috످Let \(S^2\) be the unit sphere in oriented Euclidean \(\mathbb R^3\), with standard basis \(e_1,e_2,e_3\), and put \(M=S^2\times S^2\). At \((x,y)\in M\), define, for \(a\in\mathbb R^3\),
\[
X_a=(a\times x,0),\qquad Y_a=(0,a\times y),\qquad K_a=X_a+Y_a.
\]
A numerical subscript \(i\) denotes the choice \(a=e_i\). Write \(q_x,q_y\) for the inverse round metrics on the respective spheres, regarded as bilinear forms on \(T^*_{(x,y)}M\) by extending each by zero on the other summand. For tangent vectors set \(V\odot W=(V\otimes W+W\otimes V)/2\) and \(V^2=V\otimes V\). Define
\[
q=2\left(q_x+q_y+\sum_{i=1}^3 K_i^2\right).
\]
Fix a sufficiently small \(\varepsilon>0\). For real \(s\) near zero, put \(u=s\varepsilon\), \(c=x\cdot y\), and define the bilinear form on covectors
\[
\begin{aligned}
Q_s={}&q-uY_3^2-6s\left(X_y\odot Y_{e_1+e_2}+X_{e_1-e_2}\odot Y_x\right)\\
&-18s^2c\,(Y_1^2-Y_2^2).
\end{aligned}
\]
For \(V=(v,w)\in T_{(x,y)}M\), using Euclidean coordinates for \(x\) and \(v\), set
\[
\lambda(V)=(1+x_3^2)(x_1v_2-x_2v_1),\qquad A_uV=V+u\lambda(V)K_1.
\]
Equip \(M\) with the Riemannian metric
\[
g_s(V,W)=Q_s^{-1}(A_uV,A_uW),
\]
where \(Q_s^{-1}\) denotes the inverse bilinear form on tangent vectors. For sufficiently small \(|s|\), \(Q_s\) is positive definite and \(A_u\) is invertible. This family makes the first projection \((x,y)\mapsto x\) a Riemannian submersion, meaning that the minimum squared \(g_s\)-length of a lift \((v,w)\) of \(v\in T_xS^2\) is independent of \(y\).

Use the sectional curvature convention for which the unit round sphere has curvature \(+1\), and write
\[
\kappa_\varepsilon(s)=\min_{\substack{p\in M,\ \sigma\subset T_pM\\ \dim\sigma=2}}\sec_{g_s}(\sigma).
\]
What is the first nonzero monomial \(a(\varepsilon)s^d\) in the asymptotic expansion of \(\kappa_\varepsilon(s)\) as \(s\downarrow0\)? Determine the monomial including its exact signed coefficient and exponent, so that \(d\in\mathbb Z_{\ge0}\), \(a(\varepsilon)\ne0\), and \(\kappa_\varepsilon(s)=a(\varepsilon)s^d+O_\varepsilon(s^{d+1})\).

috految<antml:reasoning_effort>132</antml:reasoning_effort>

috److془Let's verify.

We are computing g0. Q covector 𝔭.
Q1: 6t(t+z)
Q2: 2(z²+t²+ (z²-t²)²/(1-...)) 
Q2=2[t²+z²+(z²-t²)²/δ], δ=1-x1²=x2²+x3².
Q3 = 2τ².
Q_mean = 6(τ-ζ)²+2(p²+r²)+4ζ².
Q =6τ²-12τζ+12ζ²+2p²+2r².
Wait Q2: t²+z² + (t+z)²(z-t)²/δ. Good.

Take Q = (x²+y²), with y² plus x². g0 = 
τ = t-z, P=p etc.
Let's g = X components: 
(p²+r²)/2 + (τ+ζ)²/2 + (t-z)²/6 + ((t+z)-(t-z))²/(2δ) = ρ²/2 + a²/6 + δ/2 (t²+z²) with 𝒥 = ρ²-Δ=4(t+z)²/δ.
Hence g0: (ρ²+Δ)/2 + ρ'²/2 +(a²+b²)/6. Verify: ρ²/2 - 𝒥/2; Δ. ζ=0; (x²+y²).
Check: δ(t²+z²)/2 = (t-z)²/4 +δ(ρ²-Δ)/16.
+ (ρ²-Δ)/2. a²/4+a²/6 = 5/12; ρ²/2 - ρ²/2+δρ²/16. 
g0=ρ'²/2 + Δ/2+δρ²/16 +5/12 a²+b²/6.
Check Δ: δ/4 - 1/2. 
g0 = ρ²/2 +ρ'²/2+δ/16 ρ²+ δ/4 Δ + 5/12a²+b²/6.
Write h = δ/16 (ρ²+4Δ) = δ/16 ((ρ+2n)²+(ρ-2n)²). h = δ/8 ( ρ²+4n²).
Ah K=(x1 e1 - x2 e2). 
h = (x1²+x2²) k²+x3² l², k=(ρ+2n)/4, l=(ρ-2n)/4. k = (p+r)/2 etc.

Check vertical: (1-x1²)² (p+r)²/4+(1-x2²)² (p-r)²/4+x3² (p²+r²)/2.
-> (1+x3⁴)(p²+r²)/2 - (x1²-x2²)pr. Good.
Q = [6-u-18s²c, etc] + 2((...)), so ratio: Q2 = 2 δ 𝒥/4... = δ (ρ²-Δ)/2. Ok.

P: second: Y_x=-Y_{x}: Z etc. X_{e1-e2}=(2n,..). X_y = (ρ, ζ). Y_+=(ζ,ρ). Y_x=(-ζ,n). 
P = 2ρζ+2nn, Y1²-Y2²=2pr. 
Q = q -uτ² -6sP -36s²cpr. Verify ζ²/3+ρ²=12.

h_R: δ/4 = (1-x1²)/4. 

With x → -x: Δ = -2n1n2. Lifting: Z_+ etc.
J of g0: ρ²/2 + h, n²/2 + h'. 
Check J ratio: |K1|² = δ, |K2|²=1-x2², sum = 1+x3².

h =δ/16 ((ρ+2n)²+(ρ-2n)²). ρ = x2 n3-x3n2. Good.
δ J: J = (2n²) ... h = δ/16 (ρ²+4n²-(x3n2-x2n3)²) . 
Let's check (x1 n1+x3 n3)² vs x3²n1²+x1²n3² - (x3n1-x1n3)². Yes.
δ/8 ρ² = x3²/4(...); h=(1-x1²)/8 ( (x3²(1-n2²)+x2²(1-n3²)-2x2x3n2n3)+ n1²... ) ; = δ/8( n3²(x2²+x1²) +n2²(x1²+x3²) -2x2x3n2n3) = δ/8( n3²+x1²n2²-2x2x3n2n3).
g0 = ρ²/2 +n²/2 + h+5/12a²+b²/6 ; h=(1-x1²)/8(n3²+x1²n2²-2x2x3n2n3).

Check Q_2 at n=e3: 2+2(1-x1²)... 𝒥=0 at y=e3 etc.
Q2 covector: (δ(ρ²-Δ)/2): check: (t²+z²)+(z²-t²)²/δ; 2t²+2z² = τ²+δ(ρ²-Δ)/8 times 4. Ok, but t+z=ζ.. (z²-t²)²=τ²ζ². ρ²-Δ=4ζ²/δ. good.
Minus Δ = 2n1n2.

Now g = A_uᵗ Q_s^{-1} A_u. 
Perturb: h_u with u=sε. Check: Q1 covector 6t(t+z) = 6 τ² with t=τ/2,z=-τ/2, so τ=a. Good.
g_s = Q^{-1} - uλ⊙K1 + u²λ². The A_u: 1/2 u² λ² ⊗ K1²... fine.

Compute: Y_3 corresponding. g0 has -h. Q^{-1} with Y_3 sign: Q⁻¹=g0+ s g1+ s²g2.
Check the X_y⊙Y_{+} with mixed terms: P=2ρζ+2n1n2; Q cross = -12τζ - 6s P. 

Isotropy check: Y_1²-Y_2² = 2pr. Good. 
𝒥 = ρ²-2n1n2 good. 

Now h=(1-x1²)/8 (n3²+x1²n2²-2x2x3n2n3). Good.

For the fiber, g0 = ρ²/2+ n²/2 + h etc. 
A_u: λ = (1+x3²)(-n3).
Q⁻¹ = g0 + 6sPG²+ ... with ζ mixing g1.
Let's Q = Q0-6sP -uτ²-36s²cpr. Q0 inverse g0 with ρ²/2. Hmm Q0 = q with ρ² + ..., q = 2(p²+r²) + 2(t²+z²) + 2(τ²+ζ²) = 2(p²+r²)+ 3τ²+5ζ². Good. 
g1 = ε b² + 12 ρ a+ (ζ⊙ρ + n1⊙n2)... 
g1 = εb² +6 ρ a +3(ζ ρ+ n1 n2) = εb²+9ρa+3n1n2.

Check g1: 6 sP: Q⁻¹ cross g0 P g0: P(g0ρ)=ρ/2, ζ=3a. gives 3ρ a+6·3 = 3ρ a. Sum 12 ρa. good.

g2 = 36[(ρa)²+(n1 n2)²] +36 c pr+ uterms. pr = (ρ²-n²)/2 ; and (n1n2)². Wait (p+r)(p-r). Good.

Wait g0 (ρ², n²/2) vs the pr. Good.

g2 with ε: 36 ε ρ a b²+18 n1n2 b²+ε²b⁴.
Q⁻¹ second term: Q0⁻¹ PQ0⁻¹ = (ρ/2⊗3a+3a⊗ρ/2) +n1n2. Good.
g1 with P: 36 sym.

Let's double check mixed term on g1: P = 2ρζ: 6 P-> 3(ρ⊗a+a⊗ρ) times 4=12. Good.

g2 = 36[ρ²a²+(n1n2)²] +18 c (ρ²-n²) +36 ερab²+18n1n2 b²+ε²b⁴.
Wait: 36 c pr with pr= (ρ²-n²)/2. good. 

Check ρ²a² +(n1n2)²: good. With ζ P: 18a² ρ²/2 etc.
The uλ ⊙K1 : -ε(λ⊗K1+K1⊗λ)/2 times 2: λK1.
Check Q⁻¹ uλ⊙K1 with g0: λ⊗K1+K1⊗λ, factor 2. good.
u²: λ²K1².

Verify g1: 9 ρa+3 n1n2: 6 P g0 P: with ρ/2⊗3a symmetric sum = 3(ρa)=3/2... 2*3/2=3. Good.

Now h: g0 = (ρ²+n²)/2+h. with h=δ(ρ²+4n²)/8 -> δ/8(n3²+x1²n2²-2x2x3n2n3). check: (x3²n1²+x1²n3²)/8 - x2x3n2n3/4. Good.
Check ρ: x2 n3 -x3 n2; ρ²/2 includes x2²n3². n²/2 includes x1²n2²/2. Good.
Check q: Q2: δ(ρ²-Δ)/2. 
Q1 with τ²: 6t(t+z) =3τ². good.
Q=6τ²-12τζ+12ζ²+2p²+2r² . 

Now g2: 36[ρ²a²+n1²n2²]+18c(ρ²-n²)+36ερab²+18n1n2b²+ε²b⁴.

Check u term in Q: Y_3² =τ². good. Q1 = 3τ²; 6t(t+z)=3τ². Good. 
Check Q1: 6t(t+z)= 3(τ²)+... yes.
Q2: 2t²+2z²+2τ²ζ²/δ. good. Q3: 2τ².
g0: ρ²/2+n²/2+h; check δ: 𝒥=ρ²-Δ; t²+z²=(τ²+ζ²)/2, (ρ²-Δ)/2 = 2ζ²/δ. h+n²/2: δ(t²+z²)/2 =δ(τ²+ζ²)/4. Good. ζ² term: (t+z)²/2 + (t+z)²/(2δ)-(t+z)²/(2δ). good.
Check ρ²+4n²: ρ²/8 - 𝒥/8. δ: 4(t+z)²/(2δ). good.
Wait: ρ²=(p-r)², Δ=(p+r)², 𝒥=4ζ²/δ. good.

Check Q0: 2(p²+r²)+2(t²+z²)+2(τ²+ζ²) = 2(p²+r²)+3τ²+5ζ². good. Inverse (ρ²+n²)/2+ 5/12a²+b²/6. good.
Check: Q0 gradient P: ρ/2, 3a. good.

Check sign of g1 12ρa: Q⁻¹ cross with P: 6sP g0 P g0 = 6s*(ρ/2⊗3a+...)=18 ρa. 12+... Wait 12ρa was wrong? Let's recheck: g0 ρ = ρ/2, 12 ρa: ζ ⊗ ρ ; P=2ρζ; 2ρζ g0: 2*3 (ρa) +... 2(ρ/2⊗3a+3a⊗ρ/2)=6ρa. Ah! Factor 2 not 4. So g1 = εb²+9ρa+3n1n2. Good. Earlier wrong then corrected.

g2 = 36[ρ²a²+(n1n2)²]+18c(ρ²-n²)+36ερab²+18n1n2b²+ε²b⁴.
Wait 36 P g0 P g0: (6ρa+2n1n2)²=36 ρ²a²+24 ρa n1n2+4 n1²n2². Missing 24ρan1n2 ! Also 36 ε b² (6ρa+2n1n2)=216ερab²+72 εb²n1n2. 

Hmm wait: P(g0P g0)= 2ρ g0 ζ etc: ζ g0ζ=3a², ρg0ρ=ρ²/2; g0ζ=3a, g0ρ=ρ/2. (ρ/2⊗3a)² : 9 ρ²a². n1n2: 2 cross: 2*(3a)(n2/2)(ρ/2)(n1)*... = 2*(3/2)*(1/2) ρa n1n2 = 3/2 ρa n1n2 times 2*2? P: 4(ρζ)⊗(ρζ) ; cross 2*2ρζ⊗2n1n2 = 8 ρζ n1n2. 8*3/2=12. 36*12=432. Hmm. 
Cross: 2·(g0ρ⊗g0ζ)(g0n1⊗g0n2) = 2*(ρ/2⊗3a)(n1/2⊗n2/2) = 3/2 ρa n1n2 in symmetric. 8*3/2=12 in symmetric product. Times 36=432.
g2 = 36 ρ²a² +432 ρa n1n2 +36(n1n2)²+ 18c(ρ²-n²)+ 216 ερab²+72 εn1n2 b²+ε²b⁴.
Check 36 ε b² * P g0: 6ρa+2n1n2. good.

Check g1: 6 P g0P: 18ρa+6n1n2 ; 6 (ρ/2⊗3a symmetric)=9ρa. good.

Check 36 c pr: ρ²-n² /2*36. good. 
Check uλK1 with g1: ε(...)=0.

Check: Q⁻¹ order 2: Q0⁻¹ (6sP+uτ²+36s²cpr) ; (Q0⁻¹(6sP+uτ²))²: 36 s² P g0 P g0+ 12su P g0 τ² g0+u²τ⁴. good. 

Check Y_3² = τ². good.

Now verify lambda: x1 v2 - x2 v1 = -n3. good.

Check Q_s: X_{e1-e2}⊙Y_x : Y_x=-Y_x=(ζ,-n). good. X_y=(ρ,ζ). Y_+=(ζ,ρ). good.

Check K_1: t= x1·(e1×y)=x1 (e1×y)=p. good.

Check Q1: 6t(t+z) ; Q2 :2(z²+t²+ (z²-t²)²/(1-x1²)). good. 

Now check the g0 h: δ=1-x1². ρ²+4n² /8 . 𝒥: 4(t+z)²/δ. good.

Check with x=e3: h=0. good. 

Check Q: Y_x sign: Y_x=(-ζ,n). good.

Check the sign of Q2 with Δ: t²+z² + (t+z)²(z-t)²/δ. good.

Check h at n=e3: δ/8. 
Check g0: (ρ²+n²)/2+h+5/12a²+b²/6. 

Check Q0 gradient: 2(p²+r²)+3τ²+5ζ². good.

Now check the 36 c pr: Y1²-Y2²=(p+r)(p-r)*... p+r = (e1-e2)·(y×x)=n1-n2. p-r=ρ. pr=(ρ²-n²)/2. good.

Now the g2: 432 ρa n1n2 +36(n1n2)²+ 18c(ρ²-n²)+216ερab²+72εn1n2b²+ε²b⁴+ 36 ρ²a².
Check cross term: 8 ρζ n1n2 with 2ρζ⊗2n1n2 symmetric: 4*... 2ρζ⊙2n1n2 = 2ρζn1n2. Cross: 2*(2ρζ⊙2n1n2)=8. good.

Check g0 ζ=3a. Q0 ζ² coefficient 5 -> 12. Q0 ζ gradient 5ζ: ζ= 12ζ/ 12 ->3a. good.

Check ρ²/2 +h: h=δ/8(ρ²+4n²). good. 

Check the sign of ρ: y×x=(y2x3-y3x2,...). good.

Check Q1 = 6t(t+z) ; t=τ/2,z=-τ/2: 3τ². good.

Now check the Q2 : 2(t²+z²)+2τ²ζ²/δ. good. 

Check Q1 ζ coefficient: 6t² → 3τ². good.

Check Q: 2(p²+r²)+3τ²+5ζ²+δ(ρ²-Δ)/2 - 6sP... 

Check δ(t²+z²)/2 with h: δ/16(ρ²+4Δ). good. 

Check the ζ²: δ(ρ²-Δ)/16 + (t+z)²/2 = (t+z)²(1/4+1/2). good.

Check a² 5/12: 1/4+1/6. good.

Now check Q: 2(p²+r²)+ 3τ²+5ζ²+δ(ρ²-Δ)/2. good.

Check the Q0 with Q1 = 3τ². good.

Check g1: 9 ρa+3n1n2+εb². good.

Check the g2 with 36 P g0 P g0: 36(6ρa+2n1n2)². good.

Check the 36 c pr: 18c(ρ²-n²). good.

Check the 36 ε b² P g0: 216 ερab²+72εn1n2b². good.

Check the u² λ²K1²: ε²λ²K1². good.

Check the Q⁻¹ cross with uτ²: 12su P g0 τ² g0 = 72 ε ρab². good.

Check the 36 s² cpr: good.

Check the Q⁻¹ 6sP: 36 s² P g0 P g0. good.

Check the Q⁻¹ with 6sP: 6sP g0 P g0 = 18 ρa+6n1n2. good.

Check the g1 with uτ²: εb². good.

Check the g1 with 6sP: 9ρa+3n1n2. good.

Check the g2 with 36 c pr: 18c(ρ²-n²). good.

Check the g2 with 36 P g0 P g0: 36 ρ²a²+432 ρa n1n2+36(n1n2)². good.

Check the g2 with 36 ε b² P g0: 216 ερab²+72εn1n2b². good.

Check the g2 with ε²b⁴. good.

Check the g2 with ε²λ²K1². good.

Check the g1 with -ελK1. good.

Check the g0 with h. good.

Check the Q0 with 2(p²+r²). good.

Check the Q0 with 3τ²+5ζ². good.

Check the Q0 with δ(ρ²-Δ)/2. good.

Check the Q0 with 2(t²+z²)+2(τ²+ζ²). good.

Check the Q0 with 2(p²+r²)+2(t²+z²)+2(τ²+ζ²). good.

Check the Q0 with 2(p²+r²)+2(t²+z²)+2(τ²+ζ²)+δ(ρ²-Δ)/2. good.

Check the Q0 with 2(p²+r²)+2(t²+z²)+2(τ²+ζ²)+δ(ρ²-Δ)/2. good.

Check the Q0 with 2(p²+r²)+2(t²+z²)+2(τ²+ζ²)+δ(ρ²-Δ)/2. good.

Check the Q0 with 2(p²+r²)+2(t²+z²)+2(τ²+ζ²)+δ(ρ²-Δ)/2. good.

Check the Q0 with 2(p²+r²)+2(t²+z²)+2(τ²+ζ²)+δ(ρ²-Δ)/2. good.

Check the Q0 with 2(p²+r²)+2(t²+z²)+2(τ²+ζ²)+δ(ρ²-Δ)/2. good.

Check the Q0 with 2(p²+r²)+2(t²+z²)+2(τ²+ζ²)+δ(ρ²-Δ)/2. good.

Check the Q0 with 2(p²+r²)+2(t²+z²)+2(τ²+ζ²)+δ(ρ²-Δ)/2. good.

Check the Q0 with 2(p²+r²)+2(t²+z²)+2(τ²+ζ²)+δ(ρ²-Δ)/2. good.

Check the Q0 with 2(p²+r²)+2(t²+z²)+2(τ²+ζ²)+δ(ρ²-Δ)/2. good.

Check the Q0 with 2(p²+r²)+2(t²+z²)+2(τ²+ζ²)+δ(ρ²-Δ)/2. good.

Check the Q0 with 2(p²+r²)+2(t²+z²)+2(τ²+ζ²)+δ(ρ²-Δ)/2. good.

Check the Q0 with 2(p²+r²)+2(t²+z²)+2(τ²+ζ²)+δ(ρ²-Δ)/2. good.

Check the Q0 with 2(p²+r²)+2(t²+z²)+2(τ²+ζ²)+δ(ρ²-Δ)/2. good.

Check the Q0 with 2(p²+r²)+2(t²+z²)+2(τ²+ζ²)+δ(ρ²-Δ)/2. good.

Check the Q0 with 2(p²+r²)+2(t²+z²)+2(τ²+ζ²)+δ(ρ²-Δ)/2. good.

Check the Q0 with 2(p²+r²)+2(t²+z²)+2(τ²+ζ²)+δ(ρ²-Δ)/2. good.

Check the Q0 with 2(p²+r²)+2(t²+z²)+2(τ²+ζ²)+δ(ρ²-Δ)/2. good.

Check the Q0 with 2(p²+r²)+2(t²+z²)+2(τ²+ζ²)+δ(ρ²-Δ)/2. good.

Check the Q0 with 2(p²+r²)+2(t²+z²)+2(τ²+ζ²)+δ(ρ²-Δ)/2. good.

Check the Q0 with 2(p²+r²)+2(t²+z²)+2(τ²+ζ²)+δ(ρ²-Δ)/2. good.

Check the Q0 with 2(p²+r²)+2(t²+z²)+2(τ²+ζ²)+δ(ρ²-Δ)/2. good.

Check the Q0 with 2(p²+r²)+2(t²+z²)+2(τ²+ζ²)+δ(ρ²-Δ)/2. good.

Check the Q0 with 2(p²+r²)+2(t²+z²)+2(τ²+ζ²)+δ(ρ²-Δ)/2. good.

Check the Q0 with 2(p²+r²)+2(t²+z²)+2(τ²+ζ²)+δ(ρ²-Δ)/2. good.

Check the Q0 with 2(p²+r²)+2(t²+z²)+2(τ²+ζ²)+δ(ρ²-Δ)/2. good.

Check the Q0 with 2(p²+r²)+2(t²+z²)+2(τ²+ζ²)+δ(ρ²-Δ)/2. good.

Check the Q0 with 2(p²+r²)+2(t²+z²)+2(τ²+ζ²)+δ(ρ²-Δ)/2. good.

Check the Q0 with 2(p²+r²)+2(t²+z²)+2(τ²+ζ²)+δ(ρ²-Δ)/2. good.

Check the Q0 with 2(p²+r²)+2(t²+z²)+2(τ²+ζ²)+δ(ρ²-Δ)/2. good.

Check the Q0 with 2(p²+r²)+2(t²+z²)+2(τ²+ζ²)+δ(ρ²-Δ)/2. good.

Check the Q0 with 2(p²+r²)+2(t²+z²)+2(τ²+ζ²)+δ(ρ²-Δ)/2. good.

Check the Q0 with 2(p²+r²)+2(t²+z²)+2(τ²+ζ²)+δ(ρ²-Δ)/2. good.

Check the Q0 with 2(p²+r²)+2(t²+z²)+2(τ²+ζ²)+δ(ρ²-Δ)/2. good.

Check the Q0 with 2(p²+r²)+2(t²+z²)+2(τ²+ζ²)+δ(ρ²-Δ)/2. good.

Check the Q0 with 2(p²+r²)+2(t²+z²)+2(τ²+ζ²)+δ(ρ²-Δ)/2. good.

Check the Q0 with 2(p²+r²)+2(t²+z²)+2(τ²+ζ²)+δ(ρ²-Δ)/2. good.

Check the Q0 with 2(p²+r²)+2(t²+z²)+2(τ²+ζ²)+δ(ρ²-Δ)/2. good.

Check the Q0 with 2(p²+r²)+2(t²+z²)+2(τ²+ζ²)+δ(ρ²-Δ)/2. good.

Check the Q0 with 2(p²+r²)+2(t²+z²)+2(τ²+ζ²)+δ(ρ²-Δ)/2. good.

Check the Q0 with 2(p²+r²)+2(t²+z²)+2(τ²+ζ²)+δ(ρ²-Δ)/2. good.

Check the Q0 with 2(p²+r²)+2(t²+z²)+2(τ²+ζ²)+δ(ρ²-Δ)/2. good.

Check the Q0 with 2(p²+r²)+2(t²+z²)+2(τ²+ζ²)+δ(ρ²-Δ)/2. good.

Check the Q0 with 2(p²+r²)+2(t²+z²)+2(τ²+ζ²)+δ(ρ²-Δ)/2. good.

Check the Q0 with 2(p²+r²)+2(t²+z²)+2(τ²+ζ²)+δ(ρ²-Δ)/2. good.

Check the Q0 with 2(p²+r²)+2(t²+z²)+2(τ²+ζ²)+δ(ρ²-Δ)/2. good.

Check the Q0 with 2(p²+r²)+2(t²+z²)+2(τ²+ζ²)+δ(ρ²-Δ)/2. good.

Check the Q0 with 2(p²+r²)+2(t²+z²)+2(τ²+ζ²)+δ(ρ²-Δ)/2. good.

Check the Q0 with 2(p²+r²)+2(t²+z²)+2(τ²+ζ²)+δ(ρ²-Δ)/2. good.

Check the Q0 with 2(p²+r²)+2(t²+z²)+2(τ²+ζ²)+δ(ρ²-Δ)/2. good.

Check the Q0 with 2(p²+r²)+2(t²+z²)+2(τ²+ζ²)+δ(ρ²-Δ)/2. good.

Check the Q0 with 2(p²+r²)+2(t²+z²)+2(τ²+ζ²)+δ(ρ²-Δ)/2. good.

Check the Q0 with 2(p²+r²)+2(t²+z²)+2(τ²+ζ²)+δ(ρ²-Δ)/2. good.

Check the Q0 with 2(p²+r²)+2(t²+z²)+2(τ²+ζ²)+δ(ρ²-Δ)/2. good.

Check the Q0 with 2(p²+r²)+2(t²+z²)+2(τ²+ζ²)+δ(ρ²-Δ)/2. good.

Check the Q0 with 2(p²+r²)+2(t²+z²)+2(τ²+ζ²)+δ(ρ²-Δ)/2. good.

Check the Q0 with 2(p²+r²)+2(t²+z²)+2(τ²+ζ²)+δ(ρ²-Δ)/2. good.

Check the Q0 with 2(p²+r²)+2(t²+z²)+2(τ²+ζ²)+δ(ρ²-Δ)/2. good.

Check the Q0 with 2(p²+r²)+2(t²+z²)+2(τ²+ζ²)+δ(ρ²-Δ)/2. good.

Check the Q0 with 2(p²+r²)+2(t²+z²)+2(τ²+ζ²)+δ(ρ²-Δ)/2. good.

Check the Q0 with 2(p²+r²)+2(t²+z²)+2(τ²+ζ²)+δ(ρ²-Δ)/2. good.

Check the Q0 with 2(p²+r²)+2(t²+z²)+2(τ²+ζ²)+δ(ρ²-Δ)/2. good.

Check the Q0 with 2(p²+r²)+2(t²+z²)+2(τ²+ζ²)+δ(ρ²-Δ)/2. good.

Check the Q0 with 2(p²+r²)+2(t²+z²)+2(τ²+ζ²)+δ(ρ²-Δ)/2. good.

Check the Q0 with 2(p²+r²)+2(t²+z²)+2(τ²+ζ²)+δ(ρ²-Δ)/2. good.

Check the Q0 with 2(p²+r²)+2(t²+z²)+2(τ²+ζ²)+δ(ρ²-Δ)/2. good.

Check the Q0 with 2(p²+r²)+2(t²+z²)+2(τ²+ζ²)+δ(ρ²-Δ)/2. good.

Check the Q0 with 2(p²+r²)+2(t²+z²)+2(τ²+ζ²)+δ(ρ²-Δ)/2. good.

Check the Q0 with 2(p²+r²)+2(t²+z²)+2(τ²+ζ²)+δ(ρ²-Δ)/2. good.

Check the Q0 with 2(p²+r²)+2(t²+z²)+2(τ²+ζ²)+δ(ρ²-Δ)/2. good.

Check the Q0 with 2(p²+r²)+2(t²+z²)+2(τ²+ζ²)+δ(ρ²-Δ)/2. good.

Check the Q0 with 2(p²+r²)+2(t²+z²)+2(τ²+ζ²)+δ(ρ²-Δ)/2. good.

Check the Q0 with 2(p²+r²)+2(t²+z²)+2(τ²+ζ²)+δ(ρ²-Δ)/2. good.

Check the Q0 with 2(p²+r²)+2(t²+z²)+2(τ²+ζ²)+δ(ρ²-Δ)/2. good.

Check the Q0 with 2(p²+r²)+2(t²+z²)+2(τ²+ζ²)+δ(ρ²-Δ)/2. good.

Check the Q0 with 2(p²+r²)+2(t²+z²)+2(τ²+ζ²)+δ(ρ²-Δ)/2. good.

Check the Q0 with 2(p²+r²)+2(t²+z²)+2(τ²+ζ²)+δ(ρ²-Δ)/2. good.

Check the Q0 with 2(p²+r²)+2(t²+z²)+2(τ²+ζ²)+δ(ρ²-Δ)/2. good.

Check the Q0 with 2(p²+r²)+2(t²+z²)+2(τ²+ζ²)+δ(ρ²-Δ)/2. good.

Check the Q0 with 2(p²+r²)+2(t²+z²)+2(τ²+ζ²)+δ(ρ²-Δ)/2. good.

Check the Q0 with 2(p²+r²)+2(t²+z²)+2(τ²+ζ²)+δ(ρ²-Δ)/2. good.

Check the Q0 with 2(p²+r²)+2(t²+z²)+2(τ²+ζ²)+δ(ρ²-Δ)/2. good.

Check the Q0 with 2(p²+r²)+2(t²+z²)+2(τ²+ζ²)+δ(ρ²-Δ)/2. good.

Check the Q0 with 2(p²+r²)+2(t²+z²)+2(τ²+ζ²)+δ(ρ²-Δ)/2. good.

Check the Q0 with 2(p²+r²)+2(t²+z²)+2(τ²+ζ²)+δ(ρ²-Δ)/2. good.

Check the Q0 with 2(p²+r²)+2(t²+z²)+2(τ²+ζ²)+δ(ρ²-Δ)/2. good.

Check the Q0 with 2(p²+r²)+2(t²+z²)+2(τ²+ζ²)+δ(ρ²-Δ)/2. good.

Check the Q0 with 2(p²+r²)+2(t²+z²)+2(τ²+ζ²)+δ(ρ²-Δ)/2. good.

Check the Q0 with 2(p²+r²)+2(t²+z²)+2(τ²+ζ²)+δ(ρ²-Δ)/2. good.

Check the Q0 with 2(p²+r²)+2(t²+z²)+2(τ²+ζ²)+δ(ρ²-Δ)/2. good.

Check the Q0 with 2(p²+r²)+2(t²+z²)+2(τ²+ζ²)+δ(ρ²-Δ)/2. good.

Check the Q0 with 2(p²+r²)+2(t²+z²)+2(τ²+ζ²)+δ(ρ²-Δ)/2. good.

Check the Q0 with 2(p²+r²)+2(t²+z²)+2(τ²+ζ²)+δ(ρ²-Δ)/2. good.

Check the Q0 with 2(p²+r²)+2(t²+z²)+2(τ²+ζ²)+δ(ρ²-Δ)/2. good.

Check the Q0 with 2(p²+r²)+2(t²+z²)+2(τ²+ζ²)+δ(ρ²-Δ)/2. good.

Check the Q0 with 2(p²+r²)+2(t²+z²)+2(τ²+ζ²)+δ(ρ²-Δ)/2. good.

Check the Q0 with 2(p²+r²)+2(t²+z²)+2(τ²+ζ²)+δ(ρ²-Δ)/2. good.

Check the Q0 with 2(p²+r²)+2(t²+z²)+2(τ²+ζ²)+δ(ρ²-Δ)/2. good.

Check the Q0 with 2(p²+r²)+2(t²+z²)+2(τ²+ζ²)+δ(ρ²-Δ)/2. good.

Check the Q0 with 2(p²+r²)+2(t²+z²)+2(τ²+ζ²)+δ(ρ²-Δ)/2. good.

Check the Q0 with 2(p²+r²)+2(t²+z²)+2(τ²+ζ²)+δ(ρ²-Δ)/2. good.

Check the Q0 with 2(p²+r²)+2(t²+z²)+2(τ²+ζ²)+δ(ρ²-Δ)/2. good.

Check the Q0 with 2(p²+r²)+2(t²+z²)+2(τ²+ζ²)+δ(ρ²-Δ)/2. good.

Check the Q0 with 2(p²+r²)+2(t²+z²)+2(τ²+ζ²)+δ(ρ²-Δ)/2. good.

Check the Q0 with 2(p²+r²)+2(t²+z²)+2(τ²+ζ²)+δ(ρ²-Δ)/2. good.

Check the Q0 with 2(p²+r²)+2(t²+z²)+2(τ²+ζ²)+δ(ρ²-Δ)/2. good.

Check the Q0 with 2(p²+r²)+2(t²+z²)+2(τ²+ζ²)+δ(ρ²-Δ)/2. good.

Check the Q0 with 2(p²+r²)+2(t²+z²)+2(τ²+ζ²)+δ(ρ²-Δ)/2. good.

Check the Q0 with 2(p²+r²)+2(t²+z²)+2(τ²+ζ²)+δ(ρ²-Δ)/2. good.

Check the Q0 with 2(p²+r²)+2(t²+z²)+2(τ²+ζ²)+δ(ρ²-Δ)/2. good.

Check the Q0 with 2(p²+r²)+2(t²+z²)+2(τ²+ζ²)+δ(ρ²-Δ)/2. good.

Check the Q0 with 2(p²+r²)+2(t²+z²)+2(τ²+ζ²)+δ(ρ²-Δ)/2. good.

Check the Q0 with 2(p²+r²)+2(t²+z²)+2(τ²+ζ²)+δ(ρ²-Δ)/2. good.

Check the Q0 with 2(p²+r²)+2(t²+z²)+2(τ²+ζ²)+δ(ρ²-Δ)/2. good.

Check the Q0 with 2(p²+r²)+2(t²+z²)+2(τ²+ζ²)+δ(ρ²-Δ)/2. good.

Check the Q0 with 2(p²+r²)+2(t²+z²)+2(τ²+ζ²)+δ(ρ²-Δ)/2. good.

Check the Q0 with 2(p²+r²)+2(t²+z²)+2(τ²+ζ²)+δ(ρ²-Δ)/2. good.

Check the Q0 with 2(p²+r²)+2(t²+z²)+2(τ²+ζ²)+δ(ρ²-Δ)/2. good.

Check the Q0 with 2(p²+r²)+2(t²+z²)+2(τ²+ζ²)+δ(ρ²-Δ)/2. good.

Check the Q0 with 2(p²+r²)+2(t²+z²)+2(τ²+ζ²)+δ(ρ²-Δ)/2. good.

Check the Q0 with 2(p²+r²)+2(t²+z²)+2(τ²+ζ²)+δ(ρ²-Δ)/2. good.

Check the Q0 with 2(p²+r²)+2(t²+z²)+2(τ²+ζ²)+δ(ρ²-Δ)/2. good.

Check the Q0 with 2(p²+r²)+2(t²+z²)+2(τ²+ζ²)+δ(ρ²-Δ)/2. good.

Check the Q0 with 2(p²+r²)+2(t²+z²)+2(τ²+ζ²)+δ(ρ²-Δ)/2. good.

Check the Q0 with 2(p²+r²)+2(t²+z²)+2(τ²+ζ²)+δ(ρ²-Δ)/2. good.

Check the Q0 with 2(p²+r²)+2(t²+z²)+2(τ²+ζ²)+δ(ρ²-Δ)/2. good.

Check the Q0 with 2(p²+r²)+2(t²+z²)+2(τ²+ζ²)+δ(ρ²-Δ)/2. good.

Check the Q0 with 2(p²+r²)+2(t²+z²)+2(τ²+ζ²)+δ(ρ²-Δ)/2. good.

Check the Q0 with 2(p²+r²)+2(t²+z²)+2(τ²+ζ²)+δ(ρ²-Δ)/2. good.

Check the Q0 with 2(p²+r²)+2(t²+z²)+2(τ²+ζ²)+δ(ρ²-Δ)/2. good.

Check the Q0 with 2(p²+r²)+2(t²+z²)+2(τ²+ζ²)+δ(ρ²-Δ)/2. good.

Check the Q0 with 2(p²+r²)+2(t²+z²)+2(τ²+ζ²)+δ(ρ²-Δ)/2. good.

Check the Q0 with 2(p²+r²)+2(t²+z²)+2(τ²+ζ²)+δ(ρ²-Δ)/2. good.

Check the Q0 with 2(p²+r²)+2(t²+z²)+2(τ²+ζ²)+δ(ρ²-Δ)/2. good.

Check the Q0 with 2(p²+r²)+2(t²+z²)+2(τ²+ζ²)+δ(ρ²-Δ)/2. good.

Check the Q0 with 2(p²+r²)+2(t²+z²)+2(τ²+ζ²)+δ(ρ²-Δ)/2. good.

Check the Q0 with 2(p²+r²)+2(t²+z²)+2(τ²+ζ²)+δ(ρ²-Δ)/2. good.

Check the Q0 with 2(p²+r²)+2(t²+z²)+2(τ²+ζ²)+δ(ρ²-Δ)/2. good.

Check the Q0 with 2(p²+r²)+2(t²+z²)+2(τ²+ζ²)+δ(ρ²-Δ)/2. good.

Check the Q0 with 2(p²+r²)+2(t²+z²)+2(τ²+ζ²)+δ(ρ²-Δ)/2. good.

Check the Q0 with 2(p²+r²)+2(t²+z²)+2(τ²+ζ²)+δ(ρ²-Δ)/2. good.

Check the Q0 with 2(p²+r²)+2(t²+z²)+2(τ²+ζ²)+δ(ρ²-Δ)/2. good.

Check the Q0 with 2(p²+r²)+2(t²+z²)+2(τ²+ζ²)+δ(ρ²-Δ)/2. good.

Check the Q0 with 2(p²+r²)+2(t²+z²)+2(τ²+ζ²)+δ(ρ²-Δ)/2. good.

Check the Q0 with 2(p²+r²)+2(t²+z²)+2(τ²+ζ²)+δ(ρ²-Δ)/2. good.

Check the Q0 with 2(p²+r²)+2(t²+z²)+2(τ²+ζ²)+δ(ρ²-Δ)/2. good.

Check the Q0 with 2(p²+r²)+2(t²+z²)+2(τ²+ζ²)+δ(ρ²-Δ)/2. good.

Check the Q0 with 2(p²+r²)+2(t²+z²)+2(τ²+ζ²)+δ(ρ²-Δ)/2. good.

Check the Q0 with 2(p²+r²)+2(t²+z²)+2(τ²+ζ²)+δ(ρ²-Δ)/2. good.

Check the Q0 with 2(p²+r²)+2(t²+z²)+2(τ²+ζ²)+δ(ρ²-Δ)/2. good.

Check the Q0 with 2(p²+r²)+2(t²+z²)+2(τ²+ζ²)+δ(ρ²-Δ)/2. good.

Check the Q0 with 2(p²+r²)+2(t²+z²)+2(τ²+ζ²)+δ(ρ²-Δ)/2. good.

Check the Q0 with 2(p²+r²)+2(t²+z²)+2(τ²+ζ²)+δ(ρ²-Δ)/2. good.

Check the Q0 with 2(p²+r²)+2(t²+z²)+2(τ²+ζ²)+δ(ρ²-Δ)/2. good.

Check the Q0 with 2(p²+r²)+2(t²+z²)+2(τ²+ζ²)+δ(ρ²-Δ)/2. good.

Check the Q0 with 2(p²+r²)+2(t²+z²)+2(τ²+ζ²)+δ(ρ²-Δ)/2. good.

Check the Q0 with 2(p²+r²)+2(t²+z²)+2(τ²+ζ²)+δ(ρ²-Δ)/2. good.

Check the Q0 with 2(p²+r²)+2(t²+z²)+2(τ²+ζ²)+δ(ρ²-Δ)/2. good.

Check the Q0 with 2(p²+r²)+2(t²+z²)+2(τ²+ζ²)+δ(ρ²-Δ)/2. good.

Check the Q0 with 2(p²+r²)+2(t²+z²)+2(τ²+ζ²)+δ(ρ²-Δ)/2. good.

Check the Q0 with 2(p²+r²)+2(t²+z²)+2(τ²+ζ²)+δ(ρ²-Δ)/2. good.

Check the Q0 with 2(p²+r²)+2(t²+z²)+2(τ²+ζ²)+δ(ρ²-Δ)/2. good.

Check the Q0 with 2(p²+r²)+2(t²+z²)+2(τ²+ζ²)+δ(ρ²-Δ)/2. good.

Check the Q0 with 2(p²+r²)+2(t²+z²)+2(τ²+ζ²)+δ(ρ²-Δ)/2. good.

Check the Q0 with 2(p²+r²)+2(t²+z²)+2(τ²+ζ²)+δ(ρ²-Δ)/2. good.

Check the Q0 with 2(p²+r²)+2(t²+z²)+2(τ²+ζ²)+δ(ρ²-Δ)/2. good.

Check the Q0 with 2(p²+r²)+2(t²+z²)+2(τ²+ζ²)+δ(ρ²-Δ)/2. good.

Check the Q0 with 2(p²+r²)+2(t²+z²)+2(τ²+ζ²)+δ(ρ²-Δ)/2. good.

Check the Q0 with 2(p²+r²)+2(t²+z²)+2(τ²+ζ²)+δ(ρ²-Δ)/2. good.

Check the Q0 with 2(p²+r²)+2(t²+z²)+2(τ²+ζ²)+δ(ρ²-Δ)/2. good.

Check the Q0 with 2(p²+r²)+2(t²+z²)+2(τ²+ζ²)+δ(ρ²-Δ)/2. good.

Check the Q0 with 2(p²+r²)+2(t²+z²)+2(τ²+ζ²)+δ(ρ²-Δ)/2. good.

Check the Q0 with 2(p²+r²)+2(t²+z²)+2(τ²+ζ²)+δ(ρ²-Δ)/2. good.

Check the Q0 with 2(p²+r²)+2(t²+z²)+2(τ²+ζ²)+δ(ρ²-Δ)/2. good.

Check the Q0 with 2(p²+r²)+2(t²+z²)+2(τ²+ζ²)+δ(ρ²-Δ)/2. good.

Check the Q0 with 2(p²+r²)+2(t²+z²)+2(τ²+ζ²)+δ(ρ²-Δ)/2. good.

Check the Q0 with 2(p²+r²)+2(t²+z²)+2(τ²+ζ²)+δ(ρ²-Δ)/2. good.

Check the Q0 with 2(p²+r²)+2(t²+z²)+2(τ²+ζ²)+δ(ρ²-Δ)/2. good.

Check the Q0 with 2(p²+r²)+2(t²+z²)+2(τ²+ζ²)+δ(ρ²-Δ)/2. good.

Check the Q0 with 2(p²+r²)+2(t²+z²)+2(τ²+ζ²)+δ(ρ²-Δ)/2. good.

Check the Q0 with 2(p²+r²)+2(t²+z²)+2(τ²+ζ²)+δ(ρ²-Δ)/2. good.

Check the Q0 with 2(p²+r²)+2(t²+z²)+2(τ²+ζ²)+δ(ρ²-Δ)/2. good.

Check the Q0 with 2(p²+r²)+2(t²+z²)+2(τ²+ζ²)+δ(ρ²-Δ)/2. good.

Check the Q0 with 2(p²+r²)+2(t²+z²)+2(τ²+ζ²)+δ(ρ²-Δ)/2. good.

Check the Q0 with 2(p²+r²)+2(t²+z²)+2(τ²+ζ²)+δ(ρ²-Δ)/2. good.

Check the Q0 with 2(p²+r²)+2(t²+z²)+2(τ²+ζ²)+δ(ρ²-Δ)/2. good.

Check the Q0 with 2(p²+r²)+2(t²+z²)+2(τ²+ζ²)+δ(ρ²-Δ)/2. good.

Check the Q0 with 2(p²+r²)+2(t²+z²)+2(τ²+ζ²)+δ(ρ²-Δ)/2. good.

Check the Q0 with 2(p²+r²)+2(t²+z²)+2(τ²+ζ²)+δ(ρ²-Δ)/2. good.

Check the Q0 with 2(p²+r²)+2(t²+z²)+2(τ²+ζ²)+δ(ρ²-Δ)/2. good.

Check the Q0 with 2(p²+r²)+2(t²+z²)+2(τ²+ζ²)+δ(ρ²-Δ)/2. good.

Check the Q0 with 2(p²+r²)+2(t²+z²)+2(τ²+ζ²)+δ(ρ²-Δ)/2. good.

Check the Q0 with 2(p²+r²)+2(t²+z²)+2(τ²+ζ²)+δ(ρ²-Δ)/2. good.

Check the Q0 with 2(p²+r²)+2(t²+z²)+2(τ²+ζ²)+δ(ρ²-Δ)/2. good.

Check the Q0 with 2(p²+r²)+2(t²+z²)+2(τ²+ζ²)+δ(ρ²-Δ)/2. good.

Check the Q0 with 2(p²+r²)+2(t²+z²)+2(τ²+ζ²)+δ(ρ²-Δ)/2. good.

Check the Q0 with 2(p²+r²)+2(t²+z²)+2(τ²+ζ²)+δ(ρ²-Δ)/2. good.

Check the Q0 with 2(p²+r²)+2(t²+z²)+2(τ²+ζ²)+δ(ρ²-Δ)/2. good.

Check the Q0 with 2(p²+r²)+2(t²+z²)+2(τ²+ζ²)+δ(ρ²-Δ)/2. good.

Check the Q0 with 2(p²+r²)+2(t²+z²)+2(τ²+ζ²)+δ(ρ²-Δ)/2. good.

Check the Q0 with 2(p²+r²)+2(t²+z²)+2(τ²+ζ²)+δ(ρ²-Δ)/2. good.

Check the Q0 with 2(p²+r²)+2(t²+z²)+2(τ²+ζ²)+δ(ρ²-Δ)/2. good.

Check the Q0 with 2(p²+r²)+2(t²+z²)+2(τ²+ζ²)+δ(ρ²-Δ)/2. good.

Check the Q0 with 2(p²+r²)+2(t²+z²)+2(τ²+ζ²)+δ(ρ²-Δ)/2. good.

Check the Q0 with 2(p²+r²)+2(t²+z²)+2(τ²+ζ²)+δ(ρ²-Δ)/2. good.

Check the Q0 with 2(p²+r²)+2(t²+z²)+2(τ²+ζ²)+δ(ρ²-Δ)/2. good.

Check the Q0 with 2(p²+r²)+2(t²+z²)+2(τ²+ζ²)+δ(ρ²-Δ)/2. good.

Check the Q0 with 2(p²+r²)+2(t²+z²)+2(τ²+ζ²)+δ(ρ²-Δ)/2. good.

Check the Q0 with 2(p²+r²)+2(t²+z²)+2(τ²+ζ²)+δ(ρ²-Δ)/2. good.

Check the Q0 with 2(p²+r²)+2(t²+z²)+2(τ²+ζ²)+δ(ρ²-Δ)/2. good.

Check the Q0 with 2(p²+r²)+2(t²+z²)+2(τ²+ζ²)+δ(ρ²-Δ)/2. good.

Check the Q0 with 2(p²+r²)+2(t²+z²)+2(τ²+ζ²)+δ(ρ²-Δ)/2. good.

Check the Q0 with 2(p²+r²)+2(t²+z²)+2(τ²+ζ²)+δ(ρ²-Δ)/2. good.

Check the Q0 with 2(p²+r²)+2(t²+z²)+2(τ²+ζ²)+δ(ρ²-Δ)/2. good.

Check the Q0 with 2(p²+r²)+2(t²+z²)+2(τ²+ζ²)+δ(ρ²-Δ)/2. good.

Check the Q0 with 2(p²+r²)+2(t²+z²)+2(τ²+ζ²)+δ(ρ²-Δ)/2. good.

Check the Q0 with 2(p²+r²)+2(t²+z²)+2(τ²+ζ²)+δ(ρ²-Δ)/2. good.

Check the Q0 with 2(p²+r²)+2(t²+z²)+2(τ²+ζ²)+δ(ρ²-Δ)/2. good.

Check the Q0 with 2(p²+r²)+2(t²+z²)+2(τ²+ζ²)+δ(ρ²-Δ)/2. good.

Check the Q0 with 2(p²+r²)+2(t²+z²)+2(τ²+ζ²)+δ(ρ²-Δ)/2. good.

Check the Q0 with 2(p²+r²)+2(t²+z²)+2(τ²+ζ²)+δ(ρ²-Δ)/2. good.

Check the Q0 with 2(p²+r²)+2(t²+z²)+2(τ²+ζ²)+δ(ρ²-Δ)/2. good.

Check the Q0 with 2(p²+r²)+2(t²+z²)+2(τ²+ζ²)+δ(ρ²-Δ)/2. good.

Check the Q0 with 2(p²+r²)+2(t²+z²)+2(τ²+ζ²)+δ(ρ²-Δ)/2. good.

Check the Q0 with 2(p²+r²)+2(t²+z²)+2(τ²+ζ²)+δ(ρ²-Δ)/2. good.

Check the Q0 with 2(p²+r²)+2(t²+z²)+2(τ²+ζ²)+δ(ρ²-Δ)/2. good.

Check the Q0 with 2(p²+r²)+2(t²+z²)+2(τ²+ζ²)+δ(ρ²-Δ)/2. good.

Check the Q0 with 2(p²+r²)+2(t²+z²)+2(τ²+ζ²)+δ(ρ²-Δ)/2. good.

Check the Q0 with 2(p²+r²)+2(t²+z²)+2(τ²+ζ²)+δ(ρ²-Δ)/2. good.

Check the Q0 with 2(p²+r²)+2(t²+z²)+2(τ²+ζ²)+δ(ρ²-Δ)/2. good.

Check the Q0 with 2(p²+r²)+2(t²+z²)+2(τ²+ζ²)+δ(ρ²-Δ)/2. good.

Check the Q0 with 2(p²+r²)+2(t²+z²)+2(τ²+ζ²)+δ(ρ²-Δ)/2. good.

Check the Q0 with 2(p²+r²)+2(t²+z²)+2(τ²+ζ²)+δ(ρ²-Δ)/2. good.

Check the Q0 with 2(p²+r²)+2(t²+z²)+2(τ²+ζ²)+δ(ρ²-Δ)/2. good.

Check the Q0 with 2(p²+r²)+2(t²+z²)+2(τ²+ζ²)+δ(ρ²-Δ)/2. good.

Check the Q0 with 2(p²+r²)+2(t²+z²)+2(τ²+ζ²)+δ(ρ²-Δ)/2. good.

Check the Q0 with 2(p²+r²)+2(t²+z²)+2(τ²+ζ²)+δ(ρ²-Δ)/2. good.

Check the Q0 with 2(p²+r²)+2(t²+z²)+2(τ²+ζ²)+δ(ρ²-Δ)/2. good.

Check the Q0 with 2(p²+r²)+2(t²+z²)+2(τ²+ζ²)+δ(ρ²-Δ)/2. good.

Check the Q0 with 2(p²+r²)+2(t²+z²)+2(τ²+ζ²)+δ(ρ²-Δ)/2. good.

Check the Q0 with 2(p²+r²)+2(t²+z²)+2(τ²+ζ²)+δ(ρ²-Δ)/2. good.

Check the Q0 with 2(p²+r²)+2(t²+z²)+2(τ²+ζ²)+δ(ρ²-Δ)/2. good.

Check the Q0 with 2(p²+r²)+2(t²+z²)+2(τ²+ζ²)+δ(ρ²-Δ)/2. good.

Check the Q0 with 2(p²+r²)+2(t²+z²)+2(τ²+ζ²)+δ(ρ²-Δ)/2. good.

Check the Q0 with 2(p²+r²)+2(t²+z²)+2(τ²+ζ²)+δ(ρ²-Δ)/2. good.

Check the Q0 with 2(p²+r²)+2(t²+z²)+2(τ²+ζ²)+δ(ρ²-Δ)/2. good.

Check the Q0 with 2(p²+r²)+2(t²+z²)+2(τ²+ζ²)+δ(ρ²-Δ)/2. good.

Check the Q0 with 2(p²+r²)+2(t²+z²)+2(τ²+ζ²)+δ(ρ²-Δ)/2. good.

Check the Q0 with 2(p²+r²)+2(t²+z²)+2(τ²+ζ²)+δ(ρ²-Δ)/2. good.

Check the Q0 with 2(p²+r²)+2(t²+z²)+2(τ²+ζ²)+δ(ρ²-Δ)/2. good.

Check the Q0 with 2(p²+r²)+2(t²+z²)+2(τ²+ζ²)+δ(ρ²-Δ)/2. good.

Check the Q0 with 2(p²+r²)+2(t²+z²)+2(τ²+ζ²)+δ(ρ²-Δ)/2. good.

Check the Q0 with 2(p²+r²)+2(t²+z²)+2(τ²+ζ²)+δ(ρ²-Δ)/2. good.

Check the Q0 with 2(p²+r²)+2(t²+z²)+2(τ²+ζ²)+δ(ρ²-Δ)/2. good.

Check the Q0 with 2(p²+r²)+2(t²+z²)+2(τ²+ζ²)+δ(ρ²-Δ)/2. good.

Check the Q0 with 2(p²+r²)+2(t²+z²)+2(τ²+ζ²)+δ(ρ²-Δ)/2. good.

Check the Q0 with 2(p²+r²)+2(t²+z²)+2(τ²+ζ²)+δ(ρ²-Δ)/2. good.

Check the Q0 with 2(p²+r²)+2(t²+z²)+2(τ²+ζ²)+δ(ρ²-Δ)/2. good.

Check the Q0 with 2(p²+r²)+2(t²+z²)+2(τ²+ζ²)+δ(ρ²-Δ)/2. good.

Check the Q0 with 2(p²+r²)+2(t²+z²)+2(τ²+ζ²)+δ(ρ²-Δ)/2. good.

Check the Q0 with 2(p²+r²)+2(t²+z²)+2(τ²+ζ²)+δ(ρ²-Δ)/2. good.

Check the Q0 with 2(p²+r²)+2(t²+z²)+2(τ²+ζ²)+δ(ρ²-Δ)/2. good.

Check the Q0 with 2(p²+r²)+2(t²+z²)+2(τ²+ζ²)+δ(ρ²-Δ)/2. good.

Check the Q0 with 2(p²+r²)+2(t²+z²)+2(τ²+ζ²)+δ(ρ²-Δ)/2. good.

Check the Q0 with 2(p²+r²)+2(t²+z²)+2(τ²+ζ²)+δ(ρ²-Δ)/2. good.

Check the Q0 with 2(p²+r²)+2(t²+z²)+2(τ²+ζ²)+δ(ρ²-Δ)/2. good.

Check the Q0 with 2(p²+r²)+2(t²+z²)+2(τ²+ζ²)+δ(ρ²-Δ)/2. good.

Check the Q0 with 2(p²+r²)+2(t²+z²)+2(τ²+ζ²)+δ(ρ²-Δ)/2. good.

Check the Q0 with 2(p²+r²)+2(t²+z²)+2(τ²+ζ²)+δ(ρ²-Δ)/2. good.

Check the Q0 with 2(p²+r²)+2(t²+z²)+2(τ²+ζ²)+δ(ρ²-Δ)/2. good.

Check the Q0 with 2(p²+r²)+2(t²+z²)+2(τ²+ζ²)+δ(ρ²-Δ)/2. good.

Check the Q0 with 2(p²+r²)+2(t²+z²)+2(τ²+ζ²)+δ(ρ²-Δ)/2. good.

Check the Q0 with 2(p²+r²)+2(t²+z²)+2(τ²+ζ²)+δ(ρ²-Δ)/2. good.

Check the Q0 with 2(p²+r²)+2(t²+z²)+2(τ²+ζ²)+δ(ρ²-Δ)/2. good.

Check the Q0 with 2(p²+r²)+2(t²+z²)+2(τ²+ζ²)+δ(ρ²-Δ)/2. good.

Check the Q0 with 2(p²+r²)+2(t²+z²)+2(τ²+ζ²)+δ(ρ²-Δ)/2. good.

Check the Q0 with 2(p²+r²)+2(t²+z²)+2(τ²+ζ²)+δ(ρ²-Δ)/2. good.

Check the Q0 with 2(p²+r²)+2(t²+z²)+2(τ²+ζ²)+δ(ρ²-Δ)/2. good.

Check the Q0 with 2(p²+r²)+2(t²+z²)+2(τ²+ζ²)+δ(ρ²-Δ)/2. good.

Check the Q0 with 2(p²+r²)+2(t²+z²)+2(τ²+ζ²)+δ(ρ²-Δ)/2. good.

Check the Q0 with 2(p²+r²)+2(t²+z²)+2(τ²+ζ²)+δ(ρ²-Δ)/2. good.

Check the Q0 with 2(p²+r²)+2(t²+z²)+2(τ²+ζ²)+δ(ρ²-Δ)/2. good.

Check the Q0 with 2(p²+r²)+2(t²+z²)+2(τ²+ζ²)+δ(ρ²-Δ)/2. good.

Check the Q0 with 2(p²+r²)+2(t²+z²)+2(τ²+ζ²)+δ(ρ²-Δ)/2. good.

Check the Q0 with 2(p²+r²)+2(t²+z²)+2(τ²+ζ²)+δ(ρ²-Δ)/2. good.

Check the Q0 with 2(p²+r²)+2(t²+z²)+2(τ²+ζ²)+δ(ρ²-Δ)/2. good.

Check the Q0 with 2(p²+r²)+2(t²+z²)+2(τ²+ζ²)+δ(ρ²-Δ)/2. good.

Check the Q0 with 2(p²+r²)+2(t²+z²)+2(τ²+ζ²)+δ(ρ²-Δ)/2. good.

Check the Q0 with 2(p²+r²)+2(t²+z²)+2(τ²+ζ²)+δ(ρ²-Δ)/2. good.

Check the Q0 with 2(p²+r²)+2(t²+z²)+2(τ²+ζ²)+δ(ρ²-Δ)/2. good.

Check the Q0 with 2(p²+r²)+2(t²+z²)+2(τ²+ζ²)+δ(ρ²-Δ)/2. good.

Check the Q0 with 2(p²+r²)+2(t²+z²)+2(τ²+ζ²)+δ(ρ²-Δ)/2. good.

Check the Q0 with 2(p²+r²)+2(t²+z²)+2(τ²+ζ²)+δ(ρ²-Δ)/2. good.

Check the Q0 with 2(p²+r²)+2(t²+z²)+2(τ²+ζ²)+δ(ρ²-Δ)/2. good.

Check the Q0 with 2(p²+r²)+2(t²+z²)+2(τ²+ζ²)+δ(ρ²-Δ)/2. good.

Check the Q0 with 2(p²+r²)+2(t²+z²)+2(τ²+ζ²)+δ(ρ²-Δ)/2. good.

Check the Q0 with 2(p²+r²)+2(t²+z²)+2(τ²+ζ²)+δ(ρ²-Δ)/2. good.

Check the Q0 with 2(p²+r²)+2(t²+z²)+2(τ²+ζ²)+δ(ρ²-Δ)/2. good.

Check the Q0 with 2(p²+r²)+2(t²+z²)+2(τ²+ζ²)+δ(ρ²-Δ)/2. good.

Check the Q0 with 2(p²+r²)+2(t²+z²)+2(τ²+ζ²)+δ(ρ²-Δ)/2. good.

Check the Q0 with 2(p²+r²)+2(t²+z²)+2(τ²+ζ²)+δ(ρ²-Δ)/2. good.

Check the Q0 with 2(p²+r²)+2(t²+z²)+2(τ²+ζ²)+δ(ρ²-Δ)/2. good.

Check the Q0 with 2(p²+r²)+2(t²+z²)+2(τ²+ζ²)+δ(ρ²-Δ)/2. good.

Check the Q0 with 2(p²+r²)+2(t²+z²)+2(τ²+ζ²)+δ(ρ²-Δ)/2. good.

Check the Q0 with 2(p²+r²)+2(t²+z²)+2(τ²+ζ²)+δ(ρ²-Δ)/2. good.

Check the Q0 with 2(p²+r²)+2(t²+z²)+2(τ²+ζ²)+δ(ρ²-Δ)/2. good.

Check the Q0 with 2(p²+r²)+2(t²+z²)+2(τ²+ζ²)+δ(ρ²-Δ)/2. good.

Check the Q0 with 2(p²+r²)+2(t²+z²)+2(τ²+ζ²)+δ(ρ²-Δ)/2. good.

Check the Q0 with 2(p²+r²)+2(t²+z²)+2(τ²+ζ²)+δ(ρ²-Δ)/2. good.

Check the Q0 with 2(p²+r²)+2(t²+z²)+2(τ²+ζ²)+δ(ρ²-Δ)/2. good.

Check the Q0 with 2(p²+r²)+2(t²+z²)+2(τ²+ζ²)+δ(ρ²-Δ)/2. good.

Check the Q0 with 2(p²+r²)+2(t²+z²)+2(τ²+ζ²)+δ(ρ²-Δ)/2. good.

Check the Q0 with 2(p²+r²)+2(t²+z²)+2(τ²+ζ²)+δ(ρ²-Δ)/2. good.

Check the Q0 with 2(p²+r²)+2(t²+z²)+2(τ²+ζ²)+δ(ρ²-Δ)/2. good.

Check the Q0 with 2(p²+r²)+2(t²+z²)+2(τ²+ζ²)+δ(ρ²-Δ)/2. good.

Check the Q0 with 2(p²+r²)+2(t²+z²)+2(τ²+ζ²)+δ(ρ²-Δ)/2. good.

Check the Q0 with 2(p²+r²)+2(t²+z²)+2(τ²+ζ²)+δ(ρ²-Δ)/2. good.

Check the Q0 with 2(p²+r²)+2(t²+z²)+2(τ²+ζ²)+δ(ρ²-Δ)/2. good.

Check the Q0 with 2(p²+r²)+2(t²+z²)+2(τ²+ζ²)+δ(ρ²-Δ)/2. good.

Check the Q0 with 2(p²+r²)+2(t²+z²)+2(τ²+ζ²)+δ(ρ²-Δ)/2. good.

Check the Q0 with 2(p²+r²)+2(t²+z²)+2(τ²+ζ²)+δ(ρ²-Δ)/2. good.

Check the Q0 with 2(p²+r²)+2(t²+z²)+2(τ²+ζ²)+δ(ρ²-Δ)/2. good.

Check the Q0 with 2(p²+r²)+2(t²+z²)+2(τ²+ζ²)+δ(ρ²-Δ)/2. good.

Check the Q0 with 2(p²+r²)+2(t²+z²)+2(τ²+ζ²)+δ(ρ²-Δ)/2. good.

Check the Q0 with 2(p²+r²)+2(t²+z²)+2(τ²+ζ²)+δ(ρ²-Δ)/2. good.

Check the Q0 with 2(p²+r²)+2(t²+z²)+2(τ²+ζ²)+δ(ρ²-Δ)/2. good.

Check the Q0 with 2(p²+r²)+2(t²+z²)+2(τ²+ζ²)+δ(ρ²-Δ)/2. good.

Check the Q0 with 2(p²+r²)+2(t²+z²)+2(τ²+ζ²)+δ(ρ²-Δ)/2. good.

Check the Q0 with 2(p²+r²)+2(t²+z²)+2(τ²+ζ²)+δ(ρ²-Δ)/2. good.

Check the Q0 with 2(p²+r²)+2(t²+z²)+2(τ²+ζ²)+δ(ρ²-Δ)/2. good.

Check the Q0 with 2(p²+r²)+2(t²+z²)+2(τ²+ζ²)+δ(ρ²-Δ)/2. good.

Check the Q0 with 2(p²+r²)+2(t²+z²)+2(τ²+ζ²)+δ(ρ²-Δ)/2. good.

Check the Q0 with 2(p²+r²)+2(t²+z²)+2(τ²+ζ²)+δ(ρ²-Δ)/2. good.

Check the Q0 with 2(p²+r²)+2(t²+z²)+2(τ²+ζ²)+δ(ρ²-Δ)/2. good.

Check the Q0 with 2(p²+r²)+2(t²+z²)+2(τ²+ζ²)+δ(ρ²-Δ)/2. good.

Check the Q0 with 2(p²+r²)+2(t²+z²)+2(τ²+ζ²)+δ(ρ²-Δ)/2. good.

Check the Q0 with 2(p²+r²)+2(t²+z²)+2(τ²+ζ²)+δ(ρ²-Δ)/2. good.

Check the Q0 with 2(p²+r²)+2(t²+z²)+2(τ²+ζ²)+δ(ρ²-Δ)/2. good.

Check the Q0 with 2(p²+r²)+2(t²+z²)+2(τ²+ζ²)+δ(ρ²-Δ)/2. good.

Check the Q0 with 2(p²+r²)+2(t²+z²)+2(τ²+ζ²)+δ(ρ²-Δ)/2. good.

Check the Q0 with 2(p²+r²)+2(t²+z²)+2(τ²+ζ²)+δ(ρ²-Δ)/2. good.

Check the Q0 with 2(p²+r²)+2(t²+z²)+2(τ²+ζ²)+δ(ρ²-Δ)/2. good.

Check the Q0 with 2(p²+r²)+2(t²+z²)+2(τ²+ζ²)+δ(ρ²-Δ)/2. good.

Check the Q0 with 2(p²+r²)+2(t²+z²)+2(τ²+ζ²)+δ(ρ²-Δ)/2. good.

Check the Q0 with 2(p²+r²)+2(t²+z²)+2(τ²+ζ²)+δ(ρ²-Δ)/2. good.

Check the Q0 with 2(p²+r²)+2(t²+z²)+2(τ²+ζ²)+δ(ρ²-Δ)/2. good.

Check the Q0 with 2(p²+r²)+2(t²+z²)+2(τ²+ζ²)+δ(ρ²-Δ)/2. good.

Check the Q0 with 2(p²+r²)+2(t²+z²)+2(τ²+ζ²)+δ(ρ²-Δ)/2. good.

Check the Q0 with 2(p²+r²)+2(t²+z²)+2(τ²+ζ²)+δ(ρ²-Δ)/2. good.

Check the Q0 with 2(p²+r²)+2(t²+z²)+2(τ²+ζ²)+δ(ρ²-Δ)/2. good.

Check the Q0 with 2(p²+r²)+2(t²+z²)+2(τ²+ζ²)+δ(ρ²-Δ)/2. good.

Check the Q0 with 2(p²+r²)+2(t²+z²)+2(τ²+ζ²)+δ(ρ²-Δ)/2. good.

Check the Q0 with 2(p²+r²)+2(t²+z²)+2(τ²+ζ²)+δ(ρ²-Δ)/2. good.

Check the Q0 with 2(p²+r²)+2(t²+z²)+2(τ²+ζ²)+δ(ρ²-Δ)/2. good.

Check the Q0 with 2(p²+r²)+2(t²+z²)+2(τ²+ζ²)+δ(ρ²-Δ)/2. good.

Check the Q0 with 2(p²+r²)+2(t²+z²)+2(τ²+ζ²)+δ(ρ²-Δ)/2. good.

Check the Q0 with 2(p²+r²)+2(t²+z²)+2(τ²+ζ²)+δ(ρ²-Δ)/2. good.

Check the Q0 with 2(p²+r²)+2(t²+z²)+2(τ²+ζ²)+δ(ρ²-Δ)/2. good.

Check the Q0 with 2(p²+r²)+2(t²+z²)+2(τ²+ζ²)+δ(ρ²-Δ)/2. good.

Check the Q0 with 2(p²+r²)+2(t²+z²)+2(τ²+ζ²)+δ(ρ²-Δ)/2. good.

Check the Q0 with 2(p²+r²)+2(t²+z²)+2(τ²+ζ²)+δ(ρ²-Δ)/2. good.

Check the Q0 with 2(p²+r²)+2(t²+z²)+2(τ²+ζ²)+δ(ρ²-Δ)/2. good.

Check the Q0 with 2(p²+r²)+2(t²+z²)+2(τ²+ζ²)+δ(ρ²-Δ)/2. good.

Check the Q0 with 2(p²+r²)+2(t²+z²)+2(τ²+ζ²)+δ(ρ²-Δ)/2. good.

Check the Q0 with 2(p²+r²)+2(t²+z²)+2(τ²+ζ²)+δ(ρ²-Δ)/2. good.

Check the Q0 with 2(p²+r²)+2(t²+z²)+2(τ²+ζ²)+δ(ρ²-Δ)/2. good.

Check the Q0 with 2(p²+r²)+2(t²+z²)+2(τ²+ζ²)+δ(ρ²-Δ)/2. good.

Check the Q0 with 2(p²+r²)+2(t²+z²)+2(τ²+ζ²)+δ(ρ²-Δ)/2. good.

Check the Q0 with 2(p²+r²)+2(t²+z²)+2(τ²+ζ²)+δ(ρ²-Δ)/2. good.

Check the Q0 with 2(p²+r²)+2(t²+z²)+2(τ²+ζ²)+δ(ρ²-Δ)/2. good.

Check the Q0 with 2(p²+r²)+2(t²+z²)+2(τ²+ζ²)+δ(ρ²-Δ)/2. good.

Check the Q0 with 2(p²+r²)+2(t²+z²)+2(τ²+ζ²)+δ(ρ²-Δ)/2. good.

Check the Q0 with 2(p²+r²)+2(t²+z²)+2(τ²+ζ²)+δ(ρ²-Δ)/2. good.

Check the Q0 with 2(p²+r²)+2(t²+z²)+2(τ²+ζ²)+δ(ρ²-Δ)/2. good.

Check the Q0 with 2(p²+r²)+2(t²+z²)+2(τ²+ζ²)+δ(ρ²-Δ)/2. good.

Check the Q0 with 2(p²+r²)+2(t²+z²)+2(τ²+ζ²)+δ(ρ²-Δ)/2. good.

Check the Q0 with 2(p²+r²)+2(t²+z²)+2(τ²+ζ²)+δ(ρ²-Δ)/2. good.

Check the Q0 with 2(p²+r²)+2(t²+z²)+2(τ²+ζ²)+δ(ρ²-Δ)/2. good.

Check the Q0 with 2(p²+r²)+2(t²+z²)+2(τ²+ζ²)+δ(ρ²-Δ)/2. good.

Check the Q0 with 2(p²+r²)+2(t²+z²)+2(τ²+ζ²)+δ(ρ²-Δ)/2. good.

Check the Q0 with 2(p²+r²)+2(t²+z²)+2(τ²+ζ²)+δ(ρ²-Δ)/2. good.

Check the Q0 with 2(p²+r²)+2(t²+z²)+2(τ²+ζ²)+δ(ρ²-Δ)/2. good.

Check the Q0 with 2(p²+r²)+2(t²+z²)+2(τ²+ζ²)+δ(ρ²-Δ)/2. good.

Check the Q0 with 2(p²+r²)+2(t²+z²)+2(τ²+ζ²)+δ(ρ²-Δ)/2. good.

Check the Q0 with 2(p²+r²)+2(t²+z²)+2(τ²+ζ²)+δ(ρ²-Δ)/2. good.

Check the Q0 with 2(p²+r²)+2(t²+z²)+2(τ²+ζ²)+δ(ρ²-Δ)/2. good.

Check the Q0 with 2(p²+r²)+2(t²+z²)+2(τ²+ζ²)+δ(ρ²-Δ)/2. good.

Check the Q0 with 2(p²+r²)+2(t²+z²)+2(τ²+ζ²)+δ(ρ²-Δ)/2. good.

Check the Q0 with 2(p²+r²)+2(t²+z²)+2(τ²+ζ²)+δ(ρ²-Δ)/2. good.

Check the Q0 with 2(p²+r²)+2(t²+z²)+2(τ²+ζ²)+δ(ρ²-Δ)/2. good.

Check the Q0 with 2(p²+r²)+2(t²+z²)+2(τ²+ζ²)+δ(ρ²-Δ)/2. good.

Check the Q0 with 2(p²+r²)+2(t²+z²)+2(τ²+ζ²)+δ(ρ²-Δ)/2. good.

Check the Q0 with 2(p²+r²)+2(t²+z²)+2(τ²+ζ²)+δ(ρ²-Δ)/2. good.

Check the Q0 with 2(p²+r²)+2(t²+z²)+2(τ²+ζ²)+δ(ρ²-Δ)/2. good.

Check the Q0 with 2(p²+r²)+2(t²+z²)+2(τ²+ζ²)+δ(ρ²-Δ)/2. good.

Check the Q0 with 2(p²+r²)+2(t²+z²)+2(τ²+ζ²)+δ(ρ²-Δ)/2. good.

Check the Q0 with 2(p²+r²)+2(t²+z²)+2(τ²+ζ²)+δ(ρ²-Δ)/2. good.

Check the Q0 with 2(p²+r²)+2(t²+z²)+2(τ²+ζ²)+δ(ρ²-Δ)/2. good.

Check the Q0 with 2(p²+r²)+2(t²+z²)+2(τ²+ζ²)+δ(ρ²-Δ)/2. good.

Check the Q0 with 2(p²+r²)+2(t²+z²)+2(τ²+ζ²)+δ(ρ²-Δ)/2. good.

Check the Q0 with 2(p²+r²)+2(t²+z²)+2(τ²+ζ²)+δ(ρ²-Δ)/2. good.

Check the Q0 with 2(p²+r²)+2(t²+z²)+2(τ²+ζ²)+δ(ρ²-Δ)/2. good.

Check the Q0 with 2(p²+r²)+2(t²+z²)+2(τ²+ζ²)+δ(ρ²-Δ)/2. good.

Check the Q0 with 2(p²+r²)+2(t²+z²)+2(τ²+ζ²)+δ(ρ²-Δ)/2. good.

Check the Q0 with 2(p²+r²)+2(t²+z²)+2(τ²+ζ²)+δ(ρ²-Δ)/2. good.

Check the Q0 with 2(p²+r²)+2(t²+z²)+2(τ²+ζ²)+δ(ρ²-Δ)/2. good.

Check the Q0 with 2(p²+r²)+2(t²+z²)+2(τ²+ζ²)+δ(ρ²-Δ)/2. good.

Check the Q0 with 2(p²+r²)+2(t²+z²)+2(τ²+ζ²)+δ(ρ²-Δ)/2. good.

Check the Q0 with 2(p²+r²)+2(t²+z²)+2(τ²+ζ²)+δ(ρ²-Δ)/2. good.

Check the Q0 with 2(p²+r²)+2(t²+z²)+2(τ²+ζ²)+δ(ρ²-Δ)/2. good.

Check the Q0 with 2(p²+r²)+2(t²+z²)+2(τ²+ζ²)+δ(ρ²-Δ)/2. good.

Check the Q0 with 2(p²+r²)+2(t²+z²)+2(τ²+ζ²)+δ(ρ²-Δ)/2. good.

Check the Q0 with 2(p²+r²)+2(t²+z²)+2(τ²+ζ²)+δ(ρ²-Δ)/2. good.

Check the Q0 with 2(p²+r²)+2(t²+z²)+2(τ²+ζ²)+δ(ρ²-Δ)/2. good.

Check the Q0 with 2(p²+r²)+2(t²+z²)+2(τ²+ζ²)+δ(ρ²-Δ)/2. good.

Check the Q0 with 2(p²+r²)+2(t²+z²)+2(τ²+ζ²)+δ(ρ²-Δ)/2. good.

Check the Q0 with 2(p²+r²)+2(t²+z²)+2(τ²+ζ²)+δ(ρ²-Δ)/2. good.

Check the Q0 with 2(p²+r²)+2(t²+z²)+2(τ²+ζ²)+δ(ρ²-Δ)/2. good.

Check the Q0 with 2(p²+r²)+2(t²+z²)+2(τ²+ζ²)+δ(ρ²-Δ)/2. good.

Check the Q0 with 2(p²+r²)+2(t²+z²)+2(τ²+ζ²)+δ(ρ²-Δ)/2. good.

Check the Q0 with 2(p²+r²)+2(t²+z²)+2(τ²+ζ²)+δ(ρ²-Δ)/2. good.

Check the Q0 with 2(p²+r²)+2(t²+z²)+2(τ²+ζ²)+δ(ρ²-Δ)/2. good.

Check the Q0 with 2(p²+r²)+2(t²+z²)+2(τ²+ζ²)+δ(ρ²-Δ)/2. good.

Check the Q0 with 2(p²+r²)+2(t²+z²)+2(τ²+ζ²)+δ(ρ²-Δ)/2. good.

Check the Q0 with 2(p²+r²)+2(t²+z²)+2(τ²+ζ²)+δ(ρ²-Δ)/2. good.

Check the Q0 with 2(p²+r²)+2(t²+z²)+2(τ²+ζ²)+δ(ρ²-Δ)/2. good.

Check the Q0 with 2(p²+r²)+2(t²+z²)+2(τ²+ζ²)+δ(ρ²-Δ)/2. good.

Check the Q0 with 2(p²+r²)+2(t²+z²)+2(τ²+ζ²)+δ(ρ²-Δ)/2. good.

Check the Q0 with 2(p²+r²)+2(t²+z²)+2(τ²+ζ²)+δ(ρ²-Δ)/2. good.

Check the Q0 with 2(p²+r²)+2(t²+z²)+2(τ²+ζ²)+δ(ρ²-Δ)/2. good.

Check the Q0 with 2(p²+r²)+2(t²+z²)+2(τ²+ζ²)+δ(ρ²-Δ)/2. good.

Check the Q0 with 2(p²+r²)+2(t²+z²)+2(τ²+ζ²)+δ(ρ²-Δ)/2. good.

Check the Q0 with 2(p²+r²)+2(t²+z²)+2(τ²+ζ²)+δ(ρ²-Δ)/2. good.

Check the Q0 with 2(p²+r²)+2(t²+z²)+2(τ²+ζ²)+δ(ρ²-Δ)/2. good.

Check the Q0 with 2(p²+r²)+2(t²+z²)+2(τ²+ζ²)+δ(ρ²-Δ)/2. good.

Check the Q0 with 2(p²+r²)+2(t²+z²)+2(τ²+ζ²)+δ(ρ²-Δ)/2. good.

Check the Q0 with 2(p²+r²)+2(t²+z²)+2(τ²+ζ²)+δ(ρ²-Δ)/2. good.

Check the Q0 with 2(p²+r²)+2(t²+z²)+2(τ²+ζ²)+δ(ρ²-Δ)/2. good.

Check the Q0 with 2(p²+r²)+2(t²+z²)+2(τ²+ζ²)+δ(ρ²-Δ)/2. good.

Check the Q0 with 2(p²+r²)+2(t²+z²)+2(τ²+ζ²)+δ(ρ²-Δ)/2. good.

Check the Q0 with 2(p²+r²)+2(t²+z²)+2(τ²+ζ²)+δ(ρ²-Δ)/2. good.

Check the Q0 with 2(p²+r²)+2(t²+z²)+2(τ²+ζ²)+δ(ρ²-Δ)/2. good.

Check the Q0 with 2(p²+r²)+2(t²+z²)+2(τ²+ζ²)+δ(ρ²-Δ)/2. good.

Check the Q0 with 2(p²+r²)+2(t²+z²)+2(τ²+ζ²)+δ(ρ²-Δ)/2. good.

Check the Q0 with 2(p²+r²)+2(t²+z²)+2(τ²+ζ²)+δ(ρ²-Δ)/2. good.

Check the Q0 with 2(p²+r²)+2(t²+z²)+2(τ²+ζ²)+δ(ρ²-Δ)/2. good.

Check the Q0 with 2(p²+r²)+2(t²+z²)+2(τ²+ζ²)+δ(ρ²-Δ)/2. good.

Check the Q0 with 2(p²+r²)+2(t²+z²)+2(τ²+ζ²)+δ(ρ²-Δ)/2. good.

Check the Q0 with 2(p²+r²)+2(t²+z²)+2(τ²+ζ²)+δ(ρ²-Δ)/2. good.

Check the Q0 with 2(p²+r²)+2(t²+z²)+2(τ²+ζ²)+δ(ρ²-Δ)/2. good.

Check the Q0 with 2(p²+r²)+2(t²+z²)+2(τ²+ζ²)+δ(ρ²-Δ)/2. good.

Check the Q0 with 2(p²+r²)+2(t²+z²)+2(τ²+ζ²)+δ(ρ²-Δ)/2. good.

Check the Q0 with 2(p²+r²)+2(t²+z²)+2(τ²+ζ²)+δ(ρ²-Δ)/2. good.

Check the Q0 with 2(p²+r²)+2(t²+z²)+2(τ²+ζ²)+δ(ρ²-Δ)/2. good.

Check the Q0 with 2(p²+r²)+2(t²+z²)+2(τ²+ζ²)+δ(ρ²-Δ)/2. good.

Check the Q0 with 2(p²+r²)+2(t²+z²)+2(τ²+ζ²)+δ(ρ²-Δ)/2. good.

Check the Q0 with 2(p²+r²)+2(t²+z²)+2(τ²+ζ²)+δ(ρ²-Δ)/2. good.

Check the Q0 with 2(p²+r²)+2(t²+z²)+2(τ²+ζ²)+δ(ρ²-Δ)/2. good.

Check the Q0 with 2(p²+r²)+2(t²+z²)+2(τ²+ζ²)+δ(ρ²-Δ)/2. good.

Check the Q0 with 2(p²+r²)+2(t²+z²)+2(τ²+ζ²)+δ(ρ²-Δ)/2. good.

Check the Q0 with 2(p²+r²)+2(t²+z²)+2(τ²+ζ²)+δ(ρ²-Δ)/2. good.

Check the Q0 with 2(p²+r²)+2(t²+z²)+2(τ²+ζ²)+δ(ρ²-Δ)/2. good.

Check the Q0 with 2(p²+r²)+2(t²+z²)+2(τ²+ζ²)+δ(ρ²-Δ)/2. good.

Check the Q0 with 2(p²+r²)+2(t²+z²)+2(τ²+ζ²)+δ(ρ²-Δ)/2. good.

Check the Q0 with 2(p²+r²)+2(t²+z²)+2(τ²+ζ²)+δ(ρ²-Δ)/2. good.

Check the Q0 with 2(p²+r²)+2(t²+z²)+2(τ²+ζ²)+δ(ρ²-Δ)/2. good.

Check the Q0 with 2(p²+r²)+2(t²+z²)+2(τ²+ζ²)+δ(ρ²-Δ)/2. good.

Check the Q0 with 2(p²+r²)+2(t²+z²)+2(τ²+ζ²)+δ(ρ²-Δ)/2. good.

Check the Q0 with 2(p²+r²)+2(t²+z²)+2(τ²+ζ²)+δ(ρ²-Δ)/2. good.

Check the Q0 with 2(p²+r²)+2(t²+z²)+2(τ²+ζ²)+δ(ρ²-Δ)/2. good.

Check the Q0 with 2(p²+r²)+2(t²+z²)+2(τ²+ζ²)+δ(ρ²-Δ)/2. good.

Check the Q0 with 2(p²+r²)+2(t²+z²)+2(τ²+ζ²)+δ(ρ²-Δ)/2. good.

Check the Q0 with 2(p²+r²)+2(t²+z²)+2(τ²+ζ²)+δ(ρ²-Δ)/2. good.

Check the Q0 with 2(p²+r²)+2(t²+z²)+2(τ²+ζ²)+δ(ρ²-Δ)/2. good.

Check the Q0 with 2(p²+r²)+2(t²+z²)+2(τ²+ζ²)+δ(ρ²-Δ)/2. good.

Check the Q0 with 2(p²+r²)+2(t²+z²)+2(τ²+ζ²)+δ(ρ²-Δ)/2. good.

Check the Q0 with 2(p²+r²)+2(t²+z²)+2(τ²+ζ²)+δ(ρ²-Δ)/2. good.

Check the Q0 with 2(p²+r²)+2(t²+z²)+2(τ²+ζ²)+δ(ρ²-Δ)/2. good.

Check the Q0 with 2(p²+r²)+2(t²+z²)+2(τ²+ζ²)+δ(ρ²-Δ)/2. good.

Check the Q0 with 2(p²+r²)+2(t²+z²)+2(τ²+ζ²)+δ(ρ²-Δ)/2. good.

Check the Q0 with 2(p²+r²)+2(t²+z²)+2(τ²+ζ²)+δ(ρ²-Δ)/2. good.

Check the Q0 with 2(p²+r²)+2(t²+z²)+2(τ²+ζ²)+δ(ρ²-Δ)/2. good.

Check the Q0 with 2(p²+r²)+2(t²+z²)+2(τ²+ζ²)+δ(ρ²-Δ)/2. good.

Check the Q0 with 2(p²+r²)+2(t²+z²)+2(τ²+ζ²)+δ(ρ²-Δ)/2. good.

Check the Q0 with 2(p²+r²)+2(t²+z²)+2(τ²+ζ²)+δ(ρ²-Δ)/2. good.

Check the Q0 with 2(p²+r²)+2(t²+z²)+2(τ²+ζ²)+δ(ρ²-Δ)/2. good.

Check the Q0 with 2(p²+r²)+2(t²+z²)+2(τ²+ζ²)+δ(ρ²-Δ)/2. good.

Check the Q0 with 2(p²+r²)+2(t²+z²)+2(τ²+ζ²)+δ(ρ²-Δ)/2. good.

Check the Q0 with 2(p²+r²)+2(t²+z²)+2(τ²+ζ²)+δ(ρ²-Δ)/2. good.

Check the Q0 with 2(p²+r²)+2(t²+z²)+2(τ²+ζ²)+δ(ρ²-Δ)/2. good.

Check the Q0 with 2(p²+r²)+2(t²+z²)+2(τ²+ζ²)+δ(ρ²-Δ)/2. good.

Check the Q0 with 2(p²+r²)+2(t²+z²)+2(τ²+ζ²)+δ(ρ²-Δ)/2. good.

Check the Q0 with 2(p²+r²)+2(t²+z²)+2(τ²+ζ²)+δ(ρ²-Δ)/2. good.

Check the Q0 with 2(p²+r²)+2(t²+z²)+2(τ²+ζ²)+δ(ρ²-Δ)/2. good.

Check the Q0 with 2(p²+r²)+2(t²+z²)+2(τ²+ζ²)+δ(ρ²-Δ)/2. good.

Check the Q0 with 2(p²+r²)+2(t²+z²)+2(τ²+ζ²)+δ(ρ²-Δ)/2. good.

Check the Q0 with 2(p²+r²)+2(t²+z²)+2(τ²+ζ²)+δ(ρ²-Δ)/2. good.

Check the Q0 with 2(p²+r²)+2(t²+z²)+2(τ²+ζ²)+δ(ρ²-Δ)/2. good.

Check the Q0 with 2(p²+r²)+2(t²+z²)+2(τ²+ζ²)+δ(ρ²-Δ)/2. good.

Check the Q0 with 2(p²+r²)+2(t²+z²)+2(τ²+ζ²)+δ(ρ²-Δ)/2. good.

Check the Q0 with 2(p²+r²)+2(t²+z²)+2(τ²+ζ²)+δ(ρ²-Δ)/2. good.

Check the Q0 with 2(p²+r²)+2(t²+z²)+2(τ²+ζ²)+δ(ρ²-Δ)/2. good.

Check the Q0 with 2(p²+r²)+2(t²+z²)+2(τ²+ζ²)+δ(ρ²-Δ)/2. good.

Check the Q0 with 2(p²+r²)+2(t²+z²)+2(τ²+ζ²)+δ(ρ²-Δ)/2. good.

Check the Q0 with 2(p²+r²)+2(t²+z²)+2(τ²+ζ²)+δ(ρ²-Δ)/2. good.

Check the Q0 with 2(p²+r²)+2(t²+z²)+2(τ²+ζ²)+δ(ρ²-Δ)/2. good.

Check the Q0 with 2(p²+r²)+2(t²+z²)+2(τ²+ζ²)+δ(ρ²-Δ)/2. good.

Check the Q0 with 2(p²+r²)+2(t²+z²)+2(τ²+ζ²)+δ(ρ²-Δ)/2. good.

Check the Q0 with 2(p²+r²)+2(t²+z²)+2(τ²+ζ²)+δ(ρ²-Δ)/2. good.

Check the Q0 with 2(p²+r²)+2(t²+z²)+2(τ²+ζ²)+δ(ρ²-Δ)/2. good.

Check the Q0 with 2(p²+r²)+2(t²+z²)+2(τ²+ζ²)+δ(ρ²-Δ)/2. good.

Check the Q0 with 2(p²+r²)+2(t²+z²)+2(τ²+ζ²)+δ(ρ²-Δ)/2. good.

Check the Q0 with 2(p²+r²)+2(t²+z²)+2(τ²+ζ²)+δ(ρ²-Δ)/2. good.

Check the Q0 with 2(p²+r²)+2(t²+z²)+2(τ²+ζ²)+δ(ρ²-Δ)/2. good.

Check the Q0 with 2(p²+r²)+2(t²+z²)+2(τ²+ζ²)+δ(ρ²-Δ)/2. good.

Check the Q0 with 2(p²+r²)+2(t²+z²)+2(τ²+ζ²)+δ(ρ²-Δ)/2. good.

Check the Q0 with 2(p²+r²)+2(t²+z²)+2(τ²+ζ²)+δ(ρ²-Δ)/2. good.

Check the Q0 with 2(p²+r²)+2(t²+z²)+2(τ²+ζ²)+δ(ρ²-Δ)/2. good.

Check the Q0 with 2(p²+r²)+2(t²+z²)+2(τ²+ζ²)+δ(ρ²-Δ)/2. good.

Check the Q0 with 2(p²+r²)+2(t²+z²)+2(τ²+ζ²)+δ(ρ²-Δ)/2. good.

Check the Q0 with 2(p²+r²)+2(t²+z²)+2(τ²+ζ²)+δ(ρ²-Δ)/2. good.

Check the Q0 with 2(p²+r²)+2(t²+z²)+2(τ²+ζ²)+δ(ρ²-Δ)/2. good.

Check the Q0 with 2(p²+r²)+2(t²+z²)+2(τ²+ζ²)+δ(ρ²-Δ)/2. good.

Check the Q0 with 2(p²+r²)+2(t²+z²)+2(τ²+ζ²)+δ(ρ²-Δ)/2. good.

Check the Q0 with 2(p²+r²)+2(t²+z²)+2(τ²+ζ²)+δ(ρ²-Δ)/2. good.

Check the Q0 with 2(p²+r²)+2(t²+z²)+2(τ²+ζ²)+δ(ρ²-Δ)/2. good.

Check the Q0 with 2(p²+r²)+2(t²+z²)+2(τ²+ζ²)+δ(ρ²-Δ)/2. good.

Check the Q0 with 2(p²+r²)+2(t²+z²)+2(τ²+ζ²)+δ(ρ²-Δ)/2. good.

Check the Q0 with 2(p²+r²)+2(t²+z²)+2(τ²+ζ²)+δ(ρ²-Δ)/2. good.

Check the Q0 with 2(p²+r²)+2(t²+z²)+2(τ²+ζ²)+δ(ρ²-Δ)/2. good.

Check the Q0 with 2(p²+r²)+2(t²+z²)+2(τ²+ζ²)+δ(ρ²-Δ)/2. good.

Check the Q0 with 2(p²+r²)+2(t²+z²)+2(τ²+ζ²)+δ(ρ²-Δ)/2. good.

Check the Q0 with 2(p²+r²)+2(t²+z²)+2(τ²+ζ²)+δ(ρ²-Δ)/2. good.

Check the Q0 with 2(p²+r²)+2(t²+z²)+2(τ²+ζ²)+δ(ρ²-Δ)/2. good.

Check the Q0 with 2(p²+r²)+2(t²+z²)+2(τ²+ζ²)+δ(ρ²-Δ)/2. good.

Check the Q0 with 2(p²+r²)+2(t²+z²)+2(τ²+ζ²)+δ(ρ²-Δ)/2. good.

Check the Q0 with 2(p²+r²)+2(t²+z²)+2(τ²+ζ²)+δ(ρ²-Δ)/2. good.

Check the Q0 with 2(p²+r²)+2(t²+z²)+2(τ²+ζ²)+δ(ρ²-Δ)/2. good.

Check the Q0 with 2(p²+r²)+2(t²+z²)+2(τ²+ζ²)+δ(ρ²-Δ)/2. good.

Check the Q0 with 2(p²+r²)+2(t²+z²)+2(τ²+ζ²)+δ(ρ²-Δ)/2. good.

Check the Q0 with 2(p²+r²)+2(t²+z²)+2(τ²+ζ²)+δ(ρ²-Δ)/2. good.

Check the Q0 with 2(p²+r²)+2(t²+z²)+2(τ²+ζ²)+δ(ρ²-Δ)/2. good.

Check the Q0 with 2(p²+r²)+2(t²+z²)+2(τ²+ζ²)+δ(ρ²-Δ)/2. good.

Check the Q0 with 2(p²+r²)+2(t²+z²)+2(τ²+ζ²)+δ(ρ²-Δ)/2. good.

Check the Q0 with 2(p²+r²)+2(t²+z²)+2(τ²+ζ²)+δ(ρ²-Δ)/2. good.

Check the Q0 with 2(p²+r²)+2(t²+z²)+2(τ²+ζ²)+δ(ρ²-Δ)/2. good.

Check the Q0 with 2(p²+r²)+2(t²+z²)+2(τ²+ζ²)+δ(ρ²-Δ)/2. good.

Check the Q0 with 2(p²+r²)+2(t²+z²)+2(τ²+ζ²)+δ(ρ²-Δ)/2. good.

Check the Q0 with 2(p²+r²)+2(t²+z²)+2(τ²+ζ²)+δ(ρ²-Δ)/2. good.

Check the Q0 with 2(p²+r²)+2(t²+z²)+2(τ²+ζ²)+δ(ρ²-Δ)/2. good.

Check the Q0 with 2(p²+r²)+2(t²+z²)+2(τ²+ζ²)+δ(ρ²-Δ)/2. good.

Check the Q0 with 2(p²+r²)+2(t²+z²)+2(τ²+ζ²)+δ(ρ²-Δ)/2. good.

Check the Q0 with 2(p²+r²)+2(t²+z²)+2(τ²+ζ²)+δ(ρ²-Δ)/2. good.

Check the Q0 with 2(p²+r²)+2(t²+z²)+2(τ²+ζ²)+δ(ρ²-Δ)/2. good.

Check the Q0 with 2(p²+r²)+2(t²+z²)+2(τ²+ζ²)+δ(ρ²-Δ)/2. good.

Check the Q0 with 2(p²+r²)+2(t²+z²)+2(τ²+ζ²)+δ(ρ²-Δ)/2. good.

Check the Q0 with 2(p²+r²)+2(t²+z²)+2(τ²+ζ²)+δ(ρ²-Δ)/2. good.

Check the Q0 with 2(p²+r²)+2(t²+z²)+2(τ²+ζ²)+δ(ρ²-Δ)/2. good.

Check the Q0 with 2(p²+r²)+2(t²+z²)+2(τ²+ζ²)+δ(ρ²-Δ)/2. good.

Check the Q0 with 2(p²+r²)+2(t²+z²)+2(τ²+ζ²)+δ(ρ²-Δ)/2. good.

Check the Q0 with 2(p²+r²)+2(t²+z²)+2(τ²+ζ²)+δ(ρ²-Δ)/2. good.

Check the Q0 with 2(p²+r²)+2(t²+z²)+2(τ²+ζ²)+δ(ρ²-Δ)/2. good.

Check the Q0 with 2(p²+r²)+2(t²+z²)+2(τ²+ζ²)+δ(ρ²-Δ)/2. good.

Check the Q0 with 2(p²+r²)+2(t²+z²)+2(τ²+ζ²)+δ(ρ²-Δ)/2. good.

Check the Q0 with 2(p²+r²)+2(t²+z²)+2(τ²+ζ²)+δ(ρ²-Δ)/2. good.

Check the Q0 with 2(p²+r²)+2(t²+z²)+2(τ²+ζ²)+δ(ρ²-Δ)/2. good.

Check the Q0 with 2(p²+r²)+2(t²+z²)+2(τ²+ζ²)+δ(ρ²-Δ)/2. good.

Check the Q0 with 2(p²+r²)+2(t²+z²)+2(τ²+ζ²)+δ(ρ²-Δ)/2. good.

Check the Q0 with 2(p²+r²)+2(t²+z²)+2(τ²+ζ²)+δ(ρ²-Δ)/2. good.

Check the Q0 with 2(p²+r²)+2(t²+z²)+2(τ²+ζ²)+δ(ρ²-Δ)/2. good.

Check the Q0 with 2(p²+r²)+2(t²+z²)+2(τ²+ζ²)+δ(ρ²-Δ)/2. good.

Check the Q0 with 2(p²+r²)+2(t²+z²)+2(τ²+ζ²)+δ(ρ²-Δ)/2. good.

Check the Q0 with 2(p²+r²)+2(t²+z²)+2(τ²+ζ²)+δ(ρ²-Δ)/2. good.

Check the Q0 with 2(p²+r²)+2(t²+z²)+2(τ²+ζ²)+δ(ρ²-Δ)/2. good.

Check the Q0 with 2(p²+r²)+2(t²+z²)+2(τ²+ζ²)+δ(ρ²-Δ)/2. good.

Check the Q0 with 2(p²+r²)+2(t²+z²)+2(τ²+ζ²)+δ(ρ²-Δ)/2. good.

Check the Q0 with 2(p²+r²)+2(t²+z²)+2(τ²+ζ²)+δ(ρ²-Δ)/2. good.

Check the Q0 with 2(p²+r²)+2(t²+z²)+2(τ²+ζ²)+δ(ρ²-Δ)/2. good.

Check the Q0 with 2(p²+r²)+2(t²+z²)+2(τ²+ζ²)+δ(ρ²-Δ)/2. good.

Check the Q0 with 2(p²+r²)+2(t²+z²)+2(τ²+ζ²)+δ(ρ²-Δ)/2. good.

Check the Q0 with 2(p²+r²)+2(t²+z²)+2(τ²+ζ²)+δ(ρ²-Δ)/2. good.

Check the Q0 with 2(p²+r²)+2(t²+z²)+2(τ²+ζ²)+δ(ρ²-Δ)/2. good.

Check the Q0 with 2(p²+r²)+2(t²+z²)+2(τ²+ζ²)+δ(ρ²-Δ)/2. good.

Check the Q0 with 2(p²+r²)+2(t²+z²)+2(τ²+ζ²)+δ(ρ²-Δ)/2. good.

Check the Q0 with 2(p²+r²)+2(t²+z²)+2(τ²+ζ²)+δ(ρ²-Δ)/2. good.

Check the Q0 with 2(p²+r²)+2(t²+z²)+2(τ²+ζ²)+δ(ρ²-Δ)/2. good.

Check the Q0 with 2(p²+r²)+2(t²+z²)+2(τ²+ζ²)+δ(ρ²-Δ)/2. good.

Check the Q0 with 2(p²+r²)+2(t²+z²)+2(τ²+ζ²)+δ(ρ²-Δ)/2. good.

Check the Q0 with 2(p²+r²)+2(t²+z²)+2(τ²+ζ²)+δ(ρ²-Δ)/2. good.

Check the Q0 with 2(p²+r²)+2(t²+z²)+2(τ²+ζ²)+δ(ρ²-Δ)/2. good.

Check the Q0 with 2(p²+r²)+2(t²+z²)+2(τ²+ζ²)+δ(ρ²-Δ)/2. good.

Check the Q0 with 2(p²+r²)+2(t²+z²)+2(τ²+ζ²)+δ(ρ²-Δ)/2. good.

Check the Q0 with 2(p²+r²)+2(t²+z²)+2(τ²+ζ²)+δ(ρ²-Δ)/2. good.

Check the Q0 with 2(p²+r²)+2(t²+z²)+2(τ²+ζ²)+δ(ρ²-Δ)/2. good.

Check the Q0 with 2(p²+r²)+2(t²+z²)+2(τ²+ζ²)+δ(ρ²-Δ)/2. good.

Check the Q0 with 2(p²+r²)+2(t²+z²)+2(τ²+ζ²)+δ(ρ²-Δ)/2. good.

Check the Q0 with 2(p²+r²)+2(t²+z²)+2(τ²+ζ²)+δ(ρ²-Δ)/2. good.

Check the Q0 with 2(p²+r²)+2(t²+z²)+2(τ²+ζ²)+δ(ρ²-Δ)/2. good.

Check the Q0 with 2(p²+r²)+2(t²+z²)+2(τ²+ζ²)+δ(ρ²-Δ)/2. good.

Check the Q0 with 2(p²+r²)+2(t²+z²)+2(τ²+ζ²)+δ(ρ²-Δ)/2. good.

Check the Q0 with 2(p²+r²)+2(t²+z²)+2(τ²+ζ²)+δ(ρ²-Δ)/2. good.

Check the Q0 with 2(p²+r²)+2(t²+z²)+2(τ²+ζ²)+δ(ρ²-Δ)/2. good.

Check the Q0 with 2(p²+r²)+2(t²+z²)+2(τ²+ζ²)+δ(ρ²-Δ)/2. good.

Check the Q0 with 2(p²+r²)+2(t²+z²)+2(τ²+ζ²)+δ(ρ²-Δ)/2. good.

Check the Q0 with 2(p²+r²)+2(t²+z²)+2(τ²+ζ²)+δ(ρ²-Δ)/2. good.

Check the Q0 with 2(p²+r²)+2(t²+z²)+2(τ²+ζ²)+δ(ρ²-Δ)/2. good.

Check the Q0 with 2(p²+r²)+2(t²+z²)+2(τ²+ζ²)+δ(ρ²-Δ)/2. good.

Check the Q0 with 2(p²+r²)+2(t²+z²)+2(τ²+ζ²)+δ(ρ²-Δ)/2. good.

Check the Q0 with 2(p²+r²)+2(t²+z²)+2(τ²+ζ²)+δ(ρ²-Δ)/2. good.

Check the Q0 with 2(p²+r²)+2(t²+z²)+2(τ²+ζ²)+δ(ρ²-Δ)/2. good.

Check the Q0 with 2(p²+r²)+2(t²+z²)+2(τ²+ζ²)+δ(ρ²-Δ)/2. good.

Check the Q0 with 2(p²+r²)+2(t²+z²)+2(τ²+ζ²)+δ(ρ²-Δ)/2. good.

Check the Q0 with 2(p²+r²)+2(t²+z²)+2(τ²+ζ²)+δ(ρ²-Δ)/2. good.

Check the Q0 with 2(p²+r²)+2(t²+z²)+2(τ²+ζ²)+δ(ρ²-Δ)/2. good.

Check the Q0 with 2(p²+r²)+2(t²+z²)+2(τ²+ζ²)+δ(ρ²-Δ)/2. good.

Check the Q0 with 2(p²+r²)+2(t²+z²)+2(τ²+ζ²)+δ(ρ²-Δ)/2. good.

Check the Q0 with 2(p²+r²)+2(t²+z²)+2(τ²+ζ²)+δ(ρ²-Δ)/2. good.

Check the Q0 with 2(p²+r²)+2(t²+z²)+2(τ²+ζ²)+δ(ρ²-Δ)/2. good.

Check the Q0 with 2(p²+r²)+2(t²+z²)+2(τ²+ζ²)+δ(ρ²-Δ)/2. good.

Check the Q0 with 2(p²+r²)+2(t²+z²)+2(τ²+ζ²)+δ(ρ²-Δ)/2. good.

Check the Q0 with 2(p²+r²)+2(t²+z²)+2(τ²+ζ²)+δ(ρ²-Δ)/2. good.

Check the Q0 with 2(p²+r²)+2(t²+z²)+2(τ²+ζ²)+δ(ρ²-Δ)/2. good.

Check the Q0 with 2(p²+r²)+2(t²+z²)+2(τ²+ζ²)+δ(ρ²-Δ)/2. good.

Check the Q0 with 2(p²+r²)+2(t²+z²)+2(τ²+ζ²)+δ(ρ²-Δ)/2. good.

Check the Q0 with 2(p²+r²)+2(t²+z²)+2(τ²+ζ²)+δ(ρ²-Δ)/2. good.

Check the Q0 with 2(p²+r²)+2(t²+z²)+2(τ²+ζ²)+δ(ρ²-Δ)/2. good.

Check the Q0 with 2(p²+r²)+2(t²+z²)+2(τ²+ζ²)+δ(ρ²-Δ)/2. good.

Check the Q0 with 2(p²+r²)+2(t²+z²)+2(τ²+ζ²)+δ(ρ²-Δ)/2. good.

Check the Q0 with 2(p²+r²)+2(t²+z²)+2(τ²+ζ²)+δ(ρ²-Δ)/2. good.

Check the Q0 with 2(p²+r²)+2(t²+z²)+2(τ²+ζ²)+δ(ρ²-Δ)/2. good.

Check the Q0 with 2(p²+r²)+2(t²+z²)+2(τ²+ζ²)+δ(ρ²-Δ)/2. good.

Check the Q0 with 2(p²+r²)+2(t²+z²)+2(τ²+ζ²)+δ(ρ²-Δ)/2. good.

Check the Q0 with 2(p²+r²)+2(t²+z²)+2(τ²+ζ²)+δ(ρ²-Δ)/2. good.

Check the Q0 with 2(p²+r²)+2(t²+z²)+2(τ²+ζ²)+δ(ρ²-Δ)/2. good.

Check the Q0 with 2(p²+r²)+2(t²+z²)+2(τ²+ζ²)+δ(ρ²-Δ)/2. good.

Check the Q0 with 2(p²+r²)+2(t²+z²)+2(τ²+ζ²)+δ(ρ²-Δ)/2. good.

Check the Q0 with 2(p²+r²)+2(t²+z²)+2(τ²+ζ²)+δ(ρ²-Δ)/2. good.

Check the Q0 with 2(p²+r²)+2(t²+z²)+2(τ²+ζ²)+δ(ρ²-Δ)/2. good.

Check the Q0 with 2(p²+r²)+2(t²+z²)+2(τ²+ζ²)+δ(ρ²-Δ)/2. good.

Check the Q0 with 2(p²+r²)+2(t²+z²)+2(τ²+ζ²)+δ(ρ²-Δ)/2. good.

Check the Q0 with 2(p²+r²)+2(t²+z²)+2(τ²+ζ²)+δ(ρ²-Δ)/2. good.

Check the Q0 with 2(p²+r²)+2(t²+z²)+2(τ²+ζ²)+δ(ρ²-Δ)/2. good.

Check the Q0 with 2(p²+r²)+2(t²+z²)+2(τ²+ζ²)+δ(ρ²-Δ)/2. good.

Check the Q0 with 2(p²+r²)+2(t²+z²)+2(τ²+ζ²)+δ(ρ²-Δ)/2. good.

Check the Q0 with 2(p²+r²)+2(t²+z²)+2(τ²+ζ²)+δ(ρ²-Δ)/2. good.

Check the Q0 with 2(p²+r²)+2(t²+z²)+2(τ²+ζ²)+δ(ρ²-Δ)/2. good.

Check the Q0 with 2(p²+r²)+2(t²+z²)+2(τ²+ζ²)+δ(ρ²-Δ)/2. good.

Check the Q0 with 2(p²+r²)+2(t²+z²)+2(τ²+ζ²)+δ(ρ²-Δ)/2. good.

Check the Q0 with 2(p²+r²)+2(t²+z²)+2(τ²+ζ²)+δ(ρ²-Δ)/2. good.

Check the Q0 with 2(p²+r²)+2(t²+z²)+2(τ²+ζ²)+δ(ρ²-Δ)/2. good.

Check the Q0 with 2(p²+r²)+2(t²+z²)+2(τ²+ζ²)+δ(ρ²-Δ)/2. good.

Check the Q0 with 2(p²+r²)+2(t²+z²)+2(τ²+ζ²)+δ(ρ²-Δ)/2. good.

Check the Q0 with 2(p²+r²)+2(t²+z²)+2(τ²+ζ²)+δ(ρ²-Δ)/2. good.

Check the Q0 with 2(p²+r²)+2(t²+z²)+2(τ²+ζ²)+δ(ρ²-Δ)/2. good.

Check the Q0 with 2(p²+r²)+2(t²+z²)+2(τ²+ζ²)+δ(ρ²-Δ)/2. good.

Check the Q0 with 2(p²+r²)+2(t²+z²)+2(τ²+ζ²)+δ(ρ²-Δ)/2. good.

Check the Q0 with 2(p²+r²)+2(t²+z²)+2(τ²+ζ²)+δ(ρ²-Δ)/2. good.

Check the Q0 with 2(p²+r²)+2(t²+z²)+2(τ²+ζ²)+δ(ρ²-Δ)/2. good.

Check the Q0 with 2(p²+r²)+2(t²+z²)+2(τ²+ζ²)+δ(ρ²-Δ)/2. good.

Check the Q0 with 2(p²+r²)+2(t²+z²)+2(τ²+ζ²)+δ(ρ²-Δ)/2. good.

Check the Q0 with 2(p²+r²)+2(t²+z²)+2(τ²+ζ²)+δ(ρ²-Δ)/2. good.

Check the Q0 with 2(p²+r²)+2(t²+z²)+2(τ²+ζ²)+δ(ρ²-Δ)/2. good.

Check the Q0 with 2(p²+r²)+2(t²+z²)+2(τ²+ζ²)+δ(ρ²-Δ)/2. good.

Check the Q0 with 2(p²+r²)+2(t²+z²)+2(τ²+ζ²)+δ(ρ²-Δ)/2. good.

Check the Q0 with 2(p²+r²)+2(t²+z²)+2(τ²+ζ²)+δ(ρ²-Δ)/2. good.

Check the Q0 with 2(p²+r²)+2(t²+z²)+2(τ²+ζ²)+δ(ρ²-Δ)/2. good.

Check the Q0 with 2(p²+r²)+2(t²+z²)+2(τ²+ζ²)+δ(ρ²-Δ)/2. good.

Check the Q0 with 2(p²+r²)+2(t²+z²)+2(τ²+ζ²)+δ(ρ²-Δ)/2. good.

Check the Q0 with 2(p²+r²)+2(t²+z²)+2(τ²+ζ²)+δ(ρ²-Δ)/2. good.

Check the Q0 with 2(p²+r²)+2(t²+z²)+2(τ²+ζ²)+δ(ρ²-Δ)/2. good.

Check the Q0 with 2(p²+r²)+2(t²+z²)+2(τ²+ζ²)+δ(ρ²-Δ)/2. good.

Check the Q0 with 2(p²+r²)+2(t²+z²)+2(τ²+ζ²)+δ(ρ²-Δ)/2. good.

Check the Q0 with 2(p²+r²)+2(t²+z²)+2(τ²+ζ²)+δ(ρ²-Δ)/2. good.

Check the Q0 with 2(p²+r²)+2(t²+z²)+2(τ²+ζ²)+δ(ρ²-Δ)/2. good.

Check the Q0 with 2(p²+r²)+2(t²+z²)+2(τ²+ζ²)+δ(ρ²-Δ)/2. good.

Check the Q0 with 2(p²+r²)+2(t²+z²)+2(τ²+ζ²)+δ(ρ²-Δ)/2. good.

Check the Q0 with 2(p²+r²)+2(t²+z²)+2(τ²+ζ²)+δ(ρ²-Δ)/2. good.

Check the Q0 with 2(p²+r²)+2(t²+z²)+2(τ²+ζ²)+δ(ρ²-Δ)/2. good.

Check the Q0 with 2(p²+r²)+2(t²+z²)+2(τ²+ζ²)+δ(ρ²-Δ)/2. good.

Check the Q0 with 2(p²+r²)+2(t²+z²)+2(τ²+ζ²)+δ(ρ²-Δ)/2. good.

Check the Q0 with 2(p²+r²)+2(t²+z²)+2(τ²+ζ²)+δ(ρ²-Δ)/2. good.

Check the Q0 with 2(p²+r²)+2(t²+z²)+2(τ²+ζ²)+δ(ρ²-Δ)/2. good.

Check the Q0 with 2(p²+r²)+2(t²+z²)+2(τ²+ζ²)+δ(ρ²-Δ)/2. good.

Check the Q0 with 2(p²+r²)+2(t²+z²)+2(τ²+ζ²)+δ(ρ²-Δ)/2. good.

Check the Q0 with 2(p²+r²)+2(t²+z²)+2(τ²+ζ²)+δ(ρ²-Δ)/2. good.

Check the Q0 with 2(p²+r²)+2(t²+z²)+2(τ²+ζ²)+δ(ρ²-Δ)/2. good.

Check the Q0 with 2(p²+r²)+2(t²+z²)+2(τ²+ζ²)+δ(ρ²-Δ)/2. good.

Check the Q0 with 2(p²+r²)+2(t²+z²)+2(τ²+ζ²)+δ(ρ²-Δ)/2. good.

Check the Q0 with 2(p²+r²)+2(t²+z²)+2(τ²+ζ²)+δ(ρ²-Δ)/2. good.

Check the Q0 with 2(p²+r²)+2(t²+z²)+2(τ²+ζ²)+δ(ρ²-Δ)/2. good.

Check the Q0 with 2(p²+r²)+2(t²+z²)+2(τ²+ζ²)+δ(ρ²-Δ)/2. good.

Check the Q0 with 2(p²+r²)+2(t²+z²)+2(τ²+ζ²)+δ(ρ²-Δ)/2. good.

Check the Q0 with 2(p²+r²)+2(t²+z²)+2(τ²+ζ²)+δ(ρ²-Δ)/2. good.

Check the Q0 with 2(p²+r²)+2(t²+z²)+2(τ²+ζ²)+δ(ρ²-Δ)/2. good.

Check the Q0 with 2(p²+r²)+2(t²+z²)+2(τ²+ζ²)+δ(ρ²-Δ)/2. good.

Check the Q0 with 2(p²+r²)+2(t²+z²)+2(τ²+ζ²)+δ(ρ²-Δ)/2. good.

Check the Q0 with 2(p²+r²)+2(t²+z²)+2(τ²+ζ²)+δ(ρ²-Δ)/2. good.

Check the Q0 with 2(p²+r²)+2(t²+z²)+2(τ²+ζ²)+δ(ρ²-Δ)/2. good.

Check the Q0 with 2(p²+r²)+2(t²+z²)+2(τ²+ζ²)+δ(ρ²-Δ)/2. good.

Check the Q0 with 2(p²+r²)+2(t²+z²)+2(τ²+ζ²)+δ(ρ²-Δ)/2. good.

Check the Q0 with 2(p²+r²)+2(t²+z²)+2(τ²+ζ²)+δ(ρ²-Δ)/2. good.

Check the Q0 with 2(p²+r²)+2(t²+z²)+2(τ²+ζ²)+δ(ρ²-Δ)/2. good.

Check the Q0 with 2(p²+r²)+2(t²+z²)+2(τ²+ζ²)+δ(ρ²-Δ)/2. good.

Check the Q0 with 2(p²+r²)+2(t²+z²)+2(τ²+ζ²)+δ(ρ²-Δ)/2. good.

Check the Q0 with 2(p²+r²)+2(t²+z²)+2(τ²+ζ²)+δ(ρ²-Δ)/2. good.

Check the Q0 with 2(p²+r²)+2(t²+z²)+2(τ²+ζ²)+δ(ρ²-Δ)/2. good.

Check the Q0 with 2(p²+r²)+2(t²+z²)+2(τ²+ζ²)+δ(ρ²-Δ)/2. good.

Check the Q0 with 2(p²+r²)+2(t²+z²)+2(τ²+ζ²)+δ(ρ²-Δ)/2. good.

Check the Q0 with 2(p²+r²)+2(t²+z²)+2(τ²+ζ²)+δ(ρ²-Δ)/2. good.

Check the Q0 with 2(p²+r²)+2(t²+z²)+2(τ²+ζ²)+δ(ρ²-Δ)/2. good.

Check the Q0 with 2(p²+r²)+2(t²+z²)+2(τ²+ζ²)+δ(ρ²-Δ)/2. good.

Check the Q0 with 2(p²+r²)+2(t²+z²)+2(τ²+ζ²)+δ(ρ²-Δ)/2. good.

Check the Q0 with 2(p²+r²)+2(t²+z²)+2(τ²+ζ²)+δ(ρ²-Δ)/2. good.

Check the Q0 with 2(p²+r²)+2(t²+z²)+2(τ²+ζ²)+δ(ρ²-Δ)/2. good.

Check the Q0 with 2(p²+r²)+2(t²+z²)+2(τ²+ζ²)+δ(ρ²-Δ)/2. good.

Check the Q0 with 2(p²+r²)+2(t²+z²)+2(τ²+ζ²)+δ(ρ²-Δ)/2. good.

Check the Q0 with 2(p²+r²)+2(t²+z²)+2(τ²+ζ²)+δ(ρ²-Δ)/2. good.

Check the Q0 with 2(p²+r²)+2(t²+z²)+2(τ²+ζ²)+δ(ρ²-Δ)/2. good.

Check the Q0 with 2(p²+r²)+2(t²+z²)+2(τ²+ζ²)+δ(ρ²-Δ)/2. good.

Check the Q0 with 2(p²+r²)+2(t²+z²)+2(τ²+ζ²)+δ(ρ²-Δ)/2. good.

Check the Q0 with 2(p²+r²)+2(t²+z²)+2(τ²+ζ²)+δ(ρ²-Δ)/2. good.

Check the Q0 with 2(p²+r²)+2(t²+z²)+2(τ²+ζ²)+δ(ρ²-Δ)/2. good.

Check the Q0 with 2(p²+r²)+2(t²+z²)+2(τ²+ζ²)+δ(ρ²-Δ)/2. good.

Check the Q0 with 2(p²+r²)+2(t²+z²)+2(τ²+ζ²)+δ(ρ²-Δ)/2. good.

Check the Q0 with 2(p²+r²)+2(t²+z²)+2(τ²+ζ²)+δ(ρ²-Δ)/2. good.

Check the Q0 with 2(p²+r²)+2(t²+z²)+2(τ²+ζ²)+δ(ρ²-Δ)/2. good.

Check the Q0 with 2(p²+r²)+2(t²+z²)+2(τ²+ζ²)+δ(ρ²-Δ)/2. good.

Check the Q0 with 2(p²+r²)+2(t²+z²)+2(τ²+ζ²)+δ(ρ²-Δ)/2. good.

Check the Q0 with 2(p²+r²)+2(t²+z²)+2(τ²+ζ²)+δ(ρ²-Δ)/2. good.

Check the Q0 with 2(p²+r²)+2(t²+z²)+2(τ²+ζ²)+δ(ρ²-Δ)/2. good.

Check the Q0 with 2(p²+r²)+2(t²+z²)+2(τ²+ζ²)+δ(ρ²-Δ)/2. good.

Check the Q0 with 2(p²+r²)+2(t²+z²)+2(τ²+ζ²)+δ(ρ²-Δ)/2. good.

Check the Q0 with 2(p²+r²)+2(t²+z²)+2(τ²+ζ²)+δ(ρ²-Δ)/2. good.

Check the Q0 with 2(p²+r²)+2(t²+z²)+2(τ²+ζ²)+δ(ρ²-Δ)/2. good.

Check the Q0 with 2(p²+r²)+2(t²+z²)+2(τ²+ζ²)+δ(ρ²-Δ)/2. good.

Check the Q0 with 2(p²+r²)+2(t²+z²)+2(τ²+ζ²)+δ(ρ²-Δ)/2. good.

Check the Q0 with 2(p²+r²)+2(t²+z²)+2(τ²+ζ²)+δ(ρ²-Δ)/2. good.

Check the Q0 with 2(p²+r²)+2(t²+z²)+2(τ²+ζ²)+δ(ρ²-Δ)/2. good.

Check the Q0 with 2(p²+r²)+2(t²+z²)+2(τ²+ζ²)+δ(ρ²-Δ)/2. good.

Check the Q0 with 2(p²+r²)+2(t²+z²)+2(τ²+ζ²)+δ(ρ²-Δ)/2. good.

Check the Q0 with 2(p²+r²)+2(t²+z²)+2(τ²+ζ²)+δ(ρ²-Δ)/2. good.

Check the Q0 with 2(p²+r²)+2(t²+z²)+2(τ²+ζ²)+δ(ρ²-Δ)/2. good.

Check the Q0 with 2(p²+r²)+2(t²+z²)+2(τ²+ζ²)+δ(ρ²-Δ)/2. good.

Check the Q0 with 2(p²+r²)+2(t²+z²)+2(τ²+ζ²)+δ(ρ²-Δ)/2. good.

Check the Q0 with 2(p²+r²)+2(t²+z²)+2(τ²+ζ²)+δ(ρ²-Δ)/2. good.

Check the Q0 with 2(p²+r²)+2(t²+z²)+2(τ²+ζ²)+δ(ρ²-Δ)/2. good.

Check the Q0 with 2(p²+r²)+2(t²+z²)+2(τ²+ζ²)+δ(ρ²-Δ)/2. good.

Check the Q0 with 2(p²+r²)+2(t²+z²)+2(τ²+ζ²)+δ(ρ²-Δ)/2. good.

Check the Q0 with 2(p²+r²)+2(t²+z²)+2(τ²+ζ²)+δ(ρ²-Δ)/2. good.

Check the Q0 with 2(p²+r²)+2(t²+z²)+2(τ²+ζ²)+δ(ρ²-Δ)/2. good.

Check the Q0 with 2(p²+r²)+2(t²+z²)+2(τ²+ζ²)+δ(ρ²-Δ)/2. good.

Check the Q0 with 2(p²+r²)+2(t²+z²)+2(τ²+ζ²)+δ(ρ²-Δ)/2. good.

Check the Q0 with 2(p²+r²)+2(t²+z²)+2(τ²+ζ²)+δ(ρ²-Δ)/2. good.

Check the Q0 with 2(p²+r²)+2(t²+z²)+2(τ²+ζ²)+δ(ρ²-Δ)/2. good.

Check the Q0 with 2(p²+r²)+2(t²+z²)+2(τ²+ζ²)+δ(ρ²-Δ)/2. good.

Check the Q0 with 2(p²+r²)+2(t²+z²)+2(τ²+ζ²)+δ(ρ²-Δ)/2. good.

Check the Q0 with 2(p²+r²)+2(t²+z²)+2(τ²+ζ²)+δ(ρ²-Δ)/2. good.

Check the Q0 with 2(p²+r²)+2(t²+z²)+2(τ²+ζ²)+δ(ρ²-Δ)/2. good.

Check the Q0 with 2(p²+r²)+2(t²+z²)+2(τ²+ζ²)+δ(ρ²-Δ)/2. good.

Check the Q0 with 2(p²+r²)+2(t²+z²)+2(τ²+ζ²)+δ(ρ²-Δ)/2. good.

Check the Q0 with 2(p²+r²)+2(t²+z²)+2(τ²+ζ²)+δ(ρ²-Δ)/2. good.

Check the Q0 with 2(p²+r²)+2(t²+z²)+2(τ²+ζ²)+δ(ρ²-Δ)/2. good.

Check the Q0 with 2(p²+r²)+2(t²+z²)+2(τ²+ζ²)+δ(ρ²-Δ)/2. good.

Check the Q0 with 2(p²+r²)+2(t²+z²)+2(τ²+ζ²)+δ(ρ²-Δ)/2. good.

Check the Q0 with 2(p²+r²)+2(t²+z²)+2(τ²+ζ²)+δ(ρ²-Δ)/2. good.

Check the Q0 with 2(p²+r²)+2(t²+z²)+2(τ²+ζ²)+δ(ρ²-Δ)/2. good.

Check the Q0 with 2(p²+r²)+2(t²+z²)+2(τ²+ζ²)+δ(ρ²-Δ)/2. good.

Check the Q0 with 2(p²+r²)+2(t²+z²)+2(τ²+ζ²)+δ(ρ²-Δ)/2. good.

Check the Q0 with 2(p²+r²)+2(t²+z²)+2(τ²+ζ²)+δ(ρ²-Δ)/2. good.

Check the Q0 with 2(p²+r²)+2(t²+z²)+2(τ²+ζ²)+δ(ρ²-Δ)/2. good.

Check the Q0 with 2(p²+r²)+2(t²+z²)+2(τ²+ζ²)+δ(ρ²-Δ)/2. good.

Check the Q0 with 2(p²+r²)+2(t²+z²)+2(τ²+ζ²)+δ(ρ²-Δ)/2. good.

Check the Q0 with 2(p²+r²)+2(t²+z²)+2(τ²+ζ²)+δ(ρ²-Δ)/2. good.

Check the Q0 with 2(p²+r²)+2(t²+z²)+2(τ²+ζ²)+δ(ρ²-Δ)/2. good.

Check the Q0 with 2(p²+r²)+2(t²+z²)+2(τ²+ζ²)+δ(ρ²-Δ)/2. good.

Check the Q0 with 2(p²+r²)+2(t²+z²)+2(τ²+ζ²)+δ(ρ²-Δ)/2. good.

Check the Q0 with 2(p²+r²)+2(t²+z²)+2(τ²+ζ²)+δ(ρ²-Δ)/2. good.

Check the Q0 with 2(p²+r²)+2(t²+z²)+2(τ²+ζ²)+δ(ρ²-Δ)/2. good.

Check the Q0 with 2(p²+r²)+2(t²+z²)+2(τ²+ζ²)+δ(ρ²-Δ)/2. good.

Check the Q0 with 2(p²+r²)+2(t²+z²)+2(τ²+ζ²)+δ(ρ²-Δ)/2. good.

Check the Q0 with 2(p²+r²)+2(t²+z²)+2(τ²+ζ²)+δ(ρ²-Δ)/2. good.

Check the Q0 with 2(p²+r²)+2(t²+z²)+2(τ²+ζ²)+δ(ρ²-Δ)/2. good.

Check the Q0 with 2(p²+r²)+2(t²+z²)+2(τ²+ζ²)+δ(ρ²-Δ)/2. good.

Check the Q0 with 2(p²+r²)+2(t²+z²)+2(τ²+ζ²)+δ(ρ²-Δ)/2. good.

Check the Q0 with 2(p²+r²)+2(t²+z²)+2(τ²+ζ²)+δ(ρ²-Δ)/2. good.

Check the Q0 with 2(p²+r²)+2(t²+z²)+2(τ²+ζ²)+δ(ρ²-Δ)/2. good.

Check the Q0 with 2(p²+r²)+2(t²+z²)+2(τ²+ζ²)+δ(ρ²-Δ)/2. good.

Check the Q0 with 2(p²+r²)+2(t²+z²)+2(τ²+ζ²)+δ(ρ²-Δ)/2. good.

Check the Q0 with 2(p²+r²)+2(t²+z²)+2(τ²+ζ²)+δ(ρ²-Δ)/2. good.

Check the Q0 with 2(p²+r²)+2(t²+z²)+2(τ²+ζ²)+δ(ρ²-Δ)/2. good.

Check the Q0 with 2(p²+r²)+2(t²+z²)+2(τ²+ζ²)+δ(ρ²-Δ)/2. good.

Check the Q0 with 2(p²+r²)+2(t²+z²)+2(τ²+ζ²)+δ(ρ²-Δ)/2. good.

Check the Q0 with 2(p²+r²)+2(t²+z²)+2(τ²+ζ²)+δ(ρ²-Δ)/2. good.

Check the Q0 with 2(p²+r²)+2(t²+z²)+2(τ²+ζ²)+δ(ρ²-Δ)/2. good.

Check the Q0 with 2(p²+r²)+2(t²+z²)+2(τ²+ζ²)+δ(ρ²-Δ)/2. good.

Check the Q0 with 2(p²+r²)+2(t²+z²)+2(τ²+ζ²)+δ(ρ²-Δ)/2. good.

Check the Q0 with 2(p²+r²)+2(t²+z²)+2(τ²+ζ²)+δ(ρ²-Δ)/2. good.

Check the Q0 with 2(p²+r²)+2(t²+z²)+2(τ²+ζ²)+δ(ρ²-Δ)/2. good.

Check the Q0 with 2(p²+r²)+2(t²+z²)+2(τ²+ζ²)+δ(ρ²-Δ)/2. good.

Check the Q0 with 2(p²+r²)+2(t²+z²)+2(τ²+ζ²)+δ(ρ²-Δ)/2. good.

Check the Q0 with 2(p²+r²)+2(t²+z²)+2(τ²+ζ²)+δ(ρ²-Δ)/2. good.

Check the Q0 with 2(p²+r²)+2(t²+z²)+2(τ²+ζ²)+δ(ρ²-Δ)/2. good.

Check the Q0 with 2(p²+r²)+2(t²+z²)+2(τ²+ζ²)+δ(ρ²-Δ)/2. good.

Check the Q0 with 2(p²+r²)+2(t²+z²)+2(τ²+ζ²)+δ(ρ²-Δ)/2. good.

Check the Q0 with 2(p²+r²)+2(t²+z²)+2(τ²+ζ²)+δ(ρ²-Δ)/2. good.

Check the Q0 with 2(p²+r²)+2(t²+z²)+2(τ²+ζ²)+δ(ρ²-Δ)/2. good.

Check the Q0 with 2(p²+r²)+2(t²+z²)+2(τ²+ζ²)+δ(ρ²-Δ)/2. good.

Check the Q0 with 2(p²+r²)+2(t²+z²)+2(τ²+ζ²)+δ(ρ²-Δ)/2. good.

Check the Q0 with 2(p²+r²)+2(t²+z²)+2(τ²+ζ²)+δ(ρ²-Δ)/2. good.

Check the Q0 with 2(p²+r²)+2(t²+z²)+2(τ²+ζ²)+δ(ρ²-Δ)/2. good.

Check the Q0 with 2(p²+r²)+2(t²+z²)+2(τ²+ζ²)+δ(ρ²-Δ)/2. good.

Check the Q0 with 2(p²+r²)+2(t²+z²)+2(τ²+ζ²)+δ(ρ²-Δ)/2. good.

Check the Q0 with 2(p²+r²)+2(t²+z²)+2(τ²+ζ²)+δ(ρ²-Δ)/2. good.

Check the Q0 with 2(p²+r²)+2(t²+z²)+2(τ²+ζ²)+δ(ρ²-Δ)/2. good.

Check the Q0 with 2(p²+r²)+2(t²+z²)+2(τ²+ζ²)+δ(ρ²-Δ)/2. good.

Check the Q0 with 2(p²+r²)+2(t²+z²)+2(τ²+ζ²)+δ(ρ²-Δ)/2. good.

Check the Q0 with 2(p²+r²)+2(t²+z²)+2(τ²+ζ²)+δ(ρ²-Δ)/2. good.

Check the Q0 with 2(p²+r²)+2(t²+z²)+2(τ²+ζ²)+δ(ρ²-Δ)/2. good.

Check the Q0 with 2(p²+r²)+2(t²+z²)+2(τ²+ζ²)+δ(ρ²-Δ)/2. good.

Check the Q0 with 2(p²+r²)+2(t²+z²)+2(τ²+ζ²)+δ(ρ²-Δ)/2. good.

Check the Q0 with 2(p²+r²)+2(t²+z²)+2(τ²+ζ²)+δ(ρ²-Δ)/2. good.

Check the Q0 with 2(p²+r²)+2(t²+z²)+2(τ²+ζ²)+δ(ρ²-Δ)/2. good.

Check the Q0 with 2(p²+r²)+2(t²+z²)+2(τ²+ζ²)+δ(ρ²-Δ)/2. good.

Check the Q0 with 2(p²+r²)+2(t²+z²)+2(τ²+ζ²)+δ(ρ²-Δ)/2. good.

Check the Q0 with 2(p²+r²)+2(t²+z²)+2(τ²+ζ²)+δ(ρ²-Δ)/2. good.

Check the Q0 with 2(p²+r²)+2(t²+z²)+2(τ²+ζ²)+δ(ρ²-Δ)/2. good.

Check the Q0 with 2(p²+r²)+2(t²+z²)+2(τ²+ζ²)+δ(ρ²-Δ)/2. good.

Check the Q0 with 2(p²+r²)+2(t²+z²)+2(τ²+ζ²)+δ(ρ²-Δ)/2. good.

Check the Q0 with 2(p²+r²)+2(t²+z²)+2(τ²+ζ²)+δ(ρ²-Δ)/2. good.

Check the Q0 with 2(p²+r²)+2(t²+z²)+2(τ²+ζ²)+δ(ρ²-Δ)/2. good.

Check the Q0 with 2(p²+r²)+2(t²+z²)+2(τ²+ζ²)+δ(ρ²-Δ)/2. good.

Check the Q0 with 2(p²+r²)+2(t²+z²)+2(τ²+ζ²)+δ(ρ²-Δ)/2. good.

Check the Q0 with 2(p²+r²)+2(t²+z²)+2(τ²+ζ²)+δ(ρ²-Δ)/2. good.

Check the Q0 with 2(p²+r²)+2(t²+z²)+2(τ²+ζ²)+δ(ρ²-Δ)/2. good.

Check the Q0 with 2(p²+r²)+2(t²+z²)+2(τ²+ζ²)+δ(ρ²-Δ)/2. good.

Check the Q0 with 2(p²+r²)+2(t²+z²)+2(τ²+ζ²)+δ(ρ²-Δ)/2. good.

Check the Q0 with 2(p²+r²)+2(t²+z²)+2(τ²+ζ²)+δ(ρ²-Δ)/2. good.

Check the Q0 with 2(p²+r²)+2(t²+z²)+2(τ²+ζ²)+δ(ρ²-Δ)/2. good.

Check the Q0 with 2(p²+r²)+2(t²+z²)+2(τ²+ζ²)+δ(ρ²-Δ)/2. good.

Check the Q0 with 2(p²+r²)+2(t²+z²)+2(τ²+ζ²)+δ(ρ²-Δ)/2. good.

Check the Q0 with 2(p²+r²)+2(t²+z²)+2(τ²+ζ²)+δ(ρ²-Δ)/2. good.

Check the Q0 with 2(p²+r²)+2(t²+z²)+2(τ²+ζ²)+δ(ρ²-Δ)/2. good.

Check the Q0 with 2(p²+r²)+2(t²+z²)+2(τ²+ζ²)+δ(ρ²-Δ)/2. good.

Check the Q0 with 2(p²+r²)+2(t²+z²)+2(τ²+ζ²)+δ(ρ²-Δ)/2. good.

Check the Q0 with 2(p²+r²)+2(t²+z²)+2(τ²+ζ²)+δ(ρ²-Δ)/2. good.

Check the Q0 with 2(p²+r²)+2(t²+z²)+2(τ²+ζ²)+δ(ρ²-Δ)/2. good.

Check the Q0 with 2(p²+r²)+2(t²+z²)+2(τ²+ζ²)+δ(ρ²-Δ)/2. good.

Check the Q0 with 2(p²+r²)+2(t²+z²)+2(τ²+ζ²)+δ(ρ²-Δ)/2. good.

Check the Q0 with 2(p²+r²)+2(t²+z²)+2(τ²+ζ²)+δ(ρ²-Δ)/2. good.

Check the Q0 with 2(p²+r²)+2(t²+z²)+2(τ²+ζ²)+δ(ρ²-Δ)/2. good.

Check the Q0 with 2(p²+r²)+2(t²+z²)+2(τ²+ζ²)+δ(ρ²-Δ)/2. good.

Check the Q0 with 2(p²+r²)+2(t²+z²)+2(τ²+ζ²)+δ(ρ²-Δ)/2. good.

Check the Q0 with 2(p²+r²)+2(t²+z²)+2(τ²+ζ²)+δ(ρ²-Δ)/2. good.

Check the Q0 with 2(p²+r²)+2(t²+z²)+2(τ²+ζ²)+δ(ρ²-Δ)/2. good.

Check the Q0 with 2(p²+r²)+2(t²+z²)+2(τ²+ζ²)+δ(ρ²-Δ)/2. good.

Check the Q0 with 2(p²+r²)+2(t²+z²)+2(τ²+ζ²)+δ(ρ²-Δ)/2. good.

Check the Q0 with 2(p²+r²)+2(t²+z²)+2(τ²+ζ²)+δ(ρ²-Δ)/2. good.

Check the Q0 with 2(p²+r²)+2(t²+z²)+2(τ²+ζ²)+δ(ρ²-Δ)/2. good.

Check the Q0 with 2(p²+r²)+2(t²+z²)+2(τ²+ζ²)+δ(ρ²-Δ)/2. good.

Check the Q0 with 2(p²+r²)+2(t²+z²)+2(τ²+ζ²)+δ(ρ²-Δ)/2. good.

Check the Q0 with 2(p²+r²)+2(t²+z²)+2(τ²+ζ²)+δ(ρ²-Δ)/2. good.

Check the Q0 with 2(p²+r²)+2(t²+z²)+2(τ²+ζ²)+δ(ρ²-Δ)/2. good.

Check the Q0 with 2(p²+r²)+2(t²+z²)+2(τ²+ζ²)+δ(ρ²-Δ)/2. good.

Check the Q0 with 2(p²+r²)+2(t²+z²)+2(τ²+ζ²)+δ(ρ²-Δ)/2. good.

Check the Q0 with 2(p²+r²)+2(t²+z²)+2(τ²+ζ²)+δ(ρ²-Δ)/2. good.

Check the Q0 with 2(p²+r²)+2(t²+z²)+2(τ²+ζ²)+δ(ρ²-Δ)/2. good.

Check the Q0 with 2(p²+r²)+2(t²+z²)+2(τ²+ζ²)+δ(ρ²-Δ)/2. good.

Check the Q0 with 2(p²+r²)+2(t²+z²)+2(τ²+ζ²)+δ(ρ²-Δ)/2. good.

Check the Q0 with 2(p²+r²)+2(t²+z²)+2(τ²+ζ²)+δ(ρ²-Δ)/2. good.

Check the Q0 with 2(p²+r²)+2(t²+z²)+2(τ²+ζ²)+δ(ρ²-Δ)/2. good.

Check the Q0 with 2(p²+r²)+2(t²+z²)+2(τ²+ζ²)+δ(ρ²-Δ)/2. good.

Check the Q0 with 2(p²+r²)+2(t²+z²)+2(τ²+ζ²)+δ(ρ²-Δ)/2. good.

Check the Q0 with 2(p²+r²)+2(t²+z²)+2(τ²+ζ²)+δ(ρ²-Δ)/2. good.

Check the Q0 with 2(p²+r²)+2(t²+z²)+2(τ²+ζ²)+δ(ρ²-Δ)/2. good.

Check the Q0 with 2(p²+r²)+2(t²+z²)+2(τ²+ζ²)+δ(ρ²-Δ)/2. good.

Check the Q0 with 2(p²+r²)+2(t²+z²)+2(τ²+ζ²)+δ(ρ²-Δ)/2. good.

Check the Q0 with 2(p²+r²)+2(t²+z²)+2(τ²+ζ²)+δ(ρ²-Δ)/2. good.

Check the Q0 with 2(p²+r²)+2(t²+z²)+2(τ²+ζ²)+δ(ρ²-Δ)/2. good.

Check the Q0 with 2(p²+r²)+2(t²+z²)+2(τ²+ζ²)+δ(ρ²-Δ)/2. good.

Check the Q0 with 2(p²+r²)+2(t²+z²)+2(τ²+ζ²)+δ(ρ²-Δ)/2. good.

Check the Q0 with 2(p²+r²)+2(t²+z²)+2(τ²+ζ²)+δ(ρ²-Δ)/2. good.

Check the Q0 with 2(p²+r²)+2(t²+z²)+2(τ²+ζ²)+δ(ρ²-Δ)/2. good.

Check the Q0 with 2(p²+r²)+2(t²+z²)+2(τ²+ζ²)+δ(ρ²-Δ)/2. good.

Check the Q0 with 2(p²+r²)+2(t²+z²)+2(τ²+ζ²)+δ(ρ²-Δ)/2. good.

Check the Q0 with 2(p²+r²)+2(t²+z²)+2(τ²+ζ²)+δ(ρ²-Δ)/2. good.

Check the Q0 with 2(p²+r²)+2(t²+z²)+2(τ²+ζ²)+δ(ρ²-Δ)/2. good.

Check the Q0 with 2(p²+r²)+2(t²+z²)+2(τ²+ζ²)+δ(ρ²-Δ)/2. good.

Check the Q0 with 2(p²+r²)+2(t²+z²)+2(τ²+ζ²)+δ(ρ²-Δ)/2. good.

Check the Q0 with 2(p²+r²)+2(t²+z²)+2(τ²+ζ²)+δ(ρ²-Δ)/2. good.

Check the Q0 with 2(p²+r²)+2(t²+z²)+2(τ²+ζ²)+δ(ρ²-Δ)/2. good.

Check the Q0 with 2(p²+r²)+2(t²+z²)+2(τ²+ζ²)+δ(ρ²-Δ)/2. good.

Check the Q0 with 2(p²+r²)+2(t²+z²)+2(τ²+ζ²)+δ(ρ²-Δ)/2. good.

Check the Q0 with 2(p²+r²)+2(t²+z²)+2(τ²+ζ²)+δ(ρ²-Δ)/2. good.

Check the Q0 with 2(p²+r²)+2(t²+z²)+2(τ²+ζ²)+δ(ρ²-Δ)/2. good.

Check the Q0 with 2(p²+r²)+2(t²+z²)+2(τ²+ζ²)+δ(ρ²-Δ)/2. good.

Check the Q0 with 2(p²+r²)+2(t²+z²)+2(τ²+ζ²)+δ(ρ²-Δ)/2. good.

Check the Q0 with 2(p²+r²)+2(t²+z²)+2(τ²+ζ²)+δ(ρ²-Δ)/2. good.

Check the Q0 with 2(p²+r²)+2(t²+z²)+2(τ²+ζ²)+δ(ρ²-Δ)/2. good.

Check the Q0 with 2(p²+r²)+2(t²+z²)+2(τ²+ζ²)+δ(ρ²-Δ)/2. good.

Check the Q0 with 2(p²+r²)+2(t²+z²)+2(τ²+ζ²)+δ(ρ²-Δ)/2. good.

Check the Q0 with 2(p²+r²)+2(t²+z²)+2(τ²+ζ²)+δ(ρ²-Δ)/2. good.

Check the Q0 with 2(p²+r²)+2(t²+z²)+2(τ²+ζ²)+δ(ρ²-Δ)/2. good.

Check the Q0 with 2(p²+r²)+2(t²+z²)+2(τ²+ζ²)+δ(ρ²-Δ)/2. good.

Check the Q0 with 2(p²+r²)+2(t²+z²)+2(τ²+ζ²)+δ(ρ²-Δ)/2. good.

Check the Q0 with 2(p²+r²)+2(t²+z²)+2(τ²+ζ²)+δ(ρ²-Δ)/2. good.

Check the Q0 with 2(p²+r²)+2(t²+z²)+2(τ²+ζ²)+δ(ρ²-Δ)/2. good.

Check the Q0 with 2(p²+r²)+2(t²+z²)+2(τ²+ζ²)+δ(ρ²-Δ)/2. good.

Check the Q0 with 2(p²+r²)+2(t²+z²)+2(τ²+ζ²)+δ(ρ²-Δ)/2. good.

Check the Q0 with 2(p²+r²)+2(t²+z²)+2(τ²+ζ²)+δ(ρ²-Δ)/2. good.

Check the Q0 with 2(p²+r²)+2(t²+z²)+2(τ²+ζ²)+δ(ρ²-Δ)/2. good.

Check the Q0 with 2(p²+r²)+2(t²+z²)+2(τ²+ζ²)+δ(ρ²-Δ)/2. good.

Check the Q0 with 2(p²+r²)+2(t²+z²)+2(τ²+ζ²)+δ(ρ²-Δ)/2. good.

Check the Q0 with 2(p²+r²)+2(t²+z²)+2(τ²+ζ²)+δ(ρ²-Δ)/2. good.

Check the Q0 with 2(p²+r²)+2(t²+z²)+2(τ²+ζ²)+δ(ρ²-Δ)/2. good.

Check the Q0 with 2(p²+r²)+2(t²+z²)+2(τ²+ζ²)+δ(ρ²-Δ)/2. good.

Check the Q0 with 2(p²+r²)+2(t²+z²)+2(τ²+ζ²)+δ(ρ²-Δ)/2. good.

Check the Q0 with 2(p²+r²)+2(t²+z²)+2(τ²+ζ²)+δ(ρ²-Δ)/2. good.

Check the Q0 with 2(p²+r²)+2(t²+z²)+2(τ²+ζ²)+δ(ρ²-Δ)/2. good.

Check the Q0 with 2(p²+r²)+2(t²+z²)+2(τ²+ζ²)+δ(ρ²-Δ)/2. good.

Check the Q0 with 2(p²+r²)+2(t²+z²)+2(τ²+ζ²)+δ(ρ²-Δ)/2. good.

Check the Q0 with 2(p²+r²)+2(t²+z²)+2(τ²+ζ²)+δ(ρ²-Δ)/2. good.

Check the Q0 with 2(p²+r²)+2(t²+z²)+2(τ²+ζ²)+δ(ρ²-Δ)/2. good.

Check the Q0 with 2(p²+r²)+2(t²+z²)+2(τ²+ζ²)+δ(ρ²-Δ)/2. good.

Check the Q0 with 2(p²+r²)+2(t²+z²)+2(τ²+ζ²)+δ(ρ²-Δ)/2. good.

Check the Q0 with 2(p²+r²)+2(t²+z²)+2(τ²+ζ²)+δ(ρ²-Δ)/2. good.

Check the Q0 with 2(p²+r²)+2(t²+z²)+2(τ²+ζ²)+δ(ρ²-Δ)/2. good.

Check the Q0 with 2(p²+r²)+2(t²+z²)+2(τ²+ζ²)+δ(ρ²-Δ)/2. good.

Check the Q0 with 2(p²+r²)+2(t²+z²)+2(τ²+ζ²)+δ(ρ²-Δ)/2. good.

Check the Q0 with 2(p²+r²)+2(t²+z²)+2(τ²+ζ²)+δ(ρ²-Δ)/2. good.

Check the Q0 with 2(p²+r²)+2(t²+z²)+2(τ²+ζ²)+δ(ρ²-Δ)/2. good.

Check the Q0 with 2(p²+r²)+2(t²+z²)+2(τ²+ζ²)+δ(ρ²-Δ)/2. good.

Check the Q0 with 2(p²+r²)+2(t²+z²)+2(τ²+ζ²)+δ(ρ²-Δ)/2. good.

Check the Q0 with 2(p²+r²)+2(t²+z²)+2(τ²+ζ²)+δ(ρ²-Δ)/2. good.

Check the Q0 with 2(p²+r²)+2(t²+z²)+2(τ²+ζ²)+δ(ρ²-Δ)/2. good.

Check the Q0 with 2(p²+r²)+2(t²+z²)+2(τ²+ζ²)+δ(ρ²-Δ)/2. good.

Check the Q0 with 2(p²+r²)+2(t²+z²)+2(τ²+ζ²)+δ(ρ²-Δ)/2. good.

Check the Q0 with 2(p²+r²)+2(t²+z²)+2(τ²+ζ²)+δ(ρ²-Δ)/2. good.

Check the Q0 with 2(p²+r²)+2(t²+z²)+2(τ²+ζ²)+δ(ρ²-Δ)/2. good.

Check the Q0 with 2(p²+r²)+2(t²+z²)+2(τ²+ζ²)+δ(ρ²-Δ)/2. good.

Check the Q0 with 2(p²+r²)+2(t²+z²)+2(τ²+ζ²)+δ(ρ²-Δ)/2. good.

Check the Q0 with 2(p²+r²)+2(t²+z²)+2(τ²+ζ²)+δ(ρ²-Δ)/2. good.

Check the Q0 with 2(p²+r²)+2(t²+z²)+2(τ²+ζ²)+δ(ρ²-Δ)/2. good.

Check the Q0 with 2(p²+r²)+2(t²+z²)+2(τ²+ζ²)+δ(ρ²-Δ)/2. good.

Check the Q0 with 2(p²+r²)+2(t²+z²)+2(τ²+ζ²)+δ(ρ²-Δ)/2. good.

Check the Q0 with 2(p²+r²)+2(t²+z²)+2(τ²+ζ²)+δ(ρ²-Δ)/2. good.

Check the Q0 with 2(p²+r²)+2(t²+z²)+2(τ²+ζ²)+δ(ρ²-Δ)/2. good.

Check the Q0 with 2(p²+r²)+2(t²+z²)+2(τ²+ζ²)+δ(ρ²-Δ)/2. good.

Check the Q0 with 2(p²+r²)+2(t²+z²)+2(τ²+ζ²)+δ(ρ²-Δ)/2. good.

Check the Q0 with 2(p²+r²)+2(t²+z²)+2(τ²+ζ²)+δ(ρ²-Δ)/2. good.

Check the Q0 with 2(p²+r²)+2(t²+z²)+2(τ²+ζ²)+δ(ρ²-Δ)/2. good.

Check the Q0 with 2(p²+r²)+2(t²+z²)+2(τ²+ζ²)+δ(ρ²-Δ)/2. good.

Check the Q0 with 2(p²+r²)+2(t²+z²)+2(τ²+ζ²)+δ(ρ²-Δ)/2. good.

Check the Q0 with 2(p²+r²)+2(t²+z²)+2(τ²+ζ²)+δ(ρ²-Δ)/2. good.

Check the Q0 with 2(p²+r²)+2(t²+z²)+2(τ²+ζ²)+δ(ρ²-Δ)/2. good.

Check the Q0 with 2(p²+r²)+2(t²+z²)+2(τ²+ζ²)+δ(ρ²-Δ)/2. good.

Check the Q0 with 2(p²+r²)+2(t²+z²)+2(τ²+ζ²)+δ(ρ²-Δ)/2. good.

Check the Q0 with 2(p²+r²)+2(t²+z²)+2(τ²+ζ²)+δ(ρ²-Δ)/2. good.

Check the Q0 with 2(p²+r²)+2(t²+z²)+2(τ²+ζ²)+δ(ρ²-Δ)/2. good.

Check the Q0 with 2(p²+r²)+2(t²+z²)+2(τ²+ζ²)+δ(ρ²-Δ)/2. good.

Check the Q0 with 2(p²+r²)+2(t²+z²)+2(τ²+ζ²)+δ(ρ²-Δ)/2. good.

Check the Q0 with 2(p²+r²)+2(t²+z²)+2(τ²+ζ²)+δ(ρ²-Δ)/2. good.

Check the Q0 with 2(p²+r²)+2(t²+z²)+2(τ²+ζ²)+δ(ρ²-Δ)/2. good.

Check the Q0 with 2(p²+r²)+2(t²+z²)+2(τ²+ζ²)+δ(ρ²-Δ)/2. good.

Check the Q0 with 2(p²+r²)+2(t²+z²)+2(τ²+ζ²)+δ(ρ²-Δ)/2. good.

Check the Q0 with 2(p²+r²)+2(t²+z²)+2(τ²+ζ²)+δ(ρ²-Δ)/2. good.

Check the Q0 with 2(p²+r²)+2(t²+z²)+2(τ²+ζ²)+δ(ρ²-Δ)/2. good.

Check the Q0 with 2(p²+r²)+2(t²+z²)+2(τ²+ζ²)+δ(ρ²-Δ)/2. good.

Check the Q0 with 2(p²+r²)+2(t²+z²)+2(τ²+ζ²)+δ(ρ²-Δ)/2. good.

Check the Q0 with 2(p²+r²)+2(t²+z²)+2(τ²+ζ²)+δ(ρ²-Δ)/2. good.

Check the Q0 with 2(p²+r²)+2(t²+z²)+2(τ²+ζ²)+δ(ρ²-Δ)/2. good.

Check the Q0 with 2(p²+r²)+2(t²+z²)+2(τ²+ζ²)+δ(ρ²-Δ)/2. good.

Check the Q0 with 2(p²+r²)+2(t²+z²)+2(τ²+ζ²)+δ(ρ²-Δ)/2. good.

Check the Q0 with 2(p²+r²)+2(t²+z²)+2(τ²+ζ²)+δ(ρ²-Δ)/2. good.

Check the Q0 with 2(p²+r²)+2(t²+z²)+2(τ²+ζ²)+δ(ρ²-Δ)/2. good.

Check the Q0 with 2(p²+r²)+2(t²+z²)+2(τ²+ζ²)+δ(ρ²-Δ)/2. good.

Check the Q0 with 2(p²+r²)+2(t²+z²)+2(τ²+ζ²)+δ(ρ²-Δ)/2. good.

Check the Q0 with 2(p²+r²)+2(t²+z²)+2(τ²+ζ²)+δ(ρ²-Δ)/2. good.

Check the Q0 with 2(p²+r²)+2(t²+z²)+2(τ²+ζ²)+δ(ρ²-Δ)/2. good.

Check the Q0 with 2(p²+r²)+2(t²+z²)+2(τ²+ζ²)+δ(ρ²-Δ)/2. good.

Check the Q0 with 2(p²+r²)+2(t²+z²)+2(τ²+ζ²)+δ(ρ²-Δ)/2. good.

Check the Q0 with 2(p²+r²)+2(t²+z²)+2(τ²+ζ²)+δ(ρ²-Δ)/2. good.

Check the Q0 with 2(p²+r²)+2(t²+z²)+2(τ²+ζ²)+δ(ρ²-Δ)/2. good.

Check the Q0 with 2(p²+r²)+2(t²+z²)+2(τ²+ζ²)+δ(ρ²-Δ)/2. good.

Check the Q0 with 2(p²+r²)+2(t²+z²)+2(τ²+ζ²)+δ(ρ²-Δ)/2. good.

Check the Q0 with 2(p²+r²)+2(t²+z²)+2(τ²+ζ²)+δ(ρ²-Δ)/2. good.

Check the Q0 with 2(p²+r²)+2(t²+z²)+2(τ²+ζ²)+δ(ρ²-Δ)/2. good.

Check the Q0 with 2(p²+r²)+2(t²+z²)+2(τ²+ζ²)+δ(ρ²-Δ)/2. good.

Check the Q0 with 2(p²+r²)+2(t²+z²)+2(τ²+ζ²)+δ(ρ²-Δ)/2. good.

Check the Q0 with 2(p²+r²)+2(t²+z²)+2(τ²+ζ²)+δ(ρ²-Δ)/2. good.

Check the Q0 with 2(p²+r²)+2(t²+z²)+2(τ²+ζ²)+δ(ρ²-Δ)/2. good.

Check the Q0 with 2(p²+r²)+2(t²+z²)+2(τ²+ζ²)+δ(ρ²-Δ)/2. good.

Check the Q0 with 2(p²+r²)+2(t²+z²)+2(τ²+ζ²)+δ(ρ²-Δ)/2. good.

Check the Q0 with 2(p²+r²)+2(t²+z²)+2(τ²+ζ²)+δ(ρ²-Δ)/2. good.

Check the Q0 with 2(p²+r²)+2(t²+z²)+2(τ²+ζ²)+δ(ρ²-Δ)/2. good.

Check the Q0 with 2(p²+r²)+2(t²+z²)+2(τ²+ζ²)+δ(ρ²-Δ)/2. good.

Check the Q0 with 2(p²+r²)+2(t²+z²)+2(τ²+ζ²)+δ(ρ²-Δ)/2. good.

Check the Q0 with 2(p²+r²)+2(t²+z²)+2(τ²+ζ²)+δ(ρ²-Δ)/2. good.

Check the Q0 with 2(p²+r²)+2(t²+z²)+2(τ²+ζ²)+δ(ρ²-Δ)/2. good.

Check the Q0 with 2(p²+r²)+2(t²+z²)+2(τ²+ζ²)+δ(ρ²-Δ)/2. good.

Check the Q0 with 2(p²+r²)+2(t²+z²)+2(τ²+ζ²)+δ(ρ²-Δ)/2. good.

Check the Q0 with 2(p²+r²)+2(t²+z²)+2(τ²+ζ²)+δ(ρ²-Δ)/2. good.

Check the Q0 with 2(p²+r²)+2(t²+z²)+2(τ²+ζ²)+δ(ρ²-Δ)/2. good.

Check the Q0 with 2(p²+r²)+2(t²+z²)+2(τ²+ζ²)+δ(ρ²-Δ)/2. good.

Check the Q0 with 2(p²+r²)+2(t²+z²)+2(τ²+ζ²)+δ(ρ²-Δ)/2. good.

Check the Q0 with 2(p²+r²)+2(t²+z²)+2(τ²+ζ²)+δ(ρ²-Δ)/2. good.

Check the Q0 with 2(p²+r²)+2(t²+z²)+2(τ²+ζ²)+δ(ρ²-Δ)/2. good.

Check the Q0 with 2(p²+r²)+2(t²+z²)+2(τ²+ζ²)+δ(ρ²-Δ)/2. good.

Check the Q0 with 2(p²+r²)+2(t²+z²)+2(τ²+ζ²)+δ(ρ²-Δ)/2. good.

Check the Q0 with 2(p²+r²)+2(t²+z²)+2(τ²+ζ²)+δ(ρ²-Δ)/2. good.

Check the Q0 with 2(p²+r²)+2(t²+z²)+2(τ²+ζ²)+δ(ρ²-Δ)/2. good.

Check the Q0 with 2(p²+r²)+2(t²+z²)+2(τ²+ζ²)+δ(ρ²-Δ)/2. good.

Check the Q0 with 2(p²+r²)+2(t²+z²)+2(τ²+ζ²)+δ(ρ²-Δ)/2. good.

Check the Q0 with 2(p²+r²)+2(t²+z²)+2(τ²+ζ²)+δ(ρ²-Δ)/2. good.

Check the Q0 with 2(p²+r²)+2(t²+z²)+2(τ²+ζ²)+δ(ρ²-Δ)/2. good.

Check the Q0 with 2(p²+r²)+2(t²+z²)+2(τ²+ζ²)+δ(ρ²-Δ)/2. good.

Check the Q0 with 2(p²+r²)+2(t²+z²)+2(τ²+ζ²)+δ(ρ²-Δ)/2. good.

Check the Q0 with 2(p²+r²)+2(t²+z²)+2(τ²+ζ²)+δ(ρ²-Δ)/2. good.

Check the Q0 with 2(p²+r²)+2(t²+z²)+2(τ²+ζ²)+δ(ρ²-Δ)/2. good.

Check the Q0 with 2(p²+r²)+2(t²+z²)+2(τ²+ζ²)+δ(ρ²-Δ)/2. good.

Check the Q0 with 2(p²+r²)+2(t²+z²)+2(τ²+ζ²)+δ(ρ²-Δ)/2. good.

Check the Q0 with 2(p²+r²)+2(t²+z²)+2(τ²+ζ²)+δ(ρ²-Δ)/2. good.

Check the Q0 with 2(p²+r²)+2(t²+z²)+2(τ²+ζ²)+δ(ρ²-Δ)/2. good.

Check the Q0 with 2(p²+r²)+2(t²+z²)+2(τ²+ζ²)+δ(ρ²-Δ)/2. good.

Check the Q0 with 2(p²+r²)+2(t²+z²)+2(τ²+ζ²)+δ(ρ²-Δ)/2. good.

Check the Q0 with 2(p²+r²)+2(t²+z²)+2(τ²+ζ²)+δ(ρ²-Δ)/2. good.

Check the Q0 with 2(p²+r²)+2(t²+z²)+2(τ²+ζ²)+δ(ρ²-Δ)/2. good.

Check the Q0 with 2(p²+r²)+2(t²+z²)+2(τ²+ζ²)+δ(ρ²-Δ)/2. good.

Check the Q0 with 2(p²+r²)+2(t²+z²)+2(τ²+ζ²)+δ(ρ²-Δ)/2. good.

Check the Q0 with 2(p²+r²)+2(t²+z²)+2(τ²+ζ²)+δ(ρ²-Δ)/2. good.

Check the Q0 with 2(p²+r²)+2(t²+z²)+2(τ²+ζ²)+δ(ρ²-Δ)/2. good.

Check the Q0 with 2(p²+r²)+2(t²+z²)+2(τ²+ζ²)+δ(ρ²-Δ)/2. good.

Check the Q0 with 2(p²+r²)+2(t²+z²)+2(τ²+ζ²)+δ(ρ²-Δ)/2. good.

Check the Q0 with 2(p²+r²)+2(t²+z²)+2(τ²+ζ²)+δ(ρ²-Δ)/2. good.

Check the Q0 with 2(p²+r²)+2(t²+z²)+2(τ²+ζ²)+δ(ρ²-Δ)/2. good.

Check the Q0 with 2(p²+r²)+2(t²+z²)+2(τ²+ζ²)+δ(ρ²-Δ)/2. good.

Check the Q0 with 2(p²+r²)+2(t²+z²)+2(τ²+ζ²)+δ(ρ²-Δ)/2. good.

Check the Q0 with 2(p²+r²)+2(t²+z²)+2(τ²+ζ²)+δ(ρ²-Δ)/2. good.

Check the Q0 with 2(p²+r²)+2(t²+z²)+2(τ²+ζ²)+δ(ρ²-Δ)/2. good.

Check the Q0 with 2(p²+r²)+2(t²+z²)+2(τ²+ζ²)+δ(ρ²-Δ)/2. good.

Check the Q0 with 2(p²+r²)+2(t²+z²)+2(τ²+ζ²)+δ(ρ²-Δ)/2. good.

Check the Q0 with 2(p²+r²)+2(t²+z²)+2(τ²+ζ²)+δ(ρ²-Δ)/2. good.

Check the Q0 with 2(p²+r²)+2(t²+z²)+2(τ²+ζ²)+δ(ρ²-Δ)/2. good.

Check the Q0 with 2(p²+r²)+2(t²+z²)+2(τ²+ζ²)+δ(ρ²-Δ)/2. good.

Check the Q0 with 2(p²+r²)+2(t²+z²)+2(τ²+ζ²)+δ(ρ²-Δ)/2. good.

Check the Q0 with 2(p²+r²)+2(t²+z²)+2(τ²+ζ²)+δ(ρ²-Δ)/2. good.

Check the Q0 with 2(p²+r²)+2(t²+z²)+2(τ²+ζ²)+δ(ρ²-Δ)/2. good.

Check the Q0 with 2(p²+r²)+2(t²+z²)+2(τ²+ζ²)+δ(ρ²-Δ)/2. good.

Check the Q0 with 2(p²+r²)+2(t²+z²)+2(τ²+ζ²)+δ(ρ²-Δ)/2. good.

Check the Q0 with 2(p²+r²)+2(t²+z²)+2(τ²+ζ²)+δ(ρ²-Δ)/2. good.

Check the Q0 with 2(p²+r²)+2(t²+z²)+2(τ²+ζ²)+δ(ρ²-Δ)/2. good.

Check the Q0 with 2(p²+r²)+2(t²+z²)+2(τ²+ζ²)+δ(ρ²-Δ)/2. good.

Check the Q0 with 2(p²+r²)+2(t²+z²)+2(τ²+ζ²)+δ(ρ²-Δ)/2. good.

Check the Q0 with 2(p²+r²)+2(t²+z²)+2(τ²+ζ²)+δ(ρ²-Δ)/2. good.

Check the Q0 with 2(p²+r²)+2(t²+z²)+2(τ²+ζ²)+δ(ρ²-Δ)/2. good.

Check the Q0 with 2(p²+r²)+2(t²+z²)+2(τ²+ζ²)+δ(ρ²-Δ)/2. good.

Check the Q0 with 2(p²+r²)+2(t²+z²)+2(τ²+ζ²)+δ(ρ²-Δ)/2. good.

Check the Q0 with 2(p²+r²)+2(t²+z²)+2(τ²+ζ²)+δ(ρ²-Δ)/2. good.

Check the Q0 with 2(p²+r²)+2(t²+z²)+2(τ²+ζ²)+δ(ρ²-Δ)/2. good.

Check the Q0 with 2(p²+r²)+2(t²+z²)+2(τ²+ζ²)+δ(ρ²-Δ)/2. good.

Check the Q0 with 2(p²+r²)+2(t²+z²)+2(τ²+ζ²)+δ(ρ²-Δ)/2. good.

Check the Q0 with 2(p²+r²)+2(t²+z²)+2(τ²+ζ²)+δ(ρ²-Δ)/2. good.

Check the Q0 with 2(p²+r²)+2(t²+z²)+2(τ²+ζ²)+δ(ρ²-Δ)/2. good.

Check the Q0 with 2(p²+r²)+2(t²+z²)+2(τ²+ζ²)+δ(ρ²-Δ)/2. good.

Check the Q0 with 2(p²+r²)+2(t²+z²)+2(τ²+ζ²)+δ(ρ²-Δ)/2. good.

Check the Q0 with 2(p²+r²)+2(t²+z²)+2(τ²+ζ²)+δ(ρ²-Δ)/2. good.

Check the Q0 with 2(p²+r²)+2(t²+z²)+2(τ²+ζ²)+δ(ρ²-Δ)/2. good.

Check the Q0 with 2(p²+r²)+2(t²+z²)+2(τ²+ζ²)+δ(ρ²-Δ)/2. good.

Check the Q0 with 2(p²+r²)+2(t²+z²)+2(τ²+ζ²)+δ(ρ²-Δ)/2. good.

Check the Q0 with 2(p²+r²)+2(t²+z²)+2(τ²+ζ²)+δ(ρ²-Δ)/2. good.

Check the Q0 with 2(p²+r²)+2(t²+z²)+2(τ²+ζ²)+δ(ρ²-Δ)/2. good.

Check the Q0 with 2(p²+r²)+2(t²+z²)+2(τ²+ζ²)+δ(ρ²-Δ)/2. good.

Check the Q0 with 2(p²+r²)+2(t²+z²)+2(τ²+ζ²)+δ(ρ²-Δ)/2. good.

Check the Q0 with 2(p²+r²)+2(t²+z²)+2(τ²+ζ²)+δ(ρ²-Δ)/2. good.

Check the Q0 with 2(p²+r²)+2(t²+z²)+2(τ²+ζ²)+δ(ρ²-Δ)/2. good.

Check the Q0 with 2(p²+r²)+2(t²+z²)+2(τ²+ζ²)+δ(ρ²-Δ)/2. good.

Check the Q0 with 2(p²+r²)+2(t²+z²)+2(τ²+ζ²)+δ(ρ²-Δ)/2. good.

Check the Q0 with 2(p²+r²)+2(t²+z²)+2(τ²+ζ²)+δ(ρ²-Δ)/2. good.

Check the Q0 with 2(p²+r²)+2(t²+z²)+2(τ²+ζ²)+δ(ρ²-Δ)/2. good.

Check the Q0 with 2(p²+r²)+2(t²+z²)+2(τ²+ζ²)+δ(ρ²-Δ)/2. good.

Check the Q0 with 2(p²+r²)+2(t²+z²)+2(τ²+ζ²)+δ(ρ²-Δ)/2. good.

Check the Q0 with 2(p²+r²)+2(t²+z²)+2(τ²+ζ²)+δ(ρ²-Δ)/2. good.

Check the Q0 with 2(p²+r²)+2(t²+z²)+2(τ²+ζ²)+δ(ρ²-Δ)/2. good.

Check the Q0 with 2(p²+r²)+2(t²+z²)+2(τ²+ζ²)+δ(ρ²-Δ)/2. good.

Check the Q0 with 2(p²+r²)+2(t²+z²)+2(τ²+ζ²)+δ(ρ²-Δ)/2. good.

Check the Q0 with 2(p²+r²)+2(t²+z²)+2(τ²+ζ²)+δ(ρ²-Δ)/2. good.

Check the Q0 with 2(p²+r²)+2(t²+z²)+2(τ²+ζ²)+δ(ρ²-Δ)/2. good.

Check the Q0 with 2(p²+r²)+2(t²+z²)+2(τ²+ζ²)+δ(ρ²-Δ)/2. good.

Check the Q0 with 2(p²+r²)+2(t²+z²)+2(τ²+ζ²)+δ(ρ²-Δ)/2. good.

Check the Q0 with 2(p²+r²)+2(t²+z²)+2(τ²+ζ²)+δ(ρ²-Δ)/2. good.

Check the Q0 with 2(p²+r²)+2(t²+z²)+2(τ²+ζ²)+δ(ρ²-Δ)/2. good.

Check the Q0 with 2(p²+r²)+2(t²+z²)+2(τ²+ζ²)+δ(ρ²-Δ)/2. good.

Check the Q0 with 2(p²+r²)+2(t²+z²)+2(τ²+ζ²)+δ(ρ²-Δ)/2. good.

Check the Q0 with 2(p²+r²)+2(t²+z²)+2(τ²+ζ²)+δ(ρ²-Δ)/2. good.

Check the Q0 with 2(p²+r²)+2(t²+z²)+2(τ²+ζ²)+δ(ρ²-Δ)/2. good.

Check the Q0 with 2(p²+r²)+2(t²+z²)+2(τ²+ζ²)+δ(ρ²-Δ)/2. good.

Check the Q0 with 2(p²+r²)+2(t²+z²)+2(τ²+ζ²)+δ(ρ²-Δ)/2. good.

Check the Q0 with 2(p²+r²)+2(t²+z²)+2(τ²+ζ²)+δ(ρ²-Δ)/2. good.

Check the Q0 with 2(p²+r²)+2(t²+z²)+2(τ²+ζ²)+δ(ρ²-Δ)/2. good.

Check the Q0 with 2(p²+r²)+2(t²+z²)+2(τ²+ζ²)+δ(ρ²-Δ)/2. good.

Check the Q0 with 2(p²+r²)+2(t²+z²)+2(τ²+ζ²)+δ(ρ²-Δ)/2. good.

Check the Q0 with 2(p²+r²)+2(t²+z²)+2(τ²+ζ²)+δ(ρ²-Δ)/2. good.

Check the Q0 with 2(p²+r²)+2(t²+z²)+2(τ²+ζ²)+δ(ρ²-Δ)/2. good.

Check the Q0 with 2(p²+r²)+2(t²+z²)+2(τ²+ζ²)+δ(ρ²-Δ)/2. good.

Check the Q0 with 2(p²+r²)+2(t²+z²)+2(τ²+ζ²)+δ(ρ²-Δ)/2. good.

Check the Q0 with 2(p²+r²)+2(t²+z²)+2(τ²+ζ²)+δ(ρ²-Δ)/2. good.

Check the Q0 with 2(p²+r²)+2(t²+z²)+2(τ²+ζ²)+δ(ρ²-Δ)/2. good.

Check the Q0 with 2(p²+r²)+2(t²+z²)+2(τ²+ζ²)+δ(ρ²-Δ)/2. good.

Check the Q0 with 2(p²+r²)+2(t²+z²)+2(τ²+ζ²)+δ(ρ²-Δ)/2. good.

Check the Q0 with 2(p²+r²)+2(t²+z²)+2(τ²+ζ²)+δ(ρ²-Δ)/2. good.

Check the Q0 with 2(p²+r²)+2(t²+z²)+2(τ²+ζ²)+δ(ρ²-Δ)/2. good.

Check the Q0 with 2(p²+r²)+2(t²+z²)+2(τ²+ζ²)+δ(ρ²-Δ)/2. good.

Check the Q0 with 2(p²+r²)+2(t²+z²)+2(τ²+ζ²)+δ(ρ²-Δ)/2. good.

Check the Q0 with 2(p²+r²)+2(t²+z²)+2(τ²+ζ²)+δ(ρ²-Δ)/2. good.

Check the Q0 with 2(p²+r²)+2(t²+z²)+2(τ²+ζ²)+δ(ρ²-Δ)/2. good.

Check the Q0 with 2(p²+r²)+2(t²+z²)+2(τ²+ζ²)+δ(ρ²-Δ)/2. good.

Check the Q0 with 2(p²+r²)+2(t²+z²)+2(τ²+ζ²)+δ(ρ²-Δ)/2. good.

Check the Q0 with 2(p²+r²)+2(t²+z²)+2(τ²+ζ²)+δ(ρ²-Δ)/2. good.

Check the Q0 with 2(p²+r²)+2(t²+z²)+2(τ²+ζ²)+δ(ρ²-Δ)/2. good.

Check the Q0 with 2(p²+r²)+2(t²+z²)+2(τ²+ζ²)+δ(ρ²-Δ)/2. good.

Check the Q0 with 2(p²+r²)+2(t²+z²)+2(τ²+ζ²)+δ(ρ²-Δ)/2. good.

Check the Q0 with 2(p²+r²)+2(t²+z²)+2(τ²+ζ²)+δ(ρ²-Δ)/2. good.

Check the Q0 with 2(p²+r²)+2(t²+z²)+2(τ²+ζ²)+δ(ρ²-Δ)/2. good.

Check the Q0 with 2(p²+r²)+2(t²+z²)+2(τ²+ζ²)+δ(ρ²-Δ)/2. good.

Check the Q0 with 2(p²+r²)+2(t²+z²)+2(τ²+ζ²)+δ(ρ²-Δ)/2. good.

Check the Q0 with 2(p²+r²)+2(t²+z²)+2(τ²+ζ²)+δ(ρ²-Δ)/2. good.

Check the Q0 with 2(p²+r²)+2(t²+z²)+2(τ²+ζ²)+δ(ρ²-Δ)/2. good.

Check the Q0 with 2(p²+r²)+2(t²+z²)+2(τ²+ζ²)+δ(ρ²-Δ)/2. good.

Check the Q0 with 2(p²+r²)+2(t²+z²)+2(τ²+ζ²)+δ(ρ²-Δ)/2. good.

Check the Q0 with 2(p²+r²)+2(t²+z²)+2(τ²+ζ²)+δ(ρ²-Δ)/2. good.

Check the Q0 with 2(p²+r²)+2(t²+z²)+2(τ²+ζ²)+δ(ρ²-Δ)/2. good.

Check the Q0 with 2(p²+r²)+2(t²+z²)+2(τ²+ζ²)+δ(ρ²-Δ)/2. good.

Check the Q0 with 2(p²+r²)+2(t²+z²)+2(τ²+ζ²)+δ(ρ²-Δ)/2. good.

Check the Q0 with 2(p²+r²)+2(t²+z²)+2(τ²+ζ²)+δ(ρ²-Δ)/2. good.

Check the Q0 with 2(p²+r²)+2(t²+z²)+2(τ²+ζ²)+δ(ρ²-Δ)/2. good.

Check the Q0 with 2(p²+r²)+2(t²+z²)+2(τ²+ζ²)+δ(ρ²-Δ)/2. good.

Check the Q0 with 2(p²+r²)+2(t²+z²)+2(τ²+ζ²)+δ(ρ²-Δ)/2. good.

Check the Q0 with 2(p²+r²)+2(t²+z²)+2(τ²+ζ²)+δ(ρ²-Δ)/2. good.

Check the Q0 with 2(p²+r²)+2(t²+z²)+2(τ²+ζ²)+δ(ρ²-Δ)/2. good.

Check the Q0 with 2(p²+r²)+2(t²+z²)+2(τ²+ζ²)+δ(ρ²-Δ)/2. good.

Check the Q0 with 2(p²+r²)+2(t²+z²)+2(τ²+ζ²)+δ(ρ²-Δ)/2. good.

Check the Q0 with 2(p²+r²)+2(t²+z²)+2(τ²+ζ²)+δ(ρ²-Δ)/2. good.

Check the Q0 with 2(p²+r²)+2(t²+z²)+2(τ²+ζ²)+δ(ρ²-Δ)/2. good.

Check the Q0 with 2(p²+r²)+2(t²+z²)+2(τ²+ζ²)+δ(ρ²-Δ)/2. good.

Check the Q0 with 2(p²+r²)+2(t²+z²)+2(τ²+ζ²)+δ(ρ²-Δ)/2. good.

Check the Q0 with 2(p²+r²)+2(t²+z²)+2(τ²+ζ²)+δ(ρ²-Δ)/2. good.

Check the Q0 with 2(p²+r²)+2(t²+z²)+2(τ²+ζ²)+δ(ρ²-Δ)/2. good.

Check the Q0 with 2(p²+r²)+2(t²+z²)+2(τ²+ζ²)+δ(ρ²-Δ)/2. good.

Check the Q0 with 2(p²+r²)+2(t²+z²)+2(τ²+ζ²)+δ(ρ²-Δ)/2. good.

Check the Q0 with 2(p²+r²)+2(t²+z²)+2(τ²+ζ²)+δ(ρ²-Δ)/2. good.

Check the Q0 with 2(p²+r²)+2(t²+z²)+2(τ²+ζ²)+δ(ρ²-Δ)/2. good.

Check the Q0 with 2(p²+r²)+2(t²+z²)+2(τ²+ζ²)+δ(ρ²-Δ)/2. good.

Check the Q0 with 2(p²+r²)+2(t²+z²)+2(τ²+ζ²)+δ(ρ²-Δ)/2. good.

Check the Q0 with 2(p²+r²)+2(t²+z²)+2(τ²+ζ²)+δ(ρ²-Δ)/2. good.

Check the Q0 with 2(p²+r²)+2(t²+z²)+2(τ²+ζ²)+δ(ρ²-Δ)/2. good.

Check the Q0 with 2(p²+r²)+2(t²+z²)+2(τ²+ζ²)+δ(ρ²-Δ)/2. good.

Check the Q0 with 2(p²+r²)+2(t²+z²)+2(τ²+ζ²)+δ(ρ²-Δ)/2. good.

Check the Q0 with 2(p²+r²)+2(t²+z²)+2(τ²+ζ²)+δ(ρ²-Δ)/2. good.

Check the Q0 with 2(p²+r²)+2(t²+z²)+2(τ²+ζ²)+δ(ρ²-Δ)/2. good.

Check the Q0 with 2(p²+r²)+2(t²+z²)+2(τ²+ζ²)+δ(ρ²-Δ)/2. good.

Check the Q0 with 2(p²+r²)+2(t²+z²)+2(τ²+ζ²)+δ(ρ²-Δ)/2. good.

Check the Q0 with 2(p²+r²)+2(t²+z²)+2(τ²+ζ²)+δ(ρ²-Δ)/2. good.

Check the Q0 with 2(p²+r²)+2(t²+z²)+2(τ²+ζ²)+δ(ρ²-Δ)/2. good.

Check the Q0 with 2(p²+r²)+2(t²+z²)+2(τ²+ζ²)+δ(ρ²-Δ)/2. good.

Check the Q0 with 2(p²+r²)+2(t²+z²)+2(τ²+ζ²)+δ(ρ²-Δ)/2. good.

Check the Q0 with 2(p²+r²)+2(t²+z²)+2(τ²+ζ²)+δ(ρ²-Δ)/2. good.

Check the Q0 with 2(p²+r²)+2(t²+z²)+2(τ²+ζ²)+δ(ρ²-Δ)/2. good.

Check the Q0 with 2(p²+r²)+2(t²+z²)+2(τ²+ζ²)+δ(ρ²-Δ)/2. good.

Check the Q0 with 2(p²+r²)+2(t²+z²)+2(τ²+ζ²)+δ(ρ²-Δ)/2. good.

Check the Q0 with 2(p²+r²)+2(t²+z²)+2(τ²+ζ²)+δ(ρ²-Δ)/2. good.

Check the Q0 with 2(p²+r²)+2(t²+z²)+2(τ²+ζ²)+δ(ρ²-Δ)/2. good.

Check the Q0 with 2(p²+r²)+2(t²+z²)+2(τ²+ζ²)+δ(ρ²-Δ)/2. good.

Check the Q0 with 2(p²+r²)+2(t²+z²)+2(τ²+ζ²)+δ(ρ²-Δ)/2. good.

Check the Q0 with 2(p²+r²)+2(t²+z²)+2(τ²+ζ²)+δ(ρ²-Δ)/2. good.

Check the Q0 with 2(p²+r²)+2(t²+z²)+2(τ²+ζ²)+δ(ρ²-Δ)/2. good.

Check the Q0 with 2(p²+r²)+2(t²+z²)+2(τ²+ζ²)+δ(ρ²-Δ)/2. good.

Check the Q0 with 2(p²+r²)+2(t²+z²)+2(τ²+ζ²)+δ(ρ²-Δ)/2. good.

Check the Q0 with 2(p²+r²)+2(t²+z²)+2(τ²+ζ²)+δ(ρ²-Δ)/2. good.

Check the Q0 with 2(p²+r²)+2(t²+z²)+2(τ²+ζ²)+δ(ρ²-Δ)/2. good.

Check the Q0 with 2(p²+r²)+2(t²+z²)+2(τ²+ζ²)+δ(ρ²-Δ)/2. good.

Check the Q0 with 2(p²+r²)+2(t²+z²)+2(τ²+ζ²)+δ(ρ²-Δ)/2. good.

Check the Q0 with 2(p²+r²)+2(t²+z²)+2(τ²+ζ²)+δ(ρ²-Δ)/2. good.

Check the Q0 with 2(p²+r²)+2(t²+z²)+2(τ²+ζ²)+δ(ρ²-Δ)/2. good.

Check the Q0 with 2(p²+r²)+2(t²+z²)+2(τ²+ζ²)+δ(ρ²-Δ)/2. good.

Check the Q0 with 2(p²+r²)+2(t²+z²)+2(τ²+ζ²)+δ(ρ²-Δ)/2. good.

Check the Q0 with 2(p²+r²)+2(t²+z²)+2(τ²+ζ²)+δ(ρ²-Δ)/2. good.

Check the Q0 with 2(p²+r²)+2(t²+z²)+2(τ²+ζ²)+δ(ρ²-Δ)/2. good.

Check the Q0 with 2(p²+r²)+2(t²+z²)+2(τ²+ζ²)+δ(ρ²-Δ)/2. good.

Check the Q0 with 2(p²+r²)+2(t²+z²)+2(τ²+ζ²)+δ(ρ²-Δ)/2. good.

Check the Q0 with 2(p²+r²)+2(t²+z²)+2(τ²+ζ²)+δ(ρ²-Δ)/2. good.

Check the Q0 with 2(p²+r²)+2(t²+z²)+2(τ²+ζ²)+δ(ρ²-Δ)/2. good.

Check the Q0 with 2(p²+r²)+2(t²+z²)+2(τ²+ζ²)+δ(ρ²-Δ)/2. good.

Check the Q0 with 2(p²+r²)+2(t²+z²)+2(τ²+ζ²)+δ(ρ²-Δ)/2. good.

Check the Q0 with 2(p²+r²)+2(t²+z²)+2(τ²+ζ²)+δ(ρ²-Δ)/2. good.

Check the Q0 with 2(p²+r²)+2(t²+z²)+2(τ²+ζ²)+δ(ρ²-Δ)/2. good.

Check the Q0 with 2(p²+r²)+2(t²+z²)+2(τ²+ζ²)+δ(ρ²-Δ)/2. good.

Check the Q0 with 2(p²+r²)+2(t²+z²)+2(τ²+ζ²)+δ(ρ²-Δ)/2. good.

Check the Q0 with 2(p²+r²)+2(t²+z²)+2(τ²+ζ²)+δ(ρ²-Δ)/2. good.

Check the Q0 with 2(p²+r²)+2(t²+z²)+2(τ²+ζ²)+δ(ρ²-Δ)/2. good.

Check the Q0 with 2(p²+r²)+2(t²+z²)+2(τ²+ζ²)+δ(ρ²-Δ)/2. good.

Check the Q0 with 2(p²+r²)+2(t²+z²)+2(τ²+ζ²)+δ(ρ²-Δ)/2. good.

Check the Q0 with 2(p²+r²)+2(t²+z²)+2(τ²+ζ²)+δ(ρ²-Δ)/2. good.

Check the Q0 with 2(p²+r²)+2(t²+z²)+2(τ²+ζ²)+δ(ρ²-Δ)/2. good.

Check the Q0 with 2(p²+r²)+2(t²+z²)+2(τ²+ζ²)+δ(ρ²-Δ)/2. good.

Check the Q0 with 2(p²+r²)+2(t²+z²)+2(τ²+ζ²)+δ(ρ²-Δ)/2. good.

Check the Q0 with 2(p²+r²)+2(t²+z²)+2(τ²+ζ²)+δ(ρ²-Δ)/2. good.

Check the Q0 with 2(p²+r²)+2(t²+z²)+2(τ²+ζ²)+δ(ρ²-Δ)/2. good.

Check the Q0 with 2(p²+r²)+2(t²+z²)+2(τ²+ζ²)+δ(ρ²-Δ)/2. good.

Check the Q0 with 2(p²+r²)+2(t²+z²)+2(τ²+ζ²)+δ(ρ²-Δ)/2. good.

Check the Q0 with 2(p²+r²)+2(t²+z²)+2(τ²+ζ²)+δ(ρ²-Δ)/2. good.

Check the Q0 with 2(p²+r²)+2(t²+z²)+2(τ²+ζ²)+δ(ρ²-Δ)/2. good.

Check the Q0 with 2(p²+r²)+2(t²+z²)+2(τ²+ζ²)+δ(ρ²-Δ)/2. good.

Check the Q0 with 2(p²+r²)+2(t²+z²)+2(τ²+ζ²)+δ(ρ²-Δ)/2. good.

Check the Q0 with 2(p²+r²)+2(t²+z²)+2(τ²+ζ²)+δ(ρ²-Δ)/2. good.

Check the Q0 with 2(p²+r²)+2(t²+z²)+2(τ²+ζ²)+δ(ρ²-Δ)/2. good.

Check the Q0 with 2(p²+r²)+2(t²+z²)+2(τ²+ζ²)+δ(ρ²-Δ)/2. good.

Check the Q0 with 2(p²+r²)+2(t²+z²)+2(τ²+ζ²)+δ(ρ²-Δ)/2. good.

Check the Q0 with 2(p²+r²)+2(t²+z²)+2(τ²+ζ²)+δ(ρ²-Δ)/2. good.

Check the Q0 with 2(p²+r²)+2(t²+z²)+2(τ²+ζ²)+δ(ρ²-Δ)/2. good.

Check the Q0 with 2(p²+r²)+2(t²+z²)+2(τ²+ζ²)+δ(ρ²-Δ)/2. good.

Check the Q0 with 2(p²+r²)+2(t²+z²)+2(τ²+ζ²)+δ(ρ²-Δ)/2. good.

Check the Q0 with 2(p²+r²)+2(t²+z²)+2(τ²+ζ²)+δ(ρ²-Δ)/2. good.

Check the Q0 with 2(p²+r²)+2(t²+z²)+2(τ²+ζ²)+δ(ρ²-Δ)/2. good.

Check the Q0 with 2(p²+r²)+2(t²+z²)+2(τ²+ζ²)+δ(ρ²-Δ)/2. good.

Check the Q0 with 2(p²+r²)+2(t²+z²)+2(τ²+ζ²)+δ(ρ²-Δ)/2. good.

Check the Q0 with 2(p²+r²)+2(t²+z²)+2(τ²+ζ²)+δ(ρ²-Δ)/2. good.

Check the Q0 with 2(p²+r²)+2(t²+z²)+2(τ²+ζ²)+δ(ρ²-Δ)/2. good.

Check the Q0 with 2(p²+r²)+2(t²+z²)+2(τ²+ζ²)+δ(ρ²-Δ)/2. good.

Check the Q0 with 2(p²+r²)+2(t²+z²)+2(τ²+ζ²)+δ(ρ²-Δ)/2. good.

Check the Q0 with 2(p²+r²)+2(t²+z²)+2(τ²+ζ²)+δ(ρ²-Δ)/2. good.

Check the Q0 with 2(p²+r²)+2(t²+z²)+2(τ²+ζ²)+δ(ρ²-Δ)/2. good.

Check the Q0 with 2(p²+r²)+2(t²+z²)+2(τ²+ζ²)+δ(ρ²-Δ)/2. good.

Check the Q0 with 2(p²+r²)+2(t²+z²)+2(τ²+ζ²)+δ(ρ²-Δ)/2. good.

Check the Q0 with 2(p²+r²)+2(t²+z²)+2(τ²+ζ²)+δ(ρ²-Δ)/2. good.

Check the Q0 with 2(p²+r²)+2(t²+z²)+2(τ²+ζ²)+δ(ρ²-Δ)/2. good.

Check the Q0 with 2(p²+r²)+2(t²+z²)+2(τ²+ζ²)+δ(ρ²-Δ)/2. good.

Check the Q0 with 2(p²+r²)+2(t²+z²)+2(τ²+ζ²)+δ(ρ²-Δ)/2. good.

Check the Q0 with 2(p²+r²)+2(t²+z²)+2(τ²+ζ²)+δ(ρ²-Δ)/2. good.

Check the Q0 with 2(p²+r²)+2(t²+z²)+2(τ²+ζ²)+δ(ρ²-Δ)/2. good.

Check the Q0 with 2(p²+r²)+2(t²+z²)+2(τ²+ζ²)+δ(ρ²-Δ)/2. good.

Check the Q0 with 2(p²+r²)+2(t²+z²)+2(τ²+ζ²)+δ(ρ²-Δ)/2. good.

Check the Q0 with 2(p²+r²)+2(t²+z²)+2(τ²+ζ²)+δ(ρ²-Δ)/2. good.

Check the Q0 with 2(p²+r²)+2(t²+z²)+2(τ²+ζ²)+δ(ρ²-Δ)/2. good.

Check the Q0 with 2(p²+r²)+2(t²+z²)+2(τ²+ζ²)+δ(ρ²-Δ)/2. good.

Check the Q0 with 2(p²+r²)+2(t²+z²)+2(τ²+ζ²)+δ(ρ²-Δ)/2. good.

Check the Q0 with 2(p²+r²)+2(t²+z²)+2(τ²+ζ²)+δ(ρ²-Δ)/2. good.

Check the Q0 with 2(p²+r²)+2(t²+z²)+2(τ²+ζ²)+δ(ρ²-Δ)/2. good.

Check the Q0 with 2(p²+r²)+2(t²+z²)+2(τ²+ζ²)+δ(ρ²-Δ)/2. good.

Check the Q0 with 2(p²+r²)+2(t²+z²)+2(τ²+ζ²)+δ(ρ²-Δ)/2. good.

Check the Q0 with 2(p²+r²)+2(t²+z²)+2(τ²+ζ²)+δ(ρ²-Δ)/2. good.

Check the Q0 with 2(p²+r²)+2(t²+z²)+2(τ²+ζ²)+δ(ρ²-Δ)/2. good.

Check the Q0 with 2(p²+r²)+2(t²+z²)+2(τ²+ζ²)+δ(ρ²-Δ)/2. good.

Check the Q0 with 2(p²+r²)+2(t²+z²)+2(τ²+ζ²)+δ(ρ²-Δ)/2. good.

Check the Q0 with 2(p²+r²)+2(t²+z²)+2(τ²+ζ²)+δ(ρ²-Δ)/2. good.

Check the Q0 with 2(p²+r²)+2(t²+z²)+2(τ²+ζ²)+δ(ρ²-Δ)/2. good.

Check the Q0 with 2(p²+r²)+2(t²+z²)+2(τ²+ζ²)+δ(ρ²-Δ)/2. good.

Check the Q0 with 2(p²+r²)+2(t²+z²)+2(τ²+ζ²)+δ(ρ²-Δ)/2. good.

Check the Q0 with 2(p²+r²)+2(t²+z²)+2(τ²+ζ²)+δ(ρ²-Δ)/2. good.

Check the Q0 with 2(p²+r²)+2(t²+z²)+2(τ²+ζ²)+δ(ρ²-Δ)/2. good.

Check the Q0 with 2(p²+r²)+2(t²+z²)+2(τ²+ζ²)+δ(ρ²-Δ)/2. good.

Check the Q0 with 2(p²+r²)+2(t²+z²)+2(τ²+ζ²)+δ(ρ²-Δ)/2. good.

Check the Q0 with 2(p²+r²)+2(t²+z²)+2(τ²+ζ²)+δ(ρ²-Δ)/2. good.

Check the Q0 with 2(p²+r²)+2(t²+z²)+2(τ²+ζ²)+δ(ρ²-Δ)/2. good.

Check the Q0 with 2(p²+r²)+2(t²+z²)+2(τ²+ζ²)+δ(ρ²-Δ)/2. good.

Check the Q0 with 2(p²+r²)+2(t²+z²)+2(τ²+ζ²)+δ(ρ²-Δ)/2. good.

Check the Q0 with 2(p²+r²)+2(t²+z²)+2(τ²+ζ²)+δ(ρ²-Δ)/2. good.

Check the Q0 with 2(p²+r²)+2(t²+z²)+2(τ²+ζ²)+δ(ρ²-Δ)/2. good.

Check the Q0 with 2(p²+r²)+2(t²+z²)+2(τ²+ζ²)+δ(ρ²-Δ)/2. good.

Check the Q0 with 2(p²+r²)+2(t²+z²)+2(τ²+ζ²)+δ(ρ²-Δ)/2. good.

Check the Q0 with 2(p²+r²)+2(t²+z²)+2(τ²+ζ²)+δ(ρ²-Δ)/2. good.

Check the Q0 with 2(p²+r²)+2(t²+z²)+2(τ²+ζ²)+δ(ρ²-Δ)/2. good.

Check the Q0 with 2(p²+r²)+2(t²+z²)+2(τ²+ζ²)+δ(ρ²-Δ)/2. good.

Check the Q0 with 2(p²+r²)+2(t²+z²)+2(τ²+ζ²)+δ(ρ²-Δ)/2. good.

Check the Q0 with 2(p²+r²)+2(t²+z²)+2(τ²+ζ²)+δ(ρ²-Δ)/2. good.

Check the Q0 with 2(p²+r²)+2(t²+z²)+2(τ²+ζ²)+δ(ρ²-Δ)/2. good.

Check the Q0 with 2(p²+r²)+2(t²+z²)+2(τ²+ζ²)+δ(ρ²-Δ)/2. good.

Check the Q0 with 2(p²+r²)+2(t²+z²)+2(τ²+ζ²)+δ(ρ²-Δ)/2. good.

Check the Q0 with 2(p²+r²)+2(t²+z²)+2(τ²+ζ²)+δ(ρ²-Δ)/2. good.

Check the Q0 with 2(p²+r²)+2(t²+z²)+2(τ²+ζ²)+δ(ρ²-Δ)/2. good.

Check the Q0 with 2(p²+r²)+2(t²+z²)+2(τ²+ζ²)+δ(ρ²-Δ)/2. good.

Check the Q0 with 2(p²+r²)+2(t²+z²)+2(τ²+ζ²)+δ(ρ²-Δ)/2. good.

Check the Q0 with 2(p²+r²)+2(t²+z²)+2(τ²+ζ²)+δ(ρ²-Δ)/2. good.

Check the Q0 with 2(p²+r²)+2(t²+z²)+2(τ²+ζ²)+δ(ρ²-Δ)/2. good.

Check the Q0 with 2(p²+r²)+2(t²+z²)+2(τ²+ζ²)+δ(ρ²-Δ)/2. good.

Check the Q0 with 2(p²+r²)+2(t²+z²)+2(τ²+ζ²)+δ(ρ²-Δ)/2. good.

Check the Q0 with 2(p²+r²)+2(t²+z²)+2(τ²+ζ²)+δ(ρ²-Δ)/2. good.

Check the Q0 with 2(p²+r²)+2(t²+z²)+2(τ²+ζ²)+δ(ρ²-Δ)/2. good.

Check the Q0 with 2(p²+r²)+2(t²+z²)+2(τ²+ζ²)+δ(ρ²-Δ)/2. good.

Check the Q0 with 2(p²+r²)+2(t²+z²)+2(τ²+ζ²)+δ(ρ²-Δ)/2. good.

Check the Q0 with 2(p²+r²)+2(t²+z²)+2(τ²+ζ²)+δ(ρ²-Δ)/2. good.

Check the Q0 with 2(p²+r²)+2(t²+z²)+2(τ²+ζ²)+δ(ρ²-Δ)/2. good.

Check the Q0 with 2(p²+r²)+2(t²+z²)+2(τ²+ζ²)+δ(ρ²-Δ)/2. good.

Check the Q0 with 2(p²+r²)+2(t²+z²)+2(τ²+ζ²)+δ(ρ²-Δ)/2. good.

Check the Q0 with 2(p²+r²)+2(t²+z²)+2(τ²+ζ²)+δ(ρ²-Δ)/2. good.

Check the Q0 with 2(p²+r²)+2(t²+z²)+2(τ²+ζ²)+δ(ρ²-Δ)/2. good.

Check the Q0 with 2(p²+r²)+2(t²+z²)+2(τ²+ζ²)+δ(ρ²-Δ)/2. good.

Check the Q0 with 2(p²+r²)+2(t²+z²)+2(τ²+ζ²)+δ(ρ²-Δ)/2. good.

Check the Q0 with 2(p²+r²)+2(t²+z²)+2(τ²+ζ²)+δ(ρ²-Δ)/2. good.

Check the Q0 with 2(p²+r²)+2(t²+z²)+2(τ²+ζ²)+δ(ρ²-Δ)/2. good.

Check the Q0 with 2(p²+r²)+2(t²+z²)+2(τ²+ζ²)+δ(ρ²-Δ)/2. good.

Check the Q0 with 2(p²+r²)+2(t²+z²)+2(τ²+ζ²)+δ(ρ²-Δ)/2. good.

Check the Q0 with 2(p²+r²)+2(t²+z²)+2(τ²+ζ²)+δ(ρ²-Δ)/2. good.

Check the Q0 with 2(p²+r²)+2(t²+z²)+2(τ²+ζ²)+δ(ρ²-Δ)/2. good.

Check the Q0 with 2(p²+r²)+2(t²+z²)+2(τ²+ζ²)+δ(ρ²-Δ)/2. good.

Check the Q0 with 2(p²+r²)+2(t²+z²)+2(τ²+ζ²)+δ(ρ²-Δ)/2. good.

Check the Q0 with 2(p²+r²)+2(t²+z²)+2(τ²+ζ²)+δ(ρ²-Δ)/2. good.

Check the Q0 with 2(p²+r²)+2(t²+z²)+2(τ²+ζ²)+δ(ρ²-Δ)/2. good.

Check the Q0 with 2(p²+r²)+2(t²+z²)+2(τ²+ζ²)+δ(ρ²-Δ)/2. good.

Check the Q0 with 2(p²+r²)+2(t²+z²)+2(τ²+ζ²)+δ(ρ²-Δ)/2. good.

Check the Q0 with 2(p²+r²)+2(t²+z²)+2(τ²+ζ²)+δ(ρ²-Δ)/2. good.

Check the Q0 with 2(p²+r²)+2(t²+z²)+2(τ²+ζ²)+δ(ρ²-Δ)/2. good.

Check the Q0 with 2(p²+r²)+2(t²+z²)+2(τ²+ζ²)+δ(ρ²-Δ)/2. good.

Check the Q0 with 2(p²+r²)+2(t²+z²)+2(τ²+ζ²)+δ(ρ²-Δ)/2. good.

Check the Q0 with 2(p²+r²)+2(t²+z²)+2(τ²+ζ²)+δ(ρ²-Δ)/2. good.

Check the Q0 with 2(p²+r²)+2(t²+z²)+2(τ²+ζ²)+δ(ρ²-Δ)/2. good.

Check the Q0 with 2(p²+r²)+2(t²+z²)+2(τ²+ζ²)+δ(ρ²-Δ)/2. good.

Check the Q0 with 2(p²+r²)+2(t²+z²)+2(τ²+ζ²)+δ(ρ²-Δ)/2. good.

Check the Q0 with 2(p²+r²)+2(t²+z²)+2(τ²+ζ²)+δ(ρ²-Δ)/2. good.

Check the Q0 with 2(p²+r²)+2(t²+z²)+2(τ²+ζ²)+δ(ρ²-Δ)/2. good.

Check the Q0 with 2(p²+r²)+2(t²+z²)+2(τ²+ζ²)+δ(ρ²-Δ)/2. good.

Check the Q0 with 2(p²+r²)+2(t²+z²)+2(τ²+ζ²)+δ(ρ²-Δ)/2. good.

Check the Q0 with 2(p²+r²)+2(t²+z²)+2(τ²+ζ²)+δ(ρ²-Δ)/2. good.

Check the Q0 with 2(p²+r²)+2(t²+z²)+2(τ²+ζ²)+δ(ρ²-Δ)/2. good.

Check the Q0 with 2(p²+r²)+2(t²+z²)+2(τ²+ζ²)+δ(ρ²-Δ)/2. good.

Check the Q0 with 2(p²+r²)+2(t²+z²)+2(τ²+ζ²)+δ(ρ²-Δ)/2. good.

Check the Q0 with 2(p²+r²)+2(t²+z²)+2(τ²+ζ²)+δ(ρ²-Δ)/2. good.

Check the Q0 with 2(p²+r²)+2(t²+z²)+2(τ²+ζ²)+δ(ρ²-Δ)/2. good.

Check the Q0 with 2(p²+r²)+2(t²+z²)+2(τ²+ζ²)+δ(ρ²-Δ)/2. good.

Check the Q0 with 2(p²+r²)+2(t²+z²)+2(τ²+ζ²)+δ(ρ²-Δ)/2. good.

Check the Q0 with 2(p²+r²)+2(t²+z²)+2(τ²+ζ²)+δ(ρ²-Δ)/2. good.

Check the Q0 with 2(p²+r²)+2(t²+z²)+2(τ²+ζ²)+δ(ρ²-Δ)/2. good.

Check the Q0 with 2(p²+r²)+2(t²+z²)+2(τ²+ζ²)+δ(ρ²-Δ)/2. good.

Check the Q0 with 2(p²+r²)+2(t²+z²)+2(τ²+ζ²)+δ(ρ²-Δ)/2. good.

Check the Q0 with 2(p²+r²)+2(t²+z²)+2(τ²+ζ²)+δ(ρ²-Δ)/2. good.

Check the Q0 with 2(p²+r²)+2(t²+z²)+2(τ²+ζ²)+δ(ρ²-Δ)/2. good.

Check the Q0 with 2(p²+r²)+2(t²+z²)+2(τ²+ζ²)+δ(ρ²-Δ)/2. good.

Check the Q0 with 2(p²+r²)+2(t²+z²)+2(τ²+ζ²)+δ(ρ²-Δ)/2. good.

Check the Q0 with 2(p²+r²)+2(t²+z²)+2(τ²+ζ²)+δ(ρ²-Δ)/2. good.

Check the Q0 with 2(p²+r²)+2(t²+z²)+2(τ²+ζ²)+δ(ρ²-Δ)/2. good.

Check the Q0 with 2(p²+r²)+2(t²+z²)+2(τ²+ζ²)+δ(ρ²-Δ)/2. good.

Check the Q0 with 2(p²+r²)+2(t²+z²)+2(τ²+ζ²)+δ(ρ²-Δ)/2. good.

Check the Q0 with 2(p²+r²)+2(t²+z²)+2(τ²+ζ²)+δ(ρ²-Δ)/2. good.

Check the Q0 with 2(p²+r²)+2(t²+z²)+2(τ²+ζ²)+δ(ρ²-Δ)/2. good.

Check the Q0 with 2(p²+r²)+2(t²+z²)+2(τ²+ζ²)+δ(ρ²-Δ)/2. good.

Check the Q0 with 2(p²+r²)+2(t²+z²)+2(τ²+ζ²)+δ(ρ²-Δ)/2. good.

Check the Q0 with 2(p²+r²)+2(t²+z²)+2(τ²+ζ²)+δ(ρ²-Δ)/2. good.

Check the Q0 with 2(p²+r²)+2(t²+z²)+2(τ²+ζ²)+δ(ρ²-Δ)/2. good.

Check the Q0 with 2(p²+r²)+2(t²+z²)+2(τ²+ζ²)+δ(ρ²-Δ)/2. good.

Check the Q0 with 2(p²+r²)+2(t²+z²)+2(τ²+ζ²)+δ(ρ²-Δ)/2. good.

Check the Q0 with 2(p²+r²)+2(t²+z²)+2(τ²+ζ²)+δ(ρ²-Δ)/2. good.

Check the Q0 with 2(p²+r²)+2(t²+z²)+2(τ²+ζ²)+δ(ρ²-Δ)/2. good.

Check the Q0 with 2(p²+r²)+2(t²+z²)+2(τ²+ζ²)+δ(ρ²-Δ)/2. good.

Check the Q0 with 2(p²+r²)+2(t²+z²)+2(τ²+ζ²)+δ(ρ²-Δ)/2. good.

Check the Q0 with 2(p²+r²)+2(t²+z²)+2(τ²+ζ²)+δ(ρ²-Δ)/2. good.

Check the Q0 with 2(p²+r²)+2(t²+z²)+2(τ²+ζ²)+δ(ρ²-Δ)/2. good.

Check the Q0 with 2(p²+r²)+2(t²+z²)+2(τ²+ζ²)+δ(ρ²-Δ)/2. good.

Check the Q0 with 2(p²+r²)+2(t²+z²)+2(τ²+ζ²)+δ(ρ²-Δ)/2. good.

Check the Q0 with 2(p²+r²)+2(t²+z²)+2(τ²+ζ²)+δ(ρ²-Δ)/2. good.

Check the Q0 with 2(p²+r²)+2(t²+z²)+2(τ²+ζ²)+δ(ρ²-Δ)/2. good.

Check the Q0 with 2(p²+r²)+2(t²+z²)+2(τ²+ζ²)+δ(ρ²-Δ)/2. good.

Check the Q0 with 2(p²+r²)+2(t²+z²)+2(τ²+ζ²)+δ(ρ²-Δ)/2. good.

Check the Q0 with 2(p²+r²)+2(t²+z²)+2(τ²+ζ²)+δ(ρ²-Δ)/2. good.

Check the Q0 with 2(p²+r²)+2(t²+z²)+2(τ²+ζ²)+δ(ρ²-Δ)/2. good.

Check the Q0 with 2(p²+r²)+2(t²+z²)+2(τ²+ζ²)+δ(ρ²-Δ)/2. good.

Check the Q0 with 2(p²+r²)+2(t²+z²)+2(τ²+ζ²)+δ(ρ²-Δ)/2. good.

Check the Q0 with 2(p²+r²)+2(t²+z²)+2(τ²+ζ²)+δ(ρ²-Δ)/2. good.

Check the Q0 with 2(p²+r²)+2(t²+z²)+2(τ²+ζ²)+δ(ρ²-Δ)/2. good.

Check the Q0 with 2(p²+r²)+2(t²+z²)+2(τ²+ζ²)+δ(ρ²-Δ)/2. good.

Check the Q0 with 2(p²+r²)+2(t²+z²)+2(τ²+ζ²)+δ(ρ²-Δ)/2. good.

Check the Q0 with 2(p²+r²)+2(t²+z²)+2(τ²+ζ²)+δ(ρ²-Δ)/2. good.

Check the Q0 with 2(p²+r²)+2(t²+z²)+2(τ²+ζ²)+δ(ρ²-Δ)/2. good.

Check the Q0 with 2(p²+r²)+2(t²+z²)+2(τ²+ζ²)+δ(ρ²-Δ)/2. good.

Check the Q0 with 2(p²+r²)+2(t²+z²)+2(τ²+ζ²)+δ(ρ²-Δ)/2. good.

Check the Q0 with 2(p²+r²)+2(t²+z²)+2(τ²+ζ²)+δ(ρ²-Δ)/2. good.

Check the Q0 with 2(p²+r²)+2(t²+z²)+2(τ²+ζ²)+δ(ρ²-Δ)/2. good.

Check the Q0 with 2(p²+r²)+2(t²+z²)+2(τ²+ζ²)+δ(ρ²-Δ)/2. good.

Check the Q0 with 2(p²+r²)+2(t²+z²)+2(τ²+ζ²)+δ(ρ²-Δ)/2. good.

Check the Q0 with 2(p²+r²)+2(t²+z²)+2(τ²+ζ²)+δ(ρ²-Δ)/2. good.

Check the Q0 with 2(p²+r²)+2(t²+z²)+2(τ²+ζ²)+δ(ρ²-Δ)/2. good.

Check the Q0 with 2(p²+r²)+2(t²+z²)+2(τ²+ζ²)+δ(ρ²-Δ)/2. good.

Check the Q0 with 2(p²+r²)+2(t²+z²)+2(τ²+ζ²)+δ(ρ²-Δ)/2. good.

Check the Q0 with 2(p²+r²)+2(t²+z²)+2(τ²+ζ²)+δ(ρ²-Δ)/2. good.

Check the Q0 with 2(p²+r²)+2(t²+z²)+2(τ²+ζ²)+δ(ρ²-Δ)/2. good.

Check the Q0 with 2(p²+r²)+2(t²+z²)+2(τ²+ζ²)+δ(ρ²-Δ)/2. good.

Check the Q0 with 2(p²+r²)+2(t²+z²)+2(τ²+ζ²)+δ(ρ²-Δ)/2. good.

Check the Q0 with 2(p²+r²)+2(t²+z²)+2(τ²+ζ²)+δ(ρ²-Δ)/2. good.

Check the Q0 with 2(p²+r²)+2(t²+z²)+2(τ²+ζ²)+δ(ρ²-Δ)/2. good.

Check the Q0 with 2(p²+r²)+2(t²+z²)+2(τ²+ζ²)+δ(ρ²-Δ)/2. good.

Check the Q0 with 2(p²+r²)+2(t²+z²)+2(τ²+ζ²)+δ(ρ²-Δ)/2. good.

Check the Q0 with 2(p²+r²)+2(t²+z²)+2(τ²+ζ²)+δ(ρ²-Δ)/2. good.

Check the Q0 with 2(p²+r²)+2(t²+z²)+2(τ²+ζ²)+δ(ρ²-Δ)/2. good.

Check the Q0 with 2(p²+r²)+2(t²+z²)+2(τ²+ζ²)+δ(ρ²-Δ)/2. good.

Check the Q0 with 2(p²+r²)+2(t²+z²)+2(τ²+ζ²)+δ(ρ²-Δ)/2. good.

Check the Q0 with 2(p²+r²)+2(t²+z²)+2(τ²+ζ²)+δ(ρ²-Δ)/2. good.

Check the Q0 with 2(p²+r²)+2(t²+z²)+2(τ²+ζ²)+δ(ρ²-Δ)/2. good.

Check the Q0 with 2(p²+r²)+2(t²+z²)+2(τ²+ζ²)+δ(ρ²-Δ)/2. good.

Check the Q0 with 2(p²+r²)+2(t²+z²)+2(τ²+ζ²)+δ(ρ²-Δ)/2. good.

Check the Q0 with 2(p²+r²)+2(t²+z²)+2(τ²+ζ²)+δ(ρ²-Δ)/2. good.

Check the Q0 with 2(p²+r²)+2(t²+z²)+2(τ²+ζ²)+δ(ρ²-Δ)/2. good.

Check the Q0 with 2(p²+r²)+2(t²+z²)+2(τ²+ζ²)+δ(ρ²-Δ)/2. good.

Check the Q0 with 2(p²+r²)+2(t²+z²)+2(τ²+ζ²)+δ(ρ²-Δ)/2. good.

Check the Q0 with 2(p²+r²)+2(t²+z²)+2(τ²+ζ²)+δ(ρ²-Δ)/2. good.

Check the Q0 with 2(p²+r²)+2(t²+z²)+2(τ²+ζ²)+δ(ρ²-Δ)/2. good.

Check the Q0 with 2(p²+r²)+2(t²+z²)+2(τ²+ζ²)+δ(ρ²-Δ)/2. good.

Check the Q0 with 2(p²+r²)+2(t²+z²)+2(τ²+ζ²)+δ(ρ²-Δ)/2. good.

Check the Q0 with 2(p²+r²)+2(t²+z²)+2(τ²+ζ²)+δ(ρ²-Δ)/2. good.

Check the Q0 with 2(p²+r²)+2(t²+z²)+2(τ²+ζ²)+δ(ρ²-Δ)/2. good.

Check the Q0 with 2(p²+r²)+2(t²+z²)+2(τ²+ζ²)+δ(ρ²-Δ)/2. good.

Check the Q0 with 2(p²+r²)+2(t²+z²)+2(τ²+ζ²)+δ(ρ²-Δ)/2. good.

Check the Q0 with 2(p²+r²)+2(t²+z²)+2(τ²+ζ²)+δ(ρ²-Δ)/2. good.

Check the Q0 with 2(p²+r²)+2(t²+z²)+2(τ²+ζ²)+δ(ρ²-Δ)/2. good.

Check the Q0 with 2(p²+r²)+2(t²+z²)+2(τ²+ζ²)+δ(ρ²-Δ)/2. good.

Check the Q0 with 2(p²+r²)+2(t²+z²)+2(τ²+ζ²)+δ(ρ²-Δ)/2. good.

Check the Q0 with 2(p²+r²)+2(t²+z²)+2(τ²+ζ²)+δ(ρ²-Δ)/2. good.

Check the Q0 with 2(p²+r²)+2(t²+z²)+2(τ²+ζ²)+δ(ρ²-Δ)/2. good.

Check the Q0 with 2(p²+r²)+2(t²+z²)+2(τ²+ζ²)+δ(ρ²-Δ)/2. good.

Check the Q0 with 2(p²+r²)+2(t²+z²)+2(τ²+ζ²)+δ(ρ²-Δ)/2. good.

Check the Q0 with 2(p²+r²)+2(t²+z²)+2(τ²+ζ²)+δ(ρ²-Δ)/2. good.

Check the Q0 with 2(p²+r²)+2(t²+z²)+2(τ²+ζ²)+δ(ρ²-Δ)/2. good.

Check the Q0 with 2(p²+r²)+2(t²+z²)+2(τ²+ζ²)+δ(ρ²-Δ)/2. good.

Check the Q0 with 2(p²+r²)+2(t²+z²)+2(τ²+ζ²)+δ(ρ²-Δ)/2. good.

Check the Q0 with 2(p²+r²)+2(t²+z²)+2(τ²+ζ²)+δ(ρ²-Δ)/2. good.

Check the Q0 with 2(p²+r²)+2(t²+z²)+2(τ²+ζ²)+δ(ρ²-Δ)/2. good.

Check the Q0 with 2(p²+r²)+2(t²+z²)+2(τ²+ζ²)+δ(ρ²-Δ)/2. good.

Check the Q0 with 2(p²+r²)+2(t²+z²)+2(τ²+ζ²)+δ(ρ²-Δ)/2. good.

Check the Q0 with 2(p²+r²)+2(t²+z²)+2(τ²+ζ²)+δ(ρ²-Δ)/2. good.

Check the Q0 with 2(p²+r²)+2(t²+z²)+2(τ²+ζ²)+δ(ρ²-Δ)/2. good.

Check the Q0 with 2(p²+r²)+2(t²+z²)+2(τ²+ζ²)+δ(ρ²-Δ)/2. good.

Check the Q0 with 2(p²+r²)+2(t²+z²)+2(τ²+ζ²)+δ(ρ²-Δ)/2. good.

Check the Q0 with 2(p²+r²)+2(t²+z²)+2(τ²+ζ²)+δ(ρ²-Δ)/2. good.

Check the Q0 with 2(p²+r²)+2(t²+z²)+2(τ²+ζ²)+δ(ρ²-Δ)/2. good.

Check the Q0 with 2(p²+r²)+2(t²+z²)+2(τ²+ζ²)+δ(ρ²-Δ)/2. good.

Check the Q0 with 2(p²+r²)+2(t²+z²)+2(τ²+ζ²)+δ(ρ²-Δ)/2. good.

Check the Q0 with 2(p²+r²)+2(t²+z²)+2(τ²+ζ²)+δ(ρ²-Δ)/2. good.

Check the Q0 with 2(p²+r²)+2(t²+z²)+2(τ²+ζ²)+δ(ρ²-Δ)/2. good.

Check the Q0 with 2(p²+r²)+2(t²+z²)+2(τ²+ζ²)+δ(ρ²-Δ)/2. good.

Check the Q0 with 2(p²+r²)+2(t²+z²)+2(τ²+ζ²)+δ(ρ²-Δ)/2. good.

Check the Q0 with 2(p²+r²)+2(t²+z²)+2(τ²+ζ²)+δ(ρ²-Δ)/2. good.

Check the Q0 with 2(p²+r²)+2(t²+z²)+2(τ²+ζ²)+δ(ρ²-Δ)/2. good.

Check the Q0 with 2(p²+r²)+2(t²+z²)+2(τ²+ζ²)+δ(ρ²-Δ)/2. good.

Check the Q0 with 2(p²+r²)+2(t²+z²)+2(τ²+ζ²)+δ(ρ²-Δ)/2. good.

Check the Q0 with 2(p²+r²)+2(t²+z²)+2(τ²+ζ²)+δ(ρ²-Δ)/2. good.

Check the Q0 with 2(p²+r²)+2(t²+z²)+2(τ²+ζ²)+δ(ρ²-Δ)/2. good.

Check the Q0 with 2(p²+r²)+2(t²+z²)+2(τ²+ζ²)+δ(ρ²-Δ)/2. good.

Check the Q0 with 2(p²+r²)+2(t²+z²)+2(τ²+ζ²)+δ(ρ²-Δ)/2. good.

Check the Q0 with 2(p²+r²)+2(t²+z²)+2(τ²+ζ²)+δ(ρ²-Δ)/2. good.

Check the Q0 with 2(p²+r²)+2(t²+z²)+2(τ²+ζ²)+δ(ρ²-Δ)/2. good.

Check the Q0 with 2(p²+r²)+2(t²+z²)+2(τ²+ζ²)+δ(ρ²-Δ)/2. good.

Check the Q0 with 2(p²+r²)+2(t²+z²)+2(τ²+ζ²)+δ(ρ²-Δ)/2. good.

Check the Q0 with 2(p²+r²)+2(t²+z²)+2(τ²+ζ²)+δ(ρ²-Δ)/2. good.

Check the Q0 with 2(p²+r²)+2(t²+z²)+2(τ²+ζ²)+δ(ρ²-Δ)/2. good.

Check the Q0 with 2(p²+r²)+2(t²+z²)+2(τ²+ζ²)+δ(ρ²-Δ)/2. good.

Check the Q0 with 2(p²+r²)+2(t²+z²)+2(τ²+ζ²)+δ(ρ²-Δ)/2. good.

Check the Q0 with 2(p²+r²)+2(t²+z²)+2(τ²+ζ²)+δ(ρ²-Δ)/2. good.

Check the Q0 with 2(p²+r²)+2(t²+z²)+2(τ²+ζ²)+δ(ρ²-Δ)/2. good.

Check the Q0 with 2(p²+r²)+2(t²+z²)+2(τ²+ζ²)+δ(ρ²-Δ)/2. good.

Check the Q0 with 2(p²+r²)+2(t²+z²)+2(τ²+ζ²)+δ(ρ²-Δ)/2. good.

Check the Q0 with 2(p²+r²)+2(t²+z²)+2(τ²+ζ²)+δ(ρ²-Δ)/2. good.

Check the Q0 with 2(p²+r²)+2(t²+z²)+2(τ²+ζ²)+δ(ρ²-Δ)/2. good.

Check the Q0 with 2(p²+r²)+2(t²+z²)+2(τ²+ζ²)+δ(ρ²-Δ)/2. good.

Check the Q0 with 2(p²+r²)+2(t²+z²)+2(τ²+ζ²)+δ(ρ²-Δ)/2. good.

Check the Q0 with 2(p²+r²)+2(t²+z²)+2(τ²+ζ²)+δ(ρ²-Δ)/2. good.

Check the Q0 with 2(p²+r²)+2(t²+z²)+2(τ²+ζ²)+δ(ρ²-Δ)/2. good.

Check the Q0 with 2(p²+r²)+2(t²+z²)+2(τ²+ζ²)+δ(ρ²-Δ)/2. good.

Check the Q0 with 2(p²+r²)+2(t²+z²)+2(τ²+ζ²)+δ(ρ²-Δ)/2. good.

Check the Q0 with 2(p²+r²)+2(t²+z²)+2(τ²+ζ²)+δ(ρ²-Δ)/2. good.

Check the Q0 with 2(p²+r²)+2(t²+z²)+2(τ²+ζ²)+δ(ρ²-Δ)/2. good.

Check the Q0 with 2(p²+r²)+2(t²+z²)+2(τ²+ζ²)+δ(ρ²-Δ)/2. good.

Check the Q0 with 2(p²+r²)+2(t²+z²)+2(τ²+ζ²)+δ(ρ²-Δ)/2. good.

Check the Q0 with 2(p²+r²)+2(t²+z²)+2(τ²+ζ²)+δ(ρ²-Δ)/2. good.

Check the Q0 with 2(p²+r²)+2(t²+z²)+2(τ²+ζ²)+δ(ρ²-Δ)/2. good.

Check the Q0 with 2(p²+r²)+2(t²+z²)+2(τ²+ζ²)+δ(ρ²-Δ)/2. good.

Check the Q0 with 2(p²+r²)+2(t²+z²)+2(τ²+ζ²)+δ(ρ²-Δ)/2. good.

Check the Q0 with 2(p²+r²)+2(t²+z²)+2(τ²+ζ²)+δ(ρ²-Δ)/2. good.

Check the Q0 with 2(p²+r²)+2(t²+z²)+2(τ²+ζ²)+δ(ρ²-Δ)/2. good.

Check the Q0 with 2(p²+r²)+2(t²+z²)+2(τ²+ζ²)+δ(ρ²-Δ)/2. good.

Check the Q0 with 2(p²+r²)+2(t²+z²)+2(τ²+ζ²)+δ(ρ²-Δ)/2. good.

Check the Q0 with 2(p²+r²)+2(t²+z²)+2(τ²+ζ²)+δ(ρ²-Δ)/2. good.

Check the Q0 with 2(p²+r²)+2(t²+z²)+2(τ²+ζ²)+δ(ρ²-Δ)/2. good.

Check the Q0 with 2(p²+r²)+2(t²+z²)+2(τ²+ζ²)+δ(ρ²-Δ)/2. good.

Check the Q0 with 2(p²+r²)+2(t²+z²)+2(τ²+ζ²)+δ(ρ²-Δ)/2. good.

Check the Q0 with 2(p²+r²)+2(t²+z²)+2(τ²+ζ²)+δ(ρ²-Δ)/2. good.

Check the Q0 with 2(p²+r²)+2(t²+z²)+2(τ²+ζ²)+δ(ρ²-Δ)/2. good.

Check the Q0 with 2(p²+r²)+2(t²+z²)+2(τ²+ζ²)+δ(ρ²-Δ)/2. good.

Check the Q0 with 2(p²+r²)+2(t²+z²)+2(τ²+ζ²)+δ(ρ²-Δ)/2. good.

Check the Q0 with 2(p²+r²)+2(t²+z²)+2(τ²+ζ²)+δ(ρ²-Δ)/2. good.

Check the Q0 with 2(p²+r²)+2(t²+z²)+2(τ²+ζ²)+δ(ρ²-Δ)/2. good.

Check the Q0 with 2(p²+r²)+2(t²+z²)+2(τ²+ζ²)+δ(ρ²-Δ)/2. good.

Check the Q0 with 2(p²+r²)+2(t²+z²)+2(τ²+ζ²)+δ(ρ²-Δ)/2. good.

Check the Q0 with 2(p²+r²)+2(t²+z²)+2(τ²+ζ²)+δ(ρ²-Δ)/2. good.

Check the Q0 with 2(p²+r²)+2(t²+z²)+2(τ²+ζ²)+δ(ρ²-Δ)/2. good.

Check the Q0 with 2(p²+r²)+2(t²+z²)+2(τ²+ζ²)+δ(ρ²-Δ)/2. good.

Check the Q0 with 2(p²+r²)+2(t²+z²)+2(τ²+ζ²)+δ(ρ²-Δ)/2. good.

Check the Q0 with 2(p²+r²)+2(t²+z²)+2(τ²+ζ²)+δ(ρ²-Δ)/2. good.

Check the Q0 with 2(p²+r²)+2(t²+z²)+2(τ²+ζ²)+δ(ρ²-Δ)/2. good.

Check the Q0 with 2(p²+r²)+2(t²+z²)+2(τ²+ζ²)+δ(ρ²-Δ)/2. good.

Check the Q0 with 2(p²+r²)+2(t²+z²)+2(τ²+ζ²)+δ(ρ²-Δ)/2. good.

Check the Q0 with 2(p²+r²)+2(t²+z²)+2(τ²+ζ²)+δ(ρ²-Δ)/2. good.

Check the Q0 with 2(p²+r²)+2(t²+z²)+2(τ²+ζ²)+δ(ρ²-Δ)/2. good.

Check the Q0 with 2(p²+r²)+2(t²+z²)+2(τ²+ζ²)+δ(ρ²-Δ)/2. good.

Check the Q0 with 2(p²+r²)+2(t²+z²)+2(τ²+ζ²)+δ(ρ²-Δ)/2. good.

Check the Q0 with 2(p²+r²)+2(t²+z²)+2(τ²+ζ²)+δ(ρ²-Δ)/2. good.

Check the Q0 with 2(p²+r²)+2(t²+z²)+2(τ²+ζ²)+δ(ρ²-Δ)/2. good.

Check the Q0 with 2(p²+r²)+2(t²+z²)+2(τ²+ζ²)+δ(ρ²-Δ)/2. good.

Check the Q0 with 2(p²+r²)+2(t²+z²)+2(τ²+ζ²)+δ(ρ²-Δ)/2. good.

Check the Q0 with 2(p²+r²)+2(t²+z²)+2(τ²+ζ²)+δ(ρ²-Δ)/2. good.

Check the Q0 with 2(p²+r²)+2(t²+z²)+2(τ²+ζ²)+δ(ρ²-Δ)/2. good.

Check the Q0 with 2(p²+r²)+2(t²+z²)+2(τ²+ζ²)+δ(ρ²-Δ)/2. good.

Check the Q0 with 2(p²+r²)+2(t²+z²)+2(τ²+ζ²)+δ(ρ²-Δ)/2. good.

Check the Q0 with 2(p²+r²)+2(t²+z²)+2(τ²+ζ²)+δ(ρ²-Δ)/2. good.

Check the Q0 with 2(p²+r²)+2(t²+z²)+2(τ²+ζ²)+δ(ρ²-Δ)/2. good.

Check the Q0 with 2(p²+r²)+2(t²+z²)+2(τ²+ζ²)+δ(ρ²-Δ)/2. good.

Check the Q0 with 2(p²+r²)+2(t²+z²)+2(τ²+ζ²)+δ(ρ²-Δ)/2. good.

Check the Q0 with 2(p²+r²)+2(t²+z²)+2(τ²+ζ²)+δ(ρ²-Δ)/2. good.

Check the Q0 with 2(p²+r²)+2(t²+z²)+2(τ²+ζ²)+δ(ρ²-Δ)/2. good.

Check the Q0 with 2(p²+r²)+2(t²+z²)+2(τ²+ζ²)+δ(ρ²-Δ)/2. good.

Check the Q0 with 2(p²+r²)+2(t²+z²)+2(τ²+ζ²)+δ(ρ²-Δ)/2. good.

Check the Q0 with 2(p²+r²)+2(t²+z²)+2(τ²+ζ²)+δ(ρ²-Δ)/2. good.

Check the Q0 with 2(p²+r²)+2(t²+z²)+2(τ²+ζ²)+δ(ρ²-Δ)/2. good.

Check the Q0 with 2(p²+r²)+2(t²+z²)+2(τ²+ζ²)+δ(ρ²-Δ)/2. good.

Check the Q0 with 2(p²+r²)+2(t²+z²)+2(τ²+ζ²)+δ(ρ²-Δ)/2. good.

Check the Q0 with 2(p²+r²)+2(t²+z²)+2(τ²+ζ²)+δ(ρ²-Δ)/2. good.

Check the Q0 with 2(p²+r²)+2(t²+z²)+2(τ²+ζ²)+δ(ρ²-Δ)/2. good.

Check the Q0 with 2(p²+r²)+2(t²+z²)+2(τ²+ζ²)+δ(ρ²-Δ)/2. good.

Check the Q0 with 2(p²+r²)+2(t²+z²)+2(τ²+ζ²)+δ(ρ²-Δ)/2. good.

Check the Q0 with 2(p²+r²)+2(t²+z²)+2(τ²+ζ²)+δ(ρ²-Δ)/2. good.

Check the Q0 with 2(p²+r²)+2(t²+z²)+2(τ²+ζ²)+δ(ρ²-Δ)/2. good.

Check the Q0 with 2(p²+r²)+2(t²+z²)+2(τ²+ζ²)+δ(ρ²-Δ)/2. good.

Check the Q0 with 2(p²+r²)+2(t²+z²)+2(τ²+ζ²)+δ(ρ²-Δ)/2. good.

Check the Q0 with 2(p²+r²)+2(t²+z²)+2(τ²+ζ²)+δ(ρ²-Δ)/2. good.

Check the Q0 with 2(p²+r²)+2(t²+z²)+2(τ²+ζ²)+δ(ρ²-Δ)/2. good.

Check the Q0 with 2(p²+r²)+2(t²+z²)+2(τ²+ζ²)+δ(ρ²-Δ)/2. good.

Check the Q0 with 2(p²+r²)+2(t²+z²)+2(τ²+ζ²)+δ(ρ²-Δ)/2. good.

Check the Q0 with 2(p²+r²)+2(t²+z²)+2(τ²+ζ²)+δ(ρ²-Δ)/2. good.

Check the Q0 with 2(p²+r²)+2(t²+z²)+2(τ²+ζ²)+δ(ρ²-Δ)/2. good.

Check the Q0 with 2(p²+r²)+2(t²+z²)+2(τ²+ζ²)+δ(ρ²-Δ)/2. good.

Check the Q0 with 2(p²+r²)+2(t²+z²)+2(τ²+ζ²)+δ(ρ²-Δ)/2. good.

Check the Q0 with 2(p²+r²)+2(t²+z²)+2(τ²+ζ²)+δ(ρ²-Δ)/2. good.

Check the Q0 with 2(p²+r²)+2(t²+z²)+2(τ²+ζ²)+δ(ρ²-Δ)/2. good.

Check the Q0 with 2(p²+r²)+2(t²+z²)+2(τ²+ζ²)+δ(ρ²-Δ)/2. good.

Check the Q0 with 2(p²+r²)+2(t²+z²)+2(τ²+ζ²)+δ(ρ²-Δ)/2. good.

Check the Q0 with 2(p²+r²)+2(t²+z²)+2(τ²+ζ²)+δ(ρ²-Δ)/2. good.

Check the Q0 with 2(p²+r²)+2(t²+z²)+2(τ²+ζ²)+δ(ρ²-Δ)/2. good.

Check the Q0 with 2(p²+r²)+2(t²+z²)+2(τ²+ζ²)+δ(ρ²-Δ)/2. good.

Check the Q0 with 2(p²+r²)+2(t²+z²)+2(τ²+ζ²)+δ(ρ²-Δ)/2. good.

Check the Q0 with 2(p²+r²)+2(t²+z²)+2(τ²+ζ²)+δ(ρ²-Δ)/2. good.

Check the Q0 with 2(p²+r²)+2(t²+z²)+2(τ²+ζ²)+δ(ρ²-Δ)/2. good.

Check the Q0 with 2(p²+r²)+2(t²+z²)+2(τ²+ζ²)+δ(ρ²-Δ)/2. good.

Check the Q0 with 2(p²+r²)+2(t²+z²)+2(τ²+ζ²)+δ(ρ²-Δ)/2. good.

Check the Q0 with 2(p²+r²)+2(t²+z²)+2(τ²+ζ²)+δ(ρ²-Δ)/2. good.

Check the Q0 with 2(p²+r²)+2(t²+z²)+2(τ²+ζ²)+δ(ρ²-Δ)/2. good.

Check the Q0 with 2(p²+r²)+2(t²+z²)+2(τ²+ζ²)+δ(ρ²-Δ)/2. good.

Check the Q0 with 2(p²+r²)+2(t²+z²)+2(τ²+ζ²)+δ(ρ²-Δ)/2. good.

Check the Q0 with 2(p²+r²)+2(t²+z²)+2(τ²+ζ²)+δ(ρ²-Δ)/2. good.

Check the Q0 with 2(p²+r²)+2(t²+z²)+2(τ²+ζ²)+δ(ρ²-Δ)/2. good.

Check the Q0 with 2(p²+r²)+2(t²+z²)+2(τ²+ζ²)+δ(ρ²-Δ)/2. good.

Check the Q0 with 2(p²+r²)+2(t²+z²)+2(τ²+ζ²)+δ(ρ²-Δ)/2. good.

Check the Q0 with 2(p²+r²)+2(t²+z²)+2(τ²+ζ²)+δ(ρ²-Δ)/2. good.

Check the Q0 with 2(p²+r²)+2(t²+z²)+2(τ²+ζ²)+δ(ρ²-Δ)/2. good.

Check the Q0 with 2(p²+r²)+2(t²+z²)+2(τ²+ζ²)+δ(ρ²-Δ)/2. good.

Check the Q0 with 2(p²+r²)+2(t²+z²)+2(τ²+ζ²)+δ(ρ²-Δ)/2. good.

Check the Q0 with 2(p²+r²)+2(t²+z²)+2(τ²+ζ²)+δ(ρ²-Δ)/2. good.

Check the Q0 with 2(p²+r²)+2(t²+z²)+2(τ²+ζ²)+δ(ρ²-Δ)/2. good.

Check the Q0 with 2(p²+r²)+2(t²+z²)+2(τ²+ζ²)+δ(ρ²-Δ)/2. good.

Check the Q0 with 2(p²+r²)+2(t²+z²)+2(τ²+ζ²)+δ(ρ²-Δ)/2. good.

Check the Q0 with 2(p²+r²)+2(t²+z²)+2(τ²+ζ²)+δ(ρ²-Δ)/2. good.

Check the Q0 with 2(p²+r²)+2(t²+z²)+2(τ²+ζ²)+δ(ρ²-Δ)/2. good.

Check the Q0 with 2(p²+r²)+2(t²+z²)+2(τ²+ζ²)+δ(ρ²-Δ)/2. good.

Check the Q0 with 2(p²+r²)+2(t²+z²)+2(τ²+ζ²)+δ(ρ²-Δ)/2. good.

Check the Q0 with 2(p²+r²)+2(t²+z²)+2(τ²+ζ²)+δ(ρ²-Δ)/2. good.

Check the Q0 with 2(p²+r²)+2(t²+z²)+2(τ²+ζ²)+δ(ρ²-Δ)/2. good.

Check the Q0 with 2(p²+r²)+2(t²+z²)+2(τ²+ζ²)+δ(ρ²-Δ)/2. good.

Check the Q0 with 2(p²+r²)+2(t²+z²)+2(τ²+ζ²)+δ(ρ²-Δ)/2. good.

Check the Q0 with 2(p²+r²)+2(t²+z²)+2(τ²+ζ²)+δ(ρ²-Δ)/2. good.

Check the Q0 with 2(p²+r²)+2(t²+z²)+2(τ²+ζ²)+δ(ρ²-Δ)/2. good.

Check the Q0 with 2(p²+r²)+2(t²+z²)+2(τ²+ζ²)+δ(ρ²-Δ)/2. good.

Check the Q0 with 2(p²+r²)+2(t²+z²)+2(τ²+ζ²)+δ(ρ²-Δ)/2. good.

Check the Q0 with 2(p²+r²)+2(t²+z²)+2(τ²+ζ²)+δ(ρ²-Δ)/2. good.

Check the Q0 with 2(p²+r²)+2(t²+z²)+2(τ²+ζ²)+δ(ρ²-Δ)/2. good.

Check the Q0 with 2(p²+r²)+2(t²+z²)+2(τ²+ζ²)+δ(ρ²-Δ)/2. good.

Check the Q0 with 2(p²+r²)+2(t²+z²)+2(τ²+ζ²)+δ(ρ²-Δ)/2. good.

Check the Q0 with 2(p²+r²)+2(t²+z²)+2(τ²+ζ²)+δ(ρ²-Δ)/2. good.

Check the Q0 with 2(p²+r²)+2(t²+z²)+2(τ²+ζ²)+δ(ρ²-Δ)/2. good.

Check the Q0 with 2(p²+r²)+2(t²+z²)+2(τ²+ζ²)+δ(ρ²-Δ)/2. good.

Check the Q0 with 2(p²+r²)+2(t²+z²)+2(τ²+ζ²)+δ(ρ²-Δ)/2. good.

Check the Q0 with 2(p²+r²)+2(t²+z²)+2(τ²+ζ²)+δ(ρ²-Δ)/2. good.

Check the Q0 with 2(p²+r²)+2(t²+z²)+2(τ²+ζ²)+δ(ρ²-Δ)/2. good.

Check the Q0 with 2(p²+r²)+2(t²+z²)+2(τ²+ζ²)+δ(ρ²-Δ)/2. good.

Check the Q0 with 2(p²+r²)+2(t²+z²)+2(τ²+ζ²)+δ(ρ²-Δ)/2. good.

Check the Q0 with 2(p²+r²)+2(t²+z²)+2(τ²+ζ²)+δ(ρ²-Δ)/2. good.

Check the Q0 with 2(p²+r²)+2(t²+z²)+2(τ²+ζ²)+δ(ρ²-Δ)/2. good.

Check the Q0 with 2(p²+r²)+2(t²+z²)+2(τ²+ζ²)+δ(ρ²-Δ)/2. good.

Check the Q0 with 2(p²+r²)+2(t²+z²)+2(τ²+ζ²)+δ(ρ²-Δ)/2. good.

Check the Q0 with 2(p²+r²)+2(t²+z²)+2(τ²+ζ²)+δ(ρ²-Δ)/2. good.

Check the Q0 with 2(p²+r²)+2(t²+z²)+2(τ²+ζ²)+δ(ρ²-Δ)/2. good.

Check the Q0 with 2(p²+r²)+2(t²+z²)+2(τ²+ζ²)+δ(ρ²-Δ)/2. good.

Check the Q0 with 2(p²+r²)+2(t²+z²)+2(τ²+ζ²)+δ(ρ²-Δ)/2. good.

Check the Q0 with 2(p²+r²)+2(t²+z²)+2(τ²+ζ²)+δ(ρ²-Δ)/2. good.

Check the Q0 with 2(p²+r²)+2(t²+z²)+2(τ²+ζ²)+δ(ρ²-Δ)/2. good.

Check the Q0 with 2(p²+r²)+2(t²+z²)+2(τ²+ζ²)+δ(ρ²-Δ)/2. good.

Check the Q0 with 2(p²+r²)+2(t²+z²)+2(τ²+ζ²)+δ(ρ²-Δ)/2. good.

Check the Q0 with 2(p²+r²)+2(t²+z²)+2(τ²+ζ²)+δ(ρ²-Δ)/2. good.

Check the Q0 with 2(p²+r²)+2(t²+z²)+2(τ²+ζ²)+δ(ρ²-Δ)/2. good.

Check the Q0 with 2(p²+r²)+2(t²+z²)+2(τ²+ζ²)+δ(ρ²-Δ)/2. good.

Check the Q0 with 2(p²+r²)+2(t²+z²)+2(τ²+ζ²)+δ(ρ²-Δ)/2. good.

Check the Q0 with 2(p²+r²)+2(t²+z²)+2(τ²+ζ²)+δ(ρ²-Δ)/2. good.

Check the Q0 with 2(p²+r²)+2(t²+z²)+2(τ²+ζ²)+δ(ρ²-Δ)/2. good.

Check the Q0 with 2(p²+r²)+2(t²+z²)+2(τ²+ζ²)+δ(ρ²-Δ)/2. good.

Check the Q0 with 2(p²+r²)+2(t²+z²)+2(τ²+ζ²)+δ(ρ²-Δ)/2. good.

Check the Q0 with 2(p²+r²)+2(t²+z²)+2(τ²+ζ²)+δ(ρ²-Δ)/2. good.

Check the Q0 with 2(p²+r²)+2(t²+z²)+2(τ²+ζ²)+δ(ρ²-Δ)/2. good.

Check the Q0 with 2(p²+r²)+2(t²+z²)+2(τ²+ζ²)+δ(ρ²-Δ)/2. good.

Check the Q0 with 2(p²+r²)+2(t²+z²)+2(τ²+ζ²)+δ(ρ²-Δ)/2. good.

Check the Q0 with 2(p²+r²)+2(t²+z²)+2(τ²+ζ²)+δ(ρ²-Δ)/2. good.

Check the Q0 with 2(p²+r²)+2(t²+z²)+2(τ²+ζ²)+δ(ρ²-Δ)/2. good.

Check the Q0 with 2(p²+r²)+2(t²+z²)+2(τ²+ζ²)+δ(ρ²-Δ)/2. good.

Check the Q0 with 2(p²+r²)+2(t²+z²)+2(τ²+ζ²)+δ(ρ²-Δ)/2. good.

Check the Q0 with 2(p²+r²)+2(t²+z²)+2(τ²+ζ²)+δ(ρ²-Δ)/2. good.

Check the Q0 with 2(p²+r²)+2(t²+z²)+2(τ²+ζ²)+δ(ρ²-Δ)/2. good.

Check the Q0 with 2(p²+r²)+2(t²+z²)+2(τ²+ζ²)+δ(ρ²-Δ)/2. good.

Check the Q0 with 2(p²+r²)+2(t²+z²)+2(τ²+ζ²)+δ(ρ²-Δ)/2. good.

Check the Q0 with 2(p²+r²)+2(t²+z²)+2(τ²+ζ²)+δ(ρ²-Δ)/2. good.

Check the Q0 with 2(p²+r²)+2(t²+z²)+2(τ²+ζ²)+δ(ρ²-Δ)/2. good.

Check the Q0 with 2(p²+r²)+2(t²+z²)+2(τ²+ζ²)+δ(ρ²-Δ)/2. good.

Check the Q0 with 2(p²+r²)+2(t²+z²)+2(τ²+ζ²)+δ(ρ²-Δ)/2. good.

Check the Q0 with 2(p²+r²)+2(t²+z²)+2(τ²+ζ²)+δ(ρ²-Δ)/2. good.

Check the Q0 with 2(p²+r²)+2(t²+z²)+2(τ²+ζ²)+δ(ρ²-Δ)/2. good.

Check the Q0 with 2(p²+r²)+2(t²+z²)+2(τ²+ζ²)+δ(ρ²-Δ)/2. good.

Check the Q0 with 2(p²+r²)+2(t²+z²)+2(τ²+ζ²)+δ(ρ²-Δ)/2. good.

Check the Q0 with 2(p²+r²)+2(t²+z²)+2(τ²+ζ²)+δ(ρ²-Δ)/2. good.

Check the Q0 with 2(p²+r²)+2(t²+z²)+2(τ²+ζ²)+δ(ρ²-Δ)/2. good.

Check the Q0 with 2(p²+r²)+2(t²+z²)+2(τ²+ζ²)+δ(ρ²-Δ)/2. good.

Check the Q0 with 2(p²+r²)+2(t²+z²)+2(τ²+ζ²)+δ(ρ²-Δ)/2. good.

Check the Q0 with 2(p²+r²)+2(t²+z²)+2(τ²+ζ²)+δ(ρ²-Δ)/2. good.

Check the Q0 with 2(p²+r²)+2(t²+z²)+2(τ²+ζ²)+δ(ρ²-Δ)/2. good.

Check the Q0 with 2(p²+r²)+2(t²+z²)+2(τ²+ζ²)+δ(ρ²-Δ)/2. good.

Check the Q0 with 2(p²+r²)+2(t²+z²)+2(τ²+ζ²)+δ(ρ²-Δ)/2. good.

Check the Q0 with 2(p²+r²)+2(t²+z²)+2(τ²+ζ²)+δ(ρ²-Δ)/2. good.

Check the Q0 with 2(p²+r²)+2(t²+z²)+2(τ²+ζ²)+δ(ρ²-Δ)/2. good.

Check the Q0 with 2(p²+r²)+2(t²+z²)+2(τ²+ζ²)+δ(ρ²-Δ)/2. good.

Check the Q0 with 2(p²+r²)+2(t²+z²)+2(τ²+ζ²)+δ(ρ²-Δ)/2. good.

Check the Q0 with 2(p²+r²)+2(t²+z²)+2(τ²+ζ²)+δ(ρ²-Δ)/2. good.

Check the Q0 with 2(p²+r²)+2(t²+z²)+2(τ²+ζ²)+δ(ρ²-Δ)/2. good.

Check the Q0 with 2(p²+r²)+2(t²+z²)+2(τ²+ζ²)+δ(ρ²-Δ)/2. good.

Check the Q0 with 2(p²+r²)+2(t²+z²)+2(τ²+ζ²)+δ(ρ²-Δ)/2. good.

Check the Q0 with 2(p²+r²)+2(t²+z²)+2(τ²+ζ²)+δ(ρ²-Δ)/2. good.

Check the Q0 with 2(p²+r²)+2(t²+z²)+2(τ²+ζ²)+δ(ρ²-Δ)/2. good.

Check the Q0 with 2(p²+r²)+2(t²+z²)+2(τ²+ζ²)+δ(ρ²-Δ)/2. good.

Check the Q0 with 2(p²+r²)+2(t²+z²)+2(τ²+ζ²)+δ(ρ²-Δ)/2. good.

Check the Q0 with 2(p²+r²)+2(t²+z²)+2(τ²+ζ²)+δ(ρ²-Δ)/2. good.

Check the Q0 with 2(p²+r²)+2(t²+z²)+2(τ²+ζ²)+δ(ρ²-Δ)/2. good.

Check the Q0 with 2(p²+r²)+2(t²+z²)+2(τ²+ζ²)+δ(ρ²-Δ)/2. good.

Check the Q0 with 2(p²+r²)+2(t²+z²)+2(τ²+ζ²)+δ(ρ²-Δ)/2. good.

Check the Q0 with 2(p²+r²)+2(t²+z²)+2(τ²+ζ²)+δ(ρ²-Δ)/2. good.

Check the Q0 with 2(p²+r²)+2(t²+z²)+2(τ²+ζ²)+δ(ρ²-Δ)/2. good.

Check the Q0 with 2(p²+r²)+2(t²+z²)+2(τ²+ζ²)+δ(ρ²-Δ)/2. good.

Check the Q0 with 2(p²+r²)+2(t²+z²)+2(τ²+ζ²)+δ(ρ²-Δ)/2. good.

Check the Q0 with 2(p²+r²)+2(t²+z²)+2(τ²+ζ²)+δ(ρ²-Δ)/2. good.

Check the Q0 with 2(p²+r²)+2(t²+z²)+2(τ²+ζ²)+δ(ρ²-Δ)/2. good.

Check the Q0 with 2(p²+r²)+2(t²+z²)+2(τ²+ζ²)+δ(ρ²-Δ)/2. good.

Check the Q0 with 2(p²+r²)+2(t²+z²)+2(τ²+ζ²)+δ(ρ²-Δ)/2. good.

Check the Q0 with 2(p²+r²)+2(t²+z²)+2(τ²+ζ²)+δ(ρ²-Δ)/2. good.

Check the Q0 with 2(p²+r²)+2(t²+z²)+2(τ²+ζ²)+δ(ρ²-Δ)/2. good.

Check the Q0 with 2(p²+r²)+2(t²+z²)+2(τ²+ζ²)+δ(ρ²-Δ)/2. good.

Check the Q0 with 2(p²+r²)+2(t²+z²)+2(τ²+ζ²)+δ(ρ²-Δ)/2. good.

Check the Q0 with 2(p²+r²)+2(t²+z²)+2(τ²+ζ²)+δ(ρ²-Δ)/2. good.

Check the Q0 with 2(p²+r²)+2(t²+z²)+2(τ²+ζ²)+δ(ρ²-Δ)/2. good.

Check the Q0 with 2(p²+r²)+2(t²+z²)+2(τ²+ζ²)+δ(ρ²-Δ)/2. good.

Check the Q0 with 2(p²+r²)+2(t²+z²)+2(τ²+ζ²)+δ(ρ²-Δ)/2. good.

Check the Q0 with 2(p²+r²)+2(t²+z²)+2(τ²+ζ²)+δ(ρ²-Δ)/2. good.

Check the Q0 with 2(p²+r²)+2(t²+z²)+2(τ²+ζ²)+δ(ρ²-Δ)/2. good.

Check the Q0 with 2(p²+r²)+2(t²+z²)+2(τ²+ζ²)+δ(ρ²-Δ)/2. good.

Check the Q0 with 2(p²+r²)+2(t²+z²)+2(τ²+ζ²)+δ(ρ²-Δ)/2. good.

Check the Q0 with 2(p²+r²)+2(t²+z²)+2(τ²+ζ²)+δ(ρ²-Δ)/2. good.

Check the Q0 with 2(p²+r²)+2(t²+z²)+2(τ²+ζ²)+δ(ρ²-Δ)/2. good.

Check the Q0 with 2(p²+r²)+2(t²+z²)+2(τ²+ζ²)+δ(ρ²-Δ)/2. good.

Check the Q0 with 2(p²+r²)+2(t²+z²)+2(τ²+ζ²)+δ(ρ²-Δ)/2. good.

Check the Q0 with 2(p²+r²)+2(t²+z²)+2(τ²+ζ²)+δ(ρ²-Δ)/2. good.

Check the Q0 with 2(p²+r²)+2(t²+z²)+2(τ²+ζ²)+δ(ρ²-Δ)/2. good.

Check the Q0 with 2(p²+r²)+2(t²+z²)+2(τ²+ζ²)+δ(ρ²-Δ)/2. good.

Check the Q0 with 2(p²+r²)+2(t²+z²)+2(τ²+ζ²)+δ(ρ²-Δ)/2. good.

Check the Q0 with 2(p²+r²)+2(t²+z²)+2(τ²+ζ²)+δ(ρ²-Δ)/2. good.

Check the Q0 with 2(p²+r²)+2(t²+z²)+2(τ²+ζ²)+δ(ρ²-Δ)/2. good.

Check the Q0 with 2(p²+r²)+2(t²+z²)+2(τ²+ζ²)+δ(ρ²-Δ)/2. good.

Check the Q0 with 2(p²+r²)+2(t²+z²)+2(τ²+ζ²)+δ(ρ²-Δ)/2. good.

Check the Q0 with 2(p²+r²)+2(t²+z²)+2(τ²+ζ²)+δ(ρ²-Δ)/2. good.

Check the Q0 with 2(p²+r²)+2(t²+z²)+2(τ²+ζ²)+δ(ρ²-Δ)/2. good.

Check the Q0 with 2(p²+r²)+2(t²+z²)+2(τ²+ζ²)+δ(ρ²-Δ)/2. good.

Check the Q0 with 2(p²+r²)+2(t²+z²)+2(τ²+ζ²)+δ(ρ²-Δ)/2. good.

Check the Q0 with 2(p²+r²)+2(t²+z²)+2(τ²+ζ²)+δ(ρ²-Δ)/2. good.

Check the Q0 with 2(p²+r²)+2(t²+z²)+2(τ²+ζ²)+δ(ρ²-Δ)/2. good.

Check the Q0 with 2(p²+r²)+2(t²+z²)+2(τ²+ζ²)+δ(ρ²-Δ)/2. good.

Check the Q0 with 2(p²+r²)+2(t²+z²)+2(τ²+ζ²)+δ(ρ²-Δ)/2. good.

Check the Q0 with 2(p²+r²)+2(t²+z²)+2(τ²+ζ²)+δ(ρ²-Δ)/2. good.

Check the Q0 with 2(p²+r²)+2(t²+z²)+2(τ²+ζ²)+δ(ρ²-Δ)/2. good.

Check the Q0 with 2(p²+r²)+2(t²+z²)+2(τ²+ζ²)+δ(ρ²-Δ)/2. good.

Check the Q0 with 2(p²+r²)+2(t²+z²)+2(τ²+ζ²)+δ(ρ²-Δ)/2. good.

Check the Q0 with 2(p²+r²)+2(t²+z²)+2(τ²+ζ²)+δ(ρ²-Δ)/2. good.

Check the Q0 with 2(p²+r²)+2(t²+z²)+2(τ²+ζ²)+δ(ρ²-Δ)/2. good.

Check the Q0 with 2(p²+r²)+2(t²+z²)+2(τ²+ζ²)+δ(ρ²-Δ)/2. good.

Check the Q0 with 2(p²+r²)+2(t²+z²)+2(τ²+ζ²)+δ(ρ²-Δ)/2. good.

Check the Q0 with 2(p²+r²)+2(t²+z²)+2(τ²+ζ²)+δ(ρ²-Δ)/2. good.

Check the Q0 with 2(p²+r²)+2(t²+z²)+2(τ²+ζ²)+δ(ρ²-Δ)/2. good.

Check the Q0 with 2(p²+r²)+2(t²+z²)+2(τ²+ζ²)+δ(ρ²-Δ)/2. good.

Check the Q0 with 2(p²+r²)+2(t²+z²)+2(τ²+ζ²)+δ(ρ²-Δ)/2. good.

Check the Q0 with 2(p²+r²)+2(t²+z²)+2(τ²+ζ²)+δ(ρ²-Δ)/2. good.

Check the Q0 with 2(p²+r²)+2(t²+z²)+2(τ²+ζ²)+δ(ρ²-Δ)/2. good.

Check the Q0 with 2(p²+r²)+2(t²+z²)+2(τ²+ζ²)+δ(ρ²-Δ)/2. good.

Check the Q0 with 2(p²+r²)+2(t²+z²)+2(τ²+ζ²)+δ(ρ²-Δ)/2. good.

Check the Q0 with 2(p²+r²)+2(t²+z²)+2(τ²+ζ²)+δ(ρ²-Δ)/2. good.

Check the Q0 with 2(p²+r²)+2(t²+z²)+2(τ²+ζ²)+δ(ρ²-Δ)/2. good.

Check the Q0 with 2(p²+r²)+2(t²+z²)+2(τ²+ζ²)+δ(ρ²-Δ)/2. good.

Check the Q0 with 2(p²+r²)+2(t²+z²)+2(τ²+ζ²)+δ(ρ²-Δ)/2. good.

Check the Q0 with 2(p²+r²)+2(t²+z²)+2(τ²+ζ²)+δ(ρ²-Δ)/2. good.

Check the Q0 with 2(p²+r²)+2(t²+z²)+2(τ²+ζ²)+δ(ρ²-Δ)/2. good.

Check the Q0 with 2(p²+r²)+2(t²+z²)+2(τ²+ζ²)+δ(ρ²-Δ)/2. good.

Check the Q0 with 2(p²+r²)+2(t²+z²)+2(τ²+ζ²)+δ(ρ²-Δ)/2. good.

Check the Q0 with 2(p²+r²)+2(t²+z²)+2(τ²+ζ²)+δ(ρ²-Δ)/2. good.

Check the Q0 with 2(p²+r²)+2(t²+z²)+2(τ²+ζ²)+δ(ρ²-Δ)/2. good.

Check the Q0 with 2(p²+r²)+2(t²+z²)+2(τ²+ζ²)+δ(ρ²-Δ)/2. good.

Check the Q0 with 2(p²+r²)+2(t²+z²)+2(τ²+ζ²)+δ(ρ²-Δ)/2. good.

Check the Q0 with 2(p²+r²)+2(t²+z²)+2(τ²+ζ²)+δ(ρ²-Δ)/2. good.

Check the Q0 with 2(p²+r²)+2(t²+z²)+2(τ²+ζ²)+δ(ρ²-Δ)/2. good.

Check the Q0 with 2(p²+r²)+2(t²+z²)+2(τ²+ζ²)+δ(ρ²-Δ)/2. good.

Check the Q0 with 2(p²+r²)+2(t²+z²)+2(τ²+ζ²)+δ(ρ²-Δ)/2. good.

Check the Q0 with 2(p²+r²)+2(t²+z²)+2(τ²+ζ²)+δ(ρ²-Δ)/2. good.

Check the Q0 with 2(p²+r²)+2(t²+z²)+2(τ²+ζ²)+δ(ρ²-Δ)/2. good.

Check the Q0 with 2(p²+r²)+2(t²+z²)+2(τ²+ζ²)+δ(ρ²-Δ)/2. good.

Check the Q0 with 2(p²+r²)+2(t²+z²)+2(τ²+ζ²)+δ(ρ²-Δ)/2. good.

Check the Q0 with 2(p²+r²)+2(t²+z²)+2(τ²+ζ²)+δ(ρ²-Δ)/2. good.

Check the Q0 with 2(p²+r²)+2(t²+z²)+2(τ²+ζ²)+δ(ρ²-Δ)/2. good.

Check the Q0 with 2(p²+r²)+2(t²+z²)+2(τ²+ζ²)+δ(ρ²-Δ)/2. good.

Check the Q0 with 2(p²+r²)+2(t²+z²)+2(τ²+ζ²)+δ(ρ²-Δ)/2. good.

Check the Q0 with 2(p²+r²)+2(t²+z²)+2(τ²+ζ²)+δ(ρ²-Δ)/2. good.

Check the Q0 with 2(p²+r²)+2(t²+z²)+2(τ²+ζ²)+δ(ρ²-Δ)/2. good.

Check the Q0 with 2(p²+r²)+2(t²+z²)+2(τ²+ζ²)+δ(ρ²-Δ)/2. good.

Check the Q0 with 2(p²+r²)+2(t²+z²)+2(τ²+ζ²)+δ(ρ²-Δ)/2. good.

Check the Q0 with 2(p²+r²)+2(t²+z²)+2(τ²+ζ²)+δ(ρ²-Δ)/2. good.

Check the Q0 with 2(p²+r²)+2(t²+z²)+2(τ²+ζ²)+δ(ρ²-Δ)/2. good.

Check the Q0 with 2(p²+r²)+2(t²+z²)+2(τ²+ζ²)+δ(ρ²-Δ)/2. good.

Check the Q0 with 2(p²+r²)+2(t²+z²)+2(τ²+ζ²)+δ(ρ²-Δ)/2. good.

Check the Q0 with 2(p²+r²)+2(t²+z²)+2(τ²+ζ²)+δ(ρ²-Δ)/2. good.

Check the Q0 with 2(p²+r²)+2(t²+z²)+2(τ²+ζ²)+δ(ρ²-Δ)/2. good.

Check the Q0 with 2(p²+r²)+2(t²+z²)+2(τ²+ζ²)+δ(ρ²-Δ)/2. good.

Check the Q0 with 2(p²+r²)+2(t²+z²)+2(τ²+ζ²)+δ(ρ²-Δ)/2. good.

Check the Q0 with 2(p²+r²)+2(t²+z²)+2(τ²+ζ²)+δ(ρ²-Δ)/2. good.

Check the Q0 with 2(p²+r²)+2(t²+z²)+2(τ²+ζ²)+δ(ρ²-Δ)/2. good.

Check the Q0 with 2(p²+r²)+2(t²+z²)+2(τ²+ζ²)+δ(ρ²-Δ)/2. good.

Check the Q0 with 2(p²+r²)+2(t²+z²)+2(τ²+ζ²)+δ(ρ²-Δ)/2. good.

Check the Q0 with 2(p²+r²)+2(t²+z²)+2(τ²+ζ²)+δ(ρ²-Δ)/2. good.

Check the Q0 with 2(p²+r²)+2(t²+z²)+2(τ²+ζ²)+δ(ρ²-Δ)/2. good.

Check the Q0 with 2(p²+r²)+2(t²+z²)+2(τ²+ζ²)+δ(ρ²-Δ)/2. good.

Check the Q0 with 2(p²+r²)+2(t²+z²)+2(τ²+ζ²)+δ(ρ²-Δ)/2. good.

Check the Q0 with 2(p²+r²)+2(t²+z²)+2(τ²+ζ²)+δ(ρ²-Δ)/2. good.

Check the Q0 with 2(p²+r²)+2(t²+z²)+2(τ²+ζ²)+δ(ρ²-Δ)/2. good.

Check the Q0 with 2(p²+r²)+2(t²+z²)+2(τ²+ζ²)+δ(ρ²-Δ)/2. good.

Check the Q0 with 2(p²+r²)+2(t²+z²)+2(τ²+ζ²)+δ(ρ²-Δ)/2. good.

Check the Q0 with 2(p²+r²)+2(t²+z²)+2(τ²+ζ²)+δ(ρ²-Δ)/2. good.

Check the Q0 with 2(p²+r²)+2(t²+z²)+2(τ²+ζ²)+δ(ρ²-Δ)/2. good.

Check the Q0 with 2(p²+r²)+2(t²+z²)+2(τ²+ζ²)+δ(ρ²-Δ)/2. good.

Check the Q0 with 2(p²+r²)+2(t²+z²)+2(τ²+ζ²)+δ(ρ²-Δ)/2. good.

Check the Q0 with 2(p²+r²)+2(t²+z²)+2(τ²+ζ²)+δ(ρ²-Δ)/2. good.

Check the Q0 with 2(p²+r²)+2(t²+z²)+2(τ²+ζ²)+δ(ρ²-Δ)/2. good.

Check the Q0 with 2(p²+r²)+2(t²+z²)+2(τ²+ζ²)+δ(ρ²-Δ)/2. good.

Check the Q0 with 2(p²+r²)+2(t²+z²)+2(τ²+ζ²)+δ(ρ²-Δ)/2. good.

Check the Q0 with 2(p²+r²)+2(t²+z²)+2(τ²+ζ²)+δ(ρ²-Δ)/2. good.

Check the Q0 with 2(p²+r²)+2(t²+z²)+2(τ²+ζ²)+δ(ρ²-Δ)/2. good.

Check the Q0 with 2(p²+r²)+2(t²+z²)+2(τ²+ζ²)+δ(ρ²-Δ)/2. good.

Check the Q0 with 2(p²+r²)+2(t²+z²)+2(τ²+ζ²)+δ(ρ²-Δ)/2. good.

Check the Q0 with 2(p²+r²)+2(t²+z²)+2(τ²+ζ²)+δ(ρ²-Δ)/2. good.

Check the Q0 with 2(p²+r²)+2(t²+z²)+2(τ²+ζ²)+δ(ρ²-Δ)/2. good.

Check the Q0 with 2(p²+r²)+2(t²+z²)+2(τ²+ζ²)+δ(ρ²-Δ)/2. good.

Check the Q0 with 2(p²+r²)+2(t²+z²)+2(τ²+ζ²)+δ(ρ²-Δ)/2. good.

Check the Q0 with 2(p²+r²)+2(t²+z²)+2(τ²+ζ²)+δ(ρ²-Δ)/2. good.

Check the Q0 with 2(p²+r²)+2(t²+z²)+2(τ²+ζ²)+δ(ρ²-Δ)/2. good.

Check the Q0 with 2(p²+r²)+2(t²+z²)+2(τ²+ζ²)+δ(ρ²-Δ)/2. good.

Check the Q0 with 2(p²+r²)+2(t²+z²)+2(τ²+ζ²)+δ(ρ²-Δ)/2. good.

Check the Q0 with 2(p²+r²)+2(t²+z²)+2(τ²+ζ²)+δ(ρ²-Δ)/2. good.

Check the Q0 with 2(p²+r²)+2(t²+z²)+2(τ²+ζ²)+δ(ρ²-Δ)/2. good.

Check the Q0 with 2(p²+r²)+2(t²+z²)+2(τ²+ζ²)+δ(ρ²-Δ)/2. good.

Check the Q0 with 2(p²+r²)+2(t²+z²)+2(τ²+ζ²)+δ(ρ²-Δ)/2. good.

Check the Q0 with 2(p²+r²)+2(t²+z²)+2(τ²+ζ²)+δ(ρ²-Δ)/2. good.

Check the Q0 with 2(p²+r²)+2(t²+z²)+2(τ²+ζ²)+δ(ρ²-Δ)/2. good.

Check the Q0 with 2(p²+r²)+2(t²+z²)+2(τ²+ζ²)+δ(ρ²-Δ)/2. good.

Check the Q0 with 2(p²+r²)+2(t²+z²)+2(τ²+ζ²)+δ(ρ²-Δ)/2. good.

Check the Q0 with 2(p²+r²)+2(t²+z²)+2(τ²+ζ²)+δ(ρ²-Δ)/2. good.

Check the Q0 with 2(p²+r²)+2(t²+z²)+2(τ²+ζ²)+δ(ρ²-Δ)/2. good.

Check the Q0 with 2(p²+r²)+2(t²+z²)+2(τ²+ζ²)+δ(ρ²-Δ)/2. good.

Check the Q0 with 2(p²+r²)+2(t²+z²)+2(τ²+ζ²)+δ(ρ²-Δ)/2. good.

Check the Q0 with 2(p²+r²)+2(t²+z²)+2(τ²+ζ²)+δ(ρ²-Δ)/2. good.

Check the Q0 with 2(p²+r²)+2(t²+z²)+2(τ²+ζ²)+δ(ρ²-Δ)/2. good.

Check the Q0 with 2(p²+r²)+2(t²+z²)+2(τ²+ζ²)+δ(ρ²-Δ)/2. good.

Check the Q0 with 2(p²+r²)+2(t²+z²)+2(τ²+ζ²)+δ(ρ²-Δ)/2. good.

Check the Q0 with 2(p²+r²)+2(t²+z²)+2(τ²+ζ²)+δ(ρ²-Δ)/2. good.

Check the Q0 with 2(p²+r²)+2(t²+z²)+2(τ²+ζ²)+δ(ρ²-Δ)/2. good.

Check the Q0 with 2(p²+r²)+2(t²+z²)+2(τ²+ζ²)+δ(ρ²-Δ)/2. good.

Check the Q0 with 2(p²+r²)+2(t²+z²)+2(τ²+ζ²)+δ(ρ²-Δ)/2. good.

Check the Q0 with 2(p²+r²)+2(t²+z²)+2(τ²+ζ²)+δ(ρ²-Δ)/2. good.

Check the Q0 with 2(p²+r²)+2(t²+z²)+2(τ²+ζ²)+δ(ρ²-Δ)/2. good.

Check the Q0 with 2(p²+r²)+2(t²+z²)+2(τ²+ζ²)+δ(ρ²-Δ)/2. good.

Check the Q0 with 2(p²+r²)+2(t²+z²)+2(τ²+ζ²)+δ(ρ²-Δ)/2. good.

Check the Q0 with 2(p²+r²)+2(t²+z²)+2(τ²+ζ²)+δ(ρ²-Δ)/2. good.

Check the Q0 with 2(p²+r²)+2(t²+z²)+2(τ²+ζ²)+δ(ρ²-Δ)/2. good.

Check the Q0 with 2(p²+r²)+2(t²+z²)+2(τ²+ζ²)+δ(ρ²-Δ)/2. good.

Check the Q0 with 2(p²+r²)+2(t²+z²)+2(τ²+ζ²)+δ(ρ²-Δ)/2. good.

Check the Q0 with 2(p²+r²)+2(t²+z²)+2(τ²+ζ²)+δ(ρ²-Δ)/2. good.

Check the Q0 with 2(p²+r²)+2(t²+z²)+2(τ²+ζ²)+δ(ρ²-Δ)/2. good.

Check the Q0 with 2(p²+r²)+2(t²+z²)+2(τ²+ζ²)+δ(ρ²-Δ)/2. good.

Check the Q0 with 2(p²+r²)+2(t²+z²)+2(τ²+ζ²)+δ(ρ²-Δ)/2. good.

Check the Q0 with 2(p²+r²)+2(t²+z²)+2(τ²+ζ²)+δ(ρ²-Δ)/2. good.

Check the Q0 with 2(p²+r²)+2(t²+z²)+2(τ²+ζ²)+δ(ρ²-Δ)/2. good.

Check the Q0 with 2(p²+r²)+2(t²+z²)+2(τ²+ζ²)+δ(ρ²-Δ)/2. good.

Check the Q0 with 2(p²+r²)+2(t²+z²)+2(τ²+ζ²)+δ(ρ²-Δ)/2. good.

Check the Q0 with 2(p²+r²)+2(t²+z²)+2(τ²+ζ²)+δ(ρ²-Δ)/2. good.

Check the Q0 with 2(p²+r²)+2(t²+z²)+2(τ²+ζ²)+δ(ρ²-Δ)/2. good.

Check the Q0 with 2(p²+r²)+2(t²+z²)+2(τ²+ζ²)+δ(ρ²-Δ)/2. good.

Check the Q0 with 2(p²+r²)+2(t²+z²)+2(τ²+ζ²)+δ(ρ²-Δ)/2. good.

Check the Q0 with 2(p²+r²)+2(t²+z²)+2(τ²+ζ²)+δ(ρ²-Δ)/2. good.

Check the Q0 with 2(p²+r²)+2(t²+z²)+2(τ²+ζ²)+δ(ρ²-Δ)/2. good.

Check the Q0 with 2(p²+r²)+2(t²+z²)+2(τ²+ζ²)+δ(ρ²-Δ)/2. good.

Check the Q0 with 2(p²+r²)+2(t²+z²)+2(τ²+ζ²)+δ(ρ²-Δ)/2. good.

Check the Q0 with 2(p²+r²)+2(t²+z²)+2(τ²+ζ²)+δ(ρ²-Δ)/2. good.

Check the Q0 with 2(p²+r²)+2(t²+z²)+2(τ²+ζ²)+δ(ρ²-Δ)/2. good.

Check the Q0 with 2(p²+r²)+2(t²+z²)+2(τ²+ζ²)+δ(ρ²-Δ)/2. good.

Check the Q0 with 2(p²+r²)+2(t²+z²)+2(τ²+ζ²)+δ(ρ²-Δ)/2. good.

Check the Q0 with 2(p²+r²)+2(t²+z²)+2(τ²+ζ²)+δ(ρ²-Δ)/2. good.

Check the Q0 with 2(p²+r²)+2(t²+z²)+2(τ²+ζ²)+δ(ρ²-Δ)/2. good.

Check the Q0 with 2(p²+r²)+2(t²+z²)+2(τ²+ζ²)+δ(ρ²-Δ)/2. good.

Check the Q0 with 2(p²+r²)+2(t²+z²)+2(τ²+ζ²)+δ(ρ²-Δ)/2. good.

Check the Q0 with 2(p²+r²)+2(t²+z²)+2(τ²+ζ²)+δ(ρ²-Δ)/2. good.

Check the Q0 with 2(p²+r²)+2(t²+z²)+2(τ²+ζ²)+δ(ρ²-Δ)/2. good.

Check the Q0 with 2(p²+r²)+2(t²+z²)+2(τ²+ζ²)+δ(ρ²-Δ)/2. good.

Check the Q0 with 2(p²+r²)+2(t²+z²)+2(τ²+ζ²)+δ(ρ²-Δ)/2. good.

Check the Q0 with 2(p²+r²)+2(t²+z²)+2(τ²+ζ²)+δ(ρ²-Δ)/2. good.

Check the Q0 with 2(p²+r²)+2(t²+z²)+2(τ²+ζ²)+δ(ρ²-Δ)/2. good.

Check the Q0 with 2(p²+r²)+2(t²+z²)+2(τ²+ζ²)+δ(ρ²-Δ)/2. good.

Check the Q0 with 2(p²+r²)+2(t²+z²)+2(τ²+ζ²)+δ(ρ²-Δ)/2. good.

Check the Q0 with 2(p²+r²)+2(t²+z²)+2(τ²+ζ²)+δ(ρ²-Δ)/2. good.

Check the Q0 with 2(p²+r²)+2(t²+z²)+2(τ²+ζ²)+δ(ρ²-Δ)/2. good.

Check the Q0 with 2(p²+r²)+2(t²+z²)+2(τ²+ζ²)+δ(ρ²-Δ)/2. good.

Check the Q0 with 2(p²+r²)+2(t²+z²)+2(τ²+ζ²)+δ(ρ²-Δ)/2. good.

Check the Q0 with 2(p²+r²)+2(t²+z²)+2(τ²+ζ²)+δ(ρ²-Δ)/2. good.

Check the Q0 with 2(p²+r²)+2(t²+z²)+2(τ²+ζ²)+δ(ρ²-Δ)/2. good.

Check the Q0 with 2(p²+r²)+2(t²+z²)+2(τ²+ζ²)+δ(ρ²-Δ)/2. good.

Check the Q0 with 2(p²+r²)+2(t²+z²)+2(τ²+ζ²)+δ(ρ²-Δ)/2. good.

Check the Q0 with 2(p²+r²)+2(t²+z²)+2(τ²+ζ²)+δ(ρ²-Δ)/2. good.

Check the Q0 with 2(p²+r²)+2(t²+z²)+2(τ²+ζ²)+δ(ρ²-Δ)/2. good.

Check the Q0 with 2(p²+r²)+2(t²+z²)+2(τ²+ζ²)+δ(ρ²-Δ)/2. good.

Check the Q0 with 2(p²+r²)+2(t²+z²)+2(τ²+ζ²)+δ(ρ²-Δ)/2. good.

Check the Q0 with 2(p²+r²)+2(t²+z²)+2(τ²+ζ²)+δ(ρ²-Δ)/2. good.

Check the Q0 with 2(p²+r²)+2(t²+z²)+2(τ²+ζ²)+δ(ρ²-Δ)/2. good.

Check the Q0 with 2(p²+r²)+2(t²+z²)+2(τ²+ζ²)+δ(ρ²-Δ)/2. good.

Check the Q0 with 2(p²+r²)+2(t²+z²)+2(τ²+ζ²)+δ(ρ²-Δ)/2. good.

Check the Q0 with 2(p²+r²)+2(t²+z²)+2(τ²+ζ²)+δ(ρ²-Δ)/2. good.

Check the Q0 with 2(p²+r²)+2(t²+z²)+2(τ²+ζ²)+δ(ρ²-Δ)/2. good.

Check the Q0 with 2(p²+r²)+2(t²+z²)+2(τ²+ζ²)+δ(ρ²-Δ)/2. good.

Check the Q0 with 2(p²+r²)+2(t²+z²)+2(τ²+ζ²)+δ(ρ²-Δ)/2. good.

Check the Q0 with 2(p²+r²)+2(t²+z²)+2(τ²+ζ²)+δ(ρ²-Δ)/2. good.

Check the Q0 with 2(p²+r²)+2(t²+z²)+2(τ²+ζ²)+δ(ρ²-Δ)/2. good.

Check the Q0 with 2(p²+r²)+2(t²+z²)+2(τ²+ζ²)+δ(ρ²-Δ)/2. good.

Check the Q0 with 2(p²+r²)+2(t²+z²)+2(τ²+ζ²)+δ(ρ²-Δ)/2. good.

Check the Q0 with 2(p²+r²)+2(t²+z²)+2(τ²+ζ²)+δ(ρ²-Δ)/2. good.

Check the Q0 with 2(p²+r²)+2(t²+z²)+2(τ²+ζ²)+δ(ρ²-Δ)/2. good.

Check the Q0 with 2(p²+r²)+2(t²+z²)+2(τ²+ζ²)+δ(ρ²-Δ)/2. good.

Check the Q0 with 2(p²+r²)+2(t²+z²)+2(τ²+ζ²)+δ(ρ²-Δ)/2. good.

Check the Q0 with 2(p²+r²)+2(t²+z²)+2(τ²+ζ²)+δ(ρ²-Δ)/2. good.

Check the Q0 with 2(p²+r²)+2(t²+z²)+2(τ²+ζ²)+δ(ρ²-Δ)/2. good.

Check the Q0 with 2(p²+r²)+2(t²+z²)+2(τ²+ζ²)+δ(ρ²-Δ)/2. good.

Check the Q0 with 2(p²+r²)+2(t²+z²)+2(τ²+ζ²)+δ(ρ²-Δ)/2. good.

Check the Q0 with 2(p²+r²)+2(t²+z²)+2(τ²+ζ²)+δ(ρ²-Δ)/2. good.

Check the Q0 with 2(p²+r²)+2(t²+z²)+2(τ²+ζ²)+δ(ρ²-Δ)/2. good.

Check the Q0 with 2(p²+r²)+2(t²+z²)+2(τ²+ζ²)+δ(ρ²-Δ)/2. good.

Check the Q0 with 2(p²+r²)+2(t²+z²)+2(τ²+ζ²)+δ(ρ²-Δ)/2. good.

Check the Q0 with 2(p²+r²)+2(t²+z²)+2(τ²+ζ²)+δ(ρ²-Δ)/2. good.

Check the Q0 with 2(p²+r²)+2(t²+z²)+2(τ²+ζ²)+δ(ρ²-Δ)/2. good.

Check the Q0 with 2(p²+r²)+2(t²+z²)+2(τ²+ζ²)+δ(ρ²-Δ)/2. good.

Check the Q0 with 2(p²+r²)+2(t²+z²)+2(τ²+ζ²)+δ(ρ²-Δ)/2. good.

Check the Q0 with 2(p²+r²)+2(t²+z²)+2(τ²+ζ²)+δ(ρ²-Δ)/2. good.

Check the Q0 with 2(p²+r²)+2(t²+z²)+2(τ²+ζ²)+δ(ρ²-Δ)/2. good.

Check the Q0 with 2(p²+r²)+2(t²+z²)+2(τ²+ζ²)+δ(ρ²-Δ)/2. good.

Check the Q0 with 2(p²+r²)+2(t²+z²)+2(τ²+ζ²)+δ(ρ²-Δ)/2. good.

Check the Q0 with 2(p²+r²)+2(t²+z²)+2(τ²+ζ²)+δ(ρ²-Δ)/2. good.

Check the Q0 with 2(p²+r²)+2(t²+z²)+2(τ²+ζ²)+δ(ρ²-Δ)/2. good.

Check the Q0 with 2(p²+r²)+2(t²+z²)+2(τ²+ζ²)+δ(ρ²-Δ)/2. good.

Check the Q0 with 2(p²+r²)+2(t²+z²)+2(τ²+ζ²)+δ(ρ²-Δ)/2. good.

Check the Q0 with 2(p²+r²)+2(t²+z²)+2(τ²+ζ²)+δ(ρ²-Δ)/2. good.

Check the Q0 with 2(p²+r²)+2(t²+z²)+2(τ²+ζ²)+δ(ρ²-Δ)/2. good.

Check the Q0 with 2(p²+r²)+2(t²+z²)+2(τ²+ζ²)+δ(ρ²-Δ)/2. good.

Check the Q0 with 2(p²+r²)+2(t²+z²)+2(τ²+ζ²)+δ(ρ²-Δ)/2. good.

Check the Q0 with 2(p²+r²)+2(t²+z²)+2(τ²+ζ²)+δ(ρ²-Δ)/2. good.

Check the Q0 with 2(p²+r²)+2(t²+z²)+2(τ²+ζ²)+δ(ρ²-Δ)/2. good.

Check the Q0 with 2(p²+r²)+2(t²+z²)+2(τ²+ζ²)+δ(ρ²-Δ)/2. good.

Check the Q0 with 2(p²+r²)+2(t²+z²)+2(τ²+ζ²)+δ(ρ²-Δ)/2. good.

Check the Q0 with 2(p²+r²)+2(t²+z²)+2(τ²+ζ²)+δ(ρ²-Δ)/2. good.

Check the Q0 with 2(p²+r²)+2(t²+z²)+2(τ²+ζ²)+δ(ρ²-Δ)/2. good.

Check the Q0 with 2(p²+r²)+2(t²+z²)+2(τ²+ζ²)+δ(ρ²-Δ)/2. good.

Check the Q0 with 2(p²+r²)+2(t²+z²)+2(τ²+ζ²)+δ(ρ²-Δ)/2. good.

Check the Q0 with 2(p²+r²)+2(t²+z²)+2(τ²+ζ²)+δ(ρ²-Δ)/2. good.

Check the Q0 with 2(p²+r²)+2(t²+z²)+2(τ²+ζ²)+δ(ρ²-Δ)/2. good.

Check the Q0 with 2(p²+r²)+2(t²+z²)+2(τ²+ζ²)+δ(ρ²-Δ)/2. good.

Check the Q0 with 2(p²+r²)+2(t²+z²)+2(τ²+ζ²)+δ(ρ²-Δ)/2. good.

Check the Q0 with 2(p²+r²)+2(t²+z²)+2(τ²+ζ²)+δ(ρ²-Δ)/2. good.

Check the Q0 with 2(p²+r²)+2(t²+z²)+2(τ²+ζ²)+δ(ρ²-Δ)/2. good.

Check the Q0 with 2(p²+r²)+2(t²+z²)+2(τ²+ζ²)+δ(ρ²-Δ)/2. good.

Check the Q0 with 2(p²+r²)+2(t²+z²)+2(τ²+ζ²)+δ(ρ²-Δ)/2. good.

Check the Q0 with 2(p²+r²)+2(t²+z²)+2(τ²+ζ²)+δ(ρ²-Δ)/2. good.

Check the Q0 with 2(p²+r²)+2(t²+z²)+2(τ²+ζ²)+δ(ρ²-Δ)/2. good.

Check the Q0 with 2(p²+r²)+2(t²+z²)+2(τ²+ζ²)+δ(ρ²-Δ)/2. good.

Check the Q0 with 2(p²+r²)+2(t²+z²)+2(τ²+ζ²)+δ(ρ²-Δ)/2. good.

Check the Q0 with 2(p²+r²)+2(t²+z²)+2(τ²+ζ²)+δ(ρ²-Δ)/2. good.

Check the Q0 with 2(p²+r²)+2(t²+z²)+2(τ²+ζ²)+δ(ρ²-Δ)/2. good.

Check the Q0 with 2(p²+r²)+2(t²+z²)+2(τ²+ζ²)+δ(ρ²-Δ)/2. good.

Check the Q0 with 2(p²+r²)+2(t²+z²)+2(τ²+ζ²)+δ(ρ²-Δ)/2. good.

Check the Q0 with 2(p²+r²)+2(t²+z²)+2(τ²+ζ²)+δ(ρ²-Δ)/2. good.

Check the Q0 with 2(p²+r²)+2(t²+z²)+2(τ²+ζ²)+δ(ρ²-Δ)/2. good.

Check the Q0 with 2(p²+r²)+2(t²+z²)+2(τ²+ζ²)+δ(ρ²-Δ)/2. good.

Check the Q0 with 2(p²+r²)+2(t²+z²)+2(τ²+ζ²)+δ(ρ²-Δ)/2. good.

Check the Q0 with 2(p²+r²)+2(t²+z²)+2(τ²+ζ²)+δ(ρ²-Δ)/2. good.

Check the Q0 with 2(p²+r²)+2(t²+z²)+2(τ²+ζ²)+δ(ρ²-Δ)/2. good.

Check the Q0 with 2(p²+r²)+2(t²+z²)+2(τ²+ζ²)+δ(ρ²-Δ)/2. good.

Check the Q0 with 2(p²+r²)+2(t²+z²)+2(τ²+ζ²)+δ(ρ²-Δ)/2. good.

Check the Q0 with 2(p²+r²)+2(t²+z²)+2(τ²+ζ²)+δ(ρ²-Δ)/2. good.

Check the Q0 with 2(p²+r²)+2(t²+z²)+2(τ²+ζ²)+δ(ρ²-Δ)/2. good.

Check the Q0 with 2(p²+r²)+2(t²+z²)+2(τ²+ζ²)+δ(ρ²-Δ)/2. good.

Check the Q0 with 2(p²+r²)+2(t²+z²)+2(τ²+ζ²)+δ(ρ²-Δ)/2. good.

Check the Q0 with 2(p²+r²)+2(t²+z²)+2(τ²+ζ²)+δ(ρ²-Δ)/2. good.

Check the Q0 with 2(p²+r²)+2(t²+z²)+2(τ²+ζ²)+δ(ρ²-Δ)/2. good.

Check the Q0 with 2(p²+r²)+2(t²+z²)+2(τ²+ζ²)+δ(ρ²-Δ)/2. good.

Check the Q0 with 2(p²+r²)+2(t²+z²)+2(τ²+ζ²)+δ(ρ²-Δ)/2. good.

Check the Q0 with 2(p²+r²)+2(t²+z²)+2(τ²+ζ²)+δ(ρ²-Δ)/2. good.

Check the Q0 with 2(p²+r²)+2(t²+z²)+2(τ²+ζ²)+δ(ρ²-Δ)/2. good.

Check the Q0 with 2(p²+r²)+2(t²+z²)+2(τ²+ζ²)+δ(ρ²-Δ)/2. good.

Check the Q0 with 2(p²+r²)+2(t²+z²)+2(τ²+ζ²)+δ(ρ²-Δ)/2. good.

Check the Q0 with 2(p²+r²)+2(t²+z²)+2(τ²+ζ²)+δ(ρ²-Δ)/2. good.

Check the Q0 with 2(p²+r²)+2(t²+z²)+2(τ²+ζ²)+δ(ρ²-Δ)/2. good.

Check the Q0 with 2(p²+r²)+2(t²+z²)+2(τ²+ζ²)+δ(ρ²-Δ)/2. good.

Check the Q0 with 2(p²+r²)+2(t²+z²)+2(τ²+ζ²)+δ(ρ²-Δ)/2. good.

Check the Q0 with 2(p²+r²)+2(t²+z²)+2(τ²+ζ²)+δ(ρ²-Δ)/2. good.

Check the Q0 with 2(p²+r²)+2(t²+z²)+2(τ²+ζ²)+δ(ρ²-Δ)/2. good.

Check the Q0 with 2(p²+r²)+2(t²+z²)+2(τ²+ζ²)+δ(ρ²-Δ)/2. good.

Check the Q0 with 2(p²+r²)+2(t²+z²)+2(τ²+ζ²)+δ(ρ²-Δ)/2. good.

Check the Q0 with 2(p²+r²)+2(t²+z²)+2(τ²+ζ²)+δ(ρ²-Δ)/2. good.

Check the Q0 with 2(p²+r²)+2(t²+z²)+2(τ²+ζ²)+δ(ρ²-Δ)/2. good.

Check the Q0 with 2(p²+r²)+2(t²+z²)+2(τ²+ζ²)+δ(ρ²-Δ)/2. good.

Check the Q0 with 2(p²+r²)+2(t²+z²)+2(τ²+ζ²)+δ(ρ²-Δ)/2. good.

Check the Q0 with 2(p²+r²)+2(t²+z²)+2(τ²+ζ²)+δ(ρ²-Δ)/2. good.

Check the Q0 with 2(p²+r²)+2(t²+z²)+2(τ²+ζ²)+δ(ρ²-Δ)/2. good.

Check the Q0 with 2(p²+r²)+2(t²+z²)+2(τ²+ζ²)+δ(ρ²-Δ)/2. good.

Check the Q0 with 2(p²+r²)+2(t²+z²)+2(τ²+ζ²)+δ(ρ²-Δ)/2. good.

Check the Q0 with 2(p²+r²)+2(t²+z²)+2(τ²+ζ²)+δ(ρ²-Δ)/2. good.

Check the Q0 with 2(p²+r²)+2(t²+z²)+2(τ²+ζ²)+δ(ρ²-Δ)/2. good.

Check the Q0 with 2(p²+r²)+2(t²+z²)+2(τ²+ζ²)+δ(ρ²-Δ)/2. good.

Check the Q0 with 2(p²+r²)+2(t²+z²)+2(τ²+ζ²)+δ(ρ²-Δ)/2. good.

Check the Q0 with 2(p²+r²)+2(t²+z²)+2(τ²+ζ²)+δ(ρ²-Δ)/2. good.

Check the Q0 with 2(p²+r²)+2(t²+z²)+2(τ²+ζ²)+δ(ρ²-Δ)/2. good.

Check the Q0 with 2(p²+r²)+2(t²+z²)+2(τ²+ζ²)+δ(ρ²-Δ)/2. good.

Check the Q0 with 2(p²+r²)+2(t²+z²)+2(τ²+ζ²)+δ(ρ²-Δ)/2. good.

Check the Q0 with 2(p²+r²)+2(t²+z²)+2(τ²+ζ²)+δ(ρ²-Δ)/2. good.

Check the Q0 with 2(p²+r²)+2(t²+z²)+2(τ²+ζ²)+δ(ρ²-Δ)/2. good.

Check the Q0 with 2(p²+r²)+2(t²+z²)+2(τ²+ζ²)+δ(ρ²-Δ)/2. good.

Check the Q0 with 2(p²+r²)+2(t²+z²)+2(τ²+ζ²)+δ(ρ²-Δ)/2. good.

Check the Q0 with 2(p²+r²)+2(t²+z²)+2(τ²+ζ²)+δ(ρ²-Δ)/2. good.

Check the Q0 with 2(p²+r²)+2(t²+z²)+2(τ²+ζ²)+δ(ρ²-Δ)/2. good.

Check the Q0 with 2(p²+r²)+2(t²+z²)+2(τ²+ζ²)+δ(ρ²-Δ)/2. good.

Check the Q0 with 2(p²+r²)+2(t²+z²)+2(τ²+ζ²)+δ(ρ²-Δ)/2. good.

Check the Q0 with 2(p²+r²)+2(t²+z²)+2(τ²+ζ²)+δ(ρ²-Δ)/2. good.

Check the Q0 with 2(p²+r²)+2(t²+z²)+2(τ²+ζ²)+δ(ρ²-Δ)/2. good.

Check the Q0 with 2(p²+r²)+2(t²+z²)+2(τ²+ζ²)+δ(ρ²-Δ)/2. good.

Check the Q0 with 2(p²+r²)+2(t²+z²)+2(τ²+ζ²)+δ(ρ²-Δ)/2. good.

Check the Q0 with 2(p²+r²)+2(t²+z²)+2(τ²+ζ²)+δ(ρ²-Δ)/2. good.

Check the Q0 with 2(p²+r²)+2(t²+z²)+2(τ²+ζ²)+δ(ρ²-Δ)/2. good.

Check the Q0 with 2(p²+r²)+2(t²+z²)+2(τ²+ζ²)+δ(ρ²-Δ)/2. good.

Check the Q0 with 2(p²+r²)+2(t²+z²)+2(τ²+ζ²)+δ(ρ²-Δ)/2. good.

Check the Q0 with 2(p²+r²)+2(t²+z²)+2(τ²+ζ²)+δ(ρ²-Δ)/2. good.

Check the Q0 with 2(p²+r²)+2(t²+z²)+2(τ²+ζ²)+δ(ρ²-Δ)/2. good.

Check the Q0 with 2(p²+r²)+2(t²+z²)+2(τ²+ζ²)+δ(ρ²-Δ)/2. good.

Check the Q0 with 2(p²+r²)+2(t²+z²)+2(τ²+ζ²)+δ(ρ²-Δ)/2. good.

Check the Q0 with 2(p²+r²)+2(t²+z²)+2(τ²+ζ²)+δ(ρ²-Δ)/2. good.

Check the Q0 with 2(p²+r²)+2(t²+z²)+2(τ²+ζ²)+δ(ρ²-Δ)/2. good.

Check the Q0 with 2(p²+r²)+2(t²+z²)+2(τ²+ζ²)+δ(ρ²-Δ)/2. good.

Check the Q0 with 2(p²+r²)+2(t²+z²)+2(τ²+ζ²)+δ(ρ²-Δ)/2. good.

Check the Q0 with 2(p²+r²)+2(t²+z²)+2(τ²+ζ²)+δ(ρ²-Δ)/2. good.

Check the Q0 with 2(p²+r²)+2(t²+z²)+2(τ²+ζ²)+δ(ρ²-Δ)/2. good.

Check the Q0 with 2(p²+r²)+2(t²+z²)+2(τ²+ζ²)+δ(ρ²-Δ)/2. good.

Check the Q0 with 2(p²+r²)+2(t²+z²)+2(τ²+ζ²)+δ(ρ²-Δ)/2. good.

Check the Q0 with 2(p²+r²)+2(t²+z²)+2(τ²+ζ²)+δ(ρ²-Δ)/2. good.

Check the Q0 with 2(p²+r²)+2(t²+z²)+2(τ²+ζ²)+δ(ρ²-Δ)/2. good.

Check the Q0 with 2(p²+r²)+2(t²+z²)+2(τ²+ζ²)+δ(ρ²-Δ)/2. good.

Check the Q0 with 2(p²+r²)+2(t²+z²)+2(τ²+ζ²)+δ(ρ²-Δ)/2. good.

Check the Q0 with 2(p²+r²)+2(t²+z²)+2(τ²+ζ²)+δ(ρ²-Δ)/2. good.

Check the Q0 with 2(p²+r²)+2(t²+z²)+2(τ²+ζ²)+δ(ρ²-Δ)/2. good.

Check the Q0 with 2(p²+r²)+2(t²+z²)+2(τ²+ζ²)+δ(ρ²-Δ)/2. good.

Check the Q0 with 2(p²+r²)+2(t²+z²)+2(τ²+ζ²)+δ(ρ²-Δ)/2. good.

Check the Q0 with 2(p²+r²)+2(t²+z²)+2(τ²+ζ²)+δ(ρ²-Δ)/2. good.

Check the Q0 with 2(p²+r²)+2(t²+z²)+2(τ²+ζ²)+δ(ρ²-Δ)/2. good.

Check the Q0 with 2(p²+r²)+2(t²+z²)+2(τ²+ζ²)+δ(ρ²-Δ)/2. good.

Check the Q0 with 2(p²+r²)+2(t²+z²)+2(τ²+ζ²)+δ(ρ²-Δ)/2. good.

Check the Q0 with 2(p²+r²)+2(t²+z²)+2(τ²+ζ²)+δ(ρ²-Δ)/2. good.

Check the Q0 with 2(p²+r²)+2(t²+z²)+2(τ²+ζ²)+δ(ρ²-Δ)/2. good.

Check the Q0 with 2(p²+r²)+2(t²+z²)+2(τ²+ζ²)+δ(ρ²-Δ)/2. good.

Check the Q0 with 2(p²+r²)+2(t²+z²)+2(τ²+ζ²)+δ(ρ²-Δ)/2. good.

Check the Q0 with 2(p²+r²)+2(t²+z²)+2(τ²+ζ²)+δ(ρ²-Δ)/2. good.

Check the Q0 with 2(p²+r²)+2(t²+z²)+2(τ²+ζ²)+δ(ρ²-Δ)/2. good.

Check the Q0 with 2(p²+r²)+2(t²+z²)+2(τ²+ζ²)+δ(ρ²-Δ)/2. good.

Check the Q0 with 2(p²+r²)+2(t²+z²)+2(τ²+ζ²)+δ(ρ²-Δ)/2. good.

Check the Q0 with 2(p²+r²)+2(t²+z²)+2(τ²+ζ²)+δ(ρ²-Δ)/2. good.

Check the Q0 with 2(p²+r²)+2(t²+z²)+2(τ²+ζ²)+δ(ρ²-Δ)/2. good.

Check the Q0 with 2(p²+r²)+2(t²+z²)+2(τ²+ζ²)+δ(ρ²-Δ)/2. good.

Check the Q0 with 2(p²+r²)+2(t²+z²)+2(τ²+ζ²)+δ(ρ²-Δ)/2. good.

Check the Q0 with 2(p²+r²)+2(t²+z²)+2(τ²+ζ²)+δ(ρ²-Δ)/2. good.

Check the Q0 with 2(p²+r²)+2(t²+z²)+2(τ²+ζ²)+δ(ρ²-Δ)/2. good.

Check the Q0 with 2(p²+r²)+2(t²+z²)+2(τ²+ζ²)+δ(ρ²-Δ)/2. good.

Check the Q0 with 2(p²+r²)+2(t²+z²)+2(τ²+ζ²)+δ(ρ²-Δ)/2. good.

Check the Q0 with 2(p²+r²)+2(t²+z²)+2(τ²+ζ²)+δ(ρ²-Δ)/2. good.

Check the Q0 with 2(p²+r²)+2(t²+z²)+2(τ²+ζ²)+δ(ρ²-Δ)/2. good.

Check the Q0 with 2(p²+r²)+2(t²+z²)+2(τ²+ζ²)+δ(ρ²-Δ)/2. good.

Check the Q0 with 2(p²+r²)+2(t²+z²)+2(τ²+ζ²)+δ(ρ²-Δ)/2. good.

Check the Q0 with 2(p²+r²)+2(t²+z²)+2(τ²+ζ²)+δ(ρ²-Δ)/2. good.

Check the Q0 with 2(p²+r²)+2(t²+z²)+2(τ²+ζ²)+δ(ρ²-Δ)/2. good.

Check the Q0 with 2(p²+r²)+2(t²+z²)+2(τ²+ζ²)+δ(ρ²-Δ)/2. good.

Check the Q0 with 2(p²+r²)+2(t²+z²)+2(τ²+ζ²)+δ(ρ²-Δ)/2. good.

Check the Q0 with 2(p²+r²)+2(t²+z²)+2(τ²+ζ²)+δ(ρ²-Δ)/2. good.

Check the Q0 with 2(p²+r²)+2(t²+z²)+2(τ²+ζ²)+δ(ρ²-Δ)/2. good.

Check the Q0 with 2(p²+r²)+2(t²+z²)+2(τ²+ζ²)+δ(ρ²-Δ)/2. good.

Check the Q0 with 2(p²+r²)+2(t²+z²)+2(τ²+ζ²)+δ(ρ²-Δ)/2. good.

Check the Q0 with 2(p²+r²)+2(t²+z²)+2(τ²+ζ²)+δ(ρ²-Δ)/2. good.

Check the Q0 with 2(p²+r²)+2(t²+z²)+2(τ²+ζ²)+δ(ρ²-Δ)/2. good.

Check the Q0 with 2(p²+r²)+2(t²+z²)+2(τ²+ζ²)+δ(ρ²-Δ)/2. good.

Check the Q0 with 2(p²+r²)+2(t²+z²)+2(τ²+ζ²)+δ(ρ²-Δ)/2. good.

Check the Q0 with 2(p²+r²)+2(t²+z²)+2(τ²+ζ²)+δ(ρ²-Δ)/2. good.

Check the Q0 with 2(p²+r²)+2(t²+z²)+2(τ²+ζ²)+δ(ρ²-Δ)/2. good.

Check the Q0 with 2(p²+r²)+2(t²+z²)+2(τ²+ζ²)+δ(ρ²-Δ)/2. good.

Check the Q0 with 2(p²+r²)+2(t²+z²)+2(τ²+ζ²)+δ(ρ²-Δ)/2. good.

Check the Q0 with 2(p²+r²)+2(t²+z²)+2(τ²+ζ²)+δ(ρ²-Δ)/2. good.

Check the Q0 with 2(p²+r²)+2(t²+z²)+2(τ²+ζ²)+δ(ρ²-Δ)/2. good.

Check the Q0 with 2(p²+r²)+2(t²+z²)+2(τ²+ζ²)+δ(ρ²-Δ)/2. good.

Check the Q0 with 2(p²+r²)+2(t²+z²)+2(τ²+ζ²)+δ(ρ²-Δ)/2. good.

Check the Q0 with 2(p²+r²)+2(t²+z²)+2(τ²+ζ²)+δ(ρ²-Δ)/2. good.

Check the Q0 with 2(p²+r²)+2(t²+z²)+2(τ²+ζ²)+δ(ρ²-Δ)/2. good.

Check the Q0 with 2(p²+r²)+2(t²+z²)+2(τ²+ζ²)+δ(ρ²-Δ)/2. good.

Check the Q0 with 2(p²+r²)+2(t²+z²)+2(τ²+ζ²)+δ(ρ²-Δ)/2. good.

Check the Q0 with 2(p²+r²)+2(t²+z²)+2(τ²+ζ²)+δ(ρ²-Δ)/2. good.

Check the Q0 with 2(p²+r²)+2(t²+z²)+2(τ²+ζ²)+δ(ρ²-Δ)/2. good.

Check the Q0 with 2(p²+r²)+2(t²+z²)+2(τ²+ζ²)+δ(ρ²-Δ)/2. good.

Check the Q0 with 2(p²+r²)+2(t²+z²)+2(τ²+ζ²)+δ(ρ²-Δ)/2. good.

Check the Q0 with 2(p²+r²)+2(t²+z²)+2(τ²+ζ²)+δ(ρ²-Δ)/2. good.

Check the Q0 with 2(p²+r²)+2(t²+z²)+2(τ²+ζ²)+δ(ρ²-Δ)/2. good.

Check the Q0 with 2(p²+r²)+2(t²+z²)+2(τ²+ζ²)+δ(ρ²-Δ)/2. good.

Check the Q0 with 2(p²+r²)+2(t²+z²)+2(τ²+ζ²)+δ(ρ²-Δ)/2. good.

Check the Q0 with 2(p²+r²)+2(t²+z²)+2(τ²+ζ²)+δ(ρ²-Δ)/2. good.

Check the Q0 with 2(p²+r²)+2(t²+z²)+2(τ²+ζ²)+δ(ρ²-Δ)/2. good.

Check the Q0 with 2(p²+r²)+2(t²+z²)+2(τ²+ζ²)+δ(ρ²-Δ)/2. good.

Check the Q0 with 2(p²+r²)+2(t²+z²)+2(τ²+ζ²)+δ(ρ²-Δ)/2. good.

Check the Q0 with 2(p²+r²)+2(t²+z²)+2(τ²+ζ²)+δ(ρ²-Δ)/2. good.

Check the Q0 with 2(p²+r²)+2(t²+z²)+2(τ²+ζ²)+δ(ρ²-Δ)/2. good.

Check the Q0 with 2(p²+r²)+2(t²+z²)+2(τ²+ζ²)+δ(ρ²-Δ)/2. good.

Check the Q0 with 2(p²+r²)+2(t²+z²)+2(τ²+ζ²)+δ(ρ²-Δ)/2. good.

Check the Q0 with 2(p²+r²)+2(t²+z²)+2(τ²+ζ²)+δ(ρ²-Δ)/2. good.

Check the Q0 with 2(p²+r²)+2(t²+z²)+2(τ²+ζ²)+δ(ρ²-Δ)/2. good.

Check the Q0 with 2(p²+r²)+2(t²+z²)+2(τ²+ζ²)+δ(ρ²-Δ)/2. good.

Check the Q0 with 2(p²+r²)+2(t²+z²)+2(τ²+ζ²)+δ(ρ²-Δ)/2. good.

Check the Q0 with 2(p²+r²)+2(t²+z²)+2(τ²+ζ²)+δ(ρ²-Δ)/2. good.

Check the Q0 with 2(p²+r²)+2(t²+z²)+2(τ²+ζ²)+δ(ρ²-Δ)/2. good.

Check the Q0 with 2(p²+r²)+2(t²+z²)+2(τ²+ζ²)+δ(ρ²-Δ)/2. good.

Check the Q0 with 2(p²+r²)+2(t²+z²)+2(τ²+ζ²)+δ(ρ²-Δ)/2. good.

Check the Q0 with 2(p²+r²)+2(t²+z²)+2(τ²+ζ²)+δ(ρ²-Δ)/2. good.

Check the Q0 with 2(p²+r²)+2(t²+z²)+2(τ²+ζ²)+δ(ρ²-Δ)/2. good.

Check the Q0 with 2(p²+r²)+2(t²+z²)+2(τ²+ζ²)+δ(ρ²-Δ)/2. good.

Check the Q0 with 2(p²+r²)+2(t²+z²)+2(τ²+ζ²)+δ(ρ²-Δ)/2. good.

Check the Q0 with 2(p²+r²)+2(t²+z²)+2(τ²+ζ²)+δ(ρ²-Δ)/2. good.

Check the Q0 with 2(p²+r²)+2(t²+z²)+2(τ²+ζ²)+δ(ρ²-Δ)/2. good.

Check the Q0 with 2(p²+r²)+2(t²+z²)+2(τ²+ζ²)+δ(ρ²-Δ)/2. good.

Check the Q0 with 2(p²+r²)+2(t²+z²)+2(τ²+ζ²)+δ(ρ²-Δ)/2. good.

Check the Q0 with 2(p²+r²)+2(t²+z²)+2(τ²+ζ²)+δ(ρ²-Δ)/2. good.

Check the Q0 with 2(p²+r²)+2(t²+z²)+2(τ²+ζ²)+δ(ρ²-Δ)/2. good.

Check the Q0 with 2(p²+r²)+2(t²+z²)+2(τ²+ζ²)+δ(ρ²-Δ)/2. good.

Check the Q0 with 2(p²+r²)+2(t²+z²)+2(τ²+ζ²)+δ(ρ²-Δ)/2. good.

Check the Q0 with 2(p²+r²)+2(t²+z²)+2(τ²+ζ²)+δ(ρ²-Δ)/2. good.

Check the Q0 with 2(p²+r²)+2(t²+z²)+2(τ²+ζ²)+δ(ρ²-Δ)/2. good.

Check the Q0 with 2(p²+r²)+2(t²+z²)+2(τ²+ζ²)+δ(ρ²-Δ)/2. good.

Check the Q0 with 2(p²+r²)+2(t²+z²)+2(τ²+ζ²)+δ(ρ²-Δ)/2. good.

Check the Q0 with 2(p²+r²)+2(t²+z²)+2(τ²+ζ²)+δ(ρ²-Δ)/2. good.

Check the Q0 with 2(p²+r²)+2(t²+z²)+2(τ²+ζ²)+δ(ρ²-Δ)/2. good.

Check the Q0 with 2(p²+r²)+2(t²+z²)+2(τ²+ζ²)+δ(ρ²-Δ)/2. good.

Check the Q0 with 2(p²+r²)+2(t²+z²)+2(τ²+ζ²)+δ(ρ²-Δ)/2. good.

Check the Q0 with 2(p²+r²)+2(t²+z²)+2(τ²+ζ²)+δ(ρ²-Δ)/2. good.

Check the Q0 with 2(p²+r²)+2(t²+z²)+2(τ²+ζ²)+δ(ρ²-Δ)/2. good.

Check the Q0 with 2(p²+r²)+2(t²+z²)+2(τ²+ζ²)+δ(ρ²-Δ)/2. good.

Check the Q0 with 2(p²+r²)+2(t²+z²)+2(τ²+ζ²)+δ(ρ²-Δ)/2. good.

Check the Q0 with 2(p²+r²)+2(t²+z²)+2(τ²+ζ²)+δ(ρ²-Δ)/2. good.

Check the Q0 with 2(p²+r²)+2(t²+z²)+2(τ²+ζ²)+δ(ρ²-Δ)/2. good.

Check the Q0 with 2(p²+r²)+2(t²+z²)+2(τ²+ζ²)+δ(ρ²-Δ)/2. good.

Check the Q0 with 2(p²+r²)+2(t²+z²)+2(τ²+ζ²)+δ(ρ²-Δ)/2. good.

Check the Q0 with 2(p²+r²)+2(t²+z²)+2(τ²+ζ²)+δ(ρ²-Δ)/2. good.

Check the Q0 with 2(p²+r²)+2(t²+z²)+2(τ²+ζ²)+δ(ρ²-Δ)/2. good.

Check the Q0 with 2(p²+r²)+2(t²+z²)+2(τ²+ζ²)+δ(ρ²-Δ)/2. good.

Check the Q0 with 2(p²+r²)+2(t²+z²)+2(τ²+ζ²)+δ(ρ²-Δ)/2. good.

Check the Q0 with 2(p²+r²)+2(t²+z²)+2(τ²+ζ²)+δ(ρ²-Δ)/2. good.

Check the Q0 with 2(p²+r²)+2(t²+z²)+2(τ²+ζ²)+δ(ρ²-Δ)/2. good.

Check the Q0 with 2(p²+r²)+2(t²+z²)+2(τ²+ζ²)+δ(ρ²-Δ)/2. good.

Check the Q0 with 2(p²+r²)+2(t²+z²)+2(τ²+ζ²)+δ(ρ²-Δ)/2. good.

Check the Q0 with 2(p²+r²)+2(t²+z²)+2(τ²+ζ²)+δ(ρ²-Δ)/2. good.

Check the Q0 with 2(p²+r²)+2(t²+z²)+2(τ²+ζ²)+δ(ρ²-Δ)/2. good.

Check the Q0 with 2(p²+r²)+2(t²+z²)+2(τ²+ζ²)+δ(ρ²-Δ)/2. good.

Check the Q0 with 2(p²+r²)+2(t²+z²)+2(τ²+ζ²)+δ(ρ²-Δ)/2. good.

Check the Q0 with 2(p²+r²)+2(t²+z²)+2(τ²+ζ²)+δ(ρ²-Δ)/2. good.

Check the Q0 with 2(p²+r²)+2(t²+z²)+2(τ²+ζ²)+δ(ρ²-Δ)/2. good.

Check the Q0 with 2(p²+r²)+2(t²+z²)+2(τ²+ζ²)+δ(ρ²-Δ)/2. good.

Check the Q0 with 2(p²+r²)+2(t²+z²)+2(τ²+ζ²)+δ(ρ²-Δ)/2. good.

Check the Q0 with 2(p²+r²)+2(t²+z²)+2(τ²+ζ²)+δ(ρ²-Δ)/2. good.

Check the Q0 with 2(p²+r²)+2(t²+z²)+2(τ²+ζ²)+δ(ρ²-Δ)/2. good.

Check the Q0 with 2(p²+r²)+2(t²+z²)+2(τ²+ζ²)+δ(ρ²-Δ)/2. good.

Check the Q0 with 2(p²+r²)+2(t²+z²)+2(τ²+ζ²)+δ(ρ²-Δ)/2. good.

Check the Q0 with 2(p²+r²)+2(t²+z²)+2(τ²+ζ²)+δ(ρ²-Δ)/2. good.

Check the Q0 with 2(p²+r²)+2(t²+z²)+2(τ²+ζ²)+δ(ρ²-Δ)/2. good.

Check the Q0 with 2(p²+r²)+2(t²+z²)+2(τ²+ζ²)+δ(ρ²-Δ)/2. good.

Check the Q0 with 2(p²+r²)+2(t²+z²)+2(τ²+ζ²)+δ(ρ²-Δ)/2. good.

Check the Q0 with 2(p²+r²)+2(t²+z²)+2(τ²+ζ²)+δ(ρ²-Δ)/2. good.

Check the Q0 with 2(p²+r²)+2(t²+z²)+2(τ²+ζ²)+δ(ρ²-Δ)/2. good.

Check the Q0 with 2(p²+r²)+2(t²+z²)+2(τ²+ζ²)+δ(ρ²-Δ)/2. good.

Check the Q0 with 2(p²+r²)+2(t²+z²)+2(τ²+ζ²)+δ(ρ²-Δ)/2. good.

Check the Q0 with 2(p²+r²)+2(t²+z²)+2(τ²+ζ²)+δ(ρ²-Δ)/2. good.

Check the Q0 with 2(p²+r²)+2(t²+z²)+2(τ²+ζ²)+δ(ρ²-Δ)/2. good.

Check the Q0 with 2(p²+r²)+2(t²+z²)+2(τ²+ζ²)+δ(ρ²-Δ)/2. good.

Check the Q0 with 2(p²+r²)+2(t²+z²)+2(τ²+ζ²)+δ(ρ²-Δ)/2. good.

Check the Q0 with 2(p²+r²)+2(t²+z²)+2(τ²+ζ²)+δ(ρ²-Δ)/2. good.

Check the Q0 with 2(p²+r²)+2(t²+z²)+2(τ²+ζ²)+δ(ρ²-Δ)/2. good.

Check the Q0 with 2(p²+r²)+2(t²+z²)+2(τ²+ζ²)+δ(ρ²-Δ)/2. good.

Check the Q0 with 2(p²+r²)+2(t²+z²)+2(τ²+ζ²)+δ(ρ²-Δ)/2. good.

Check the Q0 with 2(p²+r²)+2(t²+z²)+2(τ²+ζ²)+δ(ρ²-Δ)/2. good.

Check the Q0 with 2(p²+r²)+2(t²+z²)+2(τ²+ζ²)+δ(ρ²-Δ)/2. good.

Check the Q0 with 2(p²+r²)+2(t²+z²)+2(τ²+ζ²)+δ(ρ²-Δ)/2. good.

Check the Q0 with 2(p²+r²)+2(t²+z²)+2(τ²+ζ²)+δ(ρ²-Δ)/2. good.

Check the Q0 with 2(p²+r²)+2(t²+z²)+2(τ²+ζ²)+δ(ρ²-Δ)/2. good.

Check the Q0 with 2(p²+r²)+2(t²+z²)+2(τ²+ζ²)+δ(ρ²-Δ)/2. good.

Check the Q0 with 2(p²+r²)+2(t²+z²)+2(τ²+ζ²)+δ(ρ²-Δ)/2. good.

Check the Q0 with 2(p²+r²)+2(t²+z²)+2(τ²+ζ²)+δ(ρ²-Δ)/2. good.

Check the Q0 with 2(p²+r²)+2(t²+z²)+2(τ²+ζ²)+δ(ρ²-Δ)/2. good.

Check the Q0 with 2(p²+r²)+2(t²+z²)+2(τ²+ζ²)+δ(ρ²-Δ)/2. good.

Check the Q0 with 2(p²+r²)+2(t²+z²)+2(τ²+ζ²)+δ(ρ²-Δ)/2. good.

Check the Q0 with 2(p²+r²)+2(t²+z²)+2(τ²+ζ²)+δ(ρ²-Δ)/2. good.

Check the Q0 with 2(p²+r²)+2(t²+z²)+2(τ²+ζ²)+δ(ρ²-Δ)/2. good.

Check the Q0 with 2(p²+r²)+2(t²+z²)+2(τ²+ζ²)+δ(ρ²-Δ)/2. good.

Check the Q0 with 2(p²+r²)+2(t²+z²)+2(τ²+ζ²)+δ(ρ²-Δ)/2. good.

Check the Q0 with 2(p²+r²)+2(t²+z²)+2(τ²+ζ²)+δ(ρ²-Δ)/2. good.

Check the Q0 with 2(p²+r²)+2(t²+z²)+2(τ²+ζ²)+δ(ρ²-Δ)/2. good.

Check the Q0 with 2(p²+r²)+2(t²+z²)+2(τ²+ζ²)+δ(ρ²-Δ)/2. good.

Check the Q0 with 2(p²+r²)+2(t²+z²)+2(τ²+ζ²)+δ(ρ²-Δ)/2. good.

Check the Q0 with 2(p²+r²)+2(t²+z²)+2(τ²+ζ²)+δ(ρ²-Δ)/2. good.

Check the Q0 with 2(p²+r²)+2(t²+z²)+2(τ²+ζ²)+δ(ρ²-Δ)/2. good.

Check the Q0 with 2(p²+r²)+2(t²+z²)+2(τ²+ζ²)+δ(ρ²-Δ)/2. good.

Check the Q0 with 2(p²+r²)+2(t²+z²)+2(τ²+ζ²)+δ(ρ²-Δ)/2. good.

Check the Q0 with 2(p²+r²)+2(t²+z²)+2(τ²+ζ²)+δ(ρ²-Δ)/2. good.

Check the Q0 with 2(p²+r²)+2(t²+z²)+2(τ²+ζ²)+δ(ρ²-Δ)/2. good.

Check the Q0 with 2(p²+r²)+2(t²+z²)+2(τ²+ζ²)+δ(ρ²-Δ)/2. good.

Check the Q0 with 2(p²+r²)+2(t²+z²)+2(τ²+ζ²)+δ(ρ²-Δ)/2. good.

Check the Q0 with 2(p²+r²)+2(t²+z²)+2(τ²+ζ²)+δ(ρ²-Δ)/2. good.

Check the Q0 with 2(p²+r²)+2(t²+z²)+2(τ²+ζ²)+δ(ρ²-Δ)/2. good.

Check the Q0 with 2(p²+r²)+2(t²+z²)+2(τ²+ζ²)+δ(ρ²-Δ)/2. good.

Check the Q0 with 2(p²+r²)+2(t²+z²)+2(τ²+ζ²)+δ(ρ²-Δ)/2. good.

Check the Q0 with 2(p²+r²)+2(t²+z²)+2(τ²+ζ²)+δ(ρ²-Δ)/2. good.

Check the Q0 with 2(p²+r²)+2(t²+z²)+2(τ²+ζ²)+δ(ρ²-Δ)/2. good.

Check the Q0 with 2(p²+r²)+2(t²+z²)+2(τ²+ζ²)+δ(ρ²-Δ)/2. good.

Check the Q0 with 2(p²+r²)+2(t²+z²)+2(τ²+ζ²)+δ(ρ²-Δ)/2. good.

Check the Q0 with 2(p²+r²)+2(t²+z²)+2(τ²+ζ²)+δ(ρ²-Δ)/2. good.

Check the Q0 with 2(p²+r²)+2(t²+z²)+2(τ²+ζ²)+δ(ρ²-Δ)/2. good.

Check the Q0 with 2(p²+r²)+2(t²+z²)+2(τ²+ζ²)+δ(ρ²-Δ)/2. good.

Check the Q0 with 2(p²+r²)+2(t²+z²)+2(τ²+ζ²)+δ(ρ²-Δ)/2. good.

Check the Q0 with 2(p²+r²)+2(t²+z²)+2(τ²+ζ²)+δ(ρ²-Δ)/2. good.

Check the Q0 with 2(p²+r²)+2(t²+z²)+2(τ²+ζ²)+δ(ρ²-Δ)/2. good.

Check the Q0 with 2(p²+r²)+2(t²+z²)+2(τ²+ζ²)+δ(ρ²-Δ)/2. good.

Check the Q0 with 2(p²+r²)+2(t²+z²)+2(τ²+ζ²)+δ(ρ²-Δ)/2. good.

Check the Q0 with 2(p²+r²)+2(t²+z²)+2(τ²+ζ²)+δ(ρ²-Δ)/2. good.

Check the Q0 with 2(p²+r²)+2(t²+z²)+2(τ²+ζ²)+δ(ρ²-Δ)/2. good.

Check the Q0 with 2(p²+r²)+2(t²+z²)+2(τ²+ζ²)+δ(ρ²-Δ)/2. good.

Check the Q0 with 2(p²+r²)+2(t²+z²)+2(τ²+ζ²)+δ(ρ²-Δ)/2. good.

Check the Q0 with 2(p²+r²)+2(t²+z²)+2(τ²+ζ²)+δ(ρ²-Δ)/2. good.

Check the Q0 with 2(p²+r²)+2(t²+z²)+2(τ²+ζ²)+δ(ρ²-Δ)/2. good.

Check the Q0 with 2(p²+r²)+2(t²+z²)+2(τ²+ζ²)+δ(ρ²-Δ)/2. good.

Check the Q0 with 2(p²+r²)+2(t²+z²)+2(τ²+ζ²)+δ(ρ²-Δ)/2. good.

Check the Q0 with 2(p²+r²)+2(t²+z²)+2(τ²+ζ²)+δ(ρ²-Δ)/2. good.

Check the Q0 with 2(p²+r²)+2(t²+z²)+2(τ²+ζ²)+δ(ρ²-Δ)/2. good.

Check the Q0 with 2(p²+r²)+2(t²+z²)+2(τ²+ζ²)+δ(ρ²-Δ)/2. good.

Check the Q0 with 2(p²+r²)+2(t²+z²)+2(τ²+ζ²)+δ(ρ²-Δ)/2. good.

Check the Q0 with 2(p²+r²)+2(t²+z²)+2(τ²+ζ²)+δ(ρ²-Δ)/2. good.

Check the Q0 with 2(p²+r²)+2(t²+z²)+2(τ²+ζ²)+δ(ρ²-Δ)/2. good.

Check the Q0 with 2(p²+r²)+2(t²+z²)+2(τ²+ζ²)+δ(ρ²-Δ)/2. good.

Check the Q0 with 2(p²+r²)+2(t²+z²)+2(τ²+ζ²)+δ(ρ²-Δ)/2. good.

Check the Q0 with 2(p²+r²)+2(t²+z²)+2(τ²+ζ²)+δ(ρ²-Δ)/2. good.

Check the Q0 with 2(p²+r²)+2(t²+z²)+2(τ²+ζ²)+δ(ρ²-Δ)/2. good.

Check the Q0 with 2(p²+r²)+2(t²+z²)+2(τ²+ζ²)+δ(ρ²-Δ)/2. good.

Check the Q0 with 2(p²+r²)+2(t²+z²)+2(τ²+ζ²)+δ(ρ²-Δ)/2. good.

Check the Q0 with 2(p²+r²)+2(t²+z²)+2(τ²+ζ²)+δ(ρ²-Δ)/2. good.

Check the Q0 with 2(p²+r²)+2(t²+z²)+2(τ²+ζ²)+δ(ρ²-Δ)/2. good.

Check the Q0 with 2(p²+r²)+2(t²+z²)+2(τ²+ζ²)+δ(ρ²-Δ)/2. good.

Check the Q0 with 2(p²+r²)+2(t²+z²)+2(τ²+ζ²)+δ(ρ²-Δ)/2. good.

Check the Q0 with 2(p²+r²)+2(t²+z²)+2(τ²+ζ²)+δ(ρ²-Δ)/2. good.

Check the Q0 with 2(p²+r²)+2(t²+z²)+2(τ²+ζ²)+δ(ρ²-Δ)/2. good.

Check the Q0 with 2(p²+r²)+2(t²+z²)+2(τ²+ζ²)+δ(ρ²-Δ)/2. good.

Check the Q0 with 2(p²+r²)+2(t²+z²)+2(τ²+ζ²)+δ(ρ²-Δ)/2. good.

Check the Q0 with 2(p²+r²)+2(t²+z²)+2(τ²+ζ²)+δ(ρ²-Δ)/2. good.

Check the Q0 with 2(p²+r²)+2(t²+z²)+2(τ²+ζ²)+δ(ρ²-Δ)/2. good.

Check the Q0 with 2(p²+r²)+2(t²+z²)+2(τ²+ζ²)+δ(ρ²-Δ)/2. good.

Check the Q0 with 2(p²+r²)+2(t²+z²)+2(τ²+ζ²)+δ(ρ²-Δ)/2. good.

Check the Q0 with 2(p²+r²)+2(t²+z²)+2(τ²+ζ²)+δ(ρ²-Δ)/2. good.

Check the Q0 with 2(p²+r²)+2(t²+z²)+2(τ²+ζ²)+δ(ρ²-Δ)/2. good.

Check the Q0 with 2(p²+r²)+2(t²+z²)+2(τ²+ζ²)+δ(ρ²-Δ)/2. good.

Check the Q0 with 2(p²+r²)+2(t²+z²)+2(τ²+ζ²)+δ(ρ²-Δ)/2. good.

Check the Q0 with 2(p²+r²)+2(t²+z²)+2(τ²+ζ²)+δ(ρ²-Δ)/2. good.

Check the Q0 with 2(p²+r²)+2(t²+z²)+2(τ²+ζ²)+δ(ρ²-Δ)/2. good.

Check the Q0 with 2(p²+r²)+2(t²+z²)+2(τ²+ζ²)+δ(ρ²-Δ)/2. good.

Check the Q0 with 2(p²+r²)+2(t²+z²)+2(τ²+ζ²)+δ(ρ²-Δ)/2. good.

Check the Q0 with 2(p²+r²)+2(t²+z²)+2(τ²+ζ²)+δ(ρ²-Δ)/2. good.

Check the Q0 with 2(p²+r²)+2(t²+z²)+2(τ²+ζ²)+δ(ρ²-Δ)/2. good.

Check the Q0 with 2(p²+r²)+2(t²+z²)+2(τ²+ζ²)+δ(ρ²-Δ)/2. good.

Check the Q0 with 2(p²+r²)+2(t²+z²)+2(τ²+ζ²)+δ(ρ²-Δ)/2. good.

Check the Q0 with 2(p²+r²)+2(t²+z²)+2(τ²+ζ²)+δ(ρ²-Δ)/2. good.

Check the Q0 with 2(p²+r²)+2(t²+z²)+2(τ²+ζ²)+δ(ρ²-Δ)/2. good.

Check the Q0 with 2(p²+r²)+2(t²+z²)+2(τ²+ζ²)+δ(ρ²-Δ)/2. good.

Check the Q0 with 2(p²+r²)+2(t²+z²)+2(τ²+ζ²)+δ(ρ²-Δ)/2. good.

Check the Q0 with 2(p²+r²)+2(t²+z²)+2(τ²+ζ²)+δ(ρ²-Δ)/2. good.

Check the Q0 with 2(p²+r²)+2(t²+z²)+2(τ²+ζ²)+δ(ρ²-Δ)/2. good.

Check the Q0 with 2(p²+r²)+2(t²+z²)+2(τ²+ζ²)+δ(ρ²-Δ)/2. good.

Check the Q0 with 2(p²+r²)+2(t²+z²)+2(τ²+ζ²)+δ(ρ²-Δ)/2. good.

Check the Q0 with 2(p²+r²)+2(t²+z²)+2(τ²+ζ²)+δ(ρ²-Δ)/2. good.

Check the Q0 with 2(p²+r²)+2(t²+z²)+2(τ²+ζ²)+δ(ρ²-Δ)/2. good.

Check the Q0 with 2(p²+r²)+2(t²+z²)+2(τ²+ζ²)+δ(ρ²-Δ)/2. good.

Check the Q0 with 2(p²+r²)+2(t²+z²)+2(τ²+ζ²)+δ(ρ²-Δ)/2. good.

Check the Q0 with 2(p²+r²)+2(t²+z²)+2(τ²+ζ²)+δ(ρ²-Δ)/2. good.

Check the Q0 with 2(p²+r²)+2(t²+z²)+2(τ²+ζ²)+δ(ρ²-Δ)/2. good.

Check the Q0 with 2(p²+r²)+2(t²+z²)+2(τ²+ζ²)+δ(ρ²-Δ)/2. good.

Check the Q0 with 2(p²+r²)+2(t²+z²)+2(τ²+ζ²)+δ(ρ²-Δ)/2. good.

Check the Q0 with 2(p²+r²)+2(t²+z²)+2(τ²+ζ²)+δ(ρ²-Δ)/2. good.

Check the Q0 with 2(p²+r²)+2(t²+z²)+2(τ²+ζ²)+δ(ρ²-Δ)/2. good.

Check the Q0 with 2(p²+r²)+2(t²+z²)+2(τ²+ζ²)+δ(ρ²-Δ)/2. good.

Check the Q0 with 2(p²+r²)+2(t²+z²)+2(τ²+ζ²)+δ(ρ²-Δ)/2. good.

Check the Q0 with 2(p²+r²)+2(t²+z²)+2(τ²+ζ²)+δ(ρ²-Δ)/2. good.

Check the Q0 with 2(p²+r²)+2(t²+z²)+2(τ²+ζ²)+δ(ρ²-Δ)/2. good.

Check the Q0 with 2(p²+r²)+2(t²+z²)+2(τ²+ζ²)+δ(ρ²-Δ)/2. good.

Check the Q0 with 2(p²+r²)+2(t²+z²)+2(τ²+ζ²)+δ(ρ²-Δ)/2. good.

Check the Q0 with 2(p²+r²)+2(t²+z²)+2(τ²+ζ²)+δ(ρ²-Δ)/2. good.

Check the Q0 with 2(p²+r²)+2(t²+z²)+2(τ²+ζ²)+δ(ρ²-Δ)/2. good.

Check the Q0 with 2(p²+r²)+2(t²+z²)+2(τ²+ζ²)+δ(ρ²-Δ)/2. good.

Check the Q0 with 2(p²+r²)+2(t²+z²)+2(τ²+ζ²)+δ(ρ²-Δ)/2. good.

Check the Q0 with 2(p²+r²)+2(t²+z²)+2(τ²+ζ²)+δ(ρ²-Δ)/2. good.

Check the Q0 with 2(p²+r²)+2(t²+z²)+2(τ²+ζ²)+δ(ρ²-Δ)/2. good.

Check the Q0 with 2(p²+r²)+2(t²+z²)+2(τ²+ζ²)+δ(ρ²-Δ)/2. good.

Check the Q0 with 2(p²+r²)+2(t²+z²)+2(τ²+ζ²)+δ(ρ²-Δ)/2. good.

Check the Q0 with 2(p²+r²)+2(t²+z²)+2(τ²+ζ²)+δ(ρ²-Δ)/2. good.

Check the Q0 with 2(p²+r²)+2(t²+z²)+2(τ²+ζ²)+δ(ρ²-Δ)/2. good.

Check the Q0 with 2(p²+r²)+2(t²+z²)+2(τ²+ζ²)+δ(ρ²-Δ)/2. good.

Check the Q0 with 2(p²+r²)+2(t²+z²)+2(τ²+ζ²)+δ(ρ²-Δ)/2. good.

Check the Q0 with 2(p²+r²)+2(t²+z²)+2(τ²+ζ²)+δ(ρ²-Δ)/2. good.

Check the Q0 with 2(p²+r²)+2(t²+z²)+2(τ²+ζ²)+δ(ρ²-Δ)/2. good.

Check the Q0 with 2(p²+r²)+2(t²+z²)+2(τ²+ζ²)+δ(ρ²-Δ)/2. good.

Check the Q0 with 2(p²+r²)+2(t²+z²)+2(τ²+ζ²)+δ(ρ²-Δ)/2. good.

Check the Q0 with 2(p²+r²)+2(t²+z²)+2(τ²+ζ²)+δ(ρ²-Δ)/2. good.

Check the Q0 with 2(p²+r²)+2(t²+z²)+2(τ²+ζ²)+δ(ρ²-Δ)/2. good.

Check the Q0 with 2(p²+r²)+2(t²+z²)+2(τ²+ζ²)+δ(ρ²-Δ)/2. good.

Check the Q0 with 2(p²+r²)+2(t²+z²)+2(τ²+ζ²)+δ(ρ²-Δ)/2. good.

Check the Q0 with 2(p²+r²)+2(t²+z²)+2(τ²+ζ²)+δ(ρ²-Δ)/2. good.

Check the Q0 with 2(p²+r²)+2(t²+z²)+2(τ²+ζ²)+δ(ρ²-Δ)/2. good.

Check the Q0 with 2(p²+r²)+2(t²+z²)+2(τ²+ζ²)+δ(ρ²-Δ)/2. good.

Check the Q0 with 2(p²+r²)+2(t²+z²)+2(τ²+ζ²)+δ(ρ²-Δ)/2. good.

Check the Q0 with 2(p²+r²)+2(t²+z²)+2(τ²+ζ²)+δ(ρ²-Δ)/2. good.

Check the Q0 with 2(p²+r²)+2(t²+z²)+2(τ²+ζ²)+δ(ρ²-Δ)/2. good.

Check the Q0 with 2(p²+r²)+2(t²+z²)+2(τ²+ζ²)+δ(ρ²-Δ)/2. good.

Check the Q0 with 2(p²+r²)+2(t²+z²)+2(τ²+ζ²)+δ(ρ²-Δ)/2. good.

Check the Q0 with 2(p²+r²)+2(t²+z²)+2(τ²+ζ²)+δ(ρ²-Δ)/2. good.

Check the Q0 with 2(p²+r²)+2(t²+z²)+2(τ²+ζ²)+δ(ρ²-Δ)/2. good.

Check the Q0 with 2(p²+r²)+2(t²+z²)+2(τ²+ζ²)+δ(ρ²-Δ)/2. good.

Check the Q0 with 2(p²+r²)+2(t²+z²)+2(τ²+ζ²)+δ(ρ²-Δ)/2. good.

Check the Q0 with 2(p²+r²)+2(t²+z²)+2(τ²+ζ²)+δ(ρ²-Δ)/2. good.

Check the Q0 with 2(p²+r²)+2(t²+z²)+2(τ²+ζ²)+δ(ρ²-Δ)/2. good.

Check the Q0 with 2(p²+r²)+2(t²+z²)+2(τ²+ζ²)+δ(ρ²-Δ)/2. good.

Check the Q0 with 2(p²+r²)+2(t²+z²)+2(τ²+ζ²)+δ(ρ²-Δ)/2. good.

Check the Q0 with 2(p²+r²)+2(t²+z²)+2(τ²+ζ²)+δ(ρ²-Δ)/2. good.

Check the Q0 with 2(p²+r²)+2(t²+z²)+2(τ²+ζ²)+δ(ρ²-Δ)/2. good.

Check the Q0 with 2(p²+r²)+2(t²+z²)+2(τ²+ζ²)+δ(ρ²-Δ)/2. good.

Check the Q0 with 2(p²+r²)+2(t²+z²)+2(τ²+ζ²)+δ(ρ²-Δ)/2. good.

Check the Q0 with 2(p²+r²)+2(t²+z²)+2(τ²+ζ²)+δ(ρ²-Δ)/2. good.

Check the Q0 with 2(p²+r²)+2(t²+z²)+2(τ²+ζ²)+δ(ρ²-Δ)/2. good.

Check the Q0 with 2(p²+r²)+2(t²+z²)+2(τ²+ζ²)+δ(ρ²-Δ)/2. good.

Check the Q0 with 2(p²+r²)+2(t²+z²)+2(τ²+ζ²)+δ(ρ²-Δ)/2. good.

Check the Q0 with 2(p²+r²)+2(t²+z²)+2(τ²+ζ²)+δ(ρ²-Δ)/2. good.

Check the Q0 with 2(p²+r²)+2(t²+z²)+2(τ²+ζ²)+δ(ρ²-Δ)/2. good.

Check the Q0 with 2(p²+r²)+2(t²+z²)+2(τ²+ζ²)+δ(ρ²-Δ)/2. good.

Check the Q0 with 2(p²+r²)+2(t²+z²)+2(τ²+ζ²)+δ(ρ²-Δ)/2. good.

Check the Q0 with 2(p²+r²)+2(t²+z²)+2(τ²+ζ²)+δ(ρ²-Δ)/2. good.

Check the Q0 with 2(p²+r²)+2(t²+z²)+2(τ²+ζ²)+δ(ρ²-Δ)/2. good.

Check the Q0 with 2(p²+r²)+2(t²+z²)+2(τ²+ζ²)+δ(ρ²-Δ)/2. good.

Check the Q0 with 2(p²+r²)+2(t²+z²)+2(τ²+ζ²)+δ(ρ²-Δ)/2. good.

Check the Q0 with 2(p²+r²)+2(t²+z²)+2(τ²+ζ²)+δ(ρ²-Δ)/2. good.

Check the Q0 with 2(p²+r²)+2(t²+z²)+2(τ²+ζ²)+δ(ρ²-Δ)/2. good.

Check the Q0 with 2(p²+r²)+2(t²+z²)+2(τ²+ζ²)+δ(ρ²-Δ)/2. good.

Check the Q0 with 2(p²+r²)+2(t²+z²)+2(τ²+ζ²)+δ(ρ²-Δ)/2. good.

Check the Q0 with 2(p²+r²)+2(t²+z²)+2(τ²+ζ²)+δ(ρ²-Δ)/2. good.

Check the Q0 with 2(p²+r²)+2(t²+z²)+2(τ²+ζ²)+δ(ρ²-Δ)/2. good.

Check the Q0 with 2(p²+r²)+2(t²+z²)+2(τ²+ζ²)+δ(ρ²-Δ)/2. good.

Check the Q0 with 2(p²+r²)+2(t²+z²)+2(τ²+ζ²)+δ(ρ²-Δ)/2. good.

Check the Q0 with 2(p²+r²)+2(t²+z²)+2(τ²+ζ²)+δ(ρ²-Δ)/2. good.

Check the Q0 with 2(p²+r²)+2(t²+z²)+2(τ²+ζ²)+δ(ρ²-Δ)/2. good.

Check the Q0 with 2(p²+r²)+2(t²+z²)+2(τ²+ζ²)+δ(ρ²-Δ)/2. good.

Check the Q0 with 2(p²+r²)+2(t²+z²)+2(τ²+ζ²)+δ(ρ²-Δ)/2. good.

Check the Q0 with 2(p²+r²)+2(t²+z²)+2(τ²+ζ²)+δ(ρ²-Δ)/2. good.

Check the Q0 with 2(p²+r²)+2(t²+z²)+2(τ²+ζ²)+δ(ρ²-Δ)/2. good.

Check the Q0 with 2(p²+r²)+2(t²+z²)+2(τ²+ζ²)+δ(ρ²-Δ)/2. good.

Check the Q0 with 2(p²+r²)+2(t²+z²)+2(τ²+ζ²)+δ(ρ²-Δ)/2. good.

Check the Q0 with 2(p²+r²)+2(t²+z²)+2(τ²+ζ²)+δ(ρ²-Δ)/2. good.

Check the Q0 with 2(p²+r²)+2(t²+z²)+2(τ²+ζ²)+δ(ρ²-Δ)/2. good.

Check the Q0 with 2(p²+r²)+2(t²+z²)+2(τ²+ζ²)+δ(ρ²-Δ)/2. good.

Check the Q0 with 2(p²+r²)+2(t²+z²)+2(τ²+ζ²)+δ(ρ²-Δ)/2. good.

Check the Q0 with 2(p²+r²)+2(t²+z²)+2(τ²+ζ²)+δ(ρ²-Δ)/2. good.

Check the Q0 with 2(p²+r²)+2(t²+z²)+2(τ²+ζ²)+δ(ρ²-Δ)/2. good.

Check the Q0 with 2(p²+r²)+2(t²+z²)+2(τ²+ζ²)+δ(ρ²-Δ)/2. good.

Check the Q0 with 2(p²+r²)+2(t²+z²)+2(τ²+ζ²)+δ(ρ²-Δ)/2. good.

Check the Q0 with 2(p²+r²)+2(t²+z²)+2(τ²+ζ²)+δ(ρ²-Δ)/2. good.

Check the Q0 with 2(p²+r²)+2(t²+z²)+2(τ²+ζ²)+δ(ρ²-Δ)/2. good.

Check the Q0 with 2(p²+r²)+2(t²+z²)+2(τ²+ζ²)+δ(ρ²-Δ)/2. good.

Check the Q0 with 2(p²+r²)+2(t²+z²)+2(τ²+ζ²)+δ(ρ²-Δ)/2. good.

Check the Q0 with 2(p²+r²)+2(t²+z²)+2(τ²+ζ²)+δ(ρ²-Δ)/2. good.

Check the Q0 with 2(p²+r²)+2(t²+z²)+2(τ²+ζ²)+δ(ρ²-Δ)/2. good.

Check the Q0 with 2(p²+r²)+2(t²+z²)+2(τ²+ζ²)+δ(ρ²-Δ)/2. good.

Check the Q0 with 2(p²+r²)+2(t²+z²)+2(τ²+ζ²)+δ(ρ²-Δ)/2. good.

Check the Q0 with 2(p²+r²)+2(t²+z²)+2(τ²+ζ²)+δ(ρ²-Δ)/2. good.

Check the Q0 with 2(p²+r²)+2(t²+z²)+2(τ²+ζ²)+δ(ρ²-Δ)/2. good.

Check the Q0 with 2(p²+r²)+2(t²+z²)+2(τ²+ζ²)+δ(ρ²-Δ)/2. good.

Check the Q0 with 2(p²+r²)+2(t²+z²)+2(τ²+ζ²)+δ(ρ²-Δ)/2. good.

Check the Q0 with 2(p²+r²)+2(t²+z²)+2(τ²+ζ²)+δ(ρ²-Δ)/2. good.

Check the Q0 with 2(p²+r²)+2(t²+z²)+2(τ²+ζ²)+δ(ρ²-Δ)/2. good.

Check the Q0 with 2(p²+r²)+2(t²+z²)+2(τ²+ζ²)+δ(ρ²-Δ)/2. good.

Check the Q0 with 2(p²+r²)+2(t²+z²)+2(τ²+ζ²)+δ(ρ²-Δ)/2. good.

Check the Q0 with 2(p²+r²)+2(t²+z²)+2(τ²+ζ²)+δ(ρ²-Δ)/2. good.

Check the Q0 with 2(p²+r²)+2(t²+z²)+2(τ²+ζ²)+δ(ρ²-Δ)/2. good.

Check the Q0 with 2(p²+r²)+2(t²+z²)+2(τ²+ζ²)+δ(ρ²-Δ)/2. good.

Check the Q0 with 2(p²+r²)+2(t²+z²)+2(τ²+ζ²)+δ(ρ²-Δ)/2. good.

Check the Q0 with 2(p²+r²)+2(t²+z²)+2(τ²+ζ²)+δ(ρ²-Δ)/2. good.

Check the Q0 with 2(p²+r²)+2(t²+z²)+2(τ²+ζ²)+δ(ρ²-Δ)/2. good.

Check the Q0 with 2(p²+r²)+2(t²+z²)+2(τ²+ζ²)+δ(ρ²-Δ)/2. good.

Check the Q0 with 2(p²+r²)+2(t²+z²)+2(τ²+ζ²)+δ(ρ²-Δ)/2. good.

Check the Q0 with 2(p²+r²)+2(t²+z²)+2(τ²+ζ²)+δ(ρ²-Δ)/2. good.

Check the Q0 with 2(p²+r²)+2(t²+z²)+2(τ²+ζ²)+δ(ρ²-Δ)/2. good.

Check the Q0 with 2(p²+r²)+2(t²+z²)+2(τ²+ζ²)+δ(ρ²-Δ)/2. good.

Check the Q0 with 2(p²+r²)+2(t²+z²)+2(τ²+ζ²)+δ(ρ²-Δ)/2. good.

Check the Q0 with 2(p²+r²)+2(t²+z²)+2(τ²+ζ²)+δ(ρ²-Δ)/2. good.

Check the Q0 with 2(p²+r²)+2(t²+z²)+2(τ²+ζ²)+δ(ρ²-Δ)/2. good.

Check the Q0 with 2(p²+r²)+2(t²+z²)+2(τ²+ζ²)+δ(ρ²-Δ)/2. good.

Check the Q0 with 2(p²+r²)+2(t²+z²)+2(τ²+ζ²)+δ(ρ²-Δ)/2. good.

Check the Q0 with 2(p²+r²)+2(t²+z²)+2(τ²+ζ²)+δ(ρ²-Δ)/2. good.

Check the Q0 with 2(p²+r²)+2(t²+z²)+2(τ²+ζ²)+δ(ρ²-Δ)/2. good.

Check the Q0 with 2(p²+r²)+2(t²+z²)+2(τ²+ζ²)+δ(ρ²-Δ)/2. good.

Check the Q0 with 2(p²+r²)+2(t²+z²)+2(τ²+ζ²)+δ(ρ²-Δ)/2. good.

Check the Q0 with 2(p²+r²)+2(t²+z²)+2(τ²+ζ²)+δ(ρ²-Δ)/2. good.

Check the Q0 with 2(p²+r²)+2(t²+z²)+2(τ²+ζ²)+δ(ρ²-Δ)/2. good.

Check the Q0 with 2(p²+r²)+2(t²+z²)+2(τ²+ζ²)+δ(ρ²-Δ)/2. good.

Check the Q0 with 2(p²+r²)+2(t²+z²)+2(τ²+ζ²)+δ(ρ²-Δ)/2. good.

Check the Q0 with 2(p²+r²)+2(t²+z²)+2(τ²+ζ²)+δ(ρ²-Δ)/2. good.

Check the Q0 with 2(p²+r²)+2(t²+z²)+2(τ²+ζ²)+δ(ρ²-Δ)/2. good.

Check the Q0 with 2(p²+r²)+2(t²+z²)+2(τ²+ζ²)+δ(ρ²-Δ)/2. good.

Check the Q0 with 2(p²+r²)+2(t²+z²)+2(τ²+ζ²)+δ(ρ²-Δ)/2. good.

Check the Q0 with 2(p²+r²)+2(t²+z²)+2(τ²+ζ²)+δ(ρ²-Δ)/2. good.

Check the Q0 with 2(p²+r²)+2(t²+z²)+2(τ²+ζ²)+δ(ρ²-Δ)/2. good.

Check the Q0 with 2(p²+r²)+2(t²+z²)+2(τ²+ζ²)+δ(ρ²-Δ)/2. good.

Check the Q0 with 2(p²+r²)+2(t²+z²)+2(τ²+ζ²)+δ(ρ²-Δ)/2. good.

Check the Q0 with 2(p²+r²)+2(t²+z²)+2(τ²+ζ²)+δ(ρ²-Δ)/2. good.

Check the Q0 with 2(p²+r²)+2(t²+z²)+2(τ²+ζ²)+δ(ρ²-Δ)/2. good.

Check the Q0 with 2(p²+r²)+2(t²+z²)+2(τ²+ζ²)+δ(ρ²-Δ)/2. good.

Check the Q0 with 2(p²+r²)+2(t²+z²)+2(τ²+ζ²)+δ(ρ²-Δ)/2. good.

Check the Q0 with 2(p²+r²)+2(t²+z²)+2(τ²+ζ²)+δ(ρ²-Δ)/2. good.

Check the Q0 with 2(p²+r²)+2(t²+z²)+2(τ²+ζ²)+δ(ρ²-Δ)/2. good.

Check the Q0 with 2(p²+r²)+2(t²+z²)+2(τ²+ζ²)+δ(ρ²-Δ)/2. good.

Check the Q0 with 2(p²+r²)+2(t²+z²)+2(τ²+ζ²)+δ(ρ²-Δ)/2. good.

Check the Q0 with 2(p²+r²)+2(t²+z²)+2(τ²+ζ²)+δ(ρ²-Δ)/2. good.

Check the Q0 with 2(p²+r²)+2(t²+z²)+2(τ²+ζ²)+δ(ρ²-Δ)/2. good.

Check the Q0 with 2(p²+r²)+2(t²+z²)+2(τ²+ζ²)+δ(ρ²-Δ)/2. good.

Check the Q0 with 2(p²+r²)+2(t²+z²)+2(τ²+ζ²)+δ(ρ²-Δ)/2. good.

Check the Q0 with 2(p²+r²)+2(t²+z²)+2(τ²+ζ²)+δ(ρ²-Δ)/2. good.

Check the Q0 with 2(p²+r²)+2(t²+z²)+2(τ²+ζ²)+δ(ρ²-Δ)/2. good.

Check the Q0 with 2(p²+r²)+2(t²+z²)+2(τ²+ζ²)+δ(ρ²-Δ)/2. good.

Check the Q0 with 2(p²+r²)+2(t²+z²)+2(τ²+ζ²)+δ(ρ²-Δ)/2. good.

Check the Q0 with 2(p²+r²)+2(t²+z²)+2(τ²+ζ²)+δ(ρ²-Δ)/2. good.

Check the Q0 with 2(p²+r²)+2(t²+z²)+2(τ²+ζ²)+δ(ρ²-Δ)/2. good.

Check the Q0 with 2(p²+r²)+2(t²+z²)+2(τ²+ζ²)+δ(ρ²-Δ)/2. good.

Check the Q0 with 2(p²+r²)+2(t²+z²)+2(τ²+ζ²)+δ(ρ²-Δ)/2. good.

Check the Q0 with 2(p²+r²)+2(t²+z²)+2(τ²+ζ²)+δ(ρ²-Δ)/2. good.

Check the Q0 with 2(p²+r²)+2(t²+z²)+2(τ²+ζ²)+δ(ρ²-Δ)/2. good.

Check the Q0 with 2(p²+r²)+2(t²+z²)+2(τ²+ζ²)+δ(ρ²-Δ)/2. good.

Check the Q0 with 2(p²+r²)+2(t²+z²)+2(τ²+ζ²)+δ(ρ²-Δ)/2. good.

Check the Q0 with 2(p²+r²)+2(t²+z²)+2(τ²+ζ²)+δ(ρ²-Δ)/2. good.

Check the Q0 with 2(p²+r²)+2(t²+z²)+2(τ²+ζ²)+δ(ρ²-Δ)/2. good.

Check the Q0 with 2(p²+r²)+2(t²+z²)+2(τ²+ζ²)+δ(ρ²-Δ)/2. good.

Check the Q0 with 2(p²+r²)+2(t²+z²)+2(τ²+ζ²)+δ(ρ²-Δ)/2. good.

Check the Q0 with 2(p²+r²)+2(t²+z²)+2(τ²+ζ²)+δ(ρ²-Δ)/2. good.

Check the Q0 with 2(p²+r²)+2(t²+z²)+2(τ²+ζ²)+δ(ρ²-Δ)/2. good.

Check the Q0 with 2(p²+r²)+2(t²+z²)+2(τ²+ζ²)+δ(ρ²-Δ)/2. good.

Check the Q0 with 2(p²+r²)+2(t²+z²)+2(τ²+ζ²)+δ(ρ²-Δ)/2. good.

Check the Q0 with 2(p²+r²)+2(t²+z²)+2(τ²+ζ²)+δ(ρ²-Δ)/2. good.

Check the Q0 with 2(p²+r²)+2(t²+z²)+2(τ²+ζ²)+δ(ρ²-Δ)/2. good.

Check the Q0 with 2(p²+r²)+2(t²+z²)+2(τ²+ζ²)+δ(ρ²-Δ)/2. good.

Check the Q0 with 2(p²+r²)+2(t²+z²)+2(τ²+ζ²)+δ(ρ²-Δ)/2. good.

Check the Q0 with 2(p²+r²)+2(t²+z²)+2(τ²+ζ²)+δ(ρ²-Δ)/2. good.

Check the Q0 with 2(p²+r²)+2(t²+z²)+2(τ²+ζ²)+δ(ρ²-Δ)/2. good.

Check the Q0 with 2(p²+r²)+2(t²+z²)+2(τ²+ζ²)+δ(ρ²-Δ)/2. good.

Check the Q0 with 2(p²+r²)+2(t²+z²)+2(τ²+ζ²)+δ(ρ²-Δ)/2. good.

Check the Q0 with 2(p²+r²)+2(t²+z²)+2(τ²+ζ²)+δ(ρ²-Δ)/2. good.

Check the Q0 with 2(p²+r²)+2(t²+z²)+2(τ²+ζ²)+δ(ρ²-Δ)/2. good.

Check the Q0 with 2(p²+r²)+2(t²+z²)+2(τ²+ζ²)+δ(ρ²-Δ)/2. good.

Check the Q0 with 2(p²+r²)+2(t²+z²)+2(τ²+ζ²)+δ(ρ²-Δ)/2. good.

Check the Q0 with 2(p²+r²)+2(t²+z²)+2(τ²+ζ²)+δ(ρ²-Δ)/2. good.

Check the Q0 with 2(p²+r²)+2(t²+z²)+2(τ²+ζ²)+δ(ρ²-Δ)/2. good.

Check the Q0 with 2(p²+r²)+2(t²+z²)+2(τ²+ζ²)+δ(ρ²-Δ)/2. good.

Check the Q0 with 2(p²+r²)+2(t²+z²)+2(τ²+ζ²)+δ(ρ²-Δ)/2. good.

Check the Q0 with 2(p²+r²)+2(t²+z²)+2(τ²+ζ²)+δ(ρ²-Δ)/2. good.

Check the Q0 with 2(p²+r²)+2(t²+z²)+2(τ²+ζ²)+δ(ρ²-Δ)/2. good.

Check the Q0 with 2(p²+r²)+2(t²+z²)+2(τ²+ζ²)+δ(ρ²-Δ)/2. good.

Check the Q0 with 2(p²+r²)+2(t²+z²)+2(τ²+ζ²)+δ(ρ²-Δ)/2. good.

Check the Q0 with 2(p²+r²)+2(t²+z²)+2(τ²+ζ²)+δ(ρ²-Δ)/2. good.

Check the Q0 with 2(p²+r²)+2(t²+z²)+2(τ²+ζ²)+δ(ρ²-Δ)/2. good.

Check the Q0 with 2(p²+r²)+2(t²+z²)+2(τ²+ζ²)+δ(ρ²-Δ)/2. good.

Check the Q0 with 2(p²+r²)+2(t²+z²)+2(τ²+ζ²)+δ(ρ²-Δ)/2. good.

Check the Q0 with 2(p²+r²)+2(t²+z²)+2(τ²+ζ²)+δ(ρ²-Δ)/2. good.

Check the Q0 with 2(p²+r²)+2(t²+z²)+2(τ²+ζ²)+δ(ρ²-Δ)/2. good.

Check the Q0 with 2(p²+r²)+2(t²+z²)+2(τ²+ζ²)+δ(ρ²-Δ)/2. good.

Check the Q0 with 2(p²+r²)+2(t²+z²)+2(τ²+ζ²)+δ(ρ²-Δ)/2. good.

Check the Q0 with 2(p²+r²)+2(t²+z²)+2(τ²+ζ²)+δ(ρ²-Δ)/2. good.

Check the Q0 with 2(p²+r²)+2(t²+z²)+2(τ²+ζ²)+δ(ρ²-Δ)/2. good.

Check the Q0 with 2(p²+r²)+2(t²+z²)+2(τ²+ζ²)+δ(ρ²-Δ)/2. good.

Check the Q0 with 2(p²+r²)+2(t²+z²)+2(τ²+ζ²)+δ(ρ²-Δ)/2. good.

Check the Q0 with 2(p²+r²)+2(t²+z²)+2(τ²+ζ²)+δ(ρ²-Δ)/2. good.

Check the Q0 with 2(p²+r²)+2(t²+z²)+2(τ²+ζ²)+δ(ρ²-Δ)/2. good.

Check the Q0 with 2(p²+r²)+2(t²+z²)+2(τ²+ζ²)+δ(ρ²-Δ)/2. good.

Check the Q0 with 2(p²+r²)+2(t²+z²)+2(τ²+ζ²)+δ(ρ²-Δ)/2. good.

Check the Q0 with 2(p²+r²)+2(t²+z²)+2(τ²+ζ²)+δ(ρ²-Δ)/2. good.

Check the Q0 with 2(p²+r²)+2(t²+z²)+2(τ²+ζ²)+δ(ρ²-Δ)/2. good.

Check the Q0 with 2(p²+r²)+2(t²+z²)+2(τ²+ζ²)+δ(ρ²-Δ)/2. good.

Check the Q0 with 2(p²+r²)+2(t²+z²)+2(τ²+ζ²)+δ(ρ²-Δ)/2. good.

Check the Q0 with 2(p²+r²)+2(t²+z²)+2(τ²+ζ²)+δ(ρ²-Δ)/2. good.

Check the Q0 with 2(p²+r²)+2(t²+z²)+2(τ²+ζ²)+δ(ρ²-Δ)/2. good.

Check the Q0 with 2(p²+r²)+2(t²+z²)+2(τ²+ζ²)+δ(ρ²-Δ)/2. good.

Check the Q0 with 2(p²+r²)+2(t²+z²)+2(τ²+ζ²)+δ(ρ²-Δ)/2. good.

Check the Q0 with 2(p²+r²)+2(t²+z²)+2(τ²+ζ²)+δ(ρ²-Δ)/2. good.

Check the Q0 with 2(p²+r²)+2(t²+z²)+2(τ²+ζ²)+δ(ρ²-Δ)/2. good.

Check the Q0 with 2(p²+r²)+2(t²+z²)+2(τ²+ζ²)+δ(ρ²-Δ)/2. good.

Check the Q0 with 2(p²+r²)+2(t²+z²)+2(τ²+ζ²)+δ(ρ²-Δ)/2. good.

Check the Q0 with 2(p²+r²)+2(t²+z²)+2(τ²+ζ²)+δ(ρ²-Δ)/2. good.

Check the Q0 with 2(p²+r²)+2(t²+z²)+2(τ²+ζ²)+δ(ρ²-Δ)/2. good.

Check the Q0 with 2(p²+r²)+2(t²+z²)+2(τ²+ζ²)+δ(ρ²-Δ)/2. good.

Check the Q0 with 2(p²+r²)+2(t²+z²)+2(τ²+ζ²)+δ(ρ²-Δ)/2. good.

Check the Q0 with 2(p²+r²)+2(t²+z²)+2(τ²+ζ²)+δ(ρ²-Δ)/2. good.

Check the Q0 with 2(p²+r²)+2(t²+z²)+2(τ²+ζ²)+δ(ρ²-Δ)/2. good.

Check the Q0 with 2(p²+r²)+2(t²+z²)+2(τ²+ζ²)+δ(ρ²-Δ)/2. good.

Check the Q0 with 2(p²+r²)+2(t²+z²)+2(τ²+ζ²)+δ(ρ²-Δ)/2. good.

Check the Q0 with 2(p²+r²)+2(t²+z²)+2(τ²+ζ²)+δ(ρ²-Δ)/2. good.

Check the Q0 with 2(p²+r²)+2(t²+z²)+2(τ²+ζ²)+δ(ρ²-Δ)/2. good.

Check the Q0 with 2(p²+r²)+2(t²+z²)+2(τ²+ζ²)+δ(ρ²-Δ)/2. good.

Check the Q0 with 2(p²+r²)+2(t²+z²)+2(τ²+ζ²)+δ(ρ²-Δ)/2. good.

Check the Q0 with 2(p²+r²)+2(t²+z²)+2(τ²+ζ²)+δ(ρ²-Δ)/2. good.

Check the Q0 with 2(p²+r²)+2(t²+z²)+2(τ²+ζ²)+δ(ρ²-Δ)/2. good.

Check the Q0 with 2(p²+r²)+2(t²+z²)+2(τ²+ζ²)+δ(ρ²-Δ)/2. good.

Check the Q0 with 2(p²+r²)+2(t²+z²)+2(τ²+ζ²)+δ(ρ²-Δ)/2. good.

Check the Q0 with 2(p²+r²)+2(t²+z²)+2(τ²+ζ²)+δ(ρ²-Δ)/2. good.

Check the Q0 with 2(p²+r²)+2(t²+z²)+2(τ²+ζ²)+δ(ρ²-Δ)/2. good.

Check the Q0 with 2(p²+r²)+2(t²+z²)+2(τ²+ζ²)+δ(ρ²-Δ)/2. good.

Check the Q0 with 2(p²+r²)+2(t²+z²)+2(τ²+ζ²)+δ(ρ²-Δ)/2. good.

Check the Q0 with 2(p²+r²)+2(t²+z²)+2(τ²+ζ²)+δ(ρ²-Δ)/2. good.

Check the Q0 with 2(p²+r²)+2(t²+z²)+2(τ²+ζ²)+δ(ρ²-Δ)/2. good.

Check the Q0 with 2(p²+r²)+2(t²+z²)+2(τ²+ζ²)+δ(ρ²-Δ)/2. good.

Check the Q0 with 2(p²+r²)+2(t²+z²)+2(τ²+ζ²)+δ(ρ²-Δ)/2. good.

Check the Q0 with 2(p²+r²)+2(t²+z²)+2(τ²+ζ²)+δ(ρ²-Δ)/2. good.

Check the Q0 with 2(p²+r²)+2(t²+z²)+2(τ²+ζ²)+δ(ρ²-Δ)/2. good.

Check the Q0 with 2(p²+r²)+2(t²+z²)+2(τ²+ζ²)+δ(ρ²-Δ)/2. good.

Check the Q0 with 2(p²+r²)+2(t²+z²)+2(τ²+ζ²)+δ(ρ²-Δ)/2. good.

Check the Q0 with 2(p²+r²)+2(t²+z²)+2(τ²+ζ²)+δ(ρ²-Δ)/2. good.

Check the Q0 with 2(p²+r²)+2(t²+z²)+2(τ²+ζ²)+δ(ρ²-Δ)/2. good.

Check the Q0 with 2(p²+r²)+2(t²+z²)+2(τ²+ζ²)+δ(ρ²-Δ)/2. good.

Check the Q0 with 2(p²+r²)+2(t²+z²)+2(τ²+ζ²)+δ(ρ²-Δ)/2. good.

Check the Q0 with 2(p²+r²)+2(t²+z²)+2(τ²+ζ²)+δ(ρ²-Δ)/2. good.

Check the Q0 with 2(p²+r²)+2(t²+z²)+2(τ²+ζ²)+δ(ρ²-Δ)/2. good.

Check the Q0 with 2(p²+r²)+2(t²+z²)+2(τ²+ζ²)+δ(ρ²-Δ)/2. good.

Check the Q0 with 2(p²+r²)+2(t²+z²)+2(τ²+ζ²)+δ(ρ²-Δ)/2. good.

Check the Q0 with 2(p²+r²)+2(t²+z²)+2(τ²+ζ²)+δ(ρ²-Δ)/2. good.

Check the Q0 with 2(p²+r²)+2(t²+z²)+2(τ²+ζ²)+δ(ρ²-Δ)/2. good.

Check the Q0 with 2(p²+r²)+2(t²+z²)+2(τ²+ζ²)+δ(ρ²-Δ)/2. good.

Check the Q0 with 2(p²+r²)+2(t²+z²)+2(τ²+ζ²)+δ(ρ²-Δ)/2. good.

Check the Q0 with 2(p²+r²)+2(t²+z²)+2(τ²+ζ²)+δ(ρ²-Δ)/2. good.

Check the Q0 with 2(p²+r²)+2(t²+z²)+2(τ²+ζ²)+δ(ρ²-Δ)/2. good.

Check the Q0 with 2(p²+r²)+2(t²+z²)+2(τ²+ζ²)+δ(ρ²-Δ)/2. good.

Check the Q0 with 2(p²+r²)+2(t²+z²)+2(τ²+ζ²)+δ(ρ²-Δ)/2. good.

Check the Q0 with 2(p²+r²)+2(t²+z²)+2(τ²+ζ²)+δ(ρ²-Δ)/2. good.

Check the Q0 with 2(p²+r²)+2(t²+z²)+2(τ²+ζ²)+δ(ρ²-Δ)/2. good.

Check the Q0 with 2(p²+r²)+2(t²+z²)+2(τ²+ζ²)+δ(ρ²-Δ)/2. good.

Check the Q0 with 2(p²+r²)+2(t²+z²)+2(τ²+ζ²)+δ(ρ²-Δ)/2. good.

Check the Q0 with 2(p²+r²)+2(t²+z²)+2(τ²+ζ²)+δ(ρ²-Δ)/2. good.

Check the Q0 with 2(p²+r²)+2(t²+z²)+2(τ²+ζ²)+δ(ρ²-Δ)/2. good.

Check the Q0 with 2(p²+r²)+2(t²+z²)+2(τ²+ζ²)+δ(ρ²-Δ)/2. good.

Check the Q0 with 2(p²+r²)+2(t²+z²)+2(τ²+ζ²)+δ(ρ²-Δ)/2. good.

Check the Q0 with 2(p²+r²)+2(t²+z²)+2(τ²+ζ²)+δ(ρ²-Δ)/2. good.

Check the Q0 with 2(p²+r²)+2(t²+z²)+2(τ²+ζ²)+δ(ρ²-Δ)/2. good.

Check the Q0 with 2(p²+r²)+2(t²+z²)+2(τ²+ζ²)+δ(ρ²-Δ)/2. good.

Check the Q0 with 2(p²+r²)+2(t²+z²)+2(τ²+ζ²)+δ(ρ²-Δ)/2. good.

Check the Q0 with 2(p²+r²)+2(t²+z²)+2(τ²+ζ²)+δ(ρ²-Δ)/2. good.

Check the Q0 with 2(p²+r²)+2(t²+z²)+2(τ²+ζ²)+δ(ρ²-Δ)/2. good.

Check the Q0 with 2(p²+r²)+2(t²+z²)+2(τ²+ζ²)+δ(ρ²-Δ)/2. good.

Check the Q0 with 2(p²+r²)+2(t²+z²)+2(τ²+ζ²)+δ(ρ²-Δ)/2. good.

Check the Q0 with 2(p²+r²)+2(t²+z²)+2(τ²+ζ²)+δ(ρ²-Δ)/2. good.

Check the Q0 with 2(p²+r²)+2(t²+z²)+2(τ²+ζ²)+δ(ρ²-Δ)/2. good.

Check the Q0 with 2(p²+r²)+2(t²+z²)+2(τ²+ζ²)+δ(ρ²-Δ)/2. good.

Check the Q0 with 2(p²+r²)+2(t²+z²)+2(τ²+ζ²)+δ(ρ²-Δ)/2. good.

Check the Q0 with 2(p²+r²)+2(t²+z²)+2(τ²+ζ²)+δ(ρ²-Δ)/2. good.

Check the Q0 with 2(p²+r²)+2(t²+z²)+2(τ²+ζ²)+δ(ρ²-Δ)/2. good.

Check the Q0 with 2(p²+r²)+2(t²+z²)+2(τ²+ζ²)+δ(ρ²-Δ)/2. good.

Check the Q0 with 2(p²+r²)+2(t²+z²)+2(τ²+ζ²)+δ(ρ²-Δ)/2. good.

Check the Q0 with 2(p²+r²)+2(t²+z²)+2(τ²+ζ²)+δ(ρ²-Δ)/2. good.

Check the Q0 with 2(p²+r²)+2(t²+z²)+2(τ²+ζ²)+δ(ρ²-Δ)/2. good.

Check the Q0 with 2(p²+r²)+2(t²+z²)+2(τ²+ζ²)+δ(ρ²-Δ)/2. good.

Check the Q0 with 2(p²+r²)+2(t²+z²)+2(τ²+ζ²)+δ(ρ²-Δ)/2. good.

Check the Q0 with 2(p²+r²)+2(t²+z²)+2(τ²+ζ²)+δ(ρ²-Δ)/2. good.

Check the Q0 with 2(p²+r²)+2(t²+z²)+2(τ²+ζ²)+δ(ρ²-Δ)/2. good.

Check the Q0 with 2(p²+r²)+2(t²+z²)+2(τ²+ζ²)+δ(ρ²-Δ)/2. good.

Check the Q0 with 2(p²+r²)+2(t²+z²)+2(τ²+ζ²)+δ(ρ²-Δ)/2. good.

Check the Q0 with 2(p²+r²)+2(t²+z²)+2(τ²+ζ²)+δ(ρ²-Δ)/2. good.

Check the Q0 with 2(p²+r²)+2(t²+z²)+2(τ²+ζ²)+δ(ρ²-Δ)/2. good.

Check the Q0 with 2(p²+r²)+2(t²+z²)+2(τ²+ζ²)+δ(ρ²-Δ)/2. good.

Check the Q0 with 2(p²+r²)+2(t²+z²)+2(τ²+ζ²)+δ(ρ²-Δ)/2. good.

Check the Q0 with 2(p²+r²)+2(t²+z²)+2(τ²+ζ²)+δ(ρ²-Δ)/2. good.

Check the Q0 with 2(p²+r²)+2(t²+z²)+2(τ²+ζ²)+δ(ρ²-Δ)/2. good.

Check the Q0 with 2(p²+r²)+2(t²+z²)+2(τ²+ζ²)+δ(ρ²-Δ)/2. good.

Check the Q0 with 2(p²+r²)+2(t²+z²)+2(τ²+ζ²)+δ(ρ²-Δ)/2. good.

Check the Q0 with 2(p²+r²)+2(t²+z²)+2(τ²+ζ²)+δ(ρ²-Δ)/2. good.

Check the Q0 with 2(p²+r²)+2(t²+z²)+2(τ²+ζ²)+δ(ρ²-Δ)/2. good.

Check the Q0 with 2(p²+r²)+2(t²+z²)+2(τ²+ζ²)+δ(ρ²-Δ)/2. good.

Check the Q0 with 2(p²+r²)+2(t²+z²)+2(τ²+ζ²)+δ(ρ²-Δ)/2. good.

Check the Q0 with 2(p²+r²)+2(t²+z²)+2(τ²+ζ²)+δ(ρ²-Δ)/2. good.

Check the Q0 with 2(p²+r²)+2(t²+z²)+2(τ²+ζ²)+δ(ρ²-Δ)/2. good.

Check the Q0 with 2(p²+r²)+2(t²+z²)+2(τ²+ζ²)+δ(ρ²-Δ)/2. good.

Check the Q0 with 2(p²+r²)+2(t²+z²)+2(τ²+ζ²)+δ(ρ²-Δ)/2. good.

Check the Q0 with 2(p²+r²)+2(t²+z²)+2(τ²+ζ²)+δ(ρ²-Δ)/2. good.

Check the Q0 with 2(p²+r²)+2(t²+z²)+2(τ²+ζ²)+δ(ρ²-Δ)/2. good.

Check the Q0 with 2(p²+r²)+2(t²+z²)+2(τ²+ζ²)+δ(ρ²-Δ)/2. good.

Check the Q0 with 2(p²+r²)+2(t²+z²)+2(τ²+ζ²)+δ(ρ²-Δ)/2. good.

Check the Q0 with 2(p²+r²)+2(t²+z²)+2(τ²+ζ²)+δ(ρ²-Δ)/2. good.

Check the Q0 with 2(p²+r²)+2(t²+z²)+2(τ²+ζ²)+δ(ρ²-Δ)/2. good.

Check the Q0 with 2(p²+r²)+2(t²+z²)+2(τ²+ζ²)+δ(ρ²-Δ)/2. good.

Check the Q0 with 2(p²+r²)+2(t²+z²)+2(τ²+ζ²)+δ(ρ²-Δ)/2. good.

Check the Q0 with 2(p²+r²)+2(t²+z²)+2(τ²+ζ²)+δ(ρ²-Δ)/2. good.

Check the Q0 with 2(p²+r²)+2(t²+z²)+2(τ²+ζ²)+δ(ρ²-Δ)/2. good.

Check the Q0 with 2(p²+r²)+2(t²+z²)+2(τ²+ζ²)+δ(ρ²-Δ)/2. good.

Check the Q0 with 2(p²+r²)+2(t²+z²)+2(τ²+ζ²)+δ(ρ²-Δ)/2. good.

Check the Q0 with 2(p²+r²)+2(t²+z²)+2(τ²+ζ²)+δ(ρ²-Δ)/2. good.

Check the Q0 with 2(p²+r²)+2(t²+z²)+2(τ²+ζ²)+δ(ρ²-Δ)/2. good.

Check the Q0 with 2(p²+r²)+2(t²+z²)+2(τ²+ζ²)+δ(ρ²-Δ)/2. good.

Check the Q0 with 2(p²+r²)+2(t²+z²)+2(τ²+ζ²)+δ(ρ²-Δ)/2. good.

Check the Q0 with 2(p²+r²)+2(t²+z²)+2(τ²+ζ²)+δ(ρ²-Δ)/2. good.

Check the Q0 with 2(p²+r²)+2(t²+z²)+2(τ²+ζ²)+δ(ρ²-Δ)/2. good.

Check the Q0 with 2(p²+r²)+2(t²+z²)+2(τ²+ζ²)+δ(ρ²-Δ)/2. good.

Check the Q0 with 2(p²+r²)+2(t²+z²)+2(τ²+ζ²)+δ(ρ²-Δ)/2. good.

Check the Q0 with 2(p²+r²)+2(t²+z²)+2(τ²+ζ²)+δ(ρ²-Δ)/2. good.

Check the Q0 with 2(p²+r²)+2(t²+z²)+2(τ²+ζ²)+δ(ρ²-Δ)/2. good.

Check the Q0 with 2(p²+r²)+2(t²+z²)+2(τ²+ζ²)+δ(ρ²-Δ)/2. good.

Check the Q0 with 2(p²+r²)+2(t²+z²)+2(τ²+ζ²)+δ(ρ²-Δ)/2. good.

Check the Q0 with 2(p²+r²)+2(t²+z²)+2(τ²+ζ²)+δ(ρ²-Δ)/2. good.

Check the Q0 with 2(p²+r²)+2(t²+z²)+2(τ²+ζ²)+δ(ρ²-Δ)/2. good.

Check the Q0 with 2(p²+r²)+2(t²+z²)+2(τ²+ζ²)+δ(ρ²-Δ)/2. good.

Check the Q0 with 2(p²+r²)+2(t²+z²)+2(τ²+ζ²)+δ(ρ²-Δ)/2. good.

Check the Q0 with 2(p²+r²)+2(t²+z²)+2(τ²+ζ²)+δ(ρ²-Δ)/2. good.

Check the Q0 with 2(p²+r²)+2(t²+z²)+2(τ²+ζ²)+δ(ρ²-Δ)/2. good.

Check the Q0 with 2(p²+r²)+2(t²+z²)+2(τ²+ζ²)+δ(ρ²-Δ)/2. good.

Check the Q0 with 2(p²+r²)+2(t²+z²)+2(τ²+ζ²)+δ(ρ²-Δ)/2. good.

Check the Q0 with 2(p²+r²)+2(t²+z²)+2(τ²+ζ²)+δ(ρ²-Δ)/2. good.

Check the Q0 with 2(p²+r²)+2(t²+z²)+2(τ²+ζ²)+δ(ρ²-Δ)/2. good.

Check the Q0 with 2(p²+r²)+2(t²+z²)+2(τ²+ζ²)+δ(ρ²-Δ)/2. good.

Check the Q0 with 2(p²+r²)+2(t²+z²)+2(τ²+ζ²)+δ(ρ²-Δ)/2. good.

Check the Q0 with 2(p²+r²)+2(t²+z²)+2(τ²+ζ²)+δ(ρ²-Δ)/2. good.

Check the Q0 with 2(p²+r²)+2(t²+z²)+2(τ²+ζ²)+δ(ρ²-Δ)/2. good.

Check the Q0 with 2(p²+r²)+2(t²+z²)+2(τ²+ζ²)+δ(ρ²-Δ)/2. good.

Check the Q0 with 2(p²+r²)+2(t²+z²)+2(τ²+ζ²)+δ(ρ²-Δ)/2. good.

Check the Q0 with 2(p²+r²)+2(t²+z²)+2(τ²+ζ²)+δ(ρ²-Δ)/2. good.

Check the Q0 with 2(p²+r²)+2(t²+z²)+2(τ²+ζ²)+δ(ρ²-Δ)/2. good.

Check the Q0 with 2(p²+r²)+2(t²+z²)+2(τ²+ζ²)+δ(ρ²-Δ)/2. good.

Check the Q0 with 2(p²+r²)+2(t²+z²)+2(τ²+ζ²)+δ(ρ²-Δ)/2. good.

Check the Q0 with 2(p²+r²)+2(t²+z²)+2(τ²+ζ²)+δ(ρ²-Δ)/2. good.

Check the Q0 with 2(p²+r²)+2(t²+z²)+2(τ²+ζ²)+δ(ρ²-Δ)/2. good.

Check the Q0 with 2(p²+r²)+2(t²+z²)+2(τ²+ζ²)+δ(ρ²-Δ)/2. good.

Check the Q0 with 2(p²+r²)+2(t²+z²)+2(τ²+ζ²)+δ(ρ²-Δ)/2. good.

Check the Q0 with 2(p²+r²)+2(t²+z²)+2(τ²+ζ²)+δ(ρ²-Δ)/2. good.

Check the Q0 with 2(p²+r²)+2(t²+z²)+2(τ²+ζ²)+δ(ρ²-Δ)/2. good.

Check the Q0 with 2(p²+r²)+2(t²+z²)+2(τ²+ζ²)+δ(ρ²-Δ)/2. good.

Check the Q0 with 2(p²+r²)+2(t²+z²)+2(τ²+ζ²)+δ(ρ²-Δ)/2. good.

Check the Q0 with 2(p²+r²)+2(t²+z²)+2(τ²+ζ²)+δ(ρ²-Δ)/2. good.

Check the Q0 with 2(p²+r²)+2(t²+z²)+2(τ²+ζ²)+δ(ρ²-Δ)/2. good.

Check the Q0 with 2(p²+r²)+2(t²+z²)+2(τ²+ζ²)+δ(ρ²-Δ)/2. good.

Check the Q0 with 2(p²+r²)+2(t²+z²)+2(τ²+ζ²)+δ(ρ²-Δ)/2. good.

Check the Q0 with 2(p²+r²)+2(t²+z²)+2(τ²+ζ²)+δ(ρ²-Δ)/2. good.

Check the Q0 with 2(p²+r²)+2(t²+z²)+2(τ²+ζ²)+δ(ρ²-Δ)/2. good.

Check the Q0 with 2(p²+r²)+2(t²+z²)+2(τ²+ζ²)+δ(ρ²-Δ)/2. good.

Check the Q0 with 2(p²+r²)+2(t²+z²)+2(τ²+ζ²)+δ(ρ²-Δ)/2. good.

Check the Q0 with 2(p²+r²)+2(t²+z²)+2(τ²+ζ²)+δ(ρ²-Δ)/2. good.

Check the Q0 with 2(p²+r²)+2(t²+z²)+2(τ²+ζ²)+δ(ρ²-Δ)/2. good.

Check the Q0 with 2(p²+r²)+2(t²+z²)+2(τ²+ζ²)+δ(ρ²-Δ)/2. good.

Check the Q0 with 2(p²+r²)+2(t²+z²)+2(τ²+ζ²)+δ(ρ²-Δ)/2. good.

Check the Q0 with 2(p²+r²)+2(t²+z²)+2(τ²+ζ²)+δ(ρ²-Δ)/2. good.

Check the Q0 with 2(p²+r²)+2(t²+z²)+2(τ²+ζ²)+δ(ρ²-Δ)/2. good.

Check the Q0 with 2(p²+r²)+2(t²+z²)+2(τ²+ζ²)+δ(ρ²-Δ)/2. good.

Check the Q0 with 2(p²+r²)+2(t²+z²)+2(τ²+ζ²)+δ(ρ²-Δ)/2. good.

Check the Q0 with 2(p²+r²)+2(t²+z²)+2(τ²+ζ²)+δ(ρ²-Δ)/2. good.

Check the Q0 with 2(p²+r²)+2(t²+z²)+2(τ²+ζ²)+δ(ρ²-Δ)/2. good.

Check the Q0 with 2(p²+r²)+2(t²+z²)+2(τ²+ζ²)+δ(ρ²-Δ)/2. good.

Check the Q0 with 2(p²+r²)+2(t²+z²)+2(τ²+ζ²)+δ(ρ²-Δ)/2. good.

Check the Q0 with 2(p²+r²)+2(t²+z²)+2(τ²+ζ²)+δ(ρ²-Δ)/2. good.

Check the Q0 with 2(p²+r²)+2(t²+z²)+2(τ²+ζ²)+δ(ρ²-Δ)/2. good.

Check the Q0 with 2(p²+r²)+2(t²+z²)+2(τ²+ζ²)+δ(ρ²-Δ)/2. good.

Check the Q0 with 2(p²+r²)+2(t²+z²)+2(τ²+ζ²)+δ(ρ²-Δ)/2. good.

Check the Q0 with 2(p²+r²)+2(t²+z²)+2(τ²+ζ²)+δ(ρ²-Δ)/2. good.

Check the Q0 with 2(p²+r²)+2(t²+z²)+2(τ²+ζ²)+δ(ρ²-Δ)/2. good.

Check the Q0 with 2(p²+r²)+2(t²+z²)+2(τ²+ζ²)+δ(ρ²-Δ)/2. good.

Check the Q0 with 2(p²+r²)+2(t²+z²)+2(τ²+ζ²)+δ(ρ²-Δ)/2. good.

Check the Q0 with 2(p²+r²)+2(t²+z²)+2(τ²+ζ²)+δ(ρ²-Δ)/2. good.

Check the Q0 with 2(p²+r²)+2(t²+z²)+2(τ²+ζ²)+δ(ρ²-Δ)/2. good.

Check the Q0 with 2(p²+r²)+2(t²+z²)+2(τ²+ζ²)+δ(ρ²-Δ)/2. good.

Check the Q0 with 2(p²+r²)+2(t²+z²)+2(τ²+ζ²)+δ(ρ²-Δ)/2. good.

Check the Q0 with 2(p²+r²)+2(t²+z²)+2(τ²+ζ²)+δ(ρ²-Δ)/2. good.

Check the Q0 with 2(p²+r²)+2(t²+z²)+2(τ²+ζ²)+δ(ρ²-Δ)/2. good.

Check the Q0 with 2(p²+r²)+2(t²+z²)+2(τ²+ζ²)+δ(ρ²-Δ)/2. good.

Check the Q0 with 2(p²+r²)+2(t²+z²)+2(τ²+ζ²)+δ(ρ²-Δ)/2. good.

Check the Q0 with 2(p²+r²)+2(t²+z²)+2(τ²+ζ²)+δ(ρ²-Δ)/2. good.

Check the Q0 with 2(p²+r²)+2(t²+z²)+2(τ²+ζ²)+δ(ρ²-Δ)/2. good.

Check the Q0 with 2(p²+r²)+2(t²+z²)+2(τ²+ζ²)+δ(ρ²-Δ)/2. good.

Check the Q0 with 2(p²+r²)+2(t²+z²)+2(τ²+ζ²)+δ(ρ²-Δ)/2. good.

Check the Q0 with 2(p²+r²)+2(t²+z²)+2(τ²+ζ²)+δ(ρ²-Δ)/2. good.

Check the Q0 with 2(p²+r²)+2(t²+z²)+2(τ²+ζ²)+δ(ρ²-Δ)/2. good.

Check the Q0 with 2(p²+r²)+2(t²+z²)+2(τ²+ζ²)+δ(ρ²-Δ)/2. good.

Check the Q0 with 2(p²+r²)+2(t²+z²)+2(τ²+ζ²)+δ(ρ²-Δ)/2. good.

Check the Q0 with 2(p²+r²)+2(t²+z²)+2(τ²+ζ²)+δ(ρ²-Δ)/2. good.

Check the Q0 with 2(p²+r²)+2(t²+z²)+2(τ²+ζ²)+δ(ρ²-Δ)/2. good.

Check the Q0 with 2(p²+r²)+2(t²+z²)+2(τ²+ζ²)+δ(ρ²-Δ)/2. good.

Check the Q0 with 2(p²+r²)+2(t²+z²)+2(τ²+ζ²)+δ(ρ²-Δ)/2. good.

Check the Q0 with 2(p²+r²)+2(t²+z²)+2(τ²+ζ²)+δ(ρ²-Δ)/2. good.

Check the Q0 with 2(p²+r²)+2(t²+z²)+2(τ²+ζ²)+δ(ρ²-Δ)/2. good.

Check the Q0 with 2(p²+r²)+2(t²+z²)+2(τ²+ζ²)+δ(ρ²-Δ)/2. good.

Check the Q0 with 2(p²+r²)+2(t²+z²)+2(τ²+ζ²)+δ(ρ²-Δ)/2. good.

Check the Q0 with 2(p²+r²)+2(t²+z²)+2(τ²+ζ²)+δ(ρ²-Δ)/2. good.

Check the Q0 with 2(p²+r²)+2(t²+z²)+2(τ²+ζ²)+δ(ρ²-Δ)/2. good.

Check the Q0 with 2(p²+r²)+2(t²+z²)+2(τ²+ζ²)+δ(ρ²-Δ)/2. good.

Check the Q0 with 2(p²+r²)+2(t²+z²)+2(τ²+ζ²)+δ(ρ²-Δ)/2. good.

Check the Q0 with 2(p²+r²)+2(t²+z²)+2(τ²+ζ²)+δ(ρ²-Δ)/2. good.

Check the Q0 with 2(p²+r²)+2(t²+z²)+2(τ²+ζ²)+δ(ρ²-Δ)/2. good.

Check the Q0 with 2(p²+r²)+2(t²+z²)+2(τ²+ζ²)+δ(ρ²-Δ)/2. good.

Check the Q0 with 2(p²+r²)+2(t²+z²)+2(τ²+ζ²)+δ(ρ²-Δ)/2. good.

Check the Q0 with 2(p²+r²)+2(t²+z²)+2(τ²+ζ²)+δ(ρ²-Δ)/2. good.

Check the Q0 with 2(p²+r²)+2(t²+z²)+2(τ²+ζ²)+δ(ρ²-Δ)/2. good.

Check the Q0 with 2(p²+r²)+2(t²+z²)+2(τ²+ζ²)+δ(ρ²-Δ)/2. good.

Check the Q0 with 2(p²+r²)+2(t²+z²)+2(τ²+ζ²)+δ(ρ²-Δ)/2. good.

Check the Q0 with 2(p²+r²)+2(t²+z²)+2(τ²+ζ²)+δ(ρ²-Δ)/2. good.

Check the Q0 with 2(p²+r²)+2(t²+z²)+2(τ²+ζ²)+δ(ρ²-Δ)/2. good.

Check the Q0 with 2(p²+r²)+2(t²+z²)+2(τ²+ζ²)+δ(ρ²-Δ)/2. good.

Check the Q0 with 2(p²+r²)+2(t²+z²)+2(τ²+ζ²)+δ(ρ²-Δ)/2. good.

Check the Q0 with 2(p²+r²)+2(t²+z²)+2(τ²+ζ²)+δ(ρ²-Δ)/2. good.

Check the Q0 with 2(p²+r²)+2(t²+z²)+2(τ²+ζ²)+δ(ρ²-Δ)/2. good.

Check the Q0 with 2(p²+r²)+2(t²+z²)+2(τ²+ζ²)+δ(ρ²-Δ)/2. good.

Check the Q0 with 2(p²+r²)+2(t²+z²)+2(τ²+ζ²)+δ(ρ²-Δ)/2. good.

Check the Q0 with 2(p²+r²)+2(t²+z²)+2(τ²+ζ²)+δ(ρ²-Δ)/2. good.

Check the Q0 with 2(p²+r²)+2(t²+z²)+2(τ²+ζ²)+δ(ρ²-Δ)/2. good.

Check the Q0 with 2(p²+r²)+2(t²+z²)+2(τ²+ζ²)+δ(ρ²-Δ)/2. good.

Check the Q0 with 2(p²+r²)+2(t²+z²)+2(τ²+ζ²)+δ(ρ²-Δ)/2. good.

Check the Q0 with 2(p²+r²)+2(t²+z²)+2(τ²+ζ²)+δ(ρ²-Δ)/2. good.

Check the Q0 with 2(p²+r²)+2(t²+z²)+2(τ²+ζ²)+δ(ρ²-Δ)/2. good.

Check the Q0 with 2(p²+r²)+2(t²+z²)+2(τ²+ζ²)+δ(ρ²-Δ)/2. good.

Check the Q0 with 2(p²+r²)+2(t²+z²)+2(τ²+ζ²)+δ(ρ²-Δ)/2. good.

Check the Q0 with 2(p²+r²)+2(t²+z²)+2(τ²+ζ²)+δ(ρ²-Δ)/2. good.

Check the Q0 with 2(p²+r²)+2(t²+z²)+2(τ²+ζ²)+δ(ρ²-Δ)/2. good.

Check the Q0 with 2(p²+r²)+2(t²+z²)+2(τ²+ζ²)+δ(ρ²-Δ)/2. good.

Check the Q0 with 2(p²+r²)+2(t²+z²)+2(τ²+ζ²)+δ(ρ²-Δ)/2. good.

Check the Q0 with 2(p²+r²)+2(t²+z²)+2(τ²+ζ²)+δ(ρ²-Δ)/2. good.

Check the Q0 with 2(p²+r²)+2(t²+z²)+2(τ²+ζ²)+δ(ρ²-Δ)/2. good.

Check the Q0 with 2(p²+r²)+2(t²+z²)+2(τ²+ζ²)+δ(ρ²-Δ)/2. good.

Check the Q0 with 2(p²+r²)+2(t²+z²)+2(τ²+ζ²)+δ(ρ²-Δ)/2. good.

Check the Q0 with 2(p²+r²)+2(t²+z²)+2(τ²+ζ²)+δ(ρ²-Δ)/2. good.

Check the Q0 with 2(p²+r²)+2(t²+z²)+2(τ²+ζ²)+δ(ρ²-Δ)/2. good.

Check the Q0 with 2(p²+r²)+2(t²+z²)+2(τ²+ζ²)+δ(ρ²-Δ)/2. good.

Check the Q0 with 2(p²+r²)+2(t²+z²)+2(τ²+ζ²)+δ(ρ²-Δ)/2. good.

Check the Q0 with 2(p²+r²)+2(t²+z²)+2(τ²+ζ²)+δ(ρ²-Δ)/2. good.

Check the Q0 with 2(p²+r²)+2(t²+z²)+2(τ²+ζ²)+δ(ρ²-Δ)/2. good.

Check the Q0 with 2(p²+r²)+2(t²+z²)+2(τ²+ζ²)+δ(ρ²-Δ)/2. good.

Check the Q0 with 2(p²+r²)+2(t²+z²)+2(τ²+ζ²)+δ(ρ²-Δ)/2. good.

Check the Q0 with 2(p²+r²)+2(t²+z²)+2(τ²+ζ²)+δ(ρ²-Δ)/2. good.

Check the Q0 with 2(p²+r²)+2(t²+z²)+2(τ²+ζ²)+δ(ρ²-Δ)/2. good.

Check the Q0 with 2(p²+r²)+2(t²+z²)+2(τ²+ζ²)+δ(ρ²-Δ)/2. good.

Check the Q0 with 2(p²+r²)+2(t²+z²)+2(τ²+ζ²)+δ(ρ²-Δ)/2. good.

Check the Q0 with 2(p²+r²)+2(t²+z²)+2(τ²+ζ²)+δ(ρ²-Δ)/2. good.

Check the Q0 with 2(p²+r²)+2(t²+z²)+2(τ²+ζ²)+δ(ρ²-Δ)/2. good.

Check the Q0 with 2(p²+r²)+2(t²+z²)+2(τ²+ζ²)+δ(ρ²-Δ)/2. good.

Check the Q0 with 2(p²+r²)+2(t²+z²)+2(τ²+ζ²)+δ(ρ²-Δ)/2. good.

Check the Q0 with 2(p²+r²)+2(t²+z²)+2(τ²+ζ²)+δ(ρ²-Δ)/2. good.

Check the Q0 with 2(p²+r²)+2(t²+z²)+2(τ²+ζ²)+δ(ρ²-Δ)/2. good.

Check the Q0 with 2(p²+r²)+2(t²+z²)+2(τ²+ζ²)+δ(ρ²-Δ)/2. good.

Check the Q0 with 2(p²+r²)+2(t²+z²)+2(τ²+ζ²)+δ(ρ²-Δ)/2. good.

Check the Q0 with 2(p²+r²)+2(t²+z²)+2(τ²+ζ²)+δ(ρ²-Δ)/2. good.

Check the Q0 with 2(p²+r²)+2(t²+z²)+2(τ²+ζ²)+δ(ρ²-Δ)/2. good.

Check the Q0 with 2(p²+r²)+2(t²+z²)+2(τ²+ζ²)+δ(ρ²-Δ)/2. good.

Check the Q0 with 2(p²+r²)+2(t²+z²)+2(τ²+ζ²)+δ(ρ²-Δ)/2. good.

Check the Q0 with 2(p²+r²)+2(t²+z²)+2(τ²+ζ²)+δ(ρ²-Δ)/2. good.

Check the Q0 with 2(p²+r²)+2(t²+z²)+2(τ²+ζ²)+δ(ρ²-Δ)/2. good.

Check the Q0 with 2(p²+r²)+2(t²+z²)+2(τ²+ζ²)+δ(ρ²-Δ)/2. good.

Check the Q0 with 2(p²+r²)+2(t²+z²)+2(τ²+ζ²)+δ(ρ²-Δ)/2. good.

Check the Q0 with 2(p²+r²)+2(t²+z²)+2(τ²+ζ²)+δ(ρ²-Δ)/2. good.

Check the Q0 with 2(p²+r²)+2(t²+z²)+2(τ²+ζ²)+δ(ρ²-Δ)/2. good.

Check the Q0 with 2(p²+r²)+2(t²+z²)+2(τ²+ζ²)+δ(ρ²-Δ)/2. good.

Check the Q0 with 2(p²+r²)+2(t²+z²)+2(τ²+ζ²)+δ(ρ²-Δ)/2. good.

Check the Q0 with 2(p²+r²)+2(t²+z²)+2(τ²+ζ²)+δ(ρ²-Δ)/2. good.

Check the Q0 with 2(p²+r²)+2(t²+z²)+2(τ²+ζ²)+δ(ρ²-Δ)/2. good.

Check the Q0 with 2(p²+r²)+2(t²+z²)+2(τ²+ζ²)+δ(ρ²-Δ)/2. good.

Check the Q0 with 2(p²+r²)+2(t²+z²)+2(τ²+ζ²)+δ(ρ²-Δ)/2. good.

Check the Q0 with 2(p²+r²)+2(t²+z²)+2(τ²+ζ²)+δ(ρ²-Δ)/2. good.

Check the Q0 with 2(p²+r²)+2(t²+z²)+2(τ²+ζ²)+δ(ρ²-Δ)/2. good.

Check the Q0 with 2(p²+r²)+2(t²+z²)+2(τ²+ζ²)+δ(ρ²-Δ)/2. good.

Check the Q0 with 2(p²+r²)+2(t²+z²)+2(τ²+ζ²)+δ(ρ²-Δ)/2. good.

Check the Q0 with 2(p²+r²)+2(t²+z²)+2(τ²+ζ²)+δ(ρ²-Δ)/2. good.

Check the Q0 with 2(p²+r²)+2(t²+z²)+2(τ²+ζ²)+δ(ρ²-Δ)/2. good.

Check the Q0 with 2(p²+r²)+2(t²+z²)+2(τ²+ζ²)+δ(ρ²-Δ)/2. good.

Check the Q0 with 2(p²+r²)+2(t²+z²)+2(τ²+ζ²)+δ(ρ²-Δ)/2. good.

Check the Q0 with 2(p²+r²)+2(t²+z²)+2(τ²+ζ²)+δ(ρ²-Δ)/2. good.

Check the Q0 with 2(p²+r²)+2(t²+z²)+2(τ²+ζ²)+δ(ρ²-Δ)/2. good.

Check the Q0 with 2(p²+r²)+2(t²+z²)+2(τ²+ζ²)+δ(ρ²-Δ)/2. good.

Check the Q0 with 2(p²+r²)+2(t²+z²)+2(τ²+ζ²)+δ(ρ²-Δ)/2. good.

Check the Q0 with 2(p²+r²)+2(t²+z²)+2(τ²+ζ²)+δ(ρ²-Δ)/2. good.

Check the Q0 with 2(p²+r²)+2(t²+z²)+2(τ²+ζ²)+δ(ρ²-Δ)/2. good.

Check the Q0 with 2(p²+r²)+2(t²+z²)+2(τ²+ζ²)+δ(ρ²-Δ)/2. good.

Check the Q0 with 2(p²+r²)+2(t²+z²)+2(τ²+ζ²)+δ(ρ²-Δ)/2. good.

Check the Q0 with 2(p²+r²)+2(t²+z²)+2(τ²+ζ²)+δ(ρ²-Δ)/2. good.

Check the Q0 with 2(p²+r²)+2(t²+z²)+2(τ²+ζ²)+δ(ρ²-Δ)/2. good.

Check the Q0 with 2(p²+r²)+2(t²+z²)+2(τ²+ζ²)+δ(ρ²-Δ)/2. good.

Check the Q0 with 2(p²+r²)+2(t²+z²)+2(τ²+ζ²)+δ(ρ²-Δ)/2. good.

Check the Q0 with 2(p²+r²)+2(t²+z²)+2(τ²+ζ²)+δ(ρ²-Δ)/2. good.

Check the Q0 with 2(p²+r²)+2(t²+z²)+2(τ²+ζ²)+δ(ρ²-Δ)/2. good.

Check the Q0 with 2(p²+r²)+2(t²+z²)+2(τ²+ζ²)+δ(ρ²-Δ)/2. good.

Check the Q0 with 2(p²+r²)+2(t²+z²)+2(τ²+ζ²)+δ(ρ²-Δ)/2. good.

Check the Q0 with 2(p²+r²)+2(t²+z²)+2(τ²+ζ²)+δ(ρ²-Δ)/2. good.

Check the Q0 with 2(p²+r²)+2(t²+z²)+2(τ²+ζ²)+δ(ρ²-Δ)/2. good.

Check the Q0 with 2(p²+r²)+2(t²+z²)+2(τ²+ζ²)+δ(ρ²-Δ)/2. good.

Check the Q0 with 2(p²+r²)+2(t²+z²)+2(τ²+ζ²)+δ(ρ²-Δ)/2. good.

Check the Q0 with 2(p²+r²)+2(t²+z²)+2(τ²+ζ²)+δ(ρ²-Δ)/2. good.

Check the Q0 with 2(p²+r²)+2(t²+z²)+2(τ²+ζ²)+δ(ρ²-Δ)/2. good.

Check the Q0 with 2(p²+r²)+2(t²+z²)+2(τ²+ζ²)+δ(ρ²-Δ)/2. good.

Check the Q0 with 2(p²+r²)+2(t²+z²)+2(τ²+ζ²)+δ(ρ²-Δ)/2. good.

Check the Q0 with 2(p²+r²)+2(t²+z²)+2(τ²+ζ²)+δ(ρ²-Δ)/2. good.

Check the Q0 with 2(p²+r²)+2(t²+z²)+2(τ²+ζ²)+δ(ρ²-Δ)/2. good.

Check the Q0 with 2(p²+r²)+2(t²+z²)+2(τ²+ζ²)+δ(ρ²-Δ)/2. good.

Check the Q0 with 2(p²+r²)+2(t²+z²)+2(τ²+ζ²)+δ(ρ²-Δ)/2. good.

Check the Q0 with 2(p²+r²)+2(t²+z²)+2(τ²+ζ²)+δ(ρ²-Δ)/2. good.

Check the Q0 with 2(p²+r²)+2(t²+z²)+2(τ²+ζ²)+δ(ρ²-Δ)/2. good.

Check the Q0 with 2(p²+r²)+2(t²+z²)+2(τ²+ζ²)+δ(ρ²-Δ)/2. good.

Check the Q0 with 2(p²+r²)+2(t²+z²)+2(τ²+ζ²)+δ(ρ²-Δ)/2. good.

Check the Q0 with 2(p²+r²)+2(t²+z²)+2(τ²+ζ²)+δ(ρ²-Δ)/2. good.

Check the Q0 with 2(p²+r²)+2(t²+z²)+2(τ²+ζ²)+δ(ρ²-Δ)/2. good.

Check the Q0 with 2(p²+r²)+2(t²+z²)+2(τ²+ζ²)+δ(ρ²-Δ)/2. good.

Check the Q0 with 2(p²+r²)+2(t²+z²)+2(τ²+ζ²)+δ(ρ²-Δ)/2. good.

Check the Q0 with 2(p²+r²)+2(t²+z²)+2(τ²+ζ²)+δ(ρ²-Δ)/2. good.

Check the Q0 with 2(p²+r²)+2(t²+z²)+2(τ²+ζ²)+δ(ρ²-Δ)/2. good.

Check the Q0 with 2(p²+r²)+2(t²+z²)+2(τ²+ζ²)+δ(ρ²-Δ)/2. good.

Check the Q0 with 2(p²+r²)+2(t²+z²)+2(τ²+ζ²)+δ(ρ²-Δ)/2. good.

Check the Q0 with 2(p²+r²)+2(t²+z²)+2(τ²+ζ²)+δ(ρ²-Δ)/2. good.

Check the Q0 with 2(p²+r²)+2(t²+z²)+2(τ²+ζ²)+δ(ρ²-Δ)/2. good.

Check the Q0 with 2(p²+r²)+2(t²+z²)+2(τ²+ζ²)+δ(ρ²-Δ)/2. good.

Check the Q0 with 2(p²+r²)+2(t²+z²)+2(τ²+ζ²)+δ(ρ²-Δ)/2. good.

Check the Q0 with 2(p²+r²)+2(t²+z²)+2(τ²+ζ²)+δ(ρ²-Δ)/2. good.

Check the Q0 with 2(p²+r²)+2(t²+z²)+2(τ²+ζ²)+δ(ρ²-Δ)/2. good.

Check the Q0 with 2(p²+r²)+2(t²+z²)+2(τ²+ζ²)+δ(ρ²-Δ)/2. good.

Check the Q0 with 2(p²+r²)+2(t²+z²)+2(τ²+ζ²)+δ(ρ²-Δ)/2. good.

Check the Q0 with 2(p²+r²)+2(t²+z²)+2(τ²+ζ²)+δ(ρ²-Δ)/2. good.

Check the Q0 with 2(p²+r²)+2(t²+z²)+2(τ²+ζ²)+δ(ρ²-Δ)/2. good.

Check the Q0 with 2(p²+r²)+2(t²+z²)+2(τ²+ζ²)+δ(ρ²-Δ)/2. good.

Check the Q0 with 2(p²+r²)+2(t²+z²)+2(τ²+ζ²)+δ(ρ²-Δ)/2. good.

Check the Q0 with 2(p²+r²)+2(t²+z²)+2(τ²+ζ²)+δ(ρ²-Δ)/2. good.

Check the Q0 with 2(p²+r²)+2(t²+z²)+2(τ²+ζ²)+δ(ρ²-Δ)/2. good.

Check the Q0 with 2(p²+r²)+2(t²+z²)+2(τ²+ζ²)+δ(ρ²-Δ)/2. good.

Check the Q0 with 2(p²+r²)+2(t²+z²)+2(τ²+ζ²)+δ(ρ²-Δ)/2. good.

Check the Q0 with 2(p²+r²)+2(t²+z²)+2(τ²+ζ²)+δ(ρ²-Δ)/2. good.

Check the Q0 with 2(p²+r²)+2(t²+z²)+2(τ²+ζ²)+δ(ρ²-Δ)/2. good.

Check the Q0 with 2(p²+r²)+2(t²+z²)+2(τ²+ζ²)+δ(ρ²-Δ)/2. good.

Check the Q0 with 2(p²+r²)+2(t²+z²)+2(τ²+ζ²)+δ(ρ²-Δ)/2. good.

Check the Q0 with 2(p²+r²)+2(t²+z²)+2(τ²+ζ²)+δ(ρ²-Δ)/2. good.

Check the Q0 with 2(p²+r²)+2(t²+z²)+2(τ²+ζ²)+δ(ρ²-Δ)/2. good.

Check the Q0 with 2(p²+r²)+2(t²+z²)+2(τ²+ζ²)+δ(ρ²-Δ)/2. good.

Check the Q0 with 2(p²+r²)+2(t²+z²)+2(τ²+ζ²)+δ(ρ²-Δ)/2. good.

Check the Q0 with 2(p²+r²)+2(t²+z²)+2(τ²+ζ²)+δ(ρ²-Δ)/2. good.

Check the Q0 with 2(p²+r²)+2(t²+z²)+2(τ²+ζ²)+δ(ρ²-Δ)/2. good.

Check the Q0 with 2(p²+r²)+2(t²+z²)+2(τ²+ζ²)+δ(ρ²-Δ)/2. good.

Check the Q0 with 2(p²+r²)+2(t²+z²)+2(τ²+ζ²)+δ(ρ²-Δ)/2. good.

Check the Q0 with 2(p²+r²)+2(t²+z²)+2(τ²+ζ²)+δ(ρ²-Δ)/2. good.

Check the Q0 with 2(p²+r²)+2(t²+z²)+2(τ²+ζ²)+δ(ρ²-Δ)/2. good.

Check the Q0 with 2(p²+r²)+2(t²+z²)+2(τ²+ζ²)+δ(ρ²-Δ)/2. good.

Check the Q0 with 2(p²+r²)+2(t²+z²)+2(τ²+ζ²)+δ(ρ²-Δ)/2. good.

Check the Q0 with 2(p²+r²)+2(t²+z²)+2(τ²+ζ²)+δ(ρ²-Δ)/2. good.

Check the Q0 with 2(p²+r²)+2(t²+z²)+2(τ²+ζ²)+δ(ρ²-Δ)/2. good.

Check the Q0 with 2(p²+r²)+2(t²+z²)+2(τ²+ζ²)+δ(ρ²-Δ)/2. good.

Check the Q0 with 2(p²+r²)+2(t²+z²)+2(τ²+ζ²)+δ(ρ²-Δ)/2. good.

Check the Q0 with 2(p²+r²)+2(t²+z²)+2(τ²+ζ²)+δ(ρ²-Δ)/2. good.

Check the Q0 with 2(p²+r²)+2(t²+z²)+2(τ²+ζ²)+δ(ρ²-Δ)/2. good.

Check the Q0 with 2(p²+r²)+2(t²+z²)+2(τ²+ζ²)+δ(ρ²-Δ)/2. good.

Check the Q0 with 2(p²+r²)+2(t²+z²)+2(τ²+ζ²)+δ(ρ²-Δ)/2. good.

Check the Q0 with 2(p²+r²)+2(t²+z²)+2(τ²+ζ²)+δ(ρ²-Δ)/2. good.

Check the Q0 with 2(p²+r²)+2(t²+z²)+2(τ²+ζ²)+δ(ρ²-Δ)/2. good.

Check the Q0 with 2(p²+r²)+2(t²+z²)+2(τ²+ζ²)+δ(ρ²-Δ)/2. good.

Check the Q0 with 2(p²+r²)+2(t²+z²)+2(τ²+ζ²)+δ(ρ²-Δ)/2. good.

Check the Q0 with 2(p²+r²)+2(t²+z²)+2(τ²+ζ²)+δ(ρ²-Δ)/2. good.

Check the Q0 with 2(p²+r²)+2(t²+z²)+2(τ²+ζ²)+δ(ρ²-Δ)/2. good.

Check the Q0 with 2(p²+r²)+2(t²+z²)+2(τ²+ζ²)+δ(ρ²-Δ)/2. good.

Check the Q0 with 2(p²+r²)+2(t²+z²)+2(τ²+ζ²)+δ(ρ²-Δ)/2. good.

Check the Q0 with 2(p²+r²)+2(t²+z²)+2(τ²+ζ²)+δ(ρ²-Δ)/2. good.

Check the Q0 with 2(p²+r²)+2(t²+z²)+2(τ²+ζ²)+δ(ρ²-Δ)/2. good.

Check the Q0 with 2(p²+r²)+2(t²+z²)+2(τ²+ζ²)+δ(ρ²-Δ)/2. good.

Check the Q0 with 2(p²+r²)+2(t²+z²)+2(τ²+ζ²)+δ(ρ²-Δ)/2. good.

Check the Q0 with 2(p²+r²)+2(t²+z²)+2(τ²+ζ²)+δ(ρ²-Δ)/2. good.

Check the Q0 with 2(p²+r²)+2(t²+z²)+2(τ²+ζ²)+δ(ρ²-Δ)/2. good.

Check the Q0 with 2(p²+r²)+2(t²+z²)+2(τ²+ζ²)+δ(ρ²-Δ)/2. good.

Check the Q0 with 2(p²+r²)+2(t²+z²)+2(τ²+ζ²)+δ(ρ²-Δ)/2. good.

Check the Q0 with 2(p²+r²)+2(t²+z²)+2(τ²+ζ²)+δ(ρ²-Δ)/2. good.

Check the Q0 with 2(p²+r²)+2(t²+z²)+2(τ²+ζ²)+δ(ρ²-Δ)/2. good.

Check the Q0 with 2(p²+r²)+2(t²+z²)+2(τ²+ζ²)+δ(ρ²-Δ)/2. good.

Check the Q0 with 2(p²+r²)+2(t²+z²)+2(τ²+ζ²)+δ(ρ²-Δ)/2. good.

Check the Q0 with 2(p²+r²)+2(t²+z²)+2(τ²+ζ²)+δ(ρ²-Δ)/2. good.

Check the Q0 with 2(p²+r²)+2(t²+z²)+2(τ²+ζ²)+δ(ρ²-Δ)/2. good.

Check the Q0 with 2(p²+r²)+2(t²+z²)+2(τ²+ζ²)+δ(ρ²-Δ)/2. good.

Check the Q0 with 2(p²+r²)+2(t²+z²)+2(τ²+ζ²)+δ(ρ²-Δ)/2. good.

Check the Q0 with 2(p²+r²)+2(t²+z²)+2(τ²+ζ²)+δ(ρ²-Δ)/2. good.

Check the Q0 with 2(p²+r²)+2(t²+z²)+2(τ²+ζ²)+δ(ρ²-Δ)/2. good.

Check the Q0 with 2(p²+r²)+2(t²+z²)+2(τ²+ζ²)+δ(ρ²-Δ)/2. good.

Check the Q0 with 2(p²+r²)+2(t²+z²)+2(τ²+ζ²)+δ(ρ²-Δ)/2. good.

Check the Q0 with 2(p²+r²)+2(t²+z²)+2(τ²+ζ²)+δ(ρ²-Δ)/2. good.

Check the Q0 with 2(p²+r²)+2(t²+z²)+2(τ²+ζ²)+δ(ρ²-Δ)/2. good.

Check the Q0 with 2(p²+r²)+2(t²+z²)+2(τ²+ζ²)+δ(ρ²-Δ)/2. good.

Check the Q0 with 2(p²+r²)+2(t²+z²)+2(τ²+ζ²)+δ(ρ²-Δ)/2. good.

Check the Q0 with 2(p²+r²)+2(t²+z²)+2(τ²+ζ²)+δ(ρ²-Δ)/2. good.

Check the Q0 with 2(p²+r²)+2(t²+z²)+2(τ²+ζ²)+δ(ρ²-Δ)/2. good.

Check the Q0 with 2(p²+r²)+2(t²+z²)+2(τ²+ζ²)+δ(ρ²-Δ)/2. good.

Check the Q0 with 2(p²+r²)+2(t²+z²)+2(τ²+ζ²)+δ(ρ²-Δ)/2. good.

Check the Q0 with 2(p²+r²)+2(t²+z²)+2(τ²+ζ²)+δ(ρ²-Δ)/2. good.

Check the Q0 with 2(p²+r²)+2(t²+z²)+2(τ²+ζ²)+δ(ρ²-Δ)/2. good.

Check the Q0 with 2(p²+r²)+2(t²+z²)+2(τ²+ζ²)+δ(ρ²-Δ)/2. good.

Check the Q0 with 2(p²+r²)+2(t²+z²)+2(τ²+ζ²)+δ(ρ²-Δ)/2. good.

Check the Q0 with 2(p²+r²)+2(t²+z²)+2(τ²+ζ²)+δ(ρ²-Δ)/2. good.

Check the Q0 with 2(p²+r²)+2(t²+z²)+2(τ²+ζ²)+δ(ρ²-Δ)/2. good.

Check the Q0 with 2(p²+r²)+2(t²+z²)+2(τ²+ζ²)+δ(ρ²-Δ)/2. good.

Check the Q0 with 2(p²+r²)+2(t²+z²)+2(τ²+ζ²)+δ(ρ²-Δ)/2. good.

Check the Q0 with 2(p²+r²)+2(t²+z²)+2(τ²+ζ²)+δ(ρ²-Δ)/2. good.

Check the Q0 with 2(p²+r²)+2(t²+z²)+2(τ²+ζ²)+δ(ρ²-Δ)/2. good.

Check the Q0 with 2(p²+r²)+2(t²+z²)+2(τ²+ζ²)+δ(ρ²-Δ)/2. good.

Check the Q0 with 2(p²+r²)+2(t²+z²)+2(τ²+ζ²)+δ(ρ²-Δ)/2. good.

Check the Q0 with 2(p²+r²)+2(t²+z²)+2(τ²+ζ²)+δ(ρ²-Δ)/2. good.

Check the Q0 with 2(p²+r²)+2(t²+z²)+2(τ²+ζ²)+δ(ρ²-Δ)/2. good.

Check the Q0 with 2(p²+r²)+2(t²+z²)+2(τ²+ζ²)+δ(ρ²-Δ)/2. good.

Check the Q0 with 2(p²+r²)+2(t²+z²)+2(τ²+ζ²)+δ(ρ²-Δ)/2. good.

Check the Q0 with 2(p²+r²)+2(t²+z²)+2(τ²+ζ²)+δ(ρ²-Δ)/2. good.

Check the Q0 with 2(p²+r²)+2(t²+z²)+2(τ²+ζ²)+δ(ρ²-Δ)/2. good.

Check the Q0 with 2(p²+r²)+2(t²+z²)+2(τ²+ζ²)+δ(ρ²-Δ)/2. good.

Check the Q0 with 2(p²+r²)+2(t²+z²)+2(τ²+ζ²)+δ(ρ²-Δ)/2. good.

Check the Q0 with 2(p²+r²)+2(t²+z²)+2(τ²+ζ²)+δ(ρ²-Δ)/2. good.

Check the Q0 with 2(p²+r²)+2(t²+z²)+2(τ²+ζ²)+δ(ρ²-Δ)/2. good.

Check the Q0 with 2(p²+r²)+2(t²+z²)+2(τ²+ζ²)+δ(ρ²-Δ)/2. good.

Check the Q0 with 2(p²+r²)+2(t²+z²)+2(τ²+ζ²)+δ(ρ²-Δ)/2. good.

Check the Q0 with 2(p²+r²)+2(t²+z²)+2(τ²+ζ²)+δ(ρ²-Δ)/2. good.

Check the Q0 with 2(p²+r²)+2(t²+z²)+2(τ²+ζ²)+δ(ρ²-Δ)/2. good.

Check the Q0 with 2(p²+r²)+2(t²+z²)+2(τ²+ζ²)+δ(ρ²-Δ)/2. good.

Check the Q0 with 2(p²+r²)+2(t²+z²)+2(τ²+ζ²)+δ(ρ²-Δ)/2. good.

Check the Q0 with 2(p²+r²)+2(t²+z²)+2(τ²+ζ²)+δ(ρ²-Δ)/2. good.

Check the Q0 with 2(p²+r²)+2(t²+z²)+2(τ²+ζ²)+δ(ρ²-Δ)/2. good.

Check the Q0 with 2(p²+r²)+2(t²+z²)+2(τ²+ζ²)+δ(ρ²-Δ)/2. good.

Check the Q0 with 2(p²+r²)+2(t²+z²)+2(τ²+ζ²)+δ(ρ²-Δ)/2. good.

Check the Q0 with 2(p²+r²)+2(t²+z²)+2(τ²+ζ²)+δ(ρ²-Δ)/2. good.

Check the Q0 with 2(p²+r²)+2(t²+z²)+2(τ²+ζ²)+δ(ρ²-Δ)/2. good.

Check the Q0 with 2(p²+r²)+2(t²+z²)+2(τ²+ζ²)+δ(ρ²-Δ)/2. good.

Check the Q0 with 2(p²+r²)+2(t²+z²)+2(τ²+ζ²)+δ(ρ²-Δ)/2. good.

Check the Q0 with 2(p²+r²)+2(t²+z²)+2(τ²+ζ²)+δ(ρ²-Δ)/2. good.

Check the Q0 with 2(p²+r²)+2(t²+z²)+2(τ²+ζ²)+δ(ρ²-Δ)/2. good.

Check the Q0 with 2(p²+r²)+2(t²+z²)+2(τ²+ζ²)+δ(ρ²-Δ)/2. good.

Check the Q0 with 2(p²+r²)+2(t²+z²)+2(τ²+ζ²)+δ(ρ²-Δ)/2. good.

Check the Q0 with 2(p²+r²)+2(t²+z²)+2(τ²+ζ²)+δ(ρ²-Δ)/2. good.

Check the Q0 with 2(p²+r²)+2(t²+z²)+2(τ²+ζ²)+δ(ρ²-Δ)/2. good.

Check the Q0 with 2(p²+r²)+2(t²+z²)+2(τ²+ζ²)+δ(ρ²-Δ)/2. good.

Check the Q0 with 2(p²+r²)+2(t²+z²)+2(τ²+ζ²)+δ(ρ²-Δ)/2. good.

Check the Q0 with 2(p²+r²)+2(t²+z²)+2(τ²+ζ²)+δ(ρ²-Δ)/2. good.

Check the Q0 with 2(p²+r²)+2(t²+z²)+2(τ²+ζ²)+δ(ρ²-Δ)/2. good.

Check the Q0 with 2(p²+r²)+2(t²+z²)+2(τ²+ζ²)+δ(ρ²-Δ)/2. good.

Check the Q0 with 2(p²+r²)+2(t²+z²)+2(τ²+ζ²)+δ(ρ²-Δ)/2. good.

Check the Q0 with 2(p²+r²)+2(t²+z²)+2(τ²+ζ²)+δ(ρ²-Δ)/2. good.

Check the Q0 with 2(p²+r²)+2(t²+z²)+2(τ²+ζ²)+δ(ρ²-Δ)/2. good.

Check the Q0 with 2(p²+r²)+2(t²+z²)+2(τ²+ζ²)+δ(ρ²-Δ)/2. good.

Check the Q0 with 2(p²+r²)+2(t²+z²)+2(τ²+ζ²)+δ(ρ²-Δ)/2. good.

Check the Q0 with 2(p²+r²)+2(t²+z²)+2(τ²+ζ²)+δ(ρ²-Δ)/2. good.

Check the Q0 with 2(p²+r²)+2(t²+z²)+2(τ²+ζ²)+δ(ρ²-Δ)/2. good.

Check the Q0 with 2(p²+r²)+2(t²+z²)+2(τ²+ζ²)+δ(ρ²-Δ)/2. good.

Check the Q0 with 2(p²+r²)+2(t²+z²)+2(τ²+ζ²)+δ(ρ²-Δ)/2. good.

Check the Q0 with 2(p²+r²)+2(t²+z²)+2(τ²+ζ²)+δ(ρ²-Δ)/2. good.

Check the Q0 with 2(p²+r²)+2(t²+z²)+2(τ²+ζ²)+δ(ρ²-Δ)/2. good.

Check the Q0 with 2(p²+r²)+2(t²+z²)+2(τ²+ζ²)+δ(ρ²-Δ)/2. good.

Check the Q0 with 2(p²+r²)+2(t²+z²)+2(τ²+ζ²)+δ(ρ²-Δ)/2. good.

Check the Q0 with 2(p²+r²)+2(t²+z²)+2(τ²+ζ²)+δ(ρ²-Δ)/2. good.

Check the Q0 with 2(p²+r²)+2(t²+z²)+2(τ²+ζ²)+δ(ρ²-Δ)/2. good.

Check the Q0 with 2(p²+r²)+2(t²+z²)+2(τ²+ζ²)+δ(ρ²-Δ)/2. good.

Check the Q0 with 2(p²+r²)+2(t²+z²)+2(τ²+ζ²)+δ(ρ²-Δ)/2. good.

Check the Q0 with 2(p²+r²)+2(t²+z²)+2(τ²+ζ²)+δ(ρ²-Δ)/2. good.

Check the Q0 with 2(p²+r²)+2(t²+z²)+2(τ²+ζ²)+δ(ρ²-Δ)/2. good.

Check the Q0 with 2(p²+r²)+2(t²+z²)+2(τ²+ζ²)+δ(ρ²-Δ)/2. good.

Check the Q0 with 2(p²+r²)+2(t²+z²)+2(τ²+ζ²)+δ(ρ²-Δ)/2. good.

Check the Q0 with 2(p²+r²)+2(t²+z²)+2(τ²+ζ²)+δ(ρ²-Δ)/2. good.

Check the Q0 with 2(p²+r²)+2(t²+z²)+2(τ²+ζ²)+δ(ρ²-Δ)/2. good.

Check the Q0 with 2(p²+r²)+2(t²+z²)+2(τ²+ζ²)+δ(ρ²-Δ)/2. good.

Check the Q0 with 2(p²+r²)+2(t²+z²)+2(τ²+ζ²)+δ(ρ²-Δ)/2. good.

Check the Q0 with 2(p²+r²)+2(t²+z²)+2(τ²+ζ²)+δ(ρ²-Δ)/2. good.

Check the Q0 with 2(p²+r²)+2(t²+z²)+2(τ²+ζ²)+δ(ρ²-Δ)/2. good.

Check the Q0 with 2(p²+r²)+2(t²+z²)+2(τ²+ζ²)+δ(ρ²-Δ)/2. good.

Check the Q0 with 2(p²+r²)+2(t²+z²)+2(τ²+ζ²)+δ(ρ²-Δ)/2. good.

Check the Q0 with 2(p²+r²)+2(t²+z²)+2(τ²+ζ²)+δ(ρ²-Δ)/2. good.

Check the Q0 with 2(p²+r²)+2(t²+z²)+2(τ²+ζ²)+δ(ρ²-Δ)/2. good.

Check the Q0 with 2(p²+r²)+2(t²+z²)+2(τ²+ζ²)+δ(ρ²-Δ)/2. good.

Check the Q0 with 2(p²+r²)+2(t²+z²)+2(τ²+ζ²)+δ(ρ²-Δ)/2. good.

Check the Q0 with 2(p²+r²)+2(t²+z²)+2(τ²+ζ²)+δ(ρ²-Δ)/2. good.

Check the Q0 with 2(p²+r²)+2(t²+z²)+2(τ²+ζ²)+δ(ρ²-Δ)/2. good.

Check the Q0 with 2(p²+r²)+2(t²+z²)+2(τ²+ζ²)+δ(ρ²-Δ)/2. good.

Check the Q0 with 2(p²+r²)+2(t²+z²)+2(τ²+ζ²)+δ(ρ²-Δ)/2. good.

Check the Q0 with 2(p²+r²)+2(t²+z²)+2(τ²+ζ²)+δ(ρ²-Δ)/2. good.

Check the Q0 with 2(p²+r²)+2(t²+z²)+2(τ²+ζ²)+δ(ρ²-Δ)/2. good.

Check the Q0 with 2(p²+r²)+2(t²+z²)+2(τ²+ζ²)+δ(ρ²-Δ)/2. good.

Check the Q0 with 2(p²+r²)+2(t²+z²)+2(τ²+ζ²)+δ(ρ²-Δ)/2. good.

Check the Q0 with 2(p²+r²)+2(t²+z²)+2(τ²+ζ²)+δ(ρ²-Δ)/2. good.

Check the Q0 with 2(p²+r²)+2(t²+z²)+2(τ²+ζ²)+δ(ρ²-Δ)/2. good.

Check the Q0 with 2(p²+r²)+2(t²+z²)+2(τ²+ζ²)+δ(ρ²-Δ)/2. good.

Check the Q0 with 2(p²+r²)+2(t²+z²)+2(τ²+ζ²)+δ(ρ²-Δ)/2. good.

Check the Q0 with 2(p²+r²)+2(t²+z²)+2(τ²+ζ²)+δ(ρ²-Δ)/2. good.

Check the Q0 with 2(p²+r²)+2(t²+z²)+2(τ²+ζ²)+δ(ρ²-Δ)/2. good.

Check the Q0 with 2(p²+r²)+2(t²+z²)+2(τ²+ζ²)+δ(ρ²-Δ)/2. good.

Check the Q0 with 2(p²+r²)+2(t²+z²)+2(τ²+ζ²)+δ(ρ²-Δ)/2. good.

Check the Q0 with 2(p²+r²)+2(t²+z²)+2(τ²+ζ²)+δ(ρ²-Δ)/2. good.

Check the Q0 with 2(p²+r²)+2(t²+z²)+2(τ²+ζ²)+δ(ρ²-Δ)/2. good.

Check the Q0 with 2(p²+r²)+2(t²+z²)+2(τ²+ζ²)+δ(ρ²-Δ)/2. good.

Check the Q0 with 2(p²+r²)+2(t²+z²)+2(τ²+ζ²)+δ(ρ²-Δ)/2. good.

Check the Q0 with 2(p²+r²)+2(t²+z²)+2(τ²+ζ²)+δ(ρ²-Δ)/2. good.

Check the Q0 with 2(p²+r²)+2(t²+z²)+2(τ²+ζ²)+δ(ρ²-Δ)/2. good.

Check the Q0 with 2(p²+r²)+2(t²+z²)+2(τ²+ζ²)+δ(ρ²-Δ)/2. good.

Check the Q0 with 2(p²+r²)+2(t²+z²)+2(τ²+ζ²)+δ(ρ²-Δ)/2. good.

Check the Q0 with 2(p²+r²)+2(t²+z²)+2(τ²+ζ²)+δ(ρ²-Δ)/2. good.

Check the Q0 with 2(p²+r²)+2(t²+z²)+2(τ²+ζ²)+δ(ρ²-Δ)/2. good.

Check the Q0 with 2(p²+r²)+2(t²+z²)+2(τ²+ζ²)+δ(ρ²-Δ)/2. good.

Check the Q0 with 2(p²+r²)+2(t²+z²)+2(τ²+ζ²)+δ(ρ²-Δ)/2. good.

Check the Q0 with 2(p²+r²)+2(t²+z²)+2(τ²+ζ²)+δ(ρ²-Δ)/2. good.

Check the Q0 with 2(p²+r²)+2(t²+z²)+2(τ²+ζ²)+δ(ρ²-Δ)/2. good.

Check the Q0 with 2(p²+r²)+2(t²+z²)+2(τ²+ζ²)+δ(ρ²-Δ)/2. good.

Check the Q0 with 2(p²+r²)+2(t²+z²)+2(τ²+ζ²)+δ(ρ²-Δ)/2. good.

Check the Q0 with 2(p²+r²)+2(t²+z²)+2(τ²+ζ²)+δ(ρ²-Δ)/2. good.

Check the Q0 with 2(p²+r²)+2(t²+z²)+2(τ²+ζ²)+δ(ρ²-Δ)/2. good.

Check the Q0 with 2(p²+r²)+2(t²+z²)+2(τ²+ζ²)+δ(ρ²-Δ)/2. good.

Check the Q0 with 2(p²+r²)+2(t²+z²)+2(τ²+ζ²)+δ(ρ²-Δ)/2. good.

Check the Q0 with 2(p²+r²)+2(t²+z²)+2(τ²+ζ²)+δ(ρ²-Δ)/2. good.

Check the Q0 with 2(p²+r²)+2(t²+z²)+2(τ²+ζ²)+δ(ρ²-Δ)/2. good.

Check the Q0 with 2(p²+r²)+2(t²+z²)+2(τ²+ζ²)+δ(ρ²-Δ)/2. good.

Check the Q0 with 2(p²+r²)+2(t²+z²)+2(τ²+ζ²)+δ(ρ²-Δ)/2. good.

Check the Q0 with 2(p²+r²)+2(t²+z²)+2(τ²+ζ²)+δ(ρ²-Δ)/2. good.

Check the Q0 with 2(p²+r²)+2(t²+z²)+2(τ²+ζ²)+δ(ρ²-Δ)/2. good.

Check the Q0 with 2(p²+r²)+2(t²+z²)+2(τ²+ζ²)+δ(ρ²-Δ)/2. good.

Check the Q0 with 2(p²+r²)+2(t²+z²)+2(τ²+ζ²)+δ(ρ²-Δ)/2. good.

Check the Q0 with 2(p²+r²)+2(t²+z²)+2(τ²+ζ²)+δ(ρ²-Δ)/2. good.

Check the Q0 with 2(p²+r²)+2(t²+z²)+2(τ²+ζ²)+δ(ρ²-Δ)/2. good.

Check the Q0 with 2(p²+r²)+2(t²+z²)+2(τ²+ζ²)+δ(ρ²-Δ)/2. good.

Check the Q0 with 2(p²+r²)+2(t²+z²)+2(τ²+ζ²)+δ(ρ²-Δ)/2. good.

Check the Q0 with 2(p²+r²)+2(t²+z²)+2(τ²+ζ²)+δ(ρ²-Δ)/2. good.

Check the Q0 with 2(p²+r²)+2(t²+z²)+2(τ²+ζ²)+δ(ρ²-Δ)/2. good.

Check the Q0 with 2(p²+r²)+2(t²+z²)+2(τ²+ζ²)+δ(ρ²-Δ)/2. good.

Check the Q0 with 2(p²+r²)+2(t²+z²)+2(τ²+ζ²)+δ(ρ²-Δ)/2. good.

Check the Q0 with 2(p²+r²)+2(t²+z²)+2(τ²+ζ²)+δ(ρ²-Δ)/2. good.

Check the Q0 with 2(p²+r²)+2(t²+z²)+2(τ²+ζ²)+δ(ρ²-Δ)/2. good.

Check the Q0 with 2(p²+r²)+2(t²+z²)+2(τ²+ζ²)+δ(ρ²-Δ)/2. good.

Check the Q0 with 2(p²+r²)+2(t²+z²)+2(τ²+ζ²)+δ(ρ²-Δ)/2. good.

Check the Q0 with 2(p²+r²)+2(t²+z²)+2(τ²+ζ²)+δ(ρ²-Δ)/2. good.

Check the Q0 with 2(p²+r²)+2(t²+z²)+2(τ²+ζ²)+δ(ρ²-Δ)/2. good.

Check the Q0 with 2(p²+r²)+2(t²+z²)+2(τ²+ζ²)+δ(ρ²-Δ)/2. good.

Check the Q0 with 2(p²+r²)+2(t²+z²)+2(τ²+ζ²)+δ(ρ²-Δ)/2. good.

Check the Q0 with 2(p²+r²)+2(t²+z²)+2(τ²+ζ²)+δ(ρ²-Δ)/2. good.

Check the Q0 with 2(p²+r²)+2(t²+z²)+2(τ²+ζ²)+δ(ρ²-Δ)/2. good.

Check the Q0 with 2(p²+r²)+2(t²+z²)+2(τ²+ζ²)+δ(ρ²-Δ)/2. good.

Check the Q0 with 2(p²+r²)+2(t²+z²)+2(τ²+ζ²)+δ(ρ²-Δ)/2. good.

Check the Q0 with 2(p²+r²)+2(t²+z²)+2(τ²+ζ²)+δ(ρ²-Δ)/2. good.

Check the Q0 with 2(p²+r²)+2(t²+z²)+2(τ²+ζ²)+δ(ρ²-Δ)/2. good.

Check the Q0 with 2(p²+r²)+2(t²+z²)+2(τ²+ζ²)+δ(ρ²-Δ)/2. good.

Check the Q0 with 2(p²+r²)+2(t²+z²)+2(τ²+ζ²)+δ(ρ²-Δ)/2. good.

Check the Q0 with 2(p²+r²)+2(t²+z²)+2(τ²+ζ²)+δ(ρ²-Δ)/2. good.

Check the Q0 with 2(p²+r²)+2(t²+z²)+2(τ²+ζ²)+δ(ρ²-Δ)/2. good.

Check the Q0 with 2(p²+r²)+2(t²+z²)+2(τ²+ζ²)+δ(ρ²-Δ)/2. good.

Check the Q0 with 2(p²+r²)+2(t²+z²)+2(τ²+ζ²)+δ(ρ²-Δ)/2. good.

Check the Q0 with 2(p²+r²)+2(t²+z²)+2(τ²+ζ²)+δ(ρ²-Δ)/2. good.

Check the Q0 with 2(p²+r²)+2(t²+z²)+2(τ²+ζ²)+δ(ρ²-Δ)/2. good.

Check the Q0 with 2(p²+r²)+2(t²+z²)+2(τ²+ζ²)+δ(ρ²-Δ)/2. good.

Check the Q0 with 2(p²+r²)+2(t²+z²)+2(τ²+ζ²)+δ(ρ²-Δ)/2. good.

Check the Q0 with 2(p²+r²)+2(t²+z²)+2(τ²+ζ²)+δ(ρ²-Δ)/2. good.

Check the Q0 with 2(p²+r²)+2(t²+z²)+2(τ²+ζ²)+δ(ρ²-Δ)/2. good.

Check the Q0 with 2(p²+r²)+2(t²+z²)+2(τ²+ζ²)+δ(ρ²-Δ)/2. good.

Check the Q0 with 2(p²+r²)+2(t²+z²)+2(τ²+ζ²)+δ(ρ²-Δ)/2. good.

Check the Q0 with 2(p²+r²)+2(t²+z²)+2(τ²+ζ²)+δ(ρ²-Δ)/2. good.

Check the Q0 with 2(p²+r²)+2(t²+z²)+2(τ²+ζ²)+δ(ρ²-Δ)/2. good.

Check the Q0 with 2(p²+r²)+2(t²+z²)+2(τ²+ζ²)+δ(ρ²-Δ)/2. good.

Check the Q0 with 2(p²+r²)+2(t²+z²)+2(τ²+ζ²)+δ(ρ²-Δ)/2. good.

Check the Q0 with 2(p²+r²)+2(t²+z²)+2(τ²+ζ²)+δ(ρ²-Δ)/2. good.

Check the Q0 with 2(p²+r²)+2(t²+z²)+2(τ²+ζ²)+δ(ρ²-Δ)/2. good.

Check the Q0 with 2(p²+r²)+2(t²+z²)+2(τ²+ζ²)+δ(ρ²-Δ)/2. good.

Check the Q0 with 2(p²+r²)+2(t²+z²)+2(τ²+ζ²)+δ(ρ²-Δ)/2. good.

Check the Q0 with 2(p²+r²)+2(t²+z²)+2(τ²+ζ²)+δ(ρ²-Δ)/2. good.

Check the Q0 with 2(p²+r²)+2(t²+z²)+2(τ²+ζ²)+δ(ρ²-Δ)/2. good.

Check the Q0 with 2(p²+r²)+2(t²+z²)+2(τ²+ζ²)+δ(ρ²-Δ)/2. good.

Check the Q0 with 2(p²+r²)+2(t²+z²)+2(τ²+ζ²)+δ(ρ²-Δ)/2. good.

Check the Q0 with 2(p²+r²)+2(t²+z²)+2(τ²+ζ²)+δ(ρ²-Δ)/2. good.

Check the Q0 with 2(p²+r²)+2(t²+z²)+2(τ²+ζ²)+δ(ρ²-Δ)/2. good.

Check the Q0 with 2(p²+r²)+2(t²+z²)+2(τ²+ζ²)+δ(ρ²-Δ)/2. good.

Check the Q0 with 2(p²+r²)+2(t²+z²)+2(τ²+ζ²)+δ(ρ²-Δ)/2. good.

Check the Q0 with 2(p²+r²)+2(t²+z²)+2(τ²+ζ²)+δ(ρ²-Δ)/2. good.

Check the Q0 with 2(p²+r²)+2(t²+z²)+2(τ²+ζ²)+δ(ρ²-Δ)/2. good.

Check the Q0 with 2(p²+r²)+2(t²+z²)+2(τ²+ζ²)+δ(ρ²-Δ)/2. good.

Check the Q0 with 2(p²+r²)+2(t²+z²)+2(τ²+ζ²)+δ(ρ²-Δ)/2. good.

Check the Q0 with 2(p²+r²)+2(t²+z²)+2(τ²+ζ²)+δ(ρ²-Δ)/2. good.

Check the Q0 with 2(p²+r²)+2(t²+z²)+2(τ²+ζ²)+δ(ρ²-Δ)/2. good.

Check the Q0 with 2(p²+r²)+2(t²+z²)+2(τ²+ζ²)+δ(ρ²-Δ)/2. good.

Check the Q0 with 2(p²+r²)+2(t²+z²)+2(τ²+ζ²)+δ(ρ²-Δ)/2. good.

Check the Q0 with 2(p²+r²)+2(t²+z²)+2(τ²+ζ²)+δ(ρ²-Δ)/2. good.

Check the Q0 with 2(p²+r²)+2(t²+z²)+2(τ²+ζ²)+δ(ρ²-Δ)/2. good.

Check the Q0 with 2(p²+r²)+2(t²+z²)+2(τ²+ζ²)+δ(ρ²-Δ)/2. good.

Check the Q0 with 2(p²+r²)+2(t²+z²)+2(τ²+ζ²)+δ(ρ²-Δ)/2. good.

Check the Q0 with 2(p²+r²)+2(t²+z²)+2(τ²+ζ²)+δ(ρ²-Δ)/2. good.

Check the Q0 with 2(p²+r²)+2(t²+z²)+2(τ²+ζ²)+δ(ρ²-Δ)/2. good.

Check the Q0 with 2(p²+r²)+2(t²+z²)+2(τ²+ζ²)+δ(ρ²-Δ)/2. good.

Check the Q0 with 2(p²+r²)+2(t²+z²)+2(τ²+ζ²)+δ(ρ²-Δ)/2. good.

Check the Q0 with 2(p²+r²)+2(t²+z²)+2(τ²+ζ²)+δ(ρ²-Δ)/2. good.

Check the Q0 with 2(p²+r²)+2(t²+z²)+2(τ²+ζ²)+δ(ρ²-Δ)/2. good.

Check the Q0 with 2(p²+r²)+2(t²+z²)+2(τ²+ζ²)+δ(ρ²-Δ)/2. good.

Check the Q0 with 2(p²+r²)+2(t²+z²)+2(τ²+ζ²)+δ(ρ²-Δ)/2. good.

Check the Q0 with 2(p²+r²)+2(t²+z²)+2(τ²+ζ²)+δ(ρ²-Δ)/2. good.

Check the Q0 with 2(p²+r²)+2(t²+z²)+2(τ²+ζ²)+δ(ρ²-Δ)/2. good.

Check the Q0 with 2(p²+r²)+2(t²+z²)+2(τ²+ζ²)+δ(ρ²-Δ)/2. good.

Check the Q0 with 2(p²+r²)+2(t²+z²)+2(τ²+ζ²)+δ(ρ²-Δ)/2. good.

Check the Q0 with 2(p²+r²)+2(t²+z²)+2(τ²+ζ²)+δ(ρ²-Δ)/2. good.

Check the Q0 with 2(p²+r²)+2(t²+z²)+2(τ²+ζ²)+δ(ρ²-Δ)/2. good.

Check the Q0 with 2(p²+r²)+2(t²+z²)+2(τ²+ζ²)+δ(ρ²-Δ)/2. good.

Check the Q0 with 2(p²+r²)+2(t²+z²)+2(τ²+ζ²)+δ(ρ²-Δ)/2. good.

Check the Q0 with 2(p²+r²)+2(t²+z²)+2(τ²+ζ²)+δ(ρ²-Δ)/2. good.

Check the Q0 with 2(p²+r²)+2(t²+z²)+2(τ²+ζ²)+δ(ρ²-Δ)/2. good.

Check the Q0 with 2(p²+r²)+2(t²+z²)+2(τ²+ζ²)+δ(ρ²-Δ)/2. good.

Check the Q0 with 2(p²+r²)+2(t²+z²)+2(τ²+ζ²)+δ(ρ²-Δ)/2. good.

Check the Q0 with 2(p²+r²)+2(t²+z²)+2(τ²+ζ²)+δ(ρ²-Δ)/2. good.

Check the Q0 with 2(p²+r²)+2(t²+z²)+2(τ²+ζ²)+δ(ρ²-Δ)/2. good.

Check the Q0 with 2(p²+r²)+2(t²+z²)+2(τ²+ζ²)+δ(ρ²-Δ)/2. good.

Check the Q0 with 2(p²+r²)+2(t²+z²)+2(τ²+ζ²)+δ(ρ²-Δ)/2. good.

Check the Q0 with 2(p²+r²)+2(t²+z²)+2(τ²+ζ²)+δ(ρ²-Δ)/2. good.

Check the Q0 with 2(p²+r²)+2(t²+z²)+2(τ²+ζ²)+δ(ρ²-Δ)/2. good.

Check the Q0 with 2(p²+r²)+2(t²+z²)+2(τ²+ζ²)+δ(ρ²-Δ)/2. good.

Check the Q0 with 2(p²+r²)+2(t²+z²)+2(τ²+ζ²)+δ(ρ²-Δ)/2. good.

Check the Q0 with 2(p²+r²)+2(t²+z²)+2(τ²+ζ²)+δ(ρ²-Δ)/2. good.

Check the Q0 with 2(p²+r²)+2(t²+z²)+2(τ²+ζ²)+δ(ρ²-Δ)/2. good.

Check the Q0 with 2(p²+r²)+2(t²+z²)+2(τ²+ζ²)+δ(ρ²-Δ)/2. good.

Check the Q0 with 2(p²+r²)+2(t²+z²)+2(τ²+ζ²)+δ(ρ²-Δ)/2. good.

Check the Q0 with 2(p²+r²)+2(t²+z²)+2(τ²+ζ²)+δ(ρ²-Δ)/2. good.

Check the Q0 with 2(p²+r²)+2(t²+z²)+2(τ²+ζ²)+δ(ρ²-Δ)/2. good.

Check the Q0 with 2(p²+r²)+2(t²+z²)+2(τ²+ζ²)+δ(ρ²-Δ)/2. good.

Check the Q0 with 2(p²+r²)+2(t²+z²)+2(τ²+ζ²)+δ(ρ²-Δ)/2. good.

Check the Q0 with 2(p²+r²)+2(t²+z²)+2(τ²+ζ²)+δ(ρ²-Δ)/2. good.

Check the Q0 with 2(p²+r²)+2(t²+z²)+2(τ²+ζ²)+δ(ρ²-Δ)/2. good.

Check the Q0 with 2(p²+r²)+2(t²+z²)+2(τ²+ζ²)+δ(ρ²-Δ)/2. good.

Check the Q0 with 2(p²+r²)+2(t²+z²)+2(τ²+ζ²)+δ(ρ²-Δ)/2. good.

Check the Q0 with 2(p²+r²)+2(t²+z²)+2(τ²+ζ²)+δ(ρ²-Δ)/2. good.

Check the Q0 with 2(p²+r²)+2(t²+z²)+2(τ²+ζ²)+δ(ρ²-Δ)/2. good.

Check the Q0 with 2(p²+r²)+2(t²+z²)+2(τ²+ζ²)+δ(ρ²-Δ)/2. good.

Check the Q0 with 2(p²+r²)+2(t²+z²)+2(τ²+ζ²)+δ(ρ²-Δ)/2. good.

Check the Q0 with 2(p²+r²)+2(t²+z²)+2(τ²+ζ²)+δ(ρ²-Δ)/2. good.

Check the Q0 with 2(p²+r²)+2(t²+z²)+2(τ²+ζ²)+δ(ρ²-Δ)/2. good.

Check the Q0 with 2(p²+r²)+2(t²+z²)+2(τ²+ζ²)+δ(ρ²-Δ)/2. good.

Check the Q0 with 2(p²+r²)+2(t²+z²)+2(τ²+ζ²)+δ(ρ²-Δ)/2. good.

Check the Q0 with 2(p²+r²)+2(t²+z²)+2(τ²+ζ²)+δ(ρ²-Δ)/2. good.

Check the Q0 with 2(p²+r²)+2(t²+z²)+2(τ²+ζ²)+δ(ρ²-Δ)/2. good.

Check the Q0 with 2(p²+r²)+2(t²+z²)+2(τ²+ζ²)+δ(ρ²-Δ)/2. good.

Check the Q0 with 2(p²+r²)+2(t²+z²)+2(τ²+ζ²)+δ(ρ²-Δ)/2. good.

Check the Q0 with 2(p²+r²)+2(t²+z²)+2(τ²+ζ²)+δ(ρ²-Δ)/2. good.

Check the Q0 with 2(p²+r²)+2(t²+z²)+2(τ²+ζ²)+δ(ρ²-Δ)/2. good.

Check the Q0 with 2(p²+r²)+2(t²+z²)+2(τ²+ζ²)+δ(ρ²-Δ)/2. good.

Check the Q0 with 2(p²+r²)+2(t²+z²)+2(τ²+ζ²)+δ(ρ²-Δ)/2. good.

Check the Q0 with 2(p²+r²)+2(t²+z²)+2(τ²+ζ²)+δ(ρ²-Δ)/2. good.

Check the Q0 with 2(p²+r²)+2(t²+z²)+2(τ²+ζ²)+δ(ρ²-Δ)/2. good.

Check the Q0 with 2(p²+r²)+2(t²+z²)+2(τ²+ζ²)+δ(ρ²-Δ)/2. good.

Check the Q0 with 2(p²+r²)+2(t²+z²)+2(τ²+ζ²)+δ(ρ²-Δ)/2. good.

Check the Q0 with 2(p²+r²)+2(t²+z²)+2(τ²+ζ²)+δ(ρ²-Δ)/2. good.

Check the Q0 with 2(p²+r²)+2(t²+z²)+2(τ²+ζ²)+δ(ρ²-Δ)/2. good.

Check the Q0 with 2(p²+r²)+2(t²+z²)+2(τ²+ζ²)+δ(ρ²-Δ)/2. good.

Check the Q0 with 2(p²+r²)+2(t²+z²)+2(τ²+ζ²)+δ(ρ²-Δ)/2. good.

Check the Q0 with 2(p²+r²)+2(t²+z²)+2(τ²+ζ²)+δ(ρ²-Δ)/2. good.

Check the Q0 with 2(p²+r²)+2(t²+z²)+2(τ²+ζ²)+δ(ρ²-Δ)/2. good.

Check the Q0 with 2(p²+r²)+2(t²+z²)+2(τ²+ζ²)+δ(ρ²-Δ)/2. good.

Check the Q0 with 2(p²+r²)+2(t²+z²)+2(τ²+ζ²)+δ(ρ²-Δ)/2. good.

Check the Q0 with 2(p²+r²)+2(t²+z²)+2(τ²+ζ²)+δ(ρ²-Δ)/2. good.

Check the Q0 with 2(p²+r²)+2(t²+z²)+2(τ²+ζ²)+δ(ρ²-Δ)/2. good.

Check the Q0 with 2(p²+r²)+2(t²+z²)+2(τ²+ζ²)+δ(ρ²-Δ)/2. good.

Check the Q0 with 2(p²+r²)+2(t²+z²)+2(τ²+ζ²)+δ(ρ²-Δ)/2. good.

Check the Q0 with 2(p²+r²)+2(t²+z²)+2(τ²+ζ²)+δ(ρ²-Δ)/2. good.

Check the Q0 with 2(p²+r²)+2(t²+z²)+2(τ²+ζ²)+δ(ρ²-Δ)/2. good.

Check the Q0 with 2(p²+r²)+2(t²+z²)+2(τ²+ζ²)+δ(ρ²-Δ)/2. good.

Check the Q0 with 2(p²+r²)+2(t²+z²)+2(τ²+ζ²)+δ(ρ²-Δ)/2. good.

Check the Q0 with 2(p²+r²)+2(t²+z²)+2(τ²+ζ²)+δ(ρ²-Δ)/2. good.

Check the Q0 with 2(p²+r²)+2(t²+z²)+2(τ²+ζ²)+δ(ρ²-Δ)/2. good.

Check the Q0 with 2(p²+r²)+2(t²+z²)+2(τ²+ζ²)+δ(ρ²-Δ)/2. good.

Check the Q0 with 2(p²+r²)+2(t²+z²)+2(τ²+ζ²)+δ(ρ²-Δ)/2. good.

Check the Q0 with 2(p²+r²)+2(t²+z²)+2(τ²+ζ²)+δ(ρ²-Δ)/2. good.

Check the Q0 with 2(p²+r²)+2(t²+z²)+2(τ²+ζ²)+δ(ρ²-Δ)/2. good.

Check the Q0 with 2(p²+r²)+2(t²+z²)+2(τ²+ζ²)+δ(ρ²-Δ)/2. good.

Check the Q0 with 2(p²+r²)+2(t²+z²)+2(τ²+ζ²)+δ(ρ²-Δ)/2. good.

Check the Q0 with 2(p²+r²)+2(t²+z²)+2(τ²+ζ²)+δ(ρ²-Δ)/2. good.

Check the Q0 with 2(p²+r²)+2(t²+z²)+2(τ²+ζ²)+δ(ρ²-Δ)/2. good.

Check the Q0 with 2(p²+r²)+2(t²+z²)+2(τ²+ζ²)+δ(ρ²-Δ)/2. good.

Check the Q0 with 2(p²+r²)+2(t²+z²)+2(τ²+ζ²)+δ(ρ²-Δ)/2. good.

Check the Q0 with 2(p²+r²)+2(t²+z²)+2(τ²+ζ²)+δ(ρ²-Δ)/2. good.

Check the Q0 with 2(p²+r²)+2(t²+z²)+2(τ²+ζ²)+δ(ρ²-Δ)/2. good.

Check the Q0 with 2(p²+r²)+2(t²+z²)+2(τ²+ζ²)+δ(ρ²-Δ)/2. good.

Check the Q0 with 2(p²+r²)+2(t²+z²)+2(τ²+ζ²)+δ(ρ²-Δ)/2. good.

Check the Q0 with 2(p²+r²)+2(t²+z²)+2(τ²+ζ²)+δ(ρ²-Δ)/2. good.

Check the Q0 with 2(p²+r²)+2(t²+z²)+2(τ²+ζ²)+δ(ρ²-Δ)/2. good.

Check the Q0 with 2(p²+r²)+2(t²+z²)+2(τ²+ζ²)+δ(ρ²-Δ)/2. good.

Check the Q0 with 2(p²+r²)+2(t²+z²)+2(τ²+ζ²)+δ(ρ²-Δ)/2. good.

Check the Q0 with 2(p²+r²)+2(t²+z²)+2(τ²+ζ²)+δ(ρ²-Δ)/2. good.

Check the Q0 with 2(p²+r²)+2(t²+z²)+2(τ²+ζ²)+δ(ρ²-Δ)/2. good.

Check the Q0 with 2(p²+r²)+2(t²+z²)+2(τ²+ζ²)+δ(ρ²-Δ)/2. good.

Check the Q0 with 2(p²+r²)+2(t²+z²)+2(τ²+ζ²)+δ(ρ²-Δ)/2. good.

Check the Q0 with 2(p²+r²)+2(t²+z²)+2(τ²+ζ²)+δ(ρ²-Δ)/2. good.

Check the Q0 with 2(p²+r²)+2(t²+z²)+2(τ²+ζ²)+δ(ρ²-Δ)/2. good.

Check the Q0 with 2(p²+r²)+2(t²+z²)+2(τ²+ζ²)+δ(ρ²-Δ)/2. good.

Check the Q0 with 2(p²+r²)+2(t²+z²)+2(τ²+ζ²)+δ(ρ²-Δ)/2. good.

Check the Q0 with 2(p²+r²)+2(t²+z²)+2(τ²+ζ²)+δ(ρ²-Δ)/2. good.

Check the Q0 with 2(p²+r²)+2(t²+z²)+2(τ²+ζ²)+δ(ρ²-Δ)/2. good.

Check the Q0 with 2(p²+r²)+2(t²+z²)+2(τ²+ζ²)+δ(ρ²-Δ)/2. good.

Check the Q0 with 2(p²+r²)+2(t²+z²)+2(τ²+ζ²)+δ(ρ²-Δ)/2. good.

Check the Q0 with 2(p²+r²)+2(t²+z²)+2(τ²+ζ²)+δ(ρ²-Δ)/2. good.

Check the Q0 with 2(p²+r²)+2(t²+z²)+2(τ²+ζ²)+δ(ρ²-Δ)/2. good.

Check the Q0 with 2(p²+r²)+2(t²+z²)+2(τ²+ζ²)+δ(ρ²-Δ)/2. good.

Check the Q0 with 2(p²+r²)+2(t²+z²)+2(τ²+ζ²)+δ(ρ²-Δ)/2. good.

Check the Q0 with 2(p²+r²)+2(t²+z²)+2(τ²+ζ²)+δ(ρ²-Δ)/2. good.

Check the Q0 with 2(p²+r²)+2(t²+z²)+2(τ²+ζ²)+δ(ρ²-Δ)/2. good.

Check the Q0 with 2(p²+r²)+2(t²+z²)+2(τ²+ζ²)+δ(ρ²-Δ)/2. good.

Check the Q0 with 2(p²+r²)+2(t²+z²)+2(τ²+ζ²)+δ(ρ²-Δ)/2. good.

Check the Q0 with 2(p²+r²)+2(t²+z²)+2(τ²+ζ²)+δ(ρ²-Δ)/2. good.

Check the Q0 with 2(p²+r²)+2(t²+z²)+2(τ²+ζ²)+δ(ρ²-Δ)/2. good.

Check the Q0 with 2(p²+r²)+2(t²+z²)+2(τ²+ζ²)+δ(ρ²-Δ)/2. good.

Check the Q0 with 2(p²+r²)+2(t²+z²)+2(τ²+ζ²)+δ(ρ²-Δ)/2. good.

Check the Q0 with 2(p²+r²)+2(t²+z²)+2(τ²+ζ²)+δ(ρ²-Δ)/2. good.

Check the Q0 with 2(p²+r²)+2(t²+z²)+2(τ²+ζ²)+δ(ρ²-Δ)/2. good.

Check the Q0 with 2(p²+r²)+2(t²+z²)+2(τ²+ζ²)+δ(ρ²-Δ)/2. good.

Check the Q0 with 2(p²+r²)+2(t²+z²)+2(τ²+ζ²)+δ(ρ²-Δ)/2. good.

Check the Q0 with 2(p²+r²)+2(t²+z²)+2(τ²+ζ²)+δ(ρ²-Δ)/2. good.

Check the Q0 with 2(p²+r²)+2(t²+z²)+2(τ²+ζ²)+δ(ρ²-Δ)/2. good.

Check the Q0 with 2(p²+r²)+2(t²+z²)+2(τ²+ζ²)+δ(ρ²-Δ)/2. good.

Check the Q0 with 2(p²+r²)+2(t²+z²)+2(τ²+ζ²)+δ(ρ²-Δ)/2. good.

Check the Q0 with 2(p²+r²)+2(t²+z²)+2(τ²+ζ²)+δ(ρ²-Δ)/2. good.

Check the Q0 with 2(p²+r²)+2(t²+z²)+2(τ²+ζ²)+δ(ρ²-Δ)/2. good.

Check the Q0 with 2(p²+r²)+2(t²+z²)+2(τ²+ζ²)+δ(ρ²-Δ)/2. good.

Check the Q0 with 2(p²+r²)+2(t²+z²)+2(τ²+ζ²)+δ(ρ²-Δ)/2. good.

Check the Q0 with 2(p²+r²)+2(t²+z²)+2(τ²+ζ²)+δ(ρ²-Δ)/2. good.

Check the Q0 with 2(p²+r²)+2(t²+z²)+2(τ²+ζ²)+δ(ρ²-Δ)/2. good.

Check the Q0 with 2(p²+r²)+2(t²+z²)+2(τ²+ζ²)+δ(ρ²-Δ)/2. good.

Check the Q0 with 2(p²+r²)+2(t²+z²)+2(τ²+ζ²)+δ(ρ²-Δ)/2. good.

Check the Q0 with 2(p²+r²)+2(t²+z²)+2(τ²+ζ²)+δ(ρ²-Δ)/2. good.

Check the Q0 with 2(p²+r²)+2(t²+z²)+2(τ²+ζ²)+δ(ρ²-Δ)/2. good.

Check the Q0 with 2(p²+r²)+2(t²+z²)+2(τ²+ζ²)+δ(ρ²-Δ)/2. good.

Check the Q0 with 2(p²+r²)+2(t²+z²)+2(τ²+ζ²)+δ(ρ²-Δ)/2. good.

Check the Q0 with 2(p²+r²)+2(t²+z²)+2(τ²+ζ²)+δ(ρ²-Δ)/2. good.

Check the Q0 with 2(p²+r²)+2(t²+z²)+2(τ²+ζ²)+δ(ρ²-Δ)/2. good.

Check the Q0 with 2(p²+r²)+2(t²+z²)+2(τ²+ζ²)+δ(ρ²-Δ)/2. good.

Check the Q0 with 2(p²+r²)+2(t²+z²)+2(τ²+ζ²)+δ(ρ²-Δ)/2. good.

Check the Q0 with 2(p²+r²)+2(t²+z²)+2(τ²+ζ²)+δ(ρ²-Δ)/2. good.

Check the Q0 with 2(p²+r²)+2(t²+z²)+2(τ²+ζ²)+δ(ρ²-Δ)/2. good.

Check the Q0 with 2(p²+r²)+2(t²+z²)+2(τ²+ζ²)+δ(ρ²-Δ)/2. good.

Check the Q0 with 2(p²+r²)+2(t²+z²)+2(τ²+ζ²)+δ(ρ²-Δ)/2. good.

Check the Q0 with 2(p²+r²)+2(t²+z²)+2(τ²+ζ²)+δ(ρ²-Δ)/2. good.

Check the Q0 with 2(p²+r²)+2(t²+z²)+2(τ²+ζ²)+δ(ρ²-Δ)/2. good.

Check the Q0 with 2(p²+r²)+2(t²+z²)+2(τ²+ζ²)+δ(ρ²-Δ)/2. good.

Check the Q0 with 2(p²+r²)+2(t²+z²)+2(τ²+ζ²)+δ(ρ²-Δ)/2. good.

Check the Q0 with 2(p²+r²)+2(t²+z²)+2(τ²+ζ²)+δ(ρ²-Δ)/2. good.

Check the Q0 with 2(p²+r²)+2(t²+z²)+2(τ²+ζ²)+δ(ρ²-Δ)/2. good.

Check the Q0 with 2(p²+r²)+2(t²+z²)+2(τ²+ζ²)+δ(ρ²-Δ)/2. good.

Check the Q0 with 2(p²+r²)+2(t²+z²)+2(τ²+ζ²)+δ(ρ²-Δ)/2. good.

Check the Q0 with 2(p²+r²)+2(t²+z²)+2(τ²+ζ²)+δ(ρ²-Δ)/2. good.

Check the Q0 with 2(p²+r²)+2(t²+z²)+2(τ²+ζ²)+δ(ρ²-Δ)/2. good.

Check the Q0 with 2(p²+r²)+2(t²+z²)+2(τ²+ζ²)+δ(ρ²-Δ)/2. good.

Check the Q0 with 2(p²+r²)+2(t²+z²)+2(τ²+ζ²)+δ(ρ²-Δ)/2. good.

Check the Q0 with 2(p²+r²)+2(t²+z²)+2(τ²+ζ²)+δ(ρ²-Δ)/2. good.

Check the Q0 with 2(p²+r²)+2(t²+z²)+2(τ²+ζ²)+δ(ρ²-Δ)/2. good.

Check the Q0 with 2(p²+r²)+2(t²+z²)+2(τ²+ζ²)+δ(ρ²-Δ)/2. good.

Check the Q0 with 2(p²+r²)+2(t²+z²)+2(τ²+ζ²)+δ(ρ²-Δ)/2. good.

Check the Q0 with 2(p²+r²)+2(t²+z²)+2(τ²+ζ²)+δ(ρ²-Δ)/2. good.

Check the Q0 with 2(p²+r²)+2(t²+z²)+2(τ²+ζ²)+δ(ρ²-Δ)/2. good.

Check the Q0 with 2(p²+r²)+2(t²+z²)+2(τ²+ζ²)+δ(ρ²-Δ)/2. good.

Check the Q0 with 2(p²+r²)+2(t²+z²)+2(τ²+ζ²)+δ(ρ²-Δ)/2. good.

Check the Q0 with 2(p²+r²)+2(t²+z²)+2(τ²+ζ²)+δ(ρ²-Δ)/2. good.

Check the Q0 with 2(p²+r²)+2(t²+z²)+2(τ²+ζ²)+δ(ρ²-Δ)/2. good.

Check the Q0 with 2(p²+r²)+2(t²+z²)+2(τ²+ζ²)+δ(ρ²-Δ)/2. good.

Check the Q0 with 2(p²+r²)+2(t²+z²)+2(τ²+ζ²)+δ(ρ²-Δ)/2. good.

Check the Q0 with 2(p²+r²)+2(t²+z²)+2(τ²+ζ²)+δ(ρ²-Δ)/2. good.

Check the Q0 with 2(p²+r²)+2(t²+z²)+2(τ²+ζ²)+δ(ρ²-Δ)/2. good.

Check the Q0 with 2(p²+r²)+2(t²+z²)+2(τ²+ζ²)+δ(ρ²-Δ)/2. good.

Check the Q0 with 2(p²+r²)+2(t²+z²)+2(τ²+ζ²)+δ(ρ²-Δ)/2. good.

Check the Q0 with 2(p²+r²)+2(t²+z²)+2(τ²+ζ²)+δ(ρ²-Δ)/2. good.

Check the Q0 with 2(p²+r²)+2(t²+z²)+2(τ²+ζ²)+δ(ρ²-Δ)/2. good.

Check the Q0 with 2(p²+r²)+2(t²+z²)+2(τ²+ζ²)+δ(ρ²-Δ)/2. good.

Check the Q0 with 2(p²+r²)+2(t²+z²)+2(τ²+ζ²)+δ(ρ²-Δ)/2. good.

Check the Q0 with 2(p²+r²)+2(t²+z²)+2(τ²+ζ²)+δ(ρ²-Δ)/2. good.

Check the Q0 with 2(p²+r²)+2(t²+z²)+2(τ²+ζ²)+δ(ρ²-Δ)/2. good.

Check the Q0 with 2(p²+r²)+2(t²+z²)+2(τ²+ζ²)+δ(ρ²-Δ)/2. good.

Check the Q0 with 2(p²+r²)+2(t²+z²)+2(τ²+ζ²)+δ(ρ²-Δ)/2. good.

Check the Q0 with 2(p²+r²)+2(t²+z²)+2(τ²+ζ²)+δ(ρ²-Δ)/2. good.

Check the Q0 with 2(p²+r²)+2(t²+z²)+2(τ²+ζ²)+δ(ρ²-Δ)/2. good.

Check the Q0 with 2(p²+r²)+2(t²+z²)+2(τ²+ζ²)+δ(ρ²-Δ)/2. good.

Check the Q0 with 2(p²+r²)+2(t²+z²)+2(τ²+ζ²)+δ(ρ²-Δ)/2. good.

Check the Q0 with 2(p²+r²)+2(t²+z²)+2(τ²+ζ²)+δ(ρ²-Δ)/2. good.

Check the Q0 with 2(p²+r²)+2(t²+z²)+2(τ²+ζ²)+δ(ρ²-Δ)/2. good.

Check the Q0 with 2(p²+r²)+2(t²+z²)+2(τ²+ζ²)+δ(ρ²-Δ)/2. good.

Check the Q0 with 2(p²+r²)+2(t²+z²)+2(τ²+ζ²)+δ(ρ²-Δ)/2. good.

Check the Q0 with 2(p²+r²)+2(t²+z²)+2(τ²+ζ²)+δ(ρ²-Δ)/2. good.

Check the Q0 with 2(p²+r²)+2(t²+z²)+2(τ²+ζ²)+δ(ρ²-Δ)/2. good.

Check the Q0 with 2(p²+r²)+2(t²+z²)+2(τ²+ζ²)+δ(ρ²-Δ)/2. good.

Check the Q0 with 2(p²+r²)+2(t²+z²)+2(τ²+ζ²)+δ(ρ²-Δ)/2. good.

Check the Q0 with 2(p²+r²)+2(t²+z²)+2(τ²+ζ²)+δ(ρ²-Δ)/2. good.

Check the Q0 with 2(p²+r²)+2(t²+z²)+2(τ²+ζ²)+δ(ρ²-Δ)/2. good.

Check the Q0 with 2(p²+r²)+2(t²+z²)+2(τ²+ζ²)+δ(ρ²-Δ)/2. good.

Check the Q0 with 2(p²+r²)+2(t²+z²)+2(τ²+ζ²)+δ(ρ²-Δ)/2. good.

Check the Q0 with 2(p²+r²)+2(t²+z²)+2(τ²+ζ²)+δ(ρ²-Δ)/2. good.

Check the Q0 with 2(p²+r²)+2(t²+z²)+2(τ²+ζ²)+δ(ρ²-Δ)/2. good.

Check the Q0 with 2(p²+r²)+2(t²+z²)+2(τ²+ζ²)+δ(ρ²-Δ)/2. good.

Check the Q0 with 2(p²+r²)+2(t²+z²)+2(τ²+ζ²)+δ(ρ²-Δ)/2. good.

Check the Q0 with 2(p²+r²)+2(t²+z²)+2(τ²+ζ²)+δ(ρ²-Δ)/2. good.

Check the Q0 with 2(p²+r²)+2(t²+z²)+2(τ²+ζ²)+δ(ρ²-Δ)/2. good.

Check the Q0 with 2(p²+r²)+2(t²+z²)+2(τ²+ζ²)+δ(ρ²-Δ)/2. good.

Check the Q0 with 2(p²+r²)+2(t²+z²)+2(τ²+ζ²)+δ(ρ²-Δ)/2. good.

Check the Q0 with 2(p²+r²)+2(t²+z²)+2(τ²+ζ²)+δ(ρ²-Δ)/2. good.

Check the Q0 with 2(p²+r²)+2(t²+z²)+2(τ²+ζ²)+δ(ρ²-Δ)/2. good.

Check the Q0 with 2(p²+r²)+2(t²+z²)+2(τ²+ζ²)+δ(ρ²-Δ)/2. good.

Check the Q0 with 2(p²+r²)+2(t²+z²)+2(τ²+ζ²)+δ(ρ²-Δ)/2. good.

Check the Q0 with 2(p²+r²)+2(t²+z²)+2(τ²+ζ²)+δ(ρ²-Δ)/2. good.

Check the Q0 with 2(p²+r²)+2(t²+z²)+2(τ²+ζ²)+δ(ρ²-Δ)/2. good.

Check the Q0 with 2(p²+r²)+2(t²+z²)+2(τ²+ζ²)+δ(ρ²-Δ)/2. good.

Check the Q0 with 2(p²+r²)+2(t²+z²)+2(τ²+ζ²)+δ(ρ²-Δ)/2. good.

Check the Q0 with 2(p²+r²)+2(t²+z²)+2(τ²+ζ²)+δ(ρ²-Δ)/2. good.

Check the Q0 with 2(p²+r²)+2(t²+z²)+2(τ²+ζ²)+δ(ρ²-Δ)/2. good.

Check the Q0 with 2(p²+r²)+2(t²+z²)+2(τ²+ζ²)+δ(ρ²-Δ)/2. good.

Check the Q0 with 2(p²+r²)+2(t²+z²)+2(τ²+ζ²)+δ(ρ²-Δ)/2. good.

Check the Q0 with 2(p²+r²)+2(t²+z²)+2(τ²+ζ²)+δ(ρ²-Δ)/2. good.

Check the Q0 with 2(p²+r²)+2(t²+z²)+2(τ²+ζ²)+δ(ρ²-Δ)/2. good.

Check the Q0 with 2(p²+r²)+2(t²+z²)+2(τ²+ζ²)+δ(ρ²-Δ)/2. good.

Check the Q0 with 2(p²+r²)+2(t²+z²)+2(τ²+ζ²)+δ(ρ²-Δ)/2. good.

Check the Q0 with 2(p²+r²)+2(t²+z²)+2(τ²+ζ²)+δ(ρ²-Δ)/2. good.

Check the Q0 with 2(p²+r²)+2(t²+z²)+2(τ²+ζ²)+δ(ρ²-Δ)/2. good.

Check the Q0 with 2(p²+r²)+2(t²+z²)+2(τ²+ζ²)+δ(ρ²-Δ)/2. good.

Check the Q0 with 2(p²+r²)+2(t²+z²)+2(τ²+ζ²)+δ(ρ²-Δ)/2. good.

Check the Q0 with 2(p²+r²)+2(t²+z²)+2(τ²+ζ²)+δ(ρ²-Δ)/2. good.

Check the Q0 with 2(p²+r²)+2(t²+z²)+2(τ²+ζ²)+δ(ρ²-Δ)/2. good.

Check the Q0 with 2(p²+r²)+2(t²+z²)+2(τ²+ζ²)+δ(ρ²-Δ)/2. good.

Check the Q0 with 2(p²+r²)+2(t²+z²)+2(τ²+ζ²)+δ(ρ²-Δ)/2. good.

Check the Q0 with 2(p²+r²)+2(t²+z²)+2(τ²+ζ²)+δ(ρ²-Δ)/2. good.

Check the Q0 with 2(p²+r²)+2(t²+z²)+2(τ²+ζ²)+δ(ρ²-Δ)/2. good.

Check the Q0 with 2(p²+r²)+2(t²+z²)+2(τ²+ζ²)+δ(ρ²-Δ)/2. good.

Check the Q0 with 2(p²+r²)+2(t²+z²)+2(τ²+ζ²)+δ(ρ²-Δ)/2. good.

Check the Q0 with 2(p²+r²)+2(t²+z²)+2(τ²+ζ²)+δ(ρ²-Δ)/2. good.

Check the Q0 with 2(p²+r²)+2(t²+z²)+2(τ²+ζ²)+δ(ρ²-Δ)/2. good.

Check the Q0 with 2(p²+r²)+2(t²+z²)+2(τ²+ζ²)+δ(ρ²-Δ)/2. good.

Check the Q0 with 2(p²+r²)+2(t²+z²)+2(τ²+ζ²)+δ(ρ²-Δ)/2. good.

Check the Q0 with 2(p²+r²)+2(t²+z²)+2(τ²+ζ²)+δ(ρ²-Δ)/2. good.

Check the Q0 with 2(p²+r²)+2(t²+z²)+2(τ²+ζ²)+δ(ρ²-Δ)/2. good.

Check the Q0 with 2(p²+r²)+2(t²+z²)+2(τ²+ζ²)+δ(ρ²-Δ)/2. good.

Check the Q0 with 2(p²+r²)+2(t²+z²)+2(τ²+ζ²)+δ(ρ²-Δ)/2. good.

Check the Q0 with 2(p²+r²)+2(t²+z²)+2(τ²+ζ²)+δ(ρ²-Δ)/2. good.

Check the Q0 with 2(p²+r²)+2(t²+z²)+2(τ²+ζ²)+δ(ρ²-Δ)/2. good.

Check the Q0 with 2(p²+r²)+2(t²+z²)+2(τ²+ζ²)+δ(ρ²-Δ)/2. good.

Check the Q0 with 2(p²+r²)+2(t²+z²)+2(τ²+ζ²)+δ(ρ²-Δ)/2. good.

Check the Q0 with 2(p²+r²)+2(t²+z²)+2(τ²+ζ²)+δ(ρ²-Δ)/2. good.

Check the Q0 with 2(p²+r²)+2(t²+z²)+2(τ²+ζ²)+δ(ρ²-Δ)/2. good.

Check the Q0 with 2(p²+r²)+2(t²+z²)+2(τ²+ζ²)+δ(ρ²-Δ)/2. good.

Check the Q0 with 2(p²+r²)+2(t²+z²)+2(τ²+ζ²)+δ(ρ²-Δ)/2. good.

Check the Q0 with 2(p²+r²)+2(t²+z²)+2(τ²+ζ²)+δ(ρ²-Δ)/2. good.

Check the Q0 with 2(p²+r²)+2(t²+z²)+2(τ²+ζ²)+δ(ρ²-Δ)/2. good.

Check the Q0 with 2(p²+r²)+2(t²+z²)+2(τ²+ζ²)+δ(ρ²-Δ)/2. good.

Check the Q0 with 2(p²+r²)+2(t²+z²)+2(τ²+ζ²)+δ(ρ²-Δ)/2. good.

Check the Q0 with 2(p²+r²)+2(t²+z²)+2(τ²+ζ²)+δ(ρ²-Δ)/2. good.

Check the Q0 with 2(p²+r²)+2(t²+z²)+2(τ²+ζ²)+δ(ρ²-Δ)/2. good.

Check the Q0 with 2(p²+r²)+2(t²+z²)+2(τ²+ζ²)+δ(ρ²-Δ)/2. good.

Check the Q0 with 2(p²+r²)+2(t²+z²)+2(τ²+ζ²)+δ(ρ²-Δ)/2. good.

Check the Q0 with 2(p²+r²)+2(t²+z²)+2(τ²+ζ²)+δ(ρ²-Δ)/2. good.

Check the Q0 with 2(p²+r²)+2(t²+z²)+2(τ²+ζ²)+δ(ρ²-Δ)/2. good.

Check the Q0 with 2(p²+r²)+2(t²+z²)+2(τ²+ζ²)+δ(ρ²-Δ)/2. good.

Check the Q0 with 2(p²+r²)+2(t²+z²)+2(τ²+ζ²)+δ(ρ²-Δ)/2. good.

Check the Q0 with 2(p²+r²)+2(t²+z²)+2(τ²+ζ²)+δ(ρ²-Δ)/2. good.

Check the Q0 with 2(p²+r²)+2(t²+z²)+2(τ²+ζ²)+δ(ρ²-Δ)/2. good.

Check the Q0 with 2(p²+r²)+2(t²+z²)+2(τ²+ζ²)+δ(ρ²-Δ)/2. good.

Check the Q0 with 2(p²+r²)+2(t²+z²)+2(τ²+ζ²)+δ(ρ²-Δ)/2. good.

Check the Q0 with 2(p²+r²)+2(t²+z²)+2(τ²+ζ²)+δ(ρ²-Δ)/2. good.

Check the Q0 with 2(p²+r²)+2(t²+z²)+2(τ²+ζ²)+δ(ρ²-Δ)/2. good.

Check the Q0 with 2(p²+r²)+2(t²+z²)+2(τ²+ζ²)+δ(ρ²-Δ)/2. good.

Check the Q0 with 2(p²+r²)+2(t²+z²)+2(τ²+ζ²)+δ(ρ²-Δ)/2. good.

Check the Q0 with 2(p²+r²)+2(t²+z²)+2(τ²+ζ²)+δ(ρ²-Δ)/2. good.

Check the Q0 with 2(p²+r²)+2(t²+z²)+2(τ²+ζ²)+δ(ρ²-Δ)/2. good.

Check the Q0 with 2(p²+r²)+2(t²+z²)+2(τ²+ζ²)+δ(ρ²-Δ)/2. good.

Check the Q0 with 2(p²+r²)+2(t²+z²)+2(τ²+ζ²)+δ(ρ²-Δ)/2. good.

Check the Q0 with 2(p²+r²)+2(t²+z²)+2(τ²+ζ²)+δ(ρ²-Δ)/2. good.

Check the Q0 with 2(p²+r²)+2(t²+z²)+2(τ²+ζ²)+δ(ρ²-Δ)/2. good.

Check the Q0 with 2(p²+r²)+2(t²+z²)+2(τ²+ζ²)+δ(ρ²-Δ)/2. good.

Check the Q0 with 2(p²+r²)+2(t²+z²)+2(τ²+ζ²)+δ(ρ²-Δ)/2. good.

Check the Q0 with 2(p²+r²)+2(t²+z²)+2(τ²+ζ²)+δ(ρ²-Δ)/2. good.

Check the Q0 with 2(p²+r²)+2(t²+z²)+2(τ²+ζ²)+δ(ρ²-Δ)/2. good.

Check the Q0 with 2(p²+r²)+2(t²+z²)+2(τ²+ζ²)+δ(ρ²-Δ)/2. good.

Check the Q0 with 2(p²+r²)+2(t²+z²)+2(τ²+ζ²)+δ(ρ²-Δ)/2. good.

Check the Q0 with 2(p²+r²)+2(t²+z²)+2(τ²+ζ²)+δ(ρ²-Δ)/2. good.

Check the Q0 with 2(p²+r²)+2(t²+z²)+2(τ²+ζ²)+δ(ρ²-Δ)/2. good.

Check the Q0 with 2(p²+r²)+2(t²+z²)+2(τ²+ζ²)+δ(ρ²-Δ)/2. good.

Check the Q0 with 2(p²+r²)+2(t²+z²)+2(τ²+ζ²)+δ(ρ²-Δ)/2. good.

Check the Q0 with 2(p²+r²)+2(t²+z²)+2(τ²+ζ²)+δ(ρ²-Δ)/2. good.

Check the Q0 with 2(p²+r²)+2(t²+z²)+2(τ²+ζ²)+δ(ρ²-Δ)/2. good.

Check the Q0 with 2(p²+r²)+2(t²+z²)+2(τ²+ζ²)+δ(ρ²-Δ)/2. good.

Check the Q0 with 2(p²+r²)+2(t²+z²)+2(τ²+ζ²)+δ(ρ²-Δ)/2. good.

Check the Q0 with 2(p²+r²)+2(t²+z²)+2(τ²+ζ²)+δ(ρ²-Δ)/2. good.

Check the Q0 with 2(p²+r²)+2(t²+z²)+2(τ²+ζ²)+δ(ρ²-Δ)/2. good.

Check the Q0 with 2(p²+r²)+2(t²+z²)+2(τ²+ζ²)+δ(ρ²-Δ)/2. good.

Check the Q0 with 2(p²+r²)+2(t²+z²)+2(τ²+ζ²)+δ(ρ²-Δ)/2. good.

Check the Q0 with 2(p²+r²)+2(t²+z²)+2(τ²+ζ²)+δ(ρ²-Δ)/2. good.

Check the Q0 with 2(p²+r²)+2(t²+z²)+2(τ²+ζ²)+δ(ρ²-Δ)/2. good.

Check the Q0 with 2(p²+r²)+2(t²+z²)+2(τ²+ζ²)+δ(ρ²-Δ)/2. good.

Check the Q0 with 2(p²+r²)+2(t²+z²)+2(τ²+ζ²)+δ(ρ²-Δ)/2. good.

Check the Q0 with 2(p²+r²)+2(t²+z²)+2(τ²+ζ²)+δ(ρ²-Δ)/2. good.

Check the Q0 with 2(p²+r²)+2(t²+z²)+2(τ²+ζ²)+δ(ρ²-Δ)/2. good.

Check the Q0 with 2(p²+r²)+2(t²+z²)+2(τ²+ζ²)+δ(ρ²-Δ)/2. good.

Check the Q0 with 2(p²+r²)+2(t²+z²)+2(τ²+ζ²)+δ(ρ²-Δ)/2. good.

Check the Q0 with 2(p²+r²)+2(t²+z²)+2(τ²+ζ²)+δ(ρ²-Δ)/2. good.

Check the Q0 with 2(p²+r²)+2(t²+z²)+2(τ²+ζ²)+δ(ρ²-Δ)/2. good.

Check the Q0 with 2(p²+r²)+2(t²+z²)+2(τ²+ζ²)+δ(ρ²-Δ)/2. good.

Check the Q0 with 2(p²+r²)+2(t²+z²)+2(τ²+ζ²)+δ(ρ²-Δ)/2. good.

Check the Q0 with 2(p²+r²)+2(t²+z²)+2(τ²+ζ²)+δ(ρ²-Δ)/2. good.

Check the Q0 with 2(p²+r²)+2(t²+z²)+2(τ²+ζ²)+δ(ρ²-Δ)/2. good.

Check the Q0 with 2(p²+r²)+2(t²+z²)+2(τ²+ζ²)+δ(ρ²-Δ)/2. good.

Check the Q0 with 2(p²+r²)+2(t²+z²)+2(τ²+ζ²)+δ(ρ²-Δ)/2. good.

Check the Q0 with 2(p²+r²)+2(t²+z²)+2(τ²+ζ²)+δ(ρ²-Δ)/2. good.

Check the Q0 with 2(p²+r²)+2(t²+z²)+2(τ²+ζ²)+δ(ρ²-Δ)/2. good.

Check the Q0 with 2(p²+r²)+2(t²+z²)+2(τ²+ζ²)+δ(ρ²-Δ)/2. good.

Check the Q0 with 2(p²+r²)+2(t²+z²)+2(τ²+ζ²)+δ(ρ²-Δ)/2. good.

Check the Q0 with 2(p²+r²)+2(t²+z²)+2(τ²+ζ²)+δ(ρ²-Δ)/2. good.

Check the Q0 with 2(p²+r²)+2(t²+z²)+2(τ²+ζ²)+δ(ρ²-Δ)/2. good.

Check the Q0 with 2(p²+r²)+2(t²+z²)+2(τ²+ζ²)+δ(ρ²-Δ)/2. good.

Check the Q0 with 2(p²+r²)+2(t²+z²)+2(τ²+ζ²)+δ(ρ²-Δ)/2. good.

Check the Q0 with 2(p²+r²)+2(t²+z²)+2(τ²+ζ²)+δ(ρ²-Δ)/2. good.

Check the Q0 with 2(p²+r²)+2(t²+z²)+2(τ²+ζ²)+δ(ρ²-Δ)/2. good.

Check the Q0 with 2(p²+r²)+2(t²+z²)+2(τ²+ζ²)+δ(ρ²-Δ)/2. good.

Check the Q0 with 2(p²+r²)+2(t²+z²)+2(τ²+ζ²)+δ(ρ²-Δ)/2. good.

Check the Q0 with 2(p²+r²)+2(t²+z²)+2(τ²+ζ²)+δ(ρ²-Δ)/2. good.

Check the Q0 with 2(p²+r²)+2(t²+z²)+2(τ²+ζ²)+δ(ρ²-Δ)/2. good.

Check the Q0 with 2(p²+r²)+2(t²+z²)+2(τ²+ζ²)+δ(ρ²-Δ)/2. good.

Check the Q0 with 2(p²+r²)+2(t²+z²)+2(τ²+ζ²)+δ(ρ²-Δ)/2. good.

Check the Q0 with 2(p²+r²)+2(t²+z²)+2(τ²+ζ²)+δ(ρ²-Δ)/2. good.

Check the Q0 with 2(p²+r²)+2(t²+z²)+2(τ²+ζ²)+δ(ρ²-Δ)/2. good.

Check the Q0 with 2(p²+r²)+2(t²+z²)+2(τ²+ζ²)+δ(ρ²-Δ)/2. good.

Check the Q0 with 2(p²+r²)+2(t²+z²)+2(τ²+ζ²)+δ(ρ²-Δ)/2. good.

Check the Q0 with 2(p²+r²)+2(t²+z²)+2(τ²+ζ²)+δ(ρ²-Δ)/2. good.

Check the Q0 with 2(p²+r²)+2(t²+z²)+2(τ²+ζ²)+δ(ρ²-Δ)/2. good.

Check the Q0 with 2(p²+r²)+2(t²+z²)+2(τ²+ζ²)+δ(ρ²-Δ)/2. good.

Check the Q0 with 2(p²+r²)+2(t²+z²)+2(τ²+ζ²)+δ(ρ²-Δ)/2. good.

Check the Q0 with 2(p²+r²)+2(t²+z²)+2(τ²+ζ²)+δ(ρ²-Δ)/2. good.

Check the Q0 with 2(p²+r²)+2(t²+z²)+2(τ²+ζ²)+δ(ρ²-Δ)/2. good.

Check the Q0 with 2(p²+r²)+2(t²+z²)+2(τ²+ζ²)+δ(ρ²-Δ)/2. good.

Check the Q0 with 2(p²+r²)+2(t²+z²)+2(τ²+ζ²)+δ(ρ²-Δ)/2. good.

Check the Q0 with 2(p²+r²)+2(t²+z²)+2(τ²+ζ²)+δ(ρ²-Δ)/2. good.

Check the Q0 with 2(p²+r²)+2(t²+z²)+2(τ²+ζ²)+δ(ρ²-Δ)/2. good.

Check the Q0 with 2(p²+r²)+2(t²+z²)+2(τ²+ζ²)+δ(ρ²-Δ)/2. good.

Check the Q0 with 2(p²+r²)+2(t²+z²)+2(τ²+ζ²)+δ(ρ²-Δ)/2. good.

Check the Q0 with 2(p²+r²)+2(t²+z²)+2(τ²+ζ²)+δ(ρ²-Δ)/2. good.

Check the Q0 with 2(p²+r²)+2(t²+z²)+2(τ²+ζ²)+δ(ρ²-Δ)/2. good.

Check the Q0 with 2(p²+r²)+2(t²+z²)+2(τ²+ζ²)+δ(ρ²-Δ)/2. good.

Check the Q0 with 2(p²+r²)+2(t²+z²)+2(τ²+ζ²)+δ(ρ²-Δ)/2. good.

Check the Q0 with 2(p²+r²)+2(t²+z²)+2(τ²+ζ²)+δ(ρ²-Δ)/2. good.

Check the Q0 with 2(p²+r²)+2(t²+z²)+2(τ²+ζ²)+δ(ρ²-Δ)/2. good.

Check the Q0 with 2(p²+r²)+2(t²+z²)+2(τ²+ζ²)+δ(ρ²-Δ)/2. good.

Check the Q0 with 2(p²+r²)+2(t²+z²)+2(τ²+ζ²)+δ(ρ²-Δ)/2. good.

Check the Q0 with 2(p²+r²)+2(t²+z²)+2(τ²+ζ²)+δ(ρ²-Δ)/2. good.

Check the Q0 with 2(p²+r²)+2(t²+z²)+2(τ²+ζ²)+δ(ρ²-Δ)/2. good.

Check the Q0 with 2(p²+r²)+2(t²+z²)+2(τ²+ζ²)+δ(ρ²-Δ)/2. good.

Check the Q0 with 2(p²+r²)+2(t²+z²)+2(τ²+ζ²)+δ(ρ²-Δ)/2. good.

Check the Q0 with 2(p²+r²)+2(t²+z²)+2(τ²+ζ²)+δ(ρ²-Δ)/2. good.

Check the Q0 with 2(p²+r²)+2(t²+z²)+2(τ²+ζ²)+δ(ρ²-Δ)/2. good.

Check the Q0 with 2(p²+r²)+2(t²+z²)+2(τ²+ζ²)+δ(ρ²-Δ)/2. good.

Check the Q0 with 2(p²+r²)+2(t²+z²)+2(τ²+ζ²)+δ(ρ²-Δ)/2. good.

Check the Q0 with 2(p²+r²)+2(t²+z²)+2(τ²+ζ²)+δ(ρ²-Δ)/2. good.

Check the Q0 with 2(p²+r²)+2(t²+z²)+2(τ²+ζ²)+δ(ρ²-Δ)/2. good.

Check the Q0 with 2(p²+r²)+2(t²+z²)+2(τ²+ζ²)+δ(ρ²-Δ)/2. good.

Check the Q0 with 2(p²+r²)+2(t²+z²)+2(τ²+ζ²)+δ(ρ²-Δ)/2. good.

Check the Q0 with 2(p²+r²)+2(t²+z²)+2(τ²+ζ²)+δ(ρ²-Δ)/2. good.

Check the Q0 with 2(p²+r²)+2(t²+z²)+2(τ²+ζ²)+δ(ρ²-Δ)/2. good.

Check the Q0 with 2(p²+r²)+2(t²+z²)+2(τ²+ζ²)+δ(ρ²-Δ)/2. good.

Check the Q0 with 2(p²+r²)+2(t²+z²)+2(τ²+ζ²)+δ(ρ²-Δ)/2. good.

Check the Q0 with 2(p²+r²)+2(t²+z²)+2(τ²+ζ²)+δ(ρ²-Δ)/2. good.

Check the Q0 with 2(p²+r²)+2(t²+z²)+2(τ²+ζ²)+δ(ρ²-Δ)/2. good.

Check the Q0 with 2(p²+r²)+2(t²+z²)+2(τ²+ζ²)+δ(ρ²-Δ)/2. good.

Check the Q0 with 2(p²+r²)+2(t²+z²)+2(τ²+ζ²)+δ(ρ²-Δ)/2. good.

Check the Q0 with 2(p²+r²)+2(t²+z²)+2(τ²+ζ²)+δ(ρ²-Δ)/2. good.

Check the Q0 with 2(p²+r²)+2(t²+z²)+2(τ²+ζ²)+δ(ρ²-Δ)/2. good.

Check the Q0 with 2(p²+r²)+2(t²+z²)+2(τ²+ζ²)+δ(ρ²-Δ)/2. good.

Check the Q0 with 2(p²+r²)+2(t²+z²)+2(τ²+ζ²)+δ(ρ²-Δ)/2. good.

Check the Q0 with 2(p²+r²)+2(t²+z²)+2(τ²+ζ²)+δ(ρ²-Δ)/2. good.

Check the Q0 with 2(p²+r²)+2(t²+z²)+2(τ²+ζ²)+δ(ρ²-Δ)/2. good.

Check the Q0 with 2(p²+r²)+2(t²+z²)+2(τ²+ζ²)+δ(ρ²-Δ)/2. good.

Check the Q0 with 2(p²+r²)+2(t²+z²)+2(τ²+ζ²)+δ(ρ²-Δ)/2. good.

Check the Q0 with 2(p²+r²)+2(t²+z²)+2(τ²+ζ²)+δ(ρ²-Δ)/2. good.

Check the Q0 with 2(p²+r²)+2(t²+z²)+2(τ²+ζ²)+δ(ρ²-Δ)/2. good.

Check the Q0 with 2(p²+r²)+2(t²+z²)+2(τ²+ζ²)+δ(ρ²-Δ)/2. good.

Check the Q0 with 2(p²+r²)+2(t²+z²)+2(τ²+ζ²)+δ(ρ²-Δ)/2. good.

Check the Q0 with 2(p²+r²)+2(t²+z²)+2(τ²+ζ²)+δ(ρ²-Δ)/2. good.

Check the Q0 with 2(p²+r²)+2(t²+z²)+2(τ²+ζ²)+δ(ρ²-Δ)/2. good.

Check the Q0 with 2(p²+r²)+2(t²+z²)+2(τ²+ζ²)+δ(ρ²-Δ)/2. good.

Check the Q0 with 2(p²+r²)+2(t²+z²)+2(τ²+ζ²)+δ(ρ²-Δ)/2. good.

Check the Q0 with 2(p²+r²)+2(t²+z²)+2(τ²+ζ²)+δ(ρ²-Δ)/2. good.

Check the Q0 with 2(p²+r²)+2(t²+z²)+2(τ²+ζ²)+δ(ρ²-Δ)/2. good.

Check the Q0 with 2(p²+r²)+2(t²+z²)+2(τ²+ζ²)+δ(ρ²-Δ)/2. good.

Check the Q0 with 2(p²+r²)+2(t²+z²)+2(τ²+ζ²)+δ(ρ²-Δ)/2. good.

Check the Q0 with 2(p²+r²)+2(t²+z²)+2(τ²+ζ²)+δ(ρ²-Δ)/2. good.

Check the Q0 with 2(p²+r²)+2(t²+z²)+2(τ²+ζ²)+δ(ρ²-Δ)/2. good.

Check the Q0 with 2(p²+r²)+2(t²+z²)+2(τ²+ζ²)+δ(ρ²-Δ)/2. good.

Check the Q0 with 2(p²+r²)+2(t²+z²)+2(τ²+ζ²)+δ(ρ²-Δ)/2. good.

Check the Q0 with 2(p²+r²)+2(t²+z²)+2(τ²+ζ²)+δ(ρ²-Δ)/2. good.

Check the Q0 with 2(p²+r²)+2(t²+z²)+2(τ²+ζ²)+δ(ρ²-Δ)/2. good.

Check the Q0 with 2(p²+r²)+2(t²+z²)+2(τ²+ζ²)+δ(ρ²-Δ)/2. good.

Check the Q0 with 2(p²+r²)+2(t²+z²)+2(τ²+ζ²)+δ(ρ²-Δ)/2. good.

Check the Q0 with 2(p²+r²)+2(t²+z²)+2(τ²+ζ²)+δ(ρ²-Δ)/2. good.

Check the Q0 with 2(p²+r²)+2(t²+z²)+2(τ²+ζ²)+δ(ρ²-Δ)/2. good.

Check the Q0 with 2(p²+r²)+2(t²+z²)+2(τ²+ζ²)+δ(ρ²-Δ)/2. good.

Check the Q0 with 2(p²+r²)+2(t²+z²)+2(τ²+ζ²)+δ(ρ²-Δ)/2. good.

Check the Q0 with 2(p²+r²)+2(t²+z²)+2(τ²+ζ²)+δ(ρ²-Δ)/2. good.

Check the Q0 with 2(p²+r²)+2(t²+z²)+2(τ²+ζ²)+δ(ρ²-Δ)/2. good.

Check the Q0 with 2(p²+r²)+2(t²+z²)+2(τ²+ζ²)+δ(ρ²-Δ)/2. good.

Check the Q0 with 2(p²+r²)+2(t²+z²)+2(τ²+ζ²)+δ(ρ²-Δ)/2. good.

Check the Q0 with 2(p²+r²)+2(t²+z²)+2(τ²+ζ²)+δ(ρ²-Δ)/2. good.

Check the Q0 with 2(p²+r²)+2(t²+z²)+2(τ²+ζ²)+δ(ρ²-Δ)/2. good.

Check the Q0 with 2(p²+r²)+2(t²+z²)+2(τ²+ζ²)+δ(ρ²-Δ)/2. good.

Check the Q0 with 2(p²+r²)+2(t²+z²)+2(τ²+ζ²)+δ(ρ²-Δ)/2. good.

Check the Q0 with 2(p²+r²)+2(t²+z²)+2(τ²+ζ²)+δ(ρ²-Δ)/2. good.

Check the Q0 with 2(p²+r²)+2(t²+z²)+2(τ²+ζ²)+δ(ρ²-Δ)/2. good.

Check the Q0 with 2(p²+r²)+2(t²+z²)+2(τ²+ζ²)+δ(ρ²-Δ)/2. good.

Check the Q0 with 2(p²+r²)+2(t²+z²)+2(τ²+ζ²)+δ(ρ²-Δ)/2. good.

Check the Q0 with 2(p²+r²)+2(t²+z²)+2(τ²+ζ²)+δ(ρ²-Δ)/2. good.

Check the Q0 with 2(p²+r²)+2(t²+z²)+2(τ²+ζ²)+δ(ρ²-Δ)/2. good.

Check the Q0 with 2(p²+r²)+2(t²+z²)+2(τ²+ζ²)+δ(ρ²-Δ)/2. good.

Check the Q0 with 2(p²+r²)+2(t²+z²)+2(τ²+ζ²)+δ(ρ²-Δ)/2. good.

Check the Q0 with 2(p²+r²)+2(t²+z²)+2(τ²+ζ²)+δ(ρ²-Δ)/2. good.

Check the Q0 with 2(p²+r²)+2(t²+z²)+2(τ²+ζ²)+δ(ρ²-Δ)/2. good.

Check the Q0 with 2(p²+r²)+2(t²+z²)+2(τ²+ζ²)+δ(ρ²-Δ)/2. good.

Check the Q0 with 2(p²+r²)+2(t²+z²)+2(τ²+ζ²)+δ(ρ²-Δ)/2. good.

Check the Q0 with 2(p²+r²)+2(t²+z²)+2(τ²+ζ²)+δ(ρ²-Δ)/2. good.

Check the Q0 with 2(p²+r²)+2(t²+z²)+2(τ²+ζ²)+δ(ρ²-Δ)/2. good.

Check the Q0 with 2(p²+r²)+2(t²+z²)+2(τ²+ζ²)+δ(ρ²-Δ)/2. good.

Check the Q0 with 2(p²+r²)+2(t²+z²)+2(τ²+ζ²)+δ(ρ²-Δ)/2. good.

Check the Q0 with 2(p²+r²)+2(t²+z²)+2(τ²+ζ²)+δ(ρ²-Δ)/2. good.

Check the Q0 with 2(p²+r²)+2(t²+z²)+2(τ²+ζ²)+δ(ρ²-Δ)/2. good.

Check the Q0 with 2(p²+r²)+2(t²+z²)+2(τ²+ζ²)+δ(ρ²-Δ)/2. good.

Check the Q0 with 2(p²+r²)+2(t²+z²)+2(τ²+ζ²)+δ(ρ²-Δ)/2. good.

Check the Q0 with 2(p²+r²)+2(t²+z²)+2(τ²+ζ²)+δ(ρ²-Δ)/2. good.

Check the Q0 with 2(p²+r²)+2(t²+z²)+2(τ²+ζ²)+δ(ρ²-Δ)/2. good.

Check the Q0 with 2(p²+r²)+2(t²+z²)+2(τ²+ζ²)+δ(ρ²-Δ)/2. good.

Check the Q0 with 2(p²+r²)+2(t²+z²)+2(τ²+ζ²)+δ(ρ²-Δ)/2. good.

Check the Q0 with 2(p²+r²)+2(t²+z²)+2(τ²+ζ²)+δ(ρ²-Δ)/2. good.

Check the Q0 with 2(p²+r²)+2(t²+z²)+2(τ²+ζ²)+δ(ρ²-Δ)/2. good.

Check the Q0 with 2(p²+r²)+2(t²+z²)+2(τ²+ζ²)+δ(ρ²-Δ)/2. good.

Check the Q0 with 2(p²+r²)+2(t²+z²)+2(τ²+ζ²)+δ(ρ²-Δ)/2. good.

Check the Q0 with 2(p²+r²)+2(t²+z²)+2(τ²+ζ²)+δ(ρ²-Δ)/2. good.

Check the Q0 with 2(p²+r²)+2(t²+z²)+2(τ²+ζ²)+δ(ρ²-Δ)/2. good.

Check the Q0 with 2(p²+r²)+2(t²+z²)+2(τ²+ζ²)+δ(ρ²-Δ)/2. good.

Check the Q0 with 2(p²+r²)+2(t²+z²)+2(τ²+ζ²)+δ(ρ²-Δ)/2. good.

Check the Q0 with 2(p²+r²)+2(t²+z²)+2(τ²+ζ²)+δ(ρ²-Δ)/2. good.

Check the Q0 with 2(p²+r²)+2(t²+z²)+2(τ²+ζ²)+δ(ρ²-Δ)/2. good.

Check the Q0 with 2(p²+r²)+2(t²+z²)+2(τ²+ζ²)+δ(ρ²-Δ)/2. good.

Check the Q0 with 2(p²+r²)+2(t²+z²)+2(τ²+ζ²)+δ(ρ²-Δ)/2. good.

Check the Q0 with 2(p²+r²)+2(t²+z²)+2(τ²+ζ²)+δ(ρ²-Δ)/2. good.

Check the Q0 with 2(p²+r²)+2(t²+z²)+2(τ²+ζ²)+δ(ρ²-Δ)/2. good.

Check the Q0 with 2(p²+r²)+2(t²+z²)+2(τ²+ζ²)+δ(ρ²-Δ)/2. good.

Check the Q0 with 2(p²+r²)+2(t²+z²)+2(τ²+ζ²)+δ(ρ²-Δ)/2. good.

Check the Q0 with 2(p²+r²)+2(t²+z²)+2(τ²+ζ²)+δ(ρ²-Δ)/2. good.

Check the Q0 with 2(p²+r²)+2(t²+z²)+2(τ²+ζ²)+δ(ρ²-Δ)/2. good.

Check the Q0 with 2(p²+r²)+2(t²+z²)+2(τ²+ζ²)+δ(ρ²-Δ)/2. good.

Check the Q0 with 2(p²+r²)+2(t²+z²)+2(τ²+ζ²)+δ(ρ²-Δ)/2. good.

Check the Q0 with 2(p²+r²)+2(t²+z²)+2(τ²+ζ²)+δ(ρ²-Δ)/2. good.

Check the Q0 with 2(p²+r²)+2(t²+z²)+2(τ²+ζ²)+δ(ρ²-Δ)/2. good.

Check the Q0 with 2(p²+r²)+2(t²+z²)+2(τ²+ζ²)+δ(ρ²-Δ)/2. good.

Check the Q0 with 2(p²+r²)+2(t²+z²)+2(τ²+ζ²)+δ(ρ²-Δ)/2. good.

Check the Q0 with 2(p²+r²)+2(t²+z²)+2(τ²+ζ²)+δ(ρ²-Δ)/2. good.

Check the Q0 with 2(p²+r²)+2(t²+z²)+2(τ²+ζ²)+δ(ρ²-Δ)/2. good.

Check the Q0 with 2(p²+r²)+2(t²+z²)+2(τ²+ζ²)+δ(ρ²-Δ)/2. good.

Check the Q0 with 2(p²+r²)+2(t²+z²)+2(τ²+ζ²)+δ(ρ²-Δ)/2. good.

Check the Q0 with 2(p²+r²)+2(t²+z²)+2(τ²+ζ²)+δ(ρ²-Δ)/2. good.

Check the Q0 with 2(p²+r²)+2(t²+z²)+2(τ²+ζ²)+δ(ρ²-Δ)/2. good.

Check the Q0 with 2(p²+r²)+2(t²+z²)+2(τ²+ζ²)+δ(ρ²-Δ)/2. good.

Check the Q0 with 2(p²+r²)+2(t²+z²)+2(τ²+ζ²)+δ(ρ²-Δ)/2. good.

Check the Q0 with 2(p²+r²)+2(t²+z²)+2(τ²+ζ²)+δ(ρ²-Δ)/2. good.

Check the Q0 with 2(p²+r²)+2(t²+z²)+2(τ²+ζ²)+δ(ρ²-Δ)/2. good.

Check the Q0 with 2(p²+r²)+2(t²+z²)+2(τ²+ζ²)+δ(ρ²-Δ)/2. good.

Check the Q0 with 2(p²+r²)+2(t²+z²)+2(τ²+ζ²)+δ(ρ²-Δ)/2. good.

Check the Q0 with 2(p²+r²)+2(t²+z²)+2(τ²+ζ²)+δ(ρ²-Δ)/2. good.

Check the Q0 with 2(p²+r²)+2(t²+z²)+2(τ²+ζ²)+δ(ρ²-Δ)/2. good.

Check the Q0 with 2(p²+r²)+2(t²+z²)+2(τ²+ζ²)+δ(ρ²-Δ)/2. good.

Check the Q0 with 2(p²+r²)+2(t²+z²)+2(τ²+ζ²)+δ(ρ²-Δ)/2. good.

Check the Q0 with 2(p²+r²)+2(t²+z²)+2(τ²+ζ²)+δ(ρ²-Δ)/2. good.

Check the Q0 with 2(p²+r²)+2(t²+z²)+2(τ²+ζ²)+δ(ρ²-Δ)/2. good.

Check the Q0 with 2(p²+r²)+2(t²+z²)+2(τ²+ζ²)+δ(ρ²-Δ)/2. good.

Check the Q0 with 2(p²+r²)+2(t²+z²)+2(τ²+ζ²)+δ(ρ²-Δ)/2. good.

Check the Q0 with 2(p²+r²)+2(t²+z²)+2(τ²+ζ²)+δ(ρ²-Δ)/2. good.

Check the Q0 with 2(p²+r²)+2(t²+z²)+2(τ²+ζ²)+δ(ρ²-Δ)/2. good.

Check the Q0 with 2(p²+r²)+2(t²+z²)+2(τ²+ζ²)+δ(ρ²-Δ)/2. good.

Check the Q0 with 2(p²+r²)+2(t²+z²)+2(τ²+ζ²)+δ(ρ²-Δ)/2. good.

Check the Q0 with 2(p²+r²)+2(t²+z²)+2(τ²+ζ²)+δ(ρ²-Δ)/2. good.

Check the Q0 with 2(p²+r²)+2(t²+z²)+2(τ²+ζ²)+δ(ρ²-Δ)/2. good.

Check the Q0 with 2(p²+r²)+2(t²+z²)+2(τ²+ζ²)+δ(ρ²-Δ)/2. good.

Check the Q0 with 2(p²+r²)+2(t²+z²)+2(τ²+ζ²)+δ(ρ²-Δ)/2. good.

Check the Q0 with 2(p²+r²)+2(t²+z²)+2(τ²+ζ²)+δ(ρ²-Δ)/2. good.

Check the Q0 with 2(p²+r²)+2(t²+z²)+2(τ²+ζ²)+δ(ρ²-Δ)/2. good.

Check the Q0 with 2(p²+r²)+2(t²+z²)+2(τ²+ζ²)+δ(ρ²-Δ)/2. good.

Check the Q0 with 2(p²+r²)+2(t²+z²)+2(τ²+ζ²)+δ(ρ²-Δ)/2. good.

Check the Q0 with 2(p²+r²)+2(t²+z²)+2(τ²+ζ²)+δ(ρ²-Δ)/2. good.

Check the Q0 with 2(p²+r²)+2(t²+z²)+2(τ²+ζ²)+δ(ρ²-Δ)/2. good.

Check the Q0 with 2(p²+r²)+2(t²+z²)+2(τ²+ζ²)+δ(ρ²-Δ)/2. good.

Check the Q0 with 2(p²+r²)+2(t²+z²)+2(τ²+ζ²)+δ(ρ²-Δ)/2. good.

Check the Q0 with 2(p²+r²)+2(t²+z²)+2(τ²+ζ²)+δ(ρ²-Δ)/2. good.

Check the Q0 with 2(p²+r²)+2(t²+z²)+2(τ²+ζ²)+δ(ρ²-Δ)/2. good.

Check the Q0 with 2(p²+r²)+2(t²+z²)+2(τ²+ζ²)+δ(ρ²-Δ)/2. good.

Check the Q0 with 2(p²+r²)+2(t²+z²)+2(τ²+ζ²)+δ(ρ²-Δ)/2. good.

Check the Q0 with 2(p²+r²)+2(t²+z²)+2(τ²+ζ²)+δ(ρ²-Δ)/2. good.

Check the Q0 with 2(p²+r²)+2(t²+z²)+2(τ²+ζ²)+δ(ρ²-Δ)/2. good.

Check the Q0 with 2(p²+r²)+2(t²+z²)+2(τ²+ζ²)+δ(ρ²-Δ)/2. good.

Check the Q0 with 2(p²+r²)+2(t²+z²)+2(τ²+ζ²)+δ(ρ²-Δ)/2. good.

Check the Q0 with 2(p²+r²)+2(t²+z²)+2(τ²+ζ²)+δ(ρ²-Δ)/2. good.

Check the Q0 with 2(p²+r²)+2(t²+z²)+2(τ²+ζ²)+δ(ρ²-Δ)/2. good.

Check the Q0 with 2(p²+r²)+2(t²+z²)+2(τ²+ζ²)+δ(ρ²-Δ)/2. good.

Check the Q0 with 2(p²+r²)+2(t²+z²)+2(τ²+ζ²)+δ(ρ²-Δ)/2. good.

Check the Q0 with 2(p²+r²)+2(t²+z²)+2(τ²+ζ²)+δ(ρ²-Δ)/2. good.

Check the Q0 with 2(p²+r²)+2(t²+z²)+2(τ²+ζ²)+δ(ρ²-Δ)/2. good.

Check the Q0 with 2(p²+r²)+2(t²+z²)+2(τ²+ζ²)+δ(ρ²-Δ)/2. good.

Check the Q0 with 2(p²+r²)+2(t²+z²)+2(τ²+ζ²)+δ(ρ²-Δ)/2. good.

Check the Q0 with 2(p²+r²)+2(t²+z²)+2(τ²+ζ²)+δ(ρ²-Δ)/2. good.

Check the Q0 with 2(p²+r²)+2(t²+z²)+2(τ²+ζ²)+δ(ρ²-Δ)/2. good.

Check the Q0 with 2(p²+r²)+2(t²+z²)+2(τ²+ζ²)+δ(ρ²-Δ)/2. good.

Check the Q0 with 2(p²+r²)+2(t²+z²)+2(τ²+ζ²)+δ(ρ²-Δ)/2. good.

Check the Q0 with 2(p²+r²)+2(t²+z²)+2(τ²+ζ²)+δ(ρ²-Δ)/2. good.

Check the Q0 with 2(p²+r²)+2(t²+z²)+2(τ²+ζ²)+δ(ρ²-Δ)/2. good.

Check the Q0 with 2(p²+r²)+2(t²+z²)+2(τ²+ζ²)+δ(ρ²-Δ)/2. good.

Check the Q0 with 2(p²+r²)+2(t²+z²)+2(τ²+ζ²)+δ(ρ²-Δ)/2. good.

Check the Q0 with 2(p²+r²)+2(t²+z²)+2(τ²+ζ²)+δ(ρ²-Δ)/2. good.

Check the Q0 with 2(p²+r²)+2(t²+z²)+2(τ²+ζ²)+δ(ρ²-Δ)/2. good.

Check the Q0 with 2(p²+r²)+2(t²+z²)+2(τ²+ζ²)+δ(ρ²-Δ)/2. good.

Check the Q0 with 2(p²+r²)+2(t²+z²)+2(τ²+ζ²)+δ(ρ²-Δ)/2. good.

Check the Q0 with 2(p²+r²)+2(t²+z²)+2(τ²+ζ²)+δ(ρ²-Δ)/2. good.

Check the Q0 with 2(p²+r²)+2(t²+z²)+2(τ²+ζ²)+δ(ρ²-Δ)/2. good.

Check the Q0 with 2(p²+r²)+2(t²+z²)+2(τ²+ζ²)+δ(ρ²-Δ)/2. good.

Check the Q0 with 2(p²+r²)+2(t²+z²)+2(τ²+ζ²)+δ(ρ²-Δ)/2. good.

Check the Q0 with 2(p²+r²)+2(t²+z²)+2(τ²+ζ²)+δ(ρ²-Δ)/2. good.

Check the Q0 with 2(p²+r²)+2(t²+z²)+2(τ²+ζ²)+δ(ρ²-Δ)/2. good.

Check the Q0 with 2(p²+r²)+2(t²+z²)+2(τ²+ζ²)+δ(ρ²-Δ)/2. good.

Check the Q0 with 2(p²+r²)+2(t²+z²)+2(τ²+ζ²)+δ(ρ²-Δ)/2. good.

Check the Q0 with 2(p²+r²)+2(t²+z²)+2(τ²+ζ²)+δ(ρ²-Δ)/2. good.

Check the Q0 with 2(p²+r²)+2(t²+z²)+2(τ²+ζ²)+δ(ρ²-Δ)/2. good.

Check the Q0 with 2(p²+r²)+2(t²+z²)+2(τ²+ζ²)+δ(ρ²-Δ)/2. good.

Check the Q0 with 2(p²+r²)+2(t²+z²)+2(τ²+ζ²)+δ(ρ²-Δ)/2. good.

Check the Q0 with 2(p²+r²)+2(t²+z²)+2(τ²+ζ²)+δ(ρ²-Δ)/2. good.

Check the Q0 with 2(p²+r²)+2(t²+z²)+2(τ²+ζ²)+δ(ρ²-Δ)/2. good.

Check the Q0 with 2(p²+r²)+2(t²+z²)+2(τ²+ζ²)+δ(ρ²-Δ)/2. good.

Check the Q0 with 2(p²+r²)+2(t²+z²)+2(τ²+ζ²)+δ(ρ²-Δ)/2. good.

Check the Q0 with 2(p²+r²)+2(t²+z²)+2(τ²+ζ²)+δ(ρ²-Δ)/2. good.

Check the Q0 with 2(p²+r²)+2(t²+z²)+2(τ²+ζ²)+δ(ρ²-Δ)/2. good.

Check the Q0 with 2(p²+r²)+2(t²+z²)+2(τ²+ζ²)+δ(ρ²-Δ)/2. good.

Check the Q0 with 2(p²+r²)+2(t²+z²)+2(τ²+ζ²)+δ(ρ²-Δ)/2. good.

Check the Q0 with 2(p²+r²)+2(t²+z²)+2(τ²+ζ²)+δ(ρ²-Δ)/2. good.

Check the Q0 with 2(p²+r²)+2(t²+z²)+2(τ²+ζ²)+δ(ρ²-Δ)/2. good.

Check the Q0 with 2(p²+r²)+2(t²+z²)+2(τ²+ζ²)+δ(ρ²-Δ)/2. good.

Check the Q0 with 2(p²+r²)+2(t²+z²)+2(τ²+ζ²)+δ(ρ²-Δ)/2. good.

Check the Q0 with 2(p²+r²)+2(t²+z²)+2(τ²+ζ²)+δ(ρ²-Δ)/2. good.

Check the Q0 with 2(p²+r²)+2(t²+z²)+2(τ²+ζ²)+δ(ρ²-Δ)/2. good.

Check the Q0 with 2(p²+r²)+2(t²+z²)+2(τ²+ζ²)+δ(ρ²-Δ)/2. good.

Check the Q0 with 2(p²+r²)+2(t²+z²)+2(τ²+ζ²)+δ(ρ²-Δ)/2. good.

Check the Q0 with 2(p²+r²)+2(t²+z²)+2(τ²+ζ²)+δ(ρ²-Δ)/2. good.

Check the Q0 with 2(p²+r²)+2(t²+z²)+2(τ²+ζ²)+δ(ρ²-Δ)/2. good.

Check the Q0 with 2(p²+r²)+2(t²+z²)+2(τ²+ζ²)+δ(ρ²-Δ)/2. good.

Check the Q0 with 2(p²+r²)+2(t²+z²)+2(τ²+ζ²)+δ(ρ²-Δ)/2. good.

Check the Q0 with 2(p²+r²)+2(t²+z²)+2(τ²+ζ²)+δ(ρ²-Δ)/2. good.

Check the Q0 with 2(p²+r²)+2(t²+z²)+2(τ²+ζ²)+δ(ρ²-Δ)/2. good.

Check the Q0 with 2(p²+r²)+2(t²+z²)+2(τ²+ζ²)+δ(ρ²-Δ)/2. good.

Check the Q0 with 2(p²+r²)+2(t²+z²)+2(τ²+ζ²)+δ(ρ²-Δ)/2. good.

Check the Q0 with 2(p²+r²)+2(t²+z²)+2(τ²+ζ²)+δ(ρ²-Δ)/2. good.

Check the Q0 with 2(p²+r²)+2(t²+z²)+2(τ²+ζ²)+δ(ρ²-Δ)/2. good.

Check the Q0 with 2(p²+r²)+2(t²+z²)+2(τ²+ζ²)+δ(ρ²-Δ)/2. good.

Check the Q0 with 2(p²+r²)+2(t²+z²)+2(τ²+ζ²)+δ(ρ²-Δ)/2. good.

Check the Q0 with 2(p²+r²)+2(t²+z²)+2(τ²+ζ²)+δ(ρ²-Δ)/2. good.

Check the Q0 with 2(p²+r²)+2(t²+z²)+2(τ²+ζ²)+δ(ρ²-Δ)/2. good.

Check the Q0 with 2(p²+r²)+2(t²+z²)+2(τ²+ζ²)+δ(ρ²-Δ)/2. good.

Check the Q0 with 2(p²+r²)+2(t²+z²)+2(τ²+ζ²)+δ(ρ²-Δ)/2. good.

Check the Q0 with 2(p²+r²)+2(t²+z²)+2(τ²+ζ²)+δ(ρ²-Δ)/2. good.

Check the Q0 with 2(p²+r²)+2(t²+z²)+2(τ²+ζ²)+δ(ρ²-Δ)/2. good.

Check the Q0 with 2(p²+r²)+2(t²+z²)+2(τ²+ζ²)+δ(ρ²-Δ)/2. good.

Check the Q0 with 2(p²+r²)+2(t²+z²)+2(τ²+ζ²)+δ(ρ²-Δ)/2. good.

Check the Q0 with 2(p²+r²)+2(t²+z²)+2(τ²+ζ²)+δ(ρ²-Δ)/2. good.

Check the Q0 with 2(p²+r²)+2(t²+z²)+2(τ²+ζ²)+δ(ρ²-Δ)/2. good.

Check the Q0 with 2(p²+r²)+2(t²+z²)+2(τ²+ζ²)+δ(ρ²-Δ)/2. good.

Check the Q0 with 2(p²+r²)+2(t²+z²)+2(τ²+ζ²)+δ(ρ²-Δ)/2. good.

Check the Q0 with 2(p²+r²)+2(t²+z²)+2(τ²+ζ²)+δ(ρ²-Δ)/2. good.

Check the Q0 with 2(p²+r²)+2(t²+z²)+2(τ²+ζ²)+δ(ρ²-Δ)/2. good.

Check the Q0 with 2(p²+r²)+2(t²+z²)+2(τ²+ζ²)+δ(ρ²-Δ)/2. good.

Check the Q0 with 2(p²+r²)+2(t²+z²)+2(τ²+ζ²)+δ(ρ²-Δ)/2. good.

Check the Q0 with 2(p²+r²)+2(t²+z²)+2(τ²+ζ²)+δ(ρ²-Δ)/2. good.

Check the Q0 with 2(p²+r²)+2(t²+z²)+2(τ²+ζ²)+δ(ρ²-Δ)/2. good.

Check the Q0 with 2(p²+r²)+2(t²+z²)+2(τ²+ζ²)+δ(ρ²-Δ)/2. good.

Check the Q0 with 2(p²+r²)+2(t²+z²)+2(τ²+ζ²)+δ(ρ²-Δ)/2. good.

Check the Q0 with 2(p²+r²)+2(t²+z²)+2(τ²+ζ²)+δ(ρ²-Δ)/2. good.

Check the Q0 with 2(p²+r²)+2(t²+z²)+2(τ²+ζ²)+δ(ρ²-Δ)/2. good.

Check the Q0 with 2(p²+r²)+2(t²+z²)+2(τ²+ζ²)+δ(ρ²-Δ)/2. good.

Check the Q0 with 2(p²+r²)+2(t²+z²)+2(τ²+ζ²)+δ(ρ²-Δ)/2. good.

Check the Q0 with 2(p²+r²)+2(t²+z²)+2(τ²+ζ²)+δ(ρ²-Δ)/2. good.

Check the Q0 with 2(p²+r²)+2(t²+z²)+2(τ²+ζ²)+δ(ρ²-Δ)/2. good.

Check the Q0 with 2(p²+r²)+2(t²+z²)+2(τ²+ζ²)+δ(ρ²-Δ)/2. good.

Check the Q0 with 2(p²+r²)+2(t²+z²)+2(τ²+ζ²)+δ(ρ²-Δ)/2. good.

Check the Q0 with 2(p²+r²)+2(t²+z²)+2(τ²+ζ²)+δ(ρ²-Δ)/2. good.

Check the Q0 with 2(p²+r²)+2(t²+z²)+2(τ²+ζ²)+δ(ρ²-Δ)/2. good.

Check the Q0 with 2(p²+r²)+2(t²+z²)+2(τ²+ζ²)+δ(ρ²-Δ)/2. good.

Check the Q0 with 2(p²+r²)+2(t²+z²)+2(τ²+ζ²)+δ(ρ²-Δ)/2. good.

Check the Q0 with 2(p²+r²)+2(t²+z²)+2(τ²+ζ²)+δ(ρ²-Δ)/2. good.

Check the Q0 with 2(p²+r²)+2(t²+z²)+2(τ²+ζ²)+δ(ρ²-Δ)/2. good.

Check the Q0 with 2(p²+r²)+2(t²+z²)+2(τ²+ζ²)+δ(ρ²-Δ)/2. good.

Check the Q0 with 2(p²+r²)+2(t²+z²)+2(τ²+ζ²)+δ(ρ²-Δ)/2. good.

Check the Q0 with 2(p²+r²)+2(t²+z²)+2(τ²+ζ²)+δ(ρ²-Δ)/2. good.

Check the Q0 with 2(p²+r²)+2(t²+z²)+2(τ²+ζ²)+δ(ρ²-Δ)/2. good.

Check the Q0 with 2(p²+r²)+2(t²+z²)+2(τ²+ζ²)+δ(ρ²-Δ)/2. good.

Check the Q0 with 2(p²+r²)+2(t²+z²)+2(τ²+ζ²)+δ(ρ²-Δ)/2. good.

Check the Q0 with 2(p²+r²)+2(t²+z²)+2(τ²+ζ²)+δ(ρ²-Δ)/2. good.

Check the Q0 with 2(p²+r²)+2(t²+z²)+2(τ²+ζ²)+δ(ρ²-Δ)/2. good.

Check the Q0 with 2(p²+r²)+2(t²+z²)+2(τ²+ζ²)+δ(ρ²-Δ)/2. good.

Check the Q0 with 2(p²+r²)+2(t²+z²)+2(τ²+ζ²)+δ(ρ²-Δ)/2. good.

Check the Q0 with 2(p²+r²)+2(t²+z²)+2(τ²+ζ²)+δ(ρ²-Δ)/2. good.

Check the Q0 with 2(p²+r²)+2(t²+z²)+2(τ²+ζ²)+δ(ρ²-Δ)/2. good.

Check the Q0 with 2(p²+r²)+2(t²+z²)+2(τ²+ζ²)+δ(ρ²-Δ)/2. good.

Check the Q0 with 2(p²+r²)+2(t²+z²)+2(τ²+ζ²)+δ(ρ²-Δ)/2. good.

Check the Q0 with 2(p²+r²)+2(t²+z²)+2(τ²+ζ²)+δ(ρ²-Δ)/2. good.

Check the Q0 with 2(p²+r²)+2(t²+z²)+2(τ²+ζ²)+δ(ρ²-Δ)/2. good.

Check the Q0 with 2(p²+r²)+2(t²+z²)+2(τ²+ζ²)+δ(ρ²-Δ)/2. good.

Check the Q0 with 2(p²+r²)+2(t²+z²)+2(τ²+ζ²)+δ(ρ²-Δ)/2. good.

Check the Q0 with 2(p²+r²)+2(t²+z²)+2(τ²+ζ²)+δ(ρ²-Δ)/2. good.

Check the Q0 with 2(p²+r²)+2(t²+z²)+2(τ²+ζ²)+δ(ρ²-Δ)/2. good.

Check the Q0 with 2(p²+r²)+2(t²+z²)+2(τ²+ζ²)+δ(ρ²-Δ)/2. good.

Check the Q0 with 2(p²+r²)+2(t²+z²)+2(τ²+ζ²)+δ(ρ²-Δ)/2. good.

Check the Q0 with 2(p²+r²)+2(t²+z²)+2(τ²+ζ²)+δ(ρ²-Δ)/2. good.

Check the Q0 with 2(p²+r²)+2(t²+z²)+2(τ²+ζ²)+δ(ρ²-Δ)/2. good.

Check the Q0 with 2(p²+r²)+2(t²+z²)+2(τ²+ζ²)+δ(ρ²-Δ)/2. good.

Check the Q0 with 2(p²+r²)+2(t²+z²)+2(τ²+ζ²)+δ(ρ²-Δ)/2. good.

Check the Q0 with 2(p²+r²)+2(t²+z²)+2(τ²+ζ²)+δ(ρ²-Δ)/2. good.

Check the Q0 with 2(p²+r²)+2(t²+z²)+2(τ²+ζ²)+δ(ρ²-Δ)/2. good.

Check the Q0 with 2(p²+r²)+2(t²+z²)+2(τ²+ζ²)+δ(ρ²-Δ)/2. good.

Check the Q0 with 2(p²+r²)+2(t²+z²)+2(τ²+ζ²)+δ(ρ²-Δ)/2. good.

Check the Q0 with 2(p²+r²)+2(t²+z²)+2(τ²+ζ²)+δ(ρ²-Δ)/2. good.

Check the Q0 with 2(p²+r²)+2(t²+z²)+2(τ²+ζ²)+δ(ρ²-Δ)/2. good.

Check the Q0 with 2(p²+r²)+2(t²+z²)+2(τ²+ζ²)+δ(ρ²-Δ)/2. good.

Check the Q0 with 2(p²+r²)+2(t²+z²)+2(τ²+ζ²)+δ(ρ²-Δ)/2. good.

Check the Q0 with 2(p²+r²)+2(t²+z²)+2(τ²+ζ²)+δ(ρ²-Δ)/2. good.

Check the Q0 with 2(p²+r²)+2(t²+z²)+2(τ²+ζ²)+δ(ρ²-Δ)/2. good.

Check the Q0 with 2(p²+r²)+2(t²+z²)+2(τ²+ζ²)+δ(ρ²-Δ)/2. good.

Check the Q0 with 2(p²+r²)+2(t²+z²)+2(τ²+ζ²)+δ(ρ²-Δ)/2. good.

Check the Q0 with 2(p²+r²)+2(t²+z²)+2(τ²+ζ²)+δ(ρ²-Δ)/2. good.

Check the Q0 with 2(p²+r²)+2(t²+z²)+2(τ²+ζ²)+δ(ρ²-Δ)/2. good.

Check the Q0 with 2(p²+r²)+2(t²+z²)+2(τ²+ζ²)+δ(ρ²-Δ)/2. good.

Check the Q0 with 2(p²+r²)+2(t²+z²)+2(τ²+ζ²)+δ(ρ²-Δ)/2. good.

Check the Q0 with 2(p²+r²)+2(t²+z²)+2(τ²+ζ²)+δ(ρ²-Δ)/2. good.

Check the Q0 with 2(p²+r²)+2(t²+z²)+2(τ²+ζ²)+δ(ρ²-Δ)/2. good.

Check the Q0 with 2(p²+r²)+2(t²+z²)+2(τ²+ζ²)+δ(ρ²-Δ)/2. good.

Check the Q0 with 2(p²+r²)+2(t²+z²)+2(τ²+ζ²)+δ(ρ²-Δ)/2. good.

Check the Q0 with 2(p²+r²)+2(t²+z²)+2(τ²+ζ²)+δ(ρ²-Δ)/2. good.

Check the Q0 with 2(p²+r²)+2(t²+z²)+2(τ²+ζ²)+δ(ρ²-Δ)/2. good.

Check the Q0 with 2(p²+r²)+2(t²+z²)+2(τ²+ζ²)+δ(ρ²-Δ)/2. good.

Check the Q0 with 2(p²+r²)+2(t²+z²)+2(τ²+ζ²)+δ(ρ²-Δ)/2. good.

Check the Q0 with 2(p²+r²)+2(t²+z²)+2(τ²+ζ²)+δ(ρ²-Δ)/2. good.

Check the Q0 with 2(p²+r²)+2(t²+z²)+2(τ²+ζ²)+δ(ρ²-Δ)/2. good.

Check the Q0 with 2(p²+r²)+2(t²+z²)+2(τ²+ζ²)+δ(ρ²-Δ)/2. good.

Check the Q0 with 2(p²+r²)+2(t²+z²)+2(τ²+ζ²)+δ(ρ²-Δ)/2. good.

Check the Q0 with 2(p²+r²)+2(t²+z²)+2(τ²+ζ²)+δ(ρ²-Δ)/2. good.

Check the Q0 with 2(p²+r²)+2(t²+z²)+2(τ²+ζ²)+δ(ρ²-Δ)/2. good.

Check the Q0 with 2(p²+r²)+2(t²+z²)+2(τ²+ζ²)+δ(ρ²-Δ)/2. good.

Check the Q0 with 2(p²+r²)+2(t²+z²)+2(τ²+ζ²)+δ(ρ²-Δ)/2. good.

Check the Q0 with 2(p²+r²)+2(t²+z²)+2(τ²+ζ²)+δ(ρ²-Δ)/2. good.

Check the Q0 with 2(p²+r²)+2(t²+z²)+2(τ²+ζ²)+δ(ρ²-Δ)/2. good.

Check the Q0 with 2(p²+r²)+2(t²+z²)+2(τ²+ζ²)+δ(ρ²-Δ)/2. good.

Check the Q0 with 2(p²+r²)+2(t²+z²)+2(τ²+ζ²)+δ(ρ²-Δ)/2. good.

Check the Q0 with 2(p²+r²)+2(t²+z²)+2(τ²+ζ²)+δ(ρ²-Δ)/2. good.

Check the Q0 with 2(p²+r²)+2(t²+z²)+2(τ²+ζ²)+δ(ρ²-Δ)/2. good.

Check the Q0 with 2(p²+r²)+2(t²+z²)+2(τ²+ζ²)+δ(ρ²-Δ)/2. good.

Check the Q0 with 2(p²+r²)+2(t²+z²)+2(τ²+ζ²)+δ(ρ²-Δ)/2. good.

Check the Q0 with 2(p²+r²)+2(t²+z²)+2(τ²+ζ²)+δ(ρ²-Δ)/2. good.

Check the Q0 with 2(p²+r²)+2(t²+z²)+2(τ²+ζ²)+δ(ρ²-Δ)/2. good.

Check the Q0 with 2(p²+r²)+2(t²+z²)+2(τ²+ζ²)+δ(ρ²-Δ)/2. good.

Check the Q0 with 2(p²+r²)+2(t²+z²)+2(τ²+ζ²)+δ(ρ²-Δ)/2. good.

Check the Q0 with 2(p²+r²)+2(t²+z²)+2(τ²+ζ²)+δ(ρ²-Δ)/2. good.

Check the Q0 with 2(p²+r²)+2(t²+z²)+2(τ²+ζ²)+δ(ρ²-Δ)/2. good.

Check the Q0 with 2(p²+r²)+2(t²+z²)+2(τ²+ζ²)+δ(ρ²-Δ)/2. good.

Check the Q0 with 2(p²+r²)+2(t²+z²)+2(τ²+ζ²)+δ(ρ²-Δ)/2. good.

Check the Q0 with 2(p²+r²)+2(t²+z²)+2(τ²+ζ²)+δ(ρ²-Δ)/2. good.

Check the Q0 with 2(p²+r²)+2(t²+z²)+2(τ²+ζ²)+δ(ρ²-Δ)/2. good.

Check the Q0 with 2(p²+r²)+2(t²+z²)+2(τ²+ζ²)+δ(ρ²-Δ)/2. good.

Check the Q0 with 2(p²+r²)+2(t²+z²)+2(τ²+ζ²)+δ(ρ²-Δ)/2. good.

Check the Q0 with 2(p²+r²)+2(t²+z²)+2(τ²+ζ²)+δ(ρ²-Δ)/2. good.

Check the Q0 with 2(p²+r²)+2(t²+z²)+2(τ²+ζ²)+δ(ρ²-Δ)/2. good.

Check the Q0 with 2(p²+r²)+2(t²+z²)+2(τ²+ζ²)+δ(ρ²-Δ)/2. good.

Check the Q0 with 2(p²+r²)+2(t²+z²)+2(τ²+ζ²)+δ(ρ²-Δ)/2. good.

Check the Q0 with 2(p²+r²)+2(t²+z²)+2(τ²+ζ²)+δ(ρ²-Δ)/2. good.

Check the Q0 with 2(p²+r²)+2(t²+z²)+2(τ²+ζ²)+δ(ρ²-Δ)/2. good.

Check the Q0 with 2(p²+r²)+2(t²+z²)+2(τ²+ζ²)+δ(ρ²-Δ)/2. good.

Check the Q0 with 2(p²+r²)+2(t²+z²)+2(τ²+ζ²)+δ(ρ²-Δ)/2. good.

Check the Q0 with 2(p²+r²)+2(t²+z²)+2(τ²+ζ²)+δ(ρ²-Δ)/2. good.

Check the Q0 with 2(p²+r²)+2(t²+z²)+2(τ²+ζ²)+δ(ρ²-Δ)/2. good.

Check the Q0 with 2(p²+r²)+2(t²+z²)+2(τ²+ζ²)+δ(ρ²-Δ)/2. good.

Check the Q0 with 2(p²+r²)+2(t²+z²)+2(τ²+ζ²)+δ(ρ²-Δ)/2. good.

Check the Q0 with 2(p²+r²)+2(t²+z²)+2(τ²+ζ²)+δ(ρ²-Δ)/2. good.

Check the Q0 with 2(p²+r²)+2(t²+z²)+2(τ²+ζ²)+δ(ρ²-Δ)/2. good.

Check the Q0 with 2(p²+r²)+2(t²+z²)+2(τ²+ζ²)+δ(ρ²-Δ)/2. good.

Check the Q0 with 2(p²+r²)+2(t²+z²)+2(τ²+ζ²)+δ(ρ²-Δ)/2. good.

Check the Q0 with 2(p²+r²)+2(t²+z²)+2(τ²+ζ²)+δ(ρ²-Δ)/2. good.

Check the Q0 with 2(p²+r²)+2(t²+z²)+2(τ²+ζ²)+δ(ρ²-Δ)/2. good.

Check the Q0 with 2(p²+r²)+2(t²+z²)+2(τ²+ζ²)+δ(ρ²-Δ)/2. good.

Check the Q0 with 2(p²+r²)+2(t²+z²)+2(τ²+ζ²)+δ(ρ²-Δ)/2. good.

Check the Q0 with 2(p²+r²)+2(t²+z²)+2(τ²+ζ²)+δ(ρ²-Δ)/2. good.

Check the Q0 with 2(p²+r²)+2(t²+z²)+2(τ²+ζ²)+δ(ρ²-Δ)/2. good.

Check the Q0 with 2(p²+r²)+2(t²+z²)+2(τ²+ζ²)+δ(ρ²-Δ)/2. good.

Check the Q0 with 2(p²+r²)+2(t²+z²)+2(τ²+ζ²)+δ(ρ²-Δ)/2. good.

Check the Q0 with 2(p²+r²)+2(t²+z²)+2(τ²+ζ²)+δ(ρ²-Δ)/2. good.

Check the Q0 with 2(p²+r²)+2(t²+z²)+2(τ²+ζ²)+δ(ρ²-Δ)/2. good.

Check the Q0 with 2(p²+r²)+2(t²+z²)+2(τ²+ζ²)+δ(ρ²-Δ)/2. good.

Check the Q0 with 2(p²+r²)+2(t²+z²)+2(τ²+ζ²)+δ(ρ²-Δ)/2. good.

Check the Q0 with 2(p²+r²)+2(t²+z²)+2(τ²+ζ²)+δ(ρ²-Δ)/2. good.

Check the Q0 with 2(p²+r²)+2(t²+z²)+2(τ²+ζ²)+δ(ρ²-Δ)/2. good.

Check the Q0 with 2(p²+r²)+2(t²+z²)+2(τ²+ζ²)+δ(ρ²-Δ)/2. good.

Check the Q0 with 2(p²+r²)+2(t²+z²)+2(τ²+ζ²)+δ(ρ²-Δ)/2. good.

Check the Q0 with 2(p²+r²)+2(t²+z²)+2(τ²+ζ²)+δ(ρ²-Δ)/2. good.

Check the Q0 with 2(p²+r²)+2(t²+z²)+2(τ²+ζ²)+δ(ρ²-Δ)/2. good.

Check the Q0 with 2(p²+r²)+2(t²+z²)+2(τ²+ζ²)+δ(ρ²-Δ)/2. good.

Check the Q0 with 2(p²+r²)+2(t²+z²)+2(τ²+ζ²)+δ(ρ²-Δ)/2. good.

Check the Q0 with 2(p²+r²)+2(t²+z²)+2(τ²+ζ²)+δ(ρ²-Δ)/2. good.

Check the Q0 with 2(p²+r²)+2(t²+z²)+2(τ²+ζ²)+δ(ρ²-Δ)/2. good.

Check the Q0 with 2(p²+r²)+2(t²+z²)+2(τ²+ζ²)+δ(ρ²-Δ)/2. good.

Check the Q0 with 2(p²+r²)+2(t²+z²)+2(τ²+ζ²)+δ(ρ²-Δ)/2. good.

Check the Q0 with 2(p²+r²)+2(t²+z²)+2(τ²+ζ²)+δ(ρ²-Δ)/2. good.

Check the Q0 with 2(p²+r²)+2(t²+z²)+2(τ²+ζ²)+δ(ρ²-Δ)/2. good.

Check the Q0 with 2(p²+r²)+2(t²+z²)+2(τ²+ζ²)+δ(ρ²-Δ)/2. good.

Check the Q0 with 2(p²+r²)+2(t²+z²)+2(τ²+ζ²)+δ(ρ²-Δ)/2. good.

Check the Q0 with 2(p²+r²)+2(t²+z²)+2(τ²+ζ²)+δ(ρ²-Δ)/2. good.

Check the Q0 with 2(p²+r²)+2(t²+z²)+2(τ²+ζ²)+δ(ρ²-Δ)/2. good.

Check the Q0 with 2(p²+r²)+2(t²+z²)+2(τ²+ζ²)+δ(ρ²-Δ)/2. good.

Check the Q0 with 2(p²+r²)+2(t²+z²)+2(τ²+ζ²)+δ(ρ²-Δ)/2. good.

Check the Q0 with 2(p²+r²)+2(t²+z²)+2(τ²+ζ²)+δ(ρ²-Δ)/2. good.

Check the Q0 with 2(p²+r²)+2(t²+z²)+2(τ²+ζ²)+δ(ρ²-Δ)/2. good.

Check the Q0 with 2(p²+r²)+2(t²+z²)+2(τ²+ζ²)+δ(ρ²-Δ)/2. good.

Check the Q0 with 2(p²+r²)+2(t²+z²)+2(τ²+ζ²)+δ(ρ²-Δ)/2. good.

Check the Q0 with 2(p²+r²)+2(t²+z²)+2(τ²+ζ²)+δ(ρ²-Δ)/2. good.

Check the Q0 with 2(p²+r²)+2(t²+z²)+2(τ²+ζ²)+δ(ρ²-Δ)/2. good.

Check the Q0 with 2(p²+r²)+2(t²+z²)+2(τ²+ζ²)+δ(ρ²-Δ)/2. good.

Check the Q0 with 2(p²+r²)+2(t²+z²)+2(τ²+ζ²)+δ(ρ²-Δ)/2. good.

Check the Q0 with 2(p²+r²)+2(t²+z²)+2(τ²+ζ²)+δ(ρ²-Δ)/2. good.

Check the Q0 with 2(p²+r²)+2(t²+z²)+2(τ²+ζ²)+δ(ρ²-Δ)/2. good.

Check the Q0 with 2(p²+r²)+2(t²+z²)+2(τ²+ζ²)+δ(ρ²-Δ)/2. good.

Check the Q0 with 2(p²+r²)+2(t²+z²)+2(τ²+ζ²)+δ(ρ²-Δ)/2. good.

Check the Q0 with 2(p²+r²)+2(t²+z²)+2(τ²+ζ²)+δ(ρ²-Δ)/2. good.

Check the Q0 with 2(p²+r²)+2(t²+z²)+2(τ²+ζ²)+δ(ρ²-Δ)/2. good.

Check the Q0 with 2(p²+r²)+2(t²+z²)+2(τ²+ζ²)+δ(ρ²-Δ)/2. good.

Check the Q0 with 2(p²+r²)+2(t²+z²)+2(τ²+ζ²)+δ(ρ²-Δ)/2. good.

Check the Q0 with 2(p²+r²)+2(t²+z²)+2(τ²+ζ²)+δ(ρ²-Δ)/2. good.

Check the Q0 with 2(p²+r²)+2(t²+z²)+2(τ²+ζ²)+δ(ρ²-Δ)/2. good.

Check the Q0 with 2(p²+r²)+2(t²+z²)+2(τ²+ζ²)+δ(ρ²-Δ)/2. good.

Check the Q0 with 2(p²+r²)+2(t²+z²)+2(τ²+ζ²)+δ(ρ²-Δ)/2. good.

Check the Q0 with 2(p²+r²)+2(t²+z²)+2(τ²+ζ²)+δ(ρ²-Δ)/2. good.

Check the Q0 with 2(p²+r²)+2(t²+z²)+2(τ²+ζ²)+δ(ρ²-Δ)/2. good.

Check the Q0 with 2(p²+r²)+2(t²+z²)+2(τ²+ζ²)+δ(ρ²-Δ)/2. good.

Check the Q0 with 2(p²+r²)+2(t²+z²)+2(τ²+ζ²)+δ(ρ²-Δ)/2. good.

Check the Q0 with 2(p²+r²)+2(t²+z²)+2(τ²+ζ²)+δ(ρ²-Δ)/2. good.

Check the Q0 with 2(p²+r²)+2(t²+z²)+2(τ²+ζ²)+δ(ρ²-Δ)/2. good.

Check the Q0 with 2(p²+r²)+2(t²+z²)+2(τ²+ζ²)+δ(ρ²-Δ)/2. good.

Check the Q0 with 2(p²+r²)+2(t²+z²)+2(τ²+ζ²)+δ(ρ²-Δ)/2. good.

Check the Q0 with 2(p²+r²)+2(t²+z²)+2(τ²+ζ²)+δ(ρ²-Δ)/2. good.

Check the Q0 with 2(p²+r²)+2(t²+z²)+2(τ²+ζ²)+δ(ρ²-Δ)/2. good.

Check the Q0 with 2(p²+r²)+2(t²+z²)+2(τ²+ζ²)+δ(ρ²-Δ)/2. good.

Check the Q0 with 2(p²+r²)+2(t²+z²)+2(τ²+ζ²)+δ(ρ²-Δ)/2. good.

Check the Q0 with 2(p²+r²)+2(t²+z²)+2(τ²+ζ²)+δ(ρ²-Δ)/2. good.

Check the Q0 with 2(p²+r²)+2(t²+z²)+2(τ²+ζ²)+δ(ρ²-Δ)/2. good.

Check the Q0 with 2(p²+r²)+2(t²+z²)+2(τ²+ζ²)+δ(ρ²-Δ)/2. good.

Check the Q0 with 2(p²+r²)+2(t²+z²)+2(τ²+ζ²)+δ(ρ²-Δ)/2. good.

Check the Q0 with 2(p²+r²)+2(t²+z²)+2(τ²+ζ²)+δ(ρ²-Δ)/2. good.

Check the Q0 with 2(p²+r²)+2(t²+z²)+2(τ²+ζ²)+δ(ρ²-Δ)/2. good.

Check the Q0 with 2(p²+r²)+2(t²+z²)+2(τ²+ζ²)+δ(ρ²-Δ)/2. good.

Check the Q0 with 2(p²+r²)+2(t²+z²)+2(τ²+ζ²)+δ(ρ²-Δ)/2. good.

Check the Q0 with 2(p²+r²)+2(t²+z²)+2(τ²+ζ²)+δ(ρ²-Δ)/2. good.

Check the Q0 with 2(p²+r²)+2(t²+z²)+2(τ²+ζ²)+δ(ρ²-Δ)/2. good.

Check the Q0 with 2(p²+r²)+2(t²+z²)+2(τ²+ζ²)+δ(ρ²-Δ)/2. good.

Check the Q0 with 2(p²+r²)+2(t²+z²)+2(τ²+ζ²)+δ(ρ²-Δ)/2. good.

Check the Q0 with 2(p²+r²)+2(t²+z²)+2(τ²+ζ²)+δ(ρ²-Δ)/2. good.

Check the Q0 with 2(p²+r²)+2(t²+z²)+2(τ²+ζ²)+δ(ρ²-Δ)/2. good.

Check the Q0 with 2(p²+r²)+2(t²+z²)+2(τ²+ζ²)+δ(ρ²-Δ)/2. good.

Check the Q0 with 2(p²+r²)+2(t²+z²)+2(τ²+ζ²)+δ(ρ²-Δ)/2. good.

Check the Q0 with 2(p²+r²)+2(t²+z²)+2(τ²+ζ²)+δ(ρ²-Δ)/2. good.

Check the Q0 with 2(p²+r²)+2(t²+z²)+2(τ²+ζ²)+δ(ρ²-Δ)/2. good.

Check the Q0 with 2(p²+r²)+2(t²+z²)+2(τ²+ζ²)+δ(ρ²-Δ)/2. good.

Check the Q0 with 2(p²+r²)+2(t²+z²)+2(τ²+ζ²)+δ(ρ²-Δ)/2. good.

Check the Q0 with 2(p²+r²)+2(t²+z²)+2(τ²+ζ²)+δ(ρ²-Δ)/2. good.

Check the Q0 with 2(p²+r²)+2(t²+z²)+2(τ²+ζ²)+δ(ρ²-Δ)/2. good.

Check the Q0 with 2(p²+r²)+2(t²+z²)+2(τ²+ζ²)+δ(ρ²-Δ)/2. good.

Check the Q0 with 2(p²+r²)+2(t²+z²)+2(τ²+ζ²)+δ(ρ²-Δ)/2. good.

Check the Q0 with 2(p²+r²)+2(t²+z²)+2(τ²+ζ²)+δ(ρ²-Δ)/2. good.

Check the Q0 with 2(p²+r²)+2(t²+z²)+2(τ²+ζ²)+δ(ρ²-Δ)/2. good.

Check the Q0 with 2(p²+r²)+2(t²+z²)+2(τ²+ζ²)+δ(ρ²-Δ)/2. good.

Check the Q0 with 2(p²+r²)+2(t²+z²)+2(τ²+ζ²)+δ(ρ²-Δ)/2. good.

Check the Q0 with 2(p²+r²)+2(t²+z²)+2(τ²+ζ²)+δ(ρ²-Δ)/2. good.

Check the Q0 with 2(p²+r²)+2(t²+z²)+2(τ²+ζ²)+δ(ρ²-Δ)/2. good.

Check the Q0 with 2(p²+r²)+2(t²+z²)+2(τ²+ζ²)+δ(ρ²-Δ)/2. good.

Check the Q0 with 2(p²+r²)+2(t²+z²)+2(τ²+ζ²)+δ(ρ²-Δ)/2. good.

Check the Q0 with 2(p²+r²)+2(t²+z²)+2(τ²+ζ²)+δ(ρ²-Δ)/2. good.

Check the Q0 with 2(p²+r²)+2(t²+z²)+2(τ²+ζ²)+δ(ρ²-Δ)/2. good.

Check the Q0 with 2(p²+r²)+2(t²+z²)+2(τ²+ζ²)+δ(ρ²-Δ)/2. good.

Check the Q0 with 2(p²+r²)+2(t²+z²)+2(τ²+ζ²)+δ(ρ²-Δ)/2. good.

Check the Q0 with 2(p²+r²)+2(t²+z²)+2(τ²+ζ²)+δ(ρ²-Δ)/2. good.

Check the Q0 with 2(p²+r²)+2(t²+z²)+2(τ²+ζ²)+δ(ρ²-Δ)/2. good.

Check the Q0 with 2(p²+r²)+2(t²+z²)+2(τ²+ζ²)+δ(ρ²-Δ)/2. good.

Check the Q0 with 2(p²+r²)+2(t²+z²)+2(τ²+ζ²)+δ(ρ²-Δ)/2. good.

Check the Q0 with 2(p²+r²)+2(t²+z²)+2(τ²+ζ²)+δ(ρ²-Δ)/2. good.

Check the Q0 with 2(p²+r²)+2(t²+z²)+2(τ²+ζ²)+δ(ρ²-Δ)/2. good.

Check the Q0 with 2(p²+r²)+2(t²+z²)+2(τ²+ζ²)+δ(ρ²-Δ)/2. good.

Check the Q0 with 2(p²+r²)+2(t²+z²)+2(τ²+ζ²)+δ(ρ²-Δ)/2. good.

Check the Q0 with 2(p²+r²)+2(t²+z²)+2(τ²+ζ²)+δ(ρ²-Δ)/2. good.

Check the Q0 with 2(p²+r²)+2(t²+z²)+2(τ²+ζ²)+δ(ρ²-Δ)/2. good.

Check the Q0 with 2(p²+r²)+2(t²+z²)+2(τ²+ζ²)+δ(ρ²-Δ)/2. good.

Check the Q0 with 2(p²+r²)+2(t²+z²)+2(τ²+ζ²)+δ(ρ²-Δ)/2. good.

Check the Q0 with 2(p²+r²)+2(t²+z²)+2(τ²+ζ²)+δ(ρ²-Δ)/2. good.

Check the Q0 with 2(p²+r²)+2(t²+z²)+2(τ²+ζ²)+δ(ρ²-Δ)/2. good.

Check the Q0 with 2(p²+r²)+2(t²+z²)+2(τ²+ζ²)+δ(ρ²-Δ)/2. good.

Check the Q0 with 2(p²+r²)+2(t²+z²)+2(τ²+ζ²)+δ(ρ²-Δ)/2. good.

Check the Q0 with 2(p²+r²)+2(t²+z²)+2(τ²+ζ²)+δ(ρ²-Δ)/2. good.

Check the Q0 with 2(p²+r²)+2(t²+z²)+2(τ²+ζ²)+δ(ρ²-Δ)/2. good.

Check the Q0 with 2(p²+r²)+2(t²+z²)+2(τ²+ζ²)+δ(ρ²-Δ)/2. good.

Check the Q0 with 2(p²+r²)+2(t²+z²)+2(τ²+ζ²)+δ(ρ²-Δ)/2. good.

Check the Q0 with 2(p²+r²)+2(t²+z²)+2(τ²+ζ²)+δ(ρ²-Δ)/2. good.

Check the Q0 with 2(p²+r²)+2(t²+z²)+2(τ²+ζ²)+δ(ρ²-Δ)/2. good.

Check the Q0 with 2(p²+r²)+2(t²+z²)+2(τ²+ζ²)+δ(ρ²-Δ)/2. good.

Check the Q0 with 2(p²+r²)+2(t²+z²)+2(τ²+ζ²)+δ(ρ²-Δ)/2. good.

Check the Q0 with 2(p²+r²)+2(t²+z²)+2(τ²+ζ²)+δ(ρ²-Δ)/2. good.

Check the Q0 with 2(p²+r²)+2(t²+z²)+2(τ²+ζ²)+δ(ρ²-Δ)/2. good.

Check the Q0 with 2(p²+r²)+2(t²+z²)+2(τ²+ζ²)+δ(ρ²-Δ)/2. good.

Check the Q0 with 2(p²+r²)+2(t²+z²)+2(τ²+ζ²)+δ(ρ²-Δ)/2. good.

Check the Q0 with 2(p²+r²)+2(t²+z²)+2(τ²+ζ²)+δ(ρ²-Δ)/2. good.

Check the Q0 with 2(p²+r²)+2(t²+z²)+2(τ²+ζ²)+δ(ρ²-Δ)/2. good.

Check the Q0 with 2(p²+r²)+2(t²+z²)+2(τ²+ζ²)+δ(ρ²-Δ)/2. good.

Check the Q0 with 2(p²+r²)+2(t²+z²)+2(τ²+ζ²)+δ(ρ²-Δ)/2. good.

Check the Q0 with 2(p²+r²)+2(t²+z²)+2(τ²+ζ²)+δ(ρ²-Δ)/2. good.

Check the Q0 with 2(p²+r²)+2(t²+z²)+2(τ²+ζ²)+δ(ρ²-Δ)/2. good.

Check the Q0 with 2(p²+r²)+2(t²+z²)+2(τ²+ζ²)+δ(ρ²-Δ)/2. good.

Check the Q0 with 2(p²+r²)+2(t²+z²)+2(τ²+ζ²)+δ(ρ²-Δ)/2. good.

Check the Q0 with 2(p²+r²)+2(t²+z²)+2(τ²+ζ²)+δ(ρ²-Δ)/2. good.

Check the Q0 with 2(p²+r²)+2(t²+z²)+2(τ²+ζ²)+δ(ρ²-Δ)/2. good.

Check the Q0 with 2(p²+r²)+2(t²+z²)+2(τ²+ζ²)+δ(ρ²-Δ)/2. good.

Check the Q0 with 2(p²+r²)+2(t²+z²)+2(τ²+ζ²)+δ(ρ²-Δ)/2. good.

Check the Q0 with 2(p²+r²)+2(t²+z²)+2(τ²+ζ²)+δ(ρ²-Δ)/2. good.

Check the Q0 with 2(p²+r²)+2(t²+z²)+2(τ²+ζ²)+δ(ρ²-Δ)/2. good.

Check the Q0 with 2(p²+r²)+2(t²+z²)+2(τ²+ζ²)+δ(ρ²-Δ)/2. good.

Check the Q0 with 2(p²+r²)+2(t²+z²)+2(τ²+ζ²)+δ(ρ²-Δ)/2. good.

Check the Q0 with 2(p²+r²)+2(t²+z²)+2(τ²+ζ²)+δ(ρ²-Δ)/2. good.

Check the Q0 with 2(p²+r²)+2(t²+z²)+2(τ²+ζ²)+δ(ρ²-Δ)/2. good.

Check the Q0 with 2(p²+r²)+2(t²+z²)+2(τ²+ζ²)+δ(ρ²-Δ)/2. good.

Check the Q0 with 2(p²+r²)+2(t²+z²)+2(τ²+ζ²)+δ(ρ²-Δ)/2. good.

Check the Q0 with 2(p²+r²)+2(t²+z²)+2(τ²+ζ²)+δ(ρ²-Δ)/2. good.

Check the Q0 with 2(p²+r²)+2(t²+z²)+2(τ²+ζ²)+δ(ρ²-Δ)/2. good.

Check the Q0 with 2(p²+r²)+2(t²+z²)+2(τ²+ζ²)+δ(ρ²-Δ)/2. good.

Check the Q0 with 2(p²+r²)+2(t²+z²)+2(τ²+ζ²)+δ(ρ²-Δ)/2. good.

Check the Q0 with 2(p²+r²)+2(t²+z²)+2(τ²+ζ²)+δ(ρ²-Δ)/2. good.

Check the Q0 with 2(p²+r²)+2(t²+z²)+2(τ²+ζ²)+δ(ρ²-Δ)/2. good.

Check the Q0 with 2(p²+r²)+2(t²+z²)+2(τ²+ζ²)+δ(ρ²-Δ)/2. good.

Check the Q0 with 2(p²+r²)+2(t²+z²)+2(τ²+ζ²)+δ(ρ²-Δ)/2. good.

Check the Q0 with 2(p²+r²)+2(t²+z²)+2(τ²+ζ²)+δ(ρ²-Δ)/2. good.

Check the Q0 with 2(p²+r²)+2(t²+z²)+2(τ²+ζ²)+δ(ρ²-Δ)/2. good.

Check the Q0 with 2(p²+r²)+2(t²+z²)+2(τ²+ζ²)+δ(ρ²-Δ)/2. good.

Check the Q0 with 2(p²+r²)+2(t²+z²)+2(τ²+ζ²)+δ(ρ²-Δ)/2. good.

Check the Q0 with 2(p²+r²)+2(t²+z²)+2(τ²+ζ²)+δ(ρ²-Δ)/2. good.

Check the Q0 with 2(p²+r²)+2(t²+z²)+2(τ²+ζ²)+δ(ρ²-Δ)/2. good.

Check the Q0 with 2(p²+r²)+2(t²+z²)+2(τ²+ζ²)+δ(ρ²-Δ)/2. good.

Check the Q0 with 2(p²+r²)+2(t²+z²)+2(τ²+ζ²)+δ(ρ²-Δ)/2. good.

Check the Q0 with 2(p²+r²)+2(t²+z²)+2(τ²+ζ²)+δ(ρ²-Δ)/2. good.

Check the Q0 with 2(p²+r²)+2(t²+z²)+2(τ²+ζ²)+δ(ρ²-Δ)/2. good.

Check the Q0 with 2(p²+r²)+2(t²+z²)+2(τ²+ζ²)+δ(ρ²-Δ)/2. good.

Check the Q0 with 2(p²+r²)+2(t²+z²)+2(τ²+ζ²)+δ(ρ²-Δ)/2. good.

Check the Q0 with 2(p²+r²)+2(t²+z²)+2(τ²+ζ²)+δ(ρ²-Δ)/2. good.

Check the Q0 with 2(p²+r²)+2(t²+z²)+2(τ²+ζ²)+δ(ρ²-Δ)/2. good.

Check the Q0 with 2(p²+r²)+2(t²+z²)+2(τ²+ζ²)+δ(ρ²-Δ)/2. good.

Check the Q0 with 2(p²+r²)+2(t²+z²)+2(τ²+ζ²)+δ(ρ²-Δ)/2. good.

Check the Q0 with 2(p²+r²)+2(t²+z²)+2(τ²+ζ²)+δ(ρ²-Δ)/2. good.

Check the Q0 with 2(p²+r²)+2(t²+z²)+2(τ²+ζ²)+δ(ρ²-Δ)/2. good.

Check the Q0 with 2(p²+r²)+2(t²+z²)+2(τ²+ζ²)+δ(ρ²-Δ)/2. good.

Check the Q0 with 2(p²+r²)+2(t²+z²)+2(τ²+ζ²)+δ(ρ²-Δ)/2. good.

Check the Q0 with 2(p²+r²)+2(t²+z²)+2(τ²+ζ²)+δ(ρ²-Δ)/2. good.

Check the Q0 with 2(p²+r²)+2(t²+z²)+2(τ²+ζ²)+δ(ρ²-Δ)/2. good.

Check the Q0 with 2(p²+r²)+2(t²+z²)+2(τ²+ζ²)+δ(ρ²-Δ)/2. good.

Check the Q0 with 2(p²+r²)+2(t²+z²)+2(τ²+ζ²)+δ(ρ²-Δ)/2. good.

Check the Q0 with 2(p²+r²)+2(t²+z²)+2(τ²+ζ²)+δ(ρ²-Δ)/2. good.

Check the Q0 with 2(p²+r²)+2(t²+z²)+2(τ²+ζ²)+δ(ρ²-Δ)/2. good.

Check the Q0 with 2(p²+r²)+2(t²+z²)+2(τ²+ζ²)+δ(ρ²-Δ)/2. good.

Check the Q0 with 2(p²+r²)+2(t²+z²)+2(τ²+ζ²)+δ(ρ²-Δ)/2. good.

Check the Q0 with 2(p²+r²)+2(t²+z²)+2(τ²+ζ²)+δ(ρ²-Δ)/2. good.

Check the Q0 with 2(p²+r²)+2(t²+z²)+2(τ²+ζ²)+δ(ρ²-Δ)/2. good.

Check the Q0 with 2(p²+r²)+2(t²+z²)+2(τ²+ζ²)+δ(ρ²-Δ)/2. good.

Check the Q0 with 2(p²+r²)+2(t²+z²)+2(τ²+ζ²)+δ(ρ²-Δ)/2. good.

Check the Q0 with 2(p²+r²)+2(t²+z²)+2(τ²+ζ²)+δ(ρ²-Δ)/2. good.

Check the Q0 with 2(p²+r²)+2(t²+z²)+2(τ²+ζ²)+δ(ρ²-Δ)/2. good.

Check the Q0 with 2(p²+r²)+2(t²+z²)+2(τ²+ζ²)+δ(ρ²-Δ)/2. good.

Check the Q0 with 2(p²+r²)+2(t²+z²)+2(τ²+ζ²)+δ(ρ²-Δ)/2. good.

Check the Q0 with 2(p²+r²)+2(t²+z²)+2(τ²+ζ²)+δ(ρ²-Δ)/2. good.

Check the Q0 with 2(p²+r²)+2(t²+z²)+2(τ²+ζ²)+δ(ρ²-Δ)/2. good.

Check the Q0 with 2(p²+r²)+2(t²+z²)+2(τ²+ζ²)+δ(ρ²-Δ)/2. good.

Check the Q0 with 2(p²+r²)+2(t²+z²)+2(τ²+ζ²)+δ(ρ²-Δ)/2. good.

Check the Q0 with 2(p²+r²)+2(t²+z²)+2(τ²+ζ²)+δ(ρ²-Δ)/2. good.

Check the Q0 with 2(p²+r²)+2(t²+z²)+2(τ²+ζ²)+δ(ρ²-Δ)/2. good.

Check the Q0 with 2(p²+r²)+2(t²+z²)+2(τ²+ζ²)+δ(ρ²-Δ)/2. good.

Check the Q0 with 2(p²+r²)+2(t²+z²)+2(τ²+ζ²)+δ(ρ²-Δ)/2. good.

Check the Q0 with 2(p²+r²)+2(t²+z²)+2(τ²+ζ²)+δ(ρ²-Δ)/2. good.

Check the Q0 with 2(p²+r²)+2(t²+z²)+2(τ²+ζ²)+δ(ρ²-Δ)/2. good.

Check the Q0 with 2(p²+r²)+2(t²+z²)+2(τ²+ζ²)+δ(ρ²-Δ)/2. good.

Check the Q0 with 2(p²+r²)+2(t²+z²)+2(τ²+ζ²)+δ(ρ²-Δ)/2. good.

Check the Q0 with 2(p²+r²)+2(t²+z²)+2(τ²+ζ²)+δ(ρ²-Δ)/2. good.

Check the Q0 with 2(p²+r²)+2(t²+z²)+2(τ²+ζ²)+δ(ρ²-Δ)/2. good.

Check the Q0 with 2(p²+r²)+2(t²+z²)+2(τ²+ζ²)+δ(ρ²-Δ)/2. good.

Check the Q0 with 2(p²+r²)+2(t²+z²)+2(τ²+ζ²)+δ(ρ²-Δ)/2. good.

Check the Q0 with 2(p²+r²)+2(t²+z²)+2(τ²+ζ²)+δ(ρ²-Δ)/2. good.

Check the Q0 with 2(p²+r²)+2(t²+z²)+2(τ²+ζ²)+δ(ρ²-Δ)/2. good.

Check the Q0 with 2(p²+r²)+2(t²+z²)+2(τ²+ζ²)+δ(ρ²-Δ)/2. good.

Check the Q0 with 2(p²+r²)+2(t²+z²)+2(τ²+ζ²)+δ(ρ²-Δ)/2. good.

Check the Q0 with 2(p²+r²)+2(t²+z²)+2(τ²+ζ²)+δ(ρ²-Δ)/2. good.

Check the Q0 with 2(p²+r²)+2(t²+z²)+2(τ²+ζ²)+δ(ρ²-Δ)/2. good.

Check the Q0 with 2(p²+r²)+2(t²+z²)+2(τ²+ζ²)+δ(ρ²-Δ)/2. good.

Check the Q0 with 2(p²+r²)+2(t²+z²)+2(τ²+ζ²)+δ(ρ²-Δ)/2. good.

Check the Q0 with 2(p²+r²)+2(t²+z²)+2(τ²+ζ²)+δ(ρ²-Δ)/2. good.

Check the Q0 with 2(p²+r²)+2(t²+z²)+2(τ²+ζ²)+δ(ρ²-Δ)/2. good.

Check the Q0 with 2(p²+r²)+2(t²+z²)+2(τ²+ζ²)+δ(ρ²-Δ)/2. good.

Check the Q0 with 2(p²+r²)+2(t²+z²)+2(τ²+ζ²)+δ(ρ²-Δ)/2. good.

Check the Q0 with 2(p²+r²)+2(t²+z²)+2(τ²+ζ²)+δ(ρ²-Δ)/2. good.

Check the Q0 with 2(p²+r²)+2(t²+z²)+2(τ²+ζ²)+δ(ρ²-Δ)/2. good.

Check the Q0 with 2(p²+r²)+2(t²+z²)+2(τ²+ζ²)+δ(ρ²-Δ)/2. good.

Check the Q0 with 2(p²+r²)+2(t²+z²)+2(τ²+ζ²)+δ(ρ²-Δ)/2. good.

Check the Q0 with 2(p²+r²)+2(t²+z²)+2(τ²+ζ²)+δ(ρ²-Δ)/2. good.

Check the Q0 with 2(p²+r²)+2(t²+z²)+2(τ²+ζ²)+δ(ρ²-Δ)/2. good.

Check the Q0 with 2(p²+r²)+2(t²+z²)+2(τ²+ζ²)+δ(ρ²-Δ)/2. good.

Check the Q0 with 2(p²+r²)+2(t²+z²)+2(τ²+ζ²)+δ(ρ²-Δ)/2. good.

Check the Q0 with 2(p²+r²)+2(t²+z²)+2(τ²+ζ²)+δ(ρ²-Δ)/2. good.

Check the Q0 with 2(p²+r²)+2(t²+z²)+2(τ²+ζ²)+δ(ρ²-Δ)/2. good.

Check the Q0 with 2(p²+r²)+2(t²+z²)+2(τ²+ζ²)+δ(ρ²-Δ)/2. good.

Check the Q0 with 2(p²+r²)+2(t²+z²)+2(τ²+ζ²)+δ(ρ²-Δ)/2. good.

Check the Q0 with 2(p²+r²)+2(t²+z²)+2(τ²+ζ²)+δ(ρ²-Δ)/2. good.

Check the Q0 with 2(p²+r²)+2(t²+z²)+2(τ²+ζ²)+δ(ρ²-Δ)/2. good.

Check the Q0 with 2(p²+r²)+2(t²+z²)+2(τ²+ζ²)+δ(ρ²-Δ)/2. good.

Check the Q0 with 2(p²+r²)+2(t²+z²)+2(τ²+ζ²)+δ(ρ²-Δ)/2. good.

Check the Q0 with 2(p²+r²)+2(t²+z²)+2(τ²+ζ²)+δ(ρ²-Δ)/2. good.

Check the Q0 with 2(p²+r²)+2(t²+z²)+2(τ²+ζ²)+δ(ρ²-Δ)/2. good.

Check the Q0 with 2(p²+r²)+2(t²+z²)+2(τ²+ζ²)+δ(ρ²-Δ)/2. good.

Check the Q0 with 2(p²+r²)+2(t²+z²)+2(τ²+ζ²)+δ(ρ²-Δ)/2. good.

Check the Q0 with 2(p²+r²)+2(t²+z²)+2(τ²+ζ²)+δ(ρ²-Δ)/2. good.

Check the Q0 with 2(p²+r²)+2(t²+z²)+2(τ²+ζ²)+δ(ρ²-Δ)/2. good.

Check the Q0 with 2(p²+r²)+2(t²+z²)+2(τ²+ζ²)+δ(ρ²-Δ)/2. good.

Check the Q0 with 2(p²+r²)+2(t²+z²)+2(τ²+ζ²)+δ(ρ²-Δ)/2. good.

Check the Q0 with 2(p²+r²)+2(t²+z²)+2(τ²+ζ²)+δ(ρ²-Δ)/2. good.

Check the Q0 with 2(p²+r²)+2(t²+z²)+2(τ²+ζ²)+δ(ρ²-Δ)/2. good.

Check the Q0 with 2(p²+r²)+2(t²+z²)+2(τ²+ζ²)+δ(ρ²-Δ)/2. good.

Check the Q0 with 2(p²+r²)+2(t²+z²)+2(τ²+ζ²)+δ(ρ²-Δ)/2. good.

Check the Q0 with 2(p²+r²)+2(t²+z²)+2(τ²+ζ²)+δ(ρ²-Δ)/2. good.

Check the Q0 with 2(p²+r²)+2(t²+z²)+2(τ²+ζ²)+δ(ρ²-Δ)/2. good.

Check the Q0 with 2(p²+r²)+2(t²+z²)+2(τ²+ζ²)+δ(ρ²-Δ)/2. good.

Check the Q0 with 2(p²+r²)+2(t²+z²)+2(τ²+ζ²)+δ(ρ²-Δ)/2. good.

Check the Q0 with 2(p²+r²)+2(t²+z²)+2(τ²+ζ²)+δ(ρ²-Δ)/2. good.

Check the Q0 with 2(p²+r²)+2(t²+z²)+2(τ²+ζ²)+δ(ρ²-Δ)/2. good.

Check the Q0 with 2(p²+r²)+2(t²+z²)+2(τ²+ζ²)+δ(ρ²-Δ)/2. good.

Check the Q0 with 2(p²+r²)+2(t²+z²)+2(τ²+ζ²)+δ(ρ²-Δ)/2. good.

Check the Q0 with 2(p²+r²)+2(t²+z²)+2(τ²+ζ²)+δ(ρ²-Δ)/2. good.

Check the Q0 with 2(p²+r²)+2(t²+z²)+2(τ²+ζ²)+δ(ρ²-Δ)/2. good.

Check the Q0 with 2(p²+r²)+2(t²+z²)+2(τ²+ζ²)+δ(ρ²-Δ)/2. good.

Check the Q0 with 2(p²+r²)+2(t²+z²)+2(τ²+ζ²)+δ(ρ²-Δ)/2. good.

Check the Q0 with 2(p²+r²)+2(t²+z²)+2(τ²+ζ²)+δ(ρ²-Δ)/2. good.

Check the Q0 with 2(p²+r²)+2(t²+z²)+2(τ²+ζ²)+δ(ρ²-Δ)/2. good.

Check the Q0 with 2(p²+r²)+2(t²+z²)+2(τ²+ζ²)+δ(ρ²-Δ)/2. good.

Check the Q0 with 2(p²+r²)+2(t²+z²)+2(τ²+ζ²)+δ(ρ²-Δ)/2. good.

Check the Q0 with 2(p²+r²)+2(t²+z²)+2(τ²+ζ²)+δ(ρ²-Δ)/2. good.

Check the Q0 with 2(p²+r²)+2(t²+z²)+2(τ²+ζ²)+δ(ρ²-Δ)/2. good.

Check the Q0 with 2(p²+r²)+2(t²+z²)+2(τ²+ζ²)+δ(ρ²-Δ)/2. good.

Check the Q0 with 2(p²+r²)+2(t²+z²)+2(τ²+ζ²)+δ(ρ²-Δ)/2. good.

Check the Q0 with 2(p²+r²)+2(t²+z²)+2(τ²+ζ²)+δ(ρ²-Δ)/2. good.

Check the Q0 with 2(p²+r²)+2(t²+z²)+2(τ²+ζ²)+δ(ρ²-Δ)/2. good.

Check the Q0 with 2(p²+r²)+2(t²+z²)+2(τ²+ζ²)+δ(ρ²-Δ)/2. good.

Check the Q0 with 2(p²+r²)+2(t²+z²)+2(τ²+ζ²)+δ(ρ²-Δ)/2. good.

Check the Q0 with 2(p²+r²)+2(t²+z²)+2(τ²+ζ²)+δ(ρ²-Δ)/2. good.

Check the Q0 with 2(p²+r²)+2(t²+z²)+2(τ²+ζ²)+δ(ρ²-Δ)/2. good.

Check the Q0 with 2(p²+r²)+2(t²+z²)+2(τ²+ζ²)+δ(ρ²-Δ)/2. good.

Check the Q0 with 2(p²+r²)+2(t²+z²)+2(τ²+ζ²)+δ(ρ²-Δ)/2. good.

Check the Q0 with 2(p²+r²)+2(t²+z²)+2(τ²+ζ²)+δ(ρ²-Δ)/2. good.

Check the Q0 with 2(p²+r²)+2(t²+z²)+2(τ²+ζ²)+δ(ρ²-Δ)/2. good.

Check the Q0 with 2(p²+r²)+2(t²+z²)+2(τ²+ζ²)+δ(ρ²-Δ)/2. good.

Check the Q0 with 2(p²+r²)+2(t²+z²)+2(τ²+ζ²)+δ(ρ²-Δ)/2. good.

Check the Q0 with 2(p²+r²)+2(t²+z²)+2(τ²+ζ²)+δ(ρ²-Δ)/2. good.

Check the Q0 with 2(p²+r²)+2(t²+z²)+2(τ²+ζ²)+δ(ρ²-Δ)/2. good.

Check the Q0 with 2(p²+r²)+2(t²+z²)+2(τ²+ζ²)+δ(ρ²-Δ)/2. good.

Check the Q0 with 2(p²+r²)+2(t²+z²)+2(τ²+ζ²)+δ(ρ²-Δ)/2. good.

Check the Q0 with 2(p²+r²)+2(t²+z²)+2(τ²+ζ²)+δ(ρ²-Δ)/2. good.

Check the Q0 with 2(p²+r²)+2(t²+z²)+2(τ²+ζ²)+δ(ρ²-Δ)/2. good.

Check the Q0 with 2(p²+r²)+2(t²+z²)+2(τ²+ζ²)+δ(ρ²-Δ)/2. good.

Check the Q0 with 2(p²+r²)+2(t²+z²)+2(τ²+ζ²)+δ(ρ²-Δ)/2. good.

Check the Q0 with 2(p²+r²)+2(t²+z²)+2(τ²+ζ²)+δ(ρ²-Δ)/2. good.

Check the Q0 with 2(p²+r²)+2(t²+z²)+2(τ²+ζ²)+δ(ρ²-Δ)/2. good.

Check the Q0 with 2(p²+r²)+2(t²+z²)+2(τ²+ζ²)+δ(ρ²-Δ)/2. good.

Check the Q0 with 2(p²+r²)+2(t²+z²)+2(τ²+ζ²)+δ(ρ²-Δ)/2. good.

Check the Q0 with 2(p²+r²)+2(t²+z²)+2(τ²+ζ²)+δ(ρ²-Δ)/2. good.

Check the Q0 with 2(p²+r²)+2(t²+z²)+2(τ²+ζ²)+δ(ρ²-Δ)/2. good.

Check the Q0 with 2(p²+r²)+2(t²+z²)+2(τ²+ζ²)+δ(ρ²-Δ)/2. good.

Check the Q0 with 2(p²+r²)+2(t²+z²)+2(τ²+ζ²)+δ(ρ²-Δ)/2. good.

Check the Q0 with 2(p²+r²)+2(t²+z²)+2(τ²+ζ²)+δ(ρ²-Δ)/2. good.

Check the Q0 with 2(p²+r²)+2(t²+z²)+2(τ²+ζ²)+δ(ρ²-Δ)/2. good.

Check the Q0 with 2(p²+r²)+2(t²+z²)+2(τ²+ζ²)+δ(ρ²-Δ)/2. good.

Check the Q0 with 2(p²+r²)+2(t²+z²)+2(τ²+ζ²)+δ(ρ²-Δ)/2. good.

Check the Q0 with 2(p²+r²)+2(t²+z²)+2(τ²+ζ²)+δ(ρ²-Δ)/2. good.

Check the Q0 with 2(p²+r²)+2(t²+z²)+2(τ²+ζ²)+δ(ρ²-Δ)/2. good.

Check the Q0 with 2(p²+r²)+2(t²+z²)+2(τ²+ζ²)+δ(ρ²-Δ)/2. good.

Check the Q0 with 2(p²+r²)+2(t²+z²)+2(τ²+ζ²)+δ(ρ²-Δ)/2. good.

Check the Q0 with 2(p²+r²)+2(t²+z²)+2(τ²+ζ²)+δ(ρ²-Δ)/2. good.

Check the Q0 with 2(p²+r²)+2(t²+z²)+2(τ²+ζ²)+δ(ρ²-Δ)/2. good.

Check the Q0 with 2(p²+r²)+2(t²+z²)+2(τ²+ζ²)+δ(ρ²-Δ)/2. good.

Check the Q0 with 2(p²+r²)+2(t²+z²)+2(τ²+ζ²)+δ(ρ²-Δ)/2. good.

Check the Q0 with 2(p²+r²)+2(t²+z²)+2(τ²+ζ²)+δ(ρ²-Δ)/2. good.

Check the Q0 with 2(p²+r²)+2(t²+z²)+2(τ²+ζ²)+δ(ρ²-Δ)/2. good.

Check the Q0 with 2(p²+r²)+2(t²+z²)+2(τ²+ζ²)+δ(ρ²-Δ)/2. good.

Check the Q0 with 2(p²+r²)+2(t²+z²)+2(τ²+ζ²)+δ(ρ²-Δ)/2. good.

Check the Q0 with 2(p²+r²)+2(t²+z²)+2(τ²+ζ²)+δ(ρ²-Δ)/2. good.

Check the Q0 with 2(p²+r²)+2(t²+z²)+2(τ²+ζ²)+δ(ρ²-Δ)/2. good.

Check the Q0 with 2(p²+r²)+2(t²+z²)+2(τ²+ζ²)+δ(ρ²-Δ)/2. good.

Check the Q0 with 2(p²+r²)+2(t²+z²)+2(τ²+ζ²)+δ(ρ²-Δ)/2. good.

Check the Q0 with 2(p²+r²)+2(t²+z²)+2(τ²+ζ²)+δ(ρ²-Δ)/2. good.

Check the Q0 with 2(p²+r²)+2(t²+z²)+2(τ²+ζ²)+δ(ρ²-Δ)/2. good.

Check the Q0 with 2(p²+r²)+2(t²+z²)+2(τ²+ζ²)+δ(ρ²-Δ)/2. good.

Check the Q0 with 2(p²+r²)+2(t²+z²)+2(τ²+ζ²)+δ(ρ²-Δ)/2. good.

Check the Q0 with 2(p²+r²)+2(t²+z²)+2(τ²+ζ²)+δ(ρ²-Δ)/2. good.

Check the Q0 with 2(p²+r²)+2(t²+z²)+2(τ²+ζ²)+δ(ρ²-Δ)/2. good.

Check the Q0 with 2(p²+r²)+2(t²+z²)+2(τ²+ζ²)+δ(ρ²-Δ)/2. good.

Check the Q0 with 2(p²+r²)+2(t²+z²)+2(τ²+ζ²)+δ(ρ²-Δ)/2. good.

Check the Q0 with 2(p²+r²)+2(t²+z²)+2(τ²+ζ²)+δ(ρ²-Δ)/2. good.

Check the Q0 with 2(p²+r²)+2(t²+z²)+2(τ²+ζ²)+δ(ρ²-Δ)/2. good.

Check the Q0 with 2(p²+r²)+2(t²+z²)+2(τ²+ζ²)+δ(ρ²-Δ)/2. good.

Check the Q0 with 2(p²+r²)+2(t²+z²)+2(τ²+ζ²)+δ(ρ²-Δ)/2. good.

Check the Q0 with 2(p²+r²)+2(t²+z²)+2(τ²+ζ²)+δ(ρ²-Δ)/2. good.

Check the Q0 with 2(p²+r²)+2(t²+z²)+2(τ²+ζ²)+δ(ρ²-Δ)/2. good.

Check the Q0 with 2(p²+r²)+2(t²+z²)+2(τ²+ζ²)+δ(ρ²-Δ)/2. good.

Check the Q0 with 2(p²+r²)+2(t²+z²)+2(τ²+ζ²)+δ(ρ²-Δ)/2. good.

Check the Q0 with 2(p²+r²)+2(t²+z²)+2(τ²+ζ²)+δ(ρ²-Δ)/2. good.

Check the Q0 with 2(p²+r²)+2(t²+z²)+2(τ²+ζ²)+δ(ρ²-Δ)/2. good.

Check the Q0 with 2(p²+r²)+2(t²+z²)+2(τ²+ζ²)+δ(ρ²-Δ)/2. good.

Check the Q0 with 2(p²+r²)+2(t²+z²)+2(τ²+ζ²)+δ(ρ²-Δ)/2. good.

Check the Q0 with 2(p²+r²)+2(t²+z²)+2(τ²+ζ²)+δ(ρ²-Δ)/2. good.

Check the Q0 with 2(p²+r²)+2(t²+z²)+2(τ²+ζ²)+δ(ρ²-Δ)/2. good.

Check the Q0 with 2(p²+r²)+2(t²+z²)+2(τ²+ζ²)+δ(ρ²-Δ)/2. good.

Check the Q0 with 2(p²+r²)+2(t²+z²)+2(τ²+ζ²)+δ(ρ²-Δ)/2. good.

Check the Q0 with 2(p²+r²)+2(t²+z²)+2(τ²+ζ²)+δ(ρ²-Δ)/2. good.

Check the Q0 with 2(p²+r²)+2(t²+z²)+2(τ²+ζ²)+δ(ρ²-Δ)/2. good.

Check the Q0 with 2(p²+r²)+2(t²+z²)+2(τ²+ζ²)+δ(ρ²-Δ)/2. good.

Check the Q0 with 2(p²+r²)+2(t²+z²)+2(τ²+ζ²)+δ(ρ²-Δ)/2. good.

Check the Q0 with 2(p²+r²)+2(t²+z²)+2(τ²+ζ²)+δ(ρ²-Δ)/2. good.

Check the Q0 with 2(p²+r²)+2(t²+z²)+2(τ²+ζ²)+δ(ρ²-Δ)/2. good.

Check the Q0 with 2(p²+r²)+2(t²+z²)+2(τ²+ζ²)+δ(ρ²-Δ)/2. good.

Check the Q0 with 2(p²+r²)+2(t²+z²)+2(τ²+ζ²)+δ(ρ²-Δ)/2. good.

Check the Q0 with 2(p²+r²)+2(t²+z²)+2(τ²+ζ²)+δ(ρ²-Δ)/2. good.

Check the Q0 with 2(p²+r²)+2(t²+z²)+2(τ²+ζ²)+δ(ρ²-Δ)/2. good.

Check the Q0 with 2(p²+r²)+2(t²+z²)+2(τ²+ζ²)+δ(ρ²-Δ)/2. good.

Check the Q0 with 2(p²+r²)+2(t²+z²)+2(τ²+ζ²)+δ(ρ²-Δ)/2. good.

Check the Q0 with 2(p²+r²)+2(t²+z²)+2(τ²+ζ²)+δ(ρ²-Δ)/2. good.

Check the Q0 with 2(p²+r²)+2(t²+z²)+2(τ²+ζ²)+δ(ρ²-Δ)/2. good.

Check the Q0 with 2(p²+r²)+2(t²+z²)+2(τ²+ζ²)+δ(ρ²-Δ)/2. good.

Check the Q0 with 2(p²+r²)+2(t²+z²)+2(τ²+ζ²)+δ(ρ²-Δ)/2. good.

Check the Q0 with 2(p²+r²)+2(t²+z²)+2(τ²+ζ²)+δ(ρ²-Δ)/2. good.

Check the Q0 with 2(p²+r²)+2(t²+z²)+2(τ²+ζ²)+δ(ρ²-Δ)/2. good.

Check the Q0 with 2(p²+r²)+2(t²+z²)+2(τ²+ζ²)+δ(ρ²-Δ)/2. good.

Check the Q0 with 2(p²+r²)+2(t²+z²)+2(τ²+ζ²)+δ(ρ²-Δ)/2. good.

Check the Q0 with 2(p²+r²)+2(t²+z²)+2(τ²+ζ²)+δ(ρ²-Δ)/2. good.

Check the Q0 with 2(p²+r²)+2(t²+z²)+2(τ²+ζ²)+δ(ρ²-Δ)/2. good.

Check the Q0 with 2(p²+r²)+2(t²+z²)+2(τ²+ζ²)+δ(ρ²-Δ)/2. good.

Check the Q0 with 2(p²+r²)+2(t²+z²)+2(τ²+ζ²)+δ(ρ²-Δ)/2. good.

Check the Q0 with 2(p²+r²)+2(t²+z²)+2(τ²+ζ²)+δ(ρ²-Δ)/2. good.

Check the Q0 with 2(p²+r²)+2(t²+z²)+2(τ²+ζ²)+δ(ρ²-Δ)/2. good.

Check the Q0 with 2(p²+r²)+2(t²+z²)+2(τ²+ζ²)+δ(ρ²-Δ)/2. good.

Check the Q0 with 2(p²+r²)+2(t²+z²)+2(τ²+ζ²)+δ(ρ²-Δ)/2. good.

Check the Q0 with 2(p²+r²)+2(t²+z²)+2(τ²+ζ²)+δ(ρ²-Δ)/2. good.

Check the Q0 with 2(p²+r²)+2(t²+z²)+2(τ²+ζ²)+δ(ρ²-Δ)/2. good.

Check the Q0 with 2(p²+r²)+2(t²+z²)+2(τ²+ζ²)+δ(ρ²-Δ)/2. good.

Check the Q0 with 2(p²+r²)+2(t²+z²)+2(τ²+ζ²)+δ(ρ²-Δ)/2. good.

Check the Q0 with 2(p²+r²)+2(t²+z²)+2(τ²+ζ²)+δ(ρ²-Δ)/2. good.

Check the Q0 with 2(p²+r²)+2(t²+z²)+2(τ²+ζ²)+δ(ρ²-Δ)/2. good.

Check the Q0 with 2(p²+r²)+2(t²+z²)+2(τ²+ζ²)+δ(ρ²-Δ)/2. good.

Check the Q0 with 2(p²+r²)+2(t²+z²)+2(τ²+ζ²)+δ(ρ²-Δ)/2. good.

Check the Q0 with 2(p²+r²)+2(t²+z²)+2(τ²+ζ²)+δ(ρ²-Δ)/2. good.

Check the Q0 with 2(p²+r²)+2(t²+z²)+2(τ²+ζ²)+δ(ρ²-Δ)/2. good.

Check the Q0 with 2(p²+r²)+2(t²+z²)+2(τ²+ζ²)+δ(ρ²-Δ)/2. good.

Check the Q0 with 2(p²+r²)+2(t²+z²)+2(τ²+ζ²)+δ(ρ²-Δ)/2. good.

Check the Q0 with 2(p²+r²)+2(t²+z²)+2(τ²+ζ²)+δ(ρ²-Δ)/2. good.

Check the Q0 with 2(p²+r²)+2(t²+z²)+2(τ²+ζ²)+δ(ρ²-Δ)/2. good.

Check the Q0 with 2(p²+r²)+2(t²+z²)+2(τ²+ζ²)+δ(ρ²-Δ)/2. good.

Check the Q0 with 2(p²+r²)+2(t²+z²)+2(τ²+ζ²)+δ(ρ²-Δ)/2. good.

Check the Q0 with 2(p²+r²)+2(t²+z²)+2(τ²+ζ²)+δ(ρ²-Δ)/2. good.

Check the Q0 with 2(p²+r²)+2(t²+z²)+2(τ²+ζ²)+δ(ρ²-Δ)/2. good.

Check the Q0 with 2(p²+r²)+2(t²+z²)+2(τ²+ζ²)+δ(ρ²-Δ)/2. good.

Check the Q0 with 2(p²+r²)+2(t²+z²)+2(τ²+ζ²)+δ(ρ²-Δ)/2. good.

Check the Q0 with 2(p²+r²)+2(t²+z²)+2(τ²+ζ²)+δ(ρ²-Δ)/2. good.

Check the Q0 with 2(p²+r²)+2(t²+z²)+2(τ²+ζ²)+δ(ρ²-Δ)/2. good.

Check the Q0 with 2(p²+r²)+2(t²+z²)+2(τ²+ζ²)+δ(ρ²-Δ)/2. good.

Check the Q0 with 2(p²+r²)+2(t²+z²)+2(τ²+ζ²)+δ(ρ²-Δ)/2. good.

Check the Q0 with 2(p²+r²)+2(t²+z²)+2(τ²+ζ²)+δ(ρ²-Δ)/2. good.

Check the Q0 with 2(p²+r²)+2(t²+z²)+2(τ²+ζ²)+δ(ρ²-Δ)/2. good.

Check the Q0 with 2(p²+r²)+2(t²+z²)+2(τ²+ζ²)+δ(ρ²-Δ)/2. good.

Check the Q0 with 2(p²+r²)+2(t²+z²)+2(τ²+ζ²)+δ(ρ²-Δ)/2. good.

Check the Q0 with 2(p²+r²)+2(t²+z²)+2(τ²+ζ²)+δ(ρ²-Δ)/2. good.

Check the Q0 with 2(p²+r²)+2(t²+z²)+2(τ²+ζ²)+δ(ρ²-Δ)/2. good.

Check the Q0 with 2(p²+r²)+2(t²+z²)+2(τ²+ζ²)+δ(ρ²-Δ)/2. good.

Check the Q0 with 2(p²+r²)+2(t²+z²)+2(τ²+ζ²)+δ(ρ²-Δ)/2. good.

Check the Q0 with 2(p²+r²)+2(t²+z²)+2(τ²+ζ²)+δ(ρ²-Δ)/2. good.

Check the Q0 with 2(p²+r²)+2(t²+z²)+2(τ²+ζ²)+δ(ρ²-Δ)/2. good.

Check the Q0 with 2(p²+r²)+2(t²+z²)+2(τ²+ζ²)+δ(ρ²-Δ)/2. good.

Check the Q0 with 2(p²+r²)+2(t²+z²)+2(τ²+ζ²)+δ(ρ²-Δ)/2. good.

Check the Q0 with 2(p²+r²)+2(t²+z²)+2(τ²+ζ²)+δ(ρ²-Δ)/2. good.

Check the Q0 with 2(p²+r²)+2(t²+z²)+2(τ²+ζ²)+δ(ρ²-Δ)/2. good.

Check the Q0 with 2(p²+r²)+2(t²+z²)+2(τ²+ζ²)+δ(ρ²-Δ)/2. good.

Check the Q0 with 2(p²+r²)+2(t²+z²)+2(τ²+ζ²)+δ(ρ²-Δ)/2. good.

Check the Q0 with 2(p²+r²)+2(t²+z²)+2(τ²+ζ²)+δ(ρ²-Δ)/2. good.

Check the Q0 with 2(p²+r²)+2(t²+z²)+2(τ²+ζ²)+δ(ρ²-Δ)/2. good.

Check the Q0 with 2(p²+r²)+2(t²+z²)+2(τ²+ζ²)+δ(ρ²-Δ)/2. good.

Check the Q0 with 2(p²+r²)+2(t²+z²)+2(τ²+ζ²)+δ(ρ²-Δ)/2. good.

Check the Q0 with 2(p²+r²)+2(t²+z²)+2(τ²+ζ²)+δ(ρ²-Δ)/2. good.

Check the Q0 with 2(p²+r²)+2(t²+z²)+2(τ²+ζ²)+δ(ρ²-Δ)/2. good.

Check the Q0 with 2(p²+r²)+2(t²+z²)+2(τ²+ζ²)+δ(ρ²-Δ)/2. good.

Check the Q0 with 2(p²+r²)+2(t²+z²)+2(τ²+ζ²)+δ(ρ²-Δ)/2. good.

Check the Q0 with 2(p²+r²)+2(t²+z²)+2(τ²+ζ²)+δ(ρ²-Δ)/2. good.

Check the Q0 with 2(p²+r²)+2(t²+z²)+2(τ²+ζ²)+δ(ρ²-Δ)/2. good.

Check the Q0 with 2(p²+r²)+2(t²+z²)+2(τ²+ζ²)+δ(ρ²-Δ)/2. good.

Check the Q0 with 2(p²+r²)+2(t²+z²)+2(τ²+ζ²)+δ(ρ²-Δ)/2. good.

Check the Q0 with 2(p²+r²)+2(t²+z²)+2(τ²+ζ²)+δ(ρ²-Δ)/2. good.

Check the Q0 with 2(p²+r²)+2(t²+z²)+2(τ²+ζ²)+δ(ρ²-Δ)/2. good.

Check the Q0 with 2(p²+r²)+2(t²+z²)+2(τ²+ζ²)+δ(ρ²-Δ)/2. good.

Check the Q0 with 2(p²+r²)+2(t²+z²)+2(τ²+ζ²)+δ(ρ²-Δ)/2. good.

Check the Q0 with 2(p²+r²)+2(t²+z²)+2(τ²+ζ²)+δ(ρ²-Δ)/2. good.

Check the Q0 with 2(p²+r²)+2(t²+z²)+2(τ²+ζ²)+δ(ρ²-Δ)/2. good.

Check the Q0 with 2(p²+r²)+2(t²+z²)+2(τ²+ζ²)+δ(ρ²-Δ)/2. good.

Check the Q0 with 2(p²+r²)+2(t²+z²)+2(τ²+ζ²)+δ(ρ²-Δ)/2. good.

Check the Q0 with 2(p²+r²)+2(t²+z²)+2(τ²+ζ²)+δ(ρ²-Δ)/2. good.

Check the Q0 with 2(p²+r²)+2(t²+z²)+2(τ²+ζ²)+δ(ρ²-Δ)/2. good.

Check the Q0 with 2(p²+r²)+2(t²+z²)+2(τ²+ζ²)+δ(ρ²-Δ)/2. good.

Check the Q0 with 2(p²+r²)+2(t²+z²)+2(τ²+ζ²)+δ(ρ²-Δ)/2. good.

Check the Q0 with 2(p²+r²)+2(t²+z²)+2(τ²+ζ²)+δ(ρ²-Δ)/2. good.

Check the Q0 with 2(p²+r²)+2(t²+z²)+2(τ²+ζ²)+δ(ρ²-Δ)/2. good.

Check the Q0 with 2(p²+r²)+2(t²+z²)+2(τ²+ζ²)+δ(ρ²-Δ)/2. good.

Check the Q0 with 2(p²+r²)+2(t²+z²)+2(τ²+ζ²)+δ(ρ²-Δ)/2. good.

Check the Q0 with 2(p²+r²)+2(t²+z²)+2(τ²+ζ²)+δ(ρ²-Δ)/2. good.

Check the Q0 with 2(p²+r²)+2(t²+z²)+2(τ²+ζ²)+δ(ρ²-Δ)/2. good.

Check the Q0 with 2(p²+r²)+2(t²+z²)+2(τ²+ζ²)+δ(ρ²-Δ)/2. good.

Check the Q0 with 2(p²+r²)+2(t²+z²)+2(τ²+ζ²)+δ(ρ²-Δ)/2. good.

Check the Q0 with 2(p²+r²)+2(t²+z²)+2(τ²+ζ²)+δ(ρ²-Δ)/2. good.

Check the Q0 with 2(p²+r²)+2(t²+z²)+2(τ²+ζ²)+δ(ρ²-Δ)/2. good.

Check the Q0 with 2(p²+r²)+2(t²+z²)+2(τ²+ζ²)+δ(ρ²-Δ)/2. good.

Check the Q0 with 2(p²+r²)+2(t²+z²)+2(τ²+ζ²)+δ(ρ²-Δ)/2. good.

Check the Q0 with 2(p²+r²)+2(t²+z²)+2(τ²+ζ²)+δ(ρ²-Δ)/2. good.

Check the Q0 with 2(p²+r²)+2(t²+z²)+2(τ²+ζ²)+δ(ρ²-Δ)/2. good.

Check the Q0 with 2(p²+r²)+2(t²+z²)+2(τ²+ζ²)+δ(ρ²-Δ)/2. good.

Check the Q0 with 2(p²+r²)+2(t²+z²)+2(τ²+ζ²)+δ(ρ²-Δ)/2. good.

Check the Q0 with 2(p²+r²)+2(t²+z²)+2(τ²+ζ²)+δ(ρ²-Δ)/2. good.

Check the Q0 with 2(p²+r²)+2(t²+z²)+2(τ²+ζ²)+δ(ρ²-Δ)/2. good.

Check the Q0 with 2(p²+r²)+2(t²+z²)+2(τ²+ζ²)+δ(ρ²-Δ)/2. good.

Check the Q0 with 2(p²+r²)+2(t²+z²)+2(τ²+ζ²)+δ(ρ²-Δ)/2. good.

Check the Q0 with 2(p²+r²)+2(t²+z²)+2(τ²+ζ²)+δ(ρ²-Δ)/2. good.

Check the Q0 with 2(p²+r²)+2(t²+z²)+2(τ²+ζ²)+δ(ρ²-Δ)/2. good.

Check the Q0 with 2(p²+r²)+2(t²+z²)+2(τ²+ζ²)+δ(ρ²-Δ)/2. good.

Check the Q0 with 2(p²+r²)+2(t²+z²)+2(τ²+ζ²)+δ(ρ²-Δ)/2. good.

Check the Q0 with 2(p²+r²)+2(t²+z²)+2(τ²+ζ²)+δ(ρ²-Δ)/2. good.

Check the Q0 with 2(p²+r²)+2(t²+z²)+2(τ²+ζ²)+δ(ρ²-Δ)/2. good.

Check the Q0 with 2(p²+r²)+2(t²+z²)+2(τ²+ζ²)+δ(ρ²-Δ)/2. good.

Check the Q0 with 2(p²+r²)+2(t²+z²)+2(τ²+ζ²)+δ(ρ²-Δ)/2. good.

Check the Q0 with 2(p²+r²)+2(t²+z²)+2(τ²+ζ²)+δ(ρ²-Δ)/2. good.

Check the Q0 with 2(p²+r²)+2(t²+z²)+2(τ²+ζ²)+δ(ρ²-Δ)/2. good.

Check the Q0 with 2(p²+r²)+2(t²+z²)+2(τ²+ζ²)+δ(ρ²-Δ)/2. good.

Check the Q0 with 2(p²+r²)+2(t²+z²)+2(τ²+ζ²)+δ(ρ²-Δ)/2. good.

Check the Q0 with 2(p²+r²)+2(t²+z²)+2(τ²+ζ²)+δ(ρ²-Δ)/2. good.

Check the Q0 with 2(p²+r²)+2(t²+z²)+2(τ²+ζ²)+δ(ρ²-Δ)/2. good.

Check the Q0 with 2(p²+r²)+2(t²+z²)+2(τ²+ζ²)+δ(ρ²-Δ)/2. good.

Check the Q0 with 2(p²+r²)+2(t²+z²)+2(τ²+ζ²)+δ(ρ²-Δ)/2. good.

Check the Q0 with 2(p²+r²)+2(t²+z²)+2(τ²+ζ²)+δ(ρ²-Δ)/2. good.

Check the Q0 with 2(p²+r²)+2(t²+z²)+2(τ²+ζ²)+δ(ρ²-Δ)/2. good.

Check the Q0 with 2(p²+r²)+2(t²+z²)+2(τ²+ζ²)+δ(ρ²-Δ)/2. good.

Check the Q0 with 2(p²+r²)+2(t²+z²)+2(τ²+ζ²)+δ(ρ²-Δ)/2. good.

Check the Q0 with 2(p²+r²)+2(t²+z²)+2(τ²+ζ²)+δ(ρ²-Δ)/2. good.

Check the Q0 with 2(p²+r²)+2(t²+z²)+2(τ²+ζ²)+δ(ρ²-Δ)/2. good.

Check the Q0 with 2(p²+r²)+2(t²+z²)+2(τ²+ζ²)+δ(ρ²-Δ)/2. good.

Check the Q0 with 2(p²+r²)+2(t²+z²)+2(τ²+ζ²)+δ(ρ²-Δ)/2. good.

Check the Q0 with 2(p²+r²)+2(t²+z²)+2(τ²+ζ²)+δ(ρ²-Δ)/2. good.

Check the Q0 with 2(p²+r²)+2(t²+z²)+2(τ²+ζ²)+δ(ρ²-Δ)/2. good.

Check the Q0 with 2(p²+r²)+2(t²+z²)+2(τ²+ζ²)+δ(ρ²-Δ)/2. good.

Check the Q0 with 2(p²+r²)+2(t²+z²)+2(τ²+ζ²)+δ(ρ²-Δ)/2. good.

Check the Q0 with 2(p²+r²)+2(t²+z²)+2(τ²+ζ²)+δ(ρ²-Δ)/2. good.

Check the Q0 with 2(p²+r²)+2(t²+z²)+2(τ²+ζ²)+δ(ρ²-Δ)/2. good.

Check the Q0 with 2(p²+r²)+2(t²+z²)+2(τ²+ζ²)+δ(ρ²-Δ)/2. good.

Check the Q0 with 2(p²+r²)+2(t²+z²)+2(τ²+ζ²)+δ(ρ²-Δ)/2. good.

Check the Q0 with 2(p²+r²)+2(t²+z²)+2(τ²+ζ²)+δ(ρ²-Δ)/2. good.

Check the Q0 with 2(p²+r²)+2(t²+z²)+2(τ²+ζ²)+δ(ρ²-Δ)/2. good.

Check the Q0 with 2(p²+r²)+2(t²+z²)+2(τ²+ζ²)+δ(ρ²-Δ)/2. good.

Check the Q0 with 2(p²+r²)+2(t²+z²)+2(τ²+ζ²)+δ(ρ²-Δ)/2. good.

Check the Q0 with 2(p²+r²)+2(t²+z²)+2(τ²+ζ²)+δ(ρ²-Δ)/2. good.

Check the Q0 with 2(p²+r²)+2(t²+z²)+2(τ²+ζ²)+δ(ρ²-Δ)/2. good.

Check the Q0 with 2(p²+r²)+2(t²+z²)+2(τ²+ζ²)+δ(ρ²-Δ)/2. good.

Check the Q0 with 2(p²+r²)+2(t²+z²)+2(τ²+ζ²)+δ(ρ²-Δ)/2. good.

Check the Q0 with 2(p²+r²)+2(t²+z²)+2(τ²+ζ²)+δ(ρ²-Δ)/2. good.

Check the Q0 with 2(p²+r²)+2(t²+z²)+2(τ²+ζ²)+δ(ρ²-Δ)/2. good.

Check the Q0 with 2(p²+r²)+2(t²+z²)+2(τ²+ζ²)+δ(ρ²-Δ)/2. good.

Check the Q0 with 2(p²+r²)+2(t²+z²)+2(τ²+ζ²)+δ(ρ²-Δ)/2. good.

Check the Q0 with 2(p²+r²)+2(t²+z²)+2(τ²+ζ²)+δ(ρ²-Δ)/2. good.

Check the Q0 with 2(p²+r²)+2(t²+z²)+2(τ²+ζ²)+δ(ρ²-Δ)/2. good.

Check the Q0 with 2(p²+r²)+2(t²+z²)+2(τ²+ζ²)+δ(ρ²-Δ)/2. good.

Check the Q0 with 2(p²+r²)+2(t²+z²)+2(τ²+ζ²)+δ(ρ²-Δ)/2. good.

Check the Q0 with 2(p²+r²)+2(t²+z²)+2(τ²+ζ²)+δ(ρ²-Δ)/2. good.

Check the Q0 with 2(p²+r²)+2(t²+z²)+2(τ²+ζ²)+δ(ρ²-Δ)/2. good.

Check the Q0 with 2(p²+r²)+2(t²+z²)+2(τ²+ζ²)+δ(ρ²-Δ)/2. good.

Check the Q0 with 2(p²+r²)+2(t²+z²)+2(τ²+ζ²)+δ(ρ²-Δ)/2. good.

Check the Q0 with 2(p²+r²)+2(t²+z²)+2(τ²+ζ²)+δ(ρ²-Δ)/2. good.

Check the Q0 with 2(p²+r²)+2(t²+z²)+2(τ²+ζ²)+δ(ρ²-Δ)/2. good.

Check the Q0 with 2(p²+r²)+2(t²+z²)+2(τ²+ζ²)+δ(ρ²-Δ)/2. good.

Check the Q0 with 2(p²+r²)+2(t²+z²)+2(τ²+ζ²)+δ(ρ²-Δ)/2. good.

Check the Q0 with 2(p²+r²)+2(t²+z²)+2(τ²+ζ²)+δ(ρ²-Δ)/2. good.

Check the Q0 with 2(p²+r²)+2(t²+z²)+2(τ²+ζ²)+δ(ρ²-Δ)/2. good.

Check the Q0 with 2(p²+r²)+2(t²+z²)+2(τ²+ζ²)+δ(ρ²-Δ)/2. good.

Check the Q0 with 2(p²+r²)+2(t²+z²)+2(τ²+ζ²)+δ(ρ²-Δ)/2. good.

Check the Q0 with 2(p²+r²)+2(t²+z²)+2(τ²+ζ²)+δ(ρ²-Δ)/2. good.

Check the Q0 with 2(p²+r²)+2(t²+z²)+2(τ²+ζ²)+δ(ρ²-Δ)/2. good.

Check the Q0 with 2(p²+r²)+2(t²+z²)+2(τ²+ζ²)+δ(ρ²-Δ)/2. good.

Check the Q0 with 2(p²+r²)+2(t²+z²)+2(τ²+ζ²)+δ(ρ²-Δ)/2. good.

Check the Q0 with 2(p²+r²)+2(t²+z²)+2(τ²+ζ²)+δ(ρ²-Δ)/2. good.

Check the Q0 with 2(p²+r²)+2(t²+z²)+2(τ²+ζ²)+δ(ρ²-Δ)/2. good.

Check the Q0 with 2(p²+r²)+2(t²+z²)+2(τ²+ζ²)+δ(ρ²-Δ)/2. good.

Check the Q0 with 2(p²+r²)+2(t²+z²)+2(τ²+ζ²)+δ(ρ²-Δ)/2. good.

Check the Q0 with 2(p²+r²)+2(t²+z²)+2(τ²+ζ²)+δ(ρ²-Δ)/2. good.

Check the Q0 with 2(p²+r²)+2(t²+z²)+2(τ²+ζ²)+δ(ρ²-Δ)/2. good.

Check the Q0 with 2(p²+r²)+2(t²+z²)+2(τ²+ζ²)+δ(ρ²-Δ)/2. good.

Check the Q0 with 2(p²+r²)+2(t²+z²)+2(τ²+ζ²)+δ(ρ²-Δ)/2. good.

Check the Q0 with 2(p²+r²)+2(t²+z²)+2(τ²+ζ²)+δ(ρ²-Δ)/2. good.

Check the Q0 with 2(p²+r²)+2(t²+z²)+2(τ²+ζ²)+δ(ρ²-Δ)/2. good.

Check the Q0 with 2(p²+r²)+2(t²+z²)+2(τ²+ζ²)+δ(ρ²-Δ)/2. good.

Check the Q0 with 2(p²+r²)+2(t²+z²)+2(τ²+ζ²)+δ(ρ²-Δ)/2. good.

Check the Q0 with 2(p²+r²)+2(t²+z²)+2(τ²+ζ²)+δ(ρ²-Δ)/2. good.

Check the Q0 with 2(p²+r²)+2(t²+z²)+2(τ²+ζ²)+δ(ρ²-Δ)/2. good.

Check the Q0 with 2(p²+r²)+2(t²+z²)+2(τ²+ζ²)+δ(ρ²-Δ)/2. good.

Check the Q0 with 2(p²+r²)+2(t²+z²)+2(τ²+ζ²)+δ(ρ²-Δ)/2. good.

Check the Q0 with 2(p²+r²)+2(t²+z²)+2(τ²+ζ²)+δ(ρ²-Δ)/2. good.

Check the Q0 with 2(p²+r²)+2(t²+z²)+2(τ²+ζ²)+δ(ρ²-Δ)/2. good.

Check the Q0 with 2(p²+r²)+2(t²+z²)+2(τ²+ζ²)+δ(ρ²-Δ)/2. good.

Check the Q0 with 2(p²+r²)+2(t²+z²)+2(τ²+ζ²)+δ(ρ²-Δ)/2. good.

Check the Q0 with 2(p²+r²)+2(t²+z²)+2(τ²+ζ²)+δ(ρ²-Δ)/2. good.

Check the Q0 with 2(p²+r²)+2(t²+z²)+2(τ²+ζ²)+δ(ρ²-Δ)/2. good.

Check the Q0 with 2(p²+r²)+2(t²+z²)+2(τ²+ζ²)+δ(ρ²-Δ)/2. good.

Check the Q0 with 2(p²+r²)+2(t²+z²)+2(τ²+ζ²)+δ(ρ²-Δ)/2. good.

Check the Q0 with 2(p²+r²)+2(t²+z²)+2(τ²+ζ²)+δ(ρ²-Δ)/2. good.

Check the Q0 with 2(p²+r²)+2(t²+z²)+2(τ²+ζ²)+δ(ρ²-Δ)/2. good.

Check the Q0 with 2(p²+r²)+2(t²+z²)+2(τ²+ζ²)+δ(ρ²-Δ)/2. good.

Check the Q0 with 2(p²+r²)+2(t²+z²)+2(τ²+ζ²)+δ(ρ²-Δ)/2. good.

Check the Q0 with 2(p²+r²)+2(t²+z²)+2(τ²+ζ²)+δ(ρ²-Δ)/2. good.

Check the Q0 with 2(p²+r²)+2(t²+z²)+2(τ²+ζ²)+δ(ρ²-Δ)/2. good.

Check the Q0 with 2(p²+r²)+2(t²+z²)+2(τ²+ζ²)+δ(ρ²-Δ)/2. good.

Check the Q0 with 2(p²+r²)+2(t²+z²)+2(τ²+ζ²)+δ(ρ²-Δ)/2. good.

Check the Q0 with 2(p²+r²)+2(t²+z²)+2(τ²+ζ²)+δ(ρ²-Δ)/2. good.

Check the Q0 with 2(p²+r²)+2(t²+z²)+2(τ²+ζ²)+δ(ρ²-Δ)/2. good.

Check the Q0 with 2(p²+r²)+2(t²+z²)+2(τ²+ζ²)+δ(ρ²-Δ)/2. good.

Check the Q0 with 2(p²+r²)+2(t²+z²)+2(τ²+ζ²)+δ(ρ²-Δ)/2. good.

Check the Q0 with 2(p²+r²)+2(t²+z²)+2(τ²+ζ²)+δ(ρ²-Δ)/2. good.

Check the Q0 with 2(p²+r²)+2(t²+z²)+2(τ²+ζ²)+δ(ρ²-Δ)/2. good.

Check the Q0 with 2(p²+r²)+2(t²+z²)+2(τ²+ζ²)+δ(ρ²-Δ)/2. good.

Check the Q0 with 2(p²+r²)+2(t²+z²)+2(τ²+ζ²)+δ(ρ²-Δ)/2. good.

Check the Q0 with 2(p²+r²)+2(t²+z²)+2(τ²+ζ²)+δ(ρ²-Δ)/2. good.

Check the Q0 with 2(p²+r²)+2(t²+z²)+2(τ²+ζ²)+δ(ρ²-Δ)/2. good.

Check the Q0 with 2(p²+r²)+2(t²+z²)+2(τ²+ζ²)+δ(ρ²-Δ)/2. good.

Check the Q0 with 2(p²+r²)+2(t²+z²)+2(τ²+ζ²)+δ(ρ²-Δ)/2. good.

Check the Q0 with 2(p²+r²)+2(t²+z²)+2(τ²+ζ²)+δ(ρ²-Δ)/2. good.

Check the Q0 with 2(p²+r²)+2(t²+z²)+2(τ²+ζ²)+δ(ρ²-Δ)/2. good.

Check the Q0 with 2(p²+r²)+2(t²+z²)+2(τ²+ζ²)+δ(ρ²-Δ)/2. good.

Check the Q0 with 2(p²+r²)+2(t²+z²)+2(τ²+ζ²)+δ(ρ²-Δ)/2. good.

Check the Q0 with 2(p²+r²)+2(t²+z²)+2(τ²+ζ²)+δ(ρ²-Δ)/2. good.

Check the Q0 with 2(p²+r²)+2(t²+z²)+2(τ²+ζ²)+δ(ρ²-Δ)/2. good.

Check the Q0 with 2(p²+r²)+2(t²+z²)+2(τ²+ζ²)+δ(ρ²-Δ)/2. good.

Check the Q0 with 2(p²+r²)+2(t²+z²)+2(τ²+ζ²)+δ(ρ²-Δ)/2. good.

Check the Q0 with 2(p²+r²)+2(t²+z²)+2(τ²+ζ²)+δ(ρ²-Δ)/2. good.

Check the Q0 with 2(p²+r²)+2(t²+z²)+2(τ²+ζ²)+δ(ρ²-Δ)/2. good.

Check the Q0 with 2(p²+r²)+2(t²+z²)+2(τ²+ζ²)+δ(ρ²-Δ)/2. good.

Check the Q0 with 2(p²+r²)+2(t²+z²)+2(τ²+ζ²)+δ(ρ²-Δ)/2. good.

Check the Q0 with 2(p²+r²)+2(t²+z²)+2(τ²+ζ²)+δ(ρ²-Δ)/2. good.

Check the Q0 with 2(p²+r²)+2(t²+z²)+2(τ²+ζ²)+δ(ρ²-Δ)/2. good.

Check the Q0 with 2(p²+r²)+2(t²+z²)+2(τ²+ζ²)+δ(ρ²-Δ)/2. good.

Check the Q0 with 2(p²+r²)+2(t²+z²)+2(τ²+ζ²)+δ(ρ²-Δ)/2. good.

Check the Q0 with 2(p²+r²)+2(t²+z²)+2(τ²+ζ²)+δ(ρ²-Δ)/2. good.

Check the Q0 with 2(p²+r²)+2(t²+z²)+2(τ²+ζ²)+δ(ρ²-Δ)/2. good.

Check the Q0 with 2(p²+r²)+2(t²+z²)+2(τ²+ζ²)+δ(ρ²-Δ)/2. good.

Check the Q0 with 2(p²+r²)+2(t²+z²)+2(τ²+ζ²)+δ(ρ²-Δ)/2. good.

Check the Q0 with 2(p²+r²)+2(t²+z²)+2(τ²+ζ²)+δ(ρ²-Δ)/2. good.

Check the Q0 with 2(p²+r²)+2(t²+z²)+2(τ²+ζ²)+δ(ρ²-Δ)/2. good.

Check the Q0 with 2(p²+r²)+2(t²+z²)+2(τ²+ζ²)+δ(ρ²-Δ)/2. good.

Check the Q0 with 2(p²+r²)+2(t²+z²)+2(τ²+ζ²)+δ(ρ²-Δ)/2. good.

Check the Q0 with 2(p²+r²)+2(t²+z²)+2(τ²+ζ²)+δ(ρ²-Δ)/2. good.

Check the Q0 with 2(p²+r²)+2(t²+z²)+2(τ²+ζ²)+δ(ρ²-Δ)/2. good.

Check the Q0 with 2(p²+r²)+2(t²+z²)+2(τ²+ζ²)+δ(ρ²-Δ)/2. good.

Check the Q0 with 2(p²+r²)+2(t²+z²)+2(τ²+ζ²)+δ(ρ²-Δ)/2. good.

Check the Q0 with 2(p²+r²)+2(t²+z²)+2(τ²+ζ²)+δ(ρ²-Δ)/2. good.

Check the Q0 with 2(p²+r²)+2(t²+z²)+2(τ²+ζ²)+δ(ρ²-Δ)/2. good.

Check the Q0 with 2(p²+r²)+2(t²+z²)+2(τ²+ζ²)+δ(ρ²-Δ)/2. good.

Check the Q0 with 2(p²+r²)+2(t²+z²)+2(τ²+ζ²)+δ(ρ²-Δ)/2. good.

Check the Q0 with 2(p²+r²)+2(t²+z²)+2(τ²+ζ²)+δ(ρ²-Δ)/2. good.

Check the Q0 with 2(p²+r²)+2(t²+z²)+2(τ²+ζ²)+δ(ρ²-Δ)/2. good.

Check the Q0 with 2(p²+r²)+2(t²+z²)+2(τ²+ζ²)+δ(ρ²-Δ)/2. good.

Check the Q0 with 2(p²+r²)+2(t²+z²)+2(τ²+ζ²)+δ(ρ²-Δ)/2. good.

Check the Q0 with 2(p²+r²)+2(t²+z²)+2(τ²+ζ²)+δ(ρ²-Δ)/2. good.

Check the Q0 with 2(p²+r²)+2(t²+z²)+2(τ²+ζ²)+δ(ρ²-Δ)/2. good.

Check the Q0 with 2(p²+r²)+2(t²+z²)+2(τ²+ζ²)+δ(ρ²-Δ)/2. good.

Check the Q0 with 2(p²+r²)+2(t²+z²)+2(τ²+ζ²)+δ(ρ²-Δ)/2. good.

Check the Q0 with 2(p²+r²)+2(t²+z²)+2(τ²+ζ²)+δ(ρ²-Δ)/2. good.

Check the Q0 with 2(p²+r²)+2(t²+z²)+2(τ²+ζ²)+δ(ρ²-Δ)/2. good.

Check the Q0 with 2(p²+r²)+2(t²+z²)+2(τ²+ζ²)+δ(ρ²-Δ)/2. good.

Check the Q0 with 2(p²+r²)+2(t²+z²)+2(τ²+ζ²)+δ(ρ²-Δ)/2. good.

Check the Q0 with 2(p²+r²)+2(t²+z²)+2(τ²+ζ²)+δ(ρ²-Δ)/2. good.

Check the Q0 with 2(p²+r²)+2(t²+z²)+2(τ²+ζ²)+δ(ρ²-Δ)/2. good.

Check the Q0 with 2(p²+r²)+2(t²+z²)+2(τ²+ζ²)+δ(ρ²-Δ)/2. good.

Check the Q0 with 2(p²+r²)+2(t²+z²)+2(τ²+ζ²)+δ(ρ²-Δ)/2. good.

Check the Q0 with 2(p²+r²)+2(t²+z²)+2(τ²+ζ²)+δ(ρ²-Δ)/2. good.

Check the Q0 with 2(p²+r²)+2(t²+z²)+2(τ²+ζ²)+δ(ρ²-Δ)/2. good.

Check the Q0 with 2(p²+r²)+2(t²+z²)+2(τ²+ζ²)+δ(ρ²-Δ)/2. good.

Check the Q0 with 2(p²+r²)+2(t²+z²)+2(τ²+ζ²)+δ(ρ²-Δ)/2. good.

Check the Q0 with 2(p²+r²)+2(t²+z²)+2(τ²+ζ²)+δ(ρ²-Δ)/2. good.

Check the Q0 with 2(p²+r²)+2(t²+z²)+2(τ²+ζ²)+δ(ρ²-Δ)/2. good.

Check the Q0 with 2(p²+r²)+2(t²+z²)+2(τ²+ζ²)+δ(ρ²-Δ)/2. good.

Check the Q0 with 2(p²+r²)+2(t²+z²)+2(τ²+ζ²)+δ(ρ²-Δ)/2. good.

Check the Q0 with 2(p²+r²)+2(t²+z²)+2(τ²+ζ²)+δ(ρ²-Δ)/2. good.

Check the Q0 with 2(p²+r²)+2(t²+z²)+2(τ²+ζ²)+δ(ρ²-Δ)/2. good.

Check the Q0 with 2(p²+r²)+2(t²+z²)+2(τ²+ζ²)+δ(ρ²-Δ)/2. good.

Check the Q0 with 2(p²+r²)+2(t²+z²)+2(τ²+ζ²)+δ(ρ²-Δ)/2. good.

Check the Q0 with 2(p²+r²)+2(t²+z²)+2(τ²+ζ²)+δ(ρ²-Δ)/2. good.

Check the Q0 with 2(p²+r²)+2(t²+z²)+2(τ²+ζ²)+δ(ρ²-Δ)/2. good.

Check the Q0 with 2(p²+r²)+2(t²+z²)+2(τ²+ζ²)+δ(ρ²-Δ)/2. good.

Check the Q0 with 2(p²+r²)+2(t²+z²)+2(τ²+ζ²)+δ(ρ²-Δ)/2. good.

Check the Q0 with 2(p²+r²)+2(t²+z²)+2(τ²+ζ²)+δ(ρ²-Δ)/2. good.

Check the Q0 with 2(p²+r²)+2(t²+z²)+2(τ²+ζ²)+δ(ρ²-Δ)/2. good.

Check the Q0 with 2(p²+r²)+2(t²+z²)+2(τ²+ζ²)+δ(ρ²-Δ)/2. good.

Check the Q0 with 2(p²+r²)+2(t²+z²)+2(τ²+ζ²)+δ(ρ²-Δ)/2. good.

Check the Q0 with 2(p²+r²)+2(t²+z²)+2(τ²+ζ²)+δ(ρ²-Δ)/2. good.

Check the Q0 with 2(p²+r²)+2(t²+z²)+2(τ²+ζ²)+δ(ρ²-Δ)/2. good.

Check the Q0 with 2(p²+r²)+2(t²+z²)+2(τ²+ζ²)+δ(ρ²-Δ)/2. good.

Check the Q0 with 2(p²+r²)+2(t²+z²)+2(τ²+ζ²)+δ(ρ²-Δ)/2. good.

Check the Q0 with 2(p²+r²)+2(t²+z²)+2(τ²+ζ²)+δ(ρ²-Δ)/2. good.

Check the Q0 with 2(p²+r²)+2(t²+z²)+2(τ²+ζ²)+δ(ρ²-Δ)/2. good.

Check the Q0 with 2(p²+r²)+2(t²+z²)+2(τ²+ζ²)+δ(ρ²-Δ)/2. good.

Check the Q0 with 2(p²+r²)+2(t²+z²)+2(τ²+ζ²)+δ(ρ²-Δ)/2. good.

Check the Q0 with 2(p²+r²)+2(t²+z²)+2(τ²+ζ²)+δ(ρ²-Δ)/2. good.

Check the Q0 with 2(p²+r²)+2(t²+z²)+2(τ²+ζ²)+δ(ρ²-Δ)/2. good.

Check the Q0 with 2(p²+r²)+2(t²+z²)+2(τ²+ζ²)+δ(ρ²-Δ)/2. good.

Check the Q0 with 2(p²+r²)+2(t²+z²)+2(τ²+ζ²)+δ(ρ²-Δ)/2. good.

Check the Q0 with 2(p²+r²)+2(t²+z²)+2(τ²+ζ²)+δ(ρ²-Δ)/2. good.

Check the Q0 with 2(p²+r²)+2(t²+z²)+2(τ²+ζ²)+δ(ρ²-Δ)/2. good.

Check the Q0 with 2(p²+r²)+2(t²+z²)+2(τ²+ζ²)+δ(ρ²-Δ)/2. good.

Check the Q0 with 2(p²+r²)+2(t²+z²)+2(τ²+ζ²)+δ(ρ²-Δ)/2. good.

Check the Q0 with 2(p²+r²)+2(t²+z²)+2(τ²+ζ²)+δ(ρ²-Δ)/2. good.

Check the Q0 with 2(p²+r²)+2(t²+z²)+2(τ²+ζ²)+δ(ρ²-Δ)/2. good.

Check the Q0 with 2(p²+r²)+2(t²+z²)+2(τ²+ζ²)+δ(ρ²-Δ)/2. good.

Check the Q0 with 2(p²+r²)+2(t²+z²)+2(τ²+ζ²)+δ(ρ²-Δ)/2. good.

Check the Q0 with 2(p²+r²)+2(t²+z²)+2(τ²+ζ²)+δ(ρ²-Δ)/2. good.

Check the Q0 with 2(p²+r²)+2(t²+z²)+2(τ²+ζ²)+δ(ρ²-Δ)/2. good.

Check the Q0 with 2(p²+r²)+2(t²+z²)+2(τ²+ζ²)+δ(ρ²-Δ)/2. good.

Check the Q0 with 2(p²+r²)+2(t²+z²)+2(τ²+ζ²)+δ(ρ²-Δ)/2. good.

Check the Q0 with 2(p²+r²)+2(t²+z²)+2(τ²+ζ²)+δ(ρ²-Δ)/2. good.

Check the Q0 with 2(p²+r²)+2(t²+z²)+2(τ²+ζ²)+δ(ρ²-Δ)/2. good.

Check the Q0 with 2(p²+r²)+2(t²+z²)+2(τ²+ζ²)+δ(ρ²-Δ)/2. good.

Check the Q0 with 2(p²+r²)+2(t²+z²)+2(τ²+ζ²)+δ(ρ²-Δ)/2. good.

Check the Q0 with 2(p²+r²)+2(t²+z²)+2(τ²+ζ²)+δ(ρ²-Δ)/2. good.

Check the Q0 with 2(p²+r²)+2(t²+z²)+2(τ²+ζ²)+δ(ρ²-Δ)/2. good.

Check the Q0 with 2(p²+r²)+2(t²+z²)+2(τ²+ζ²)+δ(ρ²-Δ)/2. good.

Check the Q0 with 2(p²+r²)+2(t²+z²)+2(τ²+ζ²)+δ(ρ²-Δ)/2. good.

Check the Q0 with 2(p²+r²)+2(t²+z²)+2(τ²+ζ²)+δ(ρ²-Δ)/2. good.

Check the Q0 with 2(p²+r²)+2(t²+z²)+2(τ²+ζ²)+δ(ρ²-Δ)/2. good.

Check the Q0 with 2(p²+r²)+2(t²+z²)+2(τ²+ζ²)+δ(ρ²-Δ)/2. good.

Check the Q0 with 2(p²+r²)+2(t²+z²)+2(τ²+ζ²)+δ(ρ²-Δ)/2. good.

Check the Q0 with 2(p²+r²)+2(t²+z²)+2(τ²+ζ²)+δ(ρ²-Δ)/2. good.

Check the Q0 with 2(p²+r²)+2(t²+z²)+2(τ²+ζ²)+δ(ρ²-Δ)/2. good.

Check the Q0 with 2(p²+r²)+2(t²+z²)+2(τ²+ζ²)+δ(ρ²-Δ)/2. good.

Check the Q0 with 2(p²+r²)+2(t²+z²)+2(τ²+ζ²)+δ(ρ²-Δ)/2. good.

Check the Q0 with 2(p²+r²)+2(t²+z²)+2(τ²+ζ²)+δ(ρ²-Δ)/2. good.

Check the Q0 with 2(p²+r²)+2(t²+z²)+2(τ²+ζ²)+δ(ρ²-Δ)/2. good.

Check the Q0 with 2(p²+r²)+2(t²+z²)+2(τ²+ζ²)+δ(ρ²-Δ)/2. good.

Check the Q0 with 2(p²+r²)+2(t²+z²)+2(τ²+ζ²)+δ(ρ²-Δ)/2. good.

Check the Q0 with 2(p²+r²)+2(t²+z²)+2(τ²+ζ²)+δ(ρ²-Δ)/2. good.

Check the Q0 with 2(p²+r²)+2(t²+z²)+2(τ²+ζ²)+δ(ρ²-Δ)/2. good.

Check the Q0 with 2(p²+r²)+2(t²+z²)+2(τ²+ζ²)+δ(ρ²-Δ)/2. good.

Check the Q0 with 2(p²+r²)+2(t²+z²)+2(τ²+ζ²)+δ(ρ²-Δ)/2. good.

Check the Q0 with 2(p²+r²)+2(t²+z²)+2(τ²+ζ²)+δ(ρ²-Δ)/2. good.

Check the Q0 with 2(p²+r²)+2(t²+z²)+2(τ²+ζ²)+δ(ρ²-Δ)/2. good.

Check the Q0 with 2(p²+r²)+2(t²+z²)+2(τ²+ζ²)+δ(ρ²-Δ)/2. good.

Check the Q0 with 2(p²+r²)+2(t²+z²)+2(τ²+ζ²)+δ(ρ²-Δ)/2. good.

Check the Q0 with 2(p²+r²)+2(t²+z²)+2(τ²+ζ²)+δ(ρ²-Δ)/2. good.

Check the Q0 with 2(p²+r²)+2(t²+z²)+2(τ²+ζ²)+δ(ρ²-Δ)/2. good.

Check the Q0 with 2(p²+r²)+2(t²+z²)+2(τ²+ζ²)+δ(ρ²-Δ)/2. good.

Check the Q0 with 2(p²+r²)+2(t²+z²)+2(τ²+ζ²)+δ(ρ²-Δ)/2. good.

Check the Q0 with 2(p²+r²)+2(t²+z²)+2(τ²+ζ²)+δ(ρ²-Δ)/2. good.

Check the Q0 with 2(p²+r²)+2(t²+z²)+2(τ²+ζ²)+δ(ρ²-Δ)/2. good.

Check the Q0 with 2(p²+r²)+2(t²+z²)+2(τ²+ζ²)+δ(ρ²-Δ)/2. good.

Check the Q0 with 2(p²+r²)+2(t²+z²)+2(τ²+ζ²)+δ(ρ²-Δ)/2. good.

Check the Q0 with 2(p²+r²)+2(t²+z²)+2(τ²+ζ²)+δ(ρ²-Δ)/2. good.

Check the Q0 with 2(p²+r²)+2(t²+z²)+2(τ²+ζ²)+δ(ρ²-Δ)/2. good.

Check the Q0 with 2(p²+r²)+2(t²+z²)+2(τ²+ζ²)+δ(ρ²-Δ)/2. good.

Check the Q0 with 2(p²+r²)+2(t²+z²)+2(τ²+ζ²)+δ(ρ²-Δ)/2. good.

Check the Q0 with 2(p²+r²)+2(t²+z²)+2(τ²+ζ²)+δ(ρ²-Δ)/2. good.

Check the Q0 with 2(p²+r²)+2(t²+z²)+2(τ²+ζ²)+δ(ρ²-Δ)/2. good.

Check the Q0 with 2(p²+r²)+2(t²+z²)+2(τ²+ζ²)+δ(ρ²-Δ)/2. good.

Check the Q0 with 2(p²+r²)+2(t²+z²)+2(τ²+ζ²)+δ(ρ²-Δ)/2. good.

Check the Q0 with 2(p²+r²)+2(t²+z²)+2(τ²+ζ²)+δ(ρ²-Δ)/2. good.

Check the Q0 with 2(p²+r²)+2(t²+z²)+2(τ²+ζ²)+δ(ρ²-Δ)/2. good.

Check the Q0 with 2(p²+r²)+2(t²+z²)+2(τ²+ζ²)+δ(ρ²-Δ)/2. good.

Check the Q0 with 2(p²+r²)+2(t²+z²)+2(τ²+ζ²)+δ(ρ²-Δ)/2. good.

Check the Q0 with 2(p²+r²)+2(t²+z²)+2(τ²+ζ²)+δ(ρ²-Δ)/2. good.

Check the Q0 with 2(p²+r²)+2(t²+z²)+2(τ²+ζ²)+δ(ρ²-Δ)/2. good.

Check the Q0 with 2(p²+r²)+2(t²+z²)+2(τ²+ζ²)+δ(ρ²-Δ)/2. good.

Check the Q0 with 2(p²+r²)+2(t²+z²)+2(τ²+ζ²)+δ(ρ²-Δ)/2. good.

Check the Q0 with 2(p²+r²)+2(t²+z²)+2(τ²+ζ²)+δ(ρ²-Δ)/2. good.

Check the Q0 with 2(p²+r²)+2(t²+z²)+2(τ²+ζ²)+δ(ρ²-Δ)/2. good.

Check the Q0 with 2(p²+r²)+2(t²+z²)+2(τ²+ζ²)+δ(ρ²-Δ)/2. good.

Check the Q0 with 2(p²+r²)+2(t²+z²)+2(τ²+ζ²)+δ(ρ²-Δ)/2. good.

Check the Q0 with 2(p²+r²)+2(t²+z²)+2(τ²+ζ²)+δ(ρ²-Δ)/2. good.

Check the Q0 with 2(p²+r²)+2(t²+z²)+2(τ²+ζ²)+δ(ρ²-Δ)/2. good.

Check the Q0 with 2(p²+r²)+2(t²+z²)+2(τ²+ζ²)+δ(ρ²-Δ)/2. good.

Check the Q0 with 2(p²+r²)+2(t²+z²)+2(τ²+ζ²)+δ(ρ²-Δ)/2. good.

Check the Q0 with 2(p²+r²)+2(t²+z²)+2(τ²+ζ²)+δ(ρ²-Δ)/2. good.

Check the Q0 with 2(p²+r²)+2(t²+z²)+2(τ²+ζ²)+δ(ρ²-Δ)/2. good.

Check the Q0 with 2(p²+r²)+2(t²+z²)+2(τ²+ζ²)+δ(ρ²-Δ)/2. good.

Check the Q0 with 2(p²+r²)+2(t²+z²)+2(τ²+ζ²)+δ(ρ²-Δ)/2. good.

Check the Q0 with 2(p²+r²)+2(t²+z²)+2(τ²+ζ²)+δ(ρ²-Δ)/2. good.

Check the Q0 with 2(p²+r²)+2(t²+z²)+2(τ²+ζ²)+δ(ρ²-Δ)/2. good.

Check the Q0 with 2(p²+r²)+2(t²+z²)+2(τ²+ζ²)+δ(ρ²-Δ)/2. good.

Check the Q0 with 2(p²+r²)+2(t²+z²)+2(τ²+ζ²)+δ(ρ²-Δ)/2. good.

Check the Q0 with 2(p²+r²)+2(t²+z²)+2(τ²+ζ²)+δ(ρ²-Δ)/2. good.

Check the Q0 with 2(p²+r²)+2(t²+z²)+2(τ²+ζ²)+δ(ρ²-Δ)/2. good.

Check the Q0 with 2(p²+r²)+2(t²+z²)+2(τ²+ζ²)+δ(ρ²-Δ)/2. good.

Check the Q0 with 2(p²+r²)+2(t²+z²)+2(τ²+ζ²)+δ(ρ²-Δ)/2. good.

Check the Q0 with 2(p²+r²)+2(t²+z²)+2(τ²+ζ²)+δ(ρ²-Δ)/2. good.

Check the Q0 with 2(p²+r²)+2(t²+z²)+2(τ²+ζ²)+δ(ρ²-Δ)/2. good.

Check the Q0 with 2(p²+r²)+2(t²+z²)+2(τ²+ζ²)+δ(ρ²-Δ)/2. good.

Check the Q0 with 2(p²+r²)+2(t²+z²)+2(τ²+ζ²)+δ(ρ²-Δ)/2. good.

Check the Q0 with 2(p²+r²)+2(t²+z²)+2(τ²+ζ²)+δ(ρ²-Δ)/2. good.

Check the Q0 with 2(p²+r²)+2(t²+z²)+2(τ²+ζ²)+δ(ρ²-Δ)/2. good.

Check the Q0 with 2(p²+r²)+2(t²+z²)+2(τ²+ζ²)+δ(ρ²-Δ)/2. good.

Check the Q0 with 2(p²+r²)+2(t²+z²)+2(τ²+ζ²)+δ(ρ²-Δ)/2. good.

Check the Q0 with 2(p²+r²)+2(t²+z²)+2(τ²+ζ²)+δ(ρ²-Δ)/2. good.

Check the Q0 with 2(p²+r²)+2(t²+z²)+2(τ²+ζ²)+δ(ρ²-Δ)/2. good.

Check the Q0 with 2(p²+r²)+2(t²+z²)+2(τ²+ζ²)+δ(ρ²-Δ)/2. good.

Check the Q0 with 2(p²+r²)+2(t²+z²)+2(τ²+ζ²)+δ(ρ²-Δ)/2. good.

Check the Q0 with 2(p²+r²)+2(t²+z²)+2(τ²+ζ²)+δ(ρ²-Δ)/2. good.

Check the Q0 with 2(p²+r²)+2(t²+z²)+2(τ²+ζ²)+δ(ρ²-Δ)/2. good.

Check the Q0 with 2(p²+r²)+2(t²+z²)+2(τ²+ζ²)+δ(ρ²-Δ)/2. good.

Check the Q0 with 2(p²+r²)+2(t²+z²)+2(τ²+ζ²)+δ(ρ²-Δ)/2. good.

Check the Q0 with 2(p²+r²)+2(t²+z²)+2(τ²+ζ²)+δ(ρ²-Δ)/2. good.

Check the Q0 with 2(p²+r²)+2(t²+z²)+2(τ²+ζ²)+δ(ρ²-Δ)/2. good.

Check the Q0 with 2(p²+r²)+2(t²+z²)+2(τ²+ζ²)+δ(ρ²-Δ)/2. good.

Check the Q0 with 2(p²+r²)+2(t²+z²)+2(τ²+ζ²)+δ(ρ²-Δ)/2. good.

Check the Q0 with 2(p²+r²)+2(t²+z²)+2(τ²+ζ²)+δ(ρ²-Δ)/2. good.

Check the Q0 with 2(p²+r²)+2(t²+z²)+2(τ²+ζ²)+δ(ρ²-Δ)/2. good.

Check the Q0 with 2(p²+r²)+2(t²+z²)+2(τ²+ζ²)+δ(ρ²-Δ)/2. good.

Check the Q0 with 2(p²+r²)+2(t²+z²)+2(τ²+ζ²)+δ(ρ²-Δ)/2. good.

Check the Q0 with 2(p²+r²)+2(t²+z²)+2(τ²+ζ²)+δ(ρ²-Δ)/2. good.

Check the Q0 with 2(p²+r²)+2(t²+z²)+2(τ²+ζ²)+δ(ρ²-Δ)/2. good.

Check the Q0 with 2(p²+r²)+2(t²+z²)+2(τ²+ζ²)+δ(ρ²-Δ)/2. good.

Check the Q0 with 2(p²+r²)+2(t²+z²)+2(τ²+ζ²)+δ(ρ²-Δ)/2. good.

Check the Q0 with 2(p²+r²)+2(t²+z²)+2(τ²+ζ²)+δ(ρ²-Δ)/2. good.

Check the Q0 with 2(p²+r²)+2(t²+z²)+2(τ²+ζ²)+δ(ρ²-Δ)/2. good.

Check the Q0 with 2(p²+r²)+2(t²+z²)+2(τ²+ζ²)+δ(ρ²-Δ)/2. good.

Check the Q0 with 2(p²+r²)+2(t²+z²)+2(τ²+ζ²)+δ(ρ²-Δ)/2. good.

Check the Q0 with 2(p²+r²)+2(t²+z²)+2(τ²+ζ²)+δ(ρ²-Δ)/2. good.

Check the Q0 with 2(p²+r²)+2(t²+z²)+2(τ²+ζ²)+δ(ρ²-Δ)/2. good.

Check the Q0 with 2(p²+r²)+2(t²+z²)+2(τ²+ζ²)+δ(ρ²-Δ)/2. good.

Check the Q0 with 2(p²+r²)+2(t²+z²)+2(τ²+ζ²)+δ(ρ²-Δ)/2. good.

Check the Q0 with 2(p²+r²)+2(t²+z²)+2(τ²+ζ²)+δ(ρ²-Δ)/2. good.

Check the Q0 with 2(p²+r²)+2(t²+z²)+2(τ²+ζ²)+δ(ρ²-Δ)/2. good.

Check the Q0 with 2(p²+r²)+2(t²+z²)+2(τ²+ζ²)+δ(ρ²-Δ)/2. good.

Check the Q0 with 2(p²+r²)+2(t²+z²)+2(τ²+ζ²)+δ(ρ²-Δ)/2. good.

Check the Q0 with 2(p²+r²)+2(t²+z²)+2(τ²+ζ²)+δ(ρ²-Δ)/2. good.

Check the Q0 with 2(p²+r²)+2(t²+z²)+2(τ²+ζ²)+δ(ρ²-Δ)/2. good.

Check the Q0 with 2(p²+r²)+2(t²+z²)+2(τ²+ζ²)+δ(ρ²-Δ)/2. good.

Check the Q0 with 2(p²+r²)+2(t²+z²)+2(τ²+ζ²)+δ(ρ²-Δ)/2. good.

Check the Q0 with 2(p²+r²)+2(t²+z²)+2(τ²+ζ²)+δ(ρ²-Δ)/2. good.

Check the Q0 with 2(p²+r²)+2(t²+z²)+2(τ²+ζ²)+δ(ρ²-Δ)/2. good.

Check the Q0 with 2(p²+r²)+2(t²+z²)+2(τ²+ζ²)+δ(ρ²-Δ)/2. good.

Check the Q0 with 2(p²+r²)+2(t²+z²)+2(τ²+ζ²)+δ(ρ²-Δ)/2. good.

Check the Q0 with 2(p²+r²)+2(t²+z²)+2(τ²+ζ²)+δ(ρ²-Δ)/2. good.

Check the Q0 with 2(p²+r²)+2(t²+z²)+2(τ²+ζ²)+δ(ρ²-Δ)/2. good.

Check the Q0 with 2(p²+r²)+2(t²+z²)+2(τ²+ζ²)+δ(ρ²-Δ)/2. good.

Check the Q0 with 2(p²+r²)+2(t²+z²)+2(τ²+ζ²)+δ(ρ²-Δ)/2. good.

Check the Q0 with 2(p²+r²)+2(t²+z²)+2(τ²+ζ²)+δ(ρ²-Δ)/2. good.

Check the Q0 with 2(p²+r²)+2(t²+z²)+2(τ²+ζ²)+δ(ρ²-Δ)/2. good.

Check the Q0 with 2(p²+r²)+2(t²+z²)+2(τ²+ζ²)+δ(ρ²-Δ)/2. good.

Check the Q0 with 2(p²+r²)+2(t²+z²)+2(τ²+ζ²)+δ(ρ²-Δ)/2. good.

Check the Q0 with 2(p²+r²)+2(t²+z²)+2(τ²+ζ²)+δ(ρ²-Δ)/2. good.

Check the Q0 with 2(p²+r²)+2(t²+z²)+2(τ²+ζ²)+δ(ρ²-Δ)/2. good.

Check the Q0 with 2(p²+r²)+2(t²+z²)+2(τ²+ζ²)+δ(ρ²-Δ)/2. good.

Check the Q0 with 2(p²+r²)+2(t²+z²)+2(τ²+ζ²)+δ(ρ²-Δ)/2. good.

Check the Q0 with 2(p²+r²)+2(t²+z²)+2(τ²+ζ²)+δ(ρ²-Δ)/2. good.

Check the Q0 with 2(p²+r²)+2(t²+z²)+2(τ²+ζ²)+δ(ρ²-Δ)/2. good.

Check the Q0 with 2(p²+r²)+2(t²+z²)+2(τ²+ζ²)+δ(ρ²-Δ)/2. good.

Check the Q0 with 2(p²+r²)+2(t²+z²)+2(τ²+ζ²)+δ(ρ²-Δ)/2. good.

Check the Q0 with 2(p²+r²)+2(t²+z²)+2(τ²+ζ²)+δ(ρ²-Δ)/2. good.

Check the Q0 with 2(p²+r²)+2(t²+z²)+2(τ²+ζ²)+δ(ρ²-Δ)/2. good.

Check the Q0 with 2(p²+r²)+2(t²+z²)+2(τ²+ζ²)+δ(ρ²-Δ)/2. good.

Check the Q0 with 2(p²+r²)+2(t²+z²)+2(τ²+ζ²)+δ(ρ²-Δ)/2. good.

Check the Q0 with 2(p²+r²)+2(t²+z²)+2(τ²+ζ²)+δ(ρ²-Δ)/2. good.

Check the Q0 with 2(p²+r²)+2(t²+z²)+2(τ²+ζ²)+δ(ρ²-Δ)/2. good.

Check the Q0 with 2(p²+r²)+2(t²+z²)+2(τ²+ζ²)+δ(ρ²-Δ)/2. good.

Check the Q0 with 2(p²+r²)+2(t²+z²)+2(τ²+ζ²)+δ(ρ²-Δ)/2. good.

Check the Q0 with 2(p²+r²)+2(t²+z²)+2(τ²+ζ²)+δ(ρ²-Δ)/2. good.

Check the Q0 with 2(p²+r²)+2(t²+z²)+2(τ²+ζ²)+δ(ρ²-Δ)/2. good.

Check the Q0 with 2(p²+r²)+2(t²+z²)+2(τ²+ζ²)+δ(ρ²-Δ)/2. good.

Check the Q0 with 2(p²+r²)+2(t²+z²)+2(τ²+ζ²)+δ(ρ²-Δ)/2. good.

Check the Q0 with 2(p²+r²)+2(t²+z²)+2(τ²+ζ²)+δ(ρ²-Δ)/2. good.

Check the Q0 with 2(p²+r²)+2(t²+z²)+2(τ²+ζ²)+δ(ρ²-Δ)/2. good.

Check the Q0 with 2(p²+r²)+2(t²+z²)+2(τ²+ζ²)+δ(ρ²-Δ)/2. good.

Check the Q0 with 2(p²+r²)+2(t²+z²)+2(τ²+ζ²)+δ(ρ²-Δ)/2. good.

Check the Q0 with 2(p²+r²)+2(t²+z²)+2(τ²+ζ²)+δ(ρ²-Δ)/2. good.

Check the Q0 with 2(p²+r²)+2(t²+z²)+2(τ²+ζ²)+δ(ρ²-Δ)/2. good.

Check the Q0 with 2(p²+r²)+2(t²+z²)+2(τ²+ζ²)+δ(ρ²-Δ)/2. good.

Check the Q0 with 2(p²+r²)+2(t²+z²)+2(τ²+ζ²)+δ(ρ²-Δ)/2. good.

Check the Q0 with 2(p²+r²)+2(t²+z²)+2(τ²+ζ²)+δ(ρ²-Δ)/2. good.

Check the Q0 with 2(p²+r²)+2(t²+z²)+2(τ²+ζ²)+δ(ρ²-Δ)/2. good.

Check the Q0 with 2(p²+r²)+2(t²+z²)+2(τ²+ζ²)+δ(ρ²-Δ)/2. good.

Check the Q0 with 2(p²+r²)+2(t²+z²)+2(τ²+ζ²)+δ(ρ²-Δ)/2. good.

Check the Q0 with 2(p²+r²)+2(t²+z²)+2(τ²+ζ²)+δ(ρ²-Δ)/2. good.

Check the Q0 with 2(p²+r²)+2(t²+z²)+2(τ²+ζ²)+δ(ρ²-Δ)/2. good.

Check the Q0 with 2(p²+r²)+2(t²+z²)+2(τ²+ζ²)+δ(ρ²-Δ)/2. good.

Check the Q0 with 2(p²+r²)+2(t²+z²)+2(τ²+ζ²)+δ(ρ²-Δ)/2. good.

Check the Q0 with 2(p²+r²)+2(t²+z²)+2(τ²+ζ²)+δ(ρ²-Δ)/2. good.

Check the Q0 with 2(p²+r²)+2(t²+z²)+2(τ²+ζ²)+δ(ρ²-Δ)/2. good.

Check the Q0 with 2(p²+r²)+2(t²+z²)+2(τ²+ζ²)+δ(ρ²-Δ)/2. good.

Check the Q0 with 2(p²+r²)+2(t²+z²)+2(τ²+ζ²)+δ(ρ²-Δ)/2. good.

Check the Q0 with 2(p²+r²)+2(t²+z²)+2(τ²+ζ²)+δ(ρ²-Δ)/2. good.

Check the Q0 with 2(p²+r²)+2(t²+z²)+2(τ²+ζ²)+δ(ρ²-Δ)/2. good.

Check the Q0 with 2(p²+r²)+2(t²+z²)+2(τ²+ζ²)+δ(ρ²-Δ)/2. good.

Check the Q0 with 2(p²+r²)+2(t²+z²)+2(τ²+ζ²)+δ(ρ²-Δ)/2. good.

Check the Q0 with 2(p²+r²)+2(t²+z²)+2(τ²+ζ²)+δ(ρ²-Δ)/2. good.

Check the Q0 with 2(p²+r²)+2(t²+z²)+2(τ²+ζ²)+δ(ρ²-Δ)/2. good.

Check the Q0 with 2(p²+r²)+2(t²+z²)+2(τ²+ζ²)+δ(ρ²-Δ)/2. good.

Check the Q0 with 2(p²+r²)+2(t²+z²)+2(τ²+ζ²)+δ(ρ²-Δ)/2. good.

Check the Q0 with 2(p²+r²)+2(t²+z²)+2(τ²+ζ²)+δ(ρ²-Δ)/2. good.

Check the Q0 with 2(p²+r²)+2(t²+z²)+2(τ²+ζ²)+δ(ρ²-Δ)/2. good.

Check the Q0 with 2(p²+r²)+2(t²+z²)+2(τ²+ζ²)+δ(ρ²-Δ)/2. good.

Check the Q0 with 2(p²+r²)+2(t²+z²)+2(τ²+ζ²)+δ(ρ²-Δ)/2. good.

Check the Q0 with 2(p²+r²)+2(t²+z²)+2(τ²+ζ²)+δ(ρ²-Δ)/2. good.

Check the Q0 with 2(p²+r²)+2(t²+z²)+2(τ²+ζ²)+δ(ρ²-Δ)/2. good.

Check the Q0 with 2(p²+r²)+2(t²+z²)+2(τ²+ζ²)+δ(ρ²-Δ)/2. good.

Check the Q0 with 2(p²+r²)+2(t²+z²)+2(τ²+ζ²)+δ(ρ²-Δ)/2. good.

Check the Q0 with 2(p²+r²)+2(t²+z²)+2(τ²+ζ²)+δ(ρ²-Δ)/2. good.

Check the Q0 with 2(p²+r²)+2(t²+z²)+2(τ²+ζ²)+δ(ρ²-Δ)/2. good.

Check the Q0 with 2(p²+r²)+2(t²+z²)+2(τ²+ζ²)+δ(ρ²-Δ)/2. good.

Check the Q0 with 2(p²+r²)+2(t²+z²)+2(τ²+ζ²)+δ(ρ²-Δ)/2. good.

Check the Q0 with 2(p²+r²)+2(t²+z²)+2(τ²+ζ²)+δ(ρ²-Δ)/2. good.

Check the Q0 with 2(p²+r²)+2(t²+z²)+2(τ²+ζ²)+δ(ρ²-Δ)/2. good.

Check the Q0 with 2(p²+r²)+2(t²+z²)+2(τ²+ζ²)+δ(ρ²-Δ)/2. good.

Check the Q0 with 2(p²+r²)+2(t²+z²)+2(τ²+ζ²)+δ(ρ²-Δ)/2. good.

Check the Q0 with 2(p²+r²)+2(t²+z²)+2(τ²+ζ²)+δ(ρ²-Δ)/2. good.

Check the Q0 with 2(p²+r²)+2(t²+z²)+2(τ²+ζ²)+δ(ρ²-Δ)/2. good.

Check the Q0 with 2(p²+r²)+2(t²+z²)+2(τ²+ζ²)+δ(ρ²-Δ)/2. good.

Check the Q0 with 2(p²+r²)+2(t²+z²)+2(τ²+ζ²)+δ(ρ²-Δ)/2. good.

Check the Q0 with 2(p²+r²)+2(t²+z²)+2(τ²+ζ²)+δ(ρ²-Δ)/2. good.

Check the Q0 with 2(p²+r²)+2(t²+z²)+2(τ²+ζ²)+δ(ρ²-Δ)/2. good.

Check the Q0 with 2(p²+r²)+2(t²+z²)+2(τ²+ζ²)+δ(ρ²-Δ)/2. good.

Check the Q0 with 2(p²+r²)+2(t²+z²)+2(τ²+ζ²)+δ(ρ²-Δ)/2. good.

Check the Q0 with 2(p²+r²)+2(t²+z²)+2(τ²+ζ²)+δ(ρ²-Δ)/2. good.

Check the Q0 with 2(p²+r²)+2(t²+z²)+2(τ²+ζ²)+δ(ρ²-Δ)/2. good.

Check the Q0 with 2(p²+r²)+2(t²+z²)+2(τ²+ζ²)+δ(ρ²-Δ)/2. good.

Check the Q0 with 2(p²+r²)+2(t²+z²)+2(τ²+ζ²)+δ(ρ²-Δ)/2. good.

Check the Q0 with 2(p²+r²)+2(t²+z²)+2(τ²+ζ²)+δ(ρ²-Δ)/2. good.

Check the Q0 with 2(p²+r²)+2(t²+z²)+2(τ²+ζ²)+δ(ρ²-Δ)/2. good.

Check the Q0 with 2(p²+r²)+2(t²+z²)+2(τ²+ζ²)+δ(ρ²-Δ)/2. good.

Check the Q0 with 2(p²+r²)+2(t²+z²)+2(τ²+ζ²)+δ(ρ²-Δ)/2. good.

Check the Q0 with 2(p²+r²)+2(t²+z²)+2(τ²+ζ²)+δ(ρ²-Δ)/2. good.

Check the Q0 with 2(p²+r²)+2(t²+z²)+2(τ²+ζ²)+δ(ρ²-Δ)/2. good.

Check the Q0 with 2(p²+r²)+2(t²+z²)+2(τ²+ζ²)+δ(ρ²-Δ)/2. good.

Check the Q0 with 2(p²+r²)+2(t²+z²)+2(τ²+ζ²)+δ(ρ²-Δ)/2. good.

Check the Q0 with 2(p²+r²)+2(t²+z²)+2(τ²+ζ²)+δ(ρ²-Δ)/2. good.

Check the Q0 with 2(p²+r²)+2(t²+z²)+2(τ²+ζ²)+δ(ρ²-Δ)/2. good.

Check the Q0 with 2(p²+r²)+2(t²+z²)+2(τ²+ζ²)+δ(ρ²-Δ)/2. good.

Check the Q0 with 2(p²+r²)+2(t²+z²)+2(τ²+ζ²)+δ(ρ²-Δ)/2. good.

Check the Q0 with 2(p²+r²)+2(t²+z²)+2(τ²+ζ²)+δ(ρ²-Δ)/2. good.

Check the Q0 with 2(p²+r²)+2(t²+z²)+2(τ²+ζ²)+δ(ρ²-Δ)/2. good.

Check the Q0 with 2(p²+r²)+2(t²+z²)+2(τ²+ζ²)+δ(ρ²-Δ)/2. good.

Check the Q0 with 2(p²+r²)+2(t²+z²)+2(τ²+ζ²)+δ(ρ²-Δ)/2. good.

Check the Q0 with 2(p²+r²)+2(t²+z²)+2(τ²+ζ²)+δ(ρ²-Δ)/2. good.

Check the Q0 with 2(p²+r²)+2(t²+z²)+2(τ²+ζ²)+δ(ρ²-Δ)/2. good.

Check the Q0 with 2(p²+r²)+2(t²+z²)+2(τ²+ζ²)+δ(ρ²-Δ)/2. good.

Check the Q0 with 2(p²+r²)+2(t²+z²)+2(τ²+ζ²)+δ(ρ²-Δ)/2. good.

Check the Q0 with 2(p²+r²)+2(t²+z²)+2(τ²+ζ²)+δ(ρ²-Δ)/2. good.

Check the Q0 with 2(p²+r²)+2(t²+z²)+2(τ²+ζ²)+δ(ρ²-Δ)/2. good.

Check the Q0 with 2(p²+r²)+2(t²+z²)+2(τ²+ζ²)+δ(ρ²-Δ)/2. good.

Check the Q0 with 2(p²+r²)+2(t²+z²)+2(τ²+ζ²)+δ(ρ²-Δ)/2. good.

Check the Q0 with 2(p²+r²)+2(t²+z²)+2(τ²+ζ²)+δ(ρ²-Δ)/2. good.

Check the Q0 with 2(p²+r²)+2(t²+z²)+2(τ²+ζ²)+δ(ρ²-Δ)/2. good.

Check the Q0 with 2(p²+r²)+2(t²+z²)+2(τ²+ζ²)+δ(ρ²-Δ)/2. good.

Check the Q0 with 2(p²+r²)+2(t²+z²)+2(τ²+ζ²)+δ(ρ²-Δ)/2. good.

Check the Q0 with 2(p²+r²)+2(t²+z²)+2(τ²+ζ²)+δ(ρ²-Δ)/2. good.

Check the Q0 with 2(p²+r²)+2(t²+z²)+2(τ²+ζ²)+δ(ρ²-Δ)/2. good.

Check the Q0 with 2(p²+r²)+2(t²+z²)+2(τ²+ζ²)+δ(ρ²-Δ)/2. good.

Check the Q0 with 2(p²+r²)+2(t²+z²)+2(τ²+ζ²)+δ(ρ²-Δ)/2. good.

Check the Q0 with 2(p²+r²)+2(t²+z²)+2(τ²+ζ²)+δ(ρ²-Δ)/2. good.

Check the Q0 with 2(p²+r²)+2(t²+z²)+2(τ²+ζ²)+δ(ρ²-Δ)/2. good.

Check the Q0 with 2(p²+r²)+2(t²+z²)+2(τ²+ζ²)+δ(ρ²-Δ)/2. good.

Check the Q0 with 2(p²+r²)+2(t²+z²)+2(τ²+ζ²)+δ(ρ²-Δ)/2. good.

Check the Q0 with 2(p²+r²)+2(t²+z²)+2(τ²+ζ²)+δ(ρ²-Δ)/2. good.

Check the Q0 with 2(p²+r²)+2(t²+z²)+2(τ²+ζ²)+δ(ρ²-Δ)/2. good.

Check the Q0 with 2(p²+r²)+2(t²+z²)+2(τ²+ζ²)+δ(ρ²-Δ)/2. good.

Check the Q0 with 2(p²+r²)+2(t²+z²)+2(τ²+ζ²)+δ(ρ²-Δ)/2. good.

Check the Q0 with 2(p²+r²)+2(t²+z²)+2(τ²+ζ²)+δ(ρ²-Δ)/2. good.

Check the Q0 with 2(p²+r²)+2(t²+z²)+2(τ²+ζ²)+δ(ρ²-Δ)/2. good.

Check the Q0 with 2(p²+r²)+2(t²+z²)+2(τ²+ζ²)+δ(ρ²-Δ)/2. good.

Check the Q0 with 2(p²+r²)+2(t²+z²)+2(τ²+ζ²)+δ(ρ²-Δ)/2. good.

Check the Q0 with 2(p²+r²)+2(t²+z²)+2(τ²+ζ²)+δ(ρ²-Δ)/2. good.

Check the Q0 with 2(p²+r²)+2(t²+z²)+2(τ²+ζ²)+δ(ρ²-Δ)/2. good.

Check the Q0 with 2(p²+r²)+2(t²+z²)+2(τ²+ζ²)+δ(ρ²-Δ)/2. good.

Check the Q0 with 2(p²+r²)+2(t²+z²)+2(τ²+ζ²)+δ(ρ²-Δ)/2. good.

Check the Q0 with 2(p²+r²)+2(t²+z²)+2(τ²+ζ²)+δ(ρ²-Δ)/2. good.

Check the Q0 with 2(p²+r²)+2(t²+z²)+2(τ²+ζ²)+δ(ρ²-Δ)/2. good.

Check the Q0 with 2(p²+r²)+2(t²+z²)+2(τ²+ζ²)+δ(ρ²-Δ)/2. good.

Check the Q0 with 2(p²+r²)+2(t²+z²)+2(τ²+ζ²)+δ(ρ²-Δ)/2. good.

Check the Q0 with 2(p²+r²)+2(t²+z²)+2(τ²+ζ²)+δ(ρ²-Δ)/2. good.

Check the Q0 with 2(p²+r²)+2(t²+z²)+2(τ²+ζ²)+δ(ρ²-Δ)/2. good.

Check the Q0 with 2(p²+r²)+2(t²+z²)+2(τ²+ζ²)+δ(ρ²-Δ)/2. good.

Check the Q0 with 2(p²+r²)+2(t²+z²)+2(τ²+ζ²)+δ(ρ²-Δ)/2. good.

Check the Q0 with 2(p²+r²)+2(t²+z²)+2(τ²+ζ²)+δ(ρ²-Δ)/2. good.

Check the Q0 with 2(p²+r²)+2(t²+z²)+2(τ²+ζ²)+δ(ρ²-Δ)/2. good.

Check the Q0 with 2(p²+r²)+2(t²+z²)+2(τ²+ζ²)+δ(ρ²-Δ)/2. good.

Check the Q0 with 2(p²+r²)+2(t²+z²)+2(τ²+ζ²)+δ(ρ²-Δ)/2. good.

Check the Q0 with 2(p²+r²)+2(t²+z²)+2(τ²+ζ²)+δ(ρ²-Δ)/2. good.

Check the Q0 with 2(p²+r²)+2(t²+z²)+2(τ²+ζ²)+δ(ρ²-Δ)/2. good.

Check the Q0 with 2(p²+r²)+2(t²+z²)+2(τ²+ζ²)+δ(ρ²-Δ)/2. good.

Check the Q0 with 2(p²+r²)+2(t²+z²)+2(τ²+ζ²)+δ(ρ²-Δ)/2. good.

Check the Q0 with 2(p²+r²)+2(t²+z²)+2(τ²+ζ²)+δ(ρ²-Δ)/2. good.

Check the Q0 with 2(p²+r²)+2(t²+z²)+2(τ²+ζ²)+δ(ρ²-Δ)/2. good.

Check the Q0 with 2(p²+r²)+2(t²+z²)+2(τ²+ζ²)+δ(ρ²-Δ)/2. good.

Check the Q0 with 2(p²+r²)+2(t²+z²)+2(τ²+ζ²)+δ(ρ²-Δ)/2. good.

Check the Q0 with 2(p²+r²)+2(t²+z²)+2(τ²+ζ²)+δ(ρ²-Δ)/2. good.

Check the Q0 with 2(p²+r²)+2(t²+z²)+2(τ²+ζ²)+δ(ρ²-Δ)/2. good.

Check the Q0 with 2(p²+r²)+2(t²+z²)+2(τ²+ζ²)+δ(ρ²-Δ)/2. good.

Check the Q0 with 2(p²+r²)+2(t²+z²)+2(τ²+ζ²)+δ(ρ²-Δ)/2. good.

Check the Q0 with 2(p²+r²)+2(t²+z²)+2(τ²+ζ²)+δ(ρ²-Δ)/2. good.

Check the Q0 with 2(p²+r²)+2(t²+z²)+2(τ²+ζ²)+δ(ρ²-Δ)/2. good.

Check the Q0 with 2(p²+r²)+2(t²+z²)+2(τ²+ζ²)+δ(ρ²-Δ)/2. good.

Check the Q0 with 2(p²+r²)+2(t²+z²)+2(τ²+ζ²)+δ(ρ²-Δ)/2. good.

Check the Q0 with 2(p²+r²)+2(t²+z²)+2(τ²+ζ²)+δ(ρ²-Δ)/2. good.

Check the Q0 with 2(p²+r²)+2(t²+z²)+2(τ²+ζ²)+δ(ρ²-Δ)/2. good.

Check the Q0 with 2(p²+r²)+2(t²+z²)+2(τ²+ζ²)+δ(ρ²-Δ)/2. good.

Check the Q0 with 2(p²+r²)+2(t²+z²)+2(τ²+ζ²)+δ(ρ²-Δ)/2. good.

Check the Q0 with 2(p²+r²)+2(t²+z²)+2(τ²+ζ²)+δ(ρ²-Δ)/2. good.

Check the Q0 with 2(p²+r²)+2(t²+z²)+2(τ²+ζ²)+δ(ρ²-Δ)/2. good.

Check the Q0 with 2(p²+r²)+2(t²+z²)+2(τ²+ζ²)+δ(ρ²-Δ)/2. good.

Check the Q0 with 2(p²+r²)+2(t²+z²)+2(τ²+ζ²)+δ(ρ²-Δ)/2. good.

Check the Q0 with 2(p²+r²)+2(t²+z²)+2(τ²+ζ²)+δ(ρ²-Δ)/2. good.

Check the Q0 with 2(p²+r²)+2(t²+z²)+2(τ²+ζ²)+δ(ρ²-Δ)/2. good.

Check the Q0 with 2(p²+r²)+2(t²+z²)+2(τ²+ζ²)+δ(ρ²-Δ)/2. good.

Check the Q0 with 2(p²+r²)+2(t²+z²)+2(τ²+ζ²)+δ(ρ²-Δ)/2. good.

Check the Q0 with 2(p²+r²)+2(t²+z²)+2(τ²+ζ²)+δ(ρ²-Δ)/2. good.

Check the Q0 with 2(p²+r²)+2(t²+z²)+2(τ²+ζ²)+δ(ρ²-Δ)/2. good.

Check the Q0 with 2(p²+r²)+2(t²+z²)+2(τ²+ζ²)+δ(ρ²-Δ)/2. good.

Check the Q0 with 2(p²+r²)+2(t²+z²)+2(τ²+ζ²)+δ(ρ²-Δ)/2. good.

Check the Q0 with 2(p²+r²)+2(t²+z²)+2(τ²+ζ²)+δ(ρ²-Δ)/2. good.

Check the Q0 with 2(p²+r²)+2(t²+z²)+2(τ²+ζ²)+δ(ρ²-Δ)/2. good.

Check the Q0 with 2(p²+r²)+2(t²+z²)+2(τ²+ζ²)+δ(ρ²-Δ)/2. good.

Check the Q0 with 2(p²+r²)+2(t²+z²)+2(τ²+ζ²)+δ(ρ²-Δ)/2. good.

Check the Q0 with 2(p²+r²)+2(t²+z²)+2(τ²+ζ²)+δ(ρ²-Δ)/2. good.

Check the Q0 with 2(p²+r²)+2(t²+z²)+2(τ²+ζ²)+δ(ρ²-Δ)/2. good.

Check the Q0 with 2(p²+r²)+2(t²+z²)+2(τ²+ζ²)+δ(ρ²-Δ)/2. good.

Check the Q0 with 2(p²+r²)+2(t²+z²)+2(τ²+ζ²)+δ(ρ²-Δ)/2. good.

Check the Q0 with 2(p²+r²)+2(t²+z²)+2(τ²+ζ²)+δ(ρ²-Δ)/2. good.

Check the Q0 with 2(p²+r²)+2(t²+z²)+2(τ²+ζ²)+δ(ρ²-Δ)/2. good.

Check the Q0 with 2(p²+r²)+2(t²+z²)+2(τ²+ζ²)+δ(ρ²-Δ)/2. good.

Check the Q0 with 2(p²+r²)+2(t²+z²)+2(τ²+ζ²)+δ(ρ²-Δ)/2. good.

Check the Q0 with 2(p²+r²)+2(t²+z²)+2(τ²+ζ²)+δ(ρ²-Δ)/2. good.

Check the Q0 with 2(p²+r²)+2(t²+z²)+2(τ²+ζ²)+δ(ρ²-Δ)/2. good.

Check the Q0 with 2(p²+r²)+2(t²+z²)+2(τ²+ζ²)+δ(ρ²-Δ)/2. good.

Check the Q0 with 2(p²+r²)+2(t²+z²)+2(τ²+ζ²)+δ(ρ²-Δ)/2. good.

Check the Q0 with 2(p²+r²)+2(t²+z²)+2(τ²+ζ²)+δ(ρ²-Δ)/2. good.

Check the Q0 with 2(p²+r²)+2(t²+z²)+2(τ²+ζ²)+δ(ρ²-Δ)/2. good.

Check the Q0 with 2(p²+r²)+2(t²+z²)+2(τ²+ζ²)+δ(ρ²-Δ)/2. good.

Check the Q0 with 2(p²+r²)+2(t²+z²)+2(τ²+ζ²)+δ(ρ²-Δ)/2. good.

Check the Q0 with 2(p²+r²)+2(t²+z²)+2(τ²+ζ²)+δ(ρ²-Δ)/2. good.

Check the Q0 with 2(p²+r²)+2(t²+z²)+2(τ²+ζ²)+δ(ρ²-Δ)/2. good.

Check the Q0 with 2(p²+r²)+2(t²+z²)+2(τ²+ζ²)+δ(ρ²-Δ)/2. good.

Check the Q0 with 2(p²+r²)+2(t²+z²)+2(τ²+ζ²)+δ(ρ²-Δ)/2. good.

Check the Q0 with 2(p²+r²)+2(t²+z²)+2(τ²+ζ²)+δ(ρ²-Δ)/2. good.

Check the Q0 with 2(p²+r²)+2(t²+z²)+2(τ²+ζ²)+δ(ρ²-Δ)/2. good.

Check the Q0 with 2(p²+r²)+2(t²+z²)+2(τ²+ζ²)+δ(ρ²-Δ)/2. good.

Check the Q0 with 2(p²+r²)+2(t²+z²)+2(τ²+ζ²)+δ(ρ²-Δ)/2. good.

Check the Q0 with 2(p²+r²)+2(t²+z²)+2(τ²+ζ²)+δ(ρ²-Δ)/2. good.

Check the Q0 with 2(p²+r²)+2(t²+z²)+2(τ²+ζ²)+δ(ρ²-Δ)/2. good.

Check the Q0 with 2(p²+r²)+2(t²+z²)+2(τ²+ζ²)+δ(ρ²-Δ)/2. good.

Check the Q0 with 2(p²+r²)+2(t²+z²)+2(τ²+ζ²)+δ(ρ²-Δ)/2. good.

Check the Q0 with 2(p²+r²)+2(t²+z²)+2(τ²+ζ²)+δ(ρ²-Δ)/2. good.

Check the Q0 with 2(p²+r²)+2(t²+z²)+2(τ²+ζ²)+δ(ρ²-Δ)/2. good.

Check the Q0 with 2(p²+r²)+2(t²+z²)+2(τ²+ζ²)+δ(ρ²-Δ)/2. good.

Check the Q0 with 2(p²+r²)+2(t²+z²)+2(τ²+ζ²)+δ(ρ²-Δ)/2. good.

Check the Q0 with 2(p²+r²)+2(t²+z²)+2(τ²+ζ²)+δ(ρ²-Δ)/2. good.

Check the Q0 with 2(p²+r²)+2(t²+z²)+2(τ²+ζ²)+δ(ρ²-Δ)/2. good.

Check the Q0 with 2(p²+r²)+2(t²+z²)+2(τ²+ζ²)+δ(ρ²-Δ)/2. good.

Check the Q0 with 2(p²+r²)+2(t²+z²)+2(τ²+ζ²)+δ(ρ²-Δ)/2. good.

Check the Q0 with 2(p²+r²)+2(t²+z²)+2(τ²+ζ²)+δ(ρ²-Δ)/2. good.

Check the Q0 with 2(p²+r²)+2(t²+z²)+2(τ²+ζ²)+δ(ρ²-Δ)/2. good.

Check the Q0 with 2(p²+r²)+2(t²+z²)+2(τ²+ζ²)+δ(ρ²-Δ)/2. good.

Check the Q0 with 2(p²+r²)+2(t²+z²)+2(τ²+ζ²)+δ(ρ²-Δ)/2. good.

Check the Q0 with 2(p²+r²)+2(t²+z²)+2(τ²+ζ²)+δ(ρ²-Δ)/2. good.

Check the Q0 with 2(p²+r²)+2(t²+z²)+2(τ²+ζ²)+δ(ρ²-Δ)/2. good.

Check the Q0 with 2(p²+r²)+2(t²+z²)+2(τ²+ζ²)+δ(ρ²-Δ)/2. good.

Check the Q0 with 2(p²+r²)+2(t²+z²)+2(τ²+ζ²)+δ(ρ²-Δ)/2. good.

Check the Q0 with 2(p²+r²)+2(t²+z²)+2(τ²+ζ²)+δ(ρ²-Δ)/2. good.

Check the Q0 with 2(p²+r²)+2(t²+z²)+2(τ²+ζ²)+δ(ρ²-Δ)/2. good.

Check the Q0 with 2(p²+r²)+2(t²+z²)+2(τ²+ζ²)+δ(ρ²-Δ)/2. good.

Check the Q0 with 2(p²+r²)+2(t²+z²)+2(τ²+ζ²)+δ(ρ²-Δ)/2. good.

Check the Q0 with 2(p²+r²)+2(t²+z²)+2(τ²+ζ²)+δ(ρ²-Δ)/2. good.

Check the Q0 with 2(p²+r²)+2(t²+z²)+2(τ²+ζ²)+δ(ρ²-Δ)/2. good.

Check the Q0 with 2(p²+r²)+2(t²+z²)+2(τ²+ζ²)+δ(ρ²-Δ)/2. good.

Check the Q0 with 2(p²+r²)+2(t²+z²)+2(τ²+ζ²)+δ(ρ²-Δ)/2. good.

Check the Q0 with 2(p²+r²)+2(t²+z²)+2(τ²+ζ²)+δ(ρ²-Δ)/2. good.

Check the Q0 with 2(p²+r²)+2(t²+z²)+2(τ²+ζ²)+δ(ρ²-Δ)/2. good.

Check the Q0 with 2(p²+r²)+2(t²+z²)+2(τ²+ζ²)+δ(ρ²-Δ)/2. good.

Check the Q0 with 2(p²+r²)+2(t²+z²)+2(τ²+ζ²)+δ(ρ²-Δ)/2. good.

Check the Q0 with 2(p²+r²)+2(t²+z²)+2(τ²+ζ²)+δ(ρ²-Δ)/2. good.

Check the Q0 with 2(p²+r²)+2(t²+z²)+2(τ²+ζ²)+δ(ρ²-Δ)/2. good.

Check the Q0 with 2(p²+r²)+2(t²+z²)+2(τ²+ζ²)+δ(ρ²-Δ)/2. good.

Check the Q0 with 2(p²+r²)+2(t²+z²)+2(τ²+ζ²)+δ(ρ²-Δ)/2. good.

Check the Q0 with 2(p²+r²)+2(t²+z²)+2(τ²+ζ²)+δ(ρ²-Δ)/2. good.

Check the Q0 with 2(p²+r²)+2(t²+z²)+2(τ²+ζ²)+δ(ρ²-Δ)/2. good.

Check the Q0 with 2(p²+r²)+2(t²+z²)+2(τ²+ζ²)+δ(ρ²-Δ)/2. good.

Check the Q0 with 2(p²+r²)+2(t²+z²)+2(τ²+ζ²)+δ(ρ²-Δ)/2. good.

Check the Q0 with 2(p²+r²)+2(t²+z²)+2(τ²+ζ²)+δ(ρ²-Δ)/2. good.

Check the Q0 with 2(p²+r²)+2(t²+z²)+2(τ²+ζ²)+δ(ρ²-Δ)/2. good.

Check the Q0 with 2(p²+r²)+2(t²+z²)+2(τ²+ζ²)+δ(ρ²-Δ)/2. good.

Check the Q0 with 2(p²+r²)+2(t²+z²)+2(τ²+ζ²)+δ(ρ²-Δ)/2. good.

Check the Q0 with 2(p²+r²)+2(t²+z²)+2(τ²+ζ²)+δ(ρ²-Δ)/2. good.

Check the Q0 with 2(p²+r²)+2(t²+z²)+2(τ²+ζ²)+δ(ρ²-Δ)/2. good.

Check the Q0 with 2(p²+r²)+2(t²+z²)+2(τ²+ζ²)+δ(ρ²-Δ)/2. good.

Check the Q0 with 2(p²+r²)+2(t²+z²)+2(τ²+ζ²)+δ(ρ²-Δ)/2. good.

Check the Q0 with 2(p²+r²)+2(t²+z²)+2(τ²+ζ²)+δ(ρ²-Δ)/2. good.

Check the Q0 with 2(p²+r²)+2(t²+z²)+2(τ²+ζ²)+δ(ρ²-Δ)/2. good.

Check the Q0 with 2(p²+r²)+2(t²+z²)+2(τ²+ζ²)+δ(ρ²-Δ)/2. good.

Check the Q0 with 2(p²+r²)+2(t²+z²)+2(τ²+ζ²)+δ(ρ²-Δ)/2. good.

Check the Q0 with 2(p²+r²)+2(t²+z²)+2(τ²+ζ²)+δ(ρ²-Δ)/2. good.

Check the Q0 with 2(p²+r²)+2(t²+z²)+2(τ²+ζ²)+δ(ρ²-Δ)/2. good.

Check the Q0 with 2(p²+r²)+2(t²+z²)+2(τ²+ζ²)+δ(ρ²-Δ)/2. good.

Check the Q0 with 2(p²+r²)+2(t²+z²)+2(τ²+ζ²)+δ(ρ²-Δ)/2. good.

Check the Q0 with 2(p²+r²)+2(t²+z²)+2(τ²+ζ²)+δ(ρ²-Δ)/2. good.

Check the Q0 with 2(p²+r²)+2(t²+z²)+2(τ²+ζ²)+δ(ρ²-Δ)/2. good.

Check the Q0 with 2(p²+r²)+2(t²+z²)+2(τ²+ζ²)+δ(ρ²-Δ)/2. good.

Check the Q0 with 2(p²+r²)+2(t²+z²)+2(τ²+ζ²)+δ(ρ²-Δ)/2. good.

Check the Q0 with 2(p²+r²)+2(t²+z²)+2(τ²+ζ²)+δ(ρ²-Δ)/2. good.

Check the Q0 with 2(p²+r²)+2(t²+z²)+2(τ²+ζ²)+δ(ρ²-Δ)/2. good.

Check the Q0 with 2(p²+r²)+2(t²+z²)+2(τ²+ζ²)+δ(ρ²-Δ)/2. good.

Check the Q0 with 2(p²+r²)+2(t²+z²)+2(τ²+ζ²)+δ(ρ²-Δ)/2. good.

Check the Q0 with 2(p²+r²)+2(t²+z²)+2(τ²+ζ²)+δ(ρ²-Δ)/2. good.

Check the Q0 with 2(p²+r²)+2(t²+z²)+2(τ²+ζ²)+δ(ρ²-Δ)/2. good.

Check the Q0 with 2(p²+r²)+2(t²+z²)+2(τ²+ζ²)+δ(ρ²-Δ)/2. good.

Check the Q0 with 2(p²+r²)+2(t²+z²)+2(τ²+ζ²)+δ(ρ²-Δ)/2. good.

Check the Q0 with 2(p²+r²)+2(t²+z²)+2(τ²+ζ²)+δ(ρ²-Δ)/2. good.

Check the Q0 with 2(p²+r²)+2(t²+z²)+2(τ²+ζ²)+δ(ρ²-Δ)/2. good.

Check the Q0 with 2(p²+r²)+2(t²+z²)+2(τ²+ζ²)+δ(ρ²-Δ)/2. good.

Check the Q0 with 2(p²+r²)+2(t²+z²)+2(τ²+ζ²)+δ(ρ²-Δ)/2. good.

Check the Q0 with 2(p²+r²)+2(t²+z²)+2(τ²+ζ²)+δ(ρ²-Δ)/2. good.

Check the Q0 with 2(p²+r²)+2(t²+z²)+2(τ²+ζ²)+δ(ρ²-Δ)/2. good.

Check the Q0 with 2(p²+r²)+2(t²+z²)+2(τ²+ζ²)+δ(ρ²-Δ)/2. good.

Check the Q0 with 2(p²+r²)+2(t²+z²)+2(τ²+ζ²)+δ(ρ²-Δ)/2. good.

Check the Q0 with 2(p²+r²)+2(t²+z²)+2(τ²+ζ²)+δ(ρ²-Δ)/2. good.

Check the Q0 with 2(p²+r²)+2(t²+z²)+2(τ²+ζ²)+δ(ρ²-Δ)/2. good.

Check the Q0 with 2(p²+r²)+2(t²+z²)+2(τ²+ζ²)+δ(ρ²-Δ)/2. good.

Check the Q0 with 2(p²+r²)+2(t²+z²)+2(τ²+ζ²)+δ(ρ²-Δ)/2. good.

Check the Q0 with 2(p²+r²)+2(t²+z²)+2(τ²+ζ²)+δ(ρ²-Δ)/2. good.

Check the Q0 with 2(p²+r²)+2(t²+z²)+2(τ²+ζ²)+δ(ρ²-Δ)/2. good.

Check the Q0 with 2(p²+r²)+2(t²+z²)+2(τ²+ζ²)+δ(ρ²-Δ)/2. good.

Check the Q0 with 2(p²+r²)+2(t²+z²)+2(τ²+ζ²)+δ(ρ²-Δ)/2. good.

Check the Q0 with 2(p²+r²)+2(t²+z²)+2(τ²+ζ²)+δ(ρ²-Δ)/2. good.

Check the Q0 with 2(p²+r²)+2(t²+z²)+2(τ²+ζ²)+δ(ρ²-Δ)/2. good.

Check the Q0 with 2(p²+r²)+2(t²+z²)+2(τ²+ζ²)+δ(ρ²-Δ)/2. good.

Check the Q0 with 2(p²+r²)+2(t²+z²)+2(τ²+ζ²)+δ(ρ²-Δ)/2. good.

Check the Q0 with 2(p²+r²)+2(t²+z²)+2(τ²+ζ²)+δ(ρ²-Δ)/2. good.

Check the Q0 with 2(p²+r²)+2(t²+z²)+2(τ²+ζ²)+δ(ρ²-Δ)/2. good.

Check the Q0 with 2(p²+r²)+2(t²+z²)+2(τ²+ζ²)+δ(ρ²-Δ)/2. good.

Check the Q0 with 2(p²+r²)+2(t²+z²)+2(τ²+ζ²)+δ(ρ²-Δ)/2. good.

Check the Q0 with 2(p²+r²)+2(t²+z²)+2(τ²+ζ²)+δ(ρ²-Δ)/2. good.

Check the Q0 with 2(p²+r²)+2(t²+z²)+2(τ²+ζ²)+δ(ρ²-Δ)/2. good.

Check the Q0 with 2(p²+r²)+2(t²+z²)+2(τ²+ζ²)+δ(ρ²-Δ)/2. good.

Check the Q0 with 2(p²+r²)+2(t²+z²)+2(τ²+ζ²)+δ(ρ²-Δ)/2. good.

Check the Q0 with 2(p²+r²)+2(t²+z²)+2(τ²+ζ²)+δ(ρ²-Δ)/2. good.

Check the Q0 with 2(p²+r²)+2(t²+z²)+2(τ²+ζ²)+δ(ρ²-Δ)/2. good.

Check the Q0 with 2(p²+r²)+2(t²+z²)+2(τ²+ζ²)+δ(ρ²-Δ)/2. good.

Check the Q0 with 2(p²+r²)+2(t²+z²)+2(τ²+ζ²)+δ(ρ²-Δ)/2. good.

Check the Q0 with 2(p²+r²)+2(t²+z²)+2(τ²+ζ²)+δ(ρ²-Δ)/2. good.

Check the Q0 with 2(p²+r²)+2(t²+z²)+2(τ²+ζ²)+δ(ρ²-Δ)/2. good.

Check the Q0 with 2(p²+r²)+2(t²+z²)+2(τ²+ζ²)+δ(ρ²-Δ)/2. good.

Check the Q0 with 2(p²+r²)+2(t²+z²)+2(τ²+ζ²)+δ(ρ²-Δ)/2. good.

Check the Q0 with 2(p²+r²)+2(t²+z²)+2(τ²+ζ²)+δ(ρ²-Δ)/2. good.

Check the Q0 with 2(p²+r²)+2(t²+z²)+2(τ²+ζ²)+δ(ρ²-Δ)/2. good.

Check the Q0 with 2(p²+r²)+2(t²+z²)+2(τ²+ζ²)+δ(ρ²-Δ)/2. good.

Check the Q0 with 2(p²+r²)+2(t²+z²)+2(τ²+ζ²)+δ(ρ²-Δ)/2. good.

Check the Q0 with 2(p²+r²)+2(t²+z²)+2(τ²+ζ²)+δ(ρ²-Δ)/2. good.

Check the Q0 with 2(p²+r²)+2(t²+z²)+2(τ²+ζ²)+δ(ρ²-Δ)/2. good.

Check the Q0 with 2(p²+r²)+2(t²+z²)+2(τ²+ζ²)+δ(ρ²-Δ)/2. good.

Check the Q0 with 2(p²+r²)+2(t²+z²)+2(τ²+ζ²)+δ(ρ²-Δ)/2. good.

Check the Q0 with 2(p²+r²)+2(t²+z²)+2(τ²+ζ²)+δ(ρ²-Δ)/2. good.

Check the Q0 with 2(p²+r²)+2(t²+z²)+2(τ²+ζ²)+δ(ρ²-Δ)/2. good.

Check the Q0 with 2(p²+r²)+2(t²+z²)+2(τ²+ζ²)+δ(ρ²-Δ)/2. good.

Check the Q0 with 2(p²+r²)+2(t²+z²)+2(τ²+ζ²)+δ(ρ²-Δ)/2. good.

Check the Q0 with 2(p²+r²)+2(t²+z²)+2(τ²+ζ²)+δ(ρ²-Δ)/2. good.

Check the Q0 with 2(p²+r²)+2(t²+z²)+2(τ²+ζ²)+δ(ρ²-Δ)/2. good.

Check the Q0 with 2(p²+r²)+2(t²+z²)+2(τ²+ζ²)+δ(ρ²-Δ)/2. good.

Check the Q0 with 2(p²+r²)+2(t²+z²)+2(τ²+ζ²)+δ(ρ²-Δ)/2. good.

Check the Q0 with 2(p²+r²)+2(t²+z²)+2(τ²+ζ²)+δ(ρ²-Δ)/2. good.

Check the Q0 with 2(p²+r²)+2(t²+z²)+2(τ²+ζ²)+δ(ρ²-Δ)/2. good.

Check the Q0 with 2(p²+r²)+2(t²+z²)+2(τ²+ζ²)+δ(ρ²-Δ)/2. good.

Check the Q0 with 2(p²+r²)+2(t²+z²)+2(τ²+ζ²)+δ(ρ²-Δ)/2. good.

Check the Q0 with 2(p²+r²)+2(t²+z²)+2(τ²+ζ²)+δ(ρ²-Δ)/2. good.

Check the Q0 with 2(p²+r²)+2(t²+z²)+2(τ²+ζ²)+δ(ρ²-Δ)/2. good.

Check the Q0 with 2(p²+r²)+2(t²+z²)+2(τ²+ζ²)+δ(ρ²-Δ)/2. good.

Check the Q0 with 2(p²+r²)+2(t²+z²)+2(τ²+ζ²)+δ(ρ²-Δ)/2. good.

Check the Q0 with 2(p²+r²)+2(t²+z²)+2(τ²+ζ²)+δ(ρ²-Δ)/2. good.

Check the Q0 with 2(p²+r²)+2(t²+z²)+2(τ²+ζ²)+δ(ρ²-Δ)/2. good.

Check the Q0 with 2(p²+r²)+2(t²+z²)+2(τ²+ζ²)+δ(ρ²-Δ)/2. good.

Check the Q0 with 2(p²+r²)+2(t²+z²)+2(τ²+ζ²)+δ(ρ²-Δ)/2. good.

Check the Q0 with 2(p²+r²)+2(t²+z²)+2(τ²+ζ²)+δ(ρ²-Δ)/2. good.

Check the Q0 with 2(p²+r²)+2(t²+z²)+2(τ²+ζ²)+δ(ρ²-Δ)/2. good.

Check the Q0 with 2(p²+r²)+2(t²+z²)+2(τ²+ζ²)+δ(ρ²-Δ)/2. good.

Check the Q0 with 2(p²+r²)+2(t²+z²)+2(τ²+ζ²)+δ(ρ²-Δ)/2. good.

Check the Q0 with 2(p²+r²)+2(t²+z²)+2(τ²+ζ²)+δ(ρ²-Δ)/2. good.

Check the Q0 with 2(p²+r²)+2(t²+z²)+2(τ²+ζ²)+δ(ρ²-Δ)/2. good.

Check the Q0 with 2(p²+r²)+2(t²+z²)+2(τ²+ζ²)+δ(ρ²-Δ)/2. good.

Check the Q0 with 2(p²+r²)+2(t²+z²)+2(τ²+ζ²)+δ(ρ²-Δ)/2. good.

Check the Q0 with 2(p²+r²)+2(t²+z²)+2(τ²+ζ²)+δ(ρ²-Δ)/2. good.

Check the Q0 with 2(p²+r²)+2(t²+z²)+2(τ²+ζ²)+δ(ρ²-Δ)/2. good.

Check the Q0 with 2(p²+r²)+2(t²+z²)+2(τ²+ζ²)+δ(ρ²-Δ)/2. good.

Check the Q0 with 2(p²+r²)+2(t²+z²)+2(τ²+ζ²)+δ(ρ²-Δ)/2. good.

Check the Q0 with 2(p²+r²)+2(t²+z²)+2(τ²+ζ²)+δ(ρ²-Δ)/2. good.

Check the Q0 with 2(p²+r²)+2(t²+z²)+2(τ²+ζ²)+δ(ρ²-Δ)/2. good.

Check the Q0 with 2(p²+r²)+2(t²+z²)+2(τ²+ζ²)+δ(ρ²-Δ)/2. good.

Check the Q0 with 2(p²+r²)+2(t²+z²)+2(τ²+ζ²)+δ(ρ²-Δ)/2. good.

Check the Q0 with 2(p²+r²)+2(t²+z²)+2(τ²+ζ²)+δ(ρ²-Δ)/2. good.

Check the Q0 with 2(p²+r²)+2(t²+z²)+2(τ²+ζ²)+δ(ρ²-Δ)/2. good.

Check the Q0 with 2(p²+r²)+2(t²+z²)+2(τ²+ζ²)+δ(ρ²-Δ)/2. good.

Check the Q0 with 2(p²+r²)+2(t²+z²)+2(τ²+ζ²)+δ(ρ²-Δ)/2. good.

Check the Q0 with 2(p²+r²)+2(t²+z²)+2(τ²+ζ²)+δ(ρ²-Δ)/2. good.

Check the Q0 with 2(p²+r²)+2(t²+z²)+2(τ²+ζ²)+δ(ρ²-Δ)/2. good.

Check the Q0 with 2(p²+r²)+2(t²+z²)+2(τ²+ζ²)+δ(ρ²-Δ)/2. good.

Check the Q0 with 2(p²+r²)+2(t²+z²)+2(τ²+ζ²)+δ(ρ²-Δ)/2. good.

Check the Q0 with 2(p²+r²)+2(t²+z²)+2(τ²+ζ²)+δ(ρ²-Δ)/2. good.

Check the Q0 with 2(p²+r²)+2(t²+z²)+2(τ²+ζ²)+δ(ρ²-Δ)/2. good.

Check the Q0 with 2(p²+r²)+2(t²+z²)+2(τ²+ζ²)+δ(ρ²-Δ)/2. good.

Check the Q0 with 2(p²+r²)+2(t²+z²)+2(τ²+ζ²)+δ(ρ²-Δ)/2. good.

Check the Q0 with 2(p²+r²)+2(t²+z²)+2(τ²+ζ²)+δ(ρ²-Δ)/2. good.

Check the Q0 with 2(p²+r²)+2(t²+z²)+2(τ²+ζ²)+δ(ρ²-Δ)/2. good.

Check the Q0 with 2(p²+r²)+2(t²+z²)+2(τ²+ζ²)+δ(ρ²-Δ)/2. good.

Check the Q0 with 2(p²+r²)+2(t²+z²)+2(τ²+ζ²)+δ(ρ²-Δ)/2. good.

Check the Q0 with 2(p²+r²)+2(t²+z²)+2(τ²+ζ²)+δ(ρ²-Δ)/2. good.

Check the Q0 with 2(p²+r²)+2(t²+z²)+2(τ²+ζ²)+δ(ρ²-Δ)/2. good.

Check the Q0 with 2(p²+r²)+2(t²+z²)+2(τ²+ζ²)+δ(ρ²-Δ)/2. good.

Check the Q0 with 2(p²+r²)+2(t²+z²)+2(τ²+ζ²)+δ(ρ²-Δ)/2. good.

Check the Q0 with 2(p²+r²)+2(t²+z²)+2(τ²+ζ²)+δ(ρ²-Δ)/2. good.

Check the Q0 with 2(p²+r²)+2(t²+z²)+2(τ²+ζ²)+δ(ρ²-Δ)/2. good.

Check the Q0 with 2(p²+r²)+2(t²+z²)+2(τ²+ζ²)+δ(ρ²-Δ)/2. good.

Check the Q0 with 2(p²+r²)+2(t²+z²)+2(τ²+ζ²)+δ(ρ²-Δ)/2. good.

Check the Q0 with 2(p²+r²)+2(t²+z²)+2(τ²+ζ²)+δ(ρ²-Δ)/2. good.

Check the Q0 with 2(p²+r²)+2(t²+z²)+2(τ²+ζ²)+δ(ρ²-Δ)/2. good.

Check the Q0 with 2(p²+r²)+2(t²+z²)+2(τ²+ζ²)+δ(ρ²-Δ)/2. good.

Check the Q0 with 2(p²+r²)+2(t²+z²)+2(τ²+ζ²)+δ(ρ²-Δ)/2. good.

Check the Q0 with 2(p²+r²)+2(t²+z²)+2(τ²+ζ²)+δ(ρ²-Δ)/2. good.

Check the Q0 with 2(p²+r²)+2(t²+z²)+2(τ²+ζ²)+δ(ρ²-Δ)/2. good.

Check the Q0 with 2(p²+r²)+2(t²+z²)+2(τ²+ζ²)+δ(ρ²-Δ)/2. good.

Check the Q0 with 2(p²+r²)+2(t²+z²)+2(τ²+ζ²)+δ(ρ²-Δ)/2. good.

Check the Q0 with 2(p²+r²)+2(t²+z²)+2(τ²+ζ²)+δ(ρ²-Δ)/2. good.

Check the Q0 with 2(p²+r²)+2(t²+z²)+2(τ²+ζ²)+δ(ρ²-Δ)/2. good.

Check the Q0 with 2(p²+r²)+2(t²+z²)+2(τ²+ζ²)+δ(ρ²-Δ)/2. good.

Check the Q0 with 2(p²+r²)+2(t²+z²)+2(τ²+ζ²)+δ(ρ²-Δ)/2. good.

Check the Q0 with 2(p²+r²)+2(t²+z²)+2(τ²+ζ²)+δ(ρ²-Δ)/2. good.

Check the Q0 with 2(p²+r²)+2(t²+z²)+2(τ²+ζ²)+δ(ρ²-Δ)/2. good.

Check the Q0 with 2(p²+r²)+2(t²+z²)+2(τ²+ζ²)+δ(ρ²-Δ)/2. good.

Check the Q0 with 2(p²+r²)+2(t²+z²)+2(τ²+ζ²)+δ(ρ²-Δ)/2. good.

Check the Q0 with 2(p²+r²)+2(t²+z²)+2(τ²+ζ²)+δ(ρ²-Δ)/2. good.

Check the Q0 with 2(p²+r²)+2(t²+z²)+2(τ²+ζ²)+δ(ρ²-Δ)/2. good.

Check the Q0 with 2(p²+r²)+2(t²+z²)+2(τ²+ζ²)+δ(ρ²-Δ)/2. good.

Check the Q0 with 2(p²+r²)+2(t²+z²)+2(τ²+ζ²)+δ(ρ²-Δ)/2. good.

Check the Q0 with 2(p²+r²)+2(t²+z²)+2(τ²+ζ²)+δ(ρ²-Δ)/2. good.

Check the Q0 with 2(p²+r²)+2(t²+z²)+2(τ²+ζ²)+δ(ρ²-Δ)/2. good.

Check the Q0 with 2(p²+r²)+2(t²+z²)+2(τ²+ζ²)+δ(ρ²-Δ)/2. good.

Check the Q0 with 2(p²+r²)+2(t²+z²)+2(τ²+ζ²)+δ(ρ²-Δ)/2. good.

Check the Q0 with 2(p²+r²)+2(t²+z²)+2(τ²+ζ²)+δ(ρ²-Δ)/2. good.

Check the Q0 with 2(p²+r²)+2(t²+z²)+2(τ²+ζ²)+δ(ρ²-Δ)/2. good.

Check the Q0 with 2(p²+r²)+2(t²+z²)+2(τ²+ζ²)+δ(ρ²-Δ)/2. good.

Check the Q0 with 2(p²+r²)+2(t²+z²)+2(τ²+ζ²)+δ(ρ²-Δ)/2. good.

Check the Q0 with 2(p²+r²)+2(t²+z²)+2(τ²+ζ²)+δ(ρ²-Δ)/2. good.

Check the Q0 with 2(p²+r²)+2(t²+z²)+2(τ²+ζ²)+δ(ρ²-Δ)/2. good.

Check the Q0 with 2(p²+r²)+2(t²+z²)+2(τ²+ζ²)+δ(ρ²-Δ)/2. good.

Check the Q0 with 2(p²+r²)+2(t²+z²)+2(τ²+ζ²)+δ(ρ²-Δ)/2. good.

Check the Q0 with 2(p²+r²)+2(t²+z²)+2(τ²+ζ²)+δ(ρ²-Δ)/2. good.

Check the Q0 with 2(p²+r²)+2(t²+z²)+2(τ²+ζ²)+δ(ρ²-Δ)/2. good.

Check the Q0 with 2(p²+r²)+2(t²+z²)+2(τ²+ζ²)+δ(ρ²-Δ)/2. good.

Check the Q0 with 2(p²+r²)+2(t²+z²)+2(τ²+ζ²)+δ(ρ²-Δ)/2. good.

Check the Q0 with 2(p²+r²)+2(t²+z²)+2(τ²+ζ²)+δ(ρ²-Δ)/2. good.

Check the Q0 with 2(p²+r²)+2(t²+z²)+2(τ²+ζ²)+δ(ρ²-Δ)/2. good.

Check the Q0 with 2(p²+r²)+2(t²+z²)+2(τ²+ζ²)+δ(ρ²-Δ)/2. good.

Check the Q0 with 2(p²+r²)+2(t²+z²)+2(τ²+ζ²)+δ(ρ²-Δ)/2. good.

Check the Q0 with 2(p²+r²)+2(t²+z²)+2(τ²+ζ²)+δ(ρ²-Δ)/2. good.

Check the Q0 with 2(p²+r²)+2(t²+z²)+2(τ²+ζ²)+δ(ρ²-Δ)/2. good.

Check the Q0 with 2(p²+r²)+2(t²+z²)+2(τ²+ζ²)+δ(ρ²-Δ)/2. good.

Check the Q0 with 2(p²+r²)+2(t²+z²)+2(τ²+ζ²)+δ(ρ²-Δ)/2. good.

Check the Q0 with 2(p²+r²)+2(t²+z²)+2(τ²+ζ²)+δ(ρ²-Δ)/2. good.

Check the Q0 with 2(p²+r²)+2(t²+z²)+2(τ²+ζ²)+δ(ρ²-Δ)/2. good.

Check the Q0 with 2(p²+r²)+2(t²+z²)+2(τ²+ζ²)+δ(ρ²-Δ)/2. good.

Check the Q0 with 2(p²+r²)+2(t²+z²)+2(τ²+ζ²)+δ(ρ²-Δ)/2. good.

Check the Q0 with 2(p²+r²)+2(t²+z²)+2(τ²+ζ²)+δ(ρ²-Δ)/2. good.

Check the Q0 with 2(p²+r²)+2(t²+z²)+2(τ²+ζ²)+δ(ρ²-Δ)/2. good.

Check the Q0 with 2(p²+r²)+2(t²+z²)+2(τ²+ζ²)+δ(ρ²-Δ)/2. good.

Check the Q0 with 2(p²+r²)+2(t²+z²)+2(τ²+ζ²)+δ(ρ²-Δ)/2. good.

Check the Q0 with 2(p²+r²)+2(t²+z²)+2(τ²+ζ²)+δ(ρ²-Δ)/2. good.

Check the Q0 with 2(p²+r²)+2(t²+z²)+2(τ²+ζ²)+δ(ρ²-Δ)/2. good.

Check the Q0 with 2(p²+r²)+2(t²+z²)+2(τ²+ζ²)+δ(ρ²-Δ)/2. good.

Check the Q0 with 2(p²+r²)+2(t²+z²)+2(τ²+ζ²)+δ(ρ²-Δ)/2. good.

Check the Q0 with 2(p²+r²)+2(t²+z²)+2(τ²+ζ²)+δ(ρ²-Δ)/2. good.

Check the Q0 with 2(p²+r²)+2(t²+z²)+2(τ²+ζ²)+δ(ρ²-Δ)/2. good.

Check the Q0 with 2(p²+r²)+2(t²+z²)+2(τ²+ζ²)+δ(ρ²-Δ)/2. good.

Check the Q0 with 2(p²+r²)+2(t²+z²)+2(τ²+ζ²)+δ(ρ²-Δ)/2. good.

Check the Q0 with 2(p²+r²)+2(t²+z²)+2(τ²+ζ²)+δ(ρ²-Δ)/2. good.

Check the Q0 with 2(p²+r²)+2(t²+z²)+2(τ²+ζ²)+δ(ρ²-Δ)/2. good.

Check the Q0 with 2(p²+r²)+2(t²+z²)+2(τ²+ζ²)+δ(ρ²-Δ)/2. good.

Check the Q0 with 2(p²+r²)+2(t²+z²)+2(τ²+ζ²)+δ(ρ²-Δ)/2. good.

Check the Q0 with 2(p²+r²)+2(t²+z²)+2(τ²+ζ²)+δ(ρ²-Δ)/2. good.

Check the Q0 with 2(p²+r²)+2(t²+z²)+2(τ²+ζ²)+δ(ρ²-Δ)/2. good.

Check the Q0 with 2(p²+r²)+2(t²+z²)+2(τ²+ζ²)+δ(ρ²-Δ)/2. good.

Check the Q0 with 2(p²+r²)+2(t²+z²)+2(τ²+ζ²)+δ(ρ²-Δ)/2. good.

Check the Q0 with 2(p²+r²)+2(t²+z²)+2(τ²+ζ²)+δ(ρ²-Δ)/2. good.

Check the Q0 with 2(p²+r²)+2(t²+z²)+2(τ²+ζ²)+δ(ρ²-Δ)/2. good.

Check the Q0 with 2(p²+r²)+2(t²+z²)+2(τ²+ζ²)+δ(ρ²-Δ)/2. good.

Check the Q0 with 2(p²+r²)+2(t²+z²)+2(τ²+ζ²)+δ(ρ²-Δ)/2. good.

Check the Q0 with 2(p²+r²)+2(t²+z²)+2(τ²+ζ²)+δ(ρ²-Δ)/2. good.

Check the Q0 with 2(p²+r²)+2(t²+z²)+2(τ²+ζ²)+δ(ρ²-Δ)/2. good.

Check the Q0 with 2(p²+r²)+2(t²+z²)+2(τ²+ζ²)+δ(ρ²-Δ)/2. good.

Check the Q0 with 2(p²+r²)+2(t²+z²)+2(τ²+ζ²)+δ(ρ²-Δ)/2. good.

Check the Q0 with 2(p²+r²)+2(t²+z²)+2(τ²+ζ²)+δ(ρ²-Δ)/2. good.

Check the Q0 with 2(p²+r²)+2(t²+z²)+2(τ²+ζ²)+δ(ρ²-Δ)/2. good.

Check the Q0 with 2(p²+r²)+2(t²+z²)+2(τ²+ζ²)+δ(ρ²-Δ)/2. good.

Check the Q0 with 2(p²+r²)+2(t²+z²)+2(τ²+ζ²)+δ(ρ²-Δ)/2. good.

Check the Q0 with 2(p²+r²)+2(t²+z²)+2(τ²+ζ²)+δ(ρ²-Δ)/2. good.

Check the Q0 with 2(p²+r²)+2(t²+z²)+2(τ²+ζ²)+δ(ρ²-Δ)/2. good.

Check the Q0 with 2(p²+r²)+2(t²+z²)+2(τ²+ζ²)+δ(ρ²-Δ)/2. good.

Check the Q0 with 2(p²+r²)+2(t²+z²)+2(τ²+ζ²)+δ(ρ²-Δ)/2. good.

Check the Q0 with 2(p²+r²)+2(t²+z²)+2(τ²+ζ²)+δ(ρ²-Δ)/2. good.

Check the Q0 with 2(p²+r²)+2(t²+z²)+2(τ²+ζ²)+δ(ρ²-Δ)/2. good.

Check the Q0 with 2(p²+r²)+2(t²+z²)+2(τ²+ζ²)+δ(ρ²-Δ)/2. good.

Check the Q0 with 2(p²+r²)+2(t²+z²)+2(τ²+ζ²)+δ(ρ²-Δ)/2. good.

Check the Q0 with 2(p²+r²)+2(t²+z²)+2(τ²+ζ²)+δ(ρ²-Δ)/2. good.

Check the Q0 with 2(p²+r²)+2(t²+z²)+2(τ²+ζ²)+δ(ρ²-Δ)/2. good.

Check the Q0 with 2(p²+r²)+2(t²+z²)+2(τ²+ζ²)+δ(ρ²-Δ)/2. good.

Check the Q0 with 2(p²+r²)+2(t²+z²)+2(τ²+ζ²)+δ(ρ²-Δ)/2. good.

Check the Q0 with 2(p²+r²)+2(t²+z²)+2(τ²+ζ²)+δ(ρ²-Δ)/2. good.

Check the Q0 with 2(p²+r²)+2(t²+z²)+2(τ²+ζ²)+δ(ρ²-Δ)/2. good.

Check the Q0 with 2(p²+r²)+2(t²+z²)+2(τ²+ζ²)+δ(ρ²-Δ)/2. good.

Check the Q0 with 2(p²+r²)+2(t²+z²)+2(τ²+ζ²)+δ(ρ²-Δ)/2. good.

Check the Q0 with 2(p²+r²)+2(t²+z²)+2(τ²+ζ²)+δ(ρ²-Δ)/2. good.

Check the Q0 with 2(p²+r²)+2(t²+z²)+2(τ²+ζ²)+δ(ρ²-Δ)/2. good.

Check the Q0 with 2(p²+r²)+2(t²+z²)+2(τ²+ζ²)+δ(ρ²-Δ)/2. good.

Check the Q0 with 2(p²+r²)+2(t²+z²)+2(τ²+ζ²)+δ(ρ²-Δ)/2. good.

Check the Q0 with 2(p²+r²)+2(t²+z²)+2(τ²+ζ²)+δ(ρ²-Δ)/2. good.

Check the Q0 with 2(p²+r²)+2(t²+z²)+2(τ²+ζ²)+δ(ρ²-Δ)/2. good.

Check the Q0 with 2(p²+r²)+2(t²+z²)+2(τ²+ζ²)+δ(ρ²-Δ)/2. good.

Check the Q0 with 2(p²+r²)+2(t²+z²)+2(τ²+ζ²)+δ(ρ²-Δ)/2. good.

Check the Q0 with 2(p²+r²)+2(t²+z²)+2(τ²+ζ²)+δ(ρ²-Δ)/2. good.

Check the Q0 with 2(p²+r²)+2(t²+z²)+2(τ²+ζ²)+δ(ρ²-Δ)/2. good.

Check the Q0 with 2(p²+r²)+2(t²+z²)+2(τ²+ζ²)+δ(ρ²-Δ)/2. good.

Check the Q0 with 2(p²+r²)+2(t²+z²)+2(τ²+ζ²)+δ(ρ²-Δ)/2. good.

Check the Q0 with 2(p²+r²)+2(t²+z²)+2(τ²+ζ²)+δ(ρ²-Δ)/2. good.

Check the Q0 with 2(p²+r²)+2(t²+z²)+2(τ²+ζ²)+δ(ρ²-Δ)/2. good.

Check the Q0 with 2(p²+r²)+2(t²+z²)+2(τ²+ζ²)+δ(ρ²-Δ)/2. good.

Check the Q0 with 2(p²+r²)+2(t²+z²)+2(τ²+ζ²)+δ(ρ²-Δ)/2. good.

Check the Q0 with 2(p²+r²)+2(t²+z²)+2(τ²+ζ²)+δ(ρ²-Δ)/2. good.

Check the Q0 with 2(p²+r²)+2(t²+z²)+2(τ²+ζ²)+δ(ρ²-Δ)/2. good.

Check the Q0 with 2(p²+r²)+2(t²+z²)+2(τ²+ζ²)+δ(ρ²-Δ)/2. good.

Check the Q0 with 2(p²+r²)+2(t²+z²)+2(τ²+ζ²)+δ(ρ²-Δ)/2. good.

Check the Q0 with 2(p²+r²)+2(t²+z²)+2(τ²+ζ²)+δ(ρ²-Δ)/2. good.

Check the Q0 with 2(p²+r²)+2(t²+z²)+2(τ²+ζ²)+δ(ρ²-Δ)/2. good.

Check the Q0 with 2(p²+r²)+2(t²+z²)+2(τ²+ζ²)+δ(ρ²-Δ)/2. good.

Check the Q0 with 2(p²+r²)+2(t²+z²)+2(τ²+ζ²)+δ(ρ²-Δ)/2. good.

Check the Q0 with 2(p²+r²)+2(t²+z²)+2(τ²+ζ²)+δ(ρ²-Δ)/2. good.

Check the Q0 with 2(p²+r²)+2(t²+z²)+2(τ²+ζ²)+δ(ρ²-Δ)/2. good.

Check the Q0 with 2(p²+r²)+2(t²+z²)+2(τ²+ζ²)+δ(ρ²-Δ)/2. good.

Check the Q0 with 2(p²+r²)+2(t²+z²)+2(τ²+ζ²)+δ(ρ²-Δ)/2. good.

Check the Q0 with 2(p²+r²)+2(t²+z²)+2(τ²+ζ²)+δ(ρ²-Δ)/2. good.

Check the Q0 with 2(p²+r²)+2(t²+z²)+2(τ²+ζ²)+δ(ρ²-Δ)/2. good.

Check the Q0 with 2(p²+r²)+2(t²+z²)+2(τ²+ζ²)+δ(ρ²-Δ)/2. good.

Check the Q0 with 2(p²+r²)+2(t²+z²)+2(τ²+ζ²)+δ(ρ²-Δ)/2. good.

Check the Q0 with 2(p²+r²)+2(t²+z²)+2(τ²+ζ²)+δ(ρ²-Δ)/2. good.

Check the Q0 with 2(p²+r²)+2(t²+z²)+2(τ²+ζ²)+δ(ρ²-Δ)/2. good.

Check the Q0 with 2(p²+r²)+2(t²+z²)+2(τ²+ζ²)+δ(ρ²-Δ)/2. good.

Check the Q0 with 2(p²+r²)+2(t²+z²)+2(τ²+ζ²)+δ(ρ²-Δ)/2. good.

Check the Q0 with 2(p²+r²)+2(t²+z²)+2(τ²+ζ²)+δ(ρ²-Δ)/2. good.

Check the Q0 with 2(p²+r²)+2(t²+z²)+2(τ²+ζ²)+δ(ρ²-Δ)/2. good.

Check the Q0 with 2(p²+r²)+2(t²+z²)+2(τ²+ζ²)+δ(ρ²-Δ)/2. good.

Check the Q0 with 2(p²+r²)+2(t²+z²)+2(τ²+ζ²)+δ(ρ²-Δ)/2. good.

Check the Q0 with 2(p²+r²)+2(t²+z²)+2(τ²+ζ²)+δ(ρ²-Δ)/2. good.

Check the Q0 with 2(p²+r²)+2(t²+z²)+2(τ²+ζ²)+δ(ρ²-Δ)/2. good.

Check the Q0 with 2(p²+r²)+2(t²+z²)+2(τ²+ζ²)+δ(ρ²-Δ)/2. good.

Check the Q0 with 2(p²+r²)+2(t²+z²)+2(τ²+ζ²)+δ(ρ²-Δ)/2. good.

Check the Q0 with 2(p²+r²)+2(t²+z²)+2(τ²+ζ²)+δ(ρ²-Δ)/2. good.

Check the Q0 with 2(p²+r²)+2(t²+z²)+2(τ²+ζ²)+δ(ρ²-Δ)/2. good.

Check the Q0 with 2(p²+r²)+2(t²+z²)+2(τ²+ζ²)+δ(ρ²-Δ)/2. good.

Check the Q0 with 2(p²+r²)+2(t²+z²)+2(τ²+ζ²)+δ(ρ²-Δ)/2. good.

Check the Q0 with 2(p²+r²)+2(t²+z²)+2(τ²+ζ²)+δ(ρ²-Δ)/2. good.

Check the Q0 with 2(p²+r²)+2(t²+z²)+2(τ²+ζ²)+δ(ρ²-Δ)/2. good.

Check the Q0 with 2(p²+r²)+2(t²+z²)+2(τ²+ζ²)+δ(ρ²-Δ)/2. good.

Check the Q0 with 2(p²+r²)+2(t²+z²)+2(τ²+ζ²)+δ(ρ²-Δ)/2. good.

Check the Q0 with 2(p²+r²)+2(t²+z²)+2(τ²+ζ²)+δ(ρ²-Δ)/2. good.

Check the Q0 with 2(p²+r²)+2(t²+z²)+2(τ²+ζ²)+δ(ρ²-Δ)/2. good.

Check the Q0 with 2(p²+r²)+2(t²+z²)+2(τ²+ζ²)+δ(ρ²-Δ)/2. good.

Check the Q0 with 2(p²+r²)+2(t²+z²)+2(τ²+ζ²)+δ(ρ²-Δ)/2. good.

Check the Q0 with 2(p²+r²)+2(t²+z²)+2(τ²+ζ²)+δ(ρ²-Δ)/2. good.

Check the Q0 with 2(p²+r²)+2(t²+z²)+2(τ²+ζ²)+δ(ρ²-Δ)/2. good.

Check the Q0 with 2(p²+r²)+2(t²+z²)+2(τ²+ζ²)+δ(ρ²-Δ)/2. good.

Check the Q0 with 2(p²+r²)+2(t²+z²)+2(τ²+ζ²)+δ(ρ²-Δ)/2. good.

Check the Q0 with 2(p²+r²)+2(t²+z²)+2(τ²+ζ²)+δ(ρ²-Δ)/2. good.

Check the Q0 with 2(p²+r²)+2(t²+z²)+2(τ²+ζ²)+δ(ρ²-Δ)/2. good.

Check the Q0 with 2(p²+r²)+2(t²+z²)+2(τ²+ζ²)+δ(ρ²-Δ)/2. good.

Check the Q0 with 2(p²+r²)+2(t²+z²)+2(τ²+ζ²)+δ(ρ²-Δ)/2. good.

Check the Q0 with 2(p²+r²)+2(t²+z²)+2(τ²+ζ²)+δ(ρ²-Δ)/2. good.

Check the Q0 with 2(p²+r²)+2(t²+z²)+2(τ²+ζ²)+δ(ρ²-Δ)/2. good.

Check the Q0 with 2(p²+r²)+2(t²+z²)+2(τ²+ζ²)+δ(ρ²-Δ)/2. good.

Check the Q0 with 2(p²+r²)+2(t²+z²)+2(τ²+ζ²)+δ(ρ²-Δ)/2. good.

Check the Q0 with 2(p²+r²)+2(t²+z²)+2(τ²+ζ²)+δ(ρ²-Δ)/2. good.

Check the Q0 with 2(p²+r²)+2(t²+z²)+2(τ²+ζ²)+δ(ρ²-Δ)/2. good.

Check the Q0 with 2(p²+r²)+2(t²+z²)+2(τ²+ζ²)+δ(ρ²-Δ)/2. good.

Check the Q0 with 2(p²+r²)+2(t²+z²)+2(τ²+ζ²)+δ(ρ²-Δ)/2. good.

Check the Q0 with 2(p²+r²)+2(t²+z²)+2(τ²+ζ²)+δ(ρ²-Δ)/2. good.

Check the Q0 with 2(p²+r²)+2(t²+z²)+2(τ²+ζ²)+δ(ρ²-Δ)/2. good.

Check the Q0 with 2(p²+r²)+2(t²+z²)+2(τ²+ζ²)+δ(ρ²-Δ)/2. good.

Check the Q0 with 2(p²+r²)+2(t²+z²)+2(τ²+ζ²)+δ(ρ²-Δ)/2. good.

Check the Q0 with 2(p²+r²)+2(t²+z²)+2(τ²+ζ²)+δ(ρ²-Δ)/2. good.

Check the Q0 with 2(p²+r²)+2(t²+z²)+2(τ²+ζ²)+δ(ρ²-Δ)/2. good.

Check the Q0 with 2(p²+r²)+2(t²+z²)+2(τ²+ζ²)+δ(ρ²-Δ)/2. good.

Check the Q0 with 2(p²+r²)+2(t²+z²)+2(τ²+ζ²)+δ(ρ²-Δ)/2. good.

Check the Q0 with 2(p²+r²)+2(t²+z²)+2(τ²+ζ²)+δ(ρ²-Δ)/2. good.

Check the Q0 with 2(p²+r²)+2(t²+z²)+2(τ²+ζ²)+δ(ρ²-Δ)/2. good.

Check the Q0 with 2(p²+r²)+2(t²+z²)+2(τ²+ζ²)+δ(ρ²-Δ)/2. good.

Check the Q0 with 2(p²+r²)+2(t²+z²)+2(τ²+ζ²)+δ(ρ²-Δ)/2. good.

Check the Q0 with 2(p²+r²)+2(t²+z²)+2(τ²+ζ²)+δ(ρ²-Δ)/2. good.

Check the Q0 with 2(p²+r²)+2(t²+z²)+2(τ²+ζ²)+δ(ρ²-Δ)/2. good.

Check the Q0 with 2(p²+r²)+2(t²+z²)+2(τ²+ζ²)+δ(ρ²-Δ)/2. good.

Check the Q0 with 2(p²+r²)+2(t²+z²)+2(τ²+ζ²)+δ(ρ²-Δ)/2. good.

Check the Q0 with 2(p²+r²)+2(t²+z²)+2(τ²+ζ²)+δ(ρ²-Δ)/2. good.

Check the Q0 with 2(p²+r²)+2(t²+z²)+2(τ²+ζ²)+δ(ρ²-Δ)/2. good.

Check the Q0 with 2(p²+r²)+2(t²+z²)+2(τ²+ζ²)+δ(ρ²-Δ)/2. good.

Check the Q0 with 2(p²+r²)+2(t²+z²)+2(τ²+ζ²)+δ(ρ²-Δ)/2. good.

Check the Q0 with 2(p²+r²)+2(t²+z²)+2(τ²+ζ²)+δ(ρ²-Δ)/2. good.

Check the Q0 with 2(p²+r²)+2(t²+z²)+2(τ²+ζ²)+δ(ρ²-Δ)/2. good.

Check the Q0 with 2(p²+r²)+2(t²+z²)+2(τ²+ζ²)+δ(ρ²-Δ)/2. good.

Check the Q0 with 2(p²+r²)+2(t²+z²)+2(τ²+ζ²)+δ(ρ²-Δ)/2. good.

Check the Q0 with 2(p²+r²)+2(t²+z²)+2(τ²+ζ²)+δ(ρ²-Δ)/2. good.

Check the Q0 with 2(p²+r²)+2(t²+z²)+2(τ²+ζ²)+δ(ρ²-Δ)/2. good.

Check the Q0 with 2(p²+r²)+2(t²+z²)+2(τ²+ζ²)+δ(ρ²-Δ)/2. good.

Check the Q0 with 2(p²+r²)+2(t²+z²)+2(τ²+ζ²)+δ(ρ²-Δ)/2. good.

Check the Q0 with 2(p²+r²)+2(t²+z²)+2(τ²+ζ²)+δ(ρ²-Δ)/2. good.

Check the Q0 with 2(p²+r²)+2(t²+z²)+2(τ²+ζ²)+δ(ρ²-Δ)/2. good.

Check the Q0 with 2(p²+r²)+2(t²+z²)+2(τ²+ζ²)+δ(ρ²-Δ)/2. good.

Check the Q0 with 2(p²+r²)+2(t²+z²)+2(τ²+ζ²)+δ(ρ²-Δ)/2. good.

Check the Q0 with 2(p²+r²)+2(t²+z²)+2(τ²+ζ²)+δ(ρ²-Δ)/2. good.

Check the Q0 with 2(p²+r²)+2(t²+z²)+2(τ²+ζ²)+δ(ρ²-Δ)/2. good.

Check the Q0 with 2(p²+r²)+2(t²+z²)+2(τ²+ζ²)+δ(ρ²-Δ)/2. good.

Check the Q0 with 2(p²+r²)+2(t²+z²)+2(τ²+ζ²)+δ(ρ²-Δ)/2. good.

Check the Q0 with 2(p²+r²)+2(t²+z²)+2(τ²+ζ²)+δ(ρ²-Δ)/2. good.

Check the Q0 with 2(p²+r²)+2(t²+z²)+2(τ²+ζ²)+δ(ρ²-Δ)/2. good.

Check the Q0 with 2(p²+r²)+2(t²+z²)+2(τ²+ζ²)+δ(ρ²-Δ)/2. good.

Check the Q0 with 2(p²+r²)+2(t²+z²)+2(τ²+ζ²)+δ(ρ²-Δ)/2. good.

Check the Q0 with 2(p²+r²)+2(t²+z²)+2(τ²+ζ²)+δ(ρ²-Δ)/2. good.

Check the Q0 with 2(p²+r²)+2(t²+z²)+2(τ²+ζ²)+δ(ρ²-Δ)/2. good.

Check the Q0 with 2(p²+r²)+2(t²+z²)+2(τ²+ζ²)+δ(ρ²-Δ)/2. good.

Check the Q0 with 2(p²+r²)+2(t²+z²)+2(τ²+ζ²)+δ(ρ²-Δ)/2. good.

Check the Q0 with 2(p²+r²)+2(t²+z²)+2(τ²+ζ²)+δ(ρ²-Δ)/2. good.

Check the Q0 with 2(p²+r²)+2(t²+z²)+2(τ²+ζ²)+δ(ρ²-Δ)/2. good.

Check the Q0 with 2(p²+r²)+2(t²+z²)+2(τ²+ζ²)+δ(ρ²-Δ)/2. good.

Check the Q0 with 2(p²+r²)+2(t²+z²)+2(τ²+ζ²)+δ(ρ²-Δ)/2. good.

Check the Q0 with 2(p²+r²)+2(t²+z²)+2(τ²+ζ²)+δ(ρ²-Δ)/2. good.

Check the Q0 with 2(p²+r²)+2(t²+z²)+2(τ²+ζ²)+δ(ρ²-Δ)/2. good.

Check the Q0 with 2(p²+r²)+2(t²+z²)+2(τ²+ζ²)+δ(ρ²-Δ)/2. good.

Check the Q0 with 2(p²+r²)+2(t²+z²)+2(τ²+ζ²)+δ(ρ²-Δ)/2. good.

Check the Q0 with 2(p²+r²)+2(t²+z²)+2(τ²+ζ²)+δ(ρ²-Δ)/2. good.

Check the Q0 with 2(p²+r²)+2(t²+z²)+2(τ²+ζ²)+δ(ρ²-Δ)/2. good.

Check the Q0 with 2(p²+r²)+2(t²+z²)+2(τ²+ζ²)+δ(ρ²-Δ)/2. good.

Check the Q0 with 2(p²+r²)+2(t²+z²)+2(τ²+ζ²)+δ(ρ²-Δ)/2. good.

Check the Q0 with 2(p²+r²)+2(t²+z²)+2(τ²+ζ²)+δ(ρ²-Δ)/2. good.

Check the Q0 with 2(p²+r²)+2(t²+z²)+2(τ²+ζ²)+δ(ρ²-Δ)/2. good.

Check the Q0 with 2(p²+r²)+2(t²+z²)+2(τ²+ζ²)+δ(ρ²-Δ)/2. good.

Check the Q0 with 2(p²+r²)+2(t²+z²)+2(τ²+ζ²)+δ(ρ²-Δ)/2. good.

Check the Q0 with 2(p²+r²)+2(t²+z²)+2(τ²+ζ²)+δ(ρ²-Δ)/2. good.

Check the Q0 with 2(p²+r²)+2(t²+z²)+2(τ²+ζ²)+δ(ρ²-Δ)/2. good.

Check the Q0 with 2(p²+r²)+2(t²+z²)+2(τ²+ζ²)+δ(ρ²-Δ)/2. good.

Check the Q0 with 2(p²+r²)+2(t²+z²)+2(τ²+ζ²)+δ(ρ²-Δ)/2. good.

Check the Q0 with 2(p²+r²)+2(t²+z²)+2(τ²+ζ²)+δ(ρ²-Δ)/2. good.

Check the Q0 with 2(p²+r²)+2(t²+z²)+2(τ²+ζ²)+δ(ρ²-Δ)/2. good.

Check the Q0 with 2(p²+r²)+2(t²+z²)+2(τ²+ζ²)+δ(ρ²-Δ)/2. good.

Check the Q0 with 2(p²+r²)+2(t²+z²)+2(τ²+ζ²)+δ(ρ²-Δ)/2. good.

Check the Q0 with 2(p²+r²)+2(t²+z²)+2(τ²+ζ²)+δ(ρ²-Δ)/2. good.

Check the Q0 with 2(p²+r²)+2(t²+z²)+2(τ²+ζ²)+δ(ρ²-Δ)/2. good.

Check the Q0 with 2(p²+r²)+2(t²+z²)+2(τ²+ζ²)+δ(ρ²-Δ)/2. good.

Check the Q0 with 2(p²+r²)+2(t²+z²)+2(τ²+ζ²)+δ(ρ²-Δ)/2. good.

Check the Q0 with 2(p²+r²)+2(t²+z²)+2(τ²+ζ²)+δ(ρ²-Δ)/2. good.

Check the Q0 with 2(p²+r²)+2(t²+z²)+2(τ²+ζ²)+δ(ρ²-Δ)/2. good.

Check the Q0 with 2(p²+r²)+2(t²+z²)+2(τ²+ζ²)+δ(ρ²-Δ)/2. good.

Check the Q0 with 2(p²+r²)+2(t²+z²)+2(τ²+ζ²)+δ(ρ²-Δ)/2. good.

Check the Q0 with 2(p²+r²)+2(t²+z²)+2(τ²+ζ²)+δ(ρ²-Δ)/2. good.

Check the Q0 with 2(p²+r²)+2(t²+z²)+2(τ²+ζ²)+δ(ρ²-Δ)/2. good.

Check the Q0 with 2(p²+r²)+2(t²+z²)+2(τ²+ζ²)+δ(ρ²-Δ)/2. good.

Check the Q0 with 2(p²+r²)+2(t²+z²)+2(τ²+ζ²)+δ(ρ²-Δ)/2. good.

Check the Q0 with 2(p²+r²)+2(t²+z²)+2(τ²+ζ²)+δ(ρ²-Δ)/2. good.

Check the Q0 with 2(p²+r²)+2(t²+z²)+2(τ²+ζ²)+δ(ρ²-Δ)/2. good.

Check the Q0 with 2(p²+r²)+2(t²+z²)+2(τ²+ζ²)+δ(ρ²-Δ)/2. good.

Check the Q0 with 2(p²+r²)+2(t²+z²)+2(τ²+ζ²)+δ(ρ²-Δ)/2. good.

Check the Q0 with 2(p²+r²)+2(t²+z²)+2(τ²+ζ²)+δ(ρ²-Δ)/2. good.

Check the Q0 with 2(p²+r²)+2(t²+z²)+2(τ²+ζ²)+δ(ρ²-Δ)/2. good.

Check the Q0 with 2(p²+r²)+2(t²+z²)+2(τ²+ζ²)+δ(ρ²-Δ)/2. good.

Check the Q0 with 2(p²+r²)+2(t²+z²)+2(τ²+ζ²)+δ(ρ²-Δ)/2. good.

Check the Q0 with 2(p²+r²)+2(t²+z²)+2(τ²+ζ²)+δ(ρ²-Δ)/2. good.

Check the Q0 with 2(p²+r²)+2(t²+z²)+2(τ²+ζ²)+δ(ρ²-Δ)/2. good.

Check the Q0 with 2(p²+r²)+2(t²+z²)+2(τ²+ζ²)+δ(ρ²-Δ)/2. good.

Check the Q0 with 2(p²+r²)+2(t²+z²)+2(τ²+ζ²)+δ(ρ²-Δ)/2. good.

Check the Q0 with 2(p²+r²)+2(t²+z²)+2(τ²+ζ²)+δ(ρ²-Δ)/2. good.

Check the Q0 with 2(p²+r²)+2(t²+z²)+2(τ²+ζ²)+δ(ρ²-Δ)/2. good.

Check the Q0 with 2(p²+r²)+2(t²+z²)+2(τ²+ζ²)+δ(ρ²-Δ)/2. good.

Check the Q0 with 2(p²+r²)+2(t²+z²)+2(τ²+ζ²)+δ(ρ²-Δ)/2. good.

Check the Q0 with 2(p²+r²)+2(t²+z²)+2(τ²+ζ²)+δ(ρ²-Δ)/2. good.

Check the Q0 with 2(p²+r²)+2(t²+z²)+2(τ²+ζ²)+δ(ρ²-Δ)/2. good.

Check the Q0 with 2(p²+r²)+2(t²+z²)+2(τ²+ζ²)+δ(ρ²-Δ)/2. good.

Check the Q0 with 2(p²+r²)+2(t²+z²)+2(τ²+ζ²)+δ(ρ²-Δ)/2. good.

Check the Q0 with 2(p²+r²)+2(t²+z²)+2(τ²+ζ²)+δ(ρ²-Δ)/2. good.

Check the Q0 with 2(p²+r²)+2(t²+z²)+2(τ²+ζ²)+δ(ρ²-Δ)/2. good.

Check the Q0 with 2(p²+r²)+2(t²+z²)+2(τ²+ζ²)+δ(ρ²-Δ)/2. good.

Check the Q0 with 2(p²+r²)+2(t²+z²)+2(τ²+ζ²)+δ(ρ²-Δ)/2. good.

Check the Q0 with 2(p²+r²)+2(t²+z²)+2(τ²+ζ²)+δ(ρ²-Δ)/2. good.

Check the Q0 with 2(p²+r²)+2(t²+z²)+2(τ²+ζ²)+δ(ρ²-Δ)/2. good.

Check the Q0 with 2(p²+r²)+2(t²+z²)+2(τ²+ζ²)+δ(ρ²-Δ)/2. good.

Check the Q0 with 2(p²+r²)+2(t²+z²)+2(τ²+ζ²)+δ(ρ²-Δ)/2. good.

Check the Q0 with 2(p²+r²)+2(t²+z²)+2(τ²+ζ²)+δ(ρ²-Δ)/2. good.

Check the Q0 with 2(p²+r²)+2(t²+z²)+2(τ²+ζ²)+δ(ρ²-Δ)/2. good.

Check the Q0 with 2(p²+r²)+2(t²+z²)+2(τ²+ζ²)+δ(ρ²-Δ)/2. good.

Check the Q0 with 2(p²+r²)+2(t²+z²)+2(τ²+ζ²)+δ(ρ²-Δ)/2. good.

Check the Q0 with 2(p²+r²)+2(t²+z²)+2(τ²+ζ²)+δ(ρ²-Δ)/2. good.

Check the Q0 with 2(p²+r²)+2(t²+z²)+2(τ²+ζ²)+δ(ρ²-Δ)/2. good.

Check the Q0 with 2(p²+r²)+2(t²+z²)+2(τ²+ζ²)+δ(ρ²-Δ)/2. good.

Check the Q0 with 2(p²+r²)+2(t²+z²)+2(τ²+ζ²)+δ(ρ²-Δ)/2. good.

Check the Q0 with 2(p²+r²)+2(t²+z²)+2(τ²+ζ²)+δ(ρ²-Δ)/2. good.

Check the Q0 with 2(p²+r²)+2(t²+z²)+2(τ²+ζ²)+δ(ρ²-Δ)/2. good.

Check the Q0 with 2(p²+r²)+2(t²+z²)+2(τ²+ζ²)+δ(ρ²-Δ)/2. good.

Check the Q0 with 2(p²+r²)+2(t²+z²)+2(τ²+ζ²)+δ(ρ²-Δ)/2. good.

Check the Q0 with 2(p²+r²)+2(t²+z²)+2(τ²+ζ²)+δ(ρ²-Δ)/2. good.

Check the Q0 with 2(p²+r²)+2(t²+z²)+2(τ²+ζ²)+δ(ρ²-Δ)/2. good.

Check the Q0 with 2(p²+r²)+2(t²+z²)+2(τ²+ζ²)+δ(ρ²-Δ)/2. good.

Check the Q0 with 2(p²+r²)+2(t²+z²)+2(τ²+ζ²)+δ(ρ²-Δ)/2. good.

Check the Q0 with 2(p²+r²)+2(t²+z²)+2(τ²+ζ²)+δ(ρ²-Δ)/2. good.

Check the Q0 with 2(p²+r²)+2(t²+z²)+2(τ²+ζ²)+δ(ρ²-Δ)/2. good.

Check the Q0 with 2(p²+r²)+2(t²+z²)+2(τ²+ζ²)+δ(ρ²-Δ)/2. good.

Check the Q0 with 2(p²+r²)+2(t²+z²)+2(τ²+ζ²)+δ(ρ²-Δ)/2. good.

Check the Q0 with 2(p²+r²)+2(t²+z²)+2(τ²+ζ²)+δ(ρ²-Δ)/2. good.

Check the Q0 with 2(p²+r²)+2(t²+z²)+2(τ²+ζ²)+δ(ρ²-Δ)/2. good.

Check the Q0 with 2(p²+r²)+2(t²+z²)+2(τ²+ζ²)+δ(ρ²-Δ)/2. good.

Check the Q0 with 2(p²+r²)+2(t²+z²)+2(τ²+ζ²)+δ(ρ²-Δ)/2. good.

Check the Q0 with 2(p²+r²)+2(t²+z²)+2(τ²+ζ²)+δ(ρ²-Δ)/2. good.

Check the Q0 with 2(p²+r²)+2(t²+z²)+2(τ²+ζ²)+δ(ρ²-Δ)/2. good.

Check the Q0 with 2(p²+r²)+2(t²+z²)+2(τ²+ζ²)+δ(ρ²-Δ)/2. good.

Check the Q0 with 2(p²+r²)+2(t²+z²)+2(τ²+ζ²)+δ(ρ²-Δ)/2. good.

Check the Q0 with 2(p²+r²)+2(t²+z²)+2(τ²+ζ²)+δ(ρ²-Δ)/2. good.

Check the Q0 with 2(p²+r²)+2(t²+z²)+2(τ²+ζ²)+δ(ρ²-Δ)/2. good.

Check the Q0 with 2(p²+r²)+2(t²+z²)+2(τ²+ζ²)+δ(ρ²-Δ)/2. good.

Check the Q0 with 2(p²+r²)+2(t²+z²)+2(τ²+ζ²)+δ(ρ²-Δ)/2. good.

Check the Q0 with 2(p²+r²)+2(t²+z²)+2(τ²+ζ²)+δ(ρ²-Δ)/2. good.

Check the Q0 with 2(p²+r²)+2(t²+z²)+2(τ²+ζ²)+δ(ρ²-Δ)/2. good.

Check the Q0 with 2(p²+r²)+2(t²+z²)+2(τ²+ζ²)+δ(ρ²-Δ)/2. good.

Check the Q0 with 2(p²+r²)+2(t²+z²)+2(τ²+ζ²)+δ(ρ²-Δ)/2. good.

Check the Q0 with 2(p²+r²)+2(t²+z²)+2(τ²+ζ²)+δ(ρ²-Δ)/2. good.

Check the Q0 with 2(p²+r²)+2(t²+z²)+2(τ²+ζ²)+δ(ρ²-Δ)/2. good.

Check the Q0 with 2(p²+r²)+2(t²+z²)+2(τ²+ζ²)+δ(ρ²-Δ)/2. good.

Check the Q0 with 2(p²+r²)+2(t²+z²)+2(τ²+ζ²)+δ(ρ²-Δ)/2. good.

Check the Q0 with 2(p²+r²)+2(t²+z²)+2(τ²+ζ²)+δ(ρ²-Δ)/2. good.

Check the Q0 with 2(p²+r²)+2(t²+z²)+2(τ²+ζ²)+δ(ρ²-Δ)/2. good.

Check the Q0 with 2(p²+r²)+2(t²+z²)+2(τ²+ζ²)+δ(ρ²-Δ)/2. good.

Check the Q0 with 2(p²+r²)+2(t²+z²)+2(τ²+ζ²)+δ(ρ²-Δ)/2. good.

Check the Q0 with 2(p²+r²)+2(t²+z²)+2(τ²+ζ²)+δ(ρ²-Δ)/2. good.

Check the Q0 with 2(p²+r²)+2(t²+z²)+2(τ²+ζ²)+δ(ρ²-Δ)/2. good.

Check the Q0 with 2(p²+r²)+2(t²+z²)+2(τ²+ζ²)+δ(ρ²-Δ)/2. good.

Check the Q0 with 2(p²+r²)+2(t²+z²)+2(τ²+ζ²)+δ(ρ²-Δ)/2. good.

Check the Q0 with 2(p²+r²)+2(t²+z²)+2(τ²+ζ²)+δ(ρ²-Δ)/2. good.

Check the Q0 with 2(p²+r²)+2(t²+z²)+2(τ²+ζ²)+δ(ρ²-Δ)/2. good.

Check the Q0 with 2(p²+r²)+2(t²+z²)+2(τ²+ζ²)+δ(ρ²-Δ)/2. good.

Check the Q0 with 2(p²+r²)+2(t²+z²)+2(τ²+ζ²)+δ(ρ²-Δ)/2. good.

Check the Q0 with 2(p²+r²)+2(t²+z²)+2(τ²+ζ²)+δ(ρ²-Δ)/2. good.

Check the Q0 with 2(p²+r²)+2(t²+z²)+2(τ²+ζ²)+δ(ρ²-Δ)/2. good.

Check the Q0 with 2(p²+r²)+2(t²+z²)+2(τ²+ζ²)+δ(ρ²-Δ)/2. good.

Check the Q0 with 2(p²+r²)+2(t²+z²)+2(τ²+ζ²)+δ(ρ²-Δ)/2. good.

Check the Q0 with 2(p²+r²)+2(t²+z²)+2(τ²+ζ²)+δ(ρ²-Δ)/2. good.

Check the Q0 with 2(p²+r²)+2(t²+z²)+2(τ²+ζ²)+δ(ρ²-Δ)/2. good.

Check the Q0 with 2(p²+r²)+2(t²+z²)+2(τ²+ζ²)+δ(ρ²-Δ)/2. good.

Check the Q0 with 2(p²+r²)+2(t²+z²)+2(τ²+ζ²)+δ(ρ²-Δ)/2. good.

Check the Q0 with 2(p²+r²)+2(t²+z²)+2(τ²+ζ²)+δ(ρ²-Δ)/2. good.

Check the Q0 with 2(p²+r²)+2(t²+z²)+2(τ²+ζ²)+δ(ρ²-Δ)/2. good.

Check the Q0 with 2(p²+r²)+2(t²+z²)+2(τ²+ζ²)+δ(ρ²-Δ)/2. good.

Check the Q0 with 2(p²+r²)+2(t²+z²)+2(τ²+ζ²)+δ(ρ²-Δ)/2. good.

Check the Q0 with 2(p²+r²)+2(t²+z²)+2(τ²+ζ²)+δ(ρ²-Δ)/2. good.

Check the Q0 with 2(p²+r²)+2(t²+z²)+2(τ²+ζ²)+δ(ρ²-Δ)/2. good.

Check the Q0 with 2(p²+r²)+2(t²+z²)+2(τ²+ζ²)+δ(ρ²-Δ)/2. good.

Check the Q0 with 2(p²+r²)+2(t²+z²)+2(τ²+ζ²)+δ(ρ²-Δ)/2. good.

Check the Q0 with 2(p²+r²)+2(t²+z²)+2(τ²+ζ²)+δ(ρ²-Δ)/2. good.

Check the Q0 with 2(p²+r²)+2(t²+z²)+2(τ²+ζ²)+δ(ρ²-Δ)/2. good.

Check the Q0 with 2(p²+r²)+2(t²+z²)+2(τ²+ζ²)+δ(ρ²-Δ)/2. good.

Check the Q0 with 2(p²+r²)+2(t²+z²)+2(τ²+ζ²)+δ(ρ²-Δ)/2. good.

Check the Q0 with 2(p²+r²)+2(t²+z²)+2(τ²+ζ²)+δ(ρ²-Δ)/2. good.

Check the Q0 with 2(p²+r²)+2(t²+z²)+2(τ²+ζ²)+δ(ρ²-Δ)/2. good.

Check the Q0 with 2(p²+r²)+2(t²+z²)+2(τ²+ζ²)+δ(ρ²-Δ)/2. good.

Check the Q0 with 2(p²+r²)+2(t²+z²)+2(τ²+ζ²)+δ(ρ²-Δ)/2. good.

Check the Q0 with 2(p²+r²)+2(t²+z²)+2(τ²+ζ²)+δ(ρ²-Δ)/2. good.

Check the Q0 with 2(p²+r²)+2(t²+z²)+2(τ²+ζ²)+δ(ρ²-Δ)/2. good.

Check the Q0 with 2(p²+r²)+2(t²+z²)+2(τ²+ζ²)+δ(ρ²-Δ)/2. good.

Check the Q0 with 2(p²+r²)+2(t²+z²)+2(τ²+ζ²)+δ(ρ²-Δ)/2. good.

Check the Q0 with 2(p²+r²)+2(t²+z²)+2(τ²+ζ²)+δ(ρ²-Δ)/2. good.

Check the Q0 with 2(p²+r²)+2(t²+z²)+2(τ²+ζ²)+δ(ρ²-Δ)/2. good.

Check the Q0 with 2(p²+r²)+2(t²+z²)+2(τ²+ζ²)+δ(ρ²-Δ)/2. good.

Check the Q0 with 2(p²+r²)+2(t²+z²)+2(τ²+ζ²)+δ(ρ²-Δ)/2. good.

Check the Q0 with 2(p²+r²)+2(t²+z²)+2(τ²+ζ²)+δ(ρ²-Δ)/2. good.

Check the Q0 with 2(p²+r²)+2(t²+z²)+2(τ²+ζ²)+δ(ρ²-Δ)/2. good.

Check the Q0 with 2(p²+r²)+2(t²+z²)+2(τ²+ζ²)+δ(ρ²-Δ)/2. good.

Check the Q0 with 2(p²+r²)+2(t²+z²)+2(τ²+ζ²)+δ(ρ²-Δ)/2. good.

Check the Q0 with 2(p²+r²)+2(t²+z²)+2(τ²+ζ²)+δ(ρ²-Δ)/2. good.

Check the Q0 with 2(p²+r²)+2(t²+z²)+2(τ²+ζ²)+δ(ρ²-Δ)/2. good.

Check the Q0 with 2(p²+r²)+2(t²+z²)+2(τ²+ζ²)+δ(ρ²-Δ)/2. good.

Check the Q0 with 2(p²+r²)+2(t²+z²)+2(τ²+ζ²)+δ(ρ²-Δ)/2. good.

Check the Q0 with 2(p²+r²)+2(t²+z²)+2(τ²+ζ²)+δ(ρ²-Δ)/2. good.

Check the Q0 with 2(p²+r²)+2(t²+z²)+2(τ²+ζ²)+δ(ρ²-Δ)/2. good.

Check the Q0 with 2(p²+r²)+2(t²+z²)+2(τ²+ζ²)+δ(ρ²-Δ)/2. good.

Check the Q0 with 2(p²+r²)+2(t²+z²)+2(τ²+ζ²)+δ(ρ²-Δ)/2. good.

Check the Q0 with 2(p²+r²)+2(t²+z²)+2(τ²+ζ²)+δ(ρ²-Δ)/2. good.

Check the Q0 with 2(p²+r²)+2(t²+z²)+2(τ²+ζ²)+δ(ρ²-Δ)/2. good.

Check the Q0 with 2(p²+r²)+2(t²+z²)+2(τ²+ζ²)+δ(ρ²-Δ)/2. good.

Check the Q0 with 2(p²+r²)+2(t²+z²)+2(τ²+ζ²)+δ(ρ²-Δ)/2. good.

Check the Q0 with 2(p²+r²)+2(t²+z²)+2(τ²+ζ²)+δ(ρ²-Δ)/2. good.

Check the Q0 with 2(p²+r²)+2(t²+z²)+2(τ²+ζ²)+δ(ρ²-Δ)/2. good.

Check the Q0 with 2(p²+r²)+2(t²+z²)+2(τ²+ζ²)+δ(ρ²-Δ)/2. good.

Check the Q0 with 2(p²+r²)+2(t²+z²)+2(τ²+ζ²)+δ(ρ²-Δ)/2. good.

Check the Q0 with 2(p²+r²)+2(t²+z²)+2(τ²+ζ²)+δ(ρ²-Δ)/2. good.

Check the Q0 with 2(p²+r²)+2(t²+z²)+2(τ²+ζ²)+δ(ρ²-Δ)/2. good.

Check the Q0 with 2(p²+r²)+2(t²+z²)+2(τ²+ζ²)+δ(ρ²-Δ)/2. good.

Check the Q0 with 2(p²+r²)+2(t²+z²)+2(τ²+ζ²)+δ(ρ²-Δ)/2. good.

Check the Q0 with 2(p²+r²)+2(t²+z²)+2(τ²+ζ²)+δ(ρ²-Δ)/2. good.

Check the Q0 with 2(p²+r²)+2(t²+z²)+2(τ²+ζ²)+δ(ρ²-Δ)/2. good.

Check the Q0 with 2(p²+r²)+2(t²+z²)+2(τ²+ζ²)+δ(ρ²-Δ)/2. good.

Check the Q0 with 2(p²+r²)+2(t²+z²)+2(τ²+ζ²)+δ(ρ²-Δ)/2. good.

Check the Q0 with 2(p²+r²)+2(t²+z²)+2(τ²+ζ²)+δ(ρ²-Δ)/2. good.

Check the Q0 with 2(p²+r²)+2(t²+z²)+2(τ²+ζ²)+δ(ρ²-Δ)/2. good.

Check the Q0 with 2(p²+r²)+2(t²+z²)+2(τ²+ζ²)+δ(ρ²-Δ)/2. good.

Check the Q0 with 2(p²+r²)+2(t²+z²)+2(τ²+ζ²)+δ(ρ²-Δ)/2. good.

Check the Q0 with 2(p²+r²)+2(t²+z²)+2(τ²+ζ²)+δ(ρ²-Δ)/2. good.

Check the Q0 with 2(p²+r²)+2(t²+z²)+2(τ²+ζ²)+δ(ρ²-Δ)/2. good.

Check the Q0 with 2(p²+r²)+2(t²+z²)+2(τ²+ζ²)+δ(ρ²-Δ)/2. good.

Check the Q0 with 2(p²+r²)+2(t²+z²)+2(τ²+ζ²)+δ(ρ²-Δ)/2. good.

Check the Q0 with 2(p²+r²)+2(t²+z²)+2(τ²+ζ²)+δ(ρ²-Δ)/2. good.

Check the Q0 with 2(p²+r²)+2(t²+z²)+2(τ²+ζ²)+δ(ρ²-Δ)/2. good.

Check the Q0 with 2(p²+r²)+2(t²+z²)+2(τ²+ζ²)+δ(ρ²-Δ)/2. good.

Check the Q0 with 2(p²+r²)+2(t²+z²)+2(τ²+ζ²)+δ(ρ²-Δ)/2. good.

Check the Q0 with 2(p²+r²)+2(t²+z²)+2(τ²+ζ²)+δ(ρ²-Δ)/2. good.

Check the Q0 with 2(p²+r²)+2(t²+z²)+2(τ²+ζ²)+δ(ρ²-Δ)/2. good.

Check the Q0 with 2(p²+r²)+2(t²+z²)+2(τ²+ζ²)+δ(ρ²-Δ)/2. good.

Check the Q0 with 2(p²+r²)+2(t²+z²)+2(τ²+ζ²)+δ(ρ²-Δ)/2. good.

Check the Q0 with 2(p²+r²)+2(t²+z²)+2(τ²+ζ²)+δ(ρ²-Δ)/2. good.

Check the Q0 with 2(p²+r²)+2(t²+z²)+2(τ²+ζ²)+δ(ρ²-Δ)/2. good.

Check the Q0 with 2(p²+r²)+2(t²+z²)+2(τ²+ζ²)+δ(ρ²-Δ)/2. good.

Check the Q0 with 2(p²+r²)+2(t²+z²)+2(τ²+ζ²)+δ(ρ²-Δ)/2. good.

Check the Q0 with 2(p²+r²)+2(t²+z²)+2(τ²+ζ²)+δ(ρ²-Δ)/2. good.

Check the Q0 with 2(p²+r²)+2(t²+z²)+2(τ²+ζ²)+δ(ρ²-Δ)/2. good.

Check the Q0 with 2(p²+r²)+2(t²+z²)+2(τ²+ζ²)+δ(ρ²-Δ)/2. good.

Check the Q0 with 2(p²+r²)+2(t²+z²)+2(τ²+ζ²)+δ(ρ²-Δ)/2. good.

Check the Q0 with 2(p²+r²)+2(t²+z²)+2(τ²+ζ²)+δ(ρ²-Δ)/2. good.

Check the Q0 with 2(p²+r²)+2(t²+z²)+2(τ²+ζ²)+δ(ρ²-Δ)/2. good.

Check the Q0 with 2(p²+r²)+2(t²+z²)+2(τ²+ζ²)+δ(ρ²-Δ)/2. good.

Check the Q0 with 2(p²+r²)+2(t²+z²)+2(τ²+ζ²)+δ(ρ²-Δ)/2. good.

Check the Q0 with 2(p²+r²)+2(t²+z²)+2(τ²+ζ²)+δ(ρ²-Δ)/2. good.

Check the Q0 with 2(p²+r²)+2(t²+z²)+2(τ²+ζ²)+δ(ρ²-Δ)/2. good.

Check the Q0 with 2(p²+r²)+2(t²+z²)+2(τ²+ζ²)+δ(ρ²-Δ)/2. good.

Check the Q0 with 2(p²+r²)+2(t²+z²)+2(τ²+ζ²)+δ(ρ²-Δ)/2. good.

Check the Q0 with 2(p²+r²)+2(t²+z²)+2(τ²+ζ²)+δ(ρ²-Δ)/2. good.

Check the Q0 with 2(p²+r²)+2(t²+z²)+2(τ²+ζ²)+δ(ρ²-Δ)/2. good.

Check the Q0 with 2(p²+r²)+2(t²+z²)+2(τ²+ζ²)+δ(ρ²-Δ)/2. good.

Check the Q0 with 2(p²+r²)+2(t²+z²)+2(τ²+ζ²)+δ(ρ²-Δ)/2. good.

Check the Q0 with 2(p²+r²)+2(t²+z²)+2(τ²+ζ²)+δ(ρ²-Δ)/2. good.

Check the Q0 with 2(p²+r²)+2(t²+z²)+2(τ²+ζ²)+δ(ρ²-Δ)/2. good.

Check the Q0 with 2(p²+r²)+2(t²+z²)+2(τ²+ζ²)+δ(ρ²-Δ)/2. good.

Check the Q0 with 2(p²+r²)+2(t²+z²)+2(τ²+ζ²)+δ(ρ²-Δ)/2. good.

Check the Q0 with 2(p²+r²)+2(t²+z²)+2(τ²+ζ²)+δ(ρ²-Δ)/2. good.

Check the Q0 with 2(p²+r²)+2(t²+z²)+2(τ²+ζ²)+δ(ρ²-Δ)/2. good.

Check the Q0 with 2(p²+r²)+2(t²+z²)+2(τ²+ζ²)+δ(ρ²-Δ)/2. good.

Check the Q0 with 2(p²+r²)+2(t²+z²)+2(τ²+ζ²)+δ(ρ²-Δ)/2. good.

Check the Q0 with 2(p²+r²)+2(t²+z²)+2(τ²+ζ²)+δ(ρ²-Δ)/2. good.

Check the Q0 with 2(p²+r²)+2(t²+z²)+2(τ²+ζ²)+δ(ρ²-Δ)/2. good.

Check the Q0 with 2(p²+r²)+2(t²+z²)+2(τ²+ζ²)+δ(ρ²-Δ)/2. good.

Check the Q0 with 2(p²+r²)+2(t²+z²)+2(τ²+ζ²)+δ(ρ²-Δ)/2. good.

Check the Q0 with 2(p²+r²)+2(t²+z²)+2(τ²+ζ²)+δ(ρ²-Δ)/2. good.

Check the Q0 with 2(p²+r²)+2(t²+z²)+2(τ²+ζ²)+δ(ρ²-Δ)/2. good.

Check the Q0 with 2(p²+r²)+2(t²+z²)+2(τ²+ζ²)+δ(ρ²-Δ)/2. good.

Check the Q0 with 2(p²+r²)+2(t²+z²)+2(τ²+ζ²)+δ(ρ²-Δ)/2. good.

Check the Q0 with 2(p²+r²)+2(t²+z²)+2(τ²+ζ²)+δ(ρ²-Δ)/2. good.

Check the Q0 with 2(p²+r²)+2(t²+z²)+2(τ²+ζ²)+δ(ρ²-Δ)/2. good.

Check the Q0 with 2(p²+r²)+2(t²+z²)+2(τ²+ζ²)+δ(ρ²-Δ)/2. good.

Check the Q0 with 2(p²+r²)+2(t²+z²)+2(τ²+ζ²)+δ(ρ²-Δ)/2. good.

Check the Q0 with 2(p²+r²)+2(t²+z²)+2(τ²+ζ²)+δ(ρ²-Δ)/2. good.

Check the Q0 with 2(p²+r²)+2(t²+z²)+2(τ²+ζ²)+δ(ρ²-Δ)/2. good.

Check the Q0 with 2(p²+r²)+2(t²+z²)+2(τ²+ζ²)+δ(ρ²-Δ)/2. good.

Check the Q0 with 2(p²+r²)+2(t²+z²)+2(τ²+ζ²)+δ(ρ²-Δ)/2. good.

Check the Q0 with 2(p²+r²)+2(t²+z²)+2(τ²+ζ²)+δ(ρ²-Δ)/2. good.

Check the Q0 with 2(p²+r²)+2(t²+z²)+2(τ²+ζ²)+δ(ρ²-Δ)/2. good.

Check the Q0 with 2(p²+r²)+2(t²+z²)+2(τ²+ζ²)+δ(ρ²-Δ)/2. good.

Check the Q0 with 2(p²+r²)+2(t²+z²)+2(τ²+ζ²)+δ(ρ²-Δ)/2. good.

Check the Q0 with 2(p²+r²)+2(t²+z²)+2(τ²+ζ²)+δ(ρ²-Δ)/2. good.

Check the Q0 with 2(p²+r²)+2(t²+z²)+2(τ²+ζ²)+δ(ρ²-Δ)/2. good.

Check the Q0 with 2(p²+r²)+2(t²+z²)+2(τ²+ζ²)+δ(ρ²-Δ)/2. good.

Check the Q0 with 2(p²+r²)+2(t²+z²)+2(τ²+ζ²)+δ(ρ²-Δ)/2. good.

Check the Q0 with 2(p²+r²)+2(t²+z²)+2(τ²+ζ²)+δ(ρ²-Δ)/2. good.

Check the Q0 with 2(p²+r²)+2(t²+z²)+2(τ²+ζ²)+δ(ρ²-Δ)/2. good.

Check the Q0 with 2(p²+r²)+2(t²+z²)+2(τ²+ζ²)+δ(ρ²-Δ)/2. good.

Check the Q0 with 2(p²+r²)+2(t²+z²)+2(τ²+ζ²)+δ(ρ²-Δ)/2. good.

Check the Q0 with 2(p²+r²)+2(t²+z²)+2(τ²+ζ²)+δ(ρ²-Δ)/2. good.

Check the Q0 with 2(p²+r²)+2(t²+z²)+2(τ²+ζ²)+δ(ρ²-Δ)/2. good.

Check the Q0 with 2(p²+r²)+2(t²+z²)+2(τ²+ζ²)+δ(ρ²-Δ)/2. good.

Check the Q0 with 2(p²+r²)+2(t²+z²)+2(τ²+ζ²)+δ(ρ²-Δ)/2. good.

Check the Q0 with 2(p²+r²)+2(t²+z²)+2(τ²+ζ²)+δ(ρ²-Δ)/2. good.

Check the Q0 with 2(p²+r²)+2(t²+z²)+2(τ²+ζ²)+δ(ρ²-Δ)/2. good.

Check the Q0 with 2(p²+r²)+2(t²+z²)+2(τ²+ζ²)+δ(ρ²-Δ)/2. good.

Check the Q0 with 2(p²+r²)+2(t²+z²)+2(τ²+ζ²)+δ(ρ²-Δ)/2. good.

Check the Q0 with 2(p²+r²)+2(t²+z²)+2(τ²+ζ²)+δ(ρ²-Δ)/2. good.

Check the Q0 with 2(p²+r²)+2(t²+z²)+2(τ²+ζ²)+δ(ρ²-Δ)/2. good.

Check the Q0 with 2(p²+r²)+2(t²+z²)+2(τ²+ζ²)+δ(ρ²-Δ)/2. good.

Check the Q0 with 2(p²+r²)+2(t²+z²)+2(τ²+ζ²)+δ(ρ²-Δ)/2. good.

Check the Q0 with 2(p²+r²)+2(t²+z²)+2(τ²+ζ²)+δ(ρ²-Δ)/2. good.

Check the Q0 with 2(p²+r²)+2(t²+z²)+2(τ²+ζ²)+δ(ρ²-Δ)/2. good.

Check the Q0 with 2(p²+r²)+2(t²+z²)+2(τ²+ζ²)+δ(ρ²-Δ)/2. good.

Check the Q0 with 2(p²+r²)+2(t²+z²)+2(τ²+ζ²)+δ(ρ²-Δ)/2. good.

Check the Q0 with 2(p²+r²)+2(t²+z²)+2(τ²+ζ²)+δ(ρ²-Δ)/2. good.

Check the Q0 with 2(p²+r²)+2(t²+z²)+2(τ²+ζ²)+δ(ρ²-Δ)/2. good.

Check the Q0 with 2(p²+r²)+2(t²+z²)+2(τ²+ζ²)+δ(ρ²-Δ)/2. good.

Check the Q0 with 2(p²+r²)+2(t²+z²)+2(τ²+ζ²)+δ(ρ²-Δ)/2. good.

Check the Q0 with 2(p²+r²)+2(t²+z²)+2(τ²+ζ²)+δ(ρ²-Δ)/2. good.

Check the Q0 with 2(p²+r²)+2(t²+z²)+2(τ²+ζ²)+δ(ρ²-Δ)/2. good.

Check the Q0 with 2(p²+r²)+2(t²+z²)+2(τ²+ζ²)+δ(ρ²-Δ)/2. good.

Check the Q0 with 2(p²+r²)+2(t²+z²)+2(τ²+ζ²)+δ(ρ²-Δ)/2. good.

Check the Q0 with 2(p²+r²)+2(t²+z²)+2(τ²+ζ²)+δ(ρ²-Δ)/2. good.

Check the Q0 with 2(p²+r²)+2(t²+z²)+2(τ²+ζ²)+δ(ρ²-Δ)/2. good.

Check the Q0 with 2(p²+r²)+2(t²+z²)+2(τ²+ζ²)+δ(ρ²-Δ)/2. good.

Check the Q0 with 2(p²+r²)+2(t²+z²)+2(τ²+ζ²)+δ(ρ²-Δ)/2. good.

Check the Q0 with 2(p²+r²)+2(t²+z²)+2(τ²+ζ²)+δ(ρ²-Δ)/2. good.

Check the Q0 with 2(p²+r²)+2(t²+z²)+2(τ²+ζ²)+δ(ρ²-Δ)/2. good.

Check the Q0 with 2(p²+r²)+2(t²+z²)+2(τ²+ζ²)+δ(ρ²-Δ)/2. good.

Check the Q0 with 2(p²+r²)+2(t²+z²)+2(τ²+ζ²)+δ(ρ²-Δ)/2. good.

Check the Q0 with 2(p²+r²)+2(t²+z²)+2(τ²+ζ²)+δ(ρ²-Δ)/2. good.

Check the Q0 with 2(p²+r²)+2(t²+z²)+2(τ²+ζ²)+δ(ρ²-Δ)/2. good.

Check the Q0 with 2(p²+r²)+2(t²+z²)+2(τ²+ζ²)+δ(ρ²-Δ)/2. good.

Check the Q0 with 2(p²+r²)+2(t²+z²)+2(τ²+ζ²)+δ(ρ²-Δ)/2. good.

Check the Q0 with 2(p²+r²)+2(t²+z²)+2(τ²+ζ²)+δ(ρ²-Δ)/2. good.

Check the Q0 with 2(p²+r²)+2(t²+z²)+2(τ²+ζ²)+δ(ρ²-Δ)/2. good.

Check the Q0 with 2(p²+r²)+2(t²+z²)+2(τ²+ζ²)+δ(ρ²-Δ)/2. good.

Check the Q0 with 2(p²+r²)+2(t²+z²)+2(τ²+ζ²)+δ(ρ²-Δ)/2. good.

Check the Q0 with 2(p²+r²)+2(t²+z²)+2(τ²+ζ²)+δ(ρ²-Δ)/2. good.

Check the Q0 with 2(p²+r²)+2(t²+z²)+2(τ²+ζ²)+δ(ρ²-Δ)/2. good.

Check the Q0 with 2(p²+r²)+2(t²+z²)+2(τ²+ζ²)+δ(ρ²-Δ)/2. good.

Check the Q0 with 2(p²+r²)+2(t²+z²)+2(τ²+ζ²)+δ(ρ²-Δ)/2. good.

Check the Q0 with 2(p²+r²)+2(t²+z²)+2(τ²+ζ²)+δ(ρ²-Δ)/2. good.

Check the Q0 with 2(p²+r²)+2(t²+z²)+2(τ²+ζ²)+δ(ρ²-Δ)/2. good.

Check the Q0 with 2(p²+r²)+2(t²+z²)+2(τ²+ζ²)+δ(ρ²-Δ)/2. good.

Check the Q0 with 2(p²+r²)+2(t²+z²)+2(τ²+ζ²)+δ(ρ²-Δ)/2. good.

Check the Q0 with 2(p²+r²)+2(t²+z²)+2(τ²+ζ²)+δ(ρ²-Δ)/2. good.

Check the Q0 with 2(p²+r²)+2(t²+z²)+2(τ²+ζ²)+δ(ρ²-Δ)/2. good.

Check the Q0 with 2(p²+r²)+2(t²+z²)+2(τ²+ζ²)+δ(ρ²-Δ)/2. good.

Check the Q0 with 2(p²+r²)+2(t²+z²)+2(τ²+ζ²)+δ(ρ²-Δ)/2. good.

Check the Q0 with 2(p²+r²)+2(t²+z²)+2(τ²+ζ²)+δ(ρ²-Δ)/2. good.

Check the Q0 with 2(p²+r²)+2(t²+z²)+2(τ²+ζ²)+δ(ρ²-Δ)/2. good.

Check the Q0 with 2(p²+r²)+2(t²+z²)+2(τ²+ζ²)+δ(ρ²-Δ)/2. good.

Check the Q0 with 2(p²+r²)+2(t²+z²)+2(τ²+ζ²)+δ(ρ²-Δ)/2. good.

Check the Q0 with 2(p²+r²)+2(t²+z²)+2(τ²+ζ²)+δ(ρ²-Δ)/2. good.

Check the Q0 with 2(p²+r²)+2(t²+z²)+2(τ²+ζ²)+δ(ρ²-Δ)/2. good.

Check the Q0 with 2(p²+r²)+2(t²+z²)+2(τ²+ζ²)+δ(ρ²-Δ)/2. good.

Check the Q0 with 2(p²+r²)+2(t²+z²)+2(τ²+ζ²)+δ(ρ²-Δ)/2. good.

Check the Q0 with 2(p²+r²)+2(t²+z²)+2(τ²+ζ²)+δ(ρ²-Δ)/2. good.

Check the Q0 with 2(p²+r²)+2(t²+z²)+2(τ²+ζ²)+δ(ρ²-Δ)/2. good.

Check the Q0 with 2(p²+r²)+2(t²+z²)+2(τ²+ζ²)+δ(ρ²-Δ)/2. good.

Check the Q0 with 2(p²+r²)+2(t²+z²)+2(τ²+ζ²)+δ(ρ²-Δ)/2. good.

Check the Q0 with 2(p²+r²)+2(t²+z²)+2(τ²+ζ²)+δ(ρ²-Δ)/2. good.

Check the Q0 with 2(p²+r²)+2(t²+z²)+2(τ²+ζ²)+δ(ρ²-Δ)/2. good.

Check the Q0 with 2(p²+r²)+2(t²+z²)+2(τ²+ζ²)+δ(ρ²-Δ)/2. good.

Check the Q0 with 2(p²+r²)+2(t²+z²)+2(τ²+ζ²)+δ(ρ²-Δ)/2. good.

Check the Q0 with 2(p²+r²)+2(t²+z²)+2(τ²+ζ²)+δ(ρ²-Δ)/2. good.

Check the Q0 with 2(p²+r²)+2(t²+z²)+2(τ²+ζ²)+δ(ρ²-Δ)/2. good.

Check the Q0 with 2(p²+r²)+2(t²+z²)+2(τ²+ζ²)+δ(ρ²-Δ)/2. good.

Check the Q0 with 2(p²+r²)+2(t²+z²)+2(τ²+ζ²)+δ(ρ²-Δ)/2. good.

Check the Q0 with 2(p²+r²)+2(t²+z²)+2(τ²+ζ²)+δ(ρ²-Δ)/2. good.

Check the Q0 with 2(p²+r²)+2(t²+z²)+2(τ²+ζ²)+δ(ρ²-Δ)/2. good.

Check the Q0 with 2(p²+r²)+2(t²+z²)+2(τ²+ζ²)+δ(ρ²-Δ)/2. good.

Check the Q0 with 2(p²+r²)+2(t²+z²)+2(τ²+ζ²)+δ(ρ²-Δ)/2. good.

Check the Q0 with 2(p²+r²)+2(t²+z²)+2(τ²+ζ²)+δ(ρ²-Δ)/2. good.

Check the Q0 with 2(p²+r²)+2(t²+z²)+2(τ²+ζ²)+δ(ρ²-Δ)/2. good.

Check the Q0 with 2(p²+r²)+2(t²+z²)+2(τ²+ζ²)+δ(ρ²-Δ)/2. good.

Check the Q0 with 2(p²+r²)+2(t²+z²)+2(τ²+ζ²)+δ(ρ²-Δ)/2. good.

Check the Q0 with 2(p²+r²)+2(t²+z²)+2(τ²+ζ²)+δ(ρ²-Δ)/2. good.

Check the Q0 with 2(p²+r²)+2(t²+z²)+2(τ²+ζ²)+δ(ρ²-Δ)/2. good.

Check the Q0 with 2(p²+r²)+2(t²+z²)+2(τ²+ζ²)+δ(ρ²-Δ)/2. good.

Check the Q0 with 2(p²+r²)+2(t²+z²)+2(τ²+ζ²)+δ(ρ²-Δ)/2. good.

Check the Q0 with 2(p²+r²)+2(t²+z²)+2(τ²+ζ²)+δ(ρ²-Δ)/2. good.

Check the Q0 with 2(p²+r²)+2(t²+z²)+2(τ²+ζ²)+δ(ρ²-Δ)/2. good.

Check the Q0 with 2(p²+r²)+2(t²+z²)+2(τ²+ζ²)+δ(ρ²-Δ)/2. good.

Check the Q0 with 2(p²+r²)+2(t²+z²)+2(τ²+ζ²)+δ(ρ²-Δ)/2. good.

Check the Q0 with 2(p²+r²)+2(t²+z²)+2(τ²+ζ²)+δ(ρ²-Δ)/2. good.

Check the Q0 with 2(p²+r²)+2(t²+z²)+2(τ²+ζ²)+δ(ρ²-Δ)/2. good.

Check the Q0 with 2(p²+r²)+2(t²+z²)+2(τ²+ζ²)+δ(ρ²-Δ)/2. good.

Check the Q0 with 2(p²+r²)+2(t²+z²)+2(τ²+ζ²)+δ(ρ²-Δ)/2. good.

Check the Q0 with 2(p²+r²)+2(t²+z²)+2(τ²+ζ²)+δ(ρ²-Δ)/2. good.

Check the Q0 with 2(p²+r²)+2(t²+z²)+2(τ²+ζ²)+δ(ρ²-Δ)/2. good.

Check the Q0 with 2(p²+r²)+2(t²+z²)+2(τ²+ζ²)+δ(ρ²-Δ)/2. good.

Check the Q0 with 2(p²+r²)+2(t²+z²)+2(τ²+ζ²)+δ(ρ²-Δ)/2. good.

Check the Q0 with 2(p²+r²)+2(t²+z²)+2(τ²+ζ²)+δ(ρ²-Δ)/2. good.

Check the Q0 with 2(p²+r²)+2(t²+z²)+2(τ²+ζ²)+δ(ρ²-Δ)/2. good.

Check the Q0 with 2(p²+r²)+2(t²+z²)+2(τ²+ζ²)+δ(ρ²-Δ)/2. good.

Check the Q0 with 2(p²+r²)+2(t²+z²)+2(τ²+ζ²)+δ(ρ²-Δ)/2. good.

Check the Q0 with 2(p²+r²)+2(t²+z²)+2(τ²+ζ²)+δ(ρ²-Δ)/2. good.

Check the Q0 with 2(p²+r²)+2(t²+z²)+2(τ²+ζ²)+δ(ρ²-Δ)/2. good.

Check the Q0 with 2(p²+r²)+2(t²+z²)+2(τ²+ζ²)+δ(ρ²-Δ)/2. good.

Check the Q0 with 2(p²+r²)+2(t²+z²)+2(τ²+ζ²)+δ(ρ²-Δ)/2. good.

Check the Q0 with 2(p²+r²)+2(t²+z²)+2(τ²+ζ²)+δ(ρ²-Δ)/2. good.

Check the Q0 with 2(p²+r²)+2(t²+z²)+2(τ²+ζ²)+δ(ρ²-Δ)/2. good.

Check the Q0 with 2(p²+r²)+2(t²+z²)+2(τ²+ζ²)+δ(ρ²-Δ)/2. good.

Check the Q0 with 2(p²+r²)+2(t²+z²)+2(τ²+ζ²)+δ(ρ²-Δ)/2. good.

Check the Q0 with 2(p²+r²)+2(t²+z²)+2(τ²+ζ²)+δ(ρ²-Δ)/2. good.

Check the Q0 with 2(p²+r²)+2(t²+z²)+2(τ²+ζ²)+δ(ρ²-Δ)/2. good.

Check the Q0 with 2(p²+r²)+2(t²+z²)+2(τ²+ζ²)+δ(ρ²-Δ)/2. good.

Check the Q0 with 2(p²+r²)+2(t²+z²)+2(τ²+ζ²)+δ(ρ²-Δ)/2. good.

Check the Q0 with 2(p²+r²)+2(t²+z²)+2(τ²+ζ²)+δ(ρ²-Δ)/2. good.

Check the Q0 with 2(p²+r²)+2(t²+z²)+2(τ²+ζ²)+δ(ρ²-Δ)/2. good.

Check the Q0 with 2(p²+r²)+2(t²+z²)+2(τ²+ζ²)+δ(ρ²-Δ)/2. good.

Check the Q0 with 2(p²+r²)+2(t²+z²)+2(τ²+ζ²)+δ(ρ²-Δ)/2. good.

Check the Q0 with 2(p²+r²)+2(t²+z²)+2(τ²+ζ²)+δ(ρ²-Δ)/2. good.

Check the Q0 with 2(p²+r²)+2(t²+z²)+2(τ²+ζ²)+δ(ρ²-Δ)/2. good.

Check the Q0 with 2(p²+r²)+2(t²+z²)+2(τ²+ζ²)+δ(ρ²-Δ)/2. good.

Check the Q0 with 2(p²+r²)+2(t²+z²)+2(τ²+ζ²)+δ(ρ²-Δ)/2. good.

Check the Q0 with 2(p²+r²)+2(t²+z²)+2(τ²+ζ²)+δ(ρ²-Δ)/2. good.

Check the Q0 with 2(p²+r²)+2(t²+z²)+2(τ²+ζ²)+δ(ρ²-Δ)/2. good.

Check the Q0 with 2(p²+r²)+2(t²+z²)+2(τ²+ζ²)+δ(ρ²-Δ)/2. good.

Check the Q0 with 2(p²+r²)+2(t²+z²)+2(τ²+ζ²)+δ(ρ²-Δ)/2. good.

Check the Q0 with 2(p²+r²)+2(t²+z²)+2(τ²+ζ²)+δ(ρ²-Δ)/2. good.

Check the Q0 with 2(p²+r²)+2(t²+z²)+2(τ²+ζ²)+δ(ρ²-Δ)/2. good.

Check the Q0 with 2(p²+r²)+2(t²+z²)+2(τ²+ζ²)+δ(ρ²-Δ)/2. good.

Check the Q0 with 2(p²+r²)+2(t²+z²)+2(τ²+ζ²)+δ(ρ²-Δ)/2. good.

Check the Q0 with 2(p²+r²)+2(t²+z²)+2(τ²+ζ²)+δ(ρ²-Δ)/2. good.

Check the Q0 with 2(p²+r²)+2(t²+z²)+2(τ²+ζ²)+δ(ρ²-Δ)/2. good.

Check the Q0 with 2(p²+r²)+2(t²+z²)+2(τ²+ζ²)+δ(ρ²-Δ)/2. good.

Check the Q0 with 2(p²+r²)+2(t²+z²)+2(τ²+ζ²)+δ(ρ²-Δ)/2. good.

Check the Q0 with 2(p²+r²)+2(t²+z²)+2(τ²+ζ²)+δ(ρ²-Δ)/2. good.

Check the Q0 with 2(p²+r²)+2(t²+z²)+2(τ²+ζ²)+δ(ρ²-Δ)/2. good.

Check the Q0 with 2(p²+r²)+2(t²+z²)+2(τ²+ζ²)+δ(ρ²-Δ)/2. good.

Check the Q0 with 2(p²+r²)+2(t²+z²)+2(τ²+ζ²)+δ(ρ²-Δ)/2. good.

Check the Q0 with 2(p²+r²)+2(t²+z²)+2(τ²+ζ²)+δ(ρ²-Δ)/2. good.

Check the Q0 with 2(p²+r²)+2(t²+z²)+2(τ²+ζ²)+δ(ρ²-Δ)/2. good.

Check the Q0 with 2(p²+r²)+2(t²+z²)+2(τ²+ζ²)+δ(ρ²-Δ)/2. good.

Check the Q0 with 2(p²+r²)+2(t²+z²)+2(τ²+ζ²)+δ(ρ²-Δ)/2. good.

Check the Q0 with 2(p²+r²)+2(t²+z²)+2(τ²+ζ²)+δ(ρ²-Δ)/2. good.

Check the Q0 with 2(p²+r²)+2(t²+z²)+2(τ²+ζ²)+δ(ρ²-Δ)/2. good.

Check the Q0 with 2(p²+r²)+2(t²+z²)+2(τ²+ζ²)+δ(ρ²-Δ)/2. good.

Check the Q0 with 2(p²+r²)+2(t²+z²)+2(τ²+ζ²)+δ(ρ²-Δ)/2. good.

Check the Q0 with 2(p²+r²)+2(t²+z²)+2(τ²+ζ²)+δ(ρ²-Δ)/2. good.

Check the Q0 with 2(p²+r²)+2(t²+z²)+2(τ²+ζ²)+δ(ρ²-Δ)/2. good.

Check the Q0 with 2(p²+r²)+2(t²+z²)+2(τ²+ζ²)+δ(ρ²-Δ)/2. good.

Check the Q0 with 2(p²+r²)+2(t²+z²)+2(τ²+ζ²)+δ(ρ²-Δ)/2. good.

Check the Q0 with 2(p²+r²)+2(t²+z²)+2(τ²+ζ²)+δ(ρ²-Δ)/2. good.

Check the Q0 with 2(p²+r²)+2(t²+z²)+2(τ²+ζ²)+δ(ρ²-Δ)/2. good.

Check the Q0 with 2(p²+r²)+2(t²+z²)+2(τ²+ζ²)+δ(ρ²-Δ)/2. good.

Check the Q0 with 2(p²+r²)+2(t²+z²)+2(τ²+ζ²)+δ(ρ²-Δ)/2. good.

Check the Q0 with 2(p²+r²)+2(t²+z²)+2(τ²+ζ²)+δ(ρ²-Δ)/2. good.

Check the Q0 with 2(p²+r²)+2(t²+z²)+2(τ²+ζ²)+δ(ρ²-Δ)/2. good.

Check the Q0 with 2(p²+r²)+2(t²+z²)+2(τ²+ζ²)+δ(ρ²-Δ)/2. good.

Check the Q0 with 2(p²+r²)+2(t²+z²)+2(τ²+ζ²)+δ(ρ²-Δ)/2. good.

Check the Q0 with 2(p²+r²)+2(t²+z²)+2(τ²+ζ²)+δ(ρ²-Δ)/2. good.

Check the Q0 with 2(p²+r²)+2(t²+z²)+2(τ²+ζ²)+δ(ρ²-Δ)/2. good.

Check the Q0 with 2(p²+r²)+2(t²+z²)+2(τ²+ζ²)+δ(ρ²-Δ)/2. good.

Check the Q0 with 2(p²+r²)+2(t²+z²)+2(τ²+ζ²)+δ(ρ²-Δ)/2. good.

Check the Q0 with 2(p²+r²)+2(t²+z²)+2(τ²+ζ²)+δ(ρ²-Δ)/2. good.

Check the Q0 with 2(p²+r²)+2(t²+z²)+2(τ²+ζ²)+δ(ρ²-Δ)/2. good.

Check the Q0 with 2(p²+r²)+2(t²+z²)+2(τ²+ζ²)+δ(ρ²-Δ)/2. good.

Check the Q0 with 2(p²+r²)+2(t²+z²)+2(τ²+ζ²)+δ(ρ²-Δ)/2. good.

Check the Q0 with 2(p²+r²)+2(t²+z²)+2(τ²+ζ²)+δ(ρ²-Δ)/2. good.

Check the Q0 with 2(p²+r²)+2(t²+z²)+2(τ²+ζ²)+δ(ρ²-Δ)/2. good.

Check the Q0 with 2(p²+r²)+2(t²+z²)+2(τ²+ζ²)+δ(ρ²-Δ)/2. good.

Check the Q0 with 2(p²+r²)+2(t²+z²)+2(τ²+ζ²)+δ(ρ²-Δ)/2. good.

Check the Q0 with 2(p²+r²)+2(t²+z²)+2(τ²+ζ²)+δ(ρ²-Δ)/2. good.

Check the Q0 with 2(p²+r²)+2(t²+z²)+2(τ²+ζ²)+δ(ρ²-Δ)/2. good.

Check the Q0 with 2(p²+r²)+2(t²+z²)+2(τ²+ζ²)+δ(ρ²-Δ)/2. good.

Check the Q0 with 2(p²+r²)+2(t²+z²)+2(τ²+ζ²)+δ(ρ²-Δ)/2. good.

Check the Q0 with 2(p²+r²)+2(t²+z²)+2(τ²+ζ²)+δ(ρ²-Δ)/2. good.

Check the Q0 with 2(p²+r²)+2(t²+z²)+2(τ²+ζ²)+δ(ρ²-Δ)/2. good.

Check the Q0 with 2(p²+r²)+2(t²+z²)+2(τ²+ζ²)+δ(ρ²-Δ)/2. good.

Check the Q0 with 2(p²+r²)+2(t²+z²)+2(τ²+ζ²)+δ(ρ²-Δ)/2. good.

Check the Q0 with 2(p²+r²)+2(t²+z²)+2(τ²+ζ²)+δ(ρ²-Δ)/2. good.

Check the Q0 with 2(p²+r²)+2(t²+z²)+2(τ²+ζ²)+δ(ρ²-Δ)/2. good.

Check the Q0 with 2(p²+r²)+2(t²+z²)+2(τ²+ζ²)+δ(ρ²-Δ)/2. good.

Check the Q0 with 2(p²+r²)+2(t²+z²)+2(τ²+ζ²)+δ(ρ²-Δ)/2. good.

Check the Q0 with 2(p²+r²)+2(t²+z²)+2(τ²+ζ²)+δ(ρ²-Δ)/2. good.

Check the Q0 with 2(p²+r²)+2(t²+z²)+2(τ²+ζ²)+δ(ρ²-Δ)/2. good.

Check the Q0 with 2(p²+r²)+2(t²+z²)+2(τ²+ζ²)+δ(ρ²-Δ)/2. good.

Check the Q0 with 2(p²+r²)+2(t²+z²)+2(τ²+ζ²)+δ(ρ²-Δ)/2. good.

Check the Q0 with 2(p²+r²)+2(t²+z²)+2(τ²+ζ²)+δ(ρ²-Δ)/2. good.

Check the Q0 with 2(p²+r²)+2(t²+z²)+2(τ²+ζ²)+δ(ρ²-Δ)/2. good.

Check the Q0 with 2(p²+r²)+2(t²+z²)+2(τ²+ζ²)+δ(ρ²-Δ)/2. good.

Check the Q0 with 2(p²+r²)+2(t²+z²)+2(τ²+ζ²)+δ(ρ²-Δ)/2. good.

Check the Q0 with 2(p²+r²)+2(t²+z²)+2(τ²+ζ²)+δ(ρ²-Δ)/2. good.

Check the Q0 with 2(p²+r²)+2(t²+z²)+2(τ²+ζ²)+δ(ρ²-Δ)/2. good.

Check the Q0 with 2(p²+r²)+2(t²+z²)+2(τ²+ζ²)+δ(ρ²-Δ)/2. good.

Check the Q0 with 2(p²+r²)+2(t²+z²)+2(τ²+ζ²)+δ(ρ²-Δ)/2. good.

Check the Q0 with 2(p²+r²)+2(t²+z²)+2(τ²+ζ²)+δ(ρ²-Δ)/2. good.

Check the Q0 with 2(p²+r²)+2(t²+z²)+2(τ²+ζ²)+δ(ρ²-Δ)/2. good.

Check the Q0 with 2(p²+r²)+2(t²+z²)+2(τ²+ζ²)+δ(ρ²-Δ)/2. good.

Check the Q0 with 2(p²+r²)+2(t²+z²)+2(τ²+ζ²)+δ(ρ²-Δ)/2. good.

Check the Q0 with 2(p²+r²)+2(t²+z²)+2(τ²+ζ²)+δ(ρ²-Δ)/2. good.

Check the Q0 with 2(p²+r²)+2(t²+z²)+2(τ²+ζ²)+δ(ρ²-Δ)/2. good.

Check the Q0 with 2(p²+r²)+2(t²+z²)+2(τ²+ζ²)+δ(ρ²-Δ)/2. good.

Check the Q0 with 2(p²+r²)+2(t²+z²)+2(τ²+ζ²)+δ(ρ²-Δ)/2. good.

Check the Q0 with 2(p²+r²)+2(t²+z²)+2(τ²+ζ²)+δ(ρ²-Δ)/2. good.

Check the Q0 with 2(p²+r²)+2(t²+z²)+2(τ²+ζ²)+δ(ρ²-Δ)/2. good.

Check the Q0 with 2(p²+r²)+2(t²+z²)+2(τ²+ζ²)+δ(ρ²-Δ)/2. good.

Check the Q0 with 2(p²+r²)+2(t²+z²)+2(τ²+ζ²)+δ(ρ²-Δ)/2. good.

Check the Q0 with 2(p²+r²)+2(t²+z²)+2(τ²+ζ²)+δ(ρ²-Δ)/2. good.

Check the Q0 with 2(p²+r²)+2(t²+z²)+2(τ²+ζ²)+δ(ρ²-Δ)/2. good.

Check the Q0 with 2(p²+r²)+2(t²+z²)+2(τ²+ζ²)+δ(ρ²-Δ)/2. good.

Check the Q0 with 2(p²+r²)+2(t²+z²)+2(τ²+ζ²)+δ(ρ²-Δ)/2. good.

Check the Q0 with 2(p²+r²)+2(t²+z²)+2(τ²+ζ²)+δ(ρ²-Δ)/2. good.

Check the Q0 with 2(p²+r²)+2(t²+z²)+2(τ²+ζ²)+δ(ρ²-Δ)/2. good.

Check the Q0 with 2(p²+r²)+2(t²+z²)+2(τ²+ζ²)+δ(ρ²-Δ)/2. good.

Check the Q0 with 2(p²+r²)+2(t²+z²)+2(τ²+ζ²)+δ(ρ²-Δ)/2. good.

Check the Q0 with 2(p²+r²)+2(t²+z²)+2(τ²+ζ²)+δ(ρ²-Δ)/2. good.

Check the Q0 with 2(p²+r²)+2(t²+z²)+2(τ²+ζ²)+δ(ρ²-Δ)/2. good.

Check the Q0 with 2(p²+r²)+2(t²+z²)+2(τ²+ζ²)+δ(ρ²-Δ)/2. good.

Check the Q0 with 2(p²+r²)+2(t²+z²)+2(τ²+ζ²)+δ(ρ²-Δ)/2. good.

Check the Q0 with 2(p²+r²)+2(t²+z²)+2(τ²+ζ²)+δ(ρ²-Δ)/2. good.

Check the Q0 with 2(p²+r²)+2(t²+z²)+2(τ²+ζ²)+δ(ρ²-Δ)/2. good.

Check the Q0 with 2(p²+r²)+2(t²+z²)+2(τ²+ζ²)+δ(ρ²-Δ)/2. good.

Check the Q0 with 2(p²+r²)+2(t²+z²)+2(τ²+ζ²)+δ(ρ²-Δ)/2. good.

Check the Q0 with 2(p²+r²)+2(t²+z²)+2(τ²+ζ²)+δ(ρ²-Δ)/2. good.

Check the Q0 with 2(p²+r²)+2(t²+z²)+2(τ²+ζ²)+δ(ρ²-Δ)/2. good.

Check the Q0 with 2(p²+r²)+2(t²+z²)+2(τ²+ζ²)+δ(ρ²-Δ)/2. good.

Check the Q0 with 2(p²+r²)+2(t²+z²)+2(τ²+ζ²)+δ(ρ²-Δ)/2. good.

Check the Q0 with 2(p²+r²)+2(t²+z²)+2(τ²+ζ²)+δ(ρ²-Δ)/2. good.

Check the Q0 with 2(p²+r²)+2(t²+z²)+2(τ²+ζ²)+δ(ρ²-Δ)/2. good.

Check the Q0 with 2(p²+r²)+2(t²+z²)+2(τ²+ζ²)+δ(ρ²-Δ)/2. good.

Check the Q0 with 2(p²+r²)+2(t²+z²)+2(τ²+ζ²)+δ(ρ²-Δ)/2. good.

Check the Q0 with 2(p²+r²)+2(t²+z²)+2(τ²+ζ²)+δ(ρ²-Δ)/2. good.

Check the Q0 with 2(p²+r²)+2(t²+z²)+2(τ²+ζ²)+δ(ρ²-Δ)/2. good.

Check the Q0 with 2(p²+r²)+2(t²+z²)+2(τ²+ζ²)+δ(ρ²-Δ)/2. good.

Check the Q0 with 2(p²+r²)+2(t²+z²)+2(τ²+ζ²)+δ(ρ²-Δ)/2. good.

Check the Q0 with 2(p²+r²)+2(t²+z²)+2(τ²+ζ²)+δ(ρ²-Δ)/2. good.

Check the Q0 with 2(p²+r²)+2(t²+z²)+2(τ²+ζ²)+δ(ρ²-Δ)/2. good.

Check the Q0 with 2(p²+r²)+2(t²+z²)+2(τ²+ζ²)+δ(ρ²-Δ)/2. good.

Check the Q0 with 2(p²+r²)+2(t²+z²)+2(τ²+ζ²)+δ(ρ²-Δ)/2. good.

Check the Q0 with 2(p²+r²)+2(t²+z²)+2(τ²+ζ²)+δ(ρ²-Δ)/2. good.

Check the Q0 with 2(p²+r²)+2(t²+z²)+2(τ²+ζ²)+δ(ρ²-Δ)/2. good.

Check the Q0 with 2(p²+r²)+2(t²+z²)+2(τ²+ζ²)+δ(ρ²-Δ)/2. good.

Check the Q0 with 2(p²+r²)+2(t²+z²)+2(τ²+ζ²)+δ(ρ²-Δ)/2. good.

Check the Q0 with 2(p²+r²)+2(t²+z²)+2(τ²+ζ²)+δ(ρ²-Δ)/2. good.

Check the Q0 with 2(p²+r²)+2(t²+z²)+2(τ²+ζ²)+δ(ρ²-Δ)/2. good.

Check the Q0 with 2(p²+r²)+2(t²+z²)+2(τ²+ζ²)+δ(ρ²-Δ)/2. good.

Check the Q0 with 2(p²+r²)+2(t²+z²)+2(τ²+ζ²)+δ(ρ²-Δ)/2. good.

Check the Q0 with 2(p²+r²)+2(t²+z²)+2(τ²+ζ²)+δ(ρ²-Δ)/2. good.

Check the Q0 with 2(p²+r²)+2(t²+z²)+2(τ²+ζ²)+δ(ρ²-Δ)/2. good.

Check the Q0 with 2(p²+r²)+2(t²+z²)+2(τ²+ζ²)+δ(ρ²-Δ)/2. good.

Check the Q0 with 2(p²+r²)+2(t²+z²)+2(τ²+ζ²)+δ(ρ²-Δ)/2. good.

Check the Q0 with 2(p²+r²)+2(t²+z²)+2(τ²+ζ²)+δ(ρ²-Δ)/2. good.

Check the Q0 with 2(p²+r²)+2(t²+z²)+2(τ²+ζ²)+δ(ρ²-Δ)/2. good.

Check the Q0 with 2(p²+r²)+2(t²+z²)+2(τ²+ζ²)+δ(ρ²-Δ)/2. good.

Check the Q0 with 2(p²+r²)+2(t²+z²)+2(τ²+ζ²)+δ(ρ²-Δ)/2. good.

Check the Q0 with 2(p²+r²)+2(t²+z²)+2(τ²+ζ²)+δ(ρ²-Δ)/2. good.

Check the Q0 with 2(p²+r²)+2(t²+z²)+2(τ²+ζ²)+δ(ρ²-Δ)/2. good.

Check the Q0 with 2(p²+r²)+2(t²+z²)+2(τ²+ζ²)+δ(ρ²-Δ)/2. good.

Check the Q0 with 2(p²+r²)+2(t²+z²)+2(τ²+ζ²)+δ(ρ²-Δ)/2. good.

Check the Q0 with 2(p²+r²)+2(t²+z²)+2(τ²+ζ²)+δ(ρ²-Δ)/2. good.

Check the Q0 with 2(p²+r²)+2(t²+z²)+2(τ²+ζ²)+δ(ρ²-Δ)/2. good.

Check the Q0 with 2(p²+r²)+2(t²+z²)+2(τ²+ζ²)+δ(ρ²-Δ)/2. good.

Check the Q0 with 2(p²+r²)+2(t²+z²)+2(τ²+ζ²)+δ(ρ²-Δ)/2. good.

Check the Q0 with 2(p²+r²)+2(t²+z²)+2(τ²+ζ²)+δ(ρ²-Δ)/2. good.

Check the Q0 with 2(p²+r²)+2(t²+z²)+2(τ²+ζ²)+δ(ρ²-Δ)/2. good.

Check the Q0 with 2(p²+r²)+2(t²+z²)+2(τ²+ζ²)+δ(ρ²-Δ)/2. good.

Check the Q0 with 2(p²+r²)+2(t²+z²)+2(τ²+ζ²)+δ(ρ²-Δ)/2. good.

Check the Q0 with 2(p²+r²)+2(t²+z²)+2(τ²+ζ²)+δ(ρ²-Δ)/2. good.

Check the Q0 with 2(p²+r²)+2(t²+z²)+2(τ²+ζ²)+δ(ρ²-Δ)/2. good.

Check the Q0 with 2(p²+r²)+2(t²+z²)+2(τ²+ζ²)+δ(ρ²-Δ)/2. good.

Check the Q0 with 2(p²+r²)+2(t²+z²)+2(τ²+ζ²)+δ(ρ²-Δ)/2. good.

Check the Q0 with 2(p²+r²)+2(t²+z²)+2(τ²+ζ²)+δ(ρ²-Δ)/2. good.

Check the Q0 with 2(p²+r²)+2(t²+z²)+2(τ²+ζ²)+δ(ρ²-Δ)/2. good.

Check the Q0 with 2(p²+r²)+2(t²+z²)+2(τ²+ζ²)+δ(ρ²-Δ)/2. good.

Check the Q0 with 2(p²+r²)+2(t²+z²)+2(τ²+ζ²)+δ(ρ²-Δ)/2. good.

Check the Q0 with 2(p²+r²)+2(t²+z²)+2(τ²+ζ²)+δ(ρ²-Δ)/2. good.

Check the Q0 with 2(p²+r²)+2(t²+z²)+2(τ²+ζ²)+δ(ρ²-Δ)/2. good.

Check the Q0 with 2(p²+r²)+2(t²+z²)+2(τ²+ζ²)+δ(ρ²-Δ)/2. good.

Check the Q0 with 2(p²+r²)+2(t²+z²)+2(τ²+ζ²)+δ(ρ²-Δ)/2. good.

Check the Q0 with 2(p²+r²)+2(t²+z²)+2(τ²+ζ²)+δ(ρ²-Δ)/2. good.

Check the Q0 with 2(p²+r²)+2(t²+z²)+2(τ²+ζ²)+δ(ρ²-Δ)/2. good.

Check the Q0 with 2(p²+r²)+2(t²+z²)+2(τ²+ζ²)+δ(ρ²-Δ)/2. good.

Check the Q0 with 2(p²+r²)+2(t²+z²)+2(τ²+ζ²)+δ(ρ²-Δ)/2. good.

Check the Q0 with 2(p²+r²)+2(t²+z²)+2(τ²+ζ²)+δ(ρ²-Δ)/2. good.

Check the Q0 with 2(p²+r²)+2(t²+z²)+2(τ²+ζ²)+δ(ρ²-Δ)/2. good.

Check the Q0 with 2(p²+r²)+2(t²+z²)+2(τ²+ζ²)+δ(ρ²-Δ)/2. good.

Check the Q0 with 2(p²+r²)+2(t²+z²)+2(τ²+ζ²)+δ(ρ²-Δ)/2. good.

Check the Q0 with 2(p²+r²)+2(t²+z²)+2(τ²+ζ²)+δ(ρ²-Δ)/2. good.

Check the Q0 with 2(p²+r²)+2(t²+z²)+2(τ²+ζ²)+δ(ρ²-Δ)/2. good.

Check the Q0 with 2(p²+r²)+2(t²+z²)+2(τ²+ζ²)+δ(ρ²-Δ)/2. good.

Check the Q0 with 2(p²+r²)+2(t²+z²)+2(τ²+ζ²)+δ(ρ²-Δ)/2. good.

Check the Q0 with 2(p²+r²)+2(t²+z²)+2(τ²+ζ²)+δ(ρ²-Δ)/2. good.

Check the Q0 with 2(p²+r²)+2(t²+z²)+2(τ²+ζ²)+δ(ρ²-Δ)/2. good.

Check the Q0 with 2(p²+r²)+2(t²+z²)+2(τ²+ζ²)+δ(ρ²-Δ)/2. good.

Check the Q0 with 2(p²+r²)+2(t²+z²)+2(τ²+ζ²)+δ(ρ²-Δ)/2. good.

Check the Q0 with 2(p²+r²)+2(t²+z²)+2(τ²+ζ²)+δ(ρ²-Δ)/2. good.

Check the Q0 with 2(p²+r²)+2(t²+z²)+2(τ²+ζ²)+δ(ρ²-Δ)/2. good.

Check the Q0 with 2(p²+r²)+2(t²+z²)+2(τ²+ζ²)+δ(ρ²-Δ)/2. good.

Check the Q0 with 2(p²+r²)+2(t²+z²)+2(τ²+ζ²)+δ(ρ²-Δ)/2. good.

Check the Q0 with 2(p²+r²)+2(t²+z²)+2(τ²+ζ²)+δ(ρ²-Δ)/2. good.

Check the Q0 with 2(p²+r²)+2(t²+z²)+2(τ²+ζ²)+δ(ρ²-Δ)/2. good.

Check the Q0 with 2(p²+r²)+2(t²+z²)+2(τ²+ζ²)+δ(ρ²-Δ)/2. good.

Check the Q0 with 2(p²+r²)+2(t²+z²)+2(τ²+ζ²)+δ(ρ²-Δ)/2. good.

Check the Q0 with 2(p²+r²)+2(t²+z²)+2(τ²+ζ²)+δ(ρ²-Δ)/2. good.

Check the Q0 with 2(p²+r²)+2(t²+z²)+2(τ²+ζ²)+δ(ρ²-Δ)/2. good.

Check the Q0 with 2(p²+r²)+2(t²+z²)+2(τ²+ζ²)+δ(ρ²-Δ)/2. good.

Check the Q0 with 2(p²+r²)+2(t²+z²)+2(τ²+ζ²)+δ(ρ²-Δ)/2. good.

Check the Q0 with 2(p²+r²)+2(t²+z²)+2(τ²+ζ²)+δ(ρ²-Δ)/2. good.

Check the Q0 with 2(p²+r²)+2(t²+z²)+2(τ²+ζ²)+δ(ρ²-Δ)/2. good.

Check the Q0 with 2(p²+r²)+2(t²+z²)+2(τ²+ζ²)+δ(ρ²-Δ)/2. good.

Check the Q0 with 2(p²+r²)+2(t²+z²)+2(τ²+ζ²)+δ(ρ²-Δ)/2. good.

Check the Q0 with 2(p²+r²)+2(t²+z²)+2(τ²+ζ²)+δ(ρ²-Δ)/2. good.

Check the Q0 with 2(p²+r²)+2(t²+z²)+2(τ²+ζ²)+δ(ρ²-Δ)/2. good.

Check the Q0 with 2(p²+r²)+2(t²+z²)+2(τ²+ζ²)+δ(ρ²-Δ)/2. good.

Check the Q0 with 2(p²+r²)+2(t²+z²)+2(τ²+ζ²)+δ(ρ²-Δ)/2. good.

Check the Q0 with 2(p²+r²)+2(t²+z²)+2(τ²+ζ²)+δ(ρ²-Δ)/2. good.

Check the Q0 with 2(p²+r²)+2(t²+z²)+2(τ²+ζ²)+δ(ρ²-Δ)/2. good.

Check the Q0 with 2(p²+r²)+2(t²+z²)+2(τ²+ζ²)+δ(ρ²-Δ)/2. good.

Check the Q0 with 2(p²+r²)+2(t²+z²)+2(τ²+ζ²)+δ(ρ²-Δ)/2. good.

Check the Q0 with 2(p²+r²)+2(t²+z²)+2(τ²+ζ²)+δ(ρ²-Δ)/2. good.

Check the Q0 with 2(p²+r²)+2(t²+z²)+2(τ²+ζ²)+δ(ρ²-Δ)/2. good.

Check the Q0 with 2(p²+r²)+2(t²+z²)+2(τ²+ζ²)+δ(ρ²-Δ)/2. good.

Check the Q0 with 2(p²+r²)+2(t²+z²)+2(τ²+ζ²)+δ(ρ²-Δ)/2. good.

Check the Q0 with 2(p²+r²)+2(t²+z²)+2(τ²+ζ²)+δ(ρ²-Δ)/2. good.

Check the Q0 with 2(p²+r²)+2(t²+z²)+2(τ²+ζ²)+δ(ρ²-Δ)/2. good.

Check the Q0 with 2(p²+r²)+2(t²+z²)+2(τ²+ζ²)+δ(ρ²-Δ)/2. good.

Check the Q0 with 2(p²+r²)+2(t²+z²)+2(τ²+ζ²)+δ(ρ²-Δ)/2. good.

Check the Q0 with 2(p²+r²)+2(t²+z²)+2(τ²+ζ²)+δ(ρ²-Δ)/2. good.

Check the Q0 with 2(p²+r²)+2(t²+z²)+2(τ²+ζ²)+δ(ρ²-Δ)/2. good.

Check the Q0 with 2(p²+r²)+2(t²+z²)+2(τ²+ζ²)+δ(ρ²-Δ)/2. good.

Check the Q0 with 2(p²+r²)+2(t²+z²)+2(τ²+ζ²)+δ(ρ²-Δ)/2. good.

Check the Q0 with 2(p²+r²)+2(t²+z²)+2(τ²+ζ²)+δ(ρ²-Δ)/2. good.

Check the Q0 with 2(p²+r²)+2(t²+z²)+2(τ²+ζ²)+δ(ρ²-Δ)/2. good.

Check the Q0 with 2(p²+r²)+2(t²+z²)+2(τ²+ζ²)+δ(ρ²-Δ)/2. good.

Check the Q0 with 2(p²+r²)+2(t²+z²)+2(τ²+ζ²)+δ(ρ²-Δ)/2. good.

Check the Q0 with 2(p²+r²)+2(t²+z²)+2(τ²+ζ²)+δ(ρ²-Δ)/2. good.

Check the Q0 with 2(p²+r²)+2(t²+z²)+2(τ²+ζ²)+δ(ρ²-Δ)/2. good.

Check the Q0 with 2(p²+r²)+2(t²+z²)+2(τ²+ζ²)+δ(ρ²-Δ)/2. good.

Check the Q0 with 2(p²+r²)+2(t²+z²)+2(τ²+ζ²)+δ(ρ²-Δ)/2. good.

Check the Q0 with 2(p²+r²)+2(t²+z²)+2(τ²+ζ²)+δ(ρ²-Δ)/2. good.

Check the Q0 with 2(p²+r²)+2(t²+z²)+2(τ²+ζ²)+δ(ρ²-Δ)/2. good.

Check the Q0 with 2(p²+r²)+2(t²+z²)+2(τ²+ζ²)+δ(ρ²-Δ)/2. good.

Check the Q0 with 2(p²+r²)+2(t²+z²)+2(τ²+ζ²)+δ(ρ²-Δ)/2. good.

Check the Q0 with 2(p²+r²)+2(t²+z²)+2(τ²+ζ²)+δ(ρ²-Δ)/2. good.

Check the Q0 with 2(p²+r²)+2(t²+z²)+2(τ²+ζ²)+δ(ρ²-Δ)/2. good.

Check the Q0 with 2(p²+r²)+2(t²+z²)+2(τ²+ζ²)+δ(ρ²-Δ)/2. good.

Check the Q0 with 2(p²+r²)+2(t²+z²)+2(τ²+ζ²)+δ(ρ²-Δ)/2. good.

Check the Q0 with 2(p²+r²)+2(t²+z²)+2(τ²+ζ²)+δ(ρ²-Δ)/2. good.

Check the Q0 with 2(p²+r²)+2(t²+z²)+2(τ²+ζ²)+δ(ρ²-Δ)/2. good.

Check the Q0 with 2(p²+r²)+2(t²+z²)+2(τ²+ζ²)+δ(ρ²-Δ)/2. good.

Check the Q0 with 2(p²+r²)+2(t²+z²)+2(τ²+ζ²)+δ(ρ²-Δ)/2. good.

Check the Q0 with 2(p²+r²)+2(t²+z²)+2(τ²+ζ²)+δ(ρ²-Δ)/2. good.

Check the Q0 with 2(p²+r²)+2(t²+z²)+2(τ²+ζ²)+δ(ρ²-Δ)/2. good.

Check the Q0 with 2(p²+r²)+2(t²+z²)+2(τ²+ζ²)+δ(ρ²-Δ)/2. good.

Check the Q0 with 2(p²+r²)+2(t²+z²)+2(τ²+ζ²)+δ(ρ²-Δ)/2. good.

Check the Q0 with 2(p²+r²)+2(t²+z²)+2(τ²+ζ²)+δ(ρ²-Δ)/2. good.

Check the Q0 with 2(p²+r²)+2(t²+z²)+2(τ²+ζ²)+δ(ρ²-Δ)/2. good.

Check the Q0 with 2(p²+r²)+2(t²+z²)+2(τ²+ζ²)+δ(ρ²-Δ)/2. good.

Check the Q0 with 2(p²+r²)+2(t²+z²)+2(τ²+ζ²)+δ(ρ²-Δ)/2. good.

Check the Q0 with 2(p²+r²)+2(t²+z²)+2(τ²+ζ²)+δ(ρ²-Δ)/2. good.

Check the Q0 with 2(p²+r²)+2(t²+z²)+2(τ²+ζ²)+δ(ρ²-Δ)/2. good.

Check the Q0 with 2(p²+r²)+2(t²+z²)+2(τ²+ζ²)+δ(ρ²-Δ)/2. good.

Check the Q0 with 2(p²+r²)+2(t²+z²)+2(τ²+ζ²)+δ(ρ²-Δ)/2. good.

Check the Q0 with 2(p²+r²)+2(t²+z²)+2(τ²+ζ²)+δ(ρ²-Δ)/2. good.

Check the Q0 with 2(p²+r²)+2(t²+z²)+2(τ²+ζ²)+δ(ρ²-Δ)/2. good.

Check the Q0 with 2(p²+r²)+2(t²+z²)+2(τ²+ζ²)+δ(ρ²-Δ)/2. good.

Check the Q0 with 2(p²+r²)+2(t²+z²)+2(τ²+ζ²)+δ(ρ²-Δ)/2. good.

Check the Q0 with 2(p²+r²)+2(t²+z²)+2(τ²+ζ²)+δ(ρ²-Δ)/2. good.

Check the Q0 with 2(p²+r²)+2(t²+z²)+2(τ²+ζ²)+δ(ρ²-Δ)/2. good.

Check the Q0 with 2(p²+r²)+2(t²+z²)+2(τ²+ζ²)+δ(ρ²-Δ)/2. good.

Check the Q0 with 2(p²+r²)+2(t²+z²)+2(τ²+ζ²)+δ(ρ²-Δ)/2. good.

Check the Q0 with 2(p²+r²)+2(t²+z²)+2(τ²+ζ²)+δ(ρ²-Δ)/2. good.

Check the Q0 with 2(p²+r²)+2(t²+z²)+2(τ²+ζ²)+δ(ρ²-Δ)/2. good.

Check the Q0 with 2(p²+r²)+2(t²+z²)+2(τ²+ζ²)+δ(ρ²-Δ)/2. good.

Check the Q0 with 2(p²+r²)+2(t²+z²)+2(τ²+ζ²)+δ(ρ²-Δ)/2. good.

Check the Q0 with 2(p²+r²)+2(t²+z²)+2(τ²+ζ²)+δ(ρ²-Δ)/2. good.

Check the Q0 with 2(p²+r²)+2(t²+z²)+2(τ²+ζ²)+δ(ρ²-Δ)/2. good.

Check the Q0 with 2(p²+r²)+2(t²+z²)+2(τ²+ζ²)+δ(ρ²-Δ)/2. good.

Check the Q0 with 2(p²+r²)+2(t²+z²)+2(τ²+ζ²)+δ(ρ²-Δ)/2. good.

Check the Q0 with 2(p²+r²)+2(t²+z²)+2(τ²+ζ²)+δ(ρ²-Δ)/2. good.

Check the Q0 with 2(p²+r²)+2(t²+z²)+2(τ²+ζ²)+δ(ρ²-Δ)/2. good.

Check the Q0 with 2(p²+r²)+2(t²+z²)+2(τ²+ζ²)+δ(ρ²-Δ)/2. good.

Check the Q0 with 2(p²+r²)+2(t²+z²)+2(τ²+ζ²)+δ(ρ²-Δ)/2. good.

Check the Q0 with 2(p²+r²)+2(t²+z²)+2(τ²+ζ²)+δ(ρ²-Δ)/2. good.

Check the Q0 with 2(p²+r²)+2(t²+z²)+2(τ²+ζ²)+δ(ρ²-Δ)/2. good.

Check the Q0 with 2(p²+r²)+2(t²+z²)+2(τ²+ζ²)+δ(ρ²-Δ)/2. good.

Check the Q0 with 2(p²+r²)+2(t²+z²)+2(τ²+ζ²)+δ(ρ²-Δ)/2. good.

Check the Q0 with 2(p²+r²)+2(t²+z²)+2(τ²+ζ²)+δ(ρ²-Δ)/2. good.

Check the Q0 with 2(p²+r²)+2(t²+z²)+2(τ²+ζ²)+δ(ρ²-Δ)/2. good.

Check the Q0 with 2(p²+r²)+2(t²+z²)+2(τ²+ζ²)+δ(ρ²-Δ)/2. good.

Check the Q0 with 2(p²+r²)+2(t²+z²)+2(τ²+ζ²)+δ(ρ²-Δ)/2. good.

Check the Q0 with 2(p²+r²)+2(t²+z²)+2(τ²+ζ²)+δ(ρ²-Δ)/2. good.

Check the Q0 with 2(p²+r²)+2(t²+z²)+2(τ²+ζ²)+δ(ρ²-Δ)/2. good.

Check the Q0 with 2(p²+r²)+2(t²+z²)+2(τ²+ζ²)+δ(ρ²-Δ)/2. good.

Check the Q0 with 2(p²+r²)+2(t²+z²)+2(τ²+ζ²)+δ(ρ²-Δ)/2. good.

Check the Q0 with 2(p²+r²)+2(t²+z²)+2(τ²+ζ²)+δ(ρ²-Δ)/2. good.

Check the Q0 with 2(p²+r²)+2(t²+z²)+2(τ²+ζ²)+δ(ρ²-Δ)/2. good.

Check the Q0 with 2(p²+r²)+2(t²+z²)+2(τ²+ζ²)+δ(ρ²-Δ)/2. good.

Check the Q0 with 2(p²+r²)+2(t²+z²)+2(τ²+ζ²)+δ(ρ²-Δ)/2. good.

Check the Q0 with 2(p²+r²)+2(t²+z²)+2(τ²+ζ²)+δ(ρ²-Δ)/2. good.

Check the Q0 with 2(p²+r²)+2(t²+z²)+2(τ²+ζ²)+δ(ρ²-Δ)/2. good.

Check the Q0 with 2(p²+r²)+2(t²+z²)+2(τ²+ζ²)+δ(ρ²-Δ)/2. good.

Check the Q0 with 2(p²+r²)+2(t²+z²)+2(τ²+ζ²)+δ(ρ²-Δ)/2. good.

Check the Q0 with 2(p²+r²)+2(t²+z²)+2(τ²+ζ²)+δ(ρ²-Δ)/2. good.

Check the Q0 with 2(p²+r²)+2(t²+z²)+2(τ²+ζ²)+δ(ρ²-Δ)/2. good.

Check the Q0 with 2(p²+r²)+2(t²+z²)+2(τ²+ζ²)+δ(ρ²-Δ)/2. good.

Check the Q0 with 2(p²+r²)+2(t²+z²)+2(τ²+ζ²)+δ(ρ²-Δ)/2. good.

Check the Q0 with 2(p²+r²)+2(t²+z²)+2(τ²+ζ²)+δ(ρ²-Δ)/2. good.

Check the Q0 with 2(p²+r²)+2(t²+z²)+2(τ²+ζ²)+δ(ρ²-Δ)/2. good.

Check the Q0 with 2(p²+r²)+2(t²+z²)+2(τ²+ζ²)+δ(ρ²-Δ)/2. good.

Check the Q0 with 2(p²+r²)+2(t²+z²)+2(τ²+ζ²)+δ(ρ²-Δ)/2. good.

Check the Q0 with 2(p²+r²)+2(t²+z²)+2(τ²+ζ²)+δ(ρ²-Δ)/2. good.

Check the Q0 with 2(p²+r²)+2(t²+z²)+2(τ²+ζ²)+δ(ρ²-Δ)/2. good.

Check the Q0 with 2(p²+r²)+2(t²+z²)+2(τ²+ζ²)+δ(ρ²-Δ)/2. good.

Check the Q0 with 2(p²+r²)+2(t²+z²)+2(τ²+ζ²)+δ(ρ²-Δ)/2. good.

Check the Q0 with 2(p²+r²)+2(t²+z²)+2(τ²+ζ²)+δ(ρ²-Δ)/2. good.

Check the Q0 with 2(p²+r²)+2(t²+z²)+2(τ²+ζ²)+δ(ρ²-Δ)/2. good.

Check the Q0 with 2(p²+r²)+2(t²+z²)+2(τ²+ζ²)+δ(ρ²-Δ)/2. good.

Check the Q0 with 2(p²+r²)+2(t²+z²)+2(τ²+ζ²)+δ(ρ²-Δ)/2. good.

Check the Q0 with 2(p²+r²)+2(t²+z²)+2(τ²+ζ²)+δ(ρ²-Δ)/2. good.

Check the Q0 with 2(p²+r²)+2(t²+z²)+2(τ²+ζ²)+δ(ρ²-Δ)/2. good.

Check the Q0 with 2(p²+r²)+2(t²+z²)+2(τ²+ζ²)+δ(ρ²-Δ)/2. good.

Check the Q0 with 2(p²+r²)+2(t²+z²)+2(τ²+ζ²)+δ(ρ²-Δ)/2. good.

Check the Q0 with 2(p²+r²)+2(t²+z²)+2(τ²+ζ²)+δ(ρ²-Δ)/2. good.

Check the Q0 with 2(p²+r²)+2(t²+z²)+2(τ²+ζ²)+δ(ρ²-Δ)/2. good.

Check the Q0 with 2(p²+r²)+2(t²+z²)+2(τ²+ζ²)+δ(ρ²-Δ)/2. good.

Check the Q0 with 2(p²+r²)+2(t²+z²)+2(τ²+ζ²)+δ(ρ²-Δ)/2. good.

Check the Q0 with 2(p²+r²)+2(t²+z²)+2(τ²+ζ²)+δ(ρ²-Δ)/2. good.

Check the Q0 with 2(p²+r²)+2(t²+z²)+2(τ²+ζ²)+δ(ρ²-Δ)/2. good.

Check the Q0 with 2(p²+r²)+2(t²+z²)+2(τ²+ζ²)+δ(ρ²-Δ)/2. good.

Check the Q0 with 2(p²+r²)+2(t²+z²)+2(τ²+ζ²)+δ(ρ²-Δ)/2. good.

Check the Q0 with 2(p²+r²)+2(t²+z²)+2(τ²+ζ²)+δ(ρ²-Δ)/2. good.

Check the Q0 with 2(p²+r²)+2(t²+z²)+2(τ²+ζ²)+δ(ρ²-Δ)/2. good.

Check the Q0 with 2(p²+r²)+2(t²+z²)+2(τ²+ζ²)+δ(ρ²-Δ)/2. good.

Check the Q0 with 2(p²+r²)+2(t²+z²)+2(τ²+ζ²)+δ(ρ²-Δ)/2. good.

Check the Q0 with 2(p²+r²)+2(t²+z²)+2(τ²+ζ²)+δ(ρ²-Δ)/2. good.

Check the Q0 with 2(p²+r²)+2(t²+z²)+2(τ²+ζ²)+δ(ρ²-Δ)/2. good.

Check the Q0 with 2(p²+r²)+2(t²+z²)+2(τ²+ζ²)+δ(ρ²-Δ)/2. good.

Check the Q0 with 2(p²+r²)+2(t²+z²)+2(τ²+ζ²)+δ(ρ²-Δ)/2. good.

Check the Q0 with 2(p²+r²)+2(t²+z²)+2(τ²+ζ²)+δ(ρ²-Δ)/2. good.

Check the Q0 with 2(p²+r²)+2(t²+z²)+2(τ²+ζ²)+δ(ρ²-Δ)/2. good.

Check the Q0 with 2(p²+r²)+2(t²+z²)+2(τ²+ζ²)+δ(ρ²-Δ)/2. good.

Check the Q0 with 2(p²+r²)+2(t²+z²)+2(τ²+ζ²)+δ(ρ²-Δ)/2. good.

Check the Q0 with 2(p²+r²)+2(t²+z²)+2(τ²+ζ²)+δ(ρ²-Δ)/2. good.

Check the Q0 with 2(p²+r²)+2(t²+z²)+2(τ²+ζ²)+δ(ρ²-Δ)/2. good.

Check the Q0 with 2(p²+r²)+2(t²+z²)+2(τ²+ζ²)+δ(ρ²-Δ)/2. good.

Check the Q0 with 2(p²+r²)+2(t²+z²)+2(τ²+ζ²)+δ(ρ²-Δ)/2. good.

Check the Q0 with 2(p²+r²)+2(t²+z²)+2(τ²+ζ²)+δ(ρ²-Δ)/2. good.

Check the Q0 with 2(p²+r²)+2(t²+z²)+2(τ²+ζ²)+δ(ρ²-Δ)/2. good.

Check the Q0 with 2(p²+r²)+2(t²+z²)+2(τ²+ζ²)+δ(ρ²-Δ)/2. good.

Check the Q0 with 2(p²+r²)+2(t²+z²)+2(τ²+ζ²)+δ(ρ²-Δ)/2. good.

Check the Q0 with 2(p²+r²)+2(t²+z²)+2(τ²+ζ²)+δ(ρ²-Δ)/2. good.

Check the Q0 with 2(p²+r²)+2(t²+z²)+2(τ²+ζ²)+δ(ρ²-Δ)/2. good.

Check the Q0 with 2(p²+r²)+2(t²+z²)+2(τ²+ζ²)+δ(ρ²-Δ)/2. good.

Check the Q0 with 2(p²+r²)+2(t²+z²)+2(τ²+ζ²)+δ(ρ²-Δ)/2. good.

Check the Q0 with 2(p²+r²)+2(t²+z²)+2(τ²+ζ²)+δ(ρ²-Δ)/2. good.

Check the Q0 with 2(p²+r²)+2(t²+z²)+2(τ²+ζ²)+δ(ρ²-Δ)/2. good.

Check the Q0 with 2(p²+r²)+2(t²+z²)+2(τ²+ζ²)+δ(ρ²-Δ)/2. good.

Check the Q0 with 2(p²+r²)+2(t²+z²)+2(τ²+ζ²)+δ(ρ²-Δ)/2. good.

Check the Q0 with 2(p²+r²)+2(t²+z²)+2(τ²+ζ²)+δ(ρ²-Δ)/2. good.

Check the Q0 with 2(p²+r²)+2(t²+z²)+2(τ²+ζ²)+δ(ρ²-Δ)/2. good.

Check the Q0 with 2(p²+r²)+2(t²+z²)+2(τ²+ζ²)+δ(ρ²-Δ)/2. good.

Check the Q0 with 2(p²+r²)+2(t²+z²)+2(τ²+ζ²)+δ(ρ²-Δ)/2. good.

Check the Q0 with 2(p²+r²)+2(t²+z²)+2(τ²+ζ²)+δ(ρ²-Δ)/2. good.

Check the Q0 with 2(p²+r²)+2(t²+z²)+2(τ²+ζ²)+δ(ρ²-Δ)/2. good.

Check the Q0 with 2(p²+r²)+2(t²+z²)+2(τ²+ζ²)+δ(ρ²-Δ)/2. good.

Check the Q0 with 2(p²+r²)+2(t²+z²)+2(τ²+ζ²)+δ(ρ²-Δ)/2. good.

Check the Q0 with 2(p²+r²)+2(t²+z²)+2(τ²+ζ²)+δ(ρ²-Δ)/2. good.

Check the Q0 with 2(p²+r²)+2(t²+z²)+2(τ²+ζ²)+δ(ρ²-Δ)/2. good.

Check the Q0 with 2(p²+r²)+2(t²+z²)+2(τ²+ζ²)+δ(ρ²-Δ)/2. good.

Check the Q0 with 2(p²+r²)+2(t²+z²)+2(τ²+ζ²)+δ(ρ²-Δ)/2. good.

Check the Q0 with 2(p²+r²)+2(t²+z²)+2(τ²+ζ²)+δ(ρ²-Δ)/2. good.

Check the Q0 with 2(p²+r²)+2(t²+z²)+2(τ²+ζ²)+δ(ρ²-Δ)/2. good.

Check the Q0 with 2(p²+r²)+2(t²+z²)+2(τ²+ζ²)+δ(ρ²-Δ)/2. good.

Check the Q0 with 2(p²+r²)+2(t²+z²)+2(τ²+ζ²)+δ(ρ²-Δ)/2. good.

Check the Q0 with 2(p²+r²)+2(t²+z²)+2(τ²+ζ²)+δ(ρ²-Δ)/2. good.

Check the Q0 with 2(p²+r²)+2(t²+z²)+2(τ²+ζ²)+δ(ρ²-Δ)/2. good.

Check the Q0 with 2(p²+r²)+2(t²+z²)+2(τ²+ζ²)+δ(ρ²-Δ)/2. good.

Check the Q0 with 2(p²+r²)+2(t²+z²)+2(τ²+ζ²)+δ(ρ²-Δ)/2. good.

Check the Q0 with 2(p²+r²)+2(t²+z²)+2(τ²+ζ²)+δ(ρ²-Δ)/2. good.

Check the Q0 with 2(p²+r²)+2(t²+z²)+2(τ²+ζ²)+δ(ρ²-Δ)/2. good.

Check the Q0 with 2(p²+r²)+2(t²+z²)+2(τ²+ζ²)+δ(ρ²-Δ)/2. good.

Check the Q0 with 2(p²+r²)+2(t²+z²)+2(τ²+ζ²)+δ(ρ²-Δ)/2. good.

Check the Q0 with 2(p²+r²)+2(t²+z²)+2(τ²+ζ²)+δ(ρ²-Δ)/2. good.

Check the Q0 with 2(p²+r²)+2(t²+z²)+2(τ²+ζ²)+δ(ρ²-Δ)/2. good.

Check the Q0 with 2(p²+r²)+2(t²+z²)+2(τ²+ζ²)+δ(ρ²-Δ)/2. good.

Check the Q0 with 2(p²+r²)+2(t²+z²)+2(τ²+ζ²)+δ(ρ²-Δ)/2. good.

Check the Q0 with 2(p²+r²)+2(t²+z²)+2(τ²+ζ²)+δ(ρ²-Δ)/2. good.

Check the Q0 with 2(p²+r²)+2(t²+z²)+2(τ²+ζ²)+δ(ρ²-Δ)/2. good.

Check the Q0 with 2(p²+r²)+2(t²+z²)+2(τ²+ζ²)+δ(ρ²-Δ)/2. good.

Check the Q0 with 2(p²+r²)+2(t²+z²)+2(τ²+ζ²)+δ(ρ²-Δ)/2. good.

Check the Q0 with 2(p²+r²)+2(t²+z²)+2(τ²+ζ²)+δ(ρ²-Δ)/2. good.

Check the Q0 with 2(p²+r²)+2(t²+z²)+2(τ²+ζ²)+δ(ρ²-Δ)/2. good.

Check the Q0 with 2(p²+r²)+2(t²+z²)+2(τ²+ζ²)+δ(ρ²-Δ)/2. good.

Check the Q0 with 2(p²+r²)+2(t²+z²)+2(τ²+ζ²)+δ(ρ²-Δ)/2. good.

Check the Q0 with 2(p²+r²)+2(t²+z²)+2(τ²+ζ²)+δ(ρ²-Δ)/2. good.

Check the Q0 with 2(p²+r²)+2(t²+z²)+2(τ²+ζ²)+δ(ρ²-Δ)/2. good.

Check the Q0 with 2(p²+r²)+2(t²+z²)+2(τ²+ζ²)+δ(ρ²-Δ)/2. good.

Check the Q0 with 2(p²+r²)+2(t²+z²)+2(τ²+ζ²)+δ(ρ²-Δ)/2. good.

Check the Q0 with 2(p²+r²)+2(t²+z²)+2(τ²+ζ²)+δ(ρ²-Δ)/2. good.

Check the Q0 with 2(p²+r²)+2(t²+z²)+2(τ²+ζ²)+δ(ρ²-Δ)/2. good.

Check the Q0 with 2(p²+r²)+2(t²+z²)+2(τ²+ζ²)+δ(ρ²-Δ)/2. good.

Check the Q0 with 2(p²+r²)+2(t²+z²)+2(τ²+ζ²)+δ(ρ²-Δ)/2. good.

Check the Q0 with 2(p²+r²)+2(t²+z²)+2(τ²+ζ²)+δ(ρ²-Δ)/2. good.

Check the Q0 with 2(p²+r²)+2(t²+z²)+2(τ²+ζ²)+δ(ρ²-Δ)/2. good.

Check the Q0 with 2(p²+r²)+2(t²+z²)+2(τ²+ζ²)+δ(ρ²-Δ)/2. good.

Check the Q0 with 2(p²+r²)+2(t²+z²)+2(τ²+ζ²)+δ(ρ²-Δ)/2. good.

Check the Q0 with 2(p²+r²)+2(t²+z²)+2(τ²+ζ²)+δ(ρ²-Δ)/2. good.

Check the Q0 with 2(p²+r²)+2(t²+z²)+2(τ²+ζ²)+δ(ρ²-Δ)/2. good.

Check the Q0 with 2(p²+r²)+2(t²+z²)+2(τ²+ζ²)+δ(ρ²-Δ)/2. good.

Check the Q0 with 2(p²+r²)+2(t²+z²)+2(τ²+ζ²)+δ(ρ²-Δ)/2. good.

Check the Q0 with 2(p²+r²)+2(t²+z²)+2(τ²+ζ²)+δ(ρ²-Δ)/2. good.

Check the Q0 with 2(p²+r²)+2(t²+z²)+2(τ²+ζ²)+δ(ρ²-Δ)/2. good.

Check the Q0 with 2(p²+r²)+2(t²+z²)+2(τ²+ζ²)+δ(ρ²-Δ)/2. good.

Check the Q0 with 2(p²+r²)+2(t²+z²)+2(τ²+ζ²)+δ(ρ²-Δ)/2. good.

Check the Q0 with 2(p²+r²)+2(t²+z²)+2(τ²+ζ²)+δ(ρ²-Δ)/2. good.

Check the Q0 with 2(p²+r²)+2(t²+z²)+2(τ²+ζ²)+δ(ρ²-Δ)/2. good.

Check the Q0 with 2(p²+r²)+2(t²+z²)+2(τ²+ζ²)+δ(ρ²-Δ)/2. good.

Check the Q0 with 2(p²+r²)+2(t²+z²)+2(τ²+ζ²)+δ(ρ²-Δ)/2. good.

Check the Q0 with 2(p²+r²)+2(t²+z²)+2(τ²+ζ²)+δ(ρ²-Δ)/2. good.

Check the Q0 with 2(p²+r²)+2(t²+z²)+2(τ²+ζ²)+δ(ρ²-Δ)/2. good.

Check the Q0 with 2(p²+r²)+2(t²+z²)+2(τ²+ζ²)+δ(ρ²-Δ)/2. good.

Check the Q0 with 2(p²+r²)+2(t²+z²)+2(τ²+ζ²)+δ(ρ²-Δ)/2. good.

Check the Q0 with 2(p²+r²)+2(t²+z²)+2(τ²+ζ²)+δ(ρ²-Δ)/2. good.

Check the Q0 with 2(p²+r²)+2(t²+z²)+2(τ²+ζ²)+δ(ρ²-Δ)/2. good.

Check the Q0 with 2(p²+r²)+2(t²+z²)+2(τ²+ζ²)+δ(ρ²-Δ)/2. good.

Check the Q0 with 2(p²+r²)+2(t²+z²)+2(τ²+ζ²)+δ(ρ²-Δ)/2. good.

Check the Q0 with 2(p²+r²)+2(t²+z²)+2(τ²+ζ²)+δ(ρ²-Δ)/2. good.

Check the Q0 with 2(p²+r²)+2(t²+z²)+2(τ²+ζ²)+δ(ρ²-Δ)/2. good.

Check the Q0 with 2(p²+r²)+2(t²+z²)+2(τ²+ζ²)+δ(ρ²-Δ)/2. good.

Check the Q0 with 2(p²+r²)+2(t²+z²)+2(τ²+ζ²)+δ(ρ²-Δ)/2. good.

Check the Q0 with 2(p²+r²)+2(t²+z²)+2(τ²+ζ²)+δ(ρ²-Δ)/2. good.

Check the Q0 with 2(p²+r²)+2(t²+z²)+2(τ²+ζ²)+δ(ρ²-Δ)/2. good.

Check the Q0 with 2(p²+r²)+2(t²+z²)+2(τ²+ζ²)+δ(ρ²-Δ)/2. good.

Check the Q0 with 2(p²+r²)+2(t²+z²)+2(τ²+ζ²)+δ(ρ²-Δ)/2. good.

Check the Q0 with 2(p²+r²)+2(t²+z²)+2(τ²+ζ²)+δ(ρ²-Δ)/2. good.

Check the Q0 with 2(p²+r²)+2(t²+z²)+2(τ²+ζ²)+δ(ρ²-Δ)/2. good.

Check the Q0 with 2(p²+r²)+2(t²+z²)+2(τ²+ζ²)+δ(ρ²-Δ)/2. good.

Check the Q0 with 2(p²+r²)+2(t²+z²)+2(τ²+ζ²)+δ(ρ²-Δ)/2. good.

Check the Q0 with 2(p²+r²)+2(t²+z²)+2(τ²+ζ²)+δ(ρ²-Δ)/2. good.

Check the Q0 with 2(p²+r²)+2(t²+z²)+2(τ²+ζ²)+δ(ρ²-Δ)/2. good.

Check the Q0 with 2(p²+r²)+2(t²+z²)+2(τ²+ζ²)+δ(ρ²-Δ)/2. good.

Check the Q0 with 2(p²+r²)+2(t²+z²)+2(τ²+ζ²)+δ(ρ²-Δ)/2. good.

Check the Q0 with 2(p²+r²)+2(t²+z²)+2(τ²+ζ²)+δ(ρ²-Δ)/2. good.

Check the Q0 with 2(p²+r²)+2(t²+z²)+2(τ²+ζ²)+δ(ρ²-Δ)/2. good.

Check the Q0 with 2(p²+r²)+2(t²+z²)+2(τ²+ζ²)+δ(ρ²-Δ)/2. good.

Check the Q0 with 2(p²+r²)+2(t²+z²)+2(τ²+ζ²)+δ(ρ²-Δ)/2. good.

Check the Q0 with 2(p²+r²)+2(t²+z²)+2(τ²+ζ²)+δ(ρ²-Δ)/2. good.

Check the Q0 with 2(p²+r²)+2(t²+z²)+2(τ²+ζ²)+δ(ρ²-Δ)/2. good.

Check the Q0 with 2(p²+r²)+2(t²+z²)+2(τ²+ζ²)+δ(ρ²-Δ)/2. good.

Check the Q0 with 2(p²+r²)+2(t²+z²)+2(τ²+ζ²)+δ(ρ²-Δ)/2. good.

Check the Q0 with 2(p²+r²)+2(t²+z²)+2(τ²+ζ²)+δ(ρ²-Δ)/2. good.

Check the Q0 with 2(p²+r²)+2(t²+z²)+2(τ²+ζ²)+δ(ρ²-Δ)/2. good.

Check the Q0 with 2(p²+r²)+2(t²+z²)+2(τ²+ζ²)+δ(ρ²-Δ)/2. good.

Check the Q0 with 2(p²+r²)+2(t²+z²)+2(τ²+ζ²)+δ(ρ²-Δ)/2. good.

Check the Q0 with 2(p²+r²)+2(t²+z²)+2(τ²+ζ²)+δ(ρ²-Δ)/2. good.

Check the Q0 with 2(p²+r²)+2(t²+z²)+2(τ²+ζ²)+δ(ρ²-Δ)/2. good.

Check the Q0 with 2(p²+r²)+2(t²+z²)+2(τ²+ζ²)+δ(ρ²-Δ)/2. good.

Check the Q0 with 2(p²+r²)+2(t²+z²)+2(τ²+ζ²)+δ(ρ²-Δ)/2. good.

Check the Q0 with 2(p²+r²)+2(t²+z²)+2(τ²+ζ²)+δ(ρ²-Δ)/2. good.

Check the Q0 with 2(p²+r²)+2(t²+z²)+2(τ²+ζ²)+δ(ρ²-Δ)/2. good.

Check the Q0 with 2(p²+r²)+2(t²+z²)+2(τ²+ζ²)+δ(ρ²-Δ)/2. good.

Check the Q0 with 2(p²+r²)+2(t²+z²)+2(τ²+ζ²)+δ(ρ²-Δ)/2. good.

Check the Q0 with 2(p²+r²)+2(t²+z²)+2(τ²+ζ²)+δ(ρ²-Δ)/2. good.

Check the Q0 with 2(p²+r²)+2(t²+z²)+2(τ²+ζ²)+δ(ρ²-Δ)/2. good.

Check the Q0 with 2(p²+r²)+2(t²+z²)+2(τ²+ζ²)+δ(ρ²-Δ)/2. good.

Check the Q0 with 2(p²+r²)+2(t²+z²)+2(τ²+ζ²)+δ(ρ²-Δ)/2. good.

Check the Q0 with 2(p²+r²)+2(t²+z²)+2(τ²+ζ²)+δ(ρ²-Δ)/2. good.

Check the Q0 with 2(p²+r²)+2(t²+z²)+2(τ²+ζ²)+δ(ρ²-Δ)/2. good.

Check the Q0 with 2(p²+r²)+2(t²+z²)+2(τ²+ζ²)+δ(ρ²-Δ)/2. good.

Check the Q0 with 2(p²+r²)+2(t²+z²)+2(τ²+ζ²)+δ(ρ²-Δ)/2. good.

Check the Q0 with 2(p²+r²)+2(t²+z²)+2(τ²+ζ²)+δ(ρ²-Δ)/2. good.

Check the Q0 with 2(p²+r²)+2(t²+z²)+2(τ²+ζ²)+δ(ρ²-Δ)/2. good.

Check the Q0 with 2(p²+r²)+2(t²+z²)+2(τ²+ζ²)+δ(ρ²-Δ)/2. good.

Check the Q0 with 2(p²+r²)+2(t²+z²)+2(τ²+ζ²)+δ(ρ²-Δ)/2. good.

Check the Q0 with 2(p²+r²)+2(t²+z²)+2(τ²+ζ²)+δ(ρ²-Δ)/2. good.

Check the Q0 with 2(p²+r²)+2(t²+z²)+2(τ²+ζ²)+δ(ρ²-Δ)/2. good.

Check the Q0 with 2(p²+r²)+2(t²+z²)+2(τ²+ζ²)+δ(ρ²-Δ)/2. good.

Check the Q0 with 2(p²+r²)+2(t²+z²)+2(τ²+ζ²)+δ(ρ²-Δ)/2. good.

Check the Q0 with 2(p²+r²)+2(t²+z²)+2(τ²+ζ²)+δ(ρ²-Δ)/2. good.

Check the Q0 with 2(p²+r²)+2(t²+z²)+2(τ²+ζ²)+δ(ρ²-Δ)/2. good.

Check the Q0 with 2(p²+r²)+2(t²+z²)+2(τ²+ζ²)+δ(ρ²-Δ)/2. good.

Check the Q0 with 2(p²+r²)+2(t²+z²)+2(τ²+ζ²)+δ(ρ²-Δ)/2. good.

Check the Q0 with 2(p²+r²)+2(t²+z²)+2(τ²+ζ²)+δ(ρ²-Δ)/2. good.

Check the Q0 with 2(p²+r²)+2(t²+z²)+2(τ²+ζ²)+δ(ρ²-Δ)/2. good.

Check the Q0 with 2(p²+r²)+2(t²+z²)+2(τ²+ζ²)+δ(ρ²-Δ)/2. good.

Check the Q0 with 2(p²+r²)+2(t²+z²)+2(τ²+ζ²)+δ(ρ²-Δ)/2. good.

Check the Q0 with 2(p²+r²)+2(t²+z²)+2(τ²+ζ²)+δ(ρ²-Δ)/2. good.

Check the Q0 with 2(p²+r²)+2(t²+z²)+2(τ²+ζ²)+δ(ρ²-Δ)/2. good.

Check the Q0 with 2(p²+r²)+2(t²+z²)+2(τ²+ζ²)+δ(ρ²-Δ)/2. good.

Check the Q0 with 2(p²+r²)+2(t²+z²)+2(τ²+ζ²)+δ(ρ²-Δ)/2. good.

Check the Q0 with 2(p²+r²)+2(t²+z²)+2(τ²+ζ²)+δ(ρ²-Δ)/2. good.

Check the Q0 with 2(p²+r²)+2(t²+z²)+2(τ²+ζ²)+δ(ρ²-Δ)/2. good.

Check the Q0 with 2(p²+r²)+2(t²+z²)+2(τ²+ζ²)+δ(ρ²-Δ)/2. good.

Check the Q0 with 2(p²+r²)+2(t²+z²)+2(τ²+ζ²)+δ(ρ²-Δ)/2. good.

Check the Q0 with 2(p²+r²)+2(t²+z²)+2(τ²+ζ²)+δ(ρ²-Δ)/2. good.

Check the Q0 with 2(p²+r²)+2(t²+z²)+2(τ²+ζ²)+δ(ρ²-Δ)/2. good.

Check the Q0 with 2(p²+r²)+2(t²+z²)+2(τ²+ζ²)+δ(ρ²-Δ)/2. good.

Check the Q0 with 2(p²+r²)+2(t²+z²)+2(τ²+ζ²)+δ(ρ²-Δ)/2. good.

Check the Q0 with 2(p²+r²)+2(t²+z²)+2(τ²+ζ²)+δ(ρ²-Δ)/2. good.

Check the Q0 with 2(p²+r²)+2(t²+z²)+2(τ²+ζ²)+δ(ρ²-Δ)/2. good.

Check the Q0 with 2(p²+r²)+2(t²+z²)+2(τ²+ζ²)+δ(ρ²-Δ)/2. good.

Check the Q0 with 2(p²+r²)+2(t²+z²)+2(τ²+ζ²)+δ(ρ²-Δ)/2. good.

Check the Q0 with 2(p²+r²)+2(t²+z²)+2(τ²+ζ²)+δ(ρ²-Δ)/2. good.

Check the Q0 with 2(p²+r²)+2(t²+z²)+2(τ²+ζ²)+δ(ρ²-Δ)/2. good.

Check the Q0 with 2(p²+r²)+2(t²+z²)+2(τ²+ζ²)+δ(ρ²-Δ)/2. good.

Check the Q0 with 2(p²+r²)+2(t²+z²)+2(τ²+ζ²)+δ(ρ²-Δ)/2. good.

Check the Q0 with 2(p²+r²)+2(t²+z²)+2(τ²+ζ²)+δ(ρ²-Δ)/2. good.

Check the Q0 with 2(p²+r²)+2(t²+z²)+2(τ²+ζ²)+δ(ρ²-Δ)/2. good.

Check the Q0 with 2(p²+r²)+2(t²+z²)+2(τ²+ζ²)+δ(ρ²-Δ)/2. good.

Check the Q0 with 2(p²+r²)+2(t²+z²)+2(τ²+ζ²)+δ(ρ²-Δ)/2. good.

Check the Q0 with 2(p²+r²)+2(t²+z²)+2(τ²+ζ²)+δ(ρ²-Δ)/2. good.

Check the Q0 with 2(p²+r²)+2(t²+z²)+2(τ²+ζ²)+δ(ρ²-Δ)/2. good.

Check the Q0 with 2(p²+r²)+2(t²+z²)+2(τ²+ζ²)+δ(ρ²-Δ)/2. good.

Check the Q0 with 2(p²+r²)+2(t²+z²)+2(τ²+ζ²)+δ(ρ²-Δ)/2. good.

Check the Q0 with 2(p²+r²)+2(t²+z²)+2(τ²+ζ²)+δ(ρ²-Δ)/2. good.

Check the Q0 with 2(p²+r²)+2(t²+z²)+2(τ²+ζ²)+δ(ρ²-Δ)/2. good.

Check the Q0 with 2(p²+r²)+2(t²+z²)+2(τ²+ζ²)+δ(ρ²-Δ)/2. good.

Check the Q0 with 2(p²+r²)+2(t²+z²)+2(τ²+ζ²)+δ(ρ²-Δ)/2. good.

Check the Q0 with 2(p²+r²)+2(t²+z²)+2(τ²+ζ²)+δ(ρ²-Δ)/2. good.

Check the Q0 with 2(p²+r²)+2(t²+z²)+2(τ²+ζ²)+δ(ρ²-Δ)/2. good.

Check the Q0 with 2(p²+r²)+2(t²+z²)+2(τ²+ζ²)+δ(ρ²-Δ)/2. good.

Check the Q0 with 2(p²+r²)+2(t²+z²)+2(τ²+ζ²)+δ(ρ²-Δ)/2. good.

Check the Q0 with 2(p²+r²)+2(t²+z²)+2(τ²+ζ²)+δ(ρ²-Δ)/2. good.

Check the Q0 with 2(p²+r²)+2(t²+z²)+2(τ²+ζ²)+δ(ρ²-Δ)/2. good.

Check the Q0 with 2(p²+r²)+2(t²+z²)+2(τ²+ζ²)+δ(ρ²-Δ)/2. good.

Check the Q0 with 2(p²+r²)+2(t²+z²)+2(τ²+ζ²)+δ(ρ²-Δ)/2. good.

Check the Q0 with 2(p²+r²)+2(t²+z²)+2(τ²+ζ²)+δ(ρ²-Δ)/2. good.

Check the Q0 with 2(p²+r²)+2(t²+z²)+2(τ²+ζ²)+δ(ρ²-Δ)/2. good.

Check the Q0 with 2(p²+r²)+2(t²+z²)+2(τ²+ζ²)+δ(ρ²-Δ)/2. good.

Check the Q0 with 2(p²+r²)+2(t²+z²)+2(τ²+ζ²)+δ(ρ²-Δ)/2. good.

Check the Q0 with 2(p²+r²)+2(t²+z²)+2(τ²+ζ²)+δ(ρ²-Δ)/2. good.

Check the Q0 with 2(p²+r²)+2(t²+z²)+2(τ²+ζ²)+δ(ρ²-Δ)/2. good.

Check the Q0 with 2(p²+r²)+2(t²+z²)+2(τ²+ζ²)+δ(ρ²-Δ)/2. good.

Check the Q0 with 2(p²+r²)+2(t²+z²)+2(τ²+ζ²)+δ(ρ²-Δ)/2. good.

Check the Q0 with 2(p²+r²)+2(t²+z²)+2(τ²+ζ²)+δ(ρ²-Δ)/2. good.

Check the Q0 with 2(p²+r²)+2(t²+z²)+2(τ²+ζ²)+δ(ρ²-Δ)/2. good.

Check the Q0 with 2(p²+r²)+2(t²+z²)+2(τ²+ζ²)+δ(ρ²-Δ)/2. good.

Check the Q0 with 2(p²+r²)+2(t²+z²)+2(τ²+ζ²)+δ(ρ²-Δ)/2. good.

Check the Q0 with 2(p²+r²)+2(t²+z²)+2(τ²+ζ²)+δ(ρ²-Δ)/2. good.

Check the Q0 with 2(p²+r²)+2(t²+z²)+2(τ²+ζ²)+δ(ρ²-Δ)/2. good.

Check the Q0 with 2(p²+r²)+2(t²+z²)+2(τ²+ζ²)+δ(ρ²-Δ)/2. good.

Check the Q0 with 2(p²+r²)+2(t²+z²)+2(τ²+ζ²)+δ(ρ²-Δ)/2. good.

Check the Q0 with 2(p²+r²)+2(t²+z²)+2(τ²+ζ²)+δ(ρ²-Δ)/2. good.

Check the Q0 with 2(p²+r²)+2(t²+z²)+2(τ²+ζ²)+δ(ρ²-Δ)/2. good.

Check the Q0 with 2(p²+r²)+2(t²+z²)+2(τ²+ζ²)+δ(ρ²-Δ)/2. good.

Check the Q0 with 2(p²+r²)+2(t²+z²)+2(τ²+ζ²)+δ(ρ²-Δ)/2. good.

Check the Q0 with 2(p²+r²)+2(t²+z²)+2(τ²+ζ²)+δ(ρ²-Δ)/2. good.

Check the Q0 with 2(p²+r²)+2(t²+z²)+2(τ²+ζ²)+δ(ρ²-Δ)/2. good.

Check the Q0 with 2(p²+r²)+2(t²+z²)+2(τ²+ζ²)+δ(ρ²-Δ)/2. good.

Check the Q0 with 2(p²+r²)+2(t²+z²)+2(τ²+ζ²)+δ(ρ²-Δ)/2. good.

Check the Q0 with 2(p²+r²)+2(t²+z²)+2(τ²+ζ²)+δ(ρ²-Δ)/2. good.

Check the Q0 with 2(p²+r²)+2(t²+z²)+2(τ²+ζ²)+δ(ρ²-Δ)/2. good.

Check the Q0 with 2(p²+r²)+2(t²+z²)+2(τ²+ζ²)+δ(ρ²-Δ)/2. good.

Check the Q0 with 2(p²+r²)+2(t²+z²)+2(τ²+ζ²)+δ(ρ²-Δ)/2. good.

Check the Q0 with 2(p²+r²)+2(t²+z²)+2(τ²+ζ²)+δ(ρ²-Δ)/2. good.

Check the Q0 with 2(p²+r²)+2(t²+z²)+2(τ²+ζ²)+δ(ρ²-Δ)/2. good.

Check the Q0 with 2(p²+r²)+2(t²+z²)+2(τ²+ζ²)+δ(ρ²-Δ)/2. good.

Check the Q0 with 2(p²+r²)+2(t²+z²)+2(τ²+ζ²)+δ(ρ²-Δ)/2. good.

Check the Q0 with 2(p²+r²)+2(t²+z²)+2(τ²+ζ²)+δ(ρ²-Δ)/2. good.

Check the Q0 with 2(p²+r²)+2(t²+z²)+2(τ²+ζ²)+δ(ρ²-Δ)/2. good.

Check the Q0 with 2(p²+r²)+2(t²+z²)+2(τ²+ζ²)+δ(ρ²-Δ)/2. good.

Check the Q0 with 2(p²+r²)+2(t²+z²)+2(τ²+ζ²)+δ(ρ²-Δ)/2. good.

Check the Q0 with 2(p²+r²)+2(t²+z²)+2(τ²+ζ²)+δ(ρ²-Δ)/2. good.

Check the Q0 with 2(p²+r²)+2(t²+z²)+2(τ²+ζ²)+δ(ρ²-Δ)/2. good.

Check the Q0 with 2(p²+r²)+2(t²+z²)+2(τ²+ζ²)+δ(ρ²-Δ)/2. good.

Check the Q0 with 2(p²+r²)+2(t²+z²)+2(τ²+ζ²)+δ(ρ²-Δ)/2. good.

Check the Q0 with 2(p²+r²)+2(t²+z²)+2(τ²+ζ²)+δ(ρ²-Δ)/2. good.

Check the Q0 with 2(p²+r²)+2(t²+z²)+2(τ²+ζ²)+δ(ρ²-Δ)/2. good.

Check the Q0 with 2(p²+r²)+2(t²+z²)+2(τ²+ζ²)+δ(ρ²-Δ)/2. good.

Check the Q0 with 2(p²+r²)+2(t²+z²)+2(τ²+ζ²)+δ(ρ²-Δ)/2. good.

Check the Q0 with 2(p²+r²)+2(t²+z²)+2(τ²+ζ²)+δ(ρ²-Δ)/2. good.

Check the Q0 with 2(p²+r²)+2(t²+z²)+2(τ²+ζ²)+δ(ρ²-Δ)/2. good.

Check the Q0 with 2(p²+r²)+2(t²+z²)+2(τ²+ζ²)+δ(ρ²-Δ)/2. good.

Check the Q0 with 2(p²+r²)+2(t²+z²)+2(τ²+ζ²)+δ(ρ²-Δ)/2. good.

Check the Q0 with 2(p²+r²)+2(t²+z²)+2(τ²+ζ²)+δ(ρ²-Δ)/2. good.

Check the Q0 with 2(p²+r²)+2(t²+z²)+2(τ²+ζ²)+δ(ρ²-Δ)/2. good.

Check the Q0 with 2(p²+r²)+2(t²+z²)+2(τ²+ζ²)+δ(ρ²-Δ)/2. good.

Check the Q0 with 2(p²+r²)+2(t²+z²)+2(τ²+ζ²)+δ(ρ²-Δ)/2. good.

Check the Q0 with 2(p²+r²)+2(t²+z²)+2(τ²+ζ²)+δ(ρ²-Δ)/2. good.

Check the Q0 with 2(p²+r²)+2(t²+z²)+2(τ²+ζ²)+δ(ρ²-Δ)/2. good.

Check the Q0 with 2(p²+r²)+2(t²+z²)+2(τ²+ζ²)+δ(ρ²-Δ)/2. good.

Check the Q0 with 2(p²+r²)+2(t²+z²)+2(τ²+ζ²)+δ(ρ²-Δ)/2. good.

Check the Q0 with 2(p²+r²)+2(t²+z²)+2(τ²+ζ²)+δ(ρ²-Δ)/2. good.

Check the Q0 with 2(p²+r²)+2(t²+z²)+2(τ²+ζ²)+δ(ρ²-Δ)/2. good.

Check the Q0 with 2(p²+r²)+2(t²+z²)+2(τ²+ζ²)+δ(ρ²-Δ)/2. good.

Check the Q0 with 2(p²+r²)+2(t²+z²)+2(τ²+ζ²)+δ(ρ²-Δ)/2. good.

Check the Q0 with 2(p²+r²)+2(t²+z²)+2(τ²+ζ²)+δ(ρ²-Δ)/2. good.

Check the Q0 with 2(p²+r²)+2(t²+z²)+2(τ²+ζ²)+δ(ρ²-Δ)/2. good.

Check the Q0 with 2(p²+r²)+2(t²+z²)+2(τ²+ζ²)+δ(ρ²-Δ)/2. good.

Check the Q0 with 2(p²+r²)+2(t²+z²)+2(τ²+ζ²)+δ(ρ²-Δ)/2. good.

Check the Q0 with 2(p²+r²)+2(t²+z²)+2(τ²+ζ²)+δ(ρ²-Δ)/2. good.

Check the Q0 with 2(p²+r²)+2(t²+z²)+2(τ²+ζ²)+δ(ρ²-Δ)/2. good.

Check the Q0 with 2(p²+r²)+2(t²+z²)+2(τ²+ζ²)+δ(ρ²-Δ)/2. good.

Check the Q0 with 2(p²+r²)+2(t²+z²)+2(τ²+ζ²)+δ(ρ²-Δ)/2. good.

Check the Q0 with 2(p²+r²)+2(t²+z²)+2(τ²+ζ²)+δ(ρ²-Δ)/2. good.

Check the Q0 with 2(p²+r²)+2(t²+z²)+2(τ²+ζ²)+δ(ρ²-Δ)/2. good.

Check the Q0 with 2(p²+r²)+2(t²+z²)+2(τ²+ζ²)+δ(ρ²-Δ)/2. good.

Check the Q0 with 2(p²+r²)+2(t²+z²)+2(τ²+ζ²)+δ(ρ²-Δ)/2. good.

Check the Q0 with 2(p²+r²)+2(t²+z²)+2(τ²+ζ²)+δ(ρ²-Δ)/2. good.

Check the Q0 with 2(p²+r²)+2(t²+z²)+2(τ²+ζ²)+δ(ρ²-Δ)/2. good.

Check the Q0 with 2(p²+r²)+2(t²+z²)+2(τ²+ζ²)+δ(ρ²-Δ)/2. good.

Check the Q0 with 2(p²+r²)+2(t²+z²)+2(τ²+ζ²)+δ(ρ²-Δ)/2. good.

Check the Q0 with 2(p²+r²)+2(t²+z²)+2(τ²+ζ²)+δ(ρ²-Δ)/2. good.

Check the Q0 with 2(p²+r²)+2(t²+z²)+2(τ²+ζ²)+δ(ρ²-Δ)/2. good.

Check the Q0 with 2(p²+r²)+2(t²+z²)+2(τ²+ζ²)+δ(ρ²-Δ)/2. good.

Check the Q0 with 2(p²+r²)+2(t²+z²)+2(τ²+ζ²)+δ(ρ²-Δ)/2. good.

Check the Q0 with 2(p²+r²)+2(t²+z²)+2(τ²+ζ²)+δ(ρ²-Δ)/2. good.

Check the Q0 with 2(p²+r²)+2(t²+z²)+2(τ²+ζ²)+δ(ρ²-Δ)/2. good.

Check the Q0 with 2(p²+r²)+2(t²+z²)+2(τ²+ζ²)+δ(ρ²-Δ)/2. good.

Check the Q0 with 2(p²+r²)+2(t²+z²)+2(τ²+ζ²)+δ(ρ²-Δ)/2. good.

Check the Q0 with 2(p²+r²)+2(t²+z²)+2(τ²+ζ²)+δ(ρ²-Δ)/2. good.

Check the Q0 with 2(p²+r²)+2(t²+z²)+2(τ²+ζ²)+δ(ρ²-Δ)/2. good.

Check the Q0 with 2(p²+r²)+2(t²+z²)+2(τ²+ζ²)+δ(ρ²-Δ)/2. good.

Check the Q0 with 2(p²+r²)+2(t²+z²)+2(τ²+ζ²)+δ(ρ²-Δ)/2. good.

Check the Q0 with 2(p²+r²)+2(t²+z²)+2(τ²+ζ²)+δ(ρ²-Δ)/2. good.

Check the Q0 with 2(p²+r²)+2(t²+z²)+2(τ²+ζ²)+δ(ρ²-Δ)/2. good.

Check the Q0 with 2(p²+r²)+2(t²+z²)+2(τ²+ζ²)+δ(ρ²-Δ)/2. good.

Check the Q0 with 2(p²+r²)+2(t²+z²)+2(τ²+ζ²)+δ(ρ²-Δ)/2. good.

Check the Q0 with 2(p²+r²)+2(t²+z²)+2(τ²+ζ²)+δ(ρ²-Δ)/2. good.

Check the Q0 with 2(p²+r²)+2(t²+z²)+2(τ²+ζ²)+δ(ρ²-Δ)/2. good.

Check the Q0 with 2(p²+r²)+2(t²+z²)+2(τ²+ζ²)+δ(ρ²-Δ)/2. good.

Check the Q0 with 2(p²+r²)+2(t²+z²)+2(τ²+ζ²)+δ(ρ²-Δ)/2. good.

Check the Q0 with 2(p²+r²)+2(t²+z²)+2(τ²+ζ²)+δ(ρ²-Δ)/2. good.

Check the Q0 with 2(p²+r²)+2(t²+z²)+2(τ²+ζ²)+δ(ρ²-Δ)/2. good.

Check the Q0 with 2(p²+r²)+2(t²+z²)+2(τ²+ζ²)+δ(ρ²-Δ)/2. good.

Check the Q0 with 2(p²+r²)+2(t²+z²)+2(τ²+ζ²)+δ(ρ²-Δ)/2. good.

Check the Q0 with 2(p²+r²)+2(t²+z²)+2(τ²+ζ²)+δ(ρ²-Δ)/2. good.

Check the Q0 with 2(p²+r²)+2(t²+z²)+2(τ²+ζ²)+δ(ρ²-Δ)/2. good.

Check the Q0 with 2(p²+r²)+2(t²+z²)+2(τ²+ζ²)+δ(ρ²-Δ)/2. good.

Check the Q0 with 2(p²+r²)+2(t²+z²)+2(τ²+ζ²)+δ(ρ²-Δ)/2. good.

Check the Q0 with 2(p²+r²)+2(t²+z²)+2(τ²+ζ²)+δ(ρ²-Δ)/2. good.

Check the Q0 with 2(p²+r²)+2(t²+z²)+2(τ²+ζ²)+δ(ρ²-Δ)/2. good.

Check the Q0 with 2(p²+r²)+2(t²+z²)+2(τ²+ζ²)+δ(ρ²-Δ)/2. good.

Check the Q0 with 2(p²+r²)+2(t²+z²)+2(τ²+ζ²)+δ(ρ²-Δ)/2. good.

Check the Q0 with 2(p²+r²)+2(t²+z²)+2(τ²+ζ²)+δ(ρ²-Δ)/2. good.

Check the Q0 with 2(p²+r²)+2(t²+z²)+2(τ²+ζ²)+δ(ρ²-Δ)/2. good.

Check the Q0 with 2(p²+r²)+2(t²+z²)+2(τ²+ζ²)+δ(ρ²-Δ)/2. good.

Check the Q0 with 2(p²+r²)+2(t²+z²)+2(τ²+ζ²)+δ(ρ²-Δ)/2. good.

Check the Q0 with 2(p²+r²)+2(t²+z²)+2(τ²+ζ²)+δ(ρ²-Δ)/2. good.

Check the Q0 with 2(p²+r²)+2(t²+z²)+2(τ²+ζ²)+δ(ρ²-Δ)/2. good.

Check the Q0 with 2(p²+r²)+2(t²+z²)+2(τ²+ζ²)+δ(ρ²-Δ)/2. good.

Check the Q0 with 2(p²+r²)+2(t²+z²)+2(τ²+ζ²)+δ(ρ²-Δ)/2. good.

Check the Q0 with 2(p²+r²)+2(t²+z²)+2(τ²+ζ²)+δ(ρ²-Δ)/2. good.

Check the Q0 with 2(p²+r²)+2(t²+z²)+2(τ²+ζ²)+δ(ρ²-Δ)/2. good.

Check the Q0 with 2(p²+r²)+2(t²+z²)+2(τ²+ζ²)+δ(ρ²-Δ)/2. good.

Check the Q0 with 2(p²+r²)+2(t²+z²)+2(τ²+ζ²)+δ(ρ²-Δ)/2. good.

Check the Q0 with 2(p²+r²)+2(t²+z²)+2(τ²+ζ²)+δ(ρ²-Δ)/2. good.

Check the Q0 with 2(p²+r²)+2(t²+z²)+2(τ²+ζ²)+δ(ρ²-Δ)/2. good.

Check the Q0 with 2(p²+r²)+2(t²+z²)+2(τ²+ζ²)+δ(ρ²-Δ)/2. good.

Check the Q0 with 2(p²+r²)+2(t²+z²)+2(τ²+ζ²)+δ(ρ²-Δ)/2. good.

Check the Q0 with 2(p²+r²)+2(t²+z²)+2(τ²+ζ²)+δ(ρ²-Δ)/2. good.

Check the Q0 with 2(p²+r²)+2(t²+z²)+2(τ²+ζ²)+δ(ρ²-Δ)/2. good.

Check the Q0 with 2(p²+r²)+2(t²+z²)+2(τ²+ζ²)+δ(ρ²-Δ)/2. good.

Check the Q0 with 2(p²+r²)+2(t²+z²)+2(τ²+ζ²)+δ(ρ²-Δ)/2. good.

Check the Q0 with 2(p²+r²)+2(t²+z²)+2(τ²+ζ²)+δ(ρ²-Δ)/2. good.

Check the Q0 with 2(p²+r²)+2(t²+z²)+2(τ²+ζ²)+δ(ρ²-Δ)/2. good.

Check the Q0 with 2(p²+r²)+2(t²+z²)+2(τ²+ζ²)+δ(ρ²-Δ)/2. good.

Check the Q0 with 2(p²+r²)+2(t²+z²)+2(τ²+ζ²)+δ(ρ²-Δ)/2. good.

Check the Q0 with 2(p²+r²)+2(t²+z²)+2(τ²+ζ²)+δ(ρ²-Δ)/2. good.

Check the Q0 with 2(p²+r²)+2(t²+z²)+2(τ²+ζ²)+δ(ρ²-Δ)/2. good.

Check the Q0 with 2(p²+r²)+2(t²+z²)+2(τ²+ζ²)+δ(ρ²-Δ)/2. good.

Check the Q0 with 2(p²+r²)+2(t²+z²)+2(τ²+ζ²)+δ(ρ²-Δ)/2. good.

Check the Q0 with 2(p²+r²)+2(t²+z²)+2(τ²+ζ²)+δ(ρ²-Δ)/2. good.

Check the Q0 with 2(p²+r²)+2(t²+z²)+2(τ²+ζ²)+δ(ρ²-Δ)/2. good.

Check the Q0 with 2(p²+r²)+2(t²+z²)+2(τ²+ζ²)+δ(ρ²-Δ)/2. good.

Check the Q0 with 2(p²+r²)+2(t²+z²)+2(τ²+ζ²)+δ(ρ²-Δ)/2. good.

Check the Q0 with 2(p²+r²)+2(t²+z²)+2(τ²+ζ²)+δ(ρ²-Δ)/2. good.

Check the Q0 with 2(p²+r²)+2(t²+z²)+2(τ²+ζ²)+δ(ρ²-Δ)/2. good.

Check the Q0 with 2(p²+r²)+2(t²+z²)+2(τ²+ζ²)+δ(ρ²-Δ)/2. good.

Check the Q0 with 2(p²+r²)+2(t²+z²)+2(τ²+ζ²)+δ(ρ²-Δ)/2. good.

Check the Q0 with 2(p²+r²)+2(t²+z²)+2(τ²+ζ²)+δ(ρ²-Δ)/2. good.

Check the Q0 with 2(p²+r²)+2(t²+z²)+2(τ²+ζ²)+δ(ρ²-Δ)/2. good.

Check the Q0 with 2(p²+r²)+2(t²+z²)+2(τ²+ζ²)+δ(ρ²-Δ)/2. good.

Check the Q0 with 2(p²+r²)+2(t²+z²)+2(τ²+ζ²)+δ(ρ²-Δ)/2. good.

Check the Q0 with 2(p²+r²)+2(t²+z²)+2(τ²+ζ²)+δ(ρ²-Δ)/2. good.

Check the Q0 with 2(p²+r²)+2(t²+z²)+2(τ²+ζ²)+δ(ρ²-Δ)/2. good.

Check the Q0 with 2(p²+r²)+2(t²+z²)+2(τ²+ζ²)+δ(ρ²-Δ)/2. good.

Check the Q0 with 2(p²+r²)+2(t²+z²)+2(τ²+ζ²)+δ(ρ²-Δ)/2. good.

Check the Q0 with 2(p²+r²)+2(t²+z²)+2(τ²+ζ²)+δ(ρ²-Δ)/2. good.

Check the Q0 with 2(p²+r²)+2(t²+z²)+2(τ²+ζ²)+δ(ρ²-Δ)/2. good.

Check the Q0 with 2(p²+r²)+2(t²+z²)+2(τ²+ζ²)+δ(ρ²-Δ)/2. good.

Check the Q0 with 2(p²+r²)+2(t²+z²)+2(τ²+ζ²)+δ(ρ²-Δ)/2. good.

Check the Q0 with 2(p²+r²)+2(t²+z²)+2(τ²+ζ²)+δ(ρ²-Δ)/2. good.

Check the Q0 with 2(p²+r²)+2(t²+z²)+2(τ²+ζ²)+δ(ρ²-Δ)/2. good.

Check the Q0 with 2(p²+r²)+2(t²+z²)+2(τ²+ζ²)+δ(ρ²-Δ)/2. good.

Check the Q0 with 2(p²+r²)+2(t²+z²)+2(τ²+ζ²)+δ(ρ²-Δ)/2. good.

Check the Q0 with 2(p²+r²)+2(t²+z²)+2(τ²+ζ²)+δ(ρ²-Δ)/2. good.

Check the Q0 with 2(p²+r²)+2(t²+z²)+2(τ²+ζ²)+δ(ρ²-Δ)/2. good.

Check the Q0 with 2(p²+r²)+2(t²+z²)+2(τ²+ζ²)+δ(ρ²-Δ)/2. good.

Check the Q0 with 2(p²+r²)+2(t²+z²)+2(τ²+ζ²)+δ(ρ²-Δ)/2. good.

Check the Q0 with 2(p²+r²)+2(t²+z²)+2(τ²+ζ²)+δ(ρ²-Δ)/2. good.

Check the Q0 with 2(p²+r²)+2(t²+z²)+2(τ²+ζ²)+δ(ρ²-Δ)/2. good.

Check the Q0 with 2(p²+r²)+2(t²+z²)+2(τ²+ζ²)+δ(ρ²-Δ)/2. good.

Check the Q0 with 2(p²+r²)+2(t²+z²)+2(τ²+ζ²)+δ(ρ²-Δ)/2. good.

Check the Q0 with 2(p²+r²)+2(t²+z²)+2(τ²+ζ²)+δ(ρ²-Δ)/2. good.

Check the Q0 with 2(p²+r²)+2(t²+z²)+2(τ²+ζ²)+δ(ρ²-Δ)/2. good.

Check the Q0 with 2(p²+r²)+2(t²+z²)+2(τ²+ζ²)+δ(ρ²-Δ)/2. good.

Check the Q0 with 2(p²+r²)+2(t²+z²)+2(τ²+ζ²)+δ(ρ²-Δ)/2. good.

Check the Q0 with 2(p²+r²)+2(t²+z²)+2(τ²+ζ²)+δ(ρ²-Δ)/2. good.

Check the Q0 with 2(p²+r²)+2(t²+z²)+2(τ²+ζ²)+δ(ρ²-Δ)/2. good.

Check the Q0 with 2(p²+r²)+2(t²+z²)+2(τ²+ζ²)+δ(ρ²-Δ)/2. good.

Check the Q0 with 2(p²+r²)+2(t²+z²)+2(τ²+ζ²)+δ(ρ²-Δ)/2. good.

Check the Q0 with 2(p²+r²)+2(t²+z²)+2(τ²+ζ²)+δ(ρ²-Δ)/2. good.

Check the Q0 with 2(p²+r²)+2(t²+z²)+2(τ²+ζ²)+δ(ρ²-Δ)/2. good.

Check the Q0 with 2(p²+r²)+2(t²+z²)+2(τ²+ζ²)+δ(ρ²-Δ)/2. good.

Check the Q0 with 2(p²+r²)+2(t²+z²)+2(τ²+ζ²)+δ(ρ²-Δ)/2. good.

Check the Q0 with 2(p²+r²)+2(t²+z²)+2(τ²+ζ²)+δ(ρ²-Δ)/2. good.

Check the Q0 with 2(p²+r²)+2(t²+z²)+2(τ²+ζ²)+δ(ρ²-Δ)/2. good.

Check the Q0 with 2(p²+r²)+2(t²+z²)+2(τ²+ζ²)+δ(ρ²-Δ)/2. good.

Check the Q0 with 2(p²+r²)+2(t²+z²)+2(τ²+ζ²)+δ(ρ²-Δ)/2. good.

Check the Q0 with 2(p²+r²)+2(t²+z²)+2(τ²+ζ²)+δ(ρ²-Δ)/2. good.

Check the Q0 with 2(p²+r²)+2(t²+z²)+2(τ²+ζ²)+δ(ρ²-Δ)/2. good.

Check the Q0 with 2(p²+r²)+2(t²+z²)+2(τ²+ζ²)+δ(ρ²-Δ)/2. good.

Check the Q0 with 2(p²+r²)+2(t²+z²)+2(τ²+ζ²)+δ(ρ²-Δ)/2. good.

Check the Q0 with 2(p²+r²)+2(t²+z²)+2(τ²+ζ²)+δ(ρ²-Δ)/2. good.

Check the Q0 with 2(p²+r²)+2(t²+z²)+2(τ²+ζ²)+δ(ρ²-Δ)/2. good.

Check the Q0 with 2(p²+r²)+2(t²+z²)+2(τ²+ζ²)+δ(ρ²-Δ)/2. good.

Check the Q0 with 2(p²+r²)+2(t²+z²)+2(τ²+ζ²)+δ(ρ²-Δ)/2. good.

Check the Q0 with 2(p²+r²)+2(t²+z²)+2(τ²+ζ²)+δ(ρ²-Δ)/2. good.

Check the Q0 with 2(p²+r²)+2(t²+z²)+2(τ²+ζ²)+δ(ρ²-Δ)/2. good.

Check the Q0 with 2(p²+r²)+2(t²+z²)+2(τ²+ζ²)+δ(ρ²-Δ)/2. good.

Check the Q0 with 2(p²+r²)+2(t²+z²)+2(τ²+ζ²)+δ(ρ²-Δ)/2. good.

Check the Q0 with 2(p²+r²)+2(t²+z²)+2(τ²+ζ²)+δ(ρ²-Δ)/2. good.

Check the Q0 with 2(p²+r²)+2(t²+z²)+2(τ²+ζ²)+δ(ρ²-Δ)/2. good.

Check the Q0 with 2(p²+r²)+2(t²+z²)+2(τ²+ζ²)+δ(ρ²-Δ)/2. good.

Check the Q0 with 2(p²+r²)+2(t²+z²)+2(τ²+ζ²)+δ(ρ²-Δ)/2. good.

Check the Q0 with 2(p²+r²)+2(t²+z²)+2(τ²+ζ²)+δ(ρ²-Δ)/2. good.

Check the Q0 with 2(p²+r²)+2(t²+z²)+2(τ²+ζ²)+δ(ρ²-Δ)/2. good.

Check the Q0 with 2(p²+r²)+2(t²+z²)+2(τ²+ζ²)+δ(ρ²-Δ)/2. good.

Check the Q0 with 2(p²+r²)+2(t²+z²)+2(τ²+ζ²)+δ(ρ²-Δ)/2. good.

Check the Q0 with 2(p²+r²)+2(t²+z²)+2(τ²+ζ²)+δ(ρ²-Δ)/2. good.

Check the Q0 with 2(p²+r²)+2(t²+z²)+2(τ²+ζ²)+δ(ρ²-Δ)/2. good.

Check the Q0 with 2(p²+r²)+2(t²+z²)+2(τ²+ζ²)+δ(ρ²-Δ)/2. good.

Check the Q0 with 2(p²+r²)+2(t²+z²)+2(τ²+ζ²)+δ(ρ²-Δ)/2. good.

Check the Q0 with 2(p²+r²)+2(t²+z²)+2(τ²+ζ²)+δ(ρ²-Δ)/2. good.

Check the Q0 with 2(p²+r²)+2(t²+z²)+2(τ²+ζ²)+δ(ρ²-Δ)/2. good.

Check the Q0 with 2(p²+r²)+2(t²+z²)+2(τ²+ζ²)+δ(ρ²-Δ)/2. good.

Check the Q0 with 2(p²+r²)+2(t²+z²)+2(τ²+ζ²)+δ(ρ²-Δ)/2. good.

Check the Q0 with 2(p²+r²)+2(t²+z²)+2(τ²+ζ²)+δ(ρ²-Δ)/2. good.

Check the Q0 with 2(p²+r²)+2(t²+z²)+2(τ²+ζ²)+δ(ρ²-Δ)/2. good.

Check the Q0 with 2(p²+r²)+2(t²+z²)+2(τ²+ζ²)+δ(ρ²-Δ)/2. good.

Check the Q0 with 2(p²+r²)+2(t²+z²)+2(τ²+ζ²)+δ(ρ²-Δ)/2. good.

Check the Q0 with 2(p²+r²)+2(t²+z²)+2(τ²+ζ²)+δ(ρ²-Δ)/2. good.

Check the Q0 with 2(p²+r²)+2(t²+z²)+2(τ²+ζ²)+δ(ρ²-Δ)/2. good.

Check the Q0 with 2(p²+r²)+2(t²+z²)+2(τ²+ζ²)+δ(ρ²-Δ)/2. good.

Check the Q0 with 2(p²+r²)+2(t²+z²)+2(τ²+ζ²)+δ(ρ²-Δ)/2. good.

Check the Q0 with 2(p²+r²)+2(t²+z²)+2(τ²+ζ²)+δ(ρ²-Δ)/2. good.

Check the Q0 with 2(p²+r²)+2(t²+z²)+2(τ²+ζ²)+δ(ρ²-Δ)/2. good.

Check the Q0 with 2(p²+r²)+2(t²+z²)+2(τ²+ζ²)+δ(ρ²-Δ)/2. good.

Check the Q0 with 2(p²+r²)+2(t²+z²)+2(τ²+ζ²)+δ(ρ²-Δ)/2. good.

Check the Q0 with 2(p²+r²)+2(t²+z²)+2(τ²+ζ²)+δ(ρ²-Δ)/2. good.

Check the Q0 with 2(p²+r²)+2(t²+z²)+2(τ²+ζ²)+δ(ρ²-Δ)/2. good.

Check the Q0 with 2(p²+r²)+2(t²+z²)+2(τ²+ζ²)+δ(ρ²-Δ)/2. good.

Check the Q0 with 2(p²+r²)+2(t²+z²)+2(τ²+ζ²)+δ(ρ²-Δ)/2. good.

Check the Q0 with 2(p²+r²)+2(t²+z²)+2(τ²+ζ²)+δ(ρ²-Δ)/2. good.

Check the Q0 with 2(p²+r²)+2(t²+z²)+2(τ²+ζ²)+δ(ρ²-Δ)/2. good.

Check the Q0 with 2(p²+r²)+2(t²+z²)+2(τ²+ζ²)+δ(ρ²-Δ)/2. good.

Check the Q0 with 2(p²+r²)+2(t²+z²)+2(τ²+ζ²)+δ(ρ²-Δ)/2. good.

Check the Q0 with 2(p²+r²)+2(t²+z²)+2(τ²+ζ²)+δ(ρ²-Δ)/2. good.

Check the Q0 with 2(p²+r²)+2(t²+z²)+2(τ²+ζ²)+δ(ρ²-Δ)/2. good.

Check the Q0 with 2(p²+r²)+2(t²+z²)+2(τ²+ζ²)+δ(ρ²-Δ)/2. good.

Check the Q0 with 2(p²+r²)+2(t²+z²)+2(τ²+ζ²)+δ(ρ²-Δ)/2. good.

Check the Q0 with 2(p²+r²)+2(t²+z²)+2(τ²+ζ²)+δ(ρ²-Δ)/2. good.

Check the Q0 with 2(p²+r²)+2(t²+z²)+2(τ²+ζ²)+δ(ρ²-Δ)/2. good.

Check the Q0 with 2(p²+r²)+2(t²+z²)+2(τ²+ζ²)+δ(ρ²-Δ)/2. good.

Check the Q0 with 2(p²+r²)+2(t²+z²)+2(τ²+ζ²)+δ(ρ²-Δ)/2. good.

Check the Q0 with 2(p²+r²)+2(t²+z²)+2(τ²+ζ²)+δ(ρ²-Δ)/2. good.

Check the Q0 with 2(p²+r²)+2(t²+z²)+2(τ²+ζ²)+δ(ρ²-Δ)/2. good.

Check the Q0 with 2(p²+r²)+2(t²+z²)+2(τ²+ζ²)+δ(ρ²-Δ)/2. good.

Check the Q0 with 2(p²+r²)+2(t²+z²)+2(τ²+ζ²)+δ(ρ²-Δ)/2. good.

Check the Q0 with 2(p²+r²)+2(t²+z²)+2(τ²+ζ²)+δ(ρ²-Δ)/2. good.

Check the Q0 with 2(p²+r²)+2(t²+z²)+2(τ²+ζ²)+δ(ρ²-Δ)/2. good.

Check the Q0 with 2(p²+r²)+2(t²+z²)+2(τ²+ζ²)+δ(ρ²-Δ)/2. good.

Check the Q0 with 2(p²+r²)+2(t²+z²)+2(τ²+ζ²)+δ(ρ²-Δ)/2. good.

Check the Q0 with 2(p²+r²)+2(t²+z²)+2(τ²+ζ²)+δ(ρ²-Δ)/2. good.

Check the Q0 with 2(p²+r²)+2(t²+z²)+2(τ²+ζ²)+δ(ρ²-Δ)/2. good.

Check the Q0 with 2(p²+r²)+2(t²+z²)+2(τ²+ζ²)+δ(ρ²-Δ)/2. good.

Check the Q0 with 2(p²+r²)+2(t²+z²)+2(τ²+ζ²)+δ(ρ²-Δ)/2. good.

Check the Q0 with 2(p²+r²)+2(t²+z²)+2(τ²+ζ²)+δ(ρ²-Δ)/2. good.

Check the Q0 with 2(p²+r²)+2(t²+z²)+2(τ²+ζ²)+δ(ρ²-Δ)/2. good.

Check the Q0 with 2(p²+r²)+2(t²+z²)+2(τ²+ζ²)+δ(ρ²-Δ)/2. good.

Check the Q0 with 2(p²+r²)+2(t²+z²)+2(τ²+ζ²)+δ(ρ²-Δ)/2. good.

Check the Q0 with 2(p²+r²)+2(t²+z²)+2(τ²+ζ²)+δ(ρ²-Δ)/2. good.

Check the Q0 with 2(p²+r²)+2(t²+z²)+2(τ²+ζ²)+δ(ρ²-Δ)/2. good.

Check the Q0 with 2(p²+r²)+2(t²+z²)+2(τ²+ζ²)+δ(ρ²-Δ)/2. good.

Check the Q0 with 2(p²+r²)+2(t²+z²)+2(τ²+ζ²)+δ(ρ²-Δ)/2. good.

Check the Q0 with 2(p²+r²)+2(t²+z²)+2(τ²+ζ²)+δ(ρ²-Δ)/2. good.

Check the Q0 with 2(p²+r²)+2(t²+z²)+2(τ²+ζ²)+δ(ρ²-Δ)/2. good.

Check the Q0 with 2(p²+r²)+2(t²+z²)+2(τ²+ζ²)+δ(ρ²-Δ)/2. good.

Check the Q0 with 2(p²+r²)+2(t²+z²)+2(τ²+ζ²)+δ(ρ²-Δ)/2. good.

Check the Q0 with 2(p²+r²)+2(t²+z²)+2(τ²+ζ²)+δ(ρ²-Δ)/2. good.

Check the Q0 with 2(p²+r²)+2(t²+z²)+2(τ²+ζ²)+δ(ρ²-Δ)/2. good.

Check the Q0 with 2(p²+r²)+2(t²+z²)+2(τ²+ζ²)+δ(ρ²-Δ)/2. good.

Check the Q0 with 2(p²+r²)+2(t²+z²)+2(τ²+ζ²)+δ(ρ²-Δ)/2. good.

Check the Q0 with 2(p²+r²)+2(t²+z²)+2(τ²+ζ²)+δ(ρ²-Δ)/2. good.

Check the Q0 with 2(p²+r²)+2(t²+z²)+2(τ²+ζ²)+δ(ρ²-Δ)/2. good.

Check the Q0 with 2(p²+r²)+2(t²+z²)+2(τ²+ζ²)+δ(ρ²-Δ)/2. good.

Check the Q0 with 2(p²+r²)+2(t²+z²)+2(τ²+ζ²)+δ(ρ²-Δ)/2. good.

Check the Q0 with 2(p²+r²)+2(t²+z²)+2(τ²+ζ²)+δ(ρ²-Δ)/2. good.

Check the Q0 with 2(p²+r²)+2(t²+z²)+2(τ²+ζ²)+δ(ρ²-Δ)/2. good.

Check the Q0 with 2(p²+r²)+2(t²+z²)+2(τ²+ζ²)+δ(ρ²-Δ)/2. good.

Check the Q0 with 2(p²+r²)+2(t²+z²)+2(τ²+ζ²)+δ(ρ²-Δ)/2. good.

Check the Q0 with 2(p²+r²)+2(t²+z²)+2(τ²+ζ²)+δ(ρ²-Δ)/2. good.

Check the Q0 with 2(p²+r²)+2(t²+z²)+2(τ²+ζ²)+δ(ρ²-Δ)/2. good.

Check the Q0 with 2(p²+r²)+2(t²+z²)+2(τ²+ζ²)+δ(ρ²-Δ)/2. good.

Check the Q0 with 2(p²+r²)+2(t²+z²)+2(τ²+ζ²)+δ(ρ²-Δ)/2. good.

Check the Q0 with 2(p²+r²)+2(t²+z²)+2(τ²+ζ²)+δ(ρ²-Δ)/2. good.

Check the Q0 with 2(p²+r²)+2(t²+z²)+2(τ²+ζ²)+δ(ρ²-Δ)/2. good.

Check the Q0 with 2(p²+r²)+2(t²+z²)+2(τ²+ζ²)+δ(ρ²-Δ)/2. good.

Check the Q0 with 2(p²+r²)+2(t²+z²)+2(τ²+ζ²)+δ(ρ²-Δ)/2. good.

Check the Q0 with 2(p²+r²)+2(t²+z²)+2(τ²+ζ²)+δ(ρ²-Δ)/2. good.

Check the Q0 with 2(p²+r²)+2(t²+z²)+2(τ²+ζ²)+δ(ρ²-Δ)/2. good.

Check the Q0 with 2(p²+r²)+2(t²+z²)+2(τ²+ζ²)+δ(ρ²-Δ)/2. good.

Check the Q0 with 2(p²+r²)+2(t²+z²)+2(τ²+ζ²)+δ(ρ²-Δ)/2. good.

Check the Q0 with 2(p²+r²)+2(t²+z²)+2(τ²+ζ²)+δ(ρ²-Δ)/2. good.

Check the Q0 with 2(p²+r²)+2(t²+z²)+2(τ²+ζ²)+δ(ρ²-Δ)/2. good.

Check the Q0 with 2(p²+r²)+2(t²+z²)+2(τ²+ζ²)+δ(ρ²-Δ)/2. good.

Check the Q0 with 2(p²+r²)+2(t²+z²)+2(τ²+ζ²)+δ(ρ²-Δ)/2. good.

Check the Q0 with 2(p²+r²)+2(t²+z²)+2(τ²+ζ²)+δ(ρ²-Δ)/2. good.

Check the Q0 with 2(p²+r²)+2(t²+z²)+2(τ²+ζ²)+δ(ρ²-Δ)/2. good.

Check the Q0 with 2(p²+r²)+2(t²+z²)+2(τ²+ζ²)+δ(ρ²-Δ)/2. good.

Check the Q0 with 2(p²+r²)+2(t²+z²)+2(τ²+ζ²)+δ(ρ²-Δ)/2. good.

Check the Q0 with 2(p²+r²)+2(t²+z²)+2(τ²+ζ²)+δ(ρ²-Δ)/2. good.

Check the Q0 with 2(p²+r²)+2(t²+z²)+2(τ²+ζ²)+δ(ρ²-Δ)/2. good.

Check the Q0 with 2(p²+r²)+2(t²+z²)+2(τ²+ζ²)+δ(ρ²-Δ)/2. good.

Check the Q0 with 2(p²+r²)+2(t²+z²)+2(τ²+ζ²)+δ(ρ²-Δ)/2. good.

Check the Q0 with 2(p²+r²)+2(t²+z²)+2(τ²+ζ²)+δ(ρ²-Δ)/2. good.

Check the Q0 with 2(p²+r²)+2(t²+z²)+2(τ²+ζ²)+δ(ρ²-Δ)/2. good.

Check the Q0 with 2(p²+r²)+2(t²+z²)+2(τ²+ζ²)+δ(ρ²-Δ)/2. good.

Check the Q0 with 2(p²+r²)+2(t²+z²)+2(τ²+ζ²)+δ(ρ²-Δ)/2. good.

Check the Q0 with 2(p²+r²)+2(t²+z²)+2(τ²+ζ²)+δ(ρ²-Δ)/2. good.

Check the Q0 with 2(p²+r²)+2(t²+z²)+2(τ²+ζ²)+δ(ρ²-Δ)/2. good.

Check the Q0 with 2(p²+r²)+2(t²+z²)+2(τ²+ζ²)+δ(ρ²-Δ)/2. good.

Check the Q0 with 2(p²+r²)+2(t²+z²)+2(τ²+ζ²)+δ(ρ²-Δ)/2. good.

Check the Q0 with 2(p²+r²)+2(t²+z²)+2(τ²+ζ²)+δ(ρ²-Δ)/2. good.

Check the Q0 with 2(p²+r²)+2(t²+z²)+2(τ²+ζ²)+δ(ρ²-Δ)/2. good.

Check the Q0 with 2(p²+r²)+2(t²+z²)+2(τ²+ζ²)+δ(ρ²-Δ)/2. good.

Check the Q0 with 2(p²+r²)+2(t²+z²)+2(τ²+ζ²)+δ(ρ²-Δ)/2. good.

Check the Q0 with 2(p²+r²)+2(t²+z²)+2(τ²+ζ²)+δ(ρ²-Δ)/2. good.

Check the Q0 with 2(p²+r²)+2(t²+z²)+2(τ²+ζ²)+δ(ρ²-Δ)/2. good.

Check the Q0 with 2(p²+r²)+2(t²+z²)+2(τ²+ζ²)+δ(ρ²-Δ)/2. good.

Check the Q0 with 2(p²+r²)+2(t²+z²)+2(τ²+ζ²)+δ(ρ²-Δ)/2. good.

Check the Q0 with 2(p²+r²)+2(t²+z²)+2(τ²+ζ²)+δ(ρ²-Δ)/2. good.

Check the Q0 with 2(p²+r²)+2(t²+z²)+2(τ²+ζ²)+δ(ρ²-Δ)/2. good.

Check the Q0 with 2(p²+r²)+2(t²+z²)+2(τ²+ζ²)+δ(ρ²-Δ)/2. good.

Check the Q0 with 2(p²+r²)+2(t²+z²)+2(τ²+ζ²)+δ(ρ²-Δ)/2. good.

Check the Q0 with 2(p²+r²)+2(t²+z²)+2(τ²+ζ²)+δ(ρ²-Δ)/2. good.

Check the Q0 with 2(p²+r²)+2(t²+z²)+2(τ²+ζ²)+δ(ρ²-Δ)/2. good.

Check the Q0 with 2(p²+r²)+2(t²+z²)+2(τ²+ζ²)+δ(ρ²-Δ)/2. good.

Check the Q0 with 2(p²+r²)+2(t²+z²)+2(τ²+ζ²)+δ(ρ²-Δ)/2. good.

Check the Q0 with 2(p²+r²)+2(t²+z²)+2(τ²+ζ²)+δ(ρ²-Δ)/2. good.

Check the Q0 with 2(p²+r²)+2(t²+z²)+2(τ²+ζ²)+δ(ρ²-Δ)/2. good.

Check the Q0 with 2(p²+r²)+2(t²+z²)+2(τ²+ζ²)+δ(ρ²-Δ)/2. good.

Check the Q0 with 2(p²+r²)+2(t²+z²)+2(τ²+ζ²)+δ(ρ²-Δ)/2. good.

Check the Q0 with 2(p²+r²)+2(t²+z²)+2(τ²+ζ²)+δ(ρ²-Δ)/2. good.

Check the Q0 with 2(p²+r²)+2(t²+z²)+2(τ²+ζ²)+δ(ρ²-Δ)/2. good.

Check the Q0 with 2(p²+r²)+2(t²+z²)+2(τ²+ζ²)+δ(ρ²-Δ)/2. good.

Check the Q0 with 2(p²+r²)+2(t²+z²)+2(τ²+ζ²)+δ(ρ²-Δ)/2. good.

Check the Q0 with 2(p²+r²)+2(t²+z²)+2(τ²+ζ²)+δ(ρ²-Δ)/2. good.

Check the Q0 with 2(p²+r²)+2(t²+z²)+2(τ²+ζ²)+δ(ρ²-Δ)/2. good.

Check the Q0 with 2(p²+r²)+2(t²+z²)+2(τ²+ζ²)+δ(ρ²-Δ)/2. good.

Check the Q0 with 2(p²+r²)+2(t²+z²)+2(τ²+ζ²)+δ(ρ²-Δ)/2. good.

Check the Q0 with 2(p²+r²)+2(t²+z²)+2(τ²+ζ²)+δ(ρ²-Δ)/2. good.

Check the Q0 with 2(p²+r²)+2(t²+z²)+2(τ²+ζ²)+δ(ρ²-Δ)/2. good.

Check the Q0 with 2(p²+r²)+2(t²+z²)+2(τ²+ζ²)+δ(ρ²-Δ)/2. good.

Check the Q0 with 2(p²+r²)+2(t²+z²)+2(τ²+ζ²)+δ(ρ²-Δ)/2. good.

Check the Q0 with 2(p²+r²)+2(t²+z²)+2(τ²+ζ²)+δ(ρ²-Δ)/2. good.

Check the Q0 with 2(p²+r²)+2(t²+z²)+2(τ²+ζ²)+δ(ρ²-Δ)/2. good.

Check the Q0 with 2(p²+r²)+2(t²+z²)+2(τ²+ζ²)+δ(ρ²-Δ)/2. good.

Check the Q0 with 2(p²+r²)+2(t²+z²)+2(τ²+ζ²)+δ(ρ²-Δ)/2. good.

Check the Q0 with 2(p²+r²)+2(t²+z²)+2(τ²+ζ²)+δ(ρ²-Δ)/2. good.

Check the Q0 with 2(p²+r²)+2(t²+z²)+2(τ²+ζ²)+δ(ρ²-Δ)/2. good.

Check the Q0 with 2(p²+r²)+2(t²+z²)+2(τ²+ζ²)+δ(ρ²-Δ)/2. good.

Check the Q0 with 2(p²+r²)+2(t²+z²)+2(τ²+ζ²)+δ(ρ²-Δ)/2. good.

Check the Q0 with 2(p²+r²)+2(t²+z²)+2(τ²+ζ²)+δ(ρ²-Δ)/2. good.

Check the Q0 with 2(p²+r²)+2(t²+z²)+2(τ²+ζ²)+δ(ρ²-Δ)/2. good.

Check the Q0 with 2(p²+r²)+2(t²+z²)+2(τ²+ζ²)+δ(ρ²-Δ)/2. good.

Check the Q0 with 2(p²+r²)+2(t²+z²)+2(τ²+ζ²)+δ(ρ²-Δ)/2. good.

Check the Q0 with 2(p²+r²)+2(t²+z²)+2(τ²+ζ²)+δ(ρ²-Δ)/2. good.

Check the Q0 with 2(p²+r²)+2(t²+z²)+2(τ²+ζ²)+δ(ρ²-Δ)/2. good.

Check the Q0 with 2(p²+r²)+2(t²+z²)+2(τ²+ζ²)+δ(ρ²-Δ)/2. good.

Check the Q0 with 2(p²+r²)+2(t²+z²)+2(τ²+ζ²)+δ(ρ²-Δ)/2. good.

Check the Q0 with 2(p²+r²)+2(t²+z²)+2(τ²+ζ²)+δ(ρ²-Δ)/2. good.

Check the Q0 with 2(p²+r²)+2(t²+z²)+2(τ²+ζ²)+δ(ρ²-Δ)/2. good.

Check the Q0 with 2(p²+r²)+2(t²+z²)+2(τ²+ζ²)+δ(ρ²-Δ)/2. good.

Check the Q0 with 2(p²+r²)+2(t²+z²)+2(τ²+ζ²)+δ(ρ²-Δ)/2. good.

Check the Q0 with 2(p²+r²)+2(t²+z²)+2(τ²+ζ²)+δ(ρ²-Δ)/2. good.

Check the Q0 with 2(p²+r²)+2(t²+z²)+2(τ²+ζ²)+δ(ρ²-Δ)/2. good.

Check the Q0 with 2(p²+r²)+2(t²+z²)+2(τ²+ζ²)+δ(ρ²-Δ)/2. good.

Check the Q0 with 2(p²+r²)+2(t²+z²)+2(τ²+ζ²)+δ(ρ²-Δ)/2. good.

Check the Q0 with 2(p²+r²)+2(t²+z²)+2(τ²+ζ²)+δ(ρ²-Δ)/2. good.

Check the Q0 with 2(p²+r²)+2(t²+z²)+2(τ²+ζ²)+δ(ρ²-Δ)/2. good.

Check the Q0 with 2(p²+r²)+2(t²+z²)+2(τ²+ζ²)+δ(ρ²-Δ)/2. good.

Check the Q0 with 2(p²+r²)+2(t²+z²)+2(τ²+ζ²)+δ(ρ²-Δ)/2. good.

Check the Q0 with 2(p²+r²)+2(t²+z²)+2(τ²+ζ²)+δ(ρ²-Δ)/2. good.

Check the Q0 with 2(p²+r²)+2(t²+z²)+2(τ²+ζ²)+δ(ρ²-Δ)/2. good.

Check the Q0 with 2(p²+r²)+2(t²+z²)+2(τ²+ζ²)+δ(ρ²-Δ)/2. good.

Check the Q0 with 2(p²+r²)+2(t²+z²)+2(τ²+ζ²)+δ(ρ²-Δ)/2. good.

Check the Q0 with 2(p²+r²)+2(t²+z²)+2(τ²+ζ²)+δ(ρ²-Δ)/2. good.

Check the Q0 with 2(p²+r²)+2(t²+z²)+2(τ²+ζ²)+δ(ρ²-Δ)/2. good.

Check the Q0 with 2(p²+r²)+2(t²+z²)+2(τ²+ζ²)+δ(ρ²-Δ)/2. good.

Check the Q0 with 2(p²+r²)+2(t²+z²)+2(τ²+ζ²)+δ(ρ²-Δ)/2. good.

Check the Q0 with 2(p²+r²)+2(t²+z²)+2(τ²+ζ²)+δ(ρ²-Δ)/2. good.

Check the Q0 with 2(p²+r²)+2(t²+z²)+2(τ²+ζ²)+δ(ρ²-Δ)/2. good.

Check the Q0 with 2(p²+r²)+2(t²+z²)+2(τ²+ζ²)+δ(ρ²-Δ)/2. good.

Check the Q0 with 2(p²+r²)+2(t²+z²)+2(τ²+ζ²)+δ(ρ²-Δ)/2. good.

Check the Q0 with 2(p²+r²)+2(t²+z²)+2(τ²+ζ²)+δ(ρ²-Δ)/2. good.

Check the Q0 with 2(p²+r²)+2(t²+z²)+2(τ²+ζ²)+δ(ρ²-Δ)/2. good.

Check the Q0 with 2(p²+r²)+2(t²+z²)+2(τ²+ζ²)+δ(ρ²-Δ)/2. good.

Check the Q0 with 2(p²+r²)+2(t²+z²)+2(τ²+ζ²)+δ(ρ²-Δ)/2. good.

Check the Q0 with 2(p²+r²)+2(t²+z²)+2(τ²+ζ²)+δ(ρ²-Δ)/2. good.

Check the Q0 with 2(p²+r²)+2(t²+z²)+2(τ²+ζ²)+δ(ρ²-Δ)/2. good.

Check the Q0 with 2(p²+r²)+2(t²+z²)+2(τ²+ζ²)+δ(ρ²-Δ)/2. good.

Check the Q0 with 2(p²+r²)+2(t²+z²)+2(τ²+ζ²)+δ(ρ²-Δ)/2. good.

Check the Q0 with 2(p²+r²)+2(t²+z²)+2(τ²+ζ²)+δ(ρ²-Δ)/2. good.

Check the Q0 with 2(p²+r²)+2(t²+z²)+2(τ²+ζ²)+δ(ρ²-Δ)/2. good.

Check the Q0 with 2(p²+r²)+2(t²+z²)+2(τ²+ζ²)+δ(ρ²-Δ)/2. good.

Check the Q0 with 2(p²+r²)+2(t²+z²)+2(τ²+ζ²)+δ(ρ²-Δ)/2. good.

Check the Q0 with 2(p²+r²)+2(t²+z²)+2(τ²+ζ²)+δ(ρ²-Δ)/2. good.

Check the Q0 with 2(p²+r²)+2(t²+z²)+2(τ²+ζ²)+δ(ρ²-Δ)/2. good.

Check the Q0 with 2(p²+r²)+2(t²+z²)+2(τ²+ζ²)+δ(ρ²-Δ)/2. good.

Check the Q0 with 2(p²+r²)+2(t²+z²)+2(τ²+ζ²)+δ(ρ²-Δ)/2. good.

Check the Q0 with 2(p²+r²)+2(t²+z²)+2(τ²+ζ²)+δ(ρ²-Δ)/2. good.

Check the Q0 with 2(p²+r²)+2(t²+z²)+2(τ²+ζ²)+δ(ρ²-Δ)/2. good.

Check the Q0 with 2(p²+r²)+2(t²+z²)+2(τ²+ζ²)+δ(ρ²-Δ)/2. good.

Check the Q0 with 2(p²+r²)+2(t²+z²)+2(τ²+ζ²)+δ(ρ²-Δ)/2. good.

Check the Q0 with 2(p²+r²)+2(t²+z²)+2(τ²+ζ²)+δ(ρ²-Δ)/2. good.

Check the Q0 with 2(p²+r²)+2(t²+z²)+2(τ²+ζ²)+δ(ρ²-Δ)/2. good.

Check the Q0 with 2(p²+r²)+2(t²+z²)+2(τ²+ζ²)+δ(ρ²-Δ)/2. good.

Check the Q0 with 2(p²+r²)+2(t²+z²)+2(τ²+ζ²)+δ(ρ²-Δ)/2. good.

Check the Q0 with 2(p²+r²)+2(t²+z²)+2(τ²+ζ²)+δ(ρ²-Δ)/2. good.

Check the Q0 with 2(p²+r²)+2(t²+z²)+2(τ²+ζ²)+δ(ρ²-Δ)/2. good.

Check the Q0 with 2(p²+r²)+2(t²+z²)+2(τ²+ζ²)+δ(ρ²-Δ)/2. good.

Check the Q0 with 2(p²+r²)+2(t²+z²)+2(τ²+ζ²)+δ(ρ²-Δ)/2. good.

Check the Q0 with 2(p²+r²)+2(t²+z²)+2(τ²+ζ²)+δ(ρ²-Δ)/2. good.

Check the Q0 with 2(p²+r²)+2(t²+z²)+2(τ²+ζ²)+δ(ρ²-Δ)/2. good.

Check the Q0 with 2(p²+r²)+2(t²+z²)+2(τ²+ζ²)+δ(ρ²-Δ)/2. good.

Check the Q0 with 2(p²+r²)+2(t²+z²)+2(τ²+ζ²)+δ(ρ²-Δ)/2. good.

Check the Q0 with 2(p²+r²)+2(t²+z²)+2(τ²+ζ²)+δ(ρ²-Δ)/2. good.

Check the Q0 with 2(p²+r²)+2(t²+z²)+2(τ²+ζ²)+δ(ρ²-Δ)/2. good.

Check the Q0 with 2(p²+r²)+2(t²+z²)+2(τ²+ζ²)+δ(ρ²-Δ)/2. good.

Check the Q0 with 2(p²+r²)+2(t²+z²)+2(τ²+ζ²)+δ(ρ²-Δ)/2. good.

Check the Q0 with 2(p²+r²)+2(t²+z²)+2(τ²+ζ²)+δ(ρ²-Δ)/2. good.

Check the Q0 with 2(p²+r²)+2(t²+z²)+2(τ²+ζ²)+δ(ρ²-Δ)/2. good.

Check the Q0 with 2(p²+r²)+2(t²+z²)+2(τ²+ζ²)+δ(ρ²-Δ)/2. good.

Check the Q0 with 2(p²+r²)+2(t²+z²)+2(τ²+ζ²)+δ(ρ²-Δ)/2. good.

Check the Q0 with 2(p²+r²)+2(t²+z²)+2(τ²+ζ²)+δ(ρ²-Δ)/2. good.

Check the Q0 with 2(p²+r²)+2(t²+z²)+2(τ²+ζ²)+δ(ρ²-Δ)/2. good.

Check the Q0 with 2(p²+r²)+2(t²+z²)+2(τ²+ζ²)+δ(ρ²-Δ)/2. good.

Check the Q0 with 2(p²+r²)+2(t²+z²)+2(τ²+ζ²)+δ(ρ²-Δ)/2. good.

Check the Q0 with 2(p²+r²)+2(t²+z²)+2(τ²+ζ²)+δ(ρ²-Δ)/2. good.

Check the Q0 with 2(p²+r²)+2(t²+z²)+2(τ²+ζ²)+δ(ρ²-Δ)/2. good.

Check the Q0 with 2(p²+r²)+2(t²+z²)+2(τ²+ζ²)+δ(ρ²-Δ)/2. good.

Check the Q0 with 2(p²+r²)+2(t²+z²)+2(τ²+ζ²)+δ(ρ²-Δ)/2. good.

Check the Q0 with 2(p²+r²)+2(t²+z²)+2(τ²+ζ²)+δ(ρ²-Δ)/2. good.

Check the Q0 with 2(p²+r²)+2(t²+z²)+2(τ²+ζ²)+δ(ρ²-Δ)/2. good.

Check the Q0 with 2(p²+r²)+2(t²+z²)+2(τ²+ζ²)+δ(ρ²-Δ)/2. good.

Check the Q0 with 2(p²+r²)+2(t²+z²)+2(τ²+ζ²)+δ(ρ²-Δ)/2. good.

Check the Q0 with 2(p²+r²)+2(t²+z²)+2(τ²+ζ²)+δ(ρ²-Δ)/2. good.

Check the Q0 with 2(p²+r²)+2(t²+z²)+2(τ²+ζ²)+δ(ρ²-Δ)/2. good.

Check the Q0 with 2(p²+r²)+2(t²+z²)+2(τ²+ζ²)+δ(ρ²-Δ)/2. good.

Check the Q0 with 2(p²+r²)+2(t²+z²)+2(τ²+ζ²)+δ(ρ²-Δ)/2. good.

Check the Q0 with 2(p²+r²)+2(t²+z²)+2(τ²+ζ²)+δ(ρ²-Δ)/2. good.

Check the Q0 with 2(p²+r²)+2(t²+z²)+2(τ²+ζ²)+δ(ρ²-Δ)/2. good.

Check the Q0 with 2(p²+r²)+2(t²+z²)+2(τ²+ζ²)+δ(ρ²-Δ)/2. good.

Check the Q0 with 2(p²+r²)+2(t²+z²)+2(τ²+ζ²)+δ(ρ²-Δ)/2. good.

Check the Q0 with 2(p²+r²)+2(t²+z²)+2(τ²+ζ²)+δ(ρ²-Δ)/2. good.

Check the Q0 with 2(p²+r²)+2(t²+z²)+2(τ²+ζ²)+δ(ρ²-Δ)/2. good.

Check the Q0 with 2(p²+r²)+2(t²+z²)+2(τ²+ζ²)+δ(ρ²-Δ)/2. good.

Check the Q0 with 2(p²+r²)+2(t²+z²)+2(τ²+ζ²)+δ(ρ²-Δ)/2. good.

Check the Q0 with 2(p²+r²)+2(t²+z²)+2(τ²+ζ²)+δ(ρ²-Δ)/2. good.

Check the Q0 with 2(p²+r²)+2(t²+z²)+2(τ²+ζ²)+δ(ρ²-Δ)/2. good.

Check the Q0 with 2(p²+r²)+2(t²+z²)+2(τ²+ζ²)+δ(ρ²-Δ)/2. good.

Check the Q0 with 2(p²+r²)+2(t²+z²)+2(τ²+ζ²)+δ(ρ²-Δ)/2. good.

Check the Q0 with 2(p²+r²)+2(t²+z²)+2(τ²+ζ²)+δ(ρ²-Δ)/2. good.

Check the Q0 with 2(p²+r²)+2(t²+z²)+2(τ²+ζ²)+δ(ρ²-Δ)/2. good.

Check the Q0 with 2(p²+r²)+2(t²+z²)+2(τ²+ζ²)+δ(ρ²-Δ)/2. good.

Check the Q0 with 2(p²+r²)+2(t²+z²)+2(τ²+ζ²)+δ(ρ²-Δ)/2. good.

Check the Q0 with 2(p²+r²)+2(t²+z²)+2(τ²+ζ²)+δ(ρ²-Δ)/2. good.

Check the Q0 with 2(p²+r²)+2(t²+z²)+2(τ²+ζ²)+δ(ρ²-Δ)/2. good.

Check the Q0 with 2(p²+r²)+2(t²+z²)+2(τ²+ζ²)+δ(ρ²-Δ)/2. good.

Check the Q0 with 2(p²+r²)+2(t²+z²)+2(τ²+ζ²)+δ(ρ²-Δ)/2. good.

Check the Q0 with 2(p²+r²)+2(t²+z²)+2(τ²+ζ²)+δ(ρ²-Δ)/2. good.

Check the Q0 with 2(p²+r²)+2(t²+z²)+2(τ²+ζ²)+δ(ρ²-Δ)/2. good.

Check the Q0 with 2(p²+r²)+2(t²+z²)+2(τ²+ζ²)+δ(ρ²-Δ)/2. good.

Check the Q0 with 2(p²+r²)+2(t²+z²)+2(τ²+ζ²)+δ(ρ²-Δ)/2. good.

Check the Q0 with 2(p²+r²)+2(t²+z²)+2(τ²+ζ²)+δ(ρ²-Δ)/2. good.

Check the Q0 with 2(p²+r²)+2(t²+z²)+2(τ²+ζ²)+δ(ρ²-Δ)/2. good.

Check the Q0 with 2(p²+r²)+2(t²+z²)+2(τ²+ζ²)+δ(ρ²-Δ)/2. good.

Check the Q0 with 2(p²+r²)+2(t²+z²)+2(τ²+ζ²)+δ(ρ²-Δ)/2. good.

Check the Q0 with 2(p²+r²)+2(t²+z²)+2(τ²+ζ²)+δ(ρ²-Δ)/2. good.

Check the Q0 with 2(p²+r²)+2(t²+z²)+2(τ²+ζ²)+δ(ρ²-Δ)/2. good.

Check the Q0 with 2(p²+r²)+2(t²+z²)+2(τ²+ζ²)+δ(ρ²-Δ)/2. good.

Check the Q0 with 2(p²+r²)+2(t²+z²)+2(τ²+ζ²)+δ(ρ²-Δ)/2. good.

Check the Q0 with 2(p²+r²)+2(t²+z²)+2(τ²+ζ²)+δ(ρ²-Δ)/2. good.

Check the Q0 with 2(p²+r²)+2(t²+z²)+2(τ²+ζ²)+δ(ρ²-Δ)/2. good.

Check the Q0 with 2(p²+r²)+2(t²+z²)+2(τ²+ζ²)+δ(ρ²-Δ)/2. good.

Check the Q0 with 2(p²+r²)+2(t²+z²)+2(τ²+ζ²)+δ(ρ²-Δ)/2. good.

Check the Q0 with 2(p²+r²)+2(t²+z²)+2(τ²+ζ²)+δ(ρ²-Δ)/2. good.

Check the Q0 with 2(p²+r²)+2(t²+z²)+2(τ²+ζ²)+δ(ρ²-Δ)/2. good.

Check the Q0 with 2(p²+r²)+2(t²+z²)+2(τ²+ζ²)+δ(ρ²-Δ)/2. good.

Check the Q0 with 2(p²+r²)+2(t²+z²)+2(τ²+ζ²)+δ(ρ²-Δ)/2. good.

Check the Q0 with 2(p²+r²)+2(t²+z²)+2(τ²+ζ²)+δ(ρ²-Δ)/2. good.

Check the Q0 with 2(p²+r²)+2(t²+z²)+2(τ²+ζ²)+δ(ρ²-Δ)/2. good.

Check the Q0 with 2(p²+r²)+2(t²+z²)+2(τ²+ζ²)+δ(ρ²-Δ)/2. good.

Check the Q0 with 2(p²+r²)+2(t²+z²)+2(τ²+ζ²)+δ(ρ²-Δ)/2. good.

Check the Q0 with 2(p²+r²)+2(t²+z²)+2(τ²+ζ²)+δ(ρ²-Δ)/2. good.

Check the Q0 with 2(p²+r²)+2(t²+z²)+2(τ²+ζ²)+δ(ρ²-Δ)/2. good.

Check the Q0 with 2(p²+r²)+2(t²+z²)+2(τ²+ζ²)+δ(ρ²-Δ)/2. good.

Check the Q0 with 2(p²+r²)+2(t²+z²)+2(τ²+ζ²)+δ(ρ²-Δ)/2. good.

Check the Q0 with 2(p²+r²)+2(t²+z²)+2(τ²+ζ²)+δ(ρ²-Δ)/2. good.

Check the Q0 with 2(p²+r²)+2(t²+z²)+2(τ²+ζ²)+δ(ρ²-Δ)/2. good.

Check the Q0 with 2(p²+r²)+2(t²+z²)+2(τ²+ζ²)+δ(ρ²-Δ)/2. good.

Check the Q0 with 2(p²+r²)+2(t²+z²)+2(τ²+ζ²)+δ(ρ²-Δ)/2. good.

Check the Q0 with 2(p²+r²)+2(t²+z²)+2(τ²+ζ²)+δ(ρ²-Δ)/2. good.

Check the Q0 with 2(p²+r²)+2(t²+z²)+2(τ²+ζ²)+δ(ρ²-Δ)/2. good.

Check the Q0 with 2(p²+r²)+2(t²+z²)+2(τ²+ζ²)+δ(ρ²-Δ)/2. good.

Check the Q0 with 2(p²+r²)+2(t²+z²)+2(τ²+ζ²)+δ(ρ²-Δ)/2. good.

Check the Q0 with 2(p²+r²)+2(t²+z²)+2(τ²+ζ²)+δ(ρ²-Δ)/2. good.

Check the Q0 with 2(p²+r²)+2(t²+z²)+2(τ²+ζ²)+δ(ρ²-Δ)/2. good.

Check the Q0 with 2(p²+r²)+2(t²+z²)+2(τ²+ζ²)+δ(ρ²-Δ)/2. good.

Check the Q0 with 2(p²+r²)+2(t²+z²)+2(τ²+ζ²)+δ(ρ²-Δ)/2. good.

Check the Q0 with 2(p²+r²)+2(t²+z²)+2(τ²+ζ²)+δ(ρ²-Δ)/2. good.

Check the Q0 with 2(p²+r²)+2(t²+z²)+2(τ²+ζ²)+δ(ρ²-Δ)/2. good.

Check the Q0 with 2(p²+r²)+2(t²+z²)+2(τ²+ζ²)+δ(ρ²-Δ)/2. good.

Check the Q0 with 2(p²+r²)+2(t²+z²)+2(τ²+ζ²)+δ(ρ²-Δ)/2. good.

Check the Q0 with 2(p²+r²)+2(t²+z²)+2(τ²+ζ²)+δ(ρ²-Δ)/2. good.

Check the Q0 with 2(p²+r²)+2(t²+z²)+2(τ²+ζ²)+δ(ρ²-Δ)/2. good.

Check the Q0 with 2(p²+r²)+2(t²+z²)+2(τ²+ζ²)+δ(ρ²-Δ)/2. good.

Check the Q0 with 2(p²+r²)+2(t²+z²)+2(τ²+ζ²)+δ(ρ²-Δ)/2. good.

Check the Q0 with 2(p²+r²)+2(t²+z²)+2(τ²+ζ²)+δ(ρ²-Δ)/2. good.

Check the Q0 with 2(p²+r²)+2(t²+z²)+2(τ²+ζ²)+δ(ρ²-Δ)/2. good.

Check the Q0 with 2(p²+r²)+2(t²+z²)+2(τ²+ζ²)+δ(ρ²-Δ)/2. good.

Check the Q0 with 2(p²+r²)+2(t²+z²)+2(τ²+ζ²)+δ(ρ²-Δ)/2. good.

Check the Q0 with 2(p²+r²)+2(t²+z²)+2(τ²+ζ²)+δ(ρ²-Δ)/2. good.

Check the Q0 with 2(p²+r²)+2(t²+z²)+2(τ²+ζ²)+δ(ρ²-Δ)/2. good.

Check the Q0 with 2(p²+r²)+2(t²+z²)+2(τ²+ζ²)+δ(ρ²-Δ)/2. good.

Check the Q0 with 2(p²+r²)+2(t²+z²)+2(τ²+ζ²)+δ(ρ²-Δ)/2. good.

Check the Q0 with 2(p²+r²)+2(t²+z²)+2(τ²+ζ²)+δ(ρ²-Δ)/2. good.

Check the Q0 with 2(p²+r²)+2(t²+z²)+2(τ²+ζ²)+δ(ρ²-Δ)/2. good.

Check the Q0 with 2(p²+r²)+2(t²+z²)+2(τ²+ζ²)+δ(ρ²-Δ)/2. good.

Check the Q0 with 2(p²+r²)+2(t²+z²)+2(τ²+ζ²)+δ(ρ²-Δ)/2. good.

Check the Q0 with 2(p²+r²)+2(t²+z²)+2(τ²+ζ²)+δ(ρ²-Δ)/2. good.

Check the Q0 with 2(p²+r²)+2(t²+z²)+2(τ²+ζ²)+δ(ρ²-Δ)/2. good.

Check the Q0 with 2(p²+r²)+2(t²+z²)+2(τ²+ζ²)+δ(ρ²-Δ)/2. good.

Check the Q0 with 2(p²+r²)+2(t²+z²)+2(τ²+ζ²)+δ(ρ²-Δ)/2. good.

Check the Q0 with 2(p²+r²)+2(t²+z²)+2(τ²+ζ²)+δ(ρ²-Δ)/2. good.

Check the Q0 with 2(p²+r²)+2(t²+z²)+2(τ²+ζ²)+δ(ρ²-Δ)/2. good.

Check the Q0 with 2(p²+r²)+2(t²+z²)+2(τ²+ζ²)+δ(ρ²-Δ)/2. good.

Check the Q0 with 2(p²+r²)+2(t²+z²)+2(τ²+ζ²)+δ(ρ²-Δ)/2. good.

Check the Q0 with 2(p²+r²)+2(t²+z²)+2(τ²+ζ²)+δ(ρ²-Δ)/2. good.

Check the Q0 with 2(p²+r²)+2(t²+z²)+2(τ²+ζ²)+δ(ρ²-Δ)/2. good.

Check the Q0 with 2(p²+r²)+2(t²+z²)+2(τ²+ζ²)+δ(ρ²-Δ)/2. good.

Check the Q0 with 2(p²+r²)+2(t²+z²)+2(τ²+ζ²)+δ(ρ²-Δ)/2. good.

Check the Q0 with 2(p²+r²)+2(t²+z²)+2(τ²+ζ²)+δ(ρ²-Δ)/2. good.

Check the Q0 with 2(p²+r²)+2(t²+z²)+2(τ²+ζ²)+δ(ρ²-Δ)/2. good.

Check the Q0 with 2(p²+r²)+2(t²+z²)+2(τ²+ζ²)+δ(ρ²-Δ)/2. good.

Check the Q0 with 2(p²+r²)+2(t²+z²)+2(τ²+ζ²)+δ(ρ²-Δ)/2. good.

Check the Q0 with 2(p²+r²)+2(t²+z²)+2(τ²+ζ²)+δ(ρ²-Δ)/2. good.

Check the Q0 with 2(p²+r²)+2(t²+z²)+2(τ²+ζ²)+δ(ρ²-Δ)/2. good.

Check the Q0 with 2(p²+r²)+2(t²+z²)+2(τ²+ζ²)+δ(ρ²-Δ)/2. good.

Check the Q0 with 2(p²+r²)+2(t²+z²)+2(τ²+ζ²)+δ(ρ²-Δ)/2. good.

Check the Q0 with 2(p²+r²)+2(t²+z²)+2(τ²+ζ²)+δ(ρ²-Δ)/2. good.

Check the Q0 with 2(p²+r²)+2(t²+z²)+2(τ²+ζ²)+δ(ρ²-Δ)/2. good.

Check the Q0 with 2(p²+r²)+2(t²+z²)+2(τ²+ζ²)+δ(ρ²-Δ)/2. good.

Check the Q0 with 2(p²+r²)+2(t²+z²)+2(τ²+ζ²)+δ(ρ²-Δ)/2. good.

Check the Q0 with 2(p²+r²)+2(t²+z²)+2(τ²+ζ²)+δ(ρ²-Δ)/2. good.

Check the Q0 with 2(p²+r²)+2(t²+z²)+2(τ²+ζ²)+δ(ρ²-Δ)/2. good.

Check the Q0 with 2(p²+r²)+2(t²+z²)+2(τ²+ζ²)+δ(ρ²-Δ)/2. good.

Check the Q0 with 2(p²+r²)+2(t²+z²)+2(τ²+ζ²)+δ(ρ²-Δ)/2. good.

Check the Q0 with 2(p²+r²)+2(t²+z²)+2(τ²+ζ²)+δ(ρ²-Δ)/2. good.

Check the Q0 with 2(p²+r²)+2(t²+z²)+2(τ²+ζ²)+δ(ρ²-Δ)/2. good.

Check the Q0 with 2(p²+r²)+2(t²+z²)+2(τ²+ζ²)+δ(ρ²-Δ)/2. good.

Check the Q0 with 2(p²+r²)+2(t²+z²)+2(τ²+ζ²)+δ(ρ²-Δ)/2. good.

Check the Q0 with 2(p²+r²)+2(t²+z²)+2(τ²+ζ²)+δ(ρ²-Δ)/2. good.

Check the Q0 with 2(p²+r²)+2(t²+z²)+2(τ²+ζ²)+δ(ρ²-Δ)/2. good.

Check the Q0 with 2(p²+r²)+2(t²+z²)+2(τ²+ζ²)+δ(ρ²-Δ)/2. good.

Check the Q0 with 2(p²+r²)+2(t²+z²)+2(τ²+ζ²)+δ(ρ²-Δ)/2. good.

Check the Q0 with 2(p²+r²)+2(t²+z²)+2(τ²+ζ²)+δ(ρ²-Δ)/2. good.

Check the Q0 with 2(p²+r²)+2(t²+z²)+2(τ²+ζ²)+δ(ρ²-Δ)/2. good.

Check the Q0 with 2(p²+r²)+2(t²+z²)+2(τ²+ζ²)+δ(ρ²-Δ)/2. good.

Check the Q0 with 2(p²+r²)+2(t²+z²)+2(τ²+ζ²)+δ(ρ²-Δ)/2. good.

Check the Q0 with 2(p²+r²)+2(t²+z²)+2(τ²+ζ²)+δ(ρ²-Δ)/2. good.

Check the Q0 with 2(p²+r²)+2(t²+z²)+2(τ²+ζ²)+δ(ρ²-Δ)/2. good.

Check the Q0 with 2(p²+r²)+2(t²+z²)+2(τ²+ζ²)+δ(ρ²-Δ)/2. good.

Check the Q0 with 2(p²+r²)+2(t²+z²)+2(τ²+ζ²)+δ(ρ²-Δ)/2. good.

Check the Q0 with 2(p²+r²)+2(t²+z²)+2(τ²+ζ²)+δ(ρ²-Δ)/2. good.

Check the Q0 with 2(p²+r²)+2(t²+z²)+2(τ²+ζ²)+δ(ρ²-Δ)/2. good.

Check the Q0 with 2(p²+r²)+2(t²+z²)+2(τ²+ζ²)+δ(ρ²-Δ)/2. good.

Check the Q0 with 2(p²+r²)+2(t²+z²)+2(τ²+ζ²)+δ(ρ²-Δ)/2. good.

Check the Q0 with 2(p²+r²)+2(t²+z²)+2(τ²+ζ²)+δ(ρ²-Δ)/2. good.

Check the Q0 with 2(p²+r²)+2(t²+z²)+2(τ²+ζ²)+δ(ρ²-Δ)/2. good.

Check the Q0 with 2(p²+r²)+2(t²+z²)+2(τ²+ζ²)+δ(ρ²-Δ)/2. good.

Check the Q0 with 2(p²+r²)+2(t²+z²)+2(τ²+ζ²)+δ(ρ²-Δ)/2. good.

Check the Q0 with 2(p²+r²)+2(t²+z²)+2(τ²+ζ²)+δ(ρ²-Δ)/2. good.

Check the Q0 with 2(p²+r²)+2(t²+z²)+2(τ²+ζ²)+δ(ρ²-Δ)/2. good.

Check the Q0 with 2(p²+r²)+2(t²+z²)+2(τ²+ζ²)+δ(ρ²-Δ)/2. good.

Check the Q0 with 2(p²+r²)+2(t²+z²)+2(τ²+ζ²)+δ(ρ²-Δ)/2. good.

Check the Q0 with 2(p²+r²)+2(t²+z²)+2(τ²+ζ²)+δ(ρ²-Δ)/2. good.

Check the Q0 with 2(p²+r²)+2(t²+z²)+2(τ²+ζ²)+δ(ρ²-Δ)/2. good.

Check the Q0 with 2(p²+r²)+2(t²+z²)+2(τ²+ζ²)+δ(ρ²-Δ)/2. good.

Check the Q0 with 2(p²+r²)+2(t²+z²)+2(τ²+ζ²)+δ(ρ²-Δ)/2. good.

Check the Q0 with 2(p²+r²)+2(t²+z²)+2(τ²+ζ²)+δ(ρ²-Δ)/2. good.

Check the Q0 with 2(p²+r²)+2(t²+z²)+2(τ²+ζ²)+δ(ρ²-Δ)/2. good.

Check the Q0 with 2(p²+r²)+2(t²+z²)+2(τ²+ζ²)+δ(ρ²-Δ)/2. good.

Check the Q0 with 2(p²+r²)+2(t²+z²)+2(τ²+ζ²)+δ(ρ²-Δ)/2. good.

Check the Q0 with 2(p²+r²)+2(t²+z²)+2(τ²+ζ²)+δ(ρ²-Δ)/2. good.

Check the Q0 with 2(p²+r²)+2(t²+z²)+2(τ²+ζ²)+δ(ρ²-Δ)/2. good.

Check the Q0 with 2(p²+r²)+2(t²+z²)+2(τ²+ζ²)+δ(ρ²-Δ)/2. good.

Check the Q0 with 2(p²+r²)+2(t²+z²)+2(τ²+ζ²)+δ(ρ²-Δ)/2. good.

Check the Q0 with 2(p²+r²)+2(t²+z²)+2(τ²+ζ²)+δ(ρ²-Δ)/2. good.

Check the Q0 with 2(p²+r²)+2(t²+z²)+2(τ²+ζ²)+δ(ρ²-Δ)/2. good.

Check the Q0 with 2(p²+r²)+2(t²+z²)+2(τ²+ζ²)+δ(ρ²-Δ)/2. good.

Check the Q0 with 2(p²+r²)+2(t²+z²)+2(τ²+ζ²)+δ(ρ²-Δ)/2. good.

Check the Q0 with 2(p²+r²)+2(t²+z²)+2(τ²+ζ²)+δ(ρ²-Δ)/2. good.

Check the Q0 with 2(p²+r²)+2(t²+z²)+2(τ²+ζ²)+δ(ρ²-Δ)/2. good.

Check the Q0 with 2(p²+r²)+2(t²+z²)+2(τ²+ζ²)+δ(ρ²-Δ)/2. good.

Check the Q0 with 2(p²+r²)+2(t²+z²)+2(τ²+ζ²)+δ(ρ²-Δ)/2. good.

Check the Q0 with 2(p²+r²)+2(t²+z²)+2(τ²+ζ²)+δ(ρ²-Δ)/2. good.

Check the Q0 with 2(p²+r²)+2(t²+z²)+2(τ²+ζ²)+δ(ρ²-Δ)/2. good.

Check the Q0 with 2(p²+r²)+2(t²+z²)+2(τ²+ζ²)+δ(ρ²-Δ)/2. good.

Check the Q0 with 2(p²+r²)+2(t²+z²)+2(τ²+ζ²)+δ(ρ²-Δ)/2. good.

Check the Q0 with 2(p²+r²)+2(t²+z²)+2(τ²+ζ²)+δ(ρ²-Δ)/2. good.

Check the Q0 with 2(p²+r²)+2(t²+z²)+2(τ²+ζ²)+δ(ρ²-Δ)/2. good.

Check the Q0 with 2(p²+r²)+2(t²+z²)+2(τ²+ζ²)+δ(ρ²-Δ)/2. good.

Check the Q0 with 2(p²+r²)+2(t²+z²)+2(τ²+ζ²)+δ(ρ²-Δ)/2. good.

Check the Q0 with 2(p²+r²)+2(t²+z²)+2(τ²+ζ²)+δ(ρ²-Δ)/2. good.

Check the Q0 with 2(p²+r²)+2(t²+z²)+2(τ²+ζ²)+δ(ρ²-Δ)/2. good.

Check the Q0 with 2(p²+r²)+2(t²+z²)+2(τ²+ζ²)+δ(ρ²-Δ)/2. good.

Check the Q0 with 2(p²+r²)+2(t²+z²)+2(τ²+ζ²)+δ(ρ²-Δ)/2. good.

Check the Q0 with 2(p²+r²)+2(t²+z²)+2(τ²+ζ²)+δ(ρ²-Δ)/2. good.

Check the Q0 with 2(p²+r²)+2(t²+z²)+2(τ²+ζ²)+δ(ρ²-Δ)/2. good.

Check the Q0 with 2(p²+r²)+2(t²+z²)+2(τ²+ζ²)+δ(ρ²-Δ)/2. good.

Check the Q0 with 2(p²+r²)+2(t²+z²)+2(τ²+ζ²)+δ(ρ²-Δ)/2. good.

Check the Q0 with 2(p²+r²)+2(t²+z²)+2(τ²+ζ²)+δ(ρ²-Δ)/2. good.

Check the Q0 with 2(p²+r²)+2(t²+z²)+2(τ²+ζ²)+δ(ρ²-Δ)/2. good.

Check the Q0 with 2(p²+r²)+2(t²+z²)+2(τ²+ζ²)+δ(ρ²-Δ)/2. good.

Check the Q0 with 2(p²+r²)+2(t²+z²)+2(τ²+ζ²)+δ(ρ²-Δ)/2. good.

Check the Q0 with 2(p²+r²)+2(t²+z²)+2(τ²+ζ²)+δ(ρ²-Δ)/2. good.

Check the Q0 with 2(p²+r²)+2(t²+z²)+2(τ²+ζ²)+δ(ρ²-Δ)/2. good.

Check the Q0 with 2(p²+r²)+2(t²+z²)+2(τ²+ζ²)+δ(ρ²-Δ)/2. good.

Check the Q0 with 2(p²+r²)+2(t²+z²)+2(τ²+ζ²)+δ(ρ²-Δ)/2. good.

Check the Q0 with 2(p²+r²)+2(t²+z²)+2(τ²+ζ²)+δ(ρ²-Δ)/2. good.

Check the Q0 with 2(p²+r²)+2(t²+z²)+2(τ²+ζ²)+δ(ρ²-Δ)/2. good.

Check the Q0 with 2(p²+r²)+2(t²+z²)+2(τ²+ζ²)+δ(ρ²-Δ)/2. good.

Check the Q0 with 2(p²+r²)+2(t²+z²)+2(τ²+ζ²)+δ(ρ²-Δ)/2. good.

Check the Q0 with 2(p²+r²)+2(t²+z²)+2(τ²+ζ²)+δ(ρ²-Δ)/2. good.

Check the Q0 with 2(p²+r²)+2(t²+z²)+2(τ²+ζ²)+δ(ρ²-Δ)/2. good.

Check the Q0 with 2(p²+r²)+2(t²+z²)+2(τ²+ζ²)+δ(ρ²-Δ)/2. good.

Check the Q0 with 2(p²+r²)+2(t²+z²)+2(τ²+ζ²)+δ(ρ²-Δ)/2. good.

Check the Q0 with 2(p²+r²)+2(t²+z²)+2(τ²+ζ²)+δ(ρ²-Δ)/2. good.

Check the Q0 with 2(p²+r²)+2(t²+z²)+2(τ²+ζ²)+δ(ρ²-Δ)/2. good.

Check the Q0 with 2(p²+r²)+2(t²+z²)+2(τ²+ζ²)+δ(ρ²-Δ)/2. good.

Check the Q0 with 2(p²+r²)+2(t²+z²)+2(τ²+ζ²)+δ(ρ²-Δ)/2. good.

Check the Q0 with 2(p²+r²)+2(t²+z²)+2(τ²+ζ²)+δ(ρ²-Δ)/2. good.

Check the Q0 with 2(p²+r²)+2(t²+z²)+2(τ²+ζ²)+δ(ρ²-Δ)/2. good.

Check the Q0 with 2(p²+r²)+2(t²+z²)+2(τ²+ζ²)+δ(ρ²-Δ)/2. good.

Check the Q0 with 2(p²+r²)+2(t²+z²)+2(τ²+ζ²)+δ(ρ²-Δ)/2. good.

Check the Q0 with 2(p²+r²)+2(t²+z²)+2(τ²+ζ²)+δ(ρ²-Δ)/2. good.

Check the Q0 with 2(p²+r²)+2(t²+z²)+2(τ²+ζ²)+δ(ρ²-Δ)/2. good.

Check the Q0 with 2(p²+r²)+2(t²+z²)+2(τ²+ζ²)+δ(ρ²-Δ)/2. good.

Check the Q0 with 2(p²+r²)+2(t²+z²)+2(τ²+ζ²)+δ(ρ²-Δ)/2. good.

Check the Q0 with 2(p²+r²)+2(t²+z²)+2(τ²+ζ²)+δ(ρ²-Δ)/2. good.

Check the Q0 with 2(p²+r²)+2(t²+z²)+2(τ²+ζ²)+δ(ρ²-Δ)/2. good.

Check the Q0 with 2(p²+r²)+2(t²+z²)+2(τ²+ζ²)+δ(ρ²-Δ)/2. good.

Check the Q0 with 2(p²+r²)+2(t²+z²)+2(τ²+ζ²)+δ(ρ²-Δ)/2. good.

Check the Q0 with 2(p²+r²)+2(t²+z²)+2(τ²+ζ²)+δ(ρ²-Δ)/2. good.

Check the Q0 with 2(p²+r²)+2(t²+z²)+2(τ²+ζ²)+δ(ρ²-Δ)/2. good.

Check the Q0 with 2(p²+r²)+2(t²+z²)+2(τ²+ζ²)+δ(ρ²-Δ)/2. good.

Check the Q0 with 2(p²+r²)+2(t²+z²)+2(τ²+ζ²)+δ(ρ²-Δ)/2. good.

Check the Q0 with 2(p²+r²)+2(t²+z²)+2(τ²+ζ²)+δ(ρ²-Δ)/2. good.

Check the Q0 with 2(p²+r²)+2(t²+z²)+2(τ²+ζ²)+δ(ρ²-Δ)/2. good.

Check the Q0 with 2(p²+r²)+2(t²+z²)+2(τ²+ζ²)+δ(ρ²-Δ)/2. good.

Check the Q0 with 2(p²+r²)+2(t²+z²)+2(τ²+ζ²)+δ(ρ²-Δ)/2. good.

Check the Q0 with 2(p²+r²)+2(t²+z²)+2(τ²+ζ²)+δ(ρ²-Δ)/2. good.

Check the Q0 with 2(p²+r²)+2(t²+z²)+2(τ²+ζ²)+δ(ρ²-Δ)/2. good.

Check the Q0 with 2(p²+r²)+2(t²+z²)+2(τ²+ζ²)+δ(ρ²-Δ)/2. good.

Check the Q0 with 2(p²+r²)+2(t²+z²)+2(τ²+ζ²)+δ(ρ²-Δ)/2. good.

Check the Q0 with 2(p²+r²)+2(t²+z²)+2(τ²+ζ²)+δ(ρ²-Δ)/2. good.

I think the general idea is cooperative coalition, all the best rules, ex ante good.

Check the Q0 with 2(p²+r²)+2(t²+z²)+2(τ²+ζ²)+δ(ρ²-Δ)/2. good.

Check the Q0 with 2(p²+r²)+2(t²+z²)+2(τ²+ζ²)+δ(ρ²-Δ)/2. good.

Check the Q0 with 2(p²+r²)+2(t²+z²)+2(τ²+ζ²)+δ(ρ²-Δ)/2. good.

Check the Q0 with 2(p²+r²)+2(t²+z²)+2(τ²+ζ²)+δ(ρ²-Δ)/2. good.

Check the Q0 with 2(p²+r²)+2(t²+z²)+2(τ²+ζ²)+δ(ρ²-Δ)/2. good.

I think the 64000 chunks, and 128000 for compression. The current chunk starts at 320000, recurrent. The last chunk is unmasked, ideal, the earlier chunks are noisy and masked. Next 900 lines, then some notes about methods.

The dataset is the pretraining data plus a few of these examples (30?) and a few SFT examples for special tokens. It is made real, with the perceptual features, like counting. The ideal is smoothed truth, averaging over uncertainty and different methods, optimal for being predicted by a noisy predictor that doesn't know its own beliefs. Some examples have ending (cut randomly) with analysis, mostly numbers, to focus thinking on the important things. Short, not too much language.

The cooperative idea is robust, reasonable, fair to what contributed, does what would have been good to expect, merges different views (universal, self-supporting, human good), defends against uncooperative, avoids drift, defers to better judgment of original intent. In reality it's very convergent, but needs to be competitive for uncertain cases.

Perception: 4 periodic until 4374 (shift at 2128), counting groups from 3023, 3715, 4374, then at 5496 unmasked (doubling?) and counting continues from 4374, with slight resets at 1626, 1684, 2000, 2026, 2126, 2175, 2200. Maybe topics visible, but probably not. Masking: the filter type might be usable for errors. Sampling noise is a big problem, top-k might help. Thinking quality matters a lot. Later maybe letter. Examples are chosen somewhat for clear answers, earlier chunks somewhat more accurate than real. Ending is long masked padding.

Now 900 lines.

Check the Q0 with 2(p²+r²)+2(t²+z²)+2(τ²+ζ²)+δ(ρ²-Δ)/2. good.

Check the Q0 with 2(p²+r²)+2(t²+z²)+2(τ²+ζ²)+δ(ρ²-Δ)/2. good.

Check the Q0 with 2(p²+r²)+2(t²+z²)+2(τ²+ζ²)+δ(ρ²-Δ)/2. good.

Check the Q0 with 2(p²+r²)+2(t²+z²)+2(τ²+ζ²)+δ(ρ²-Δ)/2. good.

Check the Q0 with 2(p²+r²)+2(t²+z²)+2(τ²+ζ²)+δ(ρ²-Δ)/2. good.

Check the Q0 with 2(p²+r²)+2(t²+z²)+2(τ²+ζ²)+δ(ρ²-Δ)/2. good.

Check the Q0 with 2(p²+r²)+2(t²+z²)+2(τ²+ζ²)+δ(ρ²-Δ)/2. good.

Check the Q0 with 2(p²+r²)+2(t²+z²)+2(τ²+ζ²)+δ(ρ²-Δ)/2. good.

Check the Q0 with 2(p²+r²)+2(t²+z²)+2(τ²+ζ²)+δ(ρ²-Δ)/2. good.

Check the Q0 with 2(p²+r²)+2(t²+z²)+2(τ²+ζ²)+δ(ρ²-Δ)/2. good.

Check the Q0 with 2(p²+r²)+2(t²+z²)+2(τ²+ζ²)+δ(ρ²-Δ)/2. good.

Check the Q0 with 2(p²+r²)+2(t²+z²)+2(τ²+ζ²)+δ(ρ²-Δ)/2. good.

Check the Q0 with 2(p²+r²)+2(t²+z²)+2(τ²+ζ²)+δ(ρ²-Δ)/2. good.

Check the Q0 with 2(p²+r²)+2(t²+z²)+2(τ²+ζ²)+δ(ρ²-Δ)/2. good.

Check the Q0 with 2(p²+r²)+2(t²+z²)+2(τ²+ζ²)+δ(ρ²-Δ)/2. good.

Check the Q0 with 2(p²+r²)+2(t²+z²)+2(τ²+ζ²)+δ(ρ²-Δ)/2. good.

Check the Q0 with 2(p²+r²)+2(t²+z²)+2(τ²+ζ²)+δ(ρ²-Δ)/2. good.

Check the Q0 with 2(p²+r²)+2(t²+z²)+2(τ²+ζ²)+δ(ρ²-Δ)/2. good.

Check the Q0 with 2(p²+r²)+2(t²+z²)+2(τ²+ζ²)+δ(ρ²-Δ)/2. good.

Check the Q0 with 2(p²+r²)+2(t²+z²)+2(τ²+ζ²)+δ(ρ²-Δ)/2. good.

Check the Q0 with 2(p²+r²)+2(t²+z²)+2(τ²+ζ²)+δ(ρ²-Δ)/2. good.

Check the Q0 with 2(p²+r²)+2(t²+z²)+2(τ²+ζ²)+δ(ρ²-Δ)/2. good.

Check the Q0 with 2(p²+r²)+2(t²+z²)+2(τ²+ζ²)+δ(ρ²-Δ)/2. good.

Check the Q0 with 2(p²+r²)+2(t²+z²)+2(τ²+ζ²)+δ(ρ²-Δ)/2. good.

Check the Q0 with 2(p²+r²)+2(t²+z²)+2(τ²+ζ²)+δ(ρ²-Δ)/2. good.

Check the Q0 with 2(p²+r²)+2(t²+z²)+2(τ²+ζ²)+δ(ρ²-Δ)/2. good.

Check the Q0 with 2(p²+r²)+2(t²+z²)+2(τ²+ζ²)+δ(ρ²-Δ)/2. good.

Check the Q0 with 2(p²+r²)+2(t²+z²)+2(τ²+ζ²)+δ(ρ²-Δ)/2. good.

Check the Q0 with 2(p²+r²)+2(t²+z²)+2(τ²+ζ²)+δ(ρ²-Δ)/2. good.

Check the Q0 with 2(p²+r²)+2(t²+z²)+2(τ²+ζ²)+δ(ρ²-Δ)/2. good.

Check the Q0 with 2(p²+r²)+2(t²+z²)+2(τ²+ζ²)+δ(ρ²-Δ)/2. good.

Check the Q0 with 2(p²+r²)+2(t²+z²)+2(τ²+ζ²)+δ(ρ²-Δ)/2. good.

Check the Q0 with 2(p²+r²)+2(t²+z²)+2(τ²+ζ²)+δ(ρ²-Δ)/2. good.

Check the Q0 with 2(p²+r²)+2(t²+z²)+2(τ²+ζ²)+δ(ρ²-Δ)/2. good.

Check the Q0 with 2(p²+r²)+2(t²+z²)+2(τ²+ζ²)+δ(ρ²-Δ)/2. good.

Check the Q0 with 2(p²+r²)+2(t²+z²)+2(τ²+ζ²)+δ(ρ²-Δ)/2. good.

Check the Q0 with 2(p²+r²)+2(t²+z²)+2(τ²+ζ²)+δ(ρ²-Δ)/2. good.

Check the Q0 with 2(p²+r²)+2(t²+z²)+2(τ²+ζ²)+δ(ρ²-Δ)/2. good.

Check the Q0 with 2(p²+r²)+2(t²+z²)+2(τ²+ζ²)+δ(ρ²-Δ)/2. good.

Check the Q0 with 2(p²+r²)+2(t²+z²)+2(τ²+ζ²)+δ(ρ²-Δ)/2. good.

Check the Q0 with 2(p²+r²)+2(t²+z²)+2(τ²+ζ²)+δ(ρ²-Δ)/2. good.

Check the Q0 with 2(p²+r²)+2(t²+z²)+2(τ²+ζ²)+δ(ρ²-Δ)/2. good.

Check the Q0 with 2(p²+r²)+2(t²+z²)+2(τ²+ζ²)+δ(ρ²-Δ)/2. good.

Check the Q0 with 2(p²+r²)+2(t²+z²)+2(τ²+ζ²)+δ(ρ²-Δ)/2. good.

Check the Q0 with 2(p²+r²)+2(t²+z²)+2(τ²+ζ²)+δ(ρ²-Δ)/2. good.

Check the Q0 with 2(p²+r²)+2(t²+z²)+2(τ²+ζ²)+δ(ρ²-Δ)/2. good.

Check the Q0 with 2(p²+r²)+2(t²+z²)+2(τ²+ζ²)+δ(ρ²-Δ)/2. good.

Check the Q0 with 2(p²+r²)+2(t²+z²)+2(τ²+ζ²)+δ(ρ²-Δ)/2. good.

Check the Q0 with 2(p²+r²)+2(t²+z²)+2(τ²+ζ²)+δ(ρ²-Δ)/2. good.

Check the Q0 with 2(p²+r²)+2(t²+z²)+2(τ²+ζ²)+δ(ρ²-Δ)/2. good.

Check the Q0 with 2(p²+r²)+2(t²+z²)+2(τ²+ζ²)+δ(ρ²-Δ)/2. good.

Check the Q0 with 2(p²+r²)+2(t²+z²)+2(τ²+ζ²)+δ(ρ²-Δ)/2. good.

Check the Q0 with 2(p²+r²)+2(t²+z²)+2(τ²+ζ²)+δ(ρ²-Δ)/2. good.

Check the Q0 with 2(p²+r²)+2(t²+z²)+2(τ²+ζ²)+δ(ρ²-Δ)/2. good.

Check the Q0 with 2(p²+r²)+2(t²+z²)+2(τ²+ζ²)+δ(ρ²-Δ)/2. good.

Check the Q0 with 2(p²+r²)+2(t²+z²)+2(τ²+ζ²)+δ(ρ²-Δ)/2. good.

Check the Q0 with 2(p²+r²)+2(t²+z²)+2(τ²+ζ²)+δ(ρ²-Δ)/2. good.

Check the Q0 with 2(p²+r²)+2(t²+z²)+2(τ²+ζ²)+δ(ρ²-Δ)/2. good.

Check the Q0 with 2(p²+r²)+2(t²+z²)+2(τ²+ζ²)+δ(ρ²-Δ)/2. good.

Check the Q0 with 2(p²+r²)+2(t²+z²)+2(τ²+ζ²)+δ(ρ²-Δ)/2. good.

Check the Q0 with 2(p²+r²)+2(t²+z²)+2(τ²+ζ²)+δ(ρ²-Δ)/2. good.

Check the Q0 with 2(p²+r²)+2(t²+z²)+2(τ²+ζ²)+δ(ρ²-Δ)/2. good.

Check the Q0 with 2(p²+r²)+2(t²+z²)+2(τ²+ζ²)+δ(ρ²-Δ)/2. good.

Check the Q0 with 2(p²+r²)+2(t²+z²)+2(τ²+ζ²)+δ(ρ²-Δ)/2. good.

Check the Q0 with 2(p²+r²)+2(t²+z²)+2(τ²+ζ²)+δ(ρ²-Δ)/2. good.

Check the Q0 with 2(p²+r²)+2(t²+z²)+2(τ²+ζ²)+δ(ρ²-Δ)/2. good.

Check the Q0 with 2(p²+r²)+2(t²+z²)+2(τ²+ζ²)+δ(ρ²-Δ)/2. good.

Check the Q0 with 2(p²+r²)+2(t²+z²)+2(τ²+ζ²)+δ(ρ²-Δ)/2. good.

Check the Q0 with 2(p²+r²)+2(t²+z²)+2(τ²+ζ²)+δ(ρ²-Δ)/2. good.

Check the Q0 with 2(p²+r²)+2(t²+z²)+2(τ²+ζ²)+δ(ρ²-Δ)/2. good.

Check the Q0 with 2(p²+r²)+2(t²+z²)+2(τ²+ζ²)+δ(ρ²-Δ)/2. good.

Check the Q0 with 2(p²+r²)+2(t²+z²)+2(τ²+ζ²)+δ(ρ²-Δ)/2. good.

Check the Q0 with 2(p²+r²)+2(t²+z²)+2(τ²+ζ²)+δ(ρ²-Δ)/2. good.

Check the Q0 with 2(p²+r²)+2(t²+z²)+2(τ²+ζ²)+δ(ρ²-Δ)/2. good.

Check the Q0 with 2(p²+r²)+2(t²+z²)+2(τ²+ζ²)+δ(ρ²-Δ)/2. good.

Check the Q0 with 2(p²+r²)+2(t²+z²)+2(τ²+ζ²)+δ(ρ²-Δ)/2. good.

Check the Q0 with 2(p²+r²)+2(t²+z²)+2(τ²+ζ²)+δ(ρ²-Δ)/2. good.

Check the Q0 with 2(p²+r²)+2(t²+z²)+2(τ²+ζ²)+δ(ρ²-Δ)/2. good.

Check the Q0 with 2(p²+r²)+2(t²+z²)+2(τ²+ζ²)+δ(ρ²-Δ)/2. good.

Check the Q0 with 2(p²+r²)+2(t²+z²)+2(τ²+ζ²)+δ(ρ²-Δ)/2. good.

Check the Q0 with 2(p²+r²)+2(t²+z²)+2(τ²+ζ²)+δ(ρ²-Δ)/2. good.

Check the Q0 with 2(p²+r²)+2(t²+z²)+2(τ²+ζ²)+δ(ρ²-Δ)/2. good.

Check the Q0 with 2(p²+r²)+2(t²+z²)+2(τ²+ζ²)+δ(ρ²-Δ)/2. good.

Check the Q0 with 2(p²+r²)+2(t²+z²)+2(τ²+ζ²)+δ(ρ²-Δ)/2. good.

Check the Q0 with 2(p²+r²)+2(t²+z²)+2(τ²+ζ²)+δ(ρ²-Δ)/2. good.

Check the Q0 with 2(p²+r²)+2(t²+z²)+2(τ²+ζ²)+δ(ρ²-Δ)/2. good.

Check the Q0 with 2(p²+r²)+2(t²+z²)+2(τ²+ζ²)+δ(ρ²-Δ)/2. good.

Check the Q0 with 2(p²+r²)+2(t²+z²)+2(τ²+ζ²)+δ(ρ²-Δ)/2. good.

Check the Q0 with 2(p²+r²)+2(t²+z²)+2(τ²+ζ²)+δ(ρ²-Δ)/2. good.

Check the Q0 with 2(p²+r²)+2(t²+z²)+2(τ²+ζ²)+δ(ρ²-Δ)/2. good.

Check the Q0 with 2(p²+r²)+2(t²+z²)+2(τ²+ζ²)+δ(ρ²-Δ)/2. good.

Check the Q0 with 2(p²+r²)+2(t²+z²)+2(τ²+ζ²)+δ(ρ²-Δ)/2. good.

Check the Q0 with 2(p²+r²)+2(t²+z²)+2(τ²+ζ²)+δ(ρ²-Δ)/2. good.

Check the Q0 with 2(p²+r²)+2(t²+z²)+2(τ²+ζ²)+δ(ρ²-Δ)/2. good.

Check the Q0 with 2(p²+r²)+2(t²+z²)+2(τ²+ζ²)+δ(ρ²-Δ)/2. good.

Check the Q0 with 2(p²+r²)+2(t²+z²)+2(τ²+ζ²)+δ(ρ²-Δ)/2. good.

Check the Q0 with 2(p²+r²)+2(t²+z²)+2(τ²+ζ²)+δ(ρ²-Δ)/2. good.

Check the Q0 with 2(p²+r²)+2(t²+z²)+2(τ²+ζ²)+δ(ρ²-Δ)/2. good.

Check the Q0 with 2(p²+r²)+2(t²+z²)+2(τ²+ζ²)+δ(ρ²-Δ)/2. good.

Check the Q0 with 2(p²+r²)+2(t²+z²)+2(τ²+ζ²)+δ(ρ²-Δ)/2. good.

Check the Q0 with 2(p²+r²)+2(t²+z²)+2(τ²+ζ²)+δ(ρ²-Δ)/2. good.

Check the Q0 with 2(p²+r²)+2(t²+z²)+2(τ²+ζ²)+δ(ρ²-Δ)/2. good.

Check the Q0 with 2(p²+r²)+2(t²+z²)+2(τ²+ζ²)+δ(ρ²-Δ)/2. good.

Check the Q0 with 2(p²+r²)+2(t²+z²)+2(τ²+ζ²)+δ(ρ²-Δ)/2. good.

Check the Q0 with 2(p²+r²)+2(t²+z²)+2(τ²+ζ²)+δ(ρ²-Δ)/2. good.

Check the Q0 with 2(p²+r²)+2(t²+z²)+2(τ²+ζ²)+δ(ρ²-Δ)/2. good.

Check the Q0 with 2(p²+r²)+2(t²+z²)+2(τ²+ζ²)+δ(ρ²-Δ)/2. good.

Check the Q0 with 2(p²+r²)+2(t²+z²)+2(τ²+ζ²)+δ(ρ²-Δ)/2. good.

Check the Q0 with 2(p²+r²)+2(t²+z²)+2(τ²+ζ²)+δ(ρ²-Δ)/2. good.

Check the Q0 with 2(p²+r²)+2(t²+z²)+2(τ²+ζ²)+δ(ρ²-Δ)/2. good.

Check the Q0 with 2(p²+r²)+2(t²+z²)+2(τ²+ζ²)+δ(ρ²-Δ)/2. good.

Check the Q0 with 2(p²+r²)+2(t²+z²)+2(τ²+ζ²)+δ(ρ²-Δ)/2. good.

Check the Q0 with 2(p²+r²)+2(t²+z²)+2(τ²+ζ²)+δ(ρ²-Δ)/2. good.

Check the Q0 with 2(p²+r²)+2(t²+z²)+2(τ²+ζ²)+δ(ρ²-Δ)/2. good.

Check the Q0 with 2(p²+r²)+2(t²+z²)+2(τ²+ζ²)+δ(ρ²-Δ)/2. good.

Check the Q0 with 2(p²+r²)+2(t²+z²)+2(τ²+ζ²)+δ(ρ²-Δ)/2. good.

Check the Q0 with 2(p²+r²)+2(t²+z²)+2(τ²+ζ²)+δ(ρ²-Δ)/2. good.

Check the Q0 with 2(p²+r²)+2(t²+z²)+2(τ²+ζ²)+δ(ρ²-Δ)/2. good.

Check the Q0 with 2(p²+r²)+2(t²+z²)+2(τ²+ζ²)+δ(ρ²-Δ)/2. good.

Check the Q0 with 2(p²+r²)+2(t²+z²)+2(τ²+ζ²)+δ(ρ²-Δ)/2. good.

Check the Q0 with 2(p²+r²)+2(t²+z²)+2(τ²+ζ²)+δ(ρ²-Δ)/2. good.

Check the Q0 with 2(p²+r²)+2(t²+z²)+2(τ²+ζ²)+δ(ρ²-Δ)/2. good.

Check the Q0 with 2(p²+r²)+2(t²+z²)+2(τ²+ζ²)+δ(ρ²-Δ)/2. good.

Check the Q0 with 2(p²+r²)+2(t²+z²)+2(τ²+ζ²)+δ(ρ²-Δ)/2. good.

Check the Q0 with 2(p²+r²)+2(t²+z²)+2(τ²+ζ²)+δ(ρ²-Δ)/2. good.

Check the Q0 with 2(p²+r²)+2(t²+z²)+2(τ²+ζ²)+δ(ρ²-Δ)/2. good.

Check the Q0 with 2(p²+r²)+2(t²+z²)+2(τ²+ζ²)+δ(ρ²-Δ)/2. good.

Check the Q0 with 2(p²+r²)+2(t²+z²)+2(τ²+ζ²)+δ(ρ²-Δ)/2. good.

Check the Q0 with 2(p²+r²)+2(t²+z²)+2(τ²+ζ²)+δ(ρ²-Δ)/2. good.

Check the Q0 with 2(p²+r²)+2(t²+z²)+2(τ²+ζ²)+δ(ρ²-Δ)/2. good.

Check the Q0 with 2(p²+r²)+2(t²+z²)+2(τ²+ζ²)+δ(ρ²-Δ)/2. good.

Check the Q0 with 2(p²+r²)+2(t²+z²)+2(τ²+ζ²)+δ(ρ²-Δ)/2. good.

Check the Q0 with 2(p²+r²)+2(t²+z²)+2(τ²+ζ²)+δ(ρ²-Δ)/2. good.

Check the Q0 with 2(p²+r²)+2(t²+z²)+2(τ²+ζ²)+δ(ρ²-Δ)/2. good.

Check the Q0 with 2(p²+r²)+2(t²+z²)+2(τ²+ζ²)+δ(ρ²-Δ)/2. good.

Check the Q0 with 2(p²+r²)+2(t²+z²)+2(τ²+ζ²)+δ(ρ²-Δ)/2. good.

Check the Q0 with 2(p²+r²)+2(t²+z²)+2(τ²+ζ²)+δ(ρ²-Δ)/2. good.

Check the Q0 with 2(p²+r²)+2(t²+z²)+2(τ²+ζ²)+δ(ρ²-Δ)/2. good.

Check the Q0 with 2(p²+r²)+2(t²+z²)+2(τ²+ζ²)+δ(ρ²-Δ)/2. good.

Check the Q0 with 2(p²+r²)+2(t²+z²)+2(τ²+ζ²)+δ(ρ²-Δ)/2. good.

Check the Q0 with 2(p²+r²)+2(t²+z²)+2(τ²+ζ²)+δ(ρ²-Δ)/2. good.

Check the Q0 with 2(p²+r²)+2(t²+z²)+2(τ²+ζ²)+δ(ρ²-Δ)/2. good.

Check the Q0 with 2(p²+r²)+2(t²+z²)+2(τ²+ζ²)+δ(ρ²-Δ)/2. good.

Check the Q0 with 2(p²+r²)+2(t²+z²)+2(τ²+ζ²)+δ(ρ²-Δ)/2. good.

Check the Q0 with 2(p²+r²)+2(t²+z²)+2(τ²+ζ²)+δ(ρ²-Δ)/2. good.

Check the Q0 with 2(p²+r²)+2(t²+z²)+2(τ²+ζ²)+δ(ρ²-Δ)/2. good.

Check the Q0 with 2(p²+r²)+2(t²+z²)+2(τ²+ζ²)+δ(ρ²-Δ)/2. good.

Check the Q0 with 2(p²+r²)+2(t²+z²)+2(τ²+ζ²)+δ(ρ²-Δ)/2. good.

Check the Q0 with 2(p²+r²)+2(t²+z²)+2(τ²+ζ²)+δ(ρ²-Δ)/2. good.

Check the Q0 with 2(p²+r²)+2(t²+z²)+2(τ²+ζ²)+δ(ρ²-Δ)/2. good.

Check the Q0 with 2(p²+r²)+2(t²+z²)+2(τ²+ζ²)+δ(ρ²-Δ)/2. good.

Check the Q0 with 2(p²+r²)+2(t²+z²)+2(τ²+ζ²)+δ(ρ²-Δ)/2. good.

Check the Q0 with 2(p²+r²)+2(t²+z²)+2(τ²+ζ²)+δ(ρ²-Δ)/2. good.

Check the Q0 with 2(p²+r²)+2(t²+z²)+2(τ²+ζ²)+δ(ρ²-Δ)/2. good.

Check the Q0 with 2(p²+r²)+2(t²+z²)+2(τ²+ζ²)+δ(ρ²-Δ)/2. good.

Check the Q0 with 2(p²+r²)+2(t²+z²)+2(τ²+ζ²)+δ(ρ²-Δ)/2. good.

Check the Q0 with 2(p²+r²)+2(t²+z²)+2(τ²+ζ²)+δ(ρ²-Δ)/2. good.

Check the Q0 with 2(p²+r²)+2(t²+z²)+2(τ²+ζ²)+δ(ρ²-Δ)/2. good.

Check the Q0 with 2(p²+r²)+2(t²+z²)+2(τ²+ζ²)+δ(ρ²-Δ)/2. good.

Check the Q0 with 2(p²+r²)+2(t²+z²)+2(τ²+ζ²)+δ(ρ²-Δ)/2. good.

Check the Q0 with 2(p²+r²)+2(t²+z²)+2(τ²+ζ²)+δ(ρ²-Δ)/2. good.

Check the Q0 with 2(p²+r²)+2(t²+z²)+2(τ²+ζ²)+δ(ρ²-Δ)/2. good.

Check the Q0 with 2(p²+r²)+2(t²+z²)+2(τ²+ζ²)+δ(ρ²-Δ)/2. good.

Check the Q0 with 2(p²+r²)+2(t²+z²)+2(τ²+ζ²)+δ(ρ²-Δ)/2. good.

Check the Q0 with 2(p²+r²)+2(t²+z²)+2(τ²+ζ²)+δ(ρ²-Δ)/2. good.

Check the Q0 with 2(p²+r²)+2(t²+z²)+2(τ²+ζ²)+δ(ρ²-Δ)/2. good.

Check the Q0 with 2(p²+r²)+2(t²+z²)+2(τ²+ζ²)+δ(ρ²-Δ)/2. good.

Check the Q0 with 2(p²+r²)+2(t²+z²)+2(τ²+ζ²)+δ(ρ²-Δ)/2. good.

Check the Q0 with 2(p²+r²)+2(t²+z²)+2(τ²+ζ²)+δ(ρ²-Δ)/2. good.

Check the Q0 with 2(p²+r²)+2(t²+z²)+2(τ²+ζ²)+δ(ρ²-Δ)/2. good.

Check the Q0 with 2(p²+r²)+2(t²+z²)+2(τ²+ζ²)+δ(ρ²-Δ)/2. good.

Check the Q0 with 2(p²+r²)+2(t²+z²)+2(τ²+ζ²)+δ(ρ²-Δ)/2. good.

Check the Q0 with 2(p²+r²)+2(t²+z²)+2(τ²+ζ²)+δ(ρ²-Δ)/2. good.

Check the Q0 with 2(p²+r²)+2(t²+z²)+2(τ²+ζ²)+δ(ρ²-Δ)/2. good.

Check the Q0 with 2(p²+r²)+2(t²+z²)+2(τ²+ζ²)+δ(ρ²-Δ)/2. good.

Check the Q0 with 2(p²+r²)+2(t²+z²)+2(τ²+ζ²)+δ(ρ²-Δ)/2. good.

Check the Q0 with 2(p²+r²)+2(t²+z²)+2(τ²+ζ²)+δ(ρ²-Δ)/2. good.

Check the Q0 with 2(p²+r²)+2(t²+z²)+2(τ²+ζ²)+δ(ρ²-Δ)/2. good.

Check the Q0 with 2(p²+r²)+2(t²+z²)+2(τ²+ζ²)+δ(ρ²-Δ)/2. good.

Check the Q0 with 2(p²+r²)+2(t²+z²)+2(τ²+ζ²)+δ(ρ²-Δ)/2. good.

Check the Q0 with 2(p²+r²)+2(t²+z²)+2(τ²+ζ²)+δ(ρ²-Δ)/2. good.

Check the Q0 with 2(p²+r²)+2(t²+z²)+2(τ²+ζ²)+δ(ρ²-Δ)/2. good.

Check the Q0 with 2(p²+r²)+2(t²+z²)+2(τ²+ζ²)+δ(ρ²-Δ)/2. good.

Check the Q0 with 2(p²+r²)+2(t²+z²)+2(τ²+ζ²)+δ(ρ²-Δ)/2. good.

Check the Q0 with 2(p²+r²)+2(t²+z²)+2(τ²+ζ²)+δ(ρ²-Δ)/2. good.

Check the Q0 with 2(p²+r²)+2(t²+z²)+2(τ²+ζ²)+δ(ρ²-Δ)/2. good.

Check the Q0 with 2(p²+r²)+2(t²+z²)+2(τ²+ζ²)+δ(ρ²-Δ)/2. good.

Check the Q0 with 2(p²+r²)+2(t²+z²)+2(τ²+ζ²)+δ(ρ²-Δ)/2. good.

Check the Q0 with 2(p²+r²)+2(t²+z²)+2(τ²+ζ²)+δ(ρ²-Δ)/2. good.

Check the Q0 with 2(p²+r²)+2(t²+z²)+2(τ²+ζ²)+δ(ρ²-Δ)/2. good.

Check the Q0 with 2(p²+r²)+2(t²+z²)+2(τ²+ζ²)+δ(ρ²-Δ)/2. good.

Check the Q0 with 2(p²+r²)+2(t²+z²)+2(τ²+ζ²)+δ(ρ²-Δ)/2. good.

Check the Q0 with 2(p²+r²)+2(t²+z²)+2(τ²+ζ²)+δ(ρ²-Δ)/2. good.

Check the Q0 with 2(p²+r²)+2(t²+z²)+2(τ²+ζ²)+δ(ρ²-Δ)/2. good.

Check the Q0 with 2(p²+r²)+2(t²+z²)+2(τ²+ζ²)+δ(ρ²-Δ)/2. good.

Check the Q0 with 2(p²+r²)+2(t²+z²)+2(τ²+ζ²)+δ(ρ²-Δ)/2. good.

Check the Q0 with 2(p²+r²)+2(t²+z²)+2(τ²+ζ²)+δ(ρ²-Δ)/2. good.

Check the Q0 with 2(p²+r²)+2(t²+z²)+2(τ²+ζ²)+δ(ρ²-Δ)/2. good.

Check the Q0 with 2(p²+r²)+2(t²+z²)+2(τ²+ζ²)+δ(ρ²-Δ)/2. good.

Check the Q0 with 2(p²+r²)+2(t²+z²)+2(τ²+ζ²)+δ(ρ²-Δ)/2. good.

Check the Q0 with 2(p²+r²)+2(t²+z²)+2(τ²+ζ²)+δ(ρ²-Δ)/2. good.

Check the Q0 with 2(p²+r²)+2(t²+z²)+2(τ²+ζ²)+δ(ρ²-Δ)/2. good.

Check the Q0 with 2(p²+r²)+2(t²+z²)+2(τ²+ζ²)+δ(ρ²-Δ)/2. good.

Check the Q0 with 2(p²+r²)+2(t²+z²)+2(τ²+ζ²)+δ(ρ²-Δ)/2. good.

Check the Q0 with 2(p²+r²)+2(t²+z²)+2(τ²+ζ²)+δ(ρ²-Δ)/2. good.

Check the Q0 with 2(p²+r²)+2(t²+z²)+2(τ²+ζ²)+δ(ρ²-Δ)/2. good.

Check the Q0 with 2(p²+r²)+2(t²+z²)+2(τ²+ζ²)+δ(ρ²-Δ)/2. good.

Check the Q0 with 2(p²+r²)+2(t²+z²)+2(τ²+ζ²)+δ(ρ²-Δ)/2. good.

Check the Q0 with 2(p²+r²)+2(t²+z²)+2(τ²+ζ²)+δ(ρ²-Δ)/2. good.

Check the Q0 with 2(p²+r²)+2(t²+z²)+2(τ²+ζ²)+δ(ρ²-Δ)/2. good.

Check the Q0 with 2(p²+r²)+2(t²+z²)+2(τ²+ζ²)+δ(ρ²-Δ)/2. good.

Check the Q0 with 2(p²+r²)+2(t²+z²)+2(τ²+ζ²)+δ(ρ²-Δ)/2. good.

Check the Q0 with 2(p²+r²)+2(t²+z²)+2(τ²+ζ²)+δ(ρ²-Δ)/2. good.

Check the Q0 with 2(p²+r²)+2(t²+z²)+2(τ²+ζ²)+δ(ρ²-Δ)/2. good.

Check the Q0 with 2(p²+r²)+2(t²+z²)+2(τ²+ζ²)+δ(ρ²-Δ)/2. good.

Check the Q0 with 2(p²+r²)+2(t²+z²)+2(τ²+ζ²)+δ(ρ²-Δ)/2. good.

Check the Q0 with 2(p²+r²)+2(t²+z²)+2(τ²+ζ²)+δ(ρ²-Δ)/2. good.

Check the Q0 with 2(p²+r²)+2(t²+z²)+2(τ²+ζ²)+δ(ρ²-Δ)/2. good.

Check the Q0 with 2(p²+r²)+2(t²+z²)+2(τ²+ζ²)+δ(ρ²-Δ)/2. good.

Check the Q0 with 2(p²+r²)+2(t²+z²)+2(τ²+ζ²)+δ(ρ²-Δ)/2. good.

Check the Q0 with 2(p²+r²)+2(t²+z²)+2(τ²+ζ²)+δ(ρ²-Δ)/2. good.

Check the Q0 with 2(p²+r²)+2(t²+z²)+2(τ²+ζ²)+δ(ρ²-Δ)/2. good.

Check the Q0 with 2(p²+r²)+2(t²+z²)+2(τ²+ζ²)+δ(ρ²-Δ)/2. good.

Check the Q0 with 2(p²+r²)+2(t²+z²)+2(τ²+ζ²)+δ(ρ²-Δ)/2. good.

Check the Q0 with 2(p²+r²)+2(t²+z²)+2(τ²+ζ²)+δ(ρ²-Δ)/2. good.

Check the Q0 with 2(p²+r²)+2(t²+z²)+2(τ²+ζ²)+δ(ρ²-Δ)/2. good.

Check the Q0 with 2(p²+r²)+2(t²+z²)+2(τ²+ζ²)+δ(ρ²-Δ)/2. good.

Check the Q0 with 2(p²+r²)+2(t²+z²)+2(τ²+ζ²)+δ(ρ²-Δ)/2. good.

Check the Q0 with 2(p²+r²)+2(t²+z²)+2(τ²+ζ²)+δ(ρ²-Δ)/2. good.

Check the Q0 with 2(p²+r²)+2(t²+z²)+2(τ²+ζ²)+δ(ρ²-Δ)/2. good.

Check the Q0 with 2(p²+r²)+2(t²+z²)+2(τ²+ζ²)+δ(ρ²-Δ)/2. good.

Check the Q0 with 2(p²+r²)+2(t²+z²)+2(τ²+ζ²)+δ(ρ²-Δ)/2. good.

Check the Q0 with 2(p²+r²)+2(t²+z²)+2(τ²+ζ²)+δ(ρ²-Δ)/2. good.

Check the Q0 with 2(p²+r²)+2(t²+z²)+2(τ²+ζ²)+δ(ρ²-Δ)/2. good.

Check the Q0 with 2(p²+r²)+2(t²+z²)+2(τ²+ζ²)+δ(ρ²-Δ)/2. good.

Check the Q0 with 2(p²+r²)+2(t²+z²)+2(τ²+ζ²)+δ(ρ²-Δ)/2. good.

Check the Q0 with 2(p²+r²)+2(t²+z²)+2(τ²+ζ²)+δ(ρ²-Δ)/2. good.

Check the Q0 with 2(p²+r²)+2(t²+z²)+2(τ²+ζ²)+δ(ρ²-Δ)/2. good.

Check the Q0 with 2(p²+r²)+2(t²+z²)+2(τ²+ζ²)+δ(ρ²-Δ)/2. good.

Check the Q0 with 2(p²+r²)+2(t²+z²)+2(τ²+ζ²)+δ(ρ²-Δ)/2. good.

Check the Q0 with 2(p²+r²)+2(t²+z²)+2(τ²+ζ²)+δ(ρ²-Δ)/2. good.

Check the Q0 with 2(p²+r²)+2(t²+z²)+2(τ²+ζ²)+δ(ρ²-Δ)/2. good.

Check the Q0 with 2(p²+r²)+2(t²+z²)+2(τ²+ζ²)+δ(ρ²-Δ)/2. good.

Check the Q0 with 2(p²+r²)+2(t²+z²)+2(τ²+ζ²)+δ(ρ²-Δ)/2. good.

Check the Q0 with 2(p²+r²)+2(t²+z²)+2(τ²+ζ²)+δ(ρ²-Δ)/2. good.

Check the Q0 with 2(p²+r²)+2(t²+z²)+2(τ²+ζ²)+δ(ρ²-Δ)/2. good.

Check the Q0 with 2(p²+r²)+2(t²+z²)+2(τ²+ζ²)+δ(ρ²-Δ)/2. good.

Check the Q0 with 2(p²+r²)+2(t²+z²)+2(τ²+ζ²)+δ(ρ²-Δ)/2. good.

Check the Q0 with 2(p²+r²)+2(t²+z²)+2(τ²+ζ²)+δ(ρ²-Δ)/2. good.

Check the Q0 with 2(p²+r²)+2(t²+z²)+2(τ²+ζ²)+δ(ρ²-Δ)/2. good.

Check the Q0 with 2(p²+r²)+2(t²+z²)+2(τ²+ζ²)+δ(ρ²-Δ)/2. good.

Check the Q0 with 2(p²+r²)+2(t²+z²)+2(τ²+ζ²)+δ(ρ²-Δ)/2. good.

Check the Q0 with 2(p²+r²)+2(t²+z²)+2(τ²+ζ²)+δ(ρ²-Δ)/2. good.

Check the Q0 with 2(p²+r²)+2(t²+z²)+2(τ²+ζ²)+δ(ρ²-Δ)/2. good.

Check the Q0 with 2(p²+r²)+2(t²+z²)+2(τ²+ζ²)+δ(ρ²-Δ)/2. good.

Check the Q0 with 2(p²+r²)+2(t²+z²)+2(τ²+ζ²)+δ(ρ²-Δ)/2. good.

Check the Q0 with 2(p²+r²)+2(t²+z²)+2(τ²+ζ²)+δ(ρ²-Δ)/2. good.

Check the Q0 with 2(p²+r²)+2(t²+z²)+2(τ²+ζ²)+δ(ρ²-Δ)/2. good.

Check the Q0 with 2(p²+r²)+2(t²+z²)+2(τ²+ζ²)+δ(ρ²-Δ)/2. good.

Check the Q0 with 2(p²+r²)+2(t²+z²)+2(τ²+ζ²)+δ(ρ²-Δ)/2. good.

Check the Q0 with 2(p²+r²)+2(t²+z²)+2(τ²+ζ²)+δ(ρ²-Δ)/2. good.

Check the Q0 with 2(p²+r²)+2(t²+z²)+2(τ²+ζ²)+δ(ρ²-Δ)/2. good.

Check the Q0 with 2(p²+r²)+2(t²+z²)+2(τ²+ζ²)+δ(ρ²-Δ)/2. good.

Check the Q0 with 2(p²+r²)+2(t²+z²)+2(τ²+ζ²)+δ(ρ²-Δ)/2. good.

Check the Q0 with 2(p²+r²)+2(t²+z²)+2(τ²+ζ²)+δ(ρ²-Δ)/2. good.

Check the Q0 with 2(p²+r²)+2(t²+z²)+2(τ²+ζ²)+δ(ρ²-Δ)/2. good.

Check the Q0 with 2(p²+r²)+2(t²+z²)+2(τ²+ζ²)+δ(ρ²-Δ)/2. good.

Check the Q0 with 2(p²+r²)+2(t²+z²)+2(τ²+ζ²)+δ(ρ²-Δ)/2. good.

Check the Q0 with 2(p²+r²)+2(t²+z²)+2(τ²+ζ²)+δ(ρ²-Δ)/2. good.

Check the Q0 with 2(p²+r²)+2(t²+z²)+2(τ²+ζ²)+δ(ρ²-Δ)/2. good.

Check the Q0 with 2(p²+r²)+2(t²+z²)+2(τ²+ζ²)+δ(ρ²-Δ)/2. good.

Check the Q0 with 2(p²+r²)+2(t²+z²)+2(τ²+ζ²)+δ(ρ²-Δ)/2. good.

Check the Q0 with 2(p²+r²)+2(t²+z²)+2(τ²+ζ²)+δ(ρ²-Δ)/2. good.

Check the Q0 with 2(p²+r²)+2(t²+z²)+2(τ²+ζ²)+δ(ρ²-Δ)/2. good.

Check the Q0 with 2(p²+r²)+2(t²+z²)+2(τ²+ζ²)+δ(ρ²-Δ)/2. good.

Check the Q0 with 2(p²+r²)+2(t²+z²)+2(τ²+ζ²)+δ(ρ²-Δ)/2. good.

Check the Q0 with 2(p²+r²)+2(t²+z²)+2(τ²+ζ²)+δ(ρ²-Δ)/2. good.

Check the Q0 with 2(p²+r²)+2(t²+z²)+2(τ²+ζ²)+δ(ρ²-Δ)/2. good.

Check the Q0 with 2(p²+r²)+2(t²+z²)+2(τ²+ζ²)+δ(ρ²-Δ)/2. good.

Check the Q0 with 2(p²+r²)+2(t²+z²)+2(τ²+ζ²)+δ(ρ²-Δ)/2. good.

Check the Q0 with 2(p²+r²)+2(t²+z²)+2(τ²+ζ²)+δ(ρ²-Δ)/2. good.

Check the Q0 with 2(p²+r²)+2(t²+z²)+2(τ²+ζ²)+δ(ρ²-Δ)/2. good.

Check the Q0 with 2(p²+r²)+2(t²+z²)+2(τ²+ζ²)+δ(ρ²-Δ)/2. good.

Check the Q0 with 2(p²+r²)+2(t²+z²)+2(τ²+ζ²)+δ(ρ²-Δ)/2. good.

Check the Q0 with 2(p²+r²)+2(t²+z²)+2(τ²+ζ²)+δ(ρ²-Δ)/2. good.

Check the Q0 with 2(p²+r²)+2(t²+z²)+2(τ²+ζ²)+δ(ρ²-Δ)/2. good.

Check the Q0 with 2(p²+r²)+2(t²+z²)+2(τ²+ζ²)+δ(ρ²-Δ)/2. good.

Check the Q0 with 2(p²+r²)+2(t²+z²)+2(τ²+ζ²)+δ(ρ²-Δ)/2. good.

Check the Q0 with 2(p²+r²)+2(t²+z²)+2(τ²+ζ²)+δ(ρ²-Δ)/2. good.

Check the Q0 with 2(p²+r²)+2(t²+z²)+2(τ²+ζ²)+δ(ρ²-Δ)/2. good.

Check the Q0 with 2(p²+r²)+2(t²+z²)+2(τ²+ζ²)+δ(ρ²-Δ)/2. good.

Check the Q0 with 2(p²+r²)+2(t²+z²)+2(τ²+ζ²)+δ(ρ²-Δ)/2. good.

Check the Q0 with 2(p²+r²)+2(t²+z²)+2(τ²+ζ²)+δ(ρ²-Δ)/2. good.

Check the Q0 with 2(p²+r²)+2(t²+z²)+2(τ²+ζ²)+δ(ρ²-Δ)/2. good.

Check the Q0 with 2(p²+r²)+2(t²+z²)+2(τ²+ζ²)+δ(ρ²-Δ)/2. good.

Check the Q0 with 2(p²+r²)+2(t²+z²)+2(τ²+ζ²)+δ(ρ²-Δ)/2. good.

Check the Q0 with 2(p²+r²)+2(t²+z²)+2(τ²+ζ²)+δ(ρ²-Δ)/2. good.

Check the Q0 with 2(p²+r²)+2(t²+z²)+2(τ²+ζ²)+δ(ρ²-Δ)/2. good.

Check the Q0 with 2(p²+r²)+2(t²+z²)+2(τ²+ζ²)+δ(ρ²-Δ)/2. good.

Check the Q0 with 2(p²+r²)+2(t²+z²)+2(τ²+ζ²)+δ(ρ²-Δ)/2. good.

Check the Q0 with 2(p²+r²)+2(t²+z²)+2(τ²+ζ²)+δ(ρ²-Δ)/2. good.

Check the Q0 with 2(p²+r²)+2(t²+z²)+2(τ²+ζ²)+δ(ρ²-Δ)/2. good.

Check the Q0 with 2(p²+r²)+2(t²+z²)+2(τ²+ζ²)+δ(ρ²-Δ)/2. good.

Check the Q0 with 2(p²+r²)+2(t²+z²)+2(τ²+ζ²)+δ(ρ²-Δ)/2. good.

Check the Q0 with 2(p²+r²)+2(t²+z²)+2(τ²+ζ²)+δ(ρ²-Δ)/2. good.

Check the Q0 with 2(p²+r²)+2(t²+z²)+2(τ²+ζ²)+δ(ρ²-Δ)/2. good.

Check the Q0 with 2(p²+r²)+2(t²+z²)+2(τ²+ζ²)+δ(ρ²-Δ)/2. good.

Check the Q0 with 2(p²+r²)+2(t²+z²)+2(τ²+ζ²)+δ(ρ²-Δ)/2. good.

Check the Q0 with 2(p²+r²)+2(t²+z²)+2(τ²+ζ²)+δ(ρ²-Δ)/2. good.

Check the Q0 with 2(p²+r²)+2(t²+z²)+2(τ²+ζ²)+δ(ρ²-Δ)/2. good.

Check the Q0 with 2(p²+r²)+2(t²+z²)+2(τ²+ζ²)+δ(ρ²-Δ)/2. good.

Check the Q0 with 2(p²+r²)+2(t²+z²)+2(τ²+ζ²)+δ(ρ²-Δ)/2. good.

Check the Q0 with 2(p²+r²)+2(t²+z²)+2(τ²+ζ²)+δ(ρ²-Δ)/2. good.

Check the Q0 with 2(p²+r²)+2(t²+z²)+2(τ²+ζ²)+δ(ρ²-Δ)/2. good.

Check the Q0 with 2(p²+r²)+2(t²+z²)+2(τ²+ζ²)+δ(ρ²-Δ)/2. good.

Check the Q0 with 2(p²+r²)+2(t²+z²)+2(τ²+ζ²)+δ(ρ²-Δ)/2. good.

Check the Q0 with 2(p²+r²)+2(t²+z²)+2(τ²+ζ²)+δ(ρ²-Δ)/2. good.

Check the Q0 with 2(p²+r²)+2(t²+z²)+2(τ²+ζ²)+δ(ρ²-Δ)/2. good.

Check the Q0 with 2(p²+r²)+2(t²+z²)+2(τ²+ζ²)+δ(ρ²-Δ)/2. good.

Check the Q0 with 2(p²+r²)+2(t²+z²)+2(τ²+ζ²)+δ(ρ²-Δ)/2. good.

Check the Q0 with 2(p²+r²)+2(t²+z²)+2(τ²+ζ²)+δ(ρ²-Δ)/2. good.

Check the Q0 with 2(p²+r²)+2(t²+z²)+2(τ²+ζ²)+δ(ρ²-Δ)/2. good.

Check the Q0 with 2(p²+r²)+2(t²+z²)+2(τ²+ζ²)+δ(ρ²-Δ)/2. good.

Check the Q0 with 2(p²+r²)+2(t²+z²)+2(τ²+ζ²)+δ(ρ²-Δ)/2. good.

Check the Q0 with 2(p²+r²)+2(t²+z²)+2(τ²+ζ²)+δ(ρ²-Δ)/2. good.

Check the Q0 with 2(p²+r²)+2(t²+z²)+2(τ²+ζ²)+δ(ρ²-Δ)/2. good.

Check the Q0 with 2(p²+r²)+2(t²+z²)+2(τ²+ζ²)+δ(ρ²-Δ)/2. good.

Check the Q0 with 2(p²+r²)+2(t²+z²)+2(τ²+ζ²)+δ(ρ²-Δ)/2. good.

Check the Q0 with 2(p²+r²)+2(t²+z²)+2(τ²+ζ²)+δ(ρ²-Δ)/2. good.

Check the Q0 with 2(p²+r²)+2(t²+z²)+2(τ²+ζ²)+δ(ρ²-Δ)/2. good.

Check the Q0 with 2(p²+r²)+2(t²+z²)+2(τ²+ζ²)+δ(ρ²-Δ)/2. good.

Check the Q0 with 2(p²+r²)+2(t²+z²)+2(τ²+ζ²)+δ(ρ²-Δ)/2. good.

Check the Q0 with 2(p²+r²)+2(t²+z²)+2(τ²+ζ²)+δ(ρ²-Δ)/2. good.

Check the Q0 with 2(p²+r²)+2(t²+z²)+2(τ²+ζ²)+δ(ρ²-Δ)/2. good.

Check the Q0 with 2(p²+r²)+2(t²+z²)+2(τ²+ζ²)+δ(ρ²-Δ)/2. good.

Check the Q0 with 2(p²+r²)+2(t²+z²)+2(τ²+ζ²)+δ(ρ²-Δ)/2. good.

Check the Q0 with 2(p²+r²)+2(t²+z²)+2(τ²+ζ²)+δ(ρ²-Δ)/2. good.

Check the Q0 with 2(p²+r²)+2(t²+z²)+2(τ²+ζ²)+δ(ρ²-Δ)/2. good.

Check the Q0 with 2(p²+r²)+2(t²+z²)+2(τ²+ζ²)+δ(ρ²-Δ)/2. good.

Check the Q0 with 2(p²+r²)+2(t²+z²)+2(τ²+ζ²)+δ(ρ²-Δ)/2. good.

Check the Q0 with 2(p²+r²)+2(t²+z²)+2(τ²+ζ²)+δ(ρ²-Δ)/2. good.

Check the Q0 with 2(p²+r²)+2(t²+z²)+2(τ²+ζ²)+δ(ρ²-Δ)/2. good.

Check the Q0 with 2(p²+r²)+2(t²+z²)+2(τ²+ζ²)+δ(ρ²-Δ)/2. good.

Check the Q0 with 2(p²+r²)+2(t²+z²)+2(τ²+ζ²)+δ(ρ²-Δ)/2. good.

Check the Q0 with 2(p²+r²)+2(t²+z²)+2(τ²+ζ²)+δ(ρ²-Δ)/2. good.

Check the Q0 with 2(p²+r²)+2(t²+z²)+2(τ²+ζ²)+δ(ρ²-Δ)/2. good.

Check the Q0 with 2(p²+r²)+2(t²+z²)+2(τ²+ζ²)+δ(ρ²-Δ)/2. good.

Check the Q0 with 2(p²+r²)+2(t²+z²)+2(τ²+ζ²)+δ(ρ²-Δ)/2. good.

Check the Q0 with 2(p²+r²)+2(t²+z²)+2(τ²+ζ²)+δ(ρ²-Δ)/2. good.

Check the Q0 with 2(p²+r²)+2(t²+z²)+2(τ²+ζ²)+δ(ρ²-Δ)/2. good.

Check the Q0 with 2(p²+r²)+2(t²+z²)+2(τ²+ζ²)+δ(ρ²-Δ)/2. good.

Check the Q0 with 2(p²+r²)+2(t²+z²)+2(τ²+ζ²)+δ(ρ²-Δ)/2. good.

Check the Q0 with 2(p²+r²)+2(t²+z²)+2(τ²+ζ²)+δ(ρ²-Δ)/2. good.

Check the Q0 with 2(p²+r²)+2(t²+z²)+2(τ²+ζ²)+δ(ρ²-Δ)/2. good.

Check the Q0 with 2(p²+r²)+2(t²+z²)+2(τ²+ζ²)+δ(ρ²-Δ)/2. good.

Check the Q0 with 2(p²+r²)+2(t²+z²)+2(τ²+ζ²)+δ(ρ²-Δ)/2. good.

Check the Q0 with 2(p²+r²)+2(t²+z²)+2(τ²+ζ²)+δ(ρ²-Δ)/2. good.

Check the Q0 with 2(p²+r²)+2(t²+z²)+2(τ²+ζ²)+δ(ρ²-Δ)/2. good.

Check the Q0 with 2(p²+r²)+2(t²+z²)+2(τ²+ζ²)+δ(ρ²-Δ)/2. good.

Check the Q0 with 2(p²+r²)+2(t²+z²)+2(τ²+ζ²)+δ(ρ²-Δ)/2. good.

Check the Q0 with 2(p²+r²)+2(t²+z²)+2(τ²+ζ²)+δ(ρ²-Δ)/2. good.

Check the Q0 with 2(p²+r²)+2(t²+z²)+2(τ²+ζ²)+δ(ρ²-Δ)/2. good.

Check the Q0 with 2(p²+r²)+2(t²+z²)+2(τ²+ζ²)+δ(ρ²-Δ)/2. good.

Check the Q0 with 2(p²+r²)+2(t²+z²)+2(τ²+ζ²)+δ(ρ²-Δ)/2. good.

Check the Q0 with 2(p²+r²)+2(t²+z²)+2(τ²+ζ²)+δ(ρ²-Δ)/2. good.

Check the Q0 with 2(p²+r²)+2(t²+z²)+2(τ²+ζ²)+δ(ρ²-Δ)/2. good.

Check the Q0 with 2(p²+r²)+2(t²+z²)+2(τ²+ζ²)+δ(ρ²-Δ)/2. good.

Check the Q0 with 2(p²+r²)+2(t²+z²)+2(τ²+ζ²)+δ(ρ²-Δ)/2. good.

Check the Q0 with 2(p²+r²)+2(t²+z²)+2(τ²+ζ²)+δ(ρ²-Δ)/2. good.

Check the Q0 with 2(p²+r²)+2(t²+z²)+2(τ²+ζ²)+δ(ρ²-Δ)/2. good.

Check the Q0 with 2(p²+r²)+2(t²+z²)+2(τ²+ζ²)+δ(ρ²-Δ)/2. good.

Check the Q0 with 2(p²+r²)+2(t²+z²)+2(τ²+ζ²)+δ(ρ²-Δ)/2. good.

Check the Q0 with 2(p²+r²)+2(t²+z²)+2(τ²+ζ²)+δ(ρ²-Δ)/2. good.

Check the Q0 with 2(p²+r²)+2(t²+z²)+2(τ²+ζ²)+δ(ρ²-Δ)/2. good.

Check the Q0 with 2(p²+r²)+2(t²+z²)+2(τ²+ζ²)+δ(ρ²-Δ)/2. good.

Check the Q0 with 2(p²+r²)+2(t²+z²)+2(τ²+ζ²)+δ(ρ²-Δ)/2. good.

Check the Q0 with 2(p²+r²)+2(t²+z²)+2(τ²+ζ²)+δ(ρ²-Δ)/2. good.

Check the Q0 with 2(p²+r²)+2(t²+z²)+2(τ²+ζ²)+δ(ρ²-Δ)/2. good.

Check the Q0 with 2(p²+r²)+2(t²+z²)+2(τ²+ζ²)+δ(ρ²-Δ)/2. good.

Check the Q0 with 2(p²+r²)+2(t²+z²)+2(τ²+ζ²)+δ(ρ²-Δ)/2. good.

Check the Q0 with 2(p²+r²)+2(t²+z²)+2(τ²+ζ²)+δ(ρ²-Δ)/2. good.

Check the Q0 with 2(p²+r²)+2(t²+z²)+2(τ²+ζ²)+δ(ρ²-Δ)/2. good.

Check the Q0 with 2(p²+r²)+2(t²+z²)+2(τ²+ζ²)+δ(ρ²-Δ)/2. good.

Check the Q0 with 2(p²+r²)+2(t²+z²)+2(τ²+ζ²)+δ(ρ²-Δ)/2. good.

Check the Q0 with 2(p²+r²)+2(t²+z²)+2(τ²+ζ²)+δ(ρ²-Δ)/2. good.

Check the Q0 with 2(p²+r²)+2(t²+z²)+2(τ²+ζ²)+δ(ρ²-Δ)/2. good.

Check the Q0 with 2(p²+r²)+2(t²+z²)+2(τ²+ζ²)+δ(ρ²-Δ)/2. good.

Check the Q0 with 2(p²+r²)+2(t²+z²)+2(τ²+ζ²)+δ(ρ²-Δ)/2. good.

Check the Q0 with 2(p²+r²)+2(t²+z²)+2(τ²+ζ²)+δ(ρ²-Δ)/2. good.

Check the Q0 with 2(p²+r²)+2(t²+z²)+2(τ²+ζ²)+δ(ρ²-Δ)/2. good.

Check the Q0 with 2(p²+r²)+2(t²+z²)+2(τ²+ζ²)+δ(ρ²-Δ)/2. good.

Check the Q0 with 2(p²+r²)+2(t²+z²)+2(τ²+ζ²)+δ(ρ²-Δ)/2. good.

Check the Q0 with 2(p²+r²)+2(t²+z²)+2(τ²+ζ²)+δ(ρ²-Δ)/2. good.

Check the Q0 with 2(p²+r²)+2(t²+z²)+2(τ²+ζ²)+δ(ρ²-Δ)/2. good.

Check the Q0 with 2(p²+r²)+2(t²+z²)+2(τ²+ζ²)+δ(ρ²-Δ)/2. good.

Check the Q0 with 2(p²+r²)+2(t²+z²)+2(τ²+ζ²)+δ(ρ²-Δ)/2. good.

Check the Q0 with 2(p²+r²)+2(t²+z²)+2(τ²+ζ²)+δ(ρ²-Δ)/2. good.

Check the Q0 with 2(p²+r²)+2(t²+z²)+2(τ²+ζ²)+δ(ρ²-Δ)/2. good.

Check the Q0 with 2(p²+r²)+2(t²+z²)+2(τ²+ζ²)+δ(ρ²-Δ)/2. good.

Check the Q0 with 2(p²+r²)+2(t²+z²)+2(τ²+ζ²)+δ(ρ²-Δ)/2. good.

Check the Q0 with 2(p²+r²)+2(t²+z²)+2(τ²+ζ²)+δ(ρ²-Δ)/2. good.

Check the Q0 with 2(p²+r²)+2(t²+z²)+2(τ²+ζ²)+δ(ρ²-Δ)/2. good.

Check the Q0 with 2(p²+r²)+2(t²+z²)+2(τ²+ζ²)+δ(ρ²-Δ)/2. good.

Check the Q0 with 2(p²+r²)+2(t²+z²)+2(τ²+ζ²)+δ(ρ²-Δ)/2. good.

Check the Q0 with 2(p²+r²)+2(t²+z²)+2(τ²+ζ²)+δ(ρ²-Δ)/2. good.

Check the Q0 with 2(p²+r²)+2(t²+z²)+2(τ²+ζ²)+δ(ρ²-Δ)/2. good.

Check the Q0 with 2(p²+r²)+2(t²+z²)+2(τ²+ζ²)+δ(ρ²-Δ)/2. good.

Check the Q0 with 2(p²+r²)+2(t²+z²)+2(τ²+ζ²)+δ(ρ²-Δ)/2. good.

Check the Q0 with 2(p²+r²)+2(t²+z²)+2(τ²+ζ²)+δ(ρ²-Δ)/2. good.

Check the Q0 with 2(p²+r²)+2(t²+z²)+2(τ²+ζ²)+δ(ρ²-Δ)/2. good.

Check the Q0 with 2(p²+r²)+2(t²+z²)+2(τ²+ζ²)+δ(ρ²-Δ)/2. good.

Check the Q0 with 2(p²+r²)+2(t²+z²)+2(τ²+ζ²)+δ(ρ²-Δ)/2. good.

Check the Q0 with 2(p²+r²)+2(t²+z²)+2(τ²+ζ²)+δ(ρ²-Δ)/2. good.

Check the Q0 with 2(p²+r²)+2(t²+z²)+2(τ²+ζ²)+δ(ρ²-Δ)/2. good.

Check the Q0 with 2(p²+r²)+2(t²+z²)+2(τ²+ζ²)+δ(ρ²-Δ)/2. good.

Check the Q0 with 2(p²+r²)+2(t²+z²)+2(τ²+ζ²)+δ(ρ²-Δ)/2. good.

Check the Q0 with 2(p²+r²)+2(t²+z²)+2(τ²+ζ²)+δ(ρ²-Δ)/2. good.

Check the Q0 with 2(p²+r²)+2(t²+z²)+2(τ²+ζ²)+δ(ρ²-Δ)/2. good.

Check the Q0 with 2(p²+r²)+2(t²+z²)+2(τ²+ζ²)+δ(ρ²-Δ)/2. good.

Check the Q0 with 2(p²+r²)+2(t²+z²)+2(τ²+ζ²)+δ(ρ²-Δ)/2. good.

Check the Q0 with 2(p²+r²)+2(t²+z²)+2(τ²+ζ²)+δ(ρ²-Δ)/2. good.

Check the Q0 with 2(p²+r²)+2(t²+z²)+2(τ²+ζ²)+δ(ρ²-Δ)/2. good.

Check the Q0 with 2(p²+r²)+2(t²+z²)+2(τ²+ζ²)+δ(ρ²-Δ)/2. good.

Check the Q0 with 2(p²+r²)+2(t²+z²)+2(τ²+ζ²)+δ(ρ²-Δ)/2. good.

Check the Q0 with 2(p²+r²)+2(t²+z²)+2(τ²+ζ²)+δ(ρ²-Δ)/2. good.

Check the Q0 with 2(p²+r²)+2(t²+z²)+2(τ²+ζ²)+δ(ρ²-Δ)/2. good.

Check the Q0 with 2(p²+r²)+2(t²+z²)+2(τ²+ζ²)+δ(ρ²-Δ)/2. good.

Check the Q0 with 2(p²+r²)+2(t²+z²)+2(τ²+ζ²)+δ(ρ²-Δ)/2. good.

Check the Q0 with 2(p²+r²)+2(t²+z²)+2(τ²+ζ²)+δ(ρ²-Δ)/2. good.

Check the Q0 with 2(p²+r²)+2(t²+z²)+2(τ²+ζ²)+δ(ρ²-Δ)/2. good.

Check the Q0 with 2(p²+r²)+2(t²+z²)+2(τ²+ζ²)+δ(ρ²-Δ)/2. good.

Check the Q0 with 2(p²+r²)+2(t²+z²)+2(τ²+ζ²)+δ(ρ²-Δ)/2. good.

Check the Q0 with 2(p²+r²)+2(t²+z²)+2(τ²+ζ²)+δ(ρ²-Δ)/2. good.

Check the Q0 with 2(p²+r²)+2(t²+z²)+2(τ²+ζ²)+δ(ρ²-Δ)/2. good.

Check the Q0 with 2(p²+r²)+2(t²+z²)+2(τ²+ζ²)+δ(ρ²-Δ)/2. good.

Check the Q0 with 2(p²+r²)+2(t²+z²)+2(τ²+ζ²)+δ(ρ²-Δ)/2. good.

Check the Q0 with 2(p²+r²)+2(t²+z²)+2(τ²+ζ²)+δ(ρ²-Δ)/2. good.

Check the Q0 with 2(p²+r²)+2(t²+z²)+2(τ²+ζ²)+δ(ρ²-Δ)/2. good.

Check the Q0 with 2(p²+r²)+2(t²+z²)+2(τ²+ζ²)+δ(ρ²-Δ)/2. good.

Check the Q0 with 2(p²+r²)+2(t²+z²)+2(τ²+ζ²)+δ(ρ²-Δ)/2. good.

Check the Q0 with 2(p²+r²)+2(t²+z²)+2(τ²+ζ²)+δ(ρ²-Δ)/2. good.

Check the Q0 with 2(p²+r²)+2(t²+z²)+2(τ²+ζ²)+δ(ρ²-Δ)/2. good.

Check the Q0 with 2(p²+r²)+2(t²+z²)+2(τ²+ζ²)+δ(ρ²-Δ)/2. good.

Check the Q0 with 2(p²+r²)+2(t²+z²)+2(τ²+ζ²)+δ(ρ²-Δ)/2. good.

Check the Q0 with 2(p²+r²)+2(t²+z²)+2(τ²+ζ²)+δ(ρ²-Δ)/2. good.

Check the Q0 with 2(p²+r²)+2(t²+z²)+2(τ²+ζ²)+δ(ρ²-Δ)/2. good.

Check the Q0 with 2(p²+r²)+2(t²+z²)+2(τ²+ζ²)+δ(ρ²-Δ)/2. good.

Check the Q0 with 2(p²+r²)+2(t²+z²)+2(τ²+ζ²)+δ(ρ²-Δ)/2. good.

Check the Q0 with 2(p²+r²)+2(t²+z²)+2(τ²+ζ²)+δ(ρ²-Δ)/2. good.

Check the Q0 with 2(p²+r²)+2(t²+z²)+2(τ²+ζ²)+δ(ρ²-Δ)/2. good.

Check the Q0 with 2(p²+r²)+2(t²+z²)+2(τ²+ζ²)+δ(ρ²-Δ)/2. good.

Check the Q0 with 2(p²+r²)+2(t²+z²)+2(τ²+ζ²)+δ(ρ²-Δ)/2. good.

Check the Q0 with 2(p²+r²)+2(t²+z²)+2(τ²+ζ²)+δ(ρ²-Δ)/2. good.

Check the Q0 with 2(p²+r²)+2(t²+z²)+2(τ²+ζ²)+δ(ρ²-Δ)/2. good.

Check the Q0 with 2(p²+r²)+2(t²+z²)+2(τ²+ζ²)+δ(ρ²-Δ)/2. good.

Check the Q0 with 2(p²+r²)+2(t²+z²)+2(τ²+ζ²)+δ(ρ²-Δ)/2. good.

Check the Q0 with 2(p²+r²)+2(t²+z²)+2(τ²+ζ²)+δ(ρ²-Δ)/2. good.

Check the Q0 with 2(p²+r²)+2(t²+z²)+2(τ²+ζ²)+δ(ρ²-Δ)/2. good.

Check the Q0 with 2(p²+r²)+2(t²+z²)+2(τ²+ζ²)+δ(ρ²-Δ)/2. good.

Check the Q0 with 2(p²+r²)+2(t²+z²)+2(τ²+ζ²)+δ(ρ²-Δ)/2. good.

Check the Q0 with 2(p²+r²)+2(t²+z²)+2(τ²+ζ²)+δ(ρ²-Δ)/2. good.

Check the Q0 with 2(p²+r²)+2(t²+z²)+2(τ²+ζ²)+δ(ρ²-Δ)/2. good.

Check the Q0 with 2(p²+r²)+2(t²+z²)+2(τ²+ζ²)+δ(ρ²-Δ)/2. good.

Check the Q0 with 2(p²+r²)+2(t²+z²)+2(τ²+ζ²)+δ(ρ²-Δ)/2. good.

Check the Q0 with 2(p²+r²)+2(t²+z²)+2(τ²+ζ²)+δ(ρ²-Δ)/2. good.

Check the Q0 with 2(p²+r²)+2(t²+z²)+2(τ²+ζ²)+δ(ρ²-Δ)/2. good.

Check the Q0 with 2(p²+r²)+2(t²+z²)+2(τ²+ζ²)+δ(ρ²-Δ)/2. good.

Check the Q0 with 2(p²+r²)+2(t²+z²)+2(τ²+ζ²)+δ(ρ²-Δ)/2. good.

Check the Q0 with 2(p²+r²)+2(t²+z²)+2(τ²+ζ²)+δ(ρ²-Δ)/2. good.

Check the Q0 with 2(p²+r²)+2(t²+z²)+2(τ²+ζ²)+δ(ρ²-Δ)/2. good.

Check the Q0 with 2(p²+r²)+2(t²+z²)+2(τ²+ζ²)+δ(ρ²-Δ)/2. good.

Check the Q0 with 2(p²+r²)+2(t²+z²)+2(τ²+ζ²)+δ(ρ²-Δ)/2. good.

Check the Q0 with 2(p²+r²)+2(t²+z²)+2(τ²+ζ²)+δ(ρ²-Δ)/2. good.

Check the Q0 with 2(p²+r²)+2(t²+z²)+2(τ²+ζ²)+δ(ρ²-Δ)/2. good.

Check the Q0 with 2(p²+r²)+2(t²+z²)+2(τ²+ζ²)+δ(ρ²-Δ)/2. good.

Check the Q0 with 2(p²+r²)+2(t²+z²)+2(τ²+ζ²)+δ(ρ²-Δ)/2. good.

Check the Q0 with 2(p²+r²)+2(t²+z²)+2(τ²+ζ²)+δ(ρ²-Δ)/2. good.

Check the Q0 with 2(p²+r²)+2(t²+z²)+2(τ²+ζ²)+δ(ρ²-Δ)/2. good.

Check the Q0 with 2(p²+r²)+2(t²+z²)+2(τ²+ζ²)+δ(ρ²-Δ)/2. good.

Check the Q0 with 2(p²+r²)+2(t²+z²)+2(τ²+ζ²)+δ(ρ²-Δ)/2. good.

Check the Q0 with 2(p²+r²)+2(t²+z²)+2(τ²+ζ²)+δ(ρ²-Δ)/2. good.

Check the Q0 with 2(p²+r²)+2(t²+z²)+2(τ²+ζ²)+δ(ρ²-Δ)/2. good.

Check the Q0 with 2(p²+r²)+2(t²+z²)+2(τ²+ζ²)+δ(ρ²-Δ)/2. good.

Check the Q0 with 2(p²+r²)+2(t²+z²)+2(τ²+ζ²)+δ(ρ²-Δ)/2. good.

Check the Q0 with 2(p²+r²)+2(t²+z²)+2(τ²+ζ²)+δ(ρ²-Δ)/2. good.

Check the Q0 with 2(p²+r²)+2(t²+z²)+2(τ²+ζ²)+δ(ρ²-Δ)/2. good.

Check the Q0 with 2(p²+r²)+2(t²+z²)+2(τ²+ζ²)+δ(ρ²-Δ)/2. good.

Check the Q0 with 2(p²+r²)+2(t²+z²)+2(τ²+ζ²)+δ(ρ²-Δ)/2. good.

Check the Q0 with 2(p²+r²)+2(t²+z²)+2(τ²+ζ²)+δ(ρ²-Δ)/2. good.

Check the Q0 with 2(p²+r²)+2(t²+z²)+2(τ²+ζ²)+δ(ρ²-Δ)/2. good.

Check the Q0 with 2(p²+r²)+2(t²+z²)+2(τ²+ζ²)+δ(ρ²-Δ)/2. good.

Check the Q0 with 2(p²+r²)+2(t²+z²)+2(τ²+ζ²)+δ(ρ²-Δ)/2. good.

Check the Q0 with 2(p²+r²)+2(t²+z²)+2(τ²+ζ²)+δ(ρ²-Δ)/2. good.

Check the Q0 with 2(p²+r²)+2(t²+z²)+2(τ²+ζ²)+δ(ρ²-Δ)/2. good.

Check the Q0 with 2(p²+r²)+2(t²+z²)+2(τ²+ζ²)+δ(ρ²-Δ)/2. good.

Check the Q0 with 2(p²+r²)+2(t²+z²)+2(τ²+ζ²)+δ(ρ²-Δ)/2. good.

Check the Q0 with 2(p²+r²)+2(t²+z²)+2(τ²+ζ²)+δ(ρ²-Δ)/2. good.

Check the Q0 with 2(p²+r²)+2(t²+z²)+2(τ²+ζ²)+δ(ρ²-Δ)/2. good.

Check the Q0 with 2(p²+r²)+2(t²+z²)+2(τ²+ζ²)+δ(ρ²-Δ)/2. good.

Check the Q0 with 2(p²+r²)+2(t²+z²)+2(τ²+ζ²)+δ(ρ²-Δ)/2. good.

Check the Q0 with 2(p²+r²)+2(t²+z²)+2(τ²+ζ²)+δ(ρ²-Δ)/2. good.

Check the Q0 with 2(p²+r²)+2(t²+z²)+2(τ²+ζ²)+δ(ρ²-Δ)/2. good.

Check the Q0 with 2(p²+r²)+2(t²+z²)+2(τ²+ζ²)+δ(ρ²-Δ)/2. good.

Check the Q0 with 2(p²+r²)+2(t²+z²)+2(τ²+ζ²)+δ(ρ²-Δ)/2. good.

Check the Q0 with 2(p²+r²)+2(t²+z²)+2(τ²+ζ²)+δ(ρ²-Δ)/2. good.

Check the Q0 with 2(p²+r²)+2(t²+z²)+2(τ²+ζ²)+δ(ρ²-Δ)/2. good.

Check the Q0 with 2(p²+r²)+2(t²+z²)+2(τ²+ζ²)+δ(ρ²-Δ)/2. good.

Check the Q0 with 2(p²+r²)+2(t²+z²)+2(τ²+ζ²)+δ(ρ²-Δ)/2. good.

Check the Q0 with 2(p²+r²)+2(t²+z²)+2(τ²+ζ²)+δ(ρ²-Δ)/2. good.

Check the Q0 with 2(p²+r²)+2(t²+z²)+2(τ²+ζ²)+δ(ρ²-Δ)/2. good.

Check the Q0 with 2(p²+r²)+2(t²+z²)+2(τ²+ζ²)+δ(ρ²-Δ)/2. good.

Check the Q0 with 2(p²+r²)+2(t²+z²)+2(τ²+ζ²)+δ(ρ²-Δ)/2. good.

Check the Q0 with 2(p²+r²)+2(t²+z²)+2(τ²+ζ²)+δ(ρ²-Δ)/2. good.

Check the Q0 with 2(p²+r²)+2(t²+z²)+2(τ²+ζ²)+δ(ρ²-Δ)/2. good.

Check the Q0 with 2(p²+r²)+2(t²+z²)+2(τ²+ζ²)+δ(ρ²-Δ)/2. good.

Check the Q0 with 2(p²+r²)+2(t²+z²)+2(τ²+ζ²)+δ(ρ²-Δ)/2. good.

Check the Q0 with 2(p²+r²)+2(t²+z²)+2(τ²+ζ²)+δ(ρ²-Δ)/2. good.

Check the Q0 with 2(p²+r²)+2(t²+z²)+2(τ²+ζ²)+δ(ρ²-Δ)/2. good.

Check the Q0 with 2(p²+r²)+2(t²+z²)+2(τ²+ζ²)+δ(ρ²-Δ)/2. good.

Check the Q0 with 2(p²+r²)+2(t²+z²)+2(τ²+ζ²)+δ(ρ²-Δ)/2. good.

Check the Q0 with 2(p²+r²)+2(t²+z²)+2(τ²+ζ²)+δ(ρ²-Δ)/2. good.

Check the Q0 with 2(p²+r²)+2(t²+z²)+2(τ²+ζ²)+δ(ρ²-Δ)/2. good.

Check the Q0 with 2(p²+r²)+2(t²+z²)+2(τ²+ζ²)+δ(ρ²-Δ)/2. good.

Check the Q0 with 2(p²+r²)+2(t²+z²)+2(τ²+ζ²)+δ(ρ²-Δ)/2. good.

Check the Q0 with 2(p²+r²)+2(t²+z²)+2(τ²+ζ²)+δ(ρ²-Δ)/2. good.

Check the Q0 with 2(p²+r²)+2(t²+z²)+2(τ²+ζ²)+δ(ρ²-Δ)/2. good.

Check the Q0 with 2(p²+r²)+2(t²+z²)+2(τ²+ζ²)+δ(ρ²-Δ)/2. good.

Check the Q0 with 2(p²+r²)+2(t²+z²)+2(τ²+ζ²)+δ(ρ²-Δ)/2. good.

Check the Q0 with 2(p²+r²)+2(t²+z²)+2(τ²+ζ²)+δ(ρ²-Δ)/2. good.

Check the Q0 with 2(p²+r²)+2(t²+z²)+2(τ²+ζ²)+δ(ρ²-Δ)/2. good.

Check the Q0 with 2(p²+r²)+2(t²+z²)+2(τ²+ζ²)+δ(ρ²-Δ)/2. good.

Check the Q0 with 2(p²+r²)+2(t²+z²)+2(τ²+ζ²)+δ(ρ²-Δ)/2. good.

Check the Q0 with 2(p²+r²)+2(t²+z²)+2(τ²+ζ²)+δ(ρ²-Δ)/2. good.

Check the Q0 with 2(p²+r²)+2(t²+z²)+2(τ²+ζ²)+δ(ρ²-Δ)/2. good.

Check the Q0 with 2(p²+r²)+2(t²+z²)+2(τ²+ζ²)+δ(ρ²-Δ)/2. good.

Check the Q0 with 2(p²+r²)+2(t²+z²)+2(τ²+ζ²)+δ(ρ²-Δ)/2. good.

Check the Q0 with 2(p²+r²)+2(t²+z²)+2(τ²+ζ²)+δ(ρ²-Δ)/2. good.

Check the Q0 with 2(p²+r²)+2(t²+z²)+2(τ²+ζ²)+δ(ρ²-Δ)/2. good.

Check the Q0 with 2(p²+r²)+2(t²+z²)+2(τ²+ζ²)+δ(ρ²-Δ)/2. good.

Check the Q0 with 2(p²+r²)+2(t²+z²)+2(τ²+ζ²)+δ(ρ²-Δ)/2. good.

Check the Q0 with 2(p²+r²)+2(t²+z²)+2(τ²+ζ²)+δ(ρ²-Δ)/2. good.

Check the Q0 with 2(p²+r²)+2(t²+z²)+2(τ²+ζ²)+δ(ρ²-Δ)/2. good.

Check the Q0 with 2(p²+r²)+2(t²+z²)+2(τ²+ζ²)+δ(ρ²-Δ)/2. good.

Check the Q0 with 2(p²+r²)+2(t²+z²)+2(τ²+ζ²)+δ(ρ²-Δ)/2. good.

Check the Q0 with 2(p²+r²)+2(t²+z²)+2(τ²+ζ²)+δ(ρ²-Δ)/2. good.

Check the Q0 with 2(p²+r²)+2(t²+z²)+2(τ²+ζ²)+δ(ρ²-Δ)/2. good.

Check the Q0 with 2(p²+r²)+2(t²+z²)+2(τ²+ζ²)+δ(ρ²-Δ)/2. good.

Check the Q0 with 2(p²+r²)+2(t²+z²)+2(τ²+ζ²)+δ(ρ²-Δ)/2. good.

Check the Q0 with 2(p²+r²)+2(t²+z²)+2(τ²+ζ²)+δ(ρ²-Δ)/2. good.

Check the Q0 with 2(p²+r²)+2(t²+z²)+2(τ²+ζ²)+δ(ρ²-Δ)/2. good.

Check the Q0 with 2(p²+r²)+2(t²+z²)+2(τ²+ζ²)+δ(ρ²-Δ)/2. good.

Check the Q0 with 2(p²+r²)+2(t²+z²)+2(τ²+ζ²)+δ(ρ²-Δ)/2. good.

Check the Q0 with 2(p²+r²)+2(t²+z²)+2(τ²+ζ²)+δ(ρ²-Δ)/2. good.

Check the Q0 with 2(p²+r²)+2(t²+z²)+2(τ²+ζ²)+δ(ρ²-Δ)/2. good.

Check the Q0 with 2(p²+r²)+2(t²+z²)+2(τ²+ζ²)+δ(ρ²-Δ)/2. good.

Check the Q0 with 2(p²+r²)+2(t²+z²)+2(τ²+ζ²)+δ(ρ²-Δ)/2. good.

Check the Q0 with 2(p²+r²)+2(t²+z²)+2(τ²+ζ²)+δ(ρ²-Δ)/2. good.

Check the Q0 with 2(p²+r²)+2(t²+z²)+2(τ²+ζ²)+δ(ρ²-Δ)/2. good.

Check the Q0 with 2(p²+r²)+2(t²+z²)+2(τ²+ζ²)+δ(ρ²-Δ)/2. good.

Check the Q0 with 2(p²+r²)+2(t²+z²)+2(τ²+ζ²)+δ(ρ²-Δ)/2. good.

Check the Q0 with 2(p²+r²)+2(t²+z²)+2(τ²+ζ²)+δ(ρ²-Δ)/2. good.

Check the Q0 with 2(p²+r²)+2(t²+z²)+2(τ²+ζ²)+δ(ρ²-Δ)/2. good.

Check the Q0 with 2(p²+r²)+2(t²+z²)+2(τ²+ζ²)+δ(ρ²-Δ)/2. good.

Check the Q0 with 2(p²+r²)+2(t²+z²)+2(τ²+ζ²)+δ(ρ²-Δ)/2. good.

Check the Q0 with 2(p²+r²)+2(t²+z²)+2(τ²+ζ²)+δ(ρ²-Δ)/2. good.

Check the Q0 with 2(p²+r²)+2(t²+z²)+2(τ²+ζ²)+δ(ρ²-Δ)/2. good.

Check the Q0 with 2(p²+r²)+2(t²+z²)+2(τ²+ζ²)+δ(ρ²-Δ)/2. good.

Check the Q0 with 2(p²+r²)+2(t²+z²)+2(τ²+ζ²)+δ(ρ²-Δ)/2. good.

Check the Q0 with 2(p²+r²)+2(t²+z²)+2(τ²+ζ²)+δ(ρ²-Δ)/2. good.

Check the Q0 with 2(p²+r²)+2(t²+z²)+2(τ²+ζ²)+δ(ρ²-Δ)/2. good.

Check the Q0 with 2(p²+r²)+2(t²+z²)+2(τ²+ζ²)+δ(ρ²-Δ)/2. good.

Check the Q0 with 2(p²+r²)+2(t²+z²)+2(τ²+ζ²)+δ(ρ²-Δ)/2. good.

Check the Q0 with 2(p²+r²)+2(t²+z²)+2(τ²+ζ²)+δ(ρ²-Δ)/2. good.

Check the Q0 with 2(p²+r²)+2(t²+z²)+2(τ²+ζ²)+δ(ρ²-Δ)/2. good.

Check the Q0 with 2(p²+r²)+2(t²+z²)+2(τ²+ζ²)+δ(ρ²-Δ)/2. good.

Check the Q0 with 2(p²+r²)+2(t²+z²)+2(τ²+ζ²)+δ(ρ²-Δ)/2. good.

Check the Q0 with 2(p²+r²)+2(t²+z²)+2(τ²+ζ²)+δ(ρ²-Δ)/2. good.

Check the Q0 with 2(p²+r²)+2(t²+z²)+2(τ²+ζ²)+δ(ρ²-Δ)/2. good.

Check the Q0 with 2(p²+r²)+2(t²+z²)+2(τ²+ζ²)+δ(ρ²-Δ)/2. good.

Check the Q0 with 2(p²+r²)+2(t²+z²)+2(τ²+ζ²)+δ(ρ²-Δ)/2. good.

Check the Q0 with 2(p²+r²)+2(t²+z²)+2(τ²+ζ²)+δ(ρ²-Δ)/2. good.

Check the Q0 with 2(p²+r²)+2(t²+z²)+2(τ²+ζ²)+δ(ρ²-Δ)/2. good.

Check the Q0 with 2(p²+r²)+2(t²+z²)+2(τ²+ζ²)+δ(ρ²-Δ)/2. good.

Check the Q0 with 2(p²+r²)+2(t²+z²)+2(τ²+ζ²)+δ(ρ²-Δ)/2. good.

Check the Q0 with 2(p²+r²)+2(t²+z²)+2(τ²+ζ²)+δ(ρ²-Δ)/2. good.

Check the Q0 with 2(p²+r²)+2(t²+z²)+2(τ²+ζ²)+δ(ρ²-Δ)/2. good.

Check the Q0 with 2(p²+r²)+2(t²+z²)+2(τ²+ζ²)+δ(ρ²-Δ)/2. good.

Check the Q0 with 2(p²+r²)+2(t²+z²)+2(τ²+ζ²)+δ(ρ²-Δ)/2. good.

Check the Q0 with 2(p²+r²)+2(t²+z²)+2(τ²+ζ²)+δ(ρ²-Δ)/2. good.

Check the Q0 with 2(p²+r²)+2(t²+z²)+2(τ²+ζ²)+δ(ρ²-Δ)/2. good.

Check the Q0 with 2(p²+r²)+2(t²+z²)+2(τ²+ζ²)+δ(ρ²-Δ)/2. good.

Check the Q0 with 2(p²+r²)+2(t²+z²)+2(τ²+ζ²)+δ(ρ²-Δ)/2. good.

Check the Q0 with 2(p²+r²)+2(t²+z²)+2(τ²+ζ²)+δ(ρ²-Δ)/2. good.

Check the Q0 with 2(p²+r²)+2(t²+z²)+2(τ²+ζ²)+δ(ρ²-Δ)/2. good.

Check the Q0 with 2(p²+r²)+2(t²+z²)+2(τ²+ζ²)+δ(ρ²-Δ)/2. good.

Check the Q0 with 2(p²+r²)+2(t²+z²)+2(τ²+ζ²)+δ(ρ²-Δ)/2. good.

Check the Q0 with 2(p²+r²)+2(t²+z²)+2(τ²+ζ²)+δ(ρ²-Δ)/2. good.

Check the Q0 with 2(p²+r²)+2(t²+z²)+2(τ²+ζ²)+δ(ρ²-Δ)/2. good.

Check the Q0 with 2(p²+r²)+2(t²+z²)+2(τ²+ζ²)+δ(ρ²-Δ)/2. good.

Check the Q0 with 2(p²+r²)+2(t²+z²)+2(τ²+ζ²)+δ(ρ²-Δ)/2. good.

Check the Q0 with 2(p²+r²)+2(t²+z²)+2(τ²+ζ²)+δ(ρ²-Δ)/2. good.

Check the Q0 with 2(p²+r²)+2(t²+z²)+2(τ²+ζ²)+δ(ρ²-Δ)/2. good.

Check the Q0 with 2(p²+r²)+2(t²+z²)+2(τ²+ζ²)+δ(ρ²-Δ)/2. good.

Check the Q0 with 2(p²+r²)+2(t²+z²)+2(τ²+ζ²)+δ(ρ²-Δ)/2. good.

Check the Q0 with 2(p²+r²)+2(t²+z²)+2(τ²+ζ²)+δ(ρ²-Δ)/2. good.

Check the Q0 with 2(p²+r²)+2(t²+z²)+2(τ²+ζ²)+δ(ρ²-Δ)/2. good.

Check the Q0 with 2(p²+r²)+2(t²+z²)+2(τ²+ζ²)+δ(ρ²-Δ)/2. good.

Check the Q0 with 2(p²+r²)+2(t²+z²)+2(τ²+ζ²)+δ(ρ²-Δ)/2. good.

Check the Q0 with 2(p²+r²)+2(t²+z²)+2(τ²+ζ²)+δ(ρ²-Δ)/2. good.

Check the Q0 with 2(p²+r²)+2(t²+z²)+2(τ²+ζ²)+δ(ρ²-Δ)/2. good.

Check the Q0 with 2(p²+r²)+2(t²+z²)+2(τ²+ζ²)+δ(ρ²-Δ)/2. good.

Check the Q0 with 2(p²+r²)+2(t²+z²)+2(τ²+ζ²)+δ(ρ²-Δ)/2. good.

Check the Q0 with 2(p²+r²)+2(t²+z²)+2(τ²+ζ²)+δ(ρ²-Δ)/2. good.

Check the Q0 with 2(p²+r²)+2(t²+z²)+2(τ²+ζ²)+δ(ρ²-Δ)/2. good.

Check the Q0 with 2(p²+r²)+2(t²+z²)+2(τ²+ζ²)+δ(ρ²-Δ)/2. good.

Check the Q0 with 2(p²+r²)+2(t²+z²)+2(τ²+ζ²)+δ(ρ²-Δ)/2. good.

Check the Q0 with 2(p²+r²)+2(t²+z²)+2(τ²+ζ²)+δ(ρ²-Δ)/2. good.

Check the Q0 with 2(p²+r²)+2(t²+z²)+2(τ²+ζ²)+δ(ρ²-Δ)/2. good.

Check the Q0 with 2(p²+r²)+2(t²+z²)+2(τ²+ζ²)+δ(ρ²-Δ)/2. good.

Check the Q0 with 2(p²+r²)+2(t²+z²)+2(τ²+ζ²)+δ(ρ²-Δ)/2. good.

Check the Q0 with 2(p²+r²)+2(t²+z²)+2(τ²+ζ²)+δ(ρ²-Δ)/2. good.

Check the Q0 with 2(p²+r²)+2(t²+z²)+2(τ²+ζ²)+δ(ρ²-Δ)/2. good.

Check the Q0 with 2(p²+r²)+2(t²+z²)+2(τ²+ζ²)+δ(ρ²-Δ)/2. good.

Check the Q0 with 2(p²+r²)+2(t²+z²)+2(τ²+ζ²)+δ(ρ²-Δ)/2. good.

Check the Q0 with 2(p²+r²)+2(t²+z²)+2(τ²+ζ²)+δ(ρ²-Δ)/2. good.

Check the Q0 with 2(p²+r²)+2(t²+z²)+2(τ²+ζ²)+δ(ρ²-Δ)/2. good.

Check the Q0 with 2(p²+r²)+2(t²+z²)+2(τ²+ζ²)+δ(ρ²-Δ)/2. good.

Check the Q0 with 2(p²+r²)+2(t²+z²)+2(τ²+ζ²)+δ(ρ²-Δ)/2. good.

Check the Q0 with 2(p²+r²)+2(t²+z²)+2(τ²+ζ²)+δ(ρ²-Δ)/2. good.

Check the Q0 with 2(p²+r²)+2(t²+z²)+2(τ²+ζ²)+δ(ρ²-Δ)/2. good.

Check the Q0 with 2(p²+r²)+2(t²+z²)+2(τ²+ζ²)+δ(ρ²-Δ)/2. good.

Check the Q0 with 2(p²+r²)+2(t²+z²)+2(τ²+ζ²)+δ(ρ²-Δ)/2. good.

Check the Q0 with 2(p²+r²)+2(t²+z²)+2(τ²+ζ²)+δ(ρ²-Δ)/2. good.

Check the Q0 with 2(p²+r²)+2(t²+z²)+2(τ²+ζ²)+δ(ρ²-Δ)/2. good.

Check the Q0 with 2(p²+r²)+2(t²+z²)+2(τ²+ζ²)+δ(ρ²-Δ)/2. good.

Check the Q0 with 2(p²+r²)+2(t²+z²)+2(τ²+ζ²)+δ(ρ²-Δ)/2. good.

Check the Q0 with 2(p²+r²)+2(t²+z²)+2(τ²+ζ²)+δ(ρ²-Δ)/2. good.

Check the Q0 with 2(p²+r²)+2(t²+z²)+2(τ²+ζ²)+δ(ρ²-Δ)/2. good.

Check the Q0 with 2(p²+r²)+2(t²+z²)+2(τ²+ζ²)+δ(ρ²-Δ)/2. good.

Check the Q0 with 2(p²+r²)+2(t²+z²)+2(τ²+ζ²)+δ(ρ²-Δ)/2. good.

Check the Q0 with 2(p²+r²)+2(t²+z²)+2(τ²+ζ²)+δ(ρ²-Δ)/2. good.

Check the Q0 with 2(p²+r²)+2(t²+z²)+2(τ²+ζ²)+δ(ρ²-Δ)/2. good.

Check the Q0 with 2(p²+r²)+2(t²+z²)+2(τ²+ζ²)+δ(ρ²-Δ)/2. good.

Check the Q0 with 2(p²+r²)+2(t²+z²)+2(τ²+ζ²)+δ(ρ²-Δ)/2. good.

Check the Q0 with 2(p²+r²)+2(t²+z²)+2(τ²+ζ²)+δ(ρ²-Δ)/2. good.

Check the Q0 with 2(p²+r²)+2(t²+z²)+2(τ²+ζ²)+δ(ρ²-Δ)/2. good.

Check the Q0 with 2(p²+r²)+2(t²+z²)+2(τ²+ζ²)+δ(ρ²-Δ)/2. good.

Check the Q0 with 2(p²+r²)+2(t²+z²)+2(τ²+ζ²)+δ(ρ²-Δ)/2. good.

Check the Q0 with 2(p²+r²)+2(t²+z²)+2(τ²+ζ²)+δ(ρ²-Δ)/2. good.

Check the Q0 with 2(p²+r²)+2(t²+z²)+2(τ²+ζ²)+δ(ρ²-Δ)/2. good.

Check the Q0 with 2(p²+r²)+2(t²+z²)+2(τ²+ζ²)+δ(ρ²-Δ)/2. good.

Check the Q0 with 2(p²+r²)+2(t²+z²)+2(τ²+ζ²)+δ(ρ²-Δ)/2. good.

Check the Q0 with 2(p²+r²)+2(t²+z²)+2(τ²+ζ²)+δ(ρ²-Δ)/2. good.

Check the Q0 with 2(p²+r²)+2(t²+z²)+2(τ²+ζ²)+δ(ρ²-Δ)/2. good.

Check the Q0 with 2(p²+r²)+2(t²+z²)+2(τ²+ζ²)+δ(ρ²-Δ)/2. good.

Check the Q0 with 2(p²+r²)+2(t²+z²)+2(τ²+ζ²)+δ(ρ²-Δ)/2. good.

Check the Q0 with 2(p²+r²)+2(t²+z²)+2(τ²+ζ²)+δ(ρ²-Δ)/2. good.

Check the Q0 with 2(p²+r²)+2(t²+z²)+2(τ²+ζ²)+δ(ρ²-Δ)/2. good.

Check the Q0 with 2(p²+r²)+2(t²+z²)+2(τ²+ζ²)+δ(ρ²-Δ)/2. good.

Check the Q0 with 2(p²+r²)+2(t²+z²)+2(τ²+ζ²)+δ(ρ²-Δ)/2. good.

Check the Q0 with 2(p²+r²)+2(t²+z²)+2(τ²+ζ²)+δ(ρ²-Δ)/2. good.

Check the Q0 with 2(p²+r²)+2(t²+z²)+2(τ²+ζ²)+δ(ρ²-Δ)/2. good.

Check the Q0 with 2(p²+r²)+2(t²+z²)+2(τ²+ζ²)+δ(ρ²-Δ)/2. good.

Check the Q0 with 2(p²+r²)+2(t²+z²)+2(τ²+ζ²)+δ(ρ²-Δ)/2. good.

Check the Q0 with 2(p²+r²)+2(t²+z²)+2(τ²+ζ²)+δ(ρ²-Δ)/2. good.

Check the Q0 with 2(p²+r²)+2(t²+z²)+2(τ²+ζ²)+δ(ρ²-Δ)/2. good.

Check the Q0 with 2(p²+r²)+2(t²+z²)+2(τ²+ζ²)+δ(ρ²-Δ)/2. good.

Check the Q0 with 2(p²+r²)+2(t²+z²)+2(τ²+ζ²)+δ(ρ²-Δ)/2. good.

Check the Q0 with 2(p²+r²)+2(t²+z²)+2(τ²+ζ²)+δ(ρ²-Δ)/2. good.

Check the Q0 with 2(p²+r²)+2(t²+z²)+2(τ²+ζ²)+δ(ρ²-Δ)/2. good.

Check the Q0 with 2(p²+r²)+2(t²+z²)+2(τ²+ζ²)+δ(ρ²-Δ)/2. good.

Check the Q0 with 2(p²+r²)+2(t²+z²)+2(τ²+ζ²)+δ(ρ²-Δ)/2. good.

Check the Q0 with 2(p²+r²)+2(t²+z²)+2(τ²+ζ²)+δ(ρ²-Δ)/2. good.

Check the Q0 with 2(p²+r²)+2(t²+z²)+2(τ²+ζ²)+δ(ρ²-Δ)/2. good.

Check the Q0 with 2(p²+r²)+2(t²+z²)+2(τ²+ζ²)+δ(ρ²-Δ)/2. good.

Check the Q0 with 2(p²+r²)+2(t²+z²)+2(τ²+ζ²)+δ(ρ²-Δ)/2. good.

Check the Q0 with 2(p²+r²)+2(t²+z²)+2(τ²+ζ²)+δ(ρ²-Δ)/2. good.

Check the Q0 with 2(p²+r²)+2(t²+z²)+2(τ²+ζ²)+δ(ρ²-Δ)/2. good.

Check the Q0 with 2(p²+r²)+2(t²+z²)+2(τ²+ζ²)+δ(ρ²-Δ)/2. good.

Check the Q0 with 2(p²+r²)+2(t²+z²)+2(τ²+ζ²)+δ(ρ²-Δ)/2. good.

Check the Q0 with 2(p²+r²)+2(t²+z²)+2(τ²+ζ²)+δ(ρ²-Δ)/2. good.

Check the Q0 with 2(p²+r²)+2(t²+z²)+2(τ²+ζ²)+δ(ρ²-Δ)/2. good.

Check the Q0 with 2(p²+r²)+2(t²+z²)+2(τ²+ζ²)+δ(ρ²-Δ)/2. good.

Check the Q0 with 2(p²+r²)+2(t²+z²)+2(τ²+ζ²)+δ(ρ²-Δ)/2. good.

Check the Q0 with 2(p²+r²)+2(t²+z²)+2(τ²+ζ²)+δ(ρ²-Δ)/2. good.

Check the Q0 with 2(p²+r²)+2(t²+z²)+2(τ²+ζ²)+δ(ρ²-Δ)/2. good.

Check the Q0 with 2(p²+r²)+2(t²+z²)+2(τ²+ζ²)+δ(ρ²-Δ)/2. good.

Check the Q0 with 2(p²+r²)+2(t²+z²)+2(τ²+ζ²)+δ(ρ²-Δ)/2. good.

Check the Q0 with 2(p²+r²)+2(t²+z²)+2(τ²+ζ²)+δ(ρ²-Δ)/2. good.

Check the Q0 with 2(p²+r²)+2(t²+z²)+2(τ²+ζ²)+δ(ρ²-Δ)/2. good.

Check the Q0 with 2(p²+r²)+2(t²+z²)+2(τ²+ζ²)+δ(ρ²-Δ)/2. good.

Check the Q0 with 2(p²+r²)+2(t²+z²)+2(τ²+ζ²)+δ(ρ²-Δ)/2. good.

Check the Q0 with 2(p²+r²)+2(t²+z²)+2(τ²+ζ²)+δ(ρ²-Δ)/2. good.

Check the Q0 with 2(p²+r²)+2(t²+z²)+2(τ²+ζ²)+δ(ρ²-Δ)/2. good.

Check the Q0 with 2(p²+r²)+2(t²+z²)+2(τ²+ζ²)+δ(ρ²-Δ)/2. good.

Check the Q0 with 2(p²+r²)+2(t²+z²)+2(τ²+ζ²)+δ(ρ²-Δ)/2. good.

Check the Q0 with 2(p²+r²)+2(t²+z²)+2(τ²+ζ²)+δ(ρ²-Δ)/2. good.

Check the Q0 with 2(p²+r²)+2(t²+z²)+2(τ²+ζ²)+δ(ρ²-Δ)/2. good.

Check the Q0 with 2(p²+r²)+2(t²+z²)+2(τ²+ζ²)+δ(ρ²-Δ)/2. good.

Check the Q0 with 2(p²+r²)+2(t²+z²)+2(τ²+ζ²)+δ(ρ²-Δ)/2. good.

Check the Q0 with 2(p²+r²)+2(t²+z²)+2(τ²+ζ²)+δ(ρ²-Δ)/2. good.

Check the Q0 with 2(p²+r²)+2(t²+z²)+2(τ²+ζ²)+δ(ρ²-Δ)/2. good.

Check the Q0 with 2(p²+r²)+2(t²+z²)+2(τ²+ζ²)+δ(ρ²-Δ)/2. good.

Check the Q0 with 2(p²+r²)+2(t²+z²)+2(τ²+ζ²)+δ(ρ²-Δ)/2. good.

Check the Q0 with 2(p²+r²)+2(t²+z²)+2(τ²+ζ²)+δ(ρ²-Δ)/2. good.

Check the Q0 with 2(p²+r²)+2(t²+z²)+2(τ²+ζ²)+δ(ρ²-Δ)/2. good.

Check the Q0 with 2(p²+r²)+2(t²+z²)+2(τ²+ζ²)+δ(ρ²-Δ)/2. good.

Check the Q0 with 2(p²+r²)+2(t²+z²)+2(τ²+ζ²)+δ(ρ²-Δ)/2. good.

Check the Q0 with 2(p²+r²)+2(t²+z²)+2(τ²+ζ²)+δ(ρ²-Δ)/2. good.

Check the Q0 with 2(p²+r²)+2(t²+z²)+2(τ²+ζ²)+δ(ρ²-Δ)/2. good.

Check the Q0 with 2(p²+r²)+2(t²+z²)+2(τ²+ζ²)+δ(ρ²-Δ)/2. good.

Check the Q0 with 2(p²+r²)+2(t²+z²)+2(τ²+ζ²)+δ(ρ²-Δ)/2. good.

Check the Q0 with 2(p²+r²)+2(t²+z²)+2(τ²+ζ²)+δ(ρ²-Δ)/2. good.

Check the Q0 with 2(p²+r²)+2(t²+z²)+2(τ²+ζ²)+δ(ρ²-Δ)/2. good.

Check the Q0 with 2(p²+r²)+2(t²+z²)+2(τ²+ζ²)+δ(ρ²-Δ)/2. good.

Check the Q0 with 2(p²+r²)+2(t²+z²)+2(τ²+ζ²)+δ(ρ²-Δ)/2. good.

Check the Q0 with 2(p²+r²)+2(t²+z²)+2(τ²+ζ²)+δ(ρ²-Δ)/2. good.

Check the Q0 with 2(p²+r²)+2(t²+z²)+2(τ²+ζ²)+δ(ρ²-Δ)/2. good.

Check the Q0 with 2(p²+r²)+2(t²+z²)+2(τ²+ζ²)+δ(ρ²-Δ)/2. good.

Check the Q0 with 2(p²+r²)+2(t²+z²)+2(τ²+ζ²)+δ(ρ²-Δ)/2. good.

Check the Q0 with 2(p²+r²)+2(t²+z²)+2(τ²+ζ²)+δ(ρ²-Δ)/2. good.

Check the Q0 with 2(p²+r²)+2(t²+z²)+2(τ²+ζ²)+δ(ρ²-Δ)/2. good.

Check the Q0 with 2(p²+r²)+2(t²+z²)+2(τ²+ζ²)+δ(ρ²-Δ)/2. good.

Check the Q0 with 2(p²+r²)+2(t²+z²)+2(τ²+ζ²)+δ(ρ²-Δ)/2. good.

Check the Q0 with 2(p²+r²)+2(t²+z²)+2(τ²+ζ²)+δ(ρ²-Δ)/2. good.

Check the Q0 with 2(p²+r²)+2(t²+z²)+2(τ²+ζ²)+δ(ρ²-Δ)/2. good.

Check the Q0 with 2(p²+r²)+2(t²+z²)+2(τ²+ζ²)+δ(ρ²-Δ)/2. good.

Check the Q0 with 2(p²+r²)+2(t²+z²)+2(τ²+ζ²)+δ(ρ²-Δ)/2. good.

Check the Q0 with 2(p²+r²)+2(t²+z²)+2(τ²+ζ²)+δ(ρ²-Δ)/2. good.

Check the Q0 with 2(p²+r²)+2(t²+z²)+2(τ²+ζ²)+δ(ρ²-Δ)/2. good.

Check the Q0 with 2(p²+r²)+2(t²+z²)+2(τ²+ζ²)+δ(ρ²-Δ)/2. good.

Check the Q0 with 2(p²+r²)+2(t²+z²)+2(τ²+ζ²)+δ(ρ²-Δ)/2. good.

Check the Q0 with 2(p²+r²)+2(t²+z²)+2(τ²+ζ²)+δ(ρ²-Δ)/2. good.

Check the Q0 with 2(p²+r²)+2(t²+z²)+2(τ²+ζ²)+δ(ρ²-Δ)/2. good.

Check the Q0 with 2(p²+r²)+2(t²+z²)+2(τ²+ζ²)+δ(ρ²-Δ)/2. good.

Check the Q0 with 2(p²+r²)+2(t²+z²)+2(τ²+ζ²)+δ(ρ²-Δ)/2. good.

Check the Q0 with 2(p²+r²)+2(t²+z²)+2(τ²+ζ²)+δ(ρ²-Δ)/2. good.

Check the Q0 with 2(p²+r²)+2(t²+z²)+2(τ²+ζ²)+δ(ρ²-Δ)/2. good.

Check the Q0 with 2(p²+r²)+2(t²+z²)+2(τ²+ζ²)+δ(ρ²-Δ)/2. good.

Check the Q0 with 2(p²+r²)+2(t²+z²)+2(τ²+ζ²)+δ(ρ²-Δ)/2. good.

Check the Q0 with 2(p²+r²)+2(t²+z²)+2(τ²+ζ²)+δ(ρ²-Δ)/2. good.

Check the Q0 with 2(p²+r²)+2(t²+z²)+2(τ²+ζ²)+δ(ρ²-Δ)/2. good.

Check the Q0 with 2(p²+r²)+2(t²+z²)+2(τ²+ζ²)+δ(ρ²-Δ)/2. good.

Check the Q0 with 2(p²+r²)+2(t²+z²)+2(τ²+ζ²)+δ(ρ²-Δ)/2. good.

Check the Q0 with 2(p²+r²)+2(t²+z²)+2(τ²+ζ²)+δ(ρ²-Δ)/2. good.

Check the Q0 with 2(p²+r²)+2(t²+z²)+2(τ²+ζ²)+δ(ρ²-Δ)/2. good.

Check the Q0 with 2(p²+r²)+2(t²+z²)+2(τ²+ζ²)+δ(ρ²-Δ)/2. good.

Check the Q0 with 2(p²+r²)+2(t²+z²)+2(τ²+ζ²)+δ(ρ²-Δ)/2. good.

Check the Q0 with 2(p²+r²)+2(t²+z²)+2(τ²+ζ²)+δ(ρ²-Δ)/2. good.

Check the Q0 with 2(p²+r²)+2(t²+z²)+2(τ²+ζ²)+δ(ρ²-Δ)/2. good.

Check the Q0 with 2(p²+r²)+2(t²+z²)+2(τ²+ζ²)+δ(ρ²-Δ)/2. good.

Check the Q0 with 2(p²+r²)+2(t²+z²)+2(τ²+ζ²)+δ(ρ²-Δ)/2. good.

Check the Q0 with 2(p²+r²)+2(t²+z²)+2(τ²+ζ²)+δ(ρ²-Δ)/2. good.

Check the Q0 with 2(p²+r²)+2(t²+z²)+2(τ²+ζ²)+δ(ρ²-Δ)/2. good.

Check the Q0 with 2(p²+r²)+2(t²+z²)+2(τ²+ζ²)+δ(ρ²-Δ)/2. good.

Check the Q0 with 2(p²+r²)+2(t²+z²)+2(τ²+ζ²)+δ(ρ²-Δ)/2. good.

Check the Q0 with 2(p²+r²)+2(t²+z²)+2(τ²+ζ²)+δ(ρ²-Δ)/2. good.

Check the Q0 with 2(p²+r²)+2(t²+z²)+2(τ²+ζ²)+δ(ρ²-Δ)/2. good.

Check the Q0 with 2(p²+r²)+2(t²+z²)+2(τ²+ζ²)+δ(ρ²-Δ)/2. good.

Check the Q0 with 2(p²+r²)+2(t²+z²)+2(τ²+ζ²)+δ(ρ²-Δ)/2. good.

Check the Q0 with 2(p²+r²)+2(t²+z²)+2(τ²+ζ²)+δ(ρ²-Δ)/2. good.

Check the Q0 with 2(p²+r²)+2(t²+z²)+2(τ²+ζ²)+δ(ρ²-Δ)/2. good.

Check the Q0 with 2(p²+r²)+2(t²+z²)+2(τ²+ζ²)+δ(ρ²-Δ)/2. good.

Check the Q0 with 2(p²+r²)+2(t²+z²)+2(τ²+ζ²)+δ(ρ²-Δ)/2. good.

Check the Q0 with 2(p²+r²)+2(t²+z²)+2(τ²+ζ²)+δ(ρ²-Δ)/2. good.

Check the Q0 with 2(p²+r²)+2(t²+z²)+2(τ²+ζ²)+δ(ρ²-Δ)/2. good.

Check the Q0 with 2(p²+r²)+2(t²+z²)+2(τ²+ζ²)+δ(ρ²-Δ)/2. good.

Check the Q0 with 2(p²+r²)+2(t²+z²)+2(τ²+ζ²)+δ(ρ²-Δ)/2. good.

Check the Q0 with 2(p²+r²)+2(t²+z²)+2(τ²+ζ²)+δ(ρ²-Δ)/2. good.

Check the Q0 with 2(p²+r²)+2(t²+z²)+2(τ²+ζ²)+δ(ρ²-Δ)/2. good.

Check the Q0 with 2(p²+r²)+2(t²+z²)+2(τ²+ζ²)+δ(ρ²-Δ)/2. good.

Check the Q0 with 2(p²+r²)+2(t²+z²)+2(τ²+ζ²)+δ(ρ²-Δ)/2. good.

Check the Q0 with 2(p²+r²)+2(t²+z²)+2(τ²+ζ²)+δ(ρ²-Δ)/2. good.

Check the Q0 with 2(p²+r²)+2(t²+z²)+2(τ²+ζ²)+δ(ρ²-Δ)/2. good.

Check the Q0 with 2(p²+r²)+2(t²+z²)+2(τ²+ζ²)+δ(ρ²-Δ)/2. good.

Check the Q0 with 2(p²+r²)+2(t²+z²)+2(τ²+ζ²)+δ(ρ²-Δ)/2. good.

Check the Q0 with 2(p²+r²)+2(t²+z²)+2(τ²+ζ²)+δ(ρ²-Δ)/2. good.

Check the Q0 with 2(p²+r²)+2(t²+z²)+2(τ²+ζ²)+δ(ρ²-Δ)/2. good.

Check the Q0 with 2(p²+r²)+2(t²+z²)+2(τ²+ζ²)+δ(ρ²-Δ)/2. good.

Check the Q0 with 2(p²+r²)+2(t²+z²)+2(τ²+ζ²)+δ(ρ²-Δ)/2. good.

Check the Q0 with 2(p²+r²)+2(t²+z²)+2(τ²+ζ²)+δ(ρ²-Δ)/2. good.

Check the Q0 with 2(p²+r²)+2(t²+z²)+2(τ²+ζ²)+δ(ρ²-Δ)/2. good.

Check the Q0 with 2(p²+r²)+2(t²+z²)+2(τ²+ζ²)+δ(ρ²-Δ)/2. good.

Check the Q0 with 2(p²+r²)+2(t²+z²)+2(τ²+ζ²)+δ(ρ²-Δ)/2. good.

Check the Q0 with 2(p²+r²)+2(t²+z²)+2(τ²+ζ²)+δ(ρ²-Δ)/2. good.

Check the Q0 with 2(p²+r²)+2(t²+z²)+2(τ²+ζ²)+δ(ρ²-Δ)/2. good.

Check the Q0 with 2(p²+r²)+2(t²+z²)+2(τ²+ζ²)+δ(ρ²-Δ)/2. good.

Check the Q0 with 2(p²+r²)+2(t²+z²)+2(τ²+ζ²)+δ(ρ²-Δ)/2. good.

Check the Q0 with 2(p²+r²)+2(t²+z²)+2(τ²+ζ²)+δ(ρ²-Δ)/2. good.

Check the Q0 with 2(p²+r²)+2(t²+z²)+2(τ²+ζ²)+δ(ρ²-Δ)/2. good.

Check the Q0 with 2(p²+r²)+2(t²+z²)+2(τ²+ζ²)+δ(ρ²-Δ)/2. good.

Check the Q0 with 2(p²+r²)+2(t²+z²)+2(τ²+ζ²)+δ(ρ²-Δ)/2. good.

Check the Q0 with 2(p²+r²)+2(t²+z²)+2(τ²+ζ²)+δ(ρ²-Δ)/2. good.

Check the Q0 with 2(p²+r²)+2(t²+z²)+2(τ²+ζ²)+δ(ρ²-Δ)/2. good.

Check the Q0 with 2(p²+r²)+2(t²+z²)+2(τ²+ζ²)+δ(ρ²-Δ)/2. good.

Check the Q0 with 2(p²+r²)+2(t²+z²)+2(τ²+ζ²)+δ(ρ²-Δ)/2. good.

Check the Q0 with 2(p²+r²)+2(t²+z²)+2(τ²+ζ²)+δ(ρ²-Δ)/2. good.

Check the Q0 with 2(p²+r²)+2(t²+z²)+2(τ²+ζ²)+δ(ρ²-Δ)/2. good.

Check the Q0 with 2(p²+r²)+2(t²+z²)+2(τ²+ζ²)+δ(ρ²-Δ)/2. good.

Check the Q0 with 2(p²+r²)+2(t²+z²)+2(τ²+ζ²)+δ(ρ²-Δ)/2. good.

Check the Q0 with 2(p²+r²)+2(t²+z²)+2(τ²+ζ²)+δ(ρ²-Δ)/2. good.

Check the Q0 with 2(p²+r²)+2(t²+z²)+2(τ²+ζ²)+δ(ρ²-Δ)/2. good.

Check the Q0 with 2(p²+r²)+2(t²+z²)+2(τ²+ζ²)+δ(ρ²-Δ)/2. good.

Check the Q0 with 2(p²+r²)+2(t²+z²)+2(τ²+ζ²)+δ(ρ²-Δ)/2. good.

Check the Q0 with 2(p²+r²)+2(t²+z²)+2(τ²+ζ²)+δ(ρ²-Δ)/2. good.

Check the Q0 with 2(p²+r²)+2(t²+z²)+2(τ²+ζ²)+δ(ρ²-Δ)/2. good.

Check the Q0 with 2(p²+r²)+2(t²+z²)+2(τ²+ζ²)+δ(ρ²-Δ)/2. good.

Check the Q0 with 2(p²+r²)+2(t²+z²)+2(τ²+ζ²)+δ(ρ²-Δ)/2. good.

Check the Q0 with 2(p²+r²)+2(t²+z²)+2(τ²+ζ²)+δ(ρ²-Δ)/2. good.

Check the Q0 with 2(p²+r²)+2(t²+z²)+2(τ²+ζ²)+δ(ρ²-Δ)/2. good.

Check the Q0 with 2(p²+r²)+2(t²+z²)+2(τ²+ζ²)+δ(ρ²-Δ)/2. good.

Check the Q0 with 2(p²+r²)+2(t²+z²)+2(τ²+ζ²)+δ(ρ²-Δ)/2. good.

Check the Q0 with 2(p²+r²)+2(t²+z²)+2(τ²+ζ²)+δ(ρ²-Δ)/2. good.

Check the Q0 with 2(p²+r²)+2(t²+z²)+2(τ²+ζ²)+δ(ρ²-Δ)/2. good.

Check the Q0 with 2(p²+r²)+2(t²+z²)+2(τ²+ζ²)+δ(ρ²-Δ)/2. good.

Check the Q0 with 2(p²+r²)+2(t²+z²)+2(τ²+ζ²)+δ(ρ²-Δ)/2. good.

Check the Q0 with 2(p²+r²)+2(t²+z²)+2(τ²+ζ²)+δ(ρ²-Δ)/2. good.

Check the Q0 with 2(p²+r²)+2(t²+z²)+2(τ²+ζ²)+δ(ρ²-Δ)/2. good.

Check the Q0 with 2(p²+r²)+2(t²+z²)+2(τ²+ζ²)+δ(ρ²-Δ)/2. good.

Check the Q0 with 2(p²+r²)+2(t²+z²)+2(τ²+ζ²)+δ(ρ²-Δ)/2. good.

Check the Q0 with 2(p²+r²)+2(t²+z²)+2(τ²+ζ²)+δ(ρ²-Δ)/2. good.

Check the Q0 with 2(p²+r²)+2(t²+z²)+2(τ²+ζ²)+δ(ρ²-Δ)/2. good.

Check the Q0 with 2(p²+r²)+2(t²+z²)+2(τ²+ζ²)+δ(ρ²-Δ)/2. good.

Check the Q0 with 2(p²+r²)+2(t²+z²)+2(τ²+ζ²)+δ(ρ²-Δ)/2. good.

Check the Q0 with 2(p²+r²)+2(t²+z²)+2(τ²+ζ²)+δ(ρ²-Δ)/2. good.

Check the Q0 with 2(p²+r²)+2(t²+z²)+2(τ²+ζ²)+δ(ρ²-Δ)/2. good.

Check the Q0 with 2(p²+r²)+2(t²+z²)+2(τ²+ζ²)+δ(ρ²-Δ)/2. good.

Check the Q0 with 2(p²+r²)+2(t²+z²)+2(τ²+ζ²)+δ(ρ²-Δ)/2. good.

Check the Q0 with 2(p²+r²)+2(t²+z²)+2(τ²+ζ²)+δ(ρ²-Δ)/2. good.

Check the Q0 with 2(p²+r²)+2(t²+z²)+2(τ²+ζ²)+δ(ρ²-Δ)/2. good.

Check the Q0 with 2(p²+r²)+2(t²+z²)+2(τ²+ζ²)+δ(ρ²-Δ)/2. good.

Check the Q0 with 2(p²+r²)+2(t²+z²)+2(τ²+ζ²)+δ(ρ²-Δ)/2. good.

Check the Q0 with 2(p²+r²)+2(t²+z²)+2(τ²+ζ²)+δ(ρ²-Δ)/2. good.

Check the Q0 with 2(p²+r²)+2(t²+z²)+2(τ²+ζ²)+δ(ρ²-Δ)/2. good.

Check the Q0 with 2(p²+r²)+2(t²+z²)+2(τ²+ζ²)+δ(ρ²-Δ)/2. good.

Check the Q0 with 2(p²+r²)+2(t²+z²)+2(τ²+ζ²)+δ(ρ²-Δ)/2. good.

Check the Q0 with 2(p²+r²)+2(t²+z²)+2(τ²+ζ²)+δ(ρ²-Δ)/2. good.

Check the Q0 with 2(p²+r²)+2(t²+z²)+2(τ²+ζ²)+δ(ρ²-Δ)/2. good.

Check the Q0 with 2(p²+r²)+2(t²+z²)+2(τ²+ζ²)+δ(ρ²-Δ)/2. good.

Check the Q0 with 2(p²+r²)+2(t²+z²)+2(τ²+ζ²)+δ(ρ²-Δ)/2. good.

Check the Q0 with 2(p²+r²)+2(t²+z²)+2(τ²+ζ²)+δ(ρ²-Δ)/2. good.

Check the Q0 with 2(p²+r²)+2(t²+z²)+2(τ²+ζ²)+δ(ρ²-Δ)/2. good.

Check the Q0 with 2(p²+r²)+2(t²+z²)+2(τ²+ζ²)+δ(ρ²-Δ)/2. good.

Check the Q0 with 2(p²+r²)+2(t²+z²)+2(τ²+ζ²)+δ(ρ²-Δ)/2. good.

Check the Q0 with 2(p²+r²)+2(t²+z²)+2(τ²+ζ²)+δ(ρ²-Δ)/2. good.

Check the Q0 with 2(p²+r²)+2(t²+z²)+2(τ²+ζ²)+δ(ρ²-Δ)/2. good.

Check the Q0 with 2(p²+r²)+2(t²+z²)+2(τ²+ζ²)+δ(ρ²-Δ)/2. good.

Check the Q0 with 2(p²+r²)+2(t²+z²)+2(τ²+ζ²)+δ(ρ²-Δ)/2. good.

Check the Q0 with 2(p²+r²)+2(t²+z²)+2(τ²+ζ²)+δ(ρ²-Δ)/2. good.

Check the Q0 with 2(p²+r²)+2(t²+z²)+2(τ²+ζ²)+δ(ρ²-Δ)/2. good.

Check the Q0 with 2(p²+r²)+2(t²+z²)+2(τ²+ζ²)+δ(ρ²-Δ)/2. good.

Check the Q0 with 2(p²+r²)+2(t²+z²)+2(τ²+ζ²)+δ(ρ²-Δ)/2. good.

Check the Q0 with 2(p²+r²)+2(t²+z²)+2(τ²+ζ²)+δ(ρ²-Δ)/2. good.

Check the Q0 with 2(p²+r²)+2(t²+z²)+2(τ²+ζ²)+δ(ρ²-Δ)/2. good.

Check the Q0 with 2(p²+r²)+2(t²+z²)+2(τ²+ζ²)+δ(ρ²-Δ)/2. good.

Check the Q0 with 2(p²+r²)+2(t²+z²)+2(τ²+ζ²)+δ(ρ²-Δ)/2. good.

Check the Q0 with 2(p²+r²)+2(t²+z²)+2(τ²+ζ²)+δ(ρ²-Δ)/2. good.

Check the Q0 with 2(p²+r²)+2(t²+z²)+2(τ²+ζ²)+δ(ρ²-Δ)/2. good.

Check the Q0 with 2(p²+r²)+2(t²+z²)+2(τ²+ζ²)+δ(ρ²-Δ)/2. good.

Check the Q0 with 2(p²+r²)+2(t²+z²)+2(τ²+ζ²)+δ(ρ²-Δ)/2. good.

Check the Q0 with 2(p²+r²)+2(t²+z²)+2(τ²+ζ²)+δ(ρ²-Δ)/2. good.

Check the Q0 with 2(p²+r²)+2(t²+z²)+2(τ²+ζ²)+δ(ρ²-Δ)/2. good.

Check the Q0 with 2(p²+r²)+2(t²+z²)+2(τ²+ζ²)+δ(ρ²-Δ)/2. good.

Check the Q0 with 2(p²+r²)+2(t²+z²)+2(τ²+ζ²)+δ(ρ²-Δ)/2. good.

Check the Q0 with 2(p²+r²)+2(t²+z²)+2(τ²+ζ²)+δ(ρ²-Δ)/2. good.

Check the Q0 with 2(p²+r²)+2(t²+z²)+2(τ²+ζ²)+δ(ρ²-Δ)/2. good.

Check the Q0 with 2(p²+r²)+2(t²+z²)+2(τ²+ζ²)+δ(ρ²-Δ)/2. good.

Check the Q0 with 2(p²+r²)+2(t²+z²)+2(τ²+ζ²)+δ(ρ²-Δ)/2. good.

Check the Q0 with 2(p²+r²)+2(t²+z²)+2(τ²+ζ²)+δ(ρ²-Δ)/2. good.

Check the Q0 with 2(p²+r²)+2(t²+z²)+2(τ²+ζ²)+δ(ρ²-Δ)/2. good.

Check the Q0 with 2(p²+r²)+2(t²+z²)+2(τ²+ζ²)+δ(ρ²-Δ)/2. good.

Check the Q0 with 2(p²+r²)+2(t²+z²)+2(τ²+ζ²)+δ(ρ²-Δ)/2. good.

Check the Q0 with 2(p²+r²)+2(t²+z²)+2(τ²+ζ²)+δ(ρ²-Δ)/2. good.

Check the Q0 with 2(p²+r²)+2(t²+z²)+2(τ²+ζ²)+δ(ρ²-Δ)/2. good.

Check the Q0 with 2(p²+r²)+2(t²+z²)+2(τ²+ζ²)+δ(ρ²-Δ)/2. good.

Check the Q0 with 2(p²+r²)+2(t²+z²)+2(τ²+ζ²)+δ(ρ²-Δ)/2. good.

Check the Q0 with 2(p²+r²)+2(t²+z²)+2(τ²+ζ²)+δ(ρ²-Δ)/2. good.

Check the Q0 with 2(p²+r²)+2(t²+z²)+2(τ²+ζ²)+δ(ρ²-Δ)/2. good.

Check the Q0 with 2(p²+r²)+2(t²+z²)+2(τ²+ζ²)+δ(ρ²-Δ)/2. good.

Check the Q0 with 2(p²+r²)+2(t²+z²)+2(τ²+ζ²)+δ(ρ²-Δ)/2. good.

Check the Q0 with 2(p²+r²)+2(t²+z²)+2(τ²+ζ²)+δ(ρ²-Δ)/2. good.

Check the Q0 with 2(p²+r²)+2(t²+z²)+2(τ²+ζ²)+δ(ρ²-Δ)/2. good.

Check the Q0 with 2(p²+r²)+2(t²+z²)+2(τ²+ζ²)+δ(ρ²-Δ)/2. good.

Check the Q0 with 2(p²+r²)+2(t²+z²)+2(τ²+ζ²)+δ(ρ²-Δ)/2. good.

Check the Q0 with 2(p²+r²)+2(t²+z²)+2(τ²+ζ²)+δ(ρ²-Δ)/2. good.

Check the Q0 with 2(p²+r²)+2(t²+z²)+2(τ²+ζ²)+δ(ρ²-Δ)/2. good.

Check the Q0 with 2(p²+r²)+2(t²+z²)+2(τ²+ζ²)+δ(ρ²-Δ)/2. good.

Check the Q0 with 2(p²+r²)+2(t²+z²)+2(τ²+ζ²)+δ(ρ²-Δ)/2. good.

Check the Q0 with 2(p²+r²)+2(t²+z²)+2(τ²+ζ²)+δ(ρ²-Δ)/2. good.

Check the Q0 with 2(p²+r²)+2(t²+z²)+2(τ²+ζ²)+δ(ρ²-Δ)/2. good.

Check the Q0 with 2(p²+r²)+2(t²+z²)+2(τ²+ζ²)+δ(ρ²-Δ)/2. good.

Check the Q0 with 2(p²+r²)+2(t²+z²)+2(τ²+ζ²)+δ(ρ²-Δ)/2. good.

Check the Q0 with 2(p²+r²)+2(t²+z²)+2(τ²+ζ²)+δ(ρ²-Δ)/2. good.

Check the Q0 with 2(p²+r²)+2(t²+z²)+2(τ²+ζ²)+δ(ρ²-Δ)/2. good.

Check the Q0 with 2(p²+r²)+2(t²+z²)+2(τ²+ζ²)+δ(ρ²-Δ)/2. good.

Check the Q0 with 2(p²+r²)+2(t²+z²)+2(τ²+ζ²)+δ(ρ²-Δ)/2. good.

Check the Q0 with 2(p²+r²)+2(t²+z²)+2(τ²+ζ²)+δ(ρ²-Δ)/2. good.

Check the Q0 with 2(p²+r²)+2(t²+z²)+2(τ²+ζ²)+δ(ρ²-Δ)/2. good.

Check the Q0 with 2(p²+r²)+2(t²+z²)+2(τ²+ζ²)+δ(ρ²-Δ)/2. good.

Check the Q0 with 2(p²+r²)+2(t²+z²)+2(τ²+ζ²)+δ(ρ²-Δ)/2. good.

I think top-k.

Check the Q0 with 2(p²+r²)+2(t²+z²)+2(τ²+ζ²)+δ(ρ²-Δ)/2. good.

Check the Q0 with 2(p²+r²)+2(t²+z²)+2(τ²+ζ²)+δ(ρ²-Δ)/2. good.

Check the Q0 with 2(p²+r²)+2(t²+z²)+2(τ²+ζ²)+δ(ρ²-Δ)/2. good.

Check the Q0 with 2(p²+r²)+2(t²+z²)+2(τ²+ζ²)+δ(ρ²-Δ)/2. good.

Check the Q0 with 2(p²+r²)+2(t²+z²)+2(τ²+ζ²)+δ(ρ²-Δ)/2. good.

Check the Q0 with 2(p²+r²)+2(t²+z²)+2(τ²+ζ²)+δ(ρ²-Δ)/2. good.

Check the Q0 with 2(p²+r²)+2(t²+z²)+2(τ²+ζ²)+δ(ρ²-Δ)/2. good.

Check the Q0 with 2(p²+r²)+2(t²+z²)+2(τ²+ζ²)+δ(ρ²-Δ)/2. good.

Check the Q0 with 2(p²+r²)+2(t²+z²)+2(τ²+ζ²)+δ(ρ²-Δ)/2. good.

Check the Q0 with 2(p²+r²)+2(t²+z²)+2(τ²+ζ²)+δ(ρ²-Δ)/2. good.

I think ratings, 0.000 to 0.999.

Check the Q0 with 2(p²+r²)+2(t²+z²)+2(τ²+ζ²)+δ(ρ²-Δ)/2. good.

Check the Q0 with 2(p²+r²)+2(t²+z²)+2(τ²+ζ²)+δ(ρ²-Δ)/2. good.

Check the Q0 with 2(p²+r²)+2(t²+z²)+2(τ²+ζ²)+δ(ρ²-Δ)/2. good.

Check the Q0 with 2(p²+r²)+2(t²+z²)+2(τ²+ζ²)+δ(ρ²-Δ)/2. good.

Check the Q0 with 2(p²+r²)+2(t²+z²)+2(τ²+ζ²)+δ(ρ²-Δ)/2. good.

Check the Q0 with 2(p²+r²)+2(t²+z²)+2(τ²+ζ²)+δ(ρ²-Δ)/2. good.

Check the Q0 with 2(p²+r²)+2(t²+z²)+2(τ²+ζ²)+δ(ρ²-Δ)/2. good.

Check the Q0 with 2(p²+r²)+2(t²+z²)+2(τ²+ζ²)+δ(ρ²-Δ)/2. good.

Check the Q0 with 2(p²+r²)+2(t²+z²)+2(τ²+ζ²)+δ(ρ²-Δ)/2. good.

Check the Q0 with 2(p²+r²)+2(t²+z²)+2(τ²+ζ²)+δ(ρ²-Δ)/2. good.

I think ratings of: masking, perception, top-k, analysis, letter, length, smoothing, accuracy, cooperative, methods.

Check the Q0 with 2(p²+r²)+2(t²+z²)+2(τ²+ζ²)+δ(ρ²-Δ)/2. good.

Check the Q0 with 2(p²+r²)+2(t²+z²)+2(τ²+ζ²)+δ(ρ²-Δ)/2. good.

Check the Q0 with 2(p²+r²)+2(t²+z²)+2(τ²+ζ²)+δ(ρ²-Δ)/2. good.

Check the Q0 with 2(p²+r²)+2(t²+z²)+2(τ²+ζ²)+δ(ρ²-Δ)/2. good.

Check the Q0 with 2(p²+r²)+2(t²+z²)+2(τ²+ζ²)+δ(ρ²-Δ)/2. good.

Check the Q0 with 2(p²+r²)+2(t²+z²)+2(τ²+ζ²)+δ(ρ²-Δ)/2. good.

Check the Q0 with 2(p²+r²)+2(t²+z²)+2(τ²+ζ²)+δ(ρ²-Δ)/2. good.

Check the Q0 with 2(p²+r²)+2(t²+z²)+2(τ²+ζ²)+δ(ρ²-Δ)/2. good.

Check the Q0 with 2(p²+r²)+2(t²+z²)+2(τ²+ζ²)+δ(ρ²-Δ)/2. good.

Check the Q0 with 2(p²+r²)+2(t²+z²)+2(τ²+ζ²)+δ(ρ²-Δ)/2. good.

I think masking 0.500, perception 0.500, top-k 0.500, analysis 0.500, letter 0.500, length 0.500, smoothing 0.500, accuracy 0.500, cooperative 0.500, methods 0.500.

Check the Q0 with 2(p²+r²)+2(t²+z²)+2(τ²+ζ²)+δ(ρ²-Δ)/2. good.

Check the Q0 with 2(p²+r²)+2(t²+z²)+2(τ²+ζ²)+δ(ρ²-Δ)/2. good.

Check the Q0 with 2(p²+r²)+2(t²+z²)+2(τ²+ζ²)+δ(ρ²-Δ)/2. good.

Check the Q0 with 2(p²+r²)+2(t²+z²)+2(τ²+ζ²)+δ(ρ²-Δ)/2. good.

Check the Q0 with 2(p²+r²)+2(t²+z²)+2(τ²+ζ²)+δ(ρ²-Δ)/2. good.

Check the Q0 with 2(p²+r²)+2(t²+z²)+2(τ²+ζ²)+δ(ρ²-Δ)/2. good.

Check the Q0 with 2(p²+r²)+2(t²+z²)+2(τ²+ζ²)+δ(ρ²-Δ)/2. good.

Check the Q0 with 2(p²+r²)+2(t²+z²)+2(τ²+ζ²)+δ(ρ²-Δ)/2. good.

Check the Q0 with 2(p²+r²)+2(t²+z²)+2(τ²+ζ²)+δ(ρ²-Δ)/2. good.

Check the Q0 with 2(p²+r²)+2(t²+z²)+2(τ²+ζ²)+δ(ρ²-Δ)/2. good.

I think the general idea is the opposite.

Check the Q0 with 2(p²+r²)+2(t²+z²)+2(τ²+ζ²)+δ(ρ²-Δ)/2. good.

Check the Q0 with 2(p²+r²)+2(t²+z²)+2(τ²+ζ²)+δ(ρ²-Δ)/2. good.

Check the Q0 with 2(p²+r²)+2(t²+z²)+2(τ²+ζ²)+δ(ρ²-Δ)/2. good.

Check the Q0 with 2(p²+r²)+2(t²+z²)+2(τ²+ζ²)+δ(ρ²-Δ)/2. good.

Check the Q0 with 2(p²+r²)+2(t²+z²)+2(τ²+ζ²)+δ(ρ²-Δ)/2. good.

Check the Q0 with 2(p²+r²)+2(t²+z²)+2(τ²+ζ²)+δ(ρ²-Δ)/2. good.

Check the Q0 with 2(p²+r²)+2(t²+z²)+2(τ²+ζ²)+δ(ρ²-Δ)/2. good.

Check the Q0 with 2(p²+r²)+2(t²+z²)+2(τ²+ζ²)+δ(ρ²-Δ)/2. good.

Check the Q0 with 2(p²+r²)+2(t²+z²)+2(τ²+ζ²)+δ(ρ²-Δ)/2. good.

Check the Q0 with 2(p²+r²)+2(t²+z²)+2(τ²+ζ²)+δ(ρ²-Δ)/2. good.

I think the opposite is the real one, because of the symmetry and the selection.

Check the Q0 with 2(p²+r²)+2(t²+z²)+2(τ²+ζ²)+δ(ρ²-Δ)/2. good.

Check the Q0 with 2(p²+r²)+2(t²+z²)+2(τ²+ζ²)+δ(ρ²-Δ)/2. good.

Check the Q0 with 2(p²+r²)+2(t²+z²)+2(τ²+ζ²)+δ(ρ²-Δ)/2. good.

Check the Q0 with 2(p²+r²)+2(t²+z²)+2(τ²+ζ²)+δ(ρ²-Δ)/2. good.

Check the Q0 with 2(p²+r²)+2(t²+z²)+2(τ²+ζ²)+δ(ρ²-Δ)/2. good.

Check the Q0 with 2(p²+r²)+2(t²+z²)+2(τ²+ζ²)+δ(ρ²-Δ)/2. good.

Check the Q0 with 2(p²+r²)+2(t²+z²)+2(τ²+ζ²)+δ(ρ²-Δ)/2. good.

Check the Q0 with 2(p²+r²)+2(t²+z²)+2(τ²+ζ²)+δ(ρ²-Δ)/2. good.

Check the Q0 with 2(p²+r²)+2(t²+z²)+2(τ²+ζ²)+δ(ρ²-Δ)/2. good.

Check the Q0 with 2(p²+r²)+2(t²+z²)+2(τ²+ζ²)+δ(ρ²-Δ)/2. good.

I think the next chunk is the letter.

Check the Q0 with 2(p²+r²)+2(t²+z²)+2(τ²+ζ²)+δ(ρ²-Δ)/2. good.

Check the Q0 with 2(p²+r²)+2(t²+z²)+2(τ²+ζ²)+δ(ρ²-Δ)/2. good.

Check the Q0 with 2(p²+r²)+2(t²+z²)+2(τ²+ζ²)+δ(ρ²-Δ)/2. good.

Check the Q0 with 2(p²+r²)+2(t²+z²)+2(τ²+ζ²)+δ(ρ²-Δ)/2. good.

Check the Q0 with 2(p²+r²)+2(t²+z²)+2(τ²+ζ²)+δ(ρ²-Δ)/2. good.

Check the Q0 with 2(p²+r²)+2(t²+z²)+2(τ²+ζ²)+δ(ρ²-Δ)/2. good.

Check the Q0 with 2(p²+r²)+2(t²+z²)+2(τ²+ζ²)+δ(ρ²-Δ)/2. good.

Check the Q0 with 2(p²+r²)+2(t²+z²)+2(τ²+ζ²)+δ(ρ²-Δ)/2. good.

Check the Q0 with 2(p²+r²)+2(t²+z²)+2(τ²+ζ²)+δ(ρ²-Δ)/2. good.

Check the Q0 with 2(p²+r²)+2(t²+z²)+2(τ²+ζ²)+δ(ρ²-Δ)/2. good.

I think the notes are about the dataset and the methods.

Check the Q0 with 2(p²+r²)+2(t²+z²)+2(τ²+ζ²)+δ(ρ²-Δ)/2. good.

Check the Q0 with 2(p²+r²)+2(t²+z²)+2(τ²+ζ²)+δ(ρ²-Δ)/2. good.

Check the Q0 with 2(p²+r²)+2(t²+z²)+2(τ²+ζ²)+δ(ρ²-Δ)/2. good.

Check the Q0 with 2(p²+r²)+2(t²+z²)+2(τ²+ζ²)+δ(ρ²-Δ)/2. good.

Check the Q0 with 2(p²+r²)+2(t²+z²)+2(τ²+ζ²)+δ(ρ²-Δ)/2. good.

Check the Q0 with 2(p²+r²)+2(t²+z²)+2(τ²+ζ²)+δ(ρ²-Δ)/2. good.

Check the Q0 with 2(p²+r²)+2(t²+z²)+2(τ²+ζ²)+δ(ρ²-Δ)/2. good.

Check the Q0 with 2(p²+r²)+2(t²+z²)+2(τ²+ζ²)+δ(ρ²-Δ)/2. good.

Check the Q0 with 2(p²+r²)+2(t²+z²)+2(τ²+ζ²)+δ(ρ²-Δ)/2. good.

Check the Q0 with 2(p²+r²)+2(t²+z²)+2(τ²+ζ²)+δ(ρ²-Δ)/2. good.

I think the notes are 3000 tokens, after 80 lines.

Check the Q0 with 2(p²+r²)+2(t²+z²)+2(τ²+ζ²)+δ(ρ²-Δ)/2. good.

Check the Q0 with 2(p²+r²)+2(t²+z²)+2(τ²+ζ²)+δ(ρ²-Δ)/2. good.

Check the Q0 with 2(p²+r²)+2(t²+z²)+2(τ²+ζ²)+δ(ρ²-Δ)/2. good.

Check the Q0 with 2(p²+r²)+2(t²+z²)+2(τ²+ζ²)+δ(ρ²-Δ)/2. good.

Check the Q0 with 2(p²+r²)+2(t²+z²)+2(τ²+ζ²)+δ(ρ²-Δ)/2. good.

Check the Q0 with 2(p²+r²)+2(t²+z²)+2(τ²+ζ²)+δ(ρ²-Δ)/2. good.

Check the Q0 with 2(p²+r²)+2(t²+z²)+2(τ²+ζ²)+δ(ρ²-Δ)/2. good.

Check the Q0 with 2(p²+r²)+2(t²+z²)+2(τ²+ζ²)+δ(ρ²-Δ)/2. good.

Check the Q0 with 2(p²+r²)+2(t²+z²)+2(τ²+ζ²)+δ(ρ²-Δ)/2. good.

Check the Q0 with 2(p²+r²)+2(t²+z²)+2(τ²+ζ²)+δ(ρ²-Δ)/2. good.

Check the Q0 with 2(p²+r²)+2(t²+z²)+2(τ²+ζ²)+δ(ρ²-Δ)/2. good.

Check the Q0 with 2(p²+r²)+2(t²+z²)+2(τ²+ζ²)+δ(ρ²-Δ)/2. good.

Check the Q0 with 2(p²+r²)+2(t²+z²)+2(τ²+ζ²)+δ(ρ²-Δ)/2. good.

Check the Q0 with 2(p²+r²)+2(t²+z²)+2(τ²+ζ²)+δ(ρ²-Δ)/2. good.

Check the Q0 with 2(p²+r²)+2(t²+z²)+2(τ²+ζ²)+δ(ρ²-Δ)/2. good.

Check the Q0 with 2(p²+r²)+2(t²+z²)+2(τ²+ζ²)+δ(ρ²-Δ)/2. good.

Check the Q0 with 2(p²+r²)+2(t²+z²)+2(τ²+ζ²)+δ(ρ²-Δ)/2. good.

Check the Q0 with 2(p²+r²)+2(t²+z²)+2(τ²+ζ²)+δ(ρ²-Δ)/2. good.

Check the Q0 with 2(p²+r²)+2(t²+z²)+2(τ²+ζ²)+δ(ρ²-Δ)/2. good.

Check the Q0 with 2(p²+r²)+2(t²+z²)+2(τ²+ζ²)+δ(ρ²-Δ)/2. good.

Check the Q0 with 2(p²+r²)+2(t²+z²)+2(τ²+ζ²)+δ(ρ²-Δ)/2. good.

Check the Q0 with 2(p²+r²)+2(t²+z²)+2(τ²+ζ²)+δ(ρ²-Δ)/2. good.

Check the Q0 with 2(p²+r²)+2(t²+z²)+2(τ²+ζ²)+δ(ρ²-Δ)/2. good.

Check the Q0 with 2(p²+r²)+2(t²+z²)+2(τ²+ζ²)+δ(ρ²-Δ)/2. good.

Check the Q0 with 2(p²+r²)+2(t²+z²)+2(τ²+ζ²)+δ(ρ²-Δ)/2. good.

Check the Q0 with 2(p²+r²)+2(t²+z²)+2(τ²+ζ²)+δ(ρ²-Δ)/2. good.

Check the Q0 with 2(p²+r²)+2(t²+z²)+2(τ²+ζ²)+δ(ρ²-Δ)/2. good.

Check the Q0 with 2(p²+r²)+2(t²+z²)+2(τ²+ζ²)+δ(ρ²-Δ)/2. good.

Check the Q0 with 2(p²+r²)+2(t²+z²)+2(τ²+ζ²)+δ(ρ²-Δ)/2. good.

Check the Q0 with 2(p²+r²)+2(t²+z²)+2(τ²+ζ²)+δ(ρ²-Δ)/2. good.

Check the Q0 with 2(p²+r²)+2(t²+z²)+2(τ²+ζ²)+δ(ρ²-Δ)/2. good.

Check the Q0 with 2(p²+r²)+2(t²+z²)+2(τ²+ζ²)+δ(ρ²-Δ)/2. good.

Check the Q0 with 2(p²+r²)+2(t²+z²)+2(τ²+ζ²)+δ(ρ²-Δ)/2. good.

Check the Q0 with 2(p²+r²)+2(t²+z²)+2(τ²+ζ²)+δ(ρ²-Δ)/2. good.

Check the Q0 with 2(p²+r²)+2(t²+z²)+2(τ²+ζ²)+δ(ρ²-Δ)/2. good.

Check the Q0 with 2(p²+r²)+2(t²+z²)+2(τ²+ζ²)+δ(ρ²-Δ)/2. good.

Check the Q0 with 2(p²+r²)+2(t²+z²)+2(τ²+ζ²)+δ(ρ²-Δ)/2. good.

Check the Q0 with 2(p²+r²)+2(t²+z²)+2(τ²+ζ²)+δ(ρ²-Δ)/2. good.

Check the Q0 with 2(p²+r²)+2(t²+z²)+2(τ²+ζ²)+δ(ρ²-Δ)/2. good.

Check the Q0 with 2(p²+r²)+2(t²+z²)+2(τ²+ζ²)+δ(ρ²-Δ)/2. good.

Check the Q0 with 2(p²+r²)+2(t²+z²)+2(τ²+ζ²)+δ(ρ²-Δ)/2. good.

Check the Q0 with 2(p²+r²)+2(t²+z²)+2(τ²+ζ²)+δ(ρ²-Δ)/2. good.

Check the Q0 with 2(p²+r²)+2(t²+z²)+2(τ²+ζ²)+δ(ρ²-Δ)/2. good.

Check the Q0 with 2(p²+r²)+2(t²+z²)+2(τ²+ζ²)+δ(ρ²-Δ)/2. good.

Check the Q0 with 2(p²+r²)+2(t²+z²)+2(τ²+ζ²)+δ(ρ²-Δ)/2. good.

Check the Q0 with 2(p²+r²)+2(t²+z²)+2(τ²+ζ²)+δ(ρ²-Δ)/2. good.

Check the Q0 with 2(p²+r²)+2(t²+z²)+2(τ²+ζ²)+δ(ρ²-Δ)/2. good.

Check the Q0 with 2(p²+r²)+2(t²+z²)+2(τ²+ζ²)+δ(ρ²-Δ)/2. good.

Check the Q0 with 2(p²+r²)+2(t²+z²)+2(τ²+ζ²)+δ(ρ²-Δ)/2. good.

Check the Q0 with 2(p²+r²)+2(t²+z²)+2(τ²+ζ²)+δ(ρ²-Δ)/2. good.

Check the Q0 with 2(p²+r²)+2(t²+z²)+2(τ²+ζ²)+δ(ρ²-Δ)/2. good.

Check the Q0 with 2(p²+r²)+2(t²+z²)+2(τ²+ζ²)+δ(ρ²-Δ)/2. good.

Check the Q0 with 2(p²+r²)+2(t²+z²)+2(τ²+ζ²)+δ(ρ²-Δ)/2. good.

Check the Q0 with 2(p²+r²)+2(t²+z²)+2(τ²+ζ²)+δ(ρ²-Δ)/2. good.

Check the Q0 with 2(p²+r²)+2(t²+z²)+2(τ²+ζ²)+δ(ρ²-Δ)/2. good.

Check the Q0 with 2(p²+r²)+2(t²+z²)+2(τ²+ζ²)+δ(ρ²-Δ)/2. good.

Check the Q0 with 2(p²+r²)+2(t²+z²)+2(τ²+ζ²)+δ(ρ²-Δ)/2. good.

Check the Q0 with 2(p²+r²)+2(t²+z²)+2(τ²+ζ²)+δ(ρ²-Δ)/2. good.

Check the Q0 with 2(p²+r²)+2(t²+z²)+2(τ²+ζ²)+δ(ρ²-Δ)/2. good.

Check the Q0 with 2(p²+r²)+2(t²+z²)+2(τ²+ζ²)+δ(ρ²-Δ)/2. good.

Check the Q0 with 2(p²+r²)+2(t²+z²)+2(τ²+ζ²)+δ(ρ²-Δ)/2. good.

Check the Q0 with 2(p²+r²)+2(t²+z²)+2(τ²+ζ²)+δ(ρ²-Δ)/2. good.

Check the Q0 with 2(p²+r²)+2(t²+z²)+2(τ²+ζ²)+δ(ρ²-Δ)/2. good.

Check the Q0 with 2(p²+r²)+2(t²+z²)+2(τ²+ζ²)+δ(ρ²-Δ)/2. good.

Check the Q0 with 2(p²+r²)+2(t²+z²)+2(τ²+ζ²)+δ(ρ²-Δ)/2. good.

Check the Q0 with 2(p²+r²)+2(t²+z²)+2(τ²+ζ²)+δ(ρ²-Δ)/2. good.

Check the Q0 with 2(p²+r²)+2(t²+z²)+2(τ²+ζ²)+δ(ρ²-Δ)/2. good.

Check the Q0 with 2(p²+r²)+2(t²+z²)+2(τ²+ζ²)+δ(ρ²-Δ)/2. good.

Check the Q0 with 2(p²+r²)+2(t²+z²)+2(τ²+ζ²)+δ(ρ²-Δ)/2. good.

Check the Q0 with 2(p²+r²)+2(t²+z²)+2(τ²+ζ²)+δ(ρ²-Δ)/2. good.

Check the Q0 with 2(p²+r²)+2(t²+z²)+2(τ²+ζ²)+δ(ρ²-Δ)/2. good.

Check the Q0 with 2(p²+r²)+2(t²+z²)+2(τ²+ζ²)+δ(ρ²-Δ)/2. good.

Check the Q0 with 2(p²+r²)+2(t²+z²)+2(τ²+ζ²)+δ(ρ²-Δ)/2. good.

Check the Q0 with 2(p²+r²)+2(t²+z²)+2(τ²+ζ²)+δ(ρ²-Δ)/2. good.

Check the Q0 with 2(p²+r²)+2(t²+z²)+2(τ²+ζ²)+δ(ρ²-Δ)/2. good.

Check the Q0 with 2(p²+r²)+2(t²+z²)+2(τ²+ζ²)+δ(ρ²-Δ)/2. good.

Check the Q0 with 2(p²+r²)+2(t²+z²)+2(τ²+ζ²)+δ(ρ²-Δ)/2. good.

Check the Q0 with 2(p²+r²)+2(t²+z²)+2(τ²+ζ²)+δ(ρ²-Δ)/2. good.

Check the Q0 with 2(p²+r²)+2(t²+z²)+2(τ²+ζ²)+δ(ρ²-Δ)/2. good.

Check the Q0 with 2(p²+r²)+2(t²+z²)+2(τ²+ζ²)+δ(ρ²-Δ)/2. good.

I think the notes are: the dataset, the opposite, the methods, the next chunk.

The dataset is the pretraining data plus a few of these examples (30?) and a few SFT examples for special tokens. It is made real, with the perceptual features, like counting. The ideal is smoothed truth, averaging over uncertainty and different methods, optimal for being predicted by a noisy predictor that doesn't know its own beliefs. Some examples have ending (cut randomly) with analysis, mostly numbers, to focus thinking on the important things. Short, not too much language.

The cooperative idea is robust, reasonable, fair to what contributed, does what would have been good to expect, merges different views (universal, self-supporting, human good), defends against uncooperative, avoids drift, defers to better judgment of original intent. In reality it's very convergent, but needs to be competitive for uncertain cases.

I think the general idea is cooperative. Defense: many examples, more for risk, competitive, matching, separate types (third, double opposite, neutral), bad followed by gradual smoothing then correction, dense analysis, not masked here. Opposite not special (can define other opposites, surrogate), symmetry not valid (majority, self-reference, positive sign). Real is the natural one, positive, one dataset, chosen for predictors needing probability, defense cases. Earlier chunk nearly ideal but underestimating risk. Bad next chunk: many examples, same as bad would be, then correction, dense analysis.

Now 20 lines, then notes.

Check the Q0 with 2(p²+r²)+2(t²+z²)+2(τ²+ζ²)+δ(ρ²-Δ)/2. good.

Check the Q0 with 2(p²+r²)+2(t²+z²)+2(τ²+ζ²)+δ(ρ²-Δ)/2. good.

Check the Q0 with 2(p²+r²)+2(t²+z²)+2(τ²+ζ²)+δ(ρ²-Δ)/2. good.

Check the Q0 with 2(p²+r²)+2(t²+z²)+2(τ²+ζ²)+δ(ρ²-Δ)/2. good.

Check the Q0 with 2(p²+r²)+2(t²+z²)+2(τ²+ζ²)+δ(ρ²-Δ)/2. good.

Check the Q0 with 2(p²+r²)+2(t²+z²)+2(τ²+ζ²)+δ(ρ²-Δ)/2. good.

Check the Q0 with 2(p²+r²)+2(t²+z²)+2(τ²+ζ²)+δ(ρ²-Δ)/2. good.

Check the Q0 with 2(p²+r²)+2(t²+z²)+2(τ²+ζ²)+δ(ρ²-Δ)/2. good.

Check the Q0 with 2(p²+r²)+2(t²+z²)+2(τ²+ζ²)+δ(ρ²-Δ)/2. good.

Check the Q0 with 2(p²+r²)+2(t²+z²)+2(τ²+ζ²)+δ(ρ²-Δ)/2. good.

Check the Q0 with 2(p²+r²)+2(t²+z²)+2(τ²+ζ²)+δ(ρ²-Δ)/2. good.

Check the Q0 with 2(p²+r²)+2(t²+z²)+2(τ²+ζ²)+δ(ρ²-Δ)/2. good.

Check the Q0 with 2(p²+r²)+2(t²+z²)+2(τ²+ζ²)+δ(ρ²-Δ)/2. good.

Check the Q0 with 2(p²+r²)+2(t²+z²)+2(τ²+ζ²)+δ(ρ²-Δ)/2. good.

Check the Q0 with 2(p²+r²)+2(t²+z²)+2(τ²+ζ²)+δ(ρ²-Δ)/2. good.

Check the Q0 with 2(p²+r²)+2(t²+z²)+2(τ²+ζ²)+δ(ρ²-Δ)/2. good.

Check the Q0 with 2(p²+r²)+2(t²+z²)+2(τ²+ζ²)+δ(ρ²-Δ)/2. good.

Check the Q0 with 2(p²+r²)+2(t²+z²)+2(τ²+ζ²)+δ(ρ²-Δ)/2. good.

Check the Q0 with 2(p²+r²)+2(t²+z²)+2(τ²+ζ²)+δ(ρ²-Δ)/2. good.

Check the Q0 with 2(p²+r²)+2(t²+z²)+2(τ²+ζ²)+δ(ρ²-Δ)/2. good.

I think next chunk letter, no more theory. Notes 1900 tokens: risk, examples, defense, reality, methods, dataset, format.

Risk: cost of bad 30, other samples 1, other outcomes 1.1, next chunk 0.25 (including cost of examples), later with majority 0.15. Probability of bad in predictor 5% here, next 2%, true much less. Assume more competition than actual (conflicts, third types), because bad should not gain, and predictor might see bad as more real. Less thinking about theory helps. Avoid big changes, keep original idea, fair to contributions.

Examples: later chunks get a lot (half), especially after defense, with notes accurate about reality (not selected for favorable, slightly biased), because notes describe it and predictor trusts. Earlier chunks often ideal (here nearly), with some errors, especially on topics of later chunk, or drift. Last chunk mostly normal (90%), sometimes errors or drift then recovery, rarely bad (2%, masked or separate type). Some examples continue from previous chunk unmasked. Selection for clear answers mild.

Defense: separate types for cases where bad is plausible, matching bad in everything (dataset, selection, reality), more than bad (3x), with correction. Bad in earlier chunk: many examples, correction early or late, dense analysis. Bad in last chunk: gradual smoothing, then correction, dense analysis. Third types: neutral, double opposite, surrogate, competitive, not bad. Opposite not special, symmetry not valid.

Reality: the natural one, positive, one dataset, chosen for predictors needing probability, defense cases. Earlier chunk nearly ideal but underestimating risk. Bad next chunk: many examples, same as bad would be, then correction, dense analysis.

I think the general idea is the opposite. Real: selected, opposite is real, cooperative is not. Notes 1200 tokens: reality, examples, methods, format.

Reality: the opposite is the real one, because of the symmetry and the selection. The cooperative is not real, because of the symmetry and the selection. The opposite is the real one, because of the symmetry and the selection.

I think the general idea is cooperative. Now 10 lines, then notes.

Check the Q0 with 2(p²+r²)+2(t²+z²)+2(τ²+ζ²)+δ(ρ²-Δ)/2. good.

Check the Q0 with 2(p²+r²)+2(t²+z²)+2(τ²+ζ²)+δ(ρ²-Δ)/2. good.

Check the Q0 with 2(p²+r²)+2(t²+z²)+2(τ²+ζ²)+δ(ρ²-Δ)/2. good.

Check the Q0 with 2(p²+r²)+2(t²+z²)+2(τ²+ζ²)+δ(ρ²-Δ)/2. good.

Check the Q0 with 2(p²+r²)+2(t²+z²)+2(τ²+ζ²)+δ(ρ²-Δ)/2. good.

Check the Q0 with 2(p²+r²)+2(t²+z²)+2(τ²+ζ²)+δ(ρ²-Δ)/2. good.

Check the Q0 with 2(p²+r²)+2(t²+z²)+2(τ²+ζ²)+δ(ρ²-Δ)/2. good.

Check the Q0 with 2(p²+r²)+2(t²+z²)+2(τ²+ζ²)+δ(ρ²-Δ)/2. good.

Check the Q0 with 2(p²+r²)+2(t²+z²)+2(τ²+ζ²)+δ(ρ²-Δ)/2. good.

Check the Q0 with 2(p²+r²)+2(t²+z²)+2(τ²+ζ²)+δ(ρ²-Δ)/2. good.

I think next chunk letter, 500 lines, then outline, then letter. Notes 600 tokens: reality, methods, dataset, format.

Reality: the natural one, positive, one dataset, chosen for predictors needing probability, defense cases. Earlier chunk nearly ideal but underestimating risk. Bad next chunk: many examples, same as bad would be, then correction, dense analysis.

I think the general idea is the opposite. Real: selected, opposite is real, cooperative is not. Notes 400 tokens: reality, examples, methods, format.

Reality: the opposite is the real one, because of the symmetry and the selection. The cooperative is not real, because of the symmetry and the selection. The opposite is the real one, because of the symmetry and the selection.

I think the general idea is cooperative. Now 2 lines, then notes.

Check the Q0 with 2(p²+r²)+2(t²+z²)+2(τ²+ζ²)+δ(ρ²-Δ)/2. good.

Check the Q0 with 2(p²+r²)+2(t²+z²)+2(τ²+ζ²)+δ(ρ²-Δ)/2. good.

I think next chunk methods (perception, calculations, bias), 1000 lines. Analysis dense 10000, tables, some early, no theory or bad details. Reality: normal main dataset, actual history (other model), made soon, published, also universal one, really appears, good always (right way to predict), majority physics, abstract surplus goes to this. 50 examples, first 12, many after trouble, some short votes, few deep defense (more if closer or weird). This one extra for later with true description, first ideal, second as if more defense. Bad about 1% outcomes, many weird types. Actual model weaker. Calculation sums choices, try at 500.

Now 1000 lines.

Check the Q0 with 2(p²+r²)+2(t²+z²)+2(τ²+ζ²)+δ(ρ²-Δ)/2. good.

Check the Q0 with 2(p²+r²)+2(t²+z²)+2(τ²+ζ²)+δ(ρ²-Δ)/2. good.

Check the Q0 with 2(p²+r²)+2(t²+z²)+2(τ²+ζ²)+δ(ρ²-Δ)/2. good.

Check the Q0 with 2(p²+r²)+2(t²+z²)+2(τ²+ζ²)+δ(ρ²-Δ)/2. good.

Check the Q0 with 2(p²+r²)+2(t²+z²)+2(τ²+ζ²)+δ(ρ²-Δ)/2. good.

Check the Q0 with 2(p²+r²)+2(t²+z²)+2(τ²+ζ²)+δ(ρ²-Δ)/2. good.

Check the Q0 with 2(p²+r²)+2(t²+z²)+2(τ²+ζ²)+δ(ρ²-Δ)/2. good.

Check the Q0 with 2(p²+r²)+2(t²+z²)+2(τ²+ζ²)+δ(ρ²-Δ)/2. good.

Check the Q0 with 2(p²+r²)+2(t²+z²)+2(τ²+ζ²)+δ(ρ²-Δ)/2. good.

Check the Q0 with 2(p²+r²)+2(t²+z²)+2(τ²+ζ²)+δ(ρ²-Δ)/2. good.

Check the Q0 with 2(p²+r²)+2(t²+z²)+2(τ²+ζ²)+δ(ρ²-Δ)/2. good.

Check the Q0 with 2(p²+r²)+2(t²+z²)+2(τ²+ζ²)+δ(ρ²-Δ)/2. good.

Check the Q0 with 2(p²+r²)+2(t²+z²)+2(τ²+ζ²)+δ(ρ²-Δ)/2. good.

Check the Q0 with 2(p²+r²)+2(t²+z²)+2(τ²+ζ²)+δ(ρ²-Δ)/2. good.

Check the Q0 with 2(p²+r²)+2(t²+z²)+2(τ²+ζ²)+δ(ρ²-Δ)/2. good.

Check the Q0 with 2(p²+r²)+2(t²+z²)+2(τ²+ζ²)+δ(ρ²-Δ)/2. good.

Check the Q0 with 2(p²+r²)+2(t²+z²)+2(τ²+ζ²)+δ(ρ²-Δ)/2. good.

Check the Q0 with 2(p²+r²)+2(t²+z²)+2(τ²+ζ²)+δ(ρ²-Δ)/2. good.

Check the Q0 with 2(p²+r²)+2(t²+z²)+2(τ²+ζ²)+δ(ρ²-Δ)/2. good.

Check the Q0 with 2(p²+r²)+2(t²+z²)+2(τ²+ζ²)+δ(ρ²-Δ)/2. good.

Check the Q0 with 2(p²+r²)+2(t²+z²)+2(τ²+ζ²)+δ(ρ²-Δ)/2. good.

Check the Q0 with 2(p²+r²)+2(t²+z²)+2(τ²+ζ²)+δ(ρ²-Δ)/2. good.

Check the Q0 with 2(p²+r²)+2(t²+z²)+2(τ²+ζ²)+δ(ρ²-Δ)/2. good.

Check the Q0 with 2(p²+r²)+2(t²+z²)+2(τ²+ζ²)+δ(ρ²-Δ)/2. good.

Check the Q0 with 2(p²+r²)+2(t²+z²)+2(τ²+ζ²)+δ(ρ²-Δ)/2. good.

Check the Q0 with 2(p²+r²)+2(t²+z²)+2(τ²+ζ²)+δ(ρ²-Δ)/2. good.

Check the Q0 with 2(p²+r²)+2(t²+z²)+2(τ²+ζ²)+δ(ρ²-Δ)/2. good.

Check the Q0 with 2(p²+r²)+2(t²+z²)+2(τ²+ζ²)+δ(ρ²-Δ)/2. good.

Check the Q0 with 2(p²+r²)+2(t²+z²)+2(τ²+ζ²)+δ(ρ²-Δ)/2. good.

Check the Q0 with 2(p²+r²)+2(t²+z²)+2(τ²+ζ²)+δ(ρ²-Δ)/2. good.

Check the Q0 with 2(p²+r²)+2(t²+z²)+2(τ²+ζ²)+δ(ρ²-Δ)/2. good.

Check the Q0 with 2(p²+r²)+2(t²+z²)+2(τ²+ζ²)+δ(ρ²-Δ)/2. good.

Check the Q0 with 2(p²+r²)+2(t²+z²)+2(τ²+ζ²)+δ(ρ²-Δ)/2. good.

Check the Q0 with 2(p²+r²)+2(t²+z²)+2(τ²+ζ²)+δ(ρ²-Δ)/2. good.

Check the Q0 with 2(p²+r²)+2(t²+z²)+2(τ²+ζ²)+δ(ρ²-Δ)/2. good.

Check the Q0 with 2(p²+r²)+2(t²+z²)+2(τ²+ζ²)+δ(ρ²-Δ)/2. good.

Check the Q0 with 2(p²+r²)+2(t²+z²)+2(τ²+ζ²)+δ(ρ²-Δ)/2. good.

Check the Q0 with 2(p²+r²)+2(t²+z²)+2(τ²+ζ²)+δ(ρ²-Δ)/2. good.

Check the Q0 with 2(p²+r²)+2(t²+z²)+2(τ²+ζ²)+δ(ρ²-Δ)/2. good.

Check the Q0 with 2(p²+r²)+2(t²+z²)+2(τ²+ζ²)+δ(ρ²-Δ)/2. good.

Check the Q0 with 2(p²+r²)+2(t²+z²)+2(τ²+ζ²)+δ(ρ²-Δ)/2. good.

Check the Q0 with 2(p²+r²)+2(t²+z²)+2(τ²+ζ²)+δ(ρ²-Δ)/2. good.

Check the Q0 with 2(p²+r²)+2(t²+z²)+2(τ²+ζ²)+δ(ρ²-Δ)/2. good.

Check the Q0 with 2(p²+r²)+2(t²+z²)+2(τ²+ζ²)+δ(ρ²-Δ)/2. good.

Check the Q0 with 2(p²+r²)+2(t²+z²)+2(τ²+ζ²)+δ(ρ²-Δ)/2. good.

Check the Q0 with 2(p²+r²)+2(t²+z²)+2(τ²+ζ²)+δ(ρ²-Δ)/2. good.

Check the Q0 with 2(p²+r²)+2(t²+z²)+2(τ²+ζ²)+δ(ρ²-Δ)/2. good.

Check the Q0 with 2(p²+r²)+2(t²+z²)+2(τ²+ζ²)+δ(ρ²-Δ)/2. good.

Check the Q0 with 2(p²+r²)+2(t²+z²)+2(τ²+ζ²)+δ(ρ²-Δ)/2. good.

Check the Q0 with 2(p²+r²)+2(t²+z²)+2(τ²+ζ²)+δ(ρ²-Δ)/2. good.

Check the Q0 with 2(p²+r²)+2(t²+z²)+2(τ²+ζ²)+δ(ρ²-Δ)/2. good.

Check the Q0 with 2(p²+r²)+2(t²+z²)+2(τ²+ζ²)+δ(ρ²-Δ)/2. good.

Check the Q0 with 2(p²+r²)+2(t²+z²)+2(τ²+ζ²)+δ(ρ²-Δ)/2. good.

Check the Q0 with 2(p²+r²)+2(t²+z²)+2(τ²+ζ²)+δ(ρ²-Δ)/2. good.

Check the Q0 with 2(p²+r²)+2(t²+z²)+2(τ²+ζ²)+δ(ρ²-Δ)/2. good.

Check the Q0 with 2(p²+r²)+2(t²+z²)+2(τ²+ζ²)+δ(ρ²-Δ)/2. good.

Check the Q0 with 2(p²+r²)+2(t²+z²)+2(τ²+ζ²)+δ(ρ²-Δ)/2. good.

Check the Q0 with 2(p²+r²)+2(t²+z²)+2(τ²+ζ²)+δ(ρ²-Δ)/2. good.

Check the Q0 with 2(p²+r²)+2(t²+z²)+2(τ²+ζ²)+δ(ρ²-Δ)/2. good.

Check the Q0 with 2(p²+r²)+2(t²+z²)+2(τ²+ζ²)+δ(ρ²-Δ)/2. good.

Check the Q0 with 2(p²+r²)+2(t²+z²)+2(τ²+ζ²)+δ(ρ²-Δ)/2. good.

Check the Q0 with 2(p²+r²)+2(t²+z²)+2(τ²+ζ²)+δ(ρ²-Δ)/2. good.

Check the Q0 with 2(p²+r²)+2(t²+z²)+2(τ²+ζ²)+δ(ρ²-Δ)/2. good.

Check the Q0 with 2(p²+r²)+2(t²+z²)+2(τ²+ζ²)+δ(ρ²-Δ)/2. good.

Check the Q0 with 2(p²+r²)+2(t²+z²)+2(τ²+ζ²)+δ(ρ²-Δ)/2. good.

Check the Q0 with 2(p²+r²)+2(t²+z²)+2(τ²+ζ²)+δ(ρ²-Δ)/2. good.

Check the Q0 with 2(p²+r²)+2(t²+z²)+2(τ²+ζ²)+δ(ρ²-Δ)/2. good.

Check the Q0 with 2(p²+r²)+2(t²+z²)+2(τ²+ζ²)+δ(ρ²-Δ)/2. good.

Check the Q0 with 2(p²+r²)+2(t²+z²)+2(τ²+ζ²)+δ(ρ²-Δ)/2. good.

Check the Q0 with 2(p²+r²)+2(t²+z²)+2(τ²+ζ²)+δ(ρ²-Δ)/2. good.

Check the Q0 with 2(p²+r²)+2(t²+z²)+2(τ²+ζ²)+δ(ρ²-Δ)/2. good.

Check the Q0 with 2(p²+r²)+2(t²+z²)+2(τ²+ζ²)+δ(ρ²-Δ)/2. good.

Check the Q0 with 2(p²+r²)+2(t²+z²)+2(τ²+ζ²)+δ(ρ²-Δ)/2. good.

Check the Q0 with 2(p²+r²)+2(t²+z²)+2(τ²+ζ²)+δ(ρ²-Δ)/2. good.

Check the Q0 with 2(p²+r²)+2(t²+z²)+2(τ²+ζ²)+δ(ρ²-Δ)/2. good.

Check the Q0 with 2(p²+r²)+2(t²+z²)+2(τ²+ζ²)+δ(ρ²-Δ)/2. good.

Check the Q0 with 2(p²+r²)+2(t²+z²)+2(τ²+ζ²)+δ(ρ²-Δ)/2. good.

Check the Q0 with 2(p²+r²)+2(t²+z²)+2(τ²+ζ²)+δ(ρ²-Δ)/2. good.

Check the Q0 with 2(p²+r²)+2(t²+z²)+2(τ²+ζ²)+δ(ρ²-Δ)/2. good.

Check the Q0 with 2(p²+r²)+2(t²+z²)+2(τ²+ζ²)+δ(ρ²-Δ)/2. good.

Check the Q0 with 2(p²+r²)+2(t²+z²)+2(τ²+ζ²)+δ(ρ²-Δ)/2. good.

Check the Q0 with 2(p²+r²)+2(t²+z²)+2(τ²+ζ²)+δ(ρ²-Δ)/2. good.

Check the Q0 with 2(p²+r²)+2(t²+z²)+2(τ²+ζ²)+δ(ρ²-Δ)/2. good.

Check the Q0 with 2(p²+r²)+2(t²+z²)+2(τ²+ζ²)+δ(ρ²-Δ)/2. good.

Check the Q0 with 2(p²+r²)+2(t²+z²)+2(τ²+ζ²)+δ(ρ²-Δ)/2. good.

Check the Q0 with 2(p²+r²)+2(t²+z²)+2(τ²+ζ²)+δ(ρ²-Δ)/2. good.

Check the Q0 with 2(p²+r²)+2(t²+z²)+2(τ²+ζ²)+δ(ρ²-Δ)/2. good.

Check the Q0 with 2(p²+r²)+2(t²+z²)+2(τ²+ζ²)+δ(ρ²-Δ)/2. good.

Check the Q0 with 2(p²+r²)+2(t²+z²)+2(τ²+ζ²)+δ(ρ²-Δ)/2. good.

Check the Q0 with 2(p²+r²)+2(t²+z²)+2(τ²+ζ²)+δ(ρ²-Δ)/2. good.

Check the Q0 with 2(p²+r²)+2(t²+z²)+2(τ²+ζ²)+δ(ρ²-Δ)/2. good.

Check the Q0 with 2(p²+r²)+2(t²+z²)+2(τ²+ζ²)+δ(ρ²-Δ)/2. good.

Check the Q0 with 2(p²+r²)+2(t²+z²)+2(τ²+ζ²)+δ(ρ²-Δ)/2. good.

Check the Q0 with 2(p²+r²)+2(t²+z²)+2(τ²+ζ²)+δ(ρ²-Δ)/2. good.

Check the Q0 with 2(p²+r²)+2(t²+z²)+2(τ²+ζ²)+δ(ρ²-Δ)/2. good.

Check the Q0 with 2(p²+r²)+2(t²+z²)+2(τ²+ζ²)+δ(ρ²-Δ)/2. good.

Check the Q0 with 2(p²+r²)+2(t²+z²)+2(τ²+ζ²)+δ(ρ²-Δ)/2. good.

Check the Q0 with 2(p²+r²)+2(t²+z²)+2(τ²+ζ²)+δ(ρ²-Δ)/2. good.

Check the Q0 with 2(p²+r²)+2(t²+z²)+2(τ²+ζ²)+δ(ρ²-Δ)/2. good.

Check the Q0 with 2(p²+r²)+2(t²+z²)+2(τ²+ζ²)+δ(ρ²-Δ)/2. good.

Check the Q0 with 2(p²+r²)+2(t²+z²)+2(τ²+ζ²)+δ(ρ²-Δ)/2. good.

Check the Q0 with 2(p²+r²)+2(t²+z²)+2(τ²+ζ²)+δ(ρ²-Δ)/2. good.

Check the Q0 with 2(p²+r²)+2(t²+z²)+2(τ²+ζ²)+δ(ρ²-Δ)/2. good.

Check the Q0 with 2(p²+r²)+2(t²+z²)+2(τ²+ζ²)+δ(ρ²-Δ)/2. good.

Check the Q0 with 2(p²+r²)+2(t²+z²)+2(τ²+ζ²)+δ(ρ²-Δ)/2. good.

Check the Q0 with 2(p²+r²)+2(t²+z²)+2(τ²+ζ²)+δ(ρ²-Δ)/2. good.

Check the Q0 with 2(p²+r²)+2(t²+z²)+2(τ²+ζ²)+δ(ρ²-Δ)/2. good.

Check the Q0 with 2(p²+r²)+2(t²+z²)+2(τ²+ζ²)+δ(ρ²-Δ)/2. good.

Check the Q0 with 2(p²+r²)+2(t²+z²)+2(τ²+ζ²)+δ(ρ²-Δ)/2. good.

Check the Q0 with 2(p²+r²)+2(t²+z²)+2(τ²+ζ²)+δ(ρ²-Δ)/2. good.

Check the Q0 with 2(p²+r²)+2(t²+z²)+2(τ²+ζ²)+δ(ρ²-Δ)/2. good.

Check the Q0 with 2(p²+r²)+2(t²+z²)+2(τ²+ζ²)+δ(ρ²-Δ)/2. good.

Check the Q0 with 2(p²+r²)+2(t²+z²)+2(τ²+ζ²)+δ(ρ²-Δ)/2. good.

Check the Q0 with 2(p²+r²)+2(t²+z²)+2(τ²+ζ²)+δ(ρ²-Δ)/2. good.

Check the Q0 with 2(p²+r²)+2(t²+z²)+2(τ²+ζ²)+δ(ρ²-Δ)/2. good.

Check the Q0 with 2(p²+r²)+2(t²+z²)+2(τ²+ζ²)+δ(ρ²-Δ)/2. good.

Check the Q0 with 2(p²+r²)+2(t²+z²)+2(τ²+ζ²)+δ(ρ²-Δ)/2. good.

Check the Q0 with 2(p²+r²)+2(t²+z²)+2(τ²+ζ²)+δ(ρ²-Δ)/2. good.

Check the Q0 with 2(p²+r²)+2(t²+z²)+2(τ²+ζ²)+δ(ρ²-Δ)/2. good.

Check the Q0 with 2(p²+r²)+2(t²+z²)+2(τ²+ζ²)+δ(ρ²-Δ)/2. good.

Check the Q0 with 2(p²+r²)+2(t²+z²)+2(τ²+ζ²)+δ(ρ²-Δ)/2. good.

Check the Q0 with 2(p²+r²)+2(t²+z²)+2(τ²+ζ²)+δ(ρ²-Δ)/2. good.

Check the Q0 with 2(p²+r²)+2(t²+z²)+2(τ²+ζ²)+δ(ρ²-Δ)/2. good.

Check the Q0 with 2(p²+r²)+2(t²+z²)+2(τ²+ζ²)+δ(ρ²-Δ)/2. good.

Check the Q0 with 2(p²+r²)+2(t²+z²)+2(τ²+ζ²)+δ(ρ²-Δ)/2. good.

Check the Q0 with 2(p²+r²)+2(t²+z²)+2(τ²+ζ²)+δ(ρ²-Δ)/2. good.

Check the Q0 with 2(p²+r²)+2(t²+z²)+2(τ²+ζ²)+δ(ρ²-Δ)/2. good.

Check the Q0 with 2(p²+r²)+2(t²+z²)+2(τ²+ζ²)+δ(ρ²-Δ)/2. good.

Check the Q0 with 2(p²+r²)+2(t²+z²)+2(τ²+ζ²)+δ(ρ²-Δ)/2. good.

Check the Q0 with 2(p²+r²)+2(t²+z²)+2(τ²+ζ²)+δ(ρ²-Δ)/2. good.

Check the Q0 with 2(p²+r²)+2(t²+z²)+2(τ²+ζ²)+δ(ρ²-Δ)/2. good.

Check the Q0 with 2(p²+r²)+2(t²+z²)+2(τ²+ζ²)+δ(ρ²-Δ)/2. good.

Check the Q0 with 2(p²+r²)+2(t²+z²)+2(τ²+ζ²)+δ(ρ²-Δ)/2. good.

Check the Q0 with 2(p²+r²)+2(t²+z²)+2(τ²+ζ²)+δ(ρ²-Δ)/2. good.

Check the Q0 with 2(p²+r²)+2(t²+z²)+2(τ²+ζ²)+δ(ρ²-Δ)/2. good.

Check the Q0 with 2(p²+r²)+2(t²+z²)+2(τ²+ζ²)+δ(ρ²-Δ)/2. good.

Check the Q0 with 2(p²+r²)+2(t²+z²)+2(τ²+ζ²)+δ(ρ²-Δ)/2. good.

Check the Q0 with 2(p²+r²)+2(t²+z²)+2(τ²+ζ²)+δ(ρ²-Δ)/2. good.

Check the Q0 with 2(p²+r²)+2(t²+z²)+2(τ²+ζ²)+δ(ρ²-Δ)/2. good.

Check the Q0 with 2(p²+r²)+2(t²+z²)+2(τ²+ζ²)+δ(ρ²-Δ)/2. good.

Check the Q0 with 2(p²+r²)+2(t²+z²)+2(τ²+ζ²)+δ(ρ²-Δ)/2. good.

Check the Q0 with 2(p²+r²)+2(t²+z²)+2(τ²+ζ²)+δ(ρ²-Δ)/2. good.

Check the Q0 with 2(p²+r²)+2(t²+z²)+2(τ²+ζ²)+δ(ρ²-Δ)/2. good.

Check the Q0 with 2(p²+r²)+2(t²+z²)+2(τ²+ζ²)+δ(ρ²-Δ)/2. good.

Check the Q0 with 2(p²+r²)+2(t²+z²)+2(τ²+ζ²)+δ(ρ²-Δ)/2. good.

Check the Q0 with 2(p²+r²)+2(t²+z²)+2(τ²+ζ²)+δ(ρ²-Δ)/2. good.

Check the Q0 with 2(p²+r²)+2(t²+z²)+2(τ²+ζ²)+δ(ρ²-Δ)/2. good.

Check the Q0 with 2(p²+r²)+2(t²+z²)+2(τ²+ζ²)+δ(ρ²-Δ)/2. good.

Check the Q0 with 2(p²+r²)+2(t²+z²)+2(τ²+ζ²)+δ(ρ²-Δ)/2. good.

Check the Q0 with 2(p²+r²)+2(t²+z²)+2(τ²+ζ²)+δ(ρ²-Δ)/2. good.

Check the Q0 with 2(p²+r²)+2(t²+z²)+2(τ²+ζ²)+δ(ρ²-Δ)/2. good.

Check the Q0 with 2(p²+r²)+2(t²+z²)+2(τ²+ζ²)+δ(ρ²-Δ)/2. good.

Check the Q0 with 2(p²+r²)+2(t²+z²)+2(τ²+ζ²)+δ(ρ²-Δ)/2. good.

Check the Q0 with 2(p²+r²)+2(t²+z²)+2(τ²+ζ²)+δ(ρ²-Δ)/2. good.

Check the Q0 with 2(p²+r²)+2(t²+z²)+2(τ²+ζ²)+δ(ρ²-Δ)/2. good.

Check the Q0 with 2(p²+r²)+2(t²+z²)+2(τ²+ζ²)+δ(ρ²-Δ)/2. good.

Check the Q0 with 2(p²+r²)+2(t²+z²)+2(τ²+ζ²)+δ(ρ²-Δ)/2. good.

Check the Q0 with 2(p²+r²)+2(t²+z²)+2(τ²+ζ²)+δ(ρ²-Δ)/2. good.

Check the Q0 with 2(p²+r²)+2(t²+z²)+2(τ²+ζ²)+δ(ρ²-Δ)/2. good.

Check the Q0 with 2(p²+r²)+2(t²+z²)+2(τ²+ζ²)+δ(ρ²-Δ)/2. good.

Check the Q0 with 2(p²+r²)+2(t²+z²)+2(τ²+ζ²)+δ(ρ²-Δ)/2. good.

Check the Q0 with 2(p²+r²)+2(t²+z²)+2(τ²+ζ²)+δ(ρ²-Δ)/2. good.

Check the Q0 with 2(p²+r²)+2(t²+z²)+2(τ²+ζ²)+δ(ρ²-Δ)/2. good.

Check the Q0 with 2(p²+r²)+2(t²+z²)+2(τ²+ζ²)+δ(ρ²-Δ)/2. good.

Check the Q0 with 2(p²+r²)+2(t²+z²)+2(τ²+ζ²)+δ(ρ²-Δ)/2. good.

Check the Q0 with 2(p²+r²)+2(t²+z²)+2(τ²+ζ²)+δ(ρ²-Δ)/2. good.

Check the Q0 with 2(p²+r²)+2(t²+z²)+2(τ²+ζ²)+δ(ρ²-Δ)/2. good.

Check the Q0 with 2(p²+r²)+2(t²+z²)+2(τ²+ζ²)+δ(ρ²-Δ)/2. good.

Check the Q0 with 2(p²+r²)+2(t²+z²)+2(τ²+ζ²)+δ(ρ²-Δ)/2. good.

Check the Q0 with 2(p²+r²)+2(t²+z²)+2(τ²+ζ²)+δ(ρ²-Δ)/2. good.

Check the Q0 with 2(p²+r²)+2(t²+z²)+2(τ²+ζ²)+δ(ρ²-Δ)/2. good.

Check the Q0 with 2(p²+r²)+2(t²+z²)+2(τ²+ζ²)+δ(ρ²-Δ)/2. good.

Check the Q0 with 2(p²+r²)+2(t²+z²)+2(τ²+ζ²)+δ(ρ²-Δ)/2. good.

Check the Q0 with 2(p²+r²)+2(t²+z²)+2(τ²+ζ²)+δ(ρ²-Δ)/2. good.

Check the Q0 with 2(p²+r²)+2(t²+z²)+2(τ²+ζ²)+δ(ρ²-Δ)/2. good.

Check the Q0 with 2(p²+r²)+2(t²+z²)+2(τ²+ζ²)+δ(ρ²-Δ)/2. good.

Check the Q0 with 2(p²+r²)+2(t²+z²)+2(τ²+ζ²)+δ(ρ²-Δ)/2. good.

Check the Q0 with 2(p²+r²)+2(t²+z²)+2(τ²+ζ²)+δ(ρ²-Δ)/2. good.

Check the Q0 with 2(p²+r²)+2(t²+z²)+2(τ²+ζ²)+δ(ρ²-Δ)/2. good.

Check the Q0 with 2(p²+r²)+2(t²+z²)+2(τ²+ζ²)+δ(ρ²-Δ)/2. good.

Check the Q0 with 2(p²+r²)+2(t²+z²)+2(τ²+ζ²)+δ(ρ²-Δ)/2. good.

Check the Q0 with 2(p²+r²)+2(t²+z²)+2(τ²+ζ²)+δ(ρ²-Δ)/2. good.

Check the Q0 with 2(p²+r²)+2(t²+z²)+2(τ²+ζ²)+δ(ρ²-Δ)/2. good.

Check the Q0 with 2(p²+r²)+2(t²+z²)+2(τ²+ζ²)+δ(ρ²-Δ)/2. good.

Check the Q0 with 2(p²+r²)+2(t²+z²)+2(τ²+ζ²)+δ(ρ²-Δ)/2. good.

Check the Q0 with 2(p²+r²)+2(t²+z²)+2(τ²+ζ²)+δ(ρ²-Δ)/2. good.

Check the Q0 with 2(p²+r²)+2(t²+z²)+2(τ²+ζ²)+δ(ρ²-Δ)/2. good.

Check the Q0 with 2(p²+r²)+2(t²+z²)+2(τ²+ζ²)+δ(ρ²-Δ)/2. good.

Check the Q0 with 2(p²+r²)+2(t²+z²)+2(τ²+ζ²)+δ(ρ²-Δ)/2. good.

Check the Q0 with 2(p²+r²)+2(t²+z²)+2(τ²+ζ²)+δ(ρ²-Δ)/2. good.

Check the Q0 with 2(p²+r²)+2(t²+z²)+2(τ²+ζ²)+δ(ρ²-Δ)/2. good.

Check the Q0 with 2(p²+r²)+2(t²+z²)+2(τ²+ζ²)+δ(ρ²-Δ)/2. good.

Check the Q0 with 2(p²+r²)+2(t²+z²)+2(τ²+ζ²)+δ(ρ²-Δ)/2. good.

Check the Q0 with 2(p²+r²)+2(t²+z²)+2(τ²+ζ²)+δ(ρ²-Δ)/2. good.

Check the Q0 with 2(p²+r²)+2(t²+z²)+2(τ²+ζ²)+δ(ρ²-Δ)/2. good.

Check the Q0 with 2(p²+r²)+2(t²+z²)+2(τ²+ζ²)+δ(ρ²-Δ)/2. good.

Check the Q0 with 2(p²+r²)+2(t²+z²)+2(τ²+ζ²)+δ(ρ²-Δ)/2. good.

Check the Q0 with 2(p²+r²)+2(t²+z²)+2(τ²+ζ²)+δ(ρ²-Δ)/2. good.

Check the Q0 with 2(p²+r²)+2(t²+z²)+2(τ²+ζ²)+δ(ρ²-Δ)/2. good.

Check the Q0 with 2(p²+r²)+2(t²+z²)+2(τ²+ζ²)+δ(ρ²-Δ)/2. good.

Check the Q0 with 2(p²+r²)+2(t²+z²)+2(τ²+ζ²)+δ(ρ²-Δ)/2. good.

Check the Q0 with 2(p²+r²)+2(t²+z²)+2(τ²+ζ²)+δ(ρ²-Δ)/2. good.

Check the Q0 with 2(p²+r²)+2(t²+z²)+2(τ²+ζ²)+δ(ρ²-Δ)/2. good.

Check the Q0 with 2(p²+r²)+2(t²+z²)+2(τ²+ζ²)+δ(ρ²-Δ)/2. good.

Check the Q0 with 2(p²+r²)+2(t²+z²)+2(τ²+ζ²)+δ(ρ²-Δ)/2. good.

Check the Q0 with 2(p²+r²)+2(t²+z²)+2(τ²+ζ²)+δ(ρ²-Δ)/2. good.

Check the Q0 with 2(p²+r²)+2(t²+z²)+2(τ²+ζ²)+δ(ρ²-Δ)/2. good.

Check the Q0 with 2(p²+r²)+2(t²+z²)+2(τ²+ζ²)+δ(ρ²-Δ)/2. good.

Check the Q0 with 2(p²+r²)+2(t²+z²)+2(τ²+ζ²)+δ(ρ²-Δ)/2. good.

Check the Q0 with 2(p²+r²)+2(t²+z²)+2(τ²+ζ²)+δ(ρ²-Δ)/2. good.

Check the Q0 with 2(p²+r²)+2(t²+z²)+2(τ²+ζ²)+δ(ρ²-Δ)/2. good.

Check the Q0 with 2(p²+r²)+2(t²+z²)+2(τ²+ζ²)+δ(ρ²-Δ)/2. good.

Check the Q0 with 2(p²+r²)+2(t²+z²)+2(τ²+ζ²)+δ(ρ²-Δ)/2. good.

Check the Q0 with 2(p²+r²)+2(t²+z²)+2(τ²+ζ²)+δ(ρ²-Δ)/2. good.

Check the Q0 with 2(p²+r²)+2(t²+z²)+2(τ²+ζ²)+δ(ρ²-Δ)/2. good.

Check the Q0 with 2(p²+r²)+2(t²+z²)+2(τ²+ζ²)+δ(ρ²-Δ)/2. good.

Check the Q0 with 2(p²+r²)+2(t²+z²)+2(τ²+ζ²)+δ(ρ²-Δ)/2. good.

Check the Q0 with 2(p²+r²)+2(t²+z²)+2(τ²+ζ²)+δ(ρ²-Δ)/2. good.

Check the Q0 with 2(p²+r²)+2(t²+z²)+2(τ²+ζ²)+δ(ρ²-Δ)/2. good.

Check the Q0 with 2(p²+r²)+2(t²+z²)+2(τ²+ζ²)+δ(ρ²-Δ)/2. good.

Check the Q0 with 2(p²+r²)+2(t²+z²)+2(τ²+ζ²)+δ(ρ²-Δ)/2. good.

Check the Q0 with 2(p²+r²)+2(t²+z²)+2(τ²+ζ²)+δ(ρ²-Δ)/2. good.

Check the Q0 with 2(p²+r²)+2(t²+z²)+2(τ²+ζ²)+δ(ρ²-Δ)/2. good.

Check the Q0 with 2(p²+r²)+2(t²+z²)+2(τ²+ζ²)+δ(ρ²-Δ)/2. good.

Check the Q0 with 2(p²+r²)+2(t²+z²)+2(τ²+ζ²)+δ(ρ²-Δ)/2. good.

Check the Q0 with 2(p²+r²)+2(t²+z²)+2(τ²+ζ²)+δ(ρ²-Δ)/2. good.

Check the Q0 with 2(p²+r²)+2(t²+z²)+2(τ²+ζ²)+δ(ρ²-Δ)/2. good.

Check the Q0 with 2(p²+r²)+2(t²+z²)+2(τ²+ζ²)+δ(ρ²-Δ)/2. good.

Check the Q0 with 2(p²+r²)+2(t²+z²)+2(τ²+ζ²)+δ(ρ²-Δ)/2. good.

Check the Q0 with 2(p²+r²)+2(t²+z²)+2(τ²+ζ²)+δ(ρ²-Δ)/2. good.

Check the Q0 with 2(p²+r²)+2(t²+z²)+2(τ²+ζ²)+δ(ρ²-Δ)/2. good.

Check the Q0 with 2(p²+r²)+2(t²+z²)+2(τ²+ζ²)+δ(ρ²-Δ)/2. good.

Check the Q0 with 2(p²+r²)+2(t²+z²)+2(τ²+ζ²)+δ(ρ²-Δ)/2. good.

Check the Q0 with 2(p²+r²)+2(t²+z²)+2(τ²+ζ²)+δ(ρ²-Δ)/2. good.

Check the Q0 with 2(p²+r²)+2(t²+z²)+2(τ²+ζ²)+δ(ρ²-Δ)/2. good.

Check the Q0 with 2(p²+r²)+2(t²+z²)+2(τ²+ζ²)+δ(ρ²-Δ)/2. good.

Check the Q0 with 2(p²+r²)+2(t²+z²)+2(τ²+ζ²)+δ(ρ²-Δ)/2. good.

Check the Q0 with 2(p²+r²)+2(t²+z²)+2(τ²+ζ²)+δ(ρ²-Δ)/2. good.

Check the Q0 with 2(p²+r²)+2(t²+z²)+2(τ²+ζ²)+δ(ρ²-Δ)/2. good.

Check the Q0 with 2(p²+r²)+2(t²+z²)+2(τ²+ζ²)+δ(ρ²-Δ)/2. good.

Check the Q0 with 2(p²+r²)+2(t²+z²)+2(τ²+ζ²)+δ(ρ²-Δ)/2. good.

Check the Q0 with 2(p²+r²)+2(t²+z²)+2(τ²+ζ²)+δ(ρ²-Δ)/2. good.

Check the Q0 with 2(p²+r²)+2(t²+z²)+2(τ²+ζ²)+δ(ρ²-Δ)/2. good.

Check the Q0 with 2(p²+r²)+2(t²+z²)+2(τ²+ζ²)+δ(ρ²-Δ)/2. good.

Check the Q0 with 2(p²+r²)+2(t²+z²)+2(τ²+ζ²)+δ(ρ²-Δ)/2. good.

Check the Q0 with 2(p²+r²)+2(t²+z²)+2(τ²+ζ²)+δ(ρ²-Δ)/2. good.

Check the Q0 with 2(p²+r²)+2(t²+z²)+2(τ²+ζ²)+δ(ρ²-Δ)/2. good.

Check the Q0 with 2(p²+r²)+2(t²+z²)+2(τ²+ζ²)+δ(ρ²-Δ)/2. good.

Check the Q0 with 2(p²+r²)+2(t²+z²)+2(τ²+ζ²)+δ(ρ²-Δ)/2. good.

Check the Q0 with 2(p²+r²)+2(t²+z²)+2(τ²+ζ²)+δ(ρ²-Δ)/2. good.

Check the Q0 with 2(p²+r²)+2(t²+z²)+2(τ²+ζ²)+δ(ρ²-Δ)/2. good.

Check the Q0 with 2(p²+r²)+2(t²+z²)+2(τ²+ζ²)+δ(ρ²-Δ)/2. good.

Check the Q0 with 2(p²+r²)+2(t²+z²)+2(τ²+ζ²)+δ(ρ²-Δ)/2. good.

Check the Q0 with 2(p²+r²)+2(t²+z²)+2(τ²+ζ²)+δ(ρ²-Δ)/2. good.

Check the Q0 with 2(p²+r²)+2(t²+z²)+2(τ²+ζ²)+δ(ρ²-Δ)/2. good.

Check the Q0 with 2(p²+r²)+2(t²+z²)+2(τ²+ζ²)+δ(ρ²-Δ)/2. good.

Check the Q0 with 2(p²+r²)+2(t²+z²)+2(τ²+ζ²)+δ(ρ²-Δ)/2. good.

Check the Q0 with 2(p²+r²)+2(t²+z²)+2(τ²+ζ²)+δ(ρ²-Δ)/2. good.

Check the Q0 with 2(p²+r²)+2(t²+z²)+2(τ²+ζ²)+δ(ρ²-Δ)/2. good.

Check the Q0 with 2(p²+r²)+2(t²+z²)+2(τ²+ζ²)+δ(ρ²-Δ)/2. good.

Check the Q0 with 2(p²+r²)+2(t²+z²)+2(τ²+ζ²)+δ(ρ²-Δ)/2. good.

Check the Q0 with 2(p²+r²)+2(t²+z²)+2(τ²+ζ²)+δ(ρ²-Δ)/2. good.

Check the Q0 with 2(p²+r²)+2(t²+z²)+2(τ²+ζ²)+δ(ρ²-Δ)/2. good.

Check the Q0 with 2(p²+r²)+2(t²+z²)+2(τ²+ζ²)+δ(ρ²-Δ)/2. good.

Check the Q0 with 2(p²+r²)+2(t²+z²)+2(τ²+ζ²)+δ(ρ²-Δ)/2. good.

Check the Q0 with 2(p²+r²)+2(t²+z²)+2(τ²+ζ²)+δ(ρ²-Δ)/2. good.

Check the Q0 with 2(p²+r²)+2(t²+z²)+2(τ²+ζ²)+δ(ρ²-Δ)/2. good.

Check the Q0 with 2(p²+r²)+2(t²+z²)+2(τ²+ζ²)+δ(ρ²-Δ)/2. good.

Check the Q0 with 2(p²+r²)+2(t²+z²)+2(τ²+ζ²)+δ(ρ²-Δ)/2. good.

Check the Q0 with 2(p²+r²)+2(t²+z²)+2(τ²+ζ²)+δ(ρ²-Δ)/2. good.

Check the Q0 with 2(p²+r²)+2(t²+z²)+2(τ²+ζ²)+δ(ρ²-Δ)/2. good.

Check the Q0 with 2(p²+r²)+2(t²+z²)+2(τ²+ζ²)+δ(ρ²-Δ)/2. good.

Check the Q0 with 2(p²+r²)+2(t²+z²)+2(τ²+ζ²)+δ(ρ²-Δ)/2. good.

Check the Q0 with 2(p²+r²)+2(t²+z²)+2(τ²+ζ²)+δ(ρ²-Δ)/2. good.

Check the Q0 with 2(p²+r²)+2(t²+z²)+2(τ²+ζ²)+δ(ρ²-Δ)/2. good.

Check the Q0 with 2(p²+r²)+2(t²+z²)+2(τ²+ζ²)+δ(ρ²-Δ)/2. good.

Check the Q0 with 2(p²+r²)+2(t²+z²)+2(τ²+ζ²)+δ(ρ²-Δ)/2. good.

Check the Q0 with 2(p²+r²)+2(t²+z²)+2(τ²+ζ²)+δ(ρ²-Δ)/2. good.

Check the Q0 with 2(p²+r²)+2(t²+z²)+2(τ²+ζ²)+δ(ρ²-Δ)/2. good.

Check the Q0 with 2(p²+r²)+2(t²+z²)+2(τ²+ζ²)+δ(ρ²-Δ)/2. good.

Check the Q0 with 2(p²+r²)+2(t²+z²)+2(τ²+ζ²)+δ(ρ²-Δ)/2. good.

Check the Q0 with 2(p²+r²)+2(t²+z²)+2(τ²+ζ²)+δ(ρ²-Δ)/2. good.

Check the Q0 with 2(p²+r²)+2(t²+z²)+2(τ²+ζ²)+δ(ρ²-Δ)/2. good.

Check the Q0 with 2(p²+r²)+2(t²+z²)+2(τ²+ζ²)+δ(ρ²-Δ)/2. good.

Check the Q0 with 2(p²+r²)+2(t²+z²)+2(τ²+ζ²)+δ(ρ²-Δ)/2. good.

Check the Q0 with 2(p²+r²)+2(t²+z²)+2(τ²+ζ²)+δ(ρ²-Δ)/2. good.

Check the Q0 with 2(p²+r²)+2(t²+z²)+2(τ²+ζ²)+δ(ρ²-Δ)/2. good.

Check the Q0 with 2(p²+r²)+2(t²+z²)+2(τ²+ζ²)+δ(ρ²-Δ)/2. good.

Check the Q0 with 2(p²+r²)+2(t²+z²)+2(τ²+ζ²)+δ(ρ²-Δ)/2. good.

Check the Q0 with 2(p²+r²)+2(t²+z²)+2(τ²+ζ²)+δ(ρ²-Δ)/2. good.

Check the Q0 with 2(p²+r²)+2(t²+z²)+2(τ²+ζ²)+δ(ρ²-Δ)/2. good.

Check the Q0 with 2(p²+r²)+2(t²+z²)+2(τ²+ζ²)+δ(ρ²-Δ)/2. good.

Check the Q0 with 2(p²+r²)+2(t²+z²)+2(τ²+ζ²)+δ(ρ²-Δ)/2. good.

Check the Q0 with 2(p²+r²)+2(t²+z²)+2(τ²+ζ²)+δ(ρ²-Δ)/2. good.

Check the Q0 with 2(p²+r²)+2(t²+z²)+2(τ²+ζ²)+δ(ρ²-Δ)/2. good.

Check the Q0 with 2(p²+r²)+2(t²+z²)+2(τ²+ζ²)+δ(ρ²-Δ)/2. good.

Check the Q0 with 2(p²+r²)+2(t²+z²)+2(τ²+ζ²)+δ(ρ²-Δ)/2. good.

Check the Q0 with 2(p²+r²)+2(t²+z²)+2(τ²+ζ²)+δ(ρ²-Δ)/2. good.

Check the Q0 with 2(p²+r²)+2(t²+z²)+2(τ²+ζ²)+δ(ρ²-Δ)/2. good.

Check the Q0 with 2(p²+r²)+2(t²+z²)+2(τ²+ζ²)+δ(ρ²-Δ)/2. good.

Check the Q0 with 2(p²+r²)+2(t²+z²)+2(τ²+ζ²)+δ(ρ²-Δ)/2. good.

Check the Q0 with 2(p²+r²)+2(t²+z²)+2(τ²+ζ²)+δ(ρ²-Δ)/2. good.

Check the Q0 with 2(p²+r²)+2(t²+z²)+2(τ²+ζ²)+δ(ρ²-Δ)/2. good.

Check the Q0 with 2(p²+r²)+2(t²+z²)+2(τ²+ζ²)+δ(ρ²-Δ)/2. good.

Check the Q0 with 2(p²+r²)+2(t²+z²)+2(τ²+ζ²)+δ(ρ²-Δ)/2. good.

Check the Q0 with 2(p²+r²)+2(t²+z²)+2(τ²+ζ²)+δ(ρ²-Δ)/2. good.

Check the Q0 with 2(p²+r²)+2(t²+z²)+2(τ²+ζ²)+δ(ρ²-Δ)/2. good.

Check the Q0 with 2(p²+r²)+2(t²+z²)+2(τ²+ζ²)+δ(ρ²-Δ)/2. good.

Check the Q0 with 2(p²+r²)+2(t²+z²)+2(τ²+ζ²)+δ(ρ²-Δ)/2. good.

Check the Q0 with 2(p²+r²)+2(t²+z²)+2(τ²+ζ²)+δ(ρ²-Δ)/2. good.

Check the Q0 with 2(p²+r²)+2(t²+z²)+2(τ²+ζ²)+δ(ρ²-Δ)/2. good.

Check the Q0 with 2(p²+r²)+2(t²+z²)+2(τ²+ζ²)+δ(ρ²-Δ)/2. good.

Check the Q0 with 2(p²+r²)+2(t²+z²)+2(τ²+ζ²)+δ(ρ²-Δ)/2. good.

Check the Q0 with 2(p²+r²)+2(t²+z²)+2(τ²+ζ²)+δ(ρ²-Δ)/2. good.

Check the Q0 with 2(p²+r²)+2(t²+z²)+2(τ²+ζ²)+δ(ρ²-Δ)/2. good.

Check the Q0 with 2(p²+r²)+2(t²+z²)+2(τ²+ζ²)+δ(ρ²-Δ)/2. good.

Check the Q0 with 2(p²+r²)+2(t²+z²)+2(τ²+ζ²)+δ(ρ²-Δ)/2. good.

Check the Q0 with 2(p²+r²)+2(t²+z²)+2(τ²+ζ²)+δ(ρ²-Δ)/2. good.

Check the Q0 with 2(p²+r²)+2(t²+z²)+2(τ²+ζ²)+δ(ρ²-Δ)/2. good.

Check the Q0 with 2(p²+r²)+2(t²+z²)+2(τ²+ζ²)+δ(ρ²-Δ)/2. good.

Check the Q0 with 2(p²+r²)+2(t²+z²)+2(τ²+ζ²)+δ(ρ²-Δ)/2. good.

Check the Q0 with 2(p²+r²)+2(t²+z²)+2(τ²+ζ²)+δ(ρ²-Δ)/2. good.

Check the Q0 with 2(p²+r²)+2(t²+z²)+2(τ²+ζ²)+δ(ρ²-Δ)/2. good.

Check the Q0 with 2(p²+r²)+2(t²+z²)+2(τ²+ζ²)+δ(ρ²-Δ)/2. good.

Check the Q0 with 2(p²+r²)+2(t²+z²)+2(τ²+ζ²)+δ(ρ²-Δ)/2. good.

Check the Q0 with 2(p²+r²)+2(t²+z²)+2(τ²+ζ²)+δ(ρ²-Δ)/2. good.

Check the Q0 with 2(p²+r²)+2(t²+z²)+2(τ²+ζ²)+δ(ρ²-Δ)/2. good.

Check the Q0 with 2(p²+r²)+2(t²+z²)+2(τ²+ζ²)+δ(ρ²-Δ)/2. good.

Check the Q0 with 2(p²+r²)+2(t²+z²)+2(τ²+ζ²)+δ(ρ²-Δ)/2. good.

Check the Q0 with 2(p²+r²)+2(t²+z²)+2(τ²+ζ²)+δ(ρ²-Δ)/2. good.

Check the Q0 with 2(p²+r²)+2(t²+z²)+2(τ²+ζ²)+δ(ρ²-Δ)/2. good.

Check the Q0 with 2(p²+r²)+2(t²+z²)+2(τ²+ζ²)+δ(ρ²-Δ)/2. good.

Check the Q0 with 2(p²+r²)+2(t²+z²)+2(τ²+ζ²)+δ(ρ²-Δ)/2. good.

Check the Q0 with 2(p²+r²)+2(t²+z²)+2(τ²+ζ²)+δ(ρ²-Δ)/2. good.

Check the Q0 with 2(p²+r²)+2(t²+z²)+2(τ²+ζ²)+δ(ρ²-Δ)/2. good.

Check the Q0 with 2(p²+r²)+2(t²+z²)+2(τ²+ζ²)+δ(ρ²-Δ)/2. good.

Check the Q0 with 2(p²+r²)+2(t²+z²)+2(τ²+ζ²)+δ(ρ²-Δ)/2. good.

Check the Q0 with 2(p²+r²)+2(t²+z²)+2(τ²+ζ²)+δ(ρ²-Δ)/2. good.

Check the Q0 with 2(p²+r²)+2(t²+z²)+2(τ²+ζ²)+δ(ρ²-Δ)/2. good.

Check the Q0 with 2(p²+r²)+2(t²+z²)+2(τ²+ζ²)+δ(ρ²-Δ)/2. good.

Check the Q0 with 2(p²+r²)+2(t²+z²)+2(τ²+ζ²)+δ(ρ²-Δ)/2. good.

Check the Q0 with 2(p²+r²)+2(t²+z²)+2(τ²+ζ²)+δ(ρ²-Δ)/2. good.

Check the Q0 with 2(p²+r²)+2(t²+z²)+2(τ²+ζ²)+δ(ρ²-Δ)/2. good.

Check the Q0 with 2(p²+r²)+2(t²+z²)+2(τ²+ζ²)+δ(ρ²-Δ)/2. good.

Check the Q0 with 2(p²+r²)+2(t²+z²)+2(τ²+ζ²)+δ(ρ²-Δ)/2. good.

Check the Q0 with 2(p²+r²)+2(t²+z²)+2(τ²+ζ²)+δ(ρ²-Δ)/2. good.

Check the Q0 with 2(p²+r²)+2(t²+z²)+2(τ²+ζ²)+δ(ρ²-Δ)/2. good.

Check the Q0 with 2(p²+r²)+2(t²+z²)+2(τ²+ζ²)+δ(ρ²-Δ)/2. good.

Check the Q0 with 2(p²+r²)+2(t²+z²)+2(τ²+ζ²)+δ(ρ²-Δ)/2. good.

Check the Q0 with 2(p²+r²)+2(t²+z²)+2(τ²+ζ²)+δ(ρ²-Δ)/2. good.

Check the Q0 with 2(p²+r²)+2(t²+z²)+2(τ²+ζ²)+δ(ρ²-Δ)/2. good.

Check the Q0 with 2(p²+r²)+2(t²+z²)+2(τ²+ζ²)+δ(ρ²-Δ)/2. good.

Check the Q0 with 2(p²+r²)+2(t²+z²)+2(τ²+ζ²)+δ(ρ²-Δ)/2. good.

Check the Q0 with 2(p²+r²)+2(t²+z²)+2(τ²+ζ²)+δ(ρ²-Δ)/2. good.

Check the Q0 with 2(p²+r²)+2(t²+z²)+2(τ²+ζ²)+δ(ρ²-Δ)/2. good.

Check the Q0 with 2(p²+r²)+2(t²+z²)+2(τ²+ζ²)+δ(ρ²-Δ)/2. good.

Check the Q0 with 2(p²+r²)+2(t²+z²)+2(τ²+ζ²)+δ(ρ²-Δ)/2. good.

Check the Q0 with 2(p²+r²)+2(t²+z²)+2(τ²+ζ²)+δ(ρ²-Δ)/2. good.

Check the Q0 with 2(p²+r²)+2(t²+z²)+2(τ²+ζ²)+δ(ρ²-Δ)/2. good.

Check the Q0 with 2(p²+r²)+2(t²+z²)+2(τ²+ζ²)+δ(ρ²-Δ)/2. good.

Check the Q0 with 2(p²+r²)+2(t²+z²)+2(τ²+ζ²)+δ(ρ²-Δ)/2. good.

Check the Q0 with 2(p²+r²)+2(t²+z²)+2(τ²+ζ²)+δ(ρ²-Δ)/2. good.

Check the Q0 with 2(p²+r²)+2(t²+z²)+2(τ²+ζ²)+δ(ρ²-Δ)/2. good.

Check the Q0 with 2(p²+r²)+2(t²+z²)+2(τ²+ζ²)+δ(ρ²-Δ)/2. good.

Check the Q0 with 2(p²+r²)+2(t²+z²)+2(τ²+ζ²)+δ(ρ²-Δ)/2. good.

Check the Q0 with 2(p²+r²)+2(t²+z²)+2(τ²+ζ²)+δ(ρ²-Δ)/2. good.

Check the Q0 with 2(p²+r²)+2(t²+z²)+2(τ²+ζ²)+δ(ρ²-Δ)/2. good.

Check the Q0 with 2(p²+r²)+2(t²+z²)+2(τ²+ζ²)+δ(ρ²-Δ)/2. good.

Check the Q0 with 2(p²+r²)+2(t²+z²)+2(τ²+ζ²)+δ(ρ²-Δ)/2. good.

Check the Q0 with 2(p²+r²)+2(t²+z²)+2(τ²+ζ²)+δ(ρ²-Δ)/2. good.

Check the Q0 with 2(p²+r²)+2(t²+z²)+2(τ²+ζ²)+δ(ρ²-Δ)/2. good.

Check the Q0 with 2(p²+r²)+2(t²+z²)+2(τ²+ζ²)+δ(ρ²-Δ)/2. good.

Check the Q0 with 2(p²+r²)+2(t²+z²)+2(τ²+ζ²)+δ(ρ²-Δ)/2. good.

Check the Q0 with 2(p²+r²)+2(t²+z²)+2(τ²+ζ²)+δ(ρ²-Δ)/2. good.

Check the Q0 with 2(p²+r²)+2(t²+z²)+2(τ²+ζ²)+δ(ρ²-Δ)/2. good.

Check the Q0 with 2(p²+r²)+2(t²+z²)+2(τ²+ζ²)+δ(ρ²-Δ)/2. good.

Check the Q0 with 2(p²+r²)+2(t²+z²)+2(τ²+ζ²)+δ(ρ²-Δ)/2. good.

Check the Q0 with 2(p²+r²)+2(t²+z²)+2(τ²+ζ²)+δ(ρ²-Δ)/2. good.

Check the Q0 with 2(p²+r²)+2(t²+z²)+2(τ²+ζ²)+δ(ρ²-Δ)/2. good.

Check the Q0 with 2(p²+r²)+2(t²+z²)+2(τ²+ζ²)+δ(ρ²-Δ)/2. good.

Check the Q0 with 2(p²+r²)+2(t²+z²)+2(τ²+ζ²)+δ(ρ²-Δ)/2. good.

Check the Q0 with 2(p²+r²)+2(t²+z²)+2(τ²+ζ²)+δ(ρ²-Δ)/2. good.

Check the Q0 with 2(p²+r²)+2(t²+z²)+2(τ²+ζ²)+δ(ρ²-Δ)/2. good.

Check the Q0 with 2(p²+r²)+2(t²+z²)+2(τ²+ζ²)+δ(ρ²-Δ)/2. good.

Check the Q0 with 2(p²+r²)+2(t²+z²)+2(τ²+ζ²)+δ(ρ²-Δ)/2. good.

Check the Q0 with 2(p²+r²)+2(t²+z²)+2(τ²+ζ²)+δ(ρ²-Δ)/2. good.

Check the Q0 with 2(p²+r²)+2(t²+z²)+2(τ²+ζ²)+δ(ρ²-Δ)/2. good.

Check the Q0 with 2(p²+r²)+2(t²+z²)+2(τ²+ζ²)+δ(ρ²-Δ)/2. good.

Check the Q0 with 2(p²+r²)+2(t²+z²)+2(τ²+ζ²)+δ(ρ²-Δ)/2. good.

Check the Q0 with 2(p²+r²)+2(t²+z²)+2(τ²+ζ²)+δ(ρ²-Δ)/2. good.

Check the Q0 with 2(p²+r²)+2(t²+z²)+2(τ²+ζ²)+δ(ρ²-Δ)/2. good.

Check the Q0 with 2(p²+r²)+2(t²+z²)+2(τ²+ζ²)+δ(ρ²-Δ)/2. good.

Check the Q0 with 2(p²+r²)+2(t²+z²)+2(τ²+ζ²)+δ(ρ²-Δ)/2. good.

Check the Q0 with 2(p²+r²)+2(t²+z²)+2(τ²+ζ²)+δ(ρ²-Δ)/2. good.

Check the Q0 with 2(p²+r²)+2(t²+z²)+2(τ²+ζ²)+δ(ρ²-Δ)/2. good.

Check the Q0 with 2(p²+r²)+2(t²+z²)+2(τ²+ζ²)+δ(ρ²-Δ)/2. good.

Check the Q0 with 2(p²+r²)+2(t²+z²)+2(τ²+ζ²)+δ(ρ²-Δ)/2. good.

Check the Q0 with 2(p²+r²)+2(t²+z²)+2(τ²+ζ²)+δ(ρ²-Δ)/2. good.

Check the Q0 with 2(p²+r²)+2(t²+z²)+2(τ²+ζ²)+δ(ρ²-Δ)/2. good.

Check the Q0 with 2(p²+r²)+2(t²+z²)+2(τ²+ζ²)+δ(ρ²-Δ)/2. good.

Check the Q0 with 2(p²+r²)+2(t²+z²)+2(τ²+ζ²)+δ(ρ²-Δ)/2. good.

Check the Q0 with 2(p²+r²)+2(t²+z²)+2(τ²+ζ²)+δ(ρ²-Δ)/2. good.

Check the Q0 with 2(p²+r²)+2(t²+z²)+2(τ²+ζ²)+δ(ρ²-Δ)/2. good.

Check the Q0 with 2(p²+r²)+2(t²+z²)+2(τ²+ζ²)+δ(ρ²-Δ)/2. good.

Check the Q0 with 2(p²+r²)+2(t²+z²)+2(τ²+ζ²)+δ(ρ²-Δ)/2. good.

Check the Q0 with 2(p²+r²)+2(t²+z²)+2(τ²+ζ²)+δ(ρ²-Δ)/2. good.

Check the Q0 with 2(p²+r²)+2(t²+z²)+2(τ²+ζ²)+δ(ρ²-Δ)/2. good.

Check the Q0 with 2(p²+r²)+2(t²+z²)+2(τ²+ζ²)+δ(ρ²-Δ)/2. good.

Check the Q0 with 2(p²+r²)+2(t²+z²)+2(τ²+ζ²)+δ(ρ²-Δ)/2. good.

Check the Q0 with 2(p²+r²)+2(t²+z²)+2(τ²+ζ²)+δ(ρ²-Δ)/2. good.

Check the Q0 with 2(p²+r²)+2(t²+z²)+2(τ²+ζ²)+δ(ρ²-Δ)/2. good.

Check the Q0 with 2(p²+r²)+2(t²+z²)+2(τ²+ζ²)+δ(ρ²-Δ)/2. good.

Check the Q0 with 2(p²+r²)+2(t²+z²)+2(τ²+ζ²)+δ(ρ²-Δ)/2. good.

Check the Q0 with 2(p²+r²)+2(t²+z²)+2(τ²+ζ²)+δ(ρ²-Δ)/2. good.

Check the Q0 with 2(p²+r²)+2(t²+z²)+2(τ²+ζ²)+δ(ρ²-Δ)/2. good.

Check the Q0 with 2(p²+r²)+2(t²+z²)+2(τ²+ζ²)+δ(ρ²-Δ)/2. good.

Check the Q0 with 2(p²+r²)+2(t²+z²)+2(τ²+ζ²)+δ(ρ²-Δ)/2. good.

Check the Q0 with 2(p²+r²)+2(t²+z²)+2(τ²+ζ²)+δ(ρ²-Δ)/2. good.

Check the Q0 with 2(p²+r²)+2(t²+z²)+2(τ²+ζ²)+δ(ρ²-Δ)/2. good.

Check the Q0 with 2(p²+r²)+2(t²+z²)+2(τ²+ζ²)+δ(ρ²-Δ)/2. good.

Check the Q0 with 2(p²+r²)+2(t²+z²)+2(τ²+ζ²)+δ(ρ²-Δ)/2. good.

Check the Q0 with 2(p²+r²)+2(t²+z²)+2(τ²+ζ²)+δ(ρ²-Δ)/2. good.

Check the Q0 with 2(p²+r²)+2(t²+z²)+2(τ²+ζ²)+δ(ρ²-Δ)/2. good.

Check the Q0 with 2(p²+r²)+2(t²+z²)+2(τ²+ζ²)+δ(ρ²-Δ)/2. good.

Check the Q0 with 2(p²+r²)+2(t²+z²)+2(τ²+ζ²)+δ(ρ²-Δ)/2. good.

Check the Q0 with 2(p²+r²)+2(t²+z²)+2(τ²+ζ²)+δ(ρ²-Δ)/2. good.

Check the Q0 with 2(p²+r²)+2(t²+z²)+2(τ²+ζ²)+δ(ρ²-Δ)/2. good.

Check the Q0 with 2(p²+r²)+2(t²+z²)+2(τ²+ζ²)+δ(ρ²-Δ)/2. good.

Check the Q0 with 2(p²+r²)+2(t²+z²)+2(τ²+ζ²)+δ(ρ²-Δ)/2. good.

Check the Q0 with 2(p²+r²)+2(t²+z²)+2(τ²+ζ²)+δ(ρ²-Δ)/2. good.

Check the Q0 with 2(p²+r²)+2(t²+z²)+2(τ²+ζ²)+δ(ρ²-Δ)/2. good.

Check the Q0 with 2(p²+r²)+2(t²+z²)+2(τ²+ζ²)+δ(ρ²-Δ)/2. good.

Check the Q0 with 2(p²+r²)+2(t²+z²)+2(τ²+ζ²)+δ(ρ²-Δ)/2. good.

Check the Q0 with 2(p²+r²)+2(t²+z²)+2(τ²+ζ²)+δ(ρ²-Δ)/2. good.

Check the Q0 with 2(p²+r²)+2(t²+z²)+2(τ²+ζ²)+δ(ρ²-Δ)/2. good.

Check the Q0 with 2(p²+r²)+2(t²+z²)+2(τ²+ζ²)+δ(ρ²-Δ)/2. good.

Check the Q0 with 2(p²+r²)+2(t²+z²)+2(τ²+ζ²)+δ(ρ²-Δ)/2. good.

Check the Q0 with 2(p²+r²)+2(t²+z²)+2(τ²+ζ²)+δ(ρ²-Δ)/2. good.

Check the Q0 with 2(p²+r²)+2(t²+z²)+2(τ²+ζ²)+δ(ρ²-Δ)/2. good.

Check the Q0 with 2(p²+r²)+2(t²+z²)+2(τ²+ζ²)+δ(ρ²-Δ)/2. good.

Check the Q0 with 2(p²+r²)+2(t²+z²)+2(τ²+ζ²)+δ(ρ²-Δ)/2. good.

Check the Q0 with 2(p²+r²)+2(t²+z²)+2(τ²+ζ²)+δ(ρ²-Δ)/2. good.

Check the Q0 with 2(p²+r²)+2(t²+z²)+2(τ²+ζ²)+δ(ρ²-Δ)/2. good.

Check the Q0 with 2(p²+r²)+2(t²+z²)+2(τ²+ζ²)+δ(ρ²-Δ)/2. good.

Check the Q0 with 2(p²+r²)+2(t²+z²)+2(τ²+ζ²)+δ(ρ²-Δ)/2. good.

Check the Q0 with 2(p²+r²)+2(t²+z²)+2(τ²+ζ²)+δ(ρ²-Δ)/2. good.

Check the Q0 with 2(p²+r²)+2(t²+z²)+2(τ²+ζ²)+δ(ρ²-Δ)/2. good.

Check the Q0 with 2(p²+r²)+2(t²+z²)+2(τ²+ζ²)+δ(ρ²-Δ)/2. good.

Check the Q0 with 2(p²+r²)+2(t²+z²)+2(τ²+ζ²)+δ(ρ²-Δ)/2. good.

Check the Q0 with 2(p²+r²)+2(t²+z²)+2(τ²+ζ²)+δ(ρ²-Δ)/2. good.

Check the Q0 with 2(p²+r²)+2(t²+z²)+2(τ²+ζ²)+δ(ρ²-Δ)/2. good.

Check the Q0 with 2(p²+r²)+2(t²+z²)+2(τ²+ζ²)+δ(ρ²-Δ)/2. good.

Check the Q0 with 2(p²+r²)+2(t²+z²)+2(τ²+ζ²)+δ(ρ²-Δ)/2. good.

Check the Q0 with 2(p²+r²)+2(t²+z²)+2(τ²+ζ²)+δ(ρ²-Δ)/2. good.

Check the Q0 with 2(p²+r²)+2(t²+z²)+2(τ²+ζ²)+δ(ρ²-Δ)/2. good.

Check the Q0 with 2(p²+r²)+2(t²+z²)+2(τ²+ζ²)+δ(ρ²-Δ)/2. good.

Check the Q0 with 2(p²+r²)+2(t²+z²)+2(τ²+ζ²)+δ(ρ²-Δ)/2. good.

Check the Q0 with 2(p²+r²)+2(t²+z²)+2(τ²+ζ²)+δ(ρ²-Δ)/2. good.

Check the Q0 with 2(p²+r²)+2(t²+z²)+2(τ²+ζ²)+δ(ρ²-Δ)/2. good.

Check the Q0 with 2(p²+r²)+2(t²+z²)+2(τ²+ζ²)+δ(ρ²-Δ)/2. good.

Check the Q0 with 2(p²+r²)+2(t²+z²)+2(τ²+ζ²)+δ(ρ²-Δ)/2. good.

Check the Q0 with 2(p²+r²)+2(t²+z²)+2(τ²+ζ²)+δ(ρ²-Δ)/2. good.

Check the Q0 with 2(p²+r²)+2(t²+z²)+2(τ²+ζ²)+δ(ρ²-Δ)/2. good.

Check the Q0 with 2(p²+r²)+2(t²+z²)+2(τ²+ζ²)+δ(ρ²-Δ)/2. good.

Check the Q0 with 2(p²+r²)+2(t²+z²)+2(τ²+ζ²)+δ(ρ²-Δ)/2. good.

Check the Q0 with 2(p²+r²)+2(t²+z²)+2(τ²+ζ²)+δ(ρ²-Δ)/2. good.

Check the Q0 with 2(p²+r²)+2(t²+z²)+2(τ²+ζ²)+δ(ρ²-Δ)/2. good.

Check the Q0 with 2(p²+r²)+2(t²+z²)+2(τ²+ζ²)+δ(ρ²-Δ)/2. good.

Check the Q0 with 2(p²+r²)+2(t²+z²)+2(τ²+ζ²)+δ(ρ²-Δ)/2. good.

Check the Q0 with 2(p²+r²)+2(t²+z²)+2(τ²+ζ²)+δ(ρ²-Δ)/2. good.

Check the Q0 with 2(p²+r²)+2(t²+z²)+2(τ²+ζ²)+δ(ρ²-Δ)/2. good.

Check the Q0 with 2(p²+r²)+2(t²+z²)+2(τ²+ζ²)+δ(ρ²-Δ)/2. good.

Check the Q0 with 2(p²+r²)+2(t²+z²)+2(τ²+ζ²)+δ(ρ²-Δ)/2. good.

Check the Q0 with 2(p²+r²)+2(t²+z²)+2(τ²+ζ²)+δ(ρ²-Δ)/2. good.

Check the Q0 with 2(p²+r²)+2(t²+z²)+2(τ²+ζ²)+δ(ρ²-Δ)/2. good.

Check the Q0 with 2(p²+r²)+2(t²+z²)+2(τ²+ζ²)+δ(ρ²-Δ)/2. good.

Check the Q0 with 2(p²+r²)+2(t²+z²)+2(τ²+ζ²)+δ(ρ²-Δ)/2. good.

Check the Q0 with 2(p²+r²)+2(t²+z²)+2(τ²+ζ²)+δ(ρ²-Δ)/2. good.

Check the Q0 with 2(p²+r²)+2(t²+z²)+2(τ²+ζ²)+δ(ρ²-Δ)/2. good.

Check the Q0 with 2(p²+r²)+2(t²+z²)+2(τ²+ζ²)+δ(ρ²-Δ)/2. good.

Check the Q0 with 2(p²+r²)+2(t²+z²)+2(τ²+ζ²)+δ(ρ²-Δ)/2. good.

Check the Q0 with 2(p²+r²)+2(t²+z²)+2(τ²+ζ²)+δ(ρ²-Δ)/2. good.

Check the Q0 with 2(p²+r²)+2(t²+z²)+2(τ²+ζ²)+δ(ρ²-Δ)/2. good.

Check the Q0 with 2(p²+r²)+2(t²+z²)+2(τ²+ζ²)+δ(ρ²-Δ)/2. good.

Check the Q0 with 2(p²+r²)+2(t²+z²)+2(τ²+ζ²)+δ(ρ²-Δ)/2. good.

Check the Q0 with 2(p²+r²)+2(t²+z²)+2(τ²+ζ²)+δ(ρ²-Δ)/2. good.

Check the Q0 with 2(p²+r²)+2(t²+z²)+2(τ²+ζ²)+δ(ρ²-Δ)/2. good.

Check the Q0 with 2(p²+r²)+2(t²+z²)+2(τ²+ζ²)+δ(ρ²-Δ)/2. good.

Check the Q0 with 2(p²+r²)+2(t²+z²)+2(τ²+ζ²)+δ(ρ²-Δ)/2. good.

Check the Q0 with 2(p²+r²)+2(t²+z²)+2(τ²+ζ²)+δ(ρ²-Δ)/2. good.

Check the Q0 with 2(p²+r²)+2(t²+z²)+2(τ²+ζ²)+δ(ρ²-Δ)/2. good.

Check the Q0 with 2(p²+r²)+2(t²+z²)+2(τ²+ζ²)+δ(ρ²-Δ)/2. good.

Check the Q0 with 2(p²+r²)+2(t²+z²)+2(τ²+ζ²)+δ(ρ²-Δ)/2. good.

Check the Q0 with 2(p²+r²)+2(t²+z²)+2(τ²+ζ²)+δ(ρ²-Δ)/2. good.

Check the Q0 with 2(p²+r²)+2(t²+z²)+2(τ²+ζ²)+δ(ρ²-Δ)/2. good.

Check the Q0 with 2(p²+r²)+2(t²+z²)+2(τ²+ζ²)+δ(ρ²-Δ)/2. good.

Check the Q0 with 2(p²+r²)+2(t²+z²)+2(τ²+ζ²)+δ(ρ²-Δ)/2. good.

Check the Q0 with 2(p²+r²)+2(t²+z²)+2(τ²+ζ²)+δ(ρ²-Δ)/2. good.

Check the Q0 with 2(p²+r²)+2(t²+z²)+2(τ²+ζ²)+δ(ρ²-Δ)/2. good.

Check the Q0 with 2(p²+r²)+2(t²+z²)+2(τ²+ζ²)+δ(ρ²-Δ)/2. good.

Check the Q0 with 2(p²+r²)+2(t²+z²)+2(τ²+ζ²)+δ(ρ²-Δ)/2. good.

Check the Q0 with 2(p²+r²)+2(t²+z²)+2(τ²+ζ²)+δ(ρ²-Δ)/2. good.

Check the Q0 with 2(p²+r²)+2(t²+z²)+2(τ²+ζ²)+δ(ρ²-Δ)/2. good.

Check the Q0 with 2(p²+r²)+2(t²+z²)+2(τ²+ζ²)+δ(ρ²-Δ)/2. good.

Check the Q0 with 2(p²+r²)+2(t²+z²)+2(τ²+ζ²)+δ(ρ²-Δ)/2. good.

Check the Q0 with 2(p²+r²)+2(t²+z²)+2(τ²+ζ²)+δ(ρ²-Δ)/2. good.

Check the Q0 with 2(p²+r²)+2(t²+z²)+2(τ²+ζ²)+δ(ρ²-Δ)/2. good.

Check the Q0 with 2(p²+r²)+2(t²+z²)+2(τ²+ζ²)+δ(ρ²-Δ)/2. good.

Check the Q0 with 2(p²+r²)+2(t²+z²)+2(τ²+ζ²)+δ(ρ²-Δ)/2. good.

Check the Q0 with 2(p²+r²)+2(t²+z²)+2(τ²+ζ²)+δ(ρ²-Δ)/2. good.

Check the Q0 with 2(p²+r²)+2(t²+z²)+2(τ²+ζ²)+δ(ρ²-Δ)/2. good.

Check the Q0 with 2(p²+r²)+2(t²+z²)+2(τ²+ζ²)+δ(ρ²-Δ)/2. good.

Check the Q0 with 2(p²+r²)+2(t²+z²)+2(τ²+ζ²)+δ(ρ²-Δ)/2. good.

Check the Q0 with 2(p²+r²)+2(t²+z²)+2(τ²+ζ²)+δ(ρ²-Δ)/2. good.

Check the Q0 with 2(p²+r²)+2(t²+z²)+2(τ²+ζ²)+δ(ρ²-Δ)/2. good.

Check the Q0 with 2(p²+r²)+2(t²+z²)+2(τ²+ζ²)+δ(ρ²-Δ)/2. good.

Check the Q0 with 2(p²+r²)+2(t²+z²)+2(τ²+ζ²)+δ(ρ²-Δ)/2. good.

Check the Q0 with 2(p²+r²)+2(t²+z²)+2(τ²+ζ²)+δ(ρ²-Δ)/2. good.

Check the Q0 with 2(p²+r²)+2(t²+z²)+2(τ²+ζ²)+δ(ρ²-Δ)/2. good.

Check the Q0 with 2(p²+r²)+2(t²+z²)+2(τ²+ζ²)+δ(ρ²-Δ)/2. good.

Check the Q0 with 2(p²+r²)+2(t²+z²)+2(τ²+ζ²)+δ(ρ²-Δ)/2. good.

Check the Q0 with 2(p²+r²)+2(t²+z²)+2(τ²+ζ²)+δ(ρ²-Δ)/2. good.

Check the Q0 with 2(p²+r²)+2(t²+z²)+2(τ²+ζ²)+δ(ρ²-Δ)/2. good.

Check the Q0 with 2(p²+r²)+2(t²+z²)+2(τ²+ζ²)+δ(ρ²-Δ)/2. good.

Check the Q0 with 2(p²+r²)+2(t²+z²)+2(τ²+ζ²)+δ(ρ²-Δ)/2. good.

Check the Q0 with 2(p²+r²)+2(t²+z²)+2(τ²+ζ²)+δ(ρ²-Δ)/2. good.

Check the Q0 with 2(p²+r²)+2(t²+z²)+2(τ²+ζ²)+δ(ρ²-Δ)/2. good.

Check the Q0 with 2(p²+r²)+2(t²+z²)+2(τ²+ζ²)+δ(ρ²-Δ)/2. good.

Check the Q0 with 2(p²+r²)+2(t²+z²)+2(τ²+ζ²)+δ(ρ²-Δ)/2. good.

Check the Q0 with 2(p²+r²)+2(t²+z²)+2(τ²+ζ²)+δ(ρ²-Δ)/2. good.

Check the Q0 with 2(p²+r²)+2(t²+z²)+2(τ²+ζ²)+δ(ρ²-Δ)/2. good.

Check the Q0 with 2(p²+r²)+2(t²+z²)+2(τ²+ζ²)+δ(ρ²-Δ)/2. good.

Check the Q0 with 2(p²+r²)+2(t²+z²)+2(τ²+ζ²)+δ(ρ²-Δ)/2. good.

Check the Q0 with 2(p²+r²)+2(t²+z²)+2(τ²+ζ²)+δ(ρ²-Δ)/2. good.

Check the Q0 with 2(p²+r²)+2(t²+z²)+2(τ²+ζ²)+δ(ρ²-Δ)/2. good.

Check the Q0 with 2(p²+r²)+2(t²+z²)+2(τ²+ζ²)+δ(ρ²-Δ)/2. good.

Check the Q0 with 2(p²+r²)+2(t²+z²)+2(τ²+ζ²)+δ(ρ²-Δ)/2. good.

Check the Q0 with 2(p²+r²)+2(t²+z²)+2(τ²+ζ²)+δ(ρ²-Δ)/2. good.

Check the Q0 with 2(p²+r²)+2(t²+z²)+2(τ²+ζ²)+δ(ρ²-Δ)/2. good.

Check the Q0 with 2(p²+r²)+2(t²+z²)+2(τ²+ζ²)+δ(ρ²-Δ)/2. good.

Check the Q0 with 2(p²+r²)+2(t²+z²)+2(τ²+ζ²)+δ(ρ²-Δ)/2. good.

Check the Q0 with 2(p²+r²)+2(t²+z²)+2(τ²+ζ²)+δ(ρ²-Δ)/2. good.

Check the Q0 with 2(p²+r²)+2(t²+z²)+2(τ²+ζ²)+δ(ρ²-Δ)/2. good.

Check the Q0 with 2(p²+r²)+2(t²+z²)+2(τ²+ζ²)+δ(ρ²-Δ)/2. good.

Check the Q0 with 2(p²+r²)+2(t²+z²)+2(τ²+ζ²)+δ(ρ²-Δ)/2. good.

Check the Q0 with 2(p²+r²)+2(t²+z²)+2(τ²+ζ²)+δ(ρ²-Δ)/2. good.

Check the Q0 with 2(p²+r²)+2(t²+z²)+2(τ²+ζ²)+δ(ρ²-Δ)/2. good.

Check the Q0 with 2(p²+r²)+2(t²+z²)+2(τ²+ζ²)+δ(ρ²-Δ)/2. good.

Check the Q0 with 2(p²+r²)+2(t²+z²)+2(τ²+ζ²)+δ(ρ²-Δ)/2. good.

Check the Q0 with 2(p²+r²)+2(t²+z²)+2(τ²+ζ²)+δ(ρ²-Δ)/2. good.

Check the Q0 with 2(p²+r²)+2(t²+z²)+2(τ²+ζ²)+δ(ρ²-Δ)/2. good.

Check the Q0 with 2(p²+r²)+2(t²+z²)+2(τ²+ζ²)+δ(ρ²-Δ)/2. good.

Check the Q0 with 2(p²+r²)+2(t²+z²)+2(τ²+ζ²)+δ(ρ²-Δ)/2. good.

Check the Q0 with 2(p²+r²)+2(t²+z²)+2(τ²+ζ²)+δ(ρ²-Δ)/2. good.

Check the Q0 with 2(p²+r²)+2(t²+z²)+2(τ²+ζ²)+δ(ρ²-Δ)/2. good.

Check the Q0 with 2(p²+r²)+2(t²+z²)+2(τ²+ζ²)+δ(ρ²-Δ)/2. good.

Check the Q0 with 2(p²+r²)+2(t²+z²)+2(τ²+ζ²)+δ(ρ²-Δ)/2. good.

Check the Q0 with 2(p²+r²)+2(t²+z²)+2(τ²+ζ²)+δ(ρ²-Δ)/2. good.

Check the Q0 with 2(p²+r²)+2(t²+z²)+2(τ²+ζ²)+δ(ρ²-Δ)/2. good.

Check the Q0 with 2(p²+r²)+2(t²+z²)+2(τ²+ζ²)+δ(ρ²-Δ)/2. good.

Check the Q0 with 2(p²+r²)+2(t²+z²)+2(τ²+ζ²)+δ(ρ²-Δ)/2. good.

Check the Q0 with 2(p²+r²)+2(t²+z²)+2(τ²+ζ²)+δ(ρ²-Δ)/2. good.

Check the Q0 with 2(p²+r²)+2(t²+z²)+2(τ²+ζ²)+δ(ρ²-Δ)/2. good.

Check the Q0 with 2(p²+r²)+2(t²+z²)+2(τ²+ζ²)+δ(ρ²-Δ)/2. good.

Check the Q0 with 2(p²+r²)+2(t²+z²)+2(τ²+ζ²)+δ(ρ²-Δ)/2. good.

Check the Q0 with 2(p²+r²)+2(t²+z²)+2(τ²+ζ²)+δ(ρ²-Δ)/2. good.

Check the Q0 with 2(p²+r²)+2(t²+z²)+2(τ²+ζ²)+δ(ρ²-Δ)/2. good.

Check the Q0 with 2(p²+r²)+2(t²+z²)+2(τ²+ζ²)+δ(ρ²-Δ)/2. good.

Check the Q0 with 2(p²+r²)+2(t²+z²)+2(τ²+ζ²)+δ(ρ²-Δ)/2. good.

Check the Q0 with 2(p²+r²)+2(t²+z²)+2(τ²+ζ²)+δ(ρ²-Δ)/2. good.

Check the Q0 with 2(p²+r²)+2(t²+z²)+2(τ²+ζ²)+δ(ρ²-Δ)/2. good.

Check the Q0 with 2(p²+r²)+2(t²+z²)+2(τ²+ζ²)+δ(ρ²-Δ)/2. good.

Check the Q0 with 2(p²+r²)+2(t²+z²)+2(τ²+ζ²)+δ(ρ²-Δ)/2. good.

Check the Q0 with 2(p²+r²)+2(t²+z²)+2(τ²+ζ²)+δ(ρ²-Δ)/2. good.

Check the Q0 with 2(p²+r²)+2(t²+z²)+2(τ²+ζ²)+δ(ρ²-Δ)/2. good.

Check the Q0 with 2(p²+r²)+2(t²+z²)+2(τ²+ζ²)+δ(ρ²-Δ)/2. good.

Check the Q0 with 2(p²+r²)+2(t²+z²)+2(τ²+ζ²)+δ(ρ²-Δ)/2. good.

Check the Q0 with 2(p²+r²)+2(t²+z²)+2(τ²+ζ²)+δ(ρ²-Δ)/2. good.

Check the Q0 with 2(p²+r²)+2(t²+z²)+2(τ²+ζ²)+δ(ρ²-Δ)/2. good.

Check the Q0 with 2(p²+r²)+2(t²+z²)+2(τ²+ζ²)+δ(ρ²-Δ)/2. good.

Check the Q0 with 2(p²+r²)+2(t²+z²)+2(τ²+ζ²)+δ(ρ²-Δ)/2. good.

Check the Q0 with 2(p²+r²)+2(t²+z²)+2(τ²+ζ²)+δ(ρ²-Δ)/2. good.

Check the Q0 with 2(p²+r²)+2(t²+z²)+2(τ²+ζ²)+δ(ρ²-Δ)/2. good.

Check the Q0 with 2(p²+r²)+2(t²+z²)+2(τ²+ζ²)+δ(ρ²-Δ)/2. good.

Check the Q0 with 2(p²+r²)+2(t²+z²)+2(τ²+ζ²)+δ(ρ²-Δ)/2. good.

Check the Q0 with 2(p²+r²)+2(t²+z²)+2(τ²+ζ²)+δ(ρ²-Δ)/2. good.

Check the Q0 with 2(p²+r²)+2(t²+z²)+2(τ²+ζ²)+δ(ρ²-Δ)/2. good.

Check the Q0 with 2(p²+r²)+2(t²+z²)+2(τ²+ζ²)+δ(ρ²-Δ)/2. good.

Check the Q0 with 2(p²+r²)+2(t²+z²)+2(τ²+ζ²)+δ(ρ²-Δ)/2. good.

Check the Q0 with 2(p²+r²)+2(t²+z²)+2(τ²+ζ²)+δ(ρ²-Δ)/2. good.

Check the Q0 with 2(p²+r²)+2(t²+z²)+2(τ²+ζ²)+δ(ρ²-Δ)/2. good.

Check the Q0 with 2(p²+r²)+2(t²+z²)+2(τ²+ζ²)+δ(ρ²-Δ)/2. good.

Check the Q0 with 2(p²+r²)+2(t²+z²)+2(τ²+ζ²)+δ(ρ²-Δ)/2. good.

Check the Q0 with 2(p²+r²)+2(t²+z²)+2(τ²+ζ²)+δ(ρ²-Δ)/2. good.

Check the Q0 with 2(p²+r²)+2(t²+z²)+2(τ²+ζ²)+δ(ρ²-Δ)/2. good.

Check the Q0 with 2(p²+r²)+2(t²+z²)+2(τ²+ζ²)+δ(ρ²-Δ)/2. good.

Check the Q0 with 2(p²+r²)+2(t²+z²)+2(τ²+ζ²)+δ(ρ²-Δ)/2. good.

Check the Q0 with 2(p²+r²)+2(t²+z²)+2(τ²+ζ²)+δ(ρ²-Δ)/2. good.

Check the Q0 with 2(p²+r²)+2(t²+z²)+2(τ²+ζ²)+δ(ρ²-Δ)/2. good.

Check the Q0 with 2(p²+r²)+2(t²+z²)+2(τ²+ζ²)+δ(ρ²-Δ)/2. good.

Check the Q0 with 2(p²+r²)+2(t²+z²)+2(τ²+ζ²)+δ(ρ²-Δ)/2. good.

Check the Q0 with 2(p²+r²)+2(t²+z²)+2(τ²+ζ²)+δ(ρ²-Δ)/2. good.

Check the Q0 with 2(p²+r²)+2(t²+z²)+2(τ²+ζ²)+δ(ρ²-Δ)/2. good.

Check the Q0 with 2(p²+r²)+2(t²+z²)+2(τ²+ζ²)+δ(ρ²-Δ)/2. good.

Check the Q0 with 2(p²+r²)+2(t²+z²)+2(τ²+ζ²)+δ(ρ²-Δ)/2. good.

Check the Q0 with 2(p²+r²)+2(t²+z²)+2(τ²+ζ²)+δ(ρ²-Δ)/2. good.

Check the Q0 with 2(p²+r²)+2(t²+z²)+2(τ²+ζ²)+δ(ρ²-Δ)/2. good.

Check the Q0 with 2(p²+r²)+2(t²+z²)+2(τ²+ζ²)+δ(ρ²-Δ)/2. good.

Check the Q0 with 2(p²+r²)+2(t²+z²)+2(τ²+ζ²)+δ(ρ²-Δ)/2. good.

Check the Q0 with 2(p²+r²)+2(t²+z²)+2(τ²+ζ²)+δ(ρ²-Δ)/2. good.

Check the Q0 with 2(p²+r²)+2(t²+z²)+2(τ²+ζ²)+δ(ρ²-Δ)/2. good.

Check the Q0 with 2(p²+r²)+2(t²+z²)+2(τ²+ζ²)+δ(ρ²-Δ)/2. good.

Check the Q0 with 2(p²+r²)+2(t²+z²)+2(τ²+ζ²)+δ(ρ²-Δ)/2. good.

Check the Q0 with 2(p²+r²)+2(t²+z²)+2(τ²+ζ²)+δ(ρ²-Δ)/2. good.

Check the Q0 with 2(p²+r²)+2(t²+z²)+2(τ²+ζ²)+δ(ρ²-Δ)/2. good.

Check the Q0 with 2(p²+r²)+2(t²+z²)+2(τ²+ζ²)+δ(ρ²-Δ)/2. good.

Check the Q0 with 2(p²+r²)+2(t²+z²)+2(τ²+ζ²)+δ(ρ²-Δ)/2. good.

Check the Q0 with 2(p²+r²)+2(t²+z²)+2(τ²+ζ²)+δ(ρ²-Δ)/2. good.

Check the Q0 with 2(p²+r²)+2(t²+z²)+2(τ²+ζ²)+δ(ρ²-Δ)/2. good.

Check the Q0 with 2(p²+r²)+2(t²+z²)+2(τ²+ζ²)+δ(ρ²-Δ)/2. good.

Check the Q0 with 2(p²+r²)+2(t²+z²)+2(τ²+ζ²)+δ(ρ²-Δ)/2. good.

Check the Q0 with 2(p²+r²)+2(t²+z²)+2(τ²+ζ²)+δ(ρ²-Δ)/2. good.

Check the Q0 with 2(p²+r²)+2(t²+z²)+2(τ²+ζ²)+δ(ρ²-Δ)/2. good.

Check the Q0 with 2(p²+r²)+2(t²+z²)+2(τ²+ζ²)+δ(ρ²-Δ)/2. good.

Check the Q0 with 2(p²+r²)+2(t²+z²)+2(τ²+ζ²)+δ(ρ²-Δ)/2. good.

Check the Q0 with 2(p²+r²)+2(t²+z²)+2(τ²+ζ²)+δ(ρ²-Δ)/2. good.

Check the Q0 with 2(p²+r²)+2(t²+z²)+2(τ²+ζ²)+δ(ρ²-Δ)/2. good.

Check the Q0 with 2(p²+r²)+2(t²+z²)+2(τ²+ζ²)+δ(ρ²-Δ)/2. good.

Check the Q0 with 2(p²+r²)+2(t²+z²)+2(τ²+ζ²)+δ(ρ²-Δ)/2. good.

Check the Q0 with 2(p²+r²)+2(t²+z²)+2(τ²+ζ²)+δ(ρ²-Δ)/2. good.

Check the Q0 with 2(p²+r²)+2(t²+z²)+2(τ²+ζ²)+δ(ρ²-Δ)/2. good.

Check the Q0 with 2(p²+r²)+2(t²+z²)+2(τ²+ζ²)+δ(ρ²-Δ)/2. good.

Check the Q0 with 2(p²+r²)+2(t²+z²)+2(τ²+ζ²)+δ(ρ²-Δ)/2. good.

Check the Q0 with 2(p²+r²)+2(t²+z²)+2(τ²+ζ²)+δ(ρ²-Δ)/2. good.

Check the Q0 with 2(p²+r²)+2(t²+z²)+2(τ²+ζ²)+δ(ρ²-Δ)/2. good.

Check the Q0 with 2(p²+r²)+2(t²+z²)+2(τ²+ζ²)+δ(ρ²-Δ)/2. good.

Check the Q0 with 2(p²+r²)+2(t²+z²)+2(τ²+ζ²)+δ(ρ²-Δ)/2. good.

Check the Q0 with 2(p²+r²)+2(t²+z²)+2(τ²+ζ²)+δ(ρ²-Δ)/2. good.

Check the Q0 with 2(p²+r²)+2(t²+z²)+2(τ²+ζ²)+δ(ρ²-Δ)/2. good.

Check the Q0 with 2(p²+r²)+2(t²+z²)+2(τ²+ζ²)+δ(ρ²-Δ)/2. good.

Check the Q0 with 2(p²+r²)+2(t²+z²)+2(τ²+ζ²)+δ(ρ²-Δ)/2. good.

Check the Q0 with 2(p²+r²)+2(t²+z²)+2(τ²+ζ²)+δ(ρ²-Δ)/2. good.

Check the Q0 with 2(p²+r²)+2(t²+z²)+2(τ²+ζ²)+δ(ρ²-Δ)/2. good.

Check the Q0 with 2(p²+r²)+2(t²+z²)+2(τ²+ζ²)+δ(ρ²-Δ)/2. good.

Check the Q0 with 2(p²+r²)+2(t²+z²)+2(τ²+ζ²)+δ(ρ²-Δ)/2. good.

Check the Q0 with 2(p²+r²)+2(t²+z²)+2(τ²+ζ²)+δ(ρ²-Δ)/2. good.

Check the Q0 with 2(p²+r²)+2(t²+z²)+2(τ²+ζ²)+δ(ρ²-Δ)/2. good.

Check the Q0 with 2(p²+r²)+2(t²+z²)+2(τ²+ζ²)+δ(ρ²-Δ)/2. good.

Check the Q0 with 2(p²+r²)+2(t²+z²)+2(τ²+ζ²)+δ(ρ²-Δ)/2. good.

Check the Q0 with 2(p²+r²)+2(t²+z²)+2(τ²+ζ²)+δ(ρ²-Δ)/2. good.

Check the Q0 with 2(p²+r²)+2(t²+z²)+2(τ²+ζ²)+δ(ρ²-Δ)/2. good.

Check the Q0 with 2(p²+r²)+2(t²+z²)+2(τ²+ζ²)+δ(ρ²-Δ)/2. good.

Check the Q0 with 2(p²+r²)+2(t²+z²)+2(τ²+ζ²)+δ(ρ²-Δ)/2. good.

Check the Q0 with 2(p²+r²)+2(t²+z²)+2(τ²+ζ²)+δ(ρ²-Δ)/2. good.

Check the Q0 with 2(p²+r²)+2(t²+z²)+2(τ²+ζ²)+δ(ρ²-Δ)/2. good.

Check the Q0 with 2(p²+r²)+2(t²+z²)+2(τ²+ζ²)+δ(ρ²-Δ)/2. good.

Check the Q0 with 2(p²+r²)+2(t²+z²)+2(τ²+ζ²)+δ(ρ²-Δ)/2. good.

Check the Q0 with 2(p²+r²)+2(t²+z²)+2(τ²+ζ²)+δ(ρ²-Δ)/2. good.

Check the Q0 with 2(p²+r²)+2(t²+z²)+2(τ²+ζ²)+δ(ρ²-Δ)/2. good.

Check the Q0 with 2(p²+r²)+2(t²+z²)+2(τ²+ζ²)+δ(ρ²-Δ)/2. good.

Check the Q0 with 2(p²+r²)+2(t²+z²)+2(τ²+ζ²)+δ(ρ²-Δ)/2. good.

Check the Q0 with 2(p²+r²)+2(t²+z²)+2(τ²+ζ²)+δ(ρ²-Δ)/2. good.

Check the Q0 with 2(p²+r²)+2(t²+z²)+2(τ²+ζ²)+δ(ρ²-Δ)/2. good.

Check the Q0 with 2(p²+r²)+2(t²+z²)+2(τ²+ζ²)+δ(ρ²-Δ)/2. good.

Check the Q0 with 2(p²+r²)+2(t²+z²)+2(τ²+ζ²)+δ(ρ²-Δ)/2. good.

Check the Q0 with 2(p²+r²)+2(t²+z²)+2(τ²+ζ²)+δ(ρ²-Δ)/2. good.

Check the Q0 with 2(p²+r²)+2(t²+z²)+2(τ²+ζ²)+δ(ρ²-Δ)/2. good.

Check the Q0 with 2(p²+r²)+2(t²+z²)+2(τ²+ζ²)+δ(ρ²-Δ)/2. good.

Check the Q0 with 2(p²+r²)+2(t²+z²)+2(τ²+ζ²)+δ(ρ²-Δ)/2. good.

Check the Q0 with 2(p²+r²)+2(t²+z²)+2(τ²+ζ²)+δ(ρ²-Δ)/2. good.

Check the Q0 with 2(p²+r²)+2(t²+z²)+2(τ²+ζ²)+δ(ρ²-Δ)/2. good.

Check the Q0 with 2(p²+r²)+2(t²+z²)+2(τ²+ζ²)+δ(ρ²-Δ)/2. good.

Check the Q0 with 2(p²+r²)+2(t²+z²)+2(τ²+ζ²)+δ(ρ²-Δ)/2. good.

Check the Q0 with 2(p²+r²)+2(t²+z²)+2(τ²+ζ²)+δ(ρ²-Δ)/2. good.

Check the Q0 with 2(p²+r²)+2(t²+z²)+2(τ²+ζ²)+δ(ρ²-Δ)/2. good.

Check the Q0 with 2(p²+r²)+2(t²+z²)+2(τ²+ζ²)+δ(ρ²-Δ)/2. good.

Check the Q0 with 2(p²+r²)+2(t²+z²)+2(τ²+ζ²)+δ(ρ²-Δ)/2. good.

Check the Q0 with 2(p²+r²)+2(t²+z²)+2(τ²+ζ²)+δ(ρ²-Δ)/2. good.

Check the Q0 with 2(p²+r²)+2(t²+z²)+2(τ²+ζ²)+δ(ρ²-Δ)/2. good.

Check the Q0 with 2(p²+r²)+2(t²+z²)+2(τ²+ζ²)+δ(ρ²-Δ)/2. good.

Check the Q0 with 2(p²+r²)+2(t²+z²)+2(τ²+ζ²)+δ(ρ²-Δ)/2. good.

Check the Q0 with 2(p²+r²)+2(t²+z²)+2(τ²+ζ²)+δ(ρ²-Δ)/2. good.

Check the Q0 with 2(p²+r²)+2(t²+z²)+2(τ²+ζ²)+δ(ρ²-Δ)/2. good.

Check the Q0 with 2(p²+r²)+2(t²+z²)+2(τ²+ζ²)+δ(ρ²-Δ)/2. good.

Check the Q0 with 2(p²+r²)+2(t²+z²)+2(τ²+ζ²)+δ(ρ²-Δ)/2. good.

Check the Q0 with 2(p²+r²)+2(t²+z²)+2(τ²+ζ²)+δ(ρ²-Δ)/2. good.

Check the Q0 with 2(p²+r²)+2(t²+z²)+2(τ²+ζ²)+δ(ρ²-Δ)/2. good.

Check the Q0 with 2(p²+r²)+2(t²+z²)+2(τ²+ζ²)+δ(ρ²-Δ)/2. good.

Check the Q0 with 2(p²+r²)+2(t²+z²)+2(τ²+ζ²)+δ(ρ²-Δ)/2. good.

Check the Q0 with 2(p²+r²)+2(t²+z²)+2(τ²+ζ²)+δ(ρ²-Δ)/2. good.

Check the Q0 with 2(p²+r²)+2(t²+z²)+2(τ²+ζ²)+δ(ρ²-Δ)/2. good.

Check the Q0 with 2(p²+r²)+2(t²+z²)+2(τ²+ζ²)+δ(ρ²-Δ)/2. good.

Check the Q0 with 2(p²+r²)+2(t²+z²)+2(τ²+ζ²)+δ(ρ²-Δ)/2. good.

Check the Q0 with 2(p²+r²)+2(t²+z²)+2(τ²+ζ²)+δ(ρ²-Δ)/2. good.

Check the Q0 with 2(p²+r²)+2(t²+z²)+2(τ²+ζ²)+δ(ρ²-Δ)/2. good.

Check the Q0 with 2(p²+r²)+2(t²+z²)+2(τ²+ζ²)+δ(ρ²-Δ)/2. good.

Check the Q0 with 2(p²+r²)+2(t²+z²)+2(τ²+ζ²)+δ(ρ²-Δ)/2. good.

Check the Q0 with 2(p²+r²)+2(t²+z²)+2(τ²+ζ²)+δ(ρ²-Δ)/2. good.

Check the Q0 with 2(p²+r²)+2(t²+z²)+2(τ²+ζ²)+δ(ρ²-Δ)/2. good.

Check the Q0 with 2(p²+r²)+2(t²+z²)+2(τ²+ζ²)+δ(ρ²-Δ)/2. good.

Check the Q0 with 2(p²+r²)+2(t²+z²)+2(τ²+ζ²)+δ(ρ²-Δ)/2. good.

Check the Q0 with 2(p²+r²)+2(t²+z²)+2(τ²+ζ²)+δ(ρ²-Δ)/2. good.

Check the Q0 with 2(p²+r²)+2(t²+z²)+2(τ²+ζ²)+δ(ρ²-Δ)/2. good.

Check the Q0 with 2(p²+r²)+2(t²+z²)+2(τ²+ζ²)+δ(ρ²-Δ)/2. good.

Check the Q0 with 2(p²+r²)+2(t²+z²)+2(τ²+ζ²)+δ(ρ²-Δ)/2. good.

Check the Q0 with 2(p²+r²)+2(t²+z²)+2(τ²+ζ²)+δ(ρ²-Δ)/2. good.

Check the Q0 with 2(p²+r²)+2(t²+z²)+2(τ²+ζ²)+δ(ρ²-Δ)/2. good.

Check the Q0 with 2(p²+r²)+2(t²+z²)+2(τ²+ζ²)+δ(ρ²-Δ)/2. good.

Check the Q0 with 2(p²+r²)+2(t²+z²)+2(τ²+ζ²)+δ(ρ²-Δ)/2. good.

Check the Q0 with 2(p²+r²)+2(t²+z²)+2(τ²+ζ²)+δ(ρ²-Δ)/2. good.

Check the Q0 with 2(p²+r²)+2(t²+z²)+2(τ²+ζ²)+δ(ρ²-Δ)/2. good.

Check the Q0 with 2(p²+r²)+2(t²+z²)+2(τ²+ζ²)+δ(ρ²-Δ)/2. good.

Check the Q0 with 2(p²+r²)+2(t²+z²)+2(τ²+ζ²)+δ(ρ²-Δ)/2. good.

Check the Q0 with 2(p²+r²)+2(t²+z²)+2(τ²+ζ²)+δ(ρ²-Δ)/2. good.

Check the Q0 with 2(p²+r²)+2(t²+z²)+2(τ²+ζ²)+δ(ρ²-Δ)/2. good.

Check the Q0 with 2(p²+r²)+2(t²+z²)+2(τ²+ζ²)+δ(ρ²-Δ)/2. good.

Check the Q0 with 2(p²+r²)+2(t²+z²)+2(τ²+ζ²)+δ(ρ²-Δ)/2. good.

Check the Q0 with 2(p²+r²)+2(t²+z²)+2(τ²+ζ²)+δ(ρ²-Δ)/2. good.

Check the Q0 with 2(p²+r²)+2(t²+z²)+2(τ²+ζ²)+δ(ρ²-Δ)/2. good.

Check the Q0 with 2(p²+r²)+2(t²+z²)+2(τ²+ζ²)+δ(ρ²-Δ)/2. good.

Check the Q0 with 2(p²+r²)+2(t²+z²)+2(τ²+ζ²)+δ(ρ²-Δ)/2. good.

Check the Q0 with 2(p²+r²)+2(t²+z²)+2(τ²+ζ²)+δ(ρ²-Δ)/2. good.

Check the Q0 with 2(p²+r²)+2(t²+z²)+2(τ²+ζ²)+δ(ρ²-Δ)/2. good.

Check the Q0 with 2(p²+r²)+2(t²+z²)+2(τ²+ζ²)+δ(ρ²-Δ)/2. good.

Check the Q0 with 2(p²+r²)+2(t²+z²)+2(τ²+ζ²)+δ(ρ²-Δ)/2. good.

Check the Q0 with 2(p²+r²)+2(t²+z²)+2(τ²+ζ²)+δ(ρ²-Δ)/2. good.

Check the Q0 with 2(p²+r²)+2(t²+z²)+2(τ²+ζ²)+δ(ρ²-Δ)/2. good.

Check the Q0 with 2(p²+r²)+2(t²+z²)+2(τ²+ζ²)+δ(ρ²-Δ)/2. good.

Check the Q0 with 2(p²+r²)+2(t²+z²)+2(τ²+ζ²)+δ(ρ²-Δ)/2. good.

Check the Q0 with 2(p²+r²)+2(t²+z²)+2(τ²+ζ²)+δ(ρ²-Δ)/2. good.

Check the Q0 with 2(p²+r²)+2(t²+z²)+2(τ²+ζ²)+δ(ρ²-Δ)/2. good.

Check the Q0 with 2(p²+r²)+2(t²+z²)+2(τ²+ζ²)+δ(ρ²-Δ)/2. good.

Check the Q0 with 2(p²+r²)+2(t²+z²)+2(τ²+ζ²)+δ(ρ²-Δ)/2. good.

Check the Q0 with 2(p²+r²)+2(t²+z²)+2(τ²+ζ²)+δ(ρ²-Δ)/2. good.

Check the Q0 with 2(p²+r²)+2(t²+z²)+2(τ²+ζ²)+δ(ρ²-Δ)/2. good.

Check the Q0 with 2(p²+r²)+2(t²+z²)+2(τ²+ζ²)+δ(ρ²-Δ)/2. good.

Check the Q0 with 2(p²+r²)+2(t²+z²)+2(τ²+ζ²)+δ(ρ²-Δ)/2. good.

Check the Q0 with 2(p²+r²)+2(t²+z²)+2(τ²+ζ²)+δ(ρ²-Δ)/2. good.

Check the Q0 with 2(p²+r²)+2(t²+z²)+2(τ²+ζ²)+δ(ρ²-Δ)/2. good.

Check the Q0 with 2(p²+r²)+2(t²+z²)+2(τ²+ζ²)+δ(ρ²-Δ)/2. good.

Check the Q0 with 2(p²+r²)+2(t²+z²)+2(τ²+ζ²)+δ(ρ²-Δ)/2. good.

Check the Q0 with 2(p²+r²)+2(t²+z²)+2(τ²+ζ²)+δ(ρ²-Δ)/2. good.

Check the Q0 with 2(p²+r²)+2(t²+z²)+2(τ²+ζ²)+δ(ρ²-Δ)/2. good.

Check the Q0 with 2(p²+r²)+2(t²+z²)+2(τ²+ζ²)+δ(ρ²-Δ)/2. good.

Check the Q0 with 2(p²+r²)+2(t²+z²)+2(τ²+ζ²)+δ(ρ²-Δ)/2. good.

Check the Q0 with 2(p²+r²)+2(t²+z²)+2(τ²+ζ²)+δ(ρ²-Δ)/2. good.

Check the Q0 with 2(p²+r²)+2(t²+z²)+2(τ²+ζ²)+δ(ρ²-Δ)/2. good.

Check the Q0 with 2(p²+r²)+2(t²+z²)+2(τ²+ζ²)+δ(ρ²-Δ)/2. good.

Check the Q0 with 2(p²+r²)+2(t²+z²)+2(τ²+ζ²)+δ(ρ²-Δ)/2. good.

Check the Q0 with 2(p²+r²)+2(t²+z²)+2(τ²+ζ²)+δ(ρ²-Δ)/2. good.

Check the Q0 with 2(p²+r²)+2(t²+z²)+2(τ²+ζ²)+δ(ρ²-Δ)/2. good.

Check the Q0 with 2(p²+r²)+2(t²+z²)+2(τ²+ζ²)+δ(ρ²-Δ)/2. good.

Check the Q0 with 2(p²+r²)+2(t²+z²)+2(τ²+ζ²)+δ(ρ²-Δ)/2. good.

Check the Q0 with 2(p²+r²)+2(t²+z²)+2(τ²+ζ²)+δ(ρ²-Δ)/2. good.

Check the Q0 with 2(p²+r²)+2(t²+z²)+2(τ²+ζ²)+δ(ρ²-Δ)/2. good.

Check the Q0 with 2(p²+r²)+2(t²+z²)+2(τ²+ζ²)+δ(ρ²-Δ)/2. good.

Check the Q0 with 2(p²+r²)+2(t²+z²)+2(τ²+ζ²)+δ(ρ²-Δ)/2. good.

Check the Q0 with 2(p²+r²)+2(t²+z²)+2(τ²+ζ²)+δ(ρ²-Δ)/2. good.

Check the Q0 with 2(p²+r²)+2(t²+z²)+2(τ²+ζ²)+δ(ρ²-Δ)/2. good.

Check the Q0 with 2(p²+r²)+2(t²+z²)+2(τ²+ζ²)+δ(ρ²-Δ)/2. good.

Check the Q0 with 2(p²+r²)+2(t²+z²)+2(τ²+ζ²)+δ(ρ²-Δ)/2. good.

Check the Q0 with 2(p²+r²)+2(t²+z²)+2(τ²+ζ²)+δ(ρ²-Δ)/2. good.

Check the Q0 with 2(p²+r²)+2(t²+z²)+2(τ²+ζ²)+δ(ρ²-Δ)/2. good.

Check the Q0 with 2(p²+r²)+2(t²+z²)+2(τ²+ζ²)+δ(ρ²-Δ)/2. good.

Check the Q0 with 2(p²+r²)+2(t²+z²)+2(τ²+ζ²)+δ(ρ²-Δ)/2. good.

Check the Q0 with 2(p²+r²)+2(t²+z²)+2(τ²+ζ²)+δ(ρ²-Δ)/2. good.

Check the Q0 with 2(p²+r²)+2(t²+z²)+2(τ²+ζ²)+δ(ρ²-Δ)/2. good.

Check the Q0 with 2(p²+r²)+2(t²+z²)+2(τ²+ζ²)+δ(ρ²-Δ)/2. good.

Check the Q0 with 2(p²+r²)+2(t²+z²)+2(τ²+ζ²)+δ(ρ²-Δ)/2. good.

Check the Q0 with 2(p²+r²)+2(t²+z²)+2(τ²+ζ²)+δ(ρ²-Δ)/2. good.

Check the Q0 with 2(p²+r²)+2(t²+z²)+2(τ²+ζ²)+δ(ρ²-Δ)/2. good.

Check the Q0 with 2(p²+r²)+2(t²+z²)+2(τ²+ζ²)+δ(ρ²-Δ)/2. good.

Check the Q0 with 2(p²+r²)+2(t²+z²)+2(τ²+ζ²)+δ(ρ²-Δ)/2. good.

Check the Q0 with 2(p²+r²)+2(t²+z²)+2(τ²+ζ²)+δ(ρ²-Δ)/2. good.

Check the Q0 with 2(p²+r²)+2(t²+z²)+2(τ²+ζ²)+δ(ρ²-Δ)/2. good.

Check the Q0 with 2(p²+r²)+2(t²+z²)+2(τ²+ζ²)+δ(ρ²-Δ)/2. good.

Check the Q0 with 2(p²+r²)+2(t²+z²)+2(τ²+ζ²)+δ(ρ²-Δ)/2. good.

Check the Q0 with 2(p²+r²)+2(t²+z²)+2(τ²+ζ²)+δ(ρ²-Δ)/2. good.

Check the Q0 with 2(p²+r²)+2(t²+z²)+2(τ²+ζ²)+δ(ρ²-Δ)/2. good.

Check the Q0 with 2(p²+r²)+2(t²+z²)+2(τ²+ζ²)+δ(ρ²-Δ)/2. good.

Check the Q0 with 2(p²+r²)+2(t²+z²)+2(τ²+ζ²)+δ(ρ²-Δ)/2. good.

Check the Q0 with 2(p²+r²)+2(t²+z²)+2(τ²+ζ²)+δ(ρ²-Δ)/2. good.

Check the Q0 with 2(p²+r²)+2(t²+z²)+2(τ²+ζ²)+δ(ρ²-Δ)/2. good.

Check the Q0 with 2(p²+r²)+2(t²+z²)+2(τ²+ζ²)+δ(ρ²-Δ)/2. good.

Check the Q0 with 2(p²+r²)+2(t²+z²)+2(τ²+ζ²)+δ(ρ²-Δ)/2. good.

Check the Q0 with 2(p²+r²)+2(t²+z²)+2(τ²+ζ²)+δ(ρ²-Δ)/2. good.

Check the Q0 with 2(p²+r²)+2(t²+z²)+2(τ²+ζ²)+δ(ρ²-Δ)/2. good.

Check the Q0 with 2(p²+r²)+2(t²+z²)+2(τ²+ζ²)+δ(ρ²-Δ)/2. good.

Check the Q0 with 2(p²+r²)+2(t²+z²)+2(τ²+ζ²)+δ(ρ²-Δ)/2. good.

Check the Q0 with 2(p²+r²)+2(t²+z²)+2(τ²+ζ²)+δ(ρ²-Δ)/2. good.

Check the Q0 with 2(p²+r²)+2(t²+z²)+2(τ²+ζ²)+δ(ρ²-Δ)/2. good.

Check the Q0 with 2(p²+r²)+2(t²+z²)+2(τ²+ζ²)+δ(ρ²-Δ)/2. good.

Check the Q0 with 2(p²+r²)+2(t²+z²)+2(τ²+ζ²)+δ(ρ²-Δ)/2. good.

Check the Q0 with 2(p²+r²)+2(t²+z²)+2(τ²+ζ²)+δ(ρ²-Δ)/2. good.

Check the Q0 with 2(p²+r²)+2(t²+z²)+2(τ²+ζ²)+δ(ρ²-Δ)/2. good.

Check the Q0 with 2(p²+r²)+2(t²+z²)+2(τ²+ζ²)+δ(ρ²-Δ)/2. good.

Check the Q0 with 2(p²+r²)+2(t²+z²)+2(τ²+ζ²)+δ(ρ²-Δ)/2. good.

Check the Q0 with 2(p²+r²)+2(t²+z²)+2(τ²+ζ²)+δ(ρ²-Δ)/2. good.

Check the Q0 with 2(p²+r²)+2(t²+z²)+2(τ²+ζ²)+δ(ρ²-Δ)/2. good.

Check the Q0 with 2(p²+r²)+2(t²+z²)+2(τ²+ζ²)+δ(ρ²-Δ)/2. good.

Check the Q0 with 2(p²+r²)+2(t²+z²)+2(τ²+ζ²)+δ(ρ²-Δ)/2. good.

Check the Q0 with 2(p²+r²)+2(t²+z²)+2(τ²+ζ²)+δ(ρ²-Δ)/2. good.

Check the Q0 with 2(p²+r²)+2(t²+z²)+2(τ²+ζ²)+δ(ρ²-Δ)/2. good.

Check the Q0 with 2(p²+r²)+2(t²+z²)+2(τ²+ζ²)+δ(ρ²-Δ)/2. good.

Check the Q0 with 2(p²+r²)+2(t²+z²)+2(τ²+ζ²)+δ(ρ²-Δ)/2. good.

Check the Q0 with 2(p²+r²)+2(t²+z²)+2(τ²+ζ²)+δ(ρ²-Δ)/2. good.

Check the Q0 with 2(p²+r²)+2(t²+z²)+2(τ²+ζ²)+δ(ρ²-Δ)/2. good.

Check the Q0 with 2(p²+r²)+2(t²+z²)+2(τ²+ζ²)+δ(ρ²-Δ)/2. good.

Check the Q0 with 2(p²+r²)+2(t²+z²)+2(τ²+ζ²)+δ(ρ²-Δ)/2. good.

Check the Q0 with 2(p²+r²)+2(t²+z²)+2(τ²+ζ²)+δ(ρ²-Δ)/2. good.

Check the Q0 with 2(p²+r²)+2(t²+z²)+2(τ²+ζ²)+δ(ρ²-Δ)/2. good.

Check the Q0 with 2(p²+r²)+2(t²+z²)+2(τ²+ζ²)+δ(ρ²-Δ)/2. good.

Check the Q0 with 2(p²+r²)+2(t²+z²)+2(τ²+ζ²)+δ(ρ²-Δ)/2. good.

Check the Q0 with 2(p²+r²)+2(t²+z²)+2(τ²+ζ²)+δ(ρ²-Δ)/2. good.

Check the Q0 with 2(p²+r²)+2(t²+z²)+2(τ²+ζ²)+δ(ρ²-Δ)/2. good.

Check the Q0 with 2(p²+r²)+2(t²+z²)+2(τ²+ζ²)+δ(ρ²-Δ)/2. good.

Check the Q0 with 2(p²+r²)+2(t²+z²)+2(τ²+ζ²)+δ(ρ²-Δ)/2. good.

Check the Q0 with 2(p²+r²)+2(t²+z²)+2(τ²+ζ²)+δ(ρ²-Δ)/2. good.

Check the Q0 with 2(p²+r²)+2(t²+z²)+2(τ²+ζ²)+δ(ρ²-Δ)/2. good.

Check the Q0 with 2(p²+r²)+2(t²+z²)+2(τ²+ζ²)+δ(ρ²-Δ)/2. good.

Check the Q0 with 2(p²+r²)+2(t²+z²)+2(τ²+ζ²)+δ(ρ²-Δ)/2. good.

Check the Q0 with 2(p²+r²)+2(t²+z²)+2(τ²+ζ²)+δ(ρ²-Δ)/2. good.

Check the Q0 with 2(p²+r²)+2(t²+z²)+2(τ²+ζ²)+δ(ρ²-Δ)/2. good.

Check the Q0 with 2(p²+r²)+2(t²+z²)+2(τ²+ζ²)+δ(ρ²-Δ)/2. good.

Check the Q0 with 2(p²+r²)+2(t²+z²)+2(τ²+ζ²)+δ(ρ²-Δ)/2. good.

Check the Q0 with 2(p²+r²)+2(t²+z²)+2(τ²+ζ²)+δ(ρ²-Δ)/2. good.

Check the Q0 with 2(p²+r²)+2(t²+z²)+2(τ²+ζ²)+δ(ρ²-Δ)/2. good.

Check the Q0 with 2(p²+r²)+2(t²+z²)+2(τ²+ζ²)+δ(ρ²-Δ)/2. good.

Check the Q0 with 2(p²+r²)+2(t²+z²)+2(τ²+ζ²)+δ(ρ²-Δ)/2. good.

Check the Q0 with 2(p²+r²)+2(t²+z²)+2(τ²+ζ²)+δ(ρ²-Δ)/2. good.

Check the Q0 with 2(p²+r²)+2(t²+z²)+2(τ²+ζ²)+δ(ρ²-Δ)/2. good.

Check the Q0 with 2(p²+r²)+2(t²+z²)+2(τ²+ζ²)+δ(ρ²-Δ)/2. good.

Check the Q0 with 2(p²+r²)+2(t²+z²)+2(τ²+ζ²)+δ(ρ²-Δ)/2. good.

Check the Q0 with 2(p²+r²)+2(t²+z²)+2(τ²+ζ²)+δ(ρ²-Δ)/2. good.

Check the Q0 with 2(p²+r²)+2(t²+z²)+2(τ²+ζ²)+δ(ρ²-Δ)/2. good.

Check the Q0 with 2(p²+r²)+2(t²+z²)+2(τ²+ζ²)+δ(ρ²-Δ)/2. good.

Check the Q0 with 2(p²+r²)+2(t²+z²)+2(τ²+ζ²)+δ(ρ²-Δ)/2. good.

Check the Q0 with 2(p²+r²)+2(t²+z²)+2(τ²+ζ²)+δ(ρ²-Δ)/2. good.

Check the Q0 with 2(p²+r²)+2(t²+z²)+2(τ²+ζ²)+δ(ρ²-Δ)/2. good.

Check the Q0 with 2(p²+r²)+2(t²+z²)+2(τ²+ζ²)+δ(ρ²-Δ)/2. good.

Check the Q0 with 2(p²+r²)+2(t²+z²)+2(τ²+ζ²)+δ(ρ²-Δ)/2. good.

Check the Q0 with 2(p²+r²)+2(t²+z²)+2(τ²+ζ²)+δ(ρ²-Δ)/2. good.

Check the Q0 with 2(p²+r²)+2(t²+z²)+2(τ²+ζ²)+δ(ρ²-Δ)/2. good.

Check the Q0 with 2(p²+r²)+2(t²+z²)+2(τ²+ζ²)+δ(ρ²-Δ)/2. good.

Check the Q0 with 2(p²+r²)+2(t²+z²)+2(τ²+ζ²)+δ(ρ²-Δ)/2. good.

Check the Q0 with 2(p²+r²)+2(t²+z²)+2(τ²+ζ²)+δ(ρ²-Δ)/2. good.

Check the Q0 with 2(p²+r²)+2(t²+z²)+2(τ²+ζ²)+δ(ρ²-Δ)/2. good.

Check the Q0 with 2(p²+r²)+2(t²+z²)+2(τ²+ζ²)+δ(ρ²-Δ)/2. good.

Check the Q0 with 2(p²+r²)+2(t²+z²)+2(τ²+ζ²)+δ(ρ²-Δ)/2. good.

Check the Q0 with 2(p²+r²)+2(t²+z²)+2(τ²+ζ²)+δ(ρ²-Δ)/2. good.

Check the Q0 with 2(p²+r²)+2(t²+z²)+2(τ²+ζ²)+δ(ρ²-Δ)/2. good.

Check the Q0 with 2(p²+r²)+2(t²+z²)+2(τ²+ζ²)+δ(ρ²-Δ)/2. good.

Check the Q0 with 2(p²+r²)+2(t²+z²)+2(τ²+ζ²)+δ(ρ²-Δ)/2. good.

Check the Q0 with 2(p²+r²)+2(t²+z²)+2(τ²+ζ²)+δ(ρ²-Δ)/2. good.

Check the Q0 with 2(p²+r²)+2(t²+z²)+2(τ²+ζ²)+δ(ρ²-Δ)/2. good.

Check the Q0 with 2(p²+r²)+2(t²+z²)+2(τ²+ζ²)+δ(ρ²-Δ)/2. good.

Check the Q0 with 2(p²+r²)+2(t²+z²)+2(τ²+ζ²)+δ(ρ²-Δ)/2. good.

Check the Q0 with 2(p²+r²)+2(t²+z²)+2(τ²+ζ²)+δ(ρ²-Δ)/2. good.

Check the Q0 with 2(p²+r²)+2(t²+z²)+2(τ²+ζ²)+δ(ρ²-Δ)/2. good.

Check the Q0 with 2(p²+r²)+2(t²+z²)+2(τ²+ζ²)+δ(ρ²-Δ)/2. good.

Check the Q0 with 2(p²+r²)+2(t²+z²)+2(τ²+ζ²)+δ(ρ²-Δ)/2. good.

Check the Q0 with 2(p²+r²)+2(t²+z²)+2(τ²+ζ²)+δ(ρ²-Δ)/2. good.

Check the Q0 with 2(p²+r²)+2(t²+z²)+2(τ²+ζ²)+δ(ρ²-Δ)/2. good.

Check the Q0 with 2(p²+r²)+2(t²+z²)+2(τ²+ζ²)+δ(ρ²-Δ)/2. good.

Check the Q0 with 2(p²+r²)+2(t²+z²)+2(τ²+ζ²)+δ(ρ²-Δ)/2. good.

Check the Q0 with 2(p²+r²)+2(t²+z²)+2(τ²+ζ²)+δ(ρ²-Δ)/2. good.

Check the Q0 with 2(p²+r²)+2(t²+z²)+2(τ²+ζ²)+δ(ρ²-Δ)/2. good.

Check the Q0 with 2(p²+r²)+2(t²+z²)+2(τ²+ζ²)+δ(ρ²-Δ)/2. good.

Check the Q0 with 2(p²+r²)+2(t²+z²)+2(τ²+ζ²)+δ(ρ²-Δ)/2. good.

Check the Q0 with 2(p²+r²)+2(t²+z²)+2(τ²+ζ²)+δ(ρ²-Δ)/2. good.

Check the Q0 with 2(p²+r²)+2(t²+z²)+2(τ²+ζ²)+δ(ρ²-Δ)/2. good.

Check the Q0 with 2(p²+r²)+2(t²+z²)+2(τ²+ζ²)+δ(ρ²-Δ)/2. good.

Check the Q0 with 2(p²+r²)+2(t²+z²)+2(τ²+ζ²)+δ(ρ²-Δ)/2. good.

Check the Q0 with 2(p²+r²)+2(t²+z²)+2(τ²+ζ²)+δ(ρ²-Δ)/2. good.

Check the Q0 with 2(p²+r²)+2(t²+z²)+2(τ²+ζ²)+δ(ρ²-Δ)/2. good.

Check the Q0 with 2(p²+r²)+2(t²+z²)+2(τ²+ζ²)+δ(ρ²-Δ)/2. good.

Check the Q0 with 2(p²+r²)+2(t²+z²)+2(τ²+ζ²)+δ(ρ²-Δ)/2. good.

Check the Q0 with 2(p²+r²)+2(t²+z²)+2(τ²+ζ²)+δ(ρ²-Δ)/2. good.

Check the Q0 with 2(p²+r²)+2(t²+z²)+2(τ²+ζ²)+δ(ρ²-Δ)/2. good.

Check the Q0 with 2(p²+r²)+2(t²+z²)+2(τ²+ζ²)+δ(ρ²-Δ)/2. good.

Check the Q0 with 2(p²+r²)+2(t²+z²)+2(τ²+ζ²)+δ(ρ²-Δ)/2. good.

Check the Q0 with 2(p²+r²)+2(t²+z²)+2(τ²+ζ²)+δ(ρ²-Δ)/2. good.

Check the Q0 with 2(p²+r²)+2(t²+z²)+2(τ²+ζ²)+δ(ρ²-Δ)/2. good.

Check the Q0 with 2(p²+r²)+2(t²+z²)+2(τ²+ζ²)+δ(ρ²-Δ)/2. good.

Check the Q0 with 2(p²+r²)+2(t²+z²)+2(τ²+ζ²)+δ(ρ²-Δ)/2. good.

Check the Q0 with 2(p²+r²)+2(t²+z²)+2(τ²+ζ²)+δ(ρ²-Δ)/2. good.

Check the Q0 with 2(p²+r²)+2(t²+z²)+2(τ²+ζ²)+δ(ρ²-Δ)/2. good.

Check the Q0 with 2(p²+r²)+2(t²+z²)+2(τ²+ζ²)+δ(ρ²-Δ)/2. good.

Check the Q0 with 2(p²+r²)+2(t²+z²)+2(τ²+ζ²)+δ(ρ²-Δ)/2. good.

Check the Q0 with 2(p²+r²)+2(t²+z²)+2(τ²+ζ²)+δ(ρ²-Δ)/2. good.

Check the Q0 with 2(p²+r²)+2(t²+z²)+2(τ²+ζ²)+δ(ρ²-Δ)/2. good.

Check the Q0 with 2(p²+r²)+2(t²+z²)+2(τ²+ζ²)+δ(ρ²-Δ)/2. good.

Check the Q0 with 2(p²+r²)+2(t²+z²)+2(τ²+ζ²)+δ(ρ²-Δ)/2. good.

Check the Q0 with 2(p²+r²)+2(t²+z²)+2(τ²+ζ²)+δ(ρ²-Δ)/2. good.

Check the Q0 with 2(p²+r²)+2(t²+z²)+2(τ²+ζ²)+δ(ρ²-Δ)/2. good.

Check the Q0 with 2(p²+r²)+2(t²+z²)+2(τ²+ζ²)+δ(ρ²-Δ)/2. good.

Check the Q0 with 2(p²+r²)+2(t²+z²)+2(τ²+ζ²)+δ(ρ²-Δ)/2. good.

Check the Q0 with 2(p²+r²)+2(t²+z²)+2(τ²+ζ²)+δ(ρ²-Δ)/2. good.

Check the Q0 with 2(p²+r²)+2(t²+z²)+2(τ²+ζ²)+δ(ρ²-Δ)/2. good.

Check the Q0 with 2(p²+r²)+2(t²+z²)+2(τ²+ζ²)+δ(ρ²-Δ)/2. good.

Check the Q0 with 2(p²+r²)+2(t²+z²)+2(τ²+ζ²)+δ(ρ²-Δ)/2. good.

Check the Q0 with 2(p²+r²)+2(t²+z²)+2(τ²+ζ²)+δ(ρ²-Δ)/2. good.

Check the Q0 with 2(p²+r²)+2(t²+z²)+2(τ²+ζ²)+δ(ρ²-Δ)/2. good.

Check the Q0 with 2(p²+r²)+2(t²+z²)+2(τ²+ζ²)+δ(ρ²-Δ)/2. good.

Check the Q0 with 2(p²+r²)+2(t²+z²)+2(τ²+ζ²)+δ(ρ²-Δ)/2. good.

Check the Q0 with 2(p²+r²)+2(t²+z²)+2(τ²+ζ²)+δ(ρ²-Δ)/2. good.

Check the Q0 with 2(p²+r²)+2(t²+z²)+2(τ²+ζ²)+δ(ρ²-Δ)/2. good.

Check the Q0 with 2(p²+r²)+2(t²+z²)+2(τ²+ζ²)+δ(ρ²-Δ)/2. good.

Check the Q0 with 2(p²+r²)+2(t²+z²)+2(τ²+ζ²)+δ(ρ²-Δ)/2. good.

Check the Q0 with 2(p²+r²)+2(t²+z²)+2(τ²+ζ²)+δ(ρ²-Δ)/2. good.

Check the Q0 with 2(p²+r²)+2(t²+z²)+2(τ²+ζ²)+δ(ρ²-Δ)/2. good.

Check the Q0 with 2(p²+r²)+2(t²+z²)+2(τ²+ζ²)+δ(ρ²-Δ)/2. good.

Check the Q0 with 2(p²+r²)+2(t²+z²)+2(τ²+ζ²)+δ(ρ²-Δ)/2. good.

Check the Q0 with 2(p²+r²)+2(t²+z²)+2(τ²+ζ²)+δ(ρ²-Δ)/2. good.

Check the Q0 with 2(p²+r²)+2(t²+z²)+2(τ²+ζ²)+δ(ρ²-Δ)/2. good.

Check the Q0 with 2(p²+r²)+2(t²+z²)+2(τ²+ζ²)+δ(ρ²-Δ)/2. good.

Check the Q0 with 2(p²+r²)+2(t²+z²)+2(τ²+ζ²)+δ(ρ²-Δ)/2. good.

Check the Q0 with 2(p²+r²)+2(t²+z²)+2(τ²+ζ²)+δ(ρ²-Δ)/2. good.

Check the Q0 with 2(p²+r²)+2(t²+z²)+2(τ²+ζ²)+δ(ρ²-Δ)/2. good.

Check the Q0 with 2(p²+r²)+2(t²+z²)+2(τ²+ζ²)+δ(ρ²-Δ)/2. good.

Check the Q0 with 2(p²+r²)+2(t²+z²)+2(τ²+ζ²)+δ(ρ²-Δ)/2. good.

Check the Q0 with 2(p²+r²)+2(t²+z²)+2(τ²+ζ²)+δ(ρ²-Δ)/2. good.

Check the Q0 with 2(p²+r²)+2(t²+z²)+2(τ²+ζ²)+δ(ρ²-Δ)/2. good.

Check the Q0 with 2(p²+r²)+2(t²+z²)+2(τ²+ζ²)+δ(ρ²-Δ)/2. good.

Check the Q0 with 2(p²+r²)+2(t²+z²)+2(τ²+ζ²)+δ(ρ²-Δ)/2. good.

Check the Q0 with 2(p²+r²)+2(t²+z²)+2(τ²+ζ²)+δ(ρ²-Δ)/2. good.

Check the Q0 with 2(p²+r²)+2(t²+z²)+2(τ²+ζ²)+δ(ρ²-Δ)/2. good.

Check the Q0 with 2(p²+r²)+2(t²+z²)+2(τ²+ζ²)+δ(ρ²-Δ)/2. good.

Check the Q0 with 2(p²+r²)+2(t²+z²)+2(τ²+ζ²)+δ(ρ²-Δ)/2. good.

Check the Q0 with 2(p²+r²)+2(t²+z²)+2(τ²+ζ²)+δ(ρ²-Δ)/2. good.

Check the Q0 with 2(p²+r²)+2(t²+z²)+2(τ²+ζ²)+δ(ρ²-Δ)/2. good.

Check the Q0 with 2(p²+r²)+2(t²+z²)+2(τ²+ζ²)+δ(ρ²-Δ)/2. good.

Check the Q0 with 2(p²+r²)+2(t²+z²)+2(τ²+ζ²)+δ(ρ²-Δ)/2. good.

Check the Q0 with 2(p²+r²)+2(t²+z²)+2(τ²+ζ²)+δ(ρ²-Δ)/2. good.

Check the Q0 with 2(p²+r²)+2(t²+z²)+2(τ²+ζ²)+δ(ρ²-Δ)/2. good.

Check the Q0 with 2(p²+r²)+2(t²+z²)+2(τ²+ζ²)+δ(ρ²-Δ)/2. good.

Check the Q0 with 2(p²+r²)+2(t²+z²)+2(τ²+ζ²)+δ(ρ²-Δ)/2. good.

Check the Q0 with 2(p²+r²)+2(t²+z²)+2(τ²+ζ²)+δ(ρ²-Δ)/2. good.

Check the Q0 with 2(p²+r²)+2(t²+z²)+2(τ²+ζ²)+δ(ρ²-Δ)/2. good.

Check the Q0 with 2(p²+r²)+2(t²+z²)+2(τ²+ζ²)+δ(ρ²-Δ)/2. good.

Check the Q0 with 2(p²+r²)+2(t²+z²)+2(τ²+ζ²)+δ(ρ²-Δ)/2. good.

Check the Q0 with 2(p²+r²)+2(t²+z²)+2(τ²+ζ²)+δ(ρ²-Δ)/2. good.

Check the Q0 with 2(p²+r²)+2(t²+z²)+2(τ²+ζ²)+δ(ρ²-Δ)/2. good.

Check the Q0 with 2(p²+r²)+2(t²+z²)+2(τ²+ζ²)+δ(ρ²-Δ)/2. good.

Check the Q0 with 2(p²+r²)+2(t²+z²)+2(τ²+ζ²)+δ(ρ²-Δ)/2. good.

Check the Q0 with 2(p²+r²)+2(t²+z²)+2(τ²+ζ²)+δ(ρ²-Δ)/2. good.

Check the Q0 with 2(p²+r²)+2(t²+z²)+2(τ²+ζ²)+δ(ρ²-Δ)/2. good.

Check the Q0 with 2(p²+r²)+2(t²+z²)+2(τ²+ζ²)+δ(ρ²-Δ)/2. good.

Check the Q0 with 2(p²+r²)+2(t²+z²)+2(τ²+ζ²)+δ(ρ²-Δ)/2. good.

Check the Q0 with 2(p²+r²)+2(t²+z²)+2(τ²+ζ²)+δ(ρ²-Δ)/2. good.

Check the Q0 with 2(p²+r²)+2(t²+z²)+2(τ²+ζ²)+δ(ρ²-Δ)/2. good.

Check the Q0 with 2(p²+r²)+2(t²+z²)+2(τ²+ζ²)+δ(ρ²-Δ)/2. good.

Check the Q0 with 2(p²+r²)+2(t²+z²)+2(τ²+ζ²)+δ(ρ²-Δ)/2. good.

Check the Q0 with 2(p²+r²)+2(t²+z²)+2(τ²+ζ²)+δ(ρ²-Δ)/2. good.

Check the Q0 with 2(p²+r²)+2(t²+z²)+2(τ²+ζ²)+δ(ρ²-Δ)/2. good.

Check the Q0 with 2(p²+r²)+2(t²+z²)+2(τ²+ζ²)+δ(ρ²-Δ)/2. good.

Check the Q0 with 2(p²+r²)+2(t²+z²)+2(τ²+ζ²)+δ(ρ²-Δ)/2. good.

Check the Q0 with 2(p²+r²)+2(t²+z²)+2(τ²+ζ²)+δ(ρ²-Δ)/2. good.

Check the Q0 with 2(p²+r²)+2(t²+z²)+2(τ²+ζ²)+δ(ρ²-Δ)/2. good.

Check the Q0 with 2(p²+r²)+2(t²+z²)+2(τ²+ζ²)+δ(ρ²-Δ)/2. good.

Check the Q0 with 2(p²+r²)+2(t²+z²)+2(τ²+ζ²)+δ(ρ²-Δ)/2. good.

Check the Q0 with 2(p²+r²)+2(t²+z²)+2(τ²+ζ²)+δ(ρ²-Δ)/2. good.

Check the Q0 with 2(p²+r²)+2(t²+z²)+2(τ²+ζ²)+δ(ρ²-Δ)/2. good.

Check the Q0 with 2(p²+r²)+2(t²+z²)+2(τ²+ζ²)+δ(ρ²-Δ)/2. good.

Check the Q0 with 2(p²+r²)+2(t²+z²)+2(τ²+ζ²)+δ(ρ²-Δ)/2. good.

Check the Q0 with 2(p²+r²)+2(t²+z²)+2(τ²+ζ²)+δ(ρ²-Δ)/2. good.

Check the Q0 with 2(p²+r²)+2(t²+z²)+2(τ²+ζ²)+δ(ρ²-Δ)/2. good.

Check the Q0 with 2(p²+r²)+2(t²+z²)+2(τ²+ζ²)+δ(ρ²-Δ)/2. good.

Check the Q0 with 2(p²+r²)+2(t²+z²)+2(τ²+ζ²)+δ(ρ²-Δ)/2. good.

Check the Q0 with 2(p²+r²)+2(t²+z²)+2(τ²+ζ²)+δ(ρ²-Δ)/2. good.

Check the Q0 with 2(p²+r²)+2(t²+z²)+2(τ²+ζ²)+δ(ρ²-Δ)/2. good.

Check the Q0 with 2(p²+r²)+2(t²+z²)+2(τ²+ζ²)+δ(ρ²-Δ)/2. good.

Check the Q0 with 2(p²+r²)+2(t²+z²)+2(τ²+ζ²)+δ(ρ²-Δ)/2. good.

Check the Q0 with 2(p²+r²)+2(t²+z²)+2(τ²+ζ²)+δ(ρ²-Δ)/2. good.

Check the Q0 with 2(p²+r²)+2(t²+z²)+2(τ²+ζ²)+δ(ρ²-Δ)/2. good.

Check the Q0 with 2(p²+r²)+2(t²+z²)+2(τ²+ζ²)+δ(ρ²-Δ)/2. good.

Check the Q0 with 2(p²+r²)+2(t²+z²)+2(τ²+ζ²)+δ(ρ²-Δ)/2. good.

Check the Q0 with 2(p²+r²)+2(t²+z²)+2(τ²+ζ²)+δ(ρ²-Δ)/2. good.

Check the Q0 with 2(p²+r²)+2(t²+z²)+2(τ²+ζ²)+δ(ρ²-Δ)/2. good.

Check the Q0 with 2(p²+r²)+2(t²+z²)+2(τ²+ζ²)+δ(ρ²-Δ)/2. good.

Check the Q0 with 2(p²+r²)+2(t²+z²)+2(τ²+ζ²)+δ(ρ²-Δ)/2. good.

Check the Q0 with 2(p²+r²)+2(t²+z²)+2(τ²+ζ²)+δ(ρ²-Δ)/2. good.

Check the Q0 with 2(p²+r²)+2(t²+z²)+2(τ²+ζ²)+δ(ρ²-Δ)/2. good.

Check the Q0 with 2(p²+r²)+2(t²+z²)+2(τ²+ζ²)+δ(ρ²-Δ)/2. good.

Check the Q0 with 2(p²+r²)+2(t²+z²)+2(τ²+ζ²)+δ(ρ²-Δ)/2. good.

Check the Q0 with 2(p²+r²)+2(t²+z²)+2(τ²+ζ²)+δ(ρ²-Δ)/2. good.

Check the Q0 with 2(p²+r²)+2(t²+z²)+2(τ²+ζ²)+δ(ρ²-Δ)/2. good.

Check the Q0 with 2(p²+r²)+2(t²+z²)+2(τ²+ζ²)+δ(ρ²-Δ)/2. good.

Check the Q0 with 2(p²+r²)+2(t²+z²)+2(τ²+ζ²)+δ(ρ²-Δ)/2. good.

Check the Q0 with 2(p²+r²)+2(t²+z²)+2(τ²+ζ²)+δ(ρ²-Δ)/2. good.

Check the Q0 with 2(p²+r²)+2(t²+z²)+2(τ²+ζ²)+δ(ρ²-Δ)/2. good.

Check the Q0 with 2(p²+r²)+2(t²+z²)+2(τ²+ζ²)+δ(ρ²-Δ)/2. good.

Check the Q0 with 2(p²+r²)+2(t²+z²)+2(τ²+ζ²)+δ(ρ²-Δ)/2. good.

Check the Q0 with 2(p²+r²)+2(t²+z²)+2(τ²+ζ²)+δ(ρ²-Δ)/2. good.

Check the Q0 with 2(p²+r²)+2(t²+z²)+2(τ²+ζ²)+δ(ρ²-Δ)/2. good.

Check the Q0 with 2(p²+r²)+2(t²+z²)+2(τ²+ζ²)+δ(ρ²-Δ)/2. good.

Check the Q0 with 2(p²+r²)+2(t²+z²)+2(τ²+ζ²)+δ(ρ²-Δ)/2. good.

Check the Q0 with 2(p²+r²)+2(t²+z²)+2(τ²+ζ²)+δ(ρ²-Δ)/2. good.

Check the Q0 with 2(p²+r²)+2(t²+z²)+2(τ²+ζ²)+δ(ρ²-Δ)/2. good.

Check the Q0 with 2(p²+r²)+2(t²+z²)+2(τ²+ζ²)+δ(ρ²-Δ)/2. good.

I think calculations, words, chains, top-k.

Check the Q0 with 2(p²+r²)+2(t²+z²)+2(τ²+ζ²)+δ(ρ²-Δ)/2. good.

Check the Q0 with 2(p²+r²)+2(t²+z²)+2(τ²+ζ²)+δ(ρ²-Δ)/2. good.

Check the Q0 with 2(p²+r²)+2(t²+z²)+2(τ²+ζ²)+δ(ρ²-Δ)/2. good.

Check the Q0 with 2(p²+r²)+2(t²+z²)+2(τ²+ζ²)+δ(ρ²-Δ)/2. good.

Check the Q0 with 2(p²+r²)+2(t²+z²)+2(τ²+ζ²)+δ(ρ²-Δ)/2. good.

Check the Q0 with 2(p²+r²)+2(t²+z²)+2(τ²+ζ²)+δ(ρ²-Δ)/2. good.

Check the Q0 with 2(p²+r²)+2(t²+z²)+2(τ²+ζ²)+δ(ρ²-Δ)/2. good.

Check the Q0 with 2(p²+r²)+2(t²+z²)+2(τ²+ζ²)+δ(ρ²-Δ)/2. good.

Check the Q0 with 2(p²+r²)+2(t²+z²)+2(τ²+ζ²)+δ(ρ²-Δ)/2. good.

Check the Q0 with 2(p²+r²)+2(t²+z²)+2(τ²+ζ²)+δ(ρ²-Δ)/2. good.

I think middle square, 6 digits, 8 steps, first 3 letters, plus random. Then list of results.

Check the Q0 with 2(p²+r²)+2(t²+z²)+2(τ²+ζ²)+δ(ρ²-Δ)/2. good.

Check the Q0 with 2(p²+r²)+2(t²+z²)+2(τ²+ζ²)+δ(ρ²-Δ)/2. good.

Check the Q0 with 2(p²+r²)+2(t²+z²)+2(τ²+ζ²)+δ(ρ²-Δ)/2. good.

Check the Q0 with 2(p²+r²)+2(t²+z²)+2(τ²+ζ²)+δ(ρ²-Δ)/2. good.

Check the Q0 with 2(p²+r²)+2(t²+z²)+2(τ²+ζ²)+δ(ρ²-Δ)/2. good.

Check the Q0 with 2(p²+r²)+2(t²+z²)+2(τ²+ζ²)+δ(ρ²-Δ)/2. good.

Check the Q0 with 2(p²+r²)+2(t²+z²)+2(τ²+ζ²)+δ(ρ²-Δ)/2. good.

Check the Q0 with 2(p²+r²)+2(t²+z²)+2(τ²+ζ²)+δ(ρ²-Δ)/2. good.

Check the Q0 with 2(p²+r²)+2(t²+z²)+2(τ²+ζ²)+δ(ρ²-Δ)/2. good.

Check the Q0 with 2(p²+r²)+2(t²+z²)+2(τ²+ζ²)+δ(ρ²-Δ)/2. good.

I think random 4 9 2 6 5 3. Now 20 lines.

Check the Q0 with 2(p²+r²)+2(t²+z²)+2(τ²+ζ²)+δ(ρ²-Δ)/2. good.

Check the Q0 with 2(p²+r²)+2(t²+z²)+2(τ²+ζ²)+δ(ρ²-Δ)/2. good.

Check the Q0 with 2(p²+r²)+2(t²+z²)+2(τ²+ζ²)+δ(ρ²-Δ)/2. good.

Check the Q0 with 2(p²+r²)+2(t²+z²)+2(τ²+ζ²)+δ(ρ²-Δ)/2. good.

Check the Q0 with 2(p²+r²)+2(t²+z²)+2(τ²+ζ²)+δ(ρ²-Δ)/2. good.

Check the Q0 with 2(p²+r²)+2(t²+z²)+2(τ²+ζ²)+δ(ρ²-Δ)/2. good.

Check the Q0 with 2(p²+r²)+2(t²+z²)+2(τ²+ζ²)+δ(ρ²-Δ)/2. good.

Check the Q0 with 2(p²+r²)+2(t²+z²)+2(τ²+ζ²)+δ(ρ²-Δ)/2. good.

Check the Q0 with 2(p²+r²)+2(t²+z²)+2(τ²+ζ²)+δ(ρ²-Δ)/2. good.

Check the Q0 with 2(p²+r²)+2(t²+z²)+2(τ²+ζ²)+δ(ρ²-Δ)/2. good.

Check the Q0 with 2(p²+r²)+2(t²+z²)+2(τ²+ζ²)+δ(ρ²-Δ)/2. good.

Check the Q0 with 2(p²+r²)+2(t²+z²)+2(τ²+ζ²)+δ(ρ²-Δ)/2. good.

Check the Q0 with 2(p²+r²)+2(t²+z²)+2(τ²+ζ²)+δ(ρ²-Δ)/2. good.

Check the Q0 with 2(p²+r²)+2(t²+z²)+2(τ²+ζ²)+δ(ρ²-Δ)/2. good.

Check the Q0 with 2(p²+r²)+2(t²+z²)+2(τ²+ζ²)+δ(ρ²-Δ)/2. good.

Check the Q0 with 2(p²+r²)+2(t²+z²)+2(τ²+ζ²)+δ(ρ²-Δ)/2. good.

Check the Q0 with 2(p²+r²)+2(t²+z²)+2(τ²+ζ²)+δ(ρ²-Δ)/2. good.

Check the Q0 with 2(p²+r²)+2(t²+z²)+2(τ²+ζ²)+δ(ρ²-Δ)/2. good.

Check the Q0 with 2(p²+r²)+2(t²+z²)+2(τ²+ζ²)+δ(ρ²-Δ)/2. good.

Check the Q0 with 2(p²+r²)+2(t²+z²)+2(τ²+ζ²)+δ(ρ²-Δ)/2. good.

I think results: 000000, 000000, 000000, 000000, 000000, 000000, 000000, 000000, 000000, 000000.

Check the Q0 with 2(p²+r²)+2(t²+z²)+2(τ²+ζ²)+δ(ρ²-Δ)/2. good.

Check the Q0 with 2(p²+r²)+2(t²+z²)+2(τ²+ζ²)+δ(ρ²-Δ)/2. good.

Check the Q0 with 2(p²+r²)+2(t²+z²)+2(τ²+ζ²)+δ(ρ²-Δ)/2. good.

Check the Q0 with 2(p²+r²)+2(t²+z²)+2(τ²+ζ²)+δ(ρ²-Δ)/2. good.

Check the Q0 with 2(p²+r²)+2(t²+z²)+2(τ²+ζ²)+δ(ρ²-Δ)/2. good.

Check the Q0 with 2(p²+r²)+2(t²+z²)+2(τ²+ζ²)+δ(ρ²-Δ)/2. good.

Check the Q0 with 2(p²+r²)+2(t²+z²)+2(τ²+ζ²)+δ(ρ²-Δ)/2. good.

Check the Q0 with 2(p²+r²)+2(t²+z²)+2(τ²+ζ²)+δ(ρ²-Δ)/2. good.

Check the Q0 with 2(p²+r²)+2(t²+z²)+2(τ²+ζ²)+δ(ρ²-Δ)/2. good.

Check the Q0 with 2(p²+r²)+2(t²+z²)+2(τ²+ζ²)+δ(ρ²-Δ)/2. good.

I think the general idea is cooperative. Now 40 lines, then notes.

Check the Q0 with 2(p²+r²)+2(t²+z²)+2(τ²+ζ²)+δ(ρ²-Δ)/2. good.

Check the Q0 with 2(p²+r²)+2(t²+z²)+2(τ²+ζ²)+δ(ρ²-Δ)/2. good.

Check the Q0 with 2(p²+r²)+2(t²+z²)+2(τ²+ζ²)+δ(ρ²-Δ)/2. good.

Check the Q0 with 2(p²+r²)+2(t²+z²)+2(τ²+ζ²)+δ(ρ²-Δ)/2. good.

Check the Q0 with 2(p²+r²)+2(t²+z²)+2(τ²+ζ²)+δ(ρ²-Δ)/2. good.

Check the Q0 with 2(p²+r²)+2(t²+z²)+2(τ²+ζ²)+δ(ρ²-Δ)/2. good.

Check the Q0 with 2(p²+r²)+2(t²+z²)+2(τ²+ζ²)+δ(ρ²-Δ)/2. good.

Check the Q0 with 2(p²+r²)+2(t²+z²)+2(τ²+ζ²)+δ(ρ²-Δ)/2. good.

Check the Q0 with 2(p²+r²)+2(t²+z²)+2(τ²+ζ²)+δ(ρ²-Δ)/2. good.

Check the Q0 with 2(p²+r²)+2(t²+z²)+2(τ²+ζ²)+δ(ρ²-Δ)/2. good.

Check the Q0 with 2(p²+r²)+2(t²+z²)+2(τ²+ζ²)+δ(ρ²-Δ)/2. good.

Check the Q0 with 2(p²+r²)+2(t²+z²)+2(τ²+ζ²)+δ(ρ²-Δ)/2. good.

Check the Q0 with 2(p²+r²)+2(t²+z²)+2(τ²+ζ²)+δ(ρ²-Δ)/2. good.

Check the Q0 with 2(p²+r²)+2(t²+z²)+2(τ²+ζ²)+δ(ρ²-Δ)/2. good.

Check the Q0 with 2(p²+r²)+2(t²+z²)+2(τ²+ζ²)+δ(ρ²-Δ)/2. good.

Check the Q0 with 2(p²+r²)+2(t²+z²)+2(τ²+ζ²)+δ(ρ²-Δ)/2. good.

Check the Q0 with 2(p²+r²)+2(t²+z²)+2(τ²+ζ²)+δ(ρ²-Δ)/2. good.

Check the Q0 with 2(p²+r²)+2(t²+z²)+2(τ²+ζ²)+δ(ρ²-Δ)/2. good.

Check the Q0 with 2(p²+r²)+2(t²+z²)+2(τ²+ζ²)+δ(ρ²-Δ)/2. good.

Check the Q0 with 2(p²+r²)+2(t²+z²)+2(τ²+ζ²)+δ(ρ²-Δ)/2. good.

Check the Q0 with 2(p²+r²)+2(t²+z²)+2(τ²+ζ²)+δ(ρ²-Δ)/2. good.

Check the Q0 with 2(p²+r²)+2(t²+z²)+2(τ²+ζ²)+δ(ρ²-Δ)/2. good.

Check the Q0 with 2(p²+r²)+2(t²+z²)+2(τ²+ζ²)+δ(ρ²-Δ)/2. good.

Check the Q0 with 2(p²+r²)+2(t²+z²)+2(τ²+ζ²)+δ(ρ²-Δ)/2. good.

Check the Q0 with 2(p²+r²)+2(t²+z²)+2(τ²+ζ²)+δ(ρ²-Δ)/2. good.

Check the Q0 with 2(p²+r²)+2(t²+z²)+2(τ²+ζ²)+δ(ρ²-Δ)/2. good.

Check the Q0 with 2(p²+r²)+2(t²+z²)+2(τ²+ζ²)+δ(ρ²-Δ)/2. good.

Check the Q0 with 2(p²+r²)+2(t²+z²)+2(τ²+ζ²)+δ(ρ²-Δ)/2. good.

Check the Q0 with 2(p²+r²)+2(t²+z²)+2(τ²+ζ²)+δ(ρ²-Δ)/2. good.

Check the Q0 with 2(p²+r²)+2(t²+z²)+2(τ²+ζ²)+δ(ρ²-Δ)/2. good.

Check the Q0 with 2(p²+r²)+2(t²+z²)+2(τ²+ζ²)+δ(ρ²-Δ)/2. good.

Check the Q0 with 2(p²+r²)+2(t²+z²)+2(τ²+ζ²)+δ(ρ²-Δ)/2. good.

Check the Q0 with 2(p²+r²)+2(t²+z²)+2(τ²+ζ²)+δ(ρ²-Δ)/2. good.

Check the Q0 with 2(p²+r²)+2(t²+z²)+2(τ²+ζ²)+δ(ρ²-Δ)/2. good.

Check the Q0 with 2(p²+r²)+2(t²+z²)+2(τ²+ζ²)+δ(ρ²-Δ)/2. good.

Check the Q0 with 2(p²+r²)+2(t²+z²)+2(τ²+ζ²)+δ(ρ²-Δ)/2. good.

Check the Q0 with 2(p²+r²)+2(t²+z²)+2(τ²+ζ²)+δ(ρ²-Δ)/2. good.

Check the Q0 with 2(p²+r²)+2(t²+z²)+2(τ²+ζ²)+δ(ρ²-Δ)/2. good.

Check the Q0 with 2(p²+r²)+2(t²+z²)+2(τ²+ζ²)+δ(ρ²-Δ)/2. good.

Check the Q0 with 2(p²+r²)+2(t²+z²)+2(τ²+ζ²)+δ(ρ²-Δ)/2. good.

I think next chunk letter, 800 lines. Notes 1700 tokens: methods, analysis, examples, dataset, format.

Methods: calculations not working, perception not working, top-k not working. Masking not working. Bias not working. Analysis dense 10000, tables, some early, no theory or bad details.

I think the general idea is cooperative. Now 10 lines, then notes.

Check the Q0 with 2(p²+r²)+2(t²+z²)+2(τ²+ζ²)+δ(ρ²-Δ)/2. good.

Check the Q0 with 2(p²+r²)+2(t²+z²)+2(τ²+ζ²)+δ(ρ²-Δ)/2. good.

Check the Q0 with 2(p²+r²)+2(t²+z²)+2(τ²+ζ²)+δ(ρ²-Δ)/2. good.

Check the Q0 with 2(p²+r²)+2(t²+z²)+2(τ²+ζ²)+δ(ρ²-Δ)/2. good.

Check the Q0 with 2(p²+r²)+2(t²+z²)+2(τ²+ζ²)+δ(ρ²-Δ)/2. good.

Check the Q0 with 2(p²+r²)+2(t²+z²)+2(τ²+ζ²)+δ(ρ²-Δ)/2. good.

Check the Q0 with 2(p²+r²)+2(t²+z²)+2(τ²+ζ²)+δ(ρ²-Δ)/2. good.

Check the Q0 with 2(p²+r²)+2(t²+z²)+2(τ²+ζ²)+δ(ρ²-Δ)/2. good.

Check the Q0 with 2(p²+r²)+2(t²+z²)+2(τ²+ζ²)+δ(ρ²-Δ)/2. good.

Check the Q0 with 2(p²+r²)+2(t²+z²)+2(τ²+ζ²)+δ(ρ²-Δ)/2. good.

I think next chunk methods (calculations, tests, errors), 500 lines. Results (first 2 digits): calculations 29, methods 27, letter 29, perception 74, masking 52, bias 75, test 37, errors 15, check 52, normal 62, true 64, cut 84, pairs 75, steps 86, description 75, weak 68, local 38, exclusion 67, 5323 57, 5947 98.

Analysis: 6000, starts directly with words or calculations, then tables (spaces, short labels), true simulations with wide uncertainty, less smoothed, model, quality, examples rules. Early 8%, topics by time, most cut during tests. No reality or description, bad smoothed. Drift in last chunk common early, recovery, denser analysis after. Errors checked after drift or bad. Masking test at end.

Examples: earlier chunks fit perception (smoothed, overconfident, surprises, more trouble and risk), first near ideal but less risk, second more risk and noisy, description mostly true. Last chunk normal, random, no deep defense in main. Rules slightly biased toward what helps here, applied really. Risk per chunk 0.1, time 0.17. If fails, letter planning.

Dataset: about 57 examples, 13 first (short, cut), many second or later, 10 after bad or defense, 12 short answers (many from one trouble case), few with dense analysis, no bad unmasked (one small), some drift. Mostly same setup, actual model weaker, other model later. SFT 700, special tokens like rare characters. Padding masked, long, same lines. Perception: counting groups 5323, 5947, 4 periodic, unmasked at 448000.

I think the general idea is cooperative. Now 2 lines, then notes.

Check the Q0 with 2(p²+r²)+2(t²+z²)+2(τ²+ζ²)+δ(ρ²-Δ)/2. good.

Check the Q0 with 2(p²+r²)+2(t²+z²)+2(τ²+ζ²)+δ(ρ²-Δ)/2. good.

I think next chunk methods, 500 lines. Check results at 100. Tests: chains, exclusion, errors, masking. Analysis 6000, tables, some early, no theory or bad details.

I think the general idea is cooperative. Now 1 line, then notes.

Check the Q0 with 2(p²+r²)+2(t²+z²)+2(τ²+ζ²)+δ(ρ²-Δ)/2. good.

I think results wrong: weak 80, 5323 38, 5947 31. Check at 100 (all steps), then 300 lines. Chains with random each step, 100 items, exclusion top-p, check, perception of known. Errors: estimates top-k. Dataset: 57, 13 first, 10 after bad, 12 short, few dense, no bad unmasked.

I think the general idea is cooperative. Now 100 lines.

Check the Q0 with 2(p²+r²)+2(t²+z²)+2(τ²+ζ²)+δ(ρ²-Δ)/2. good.

Check the Q0 with 2(p²+r²)+2(t²+z²)+2(τ²+ζ²)+δ(ρ²-Δ)/2. good.

Check the Q0 with 2(p²+r²)+2(t²+z²)+2(τ²+ζ²)+δ(ρ²-Δ)/2. good.

Check the Q0 with 2(p²+r²)+2(t²+z²)+2(τ²+ζ²)+δ(ρ²-Δ)/2. good.

Check the Q0 with 2(p²+r²)+2(t²+z²)+2(τ²+ζ²)+δ(ρ²-Δ)/2. good.

Check the Q0 with 2(p²+r²)+2(t²+z²)+2(τ²+ζ²)+δ(ρ²-Δ)/2. good.

Check the Q0 with 2(p²+r²)+2(t²+z²)+2(τ²+ζ²)+δ(ρ²-Δ)/2. good.

Check the Q0 with 2(p²+r²)+2(t²+z²)+2(τ²+ζ²)+δ(ρ²-Δ)/2. good.

Check the Q0 with 2(p²+r²)+2(t²+z²)+2(τ²+ζ²)+δ(ρ²-Δ)/2. good.

Check the Q0 with 2(p²+r²)+2(t²+z²)+2(τ²+ζ²)+δ(ρ²-Δ)/2. good.

Check the Q0 with 2(p²+r²)+2(t²+z²)+2(τ²+ζ²)+δ(ρ²-Δ)/2. good.

Check the Q0 with 2(p²+r²)+2(t²+z²)+2(τ²+ζ²)+δ(ρ²-Δ)/2. good.

Check the Q0 with 2(p²+r²)+2(t²+z²)+2(τ²+ζ²)+δ(ρ²-Δ)/2. good.

Check the Q0 with 2(p²+r²)+2(t²+z²)+2(τ²+ζ²)+δ(ρ²-Δ)/2. good.

Check the Q0 with 2(p²+r²)+2(t²+z²)+2(τ²+ζ²)+δ(ρ²-Δ)/2. good.

Check the Q0 with 2(p²+r²)+2(t²+z²)+2(τ²+ζ²)+δ(ρ²-Δ)/2. good.

Check the Q0 with 2(p²+r²)+2(t²+z²)+2(τ²+ζ²)+δ(ρ²-Δ)/2. good.

Check the Q0 with 2(p²+r²)+2(t²+z²)+2(τ²+ζ²)+δ(ρ²-Δ)/2. good.

Check the Q0 with 2(p²+r²)+2(t²+z²)+2(τ²+ζ²)+δ(ρ²-Δ)/2. good.

Check the Q0 with 2(p²+r²)+2(t²+z²)+2(τ²+ζ²)+δ(ρ²-Δ)/2. good.

Check the Q0 with 2(p²+r²)+2(t²+z²)+2(τ²+ζ²)+δ(ρ²-Δ)/2. good.

Check the Q0 with 2(p²+r²)+2(t²+z²)+2(τ²+ζ²)+δ(ρ²-Δ)/2. good.

Check the Q0 with 2(p²+r²)+2(t²+z²)+2(τ²+ζ²)+δ(ρ²-Δ)/2. good.

Check the Q0 with 2(p²+r²)+2(t²+z²)+2(τ²+ζ²)+δ(ρ²-Δ)/2. good.

Check the Q0 with 2(p²+r²)+2(t²+z²)+2(τ²+ζ²)+δ(ρ²-Δ)/2. good.

Check the Q0 with 2(p²+r²)+2(t²+z²)+2(τ²+ζ²)+δ(ρ²-Δ)/2. good.

Check the Q0 with 2(p²+r²)+2(t²+z²)+2(τ²+ζ²)+δ(ρ²-Δ)/2. good.

Check the Q0 with 2(p²+r²)+2(t²+z²)+2(τ²+ζ²)+δ(ρ²-Δ)/2. good.

Check the Q0 with 2(p²+r²)+2(t²+z²)+2(τ²+ζ²)+δ(ρ²-Δ)/2. good.

Check the Q0 with 2(p²+r²)+2(t²+z²)+2(τ²+ζ²)+δ(ρ²-Δ)/2. good.

Check the Q0 with 2(p²+r²)+2(t²+z²)+2(τ²+ζ²)+δ(ρ²-Δ)/2. good.

Check the Q0 with 2(p²+r²)+2(t²+z²)+2(τ²+ζ²)+δ(ρ²-Δ)/2. good.

Check the Q0 with 2(p²+r²)+2(t²+z²)+2(τ²+ζ²)+δ(ρ²-Δ)/2. good.

Check the Q0 with 2(p²+r²)+2(t²+z²)+2(τ²+ζ²)+δ(ρ²-Δ)/2. good.

Check the Q0 with 2(p²+r²)+2(t²+z²)+2(τ²+ζ²)+δ(ρ²-Δ)/2. good.

Check the Q0 with 2(p²+r²)+2(t²+z²)+2(τ²+ζ²)+δ(ρ²-Δ)/2. good.

Check the Q0 with 2(p²+r²)+2(t²+z²)+2(τ²+ζ²)+δ(ρ²-Δ)/2. good.

Check the Q0 with 2(p²+r²)+2(t²+z²)+2(τ²+ζ²)+δ(ρ²-Δ)/2. good.

Check the Q0 with 2(p²+r²)+2(t²+z²)+2(τ²+ζ²)+δ(ρ²-Δ)/2. good.

Check the Q0 with 2(p²+r²)+2(t²+z²)+2(τ²+ζ²)+δ(ρ²-Δ)/2. good.

Check the Q0 with 2(p²+r²)+2(t²+z²)+2(τ²+ζ²)+δ(ρ²-Δ)/2. good.

Check the Q0 with 2(p²+r²)+2(t²+z²)+2(τ²+ζ²)+δ(ρ²-Δ)/2. good.

Check the Q0 with 2(p²+r²)+2(t²+z²)+2(τ²+ζ²)+δ(ρ²-Δ)/2. good.

Check the Q0 with 2(p²+r²)+2(t²+z²)+2(τ²+ζ²)+δ(ρ²-Δ)/2. good.

Check the Q0 with 2(p²+r²)+2(t²+z²)+2(τ²+ζ²)+δ(ρ²-Δ)/2. good.

Check the Q0 with 2(p²+r²)+2(t²+z²)+2(τ²+ζ²)+δ(ρ²-Δ)/2. good.

Check the Q0 with 2(p²+r²)+2(t²+z²)+2(τ²+ζ²)+δ(ρ²-Δ)/2. good.

Check the Q0 with 2(p²+r²)+2(t²+z²)+2(τ²+ζ²)+δ(ρ²-Δ)/2. good.

Check the Q0 with 2(p²+r²)+2(t²+z²)+2(τ²+ζ²)+δ(ρ²-Δ)/2. good.

Check the Q0 with 2(p²+r²)+2(t²+z²)+2(τ²+ζ²)+δ(ρ²-Δ)/2. good.

Check the Q0 with 2(p²+r²)+2(t²+z²)+2(τ²+ζ²)+δ(ρ²-Δ)/2. good.

Check the Q0 with 2(p²+r²)+2(t²+z²)+2(τ²+ζ²)+δ(ρ²-Δ)/2. good.

Check the Q0 with 2(p²+r²)+2(t²+z²)+2(τ²+ζ²)+δ(ρ²-Δ)/2. good.

Check the Q0 with 2(p²+r²)+2(t²+z²)+2(τ²+ζ²)+δ(ρ²-Δ)/2. good.

Check the Q0 with 2(p²+r²)+2(t²+z²)+2(τ²+ζ²)+δ(ρ²-Δ)/2. good.

Check the Q0 with 2(p²+r²)+2(t²+z²)+2(τ²+ζ²)+δ(ρ²-Δ)/2. good.

Check the Q0 with 2(p²+r²)+2(t²+z²)+2(τ²+ζ²)+δ(ρ²-Δ)/2. good.

Check the Q0 with 2(p²+r²)+2(t²+z²)+2(τ²+ζ²)+δ(ρ²-Δ)/2. good.

Check the Q0 with 2(p²+r²)+2(t²+z²)+2(τ²+ζ²)+δ(ρ²-Δ)/2. good.

Check the Q0 with 2(p²+r²)+2(t²+z²)+2(τ²+ζ²)+δ(ρ²-Δ)/2. good.

Check the Q0 with 2(p²+r²)+2(t²+z²)+2(τ²+ζ²)+δ(ρ²-Δ)/2. good.

Check the Q0 with 2(p²+r²)+2(t²+z²)+2(τ²+ζ²)+δ(ρ²-Δ)/2. good.

Check the Q0 with 2(p²+r²)+2(t²+z²)+2(τ²+ζ²)+δ(ρ²-Δ)/2. good.

Check the Q0 with 2(p²+r²)+2(t²+z²)+2(τ²+ζ²)+δ(ρ²-Δ)/2. good.

Check the Q0 with 2(p²+r²)+2(t²+z²)+2(τ²+ζ²)+δ(ρ²-Δ)/2. good.

Check the Q0 with 2(p²+r²)+2(t²+z²)+2(τ²+ζ²)+δ(ρ²-Δ)/2. good.

Check the Q0 with 2(p²+r²)+2(t²+z²)+2(τ²+ζ²)+δ(ρ²-Δ)/2. good.

Check the Q0 with 2(p²+r²)+2(t²+z²)+2(τ²+ζ²)+δ(ρ²-Δ)/2. good.

Check the Q0 with 2(p²+r²)+2(t²+z²)+2(τ²+ζ²)+δ(ρ²-Δ)/2. good.

Check the Q0 with 2(p²+r²)+2(t²+z²)+2(τ²+ζ²)+δ(ρ²-Δ)/2. good.

Check the Q0 with 2(p²+r²)+2(t²+z²)+2(τ²+ζ²)+δ(ρ²-Δ)/2. good.

Check the Q0 with 2(p²+r²)+2(t²+z²)+2(τ²+ζ²)+δ(ρ²-Δ)/2. good.

Check the Q0 with 2(p²+r²)+2(t²+z²)+2(τ²+ζ²)+δ(ρ²-Δ)/2. good.

Check the Q0 with 2(p²+r²)+2(t²+z²)+2(τ²+ζ²)+δ(ρ²-Δ)/2. good.

Check the Q0 with 2(p²+r²)+2(t²+z²)+2(τ²+ζ²)+δ(ρ²-Δ)/2. good.

Check the Q0 with 2(p²+r²)+2(t²+z²)+2(τ²+ζ²)+δ(ρ²-Δ)/2. good.

Check the Q0 with 2(p²+r²)+2(t²+z²)+2(τ²+ζ²)+δ(ρ²-Δ)/2. good.

Check the Q0 with 2(p²+r²)+2(t²+z²)+2(τ²+ζ²)+δ(ρ²-Δ)/2. good.

Check the Q0 with 2(p²+r²)+2(t²+z²)+2(τ²+ζ²)+δ(ρ²-Δ)/2. good.

Check the Q0 with 2(p²+r²)+2(t²+z²)+2(τ²+ζ²)+δ(ρ²-Δ)/2. good.

Check the Q0 with 2(p²+r²)+2(t²+z²)+2(τ²+ζ²)+δ(ρ²-Δ)/2. good.

Check the Q0 with 2(p²+r²)+2(t²+z²)+2(τ²+ζ²)+δ(ρ²-Δ)/2. good.

Check the Q0 with 2(p²+r²)+2(t²+z²)+2(τ²+ζ²)+δ(ρ²-Δ)/2. good.

Check the Q0 with 2(p²+r²)+2(t²+z²)+2(τ²+ζ²)+δ(ρ²-Δ)/2. good.

Check the Q0 with 2(p²+r²)+2(t²+z²)+2(τ²+ζ²)+δ(ρ²-Δ)/2. good.

Check the Q0 with 2(p²+r²)+2(t²+z²)+2(τ²+ζ²)+δ(ρ²-Δ)/2. good.

Check the Q0 with 2(p²+r²)+2(t²+z²)+2(τ²+ζ²)+δ(ρ²-Δ)/2. good.

Check the Q0 with 2(p²+r²)+2(t²+z²)+2(τ²+ζ²)+δ(ρ²-Δ)/2. good.

Check the Q0 with 2(p²+r²)+2(t²+z²)+2(τ²+ζ²)+δ(ρ²-Δ)/2. good.

Check the Q0 with 2(p²+r²)+2(t²+z²)+2(τ²+ζ²)+δ(ρ²-Δ)/2. good.

Check the Q0 with 2(p²+r²)+2(t²+z²)+2(τ²+ζ²)+δ(ρ²-Δ)/2. good.

Check the Q0 with 2(p²+r²)+2(t²+z²)+2(τ²+ζ²)+δ(ρ²-Δ)/2. good.

Check the Q0 with 2(p²+r²)+2(t²+z²)+2(τ²+ζ²)+δ(ρ²-Δ)/2. good.

Check the Q0 with 2(p²+r²)+2(t²+z²)+2(τ²+ζ²)+δ(ρ²-Δ)/2. good.

Check the Q0 with 2(p²+r²)+2(t²+z²)+2(τ²+ζ²)+δ(ρ²-Δ)/2. good.

Check the Q0 with 2(p²+r²)+2(t²+z²)+2(τ²+ζ²)+δ(ρ²-Δ)/2. good.

Check the Q0 with 2(p²+r²)+2(t²+z²)+2(τ²+ζ²)+δ(ρ²-Δ)/2. good.

Check the Q0 with 2(p²+r²)+2(t²+z²)+2(τ²+ζ²)+δ(ρ²-Δ)/2. good.

Check the Q0 with 2(p²+r²)+2(t²+z²)+2(τ²+ζ²)+δ(ρ²-Δ)/2. good.

Check the Q0 with 2(p²+r²)+2(t²+z²)+2(τ²+ζ²)+δ(ρ²-Δ)/2. good.

I think check: calculations 522765 283245 227730 860952 238346 808815 181704 016343 267093, methods 623173 344587 740200 896040 887681 977557 617688 538465 944556, letter 613173 981127 610190 331836 115130 254916 982167 652015 123560, perception 653171 632355 872846 860139 839099 087131 591811 240259 724387, masking 622772 844963 962471 350425 797680 293382 072997 328562 952987, bias 513554 737710 216044 675009 637150 960122 834254 979736 882629, test 693172 487421 579231 508551 624119 524526 127524 262370 838016, errors 544471 448669 303871 337584 962957 286183 900709 276702 563996, check 523458 008277 068508 693346 728675 967255 582235 997595 195784, normal 634171 172857 879542 594129 989268 651175 028880 834054 646074, true 694474 294136 515986 241552 347368 664527 596133 374553 289949, cut 524773 386701 537663 081501 642413 694462 277469 989045 210012, pairs 652762 098228 648739 862290 544044 983873 006080 036966 366485, steps 684658 756576 407243 846861 173553 120643 554733 728701 005147, description 533172 272381 191409 637405 285134 301397 840151 853702 807104, weak 723154 951707 746213 833841 290813 572200 412840 436865 851028, local 614156 187592 190758 388614 020840 434305 620833 433613 020233, exclusion 545056 086043 403397 729139 643681 325229 773902 924305 339733, 5323 497976 980096 588169 942772 819043 831435 284159 746337 018917, 5947 498600 601960 355841 622817 901015 828030 633680 550342 876316.

Now 300 lines.

Check the Q0 with 2(p²+r²)+2(t²+z²)+2(τ²+ζ²)+δ(ρ²-Δ)/2. good.

Check the Q0 with 2(p²+r²)+2(t²+z²)+2(τ²+ζ²)+δ(ρ²-Δ)/2. good.

Check the Q0 with 2(p²+r²)+2(t²+z²)+2(τ²+ζ²)+δ(ρ²-Δ)/2. good.

Check the Q0 with 2(p²+r²)+2(t²+z²)+2(τ²+ζ²)+δ(ρ²-Δ)/2. good.

Check the Q0 with 2(p²+r²)+2(t²+z²)+2(τ²+ζ²)+δ(ρ²-Δ)/2. good.

Check the Q0 with 2(p²+r²)+2(t²+z²)+2(τ²+ζ²)+δ(ρ²-Δ)/2. good.

Check the Q0 with 2(p²+r²)+2(t²+z²)+2(τ²+ζ²)+δ(ρ²-Δ)/2. good.

Check the Q0 with 2(p²+r²)+2(t²+z²)+2(τ²+ζ²)+δ(ρ²-Δ)/2. good.

Check the Q0 with 2(p²+r²)+2(t²+z²)+2(τ²+ζ²)+δ(ρ²-Δ)/2. good.

Check the Q0 with 2(p²+r²)+2(t²+z²)+2(τ²+ζ²)+δ(ρ²-Δ)/2. good.

Check the Q0 with 2(p²+r²)+2(t²+z²)+2(τ²+ζ²)+δ(ρ²-Δ)/2. good.

Check the Q0 with 2(p²+r²)+2(t²+z²)+2(τ²+ζ²)+δ(ρ²-Δ)/2. good.

Check the Q0 with 2(p²+r²)+2(t²+z²)+2(τ²+ζ²)+δ(ρ²-Δ)/2. good.

Check the Q0 with 2(p²+r²)+2(t²+z²)+2(τ²+ζ²)+δ(ρ²-Δ)/2. good.

Check the Q0 with 2(p²+r²)+2(t²+z²)+2(τ²+ζ²)+δ(ρ²-Δ)/2. good.

Check the Q0 with 2(p²+r²)+2(t²+z²)+2(τ²+ζ²)+δ(ρ²-Δ)/2. good.

Check the Q0 with 2(p²+r²)+2(t²+z²)+2(τ²+ζ²)+δ(ρ²-Δ)/2. good.

Check the Q0 with 2(p²+r²)+2(t²+z²)+2(τ²+ζ²)+δ(ρ²-Δ)/2. good.

Check the Q0 with 2(p²+r²)+2(t²+z²)+2(τ²+ζ²)+δ(ρ²-Δ)/2. good.

Check the Q0 with 2(p²+r²)+2(t²+z²)+2(τ²+ζ²)+δ(ρ²-Δ)/2. good.

Check the Q0 with 2(p²+r²)+2(t²+z²)+2(τ²+ζ²)+δ(ρ²-Δ)/2. good.

Check the Q0 with 2(p²+r²)+2(t²+z²)+2(τ²+ζ²)+δ(ρ²-Δ)/2. good.

Check the Q0 with 2(p²+r²)+2(t²+z²)+2(τ²+ζ²)+δ(ρ²-Δ)/2. good.

Check the Q0 with 2(p²+r²)+2(t²+z²)+2(τ²+ζ²)+δ(ρ²-Δ)/2. good.

Check the Q0 with 2(p²+r²)+2(t²+z²)+2(τ²+ζ²)+δ(ρ²-Δ)/2. good.

Check the Q0 with 2(p²+r²)+2(t²+z²)+2(τ²+ζ²)+δ(ρ²-Δ)/2. good.

Check the Q0 with 2(p²+r²)+2(t²+z²)+2(τ²+ζ²)+δ(ρ²-Δ)/2. good.

Check the Q0 with 2(p²+r²)+2(t²+z²)+2(τ²+ζ²)+δ(ρ²-Δ)/2. good.

Check the Q0 with 2(p²+r²)+2(t²+z²)+2(τ²+ζ²)+δ(ρ²-Δ)/2. good.

Check the Q0 with 2(p²+r²)+2(t²+z²)+2(τ²+ζ²)+δ(ρ²-Δ)/2. good.

Check the Q0 with 2(p²+r²)+2(t²+z²)+2(τ²+ζ²)+δ(ρ²-Δ)/2. good.

Check the Q0 with 2(p²+r²)+2(t²+z²)+2(τ²+ζ²)+δ(ρ²-Δ)/2. good.

Check the Q0 with 2(p²+r²)+2(t²+z²)+2(τ²+ζ²)+δ(ρ²-Δ)/2. good.

Check the Q0 with 2(p²+r²)+2(t²+z²)+2(τ²+ζ²)+δ(ρ²-Δ)/2. good.

Check the Q0 with 2(p²+r²)+2(t²+z²)+2(τ²+ζ²)+δ(ρ²-Δ)/2. good.

Check the Q0 with 2(p²+r²)+2(t²+z²)+2(τ²+ζ²)+δ(ρ²-Δ)/2. good.

Check the Q0 with 2(p²+r²)+2(t²+z²)+2(τ²+ζ²)+δ(ρ²-Δ)/2. good.

Check the Q0 with 2(p²+r²)+2(t²+z²)+2(τ²+ζ²)+δ(ρ²-Δ)/2. good.

Check the Q0 with 2(p²+r²)+2(t²+z²)+2(τ²+ζ²)+δ(ρ²-Δ)/2. good.

Check the Q0 with 2(p²+r²)+2(t²+z²)+2(τ²+ζ²)+δ(ρ²-Δ)/2. good.

Check the Q0 with 2(p²+r²)+2(t²+z²)+2(τ²+ζ²)+δ(ρ²-Δ)/2. good.

Check the Q0 with 2(p²+r²)+2(t²+z²)+2(τ²+ζ²)+δ(ρ²-Δ)/2. good.

Check the Q0 with 2(p²+r²)+2(t²+z²)+2(τ²+ζ²)+δ(ρ²-Δ)/2. good.

Check the Q0 with 2(p²+r²)+2(t²+z²)+2(τ²+ζ²)+δ(ρ²-Δ)/2. good.

Check the Q0 with 2(p²+r²)+2(t²+z²)+2(τ²+ζ²)+δ(ρ²-Δ)/2. good.

Check the Q0 with 2(p²+r²)+2(t²+z²)+2(τ²+ζ²)+δ(ρ²-Δ)/2. good.

Check the Q0 with 2(p²+r²)+2(t²+z²)+2(τ²+ζ²)+δ(ρ²-Δ)/2. good.

Check the Q0 with 2(p²+r²)+2(t²+z²)+2(τ²+ζ²)+δ(ρ²-Δ)/2. good.

Check the Q0 with 2(p²+r²)+2(t²+z²)+2(τ²+ζ²)+δ(ρ²-Δ)/2. good.

Check the Q0 with 2(p²+r²)+2(t²+z²)+2(τ²+ζ²)+δ(ρ²-Δ)/2. good.

Check the Q0 with 2(p²+r²)+2(t²+z²)+2(τ²+ζ²)+δ(ρ²-Δ)/2. good.

Check the Q0 with 2(p²+r²)+2(t²+z²)+2(τ²+ζ²)+δ(ρ²-Δ)/2. good.

Check the Q0 with 2(p²+r²)+2(t²+z²)+2(τ²+ζ²)+δ(ρ²-Δ)/2. good.

Check the Q0 with 2(p²+r²)+2(t²+z²)+2(τ²+ζ²)+δ(ρ²-Δ)/2. good.

Check the Q0 with 2(p²+r²)+2(t²+z²)+2(τ²+ζ²)+δ(ρ²-Δ)/2. good.

Check the Q0 with 2(p²+r²)+2(t²+z²)+2(τ²+ζ²)+δ(ρ²-Δ)/2. good.

Check the Q0 with 2(p²+r²)+2(t²+z²)+2(τ²+ζ²)+δ(ρ²-Δ)/2. good.

Check the Q0 with 2(p²+r²)+2(t²+z²)+2(τ²+ζ²)+δ(ρ²-Δ)/2. good.

Check the Q0 with 2(p²+r²)+2(t²+z²)+2(τ²+ζ²)+δ(ρ²-Δ)/2. good.

Check the Q0 with 2(p²+r²)+2(t²+z²)+2(τ²+ζ²)+δ(ρ²-Δ)/2. good.

Check the Q0 with 2(p²+r²)+2(t²+z²)+2(τ²+ζ²)+δ(ρ²-Δ)/2. good.

Check the Q0 with 2(p²+r²)+2(t²+z²)+2(τ²+ζ²)+δ(ρ²-Δ)/2. good.

Check the Q0 with 2(p²+r²)+2(t²+z²)+2(τ²+ζ²)+δ(ρ²-Δ)/2. good.

Check the Q0 with 2(p²+r²)+2(t²+z²)+2(τ²+ζ²)+δ(ρ²-Δ)/2. good.

Check the Q0 with 2(p²+r²)+2(t²+z²)+2(τ²+ζ²)+δ(ρ²-Δ)/2. good.

Check the Q0 with 2(p²+r²)+2(t²+z²)+2(τ²+ζ²)+δ(ρ²-Δ)/2. good.

Check the Q0 with 2(p²+r²)+2(t²+z²)+2(τ²+ζ²)+δ(ρ²-Δ)/2. good.

Check the Q0 with 2(p²+r²)+2(t²+z²)+2(τ²+ζ²)+δ(ρ²-Δ)/2. good.

Check the Q0 with 2(p²+r²)+2(t²+z²)+2(τ²+ζ²)+δ(ρ²-Δ)/2. good.

Check the Q0 with 2(p²+r²)+2(t²+z²)+2(τ²+ζ²)+δ(ρ²-Δ)/2. good.

Check the Q0 with 2(p²+r²)+2(t²+z²)+2(τ²+ζ²)+δ(ρ²-Δ)/2. good.

Check the Q0 with 2(p²+r²)+2(t²+z²)+2(τ²+ζ²)+δ(ρ²-Δ)/2. good.

Check the Q0 with 2(p²+r²)+2(t²+z²)+2(τ²+ζ²)+δ(ρ²-Δ)/2. good.

Check the Q0 with 2(p²+r²)+2(t²+z²)+2(τ²+ζ²)+δ(ρ²-Δ)/2. good.

Check the Q0 with 2(p²+r²)+2(t²+z²)+2(τ²+ζ²)+δ(ρ²-Δ)/2. good.

Check the Q0 with 2(p²+r²)+2(t²+z²)+2(τ²+ζ²)+δ(ρ²-Δ)/2. good.

Check the Q0 with 2(p²+r²)+2(t²+z²)+2(τ²+ζ²)+δ(ρ²-Δ)/2. good.

Check the Q0 with 2(p²+r²)+2(t²+z²)+2(τ²+ζ²)+δ(ρ²-Δ)/2. good.

Check the Q0 with 2(p²+r²)+2(t²+z²)+2(τ²+ζ²)+δ(ρ²-Δ)/2. good.

Check the Q0 with 2(p²+r²)+2(t²+z²)+2(τ²+ζ²)+δ(ρ²-Δ)/2. good.

Check the Q0 with 2(p²+r²)+2(t²+z²)+2(τ²+ζ²)+δ(ρ²-Δ)/2. good.

Check the Q0 with 2(p²+r²)+2(t²+z²)+2(τ²+ζ²)+δ(ρ²-Δ)/2. good.

Check the Q0 with 2(p²+r²)+2(t²+z²)+2(τ²+ζ²)+δ(ρ²-Δ)/2. good.

Check the Q0 with 2(p²+r²)+2(t²+z²)+2(τ²+ζ²)+δ(ρ²-Δ)/2. good.

Check the Q0 with 2(p²+r²)+2(t²+z²)+2(τ²+ζ²)+δ(ρ²-Δ)/2. good.

Check the Q0 with 2(p²+r²)+2(t²+z²)+2(τ²+ζ²)+δ(ρ²-Δ)/2. good.

Check the Q0 with 2(p²+r²)+2(t²+z²)+2(τ²+ζ²)+δ(ρ²-Δ)/2. good.

Check the Q0 with 2(p²+r²)+2(t²+z²)+2(τ²+ζ²)+δ(ρ²-Δ)/2. good.

Check the Q0 with 2(p²+r²)+2(t²+z²)+2(τ²+ζ²)+δ(ρ²-Δ)/2. good.

Check the Q0 with 2(p²+r²)+2(t²+z²)+2(τ²+ζ²)+δ(ρ²-Δ)/2. good.

Check the Q0 with 2(p²+r²)+2(t²+z²)+2(τ²+ζ²)+δ(ρ²-Δ)/2. good.

Check the Q0 with 2(p²+r²)+2(t²+z²)+2(τ²+ζ²)+δ(ρ²-Δ)/2. good.

Check the Q0 with 2(p²+r²)+2(t²+z²)+2(τ²+ζ²)+δ(ρ²-Δ)/2. good.

Check the Q0 with 2(p²+r²)+2(t²+z²)+2(τ²+ζ²)+δ(ρ²-Δ)/2. good.

Check the Q0 with 2(p²+r²)+2(t²+z²)+2(τ²+ζ²)+δ(ρ²-Δ)/2. good.

Check the Q0 with 2(p²+r²)+2(t²+z²)+2(τ²+ζ²)+δ(ρ²-Δ)/2. good.

Check the Q0 with 2(p²+r²)+2(t²+z²)+2(τ²+ζ²)+δ(ρ²-Δ)/2. good.

Check the Q0 with 2(p²+r²)+2(t²+z²)+2(τ²+ζ²)+δ(ρ²-Δ)/2. good.

Check the Q0 with 2(p²+r²)+2(t²+z²)+2(τ²+ζ²)+δ(ρ²-Δ)/2. good.

Check the Q0 with 2(p²+r²)+2(t²+z²)+2(τ²+ζ²)+δ(ρ²-Δ)/2. good.

Check the Q0 with 2(p²+r²)+2(t²+z²)+2(τ²+ζ²)+δ(ρ²-Δ)/2. good.

Check the Q0 with 2(p²+r²)+2(t²+z²)+2(τ²+ζ²)+δ(ρ²-Δ)/2. good.

Check the Q0 with 2(p²+r²)+2(t²+z²)+2(τ²+ζ²)+δ(ρ²-Δ)/2. good.

Check the Q0 with 2(p²+r²)+2(t²+z²)+2(τ²+ζ²)+δ(ρ²-Δ)/2. good.

Check the Q0 with 2(p²+r²)+2(t²+z²)+2(τ²+ζ²)+δ(ρ²-Δ)/2. good.

Check the Q0 with 2(p²+r²)+2(t²+z²)+2(τ²+ζ²)+δ(ρ²-Δ)/2. good.

Check the Q0 with 2(p²+r²)+2(t²+z²)+2(τ²+ζ²)+δ(ρ²-Δ)/2. good.

Check the Q0 with 2(p²+r²)+2(t²+z²)+2(τ²+ζ²)+δ(ρ²-Δ)/2. good.

Check the Q0 with 2(p²+r²)+2(t²+z²)+2(τ²+ζ²)+δ(ρ²-Δ)/2. good.

Check the Q0 with 2(p²+r²)+2(t²+z²)+2(τ²+ζ²)+δ(ρ²-Δ)/2. good.

Check the Q0 with 2(p²+r²)+2(t²+z²)+2(τ²+ζ²)+δ(ρ²-Δ)/2. good.

Check the Q0 with 2(p²+r²)+2(t²+z²)+2(τ²+ζ²)+δ(ρ²-Δ)/2. good.

Check the Q0 with 2(p²+r²)+2(t²+z²)+2(τ²+ζ²)+δ(ρ²-Δ)/2. good.

Check the Q0 with 2(p²+r²)+2(t²+z²)+2(τ²+ζ²)+δ(ρ²-Δ)/2. good.

Check the Q0 with 2(p²+r²)+2(t²+z²)+2(τ²+ζ²)+δ(ρ²-Δ)/2. good.

Check the Q0 with 2(p²+r²)+2(t²+z²)+2(τ²+ζ²)+δ(ρ²-Δ)/2. good.

Check the Q0 with 2(p²+r²)+2(t²+z²)+2(τ²+ζ²)+δ(ρ²-Δ)/2. good.

Check the Q0 with 2(p²+r²)+2(t²+z²)+2(τ²+ζ²)+δ(ρ²-Δ)/2. good.

Check the Q0 with 2(p²+r²)+2(t²+z²)+2(τ²+ζ²)+δ(ρ²-Δ)/2. good.

Check the Q0 with 2(p²+r²)+2(t²+z²)+2(τ²+ζ²)+δ(ρ²-Δ)/2. good.

Check the Q0 with 2(p²+r²)+2(t²+z²)+2(τ²+ζ²)+δ(ρ²-Δ)/2. good.

Check the Q0 with 2(p²+r²)+2(t²+z²)+2(τ²+ζ²)+δ(ρ²-Δ)/2. good.

Check the Q0 with 2(p²+r²)+2(t²+z²)+2(τ²+ζ²)+δ(ρ²-Δ)/2. good.

Check the Q0 with 2(p²+r²)+2(t²+z²)+2(τ²+ζ²)+δ(ρ²-Δ)/2. good.

Check the Q0 with 2(p²+r²)+2(t²+z²)+2(τ²+ζ²)+δ(ρ²-Δ)/2. good.

Check the Q0 with 2(p²+r²)+2(t²+z²)+2(τ²+ζ²)+δ(ρ²-Δ)/2. good.

Check the Q0 with 2(p²+r²)+2(t²+z²)+2(τ²+ζ²)+δ(ρ²-Δ)/2. good.

Check the Q0 with 2(p²+r²)+2(t²+z²)+2(τ²+ζ²)+δ(ρ²-Δ)/2. good.

Check the Q0 with 2(p²+r²)+2(t²+z²)+2(τ²+ζ²)+δ(ρ²-Δ)/2. good.

Check the Q0 with 2(p²+r²)+2(t²+z²)+2(τ²+ζ²)+δ(ρ²-Δ)/2. good.

Check the Q0 with 2(p²+r²)+2(t²+z²)+2(τ²+ζ²)+δ(ρ²-Δ)/2. good.

Check the Q0 with 2(p²+r²)+2(t²+z²)+2(τ²+ζ²)+δ(ρ²-Δ)/2. good.

Check the Q0 with 2(p²+r²)+2(t²+z²)+2(τ²+ζ²)+δ(ρ²-Δ)/2. good.

Check the Q0 with 2(p²+r²)+2(t²+z²)+2(τ²+ζ²)+δ(ρ²-Δ)/2. good.

Check the Q0 with 2(p²+r²)+2(t²+z²)+2(τ²+ζ²)+δ(ρ²-Δ)/2. good.

Check the Q0 with 2(p²+r²)+2(t²+z²)+2(τ²+ζ²)+δ(ρ²-Δ)/2. good.

Check the Q0 with 2(p²+r²)+2(t²+z²)+2(τ²+ζ²)+δ(ρ²-Δ)/2. good.

Check the Q0 with 2(p²+r²)+2(t²+z²)+2(τ²+ζ²)+δ(ρ²-Δ)/2. good.

Check the Q0 with 2(p²+r²)+2(t²+z²)+2(τ²+ζ²)+δ(ρ²-Δ)/2. good.

Check the Q0 with 2(p²+r²)+2(t²+z²)+2(τ²+ζ²)+δ(ρ²-Δ)/2. good.

Check the Q0 with 2(p²+r²)+2(t²+z²)+2(τ²+ζ²)+δ(ρ²-Δ)/2. good.

Check the Q0 with 2(p²+r²)+2(t²+z²)+2(τ²+ζ²)+δ(ρ²-Δ)/2. good.

Check the Q0 with 2(p²+r²)+2(t²+z²)+2(τ²+ζ²)+δ(ρ²-Δ)/2. good.

Check the Q0 with 2(p²+r²)+2(t²+z²)+2(τ²+ζ²)+δ(ρ²-Δ)/2. good.

Check the Q0 with 2(p²+r²)+2(t²+z²)+2(τ²+ζ²)+δ(ρ²-Δ)/2. good.

Check the Q0 with 2(p²+r²)+2(t²+z²)+2(τ²+ζ²)+δ(ρ²-Δ)/2. good.

Check the Q0 with 2(p²+r²)+2(t²+z²)+2(τ²+ζ²)+δ(ρ²-Δ)/2. good.

Check the Q0 with 2(p²+r²)+2(t²+z²)+2(τ²+ζ²)+δ(ρ²-Δ)/2. good.

Check the Q0 with 2(p²+r²)+2(t²+z²)+2(τ²+ζ²)+δ(ρ²-Δ)/2. good.

Check the Q0 with 2(p²+r²)+2(t²+z²)+2(τ²+ζ²)+δ(ρ²-Δ)/2. good.

Check the Q0 with 2(p²+r²)+2(t²+z²)+2(τ²+ζ²)+δ(ρ²-Δ)/2. good.

Check the Q0 with 2(p²+r²)+2(t²+z²)+2(τ²+ζ²)+δ(ρ²-Δ)/2. good.

Check the Q0 with 2(p²+r²)+2(t²+z²)+2(τ²+ζ²)+δ(ρ²-Δ)/2. good.

Check the Q0 with 2(p²+r²)+2(t²+z²)+2(τ²+ζ²)+δ(ρ²-Δ)/2. good.

Check the Q0 with 2(p²+r²)+2(t²+z²)+2(τ²+ζ²)+δ(ρ²-Δ)/2. good.

Check the Q0 with 2(p²+r²)+2(t²+z²)+2(τ²+ζ²)+δ(ρ²-Δ)/2. good.

Check the Q0 with 2(p²+r²)+2(t²+z²)+2(τ²+ζ²)+δ(ρ²-Δ)/2. good.

Check the Q0 with 2(p²+r²)+2(t²+z²)+2(τ²+ζ²)+δ(ρ²-Δ)/2. good.

Check the Q0 with 2(p²+r²)+2(t²+z²)+2(τ²+ζ²)+δ(ρ²-Δ)/2. good.

Check the Q0 with 2(p²+r²)+2(t²+z²)+2(τ²+ζ²)+δ(ρ²-Δ)/2. good.

Check the Q0 with 2(p²+r²)+2(t²+z²)+2(τ²+ζ²)+δ(ρ²-Δ)/2. good.

Check the Q0 with 2(p²+r²)+2(t²+z²)+2(τ²+ζ²)+δ(ρ²-Δ)/2. good.

Check the Q0 with 2(p²+r²)+2(t²+z²)+2(τ²+ζ²)+δ(ρ²-Δ)/2. good.

Check the Q0 with 2(p²+r²)+2(t²+z²)+2(τ²+ζ²)+δ(ρ²-Δ)/2. good.

Check the Q0 with 2(p²+r²)+2(t²+z²)+2(τ²+ζ²)+δ(ρ²-Δ)/2. good.

Check the Q0 with 2(p²+r²)+2(t²+z²)+2(τ²+ζ²)+δ(ρ²-Δ)/2. good.

Check the Q0 with 2(p²+r²)+2(t²+z²)+2(τ²+ζ²)+δ(ρ²-Δ)/2. good.

Check the Q0 with 2(p²+r²)+2(t²+z²)+2(τ²+ζ²)+δ(ρ²-Δ)/2. good.

Check the Q0 with 2(p²+r²)+2(t²+z²)+2(τ²+ζ²)+δ(ρ²-Δ)/2. good.

Check the Q0 with 2(p²+r²)+2(t²+z²)+2(τ²+ζ²)+δ(ρ²-Δ)/2. good.

Check the Q0 with 2(p²+r²)+2(t²+z²)+2(τ²+ζ²)+δ(ρ²-Δ)/2. good.

Check the Q0 with 2(p²+r²)+2(t²+z²)+2(τ²+ζ²)+δ(ρ²-Δ)/2. good.

Check the Q0 with 2(p²+r²)+2(t²+z²)+2(τ²+ζ²)+δ(ρ²-Δ)/2. good.

Check the Q0 with 2(p²+r²)+2(t²+z²)+2(τ²+ζ²)+δ(ρ²-Δ)/2. good.

Check the Q0 with 2(p²+r²)+2(t²+z²)+2(τ²+ζ²)+δ(ρ²-Δ)/2. good.

Check the Q0 with 2(p²+r²)+2(t²+z²)+2(τ²+ζ²)+δ(ρ²-Δ)/2. good.

Check the Q0 with 2(p²+r²)+2(t²+z²)+2(τ²+ζ²)+δ(ρ²-Δ)/2. good.

Check the Q0 with 2(p²+r²)+2(t²+z²)+2(τ²+ζ²)+δ(ρ²-Δ)/2. good.

Check the Q0 with 2(p²+r²)+2(t²+z²)+2(τ²+ζ²)+δ(ρ²-Δ)/2. good.

Check the Q0 with 2(p²+r²)+2(t²+z²)+2(τ²+ζ²)+δ(ρ²-Δ)/2. good.

Check the Q0 with 2(p²+r²)+2(t²+z²)+2(τ²+ζ²)+δ(ρ²-Δ)/2. good.

Check the Q0 with 2(p²+r²)+2(t²+z²)+2(τ²+ζ²)+δ(ρ²-Δ)/2. good.

Check the Q0 with 2(p²+r²)+2(t²+z²)+2(τ²+ζ²)+δ(ρ²-Δ)/2. good.

Check the Q0 with 2(p²+r²)+2(t²+z²)+2(τ²+ζ²)+δ(ρ²-Δ)/2. good.

Check the Q0 with 2(p²+r²)+2(t²+z²)+2(τ²+ζ²)+δ(ρ²-Δ)/2. good.

Check the Q0 with 2(p²+r²)+2(t²+z²)+2(τ²+ζ²)+δ(ρ²-Δ)/2. good.

Check the Q0 with 2(p²+r²)+2(t²+z²)+2(τ²+ζ²)+δ(ρ²-Δ)/2. good.

Check the Q0 with 2(p²+r²)+2(t²+z²)+2(τ²+ζ²)+δ(ρ²-Δ)/2. good.

Check the Q0 with 2(p²+r²)+2(t²+z²)+2(τ²+ζ²)+δ(ρ²-Δ)/2. good.

Check the Q0 with 2(p²+r²)+2(t²+z²)+2(τ²+ζ²)+δ(ρ²-Δ)/2. good.

Check the Q0 with 2(p²+r²)+2(t²+z²)+2(τ²+ζ²)+δ(ρ²-Δ)/2. good.

Check the Q0 with 2(p²+r²)+2(t²+z²)+2(τ²+ζ²)+δ(ρ²-Δ)/2. good.

Check the Q0 with 2(p²+r²)+2(t²+z²)+2(τ²+ζ²)+δ(ρ²-Δ)/2. good.

Check the Q0 with 2(p²+r²)+2(t²+z²)+2(τ²+ζ²)+δ(ρ²-Δ)/2. good.

Check the Q0 with 2(p²+r²)+2(t²+z²)+2(τ²+ζ²)+δ(ρ²-Δ)/2. good.

Check the Q0 with 2(p²+r²)+2(t²+z²)+2(τ²+ζ²)+δ(ρ²-Δ)/2. good.

Check the Q0 with 2(p²+r²)+2(t²+z²)+2(τ²+ζ²)+δ(ρ²-Δ)/2. good.

Check the Q0 with 2(p²+r²)+2(t²+z²)+2(τ²+ζ²)+δ(ρ²-Δ)/2. good.

Check the Q0 with 2(p²+r²)+2(t²+z²)+2(τ²+ζ²)+δ(ρ²-Δ)/2. good.

Check the Q0 with 2(p²+r²)+2(t²+z²)+2(τ²+ζ²)+δ(ρ²-Δ)/2. good.

Check the Q0 with 2(p²+r²)+2(t²+z²)+2(τ²+ζ²)+δ(ρ²-Δ)/2. good.

Check the Q0 with 2(p²+r²)+2(t²+z²)+2(τ²+ζ²)+δ(ρ²-Δ)/2. good.

Check the Q0 with 2(p²+r²)+2(t²+z²)+2(τ²+ζ²)+δ(ρ²-Δ)/2. good.

Check the Q0 with 2(p²+r²)+2(t²+z²)+2(τ²+ζ²)+δ(ρ²-Δ)/2. good.

Check the Q0 with 2(p²+r²)+2(t²+z²)+2(τ²+ζ²)+δ(ρ²-Δ)/2. good.

Check the Q0 with 2(p²+r²)+2(t²+z²)+2(τ²+ζ²)+δ(ρ²-Δ)/2. good.

Check the Q0 with 2(p²+r²)+2(t²+z²)+2(τ²+ζ²)+δ(ρ²-Δ)/2. good.

Check the Q0 with 2(p²+r²)+2(t²+z²)+2(τ²+ζ²)+δ(ρ²-Δ)/2. good.

Check the Q0 with 2(p²+r²)+2(t²+z²)+2(τ²+ζ²)+δ(ρ²-Δ)/2. good.

Check the Q0 with 2(p²+r²)+2(t²+z²)+2(τ²+ζ²)+δ(ρ²-Δ)/2. good.

Check the Q0 with 2(p²+r²)+2(t²+z²)+2(τ²+ζ²)+δ(ρ²-Δ)/2. good.

Check the Q0 with 2(p²+r²)+2(t²+z²)+2(τ²+ζ²)+δ(ρ²-Δ)/2. good.

Check the Q0 with 2(p²+r²)+2(t²+z²)+2(τ²+ζ²)+δ(ρ²-Δ)/2. good.

Check the Q0 with 2(p²+r²)+2(t²+z²)+2(τ²+ζ²)+δ(ρ²-Δ)/2. good.

Check the Q0 with 2(p²+r²)+2(t²+z²)+2(τ²+ζ²)+δ(ρ²-Δ)/2. good.

Check the Q0 with 2(p²+r²)+2(t²+z²)+2(τ²+ζ²)+δ(ρ²-Δ)/2. good.

Check the Q0 with 2(p²+r²)+2(t²+z²)+2(τ²+ζ²)+δ(ρ²-Δ)/2. good.

Check the Q0 with 2(p²+r²)+2(t²+z²)+2(τ²+ζ²)+δ(ρ²-Δ)/2. good.

Check the Q0 with 2(p²+r²)+2(t²+z²)+2(τ²+ζ²)+δ(ρ²-Δ)/2. good.

Check the Q0 with 2(p²+r²)+2(t²+z²)+2(τ²+ζ²)+δ(ρ²-Δ)/2. good.

Check the Q0 with 2(p²+r²)+2(t²+z²)+2(τ²+ζ²)+δ(ρ²-Δ)/2. good.

Check the Q0 with 2(p²+r²)+2(t²+z²)+2(τ²+ζ²)+δ(ρ²-Δ)/2. good.

Check the Q0 with 2(p²+r²)+2(t²+z²)+2(τ²+ζ²)+δ(ρ²-Δ)/2. good.

Check the Q0 with 2(p²+r²)+2(t²+z²)+2(τ²+ζ²)+δ(ρ²-Δ)/2. good.

Check the Q0 with 2(p²+r²)+2(t²+z²)+2(τ²+ζ²)+δ(ρ²-Δ)/2. good.

Check the Q0 with 2(p²+r²)+2(t²+z²)+2(τ²+ζ²)+δ(ρ²-Δ)/2. good.

Check the Q0 with 2(p²+r²)+2(t²+z²)+2(τ²+ζ²)+δ(ρ²-Δ)/2. good.

Check the Q0 with 2(p²+r²)+2(t²+z²)+2(τ²+ζ²)+δ(ρ²-Δ)/2. good.

Check the Q0 with 2(p²+r²)+2(t²+z²)+2(τ²+ζ²)+δ(ρ²-Δ)/2. good.

Check the Q0 with 2(p²+r²)+2(t²+z²)+2(τ²+ζ²)+δ(ρ²-Δ)/2. good.

Check the Q0 with 2(p²+r²)+2(t²+z²)+2(τ²+ζ²)+δ(ρ²-Δ)/2. good.

Check the Q0 with 2(p²+r²)+2(t²+z²)+2(τ²+ζ²)+δ(ρ²-Δ)/2. good.

Check the Q0 with 2(p²+r²)+2(t²+z²)+2(τ²+ζ²)+δ(ρ²-Δ)/2. good.

Check the Q0 with 2(p²+r²)+2(t²+z²)+2(τ²+ζ²)+δ(ρ²-Δ)/2. good.

Check the Q0 with 2(p²+r²)+2(t²+z²)+2(τ²+ζ²)+δ(ρ²-Δ)/2. good.

Check the Q0 with 2(p²+r²)+2(t²+z²)+2(τ²+ζ²)+δ(ρ²-Δ)/2. good.

Check the Q0 with 2(p²+r²)+2(t²+z²)+2(τ²+ζ²)+δ(ρ²-Δ)/2. good.

Check the Q0 with 2(p²+r²)+2(t²+z²)+2(τ²+ζ²)+δ(ρ²-Δ)/2. good.

Check the Q0 with 2(p²+r²)+2(t²+z²)+2(τ²+ζ²)+δ(ρ²-Δ)/2. good.

Check the Q0 with 2(p²+r²)+2(t²+z²)+2(τ²+ζ²)+δ(ρ²-Δ)/2. good.

Check the Q0 with 2(p²+r²)+2(t²+z²)+2(τ²+ζ²)+δ(ρ²-Δ)/2. good.

Check the Q0 with 2(p²+r²)+2(t²+z²)+2(τ²+ζ²)+δ(ρ²-Δ)/2. good.

Check the Q0 with 2(p²+r²)+2(t²+z²)+2(τ²+ζ²)+δ(ρ²-Δ)/2. good.

Check the Q0 with 2(p²+r²)+2(t²+z²)+2(τ²+ζ²)+δ(ρ²-Δ)/2. good.

Check the Q0 with 2(p²+r²)+2(t²+z²)+2(τ²+ζ²)+δ(ρ²-Δ)/2. good.

Check the Q0 with 2(p²+r²)+2(t²+z²)+2(τ²+ζ²)+δ(ρ²-Δ)/2. good.

Check the Q0 with 2(p²+r²)+2(t²+z²)+2(τ²+ζ²)+δ(ρ²-Δ)/2. good.

Check the Q0 with 2(p²+r²)+2(t²+z²)+2(τ²+ζ²)+δ(ρ²-Δ)/2. good.

Check the Q0 with 2(p²+r²)+2(t²+z²)+2(τ²+ζ²)+δ(ρ²-Δ)/2. good.

Check the Q0 with 2(p²+r²)+2(t²+z²)+2(τ²+ζ²)+δ(ρ²-Δ)/2. good.

Check the Q0 with 2(p²+r²)+2(t²+z²)+2(τ²+ζ²)+δ(ρ²-Δ)/2. good.

Check the Q0 with 2(p²+r²)+2(t²+z²)+2(τ²+ζ²)+δ(ρ²-Δ)/2. good.

Check the Q0 with 2(p²+r²)+2(t²+z²)+2(τ²+ζ²)+δ(ρ²-Δ)/2. good.

Check the Q0 with 2(p²+r²)+2(t²+z²)+2(τ²+ζ²)+δ(ρ²-Δ)/2. good.

Check the Q0 with 2(p²+r²)+2(t²+z²)+2(τ²+ζ²)+δ(ρ²-Δ)/2. good.

Check the Q0 with 2(p²+r²)+2(t²+z²)+2(τ²+ζ²)+δ(ρ²-Δ)/2. good.

Check the Q0 with 2(p²+r²)+2(t²+z²)+2(τ²+ζ²)+δ(ρ²-Δ)/2. good.

Check the Q0 with 2(p²+r²)+2(t²+z²)+2(τ²+ζ²)+δ(ρ²-Δ)/2. good.

Check the Q0 with 2(p²+r²)+2(t²+z²)+2(τ²+ζ²)+δ(ρ²-Δ)/2. good.

Check the Q0 with 2(p²+r²)+2(t²+z²)+2(τ²+ζ²)+δ(ρ²-Δ)/2. good.

Check the Q0 with 2(p²+r²)+2(t²+z²)+2(τ²+ζ²)+δ(ρ²-Δ)/2. good.

Check the Q0 with 2(p²+r²)+2(t²+z²)+2(τ²+ζ²)+δ(ρ²-Δ)/2. good.

Check the Q0 with 2(p²+r²)+2(t²+z²)+2(τ²+ζ²)+δ(ρ²-Δ)/2. good.

Check the Q0 with 2(p²+r²)+2(t²+z²)+2(τ²+ζ²)+δ(ρ²-Δ)/2. good.

Check the Q0 with 2(p²+r²)+2(t²+z²)+2(τ²+ζ²)+δ(ρ²-Δ)/2. good.

Check the Q0 with 2(p²+r²)+2(t²+z²)+2(τ²+ζ²)+δ(ρ²-Δ)/2. good.

Check the Q0 with 2(p²+r²)+2(t²+z²)+2(τ²+ζ²)+δ(ρ²-Δ)/2. good.

Check the Q0 with 2(p²+r²)+2(t²+z²)+2(τ²+ζ²)+δ(ρ²-Δ)/2. good.

Check the Q0 with 2(p²+r²)+2(t²+z²)+2(τ²+ζ²)+δ(ρ²-Δ)/2. good.

Check the Q0 with 2(p²+r²)+2(t²+z²)+2(τ²+ζ²)+δ(ρ²-Δ)/2. good.

Check the Q0 with 2(p²+r²)+2(t²+z²)+2(τ²+ζ²)+δ(ρ²-Δ)/2. good.

Check the Q0 with 2(p²+r²)+2(t²+z²)+2(τ²+ζ²)+δ(ρ²-Δ)/2. good.

Check the Q0 with 2(p²+r²)+2(t²+z²)+2(τ²+ζ²)+δ(ρ²-Δ)/2. good.

Check the Q0 with 2(p²+r²)+2(t²+z²)+2(τ²+ζ²)+δ(ρ²-Δ)/2. good.

Check the Q0 with 2(p²+r²)+2(t²+z²)+2(τ²+ζ²)+δ(ρ²-Δ)/2. good.

Check the Q0 with 2(p²+r²)+2(t²+z²)+2(τ²+ζ²)+δ(ρ²-Δ)/2. good.

Check the Q0 with 2(p²+r²)+2(t²+z²)+2(τ²+ζ²)+δ(ρ²-Δ)/2. good.

Check the Q0 with 2(p²+r²)+2(t²+z²)+2(τ²+ζ²)+δ(ρ²-Δ)/2. good.

Check the Q0 with 2(p²+r²)+2(t²+z²)+2(τ²+ζ²)+δ(ρ²-Δ)/2. good.

Check the Q0 with 2(p²+r²)+2(t²+z²)+2(τ²+ζ²)+δ(ρ²-Δ)/2. good.

Check the Q0 with 2(p²+r²)+2(t²+z²)+2(τ²+ζ²)+δ(ρ²-Δ)/2. good.

Check the Q0 with 2(p²+r²)+2(t²+z²)+2(τ²+ζ²)+δ(ρ²-Δ)/2. good.

Check the Q0 with 2(p²+r²)+2(t²+z²)+2(τ²+ζ²)+δ(ρ²-Δ)/2. good.

Check the Q0 with 2(p²+r²)+2(t²+z²)+2(τ²+ζ²)+δ(ρ²-Δ)/2. good.

Check the Q0 with 2(p²+r²)+2(t²+z²)+2(τ²+ζ²)+δ(ρ²-Δ)/2. good.

Check the Q0 with 2(p²+r²)+2(t²+z²)+2(τ²+ζ²)+δ(ρ²-Δ)/2. good.

Check the Q0 with 2(p²+r²)+2(t²+z²)+2(τ²+ζ²)+δ(ρ²-Δ)/2. good.

Check the Q0 with 2(p²+r²)+2(t²+z²)+2(τ²+ζ²)+δ(ρ²-Δ)/2. good.

Check the Q0 with 2(p²+r²)+2(t²+z²)+2(τ²+ζ²)+δ(ρ²-Δ)/2. good.

Check the Q0 with 2(p²+r²)+2(t²+z²)+2(τ²+ζ²)+δ(ρ²-Δ)/2. good.

Check the Q0 with 2(p²+r²)+2(t²+z²)+2(τ²+ζ²)+δ(ρ²-Δ)/2. good.

Check the Q0 with 2(p²+r²)+2(t²+z²)+2(τ²+ζ²)+δ(ρ²-Δ)/2. good.

Check the Q0 with 2(p²+r²)+2(t²+z²)+2(τ²+ζ²)+δ(ρ²-Δ)/2. good.

Check the Q0 with 2(p²+r²)+2(t²+z²)+2(τ²+ζ²)+δ(ρ²-Δ)/2. good.

Check the Q0 with 2(p²+r²)+2(t²+z²)+2(τ²+ζ²)+δ(ρ²-Δ)/2. good.

Check the Q0 with 2(p²+r²)+2(t²+z²)+2(τ²+ζ²)+δ(ρ²-Δ)/2. good.

Check the Q0 with 2(p²+r²)+2(t²+z²)+2(τ²+ζ²)+δ(ρ²-Δ)/2. good.

Check the Q0 with 2(p²+r²)+2(t²+z²)+2(τ²+ζ²)+δ(ρ²-Δ)/2. good.

Check the Q0 with 2(p²+r²)+2(t²+z²)+2(τ²+ζ²)+δ(ρ²-Δ)/2. good.

Check the Q0 with 2(p²+r²)+2(t²+z²)+2(τ²+ζ²)+δ(ρ²-Δ)/2. good.

I think chains, exclusion.

Check the Q0 with 2(p²+r²)+2(t²+z²)+2(τ²+ζ²)+δ(ρ²-Δ)/2. good.

Check the Q0 with 2(p²+r²)+2(t²+z²)+2(τ²+ζ²)+δ(ρ²-Δ)/2. good.

Check the Q0 with 2(p²+r²)+2(t²+z²)+2(τ²+ζ²)+δ(ρ²-Δ)/2. good.

Check the Q0 with 2(p²+r²)+2(t²+z²)+2(τ²+ζ²)+δ(ρ²-Δ)/2. good.

Check the Q0 with 2(p²+r²)+2(t²+z²)+2(τ²+ζ²)+δ(ρ²-Δ)/2. good.

Check the Q0 with 2(p²+r²)+2(t²+z²)+2(τ²+ζ²)+δ(ρ²-Δ)/2. good.

Check the Q0 with 2(p²+r²)+2(t²+z²)+2(τ²+ζ²)+δ(ρ²-Δ)/2. good.

Check the Q0 with 2(p²+r²)+2(t²+z²)+2(τ²+ζ²)+δ(ρ²-Δ)/2. good.

Check the Q0 with 2(p²+r²)+2(t²+z²)+2(τ²+ζ²)+δ(ρ²-Δ)/2. good.

Check the Q0 with 2(p²+r²)+2(t²+z²)+2(τ²+ζ²)+δ(ρ²-Δ)/2. good.

I think 20 items, 8 steps, random each step, exclusion each step.

Check the Q0 with 2(p²+r²)+2(t²+z²)+2(τ²+ζ²)+δ(ρ²-Δ)/2. good.

Check the Q0 with 2(p²+r²)+2(t²+z²)+2(τ²+ζ²)+δ(ρ²-Δ)/2. good.

Check the Q0 with 2(p²+r²)+2(t²+z²)+2(τ²+ζ²)+δ(ρ²-Δ)/2. good.

Check the Q0 with 2(p²+r²)+2(t²+z²)+2(τ²+ζ²)+δ(ρ²-Δ)/2. good.

Check the Q0 with 2(p²+r²)+2(t²+z²)+2(τ²+ζ²)+δ(ρ²-Δ)/2. good.

Check the Q0 with 2(p²+r²)+2(t²+z²)+2(τ²+ζ²)+δ(ρ²-Δ)/2. good.

Check the Q0 with 2(p²+r²)+2(t²+z²)+2(τ²+ζ²)+δ(ρ²-Δ)/2. good.

Check the Q0 with 2(p²+r²)+2(t²+z²)+2(τ²+ζ²)+δ(ρ²-Δ)/2. good.

Check the Q0 with 2(p²+r²)+2(t²+z²)+2(τ²+ζ²)+δ(ρ²-Δ)/2. good.

Check the Q0 with 2(p²+r²)+2(t²+z²)+2(τ²+ζ²)+δ(ρ²-Δ)/2. good.

I think items 1 to 20, plus random, middle square, exclusion first 2 digits, 20 numbers.

Check the Q0 with 2(p²+r²)+2(t²+z²)+2(τ²+ζ²)+δ(ρ²-Δ)/2. good.

Check the Q0 with 2(p²+r²)+2(t²+z²)+2(τ²+ζ²)+δ(ρ²-Δ)/2. good.

Check the Q0 with 2(p²+r²)+2(t²+z²)+2(τ²+ζ²)+δ(ρ²-Δ)/2. good.

Check the Q0 with 2(p²+r²)+2(t²+z²)+2(τ²+ζ²)+δ(ρ²-Δ)/2. good.

Check the Q0 with 2(p²+r²)+2(t²+z²)+2(τ²+ζ²)+δ(ρ²-Δ)/2. good.

Check the Q0 with 2(p²+r²)+2(t²+z²)+2(τ²+ζ²)+δ(ρ²-Δ)/2. good.

Check the Q0 with 2(p²+r²)+2(t²+z²)+2(τ²+ζ²)+δ(ρ²-Δ)/2. good.

Check the Q0 with 2(p²+r²)+2(t²+z²)+2(τ²+ζ²)+δ(ρ²-Δ)/2. good.

Check the Q0 with 2(p²+r²)+2(t²+z²)+2(τ²+ζ²)+δ(ρ²-Δ)/2. good.

Check the Q0 with 2(p²+r²)+2(t²+z²)+2(τ²+ζ²)+δ(ρ²-Δ)/2. good.

I think random 4 9 2 6 5 3. Now 20 lines.

Check the Q0 with 2(p²+r²)+2(t²+z²)+2(τ²+ζ²)+δ(ρ²-Δ)/2. good.

Check the Q0 with 2(p²+r²)+2(t²+z²)+2(τ²+ζ²)+δ(ρ²-Δ)/2. good.

Check the Q0 with 2(p²+r²)+2(t²+z²)+2(τ²+ζ²)+δ(ρ²-Δ)/2. good.

Check the Q0 with 2(p²+r²)+2(t²+z²)+2(τ²+ζ²)+δ(ρ²-Δ)/2. good.

Check the Q0 with 2(p²+r²)+2(t²+z²)+2(τ²+ζ²)+δ(ρ²-Δ)/2. good.

Check the Q0 with 2(p²+r²)+2(t²+z²)+2(τ²+ζ²)+δ(ρ²-Δ)/2. good.

Check the Q0 with 2(p²+r²)+2(t²+z²)+2(τ²+ζ²)+δ(ρ²-Δ)/2. good.

Check the Q0 with 2(p²+r²)+2(t²+z²)+2(τ²+ζ²)+δ(ρ²-Δ)/2. good.

Check the Q0 with 2(p²+r²)+2(t²+z²)+2(τ²+ζ²)+δ(ρ²-Δ)/2. good.

Check the Q0 with 2(p²+r²)+2(t²+z²)+2(τ²+ζ²)+δ(ρ²-Δ)/2. good.

Check the Q0 with 2(p²+r²)+2(t²+z²)+2(τ²+ζ²)+δ(ρ²-Δ)/2. good.

Check the Q0 with 2(p²+r²)+2(t²+z²)+2(τ²+ζ²)+δ(ρ²-Δ)/2. good.

Check the Q0 with 2(p²+r²)+2(t²+z²)+2(τ²+ζ²)+δ(ρ²-Δ)/2. good.

Check the Q0 with 2(p²+r²)+2(t²+z²)+2(τ²+ζ²)+δ(ρ²-Δ)/2. good.

Check the Q0 with 2(p²+r²)+2(t²+z²)+2(τ²+ζ²)+δ(ρ²-Δ)/2. good.

Check the Q0 with 2(p²+r²)+2(t²+z²)+2(τ²+ζ²)+δ(ρ²-Δ)/2. good.

Check the Q0 with 2(p²+r²)+2(t²+z²)+2(τ²+ζ²)+δ(ρ²-Δ)/2. good.

Check the Q0 with 2(p²+r²)+2(t²+z²)+2(τ²+ζ²)+δ(ρ²-Δ)/2. good.

Check the Q0 with 2(p²+r²)+2(t²+z²)+2(τ²+ζ²)+δ(ρ²-Δ)/2. good.

Check the Q0 with 2(p²+r²)+2(t²+z²)+2(τ²+ζ²)+δ(ρ²-Δ)/2. good.

I think the general idea is cooperative. Now 100 lines.

Check the Q0 with 2(p²+r²)+2(t²+z²)+2(τ²+ζ²)+δ(ρ²-Δ)/2. good.

Check the Q0 with 2(p²+r²)+2(t²+z²)+2(τ²+ζ²)+δ(ρ²-Δ)/2. good.

Check the Q0 with 2(p²+r²)+2(t²+z²)+2(τ²+ζ²)+δ(ρ²-Δ)/2. good.

Check the Q0 with 2(p²+r²)+2(t²+z²)+2(τ²+ζ²)+δ(ρ²-Δ)/2. good.

Check the Q0 with 2(p²+r²)+2(t²+z²)+2(τ²+ζ²)+δ(ρ²-Δ)/2. good.

Check the Q0 with 2(p²+r²)+2(t²+z²)+2(τ²+ζ²)+δ(ρ²-Δ)/2. good.

Check the Q0 with 2(p²+r²)+2(t²+z²)+2(τ²+ζ²)+δ(ρ²-Δ)/2. good.

Check the Q0 with 2(p²+r²)+2(t²+z²)+2(τ²+ζ²)+δ(ρ²-Δ)/2. good.

Check the Q0 with 2(p²+r²)+2(t²+z²)+2(τ²+ζ²)+δ(ρ²-Δ)/2. good.

Check the Q0 with 2(p²+r²)+2(t²+z²)+2(τ²+ζ²)+δ(ρ²-Δ)/2. good.

Check the Q0 with 2(p²+r²)+2(t²+z²)+2(τ²+ζ²)+δ(ρ²-Δ)/2. good.

Check the Q0 with 2(p²+r²)+2(t²+z²)+2(τ²+ζ²)+δ(ρ²-Δ)/2. good.

Check the Q0 with 2(p²+r²)+2(t²+z²)+2(τ²+ζ²)+δ(ρ²-Δ)/2. good.

Check the Q0 with 2(p²+r²)+2(t²+z²)+2(τ²+ζ²)+δ(ρ²-Δ)/2. good.

Check the Q0 with 2(p²+r²)+2(t²+z²)+2(τ²+ζ²)+δ(ρ²-Δ)/2. good.

Check the Q0 with 2(p²+r²)+2(t²+z²)+2(τ²+ζ²)+δ(ρ²-Δ)/2. good.

Check the Q0 with 2(p²+r²)+2(t²+z²)+2(τ²+ζ²)+δ(ρ²-Δ)/2. good.

Check the Q0 with 2(p²+r²)+2(t²+z²)+2(τ²+ζ²)+δ(ρ²-Δ)/2. good.

Check the Q0 with 2(p²+r²)+2(t²+z²)+2(τ²+ζ²)+δ(ρ²-Δ)/2. good.

Check the Q0 with 2(p²+r²)+2(t²+z²)+2(τ²+ζ²)+δ(ρ²-Δ)/2. good.

Check the Q0 with 2(p²+r²)+2(t²+z²)+2(τ²+ζ²)+δ(ρ²-Δ)/2. good.

Check the Q0 with 2(p²+r²)+2(t²+z²)+2(τ²+ζ²)+δ(ρ²-Δ)/2. good.

Check the Q0 with 2(p²+r²)+2(t²+z²)+2(τ²+ζ²)+δ(ρ²-Δ)/2. good.

Check the Q0 with 2(p²+r²)+2(t²+z²)+2(τ²+ζ²)+δ(ρ²-Δ)/2. good.

Check the Q0 with 2(p²+r²)+2(t²+z²)+2(τ²+ζ²)+δ(ρ²-Δ)/2. good.

Check the Q0 with 2(p²+r²)+2(t²+z²)+2(τ²+ζ²)+δ(ρ²-Δ)/2. good.

Check the Q0 with 2(p²+r²)+2(t²+z²)+2(τ²+ζ²)+δ(ρ²-Δ)/2. good.

Check the Q0 with 2(p²+r²)+2(t²+z²)+2(τ²+ζ²)+δ(ρ²-Δ)/2. good.

Check the Q0 with 2(p²+r²)+2(t²+z²)+2(τ²+ζ²)+δ(ρ²-Δ)/2. good.

Check the Q0 with 2(p²+r²)+2(t²+z²)+2(τ²+ζ²)+δ(ρ²-Δ)/2. good.

Check the Q0 with 2(p²+r²)+2(t²+z²)+2(τ²+ζ²)+δ(ρ²-Δ)/2. good.

Check the Q0 with 2(p²+r²)+2(t²+z²)+2(τ²+ζ²)+δ(ρ²-Δ)/2. good.

Check the Q0 with 2(p²+r²)+2(t²+z²)+2(τ²+ζ²)+δ(ρ²-Δ)/2. good.

Check the Q0 with 2(p²+r²)+2(t²+z²)+2(τ²+ζ²)+δ(ρ²-Δ)/2. good.

Check the Q0 with 2(p²+r²)+2(t²+z²)+2(τ²+ζ²)+δ(ρ²-Δ)/2. good.

Check the Q0 with 2(p²+r²)+2(t²+z²)+2(τ²+ζ²)+δ(ρ²-Δ)/2. good.

Check the Q0 with 2(p²+r²)+2(t²+z²)+2(τ²+ζ²)+δ(ρ²-Δ)/2. good.

Check the Q0 with 2(p²+r²)+2(t²+z²)+2(τ²+ζ²)+δ(ρ²-Δ)/2. good.

Check the Q0 with 2(p²+r²)+2(t²+z²)+2(τ²+ζ²)+δ(ρ²-Δ)/2. good.

Check the Q0 with 2(p²+r²)+2(t²+z²)+2(τ²+ζ²)+δ(ρ²-Δ)/2. good.

Check the Q0 with 2(p²+r²)+2(t²+z²)+2(τ²+ζ²)+δ(ρ²-Δ)/2. good.

Check the Q0 with 2(p²+r²)+2(t²+z²)+2(τ²+ζ²)+δ(ρ²-Δ)/2. good.

Check the Q0 with 2(p²+r²)+2(t²+z²)+2(τ²+ζ²)+δ(ρ²-Δ)/2. good.

Check the Q0 with 2(p²+r²)+2(t²+z²)+2(τ²+ζ²)+δ(ρ²-Δ)/2. good.

Check the Q0 with 2(p²+r²)+2(t²+z²)+2(τ²+ζ²)+δ(ρ²-Δ)/2. good.

Check the Q0 with 2(p²+r²)+2(t²+z²)+2(τ²+ζ²)+δ(ρ²-Δ)/2. good.

Check the Q0 with 2(p²+r²)+2(t²+z²)+2(τ²+ζ²)+δ(ρ²-Δ)/2. good.

Check the Q0 with 2(p²+r²)+2(t²+z²)+2(τ²+ζ²)+δ(ρ²-Δ)/2. good.

Check the Q0 with 2(p²+r²)+2(t²+z²)+2(τ²+ζ²)+δ(ρ²-Δ)/2. good.

Check the Q0 with 2(p²+r²)+2(t²+z²)+2(τ²+ζ²)+δ(ρ²-Δ)/2. good.

Check the Q0 with 2(p²+r²)+2(t²+z²)+2(τ²+ζ²)+δ(ρ²-Δ)/2. good.

Check the Q0 with 2(p²+r²)+2(t²+z²)+2(τ²+ζ²)+δ(ρ²-Δ)/2. good.

Check the Q0 with 2(p²+r²)+2(t²+z²)+2(τ²+ζ²)+δ(ρ²-Δ)/2. good.

Check the Q0 with 2(p²+r²)+2(t²+z²)+2(τ²+ζ²)+δ(ρ²-Δ)/2. good.

Check the Q0 with 2(p²+r²)+2(t²+z²)+2(τ²+ζ²)+δ(ρ²-Δ)/2. good.

Check the Q0 with 2(p²+r²)+2(t²+z²)+2(τ²+ζ²)+δ(ρ²-Δ)/2. good.

Check the Q0 with 2(p²+r²)+2(t²+z²)+2(τ²+ζ²)+δ(ρ²-Δ)/2. good.

Check the Q0 with 2(p²+r²)+2(t²+z²)+2(τ²+ζ²)+δ(ρ²-Δ)/2. good.

Check the Q0 with 2(p²+r²)+2(t²+z²)+2(τ²+ζ²)+δ(ρ²-Δ)/2. good.

Check the Q0 with 2(p²+r²)+2(t²+z²)+2(τ²+ζ²)+δ(ρ²-Δ)/2. good.

Check the Q0 with 2(p²+r²)+2(t²+z²)+2(τ²+ζ²)+δ(ρ²-Δ)/2. good.

Check the Q0 with 2(p²+r²)+2(t²+z²)+2(τ²+ζ²)+δ(ρ²-Δ)/2. good.

Check the Q0 with 2(p²+r²)+2(t²+z²)+2(τ²+ζ²)+δ(ρ²-Δ)/2. good.

Check the Q0 with 2(p²+r²)+2(t²+z²)+2(τ²+ζ²)+δ(ρ²-Δ)/2. good.

Check the Q0 with 2(p²+r²)+2(t²+z²)+2(τ²+ζ²)+δ(ρ²-Δ)/2. good.

Check the Q0 with 2(p²+r²)+2(t²+z²)+2(τ²+ζ²)+δ(ρ²-Δ)/2. good.

Check the Q0 with 2(p²+r²)+2(t²+z²)+2(τ²+ζ²)+δ(ρ²-Δ)/2. good.

Check the Q0 with 2(p²+r²)+2(t²+z²)+2(τ²+ζ²)+δ(ρ²-Δ)/2. good.

Check the Q0 with 2(p²+r²)+2(t²+z²)+2(τ²+ζ²)+δ(ρ²-Δ)/2. good.

Check the Q0 with 2(p²+r²)+2(t²+z²)+2(τ²+ζ²)+δ(ρ²-Δ)/2. good.

Check the Q0 with 2(p²+r²)+2(t²+z²)+2(τ²+ζ²)+δ(ρ²-Δ)/2. good.

Check the Q0 with 2(p²+r²)+2(t²+z²)+2(τ²+ζ²)+δ(ρ²-Δ)/2. good.

Check the Q0 with 2(p²+r²)+2(t²+z²)+2(τ²+ζ²)+δ(ρ²-Δ)/2. good.

Check the Q0 with 2(p²+r²)+2(t²+z²)+2(τ²+ζ²)+δ(ρ²-Δ)/2. good.

Check the Q0 with 2(p²+r²)+2(t²+z²)+2(τ²+ζ²)+δ(ρ²-Δ)/2. good.

Check the Q0 with 2(p²+r²)+2(t²+z²)+2(τ²+ζ²)+δ(ρ²-Δ)/2. good.

Check the Q0 with 2(p²+r²)+2(t²+z²)+2(τ²+ζ²)+δ(ρ²-Δ)/2. good.

Check the Q0 with 2(p²+r²)+2(t²+z²)+2(τ²+ζ²)+δ(ρ²-Δ)/2. good.

Check the Q0 with 2(p²+r²)+2(t²+z²)+2(τ²+ζ²)+δ(ρ²-Δ)/2. good.

Check the Q0 with 2(p²+r²)+2(t²+z²)+2(τ²+ζ²)+δ(ρ²-Δ)/2. good.

Check the Q0 with 2(p²+r²)+2(t²+z²)+2(τ²+ζ²)+δ(ρ²-Δ)/2. good.

Check the Q0 with 2(p²+r²)+2(t²+z²)+2(τ²+ζ²)+δ(ρ²-Δ)/2. good.

Check the Q0 with 2(p²+r²)+2(t²+z²)+2(τ²+ζ²)+δ(ρ²-Δ)/2. good.

Check the Q0 with 2(p²+r²)+2(t²+z²)+2(τ²+ζ²)+δ(ρ²-Δ)/2. good.

Check the Q0 with 2(p²+r²)+2(t²+z²)+2(τ²+ζ²)+δ(ρ²-Δ)/2. good.

Check the Q0 with 2(p²+r²)+2(t²+z²)+2(τ²+ζ²)+δ(ρ²-Δ)/2. good.

Check the Q0 with 2(p²+r²)+2(t²+z²)+2(τ²+ζ²)+δ(ρ²-Δ)/2. good.

Check the Q0 with 2(p²+r²)+2(t²+z²)+2(τ²+ζ²)+δ(ρ²-Δ)/2. good.

Check the Q0 with 2(p²+r²)+2(t²+z²)+2(τ²+ζ²)+δ(ρ²-Δ)/2. good.

Check the Q0 with 2(p²+r²)+2(t²+z²)+2(τ²+ζ²)+δ(ρ²-Δ)/2. good.

Check the Q0 with 2(p²+r²)+2(t²+z²)+2(τ²+ζ²)+δ(ρ²-Δ)/2. good.

Check the Q0 with 2(p²+r²)+2(t²+z²)+2(τ²+ζ²)+δ(ρ²-Δ)/2. good.

Check the Q0 with 2(p²+r²)+2(t²+z²)+2(τ²+ζ²)+δ(ρ²-Δ)/2. good.

Check the Q0 with 2(p²+r²)+2(t²+z²)+2(τ²+ζ²)+δ(ρ²-Δ)/2. good.

Check the Q0 with 2(p²+r²)+2(t²+z²)+2(τ²+ζ²)+δ(ρ²-Δ)/2. good.

Check the Q0 with 2(p²+r²)+2(t²+z²)+2(τ²+ζ²)+δ(ρ²-Δ)/2. good.

Check the Q0 with 2(p²+r²)+2(t²+z²)+2(τ²+ζ²)+δ(ρ²-Δ)/2. good.

Check the Q0 with 2(p²+r²)+2(t²+z²)+2(τ²+ζ²)+δ(ρ²-Δ)/2. good.

Check the Q0 with 2(p²+r²)+2(t²+z²)+2(τ²+ζ²)+δ(ρ²-Δ)/2. good.

Check the Q0 with 2(p²+r²)+2(t²+z²)+2(τ²+ζ²)+δ(ρ²-Δ)/2. good.

I think chains, first digit each step.

Check the Q0 with 2(p²+r²)+2(t²+z²)+2(τ²+ζ²)+δ(ρ²-Δ)/2. good.

Check the Q0 with 2(p²+r²)+2(t²+z²)+2(τ²+ζ²)+δ(ρ²-Δ)/2. good.

Check the Q0 with 2(p²+r²)+2(t²+z²)+2(τ²+ζ²)+δ(ρ²-Δ)/2. good.

Check the Q0 with 2(p²+r²)+2(t²+z²)+2(τ²+ζ²)+δ(ρ²-Δ)/2. good.

Check the Q0 with 2(p²+r²)+2(t²+z²)+2(τ²+ζ²)+δ(ρ²-Δ)/2. good.

Check the Q0 with 2(p²+r²)+2(t²+z²)+2(τ²+ζ²)+δ(ρ²-Δ)/2. good.

Check the Q0 with 2(p²+r²)+2(t²+z²)+2(τ²+ζ²)+δ(ρ²-Δ)/2. good.

Check the Q0 with 2(p²+r²)+2(t²+z²)+2(τ²+ζ²)+δ(ρ²-Δ)/2. good.

Check the Q0 with 2(p²+r²)+2(t²+z²)+2(τ²+ζ²)+δ(ρ²-Δ)/2. good.

Check the Q0 with 2(p²+r²)+2(t²+z²)+2(τ²+ζ²)+δ(ρ²-Δ)/2. good.

I think 20 items, 20 steps, from check results.

Check the Q0 with 2(p²+r²)+2(t²+z²)+2(τ²+ζ²)+δ(ρ²-Δ)/2. good.

Check the Q0 with 2(p²+r²)+2(t²+z²)+2(τ²+ζ²)+δ(ρ²-Δ)/2. good.

Check the Q0 with 2(p²+r²)+2(t²+z²)+2(τ²+ζ²)+δ(ρ²-Δ)/2. good.

Check the Q0 with 2(p²+r²)+2(t²+z²)+2(τ²+ζ²)+δ(ρ²-Δ)/2. good.

Check the Q0 with 2(p²+r²)+2(t²+z²)+2(τ²+ζ²)+δ(ρ²-Δ)/2. good.

Check the Q0 with 2(p²+r²)+2(t²+z²)+2(τ²+ζ²)+δ(ρ²-Δ)/2. good.

Check the Q0 with 2(p²+r²)+2(t²+z²)+2(τ²+ζ²)+δ(ρ²-Δ)/2. good.

Check the Q0 with 2(p²+r²)+2(t²+z²)+2(τ²+ζ²)+δ(ρ²-Δ)/2. good.

Check the Q0 with 2(p²+r²)+2(t²+z²)+2(τ²+ζ²)+δ(ρ²-Δ)/2. good.

Check the Q0 with 2(p²+r²)+2(t²+z²)+2(τ²+ζ²)+δ(ρ²-Δ)/2. good.

I think step 1: 3 1 2 7 1 0 2 0 3 4 0 1 3 0 4 2 4 4 3 9, step 2: 6 6 3 4 9 1 3 3 8 4 9 0 8 7 7 8 5 1 0 3, step 3: 3 8 5 0 3 3 4 9 0 8 1 1 8 4 1 5 6 9 3 7, step 4: 7 5 1 9 7 9 2 5 5 2 9 3 7 5 1 0 5 1 0 2, step 5: 4 5 2 5 3 9 1 3 6 9 7 4 3 1 9 4 4 0 1 7, step 6: 7 9 5 5 7 0 0 9 5 0 5 1 0 2 6 6 2 1 7 8, step 7: 2 2 0 8 3 9 3 5 5 4 6 3 2 8 9 5 6 1 1 8, step 8: 1 0 8 5 1 2 3 6 4 6 2 9 2 6 1 7 6 4 7 5, step 9: 5 3 3 2 5 7 1 3 0 1 8 6 8 7 8 1 4 7 9 1, step 10: 0 9 5 6 1 0 0 0 4 7 6 4 3 2 7 9 0 0 7 2, step 11: 6 4 8 1 0 3 1 5 6 0 3 9 2 5 4 8 9 9 3 9, step 12: 5 6 7 0 7 4 9 8 7 5 1 2 7 7 5 4 0 6 0 5, step 13: 0 2 8 2 0 5 7 9 7 8 2 6 0 1 8 8 9 4 3 4, step 14: 9 5 9 1 3 3 0 6 0 0 6 4 1 2 7 6 9 0 0 7, step 15: 2 1 1 8 4 5 4 3 4 5 4 8 5 1 5 0 2 1 1 5, step 16: 0 3 1 7 0 6 8 9 2 4 1 9 7 7 8 2 0 7 9 1, step 17: 0 9 3 3 3 8 0 8 1 6 5 5 0 1 7 1 3 4 3 6, step 18: 0 5 1 0 3 4 5 0 9 6 7 6 9 6 6 6 5 3 0 6, step 19: 7 2 3 1 5 8 1 8 9 5 6 5 2 2 4 8 0 1 1 0, step 20: 9 4 3 5 7 7 5 5 2 1 1 9 4 0 7 8 6 4 7 4.

I think check 20: 876316 929731 399732 785671 278920 796366 198805 523428 976871 276950 701302 824495 792005 271920 940486 513916 109655 024219 586559 051460 648131.

Check the Q0 with 2(p²+r²)+2(t²+z²)+2(τ²+ζ²)+δ(ρ²-Δ)/2. good.

Check the Q0 with 2(p²+r²)+2(t²+z²)+2(τ²+ζ²)+δ(ρ²-Δ)/2. good.

Check the Q0 with 2(p²+r²)+2(t²+z²)+2(τ²+ζ²)+δ(ρ²-Δ)/2. good.

Check the Q0 with 2(p²+r²)+2(t²+z²)+2(τ²+ζ²)+δ(ρ²-Δ)/2. good.

Check the Q0 with 2(p²+r²)+2(t²+z²)+2(τ²+ζ²)+δ(ρ²-Δ)/2. good.

Check the Q0 with 2(p²+r²)+2(t²+z²)+2(τ²+ζ²)+δ(ρ²-Δ)/2. good.

Check the Q0 with 2(p²+r²)+2(t²+z²)+2(τ²+ζ²)+δ(ρ²-Δ)/2. good.

Check the Q0 with 2(p²+r²)+2(t²+z²)+2(τ²+ζ²)+δ(ρ²-Δ)/2. good.

Check the Q0 with 2(p²+r²)+2(t²+z²)+2(τ²+ζ²)+δ(ρ²-Δ)/2. good.

Check the Q0 with 2(p²+r²)+2(t²+z²)+2(τ²+ζ²)+δ(ρ²-Δ)/2. good.

I think check after drift, 19 to 16, until wrong. Top-k chains. Now 5 lines.

Check the Q0 with 2(p²+r²)+2(t²+z²)+2(τ²+ζ²)+δ(ρ²-Δ)/2. good.

Check the Q0 with 2(p²+r²)+2(t²+z²)+2(τ²+ζ²)+δ(ρ²-Δ)/2. good.

Check the Q0 with 2(p²+r²)+2(t²+z²)+2(τ²+ζ²)+δ(ρ²-Δ)/2. good.

Check the Q0 with 2(p²+r²)+2(t²+z²)+2(τ²+ζ²)+δ(ρ²-Δ)/2. good.

Check the Q0 with 2(p²+r²)+2(t²+z²)+2(τ²+ζ²)+δ(ρ²-Δ)/2. good.

I think 3 digits, product of last two, divided by 10, plus third last. Quarters, default first. Now 2 lines.

Check the Q0 with 2(p²+r²)+2(t²+z²)+2(τ²+ζ²)+δ(ρ²-Δ)/2. good.

Check the Q0 with 2(p²+r²)+2(t²+z²)+2(τ²+ζ²)+δ(ρ²-Δ)/2. good.

I think 3 items, random 5 8 3 3 5 4 2 9 8, 9 6 1 0 6 1 2 2 4, 6 5 5 3 4 6 9 5 7. Step 1: 003 392 807, step 2: 395 308 500, step 3: 150 944 315, step 4: 638 673 527, step 5: 272 378 699, step 6: 941 341 054, step 7: 196 291 106, step 8: 379 177 158, step 9: 090 002 094, step 10: 190 246 056.

I think check: 132 287 086 600 447 906 098 325 091 055, 327 385 813 627 360 385 487 109 693, 767 747 251 516 698 267. Now 2 lines.

Check the Q0 with 2(p²+r²)+2(t²+z²)+2(τ²+ζ²)+δ(ρ²-Δ)/2. good.

Check the Q0 with 2(p²+r²)+2(t²+z²)+2(τ²+ζ²)+δ(ρ²-Δ)/2. good.

I think table. Now 2 lines.

Check the Q0 with 2(p²+r²)+2(t²+z²)+2(τ²+ζ²)+δ(ρ²-Δ)/2. good.

Check the Q0 with 2(p²+r²)+2(t²+z²)+2(τ²+ζ²)+δ(ρ²-Δ)/2. good.

I think 2 digits, table of last plus third last. Table: 46 67 24 04 77 07 78 13 00 62, 19 26 29 93 57 94 20 89 80 73, 66 30 98 81 34 25 64 97 71 31, 75 65 90 18 11 92 06 35 88 16, 40 17 56 61 03 28 33 70 69 86, 01 59 32 39 79 47 37 09 99 52, 22 54 12 58 83 23 95 49 44 36, 38 02 08 43 60 41 27 63 53 15, 51 76 74 96 85 84 82 21 87 45, 91 48 50 05 14 68 42 10 55 72.

I think 3 items, every 2 steps, random 1 2 5 5 7 1, 1 3 6 0 6 2, 6 1 5 4 1 9. Step 2: 242 875 577, step 4: 605 738 792, step 6: 114 460 804, step 8: 062 501 622, step 10: 692 059 446, step 12: 598 791 459, step 14: 446 492 022, step 16: 946 561 979, step 18: 999 175 054, step 20: 152 204 159, step 22: 100 130 242.

I think check: 14 12 00 60 34 11 86 16 31 51 75 72 59 27 69 95 95 37, 25 85 46 58 84 31 23 65 54 02 89 99 74 49 85 58 48 54, 34 65 42 90 56 79 05 63 37 40 03 41 57 12 70 95 80 21 25 05 28 96. Now 2 lines.

Check the Q0 with 2(p²+r²)+2(t²+z²)+2(τ²+ζ²)+δ(ρ²-Δ)/2. good.

Check the Q0 with 2(p²+r²)+2(t²+z²)+2(τ²+ζ²)+δ(ρ²-Δ)/2. good.

I think 3 items, every 2 steps, 1 line each, random 5 7 3 6 4 5, 3 7 6 0 9 7, 7 0 5 3 5 2.

Check the Q0 with 2(p²+r²)+2(t²+z²)+2(τ²+ζ²)+δ(ρ²-Δ)/2. good.

I think step 2: 034 487 934.

Check the Q0 with 2(p²+r²)+2(t²+z²)+2(τ²+ζ²)+δ(ρ²-Δ)/2. good.

I think step 4: 125 527 782.

Check the Q0 with 2(p²+r²)+2(t²+z²)+2(τ²+ζ²)+δ(ρ²-Δ)/2. good.

I think step 6: 298 399 894.

Check the Q0 with 2(p²+r²)+2(t²+z²)+2(τ²+ζ²)+δ(ρ²-Δ)/2. good.

I think step 8: 031 438 082.

Check the Q0 with 2(p²+r²)+2(t²+z²)+2(τ²+ζ²)+δ(ρ²-Δ)/2. good.

I think step 10: 843 675 711.

Check the Q0 with 2(p²+r²)+2(t²+z²)+2(τ²+ζ²)+δ(ρ²-Δ)/2. good.

I think step 12: 072 683 040.

Check the Q0 with 2(p²+r²)+2(t²+z²)+2(τ²+ζ²)+δ(ρ²-Δ)/2. good.

I think step 14: 825 242 772.

Check the Q0 with 2(p²+r²)+2(t²+z²)+2(τ²+ζ²)+δ(ρ²-Δ)/2. good.

I think step 16: 351 790 158.

Check the Q0 with 2(p²+r²)+2(t²+z²)+2(τ²+ζ²)+δ(ρ²-Δ)/2. good.

I think step 18: 977 210 523.

Check the Q0 with 2(p²+r²)+2(t²+z²)+2(τ²+ζ²)+δ(ρ²-Δ)/2. good.

I think step 20: 167 117 072.

Check the Q0 with 2(p²+r²)+2(t²+z²)+2(τ²+ζ²)+δ(ρ²-Δ)/2. good.

I think step 22: 162 076 099.

I think check: 85 20 11 11 46 44 14 03 48 83 99 20 49 85 04 26 49 90 17 38, 47 30 72 55 77 35 47 47 05 54 26 69 90 17 58 89 62 70, 02 77 15 96 19 88 83 15 82 57 24 16 77 87 37 12 16 57 21 46. Now 10 lines.

Check the Q0 with 2(p²+r²)+2(t²+z²)+2(τ²+ζ²)+δ(ρ²-Δ)/2. good.

Check the Q0 with 2(p²+r²)+2(t²+z²)+2(τ²+ζ²)+δ(ρ²-Δ)/2. good.

Check the Q0 with 2(p²+r²)+2(t²+z²)+2(τ²+ζ²)+δ(ρ²-Δ)/2. good.

Check the Q0 with 2(p²+r²)+2(t²+z²)+2(τ²+ζ²)+δ(ρ²-Δ)/2. good.

Check the Q0 with 2(p²+r²)+2(t²+z²)+2(τ²+ζ²)+δ(ρ²-Δ)/2. good.

Check the Q0 with 2(p²+r²)+2(t²+z²)+2(τ²+ζ²)+δ(ρ²-Δ)/2. good.

Check the Q0 with 2(p²+r²)+2(t²+z²)+2(τ²+ζ²)+δ(ρ²-Δ)/2. good.

Check the Q0 with 2(p²+r²)+2(t²+z²)+2(τ²+ζ²)+δ(ρ²-Δ)/2. good.

Check the Q0 with 2(p²+r²)+2(t²+z²)+2(τ²+ζ²)+δ(ρ²-Δ)/2. good.

Check the Q0 with 2(p²+r²)+2(t²+z²)+2(τ²+ζ²)+δ(ρ²-Δ)/2. good.

I think not recurrent. Late layers. Now 30 lines.

Check the Q0 with 2(p²+r²)+2(t²+z²)+2(τ²+ζ²)+δ(ρ²-Δ)/2. good.

Check the Q0 with 2(p²+r²)+2(t²+z²)+2(τ²+ζ²)+δ(ρ²-Δ)/2. good.

Check the Q0 with 2(p²+r²)+2(t²+z²)+2(τ²+ζ²)+δ(ρ²-Δ)/2. good.

Check the Q0 with 2(p²+r²)+2(t²+z²)+2(τ²+ζ²)+δ(ρ²-Δ)/2. good.

Check the Q0 with 2(p²+r²)+2(t²+z²)+2(τ²+ζ²)+δ(ρ²-Δ)/2. good.

Check the Q0 with 2(p²+r²)+2(t²+z²)+2(τ²+ζ²)+δ(ρ²-Δ)/2. good.

Check the Q0 with 2(p²+r²)+2(t²+z²)+2(τ²+ζ²)+δ(ρ²-Δ)/2. good.

Check the Q0 with 2(p²+r²)+2(t²+z²)+2(τ²+ζ²)+δ(ρ²-Δ)/2. good.

Check the Q0 with 2(p²+r²)+2(t²+z²)+2(τ²+ζ²)+δ(ρ²-Δ)/2. good.

Check the Q0 with 2(p²+r²)+2(t²+z²)+2(τ²+ζ²)+δ(ρ²-Δ)/2. good.

Check the Q0 with 2(p²+r²)+2(t²+z²)+2(τ²+ζ²)+δ(ρ²-Δ)/2. good.

Check the Q0 with 2(p²+r²)+2(t²+z²)+2(τ²+ζ²)+δ(ρ²-Δ)/2. good.

Check the Q0 with 2(p²+r²)+2(t²+z²)+2(τ²+ζ²)+δ(ρ²-Δ)/2. good.

Check the Q0 with 2(p²+r²)+2(t²+z²)+2(τ²+ζ²)+δ(ρ²-Δ)/2. good.

Check the Q0 with 2(p²+r²)+2(t²+z²)+2(τ²+ζ²)+δ(ρ²-Δ)/2. good.

Check the Q0 with 2(p²+r²)+2(t²+z²)+2(τ²+ζ²)+δ(ρ²-Δ)/2. good.

Check the Q0 with 2(p²+r²)+2(t²+z²)+2(τ²+ζ²)+δ(ρ²-Δ)/2. good.

Check the Q0 with 2(p²+r²)+2(t²+z²)+2(τ²+ζ²)+δ(ρ²-Δ)/2. good.

Check the Q0 with 2(p²+r²)+2(t²+z²)+2(τ²+ζ²)+δ(ρ²-Δ)/2. good.

Check the Q0 with 2(p²+r²)+2(t²+z²)+2(τ²+ζ²)+δ(ρ²-Δ)/2. good.

Check the Q0 with 2(p²+r²)+2(t²+z²)+2(τ²+ζ²)+δ(ρ²-Δ)/2. good.

Check the Q0 with 2(p²+r²)+2(t²+z²)+2(τ²+ζ²)+δ(ρ²-Δ)/2. good.

Check the Q0 with 2(p²+r²)+2(t²+z²)+2(τ²+ζ²)+δ(ρ²-Δ)/2. good.

Check the Q0 with 2(p²+r²)+2(t²+z²)+2(τ²+ζ²)+δ(ρ²-Δ)/2. good.

Check the Q0 with 2(p²+r²)+2(t²+z²)+2(τ²+ζ²)+δ(ρ²-Δ)/2. good.

Check the Q0 with 2(p²+r²)+2(t²+z²)+2(τ²+ζ²)+δ(ρ²-Δ)/2. good.

Check the Q0 with 2(p²+r²)+2(t²+z²)+2(τ²+ζ²)+δ(ρ²-Δ)/2. good.

Check the Q0 with 2(p²+r²)+2(t²+z²)+2(τ²+ζ²)+δ(ρ²-Δ)/2. good.

Check the Q0 with 2(p²+r²)+2(t²+z²)+2(τ²+ζ²)+δ(ρ²-Δ)/2. good.

Check the Q0 with 2(p²+r²)+2(t²+z²)+2(τ²+ζ²)+δ(ρ²-Δ)/2. good.

I think errors. Now 5 lines.

Check the Q0 with 2(p²+r²)+2(t²+z²)+2(τ²+ζ²)+δ(ρ²-Δ)/2. good.

Check the Q0 with 2(p²+r²)+2(t²+z²)+2(τ²+ζ²)+δ(ρ²-Δ)/2. good.

Check the Q0 with 2(p²+r²)+2(t²+z²)+2(τ²+ζ²)+δ(ρ²-Δ)/2. good.

Check the Q0 with 2(p²+r²)+2(t²+z²)+2(τ²+ζ²)+δ(ρ²-Δ)/2. good.

Check the Q0 with 2(p²+r²)+2(t²+z²)+2(τ²+ζ²)+δ(ρ²-Δ)/2. good.

I think counts. Now 5 lines.

Check the Q0 with 2(p²+r²)+2(t²+z²)+2(τ²+ζ²)+δ(ρ²-Δ)/2. good.

Check the Q0 with 2(p²+r²)+2(t²+z²)+2(τ²+ζ²)+δ(ρ²-Δ)/2. good.

Check the Q0 with 2(p²+r²)+2(t²+z²)+2(τ²+ζ²)+δ(ρ²-Δ)/2. good.

Check the Q0 with 2(p²+r²)+2(t²+z²)+2(τ²+ζ²)+δ(ρ²-Δ)/2. good.

Check the Q0 with 2(p²+r²)+2(t²+z²)+2(τ²+ζ²)+δ(ρ²-Δ)/2. good.

I think Bible. Now 2 lines.

Check the Q0 with 2(p²+r²)+2(t²+z²)+2(τ²+ζ²)+δ(ρ²-Δ)/2. good.

Check the Q0 with 2(p²+r²)+2(t²+z²)+2(τ²+ζ²)+δ(ρ²-Δ)/2. good.

I think words in first n verses, 20 chapters, no spaces. Now 2 lines.

Check the Q0 with 2(p²+r²)+2(t²+z²)+2(τ²+ζ²)+δ(ρ²-Δ)/2. good.

Check the Q0 with 2(p²+r²)+2(t²+z²)+2(τ²+ζ²)+δ(ρ²-Δ)/2. good.

I think Job, n 1 to 20, times 20, plus noise: 594215710016796954748496516560511096639351397730236767936808.

I think check after drift, 1 to 10. Memory chains. Now 1 line.

Check the Q0 with 2(p²+r²)+2(t²+z²)+2(τ²+ζ²)+δ(ρ²-Δ)/2. good.

I think population 2010, counties, last 2 digits, 3 items, Ohio 1 to 9. Step 1: 647 840 972, step 2: 419 683 826, step 3: 210 866 519, step 4: 604 571 256, step 6: 860 292 210, step 8: 998 101 271, step 10: 207 984 096, step 12: 937 085 107.

I think population 1920. Step 1: 007 473 104, step 2: 533 895 119, step 4: 681 246 560, step 6: 231 649 196, step 8: 654 163 590, step 10: 768 134 411.

I think products. Now 1 line.

Check the Q0 with 2(p²+r²)+2(t²+z²)+2(τ²+ζ²)+δ(ρ²-Δ)/2. good.

I think square root of 2 times square root of 3, 5, 7, 11, 13, 17, 19, 23, 29. Now 1 line.

Check the Q0 with 2(p²+r²)+2(t²+z²)+2(τ²+ζ²)+δ(ρ²-Δ)/2. good.

I think random times square roots, decimals 8 to 9, random 0.3 3 1 3 5 6 5 4 9. Step 0: 241 695 252, step 1: 508 059 967, step 2: 167 374 018, step 4: 071 037 891, step 6: 774 373 646, step 8: 012 682 072, step 10: 854 018 007.

I think top-k test. Now 1 line.

Check the Q0 with 2(p²+r²)+2(t²+z²)+2(τ²+ζ²)+δ(ρ²-Δ)/2. good.

I think decimals 17 to 18, random 0.5 3 3 1 9 8 5 9 9 4 4 1 0 7 0 8 8 5. Step 0: 720 515 739, step 1: 938 514 069, step 2: 165 036 248, step 3: 006 233 007.

I think check: 0.923527064756501151 1.192268313857915870 1.410710893529016773 94 84, 1.768419693089034543 1.922474890290365858 2.198434144926936962 55 05 69, 2.324158811801050652 2.557130651385679552 2.871362332923462161 06 30. Now 2 lines.

Check the Q0 with 2(p²+r²)+2(t²+z²)+2(τ²+ζ²)+δ(ρ²-Δ)/2. good.

Check the Q0 with 2(p²+r²)+2(t²+z²)+2(τ²+ζ²)+δ(ρ²-Δ)/2. good.

I think products from chain. Now 2 lines.

Check the Q0 with 2(p²+r²)+2(t²+z²)+2(τ²+ζ²)+δ(ρ²-Δ)/2. good.

Check the Q0 with 2(p²+r²)+2(t²+z²)+2(τ²+ζ²)+δ(ρ²-Δ)/2. good.

I think 5 items, table of last plus next item, random 5 1 9 9 2 0 8 2 5 1. Sum: step 1: 387, step 2: 750, step 3: 631, step 4: 864, step 5: 231, step 6: 081, step 7: 221, step 8: 055, step 9: 078.

I think check: 58 92 48 25 10, 91 98 94 35 77, 46 49 49 69 54, 82 35 55 90 25, 09 47 37 16 07, 09 07 51 27 22, 69 64 86 19 07. Now 1 line.

Check the Q0 with 2(p²+r²)+2(t²+z²)+2(τ²+ζ²)+δ(ρ²-Δ)/2. good.

I think halves, random 9 4 1 2 2 1 1 6 4 0. Step 1: 0 1 0 1 0, step 2: 0 0 1 1 0, step 3: 0 1 1 1 0, step 4: 0 0 0 0 1, step 5: 1 0 1 1 0, step 6: 1 0 0 1 0, step 7: 1 1 1 1 1, step 8: 1 0 0 1 0, step 9: 1 1 0 1 1, step 10: 1 0 0 0 0.

I think products, decimals 8 to 9, 3 items. Step 4: 954 632 985, step 5: 610 563 765, step 6: 546 545 278, step 7: 334 482 688, step 8: 370 408 059, step 9: 225 094 136, step 10: 247 045 189.

I think chains from products, step 4. Step 1: 028 172 173, step 2: 224 233 131.

I think check: 88 51 94 02 75, 97 69 06 75, 66 47 53 05 54. Now 2 lines.

Check the Q0 with 2(p²+r²)+2(t²+z²)+2(τ²+ζ²)+δ(ρ²-Δ)/2. good.

Check the Q0 with 2(p²+r²)+2(t²+z²)+2(τ²+ζ²)+δ(ρ²-Δ)/2. good.

I think check Job: 28, 29 33, 10 5 22, 7 18 12 15, 19 12 13 20 21, 5 15 18 27 16 20, 21 18 16 30 17 13 14, 7 21 10 16 14 21 12 18, 5 16 14 18 14 13 13 14 12, 23 16 26 11 14 11 18 16 20 13. Errors: 34 -25 -30 -24 96 -66 168 116 136 200. Now 2 lines.

Check the Q0 with 2(p²+r²)+2(t²+z²)+2(τ²+ζ²)+δ(ρ²-Δ)/2. good.

Check the Q0 with 2(p²+r²)+2(t²+z²)+2(τ²+ζ²)+δ(ρ²-Δ)/2. good.

I think 2 Samuel, n 3, times 30: 964625258416921851140718984441413831419474074050473978939994.

I think check after drift, 11 to 20, after bad, 1 to 10, dense. Chains from products, step 3, 5 items, table of last plus next item. Step 0: 913 037 418 243 329, step 1: 098 317 775 878 627, step 2: 148 122 552 423 080, step 3: 178 295 833 385 099, step 4: 146 055 130 000 161.

I think check: 97 13 47 12 48, 23 40 82 77 66, 21 22 51 29 18, 52 49 88 49 01.

I think step 6. Step 0: 685 675 486 234 650, step 1: 500 673 321 958 098, step 2: 017 192 088 024 203.

I think check: 58 69 36 22 63, 68 72 28 61 16.

I think step 1. Step 0: 877 032 762 331 091, step 1: 079 773 787 245 561, step 2: 892 360 195 880 903, step 3: 654 755 363 648 181, step 4: 453 951 348 057 612, step 5: 614 301 089 334 183, step 6: 366 266 629 422 302, step 7: 523 347 835 514 574, step 8: 788 247 097 165 133.

I think check: 83 22 98 35 18, 18 96 90 10 63, 76 32 01 82 76, 59 91 49 50 03, 43 97 36 04 63, 58 46 10 40 01, 45 43 59 41 25, 71 20 93 42 70.

I think masking test. Now 5 lines.

Check the Q0 with 2(p²+r²)+2(t²+z²)+2(τ²+ζ²)+δ(ρ²-Δ)/2. good.

Check the Q0 with 2(p²+r²)+2(t²+z²)+2(τ²+ζ²)+δ(ρ²-Δ)/2. good.

Check the Q0 with 2(p²+r²)+2(t²+z²)+2(τ²+ζ²)+δ(ρ²-Δ)/2. good.

Check the Q0 with 2(p²+r²)+2(t²+z²)+2(τ²+ζ²)+δ(ρ²-Δ)/2. good.

Check the Q0 with 2(p²+r²)+2(t²+z²)+2(τ²+ζ²)+δ(ρ²-Δ)/2. good.

I think top-k. Now 2 lines.

Check the Q0 with 2(p²+r²)+2(t²+z²)+2(τ²+ζ²)+δ(ρ²-Δ)/2. good.

Check the Q0 with 2(p²+r²)+2(t²+z²)+2(τ²+ζ²)+δ(ρ²-Δ)/2. good.

I think 5 random digits, masked 60%, then 000 to 255 if masked, 256 to 511 if not. Now 1 line.

Check the Q0 with 2(p²+r²)+2(t²+z²)+2(τ²+ζ²)+δ(ρ²-Δ)/2. good.

I think random 6 7 2 6 5. Now 1 line.

Check the Q0 with 2(p²+r²)+2(t²+z²)+2(τ²+ζ²)+δ(ρ²-Δ)/2. good.

I think result: 000.

I think check 2 Samuel: 47 43 25, 30 9 54, 29 31 22, 14 50 20, 21 56 24, 51 49 38, 23 35 28, 20 57 53, 13 28 23, 49 31 53. Errors: -37 41 -41 -46 44 -90 -107 78 19 4. Now 2 lines.

Check the Q0 with 2(p²+r²)+2(t²+z²)+2(τ²+ζ²)+δ(ρ²-Δ)/2. good.

Check the Q0 with 2(p²+r²)+2(t²+z²)+2(τ²+ζ²)+δ(ρ²-Δ)/2. good.

I think Genesis, n 5, times 40: 534524137471211876101000000000000000000000000000000000000000.

I think check Genesis: 10 29 11 17 22, 14 28 25 28 44, 38 19 32 12 27, 22 22 23 27 20, 24 21 24 20 16, 22 24 28 43 27, 26 30 24 37 11. Errors: -26 -36 17 -89 11 116 -19. Now 2 lines.

Check the Q0 with 2(p²+r²)+2(t²+z²)+2(τ²+ζ²)+δ(ρ²-Δ)/2. good.

Check the Q0 with 2(p²+r²)+2(t²+z²)+2(τ²+ζ²)+δ(ρ²-Δ)/2. good.

I think check 2 Samuel: 28 47 23, 46 19 24, 30 17 27, 21 43 13, 22 40 32, 12 43 36, 25 25 20, 26 44 22, 24 37 41, 24 47 50. Errors: 24 -45 38 106 101 121 40 -42 -76 -189. Now 2 lines.

Check the Q0 with 2(p²+r²)+2(t²+z²)+2(τ²+ζ²)+δ(ρ²-Δ)/2. good.

Check the Q0 with 2(p²+r²)+2(t²+z²)+2(τ²+ζ²)+δ(ρ²-Δ)/2. good.

I think check population 1920: 03 23 27 00 69 63 58 68 07 71 70 45 99, 45 30 27 42 86 09 04 63 67 53 02 91 01, 93 21 25 18 01 92 68 45 20 34 56 57 43.

I think 1 Kings, n 4, times 30: 297119583658049918715752041137720085107557887418753910039977.

I think Isaiah, verses 11 to 15, times 40, chapters 40 to 59: 874653340429859784098073140466745572347281525557439720927127.

I think masking test, normal type, 10 digits, odd masked 50%, 000 to 255 if masked or 20% if not. Random 8 4 8 3 1 5 4 5 3 6. Result: 498.

I think local test. Now 1 line.

Check the Q0 with 2(p²+r²)+2(t²+z²)+2(τ²+ζ²)+δ(ρ²-Δ)/2. good.

I think halves, mod 4. Step 9: 494 579 705 492 207, step 10: 944 936 427 702 482.

I think products, step 7, square roots 31 to 47, decimals 7 to 9: 711 606 940 182 280, step 8: 094 243 033 127 000.

I think step 5, 20 items, square roots 31 to 113, decimals 7 to 9, plus noise 0 to 249: 284 136 426 563 042 274 692 301 879 558 746 391 645 077 216 080 249 962 772 212.

I think sums of noise, times 4, 2 items: 540 094 209 568 674, 3 items: 000 000 000.

I think check Isaiah: 41, 35 34 47 24 21, 31 28 16 24 35, 28 48, 24 20 19 27 21, 38 36 41, 32 28, 38 14 38 23 50, 36 39 48 41, 27 27 26 22 27. Errors: 105 132 -13 241 85 -43 39 200 367 -33.

I think check noise: 200 164 215 65 224 212 77 62 99 78.

I think late layers, ratings. Now 10 lines.

Check the Q0 with 2(p²+r²)+2(t²+z²)+2(τ²+ζ²)+δ(ρ²-Δ)/2. good.

Check the Q0 with 2(p²+r²)+2(t²+z²)+2(τ²+ζ²)+δ(ρ²-Δ)/2. good.

Check the Q0 with 2(p²+r²)+2(t²+z²)+2(τ²+ζ²)+δ(ρ²-Δ)/2. good.

Check the Q0 with 2(p²+r²)+2(t²+z²)+2(τ²+ζ²)+δ(ρ²-Δ)/2. good.

Check the Q0 with 2(p²+r²)+2(t²+z²)+2(τ²+ζ²)+δ(ρ²-Δ)/2. good.

Check the Q0 with 2(p²+r²)+2(t²+z²)+2(τ²+ζ²)+δ(ρ²-Δ)/2. good.

Check the Q0 with 2(p²+r²)+2(t²+z²)+2(τ²+ζ²)+δ(ρ²-Δ)/2. good.

Check the Q0 with 2(p²+r²)+2(t²+z²)+2(τ²+ζ²)+δ(ρ²-Δ)/2. good.

Check the Q0 with 2(p²+r²)+2(t²+z²)+2(τ²+ζ²)+δ(ρ²-Δ)/2. good.

Check the Q0 with 2(p²+r²)+2(t²+z²)+2(τ²+ζ²)+δ(ρ²-Δ)/2. good.

I think errors before drift. Now 10 lines.

Check the Q0 with 2(p²+r²)+2(t²+z²)+2(τ²+ζ²)+δ(ρ²-Δ)/2. good.

Check the Q0 with 2(p²+r²)+2(t²+z²)+2(τ²+ζ²)+δ(ρ²-Δ)/2. good.

Check the Q0 with 2(p²+r²)+2(t²+z²)+2(τ²+ζ²)+δ(ρ²-Δ)/2. good.

Check the Q0 with 2(p²+r²)+2(t²+z²)+2(τ²+ζ²)+δ(ρ²-Δ)/2. good.

Check the Q0 with 2(p²+r²)+2(t²+z²)+2(τ²+ζ²)+δ(ρ²-Δ)/2. good.

Check the Q0 with 2(p²+r²)+2(t²+z²)+2(τ²+ζ²)+δ(ρ²-Δ)/2. good.

Check the Q0 with 2(p²+r²)+2(t²+z²)+2(τ²+ζ²)+δ(ρ²-Δ)/2. good.

Check the Q0 with 2(p²+r²)+2(t²+z²)+2(τ²+ζ²)+δ(ρ²-Δ)/2. good.

Check the Q0 with 2(p²+r²)+2(t²+z²)+2(τ²+ζ²)+δ(ρ²-Δ)/2. good.

Check the Q0 with 2(p²+r²)+2(t²+z²)+2(τ²+ζ²)+δ(ρ²-Δ)/2. good.

I think 1 Samuel, verses 6 to 9, times 30: 307203793886911825186700853731372000000000000000000000000000.

I think check 1 Samuel: 20 29 31 32, 15 13 48 23, 35 19 36 35, 40 29 30 30, 27 37 55 45, 32 32 42 47, 39 38 31 30, 21 38 39 25, 46 41 36 35, 23 23 45 29, 19 61 22 46. Errors: -53 233 43 16 -9 235 46 10 113 131 -68.

I think check Isaiah: 31 40 15 29 31, 26 30 20 25 28, 33 14 30 29 27, 13 30 27 35 13, 34 39 49 33 42, 31 26 36 68 14, 38 10 28, 41 34 31 37 29, 29 21 27 33 21, 15 23 29 14 29. Errors: 34 493 20 -291 -21 -216 58 193 -100 66.

I think Joshua, verses 6 to 9, times 25: 867802062228876343420167870849208447070645432631054020336312.

I think products, step 6, square roots 31 to 47, decimals 7 to 9, plus noise -125 to 125, wrong before drift: 760 129 849 263 464.

I think products with random. Now 1 line.

Check the Q0 with 2(p²+r²)+2(t²+z²)+2(τ²+ζ²)+δ(ρ²-Δ)/2. good.

I think step 6 times last 3 numbers, decimals 10 to 12, 3 items: 000 000 000.

I think check Joshua: 38 24 39 20, 38 55 38 14, 43 18 28 30, 41 33 23 33, 29 52 55 38, 31 20 35 24, 22 28 20 44, 29 45 45 30, 9 11 32 43, 52 24 44 46. Errors: 183 -178 95 395 82 -119 204 295 -39 162.

I think check Joshua: 28 43 48 30, 29 29 14 36, 34 36 32 19, 26 49 56 35, 69 26 26 31, 36 26 44 29, 34 43 14 36, 33 24 33 32, 35 23 22 38, 49 21 27 13. Errors: 142 102 37 78 76 -32 245 117 -80 99.

I think check 1 Kings: 22 44 18 38, 16 34 20 31, 28 60 35 60, 10 46 27 33, 16 16 34 26, 16 42 29 28, 39 10 18 21, 35 16 17 34, 21 37 25 48, 35 19 18 24. Errors: 60 55 -383 77 127 -32 113 -150 109 97. Now 10 lines.

Check the Q0 with 2(p²+r²)+2(t²+z²)+2(τ²+ζ²)+δ(ρ²-Δ)/2. good.

Check the Q0 with 2(p²+r²)+2(t²+z²)+2(τ²+ζ²)+δ(ρ²-Δ)/2. good.

Check the Q0 with 2(p²+r²)+2(t²+z²)+2(τ²+ζ²)+δ(ρ²-Δ)/2. good.

Check the Q0 with 2(p²+r²)+2(t²+z²)+2(τ²+ζ²)+δ(ρ²-Δ)/2. good.

Check the Q0 with 2(p²+r²)+2(t²+z²)+2(τ²+ζ²)+δ(ρ²-Δ)/2. good.

Check the Q0 with 2(p²+r²)+2(t²+z²)+2(τ²+ζ²)+δ(ρ²-Δ)/2. good.

Check the Q0 with 2(p²+r²)+2(t²+z²)+2(τ²+ζ²)+δ(ρ²-Δ)/2. good.

Check the Q0 with 2(p²+r²)+2(t²+z²)+2(τ²+ζ²)+δ(ρ²-Δ)/2. good.

Check the Q0 with 2(p²+r²)+2(t²+z²)+2(τ²+ζ²)+δ(ρ²-Δ)/2. good.

Check the Q0 with 2(p²+r²)+2(t²+z²)+2(τ²+ζ²)+δ(ρ²-Δ)/2. good.

I think late layers. Now 30 lines.

Check the Q0 with 2(p²+r²)+2(t²+z²)+2(τ²+ζ²)+δ(ρ²-Δ)/2. good.

Check the Q0 with 2(p²+r²)+2(t²+z²)+2(τ²+ζ²)+δ(ρ²-Δ)/2. good.

Check the Q0 with 2(p²+r²)+2(t²+z²)+2(τ²+ζ²)+δ(ρ²-Δ)/2. good.

Check the Q0 with 2(p²+r²)+2(t²+z²)+2(τ²+ζ²)+δ(ρ²-Δ)/2. good.

Check the Q0 with 2(p²+r²)+2(t²+z²)+2(τ²+ζ²)+δ(ρ²-Δ)/2. good.

Check the Q0 with 2(p²+r²)+2(t²+z²)+2(τ²+ζ²)+δ(ρ²-Δ)/2. good.

Check the Q0 with 2(p²+r²)+2(t²+z²)+2(τ²+ζ²)+δ(ρ²-Δ)/2. good.

Check the Q0 with 2(p²+r²)+2(t²+z²)+2(τ²+ζ²)+δ(ρ²-Δ)/2. good.

Check the Q0 with 2(p²+r²)+2(t²+z²)+2(τ²+ζ²)+δ(ρ²-Δ)/2. good.

Check the Q0 with 2(p²+r²)+2(t²+z²)+2(τ²+ζ²)+δ(ρ²-Δ)/2. good.

Check the Q0 with 2(p²+r²)+2(t²+z²)+2(τ²+ζ²)+δ(ρ²-Δ)/2. good.

Check the Q0 with 2(p²+r²)+2(t²+z²)+2(τ²+ζ²)+δ(ρ²-Δ)/2. good.

Check the Q0 with 2(p²+r²)+2(t²+z²)+2(τ²+ζ²)+δ(ρ²-Δ)/2. good.

Check the Q0 with 2(p²+r²)+2(t²+z²)+2(τ²+ζ²)+δ(ρ²-Δ)/2. good.

Check the Q0 with 2(p²+r²)+2(t²+z²)+2(τ²+ζ²)+δ(ρ²-Δ)/2. good.

Check the Q0 with 2(p²+r²)+2(t²+z²)+2(τ²+ζ²)+δ(ρ²-Δ)/2. good.

Check the Q0 with 2(p²+r²)+2(t²+z²)+2(τ²+ζ²)+δ(ρ²-Δ)/2. good.

Check the Q0 with 2(p²+r²)+2(t²+z²)+2(τ²+ζ²)+δ(ρ²-Δ)/2. good.

Check the Q0 with 2(p²+r²)+2(t²+z²)+2(τ²+ζ²)+δ(ρ²-Δ)/2. good.

Check the Q0 with 2(p²+r²)+2(t²+z²)+2(τ²+ζ²)+δ(ρ²-Δ)/2. good.

Check the Q0 with 2(p²+r²)+2(t²+z²)+2(τ²+ζ²)+δ(ρ²-Δ)/2. good.

Check the Q0 with 2(p²+r²)+2(t²+z²)+2(τ²+ζ²)+δ(ρ²-Δ)/2. good.

Check the Q0 with 2(p²+r²)+2(t²+z²)+2(τ²+ζ²)+δ(ρ²-Δ)/2. good.

Check the Q0 with 2(p²+r²)+2(t²+z²)+2(τ²+ζ²)+δ(ρ²-Δ)/2. good.

Check the Q0 with 2(p²+r²)+2(t²+z²)+2(τ²+ζ²)+δ(ρ²-Δ)/2. good.

Check the Q0 with 2(p²+r²)+2(t²+z²)+2(τ²+ζ²)+δ(ρ²-Δ)/2. good.

Check the Q0 with 2(p²+r²)+2(t²+z²)+2(τ²+ζ²)+δ(ρ²-Δ)/2. good.

Check the Q0 with 2(p²+r²)+2(t²+z²)+2(τ²+ζ²)+δ(ρ²-Δ)/2. good.

Check the Q0 with 2(p²+r²)+2(t²+z²)+2(τ²+ζ²)+δ(ρ²-Δ)/2. good.

Check the Q0 with 2(p²+r²)+2(t²+z²)+2(τ²+ζ²)+δ(ρ²-Δ)/2. good.

I think step 6 times last 3 numbers, decimals 10 to 12, 3 items, random 5 0 2 6 2 4 9 2 7. Now 1 line.

Check the Q0 with 2(p²+r²)+2(t²+z²)+2(τ²+ζ²)+δ(ρ²-Δ)/2. good.

I think products: 220 490 059.

I think step 7. Now 1 line.

Check the Q0 with 2(p²+r²)+2(t²+z²)+2(τ²+ζ²)+δ(ρ²-Δ)/2. good.

I think products: 710 612 879.

I think format. Now 1 line.

Check the Q0 with 2(p²+r²)+2(t²+z²)+2(τ²+ζ²)+δ(ρ²-Δ)/2. good.

I think products: 967 241 185.

I think product 1: 0.496, product 2: 0.073, product 3: 0.006.

I think step 8. Now 1 line.

Check the Q0 with 2(p²+r²)+2(t²+z²)+2(τ²+ζ²)+δ(ρ²-Δ)/2. good.

I think product 1: 0.577, product 2: 0.601, product 3: 0.123.

I think default selected. Now 1 line.

Check the Q0 with 2(p²+r²)+2(t²+z²)+2(τ²+ζ²)+δ(ρ²-Δ)/2. good.

I think product 1: 0.052, product 2: 0.610, product 3: 0.907.

I think quarters.

I think product 1: 0.825, product 2: 0.963, product 3: 0.525.

I think step 9. Now 1 line.

Check the Q0 with 2(p²+r²)+2(t²+z²)+2(τ²+ζ²)+δ(ρ²-Δ)/2. good.

I think product 1: 0.351, product 2: 0.874, product 3: 0.716.

I think step 10. Now 1 line.

Check the Q0 with 2(p²+r²)+2(t²+z²)+2(τ²+ζ²)+δ(ρ²-Δ)/2. good.

I think product 1: 0.259, product 2: 0.205, product 3: 0.806.

I think step 11. Now 1 line.

Check the Q0 with 2(p²+r²)+2(t²+z²)+2(τ²+ζ²)+δ(ρ²-Δ)/2. good.

I think product 1: 0.306, product 2: 0.812, product 3: 0.056.

I think step 12. Now 1 line.

Check the Q0 with 2(p²+r²)+2(t²+z²)+2(τ²+ζ²)+δ(ρ²-Δ)/2. good.

I think product 1: 0.804, product 2: 0.443, product 3: 0.466.

I think step 13. Now 1 line.

Check the Q0 with 2(p²+r²)+2(t²+z²)+2(τ²+ζ²)+δ(ρ²-Δ)/2. good.

I think product 1: 0.695, product 2: 0.977, product 3: 0.121.

I think step 14. Now 1 line.

Check the Q0 with 2(p²+r²)+2(t²+z²)+2(τ²+ζ²)+δ(ρ²-Δ)/2. good.

I think product 1: 0.666, product 2: 0.438, product 3: 0.276.

I think step 15. Now 1 line.

Check the Q0 with 2(p²+r²)+2(t²+z²)+2(τ²+ζ²)+δ(ρ²-Δ)/2. good.

I think product 1: 0.029, product 2: 0.027, product 3: 0.187.

I think step 14.

I think product 1: 0.003, product 2: 0.495, product 3: 0.887.

I think chains from products, step 7, square roots 53 to 71, decimals 8 to 9. Step 0: 112 145 014 589 461, step 1: 003 614 767 504 300, step 2: 702 514 339 567 374, step 3: 765 988 184 537 447, step 4: 086 705 803 928 557, step 5: 432 981 749 756 256, step 6: 984 732 583 369 690, step 7: 302 176 760 857 284, step 8: 221 146 248 196 220.

I think check: 07 09 02 60 33, 22 64 84 55 25, 62 67 40 72 47, 79 89 12 55 32, 04 57 84 79 69, 34 93 64 84 40, 04 69 67 25 74.

I think product 1: 0.982, product 2: 0.010, product 3: 0.195.

I think population 2010. Step 11: 771 668 433, step 13: 615 794 600, step 15: 244 737 497, step 17: 699 537 163, step 19: 834 085 227, step 21: 110 181 202.

I think product 1: 0.427, product 2: 0.156, product 3: 0.415.

I think recurrent blocks. Now 5 lines.

Check the Q0 with 2(p²+r²)+2(t²+z²)+2(τ²+ζ²)+δ(ρ²-Δ)/2. good.

Check the Q0 with 2(p²+r²)+2(t²+z²)+2(τ²+ζ²)+δ(ρ²-Δ)/2. good.

Check the Q0 with 2(p²+r²)+2(t²+z²)+2(τ²+ζ²)+δ(ρ²-Δ)/2. good.

Check the Q0 with 2(p²+r²)+2(t²+z²)+2(τ²+ζ²)+δ(ρ²-Δ)/2. good.

Check the Q0 with 2(p²+r²)+2(t²+z²)+2(τ²+ζ²)+δ(ρ²-Δ)/2. good.

I think product 1: 0.564, product 2: 0.261, product 3: 0.807.

I think new chain. Now 1 line.

Check the Q0 with 2(p²+r²)+2(t²+z²)+2(τ²+ζ²)+δ(ρ²-Δ)/2. good.

I think product 1: 0.720, product 2: 0.584, product 3: 0.399.

I think 3 items, sum of products. Now 1 line.

Check the Q0 with 2(p²+r²)+2(t²+z²)+2(τ²+ζ²)+δ(ρ²-Δ)/2. good.

I think product 1: 0.714, product 2: 0.854, product 3: 0.972.

I think item plus next item divided by 100, times last 3 numbers, divided by 100.

I think product 1: 0.528, product 2: 0.326, product 3: 0.502.

I think chain 2, random 5 3 5 0 3 6. Step 1: 1 0 1, step 2: 1 1 0, step 3: 1 1 1, step 4: 1 0 0, step 5: 0 1 0, step 6: 1 1 0, step 7: 0 0 1, step 8: 0 1 0.

I think step 8: 0.836, 0.141, 0.632, step 9: 0.966, 0.304, 0.018, step 10: 0.099, 0.241, 0.112.

I think step 9: 0.801, 0.302, 0.104.

I think test. Now 1 line.

Check the Q0 with 2(p²+r²)+2(t²+z²)+2(τ²+ζ²)+δ(ρ²-Δ)/2. good.

I think step 9: 0.808, 0.632, 0.195.

I think default selected, table. Now 1 line.

Check the Q0 with 2(p²+r²)+2(t²+z²)+2(τ²+ζ²)+δ(ρ²-Δ)/2. good.

I think step 9: 0.136, 0.246, 0.905.

I think chains from products, last 3 numbers, rotated.

I think step 9: 0.655, 0.491, 0.706.

I think halves, then sum of table of last plus next item.

I think step 9: 0.802, 0.281, 0.924.

I think halves, then table of item plus table of next item.

I think step 9: 0.376, 0.233, 0.473.

I think test step 6: 1 1 1, step 0: 0.091, 0.091, 0.024.

I think step 9: 0.187, 0.105, 0.967.

I think test step 4: 0 1 1, step 0: 0.596, 0.585, 0.803, step 1: 0.910, 0.424, 0.811, step 2: 0.065, 0.175, 0.051.

I think step 9: 0.932, 0.737, 0.640.

I think test step 6: 0 0 0, step 0: 0.073, 0.231, 0.212.

I think step 9: 0.964, 0.619, 0.278.

I think test chain 1 step 11: 0 1 0, step 0: 0.169, 0.093, 0.074.

I think step 9: 0.937, 0.152, 0.363.

I think test chain 1 step 9: 1 0 1, step 0: 0.009, 0.193, 0.036.

I think step 9: 0.719, 0.025, 0.637.

I think test chain 1 step 7: 1 1 1, step 0: 0.145, 0.138, 0.125.

I think step 9: 0.406, 0.834, 0.324.

I think check population 2010: 50 31 39 66 26 03 70 64 86 52 96 28 23 77 91 71 79 06 49 65 29 80 16 49, 97 57 49 83 53 88 70 91 36 76 18 16 96 60 38 84 45 66 79 60 88 66, 00 46 30 75 87 51 34 98 06 12 27 03 16 47 73 59 99 45 87 20 11 13 13 04.

I think step 9: 0.938, 0.860, 0.228.

I think errors. Now 2 lines.

Check the Q0 with 2(p²+r²)+2(t²+z²)+2(τ²+ζ²)+δ(ρ²-Δ)/2. good.

Check the Q0 with 2(p²+r²)+2(t²+z²)+2(τ²+ζ²)+δ(ρ²-Δ)/2. good.

I think step 9: 0.751, 0.753, 0.816.

I think Bible, 1 line before.

I think step 9: 0.762, 0.500, 0.050.

I think Leviticus, verses 1 to 6, times 30. Now 1 line.

Check the Q0 with 2(p²+r²)+2(t²+z²)+2(τ²+ζ²)+δ(ρ²-Δ)/2. good.

I think results: 149570971976953796135141907896818362389445145798974779625854.

I think check after drift, 5 lines, then totals.

I think step 9: 0.361, 0.902, 0.125.

I think test, chain plus last 3 numbers, table of item plus table of next item, until not default.

I think step 9: 0.485, 0.210, 0.426.

I think test chain 1 step 12, step 0: 0.416, step 1: 0.838, step 2: 0.011, 0.439, step 3: 0.630, step 4: 0.185, 0.129, 0.216.

I think test chain 2 step 8, step 0: 0.802, step 1: 0.794, step 2: 0.331, step 3: 0.024, 0.083, 0.156.

I think step 9: 0.140, 0.641, 0.984.

I think top-k choices. Now 1 line.

Check the Q0 with 2(p²+r²)+2(t²+z²)+2(τ²+ζ²)+δ(ρ²-Δ)/2. good.

I think step 9: 0.276, 0.369, 0.132.

I think 000 to 255 no, 256 to 511 yes.

I think step 9: 0.773, 0.139, 0.131.

I think products wrong?

I think step 9: 0.171, 0.036, 0.776.

I think result: 0.104.

I think late layers? Now 1 line.

Check the Q0 with 2(p²+r²)+2(t²+z²)+2(τ²+ζ²)+δ(ρ²-Δ)/2. good.

I think result: 0.069.

I think masking? Now 1 line.

Check the Q0 with 2(p²+r²)+2(t²+z²)+2(τ²+ζ²)+δ(ρ²-Δ)/2. good.

I think result: 0.378.

I think filter type? Now 1 line.

Check the Q0 with 2(p²+r²)+2(t²+z²)+2(τ²+ζ²)+δ(ρ²-Δ)/2. good.

I think result: 0.498.

I think filter type. Now 5 lines.

Check the Q0 with 2(p²+r²)+2(t²+z²)+2(τ²+ζ²)+δ(ρ²-Δ)/2. good.

Check the Q0 with 2(p²+r²)+2(t²+z²)+2(τ²+ζ²)+δ(ρ²-Δ)/2. good.

Check the Q0 with 2(p²+r²)+2(t²+z²)+2(τ²+ζ²)+δ(ρ²-Δ)/2. good.

Check the Q0 with 2(p²+r²)+2(t²+z²)+2(τ²+ζ²)+δ(ρ²-Δ)/2. good.

Check the Q0 with 2(p²+r²)+2(t²+z²)+2(τ²+ζ²)+δ(ρ²-Δ)/2. good.

I think sentences, duplicates. Now 2 lines.

Check the Q0 with 2(p²+r²)+2(t²+z²)+2(τ²+ζ²)+δ(ρ²-Δ)/2. good.

Check the Q0 with 2(p²+r²)+2(t²+z²)+2(τ²+ζ²)+δ(ρ²-Δ)/2. good.

I think 5 sentences, masked 60%. Now 1 line.

Check the Q0 with 2(p²+r²)+2(t²+z²)+2(τ²+ζ²)+δ(ρ²-Δ)/2. good.

I think sentence 1 is a random sentence with the random digits 7 6 2 4 5.

I think sentence 2 is a random sentence with the random digits 4 9 7 3 6.

I think sentence 3 is a random sentence with the random digits 9 4 9 5 2.

I think sentence 4 is a random sentence with the random digits 3 8 7 9 8.

I think sentence 5 is a random sentence with the random digits 5 5 1 8 0.

I think masked? Now 1 line.

Check the Q0 with 2(p²+r²)+2(t²+z²)+2(τ²+ζ²)+δ(ρ²-Δ)/2. good.

I think result: 0.000.

I think check Leviticus. Now 5 lines.

Check the Q0 with 2(p²+r²)+2(t²+z²)+2(τ²+ζ²)+δ(ρ²-Δ)/2. good.

Check the Q0 with 2(p²+r²)+2(t²+z²)+2(τ²+ζ²)+δ(ρ²-Δ)/2. good.

Check the Q0 with 2(p²+r²)+2(t²+z²)+2(τ²+ζ²)+δ(ρ²-Δ)/2. good.

Check the Q0 with 2(p²+r²)+2(t²+z²)+2(τ²+ζ²)+δ(ρ²-Δ)/2. good.

Check the Q0 with 2(p²+r²)+2(t²+z²)+2(τ²+ζ²)+δ(ρ²-Δ)/2. good.

I think totals: 169 182 198 163 232 185 134 105 167 186 127 177 241 140 135 199 194 125 119 195. Errors: 79 110 31 86 -7 246 115 -9 -103 316 8 52 159 245 95 -172 154 29 55 4. Now 10 lines.

Check the Q0 with 2(p²+r²)+2(t²+z²)+2(τ²+ζ²)+δ(ρ²-Δ)/2. good.

Check the Q0 with 2(p²+r²)+2(t²+z²)+2(τ²+ζ²)+δ(ρ²-Δ)/2. good.

Check the Q0 with 2(p²+r²)+2(t²+z²)+2(τ²+ζ²)+δ(ρ²-Δ)/2. good.

Check the Q0 with 2(p²+r²)+2(t²+z²)+2(τ²+ζ²)+δ(ρ²-Δ)/2. good.

Check the Q0 with 2(p²+r²)+2(t²+z²)+2(τ²+ζ²)+δ(ρ²-Δ)/2. good.

Check the Q0 with 2(p²+r²)+2(t²+z²)+2(τ²+ζ²)+δ(ρ²-Δ)/2. good.

Check the Q0 with 2(p²+r²)+2(t²+z²)+2(τ²+ζ²)+δ(ρ²-Δ)/2. good.

Check the Q0 with 2(p²+r²)+2(t²+z²)+2(τ²+ζ²)+δ(ρ²-Δ)/2. good.

Check the Q0 with 2(p²+r²)+2(t²+z²)+2(τ²+ζ²)+δ(ρ²-Δ)/2. good.

Check the Q0 with 2(p²+r²)+2(t²+z²)+2(τ²+ζ²)+δ(ρ²-Δ)/2. good.

I think masking test, many digits. Now 5 lines.

Check the Q0 with 2(p²+r²)+2(t²+z²)+2(τ²+ζ²)+δ(ρ²-Δ)/2. good.

Check the Q0 with 2(p²+r²)+2(t²+z²)+2(τ²+ζ²)+δ(ρ²-Δ)/2. good.

Check the Q0 with 2(p²+r²)+2(t²+z²)+2(τ²+ζ²)+δ(ρ²-Δ)/2. good.

Check the Q0 with 2(p²+r²)+2(t²+z²)+2(τ²+ζ²)+δ(ρ²-Δ)/2. good.

Check the Q0 with 2(p²+r²)+2(t²+z²)+2(τ²+ζ²)+δ(ρ²-Δ)/2. good.

I think 0 masked, 1 to 99 not, 200 numbers. Now 2 lines.

Check the Q0 with 2(p²+r²)+2(t²+z²)+2(τ²+ζ²)+δ(ρ²-Δ)/2. good.

Check the Q0 with 2(p²+r²)+2(t²+z²)+2(τ²+ζ²)+δ(ρ²-Δ)/2. good.

I think 0 masked, 1 to 9 not, 50%. Now 1 line.

Check the Q0 with 2(p²+r²)+2(t²+z²)+2(τ²+ζ²)+δ(ρ²-Δ)/2. good.

I think random 8 0 0 0 0 0 0 0 2 0, 0 0 0 8 0 2 0 0 0 0, 2 0 9 7 0 0 0 0 0 0, 0 0 3 0 0 9 4 5 1 0, 1 2 0 9 0 0 5 4 8 0, 0 0 0 3 8 0 8 4 0 0, 3 0 2 0 1 4 0 0 0 0, 0 3 6 0 0 9 9 5 1 8, 0 4 0 9 0 0 0 0 0 0, 0 2 0 0 3 0 2 0 7 8, 8 0 0 5 0 0 9 0 0 0, 5 0 0 3 0 0 5 2 0 7, 7 1 4 3 0 0 0 1 3 9, 1 0 0 1 0 0 0 3 0 9, 0 5 3 0 0 4 3 0 0 8, 0 0 4 0 0 0 9 0 5 8, 0 8 7 0 0 6 3 1 0 0, 5 2 7 9 8 6 3 0 3 8, 2 9 2 2 7 3 7 7 9 6, 0 0 6 1 4 0 6 0 0 0.

I think random 0 7 9 6 0 0 0 3 1 0, 8 7 9 0 9 6 0 5 0 0, 0 3 8 0 3 8 8 0 3 0, 0 2 3 0 1 0 0 1 3 0, 1 5 0 4 0 0 6 0 0 6, 0 3 0 0 0 5 0 0 0 8, 9 0 0 5 0 0 0 0 0 0, 8 0 5 4 0 4 8 1 6 8, 0 5 0 8 2 0 9 3 5 8, 5 4 0 7 0 8 1 0 8 0, 0 9 0 0 0 4 1 4 1 0, 4 8 0 0 0 8 7 5 9 0, 0 2 5 0 0 5 2 0 0 6, 7 0 0 1 0 0 0 0 2 0, 7 7 4 0 3 2 7 4 2 6, 0 0 8 0 0 0 4 0 7 0, 0 1 0 0 6 2 4 9 7 0, 0 9 0 2 2 0 1 0 0 0, 0 5 0 7 7 3 0 4 1 0, 4 7 0 5 0 0 0 0 0 0.

I think masked? Now 1 line.

Check the Q0 with 2(p²+r²)+2(t²+z²)+2(τ²+ζ²)+δ(ρ²-Δ)/2. good.

I think result: 0.504.

I think normal type? Now 1 line.

Check the Q0 with 2(p²+r²)+2(t²+z²)+2(τ²+ζ²)+δ(ρ²-Δ)/2. good.

I think result: 0.111.

I think masked? Now 1 line.

Check the Q0 with 2(p²+r²)+2(t²+z²)+2(τ²+ζ²)+δ(ρ²-Δ)/2. good.

I think result: 0.482.

I think sentence, no masked, 60%. Now 1 line.

Check the Q0 with 2(p²+r²)+2(t²+z²)+2(τ²+ζ²)+δ(ρ²-Δ)/2. good.

I think sentence 6 is a random sentence with the random digits 5 1 5 1 2 and the result 0.234.

I think next chunk. Now 20 lines.

Check the Q0 with 2(p²+r²)+2(t²+z²)+2(τ²+ζ²)+δ(ρ²-Δ)/2. good.

Check the Q0 with 2(p²+r²)+2(t²+z²)+2(τ²+ζ²)+δ(ρ²-Δ)/2. good.

Check the Q0 with 2(p²+r²)+2(t²+z²)+2(τ²+ζ²)+δ(ρ²-Δ)/2. good.

Check the Q0 with 2(p²+r²)+2(t²+z²)+2(τ²+ζ²)+δ(ρ²-Δ)/2. good.

Check the Q0 with 2(p²+r²)+2(t²+z²)+2(τ²+ζ²)+δ(ρ²-Δ)/2. good.

Check the Q0 with 2(p²+r²)+2(t²+z²)+2(τ²+ζ²)+δ(ρ²-Δ)/2. good.

Check the Q0 with 2(p²+r²)+2(t²+z²)+2(τ²+ζ²)+δ(ρ²-Δ)/2. good.

Check the Q0 with 2(p²+r²)+2(t²+z²)+2(τ²+ζ²)+δ(ρ²-Δ)/2. good.

Check the Q0 with 2(p²+r²)+2(t²+z²)+2(τ²+ζ²)+δ(ρ²-Δ)/2. good.

Check the Q0 with 2(p²+r²)+2(t²+z²)+2(τ²+ζ²)+δ(ρ²-Δ)/2. good.

Check the Q0 with 2(p²+r²)+2(t²+z²)+2(τ²+ζ²)+δ(ρ²-Δ)/2. good.

Check the Q0 with 2(p²+r²)+2(t²+z²)+2(τ²+ζ²)+δ(ρ²-Δ)/2. good.

Check the Q0 with 2(p²+r²)+2(t²+z²)+2(τ²+ζ²)+δ(ρ²-Δ)/2. good.

Check the Q0 with 2(p²+r²)+2(t²+z²)+2(τ²+ζ²)+δ(ρ²-Δ)/2. good.

Check the Q0 with 2(p²+r²)+2(t²+z²)+2(τ²+ζ²)+δ(ρ²-Δ)/2. good.

Check the Q0 with 2(p²+r²)+2(t²+z²)+2(τ²+ζ²)+δ(ρ²-Δ)/2. good.

Check the Q0 with 2(p²+r²)+2(t²+z²)+2(τ²+ζ²)+δ(ρ²-Δ)/2. good.

Check the Q0 with 2(p²+r²)+2(t²+z²)+2(τ²+ζ²)+δ(ρ²-Δ)/2. good.

Check the Q0 with 2(p²+r²)+2(t²+z²)+2(τ²+ζ²)+δ(ρ²-Δ)/2. good.

Check the Q0 with 2(p²+r²)+2(t²+z²)+2(τ²+ζ²)+δ(ρ²-Δ)/2. good.

I think methods? Now 1 line.

Check the Q0 with 2(p²+r²)+2(t²+z²)+2(τ²+ζ²)+δ(ρ²-Δ)/2. good.

I think result: 0.386.

I think late layers? Now 1 line.

Check the Q0 with 2(p²+r²)+2(t²+z²)+2(τ²+ζ²)+δ(ρ²-Δ)/2. good.

I think result: 0.077.

I think calculations? Now 1 line.

Check the Q0 with 2(p²+r²)+2(t²+z²)+2(τ²+ζ²)+δ(ρ²-Δ)/2. good.

I think result: 0.099.

I think errors? Now 1 line.

Check the Q0 with 2(p²+r²)+2(t²+z²)+2(τ²+ζ²)+δ(ρ²-Δ)/2. good.

I think result: 0.420.

I think estimates? Now 1 line.

Check the Q0 with 2(p²+r²)+2(t²+z²)+2(τ²+ζ²)+δ(ρ²-Δ)/2. good.

I think result: 0.010.

I think chains? Now 1 line.

Check the Q0 with 2(p²+r²)+2(t²+z²)+2(τ²+ζ²)+δ(ρ²-Δ)/2. good.

I think result: 0.227.

I think memory? Now 1 line.

Check the Q0 with 2(p²+r²)+2(t²+z²)+2(τ²+ζ²)+δ(ρ²-Δ)/2. good.

I think result: 0.157.

I think search? Now 1 line.

Check the Q0 with 2(p²+r²)+2(t²+z²)+2(τ²+ζ²)+δ(ρ²-Δ)/2. good.

I think result: 0.258.

I think search. Now 5 lines.

Check the Q0 with 2(p²+r²)+2(t²+z²)+2(τ²+ζ²)+δ(ρ²-Δ)/2. good.

Check the Q0 with 2(p²+r²)+2(t²+z²)+2(τ²+ζ²)+δ(ρ²-Δ)/2. good.

Check the Q0 with 2(p²+r²)+2(t²+z²)+2(τ²+ζ²)+δ(ρ²-Δ)/2. good.

Check the Q0 with 2(p²+r²)+2(t²+z²)+2(τ²+ζ²)+δ(ρ²-Δ)/2. good.

Check the Q0 with 2(p²+r²)+2(t²+z²)+2(τ²+ζ²)+δ(ρ²-Δ)/2. good.

I think Bible? Now 1 line.

Check the Q0 with 2(p²+r²)+2(t²+z²)+2(τ²+ζ²)+δ(ρ²-Δ)/2. good.

I think result: 0.064.

I think products? Now 1 line.

Check the Q0 with 2(p²+r²)+2(t²+z²)+2(τ²+ζ²)+δ(ρ²-Δ)/2. good.

I think result: 0.347.

I think minimum? Now 1 line.

Check the Q0 with 2(p²+r²)+2(t²+z²)+2(τ²+ζ²)+δ(ρ²-Δ)/2. good.

I think result: 0.140.

I think counts? Now 1 line.

Check the Q0 with 2(p²+r²)+2(t²+z²)+2(τ²+ζ²)+δ(ρ²-Δ)/2. good.

I think result: 0.081.

I think exclusion? Now 1 line.

Check the Q0 with 2(p²+r²)+2(t²+z²)+2(τ²+ζ²)+δ(ρ²-Δ)/2. good.

I think result: 0.144.

I think presence, 2 per number. Now 2 lines.

Check the Q0 with 2(p²+r²)+2(t²+z²)+2(τ²+ζ²)+δ(ρ²-Δ)/2. good.

Check the Q0 with 2(p²+r²)+2(t²+z²)+2(τ²+ζ²)+δ(ρ²-Δ)/2. good.

I think rows? Now 1 line.

Check the Q0 with 2(p²+r²)+2(t²+z²)+2(τ²+ζ²)+δ(ρ²-Δ)/2. good.

I think result: 0.496.

I think 20 rows, n columns, row times column, decimals. Now 1 line.

Check the Q0 with 2(p²+r²)+2(t²+z²)+2(τ²+ζ²)+δ(ρ²-Δ)/2. good.

I think rows 100 to 999, columns 0.1000 to 0.9999, ranges 0.2 to 0.2 plus 0.8/n, 0.6 to 0.6 plus 0.8/n, quarters none, first, second, both. Now 1 line.

Check the Q0 with 2(p²+r²)+2(t²+z²)+2(τ²+ζ²)+δ(ρ²-Δ)/2. good.

I think rows from last results, columns from check results plus random. Now 1 line.

Check the Q0 with 2(p²+r²)+2(t²+z²)+2(τ²+ζ²)+δ(ρ²-Δ)/2. good.

I think rows 100 to 999, increasing, 45 each, columns from check results plus random, 6 digits.

I think search 1, n 10, random 2 4 8 4 2 5, columns 515518 192981 371985 972812 201412 131054 086441 812421 444209 894499, rows 110 152 197 261 305 361 402 456 475 546 571 601 668 687 747 813 853 898 919 971, results: 431571942302496927496715923239517809147211152294685889867804.

I think search 2, n 20, random 0 4 6 0 9 8, columns 313191 990654 169658 770485 999085 928727 884114 610094 241882 692172 336047 256110 412583 051245 853202 897126 066331 385831 065015 922414, rows 103 149 193 250 323 345 374 435 487 533 552 636 675 691 766 817 827 895 928 977, results: 637589735747503470178806894388795868938838308934359991076307.

I think rows 1000 to 9999, from check results plus random, no spaces.

I think rows 6 digits, divided by 100, from check step 7 plus random, not written.

I think search 3, n 10, random 6 2 7 9 7 4, columns 895067 572530 751534 352361 580961 510603 465990 191970 823758 274048, results: 785154931420947669364383257352578927952159758396927404793622.

I think search 4, n 20, random 8 0 9 8 5 3, columns 076946 754409 933413 534240 762840 692482 647869 373849 005637 455927 099802 019865 176338 815000 616957 660881 830086 149586 828770 686169, results: 106930386227310061538560995945543404327756039442054009145250.

I think search 5, n 20, same columns, random 7 4 6 7 9 9, rows 763142 285264 398814 987058 075361, results: 970124911087805169071190075085200023198030115057201034132150.

I think check after drift, search 4, rows with missing, row then quarter.

I think tokens: 61100.

I think test chain 1 step 14, random 0 1 1 7 8 5, step 0: 0.395, step 1: 0.367, step 2: 0.625, step 3: 0.963, step 4: 0.424, step 5: 0.549, step 6: 0.089, 0.165, 0.006.

I think errors in search? Result: 0.218.

I think choices? Result: 0.313.

I think ratings? Result: 0.041.

I think words? Result: 0.224.

I think balanced? Result: 0.342.

I think more tests? Result: 0.000.

I think check search 4: row 1 826196: 0, row 3 461868: 1, row 4 050112: 0, row 5 138415: 1, row 6 789589: 0, row 7 072223: 2, row 8 086555: 2, row 11 184406: 2, row 12 798898: 1, row 13 846819: 3, row 15 663555: 0, row 16 246718: 1, row 17 243466: 0, row 18 734158: 1, row 19 556190: 0, row 20 360195: 1.

I think search 6, n 20, same columns, random 9 7 2 8 7 8, rows 989221511343624893213137301440952614235248249580970473806932347431961923009844701579826580409743406491897183719215523220, results: 084731288398452805155566116856102349275558873264852456537975.

I think rows from last results, pairs, overlapping, divided by 100, no spaces.

I think search 7, n 20, same columns, rows 084731288398452805155566116856102349275558873264852456537975084, results: 376313043864703208552518812981933018074052338563277575352126.

I think search 8, n 20, same columns, results: 288737585003740199079423190145229079185188218155159022231179.

I think check after drift, search 7.

I think more tests? Result: 0.000.

I think check search 7: row 1 084731: 1, row 2 731288: 1, row 3 288398: 0, row 5 452805: 2, row 6 805155: 0, row 7 155566: 2, row 8 566116: 3, row 12 349275: 2, row 13 275558: 0, row 14 558873: 0, row 15 873264: 3, row 16 264852: 2, row 17 852456: 1, row 18 456537: 2, row 19 537975: 1, row 20 975084: 1.

I think check after drift, search 6, search 3.

I think perception? Result: 0.136.

I think next chunk 600 lines or more? Result: 0.473.

I think topics? Result: 0.346.

I think topics. Now 2 lines.

Check the Q0 with 2(p²+r²)+2(t²+z²)+2(τ²+ζ²)+δ(ρ²-Δ)/2. good.

Check the Q0 with 2(p²+r²)+2(t²+z²)+2(τ²+ζ²)+δ(ρ²-Δ)/2. good.

I think 40 topics, 6 lines each, 3 rounds. Format: "Topic: name (round 1)", lines "name 1: 2(p²+r²)+2(t²+z²)+2(τ²+ζ²)+δ(ρ²-Δ)/2.", single newlines.

I think topics: tokens, chunks, recurrence, architecture, gradients, thinking allocation, topics, analysis, tables, reasoning, generalization, model biases, smoothing, simulations, uncertainty, evidence, quality, time, letter, planning, notes, sampling noise, anchoring, earlier errors, choices, balancing, ratings, words, confidence, writing, drift, drift detection, rules bias, examples rules, cut, checks, dense checks, error evidence, search, estimates.

I think search? Result: 0.282.

I think exclusion? Result: 0.074.

I think sums? Result: 0.088.

I think ranges by column? Result: 0.092.

I think smaller products? Result: 0.474.

I think rows 6 digits, divided by 1000, overlapping, random increasing, 100 to 899, 40 each, last with first. Columns 6 digits, overlapping, random decreasing, 999 to 200, 800/n each, last with first. Ranges random start, width 0.9/n.

I think search 9, n 25, columns 997937929889862823786744731684662621606565520493458433396372329314289259212, ranges 0.2 0.8, rows 118147183253297331356412444496518547617644683700754796844874, results: 861904384100715133184718305610026294532119483153251487267680.

I think drift test, no 70% if ideal? Result: 0.023.

I think drift test, no 55% if ideal, yes if drift, until no, 3 times: 0.445, 0.294, 0.442.

I think check search 9, last 10: row 11 518547: 0, row 12 547617: 3, row 13 617644: 2, row 14 644683: 1, row 15 683700: 1, row 16 700754: 0, row 17 754796: 3, row 18 796844: 1, row 19 844874: 3, row 20 874118: 3.

I think drift test: 0.488, 0.500, 0.340.

I think check search 9, first 10: row 3 183253: 1, row 4 253297: 0, row 5 297331: 2, row 6 331356: 0, row 7 356412: 0, row 8 412444: 2, row 9 444496: 1, row 10 496518: 2.

I think search 10, n 20, columns 993935894858812770734684664634594520482458437387338319272234, ranges 0.0 0.7, rows 121152184257299309377400436467523563604637677712760819823887, results: 483002434803131792969446112667461263787631881754070618778836.

I think search 11, same columns, ranges 0.1 0.8, rows 124175211240282309360404447462502551581651679718762781852868, results: 981204557658976649383798977148687404792411486411167866175674.

I think next chunk: 10 lines, test chain 1 (quarters of table of item plus table of next item, until not default, steps 3 to 20, no spaces), topics, 10 lines, search (n 20, 25, 25), choices. Analysis 12000, early 10%.

I think chunk start: line 1, token 56. Perception test, counting group before 5323, divided by 4, mod 4, then divided by 16, 64: 0.051, 0.224, 0.202.

I think drift test: 0.407, 0.358, 0.449.

I think check search 11: row 2 175211: 0, row 3 211240: 2, row 4 240282: 2, row 6 309360: 2, row 7 360404: 1, row 10 462502: 1, row 11 502551: 2, row 12 551581: 1, row 14 651679: 1, row 15 679718: 1, row 16 718762: 1, row 17 762781: 0, row 19 852868: 0, row 20 868124: 3.

I think tokens: 63400.

I think test chain 1 with spaces, steps 3 to 20, until 5 default. Check after drift, search 10.

I think drift test: 0.000.

I think check search 10: row 1 121152: 1, row 2 152184: 0, row 3 184257: 1, row 5 299309: 0, row 8 400436: 1, row 9 436467: 0, row 10 467523: 2, row 11 523563: 1, row 12 563604: 1, row 14 637677: 2, row 17 760819: 0, row 18 819823: 2.

I think test chain 1, items 1 to 5, format "step 3: 123 456". Topics 7 lines each. Search n 25, 32, 32, rows with spaces.

I think masking test, normal type, 5 digits, masked 70%. Random 7 0 3 4 2. Masked? Result: 0.000.

I think check search 6: row 1 989221: 0, row 2 511343: 2, row 3 624893: 1, row 4 213137: 1, row 5 301440: 1, row 7 235248: 0, row 8 249580: 2, row 9 970473: 0, row 11 347431: 0, row 12 961923: 1, row 13 009844: 1, row 14 701579: 2, row 16 409743: 1, row 18 897183: 1, row 19 719215: 2.

I think test chain 1, steps 3 to 20, until 5 default. Now 10 lines.

Check the Q0 with 2(p²+r²)+2(t²+z²)+2(τ²+ζ²)+δ(ρ²-Δ)/2. good.

Check the Q0 with 2(p²+r²)+2(t²+z²)+2(τ²+ζ²)+δ(ρ²-Δ)/2. good.

Check the Q0 with 2(p²+r²)+2(t²+z²)+2(τ²+ζ²)+δ(ρ²-Δ)/2. good.

Check the Q0 with 2(p²+r²)+2(t²+z²)+2(τ²+ζ²)+δ(ρ²-Δ)/2. good.

Check the Q0 with 2(p²+r²)+2(t²+z²)+2(τ²+ζ²)+δ(ρ²-Δ)/2. good.

Check the Q0 with 2(p²+r²)+2(t²+z²)+2(τ²+ζ²)+δ(ρ²-Δ)/2. good.

Check the Q0 with 2(p²+r²)+2(t²+z²)+2(τ²+ζ²)+δ(ρ²-Δ)/2. good.

Check the Q0 with 2(p²+r²)+2(t²+z²)+2(τ²+ζ²)+δ(ρ²-Δ)/2. good.

Check the Q0 with 2(p²+r²)+2(t²+z²)+2(τ²+ζ²)+δ(ρ²-Δ)/2. good.

Check the Q0 with 2(p²+r²)+2(t²+z²)+2(τ²+ζ²)+δ(ρ²-Δ)/2. good.

I think test chain 1, step 3: 283, step 4: 203 487, step 5: 110 249 883, step 6: 101 711, step 7: 497, step 8: 616, step 9: 170 519, step 10: 253, step 11: 203 561, step 12: 501, step 13: 739, step 14: 636, step 15: 234 243 669, step 16: 207 358, step 17: 555, step 18: 202 716, step 19: 106 376, step 20: 019 412.

I think same chunk? Now 1 line.

Check the Q0 with 2(p²+r²)+2(t²+z²)+2(τ²+ζ²)+δ(ρ²-Δ)/2. good.

I think result: 0.443.

I think tokens. Now 5 lines.

Check the Q0 with 2(p²+r²)+2(t²+z²)+2(τ²+ζ²)+δ(ρ²-Δ)/2. good.

Check the Q0 with 2(p²+r²)+2(t²+z²)+2(τ²+ζ²)+δ(ρ²-Δ)/2. good.

Check the Q0 with 2(p²+r²)+2(t²+z²)+2(τ²+ζ²)+δ(ρ²-Δ)/2. good.

Check the Q0 with 2(p²+r²)+2(t²+z²)+2(τ²+ζ²)+δ(ρ²-Δ)/2. good.

Check the Q0 with 2(p²+r²)+2(t²+z²)+2(τ²+ζ²)+δ(ρ²-Δ)/2. good.

I think tokens: chains 32000, not recurrent 37900, Job 40500, 2 Samuel 42600, 1 Kings 44600, late layers 47900, recurrent blocks 51300, Leviticus 53200, masking test 55700, next chunk 57400, search 1 60500, now 65100.

I think test chain 1 step 16, random 8 8 6 5 6 6, step 0: 0.664, step 1: 0.828, step 2: 0.664, step 3: 0.023, 0.065, 0.620, step 4: 0.946.

I think test chain 1 step 14 test step 3, random 1 5 7 0 0 1, step 0: 0.169, 0.951, step 1: 0.874, step 2: 0.136, 0.915, step 3: 0.218, 0.891, step 4: 0.545, step 5: 0.150, 0.188, 0.099.

I think topics, 2 rounds, 7 lines each, test after round 1.

Topic: tokens (round 1)
tokens 1: 2(p²+r²)+2(t²+z²)+2(τ²+ζ²)+δ(ρ²-Δ)/2.
tokens 2: 2(p²+r²)+2(t²+z²)+2(τ²+ζ²)+δ(ρ²-Δ)/2.
tokens 3: 2(p²+r²)+2(t²+z²)+2(τ²+ζ²)+δ(ρ²-Δ)/2.
tokens 4: 2(p²+r²)+2(t²+z²)+2(τ²+ζ²)+δ(ρ²-Δ)/2.
tokens 5: 2(p²+r²)+2(t²+z²)+2(τ²+ζ²)+δ(ρ²-Δ)/2.
tokens 6: 2(p²+r²)+2(t²+z²)+2(τ²+ζ²)+δ(ρ²-Δ)/2.
tokens 7: 2(p²+r²)+2(t²+z²)+2(τ²+ζ²)+δ(ρ²-Δ)/2.

Topic: chunks (round 1)
chunks 1: 2(p²+r²)+2(t²+z²)+2(τ²+ζ²)+δ(ρ²-Δ)/2.
chunks 2: 2(p²+r²)+2(t²+z²)+2(τ²+ζ²)+δ(ρ²-Δ)/2.
chunks 3: 2(p²+r²)+2(t²+z²)+2(τ²+ζ²)+δ(ρ²-Δ)/2.
chunks 4: 2(p²+r²)+2(t²+z²)+2(τ²+ζ²)+δ(ρ²-Δ)/2.
chunks 5: 2(p²+r²)+2(t²+z²)+2(τ²+ζ²)+δ(ρ²-Δ)/2.
chunks 6: 2(p²+r²)+2(t²+z²)+2(τ²+ζ²)+δ(ρ²-Δ)/2.
chunks 7: 2(p²+r²)+2(t²+z²)+2(τ²+ζ²)+δ(ρ²-Δ)/2.

Topic: recurrence (round 1)
recurrence 1: 2(p²+r²)+2(t²+z²)+2(τ²+ζ²)+δ(ρ²-Δ)/2.
recurrence 2: 2(p²+r²)+2(t²+z²)+2(τ²+ζ²)+δ(ρ²-Δ)/2.
recurrence 3: 2(p²+r²)+2(t²+z²)+2(τ²+ζ²)+δ(ρ²-Δ)/2.
recurrence 4: 2(p²+r²)+2(t²+z²)+2(τ²+ζ²)+δ(ρ²-Δ)/2.
recurrence 5: 2(p²+r²)+2(t²+z²)+2(τ²+ζ²)+δ(ρ²-Δ)/2.
recurrence 6: 2(p²+r²)+2(t²+z²)+2(τ²+ζ²)+δ(ρ²-Δ)/2.
recurrence 7: 2(p²+r²)+2(t²+z²)+2(τ²+ζ²)+δ(ρ²-Δ)/2.

Topic: architecture (round 1)
architecture 1: 2(p²+r²)+2(t²+z²)+2(τ²+ζ²)+δ(ρ²-Δ)/2.
architecture 2: 2(p²+r²)+2(t²+z²)+2(τ²+ζ²)+δ(ρ²-Δ)/2.
architecture 3: 2(p²+r²)+2(t²+z²)+2(τ²+ζ²)+δ(ρ²-Δ)/2.
architecture 4: 2(p²+r²)+2(t²+z²)+2(τ²+ζ²)+δ(ρ²-Δ)/2.
architecture 5: 2(p²+r²)+2(t²+z²)+2(τ²+ζ²)+δ(ρ²-Δ)/2.
architecture 6: 2(p²+r²)+2(t²+z²)+2(τ²+ζ²)+δ(ρ²-Δ)/2.
architecture 7: 2(p²+r²)+2(t²+z²)+2(τ²+ζ²)+δ(ρ²-Δ)/2.

Topic: gradients (round 1)
gradients 1: 2(p²+r²)+2(t²+z²)+2(τ²+ζ²)+δ(ρ²-Δ)/2.
gradients 2: 2(p²+r²)+2(t²+z²)+2(τ²+ζ²)+δ(ρ²-Δ)/2.
gradients 3: 2(p²+r²)+2(t²+z²)+2(τ²+ζ²)+δ(ρ²-Δ)/2.
gradients 4: 2(p²+r²)+2(t²+z²)+2(τ²+ζ²)+δ(ρ²-Δ)/2.
gradients 5: 2(p²+r²)+2(t²+z²)+2(τ²+ζ²)+δ(ρ²-Δ)/2.
gradients 6: 2(p²+r²)+2(t²+z²)+2(τ²+ζ²)+δ(ρ²-Δ)/2.
gradients 7: 2(p²+r²)+2(t²+z²)+2(τ²+ζ²)+δ(ρ²-Δ)/2.

Topic: thinking allocation (round 1)
thinking allocation 1: 2(p²+r²)+2(t²+z²)+2(τ²+ζ²)+δ(ρ²-Δ)/2.
thinking allocation 2: 2(p²+r²)+2(t²+z²)+2(τ²+ζ²)+δ(ρ²-Δ)/2.
thinking allocation 3: 2(p²+r²)+2(t²+z²)+2(τ²+ζ²)+δ(ρ²-Δ)/2.
thinking allocation 4: 2(p²+r²)+2(t²+z²)+2(τ²+ζ²)+δ(ρ²-Δ)/2.
thinking allocation 5: 2(p²+r²)+2(t²+z²)+2(τ²+ζ²)+δ(ρ²-Δ)/2.
thinking allocation 6: 2(p²+r²)+2(t²+z²)+2(τ²+ζ²)+δ(ρ²-Δ)/2.
thinking allocation 7: 2(p²+r²)+2(t²+z²)+2(τ²+ζ²)+δ(ρ²-Δ)/2.

Topic: topics (round 1)
topics 1: 2(p²+r²)+2(t²+z²)+2(τ²+ζ²)+δ(ρ²-Δ)/2.
topics 2: 2(p²+r²)+2(t²+z²)+2(τ²+ζ²)+δ(ρ²-Δ)/2.
topics 3: 2(p²+r²)+2(t²+z²)+2(τ²+ζ²)+δ(ρ²-Δ)/2.
topics 4: 2(p²+r²)+2(t²+z²)+2(τ²+ζ²)+δ(ρ²-Δ)/2.
topics 5: 2(p²+r²)+2(t²+z²)+2(τ²+ζ²)+δ(ρ²-Δ)/2.
topics 6: 2(p²+r²)+2(t²+z²)+2(τ²+ζ²)+δ(ρ²-Δ)/2.
topics 7: 2(p²+r²)+2(t²+z²)+2(τ²+ζ²)+δ(ρ²-Δ)/2.

Topic: analysis (round 1)
analysis 1: 2(p²+r²)+2(t²+z²)+2(τ²+ζ²)+δ(ρ²-Δ)/2.
analysis 2: 2(p²+r²)+2(t²+z²)+2(τ²+ζ²)+δ(ρ²-Δ)/2.
analysis 3: 2(p²+r²)+2(t²+z²)+2(τ²+ζ²)+δ(ρ²-Δ)/2.
analysis 4: 2(p²+r²)+2(t²+z²)+2(τ²+ζ²)+δ(ρ²-Δ)/2.
analysis 5: 2(p²+r²)+2(t²+z²)+2(τ²+ζ²)+δ(ρ²-Δ)/2.
analysis 6: 2(p²+r²)+2(t²+z²)+2(τ²+ζ²)+δ(ρ²-Δ)/2.
analysis 7: 2(p²+r²)+2(t²+z²)+2(τ²+ζ²)+δ(ρ²-Δ)/2.

Topic: tables (round 1)
tables 1: 2(p²+r²)+2(t²+z²)+2(τ²+ζ²)+δ(ρ²-Δ)/2.
tables 2: 2(p²+r²)+2(t²+z²)+2(τ²+ζ²)+δ(ρ²-Δ)/2.
tables 3: 2(p²+r²)+2(t²+z²)+2(τ²+ζ²)+δ(ρ²-Δ)/2.
tables 4: 2(p²+r²)+2(t²+z²)+2(τ²+ζ²)+δ(ρ²-Δ)/2.
tables 5: 2(p²+r²)+2(t²+z²)+2(τ²+ζ²)+δ(ρ²-Δ)/2.
tables 6: 2(p²+r²)+2(t²+z²)+2(τ²+ζ²)+δ(ρ²-Δ)/2.
tables 7: 2(p²+r²)+2(t²+z²)+2(τ²+ζ²)+δ(ρ²-Δ)/2.

Topic: reasoning (round 1)
reasoning 1: 2(p²+r²)+2(t²+z²)+2(τ²+ζ²)+δ(ρ²-Δ)/2.
reasoning 2: 2(p²+r²)+2(t²+z²)+2(τ²+ζ²)+δ(ρ²-Δ)/2.
reasoning 3: 2(p²+r²)+2(t²+z²)+2(τ²+ζ²)+δ(ρ²-Δ)/2.
reasoning 4: 2(p²+r²)+2(t²+z²)+2(τ²+ζ²)+δ(ρ²-Δ)/2.
reasoning 5: 2(p²+r²)+2(t²+z²)+2(τ²+ζ²)+δ(ρ²-Δ)/2.
reasoning 6: 2(p²+r²)+2(t²+z²)+2(τ²+ζ²)+δ(ρ²-Δ)/2.
reasoning 7: 2(p²+r²)+2(t²+z²)+2(τ²+ζ²)+δ(ρ²-Δ)/2.

Topic: generalization (round 1)
generalization 1: 2(p²+r²)+2(t²+z²)+2(τ²+ζ²)+δ(ρ²-Δ)/2.
generalization 2: 2(p²+r²)+2(t²+z²)+2(τ²+ζ²)+δ(ρ²-Δ)/2.
generalization 3: 2(p²+r²)+2(t²+z²)+2(τ²+ζ²)+δ(ρ²-Δ)/2.
generalization 4: 2(p²+r²)+2(t²+z²)+2(τ²+ζ²)+δ(ρ²-Δ)/2.
generalization 5: 2(p²+r²)+2(t²+z²)+2(τ²+ζ²)+δ(ρ²-Δ)/2.
generalization 6: 2(p²+r²)+2(t²+z²)+2(τ²+ζ²)+δ(ρ²-Δ)/2.
generalization 7: 2(p²+r²)+2(t²+z²)+2(τ²+ζ²)+δ(ρ²-Δ)/2.

Topic: model biases (round 1)
model biases 1: 2(p²+r²)+2(t²+z²)+2(τ²+ζ²)+δ(ρ²-Δ)/2.
model biases 2: 2(p²+r²)+2(t²+z²)+2(τ²+ζ²)+δ(ρ²-Δ)/2.
model biases 3: 2(p²+r²)+2(t²+z²)+2(τ²+ζ²)+δ(ρ²-Δ)/2.
model biases 4: 2(p²+r²)+2(t²+z²)+2(τ²+ζ²)+δ(ρ²-Δ)/2.
model biases 5: 2(p²+r²)+2(t²+z²)+2(τ²+ζ²)+δ(ρ²-Δ)/2.
model biases 6: 2(p²+r²)+2(t²+z²)+2(τ²+ζ²)+δ(ρ²-Δ)/2.
model biases 7: 2(p²+r²)+2(t²+z²)+2(τ²+ζ²)+δ(ρ²-Δ)/2.

Topic: smoothing (round 1)
smoothing 1: 2(p²+r²)+2(t²+z²)+2(τ²+ζ²)+δ(ρ²-Δ)/2.
smoothing 2: 2(p²+r²)+2(t²+z²)+2(τ²+ζ²)+δ(ρ²-Δ)/2.
smoothing 3: 2(p²+r²)+2(t²+z²)+2(τ²+ζ²)+δ(ρ²-Δ)/2.
smoothing 4: 2(p²+r²)+2(t²+z²)+2(τ²+ζ²)+δ(ρ²-Δ)/2.
smoothing 5: 2(p²+r²)+2(t²+z²)+2(τ²+ζ²)+δ(ρ²-Δ)/2.
smoothing 6: 2(p²+r²)+2(t²+z²)+2(τ²+ζ²)+δ(ρ²-Δ)/2.
smoothing 7: 2(p²+r²)+2(t²+z²)+2(τ²+ζ²)+δ(ρ²-Δ)/2.

Topic: simulations (round 1)
simulations 1: 2(p²+r²)+2(t²+z²)+2(τ²+ζ²)+δ(ρ²-Δ)/2.
simulations 2: 2(p²+r²)+2(t²+z²)+2(τ²+ζ²)+δ(ρ²-Δ)/2.
simulations 3: 2(p²+r²)+2(t²+z²)+2(τ²+ζ²)+δ(ρ²-Δ)/2.
simulations 4: 2(p²+r²)+2(t²+z²)+2(τ²+ζ²)+δ(ρ²-Δ)/2.
simulations 5: 2(p²+r²)+2(t²+z²)+2(τ²+ζ²)+δ(ρ²-Δ)/2.
simulations 6: 2(p²+r²)+2(t²+z²)+2(τ²+ζ²)+δ(ρ²-Δ)/2.
simulations 7: 2(p²+r²)+2(t²+z²)+2(τ²+ζ²)+δ(ρ²-Δ)/2.

Topic: uncertainty (round 1)
uncertainty 1: 2(p²+r²)+2(t²+z²)+2(τ²+ζ²)+δ(ρ²-Δ)/2.
uncertainty 2: 2(p²+r²)+2(t²+z²)+2(τ²+ζ²)+δ(ρ²-Δ)/2.
uncertainty 3: 2(p²+r²)+2(t²+z²)+2(τ²+ζ²)+δ(ρ²-Δ)/2.
uncertainty 4: 2(p²+r²)+2(t²+z²)+2(τ²+ζ²)+δ(ρ²-Δ)/2.
uncertainty 5: 2(p²+r²)+2(t²+z²)+2(τ²+ζ²)+δ(ρ²-Δ)/2.
uncertainty 6: 2(p²+r²)+2(t²+z²)+2(τ²+ζ²)+δ(ρ²-Δ)/2.
uncertainty 7: 2(p²+r²)+2(t²+z²)+2(τ²+ζ²)+δ(ρ²-Δ)/2.

Topic: evidence (round 1)
evidence 1: 2(p²+r²)+2(t²+z²)+2(τ²+ζ²)+δ(ρ²-Δ)/2.
evidence 2: 2(p²+r²)+2(t²+z²)+2(τ²+ζ²)+δ(ρ²-Δ)/2.
evidence 3: 2(p²+r²)+2(t²+z²)+2(τ²+ζ²)+δ(ρ²-Δ)/2.
evidence 4: 2(p²+r²)+2(t²+z²)+2(τ²+ζ²)+δ(ρ²-Δ)/2.
evidence 5: 2(p²+r²)+2(t²+z²)+2(τ²+ζ²)+δ(ρ²-Δ)/2.
evidence 6: 2(p²+r²)+2(t²+z²)+2(τ²+ζ²)+δ(ρ²-Δ)/2.
evidence 7: 2(p²+r²)+2(t²+z²)+2(τ²+ζ²)+δ(ρ²-Δ)/2.

Topic: quality (round 1)
quality 1: 2(p²+r²)+2(t²+z²)+2(τ²+ζ²)+δ(ρ²-Δ)/2.
quality 2: 2(p²+r²)+2(t²+z²)+2(τ²+ζ²)+δ(ρ²-Δ)/2.
quality 3: 2(p²+r²)+2(t²+z²)+2(τ²+ζ²)+δ(ρ²-Δ)/2.
quality 4: 2(p²+r²)+2(t²+z²)+2(τ²+ζ²)+δ(ρ²-Δ)/2.
quality 5: 2(p²+r²)+2(t²+z²)+2(τ²+ζ²)+δ(ρ²-Δ)/2.
quality 6: 2(p²+r²)+2(t²+z²)+2(τ²+ζ²)+δ(ρ²-Δ)/2.
quality 7: 2(p²+r²)+2(t²+z²)+2(τ²+ζ²)+δ(ρ²-Δ)/2.

Topic: time (round 1)
time 1: 2(p²+r²)+2(t²+z²)+2(τ²+ζ²)+δ(ρ²-Δ)/2.
time 2: 2(p²+r²)+2(t²+z²)+2(τ²+ζ²)+δ(ρ²-Δ)/2.
time 3: 2(p²+r²)+2(t²+z²)+2(τ²+ζ²)+δ(ρ²-Δ)/2.
time 4: 2(p²+r²)+2(t²+z²)+2(τ²+ζ²)+δ(ρ²-Δ)/2.
time 5: 2(p²+r²)+2(t²+z²)+2(τ²+ζ²)+δ(ρ²-Δ)/2.
time 6: 2(p²+r²)+2(t²+z²)+2(τ²+ζ²)+δ(ρ²-Δ)/2.
time 7: 2(p²+r²)+2(t²+z²)+2(τ²+ζ²)+δ(ρ²-Δ)/2.

Topic: letter (round 1)
letter 1: 2(p²+r²)+2(t²+z²)+2(τ²+ζ²)+δ(ρ²-Δ)/2.
letter 2: 2(p²+r²)+2(t²+z²)+2(τ²+ζ²)+δ(ρ²-Δ)/2.
letter 3: 2(p²+r²)+2(t²+z²)+2(τ²+ζ²)+δ(ρ²-Δ)/2.
letter 4: 2(p²+r²)+2(t²+z²)+2(τ²+ζ²)+δ(ρ²-Δ)/2.
letter 5: 2(p²+r²)+2(t²+z²)+2(τ²+ζ²)+δ(ρ²-Δ)/2.
letter 6: 2(p²+r²)+2(t²+z²)+2(τ²+ζ²)+δ(ρ²-Δ)/2.
letter 7: 2(p²+r²)+2(t²+z²)+2(τ²+ζ²)+δ(ρ²-Δ)/2.

Topic: planning (round 1)
planning 1: 2(p²+r²)+2(t²+z²)+2(τ²+ζ²)+δ(ρ²-Δ)/2.
planning 2: 2(p²+r²)+2(t²+z²)+2(τ²+ζ²)+δ(ρ²-Δ)/2.
planning 3: 2(p²+r²)+2(t²+z²)+2(τ²+ζ²)+δ(ρ²-Δ)/2.
planning 4: 2(p²+r²)+2(t²+z²)+2(τ²+ζ²)+δ(ρ²-Δ)/2.
planning 5: 2(p²+r²)+2(t²+z²)+2(τ²+ζ²)+δ(ρ²-Δ)/2.
planning 6: 2(p²+r²)+2(t²+z²)+2(τ²+ζ²)+δ(ρ²-Δ)/2.
planning 7: 2(p²+r²)+2(t²+z²)+2(τ²+ζ²)+δ(ρ²-Δ)/2.

Topic: notes (round 1)
notes 1: 2(p²+r²)+2(t²+z²)+2(τ²+ζ²)+δ(ρ²-Δ)/2.
notes 2: 2(p²+r²)+2(t²+z²)+2(τ²+ζ²)+δ(ρ²-Δ)/2.
notes 3: 2(p²+r²)+2(t²+z²)+2(τ²+ζ²)+δ(ρ²-Δ)/2.
notes 4: 2(p²+r²)+2(t²+z²)+2(τ²+ζ²)+δ(ρ²-Δ)/2.
notes 5: 2(p²+r²)+2(t²+z²)+2(τ²+ζ²)+δ(ρ²-Δ)/2.
notes 6: 2(p²+r²)+2(t²+z²)+2(τ²+ζ²)+δ(ρ²-Δ)/2.
notes 7: 2(p²+r²)+2(t²+z²)+2(τ²+ζ²)+δ(ρ²-Δ)/2.

Topic: sampling noise (round 1)
sampling noise 1: 2(p²+r²)+2(t²+z²)+2(τ²+ζ²)+δ(ρ²-Δ)/2.
sampling noise 2: 2(p²+r²)+2(t²+z²)+2(τ²+ζ²)+δ(ρ²-Δ)/2.
sampling noise 3: 2(p²+r²)+2(t²+z²)+2(τ²+ζ²)+δ(ρ²-Δ)/2.
sampling noise 4: 2(p²+r²)+2(t²+z²)+2(τ²+ζ²)+δ(ρ²-Δ)/2.
sampling noise 5: 2(p²+r²)+2(t²+z²)+2(τ²+ζ²)+δ(ρ²-Δ)/2.
sampling noise 6: 2(p²+r²)+2(t²+z²)+2(τ²+ζ²)+δ(ρ²-Δ)/2.
sampling noise 7: 2(p²+r²)+2(t²+z²)+2(τ²+ζ²)+δ(ρ²-Δ)/2.

Topic: anchoring (round 1)
anchoring 1: 2(p²+r²)+2(t²+z²)+2(τ²+ζ²)+δ(ρ²-Δ)/2.
anchoring 2: 2(p²+r²)+2(t²+z²)+2(τ²+ζ²)+δ(ρ²-Δ)/2.
anchoring 3: 2(p²+r²)+2(t²+z²)+2(τ²+ζ²)+δ(ρ²-Δ)/2.
anchoring 4: 2(p²+r²)+2(t²+z²)+2(τ²+ζ²)+δ(ρ²-Δ)/2.
anchoring 5: 2(p²+r²)+2(t²+z²)+2(τ²+ζ²)+δ(ρ²-Δ)/2.
anchoring 6: 2(p²+r²)+2(t²+z²)+2(τ²+ζ²)+δ(ρ²-Δ)/2.
anchoring 7: 2(p²+r²)+2(t²+z²)+2(τ²+ζ²)+δ(ρ²-Δ)/2.

Topic: earlier errors (round 1)
earlier errors 1: 2(p²+r²)+2(t²+z²)+2(τ²+ζ²)+δ(ρ²-Δ)/2.
earlier errors 2: 2(p²+r²)+2(t²+z²)+2(τ²+ζ²)+δ(ρ²-Δ)/2.
earlier errors 3: 2(p²+r²)+2(t²+z²)+2(τ²+ζ²)+δ(ρ²-Δ)/2.
earlier errors 4: 2(p²+r²)+2(t²+z²)+2(τ²+ζ²)+δ(ρ²-Δ)/2.
earlier errors 5: 2(p²+r²)+2(t²+z²)+2(τ²+ζ²)+δ(ρ²-Δ)/2.
earlier errors 6: 2(p²+r²)+2(t²+z²)+2(τ²+ζ²)+δ(ρ²-Δ)/2.
earlier errors 7: 2(p²+r²)+2(t²+z²)+2(τ²+ζ²)+δ(ρ²-Δ)/2.

Topic: choices (round 1)
choices 1: 2(p²+r²)+2(t²+z²)+2(τ²+ζ²)+δ(ρ²-Δ)/2.
choices 2: 2(p²+r²)+2(t²+z²)+2(τ²+ζ²)+δ(ρ²-Δ)/2.
choices 3: 2(p²+r²)+2(t²+z²)+2(τ²+ζ²)+δ(ρ²-Δ)/2.
choices 4: 2(p²+r²)+2(t²+z²)+2(τ²+ζ²)+δ(ρ²-Δ)/2.
choices 5: 2(p²+r²)+2(t²+z²)+2(τ²+ζ²)+δ(ρ²-Δ)/2.
choices 6: 2(p²+r²)+2(t²+z²)+2(τ²+ζ²)+δ(ρ²-Δ)/2.
choices 7: 2(p²+r²)+2(t²+z²)+2(τ²+ζ²)+δ(ρ²-Δ)/2.

Topic: balancing (round 1)
balancing 1: 2(p²+r²)+2(t²+z²)+2(τ²+ζ²)+δ(ρ²-Δ)/2.
balancing 2: 2(p²+r²)+2(t²+z²)+2(τ²+ζ²)+δ(ρ²-Δ)/2.
balancing 3: 2(p²+r²)+2(t²+z²)+2(τ²+ζ²)+δ(ρ²-Δ)/2.
balancing 4: 2(p²+r²)+2(t²+z²)+2(τ²+ζ²)+δ(ρ²-Δ)/2.
balancing 5: 2(p²+r²)+2(t²+z²)+2(τ²+ζ²)+δ(ρ²-Δ)/2.
balancing 6: 2(p²+r²)+2(t²+z²)+2(τ²+ζ²)+δ(ρ²-Δ)/2.
balancing 7: 2(p²+r²)+2(t²+z²)+2(τ²+ζ²)+δ(ρ²-Δ)/2.

Topic: ratings (round 1)
ratings 1: 2(p²+r²)+2(t²+z²)+2(τ²+ζ²)+δ(ρ²-Δ)/2.
ratings 2: 2(p²+r²)+2(t²+z²)+2(τ²+ζ²)+δ(ρ²-Δ)/2.
ratings 3: 2(p²+r²)+2(t²+z²)+2(τ²+ζ²)+δ(ρ²-Δ)/2.
ratings 4: 2(p²+r²)+2(t²+z²)+2(τ²+ζ²)+δ(ρ²-Δ)/2.
ratings 5: 2(p²+r²)+2(t²+z²)+2(τ²+ζ²)+δ(ρ²-Δ)/2.
ratings 6: 2(p²+r²)+2(t²+z²)+2(τ²+ζ²)+δ(ρ²-Δ)/2.
ratings 7: 2(p²+r²)+2(t²+z²)+2(τ²+ζ²)+δ(ρ²-Δ)/2.

Topic: words (round 1)
words 1: 2(p²+r²)+2(t²+z²)+2(τ²+ζ²)+δ(ρ²-Δ)/2.
words 2: 2(p²+r²)+2(t²+z²)+2(τ²+ζ²)+δ(ρ²-Δ)/2.
words 3: 2(p²+r²)+2(t²+z²)+2(τ²+ζ²)+δ(ρ²-Δ)/2.
words 4: 2(p²+r²)+2(t²+z²)+2(τ²+ζ²)+δ(ρ²-Δ)/2.
words 5: 2(p²+r²)+2(t²+z²)+2(τ²+ζ²)+δ(ρ²-Δ)/2.
words 6: 2(p²+r²)+2(t²+z²)+2(τ²+ζ²)+δ(ρ²-Δ)/2.
words 7: 2(p²+r²)+2(t²+z²)+2(τ²+ζ²)+δ(ρ²-Δ)/2.

Topic: confidence (round 1)
confidence 1: 2(p²+r²)+2(t²+z²)+2(τ²+ζ²)+δ(ρ²-Δ)/2.
confidence 2: 2(p²+r²)+2(t²+z²)+2(τ²+ζ²)+δ(ρ²-Δ)/2.
confidence 3: 2(p²+r²)+2(t²+z²)+2(τ²+ζ²)+δ(ρ²-Δ)/2.
confidence 4: 2(p²+r²)+2(t²+z²)+2(τ²+ζ²)+δ(ρ²-Δ)/2.
confidence 5: 2(p²+r²)+2(t²+z²)+2(τ²+ζ²)+δ(ρ²-Δ)/2.
confidence 6: 2(p²+r²)+2(t²+z²)+2(τ²+ζ²)+δ(ρ²-Δ)/2.
confidence 7: 2(p²+r²)+2(t²+z²)+2(τ²+ζ²)+δ(ρ²-Δ)/2.

Topic: writing (round 1)
writing 1: 2(p²+r²)+2(t²+z²)+2(τ²+ζ²)+δ(ρ²-Δ)/2.
writing 2: 2(p²+r²)+2(t²+z²)+2(τ²+ζ²)+δ(ρ²-Δ)/2.
writing 3: 2(p²+r²)+2(t²+z²)+2(τ²+ζ²)+δ(ρ²-Δ)/2.
writing 4: 2(p²+r²)+2(t²+z²)+2(τ²+ζ²)+δ(ρ²-Δ)/2.
writing 5: 2(p²+r²)+2(t²+z²)+2(τ²+ζ²)+δ(ρ²-Δ)/2.
writing 6: 2(p²+r²)+2(t²+z²)+2(τ²+ζ²)+δ(ρ²-Δ)/2.
writing 7: 2(p²+r²)+2(t²+z²)+2(τ²+ζ²)+δ(ρ²-Δ)/2.

Topic: drift (round 1)
drift 1: 2(p²+r²)+2(t²+z²)+2(τ²+ζ²)+δ(ρ²-Δ)/2.
drift 2: 2(p²+r²)+2(t²+z²)+2(τ²+ζ²)+δ(ρ²-Δ)/2.
drift 3: 2(p²+r²)+2(t²+z²)+2(τ²+ζ²)+δ(ρ²-Δ)/2.
drift 4: 2(p²+r²)+2(t²+z²)+2(τ²+ζ²)+δ(ρ²-Δ)/2.
drift 5: 2(p²+r²)+2(t²+z²)+2(τ²+ζ²)+δ(ρ²-Δ)/2.
drift 6: 2(p²+r²)+2(t²+z²)+2(τ²+ζ²)+δ(ρ²-Δ)/2.
drift 7: 2(p²+r²)+2(t²+z²)+2(τ²+ζ²)+δ(ρ²-Δ)/2.

Topic: drift detection (round 1)
drift detection 1: 2(p²+r²)+2(t²+z²)+2(τ²+ζ²)+δ(ρ²-Δ)/2.
drift detection 2: 2(p²+r²)+2(t²+z²)+2(τ²+ζ²)+δ(ρ²-Δ)/2.
drift detection 3: 2(p²+r²)+2(t²+z²)+2(τ²+ζ²)+δ(ρ²-Δ)/2.
drift detection 4: 2(p²+r²)+2(t²+z²)+2(τ²+ζ²)+δ(ρ²-Δ)/2.
drift detection 5: 2(p²+r²)+2(t²+z²)+2(τ²+ζ²)+δ(ρ²-Δ)/2.
drift detection 6: 2(p²+r²)+2(t²+z²)+2(τ²+ζ²)+δ(ρ²-Δ)/2.
drift detection 7: 2(p²+r²)+2(t²+z²)+2(τ²+ζ²)+δ(ρ²-Δ)/2.

Topic: rules bias (round 1)
rules bias 1: 2(p²+r²)+2(t²+z²)+2(τ²+ζ²)+δ(ρ²-Δ)/2.
rules bias 2: 2(p²+r²)+2(t²+z²)+2(τ²+ζ²)+δ(ρ²-Δ)/2.
rules bias 3: 2(p²+r²)+2(t²+z²)+2(τ²+ζ²)+δ(ρ²-Δ)/2.
rules bias 4: 2(p²+r²)+2(t²+z²)+2(τ²+ζ²)+δ(ρ²-Δ)/2.
rules bias 5: 2(p²+r²)+2(t²+z²)+2(τ²+ζ²)+δ(ρ²-Δ)/2.
rules bias 6: 2(p²+r²)+2(t²+z²)+2(τ²+ζ²)+δ(ρ²-Δ)/2.
rules bias 7: 2(p²+r²)+2(t²+z²)+2(τ²+ζ²)+δ(ρ²-Δ)/2.

Topic: examples rules (round 1)
examples rules 1: 2(p²+r²)+2(t²+z²)+2(τ²+ζ²)+δ(ρ²-Δ)/2.
examples rules 2: 2(p²+r²)+2(t²+z²)+2(τ²+ζ²)+δ(ρ²-Δ)/2.
examples rules 3: 2(p²+r²)+2(t²+z²)+2(τ²+ζ²)+δ(ρ²-Δ)/2.
examples rules 4: 2(p²+r²)+2(t²+z²)+2(τ²+ζ²)+δ(ρ²-Δ)/2.
examples rules 5: 2(p²+r²)+2(t²+z²)+2(τ²+ζ²)+δ(ρ²-Δ)/2.
examples rules 6: 2(p²+r²)+2(t²+z²)+2(τ²+ζ²)+δ(ρ²-Δ)/2.
examples rules 7: 2(p²+r²)+2(t²+z²)+2(τ²+ζ²)+δ(ρ²-Δ)/2.

Topic: cut (round 1)
cut 1: 2(p²+r²)+2(t²+z²)+2(τ²+ζ²)+δ(ρ²-Δ)/2.
cut 2: 2(p²+r²)+2(t²+z²)+2(τ²+ζ²)+δ(ρ²-Δ)/2.
cut 3: 2(p²+r²)+2(t²+z²)+2(τ²+ζ²)+δ(ρ²-Δ)/2.
cut 4: 2(p²+r²)+2(t²+z²)+2(τ²+ζ²)+δ(ρ²-Δ)/2.
cut 5: 2(p²+r²)+2(t²+z²)+2(τ²+ζ²)+δ(ρ²-Δ)/2.
cut 6: 2(p²+r²)+2(t²+z²)+2(τ²+ζ²)+δ(ρ²-Δ)/2.
cut 7: 2(p²+r²)+2(t²+z²)+2(τ²+ζ²)+δ(ρ²-Δ)/2.

Topic: checks (round 1)
checks 1: 2(p²+r²)+2(t²+z²)+2(τ²+ζ²)+δ(ρ²-Δ)/2.
checks 2: 2(p²+r²)+2(t²+z²)+2(τ²+ζ²)+δ(ρ²-Δ)/2.
checks 3: 2(p²+r²)+2(t²+z²)+2(τ²+ζ²)+δ(ρ²-Δ)/2.
checks 4: 2(p²+r²)+2(t²+z²)+2(τ²+ζ²)+δ(ρ²-Δ)/2.
checks 5: 2(p²+r²)+2(t²+z²)+2(τ²+ζ²)+δ(ρ²-Δ)/2.
checks 6: 2(p²+r²)+2(t²+z²)+2(τ²+ζ²)+δ(ρ²-Δ)/2.
checks 7: 2(p²+r²)+2(t²+z²)+2(τ²+ζ²)+δ(ρ²-Δ)/2.

Topic: dense checks (round 1)
dense checks 1: 2(p²+r²)+2(t²+z²)+2(τ²+ζ²)+δ(ρ²-Δ)/2.
dense checks 2: 2(p²+r²)+2(t²+z²)+2(τ²+ζ²)+δ(ρ²-Δ)/2.
dense checks 3: 2(p²+r²)+2(t²+z²)+2(τ²+ζ²)+δ(ρ²-Δ)/2.
dense checks 4: 2(p²+r²)+2(t²+z²)+2(τ²+ζ²)+δ(ρ²-Δ)/2.
dense checks 5: 2(p²+r²)+2(t²+z²)+2(τ²+ζ²)+δ(ρ²-Δ)/2.
dense checks 6: 2(p²+r²)+2(t²+z²)+2(τ²+ζ²)+δ(ρ²-Δ)/2.
dense checks 7: 2(p²+r²)+2(t²+z²)+2(τ²+ζ²)+δ(ρ²-Δ)/2.

Topic: error evidence (round 1)
error evidence 1: 2(p²+r²)+2(t²+z²)+2(τ²+ζ²)+δ(ρ²-Δ)/2.
error evidence 2: 2(p²+r²)+2(t²+z²)+2(τ²+ζ²)+δ(ρ²-Δ)/2.
error evidence 3: 2(p²+r²)+2(t²+z²)+2(τ²+ζ²)+δ(ρ²-Δ)/2.
error evidence 4: 2(p²+r²)+2(t²+z²)+2(τ²+ζ²)+δ(ρ²-Δ)/2.
error evidence 5: 2(p²+r²)+2(t²+z²)+2(τ²+ζ²)+δ(ρ²-Δ)/2.
error evidence 6: 2(p²+r²)+2(t²+z²)+2(τ²+ζ²)+δ(ρ²-Δ)/2.
error evidence 7: 2(p²+r²)+2(t²+z²)+2(τ²+ζ²)+δ(ρ²-Δ)/2.

Topic: search (round 1)
search 1: 2(p²+r²)+2(t²+z²)+2(τ²+ζ²)+δ(ρ²-Δ)/2.
search 2: 2(p²+r²)+2(t²+z²)+2(τ²+ζ²)+δ(ρ²-Δ)/2.
search 3: 2(p²+r²)+2(t²+z²)+2(τ²+ζ²)+δ(ρ²-Δ)/2.
search 4: 2(p²+r²)+2(t²+z²)+2(τ²+ζ²)+δ(ρ²-Δ)/2.
search 5: 2(p²+r²)+2(t²+z²)+2(τ²+ζ²)+δ(ρ²-Δ)/2.
search 6: 2(p²+r²)+2(t²+z²)+2(τ²+ζ²)+δ(ρ²-Δ)/2.
search 7: 2(p²+r²)+2(t²+z²)+2(τ²+ζ²)+δ(ρ²-Δ)/2.

Topic: estimates (round 1)
estimates 1: 2(p²+r²)+2(t²+z²)+2(τ²+ζ²)+δ(ρ²-Δ)/2.
estimates 2: 2(p²+r²)+2(t²+z²)+2(τ²+ζ²)+δ(ρ²-Δ)/2.
estimates 3: 2(p²+r²)+2(t²+z²)+2(τ²+ζ²)+δ(ρ²-Δ)/2.
estimates 4: 2(p²+r²)+2(t²+z²)+2(τ²+ζ²)+δ(ρ²-Δ)/2.
estimates 5: 2(p²+r²)+2(t²+z²)+2(τ²+ζ²)+δ(ρ²-Δ)/2.
estimates 6: 2(p²+r²)+2(t²+z²)+2(τ²+ζ²)+δ(ρ²-Δ)/2.
estimates 7: 2(p²+r²)+2(t²+z²)+2(τ²+ζ²)+δ(ρ²-Δ)/2.

I think test chain 1 step 20, random 7 7 6 7 9 5, step 0: 0.388, step 1: 0.103, 0.538, step 2: 0.246, 0.484, step 3: 0.743, step 4: 0.105, 0.016, 0.217.

Topic: tokens (round 2)
tokens 1: 2(p²+r²)+2(t²+z²)+2(τ²+ζ²)+δ(ρ²-Δ)/2.
tokens 2: 2(p²+r²)+2(t²+z²)+2(τ²+ζ²)+δ(ρ²-Δ)/2.
tokens 3: 2(p²+r²)+2(t²+z²)+2(τ²+ζ²)+δ(ρ²-Δ)/2.
tokens 4: 2(p²+r²)+2(t²+z²)+2(τ²+ζ²)+δ(ρ²-Δ)/2.
tokens 5: 2(p²+r²)+2(t²+z²)+2(τ²+ζ²)+δ(ρ²-Δ)/2.
tokens 6: 2(p²+r²)+2(t²+z²)+2(τ²+ζ²)+δ(ρ²-Δ)/2.
tokens 7: 2(p²+r²)+2(t²+z²)+2(τ²+ζ²)+δ(ρ²-Δ)/2.

Topic: chunks (round 2)
chunks 1: 2(p²+r²)+2(t²+z²)+2(τ²+ζ²)+δ(ρ²-Δ)/2.
chunks 2: 2(p²+r²)+2(t²+z²)+2(τ²+ζ²)+δ(ρ²-Δ)/2.
chunks 3: 2(p²+r²)+2(t²+z²)+2(τ²+ζ²)+δ(ρ²-Δ)/2.
chunks 4: 2(p²+r²)+2(t²+z²)+2(τ²+ζ²)+δ(ρ²-Δ)/2.
chunks 5: 2(p²+r²)+2(t²+z²)+2(τ²+ζ²)+δ(ρ²-Δ)/2.
chunks 6: 2(p²+r²)+2(t²+z²)+2(τ²+ζ²)+δ(ρ²-Δ)/2.
chunks 7: 2(p²+r²)+2(t²+z²)+2(τ²+ζ²)+δ(ρ²-Δ)/2.

Topic: recurrence (round 2)
recurrence 1: 2(p²+r²)+2(t²+z²)+2(τ²+ζ²)+δ(ρ²-Δ)/2.
recurrence 2: 2(p²+r²)+2(t²+z²)+2(τ²+ζ²)+δ(ρ²-Δ)/2.
recurrence 3: 2(p²+r²)+2(t²+z²)+2(τ²+ζ²)+δ(ρ²-Δ)/2.
recurrence 4: 2(p²+r²)+2(t²+z²)+2(τ²+ζ²)+δ(ρ²-Δ)/2.
recurrence 5: 2(p²+r²)+2(t²+z²)+2(τ²+ζ²)+δ(ρ²-Δ)/2.
recurrence 6: 2(p²+r²)+2(t²+z²)+2(τ²+ζ²)+δ(ρ²-Δ)/2.
recurrence 7: 2(p²+r²)+2(t²+z²)+2(τ²+ζ²)+δ(ρ²-Δ)/2.

Topic: architecture (round 2)
architecture 1: 2(p²+r²)+2(t²+z²)+2(τ²+ζ²)+δ(ρ²-Δ)/2.
architecture 2: 2(p²+r²)+2(t²+z²)+2(τ²+ζ²)+δ(ρ²-Δ)/2.
architecture 3: 2(p²+r²)+2(t²+z²)+2(τ²+ζ²)+δ(ρ²-Δ)/2.
architecture 4: 2(p²+r²)+2(t²+z²)+2(τ²+ζ²)+δ(ρ²-Δ)/2.
architecture 5: 2(p²+r²)+2(t²+z²)+2(τ²+ζ²)+δ(ρ²-Δ)/2.
architecture 6: 2(p²+r²)+2(t²+z²)+2(τ²+ζ²)+δ(ρ²-Δ)/2.
architecture 7: 2(p²+r²)+2(t²+z²)+2(τ²+ζ²)+δ(ρ²-Δ)/2.

Topic: gradients (round 2)
gradients 1: 2(p²+r²)+2(t²+z²)+2(τ²+ζ²)+δ(ρ²-Δ)/2.
gradients 2: 2(p²+r²)+2(t²+z²)+2(τ²+ζ²)+δ(ρ²-Δ)/2.
gradients 3: 2(p²+r²)+2(t²+z²)+2(τ²+ζ²)+δ(ρ²-Δ)/2.
gradients 4: 2(p²+r²)+2(t²+z²)+2(τ²+ζ²)+δ(ρ²-Δ)/2.
gradients 5: 2(p²+r²)+2(t²+z²)+2(τ²+ζ²)+δ(ρ²-Δ)/2.
gradients 6: 2(p²+r²)+2(t²+z²)+2(τ²+ζ²)+δ(ρ²-Δ)/2.
gradients 7: 2(p²+r²)+2(t²+z²)+2(τ²+ζ²)+δ(ρ²-Δ)/2.

Topic: thinking allocation (round 2)
thinking allocation 1: 2(p²+r²)+2(t²+z²)+2(τ²+ζ²)+δ(ρ²-Δ)/2.
thinking allocation 2: 2(p²+r²)+2(t²+z²)+2(τ²+ζ²)+δ(ρ²-Δ)/2.
thinking allocation 3: 2(p²+r²)+2(t²+z²)+2(τ²+ζ²)+δ(ρ²-Δ)/2.
thinking allocation 4: 2(p²+r²)+2(t²+z²)+2(τ²+ζ²)+δ(ρ²-Δ)/2.
thinking allocation 5: 2(p²+r²)+2(t²+z²)+2(τ²+ζ²)+δ(ρ²-Δ)/2.
thinking allocation 6: 2(p²+r²)+2(t²+z²)+2(τ²+ζ²)+δ(ρ²-Δ)/2.
thinking allocation 7: 2(p²+r²)+2(t²+z²)+2(τ²+ζ²)+δ(ρ²-Δ)/2.

Topic: topics (round 2)
topics 1: 2(p²+r²)+2(t²+z²)+2(τ²+ζ²)+δ(ρ²-Δ)/2.
topics 2: 2(p²+r²)+2(t²+z²)+2(τ²+ζ²)+δ(ρ²-Δ)/2.
topics 3: 2(p²+r²)+2(t²+z²)+2(τ²+ζ²)+δ(ρ²-Δ)/2.
topics 4: 2(p²+r²)+2(t²+z²)+2(τ²+ζ²)+δ(ρ²-Δ)/2.
topics 5: 2(p²+r²)+2(t²+z²)+2(τ²+ζ²)+δ(ρ²-Δ)/2.
topics 6: 2(p²+r²)+2(t²+z²)+2(τ²+ζ²)+δ(ρ²-Δ)/2.
topics 7: 2(p²+r²)+2(t²+z²)+2(τ²+ζ²)+δ(ρ²-Δ)/2.

Topic: analysis (round 2)
analysis 1: 2(p²+r²)+2(t²+z²)+2(τ²+ζ²)+δ(ρ²-Δ)/2.
analysis 2: 2(p²+r²)+2(t²+z²)+2(τ²+ζ²)+δ(ρ²-Δ)/2.
analysis 3: 2(p²+r²)+2(t²+z²)+2(τ²+ζ²)+δ(ρ²-Δ)/2.
analysis 4: 2(p²+r²)+2(t²+z²)+2(τ²+ζ²)+δ(ρ²-Δ)/2.
analysis 5: 2(p²+r²)+2(t²+z²)+2(τ²+ζ²)+δ(ρ²-Δ)/2.
analysis 6: 2(p²+r²)+2(t²+z²)+2(τ²+ζ²)+δ(ρ²-Δ)/2.
analysis 7: 2(p²+r²)+2(t²+z²)+2(τ²+ζ²)+δ(ρ²-Δ)/2.

Topic: tables (round 2)
tables 1: 2(p²+r²)+2(t²+z²)+2(τ²+ζ²)+δ(ρ²-Δ)/2.
tables 2: 2(p²+r²)+2(t²+z²)+2(τ²+ζ²)+δ(ρ²-Δ)/2.
tables 3: 2(p²+r²)+2(t²+z²)+2(τ²+ζ²)+δ(ρ²-Δ)/2.
tables 4: 2(p²+r²)+2(t²+z²)+2(τ²+ζ²)+δ(ρ²-Δ)/2.
tables 5: 2(p²+r²)+2(t²+z²)+2(τ²+ζ²)+δ(ρ²-Δ)/2.
tables 6: 2(p²+r²)+2(t²+z²)+2(τ²+ζ²)+δ(ρ²-Δ)/2.
tables 7: 2(p²+r²)+2(t²+z²)+2(τ²+ζ²)+δ(ρ²-Δ)/2.

Topic: reasoning (round 2)
reasoning 1: 2(p²+r²)+2(t²+z²)+2(τ²+ζ²)+δ(ρ²-Δ)/2.
reasoning 2: 2(p²+r²)+2(t²+z²)+2(τ²+ζ²)+δ(ρ²-Δ)/2.
reasoning 3: 2(p²+r²)+2(t²+z²)+2(τ²+ζ²)+δ(ρ²-Δ)/2.
reasoning 4: 2(p²+r²)+2(t²+z²)+2(τ²+ζ²)+δ(ρ²-Δ)/2.
reasoning 5: 2(p²+r²)+2(t²+z²)+2(τ²+ζ²)+δ(ρ²-Δ)/2.
reasoning 6: 2(p²+r²)+2(t²+z²)+2(τ²+ζ²)+δ(ρ²-Δ)/2.
reasoning 7: 2(p²+r²)+2(t²+z²)+2(τ²+ζ²)+δ(ρ²-Δ)/2.

Topic: generalization (round 2)
generalization 1: 2(p²+r²)+2(t²+z²)+2(τ²+ζ²)+δ(ρ²-Δ)/2.
generalization 2: 2(p²+r²)+2(t²+z²)+2(τ²+ζ²)+δ(ρ²-Δ)/2.
generalization 3: 2(p²+r²)+2(t²+z²)+2(τ²+ζ²)+δ(ρ²-Δ)/2.
generalization 4: 2(p²+r²)+2(t²+z²)+2(τ²+ζ²)+δ(ρ²-Δ)/2.
generalization 5: 2(p²+r²)+2(t²+z²)+2(τ²+ζ²)+δ(ρ²-Δ)/2.
generalization 6: 2(p²+r²)+2(t²+z²)+2(τ²+ζ²)+δ(ρ²-Δ)/2.
generalization 7: 2(p²+r²)+2(t²+z²)+2(τ²+ζ²)+δ(ρ²-Δ)/2.

Topic: model biases (round 2)
model biases 1: 2(p²+r²)+2(t²+z²)+2(τ²+ζ²)+δ(ρ²-Δ)/2.
model biases 2: 2(p²+r²)+2(t²+z²)+2(τ²+ζ²)+δ(ρ²-Δ)/2.
model biases 3: 2(p²+r²)+2(t²+z²)+2(τ²+ζ²)+δ(ρ²-Δ)/2.
model biases 4: 2(p²+r²)+2(t²+z²)+2(τ²+ζ²)+δ(ρ²-Δ)/2.
model biases 5: 2(p²+r²)+2(t²+z²)+2(τ²+ζ²)+δ(ρ²-Δ)/2.
model biases 6: 2(p²+r²)+2(t²+z²)+2(τ²+ζ²)+δ(ρ²-Δ)/2.
model biases 7: 2(p²+r²)+2(t²+z²)+2(τ²+ζ²)+δ(ρ²-Δ)/2.

Topic: smoothing (round 2)
smoothing 1: 2(p²+r²)+2(t²+z²)+2(τ²+ζ²)+δ(ρ²-Δ)/2.
smoothing 2: 2(p²+r²)+2(t²+z²)+2(τ²+ζ²)+δ(ρ²-Δ)/2.
smoothing 3: 2(p²+r²)+2(t²+z²)+2(τ²+ζ²)+δ(ρ²-Δ)/2.
smoothing 4: 2(p²+r²)+2(t²+z²)+2(τ²+ζ²)+δ(ρ²-Δ)/2.
smoothing 5: 2(p²+r²)+2(t²+z²)+2(τ²+ζ²)+δ(ρ²-Δ)/2.
smoothing 6: 2(p²+r²)+2(t²+z²)+2(τ²+ζ²)+δ(ρ²-Δ)/2.
smoothing 7: 2(p²+r²)+2(t²+z²)+2(τ²+ζ²)+δ(ρ²-Δ)/2.

Topic: simulations (round 2)
simulations 1: 2(p²+r²)+2(t²+z²)+2(τ²+ζ²)+δ(ρ²-Δ)/2.
simulations 2: 2(p²+r²)+2(t²+z²)+2(τ²+ζ²)+δ(ρ²-Δ)/2.
simulations 3: 2(p²+r²)+2(t²+z²)+2(τ²+ζ²)+δ(ρ²-Δ)/2.
simulations 4: 2(p²+r²)+2(t²+z²)+2(τ²+ζ²)+δ(ρ²-Δ)/2.
simulations 5: 2(p²+r²)+2(t²+z²)+2(τ²+ζ²)+δ(ρ²-Δ)/2.
simulations 6: 2(p²+r²)+2(t²+z²)+2(τ²+ζ²)+δ(ρ²-Δ)/2.
simulations 7: 2(p²+r²)+2(t²+z²)+2(τ²+ζ²)+δ(ρ²-Δ)/2.

Topic: uncertainty (round 2)
uncertainty 1: 2(p²+r²)+2(t²+z²)+2(τ²+ζ²)+δ(ρ²-Δ)/2.
uncertainty 2: 2(p²+r²)+2(t²+z²)+2(τ²+ζ²)+δ(ρ²-Δ)/2.
uncertainty 3: 2(p²+r²)+2(t²+z²)+2(τ²+ζ²)+δ(ρ²-Δ)/2.
uncertainty 4: 2(p²+r²)+2(t²+z²)+2(τ²+ζ²)+δ(ρ²-Δ)/2.
uncertainty 5: 2(p²+r²)+2(t²+z²)+2(τ²+ζ²)+δ(ρ²-Δ)/2.
uncertainty 6: 2(p²+r²)+2(t²+z²)+2(τ²+ζ²)+δ(ρ²-Δ)/2.
uncertainty 7: 2(p²+r²)+2(t²+z²)+2(τ²+ζ²)+δ(ρ²-Δ)/2.

Topic: evidence (round 2)
evidence 1: 2(p²+r²)+2(t²+z²)+2(τ²+ζ²)+δ(ρ²-Δ)/2.
evidence 2: 2(p²+r²)+2(t²+z²)+2(τ²+ζ²)+δ(ρ²-Δ)/2.
evidence 3: 2(p²+r²)+2(t²+z²)+2(τ²+ζ²)+δ(ρ²-Δ)/2.
evidence 4: 2(p²+r²)+2(t²+z²)+2(τ²+ζ²)+δ(ρ²-Δ)/2.
evidence 5: 2(p²+r²)+2(t²+z²)+2(τ²+ζ²)+δ(ρ²-Δ)/2.
evidence 6: 2(p²+r²)+2(t²+z²)+2(τ²+ζ²)+δ(ρ²-Δ)/2.
evidence 7: 2(p²+r²)+2(t²+z²)+2(τ²+ζ²)+δ(ρ²-Δ)/2.

Topic: quality (round 2)
quality 1: 2(p²+r²)+2(t²+z²)+2(τ²+ζ²)+δ(ρ²-Δ)/2.
quality 2: 2(p²+r²)+2(t²+z²)+2(τ²+ζ²)+δ(ρ²-Δ)/2.
quality 3: 2(p²+r²)+2(t²+z²)+2(τ²+ζ²)+δ(ρ²-Δ)/2.
quality 4: 2(p²+r²)+2(t²+z²)+2(τ²+ζ²)+δ(ρ²-Δ)/2.
quality 5: 2(p²+r²)+2(t²+z²)+2(τ²+ζ²)+δ(ρ²-Δ)/2.
quality 6: 2(p²+r²)+2(t²+z²)+2(τ²+ζ²)+δ(ρ²-Δ)/2.
quality 7: 2(p²+r²)+2(t²+z²)+2(τ²+ζ²)+δ(ρ²-Δ)/2.

Topic: time (round 2)
time 1: 2(p²+r²)+2(t²+z²)+2(τ²+ζ²)+δ(ρ²-Δ)/2.
time 2: 2(p²+r²)+2(t²+z²)+2(τ²+ζ²)+δ(ρ²-Δ)/2.
time 3: 2(p²+r²)+2(t²+z²)+2(τ²+ζ²)+δ(ρ²-Δ)/2.
time 4: 2(p²+r²)+2(t²+z²)+2(τ²+ζ²)+δ(ρ²-Δ)/2.
time 5: 2(p²+r²)+2(t²+z²)+2(τ²+ζ²)+δ(ρ²-Δ)/2.
time 6: 2(p²+r²)+2(t²+z²)+2(τ²+ζ²)+δ(ρ²-Δ)/2.
time 7: 2(p²+r²)+2(t²+z²)+2(τ²+ζ²)+δ(ρ²-Δ)/2.

Topic: letter (round 2)
letter 1: 2(p²+r²)+2(t²+z²)+2(τ²+ζ²)+δ(ρ²-Δ)/2.
letter 2: 2(p²+r²)+2(t²+z²)+2(τ²+ζ²)+δ(ρ²-Δ)/2.
letter 3: 2(p²+r²)+2(t²+z²)+2(τ²+ζ²)+δ(ρ²-Δ)/2.
letter 4: 2(p²+r²)+2(t²+z²)+2(τ²+ζ²)+δ(ρ²-Δ)/2.
letter 5: 2(p²+r²)+2(t²+z²)+2(τ²+ζ²)+δ(ρ²-Δ)/2.
letter 6: 2(p²+r²)+2(t²+z²)+2(τ²+ζ²)+δ(ρ²-Δ)/2.
letter 7: 2(p²+r²)+2(t²+z²)+2(τ²+ζ²)+δ(ρ²-Δ)/2.

Topic: planning (round 2)
planning 1: 2(p²+r²)+2(t²+z²)+2(τ²+ζ²)+δ(ρ²-Δ)/2.
planning 2: 2(p²+r²)+2(t²+z²)+2(τ²+ζ²)+δ(ρ²-Δ)/2.
planning 3: 2(p²+r²)+2(t²+z²)+2(τ²+ζ²)+δ(ρ²-Δ)/2.
planning 4: 2(p²+r²)+2(t²+z²)+2(τ²+ζ²)+δ(ρ²-Δ)/2.
planning 5: 2(p²+r²)+2(t²+z²)+2(τ²+ζ²)+δ(ρ²-Δ)/2.
planning 6: 2(p²+r²)+2(t²+z²)+2(τ²+ζ²)+δ(ρ²-Δ)/2.
planning 7: 2(p²+r²)+2(t²+z²)+2(τ²+ζ²)+δ(ρ²-Δ)/2.

Topic: notes (round 2)
notes 1: 2(p²+r²)+2(t²+z²)+2(τ²+ζ²)+δ(ρ²-Δ)/2.
notes 2: 2(p²+r²)+2(t²+z²)+2(τ²+ζ²)+δ(ρ²-Δ)/2.
notes 3: 2(p²+r²)+2(t²+z²)+2(τ²+ζ²)+δ(ρ²-Δ)/2.
notes 4: 2(p²+r²)+2(t²+z²)+2(τ²+ζ²)+δ(ρ²-Δ)/2.
notes 5: 2(p²+r²)+2(t²+z²)+2(τ²+ζ²)+δ(ρ²-Δ)/2.
notes 6: 2(p²+r²)+2(t²+z²)+2(τ²+ζ²)+δ(ρ²-Δ)/2.
notes 7: 2(p²+r²)+2(t²+z²)+2(τ²+ζ²)+δ(ρ²-Δ)/2.

Topic: sampling noise (round 2)
sampling noise 1: 2(p²+r²)+2(t²+z²)+2(τ²+ζ²)+δ(ρ²-Δ)/2.
sampling noise 2: 2(p²+r²)+2(t²+z²)+2(τ²+ζ²)+δ(ρ²-Δ)/2.
sampling noise 3: 2(p²+r²)+2(t²+z²)+2(τ²+ζ²)+δ(ρ²-Δ)/2.
sampling noise 4: 2(p²+r²)+2(t²+z²)+2(τ²+ζ²)+δ(ρ²-Δ)/2.
sampling noise 5: 2(p²+r²)+2(t²+z²)+2(τ²+ζ²)+δ(ρ²-Δ)/2.
sampling noise 6: 2(p²+r²)+2(t²+z²)+2(τ²+ζ²)+δ(ρ²-Δ)/2.
sampling noise 7: 2(p²+r²)+2(t²+z²)+2(τ²+ζ²)+δ(ρ²-Δ)/2.

Topic: anchoring (round 2)
anchoring 1: 2(p²+r²)+2(t²+z²)+2(τ²+ζ²)+δ(ρ²-Δ)/2.
anchoring 2: 2(p²+r²)+2(t²+z²)+2(τ²+ζ²)+δ(ρ²-Δ)/2.
anchoring 3: 2(p²+r²)+2(t²+z²)+2(τ²+ζ²)+δ(ρ²-Δ)/2.
anchoring 4: 2(p²+r²)+2(t²+z²)+2(τ²+ζ²)+δ(ρ²-Δ)/2.
anchoring 5: 2(p²+r²)+2(t²+z²)+2(τ²+ζ²)+δ(ρ²-Δ)/2.
anchoring 6: 2(p²+r²)+2(t²+z²)+2(τ²+ζ²)+δ(ρ²-Δ)/2.
anchoring 7: 2(p²+r²)+2(t²+z²)+2(τ²+ζ²)+δ(ρ²-Δ)/2.

Topic: earlier errors (round 2)
earlier errors 1: 2(p²+r²)+2(t²+z²)+2(τ²+ζ²)+δ(ρ²-Δ)/2.
earlier errors 2: 2(p²+r²)+2(t²+z²)+2(τ²+ζ²)+δ(ρ²-Δ)/2.
earlier errors 3: 2(p²+r²)+2(t²+z²)+2(τ²+ζ²)+δ(ρ²-Δ)/2.
earlier errors 4: 2(p²+r²)+2(t²+z²)+2(τ²+ζ²)+δ(ρ²-Δ)/2.
earlier errors 5: 2(p²+r²)+2(t²+z²)+2(τ²+ζ²)+δ(ρ²-Δ)/2.
earlier errors 6: 2(p²+r²)+2(t²+z²)+2(τ²+ζ²)+δ(ρ²-Δ)/2.
earlier errors 7: 2(p²+r²)+2(t²+z²)+2(τ²+ζ²)+δ(ρ²-Δ)/2.

Topic: choices (round 2)
choices 1: 2(p²+r²)+2(t²+z²)+2(τ²+ζ²)+δ(ρ²-Δ)/2.
choices 2: 2(p²+r²)+2(t²+z²)+2(τ²+ζ²)+δ(ρ²-Δ)/2.
choices 3: 2(p²+r²)+2(t²+z²)+2(τ²+ζ²)+δ(ρ²-Δ)/2.
choices 4: 2(p²+r²)+2(t²+z²)+2(τ²+ζ²)+δ(ρ²-Δ)/2.
choices 5: 2(p²+r²)+2(t²+z²)+2(τ²+ζ²)+δ(ρ²-Δ)/2.
choices 6: 2(p²+r²)+2(t²+z²)+2(τ²+ζ²)+δ(ρ²-Δ)/2.
choices 7: 2(p²+r²)+2(t²+z²)+2(τ²+ζ²)+δ(ρ²-Δ)/2.

Topic: balancing (round 2)
balancing 1: 2(p²+r²)+2(t²+z²)+2(τ²+ζ²)+δ(ρ²-Δ)/2.
balancing 2: 2(p²+r²)+2(t²+z²)+2(τ²+ζ²)+δ(ρ²-Δ)/2.
balancing 3: 2(p²+r²)+2(t²+z²)+2(τ²+ζ²)+δ(ρ²-Δ)/2.
balancing 4: 2(p²+r²)+2(t²+z²)+2(τ²+ζ²)+δ(ρ²-Δ)/2.
balancing 5: 2(p²+r²)+2(t²+z²)+2(τ²+ζ²)+δ(ρ²-Δ)/2.
balancing 6: 2(p²+r²)+2(t²+z²)+2(τ²+ζ²)+δ(ρ²-Δ)/2.
balancing 7: 2(p²+r²)+2(t²+z²)+2(τ²+ζ²)+δ(ρ²-Δ)/2.

Topic: ratings (round 2)
ratings 1: 2(p²+r²)+2(t²+z²)+2(τ²+ζ²)+δ(ρ²-Δ)/2.
ratings 2: 2(p²+r²)+2(t²+z²)+2(τ²+ζ²)+δ(ρ²-Δ)/2.
ratings 3: 2(p²+r²)+2(t²+z²)+2(τ²+ζ²)+δ(ρ²-Δ)/2.
ratings 4: 2(p²+r²)+2(t²+z²)+2(τ²+ζ²)+δ(ρ²-Δ)/2.
ratings 5: 2(p²+r²)+2(t²+z²)+2(τ²+ζ²)+δ(ρ²-Δ)/2.
ratings 6: 2(p²+r²)+2(t²+z²)+2(τ²+ζ²)+δ(ρ²-Δ)/2.
ratings 7: 2(p²+r²)+2(t²+z²)+2(τ²+ζ²)+δ(ρ²-Δ)/2.

Topic: words (round 2)
words 1: 2(p²+r²)+2(t²+z²)+2(τ²+ζ²)+δ(ρ²-Δ)/2.
words 2: 2(p²+r²)+2(t²+z²)+2(τ²+ζ²)+δ(ρ²-Δ)/2.
words 3: 2(p²+r²)+2(t²+z²)+2(τ²+ζ²)+δ(ρ²-Δ)/2.
words 4: 2(p²+r²)+2(t²+z²)+2(τ²+ζ²)+δ(ρ²-Δ)/2.
words 5: 2(p²+r²)+2(t²+z²)+2(τ²+ζ²)+δ(ρ²-Δ)/2.
words 6: 2(p²+r²)+2(t²+z²)+2(τ²+ζ²)+δ(ρ²-Δ)/2.
words 7: 2(p²+r²)+2(t²+z²)+2(τ²+ζ²)+δ(ρ²-Δ)/2.

Topic: confidence (round 2)
confidence 1: 2(p²+r²)+2(t²+z²)+2(τ²+ζ²)+δ(ρ²-Δ)/2.
confidence 2: 2(p²+r²)+2(t²+z²)+2(τ²+ζ²)+δ(ρ²-Δ)/2.
confidence 3: 2(p²+r²)+2(t²+z²)+2(τ²+ζ²)+δ(ρ²-Δ)/2.
confidence 4: 2(p²+r²)+2(t²+z²)+2(τ²+ζ²)+δ(ρ²-Δ)/2.
confidence 5: 2(p²+r²)+2(t²+z²)+2(τ²+ζ²)+δ(ρ²-Δ)/2.
confidence 6: 2(p²+r²)+2(t²+z²)+2(τ²+ζ²)+δ(ρ²-Δ)/2.
confidence 7: 2(p²+r²)+2(t²+z²)+2(τ²+ζ²)+δ(ρ²-Δ)/2.

Topic: writing (round 2)
writing 1: 2(p²+r²)+2(t²+z²)+2(τ²+ζ²)+δ(ρ²-Δ)/2.
writing 2: 2(p²+r²)+2(t²+z²)+2(τ²+ζ²)+δ(ρ²-Δ)/2.
writing 3: 2(p²+r²)+2(t²+z²)+2(τ²+ζ²)+δ(ρ²-Δ)/2.
writing 4: 2(p²+r²)+2(t²+z²)+2(τ²+ζ²)+δ(ρ²-Δ)/2.
writing 5: 2(p²+r²)+2(t²+z²)+2(τ²+ζ²)+δ(ρ²-Δ)/2.
writing 6: 2(p²+r²)+2(t²+z²)+2(τ²+ζ²)+δ(ρ²-Δ)/2.
writing 7: 2(p²+r²)+2(t²+z²)+2(τ²+ζ²)+δ(ρ²-Δ)/2.

Topic: drift (round 2)
drift 1: 2(p²+r²)+2(t²+z²)+2(τ²+ζ²)+δ(ρ²-Δ)/2.
drift 2: 2(p²+r²)+2(t²+z²)+2(τ²+ζ²)+δ(ρ²-Δ)/2.
drift 3: 2(p²+r²)+2(t²+z²)+2(τ²+ζ²)+δ(ρ²-Δ)/2.
drift 4: 2(p²+r²)+2(t²+z²)+2(τ²+ζ²)+δ(ρ²-Δ)/2.
drift 5: 2(p²+r²)+2(t²+z²)+2(τ²+ζ²)+δ(ρ²-Δ)/2.
drift 6: 2(p²+r²)+2(t²+z²)+2(τ²+ζ²)+δ(ρ²-Δ)/2.
drift 7: 2(p²+r²)+2(t²+z²)+2(τ²+ζ²)+δ(ρ²-Δ)/2.

Topic: drift detection (round 2)
drift detection 1: 2(p²+r²)+2(t²+z²)+2(τ²+ζ²)+δ(ρ²-Δ)/2.
drift detection 2: 2(p²+r²)+2(t²+z²)+2(τ²+ζ²)+δ(ρ²-Δ)/2.
drift detection 3: 2(p²+r²)+2(t²+z²)+2(τ²+ζ²)+δ(ρ²-Δ)/2.
drift detection 4: 2(p²+r²)+2(t²+z²)+2(τ²+ζ²)+δ(ρ²-Δ)/2.
drift detection 5: 2(p²+r²)+2(t²+z²)+2(τ²+ζ²)+δ(ρ²-Δ)/2.
drift detection 6: 2(p²+r²)+2(t²+z²)+2(τ²+ζ²)+δ(ρ²-Δ)/2.
drift detection 7: 2(p²+r²)+2(t²+z²)+2(τ²+ζ²)+δ(ρ²-Δ)/2.

Topic: rules bias (round 2)
rules bias 1: 2(p²+r²)+2(t²+z²)+2(τ²+ζ²)+δ(ρ²-Δ)/2.
rules bias 2: 2(p²+r²)+2(t²+z²)+2(τ²+ζ²)+δ(ρ²-Δ)/2.
rules bias 3: 2(p²+r²)+2(t²+z²)+2(τ²+ζ²)+δ(ρ²-Δ)/2.
rules bias 4: 2(p²+r²)+2(t²+z²)+2(τ²+ζ²)+δ(ρ²-Δ)/2.
rules bias 5: 2(p²+r²)+2(t²+z²)+2(τ²+ζ²)+δ(ρ²-Δ)/2.
rules bias 6: 2(p²+r²)+2(t²+z²)+2(τ²+ζ²)+δ(ρ²-Δ)/2.
rules bias 7: 2(p²+r²)+2(t²+z²)+2(τ²+ζ²)+δ(ρ²-Δ)/2.

Topic: examples rules (round 2)
examples rules 1: 2(p²+r²)+2(t²+z²)+2(τ²+ζ²)+δ(ρ²-Δ)/2.
examples rules 2: 2(p²+r²)+2(t²+z²)+2(τ²+ζ²)+δ(ρ²-Δ)/2.
examples rules 3: 2(p²+r²)+2(t²+z²)+2(τ²+ζ²)+δ(ρ²-Δ)/2.
examples rules 4: 2(p²+r²)+2(t²+z²)+2(τ²+ζ²)+δ(ρ²-Δ)/2.
examples rules 5: 2(p²+r²)+2(t²+z²)+2(τ²+ζ²)+δ(ρ²-Δ)/2.
examples rules 6: 2(p²+r²)+2(t²+z²)+2(τ²+ζ²)+δ(ρ²-Δ)/2.
examples rules 7: 2(p²+r²)+2(t²+z²)+2(τ²+ζ²)+δ(ρ²-Δ)/2.

Topic: cut (round 2)
cut 1: 2(p²+r²)+2(t²+z²)+2(τ²+ζ²)+δ(ρ²-Δ)/2.
cut 2: 2(p²+r²)+2(t²+z²)+2(τ²+ζ²)+δ(ρ²-Δ)/2.
cut 3: 2(p²+r²)+2(t²+z²)+2(τ²+ζ²)+δ(ρ²-Δ)/2.
cut 4: 2(p²+r²)+2(t²+z²)+2(τ²+ζ²)+δ(ρ²-Δ)/2.
cut 5: 2(p²+r²)+2(t²+z²)+2(τ²+ζ²)+δ(ρ²-Δ)/2.
cut 6: 2(p²+r²)+2(t²+z²)+2(τ²+ζ²)+δ(ρ²-Δ)/2.
cut 7: 2(p²+r²)+2(t²+z²)+2(τ²+ζ²)+δ(ρ²-Δ)/2.

Topic: checks (round 2)
checks 1: 2(p²+r²)+2(t²+z²)+2(τ²+ζ²)+δ(ρ²-Δ)/2.
checks 2: 2(p²+r²)+2(t²+z²)+2(τ²+ζ²)+δ(ρ²-Δ)/2.
checks 3: 2(p²+r²)+2(t²+z²)+2(τ²+ζ²)+δ(ρ²-Δ)/2.
checks 4: 2(p²+r²)+2(t²+z²)+2(τ²+ζ²)+δ(ρ²-Δ)/2.
checks 5: 2(p²+r²)+2(t²+z²)+2(τ²+ζ²)+δ(ρ²-Δ)/2.
checks 6: 2(p²+r²)+2(t²+z²)+2(τ²+ζ²)+δ(ρ²-Δ)/2.
checks 7: 2(p²+r²)+2(t²+z²)+2(τ²+ζ²)+δ(ρ²-Δ)/2.

Topic: dense checks (round 2)
dense checks 1: 2(p²+r²)+2(t²+z²)+2(τ²+ζ²)+δ(ρ²-Δ)/2.
dense checks 2: 2(p²+r²)+2(t²+z²)+2(τ²+ζ²)+δ(ρ²-Δ)/2.
dense checks 3: 2(p²+r²)+2(t²+z²)+2(τ²+ζ²)+δ(ρ²-Δ)/2.
dense checks 4: 2(p²+r²)+2(t²+z²)+2(τ²+ζ²)+δ(ρ²-Δ)/2.
dense checks 5: 2(p²+r²)+2(t²+z²)+2(τ²+ζ²)+δ(ρ²-Δ)/2.
dense checks 6: 2(p²+r²)+2(t²+z²)+2(τ²+ζ²)+δ(ρ²-Δ)/2.
dense checks 7: 2(p²+r²)+2(t²+z²)+2(τ²+ζ²)+δ(ρ²-Δ)/2.

Topic: error evidence (round 2)
error evidence 1: 2(p²+r²)+2(t²+z²)+2(τ²+ζ²)+δ(ρ²-Δ)/2.
error evidence 2: 2(p²+r²)+2(t²+z²)+2(τ²+ζ²)+δ(ρ²-Δ)/2.
error evidence 3: 2(p²+r²)+2(t²+z²)+2(τ²+ζ²)+δ(ρ²-Δ)/2.
error evidence 4: 2(p²+r²)+2(t²+z²)+2(τ²+ζ²)+δ(ρ²-Δ)/2.
error evidence 5: 2(p²+r²)+2(t²+z²)+2(τ²+ζ²)+δ(ρ²-Δ)/2.
error evidence 6: 2(p²+r²)+2(t²+z²)+2(τ²+ζ²)+δ(ρ²-Δ)/2.
error evidence 7: 2(p²+r²)+2(t²+z²)+2(τ²+ζ²)+δ(ρ²-Δ)/2.

Topic: search (round 2)
search 1: 2(p²+r²)+2(t²+z²)+2(τ²+ζ²)+δ(ρ²-Δ)/2.
search 2: 2(p²+r²)+2(t²+z²)+2(τ²+ζ²)+δ(ρ²-Δ)/2.
search 3: 2(p²+r²)+2(t²+z²)+2(τ²+ζ²)+δ(ρ²-Δ)/2.
search 4: 2(p²+r²)+2(t²+z²)+2(τ²+ζ²)+δ(ρ²-Δ)/2.
search 5: 2(p²+r²)+2(t²+z²)+2(τ²+ζ²)+δ(ρ²-Δ)/2.
search 6: 2(p²+r²)+2(t²+z²)+2(τ²+ζ²)+δ(ρ²-Δ)/2.
search 7: 2(p²+r²)+2(t²+z²)+2(τ²+ζ²)+δ(ρ²-Δ)/2.

Topic: estimates (round 2)
estimates 1: 2(p²+r²)+2(t²+z²)+2(τ²+ζ²)+δ(ρ²-Δ)/2.
estimates 2: 2(p²+r²)+2(t²+z²)+2(τ²+ζ²)+δ(ρ²-Δ)/2.
estimates 3: 2(p²+r²)+2(t²+z²)+2(τ²+ζ²)+δ(ρ²-Δ)/2.
estimates 4: 2(p²+r²)+2(t²+z²)+2(τ²+ζ²)+δ(ρ²-Δ)/2.
estimates 5: 2(p²+r²)+2(t²+z²)+2(τ²+ζ²)+δ(ρ²-Δ)/2.
estimates 6: 2(p²+r²)+2(t²+z²)+2(τ²+ζ²)+δ(ρ²-Δ)/2.
estimates 7: 2(p²+r²)+2(t²+z²)+2(τ²+ζ²)+δ(ρ²-Δ)/2.

Now 10 lines.

Check the Q0 with 2(p²+r²)+2(t²+z²)+2(τ²+ζ²)+δ(ρ²-Δ)/2. good.

Check the Q0 with 2(p²+r²)+2(t²+z²)+2(τ²+ζ²)+δ(ρ²-Δ)/2. good.

Check the Q0 with 2(p²+r²)+2(t²+z²)+2(τ²+ζ²)+δ(ρ²-Δ)/2. good.

Check the Q0 with 2(p²+r²)+2(t²+z²)+2(τ²+ζ²)+δ(ρ²-Δ)/2. good.

Check the Q0 with 2(p²+r²)+2(t²+z²)+2(τ²+ζ²)+δ(ρ²-Δ)/2. good.

Check the Q0 with 2(p²+r²)+2(t²+z²)+2(τ²+ζ²)+δ(ρ²-Δ)/2. good.

Check the Q0 with 2(p²+r²)+2(t²+z²)+2(τ²+ζ²)+δ(ρ²-Δ)/2. good.

Check the Q0 with 2(p²+r²)+2(t²+z²)+2(τ²+ζ²)+δ(ρ²-Δ)/2. good.

Check the Q0 with 2(p²+r²)+2(t²+z²)+2(τ²+ζ²)+δ(ρ²-Δ)/2. good.

Check the Q0 with 2(p²+r²)+2(t²+z²)+2(τ²+ζ²)+δ(ρ²-Δ)/2. good.

I think search 12, n 32, columns 994974939923892867845820795766739706680650634609583563547518479451435407398367349312279250228216, ranges 0.3 0.5, rows 139 168 194 257 260 320 342 397 453 486 506 568 581 648 695 704 745 794 832 886, results: 342672355590631903663559114381149764219285573364666613419588.

I think rows decreasing, 40 rows.

I think search 13, same columns, ranges 0.2 0.6, rows 896 875 858 823 802 795 771 747 721 716 696 666 653 624 608 593 576 554 529 517 499 475 445 424 416 384 374 343 335 302 299 266 247 228 207 189 161 157 124 101, results: 552191462701347871228702600543937680066035444262089855785699019566585276210660722772828735438775812513410792354343155082.

I think search 14, same columns, ranges 0.3 0.7, rows 889 866 848 832 805 792 770 751 738 713 691 676 641 627 617 587 577 555 530 513 491 476 444 424 407 392 376 347 326 312 289 275 248 237 208 193 168 154 125 108, results: 564261728775332530070419498457720275843151216729486325949979927414698888251443776979930956124710856198969820797046926092.

I think errors in earlier? Result: 0.014.

I think earlier errors? Result: 0.502.

I think risk? Result: 0.295.

I think methods? Result: 0.225.

I think choices? Result: 0.502.

I think errors? Result: 0.152.

I think drift test? Result: 0.064.

I think smoothing? Result: 0.498.

I think lines? Result: 0.393.

I think ratings? Now 1 line.

Check the Q0 with 2(p²+r²)+2(t²+z²)+2(τ²+ζ²)+δ(ρ²-Δ)/2. good.

I think result: 0.373.

I think baseline? Now 1 line.

Check the Q0 with 2(p²+r²)+2(t²+z²)+2(τ²+ζ²)+δ(ρ²-Δ)/2. good.

I think result: 0.374.

I think baseline. Now 5 lines.

Check the Q0 with 2(p²+r²)+2(t²+z²)+2(τ²+ζ²)+δ(ρ²-Δ)/2. good.

Check the Q0 with 2(p²+r²)+2(t²+z²)+2(τ²+ζ²)+δ(ρ²-Δ)/2. good.

Check the Q0 with 2(p²+r²)+2(t²+z²)+2(τ²+ζ²)+δ(ρ²-Δ)/2. good.

Check the Q0 with 2(p²+r²)+2(t²+z²)+2(τ²+ζ²)+δ(ρ²-Δ)/2. good.

Check the Q0 with 2(p²+r²)+2(t²+z²)+2(τ²+ζ²)+δ(ρ²-Δ)/2. good.

I think baseline top-k? Now 1 line.

Check the Q0 with 2(p²+r²)+2(t²+z²)+2(τ²+ζ²)+δ(ρ²-Δ)/2. good.

I think result: 0.246.

I think multiple choices? Now 1 line.

Check the Q0 with 2(p²+r²)+2(t²+z²)+2(τ²+ζ²)+δ(ρ²-Δ)/2. good.

I think result: 0.490.

I think until change? Now 1 line.

Check the Q0 with 2(p²+r²)+2(t²+z²)+2(τ²+ζ²)+δ(ρ²-Δ)/2. good.

I think result: 0.088.

I think list? Now 1 line.

Check the Q0 with 2(p²+r²)+2(t²+z²)+2(τ²+ζ²)+δ(ρ²-Δ)/2. good.

I think result: 0.032.

I think second baseline? Now 1 line.

Check the Q0 with 2(p²+r²)+2(t²+z²)+2(τ²+ζ²)+δ(ρ²-Δ)/2. good.

I think result: 0.004.

I think baseline 0 to 100, 2 choices. Now 5 lines.

Check the Q0 with 2(p²+r²)+2(t²+z²)+2(τ²+ζ²)+δ(ρ²-Δ)/2. good.

Check the Q0 with 2(p²+r²)+2(t²+z²)+2(τ²+ζ²)+δ(ρ²-Δ)/2. good.

Check the Q0 with 2(p²+r²)+2(t²+z²)+2(τ²+ζ²)+δ(ρ²-Δ)/2. good.

Check the Q0 with 2(p²+r²)+2(t²+z²)+2(τ²+ζ²)+δ(ρ²-Δ)/2. good.

Check the Q0 with 2(p²+r²)+2(t²+z²)+2(τ²+ζ²)+δ(ρ²-Δ)/2. good.

I think second choice less smoothed? Now 1 line.

Check the Q0 with 2(p²+r²)+2(t²+z²)+2(τ²+ζ²)+δ(ρ²-Δ)/2. good.

I think baseline: 66, result: 0.188, 0.260.

I think baseline noise? Now 1 line.

Check the Q0 with 2(p²+r²)+2(t²+z²)+2(τ²+ζ²)+δ(ρ²-Δ)/2. good.

I think baseline: 51, result: 0.036, 0.186.

I think selection? Now 1 line.

Check the Q0 with 2(p²+r²)+2(t²+z²)+2(τ²+ζ²)+δ(ρ²-Δ)/2. good.

I think baseline: 65, result: 0.376, 0.437.

I think same choice percent? Now 1 line.

Check the Q0 with 2(p²+r²)+2(t²+z²)+2(τ²+ζ²)+δ(ρ²-Δ)/2. good.

I think baseline: 47, result: 0.481, 0.409.

I think balancing? Now 1 line.

Check the Q0 with 2(p²+r²)+2(t²+z²)+2(τ²+ζ²)+δ(ρ²-Δ)/2. good.

I think baseline: 68, result: 0.321, 0.283.

I think number of ratings? Now 1 line.

Check the Q0 with 2(p²+r²)+2(t²+z²)+2(τ²+ζ²)+δ(ρ²-Δ)/2. good.

I think baseline: 190, result: 0.195, 0.066.

I think chunks 128000 percent? Now 1 line.

Check the Q0 with 2(p²+r²)+2(t²+z²)+2(τ²+ζ²)+δ(ρ²-Δ)/2. good.

I think baseline: 68, result: 0.287, 0.004.

I think masking? Now 1 line.

Check the Q0 with 2(p²+r²)+2(t²+z²)+2(τ²+ζ²)+δ(ρ²-Δ)/2. good.

I think baseline: 43, result: 0.315, 0.283.

I think masking. Now 10 lines.

Check the Q0 with 2(p²+r²)+2(t²+z²)+2(τ²+ζ²)+δ(ρ²-Δ)/2. good.

Check the Q0 with 2(p²+r²)+2(t²+z²)+2(τ²+ζ²)+δ(ρ²-Δ)/2. good.

Check the Q0 with 2(p²+r²)+2(t²+z²)+2(τ²+ζ²)+δ(ρ²-Δ)/2. good.

Check the Q0 with 2(p²+r²)+2(t²+z²)+2(τ²+ζ²)+δ(ρ²-Δ)/2. good.

Check the Q0 with 2(p²+r²)+2(t²+z²)+2(τ²+ζ²)+δ(ρ²-Δ)/2. good.

Check the Q0 with 2(p²+r²)+2(t²+z²)+2(τ²+ζ²)+δ(ρ²-Δ)/2. good.

Check the Q0 with 2(p²+r²)+2(t²+z²)+2(τ²+ζ²)+δ(ρ²-Δ)/2. good.

Check the Q0 with 2(p²+r²)+2(t²+z²)+2(τ²+ζ²)+δ(ρ²-Δ)/2. good.

Check the Q0 with 2(p²+r²)+2(t²+z²)+2(τ²+ζ²)+δ(ρ²-Δ)/2. good.

Check the Q0 with 2(p²+r²)+2(t²+z²)+2(τ²+ζ²)+δ(ρ²-Δ)/2. good.

I think dataset examples? Now 1 line.

Check the Q0 with 2(p²+r²)+2(t²+z²)+2(τ²+ζ²)+δ(ρ²-Δ)/2. good.

I think baseline: 61, result: 0.010, 0.238.

I think masking test, normal type. Now 5 lines.

Check the Q0 with 2(p²+r²)+2(t²+z²)+2(τ²+ζ²)+δ(ρ²-Δ)/2. good.

Check the Q0 with 2(p²+r²)+2(t²+z²)+2(τ²+ζ²)+δ(ρ²-Δ)/2. good.

Check the Q0 with 2(p²+r²)+2(t²+z²)+2(τ²+ζ²)+δ(ρ²-Δ)/2. good.

Check the Q0 with 2(p²+r²)+2(t²+z²)+2(τ²+ζ²)+δ(ρ²-Δ)/2. good.

Check the Q0 with 2(p²+r²)+2(t²+z²)+2(τ²+ζ²)+δ(ρ²-Δ)/2. good.

I think 3 sentences, masked 65%. Now 1 line.

Check the Q0 with 2(p²+r²)+2(t²+z²)+2(τ²+ζ²)+δ(ρ²-Δ)/2. good.

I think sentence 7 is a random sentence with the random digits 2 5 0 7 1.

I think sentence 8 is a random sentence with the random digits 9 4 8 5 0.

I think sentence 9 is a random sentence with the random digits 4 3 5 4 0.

I think masked? Now 1 line.

Check the Q0 with 2(p²+r²)+2(t²+z²)+2(τ²+ζ²)+δ(ρ²-Δ)/2. good.

I think result: 0.381.

I think sentence, no masked, 65%. Now 1 line.

Check the Q0 with 2(p²+r²)+2(t²+z²)+2(τ²+ζ²)+δ(ρ²-Δ)/2. good.

I think sentence 10 is a random sentence with the random digits 9 2 3 8 8 and the result 0.425.

I think masking. Now 20 lines.

Check the Q0 with 2(p²+r²)+2(t²+z²)+2(τ²+ζ²)+δ(ρ²-Δ)/2. good.

Check the Q0 with 2(p²+r²)+2(t²+z²)+2(τ²+ζ²)+δ(ρ²-Δ)/2. good.

Check the Q0 with 2(p²+r²)+2(t²+z²)+2(τ²+ζ²)+δ(ρ²-Δ)/2. good.

Check the Q0 with 2(p²+r²)+2(t²+z²)+2(τ²+ζ²)+δ(ρ²-Δ)/2. good.

Check the Q0 with 2(p²+r²)+2(t²+z²)+2(τ²+ζ²)+δ(ρ²-Δ)/2. good.

Check the Q0 with 2(p²+r²)+2(t²+z²)+2(τ²+ζ²)+δ(ρ²-Δ)/2. good.

Check the Q0 with 2(p²+r²)+2(t²+z²)+2(τ²+ζ²)+δ(ρ²-Δ)/2. good.

Check the Q0 with 2(p²+r²)+2(t²+z²)+2(τ²+ζ²)+δ(ρ²-Δ)/2. good.

Check the Q0 with 2(p²+r²)+2(t²+z²)+2(τ²+ζ²)+δ(ρ²-Δ)/2. good.

Check the Q0 with 2(p²+r²)+2(t²+z²)+2(τ²+ζ²)+δ(ρ²-Δ)/2. good.

Check the Q0 with 2(p²+r²)+2(t²+z²)+2(τ²+ζ²)+δ(ρ²-Δ)/2. good.

Check the Q0 with 2(p²+r²)+2(t²+z²)+2(τ²+ζ²)+δ(ρ²-Δ)/2. good.

Check the Q0 with 2(p²+r²)+2(t²+z²)+2(τ²+ζ²)+δ(ρ²-Δ)/2. good.

Check the Q0 with 2(p²+r²)+2(t²+z²)+2(τ²+ζ²)+δ(ρ²-Δ)/2. good.

Check the Q0 with 2(p²+r²)+2(t²+z²)+2(τ²+ζ²)+δ(ρ²-Δ)/2. good.

Check the Q0 with 2(p²+r²)+2(t²+z²)+2(τ²+ζ²)+δ(ρ²-Δ)/2. good.

Check the Q0 with 2(p²+r²)+2(t²+z²)+2(τ²+ζ²)+δ(ρ²-Δ)/2. good.

Check the Q0 with 2(p²+r²)+2(t²+z²)+2(τ²+ζ²)+δ(ρ²-Δ)/2. good.

Check the Q0 with 2(p²+r²)+2(t²+z²)+2(τ²+ζ²)+δ(ρ²-Δ)/2. good.

Check the Q0 with 2(p²+r²)+2(t²+z²)+2(τ²+ζ²)+δ(ρ²-Δ)/2. good.

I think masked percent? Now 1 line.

Check the Q0 with 2(p²+r²)+2(t²+z²)+2(τ²+ζ²)+δ(ρ²-Δ)/2. good.

I think baseline: 45, result: 0.259, 0.370.

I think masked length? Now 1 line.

Check the Q0 with 2(p²+r²)+2(t²+z²)+2(τ²+ζ²)+δ(ρ²-Δ)/2. good.

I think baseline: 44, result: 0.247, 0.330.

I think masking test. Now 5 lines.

Check the Q0 with 2(p²+r²)+2(t²+z²)+2(τ²+ζ²)+δ(ρ²-Δ)/2. good.

Check the Q0 with 2(p²+r²)+2(t²+z²)+2(τ²+ζ²)+δ(ρ²-Δ)/2. good.

Check the Q0 with 2(p²+r²)+2(t²+z²)+2(τ²+ζ²)+δ(ρ²-Δ)/2. good.

Check the Q0 with 2(p²+r²)+2(t²+z²)+2(τ²+ζ²)+δ(ρ²-Δ)/2. good.

Check the Q0 with 2(p²+r²)+2(t²+z²)+2(τ²+ζ²)+δ(ρ²-Δ)/2. good.

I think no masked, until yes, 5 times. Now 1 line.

Check the Q0 with 2(p²+r²)+2(t²+z²)+2(τ²+ζ²)+δ(ρ²-Δ)/2. good.

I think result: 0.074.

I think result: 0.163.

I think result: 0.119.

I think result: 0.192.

I think result: 0.356.

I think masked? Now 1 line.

Check the Q0 with 2(p²+r²)+2(t²+z²)+2(τ²+ζ²)+δ(ρ²-Δ)/2. good.

I think baseline: 90, result: 0.404.

I think earlier masked? Now 1 line.

Check the Q0 with 2(p²+r²)+2(t²+z²)+2(τ²+ζ²)+δ(ρ²-Δ)/2. good.

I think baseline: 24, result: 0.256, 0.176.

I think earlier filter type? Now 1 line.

Check the Q0 with 2(p²+r²)+2(t²+z²)+2(τ²+ζ²)+δ(ρ²-Δ)/2. good.

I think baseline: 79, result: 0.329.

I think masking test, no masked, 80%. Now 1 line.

Check the Q0 with 2(p²+r²)+2(t²+z²)+2(τ²+ζ²)+δ(ρ²-Δ)/2. good.

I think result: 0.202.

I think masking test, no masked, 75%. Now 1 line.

Check the Q0 with 2(p²+r²)+2(t²+z²)+2(τ²+ζ²)+δ(ρ²-Δ)/2. good.

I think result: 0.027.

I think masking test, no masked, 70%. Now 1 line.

Check the Q0 with 2(p²+r²)+2(t²+z²)+2(τ²+ζ²)+δ(ρ²-Δ)/2. good.

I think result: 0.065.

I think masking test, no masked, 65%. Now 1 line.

Check the Q0 with 2(p²+r²)+2(t²+z²)+2(τ²+ζ²)+δ(ρ²-Δ)/2. good.

I think result: 0.387.

I think test chain 1 step 20 test step 2, random 2 1 0 7 9 6, step 0: 0.229, 0.879, step 1: 0.419, step 2: 0.336, step 3: 0.369, step 4: 0.978, step 5: 0.222, 0.311, step 6: 0.815, step 7: 0.260.

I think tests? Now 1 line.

Check the Q0 with 2(p²+r²)+2(t²+z²)+2(τ²+ζ²)+δ(ρ²-Δ)/2. good.

I think baseline: 40, result: 0.005, 0.486.

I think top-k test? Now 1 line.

Check the Q0 with 2(p²+r²)+2(t²+z²)+2(τ²+ζ²)+δ(ρ²-Δ)/2. good.

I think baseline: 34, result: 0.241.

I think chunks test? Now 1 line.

Check the Q0 with 2(p²+r²)+2(t²+z²)+2(τ²+ζ²)+δ(ρ²-Δ)/2. good.

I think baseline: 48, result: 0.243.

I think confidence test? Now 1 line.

Check the Q0 with 2(p²+r²)+2(t²+z²)+2(τ²+ζ²)+δ(ρ²-Δ)/2. good.

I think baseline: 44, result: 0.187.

I think topics now? Now 1 line.

Check the Q0 with 2(p²+r²)+2(t²+z²)+2(τ²+ζ²)+δ(ρ²-Δ)/2. good.

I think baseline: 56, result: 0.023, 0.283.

I think masking. Now 30 lines.

Check the Q0 with 2(p²+r²)+2(t²+z²)+2(τ²+ζ²)+δ(ρ²-Δ)/2. good.

Check the Q0 with 2(p²+r²)+2(t²+z²)+2(τ²+ζ²)+δ(ρ²-Δ)/2. good.

Check the Q0 with 2(p²+r²)+2(t²+z²)+2(τ²+ζ²)+δ(ρ²-Δ)/2. good.

Check the Q0 with 2(p²+r²)+2(t²+z²)+2(τ²+ζ²)+δ(ρ²-Δ)/2. good.

Check the Q0 with 2(p²+r²)+2(t²+z²)+2(τ²+ζ²)+δ(ρ²-Δ)/2. good.

Check the Q0 with 2(p²+r²)+2(t²+z²)+2(τ²+ζ²)+δ(ρ²-Δ)/2. good.

Check the Q0 with 2(p²+r²)+2(t²+z²)+2(τ²+ζ²)+δ(ρ²-Δ)/2. good.

Check the Q0 with 2(p²+r²)+2(t²+z²)+2(τ²+ζ²)+δ(ρ²-Δ)/2. good.

Check the Q0 with 2(p²+r²)+2(t²+z²)+2(τ²+ζ²)+δ(ρ²-Δ)/2. good.

Check the Q0 with 2(p²+r²)+2(t²+z²)+2(τ²+ζ²)+δ(ρ²-Δ)/2. good.

Check the Q0 with 2(p²+r²)+2(t²+z²)+2(τ²+ζ²)+δ(ρ²-Δ)/2. good.

Check the Q0 with 2(p²+r²)+2(t²+z²)+2(τ²+ζ²)+δ(ρ²-Δ)/2. good.

Check the Q0 with 2(p²+r²)+2(t²+z²)+2(τ²+ζ²)+δ(ρ²-Δ)/2. good.

Check the Q0 with 2(p²+r²)+2(t²+z²)+2(τ²+ζ²)+δ(ρ²-Δ)/2. good.

Check the Q0 with 2(p²+r²)+2(t²+z²)+2(τ²+ζ²)+δ(ρ²-Δ)/2. good.

Check the Q0 with 2(p²+r²)+2(t²+z²)+2(τ²+ζ²)+δ(ρ²-Δ)/2. good.

Check the Q0 with 2(p²+r²)+2(t²+z²)+2(τ²+ζ²)+δ(ρ²-Δ)/2. good.

Check the Q0 with 2(p²+r²)+2(t²+z²)+2(τ²+ζ²)+δ(ρ²-Δ)/2. good.

Check the Q0 with 2(p²+r²)+2(t²+z²)+2(τ²+ζ²)+δ(ρ²-Δ)/2. good.

Check the Q0 with 2(p²+r²)+2(t²+z²)+2(τ²+ζ²)+δ(ρ²-Δ)/2. good.

Check the Q0 with 2(p²+r²)+2(t²+z²)+2(τ²+ζ²)+δ(ρ²-Δ)/2. good.

Check the Q0 with 2(p²+r²)+2(t²+z²)+2(τ²+ζ²)+δ(ρ²-Δ)/2. good.

Check the Q0 with 2(p²+r²)+2(t²+z²)+2(τ²+ζ²)+δ(ρ²-Δ)/2. good.

Check the Q0 with 2(p²+r²)+2(t²+z²)+2(τ²+ζ²)+δ(ρ²-Δ)/2. good.

Check the Q0 with 2(p²+r²)+2(t²+z²)+2(τ²+ζ²)+δ(ρ²-Δ)/2. good.

Check the Q0 with 2(p²+r²)+2(t²+z²)+2(τ²+ζ²)+δ(ρ²-Δ)/2. good.

Check the Q0 with 2(p²+r²)+2(t²+z²)+2(τ²+ζ²)+δ(ρ²-Δ)/2. good.

Check the Q0 with 2(p²+r²)+2(t²+z²)+2(τ²+ζ²)+δ(ρ²-Δ)/2. good.

Check the Q0 with 2(p²+r²)+2(t²+z²)+2(τ²+ζ²)+δ(ρ²-Δ)/2. good.

Check the Q0 with 2(p²+r²)+2(t²+z²)+2(τ²+ζ²)+δ(ρ²-Δ)/2. good.

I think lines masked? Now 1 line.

Check the Q0 with 2(p²+r²)+2(t²+z²)+2(τ²+ζ²)+δ(ρ²-Δ)/2. good.

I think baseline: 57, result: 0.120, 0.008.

I think whole lines? Now 1 line.

Check the Q0 with 2(p²+r²)+2(t²+z²)+2(τ²+ζ²)+δ(ρ²-Δ)/2. good.

I think baseline: 65, result: 0.333, 0.342.

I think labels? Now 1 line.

Check the Q0 with 2(p²+r²)+2(t²+z²)+2(τ²+ζ²)+δ(ρ²-Δ)/2. good.

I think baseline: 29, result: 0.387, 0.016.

I think dataset examples? Now 1 line.

Check the Q0 with 2(p²+r²)+2(t²+z²)+2(τ²+ζ²)+δ(ρ²-Δ)/2. good.

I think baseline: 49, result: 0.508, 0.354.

I think dataset examples. Now 20 lines.

Check the Q0 with 2(p²+r²)+2(t²+z²)+2(τ²+ζ²)+δ(ρ²-Δ)/2. good.

Check the Q0 with 2(p²+r²)+2(t²+z²)+2(τ²+ζ²)+δ(ρ²-Δ)/2. good.

Check the Q0 with 2(p²+r²)+2(t²+z²)+2(τ²+ζ²)+δ(ρ²-Δ)/2. good.

Check the Q0 with 2(p²+r²)+2(t²+z²)+2(τ²+ζ²)+δ(ρ²-Δ)/2. good.

Check the Q0 with 2(p²+r²)+2(t²+z²)+2(τ²+ζ²)+δ(ρ²-Δ)/2. good.

Check the Q0 with 2(p²+r²)+2(t²+z²)+2(τ²+ζ²)+δ(ρ²-Δ)/2. good.

Check the Q0 with 2(p²+r²)+2(t²+z²)+2(τ²+ζ²)+δ(ρ²-Δ)/2. good.

Check the Q0 with 2(p²+r²)+2(t²+z²)+2(τ²+ζ²)+δ(ρ²-Δ)/2. good.

Check the Q0 with 2(p²+r²)+2(t²+z²)+2(τ²+ζ²)+δ(ρ²-Δ)/2. good.

Check the Q0 with 2(p²+r²)+2(t²+z²)+2(τ²+ζ²)+δ(ρ²-Δ)/2. good.

Check the Q0 with 2(p²+r²)+2(t²+z²)+2(τ²+ζ²)+δ(ρ²-Δ)/2. good.

Check the Q0 with 2(p²+r²)+2(t²+z²)+2(τ²+ζ²)+δ(ρ²-Δ)/2. good.

Check the Q0 with 2(p²+r²)+2(t²+z²)+2(τ²+ζ²)+δ(ρ²-Δ)/2. good.

Check the Q0 with 2(p²+r²)+2(t²+z²)+2(τ²+ζ²)+δ(ρ²-Δ)/2. good.

Check the Q0 with 2(p²+r²)+2(t²+z²)+2(τ²+ζ²)+δ(ρ²-Δ)/2. good.

Check the Q0 with 2(p²+r²)+2(t²+z²)+2(τ²+ζ²)+δ(ρ²-Δ)/2. good.

Check the Q0 with 2(p²+r²)+2(t²+z²)+2(τ²+ζ²)+δ(ρ²-Δ)/2. good.

Check the Q0 with 2(p²+r²)+2(t²+z²)+2(τ²+ζ²)+δ(ρ²-Δ)/2. good.

Check the Q0 with 2(p²+r²)+2(t²+z²)+2(τ²+ζ²)+δ(ρ²-Δ)/2. good.

Check the Q0 with 2(p²+r²)+2(t²+z²)+2(τ²+ζ²)+δ(ρ²-Δ)/2. good.

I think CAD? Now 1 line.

Check the Q0 with 2(p²+r²)+2(t²+z²)+2(τ²+ζ²)+δ(ρ²-Δ)/2. good.

I think result: 0.025.

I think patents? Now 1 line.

Check the Q0 with 2(p²+r²)+2(t²+z²)+2(τ²+ζ²)+δ(ρ²-Δ)/2. good.

I think result: 0.213.

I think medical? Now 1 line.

Check the Q0 with 2(p²+r²)+2(t²+z²)+2(τ²+ζ²)+δ(ρ²-Δ)/2. good.

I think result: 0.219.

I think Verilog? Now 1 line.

Check the Q0 with 2(p²+r²)+2(t²+z²)+2(τ²+ζ²)+δ(ρ²-Δ)/2. good.

I think result: 0.243.

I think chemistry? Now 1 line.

Check the Q0 with 2(p²+r²)+2(t²+z²)+2(τ²+ζ²)+δ(ρ²-Δ)/2. good.

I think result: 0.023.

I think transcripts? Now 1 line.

Check the Q0 with 2(p²+r²)+2(t²+z²)+2(τ²+ζ²)+δ(ρ²-Δ)/2. good.

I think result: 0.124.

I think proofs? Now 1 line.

Check the Q0 with 2(p²+r²)+2(t²+z²)+2(τ²+ζ²)+δ(ρ²-Δ)/2. good.

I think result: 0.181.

I think robots? Now 1 line.

Check the Q0 with 2(p²+r²)+2(t²+z²)+2(τ²+ζ²)+δ(ρ²-Δ)/2. good.

I think result: 0.336.

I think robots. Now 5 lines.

Check the Q0 with 2(p²+r²)+2(t²+z²)+2(τ²+ζ²)+δ(ρ²-Δ)/2. good.

Check the Q0 with 2(p²+r²)+2(t²+z²)+2(τ²+ζ²)+δ(ρ²-Δ)/2. good.

Check the Q0 with 2(p²+r²)+2(t²+z²)+2(τ²+ζ²)+δ(ρ²-Δ)/2. good.

Check the Q0 with 2(p²+r²)+2(t²+z²)+2(τ²+ζ²)+δ(ρ²-Δ)/2. good.

Check the Q0 with 2(p²+r²)+2(t²+z²)+2(τ²+ζ²)+δ(ρ²-Δ)/2. good.

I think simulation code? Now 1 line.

Check the Q0 with 2(p²+r²)+2(t²+z²)+2(τ²+ζ²)+δ(ρ²-Δ)/2. good.

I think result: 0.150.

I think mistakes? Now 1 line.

Check the Q0 with 2(p²+r²)+2(t²+z²)+2(τ²+ζ²)+δ(ρ²-Δ)/2. good.

I think result: 0.174.

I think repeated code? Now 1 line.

Check the Q0 with 2(p²+r²)+2(t²+z²)+2(τ²+ζ²)+δ(ρ²-Δ)/2. good.

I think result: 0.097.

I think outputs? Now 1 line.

Check the Q0 with 2(p²+r²)+2(t²+z²)+2(τ²+ζ²)+δ(ρ²-Δ)/2. good.

I think result: 0.163.

I think questions? Now 1 line.

Check the Q0 with 2(p²+r²)+2(t²+z²)+2(τ²+ζ²)+δ(ρ²-Δ)/2. good.

I think result: 0.277.

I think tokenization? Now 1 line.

Check the Q0 with 2(p²+r²)+2(t²+z²)+2(τ²+ζ²)+δ(ρ²-Δ)/2. good.

I think result: 0.030.

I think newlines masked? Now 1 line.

Check the Q0 with 2(p²+r²)+2(t²+z²)+2(τ²+ζ²)+δ(ρ²-Δ)/2. good.

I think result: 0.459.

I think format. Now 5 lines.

Check the Q0 with 2(p²+r²)+2(t²+z²)+2(τ²+ζ²)+δ(ρ²-Δ)/2. good.

Check the Q0 with 2(p²+r²)+2(t²+z²)+2(τ²+ζ²)+δ(ρ²-Δ)/2. good.

Check the Q0 with 2(p²+r²)+2(t²+z²)+2(τ²+ζ²)+δ(ρ²-Δ)/2. good.

Check the Q0 with 2(p²+r²)+2(t²+z²)+2(τ²+ζ²)+δ(ρ²-Δ)/2. good.

Check the Q0 with 2(p²+r²)+2(t²+z²)+2(τ²+ζ²)+δ(ρ²-Δ)/2. good.

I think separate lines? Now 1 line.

Check the Q0 with 2(p²+r²)+2(t²+z²)+2(τ²+ζ²)+δ(ρ²-Δ)/2. good.

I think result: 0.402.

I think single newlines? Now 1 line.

Check the Q0 with 2(p²+r²)+2(t²+z²)+2(τ²+ζ²)+δ(ρ²-Δ)/2. good.

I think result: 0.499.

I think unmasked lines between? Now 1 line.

Check the Q0 with 2(p²+r²)+2(t²+z²)+2(τ²+ζ²)+δ(ρ²-Δ)/2. good.

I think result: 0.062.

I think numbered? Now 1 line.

Check the Q0 with 2(p²+r²)+2(t²+z²)+2(τ²+ζ²)+δ(ρ²-Δ)/2. good.

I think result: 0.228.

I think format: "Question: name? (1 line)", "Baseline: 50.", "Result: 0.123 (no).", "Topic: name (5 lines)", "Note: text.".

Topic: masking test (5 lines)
Check the Q0 with 2(p²+r²)+2(t²+z²)+2(τ²+ζ²)+δ(ρ²-Δ)/2. good.
Check the Q0 with 2(p²+r²)+2(t²+z²)+2(τ²+ζ²)+δ(ρ²-Δ)/2. good.
Check the Q0 with 2(p²+r²)+2(t²+z²)+2(τ²+ζ²)+δ(ρ²-Δ)/2. good.
Check the Q0 with 2(p²+r²)+2(t²+z²)+2(τ²+ζ²)+δ(ρ²-Δ)/2. good.
Check the Q0 with 2(p²+r²)+2(t²+z²)+2(τ²+ζ²)+δ(ρ²-Δ)/2. good.
Question: drift? (1 line)
Check the Q0 with 2(p²+r²)+2(t²+z²)+2(τ²+ζ²)+δ(ρ²-Δ)/2. good.
Baseline: 57.
Result: 0.122 (no).
Result: 0.411 (yes).
Question: no masked percent? (1 line)
Check the Q0 with 2(p²+r²)+2(t²+z²)+2(τ²+ζ²)+δ(ρ²-Δ)/2. good.
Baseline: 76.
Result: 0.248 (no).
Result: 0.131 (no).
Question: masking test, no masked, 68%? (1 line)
Check the Q0 with 2(p²+r²)+2(t²+z²)+2(τ²+ζ²)+δ(ρ²-Δ)/2. good.
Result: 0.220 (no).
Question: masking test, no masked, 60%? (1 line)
Check the Q0 with 2(p²+r²)+2(t²+z²)+2(τ²+ζ²)+δ(ρ²-Δ)/2. good.
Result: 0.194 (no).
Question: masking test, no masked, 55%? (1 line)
Check the Q0 with 2(p²+r²)+2(t²+z²)+2(τ²+ζ²)+δ(ρ²-Δ)/2. good.
Result: 0.455 (yes).
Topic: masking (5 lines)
Check the Q0 with 2(p²+r²)+2(t²+z²)+2(τ²+ζ²)+δ(ρ²-Δ)/2. good.
Check the Q0 with 2(p²+r²)+2(t²+z²)+2(τ²+ζ²)+δ(ρ²-Δ)/2. good.
Check the Q0 with 2(p²+r²)+2(t²+z²)+2(τ²+ζ²)+δ(ρ²-Δ)/2. good.
Check the Q0 with 2(p²+r²)+2(t²+z²)+2(τ²+ζ²)+δ(ρ²-Δ)/2. good.
Check the Q0 with 2(p²+r²)+2(t²+z²)+2(τ²+ζ²)+δ(ρ²-Δ)/2. good.
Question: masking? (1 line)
Check the Q0 with 2(p²+r²)+2(t²+z²)+2(τ²+ζ²)+δ(ρ²-Δ)/2. good.
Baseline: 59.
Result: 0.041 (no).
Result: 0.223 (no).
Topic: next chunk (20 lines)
Check the Q0 with 2(p²+r²)+2(t²+z²)+2(τ²+ζ²)+δ(ρ²-Δ)/2. good.
Check the Q0 with 2(p²+r²)+2(t²+z²)+2(τ²+ζ²)+δ(ρ²-Δ)/2. good.
Check the Q0 with 2(p²+r²)+2(t²+z²)+2(τ²+ζ²)+δ(ρ²-Δ)/2. good.
Check the Q0 with 2(p²+r²)+2(t²+z²)+2(τ²+ζ²)+δ(ρ²-Δ)/2. good.
Check the Q0 with 2(p²+r²)+2(t²+z²)+2(τ²+ζ²)+δ(ρ²-Δ)/2. good.
Check the Q0 with 2(p²+r²)+2(t²+z²)+2(τ²+ζ²)+δ(ρ²-Δ)/2. good.
Check the Q0 with 2(p²+r²)+2(t²+z²)+2(τ²+ζ²)+δ(ρ²-Δ)/2. good.
Check the Q0 with 2(p²+r²)+2(t²+z²)+2(τ²+ζ²)+δ(ρ²-Δ)/2. good.
Check the Q0 with 2(p²+r²)+2(t²+z²)+2(τ²+ζ²)+δ(ρ²-Δ)/2. good.
Check the Q0 with 2(p²+r²)+2(t²+z²)+2(τ²+ζ²)+δ(ρ²-Δ)/2. good.
Check the Q0 with 2(p²+r²)+2(t²+z²)+2(τ²+ζ²)+δ(ρ²-Δ)/2. good.
Check the Q0 with 2(p²+r²)+2(t²+z²)+2(τ²+ζ²)+δ(ρ²-Δ)/2. good.
Check the Q0 with 2(p²+r²)+2(t²+z²)+2(τ²+ζ²)+δ(ρ²-Δ)/2. good.
Check the Q0 with 2(p²+r²)+2(t²+z²)+2(τ²+ζ²)+δ(ρ²-Δ)/2. good.
Check the Q0 with 2(p²+r²)+2(t²+z²)+2(τ²+ζ²)+δ(ρ²-Δ)/2. good.
Check the Q0 with 2(p²+r²)+2(t²+z²)+2(τ²+ζ²)+δ(ρ²-Δ)/2. good.
Check the Q0 with 2(p²+r²)+2(t²+z²)+2(τ²+ζ²)+δ(ρ²-Δ)/2. good.
Check the Q0 with 2(p²+r²)+2(t²+z²)+2(τ²+ζ²)+δ(ρ²-Δ)/2. good.
Check the Q0 with 2(p²+r²)+2(t²+z²)+2(τ²+ζ²)+δ(ρ²-Δ)/2. good.
Check the Q0 with 2(p²+r²)+2(t²+z²)+2(τ²+ζ²)+δ(ρ²-Δ)/2. good.
Question: quality? (1 line)
Check the Q0 with 2(p²+r²)+2(t²+z²)+2(τ²+ζ²)+δ(ρ²-Δ)/2. good.
Baseline: 46.
Result: 0.302 (yes).
Result: 0.024 (no).
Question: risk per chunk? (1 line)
Check the Q0 with 2(p²+r²)+2(t²+z²)+2(τ²+ζ²)+δ(ρ²-Δ)/2. good.
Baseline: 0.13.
Result: 0.306 (yes).
Result: 0.466 (yes).
Question: description? (1 line)
Check the Q0 with 2(p²+r²)+2(t²+z²)+2(τ²+ζ²)+δ(ρ²-Δ)/2. good.
Baseline: 53.
Result: 0.348 (yes).
Result: 0.258 (yes).
Question: rules bias? (1 line)
Check the Q0 with 2(p²+r²)+2(t²+z²)+2(τ²+ζ²)+δ(ρ²-Δ)/2. good.
Baseline: 42.
Result: 0.471 (yes).
Result: 0.038 (no).
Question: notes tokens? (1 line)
Check the Q0 with 2(p²+r²)+2(t²+z²)+2(τ²+ζ²)+δ(ρ²-Δ)/2. good.
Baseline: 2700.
Result: 0.016 (no).
Result: 0.067 (no).
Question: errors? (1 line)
Check the Q0 with 2(p²+r²)+2(t²+z²)+2(τ²+ζ²)+δ(ρ²-Δ)/2. good.
Baseline: 69.
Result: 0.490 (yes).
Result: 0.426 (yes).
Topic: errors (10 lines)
Check the Q0 with 2(p²+r²)+2(t²+z²)+2(τ²+ζ²)+δ(ρ²-Δ)/2. good.
Check the Q0 with 2(p²+r²)+2(t²+z²)+2(τ²+ζ²)+δ(ρ²-Δ)/2. good.
Check the Q0 with 2(p²+r²)+2(t²+z²)+2(τ²+ζ²)+δ(ρ²-Δ)/2. good.
Check the Q0 with 2(p²+r²)+2(t²+z²)+2(τ²+ζ²)+δ(ρ²-Δ)/2. good.
Check the Q0 with 2(p²+r²)+2(t²+z²)+2(τ²+ζ²)+δ(ρ²-Δ)/2. good.
Check the Q0 with 2(p²+r²)+2(t²+z²)+2(τ²+ζ²)+δ(ρ²-Δ)/2. good.
Check the Q0 with 2(p²+r²)+2(t²+z²)+2(τ²+ζ²)+δ(ρ²-Δ)/2. good.
Check the Q0 with 2(p²+r²)+2(t²+z²)+2(τ²+ζ²)+δ(ρ²-Δ)/2. good.
Check the Q0 with 2(p²+r²)+2(t²+z²)+2(τ²+ζ²)+δ(ρ²-Δ)/2. good.
Check the Q0 with 2(p²+r²)+2(t²+z²)+2(τ²+ζ²)+δ(ρ²-Δ)/2. good.
Question: checks per chunk? (1 line)
Check the Q0 with 2(p²+r²)+2(t²+z²)+2(τ²+ζ²)+δ(ρ²-Δ)/2. good.
Baseline: 6.0.
Result: 0.264 (yes).
Result: 0.502 (yes).
Question: new search after good? (1 line)
Check the Q0 with 2(p²+r²)+2(t²+z²)+2(τ²+ζ²)+δ(ρ²-Δ)/2. good.
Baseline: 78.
Result: 0.177 (no).
Result: 0.248 (no).
Question: rows per check? (1 line)
Check the Q0 with 2(p²+r²)+2(t²+z²)+2(τ²+ζ²)+δ(ρ²-Δ)/2. good.
Baseline: 13.
Result: 0.124 (no).
Result: 0.039 (no).
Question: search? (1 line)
Check the Q0 with 2(p²+r²)+2(t²+z²)+2(τ²+ζ²)+δ(ρ²-Δ)/2. good.
Baseline: 79.
Result: 0.296 (yes).
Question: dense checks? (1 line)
Check the Q0 with 2(p²+r²)+2(t²+z²)+2(τ²+ζ²)+δ(ρ²-Δ)/2. good.
Baseline: 80.
Result: 0.055 (no).
Result: 0.456 (yes).
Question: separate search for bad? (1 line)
Check the Q0 with 2(p²+r²)+2(t²+z²)+2(τ²+ζ²)+δ(ρ²-Δ)/2. good.
Baseline: 31.
Result: 0.091 (no).
Question: search at start? (1 line)
Check the Q0 with 2(p²+r²)+2(t²+z²)+2(τ²+ζ²)+δ(ρ²-Δ)/2. good.
Baseline: 64.
Result: 0.505 (yes).
Result: 0.165 (no).
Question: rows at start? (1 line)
Check the Q0 with 2(p²+r²)+2(t²+z²)+2(τ²+ζ²)+δ(ρ²-Δ)/2. good.
Baseline: 140.
Result: 0.389 (yes).
Result: 0.250 (no).
Question: missed percent? (1 line)
Check the Q0 with 2(p²+r²)+2(t²+z²)+2(τ²+ζ²)+δ(ρ²-Δ)/2. good.
Baseline: 20.
Result: 0.507 (yes).
Result: 0.002 (no).
Question: tokens per row? (1 line)
Check the Q0 with 2(p²+r²)+2(t²+z²)+2(τ²+ζ²)+δ(ρ²-Δ)/2. good.
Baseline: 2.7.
Result: 0.362 (yes).
Result: 0.466 (yes).
Topic: search (2 lines)
Check the Q0 with 2(p²+r²)+2(t²+z²)+2(τ²+ζ²)+δ(ρ²-Δ)/2. good.
Check the Q0 with 2(p²+r²)+2(t²+z²)+2(τ²+ζ²)+δ(ρ²-Δ)/2. good.
Question: 4 digits? (1 line)
Check the Q0 with 2(p²+r²)+2(t²+z²)+2(τ²+ζ²)+δ(ρ²-Δ)/2. good.
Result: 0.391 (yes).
Question: width by column? (1 line)
Check the Q0 with 2(p²+r²)+2(t²+z²)+2(τ²+ζ²)+δ(ρ²-Δ)/2. good.
Result: 0.454 (yes).
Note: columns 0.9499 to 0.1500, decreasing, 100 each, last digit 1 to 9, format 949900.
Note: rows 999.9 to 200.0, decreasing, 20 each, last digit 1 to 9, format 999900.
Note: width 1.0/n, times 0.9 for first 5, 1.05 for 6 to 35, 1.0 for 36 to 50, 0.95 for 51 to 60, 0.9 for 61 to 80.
Search 15, n 55, columns 947900 937800 926500 918200 902600 896800 888300 874400 869700 859100 840700 832300 825600 811100 807100 798600 789400 772800 760100 759500 749200 734600 724700 714400 709300 691500 687200 676700 661700 650300 647500 638800 620100 610100 605500 598500 585300 571900 566700 555700 548400 531600 523400 516100 504800 490400 480300 472800 465400 453400 446400 439100 426300 418200 402700, ranges 0.2 0.8, rows 989400 974600 956300 924400 916700 886400 875100 855900 830200 813600 796500 779700 749300 724800 710900 683700 662100 640200 633900 602500 585400 576400 541700 538500 506600 481200 469300 442600 423100 405300 386600 374800 354300 333500 317800 280500 261600 259700 222400 207600, results: 941362486387878979901064588938629973749432223967918925070935848399983485848574790146976493986995530759883958302439902675.
Search 16, n 80, more columns 399200 383600 377200 367600 355500 346100 339300 323300 310100 302500 295800 285200 273400 269600 251100 242500 235900 224200 213800 209600 193900 184300 174600 164400 153900, ranges 0.0 0.9, rows 996400 978200 952400 936400 902700 894900 878800 858100 839100 802600 790200 778100 749900 726100 707600 697500 668900 659900 632300 619800 597600 560600 548200 536800 504300 492800 475500 455700 433700 401500 399200 375600 359700 325900 314600 284300 261600 241200 228700 204400, results: 987852786373602219578827528815940849980515885930263780647719247938775709545945322803774837296689660527415982416507876123.
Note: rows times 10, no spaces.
Note: rows not times 10, no spaces.
Search 17, n 80, ranges 0.4 0.7, rows 988200971700941500938400912400891400870400843700825300808400797800777900757900723200712300693900660300650800621500603200584400573600546300538600508400496200476400451200427300416100381700376300356900328500312600280800275200240200232400203300, results: 176633786927231919903533297944786262562629100034213347440137518496302870279892493958749979875719594917764648877474662930.
Topic: search (2 lines)
Check the Q0 with 2(p²+r²)+2(t²+z²)+2(τ²+ζ²)+δ(ρ²-Δ)/2. good.
Check the Q0 with 2(p²+r²)+2(t²+z²)+2(τ²+ζ²)+δ(ρ²-Δ)/2. good.
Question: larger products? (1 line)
Check the Q0 with 2(p²+r²)+2(t²+z²)+2(τ²+ζ²)+δ(ρ²-Δ)/2. good.
Result: 0.207 (no).
Question: more ranges? (1 line)
Check the Q0 with 2(p²+r²)+2(t²+z²)+2(τ²+ζ²)+δ(ρ²-Δ)/2. good.
Result: 0.325 (yes).
Note: 10 ranges, 3 digits, increasing, 100 each, even, first 5 and last 5, width 0.18/n.
Search 18, n 55, ranges 086 100 286 316 406 524 600 748 896 990, rows 996100 974800 946200 934200 917300 897600 872100 843800 832500 815500 791100 773300 747400 729500 700200 686200 675400 655400 622100 612500 593900 576900 551700 538400 511800 494700 465600 448600 420100 405700 384900 361300 346600 332600 313900 295800 260600 257300 239500 216300, results: 775263869642336734159387122994303275825454294790553462638374430457440160402845395309312532070814446526469103820661861664.
Search 19, n 80, ranges 012 184 270 342 460 500 626 702 816 928, rows 990500 976400 946700 928400 916700 895500 867500 852300 825100 808200 781100 779700 755500 722400 713400 689100 671500 640600 621300 615500 599900 562900 542900 530400 512800 496600 474600 448900 438600 407900 395800 375600 357500 325200 319300 291800 277900 259900 238100 216800, results: 881191022066095884317381173503190231275267264578424123184157457640091455847231478138525213158007155494055364001335512211.
Question: drift? (0 lines)
Baseline: 23.
Result: 0.075 (no).
Note: check after drift, search 18.
Question: masking test, no masked, 58%? (0 lines)
Result: 0.358 (yes).
Question: masking test, no masked, 67%? (0 lines)
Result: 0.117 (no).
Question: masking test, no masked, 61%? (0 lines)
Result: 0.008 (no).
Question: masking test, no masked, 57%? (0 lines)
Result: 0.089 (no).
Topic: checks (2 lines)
Check the Q0 with 2(p²+r²)+2(t²+z²)+2(τ²+ζ²)+δ(ρ²-Δ)/2. good.
Check the Q0 with 2(p²+r²)+2(t²+z²)+2(τ²+ζ²)+δ(ρ²-Δ)/2. good.
Question: tokens per row? (0 lines)
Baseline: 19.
Result: 0.500 (yes).
Result: 0.488 (yes).
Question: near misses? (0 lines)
Result: 0.056 (no).
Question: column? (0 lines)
Result: 0.219 (no).
Question: groups? (0 lines)
Result: 0.364 (yes).
Question: missing only? (0 lines)
Result: 0.179 (no).
Question: drift format? (0 lines)
Baseline: 74.
Result: 0.237 (no).
Result: 0.433 (yes).
Topic: drift format (2 lines)
Check the Q0 with 2(p²+r²)+2(t²+z²)+2(τ²+ζ²)+δ(ρ²-Δ)/2. good.
Check the Q0 with 2(p²+r²)+2(t²+z²)+2(τ²+ζ²)+δ(ρ²-Δ)/2. good.
Note: "Result: 0.000 (drift).", "Note: Drift.", "Note: Check search 18.", "Row 1 999.9: 1-20: 0, 21-40: 0, 41-55: 0.".
Topic: dense checks (2 lines)
Check the Q0 with 2(p²+r²)+2(t²+z²)+2(τ²+ζ²)+δ(ρ²-Δ)/2. good.
Check the Q0 with 2(p²+r²)+2(t²+z²)+2(τ²+ζ²)+δ(ρ²-Δ)/2. good.
Question: integer part? (0 lines)
Result: 0.109 (no).
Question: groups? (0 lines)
Result: 0.240 (no).
Question: rows after 1000 tokens? (0 lines)
Baseline: 14.
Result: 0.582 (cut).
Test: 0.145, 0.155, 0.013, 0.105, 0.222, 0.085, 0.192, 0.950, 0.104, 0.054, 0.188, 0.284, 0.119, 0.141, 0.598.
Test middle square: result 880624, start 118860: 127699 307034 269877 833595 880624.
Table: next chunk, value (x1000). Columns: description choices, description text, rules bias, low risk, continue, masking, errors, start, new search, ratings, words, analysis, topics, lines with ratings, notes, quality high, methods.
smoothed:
45 9 14 -110 16 19 193 9 6 29 -18 180 28 -3 5 -23 -68
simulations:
95 11 13 -169 26 6 244 17 5 27 -22 238 33 -10 -3 0 -47
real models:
104 68 -26 -130 33 -12 309 18 3 -6 -47 243 21 -3 -12 -96 -291
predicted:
44 9 22 -70 7 24 199 10 6 29 -12 185 39 0 7 -31 -49
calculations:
77 16 28 -144 15 9 268 10 9 56 -25 164 18 10 0 -64 2
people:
42 1 4 -299 11 36 241 -2 19 27 -22 86 2 16 -5 -79 -107
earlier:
-6 8 11 52 15 12 156 5 7 18 8 146 38 -7 21 23 -82
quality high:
106 20 35 -277 38 -6 318 24 20 31 -22 262 34 -10 6 126 45
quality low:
66 0 -5 -54 17 21 77 5 -13 2 -20 163 23 0 -15 -149 -141
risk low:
37 6 13 134 0 15 192 15 -17 48 12 191 27 -9 -3 -8 -27
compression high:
75 28 6 -152 40 -5 256 20 5 29 -24 246 36 -10 12 -3 -29
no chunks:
49 -7 21 -58 37 51 171 2 -3 10 -13 196 40 -8 -19 -37 -91
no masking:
88 14 14 -154 46 -24 291 21 6 23 -17 234 35 -11 -3 6 -65
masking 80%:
109 19 5 -136 31 259 58 18 -8 18 -44 223 23 25 -6 -2 -5
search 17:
84 8 9 -136 29 17 151 11 0 24 -22 212 23 -9 -5 -31 -52
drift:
48 -1 14 -152 -1 3 189 4 0 6 -30 227 29 -17 -6 -47 -70
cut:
73 13 -1 -95 51 -5 191 16 -3 22 -10 217 28 -11 -6 -22 -100
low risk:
149 41 -2 -363 39 5 247 26 11 8 -43 234 26 -10 -7 7 16
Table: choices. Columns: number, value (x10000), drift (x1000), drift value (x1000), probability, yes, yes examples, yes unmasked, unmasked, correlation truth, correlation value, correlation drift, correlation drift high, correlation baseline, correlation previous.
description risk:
2 68 15 49 67 33 34 32 79 97 36 -8 -18 -5 -13
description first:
37 11 12 22 75 50 52 49 50 88 72 -31 41 0 -7
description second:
33 12 10 28 65 48 46 44 66 97 49 -14 -39 -4 -8
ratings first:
46 4 6 19 81 49 49 48 58 97 76 -4 54 -2 -3
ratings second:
44 5 6 23 71 48 44 44 69 98 86 -14 -20 -7 -8
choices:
21 3 6 19 83 49 53 51 47 99 95 1 52 7 -8
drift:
3 11 7 39 74 52 44 52 74 97 54 -40 1 6 -13
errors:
2 11 8 43 73 58 60 72 79 88 34 -62 -26 16 -5
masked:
1 66 13 66 64 54 62 81 78 89 11 -6 -62 -4 -7
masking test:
6 23 10 40 58 42 40 100 40 1 0 -3 -15 0 -2
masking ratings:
5 5 7 20 76 48 42 99 41 98 76 -10 32 -12 -8
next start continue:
1 86 12 102 75 48 65 60 60 87 13 -8 20 -5 -4
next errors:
4 25 4 96 80 60 60 64 60 86 18 -22 14 5 -7
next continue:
1 70 11 71 70 52 59 54 60 96 31 -31 -39 -3 -8
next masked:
1 85 9 87 64 57 66 69 86 98 24 -18 -68 -1 -2
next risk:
2 55 12 91 67 42 42 41 62 95 64 -32 -31 -1 -14
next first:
109 9 4 33 83 48 48 48 50 99 83 5 43 -1 -4
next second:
101 8 6 38 73 52 51 52 50 99 79 -15 -2 -1 -7
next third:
23 8 6 45 67 49 47 48 49 98 71 -16 -23 -4 -8
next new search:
4 9 6 44 79 37 43 43 50 96 60 -34 45 16 -19
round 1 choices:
33 11 20 23 74 51 51 47 59 88 66 64 89 -10 14
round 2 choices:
15 19 10 59 77 46 43 43 77 97 88 -26 47 0 -15
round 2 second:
17 10 7 56 68 50 51 52 75 99 83 -51 -18 5 -6
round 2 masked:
1 201 25 102 70 57 73 78 99 95 16 -12 -30 6 -5
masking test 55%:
1 26 9 78 60 45 52 96 59 36 -4 40 -92 -5 -1
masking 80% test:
16 12 6 41 64 22 18 91 18 7 7 -6 -21 1 -2
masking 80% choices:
113 3 2 22 79 52 53 29 36 99 89 21 57 1 3
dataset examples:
10 5 2 37 85 36 30 18 45 98 65 36 62 -1 11
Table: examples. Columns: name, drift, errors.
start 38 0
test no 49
test yes 31
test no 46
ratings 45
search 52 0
drift yes 24
check start 5 0
description -9
search -15 0
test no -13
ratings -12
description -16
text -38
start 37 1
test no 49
test yes 33
test yes 38
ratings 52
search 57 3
drift yes 42
check start 30 0
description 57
check start 34 1
errors yes 3
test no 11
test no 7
masked yes -6
description -21
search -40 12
test yes -39
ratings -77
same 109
check search 10 0
quality low 9
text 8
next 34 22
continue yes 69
errors yes 23
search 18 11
continue yes -4
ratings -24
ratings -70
drift yes 0
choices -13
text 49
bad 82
dense 81 0
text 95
check search 66 4
masked yes 22
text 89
check search 35 2
text -2
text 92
check search 28 1
next 28 3
search -3 2
choices 3
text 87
check search 23 2
text -2
search -2 0
text -15
text -14
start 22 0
test yes 3
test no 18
test yes 0
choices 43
ratings 8
description -23
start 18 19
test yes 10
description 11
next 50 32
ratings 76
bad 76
dense 90 10
search 50 2
masked yes 25
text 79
check search 31 0
text 18
next 31 0
continue yes 18
continue no -20
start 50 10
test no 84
check start 53 1
masked yes 58
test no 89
check start 59 3
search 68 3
check start 50 6
errors yes 9
description -4
test yes -11
search -10 0
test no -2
ratings -32
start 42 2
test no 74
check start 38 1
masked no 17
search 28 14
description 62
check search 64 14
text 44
next 35 0
no chunks 28
continue no 30
masked yes 23
ratings 23
ratings 52
check start 26 1
masked no -6
choices -14
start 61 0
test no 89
check start 29 0
earlier masked yes 13
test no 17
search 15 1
test yes 16
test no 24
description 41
check search 17 1
ratings -5
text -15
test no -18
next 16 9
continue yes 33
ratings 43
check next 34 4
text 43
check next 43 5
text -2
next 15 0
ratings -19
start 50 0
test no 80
check start 30 0
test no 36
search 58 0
check start 15 0
masked yes 4
ratings 13
description -2
test yes -6
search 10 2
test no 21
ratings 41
check search 17 2
description -10
text -32
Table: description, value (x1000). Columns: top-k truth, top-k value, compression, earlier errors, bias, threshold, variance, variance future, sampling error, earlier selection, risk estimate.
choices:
80 27 14 20 25 12 21 -6 -17 -16 2
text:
3 0 23 2 17 7 18 -8 -22 -1 0
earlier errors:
24 9 -3 23 1 -3 3 2 -5 -17 2
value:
-9 13 28 4 -3 -4 -5 1 -1 2 -3
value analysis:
-1 3 8 1 -1 0 0 0 -1 0 0
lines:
2 4 8 3 4 1 1 0 5 -3 1
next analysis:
3 0 -5 1 11 2 2 -1 -15 -2 3
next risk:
13 2 -2 0 -1 -7 3 0 0 -3 8
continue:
26 0 2 0 -12 3 18 -7 -7 2 2
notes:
0 0 24 1 -1 0 2 -12 -2 -1 0
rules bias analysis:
0 0 -5 0 31 0 0 0 0 1 -2
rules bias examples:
0 0 1 0 44 5 1 -10 -1 2 -4
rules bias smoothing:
-1 -1 0 -1 -4 3 0 -2 1 1 -11
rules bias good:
0 0 0 0 29 6 0 -5 0 0 -2
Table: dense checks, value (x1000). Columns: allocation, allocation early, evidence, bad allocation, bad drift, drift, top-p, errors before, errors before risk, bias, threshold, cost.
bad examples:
5 5 9 1 27 -1 -15 -10 0 -3 -1 -15
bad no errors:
13 4 -13 8 35 -5 -5 -4 4 13 -6 -8
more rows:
4 0 -2 1 -1 -2 0 -9 3 0 1 -1
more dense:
12 6 -3 7 -1 -3 0 -10 3 0 -1 -4
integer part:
3 1 -2 1 0 -3 0 -1 0 0 0 0
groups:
-2 0 -2 -1 -1 5 0 -1 0 0 0 0
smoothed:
3 2 2 2 0 -1 0 1 1 1 0 0
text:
-1 5 -2 5 0 -1 0 2 0 1 0 -1
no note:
1 3 0 1 0 0 -10 0 0 -1 0 0
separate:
1 0 0 -1 0 0 -1 -11 -2 2 0 -2
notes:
5 3 -1 2 -1 1 2 -5 0 0 -1 -3
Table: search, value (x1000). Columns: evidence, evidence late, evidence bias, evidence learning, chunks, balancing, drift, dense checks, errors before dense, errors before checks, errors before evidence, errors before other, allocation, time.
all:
274 -44 -21 -35 59 -15 -7 142 -19 -19 -15 -10 -32 -17
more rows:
15 -1 0 -6 9 0 -4 -3 3 4 3 -1 -12 -8
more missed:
20 3 0 -6 6 -18 -4 11 -1 -4 -5 -1 -1 0
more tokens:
-5 4 1 -1 1 4 -1 -12 5 5 10 4 -6 1
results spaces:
0 0 0 0 0 -1 0 -1 0 0 1 0 0 0
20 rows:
1 1 0 0 0 -1 0 -1 -1 0 -1 -5 -1 0
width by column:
0 1 0 0 0 10 -1 0 0 0 1 0 -2 0
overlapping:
-2 -8 -1 2 -1 0 -1 0 1 1 -1 0 -1 2
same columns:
-2 1 0 1 -1 1 0 0 0 1 0 -3 -2 2
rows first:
1 2 1 1 0 0 0 4 -1 -2 -3 -1 1 1
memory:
-7 10 -1 2 -6 9 -4 -8 0 -3 2 -2 -9 6
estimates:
-10 -16 6 -5 -13 4 -2 -36 7 -6 1 3 -17 6
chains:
-63 4 14 16 -24 9 -1 -38 10 14 -1 -2 -8 5
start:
20 4 1 -3 9 1 -2 -1 -9 -6 -5 -2 6 -1
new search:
14 -4 -2 3 1 0 -1 4 3 0 -1 -2 -8 -4
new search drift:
-23 -3 0 4 1 -5 -9 8 4 1 0 0 -9 -5
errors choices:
2 1 0 1 2 -1 -7 3 6 6 -1 3 -3 0
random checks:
2 0 -1 1 0 0 -1 -2 -2 0 -4 1 -1 0
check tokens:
2 1 1 0 0 0 1 0 -1 7 -1 0 -2 0
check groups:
10 1 0 0 0 1 2 0 0 -5 0 0 -3 -1
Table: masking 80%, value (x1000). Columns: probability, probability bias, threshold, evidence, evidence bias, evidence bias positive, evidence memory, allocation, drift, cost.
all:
1078 -266 -164 -119 -224 56 -70 24 -36 -9
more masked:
16 -1 5 0 -8 -1 -7 -3 9 12
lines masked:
1 -8 -3 -6 -10 -4 0 -1 0 4
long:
-176 31 34 10 66 -10 -2 5 1 1
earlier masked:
-33 -9 -5 17 29 -6 0 2 6 7
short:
35 -53 -41 -13 -6 -5 6 -3 7 1
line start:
-1 19 7 0 -13 1 0 0 -1 -10
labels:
-8 4 17 0 43 10 3 0 13 -47
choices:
36 16 17 1 9 15 -6 2 5 -40
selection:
32 4 17 0 -4 4 -1 3 -31 -6
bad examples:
67 2 11 -2 -3 3 -1 -7 -13 -20
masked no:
-29 -5 -7 18 24 -3 17 -2 -3 0
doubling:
26 9 7 -39 -16 2 -2 1 -1 2
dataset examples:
21 10 8 -5 -8 2 -2 1 -1 -11
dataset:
9 6 4 0 -2 1 -2 -1 0 9
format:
4 6 5 1 3 2 0 1 0 -16
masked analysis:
6 3 7 -3 -5 0 -1 -5 0 10
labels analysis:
13 -2 6 -3 18 -2 0 0 0 -13
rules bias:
6 6 9 0 -1 1 -1 1 -2 -5
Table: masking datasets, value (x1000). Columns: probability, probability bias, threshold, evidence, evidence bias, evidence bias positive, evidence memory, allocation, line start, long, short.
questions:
36 34 15 12 13 6 -2 10 3 -1 2
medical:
9 7 4 0 -4 0 -1 0 1 0 -3
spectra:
6 23 10 2 -9 2 -1 3 -4 8 -7
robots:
4 6 5 2 4 0 -1 1 1 4 -2
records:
15 21 11 9 21 2 0 2 4 16 -6
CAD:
9 14 12 12 12 -2 -3 3 0 -3 3
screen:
12 34 15 20 33 2 0 1 -1 16 -11
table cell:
5 19 8 11 22 -6 0 0 0 -5 -3
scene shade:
1 12 7 3 9 1 0 0 -1 2 -4
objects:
3 17 7 5 15 2 0 0 0 -8 1
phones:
3 7 4 3 7 2 0 0 1 -6 8
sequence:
5 15 7 6 5 2 -1 1 0 0 0
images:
6 14 7 -22 -12 -1 -11 7 -1 3 1
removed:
1 13 -2 -12 -25 -7 -1 0 -1 4 -3
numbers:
11 22 24 6 55 -1 10 4 2 -25 17
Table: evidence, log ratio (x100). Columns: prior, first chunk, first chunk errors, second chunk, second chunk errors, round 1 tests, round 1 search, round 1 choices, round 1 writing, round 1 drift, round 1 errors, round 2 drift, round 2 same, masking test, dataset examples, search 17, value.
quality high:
-118 -9 57 -33 25 -8 -12 -41 -45 12 5 41 -44 18 0 -46 28
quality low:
77 -7 -48 25 -29 -15 12 10 6 -38 -10 -53 24 -9 3 47 -96
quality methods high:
-64 0 -12 -44 -11 15 -19 7 -24 14 1 20 2 -9 0 -12 36
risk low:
-131 6 19 -41 5 -1 -4 -3 3 48 17 22 -1 -2 0 -2 32
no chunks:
58 -339 -25 -12 15 -6 -1 -4 7 4 1 -3 -2 13 -21 11 -18
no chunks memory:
-392 -49 216 -61 8 -13 -4 -6 25 14 8 -2 -10 19 -17 12 -7
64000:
61 66 31 5 -2 -243 -3 -17 4 6 -122 -14 5 -79 -2 21 -4
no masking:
-54 -15 -5 37 -5 -4 11 11 -5 -34 -5 3 -7 -76 78 -1 16
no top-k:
-80 -31 -10 -81 -7 -227 -49 -114 -23 78 24 14 -17 2 6 215 -61
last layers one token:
-340 -1 1 -1 -2 149 18 -17 -1 -1 -15 -9 1 0 9 -10 -3
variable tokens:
-265 16 29 -1 -4 49 64 1 -7 -20 13 -4 3 -11 8 30 -9
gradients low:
-2 -2 1 1 -3 58 14 0 -12 -19 19 24 0 0 1 -14 5
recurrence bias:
-45 8 37 -20 5 -21 1 -3 10 16 17 3 -5 0 -4 -16 8
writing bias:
-32 6 22 -6 7 -12 9 1 12 -8 -5 0 -1 7 -5 -10 3
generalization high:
-12 -53 -24 -10 -2 22 4 -5 12 5 4 3 -13 -15 8 -1 -22
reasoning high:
-52 1 12 -4 17 -29 1 -11 -45 2 -9 19 -9 10 13 25 11
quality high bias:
-93 -2 -6 29 2 19 1 8 37 7 -2 -28 14 -6 -1 3 -15
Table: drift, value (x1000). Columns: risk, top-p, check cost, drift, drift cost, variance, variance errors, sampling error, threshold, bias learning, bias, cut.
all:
-315 69 -78 -31 -67 56 9 -22 53 -27 33 -64
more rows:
-43 -14 2 15 14 -2 -11 -2 3 4 -3 -2
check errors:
-4 -1 9 1 -1 0 -2 -3 0 0 0 0
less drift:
-44 -9 1 4 21 -2 -2 -1 17 4 1 -2
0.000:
16 7 -3 -11 14 0 0 0 0 -1 1 -2
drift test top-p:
2 5 -1 -4 7 3 0 1 1 -1 1 -1
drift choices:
0 0 0 -6 0 8 0 0 4 0 3 -2
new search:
44 3 -9 -6 -9 0 -6 -6 1 -3 -1 0
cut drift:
2 0 0 -3 -2 -4 1 1 -5 -2 0 31
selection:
1 0 0 13 6 5 0 -17 3 -3 3 -1
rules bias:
-3 0 0 -1 -2 0 0 4 0 -1 16 0
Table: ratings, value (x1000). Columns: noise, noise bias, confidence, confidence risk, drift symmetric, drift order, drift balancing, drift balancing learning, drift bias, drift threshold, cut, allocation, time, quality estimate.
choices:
271 -42 62 -1 -92 22 -5 -9 -11 15 -6 -32 -2 8
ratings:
354 -57 114 -13 -153 80 -17 -31 -27 27 -7 -48 -5 10
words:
271 -26 136 -48 -145 76 -41 -22 -17 26 -29 -41 -6 20
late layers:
345 -26 99 -7 -92 0 -15 -11 -3 24 -6 -147 -40 20
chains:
502 -34 153 -63 -38 7 -23 -16 -8 12 -57 -277 -40 37
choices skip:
-5 -1 -3 1 14 7 4 0 5 3 0 -5 0 -1
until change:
41 -7 21 -11 -27 19 -22 -29 -8 8 -1 -3 -2 2
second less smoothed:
8 -8 -1 1 0 12 0 -2 1 0 0 -2 0 0
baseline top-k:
9 -3 6 -2 14 17 -8 -9 -3 4 0 -12 -2 0
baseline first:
-7 -1 1 -2 4 26 -12 -3 -6 -2 -5 -5 -1 1
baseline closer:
34 -8 3 -1 -30 2 -3 -9 -2 4 -1 7 0 0
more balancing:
-13 1 -3 1 17 -6 15 -7 4 1 0 -3 0 -1
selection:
-2 -6 -4 8 34 -4 5 -2 7 -1 -11 0 0 1
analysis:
5 4 2 0 0 1 5 9 2 0 0 -18 0 3
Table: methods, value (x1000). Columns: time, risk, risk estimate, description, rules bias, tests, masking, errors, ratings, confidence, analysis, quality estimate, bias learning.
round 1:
-212 -229 19 -1 1 106 74 54 55 4 15 32 -24
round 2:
-184 -156 20 126 7 29 74 112 35 20 16 21 -24
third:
-385 -183 42 125 43 42 46 65 54 30 36 32 -25
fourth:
-582 -116 28 68 32 38 27 41 40 23 32 30 -15
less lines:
-22 -27 1 0 0 5 -4 4 -3 1 -5 5 -14
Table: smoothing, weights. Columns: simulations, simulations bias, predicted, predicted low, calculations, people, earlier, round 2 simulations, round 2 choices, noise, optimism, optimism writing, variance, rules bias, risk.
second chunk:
41 12 54 -3 -3 3 4 -24 -41 5 8 16 17 7 29
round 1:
41 9 73 -10 -8 1 9 -48 -41 4 14 28 19 13 -1
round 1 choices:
32 4 49 1 4 5 22 -19 -33 -67 8 14 10 5 2
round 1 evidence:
103 31 -2 5 9 5 -76 14 30 -33 -30 -11 -13 40 -2
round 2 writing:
44 4 37 2 6 4 13 -5 -57 -20 -1 3 11 13 0
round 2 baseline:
2 -1 34 12 3 4 84 -8 -13 -21 9 16 8 -1 14
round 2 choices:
44 5 29 3 12 6 -3 2 -11 -69 -10 -6 3 6 2
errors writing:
45 4 26 4 12 7 -2 2 -4 -36 -11 -10 3 10 2
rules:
49 6 25 3 9 7 4 2 -2 -27 -10 -3 4 23 2
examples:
94 20 11 0 6 5 -30 13 -22 -35 -19 -9 -2 96 3
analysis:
97 15 3 0 9 2 -38 9 -16 -16 -14 -14 -2 53 -4
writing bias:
69 4 6 0 15 6 0 2 -6 -25 -13 -12 4 8 3
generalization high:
26 1 49 3 9 6 -3 1 -13 -99 -9 -7 1 23 5
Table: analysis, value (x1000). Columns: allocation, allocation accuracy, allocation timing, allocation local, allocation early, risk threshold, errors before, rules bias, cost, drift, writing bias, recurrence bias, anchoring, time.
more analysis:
25 -22 -9 1 2 42 8 7 -33 -6 4 1 -4 -1
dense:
-16 -31 0 -2 2 16 3 5 6 0 -1 2 -2 -1
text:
4 -22 0 0 2 7 2 2 -48 2 -9 2 0 -1
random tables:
7 -1 1 -1 -2 -11 -3 4 5 2 0 0 1 1
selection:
3 0 0 0 0 1 0 5 -1 0 -1 1 2 0
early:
3 -6 4 1 1 11 3 2 -19 0 0 1 -1 1
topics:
-4 1 4 26 18 7 5 1 -7 -1 0 0 -7 -3
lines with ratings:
-22 6 11 16 2 0 -8 -1 -3 -2 -1 -8 0 0
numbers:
0 0 0 0 1 0 0 0 -1 0 0 0 0 5
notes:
-5 -1 0 0 2 1 2 0 0 -1 0 0 -1 -1
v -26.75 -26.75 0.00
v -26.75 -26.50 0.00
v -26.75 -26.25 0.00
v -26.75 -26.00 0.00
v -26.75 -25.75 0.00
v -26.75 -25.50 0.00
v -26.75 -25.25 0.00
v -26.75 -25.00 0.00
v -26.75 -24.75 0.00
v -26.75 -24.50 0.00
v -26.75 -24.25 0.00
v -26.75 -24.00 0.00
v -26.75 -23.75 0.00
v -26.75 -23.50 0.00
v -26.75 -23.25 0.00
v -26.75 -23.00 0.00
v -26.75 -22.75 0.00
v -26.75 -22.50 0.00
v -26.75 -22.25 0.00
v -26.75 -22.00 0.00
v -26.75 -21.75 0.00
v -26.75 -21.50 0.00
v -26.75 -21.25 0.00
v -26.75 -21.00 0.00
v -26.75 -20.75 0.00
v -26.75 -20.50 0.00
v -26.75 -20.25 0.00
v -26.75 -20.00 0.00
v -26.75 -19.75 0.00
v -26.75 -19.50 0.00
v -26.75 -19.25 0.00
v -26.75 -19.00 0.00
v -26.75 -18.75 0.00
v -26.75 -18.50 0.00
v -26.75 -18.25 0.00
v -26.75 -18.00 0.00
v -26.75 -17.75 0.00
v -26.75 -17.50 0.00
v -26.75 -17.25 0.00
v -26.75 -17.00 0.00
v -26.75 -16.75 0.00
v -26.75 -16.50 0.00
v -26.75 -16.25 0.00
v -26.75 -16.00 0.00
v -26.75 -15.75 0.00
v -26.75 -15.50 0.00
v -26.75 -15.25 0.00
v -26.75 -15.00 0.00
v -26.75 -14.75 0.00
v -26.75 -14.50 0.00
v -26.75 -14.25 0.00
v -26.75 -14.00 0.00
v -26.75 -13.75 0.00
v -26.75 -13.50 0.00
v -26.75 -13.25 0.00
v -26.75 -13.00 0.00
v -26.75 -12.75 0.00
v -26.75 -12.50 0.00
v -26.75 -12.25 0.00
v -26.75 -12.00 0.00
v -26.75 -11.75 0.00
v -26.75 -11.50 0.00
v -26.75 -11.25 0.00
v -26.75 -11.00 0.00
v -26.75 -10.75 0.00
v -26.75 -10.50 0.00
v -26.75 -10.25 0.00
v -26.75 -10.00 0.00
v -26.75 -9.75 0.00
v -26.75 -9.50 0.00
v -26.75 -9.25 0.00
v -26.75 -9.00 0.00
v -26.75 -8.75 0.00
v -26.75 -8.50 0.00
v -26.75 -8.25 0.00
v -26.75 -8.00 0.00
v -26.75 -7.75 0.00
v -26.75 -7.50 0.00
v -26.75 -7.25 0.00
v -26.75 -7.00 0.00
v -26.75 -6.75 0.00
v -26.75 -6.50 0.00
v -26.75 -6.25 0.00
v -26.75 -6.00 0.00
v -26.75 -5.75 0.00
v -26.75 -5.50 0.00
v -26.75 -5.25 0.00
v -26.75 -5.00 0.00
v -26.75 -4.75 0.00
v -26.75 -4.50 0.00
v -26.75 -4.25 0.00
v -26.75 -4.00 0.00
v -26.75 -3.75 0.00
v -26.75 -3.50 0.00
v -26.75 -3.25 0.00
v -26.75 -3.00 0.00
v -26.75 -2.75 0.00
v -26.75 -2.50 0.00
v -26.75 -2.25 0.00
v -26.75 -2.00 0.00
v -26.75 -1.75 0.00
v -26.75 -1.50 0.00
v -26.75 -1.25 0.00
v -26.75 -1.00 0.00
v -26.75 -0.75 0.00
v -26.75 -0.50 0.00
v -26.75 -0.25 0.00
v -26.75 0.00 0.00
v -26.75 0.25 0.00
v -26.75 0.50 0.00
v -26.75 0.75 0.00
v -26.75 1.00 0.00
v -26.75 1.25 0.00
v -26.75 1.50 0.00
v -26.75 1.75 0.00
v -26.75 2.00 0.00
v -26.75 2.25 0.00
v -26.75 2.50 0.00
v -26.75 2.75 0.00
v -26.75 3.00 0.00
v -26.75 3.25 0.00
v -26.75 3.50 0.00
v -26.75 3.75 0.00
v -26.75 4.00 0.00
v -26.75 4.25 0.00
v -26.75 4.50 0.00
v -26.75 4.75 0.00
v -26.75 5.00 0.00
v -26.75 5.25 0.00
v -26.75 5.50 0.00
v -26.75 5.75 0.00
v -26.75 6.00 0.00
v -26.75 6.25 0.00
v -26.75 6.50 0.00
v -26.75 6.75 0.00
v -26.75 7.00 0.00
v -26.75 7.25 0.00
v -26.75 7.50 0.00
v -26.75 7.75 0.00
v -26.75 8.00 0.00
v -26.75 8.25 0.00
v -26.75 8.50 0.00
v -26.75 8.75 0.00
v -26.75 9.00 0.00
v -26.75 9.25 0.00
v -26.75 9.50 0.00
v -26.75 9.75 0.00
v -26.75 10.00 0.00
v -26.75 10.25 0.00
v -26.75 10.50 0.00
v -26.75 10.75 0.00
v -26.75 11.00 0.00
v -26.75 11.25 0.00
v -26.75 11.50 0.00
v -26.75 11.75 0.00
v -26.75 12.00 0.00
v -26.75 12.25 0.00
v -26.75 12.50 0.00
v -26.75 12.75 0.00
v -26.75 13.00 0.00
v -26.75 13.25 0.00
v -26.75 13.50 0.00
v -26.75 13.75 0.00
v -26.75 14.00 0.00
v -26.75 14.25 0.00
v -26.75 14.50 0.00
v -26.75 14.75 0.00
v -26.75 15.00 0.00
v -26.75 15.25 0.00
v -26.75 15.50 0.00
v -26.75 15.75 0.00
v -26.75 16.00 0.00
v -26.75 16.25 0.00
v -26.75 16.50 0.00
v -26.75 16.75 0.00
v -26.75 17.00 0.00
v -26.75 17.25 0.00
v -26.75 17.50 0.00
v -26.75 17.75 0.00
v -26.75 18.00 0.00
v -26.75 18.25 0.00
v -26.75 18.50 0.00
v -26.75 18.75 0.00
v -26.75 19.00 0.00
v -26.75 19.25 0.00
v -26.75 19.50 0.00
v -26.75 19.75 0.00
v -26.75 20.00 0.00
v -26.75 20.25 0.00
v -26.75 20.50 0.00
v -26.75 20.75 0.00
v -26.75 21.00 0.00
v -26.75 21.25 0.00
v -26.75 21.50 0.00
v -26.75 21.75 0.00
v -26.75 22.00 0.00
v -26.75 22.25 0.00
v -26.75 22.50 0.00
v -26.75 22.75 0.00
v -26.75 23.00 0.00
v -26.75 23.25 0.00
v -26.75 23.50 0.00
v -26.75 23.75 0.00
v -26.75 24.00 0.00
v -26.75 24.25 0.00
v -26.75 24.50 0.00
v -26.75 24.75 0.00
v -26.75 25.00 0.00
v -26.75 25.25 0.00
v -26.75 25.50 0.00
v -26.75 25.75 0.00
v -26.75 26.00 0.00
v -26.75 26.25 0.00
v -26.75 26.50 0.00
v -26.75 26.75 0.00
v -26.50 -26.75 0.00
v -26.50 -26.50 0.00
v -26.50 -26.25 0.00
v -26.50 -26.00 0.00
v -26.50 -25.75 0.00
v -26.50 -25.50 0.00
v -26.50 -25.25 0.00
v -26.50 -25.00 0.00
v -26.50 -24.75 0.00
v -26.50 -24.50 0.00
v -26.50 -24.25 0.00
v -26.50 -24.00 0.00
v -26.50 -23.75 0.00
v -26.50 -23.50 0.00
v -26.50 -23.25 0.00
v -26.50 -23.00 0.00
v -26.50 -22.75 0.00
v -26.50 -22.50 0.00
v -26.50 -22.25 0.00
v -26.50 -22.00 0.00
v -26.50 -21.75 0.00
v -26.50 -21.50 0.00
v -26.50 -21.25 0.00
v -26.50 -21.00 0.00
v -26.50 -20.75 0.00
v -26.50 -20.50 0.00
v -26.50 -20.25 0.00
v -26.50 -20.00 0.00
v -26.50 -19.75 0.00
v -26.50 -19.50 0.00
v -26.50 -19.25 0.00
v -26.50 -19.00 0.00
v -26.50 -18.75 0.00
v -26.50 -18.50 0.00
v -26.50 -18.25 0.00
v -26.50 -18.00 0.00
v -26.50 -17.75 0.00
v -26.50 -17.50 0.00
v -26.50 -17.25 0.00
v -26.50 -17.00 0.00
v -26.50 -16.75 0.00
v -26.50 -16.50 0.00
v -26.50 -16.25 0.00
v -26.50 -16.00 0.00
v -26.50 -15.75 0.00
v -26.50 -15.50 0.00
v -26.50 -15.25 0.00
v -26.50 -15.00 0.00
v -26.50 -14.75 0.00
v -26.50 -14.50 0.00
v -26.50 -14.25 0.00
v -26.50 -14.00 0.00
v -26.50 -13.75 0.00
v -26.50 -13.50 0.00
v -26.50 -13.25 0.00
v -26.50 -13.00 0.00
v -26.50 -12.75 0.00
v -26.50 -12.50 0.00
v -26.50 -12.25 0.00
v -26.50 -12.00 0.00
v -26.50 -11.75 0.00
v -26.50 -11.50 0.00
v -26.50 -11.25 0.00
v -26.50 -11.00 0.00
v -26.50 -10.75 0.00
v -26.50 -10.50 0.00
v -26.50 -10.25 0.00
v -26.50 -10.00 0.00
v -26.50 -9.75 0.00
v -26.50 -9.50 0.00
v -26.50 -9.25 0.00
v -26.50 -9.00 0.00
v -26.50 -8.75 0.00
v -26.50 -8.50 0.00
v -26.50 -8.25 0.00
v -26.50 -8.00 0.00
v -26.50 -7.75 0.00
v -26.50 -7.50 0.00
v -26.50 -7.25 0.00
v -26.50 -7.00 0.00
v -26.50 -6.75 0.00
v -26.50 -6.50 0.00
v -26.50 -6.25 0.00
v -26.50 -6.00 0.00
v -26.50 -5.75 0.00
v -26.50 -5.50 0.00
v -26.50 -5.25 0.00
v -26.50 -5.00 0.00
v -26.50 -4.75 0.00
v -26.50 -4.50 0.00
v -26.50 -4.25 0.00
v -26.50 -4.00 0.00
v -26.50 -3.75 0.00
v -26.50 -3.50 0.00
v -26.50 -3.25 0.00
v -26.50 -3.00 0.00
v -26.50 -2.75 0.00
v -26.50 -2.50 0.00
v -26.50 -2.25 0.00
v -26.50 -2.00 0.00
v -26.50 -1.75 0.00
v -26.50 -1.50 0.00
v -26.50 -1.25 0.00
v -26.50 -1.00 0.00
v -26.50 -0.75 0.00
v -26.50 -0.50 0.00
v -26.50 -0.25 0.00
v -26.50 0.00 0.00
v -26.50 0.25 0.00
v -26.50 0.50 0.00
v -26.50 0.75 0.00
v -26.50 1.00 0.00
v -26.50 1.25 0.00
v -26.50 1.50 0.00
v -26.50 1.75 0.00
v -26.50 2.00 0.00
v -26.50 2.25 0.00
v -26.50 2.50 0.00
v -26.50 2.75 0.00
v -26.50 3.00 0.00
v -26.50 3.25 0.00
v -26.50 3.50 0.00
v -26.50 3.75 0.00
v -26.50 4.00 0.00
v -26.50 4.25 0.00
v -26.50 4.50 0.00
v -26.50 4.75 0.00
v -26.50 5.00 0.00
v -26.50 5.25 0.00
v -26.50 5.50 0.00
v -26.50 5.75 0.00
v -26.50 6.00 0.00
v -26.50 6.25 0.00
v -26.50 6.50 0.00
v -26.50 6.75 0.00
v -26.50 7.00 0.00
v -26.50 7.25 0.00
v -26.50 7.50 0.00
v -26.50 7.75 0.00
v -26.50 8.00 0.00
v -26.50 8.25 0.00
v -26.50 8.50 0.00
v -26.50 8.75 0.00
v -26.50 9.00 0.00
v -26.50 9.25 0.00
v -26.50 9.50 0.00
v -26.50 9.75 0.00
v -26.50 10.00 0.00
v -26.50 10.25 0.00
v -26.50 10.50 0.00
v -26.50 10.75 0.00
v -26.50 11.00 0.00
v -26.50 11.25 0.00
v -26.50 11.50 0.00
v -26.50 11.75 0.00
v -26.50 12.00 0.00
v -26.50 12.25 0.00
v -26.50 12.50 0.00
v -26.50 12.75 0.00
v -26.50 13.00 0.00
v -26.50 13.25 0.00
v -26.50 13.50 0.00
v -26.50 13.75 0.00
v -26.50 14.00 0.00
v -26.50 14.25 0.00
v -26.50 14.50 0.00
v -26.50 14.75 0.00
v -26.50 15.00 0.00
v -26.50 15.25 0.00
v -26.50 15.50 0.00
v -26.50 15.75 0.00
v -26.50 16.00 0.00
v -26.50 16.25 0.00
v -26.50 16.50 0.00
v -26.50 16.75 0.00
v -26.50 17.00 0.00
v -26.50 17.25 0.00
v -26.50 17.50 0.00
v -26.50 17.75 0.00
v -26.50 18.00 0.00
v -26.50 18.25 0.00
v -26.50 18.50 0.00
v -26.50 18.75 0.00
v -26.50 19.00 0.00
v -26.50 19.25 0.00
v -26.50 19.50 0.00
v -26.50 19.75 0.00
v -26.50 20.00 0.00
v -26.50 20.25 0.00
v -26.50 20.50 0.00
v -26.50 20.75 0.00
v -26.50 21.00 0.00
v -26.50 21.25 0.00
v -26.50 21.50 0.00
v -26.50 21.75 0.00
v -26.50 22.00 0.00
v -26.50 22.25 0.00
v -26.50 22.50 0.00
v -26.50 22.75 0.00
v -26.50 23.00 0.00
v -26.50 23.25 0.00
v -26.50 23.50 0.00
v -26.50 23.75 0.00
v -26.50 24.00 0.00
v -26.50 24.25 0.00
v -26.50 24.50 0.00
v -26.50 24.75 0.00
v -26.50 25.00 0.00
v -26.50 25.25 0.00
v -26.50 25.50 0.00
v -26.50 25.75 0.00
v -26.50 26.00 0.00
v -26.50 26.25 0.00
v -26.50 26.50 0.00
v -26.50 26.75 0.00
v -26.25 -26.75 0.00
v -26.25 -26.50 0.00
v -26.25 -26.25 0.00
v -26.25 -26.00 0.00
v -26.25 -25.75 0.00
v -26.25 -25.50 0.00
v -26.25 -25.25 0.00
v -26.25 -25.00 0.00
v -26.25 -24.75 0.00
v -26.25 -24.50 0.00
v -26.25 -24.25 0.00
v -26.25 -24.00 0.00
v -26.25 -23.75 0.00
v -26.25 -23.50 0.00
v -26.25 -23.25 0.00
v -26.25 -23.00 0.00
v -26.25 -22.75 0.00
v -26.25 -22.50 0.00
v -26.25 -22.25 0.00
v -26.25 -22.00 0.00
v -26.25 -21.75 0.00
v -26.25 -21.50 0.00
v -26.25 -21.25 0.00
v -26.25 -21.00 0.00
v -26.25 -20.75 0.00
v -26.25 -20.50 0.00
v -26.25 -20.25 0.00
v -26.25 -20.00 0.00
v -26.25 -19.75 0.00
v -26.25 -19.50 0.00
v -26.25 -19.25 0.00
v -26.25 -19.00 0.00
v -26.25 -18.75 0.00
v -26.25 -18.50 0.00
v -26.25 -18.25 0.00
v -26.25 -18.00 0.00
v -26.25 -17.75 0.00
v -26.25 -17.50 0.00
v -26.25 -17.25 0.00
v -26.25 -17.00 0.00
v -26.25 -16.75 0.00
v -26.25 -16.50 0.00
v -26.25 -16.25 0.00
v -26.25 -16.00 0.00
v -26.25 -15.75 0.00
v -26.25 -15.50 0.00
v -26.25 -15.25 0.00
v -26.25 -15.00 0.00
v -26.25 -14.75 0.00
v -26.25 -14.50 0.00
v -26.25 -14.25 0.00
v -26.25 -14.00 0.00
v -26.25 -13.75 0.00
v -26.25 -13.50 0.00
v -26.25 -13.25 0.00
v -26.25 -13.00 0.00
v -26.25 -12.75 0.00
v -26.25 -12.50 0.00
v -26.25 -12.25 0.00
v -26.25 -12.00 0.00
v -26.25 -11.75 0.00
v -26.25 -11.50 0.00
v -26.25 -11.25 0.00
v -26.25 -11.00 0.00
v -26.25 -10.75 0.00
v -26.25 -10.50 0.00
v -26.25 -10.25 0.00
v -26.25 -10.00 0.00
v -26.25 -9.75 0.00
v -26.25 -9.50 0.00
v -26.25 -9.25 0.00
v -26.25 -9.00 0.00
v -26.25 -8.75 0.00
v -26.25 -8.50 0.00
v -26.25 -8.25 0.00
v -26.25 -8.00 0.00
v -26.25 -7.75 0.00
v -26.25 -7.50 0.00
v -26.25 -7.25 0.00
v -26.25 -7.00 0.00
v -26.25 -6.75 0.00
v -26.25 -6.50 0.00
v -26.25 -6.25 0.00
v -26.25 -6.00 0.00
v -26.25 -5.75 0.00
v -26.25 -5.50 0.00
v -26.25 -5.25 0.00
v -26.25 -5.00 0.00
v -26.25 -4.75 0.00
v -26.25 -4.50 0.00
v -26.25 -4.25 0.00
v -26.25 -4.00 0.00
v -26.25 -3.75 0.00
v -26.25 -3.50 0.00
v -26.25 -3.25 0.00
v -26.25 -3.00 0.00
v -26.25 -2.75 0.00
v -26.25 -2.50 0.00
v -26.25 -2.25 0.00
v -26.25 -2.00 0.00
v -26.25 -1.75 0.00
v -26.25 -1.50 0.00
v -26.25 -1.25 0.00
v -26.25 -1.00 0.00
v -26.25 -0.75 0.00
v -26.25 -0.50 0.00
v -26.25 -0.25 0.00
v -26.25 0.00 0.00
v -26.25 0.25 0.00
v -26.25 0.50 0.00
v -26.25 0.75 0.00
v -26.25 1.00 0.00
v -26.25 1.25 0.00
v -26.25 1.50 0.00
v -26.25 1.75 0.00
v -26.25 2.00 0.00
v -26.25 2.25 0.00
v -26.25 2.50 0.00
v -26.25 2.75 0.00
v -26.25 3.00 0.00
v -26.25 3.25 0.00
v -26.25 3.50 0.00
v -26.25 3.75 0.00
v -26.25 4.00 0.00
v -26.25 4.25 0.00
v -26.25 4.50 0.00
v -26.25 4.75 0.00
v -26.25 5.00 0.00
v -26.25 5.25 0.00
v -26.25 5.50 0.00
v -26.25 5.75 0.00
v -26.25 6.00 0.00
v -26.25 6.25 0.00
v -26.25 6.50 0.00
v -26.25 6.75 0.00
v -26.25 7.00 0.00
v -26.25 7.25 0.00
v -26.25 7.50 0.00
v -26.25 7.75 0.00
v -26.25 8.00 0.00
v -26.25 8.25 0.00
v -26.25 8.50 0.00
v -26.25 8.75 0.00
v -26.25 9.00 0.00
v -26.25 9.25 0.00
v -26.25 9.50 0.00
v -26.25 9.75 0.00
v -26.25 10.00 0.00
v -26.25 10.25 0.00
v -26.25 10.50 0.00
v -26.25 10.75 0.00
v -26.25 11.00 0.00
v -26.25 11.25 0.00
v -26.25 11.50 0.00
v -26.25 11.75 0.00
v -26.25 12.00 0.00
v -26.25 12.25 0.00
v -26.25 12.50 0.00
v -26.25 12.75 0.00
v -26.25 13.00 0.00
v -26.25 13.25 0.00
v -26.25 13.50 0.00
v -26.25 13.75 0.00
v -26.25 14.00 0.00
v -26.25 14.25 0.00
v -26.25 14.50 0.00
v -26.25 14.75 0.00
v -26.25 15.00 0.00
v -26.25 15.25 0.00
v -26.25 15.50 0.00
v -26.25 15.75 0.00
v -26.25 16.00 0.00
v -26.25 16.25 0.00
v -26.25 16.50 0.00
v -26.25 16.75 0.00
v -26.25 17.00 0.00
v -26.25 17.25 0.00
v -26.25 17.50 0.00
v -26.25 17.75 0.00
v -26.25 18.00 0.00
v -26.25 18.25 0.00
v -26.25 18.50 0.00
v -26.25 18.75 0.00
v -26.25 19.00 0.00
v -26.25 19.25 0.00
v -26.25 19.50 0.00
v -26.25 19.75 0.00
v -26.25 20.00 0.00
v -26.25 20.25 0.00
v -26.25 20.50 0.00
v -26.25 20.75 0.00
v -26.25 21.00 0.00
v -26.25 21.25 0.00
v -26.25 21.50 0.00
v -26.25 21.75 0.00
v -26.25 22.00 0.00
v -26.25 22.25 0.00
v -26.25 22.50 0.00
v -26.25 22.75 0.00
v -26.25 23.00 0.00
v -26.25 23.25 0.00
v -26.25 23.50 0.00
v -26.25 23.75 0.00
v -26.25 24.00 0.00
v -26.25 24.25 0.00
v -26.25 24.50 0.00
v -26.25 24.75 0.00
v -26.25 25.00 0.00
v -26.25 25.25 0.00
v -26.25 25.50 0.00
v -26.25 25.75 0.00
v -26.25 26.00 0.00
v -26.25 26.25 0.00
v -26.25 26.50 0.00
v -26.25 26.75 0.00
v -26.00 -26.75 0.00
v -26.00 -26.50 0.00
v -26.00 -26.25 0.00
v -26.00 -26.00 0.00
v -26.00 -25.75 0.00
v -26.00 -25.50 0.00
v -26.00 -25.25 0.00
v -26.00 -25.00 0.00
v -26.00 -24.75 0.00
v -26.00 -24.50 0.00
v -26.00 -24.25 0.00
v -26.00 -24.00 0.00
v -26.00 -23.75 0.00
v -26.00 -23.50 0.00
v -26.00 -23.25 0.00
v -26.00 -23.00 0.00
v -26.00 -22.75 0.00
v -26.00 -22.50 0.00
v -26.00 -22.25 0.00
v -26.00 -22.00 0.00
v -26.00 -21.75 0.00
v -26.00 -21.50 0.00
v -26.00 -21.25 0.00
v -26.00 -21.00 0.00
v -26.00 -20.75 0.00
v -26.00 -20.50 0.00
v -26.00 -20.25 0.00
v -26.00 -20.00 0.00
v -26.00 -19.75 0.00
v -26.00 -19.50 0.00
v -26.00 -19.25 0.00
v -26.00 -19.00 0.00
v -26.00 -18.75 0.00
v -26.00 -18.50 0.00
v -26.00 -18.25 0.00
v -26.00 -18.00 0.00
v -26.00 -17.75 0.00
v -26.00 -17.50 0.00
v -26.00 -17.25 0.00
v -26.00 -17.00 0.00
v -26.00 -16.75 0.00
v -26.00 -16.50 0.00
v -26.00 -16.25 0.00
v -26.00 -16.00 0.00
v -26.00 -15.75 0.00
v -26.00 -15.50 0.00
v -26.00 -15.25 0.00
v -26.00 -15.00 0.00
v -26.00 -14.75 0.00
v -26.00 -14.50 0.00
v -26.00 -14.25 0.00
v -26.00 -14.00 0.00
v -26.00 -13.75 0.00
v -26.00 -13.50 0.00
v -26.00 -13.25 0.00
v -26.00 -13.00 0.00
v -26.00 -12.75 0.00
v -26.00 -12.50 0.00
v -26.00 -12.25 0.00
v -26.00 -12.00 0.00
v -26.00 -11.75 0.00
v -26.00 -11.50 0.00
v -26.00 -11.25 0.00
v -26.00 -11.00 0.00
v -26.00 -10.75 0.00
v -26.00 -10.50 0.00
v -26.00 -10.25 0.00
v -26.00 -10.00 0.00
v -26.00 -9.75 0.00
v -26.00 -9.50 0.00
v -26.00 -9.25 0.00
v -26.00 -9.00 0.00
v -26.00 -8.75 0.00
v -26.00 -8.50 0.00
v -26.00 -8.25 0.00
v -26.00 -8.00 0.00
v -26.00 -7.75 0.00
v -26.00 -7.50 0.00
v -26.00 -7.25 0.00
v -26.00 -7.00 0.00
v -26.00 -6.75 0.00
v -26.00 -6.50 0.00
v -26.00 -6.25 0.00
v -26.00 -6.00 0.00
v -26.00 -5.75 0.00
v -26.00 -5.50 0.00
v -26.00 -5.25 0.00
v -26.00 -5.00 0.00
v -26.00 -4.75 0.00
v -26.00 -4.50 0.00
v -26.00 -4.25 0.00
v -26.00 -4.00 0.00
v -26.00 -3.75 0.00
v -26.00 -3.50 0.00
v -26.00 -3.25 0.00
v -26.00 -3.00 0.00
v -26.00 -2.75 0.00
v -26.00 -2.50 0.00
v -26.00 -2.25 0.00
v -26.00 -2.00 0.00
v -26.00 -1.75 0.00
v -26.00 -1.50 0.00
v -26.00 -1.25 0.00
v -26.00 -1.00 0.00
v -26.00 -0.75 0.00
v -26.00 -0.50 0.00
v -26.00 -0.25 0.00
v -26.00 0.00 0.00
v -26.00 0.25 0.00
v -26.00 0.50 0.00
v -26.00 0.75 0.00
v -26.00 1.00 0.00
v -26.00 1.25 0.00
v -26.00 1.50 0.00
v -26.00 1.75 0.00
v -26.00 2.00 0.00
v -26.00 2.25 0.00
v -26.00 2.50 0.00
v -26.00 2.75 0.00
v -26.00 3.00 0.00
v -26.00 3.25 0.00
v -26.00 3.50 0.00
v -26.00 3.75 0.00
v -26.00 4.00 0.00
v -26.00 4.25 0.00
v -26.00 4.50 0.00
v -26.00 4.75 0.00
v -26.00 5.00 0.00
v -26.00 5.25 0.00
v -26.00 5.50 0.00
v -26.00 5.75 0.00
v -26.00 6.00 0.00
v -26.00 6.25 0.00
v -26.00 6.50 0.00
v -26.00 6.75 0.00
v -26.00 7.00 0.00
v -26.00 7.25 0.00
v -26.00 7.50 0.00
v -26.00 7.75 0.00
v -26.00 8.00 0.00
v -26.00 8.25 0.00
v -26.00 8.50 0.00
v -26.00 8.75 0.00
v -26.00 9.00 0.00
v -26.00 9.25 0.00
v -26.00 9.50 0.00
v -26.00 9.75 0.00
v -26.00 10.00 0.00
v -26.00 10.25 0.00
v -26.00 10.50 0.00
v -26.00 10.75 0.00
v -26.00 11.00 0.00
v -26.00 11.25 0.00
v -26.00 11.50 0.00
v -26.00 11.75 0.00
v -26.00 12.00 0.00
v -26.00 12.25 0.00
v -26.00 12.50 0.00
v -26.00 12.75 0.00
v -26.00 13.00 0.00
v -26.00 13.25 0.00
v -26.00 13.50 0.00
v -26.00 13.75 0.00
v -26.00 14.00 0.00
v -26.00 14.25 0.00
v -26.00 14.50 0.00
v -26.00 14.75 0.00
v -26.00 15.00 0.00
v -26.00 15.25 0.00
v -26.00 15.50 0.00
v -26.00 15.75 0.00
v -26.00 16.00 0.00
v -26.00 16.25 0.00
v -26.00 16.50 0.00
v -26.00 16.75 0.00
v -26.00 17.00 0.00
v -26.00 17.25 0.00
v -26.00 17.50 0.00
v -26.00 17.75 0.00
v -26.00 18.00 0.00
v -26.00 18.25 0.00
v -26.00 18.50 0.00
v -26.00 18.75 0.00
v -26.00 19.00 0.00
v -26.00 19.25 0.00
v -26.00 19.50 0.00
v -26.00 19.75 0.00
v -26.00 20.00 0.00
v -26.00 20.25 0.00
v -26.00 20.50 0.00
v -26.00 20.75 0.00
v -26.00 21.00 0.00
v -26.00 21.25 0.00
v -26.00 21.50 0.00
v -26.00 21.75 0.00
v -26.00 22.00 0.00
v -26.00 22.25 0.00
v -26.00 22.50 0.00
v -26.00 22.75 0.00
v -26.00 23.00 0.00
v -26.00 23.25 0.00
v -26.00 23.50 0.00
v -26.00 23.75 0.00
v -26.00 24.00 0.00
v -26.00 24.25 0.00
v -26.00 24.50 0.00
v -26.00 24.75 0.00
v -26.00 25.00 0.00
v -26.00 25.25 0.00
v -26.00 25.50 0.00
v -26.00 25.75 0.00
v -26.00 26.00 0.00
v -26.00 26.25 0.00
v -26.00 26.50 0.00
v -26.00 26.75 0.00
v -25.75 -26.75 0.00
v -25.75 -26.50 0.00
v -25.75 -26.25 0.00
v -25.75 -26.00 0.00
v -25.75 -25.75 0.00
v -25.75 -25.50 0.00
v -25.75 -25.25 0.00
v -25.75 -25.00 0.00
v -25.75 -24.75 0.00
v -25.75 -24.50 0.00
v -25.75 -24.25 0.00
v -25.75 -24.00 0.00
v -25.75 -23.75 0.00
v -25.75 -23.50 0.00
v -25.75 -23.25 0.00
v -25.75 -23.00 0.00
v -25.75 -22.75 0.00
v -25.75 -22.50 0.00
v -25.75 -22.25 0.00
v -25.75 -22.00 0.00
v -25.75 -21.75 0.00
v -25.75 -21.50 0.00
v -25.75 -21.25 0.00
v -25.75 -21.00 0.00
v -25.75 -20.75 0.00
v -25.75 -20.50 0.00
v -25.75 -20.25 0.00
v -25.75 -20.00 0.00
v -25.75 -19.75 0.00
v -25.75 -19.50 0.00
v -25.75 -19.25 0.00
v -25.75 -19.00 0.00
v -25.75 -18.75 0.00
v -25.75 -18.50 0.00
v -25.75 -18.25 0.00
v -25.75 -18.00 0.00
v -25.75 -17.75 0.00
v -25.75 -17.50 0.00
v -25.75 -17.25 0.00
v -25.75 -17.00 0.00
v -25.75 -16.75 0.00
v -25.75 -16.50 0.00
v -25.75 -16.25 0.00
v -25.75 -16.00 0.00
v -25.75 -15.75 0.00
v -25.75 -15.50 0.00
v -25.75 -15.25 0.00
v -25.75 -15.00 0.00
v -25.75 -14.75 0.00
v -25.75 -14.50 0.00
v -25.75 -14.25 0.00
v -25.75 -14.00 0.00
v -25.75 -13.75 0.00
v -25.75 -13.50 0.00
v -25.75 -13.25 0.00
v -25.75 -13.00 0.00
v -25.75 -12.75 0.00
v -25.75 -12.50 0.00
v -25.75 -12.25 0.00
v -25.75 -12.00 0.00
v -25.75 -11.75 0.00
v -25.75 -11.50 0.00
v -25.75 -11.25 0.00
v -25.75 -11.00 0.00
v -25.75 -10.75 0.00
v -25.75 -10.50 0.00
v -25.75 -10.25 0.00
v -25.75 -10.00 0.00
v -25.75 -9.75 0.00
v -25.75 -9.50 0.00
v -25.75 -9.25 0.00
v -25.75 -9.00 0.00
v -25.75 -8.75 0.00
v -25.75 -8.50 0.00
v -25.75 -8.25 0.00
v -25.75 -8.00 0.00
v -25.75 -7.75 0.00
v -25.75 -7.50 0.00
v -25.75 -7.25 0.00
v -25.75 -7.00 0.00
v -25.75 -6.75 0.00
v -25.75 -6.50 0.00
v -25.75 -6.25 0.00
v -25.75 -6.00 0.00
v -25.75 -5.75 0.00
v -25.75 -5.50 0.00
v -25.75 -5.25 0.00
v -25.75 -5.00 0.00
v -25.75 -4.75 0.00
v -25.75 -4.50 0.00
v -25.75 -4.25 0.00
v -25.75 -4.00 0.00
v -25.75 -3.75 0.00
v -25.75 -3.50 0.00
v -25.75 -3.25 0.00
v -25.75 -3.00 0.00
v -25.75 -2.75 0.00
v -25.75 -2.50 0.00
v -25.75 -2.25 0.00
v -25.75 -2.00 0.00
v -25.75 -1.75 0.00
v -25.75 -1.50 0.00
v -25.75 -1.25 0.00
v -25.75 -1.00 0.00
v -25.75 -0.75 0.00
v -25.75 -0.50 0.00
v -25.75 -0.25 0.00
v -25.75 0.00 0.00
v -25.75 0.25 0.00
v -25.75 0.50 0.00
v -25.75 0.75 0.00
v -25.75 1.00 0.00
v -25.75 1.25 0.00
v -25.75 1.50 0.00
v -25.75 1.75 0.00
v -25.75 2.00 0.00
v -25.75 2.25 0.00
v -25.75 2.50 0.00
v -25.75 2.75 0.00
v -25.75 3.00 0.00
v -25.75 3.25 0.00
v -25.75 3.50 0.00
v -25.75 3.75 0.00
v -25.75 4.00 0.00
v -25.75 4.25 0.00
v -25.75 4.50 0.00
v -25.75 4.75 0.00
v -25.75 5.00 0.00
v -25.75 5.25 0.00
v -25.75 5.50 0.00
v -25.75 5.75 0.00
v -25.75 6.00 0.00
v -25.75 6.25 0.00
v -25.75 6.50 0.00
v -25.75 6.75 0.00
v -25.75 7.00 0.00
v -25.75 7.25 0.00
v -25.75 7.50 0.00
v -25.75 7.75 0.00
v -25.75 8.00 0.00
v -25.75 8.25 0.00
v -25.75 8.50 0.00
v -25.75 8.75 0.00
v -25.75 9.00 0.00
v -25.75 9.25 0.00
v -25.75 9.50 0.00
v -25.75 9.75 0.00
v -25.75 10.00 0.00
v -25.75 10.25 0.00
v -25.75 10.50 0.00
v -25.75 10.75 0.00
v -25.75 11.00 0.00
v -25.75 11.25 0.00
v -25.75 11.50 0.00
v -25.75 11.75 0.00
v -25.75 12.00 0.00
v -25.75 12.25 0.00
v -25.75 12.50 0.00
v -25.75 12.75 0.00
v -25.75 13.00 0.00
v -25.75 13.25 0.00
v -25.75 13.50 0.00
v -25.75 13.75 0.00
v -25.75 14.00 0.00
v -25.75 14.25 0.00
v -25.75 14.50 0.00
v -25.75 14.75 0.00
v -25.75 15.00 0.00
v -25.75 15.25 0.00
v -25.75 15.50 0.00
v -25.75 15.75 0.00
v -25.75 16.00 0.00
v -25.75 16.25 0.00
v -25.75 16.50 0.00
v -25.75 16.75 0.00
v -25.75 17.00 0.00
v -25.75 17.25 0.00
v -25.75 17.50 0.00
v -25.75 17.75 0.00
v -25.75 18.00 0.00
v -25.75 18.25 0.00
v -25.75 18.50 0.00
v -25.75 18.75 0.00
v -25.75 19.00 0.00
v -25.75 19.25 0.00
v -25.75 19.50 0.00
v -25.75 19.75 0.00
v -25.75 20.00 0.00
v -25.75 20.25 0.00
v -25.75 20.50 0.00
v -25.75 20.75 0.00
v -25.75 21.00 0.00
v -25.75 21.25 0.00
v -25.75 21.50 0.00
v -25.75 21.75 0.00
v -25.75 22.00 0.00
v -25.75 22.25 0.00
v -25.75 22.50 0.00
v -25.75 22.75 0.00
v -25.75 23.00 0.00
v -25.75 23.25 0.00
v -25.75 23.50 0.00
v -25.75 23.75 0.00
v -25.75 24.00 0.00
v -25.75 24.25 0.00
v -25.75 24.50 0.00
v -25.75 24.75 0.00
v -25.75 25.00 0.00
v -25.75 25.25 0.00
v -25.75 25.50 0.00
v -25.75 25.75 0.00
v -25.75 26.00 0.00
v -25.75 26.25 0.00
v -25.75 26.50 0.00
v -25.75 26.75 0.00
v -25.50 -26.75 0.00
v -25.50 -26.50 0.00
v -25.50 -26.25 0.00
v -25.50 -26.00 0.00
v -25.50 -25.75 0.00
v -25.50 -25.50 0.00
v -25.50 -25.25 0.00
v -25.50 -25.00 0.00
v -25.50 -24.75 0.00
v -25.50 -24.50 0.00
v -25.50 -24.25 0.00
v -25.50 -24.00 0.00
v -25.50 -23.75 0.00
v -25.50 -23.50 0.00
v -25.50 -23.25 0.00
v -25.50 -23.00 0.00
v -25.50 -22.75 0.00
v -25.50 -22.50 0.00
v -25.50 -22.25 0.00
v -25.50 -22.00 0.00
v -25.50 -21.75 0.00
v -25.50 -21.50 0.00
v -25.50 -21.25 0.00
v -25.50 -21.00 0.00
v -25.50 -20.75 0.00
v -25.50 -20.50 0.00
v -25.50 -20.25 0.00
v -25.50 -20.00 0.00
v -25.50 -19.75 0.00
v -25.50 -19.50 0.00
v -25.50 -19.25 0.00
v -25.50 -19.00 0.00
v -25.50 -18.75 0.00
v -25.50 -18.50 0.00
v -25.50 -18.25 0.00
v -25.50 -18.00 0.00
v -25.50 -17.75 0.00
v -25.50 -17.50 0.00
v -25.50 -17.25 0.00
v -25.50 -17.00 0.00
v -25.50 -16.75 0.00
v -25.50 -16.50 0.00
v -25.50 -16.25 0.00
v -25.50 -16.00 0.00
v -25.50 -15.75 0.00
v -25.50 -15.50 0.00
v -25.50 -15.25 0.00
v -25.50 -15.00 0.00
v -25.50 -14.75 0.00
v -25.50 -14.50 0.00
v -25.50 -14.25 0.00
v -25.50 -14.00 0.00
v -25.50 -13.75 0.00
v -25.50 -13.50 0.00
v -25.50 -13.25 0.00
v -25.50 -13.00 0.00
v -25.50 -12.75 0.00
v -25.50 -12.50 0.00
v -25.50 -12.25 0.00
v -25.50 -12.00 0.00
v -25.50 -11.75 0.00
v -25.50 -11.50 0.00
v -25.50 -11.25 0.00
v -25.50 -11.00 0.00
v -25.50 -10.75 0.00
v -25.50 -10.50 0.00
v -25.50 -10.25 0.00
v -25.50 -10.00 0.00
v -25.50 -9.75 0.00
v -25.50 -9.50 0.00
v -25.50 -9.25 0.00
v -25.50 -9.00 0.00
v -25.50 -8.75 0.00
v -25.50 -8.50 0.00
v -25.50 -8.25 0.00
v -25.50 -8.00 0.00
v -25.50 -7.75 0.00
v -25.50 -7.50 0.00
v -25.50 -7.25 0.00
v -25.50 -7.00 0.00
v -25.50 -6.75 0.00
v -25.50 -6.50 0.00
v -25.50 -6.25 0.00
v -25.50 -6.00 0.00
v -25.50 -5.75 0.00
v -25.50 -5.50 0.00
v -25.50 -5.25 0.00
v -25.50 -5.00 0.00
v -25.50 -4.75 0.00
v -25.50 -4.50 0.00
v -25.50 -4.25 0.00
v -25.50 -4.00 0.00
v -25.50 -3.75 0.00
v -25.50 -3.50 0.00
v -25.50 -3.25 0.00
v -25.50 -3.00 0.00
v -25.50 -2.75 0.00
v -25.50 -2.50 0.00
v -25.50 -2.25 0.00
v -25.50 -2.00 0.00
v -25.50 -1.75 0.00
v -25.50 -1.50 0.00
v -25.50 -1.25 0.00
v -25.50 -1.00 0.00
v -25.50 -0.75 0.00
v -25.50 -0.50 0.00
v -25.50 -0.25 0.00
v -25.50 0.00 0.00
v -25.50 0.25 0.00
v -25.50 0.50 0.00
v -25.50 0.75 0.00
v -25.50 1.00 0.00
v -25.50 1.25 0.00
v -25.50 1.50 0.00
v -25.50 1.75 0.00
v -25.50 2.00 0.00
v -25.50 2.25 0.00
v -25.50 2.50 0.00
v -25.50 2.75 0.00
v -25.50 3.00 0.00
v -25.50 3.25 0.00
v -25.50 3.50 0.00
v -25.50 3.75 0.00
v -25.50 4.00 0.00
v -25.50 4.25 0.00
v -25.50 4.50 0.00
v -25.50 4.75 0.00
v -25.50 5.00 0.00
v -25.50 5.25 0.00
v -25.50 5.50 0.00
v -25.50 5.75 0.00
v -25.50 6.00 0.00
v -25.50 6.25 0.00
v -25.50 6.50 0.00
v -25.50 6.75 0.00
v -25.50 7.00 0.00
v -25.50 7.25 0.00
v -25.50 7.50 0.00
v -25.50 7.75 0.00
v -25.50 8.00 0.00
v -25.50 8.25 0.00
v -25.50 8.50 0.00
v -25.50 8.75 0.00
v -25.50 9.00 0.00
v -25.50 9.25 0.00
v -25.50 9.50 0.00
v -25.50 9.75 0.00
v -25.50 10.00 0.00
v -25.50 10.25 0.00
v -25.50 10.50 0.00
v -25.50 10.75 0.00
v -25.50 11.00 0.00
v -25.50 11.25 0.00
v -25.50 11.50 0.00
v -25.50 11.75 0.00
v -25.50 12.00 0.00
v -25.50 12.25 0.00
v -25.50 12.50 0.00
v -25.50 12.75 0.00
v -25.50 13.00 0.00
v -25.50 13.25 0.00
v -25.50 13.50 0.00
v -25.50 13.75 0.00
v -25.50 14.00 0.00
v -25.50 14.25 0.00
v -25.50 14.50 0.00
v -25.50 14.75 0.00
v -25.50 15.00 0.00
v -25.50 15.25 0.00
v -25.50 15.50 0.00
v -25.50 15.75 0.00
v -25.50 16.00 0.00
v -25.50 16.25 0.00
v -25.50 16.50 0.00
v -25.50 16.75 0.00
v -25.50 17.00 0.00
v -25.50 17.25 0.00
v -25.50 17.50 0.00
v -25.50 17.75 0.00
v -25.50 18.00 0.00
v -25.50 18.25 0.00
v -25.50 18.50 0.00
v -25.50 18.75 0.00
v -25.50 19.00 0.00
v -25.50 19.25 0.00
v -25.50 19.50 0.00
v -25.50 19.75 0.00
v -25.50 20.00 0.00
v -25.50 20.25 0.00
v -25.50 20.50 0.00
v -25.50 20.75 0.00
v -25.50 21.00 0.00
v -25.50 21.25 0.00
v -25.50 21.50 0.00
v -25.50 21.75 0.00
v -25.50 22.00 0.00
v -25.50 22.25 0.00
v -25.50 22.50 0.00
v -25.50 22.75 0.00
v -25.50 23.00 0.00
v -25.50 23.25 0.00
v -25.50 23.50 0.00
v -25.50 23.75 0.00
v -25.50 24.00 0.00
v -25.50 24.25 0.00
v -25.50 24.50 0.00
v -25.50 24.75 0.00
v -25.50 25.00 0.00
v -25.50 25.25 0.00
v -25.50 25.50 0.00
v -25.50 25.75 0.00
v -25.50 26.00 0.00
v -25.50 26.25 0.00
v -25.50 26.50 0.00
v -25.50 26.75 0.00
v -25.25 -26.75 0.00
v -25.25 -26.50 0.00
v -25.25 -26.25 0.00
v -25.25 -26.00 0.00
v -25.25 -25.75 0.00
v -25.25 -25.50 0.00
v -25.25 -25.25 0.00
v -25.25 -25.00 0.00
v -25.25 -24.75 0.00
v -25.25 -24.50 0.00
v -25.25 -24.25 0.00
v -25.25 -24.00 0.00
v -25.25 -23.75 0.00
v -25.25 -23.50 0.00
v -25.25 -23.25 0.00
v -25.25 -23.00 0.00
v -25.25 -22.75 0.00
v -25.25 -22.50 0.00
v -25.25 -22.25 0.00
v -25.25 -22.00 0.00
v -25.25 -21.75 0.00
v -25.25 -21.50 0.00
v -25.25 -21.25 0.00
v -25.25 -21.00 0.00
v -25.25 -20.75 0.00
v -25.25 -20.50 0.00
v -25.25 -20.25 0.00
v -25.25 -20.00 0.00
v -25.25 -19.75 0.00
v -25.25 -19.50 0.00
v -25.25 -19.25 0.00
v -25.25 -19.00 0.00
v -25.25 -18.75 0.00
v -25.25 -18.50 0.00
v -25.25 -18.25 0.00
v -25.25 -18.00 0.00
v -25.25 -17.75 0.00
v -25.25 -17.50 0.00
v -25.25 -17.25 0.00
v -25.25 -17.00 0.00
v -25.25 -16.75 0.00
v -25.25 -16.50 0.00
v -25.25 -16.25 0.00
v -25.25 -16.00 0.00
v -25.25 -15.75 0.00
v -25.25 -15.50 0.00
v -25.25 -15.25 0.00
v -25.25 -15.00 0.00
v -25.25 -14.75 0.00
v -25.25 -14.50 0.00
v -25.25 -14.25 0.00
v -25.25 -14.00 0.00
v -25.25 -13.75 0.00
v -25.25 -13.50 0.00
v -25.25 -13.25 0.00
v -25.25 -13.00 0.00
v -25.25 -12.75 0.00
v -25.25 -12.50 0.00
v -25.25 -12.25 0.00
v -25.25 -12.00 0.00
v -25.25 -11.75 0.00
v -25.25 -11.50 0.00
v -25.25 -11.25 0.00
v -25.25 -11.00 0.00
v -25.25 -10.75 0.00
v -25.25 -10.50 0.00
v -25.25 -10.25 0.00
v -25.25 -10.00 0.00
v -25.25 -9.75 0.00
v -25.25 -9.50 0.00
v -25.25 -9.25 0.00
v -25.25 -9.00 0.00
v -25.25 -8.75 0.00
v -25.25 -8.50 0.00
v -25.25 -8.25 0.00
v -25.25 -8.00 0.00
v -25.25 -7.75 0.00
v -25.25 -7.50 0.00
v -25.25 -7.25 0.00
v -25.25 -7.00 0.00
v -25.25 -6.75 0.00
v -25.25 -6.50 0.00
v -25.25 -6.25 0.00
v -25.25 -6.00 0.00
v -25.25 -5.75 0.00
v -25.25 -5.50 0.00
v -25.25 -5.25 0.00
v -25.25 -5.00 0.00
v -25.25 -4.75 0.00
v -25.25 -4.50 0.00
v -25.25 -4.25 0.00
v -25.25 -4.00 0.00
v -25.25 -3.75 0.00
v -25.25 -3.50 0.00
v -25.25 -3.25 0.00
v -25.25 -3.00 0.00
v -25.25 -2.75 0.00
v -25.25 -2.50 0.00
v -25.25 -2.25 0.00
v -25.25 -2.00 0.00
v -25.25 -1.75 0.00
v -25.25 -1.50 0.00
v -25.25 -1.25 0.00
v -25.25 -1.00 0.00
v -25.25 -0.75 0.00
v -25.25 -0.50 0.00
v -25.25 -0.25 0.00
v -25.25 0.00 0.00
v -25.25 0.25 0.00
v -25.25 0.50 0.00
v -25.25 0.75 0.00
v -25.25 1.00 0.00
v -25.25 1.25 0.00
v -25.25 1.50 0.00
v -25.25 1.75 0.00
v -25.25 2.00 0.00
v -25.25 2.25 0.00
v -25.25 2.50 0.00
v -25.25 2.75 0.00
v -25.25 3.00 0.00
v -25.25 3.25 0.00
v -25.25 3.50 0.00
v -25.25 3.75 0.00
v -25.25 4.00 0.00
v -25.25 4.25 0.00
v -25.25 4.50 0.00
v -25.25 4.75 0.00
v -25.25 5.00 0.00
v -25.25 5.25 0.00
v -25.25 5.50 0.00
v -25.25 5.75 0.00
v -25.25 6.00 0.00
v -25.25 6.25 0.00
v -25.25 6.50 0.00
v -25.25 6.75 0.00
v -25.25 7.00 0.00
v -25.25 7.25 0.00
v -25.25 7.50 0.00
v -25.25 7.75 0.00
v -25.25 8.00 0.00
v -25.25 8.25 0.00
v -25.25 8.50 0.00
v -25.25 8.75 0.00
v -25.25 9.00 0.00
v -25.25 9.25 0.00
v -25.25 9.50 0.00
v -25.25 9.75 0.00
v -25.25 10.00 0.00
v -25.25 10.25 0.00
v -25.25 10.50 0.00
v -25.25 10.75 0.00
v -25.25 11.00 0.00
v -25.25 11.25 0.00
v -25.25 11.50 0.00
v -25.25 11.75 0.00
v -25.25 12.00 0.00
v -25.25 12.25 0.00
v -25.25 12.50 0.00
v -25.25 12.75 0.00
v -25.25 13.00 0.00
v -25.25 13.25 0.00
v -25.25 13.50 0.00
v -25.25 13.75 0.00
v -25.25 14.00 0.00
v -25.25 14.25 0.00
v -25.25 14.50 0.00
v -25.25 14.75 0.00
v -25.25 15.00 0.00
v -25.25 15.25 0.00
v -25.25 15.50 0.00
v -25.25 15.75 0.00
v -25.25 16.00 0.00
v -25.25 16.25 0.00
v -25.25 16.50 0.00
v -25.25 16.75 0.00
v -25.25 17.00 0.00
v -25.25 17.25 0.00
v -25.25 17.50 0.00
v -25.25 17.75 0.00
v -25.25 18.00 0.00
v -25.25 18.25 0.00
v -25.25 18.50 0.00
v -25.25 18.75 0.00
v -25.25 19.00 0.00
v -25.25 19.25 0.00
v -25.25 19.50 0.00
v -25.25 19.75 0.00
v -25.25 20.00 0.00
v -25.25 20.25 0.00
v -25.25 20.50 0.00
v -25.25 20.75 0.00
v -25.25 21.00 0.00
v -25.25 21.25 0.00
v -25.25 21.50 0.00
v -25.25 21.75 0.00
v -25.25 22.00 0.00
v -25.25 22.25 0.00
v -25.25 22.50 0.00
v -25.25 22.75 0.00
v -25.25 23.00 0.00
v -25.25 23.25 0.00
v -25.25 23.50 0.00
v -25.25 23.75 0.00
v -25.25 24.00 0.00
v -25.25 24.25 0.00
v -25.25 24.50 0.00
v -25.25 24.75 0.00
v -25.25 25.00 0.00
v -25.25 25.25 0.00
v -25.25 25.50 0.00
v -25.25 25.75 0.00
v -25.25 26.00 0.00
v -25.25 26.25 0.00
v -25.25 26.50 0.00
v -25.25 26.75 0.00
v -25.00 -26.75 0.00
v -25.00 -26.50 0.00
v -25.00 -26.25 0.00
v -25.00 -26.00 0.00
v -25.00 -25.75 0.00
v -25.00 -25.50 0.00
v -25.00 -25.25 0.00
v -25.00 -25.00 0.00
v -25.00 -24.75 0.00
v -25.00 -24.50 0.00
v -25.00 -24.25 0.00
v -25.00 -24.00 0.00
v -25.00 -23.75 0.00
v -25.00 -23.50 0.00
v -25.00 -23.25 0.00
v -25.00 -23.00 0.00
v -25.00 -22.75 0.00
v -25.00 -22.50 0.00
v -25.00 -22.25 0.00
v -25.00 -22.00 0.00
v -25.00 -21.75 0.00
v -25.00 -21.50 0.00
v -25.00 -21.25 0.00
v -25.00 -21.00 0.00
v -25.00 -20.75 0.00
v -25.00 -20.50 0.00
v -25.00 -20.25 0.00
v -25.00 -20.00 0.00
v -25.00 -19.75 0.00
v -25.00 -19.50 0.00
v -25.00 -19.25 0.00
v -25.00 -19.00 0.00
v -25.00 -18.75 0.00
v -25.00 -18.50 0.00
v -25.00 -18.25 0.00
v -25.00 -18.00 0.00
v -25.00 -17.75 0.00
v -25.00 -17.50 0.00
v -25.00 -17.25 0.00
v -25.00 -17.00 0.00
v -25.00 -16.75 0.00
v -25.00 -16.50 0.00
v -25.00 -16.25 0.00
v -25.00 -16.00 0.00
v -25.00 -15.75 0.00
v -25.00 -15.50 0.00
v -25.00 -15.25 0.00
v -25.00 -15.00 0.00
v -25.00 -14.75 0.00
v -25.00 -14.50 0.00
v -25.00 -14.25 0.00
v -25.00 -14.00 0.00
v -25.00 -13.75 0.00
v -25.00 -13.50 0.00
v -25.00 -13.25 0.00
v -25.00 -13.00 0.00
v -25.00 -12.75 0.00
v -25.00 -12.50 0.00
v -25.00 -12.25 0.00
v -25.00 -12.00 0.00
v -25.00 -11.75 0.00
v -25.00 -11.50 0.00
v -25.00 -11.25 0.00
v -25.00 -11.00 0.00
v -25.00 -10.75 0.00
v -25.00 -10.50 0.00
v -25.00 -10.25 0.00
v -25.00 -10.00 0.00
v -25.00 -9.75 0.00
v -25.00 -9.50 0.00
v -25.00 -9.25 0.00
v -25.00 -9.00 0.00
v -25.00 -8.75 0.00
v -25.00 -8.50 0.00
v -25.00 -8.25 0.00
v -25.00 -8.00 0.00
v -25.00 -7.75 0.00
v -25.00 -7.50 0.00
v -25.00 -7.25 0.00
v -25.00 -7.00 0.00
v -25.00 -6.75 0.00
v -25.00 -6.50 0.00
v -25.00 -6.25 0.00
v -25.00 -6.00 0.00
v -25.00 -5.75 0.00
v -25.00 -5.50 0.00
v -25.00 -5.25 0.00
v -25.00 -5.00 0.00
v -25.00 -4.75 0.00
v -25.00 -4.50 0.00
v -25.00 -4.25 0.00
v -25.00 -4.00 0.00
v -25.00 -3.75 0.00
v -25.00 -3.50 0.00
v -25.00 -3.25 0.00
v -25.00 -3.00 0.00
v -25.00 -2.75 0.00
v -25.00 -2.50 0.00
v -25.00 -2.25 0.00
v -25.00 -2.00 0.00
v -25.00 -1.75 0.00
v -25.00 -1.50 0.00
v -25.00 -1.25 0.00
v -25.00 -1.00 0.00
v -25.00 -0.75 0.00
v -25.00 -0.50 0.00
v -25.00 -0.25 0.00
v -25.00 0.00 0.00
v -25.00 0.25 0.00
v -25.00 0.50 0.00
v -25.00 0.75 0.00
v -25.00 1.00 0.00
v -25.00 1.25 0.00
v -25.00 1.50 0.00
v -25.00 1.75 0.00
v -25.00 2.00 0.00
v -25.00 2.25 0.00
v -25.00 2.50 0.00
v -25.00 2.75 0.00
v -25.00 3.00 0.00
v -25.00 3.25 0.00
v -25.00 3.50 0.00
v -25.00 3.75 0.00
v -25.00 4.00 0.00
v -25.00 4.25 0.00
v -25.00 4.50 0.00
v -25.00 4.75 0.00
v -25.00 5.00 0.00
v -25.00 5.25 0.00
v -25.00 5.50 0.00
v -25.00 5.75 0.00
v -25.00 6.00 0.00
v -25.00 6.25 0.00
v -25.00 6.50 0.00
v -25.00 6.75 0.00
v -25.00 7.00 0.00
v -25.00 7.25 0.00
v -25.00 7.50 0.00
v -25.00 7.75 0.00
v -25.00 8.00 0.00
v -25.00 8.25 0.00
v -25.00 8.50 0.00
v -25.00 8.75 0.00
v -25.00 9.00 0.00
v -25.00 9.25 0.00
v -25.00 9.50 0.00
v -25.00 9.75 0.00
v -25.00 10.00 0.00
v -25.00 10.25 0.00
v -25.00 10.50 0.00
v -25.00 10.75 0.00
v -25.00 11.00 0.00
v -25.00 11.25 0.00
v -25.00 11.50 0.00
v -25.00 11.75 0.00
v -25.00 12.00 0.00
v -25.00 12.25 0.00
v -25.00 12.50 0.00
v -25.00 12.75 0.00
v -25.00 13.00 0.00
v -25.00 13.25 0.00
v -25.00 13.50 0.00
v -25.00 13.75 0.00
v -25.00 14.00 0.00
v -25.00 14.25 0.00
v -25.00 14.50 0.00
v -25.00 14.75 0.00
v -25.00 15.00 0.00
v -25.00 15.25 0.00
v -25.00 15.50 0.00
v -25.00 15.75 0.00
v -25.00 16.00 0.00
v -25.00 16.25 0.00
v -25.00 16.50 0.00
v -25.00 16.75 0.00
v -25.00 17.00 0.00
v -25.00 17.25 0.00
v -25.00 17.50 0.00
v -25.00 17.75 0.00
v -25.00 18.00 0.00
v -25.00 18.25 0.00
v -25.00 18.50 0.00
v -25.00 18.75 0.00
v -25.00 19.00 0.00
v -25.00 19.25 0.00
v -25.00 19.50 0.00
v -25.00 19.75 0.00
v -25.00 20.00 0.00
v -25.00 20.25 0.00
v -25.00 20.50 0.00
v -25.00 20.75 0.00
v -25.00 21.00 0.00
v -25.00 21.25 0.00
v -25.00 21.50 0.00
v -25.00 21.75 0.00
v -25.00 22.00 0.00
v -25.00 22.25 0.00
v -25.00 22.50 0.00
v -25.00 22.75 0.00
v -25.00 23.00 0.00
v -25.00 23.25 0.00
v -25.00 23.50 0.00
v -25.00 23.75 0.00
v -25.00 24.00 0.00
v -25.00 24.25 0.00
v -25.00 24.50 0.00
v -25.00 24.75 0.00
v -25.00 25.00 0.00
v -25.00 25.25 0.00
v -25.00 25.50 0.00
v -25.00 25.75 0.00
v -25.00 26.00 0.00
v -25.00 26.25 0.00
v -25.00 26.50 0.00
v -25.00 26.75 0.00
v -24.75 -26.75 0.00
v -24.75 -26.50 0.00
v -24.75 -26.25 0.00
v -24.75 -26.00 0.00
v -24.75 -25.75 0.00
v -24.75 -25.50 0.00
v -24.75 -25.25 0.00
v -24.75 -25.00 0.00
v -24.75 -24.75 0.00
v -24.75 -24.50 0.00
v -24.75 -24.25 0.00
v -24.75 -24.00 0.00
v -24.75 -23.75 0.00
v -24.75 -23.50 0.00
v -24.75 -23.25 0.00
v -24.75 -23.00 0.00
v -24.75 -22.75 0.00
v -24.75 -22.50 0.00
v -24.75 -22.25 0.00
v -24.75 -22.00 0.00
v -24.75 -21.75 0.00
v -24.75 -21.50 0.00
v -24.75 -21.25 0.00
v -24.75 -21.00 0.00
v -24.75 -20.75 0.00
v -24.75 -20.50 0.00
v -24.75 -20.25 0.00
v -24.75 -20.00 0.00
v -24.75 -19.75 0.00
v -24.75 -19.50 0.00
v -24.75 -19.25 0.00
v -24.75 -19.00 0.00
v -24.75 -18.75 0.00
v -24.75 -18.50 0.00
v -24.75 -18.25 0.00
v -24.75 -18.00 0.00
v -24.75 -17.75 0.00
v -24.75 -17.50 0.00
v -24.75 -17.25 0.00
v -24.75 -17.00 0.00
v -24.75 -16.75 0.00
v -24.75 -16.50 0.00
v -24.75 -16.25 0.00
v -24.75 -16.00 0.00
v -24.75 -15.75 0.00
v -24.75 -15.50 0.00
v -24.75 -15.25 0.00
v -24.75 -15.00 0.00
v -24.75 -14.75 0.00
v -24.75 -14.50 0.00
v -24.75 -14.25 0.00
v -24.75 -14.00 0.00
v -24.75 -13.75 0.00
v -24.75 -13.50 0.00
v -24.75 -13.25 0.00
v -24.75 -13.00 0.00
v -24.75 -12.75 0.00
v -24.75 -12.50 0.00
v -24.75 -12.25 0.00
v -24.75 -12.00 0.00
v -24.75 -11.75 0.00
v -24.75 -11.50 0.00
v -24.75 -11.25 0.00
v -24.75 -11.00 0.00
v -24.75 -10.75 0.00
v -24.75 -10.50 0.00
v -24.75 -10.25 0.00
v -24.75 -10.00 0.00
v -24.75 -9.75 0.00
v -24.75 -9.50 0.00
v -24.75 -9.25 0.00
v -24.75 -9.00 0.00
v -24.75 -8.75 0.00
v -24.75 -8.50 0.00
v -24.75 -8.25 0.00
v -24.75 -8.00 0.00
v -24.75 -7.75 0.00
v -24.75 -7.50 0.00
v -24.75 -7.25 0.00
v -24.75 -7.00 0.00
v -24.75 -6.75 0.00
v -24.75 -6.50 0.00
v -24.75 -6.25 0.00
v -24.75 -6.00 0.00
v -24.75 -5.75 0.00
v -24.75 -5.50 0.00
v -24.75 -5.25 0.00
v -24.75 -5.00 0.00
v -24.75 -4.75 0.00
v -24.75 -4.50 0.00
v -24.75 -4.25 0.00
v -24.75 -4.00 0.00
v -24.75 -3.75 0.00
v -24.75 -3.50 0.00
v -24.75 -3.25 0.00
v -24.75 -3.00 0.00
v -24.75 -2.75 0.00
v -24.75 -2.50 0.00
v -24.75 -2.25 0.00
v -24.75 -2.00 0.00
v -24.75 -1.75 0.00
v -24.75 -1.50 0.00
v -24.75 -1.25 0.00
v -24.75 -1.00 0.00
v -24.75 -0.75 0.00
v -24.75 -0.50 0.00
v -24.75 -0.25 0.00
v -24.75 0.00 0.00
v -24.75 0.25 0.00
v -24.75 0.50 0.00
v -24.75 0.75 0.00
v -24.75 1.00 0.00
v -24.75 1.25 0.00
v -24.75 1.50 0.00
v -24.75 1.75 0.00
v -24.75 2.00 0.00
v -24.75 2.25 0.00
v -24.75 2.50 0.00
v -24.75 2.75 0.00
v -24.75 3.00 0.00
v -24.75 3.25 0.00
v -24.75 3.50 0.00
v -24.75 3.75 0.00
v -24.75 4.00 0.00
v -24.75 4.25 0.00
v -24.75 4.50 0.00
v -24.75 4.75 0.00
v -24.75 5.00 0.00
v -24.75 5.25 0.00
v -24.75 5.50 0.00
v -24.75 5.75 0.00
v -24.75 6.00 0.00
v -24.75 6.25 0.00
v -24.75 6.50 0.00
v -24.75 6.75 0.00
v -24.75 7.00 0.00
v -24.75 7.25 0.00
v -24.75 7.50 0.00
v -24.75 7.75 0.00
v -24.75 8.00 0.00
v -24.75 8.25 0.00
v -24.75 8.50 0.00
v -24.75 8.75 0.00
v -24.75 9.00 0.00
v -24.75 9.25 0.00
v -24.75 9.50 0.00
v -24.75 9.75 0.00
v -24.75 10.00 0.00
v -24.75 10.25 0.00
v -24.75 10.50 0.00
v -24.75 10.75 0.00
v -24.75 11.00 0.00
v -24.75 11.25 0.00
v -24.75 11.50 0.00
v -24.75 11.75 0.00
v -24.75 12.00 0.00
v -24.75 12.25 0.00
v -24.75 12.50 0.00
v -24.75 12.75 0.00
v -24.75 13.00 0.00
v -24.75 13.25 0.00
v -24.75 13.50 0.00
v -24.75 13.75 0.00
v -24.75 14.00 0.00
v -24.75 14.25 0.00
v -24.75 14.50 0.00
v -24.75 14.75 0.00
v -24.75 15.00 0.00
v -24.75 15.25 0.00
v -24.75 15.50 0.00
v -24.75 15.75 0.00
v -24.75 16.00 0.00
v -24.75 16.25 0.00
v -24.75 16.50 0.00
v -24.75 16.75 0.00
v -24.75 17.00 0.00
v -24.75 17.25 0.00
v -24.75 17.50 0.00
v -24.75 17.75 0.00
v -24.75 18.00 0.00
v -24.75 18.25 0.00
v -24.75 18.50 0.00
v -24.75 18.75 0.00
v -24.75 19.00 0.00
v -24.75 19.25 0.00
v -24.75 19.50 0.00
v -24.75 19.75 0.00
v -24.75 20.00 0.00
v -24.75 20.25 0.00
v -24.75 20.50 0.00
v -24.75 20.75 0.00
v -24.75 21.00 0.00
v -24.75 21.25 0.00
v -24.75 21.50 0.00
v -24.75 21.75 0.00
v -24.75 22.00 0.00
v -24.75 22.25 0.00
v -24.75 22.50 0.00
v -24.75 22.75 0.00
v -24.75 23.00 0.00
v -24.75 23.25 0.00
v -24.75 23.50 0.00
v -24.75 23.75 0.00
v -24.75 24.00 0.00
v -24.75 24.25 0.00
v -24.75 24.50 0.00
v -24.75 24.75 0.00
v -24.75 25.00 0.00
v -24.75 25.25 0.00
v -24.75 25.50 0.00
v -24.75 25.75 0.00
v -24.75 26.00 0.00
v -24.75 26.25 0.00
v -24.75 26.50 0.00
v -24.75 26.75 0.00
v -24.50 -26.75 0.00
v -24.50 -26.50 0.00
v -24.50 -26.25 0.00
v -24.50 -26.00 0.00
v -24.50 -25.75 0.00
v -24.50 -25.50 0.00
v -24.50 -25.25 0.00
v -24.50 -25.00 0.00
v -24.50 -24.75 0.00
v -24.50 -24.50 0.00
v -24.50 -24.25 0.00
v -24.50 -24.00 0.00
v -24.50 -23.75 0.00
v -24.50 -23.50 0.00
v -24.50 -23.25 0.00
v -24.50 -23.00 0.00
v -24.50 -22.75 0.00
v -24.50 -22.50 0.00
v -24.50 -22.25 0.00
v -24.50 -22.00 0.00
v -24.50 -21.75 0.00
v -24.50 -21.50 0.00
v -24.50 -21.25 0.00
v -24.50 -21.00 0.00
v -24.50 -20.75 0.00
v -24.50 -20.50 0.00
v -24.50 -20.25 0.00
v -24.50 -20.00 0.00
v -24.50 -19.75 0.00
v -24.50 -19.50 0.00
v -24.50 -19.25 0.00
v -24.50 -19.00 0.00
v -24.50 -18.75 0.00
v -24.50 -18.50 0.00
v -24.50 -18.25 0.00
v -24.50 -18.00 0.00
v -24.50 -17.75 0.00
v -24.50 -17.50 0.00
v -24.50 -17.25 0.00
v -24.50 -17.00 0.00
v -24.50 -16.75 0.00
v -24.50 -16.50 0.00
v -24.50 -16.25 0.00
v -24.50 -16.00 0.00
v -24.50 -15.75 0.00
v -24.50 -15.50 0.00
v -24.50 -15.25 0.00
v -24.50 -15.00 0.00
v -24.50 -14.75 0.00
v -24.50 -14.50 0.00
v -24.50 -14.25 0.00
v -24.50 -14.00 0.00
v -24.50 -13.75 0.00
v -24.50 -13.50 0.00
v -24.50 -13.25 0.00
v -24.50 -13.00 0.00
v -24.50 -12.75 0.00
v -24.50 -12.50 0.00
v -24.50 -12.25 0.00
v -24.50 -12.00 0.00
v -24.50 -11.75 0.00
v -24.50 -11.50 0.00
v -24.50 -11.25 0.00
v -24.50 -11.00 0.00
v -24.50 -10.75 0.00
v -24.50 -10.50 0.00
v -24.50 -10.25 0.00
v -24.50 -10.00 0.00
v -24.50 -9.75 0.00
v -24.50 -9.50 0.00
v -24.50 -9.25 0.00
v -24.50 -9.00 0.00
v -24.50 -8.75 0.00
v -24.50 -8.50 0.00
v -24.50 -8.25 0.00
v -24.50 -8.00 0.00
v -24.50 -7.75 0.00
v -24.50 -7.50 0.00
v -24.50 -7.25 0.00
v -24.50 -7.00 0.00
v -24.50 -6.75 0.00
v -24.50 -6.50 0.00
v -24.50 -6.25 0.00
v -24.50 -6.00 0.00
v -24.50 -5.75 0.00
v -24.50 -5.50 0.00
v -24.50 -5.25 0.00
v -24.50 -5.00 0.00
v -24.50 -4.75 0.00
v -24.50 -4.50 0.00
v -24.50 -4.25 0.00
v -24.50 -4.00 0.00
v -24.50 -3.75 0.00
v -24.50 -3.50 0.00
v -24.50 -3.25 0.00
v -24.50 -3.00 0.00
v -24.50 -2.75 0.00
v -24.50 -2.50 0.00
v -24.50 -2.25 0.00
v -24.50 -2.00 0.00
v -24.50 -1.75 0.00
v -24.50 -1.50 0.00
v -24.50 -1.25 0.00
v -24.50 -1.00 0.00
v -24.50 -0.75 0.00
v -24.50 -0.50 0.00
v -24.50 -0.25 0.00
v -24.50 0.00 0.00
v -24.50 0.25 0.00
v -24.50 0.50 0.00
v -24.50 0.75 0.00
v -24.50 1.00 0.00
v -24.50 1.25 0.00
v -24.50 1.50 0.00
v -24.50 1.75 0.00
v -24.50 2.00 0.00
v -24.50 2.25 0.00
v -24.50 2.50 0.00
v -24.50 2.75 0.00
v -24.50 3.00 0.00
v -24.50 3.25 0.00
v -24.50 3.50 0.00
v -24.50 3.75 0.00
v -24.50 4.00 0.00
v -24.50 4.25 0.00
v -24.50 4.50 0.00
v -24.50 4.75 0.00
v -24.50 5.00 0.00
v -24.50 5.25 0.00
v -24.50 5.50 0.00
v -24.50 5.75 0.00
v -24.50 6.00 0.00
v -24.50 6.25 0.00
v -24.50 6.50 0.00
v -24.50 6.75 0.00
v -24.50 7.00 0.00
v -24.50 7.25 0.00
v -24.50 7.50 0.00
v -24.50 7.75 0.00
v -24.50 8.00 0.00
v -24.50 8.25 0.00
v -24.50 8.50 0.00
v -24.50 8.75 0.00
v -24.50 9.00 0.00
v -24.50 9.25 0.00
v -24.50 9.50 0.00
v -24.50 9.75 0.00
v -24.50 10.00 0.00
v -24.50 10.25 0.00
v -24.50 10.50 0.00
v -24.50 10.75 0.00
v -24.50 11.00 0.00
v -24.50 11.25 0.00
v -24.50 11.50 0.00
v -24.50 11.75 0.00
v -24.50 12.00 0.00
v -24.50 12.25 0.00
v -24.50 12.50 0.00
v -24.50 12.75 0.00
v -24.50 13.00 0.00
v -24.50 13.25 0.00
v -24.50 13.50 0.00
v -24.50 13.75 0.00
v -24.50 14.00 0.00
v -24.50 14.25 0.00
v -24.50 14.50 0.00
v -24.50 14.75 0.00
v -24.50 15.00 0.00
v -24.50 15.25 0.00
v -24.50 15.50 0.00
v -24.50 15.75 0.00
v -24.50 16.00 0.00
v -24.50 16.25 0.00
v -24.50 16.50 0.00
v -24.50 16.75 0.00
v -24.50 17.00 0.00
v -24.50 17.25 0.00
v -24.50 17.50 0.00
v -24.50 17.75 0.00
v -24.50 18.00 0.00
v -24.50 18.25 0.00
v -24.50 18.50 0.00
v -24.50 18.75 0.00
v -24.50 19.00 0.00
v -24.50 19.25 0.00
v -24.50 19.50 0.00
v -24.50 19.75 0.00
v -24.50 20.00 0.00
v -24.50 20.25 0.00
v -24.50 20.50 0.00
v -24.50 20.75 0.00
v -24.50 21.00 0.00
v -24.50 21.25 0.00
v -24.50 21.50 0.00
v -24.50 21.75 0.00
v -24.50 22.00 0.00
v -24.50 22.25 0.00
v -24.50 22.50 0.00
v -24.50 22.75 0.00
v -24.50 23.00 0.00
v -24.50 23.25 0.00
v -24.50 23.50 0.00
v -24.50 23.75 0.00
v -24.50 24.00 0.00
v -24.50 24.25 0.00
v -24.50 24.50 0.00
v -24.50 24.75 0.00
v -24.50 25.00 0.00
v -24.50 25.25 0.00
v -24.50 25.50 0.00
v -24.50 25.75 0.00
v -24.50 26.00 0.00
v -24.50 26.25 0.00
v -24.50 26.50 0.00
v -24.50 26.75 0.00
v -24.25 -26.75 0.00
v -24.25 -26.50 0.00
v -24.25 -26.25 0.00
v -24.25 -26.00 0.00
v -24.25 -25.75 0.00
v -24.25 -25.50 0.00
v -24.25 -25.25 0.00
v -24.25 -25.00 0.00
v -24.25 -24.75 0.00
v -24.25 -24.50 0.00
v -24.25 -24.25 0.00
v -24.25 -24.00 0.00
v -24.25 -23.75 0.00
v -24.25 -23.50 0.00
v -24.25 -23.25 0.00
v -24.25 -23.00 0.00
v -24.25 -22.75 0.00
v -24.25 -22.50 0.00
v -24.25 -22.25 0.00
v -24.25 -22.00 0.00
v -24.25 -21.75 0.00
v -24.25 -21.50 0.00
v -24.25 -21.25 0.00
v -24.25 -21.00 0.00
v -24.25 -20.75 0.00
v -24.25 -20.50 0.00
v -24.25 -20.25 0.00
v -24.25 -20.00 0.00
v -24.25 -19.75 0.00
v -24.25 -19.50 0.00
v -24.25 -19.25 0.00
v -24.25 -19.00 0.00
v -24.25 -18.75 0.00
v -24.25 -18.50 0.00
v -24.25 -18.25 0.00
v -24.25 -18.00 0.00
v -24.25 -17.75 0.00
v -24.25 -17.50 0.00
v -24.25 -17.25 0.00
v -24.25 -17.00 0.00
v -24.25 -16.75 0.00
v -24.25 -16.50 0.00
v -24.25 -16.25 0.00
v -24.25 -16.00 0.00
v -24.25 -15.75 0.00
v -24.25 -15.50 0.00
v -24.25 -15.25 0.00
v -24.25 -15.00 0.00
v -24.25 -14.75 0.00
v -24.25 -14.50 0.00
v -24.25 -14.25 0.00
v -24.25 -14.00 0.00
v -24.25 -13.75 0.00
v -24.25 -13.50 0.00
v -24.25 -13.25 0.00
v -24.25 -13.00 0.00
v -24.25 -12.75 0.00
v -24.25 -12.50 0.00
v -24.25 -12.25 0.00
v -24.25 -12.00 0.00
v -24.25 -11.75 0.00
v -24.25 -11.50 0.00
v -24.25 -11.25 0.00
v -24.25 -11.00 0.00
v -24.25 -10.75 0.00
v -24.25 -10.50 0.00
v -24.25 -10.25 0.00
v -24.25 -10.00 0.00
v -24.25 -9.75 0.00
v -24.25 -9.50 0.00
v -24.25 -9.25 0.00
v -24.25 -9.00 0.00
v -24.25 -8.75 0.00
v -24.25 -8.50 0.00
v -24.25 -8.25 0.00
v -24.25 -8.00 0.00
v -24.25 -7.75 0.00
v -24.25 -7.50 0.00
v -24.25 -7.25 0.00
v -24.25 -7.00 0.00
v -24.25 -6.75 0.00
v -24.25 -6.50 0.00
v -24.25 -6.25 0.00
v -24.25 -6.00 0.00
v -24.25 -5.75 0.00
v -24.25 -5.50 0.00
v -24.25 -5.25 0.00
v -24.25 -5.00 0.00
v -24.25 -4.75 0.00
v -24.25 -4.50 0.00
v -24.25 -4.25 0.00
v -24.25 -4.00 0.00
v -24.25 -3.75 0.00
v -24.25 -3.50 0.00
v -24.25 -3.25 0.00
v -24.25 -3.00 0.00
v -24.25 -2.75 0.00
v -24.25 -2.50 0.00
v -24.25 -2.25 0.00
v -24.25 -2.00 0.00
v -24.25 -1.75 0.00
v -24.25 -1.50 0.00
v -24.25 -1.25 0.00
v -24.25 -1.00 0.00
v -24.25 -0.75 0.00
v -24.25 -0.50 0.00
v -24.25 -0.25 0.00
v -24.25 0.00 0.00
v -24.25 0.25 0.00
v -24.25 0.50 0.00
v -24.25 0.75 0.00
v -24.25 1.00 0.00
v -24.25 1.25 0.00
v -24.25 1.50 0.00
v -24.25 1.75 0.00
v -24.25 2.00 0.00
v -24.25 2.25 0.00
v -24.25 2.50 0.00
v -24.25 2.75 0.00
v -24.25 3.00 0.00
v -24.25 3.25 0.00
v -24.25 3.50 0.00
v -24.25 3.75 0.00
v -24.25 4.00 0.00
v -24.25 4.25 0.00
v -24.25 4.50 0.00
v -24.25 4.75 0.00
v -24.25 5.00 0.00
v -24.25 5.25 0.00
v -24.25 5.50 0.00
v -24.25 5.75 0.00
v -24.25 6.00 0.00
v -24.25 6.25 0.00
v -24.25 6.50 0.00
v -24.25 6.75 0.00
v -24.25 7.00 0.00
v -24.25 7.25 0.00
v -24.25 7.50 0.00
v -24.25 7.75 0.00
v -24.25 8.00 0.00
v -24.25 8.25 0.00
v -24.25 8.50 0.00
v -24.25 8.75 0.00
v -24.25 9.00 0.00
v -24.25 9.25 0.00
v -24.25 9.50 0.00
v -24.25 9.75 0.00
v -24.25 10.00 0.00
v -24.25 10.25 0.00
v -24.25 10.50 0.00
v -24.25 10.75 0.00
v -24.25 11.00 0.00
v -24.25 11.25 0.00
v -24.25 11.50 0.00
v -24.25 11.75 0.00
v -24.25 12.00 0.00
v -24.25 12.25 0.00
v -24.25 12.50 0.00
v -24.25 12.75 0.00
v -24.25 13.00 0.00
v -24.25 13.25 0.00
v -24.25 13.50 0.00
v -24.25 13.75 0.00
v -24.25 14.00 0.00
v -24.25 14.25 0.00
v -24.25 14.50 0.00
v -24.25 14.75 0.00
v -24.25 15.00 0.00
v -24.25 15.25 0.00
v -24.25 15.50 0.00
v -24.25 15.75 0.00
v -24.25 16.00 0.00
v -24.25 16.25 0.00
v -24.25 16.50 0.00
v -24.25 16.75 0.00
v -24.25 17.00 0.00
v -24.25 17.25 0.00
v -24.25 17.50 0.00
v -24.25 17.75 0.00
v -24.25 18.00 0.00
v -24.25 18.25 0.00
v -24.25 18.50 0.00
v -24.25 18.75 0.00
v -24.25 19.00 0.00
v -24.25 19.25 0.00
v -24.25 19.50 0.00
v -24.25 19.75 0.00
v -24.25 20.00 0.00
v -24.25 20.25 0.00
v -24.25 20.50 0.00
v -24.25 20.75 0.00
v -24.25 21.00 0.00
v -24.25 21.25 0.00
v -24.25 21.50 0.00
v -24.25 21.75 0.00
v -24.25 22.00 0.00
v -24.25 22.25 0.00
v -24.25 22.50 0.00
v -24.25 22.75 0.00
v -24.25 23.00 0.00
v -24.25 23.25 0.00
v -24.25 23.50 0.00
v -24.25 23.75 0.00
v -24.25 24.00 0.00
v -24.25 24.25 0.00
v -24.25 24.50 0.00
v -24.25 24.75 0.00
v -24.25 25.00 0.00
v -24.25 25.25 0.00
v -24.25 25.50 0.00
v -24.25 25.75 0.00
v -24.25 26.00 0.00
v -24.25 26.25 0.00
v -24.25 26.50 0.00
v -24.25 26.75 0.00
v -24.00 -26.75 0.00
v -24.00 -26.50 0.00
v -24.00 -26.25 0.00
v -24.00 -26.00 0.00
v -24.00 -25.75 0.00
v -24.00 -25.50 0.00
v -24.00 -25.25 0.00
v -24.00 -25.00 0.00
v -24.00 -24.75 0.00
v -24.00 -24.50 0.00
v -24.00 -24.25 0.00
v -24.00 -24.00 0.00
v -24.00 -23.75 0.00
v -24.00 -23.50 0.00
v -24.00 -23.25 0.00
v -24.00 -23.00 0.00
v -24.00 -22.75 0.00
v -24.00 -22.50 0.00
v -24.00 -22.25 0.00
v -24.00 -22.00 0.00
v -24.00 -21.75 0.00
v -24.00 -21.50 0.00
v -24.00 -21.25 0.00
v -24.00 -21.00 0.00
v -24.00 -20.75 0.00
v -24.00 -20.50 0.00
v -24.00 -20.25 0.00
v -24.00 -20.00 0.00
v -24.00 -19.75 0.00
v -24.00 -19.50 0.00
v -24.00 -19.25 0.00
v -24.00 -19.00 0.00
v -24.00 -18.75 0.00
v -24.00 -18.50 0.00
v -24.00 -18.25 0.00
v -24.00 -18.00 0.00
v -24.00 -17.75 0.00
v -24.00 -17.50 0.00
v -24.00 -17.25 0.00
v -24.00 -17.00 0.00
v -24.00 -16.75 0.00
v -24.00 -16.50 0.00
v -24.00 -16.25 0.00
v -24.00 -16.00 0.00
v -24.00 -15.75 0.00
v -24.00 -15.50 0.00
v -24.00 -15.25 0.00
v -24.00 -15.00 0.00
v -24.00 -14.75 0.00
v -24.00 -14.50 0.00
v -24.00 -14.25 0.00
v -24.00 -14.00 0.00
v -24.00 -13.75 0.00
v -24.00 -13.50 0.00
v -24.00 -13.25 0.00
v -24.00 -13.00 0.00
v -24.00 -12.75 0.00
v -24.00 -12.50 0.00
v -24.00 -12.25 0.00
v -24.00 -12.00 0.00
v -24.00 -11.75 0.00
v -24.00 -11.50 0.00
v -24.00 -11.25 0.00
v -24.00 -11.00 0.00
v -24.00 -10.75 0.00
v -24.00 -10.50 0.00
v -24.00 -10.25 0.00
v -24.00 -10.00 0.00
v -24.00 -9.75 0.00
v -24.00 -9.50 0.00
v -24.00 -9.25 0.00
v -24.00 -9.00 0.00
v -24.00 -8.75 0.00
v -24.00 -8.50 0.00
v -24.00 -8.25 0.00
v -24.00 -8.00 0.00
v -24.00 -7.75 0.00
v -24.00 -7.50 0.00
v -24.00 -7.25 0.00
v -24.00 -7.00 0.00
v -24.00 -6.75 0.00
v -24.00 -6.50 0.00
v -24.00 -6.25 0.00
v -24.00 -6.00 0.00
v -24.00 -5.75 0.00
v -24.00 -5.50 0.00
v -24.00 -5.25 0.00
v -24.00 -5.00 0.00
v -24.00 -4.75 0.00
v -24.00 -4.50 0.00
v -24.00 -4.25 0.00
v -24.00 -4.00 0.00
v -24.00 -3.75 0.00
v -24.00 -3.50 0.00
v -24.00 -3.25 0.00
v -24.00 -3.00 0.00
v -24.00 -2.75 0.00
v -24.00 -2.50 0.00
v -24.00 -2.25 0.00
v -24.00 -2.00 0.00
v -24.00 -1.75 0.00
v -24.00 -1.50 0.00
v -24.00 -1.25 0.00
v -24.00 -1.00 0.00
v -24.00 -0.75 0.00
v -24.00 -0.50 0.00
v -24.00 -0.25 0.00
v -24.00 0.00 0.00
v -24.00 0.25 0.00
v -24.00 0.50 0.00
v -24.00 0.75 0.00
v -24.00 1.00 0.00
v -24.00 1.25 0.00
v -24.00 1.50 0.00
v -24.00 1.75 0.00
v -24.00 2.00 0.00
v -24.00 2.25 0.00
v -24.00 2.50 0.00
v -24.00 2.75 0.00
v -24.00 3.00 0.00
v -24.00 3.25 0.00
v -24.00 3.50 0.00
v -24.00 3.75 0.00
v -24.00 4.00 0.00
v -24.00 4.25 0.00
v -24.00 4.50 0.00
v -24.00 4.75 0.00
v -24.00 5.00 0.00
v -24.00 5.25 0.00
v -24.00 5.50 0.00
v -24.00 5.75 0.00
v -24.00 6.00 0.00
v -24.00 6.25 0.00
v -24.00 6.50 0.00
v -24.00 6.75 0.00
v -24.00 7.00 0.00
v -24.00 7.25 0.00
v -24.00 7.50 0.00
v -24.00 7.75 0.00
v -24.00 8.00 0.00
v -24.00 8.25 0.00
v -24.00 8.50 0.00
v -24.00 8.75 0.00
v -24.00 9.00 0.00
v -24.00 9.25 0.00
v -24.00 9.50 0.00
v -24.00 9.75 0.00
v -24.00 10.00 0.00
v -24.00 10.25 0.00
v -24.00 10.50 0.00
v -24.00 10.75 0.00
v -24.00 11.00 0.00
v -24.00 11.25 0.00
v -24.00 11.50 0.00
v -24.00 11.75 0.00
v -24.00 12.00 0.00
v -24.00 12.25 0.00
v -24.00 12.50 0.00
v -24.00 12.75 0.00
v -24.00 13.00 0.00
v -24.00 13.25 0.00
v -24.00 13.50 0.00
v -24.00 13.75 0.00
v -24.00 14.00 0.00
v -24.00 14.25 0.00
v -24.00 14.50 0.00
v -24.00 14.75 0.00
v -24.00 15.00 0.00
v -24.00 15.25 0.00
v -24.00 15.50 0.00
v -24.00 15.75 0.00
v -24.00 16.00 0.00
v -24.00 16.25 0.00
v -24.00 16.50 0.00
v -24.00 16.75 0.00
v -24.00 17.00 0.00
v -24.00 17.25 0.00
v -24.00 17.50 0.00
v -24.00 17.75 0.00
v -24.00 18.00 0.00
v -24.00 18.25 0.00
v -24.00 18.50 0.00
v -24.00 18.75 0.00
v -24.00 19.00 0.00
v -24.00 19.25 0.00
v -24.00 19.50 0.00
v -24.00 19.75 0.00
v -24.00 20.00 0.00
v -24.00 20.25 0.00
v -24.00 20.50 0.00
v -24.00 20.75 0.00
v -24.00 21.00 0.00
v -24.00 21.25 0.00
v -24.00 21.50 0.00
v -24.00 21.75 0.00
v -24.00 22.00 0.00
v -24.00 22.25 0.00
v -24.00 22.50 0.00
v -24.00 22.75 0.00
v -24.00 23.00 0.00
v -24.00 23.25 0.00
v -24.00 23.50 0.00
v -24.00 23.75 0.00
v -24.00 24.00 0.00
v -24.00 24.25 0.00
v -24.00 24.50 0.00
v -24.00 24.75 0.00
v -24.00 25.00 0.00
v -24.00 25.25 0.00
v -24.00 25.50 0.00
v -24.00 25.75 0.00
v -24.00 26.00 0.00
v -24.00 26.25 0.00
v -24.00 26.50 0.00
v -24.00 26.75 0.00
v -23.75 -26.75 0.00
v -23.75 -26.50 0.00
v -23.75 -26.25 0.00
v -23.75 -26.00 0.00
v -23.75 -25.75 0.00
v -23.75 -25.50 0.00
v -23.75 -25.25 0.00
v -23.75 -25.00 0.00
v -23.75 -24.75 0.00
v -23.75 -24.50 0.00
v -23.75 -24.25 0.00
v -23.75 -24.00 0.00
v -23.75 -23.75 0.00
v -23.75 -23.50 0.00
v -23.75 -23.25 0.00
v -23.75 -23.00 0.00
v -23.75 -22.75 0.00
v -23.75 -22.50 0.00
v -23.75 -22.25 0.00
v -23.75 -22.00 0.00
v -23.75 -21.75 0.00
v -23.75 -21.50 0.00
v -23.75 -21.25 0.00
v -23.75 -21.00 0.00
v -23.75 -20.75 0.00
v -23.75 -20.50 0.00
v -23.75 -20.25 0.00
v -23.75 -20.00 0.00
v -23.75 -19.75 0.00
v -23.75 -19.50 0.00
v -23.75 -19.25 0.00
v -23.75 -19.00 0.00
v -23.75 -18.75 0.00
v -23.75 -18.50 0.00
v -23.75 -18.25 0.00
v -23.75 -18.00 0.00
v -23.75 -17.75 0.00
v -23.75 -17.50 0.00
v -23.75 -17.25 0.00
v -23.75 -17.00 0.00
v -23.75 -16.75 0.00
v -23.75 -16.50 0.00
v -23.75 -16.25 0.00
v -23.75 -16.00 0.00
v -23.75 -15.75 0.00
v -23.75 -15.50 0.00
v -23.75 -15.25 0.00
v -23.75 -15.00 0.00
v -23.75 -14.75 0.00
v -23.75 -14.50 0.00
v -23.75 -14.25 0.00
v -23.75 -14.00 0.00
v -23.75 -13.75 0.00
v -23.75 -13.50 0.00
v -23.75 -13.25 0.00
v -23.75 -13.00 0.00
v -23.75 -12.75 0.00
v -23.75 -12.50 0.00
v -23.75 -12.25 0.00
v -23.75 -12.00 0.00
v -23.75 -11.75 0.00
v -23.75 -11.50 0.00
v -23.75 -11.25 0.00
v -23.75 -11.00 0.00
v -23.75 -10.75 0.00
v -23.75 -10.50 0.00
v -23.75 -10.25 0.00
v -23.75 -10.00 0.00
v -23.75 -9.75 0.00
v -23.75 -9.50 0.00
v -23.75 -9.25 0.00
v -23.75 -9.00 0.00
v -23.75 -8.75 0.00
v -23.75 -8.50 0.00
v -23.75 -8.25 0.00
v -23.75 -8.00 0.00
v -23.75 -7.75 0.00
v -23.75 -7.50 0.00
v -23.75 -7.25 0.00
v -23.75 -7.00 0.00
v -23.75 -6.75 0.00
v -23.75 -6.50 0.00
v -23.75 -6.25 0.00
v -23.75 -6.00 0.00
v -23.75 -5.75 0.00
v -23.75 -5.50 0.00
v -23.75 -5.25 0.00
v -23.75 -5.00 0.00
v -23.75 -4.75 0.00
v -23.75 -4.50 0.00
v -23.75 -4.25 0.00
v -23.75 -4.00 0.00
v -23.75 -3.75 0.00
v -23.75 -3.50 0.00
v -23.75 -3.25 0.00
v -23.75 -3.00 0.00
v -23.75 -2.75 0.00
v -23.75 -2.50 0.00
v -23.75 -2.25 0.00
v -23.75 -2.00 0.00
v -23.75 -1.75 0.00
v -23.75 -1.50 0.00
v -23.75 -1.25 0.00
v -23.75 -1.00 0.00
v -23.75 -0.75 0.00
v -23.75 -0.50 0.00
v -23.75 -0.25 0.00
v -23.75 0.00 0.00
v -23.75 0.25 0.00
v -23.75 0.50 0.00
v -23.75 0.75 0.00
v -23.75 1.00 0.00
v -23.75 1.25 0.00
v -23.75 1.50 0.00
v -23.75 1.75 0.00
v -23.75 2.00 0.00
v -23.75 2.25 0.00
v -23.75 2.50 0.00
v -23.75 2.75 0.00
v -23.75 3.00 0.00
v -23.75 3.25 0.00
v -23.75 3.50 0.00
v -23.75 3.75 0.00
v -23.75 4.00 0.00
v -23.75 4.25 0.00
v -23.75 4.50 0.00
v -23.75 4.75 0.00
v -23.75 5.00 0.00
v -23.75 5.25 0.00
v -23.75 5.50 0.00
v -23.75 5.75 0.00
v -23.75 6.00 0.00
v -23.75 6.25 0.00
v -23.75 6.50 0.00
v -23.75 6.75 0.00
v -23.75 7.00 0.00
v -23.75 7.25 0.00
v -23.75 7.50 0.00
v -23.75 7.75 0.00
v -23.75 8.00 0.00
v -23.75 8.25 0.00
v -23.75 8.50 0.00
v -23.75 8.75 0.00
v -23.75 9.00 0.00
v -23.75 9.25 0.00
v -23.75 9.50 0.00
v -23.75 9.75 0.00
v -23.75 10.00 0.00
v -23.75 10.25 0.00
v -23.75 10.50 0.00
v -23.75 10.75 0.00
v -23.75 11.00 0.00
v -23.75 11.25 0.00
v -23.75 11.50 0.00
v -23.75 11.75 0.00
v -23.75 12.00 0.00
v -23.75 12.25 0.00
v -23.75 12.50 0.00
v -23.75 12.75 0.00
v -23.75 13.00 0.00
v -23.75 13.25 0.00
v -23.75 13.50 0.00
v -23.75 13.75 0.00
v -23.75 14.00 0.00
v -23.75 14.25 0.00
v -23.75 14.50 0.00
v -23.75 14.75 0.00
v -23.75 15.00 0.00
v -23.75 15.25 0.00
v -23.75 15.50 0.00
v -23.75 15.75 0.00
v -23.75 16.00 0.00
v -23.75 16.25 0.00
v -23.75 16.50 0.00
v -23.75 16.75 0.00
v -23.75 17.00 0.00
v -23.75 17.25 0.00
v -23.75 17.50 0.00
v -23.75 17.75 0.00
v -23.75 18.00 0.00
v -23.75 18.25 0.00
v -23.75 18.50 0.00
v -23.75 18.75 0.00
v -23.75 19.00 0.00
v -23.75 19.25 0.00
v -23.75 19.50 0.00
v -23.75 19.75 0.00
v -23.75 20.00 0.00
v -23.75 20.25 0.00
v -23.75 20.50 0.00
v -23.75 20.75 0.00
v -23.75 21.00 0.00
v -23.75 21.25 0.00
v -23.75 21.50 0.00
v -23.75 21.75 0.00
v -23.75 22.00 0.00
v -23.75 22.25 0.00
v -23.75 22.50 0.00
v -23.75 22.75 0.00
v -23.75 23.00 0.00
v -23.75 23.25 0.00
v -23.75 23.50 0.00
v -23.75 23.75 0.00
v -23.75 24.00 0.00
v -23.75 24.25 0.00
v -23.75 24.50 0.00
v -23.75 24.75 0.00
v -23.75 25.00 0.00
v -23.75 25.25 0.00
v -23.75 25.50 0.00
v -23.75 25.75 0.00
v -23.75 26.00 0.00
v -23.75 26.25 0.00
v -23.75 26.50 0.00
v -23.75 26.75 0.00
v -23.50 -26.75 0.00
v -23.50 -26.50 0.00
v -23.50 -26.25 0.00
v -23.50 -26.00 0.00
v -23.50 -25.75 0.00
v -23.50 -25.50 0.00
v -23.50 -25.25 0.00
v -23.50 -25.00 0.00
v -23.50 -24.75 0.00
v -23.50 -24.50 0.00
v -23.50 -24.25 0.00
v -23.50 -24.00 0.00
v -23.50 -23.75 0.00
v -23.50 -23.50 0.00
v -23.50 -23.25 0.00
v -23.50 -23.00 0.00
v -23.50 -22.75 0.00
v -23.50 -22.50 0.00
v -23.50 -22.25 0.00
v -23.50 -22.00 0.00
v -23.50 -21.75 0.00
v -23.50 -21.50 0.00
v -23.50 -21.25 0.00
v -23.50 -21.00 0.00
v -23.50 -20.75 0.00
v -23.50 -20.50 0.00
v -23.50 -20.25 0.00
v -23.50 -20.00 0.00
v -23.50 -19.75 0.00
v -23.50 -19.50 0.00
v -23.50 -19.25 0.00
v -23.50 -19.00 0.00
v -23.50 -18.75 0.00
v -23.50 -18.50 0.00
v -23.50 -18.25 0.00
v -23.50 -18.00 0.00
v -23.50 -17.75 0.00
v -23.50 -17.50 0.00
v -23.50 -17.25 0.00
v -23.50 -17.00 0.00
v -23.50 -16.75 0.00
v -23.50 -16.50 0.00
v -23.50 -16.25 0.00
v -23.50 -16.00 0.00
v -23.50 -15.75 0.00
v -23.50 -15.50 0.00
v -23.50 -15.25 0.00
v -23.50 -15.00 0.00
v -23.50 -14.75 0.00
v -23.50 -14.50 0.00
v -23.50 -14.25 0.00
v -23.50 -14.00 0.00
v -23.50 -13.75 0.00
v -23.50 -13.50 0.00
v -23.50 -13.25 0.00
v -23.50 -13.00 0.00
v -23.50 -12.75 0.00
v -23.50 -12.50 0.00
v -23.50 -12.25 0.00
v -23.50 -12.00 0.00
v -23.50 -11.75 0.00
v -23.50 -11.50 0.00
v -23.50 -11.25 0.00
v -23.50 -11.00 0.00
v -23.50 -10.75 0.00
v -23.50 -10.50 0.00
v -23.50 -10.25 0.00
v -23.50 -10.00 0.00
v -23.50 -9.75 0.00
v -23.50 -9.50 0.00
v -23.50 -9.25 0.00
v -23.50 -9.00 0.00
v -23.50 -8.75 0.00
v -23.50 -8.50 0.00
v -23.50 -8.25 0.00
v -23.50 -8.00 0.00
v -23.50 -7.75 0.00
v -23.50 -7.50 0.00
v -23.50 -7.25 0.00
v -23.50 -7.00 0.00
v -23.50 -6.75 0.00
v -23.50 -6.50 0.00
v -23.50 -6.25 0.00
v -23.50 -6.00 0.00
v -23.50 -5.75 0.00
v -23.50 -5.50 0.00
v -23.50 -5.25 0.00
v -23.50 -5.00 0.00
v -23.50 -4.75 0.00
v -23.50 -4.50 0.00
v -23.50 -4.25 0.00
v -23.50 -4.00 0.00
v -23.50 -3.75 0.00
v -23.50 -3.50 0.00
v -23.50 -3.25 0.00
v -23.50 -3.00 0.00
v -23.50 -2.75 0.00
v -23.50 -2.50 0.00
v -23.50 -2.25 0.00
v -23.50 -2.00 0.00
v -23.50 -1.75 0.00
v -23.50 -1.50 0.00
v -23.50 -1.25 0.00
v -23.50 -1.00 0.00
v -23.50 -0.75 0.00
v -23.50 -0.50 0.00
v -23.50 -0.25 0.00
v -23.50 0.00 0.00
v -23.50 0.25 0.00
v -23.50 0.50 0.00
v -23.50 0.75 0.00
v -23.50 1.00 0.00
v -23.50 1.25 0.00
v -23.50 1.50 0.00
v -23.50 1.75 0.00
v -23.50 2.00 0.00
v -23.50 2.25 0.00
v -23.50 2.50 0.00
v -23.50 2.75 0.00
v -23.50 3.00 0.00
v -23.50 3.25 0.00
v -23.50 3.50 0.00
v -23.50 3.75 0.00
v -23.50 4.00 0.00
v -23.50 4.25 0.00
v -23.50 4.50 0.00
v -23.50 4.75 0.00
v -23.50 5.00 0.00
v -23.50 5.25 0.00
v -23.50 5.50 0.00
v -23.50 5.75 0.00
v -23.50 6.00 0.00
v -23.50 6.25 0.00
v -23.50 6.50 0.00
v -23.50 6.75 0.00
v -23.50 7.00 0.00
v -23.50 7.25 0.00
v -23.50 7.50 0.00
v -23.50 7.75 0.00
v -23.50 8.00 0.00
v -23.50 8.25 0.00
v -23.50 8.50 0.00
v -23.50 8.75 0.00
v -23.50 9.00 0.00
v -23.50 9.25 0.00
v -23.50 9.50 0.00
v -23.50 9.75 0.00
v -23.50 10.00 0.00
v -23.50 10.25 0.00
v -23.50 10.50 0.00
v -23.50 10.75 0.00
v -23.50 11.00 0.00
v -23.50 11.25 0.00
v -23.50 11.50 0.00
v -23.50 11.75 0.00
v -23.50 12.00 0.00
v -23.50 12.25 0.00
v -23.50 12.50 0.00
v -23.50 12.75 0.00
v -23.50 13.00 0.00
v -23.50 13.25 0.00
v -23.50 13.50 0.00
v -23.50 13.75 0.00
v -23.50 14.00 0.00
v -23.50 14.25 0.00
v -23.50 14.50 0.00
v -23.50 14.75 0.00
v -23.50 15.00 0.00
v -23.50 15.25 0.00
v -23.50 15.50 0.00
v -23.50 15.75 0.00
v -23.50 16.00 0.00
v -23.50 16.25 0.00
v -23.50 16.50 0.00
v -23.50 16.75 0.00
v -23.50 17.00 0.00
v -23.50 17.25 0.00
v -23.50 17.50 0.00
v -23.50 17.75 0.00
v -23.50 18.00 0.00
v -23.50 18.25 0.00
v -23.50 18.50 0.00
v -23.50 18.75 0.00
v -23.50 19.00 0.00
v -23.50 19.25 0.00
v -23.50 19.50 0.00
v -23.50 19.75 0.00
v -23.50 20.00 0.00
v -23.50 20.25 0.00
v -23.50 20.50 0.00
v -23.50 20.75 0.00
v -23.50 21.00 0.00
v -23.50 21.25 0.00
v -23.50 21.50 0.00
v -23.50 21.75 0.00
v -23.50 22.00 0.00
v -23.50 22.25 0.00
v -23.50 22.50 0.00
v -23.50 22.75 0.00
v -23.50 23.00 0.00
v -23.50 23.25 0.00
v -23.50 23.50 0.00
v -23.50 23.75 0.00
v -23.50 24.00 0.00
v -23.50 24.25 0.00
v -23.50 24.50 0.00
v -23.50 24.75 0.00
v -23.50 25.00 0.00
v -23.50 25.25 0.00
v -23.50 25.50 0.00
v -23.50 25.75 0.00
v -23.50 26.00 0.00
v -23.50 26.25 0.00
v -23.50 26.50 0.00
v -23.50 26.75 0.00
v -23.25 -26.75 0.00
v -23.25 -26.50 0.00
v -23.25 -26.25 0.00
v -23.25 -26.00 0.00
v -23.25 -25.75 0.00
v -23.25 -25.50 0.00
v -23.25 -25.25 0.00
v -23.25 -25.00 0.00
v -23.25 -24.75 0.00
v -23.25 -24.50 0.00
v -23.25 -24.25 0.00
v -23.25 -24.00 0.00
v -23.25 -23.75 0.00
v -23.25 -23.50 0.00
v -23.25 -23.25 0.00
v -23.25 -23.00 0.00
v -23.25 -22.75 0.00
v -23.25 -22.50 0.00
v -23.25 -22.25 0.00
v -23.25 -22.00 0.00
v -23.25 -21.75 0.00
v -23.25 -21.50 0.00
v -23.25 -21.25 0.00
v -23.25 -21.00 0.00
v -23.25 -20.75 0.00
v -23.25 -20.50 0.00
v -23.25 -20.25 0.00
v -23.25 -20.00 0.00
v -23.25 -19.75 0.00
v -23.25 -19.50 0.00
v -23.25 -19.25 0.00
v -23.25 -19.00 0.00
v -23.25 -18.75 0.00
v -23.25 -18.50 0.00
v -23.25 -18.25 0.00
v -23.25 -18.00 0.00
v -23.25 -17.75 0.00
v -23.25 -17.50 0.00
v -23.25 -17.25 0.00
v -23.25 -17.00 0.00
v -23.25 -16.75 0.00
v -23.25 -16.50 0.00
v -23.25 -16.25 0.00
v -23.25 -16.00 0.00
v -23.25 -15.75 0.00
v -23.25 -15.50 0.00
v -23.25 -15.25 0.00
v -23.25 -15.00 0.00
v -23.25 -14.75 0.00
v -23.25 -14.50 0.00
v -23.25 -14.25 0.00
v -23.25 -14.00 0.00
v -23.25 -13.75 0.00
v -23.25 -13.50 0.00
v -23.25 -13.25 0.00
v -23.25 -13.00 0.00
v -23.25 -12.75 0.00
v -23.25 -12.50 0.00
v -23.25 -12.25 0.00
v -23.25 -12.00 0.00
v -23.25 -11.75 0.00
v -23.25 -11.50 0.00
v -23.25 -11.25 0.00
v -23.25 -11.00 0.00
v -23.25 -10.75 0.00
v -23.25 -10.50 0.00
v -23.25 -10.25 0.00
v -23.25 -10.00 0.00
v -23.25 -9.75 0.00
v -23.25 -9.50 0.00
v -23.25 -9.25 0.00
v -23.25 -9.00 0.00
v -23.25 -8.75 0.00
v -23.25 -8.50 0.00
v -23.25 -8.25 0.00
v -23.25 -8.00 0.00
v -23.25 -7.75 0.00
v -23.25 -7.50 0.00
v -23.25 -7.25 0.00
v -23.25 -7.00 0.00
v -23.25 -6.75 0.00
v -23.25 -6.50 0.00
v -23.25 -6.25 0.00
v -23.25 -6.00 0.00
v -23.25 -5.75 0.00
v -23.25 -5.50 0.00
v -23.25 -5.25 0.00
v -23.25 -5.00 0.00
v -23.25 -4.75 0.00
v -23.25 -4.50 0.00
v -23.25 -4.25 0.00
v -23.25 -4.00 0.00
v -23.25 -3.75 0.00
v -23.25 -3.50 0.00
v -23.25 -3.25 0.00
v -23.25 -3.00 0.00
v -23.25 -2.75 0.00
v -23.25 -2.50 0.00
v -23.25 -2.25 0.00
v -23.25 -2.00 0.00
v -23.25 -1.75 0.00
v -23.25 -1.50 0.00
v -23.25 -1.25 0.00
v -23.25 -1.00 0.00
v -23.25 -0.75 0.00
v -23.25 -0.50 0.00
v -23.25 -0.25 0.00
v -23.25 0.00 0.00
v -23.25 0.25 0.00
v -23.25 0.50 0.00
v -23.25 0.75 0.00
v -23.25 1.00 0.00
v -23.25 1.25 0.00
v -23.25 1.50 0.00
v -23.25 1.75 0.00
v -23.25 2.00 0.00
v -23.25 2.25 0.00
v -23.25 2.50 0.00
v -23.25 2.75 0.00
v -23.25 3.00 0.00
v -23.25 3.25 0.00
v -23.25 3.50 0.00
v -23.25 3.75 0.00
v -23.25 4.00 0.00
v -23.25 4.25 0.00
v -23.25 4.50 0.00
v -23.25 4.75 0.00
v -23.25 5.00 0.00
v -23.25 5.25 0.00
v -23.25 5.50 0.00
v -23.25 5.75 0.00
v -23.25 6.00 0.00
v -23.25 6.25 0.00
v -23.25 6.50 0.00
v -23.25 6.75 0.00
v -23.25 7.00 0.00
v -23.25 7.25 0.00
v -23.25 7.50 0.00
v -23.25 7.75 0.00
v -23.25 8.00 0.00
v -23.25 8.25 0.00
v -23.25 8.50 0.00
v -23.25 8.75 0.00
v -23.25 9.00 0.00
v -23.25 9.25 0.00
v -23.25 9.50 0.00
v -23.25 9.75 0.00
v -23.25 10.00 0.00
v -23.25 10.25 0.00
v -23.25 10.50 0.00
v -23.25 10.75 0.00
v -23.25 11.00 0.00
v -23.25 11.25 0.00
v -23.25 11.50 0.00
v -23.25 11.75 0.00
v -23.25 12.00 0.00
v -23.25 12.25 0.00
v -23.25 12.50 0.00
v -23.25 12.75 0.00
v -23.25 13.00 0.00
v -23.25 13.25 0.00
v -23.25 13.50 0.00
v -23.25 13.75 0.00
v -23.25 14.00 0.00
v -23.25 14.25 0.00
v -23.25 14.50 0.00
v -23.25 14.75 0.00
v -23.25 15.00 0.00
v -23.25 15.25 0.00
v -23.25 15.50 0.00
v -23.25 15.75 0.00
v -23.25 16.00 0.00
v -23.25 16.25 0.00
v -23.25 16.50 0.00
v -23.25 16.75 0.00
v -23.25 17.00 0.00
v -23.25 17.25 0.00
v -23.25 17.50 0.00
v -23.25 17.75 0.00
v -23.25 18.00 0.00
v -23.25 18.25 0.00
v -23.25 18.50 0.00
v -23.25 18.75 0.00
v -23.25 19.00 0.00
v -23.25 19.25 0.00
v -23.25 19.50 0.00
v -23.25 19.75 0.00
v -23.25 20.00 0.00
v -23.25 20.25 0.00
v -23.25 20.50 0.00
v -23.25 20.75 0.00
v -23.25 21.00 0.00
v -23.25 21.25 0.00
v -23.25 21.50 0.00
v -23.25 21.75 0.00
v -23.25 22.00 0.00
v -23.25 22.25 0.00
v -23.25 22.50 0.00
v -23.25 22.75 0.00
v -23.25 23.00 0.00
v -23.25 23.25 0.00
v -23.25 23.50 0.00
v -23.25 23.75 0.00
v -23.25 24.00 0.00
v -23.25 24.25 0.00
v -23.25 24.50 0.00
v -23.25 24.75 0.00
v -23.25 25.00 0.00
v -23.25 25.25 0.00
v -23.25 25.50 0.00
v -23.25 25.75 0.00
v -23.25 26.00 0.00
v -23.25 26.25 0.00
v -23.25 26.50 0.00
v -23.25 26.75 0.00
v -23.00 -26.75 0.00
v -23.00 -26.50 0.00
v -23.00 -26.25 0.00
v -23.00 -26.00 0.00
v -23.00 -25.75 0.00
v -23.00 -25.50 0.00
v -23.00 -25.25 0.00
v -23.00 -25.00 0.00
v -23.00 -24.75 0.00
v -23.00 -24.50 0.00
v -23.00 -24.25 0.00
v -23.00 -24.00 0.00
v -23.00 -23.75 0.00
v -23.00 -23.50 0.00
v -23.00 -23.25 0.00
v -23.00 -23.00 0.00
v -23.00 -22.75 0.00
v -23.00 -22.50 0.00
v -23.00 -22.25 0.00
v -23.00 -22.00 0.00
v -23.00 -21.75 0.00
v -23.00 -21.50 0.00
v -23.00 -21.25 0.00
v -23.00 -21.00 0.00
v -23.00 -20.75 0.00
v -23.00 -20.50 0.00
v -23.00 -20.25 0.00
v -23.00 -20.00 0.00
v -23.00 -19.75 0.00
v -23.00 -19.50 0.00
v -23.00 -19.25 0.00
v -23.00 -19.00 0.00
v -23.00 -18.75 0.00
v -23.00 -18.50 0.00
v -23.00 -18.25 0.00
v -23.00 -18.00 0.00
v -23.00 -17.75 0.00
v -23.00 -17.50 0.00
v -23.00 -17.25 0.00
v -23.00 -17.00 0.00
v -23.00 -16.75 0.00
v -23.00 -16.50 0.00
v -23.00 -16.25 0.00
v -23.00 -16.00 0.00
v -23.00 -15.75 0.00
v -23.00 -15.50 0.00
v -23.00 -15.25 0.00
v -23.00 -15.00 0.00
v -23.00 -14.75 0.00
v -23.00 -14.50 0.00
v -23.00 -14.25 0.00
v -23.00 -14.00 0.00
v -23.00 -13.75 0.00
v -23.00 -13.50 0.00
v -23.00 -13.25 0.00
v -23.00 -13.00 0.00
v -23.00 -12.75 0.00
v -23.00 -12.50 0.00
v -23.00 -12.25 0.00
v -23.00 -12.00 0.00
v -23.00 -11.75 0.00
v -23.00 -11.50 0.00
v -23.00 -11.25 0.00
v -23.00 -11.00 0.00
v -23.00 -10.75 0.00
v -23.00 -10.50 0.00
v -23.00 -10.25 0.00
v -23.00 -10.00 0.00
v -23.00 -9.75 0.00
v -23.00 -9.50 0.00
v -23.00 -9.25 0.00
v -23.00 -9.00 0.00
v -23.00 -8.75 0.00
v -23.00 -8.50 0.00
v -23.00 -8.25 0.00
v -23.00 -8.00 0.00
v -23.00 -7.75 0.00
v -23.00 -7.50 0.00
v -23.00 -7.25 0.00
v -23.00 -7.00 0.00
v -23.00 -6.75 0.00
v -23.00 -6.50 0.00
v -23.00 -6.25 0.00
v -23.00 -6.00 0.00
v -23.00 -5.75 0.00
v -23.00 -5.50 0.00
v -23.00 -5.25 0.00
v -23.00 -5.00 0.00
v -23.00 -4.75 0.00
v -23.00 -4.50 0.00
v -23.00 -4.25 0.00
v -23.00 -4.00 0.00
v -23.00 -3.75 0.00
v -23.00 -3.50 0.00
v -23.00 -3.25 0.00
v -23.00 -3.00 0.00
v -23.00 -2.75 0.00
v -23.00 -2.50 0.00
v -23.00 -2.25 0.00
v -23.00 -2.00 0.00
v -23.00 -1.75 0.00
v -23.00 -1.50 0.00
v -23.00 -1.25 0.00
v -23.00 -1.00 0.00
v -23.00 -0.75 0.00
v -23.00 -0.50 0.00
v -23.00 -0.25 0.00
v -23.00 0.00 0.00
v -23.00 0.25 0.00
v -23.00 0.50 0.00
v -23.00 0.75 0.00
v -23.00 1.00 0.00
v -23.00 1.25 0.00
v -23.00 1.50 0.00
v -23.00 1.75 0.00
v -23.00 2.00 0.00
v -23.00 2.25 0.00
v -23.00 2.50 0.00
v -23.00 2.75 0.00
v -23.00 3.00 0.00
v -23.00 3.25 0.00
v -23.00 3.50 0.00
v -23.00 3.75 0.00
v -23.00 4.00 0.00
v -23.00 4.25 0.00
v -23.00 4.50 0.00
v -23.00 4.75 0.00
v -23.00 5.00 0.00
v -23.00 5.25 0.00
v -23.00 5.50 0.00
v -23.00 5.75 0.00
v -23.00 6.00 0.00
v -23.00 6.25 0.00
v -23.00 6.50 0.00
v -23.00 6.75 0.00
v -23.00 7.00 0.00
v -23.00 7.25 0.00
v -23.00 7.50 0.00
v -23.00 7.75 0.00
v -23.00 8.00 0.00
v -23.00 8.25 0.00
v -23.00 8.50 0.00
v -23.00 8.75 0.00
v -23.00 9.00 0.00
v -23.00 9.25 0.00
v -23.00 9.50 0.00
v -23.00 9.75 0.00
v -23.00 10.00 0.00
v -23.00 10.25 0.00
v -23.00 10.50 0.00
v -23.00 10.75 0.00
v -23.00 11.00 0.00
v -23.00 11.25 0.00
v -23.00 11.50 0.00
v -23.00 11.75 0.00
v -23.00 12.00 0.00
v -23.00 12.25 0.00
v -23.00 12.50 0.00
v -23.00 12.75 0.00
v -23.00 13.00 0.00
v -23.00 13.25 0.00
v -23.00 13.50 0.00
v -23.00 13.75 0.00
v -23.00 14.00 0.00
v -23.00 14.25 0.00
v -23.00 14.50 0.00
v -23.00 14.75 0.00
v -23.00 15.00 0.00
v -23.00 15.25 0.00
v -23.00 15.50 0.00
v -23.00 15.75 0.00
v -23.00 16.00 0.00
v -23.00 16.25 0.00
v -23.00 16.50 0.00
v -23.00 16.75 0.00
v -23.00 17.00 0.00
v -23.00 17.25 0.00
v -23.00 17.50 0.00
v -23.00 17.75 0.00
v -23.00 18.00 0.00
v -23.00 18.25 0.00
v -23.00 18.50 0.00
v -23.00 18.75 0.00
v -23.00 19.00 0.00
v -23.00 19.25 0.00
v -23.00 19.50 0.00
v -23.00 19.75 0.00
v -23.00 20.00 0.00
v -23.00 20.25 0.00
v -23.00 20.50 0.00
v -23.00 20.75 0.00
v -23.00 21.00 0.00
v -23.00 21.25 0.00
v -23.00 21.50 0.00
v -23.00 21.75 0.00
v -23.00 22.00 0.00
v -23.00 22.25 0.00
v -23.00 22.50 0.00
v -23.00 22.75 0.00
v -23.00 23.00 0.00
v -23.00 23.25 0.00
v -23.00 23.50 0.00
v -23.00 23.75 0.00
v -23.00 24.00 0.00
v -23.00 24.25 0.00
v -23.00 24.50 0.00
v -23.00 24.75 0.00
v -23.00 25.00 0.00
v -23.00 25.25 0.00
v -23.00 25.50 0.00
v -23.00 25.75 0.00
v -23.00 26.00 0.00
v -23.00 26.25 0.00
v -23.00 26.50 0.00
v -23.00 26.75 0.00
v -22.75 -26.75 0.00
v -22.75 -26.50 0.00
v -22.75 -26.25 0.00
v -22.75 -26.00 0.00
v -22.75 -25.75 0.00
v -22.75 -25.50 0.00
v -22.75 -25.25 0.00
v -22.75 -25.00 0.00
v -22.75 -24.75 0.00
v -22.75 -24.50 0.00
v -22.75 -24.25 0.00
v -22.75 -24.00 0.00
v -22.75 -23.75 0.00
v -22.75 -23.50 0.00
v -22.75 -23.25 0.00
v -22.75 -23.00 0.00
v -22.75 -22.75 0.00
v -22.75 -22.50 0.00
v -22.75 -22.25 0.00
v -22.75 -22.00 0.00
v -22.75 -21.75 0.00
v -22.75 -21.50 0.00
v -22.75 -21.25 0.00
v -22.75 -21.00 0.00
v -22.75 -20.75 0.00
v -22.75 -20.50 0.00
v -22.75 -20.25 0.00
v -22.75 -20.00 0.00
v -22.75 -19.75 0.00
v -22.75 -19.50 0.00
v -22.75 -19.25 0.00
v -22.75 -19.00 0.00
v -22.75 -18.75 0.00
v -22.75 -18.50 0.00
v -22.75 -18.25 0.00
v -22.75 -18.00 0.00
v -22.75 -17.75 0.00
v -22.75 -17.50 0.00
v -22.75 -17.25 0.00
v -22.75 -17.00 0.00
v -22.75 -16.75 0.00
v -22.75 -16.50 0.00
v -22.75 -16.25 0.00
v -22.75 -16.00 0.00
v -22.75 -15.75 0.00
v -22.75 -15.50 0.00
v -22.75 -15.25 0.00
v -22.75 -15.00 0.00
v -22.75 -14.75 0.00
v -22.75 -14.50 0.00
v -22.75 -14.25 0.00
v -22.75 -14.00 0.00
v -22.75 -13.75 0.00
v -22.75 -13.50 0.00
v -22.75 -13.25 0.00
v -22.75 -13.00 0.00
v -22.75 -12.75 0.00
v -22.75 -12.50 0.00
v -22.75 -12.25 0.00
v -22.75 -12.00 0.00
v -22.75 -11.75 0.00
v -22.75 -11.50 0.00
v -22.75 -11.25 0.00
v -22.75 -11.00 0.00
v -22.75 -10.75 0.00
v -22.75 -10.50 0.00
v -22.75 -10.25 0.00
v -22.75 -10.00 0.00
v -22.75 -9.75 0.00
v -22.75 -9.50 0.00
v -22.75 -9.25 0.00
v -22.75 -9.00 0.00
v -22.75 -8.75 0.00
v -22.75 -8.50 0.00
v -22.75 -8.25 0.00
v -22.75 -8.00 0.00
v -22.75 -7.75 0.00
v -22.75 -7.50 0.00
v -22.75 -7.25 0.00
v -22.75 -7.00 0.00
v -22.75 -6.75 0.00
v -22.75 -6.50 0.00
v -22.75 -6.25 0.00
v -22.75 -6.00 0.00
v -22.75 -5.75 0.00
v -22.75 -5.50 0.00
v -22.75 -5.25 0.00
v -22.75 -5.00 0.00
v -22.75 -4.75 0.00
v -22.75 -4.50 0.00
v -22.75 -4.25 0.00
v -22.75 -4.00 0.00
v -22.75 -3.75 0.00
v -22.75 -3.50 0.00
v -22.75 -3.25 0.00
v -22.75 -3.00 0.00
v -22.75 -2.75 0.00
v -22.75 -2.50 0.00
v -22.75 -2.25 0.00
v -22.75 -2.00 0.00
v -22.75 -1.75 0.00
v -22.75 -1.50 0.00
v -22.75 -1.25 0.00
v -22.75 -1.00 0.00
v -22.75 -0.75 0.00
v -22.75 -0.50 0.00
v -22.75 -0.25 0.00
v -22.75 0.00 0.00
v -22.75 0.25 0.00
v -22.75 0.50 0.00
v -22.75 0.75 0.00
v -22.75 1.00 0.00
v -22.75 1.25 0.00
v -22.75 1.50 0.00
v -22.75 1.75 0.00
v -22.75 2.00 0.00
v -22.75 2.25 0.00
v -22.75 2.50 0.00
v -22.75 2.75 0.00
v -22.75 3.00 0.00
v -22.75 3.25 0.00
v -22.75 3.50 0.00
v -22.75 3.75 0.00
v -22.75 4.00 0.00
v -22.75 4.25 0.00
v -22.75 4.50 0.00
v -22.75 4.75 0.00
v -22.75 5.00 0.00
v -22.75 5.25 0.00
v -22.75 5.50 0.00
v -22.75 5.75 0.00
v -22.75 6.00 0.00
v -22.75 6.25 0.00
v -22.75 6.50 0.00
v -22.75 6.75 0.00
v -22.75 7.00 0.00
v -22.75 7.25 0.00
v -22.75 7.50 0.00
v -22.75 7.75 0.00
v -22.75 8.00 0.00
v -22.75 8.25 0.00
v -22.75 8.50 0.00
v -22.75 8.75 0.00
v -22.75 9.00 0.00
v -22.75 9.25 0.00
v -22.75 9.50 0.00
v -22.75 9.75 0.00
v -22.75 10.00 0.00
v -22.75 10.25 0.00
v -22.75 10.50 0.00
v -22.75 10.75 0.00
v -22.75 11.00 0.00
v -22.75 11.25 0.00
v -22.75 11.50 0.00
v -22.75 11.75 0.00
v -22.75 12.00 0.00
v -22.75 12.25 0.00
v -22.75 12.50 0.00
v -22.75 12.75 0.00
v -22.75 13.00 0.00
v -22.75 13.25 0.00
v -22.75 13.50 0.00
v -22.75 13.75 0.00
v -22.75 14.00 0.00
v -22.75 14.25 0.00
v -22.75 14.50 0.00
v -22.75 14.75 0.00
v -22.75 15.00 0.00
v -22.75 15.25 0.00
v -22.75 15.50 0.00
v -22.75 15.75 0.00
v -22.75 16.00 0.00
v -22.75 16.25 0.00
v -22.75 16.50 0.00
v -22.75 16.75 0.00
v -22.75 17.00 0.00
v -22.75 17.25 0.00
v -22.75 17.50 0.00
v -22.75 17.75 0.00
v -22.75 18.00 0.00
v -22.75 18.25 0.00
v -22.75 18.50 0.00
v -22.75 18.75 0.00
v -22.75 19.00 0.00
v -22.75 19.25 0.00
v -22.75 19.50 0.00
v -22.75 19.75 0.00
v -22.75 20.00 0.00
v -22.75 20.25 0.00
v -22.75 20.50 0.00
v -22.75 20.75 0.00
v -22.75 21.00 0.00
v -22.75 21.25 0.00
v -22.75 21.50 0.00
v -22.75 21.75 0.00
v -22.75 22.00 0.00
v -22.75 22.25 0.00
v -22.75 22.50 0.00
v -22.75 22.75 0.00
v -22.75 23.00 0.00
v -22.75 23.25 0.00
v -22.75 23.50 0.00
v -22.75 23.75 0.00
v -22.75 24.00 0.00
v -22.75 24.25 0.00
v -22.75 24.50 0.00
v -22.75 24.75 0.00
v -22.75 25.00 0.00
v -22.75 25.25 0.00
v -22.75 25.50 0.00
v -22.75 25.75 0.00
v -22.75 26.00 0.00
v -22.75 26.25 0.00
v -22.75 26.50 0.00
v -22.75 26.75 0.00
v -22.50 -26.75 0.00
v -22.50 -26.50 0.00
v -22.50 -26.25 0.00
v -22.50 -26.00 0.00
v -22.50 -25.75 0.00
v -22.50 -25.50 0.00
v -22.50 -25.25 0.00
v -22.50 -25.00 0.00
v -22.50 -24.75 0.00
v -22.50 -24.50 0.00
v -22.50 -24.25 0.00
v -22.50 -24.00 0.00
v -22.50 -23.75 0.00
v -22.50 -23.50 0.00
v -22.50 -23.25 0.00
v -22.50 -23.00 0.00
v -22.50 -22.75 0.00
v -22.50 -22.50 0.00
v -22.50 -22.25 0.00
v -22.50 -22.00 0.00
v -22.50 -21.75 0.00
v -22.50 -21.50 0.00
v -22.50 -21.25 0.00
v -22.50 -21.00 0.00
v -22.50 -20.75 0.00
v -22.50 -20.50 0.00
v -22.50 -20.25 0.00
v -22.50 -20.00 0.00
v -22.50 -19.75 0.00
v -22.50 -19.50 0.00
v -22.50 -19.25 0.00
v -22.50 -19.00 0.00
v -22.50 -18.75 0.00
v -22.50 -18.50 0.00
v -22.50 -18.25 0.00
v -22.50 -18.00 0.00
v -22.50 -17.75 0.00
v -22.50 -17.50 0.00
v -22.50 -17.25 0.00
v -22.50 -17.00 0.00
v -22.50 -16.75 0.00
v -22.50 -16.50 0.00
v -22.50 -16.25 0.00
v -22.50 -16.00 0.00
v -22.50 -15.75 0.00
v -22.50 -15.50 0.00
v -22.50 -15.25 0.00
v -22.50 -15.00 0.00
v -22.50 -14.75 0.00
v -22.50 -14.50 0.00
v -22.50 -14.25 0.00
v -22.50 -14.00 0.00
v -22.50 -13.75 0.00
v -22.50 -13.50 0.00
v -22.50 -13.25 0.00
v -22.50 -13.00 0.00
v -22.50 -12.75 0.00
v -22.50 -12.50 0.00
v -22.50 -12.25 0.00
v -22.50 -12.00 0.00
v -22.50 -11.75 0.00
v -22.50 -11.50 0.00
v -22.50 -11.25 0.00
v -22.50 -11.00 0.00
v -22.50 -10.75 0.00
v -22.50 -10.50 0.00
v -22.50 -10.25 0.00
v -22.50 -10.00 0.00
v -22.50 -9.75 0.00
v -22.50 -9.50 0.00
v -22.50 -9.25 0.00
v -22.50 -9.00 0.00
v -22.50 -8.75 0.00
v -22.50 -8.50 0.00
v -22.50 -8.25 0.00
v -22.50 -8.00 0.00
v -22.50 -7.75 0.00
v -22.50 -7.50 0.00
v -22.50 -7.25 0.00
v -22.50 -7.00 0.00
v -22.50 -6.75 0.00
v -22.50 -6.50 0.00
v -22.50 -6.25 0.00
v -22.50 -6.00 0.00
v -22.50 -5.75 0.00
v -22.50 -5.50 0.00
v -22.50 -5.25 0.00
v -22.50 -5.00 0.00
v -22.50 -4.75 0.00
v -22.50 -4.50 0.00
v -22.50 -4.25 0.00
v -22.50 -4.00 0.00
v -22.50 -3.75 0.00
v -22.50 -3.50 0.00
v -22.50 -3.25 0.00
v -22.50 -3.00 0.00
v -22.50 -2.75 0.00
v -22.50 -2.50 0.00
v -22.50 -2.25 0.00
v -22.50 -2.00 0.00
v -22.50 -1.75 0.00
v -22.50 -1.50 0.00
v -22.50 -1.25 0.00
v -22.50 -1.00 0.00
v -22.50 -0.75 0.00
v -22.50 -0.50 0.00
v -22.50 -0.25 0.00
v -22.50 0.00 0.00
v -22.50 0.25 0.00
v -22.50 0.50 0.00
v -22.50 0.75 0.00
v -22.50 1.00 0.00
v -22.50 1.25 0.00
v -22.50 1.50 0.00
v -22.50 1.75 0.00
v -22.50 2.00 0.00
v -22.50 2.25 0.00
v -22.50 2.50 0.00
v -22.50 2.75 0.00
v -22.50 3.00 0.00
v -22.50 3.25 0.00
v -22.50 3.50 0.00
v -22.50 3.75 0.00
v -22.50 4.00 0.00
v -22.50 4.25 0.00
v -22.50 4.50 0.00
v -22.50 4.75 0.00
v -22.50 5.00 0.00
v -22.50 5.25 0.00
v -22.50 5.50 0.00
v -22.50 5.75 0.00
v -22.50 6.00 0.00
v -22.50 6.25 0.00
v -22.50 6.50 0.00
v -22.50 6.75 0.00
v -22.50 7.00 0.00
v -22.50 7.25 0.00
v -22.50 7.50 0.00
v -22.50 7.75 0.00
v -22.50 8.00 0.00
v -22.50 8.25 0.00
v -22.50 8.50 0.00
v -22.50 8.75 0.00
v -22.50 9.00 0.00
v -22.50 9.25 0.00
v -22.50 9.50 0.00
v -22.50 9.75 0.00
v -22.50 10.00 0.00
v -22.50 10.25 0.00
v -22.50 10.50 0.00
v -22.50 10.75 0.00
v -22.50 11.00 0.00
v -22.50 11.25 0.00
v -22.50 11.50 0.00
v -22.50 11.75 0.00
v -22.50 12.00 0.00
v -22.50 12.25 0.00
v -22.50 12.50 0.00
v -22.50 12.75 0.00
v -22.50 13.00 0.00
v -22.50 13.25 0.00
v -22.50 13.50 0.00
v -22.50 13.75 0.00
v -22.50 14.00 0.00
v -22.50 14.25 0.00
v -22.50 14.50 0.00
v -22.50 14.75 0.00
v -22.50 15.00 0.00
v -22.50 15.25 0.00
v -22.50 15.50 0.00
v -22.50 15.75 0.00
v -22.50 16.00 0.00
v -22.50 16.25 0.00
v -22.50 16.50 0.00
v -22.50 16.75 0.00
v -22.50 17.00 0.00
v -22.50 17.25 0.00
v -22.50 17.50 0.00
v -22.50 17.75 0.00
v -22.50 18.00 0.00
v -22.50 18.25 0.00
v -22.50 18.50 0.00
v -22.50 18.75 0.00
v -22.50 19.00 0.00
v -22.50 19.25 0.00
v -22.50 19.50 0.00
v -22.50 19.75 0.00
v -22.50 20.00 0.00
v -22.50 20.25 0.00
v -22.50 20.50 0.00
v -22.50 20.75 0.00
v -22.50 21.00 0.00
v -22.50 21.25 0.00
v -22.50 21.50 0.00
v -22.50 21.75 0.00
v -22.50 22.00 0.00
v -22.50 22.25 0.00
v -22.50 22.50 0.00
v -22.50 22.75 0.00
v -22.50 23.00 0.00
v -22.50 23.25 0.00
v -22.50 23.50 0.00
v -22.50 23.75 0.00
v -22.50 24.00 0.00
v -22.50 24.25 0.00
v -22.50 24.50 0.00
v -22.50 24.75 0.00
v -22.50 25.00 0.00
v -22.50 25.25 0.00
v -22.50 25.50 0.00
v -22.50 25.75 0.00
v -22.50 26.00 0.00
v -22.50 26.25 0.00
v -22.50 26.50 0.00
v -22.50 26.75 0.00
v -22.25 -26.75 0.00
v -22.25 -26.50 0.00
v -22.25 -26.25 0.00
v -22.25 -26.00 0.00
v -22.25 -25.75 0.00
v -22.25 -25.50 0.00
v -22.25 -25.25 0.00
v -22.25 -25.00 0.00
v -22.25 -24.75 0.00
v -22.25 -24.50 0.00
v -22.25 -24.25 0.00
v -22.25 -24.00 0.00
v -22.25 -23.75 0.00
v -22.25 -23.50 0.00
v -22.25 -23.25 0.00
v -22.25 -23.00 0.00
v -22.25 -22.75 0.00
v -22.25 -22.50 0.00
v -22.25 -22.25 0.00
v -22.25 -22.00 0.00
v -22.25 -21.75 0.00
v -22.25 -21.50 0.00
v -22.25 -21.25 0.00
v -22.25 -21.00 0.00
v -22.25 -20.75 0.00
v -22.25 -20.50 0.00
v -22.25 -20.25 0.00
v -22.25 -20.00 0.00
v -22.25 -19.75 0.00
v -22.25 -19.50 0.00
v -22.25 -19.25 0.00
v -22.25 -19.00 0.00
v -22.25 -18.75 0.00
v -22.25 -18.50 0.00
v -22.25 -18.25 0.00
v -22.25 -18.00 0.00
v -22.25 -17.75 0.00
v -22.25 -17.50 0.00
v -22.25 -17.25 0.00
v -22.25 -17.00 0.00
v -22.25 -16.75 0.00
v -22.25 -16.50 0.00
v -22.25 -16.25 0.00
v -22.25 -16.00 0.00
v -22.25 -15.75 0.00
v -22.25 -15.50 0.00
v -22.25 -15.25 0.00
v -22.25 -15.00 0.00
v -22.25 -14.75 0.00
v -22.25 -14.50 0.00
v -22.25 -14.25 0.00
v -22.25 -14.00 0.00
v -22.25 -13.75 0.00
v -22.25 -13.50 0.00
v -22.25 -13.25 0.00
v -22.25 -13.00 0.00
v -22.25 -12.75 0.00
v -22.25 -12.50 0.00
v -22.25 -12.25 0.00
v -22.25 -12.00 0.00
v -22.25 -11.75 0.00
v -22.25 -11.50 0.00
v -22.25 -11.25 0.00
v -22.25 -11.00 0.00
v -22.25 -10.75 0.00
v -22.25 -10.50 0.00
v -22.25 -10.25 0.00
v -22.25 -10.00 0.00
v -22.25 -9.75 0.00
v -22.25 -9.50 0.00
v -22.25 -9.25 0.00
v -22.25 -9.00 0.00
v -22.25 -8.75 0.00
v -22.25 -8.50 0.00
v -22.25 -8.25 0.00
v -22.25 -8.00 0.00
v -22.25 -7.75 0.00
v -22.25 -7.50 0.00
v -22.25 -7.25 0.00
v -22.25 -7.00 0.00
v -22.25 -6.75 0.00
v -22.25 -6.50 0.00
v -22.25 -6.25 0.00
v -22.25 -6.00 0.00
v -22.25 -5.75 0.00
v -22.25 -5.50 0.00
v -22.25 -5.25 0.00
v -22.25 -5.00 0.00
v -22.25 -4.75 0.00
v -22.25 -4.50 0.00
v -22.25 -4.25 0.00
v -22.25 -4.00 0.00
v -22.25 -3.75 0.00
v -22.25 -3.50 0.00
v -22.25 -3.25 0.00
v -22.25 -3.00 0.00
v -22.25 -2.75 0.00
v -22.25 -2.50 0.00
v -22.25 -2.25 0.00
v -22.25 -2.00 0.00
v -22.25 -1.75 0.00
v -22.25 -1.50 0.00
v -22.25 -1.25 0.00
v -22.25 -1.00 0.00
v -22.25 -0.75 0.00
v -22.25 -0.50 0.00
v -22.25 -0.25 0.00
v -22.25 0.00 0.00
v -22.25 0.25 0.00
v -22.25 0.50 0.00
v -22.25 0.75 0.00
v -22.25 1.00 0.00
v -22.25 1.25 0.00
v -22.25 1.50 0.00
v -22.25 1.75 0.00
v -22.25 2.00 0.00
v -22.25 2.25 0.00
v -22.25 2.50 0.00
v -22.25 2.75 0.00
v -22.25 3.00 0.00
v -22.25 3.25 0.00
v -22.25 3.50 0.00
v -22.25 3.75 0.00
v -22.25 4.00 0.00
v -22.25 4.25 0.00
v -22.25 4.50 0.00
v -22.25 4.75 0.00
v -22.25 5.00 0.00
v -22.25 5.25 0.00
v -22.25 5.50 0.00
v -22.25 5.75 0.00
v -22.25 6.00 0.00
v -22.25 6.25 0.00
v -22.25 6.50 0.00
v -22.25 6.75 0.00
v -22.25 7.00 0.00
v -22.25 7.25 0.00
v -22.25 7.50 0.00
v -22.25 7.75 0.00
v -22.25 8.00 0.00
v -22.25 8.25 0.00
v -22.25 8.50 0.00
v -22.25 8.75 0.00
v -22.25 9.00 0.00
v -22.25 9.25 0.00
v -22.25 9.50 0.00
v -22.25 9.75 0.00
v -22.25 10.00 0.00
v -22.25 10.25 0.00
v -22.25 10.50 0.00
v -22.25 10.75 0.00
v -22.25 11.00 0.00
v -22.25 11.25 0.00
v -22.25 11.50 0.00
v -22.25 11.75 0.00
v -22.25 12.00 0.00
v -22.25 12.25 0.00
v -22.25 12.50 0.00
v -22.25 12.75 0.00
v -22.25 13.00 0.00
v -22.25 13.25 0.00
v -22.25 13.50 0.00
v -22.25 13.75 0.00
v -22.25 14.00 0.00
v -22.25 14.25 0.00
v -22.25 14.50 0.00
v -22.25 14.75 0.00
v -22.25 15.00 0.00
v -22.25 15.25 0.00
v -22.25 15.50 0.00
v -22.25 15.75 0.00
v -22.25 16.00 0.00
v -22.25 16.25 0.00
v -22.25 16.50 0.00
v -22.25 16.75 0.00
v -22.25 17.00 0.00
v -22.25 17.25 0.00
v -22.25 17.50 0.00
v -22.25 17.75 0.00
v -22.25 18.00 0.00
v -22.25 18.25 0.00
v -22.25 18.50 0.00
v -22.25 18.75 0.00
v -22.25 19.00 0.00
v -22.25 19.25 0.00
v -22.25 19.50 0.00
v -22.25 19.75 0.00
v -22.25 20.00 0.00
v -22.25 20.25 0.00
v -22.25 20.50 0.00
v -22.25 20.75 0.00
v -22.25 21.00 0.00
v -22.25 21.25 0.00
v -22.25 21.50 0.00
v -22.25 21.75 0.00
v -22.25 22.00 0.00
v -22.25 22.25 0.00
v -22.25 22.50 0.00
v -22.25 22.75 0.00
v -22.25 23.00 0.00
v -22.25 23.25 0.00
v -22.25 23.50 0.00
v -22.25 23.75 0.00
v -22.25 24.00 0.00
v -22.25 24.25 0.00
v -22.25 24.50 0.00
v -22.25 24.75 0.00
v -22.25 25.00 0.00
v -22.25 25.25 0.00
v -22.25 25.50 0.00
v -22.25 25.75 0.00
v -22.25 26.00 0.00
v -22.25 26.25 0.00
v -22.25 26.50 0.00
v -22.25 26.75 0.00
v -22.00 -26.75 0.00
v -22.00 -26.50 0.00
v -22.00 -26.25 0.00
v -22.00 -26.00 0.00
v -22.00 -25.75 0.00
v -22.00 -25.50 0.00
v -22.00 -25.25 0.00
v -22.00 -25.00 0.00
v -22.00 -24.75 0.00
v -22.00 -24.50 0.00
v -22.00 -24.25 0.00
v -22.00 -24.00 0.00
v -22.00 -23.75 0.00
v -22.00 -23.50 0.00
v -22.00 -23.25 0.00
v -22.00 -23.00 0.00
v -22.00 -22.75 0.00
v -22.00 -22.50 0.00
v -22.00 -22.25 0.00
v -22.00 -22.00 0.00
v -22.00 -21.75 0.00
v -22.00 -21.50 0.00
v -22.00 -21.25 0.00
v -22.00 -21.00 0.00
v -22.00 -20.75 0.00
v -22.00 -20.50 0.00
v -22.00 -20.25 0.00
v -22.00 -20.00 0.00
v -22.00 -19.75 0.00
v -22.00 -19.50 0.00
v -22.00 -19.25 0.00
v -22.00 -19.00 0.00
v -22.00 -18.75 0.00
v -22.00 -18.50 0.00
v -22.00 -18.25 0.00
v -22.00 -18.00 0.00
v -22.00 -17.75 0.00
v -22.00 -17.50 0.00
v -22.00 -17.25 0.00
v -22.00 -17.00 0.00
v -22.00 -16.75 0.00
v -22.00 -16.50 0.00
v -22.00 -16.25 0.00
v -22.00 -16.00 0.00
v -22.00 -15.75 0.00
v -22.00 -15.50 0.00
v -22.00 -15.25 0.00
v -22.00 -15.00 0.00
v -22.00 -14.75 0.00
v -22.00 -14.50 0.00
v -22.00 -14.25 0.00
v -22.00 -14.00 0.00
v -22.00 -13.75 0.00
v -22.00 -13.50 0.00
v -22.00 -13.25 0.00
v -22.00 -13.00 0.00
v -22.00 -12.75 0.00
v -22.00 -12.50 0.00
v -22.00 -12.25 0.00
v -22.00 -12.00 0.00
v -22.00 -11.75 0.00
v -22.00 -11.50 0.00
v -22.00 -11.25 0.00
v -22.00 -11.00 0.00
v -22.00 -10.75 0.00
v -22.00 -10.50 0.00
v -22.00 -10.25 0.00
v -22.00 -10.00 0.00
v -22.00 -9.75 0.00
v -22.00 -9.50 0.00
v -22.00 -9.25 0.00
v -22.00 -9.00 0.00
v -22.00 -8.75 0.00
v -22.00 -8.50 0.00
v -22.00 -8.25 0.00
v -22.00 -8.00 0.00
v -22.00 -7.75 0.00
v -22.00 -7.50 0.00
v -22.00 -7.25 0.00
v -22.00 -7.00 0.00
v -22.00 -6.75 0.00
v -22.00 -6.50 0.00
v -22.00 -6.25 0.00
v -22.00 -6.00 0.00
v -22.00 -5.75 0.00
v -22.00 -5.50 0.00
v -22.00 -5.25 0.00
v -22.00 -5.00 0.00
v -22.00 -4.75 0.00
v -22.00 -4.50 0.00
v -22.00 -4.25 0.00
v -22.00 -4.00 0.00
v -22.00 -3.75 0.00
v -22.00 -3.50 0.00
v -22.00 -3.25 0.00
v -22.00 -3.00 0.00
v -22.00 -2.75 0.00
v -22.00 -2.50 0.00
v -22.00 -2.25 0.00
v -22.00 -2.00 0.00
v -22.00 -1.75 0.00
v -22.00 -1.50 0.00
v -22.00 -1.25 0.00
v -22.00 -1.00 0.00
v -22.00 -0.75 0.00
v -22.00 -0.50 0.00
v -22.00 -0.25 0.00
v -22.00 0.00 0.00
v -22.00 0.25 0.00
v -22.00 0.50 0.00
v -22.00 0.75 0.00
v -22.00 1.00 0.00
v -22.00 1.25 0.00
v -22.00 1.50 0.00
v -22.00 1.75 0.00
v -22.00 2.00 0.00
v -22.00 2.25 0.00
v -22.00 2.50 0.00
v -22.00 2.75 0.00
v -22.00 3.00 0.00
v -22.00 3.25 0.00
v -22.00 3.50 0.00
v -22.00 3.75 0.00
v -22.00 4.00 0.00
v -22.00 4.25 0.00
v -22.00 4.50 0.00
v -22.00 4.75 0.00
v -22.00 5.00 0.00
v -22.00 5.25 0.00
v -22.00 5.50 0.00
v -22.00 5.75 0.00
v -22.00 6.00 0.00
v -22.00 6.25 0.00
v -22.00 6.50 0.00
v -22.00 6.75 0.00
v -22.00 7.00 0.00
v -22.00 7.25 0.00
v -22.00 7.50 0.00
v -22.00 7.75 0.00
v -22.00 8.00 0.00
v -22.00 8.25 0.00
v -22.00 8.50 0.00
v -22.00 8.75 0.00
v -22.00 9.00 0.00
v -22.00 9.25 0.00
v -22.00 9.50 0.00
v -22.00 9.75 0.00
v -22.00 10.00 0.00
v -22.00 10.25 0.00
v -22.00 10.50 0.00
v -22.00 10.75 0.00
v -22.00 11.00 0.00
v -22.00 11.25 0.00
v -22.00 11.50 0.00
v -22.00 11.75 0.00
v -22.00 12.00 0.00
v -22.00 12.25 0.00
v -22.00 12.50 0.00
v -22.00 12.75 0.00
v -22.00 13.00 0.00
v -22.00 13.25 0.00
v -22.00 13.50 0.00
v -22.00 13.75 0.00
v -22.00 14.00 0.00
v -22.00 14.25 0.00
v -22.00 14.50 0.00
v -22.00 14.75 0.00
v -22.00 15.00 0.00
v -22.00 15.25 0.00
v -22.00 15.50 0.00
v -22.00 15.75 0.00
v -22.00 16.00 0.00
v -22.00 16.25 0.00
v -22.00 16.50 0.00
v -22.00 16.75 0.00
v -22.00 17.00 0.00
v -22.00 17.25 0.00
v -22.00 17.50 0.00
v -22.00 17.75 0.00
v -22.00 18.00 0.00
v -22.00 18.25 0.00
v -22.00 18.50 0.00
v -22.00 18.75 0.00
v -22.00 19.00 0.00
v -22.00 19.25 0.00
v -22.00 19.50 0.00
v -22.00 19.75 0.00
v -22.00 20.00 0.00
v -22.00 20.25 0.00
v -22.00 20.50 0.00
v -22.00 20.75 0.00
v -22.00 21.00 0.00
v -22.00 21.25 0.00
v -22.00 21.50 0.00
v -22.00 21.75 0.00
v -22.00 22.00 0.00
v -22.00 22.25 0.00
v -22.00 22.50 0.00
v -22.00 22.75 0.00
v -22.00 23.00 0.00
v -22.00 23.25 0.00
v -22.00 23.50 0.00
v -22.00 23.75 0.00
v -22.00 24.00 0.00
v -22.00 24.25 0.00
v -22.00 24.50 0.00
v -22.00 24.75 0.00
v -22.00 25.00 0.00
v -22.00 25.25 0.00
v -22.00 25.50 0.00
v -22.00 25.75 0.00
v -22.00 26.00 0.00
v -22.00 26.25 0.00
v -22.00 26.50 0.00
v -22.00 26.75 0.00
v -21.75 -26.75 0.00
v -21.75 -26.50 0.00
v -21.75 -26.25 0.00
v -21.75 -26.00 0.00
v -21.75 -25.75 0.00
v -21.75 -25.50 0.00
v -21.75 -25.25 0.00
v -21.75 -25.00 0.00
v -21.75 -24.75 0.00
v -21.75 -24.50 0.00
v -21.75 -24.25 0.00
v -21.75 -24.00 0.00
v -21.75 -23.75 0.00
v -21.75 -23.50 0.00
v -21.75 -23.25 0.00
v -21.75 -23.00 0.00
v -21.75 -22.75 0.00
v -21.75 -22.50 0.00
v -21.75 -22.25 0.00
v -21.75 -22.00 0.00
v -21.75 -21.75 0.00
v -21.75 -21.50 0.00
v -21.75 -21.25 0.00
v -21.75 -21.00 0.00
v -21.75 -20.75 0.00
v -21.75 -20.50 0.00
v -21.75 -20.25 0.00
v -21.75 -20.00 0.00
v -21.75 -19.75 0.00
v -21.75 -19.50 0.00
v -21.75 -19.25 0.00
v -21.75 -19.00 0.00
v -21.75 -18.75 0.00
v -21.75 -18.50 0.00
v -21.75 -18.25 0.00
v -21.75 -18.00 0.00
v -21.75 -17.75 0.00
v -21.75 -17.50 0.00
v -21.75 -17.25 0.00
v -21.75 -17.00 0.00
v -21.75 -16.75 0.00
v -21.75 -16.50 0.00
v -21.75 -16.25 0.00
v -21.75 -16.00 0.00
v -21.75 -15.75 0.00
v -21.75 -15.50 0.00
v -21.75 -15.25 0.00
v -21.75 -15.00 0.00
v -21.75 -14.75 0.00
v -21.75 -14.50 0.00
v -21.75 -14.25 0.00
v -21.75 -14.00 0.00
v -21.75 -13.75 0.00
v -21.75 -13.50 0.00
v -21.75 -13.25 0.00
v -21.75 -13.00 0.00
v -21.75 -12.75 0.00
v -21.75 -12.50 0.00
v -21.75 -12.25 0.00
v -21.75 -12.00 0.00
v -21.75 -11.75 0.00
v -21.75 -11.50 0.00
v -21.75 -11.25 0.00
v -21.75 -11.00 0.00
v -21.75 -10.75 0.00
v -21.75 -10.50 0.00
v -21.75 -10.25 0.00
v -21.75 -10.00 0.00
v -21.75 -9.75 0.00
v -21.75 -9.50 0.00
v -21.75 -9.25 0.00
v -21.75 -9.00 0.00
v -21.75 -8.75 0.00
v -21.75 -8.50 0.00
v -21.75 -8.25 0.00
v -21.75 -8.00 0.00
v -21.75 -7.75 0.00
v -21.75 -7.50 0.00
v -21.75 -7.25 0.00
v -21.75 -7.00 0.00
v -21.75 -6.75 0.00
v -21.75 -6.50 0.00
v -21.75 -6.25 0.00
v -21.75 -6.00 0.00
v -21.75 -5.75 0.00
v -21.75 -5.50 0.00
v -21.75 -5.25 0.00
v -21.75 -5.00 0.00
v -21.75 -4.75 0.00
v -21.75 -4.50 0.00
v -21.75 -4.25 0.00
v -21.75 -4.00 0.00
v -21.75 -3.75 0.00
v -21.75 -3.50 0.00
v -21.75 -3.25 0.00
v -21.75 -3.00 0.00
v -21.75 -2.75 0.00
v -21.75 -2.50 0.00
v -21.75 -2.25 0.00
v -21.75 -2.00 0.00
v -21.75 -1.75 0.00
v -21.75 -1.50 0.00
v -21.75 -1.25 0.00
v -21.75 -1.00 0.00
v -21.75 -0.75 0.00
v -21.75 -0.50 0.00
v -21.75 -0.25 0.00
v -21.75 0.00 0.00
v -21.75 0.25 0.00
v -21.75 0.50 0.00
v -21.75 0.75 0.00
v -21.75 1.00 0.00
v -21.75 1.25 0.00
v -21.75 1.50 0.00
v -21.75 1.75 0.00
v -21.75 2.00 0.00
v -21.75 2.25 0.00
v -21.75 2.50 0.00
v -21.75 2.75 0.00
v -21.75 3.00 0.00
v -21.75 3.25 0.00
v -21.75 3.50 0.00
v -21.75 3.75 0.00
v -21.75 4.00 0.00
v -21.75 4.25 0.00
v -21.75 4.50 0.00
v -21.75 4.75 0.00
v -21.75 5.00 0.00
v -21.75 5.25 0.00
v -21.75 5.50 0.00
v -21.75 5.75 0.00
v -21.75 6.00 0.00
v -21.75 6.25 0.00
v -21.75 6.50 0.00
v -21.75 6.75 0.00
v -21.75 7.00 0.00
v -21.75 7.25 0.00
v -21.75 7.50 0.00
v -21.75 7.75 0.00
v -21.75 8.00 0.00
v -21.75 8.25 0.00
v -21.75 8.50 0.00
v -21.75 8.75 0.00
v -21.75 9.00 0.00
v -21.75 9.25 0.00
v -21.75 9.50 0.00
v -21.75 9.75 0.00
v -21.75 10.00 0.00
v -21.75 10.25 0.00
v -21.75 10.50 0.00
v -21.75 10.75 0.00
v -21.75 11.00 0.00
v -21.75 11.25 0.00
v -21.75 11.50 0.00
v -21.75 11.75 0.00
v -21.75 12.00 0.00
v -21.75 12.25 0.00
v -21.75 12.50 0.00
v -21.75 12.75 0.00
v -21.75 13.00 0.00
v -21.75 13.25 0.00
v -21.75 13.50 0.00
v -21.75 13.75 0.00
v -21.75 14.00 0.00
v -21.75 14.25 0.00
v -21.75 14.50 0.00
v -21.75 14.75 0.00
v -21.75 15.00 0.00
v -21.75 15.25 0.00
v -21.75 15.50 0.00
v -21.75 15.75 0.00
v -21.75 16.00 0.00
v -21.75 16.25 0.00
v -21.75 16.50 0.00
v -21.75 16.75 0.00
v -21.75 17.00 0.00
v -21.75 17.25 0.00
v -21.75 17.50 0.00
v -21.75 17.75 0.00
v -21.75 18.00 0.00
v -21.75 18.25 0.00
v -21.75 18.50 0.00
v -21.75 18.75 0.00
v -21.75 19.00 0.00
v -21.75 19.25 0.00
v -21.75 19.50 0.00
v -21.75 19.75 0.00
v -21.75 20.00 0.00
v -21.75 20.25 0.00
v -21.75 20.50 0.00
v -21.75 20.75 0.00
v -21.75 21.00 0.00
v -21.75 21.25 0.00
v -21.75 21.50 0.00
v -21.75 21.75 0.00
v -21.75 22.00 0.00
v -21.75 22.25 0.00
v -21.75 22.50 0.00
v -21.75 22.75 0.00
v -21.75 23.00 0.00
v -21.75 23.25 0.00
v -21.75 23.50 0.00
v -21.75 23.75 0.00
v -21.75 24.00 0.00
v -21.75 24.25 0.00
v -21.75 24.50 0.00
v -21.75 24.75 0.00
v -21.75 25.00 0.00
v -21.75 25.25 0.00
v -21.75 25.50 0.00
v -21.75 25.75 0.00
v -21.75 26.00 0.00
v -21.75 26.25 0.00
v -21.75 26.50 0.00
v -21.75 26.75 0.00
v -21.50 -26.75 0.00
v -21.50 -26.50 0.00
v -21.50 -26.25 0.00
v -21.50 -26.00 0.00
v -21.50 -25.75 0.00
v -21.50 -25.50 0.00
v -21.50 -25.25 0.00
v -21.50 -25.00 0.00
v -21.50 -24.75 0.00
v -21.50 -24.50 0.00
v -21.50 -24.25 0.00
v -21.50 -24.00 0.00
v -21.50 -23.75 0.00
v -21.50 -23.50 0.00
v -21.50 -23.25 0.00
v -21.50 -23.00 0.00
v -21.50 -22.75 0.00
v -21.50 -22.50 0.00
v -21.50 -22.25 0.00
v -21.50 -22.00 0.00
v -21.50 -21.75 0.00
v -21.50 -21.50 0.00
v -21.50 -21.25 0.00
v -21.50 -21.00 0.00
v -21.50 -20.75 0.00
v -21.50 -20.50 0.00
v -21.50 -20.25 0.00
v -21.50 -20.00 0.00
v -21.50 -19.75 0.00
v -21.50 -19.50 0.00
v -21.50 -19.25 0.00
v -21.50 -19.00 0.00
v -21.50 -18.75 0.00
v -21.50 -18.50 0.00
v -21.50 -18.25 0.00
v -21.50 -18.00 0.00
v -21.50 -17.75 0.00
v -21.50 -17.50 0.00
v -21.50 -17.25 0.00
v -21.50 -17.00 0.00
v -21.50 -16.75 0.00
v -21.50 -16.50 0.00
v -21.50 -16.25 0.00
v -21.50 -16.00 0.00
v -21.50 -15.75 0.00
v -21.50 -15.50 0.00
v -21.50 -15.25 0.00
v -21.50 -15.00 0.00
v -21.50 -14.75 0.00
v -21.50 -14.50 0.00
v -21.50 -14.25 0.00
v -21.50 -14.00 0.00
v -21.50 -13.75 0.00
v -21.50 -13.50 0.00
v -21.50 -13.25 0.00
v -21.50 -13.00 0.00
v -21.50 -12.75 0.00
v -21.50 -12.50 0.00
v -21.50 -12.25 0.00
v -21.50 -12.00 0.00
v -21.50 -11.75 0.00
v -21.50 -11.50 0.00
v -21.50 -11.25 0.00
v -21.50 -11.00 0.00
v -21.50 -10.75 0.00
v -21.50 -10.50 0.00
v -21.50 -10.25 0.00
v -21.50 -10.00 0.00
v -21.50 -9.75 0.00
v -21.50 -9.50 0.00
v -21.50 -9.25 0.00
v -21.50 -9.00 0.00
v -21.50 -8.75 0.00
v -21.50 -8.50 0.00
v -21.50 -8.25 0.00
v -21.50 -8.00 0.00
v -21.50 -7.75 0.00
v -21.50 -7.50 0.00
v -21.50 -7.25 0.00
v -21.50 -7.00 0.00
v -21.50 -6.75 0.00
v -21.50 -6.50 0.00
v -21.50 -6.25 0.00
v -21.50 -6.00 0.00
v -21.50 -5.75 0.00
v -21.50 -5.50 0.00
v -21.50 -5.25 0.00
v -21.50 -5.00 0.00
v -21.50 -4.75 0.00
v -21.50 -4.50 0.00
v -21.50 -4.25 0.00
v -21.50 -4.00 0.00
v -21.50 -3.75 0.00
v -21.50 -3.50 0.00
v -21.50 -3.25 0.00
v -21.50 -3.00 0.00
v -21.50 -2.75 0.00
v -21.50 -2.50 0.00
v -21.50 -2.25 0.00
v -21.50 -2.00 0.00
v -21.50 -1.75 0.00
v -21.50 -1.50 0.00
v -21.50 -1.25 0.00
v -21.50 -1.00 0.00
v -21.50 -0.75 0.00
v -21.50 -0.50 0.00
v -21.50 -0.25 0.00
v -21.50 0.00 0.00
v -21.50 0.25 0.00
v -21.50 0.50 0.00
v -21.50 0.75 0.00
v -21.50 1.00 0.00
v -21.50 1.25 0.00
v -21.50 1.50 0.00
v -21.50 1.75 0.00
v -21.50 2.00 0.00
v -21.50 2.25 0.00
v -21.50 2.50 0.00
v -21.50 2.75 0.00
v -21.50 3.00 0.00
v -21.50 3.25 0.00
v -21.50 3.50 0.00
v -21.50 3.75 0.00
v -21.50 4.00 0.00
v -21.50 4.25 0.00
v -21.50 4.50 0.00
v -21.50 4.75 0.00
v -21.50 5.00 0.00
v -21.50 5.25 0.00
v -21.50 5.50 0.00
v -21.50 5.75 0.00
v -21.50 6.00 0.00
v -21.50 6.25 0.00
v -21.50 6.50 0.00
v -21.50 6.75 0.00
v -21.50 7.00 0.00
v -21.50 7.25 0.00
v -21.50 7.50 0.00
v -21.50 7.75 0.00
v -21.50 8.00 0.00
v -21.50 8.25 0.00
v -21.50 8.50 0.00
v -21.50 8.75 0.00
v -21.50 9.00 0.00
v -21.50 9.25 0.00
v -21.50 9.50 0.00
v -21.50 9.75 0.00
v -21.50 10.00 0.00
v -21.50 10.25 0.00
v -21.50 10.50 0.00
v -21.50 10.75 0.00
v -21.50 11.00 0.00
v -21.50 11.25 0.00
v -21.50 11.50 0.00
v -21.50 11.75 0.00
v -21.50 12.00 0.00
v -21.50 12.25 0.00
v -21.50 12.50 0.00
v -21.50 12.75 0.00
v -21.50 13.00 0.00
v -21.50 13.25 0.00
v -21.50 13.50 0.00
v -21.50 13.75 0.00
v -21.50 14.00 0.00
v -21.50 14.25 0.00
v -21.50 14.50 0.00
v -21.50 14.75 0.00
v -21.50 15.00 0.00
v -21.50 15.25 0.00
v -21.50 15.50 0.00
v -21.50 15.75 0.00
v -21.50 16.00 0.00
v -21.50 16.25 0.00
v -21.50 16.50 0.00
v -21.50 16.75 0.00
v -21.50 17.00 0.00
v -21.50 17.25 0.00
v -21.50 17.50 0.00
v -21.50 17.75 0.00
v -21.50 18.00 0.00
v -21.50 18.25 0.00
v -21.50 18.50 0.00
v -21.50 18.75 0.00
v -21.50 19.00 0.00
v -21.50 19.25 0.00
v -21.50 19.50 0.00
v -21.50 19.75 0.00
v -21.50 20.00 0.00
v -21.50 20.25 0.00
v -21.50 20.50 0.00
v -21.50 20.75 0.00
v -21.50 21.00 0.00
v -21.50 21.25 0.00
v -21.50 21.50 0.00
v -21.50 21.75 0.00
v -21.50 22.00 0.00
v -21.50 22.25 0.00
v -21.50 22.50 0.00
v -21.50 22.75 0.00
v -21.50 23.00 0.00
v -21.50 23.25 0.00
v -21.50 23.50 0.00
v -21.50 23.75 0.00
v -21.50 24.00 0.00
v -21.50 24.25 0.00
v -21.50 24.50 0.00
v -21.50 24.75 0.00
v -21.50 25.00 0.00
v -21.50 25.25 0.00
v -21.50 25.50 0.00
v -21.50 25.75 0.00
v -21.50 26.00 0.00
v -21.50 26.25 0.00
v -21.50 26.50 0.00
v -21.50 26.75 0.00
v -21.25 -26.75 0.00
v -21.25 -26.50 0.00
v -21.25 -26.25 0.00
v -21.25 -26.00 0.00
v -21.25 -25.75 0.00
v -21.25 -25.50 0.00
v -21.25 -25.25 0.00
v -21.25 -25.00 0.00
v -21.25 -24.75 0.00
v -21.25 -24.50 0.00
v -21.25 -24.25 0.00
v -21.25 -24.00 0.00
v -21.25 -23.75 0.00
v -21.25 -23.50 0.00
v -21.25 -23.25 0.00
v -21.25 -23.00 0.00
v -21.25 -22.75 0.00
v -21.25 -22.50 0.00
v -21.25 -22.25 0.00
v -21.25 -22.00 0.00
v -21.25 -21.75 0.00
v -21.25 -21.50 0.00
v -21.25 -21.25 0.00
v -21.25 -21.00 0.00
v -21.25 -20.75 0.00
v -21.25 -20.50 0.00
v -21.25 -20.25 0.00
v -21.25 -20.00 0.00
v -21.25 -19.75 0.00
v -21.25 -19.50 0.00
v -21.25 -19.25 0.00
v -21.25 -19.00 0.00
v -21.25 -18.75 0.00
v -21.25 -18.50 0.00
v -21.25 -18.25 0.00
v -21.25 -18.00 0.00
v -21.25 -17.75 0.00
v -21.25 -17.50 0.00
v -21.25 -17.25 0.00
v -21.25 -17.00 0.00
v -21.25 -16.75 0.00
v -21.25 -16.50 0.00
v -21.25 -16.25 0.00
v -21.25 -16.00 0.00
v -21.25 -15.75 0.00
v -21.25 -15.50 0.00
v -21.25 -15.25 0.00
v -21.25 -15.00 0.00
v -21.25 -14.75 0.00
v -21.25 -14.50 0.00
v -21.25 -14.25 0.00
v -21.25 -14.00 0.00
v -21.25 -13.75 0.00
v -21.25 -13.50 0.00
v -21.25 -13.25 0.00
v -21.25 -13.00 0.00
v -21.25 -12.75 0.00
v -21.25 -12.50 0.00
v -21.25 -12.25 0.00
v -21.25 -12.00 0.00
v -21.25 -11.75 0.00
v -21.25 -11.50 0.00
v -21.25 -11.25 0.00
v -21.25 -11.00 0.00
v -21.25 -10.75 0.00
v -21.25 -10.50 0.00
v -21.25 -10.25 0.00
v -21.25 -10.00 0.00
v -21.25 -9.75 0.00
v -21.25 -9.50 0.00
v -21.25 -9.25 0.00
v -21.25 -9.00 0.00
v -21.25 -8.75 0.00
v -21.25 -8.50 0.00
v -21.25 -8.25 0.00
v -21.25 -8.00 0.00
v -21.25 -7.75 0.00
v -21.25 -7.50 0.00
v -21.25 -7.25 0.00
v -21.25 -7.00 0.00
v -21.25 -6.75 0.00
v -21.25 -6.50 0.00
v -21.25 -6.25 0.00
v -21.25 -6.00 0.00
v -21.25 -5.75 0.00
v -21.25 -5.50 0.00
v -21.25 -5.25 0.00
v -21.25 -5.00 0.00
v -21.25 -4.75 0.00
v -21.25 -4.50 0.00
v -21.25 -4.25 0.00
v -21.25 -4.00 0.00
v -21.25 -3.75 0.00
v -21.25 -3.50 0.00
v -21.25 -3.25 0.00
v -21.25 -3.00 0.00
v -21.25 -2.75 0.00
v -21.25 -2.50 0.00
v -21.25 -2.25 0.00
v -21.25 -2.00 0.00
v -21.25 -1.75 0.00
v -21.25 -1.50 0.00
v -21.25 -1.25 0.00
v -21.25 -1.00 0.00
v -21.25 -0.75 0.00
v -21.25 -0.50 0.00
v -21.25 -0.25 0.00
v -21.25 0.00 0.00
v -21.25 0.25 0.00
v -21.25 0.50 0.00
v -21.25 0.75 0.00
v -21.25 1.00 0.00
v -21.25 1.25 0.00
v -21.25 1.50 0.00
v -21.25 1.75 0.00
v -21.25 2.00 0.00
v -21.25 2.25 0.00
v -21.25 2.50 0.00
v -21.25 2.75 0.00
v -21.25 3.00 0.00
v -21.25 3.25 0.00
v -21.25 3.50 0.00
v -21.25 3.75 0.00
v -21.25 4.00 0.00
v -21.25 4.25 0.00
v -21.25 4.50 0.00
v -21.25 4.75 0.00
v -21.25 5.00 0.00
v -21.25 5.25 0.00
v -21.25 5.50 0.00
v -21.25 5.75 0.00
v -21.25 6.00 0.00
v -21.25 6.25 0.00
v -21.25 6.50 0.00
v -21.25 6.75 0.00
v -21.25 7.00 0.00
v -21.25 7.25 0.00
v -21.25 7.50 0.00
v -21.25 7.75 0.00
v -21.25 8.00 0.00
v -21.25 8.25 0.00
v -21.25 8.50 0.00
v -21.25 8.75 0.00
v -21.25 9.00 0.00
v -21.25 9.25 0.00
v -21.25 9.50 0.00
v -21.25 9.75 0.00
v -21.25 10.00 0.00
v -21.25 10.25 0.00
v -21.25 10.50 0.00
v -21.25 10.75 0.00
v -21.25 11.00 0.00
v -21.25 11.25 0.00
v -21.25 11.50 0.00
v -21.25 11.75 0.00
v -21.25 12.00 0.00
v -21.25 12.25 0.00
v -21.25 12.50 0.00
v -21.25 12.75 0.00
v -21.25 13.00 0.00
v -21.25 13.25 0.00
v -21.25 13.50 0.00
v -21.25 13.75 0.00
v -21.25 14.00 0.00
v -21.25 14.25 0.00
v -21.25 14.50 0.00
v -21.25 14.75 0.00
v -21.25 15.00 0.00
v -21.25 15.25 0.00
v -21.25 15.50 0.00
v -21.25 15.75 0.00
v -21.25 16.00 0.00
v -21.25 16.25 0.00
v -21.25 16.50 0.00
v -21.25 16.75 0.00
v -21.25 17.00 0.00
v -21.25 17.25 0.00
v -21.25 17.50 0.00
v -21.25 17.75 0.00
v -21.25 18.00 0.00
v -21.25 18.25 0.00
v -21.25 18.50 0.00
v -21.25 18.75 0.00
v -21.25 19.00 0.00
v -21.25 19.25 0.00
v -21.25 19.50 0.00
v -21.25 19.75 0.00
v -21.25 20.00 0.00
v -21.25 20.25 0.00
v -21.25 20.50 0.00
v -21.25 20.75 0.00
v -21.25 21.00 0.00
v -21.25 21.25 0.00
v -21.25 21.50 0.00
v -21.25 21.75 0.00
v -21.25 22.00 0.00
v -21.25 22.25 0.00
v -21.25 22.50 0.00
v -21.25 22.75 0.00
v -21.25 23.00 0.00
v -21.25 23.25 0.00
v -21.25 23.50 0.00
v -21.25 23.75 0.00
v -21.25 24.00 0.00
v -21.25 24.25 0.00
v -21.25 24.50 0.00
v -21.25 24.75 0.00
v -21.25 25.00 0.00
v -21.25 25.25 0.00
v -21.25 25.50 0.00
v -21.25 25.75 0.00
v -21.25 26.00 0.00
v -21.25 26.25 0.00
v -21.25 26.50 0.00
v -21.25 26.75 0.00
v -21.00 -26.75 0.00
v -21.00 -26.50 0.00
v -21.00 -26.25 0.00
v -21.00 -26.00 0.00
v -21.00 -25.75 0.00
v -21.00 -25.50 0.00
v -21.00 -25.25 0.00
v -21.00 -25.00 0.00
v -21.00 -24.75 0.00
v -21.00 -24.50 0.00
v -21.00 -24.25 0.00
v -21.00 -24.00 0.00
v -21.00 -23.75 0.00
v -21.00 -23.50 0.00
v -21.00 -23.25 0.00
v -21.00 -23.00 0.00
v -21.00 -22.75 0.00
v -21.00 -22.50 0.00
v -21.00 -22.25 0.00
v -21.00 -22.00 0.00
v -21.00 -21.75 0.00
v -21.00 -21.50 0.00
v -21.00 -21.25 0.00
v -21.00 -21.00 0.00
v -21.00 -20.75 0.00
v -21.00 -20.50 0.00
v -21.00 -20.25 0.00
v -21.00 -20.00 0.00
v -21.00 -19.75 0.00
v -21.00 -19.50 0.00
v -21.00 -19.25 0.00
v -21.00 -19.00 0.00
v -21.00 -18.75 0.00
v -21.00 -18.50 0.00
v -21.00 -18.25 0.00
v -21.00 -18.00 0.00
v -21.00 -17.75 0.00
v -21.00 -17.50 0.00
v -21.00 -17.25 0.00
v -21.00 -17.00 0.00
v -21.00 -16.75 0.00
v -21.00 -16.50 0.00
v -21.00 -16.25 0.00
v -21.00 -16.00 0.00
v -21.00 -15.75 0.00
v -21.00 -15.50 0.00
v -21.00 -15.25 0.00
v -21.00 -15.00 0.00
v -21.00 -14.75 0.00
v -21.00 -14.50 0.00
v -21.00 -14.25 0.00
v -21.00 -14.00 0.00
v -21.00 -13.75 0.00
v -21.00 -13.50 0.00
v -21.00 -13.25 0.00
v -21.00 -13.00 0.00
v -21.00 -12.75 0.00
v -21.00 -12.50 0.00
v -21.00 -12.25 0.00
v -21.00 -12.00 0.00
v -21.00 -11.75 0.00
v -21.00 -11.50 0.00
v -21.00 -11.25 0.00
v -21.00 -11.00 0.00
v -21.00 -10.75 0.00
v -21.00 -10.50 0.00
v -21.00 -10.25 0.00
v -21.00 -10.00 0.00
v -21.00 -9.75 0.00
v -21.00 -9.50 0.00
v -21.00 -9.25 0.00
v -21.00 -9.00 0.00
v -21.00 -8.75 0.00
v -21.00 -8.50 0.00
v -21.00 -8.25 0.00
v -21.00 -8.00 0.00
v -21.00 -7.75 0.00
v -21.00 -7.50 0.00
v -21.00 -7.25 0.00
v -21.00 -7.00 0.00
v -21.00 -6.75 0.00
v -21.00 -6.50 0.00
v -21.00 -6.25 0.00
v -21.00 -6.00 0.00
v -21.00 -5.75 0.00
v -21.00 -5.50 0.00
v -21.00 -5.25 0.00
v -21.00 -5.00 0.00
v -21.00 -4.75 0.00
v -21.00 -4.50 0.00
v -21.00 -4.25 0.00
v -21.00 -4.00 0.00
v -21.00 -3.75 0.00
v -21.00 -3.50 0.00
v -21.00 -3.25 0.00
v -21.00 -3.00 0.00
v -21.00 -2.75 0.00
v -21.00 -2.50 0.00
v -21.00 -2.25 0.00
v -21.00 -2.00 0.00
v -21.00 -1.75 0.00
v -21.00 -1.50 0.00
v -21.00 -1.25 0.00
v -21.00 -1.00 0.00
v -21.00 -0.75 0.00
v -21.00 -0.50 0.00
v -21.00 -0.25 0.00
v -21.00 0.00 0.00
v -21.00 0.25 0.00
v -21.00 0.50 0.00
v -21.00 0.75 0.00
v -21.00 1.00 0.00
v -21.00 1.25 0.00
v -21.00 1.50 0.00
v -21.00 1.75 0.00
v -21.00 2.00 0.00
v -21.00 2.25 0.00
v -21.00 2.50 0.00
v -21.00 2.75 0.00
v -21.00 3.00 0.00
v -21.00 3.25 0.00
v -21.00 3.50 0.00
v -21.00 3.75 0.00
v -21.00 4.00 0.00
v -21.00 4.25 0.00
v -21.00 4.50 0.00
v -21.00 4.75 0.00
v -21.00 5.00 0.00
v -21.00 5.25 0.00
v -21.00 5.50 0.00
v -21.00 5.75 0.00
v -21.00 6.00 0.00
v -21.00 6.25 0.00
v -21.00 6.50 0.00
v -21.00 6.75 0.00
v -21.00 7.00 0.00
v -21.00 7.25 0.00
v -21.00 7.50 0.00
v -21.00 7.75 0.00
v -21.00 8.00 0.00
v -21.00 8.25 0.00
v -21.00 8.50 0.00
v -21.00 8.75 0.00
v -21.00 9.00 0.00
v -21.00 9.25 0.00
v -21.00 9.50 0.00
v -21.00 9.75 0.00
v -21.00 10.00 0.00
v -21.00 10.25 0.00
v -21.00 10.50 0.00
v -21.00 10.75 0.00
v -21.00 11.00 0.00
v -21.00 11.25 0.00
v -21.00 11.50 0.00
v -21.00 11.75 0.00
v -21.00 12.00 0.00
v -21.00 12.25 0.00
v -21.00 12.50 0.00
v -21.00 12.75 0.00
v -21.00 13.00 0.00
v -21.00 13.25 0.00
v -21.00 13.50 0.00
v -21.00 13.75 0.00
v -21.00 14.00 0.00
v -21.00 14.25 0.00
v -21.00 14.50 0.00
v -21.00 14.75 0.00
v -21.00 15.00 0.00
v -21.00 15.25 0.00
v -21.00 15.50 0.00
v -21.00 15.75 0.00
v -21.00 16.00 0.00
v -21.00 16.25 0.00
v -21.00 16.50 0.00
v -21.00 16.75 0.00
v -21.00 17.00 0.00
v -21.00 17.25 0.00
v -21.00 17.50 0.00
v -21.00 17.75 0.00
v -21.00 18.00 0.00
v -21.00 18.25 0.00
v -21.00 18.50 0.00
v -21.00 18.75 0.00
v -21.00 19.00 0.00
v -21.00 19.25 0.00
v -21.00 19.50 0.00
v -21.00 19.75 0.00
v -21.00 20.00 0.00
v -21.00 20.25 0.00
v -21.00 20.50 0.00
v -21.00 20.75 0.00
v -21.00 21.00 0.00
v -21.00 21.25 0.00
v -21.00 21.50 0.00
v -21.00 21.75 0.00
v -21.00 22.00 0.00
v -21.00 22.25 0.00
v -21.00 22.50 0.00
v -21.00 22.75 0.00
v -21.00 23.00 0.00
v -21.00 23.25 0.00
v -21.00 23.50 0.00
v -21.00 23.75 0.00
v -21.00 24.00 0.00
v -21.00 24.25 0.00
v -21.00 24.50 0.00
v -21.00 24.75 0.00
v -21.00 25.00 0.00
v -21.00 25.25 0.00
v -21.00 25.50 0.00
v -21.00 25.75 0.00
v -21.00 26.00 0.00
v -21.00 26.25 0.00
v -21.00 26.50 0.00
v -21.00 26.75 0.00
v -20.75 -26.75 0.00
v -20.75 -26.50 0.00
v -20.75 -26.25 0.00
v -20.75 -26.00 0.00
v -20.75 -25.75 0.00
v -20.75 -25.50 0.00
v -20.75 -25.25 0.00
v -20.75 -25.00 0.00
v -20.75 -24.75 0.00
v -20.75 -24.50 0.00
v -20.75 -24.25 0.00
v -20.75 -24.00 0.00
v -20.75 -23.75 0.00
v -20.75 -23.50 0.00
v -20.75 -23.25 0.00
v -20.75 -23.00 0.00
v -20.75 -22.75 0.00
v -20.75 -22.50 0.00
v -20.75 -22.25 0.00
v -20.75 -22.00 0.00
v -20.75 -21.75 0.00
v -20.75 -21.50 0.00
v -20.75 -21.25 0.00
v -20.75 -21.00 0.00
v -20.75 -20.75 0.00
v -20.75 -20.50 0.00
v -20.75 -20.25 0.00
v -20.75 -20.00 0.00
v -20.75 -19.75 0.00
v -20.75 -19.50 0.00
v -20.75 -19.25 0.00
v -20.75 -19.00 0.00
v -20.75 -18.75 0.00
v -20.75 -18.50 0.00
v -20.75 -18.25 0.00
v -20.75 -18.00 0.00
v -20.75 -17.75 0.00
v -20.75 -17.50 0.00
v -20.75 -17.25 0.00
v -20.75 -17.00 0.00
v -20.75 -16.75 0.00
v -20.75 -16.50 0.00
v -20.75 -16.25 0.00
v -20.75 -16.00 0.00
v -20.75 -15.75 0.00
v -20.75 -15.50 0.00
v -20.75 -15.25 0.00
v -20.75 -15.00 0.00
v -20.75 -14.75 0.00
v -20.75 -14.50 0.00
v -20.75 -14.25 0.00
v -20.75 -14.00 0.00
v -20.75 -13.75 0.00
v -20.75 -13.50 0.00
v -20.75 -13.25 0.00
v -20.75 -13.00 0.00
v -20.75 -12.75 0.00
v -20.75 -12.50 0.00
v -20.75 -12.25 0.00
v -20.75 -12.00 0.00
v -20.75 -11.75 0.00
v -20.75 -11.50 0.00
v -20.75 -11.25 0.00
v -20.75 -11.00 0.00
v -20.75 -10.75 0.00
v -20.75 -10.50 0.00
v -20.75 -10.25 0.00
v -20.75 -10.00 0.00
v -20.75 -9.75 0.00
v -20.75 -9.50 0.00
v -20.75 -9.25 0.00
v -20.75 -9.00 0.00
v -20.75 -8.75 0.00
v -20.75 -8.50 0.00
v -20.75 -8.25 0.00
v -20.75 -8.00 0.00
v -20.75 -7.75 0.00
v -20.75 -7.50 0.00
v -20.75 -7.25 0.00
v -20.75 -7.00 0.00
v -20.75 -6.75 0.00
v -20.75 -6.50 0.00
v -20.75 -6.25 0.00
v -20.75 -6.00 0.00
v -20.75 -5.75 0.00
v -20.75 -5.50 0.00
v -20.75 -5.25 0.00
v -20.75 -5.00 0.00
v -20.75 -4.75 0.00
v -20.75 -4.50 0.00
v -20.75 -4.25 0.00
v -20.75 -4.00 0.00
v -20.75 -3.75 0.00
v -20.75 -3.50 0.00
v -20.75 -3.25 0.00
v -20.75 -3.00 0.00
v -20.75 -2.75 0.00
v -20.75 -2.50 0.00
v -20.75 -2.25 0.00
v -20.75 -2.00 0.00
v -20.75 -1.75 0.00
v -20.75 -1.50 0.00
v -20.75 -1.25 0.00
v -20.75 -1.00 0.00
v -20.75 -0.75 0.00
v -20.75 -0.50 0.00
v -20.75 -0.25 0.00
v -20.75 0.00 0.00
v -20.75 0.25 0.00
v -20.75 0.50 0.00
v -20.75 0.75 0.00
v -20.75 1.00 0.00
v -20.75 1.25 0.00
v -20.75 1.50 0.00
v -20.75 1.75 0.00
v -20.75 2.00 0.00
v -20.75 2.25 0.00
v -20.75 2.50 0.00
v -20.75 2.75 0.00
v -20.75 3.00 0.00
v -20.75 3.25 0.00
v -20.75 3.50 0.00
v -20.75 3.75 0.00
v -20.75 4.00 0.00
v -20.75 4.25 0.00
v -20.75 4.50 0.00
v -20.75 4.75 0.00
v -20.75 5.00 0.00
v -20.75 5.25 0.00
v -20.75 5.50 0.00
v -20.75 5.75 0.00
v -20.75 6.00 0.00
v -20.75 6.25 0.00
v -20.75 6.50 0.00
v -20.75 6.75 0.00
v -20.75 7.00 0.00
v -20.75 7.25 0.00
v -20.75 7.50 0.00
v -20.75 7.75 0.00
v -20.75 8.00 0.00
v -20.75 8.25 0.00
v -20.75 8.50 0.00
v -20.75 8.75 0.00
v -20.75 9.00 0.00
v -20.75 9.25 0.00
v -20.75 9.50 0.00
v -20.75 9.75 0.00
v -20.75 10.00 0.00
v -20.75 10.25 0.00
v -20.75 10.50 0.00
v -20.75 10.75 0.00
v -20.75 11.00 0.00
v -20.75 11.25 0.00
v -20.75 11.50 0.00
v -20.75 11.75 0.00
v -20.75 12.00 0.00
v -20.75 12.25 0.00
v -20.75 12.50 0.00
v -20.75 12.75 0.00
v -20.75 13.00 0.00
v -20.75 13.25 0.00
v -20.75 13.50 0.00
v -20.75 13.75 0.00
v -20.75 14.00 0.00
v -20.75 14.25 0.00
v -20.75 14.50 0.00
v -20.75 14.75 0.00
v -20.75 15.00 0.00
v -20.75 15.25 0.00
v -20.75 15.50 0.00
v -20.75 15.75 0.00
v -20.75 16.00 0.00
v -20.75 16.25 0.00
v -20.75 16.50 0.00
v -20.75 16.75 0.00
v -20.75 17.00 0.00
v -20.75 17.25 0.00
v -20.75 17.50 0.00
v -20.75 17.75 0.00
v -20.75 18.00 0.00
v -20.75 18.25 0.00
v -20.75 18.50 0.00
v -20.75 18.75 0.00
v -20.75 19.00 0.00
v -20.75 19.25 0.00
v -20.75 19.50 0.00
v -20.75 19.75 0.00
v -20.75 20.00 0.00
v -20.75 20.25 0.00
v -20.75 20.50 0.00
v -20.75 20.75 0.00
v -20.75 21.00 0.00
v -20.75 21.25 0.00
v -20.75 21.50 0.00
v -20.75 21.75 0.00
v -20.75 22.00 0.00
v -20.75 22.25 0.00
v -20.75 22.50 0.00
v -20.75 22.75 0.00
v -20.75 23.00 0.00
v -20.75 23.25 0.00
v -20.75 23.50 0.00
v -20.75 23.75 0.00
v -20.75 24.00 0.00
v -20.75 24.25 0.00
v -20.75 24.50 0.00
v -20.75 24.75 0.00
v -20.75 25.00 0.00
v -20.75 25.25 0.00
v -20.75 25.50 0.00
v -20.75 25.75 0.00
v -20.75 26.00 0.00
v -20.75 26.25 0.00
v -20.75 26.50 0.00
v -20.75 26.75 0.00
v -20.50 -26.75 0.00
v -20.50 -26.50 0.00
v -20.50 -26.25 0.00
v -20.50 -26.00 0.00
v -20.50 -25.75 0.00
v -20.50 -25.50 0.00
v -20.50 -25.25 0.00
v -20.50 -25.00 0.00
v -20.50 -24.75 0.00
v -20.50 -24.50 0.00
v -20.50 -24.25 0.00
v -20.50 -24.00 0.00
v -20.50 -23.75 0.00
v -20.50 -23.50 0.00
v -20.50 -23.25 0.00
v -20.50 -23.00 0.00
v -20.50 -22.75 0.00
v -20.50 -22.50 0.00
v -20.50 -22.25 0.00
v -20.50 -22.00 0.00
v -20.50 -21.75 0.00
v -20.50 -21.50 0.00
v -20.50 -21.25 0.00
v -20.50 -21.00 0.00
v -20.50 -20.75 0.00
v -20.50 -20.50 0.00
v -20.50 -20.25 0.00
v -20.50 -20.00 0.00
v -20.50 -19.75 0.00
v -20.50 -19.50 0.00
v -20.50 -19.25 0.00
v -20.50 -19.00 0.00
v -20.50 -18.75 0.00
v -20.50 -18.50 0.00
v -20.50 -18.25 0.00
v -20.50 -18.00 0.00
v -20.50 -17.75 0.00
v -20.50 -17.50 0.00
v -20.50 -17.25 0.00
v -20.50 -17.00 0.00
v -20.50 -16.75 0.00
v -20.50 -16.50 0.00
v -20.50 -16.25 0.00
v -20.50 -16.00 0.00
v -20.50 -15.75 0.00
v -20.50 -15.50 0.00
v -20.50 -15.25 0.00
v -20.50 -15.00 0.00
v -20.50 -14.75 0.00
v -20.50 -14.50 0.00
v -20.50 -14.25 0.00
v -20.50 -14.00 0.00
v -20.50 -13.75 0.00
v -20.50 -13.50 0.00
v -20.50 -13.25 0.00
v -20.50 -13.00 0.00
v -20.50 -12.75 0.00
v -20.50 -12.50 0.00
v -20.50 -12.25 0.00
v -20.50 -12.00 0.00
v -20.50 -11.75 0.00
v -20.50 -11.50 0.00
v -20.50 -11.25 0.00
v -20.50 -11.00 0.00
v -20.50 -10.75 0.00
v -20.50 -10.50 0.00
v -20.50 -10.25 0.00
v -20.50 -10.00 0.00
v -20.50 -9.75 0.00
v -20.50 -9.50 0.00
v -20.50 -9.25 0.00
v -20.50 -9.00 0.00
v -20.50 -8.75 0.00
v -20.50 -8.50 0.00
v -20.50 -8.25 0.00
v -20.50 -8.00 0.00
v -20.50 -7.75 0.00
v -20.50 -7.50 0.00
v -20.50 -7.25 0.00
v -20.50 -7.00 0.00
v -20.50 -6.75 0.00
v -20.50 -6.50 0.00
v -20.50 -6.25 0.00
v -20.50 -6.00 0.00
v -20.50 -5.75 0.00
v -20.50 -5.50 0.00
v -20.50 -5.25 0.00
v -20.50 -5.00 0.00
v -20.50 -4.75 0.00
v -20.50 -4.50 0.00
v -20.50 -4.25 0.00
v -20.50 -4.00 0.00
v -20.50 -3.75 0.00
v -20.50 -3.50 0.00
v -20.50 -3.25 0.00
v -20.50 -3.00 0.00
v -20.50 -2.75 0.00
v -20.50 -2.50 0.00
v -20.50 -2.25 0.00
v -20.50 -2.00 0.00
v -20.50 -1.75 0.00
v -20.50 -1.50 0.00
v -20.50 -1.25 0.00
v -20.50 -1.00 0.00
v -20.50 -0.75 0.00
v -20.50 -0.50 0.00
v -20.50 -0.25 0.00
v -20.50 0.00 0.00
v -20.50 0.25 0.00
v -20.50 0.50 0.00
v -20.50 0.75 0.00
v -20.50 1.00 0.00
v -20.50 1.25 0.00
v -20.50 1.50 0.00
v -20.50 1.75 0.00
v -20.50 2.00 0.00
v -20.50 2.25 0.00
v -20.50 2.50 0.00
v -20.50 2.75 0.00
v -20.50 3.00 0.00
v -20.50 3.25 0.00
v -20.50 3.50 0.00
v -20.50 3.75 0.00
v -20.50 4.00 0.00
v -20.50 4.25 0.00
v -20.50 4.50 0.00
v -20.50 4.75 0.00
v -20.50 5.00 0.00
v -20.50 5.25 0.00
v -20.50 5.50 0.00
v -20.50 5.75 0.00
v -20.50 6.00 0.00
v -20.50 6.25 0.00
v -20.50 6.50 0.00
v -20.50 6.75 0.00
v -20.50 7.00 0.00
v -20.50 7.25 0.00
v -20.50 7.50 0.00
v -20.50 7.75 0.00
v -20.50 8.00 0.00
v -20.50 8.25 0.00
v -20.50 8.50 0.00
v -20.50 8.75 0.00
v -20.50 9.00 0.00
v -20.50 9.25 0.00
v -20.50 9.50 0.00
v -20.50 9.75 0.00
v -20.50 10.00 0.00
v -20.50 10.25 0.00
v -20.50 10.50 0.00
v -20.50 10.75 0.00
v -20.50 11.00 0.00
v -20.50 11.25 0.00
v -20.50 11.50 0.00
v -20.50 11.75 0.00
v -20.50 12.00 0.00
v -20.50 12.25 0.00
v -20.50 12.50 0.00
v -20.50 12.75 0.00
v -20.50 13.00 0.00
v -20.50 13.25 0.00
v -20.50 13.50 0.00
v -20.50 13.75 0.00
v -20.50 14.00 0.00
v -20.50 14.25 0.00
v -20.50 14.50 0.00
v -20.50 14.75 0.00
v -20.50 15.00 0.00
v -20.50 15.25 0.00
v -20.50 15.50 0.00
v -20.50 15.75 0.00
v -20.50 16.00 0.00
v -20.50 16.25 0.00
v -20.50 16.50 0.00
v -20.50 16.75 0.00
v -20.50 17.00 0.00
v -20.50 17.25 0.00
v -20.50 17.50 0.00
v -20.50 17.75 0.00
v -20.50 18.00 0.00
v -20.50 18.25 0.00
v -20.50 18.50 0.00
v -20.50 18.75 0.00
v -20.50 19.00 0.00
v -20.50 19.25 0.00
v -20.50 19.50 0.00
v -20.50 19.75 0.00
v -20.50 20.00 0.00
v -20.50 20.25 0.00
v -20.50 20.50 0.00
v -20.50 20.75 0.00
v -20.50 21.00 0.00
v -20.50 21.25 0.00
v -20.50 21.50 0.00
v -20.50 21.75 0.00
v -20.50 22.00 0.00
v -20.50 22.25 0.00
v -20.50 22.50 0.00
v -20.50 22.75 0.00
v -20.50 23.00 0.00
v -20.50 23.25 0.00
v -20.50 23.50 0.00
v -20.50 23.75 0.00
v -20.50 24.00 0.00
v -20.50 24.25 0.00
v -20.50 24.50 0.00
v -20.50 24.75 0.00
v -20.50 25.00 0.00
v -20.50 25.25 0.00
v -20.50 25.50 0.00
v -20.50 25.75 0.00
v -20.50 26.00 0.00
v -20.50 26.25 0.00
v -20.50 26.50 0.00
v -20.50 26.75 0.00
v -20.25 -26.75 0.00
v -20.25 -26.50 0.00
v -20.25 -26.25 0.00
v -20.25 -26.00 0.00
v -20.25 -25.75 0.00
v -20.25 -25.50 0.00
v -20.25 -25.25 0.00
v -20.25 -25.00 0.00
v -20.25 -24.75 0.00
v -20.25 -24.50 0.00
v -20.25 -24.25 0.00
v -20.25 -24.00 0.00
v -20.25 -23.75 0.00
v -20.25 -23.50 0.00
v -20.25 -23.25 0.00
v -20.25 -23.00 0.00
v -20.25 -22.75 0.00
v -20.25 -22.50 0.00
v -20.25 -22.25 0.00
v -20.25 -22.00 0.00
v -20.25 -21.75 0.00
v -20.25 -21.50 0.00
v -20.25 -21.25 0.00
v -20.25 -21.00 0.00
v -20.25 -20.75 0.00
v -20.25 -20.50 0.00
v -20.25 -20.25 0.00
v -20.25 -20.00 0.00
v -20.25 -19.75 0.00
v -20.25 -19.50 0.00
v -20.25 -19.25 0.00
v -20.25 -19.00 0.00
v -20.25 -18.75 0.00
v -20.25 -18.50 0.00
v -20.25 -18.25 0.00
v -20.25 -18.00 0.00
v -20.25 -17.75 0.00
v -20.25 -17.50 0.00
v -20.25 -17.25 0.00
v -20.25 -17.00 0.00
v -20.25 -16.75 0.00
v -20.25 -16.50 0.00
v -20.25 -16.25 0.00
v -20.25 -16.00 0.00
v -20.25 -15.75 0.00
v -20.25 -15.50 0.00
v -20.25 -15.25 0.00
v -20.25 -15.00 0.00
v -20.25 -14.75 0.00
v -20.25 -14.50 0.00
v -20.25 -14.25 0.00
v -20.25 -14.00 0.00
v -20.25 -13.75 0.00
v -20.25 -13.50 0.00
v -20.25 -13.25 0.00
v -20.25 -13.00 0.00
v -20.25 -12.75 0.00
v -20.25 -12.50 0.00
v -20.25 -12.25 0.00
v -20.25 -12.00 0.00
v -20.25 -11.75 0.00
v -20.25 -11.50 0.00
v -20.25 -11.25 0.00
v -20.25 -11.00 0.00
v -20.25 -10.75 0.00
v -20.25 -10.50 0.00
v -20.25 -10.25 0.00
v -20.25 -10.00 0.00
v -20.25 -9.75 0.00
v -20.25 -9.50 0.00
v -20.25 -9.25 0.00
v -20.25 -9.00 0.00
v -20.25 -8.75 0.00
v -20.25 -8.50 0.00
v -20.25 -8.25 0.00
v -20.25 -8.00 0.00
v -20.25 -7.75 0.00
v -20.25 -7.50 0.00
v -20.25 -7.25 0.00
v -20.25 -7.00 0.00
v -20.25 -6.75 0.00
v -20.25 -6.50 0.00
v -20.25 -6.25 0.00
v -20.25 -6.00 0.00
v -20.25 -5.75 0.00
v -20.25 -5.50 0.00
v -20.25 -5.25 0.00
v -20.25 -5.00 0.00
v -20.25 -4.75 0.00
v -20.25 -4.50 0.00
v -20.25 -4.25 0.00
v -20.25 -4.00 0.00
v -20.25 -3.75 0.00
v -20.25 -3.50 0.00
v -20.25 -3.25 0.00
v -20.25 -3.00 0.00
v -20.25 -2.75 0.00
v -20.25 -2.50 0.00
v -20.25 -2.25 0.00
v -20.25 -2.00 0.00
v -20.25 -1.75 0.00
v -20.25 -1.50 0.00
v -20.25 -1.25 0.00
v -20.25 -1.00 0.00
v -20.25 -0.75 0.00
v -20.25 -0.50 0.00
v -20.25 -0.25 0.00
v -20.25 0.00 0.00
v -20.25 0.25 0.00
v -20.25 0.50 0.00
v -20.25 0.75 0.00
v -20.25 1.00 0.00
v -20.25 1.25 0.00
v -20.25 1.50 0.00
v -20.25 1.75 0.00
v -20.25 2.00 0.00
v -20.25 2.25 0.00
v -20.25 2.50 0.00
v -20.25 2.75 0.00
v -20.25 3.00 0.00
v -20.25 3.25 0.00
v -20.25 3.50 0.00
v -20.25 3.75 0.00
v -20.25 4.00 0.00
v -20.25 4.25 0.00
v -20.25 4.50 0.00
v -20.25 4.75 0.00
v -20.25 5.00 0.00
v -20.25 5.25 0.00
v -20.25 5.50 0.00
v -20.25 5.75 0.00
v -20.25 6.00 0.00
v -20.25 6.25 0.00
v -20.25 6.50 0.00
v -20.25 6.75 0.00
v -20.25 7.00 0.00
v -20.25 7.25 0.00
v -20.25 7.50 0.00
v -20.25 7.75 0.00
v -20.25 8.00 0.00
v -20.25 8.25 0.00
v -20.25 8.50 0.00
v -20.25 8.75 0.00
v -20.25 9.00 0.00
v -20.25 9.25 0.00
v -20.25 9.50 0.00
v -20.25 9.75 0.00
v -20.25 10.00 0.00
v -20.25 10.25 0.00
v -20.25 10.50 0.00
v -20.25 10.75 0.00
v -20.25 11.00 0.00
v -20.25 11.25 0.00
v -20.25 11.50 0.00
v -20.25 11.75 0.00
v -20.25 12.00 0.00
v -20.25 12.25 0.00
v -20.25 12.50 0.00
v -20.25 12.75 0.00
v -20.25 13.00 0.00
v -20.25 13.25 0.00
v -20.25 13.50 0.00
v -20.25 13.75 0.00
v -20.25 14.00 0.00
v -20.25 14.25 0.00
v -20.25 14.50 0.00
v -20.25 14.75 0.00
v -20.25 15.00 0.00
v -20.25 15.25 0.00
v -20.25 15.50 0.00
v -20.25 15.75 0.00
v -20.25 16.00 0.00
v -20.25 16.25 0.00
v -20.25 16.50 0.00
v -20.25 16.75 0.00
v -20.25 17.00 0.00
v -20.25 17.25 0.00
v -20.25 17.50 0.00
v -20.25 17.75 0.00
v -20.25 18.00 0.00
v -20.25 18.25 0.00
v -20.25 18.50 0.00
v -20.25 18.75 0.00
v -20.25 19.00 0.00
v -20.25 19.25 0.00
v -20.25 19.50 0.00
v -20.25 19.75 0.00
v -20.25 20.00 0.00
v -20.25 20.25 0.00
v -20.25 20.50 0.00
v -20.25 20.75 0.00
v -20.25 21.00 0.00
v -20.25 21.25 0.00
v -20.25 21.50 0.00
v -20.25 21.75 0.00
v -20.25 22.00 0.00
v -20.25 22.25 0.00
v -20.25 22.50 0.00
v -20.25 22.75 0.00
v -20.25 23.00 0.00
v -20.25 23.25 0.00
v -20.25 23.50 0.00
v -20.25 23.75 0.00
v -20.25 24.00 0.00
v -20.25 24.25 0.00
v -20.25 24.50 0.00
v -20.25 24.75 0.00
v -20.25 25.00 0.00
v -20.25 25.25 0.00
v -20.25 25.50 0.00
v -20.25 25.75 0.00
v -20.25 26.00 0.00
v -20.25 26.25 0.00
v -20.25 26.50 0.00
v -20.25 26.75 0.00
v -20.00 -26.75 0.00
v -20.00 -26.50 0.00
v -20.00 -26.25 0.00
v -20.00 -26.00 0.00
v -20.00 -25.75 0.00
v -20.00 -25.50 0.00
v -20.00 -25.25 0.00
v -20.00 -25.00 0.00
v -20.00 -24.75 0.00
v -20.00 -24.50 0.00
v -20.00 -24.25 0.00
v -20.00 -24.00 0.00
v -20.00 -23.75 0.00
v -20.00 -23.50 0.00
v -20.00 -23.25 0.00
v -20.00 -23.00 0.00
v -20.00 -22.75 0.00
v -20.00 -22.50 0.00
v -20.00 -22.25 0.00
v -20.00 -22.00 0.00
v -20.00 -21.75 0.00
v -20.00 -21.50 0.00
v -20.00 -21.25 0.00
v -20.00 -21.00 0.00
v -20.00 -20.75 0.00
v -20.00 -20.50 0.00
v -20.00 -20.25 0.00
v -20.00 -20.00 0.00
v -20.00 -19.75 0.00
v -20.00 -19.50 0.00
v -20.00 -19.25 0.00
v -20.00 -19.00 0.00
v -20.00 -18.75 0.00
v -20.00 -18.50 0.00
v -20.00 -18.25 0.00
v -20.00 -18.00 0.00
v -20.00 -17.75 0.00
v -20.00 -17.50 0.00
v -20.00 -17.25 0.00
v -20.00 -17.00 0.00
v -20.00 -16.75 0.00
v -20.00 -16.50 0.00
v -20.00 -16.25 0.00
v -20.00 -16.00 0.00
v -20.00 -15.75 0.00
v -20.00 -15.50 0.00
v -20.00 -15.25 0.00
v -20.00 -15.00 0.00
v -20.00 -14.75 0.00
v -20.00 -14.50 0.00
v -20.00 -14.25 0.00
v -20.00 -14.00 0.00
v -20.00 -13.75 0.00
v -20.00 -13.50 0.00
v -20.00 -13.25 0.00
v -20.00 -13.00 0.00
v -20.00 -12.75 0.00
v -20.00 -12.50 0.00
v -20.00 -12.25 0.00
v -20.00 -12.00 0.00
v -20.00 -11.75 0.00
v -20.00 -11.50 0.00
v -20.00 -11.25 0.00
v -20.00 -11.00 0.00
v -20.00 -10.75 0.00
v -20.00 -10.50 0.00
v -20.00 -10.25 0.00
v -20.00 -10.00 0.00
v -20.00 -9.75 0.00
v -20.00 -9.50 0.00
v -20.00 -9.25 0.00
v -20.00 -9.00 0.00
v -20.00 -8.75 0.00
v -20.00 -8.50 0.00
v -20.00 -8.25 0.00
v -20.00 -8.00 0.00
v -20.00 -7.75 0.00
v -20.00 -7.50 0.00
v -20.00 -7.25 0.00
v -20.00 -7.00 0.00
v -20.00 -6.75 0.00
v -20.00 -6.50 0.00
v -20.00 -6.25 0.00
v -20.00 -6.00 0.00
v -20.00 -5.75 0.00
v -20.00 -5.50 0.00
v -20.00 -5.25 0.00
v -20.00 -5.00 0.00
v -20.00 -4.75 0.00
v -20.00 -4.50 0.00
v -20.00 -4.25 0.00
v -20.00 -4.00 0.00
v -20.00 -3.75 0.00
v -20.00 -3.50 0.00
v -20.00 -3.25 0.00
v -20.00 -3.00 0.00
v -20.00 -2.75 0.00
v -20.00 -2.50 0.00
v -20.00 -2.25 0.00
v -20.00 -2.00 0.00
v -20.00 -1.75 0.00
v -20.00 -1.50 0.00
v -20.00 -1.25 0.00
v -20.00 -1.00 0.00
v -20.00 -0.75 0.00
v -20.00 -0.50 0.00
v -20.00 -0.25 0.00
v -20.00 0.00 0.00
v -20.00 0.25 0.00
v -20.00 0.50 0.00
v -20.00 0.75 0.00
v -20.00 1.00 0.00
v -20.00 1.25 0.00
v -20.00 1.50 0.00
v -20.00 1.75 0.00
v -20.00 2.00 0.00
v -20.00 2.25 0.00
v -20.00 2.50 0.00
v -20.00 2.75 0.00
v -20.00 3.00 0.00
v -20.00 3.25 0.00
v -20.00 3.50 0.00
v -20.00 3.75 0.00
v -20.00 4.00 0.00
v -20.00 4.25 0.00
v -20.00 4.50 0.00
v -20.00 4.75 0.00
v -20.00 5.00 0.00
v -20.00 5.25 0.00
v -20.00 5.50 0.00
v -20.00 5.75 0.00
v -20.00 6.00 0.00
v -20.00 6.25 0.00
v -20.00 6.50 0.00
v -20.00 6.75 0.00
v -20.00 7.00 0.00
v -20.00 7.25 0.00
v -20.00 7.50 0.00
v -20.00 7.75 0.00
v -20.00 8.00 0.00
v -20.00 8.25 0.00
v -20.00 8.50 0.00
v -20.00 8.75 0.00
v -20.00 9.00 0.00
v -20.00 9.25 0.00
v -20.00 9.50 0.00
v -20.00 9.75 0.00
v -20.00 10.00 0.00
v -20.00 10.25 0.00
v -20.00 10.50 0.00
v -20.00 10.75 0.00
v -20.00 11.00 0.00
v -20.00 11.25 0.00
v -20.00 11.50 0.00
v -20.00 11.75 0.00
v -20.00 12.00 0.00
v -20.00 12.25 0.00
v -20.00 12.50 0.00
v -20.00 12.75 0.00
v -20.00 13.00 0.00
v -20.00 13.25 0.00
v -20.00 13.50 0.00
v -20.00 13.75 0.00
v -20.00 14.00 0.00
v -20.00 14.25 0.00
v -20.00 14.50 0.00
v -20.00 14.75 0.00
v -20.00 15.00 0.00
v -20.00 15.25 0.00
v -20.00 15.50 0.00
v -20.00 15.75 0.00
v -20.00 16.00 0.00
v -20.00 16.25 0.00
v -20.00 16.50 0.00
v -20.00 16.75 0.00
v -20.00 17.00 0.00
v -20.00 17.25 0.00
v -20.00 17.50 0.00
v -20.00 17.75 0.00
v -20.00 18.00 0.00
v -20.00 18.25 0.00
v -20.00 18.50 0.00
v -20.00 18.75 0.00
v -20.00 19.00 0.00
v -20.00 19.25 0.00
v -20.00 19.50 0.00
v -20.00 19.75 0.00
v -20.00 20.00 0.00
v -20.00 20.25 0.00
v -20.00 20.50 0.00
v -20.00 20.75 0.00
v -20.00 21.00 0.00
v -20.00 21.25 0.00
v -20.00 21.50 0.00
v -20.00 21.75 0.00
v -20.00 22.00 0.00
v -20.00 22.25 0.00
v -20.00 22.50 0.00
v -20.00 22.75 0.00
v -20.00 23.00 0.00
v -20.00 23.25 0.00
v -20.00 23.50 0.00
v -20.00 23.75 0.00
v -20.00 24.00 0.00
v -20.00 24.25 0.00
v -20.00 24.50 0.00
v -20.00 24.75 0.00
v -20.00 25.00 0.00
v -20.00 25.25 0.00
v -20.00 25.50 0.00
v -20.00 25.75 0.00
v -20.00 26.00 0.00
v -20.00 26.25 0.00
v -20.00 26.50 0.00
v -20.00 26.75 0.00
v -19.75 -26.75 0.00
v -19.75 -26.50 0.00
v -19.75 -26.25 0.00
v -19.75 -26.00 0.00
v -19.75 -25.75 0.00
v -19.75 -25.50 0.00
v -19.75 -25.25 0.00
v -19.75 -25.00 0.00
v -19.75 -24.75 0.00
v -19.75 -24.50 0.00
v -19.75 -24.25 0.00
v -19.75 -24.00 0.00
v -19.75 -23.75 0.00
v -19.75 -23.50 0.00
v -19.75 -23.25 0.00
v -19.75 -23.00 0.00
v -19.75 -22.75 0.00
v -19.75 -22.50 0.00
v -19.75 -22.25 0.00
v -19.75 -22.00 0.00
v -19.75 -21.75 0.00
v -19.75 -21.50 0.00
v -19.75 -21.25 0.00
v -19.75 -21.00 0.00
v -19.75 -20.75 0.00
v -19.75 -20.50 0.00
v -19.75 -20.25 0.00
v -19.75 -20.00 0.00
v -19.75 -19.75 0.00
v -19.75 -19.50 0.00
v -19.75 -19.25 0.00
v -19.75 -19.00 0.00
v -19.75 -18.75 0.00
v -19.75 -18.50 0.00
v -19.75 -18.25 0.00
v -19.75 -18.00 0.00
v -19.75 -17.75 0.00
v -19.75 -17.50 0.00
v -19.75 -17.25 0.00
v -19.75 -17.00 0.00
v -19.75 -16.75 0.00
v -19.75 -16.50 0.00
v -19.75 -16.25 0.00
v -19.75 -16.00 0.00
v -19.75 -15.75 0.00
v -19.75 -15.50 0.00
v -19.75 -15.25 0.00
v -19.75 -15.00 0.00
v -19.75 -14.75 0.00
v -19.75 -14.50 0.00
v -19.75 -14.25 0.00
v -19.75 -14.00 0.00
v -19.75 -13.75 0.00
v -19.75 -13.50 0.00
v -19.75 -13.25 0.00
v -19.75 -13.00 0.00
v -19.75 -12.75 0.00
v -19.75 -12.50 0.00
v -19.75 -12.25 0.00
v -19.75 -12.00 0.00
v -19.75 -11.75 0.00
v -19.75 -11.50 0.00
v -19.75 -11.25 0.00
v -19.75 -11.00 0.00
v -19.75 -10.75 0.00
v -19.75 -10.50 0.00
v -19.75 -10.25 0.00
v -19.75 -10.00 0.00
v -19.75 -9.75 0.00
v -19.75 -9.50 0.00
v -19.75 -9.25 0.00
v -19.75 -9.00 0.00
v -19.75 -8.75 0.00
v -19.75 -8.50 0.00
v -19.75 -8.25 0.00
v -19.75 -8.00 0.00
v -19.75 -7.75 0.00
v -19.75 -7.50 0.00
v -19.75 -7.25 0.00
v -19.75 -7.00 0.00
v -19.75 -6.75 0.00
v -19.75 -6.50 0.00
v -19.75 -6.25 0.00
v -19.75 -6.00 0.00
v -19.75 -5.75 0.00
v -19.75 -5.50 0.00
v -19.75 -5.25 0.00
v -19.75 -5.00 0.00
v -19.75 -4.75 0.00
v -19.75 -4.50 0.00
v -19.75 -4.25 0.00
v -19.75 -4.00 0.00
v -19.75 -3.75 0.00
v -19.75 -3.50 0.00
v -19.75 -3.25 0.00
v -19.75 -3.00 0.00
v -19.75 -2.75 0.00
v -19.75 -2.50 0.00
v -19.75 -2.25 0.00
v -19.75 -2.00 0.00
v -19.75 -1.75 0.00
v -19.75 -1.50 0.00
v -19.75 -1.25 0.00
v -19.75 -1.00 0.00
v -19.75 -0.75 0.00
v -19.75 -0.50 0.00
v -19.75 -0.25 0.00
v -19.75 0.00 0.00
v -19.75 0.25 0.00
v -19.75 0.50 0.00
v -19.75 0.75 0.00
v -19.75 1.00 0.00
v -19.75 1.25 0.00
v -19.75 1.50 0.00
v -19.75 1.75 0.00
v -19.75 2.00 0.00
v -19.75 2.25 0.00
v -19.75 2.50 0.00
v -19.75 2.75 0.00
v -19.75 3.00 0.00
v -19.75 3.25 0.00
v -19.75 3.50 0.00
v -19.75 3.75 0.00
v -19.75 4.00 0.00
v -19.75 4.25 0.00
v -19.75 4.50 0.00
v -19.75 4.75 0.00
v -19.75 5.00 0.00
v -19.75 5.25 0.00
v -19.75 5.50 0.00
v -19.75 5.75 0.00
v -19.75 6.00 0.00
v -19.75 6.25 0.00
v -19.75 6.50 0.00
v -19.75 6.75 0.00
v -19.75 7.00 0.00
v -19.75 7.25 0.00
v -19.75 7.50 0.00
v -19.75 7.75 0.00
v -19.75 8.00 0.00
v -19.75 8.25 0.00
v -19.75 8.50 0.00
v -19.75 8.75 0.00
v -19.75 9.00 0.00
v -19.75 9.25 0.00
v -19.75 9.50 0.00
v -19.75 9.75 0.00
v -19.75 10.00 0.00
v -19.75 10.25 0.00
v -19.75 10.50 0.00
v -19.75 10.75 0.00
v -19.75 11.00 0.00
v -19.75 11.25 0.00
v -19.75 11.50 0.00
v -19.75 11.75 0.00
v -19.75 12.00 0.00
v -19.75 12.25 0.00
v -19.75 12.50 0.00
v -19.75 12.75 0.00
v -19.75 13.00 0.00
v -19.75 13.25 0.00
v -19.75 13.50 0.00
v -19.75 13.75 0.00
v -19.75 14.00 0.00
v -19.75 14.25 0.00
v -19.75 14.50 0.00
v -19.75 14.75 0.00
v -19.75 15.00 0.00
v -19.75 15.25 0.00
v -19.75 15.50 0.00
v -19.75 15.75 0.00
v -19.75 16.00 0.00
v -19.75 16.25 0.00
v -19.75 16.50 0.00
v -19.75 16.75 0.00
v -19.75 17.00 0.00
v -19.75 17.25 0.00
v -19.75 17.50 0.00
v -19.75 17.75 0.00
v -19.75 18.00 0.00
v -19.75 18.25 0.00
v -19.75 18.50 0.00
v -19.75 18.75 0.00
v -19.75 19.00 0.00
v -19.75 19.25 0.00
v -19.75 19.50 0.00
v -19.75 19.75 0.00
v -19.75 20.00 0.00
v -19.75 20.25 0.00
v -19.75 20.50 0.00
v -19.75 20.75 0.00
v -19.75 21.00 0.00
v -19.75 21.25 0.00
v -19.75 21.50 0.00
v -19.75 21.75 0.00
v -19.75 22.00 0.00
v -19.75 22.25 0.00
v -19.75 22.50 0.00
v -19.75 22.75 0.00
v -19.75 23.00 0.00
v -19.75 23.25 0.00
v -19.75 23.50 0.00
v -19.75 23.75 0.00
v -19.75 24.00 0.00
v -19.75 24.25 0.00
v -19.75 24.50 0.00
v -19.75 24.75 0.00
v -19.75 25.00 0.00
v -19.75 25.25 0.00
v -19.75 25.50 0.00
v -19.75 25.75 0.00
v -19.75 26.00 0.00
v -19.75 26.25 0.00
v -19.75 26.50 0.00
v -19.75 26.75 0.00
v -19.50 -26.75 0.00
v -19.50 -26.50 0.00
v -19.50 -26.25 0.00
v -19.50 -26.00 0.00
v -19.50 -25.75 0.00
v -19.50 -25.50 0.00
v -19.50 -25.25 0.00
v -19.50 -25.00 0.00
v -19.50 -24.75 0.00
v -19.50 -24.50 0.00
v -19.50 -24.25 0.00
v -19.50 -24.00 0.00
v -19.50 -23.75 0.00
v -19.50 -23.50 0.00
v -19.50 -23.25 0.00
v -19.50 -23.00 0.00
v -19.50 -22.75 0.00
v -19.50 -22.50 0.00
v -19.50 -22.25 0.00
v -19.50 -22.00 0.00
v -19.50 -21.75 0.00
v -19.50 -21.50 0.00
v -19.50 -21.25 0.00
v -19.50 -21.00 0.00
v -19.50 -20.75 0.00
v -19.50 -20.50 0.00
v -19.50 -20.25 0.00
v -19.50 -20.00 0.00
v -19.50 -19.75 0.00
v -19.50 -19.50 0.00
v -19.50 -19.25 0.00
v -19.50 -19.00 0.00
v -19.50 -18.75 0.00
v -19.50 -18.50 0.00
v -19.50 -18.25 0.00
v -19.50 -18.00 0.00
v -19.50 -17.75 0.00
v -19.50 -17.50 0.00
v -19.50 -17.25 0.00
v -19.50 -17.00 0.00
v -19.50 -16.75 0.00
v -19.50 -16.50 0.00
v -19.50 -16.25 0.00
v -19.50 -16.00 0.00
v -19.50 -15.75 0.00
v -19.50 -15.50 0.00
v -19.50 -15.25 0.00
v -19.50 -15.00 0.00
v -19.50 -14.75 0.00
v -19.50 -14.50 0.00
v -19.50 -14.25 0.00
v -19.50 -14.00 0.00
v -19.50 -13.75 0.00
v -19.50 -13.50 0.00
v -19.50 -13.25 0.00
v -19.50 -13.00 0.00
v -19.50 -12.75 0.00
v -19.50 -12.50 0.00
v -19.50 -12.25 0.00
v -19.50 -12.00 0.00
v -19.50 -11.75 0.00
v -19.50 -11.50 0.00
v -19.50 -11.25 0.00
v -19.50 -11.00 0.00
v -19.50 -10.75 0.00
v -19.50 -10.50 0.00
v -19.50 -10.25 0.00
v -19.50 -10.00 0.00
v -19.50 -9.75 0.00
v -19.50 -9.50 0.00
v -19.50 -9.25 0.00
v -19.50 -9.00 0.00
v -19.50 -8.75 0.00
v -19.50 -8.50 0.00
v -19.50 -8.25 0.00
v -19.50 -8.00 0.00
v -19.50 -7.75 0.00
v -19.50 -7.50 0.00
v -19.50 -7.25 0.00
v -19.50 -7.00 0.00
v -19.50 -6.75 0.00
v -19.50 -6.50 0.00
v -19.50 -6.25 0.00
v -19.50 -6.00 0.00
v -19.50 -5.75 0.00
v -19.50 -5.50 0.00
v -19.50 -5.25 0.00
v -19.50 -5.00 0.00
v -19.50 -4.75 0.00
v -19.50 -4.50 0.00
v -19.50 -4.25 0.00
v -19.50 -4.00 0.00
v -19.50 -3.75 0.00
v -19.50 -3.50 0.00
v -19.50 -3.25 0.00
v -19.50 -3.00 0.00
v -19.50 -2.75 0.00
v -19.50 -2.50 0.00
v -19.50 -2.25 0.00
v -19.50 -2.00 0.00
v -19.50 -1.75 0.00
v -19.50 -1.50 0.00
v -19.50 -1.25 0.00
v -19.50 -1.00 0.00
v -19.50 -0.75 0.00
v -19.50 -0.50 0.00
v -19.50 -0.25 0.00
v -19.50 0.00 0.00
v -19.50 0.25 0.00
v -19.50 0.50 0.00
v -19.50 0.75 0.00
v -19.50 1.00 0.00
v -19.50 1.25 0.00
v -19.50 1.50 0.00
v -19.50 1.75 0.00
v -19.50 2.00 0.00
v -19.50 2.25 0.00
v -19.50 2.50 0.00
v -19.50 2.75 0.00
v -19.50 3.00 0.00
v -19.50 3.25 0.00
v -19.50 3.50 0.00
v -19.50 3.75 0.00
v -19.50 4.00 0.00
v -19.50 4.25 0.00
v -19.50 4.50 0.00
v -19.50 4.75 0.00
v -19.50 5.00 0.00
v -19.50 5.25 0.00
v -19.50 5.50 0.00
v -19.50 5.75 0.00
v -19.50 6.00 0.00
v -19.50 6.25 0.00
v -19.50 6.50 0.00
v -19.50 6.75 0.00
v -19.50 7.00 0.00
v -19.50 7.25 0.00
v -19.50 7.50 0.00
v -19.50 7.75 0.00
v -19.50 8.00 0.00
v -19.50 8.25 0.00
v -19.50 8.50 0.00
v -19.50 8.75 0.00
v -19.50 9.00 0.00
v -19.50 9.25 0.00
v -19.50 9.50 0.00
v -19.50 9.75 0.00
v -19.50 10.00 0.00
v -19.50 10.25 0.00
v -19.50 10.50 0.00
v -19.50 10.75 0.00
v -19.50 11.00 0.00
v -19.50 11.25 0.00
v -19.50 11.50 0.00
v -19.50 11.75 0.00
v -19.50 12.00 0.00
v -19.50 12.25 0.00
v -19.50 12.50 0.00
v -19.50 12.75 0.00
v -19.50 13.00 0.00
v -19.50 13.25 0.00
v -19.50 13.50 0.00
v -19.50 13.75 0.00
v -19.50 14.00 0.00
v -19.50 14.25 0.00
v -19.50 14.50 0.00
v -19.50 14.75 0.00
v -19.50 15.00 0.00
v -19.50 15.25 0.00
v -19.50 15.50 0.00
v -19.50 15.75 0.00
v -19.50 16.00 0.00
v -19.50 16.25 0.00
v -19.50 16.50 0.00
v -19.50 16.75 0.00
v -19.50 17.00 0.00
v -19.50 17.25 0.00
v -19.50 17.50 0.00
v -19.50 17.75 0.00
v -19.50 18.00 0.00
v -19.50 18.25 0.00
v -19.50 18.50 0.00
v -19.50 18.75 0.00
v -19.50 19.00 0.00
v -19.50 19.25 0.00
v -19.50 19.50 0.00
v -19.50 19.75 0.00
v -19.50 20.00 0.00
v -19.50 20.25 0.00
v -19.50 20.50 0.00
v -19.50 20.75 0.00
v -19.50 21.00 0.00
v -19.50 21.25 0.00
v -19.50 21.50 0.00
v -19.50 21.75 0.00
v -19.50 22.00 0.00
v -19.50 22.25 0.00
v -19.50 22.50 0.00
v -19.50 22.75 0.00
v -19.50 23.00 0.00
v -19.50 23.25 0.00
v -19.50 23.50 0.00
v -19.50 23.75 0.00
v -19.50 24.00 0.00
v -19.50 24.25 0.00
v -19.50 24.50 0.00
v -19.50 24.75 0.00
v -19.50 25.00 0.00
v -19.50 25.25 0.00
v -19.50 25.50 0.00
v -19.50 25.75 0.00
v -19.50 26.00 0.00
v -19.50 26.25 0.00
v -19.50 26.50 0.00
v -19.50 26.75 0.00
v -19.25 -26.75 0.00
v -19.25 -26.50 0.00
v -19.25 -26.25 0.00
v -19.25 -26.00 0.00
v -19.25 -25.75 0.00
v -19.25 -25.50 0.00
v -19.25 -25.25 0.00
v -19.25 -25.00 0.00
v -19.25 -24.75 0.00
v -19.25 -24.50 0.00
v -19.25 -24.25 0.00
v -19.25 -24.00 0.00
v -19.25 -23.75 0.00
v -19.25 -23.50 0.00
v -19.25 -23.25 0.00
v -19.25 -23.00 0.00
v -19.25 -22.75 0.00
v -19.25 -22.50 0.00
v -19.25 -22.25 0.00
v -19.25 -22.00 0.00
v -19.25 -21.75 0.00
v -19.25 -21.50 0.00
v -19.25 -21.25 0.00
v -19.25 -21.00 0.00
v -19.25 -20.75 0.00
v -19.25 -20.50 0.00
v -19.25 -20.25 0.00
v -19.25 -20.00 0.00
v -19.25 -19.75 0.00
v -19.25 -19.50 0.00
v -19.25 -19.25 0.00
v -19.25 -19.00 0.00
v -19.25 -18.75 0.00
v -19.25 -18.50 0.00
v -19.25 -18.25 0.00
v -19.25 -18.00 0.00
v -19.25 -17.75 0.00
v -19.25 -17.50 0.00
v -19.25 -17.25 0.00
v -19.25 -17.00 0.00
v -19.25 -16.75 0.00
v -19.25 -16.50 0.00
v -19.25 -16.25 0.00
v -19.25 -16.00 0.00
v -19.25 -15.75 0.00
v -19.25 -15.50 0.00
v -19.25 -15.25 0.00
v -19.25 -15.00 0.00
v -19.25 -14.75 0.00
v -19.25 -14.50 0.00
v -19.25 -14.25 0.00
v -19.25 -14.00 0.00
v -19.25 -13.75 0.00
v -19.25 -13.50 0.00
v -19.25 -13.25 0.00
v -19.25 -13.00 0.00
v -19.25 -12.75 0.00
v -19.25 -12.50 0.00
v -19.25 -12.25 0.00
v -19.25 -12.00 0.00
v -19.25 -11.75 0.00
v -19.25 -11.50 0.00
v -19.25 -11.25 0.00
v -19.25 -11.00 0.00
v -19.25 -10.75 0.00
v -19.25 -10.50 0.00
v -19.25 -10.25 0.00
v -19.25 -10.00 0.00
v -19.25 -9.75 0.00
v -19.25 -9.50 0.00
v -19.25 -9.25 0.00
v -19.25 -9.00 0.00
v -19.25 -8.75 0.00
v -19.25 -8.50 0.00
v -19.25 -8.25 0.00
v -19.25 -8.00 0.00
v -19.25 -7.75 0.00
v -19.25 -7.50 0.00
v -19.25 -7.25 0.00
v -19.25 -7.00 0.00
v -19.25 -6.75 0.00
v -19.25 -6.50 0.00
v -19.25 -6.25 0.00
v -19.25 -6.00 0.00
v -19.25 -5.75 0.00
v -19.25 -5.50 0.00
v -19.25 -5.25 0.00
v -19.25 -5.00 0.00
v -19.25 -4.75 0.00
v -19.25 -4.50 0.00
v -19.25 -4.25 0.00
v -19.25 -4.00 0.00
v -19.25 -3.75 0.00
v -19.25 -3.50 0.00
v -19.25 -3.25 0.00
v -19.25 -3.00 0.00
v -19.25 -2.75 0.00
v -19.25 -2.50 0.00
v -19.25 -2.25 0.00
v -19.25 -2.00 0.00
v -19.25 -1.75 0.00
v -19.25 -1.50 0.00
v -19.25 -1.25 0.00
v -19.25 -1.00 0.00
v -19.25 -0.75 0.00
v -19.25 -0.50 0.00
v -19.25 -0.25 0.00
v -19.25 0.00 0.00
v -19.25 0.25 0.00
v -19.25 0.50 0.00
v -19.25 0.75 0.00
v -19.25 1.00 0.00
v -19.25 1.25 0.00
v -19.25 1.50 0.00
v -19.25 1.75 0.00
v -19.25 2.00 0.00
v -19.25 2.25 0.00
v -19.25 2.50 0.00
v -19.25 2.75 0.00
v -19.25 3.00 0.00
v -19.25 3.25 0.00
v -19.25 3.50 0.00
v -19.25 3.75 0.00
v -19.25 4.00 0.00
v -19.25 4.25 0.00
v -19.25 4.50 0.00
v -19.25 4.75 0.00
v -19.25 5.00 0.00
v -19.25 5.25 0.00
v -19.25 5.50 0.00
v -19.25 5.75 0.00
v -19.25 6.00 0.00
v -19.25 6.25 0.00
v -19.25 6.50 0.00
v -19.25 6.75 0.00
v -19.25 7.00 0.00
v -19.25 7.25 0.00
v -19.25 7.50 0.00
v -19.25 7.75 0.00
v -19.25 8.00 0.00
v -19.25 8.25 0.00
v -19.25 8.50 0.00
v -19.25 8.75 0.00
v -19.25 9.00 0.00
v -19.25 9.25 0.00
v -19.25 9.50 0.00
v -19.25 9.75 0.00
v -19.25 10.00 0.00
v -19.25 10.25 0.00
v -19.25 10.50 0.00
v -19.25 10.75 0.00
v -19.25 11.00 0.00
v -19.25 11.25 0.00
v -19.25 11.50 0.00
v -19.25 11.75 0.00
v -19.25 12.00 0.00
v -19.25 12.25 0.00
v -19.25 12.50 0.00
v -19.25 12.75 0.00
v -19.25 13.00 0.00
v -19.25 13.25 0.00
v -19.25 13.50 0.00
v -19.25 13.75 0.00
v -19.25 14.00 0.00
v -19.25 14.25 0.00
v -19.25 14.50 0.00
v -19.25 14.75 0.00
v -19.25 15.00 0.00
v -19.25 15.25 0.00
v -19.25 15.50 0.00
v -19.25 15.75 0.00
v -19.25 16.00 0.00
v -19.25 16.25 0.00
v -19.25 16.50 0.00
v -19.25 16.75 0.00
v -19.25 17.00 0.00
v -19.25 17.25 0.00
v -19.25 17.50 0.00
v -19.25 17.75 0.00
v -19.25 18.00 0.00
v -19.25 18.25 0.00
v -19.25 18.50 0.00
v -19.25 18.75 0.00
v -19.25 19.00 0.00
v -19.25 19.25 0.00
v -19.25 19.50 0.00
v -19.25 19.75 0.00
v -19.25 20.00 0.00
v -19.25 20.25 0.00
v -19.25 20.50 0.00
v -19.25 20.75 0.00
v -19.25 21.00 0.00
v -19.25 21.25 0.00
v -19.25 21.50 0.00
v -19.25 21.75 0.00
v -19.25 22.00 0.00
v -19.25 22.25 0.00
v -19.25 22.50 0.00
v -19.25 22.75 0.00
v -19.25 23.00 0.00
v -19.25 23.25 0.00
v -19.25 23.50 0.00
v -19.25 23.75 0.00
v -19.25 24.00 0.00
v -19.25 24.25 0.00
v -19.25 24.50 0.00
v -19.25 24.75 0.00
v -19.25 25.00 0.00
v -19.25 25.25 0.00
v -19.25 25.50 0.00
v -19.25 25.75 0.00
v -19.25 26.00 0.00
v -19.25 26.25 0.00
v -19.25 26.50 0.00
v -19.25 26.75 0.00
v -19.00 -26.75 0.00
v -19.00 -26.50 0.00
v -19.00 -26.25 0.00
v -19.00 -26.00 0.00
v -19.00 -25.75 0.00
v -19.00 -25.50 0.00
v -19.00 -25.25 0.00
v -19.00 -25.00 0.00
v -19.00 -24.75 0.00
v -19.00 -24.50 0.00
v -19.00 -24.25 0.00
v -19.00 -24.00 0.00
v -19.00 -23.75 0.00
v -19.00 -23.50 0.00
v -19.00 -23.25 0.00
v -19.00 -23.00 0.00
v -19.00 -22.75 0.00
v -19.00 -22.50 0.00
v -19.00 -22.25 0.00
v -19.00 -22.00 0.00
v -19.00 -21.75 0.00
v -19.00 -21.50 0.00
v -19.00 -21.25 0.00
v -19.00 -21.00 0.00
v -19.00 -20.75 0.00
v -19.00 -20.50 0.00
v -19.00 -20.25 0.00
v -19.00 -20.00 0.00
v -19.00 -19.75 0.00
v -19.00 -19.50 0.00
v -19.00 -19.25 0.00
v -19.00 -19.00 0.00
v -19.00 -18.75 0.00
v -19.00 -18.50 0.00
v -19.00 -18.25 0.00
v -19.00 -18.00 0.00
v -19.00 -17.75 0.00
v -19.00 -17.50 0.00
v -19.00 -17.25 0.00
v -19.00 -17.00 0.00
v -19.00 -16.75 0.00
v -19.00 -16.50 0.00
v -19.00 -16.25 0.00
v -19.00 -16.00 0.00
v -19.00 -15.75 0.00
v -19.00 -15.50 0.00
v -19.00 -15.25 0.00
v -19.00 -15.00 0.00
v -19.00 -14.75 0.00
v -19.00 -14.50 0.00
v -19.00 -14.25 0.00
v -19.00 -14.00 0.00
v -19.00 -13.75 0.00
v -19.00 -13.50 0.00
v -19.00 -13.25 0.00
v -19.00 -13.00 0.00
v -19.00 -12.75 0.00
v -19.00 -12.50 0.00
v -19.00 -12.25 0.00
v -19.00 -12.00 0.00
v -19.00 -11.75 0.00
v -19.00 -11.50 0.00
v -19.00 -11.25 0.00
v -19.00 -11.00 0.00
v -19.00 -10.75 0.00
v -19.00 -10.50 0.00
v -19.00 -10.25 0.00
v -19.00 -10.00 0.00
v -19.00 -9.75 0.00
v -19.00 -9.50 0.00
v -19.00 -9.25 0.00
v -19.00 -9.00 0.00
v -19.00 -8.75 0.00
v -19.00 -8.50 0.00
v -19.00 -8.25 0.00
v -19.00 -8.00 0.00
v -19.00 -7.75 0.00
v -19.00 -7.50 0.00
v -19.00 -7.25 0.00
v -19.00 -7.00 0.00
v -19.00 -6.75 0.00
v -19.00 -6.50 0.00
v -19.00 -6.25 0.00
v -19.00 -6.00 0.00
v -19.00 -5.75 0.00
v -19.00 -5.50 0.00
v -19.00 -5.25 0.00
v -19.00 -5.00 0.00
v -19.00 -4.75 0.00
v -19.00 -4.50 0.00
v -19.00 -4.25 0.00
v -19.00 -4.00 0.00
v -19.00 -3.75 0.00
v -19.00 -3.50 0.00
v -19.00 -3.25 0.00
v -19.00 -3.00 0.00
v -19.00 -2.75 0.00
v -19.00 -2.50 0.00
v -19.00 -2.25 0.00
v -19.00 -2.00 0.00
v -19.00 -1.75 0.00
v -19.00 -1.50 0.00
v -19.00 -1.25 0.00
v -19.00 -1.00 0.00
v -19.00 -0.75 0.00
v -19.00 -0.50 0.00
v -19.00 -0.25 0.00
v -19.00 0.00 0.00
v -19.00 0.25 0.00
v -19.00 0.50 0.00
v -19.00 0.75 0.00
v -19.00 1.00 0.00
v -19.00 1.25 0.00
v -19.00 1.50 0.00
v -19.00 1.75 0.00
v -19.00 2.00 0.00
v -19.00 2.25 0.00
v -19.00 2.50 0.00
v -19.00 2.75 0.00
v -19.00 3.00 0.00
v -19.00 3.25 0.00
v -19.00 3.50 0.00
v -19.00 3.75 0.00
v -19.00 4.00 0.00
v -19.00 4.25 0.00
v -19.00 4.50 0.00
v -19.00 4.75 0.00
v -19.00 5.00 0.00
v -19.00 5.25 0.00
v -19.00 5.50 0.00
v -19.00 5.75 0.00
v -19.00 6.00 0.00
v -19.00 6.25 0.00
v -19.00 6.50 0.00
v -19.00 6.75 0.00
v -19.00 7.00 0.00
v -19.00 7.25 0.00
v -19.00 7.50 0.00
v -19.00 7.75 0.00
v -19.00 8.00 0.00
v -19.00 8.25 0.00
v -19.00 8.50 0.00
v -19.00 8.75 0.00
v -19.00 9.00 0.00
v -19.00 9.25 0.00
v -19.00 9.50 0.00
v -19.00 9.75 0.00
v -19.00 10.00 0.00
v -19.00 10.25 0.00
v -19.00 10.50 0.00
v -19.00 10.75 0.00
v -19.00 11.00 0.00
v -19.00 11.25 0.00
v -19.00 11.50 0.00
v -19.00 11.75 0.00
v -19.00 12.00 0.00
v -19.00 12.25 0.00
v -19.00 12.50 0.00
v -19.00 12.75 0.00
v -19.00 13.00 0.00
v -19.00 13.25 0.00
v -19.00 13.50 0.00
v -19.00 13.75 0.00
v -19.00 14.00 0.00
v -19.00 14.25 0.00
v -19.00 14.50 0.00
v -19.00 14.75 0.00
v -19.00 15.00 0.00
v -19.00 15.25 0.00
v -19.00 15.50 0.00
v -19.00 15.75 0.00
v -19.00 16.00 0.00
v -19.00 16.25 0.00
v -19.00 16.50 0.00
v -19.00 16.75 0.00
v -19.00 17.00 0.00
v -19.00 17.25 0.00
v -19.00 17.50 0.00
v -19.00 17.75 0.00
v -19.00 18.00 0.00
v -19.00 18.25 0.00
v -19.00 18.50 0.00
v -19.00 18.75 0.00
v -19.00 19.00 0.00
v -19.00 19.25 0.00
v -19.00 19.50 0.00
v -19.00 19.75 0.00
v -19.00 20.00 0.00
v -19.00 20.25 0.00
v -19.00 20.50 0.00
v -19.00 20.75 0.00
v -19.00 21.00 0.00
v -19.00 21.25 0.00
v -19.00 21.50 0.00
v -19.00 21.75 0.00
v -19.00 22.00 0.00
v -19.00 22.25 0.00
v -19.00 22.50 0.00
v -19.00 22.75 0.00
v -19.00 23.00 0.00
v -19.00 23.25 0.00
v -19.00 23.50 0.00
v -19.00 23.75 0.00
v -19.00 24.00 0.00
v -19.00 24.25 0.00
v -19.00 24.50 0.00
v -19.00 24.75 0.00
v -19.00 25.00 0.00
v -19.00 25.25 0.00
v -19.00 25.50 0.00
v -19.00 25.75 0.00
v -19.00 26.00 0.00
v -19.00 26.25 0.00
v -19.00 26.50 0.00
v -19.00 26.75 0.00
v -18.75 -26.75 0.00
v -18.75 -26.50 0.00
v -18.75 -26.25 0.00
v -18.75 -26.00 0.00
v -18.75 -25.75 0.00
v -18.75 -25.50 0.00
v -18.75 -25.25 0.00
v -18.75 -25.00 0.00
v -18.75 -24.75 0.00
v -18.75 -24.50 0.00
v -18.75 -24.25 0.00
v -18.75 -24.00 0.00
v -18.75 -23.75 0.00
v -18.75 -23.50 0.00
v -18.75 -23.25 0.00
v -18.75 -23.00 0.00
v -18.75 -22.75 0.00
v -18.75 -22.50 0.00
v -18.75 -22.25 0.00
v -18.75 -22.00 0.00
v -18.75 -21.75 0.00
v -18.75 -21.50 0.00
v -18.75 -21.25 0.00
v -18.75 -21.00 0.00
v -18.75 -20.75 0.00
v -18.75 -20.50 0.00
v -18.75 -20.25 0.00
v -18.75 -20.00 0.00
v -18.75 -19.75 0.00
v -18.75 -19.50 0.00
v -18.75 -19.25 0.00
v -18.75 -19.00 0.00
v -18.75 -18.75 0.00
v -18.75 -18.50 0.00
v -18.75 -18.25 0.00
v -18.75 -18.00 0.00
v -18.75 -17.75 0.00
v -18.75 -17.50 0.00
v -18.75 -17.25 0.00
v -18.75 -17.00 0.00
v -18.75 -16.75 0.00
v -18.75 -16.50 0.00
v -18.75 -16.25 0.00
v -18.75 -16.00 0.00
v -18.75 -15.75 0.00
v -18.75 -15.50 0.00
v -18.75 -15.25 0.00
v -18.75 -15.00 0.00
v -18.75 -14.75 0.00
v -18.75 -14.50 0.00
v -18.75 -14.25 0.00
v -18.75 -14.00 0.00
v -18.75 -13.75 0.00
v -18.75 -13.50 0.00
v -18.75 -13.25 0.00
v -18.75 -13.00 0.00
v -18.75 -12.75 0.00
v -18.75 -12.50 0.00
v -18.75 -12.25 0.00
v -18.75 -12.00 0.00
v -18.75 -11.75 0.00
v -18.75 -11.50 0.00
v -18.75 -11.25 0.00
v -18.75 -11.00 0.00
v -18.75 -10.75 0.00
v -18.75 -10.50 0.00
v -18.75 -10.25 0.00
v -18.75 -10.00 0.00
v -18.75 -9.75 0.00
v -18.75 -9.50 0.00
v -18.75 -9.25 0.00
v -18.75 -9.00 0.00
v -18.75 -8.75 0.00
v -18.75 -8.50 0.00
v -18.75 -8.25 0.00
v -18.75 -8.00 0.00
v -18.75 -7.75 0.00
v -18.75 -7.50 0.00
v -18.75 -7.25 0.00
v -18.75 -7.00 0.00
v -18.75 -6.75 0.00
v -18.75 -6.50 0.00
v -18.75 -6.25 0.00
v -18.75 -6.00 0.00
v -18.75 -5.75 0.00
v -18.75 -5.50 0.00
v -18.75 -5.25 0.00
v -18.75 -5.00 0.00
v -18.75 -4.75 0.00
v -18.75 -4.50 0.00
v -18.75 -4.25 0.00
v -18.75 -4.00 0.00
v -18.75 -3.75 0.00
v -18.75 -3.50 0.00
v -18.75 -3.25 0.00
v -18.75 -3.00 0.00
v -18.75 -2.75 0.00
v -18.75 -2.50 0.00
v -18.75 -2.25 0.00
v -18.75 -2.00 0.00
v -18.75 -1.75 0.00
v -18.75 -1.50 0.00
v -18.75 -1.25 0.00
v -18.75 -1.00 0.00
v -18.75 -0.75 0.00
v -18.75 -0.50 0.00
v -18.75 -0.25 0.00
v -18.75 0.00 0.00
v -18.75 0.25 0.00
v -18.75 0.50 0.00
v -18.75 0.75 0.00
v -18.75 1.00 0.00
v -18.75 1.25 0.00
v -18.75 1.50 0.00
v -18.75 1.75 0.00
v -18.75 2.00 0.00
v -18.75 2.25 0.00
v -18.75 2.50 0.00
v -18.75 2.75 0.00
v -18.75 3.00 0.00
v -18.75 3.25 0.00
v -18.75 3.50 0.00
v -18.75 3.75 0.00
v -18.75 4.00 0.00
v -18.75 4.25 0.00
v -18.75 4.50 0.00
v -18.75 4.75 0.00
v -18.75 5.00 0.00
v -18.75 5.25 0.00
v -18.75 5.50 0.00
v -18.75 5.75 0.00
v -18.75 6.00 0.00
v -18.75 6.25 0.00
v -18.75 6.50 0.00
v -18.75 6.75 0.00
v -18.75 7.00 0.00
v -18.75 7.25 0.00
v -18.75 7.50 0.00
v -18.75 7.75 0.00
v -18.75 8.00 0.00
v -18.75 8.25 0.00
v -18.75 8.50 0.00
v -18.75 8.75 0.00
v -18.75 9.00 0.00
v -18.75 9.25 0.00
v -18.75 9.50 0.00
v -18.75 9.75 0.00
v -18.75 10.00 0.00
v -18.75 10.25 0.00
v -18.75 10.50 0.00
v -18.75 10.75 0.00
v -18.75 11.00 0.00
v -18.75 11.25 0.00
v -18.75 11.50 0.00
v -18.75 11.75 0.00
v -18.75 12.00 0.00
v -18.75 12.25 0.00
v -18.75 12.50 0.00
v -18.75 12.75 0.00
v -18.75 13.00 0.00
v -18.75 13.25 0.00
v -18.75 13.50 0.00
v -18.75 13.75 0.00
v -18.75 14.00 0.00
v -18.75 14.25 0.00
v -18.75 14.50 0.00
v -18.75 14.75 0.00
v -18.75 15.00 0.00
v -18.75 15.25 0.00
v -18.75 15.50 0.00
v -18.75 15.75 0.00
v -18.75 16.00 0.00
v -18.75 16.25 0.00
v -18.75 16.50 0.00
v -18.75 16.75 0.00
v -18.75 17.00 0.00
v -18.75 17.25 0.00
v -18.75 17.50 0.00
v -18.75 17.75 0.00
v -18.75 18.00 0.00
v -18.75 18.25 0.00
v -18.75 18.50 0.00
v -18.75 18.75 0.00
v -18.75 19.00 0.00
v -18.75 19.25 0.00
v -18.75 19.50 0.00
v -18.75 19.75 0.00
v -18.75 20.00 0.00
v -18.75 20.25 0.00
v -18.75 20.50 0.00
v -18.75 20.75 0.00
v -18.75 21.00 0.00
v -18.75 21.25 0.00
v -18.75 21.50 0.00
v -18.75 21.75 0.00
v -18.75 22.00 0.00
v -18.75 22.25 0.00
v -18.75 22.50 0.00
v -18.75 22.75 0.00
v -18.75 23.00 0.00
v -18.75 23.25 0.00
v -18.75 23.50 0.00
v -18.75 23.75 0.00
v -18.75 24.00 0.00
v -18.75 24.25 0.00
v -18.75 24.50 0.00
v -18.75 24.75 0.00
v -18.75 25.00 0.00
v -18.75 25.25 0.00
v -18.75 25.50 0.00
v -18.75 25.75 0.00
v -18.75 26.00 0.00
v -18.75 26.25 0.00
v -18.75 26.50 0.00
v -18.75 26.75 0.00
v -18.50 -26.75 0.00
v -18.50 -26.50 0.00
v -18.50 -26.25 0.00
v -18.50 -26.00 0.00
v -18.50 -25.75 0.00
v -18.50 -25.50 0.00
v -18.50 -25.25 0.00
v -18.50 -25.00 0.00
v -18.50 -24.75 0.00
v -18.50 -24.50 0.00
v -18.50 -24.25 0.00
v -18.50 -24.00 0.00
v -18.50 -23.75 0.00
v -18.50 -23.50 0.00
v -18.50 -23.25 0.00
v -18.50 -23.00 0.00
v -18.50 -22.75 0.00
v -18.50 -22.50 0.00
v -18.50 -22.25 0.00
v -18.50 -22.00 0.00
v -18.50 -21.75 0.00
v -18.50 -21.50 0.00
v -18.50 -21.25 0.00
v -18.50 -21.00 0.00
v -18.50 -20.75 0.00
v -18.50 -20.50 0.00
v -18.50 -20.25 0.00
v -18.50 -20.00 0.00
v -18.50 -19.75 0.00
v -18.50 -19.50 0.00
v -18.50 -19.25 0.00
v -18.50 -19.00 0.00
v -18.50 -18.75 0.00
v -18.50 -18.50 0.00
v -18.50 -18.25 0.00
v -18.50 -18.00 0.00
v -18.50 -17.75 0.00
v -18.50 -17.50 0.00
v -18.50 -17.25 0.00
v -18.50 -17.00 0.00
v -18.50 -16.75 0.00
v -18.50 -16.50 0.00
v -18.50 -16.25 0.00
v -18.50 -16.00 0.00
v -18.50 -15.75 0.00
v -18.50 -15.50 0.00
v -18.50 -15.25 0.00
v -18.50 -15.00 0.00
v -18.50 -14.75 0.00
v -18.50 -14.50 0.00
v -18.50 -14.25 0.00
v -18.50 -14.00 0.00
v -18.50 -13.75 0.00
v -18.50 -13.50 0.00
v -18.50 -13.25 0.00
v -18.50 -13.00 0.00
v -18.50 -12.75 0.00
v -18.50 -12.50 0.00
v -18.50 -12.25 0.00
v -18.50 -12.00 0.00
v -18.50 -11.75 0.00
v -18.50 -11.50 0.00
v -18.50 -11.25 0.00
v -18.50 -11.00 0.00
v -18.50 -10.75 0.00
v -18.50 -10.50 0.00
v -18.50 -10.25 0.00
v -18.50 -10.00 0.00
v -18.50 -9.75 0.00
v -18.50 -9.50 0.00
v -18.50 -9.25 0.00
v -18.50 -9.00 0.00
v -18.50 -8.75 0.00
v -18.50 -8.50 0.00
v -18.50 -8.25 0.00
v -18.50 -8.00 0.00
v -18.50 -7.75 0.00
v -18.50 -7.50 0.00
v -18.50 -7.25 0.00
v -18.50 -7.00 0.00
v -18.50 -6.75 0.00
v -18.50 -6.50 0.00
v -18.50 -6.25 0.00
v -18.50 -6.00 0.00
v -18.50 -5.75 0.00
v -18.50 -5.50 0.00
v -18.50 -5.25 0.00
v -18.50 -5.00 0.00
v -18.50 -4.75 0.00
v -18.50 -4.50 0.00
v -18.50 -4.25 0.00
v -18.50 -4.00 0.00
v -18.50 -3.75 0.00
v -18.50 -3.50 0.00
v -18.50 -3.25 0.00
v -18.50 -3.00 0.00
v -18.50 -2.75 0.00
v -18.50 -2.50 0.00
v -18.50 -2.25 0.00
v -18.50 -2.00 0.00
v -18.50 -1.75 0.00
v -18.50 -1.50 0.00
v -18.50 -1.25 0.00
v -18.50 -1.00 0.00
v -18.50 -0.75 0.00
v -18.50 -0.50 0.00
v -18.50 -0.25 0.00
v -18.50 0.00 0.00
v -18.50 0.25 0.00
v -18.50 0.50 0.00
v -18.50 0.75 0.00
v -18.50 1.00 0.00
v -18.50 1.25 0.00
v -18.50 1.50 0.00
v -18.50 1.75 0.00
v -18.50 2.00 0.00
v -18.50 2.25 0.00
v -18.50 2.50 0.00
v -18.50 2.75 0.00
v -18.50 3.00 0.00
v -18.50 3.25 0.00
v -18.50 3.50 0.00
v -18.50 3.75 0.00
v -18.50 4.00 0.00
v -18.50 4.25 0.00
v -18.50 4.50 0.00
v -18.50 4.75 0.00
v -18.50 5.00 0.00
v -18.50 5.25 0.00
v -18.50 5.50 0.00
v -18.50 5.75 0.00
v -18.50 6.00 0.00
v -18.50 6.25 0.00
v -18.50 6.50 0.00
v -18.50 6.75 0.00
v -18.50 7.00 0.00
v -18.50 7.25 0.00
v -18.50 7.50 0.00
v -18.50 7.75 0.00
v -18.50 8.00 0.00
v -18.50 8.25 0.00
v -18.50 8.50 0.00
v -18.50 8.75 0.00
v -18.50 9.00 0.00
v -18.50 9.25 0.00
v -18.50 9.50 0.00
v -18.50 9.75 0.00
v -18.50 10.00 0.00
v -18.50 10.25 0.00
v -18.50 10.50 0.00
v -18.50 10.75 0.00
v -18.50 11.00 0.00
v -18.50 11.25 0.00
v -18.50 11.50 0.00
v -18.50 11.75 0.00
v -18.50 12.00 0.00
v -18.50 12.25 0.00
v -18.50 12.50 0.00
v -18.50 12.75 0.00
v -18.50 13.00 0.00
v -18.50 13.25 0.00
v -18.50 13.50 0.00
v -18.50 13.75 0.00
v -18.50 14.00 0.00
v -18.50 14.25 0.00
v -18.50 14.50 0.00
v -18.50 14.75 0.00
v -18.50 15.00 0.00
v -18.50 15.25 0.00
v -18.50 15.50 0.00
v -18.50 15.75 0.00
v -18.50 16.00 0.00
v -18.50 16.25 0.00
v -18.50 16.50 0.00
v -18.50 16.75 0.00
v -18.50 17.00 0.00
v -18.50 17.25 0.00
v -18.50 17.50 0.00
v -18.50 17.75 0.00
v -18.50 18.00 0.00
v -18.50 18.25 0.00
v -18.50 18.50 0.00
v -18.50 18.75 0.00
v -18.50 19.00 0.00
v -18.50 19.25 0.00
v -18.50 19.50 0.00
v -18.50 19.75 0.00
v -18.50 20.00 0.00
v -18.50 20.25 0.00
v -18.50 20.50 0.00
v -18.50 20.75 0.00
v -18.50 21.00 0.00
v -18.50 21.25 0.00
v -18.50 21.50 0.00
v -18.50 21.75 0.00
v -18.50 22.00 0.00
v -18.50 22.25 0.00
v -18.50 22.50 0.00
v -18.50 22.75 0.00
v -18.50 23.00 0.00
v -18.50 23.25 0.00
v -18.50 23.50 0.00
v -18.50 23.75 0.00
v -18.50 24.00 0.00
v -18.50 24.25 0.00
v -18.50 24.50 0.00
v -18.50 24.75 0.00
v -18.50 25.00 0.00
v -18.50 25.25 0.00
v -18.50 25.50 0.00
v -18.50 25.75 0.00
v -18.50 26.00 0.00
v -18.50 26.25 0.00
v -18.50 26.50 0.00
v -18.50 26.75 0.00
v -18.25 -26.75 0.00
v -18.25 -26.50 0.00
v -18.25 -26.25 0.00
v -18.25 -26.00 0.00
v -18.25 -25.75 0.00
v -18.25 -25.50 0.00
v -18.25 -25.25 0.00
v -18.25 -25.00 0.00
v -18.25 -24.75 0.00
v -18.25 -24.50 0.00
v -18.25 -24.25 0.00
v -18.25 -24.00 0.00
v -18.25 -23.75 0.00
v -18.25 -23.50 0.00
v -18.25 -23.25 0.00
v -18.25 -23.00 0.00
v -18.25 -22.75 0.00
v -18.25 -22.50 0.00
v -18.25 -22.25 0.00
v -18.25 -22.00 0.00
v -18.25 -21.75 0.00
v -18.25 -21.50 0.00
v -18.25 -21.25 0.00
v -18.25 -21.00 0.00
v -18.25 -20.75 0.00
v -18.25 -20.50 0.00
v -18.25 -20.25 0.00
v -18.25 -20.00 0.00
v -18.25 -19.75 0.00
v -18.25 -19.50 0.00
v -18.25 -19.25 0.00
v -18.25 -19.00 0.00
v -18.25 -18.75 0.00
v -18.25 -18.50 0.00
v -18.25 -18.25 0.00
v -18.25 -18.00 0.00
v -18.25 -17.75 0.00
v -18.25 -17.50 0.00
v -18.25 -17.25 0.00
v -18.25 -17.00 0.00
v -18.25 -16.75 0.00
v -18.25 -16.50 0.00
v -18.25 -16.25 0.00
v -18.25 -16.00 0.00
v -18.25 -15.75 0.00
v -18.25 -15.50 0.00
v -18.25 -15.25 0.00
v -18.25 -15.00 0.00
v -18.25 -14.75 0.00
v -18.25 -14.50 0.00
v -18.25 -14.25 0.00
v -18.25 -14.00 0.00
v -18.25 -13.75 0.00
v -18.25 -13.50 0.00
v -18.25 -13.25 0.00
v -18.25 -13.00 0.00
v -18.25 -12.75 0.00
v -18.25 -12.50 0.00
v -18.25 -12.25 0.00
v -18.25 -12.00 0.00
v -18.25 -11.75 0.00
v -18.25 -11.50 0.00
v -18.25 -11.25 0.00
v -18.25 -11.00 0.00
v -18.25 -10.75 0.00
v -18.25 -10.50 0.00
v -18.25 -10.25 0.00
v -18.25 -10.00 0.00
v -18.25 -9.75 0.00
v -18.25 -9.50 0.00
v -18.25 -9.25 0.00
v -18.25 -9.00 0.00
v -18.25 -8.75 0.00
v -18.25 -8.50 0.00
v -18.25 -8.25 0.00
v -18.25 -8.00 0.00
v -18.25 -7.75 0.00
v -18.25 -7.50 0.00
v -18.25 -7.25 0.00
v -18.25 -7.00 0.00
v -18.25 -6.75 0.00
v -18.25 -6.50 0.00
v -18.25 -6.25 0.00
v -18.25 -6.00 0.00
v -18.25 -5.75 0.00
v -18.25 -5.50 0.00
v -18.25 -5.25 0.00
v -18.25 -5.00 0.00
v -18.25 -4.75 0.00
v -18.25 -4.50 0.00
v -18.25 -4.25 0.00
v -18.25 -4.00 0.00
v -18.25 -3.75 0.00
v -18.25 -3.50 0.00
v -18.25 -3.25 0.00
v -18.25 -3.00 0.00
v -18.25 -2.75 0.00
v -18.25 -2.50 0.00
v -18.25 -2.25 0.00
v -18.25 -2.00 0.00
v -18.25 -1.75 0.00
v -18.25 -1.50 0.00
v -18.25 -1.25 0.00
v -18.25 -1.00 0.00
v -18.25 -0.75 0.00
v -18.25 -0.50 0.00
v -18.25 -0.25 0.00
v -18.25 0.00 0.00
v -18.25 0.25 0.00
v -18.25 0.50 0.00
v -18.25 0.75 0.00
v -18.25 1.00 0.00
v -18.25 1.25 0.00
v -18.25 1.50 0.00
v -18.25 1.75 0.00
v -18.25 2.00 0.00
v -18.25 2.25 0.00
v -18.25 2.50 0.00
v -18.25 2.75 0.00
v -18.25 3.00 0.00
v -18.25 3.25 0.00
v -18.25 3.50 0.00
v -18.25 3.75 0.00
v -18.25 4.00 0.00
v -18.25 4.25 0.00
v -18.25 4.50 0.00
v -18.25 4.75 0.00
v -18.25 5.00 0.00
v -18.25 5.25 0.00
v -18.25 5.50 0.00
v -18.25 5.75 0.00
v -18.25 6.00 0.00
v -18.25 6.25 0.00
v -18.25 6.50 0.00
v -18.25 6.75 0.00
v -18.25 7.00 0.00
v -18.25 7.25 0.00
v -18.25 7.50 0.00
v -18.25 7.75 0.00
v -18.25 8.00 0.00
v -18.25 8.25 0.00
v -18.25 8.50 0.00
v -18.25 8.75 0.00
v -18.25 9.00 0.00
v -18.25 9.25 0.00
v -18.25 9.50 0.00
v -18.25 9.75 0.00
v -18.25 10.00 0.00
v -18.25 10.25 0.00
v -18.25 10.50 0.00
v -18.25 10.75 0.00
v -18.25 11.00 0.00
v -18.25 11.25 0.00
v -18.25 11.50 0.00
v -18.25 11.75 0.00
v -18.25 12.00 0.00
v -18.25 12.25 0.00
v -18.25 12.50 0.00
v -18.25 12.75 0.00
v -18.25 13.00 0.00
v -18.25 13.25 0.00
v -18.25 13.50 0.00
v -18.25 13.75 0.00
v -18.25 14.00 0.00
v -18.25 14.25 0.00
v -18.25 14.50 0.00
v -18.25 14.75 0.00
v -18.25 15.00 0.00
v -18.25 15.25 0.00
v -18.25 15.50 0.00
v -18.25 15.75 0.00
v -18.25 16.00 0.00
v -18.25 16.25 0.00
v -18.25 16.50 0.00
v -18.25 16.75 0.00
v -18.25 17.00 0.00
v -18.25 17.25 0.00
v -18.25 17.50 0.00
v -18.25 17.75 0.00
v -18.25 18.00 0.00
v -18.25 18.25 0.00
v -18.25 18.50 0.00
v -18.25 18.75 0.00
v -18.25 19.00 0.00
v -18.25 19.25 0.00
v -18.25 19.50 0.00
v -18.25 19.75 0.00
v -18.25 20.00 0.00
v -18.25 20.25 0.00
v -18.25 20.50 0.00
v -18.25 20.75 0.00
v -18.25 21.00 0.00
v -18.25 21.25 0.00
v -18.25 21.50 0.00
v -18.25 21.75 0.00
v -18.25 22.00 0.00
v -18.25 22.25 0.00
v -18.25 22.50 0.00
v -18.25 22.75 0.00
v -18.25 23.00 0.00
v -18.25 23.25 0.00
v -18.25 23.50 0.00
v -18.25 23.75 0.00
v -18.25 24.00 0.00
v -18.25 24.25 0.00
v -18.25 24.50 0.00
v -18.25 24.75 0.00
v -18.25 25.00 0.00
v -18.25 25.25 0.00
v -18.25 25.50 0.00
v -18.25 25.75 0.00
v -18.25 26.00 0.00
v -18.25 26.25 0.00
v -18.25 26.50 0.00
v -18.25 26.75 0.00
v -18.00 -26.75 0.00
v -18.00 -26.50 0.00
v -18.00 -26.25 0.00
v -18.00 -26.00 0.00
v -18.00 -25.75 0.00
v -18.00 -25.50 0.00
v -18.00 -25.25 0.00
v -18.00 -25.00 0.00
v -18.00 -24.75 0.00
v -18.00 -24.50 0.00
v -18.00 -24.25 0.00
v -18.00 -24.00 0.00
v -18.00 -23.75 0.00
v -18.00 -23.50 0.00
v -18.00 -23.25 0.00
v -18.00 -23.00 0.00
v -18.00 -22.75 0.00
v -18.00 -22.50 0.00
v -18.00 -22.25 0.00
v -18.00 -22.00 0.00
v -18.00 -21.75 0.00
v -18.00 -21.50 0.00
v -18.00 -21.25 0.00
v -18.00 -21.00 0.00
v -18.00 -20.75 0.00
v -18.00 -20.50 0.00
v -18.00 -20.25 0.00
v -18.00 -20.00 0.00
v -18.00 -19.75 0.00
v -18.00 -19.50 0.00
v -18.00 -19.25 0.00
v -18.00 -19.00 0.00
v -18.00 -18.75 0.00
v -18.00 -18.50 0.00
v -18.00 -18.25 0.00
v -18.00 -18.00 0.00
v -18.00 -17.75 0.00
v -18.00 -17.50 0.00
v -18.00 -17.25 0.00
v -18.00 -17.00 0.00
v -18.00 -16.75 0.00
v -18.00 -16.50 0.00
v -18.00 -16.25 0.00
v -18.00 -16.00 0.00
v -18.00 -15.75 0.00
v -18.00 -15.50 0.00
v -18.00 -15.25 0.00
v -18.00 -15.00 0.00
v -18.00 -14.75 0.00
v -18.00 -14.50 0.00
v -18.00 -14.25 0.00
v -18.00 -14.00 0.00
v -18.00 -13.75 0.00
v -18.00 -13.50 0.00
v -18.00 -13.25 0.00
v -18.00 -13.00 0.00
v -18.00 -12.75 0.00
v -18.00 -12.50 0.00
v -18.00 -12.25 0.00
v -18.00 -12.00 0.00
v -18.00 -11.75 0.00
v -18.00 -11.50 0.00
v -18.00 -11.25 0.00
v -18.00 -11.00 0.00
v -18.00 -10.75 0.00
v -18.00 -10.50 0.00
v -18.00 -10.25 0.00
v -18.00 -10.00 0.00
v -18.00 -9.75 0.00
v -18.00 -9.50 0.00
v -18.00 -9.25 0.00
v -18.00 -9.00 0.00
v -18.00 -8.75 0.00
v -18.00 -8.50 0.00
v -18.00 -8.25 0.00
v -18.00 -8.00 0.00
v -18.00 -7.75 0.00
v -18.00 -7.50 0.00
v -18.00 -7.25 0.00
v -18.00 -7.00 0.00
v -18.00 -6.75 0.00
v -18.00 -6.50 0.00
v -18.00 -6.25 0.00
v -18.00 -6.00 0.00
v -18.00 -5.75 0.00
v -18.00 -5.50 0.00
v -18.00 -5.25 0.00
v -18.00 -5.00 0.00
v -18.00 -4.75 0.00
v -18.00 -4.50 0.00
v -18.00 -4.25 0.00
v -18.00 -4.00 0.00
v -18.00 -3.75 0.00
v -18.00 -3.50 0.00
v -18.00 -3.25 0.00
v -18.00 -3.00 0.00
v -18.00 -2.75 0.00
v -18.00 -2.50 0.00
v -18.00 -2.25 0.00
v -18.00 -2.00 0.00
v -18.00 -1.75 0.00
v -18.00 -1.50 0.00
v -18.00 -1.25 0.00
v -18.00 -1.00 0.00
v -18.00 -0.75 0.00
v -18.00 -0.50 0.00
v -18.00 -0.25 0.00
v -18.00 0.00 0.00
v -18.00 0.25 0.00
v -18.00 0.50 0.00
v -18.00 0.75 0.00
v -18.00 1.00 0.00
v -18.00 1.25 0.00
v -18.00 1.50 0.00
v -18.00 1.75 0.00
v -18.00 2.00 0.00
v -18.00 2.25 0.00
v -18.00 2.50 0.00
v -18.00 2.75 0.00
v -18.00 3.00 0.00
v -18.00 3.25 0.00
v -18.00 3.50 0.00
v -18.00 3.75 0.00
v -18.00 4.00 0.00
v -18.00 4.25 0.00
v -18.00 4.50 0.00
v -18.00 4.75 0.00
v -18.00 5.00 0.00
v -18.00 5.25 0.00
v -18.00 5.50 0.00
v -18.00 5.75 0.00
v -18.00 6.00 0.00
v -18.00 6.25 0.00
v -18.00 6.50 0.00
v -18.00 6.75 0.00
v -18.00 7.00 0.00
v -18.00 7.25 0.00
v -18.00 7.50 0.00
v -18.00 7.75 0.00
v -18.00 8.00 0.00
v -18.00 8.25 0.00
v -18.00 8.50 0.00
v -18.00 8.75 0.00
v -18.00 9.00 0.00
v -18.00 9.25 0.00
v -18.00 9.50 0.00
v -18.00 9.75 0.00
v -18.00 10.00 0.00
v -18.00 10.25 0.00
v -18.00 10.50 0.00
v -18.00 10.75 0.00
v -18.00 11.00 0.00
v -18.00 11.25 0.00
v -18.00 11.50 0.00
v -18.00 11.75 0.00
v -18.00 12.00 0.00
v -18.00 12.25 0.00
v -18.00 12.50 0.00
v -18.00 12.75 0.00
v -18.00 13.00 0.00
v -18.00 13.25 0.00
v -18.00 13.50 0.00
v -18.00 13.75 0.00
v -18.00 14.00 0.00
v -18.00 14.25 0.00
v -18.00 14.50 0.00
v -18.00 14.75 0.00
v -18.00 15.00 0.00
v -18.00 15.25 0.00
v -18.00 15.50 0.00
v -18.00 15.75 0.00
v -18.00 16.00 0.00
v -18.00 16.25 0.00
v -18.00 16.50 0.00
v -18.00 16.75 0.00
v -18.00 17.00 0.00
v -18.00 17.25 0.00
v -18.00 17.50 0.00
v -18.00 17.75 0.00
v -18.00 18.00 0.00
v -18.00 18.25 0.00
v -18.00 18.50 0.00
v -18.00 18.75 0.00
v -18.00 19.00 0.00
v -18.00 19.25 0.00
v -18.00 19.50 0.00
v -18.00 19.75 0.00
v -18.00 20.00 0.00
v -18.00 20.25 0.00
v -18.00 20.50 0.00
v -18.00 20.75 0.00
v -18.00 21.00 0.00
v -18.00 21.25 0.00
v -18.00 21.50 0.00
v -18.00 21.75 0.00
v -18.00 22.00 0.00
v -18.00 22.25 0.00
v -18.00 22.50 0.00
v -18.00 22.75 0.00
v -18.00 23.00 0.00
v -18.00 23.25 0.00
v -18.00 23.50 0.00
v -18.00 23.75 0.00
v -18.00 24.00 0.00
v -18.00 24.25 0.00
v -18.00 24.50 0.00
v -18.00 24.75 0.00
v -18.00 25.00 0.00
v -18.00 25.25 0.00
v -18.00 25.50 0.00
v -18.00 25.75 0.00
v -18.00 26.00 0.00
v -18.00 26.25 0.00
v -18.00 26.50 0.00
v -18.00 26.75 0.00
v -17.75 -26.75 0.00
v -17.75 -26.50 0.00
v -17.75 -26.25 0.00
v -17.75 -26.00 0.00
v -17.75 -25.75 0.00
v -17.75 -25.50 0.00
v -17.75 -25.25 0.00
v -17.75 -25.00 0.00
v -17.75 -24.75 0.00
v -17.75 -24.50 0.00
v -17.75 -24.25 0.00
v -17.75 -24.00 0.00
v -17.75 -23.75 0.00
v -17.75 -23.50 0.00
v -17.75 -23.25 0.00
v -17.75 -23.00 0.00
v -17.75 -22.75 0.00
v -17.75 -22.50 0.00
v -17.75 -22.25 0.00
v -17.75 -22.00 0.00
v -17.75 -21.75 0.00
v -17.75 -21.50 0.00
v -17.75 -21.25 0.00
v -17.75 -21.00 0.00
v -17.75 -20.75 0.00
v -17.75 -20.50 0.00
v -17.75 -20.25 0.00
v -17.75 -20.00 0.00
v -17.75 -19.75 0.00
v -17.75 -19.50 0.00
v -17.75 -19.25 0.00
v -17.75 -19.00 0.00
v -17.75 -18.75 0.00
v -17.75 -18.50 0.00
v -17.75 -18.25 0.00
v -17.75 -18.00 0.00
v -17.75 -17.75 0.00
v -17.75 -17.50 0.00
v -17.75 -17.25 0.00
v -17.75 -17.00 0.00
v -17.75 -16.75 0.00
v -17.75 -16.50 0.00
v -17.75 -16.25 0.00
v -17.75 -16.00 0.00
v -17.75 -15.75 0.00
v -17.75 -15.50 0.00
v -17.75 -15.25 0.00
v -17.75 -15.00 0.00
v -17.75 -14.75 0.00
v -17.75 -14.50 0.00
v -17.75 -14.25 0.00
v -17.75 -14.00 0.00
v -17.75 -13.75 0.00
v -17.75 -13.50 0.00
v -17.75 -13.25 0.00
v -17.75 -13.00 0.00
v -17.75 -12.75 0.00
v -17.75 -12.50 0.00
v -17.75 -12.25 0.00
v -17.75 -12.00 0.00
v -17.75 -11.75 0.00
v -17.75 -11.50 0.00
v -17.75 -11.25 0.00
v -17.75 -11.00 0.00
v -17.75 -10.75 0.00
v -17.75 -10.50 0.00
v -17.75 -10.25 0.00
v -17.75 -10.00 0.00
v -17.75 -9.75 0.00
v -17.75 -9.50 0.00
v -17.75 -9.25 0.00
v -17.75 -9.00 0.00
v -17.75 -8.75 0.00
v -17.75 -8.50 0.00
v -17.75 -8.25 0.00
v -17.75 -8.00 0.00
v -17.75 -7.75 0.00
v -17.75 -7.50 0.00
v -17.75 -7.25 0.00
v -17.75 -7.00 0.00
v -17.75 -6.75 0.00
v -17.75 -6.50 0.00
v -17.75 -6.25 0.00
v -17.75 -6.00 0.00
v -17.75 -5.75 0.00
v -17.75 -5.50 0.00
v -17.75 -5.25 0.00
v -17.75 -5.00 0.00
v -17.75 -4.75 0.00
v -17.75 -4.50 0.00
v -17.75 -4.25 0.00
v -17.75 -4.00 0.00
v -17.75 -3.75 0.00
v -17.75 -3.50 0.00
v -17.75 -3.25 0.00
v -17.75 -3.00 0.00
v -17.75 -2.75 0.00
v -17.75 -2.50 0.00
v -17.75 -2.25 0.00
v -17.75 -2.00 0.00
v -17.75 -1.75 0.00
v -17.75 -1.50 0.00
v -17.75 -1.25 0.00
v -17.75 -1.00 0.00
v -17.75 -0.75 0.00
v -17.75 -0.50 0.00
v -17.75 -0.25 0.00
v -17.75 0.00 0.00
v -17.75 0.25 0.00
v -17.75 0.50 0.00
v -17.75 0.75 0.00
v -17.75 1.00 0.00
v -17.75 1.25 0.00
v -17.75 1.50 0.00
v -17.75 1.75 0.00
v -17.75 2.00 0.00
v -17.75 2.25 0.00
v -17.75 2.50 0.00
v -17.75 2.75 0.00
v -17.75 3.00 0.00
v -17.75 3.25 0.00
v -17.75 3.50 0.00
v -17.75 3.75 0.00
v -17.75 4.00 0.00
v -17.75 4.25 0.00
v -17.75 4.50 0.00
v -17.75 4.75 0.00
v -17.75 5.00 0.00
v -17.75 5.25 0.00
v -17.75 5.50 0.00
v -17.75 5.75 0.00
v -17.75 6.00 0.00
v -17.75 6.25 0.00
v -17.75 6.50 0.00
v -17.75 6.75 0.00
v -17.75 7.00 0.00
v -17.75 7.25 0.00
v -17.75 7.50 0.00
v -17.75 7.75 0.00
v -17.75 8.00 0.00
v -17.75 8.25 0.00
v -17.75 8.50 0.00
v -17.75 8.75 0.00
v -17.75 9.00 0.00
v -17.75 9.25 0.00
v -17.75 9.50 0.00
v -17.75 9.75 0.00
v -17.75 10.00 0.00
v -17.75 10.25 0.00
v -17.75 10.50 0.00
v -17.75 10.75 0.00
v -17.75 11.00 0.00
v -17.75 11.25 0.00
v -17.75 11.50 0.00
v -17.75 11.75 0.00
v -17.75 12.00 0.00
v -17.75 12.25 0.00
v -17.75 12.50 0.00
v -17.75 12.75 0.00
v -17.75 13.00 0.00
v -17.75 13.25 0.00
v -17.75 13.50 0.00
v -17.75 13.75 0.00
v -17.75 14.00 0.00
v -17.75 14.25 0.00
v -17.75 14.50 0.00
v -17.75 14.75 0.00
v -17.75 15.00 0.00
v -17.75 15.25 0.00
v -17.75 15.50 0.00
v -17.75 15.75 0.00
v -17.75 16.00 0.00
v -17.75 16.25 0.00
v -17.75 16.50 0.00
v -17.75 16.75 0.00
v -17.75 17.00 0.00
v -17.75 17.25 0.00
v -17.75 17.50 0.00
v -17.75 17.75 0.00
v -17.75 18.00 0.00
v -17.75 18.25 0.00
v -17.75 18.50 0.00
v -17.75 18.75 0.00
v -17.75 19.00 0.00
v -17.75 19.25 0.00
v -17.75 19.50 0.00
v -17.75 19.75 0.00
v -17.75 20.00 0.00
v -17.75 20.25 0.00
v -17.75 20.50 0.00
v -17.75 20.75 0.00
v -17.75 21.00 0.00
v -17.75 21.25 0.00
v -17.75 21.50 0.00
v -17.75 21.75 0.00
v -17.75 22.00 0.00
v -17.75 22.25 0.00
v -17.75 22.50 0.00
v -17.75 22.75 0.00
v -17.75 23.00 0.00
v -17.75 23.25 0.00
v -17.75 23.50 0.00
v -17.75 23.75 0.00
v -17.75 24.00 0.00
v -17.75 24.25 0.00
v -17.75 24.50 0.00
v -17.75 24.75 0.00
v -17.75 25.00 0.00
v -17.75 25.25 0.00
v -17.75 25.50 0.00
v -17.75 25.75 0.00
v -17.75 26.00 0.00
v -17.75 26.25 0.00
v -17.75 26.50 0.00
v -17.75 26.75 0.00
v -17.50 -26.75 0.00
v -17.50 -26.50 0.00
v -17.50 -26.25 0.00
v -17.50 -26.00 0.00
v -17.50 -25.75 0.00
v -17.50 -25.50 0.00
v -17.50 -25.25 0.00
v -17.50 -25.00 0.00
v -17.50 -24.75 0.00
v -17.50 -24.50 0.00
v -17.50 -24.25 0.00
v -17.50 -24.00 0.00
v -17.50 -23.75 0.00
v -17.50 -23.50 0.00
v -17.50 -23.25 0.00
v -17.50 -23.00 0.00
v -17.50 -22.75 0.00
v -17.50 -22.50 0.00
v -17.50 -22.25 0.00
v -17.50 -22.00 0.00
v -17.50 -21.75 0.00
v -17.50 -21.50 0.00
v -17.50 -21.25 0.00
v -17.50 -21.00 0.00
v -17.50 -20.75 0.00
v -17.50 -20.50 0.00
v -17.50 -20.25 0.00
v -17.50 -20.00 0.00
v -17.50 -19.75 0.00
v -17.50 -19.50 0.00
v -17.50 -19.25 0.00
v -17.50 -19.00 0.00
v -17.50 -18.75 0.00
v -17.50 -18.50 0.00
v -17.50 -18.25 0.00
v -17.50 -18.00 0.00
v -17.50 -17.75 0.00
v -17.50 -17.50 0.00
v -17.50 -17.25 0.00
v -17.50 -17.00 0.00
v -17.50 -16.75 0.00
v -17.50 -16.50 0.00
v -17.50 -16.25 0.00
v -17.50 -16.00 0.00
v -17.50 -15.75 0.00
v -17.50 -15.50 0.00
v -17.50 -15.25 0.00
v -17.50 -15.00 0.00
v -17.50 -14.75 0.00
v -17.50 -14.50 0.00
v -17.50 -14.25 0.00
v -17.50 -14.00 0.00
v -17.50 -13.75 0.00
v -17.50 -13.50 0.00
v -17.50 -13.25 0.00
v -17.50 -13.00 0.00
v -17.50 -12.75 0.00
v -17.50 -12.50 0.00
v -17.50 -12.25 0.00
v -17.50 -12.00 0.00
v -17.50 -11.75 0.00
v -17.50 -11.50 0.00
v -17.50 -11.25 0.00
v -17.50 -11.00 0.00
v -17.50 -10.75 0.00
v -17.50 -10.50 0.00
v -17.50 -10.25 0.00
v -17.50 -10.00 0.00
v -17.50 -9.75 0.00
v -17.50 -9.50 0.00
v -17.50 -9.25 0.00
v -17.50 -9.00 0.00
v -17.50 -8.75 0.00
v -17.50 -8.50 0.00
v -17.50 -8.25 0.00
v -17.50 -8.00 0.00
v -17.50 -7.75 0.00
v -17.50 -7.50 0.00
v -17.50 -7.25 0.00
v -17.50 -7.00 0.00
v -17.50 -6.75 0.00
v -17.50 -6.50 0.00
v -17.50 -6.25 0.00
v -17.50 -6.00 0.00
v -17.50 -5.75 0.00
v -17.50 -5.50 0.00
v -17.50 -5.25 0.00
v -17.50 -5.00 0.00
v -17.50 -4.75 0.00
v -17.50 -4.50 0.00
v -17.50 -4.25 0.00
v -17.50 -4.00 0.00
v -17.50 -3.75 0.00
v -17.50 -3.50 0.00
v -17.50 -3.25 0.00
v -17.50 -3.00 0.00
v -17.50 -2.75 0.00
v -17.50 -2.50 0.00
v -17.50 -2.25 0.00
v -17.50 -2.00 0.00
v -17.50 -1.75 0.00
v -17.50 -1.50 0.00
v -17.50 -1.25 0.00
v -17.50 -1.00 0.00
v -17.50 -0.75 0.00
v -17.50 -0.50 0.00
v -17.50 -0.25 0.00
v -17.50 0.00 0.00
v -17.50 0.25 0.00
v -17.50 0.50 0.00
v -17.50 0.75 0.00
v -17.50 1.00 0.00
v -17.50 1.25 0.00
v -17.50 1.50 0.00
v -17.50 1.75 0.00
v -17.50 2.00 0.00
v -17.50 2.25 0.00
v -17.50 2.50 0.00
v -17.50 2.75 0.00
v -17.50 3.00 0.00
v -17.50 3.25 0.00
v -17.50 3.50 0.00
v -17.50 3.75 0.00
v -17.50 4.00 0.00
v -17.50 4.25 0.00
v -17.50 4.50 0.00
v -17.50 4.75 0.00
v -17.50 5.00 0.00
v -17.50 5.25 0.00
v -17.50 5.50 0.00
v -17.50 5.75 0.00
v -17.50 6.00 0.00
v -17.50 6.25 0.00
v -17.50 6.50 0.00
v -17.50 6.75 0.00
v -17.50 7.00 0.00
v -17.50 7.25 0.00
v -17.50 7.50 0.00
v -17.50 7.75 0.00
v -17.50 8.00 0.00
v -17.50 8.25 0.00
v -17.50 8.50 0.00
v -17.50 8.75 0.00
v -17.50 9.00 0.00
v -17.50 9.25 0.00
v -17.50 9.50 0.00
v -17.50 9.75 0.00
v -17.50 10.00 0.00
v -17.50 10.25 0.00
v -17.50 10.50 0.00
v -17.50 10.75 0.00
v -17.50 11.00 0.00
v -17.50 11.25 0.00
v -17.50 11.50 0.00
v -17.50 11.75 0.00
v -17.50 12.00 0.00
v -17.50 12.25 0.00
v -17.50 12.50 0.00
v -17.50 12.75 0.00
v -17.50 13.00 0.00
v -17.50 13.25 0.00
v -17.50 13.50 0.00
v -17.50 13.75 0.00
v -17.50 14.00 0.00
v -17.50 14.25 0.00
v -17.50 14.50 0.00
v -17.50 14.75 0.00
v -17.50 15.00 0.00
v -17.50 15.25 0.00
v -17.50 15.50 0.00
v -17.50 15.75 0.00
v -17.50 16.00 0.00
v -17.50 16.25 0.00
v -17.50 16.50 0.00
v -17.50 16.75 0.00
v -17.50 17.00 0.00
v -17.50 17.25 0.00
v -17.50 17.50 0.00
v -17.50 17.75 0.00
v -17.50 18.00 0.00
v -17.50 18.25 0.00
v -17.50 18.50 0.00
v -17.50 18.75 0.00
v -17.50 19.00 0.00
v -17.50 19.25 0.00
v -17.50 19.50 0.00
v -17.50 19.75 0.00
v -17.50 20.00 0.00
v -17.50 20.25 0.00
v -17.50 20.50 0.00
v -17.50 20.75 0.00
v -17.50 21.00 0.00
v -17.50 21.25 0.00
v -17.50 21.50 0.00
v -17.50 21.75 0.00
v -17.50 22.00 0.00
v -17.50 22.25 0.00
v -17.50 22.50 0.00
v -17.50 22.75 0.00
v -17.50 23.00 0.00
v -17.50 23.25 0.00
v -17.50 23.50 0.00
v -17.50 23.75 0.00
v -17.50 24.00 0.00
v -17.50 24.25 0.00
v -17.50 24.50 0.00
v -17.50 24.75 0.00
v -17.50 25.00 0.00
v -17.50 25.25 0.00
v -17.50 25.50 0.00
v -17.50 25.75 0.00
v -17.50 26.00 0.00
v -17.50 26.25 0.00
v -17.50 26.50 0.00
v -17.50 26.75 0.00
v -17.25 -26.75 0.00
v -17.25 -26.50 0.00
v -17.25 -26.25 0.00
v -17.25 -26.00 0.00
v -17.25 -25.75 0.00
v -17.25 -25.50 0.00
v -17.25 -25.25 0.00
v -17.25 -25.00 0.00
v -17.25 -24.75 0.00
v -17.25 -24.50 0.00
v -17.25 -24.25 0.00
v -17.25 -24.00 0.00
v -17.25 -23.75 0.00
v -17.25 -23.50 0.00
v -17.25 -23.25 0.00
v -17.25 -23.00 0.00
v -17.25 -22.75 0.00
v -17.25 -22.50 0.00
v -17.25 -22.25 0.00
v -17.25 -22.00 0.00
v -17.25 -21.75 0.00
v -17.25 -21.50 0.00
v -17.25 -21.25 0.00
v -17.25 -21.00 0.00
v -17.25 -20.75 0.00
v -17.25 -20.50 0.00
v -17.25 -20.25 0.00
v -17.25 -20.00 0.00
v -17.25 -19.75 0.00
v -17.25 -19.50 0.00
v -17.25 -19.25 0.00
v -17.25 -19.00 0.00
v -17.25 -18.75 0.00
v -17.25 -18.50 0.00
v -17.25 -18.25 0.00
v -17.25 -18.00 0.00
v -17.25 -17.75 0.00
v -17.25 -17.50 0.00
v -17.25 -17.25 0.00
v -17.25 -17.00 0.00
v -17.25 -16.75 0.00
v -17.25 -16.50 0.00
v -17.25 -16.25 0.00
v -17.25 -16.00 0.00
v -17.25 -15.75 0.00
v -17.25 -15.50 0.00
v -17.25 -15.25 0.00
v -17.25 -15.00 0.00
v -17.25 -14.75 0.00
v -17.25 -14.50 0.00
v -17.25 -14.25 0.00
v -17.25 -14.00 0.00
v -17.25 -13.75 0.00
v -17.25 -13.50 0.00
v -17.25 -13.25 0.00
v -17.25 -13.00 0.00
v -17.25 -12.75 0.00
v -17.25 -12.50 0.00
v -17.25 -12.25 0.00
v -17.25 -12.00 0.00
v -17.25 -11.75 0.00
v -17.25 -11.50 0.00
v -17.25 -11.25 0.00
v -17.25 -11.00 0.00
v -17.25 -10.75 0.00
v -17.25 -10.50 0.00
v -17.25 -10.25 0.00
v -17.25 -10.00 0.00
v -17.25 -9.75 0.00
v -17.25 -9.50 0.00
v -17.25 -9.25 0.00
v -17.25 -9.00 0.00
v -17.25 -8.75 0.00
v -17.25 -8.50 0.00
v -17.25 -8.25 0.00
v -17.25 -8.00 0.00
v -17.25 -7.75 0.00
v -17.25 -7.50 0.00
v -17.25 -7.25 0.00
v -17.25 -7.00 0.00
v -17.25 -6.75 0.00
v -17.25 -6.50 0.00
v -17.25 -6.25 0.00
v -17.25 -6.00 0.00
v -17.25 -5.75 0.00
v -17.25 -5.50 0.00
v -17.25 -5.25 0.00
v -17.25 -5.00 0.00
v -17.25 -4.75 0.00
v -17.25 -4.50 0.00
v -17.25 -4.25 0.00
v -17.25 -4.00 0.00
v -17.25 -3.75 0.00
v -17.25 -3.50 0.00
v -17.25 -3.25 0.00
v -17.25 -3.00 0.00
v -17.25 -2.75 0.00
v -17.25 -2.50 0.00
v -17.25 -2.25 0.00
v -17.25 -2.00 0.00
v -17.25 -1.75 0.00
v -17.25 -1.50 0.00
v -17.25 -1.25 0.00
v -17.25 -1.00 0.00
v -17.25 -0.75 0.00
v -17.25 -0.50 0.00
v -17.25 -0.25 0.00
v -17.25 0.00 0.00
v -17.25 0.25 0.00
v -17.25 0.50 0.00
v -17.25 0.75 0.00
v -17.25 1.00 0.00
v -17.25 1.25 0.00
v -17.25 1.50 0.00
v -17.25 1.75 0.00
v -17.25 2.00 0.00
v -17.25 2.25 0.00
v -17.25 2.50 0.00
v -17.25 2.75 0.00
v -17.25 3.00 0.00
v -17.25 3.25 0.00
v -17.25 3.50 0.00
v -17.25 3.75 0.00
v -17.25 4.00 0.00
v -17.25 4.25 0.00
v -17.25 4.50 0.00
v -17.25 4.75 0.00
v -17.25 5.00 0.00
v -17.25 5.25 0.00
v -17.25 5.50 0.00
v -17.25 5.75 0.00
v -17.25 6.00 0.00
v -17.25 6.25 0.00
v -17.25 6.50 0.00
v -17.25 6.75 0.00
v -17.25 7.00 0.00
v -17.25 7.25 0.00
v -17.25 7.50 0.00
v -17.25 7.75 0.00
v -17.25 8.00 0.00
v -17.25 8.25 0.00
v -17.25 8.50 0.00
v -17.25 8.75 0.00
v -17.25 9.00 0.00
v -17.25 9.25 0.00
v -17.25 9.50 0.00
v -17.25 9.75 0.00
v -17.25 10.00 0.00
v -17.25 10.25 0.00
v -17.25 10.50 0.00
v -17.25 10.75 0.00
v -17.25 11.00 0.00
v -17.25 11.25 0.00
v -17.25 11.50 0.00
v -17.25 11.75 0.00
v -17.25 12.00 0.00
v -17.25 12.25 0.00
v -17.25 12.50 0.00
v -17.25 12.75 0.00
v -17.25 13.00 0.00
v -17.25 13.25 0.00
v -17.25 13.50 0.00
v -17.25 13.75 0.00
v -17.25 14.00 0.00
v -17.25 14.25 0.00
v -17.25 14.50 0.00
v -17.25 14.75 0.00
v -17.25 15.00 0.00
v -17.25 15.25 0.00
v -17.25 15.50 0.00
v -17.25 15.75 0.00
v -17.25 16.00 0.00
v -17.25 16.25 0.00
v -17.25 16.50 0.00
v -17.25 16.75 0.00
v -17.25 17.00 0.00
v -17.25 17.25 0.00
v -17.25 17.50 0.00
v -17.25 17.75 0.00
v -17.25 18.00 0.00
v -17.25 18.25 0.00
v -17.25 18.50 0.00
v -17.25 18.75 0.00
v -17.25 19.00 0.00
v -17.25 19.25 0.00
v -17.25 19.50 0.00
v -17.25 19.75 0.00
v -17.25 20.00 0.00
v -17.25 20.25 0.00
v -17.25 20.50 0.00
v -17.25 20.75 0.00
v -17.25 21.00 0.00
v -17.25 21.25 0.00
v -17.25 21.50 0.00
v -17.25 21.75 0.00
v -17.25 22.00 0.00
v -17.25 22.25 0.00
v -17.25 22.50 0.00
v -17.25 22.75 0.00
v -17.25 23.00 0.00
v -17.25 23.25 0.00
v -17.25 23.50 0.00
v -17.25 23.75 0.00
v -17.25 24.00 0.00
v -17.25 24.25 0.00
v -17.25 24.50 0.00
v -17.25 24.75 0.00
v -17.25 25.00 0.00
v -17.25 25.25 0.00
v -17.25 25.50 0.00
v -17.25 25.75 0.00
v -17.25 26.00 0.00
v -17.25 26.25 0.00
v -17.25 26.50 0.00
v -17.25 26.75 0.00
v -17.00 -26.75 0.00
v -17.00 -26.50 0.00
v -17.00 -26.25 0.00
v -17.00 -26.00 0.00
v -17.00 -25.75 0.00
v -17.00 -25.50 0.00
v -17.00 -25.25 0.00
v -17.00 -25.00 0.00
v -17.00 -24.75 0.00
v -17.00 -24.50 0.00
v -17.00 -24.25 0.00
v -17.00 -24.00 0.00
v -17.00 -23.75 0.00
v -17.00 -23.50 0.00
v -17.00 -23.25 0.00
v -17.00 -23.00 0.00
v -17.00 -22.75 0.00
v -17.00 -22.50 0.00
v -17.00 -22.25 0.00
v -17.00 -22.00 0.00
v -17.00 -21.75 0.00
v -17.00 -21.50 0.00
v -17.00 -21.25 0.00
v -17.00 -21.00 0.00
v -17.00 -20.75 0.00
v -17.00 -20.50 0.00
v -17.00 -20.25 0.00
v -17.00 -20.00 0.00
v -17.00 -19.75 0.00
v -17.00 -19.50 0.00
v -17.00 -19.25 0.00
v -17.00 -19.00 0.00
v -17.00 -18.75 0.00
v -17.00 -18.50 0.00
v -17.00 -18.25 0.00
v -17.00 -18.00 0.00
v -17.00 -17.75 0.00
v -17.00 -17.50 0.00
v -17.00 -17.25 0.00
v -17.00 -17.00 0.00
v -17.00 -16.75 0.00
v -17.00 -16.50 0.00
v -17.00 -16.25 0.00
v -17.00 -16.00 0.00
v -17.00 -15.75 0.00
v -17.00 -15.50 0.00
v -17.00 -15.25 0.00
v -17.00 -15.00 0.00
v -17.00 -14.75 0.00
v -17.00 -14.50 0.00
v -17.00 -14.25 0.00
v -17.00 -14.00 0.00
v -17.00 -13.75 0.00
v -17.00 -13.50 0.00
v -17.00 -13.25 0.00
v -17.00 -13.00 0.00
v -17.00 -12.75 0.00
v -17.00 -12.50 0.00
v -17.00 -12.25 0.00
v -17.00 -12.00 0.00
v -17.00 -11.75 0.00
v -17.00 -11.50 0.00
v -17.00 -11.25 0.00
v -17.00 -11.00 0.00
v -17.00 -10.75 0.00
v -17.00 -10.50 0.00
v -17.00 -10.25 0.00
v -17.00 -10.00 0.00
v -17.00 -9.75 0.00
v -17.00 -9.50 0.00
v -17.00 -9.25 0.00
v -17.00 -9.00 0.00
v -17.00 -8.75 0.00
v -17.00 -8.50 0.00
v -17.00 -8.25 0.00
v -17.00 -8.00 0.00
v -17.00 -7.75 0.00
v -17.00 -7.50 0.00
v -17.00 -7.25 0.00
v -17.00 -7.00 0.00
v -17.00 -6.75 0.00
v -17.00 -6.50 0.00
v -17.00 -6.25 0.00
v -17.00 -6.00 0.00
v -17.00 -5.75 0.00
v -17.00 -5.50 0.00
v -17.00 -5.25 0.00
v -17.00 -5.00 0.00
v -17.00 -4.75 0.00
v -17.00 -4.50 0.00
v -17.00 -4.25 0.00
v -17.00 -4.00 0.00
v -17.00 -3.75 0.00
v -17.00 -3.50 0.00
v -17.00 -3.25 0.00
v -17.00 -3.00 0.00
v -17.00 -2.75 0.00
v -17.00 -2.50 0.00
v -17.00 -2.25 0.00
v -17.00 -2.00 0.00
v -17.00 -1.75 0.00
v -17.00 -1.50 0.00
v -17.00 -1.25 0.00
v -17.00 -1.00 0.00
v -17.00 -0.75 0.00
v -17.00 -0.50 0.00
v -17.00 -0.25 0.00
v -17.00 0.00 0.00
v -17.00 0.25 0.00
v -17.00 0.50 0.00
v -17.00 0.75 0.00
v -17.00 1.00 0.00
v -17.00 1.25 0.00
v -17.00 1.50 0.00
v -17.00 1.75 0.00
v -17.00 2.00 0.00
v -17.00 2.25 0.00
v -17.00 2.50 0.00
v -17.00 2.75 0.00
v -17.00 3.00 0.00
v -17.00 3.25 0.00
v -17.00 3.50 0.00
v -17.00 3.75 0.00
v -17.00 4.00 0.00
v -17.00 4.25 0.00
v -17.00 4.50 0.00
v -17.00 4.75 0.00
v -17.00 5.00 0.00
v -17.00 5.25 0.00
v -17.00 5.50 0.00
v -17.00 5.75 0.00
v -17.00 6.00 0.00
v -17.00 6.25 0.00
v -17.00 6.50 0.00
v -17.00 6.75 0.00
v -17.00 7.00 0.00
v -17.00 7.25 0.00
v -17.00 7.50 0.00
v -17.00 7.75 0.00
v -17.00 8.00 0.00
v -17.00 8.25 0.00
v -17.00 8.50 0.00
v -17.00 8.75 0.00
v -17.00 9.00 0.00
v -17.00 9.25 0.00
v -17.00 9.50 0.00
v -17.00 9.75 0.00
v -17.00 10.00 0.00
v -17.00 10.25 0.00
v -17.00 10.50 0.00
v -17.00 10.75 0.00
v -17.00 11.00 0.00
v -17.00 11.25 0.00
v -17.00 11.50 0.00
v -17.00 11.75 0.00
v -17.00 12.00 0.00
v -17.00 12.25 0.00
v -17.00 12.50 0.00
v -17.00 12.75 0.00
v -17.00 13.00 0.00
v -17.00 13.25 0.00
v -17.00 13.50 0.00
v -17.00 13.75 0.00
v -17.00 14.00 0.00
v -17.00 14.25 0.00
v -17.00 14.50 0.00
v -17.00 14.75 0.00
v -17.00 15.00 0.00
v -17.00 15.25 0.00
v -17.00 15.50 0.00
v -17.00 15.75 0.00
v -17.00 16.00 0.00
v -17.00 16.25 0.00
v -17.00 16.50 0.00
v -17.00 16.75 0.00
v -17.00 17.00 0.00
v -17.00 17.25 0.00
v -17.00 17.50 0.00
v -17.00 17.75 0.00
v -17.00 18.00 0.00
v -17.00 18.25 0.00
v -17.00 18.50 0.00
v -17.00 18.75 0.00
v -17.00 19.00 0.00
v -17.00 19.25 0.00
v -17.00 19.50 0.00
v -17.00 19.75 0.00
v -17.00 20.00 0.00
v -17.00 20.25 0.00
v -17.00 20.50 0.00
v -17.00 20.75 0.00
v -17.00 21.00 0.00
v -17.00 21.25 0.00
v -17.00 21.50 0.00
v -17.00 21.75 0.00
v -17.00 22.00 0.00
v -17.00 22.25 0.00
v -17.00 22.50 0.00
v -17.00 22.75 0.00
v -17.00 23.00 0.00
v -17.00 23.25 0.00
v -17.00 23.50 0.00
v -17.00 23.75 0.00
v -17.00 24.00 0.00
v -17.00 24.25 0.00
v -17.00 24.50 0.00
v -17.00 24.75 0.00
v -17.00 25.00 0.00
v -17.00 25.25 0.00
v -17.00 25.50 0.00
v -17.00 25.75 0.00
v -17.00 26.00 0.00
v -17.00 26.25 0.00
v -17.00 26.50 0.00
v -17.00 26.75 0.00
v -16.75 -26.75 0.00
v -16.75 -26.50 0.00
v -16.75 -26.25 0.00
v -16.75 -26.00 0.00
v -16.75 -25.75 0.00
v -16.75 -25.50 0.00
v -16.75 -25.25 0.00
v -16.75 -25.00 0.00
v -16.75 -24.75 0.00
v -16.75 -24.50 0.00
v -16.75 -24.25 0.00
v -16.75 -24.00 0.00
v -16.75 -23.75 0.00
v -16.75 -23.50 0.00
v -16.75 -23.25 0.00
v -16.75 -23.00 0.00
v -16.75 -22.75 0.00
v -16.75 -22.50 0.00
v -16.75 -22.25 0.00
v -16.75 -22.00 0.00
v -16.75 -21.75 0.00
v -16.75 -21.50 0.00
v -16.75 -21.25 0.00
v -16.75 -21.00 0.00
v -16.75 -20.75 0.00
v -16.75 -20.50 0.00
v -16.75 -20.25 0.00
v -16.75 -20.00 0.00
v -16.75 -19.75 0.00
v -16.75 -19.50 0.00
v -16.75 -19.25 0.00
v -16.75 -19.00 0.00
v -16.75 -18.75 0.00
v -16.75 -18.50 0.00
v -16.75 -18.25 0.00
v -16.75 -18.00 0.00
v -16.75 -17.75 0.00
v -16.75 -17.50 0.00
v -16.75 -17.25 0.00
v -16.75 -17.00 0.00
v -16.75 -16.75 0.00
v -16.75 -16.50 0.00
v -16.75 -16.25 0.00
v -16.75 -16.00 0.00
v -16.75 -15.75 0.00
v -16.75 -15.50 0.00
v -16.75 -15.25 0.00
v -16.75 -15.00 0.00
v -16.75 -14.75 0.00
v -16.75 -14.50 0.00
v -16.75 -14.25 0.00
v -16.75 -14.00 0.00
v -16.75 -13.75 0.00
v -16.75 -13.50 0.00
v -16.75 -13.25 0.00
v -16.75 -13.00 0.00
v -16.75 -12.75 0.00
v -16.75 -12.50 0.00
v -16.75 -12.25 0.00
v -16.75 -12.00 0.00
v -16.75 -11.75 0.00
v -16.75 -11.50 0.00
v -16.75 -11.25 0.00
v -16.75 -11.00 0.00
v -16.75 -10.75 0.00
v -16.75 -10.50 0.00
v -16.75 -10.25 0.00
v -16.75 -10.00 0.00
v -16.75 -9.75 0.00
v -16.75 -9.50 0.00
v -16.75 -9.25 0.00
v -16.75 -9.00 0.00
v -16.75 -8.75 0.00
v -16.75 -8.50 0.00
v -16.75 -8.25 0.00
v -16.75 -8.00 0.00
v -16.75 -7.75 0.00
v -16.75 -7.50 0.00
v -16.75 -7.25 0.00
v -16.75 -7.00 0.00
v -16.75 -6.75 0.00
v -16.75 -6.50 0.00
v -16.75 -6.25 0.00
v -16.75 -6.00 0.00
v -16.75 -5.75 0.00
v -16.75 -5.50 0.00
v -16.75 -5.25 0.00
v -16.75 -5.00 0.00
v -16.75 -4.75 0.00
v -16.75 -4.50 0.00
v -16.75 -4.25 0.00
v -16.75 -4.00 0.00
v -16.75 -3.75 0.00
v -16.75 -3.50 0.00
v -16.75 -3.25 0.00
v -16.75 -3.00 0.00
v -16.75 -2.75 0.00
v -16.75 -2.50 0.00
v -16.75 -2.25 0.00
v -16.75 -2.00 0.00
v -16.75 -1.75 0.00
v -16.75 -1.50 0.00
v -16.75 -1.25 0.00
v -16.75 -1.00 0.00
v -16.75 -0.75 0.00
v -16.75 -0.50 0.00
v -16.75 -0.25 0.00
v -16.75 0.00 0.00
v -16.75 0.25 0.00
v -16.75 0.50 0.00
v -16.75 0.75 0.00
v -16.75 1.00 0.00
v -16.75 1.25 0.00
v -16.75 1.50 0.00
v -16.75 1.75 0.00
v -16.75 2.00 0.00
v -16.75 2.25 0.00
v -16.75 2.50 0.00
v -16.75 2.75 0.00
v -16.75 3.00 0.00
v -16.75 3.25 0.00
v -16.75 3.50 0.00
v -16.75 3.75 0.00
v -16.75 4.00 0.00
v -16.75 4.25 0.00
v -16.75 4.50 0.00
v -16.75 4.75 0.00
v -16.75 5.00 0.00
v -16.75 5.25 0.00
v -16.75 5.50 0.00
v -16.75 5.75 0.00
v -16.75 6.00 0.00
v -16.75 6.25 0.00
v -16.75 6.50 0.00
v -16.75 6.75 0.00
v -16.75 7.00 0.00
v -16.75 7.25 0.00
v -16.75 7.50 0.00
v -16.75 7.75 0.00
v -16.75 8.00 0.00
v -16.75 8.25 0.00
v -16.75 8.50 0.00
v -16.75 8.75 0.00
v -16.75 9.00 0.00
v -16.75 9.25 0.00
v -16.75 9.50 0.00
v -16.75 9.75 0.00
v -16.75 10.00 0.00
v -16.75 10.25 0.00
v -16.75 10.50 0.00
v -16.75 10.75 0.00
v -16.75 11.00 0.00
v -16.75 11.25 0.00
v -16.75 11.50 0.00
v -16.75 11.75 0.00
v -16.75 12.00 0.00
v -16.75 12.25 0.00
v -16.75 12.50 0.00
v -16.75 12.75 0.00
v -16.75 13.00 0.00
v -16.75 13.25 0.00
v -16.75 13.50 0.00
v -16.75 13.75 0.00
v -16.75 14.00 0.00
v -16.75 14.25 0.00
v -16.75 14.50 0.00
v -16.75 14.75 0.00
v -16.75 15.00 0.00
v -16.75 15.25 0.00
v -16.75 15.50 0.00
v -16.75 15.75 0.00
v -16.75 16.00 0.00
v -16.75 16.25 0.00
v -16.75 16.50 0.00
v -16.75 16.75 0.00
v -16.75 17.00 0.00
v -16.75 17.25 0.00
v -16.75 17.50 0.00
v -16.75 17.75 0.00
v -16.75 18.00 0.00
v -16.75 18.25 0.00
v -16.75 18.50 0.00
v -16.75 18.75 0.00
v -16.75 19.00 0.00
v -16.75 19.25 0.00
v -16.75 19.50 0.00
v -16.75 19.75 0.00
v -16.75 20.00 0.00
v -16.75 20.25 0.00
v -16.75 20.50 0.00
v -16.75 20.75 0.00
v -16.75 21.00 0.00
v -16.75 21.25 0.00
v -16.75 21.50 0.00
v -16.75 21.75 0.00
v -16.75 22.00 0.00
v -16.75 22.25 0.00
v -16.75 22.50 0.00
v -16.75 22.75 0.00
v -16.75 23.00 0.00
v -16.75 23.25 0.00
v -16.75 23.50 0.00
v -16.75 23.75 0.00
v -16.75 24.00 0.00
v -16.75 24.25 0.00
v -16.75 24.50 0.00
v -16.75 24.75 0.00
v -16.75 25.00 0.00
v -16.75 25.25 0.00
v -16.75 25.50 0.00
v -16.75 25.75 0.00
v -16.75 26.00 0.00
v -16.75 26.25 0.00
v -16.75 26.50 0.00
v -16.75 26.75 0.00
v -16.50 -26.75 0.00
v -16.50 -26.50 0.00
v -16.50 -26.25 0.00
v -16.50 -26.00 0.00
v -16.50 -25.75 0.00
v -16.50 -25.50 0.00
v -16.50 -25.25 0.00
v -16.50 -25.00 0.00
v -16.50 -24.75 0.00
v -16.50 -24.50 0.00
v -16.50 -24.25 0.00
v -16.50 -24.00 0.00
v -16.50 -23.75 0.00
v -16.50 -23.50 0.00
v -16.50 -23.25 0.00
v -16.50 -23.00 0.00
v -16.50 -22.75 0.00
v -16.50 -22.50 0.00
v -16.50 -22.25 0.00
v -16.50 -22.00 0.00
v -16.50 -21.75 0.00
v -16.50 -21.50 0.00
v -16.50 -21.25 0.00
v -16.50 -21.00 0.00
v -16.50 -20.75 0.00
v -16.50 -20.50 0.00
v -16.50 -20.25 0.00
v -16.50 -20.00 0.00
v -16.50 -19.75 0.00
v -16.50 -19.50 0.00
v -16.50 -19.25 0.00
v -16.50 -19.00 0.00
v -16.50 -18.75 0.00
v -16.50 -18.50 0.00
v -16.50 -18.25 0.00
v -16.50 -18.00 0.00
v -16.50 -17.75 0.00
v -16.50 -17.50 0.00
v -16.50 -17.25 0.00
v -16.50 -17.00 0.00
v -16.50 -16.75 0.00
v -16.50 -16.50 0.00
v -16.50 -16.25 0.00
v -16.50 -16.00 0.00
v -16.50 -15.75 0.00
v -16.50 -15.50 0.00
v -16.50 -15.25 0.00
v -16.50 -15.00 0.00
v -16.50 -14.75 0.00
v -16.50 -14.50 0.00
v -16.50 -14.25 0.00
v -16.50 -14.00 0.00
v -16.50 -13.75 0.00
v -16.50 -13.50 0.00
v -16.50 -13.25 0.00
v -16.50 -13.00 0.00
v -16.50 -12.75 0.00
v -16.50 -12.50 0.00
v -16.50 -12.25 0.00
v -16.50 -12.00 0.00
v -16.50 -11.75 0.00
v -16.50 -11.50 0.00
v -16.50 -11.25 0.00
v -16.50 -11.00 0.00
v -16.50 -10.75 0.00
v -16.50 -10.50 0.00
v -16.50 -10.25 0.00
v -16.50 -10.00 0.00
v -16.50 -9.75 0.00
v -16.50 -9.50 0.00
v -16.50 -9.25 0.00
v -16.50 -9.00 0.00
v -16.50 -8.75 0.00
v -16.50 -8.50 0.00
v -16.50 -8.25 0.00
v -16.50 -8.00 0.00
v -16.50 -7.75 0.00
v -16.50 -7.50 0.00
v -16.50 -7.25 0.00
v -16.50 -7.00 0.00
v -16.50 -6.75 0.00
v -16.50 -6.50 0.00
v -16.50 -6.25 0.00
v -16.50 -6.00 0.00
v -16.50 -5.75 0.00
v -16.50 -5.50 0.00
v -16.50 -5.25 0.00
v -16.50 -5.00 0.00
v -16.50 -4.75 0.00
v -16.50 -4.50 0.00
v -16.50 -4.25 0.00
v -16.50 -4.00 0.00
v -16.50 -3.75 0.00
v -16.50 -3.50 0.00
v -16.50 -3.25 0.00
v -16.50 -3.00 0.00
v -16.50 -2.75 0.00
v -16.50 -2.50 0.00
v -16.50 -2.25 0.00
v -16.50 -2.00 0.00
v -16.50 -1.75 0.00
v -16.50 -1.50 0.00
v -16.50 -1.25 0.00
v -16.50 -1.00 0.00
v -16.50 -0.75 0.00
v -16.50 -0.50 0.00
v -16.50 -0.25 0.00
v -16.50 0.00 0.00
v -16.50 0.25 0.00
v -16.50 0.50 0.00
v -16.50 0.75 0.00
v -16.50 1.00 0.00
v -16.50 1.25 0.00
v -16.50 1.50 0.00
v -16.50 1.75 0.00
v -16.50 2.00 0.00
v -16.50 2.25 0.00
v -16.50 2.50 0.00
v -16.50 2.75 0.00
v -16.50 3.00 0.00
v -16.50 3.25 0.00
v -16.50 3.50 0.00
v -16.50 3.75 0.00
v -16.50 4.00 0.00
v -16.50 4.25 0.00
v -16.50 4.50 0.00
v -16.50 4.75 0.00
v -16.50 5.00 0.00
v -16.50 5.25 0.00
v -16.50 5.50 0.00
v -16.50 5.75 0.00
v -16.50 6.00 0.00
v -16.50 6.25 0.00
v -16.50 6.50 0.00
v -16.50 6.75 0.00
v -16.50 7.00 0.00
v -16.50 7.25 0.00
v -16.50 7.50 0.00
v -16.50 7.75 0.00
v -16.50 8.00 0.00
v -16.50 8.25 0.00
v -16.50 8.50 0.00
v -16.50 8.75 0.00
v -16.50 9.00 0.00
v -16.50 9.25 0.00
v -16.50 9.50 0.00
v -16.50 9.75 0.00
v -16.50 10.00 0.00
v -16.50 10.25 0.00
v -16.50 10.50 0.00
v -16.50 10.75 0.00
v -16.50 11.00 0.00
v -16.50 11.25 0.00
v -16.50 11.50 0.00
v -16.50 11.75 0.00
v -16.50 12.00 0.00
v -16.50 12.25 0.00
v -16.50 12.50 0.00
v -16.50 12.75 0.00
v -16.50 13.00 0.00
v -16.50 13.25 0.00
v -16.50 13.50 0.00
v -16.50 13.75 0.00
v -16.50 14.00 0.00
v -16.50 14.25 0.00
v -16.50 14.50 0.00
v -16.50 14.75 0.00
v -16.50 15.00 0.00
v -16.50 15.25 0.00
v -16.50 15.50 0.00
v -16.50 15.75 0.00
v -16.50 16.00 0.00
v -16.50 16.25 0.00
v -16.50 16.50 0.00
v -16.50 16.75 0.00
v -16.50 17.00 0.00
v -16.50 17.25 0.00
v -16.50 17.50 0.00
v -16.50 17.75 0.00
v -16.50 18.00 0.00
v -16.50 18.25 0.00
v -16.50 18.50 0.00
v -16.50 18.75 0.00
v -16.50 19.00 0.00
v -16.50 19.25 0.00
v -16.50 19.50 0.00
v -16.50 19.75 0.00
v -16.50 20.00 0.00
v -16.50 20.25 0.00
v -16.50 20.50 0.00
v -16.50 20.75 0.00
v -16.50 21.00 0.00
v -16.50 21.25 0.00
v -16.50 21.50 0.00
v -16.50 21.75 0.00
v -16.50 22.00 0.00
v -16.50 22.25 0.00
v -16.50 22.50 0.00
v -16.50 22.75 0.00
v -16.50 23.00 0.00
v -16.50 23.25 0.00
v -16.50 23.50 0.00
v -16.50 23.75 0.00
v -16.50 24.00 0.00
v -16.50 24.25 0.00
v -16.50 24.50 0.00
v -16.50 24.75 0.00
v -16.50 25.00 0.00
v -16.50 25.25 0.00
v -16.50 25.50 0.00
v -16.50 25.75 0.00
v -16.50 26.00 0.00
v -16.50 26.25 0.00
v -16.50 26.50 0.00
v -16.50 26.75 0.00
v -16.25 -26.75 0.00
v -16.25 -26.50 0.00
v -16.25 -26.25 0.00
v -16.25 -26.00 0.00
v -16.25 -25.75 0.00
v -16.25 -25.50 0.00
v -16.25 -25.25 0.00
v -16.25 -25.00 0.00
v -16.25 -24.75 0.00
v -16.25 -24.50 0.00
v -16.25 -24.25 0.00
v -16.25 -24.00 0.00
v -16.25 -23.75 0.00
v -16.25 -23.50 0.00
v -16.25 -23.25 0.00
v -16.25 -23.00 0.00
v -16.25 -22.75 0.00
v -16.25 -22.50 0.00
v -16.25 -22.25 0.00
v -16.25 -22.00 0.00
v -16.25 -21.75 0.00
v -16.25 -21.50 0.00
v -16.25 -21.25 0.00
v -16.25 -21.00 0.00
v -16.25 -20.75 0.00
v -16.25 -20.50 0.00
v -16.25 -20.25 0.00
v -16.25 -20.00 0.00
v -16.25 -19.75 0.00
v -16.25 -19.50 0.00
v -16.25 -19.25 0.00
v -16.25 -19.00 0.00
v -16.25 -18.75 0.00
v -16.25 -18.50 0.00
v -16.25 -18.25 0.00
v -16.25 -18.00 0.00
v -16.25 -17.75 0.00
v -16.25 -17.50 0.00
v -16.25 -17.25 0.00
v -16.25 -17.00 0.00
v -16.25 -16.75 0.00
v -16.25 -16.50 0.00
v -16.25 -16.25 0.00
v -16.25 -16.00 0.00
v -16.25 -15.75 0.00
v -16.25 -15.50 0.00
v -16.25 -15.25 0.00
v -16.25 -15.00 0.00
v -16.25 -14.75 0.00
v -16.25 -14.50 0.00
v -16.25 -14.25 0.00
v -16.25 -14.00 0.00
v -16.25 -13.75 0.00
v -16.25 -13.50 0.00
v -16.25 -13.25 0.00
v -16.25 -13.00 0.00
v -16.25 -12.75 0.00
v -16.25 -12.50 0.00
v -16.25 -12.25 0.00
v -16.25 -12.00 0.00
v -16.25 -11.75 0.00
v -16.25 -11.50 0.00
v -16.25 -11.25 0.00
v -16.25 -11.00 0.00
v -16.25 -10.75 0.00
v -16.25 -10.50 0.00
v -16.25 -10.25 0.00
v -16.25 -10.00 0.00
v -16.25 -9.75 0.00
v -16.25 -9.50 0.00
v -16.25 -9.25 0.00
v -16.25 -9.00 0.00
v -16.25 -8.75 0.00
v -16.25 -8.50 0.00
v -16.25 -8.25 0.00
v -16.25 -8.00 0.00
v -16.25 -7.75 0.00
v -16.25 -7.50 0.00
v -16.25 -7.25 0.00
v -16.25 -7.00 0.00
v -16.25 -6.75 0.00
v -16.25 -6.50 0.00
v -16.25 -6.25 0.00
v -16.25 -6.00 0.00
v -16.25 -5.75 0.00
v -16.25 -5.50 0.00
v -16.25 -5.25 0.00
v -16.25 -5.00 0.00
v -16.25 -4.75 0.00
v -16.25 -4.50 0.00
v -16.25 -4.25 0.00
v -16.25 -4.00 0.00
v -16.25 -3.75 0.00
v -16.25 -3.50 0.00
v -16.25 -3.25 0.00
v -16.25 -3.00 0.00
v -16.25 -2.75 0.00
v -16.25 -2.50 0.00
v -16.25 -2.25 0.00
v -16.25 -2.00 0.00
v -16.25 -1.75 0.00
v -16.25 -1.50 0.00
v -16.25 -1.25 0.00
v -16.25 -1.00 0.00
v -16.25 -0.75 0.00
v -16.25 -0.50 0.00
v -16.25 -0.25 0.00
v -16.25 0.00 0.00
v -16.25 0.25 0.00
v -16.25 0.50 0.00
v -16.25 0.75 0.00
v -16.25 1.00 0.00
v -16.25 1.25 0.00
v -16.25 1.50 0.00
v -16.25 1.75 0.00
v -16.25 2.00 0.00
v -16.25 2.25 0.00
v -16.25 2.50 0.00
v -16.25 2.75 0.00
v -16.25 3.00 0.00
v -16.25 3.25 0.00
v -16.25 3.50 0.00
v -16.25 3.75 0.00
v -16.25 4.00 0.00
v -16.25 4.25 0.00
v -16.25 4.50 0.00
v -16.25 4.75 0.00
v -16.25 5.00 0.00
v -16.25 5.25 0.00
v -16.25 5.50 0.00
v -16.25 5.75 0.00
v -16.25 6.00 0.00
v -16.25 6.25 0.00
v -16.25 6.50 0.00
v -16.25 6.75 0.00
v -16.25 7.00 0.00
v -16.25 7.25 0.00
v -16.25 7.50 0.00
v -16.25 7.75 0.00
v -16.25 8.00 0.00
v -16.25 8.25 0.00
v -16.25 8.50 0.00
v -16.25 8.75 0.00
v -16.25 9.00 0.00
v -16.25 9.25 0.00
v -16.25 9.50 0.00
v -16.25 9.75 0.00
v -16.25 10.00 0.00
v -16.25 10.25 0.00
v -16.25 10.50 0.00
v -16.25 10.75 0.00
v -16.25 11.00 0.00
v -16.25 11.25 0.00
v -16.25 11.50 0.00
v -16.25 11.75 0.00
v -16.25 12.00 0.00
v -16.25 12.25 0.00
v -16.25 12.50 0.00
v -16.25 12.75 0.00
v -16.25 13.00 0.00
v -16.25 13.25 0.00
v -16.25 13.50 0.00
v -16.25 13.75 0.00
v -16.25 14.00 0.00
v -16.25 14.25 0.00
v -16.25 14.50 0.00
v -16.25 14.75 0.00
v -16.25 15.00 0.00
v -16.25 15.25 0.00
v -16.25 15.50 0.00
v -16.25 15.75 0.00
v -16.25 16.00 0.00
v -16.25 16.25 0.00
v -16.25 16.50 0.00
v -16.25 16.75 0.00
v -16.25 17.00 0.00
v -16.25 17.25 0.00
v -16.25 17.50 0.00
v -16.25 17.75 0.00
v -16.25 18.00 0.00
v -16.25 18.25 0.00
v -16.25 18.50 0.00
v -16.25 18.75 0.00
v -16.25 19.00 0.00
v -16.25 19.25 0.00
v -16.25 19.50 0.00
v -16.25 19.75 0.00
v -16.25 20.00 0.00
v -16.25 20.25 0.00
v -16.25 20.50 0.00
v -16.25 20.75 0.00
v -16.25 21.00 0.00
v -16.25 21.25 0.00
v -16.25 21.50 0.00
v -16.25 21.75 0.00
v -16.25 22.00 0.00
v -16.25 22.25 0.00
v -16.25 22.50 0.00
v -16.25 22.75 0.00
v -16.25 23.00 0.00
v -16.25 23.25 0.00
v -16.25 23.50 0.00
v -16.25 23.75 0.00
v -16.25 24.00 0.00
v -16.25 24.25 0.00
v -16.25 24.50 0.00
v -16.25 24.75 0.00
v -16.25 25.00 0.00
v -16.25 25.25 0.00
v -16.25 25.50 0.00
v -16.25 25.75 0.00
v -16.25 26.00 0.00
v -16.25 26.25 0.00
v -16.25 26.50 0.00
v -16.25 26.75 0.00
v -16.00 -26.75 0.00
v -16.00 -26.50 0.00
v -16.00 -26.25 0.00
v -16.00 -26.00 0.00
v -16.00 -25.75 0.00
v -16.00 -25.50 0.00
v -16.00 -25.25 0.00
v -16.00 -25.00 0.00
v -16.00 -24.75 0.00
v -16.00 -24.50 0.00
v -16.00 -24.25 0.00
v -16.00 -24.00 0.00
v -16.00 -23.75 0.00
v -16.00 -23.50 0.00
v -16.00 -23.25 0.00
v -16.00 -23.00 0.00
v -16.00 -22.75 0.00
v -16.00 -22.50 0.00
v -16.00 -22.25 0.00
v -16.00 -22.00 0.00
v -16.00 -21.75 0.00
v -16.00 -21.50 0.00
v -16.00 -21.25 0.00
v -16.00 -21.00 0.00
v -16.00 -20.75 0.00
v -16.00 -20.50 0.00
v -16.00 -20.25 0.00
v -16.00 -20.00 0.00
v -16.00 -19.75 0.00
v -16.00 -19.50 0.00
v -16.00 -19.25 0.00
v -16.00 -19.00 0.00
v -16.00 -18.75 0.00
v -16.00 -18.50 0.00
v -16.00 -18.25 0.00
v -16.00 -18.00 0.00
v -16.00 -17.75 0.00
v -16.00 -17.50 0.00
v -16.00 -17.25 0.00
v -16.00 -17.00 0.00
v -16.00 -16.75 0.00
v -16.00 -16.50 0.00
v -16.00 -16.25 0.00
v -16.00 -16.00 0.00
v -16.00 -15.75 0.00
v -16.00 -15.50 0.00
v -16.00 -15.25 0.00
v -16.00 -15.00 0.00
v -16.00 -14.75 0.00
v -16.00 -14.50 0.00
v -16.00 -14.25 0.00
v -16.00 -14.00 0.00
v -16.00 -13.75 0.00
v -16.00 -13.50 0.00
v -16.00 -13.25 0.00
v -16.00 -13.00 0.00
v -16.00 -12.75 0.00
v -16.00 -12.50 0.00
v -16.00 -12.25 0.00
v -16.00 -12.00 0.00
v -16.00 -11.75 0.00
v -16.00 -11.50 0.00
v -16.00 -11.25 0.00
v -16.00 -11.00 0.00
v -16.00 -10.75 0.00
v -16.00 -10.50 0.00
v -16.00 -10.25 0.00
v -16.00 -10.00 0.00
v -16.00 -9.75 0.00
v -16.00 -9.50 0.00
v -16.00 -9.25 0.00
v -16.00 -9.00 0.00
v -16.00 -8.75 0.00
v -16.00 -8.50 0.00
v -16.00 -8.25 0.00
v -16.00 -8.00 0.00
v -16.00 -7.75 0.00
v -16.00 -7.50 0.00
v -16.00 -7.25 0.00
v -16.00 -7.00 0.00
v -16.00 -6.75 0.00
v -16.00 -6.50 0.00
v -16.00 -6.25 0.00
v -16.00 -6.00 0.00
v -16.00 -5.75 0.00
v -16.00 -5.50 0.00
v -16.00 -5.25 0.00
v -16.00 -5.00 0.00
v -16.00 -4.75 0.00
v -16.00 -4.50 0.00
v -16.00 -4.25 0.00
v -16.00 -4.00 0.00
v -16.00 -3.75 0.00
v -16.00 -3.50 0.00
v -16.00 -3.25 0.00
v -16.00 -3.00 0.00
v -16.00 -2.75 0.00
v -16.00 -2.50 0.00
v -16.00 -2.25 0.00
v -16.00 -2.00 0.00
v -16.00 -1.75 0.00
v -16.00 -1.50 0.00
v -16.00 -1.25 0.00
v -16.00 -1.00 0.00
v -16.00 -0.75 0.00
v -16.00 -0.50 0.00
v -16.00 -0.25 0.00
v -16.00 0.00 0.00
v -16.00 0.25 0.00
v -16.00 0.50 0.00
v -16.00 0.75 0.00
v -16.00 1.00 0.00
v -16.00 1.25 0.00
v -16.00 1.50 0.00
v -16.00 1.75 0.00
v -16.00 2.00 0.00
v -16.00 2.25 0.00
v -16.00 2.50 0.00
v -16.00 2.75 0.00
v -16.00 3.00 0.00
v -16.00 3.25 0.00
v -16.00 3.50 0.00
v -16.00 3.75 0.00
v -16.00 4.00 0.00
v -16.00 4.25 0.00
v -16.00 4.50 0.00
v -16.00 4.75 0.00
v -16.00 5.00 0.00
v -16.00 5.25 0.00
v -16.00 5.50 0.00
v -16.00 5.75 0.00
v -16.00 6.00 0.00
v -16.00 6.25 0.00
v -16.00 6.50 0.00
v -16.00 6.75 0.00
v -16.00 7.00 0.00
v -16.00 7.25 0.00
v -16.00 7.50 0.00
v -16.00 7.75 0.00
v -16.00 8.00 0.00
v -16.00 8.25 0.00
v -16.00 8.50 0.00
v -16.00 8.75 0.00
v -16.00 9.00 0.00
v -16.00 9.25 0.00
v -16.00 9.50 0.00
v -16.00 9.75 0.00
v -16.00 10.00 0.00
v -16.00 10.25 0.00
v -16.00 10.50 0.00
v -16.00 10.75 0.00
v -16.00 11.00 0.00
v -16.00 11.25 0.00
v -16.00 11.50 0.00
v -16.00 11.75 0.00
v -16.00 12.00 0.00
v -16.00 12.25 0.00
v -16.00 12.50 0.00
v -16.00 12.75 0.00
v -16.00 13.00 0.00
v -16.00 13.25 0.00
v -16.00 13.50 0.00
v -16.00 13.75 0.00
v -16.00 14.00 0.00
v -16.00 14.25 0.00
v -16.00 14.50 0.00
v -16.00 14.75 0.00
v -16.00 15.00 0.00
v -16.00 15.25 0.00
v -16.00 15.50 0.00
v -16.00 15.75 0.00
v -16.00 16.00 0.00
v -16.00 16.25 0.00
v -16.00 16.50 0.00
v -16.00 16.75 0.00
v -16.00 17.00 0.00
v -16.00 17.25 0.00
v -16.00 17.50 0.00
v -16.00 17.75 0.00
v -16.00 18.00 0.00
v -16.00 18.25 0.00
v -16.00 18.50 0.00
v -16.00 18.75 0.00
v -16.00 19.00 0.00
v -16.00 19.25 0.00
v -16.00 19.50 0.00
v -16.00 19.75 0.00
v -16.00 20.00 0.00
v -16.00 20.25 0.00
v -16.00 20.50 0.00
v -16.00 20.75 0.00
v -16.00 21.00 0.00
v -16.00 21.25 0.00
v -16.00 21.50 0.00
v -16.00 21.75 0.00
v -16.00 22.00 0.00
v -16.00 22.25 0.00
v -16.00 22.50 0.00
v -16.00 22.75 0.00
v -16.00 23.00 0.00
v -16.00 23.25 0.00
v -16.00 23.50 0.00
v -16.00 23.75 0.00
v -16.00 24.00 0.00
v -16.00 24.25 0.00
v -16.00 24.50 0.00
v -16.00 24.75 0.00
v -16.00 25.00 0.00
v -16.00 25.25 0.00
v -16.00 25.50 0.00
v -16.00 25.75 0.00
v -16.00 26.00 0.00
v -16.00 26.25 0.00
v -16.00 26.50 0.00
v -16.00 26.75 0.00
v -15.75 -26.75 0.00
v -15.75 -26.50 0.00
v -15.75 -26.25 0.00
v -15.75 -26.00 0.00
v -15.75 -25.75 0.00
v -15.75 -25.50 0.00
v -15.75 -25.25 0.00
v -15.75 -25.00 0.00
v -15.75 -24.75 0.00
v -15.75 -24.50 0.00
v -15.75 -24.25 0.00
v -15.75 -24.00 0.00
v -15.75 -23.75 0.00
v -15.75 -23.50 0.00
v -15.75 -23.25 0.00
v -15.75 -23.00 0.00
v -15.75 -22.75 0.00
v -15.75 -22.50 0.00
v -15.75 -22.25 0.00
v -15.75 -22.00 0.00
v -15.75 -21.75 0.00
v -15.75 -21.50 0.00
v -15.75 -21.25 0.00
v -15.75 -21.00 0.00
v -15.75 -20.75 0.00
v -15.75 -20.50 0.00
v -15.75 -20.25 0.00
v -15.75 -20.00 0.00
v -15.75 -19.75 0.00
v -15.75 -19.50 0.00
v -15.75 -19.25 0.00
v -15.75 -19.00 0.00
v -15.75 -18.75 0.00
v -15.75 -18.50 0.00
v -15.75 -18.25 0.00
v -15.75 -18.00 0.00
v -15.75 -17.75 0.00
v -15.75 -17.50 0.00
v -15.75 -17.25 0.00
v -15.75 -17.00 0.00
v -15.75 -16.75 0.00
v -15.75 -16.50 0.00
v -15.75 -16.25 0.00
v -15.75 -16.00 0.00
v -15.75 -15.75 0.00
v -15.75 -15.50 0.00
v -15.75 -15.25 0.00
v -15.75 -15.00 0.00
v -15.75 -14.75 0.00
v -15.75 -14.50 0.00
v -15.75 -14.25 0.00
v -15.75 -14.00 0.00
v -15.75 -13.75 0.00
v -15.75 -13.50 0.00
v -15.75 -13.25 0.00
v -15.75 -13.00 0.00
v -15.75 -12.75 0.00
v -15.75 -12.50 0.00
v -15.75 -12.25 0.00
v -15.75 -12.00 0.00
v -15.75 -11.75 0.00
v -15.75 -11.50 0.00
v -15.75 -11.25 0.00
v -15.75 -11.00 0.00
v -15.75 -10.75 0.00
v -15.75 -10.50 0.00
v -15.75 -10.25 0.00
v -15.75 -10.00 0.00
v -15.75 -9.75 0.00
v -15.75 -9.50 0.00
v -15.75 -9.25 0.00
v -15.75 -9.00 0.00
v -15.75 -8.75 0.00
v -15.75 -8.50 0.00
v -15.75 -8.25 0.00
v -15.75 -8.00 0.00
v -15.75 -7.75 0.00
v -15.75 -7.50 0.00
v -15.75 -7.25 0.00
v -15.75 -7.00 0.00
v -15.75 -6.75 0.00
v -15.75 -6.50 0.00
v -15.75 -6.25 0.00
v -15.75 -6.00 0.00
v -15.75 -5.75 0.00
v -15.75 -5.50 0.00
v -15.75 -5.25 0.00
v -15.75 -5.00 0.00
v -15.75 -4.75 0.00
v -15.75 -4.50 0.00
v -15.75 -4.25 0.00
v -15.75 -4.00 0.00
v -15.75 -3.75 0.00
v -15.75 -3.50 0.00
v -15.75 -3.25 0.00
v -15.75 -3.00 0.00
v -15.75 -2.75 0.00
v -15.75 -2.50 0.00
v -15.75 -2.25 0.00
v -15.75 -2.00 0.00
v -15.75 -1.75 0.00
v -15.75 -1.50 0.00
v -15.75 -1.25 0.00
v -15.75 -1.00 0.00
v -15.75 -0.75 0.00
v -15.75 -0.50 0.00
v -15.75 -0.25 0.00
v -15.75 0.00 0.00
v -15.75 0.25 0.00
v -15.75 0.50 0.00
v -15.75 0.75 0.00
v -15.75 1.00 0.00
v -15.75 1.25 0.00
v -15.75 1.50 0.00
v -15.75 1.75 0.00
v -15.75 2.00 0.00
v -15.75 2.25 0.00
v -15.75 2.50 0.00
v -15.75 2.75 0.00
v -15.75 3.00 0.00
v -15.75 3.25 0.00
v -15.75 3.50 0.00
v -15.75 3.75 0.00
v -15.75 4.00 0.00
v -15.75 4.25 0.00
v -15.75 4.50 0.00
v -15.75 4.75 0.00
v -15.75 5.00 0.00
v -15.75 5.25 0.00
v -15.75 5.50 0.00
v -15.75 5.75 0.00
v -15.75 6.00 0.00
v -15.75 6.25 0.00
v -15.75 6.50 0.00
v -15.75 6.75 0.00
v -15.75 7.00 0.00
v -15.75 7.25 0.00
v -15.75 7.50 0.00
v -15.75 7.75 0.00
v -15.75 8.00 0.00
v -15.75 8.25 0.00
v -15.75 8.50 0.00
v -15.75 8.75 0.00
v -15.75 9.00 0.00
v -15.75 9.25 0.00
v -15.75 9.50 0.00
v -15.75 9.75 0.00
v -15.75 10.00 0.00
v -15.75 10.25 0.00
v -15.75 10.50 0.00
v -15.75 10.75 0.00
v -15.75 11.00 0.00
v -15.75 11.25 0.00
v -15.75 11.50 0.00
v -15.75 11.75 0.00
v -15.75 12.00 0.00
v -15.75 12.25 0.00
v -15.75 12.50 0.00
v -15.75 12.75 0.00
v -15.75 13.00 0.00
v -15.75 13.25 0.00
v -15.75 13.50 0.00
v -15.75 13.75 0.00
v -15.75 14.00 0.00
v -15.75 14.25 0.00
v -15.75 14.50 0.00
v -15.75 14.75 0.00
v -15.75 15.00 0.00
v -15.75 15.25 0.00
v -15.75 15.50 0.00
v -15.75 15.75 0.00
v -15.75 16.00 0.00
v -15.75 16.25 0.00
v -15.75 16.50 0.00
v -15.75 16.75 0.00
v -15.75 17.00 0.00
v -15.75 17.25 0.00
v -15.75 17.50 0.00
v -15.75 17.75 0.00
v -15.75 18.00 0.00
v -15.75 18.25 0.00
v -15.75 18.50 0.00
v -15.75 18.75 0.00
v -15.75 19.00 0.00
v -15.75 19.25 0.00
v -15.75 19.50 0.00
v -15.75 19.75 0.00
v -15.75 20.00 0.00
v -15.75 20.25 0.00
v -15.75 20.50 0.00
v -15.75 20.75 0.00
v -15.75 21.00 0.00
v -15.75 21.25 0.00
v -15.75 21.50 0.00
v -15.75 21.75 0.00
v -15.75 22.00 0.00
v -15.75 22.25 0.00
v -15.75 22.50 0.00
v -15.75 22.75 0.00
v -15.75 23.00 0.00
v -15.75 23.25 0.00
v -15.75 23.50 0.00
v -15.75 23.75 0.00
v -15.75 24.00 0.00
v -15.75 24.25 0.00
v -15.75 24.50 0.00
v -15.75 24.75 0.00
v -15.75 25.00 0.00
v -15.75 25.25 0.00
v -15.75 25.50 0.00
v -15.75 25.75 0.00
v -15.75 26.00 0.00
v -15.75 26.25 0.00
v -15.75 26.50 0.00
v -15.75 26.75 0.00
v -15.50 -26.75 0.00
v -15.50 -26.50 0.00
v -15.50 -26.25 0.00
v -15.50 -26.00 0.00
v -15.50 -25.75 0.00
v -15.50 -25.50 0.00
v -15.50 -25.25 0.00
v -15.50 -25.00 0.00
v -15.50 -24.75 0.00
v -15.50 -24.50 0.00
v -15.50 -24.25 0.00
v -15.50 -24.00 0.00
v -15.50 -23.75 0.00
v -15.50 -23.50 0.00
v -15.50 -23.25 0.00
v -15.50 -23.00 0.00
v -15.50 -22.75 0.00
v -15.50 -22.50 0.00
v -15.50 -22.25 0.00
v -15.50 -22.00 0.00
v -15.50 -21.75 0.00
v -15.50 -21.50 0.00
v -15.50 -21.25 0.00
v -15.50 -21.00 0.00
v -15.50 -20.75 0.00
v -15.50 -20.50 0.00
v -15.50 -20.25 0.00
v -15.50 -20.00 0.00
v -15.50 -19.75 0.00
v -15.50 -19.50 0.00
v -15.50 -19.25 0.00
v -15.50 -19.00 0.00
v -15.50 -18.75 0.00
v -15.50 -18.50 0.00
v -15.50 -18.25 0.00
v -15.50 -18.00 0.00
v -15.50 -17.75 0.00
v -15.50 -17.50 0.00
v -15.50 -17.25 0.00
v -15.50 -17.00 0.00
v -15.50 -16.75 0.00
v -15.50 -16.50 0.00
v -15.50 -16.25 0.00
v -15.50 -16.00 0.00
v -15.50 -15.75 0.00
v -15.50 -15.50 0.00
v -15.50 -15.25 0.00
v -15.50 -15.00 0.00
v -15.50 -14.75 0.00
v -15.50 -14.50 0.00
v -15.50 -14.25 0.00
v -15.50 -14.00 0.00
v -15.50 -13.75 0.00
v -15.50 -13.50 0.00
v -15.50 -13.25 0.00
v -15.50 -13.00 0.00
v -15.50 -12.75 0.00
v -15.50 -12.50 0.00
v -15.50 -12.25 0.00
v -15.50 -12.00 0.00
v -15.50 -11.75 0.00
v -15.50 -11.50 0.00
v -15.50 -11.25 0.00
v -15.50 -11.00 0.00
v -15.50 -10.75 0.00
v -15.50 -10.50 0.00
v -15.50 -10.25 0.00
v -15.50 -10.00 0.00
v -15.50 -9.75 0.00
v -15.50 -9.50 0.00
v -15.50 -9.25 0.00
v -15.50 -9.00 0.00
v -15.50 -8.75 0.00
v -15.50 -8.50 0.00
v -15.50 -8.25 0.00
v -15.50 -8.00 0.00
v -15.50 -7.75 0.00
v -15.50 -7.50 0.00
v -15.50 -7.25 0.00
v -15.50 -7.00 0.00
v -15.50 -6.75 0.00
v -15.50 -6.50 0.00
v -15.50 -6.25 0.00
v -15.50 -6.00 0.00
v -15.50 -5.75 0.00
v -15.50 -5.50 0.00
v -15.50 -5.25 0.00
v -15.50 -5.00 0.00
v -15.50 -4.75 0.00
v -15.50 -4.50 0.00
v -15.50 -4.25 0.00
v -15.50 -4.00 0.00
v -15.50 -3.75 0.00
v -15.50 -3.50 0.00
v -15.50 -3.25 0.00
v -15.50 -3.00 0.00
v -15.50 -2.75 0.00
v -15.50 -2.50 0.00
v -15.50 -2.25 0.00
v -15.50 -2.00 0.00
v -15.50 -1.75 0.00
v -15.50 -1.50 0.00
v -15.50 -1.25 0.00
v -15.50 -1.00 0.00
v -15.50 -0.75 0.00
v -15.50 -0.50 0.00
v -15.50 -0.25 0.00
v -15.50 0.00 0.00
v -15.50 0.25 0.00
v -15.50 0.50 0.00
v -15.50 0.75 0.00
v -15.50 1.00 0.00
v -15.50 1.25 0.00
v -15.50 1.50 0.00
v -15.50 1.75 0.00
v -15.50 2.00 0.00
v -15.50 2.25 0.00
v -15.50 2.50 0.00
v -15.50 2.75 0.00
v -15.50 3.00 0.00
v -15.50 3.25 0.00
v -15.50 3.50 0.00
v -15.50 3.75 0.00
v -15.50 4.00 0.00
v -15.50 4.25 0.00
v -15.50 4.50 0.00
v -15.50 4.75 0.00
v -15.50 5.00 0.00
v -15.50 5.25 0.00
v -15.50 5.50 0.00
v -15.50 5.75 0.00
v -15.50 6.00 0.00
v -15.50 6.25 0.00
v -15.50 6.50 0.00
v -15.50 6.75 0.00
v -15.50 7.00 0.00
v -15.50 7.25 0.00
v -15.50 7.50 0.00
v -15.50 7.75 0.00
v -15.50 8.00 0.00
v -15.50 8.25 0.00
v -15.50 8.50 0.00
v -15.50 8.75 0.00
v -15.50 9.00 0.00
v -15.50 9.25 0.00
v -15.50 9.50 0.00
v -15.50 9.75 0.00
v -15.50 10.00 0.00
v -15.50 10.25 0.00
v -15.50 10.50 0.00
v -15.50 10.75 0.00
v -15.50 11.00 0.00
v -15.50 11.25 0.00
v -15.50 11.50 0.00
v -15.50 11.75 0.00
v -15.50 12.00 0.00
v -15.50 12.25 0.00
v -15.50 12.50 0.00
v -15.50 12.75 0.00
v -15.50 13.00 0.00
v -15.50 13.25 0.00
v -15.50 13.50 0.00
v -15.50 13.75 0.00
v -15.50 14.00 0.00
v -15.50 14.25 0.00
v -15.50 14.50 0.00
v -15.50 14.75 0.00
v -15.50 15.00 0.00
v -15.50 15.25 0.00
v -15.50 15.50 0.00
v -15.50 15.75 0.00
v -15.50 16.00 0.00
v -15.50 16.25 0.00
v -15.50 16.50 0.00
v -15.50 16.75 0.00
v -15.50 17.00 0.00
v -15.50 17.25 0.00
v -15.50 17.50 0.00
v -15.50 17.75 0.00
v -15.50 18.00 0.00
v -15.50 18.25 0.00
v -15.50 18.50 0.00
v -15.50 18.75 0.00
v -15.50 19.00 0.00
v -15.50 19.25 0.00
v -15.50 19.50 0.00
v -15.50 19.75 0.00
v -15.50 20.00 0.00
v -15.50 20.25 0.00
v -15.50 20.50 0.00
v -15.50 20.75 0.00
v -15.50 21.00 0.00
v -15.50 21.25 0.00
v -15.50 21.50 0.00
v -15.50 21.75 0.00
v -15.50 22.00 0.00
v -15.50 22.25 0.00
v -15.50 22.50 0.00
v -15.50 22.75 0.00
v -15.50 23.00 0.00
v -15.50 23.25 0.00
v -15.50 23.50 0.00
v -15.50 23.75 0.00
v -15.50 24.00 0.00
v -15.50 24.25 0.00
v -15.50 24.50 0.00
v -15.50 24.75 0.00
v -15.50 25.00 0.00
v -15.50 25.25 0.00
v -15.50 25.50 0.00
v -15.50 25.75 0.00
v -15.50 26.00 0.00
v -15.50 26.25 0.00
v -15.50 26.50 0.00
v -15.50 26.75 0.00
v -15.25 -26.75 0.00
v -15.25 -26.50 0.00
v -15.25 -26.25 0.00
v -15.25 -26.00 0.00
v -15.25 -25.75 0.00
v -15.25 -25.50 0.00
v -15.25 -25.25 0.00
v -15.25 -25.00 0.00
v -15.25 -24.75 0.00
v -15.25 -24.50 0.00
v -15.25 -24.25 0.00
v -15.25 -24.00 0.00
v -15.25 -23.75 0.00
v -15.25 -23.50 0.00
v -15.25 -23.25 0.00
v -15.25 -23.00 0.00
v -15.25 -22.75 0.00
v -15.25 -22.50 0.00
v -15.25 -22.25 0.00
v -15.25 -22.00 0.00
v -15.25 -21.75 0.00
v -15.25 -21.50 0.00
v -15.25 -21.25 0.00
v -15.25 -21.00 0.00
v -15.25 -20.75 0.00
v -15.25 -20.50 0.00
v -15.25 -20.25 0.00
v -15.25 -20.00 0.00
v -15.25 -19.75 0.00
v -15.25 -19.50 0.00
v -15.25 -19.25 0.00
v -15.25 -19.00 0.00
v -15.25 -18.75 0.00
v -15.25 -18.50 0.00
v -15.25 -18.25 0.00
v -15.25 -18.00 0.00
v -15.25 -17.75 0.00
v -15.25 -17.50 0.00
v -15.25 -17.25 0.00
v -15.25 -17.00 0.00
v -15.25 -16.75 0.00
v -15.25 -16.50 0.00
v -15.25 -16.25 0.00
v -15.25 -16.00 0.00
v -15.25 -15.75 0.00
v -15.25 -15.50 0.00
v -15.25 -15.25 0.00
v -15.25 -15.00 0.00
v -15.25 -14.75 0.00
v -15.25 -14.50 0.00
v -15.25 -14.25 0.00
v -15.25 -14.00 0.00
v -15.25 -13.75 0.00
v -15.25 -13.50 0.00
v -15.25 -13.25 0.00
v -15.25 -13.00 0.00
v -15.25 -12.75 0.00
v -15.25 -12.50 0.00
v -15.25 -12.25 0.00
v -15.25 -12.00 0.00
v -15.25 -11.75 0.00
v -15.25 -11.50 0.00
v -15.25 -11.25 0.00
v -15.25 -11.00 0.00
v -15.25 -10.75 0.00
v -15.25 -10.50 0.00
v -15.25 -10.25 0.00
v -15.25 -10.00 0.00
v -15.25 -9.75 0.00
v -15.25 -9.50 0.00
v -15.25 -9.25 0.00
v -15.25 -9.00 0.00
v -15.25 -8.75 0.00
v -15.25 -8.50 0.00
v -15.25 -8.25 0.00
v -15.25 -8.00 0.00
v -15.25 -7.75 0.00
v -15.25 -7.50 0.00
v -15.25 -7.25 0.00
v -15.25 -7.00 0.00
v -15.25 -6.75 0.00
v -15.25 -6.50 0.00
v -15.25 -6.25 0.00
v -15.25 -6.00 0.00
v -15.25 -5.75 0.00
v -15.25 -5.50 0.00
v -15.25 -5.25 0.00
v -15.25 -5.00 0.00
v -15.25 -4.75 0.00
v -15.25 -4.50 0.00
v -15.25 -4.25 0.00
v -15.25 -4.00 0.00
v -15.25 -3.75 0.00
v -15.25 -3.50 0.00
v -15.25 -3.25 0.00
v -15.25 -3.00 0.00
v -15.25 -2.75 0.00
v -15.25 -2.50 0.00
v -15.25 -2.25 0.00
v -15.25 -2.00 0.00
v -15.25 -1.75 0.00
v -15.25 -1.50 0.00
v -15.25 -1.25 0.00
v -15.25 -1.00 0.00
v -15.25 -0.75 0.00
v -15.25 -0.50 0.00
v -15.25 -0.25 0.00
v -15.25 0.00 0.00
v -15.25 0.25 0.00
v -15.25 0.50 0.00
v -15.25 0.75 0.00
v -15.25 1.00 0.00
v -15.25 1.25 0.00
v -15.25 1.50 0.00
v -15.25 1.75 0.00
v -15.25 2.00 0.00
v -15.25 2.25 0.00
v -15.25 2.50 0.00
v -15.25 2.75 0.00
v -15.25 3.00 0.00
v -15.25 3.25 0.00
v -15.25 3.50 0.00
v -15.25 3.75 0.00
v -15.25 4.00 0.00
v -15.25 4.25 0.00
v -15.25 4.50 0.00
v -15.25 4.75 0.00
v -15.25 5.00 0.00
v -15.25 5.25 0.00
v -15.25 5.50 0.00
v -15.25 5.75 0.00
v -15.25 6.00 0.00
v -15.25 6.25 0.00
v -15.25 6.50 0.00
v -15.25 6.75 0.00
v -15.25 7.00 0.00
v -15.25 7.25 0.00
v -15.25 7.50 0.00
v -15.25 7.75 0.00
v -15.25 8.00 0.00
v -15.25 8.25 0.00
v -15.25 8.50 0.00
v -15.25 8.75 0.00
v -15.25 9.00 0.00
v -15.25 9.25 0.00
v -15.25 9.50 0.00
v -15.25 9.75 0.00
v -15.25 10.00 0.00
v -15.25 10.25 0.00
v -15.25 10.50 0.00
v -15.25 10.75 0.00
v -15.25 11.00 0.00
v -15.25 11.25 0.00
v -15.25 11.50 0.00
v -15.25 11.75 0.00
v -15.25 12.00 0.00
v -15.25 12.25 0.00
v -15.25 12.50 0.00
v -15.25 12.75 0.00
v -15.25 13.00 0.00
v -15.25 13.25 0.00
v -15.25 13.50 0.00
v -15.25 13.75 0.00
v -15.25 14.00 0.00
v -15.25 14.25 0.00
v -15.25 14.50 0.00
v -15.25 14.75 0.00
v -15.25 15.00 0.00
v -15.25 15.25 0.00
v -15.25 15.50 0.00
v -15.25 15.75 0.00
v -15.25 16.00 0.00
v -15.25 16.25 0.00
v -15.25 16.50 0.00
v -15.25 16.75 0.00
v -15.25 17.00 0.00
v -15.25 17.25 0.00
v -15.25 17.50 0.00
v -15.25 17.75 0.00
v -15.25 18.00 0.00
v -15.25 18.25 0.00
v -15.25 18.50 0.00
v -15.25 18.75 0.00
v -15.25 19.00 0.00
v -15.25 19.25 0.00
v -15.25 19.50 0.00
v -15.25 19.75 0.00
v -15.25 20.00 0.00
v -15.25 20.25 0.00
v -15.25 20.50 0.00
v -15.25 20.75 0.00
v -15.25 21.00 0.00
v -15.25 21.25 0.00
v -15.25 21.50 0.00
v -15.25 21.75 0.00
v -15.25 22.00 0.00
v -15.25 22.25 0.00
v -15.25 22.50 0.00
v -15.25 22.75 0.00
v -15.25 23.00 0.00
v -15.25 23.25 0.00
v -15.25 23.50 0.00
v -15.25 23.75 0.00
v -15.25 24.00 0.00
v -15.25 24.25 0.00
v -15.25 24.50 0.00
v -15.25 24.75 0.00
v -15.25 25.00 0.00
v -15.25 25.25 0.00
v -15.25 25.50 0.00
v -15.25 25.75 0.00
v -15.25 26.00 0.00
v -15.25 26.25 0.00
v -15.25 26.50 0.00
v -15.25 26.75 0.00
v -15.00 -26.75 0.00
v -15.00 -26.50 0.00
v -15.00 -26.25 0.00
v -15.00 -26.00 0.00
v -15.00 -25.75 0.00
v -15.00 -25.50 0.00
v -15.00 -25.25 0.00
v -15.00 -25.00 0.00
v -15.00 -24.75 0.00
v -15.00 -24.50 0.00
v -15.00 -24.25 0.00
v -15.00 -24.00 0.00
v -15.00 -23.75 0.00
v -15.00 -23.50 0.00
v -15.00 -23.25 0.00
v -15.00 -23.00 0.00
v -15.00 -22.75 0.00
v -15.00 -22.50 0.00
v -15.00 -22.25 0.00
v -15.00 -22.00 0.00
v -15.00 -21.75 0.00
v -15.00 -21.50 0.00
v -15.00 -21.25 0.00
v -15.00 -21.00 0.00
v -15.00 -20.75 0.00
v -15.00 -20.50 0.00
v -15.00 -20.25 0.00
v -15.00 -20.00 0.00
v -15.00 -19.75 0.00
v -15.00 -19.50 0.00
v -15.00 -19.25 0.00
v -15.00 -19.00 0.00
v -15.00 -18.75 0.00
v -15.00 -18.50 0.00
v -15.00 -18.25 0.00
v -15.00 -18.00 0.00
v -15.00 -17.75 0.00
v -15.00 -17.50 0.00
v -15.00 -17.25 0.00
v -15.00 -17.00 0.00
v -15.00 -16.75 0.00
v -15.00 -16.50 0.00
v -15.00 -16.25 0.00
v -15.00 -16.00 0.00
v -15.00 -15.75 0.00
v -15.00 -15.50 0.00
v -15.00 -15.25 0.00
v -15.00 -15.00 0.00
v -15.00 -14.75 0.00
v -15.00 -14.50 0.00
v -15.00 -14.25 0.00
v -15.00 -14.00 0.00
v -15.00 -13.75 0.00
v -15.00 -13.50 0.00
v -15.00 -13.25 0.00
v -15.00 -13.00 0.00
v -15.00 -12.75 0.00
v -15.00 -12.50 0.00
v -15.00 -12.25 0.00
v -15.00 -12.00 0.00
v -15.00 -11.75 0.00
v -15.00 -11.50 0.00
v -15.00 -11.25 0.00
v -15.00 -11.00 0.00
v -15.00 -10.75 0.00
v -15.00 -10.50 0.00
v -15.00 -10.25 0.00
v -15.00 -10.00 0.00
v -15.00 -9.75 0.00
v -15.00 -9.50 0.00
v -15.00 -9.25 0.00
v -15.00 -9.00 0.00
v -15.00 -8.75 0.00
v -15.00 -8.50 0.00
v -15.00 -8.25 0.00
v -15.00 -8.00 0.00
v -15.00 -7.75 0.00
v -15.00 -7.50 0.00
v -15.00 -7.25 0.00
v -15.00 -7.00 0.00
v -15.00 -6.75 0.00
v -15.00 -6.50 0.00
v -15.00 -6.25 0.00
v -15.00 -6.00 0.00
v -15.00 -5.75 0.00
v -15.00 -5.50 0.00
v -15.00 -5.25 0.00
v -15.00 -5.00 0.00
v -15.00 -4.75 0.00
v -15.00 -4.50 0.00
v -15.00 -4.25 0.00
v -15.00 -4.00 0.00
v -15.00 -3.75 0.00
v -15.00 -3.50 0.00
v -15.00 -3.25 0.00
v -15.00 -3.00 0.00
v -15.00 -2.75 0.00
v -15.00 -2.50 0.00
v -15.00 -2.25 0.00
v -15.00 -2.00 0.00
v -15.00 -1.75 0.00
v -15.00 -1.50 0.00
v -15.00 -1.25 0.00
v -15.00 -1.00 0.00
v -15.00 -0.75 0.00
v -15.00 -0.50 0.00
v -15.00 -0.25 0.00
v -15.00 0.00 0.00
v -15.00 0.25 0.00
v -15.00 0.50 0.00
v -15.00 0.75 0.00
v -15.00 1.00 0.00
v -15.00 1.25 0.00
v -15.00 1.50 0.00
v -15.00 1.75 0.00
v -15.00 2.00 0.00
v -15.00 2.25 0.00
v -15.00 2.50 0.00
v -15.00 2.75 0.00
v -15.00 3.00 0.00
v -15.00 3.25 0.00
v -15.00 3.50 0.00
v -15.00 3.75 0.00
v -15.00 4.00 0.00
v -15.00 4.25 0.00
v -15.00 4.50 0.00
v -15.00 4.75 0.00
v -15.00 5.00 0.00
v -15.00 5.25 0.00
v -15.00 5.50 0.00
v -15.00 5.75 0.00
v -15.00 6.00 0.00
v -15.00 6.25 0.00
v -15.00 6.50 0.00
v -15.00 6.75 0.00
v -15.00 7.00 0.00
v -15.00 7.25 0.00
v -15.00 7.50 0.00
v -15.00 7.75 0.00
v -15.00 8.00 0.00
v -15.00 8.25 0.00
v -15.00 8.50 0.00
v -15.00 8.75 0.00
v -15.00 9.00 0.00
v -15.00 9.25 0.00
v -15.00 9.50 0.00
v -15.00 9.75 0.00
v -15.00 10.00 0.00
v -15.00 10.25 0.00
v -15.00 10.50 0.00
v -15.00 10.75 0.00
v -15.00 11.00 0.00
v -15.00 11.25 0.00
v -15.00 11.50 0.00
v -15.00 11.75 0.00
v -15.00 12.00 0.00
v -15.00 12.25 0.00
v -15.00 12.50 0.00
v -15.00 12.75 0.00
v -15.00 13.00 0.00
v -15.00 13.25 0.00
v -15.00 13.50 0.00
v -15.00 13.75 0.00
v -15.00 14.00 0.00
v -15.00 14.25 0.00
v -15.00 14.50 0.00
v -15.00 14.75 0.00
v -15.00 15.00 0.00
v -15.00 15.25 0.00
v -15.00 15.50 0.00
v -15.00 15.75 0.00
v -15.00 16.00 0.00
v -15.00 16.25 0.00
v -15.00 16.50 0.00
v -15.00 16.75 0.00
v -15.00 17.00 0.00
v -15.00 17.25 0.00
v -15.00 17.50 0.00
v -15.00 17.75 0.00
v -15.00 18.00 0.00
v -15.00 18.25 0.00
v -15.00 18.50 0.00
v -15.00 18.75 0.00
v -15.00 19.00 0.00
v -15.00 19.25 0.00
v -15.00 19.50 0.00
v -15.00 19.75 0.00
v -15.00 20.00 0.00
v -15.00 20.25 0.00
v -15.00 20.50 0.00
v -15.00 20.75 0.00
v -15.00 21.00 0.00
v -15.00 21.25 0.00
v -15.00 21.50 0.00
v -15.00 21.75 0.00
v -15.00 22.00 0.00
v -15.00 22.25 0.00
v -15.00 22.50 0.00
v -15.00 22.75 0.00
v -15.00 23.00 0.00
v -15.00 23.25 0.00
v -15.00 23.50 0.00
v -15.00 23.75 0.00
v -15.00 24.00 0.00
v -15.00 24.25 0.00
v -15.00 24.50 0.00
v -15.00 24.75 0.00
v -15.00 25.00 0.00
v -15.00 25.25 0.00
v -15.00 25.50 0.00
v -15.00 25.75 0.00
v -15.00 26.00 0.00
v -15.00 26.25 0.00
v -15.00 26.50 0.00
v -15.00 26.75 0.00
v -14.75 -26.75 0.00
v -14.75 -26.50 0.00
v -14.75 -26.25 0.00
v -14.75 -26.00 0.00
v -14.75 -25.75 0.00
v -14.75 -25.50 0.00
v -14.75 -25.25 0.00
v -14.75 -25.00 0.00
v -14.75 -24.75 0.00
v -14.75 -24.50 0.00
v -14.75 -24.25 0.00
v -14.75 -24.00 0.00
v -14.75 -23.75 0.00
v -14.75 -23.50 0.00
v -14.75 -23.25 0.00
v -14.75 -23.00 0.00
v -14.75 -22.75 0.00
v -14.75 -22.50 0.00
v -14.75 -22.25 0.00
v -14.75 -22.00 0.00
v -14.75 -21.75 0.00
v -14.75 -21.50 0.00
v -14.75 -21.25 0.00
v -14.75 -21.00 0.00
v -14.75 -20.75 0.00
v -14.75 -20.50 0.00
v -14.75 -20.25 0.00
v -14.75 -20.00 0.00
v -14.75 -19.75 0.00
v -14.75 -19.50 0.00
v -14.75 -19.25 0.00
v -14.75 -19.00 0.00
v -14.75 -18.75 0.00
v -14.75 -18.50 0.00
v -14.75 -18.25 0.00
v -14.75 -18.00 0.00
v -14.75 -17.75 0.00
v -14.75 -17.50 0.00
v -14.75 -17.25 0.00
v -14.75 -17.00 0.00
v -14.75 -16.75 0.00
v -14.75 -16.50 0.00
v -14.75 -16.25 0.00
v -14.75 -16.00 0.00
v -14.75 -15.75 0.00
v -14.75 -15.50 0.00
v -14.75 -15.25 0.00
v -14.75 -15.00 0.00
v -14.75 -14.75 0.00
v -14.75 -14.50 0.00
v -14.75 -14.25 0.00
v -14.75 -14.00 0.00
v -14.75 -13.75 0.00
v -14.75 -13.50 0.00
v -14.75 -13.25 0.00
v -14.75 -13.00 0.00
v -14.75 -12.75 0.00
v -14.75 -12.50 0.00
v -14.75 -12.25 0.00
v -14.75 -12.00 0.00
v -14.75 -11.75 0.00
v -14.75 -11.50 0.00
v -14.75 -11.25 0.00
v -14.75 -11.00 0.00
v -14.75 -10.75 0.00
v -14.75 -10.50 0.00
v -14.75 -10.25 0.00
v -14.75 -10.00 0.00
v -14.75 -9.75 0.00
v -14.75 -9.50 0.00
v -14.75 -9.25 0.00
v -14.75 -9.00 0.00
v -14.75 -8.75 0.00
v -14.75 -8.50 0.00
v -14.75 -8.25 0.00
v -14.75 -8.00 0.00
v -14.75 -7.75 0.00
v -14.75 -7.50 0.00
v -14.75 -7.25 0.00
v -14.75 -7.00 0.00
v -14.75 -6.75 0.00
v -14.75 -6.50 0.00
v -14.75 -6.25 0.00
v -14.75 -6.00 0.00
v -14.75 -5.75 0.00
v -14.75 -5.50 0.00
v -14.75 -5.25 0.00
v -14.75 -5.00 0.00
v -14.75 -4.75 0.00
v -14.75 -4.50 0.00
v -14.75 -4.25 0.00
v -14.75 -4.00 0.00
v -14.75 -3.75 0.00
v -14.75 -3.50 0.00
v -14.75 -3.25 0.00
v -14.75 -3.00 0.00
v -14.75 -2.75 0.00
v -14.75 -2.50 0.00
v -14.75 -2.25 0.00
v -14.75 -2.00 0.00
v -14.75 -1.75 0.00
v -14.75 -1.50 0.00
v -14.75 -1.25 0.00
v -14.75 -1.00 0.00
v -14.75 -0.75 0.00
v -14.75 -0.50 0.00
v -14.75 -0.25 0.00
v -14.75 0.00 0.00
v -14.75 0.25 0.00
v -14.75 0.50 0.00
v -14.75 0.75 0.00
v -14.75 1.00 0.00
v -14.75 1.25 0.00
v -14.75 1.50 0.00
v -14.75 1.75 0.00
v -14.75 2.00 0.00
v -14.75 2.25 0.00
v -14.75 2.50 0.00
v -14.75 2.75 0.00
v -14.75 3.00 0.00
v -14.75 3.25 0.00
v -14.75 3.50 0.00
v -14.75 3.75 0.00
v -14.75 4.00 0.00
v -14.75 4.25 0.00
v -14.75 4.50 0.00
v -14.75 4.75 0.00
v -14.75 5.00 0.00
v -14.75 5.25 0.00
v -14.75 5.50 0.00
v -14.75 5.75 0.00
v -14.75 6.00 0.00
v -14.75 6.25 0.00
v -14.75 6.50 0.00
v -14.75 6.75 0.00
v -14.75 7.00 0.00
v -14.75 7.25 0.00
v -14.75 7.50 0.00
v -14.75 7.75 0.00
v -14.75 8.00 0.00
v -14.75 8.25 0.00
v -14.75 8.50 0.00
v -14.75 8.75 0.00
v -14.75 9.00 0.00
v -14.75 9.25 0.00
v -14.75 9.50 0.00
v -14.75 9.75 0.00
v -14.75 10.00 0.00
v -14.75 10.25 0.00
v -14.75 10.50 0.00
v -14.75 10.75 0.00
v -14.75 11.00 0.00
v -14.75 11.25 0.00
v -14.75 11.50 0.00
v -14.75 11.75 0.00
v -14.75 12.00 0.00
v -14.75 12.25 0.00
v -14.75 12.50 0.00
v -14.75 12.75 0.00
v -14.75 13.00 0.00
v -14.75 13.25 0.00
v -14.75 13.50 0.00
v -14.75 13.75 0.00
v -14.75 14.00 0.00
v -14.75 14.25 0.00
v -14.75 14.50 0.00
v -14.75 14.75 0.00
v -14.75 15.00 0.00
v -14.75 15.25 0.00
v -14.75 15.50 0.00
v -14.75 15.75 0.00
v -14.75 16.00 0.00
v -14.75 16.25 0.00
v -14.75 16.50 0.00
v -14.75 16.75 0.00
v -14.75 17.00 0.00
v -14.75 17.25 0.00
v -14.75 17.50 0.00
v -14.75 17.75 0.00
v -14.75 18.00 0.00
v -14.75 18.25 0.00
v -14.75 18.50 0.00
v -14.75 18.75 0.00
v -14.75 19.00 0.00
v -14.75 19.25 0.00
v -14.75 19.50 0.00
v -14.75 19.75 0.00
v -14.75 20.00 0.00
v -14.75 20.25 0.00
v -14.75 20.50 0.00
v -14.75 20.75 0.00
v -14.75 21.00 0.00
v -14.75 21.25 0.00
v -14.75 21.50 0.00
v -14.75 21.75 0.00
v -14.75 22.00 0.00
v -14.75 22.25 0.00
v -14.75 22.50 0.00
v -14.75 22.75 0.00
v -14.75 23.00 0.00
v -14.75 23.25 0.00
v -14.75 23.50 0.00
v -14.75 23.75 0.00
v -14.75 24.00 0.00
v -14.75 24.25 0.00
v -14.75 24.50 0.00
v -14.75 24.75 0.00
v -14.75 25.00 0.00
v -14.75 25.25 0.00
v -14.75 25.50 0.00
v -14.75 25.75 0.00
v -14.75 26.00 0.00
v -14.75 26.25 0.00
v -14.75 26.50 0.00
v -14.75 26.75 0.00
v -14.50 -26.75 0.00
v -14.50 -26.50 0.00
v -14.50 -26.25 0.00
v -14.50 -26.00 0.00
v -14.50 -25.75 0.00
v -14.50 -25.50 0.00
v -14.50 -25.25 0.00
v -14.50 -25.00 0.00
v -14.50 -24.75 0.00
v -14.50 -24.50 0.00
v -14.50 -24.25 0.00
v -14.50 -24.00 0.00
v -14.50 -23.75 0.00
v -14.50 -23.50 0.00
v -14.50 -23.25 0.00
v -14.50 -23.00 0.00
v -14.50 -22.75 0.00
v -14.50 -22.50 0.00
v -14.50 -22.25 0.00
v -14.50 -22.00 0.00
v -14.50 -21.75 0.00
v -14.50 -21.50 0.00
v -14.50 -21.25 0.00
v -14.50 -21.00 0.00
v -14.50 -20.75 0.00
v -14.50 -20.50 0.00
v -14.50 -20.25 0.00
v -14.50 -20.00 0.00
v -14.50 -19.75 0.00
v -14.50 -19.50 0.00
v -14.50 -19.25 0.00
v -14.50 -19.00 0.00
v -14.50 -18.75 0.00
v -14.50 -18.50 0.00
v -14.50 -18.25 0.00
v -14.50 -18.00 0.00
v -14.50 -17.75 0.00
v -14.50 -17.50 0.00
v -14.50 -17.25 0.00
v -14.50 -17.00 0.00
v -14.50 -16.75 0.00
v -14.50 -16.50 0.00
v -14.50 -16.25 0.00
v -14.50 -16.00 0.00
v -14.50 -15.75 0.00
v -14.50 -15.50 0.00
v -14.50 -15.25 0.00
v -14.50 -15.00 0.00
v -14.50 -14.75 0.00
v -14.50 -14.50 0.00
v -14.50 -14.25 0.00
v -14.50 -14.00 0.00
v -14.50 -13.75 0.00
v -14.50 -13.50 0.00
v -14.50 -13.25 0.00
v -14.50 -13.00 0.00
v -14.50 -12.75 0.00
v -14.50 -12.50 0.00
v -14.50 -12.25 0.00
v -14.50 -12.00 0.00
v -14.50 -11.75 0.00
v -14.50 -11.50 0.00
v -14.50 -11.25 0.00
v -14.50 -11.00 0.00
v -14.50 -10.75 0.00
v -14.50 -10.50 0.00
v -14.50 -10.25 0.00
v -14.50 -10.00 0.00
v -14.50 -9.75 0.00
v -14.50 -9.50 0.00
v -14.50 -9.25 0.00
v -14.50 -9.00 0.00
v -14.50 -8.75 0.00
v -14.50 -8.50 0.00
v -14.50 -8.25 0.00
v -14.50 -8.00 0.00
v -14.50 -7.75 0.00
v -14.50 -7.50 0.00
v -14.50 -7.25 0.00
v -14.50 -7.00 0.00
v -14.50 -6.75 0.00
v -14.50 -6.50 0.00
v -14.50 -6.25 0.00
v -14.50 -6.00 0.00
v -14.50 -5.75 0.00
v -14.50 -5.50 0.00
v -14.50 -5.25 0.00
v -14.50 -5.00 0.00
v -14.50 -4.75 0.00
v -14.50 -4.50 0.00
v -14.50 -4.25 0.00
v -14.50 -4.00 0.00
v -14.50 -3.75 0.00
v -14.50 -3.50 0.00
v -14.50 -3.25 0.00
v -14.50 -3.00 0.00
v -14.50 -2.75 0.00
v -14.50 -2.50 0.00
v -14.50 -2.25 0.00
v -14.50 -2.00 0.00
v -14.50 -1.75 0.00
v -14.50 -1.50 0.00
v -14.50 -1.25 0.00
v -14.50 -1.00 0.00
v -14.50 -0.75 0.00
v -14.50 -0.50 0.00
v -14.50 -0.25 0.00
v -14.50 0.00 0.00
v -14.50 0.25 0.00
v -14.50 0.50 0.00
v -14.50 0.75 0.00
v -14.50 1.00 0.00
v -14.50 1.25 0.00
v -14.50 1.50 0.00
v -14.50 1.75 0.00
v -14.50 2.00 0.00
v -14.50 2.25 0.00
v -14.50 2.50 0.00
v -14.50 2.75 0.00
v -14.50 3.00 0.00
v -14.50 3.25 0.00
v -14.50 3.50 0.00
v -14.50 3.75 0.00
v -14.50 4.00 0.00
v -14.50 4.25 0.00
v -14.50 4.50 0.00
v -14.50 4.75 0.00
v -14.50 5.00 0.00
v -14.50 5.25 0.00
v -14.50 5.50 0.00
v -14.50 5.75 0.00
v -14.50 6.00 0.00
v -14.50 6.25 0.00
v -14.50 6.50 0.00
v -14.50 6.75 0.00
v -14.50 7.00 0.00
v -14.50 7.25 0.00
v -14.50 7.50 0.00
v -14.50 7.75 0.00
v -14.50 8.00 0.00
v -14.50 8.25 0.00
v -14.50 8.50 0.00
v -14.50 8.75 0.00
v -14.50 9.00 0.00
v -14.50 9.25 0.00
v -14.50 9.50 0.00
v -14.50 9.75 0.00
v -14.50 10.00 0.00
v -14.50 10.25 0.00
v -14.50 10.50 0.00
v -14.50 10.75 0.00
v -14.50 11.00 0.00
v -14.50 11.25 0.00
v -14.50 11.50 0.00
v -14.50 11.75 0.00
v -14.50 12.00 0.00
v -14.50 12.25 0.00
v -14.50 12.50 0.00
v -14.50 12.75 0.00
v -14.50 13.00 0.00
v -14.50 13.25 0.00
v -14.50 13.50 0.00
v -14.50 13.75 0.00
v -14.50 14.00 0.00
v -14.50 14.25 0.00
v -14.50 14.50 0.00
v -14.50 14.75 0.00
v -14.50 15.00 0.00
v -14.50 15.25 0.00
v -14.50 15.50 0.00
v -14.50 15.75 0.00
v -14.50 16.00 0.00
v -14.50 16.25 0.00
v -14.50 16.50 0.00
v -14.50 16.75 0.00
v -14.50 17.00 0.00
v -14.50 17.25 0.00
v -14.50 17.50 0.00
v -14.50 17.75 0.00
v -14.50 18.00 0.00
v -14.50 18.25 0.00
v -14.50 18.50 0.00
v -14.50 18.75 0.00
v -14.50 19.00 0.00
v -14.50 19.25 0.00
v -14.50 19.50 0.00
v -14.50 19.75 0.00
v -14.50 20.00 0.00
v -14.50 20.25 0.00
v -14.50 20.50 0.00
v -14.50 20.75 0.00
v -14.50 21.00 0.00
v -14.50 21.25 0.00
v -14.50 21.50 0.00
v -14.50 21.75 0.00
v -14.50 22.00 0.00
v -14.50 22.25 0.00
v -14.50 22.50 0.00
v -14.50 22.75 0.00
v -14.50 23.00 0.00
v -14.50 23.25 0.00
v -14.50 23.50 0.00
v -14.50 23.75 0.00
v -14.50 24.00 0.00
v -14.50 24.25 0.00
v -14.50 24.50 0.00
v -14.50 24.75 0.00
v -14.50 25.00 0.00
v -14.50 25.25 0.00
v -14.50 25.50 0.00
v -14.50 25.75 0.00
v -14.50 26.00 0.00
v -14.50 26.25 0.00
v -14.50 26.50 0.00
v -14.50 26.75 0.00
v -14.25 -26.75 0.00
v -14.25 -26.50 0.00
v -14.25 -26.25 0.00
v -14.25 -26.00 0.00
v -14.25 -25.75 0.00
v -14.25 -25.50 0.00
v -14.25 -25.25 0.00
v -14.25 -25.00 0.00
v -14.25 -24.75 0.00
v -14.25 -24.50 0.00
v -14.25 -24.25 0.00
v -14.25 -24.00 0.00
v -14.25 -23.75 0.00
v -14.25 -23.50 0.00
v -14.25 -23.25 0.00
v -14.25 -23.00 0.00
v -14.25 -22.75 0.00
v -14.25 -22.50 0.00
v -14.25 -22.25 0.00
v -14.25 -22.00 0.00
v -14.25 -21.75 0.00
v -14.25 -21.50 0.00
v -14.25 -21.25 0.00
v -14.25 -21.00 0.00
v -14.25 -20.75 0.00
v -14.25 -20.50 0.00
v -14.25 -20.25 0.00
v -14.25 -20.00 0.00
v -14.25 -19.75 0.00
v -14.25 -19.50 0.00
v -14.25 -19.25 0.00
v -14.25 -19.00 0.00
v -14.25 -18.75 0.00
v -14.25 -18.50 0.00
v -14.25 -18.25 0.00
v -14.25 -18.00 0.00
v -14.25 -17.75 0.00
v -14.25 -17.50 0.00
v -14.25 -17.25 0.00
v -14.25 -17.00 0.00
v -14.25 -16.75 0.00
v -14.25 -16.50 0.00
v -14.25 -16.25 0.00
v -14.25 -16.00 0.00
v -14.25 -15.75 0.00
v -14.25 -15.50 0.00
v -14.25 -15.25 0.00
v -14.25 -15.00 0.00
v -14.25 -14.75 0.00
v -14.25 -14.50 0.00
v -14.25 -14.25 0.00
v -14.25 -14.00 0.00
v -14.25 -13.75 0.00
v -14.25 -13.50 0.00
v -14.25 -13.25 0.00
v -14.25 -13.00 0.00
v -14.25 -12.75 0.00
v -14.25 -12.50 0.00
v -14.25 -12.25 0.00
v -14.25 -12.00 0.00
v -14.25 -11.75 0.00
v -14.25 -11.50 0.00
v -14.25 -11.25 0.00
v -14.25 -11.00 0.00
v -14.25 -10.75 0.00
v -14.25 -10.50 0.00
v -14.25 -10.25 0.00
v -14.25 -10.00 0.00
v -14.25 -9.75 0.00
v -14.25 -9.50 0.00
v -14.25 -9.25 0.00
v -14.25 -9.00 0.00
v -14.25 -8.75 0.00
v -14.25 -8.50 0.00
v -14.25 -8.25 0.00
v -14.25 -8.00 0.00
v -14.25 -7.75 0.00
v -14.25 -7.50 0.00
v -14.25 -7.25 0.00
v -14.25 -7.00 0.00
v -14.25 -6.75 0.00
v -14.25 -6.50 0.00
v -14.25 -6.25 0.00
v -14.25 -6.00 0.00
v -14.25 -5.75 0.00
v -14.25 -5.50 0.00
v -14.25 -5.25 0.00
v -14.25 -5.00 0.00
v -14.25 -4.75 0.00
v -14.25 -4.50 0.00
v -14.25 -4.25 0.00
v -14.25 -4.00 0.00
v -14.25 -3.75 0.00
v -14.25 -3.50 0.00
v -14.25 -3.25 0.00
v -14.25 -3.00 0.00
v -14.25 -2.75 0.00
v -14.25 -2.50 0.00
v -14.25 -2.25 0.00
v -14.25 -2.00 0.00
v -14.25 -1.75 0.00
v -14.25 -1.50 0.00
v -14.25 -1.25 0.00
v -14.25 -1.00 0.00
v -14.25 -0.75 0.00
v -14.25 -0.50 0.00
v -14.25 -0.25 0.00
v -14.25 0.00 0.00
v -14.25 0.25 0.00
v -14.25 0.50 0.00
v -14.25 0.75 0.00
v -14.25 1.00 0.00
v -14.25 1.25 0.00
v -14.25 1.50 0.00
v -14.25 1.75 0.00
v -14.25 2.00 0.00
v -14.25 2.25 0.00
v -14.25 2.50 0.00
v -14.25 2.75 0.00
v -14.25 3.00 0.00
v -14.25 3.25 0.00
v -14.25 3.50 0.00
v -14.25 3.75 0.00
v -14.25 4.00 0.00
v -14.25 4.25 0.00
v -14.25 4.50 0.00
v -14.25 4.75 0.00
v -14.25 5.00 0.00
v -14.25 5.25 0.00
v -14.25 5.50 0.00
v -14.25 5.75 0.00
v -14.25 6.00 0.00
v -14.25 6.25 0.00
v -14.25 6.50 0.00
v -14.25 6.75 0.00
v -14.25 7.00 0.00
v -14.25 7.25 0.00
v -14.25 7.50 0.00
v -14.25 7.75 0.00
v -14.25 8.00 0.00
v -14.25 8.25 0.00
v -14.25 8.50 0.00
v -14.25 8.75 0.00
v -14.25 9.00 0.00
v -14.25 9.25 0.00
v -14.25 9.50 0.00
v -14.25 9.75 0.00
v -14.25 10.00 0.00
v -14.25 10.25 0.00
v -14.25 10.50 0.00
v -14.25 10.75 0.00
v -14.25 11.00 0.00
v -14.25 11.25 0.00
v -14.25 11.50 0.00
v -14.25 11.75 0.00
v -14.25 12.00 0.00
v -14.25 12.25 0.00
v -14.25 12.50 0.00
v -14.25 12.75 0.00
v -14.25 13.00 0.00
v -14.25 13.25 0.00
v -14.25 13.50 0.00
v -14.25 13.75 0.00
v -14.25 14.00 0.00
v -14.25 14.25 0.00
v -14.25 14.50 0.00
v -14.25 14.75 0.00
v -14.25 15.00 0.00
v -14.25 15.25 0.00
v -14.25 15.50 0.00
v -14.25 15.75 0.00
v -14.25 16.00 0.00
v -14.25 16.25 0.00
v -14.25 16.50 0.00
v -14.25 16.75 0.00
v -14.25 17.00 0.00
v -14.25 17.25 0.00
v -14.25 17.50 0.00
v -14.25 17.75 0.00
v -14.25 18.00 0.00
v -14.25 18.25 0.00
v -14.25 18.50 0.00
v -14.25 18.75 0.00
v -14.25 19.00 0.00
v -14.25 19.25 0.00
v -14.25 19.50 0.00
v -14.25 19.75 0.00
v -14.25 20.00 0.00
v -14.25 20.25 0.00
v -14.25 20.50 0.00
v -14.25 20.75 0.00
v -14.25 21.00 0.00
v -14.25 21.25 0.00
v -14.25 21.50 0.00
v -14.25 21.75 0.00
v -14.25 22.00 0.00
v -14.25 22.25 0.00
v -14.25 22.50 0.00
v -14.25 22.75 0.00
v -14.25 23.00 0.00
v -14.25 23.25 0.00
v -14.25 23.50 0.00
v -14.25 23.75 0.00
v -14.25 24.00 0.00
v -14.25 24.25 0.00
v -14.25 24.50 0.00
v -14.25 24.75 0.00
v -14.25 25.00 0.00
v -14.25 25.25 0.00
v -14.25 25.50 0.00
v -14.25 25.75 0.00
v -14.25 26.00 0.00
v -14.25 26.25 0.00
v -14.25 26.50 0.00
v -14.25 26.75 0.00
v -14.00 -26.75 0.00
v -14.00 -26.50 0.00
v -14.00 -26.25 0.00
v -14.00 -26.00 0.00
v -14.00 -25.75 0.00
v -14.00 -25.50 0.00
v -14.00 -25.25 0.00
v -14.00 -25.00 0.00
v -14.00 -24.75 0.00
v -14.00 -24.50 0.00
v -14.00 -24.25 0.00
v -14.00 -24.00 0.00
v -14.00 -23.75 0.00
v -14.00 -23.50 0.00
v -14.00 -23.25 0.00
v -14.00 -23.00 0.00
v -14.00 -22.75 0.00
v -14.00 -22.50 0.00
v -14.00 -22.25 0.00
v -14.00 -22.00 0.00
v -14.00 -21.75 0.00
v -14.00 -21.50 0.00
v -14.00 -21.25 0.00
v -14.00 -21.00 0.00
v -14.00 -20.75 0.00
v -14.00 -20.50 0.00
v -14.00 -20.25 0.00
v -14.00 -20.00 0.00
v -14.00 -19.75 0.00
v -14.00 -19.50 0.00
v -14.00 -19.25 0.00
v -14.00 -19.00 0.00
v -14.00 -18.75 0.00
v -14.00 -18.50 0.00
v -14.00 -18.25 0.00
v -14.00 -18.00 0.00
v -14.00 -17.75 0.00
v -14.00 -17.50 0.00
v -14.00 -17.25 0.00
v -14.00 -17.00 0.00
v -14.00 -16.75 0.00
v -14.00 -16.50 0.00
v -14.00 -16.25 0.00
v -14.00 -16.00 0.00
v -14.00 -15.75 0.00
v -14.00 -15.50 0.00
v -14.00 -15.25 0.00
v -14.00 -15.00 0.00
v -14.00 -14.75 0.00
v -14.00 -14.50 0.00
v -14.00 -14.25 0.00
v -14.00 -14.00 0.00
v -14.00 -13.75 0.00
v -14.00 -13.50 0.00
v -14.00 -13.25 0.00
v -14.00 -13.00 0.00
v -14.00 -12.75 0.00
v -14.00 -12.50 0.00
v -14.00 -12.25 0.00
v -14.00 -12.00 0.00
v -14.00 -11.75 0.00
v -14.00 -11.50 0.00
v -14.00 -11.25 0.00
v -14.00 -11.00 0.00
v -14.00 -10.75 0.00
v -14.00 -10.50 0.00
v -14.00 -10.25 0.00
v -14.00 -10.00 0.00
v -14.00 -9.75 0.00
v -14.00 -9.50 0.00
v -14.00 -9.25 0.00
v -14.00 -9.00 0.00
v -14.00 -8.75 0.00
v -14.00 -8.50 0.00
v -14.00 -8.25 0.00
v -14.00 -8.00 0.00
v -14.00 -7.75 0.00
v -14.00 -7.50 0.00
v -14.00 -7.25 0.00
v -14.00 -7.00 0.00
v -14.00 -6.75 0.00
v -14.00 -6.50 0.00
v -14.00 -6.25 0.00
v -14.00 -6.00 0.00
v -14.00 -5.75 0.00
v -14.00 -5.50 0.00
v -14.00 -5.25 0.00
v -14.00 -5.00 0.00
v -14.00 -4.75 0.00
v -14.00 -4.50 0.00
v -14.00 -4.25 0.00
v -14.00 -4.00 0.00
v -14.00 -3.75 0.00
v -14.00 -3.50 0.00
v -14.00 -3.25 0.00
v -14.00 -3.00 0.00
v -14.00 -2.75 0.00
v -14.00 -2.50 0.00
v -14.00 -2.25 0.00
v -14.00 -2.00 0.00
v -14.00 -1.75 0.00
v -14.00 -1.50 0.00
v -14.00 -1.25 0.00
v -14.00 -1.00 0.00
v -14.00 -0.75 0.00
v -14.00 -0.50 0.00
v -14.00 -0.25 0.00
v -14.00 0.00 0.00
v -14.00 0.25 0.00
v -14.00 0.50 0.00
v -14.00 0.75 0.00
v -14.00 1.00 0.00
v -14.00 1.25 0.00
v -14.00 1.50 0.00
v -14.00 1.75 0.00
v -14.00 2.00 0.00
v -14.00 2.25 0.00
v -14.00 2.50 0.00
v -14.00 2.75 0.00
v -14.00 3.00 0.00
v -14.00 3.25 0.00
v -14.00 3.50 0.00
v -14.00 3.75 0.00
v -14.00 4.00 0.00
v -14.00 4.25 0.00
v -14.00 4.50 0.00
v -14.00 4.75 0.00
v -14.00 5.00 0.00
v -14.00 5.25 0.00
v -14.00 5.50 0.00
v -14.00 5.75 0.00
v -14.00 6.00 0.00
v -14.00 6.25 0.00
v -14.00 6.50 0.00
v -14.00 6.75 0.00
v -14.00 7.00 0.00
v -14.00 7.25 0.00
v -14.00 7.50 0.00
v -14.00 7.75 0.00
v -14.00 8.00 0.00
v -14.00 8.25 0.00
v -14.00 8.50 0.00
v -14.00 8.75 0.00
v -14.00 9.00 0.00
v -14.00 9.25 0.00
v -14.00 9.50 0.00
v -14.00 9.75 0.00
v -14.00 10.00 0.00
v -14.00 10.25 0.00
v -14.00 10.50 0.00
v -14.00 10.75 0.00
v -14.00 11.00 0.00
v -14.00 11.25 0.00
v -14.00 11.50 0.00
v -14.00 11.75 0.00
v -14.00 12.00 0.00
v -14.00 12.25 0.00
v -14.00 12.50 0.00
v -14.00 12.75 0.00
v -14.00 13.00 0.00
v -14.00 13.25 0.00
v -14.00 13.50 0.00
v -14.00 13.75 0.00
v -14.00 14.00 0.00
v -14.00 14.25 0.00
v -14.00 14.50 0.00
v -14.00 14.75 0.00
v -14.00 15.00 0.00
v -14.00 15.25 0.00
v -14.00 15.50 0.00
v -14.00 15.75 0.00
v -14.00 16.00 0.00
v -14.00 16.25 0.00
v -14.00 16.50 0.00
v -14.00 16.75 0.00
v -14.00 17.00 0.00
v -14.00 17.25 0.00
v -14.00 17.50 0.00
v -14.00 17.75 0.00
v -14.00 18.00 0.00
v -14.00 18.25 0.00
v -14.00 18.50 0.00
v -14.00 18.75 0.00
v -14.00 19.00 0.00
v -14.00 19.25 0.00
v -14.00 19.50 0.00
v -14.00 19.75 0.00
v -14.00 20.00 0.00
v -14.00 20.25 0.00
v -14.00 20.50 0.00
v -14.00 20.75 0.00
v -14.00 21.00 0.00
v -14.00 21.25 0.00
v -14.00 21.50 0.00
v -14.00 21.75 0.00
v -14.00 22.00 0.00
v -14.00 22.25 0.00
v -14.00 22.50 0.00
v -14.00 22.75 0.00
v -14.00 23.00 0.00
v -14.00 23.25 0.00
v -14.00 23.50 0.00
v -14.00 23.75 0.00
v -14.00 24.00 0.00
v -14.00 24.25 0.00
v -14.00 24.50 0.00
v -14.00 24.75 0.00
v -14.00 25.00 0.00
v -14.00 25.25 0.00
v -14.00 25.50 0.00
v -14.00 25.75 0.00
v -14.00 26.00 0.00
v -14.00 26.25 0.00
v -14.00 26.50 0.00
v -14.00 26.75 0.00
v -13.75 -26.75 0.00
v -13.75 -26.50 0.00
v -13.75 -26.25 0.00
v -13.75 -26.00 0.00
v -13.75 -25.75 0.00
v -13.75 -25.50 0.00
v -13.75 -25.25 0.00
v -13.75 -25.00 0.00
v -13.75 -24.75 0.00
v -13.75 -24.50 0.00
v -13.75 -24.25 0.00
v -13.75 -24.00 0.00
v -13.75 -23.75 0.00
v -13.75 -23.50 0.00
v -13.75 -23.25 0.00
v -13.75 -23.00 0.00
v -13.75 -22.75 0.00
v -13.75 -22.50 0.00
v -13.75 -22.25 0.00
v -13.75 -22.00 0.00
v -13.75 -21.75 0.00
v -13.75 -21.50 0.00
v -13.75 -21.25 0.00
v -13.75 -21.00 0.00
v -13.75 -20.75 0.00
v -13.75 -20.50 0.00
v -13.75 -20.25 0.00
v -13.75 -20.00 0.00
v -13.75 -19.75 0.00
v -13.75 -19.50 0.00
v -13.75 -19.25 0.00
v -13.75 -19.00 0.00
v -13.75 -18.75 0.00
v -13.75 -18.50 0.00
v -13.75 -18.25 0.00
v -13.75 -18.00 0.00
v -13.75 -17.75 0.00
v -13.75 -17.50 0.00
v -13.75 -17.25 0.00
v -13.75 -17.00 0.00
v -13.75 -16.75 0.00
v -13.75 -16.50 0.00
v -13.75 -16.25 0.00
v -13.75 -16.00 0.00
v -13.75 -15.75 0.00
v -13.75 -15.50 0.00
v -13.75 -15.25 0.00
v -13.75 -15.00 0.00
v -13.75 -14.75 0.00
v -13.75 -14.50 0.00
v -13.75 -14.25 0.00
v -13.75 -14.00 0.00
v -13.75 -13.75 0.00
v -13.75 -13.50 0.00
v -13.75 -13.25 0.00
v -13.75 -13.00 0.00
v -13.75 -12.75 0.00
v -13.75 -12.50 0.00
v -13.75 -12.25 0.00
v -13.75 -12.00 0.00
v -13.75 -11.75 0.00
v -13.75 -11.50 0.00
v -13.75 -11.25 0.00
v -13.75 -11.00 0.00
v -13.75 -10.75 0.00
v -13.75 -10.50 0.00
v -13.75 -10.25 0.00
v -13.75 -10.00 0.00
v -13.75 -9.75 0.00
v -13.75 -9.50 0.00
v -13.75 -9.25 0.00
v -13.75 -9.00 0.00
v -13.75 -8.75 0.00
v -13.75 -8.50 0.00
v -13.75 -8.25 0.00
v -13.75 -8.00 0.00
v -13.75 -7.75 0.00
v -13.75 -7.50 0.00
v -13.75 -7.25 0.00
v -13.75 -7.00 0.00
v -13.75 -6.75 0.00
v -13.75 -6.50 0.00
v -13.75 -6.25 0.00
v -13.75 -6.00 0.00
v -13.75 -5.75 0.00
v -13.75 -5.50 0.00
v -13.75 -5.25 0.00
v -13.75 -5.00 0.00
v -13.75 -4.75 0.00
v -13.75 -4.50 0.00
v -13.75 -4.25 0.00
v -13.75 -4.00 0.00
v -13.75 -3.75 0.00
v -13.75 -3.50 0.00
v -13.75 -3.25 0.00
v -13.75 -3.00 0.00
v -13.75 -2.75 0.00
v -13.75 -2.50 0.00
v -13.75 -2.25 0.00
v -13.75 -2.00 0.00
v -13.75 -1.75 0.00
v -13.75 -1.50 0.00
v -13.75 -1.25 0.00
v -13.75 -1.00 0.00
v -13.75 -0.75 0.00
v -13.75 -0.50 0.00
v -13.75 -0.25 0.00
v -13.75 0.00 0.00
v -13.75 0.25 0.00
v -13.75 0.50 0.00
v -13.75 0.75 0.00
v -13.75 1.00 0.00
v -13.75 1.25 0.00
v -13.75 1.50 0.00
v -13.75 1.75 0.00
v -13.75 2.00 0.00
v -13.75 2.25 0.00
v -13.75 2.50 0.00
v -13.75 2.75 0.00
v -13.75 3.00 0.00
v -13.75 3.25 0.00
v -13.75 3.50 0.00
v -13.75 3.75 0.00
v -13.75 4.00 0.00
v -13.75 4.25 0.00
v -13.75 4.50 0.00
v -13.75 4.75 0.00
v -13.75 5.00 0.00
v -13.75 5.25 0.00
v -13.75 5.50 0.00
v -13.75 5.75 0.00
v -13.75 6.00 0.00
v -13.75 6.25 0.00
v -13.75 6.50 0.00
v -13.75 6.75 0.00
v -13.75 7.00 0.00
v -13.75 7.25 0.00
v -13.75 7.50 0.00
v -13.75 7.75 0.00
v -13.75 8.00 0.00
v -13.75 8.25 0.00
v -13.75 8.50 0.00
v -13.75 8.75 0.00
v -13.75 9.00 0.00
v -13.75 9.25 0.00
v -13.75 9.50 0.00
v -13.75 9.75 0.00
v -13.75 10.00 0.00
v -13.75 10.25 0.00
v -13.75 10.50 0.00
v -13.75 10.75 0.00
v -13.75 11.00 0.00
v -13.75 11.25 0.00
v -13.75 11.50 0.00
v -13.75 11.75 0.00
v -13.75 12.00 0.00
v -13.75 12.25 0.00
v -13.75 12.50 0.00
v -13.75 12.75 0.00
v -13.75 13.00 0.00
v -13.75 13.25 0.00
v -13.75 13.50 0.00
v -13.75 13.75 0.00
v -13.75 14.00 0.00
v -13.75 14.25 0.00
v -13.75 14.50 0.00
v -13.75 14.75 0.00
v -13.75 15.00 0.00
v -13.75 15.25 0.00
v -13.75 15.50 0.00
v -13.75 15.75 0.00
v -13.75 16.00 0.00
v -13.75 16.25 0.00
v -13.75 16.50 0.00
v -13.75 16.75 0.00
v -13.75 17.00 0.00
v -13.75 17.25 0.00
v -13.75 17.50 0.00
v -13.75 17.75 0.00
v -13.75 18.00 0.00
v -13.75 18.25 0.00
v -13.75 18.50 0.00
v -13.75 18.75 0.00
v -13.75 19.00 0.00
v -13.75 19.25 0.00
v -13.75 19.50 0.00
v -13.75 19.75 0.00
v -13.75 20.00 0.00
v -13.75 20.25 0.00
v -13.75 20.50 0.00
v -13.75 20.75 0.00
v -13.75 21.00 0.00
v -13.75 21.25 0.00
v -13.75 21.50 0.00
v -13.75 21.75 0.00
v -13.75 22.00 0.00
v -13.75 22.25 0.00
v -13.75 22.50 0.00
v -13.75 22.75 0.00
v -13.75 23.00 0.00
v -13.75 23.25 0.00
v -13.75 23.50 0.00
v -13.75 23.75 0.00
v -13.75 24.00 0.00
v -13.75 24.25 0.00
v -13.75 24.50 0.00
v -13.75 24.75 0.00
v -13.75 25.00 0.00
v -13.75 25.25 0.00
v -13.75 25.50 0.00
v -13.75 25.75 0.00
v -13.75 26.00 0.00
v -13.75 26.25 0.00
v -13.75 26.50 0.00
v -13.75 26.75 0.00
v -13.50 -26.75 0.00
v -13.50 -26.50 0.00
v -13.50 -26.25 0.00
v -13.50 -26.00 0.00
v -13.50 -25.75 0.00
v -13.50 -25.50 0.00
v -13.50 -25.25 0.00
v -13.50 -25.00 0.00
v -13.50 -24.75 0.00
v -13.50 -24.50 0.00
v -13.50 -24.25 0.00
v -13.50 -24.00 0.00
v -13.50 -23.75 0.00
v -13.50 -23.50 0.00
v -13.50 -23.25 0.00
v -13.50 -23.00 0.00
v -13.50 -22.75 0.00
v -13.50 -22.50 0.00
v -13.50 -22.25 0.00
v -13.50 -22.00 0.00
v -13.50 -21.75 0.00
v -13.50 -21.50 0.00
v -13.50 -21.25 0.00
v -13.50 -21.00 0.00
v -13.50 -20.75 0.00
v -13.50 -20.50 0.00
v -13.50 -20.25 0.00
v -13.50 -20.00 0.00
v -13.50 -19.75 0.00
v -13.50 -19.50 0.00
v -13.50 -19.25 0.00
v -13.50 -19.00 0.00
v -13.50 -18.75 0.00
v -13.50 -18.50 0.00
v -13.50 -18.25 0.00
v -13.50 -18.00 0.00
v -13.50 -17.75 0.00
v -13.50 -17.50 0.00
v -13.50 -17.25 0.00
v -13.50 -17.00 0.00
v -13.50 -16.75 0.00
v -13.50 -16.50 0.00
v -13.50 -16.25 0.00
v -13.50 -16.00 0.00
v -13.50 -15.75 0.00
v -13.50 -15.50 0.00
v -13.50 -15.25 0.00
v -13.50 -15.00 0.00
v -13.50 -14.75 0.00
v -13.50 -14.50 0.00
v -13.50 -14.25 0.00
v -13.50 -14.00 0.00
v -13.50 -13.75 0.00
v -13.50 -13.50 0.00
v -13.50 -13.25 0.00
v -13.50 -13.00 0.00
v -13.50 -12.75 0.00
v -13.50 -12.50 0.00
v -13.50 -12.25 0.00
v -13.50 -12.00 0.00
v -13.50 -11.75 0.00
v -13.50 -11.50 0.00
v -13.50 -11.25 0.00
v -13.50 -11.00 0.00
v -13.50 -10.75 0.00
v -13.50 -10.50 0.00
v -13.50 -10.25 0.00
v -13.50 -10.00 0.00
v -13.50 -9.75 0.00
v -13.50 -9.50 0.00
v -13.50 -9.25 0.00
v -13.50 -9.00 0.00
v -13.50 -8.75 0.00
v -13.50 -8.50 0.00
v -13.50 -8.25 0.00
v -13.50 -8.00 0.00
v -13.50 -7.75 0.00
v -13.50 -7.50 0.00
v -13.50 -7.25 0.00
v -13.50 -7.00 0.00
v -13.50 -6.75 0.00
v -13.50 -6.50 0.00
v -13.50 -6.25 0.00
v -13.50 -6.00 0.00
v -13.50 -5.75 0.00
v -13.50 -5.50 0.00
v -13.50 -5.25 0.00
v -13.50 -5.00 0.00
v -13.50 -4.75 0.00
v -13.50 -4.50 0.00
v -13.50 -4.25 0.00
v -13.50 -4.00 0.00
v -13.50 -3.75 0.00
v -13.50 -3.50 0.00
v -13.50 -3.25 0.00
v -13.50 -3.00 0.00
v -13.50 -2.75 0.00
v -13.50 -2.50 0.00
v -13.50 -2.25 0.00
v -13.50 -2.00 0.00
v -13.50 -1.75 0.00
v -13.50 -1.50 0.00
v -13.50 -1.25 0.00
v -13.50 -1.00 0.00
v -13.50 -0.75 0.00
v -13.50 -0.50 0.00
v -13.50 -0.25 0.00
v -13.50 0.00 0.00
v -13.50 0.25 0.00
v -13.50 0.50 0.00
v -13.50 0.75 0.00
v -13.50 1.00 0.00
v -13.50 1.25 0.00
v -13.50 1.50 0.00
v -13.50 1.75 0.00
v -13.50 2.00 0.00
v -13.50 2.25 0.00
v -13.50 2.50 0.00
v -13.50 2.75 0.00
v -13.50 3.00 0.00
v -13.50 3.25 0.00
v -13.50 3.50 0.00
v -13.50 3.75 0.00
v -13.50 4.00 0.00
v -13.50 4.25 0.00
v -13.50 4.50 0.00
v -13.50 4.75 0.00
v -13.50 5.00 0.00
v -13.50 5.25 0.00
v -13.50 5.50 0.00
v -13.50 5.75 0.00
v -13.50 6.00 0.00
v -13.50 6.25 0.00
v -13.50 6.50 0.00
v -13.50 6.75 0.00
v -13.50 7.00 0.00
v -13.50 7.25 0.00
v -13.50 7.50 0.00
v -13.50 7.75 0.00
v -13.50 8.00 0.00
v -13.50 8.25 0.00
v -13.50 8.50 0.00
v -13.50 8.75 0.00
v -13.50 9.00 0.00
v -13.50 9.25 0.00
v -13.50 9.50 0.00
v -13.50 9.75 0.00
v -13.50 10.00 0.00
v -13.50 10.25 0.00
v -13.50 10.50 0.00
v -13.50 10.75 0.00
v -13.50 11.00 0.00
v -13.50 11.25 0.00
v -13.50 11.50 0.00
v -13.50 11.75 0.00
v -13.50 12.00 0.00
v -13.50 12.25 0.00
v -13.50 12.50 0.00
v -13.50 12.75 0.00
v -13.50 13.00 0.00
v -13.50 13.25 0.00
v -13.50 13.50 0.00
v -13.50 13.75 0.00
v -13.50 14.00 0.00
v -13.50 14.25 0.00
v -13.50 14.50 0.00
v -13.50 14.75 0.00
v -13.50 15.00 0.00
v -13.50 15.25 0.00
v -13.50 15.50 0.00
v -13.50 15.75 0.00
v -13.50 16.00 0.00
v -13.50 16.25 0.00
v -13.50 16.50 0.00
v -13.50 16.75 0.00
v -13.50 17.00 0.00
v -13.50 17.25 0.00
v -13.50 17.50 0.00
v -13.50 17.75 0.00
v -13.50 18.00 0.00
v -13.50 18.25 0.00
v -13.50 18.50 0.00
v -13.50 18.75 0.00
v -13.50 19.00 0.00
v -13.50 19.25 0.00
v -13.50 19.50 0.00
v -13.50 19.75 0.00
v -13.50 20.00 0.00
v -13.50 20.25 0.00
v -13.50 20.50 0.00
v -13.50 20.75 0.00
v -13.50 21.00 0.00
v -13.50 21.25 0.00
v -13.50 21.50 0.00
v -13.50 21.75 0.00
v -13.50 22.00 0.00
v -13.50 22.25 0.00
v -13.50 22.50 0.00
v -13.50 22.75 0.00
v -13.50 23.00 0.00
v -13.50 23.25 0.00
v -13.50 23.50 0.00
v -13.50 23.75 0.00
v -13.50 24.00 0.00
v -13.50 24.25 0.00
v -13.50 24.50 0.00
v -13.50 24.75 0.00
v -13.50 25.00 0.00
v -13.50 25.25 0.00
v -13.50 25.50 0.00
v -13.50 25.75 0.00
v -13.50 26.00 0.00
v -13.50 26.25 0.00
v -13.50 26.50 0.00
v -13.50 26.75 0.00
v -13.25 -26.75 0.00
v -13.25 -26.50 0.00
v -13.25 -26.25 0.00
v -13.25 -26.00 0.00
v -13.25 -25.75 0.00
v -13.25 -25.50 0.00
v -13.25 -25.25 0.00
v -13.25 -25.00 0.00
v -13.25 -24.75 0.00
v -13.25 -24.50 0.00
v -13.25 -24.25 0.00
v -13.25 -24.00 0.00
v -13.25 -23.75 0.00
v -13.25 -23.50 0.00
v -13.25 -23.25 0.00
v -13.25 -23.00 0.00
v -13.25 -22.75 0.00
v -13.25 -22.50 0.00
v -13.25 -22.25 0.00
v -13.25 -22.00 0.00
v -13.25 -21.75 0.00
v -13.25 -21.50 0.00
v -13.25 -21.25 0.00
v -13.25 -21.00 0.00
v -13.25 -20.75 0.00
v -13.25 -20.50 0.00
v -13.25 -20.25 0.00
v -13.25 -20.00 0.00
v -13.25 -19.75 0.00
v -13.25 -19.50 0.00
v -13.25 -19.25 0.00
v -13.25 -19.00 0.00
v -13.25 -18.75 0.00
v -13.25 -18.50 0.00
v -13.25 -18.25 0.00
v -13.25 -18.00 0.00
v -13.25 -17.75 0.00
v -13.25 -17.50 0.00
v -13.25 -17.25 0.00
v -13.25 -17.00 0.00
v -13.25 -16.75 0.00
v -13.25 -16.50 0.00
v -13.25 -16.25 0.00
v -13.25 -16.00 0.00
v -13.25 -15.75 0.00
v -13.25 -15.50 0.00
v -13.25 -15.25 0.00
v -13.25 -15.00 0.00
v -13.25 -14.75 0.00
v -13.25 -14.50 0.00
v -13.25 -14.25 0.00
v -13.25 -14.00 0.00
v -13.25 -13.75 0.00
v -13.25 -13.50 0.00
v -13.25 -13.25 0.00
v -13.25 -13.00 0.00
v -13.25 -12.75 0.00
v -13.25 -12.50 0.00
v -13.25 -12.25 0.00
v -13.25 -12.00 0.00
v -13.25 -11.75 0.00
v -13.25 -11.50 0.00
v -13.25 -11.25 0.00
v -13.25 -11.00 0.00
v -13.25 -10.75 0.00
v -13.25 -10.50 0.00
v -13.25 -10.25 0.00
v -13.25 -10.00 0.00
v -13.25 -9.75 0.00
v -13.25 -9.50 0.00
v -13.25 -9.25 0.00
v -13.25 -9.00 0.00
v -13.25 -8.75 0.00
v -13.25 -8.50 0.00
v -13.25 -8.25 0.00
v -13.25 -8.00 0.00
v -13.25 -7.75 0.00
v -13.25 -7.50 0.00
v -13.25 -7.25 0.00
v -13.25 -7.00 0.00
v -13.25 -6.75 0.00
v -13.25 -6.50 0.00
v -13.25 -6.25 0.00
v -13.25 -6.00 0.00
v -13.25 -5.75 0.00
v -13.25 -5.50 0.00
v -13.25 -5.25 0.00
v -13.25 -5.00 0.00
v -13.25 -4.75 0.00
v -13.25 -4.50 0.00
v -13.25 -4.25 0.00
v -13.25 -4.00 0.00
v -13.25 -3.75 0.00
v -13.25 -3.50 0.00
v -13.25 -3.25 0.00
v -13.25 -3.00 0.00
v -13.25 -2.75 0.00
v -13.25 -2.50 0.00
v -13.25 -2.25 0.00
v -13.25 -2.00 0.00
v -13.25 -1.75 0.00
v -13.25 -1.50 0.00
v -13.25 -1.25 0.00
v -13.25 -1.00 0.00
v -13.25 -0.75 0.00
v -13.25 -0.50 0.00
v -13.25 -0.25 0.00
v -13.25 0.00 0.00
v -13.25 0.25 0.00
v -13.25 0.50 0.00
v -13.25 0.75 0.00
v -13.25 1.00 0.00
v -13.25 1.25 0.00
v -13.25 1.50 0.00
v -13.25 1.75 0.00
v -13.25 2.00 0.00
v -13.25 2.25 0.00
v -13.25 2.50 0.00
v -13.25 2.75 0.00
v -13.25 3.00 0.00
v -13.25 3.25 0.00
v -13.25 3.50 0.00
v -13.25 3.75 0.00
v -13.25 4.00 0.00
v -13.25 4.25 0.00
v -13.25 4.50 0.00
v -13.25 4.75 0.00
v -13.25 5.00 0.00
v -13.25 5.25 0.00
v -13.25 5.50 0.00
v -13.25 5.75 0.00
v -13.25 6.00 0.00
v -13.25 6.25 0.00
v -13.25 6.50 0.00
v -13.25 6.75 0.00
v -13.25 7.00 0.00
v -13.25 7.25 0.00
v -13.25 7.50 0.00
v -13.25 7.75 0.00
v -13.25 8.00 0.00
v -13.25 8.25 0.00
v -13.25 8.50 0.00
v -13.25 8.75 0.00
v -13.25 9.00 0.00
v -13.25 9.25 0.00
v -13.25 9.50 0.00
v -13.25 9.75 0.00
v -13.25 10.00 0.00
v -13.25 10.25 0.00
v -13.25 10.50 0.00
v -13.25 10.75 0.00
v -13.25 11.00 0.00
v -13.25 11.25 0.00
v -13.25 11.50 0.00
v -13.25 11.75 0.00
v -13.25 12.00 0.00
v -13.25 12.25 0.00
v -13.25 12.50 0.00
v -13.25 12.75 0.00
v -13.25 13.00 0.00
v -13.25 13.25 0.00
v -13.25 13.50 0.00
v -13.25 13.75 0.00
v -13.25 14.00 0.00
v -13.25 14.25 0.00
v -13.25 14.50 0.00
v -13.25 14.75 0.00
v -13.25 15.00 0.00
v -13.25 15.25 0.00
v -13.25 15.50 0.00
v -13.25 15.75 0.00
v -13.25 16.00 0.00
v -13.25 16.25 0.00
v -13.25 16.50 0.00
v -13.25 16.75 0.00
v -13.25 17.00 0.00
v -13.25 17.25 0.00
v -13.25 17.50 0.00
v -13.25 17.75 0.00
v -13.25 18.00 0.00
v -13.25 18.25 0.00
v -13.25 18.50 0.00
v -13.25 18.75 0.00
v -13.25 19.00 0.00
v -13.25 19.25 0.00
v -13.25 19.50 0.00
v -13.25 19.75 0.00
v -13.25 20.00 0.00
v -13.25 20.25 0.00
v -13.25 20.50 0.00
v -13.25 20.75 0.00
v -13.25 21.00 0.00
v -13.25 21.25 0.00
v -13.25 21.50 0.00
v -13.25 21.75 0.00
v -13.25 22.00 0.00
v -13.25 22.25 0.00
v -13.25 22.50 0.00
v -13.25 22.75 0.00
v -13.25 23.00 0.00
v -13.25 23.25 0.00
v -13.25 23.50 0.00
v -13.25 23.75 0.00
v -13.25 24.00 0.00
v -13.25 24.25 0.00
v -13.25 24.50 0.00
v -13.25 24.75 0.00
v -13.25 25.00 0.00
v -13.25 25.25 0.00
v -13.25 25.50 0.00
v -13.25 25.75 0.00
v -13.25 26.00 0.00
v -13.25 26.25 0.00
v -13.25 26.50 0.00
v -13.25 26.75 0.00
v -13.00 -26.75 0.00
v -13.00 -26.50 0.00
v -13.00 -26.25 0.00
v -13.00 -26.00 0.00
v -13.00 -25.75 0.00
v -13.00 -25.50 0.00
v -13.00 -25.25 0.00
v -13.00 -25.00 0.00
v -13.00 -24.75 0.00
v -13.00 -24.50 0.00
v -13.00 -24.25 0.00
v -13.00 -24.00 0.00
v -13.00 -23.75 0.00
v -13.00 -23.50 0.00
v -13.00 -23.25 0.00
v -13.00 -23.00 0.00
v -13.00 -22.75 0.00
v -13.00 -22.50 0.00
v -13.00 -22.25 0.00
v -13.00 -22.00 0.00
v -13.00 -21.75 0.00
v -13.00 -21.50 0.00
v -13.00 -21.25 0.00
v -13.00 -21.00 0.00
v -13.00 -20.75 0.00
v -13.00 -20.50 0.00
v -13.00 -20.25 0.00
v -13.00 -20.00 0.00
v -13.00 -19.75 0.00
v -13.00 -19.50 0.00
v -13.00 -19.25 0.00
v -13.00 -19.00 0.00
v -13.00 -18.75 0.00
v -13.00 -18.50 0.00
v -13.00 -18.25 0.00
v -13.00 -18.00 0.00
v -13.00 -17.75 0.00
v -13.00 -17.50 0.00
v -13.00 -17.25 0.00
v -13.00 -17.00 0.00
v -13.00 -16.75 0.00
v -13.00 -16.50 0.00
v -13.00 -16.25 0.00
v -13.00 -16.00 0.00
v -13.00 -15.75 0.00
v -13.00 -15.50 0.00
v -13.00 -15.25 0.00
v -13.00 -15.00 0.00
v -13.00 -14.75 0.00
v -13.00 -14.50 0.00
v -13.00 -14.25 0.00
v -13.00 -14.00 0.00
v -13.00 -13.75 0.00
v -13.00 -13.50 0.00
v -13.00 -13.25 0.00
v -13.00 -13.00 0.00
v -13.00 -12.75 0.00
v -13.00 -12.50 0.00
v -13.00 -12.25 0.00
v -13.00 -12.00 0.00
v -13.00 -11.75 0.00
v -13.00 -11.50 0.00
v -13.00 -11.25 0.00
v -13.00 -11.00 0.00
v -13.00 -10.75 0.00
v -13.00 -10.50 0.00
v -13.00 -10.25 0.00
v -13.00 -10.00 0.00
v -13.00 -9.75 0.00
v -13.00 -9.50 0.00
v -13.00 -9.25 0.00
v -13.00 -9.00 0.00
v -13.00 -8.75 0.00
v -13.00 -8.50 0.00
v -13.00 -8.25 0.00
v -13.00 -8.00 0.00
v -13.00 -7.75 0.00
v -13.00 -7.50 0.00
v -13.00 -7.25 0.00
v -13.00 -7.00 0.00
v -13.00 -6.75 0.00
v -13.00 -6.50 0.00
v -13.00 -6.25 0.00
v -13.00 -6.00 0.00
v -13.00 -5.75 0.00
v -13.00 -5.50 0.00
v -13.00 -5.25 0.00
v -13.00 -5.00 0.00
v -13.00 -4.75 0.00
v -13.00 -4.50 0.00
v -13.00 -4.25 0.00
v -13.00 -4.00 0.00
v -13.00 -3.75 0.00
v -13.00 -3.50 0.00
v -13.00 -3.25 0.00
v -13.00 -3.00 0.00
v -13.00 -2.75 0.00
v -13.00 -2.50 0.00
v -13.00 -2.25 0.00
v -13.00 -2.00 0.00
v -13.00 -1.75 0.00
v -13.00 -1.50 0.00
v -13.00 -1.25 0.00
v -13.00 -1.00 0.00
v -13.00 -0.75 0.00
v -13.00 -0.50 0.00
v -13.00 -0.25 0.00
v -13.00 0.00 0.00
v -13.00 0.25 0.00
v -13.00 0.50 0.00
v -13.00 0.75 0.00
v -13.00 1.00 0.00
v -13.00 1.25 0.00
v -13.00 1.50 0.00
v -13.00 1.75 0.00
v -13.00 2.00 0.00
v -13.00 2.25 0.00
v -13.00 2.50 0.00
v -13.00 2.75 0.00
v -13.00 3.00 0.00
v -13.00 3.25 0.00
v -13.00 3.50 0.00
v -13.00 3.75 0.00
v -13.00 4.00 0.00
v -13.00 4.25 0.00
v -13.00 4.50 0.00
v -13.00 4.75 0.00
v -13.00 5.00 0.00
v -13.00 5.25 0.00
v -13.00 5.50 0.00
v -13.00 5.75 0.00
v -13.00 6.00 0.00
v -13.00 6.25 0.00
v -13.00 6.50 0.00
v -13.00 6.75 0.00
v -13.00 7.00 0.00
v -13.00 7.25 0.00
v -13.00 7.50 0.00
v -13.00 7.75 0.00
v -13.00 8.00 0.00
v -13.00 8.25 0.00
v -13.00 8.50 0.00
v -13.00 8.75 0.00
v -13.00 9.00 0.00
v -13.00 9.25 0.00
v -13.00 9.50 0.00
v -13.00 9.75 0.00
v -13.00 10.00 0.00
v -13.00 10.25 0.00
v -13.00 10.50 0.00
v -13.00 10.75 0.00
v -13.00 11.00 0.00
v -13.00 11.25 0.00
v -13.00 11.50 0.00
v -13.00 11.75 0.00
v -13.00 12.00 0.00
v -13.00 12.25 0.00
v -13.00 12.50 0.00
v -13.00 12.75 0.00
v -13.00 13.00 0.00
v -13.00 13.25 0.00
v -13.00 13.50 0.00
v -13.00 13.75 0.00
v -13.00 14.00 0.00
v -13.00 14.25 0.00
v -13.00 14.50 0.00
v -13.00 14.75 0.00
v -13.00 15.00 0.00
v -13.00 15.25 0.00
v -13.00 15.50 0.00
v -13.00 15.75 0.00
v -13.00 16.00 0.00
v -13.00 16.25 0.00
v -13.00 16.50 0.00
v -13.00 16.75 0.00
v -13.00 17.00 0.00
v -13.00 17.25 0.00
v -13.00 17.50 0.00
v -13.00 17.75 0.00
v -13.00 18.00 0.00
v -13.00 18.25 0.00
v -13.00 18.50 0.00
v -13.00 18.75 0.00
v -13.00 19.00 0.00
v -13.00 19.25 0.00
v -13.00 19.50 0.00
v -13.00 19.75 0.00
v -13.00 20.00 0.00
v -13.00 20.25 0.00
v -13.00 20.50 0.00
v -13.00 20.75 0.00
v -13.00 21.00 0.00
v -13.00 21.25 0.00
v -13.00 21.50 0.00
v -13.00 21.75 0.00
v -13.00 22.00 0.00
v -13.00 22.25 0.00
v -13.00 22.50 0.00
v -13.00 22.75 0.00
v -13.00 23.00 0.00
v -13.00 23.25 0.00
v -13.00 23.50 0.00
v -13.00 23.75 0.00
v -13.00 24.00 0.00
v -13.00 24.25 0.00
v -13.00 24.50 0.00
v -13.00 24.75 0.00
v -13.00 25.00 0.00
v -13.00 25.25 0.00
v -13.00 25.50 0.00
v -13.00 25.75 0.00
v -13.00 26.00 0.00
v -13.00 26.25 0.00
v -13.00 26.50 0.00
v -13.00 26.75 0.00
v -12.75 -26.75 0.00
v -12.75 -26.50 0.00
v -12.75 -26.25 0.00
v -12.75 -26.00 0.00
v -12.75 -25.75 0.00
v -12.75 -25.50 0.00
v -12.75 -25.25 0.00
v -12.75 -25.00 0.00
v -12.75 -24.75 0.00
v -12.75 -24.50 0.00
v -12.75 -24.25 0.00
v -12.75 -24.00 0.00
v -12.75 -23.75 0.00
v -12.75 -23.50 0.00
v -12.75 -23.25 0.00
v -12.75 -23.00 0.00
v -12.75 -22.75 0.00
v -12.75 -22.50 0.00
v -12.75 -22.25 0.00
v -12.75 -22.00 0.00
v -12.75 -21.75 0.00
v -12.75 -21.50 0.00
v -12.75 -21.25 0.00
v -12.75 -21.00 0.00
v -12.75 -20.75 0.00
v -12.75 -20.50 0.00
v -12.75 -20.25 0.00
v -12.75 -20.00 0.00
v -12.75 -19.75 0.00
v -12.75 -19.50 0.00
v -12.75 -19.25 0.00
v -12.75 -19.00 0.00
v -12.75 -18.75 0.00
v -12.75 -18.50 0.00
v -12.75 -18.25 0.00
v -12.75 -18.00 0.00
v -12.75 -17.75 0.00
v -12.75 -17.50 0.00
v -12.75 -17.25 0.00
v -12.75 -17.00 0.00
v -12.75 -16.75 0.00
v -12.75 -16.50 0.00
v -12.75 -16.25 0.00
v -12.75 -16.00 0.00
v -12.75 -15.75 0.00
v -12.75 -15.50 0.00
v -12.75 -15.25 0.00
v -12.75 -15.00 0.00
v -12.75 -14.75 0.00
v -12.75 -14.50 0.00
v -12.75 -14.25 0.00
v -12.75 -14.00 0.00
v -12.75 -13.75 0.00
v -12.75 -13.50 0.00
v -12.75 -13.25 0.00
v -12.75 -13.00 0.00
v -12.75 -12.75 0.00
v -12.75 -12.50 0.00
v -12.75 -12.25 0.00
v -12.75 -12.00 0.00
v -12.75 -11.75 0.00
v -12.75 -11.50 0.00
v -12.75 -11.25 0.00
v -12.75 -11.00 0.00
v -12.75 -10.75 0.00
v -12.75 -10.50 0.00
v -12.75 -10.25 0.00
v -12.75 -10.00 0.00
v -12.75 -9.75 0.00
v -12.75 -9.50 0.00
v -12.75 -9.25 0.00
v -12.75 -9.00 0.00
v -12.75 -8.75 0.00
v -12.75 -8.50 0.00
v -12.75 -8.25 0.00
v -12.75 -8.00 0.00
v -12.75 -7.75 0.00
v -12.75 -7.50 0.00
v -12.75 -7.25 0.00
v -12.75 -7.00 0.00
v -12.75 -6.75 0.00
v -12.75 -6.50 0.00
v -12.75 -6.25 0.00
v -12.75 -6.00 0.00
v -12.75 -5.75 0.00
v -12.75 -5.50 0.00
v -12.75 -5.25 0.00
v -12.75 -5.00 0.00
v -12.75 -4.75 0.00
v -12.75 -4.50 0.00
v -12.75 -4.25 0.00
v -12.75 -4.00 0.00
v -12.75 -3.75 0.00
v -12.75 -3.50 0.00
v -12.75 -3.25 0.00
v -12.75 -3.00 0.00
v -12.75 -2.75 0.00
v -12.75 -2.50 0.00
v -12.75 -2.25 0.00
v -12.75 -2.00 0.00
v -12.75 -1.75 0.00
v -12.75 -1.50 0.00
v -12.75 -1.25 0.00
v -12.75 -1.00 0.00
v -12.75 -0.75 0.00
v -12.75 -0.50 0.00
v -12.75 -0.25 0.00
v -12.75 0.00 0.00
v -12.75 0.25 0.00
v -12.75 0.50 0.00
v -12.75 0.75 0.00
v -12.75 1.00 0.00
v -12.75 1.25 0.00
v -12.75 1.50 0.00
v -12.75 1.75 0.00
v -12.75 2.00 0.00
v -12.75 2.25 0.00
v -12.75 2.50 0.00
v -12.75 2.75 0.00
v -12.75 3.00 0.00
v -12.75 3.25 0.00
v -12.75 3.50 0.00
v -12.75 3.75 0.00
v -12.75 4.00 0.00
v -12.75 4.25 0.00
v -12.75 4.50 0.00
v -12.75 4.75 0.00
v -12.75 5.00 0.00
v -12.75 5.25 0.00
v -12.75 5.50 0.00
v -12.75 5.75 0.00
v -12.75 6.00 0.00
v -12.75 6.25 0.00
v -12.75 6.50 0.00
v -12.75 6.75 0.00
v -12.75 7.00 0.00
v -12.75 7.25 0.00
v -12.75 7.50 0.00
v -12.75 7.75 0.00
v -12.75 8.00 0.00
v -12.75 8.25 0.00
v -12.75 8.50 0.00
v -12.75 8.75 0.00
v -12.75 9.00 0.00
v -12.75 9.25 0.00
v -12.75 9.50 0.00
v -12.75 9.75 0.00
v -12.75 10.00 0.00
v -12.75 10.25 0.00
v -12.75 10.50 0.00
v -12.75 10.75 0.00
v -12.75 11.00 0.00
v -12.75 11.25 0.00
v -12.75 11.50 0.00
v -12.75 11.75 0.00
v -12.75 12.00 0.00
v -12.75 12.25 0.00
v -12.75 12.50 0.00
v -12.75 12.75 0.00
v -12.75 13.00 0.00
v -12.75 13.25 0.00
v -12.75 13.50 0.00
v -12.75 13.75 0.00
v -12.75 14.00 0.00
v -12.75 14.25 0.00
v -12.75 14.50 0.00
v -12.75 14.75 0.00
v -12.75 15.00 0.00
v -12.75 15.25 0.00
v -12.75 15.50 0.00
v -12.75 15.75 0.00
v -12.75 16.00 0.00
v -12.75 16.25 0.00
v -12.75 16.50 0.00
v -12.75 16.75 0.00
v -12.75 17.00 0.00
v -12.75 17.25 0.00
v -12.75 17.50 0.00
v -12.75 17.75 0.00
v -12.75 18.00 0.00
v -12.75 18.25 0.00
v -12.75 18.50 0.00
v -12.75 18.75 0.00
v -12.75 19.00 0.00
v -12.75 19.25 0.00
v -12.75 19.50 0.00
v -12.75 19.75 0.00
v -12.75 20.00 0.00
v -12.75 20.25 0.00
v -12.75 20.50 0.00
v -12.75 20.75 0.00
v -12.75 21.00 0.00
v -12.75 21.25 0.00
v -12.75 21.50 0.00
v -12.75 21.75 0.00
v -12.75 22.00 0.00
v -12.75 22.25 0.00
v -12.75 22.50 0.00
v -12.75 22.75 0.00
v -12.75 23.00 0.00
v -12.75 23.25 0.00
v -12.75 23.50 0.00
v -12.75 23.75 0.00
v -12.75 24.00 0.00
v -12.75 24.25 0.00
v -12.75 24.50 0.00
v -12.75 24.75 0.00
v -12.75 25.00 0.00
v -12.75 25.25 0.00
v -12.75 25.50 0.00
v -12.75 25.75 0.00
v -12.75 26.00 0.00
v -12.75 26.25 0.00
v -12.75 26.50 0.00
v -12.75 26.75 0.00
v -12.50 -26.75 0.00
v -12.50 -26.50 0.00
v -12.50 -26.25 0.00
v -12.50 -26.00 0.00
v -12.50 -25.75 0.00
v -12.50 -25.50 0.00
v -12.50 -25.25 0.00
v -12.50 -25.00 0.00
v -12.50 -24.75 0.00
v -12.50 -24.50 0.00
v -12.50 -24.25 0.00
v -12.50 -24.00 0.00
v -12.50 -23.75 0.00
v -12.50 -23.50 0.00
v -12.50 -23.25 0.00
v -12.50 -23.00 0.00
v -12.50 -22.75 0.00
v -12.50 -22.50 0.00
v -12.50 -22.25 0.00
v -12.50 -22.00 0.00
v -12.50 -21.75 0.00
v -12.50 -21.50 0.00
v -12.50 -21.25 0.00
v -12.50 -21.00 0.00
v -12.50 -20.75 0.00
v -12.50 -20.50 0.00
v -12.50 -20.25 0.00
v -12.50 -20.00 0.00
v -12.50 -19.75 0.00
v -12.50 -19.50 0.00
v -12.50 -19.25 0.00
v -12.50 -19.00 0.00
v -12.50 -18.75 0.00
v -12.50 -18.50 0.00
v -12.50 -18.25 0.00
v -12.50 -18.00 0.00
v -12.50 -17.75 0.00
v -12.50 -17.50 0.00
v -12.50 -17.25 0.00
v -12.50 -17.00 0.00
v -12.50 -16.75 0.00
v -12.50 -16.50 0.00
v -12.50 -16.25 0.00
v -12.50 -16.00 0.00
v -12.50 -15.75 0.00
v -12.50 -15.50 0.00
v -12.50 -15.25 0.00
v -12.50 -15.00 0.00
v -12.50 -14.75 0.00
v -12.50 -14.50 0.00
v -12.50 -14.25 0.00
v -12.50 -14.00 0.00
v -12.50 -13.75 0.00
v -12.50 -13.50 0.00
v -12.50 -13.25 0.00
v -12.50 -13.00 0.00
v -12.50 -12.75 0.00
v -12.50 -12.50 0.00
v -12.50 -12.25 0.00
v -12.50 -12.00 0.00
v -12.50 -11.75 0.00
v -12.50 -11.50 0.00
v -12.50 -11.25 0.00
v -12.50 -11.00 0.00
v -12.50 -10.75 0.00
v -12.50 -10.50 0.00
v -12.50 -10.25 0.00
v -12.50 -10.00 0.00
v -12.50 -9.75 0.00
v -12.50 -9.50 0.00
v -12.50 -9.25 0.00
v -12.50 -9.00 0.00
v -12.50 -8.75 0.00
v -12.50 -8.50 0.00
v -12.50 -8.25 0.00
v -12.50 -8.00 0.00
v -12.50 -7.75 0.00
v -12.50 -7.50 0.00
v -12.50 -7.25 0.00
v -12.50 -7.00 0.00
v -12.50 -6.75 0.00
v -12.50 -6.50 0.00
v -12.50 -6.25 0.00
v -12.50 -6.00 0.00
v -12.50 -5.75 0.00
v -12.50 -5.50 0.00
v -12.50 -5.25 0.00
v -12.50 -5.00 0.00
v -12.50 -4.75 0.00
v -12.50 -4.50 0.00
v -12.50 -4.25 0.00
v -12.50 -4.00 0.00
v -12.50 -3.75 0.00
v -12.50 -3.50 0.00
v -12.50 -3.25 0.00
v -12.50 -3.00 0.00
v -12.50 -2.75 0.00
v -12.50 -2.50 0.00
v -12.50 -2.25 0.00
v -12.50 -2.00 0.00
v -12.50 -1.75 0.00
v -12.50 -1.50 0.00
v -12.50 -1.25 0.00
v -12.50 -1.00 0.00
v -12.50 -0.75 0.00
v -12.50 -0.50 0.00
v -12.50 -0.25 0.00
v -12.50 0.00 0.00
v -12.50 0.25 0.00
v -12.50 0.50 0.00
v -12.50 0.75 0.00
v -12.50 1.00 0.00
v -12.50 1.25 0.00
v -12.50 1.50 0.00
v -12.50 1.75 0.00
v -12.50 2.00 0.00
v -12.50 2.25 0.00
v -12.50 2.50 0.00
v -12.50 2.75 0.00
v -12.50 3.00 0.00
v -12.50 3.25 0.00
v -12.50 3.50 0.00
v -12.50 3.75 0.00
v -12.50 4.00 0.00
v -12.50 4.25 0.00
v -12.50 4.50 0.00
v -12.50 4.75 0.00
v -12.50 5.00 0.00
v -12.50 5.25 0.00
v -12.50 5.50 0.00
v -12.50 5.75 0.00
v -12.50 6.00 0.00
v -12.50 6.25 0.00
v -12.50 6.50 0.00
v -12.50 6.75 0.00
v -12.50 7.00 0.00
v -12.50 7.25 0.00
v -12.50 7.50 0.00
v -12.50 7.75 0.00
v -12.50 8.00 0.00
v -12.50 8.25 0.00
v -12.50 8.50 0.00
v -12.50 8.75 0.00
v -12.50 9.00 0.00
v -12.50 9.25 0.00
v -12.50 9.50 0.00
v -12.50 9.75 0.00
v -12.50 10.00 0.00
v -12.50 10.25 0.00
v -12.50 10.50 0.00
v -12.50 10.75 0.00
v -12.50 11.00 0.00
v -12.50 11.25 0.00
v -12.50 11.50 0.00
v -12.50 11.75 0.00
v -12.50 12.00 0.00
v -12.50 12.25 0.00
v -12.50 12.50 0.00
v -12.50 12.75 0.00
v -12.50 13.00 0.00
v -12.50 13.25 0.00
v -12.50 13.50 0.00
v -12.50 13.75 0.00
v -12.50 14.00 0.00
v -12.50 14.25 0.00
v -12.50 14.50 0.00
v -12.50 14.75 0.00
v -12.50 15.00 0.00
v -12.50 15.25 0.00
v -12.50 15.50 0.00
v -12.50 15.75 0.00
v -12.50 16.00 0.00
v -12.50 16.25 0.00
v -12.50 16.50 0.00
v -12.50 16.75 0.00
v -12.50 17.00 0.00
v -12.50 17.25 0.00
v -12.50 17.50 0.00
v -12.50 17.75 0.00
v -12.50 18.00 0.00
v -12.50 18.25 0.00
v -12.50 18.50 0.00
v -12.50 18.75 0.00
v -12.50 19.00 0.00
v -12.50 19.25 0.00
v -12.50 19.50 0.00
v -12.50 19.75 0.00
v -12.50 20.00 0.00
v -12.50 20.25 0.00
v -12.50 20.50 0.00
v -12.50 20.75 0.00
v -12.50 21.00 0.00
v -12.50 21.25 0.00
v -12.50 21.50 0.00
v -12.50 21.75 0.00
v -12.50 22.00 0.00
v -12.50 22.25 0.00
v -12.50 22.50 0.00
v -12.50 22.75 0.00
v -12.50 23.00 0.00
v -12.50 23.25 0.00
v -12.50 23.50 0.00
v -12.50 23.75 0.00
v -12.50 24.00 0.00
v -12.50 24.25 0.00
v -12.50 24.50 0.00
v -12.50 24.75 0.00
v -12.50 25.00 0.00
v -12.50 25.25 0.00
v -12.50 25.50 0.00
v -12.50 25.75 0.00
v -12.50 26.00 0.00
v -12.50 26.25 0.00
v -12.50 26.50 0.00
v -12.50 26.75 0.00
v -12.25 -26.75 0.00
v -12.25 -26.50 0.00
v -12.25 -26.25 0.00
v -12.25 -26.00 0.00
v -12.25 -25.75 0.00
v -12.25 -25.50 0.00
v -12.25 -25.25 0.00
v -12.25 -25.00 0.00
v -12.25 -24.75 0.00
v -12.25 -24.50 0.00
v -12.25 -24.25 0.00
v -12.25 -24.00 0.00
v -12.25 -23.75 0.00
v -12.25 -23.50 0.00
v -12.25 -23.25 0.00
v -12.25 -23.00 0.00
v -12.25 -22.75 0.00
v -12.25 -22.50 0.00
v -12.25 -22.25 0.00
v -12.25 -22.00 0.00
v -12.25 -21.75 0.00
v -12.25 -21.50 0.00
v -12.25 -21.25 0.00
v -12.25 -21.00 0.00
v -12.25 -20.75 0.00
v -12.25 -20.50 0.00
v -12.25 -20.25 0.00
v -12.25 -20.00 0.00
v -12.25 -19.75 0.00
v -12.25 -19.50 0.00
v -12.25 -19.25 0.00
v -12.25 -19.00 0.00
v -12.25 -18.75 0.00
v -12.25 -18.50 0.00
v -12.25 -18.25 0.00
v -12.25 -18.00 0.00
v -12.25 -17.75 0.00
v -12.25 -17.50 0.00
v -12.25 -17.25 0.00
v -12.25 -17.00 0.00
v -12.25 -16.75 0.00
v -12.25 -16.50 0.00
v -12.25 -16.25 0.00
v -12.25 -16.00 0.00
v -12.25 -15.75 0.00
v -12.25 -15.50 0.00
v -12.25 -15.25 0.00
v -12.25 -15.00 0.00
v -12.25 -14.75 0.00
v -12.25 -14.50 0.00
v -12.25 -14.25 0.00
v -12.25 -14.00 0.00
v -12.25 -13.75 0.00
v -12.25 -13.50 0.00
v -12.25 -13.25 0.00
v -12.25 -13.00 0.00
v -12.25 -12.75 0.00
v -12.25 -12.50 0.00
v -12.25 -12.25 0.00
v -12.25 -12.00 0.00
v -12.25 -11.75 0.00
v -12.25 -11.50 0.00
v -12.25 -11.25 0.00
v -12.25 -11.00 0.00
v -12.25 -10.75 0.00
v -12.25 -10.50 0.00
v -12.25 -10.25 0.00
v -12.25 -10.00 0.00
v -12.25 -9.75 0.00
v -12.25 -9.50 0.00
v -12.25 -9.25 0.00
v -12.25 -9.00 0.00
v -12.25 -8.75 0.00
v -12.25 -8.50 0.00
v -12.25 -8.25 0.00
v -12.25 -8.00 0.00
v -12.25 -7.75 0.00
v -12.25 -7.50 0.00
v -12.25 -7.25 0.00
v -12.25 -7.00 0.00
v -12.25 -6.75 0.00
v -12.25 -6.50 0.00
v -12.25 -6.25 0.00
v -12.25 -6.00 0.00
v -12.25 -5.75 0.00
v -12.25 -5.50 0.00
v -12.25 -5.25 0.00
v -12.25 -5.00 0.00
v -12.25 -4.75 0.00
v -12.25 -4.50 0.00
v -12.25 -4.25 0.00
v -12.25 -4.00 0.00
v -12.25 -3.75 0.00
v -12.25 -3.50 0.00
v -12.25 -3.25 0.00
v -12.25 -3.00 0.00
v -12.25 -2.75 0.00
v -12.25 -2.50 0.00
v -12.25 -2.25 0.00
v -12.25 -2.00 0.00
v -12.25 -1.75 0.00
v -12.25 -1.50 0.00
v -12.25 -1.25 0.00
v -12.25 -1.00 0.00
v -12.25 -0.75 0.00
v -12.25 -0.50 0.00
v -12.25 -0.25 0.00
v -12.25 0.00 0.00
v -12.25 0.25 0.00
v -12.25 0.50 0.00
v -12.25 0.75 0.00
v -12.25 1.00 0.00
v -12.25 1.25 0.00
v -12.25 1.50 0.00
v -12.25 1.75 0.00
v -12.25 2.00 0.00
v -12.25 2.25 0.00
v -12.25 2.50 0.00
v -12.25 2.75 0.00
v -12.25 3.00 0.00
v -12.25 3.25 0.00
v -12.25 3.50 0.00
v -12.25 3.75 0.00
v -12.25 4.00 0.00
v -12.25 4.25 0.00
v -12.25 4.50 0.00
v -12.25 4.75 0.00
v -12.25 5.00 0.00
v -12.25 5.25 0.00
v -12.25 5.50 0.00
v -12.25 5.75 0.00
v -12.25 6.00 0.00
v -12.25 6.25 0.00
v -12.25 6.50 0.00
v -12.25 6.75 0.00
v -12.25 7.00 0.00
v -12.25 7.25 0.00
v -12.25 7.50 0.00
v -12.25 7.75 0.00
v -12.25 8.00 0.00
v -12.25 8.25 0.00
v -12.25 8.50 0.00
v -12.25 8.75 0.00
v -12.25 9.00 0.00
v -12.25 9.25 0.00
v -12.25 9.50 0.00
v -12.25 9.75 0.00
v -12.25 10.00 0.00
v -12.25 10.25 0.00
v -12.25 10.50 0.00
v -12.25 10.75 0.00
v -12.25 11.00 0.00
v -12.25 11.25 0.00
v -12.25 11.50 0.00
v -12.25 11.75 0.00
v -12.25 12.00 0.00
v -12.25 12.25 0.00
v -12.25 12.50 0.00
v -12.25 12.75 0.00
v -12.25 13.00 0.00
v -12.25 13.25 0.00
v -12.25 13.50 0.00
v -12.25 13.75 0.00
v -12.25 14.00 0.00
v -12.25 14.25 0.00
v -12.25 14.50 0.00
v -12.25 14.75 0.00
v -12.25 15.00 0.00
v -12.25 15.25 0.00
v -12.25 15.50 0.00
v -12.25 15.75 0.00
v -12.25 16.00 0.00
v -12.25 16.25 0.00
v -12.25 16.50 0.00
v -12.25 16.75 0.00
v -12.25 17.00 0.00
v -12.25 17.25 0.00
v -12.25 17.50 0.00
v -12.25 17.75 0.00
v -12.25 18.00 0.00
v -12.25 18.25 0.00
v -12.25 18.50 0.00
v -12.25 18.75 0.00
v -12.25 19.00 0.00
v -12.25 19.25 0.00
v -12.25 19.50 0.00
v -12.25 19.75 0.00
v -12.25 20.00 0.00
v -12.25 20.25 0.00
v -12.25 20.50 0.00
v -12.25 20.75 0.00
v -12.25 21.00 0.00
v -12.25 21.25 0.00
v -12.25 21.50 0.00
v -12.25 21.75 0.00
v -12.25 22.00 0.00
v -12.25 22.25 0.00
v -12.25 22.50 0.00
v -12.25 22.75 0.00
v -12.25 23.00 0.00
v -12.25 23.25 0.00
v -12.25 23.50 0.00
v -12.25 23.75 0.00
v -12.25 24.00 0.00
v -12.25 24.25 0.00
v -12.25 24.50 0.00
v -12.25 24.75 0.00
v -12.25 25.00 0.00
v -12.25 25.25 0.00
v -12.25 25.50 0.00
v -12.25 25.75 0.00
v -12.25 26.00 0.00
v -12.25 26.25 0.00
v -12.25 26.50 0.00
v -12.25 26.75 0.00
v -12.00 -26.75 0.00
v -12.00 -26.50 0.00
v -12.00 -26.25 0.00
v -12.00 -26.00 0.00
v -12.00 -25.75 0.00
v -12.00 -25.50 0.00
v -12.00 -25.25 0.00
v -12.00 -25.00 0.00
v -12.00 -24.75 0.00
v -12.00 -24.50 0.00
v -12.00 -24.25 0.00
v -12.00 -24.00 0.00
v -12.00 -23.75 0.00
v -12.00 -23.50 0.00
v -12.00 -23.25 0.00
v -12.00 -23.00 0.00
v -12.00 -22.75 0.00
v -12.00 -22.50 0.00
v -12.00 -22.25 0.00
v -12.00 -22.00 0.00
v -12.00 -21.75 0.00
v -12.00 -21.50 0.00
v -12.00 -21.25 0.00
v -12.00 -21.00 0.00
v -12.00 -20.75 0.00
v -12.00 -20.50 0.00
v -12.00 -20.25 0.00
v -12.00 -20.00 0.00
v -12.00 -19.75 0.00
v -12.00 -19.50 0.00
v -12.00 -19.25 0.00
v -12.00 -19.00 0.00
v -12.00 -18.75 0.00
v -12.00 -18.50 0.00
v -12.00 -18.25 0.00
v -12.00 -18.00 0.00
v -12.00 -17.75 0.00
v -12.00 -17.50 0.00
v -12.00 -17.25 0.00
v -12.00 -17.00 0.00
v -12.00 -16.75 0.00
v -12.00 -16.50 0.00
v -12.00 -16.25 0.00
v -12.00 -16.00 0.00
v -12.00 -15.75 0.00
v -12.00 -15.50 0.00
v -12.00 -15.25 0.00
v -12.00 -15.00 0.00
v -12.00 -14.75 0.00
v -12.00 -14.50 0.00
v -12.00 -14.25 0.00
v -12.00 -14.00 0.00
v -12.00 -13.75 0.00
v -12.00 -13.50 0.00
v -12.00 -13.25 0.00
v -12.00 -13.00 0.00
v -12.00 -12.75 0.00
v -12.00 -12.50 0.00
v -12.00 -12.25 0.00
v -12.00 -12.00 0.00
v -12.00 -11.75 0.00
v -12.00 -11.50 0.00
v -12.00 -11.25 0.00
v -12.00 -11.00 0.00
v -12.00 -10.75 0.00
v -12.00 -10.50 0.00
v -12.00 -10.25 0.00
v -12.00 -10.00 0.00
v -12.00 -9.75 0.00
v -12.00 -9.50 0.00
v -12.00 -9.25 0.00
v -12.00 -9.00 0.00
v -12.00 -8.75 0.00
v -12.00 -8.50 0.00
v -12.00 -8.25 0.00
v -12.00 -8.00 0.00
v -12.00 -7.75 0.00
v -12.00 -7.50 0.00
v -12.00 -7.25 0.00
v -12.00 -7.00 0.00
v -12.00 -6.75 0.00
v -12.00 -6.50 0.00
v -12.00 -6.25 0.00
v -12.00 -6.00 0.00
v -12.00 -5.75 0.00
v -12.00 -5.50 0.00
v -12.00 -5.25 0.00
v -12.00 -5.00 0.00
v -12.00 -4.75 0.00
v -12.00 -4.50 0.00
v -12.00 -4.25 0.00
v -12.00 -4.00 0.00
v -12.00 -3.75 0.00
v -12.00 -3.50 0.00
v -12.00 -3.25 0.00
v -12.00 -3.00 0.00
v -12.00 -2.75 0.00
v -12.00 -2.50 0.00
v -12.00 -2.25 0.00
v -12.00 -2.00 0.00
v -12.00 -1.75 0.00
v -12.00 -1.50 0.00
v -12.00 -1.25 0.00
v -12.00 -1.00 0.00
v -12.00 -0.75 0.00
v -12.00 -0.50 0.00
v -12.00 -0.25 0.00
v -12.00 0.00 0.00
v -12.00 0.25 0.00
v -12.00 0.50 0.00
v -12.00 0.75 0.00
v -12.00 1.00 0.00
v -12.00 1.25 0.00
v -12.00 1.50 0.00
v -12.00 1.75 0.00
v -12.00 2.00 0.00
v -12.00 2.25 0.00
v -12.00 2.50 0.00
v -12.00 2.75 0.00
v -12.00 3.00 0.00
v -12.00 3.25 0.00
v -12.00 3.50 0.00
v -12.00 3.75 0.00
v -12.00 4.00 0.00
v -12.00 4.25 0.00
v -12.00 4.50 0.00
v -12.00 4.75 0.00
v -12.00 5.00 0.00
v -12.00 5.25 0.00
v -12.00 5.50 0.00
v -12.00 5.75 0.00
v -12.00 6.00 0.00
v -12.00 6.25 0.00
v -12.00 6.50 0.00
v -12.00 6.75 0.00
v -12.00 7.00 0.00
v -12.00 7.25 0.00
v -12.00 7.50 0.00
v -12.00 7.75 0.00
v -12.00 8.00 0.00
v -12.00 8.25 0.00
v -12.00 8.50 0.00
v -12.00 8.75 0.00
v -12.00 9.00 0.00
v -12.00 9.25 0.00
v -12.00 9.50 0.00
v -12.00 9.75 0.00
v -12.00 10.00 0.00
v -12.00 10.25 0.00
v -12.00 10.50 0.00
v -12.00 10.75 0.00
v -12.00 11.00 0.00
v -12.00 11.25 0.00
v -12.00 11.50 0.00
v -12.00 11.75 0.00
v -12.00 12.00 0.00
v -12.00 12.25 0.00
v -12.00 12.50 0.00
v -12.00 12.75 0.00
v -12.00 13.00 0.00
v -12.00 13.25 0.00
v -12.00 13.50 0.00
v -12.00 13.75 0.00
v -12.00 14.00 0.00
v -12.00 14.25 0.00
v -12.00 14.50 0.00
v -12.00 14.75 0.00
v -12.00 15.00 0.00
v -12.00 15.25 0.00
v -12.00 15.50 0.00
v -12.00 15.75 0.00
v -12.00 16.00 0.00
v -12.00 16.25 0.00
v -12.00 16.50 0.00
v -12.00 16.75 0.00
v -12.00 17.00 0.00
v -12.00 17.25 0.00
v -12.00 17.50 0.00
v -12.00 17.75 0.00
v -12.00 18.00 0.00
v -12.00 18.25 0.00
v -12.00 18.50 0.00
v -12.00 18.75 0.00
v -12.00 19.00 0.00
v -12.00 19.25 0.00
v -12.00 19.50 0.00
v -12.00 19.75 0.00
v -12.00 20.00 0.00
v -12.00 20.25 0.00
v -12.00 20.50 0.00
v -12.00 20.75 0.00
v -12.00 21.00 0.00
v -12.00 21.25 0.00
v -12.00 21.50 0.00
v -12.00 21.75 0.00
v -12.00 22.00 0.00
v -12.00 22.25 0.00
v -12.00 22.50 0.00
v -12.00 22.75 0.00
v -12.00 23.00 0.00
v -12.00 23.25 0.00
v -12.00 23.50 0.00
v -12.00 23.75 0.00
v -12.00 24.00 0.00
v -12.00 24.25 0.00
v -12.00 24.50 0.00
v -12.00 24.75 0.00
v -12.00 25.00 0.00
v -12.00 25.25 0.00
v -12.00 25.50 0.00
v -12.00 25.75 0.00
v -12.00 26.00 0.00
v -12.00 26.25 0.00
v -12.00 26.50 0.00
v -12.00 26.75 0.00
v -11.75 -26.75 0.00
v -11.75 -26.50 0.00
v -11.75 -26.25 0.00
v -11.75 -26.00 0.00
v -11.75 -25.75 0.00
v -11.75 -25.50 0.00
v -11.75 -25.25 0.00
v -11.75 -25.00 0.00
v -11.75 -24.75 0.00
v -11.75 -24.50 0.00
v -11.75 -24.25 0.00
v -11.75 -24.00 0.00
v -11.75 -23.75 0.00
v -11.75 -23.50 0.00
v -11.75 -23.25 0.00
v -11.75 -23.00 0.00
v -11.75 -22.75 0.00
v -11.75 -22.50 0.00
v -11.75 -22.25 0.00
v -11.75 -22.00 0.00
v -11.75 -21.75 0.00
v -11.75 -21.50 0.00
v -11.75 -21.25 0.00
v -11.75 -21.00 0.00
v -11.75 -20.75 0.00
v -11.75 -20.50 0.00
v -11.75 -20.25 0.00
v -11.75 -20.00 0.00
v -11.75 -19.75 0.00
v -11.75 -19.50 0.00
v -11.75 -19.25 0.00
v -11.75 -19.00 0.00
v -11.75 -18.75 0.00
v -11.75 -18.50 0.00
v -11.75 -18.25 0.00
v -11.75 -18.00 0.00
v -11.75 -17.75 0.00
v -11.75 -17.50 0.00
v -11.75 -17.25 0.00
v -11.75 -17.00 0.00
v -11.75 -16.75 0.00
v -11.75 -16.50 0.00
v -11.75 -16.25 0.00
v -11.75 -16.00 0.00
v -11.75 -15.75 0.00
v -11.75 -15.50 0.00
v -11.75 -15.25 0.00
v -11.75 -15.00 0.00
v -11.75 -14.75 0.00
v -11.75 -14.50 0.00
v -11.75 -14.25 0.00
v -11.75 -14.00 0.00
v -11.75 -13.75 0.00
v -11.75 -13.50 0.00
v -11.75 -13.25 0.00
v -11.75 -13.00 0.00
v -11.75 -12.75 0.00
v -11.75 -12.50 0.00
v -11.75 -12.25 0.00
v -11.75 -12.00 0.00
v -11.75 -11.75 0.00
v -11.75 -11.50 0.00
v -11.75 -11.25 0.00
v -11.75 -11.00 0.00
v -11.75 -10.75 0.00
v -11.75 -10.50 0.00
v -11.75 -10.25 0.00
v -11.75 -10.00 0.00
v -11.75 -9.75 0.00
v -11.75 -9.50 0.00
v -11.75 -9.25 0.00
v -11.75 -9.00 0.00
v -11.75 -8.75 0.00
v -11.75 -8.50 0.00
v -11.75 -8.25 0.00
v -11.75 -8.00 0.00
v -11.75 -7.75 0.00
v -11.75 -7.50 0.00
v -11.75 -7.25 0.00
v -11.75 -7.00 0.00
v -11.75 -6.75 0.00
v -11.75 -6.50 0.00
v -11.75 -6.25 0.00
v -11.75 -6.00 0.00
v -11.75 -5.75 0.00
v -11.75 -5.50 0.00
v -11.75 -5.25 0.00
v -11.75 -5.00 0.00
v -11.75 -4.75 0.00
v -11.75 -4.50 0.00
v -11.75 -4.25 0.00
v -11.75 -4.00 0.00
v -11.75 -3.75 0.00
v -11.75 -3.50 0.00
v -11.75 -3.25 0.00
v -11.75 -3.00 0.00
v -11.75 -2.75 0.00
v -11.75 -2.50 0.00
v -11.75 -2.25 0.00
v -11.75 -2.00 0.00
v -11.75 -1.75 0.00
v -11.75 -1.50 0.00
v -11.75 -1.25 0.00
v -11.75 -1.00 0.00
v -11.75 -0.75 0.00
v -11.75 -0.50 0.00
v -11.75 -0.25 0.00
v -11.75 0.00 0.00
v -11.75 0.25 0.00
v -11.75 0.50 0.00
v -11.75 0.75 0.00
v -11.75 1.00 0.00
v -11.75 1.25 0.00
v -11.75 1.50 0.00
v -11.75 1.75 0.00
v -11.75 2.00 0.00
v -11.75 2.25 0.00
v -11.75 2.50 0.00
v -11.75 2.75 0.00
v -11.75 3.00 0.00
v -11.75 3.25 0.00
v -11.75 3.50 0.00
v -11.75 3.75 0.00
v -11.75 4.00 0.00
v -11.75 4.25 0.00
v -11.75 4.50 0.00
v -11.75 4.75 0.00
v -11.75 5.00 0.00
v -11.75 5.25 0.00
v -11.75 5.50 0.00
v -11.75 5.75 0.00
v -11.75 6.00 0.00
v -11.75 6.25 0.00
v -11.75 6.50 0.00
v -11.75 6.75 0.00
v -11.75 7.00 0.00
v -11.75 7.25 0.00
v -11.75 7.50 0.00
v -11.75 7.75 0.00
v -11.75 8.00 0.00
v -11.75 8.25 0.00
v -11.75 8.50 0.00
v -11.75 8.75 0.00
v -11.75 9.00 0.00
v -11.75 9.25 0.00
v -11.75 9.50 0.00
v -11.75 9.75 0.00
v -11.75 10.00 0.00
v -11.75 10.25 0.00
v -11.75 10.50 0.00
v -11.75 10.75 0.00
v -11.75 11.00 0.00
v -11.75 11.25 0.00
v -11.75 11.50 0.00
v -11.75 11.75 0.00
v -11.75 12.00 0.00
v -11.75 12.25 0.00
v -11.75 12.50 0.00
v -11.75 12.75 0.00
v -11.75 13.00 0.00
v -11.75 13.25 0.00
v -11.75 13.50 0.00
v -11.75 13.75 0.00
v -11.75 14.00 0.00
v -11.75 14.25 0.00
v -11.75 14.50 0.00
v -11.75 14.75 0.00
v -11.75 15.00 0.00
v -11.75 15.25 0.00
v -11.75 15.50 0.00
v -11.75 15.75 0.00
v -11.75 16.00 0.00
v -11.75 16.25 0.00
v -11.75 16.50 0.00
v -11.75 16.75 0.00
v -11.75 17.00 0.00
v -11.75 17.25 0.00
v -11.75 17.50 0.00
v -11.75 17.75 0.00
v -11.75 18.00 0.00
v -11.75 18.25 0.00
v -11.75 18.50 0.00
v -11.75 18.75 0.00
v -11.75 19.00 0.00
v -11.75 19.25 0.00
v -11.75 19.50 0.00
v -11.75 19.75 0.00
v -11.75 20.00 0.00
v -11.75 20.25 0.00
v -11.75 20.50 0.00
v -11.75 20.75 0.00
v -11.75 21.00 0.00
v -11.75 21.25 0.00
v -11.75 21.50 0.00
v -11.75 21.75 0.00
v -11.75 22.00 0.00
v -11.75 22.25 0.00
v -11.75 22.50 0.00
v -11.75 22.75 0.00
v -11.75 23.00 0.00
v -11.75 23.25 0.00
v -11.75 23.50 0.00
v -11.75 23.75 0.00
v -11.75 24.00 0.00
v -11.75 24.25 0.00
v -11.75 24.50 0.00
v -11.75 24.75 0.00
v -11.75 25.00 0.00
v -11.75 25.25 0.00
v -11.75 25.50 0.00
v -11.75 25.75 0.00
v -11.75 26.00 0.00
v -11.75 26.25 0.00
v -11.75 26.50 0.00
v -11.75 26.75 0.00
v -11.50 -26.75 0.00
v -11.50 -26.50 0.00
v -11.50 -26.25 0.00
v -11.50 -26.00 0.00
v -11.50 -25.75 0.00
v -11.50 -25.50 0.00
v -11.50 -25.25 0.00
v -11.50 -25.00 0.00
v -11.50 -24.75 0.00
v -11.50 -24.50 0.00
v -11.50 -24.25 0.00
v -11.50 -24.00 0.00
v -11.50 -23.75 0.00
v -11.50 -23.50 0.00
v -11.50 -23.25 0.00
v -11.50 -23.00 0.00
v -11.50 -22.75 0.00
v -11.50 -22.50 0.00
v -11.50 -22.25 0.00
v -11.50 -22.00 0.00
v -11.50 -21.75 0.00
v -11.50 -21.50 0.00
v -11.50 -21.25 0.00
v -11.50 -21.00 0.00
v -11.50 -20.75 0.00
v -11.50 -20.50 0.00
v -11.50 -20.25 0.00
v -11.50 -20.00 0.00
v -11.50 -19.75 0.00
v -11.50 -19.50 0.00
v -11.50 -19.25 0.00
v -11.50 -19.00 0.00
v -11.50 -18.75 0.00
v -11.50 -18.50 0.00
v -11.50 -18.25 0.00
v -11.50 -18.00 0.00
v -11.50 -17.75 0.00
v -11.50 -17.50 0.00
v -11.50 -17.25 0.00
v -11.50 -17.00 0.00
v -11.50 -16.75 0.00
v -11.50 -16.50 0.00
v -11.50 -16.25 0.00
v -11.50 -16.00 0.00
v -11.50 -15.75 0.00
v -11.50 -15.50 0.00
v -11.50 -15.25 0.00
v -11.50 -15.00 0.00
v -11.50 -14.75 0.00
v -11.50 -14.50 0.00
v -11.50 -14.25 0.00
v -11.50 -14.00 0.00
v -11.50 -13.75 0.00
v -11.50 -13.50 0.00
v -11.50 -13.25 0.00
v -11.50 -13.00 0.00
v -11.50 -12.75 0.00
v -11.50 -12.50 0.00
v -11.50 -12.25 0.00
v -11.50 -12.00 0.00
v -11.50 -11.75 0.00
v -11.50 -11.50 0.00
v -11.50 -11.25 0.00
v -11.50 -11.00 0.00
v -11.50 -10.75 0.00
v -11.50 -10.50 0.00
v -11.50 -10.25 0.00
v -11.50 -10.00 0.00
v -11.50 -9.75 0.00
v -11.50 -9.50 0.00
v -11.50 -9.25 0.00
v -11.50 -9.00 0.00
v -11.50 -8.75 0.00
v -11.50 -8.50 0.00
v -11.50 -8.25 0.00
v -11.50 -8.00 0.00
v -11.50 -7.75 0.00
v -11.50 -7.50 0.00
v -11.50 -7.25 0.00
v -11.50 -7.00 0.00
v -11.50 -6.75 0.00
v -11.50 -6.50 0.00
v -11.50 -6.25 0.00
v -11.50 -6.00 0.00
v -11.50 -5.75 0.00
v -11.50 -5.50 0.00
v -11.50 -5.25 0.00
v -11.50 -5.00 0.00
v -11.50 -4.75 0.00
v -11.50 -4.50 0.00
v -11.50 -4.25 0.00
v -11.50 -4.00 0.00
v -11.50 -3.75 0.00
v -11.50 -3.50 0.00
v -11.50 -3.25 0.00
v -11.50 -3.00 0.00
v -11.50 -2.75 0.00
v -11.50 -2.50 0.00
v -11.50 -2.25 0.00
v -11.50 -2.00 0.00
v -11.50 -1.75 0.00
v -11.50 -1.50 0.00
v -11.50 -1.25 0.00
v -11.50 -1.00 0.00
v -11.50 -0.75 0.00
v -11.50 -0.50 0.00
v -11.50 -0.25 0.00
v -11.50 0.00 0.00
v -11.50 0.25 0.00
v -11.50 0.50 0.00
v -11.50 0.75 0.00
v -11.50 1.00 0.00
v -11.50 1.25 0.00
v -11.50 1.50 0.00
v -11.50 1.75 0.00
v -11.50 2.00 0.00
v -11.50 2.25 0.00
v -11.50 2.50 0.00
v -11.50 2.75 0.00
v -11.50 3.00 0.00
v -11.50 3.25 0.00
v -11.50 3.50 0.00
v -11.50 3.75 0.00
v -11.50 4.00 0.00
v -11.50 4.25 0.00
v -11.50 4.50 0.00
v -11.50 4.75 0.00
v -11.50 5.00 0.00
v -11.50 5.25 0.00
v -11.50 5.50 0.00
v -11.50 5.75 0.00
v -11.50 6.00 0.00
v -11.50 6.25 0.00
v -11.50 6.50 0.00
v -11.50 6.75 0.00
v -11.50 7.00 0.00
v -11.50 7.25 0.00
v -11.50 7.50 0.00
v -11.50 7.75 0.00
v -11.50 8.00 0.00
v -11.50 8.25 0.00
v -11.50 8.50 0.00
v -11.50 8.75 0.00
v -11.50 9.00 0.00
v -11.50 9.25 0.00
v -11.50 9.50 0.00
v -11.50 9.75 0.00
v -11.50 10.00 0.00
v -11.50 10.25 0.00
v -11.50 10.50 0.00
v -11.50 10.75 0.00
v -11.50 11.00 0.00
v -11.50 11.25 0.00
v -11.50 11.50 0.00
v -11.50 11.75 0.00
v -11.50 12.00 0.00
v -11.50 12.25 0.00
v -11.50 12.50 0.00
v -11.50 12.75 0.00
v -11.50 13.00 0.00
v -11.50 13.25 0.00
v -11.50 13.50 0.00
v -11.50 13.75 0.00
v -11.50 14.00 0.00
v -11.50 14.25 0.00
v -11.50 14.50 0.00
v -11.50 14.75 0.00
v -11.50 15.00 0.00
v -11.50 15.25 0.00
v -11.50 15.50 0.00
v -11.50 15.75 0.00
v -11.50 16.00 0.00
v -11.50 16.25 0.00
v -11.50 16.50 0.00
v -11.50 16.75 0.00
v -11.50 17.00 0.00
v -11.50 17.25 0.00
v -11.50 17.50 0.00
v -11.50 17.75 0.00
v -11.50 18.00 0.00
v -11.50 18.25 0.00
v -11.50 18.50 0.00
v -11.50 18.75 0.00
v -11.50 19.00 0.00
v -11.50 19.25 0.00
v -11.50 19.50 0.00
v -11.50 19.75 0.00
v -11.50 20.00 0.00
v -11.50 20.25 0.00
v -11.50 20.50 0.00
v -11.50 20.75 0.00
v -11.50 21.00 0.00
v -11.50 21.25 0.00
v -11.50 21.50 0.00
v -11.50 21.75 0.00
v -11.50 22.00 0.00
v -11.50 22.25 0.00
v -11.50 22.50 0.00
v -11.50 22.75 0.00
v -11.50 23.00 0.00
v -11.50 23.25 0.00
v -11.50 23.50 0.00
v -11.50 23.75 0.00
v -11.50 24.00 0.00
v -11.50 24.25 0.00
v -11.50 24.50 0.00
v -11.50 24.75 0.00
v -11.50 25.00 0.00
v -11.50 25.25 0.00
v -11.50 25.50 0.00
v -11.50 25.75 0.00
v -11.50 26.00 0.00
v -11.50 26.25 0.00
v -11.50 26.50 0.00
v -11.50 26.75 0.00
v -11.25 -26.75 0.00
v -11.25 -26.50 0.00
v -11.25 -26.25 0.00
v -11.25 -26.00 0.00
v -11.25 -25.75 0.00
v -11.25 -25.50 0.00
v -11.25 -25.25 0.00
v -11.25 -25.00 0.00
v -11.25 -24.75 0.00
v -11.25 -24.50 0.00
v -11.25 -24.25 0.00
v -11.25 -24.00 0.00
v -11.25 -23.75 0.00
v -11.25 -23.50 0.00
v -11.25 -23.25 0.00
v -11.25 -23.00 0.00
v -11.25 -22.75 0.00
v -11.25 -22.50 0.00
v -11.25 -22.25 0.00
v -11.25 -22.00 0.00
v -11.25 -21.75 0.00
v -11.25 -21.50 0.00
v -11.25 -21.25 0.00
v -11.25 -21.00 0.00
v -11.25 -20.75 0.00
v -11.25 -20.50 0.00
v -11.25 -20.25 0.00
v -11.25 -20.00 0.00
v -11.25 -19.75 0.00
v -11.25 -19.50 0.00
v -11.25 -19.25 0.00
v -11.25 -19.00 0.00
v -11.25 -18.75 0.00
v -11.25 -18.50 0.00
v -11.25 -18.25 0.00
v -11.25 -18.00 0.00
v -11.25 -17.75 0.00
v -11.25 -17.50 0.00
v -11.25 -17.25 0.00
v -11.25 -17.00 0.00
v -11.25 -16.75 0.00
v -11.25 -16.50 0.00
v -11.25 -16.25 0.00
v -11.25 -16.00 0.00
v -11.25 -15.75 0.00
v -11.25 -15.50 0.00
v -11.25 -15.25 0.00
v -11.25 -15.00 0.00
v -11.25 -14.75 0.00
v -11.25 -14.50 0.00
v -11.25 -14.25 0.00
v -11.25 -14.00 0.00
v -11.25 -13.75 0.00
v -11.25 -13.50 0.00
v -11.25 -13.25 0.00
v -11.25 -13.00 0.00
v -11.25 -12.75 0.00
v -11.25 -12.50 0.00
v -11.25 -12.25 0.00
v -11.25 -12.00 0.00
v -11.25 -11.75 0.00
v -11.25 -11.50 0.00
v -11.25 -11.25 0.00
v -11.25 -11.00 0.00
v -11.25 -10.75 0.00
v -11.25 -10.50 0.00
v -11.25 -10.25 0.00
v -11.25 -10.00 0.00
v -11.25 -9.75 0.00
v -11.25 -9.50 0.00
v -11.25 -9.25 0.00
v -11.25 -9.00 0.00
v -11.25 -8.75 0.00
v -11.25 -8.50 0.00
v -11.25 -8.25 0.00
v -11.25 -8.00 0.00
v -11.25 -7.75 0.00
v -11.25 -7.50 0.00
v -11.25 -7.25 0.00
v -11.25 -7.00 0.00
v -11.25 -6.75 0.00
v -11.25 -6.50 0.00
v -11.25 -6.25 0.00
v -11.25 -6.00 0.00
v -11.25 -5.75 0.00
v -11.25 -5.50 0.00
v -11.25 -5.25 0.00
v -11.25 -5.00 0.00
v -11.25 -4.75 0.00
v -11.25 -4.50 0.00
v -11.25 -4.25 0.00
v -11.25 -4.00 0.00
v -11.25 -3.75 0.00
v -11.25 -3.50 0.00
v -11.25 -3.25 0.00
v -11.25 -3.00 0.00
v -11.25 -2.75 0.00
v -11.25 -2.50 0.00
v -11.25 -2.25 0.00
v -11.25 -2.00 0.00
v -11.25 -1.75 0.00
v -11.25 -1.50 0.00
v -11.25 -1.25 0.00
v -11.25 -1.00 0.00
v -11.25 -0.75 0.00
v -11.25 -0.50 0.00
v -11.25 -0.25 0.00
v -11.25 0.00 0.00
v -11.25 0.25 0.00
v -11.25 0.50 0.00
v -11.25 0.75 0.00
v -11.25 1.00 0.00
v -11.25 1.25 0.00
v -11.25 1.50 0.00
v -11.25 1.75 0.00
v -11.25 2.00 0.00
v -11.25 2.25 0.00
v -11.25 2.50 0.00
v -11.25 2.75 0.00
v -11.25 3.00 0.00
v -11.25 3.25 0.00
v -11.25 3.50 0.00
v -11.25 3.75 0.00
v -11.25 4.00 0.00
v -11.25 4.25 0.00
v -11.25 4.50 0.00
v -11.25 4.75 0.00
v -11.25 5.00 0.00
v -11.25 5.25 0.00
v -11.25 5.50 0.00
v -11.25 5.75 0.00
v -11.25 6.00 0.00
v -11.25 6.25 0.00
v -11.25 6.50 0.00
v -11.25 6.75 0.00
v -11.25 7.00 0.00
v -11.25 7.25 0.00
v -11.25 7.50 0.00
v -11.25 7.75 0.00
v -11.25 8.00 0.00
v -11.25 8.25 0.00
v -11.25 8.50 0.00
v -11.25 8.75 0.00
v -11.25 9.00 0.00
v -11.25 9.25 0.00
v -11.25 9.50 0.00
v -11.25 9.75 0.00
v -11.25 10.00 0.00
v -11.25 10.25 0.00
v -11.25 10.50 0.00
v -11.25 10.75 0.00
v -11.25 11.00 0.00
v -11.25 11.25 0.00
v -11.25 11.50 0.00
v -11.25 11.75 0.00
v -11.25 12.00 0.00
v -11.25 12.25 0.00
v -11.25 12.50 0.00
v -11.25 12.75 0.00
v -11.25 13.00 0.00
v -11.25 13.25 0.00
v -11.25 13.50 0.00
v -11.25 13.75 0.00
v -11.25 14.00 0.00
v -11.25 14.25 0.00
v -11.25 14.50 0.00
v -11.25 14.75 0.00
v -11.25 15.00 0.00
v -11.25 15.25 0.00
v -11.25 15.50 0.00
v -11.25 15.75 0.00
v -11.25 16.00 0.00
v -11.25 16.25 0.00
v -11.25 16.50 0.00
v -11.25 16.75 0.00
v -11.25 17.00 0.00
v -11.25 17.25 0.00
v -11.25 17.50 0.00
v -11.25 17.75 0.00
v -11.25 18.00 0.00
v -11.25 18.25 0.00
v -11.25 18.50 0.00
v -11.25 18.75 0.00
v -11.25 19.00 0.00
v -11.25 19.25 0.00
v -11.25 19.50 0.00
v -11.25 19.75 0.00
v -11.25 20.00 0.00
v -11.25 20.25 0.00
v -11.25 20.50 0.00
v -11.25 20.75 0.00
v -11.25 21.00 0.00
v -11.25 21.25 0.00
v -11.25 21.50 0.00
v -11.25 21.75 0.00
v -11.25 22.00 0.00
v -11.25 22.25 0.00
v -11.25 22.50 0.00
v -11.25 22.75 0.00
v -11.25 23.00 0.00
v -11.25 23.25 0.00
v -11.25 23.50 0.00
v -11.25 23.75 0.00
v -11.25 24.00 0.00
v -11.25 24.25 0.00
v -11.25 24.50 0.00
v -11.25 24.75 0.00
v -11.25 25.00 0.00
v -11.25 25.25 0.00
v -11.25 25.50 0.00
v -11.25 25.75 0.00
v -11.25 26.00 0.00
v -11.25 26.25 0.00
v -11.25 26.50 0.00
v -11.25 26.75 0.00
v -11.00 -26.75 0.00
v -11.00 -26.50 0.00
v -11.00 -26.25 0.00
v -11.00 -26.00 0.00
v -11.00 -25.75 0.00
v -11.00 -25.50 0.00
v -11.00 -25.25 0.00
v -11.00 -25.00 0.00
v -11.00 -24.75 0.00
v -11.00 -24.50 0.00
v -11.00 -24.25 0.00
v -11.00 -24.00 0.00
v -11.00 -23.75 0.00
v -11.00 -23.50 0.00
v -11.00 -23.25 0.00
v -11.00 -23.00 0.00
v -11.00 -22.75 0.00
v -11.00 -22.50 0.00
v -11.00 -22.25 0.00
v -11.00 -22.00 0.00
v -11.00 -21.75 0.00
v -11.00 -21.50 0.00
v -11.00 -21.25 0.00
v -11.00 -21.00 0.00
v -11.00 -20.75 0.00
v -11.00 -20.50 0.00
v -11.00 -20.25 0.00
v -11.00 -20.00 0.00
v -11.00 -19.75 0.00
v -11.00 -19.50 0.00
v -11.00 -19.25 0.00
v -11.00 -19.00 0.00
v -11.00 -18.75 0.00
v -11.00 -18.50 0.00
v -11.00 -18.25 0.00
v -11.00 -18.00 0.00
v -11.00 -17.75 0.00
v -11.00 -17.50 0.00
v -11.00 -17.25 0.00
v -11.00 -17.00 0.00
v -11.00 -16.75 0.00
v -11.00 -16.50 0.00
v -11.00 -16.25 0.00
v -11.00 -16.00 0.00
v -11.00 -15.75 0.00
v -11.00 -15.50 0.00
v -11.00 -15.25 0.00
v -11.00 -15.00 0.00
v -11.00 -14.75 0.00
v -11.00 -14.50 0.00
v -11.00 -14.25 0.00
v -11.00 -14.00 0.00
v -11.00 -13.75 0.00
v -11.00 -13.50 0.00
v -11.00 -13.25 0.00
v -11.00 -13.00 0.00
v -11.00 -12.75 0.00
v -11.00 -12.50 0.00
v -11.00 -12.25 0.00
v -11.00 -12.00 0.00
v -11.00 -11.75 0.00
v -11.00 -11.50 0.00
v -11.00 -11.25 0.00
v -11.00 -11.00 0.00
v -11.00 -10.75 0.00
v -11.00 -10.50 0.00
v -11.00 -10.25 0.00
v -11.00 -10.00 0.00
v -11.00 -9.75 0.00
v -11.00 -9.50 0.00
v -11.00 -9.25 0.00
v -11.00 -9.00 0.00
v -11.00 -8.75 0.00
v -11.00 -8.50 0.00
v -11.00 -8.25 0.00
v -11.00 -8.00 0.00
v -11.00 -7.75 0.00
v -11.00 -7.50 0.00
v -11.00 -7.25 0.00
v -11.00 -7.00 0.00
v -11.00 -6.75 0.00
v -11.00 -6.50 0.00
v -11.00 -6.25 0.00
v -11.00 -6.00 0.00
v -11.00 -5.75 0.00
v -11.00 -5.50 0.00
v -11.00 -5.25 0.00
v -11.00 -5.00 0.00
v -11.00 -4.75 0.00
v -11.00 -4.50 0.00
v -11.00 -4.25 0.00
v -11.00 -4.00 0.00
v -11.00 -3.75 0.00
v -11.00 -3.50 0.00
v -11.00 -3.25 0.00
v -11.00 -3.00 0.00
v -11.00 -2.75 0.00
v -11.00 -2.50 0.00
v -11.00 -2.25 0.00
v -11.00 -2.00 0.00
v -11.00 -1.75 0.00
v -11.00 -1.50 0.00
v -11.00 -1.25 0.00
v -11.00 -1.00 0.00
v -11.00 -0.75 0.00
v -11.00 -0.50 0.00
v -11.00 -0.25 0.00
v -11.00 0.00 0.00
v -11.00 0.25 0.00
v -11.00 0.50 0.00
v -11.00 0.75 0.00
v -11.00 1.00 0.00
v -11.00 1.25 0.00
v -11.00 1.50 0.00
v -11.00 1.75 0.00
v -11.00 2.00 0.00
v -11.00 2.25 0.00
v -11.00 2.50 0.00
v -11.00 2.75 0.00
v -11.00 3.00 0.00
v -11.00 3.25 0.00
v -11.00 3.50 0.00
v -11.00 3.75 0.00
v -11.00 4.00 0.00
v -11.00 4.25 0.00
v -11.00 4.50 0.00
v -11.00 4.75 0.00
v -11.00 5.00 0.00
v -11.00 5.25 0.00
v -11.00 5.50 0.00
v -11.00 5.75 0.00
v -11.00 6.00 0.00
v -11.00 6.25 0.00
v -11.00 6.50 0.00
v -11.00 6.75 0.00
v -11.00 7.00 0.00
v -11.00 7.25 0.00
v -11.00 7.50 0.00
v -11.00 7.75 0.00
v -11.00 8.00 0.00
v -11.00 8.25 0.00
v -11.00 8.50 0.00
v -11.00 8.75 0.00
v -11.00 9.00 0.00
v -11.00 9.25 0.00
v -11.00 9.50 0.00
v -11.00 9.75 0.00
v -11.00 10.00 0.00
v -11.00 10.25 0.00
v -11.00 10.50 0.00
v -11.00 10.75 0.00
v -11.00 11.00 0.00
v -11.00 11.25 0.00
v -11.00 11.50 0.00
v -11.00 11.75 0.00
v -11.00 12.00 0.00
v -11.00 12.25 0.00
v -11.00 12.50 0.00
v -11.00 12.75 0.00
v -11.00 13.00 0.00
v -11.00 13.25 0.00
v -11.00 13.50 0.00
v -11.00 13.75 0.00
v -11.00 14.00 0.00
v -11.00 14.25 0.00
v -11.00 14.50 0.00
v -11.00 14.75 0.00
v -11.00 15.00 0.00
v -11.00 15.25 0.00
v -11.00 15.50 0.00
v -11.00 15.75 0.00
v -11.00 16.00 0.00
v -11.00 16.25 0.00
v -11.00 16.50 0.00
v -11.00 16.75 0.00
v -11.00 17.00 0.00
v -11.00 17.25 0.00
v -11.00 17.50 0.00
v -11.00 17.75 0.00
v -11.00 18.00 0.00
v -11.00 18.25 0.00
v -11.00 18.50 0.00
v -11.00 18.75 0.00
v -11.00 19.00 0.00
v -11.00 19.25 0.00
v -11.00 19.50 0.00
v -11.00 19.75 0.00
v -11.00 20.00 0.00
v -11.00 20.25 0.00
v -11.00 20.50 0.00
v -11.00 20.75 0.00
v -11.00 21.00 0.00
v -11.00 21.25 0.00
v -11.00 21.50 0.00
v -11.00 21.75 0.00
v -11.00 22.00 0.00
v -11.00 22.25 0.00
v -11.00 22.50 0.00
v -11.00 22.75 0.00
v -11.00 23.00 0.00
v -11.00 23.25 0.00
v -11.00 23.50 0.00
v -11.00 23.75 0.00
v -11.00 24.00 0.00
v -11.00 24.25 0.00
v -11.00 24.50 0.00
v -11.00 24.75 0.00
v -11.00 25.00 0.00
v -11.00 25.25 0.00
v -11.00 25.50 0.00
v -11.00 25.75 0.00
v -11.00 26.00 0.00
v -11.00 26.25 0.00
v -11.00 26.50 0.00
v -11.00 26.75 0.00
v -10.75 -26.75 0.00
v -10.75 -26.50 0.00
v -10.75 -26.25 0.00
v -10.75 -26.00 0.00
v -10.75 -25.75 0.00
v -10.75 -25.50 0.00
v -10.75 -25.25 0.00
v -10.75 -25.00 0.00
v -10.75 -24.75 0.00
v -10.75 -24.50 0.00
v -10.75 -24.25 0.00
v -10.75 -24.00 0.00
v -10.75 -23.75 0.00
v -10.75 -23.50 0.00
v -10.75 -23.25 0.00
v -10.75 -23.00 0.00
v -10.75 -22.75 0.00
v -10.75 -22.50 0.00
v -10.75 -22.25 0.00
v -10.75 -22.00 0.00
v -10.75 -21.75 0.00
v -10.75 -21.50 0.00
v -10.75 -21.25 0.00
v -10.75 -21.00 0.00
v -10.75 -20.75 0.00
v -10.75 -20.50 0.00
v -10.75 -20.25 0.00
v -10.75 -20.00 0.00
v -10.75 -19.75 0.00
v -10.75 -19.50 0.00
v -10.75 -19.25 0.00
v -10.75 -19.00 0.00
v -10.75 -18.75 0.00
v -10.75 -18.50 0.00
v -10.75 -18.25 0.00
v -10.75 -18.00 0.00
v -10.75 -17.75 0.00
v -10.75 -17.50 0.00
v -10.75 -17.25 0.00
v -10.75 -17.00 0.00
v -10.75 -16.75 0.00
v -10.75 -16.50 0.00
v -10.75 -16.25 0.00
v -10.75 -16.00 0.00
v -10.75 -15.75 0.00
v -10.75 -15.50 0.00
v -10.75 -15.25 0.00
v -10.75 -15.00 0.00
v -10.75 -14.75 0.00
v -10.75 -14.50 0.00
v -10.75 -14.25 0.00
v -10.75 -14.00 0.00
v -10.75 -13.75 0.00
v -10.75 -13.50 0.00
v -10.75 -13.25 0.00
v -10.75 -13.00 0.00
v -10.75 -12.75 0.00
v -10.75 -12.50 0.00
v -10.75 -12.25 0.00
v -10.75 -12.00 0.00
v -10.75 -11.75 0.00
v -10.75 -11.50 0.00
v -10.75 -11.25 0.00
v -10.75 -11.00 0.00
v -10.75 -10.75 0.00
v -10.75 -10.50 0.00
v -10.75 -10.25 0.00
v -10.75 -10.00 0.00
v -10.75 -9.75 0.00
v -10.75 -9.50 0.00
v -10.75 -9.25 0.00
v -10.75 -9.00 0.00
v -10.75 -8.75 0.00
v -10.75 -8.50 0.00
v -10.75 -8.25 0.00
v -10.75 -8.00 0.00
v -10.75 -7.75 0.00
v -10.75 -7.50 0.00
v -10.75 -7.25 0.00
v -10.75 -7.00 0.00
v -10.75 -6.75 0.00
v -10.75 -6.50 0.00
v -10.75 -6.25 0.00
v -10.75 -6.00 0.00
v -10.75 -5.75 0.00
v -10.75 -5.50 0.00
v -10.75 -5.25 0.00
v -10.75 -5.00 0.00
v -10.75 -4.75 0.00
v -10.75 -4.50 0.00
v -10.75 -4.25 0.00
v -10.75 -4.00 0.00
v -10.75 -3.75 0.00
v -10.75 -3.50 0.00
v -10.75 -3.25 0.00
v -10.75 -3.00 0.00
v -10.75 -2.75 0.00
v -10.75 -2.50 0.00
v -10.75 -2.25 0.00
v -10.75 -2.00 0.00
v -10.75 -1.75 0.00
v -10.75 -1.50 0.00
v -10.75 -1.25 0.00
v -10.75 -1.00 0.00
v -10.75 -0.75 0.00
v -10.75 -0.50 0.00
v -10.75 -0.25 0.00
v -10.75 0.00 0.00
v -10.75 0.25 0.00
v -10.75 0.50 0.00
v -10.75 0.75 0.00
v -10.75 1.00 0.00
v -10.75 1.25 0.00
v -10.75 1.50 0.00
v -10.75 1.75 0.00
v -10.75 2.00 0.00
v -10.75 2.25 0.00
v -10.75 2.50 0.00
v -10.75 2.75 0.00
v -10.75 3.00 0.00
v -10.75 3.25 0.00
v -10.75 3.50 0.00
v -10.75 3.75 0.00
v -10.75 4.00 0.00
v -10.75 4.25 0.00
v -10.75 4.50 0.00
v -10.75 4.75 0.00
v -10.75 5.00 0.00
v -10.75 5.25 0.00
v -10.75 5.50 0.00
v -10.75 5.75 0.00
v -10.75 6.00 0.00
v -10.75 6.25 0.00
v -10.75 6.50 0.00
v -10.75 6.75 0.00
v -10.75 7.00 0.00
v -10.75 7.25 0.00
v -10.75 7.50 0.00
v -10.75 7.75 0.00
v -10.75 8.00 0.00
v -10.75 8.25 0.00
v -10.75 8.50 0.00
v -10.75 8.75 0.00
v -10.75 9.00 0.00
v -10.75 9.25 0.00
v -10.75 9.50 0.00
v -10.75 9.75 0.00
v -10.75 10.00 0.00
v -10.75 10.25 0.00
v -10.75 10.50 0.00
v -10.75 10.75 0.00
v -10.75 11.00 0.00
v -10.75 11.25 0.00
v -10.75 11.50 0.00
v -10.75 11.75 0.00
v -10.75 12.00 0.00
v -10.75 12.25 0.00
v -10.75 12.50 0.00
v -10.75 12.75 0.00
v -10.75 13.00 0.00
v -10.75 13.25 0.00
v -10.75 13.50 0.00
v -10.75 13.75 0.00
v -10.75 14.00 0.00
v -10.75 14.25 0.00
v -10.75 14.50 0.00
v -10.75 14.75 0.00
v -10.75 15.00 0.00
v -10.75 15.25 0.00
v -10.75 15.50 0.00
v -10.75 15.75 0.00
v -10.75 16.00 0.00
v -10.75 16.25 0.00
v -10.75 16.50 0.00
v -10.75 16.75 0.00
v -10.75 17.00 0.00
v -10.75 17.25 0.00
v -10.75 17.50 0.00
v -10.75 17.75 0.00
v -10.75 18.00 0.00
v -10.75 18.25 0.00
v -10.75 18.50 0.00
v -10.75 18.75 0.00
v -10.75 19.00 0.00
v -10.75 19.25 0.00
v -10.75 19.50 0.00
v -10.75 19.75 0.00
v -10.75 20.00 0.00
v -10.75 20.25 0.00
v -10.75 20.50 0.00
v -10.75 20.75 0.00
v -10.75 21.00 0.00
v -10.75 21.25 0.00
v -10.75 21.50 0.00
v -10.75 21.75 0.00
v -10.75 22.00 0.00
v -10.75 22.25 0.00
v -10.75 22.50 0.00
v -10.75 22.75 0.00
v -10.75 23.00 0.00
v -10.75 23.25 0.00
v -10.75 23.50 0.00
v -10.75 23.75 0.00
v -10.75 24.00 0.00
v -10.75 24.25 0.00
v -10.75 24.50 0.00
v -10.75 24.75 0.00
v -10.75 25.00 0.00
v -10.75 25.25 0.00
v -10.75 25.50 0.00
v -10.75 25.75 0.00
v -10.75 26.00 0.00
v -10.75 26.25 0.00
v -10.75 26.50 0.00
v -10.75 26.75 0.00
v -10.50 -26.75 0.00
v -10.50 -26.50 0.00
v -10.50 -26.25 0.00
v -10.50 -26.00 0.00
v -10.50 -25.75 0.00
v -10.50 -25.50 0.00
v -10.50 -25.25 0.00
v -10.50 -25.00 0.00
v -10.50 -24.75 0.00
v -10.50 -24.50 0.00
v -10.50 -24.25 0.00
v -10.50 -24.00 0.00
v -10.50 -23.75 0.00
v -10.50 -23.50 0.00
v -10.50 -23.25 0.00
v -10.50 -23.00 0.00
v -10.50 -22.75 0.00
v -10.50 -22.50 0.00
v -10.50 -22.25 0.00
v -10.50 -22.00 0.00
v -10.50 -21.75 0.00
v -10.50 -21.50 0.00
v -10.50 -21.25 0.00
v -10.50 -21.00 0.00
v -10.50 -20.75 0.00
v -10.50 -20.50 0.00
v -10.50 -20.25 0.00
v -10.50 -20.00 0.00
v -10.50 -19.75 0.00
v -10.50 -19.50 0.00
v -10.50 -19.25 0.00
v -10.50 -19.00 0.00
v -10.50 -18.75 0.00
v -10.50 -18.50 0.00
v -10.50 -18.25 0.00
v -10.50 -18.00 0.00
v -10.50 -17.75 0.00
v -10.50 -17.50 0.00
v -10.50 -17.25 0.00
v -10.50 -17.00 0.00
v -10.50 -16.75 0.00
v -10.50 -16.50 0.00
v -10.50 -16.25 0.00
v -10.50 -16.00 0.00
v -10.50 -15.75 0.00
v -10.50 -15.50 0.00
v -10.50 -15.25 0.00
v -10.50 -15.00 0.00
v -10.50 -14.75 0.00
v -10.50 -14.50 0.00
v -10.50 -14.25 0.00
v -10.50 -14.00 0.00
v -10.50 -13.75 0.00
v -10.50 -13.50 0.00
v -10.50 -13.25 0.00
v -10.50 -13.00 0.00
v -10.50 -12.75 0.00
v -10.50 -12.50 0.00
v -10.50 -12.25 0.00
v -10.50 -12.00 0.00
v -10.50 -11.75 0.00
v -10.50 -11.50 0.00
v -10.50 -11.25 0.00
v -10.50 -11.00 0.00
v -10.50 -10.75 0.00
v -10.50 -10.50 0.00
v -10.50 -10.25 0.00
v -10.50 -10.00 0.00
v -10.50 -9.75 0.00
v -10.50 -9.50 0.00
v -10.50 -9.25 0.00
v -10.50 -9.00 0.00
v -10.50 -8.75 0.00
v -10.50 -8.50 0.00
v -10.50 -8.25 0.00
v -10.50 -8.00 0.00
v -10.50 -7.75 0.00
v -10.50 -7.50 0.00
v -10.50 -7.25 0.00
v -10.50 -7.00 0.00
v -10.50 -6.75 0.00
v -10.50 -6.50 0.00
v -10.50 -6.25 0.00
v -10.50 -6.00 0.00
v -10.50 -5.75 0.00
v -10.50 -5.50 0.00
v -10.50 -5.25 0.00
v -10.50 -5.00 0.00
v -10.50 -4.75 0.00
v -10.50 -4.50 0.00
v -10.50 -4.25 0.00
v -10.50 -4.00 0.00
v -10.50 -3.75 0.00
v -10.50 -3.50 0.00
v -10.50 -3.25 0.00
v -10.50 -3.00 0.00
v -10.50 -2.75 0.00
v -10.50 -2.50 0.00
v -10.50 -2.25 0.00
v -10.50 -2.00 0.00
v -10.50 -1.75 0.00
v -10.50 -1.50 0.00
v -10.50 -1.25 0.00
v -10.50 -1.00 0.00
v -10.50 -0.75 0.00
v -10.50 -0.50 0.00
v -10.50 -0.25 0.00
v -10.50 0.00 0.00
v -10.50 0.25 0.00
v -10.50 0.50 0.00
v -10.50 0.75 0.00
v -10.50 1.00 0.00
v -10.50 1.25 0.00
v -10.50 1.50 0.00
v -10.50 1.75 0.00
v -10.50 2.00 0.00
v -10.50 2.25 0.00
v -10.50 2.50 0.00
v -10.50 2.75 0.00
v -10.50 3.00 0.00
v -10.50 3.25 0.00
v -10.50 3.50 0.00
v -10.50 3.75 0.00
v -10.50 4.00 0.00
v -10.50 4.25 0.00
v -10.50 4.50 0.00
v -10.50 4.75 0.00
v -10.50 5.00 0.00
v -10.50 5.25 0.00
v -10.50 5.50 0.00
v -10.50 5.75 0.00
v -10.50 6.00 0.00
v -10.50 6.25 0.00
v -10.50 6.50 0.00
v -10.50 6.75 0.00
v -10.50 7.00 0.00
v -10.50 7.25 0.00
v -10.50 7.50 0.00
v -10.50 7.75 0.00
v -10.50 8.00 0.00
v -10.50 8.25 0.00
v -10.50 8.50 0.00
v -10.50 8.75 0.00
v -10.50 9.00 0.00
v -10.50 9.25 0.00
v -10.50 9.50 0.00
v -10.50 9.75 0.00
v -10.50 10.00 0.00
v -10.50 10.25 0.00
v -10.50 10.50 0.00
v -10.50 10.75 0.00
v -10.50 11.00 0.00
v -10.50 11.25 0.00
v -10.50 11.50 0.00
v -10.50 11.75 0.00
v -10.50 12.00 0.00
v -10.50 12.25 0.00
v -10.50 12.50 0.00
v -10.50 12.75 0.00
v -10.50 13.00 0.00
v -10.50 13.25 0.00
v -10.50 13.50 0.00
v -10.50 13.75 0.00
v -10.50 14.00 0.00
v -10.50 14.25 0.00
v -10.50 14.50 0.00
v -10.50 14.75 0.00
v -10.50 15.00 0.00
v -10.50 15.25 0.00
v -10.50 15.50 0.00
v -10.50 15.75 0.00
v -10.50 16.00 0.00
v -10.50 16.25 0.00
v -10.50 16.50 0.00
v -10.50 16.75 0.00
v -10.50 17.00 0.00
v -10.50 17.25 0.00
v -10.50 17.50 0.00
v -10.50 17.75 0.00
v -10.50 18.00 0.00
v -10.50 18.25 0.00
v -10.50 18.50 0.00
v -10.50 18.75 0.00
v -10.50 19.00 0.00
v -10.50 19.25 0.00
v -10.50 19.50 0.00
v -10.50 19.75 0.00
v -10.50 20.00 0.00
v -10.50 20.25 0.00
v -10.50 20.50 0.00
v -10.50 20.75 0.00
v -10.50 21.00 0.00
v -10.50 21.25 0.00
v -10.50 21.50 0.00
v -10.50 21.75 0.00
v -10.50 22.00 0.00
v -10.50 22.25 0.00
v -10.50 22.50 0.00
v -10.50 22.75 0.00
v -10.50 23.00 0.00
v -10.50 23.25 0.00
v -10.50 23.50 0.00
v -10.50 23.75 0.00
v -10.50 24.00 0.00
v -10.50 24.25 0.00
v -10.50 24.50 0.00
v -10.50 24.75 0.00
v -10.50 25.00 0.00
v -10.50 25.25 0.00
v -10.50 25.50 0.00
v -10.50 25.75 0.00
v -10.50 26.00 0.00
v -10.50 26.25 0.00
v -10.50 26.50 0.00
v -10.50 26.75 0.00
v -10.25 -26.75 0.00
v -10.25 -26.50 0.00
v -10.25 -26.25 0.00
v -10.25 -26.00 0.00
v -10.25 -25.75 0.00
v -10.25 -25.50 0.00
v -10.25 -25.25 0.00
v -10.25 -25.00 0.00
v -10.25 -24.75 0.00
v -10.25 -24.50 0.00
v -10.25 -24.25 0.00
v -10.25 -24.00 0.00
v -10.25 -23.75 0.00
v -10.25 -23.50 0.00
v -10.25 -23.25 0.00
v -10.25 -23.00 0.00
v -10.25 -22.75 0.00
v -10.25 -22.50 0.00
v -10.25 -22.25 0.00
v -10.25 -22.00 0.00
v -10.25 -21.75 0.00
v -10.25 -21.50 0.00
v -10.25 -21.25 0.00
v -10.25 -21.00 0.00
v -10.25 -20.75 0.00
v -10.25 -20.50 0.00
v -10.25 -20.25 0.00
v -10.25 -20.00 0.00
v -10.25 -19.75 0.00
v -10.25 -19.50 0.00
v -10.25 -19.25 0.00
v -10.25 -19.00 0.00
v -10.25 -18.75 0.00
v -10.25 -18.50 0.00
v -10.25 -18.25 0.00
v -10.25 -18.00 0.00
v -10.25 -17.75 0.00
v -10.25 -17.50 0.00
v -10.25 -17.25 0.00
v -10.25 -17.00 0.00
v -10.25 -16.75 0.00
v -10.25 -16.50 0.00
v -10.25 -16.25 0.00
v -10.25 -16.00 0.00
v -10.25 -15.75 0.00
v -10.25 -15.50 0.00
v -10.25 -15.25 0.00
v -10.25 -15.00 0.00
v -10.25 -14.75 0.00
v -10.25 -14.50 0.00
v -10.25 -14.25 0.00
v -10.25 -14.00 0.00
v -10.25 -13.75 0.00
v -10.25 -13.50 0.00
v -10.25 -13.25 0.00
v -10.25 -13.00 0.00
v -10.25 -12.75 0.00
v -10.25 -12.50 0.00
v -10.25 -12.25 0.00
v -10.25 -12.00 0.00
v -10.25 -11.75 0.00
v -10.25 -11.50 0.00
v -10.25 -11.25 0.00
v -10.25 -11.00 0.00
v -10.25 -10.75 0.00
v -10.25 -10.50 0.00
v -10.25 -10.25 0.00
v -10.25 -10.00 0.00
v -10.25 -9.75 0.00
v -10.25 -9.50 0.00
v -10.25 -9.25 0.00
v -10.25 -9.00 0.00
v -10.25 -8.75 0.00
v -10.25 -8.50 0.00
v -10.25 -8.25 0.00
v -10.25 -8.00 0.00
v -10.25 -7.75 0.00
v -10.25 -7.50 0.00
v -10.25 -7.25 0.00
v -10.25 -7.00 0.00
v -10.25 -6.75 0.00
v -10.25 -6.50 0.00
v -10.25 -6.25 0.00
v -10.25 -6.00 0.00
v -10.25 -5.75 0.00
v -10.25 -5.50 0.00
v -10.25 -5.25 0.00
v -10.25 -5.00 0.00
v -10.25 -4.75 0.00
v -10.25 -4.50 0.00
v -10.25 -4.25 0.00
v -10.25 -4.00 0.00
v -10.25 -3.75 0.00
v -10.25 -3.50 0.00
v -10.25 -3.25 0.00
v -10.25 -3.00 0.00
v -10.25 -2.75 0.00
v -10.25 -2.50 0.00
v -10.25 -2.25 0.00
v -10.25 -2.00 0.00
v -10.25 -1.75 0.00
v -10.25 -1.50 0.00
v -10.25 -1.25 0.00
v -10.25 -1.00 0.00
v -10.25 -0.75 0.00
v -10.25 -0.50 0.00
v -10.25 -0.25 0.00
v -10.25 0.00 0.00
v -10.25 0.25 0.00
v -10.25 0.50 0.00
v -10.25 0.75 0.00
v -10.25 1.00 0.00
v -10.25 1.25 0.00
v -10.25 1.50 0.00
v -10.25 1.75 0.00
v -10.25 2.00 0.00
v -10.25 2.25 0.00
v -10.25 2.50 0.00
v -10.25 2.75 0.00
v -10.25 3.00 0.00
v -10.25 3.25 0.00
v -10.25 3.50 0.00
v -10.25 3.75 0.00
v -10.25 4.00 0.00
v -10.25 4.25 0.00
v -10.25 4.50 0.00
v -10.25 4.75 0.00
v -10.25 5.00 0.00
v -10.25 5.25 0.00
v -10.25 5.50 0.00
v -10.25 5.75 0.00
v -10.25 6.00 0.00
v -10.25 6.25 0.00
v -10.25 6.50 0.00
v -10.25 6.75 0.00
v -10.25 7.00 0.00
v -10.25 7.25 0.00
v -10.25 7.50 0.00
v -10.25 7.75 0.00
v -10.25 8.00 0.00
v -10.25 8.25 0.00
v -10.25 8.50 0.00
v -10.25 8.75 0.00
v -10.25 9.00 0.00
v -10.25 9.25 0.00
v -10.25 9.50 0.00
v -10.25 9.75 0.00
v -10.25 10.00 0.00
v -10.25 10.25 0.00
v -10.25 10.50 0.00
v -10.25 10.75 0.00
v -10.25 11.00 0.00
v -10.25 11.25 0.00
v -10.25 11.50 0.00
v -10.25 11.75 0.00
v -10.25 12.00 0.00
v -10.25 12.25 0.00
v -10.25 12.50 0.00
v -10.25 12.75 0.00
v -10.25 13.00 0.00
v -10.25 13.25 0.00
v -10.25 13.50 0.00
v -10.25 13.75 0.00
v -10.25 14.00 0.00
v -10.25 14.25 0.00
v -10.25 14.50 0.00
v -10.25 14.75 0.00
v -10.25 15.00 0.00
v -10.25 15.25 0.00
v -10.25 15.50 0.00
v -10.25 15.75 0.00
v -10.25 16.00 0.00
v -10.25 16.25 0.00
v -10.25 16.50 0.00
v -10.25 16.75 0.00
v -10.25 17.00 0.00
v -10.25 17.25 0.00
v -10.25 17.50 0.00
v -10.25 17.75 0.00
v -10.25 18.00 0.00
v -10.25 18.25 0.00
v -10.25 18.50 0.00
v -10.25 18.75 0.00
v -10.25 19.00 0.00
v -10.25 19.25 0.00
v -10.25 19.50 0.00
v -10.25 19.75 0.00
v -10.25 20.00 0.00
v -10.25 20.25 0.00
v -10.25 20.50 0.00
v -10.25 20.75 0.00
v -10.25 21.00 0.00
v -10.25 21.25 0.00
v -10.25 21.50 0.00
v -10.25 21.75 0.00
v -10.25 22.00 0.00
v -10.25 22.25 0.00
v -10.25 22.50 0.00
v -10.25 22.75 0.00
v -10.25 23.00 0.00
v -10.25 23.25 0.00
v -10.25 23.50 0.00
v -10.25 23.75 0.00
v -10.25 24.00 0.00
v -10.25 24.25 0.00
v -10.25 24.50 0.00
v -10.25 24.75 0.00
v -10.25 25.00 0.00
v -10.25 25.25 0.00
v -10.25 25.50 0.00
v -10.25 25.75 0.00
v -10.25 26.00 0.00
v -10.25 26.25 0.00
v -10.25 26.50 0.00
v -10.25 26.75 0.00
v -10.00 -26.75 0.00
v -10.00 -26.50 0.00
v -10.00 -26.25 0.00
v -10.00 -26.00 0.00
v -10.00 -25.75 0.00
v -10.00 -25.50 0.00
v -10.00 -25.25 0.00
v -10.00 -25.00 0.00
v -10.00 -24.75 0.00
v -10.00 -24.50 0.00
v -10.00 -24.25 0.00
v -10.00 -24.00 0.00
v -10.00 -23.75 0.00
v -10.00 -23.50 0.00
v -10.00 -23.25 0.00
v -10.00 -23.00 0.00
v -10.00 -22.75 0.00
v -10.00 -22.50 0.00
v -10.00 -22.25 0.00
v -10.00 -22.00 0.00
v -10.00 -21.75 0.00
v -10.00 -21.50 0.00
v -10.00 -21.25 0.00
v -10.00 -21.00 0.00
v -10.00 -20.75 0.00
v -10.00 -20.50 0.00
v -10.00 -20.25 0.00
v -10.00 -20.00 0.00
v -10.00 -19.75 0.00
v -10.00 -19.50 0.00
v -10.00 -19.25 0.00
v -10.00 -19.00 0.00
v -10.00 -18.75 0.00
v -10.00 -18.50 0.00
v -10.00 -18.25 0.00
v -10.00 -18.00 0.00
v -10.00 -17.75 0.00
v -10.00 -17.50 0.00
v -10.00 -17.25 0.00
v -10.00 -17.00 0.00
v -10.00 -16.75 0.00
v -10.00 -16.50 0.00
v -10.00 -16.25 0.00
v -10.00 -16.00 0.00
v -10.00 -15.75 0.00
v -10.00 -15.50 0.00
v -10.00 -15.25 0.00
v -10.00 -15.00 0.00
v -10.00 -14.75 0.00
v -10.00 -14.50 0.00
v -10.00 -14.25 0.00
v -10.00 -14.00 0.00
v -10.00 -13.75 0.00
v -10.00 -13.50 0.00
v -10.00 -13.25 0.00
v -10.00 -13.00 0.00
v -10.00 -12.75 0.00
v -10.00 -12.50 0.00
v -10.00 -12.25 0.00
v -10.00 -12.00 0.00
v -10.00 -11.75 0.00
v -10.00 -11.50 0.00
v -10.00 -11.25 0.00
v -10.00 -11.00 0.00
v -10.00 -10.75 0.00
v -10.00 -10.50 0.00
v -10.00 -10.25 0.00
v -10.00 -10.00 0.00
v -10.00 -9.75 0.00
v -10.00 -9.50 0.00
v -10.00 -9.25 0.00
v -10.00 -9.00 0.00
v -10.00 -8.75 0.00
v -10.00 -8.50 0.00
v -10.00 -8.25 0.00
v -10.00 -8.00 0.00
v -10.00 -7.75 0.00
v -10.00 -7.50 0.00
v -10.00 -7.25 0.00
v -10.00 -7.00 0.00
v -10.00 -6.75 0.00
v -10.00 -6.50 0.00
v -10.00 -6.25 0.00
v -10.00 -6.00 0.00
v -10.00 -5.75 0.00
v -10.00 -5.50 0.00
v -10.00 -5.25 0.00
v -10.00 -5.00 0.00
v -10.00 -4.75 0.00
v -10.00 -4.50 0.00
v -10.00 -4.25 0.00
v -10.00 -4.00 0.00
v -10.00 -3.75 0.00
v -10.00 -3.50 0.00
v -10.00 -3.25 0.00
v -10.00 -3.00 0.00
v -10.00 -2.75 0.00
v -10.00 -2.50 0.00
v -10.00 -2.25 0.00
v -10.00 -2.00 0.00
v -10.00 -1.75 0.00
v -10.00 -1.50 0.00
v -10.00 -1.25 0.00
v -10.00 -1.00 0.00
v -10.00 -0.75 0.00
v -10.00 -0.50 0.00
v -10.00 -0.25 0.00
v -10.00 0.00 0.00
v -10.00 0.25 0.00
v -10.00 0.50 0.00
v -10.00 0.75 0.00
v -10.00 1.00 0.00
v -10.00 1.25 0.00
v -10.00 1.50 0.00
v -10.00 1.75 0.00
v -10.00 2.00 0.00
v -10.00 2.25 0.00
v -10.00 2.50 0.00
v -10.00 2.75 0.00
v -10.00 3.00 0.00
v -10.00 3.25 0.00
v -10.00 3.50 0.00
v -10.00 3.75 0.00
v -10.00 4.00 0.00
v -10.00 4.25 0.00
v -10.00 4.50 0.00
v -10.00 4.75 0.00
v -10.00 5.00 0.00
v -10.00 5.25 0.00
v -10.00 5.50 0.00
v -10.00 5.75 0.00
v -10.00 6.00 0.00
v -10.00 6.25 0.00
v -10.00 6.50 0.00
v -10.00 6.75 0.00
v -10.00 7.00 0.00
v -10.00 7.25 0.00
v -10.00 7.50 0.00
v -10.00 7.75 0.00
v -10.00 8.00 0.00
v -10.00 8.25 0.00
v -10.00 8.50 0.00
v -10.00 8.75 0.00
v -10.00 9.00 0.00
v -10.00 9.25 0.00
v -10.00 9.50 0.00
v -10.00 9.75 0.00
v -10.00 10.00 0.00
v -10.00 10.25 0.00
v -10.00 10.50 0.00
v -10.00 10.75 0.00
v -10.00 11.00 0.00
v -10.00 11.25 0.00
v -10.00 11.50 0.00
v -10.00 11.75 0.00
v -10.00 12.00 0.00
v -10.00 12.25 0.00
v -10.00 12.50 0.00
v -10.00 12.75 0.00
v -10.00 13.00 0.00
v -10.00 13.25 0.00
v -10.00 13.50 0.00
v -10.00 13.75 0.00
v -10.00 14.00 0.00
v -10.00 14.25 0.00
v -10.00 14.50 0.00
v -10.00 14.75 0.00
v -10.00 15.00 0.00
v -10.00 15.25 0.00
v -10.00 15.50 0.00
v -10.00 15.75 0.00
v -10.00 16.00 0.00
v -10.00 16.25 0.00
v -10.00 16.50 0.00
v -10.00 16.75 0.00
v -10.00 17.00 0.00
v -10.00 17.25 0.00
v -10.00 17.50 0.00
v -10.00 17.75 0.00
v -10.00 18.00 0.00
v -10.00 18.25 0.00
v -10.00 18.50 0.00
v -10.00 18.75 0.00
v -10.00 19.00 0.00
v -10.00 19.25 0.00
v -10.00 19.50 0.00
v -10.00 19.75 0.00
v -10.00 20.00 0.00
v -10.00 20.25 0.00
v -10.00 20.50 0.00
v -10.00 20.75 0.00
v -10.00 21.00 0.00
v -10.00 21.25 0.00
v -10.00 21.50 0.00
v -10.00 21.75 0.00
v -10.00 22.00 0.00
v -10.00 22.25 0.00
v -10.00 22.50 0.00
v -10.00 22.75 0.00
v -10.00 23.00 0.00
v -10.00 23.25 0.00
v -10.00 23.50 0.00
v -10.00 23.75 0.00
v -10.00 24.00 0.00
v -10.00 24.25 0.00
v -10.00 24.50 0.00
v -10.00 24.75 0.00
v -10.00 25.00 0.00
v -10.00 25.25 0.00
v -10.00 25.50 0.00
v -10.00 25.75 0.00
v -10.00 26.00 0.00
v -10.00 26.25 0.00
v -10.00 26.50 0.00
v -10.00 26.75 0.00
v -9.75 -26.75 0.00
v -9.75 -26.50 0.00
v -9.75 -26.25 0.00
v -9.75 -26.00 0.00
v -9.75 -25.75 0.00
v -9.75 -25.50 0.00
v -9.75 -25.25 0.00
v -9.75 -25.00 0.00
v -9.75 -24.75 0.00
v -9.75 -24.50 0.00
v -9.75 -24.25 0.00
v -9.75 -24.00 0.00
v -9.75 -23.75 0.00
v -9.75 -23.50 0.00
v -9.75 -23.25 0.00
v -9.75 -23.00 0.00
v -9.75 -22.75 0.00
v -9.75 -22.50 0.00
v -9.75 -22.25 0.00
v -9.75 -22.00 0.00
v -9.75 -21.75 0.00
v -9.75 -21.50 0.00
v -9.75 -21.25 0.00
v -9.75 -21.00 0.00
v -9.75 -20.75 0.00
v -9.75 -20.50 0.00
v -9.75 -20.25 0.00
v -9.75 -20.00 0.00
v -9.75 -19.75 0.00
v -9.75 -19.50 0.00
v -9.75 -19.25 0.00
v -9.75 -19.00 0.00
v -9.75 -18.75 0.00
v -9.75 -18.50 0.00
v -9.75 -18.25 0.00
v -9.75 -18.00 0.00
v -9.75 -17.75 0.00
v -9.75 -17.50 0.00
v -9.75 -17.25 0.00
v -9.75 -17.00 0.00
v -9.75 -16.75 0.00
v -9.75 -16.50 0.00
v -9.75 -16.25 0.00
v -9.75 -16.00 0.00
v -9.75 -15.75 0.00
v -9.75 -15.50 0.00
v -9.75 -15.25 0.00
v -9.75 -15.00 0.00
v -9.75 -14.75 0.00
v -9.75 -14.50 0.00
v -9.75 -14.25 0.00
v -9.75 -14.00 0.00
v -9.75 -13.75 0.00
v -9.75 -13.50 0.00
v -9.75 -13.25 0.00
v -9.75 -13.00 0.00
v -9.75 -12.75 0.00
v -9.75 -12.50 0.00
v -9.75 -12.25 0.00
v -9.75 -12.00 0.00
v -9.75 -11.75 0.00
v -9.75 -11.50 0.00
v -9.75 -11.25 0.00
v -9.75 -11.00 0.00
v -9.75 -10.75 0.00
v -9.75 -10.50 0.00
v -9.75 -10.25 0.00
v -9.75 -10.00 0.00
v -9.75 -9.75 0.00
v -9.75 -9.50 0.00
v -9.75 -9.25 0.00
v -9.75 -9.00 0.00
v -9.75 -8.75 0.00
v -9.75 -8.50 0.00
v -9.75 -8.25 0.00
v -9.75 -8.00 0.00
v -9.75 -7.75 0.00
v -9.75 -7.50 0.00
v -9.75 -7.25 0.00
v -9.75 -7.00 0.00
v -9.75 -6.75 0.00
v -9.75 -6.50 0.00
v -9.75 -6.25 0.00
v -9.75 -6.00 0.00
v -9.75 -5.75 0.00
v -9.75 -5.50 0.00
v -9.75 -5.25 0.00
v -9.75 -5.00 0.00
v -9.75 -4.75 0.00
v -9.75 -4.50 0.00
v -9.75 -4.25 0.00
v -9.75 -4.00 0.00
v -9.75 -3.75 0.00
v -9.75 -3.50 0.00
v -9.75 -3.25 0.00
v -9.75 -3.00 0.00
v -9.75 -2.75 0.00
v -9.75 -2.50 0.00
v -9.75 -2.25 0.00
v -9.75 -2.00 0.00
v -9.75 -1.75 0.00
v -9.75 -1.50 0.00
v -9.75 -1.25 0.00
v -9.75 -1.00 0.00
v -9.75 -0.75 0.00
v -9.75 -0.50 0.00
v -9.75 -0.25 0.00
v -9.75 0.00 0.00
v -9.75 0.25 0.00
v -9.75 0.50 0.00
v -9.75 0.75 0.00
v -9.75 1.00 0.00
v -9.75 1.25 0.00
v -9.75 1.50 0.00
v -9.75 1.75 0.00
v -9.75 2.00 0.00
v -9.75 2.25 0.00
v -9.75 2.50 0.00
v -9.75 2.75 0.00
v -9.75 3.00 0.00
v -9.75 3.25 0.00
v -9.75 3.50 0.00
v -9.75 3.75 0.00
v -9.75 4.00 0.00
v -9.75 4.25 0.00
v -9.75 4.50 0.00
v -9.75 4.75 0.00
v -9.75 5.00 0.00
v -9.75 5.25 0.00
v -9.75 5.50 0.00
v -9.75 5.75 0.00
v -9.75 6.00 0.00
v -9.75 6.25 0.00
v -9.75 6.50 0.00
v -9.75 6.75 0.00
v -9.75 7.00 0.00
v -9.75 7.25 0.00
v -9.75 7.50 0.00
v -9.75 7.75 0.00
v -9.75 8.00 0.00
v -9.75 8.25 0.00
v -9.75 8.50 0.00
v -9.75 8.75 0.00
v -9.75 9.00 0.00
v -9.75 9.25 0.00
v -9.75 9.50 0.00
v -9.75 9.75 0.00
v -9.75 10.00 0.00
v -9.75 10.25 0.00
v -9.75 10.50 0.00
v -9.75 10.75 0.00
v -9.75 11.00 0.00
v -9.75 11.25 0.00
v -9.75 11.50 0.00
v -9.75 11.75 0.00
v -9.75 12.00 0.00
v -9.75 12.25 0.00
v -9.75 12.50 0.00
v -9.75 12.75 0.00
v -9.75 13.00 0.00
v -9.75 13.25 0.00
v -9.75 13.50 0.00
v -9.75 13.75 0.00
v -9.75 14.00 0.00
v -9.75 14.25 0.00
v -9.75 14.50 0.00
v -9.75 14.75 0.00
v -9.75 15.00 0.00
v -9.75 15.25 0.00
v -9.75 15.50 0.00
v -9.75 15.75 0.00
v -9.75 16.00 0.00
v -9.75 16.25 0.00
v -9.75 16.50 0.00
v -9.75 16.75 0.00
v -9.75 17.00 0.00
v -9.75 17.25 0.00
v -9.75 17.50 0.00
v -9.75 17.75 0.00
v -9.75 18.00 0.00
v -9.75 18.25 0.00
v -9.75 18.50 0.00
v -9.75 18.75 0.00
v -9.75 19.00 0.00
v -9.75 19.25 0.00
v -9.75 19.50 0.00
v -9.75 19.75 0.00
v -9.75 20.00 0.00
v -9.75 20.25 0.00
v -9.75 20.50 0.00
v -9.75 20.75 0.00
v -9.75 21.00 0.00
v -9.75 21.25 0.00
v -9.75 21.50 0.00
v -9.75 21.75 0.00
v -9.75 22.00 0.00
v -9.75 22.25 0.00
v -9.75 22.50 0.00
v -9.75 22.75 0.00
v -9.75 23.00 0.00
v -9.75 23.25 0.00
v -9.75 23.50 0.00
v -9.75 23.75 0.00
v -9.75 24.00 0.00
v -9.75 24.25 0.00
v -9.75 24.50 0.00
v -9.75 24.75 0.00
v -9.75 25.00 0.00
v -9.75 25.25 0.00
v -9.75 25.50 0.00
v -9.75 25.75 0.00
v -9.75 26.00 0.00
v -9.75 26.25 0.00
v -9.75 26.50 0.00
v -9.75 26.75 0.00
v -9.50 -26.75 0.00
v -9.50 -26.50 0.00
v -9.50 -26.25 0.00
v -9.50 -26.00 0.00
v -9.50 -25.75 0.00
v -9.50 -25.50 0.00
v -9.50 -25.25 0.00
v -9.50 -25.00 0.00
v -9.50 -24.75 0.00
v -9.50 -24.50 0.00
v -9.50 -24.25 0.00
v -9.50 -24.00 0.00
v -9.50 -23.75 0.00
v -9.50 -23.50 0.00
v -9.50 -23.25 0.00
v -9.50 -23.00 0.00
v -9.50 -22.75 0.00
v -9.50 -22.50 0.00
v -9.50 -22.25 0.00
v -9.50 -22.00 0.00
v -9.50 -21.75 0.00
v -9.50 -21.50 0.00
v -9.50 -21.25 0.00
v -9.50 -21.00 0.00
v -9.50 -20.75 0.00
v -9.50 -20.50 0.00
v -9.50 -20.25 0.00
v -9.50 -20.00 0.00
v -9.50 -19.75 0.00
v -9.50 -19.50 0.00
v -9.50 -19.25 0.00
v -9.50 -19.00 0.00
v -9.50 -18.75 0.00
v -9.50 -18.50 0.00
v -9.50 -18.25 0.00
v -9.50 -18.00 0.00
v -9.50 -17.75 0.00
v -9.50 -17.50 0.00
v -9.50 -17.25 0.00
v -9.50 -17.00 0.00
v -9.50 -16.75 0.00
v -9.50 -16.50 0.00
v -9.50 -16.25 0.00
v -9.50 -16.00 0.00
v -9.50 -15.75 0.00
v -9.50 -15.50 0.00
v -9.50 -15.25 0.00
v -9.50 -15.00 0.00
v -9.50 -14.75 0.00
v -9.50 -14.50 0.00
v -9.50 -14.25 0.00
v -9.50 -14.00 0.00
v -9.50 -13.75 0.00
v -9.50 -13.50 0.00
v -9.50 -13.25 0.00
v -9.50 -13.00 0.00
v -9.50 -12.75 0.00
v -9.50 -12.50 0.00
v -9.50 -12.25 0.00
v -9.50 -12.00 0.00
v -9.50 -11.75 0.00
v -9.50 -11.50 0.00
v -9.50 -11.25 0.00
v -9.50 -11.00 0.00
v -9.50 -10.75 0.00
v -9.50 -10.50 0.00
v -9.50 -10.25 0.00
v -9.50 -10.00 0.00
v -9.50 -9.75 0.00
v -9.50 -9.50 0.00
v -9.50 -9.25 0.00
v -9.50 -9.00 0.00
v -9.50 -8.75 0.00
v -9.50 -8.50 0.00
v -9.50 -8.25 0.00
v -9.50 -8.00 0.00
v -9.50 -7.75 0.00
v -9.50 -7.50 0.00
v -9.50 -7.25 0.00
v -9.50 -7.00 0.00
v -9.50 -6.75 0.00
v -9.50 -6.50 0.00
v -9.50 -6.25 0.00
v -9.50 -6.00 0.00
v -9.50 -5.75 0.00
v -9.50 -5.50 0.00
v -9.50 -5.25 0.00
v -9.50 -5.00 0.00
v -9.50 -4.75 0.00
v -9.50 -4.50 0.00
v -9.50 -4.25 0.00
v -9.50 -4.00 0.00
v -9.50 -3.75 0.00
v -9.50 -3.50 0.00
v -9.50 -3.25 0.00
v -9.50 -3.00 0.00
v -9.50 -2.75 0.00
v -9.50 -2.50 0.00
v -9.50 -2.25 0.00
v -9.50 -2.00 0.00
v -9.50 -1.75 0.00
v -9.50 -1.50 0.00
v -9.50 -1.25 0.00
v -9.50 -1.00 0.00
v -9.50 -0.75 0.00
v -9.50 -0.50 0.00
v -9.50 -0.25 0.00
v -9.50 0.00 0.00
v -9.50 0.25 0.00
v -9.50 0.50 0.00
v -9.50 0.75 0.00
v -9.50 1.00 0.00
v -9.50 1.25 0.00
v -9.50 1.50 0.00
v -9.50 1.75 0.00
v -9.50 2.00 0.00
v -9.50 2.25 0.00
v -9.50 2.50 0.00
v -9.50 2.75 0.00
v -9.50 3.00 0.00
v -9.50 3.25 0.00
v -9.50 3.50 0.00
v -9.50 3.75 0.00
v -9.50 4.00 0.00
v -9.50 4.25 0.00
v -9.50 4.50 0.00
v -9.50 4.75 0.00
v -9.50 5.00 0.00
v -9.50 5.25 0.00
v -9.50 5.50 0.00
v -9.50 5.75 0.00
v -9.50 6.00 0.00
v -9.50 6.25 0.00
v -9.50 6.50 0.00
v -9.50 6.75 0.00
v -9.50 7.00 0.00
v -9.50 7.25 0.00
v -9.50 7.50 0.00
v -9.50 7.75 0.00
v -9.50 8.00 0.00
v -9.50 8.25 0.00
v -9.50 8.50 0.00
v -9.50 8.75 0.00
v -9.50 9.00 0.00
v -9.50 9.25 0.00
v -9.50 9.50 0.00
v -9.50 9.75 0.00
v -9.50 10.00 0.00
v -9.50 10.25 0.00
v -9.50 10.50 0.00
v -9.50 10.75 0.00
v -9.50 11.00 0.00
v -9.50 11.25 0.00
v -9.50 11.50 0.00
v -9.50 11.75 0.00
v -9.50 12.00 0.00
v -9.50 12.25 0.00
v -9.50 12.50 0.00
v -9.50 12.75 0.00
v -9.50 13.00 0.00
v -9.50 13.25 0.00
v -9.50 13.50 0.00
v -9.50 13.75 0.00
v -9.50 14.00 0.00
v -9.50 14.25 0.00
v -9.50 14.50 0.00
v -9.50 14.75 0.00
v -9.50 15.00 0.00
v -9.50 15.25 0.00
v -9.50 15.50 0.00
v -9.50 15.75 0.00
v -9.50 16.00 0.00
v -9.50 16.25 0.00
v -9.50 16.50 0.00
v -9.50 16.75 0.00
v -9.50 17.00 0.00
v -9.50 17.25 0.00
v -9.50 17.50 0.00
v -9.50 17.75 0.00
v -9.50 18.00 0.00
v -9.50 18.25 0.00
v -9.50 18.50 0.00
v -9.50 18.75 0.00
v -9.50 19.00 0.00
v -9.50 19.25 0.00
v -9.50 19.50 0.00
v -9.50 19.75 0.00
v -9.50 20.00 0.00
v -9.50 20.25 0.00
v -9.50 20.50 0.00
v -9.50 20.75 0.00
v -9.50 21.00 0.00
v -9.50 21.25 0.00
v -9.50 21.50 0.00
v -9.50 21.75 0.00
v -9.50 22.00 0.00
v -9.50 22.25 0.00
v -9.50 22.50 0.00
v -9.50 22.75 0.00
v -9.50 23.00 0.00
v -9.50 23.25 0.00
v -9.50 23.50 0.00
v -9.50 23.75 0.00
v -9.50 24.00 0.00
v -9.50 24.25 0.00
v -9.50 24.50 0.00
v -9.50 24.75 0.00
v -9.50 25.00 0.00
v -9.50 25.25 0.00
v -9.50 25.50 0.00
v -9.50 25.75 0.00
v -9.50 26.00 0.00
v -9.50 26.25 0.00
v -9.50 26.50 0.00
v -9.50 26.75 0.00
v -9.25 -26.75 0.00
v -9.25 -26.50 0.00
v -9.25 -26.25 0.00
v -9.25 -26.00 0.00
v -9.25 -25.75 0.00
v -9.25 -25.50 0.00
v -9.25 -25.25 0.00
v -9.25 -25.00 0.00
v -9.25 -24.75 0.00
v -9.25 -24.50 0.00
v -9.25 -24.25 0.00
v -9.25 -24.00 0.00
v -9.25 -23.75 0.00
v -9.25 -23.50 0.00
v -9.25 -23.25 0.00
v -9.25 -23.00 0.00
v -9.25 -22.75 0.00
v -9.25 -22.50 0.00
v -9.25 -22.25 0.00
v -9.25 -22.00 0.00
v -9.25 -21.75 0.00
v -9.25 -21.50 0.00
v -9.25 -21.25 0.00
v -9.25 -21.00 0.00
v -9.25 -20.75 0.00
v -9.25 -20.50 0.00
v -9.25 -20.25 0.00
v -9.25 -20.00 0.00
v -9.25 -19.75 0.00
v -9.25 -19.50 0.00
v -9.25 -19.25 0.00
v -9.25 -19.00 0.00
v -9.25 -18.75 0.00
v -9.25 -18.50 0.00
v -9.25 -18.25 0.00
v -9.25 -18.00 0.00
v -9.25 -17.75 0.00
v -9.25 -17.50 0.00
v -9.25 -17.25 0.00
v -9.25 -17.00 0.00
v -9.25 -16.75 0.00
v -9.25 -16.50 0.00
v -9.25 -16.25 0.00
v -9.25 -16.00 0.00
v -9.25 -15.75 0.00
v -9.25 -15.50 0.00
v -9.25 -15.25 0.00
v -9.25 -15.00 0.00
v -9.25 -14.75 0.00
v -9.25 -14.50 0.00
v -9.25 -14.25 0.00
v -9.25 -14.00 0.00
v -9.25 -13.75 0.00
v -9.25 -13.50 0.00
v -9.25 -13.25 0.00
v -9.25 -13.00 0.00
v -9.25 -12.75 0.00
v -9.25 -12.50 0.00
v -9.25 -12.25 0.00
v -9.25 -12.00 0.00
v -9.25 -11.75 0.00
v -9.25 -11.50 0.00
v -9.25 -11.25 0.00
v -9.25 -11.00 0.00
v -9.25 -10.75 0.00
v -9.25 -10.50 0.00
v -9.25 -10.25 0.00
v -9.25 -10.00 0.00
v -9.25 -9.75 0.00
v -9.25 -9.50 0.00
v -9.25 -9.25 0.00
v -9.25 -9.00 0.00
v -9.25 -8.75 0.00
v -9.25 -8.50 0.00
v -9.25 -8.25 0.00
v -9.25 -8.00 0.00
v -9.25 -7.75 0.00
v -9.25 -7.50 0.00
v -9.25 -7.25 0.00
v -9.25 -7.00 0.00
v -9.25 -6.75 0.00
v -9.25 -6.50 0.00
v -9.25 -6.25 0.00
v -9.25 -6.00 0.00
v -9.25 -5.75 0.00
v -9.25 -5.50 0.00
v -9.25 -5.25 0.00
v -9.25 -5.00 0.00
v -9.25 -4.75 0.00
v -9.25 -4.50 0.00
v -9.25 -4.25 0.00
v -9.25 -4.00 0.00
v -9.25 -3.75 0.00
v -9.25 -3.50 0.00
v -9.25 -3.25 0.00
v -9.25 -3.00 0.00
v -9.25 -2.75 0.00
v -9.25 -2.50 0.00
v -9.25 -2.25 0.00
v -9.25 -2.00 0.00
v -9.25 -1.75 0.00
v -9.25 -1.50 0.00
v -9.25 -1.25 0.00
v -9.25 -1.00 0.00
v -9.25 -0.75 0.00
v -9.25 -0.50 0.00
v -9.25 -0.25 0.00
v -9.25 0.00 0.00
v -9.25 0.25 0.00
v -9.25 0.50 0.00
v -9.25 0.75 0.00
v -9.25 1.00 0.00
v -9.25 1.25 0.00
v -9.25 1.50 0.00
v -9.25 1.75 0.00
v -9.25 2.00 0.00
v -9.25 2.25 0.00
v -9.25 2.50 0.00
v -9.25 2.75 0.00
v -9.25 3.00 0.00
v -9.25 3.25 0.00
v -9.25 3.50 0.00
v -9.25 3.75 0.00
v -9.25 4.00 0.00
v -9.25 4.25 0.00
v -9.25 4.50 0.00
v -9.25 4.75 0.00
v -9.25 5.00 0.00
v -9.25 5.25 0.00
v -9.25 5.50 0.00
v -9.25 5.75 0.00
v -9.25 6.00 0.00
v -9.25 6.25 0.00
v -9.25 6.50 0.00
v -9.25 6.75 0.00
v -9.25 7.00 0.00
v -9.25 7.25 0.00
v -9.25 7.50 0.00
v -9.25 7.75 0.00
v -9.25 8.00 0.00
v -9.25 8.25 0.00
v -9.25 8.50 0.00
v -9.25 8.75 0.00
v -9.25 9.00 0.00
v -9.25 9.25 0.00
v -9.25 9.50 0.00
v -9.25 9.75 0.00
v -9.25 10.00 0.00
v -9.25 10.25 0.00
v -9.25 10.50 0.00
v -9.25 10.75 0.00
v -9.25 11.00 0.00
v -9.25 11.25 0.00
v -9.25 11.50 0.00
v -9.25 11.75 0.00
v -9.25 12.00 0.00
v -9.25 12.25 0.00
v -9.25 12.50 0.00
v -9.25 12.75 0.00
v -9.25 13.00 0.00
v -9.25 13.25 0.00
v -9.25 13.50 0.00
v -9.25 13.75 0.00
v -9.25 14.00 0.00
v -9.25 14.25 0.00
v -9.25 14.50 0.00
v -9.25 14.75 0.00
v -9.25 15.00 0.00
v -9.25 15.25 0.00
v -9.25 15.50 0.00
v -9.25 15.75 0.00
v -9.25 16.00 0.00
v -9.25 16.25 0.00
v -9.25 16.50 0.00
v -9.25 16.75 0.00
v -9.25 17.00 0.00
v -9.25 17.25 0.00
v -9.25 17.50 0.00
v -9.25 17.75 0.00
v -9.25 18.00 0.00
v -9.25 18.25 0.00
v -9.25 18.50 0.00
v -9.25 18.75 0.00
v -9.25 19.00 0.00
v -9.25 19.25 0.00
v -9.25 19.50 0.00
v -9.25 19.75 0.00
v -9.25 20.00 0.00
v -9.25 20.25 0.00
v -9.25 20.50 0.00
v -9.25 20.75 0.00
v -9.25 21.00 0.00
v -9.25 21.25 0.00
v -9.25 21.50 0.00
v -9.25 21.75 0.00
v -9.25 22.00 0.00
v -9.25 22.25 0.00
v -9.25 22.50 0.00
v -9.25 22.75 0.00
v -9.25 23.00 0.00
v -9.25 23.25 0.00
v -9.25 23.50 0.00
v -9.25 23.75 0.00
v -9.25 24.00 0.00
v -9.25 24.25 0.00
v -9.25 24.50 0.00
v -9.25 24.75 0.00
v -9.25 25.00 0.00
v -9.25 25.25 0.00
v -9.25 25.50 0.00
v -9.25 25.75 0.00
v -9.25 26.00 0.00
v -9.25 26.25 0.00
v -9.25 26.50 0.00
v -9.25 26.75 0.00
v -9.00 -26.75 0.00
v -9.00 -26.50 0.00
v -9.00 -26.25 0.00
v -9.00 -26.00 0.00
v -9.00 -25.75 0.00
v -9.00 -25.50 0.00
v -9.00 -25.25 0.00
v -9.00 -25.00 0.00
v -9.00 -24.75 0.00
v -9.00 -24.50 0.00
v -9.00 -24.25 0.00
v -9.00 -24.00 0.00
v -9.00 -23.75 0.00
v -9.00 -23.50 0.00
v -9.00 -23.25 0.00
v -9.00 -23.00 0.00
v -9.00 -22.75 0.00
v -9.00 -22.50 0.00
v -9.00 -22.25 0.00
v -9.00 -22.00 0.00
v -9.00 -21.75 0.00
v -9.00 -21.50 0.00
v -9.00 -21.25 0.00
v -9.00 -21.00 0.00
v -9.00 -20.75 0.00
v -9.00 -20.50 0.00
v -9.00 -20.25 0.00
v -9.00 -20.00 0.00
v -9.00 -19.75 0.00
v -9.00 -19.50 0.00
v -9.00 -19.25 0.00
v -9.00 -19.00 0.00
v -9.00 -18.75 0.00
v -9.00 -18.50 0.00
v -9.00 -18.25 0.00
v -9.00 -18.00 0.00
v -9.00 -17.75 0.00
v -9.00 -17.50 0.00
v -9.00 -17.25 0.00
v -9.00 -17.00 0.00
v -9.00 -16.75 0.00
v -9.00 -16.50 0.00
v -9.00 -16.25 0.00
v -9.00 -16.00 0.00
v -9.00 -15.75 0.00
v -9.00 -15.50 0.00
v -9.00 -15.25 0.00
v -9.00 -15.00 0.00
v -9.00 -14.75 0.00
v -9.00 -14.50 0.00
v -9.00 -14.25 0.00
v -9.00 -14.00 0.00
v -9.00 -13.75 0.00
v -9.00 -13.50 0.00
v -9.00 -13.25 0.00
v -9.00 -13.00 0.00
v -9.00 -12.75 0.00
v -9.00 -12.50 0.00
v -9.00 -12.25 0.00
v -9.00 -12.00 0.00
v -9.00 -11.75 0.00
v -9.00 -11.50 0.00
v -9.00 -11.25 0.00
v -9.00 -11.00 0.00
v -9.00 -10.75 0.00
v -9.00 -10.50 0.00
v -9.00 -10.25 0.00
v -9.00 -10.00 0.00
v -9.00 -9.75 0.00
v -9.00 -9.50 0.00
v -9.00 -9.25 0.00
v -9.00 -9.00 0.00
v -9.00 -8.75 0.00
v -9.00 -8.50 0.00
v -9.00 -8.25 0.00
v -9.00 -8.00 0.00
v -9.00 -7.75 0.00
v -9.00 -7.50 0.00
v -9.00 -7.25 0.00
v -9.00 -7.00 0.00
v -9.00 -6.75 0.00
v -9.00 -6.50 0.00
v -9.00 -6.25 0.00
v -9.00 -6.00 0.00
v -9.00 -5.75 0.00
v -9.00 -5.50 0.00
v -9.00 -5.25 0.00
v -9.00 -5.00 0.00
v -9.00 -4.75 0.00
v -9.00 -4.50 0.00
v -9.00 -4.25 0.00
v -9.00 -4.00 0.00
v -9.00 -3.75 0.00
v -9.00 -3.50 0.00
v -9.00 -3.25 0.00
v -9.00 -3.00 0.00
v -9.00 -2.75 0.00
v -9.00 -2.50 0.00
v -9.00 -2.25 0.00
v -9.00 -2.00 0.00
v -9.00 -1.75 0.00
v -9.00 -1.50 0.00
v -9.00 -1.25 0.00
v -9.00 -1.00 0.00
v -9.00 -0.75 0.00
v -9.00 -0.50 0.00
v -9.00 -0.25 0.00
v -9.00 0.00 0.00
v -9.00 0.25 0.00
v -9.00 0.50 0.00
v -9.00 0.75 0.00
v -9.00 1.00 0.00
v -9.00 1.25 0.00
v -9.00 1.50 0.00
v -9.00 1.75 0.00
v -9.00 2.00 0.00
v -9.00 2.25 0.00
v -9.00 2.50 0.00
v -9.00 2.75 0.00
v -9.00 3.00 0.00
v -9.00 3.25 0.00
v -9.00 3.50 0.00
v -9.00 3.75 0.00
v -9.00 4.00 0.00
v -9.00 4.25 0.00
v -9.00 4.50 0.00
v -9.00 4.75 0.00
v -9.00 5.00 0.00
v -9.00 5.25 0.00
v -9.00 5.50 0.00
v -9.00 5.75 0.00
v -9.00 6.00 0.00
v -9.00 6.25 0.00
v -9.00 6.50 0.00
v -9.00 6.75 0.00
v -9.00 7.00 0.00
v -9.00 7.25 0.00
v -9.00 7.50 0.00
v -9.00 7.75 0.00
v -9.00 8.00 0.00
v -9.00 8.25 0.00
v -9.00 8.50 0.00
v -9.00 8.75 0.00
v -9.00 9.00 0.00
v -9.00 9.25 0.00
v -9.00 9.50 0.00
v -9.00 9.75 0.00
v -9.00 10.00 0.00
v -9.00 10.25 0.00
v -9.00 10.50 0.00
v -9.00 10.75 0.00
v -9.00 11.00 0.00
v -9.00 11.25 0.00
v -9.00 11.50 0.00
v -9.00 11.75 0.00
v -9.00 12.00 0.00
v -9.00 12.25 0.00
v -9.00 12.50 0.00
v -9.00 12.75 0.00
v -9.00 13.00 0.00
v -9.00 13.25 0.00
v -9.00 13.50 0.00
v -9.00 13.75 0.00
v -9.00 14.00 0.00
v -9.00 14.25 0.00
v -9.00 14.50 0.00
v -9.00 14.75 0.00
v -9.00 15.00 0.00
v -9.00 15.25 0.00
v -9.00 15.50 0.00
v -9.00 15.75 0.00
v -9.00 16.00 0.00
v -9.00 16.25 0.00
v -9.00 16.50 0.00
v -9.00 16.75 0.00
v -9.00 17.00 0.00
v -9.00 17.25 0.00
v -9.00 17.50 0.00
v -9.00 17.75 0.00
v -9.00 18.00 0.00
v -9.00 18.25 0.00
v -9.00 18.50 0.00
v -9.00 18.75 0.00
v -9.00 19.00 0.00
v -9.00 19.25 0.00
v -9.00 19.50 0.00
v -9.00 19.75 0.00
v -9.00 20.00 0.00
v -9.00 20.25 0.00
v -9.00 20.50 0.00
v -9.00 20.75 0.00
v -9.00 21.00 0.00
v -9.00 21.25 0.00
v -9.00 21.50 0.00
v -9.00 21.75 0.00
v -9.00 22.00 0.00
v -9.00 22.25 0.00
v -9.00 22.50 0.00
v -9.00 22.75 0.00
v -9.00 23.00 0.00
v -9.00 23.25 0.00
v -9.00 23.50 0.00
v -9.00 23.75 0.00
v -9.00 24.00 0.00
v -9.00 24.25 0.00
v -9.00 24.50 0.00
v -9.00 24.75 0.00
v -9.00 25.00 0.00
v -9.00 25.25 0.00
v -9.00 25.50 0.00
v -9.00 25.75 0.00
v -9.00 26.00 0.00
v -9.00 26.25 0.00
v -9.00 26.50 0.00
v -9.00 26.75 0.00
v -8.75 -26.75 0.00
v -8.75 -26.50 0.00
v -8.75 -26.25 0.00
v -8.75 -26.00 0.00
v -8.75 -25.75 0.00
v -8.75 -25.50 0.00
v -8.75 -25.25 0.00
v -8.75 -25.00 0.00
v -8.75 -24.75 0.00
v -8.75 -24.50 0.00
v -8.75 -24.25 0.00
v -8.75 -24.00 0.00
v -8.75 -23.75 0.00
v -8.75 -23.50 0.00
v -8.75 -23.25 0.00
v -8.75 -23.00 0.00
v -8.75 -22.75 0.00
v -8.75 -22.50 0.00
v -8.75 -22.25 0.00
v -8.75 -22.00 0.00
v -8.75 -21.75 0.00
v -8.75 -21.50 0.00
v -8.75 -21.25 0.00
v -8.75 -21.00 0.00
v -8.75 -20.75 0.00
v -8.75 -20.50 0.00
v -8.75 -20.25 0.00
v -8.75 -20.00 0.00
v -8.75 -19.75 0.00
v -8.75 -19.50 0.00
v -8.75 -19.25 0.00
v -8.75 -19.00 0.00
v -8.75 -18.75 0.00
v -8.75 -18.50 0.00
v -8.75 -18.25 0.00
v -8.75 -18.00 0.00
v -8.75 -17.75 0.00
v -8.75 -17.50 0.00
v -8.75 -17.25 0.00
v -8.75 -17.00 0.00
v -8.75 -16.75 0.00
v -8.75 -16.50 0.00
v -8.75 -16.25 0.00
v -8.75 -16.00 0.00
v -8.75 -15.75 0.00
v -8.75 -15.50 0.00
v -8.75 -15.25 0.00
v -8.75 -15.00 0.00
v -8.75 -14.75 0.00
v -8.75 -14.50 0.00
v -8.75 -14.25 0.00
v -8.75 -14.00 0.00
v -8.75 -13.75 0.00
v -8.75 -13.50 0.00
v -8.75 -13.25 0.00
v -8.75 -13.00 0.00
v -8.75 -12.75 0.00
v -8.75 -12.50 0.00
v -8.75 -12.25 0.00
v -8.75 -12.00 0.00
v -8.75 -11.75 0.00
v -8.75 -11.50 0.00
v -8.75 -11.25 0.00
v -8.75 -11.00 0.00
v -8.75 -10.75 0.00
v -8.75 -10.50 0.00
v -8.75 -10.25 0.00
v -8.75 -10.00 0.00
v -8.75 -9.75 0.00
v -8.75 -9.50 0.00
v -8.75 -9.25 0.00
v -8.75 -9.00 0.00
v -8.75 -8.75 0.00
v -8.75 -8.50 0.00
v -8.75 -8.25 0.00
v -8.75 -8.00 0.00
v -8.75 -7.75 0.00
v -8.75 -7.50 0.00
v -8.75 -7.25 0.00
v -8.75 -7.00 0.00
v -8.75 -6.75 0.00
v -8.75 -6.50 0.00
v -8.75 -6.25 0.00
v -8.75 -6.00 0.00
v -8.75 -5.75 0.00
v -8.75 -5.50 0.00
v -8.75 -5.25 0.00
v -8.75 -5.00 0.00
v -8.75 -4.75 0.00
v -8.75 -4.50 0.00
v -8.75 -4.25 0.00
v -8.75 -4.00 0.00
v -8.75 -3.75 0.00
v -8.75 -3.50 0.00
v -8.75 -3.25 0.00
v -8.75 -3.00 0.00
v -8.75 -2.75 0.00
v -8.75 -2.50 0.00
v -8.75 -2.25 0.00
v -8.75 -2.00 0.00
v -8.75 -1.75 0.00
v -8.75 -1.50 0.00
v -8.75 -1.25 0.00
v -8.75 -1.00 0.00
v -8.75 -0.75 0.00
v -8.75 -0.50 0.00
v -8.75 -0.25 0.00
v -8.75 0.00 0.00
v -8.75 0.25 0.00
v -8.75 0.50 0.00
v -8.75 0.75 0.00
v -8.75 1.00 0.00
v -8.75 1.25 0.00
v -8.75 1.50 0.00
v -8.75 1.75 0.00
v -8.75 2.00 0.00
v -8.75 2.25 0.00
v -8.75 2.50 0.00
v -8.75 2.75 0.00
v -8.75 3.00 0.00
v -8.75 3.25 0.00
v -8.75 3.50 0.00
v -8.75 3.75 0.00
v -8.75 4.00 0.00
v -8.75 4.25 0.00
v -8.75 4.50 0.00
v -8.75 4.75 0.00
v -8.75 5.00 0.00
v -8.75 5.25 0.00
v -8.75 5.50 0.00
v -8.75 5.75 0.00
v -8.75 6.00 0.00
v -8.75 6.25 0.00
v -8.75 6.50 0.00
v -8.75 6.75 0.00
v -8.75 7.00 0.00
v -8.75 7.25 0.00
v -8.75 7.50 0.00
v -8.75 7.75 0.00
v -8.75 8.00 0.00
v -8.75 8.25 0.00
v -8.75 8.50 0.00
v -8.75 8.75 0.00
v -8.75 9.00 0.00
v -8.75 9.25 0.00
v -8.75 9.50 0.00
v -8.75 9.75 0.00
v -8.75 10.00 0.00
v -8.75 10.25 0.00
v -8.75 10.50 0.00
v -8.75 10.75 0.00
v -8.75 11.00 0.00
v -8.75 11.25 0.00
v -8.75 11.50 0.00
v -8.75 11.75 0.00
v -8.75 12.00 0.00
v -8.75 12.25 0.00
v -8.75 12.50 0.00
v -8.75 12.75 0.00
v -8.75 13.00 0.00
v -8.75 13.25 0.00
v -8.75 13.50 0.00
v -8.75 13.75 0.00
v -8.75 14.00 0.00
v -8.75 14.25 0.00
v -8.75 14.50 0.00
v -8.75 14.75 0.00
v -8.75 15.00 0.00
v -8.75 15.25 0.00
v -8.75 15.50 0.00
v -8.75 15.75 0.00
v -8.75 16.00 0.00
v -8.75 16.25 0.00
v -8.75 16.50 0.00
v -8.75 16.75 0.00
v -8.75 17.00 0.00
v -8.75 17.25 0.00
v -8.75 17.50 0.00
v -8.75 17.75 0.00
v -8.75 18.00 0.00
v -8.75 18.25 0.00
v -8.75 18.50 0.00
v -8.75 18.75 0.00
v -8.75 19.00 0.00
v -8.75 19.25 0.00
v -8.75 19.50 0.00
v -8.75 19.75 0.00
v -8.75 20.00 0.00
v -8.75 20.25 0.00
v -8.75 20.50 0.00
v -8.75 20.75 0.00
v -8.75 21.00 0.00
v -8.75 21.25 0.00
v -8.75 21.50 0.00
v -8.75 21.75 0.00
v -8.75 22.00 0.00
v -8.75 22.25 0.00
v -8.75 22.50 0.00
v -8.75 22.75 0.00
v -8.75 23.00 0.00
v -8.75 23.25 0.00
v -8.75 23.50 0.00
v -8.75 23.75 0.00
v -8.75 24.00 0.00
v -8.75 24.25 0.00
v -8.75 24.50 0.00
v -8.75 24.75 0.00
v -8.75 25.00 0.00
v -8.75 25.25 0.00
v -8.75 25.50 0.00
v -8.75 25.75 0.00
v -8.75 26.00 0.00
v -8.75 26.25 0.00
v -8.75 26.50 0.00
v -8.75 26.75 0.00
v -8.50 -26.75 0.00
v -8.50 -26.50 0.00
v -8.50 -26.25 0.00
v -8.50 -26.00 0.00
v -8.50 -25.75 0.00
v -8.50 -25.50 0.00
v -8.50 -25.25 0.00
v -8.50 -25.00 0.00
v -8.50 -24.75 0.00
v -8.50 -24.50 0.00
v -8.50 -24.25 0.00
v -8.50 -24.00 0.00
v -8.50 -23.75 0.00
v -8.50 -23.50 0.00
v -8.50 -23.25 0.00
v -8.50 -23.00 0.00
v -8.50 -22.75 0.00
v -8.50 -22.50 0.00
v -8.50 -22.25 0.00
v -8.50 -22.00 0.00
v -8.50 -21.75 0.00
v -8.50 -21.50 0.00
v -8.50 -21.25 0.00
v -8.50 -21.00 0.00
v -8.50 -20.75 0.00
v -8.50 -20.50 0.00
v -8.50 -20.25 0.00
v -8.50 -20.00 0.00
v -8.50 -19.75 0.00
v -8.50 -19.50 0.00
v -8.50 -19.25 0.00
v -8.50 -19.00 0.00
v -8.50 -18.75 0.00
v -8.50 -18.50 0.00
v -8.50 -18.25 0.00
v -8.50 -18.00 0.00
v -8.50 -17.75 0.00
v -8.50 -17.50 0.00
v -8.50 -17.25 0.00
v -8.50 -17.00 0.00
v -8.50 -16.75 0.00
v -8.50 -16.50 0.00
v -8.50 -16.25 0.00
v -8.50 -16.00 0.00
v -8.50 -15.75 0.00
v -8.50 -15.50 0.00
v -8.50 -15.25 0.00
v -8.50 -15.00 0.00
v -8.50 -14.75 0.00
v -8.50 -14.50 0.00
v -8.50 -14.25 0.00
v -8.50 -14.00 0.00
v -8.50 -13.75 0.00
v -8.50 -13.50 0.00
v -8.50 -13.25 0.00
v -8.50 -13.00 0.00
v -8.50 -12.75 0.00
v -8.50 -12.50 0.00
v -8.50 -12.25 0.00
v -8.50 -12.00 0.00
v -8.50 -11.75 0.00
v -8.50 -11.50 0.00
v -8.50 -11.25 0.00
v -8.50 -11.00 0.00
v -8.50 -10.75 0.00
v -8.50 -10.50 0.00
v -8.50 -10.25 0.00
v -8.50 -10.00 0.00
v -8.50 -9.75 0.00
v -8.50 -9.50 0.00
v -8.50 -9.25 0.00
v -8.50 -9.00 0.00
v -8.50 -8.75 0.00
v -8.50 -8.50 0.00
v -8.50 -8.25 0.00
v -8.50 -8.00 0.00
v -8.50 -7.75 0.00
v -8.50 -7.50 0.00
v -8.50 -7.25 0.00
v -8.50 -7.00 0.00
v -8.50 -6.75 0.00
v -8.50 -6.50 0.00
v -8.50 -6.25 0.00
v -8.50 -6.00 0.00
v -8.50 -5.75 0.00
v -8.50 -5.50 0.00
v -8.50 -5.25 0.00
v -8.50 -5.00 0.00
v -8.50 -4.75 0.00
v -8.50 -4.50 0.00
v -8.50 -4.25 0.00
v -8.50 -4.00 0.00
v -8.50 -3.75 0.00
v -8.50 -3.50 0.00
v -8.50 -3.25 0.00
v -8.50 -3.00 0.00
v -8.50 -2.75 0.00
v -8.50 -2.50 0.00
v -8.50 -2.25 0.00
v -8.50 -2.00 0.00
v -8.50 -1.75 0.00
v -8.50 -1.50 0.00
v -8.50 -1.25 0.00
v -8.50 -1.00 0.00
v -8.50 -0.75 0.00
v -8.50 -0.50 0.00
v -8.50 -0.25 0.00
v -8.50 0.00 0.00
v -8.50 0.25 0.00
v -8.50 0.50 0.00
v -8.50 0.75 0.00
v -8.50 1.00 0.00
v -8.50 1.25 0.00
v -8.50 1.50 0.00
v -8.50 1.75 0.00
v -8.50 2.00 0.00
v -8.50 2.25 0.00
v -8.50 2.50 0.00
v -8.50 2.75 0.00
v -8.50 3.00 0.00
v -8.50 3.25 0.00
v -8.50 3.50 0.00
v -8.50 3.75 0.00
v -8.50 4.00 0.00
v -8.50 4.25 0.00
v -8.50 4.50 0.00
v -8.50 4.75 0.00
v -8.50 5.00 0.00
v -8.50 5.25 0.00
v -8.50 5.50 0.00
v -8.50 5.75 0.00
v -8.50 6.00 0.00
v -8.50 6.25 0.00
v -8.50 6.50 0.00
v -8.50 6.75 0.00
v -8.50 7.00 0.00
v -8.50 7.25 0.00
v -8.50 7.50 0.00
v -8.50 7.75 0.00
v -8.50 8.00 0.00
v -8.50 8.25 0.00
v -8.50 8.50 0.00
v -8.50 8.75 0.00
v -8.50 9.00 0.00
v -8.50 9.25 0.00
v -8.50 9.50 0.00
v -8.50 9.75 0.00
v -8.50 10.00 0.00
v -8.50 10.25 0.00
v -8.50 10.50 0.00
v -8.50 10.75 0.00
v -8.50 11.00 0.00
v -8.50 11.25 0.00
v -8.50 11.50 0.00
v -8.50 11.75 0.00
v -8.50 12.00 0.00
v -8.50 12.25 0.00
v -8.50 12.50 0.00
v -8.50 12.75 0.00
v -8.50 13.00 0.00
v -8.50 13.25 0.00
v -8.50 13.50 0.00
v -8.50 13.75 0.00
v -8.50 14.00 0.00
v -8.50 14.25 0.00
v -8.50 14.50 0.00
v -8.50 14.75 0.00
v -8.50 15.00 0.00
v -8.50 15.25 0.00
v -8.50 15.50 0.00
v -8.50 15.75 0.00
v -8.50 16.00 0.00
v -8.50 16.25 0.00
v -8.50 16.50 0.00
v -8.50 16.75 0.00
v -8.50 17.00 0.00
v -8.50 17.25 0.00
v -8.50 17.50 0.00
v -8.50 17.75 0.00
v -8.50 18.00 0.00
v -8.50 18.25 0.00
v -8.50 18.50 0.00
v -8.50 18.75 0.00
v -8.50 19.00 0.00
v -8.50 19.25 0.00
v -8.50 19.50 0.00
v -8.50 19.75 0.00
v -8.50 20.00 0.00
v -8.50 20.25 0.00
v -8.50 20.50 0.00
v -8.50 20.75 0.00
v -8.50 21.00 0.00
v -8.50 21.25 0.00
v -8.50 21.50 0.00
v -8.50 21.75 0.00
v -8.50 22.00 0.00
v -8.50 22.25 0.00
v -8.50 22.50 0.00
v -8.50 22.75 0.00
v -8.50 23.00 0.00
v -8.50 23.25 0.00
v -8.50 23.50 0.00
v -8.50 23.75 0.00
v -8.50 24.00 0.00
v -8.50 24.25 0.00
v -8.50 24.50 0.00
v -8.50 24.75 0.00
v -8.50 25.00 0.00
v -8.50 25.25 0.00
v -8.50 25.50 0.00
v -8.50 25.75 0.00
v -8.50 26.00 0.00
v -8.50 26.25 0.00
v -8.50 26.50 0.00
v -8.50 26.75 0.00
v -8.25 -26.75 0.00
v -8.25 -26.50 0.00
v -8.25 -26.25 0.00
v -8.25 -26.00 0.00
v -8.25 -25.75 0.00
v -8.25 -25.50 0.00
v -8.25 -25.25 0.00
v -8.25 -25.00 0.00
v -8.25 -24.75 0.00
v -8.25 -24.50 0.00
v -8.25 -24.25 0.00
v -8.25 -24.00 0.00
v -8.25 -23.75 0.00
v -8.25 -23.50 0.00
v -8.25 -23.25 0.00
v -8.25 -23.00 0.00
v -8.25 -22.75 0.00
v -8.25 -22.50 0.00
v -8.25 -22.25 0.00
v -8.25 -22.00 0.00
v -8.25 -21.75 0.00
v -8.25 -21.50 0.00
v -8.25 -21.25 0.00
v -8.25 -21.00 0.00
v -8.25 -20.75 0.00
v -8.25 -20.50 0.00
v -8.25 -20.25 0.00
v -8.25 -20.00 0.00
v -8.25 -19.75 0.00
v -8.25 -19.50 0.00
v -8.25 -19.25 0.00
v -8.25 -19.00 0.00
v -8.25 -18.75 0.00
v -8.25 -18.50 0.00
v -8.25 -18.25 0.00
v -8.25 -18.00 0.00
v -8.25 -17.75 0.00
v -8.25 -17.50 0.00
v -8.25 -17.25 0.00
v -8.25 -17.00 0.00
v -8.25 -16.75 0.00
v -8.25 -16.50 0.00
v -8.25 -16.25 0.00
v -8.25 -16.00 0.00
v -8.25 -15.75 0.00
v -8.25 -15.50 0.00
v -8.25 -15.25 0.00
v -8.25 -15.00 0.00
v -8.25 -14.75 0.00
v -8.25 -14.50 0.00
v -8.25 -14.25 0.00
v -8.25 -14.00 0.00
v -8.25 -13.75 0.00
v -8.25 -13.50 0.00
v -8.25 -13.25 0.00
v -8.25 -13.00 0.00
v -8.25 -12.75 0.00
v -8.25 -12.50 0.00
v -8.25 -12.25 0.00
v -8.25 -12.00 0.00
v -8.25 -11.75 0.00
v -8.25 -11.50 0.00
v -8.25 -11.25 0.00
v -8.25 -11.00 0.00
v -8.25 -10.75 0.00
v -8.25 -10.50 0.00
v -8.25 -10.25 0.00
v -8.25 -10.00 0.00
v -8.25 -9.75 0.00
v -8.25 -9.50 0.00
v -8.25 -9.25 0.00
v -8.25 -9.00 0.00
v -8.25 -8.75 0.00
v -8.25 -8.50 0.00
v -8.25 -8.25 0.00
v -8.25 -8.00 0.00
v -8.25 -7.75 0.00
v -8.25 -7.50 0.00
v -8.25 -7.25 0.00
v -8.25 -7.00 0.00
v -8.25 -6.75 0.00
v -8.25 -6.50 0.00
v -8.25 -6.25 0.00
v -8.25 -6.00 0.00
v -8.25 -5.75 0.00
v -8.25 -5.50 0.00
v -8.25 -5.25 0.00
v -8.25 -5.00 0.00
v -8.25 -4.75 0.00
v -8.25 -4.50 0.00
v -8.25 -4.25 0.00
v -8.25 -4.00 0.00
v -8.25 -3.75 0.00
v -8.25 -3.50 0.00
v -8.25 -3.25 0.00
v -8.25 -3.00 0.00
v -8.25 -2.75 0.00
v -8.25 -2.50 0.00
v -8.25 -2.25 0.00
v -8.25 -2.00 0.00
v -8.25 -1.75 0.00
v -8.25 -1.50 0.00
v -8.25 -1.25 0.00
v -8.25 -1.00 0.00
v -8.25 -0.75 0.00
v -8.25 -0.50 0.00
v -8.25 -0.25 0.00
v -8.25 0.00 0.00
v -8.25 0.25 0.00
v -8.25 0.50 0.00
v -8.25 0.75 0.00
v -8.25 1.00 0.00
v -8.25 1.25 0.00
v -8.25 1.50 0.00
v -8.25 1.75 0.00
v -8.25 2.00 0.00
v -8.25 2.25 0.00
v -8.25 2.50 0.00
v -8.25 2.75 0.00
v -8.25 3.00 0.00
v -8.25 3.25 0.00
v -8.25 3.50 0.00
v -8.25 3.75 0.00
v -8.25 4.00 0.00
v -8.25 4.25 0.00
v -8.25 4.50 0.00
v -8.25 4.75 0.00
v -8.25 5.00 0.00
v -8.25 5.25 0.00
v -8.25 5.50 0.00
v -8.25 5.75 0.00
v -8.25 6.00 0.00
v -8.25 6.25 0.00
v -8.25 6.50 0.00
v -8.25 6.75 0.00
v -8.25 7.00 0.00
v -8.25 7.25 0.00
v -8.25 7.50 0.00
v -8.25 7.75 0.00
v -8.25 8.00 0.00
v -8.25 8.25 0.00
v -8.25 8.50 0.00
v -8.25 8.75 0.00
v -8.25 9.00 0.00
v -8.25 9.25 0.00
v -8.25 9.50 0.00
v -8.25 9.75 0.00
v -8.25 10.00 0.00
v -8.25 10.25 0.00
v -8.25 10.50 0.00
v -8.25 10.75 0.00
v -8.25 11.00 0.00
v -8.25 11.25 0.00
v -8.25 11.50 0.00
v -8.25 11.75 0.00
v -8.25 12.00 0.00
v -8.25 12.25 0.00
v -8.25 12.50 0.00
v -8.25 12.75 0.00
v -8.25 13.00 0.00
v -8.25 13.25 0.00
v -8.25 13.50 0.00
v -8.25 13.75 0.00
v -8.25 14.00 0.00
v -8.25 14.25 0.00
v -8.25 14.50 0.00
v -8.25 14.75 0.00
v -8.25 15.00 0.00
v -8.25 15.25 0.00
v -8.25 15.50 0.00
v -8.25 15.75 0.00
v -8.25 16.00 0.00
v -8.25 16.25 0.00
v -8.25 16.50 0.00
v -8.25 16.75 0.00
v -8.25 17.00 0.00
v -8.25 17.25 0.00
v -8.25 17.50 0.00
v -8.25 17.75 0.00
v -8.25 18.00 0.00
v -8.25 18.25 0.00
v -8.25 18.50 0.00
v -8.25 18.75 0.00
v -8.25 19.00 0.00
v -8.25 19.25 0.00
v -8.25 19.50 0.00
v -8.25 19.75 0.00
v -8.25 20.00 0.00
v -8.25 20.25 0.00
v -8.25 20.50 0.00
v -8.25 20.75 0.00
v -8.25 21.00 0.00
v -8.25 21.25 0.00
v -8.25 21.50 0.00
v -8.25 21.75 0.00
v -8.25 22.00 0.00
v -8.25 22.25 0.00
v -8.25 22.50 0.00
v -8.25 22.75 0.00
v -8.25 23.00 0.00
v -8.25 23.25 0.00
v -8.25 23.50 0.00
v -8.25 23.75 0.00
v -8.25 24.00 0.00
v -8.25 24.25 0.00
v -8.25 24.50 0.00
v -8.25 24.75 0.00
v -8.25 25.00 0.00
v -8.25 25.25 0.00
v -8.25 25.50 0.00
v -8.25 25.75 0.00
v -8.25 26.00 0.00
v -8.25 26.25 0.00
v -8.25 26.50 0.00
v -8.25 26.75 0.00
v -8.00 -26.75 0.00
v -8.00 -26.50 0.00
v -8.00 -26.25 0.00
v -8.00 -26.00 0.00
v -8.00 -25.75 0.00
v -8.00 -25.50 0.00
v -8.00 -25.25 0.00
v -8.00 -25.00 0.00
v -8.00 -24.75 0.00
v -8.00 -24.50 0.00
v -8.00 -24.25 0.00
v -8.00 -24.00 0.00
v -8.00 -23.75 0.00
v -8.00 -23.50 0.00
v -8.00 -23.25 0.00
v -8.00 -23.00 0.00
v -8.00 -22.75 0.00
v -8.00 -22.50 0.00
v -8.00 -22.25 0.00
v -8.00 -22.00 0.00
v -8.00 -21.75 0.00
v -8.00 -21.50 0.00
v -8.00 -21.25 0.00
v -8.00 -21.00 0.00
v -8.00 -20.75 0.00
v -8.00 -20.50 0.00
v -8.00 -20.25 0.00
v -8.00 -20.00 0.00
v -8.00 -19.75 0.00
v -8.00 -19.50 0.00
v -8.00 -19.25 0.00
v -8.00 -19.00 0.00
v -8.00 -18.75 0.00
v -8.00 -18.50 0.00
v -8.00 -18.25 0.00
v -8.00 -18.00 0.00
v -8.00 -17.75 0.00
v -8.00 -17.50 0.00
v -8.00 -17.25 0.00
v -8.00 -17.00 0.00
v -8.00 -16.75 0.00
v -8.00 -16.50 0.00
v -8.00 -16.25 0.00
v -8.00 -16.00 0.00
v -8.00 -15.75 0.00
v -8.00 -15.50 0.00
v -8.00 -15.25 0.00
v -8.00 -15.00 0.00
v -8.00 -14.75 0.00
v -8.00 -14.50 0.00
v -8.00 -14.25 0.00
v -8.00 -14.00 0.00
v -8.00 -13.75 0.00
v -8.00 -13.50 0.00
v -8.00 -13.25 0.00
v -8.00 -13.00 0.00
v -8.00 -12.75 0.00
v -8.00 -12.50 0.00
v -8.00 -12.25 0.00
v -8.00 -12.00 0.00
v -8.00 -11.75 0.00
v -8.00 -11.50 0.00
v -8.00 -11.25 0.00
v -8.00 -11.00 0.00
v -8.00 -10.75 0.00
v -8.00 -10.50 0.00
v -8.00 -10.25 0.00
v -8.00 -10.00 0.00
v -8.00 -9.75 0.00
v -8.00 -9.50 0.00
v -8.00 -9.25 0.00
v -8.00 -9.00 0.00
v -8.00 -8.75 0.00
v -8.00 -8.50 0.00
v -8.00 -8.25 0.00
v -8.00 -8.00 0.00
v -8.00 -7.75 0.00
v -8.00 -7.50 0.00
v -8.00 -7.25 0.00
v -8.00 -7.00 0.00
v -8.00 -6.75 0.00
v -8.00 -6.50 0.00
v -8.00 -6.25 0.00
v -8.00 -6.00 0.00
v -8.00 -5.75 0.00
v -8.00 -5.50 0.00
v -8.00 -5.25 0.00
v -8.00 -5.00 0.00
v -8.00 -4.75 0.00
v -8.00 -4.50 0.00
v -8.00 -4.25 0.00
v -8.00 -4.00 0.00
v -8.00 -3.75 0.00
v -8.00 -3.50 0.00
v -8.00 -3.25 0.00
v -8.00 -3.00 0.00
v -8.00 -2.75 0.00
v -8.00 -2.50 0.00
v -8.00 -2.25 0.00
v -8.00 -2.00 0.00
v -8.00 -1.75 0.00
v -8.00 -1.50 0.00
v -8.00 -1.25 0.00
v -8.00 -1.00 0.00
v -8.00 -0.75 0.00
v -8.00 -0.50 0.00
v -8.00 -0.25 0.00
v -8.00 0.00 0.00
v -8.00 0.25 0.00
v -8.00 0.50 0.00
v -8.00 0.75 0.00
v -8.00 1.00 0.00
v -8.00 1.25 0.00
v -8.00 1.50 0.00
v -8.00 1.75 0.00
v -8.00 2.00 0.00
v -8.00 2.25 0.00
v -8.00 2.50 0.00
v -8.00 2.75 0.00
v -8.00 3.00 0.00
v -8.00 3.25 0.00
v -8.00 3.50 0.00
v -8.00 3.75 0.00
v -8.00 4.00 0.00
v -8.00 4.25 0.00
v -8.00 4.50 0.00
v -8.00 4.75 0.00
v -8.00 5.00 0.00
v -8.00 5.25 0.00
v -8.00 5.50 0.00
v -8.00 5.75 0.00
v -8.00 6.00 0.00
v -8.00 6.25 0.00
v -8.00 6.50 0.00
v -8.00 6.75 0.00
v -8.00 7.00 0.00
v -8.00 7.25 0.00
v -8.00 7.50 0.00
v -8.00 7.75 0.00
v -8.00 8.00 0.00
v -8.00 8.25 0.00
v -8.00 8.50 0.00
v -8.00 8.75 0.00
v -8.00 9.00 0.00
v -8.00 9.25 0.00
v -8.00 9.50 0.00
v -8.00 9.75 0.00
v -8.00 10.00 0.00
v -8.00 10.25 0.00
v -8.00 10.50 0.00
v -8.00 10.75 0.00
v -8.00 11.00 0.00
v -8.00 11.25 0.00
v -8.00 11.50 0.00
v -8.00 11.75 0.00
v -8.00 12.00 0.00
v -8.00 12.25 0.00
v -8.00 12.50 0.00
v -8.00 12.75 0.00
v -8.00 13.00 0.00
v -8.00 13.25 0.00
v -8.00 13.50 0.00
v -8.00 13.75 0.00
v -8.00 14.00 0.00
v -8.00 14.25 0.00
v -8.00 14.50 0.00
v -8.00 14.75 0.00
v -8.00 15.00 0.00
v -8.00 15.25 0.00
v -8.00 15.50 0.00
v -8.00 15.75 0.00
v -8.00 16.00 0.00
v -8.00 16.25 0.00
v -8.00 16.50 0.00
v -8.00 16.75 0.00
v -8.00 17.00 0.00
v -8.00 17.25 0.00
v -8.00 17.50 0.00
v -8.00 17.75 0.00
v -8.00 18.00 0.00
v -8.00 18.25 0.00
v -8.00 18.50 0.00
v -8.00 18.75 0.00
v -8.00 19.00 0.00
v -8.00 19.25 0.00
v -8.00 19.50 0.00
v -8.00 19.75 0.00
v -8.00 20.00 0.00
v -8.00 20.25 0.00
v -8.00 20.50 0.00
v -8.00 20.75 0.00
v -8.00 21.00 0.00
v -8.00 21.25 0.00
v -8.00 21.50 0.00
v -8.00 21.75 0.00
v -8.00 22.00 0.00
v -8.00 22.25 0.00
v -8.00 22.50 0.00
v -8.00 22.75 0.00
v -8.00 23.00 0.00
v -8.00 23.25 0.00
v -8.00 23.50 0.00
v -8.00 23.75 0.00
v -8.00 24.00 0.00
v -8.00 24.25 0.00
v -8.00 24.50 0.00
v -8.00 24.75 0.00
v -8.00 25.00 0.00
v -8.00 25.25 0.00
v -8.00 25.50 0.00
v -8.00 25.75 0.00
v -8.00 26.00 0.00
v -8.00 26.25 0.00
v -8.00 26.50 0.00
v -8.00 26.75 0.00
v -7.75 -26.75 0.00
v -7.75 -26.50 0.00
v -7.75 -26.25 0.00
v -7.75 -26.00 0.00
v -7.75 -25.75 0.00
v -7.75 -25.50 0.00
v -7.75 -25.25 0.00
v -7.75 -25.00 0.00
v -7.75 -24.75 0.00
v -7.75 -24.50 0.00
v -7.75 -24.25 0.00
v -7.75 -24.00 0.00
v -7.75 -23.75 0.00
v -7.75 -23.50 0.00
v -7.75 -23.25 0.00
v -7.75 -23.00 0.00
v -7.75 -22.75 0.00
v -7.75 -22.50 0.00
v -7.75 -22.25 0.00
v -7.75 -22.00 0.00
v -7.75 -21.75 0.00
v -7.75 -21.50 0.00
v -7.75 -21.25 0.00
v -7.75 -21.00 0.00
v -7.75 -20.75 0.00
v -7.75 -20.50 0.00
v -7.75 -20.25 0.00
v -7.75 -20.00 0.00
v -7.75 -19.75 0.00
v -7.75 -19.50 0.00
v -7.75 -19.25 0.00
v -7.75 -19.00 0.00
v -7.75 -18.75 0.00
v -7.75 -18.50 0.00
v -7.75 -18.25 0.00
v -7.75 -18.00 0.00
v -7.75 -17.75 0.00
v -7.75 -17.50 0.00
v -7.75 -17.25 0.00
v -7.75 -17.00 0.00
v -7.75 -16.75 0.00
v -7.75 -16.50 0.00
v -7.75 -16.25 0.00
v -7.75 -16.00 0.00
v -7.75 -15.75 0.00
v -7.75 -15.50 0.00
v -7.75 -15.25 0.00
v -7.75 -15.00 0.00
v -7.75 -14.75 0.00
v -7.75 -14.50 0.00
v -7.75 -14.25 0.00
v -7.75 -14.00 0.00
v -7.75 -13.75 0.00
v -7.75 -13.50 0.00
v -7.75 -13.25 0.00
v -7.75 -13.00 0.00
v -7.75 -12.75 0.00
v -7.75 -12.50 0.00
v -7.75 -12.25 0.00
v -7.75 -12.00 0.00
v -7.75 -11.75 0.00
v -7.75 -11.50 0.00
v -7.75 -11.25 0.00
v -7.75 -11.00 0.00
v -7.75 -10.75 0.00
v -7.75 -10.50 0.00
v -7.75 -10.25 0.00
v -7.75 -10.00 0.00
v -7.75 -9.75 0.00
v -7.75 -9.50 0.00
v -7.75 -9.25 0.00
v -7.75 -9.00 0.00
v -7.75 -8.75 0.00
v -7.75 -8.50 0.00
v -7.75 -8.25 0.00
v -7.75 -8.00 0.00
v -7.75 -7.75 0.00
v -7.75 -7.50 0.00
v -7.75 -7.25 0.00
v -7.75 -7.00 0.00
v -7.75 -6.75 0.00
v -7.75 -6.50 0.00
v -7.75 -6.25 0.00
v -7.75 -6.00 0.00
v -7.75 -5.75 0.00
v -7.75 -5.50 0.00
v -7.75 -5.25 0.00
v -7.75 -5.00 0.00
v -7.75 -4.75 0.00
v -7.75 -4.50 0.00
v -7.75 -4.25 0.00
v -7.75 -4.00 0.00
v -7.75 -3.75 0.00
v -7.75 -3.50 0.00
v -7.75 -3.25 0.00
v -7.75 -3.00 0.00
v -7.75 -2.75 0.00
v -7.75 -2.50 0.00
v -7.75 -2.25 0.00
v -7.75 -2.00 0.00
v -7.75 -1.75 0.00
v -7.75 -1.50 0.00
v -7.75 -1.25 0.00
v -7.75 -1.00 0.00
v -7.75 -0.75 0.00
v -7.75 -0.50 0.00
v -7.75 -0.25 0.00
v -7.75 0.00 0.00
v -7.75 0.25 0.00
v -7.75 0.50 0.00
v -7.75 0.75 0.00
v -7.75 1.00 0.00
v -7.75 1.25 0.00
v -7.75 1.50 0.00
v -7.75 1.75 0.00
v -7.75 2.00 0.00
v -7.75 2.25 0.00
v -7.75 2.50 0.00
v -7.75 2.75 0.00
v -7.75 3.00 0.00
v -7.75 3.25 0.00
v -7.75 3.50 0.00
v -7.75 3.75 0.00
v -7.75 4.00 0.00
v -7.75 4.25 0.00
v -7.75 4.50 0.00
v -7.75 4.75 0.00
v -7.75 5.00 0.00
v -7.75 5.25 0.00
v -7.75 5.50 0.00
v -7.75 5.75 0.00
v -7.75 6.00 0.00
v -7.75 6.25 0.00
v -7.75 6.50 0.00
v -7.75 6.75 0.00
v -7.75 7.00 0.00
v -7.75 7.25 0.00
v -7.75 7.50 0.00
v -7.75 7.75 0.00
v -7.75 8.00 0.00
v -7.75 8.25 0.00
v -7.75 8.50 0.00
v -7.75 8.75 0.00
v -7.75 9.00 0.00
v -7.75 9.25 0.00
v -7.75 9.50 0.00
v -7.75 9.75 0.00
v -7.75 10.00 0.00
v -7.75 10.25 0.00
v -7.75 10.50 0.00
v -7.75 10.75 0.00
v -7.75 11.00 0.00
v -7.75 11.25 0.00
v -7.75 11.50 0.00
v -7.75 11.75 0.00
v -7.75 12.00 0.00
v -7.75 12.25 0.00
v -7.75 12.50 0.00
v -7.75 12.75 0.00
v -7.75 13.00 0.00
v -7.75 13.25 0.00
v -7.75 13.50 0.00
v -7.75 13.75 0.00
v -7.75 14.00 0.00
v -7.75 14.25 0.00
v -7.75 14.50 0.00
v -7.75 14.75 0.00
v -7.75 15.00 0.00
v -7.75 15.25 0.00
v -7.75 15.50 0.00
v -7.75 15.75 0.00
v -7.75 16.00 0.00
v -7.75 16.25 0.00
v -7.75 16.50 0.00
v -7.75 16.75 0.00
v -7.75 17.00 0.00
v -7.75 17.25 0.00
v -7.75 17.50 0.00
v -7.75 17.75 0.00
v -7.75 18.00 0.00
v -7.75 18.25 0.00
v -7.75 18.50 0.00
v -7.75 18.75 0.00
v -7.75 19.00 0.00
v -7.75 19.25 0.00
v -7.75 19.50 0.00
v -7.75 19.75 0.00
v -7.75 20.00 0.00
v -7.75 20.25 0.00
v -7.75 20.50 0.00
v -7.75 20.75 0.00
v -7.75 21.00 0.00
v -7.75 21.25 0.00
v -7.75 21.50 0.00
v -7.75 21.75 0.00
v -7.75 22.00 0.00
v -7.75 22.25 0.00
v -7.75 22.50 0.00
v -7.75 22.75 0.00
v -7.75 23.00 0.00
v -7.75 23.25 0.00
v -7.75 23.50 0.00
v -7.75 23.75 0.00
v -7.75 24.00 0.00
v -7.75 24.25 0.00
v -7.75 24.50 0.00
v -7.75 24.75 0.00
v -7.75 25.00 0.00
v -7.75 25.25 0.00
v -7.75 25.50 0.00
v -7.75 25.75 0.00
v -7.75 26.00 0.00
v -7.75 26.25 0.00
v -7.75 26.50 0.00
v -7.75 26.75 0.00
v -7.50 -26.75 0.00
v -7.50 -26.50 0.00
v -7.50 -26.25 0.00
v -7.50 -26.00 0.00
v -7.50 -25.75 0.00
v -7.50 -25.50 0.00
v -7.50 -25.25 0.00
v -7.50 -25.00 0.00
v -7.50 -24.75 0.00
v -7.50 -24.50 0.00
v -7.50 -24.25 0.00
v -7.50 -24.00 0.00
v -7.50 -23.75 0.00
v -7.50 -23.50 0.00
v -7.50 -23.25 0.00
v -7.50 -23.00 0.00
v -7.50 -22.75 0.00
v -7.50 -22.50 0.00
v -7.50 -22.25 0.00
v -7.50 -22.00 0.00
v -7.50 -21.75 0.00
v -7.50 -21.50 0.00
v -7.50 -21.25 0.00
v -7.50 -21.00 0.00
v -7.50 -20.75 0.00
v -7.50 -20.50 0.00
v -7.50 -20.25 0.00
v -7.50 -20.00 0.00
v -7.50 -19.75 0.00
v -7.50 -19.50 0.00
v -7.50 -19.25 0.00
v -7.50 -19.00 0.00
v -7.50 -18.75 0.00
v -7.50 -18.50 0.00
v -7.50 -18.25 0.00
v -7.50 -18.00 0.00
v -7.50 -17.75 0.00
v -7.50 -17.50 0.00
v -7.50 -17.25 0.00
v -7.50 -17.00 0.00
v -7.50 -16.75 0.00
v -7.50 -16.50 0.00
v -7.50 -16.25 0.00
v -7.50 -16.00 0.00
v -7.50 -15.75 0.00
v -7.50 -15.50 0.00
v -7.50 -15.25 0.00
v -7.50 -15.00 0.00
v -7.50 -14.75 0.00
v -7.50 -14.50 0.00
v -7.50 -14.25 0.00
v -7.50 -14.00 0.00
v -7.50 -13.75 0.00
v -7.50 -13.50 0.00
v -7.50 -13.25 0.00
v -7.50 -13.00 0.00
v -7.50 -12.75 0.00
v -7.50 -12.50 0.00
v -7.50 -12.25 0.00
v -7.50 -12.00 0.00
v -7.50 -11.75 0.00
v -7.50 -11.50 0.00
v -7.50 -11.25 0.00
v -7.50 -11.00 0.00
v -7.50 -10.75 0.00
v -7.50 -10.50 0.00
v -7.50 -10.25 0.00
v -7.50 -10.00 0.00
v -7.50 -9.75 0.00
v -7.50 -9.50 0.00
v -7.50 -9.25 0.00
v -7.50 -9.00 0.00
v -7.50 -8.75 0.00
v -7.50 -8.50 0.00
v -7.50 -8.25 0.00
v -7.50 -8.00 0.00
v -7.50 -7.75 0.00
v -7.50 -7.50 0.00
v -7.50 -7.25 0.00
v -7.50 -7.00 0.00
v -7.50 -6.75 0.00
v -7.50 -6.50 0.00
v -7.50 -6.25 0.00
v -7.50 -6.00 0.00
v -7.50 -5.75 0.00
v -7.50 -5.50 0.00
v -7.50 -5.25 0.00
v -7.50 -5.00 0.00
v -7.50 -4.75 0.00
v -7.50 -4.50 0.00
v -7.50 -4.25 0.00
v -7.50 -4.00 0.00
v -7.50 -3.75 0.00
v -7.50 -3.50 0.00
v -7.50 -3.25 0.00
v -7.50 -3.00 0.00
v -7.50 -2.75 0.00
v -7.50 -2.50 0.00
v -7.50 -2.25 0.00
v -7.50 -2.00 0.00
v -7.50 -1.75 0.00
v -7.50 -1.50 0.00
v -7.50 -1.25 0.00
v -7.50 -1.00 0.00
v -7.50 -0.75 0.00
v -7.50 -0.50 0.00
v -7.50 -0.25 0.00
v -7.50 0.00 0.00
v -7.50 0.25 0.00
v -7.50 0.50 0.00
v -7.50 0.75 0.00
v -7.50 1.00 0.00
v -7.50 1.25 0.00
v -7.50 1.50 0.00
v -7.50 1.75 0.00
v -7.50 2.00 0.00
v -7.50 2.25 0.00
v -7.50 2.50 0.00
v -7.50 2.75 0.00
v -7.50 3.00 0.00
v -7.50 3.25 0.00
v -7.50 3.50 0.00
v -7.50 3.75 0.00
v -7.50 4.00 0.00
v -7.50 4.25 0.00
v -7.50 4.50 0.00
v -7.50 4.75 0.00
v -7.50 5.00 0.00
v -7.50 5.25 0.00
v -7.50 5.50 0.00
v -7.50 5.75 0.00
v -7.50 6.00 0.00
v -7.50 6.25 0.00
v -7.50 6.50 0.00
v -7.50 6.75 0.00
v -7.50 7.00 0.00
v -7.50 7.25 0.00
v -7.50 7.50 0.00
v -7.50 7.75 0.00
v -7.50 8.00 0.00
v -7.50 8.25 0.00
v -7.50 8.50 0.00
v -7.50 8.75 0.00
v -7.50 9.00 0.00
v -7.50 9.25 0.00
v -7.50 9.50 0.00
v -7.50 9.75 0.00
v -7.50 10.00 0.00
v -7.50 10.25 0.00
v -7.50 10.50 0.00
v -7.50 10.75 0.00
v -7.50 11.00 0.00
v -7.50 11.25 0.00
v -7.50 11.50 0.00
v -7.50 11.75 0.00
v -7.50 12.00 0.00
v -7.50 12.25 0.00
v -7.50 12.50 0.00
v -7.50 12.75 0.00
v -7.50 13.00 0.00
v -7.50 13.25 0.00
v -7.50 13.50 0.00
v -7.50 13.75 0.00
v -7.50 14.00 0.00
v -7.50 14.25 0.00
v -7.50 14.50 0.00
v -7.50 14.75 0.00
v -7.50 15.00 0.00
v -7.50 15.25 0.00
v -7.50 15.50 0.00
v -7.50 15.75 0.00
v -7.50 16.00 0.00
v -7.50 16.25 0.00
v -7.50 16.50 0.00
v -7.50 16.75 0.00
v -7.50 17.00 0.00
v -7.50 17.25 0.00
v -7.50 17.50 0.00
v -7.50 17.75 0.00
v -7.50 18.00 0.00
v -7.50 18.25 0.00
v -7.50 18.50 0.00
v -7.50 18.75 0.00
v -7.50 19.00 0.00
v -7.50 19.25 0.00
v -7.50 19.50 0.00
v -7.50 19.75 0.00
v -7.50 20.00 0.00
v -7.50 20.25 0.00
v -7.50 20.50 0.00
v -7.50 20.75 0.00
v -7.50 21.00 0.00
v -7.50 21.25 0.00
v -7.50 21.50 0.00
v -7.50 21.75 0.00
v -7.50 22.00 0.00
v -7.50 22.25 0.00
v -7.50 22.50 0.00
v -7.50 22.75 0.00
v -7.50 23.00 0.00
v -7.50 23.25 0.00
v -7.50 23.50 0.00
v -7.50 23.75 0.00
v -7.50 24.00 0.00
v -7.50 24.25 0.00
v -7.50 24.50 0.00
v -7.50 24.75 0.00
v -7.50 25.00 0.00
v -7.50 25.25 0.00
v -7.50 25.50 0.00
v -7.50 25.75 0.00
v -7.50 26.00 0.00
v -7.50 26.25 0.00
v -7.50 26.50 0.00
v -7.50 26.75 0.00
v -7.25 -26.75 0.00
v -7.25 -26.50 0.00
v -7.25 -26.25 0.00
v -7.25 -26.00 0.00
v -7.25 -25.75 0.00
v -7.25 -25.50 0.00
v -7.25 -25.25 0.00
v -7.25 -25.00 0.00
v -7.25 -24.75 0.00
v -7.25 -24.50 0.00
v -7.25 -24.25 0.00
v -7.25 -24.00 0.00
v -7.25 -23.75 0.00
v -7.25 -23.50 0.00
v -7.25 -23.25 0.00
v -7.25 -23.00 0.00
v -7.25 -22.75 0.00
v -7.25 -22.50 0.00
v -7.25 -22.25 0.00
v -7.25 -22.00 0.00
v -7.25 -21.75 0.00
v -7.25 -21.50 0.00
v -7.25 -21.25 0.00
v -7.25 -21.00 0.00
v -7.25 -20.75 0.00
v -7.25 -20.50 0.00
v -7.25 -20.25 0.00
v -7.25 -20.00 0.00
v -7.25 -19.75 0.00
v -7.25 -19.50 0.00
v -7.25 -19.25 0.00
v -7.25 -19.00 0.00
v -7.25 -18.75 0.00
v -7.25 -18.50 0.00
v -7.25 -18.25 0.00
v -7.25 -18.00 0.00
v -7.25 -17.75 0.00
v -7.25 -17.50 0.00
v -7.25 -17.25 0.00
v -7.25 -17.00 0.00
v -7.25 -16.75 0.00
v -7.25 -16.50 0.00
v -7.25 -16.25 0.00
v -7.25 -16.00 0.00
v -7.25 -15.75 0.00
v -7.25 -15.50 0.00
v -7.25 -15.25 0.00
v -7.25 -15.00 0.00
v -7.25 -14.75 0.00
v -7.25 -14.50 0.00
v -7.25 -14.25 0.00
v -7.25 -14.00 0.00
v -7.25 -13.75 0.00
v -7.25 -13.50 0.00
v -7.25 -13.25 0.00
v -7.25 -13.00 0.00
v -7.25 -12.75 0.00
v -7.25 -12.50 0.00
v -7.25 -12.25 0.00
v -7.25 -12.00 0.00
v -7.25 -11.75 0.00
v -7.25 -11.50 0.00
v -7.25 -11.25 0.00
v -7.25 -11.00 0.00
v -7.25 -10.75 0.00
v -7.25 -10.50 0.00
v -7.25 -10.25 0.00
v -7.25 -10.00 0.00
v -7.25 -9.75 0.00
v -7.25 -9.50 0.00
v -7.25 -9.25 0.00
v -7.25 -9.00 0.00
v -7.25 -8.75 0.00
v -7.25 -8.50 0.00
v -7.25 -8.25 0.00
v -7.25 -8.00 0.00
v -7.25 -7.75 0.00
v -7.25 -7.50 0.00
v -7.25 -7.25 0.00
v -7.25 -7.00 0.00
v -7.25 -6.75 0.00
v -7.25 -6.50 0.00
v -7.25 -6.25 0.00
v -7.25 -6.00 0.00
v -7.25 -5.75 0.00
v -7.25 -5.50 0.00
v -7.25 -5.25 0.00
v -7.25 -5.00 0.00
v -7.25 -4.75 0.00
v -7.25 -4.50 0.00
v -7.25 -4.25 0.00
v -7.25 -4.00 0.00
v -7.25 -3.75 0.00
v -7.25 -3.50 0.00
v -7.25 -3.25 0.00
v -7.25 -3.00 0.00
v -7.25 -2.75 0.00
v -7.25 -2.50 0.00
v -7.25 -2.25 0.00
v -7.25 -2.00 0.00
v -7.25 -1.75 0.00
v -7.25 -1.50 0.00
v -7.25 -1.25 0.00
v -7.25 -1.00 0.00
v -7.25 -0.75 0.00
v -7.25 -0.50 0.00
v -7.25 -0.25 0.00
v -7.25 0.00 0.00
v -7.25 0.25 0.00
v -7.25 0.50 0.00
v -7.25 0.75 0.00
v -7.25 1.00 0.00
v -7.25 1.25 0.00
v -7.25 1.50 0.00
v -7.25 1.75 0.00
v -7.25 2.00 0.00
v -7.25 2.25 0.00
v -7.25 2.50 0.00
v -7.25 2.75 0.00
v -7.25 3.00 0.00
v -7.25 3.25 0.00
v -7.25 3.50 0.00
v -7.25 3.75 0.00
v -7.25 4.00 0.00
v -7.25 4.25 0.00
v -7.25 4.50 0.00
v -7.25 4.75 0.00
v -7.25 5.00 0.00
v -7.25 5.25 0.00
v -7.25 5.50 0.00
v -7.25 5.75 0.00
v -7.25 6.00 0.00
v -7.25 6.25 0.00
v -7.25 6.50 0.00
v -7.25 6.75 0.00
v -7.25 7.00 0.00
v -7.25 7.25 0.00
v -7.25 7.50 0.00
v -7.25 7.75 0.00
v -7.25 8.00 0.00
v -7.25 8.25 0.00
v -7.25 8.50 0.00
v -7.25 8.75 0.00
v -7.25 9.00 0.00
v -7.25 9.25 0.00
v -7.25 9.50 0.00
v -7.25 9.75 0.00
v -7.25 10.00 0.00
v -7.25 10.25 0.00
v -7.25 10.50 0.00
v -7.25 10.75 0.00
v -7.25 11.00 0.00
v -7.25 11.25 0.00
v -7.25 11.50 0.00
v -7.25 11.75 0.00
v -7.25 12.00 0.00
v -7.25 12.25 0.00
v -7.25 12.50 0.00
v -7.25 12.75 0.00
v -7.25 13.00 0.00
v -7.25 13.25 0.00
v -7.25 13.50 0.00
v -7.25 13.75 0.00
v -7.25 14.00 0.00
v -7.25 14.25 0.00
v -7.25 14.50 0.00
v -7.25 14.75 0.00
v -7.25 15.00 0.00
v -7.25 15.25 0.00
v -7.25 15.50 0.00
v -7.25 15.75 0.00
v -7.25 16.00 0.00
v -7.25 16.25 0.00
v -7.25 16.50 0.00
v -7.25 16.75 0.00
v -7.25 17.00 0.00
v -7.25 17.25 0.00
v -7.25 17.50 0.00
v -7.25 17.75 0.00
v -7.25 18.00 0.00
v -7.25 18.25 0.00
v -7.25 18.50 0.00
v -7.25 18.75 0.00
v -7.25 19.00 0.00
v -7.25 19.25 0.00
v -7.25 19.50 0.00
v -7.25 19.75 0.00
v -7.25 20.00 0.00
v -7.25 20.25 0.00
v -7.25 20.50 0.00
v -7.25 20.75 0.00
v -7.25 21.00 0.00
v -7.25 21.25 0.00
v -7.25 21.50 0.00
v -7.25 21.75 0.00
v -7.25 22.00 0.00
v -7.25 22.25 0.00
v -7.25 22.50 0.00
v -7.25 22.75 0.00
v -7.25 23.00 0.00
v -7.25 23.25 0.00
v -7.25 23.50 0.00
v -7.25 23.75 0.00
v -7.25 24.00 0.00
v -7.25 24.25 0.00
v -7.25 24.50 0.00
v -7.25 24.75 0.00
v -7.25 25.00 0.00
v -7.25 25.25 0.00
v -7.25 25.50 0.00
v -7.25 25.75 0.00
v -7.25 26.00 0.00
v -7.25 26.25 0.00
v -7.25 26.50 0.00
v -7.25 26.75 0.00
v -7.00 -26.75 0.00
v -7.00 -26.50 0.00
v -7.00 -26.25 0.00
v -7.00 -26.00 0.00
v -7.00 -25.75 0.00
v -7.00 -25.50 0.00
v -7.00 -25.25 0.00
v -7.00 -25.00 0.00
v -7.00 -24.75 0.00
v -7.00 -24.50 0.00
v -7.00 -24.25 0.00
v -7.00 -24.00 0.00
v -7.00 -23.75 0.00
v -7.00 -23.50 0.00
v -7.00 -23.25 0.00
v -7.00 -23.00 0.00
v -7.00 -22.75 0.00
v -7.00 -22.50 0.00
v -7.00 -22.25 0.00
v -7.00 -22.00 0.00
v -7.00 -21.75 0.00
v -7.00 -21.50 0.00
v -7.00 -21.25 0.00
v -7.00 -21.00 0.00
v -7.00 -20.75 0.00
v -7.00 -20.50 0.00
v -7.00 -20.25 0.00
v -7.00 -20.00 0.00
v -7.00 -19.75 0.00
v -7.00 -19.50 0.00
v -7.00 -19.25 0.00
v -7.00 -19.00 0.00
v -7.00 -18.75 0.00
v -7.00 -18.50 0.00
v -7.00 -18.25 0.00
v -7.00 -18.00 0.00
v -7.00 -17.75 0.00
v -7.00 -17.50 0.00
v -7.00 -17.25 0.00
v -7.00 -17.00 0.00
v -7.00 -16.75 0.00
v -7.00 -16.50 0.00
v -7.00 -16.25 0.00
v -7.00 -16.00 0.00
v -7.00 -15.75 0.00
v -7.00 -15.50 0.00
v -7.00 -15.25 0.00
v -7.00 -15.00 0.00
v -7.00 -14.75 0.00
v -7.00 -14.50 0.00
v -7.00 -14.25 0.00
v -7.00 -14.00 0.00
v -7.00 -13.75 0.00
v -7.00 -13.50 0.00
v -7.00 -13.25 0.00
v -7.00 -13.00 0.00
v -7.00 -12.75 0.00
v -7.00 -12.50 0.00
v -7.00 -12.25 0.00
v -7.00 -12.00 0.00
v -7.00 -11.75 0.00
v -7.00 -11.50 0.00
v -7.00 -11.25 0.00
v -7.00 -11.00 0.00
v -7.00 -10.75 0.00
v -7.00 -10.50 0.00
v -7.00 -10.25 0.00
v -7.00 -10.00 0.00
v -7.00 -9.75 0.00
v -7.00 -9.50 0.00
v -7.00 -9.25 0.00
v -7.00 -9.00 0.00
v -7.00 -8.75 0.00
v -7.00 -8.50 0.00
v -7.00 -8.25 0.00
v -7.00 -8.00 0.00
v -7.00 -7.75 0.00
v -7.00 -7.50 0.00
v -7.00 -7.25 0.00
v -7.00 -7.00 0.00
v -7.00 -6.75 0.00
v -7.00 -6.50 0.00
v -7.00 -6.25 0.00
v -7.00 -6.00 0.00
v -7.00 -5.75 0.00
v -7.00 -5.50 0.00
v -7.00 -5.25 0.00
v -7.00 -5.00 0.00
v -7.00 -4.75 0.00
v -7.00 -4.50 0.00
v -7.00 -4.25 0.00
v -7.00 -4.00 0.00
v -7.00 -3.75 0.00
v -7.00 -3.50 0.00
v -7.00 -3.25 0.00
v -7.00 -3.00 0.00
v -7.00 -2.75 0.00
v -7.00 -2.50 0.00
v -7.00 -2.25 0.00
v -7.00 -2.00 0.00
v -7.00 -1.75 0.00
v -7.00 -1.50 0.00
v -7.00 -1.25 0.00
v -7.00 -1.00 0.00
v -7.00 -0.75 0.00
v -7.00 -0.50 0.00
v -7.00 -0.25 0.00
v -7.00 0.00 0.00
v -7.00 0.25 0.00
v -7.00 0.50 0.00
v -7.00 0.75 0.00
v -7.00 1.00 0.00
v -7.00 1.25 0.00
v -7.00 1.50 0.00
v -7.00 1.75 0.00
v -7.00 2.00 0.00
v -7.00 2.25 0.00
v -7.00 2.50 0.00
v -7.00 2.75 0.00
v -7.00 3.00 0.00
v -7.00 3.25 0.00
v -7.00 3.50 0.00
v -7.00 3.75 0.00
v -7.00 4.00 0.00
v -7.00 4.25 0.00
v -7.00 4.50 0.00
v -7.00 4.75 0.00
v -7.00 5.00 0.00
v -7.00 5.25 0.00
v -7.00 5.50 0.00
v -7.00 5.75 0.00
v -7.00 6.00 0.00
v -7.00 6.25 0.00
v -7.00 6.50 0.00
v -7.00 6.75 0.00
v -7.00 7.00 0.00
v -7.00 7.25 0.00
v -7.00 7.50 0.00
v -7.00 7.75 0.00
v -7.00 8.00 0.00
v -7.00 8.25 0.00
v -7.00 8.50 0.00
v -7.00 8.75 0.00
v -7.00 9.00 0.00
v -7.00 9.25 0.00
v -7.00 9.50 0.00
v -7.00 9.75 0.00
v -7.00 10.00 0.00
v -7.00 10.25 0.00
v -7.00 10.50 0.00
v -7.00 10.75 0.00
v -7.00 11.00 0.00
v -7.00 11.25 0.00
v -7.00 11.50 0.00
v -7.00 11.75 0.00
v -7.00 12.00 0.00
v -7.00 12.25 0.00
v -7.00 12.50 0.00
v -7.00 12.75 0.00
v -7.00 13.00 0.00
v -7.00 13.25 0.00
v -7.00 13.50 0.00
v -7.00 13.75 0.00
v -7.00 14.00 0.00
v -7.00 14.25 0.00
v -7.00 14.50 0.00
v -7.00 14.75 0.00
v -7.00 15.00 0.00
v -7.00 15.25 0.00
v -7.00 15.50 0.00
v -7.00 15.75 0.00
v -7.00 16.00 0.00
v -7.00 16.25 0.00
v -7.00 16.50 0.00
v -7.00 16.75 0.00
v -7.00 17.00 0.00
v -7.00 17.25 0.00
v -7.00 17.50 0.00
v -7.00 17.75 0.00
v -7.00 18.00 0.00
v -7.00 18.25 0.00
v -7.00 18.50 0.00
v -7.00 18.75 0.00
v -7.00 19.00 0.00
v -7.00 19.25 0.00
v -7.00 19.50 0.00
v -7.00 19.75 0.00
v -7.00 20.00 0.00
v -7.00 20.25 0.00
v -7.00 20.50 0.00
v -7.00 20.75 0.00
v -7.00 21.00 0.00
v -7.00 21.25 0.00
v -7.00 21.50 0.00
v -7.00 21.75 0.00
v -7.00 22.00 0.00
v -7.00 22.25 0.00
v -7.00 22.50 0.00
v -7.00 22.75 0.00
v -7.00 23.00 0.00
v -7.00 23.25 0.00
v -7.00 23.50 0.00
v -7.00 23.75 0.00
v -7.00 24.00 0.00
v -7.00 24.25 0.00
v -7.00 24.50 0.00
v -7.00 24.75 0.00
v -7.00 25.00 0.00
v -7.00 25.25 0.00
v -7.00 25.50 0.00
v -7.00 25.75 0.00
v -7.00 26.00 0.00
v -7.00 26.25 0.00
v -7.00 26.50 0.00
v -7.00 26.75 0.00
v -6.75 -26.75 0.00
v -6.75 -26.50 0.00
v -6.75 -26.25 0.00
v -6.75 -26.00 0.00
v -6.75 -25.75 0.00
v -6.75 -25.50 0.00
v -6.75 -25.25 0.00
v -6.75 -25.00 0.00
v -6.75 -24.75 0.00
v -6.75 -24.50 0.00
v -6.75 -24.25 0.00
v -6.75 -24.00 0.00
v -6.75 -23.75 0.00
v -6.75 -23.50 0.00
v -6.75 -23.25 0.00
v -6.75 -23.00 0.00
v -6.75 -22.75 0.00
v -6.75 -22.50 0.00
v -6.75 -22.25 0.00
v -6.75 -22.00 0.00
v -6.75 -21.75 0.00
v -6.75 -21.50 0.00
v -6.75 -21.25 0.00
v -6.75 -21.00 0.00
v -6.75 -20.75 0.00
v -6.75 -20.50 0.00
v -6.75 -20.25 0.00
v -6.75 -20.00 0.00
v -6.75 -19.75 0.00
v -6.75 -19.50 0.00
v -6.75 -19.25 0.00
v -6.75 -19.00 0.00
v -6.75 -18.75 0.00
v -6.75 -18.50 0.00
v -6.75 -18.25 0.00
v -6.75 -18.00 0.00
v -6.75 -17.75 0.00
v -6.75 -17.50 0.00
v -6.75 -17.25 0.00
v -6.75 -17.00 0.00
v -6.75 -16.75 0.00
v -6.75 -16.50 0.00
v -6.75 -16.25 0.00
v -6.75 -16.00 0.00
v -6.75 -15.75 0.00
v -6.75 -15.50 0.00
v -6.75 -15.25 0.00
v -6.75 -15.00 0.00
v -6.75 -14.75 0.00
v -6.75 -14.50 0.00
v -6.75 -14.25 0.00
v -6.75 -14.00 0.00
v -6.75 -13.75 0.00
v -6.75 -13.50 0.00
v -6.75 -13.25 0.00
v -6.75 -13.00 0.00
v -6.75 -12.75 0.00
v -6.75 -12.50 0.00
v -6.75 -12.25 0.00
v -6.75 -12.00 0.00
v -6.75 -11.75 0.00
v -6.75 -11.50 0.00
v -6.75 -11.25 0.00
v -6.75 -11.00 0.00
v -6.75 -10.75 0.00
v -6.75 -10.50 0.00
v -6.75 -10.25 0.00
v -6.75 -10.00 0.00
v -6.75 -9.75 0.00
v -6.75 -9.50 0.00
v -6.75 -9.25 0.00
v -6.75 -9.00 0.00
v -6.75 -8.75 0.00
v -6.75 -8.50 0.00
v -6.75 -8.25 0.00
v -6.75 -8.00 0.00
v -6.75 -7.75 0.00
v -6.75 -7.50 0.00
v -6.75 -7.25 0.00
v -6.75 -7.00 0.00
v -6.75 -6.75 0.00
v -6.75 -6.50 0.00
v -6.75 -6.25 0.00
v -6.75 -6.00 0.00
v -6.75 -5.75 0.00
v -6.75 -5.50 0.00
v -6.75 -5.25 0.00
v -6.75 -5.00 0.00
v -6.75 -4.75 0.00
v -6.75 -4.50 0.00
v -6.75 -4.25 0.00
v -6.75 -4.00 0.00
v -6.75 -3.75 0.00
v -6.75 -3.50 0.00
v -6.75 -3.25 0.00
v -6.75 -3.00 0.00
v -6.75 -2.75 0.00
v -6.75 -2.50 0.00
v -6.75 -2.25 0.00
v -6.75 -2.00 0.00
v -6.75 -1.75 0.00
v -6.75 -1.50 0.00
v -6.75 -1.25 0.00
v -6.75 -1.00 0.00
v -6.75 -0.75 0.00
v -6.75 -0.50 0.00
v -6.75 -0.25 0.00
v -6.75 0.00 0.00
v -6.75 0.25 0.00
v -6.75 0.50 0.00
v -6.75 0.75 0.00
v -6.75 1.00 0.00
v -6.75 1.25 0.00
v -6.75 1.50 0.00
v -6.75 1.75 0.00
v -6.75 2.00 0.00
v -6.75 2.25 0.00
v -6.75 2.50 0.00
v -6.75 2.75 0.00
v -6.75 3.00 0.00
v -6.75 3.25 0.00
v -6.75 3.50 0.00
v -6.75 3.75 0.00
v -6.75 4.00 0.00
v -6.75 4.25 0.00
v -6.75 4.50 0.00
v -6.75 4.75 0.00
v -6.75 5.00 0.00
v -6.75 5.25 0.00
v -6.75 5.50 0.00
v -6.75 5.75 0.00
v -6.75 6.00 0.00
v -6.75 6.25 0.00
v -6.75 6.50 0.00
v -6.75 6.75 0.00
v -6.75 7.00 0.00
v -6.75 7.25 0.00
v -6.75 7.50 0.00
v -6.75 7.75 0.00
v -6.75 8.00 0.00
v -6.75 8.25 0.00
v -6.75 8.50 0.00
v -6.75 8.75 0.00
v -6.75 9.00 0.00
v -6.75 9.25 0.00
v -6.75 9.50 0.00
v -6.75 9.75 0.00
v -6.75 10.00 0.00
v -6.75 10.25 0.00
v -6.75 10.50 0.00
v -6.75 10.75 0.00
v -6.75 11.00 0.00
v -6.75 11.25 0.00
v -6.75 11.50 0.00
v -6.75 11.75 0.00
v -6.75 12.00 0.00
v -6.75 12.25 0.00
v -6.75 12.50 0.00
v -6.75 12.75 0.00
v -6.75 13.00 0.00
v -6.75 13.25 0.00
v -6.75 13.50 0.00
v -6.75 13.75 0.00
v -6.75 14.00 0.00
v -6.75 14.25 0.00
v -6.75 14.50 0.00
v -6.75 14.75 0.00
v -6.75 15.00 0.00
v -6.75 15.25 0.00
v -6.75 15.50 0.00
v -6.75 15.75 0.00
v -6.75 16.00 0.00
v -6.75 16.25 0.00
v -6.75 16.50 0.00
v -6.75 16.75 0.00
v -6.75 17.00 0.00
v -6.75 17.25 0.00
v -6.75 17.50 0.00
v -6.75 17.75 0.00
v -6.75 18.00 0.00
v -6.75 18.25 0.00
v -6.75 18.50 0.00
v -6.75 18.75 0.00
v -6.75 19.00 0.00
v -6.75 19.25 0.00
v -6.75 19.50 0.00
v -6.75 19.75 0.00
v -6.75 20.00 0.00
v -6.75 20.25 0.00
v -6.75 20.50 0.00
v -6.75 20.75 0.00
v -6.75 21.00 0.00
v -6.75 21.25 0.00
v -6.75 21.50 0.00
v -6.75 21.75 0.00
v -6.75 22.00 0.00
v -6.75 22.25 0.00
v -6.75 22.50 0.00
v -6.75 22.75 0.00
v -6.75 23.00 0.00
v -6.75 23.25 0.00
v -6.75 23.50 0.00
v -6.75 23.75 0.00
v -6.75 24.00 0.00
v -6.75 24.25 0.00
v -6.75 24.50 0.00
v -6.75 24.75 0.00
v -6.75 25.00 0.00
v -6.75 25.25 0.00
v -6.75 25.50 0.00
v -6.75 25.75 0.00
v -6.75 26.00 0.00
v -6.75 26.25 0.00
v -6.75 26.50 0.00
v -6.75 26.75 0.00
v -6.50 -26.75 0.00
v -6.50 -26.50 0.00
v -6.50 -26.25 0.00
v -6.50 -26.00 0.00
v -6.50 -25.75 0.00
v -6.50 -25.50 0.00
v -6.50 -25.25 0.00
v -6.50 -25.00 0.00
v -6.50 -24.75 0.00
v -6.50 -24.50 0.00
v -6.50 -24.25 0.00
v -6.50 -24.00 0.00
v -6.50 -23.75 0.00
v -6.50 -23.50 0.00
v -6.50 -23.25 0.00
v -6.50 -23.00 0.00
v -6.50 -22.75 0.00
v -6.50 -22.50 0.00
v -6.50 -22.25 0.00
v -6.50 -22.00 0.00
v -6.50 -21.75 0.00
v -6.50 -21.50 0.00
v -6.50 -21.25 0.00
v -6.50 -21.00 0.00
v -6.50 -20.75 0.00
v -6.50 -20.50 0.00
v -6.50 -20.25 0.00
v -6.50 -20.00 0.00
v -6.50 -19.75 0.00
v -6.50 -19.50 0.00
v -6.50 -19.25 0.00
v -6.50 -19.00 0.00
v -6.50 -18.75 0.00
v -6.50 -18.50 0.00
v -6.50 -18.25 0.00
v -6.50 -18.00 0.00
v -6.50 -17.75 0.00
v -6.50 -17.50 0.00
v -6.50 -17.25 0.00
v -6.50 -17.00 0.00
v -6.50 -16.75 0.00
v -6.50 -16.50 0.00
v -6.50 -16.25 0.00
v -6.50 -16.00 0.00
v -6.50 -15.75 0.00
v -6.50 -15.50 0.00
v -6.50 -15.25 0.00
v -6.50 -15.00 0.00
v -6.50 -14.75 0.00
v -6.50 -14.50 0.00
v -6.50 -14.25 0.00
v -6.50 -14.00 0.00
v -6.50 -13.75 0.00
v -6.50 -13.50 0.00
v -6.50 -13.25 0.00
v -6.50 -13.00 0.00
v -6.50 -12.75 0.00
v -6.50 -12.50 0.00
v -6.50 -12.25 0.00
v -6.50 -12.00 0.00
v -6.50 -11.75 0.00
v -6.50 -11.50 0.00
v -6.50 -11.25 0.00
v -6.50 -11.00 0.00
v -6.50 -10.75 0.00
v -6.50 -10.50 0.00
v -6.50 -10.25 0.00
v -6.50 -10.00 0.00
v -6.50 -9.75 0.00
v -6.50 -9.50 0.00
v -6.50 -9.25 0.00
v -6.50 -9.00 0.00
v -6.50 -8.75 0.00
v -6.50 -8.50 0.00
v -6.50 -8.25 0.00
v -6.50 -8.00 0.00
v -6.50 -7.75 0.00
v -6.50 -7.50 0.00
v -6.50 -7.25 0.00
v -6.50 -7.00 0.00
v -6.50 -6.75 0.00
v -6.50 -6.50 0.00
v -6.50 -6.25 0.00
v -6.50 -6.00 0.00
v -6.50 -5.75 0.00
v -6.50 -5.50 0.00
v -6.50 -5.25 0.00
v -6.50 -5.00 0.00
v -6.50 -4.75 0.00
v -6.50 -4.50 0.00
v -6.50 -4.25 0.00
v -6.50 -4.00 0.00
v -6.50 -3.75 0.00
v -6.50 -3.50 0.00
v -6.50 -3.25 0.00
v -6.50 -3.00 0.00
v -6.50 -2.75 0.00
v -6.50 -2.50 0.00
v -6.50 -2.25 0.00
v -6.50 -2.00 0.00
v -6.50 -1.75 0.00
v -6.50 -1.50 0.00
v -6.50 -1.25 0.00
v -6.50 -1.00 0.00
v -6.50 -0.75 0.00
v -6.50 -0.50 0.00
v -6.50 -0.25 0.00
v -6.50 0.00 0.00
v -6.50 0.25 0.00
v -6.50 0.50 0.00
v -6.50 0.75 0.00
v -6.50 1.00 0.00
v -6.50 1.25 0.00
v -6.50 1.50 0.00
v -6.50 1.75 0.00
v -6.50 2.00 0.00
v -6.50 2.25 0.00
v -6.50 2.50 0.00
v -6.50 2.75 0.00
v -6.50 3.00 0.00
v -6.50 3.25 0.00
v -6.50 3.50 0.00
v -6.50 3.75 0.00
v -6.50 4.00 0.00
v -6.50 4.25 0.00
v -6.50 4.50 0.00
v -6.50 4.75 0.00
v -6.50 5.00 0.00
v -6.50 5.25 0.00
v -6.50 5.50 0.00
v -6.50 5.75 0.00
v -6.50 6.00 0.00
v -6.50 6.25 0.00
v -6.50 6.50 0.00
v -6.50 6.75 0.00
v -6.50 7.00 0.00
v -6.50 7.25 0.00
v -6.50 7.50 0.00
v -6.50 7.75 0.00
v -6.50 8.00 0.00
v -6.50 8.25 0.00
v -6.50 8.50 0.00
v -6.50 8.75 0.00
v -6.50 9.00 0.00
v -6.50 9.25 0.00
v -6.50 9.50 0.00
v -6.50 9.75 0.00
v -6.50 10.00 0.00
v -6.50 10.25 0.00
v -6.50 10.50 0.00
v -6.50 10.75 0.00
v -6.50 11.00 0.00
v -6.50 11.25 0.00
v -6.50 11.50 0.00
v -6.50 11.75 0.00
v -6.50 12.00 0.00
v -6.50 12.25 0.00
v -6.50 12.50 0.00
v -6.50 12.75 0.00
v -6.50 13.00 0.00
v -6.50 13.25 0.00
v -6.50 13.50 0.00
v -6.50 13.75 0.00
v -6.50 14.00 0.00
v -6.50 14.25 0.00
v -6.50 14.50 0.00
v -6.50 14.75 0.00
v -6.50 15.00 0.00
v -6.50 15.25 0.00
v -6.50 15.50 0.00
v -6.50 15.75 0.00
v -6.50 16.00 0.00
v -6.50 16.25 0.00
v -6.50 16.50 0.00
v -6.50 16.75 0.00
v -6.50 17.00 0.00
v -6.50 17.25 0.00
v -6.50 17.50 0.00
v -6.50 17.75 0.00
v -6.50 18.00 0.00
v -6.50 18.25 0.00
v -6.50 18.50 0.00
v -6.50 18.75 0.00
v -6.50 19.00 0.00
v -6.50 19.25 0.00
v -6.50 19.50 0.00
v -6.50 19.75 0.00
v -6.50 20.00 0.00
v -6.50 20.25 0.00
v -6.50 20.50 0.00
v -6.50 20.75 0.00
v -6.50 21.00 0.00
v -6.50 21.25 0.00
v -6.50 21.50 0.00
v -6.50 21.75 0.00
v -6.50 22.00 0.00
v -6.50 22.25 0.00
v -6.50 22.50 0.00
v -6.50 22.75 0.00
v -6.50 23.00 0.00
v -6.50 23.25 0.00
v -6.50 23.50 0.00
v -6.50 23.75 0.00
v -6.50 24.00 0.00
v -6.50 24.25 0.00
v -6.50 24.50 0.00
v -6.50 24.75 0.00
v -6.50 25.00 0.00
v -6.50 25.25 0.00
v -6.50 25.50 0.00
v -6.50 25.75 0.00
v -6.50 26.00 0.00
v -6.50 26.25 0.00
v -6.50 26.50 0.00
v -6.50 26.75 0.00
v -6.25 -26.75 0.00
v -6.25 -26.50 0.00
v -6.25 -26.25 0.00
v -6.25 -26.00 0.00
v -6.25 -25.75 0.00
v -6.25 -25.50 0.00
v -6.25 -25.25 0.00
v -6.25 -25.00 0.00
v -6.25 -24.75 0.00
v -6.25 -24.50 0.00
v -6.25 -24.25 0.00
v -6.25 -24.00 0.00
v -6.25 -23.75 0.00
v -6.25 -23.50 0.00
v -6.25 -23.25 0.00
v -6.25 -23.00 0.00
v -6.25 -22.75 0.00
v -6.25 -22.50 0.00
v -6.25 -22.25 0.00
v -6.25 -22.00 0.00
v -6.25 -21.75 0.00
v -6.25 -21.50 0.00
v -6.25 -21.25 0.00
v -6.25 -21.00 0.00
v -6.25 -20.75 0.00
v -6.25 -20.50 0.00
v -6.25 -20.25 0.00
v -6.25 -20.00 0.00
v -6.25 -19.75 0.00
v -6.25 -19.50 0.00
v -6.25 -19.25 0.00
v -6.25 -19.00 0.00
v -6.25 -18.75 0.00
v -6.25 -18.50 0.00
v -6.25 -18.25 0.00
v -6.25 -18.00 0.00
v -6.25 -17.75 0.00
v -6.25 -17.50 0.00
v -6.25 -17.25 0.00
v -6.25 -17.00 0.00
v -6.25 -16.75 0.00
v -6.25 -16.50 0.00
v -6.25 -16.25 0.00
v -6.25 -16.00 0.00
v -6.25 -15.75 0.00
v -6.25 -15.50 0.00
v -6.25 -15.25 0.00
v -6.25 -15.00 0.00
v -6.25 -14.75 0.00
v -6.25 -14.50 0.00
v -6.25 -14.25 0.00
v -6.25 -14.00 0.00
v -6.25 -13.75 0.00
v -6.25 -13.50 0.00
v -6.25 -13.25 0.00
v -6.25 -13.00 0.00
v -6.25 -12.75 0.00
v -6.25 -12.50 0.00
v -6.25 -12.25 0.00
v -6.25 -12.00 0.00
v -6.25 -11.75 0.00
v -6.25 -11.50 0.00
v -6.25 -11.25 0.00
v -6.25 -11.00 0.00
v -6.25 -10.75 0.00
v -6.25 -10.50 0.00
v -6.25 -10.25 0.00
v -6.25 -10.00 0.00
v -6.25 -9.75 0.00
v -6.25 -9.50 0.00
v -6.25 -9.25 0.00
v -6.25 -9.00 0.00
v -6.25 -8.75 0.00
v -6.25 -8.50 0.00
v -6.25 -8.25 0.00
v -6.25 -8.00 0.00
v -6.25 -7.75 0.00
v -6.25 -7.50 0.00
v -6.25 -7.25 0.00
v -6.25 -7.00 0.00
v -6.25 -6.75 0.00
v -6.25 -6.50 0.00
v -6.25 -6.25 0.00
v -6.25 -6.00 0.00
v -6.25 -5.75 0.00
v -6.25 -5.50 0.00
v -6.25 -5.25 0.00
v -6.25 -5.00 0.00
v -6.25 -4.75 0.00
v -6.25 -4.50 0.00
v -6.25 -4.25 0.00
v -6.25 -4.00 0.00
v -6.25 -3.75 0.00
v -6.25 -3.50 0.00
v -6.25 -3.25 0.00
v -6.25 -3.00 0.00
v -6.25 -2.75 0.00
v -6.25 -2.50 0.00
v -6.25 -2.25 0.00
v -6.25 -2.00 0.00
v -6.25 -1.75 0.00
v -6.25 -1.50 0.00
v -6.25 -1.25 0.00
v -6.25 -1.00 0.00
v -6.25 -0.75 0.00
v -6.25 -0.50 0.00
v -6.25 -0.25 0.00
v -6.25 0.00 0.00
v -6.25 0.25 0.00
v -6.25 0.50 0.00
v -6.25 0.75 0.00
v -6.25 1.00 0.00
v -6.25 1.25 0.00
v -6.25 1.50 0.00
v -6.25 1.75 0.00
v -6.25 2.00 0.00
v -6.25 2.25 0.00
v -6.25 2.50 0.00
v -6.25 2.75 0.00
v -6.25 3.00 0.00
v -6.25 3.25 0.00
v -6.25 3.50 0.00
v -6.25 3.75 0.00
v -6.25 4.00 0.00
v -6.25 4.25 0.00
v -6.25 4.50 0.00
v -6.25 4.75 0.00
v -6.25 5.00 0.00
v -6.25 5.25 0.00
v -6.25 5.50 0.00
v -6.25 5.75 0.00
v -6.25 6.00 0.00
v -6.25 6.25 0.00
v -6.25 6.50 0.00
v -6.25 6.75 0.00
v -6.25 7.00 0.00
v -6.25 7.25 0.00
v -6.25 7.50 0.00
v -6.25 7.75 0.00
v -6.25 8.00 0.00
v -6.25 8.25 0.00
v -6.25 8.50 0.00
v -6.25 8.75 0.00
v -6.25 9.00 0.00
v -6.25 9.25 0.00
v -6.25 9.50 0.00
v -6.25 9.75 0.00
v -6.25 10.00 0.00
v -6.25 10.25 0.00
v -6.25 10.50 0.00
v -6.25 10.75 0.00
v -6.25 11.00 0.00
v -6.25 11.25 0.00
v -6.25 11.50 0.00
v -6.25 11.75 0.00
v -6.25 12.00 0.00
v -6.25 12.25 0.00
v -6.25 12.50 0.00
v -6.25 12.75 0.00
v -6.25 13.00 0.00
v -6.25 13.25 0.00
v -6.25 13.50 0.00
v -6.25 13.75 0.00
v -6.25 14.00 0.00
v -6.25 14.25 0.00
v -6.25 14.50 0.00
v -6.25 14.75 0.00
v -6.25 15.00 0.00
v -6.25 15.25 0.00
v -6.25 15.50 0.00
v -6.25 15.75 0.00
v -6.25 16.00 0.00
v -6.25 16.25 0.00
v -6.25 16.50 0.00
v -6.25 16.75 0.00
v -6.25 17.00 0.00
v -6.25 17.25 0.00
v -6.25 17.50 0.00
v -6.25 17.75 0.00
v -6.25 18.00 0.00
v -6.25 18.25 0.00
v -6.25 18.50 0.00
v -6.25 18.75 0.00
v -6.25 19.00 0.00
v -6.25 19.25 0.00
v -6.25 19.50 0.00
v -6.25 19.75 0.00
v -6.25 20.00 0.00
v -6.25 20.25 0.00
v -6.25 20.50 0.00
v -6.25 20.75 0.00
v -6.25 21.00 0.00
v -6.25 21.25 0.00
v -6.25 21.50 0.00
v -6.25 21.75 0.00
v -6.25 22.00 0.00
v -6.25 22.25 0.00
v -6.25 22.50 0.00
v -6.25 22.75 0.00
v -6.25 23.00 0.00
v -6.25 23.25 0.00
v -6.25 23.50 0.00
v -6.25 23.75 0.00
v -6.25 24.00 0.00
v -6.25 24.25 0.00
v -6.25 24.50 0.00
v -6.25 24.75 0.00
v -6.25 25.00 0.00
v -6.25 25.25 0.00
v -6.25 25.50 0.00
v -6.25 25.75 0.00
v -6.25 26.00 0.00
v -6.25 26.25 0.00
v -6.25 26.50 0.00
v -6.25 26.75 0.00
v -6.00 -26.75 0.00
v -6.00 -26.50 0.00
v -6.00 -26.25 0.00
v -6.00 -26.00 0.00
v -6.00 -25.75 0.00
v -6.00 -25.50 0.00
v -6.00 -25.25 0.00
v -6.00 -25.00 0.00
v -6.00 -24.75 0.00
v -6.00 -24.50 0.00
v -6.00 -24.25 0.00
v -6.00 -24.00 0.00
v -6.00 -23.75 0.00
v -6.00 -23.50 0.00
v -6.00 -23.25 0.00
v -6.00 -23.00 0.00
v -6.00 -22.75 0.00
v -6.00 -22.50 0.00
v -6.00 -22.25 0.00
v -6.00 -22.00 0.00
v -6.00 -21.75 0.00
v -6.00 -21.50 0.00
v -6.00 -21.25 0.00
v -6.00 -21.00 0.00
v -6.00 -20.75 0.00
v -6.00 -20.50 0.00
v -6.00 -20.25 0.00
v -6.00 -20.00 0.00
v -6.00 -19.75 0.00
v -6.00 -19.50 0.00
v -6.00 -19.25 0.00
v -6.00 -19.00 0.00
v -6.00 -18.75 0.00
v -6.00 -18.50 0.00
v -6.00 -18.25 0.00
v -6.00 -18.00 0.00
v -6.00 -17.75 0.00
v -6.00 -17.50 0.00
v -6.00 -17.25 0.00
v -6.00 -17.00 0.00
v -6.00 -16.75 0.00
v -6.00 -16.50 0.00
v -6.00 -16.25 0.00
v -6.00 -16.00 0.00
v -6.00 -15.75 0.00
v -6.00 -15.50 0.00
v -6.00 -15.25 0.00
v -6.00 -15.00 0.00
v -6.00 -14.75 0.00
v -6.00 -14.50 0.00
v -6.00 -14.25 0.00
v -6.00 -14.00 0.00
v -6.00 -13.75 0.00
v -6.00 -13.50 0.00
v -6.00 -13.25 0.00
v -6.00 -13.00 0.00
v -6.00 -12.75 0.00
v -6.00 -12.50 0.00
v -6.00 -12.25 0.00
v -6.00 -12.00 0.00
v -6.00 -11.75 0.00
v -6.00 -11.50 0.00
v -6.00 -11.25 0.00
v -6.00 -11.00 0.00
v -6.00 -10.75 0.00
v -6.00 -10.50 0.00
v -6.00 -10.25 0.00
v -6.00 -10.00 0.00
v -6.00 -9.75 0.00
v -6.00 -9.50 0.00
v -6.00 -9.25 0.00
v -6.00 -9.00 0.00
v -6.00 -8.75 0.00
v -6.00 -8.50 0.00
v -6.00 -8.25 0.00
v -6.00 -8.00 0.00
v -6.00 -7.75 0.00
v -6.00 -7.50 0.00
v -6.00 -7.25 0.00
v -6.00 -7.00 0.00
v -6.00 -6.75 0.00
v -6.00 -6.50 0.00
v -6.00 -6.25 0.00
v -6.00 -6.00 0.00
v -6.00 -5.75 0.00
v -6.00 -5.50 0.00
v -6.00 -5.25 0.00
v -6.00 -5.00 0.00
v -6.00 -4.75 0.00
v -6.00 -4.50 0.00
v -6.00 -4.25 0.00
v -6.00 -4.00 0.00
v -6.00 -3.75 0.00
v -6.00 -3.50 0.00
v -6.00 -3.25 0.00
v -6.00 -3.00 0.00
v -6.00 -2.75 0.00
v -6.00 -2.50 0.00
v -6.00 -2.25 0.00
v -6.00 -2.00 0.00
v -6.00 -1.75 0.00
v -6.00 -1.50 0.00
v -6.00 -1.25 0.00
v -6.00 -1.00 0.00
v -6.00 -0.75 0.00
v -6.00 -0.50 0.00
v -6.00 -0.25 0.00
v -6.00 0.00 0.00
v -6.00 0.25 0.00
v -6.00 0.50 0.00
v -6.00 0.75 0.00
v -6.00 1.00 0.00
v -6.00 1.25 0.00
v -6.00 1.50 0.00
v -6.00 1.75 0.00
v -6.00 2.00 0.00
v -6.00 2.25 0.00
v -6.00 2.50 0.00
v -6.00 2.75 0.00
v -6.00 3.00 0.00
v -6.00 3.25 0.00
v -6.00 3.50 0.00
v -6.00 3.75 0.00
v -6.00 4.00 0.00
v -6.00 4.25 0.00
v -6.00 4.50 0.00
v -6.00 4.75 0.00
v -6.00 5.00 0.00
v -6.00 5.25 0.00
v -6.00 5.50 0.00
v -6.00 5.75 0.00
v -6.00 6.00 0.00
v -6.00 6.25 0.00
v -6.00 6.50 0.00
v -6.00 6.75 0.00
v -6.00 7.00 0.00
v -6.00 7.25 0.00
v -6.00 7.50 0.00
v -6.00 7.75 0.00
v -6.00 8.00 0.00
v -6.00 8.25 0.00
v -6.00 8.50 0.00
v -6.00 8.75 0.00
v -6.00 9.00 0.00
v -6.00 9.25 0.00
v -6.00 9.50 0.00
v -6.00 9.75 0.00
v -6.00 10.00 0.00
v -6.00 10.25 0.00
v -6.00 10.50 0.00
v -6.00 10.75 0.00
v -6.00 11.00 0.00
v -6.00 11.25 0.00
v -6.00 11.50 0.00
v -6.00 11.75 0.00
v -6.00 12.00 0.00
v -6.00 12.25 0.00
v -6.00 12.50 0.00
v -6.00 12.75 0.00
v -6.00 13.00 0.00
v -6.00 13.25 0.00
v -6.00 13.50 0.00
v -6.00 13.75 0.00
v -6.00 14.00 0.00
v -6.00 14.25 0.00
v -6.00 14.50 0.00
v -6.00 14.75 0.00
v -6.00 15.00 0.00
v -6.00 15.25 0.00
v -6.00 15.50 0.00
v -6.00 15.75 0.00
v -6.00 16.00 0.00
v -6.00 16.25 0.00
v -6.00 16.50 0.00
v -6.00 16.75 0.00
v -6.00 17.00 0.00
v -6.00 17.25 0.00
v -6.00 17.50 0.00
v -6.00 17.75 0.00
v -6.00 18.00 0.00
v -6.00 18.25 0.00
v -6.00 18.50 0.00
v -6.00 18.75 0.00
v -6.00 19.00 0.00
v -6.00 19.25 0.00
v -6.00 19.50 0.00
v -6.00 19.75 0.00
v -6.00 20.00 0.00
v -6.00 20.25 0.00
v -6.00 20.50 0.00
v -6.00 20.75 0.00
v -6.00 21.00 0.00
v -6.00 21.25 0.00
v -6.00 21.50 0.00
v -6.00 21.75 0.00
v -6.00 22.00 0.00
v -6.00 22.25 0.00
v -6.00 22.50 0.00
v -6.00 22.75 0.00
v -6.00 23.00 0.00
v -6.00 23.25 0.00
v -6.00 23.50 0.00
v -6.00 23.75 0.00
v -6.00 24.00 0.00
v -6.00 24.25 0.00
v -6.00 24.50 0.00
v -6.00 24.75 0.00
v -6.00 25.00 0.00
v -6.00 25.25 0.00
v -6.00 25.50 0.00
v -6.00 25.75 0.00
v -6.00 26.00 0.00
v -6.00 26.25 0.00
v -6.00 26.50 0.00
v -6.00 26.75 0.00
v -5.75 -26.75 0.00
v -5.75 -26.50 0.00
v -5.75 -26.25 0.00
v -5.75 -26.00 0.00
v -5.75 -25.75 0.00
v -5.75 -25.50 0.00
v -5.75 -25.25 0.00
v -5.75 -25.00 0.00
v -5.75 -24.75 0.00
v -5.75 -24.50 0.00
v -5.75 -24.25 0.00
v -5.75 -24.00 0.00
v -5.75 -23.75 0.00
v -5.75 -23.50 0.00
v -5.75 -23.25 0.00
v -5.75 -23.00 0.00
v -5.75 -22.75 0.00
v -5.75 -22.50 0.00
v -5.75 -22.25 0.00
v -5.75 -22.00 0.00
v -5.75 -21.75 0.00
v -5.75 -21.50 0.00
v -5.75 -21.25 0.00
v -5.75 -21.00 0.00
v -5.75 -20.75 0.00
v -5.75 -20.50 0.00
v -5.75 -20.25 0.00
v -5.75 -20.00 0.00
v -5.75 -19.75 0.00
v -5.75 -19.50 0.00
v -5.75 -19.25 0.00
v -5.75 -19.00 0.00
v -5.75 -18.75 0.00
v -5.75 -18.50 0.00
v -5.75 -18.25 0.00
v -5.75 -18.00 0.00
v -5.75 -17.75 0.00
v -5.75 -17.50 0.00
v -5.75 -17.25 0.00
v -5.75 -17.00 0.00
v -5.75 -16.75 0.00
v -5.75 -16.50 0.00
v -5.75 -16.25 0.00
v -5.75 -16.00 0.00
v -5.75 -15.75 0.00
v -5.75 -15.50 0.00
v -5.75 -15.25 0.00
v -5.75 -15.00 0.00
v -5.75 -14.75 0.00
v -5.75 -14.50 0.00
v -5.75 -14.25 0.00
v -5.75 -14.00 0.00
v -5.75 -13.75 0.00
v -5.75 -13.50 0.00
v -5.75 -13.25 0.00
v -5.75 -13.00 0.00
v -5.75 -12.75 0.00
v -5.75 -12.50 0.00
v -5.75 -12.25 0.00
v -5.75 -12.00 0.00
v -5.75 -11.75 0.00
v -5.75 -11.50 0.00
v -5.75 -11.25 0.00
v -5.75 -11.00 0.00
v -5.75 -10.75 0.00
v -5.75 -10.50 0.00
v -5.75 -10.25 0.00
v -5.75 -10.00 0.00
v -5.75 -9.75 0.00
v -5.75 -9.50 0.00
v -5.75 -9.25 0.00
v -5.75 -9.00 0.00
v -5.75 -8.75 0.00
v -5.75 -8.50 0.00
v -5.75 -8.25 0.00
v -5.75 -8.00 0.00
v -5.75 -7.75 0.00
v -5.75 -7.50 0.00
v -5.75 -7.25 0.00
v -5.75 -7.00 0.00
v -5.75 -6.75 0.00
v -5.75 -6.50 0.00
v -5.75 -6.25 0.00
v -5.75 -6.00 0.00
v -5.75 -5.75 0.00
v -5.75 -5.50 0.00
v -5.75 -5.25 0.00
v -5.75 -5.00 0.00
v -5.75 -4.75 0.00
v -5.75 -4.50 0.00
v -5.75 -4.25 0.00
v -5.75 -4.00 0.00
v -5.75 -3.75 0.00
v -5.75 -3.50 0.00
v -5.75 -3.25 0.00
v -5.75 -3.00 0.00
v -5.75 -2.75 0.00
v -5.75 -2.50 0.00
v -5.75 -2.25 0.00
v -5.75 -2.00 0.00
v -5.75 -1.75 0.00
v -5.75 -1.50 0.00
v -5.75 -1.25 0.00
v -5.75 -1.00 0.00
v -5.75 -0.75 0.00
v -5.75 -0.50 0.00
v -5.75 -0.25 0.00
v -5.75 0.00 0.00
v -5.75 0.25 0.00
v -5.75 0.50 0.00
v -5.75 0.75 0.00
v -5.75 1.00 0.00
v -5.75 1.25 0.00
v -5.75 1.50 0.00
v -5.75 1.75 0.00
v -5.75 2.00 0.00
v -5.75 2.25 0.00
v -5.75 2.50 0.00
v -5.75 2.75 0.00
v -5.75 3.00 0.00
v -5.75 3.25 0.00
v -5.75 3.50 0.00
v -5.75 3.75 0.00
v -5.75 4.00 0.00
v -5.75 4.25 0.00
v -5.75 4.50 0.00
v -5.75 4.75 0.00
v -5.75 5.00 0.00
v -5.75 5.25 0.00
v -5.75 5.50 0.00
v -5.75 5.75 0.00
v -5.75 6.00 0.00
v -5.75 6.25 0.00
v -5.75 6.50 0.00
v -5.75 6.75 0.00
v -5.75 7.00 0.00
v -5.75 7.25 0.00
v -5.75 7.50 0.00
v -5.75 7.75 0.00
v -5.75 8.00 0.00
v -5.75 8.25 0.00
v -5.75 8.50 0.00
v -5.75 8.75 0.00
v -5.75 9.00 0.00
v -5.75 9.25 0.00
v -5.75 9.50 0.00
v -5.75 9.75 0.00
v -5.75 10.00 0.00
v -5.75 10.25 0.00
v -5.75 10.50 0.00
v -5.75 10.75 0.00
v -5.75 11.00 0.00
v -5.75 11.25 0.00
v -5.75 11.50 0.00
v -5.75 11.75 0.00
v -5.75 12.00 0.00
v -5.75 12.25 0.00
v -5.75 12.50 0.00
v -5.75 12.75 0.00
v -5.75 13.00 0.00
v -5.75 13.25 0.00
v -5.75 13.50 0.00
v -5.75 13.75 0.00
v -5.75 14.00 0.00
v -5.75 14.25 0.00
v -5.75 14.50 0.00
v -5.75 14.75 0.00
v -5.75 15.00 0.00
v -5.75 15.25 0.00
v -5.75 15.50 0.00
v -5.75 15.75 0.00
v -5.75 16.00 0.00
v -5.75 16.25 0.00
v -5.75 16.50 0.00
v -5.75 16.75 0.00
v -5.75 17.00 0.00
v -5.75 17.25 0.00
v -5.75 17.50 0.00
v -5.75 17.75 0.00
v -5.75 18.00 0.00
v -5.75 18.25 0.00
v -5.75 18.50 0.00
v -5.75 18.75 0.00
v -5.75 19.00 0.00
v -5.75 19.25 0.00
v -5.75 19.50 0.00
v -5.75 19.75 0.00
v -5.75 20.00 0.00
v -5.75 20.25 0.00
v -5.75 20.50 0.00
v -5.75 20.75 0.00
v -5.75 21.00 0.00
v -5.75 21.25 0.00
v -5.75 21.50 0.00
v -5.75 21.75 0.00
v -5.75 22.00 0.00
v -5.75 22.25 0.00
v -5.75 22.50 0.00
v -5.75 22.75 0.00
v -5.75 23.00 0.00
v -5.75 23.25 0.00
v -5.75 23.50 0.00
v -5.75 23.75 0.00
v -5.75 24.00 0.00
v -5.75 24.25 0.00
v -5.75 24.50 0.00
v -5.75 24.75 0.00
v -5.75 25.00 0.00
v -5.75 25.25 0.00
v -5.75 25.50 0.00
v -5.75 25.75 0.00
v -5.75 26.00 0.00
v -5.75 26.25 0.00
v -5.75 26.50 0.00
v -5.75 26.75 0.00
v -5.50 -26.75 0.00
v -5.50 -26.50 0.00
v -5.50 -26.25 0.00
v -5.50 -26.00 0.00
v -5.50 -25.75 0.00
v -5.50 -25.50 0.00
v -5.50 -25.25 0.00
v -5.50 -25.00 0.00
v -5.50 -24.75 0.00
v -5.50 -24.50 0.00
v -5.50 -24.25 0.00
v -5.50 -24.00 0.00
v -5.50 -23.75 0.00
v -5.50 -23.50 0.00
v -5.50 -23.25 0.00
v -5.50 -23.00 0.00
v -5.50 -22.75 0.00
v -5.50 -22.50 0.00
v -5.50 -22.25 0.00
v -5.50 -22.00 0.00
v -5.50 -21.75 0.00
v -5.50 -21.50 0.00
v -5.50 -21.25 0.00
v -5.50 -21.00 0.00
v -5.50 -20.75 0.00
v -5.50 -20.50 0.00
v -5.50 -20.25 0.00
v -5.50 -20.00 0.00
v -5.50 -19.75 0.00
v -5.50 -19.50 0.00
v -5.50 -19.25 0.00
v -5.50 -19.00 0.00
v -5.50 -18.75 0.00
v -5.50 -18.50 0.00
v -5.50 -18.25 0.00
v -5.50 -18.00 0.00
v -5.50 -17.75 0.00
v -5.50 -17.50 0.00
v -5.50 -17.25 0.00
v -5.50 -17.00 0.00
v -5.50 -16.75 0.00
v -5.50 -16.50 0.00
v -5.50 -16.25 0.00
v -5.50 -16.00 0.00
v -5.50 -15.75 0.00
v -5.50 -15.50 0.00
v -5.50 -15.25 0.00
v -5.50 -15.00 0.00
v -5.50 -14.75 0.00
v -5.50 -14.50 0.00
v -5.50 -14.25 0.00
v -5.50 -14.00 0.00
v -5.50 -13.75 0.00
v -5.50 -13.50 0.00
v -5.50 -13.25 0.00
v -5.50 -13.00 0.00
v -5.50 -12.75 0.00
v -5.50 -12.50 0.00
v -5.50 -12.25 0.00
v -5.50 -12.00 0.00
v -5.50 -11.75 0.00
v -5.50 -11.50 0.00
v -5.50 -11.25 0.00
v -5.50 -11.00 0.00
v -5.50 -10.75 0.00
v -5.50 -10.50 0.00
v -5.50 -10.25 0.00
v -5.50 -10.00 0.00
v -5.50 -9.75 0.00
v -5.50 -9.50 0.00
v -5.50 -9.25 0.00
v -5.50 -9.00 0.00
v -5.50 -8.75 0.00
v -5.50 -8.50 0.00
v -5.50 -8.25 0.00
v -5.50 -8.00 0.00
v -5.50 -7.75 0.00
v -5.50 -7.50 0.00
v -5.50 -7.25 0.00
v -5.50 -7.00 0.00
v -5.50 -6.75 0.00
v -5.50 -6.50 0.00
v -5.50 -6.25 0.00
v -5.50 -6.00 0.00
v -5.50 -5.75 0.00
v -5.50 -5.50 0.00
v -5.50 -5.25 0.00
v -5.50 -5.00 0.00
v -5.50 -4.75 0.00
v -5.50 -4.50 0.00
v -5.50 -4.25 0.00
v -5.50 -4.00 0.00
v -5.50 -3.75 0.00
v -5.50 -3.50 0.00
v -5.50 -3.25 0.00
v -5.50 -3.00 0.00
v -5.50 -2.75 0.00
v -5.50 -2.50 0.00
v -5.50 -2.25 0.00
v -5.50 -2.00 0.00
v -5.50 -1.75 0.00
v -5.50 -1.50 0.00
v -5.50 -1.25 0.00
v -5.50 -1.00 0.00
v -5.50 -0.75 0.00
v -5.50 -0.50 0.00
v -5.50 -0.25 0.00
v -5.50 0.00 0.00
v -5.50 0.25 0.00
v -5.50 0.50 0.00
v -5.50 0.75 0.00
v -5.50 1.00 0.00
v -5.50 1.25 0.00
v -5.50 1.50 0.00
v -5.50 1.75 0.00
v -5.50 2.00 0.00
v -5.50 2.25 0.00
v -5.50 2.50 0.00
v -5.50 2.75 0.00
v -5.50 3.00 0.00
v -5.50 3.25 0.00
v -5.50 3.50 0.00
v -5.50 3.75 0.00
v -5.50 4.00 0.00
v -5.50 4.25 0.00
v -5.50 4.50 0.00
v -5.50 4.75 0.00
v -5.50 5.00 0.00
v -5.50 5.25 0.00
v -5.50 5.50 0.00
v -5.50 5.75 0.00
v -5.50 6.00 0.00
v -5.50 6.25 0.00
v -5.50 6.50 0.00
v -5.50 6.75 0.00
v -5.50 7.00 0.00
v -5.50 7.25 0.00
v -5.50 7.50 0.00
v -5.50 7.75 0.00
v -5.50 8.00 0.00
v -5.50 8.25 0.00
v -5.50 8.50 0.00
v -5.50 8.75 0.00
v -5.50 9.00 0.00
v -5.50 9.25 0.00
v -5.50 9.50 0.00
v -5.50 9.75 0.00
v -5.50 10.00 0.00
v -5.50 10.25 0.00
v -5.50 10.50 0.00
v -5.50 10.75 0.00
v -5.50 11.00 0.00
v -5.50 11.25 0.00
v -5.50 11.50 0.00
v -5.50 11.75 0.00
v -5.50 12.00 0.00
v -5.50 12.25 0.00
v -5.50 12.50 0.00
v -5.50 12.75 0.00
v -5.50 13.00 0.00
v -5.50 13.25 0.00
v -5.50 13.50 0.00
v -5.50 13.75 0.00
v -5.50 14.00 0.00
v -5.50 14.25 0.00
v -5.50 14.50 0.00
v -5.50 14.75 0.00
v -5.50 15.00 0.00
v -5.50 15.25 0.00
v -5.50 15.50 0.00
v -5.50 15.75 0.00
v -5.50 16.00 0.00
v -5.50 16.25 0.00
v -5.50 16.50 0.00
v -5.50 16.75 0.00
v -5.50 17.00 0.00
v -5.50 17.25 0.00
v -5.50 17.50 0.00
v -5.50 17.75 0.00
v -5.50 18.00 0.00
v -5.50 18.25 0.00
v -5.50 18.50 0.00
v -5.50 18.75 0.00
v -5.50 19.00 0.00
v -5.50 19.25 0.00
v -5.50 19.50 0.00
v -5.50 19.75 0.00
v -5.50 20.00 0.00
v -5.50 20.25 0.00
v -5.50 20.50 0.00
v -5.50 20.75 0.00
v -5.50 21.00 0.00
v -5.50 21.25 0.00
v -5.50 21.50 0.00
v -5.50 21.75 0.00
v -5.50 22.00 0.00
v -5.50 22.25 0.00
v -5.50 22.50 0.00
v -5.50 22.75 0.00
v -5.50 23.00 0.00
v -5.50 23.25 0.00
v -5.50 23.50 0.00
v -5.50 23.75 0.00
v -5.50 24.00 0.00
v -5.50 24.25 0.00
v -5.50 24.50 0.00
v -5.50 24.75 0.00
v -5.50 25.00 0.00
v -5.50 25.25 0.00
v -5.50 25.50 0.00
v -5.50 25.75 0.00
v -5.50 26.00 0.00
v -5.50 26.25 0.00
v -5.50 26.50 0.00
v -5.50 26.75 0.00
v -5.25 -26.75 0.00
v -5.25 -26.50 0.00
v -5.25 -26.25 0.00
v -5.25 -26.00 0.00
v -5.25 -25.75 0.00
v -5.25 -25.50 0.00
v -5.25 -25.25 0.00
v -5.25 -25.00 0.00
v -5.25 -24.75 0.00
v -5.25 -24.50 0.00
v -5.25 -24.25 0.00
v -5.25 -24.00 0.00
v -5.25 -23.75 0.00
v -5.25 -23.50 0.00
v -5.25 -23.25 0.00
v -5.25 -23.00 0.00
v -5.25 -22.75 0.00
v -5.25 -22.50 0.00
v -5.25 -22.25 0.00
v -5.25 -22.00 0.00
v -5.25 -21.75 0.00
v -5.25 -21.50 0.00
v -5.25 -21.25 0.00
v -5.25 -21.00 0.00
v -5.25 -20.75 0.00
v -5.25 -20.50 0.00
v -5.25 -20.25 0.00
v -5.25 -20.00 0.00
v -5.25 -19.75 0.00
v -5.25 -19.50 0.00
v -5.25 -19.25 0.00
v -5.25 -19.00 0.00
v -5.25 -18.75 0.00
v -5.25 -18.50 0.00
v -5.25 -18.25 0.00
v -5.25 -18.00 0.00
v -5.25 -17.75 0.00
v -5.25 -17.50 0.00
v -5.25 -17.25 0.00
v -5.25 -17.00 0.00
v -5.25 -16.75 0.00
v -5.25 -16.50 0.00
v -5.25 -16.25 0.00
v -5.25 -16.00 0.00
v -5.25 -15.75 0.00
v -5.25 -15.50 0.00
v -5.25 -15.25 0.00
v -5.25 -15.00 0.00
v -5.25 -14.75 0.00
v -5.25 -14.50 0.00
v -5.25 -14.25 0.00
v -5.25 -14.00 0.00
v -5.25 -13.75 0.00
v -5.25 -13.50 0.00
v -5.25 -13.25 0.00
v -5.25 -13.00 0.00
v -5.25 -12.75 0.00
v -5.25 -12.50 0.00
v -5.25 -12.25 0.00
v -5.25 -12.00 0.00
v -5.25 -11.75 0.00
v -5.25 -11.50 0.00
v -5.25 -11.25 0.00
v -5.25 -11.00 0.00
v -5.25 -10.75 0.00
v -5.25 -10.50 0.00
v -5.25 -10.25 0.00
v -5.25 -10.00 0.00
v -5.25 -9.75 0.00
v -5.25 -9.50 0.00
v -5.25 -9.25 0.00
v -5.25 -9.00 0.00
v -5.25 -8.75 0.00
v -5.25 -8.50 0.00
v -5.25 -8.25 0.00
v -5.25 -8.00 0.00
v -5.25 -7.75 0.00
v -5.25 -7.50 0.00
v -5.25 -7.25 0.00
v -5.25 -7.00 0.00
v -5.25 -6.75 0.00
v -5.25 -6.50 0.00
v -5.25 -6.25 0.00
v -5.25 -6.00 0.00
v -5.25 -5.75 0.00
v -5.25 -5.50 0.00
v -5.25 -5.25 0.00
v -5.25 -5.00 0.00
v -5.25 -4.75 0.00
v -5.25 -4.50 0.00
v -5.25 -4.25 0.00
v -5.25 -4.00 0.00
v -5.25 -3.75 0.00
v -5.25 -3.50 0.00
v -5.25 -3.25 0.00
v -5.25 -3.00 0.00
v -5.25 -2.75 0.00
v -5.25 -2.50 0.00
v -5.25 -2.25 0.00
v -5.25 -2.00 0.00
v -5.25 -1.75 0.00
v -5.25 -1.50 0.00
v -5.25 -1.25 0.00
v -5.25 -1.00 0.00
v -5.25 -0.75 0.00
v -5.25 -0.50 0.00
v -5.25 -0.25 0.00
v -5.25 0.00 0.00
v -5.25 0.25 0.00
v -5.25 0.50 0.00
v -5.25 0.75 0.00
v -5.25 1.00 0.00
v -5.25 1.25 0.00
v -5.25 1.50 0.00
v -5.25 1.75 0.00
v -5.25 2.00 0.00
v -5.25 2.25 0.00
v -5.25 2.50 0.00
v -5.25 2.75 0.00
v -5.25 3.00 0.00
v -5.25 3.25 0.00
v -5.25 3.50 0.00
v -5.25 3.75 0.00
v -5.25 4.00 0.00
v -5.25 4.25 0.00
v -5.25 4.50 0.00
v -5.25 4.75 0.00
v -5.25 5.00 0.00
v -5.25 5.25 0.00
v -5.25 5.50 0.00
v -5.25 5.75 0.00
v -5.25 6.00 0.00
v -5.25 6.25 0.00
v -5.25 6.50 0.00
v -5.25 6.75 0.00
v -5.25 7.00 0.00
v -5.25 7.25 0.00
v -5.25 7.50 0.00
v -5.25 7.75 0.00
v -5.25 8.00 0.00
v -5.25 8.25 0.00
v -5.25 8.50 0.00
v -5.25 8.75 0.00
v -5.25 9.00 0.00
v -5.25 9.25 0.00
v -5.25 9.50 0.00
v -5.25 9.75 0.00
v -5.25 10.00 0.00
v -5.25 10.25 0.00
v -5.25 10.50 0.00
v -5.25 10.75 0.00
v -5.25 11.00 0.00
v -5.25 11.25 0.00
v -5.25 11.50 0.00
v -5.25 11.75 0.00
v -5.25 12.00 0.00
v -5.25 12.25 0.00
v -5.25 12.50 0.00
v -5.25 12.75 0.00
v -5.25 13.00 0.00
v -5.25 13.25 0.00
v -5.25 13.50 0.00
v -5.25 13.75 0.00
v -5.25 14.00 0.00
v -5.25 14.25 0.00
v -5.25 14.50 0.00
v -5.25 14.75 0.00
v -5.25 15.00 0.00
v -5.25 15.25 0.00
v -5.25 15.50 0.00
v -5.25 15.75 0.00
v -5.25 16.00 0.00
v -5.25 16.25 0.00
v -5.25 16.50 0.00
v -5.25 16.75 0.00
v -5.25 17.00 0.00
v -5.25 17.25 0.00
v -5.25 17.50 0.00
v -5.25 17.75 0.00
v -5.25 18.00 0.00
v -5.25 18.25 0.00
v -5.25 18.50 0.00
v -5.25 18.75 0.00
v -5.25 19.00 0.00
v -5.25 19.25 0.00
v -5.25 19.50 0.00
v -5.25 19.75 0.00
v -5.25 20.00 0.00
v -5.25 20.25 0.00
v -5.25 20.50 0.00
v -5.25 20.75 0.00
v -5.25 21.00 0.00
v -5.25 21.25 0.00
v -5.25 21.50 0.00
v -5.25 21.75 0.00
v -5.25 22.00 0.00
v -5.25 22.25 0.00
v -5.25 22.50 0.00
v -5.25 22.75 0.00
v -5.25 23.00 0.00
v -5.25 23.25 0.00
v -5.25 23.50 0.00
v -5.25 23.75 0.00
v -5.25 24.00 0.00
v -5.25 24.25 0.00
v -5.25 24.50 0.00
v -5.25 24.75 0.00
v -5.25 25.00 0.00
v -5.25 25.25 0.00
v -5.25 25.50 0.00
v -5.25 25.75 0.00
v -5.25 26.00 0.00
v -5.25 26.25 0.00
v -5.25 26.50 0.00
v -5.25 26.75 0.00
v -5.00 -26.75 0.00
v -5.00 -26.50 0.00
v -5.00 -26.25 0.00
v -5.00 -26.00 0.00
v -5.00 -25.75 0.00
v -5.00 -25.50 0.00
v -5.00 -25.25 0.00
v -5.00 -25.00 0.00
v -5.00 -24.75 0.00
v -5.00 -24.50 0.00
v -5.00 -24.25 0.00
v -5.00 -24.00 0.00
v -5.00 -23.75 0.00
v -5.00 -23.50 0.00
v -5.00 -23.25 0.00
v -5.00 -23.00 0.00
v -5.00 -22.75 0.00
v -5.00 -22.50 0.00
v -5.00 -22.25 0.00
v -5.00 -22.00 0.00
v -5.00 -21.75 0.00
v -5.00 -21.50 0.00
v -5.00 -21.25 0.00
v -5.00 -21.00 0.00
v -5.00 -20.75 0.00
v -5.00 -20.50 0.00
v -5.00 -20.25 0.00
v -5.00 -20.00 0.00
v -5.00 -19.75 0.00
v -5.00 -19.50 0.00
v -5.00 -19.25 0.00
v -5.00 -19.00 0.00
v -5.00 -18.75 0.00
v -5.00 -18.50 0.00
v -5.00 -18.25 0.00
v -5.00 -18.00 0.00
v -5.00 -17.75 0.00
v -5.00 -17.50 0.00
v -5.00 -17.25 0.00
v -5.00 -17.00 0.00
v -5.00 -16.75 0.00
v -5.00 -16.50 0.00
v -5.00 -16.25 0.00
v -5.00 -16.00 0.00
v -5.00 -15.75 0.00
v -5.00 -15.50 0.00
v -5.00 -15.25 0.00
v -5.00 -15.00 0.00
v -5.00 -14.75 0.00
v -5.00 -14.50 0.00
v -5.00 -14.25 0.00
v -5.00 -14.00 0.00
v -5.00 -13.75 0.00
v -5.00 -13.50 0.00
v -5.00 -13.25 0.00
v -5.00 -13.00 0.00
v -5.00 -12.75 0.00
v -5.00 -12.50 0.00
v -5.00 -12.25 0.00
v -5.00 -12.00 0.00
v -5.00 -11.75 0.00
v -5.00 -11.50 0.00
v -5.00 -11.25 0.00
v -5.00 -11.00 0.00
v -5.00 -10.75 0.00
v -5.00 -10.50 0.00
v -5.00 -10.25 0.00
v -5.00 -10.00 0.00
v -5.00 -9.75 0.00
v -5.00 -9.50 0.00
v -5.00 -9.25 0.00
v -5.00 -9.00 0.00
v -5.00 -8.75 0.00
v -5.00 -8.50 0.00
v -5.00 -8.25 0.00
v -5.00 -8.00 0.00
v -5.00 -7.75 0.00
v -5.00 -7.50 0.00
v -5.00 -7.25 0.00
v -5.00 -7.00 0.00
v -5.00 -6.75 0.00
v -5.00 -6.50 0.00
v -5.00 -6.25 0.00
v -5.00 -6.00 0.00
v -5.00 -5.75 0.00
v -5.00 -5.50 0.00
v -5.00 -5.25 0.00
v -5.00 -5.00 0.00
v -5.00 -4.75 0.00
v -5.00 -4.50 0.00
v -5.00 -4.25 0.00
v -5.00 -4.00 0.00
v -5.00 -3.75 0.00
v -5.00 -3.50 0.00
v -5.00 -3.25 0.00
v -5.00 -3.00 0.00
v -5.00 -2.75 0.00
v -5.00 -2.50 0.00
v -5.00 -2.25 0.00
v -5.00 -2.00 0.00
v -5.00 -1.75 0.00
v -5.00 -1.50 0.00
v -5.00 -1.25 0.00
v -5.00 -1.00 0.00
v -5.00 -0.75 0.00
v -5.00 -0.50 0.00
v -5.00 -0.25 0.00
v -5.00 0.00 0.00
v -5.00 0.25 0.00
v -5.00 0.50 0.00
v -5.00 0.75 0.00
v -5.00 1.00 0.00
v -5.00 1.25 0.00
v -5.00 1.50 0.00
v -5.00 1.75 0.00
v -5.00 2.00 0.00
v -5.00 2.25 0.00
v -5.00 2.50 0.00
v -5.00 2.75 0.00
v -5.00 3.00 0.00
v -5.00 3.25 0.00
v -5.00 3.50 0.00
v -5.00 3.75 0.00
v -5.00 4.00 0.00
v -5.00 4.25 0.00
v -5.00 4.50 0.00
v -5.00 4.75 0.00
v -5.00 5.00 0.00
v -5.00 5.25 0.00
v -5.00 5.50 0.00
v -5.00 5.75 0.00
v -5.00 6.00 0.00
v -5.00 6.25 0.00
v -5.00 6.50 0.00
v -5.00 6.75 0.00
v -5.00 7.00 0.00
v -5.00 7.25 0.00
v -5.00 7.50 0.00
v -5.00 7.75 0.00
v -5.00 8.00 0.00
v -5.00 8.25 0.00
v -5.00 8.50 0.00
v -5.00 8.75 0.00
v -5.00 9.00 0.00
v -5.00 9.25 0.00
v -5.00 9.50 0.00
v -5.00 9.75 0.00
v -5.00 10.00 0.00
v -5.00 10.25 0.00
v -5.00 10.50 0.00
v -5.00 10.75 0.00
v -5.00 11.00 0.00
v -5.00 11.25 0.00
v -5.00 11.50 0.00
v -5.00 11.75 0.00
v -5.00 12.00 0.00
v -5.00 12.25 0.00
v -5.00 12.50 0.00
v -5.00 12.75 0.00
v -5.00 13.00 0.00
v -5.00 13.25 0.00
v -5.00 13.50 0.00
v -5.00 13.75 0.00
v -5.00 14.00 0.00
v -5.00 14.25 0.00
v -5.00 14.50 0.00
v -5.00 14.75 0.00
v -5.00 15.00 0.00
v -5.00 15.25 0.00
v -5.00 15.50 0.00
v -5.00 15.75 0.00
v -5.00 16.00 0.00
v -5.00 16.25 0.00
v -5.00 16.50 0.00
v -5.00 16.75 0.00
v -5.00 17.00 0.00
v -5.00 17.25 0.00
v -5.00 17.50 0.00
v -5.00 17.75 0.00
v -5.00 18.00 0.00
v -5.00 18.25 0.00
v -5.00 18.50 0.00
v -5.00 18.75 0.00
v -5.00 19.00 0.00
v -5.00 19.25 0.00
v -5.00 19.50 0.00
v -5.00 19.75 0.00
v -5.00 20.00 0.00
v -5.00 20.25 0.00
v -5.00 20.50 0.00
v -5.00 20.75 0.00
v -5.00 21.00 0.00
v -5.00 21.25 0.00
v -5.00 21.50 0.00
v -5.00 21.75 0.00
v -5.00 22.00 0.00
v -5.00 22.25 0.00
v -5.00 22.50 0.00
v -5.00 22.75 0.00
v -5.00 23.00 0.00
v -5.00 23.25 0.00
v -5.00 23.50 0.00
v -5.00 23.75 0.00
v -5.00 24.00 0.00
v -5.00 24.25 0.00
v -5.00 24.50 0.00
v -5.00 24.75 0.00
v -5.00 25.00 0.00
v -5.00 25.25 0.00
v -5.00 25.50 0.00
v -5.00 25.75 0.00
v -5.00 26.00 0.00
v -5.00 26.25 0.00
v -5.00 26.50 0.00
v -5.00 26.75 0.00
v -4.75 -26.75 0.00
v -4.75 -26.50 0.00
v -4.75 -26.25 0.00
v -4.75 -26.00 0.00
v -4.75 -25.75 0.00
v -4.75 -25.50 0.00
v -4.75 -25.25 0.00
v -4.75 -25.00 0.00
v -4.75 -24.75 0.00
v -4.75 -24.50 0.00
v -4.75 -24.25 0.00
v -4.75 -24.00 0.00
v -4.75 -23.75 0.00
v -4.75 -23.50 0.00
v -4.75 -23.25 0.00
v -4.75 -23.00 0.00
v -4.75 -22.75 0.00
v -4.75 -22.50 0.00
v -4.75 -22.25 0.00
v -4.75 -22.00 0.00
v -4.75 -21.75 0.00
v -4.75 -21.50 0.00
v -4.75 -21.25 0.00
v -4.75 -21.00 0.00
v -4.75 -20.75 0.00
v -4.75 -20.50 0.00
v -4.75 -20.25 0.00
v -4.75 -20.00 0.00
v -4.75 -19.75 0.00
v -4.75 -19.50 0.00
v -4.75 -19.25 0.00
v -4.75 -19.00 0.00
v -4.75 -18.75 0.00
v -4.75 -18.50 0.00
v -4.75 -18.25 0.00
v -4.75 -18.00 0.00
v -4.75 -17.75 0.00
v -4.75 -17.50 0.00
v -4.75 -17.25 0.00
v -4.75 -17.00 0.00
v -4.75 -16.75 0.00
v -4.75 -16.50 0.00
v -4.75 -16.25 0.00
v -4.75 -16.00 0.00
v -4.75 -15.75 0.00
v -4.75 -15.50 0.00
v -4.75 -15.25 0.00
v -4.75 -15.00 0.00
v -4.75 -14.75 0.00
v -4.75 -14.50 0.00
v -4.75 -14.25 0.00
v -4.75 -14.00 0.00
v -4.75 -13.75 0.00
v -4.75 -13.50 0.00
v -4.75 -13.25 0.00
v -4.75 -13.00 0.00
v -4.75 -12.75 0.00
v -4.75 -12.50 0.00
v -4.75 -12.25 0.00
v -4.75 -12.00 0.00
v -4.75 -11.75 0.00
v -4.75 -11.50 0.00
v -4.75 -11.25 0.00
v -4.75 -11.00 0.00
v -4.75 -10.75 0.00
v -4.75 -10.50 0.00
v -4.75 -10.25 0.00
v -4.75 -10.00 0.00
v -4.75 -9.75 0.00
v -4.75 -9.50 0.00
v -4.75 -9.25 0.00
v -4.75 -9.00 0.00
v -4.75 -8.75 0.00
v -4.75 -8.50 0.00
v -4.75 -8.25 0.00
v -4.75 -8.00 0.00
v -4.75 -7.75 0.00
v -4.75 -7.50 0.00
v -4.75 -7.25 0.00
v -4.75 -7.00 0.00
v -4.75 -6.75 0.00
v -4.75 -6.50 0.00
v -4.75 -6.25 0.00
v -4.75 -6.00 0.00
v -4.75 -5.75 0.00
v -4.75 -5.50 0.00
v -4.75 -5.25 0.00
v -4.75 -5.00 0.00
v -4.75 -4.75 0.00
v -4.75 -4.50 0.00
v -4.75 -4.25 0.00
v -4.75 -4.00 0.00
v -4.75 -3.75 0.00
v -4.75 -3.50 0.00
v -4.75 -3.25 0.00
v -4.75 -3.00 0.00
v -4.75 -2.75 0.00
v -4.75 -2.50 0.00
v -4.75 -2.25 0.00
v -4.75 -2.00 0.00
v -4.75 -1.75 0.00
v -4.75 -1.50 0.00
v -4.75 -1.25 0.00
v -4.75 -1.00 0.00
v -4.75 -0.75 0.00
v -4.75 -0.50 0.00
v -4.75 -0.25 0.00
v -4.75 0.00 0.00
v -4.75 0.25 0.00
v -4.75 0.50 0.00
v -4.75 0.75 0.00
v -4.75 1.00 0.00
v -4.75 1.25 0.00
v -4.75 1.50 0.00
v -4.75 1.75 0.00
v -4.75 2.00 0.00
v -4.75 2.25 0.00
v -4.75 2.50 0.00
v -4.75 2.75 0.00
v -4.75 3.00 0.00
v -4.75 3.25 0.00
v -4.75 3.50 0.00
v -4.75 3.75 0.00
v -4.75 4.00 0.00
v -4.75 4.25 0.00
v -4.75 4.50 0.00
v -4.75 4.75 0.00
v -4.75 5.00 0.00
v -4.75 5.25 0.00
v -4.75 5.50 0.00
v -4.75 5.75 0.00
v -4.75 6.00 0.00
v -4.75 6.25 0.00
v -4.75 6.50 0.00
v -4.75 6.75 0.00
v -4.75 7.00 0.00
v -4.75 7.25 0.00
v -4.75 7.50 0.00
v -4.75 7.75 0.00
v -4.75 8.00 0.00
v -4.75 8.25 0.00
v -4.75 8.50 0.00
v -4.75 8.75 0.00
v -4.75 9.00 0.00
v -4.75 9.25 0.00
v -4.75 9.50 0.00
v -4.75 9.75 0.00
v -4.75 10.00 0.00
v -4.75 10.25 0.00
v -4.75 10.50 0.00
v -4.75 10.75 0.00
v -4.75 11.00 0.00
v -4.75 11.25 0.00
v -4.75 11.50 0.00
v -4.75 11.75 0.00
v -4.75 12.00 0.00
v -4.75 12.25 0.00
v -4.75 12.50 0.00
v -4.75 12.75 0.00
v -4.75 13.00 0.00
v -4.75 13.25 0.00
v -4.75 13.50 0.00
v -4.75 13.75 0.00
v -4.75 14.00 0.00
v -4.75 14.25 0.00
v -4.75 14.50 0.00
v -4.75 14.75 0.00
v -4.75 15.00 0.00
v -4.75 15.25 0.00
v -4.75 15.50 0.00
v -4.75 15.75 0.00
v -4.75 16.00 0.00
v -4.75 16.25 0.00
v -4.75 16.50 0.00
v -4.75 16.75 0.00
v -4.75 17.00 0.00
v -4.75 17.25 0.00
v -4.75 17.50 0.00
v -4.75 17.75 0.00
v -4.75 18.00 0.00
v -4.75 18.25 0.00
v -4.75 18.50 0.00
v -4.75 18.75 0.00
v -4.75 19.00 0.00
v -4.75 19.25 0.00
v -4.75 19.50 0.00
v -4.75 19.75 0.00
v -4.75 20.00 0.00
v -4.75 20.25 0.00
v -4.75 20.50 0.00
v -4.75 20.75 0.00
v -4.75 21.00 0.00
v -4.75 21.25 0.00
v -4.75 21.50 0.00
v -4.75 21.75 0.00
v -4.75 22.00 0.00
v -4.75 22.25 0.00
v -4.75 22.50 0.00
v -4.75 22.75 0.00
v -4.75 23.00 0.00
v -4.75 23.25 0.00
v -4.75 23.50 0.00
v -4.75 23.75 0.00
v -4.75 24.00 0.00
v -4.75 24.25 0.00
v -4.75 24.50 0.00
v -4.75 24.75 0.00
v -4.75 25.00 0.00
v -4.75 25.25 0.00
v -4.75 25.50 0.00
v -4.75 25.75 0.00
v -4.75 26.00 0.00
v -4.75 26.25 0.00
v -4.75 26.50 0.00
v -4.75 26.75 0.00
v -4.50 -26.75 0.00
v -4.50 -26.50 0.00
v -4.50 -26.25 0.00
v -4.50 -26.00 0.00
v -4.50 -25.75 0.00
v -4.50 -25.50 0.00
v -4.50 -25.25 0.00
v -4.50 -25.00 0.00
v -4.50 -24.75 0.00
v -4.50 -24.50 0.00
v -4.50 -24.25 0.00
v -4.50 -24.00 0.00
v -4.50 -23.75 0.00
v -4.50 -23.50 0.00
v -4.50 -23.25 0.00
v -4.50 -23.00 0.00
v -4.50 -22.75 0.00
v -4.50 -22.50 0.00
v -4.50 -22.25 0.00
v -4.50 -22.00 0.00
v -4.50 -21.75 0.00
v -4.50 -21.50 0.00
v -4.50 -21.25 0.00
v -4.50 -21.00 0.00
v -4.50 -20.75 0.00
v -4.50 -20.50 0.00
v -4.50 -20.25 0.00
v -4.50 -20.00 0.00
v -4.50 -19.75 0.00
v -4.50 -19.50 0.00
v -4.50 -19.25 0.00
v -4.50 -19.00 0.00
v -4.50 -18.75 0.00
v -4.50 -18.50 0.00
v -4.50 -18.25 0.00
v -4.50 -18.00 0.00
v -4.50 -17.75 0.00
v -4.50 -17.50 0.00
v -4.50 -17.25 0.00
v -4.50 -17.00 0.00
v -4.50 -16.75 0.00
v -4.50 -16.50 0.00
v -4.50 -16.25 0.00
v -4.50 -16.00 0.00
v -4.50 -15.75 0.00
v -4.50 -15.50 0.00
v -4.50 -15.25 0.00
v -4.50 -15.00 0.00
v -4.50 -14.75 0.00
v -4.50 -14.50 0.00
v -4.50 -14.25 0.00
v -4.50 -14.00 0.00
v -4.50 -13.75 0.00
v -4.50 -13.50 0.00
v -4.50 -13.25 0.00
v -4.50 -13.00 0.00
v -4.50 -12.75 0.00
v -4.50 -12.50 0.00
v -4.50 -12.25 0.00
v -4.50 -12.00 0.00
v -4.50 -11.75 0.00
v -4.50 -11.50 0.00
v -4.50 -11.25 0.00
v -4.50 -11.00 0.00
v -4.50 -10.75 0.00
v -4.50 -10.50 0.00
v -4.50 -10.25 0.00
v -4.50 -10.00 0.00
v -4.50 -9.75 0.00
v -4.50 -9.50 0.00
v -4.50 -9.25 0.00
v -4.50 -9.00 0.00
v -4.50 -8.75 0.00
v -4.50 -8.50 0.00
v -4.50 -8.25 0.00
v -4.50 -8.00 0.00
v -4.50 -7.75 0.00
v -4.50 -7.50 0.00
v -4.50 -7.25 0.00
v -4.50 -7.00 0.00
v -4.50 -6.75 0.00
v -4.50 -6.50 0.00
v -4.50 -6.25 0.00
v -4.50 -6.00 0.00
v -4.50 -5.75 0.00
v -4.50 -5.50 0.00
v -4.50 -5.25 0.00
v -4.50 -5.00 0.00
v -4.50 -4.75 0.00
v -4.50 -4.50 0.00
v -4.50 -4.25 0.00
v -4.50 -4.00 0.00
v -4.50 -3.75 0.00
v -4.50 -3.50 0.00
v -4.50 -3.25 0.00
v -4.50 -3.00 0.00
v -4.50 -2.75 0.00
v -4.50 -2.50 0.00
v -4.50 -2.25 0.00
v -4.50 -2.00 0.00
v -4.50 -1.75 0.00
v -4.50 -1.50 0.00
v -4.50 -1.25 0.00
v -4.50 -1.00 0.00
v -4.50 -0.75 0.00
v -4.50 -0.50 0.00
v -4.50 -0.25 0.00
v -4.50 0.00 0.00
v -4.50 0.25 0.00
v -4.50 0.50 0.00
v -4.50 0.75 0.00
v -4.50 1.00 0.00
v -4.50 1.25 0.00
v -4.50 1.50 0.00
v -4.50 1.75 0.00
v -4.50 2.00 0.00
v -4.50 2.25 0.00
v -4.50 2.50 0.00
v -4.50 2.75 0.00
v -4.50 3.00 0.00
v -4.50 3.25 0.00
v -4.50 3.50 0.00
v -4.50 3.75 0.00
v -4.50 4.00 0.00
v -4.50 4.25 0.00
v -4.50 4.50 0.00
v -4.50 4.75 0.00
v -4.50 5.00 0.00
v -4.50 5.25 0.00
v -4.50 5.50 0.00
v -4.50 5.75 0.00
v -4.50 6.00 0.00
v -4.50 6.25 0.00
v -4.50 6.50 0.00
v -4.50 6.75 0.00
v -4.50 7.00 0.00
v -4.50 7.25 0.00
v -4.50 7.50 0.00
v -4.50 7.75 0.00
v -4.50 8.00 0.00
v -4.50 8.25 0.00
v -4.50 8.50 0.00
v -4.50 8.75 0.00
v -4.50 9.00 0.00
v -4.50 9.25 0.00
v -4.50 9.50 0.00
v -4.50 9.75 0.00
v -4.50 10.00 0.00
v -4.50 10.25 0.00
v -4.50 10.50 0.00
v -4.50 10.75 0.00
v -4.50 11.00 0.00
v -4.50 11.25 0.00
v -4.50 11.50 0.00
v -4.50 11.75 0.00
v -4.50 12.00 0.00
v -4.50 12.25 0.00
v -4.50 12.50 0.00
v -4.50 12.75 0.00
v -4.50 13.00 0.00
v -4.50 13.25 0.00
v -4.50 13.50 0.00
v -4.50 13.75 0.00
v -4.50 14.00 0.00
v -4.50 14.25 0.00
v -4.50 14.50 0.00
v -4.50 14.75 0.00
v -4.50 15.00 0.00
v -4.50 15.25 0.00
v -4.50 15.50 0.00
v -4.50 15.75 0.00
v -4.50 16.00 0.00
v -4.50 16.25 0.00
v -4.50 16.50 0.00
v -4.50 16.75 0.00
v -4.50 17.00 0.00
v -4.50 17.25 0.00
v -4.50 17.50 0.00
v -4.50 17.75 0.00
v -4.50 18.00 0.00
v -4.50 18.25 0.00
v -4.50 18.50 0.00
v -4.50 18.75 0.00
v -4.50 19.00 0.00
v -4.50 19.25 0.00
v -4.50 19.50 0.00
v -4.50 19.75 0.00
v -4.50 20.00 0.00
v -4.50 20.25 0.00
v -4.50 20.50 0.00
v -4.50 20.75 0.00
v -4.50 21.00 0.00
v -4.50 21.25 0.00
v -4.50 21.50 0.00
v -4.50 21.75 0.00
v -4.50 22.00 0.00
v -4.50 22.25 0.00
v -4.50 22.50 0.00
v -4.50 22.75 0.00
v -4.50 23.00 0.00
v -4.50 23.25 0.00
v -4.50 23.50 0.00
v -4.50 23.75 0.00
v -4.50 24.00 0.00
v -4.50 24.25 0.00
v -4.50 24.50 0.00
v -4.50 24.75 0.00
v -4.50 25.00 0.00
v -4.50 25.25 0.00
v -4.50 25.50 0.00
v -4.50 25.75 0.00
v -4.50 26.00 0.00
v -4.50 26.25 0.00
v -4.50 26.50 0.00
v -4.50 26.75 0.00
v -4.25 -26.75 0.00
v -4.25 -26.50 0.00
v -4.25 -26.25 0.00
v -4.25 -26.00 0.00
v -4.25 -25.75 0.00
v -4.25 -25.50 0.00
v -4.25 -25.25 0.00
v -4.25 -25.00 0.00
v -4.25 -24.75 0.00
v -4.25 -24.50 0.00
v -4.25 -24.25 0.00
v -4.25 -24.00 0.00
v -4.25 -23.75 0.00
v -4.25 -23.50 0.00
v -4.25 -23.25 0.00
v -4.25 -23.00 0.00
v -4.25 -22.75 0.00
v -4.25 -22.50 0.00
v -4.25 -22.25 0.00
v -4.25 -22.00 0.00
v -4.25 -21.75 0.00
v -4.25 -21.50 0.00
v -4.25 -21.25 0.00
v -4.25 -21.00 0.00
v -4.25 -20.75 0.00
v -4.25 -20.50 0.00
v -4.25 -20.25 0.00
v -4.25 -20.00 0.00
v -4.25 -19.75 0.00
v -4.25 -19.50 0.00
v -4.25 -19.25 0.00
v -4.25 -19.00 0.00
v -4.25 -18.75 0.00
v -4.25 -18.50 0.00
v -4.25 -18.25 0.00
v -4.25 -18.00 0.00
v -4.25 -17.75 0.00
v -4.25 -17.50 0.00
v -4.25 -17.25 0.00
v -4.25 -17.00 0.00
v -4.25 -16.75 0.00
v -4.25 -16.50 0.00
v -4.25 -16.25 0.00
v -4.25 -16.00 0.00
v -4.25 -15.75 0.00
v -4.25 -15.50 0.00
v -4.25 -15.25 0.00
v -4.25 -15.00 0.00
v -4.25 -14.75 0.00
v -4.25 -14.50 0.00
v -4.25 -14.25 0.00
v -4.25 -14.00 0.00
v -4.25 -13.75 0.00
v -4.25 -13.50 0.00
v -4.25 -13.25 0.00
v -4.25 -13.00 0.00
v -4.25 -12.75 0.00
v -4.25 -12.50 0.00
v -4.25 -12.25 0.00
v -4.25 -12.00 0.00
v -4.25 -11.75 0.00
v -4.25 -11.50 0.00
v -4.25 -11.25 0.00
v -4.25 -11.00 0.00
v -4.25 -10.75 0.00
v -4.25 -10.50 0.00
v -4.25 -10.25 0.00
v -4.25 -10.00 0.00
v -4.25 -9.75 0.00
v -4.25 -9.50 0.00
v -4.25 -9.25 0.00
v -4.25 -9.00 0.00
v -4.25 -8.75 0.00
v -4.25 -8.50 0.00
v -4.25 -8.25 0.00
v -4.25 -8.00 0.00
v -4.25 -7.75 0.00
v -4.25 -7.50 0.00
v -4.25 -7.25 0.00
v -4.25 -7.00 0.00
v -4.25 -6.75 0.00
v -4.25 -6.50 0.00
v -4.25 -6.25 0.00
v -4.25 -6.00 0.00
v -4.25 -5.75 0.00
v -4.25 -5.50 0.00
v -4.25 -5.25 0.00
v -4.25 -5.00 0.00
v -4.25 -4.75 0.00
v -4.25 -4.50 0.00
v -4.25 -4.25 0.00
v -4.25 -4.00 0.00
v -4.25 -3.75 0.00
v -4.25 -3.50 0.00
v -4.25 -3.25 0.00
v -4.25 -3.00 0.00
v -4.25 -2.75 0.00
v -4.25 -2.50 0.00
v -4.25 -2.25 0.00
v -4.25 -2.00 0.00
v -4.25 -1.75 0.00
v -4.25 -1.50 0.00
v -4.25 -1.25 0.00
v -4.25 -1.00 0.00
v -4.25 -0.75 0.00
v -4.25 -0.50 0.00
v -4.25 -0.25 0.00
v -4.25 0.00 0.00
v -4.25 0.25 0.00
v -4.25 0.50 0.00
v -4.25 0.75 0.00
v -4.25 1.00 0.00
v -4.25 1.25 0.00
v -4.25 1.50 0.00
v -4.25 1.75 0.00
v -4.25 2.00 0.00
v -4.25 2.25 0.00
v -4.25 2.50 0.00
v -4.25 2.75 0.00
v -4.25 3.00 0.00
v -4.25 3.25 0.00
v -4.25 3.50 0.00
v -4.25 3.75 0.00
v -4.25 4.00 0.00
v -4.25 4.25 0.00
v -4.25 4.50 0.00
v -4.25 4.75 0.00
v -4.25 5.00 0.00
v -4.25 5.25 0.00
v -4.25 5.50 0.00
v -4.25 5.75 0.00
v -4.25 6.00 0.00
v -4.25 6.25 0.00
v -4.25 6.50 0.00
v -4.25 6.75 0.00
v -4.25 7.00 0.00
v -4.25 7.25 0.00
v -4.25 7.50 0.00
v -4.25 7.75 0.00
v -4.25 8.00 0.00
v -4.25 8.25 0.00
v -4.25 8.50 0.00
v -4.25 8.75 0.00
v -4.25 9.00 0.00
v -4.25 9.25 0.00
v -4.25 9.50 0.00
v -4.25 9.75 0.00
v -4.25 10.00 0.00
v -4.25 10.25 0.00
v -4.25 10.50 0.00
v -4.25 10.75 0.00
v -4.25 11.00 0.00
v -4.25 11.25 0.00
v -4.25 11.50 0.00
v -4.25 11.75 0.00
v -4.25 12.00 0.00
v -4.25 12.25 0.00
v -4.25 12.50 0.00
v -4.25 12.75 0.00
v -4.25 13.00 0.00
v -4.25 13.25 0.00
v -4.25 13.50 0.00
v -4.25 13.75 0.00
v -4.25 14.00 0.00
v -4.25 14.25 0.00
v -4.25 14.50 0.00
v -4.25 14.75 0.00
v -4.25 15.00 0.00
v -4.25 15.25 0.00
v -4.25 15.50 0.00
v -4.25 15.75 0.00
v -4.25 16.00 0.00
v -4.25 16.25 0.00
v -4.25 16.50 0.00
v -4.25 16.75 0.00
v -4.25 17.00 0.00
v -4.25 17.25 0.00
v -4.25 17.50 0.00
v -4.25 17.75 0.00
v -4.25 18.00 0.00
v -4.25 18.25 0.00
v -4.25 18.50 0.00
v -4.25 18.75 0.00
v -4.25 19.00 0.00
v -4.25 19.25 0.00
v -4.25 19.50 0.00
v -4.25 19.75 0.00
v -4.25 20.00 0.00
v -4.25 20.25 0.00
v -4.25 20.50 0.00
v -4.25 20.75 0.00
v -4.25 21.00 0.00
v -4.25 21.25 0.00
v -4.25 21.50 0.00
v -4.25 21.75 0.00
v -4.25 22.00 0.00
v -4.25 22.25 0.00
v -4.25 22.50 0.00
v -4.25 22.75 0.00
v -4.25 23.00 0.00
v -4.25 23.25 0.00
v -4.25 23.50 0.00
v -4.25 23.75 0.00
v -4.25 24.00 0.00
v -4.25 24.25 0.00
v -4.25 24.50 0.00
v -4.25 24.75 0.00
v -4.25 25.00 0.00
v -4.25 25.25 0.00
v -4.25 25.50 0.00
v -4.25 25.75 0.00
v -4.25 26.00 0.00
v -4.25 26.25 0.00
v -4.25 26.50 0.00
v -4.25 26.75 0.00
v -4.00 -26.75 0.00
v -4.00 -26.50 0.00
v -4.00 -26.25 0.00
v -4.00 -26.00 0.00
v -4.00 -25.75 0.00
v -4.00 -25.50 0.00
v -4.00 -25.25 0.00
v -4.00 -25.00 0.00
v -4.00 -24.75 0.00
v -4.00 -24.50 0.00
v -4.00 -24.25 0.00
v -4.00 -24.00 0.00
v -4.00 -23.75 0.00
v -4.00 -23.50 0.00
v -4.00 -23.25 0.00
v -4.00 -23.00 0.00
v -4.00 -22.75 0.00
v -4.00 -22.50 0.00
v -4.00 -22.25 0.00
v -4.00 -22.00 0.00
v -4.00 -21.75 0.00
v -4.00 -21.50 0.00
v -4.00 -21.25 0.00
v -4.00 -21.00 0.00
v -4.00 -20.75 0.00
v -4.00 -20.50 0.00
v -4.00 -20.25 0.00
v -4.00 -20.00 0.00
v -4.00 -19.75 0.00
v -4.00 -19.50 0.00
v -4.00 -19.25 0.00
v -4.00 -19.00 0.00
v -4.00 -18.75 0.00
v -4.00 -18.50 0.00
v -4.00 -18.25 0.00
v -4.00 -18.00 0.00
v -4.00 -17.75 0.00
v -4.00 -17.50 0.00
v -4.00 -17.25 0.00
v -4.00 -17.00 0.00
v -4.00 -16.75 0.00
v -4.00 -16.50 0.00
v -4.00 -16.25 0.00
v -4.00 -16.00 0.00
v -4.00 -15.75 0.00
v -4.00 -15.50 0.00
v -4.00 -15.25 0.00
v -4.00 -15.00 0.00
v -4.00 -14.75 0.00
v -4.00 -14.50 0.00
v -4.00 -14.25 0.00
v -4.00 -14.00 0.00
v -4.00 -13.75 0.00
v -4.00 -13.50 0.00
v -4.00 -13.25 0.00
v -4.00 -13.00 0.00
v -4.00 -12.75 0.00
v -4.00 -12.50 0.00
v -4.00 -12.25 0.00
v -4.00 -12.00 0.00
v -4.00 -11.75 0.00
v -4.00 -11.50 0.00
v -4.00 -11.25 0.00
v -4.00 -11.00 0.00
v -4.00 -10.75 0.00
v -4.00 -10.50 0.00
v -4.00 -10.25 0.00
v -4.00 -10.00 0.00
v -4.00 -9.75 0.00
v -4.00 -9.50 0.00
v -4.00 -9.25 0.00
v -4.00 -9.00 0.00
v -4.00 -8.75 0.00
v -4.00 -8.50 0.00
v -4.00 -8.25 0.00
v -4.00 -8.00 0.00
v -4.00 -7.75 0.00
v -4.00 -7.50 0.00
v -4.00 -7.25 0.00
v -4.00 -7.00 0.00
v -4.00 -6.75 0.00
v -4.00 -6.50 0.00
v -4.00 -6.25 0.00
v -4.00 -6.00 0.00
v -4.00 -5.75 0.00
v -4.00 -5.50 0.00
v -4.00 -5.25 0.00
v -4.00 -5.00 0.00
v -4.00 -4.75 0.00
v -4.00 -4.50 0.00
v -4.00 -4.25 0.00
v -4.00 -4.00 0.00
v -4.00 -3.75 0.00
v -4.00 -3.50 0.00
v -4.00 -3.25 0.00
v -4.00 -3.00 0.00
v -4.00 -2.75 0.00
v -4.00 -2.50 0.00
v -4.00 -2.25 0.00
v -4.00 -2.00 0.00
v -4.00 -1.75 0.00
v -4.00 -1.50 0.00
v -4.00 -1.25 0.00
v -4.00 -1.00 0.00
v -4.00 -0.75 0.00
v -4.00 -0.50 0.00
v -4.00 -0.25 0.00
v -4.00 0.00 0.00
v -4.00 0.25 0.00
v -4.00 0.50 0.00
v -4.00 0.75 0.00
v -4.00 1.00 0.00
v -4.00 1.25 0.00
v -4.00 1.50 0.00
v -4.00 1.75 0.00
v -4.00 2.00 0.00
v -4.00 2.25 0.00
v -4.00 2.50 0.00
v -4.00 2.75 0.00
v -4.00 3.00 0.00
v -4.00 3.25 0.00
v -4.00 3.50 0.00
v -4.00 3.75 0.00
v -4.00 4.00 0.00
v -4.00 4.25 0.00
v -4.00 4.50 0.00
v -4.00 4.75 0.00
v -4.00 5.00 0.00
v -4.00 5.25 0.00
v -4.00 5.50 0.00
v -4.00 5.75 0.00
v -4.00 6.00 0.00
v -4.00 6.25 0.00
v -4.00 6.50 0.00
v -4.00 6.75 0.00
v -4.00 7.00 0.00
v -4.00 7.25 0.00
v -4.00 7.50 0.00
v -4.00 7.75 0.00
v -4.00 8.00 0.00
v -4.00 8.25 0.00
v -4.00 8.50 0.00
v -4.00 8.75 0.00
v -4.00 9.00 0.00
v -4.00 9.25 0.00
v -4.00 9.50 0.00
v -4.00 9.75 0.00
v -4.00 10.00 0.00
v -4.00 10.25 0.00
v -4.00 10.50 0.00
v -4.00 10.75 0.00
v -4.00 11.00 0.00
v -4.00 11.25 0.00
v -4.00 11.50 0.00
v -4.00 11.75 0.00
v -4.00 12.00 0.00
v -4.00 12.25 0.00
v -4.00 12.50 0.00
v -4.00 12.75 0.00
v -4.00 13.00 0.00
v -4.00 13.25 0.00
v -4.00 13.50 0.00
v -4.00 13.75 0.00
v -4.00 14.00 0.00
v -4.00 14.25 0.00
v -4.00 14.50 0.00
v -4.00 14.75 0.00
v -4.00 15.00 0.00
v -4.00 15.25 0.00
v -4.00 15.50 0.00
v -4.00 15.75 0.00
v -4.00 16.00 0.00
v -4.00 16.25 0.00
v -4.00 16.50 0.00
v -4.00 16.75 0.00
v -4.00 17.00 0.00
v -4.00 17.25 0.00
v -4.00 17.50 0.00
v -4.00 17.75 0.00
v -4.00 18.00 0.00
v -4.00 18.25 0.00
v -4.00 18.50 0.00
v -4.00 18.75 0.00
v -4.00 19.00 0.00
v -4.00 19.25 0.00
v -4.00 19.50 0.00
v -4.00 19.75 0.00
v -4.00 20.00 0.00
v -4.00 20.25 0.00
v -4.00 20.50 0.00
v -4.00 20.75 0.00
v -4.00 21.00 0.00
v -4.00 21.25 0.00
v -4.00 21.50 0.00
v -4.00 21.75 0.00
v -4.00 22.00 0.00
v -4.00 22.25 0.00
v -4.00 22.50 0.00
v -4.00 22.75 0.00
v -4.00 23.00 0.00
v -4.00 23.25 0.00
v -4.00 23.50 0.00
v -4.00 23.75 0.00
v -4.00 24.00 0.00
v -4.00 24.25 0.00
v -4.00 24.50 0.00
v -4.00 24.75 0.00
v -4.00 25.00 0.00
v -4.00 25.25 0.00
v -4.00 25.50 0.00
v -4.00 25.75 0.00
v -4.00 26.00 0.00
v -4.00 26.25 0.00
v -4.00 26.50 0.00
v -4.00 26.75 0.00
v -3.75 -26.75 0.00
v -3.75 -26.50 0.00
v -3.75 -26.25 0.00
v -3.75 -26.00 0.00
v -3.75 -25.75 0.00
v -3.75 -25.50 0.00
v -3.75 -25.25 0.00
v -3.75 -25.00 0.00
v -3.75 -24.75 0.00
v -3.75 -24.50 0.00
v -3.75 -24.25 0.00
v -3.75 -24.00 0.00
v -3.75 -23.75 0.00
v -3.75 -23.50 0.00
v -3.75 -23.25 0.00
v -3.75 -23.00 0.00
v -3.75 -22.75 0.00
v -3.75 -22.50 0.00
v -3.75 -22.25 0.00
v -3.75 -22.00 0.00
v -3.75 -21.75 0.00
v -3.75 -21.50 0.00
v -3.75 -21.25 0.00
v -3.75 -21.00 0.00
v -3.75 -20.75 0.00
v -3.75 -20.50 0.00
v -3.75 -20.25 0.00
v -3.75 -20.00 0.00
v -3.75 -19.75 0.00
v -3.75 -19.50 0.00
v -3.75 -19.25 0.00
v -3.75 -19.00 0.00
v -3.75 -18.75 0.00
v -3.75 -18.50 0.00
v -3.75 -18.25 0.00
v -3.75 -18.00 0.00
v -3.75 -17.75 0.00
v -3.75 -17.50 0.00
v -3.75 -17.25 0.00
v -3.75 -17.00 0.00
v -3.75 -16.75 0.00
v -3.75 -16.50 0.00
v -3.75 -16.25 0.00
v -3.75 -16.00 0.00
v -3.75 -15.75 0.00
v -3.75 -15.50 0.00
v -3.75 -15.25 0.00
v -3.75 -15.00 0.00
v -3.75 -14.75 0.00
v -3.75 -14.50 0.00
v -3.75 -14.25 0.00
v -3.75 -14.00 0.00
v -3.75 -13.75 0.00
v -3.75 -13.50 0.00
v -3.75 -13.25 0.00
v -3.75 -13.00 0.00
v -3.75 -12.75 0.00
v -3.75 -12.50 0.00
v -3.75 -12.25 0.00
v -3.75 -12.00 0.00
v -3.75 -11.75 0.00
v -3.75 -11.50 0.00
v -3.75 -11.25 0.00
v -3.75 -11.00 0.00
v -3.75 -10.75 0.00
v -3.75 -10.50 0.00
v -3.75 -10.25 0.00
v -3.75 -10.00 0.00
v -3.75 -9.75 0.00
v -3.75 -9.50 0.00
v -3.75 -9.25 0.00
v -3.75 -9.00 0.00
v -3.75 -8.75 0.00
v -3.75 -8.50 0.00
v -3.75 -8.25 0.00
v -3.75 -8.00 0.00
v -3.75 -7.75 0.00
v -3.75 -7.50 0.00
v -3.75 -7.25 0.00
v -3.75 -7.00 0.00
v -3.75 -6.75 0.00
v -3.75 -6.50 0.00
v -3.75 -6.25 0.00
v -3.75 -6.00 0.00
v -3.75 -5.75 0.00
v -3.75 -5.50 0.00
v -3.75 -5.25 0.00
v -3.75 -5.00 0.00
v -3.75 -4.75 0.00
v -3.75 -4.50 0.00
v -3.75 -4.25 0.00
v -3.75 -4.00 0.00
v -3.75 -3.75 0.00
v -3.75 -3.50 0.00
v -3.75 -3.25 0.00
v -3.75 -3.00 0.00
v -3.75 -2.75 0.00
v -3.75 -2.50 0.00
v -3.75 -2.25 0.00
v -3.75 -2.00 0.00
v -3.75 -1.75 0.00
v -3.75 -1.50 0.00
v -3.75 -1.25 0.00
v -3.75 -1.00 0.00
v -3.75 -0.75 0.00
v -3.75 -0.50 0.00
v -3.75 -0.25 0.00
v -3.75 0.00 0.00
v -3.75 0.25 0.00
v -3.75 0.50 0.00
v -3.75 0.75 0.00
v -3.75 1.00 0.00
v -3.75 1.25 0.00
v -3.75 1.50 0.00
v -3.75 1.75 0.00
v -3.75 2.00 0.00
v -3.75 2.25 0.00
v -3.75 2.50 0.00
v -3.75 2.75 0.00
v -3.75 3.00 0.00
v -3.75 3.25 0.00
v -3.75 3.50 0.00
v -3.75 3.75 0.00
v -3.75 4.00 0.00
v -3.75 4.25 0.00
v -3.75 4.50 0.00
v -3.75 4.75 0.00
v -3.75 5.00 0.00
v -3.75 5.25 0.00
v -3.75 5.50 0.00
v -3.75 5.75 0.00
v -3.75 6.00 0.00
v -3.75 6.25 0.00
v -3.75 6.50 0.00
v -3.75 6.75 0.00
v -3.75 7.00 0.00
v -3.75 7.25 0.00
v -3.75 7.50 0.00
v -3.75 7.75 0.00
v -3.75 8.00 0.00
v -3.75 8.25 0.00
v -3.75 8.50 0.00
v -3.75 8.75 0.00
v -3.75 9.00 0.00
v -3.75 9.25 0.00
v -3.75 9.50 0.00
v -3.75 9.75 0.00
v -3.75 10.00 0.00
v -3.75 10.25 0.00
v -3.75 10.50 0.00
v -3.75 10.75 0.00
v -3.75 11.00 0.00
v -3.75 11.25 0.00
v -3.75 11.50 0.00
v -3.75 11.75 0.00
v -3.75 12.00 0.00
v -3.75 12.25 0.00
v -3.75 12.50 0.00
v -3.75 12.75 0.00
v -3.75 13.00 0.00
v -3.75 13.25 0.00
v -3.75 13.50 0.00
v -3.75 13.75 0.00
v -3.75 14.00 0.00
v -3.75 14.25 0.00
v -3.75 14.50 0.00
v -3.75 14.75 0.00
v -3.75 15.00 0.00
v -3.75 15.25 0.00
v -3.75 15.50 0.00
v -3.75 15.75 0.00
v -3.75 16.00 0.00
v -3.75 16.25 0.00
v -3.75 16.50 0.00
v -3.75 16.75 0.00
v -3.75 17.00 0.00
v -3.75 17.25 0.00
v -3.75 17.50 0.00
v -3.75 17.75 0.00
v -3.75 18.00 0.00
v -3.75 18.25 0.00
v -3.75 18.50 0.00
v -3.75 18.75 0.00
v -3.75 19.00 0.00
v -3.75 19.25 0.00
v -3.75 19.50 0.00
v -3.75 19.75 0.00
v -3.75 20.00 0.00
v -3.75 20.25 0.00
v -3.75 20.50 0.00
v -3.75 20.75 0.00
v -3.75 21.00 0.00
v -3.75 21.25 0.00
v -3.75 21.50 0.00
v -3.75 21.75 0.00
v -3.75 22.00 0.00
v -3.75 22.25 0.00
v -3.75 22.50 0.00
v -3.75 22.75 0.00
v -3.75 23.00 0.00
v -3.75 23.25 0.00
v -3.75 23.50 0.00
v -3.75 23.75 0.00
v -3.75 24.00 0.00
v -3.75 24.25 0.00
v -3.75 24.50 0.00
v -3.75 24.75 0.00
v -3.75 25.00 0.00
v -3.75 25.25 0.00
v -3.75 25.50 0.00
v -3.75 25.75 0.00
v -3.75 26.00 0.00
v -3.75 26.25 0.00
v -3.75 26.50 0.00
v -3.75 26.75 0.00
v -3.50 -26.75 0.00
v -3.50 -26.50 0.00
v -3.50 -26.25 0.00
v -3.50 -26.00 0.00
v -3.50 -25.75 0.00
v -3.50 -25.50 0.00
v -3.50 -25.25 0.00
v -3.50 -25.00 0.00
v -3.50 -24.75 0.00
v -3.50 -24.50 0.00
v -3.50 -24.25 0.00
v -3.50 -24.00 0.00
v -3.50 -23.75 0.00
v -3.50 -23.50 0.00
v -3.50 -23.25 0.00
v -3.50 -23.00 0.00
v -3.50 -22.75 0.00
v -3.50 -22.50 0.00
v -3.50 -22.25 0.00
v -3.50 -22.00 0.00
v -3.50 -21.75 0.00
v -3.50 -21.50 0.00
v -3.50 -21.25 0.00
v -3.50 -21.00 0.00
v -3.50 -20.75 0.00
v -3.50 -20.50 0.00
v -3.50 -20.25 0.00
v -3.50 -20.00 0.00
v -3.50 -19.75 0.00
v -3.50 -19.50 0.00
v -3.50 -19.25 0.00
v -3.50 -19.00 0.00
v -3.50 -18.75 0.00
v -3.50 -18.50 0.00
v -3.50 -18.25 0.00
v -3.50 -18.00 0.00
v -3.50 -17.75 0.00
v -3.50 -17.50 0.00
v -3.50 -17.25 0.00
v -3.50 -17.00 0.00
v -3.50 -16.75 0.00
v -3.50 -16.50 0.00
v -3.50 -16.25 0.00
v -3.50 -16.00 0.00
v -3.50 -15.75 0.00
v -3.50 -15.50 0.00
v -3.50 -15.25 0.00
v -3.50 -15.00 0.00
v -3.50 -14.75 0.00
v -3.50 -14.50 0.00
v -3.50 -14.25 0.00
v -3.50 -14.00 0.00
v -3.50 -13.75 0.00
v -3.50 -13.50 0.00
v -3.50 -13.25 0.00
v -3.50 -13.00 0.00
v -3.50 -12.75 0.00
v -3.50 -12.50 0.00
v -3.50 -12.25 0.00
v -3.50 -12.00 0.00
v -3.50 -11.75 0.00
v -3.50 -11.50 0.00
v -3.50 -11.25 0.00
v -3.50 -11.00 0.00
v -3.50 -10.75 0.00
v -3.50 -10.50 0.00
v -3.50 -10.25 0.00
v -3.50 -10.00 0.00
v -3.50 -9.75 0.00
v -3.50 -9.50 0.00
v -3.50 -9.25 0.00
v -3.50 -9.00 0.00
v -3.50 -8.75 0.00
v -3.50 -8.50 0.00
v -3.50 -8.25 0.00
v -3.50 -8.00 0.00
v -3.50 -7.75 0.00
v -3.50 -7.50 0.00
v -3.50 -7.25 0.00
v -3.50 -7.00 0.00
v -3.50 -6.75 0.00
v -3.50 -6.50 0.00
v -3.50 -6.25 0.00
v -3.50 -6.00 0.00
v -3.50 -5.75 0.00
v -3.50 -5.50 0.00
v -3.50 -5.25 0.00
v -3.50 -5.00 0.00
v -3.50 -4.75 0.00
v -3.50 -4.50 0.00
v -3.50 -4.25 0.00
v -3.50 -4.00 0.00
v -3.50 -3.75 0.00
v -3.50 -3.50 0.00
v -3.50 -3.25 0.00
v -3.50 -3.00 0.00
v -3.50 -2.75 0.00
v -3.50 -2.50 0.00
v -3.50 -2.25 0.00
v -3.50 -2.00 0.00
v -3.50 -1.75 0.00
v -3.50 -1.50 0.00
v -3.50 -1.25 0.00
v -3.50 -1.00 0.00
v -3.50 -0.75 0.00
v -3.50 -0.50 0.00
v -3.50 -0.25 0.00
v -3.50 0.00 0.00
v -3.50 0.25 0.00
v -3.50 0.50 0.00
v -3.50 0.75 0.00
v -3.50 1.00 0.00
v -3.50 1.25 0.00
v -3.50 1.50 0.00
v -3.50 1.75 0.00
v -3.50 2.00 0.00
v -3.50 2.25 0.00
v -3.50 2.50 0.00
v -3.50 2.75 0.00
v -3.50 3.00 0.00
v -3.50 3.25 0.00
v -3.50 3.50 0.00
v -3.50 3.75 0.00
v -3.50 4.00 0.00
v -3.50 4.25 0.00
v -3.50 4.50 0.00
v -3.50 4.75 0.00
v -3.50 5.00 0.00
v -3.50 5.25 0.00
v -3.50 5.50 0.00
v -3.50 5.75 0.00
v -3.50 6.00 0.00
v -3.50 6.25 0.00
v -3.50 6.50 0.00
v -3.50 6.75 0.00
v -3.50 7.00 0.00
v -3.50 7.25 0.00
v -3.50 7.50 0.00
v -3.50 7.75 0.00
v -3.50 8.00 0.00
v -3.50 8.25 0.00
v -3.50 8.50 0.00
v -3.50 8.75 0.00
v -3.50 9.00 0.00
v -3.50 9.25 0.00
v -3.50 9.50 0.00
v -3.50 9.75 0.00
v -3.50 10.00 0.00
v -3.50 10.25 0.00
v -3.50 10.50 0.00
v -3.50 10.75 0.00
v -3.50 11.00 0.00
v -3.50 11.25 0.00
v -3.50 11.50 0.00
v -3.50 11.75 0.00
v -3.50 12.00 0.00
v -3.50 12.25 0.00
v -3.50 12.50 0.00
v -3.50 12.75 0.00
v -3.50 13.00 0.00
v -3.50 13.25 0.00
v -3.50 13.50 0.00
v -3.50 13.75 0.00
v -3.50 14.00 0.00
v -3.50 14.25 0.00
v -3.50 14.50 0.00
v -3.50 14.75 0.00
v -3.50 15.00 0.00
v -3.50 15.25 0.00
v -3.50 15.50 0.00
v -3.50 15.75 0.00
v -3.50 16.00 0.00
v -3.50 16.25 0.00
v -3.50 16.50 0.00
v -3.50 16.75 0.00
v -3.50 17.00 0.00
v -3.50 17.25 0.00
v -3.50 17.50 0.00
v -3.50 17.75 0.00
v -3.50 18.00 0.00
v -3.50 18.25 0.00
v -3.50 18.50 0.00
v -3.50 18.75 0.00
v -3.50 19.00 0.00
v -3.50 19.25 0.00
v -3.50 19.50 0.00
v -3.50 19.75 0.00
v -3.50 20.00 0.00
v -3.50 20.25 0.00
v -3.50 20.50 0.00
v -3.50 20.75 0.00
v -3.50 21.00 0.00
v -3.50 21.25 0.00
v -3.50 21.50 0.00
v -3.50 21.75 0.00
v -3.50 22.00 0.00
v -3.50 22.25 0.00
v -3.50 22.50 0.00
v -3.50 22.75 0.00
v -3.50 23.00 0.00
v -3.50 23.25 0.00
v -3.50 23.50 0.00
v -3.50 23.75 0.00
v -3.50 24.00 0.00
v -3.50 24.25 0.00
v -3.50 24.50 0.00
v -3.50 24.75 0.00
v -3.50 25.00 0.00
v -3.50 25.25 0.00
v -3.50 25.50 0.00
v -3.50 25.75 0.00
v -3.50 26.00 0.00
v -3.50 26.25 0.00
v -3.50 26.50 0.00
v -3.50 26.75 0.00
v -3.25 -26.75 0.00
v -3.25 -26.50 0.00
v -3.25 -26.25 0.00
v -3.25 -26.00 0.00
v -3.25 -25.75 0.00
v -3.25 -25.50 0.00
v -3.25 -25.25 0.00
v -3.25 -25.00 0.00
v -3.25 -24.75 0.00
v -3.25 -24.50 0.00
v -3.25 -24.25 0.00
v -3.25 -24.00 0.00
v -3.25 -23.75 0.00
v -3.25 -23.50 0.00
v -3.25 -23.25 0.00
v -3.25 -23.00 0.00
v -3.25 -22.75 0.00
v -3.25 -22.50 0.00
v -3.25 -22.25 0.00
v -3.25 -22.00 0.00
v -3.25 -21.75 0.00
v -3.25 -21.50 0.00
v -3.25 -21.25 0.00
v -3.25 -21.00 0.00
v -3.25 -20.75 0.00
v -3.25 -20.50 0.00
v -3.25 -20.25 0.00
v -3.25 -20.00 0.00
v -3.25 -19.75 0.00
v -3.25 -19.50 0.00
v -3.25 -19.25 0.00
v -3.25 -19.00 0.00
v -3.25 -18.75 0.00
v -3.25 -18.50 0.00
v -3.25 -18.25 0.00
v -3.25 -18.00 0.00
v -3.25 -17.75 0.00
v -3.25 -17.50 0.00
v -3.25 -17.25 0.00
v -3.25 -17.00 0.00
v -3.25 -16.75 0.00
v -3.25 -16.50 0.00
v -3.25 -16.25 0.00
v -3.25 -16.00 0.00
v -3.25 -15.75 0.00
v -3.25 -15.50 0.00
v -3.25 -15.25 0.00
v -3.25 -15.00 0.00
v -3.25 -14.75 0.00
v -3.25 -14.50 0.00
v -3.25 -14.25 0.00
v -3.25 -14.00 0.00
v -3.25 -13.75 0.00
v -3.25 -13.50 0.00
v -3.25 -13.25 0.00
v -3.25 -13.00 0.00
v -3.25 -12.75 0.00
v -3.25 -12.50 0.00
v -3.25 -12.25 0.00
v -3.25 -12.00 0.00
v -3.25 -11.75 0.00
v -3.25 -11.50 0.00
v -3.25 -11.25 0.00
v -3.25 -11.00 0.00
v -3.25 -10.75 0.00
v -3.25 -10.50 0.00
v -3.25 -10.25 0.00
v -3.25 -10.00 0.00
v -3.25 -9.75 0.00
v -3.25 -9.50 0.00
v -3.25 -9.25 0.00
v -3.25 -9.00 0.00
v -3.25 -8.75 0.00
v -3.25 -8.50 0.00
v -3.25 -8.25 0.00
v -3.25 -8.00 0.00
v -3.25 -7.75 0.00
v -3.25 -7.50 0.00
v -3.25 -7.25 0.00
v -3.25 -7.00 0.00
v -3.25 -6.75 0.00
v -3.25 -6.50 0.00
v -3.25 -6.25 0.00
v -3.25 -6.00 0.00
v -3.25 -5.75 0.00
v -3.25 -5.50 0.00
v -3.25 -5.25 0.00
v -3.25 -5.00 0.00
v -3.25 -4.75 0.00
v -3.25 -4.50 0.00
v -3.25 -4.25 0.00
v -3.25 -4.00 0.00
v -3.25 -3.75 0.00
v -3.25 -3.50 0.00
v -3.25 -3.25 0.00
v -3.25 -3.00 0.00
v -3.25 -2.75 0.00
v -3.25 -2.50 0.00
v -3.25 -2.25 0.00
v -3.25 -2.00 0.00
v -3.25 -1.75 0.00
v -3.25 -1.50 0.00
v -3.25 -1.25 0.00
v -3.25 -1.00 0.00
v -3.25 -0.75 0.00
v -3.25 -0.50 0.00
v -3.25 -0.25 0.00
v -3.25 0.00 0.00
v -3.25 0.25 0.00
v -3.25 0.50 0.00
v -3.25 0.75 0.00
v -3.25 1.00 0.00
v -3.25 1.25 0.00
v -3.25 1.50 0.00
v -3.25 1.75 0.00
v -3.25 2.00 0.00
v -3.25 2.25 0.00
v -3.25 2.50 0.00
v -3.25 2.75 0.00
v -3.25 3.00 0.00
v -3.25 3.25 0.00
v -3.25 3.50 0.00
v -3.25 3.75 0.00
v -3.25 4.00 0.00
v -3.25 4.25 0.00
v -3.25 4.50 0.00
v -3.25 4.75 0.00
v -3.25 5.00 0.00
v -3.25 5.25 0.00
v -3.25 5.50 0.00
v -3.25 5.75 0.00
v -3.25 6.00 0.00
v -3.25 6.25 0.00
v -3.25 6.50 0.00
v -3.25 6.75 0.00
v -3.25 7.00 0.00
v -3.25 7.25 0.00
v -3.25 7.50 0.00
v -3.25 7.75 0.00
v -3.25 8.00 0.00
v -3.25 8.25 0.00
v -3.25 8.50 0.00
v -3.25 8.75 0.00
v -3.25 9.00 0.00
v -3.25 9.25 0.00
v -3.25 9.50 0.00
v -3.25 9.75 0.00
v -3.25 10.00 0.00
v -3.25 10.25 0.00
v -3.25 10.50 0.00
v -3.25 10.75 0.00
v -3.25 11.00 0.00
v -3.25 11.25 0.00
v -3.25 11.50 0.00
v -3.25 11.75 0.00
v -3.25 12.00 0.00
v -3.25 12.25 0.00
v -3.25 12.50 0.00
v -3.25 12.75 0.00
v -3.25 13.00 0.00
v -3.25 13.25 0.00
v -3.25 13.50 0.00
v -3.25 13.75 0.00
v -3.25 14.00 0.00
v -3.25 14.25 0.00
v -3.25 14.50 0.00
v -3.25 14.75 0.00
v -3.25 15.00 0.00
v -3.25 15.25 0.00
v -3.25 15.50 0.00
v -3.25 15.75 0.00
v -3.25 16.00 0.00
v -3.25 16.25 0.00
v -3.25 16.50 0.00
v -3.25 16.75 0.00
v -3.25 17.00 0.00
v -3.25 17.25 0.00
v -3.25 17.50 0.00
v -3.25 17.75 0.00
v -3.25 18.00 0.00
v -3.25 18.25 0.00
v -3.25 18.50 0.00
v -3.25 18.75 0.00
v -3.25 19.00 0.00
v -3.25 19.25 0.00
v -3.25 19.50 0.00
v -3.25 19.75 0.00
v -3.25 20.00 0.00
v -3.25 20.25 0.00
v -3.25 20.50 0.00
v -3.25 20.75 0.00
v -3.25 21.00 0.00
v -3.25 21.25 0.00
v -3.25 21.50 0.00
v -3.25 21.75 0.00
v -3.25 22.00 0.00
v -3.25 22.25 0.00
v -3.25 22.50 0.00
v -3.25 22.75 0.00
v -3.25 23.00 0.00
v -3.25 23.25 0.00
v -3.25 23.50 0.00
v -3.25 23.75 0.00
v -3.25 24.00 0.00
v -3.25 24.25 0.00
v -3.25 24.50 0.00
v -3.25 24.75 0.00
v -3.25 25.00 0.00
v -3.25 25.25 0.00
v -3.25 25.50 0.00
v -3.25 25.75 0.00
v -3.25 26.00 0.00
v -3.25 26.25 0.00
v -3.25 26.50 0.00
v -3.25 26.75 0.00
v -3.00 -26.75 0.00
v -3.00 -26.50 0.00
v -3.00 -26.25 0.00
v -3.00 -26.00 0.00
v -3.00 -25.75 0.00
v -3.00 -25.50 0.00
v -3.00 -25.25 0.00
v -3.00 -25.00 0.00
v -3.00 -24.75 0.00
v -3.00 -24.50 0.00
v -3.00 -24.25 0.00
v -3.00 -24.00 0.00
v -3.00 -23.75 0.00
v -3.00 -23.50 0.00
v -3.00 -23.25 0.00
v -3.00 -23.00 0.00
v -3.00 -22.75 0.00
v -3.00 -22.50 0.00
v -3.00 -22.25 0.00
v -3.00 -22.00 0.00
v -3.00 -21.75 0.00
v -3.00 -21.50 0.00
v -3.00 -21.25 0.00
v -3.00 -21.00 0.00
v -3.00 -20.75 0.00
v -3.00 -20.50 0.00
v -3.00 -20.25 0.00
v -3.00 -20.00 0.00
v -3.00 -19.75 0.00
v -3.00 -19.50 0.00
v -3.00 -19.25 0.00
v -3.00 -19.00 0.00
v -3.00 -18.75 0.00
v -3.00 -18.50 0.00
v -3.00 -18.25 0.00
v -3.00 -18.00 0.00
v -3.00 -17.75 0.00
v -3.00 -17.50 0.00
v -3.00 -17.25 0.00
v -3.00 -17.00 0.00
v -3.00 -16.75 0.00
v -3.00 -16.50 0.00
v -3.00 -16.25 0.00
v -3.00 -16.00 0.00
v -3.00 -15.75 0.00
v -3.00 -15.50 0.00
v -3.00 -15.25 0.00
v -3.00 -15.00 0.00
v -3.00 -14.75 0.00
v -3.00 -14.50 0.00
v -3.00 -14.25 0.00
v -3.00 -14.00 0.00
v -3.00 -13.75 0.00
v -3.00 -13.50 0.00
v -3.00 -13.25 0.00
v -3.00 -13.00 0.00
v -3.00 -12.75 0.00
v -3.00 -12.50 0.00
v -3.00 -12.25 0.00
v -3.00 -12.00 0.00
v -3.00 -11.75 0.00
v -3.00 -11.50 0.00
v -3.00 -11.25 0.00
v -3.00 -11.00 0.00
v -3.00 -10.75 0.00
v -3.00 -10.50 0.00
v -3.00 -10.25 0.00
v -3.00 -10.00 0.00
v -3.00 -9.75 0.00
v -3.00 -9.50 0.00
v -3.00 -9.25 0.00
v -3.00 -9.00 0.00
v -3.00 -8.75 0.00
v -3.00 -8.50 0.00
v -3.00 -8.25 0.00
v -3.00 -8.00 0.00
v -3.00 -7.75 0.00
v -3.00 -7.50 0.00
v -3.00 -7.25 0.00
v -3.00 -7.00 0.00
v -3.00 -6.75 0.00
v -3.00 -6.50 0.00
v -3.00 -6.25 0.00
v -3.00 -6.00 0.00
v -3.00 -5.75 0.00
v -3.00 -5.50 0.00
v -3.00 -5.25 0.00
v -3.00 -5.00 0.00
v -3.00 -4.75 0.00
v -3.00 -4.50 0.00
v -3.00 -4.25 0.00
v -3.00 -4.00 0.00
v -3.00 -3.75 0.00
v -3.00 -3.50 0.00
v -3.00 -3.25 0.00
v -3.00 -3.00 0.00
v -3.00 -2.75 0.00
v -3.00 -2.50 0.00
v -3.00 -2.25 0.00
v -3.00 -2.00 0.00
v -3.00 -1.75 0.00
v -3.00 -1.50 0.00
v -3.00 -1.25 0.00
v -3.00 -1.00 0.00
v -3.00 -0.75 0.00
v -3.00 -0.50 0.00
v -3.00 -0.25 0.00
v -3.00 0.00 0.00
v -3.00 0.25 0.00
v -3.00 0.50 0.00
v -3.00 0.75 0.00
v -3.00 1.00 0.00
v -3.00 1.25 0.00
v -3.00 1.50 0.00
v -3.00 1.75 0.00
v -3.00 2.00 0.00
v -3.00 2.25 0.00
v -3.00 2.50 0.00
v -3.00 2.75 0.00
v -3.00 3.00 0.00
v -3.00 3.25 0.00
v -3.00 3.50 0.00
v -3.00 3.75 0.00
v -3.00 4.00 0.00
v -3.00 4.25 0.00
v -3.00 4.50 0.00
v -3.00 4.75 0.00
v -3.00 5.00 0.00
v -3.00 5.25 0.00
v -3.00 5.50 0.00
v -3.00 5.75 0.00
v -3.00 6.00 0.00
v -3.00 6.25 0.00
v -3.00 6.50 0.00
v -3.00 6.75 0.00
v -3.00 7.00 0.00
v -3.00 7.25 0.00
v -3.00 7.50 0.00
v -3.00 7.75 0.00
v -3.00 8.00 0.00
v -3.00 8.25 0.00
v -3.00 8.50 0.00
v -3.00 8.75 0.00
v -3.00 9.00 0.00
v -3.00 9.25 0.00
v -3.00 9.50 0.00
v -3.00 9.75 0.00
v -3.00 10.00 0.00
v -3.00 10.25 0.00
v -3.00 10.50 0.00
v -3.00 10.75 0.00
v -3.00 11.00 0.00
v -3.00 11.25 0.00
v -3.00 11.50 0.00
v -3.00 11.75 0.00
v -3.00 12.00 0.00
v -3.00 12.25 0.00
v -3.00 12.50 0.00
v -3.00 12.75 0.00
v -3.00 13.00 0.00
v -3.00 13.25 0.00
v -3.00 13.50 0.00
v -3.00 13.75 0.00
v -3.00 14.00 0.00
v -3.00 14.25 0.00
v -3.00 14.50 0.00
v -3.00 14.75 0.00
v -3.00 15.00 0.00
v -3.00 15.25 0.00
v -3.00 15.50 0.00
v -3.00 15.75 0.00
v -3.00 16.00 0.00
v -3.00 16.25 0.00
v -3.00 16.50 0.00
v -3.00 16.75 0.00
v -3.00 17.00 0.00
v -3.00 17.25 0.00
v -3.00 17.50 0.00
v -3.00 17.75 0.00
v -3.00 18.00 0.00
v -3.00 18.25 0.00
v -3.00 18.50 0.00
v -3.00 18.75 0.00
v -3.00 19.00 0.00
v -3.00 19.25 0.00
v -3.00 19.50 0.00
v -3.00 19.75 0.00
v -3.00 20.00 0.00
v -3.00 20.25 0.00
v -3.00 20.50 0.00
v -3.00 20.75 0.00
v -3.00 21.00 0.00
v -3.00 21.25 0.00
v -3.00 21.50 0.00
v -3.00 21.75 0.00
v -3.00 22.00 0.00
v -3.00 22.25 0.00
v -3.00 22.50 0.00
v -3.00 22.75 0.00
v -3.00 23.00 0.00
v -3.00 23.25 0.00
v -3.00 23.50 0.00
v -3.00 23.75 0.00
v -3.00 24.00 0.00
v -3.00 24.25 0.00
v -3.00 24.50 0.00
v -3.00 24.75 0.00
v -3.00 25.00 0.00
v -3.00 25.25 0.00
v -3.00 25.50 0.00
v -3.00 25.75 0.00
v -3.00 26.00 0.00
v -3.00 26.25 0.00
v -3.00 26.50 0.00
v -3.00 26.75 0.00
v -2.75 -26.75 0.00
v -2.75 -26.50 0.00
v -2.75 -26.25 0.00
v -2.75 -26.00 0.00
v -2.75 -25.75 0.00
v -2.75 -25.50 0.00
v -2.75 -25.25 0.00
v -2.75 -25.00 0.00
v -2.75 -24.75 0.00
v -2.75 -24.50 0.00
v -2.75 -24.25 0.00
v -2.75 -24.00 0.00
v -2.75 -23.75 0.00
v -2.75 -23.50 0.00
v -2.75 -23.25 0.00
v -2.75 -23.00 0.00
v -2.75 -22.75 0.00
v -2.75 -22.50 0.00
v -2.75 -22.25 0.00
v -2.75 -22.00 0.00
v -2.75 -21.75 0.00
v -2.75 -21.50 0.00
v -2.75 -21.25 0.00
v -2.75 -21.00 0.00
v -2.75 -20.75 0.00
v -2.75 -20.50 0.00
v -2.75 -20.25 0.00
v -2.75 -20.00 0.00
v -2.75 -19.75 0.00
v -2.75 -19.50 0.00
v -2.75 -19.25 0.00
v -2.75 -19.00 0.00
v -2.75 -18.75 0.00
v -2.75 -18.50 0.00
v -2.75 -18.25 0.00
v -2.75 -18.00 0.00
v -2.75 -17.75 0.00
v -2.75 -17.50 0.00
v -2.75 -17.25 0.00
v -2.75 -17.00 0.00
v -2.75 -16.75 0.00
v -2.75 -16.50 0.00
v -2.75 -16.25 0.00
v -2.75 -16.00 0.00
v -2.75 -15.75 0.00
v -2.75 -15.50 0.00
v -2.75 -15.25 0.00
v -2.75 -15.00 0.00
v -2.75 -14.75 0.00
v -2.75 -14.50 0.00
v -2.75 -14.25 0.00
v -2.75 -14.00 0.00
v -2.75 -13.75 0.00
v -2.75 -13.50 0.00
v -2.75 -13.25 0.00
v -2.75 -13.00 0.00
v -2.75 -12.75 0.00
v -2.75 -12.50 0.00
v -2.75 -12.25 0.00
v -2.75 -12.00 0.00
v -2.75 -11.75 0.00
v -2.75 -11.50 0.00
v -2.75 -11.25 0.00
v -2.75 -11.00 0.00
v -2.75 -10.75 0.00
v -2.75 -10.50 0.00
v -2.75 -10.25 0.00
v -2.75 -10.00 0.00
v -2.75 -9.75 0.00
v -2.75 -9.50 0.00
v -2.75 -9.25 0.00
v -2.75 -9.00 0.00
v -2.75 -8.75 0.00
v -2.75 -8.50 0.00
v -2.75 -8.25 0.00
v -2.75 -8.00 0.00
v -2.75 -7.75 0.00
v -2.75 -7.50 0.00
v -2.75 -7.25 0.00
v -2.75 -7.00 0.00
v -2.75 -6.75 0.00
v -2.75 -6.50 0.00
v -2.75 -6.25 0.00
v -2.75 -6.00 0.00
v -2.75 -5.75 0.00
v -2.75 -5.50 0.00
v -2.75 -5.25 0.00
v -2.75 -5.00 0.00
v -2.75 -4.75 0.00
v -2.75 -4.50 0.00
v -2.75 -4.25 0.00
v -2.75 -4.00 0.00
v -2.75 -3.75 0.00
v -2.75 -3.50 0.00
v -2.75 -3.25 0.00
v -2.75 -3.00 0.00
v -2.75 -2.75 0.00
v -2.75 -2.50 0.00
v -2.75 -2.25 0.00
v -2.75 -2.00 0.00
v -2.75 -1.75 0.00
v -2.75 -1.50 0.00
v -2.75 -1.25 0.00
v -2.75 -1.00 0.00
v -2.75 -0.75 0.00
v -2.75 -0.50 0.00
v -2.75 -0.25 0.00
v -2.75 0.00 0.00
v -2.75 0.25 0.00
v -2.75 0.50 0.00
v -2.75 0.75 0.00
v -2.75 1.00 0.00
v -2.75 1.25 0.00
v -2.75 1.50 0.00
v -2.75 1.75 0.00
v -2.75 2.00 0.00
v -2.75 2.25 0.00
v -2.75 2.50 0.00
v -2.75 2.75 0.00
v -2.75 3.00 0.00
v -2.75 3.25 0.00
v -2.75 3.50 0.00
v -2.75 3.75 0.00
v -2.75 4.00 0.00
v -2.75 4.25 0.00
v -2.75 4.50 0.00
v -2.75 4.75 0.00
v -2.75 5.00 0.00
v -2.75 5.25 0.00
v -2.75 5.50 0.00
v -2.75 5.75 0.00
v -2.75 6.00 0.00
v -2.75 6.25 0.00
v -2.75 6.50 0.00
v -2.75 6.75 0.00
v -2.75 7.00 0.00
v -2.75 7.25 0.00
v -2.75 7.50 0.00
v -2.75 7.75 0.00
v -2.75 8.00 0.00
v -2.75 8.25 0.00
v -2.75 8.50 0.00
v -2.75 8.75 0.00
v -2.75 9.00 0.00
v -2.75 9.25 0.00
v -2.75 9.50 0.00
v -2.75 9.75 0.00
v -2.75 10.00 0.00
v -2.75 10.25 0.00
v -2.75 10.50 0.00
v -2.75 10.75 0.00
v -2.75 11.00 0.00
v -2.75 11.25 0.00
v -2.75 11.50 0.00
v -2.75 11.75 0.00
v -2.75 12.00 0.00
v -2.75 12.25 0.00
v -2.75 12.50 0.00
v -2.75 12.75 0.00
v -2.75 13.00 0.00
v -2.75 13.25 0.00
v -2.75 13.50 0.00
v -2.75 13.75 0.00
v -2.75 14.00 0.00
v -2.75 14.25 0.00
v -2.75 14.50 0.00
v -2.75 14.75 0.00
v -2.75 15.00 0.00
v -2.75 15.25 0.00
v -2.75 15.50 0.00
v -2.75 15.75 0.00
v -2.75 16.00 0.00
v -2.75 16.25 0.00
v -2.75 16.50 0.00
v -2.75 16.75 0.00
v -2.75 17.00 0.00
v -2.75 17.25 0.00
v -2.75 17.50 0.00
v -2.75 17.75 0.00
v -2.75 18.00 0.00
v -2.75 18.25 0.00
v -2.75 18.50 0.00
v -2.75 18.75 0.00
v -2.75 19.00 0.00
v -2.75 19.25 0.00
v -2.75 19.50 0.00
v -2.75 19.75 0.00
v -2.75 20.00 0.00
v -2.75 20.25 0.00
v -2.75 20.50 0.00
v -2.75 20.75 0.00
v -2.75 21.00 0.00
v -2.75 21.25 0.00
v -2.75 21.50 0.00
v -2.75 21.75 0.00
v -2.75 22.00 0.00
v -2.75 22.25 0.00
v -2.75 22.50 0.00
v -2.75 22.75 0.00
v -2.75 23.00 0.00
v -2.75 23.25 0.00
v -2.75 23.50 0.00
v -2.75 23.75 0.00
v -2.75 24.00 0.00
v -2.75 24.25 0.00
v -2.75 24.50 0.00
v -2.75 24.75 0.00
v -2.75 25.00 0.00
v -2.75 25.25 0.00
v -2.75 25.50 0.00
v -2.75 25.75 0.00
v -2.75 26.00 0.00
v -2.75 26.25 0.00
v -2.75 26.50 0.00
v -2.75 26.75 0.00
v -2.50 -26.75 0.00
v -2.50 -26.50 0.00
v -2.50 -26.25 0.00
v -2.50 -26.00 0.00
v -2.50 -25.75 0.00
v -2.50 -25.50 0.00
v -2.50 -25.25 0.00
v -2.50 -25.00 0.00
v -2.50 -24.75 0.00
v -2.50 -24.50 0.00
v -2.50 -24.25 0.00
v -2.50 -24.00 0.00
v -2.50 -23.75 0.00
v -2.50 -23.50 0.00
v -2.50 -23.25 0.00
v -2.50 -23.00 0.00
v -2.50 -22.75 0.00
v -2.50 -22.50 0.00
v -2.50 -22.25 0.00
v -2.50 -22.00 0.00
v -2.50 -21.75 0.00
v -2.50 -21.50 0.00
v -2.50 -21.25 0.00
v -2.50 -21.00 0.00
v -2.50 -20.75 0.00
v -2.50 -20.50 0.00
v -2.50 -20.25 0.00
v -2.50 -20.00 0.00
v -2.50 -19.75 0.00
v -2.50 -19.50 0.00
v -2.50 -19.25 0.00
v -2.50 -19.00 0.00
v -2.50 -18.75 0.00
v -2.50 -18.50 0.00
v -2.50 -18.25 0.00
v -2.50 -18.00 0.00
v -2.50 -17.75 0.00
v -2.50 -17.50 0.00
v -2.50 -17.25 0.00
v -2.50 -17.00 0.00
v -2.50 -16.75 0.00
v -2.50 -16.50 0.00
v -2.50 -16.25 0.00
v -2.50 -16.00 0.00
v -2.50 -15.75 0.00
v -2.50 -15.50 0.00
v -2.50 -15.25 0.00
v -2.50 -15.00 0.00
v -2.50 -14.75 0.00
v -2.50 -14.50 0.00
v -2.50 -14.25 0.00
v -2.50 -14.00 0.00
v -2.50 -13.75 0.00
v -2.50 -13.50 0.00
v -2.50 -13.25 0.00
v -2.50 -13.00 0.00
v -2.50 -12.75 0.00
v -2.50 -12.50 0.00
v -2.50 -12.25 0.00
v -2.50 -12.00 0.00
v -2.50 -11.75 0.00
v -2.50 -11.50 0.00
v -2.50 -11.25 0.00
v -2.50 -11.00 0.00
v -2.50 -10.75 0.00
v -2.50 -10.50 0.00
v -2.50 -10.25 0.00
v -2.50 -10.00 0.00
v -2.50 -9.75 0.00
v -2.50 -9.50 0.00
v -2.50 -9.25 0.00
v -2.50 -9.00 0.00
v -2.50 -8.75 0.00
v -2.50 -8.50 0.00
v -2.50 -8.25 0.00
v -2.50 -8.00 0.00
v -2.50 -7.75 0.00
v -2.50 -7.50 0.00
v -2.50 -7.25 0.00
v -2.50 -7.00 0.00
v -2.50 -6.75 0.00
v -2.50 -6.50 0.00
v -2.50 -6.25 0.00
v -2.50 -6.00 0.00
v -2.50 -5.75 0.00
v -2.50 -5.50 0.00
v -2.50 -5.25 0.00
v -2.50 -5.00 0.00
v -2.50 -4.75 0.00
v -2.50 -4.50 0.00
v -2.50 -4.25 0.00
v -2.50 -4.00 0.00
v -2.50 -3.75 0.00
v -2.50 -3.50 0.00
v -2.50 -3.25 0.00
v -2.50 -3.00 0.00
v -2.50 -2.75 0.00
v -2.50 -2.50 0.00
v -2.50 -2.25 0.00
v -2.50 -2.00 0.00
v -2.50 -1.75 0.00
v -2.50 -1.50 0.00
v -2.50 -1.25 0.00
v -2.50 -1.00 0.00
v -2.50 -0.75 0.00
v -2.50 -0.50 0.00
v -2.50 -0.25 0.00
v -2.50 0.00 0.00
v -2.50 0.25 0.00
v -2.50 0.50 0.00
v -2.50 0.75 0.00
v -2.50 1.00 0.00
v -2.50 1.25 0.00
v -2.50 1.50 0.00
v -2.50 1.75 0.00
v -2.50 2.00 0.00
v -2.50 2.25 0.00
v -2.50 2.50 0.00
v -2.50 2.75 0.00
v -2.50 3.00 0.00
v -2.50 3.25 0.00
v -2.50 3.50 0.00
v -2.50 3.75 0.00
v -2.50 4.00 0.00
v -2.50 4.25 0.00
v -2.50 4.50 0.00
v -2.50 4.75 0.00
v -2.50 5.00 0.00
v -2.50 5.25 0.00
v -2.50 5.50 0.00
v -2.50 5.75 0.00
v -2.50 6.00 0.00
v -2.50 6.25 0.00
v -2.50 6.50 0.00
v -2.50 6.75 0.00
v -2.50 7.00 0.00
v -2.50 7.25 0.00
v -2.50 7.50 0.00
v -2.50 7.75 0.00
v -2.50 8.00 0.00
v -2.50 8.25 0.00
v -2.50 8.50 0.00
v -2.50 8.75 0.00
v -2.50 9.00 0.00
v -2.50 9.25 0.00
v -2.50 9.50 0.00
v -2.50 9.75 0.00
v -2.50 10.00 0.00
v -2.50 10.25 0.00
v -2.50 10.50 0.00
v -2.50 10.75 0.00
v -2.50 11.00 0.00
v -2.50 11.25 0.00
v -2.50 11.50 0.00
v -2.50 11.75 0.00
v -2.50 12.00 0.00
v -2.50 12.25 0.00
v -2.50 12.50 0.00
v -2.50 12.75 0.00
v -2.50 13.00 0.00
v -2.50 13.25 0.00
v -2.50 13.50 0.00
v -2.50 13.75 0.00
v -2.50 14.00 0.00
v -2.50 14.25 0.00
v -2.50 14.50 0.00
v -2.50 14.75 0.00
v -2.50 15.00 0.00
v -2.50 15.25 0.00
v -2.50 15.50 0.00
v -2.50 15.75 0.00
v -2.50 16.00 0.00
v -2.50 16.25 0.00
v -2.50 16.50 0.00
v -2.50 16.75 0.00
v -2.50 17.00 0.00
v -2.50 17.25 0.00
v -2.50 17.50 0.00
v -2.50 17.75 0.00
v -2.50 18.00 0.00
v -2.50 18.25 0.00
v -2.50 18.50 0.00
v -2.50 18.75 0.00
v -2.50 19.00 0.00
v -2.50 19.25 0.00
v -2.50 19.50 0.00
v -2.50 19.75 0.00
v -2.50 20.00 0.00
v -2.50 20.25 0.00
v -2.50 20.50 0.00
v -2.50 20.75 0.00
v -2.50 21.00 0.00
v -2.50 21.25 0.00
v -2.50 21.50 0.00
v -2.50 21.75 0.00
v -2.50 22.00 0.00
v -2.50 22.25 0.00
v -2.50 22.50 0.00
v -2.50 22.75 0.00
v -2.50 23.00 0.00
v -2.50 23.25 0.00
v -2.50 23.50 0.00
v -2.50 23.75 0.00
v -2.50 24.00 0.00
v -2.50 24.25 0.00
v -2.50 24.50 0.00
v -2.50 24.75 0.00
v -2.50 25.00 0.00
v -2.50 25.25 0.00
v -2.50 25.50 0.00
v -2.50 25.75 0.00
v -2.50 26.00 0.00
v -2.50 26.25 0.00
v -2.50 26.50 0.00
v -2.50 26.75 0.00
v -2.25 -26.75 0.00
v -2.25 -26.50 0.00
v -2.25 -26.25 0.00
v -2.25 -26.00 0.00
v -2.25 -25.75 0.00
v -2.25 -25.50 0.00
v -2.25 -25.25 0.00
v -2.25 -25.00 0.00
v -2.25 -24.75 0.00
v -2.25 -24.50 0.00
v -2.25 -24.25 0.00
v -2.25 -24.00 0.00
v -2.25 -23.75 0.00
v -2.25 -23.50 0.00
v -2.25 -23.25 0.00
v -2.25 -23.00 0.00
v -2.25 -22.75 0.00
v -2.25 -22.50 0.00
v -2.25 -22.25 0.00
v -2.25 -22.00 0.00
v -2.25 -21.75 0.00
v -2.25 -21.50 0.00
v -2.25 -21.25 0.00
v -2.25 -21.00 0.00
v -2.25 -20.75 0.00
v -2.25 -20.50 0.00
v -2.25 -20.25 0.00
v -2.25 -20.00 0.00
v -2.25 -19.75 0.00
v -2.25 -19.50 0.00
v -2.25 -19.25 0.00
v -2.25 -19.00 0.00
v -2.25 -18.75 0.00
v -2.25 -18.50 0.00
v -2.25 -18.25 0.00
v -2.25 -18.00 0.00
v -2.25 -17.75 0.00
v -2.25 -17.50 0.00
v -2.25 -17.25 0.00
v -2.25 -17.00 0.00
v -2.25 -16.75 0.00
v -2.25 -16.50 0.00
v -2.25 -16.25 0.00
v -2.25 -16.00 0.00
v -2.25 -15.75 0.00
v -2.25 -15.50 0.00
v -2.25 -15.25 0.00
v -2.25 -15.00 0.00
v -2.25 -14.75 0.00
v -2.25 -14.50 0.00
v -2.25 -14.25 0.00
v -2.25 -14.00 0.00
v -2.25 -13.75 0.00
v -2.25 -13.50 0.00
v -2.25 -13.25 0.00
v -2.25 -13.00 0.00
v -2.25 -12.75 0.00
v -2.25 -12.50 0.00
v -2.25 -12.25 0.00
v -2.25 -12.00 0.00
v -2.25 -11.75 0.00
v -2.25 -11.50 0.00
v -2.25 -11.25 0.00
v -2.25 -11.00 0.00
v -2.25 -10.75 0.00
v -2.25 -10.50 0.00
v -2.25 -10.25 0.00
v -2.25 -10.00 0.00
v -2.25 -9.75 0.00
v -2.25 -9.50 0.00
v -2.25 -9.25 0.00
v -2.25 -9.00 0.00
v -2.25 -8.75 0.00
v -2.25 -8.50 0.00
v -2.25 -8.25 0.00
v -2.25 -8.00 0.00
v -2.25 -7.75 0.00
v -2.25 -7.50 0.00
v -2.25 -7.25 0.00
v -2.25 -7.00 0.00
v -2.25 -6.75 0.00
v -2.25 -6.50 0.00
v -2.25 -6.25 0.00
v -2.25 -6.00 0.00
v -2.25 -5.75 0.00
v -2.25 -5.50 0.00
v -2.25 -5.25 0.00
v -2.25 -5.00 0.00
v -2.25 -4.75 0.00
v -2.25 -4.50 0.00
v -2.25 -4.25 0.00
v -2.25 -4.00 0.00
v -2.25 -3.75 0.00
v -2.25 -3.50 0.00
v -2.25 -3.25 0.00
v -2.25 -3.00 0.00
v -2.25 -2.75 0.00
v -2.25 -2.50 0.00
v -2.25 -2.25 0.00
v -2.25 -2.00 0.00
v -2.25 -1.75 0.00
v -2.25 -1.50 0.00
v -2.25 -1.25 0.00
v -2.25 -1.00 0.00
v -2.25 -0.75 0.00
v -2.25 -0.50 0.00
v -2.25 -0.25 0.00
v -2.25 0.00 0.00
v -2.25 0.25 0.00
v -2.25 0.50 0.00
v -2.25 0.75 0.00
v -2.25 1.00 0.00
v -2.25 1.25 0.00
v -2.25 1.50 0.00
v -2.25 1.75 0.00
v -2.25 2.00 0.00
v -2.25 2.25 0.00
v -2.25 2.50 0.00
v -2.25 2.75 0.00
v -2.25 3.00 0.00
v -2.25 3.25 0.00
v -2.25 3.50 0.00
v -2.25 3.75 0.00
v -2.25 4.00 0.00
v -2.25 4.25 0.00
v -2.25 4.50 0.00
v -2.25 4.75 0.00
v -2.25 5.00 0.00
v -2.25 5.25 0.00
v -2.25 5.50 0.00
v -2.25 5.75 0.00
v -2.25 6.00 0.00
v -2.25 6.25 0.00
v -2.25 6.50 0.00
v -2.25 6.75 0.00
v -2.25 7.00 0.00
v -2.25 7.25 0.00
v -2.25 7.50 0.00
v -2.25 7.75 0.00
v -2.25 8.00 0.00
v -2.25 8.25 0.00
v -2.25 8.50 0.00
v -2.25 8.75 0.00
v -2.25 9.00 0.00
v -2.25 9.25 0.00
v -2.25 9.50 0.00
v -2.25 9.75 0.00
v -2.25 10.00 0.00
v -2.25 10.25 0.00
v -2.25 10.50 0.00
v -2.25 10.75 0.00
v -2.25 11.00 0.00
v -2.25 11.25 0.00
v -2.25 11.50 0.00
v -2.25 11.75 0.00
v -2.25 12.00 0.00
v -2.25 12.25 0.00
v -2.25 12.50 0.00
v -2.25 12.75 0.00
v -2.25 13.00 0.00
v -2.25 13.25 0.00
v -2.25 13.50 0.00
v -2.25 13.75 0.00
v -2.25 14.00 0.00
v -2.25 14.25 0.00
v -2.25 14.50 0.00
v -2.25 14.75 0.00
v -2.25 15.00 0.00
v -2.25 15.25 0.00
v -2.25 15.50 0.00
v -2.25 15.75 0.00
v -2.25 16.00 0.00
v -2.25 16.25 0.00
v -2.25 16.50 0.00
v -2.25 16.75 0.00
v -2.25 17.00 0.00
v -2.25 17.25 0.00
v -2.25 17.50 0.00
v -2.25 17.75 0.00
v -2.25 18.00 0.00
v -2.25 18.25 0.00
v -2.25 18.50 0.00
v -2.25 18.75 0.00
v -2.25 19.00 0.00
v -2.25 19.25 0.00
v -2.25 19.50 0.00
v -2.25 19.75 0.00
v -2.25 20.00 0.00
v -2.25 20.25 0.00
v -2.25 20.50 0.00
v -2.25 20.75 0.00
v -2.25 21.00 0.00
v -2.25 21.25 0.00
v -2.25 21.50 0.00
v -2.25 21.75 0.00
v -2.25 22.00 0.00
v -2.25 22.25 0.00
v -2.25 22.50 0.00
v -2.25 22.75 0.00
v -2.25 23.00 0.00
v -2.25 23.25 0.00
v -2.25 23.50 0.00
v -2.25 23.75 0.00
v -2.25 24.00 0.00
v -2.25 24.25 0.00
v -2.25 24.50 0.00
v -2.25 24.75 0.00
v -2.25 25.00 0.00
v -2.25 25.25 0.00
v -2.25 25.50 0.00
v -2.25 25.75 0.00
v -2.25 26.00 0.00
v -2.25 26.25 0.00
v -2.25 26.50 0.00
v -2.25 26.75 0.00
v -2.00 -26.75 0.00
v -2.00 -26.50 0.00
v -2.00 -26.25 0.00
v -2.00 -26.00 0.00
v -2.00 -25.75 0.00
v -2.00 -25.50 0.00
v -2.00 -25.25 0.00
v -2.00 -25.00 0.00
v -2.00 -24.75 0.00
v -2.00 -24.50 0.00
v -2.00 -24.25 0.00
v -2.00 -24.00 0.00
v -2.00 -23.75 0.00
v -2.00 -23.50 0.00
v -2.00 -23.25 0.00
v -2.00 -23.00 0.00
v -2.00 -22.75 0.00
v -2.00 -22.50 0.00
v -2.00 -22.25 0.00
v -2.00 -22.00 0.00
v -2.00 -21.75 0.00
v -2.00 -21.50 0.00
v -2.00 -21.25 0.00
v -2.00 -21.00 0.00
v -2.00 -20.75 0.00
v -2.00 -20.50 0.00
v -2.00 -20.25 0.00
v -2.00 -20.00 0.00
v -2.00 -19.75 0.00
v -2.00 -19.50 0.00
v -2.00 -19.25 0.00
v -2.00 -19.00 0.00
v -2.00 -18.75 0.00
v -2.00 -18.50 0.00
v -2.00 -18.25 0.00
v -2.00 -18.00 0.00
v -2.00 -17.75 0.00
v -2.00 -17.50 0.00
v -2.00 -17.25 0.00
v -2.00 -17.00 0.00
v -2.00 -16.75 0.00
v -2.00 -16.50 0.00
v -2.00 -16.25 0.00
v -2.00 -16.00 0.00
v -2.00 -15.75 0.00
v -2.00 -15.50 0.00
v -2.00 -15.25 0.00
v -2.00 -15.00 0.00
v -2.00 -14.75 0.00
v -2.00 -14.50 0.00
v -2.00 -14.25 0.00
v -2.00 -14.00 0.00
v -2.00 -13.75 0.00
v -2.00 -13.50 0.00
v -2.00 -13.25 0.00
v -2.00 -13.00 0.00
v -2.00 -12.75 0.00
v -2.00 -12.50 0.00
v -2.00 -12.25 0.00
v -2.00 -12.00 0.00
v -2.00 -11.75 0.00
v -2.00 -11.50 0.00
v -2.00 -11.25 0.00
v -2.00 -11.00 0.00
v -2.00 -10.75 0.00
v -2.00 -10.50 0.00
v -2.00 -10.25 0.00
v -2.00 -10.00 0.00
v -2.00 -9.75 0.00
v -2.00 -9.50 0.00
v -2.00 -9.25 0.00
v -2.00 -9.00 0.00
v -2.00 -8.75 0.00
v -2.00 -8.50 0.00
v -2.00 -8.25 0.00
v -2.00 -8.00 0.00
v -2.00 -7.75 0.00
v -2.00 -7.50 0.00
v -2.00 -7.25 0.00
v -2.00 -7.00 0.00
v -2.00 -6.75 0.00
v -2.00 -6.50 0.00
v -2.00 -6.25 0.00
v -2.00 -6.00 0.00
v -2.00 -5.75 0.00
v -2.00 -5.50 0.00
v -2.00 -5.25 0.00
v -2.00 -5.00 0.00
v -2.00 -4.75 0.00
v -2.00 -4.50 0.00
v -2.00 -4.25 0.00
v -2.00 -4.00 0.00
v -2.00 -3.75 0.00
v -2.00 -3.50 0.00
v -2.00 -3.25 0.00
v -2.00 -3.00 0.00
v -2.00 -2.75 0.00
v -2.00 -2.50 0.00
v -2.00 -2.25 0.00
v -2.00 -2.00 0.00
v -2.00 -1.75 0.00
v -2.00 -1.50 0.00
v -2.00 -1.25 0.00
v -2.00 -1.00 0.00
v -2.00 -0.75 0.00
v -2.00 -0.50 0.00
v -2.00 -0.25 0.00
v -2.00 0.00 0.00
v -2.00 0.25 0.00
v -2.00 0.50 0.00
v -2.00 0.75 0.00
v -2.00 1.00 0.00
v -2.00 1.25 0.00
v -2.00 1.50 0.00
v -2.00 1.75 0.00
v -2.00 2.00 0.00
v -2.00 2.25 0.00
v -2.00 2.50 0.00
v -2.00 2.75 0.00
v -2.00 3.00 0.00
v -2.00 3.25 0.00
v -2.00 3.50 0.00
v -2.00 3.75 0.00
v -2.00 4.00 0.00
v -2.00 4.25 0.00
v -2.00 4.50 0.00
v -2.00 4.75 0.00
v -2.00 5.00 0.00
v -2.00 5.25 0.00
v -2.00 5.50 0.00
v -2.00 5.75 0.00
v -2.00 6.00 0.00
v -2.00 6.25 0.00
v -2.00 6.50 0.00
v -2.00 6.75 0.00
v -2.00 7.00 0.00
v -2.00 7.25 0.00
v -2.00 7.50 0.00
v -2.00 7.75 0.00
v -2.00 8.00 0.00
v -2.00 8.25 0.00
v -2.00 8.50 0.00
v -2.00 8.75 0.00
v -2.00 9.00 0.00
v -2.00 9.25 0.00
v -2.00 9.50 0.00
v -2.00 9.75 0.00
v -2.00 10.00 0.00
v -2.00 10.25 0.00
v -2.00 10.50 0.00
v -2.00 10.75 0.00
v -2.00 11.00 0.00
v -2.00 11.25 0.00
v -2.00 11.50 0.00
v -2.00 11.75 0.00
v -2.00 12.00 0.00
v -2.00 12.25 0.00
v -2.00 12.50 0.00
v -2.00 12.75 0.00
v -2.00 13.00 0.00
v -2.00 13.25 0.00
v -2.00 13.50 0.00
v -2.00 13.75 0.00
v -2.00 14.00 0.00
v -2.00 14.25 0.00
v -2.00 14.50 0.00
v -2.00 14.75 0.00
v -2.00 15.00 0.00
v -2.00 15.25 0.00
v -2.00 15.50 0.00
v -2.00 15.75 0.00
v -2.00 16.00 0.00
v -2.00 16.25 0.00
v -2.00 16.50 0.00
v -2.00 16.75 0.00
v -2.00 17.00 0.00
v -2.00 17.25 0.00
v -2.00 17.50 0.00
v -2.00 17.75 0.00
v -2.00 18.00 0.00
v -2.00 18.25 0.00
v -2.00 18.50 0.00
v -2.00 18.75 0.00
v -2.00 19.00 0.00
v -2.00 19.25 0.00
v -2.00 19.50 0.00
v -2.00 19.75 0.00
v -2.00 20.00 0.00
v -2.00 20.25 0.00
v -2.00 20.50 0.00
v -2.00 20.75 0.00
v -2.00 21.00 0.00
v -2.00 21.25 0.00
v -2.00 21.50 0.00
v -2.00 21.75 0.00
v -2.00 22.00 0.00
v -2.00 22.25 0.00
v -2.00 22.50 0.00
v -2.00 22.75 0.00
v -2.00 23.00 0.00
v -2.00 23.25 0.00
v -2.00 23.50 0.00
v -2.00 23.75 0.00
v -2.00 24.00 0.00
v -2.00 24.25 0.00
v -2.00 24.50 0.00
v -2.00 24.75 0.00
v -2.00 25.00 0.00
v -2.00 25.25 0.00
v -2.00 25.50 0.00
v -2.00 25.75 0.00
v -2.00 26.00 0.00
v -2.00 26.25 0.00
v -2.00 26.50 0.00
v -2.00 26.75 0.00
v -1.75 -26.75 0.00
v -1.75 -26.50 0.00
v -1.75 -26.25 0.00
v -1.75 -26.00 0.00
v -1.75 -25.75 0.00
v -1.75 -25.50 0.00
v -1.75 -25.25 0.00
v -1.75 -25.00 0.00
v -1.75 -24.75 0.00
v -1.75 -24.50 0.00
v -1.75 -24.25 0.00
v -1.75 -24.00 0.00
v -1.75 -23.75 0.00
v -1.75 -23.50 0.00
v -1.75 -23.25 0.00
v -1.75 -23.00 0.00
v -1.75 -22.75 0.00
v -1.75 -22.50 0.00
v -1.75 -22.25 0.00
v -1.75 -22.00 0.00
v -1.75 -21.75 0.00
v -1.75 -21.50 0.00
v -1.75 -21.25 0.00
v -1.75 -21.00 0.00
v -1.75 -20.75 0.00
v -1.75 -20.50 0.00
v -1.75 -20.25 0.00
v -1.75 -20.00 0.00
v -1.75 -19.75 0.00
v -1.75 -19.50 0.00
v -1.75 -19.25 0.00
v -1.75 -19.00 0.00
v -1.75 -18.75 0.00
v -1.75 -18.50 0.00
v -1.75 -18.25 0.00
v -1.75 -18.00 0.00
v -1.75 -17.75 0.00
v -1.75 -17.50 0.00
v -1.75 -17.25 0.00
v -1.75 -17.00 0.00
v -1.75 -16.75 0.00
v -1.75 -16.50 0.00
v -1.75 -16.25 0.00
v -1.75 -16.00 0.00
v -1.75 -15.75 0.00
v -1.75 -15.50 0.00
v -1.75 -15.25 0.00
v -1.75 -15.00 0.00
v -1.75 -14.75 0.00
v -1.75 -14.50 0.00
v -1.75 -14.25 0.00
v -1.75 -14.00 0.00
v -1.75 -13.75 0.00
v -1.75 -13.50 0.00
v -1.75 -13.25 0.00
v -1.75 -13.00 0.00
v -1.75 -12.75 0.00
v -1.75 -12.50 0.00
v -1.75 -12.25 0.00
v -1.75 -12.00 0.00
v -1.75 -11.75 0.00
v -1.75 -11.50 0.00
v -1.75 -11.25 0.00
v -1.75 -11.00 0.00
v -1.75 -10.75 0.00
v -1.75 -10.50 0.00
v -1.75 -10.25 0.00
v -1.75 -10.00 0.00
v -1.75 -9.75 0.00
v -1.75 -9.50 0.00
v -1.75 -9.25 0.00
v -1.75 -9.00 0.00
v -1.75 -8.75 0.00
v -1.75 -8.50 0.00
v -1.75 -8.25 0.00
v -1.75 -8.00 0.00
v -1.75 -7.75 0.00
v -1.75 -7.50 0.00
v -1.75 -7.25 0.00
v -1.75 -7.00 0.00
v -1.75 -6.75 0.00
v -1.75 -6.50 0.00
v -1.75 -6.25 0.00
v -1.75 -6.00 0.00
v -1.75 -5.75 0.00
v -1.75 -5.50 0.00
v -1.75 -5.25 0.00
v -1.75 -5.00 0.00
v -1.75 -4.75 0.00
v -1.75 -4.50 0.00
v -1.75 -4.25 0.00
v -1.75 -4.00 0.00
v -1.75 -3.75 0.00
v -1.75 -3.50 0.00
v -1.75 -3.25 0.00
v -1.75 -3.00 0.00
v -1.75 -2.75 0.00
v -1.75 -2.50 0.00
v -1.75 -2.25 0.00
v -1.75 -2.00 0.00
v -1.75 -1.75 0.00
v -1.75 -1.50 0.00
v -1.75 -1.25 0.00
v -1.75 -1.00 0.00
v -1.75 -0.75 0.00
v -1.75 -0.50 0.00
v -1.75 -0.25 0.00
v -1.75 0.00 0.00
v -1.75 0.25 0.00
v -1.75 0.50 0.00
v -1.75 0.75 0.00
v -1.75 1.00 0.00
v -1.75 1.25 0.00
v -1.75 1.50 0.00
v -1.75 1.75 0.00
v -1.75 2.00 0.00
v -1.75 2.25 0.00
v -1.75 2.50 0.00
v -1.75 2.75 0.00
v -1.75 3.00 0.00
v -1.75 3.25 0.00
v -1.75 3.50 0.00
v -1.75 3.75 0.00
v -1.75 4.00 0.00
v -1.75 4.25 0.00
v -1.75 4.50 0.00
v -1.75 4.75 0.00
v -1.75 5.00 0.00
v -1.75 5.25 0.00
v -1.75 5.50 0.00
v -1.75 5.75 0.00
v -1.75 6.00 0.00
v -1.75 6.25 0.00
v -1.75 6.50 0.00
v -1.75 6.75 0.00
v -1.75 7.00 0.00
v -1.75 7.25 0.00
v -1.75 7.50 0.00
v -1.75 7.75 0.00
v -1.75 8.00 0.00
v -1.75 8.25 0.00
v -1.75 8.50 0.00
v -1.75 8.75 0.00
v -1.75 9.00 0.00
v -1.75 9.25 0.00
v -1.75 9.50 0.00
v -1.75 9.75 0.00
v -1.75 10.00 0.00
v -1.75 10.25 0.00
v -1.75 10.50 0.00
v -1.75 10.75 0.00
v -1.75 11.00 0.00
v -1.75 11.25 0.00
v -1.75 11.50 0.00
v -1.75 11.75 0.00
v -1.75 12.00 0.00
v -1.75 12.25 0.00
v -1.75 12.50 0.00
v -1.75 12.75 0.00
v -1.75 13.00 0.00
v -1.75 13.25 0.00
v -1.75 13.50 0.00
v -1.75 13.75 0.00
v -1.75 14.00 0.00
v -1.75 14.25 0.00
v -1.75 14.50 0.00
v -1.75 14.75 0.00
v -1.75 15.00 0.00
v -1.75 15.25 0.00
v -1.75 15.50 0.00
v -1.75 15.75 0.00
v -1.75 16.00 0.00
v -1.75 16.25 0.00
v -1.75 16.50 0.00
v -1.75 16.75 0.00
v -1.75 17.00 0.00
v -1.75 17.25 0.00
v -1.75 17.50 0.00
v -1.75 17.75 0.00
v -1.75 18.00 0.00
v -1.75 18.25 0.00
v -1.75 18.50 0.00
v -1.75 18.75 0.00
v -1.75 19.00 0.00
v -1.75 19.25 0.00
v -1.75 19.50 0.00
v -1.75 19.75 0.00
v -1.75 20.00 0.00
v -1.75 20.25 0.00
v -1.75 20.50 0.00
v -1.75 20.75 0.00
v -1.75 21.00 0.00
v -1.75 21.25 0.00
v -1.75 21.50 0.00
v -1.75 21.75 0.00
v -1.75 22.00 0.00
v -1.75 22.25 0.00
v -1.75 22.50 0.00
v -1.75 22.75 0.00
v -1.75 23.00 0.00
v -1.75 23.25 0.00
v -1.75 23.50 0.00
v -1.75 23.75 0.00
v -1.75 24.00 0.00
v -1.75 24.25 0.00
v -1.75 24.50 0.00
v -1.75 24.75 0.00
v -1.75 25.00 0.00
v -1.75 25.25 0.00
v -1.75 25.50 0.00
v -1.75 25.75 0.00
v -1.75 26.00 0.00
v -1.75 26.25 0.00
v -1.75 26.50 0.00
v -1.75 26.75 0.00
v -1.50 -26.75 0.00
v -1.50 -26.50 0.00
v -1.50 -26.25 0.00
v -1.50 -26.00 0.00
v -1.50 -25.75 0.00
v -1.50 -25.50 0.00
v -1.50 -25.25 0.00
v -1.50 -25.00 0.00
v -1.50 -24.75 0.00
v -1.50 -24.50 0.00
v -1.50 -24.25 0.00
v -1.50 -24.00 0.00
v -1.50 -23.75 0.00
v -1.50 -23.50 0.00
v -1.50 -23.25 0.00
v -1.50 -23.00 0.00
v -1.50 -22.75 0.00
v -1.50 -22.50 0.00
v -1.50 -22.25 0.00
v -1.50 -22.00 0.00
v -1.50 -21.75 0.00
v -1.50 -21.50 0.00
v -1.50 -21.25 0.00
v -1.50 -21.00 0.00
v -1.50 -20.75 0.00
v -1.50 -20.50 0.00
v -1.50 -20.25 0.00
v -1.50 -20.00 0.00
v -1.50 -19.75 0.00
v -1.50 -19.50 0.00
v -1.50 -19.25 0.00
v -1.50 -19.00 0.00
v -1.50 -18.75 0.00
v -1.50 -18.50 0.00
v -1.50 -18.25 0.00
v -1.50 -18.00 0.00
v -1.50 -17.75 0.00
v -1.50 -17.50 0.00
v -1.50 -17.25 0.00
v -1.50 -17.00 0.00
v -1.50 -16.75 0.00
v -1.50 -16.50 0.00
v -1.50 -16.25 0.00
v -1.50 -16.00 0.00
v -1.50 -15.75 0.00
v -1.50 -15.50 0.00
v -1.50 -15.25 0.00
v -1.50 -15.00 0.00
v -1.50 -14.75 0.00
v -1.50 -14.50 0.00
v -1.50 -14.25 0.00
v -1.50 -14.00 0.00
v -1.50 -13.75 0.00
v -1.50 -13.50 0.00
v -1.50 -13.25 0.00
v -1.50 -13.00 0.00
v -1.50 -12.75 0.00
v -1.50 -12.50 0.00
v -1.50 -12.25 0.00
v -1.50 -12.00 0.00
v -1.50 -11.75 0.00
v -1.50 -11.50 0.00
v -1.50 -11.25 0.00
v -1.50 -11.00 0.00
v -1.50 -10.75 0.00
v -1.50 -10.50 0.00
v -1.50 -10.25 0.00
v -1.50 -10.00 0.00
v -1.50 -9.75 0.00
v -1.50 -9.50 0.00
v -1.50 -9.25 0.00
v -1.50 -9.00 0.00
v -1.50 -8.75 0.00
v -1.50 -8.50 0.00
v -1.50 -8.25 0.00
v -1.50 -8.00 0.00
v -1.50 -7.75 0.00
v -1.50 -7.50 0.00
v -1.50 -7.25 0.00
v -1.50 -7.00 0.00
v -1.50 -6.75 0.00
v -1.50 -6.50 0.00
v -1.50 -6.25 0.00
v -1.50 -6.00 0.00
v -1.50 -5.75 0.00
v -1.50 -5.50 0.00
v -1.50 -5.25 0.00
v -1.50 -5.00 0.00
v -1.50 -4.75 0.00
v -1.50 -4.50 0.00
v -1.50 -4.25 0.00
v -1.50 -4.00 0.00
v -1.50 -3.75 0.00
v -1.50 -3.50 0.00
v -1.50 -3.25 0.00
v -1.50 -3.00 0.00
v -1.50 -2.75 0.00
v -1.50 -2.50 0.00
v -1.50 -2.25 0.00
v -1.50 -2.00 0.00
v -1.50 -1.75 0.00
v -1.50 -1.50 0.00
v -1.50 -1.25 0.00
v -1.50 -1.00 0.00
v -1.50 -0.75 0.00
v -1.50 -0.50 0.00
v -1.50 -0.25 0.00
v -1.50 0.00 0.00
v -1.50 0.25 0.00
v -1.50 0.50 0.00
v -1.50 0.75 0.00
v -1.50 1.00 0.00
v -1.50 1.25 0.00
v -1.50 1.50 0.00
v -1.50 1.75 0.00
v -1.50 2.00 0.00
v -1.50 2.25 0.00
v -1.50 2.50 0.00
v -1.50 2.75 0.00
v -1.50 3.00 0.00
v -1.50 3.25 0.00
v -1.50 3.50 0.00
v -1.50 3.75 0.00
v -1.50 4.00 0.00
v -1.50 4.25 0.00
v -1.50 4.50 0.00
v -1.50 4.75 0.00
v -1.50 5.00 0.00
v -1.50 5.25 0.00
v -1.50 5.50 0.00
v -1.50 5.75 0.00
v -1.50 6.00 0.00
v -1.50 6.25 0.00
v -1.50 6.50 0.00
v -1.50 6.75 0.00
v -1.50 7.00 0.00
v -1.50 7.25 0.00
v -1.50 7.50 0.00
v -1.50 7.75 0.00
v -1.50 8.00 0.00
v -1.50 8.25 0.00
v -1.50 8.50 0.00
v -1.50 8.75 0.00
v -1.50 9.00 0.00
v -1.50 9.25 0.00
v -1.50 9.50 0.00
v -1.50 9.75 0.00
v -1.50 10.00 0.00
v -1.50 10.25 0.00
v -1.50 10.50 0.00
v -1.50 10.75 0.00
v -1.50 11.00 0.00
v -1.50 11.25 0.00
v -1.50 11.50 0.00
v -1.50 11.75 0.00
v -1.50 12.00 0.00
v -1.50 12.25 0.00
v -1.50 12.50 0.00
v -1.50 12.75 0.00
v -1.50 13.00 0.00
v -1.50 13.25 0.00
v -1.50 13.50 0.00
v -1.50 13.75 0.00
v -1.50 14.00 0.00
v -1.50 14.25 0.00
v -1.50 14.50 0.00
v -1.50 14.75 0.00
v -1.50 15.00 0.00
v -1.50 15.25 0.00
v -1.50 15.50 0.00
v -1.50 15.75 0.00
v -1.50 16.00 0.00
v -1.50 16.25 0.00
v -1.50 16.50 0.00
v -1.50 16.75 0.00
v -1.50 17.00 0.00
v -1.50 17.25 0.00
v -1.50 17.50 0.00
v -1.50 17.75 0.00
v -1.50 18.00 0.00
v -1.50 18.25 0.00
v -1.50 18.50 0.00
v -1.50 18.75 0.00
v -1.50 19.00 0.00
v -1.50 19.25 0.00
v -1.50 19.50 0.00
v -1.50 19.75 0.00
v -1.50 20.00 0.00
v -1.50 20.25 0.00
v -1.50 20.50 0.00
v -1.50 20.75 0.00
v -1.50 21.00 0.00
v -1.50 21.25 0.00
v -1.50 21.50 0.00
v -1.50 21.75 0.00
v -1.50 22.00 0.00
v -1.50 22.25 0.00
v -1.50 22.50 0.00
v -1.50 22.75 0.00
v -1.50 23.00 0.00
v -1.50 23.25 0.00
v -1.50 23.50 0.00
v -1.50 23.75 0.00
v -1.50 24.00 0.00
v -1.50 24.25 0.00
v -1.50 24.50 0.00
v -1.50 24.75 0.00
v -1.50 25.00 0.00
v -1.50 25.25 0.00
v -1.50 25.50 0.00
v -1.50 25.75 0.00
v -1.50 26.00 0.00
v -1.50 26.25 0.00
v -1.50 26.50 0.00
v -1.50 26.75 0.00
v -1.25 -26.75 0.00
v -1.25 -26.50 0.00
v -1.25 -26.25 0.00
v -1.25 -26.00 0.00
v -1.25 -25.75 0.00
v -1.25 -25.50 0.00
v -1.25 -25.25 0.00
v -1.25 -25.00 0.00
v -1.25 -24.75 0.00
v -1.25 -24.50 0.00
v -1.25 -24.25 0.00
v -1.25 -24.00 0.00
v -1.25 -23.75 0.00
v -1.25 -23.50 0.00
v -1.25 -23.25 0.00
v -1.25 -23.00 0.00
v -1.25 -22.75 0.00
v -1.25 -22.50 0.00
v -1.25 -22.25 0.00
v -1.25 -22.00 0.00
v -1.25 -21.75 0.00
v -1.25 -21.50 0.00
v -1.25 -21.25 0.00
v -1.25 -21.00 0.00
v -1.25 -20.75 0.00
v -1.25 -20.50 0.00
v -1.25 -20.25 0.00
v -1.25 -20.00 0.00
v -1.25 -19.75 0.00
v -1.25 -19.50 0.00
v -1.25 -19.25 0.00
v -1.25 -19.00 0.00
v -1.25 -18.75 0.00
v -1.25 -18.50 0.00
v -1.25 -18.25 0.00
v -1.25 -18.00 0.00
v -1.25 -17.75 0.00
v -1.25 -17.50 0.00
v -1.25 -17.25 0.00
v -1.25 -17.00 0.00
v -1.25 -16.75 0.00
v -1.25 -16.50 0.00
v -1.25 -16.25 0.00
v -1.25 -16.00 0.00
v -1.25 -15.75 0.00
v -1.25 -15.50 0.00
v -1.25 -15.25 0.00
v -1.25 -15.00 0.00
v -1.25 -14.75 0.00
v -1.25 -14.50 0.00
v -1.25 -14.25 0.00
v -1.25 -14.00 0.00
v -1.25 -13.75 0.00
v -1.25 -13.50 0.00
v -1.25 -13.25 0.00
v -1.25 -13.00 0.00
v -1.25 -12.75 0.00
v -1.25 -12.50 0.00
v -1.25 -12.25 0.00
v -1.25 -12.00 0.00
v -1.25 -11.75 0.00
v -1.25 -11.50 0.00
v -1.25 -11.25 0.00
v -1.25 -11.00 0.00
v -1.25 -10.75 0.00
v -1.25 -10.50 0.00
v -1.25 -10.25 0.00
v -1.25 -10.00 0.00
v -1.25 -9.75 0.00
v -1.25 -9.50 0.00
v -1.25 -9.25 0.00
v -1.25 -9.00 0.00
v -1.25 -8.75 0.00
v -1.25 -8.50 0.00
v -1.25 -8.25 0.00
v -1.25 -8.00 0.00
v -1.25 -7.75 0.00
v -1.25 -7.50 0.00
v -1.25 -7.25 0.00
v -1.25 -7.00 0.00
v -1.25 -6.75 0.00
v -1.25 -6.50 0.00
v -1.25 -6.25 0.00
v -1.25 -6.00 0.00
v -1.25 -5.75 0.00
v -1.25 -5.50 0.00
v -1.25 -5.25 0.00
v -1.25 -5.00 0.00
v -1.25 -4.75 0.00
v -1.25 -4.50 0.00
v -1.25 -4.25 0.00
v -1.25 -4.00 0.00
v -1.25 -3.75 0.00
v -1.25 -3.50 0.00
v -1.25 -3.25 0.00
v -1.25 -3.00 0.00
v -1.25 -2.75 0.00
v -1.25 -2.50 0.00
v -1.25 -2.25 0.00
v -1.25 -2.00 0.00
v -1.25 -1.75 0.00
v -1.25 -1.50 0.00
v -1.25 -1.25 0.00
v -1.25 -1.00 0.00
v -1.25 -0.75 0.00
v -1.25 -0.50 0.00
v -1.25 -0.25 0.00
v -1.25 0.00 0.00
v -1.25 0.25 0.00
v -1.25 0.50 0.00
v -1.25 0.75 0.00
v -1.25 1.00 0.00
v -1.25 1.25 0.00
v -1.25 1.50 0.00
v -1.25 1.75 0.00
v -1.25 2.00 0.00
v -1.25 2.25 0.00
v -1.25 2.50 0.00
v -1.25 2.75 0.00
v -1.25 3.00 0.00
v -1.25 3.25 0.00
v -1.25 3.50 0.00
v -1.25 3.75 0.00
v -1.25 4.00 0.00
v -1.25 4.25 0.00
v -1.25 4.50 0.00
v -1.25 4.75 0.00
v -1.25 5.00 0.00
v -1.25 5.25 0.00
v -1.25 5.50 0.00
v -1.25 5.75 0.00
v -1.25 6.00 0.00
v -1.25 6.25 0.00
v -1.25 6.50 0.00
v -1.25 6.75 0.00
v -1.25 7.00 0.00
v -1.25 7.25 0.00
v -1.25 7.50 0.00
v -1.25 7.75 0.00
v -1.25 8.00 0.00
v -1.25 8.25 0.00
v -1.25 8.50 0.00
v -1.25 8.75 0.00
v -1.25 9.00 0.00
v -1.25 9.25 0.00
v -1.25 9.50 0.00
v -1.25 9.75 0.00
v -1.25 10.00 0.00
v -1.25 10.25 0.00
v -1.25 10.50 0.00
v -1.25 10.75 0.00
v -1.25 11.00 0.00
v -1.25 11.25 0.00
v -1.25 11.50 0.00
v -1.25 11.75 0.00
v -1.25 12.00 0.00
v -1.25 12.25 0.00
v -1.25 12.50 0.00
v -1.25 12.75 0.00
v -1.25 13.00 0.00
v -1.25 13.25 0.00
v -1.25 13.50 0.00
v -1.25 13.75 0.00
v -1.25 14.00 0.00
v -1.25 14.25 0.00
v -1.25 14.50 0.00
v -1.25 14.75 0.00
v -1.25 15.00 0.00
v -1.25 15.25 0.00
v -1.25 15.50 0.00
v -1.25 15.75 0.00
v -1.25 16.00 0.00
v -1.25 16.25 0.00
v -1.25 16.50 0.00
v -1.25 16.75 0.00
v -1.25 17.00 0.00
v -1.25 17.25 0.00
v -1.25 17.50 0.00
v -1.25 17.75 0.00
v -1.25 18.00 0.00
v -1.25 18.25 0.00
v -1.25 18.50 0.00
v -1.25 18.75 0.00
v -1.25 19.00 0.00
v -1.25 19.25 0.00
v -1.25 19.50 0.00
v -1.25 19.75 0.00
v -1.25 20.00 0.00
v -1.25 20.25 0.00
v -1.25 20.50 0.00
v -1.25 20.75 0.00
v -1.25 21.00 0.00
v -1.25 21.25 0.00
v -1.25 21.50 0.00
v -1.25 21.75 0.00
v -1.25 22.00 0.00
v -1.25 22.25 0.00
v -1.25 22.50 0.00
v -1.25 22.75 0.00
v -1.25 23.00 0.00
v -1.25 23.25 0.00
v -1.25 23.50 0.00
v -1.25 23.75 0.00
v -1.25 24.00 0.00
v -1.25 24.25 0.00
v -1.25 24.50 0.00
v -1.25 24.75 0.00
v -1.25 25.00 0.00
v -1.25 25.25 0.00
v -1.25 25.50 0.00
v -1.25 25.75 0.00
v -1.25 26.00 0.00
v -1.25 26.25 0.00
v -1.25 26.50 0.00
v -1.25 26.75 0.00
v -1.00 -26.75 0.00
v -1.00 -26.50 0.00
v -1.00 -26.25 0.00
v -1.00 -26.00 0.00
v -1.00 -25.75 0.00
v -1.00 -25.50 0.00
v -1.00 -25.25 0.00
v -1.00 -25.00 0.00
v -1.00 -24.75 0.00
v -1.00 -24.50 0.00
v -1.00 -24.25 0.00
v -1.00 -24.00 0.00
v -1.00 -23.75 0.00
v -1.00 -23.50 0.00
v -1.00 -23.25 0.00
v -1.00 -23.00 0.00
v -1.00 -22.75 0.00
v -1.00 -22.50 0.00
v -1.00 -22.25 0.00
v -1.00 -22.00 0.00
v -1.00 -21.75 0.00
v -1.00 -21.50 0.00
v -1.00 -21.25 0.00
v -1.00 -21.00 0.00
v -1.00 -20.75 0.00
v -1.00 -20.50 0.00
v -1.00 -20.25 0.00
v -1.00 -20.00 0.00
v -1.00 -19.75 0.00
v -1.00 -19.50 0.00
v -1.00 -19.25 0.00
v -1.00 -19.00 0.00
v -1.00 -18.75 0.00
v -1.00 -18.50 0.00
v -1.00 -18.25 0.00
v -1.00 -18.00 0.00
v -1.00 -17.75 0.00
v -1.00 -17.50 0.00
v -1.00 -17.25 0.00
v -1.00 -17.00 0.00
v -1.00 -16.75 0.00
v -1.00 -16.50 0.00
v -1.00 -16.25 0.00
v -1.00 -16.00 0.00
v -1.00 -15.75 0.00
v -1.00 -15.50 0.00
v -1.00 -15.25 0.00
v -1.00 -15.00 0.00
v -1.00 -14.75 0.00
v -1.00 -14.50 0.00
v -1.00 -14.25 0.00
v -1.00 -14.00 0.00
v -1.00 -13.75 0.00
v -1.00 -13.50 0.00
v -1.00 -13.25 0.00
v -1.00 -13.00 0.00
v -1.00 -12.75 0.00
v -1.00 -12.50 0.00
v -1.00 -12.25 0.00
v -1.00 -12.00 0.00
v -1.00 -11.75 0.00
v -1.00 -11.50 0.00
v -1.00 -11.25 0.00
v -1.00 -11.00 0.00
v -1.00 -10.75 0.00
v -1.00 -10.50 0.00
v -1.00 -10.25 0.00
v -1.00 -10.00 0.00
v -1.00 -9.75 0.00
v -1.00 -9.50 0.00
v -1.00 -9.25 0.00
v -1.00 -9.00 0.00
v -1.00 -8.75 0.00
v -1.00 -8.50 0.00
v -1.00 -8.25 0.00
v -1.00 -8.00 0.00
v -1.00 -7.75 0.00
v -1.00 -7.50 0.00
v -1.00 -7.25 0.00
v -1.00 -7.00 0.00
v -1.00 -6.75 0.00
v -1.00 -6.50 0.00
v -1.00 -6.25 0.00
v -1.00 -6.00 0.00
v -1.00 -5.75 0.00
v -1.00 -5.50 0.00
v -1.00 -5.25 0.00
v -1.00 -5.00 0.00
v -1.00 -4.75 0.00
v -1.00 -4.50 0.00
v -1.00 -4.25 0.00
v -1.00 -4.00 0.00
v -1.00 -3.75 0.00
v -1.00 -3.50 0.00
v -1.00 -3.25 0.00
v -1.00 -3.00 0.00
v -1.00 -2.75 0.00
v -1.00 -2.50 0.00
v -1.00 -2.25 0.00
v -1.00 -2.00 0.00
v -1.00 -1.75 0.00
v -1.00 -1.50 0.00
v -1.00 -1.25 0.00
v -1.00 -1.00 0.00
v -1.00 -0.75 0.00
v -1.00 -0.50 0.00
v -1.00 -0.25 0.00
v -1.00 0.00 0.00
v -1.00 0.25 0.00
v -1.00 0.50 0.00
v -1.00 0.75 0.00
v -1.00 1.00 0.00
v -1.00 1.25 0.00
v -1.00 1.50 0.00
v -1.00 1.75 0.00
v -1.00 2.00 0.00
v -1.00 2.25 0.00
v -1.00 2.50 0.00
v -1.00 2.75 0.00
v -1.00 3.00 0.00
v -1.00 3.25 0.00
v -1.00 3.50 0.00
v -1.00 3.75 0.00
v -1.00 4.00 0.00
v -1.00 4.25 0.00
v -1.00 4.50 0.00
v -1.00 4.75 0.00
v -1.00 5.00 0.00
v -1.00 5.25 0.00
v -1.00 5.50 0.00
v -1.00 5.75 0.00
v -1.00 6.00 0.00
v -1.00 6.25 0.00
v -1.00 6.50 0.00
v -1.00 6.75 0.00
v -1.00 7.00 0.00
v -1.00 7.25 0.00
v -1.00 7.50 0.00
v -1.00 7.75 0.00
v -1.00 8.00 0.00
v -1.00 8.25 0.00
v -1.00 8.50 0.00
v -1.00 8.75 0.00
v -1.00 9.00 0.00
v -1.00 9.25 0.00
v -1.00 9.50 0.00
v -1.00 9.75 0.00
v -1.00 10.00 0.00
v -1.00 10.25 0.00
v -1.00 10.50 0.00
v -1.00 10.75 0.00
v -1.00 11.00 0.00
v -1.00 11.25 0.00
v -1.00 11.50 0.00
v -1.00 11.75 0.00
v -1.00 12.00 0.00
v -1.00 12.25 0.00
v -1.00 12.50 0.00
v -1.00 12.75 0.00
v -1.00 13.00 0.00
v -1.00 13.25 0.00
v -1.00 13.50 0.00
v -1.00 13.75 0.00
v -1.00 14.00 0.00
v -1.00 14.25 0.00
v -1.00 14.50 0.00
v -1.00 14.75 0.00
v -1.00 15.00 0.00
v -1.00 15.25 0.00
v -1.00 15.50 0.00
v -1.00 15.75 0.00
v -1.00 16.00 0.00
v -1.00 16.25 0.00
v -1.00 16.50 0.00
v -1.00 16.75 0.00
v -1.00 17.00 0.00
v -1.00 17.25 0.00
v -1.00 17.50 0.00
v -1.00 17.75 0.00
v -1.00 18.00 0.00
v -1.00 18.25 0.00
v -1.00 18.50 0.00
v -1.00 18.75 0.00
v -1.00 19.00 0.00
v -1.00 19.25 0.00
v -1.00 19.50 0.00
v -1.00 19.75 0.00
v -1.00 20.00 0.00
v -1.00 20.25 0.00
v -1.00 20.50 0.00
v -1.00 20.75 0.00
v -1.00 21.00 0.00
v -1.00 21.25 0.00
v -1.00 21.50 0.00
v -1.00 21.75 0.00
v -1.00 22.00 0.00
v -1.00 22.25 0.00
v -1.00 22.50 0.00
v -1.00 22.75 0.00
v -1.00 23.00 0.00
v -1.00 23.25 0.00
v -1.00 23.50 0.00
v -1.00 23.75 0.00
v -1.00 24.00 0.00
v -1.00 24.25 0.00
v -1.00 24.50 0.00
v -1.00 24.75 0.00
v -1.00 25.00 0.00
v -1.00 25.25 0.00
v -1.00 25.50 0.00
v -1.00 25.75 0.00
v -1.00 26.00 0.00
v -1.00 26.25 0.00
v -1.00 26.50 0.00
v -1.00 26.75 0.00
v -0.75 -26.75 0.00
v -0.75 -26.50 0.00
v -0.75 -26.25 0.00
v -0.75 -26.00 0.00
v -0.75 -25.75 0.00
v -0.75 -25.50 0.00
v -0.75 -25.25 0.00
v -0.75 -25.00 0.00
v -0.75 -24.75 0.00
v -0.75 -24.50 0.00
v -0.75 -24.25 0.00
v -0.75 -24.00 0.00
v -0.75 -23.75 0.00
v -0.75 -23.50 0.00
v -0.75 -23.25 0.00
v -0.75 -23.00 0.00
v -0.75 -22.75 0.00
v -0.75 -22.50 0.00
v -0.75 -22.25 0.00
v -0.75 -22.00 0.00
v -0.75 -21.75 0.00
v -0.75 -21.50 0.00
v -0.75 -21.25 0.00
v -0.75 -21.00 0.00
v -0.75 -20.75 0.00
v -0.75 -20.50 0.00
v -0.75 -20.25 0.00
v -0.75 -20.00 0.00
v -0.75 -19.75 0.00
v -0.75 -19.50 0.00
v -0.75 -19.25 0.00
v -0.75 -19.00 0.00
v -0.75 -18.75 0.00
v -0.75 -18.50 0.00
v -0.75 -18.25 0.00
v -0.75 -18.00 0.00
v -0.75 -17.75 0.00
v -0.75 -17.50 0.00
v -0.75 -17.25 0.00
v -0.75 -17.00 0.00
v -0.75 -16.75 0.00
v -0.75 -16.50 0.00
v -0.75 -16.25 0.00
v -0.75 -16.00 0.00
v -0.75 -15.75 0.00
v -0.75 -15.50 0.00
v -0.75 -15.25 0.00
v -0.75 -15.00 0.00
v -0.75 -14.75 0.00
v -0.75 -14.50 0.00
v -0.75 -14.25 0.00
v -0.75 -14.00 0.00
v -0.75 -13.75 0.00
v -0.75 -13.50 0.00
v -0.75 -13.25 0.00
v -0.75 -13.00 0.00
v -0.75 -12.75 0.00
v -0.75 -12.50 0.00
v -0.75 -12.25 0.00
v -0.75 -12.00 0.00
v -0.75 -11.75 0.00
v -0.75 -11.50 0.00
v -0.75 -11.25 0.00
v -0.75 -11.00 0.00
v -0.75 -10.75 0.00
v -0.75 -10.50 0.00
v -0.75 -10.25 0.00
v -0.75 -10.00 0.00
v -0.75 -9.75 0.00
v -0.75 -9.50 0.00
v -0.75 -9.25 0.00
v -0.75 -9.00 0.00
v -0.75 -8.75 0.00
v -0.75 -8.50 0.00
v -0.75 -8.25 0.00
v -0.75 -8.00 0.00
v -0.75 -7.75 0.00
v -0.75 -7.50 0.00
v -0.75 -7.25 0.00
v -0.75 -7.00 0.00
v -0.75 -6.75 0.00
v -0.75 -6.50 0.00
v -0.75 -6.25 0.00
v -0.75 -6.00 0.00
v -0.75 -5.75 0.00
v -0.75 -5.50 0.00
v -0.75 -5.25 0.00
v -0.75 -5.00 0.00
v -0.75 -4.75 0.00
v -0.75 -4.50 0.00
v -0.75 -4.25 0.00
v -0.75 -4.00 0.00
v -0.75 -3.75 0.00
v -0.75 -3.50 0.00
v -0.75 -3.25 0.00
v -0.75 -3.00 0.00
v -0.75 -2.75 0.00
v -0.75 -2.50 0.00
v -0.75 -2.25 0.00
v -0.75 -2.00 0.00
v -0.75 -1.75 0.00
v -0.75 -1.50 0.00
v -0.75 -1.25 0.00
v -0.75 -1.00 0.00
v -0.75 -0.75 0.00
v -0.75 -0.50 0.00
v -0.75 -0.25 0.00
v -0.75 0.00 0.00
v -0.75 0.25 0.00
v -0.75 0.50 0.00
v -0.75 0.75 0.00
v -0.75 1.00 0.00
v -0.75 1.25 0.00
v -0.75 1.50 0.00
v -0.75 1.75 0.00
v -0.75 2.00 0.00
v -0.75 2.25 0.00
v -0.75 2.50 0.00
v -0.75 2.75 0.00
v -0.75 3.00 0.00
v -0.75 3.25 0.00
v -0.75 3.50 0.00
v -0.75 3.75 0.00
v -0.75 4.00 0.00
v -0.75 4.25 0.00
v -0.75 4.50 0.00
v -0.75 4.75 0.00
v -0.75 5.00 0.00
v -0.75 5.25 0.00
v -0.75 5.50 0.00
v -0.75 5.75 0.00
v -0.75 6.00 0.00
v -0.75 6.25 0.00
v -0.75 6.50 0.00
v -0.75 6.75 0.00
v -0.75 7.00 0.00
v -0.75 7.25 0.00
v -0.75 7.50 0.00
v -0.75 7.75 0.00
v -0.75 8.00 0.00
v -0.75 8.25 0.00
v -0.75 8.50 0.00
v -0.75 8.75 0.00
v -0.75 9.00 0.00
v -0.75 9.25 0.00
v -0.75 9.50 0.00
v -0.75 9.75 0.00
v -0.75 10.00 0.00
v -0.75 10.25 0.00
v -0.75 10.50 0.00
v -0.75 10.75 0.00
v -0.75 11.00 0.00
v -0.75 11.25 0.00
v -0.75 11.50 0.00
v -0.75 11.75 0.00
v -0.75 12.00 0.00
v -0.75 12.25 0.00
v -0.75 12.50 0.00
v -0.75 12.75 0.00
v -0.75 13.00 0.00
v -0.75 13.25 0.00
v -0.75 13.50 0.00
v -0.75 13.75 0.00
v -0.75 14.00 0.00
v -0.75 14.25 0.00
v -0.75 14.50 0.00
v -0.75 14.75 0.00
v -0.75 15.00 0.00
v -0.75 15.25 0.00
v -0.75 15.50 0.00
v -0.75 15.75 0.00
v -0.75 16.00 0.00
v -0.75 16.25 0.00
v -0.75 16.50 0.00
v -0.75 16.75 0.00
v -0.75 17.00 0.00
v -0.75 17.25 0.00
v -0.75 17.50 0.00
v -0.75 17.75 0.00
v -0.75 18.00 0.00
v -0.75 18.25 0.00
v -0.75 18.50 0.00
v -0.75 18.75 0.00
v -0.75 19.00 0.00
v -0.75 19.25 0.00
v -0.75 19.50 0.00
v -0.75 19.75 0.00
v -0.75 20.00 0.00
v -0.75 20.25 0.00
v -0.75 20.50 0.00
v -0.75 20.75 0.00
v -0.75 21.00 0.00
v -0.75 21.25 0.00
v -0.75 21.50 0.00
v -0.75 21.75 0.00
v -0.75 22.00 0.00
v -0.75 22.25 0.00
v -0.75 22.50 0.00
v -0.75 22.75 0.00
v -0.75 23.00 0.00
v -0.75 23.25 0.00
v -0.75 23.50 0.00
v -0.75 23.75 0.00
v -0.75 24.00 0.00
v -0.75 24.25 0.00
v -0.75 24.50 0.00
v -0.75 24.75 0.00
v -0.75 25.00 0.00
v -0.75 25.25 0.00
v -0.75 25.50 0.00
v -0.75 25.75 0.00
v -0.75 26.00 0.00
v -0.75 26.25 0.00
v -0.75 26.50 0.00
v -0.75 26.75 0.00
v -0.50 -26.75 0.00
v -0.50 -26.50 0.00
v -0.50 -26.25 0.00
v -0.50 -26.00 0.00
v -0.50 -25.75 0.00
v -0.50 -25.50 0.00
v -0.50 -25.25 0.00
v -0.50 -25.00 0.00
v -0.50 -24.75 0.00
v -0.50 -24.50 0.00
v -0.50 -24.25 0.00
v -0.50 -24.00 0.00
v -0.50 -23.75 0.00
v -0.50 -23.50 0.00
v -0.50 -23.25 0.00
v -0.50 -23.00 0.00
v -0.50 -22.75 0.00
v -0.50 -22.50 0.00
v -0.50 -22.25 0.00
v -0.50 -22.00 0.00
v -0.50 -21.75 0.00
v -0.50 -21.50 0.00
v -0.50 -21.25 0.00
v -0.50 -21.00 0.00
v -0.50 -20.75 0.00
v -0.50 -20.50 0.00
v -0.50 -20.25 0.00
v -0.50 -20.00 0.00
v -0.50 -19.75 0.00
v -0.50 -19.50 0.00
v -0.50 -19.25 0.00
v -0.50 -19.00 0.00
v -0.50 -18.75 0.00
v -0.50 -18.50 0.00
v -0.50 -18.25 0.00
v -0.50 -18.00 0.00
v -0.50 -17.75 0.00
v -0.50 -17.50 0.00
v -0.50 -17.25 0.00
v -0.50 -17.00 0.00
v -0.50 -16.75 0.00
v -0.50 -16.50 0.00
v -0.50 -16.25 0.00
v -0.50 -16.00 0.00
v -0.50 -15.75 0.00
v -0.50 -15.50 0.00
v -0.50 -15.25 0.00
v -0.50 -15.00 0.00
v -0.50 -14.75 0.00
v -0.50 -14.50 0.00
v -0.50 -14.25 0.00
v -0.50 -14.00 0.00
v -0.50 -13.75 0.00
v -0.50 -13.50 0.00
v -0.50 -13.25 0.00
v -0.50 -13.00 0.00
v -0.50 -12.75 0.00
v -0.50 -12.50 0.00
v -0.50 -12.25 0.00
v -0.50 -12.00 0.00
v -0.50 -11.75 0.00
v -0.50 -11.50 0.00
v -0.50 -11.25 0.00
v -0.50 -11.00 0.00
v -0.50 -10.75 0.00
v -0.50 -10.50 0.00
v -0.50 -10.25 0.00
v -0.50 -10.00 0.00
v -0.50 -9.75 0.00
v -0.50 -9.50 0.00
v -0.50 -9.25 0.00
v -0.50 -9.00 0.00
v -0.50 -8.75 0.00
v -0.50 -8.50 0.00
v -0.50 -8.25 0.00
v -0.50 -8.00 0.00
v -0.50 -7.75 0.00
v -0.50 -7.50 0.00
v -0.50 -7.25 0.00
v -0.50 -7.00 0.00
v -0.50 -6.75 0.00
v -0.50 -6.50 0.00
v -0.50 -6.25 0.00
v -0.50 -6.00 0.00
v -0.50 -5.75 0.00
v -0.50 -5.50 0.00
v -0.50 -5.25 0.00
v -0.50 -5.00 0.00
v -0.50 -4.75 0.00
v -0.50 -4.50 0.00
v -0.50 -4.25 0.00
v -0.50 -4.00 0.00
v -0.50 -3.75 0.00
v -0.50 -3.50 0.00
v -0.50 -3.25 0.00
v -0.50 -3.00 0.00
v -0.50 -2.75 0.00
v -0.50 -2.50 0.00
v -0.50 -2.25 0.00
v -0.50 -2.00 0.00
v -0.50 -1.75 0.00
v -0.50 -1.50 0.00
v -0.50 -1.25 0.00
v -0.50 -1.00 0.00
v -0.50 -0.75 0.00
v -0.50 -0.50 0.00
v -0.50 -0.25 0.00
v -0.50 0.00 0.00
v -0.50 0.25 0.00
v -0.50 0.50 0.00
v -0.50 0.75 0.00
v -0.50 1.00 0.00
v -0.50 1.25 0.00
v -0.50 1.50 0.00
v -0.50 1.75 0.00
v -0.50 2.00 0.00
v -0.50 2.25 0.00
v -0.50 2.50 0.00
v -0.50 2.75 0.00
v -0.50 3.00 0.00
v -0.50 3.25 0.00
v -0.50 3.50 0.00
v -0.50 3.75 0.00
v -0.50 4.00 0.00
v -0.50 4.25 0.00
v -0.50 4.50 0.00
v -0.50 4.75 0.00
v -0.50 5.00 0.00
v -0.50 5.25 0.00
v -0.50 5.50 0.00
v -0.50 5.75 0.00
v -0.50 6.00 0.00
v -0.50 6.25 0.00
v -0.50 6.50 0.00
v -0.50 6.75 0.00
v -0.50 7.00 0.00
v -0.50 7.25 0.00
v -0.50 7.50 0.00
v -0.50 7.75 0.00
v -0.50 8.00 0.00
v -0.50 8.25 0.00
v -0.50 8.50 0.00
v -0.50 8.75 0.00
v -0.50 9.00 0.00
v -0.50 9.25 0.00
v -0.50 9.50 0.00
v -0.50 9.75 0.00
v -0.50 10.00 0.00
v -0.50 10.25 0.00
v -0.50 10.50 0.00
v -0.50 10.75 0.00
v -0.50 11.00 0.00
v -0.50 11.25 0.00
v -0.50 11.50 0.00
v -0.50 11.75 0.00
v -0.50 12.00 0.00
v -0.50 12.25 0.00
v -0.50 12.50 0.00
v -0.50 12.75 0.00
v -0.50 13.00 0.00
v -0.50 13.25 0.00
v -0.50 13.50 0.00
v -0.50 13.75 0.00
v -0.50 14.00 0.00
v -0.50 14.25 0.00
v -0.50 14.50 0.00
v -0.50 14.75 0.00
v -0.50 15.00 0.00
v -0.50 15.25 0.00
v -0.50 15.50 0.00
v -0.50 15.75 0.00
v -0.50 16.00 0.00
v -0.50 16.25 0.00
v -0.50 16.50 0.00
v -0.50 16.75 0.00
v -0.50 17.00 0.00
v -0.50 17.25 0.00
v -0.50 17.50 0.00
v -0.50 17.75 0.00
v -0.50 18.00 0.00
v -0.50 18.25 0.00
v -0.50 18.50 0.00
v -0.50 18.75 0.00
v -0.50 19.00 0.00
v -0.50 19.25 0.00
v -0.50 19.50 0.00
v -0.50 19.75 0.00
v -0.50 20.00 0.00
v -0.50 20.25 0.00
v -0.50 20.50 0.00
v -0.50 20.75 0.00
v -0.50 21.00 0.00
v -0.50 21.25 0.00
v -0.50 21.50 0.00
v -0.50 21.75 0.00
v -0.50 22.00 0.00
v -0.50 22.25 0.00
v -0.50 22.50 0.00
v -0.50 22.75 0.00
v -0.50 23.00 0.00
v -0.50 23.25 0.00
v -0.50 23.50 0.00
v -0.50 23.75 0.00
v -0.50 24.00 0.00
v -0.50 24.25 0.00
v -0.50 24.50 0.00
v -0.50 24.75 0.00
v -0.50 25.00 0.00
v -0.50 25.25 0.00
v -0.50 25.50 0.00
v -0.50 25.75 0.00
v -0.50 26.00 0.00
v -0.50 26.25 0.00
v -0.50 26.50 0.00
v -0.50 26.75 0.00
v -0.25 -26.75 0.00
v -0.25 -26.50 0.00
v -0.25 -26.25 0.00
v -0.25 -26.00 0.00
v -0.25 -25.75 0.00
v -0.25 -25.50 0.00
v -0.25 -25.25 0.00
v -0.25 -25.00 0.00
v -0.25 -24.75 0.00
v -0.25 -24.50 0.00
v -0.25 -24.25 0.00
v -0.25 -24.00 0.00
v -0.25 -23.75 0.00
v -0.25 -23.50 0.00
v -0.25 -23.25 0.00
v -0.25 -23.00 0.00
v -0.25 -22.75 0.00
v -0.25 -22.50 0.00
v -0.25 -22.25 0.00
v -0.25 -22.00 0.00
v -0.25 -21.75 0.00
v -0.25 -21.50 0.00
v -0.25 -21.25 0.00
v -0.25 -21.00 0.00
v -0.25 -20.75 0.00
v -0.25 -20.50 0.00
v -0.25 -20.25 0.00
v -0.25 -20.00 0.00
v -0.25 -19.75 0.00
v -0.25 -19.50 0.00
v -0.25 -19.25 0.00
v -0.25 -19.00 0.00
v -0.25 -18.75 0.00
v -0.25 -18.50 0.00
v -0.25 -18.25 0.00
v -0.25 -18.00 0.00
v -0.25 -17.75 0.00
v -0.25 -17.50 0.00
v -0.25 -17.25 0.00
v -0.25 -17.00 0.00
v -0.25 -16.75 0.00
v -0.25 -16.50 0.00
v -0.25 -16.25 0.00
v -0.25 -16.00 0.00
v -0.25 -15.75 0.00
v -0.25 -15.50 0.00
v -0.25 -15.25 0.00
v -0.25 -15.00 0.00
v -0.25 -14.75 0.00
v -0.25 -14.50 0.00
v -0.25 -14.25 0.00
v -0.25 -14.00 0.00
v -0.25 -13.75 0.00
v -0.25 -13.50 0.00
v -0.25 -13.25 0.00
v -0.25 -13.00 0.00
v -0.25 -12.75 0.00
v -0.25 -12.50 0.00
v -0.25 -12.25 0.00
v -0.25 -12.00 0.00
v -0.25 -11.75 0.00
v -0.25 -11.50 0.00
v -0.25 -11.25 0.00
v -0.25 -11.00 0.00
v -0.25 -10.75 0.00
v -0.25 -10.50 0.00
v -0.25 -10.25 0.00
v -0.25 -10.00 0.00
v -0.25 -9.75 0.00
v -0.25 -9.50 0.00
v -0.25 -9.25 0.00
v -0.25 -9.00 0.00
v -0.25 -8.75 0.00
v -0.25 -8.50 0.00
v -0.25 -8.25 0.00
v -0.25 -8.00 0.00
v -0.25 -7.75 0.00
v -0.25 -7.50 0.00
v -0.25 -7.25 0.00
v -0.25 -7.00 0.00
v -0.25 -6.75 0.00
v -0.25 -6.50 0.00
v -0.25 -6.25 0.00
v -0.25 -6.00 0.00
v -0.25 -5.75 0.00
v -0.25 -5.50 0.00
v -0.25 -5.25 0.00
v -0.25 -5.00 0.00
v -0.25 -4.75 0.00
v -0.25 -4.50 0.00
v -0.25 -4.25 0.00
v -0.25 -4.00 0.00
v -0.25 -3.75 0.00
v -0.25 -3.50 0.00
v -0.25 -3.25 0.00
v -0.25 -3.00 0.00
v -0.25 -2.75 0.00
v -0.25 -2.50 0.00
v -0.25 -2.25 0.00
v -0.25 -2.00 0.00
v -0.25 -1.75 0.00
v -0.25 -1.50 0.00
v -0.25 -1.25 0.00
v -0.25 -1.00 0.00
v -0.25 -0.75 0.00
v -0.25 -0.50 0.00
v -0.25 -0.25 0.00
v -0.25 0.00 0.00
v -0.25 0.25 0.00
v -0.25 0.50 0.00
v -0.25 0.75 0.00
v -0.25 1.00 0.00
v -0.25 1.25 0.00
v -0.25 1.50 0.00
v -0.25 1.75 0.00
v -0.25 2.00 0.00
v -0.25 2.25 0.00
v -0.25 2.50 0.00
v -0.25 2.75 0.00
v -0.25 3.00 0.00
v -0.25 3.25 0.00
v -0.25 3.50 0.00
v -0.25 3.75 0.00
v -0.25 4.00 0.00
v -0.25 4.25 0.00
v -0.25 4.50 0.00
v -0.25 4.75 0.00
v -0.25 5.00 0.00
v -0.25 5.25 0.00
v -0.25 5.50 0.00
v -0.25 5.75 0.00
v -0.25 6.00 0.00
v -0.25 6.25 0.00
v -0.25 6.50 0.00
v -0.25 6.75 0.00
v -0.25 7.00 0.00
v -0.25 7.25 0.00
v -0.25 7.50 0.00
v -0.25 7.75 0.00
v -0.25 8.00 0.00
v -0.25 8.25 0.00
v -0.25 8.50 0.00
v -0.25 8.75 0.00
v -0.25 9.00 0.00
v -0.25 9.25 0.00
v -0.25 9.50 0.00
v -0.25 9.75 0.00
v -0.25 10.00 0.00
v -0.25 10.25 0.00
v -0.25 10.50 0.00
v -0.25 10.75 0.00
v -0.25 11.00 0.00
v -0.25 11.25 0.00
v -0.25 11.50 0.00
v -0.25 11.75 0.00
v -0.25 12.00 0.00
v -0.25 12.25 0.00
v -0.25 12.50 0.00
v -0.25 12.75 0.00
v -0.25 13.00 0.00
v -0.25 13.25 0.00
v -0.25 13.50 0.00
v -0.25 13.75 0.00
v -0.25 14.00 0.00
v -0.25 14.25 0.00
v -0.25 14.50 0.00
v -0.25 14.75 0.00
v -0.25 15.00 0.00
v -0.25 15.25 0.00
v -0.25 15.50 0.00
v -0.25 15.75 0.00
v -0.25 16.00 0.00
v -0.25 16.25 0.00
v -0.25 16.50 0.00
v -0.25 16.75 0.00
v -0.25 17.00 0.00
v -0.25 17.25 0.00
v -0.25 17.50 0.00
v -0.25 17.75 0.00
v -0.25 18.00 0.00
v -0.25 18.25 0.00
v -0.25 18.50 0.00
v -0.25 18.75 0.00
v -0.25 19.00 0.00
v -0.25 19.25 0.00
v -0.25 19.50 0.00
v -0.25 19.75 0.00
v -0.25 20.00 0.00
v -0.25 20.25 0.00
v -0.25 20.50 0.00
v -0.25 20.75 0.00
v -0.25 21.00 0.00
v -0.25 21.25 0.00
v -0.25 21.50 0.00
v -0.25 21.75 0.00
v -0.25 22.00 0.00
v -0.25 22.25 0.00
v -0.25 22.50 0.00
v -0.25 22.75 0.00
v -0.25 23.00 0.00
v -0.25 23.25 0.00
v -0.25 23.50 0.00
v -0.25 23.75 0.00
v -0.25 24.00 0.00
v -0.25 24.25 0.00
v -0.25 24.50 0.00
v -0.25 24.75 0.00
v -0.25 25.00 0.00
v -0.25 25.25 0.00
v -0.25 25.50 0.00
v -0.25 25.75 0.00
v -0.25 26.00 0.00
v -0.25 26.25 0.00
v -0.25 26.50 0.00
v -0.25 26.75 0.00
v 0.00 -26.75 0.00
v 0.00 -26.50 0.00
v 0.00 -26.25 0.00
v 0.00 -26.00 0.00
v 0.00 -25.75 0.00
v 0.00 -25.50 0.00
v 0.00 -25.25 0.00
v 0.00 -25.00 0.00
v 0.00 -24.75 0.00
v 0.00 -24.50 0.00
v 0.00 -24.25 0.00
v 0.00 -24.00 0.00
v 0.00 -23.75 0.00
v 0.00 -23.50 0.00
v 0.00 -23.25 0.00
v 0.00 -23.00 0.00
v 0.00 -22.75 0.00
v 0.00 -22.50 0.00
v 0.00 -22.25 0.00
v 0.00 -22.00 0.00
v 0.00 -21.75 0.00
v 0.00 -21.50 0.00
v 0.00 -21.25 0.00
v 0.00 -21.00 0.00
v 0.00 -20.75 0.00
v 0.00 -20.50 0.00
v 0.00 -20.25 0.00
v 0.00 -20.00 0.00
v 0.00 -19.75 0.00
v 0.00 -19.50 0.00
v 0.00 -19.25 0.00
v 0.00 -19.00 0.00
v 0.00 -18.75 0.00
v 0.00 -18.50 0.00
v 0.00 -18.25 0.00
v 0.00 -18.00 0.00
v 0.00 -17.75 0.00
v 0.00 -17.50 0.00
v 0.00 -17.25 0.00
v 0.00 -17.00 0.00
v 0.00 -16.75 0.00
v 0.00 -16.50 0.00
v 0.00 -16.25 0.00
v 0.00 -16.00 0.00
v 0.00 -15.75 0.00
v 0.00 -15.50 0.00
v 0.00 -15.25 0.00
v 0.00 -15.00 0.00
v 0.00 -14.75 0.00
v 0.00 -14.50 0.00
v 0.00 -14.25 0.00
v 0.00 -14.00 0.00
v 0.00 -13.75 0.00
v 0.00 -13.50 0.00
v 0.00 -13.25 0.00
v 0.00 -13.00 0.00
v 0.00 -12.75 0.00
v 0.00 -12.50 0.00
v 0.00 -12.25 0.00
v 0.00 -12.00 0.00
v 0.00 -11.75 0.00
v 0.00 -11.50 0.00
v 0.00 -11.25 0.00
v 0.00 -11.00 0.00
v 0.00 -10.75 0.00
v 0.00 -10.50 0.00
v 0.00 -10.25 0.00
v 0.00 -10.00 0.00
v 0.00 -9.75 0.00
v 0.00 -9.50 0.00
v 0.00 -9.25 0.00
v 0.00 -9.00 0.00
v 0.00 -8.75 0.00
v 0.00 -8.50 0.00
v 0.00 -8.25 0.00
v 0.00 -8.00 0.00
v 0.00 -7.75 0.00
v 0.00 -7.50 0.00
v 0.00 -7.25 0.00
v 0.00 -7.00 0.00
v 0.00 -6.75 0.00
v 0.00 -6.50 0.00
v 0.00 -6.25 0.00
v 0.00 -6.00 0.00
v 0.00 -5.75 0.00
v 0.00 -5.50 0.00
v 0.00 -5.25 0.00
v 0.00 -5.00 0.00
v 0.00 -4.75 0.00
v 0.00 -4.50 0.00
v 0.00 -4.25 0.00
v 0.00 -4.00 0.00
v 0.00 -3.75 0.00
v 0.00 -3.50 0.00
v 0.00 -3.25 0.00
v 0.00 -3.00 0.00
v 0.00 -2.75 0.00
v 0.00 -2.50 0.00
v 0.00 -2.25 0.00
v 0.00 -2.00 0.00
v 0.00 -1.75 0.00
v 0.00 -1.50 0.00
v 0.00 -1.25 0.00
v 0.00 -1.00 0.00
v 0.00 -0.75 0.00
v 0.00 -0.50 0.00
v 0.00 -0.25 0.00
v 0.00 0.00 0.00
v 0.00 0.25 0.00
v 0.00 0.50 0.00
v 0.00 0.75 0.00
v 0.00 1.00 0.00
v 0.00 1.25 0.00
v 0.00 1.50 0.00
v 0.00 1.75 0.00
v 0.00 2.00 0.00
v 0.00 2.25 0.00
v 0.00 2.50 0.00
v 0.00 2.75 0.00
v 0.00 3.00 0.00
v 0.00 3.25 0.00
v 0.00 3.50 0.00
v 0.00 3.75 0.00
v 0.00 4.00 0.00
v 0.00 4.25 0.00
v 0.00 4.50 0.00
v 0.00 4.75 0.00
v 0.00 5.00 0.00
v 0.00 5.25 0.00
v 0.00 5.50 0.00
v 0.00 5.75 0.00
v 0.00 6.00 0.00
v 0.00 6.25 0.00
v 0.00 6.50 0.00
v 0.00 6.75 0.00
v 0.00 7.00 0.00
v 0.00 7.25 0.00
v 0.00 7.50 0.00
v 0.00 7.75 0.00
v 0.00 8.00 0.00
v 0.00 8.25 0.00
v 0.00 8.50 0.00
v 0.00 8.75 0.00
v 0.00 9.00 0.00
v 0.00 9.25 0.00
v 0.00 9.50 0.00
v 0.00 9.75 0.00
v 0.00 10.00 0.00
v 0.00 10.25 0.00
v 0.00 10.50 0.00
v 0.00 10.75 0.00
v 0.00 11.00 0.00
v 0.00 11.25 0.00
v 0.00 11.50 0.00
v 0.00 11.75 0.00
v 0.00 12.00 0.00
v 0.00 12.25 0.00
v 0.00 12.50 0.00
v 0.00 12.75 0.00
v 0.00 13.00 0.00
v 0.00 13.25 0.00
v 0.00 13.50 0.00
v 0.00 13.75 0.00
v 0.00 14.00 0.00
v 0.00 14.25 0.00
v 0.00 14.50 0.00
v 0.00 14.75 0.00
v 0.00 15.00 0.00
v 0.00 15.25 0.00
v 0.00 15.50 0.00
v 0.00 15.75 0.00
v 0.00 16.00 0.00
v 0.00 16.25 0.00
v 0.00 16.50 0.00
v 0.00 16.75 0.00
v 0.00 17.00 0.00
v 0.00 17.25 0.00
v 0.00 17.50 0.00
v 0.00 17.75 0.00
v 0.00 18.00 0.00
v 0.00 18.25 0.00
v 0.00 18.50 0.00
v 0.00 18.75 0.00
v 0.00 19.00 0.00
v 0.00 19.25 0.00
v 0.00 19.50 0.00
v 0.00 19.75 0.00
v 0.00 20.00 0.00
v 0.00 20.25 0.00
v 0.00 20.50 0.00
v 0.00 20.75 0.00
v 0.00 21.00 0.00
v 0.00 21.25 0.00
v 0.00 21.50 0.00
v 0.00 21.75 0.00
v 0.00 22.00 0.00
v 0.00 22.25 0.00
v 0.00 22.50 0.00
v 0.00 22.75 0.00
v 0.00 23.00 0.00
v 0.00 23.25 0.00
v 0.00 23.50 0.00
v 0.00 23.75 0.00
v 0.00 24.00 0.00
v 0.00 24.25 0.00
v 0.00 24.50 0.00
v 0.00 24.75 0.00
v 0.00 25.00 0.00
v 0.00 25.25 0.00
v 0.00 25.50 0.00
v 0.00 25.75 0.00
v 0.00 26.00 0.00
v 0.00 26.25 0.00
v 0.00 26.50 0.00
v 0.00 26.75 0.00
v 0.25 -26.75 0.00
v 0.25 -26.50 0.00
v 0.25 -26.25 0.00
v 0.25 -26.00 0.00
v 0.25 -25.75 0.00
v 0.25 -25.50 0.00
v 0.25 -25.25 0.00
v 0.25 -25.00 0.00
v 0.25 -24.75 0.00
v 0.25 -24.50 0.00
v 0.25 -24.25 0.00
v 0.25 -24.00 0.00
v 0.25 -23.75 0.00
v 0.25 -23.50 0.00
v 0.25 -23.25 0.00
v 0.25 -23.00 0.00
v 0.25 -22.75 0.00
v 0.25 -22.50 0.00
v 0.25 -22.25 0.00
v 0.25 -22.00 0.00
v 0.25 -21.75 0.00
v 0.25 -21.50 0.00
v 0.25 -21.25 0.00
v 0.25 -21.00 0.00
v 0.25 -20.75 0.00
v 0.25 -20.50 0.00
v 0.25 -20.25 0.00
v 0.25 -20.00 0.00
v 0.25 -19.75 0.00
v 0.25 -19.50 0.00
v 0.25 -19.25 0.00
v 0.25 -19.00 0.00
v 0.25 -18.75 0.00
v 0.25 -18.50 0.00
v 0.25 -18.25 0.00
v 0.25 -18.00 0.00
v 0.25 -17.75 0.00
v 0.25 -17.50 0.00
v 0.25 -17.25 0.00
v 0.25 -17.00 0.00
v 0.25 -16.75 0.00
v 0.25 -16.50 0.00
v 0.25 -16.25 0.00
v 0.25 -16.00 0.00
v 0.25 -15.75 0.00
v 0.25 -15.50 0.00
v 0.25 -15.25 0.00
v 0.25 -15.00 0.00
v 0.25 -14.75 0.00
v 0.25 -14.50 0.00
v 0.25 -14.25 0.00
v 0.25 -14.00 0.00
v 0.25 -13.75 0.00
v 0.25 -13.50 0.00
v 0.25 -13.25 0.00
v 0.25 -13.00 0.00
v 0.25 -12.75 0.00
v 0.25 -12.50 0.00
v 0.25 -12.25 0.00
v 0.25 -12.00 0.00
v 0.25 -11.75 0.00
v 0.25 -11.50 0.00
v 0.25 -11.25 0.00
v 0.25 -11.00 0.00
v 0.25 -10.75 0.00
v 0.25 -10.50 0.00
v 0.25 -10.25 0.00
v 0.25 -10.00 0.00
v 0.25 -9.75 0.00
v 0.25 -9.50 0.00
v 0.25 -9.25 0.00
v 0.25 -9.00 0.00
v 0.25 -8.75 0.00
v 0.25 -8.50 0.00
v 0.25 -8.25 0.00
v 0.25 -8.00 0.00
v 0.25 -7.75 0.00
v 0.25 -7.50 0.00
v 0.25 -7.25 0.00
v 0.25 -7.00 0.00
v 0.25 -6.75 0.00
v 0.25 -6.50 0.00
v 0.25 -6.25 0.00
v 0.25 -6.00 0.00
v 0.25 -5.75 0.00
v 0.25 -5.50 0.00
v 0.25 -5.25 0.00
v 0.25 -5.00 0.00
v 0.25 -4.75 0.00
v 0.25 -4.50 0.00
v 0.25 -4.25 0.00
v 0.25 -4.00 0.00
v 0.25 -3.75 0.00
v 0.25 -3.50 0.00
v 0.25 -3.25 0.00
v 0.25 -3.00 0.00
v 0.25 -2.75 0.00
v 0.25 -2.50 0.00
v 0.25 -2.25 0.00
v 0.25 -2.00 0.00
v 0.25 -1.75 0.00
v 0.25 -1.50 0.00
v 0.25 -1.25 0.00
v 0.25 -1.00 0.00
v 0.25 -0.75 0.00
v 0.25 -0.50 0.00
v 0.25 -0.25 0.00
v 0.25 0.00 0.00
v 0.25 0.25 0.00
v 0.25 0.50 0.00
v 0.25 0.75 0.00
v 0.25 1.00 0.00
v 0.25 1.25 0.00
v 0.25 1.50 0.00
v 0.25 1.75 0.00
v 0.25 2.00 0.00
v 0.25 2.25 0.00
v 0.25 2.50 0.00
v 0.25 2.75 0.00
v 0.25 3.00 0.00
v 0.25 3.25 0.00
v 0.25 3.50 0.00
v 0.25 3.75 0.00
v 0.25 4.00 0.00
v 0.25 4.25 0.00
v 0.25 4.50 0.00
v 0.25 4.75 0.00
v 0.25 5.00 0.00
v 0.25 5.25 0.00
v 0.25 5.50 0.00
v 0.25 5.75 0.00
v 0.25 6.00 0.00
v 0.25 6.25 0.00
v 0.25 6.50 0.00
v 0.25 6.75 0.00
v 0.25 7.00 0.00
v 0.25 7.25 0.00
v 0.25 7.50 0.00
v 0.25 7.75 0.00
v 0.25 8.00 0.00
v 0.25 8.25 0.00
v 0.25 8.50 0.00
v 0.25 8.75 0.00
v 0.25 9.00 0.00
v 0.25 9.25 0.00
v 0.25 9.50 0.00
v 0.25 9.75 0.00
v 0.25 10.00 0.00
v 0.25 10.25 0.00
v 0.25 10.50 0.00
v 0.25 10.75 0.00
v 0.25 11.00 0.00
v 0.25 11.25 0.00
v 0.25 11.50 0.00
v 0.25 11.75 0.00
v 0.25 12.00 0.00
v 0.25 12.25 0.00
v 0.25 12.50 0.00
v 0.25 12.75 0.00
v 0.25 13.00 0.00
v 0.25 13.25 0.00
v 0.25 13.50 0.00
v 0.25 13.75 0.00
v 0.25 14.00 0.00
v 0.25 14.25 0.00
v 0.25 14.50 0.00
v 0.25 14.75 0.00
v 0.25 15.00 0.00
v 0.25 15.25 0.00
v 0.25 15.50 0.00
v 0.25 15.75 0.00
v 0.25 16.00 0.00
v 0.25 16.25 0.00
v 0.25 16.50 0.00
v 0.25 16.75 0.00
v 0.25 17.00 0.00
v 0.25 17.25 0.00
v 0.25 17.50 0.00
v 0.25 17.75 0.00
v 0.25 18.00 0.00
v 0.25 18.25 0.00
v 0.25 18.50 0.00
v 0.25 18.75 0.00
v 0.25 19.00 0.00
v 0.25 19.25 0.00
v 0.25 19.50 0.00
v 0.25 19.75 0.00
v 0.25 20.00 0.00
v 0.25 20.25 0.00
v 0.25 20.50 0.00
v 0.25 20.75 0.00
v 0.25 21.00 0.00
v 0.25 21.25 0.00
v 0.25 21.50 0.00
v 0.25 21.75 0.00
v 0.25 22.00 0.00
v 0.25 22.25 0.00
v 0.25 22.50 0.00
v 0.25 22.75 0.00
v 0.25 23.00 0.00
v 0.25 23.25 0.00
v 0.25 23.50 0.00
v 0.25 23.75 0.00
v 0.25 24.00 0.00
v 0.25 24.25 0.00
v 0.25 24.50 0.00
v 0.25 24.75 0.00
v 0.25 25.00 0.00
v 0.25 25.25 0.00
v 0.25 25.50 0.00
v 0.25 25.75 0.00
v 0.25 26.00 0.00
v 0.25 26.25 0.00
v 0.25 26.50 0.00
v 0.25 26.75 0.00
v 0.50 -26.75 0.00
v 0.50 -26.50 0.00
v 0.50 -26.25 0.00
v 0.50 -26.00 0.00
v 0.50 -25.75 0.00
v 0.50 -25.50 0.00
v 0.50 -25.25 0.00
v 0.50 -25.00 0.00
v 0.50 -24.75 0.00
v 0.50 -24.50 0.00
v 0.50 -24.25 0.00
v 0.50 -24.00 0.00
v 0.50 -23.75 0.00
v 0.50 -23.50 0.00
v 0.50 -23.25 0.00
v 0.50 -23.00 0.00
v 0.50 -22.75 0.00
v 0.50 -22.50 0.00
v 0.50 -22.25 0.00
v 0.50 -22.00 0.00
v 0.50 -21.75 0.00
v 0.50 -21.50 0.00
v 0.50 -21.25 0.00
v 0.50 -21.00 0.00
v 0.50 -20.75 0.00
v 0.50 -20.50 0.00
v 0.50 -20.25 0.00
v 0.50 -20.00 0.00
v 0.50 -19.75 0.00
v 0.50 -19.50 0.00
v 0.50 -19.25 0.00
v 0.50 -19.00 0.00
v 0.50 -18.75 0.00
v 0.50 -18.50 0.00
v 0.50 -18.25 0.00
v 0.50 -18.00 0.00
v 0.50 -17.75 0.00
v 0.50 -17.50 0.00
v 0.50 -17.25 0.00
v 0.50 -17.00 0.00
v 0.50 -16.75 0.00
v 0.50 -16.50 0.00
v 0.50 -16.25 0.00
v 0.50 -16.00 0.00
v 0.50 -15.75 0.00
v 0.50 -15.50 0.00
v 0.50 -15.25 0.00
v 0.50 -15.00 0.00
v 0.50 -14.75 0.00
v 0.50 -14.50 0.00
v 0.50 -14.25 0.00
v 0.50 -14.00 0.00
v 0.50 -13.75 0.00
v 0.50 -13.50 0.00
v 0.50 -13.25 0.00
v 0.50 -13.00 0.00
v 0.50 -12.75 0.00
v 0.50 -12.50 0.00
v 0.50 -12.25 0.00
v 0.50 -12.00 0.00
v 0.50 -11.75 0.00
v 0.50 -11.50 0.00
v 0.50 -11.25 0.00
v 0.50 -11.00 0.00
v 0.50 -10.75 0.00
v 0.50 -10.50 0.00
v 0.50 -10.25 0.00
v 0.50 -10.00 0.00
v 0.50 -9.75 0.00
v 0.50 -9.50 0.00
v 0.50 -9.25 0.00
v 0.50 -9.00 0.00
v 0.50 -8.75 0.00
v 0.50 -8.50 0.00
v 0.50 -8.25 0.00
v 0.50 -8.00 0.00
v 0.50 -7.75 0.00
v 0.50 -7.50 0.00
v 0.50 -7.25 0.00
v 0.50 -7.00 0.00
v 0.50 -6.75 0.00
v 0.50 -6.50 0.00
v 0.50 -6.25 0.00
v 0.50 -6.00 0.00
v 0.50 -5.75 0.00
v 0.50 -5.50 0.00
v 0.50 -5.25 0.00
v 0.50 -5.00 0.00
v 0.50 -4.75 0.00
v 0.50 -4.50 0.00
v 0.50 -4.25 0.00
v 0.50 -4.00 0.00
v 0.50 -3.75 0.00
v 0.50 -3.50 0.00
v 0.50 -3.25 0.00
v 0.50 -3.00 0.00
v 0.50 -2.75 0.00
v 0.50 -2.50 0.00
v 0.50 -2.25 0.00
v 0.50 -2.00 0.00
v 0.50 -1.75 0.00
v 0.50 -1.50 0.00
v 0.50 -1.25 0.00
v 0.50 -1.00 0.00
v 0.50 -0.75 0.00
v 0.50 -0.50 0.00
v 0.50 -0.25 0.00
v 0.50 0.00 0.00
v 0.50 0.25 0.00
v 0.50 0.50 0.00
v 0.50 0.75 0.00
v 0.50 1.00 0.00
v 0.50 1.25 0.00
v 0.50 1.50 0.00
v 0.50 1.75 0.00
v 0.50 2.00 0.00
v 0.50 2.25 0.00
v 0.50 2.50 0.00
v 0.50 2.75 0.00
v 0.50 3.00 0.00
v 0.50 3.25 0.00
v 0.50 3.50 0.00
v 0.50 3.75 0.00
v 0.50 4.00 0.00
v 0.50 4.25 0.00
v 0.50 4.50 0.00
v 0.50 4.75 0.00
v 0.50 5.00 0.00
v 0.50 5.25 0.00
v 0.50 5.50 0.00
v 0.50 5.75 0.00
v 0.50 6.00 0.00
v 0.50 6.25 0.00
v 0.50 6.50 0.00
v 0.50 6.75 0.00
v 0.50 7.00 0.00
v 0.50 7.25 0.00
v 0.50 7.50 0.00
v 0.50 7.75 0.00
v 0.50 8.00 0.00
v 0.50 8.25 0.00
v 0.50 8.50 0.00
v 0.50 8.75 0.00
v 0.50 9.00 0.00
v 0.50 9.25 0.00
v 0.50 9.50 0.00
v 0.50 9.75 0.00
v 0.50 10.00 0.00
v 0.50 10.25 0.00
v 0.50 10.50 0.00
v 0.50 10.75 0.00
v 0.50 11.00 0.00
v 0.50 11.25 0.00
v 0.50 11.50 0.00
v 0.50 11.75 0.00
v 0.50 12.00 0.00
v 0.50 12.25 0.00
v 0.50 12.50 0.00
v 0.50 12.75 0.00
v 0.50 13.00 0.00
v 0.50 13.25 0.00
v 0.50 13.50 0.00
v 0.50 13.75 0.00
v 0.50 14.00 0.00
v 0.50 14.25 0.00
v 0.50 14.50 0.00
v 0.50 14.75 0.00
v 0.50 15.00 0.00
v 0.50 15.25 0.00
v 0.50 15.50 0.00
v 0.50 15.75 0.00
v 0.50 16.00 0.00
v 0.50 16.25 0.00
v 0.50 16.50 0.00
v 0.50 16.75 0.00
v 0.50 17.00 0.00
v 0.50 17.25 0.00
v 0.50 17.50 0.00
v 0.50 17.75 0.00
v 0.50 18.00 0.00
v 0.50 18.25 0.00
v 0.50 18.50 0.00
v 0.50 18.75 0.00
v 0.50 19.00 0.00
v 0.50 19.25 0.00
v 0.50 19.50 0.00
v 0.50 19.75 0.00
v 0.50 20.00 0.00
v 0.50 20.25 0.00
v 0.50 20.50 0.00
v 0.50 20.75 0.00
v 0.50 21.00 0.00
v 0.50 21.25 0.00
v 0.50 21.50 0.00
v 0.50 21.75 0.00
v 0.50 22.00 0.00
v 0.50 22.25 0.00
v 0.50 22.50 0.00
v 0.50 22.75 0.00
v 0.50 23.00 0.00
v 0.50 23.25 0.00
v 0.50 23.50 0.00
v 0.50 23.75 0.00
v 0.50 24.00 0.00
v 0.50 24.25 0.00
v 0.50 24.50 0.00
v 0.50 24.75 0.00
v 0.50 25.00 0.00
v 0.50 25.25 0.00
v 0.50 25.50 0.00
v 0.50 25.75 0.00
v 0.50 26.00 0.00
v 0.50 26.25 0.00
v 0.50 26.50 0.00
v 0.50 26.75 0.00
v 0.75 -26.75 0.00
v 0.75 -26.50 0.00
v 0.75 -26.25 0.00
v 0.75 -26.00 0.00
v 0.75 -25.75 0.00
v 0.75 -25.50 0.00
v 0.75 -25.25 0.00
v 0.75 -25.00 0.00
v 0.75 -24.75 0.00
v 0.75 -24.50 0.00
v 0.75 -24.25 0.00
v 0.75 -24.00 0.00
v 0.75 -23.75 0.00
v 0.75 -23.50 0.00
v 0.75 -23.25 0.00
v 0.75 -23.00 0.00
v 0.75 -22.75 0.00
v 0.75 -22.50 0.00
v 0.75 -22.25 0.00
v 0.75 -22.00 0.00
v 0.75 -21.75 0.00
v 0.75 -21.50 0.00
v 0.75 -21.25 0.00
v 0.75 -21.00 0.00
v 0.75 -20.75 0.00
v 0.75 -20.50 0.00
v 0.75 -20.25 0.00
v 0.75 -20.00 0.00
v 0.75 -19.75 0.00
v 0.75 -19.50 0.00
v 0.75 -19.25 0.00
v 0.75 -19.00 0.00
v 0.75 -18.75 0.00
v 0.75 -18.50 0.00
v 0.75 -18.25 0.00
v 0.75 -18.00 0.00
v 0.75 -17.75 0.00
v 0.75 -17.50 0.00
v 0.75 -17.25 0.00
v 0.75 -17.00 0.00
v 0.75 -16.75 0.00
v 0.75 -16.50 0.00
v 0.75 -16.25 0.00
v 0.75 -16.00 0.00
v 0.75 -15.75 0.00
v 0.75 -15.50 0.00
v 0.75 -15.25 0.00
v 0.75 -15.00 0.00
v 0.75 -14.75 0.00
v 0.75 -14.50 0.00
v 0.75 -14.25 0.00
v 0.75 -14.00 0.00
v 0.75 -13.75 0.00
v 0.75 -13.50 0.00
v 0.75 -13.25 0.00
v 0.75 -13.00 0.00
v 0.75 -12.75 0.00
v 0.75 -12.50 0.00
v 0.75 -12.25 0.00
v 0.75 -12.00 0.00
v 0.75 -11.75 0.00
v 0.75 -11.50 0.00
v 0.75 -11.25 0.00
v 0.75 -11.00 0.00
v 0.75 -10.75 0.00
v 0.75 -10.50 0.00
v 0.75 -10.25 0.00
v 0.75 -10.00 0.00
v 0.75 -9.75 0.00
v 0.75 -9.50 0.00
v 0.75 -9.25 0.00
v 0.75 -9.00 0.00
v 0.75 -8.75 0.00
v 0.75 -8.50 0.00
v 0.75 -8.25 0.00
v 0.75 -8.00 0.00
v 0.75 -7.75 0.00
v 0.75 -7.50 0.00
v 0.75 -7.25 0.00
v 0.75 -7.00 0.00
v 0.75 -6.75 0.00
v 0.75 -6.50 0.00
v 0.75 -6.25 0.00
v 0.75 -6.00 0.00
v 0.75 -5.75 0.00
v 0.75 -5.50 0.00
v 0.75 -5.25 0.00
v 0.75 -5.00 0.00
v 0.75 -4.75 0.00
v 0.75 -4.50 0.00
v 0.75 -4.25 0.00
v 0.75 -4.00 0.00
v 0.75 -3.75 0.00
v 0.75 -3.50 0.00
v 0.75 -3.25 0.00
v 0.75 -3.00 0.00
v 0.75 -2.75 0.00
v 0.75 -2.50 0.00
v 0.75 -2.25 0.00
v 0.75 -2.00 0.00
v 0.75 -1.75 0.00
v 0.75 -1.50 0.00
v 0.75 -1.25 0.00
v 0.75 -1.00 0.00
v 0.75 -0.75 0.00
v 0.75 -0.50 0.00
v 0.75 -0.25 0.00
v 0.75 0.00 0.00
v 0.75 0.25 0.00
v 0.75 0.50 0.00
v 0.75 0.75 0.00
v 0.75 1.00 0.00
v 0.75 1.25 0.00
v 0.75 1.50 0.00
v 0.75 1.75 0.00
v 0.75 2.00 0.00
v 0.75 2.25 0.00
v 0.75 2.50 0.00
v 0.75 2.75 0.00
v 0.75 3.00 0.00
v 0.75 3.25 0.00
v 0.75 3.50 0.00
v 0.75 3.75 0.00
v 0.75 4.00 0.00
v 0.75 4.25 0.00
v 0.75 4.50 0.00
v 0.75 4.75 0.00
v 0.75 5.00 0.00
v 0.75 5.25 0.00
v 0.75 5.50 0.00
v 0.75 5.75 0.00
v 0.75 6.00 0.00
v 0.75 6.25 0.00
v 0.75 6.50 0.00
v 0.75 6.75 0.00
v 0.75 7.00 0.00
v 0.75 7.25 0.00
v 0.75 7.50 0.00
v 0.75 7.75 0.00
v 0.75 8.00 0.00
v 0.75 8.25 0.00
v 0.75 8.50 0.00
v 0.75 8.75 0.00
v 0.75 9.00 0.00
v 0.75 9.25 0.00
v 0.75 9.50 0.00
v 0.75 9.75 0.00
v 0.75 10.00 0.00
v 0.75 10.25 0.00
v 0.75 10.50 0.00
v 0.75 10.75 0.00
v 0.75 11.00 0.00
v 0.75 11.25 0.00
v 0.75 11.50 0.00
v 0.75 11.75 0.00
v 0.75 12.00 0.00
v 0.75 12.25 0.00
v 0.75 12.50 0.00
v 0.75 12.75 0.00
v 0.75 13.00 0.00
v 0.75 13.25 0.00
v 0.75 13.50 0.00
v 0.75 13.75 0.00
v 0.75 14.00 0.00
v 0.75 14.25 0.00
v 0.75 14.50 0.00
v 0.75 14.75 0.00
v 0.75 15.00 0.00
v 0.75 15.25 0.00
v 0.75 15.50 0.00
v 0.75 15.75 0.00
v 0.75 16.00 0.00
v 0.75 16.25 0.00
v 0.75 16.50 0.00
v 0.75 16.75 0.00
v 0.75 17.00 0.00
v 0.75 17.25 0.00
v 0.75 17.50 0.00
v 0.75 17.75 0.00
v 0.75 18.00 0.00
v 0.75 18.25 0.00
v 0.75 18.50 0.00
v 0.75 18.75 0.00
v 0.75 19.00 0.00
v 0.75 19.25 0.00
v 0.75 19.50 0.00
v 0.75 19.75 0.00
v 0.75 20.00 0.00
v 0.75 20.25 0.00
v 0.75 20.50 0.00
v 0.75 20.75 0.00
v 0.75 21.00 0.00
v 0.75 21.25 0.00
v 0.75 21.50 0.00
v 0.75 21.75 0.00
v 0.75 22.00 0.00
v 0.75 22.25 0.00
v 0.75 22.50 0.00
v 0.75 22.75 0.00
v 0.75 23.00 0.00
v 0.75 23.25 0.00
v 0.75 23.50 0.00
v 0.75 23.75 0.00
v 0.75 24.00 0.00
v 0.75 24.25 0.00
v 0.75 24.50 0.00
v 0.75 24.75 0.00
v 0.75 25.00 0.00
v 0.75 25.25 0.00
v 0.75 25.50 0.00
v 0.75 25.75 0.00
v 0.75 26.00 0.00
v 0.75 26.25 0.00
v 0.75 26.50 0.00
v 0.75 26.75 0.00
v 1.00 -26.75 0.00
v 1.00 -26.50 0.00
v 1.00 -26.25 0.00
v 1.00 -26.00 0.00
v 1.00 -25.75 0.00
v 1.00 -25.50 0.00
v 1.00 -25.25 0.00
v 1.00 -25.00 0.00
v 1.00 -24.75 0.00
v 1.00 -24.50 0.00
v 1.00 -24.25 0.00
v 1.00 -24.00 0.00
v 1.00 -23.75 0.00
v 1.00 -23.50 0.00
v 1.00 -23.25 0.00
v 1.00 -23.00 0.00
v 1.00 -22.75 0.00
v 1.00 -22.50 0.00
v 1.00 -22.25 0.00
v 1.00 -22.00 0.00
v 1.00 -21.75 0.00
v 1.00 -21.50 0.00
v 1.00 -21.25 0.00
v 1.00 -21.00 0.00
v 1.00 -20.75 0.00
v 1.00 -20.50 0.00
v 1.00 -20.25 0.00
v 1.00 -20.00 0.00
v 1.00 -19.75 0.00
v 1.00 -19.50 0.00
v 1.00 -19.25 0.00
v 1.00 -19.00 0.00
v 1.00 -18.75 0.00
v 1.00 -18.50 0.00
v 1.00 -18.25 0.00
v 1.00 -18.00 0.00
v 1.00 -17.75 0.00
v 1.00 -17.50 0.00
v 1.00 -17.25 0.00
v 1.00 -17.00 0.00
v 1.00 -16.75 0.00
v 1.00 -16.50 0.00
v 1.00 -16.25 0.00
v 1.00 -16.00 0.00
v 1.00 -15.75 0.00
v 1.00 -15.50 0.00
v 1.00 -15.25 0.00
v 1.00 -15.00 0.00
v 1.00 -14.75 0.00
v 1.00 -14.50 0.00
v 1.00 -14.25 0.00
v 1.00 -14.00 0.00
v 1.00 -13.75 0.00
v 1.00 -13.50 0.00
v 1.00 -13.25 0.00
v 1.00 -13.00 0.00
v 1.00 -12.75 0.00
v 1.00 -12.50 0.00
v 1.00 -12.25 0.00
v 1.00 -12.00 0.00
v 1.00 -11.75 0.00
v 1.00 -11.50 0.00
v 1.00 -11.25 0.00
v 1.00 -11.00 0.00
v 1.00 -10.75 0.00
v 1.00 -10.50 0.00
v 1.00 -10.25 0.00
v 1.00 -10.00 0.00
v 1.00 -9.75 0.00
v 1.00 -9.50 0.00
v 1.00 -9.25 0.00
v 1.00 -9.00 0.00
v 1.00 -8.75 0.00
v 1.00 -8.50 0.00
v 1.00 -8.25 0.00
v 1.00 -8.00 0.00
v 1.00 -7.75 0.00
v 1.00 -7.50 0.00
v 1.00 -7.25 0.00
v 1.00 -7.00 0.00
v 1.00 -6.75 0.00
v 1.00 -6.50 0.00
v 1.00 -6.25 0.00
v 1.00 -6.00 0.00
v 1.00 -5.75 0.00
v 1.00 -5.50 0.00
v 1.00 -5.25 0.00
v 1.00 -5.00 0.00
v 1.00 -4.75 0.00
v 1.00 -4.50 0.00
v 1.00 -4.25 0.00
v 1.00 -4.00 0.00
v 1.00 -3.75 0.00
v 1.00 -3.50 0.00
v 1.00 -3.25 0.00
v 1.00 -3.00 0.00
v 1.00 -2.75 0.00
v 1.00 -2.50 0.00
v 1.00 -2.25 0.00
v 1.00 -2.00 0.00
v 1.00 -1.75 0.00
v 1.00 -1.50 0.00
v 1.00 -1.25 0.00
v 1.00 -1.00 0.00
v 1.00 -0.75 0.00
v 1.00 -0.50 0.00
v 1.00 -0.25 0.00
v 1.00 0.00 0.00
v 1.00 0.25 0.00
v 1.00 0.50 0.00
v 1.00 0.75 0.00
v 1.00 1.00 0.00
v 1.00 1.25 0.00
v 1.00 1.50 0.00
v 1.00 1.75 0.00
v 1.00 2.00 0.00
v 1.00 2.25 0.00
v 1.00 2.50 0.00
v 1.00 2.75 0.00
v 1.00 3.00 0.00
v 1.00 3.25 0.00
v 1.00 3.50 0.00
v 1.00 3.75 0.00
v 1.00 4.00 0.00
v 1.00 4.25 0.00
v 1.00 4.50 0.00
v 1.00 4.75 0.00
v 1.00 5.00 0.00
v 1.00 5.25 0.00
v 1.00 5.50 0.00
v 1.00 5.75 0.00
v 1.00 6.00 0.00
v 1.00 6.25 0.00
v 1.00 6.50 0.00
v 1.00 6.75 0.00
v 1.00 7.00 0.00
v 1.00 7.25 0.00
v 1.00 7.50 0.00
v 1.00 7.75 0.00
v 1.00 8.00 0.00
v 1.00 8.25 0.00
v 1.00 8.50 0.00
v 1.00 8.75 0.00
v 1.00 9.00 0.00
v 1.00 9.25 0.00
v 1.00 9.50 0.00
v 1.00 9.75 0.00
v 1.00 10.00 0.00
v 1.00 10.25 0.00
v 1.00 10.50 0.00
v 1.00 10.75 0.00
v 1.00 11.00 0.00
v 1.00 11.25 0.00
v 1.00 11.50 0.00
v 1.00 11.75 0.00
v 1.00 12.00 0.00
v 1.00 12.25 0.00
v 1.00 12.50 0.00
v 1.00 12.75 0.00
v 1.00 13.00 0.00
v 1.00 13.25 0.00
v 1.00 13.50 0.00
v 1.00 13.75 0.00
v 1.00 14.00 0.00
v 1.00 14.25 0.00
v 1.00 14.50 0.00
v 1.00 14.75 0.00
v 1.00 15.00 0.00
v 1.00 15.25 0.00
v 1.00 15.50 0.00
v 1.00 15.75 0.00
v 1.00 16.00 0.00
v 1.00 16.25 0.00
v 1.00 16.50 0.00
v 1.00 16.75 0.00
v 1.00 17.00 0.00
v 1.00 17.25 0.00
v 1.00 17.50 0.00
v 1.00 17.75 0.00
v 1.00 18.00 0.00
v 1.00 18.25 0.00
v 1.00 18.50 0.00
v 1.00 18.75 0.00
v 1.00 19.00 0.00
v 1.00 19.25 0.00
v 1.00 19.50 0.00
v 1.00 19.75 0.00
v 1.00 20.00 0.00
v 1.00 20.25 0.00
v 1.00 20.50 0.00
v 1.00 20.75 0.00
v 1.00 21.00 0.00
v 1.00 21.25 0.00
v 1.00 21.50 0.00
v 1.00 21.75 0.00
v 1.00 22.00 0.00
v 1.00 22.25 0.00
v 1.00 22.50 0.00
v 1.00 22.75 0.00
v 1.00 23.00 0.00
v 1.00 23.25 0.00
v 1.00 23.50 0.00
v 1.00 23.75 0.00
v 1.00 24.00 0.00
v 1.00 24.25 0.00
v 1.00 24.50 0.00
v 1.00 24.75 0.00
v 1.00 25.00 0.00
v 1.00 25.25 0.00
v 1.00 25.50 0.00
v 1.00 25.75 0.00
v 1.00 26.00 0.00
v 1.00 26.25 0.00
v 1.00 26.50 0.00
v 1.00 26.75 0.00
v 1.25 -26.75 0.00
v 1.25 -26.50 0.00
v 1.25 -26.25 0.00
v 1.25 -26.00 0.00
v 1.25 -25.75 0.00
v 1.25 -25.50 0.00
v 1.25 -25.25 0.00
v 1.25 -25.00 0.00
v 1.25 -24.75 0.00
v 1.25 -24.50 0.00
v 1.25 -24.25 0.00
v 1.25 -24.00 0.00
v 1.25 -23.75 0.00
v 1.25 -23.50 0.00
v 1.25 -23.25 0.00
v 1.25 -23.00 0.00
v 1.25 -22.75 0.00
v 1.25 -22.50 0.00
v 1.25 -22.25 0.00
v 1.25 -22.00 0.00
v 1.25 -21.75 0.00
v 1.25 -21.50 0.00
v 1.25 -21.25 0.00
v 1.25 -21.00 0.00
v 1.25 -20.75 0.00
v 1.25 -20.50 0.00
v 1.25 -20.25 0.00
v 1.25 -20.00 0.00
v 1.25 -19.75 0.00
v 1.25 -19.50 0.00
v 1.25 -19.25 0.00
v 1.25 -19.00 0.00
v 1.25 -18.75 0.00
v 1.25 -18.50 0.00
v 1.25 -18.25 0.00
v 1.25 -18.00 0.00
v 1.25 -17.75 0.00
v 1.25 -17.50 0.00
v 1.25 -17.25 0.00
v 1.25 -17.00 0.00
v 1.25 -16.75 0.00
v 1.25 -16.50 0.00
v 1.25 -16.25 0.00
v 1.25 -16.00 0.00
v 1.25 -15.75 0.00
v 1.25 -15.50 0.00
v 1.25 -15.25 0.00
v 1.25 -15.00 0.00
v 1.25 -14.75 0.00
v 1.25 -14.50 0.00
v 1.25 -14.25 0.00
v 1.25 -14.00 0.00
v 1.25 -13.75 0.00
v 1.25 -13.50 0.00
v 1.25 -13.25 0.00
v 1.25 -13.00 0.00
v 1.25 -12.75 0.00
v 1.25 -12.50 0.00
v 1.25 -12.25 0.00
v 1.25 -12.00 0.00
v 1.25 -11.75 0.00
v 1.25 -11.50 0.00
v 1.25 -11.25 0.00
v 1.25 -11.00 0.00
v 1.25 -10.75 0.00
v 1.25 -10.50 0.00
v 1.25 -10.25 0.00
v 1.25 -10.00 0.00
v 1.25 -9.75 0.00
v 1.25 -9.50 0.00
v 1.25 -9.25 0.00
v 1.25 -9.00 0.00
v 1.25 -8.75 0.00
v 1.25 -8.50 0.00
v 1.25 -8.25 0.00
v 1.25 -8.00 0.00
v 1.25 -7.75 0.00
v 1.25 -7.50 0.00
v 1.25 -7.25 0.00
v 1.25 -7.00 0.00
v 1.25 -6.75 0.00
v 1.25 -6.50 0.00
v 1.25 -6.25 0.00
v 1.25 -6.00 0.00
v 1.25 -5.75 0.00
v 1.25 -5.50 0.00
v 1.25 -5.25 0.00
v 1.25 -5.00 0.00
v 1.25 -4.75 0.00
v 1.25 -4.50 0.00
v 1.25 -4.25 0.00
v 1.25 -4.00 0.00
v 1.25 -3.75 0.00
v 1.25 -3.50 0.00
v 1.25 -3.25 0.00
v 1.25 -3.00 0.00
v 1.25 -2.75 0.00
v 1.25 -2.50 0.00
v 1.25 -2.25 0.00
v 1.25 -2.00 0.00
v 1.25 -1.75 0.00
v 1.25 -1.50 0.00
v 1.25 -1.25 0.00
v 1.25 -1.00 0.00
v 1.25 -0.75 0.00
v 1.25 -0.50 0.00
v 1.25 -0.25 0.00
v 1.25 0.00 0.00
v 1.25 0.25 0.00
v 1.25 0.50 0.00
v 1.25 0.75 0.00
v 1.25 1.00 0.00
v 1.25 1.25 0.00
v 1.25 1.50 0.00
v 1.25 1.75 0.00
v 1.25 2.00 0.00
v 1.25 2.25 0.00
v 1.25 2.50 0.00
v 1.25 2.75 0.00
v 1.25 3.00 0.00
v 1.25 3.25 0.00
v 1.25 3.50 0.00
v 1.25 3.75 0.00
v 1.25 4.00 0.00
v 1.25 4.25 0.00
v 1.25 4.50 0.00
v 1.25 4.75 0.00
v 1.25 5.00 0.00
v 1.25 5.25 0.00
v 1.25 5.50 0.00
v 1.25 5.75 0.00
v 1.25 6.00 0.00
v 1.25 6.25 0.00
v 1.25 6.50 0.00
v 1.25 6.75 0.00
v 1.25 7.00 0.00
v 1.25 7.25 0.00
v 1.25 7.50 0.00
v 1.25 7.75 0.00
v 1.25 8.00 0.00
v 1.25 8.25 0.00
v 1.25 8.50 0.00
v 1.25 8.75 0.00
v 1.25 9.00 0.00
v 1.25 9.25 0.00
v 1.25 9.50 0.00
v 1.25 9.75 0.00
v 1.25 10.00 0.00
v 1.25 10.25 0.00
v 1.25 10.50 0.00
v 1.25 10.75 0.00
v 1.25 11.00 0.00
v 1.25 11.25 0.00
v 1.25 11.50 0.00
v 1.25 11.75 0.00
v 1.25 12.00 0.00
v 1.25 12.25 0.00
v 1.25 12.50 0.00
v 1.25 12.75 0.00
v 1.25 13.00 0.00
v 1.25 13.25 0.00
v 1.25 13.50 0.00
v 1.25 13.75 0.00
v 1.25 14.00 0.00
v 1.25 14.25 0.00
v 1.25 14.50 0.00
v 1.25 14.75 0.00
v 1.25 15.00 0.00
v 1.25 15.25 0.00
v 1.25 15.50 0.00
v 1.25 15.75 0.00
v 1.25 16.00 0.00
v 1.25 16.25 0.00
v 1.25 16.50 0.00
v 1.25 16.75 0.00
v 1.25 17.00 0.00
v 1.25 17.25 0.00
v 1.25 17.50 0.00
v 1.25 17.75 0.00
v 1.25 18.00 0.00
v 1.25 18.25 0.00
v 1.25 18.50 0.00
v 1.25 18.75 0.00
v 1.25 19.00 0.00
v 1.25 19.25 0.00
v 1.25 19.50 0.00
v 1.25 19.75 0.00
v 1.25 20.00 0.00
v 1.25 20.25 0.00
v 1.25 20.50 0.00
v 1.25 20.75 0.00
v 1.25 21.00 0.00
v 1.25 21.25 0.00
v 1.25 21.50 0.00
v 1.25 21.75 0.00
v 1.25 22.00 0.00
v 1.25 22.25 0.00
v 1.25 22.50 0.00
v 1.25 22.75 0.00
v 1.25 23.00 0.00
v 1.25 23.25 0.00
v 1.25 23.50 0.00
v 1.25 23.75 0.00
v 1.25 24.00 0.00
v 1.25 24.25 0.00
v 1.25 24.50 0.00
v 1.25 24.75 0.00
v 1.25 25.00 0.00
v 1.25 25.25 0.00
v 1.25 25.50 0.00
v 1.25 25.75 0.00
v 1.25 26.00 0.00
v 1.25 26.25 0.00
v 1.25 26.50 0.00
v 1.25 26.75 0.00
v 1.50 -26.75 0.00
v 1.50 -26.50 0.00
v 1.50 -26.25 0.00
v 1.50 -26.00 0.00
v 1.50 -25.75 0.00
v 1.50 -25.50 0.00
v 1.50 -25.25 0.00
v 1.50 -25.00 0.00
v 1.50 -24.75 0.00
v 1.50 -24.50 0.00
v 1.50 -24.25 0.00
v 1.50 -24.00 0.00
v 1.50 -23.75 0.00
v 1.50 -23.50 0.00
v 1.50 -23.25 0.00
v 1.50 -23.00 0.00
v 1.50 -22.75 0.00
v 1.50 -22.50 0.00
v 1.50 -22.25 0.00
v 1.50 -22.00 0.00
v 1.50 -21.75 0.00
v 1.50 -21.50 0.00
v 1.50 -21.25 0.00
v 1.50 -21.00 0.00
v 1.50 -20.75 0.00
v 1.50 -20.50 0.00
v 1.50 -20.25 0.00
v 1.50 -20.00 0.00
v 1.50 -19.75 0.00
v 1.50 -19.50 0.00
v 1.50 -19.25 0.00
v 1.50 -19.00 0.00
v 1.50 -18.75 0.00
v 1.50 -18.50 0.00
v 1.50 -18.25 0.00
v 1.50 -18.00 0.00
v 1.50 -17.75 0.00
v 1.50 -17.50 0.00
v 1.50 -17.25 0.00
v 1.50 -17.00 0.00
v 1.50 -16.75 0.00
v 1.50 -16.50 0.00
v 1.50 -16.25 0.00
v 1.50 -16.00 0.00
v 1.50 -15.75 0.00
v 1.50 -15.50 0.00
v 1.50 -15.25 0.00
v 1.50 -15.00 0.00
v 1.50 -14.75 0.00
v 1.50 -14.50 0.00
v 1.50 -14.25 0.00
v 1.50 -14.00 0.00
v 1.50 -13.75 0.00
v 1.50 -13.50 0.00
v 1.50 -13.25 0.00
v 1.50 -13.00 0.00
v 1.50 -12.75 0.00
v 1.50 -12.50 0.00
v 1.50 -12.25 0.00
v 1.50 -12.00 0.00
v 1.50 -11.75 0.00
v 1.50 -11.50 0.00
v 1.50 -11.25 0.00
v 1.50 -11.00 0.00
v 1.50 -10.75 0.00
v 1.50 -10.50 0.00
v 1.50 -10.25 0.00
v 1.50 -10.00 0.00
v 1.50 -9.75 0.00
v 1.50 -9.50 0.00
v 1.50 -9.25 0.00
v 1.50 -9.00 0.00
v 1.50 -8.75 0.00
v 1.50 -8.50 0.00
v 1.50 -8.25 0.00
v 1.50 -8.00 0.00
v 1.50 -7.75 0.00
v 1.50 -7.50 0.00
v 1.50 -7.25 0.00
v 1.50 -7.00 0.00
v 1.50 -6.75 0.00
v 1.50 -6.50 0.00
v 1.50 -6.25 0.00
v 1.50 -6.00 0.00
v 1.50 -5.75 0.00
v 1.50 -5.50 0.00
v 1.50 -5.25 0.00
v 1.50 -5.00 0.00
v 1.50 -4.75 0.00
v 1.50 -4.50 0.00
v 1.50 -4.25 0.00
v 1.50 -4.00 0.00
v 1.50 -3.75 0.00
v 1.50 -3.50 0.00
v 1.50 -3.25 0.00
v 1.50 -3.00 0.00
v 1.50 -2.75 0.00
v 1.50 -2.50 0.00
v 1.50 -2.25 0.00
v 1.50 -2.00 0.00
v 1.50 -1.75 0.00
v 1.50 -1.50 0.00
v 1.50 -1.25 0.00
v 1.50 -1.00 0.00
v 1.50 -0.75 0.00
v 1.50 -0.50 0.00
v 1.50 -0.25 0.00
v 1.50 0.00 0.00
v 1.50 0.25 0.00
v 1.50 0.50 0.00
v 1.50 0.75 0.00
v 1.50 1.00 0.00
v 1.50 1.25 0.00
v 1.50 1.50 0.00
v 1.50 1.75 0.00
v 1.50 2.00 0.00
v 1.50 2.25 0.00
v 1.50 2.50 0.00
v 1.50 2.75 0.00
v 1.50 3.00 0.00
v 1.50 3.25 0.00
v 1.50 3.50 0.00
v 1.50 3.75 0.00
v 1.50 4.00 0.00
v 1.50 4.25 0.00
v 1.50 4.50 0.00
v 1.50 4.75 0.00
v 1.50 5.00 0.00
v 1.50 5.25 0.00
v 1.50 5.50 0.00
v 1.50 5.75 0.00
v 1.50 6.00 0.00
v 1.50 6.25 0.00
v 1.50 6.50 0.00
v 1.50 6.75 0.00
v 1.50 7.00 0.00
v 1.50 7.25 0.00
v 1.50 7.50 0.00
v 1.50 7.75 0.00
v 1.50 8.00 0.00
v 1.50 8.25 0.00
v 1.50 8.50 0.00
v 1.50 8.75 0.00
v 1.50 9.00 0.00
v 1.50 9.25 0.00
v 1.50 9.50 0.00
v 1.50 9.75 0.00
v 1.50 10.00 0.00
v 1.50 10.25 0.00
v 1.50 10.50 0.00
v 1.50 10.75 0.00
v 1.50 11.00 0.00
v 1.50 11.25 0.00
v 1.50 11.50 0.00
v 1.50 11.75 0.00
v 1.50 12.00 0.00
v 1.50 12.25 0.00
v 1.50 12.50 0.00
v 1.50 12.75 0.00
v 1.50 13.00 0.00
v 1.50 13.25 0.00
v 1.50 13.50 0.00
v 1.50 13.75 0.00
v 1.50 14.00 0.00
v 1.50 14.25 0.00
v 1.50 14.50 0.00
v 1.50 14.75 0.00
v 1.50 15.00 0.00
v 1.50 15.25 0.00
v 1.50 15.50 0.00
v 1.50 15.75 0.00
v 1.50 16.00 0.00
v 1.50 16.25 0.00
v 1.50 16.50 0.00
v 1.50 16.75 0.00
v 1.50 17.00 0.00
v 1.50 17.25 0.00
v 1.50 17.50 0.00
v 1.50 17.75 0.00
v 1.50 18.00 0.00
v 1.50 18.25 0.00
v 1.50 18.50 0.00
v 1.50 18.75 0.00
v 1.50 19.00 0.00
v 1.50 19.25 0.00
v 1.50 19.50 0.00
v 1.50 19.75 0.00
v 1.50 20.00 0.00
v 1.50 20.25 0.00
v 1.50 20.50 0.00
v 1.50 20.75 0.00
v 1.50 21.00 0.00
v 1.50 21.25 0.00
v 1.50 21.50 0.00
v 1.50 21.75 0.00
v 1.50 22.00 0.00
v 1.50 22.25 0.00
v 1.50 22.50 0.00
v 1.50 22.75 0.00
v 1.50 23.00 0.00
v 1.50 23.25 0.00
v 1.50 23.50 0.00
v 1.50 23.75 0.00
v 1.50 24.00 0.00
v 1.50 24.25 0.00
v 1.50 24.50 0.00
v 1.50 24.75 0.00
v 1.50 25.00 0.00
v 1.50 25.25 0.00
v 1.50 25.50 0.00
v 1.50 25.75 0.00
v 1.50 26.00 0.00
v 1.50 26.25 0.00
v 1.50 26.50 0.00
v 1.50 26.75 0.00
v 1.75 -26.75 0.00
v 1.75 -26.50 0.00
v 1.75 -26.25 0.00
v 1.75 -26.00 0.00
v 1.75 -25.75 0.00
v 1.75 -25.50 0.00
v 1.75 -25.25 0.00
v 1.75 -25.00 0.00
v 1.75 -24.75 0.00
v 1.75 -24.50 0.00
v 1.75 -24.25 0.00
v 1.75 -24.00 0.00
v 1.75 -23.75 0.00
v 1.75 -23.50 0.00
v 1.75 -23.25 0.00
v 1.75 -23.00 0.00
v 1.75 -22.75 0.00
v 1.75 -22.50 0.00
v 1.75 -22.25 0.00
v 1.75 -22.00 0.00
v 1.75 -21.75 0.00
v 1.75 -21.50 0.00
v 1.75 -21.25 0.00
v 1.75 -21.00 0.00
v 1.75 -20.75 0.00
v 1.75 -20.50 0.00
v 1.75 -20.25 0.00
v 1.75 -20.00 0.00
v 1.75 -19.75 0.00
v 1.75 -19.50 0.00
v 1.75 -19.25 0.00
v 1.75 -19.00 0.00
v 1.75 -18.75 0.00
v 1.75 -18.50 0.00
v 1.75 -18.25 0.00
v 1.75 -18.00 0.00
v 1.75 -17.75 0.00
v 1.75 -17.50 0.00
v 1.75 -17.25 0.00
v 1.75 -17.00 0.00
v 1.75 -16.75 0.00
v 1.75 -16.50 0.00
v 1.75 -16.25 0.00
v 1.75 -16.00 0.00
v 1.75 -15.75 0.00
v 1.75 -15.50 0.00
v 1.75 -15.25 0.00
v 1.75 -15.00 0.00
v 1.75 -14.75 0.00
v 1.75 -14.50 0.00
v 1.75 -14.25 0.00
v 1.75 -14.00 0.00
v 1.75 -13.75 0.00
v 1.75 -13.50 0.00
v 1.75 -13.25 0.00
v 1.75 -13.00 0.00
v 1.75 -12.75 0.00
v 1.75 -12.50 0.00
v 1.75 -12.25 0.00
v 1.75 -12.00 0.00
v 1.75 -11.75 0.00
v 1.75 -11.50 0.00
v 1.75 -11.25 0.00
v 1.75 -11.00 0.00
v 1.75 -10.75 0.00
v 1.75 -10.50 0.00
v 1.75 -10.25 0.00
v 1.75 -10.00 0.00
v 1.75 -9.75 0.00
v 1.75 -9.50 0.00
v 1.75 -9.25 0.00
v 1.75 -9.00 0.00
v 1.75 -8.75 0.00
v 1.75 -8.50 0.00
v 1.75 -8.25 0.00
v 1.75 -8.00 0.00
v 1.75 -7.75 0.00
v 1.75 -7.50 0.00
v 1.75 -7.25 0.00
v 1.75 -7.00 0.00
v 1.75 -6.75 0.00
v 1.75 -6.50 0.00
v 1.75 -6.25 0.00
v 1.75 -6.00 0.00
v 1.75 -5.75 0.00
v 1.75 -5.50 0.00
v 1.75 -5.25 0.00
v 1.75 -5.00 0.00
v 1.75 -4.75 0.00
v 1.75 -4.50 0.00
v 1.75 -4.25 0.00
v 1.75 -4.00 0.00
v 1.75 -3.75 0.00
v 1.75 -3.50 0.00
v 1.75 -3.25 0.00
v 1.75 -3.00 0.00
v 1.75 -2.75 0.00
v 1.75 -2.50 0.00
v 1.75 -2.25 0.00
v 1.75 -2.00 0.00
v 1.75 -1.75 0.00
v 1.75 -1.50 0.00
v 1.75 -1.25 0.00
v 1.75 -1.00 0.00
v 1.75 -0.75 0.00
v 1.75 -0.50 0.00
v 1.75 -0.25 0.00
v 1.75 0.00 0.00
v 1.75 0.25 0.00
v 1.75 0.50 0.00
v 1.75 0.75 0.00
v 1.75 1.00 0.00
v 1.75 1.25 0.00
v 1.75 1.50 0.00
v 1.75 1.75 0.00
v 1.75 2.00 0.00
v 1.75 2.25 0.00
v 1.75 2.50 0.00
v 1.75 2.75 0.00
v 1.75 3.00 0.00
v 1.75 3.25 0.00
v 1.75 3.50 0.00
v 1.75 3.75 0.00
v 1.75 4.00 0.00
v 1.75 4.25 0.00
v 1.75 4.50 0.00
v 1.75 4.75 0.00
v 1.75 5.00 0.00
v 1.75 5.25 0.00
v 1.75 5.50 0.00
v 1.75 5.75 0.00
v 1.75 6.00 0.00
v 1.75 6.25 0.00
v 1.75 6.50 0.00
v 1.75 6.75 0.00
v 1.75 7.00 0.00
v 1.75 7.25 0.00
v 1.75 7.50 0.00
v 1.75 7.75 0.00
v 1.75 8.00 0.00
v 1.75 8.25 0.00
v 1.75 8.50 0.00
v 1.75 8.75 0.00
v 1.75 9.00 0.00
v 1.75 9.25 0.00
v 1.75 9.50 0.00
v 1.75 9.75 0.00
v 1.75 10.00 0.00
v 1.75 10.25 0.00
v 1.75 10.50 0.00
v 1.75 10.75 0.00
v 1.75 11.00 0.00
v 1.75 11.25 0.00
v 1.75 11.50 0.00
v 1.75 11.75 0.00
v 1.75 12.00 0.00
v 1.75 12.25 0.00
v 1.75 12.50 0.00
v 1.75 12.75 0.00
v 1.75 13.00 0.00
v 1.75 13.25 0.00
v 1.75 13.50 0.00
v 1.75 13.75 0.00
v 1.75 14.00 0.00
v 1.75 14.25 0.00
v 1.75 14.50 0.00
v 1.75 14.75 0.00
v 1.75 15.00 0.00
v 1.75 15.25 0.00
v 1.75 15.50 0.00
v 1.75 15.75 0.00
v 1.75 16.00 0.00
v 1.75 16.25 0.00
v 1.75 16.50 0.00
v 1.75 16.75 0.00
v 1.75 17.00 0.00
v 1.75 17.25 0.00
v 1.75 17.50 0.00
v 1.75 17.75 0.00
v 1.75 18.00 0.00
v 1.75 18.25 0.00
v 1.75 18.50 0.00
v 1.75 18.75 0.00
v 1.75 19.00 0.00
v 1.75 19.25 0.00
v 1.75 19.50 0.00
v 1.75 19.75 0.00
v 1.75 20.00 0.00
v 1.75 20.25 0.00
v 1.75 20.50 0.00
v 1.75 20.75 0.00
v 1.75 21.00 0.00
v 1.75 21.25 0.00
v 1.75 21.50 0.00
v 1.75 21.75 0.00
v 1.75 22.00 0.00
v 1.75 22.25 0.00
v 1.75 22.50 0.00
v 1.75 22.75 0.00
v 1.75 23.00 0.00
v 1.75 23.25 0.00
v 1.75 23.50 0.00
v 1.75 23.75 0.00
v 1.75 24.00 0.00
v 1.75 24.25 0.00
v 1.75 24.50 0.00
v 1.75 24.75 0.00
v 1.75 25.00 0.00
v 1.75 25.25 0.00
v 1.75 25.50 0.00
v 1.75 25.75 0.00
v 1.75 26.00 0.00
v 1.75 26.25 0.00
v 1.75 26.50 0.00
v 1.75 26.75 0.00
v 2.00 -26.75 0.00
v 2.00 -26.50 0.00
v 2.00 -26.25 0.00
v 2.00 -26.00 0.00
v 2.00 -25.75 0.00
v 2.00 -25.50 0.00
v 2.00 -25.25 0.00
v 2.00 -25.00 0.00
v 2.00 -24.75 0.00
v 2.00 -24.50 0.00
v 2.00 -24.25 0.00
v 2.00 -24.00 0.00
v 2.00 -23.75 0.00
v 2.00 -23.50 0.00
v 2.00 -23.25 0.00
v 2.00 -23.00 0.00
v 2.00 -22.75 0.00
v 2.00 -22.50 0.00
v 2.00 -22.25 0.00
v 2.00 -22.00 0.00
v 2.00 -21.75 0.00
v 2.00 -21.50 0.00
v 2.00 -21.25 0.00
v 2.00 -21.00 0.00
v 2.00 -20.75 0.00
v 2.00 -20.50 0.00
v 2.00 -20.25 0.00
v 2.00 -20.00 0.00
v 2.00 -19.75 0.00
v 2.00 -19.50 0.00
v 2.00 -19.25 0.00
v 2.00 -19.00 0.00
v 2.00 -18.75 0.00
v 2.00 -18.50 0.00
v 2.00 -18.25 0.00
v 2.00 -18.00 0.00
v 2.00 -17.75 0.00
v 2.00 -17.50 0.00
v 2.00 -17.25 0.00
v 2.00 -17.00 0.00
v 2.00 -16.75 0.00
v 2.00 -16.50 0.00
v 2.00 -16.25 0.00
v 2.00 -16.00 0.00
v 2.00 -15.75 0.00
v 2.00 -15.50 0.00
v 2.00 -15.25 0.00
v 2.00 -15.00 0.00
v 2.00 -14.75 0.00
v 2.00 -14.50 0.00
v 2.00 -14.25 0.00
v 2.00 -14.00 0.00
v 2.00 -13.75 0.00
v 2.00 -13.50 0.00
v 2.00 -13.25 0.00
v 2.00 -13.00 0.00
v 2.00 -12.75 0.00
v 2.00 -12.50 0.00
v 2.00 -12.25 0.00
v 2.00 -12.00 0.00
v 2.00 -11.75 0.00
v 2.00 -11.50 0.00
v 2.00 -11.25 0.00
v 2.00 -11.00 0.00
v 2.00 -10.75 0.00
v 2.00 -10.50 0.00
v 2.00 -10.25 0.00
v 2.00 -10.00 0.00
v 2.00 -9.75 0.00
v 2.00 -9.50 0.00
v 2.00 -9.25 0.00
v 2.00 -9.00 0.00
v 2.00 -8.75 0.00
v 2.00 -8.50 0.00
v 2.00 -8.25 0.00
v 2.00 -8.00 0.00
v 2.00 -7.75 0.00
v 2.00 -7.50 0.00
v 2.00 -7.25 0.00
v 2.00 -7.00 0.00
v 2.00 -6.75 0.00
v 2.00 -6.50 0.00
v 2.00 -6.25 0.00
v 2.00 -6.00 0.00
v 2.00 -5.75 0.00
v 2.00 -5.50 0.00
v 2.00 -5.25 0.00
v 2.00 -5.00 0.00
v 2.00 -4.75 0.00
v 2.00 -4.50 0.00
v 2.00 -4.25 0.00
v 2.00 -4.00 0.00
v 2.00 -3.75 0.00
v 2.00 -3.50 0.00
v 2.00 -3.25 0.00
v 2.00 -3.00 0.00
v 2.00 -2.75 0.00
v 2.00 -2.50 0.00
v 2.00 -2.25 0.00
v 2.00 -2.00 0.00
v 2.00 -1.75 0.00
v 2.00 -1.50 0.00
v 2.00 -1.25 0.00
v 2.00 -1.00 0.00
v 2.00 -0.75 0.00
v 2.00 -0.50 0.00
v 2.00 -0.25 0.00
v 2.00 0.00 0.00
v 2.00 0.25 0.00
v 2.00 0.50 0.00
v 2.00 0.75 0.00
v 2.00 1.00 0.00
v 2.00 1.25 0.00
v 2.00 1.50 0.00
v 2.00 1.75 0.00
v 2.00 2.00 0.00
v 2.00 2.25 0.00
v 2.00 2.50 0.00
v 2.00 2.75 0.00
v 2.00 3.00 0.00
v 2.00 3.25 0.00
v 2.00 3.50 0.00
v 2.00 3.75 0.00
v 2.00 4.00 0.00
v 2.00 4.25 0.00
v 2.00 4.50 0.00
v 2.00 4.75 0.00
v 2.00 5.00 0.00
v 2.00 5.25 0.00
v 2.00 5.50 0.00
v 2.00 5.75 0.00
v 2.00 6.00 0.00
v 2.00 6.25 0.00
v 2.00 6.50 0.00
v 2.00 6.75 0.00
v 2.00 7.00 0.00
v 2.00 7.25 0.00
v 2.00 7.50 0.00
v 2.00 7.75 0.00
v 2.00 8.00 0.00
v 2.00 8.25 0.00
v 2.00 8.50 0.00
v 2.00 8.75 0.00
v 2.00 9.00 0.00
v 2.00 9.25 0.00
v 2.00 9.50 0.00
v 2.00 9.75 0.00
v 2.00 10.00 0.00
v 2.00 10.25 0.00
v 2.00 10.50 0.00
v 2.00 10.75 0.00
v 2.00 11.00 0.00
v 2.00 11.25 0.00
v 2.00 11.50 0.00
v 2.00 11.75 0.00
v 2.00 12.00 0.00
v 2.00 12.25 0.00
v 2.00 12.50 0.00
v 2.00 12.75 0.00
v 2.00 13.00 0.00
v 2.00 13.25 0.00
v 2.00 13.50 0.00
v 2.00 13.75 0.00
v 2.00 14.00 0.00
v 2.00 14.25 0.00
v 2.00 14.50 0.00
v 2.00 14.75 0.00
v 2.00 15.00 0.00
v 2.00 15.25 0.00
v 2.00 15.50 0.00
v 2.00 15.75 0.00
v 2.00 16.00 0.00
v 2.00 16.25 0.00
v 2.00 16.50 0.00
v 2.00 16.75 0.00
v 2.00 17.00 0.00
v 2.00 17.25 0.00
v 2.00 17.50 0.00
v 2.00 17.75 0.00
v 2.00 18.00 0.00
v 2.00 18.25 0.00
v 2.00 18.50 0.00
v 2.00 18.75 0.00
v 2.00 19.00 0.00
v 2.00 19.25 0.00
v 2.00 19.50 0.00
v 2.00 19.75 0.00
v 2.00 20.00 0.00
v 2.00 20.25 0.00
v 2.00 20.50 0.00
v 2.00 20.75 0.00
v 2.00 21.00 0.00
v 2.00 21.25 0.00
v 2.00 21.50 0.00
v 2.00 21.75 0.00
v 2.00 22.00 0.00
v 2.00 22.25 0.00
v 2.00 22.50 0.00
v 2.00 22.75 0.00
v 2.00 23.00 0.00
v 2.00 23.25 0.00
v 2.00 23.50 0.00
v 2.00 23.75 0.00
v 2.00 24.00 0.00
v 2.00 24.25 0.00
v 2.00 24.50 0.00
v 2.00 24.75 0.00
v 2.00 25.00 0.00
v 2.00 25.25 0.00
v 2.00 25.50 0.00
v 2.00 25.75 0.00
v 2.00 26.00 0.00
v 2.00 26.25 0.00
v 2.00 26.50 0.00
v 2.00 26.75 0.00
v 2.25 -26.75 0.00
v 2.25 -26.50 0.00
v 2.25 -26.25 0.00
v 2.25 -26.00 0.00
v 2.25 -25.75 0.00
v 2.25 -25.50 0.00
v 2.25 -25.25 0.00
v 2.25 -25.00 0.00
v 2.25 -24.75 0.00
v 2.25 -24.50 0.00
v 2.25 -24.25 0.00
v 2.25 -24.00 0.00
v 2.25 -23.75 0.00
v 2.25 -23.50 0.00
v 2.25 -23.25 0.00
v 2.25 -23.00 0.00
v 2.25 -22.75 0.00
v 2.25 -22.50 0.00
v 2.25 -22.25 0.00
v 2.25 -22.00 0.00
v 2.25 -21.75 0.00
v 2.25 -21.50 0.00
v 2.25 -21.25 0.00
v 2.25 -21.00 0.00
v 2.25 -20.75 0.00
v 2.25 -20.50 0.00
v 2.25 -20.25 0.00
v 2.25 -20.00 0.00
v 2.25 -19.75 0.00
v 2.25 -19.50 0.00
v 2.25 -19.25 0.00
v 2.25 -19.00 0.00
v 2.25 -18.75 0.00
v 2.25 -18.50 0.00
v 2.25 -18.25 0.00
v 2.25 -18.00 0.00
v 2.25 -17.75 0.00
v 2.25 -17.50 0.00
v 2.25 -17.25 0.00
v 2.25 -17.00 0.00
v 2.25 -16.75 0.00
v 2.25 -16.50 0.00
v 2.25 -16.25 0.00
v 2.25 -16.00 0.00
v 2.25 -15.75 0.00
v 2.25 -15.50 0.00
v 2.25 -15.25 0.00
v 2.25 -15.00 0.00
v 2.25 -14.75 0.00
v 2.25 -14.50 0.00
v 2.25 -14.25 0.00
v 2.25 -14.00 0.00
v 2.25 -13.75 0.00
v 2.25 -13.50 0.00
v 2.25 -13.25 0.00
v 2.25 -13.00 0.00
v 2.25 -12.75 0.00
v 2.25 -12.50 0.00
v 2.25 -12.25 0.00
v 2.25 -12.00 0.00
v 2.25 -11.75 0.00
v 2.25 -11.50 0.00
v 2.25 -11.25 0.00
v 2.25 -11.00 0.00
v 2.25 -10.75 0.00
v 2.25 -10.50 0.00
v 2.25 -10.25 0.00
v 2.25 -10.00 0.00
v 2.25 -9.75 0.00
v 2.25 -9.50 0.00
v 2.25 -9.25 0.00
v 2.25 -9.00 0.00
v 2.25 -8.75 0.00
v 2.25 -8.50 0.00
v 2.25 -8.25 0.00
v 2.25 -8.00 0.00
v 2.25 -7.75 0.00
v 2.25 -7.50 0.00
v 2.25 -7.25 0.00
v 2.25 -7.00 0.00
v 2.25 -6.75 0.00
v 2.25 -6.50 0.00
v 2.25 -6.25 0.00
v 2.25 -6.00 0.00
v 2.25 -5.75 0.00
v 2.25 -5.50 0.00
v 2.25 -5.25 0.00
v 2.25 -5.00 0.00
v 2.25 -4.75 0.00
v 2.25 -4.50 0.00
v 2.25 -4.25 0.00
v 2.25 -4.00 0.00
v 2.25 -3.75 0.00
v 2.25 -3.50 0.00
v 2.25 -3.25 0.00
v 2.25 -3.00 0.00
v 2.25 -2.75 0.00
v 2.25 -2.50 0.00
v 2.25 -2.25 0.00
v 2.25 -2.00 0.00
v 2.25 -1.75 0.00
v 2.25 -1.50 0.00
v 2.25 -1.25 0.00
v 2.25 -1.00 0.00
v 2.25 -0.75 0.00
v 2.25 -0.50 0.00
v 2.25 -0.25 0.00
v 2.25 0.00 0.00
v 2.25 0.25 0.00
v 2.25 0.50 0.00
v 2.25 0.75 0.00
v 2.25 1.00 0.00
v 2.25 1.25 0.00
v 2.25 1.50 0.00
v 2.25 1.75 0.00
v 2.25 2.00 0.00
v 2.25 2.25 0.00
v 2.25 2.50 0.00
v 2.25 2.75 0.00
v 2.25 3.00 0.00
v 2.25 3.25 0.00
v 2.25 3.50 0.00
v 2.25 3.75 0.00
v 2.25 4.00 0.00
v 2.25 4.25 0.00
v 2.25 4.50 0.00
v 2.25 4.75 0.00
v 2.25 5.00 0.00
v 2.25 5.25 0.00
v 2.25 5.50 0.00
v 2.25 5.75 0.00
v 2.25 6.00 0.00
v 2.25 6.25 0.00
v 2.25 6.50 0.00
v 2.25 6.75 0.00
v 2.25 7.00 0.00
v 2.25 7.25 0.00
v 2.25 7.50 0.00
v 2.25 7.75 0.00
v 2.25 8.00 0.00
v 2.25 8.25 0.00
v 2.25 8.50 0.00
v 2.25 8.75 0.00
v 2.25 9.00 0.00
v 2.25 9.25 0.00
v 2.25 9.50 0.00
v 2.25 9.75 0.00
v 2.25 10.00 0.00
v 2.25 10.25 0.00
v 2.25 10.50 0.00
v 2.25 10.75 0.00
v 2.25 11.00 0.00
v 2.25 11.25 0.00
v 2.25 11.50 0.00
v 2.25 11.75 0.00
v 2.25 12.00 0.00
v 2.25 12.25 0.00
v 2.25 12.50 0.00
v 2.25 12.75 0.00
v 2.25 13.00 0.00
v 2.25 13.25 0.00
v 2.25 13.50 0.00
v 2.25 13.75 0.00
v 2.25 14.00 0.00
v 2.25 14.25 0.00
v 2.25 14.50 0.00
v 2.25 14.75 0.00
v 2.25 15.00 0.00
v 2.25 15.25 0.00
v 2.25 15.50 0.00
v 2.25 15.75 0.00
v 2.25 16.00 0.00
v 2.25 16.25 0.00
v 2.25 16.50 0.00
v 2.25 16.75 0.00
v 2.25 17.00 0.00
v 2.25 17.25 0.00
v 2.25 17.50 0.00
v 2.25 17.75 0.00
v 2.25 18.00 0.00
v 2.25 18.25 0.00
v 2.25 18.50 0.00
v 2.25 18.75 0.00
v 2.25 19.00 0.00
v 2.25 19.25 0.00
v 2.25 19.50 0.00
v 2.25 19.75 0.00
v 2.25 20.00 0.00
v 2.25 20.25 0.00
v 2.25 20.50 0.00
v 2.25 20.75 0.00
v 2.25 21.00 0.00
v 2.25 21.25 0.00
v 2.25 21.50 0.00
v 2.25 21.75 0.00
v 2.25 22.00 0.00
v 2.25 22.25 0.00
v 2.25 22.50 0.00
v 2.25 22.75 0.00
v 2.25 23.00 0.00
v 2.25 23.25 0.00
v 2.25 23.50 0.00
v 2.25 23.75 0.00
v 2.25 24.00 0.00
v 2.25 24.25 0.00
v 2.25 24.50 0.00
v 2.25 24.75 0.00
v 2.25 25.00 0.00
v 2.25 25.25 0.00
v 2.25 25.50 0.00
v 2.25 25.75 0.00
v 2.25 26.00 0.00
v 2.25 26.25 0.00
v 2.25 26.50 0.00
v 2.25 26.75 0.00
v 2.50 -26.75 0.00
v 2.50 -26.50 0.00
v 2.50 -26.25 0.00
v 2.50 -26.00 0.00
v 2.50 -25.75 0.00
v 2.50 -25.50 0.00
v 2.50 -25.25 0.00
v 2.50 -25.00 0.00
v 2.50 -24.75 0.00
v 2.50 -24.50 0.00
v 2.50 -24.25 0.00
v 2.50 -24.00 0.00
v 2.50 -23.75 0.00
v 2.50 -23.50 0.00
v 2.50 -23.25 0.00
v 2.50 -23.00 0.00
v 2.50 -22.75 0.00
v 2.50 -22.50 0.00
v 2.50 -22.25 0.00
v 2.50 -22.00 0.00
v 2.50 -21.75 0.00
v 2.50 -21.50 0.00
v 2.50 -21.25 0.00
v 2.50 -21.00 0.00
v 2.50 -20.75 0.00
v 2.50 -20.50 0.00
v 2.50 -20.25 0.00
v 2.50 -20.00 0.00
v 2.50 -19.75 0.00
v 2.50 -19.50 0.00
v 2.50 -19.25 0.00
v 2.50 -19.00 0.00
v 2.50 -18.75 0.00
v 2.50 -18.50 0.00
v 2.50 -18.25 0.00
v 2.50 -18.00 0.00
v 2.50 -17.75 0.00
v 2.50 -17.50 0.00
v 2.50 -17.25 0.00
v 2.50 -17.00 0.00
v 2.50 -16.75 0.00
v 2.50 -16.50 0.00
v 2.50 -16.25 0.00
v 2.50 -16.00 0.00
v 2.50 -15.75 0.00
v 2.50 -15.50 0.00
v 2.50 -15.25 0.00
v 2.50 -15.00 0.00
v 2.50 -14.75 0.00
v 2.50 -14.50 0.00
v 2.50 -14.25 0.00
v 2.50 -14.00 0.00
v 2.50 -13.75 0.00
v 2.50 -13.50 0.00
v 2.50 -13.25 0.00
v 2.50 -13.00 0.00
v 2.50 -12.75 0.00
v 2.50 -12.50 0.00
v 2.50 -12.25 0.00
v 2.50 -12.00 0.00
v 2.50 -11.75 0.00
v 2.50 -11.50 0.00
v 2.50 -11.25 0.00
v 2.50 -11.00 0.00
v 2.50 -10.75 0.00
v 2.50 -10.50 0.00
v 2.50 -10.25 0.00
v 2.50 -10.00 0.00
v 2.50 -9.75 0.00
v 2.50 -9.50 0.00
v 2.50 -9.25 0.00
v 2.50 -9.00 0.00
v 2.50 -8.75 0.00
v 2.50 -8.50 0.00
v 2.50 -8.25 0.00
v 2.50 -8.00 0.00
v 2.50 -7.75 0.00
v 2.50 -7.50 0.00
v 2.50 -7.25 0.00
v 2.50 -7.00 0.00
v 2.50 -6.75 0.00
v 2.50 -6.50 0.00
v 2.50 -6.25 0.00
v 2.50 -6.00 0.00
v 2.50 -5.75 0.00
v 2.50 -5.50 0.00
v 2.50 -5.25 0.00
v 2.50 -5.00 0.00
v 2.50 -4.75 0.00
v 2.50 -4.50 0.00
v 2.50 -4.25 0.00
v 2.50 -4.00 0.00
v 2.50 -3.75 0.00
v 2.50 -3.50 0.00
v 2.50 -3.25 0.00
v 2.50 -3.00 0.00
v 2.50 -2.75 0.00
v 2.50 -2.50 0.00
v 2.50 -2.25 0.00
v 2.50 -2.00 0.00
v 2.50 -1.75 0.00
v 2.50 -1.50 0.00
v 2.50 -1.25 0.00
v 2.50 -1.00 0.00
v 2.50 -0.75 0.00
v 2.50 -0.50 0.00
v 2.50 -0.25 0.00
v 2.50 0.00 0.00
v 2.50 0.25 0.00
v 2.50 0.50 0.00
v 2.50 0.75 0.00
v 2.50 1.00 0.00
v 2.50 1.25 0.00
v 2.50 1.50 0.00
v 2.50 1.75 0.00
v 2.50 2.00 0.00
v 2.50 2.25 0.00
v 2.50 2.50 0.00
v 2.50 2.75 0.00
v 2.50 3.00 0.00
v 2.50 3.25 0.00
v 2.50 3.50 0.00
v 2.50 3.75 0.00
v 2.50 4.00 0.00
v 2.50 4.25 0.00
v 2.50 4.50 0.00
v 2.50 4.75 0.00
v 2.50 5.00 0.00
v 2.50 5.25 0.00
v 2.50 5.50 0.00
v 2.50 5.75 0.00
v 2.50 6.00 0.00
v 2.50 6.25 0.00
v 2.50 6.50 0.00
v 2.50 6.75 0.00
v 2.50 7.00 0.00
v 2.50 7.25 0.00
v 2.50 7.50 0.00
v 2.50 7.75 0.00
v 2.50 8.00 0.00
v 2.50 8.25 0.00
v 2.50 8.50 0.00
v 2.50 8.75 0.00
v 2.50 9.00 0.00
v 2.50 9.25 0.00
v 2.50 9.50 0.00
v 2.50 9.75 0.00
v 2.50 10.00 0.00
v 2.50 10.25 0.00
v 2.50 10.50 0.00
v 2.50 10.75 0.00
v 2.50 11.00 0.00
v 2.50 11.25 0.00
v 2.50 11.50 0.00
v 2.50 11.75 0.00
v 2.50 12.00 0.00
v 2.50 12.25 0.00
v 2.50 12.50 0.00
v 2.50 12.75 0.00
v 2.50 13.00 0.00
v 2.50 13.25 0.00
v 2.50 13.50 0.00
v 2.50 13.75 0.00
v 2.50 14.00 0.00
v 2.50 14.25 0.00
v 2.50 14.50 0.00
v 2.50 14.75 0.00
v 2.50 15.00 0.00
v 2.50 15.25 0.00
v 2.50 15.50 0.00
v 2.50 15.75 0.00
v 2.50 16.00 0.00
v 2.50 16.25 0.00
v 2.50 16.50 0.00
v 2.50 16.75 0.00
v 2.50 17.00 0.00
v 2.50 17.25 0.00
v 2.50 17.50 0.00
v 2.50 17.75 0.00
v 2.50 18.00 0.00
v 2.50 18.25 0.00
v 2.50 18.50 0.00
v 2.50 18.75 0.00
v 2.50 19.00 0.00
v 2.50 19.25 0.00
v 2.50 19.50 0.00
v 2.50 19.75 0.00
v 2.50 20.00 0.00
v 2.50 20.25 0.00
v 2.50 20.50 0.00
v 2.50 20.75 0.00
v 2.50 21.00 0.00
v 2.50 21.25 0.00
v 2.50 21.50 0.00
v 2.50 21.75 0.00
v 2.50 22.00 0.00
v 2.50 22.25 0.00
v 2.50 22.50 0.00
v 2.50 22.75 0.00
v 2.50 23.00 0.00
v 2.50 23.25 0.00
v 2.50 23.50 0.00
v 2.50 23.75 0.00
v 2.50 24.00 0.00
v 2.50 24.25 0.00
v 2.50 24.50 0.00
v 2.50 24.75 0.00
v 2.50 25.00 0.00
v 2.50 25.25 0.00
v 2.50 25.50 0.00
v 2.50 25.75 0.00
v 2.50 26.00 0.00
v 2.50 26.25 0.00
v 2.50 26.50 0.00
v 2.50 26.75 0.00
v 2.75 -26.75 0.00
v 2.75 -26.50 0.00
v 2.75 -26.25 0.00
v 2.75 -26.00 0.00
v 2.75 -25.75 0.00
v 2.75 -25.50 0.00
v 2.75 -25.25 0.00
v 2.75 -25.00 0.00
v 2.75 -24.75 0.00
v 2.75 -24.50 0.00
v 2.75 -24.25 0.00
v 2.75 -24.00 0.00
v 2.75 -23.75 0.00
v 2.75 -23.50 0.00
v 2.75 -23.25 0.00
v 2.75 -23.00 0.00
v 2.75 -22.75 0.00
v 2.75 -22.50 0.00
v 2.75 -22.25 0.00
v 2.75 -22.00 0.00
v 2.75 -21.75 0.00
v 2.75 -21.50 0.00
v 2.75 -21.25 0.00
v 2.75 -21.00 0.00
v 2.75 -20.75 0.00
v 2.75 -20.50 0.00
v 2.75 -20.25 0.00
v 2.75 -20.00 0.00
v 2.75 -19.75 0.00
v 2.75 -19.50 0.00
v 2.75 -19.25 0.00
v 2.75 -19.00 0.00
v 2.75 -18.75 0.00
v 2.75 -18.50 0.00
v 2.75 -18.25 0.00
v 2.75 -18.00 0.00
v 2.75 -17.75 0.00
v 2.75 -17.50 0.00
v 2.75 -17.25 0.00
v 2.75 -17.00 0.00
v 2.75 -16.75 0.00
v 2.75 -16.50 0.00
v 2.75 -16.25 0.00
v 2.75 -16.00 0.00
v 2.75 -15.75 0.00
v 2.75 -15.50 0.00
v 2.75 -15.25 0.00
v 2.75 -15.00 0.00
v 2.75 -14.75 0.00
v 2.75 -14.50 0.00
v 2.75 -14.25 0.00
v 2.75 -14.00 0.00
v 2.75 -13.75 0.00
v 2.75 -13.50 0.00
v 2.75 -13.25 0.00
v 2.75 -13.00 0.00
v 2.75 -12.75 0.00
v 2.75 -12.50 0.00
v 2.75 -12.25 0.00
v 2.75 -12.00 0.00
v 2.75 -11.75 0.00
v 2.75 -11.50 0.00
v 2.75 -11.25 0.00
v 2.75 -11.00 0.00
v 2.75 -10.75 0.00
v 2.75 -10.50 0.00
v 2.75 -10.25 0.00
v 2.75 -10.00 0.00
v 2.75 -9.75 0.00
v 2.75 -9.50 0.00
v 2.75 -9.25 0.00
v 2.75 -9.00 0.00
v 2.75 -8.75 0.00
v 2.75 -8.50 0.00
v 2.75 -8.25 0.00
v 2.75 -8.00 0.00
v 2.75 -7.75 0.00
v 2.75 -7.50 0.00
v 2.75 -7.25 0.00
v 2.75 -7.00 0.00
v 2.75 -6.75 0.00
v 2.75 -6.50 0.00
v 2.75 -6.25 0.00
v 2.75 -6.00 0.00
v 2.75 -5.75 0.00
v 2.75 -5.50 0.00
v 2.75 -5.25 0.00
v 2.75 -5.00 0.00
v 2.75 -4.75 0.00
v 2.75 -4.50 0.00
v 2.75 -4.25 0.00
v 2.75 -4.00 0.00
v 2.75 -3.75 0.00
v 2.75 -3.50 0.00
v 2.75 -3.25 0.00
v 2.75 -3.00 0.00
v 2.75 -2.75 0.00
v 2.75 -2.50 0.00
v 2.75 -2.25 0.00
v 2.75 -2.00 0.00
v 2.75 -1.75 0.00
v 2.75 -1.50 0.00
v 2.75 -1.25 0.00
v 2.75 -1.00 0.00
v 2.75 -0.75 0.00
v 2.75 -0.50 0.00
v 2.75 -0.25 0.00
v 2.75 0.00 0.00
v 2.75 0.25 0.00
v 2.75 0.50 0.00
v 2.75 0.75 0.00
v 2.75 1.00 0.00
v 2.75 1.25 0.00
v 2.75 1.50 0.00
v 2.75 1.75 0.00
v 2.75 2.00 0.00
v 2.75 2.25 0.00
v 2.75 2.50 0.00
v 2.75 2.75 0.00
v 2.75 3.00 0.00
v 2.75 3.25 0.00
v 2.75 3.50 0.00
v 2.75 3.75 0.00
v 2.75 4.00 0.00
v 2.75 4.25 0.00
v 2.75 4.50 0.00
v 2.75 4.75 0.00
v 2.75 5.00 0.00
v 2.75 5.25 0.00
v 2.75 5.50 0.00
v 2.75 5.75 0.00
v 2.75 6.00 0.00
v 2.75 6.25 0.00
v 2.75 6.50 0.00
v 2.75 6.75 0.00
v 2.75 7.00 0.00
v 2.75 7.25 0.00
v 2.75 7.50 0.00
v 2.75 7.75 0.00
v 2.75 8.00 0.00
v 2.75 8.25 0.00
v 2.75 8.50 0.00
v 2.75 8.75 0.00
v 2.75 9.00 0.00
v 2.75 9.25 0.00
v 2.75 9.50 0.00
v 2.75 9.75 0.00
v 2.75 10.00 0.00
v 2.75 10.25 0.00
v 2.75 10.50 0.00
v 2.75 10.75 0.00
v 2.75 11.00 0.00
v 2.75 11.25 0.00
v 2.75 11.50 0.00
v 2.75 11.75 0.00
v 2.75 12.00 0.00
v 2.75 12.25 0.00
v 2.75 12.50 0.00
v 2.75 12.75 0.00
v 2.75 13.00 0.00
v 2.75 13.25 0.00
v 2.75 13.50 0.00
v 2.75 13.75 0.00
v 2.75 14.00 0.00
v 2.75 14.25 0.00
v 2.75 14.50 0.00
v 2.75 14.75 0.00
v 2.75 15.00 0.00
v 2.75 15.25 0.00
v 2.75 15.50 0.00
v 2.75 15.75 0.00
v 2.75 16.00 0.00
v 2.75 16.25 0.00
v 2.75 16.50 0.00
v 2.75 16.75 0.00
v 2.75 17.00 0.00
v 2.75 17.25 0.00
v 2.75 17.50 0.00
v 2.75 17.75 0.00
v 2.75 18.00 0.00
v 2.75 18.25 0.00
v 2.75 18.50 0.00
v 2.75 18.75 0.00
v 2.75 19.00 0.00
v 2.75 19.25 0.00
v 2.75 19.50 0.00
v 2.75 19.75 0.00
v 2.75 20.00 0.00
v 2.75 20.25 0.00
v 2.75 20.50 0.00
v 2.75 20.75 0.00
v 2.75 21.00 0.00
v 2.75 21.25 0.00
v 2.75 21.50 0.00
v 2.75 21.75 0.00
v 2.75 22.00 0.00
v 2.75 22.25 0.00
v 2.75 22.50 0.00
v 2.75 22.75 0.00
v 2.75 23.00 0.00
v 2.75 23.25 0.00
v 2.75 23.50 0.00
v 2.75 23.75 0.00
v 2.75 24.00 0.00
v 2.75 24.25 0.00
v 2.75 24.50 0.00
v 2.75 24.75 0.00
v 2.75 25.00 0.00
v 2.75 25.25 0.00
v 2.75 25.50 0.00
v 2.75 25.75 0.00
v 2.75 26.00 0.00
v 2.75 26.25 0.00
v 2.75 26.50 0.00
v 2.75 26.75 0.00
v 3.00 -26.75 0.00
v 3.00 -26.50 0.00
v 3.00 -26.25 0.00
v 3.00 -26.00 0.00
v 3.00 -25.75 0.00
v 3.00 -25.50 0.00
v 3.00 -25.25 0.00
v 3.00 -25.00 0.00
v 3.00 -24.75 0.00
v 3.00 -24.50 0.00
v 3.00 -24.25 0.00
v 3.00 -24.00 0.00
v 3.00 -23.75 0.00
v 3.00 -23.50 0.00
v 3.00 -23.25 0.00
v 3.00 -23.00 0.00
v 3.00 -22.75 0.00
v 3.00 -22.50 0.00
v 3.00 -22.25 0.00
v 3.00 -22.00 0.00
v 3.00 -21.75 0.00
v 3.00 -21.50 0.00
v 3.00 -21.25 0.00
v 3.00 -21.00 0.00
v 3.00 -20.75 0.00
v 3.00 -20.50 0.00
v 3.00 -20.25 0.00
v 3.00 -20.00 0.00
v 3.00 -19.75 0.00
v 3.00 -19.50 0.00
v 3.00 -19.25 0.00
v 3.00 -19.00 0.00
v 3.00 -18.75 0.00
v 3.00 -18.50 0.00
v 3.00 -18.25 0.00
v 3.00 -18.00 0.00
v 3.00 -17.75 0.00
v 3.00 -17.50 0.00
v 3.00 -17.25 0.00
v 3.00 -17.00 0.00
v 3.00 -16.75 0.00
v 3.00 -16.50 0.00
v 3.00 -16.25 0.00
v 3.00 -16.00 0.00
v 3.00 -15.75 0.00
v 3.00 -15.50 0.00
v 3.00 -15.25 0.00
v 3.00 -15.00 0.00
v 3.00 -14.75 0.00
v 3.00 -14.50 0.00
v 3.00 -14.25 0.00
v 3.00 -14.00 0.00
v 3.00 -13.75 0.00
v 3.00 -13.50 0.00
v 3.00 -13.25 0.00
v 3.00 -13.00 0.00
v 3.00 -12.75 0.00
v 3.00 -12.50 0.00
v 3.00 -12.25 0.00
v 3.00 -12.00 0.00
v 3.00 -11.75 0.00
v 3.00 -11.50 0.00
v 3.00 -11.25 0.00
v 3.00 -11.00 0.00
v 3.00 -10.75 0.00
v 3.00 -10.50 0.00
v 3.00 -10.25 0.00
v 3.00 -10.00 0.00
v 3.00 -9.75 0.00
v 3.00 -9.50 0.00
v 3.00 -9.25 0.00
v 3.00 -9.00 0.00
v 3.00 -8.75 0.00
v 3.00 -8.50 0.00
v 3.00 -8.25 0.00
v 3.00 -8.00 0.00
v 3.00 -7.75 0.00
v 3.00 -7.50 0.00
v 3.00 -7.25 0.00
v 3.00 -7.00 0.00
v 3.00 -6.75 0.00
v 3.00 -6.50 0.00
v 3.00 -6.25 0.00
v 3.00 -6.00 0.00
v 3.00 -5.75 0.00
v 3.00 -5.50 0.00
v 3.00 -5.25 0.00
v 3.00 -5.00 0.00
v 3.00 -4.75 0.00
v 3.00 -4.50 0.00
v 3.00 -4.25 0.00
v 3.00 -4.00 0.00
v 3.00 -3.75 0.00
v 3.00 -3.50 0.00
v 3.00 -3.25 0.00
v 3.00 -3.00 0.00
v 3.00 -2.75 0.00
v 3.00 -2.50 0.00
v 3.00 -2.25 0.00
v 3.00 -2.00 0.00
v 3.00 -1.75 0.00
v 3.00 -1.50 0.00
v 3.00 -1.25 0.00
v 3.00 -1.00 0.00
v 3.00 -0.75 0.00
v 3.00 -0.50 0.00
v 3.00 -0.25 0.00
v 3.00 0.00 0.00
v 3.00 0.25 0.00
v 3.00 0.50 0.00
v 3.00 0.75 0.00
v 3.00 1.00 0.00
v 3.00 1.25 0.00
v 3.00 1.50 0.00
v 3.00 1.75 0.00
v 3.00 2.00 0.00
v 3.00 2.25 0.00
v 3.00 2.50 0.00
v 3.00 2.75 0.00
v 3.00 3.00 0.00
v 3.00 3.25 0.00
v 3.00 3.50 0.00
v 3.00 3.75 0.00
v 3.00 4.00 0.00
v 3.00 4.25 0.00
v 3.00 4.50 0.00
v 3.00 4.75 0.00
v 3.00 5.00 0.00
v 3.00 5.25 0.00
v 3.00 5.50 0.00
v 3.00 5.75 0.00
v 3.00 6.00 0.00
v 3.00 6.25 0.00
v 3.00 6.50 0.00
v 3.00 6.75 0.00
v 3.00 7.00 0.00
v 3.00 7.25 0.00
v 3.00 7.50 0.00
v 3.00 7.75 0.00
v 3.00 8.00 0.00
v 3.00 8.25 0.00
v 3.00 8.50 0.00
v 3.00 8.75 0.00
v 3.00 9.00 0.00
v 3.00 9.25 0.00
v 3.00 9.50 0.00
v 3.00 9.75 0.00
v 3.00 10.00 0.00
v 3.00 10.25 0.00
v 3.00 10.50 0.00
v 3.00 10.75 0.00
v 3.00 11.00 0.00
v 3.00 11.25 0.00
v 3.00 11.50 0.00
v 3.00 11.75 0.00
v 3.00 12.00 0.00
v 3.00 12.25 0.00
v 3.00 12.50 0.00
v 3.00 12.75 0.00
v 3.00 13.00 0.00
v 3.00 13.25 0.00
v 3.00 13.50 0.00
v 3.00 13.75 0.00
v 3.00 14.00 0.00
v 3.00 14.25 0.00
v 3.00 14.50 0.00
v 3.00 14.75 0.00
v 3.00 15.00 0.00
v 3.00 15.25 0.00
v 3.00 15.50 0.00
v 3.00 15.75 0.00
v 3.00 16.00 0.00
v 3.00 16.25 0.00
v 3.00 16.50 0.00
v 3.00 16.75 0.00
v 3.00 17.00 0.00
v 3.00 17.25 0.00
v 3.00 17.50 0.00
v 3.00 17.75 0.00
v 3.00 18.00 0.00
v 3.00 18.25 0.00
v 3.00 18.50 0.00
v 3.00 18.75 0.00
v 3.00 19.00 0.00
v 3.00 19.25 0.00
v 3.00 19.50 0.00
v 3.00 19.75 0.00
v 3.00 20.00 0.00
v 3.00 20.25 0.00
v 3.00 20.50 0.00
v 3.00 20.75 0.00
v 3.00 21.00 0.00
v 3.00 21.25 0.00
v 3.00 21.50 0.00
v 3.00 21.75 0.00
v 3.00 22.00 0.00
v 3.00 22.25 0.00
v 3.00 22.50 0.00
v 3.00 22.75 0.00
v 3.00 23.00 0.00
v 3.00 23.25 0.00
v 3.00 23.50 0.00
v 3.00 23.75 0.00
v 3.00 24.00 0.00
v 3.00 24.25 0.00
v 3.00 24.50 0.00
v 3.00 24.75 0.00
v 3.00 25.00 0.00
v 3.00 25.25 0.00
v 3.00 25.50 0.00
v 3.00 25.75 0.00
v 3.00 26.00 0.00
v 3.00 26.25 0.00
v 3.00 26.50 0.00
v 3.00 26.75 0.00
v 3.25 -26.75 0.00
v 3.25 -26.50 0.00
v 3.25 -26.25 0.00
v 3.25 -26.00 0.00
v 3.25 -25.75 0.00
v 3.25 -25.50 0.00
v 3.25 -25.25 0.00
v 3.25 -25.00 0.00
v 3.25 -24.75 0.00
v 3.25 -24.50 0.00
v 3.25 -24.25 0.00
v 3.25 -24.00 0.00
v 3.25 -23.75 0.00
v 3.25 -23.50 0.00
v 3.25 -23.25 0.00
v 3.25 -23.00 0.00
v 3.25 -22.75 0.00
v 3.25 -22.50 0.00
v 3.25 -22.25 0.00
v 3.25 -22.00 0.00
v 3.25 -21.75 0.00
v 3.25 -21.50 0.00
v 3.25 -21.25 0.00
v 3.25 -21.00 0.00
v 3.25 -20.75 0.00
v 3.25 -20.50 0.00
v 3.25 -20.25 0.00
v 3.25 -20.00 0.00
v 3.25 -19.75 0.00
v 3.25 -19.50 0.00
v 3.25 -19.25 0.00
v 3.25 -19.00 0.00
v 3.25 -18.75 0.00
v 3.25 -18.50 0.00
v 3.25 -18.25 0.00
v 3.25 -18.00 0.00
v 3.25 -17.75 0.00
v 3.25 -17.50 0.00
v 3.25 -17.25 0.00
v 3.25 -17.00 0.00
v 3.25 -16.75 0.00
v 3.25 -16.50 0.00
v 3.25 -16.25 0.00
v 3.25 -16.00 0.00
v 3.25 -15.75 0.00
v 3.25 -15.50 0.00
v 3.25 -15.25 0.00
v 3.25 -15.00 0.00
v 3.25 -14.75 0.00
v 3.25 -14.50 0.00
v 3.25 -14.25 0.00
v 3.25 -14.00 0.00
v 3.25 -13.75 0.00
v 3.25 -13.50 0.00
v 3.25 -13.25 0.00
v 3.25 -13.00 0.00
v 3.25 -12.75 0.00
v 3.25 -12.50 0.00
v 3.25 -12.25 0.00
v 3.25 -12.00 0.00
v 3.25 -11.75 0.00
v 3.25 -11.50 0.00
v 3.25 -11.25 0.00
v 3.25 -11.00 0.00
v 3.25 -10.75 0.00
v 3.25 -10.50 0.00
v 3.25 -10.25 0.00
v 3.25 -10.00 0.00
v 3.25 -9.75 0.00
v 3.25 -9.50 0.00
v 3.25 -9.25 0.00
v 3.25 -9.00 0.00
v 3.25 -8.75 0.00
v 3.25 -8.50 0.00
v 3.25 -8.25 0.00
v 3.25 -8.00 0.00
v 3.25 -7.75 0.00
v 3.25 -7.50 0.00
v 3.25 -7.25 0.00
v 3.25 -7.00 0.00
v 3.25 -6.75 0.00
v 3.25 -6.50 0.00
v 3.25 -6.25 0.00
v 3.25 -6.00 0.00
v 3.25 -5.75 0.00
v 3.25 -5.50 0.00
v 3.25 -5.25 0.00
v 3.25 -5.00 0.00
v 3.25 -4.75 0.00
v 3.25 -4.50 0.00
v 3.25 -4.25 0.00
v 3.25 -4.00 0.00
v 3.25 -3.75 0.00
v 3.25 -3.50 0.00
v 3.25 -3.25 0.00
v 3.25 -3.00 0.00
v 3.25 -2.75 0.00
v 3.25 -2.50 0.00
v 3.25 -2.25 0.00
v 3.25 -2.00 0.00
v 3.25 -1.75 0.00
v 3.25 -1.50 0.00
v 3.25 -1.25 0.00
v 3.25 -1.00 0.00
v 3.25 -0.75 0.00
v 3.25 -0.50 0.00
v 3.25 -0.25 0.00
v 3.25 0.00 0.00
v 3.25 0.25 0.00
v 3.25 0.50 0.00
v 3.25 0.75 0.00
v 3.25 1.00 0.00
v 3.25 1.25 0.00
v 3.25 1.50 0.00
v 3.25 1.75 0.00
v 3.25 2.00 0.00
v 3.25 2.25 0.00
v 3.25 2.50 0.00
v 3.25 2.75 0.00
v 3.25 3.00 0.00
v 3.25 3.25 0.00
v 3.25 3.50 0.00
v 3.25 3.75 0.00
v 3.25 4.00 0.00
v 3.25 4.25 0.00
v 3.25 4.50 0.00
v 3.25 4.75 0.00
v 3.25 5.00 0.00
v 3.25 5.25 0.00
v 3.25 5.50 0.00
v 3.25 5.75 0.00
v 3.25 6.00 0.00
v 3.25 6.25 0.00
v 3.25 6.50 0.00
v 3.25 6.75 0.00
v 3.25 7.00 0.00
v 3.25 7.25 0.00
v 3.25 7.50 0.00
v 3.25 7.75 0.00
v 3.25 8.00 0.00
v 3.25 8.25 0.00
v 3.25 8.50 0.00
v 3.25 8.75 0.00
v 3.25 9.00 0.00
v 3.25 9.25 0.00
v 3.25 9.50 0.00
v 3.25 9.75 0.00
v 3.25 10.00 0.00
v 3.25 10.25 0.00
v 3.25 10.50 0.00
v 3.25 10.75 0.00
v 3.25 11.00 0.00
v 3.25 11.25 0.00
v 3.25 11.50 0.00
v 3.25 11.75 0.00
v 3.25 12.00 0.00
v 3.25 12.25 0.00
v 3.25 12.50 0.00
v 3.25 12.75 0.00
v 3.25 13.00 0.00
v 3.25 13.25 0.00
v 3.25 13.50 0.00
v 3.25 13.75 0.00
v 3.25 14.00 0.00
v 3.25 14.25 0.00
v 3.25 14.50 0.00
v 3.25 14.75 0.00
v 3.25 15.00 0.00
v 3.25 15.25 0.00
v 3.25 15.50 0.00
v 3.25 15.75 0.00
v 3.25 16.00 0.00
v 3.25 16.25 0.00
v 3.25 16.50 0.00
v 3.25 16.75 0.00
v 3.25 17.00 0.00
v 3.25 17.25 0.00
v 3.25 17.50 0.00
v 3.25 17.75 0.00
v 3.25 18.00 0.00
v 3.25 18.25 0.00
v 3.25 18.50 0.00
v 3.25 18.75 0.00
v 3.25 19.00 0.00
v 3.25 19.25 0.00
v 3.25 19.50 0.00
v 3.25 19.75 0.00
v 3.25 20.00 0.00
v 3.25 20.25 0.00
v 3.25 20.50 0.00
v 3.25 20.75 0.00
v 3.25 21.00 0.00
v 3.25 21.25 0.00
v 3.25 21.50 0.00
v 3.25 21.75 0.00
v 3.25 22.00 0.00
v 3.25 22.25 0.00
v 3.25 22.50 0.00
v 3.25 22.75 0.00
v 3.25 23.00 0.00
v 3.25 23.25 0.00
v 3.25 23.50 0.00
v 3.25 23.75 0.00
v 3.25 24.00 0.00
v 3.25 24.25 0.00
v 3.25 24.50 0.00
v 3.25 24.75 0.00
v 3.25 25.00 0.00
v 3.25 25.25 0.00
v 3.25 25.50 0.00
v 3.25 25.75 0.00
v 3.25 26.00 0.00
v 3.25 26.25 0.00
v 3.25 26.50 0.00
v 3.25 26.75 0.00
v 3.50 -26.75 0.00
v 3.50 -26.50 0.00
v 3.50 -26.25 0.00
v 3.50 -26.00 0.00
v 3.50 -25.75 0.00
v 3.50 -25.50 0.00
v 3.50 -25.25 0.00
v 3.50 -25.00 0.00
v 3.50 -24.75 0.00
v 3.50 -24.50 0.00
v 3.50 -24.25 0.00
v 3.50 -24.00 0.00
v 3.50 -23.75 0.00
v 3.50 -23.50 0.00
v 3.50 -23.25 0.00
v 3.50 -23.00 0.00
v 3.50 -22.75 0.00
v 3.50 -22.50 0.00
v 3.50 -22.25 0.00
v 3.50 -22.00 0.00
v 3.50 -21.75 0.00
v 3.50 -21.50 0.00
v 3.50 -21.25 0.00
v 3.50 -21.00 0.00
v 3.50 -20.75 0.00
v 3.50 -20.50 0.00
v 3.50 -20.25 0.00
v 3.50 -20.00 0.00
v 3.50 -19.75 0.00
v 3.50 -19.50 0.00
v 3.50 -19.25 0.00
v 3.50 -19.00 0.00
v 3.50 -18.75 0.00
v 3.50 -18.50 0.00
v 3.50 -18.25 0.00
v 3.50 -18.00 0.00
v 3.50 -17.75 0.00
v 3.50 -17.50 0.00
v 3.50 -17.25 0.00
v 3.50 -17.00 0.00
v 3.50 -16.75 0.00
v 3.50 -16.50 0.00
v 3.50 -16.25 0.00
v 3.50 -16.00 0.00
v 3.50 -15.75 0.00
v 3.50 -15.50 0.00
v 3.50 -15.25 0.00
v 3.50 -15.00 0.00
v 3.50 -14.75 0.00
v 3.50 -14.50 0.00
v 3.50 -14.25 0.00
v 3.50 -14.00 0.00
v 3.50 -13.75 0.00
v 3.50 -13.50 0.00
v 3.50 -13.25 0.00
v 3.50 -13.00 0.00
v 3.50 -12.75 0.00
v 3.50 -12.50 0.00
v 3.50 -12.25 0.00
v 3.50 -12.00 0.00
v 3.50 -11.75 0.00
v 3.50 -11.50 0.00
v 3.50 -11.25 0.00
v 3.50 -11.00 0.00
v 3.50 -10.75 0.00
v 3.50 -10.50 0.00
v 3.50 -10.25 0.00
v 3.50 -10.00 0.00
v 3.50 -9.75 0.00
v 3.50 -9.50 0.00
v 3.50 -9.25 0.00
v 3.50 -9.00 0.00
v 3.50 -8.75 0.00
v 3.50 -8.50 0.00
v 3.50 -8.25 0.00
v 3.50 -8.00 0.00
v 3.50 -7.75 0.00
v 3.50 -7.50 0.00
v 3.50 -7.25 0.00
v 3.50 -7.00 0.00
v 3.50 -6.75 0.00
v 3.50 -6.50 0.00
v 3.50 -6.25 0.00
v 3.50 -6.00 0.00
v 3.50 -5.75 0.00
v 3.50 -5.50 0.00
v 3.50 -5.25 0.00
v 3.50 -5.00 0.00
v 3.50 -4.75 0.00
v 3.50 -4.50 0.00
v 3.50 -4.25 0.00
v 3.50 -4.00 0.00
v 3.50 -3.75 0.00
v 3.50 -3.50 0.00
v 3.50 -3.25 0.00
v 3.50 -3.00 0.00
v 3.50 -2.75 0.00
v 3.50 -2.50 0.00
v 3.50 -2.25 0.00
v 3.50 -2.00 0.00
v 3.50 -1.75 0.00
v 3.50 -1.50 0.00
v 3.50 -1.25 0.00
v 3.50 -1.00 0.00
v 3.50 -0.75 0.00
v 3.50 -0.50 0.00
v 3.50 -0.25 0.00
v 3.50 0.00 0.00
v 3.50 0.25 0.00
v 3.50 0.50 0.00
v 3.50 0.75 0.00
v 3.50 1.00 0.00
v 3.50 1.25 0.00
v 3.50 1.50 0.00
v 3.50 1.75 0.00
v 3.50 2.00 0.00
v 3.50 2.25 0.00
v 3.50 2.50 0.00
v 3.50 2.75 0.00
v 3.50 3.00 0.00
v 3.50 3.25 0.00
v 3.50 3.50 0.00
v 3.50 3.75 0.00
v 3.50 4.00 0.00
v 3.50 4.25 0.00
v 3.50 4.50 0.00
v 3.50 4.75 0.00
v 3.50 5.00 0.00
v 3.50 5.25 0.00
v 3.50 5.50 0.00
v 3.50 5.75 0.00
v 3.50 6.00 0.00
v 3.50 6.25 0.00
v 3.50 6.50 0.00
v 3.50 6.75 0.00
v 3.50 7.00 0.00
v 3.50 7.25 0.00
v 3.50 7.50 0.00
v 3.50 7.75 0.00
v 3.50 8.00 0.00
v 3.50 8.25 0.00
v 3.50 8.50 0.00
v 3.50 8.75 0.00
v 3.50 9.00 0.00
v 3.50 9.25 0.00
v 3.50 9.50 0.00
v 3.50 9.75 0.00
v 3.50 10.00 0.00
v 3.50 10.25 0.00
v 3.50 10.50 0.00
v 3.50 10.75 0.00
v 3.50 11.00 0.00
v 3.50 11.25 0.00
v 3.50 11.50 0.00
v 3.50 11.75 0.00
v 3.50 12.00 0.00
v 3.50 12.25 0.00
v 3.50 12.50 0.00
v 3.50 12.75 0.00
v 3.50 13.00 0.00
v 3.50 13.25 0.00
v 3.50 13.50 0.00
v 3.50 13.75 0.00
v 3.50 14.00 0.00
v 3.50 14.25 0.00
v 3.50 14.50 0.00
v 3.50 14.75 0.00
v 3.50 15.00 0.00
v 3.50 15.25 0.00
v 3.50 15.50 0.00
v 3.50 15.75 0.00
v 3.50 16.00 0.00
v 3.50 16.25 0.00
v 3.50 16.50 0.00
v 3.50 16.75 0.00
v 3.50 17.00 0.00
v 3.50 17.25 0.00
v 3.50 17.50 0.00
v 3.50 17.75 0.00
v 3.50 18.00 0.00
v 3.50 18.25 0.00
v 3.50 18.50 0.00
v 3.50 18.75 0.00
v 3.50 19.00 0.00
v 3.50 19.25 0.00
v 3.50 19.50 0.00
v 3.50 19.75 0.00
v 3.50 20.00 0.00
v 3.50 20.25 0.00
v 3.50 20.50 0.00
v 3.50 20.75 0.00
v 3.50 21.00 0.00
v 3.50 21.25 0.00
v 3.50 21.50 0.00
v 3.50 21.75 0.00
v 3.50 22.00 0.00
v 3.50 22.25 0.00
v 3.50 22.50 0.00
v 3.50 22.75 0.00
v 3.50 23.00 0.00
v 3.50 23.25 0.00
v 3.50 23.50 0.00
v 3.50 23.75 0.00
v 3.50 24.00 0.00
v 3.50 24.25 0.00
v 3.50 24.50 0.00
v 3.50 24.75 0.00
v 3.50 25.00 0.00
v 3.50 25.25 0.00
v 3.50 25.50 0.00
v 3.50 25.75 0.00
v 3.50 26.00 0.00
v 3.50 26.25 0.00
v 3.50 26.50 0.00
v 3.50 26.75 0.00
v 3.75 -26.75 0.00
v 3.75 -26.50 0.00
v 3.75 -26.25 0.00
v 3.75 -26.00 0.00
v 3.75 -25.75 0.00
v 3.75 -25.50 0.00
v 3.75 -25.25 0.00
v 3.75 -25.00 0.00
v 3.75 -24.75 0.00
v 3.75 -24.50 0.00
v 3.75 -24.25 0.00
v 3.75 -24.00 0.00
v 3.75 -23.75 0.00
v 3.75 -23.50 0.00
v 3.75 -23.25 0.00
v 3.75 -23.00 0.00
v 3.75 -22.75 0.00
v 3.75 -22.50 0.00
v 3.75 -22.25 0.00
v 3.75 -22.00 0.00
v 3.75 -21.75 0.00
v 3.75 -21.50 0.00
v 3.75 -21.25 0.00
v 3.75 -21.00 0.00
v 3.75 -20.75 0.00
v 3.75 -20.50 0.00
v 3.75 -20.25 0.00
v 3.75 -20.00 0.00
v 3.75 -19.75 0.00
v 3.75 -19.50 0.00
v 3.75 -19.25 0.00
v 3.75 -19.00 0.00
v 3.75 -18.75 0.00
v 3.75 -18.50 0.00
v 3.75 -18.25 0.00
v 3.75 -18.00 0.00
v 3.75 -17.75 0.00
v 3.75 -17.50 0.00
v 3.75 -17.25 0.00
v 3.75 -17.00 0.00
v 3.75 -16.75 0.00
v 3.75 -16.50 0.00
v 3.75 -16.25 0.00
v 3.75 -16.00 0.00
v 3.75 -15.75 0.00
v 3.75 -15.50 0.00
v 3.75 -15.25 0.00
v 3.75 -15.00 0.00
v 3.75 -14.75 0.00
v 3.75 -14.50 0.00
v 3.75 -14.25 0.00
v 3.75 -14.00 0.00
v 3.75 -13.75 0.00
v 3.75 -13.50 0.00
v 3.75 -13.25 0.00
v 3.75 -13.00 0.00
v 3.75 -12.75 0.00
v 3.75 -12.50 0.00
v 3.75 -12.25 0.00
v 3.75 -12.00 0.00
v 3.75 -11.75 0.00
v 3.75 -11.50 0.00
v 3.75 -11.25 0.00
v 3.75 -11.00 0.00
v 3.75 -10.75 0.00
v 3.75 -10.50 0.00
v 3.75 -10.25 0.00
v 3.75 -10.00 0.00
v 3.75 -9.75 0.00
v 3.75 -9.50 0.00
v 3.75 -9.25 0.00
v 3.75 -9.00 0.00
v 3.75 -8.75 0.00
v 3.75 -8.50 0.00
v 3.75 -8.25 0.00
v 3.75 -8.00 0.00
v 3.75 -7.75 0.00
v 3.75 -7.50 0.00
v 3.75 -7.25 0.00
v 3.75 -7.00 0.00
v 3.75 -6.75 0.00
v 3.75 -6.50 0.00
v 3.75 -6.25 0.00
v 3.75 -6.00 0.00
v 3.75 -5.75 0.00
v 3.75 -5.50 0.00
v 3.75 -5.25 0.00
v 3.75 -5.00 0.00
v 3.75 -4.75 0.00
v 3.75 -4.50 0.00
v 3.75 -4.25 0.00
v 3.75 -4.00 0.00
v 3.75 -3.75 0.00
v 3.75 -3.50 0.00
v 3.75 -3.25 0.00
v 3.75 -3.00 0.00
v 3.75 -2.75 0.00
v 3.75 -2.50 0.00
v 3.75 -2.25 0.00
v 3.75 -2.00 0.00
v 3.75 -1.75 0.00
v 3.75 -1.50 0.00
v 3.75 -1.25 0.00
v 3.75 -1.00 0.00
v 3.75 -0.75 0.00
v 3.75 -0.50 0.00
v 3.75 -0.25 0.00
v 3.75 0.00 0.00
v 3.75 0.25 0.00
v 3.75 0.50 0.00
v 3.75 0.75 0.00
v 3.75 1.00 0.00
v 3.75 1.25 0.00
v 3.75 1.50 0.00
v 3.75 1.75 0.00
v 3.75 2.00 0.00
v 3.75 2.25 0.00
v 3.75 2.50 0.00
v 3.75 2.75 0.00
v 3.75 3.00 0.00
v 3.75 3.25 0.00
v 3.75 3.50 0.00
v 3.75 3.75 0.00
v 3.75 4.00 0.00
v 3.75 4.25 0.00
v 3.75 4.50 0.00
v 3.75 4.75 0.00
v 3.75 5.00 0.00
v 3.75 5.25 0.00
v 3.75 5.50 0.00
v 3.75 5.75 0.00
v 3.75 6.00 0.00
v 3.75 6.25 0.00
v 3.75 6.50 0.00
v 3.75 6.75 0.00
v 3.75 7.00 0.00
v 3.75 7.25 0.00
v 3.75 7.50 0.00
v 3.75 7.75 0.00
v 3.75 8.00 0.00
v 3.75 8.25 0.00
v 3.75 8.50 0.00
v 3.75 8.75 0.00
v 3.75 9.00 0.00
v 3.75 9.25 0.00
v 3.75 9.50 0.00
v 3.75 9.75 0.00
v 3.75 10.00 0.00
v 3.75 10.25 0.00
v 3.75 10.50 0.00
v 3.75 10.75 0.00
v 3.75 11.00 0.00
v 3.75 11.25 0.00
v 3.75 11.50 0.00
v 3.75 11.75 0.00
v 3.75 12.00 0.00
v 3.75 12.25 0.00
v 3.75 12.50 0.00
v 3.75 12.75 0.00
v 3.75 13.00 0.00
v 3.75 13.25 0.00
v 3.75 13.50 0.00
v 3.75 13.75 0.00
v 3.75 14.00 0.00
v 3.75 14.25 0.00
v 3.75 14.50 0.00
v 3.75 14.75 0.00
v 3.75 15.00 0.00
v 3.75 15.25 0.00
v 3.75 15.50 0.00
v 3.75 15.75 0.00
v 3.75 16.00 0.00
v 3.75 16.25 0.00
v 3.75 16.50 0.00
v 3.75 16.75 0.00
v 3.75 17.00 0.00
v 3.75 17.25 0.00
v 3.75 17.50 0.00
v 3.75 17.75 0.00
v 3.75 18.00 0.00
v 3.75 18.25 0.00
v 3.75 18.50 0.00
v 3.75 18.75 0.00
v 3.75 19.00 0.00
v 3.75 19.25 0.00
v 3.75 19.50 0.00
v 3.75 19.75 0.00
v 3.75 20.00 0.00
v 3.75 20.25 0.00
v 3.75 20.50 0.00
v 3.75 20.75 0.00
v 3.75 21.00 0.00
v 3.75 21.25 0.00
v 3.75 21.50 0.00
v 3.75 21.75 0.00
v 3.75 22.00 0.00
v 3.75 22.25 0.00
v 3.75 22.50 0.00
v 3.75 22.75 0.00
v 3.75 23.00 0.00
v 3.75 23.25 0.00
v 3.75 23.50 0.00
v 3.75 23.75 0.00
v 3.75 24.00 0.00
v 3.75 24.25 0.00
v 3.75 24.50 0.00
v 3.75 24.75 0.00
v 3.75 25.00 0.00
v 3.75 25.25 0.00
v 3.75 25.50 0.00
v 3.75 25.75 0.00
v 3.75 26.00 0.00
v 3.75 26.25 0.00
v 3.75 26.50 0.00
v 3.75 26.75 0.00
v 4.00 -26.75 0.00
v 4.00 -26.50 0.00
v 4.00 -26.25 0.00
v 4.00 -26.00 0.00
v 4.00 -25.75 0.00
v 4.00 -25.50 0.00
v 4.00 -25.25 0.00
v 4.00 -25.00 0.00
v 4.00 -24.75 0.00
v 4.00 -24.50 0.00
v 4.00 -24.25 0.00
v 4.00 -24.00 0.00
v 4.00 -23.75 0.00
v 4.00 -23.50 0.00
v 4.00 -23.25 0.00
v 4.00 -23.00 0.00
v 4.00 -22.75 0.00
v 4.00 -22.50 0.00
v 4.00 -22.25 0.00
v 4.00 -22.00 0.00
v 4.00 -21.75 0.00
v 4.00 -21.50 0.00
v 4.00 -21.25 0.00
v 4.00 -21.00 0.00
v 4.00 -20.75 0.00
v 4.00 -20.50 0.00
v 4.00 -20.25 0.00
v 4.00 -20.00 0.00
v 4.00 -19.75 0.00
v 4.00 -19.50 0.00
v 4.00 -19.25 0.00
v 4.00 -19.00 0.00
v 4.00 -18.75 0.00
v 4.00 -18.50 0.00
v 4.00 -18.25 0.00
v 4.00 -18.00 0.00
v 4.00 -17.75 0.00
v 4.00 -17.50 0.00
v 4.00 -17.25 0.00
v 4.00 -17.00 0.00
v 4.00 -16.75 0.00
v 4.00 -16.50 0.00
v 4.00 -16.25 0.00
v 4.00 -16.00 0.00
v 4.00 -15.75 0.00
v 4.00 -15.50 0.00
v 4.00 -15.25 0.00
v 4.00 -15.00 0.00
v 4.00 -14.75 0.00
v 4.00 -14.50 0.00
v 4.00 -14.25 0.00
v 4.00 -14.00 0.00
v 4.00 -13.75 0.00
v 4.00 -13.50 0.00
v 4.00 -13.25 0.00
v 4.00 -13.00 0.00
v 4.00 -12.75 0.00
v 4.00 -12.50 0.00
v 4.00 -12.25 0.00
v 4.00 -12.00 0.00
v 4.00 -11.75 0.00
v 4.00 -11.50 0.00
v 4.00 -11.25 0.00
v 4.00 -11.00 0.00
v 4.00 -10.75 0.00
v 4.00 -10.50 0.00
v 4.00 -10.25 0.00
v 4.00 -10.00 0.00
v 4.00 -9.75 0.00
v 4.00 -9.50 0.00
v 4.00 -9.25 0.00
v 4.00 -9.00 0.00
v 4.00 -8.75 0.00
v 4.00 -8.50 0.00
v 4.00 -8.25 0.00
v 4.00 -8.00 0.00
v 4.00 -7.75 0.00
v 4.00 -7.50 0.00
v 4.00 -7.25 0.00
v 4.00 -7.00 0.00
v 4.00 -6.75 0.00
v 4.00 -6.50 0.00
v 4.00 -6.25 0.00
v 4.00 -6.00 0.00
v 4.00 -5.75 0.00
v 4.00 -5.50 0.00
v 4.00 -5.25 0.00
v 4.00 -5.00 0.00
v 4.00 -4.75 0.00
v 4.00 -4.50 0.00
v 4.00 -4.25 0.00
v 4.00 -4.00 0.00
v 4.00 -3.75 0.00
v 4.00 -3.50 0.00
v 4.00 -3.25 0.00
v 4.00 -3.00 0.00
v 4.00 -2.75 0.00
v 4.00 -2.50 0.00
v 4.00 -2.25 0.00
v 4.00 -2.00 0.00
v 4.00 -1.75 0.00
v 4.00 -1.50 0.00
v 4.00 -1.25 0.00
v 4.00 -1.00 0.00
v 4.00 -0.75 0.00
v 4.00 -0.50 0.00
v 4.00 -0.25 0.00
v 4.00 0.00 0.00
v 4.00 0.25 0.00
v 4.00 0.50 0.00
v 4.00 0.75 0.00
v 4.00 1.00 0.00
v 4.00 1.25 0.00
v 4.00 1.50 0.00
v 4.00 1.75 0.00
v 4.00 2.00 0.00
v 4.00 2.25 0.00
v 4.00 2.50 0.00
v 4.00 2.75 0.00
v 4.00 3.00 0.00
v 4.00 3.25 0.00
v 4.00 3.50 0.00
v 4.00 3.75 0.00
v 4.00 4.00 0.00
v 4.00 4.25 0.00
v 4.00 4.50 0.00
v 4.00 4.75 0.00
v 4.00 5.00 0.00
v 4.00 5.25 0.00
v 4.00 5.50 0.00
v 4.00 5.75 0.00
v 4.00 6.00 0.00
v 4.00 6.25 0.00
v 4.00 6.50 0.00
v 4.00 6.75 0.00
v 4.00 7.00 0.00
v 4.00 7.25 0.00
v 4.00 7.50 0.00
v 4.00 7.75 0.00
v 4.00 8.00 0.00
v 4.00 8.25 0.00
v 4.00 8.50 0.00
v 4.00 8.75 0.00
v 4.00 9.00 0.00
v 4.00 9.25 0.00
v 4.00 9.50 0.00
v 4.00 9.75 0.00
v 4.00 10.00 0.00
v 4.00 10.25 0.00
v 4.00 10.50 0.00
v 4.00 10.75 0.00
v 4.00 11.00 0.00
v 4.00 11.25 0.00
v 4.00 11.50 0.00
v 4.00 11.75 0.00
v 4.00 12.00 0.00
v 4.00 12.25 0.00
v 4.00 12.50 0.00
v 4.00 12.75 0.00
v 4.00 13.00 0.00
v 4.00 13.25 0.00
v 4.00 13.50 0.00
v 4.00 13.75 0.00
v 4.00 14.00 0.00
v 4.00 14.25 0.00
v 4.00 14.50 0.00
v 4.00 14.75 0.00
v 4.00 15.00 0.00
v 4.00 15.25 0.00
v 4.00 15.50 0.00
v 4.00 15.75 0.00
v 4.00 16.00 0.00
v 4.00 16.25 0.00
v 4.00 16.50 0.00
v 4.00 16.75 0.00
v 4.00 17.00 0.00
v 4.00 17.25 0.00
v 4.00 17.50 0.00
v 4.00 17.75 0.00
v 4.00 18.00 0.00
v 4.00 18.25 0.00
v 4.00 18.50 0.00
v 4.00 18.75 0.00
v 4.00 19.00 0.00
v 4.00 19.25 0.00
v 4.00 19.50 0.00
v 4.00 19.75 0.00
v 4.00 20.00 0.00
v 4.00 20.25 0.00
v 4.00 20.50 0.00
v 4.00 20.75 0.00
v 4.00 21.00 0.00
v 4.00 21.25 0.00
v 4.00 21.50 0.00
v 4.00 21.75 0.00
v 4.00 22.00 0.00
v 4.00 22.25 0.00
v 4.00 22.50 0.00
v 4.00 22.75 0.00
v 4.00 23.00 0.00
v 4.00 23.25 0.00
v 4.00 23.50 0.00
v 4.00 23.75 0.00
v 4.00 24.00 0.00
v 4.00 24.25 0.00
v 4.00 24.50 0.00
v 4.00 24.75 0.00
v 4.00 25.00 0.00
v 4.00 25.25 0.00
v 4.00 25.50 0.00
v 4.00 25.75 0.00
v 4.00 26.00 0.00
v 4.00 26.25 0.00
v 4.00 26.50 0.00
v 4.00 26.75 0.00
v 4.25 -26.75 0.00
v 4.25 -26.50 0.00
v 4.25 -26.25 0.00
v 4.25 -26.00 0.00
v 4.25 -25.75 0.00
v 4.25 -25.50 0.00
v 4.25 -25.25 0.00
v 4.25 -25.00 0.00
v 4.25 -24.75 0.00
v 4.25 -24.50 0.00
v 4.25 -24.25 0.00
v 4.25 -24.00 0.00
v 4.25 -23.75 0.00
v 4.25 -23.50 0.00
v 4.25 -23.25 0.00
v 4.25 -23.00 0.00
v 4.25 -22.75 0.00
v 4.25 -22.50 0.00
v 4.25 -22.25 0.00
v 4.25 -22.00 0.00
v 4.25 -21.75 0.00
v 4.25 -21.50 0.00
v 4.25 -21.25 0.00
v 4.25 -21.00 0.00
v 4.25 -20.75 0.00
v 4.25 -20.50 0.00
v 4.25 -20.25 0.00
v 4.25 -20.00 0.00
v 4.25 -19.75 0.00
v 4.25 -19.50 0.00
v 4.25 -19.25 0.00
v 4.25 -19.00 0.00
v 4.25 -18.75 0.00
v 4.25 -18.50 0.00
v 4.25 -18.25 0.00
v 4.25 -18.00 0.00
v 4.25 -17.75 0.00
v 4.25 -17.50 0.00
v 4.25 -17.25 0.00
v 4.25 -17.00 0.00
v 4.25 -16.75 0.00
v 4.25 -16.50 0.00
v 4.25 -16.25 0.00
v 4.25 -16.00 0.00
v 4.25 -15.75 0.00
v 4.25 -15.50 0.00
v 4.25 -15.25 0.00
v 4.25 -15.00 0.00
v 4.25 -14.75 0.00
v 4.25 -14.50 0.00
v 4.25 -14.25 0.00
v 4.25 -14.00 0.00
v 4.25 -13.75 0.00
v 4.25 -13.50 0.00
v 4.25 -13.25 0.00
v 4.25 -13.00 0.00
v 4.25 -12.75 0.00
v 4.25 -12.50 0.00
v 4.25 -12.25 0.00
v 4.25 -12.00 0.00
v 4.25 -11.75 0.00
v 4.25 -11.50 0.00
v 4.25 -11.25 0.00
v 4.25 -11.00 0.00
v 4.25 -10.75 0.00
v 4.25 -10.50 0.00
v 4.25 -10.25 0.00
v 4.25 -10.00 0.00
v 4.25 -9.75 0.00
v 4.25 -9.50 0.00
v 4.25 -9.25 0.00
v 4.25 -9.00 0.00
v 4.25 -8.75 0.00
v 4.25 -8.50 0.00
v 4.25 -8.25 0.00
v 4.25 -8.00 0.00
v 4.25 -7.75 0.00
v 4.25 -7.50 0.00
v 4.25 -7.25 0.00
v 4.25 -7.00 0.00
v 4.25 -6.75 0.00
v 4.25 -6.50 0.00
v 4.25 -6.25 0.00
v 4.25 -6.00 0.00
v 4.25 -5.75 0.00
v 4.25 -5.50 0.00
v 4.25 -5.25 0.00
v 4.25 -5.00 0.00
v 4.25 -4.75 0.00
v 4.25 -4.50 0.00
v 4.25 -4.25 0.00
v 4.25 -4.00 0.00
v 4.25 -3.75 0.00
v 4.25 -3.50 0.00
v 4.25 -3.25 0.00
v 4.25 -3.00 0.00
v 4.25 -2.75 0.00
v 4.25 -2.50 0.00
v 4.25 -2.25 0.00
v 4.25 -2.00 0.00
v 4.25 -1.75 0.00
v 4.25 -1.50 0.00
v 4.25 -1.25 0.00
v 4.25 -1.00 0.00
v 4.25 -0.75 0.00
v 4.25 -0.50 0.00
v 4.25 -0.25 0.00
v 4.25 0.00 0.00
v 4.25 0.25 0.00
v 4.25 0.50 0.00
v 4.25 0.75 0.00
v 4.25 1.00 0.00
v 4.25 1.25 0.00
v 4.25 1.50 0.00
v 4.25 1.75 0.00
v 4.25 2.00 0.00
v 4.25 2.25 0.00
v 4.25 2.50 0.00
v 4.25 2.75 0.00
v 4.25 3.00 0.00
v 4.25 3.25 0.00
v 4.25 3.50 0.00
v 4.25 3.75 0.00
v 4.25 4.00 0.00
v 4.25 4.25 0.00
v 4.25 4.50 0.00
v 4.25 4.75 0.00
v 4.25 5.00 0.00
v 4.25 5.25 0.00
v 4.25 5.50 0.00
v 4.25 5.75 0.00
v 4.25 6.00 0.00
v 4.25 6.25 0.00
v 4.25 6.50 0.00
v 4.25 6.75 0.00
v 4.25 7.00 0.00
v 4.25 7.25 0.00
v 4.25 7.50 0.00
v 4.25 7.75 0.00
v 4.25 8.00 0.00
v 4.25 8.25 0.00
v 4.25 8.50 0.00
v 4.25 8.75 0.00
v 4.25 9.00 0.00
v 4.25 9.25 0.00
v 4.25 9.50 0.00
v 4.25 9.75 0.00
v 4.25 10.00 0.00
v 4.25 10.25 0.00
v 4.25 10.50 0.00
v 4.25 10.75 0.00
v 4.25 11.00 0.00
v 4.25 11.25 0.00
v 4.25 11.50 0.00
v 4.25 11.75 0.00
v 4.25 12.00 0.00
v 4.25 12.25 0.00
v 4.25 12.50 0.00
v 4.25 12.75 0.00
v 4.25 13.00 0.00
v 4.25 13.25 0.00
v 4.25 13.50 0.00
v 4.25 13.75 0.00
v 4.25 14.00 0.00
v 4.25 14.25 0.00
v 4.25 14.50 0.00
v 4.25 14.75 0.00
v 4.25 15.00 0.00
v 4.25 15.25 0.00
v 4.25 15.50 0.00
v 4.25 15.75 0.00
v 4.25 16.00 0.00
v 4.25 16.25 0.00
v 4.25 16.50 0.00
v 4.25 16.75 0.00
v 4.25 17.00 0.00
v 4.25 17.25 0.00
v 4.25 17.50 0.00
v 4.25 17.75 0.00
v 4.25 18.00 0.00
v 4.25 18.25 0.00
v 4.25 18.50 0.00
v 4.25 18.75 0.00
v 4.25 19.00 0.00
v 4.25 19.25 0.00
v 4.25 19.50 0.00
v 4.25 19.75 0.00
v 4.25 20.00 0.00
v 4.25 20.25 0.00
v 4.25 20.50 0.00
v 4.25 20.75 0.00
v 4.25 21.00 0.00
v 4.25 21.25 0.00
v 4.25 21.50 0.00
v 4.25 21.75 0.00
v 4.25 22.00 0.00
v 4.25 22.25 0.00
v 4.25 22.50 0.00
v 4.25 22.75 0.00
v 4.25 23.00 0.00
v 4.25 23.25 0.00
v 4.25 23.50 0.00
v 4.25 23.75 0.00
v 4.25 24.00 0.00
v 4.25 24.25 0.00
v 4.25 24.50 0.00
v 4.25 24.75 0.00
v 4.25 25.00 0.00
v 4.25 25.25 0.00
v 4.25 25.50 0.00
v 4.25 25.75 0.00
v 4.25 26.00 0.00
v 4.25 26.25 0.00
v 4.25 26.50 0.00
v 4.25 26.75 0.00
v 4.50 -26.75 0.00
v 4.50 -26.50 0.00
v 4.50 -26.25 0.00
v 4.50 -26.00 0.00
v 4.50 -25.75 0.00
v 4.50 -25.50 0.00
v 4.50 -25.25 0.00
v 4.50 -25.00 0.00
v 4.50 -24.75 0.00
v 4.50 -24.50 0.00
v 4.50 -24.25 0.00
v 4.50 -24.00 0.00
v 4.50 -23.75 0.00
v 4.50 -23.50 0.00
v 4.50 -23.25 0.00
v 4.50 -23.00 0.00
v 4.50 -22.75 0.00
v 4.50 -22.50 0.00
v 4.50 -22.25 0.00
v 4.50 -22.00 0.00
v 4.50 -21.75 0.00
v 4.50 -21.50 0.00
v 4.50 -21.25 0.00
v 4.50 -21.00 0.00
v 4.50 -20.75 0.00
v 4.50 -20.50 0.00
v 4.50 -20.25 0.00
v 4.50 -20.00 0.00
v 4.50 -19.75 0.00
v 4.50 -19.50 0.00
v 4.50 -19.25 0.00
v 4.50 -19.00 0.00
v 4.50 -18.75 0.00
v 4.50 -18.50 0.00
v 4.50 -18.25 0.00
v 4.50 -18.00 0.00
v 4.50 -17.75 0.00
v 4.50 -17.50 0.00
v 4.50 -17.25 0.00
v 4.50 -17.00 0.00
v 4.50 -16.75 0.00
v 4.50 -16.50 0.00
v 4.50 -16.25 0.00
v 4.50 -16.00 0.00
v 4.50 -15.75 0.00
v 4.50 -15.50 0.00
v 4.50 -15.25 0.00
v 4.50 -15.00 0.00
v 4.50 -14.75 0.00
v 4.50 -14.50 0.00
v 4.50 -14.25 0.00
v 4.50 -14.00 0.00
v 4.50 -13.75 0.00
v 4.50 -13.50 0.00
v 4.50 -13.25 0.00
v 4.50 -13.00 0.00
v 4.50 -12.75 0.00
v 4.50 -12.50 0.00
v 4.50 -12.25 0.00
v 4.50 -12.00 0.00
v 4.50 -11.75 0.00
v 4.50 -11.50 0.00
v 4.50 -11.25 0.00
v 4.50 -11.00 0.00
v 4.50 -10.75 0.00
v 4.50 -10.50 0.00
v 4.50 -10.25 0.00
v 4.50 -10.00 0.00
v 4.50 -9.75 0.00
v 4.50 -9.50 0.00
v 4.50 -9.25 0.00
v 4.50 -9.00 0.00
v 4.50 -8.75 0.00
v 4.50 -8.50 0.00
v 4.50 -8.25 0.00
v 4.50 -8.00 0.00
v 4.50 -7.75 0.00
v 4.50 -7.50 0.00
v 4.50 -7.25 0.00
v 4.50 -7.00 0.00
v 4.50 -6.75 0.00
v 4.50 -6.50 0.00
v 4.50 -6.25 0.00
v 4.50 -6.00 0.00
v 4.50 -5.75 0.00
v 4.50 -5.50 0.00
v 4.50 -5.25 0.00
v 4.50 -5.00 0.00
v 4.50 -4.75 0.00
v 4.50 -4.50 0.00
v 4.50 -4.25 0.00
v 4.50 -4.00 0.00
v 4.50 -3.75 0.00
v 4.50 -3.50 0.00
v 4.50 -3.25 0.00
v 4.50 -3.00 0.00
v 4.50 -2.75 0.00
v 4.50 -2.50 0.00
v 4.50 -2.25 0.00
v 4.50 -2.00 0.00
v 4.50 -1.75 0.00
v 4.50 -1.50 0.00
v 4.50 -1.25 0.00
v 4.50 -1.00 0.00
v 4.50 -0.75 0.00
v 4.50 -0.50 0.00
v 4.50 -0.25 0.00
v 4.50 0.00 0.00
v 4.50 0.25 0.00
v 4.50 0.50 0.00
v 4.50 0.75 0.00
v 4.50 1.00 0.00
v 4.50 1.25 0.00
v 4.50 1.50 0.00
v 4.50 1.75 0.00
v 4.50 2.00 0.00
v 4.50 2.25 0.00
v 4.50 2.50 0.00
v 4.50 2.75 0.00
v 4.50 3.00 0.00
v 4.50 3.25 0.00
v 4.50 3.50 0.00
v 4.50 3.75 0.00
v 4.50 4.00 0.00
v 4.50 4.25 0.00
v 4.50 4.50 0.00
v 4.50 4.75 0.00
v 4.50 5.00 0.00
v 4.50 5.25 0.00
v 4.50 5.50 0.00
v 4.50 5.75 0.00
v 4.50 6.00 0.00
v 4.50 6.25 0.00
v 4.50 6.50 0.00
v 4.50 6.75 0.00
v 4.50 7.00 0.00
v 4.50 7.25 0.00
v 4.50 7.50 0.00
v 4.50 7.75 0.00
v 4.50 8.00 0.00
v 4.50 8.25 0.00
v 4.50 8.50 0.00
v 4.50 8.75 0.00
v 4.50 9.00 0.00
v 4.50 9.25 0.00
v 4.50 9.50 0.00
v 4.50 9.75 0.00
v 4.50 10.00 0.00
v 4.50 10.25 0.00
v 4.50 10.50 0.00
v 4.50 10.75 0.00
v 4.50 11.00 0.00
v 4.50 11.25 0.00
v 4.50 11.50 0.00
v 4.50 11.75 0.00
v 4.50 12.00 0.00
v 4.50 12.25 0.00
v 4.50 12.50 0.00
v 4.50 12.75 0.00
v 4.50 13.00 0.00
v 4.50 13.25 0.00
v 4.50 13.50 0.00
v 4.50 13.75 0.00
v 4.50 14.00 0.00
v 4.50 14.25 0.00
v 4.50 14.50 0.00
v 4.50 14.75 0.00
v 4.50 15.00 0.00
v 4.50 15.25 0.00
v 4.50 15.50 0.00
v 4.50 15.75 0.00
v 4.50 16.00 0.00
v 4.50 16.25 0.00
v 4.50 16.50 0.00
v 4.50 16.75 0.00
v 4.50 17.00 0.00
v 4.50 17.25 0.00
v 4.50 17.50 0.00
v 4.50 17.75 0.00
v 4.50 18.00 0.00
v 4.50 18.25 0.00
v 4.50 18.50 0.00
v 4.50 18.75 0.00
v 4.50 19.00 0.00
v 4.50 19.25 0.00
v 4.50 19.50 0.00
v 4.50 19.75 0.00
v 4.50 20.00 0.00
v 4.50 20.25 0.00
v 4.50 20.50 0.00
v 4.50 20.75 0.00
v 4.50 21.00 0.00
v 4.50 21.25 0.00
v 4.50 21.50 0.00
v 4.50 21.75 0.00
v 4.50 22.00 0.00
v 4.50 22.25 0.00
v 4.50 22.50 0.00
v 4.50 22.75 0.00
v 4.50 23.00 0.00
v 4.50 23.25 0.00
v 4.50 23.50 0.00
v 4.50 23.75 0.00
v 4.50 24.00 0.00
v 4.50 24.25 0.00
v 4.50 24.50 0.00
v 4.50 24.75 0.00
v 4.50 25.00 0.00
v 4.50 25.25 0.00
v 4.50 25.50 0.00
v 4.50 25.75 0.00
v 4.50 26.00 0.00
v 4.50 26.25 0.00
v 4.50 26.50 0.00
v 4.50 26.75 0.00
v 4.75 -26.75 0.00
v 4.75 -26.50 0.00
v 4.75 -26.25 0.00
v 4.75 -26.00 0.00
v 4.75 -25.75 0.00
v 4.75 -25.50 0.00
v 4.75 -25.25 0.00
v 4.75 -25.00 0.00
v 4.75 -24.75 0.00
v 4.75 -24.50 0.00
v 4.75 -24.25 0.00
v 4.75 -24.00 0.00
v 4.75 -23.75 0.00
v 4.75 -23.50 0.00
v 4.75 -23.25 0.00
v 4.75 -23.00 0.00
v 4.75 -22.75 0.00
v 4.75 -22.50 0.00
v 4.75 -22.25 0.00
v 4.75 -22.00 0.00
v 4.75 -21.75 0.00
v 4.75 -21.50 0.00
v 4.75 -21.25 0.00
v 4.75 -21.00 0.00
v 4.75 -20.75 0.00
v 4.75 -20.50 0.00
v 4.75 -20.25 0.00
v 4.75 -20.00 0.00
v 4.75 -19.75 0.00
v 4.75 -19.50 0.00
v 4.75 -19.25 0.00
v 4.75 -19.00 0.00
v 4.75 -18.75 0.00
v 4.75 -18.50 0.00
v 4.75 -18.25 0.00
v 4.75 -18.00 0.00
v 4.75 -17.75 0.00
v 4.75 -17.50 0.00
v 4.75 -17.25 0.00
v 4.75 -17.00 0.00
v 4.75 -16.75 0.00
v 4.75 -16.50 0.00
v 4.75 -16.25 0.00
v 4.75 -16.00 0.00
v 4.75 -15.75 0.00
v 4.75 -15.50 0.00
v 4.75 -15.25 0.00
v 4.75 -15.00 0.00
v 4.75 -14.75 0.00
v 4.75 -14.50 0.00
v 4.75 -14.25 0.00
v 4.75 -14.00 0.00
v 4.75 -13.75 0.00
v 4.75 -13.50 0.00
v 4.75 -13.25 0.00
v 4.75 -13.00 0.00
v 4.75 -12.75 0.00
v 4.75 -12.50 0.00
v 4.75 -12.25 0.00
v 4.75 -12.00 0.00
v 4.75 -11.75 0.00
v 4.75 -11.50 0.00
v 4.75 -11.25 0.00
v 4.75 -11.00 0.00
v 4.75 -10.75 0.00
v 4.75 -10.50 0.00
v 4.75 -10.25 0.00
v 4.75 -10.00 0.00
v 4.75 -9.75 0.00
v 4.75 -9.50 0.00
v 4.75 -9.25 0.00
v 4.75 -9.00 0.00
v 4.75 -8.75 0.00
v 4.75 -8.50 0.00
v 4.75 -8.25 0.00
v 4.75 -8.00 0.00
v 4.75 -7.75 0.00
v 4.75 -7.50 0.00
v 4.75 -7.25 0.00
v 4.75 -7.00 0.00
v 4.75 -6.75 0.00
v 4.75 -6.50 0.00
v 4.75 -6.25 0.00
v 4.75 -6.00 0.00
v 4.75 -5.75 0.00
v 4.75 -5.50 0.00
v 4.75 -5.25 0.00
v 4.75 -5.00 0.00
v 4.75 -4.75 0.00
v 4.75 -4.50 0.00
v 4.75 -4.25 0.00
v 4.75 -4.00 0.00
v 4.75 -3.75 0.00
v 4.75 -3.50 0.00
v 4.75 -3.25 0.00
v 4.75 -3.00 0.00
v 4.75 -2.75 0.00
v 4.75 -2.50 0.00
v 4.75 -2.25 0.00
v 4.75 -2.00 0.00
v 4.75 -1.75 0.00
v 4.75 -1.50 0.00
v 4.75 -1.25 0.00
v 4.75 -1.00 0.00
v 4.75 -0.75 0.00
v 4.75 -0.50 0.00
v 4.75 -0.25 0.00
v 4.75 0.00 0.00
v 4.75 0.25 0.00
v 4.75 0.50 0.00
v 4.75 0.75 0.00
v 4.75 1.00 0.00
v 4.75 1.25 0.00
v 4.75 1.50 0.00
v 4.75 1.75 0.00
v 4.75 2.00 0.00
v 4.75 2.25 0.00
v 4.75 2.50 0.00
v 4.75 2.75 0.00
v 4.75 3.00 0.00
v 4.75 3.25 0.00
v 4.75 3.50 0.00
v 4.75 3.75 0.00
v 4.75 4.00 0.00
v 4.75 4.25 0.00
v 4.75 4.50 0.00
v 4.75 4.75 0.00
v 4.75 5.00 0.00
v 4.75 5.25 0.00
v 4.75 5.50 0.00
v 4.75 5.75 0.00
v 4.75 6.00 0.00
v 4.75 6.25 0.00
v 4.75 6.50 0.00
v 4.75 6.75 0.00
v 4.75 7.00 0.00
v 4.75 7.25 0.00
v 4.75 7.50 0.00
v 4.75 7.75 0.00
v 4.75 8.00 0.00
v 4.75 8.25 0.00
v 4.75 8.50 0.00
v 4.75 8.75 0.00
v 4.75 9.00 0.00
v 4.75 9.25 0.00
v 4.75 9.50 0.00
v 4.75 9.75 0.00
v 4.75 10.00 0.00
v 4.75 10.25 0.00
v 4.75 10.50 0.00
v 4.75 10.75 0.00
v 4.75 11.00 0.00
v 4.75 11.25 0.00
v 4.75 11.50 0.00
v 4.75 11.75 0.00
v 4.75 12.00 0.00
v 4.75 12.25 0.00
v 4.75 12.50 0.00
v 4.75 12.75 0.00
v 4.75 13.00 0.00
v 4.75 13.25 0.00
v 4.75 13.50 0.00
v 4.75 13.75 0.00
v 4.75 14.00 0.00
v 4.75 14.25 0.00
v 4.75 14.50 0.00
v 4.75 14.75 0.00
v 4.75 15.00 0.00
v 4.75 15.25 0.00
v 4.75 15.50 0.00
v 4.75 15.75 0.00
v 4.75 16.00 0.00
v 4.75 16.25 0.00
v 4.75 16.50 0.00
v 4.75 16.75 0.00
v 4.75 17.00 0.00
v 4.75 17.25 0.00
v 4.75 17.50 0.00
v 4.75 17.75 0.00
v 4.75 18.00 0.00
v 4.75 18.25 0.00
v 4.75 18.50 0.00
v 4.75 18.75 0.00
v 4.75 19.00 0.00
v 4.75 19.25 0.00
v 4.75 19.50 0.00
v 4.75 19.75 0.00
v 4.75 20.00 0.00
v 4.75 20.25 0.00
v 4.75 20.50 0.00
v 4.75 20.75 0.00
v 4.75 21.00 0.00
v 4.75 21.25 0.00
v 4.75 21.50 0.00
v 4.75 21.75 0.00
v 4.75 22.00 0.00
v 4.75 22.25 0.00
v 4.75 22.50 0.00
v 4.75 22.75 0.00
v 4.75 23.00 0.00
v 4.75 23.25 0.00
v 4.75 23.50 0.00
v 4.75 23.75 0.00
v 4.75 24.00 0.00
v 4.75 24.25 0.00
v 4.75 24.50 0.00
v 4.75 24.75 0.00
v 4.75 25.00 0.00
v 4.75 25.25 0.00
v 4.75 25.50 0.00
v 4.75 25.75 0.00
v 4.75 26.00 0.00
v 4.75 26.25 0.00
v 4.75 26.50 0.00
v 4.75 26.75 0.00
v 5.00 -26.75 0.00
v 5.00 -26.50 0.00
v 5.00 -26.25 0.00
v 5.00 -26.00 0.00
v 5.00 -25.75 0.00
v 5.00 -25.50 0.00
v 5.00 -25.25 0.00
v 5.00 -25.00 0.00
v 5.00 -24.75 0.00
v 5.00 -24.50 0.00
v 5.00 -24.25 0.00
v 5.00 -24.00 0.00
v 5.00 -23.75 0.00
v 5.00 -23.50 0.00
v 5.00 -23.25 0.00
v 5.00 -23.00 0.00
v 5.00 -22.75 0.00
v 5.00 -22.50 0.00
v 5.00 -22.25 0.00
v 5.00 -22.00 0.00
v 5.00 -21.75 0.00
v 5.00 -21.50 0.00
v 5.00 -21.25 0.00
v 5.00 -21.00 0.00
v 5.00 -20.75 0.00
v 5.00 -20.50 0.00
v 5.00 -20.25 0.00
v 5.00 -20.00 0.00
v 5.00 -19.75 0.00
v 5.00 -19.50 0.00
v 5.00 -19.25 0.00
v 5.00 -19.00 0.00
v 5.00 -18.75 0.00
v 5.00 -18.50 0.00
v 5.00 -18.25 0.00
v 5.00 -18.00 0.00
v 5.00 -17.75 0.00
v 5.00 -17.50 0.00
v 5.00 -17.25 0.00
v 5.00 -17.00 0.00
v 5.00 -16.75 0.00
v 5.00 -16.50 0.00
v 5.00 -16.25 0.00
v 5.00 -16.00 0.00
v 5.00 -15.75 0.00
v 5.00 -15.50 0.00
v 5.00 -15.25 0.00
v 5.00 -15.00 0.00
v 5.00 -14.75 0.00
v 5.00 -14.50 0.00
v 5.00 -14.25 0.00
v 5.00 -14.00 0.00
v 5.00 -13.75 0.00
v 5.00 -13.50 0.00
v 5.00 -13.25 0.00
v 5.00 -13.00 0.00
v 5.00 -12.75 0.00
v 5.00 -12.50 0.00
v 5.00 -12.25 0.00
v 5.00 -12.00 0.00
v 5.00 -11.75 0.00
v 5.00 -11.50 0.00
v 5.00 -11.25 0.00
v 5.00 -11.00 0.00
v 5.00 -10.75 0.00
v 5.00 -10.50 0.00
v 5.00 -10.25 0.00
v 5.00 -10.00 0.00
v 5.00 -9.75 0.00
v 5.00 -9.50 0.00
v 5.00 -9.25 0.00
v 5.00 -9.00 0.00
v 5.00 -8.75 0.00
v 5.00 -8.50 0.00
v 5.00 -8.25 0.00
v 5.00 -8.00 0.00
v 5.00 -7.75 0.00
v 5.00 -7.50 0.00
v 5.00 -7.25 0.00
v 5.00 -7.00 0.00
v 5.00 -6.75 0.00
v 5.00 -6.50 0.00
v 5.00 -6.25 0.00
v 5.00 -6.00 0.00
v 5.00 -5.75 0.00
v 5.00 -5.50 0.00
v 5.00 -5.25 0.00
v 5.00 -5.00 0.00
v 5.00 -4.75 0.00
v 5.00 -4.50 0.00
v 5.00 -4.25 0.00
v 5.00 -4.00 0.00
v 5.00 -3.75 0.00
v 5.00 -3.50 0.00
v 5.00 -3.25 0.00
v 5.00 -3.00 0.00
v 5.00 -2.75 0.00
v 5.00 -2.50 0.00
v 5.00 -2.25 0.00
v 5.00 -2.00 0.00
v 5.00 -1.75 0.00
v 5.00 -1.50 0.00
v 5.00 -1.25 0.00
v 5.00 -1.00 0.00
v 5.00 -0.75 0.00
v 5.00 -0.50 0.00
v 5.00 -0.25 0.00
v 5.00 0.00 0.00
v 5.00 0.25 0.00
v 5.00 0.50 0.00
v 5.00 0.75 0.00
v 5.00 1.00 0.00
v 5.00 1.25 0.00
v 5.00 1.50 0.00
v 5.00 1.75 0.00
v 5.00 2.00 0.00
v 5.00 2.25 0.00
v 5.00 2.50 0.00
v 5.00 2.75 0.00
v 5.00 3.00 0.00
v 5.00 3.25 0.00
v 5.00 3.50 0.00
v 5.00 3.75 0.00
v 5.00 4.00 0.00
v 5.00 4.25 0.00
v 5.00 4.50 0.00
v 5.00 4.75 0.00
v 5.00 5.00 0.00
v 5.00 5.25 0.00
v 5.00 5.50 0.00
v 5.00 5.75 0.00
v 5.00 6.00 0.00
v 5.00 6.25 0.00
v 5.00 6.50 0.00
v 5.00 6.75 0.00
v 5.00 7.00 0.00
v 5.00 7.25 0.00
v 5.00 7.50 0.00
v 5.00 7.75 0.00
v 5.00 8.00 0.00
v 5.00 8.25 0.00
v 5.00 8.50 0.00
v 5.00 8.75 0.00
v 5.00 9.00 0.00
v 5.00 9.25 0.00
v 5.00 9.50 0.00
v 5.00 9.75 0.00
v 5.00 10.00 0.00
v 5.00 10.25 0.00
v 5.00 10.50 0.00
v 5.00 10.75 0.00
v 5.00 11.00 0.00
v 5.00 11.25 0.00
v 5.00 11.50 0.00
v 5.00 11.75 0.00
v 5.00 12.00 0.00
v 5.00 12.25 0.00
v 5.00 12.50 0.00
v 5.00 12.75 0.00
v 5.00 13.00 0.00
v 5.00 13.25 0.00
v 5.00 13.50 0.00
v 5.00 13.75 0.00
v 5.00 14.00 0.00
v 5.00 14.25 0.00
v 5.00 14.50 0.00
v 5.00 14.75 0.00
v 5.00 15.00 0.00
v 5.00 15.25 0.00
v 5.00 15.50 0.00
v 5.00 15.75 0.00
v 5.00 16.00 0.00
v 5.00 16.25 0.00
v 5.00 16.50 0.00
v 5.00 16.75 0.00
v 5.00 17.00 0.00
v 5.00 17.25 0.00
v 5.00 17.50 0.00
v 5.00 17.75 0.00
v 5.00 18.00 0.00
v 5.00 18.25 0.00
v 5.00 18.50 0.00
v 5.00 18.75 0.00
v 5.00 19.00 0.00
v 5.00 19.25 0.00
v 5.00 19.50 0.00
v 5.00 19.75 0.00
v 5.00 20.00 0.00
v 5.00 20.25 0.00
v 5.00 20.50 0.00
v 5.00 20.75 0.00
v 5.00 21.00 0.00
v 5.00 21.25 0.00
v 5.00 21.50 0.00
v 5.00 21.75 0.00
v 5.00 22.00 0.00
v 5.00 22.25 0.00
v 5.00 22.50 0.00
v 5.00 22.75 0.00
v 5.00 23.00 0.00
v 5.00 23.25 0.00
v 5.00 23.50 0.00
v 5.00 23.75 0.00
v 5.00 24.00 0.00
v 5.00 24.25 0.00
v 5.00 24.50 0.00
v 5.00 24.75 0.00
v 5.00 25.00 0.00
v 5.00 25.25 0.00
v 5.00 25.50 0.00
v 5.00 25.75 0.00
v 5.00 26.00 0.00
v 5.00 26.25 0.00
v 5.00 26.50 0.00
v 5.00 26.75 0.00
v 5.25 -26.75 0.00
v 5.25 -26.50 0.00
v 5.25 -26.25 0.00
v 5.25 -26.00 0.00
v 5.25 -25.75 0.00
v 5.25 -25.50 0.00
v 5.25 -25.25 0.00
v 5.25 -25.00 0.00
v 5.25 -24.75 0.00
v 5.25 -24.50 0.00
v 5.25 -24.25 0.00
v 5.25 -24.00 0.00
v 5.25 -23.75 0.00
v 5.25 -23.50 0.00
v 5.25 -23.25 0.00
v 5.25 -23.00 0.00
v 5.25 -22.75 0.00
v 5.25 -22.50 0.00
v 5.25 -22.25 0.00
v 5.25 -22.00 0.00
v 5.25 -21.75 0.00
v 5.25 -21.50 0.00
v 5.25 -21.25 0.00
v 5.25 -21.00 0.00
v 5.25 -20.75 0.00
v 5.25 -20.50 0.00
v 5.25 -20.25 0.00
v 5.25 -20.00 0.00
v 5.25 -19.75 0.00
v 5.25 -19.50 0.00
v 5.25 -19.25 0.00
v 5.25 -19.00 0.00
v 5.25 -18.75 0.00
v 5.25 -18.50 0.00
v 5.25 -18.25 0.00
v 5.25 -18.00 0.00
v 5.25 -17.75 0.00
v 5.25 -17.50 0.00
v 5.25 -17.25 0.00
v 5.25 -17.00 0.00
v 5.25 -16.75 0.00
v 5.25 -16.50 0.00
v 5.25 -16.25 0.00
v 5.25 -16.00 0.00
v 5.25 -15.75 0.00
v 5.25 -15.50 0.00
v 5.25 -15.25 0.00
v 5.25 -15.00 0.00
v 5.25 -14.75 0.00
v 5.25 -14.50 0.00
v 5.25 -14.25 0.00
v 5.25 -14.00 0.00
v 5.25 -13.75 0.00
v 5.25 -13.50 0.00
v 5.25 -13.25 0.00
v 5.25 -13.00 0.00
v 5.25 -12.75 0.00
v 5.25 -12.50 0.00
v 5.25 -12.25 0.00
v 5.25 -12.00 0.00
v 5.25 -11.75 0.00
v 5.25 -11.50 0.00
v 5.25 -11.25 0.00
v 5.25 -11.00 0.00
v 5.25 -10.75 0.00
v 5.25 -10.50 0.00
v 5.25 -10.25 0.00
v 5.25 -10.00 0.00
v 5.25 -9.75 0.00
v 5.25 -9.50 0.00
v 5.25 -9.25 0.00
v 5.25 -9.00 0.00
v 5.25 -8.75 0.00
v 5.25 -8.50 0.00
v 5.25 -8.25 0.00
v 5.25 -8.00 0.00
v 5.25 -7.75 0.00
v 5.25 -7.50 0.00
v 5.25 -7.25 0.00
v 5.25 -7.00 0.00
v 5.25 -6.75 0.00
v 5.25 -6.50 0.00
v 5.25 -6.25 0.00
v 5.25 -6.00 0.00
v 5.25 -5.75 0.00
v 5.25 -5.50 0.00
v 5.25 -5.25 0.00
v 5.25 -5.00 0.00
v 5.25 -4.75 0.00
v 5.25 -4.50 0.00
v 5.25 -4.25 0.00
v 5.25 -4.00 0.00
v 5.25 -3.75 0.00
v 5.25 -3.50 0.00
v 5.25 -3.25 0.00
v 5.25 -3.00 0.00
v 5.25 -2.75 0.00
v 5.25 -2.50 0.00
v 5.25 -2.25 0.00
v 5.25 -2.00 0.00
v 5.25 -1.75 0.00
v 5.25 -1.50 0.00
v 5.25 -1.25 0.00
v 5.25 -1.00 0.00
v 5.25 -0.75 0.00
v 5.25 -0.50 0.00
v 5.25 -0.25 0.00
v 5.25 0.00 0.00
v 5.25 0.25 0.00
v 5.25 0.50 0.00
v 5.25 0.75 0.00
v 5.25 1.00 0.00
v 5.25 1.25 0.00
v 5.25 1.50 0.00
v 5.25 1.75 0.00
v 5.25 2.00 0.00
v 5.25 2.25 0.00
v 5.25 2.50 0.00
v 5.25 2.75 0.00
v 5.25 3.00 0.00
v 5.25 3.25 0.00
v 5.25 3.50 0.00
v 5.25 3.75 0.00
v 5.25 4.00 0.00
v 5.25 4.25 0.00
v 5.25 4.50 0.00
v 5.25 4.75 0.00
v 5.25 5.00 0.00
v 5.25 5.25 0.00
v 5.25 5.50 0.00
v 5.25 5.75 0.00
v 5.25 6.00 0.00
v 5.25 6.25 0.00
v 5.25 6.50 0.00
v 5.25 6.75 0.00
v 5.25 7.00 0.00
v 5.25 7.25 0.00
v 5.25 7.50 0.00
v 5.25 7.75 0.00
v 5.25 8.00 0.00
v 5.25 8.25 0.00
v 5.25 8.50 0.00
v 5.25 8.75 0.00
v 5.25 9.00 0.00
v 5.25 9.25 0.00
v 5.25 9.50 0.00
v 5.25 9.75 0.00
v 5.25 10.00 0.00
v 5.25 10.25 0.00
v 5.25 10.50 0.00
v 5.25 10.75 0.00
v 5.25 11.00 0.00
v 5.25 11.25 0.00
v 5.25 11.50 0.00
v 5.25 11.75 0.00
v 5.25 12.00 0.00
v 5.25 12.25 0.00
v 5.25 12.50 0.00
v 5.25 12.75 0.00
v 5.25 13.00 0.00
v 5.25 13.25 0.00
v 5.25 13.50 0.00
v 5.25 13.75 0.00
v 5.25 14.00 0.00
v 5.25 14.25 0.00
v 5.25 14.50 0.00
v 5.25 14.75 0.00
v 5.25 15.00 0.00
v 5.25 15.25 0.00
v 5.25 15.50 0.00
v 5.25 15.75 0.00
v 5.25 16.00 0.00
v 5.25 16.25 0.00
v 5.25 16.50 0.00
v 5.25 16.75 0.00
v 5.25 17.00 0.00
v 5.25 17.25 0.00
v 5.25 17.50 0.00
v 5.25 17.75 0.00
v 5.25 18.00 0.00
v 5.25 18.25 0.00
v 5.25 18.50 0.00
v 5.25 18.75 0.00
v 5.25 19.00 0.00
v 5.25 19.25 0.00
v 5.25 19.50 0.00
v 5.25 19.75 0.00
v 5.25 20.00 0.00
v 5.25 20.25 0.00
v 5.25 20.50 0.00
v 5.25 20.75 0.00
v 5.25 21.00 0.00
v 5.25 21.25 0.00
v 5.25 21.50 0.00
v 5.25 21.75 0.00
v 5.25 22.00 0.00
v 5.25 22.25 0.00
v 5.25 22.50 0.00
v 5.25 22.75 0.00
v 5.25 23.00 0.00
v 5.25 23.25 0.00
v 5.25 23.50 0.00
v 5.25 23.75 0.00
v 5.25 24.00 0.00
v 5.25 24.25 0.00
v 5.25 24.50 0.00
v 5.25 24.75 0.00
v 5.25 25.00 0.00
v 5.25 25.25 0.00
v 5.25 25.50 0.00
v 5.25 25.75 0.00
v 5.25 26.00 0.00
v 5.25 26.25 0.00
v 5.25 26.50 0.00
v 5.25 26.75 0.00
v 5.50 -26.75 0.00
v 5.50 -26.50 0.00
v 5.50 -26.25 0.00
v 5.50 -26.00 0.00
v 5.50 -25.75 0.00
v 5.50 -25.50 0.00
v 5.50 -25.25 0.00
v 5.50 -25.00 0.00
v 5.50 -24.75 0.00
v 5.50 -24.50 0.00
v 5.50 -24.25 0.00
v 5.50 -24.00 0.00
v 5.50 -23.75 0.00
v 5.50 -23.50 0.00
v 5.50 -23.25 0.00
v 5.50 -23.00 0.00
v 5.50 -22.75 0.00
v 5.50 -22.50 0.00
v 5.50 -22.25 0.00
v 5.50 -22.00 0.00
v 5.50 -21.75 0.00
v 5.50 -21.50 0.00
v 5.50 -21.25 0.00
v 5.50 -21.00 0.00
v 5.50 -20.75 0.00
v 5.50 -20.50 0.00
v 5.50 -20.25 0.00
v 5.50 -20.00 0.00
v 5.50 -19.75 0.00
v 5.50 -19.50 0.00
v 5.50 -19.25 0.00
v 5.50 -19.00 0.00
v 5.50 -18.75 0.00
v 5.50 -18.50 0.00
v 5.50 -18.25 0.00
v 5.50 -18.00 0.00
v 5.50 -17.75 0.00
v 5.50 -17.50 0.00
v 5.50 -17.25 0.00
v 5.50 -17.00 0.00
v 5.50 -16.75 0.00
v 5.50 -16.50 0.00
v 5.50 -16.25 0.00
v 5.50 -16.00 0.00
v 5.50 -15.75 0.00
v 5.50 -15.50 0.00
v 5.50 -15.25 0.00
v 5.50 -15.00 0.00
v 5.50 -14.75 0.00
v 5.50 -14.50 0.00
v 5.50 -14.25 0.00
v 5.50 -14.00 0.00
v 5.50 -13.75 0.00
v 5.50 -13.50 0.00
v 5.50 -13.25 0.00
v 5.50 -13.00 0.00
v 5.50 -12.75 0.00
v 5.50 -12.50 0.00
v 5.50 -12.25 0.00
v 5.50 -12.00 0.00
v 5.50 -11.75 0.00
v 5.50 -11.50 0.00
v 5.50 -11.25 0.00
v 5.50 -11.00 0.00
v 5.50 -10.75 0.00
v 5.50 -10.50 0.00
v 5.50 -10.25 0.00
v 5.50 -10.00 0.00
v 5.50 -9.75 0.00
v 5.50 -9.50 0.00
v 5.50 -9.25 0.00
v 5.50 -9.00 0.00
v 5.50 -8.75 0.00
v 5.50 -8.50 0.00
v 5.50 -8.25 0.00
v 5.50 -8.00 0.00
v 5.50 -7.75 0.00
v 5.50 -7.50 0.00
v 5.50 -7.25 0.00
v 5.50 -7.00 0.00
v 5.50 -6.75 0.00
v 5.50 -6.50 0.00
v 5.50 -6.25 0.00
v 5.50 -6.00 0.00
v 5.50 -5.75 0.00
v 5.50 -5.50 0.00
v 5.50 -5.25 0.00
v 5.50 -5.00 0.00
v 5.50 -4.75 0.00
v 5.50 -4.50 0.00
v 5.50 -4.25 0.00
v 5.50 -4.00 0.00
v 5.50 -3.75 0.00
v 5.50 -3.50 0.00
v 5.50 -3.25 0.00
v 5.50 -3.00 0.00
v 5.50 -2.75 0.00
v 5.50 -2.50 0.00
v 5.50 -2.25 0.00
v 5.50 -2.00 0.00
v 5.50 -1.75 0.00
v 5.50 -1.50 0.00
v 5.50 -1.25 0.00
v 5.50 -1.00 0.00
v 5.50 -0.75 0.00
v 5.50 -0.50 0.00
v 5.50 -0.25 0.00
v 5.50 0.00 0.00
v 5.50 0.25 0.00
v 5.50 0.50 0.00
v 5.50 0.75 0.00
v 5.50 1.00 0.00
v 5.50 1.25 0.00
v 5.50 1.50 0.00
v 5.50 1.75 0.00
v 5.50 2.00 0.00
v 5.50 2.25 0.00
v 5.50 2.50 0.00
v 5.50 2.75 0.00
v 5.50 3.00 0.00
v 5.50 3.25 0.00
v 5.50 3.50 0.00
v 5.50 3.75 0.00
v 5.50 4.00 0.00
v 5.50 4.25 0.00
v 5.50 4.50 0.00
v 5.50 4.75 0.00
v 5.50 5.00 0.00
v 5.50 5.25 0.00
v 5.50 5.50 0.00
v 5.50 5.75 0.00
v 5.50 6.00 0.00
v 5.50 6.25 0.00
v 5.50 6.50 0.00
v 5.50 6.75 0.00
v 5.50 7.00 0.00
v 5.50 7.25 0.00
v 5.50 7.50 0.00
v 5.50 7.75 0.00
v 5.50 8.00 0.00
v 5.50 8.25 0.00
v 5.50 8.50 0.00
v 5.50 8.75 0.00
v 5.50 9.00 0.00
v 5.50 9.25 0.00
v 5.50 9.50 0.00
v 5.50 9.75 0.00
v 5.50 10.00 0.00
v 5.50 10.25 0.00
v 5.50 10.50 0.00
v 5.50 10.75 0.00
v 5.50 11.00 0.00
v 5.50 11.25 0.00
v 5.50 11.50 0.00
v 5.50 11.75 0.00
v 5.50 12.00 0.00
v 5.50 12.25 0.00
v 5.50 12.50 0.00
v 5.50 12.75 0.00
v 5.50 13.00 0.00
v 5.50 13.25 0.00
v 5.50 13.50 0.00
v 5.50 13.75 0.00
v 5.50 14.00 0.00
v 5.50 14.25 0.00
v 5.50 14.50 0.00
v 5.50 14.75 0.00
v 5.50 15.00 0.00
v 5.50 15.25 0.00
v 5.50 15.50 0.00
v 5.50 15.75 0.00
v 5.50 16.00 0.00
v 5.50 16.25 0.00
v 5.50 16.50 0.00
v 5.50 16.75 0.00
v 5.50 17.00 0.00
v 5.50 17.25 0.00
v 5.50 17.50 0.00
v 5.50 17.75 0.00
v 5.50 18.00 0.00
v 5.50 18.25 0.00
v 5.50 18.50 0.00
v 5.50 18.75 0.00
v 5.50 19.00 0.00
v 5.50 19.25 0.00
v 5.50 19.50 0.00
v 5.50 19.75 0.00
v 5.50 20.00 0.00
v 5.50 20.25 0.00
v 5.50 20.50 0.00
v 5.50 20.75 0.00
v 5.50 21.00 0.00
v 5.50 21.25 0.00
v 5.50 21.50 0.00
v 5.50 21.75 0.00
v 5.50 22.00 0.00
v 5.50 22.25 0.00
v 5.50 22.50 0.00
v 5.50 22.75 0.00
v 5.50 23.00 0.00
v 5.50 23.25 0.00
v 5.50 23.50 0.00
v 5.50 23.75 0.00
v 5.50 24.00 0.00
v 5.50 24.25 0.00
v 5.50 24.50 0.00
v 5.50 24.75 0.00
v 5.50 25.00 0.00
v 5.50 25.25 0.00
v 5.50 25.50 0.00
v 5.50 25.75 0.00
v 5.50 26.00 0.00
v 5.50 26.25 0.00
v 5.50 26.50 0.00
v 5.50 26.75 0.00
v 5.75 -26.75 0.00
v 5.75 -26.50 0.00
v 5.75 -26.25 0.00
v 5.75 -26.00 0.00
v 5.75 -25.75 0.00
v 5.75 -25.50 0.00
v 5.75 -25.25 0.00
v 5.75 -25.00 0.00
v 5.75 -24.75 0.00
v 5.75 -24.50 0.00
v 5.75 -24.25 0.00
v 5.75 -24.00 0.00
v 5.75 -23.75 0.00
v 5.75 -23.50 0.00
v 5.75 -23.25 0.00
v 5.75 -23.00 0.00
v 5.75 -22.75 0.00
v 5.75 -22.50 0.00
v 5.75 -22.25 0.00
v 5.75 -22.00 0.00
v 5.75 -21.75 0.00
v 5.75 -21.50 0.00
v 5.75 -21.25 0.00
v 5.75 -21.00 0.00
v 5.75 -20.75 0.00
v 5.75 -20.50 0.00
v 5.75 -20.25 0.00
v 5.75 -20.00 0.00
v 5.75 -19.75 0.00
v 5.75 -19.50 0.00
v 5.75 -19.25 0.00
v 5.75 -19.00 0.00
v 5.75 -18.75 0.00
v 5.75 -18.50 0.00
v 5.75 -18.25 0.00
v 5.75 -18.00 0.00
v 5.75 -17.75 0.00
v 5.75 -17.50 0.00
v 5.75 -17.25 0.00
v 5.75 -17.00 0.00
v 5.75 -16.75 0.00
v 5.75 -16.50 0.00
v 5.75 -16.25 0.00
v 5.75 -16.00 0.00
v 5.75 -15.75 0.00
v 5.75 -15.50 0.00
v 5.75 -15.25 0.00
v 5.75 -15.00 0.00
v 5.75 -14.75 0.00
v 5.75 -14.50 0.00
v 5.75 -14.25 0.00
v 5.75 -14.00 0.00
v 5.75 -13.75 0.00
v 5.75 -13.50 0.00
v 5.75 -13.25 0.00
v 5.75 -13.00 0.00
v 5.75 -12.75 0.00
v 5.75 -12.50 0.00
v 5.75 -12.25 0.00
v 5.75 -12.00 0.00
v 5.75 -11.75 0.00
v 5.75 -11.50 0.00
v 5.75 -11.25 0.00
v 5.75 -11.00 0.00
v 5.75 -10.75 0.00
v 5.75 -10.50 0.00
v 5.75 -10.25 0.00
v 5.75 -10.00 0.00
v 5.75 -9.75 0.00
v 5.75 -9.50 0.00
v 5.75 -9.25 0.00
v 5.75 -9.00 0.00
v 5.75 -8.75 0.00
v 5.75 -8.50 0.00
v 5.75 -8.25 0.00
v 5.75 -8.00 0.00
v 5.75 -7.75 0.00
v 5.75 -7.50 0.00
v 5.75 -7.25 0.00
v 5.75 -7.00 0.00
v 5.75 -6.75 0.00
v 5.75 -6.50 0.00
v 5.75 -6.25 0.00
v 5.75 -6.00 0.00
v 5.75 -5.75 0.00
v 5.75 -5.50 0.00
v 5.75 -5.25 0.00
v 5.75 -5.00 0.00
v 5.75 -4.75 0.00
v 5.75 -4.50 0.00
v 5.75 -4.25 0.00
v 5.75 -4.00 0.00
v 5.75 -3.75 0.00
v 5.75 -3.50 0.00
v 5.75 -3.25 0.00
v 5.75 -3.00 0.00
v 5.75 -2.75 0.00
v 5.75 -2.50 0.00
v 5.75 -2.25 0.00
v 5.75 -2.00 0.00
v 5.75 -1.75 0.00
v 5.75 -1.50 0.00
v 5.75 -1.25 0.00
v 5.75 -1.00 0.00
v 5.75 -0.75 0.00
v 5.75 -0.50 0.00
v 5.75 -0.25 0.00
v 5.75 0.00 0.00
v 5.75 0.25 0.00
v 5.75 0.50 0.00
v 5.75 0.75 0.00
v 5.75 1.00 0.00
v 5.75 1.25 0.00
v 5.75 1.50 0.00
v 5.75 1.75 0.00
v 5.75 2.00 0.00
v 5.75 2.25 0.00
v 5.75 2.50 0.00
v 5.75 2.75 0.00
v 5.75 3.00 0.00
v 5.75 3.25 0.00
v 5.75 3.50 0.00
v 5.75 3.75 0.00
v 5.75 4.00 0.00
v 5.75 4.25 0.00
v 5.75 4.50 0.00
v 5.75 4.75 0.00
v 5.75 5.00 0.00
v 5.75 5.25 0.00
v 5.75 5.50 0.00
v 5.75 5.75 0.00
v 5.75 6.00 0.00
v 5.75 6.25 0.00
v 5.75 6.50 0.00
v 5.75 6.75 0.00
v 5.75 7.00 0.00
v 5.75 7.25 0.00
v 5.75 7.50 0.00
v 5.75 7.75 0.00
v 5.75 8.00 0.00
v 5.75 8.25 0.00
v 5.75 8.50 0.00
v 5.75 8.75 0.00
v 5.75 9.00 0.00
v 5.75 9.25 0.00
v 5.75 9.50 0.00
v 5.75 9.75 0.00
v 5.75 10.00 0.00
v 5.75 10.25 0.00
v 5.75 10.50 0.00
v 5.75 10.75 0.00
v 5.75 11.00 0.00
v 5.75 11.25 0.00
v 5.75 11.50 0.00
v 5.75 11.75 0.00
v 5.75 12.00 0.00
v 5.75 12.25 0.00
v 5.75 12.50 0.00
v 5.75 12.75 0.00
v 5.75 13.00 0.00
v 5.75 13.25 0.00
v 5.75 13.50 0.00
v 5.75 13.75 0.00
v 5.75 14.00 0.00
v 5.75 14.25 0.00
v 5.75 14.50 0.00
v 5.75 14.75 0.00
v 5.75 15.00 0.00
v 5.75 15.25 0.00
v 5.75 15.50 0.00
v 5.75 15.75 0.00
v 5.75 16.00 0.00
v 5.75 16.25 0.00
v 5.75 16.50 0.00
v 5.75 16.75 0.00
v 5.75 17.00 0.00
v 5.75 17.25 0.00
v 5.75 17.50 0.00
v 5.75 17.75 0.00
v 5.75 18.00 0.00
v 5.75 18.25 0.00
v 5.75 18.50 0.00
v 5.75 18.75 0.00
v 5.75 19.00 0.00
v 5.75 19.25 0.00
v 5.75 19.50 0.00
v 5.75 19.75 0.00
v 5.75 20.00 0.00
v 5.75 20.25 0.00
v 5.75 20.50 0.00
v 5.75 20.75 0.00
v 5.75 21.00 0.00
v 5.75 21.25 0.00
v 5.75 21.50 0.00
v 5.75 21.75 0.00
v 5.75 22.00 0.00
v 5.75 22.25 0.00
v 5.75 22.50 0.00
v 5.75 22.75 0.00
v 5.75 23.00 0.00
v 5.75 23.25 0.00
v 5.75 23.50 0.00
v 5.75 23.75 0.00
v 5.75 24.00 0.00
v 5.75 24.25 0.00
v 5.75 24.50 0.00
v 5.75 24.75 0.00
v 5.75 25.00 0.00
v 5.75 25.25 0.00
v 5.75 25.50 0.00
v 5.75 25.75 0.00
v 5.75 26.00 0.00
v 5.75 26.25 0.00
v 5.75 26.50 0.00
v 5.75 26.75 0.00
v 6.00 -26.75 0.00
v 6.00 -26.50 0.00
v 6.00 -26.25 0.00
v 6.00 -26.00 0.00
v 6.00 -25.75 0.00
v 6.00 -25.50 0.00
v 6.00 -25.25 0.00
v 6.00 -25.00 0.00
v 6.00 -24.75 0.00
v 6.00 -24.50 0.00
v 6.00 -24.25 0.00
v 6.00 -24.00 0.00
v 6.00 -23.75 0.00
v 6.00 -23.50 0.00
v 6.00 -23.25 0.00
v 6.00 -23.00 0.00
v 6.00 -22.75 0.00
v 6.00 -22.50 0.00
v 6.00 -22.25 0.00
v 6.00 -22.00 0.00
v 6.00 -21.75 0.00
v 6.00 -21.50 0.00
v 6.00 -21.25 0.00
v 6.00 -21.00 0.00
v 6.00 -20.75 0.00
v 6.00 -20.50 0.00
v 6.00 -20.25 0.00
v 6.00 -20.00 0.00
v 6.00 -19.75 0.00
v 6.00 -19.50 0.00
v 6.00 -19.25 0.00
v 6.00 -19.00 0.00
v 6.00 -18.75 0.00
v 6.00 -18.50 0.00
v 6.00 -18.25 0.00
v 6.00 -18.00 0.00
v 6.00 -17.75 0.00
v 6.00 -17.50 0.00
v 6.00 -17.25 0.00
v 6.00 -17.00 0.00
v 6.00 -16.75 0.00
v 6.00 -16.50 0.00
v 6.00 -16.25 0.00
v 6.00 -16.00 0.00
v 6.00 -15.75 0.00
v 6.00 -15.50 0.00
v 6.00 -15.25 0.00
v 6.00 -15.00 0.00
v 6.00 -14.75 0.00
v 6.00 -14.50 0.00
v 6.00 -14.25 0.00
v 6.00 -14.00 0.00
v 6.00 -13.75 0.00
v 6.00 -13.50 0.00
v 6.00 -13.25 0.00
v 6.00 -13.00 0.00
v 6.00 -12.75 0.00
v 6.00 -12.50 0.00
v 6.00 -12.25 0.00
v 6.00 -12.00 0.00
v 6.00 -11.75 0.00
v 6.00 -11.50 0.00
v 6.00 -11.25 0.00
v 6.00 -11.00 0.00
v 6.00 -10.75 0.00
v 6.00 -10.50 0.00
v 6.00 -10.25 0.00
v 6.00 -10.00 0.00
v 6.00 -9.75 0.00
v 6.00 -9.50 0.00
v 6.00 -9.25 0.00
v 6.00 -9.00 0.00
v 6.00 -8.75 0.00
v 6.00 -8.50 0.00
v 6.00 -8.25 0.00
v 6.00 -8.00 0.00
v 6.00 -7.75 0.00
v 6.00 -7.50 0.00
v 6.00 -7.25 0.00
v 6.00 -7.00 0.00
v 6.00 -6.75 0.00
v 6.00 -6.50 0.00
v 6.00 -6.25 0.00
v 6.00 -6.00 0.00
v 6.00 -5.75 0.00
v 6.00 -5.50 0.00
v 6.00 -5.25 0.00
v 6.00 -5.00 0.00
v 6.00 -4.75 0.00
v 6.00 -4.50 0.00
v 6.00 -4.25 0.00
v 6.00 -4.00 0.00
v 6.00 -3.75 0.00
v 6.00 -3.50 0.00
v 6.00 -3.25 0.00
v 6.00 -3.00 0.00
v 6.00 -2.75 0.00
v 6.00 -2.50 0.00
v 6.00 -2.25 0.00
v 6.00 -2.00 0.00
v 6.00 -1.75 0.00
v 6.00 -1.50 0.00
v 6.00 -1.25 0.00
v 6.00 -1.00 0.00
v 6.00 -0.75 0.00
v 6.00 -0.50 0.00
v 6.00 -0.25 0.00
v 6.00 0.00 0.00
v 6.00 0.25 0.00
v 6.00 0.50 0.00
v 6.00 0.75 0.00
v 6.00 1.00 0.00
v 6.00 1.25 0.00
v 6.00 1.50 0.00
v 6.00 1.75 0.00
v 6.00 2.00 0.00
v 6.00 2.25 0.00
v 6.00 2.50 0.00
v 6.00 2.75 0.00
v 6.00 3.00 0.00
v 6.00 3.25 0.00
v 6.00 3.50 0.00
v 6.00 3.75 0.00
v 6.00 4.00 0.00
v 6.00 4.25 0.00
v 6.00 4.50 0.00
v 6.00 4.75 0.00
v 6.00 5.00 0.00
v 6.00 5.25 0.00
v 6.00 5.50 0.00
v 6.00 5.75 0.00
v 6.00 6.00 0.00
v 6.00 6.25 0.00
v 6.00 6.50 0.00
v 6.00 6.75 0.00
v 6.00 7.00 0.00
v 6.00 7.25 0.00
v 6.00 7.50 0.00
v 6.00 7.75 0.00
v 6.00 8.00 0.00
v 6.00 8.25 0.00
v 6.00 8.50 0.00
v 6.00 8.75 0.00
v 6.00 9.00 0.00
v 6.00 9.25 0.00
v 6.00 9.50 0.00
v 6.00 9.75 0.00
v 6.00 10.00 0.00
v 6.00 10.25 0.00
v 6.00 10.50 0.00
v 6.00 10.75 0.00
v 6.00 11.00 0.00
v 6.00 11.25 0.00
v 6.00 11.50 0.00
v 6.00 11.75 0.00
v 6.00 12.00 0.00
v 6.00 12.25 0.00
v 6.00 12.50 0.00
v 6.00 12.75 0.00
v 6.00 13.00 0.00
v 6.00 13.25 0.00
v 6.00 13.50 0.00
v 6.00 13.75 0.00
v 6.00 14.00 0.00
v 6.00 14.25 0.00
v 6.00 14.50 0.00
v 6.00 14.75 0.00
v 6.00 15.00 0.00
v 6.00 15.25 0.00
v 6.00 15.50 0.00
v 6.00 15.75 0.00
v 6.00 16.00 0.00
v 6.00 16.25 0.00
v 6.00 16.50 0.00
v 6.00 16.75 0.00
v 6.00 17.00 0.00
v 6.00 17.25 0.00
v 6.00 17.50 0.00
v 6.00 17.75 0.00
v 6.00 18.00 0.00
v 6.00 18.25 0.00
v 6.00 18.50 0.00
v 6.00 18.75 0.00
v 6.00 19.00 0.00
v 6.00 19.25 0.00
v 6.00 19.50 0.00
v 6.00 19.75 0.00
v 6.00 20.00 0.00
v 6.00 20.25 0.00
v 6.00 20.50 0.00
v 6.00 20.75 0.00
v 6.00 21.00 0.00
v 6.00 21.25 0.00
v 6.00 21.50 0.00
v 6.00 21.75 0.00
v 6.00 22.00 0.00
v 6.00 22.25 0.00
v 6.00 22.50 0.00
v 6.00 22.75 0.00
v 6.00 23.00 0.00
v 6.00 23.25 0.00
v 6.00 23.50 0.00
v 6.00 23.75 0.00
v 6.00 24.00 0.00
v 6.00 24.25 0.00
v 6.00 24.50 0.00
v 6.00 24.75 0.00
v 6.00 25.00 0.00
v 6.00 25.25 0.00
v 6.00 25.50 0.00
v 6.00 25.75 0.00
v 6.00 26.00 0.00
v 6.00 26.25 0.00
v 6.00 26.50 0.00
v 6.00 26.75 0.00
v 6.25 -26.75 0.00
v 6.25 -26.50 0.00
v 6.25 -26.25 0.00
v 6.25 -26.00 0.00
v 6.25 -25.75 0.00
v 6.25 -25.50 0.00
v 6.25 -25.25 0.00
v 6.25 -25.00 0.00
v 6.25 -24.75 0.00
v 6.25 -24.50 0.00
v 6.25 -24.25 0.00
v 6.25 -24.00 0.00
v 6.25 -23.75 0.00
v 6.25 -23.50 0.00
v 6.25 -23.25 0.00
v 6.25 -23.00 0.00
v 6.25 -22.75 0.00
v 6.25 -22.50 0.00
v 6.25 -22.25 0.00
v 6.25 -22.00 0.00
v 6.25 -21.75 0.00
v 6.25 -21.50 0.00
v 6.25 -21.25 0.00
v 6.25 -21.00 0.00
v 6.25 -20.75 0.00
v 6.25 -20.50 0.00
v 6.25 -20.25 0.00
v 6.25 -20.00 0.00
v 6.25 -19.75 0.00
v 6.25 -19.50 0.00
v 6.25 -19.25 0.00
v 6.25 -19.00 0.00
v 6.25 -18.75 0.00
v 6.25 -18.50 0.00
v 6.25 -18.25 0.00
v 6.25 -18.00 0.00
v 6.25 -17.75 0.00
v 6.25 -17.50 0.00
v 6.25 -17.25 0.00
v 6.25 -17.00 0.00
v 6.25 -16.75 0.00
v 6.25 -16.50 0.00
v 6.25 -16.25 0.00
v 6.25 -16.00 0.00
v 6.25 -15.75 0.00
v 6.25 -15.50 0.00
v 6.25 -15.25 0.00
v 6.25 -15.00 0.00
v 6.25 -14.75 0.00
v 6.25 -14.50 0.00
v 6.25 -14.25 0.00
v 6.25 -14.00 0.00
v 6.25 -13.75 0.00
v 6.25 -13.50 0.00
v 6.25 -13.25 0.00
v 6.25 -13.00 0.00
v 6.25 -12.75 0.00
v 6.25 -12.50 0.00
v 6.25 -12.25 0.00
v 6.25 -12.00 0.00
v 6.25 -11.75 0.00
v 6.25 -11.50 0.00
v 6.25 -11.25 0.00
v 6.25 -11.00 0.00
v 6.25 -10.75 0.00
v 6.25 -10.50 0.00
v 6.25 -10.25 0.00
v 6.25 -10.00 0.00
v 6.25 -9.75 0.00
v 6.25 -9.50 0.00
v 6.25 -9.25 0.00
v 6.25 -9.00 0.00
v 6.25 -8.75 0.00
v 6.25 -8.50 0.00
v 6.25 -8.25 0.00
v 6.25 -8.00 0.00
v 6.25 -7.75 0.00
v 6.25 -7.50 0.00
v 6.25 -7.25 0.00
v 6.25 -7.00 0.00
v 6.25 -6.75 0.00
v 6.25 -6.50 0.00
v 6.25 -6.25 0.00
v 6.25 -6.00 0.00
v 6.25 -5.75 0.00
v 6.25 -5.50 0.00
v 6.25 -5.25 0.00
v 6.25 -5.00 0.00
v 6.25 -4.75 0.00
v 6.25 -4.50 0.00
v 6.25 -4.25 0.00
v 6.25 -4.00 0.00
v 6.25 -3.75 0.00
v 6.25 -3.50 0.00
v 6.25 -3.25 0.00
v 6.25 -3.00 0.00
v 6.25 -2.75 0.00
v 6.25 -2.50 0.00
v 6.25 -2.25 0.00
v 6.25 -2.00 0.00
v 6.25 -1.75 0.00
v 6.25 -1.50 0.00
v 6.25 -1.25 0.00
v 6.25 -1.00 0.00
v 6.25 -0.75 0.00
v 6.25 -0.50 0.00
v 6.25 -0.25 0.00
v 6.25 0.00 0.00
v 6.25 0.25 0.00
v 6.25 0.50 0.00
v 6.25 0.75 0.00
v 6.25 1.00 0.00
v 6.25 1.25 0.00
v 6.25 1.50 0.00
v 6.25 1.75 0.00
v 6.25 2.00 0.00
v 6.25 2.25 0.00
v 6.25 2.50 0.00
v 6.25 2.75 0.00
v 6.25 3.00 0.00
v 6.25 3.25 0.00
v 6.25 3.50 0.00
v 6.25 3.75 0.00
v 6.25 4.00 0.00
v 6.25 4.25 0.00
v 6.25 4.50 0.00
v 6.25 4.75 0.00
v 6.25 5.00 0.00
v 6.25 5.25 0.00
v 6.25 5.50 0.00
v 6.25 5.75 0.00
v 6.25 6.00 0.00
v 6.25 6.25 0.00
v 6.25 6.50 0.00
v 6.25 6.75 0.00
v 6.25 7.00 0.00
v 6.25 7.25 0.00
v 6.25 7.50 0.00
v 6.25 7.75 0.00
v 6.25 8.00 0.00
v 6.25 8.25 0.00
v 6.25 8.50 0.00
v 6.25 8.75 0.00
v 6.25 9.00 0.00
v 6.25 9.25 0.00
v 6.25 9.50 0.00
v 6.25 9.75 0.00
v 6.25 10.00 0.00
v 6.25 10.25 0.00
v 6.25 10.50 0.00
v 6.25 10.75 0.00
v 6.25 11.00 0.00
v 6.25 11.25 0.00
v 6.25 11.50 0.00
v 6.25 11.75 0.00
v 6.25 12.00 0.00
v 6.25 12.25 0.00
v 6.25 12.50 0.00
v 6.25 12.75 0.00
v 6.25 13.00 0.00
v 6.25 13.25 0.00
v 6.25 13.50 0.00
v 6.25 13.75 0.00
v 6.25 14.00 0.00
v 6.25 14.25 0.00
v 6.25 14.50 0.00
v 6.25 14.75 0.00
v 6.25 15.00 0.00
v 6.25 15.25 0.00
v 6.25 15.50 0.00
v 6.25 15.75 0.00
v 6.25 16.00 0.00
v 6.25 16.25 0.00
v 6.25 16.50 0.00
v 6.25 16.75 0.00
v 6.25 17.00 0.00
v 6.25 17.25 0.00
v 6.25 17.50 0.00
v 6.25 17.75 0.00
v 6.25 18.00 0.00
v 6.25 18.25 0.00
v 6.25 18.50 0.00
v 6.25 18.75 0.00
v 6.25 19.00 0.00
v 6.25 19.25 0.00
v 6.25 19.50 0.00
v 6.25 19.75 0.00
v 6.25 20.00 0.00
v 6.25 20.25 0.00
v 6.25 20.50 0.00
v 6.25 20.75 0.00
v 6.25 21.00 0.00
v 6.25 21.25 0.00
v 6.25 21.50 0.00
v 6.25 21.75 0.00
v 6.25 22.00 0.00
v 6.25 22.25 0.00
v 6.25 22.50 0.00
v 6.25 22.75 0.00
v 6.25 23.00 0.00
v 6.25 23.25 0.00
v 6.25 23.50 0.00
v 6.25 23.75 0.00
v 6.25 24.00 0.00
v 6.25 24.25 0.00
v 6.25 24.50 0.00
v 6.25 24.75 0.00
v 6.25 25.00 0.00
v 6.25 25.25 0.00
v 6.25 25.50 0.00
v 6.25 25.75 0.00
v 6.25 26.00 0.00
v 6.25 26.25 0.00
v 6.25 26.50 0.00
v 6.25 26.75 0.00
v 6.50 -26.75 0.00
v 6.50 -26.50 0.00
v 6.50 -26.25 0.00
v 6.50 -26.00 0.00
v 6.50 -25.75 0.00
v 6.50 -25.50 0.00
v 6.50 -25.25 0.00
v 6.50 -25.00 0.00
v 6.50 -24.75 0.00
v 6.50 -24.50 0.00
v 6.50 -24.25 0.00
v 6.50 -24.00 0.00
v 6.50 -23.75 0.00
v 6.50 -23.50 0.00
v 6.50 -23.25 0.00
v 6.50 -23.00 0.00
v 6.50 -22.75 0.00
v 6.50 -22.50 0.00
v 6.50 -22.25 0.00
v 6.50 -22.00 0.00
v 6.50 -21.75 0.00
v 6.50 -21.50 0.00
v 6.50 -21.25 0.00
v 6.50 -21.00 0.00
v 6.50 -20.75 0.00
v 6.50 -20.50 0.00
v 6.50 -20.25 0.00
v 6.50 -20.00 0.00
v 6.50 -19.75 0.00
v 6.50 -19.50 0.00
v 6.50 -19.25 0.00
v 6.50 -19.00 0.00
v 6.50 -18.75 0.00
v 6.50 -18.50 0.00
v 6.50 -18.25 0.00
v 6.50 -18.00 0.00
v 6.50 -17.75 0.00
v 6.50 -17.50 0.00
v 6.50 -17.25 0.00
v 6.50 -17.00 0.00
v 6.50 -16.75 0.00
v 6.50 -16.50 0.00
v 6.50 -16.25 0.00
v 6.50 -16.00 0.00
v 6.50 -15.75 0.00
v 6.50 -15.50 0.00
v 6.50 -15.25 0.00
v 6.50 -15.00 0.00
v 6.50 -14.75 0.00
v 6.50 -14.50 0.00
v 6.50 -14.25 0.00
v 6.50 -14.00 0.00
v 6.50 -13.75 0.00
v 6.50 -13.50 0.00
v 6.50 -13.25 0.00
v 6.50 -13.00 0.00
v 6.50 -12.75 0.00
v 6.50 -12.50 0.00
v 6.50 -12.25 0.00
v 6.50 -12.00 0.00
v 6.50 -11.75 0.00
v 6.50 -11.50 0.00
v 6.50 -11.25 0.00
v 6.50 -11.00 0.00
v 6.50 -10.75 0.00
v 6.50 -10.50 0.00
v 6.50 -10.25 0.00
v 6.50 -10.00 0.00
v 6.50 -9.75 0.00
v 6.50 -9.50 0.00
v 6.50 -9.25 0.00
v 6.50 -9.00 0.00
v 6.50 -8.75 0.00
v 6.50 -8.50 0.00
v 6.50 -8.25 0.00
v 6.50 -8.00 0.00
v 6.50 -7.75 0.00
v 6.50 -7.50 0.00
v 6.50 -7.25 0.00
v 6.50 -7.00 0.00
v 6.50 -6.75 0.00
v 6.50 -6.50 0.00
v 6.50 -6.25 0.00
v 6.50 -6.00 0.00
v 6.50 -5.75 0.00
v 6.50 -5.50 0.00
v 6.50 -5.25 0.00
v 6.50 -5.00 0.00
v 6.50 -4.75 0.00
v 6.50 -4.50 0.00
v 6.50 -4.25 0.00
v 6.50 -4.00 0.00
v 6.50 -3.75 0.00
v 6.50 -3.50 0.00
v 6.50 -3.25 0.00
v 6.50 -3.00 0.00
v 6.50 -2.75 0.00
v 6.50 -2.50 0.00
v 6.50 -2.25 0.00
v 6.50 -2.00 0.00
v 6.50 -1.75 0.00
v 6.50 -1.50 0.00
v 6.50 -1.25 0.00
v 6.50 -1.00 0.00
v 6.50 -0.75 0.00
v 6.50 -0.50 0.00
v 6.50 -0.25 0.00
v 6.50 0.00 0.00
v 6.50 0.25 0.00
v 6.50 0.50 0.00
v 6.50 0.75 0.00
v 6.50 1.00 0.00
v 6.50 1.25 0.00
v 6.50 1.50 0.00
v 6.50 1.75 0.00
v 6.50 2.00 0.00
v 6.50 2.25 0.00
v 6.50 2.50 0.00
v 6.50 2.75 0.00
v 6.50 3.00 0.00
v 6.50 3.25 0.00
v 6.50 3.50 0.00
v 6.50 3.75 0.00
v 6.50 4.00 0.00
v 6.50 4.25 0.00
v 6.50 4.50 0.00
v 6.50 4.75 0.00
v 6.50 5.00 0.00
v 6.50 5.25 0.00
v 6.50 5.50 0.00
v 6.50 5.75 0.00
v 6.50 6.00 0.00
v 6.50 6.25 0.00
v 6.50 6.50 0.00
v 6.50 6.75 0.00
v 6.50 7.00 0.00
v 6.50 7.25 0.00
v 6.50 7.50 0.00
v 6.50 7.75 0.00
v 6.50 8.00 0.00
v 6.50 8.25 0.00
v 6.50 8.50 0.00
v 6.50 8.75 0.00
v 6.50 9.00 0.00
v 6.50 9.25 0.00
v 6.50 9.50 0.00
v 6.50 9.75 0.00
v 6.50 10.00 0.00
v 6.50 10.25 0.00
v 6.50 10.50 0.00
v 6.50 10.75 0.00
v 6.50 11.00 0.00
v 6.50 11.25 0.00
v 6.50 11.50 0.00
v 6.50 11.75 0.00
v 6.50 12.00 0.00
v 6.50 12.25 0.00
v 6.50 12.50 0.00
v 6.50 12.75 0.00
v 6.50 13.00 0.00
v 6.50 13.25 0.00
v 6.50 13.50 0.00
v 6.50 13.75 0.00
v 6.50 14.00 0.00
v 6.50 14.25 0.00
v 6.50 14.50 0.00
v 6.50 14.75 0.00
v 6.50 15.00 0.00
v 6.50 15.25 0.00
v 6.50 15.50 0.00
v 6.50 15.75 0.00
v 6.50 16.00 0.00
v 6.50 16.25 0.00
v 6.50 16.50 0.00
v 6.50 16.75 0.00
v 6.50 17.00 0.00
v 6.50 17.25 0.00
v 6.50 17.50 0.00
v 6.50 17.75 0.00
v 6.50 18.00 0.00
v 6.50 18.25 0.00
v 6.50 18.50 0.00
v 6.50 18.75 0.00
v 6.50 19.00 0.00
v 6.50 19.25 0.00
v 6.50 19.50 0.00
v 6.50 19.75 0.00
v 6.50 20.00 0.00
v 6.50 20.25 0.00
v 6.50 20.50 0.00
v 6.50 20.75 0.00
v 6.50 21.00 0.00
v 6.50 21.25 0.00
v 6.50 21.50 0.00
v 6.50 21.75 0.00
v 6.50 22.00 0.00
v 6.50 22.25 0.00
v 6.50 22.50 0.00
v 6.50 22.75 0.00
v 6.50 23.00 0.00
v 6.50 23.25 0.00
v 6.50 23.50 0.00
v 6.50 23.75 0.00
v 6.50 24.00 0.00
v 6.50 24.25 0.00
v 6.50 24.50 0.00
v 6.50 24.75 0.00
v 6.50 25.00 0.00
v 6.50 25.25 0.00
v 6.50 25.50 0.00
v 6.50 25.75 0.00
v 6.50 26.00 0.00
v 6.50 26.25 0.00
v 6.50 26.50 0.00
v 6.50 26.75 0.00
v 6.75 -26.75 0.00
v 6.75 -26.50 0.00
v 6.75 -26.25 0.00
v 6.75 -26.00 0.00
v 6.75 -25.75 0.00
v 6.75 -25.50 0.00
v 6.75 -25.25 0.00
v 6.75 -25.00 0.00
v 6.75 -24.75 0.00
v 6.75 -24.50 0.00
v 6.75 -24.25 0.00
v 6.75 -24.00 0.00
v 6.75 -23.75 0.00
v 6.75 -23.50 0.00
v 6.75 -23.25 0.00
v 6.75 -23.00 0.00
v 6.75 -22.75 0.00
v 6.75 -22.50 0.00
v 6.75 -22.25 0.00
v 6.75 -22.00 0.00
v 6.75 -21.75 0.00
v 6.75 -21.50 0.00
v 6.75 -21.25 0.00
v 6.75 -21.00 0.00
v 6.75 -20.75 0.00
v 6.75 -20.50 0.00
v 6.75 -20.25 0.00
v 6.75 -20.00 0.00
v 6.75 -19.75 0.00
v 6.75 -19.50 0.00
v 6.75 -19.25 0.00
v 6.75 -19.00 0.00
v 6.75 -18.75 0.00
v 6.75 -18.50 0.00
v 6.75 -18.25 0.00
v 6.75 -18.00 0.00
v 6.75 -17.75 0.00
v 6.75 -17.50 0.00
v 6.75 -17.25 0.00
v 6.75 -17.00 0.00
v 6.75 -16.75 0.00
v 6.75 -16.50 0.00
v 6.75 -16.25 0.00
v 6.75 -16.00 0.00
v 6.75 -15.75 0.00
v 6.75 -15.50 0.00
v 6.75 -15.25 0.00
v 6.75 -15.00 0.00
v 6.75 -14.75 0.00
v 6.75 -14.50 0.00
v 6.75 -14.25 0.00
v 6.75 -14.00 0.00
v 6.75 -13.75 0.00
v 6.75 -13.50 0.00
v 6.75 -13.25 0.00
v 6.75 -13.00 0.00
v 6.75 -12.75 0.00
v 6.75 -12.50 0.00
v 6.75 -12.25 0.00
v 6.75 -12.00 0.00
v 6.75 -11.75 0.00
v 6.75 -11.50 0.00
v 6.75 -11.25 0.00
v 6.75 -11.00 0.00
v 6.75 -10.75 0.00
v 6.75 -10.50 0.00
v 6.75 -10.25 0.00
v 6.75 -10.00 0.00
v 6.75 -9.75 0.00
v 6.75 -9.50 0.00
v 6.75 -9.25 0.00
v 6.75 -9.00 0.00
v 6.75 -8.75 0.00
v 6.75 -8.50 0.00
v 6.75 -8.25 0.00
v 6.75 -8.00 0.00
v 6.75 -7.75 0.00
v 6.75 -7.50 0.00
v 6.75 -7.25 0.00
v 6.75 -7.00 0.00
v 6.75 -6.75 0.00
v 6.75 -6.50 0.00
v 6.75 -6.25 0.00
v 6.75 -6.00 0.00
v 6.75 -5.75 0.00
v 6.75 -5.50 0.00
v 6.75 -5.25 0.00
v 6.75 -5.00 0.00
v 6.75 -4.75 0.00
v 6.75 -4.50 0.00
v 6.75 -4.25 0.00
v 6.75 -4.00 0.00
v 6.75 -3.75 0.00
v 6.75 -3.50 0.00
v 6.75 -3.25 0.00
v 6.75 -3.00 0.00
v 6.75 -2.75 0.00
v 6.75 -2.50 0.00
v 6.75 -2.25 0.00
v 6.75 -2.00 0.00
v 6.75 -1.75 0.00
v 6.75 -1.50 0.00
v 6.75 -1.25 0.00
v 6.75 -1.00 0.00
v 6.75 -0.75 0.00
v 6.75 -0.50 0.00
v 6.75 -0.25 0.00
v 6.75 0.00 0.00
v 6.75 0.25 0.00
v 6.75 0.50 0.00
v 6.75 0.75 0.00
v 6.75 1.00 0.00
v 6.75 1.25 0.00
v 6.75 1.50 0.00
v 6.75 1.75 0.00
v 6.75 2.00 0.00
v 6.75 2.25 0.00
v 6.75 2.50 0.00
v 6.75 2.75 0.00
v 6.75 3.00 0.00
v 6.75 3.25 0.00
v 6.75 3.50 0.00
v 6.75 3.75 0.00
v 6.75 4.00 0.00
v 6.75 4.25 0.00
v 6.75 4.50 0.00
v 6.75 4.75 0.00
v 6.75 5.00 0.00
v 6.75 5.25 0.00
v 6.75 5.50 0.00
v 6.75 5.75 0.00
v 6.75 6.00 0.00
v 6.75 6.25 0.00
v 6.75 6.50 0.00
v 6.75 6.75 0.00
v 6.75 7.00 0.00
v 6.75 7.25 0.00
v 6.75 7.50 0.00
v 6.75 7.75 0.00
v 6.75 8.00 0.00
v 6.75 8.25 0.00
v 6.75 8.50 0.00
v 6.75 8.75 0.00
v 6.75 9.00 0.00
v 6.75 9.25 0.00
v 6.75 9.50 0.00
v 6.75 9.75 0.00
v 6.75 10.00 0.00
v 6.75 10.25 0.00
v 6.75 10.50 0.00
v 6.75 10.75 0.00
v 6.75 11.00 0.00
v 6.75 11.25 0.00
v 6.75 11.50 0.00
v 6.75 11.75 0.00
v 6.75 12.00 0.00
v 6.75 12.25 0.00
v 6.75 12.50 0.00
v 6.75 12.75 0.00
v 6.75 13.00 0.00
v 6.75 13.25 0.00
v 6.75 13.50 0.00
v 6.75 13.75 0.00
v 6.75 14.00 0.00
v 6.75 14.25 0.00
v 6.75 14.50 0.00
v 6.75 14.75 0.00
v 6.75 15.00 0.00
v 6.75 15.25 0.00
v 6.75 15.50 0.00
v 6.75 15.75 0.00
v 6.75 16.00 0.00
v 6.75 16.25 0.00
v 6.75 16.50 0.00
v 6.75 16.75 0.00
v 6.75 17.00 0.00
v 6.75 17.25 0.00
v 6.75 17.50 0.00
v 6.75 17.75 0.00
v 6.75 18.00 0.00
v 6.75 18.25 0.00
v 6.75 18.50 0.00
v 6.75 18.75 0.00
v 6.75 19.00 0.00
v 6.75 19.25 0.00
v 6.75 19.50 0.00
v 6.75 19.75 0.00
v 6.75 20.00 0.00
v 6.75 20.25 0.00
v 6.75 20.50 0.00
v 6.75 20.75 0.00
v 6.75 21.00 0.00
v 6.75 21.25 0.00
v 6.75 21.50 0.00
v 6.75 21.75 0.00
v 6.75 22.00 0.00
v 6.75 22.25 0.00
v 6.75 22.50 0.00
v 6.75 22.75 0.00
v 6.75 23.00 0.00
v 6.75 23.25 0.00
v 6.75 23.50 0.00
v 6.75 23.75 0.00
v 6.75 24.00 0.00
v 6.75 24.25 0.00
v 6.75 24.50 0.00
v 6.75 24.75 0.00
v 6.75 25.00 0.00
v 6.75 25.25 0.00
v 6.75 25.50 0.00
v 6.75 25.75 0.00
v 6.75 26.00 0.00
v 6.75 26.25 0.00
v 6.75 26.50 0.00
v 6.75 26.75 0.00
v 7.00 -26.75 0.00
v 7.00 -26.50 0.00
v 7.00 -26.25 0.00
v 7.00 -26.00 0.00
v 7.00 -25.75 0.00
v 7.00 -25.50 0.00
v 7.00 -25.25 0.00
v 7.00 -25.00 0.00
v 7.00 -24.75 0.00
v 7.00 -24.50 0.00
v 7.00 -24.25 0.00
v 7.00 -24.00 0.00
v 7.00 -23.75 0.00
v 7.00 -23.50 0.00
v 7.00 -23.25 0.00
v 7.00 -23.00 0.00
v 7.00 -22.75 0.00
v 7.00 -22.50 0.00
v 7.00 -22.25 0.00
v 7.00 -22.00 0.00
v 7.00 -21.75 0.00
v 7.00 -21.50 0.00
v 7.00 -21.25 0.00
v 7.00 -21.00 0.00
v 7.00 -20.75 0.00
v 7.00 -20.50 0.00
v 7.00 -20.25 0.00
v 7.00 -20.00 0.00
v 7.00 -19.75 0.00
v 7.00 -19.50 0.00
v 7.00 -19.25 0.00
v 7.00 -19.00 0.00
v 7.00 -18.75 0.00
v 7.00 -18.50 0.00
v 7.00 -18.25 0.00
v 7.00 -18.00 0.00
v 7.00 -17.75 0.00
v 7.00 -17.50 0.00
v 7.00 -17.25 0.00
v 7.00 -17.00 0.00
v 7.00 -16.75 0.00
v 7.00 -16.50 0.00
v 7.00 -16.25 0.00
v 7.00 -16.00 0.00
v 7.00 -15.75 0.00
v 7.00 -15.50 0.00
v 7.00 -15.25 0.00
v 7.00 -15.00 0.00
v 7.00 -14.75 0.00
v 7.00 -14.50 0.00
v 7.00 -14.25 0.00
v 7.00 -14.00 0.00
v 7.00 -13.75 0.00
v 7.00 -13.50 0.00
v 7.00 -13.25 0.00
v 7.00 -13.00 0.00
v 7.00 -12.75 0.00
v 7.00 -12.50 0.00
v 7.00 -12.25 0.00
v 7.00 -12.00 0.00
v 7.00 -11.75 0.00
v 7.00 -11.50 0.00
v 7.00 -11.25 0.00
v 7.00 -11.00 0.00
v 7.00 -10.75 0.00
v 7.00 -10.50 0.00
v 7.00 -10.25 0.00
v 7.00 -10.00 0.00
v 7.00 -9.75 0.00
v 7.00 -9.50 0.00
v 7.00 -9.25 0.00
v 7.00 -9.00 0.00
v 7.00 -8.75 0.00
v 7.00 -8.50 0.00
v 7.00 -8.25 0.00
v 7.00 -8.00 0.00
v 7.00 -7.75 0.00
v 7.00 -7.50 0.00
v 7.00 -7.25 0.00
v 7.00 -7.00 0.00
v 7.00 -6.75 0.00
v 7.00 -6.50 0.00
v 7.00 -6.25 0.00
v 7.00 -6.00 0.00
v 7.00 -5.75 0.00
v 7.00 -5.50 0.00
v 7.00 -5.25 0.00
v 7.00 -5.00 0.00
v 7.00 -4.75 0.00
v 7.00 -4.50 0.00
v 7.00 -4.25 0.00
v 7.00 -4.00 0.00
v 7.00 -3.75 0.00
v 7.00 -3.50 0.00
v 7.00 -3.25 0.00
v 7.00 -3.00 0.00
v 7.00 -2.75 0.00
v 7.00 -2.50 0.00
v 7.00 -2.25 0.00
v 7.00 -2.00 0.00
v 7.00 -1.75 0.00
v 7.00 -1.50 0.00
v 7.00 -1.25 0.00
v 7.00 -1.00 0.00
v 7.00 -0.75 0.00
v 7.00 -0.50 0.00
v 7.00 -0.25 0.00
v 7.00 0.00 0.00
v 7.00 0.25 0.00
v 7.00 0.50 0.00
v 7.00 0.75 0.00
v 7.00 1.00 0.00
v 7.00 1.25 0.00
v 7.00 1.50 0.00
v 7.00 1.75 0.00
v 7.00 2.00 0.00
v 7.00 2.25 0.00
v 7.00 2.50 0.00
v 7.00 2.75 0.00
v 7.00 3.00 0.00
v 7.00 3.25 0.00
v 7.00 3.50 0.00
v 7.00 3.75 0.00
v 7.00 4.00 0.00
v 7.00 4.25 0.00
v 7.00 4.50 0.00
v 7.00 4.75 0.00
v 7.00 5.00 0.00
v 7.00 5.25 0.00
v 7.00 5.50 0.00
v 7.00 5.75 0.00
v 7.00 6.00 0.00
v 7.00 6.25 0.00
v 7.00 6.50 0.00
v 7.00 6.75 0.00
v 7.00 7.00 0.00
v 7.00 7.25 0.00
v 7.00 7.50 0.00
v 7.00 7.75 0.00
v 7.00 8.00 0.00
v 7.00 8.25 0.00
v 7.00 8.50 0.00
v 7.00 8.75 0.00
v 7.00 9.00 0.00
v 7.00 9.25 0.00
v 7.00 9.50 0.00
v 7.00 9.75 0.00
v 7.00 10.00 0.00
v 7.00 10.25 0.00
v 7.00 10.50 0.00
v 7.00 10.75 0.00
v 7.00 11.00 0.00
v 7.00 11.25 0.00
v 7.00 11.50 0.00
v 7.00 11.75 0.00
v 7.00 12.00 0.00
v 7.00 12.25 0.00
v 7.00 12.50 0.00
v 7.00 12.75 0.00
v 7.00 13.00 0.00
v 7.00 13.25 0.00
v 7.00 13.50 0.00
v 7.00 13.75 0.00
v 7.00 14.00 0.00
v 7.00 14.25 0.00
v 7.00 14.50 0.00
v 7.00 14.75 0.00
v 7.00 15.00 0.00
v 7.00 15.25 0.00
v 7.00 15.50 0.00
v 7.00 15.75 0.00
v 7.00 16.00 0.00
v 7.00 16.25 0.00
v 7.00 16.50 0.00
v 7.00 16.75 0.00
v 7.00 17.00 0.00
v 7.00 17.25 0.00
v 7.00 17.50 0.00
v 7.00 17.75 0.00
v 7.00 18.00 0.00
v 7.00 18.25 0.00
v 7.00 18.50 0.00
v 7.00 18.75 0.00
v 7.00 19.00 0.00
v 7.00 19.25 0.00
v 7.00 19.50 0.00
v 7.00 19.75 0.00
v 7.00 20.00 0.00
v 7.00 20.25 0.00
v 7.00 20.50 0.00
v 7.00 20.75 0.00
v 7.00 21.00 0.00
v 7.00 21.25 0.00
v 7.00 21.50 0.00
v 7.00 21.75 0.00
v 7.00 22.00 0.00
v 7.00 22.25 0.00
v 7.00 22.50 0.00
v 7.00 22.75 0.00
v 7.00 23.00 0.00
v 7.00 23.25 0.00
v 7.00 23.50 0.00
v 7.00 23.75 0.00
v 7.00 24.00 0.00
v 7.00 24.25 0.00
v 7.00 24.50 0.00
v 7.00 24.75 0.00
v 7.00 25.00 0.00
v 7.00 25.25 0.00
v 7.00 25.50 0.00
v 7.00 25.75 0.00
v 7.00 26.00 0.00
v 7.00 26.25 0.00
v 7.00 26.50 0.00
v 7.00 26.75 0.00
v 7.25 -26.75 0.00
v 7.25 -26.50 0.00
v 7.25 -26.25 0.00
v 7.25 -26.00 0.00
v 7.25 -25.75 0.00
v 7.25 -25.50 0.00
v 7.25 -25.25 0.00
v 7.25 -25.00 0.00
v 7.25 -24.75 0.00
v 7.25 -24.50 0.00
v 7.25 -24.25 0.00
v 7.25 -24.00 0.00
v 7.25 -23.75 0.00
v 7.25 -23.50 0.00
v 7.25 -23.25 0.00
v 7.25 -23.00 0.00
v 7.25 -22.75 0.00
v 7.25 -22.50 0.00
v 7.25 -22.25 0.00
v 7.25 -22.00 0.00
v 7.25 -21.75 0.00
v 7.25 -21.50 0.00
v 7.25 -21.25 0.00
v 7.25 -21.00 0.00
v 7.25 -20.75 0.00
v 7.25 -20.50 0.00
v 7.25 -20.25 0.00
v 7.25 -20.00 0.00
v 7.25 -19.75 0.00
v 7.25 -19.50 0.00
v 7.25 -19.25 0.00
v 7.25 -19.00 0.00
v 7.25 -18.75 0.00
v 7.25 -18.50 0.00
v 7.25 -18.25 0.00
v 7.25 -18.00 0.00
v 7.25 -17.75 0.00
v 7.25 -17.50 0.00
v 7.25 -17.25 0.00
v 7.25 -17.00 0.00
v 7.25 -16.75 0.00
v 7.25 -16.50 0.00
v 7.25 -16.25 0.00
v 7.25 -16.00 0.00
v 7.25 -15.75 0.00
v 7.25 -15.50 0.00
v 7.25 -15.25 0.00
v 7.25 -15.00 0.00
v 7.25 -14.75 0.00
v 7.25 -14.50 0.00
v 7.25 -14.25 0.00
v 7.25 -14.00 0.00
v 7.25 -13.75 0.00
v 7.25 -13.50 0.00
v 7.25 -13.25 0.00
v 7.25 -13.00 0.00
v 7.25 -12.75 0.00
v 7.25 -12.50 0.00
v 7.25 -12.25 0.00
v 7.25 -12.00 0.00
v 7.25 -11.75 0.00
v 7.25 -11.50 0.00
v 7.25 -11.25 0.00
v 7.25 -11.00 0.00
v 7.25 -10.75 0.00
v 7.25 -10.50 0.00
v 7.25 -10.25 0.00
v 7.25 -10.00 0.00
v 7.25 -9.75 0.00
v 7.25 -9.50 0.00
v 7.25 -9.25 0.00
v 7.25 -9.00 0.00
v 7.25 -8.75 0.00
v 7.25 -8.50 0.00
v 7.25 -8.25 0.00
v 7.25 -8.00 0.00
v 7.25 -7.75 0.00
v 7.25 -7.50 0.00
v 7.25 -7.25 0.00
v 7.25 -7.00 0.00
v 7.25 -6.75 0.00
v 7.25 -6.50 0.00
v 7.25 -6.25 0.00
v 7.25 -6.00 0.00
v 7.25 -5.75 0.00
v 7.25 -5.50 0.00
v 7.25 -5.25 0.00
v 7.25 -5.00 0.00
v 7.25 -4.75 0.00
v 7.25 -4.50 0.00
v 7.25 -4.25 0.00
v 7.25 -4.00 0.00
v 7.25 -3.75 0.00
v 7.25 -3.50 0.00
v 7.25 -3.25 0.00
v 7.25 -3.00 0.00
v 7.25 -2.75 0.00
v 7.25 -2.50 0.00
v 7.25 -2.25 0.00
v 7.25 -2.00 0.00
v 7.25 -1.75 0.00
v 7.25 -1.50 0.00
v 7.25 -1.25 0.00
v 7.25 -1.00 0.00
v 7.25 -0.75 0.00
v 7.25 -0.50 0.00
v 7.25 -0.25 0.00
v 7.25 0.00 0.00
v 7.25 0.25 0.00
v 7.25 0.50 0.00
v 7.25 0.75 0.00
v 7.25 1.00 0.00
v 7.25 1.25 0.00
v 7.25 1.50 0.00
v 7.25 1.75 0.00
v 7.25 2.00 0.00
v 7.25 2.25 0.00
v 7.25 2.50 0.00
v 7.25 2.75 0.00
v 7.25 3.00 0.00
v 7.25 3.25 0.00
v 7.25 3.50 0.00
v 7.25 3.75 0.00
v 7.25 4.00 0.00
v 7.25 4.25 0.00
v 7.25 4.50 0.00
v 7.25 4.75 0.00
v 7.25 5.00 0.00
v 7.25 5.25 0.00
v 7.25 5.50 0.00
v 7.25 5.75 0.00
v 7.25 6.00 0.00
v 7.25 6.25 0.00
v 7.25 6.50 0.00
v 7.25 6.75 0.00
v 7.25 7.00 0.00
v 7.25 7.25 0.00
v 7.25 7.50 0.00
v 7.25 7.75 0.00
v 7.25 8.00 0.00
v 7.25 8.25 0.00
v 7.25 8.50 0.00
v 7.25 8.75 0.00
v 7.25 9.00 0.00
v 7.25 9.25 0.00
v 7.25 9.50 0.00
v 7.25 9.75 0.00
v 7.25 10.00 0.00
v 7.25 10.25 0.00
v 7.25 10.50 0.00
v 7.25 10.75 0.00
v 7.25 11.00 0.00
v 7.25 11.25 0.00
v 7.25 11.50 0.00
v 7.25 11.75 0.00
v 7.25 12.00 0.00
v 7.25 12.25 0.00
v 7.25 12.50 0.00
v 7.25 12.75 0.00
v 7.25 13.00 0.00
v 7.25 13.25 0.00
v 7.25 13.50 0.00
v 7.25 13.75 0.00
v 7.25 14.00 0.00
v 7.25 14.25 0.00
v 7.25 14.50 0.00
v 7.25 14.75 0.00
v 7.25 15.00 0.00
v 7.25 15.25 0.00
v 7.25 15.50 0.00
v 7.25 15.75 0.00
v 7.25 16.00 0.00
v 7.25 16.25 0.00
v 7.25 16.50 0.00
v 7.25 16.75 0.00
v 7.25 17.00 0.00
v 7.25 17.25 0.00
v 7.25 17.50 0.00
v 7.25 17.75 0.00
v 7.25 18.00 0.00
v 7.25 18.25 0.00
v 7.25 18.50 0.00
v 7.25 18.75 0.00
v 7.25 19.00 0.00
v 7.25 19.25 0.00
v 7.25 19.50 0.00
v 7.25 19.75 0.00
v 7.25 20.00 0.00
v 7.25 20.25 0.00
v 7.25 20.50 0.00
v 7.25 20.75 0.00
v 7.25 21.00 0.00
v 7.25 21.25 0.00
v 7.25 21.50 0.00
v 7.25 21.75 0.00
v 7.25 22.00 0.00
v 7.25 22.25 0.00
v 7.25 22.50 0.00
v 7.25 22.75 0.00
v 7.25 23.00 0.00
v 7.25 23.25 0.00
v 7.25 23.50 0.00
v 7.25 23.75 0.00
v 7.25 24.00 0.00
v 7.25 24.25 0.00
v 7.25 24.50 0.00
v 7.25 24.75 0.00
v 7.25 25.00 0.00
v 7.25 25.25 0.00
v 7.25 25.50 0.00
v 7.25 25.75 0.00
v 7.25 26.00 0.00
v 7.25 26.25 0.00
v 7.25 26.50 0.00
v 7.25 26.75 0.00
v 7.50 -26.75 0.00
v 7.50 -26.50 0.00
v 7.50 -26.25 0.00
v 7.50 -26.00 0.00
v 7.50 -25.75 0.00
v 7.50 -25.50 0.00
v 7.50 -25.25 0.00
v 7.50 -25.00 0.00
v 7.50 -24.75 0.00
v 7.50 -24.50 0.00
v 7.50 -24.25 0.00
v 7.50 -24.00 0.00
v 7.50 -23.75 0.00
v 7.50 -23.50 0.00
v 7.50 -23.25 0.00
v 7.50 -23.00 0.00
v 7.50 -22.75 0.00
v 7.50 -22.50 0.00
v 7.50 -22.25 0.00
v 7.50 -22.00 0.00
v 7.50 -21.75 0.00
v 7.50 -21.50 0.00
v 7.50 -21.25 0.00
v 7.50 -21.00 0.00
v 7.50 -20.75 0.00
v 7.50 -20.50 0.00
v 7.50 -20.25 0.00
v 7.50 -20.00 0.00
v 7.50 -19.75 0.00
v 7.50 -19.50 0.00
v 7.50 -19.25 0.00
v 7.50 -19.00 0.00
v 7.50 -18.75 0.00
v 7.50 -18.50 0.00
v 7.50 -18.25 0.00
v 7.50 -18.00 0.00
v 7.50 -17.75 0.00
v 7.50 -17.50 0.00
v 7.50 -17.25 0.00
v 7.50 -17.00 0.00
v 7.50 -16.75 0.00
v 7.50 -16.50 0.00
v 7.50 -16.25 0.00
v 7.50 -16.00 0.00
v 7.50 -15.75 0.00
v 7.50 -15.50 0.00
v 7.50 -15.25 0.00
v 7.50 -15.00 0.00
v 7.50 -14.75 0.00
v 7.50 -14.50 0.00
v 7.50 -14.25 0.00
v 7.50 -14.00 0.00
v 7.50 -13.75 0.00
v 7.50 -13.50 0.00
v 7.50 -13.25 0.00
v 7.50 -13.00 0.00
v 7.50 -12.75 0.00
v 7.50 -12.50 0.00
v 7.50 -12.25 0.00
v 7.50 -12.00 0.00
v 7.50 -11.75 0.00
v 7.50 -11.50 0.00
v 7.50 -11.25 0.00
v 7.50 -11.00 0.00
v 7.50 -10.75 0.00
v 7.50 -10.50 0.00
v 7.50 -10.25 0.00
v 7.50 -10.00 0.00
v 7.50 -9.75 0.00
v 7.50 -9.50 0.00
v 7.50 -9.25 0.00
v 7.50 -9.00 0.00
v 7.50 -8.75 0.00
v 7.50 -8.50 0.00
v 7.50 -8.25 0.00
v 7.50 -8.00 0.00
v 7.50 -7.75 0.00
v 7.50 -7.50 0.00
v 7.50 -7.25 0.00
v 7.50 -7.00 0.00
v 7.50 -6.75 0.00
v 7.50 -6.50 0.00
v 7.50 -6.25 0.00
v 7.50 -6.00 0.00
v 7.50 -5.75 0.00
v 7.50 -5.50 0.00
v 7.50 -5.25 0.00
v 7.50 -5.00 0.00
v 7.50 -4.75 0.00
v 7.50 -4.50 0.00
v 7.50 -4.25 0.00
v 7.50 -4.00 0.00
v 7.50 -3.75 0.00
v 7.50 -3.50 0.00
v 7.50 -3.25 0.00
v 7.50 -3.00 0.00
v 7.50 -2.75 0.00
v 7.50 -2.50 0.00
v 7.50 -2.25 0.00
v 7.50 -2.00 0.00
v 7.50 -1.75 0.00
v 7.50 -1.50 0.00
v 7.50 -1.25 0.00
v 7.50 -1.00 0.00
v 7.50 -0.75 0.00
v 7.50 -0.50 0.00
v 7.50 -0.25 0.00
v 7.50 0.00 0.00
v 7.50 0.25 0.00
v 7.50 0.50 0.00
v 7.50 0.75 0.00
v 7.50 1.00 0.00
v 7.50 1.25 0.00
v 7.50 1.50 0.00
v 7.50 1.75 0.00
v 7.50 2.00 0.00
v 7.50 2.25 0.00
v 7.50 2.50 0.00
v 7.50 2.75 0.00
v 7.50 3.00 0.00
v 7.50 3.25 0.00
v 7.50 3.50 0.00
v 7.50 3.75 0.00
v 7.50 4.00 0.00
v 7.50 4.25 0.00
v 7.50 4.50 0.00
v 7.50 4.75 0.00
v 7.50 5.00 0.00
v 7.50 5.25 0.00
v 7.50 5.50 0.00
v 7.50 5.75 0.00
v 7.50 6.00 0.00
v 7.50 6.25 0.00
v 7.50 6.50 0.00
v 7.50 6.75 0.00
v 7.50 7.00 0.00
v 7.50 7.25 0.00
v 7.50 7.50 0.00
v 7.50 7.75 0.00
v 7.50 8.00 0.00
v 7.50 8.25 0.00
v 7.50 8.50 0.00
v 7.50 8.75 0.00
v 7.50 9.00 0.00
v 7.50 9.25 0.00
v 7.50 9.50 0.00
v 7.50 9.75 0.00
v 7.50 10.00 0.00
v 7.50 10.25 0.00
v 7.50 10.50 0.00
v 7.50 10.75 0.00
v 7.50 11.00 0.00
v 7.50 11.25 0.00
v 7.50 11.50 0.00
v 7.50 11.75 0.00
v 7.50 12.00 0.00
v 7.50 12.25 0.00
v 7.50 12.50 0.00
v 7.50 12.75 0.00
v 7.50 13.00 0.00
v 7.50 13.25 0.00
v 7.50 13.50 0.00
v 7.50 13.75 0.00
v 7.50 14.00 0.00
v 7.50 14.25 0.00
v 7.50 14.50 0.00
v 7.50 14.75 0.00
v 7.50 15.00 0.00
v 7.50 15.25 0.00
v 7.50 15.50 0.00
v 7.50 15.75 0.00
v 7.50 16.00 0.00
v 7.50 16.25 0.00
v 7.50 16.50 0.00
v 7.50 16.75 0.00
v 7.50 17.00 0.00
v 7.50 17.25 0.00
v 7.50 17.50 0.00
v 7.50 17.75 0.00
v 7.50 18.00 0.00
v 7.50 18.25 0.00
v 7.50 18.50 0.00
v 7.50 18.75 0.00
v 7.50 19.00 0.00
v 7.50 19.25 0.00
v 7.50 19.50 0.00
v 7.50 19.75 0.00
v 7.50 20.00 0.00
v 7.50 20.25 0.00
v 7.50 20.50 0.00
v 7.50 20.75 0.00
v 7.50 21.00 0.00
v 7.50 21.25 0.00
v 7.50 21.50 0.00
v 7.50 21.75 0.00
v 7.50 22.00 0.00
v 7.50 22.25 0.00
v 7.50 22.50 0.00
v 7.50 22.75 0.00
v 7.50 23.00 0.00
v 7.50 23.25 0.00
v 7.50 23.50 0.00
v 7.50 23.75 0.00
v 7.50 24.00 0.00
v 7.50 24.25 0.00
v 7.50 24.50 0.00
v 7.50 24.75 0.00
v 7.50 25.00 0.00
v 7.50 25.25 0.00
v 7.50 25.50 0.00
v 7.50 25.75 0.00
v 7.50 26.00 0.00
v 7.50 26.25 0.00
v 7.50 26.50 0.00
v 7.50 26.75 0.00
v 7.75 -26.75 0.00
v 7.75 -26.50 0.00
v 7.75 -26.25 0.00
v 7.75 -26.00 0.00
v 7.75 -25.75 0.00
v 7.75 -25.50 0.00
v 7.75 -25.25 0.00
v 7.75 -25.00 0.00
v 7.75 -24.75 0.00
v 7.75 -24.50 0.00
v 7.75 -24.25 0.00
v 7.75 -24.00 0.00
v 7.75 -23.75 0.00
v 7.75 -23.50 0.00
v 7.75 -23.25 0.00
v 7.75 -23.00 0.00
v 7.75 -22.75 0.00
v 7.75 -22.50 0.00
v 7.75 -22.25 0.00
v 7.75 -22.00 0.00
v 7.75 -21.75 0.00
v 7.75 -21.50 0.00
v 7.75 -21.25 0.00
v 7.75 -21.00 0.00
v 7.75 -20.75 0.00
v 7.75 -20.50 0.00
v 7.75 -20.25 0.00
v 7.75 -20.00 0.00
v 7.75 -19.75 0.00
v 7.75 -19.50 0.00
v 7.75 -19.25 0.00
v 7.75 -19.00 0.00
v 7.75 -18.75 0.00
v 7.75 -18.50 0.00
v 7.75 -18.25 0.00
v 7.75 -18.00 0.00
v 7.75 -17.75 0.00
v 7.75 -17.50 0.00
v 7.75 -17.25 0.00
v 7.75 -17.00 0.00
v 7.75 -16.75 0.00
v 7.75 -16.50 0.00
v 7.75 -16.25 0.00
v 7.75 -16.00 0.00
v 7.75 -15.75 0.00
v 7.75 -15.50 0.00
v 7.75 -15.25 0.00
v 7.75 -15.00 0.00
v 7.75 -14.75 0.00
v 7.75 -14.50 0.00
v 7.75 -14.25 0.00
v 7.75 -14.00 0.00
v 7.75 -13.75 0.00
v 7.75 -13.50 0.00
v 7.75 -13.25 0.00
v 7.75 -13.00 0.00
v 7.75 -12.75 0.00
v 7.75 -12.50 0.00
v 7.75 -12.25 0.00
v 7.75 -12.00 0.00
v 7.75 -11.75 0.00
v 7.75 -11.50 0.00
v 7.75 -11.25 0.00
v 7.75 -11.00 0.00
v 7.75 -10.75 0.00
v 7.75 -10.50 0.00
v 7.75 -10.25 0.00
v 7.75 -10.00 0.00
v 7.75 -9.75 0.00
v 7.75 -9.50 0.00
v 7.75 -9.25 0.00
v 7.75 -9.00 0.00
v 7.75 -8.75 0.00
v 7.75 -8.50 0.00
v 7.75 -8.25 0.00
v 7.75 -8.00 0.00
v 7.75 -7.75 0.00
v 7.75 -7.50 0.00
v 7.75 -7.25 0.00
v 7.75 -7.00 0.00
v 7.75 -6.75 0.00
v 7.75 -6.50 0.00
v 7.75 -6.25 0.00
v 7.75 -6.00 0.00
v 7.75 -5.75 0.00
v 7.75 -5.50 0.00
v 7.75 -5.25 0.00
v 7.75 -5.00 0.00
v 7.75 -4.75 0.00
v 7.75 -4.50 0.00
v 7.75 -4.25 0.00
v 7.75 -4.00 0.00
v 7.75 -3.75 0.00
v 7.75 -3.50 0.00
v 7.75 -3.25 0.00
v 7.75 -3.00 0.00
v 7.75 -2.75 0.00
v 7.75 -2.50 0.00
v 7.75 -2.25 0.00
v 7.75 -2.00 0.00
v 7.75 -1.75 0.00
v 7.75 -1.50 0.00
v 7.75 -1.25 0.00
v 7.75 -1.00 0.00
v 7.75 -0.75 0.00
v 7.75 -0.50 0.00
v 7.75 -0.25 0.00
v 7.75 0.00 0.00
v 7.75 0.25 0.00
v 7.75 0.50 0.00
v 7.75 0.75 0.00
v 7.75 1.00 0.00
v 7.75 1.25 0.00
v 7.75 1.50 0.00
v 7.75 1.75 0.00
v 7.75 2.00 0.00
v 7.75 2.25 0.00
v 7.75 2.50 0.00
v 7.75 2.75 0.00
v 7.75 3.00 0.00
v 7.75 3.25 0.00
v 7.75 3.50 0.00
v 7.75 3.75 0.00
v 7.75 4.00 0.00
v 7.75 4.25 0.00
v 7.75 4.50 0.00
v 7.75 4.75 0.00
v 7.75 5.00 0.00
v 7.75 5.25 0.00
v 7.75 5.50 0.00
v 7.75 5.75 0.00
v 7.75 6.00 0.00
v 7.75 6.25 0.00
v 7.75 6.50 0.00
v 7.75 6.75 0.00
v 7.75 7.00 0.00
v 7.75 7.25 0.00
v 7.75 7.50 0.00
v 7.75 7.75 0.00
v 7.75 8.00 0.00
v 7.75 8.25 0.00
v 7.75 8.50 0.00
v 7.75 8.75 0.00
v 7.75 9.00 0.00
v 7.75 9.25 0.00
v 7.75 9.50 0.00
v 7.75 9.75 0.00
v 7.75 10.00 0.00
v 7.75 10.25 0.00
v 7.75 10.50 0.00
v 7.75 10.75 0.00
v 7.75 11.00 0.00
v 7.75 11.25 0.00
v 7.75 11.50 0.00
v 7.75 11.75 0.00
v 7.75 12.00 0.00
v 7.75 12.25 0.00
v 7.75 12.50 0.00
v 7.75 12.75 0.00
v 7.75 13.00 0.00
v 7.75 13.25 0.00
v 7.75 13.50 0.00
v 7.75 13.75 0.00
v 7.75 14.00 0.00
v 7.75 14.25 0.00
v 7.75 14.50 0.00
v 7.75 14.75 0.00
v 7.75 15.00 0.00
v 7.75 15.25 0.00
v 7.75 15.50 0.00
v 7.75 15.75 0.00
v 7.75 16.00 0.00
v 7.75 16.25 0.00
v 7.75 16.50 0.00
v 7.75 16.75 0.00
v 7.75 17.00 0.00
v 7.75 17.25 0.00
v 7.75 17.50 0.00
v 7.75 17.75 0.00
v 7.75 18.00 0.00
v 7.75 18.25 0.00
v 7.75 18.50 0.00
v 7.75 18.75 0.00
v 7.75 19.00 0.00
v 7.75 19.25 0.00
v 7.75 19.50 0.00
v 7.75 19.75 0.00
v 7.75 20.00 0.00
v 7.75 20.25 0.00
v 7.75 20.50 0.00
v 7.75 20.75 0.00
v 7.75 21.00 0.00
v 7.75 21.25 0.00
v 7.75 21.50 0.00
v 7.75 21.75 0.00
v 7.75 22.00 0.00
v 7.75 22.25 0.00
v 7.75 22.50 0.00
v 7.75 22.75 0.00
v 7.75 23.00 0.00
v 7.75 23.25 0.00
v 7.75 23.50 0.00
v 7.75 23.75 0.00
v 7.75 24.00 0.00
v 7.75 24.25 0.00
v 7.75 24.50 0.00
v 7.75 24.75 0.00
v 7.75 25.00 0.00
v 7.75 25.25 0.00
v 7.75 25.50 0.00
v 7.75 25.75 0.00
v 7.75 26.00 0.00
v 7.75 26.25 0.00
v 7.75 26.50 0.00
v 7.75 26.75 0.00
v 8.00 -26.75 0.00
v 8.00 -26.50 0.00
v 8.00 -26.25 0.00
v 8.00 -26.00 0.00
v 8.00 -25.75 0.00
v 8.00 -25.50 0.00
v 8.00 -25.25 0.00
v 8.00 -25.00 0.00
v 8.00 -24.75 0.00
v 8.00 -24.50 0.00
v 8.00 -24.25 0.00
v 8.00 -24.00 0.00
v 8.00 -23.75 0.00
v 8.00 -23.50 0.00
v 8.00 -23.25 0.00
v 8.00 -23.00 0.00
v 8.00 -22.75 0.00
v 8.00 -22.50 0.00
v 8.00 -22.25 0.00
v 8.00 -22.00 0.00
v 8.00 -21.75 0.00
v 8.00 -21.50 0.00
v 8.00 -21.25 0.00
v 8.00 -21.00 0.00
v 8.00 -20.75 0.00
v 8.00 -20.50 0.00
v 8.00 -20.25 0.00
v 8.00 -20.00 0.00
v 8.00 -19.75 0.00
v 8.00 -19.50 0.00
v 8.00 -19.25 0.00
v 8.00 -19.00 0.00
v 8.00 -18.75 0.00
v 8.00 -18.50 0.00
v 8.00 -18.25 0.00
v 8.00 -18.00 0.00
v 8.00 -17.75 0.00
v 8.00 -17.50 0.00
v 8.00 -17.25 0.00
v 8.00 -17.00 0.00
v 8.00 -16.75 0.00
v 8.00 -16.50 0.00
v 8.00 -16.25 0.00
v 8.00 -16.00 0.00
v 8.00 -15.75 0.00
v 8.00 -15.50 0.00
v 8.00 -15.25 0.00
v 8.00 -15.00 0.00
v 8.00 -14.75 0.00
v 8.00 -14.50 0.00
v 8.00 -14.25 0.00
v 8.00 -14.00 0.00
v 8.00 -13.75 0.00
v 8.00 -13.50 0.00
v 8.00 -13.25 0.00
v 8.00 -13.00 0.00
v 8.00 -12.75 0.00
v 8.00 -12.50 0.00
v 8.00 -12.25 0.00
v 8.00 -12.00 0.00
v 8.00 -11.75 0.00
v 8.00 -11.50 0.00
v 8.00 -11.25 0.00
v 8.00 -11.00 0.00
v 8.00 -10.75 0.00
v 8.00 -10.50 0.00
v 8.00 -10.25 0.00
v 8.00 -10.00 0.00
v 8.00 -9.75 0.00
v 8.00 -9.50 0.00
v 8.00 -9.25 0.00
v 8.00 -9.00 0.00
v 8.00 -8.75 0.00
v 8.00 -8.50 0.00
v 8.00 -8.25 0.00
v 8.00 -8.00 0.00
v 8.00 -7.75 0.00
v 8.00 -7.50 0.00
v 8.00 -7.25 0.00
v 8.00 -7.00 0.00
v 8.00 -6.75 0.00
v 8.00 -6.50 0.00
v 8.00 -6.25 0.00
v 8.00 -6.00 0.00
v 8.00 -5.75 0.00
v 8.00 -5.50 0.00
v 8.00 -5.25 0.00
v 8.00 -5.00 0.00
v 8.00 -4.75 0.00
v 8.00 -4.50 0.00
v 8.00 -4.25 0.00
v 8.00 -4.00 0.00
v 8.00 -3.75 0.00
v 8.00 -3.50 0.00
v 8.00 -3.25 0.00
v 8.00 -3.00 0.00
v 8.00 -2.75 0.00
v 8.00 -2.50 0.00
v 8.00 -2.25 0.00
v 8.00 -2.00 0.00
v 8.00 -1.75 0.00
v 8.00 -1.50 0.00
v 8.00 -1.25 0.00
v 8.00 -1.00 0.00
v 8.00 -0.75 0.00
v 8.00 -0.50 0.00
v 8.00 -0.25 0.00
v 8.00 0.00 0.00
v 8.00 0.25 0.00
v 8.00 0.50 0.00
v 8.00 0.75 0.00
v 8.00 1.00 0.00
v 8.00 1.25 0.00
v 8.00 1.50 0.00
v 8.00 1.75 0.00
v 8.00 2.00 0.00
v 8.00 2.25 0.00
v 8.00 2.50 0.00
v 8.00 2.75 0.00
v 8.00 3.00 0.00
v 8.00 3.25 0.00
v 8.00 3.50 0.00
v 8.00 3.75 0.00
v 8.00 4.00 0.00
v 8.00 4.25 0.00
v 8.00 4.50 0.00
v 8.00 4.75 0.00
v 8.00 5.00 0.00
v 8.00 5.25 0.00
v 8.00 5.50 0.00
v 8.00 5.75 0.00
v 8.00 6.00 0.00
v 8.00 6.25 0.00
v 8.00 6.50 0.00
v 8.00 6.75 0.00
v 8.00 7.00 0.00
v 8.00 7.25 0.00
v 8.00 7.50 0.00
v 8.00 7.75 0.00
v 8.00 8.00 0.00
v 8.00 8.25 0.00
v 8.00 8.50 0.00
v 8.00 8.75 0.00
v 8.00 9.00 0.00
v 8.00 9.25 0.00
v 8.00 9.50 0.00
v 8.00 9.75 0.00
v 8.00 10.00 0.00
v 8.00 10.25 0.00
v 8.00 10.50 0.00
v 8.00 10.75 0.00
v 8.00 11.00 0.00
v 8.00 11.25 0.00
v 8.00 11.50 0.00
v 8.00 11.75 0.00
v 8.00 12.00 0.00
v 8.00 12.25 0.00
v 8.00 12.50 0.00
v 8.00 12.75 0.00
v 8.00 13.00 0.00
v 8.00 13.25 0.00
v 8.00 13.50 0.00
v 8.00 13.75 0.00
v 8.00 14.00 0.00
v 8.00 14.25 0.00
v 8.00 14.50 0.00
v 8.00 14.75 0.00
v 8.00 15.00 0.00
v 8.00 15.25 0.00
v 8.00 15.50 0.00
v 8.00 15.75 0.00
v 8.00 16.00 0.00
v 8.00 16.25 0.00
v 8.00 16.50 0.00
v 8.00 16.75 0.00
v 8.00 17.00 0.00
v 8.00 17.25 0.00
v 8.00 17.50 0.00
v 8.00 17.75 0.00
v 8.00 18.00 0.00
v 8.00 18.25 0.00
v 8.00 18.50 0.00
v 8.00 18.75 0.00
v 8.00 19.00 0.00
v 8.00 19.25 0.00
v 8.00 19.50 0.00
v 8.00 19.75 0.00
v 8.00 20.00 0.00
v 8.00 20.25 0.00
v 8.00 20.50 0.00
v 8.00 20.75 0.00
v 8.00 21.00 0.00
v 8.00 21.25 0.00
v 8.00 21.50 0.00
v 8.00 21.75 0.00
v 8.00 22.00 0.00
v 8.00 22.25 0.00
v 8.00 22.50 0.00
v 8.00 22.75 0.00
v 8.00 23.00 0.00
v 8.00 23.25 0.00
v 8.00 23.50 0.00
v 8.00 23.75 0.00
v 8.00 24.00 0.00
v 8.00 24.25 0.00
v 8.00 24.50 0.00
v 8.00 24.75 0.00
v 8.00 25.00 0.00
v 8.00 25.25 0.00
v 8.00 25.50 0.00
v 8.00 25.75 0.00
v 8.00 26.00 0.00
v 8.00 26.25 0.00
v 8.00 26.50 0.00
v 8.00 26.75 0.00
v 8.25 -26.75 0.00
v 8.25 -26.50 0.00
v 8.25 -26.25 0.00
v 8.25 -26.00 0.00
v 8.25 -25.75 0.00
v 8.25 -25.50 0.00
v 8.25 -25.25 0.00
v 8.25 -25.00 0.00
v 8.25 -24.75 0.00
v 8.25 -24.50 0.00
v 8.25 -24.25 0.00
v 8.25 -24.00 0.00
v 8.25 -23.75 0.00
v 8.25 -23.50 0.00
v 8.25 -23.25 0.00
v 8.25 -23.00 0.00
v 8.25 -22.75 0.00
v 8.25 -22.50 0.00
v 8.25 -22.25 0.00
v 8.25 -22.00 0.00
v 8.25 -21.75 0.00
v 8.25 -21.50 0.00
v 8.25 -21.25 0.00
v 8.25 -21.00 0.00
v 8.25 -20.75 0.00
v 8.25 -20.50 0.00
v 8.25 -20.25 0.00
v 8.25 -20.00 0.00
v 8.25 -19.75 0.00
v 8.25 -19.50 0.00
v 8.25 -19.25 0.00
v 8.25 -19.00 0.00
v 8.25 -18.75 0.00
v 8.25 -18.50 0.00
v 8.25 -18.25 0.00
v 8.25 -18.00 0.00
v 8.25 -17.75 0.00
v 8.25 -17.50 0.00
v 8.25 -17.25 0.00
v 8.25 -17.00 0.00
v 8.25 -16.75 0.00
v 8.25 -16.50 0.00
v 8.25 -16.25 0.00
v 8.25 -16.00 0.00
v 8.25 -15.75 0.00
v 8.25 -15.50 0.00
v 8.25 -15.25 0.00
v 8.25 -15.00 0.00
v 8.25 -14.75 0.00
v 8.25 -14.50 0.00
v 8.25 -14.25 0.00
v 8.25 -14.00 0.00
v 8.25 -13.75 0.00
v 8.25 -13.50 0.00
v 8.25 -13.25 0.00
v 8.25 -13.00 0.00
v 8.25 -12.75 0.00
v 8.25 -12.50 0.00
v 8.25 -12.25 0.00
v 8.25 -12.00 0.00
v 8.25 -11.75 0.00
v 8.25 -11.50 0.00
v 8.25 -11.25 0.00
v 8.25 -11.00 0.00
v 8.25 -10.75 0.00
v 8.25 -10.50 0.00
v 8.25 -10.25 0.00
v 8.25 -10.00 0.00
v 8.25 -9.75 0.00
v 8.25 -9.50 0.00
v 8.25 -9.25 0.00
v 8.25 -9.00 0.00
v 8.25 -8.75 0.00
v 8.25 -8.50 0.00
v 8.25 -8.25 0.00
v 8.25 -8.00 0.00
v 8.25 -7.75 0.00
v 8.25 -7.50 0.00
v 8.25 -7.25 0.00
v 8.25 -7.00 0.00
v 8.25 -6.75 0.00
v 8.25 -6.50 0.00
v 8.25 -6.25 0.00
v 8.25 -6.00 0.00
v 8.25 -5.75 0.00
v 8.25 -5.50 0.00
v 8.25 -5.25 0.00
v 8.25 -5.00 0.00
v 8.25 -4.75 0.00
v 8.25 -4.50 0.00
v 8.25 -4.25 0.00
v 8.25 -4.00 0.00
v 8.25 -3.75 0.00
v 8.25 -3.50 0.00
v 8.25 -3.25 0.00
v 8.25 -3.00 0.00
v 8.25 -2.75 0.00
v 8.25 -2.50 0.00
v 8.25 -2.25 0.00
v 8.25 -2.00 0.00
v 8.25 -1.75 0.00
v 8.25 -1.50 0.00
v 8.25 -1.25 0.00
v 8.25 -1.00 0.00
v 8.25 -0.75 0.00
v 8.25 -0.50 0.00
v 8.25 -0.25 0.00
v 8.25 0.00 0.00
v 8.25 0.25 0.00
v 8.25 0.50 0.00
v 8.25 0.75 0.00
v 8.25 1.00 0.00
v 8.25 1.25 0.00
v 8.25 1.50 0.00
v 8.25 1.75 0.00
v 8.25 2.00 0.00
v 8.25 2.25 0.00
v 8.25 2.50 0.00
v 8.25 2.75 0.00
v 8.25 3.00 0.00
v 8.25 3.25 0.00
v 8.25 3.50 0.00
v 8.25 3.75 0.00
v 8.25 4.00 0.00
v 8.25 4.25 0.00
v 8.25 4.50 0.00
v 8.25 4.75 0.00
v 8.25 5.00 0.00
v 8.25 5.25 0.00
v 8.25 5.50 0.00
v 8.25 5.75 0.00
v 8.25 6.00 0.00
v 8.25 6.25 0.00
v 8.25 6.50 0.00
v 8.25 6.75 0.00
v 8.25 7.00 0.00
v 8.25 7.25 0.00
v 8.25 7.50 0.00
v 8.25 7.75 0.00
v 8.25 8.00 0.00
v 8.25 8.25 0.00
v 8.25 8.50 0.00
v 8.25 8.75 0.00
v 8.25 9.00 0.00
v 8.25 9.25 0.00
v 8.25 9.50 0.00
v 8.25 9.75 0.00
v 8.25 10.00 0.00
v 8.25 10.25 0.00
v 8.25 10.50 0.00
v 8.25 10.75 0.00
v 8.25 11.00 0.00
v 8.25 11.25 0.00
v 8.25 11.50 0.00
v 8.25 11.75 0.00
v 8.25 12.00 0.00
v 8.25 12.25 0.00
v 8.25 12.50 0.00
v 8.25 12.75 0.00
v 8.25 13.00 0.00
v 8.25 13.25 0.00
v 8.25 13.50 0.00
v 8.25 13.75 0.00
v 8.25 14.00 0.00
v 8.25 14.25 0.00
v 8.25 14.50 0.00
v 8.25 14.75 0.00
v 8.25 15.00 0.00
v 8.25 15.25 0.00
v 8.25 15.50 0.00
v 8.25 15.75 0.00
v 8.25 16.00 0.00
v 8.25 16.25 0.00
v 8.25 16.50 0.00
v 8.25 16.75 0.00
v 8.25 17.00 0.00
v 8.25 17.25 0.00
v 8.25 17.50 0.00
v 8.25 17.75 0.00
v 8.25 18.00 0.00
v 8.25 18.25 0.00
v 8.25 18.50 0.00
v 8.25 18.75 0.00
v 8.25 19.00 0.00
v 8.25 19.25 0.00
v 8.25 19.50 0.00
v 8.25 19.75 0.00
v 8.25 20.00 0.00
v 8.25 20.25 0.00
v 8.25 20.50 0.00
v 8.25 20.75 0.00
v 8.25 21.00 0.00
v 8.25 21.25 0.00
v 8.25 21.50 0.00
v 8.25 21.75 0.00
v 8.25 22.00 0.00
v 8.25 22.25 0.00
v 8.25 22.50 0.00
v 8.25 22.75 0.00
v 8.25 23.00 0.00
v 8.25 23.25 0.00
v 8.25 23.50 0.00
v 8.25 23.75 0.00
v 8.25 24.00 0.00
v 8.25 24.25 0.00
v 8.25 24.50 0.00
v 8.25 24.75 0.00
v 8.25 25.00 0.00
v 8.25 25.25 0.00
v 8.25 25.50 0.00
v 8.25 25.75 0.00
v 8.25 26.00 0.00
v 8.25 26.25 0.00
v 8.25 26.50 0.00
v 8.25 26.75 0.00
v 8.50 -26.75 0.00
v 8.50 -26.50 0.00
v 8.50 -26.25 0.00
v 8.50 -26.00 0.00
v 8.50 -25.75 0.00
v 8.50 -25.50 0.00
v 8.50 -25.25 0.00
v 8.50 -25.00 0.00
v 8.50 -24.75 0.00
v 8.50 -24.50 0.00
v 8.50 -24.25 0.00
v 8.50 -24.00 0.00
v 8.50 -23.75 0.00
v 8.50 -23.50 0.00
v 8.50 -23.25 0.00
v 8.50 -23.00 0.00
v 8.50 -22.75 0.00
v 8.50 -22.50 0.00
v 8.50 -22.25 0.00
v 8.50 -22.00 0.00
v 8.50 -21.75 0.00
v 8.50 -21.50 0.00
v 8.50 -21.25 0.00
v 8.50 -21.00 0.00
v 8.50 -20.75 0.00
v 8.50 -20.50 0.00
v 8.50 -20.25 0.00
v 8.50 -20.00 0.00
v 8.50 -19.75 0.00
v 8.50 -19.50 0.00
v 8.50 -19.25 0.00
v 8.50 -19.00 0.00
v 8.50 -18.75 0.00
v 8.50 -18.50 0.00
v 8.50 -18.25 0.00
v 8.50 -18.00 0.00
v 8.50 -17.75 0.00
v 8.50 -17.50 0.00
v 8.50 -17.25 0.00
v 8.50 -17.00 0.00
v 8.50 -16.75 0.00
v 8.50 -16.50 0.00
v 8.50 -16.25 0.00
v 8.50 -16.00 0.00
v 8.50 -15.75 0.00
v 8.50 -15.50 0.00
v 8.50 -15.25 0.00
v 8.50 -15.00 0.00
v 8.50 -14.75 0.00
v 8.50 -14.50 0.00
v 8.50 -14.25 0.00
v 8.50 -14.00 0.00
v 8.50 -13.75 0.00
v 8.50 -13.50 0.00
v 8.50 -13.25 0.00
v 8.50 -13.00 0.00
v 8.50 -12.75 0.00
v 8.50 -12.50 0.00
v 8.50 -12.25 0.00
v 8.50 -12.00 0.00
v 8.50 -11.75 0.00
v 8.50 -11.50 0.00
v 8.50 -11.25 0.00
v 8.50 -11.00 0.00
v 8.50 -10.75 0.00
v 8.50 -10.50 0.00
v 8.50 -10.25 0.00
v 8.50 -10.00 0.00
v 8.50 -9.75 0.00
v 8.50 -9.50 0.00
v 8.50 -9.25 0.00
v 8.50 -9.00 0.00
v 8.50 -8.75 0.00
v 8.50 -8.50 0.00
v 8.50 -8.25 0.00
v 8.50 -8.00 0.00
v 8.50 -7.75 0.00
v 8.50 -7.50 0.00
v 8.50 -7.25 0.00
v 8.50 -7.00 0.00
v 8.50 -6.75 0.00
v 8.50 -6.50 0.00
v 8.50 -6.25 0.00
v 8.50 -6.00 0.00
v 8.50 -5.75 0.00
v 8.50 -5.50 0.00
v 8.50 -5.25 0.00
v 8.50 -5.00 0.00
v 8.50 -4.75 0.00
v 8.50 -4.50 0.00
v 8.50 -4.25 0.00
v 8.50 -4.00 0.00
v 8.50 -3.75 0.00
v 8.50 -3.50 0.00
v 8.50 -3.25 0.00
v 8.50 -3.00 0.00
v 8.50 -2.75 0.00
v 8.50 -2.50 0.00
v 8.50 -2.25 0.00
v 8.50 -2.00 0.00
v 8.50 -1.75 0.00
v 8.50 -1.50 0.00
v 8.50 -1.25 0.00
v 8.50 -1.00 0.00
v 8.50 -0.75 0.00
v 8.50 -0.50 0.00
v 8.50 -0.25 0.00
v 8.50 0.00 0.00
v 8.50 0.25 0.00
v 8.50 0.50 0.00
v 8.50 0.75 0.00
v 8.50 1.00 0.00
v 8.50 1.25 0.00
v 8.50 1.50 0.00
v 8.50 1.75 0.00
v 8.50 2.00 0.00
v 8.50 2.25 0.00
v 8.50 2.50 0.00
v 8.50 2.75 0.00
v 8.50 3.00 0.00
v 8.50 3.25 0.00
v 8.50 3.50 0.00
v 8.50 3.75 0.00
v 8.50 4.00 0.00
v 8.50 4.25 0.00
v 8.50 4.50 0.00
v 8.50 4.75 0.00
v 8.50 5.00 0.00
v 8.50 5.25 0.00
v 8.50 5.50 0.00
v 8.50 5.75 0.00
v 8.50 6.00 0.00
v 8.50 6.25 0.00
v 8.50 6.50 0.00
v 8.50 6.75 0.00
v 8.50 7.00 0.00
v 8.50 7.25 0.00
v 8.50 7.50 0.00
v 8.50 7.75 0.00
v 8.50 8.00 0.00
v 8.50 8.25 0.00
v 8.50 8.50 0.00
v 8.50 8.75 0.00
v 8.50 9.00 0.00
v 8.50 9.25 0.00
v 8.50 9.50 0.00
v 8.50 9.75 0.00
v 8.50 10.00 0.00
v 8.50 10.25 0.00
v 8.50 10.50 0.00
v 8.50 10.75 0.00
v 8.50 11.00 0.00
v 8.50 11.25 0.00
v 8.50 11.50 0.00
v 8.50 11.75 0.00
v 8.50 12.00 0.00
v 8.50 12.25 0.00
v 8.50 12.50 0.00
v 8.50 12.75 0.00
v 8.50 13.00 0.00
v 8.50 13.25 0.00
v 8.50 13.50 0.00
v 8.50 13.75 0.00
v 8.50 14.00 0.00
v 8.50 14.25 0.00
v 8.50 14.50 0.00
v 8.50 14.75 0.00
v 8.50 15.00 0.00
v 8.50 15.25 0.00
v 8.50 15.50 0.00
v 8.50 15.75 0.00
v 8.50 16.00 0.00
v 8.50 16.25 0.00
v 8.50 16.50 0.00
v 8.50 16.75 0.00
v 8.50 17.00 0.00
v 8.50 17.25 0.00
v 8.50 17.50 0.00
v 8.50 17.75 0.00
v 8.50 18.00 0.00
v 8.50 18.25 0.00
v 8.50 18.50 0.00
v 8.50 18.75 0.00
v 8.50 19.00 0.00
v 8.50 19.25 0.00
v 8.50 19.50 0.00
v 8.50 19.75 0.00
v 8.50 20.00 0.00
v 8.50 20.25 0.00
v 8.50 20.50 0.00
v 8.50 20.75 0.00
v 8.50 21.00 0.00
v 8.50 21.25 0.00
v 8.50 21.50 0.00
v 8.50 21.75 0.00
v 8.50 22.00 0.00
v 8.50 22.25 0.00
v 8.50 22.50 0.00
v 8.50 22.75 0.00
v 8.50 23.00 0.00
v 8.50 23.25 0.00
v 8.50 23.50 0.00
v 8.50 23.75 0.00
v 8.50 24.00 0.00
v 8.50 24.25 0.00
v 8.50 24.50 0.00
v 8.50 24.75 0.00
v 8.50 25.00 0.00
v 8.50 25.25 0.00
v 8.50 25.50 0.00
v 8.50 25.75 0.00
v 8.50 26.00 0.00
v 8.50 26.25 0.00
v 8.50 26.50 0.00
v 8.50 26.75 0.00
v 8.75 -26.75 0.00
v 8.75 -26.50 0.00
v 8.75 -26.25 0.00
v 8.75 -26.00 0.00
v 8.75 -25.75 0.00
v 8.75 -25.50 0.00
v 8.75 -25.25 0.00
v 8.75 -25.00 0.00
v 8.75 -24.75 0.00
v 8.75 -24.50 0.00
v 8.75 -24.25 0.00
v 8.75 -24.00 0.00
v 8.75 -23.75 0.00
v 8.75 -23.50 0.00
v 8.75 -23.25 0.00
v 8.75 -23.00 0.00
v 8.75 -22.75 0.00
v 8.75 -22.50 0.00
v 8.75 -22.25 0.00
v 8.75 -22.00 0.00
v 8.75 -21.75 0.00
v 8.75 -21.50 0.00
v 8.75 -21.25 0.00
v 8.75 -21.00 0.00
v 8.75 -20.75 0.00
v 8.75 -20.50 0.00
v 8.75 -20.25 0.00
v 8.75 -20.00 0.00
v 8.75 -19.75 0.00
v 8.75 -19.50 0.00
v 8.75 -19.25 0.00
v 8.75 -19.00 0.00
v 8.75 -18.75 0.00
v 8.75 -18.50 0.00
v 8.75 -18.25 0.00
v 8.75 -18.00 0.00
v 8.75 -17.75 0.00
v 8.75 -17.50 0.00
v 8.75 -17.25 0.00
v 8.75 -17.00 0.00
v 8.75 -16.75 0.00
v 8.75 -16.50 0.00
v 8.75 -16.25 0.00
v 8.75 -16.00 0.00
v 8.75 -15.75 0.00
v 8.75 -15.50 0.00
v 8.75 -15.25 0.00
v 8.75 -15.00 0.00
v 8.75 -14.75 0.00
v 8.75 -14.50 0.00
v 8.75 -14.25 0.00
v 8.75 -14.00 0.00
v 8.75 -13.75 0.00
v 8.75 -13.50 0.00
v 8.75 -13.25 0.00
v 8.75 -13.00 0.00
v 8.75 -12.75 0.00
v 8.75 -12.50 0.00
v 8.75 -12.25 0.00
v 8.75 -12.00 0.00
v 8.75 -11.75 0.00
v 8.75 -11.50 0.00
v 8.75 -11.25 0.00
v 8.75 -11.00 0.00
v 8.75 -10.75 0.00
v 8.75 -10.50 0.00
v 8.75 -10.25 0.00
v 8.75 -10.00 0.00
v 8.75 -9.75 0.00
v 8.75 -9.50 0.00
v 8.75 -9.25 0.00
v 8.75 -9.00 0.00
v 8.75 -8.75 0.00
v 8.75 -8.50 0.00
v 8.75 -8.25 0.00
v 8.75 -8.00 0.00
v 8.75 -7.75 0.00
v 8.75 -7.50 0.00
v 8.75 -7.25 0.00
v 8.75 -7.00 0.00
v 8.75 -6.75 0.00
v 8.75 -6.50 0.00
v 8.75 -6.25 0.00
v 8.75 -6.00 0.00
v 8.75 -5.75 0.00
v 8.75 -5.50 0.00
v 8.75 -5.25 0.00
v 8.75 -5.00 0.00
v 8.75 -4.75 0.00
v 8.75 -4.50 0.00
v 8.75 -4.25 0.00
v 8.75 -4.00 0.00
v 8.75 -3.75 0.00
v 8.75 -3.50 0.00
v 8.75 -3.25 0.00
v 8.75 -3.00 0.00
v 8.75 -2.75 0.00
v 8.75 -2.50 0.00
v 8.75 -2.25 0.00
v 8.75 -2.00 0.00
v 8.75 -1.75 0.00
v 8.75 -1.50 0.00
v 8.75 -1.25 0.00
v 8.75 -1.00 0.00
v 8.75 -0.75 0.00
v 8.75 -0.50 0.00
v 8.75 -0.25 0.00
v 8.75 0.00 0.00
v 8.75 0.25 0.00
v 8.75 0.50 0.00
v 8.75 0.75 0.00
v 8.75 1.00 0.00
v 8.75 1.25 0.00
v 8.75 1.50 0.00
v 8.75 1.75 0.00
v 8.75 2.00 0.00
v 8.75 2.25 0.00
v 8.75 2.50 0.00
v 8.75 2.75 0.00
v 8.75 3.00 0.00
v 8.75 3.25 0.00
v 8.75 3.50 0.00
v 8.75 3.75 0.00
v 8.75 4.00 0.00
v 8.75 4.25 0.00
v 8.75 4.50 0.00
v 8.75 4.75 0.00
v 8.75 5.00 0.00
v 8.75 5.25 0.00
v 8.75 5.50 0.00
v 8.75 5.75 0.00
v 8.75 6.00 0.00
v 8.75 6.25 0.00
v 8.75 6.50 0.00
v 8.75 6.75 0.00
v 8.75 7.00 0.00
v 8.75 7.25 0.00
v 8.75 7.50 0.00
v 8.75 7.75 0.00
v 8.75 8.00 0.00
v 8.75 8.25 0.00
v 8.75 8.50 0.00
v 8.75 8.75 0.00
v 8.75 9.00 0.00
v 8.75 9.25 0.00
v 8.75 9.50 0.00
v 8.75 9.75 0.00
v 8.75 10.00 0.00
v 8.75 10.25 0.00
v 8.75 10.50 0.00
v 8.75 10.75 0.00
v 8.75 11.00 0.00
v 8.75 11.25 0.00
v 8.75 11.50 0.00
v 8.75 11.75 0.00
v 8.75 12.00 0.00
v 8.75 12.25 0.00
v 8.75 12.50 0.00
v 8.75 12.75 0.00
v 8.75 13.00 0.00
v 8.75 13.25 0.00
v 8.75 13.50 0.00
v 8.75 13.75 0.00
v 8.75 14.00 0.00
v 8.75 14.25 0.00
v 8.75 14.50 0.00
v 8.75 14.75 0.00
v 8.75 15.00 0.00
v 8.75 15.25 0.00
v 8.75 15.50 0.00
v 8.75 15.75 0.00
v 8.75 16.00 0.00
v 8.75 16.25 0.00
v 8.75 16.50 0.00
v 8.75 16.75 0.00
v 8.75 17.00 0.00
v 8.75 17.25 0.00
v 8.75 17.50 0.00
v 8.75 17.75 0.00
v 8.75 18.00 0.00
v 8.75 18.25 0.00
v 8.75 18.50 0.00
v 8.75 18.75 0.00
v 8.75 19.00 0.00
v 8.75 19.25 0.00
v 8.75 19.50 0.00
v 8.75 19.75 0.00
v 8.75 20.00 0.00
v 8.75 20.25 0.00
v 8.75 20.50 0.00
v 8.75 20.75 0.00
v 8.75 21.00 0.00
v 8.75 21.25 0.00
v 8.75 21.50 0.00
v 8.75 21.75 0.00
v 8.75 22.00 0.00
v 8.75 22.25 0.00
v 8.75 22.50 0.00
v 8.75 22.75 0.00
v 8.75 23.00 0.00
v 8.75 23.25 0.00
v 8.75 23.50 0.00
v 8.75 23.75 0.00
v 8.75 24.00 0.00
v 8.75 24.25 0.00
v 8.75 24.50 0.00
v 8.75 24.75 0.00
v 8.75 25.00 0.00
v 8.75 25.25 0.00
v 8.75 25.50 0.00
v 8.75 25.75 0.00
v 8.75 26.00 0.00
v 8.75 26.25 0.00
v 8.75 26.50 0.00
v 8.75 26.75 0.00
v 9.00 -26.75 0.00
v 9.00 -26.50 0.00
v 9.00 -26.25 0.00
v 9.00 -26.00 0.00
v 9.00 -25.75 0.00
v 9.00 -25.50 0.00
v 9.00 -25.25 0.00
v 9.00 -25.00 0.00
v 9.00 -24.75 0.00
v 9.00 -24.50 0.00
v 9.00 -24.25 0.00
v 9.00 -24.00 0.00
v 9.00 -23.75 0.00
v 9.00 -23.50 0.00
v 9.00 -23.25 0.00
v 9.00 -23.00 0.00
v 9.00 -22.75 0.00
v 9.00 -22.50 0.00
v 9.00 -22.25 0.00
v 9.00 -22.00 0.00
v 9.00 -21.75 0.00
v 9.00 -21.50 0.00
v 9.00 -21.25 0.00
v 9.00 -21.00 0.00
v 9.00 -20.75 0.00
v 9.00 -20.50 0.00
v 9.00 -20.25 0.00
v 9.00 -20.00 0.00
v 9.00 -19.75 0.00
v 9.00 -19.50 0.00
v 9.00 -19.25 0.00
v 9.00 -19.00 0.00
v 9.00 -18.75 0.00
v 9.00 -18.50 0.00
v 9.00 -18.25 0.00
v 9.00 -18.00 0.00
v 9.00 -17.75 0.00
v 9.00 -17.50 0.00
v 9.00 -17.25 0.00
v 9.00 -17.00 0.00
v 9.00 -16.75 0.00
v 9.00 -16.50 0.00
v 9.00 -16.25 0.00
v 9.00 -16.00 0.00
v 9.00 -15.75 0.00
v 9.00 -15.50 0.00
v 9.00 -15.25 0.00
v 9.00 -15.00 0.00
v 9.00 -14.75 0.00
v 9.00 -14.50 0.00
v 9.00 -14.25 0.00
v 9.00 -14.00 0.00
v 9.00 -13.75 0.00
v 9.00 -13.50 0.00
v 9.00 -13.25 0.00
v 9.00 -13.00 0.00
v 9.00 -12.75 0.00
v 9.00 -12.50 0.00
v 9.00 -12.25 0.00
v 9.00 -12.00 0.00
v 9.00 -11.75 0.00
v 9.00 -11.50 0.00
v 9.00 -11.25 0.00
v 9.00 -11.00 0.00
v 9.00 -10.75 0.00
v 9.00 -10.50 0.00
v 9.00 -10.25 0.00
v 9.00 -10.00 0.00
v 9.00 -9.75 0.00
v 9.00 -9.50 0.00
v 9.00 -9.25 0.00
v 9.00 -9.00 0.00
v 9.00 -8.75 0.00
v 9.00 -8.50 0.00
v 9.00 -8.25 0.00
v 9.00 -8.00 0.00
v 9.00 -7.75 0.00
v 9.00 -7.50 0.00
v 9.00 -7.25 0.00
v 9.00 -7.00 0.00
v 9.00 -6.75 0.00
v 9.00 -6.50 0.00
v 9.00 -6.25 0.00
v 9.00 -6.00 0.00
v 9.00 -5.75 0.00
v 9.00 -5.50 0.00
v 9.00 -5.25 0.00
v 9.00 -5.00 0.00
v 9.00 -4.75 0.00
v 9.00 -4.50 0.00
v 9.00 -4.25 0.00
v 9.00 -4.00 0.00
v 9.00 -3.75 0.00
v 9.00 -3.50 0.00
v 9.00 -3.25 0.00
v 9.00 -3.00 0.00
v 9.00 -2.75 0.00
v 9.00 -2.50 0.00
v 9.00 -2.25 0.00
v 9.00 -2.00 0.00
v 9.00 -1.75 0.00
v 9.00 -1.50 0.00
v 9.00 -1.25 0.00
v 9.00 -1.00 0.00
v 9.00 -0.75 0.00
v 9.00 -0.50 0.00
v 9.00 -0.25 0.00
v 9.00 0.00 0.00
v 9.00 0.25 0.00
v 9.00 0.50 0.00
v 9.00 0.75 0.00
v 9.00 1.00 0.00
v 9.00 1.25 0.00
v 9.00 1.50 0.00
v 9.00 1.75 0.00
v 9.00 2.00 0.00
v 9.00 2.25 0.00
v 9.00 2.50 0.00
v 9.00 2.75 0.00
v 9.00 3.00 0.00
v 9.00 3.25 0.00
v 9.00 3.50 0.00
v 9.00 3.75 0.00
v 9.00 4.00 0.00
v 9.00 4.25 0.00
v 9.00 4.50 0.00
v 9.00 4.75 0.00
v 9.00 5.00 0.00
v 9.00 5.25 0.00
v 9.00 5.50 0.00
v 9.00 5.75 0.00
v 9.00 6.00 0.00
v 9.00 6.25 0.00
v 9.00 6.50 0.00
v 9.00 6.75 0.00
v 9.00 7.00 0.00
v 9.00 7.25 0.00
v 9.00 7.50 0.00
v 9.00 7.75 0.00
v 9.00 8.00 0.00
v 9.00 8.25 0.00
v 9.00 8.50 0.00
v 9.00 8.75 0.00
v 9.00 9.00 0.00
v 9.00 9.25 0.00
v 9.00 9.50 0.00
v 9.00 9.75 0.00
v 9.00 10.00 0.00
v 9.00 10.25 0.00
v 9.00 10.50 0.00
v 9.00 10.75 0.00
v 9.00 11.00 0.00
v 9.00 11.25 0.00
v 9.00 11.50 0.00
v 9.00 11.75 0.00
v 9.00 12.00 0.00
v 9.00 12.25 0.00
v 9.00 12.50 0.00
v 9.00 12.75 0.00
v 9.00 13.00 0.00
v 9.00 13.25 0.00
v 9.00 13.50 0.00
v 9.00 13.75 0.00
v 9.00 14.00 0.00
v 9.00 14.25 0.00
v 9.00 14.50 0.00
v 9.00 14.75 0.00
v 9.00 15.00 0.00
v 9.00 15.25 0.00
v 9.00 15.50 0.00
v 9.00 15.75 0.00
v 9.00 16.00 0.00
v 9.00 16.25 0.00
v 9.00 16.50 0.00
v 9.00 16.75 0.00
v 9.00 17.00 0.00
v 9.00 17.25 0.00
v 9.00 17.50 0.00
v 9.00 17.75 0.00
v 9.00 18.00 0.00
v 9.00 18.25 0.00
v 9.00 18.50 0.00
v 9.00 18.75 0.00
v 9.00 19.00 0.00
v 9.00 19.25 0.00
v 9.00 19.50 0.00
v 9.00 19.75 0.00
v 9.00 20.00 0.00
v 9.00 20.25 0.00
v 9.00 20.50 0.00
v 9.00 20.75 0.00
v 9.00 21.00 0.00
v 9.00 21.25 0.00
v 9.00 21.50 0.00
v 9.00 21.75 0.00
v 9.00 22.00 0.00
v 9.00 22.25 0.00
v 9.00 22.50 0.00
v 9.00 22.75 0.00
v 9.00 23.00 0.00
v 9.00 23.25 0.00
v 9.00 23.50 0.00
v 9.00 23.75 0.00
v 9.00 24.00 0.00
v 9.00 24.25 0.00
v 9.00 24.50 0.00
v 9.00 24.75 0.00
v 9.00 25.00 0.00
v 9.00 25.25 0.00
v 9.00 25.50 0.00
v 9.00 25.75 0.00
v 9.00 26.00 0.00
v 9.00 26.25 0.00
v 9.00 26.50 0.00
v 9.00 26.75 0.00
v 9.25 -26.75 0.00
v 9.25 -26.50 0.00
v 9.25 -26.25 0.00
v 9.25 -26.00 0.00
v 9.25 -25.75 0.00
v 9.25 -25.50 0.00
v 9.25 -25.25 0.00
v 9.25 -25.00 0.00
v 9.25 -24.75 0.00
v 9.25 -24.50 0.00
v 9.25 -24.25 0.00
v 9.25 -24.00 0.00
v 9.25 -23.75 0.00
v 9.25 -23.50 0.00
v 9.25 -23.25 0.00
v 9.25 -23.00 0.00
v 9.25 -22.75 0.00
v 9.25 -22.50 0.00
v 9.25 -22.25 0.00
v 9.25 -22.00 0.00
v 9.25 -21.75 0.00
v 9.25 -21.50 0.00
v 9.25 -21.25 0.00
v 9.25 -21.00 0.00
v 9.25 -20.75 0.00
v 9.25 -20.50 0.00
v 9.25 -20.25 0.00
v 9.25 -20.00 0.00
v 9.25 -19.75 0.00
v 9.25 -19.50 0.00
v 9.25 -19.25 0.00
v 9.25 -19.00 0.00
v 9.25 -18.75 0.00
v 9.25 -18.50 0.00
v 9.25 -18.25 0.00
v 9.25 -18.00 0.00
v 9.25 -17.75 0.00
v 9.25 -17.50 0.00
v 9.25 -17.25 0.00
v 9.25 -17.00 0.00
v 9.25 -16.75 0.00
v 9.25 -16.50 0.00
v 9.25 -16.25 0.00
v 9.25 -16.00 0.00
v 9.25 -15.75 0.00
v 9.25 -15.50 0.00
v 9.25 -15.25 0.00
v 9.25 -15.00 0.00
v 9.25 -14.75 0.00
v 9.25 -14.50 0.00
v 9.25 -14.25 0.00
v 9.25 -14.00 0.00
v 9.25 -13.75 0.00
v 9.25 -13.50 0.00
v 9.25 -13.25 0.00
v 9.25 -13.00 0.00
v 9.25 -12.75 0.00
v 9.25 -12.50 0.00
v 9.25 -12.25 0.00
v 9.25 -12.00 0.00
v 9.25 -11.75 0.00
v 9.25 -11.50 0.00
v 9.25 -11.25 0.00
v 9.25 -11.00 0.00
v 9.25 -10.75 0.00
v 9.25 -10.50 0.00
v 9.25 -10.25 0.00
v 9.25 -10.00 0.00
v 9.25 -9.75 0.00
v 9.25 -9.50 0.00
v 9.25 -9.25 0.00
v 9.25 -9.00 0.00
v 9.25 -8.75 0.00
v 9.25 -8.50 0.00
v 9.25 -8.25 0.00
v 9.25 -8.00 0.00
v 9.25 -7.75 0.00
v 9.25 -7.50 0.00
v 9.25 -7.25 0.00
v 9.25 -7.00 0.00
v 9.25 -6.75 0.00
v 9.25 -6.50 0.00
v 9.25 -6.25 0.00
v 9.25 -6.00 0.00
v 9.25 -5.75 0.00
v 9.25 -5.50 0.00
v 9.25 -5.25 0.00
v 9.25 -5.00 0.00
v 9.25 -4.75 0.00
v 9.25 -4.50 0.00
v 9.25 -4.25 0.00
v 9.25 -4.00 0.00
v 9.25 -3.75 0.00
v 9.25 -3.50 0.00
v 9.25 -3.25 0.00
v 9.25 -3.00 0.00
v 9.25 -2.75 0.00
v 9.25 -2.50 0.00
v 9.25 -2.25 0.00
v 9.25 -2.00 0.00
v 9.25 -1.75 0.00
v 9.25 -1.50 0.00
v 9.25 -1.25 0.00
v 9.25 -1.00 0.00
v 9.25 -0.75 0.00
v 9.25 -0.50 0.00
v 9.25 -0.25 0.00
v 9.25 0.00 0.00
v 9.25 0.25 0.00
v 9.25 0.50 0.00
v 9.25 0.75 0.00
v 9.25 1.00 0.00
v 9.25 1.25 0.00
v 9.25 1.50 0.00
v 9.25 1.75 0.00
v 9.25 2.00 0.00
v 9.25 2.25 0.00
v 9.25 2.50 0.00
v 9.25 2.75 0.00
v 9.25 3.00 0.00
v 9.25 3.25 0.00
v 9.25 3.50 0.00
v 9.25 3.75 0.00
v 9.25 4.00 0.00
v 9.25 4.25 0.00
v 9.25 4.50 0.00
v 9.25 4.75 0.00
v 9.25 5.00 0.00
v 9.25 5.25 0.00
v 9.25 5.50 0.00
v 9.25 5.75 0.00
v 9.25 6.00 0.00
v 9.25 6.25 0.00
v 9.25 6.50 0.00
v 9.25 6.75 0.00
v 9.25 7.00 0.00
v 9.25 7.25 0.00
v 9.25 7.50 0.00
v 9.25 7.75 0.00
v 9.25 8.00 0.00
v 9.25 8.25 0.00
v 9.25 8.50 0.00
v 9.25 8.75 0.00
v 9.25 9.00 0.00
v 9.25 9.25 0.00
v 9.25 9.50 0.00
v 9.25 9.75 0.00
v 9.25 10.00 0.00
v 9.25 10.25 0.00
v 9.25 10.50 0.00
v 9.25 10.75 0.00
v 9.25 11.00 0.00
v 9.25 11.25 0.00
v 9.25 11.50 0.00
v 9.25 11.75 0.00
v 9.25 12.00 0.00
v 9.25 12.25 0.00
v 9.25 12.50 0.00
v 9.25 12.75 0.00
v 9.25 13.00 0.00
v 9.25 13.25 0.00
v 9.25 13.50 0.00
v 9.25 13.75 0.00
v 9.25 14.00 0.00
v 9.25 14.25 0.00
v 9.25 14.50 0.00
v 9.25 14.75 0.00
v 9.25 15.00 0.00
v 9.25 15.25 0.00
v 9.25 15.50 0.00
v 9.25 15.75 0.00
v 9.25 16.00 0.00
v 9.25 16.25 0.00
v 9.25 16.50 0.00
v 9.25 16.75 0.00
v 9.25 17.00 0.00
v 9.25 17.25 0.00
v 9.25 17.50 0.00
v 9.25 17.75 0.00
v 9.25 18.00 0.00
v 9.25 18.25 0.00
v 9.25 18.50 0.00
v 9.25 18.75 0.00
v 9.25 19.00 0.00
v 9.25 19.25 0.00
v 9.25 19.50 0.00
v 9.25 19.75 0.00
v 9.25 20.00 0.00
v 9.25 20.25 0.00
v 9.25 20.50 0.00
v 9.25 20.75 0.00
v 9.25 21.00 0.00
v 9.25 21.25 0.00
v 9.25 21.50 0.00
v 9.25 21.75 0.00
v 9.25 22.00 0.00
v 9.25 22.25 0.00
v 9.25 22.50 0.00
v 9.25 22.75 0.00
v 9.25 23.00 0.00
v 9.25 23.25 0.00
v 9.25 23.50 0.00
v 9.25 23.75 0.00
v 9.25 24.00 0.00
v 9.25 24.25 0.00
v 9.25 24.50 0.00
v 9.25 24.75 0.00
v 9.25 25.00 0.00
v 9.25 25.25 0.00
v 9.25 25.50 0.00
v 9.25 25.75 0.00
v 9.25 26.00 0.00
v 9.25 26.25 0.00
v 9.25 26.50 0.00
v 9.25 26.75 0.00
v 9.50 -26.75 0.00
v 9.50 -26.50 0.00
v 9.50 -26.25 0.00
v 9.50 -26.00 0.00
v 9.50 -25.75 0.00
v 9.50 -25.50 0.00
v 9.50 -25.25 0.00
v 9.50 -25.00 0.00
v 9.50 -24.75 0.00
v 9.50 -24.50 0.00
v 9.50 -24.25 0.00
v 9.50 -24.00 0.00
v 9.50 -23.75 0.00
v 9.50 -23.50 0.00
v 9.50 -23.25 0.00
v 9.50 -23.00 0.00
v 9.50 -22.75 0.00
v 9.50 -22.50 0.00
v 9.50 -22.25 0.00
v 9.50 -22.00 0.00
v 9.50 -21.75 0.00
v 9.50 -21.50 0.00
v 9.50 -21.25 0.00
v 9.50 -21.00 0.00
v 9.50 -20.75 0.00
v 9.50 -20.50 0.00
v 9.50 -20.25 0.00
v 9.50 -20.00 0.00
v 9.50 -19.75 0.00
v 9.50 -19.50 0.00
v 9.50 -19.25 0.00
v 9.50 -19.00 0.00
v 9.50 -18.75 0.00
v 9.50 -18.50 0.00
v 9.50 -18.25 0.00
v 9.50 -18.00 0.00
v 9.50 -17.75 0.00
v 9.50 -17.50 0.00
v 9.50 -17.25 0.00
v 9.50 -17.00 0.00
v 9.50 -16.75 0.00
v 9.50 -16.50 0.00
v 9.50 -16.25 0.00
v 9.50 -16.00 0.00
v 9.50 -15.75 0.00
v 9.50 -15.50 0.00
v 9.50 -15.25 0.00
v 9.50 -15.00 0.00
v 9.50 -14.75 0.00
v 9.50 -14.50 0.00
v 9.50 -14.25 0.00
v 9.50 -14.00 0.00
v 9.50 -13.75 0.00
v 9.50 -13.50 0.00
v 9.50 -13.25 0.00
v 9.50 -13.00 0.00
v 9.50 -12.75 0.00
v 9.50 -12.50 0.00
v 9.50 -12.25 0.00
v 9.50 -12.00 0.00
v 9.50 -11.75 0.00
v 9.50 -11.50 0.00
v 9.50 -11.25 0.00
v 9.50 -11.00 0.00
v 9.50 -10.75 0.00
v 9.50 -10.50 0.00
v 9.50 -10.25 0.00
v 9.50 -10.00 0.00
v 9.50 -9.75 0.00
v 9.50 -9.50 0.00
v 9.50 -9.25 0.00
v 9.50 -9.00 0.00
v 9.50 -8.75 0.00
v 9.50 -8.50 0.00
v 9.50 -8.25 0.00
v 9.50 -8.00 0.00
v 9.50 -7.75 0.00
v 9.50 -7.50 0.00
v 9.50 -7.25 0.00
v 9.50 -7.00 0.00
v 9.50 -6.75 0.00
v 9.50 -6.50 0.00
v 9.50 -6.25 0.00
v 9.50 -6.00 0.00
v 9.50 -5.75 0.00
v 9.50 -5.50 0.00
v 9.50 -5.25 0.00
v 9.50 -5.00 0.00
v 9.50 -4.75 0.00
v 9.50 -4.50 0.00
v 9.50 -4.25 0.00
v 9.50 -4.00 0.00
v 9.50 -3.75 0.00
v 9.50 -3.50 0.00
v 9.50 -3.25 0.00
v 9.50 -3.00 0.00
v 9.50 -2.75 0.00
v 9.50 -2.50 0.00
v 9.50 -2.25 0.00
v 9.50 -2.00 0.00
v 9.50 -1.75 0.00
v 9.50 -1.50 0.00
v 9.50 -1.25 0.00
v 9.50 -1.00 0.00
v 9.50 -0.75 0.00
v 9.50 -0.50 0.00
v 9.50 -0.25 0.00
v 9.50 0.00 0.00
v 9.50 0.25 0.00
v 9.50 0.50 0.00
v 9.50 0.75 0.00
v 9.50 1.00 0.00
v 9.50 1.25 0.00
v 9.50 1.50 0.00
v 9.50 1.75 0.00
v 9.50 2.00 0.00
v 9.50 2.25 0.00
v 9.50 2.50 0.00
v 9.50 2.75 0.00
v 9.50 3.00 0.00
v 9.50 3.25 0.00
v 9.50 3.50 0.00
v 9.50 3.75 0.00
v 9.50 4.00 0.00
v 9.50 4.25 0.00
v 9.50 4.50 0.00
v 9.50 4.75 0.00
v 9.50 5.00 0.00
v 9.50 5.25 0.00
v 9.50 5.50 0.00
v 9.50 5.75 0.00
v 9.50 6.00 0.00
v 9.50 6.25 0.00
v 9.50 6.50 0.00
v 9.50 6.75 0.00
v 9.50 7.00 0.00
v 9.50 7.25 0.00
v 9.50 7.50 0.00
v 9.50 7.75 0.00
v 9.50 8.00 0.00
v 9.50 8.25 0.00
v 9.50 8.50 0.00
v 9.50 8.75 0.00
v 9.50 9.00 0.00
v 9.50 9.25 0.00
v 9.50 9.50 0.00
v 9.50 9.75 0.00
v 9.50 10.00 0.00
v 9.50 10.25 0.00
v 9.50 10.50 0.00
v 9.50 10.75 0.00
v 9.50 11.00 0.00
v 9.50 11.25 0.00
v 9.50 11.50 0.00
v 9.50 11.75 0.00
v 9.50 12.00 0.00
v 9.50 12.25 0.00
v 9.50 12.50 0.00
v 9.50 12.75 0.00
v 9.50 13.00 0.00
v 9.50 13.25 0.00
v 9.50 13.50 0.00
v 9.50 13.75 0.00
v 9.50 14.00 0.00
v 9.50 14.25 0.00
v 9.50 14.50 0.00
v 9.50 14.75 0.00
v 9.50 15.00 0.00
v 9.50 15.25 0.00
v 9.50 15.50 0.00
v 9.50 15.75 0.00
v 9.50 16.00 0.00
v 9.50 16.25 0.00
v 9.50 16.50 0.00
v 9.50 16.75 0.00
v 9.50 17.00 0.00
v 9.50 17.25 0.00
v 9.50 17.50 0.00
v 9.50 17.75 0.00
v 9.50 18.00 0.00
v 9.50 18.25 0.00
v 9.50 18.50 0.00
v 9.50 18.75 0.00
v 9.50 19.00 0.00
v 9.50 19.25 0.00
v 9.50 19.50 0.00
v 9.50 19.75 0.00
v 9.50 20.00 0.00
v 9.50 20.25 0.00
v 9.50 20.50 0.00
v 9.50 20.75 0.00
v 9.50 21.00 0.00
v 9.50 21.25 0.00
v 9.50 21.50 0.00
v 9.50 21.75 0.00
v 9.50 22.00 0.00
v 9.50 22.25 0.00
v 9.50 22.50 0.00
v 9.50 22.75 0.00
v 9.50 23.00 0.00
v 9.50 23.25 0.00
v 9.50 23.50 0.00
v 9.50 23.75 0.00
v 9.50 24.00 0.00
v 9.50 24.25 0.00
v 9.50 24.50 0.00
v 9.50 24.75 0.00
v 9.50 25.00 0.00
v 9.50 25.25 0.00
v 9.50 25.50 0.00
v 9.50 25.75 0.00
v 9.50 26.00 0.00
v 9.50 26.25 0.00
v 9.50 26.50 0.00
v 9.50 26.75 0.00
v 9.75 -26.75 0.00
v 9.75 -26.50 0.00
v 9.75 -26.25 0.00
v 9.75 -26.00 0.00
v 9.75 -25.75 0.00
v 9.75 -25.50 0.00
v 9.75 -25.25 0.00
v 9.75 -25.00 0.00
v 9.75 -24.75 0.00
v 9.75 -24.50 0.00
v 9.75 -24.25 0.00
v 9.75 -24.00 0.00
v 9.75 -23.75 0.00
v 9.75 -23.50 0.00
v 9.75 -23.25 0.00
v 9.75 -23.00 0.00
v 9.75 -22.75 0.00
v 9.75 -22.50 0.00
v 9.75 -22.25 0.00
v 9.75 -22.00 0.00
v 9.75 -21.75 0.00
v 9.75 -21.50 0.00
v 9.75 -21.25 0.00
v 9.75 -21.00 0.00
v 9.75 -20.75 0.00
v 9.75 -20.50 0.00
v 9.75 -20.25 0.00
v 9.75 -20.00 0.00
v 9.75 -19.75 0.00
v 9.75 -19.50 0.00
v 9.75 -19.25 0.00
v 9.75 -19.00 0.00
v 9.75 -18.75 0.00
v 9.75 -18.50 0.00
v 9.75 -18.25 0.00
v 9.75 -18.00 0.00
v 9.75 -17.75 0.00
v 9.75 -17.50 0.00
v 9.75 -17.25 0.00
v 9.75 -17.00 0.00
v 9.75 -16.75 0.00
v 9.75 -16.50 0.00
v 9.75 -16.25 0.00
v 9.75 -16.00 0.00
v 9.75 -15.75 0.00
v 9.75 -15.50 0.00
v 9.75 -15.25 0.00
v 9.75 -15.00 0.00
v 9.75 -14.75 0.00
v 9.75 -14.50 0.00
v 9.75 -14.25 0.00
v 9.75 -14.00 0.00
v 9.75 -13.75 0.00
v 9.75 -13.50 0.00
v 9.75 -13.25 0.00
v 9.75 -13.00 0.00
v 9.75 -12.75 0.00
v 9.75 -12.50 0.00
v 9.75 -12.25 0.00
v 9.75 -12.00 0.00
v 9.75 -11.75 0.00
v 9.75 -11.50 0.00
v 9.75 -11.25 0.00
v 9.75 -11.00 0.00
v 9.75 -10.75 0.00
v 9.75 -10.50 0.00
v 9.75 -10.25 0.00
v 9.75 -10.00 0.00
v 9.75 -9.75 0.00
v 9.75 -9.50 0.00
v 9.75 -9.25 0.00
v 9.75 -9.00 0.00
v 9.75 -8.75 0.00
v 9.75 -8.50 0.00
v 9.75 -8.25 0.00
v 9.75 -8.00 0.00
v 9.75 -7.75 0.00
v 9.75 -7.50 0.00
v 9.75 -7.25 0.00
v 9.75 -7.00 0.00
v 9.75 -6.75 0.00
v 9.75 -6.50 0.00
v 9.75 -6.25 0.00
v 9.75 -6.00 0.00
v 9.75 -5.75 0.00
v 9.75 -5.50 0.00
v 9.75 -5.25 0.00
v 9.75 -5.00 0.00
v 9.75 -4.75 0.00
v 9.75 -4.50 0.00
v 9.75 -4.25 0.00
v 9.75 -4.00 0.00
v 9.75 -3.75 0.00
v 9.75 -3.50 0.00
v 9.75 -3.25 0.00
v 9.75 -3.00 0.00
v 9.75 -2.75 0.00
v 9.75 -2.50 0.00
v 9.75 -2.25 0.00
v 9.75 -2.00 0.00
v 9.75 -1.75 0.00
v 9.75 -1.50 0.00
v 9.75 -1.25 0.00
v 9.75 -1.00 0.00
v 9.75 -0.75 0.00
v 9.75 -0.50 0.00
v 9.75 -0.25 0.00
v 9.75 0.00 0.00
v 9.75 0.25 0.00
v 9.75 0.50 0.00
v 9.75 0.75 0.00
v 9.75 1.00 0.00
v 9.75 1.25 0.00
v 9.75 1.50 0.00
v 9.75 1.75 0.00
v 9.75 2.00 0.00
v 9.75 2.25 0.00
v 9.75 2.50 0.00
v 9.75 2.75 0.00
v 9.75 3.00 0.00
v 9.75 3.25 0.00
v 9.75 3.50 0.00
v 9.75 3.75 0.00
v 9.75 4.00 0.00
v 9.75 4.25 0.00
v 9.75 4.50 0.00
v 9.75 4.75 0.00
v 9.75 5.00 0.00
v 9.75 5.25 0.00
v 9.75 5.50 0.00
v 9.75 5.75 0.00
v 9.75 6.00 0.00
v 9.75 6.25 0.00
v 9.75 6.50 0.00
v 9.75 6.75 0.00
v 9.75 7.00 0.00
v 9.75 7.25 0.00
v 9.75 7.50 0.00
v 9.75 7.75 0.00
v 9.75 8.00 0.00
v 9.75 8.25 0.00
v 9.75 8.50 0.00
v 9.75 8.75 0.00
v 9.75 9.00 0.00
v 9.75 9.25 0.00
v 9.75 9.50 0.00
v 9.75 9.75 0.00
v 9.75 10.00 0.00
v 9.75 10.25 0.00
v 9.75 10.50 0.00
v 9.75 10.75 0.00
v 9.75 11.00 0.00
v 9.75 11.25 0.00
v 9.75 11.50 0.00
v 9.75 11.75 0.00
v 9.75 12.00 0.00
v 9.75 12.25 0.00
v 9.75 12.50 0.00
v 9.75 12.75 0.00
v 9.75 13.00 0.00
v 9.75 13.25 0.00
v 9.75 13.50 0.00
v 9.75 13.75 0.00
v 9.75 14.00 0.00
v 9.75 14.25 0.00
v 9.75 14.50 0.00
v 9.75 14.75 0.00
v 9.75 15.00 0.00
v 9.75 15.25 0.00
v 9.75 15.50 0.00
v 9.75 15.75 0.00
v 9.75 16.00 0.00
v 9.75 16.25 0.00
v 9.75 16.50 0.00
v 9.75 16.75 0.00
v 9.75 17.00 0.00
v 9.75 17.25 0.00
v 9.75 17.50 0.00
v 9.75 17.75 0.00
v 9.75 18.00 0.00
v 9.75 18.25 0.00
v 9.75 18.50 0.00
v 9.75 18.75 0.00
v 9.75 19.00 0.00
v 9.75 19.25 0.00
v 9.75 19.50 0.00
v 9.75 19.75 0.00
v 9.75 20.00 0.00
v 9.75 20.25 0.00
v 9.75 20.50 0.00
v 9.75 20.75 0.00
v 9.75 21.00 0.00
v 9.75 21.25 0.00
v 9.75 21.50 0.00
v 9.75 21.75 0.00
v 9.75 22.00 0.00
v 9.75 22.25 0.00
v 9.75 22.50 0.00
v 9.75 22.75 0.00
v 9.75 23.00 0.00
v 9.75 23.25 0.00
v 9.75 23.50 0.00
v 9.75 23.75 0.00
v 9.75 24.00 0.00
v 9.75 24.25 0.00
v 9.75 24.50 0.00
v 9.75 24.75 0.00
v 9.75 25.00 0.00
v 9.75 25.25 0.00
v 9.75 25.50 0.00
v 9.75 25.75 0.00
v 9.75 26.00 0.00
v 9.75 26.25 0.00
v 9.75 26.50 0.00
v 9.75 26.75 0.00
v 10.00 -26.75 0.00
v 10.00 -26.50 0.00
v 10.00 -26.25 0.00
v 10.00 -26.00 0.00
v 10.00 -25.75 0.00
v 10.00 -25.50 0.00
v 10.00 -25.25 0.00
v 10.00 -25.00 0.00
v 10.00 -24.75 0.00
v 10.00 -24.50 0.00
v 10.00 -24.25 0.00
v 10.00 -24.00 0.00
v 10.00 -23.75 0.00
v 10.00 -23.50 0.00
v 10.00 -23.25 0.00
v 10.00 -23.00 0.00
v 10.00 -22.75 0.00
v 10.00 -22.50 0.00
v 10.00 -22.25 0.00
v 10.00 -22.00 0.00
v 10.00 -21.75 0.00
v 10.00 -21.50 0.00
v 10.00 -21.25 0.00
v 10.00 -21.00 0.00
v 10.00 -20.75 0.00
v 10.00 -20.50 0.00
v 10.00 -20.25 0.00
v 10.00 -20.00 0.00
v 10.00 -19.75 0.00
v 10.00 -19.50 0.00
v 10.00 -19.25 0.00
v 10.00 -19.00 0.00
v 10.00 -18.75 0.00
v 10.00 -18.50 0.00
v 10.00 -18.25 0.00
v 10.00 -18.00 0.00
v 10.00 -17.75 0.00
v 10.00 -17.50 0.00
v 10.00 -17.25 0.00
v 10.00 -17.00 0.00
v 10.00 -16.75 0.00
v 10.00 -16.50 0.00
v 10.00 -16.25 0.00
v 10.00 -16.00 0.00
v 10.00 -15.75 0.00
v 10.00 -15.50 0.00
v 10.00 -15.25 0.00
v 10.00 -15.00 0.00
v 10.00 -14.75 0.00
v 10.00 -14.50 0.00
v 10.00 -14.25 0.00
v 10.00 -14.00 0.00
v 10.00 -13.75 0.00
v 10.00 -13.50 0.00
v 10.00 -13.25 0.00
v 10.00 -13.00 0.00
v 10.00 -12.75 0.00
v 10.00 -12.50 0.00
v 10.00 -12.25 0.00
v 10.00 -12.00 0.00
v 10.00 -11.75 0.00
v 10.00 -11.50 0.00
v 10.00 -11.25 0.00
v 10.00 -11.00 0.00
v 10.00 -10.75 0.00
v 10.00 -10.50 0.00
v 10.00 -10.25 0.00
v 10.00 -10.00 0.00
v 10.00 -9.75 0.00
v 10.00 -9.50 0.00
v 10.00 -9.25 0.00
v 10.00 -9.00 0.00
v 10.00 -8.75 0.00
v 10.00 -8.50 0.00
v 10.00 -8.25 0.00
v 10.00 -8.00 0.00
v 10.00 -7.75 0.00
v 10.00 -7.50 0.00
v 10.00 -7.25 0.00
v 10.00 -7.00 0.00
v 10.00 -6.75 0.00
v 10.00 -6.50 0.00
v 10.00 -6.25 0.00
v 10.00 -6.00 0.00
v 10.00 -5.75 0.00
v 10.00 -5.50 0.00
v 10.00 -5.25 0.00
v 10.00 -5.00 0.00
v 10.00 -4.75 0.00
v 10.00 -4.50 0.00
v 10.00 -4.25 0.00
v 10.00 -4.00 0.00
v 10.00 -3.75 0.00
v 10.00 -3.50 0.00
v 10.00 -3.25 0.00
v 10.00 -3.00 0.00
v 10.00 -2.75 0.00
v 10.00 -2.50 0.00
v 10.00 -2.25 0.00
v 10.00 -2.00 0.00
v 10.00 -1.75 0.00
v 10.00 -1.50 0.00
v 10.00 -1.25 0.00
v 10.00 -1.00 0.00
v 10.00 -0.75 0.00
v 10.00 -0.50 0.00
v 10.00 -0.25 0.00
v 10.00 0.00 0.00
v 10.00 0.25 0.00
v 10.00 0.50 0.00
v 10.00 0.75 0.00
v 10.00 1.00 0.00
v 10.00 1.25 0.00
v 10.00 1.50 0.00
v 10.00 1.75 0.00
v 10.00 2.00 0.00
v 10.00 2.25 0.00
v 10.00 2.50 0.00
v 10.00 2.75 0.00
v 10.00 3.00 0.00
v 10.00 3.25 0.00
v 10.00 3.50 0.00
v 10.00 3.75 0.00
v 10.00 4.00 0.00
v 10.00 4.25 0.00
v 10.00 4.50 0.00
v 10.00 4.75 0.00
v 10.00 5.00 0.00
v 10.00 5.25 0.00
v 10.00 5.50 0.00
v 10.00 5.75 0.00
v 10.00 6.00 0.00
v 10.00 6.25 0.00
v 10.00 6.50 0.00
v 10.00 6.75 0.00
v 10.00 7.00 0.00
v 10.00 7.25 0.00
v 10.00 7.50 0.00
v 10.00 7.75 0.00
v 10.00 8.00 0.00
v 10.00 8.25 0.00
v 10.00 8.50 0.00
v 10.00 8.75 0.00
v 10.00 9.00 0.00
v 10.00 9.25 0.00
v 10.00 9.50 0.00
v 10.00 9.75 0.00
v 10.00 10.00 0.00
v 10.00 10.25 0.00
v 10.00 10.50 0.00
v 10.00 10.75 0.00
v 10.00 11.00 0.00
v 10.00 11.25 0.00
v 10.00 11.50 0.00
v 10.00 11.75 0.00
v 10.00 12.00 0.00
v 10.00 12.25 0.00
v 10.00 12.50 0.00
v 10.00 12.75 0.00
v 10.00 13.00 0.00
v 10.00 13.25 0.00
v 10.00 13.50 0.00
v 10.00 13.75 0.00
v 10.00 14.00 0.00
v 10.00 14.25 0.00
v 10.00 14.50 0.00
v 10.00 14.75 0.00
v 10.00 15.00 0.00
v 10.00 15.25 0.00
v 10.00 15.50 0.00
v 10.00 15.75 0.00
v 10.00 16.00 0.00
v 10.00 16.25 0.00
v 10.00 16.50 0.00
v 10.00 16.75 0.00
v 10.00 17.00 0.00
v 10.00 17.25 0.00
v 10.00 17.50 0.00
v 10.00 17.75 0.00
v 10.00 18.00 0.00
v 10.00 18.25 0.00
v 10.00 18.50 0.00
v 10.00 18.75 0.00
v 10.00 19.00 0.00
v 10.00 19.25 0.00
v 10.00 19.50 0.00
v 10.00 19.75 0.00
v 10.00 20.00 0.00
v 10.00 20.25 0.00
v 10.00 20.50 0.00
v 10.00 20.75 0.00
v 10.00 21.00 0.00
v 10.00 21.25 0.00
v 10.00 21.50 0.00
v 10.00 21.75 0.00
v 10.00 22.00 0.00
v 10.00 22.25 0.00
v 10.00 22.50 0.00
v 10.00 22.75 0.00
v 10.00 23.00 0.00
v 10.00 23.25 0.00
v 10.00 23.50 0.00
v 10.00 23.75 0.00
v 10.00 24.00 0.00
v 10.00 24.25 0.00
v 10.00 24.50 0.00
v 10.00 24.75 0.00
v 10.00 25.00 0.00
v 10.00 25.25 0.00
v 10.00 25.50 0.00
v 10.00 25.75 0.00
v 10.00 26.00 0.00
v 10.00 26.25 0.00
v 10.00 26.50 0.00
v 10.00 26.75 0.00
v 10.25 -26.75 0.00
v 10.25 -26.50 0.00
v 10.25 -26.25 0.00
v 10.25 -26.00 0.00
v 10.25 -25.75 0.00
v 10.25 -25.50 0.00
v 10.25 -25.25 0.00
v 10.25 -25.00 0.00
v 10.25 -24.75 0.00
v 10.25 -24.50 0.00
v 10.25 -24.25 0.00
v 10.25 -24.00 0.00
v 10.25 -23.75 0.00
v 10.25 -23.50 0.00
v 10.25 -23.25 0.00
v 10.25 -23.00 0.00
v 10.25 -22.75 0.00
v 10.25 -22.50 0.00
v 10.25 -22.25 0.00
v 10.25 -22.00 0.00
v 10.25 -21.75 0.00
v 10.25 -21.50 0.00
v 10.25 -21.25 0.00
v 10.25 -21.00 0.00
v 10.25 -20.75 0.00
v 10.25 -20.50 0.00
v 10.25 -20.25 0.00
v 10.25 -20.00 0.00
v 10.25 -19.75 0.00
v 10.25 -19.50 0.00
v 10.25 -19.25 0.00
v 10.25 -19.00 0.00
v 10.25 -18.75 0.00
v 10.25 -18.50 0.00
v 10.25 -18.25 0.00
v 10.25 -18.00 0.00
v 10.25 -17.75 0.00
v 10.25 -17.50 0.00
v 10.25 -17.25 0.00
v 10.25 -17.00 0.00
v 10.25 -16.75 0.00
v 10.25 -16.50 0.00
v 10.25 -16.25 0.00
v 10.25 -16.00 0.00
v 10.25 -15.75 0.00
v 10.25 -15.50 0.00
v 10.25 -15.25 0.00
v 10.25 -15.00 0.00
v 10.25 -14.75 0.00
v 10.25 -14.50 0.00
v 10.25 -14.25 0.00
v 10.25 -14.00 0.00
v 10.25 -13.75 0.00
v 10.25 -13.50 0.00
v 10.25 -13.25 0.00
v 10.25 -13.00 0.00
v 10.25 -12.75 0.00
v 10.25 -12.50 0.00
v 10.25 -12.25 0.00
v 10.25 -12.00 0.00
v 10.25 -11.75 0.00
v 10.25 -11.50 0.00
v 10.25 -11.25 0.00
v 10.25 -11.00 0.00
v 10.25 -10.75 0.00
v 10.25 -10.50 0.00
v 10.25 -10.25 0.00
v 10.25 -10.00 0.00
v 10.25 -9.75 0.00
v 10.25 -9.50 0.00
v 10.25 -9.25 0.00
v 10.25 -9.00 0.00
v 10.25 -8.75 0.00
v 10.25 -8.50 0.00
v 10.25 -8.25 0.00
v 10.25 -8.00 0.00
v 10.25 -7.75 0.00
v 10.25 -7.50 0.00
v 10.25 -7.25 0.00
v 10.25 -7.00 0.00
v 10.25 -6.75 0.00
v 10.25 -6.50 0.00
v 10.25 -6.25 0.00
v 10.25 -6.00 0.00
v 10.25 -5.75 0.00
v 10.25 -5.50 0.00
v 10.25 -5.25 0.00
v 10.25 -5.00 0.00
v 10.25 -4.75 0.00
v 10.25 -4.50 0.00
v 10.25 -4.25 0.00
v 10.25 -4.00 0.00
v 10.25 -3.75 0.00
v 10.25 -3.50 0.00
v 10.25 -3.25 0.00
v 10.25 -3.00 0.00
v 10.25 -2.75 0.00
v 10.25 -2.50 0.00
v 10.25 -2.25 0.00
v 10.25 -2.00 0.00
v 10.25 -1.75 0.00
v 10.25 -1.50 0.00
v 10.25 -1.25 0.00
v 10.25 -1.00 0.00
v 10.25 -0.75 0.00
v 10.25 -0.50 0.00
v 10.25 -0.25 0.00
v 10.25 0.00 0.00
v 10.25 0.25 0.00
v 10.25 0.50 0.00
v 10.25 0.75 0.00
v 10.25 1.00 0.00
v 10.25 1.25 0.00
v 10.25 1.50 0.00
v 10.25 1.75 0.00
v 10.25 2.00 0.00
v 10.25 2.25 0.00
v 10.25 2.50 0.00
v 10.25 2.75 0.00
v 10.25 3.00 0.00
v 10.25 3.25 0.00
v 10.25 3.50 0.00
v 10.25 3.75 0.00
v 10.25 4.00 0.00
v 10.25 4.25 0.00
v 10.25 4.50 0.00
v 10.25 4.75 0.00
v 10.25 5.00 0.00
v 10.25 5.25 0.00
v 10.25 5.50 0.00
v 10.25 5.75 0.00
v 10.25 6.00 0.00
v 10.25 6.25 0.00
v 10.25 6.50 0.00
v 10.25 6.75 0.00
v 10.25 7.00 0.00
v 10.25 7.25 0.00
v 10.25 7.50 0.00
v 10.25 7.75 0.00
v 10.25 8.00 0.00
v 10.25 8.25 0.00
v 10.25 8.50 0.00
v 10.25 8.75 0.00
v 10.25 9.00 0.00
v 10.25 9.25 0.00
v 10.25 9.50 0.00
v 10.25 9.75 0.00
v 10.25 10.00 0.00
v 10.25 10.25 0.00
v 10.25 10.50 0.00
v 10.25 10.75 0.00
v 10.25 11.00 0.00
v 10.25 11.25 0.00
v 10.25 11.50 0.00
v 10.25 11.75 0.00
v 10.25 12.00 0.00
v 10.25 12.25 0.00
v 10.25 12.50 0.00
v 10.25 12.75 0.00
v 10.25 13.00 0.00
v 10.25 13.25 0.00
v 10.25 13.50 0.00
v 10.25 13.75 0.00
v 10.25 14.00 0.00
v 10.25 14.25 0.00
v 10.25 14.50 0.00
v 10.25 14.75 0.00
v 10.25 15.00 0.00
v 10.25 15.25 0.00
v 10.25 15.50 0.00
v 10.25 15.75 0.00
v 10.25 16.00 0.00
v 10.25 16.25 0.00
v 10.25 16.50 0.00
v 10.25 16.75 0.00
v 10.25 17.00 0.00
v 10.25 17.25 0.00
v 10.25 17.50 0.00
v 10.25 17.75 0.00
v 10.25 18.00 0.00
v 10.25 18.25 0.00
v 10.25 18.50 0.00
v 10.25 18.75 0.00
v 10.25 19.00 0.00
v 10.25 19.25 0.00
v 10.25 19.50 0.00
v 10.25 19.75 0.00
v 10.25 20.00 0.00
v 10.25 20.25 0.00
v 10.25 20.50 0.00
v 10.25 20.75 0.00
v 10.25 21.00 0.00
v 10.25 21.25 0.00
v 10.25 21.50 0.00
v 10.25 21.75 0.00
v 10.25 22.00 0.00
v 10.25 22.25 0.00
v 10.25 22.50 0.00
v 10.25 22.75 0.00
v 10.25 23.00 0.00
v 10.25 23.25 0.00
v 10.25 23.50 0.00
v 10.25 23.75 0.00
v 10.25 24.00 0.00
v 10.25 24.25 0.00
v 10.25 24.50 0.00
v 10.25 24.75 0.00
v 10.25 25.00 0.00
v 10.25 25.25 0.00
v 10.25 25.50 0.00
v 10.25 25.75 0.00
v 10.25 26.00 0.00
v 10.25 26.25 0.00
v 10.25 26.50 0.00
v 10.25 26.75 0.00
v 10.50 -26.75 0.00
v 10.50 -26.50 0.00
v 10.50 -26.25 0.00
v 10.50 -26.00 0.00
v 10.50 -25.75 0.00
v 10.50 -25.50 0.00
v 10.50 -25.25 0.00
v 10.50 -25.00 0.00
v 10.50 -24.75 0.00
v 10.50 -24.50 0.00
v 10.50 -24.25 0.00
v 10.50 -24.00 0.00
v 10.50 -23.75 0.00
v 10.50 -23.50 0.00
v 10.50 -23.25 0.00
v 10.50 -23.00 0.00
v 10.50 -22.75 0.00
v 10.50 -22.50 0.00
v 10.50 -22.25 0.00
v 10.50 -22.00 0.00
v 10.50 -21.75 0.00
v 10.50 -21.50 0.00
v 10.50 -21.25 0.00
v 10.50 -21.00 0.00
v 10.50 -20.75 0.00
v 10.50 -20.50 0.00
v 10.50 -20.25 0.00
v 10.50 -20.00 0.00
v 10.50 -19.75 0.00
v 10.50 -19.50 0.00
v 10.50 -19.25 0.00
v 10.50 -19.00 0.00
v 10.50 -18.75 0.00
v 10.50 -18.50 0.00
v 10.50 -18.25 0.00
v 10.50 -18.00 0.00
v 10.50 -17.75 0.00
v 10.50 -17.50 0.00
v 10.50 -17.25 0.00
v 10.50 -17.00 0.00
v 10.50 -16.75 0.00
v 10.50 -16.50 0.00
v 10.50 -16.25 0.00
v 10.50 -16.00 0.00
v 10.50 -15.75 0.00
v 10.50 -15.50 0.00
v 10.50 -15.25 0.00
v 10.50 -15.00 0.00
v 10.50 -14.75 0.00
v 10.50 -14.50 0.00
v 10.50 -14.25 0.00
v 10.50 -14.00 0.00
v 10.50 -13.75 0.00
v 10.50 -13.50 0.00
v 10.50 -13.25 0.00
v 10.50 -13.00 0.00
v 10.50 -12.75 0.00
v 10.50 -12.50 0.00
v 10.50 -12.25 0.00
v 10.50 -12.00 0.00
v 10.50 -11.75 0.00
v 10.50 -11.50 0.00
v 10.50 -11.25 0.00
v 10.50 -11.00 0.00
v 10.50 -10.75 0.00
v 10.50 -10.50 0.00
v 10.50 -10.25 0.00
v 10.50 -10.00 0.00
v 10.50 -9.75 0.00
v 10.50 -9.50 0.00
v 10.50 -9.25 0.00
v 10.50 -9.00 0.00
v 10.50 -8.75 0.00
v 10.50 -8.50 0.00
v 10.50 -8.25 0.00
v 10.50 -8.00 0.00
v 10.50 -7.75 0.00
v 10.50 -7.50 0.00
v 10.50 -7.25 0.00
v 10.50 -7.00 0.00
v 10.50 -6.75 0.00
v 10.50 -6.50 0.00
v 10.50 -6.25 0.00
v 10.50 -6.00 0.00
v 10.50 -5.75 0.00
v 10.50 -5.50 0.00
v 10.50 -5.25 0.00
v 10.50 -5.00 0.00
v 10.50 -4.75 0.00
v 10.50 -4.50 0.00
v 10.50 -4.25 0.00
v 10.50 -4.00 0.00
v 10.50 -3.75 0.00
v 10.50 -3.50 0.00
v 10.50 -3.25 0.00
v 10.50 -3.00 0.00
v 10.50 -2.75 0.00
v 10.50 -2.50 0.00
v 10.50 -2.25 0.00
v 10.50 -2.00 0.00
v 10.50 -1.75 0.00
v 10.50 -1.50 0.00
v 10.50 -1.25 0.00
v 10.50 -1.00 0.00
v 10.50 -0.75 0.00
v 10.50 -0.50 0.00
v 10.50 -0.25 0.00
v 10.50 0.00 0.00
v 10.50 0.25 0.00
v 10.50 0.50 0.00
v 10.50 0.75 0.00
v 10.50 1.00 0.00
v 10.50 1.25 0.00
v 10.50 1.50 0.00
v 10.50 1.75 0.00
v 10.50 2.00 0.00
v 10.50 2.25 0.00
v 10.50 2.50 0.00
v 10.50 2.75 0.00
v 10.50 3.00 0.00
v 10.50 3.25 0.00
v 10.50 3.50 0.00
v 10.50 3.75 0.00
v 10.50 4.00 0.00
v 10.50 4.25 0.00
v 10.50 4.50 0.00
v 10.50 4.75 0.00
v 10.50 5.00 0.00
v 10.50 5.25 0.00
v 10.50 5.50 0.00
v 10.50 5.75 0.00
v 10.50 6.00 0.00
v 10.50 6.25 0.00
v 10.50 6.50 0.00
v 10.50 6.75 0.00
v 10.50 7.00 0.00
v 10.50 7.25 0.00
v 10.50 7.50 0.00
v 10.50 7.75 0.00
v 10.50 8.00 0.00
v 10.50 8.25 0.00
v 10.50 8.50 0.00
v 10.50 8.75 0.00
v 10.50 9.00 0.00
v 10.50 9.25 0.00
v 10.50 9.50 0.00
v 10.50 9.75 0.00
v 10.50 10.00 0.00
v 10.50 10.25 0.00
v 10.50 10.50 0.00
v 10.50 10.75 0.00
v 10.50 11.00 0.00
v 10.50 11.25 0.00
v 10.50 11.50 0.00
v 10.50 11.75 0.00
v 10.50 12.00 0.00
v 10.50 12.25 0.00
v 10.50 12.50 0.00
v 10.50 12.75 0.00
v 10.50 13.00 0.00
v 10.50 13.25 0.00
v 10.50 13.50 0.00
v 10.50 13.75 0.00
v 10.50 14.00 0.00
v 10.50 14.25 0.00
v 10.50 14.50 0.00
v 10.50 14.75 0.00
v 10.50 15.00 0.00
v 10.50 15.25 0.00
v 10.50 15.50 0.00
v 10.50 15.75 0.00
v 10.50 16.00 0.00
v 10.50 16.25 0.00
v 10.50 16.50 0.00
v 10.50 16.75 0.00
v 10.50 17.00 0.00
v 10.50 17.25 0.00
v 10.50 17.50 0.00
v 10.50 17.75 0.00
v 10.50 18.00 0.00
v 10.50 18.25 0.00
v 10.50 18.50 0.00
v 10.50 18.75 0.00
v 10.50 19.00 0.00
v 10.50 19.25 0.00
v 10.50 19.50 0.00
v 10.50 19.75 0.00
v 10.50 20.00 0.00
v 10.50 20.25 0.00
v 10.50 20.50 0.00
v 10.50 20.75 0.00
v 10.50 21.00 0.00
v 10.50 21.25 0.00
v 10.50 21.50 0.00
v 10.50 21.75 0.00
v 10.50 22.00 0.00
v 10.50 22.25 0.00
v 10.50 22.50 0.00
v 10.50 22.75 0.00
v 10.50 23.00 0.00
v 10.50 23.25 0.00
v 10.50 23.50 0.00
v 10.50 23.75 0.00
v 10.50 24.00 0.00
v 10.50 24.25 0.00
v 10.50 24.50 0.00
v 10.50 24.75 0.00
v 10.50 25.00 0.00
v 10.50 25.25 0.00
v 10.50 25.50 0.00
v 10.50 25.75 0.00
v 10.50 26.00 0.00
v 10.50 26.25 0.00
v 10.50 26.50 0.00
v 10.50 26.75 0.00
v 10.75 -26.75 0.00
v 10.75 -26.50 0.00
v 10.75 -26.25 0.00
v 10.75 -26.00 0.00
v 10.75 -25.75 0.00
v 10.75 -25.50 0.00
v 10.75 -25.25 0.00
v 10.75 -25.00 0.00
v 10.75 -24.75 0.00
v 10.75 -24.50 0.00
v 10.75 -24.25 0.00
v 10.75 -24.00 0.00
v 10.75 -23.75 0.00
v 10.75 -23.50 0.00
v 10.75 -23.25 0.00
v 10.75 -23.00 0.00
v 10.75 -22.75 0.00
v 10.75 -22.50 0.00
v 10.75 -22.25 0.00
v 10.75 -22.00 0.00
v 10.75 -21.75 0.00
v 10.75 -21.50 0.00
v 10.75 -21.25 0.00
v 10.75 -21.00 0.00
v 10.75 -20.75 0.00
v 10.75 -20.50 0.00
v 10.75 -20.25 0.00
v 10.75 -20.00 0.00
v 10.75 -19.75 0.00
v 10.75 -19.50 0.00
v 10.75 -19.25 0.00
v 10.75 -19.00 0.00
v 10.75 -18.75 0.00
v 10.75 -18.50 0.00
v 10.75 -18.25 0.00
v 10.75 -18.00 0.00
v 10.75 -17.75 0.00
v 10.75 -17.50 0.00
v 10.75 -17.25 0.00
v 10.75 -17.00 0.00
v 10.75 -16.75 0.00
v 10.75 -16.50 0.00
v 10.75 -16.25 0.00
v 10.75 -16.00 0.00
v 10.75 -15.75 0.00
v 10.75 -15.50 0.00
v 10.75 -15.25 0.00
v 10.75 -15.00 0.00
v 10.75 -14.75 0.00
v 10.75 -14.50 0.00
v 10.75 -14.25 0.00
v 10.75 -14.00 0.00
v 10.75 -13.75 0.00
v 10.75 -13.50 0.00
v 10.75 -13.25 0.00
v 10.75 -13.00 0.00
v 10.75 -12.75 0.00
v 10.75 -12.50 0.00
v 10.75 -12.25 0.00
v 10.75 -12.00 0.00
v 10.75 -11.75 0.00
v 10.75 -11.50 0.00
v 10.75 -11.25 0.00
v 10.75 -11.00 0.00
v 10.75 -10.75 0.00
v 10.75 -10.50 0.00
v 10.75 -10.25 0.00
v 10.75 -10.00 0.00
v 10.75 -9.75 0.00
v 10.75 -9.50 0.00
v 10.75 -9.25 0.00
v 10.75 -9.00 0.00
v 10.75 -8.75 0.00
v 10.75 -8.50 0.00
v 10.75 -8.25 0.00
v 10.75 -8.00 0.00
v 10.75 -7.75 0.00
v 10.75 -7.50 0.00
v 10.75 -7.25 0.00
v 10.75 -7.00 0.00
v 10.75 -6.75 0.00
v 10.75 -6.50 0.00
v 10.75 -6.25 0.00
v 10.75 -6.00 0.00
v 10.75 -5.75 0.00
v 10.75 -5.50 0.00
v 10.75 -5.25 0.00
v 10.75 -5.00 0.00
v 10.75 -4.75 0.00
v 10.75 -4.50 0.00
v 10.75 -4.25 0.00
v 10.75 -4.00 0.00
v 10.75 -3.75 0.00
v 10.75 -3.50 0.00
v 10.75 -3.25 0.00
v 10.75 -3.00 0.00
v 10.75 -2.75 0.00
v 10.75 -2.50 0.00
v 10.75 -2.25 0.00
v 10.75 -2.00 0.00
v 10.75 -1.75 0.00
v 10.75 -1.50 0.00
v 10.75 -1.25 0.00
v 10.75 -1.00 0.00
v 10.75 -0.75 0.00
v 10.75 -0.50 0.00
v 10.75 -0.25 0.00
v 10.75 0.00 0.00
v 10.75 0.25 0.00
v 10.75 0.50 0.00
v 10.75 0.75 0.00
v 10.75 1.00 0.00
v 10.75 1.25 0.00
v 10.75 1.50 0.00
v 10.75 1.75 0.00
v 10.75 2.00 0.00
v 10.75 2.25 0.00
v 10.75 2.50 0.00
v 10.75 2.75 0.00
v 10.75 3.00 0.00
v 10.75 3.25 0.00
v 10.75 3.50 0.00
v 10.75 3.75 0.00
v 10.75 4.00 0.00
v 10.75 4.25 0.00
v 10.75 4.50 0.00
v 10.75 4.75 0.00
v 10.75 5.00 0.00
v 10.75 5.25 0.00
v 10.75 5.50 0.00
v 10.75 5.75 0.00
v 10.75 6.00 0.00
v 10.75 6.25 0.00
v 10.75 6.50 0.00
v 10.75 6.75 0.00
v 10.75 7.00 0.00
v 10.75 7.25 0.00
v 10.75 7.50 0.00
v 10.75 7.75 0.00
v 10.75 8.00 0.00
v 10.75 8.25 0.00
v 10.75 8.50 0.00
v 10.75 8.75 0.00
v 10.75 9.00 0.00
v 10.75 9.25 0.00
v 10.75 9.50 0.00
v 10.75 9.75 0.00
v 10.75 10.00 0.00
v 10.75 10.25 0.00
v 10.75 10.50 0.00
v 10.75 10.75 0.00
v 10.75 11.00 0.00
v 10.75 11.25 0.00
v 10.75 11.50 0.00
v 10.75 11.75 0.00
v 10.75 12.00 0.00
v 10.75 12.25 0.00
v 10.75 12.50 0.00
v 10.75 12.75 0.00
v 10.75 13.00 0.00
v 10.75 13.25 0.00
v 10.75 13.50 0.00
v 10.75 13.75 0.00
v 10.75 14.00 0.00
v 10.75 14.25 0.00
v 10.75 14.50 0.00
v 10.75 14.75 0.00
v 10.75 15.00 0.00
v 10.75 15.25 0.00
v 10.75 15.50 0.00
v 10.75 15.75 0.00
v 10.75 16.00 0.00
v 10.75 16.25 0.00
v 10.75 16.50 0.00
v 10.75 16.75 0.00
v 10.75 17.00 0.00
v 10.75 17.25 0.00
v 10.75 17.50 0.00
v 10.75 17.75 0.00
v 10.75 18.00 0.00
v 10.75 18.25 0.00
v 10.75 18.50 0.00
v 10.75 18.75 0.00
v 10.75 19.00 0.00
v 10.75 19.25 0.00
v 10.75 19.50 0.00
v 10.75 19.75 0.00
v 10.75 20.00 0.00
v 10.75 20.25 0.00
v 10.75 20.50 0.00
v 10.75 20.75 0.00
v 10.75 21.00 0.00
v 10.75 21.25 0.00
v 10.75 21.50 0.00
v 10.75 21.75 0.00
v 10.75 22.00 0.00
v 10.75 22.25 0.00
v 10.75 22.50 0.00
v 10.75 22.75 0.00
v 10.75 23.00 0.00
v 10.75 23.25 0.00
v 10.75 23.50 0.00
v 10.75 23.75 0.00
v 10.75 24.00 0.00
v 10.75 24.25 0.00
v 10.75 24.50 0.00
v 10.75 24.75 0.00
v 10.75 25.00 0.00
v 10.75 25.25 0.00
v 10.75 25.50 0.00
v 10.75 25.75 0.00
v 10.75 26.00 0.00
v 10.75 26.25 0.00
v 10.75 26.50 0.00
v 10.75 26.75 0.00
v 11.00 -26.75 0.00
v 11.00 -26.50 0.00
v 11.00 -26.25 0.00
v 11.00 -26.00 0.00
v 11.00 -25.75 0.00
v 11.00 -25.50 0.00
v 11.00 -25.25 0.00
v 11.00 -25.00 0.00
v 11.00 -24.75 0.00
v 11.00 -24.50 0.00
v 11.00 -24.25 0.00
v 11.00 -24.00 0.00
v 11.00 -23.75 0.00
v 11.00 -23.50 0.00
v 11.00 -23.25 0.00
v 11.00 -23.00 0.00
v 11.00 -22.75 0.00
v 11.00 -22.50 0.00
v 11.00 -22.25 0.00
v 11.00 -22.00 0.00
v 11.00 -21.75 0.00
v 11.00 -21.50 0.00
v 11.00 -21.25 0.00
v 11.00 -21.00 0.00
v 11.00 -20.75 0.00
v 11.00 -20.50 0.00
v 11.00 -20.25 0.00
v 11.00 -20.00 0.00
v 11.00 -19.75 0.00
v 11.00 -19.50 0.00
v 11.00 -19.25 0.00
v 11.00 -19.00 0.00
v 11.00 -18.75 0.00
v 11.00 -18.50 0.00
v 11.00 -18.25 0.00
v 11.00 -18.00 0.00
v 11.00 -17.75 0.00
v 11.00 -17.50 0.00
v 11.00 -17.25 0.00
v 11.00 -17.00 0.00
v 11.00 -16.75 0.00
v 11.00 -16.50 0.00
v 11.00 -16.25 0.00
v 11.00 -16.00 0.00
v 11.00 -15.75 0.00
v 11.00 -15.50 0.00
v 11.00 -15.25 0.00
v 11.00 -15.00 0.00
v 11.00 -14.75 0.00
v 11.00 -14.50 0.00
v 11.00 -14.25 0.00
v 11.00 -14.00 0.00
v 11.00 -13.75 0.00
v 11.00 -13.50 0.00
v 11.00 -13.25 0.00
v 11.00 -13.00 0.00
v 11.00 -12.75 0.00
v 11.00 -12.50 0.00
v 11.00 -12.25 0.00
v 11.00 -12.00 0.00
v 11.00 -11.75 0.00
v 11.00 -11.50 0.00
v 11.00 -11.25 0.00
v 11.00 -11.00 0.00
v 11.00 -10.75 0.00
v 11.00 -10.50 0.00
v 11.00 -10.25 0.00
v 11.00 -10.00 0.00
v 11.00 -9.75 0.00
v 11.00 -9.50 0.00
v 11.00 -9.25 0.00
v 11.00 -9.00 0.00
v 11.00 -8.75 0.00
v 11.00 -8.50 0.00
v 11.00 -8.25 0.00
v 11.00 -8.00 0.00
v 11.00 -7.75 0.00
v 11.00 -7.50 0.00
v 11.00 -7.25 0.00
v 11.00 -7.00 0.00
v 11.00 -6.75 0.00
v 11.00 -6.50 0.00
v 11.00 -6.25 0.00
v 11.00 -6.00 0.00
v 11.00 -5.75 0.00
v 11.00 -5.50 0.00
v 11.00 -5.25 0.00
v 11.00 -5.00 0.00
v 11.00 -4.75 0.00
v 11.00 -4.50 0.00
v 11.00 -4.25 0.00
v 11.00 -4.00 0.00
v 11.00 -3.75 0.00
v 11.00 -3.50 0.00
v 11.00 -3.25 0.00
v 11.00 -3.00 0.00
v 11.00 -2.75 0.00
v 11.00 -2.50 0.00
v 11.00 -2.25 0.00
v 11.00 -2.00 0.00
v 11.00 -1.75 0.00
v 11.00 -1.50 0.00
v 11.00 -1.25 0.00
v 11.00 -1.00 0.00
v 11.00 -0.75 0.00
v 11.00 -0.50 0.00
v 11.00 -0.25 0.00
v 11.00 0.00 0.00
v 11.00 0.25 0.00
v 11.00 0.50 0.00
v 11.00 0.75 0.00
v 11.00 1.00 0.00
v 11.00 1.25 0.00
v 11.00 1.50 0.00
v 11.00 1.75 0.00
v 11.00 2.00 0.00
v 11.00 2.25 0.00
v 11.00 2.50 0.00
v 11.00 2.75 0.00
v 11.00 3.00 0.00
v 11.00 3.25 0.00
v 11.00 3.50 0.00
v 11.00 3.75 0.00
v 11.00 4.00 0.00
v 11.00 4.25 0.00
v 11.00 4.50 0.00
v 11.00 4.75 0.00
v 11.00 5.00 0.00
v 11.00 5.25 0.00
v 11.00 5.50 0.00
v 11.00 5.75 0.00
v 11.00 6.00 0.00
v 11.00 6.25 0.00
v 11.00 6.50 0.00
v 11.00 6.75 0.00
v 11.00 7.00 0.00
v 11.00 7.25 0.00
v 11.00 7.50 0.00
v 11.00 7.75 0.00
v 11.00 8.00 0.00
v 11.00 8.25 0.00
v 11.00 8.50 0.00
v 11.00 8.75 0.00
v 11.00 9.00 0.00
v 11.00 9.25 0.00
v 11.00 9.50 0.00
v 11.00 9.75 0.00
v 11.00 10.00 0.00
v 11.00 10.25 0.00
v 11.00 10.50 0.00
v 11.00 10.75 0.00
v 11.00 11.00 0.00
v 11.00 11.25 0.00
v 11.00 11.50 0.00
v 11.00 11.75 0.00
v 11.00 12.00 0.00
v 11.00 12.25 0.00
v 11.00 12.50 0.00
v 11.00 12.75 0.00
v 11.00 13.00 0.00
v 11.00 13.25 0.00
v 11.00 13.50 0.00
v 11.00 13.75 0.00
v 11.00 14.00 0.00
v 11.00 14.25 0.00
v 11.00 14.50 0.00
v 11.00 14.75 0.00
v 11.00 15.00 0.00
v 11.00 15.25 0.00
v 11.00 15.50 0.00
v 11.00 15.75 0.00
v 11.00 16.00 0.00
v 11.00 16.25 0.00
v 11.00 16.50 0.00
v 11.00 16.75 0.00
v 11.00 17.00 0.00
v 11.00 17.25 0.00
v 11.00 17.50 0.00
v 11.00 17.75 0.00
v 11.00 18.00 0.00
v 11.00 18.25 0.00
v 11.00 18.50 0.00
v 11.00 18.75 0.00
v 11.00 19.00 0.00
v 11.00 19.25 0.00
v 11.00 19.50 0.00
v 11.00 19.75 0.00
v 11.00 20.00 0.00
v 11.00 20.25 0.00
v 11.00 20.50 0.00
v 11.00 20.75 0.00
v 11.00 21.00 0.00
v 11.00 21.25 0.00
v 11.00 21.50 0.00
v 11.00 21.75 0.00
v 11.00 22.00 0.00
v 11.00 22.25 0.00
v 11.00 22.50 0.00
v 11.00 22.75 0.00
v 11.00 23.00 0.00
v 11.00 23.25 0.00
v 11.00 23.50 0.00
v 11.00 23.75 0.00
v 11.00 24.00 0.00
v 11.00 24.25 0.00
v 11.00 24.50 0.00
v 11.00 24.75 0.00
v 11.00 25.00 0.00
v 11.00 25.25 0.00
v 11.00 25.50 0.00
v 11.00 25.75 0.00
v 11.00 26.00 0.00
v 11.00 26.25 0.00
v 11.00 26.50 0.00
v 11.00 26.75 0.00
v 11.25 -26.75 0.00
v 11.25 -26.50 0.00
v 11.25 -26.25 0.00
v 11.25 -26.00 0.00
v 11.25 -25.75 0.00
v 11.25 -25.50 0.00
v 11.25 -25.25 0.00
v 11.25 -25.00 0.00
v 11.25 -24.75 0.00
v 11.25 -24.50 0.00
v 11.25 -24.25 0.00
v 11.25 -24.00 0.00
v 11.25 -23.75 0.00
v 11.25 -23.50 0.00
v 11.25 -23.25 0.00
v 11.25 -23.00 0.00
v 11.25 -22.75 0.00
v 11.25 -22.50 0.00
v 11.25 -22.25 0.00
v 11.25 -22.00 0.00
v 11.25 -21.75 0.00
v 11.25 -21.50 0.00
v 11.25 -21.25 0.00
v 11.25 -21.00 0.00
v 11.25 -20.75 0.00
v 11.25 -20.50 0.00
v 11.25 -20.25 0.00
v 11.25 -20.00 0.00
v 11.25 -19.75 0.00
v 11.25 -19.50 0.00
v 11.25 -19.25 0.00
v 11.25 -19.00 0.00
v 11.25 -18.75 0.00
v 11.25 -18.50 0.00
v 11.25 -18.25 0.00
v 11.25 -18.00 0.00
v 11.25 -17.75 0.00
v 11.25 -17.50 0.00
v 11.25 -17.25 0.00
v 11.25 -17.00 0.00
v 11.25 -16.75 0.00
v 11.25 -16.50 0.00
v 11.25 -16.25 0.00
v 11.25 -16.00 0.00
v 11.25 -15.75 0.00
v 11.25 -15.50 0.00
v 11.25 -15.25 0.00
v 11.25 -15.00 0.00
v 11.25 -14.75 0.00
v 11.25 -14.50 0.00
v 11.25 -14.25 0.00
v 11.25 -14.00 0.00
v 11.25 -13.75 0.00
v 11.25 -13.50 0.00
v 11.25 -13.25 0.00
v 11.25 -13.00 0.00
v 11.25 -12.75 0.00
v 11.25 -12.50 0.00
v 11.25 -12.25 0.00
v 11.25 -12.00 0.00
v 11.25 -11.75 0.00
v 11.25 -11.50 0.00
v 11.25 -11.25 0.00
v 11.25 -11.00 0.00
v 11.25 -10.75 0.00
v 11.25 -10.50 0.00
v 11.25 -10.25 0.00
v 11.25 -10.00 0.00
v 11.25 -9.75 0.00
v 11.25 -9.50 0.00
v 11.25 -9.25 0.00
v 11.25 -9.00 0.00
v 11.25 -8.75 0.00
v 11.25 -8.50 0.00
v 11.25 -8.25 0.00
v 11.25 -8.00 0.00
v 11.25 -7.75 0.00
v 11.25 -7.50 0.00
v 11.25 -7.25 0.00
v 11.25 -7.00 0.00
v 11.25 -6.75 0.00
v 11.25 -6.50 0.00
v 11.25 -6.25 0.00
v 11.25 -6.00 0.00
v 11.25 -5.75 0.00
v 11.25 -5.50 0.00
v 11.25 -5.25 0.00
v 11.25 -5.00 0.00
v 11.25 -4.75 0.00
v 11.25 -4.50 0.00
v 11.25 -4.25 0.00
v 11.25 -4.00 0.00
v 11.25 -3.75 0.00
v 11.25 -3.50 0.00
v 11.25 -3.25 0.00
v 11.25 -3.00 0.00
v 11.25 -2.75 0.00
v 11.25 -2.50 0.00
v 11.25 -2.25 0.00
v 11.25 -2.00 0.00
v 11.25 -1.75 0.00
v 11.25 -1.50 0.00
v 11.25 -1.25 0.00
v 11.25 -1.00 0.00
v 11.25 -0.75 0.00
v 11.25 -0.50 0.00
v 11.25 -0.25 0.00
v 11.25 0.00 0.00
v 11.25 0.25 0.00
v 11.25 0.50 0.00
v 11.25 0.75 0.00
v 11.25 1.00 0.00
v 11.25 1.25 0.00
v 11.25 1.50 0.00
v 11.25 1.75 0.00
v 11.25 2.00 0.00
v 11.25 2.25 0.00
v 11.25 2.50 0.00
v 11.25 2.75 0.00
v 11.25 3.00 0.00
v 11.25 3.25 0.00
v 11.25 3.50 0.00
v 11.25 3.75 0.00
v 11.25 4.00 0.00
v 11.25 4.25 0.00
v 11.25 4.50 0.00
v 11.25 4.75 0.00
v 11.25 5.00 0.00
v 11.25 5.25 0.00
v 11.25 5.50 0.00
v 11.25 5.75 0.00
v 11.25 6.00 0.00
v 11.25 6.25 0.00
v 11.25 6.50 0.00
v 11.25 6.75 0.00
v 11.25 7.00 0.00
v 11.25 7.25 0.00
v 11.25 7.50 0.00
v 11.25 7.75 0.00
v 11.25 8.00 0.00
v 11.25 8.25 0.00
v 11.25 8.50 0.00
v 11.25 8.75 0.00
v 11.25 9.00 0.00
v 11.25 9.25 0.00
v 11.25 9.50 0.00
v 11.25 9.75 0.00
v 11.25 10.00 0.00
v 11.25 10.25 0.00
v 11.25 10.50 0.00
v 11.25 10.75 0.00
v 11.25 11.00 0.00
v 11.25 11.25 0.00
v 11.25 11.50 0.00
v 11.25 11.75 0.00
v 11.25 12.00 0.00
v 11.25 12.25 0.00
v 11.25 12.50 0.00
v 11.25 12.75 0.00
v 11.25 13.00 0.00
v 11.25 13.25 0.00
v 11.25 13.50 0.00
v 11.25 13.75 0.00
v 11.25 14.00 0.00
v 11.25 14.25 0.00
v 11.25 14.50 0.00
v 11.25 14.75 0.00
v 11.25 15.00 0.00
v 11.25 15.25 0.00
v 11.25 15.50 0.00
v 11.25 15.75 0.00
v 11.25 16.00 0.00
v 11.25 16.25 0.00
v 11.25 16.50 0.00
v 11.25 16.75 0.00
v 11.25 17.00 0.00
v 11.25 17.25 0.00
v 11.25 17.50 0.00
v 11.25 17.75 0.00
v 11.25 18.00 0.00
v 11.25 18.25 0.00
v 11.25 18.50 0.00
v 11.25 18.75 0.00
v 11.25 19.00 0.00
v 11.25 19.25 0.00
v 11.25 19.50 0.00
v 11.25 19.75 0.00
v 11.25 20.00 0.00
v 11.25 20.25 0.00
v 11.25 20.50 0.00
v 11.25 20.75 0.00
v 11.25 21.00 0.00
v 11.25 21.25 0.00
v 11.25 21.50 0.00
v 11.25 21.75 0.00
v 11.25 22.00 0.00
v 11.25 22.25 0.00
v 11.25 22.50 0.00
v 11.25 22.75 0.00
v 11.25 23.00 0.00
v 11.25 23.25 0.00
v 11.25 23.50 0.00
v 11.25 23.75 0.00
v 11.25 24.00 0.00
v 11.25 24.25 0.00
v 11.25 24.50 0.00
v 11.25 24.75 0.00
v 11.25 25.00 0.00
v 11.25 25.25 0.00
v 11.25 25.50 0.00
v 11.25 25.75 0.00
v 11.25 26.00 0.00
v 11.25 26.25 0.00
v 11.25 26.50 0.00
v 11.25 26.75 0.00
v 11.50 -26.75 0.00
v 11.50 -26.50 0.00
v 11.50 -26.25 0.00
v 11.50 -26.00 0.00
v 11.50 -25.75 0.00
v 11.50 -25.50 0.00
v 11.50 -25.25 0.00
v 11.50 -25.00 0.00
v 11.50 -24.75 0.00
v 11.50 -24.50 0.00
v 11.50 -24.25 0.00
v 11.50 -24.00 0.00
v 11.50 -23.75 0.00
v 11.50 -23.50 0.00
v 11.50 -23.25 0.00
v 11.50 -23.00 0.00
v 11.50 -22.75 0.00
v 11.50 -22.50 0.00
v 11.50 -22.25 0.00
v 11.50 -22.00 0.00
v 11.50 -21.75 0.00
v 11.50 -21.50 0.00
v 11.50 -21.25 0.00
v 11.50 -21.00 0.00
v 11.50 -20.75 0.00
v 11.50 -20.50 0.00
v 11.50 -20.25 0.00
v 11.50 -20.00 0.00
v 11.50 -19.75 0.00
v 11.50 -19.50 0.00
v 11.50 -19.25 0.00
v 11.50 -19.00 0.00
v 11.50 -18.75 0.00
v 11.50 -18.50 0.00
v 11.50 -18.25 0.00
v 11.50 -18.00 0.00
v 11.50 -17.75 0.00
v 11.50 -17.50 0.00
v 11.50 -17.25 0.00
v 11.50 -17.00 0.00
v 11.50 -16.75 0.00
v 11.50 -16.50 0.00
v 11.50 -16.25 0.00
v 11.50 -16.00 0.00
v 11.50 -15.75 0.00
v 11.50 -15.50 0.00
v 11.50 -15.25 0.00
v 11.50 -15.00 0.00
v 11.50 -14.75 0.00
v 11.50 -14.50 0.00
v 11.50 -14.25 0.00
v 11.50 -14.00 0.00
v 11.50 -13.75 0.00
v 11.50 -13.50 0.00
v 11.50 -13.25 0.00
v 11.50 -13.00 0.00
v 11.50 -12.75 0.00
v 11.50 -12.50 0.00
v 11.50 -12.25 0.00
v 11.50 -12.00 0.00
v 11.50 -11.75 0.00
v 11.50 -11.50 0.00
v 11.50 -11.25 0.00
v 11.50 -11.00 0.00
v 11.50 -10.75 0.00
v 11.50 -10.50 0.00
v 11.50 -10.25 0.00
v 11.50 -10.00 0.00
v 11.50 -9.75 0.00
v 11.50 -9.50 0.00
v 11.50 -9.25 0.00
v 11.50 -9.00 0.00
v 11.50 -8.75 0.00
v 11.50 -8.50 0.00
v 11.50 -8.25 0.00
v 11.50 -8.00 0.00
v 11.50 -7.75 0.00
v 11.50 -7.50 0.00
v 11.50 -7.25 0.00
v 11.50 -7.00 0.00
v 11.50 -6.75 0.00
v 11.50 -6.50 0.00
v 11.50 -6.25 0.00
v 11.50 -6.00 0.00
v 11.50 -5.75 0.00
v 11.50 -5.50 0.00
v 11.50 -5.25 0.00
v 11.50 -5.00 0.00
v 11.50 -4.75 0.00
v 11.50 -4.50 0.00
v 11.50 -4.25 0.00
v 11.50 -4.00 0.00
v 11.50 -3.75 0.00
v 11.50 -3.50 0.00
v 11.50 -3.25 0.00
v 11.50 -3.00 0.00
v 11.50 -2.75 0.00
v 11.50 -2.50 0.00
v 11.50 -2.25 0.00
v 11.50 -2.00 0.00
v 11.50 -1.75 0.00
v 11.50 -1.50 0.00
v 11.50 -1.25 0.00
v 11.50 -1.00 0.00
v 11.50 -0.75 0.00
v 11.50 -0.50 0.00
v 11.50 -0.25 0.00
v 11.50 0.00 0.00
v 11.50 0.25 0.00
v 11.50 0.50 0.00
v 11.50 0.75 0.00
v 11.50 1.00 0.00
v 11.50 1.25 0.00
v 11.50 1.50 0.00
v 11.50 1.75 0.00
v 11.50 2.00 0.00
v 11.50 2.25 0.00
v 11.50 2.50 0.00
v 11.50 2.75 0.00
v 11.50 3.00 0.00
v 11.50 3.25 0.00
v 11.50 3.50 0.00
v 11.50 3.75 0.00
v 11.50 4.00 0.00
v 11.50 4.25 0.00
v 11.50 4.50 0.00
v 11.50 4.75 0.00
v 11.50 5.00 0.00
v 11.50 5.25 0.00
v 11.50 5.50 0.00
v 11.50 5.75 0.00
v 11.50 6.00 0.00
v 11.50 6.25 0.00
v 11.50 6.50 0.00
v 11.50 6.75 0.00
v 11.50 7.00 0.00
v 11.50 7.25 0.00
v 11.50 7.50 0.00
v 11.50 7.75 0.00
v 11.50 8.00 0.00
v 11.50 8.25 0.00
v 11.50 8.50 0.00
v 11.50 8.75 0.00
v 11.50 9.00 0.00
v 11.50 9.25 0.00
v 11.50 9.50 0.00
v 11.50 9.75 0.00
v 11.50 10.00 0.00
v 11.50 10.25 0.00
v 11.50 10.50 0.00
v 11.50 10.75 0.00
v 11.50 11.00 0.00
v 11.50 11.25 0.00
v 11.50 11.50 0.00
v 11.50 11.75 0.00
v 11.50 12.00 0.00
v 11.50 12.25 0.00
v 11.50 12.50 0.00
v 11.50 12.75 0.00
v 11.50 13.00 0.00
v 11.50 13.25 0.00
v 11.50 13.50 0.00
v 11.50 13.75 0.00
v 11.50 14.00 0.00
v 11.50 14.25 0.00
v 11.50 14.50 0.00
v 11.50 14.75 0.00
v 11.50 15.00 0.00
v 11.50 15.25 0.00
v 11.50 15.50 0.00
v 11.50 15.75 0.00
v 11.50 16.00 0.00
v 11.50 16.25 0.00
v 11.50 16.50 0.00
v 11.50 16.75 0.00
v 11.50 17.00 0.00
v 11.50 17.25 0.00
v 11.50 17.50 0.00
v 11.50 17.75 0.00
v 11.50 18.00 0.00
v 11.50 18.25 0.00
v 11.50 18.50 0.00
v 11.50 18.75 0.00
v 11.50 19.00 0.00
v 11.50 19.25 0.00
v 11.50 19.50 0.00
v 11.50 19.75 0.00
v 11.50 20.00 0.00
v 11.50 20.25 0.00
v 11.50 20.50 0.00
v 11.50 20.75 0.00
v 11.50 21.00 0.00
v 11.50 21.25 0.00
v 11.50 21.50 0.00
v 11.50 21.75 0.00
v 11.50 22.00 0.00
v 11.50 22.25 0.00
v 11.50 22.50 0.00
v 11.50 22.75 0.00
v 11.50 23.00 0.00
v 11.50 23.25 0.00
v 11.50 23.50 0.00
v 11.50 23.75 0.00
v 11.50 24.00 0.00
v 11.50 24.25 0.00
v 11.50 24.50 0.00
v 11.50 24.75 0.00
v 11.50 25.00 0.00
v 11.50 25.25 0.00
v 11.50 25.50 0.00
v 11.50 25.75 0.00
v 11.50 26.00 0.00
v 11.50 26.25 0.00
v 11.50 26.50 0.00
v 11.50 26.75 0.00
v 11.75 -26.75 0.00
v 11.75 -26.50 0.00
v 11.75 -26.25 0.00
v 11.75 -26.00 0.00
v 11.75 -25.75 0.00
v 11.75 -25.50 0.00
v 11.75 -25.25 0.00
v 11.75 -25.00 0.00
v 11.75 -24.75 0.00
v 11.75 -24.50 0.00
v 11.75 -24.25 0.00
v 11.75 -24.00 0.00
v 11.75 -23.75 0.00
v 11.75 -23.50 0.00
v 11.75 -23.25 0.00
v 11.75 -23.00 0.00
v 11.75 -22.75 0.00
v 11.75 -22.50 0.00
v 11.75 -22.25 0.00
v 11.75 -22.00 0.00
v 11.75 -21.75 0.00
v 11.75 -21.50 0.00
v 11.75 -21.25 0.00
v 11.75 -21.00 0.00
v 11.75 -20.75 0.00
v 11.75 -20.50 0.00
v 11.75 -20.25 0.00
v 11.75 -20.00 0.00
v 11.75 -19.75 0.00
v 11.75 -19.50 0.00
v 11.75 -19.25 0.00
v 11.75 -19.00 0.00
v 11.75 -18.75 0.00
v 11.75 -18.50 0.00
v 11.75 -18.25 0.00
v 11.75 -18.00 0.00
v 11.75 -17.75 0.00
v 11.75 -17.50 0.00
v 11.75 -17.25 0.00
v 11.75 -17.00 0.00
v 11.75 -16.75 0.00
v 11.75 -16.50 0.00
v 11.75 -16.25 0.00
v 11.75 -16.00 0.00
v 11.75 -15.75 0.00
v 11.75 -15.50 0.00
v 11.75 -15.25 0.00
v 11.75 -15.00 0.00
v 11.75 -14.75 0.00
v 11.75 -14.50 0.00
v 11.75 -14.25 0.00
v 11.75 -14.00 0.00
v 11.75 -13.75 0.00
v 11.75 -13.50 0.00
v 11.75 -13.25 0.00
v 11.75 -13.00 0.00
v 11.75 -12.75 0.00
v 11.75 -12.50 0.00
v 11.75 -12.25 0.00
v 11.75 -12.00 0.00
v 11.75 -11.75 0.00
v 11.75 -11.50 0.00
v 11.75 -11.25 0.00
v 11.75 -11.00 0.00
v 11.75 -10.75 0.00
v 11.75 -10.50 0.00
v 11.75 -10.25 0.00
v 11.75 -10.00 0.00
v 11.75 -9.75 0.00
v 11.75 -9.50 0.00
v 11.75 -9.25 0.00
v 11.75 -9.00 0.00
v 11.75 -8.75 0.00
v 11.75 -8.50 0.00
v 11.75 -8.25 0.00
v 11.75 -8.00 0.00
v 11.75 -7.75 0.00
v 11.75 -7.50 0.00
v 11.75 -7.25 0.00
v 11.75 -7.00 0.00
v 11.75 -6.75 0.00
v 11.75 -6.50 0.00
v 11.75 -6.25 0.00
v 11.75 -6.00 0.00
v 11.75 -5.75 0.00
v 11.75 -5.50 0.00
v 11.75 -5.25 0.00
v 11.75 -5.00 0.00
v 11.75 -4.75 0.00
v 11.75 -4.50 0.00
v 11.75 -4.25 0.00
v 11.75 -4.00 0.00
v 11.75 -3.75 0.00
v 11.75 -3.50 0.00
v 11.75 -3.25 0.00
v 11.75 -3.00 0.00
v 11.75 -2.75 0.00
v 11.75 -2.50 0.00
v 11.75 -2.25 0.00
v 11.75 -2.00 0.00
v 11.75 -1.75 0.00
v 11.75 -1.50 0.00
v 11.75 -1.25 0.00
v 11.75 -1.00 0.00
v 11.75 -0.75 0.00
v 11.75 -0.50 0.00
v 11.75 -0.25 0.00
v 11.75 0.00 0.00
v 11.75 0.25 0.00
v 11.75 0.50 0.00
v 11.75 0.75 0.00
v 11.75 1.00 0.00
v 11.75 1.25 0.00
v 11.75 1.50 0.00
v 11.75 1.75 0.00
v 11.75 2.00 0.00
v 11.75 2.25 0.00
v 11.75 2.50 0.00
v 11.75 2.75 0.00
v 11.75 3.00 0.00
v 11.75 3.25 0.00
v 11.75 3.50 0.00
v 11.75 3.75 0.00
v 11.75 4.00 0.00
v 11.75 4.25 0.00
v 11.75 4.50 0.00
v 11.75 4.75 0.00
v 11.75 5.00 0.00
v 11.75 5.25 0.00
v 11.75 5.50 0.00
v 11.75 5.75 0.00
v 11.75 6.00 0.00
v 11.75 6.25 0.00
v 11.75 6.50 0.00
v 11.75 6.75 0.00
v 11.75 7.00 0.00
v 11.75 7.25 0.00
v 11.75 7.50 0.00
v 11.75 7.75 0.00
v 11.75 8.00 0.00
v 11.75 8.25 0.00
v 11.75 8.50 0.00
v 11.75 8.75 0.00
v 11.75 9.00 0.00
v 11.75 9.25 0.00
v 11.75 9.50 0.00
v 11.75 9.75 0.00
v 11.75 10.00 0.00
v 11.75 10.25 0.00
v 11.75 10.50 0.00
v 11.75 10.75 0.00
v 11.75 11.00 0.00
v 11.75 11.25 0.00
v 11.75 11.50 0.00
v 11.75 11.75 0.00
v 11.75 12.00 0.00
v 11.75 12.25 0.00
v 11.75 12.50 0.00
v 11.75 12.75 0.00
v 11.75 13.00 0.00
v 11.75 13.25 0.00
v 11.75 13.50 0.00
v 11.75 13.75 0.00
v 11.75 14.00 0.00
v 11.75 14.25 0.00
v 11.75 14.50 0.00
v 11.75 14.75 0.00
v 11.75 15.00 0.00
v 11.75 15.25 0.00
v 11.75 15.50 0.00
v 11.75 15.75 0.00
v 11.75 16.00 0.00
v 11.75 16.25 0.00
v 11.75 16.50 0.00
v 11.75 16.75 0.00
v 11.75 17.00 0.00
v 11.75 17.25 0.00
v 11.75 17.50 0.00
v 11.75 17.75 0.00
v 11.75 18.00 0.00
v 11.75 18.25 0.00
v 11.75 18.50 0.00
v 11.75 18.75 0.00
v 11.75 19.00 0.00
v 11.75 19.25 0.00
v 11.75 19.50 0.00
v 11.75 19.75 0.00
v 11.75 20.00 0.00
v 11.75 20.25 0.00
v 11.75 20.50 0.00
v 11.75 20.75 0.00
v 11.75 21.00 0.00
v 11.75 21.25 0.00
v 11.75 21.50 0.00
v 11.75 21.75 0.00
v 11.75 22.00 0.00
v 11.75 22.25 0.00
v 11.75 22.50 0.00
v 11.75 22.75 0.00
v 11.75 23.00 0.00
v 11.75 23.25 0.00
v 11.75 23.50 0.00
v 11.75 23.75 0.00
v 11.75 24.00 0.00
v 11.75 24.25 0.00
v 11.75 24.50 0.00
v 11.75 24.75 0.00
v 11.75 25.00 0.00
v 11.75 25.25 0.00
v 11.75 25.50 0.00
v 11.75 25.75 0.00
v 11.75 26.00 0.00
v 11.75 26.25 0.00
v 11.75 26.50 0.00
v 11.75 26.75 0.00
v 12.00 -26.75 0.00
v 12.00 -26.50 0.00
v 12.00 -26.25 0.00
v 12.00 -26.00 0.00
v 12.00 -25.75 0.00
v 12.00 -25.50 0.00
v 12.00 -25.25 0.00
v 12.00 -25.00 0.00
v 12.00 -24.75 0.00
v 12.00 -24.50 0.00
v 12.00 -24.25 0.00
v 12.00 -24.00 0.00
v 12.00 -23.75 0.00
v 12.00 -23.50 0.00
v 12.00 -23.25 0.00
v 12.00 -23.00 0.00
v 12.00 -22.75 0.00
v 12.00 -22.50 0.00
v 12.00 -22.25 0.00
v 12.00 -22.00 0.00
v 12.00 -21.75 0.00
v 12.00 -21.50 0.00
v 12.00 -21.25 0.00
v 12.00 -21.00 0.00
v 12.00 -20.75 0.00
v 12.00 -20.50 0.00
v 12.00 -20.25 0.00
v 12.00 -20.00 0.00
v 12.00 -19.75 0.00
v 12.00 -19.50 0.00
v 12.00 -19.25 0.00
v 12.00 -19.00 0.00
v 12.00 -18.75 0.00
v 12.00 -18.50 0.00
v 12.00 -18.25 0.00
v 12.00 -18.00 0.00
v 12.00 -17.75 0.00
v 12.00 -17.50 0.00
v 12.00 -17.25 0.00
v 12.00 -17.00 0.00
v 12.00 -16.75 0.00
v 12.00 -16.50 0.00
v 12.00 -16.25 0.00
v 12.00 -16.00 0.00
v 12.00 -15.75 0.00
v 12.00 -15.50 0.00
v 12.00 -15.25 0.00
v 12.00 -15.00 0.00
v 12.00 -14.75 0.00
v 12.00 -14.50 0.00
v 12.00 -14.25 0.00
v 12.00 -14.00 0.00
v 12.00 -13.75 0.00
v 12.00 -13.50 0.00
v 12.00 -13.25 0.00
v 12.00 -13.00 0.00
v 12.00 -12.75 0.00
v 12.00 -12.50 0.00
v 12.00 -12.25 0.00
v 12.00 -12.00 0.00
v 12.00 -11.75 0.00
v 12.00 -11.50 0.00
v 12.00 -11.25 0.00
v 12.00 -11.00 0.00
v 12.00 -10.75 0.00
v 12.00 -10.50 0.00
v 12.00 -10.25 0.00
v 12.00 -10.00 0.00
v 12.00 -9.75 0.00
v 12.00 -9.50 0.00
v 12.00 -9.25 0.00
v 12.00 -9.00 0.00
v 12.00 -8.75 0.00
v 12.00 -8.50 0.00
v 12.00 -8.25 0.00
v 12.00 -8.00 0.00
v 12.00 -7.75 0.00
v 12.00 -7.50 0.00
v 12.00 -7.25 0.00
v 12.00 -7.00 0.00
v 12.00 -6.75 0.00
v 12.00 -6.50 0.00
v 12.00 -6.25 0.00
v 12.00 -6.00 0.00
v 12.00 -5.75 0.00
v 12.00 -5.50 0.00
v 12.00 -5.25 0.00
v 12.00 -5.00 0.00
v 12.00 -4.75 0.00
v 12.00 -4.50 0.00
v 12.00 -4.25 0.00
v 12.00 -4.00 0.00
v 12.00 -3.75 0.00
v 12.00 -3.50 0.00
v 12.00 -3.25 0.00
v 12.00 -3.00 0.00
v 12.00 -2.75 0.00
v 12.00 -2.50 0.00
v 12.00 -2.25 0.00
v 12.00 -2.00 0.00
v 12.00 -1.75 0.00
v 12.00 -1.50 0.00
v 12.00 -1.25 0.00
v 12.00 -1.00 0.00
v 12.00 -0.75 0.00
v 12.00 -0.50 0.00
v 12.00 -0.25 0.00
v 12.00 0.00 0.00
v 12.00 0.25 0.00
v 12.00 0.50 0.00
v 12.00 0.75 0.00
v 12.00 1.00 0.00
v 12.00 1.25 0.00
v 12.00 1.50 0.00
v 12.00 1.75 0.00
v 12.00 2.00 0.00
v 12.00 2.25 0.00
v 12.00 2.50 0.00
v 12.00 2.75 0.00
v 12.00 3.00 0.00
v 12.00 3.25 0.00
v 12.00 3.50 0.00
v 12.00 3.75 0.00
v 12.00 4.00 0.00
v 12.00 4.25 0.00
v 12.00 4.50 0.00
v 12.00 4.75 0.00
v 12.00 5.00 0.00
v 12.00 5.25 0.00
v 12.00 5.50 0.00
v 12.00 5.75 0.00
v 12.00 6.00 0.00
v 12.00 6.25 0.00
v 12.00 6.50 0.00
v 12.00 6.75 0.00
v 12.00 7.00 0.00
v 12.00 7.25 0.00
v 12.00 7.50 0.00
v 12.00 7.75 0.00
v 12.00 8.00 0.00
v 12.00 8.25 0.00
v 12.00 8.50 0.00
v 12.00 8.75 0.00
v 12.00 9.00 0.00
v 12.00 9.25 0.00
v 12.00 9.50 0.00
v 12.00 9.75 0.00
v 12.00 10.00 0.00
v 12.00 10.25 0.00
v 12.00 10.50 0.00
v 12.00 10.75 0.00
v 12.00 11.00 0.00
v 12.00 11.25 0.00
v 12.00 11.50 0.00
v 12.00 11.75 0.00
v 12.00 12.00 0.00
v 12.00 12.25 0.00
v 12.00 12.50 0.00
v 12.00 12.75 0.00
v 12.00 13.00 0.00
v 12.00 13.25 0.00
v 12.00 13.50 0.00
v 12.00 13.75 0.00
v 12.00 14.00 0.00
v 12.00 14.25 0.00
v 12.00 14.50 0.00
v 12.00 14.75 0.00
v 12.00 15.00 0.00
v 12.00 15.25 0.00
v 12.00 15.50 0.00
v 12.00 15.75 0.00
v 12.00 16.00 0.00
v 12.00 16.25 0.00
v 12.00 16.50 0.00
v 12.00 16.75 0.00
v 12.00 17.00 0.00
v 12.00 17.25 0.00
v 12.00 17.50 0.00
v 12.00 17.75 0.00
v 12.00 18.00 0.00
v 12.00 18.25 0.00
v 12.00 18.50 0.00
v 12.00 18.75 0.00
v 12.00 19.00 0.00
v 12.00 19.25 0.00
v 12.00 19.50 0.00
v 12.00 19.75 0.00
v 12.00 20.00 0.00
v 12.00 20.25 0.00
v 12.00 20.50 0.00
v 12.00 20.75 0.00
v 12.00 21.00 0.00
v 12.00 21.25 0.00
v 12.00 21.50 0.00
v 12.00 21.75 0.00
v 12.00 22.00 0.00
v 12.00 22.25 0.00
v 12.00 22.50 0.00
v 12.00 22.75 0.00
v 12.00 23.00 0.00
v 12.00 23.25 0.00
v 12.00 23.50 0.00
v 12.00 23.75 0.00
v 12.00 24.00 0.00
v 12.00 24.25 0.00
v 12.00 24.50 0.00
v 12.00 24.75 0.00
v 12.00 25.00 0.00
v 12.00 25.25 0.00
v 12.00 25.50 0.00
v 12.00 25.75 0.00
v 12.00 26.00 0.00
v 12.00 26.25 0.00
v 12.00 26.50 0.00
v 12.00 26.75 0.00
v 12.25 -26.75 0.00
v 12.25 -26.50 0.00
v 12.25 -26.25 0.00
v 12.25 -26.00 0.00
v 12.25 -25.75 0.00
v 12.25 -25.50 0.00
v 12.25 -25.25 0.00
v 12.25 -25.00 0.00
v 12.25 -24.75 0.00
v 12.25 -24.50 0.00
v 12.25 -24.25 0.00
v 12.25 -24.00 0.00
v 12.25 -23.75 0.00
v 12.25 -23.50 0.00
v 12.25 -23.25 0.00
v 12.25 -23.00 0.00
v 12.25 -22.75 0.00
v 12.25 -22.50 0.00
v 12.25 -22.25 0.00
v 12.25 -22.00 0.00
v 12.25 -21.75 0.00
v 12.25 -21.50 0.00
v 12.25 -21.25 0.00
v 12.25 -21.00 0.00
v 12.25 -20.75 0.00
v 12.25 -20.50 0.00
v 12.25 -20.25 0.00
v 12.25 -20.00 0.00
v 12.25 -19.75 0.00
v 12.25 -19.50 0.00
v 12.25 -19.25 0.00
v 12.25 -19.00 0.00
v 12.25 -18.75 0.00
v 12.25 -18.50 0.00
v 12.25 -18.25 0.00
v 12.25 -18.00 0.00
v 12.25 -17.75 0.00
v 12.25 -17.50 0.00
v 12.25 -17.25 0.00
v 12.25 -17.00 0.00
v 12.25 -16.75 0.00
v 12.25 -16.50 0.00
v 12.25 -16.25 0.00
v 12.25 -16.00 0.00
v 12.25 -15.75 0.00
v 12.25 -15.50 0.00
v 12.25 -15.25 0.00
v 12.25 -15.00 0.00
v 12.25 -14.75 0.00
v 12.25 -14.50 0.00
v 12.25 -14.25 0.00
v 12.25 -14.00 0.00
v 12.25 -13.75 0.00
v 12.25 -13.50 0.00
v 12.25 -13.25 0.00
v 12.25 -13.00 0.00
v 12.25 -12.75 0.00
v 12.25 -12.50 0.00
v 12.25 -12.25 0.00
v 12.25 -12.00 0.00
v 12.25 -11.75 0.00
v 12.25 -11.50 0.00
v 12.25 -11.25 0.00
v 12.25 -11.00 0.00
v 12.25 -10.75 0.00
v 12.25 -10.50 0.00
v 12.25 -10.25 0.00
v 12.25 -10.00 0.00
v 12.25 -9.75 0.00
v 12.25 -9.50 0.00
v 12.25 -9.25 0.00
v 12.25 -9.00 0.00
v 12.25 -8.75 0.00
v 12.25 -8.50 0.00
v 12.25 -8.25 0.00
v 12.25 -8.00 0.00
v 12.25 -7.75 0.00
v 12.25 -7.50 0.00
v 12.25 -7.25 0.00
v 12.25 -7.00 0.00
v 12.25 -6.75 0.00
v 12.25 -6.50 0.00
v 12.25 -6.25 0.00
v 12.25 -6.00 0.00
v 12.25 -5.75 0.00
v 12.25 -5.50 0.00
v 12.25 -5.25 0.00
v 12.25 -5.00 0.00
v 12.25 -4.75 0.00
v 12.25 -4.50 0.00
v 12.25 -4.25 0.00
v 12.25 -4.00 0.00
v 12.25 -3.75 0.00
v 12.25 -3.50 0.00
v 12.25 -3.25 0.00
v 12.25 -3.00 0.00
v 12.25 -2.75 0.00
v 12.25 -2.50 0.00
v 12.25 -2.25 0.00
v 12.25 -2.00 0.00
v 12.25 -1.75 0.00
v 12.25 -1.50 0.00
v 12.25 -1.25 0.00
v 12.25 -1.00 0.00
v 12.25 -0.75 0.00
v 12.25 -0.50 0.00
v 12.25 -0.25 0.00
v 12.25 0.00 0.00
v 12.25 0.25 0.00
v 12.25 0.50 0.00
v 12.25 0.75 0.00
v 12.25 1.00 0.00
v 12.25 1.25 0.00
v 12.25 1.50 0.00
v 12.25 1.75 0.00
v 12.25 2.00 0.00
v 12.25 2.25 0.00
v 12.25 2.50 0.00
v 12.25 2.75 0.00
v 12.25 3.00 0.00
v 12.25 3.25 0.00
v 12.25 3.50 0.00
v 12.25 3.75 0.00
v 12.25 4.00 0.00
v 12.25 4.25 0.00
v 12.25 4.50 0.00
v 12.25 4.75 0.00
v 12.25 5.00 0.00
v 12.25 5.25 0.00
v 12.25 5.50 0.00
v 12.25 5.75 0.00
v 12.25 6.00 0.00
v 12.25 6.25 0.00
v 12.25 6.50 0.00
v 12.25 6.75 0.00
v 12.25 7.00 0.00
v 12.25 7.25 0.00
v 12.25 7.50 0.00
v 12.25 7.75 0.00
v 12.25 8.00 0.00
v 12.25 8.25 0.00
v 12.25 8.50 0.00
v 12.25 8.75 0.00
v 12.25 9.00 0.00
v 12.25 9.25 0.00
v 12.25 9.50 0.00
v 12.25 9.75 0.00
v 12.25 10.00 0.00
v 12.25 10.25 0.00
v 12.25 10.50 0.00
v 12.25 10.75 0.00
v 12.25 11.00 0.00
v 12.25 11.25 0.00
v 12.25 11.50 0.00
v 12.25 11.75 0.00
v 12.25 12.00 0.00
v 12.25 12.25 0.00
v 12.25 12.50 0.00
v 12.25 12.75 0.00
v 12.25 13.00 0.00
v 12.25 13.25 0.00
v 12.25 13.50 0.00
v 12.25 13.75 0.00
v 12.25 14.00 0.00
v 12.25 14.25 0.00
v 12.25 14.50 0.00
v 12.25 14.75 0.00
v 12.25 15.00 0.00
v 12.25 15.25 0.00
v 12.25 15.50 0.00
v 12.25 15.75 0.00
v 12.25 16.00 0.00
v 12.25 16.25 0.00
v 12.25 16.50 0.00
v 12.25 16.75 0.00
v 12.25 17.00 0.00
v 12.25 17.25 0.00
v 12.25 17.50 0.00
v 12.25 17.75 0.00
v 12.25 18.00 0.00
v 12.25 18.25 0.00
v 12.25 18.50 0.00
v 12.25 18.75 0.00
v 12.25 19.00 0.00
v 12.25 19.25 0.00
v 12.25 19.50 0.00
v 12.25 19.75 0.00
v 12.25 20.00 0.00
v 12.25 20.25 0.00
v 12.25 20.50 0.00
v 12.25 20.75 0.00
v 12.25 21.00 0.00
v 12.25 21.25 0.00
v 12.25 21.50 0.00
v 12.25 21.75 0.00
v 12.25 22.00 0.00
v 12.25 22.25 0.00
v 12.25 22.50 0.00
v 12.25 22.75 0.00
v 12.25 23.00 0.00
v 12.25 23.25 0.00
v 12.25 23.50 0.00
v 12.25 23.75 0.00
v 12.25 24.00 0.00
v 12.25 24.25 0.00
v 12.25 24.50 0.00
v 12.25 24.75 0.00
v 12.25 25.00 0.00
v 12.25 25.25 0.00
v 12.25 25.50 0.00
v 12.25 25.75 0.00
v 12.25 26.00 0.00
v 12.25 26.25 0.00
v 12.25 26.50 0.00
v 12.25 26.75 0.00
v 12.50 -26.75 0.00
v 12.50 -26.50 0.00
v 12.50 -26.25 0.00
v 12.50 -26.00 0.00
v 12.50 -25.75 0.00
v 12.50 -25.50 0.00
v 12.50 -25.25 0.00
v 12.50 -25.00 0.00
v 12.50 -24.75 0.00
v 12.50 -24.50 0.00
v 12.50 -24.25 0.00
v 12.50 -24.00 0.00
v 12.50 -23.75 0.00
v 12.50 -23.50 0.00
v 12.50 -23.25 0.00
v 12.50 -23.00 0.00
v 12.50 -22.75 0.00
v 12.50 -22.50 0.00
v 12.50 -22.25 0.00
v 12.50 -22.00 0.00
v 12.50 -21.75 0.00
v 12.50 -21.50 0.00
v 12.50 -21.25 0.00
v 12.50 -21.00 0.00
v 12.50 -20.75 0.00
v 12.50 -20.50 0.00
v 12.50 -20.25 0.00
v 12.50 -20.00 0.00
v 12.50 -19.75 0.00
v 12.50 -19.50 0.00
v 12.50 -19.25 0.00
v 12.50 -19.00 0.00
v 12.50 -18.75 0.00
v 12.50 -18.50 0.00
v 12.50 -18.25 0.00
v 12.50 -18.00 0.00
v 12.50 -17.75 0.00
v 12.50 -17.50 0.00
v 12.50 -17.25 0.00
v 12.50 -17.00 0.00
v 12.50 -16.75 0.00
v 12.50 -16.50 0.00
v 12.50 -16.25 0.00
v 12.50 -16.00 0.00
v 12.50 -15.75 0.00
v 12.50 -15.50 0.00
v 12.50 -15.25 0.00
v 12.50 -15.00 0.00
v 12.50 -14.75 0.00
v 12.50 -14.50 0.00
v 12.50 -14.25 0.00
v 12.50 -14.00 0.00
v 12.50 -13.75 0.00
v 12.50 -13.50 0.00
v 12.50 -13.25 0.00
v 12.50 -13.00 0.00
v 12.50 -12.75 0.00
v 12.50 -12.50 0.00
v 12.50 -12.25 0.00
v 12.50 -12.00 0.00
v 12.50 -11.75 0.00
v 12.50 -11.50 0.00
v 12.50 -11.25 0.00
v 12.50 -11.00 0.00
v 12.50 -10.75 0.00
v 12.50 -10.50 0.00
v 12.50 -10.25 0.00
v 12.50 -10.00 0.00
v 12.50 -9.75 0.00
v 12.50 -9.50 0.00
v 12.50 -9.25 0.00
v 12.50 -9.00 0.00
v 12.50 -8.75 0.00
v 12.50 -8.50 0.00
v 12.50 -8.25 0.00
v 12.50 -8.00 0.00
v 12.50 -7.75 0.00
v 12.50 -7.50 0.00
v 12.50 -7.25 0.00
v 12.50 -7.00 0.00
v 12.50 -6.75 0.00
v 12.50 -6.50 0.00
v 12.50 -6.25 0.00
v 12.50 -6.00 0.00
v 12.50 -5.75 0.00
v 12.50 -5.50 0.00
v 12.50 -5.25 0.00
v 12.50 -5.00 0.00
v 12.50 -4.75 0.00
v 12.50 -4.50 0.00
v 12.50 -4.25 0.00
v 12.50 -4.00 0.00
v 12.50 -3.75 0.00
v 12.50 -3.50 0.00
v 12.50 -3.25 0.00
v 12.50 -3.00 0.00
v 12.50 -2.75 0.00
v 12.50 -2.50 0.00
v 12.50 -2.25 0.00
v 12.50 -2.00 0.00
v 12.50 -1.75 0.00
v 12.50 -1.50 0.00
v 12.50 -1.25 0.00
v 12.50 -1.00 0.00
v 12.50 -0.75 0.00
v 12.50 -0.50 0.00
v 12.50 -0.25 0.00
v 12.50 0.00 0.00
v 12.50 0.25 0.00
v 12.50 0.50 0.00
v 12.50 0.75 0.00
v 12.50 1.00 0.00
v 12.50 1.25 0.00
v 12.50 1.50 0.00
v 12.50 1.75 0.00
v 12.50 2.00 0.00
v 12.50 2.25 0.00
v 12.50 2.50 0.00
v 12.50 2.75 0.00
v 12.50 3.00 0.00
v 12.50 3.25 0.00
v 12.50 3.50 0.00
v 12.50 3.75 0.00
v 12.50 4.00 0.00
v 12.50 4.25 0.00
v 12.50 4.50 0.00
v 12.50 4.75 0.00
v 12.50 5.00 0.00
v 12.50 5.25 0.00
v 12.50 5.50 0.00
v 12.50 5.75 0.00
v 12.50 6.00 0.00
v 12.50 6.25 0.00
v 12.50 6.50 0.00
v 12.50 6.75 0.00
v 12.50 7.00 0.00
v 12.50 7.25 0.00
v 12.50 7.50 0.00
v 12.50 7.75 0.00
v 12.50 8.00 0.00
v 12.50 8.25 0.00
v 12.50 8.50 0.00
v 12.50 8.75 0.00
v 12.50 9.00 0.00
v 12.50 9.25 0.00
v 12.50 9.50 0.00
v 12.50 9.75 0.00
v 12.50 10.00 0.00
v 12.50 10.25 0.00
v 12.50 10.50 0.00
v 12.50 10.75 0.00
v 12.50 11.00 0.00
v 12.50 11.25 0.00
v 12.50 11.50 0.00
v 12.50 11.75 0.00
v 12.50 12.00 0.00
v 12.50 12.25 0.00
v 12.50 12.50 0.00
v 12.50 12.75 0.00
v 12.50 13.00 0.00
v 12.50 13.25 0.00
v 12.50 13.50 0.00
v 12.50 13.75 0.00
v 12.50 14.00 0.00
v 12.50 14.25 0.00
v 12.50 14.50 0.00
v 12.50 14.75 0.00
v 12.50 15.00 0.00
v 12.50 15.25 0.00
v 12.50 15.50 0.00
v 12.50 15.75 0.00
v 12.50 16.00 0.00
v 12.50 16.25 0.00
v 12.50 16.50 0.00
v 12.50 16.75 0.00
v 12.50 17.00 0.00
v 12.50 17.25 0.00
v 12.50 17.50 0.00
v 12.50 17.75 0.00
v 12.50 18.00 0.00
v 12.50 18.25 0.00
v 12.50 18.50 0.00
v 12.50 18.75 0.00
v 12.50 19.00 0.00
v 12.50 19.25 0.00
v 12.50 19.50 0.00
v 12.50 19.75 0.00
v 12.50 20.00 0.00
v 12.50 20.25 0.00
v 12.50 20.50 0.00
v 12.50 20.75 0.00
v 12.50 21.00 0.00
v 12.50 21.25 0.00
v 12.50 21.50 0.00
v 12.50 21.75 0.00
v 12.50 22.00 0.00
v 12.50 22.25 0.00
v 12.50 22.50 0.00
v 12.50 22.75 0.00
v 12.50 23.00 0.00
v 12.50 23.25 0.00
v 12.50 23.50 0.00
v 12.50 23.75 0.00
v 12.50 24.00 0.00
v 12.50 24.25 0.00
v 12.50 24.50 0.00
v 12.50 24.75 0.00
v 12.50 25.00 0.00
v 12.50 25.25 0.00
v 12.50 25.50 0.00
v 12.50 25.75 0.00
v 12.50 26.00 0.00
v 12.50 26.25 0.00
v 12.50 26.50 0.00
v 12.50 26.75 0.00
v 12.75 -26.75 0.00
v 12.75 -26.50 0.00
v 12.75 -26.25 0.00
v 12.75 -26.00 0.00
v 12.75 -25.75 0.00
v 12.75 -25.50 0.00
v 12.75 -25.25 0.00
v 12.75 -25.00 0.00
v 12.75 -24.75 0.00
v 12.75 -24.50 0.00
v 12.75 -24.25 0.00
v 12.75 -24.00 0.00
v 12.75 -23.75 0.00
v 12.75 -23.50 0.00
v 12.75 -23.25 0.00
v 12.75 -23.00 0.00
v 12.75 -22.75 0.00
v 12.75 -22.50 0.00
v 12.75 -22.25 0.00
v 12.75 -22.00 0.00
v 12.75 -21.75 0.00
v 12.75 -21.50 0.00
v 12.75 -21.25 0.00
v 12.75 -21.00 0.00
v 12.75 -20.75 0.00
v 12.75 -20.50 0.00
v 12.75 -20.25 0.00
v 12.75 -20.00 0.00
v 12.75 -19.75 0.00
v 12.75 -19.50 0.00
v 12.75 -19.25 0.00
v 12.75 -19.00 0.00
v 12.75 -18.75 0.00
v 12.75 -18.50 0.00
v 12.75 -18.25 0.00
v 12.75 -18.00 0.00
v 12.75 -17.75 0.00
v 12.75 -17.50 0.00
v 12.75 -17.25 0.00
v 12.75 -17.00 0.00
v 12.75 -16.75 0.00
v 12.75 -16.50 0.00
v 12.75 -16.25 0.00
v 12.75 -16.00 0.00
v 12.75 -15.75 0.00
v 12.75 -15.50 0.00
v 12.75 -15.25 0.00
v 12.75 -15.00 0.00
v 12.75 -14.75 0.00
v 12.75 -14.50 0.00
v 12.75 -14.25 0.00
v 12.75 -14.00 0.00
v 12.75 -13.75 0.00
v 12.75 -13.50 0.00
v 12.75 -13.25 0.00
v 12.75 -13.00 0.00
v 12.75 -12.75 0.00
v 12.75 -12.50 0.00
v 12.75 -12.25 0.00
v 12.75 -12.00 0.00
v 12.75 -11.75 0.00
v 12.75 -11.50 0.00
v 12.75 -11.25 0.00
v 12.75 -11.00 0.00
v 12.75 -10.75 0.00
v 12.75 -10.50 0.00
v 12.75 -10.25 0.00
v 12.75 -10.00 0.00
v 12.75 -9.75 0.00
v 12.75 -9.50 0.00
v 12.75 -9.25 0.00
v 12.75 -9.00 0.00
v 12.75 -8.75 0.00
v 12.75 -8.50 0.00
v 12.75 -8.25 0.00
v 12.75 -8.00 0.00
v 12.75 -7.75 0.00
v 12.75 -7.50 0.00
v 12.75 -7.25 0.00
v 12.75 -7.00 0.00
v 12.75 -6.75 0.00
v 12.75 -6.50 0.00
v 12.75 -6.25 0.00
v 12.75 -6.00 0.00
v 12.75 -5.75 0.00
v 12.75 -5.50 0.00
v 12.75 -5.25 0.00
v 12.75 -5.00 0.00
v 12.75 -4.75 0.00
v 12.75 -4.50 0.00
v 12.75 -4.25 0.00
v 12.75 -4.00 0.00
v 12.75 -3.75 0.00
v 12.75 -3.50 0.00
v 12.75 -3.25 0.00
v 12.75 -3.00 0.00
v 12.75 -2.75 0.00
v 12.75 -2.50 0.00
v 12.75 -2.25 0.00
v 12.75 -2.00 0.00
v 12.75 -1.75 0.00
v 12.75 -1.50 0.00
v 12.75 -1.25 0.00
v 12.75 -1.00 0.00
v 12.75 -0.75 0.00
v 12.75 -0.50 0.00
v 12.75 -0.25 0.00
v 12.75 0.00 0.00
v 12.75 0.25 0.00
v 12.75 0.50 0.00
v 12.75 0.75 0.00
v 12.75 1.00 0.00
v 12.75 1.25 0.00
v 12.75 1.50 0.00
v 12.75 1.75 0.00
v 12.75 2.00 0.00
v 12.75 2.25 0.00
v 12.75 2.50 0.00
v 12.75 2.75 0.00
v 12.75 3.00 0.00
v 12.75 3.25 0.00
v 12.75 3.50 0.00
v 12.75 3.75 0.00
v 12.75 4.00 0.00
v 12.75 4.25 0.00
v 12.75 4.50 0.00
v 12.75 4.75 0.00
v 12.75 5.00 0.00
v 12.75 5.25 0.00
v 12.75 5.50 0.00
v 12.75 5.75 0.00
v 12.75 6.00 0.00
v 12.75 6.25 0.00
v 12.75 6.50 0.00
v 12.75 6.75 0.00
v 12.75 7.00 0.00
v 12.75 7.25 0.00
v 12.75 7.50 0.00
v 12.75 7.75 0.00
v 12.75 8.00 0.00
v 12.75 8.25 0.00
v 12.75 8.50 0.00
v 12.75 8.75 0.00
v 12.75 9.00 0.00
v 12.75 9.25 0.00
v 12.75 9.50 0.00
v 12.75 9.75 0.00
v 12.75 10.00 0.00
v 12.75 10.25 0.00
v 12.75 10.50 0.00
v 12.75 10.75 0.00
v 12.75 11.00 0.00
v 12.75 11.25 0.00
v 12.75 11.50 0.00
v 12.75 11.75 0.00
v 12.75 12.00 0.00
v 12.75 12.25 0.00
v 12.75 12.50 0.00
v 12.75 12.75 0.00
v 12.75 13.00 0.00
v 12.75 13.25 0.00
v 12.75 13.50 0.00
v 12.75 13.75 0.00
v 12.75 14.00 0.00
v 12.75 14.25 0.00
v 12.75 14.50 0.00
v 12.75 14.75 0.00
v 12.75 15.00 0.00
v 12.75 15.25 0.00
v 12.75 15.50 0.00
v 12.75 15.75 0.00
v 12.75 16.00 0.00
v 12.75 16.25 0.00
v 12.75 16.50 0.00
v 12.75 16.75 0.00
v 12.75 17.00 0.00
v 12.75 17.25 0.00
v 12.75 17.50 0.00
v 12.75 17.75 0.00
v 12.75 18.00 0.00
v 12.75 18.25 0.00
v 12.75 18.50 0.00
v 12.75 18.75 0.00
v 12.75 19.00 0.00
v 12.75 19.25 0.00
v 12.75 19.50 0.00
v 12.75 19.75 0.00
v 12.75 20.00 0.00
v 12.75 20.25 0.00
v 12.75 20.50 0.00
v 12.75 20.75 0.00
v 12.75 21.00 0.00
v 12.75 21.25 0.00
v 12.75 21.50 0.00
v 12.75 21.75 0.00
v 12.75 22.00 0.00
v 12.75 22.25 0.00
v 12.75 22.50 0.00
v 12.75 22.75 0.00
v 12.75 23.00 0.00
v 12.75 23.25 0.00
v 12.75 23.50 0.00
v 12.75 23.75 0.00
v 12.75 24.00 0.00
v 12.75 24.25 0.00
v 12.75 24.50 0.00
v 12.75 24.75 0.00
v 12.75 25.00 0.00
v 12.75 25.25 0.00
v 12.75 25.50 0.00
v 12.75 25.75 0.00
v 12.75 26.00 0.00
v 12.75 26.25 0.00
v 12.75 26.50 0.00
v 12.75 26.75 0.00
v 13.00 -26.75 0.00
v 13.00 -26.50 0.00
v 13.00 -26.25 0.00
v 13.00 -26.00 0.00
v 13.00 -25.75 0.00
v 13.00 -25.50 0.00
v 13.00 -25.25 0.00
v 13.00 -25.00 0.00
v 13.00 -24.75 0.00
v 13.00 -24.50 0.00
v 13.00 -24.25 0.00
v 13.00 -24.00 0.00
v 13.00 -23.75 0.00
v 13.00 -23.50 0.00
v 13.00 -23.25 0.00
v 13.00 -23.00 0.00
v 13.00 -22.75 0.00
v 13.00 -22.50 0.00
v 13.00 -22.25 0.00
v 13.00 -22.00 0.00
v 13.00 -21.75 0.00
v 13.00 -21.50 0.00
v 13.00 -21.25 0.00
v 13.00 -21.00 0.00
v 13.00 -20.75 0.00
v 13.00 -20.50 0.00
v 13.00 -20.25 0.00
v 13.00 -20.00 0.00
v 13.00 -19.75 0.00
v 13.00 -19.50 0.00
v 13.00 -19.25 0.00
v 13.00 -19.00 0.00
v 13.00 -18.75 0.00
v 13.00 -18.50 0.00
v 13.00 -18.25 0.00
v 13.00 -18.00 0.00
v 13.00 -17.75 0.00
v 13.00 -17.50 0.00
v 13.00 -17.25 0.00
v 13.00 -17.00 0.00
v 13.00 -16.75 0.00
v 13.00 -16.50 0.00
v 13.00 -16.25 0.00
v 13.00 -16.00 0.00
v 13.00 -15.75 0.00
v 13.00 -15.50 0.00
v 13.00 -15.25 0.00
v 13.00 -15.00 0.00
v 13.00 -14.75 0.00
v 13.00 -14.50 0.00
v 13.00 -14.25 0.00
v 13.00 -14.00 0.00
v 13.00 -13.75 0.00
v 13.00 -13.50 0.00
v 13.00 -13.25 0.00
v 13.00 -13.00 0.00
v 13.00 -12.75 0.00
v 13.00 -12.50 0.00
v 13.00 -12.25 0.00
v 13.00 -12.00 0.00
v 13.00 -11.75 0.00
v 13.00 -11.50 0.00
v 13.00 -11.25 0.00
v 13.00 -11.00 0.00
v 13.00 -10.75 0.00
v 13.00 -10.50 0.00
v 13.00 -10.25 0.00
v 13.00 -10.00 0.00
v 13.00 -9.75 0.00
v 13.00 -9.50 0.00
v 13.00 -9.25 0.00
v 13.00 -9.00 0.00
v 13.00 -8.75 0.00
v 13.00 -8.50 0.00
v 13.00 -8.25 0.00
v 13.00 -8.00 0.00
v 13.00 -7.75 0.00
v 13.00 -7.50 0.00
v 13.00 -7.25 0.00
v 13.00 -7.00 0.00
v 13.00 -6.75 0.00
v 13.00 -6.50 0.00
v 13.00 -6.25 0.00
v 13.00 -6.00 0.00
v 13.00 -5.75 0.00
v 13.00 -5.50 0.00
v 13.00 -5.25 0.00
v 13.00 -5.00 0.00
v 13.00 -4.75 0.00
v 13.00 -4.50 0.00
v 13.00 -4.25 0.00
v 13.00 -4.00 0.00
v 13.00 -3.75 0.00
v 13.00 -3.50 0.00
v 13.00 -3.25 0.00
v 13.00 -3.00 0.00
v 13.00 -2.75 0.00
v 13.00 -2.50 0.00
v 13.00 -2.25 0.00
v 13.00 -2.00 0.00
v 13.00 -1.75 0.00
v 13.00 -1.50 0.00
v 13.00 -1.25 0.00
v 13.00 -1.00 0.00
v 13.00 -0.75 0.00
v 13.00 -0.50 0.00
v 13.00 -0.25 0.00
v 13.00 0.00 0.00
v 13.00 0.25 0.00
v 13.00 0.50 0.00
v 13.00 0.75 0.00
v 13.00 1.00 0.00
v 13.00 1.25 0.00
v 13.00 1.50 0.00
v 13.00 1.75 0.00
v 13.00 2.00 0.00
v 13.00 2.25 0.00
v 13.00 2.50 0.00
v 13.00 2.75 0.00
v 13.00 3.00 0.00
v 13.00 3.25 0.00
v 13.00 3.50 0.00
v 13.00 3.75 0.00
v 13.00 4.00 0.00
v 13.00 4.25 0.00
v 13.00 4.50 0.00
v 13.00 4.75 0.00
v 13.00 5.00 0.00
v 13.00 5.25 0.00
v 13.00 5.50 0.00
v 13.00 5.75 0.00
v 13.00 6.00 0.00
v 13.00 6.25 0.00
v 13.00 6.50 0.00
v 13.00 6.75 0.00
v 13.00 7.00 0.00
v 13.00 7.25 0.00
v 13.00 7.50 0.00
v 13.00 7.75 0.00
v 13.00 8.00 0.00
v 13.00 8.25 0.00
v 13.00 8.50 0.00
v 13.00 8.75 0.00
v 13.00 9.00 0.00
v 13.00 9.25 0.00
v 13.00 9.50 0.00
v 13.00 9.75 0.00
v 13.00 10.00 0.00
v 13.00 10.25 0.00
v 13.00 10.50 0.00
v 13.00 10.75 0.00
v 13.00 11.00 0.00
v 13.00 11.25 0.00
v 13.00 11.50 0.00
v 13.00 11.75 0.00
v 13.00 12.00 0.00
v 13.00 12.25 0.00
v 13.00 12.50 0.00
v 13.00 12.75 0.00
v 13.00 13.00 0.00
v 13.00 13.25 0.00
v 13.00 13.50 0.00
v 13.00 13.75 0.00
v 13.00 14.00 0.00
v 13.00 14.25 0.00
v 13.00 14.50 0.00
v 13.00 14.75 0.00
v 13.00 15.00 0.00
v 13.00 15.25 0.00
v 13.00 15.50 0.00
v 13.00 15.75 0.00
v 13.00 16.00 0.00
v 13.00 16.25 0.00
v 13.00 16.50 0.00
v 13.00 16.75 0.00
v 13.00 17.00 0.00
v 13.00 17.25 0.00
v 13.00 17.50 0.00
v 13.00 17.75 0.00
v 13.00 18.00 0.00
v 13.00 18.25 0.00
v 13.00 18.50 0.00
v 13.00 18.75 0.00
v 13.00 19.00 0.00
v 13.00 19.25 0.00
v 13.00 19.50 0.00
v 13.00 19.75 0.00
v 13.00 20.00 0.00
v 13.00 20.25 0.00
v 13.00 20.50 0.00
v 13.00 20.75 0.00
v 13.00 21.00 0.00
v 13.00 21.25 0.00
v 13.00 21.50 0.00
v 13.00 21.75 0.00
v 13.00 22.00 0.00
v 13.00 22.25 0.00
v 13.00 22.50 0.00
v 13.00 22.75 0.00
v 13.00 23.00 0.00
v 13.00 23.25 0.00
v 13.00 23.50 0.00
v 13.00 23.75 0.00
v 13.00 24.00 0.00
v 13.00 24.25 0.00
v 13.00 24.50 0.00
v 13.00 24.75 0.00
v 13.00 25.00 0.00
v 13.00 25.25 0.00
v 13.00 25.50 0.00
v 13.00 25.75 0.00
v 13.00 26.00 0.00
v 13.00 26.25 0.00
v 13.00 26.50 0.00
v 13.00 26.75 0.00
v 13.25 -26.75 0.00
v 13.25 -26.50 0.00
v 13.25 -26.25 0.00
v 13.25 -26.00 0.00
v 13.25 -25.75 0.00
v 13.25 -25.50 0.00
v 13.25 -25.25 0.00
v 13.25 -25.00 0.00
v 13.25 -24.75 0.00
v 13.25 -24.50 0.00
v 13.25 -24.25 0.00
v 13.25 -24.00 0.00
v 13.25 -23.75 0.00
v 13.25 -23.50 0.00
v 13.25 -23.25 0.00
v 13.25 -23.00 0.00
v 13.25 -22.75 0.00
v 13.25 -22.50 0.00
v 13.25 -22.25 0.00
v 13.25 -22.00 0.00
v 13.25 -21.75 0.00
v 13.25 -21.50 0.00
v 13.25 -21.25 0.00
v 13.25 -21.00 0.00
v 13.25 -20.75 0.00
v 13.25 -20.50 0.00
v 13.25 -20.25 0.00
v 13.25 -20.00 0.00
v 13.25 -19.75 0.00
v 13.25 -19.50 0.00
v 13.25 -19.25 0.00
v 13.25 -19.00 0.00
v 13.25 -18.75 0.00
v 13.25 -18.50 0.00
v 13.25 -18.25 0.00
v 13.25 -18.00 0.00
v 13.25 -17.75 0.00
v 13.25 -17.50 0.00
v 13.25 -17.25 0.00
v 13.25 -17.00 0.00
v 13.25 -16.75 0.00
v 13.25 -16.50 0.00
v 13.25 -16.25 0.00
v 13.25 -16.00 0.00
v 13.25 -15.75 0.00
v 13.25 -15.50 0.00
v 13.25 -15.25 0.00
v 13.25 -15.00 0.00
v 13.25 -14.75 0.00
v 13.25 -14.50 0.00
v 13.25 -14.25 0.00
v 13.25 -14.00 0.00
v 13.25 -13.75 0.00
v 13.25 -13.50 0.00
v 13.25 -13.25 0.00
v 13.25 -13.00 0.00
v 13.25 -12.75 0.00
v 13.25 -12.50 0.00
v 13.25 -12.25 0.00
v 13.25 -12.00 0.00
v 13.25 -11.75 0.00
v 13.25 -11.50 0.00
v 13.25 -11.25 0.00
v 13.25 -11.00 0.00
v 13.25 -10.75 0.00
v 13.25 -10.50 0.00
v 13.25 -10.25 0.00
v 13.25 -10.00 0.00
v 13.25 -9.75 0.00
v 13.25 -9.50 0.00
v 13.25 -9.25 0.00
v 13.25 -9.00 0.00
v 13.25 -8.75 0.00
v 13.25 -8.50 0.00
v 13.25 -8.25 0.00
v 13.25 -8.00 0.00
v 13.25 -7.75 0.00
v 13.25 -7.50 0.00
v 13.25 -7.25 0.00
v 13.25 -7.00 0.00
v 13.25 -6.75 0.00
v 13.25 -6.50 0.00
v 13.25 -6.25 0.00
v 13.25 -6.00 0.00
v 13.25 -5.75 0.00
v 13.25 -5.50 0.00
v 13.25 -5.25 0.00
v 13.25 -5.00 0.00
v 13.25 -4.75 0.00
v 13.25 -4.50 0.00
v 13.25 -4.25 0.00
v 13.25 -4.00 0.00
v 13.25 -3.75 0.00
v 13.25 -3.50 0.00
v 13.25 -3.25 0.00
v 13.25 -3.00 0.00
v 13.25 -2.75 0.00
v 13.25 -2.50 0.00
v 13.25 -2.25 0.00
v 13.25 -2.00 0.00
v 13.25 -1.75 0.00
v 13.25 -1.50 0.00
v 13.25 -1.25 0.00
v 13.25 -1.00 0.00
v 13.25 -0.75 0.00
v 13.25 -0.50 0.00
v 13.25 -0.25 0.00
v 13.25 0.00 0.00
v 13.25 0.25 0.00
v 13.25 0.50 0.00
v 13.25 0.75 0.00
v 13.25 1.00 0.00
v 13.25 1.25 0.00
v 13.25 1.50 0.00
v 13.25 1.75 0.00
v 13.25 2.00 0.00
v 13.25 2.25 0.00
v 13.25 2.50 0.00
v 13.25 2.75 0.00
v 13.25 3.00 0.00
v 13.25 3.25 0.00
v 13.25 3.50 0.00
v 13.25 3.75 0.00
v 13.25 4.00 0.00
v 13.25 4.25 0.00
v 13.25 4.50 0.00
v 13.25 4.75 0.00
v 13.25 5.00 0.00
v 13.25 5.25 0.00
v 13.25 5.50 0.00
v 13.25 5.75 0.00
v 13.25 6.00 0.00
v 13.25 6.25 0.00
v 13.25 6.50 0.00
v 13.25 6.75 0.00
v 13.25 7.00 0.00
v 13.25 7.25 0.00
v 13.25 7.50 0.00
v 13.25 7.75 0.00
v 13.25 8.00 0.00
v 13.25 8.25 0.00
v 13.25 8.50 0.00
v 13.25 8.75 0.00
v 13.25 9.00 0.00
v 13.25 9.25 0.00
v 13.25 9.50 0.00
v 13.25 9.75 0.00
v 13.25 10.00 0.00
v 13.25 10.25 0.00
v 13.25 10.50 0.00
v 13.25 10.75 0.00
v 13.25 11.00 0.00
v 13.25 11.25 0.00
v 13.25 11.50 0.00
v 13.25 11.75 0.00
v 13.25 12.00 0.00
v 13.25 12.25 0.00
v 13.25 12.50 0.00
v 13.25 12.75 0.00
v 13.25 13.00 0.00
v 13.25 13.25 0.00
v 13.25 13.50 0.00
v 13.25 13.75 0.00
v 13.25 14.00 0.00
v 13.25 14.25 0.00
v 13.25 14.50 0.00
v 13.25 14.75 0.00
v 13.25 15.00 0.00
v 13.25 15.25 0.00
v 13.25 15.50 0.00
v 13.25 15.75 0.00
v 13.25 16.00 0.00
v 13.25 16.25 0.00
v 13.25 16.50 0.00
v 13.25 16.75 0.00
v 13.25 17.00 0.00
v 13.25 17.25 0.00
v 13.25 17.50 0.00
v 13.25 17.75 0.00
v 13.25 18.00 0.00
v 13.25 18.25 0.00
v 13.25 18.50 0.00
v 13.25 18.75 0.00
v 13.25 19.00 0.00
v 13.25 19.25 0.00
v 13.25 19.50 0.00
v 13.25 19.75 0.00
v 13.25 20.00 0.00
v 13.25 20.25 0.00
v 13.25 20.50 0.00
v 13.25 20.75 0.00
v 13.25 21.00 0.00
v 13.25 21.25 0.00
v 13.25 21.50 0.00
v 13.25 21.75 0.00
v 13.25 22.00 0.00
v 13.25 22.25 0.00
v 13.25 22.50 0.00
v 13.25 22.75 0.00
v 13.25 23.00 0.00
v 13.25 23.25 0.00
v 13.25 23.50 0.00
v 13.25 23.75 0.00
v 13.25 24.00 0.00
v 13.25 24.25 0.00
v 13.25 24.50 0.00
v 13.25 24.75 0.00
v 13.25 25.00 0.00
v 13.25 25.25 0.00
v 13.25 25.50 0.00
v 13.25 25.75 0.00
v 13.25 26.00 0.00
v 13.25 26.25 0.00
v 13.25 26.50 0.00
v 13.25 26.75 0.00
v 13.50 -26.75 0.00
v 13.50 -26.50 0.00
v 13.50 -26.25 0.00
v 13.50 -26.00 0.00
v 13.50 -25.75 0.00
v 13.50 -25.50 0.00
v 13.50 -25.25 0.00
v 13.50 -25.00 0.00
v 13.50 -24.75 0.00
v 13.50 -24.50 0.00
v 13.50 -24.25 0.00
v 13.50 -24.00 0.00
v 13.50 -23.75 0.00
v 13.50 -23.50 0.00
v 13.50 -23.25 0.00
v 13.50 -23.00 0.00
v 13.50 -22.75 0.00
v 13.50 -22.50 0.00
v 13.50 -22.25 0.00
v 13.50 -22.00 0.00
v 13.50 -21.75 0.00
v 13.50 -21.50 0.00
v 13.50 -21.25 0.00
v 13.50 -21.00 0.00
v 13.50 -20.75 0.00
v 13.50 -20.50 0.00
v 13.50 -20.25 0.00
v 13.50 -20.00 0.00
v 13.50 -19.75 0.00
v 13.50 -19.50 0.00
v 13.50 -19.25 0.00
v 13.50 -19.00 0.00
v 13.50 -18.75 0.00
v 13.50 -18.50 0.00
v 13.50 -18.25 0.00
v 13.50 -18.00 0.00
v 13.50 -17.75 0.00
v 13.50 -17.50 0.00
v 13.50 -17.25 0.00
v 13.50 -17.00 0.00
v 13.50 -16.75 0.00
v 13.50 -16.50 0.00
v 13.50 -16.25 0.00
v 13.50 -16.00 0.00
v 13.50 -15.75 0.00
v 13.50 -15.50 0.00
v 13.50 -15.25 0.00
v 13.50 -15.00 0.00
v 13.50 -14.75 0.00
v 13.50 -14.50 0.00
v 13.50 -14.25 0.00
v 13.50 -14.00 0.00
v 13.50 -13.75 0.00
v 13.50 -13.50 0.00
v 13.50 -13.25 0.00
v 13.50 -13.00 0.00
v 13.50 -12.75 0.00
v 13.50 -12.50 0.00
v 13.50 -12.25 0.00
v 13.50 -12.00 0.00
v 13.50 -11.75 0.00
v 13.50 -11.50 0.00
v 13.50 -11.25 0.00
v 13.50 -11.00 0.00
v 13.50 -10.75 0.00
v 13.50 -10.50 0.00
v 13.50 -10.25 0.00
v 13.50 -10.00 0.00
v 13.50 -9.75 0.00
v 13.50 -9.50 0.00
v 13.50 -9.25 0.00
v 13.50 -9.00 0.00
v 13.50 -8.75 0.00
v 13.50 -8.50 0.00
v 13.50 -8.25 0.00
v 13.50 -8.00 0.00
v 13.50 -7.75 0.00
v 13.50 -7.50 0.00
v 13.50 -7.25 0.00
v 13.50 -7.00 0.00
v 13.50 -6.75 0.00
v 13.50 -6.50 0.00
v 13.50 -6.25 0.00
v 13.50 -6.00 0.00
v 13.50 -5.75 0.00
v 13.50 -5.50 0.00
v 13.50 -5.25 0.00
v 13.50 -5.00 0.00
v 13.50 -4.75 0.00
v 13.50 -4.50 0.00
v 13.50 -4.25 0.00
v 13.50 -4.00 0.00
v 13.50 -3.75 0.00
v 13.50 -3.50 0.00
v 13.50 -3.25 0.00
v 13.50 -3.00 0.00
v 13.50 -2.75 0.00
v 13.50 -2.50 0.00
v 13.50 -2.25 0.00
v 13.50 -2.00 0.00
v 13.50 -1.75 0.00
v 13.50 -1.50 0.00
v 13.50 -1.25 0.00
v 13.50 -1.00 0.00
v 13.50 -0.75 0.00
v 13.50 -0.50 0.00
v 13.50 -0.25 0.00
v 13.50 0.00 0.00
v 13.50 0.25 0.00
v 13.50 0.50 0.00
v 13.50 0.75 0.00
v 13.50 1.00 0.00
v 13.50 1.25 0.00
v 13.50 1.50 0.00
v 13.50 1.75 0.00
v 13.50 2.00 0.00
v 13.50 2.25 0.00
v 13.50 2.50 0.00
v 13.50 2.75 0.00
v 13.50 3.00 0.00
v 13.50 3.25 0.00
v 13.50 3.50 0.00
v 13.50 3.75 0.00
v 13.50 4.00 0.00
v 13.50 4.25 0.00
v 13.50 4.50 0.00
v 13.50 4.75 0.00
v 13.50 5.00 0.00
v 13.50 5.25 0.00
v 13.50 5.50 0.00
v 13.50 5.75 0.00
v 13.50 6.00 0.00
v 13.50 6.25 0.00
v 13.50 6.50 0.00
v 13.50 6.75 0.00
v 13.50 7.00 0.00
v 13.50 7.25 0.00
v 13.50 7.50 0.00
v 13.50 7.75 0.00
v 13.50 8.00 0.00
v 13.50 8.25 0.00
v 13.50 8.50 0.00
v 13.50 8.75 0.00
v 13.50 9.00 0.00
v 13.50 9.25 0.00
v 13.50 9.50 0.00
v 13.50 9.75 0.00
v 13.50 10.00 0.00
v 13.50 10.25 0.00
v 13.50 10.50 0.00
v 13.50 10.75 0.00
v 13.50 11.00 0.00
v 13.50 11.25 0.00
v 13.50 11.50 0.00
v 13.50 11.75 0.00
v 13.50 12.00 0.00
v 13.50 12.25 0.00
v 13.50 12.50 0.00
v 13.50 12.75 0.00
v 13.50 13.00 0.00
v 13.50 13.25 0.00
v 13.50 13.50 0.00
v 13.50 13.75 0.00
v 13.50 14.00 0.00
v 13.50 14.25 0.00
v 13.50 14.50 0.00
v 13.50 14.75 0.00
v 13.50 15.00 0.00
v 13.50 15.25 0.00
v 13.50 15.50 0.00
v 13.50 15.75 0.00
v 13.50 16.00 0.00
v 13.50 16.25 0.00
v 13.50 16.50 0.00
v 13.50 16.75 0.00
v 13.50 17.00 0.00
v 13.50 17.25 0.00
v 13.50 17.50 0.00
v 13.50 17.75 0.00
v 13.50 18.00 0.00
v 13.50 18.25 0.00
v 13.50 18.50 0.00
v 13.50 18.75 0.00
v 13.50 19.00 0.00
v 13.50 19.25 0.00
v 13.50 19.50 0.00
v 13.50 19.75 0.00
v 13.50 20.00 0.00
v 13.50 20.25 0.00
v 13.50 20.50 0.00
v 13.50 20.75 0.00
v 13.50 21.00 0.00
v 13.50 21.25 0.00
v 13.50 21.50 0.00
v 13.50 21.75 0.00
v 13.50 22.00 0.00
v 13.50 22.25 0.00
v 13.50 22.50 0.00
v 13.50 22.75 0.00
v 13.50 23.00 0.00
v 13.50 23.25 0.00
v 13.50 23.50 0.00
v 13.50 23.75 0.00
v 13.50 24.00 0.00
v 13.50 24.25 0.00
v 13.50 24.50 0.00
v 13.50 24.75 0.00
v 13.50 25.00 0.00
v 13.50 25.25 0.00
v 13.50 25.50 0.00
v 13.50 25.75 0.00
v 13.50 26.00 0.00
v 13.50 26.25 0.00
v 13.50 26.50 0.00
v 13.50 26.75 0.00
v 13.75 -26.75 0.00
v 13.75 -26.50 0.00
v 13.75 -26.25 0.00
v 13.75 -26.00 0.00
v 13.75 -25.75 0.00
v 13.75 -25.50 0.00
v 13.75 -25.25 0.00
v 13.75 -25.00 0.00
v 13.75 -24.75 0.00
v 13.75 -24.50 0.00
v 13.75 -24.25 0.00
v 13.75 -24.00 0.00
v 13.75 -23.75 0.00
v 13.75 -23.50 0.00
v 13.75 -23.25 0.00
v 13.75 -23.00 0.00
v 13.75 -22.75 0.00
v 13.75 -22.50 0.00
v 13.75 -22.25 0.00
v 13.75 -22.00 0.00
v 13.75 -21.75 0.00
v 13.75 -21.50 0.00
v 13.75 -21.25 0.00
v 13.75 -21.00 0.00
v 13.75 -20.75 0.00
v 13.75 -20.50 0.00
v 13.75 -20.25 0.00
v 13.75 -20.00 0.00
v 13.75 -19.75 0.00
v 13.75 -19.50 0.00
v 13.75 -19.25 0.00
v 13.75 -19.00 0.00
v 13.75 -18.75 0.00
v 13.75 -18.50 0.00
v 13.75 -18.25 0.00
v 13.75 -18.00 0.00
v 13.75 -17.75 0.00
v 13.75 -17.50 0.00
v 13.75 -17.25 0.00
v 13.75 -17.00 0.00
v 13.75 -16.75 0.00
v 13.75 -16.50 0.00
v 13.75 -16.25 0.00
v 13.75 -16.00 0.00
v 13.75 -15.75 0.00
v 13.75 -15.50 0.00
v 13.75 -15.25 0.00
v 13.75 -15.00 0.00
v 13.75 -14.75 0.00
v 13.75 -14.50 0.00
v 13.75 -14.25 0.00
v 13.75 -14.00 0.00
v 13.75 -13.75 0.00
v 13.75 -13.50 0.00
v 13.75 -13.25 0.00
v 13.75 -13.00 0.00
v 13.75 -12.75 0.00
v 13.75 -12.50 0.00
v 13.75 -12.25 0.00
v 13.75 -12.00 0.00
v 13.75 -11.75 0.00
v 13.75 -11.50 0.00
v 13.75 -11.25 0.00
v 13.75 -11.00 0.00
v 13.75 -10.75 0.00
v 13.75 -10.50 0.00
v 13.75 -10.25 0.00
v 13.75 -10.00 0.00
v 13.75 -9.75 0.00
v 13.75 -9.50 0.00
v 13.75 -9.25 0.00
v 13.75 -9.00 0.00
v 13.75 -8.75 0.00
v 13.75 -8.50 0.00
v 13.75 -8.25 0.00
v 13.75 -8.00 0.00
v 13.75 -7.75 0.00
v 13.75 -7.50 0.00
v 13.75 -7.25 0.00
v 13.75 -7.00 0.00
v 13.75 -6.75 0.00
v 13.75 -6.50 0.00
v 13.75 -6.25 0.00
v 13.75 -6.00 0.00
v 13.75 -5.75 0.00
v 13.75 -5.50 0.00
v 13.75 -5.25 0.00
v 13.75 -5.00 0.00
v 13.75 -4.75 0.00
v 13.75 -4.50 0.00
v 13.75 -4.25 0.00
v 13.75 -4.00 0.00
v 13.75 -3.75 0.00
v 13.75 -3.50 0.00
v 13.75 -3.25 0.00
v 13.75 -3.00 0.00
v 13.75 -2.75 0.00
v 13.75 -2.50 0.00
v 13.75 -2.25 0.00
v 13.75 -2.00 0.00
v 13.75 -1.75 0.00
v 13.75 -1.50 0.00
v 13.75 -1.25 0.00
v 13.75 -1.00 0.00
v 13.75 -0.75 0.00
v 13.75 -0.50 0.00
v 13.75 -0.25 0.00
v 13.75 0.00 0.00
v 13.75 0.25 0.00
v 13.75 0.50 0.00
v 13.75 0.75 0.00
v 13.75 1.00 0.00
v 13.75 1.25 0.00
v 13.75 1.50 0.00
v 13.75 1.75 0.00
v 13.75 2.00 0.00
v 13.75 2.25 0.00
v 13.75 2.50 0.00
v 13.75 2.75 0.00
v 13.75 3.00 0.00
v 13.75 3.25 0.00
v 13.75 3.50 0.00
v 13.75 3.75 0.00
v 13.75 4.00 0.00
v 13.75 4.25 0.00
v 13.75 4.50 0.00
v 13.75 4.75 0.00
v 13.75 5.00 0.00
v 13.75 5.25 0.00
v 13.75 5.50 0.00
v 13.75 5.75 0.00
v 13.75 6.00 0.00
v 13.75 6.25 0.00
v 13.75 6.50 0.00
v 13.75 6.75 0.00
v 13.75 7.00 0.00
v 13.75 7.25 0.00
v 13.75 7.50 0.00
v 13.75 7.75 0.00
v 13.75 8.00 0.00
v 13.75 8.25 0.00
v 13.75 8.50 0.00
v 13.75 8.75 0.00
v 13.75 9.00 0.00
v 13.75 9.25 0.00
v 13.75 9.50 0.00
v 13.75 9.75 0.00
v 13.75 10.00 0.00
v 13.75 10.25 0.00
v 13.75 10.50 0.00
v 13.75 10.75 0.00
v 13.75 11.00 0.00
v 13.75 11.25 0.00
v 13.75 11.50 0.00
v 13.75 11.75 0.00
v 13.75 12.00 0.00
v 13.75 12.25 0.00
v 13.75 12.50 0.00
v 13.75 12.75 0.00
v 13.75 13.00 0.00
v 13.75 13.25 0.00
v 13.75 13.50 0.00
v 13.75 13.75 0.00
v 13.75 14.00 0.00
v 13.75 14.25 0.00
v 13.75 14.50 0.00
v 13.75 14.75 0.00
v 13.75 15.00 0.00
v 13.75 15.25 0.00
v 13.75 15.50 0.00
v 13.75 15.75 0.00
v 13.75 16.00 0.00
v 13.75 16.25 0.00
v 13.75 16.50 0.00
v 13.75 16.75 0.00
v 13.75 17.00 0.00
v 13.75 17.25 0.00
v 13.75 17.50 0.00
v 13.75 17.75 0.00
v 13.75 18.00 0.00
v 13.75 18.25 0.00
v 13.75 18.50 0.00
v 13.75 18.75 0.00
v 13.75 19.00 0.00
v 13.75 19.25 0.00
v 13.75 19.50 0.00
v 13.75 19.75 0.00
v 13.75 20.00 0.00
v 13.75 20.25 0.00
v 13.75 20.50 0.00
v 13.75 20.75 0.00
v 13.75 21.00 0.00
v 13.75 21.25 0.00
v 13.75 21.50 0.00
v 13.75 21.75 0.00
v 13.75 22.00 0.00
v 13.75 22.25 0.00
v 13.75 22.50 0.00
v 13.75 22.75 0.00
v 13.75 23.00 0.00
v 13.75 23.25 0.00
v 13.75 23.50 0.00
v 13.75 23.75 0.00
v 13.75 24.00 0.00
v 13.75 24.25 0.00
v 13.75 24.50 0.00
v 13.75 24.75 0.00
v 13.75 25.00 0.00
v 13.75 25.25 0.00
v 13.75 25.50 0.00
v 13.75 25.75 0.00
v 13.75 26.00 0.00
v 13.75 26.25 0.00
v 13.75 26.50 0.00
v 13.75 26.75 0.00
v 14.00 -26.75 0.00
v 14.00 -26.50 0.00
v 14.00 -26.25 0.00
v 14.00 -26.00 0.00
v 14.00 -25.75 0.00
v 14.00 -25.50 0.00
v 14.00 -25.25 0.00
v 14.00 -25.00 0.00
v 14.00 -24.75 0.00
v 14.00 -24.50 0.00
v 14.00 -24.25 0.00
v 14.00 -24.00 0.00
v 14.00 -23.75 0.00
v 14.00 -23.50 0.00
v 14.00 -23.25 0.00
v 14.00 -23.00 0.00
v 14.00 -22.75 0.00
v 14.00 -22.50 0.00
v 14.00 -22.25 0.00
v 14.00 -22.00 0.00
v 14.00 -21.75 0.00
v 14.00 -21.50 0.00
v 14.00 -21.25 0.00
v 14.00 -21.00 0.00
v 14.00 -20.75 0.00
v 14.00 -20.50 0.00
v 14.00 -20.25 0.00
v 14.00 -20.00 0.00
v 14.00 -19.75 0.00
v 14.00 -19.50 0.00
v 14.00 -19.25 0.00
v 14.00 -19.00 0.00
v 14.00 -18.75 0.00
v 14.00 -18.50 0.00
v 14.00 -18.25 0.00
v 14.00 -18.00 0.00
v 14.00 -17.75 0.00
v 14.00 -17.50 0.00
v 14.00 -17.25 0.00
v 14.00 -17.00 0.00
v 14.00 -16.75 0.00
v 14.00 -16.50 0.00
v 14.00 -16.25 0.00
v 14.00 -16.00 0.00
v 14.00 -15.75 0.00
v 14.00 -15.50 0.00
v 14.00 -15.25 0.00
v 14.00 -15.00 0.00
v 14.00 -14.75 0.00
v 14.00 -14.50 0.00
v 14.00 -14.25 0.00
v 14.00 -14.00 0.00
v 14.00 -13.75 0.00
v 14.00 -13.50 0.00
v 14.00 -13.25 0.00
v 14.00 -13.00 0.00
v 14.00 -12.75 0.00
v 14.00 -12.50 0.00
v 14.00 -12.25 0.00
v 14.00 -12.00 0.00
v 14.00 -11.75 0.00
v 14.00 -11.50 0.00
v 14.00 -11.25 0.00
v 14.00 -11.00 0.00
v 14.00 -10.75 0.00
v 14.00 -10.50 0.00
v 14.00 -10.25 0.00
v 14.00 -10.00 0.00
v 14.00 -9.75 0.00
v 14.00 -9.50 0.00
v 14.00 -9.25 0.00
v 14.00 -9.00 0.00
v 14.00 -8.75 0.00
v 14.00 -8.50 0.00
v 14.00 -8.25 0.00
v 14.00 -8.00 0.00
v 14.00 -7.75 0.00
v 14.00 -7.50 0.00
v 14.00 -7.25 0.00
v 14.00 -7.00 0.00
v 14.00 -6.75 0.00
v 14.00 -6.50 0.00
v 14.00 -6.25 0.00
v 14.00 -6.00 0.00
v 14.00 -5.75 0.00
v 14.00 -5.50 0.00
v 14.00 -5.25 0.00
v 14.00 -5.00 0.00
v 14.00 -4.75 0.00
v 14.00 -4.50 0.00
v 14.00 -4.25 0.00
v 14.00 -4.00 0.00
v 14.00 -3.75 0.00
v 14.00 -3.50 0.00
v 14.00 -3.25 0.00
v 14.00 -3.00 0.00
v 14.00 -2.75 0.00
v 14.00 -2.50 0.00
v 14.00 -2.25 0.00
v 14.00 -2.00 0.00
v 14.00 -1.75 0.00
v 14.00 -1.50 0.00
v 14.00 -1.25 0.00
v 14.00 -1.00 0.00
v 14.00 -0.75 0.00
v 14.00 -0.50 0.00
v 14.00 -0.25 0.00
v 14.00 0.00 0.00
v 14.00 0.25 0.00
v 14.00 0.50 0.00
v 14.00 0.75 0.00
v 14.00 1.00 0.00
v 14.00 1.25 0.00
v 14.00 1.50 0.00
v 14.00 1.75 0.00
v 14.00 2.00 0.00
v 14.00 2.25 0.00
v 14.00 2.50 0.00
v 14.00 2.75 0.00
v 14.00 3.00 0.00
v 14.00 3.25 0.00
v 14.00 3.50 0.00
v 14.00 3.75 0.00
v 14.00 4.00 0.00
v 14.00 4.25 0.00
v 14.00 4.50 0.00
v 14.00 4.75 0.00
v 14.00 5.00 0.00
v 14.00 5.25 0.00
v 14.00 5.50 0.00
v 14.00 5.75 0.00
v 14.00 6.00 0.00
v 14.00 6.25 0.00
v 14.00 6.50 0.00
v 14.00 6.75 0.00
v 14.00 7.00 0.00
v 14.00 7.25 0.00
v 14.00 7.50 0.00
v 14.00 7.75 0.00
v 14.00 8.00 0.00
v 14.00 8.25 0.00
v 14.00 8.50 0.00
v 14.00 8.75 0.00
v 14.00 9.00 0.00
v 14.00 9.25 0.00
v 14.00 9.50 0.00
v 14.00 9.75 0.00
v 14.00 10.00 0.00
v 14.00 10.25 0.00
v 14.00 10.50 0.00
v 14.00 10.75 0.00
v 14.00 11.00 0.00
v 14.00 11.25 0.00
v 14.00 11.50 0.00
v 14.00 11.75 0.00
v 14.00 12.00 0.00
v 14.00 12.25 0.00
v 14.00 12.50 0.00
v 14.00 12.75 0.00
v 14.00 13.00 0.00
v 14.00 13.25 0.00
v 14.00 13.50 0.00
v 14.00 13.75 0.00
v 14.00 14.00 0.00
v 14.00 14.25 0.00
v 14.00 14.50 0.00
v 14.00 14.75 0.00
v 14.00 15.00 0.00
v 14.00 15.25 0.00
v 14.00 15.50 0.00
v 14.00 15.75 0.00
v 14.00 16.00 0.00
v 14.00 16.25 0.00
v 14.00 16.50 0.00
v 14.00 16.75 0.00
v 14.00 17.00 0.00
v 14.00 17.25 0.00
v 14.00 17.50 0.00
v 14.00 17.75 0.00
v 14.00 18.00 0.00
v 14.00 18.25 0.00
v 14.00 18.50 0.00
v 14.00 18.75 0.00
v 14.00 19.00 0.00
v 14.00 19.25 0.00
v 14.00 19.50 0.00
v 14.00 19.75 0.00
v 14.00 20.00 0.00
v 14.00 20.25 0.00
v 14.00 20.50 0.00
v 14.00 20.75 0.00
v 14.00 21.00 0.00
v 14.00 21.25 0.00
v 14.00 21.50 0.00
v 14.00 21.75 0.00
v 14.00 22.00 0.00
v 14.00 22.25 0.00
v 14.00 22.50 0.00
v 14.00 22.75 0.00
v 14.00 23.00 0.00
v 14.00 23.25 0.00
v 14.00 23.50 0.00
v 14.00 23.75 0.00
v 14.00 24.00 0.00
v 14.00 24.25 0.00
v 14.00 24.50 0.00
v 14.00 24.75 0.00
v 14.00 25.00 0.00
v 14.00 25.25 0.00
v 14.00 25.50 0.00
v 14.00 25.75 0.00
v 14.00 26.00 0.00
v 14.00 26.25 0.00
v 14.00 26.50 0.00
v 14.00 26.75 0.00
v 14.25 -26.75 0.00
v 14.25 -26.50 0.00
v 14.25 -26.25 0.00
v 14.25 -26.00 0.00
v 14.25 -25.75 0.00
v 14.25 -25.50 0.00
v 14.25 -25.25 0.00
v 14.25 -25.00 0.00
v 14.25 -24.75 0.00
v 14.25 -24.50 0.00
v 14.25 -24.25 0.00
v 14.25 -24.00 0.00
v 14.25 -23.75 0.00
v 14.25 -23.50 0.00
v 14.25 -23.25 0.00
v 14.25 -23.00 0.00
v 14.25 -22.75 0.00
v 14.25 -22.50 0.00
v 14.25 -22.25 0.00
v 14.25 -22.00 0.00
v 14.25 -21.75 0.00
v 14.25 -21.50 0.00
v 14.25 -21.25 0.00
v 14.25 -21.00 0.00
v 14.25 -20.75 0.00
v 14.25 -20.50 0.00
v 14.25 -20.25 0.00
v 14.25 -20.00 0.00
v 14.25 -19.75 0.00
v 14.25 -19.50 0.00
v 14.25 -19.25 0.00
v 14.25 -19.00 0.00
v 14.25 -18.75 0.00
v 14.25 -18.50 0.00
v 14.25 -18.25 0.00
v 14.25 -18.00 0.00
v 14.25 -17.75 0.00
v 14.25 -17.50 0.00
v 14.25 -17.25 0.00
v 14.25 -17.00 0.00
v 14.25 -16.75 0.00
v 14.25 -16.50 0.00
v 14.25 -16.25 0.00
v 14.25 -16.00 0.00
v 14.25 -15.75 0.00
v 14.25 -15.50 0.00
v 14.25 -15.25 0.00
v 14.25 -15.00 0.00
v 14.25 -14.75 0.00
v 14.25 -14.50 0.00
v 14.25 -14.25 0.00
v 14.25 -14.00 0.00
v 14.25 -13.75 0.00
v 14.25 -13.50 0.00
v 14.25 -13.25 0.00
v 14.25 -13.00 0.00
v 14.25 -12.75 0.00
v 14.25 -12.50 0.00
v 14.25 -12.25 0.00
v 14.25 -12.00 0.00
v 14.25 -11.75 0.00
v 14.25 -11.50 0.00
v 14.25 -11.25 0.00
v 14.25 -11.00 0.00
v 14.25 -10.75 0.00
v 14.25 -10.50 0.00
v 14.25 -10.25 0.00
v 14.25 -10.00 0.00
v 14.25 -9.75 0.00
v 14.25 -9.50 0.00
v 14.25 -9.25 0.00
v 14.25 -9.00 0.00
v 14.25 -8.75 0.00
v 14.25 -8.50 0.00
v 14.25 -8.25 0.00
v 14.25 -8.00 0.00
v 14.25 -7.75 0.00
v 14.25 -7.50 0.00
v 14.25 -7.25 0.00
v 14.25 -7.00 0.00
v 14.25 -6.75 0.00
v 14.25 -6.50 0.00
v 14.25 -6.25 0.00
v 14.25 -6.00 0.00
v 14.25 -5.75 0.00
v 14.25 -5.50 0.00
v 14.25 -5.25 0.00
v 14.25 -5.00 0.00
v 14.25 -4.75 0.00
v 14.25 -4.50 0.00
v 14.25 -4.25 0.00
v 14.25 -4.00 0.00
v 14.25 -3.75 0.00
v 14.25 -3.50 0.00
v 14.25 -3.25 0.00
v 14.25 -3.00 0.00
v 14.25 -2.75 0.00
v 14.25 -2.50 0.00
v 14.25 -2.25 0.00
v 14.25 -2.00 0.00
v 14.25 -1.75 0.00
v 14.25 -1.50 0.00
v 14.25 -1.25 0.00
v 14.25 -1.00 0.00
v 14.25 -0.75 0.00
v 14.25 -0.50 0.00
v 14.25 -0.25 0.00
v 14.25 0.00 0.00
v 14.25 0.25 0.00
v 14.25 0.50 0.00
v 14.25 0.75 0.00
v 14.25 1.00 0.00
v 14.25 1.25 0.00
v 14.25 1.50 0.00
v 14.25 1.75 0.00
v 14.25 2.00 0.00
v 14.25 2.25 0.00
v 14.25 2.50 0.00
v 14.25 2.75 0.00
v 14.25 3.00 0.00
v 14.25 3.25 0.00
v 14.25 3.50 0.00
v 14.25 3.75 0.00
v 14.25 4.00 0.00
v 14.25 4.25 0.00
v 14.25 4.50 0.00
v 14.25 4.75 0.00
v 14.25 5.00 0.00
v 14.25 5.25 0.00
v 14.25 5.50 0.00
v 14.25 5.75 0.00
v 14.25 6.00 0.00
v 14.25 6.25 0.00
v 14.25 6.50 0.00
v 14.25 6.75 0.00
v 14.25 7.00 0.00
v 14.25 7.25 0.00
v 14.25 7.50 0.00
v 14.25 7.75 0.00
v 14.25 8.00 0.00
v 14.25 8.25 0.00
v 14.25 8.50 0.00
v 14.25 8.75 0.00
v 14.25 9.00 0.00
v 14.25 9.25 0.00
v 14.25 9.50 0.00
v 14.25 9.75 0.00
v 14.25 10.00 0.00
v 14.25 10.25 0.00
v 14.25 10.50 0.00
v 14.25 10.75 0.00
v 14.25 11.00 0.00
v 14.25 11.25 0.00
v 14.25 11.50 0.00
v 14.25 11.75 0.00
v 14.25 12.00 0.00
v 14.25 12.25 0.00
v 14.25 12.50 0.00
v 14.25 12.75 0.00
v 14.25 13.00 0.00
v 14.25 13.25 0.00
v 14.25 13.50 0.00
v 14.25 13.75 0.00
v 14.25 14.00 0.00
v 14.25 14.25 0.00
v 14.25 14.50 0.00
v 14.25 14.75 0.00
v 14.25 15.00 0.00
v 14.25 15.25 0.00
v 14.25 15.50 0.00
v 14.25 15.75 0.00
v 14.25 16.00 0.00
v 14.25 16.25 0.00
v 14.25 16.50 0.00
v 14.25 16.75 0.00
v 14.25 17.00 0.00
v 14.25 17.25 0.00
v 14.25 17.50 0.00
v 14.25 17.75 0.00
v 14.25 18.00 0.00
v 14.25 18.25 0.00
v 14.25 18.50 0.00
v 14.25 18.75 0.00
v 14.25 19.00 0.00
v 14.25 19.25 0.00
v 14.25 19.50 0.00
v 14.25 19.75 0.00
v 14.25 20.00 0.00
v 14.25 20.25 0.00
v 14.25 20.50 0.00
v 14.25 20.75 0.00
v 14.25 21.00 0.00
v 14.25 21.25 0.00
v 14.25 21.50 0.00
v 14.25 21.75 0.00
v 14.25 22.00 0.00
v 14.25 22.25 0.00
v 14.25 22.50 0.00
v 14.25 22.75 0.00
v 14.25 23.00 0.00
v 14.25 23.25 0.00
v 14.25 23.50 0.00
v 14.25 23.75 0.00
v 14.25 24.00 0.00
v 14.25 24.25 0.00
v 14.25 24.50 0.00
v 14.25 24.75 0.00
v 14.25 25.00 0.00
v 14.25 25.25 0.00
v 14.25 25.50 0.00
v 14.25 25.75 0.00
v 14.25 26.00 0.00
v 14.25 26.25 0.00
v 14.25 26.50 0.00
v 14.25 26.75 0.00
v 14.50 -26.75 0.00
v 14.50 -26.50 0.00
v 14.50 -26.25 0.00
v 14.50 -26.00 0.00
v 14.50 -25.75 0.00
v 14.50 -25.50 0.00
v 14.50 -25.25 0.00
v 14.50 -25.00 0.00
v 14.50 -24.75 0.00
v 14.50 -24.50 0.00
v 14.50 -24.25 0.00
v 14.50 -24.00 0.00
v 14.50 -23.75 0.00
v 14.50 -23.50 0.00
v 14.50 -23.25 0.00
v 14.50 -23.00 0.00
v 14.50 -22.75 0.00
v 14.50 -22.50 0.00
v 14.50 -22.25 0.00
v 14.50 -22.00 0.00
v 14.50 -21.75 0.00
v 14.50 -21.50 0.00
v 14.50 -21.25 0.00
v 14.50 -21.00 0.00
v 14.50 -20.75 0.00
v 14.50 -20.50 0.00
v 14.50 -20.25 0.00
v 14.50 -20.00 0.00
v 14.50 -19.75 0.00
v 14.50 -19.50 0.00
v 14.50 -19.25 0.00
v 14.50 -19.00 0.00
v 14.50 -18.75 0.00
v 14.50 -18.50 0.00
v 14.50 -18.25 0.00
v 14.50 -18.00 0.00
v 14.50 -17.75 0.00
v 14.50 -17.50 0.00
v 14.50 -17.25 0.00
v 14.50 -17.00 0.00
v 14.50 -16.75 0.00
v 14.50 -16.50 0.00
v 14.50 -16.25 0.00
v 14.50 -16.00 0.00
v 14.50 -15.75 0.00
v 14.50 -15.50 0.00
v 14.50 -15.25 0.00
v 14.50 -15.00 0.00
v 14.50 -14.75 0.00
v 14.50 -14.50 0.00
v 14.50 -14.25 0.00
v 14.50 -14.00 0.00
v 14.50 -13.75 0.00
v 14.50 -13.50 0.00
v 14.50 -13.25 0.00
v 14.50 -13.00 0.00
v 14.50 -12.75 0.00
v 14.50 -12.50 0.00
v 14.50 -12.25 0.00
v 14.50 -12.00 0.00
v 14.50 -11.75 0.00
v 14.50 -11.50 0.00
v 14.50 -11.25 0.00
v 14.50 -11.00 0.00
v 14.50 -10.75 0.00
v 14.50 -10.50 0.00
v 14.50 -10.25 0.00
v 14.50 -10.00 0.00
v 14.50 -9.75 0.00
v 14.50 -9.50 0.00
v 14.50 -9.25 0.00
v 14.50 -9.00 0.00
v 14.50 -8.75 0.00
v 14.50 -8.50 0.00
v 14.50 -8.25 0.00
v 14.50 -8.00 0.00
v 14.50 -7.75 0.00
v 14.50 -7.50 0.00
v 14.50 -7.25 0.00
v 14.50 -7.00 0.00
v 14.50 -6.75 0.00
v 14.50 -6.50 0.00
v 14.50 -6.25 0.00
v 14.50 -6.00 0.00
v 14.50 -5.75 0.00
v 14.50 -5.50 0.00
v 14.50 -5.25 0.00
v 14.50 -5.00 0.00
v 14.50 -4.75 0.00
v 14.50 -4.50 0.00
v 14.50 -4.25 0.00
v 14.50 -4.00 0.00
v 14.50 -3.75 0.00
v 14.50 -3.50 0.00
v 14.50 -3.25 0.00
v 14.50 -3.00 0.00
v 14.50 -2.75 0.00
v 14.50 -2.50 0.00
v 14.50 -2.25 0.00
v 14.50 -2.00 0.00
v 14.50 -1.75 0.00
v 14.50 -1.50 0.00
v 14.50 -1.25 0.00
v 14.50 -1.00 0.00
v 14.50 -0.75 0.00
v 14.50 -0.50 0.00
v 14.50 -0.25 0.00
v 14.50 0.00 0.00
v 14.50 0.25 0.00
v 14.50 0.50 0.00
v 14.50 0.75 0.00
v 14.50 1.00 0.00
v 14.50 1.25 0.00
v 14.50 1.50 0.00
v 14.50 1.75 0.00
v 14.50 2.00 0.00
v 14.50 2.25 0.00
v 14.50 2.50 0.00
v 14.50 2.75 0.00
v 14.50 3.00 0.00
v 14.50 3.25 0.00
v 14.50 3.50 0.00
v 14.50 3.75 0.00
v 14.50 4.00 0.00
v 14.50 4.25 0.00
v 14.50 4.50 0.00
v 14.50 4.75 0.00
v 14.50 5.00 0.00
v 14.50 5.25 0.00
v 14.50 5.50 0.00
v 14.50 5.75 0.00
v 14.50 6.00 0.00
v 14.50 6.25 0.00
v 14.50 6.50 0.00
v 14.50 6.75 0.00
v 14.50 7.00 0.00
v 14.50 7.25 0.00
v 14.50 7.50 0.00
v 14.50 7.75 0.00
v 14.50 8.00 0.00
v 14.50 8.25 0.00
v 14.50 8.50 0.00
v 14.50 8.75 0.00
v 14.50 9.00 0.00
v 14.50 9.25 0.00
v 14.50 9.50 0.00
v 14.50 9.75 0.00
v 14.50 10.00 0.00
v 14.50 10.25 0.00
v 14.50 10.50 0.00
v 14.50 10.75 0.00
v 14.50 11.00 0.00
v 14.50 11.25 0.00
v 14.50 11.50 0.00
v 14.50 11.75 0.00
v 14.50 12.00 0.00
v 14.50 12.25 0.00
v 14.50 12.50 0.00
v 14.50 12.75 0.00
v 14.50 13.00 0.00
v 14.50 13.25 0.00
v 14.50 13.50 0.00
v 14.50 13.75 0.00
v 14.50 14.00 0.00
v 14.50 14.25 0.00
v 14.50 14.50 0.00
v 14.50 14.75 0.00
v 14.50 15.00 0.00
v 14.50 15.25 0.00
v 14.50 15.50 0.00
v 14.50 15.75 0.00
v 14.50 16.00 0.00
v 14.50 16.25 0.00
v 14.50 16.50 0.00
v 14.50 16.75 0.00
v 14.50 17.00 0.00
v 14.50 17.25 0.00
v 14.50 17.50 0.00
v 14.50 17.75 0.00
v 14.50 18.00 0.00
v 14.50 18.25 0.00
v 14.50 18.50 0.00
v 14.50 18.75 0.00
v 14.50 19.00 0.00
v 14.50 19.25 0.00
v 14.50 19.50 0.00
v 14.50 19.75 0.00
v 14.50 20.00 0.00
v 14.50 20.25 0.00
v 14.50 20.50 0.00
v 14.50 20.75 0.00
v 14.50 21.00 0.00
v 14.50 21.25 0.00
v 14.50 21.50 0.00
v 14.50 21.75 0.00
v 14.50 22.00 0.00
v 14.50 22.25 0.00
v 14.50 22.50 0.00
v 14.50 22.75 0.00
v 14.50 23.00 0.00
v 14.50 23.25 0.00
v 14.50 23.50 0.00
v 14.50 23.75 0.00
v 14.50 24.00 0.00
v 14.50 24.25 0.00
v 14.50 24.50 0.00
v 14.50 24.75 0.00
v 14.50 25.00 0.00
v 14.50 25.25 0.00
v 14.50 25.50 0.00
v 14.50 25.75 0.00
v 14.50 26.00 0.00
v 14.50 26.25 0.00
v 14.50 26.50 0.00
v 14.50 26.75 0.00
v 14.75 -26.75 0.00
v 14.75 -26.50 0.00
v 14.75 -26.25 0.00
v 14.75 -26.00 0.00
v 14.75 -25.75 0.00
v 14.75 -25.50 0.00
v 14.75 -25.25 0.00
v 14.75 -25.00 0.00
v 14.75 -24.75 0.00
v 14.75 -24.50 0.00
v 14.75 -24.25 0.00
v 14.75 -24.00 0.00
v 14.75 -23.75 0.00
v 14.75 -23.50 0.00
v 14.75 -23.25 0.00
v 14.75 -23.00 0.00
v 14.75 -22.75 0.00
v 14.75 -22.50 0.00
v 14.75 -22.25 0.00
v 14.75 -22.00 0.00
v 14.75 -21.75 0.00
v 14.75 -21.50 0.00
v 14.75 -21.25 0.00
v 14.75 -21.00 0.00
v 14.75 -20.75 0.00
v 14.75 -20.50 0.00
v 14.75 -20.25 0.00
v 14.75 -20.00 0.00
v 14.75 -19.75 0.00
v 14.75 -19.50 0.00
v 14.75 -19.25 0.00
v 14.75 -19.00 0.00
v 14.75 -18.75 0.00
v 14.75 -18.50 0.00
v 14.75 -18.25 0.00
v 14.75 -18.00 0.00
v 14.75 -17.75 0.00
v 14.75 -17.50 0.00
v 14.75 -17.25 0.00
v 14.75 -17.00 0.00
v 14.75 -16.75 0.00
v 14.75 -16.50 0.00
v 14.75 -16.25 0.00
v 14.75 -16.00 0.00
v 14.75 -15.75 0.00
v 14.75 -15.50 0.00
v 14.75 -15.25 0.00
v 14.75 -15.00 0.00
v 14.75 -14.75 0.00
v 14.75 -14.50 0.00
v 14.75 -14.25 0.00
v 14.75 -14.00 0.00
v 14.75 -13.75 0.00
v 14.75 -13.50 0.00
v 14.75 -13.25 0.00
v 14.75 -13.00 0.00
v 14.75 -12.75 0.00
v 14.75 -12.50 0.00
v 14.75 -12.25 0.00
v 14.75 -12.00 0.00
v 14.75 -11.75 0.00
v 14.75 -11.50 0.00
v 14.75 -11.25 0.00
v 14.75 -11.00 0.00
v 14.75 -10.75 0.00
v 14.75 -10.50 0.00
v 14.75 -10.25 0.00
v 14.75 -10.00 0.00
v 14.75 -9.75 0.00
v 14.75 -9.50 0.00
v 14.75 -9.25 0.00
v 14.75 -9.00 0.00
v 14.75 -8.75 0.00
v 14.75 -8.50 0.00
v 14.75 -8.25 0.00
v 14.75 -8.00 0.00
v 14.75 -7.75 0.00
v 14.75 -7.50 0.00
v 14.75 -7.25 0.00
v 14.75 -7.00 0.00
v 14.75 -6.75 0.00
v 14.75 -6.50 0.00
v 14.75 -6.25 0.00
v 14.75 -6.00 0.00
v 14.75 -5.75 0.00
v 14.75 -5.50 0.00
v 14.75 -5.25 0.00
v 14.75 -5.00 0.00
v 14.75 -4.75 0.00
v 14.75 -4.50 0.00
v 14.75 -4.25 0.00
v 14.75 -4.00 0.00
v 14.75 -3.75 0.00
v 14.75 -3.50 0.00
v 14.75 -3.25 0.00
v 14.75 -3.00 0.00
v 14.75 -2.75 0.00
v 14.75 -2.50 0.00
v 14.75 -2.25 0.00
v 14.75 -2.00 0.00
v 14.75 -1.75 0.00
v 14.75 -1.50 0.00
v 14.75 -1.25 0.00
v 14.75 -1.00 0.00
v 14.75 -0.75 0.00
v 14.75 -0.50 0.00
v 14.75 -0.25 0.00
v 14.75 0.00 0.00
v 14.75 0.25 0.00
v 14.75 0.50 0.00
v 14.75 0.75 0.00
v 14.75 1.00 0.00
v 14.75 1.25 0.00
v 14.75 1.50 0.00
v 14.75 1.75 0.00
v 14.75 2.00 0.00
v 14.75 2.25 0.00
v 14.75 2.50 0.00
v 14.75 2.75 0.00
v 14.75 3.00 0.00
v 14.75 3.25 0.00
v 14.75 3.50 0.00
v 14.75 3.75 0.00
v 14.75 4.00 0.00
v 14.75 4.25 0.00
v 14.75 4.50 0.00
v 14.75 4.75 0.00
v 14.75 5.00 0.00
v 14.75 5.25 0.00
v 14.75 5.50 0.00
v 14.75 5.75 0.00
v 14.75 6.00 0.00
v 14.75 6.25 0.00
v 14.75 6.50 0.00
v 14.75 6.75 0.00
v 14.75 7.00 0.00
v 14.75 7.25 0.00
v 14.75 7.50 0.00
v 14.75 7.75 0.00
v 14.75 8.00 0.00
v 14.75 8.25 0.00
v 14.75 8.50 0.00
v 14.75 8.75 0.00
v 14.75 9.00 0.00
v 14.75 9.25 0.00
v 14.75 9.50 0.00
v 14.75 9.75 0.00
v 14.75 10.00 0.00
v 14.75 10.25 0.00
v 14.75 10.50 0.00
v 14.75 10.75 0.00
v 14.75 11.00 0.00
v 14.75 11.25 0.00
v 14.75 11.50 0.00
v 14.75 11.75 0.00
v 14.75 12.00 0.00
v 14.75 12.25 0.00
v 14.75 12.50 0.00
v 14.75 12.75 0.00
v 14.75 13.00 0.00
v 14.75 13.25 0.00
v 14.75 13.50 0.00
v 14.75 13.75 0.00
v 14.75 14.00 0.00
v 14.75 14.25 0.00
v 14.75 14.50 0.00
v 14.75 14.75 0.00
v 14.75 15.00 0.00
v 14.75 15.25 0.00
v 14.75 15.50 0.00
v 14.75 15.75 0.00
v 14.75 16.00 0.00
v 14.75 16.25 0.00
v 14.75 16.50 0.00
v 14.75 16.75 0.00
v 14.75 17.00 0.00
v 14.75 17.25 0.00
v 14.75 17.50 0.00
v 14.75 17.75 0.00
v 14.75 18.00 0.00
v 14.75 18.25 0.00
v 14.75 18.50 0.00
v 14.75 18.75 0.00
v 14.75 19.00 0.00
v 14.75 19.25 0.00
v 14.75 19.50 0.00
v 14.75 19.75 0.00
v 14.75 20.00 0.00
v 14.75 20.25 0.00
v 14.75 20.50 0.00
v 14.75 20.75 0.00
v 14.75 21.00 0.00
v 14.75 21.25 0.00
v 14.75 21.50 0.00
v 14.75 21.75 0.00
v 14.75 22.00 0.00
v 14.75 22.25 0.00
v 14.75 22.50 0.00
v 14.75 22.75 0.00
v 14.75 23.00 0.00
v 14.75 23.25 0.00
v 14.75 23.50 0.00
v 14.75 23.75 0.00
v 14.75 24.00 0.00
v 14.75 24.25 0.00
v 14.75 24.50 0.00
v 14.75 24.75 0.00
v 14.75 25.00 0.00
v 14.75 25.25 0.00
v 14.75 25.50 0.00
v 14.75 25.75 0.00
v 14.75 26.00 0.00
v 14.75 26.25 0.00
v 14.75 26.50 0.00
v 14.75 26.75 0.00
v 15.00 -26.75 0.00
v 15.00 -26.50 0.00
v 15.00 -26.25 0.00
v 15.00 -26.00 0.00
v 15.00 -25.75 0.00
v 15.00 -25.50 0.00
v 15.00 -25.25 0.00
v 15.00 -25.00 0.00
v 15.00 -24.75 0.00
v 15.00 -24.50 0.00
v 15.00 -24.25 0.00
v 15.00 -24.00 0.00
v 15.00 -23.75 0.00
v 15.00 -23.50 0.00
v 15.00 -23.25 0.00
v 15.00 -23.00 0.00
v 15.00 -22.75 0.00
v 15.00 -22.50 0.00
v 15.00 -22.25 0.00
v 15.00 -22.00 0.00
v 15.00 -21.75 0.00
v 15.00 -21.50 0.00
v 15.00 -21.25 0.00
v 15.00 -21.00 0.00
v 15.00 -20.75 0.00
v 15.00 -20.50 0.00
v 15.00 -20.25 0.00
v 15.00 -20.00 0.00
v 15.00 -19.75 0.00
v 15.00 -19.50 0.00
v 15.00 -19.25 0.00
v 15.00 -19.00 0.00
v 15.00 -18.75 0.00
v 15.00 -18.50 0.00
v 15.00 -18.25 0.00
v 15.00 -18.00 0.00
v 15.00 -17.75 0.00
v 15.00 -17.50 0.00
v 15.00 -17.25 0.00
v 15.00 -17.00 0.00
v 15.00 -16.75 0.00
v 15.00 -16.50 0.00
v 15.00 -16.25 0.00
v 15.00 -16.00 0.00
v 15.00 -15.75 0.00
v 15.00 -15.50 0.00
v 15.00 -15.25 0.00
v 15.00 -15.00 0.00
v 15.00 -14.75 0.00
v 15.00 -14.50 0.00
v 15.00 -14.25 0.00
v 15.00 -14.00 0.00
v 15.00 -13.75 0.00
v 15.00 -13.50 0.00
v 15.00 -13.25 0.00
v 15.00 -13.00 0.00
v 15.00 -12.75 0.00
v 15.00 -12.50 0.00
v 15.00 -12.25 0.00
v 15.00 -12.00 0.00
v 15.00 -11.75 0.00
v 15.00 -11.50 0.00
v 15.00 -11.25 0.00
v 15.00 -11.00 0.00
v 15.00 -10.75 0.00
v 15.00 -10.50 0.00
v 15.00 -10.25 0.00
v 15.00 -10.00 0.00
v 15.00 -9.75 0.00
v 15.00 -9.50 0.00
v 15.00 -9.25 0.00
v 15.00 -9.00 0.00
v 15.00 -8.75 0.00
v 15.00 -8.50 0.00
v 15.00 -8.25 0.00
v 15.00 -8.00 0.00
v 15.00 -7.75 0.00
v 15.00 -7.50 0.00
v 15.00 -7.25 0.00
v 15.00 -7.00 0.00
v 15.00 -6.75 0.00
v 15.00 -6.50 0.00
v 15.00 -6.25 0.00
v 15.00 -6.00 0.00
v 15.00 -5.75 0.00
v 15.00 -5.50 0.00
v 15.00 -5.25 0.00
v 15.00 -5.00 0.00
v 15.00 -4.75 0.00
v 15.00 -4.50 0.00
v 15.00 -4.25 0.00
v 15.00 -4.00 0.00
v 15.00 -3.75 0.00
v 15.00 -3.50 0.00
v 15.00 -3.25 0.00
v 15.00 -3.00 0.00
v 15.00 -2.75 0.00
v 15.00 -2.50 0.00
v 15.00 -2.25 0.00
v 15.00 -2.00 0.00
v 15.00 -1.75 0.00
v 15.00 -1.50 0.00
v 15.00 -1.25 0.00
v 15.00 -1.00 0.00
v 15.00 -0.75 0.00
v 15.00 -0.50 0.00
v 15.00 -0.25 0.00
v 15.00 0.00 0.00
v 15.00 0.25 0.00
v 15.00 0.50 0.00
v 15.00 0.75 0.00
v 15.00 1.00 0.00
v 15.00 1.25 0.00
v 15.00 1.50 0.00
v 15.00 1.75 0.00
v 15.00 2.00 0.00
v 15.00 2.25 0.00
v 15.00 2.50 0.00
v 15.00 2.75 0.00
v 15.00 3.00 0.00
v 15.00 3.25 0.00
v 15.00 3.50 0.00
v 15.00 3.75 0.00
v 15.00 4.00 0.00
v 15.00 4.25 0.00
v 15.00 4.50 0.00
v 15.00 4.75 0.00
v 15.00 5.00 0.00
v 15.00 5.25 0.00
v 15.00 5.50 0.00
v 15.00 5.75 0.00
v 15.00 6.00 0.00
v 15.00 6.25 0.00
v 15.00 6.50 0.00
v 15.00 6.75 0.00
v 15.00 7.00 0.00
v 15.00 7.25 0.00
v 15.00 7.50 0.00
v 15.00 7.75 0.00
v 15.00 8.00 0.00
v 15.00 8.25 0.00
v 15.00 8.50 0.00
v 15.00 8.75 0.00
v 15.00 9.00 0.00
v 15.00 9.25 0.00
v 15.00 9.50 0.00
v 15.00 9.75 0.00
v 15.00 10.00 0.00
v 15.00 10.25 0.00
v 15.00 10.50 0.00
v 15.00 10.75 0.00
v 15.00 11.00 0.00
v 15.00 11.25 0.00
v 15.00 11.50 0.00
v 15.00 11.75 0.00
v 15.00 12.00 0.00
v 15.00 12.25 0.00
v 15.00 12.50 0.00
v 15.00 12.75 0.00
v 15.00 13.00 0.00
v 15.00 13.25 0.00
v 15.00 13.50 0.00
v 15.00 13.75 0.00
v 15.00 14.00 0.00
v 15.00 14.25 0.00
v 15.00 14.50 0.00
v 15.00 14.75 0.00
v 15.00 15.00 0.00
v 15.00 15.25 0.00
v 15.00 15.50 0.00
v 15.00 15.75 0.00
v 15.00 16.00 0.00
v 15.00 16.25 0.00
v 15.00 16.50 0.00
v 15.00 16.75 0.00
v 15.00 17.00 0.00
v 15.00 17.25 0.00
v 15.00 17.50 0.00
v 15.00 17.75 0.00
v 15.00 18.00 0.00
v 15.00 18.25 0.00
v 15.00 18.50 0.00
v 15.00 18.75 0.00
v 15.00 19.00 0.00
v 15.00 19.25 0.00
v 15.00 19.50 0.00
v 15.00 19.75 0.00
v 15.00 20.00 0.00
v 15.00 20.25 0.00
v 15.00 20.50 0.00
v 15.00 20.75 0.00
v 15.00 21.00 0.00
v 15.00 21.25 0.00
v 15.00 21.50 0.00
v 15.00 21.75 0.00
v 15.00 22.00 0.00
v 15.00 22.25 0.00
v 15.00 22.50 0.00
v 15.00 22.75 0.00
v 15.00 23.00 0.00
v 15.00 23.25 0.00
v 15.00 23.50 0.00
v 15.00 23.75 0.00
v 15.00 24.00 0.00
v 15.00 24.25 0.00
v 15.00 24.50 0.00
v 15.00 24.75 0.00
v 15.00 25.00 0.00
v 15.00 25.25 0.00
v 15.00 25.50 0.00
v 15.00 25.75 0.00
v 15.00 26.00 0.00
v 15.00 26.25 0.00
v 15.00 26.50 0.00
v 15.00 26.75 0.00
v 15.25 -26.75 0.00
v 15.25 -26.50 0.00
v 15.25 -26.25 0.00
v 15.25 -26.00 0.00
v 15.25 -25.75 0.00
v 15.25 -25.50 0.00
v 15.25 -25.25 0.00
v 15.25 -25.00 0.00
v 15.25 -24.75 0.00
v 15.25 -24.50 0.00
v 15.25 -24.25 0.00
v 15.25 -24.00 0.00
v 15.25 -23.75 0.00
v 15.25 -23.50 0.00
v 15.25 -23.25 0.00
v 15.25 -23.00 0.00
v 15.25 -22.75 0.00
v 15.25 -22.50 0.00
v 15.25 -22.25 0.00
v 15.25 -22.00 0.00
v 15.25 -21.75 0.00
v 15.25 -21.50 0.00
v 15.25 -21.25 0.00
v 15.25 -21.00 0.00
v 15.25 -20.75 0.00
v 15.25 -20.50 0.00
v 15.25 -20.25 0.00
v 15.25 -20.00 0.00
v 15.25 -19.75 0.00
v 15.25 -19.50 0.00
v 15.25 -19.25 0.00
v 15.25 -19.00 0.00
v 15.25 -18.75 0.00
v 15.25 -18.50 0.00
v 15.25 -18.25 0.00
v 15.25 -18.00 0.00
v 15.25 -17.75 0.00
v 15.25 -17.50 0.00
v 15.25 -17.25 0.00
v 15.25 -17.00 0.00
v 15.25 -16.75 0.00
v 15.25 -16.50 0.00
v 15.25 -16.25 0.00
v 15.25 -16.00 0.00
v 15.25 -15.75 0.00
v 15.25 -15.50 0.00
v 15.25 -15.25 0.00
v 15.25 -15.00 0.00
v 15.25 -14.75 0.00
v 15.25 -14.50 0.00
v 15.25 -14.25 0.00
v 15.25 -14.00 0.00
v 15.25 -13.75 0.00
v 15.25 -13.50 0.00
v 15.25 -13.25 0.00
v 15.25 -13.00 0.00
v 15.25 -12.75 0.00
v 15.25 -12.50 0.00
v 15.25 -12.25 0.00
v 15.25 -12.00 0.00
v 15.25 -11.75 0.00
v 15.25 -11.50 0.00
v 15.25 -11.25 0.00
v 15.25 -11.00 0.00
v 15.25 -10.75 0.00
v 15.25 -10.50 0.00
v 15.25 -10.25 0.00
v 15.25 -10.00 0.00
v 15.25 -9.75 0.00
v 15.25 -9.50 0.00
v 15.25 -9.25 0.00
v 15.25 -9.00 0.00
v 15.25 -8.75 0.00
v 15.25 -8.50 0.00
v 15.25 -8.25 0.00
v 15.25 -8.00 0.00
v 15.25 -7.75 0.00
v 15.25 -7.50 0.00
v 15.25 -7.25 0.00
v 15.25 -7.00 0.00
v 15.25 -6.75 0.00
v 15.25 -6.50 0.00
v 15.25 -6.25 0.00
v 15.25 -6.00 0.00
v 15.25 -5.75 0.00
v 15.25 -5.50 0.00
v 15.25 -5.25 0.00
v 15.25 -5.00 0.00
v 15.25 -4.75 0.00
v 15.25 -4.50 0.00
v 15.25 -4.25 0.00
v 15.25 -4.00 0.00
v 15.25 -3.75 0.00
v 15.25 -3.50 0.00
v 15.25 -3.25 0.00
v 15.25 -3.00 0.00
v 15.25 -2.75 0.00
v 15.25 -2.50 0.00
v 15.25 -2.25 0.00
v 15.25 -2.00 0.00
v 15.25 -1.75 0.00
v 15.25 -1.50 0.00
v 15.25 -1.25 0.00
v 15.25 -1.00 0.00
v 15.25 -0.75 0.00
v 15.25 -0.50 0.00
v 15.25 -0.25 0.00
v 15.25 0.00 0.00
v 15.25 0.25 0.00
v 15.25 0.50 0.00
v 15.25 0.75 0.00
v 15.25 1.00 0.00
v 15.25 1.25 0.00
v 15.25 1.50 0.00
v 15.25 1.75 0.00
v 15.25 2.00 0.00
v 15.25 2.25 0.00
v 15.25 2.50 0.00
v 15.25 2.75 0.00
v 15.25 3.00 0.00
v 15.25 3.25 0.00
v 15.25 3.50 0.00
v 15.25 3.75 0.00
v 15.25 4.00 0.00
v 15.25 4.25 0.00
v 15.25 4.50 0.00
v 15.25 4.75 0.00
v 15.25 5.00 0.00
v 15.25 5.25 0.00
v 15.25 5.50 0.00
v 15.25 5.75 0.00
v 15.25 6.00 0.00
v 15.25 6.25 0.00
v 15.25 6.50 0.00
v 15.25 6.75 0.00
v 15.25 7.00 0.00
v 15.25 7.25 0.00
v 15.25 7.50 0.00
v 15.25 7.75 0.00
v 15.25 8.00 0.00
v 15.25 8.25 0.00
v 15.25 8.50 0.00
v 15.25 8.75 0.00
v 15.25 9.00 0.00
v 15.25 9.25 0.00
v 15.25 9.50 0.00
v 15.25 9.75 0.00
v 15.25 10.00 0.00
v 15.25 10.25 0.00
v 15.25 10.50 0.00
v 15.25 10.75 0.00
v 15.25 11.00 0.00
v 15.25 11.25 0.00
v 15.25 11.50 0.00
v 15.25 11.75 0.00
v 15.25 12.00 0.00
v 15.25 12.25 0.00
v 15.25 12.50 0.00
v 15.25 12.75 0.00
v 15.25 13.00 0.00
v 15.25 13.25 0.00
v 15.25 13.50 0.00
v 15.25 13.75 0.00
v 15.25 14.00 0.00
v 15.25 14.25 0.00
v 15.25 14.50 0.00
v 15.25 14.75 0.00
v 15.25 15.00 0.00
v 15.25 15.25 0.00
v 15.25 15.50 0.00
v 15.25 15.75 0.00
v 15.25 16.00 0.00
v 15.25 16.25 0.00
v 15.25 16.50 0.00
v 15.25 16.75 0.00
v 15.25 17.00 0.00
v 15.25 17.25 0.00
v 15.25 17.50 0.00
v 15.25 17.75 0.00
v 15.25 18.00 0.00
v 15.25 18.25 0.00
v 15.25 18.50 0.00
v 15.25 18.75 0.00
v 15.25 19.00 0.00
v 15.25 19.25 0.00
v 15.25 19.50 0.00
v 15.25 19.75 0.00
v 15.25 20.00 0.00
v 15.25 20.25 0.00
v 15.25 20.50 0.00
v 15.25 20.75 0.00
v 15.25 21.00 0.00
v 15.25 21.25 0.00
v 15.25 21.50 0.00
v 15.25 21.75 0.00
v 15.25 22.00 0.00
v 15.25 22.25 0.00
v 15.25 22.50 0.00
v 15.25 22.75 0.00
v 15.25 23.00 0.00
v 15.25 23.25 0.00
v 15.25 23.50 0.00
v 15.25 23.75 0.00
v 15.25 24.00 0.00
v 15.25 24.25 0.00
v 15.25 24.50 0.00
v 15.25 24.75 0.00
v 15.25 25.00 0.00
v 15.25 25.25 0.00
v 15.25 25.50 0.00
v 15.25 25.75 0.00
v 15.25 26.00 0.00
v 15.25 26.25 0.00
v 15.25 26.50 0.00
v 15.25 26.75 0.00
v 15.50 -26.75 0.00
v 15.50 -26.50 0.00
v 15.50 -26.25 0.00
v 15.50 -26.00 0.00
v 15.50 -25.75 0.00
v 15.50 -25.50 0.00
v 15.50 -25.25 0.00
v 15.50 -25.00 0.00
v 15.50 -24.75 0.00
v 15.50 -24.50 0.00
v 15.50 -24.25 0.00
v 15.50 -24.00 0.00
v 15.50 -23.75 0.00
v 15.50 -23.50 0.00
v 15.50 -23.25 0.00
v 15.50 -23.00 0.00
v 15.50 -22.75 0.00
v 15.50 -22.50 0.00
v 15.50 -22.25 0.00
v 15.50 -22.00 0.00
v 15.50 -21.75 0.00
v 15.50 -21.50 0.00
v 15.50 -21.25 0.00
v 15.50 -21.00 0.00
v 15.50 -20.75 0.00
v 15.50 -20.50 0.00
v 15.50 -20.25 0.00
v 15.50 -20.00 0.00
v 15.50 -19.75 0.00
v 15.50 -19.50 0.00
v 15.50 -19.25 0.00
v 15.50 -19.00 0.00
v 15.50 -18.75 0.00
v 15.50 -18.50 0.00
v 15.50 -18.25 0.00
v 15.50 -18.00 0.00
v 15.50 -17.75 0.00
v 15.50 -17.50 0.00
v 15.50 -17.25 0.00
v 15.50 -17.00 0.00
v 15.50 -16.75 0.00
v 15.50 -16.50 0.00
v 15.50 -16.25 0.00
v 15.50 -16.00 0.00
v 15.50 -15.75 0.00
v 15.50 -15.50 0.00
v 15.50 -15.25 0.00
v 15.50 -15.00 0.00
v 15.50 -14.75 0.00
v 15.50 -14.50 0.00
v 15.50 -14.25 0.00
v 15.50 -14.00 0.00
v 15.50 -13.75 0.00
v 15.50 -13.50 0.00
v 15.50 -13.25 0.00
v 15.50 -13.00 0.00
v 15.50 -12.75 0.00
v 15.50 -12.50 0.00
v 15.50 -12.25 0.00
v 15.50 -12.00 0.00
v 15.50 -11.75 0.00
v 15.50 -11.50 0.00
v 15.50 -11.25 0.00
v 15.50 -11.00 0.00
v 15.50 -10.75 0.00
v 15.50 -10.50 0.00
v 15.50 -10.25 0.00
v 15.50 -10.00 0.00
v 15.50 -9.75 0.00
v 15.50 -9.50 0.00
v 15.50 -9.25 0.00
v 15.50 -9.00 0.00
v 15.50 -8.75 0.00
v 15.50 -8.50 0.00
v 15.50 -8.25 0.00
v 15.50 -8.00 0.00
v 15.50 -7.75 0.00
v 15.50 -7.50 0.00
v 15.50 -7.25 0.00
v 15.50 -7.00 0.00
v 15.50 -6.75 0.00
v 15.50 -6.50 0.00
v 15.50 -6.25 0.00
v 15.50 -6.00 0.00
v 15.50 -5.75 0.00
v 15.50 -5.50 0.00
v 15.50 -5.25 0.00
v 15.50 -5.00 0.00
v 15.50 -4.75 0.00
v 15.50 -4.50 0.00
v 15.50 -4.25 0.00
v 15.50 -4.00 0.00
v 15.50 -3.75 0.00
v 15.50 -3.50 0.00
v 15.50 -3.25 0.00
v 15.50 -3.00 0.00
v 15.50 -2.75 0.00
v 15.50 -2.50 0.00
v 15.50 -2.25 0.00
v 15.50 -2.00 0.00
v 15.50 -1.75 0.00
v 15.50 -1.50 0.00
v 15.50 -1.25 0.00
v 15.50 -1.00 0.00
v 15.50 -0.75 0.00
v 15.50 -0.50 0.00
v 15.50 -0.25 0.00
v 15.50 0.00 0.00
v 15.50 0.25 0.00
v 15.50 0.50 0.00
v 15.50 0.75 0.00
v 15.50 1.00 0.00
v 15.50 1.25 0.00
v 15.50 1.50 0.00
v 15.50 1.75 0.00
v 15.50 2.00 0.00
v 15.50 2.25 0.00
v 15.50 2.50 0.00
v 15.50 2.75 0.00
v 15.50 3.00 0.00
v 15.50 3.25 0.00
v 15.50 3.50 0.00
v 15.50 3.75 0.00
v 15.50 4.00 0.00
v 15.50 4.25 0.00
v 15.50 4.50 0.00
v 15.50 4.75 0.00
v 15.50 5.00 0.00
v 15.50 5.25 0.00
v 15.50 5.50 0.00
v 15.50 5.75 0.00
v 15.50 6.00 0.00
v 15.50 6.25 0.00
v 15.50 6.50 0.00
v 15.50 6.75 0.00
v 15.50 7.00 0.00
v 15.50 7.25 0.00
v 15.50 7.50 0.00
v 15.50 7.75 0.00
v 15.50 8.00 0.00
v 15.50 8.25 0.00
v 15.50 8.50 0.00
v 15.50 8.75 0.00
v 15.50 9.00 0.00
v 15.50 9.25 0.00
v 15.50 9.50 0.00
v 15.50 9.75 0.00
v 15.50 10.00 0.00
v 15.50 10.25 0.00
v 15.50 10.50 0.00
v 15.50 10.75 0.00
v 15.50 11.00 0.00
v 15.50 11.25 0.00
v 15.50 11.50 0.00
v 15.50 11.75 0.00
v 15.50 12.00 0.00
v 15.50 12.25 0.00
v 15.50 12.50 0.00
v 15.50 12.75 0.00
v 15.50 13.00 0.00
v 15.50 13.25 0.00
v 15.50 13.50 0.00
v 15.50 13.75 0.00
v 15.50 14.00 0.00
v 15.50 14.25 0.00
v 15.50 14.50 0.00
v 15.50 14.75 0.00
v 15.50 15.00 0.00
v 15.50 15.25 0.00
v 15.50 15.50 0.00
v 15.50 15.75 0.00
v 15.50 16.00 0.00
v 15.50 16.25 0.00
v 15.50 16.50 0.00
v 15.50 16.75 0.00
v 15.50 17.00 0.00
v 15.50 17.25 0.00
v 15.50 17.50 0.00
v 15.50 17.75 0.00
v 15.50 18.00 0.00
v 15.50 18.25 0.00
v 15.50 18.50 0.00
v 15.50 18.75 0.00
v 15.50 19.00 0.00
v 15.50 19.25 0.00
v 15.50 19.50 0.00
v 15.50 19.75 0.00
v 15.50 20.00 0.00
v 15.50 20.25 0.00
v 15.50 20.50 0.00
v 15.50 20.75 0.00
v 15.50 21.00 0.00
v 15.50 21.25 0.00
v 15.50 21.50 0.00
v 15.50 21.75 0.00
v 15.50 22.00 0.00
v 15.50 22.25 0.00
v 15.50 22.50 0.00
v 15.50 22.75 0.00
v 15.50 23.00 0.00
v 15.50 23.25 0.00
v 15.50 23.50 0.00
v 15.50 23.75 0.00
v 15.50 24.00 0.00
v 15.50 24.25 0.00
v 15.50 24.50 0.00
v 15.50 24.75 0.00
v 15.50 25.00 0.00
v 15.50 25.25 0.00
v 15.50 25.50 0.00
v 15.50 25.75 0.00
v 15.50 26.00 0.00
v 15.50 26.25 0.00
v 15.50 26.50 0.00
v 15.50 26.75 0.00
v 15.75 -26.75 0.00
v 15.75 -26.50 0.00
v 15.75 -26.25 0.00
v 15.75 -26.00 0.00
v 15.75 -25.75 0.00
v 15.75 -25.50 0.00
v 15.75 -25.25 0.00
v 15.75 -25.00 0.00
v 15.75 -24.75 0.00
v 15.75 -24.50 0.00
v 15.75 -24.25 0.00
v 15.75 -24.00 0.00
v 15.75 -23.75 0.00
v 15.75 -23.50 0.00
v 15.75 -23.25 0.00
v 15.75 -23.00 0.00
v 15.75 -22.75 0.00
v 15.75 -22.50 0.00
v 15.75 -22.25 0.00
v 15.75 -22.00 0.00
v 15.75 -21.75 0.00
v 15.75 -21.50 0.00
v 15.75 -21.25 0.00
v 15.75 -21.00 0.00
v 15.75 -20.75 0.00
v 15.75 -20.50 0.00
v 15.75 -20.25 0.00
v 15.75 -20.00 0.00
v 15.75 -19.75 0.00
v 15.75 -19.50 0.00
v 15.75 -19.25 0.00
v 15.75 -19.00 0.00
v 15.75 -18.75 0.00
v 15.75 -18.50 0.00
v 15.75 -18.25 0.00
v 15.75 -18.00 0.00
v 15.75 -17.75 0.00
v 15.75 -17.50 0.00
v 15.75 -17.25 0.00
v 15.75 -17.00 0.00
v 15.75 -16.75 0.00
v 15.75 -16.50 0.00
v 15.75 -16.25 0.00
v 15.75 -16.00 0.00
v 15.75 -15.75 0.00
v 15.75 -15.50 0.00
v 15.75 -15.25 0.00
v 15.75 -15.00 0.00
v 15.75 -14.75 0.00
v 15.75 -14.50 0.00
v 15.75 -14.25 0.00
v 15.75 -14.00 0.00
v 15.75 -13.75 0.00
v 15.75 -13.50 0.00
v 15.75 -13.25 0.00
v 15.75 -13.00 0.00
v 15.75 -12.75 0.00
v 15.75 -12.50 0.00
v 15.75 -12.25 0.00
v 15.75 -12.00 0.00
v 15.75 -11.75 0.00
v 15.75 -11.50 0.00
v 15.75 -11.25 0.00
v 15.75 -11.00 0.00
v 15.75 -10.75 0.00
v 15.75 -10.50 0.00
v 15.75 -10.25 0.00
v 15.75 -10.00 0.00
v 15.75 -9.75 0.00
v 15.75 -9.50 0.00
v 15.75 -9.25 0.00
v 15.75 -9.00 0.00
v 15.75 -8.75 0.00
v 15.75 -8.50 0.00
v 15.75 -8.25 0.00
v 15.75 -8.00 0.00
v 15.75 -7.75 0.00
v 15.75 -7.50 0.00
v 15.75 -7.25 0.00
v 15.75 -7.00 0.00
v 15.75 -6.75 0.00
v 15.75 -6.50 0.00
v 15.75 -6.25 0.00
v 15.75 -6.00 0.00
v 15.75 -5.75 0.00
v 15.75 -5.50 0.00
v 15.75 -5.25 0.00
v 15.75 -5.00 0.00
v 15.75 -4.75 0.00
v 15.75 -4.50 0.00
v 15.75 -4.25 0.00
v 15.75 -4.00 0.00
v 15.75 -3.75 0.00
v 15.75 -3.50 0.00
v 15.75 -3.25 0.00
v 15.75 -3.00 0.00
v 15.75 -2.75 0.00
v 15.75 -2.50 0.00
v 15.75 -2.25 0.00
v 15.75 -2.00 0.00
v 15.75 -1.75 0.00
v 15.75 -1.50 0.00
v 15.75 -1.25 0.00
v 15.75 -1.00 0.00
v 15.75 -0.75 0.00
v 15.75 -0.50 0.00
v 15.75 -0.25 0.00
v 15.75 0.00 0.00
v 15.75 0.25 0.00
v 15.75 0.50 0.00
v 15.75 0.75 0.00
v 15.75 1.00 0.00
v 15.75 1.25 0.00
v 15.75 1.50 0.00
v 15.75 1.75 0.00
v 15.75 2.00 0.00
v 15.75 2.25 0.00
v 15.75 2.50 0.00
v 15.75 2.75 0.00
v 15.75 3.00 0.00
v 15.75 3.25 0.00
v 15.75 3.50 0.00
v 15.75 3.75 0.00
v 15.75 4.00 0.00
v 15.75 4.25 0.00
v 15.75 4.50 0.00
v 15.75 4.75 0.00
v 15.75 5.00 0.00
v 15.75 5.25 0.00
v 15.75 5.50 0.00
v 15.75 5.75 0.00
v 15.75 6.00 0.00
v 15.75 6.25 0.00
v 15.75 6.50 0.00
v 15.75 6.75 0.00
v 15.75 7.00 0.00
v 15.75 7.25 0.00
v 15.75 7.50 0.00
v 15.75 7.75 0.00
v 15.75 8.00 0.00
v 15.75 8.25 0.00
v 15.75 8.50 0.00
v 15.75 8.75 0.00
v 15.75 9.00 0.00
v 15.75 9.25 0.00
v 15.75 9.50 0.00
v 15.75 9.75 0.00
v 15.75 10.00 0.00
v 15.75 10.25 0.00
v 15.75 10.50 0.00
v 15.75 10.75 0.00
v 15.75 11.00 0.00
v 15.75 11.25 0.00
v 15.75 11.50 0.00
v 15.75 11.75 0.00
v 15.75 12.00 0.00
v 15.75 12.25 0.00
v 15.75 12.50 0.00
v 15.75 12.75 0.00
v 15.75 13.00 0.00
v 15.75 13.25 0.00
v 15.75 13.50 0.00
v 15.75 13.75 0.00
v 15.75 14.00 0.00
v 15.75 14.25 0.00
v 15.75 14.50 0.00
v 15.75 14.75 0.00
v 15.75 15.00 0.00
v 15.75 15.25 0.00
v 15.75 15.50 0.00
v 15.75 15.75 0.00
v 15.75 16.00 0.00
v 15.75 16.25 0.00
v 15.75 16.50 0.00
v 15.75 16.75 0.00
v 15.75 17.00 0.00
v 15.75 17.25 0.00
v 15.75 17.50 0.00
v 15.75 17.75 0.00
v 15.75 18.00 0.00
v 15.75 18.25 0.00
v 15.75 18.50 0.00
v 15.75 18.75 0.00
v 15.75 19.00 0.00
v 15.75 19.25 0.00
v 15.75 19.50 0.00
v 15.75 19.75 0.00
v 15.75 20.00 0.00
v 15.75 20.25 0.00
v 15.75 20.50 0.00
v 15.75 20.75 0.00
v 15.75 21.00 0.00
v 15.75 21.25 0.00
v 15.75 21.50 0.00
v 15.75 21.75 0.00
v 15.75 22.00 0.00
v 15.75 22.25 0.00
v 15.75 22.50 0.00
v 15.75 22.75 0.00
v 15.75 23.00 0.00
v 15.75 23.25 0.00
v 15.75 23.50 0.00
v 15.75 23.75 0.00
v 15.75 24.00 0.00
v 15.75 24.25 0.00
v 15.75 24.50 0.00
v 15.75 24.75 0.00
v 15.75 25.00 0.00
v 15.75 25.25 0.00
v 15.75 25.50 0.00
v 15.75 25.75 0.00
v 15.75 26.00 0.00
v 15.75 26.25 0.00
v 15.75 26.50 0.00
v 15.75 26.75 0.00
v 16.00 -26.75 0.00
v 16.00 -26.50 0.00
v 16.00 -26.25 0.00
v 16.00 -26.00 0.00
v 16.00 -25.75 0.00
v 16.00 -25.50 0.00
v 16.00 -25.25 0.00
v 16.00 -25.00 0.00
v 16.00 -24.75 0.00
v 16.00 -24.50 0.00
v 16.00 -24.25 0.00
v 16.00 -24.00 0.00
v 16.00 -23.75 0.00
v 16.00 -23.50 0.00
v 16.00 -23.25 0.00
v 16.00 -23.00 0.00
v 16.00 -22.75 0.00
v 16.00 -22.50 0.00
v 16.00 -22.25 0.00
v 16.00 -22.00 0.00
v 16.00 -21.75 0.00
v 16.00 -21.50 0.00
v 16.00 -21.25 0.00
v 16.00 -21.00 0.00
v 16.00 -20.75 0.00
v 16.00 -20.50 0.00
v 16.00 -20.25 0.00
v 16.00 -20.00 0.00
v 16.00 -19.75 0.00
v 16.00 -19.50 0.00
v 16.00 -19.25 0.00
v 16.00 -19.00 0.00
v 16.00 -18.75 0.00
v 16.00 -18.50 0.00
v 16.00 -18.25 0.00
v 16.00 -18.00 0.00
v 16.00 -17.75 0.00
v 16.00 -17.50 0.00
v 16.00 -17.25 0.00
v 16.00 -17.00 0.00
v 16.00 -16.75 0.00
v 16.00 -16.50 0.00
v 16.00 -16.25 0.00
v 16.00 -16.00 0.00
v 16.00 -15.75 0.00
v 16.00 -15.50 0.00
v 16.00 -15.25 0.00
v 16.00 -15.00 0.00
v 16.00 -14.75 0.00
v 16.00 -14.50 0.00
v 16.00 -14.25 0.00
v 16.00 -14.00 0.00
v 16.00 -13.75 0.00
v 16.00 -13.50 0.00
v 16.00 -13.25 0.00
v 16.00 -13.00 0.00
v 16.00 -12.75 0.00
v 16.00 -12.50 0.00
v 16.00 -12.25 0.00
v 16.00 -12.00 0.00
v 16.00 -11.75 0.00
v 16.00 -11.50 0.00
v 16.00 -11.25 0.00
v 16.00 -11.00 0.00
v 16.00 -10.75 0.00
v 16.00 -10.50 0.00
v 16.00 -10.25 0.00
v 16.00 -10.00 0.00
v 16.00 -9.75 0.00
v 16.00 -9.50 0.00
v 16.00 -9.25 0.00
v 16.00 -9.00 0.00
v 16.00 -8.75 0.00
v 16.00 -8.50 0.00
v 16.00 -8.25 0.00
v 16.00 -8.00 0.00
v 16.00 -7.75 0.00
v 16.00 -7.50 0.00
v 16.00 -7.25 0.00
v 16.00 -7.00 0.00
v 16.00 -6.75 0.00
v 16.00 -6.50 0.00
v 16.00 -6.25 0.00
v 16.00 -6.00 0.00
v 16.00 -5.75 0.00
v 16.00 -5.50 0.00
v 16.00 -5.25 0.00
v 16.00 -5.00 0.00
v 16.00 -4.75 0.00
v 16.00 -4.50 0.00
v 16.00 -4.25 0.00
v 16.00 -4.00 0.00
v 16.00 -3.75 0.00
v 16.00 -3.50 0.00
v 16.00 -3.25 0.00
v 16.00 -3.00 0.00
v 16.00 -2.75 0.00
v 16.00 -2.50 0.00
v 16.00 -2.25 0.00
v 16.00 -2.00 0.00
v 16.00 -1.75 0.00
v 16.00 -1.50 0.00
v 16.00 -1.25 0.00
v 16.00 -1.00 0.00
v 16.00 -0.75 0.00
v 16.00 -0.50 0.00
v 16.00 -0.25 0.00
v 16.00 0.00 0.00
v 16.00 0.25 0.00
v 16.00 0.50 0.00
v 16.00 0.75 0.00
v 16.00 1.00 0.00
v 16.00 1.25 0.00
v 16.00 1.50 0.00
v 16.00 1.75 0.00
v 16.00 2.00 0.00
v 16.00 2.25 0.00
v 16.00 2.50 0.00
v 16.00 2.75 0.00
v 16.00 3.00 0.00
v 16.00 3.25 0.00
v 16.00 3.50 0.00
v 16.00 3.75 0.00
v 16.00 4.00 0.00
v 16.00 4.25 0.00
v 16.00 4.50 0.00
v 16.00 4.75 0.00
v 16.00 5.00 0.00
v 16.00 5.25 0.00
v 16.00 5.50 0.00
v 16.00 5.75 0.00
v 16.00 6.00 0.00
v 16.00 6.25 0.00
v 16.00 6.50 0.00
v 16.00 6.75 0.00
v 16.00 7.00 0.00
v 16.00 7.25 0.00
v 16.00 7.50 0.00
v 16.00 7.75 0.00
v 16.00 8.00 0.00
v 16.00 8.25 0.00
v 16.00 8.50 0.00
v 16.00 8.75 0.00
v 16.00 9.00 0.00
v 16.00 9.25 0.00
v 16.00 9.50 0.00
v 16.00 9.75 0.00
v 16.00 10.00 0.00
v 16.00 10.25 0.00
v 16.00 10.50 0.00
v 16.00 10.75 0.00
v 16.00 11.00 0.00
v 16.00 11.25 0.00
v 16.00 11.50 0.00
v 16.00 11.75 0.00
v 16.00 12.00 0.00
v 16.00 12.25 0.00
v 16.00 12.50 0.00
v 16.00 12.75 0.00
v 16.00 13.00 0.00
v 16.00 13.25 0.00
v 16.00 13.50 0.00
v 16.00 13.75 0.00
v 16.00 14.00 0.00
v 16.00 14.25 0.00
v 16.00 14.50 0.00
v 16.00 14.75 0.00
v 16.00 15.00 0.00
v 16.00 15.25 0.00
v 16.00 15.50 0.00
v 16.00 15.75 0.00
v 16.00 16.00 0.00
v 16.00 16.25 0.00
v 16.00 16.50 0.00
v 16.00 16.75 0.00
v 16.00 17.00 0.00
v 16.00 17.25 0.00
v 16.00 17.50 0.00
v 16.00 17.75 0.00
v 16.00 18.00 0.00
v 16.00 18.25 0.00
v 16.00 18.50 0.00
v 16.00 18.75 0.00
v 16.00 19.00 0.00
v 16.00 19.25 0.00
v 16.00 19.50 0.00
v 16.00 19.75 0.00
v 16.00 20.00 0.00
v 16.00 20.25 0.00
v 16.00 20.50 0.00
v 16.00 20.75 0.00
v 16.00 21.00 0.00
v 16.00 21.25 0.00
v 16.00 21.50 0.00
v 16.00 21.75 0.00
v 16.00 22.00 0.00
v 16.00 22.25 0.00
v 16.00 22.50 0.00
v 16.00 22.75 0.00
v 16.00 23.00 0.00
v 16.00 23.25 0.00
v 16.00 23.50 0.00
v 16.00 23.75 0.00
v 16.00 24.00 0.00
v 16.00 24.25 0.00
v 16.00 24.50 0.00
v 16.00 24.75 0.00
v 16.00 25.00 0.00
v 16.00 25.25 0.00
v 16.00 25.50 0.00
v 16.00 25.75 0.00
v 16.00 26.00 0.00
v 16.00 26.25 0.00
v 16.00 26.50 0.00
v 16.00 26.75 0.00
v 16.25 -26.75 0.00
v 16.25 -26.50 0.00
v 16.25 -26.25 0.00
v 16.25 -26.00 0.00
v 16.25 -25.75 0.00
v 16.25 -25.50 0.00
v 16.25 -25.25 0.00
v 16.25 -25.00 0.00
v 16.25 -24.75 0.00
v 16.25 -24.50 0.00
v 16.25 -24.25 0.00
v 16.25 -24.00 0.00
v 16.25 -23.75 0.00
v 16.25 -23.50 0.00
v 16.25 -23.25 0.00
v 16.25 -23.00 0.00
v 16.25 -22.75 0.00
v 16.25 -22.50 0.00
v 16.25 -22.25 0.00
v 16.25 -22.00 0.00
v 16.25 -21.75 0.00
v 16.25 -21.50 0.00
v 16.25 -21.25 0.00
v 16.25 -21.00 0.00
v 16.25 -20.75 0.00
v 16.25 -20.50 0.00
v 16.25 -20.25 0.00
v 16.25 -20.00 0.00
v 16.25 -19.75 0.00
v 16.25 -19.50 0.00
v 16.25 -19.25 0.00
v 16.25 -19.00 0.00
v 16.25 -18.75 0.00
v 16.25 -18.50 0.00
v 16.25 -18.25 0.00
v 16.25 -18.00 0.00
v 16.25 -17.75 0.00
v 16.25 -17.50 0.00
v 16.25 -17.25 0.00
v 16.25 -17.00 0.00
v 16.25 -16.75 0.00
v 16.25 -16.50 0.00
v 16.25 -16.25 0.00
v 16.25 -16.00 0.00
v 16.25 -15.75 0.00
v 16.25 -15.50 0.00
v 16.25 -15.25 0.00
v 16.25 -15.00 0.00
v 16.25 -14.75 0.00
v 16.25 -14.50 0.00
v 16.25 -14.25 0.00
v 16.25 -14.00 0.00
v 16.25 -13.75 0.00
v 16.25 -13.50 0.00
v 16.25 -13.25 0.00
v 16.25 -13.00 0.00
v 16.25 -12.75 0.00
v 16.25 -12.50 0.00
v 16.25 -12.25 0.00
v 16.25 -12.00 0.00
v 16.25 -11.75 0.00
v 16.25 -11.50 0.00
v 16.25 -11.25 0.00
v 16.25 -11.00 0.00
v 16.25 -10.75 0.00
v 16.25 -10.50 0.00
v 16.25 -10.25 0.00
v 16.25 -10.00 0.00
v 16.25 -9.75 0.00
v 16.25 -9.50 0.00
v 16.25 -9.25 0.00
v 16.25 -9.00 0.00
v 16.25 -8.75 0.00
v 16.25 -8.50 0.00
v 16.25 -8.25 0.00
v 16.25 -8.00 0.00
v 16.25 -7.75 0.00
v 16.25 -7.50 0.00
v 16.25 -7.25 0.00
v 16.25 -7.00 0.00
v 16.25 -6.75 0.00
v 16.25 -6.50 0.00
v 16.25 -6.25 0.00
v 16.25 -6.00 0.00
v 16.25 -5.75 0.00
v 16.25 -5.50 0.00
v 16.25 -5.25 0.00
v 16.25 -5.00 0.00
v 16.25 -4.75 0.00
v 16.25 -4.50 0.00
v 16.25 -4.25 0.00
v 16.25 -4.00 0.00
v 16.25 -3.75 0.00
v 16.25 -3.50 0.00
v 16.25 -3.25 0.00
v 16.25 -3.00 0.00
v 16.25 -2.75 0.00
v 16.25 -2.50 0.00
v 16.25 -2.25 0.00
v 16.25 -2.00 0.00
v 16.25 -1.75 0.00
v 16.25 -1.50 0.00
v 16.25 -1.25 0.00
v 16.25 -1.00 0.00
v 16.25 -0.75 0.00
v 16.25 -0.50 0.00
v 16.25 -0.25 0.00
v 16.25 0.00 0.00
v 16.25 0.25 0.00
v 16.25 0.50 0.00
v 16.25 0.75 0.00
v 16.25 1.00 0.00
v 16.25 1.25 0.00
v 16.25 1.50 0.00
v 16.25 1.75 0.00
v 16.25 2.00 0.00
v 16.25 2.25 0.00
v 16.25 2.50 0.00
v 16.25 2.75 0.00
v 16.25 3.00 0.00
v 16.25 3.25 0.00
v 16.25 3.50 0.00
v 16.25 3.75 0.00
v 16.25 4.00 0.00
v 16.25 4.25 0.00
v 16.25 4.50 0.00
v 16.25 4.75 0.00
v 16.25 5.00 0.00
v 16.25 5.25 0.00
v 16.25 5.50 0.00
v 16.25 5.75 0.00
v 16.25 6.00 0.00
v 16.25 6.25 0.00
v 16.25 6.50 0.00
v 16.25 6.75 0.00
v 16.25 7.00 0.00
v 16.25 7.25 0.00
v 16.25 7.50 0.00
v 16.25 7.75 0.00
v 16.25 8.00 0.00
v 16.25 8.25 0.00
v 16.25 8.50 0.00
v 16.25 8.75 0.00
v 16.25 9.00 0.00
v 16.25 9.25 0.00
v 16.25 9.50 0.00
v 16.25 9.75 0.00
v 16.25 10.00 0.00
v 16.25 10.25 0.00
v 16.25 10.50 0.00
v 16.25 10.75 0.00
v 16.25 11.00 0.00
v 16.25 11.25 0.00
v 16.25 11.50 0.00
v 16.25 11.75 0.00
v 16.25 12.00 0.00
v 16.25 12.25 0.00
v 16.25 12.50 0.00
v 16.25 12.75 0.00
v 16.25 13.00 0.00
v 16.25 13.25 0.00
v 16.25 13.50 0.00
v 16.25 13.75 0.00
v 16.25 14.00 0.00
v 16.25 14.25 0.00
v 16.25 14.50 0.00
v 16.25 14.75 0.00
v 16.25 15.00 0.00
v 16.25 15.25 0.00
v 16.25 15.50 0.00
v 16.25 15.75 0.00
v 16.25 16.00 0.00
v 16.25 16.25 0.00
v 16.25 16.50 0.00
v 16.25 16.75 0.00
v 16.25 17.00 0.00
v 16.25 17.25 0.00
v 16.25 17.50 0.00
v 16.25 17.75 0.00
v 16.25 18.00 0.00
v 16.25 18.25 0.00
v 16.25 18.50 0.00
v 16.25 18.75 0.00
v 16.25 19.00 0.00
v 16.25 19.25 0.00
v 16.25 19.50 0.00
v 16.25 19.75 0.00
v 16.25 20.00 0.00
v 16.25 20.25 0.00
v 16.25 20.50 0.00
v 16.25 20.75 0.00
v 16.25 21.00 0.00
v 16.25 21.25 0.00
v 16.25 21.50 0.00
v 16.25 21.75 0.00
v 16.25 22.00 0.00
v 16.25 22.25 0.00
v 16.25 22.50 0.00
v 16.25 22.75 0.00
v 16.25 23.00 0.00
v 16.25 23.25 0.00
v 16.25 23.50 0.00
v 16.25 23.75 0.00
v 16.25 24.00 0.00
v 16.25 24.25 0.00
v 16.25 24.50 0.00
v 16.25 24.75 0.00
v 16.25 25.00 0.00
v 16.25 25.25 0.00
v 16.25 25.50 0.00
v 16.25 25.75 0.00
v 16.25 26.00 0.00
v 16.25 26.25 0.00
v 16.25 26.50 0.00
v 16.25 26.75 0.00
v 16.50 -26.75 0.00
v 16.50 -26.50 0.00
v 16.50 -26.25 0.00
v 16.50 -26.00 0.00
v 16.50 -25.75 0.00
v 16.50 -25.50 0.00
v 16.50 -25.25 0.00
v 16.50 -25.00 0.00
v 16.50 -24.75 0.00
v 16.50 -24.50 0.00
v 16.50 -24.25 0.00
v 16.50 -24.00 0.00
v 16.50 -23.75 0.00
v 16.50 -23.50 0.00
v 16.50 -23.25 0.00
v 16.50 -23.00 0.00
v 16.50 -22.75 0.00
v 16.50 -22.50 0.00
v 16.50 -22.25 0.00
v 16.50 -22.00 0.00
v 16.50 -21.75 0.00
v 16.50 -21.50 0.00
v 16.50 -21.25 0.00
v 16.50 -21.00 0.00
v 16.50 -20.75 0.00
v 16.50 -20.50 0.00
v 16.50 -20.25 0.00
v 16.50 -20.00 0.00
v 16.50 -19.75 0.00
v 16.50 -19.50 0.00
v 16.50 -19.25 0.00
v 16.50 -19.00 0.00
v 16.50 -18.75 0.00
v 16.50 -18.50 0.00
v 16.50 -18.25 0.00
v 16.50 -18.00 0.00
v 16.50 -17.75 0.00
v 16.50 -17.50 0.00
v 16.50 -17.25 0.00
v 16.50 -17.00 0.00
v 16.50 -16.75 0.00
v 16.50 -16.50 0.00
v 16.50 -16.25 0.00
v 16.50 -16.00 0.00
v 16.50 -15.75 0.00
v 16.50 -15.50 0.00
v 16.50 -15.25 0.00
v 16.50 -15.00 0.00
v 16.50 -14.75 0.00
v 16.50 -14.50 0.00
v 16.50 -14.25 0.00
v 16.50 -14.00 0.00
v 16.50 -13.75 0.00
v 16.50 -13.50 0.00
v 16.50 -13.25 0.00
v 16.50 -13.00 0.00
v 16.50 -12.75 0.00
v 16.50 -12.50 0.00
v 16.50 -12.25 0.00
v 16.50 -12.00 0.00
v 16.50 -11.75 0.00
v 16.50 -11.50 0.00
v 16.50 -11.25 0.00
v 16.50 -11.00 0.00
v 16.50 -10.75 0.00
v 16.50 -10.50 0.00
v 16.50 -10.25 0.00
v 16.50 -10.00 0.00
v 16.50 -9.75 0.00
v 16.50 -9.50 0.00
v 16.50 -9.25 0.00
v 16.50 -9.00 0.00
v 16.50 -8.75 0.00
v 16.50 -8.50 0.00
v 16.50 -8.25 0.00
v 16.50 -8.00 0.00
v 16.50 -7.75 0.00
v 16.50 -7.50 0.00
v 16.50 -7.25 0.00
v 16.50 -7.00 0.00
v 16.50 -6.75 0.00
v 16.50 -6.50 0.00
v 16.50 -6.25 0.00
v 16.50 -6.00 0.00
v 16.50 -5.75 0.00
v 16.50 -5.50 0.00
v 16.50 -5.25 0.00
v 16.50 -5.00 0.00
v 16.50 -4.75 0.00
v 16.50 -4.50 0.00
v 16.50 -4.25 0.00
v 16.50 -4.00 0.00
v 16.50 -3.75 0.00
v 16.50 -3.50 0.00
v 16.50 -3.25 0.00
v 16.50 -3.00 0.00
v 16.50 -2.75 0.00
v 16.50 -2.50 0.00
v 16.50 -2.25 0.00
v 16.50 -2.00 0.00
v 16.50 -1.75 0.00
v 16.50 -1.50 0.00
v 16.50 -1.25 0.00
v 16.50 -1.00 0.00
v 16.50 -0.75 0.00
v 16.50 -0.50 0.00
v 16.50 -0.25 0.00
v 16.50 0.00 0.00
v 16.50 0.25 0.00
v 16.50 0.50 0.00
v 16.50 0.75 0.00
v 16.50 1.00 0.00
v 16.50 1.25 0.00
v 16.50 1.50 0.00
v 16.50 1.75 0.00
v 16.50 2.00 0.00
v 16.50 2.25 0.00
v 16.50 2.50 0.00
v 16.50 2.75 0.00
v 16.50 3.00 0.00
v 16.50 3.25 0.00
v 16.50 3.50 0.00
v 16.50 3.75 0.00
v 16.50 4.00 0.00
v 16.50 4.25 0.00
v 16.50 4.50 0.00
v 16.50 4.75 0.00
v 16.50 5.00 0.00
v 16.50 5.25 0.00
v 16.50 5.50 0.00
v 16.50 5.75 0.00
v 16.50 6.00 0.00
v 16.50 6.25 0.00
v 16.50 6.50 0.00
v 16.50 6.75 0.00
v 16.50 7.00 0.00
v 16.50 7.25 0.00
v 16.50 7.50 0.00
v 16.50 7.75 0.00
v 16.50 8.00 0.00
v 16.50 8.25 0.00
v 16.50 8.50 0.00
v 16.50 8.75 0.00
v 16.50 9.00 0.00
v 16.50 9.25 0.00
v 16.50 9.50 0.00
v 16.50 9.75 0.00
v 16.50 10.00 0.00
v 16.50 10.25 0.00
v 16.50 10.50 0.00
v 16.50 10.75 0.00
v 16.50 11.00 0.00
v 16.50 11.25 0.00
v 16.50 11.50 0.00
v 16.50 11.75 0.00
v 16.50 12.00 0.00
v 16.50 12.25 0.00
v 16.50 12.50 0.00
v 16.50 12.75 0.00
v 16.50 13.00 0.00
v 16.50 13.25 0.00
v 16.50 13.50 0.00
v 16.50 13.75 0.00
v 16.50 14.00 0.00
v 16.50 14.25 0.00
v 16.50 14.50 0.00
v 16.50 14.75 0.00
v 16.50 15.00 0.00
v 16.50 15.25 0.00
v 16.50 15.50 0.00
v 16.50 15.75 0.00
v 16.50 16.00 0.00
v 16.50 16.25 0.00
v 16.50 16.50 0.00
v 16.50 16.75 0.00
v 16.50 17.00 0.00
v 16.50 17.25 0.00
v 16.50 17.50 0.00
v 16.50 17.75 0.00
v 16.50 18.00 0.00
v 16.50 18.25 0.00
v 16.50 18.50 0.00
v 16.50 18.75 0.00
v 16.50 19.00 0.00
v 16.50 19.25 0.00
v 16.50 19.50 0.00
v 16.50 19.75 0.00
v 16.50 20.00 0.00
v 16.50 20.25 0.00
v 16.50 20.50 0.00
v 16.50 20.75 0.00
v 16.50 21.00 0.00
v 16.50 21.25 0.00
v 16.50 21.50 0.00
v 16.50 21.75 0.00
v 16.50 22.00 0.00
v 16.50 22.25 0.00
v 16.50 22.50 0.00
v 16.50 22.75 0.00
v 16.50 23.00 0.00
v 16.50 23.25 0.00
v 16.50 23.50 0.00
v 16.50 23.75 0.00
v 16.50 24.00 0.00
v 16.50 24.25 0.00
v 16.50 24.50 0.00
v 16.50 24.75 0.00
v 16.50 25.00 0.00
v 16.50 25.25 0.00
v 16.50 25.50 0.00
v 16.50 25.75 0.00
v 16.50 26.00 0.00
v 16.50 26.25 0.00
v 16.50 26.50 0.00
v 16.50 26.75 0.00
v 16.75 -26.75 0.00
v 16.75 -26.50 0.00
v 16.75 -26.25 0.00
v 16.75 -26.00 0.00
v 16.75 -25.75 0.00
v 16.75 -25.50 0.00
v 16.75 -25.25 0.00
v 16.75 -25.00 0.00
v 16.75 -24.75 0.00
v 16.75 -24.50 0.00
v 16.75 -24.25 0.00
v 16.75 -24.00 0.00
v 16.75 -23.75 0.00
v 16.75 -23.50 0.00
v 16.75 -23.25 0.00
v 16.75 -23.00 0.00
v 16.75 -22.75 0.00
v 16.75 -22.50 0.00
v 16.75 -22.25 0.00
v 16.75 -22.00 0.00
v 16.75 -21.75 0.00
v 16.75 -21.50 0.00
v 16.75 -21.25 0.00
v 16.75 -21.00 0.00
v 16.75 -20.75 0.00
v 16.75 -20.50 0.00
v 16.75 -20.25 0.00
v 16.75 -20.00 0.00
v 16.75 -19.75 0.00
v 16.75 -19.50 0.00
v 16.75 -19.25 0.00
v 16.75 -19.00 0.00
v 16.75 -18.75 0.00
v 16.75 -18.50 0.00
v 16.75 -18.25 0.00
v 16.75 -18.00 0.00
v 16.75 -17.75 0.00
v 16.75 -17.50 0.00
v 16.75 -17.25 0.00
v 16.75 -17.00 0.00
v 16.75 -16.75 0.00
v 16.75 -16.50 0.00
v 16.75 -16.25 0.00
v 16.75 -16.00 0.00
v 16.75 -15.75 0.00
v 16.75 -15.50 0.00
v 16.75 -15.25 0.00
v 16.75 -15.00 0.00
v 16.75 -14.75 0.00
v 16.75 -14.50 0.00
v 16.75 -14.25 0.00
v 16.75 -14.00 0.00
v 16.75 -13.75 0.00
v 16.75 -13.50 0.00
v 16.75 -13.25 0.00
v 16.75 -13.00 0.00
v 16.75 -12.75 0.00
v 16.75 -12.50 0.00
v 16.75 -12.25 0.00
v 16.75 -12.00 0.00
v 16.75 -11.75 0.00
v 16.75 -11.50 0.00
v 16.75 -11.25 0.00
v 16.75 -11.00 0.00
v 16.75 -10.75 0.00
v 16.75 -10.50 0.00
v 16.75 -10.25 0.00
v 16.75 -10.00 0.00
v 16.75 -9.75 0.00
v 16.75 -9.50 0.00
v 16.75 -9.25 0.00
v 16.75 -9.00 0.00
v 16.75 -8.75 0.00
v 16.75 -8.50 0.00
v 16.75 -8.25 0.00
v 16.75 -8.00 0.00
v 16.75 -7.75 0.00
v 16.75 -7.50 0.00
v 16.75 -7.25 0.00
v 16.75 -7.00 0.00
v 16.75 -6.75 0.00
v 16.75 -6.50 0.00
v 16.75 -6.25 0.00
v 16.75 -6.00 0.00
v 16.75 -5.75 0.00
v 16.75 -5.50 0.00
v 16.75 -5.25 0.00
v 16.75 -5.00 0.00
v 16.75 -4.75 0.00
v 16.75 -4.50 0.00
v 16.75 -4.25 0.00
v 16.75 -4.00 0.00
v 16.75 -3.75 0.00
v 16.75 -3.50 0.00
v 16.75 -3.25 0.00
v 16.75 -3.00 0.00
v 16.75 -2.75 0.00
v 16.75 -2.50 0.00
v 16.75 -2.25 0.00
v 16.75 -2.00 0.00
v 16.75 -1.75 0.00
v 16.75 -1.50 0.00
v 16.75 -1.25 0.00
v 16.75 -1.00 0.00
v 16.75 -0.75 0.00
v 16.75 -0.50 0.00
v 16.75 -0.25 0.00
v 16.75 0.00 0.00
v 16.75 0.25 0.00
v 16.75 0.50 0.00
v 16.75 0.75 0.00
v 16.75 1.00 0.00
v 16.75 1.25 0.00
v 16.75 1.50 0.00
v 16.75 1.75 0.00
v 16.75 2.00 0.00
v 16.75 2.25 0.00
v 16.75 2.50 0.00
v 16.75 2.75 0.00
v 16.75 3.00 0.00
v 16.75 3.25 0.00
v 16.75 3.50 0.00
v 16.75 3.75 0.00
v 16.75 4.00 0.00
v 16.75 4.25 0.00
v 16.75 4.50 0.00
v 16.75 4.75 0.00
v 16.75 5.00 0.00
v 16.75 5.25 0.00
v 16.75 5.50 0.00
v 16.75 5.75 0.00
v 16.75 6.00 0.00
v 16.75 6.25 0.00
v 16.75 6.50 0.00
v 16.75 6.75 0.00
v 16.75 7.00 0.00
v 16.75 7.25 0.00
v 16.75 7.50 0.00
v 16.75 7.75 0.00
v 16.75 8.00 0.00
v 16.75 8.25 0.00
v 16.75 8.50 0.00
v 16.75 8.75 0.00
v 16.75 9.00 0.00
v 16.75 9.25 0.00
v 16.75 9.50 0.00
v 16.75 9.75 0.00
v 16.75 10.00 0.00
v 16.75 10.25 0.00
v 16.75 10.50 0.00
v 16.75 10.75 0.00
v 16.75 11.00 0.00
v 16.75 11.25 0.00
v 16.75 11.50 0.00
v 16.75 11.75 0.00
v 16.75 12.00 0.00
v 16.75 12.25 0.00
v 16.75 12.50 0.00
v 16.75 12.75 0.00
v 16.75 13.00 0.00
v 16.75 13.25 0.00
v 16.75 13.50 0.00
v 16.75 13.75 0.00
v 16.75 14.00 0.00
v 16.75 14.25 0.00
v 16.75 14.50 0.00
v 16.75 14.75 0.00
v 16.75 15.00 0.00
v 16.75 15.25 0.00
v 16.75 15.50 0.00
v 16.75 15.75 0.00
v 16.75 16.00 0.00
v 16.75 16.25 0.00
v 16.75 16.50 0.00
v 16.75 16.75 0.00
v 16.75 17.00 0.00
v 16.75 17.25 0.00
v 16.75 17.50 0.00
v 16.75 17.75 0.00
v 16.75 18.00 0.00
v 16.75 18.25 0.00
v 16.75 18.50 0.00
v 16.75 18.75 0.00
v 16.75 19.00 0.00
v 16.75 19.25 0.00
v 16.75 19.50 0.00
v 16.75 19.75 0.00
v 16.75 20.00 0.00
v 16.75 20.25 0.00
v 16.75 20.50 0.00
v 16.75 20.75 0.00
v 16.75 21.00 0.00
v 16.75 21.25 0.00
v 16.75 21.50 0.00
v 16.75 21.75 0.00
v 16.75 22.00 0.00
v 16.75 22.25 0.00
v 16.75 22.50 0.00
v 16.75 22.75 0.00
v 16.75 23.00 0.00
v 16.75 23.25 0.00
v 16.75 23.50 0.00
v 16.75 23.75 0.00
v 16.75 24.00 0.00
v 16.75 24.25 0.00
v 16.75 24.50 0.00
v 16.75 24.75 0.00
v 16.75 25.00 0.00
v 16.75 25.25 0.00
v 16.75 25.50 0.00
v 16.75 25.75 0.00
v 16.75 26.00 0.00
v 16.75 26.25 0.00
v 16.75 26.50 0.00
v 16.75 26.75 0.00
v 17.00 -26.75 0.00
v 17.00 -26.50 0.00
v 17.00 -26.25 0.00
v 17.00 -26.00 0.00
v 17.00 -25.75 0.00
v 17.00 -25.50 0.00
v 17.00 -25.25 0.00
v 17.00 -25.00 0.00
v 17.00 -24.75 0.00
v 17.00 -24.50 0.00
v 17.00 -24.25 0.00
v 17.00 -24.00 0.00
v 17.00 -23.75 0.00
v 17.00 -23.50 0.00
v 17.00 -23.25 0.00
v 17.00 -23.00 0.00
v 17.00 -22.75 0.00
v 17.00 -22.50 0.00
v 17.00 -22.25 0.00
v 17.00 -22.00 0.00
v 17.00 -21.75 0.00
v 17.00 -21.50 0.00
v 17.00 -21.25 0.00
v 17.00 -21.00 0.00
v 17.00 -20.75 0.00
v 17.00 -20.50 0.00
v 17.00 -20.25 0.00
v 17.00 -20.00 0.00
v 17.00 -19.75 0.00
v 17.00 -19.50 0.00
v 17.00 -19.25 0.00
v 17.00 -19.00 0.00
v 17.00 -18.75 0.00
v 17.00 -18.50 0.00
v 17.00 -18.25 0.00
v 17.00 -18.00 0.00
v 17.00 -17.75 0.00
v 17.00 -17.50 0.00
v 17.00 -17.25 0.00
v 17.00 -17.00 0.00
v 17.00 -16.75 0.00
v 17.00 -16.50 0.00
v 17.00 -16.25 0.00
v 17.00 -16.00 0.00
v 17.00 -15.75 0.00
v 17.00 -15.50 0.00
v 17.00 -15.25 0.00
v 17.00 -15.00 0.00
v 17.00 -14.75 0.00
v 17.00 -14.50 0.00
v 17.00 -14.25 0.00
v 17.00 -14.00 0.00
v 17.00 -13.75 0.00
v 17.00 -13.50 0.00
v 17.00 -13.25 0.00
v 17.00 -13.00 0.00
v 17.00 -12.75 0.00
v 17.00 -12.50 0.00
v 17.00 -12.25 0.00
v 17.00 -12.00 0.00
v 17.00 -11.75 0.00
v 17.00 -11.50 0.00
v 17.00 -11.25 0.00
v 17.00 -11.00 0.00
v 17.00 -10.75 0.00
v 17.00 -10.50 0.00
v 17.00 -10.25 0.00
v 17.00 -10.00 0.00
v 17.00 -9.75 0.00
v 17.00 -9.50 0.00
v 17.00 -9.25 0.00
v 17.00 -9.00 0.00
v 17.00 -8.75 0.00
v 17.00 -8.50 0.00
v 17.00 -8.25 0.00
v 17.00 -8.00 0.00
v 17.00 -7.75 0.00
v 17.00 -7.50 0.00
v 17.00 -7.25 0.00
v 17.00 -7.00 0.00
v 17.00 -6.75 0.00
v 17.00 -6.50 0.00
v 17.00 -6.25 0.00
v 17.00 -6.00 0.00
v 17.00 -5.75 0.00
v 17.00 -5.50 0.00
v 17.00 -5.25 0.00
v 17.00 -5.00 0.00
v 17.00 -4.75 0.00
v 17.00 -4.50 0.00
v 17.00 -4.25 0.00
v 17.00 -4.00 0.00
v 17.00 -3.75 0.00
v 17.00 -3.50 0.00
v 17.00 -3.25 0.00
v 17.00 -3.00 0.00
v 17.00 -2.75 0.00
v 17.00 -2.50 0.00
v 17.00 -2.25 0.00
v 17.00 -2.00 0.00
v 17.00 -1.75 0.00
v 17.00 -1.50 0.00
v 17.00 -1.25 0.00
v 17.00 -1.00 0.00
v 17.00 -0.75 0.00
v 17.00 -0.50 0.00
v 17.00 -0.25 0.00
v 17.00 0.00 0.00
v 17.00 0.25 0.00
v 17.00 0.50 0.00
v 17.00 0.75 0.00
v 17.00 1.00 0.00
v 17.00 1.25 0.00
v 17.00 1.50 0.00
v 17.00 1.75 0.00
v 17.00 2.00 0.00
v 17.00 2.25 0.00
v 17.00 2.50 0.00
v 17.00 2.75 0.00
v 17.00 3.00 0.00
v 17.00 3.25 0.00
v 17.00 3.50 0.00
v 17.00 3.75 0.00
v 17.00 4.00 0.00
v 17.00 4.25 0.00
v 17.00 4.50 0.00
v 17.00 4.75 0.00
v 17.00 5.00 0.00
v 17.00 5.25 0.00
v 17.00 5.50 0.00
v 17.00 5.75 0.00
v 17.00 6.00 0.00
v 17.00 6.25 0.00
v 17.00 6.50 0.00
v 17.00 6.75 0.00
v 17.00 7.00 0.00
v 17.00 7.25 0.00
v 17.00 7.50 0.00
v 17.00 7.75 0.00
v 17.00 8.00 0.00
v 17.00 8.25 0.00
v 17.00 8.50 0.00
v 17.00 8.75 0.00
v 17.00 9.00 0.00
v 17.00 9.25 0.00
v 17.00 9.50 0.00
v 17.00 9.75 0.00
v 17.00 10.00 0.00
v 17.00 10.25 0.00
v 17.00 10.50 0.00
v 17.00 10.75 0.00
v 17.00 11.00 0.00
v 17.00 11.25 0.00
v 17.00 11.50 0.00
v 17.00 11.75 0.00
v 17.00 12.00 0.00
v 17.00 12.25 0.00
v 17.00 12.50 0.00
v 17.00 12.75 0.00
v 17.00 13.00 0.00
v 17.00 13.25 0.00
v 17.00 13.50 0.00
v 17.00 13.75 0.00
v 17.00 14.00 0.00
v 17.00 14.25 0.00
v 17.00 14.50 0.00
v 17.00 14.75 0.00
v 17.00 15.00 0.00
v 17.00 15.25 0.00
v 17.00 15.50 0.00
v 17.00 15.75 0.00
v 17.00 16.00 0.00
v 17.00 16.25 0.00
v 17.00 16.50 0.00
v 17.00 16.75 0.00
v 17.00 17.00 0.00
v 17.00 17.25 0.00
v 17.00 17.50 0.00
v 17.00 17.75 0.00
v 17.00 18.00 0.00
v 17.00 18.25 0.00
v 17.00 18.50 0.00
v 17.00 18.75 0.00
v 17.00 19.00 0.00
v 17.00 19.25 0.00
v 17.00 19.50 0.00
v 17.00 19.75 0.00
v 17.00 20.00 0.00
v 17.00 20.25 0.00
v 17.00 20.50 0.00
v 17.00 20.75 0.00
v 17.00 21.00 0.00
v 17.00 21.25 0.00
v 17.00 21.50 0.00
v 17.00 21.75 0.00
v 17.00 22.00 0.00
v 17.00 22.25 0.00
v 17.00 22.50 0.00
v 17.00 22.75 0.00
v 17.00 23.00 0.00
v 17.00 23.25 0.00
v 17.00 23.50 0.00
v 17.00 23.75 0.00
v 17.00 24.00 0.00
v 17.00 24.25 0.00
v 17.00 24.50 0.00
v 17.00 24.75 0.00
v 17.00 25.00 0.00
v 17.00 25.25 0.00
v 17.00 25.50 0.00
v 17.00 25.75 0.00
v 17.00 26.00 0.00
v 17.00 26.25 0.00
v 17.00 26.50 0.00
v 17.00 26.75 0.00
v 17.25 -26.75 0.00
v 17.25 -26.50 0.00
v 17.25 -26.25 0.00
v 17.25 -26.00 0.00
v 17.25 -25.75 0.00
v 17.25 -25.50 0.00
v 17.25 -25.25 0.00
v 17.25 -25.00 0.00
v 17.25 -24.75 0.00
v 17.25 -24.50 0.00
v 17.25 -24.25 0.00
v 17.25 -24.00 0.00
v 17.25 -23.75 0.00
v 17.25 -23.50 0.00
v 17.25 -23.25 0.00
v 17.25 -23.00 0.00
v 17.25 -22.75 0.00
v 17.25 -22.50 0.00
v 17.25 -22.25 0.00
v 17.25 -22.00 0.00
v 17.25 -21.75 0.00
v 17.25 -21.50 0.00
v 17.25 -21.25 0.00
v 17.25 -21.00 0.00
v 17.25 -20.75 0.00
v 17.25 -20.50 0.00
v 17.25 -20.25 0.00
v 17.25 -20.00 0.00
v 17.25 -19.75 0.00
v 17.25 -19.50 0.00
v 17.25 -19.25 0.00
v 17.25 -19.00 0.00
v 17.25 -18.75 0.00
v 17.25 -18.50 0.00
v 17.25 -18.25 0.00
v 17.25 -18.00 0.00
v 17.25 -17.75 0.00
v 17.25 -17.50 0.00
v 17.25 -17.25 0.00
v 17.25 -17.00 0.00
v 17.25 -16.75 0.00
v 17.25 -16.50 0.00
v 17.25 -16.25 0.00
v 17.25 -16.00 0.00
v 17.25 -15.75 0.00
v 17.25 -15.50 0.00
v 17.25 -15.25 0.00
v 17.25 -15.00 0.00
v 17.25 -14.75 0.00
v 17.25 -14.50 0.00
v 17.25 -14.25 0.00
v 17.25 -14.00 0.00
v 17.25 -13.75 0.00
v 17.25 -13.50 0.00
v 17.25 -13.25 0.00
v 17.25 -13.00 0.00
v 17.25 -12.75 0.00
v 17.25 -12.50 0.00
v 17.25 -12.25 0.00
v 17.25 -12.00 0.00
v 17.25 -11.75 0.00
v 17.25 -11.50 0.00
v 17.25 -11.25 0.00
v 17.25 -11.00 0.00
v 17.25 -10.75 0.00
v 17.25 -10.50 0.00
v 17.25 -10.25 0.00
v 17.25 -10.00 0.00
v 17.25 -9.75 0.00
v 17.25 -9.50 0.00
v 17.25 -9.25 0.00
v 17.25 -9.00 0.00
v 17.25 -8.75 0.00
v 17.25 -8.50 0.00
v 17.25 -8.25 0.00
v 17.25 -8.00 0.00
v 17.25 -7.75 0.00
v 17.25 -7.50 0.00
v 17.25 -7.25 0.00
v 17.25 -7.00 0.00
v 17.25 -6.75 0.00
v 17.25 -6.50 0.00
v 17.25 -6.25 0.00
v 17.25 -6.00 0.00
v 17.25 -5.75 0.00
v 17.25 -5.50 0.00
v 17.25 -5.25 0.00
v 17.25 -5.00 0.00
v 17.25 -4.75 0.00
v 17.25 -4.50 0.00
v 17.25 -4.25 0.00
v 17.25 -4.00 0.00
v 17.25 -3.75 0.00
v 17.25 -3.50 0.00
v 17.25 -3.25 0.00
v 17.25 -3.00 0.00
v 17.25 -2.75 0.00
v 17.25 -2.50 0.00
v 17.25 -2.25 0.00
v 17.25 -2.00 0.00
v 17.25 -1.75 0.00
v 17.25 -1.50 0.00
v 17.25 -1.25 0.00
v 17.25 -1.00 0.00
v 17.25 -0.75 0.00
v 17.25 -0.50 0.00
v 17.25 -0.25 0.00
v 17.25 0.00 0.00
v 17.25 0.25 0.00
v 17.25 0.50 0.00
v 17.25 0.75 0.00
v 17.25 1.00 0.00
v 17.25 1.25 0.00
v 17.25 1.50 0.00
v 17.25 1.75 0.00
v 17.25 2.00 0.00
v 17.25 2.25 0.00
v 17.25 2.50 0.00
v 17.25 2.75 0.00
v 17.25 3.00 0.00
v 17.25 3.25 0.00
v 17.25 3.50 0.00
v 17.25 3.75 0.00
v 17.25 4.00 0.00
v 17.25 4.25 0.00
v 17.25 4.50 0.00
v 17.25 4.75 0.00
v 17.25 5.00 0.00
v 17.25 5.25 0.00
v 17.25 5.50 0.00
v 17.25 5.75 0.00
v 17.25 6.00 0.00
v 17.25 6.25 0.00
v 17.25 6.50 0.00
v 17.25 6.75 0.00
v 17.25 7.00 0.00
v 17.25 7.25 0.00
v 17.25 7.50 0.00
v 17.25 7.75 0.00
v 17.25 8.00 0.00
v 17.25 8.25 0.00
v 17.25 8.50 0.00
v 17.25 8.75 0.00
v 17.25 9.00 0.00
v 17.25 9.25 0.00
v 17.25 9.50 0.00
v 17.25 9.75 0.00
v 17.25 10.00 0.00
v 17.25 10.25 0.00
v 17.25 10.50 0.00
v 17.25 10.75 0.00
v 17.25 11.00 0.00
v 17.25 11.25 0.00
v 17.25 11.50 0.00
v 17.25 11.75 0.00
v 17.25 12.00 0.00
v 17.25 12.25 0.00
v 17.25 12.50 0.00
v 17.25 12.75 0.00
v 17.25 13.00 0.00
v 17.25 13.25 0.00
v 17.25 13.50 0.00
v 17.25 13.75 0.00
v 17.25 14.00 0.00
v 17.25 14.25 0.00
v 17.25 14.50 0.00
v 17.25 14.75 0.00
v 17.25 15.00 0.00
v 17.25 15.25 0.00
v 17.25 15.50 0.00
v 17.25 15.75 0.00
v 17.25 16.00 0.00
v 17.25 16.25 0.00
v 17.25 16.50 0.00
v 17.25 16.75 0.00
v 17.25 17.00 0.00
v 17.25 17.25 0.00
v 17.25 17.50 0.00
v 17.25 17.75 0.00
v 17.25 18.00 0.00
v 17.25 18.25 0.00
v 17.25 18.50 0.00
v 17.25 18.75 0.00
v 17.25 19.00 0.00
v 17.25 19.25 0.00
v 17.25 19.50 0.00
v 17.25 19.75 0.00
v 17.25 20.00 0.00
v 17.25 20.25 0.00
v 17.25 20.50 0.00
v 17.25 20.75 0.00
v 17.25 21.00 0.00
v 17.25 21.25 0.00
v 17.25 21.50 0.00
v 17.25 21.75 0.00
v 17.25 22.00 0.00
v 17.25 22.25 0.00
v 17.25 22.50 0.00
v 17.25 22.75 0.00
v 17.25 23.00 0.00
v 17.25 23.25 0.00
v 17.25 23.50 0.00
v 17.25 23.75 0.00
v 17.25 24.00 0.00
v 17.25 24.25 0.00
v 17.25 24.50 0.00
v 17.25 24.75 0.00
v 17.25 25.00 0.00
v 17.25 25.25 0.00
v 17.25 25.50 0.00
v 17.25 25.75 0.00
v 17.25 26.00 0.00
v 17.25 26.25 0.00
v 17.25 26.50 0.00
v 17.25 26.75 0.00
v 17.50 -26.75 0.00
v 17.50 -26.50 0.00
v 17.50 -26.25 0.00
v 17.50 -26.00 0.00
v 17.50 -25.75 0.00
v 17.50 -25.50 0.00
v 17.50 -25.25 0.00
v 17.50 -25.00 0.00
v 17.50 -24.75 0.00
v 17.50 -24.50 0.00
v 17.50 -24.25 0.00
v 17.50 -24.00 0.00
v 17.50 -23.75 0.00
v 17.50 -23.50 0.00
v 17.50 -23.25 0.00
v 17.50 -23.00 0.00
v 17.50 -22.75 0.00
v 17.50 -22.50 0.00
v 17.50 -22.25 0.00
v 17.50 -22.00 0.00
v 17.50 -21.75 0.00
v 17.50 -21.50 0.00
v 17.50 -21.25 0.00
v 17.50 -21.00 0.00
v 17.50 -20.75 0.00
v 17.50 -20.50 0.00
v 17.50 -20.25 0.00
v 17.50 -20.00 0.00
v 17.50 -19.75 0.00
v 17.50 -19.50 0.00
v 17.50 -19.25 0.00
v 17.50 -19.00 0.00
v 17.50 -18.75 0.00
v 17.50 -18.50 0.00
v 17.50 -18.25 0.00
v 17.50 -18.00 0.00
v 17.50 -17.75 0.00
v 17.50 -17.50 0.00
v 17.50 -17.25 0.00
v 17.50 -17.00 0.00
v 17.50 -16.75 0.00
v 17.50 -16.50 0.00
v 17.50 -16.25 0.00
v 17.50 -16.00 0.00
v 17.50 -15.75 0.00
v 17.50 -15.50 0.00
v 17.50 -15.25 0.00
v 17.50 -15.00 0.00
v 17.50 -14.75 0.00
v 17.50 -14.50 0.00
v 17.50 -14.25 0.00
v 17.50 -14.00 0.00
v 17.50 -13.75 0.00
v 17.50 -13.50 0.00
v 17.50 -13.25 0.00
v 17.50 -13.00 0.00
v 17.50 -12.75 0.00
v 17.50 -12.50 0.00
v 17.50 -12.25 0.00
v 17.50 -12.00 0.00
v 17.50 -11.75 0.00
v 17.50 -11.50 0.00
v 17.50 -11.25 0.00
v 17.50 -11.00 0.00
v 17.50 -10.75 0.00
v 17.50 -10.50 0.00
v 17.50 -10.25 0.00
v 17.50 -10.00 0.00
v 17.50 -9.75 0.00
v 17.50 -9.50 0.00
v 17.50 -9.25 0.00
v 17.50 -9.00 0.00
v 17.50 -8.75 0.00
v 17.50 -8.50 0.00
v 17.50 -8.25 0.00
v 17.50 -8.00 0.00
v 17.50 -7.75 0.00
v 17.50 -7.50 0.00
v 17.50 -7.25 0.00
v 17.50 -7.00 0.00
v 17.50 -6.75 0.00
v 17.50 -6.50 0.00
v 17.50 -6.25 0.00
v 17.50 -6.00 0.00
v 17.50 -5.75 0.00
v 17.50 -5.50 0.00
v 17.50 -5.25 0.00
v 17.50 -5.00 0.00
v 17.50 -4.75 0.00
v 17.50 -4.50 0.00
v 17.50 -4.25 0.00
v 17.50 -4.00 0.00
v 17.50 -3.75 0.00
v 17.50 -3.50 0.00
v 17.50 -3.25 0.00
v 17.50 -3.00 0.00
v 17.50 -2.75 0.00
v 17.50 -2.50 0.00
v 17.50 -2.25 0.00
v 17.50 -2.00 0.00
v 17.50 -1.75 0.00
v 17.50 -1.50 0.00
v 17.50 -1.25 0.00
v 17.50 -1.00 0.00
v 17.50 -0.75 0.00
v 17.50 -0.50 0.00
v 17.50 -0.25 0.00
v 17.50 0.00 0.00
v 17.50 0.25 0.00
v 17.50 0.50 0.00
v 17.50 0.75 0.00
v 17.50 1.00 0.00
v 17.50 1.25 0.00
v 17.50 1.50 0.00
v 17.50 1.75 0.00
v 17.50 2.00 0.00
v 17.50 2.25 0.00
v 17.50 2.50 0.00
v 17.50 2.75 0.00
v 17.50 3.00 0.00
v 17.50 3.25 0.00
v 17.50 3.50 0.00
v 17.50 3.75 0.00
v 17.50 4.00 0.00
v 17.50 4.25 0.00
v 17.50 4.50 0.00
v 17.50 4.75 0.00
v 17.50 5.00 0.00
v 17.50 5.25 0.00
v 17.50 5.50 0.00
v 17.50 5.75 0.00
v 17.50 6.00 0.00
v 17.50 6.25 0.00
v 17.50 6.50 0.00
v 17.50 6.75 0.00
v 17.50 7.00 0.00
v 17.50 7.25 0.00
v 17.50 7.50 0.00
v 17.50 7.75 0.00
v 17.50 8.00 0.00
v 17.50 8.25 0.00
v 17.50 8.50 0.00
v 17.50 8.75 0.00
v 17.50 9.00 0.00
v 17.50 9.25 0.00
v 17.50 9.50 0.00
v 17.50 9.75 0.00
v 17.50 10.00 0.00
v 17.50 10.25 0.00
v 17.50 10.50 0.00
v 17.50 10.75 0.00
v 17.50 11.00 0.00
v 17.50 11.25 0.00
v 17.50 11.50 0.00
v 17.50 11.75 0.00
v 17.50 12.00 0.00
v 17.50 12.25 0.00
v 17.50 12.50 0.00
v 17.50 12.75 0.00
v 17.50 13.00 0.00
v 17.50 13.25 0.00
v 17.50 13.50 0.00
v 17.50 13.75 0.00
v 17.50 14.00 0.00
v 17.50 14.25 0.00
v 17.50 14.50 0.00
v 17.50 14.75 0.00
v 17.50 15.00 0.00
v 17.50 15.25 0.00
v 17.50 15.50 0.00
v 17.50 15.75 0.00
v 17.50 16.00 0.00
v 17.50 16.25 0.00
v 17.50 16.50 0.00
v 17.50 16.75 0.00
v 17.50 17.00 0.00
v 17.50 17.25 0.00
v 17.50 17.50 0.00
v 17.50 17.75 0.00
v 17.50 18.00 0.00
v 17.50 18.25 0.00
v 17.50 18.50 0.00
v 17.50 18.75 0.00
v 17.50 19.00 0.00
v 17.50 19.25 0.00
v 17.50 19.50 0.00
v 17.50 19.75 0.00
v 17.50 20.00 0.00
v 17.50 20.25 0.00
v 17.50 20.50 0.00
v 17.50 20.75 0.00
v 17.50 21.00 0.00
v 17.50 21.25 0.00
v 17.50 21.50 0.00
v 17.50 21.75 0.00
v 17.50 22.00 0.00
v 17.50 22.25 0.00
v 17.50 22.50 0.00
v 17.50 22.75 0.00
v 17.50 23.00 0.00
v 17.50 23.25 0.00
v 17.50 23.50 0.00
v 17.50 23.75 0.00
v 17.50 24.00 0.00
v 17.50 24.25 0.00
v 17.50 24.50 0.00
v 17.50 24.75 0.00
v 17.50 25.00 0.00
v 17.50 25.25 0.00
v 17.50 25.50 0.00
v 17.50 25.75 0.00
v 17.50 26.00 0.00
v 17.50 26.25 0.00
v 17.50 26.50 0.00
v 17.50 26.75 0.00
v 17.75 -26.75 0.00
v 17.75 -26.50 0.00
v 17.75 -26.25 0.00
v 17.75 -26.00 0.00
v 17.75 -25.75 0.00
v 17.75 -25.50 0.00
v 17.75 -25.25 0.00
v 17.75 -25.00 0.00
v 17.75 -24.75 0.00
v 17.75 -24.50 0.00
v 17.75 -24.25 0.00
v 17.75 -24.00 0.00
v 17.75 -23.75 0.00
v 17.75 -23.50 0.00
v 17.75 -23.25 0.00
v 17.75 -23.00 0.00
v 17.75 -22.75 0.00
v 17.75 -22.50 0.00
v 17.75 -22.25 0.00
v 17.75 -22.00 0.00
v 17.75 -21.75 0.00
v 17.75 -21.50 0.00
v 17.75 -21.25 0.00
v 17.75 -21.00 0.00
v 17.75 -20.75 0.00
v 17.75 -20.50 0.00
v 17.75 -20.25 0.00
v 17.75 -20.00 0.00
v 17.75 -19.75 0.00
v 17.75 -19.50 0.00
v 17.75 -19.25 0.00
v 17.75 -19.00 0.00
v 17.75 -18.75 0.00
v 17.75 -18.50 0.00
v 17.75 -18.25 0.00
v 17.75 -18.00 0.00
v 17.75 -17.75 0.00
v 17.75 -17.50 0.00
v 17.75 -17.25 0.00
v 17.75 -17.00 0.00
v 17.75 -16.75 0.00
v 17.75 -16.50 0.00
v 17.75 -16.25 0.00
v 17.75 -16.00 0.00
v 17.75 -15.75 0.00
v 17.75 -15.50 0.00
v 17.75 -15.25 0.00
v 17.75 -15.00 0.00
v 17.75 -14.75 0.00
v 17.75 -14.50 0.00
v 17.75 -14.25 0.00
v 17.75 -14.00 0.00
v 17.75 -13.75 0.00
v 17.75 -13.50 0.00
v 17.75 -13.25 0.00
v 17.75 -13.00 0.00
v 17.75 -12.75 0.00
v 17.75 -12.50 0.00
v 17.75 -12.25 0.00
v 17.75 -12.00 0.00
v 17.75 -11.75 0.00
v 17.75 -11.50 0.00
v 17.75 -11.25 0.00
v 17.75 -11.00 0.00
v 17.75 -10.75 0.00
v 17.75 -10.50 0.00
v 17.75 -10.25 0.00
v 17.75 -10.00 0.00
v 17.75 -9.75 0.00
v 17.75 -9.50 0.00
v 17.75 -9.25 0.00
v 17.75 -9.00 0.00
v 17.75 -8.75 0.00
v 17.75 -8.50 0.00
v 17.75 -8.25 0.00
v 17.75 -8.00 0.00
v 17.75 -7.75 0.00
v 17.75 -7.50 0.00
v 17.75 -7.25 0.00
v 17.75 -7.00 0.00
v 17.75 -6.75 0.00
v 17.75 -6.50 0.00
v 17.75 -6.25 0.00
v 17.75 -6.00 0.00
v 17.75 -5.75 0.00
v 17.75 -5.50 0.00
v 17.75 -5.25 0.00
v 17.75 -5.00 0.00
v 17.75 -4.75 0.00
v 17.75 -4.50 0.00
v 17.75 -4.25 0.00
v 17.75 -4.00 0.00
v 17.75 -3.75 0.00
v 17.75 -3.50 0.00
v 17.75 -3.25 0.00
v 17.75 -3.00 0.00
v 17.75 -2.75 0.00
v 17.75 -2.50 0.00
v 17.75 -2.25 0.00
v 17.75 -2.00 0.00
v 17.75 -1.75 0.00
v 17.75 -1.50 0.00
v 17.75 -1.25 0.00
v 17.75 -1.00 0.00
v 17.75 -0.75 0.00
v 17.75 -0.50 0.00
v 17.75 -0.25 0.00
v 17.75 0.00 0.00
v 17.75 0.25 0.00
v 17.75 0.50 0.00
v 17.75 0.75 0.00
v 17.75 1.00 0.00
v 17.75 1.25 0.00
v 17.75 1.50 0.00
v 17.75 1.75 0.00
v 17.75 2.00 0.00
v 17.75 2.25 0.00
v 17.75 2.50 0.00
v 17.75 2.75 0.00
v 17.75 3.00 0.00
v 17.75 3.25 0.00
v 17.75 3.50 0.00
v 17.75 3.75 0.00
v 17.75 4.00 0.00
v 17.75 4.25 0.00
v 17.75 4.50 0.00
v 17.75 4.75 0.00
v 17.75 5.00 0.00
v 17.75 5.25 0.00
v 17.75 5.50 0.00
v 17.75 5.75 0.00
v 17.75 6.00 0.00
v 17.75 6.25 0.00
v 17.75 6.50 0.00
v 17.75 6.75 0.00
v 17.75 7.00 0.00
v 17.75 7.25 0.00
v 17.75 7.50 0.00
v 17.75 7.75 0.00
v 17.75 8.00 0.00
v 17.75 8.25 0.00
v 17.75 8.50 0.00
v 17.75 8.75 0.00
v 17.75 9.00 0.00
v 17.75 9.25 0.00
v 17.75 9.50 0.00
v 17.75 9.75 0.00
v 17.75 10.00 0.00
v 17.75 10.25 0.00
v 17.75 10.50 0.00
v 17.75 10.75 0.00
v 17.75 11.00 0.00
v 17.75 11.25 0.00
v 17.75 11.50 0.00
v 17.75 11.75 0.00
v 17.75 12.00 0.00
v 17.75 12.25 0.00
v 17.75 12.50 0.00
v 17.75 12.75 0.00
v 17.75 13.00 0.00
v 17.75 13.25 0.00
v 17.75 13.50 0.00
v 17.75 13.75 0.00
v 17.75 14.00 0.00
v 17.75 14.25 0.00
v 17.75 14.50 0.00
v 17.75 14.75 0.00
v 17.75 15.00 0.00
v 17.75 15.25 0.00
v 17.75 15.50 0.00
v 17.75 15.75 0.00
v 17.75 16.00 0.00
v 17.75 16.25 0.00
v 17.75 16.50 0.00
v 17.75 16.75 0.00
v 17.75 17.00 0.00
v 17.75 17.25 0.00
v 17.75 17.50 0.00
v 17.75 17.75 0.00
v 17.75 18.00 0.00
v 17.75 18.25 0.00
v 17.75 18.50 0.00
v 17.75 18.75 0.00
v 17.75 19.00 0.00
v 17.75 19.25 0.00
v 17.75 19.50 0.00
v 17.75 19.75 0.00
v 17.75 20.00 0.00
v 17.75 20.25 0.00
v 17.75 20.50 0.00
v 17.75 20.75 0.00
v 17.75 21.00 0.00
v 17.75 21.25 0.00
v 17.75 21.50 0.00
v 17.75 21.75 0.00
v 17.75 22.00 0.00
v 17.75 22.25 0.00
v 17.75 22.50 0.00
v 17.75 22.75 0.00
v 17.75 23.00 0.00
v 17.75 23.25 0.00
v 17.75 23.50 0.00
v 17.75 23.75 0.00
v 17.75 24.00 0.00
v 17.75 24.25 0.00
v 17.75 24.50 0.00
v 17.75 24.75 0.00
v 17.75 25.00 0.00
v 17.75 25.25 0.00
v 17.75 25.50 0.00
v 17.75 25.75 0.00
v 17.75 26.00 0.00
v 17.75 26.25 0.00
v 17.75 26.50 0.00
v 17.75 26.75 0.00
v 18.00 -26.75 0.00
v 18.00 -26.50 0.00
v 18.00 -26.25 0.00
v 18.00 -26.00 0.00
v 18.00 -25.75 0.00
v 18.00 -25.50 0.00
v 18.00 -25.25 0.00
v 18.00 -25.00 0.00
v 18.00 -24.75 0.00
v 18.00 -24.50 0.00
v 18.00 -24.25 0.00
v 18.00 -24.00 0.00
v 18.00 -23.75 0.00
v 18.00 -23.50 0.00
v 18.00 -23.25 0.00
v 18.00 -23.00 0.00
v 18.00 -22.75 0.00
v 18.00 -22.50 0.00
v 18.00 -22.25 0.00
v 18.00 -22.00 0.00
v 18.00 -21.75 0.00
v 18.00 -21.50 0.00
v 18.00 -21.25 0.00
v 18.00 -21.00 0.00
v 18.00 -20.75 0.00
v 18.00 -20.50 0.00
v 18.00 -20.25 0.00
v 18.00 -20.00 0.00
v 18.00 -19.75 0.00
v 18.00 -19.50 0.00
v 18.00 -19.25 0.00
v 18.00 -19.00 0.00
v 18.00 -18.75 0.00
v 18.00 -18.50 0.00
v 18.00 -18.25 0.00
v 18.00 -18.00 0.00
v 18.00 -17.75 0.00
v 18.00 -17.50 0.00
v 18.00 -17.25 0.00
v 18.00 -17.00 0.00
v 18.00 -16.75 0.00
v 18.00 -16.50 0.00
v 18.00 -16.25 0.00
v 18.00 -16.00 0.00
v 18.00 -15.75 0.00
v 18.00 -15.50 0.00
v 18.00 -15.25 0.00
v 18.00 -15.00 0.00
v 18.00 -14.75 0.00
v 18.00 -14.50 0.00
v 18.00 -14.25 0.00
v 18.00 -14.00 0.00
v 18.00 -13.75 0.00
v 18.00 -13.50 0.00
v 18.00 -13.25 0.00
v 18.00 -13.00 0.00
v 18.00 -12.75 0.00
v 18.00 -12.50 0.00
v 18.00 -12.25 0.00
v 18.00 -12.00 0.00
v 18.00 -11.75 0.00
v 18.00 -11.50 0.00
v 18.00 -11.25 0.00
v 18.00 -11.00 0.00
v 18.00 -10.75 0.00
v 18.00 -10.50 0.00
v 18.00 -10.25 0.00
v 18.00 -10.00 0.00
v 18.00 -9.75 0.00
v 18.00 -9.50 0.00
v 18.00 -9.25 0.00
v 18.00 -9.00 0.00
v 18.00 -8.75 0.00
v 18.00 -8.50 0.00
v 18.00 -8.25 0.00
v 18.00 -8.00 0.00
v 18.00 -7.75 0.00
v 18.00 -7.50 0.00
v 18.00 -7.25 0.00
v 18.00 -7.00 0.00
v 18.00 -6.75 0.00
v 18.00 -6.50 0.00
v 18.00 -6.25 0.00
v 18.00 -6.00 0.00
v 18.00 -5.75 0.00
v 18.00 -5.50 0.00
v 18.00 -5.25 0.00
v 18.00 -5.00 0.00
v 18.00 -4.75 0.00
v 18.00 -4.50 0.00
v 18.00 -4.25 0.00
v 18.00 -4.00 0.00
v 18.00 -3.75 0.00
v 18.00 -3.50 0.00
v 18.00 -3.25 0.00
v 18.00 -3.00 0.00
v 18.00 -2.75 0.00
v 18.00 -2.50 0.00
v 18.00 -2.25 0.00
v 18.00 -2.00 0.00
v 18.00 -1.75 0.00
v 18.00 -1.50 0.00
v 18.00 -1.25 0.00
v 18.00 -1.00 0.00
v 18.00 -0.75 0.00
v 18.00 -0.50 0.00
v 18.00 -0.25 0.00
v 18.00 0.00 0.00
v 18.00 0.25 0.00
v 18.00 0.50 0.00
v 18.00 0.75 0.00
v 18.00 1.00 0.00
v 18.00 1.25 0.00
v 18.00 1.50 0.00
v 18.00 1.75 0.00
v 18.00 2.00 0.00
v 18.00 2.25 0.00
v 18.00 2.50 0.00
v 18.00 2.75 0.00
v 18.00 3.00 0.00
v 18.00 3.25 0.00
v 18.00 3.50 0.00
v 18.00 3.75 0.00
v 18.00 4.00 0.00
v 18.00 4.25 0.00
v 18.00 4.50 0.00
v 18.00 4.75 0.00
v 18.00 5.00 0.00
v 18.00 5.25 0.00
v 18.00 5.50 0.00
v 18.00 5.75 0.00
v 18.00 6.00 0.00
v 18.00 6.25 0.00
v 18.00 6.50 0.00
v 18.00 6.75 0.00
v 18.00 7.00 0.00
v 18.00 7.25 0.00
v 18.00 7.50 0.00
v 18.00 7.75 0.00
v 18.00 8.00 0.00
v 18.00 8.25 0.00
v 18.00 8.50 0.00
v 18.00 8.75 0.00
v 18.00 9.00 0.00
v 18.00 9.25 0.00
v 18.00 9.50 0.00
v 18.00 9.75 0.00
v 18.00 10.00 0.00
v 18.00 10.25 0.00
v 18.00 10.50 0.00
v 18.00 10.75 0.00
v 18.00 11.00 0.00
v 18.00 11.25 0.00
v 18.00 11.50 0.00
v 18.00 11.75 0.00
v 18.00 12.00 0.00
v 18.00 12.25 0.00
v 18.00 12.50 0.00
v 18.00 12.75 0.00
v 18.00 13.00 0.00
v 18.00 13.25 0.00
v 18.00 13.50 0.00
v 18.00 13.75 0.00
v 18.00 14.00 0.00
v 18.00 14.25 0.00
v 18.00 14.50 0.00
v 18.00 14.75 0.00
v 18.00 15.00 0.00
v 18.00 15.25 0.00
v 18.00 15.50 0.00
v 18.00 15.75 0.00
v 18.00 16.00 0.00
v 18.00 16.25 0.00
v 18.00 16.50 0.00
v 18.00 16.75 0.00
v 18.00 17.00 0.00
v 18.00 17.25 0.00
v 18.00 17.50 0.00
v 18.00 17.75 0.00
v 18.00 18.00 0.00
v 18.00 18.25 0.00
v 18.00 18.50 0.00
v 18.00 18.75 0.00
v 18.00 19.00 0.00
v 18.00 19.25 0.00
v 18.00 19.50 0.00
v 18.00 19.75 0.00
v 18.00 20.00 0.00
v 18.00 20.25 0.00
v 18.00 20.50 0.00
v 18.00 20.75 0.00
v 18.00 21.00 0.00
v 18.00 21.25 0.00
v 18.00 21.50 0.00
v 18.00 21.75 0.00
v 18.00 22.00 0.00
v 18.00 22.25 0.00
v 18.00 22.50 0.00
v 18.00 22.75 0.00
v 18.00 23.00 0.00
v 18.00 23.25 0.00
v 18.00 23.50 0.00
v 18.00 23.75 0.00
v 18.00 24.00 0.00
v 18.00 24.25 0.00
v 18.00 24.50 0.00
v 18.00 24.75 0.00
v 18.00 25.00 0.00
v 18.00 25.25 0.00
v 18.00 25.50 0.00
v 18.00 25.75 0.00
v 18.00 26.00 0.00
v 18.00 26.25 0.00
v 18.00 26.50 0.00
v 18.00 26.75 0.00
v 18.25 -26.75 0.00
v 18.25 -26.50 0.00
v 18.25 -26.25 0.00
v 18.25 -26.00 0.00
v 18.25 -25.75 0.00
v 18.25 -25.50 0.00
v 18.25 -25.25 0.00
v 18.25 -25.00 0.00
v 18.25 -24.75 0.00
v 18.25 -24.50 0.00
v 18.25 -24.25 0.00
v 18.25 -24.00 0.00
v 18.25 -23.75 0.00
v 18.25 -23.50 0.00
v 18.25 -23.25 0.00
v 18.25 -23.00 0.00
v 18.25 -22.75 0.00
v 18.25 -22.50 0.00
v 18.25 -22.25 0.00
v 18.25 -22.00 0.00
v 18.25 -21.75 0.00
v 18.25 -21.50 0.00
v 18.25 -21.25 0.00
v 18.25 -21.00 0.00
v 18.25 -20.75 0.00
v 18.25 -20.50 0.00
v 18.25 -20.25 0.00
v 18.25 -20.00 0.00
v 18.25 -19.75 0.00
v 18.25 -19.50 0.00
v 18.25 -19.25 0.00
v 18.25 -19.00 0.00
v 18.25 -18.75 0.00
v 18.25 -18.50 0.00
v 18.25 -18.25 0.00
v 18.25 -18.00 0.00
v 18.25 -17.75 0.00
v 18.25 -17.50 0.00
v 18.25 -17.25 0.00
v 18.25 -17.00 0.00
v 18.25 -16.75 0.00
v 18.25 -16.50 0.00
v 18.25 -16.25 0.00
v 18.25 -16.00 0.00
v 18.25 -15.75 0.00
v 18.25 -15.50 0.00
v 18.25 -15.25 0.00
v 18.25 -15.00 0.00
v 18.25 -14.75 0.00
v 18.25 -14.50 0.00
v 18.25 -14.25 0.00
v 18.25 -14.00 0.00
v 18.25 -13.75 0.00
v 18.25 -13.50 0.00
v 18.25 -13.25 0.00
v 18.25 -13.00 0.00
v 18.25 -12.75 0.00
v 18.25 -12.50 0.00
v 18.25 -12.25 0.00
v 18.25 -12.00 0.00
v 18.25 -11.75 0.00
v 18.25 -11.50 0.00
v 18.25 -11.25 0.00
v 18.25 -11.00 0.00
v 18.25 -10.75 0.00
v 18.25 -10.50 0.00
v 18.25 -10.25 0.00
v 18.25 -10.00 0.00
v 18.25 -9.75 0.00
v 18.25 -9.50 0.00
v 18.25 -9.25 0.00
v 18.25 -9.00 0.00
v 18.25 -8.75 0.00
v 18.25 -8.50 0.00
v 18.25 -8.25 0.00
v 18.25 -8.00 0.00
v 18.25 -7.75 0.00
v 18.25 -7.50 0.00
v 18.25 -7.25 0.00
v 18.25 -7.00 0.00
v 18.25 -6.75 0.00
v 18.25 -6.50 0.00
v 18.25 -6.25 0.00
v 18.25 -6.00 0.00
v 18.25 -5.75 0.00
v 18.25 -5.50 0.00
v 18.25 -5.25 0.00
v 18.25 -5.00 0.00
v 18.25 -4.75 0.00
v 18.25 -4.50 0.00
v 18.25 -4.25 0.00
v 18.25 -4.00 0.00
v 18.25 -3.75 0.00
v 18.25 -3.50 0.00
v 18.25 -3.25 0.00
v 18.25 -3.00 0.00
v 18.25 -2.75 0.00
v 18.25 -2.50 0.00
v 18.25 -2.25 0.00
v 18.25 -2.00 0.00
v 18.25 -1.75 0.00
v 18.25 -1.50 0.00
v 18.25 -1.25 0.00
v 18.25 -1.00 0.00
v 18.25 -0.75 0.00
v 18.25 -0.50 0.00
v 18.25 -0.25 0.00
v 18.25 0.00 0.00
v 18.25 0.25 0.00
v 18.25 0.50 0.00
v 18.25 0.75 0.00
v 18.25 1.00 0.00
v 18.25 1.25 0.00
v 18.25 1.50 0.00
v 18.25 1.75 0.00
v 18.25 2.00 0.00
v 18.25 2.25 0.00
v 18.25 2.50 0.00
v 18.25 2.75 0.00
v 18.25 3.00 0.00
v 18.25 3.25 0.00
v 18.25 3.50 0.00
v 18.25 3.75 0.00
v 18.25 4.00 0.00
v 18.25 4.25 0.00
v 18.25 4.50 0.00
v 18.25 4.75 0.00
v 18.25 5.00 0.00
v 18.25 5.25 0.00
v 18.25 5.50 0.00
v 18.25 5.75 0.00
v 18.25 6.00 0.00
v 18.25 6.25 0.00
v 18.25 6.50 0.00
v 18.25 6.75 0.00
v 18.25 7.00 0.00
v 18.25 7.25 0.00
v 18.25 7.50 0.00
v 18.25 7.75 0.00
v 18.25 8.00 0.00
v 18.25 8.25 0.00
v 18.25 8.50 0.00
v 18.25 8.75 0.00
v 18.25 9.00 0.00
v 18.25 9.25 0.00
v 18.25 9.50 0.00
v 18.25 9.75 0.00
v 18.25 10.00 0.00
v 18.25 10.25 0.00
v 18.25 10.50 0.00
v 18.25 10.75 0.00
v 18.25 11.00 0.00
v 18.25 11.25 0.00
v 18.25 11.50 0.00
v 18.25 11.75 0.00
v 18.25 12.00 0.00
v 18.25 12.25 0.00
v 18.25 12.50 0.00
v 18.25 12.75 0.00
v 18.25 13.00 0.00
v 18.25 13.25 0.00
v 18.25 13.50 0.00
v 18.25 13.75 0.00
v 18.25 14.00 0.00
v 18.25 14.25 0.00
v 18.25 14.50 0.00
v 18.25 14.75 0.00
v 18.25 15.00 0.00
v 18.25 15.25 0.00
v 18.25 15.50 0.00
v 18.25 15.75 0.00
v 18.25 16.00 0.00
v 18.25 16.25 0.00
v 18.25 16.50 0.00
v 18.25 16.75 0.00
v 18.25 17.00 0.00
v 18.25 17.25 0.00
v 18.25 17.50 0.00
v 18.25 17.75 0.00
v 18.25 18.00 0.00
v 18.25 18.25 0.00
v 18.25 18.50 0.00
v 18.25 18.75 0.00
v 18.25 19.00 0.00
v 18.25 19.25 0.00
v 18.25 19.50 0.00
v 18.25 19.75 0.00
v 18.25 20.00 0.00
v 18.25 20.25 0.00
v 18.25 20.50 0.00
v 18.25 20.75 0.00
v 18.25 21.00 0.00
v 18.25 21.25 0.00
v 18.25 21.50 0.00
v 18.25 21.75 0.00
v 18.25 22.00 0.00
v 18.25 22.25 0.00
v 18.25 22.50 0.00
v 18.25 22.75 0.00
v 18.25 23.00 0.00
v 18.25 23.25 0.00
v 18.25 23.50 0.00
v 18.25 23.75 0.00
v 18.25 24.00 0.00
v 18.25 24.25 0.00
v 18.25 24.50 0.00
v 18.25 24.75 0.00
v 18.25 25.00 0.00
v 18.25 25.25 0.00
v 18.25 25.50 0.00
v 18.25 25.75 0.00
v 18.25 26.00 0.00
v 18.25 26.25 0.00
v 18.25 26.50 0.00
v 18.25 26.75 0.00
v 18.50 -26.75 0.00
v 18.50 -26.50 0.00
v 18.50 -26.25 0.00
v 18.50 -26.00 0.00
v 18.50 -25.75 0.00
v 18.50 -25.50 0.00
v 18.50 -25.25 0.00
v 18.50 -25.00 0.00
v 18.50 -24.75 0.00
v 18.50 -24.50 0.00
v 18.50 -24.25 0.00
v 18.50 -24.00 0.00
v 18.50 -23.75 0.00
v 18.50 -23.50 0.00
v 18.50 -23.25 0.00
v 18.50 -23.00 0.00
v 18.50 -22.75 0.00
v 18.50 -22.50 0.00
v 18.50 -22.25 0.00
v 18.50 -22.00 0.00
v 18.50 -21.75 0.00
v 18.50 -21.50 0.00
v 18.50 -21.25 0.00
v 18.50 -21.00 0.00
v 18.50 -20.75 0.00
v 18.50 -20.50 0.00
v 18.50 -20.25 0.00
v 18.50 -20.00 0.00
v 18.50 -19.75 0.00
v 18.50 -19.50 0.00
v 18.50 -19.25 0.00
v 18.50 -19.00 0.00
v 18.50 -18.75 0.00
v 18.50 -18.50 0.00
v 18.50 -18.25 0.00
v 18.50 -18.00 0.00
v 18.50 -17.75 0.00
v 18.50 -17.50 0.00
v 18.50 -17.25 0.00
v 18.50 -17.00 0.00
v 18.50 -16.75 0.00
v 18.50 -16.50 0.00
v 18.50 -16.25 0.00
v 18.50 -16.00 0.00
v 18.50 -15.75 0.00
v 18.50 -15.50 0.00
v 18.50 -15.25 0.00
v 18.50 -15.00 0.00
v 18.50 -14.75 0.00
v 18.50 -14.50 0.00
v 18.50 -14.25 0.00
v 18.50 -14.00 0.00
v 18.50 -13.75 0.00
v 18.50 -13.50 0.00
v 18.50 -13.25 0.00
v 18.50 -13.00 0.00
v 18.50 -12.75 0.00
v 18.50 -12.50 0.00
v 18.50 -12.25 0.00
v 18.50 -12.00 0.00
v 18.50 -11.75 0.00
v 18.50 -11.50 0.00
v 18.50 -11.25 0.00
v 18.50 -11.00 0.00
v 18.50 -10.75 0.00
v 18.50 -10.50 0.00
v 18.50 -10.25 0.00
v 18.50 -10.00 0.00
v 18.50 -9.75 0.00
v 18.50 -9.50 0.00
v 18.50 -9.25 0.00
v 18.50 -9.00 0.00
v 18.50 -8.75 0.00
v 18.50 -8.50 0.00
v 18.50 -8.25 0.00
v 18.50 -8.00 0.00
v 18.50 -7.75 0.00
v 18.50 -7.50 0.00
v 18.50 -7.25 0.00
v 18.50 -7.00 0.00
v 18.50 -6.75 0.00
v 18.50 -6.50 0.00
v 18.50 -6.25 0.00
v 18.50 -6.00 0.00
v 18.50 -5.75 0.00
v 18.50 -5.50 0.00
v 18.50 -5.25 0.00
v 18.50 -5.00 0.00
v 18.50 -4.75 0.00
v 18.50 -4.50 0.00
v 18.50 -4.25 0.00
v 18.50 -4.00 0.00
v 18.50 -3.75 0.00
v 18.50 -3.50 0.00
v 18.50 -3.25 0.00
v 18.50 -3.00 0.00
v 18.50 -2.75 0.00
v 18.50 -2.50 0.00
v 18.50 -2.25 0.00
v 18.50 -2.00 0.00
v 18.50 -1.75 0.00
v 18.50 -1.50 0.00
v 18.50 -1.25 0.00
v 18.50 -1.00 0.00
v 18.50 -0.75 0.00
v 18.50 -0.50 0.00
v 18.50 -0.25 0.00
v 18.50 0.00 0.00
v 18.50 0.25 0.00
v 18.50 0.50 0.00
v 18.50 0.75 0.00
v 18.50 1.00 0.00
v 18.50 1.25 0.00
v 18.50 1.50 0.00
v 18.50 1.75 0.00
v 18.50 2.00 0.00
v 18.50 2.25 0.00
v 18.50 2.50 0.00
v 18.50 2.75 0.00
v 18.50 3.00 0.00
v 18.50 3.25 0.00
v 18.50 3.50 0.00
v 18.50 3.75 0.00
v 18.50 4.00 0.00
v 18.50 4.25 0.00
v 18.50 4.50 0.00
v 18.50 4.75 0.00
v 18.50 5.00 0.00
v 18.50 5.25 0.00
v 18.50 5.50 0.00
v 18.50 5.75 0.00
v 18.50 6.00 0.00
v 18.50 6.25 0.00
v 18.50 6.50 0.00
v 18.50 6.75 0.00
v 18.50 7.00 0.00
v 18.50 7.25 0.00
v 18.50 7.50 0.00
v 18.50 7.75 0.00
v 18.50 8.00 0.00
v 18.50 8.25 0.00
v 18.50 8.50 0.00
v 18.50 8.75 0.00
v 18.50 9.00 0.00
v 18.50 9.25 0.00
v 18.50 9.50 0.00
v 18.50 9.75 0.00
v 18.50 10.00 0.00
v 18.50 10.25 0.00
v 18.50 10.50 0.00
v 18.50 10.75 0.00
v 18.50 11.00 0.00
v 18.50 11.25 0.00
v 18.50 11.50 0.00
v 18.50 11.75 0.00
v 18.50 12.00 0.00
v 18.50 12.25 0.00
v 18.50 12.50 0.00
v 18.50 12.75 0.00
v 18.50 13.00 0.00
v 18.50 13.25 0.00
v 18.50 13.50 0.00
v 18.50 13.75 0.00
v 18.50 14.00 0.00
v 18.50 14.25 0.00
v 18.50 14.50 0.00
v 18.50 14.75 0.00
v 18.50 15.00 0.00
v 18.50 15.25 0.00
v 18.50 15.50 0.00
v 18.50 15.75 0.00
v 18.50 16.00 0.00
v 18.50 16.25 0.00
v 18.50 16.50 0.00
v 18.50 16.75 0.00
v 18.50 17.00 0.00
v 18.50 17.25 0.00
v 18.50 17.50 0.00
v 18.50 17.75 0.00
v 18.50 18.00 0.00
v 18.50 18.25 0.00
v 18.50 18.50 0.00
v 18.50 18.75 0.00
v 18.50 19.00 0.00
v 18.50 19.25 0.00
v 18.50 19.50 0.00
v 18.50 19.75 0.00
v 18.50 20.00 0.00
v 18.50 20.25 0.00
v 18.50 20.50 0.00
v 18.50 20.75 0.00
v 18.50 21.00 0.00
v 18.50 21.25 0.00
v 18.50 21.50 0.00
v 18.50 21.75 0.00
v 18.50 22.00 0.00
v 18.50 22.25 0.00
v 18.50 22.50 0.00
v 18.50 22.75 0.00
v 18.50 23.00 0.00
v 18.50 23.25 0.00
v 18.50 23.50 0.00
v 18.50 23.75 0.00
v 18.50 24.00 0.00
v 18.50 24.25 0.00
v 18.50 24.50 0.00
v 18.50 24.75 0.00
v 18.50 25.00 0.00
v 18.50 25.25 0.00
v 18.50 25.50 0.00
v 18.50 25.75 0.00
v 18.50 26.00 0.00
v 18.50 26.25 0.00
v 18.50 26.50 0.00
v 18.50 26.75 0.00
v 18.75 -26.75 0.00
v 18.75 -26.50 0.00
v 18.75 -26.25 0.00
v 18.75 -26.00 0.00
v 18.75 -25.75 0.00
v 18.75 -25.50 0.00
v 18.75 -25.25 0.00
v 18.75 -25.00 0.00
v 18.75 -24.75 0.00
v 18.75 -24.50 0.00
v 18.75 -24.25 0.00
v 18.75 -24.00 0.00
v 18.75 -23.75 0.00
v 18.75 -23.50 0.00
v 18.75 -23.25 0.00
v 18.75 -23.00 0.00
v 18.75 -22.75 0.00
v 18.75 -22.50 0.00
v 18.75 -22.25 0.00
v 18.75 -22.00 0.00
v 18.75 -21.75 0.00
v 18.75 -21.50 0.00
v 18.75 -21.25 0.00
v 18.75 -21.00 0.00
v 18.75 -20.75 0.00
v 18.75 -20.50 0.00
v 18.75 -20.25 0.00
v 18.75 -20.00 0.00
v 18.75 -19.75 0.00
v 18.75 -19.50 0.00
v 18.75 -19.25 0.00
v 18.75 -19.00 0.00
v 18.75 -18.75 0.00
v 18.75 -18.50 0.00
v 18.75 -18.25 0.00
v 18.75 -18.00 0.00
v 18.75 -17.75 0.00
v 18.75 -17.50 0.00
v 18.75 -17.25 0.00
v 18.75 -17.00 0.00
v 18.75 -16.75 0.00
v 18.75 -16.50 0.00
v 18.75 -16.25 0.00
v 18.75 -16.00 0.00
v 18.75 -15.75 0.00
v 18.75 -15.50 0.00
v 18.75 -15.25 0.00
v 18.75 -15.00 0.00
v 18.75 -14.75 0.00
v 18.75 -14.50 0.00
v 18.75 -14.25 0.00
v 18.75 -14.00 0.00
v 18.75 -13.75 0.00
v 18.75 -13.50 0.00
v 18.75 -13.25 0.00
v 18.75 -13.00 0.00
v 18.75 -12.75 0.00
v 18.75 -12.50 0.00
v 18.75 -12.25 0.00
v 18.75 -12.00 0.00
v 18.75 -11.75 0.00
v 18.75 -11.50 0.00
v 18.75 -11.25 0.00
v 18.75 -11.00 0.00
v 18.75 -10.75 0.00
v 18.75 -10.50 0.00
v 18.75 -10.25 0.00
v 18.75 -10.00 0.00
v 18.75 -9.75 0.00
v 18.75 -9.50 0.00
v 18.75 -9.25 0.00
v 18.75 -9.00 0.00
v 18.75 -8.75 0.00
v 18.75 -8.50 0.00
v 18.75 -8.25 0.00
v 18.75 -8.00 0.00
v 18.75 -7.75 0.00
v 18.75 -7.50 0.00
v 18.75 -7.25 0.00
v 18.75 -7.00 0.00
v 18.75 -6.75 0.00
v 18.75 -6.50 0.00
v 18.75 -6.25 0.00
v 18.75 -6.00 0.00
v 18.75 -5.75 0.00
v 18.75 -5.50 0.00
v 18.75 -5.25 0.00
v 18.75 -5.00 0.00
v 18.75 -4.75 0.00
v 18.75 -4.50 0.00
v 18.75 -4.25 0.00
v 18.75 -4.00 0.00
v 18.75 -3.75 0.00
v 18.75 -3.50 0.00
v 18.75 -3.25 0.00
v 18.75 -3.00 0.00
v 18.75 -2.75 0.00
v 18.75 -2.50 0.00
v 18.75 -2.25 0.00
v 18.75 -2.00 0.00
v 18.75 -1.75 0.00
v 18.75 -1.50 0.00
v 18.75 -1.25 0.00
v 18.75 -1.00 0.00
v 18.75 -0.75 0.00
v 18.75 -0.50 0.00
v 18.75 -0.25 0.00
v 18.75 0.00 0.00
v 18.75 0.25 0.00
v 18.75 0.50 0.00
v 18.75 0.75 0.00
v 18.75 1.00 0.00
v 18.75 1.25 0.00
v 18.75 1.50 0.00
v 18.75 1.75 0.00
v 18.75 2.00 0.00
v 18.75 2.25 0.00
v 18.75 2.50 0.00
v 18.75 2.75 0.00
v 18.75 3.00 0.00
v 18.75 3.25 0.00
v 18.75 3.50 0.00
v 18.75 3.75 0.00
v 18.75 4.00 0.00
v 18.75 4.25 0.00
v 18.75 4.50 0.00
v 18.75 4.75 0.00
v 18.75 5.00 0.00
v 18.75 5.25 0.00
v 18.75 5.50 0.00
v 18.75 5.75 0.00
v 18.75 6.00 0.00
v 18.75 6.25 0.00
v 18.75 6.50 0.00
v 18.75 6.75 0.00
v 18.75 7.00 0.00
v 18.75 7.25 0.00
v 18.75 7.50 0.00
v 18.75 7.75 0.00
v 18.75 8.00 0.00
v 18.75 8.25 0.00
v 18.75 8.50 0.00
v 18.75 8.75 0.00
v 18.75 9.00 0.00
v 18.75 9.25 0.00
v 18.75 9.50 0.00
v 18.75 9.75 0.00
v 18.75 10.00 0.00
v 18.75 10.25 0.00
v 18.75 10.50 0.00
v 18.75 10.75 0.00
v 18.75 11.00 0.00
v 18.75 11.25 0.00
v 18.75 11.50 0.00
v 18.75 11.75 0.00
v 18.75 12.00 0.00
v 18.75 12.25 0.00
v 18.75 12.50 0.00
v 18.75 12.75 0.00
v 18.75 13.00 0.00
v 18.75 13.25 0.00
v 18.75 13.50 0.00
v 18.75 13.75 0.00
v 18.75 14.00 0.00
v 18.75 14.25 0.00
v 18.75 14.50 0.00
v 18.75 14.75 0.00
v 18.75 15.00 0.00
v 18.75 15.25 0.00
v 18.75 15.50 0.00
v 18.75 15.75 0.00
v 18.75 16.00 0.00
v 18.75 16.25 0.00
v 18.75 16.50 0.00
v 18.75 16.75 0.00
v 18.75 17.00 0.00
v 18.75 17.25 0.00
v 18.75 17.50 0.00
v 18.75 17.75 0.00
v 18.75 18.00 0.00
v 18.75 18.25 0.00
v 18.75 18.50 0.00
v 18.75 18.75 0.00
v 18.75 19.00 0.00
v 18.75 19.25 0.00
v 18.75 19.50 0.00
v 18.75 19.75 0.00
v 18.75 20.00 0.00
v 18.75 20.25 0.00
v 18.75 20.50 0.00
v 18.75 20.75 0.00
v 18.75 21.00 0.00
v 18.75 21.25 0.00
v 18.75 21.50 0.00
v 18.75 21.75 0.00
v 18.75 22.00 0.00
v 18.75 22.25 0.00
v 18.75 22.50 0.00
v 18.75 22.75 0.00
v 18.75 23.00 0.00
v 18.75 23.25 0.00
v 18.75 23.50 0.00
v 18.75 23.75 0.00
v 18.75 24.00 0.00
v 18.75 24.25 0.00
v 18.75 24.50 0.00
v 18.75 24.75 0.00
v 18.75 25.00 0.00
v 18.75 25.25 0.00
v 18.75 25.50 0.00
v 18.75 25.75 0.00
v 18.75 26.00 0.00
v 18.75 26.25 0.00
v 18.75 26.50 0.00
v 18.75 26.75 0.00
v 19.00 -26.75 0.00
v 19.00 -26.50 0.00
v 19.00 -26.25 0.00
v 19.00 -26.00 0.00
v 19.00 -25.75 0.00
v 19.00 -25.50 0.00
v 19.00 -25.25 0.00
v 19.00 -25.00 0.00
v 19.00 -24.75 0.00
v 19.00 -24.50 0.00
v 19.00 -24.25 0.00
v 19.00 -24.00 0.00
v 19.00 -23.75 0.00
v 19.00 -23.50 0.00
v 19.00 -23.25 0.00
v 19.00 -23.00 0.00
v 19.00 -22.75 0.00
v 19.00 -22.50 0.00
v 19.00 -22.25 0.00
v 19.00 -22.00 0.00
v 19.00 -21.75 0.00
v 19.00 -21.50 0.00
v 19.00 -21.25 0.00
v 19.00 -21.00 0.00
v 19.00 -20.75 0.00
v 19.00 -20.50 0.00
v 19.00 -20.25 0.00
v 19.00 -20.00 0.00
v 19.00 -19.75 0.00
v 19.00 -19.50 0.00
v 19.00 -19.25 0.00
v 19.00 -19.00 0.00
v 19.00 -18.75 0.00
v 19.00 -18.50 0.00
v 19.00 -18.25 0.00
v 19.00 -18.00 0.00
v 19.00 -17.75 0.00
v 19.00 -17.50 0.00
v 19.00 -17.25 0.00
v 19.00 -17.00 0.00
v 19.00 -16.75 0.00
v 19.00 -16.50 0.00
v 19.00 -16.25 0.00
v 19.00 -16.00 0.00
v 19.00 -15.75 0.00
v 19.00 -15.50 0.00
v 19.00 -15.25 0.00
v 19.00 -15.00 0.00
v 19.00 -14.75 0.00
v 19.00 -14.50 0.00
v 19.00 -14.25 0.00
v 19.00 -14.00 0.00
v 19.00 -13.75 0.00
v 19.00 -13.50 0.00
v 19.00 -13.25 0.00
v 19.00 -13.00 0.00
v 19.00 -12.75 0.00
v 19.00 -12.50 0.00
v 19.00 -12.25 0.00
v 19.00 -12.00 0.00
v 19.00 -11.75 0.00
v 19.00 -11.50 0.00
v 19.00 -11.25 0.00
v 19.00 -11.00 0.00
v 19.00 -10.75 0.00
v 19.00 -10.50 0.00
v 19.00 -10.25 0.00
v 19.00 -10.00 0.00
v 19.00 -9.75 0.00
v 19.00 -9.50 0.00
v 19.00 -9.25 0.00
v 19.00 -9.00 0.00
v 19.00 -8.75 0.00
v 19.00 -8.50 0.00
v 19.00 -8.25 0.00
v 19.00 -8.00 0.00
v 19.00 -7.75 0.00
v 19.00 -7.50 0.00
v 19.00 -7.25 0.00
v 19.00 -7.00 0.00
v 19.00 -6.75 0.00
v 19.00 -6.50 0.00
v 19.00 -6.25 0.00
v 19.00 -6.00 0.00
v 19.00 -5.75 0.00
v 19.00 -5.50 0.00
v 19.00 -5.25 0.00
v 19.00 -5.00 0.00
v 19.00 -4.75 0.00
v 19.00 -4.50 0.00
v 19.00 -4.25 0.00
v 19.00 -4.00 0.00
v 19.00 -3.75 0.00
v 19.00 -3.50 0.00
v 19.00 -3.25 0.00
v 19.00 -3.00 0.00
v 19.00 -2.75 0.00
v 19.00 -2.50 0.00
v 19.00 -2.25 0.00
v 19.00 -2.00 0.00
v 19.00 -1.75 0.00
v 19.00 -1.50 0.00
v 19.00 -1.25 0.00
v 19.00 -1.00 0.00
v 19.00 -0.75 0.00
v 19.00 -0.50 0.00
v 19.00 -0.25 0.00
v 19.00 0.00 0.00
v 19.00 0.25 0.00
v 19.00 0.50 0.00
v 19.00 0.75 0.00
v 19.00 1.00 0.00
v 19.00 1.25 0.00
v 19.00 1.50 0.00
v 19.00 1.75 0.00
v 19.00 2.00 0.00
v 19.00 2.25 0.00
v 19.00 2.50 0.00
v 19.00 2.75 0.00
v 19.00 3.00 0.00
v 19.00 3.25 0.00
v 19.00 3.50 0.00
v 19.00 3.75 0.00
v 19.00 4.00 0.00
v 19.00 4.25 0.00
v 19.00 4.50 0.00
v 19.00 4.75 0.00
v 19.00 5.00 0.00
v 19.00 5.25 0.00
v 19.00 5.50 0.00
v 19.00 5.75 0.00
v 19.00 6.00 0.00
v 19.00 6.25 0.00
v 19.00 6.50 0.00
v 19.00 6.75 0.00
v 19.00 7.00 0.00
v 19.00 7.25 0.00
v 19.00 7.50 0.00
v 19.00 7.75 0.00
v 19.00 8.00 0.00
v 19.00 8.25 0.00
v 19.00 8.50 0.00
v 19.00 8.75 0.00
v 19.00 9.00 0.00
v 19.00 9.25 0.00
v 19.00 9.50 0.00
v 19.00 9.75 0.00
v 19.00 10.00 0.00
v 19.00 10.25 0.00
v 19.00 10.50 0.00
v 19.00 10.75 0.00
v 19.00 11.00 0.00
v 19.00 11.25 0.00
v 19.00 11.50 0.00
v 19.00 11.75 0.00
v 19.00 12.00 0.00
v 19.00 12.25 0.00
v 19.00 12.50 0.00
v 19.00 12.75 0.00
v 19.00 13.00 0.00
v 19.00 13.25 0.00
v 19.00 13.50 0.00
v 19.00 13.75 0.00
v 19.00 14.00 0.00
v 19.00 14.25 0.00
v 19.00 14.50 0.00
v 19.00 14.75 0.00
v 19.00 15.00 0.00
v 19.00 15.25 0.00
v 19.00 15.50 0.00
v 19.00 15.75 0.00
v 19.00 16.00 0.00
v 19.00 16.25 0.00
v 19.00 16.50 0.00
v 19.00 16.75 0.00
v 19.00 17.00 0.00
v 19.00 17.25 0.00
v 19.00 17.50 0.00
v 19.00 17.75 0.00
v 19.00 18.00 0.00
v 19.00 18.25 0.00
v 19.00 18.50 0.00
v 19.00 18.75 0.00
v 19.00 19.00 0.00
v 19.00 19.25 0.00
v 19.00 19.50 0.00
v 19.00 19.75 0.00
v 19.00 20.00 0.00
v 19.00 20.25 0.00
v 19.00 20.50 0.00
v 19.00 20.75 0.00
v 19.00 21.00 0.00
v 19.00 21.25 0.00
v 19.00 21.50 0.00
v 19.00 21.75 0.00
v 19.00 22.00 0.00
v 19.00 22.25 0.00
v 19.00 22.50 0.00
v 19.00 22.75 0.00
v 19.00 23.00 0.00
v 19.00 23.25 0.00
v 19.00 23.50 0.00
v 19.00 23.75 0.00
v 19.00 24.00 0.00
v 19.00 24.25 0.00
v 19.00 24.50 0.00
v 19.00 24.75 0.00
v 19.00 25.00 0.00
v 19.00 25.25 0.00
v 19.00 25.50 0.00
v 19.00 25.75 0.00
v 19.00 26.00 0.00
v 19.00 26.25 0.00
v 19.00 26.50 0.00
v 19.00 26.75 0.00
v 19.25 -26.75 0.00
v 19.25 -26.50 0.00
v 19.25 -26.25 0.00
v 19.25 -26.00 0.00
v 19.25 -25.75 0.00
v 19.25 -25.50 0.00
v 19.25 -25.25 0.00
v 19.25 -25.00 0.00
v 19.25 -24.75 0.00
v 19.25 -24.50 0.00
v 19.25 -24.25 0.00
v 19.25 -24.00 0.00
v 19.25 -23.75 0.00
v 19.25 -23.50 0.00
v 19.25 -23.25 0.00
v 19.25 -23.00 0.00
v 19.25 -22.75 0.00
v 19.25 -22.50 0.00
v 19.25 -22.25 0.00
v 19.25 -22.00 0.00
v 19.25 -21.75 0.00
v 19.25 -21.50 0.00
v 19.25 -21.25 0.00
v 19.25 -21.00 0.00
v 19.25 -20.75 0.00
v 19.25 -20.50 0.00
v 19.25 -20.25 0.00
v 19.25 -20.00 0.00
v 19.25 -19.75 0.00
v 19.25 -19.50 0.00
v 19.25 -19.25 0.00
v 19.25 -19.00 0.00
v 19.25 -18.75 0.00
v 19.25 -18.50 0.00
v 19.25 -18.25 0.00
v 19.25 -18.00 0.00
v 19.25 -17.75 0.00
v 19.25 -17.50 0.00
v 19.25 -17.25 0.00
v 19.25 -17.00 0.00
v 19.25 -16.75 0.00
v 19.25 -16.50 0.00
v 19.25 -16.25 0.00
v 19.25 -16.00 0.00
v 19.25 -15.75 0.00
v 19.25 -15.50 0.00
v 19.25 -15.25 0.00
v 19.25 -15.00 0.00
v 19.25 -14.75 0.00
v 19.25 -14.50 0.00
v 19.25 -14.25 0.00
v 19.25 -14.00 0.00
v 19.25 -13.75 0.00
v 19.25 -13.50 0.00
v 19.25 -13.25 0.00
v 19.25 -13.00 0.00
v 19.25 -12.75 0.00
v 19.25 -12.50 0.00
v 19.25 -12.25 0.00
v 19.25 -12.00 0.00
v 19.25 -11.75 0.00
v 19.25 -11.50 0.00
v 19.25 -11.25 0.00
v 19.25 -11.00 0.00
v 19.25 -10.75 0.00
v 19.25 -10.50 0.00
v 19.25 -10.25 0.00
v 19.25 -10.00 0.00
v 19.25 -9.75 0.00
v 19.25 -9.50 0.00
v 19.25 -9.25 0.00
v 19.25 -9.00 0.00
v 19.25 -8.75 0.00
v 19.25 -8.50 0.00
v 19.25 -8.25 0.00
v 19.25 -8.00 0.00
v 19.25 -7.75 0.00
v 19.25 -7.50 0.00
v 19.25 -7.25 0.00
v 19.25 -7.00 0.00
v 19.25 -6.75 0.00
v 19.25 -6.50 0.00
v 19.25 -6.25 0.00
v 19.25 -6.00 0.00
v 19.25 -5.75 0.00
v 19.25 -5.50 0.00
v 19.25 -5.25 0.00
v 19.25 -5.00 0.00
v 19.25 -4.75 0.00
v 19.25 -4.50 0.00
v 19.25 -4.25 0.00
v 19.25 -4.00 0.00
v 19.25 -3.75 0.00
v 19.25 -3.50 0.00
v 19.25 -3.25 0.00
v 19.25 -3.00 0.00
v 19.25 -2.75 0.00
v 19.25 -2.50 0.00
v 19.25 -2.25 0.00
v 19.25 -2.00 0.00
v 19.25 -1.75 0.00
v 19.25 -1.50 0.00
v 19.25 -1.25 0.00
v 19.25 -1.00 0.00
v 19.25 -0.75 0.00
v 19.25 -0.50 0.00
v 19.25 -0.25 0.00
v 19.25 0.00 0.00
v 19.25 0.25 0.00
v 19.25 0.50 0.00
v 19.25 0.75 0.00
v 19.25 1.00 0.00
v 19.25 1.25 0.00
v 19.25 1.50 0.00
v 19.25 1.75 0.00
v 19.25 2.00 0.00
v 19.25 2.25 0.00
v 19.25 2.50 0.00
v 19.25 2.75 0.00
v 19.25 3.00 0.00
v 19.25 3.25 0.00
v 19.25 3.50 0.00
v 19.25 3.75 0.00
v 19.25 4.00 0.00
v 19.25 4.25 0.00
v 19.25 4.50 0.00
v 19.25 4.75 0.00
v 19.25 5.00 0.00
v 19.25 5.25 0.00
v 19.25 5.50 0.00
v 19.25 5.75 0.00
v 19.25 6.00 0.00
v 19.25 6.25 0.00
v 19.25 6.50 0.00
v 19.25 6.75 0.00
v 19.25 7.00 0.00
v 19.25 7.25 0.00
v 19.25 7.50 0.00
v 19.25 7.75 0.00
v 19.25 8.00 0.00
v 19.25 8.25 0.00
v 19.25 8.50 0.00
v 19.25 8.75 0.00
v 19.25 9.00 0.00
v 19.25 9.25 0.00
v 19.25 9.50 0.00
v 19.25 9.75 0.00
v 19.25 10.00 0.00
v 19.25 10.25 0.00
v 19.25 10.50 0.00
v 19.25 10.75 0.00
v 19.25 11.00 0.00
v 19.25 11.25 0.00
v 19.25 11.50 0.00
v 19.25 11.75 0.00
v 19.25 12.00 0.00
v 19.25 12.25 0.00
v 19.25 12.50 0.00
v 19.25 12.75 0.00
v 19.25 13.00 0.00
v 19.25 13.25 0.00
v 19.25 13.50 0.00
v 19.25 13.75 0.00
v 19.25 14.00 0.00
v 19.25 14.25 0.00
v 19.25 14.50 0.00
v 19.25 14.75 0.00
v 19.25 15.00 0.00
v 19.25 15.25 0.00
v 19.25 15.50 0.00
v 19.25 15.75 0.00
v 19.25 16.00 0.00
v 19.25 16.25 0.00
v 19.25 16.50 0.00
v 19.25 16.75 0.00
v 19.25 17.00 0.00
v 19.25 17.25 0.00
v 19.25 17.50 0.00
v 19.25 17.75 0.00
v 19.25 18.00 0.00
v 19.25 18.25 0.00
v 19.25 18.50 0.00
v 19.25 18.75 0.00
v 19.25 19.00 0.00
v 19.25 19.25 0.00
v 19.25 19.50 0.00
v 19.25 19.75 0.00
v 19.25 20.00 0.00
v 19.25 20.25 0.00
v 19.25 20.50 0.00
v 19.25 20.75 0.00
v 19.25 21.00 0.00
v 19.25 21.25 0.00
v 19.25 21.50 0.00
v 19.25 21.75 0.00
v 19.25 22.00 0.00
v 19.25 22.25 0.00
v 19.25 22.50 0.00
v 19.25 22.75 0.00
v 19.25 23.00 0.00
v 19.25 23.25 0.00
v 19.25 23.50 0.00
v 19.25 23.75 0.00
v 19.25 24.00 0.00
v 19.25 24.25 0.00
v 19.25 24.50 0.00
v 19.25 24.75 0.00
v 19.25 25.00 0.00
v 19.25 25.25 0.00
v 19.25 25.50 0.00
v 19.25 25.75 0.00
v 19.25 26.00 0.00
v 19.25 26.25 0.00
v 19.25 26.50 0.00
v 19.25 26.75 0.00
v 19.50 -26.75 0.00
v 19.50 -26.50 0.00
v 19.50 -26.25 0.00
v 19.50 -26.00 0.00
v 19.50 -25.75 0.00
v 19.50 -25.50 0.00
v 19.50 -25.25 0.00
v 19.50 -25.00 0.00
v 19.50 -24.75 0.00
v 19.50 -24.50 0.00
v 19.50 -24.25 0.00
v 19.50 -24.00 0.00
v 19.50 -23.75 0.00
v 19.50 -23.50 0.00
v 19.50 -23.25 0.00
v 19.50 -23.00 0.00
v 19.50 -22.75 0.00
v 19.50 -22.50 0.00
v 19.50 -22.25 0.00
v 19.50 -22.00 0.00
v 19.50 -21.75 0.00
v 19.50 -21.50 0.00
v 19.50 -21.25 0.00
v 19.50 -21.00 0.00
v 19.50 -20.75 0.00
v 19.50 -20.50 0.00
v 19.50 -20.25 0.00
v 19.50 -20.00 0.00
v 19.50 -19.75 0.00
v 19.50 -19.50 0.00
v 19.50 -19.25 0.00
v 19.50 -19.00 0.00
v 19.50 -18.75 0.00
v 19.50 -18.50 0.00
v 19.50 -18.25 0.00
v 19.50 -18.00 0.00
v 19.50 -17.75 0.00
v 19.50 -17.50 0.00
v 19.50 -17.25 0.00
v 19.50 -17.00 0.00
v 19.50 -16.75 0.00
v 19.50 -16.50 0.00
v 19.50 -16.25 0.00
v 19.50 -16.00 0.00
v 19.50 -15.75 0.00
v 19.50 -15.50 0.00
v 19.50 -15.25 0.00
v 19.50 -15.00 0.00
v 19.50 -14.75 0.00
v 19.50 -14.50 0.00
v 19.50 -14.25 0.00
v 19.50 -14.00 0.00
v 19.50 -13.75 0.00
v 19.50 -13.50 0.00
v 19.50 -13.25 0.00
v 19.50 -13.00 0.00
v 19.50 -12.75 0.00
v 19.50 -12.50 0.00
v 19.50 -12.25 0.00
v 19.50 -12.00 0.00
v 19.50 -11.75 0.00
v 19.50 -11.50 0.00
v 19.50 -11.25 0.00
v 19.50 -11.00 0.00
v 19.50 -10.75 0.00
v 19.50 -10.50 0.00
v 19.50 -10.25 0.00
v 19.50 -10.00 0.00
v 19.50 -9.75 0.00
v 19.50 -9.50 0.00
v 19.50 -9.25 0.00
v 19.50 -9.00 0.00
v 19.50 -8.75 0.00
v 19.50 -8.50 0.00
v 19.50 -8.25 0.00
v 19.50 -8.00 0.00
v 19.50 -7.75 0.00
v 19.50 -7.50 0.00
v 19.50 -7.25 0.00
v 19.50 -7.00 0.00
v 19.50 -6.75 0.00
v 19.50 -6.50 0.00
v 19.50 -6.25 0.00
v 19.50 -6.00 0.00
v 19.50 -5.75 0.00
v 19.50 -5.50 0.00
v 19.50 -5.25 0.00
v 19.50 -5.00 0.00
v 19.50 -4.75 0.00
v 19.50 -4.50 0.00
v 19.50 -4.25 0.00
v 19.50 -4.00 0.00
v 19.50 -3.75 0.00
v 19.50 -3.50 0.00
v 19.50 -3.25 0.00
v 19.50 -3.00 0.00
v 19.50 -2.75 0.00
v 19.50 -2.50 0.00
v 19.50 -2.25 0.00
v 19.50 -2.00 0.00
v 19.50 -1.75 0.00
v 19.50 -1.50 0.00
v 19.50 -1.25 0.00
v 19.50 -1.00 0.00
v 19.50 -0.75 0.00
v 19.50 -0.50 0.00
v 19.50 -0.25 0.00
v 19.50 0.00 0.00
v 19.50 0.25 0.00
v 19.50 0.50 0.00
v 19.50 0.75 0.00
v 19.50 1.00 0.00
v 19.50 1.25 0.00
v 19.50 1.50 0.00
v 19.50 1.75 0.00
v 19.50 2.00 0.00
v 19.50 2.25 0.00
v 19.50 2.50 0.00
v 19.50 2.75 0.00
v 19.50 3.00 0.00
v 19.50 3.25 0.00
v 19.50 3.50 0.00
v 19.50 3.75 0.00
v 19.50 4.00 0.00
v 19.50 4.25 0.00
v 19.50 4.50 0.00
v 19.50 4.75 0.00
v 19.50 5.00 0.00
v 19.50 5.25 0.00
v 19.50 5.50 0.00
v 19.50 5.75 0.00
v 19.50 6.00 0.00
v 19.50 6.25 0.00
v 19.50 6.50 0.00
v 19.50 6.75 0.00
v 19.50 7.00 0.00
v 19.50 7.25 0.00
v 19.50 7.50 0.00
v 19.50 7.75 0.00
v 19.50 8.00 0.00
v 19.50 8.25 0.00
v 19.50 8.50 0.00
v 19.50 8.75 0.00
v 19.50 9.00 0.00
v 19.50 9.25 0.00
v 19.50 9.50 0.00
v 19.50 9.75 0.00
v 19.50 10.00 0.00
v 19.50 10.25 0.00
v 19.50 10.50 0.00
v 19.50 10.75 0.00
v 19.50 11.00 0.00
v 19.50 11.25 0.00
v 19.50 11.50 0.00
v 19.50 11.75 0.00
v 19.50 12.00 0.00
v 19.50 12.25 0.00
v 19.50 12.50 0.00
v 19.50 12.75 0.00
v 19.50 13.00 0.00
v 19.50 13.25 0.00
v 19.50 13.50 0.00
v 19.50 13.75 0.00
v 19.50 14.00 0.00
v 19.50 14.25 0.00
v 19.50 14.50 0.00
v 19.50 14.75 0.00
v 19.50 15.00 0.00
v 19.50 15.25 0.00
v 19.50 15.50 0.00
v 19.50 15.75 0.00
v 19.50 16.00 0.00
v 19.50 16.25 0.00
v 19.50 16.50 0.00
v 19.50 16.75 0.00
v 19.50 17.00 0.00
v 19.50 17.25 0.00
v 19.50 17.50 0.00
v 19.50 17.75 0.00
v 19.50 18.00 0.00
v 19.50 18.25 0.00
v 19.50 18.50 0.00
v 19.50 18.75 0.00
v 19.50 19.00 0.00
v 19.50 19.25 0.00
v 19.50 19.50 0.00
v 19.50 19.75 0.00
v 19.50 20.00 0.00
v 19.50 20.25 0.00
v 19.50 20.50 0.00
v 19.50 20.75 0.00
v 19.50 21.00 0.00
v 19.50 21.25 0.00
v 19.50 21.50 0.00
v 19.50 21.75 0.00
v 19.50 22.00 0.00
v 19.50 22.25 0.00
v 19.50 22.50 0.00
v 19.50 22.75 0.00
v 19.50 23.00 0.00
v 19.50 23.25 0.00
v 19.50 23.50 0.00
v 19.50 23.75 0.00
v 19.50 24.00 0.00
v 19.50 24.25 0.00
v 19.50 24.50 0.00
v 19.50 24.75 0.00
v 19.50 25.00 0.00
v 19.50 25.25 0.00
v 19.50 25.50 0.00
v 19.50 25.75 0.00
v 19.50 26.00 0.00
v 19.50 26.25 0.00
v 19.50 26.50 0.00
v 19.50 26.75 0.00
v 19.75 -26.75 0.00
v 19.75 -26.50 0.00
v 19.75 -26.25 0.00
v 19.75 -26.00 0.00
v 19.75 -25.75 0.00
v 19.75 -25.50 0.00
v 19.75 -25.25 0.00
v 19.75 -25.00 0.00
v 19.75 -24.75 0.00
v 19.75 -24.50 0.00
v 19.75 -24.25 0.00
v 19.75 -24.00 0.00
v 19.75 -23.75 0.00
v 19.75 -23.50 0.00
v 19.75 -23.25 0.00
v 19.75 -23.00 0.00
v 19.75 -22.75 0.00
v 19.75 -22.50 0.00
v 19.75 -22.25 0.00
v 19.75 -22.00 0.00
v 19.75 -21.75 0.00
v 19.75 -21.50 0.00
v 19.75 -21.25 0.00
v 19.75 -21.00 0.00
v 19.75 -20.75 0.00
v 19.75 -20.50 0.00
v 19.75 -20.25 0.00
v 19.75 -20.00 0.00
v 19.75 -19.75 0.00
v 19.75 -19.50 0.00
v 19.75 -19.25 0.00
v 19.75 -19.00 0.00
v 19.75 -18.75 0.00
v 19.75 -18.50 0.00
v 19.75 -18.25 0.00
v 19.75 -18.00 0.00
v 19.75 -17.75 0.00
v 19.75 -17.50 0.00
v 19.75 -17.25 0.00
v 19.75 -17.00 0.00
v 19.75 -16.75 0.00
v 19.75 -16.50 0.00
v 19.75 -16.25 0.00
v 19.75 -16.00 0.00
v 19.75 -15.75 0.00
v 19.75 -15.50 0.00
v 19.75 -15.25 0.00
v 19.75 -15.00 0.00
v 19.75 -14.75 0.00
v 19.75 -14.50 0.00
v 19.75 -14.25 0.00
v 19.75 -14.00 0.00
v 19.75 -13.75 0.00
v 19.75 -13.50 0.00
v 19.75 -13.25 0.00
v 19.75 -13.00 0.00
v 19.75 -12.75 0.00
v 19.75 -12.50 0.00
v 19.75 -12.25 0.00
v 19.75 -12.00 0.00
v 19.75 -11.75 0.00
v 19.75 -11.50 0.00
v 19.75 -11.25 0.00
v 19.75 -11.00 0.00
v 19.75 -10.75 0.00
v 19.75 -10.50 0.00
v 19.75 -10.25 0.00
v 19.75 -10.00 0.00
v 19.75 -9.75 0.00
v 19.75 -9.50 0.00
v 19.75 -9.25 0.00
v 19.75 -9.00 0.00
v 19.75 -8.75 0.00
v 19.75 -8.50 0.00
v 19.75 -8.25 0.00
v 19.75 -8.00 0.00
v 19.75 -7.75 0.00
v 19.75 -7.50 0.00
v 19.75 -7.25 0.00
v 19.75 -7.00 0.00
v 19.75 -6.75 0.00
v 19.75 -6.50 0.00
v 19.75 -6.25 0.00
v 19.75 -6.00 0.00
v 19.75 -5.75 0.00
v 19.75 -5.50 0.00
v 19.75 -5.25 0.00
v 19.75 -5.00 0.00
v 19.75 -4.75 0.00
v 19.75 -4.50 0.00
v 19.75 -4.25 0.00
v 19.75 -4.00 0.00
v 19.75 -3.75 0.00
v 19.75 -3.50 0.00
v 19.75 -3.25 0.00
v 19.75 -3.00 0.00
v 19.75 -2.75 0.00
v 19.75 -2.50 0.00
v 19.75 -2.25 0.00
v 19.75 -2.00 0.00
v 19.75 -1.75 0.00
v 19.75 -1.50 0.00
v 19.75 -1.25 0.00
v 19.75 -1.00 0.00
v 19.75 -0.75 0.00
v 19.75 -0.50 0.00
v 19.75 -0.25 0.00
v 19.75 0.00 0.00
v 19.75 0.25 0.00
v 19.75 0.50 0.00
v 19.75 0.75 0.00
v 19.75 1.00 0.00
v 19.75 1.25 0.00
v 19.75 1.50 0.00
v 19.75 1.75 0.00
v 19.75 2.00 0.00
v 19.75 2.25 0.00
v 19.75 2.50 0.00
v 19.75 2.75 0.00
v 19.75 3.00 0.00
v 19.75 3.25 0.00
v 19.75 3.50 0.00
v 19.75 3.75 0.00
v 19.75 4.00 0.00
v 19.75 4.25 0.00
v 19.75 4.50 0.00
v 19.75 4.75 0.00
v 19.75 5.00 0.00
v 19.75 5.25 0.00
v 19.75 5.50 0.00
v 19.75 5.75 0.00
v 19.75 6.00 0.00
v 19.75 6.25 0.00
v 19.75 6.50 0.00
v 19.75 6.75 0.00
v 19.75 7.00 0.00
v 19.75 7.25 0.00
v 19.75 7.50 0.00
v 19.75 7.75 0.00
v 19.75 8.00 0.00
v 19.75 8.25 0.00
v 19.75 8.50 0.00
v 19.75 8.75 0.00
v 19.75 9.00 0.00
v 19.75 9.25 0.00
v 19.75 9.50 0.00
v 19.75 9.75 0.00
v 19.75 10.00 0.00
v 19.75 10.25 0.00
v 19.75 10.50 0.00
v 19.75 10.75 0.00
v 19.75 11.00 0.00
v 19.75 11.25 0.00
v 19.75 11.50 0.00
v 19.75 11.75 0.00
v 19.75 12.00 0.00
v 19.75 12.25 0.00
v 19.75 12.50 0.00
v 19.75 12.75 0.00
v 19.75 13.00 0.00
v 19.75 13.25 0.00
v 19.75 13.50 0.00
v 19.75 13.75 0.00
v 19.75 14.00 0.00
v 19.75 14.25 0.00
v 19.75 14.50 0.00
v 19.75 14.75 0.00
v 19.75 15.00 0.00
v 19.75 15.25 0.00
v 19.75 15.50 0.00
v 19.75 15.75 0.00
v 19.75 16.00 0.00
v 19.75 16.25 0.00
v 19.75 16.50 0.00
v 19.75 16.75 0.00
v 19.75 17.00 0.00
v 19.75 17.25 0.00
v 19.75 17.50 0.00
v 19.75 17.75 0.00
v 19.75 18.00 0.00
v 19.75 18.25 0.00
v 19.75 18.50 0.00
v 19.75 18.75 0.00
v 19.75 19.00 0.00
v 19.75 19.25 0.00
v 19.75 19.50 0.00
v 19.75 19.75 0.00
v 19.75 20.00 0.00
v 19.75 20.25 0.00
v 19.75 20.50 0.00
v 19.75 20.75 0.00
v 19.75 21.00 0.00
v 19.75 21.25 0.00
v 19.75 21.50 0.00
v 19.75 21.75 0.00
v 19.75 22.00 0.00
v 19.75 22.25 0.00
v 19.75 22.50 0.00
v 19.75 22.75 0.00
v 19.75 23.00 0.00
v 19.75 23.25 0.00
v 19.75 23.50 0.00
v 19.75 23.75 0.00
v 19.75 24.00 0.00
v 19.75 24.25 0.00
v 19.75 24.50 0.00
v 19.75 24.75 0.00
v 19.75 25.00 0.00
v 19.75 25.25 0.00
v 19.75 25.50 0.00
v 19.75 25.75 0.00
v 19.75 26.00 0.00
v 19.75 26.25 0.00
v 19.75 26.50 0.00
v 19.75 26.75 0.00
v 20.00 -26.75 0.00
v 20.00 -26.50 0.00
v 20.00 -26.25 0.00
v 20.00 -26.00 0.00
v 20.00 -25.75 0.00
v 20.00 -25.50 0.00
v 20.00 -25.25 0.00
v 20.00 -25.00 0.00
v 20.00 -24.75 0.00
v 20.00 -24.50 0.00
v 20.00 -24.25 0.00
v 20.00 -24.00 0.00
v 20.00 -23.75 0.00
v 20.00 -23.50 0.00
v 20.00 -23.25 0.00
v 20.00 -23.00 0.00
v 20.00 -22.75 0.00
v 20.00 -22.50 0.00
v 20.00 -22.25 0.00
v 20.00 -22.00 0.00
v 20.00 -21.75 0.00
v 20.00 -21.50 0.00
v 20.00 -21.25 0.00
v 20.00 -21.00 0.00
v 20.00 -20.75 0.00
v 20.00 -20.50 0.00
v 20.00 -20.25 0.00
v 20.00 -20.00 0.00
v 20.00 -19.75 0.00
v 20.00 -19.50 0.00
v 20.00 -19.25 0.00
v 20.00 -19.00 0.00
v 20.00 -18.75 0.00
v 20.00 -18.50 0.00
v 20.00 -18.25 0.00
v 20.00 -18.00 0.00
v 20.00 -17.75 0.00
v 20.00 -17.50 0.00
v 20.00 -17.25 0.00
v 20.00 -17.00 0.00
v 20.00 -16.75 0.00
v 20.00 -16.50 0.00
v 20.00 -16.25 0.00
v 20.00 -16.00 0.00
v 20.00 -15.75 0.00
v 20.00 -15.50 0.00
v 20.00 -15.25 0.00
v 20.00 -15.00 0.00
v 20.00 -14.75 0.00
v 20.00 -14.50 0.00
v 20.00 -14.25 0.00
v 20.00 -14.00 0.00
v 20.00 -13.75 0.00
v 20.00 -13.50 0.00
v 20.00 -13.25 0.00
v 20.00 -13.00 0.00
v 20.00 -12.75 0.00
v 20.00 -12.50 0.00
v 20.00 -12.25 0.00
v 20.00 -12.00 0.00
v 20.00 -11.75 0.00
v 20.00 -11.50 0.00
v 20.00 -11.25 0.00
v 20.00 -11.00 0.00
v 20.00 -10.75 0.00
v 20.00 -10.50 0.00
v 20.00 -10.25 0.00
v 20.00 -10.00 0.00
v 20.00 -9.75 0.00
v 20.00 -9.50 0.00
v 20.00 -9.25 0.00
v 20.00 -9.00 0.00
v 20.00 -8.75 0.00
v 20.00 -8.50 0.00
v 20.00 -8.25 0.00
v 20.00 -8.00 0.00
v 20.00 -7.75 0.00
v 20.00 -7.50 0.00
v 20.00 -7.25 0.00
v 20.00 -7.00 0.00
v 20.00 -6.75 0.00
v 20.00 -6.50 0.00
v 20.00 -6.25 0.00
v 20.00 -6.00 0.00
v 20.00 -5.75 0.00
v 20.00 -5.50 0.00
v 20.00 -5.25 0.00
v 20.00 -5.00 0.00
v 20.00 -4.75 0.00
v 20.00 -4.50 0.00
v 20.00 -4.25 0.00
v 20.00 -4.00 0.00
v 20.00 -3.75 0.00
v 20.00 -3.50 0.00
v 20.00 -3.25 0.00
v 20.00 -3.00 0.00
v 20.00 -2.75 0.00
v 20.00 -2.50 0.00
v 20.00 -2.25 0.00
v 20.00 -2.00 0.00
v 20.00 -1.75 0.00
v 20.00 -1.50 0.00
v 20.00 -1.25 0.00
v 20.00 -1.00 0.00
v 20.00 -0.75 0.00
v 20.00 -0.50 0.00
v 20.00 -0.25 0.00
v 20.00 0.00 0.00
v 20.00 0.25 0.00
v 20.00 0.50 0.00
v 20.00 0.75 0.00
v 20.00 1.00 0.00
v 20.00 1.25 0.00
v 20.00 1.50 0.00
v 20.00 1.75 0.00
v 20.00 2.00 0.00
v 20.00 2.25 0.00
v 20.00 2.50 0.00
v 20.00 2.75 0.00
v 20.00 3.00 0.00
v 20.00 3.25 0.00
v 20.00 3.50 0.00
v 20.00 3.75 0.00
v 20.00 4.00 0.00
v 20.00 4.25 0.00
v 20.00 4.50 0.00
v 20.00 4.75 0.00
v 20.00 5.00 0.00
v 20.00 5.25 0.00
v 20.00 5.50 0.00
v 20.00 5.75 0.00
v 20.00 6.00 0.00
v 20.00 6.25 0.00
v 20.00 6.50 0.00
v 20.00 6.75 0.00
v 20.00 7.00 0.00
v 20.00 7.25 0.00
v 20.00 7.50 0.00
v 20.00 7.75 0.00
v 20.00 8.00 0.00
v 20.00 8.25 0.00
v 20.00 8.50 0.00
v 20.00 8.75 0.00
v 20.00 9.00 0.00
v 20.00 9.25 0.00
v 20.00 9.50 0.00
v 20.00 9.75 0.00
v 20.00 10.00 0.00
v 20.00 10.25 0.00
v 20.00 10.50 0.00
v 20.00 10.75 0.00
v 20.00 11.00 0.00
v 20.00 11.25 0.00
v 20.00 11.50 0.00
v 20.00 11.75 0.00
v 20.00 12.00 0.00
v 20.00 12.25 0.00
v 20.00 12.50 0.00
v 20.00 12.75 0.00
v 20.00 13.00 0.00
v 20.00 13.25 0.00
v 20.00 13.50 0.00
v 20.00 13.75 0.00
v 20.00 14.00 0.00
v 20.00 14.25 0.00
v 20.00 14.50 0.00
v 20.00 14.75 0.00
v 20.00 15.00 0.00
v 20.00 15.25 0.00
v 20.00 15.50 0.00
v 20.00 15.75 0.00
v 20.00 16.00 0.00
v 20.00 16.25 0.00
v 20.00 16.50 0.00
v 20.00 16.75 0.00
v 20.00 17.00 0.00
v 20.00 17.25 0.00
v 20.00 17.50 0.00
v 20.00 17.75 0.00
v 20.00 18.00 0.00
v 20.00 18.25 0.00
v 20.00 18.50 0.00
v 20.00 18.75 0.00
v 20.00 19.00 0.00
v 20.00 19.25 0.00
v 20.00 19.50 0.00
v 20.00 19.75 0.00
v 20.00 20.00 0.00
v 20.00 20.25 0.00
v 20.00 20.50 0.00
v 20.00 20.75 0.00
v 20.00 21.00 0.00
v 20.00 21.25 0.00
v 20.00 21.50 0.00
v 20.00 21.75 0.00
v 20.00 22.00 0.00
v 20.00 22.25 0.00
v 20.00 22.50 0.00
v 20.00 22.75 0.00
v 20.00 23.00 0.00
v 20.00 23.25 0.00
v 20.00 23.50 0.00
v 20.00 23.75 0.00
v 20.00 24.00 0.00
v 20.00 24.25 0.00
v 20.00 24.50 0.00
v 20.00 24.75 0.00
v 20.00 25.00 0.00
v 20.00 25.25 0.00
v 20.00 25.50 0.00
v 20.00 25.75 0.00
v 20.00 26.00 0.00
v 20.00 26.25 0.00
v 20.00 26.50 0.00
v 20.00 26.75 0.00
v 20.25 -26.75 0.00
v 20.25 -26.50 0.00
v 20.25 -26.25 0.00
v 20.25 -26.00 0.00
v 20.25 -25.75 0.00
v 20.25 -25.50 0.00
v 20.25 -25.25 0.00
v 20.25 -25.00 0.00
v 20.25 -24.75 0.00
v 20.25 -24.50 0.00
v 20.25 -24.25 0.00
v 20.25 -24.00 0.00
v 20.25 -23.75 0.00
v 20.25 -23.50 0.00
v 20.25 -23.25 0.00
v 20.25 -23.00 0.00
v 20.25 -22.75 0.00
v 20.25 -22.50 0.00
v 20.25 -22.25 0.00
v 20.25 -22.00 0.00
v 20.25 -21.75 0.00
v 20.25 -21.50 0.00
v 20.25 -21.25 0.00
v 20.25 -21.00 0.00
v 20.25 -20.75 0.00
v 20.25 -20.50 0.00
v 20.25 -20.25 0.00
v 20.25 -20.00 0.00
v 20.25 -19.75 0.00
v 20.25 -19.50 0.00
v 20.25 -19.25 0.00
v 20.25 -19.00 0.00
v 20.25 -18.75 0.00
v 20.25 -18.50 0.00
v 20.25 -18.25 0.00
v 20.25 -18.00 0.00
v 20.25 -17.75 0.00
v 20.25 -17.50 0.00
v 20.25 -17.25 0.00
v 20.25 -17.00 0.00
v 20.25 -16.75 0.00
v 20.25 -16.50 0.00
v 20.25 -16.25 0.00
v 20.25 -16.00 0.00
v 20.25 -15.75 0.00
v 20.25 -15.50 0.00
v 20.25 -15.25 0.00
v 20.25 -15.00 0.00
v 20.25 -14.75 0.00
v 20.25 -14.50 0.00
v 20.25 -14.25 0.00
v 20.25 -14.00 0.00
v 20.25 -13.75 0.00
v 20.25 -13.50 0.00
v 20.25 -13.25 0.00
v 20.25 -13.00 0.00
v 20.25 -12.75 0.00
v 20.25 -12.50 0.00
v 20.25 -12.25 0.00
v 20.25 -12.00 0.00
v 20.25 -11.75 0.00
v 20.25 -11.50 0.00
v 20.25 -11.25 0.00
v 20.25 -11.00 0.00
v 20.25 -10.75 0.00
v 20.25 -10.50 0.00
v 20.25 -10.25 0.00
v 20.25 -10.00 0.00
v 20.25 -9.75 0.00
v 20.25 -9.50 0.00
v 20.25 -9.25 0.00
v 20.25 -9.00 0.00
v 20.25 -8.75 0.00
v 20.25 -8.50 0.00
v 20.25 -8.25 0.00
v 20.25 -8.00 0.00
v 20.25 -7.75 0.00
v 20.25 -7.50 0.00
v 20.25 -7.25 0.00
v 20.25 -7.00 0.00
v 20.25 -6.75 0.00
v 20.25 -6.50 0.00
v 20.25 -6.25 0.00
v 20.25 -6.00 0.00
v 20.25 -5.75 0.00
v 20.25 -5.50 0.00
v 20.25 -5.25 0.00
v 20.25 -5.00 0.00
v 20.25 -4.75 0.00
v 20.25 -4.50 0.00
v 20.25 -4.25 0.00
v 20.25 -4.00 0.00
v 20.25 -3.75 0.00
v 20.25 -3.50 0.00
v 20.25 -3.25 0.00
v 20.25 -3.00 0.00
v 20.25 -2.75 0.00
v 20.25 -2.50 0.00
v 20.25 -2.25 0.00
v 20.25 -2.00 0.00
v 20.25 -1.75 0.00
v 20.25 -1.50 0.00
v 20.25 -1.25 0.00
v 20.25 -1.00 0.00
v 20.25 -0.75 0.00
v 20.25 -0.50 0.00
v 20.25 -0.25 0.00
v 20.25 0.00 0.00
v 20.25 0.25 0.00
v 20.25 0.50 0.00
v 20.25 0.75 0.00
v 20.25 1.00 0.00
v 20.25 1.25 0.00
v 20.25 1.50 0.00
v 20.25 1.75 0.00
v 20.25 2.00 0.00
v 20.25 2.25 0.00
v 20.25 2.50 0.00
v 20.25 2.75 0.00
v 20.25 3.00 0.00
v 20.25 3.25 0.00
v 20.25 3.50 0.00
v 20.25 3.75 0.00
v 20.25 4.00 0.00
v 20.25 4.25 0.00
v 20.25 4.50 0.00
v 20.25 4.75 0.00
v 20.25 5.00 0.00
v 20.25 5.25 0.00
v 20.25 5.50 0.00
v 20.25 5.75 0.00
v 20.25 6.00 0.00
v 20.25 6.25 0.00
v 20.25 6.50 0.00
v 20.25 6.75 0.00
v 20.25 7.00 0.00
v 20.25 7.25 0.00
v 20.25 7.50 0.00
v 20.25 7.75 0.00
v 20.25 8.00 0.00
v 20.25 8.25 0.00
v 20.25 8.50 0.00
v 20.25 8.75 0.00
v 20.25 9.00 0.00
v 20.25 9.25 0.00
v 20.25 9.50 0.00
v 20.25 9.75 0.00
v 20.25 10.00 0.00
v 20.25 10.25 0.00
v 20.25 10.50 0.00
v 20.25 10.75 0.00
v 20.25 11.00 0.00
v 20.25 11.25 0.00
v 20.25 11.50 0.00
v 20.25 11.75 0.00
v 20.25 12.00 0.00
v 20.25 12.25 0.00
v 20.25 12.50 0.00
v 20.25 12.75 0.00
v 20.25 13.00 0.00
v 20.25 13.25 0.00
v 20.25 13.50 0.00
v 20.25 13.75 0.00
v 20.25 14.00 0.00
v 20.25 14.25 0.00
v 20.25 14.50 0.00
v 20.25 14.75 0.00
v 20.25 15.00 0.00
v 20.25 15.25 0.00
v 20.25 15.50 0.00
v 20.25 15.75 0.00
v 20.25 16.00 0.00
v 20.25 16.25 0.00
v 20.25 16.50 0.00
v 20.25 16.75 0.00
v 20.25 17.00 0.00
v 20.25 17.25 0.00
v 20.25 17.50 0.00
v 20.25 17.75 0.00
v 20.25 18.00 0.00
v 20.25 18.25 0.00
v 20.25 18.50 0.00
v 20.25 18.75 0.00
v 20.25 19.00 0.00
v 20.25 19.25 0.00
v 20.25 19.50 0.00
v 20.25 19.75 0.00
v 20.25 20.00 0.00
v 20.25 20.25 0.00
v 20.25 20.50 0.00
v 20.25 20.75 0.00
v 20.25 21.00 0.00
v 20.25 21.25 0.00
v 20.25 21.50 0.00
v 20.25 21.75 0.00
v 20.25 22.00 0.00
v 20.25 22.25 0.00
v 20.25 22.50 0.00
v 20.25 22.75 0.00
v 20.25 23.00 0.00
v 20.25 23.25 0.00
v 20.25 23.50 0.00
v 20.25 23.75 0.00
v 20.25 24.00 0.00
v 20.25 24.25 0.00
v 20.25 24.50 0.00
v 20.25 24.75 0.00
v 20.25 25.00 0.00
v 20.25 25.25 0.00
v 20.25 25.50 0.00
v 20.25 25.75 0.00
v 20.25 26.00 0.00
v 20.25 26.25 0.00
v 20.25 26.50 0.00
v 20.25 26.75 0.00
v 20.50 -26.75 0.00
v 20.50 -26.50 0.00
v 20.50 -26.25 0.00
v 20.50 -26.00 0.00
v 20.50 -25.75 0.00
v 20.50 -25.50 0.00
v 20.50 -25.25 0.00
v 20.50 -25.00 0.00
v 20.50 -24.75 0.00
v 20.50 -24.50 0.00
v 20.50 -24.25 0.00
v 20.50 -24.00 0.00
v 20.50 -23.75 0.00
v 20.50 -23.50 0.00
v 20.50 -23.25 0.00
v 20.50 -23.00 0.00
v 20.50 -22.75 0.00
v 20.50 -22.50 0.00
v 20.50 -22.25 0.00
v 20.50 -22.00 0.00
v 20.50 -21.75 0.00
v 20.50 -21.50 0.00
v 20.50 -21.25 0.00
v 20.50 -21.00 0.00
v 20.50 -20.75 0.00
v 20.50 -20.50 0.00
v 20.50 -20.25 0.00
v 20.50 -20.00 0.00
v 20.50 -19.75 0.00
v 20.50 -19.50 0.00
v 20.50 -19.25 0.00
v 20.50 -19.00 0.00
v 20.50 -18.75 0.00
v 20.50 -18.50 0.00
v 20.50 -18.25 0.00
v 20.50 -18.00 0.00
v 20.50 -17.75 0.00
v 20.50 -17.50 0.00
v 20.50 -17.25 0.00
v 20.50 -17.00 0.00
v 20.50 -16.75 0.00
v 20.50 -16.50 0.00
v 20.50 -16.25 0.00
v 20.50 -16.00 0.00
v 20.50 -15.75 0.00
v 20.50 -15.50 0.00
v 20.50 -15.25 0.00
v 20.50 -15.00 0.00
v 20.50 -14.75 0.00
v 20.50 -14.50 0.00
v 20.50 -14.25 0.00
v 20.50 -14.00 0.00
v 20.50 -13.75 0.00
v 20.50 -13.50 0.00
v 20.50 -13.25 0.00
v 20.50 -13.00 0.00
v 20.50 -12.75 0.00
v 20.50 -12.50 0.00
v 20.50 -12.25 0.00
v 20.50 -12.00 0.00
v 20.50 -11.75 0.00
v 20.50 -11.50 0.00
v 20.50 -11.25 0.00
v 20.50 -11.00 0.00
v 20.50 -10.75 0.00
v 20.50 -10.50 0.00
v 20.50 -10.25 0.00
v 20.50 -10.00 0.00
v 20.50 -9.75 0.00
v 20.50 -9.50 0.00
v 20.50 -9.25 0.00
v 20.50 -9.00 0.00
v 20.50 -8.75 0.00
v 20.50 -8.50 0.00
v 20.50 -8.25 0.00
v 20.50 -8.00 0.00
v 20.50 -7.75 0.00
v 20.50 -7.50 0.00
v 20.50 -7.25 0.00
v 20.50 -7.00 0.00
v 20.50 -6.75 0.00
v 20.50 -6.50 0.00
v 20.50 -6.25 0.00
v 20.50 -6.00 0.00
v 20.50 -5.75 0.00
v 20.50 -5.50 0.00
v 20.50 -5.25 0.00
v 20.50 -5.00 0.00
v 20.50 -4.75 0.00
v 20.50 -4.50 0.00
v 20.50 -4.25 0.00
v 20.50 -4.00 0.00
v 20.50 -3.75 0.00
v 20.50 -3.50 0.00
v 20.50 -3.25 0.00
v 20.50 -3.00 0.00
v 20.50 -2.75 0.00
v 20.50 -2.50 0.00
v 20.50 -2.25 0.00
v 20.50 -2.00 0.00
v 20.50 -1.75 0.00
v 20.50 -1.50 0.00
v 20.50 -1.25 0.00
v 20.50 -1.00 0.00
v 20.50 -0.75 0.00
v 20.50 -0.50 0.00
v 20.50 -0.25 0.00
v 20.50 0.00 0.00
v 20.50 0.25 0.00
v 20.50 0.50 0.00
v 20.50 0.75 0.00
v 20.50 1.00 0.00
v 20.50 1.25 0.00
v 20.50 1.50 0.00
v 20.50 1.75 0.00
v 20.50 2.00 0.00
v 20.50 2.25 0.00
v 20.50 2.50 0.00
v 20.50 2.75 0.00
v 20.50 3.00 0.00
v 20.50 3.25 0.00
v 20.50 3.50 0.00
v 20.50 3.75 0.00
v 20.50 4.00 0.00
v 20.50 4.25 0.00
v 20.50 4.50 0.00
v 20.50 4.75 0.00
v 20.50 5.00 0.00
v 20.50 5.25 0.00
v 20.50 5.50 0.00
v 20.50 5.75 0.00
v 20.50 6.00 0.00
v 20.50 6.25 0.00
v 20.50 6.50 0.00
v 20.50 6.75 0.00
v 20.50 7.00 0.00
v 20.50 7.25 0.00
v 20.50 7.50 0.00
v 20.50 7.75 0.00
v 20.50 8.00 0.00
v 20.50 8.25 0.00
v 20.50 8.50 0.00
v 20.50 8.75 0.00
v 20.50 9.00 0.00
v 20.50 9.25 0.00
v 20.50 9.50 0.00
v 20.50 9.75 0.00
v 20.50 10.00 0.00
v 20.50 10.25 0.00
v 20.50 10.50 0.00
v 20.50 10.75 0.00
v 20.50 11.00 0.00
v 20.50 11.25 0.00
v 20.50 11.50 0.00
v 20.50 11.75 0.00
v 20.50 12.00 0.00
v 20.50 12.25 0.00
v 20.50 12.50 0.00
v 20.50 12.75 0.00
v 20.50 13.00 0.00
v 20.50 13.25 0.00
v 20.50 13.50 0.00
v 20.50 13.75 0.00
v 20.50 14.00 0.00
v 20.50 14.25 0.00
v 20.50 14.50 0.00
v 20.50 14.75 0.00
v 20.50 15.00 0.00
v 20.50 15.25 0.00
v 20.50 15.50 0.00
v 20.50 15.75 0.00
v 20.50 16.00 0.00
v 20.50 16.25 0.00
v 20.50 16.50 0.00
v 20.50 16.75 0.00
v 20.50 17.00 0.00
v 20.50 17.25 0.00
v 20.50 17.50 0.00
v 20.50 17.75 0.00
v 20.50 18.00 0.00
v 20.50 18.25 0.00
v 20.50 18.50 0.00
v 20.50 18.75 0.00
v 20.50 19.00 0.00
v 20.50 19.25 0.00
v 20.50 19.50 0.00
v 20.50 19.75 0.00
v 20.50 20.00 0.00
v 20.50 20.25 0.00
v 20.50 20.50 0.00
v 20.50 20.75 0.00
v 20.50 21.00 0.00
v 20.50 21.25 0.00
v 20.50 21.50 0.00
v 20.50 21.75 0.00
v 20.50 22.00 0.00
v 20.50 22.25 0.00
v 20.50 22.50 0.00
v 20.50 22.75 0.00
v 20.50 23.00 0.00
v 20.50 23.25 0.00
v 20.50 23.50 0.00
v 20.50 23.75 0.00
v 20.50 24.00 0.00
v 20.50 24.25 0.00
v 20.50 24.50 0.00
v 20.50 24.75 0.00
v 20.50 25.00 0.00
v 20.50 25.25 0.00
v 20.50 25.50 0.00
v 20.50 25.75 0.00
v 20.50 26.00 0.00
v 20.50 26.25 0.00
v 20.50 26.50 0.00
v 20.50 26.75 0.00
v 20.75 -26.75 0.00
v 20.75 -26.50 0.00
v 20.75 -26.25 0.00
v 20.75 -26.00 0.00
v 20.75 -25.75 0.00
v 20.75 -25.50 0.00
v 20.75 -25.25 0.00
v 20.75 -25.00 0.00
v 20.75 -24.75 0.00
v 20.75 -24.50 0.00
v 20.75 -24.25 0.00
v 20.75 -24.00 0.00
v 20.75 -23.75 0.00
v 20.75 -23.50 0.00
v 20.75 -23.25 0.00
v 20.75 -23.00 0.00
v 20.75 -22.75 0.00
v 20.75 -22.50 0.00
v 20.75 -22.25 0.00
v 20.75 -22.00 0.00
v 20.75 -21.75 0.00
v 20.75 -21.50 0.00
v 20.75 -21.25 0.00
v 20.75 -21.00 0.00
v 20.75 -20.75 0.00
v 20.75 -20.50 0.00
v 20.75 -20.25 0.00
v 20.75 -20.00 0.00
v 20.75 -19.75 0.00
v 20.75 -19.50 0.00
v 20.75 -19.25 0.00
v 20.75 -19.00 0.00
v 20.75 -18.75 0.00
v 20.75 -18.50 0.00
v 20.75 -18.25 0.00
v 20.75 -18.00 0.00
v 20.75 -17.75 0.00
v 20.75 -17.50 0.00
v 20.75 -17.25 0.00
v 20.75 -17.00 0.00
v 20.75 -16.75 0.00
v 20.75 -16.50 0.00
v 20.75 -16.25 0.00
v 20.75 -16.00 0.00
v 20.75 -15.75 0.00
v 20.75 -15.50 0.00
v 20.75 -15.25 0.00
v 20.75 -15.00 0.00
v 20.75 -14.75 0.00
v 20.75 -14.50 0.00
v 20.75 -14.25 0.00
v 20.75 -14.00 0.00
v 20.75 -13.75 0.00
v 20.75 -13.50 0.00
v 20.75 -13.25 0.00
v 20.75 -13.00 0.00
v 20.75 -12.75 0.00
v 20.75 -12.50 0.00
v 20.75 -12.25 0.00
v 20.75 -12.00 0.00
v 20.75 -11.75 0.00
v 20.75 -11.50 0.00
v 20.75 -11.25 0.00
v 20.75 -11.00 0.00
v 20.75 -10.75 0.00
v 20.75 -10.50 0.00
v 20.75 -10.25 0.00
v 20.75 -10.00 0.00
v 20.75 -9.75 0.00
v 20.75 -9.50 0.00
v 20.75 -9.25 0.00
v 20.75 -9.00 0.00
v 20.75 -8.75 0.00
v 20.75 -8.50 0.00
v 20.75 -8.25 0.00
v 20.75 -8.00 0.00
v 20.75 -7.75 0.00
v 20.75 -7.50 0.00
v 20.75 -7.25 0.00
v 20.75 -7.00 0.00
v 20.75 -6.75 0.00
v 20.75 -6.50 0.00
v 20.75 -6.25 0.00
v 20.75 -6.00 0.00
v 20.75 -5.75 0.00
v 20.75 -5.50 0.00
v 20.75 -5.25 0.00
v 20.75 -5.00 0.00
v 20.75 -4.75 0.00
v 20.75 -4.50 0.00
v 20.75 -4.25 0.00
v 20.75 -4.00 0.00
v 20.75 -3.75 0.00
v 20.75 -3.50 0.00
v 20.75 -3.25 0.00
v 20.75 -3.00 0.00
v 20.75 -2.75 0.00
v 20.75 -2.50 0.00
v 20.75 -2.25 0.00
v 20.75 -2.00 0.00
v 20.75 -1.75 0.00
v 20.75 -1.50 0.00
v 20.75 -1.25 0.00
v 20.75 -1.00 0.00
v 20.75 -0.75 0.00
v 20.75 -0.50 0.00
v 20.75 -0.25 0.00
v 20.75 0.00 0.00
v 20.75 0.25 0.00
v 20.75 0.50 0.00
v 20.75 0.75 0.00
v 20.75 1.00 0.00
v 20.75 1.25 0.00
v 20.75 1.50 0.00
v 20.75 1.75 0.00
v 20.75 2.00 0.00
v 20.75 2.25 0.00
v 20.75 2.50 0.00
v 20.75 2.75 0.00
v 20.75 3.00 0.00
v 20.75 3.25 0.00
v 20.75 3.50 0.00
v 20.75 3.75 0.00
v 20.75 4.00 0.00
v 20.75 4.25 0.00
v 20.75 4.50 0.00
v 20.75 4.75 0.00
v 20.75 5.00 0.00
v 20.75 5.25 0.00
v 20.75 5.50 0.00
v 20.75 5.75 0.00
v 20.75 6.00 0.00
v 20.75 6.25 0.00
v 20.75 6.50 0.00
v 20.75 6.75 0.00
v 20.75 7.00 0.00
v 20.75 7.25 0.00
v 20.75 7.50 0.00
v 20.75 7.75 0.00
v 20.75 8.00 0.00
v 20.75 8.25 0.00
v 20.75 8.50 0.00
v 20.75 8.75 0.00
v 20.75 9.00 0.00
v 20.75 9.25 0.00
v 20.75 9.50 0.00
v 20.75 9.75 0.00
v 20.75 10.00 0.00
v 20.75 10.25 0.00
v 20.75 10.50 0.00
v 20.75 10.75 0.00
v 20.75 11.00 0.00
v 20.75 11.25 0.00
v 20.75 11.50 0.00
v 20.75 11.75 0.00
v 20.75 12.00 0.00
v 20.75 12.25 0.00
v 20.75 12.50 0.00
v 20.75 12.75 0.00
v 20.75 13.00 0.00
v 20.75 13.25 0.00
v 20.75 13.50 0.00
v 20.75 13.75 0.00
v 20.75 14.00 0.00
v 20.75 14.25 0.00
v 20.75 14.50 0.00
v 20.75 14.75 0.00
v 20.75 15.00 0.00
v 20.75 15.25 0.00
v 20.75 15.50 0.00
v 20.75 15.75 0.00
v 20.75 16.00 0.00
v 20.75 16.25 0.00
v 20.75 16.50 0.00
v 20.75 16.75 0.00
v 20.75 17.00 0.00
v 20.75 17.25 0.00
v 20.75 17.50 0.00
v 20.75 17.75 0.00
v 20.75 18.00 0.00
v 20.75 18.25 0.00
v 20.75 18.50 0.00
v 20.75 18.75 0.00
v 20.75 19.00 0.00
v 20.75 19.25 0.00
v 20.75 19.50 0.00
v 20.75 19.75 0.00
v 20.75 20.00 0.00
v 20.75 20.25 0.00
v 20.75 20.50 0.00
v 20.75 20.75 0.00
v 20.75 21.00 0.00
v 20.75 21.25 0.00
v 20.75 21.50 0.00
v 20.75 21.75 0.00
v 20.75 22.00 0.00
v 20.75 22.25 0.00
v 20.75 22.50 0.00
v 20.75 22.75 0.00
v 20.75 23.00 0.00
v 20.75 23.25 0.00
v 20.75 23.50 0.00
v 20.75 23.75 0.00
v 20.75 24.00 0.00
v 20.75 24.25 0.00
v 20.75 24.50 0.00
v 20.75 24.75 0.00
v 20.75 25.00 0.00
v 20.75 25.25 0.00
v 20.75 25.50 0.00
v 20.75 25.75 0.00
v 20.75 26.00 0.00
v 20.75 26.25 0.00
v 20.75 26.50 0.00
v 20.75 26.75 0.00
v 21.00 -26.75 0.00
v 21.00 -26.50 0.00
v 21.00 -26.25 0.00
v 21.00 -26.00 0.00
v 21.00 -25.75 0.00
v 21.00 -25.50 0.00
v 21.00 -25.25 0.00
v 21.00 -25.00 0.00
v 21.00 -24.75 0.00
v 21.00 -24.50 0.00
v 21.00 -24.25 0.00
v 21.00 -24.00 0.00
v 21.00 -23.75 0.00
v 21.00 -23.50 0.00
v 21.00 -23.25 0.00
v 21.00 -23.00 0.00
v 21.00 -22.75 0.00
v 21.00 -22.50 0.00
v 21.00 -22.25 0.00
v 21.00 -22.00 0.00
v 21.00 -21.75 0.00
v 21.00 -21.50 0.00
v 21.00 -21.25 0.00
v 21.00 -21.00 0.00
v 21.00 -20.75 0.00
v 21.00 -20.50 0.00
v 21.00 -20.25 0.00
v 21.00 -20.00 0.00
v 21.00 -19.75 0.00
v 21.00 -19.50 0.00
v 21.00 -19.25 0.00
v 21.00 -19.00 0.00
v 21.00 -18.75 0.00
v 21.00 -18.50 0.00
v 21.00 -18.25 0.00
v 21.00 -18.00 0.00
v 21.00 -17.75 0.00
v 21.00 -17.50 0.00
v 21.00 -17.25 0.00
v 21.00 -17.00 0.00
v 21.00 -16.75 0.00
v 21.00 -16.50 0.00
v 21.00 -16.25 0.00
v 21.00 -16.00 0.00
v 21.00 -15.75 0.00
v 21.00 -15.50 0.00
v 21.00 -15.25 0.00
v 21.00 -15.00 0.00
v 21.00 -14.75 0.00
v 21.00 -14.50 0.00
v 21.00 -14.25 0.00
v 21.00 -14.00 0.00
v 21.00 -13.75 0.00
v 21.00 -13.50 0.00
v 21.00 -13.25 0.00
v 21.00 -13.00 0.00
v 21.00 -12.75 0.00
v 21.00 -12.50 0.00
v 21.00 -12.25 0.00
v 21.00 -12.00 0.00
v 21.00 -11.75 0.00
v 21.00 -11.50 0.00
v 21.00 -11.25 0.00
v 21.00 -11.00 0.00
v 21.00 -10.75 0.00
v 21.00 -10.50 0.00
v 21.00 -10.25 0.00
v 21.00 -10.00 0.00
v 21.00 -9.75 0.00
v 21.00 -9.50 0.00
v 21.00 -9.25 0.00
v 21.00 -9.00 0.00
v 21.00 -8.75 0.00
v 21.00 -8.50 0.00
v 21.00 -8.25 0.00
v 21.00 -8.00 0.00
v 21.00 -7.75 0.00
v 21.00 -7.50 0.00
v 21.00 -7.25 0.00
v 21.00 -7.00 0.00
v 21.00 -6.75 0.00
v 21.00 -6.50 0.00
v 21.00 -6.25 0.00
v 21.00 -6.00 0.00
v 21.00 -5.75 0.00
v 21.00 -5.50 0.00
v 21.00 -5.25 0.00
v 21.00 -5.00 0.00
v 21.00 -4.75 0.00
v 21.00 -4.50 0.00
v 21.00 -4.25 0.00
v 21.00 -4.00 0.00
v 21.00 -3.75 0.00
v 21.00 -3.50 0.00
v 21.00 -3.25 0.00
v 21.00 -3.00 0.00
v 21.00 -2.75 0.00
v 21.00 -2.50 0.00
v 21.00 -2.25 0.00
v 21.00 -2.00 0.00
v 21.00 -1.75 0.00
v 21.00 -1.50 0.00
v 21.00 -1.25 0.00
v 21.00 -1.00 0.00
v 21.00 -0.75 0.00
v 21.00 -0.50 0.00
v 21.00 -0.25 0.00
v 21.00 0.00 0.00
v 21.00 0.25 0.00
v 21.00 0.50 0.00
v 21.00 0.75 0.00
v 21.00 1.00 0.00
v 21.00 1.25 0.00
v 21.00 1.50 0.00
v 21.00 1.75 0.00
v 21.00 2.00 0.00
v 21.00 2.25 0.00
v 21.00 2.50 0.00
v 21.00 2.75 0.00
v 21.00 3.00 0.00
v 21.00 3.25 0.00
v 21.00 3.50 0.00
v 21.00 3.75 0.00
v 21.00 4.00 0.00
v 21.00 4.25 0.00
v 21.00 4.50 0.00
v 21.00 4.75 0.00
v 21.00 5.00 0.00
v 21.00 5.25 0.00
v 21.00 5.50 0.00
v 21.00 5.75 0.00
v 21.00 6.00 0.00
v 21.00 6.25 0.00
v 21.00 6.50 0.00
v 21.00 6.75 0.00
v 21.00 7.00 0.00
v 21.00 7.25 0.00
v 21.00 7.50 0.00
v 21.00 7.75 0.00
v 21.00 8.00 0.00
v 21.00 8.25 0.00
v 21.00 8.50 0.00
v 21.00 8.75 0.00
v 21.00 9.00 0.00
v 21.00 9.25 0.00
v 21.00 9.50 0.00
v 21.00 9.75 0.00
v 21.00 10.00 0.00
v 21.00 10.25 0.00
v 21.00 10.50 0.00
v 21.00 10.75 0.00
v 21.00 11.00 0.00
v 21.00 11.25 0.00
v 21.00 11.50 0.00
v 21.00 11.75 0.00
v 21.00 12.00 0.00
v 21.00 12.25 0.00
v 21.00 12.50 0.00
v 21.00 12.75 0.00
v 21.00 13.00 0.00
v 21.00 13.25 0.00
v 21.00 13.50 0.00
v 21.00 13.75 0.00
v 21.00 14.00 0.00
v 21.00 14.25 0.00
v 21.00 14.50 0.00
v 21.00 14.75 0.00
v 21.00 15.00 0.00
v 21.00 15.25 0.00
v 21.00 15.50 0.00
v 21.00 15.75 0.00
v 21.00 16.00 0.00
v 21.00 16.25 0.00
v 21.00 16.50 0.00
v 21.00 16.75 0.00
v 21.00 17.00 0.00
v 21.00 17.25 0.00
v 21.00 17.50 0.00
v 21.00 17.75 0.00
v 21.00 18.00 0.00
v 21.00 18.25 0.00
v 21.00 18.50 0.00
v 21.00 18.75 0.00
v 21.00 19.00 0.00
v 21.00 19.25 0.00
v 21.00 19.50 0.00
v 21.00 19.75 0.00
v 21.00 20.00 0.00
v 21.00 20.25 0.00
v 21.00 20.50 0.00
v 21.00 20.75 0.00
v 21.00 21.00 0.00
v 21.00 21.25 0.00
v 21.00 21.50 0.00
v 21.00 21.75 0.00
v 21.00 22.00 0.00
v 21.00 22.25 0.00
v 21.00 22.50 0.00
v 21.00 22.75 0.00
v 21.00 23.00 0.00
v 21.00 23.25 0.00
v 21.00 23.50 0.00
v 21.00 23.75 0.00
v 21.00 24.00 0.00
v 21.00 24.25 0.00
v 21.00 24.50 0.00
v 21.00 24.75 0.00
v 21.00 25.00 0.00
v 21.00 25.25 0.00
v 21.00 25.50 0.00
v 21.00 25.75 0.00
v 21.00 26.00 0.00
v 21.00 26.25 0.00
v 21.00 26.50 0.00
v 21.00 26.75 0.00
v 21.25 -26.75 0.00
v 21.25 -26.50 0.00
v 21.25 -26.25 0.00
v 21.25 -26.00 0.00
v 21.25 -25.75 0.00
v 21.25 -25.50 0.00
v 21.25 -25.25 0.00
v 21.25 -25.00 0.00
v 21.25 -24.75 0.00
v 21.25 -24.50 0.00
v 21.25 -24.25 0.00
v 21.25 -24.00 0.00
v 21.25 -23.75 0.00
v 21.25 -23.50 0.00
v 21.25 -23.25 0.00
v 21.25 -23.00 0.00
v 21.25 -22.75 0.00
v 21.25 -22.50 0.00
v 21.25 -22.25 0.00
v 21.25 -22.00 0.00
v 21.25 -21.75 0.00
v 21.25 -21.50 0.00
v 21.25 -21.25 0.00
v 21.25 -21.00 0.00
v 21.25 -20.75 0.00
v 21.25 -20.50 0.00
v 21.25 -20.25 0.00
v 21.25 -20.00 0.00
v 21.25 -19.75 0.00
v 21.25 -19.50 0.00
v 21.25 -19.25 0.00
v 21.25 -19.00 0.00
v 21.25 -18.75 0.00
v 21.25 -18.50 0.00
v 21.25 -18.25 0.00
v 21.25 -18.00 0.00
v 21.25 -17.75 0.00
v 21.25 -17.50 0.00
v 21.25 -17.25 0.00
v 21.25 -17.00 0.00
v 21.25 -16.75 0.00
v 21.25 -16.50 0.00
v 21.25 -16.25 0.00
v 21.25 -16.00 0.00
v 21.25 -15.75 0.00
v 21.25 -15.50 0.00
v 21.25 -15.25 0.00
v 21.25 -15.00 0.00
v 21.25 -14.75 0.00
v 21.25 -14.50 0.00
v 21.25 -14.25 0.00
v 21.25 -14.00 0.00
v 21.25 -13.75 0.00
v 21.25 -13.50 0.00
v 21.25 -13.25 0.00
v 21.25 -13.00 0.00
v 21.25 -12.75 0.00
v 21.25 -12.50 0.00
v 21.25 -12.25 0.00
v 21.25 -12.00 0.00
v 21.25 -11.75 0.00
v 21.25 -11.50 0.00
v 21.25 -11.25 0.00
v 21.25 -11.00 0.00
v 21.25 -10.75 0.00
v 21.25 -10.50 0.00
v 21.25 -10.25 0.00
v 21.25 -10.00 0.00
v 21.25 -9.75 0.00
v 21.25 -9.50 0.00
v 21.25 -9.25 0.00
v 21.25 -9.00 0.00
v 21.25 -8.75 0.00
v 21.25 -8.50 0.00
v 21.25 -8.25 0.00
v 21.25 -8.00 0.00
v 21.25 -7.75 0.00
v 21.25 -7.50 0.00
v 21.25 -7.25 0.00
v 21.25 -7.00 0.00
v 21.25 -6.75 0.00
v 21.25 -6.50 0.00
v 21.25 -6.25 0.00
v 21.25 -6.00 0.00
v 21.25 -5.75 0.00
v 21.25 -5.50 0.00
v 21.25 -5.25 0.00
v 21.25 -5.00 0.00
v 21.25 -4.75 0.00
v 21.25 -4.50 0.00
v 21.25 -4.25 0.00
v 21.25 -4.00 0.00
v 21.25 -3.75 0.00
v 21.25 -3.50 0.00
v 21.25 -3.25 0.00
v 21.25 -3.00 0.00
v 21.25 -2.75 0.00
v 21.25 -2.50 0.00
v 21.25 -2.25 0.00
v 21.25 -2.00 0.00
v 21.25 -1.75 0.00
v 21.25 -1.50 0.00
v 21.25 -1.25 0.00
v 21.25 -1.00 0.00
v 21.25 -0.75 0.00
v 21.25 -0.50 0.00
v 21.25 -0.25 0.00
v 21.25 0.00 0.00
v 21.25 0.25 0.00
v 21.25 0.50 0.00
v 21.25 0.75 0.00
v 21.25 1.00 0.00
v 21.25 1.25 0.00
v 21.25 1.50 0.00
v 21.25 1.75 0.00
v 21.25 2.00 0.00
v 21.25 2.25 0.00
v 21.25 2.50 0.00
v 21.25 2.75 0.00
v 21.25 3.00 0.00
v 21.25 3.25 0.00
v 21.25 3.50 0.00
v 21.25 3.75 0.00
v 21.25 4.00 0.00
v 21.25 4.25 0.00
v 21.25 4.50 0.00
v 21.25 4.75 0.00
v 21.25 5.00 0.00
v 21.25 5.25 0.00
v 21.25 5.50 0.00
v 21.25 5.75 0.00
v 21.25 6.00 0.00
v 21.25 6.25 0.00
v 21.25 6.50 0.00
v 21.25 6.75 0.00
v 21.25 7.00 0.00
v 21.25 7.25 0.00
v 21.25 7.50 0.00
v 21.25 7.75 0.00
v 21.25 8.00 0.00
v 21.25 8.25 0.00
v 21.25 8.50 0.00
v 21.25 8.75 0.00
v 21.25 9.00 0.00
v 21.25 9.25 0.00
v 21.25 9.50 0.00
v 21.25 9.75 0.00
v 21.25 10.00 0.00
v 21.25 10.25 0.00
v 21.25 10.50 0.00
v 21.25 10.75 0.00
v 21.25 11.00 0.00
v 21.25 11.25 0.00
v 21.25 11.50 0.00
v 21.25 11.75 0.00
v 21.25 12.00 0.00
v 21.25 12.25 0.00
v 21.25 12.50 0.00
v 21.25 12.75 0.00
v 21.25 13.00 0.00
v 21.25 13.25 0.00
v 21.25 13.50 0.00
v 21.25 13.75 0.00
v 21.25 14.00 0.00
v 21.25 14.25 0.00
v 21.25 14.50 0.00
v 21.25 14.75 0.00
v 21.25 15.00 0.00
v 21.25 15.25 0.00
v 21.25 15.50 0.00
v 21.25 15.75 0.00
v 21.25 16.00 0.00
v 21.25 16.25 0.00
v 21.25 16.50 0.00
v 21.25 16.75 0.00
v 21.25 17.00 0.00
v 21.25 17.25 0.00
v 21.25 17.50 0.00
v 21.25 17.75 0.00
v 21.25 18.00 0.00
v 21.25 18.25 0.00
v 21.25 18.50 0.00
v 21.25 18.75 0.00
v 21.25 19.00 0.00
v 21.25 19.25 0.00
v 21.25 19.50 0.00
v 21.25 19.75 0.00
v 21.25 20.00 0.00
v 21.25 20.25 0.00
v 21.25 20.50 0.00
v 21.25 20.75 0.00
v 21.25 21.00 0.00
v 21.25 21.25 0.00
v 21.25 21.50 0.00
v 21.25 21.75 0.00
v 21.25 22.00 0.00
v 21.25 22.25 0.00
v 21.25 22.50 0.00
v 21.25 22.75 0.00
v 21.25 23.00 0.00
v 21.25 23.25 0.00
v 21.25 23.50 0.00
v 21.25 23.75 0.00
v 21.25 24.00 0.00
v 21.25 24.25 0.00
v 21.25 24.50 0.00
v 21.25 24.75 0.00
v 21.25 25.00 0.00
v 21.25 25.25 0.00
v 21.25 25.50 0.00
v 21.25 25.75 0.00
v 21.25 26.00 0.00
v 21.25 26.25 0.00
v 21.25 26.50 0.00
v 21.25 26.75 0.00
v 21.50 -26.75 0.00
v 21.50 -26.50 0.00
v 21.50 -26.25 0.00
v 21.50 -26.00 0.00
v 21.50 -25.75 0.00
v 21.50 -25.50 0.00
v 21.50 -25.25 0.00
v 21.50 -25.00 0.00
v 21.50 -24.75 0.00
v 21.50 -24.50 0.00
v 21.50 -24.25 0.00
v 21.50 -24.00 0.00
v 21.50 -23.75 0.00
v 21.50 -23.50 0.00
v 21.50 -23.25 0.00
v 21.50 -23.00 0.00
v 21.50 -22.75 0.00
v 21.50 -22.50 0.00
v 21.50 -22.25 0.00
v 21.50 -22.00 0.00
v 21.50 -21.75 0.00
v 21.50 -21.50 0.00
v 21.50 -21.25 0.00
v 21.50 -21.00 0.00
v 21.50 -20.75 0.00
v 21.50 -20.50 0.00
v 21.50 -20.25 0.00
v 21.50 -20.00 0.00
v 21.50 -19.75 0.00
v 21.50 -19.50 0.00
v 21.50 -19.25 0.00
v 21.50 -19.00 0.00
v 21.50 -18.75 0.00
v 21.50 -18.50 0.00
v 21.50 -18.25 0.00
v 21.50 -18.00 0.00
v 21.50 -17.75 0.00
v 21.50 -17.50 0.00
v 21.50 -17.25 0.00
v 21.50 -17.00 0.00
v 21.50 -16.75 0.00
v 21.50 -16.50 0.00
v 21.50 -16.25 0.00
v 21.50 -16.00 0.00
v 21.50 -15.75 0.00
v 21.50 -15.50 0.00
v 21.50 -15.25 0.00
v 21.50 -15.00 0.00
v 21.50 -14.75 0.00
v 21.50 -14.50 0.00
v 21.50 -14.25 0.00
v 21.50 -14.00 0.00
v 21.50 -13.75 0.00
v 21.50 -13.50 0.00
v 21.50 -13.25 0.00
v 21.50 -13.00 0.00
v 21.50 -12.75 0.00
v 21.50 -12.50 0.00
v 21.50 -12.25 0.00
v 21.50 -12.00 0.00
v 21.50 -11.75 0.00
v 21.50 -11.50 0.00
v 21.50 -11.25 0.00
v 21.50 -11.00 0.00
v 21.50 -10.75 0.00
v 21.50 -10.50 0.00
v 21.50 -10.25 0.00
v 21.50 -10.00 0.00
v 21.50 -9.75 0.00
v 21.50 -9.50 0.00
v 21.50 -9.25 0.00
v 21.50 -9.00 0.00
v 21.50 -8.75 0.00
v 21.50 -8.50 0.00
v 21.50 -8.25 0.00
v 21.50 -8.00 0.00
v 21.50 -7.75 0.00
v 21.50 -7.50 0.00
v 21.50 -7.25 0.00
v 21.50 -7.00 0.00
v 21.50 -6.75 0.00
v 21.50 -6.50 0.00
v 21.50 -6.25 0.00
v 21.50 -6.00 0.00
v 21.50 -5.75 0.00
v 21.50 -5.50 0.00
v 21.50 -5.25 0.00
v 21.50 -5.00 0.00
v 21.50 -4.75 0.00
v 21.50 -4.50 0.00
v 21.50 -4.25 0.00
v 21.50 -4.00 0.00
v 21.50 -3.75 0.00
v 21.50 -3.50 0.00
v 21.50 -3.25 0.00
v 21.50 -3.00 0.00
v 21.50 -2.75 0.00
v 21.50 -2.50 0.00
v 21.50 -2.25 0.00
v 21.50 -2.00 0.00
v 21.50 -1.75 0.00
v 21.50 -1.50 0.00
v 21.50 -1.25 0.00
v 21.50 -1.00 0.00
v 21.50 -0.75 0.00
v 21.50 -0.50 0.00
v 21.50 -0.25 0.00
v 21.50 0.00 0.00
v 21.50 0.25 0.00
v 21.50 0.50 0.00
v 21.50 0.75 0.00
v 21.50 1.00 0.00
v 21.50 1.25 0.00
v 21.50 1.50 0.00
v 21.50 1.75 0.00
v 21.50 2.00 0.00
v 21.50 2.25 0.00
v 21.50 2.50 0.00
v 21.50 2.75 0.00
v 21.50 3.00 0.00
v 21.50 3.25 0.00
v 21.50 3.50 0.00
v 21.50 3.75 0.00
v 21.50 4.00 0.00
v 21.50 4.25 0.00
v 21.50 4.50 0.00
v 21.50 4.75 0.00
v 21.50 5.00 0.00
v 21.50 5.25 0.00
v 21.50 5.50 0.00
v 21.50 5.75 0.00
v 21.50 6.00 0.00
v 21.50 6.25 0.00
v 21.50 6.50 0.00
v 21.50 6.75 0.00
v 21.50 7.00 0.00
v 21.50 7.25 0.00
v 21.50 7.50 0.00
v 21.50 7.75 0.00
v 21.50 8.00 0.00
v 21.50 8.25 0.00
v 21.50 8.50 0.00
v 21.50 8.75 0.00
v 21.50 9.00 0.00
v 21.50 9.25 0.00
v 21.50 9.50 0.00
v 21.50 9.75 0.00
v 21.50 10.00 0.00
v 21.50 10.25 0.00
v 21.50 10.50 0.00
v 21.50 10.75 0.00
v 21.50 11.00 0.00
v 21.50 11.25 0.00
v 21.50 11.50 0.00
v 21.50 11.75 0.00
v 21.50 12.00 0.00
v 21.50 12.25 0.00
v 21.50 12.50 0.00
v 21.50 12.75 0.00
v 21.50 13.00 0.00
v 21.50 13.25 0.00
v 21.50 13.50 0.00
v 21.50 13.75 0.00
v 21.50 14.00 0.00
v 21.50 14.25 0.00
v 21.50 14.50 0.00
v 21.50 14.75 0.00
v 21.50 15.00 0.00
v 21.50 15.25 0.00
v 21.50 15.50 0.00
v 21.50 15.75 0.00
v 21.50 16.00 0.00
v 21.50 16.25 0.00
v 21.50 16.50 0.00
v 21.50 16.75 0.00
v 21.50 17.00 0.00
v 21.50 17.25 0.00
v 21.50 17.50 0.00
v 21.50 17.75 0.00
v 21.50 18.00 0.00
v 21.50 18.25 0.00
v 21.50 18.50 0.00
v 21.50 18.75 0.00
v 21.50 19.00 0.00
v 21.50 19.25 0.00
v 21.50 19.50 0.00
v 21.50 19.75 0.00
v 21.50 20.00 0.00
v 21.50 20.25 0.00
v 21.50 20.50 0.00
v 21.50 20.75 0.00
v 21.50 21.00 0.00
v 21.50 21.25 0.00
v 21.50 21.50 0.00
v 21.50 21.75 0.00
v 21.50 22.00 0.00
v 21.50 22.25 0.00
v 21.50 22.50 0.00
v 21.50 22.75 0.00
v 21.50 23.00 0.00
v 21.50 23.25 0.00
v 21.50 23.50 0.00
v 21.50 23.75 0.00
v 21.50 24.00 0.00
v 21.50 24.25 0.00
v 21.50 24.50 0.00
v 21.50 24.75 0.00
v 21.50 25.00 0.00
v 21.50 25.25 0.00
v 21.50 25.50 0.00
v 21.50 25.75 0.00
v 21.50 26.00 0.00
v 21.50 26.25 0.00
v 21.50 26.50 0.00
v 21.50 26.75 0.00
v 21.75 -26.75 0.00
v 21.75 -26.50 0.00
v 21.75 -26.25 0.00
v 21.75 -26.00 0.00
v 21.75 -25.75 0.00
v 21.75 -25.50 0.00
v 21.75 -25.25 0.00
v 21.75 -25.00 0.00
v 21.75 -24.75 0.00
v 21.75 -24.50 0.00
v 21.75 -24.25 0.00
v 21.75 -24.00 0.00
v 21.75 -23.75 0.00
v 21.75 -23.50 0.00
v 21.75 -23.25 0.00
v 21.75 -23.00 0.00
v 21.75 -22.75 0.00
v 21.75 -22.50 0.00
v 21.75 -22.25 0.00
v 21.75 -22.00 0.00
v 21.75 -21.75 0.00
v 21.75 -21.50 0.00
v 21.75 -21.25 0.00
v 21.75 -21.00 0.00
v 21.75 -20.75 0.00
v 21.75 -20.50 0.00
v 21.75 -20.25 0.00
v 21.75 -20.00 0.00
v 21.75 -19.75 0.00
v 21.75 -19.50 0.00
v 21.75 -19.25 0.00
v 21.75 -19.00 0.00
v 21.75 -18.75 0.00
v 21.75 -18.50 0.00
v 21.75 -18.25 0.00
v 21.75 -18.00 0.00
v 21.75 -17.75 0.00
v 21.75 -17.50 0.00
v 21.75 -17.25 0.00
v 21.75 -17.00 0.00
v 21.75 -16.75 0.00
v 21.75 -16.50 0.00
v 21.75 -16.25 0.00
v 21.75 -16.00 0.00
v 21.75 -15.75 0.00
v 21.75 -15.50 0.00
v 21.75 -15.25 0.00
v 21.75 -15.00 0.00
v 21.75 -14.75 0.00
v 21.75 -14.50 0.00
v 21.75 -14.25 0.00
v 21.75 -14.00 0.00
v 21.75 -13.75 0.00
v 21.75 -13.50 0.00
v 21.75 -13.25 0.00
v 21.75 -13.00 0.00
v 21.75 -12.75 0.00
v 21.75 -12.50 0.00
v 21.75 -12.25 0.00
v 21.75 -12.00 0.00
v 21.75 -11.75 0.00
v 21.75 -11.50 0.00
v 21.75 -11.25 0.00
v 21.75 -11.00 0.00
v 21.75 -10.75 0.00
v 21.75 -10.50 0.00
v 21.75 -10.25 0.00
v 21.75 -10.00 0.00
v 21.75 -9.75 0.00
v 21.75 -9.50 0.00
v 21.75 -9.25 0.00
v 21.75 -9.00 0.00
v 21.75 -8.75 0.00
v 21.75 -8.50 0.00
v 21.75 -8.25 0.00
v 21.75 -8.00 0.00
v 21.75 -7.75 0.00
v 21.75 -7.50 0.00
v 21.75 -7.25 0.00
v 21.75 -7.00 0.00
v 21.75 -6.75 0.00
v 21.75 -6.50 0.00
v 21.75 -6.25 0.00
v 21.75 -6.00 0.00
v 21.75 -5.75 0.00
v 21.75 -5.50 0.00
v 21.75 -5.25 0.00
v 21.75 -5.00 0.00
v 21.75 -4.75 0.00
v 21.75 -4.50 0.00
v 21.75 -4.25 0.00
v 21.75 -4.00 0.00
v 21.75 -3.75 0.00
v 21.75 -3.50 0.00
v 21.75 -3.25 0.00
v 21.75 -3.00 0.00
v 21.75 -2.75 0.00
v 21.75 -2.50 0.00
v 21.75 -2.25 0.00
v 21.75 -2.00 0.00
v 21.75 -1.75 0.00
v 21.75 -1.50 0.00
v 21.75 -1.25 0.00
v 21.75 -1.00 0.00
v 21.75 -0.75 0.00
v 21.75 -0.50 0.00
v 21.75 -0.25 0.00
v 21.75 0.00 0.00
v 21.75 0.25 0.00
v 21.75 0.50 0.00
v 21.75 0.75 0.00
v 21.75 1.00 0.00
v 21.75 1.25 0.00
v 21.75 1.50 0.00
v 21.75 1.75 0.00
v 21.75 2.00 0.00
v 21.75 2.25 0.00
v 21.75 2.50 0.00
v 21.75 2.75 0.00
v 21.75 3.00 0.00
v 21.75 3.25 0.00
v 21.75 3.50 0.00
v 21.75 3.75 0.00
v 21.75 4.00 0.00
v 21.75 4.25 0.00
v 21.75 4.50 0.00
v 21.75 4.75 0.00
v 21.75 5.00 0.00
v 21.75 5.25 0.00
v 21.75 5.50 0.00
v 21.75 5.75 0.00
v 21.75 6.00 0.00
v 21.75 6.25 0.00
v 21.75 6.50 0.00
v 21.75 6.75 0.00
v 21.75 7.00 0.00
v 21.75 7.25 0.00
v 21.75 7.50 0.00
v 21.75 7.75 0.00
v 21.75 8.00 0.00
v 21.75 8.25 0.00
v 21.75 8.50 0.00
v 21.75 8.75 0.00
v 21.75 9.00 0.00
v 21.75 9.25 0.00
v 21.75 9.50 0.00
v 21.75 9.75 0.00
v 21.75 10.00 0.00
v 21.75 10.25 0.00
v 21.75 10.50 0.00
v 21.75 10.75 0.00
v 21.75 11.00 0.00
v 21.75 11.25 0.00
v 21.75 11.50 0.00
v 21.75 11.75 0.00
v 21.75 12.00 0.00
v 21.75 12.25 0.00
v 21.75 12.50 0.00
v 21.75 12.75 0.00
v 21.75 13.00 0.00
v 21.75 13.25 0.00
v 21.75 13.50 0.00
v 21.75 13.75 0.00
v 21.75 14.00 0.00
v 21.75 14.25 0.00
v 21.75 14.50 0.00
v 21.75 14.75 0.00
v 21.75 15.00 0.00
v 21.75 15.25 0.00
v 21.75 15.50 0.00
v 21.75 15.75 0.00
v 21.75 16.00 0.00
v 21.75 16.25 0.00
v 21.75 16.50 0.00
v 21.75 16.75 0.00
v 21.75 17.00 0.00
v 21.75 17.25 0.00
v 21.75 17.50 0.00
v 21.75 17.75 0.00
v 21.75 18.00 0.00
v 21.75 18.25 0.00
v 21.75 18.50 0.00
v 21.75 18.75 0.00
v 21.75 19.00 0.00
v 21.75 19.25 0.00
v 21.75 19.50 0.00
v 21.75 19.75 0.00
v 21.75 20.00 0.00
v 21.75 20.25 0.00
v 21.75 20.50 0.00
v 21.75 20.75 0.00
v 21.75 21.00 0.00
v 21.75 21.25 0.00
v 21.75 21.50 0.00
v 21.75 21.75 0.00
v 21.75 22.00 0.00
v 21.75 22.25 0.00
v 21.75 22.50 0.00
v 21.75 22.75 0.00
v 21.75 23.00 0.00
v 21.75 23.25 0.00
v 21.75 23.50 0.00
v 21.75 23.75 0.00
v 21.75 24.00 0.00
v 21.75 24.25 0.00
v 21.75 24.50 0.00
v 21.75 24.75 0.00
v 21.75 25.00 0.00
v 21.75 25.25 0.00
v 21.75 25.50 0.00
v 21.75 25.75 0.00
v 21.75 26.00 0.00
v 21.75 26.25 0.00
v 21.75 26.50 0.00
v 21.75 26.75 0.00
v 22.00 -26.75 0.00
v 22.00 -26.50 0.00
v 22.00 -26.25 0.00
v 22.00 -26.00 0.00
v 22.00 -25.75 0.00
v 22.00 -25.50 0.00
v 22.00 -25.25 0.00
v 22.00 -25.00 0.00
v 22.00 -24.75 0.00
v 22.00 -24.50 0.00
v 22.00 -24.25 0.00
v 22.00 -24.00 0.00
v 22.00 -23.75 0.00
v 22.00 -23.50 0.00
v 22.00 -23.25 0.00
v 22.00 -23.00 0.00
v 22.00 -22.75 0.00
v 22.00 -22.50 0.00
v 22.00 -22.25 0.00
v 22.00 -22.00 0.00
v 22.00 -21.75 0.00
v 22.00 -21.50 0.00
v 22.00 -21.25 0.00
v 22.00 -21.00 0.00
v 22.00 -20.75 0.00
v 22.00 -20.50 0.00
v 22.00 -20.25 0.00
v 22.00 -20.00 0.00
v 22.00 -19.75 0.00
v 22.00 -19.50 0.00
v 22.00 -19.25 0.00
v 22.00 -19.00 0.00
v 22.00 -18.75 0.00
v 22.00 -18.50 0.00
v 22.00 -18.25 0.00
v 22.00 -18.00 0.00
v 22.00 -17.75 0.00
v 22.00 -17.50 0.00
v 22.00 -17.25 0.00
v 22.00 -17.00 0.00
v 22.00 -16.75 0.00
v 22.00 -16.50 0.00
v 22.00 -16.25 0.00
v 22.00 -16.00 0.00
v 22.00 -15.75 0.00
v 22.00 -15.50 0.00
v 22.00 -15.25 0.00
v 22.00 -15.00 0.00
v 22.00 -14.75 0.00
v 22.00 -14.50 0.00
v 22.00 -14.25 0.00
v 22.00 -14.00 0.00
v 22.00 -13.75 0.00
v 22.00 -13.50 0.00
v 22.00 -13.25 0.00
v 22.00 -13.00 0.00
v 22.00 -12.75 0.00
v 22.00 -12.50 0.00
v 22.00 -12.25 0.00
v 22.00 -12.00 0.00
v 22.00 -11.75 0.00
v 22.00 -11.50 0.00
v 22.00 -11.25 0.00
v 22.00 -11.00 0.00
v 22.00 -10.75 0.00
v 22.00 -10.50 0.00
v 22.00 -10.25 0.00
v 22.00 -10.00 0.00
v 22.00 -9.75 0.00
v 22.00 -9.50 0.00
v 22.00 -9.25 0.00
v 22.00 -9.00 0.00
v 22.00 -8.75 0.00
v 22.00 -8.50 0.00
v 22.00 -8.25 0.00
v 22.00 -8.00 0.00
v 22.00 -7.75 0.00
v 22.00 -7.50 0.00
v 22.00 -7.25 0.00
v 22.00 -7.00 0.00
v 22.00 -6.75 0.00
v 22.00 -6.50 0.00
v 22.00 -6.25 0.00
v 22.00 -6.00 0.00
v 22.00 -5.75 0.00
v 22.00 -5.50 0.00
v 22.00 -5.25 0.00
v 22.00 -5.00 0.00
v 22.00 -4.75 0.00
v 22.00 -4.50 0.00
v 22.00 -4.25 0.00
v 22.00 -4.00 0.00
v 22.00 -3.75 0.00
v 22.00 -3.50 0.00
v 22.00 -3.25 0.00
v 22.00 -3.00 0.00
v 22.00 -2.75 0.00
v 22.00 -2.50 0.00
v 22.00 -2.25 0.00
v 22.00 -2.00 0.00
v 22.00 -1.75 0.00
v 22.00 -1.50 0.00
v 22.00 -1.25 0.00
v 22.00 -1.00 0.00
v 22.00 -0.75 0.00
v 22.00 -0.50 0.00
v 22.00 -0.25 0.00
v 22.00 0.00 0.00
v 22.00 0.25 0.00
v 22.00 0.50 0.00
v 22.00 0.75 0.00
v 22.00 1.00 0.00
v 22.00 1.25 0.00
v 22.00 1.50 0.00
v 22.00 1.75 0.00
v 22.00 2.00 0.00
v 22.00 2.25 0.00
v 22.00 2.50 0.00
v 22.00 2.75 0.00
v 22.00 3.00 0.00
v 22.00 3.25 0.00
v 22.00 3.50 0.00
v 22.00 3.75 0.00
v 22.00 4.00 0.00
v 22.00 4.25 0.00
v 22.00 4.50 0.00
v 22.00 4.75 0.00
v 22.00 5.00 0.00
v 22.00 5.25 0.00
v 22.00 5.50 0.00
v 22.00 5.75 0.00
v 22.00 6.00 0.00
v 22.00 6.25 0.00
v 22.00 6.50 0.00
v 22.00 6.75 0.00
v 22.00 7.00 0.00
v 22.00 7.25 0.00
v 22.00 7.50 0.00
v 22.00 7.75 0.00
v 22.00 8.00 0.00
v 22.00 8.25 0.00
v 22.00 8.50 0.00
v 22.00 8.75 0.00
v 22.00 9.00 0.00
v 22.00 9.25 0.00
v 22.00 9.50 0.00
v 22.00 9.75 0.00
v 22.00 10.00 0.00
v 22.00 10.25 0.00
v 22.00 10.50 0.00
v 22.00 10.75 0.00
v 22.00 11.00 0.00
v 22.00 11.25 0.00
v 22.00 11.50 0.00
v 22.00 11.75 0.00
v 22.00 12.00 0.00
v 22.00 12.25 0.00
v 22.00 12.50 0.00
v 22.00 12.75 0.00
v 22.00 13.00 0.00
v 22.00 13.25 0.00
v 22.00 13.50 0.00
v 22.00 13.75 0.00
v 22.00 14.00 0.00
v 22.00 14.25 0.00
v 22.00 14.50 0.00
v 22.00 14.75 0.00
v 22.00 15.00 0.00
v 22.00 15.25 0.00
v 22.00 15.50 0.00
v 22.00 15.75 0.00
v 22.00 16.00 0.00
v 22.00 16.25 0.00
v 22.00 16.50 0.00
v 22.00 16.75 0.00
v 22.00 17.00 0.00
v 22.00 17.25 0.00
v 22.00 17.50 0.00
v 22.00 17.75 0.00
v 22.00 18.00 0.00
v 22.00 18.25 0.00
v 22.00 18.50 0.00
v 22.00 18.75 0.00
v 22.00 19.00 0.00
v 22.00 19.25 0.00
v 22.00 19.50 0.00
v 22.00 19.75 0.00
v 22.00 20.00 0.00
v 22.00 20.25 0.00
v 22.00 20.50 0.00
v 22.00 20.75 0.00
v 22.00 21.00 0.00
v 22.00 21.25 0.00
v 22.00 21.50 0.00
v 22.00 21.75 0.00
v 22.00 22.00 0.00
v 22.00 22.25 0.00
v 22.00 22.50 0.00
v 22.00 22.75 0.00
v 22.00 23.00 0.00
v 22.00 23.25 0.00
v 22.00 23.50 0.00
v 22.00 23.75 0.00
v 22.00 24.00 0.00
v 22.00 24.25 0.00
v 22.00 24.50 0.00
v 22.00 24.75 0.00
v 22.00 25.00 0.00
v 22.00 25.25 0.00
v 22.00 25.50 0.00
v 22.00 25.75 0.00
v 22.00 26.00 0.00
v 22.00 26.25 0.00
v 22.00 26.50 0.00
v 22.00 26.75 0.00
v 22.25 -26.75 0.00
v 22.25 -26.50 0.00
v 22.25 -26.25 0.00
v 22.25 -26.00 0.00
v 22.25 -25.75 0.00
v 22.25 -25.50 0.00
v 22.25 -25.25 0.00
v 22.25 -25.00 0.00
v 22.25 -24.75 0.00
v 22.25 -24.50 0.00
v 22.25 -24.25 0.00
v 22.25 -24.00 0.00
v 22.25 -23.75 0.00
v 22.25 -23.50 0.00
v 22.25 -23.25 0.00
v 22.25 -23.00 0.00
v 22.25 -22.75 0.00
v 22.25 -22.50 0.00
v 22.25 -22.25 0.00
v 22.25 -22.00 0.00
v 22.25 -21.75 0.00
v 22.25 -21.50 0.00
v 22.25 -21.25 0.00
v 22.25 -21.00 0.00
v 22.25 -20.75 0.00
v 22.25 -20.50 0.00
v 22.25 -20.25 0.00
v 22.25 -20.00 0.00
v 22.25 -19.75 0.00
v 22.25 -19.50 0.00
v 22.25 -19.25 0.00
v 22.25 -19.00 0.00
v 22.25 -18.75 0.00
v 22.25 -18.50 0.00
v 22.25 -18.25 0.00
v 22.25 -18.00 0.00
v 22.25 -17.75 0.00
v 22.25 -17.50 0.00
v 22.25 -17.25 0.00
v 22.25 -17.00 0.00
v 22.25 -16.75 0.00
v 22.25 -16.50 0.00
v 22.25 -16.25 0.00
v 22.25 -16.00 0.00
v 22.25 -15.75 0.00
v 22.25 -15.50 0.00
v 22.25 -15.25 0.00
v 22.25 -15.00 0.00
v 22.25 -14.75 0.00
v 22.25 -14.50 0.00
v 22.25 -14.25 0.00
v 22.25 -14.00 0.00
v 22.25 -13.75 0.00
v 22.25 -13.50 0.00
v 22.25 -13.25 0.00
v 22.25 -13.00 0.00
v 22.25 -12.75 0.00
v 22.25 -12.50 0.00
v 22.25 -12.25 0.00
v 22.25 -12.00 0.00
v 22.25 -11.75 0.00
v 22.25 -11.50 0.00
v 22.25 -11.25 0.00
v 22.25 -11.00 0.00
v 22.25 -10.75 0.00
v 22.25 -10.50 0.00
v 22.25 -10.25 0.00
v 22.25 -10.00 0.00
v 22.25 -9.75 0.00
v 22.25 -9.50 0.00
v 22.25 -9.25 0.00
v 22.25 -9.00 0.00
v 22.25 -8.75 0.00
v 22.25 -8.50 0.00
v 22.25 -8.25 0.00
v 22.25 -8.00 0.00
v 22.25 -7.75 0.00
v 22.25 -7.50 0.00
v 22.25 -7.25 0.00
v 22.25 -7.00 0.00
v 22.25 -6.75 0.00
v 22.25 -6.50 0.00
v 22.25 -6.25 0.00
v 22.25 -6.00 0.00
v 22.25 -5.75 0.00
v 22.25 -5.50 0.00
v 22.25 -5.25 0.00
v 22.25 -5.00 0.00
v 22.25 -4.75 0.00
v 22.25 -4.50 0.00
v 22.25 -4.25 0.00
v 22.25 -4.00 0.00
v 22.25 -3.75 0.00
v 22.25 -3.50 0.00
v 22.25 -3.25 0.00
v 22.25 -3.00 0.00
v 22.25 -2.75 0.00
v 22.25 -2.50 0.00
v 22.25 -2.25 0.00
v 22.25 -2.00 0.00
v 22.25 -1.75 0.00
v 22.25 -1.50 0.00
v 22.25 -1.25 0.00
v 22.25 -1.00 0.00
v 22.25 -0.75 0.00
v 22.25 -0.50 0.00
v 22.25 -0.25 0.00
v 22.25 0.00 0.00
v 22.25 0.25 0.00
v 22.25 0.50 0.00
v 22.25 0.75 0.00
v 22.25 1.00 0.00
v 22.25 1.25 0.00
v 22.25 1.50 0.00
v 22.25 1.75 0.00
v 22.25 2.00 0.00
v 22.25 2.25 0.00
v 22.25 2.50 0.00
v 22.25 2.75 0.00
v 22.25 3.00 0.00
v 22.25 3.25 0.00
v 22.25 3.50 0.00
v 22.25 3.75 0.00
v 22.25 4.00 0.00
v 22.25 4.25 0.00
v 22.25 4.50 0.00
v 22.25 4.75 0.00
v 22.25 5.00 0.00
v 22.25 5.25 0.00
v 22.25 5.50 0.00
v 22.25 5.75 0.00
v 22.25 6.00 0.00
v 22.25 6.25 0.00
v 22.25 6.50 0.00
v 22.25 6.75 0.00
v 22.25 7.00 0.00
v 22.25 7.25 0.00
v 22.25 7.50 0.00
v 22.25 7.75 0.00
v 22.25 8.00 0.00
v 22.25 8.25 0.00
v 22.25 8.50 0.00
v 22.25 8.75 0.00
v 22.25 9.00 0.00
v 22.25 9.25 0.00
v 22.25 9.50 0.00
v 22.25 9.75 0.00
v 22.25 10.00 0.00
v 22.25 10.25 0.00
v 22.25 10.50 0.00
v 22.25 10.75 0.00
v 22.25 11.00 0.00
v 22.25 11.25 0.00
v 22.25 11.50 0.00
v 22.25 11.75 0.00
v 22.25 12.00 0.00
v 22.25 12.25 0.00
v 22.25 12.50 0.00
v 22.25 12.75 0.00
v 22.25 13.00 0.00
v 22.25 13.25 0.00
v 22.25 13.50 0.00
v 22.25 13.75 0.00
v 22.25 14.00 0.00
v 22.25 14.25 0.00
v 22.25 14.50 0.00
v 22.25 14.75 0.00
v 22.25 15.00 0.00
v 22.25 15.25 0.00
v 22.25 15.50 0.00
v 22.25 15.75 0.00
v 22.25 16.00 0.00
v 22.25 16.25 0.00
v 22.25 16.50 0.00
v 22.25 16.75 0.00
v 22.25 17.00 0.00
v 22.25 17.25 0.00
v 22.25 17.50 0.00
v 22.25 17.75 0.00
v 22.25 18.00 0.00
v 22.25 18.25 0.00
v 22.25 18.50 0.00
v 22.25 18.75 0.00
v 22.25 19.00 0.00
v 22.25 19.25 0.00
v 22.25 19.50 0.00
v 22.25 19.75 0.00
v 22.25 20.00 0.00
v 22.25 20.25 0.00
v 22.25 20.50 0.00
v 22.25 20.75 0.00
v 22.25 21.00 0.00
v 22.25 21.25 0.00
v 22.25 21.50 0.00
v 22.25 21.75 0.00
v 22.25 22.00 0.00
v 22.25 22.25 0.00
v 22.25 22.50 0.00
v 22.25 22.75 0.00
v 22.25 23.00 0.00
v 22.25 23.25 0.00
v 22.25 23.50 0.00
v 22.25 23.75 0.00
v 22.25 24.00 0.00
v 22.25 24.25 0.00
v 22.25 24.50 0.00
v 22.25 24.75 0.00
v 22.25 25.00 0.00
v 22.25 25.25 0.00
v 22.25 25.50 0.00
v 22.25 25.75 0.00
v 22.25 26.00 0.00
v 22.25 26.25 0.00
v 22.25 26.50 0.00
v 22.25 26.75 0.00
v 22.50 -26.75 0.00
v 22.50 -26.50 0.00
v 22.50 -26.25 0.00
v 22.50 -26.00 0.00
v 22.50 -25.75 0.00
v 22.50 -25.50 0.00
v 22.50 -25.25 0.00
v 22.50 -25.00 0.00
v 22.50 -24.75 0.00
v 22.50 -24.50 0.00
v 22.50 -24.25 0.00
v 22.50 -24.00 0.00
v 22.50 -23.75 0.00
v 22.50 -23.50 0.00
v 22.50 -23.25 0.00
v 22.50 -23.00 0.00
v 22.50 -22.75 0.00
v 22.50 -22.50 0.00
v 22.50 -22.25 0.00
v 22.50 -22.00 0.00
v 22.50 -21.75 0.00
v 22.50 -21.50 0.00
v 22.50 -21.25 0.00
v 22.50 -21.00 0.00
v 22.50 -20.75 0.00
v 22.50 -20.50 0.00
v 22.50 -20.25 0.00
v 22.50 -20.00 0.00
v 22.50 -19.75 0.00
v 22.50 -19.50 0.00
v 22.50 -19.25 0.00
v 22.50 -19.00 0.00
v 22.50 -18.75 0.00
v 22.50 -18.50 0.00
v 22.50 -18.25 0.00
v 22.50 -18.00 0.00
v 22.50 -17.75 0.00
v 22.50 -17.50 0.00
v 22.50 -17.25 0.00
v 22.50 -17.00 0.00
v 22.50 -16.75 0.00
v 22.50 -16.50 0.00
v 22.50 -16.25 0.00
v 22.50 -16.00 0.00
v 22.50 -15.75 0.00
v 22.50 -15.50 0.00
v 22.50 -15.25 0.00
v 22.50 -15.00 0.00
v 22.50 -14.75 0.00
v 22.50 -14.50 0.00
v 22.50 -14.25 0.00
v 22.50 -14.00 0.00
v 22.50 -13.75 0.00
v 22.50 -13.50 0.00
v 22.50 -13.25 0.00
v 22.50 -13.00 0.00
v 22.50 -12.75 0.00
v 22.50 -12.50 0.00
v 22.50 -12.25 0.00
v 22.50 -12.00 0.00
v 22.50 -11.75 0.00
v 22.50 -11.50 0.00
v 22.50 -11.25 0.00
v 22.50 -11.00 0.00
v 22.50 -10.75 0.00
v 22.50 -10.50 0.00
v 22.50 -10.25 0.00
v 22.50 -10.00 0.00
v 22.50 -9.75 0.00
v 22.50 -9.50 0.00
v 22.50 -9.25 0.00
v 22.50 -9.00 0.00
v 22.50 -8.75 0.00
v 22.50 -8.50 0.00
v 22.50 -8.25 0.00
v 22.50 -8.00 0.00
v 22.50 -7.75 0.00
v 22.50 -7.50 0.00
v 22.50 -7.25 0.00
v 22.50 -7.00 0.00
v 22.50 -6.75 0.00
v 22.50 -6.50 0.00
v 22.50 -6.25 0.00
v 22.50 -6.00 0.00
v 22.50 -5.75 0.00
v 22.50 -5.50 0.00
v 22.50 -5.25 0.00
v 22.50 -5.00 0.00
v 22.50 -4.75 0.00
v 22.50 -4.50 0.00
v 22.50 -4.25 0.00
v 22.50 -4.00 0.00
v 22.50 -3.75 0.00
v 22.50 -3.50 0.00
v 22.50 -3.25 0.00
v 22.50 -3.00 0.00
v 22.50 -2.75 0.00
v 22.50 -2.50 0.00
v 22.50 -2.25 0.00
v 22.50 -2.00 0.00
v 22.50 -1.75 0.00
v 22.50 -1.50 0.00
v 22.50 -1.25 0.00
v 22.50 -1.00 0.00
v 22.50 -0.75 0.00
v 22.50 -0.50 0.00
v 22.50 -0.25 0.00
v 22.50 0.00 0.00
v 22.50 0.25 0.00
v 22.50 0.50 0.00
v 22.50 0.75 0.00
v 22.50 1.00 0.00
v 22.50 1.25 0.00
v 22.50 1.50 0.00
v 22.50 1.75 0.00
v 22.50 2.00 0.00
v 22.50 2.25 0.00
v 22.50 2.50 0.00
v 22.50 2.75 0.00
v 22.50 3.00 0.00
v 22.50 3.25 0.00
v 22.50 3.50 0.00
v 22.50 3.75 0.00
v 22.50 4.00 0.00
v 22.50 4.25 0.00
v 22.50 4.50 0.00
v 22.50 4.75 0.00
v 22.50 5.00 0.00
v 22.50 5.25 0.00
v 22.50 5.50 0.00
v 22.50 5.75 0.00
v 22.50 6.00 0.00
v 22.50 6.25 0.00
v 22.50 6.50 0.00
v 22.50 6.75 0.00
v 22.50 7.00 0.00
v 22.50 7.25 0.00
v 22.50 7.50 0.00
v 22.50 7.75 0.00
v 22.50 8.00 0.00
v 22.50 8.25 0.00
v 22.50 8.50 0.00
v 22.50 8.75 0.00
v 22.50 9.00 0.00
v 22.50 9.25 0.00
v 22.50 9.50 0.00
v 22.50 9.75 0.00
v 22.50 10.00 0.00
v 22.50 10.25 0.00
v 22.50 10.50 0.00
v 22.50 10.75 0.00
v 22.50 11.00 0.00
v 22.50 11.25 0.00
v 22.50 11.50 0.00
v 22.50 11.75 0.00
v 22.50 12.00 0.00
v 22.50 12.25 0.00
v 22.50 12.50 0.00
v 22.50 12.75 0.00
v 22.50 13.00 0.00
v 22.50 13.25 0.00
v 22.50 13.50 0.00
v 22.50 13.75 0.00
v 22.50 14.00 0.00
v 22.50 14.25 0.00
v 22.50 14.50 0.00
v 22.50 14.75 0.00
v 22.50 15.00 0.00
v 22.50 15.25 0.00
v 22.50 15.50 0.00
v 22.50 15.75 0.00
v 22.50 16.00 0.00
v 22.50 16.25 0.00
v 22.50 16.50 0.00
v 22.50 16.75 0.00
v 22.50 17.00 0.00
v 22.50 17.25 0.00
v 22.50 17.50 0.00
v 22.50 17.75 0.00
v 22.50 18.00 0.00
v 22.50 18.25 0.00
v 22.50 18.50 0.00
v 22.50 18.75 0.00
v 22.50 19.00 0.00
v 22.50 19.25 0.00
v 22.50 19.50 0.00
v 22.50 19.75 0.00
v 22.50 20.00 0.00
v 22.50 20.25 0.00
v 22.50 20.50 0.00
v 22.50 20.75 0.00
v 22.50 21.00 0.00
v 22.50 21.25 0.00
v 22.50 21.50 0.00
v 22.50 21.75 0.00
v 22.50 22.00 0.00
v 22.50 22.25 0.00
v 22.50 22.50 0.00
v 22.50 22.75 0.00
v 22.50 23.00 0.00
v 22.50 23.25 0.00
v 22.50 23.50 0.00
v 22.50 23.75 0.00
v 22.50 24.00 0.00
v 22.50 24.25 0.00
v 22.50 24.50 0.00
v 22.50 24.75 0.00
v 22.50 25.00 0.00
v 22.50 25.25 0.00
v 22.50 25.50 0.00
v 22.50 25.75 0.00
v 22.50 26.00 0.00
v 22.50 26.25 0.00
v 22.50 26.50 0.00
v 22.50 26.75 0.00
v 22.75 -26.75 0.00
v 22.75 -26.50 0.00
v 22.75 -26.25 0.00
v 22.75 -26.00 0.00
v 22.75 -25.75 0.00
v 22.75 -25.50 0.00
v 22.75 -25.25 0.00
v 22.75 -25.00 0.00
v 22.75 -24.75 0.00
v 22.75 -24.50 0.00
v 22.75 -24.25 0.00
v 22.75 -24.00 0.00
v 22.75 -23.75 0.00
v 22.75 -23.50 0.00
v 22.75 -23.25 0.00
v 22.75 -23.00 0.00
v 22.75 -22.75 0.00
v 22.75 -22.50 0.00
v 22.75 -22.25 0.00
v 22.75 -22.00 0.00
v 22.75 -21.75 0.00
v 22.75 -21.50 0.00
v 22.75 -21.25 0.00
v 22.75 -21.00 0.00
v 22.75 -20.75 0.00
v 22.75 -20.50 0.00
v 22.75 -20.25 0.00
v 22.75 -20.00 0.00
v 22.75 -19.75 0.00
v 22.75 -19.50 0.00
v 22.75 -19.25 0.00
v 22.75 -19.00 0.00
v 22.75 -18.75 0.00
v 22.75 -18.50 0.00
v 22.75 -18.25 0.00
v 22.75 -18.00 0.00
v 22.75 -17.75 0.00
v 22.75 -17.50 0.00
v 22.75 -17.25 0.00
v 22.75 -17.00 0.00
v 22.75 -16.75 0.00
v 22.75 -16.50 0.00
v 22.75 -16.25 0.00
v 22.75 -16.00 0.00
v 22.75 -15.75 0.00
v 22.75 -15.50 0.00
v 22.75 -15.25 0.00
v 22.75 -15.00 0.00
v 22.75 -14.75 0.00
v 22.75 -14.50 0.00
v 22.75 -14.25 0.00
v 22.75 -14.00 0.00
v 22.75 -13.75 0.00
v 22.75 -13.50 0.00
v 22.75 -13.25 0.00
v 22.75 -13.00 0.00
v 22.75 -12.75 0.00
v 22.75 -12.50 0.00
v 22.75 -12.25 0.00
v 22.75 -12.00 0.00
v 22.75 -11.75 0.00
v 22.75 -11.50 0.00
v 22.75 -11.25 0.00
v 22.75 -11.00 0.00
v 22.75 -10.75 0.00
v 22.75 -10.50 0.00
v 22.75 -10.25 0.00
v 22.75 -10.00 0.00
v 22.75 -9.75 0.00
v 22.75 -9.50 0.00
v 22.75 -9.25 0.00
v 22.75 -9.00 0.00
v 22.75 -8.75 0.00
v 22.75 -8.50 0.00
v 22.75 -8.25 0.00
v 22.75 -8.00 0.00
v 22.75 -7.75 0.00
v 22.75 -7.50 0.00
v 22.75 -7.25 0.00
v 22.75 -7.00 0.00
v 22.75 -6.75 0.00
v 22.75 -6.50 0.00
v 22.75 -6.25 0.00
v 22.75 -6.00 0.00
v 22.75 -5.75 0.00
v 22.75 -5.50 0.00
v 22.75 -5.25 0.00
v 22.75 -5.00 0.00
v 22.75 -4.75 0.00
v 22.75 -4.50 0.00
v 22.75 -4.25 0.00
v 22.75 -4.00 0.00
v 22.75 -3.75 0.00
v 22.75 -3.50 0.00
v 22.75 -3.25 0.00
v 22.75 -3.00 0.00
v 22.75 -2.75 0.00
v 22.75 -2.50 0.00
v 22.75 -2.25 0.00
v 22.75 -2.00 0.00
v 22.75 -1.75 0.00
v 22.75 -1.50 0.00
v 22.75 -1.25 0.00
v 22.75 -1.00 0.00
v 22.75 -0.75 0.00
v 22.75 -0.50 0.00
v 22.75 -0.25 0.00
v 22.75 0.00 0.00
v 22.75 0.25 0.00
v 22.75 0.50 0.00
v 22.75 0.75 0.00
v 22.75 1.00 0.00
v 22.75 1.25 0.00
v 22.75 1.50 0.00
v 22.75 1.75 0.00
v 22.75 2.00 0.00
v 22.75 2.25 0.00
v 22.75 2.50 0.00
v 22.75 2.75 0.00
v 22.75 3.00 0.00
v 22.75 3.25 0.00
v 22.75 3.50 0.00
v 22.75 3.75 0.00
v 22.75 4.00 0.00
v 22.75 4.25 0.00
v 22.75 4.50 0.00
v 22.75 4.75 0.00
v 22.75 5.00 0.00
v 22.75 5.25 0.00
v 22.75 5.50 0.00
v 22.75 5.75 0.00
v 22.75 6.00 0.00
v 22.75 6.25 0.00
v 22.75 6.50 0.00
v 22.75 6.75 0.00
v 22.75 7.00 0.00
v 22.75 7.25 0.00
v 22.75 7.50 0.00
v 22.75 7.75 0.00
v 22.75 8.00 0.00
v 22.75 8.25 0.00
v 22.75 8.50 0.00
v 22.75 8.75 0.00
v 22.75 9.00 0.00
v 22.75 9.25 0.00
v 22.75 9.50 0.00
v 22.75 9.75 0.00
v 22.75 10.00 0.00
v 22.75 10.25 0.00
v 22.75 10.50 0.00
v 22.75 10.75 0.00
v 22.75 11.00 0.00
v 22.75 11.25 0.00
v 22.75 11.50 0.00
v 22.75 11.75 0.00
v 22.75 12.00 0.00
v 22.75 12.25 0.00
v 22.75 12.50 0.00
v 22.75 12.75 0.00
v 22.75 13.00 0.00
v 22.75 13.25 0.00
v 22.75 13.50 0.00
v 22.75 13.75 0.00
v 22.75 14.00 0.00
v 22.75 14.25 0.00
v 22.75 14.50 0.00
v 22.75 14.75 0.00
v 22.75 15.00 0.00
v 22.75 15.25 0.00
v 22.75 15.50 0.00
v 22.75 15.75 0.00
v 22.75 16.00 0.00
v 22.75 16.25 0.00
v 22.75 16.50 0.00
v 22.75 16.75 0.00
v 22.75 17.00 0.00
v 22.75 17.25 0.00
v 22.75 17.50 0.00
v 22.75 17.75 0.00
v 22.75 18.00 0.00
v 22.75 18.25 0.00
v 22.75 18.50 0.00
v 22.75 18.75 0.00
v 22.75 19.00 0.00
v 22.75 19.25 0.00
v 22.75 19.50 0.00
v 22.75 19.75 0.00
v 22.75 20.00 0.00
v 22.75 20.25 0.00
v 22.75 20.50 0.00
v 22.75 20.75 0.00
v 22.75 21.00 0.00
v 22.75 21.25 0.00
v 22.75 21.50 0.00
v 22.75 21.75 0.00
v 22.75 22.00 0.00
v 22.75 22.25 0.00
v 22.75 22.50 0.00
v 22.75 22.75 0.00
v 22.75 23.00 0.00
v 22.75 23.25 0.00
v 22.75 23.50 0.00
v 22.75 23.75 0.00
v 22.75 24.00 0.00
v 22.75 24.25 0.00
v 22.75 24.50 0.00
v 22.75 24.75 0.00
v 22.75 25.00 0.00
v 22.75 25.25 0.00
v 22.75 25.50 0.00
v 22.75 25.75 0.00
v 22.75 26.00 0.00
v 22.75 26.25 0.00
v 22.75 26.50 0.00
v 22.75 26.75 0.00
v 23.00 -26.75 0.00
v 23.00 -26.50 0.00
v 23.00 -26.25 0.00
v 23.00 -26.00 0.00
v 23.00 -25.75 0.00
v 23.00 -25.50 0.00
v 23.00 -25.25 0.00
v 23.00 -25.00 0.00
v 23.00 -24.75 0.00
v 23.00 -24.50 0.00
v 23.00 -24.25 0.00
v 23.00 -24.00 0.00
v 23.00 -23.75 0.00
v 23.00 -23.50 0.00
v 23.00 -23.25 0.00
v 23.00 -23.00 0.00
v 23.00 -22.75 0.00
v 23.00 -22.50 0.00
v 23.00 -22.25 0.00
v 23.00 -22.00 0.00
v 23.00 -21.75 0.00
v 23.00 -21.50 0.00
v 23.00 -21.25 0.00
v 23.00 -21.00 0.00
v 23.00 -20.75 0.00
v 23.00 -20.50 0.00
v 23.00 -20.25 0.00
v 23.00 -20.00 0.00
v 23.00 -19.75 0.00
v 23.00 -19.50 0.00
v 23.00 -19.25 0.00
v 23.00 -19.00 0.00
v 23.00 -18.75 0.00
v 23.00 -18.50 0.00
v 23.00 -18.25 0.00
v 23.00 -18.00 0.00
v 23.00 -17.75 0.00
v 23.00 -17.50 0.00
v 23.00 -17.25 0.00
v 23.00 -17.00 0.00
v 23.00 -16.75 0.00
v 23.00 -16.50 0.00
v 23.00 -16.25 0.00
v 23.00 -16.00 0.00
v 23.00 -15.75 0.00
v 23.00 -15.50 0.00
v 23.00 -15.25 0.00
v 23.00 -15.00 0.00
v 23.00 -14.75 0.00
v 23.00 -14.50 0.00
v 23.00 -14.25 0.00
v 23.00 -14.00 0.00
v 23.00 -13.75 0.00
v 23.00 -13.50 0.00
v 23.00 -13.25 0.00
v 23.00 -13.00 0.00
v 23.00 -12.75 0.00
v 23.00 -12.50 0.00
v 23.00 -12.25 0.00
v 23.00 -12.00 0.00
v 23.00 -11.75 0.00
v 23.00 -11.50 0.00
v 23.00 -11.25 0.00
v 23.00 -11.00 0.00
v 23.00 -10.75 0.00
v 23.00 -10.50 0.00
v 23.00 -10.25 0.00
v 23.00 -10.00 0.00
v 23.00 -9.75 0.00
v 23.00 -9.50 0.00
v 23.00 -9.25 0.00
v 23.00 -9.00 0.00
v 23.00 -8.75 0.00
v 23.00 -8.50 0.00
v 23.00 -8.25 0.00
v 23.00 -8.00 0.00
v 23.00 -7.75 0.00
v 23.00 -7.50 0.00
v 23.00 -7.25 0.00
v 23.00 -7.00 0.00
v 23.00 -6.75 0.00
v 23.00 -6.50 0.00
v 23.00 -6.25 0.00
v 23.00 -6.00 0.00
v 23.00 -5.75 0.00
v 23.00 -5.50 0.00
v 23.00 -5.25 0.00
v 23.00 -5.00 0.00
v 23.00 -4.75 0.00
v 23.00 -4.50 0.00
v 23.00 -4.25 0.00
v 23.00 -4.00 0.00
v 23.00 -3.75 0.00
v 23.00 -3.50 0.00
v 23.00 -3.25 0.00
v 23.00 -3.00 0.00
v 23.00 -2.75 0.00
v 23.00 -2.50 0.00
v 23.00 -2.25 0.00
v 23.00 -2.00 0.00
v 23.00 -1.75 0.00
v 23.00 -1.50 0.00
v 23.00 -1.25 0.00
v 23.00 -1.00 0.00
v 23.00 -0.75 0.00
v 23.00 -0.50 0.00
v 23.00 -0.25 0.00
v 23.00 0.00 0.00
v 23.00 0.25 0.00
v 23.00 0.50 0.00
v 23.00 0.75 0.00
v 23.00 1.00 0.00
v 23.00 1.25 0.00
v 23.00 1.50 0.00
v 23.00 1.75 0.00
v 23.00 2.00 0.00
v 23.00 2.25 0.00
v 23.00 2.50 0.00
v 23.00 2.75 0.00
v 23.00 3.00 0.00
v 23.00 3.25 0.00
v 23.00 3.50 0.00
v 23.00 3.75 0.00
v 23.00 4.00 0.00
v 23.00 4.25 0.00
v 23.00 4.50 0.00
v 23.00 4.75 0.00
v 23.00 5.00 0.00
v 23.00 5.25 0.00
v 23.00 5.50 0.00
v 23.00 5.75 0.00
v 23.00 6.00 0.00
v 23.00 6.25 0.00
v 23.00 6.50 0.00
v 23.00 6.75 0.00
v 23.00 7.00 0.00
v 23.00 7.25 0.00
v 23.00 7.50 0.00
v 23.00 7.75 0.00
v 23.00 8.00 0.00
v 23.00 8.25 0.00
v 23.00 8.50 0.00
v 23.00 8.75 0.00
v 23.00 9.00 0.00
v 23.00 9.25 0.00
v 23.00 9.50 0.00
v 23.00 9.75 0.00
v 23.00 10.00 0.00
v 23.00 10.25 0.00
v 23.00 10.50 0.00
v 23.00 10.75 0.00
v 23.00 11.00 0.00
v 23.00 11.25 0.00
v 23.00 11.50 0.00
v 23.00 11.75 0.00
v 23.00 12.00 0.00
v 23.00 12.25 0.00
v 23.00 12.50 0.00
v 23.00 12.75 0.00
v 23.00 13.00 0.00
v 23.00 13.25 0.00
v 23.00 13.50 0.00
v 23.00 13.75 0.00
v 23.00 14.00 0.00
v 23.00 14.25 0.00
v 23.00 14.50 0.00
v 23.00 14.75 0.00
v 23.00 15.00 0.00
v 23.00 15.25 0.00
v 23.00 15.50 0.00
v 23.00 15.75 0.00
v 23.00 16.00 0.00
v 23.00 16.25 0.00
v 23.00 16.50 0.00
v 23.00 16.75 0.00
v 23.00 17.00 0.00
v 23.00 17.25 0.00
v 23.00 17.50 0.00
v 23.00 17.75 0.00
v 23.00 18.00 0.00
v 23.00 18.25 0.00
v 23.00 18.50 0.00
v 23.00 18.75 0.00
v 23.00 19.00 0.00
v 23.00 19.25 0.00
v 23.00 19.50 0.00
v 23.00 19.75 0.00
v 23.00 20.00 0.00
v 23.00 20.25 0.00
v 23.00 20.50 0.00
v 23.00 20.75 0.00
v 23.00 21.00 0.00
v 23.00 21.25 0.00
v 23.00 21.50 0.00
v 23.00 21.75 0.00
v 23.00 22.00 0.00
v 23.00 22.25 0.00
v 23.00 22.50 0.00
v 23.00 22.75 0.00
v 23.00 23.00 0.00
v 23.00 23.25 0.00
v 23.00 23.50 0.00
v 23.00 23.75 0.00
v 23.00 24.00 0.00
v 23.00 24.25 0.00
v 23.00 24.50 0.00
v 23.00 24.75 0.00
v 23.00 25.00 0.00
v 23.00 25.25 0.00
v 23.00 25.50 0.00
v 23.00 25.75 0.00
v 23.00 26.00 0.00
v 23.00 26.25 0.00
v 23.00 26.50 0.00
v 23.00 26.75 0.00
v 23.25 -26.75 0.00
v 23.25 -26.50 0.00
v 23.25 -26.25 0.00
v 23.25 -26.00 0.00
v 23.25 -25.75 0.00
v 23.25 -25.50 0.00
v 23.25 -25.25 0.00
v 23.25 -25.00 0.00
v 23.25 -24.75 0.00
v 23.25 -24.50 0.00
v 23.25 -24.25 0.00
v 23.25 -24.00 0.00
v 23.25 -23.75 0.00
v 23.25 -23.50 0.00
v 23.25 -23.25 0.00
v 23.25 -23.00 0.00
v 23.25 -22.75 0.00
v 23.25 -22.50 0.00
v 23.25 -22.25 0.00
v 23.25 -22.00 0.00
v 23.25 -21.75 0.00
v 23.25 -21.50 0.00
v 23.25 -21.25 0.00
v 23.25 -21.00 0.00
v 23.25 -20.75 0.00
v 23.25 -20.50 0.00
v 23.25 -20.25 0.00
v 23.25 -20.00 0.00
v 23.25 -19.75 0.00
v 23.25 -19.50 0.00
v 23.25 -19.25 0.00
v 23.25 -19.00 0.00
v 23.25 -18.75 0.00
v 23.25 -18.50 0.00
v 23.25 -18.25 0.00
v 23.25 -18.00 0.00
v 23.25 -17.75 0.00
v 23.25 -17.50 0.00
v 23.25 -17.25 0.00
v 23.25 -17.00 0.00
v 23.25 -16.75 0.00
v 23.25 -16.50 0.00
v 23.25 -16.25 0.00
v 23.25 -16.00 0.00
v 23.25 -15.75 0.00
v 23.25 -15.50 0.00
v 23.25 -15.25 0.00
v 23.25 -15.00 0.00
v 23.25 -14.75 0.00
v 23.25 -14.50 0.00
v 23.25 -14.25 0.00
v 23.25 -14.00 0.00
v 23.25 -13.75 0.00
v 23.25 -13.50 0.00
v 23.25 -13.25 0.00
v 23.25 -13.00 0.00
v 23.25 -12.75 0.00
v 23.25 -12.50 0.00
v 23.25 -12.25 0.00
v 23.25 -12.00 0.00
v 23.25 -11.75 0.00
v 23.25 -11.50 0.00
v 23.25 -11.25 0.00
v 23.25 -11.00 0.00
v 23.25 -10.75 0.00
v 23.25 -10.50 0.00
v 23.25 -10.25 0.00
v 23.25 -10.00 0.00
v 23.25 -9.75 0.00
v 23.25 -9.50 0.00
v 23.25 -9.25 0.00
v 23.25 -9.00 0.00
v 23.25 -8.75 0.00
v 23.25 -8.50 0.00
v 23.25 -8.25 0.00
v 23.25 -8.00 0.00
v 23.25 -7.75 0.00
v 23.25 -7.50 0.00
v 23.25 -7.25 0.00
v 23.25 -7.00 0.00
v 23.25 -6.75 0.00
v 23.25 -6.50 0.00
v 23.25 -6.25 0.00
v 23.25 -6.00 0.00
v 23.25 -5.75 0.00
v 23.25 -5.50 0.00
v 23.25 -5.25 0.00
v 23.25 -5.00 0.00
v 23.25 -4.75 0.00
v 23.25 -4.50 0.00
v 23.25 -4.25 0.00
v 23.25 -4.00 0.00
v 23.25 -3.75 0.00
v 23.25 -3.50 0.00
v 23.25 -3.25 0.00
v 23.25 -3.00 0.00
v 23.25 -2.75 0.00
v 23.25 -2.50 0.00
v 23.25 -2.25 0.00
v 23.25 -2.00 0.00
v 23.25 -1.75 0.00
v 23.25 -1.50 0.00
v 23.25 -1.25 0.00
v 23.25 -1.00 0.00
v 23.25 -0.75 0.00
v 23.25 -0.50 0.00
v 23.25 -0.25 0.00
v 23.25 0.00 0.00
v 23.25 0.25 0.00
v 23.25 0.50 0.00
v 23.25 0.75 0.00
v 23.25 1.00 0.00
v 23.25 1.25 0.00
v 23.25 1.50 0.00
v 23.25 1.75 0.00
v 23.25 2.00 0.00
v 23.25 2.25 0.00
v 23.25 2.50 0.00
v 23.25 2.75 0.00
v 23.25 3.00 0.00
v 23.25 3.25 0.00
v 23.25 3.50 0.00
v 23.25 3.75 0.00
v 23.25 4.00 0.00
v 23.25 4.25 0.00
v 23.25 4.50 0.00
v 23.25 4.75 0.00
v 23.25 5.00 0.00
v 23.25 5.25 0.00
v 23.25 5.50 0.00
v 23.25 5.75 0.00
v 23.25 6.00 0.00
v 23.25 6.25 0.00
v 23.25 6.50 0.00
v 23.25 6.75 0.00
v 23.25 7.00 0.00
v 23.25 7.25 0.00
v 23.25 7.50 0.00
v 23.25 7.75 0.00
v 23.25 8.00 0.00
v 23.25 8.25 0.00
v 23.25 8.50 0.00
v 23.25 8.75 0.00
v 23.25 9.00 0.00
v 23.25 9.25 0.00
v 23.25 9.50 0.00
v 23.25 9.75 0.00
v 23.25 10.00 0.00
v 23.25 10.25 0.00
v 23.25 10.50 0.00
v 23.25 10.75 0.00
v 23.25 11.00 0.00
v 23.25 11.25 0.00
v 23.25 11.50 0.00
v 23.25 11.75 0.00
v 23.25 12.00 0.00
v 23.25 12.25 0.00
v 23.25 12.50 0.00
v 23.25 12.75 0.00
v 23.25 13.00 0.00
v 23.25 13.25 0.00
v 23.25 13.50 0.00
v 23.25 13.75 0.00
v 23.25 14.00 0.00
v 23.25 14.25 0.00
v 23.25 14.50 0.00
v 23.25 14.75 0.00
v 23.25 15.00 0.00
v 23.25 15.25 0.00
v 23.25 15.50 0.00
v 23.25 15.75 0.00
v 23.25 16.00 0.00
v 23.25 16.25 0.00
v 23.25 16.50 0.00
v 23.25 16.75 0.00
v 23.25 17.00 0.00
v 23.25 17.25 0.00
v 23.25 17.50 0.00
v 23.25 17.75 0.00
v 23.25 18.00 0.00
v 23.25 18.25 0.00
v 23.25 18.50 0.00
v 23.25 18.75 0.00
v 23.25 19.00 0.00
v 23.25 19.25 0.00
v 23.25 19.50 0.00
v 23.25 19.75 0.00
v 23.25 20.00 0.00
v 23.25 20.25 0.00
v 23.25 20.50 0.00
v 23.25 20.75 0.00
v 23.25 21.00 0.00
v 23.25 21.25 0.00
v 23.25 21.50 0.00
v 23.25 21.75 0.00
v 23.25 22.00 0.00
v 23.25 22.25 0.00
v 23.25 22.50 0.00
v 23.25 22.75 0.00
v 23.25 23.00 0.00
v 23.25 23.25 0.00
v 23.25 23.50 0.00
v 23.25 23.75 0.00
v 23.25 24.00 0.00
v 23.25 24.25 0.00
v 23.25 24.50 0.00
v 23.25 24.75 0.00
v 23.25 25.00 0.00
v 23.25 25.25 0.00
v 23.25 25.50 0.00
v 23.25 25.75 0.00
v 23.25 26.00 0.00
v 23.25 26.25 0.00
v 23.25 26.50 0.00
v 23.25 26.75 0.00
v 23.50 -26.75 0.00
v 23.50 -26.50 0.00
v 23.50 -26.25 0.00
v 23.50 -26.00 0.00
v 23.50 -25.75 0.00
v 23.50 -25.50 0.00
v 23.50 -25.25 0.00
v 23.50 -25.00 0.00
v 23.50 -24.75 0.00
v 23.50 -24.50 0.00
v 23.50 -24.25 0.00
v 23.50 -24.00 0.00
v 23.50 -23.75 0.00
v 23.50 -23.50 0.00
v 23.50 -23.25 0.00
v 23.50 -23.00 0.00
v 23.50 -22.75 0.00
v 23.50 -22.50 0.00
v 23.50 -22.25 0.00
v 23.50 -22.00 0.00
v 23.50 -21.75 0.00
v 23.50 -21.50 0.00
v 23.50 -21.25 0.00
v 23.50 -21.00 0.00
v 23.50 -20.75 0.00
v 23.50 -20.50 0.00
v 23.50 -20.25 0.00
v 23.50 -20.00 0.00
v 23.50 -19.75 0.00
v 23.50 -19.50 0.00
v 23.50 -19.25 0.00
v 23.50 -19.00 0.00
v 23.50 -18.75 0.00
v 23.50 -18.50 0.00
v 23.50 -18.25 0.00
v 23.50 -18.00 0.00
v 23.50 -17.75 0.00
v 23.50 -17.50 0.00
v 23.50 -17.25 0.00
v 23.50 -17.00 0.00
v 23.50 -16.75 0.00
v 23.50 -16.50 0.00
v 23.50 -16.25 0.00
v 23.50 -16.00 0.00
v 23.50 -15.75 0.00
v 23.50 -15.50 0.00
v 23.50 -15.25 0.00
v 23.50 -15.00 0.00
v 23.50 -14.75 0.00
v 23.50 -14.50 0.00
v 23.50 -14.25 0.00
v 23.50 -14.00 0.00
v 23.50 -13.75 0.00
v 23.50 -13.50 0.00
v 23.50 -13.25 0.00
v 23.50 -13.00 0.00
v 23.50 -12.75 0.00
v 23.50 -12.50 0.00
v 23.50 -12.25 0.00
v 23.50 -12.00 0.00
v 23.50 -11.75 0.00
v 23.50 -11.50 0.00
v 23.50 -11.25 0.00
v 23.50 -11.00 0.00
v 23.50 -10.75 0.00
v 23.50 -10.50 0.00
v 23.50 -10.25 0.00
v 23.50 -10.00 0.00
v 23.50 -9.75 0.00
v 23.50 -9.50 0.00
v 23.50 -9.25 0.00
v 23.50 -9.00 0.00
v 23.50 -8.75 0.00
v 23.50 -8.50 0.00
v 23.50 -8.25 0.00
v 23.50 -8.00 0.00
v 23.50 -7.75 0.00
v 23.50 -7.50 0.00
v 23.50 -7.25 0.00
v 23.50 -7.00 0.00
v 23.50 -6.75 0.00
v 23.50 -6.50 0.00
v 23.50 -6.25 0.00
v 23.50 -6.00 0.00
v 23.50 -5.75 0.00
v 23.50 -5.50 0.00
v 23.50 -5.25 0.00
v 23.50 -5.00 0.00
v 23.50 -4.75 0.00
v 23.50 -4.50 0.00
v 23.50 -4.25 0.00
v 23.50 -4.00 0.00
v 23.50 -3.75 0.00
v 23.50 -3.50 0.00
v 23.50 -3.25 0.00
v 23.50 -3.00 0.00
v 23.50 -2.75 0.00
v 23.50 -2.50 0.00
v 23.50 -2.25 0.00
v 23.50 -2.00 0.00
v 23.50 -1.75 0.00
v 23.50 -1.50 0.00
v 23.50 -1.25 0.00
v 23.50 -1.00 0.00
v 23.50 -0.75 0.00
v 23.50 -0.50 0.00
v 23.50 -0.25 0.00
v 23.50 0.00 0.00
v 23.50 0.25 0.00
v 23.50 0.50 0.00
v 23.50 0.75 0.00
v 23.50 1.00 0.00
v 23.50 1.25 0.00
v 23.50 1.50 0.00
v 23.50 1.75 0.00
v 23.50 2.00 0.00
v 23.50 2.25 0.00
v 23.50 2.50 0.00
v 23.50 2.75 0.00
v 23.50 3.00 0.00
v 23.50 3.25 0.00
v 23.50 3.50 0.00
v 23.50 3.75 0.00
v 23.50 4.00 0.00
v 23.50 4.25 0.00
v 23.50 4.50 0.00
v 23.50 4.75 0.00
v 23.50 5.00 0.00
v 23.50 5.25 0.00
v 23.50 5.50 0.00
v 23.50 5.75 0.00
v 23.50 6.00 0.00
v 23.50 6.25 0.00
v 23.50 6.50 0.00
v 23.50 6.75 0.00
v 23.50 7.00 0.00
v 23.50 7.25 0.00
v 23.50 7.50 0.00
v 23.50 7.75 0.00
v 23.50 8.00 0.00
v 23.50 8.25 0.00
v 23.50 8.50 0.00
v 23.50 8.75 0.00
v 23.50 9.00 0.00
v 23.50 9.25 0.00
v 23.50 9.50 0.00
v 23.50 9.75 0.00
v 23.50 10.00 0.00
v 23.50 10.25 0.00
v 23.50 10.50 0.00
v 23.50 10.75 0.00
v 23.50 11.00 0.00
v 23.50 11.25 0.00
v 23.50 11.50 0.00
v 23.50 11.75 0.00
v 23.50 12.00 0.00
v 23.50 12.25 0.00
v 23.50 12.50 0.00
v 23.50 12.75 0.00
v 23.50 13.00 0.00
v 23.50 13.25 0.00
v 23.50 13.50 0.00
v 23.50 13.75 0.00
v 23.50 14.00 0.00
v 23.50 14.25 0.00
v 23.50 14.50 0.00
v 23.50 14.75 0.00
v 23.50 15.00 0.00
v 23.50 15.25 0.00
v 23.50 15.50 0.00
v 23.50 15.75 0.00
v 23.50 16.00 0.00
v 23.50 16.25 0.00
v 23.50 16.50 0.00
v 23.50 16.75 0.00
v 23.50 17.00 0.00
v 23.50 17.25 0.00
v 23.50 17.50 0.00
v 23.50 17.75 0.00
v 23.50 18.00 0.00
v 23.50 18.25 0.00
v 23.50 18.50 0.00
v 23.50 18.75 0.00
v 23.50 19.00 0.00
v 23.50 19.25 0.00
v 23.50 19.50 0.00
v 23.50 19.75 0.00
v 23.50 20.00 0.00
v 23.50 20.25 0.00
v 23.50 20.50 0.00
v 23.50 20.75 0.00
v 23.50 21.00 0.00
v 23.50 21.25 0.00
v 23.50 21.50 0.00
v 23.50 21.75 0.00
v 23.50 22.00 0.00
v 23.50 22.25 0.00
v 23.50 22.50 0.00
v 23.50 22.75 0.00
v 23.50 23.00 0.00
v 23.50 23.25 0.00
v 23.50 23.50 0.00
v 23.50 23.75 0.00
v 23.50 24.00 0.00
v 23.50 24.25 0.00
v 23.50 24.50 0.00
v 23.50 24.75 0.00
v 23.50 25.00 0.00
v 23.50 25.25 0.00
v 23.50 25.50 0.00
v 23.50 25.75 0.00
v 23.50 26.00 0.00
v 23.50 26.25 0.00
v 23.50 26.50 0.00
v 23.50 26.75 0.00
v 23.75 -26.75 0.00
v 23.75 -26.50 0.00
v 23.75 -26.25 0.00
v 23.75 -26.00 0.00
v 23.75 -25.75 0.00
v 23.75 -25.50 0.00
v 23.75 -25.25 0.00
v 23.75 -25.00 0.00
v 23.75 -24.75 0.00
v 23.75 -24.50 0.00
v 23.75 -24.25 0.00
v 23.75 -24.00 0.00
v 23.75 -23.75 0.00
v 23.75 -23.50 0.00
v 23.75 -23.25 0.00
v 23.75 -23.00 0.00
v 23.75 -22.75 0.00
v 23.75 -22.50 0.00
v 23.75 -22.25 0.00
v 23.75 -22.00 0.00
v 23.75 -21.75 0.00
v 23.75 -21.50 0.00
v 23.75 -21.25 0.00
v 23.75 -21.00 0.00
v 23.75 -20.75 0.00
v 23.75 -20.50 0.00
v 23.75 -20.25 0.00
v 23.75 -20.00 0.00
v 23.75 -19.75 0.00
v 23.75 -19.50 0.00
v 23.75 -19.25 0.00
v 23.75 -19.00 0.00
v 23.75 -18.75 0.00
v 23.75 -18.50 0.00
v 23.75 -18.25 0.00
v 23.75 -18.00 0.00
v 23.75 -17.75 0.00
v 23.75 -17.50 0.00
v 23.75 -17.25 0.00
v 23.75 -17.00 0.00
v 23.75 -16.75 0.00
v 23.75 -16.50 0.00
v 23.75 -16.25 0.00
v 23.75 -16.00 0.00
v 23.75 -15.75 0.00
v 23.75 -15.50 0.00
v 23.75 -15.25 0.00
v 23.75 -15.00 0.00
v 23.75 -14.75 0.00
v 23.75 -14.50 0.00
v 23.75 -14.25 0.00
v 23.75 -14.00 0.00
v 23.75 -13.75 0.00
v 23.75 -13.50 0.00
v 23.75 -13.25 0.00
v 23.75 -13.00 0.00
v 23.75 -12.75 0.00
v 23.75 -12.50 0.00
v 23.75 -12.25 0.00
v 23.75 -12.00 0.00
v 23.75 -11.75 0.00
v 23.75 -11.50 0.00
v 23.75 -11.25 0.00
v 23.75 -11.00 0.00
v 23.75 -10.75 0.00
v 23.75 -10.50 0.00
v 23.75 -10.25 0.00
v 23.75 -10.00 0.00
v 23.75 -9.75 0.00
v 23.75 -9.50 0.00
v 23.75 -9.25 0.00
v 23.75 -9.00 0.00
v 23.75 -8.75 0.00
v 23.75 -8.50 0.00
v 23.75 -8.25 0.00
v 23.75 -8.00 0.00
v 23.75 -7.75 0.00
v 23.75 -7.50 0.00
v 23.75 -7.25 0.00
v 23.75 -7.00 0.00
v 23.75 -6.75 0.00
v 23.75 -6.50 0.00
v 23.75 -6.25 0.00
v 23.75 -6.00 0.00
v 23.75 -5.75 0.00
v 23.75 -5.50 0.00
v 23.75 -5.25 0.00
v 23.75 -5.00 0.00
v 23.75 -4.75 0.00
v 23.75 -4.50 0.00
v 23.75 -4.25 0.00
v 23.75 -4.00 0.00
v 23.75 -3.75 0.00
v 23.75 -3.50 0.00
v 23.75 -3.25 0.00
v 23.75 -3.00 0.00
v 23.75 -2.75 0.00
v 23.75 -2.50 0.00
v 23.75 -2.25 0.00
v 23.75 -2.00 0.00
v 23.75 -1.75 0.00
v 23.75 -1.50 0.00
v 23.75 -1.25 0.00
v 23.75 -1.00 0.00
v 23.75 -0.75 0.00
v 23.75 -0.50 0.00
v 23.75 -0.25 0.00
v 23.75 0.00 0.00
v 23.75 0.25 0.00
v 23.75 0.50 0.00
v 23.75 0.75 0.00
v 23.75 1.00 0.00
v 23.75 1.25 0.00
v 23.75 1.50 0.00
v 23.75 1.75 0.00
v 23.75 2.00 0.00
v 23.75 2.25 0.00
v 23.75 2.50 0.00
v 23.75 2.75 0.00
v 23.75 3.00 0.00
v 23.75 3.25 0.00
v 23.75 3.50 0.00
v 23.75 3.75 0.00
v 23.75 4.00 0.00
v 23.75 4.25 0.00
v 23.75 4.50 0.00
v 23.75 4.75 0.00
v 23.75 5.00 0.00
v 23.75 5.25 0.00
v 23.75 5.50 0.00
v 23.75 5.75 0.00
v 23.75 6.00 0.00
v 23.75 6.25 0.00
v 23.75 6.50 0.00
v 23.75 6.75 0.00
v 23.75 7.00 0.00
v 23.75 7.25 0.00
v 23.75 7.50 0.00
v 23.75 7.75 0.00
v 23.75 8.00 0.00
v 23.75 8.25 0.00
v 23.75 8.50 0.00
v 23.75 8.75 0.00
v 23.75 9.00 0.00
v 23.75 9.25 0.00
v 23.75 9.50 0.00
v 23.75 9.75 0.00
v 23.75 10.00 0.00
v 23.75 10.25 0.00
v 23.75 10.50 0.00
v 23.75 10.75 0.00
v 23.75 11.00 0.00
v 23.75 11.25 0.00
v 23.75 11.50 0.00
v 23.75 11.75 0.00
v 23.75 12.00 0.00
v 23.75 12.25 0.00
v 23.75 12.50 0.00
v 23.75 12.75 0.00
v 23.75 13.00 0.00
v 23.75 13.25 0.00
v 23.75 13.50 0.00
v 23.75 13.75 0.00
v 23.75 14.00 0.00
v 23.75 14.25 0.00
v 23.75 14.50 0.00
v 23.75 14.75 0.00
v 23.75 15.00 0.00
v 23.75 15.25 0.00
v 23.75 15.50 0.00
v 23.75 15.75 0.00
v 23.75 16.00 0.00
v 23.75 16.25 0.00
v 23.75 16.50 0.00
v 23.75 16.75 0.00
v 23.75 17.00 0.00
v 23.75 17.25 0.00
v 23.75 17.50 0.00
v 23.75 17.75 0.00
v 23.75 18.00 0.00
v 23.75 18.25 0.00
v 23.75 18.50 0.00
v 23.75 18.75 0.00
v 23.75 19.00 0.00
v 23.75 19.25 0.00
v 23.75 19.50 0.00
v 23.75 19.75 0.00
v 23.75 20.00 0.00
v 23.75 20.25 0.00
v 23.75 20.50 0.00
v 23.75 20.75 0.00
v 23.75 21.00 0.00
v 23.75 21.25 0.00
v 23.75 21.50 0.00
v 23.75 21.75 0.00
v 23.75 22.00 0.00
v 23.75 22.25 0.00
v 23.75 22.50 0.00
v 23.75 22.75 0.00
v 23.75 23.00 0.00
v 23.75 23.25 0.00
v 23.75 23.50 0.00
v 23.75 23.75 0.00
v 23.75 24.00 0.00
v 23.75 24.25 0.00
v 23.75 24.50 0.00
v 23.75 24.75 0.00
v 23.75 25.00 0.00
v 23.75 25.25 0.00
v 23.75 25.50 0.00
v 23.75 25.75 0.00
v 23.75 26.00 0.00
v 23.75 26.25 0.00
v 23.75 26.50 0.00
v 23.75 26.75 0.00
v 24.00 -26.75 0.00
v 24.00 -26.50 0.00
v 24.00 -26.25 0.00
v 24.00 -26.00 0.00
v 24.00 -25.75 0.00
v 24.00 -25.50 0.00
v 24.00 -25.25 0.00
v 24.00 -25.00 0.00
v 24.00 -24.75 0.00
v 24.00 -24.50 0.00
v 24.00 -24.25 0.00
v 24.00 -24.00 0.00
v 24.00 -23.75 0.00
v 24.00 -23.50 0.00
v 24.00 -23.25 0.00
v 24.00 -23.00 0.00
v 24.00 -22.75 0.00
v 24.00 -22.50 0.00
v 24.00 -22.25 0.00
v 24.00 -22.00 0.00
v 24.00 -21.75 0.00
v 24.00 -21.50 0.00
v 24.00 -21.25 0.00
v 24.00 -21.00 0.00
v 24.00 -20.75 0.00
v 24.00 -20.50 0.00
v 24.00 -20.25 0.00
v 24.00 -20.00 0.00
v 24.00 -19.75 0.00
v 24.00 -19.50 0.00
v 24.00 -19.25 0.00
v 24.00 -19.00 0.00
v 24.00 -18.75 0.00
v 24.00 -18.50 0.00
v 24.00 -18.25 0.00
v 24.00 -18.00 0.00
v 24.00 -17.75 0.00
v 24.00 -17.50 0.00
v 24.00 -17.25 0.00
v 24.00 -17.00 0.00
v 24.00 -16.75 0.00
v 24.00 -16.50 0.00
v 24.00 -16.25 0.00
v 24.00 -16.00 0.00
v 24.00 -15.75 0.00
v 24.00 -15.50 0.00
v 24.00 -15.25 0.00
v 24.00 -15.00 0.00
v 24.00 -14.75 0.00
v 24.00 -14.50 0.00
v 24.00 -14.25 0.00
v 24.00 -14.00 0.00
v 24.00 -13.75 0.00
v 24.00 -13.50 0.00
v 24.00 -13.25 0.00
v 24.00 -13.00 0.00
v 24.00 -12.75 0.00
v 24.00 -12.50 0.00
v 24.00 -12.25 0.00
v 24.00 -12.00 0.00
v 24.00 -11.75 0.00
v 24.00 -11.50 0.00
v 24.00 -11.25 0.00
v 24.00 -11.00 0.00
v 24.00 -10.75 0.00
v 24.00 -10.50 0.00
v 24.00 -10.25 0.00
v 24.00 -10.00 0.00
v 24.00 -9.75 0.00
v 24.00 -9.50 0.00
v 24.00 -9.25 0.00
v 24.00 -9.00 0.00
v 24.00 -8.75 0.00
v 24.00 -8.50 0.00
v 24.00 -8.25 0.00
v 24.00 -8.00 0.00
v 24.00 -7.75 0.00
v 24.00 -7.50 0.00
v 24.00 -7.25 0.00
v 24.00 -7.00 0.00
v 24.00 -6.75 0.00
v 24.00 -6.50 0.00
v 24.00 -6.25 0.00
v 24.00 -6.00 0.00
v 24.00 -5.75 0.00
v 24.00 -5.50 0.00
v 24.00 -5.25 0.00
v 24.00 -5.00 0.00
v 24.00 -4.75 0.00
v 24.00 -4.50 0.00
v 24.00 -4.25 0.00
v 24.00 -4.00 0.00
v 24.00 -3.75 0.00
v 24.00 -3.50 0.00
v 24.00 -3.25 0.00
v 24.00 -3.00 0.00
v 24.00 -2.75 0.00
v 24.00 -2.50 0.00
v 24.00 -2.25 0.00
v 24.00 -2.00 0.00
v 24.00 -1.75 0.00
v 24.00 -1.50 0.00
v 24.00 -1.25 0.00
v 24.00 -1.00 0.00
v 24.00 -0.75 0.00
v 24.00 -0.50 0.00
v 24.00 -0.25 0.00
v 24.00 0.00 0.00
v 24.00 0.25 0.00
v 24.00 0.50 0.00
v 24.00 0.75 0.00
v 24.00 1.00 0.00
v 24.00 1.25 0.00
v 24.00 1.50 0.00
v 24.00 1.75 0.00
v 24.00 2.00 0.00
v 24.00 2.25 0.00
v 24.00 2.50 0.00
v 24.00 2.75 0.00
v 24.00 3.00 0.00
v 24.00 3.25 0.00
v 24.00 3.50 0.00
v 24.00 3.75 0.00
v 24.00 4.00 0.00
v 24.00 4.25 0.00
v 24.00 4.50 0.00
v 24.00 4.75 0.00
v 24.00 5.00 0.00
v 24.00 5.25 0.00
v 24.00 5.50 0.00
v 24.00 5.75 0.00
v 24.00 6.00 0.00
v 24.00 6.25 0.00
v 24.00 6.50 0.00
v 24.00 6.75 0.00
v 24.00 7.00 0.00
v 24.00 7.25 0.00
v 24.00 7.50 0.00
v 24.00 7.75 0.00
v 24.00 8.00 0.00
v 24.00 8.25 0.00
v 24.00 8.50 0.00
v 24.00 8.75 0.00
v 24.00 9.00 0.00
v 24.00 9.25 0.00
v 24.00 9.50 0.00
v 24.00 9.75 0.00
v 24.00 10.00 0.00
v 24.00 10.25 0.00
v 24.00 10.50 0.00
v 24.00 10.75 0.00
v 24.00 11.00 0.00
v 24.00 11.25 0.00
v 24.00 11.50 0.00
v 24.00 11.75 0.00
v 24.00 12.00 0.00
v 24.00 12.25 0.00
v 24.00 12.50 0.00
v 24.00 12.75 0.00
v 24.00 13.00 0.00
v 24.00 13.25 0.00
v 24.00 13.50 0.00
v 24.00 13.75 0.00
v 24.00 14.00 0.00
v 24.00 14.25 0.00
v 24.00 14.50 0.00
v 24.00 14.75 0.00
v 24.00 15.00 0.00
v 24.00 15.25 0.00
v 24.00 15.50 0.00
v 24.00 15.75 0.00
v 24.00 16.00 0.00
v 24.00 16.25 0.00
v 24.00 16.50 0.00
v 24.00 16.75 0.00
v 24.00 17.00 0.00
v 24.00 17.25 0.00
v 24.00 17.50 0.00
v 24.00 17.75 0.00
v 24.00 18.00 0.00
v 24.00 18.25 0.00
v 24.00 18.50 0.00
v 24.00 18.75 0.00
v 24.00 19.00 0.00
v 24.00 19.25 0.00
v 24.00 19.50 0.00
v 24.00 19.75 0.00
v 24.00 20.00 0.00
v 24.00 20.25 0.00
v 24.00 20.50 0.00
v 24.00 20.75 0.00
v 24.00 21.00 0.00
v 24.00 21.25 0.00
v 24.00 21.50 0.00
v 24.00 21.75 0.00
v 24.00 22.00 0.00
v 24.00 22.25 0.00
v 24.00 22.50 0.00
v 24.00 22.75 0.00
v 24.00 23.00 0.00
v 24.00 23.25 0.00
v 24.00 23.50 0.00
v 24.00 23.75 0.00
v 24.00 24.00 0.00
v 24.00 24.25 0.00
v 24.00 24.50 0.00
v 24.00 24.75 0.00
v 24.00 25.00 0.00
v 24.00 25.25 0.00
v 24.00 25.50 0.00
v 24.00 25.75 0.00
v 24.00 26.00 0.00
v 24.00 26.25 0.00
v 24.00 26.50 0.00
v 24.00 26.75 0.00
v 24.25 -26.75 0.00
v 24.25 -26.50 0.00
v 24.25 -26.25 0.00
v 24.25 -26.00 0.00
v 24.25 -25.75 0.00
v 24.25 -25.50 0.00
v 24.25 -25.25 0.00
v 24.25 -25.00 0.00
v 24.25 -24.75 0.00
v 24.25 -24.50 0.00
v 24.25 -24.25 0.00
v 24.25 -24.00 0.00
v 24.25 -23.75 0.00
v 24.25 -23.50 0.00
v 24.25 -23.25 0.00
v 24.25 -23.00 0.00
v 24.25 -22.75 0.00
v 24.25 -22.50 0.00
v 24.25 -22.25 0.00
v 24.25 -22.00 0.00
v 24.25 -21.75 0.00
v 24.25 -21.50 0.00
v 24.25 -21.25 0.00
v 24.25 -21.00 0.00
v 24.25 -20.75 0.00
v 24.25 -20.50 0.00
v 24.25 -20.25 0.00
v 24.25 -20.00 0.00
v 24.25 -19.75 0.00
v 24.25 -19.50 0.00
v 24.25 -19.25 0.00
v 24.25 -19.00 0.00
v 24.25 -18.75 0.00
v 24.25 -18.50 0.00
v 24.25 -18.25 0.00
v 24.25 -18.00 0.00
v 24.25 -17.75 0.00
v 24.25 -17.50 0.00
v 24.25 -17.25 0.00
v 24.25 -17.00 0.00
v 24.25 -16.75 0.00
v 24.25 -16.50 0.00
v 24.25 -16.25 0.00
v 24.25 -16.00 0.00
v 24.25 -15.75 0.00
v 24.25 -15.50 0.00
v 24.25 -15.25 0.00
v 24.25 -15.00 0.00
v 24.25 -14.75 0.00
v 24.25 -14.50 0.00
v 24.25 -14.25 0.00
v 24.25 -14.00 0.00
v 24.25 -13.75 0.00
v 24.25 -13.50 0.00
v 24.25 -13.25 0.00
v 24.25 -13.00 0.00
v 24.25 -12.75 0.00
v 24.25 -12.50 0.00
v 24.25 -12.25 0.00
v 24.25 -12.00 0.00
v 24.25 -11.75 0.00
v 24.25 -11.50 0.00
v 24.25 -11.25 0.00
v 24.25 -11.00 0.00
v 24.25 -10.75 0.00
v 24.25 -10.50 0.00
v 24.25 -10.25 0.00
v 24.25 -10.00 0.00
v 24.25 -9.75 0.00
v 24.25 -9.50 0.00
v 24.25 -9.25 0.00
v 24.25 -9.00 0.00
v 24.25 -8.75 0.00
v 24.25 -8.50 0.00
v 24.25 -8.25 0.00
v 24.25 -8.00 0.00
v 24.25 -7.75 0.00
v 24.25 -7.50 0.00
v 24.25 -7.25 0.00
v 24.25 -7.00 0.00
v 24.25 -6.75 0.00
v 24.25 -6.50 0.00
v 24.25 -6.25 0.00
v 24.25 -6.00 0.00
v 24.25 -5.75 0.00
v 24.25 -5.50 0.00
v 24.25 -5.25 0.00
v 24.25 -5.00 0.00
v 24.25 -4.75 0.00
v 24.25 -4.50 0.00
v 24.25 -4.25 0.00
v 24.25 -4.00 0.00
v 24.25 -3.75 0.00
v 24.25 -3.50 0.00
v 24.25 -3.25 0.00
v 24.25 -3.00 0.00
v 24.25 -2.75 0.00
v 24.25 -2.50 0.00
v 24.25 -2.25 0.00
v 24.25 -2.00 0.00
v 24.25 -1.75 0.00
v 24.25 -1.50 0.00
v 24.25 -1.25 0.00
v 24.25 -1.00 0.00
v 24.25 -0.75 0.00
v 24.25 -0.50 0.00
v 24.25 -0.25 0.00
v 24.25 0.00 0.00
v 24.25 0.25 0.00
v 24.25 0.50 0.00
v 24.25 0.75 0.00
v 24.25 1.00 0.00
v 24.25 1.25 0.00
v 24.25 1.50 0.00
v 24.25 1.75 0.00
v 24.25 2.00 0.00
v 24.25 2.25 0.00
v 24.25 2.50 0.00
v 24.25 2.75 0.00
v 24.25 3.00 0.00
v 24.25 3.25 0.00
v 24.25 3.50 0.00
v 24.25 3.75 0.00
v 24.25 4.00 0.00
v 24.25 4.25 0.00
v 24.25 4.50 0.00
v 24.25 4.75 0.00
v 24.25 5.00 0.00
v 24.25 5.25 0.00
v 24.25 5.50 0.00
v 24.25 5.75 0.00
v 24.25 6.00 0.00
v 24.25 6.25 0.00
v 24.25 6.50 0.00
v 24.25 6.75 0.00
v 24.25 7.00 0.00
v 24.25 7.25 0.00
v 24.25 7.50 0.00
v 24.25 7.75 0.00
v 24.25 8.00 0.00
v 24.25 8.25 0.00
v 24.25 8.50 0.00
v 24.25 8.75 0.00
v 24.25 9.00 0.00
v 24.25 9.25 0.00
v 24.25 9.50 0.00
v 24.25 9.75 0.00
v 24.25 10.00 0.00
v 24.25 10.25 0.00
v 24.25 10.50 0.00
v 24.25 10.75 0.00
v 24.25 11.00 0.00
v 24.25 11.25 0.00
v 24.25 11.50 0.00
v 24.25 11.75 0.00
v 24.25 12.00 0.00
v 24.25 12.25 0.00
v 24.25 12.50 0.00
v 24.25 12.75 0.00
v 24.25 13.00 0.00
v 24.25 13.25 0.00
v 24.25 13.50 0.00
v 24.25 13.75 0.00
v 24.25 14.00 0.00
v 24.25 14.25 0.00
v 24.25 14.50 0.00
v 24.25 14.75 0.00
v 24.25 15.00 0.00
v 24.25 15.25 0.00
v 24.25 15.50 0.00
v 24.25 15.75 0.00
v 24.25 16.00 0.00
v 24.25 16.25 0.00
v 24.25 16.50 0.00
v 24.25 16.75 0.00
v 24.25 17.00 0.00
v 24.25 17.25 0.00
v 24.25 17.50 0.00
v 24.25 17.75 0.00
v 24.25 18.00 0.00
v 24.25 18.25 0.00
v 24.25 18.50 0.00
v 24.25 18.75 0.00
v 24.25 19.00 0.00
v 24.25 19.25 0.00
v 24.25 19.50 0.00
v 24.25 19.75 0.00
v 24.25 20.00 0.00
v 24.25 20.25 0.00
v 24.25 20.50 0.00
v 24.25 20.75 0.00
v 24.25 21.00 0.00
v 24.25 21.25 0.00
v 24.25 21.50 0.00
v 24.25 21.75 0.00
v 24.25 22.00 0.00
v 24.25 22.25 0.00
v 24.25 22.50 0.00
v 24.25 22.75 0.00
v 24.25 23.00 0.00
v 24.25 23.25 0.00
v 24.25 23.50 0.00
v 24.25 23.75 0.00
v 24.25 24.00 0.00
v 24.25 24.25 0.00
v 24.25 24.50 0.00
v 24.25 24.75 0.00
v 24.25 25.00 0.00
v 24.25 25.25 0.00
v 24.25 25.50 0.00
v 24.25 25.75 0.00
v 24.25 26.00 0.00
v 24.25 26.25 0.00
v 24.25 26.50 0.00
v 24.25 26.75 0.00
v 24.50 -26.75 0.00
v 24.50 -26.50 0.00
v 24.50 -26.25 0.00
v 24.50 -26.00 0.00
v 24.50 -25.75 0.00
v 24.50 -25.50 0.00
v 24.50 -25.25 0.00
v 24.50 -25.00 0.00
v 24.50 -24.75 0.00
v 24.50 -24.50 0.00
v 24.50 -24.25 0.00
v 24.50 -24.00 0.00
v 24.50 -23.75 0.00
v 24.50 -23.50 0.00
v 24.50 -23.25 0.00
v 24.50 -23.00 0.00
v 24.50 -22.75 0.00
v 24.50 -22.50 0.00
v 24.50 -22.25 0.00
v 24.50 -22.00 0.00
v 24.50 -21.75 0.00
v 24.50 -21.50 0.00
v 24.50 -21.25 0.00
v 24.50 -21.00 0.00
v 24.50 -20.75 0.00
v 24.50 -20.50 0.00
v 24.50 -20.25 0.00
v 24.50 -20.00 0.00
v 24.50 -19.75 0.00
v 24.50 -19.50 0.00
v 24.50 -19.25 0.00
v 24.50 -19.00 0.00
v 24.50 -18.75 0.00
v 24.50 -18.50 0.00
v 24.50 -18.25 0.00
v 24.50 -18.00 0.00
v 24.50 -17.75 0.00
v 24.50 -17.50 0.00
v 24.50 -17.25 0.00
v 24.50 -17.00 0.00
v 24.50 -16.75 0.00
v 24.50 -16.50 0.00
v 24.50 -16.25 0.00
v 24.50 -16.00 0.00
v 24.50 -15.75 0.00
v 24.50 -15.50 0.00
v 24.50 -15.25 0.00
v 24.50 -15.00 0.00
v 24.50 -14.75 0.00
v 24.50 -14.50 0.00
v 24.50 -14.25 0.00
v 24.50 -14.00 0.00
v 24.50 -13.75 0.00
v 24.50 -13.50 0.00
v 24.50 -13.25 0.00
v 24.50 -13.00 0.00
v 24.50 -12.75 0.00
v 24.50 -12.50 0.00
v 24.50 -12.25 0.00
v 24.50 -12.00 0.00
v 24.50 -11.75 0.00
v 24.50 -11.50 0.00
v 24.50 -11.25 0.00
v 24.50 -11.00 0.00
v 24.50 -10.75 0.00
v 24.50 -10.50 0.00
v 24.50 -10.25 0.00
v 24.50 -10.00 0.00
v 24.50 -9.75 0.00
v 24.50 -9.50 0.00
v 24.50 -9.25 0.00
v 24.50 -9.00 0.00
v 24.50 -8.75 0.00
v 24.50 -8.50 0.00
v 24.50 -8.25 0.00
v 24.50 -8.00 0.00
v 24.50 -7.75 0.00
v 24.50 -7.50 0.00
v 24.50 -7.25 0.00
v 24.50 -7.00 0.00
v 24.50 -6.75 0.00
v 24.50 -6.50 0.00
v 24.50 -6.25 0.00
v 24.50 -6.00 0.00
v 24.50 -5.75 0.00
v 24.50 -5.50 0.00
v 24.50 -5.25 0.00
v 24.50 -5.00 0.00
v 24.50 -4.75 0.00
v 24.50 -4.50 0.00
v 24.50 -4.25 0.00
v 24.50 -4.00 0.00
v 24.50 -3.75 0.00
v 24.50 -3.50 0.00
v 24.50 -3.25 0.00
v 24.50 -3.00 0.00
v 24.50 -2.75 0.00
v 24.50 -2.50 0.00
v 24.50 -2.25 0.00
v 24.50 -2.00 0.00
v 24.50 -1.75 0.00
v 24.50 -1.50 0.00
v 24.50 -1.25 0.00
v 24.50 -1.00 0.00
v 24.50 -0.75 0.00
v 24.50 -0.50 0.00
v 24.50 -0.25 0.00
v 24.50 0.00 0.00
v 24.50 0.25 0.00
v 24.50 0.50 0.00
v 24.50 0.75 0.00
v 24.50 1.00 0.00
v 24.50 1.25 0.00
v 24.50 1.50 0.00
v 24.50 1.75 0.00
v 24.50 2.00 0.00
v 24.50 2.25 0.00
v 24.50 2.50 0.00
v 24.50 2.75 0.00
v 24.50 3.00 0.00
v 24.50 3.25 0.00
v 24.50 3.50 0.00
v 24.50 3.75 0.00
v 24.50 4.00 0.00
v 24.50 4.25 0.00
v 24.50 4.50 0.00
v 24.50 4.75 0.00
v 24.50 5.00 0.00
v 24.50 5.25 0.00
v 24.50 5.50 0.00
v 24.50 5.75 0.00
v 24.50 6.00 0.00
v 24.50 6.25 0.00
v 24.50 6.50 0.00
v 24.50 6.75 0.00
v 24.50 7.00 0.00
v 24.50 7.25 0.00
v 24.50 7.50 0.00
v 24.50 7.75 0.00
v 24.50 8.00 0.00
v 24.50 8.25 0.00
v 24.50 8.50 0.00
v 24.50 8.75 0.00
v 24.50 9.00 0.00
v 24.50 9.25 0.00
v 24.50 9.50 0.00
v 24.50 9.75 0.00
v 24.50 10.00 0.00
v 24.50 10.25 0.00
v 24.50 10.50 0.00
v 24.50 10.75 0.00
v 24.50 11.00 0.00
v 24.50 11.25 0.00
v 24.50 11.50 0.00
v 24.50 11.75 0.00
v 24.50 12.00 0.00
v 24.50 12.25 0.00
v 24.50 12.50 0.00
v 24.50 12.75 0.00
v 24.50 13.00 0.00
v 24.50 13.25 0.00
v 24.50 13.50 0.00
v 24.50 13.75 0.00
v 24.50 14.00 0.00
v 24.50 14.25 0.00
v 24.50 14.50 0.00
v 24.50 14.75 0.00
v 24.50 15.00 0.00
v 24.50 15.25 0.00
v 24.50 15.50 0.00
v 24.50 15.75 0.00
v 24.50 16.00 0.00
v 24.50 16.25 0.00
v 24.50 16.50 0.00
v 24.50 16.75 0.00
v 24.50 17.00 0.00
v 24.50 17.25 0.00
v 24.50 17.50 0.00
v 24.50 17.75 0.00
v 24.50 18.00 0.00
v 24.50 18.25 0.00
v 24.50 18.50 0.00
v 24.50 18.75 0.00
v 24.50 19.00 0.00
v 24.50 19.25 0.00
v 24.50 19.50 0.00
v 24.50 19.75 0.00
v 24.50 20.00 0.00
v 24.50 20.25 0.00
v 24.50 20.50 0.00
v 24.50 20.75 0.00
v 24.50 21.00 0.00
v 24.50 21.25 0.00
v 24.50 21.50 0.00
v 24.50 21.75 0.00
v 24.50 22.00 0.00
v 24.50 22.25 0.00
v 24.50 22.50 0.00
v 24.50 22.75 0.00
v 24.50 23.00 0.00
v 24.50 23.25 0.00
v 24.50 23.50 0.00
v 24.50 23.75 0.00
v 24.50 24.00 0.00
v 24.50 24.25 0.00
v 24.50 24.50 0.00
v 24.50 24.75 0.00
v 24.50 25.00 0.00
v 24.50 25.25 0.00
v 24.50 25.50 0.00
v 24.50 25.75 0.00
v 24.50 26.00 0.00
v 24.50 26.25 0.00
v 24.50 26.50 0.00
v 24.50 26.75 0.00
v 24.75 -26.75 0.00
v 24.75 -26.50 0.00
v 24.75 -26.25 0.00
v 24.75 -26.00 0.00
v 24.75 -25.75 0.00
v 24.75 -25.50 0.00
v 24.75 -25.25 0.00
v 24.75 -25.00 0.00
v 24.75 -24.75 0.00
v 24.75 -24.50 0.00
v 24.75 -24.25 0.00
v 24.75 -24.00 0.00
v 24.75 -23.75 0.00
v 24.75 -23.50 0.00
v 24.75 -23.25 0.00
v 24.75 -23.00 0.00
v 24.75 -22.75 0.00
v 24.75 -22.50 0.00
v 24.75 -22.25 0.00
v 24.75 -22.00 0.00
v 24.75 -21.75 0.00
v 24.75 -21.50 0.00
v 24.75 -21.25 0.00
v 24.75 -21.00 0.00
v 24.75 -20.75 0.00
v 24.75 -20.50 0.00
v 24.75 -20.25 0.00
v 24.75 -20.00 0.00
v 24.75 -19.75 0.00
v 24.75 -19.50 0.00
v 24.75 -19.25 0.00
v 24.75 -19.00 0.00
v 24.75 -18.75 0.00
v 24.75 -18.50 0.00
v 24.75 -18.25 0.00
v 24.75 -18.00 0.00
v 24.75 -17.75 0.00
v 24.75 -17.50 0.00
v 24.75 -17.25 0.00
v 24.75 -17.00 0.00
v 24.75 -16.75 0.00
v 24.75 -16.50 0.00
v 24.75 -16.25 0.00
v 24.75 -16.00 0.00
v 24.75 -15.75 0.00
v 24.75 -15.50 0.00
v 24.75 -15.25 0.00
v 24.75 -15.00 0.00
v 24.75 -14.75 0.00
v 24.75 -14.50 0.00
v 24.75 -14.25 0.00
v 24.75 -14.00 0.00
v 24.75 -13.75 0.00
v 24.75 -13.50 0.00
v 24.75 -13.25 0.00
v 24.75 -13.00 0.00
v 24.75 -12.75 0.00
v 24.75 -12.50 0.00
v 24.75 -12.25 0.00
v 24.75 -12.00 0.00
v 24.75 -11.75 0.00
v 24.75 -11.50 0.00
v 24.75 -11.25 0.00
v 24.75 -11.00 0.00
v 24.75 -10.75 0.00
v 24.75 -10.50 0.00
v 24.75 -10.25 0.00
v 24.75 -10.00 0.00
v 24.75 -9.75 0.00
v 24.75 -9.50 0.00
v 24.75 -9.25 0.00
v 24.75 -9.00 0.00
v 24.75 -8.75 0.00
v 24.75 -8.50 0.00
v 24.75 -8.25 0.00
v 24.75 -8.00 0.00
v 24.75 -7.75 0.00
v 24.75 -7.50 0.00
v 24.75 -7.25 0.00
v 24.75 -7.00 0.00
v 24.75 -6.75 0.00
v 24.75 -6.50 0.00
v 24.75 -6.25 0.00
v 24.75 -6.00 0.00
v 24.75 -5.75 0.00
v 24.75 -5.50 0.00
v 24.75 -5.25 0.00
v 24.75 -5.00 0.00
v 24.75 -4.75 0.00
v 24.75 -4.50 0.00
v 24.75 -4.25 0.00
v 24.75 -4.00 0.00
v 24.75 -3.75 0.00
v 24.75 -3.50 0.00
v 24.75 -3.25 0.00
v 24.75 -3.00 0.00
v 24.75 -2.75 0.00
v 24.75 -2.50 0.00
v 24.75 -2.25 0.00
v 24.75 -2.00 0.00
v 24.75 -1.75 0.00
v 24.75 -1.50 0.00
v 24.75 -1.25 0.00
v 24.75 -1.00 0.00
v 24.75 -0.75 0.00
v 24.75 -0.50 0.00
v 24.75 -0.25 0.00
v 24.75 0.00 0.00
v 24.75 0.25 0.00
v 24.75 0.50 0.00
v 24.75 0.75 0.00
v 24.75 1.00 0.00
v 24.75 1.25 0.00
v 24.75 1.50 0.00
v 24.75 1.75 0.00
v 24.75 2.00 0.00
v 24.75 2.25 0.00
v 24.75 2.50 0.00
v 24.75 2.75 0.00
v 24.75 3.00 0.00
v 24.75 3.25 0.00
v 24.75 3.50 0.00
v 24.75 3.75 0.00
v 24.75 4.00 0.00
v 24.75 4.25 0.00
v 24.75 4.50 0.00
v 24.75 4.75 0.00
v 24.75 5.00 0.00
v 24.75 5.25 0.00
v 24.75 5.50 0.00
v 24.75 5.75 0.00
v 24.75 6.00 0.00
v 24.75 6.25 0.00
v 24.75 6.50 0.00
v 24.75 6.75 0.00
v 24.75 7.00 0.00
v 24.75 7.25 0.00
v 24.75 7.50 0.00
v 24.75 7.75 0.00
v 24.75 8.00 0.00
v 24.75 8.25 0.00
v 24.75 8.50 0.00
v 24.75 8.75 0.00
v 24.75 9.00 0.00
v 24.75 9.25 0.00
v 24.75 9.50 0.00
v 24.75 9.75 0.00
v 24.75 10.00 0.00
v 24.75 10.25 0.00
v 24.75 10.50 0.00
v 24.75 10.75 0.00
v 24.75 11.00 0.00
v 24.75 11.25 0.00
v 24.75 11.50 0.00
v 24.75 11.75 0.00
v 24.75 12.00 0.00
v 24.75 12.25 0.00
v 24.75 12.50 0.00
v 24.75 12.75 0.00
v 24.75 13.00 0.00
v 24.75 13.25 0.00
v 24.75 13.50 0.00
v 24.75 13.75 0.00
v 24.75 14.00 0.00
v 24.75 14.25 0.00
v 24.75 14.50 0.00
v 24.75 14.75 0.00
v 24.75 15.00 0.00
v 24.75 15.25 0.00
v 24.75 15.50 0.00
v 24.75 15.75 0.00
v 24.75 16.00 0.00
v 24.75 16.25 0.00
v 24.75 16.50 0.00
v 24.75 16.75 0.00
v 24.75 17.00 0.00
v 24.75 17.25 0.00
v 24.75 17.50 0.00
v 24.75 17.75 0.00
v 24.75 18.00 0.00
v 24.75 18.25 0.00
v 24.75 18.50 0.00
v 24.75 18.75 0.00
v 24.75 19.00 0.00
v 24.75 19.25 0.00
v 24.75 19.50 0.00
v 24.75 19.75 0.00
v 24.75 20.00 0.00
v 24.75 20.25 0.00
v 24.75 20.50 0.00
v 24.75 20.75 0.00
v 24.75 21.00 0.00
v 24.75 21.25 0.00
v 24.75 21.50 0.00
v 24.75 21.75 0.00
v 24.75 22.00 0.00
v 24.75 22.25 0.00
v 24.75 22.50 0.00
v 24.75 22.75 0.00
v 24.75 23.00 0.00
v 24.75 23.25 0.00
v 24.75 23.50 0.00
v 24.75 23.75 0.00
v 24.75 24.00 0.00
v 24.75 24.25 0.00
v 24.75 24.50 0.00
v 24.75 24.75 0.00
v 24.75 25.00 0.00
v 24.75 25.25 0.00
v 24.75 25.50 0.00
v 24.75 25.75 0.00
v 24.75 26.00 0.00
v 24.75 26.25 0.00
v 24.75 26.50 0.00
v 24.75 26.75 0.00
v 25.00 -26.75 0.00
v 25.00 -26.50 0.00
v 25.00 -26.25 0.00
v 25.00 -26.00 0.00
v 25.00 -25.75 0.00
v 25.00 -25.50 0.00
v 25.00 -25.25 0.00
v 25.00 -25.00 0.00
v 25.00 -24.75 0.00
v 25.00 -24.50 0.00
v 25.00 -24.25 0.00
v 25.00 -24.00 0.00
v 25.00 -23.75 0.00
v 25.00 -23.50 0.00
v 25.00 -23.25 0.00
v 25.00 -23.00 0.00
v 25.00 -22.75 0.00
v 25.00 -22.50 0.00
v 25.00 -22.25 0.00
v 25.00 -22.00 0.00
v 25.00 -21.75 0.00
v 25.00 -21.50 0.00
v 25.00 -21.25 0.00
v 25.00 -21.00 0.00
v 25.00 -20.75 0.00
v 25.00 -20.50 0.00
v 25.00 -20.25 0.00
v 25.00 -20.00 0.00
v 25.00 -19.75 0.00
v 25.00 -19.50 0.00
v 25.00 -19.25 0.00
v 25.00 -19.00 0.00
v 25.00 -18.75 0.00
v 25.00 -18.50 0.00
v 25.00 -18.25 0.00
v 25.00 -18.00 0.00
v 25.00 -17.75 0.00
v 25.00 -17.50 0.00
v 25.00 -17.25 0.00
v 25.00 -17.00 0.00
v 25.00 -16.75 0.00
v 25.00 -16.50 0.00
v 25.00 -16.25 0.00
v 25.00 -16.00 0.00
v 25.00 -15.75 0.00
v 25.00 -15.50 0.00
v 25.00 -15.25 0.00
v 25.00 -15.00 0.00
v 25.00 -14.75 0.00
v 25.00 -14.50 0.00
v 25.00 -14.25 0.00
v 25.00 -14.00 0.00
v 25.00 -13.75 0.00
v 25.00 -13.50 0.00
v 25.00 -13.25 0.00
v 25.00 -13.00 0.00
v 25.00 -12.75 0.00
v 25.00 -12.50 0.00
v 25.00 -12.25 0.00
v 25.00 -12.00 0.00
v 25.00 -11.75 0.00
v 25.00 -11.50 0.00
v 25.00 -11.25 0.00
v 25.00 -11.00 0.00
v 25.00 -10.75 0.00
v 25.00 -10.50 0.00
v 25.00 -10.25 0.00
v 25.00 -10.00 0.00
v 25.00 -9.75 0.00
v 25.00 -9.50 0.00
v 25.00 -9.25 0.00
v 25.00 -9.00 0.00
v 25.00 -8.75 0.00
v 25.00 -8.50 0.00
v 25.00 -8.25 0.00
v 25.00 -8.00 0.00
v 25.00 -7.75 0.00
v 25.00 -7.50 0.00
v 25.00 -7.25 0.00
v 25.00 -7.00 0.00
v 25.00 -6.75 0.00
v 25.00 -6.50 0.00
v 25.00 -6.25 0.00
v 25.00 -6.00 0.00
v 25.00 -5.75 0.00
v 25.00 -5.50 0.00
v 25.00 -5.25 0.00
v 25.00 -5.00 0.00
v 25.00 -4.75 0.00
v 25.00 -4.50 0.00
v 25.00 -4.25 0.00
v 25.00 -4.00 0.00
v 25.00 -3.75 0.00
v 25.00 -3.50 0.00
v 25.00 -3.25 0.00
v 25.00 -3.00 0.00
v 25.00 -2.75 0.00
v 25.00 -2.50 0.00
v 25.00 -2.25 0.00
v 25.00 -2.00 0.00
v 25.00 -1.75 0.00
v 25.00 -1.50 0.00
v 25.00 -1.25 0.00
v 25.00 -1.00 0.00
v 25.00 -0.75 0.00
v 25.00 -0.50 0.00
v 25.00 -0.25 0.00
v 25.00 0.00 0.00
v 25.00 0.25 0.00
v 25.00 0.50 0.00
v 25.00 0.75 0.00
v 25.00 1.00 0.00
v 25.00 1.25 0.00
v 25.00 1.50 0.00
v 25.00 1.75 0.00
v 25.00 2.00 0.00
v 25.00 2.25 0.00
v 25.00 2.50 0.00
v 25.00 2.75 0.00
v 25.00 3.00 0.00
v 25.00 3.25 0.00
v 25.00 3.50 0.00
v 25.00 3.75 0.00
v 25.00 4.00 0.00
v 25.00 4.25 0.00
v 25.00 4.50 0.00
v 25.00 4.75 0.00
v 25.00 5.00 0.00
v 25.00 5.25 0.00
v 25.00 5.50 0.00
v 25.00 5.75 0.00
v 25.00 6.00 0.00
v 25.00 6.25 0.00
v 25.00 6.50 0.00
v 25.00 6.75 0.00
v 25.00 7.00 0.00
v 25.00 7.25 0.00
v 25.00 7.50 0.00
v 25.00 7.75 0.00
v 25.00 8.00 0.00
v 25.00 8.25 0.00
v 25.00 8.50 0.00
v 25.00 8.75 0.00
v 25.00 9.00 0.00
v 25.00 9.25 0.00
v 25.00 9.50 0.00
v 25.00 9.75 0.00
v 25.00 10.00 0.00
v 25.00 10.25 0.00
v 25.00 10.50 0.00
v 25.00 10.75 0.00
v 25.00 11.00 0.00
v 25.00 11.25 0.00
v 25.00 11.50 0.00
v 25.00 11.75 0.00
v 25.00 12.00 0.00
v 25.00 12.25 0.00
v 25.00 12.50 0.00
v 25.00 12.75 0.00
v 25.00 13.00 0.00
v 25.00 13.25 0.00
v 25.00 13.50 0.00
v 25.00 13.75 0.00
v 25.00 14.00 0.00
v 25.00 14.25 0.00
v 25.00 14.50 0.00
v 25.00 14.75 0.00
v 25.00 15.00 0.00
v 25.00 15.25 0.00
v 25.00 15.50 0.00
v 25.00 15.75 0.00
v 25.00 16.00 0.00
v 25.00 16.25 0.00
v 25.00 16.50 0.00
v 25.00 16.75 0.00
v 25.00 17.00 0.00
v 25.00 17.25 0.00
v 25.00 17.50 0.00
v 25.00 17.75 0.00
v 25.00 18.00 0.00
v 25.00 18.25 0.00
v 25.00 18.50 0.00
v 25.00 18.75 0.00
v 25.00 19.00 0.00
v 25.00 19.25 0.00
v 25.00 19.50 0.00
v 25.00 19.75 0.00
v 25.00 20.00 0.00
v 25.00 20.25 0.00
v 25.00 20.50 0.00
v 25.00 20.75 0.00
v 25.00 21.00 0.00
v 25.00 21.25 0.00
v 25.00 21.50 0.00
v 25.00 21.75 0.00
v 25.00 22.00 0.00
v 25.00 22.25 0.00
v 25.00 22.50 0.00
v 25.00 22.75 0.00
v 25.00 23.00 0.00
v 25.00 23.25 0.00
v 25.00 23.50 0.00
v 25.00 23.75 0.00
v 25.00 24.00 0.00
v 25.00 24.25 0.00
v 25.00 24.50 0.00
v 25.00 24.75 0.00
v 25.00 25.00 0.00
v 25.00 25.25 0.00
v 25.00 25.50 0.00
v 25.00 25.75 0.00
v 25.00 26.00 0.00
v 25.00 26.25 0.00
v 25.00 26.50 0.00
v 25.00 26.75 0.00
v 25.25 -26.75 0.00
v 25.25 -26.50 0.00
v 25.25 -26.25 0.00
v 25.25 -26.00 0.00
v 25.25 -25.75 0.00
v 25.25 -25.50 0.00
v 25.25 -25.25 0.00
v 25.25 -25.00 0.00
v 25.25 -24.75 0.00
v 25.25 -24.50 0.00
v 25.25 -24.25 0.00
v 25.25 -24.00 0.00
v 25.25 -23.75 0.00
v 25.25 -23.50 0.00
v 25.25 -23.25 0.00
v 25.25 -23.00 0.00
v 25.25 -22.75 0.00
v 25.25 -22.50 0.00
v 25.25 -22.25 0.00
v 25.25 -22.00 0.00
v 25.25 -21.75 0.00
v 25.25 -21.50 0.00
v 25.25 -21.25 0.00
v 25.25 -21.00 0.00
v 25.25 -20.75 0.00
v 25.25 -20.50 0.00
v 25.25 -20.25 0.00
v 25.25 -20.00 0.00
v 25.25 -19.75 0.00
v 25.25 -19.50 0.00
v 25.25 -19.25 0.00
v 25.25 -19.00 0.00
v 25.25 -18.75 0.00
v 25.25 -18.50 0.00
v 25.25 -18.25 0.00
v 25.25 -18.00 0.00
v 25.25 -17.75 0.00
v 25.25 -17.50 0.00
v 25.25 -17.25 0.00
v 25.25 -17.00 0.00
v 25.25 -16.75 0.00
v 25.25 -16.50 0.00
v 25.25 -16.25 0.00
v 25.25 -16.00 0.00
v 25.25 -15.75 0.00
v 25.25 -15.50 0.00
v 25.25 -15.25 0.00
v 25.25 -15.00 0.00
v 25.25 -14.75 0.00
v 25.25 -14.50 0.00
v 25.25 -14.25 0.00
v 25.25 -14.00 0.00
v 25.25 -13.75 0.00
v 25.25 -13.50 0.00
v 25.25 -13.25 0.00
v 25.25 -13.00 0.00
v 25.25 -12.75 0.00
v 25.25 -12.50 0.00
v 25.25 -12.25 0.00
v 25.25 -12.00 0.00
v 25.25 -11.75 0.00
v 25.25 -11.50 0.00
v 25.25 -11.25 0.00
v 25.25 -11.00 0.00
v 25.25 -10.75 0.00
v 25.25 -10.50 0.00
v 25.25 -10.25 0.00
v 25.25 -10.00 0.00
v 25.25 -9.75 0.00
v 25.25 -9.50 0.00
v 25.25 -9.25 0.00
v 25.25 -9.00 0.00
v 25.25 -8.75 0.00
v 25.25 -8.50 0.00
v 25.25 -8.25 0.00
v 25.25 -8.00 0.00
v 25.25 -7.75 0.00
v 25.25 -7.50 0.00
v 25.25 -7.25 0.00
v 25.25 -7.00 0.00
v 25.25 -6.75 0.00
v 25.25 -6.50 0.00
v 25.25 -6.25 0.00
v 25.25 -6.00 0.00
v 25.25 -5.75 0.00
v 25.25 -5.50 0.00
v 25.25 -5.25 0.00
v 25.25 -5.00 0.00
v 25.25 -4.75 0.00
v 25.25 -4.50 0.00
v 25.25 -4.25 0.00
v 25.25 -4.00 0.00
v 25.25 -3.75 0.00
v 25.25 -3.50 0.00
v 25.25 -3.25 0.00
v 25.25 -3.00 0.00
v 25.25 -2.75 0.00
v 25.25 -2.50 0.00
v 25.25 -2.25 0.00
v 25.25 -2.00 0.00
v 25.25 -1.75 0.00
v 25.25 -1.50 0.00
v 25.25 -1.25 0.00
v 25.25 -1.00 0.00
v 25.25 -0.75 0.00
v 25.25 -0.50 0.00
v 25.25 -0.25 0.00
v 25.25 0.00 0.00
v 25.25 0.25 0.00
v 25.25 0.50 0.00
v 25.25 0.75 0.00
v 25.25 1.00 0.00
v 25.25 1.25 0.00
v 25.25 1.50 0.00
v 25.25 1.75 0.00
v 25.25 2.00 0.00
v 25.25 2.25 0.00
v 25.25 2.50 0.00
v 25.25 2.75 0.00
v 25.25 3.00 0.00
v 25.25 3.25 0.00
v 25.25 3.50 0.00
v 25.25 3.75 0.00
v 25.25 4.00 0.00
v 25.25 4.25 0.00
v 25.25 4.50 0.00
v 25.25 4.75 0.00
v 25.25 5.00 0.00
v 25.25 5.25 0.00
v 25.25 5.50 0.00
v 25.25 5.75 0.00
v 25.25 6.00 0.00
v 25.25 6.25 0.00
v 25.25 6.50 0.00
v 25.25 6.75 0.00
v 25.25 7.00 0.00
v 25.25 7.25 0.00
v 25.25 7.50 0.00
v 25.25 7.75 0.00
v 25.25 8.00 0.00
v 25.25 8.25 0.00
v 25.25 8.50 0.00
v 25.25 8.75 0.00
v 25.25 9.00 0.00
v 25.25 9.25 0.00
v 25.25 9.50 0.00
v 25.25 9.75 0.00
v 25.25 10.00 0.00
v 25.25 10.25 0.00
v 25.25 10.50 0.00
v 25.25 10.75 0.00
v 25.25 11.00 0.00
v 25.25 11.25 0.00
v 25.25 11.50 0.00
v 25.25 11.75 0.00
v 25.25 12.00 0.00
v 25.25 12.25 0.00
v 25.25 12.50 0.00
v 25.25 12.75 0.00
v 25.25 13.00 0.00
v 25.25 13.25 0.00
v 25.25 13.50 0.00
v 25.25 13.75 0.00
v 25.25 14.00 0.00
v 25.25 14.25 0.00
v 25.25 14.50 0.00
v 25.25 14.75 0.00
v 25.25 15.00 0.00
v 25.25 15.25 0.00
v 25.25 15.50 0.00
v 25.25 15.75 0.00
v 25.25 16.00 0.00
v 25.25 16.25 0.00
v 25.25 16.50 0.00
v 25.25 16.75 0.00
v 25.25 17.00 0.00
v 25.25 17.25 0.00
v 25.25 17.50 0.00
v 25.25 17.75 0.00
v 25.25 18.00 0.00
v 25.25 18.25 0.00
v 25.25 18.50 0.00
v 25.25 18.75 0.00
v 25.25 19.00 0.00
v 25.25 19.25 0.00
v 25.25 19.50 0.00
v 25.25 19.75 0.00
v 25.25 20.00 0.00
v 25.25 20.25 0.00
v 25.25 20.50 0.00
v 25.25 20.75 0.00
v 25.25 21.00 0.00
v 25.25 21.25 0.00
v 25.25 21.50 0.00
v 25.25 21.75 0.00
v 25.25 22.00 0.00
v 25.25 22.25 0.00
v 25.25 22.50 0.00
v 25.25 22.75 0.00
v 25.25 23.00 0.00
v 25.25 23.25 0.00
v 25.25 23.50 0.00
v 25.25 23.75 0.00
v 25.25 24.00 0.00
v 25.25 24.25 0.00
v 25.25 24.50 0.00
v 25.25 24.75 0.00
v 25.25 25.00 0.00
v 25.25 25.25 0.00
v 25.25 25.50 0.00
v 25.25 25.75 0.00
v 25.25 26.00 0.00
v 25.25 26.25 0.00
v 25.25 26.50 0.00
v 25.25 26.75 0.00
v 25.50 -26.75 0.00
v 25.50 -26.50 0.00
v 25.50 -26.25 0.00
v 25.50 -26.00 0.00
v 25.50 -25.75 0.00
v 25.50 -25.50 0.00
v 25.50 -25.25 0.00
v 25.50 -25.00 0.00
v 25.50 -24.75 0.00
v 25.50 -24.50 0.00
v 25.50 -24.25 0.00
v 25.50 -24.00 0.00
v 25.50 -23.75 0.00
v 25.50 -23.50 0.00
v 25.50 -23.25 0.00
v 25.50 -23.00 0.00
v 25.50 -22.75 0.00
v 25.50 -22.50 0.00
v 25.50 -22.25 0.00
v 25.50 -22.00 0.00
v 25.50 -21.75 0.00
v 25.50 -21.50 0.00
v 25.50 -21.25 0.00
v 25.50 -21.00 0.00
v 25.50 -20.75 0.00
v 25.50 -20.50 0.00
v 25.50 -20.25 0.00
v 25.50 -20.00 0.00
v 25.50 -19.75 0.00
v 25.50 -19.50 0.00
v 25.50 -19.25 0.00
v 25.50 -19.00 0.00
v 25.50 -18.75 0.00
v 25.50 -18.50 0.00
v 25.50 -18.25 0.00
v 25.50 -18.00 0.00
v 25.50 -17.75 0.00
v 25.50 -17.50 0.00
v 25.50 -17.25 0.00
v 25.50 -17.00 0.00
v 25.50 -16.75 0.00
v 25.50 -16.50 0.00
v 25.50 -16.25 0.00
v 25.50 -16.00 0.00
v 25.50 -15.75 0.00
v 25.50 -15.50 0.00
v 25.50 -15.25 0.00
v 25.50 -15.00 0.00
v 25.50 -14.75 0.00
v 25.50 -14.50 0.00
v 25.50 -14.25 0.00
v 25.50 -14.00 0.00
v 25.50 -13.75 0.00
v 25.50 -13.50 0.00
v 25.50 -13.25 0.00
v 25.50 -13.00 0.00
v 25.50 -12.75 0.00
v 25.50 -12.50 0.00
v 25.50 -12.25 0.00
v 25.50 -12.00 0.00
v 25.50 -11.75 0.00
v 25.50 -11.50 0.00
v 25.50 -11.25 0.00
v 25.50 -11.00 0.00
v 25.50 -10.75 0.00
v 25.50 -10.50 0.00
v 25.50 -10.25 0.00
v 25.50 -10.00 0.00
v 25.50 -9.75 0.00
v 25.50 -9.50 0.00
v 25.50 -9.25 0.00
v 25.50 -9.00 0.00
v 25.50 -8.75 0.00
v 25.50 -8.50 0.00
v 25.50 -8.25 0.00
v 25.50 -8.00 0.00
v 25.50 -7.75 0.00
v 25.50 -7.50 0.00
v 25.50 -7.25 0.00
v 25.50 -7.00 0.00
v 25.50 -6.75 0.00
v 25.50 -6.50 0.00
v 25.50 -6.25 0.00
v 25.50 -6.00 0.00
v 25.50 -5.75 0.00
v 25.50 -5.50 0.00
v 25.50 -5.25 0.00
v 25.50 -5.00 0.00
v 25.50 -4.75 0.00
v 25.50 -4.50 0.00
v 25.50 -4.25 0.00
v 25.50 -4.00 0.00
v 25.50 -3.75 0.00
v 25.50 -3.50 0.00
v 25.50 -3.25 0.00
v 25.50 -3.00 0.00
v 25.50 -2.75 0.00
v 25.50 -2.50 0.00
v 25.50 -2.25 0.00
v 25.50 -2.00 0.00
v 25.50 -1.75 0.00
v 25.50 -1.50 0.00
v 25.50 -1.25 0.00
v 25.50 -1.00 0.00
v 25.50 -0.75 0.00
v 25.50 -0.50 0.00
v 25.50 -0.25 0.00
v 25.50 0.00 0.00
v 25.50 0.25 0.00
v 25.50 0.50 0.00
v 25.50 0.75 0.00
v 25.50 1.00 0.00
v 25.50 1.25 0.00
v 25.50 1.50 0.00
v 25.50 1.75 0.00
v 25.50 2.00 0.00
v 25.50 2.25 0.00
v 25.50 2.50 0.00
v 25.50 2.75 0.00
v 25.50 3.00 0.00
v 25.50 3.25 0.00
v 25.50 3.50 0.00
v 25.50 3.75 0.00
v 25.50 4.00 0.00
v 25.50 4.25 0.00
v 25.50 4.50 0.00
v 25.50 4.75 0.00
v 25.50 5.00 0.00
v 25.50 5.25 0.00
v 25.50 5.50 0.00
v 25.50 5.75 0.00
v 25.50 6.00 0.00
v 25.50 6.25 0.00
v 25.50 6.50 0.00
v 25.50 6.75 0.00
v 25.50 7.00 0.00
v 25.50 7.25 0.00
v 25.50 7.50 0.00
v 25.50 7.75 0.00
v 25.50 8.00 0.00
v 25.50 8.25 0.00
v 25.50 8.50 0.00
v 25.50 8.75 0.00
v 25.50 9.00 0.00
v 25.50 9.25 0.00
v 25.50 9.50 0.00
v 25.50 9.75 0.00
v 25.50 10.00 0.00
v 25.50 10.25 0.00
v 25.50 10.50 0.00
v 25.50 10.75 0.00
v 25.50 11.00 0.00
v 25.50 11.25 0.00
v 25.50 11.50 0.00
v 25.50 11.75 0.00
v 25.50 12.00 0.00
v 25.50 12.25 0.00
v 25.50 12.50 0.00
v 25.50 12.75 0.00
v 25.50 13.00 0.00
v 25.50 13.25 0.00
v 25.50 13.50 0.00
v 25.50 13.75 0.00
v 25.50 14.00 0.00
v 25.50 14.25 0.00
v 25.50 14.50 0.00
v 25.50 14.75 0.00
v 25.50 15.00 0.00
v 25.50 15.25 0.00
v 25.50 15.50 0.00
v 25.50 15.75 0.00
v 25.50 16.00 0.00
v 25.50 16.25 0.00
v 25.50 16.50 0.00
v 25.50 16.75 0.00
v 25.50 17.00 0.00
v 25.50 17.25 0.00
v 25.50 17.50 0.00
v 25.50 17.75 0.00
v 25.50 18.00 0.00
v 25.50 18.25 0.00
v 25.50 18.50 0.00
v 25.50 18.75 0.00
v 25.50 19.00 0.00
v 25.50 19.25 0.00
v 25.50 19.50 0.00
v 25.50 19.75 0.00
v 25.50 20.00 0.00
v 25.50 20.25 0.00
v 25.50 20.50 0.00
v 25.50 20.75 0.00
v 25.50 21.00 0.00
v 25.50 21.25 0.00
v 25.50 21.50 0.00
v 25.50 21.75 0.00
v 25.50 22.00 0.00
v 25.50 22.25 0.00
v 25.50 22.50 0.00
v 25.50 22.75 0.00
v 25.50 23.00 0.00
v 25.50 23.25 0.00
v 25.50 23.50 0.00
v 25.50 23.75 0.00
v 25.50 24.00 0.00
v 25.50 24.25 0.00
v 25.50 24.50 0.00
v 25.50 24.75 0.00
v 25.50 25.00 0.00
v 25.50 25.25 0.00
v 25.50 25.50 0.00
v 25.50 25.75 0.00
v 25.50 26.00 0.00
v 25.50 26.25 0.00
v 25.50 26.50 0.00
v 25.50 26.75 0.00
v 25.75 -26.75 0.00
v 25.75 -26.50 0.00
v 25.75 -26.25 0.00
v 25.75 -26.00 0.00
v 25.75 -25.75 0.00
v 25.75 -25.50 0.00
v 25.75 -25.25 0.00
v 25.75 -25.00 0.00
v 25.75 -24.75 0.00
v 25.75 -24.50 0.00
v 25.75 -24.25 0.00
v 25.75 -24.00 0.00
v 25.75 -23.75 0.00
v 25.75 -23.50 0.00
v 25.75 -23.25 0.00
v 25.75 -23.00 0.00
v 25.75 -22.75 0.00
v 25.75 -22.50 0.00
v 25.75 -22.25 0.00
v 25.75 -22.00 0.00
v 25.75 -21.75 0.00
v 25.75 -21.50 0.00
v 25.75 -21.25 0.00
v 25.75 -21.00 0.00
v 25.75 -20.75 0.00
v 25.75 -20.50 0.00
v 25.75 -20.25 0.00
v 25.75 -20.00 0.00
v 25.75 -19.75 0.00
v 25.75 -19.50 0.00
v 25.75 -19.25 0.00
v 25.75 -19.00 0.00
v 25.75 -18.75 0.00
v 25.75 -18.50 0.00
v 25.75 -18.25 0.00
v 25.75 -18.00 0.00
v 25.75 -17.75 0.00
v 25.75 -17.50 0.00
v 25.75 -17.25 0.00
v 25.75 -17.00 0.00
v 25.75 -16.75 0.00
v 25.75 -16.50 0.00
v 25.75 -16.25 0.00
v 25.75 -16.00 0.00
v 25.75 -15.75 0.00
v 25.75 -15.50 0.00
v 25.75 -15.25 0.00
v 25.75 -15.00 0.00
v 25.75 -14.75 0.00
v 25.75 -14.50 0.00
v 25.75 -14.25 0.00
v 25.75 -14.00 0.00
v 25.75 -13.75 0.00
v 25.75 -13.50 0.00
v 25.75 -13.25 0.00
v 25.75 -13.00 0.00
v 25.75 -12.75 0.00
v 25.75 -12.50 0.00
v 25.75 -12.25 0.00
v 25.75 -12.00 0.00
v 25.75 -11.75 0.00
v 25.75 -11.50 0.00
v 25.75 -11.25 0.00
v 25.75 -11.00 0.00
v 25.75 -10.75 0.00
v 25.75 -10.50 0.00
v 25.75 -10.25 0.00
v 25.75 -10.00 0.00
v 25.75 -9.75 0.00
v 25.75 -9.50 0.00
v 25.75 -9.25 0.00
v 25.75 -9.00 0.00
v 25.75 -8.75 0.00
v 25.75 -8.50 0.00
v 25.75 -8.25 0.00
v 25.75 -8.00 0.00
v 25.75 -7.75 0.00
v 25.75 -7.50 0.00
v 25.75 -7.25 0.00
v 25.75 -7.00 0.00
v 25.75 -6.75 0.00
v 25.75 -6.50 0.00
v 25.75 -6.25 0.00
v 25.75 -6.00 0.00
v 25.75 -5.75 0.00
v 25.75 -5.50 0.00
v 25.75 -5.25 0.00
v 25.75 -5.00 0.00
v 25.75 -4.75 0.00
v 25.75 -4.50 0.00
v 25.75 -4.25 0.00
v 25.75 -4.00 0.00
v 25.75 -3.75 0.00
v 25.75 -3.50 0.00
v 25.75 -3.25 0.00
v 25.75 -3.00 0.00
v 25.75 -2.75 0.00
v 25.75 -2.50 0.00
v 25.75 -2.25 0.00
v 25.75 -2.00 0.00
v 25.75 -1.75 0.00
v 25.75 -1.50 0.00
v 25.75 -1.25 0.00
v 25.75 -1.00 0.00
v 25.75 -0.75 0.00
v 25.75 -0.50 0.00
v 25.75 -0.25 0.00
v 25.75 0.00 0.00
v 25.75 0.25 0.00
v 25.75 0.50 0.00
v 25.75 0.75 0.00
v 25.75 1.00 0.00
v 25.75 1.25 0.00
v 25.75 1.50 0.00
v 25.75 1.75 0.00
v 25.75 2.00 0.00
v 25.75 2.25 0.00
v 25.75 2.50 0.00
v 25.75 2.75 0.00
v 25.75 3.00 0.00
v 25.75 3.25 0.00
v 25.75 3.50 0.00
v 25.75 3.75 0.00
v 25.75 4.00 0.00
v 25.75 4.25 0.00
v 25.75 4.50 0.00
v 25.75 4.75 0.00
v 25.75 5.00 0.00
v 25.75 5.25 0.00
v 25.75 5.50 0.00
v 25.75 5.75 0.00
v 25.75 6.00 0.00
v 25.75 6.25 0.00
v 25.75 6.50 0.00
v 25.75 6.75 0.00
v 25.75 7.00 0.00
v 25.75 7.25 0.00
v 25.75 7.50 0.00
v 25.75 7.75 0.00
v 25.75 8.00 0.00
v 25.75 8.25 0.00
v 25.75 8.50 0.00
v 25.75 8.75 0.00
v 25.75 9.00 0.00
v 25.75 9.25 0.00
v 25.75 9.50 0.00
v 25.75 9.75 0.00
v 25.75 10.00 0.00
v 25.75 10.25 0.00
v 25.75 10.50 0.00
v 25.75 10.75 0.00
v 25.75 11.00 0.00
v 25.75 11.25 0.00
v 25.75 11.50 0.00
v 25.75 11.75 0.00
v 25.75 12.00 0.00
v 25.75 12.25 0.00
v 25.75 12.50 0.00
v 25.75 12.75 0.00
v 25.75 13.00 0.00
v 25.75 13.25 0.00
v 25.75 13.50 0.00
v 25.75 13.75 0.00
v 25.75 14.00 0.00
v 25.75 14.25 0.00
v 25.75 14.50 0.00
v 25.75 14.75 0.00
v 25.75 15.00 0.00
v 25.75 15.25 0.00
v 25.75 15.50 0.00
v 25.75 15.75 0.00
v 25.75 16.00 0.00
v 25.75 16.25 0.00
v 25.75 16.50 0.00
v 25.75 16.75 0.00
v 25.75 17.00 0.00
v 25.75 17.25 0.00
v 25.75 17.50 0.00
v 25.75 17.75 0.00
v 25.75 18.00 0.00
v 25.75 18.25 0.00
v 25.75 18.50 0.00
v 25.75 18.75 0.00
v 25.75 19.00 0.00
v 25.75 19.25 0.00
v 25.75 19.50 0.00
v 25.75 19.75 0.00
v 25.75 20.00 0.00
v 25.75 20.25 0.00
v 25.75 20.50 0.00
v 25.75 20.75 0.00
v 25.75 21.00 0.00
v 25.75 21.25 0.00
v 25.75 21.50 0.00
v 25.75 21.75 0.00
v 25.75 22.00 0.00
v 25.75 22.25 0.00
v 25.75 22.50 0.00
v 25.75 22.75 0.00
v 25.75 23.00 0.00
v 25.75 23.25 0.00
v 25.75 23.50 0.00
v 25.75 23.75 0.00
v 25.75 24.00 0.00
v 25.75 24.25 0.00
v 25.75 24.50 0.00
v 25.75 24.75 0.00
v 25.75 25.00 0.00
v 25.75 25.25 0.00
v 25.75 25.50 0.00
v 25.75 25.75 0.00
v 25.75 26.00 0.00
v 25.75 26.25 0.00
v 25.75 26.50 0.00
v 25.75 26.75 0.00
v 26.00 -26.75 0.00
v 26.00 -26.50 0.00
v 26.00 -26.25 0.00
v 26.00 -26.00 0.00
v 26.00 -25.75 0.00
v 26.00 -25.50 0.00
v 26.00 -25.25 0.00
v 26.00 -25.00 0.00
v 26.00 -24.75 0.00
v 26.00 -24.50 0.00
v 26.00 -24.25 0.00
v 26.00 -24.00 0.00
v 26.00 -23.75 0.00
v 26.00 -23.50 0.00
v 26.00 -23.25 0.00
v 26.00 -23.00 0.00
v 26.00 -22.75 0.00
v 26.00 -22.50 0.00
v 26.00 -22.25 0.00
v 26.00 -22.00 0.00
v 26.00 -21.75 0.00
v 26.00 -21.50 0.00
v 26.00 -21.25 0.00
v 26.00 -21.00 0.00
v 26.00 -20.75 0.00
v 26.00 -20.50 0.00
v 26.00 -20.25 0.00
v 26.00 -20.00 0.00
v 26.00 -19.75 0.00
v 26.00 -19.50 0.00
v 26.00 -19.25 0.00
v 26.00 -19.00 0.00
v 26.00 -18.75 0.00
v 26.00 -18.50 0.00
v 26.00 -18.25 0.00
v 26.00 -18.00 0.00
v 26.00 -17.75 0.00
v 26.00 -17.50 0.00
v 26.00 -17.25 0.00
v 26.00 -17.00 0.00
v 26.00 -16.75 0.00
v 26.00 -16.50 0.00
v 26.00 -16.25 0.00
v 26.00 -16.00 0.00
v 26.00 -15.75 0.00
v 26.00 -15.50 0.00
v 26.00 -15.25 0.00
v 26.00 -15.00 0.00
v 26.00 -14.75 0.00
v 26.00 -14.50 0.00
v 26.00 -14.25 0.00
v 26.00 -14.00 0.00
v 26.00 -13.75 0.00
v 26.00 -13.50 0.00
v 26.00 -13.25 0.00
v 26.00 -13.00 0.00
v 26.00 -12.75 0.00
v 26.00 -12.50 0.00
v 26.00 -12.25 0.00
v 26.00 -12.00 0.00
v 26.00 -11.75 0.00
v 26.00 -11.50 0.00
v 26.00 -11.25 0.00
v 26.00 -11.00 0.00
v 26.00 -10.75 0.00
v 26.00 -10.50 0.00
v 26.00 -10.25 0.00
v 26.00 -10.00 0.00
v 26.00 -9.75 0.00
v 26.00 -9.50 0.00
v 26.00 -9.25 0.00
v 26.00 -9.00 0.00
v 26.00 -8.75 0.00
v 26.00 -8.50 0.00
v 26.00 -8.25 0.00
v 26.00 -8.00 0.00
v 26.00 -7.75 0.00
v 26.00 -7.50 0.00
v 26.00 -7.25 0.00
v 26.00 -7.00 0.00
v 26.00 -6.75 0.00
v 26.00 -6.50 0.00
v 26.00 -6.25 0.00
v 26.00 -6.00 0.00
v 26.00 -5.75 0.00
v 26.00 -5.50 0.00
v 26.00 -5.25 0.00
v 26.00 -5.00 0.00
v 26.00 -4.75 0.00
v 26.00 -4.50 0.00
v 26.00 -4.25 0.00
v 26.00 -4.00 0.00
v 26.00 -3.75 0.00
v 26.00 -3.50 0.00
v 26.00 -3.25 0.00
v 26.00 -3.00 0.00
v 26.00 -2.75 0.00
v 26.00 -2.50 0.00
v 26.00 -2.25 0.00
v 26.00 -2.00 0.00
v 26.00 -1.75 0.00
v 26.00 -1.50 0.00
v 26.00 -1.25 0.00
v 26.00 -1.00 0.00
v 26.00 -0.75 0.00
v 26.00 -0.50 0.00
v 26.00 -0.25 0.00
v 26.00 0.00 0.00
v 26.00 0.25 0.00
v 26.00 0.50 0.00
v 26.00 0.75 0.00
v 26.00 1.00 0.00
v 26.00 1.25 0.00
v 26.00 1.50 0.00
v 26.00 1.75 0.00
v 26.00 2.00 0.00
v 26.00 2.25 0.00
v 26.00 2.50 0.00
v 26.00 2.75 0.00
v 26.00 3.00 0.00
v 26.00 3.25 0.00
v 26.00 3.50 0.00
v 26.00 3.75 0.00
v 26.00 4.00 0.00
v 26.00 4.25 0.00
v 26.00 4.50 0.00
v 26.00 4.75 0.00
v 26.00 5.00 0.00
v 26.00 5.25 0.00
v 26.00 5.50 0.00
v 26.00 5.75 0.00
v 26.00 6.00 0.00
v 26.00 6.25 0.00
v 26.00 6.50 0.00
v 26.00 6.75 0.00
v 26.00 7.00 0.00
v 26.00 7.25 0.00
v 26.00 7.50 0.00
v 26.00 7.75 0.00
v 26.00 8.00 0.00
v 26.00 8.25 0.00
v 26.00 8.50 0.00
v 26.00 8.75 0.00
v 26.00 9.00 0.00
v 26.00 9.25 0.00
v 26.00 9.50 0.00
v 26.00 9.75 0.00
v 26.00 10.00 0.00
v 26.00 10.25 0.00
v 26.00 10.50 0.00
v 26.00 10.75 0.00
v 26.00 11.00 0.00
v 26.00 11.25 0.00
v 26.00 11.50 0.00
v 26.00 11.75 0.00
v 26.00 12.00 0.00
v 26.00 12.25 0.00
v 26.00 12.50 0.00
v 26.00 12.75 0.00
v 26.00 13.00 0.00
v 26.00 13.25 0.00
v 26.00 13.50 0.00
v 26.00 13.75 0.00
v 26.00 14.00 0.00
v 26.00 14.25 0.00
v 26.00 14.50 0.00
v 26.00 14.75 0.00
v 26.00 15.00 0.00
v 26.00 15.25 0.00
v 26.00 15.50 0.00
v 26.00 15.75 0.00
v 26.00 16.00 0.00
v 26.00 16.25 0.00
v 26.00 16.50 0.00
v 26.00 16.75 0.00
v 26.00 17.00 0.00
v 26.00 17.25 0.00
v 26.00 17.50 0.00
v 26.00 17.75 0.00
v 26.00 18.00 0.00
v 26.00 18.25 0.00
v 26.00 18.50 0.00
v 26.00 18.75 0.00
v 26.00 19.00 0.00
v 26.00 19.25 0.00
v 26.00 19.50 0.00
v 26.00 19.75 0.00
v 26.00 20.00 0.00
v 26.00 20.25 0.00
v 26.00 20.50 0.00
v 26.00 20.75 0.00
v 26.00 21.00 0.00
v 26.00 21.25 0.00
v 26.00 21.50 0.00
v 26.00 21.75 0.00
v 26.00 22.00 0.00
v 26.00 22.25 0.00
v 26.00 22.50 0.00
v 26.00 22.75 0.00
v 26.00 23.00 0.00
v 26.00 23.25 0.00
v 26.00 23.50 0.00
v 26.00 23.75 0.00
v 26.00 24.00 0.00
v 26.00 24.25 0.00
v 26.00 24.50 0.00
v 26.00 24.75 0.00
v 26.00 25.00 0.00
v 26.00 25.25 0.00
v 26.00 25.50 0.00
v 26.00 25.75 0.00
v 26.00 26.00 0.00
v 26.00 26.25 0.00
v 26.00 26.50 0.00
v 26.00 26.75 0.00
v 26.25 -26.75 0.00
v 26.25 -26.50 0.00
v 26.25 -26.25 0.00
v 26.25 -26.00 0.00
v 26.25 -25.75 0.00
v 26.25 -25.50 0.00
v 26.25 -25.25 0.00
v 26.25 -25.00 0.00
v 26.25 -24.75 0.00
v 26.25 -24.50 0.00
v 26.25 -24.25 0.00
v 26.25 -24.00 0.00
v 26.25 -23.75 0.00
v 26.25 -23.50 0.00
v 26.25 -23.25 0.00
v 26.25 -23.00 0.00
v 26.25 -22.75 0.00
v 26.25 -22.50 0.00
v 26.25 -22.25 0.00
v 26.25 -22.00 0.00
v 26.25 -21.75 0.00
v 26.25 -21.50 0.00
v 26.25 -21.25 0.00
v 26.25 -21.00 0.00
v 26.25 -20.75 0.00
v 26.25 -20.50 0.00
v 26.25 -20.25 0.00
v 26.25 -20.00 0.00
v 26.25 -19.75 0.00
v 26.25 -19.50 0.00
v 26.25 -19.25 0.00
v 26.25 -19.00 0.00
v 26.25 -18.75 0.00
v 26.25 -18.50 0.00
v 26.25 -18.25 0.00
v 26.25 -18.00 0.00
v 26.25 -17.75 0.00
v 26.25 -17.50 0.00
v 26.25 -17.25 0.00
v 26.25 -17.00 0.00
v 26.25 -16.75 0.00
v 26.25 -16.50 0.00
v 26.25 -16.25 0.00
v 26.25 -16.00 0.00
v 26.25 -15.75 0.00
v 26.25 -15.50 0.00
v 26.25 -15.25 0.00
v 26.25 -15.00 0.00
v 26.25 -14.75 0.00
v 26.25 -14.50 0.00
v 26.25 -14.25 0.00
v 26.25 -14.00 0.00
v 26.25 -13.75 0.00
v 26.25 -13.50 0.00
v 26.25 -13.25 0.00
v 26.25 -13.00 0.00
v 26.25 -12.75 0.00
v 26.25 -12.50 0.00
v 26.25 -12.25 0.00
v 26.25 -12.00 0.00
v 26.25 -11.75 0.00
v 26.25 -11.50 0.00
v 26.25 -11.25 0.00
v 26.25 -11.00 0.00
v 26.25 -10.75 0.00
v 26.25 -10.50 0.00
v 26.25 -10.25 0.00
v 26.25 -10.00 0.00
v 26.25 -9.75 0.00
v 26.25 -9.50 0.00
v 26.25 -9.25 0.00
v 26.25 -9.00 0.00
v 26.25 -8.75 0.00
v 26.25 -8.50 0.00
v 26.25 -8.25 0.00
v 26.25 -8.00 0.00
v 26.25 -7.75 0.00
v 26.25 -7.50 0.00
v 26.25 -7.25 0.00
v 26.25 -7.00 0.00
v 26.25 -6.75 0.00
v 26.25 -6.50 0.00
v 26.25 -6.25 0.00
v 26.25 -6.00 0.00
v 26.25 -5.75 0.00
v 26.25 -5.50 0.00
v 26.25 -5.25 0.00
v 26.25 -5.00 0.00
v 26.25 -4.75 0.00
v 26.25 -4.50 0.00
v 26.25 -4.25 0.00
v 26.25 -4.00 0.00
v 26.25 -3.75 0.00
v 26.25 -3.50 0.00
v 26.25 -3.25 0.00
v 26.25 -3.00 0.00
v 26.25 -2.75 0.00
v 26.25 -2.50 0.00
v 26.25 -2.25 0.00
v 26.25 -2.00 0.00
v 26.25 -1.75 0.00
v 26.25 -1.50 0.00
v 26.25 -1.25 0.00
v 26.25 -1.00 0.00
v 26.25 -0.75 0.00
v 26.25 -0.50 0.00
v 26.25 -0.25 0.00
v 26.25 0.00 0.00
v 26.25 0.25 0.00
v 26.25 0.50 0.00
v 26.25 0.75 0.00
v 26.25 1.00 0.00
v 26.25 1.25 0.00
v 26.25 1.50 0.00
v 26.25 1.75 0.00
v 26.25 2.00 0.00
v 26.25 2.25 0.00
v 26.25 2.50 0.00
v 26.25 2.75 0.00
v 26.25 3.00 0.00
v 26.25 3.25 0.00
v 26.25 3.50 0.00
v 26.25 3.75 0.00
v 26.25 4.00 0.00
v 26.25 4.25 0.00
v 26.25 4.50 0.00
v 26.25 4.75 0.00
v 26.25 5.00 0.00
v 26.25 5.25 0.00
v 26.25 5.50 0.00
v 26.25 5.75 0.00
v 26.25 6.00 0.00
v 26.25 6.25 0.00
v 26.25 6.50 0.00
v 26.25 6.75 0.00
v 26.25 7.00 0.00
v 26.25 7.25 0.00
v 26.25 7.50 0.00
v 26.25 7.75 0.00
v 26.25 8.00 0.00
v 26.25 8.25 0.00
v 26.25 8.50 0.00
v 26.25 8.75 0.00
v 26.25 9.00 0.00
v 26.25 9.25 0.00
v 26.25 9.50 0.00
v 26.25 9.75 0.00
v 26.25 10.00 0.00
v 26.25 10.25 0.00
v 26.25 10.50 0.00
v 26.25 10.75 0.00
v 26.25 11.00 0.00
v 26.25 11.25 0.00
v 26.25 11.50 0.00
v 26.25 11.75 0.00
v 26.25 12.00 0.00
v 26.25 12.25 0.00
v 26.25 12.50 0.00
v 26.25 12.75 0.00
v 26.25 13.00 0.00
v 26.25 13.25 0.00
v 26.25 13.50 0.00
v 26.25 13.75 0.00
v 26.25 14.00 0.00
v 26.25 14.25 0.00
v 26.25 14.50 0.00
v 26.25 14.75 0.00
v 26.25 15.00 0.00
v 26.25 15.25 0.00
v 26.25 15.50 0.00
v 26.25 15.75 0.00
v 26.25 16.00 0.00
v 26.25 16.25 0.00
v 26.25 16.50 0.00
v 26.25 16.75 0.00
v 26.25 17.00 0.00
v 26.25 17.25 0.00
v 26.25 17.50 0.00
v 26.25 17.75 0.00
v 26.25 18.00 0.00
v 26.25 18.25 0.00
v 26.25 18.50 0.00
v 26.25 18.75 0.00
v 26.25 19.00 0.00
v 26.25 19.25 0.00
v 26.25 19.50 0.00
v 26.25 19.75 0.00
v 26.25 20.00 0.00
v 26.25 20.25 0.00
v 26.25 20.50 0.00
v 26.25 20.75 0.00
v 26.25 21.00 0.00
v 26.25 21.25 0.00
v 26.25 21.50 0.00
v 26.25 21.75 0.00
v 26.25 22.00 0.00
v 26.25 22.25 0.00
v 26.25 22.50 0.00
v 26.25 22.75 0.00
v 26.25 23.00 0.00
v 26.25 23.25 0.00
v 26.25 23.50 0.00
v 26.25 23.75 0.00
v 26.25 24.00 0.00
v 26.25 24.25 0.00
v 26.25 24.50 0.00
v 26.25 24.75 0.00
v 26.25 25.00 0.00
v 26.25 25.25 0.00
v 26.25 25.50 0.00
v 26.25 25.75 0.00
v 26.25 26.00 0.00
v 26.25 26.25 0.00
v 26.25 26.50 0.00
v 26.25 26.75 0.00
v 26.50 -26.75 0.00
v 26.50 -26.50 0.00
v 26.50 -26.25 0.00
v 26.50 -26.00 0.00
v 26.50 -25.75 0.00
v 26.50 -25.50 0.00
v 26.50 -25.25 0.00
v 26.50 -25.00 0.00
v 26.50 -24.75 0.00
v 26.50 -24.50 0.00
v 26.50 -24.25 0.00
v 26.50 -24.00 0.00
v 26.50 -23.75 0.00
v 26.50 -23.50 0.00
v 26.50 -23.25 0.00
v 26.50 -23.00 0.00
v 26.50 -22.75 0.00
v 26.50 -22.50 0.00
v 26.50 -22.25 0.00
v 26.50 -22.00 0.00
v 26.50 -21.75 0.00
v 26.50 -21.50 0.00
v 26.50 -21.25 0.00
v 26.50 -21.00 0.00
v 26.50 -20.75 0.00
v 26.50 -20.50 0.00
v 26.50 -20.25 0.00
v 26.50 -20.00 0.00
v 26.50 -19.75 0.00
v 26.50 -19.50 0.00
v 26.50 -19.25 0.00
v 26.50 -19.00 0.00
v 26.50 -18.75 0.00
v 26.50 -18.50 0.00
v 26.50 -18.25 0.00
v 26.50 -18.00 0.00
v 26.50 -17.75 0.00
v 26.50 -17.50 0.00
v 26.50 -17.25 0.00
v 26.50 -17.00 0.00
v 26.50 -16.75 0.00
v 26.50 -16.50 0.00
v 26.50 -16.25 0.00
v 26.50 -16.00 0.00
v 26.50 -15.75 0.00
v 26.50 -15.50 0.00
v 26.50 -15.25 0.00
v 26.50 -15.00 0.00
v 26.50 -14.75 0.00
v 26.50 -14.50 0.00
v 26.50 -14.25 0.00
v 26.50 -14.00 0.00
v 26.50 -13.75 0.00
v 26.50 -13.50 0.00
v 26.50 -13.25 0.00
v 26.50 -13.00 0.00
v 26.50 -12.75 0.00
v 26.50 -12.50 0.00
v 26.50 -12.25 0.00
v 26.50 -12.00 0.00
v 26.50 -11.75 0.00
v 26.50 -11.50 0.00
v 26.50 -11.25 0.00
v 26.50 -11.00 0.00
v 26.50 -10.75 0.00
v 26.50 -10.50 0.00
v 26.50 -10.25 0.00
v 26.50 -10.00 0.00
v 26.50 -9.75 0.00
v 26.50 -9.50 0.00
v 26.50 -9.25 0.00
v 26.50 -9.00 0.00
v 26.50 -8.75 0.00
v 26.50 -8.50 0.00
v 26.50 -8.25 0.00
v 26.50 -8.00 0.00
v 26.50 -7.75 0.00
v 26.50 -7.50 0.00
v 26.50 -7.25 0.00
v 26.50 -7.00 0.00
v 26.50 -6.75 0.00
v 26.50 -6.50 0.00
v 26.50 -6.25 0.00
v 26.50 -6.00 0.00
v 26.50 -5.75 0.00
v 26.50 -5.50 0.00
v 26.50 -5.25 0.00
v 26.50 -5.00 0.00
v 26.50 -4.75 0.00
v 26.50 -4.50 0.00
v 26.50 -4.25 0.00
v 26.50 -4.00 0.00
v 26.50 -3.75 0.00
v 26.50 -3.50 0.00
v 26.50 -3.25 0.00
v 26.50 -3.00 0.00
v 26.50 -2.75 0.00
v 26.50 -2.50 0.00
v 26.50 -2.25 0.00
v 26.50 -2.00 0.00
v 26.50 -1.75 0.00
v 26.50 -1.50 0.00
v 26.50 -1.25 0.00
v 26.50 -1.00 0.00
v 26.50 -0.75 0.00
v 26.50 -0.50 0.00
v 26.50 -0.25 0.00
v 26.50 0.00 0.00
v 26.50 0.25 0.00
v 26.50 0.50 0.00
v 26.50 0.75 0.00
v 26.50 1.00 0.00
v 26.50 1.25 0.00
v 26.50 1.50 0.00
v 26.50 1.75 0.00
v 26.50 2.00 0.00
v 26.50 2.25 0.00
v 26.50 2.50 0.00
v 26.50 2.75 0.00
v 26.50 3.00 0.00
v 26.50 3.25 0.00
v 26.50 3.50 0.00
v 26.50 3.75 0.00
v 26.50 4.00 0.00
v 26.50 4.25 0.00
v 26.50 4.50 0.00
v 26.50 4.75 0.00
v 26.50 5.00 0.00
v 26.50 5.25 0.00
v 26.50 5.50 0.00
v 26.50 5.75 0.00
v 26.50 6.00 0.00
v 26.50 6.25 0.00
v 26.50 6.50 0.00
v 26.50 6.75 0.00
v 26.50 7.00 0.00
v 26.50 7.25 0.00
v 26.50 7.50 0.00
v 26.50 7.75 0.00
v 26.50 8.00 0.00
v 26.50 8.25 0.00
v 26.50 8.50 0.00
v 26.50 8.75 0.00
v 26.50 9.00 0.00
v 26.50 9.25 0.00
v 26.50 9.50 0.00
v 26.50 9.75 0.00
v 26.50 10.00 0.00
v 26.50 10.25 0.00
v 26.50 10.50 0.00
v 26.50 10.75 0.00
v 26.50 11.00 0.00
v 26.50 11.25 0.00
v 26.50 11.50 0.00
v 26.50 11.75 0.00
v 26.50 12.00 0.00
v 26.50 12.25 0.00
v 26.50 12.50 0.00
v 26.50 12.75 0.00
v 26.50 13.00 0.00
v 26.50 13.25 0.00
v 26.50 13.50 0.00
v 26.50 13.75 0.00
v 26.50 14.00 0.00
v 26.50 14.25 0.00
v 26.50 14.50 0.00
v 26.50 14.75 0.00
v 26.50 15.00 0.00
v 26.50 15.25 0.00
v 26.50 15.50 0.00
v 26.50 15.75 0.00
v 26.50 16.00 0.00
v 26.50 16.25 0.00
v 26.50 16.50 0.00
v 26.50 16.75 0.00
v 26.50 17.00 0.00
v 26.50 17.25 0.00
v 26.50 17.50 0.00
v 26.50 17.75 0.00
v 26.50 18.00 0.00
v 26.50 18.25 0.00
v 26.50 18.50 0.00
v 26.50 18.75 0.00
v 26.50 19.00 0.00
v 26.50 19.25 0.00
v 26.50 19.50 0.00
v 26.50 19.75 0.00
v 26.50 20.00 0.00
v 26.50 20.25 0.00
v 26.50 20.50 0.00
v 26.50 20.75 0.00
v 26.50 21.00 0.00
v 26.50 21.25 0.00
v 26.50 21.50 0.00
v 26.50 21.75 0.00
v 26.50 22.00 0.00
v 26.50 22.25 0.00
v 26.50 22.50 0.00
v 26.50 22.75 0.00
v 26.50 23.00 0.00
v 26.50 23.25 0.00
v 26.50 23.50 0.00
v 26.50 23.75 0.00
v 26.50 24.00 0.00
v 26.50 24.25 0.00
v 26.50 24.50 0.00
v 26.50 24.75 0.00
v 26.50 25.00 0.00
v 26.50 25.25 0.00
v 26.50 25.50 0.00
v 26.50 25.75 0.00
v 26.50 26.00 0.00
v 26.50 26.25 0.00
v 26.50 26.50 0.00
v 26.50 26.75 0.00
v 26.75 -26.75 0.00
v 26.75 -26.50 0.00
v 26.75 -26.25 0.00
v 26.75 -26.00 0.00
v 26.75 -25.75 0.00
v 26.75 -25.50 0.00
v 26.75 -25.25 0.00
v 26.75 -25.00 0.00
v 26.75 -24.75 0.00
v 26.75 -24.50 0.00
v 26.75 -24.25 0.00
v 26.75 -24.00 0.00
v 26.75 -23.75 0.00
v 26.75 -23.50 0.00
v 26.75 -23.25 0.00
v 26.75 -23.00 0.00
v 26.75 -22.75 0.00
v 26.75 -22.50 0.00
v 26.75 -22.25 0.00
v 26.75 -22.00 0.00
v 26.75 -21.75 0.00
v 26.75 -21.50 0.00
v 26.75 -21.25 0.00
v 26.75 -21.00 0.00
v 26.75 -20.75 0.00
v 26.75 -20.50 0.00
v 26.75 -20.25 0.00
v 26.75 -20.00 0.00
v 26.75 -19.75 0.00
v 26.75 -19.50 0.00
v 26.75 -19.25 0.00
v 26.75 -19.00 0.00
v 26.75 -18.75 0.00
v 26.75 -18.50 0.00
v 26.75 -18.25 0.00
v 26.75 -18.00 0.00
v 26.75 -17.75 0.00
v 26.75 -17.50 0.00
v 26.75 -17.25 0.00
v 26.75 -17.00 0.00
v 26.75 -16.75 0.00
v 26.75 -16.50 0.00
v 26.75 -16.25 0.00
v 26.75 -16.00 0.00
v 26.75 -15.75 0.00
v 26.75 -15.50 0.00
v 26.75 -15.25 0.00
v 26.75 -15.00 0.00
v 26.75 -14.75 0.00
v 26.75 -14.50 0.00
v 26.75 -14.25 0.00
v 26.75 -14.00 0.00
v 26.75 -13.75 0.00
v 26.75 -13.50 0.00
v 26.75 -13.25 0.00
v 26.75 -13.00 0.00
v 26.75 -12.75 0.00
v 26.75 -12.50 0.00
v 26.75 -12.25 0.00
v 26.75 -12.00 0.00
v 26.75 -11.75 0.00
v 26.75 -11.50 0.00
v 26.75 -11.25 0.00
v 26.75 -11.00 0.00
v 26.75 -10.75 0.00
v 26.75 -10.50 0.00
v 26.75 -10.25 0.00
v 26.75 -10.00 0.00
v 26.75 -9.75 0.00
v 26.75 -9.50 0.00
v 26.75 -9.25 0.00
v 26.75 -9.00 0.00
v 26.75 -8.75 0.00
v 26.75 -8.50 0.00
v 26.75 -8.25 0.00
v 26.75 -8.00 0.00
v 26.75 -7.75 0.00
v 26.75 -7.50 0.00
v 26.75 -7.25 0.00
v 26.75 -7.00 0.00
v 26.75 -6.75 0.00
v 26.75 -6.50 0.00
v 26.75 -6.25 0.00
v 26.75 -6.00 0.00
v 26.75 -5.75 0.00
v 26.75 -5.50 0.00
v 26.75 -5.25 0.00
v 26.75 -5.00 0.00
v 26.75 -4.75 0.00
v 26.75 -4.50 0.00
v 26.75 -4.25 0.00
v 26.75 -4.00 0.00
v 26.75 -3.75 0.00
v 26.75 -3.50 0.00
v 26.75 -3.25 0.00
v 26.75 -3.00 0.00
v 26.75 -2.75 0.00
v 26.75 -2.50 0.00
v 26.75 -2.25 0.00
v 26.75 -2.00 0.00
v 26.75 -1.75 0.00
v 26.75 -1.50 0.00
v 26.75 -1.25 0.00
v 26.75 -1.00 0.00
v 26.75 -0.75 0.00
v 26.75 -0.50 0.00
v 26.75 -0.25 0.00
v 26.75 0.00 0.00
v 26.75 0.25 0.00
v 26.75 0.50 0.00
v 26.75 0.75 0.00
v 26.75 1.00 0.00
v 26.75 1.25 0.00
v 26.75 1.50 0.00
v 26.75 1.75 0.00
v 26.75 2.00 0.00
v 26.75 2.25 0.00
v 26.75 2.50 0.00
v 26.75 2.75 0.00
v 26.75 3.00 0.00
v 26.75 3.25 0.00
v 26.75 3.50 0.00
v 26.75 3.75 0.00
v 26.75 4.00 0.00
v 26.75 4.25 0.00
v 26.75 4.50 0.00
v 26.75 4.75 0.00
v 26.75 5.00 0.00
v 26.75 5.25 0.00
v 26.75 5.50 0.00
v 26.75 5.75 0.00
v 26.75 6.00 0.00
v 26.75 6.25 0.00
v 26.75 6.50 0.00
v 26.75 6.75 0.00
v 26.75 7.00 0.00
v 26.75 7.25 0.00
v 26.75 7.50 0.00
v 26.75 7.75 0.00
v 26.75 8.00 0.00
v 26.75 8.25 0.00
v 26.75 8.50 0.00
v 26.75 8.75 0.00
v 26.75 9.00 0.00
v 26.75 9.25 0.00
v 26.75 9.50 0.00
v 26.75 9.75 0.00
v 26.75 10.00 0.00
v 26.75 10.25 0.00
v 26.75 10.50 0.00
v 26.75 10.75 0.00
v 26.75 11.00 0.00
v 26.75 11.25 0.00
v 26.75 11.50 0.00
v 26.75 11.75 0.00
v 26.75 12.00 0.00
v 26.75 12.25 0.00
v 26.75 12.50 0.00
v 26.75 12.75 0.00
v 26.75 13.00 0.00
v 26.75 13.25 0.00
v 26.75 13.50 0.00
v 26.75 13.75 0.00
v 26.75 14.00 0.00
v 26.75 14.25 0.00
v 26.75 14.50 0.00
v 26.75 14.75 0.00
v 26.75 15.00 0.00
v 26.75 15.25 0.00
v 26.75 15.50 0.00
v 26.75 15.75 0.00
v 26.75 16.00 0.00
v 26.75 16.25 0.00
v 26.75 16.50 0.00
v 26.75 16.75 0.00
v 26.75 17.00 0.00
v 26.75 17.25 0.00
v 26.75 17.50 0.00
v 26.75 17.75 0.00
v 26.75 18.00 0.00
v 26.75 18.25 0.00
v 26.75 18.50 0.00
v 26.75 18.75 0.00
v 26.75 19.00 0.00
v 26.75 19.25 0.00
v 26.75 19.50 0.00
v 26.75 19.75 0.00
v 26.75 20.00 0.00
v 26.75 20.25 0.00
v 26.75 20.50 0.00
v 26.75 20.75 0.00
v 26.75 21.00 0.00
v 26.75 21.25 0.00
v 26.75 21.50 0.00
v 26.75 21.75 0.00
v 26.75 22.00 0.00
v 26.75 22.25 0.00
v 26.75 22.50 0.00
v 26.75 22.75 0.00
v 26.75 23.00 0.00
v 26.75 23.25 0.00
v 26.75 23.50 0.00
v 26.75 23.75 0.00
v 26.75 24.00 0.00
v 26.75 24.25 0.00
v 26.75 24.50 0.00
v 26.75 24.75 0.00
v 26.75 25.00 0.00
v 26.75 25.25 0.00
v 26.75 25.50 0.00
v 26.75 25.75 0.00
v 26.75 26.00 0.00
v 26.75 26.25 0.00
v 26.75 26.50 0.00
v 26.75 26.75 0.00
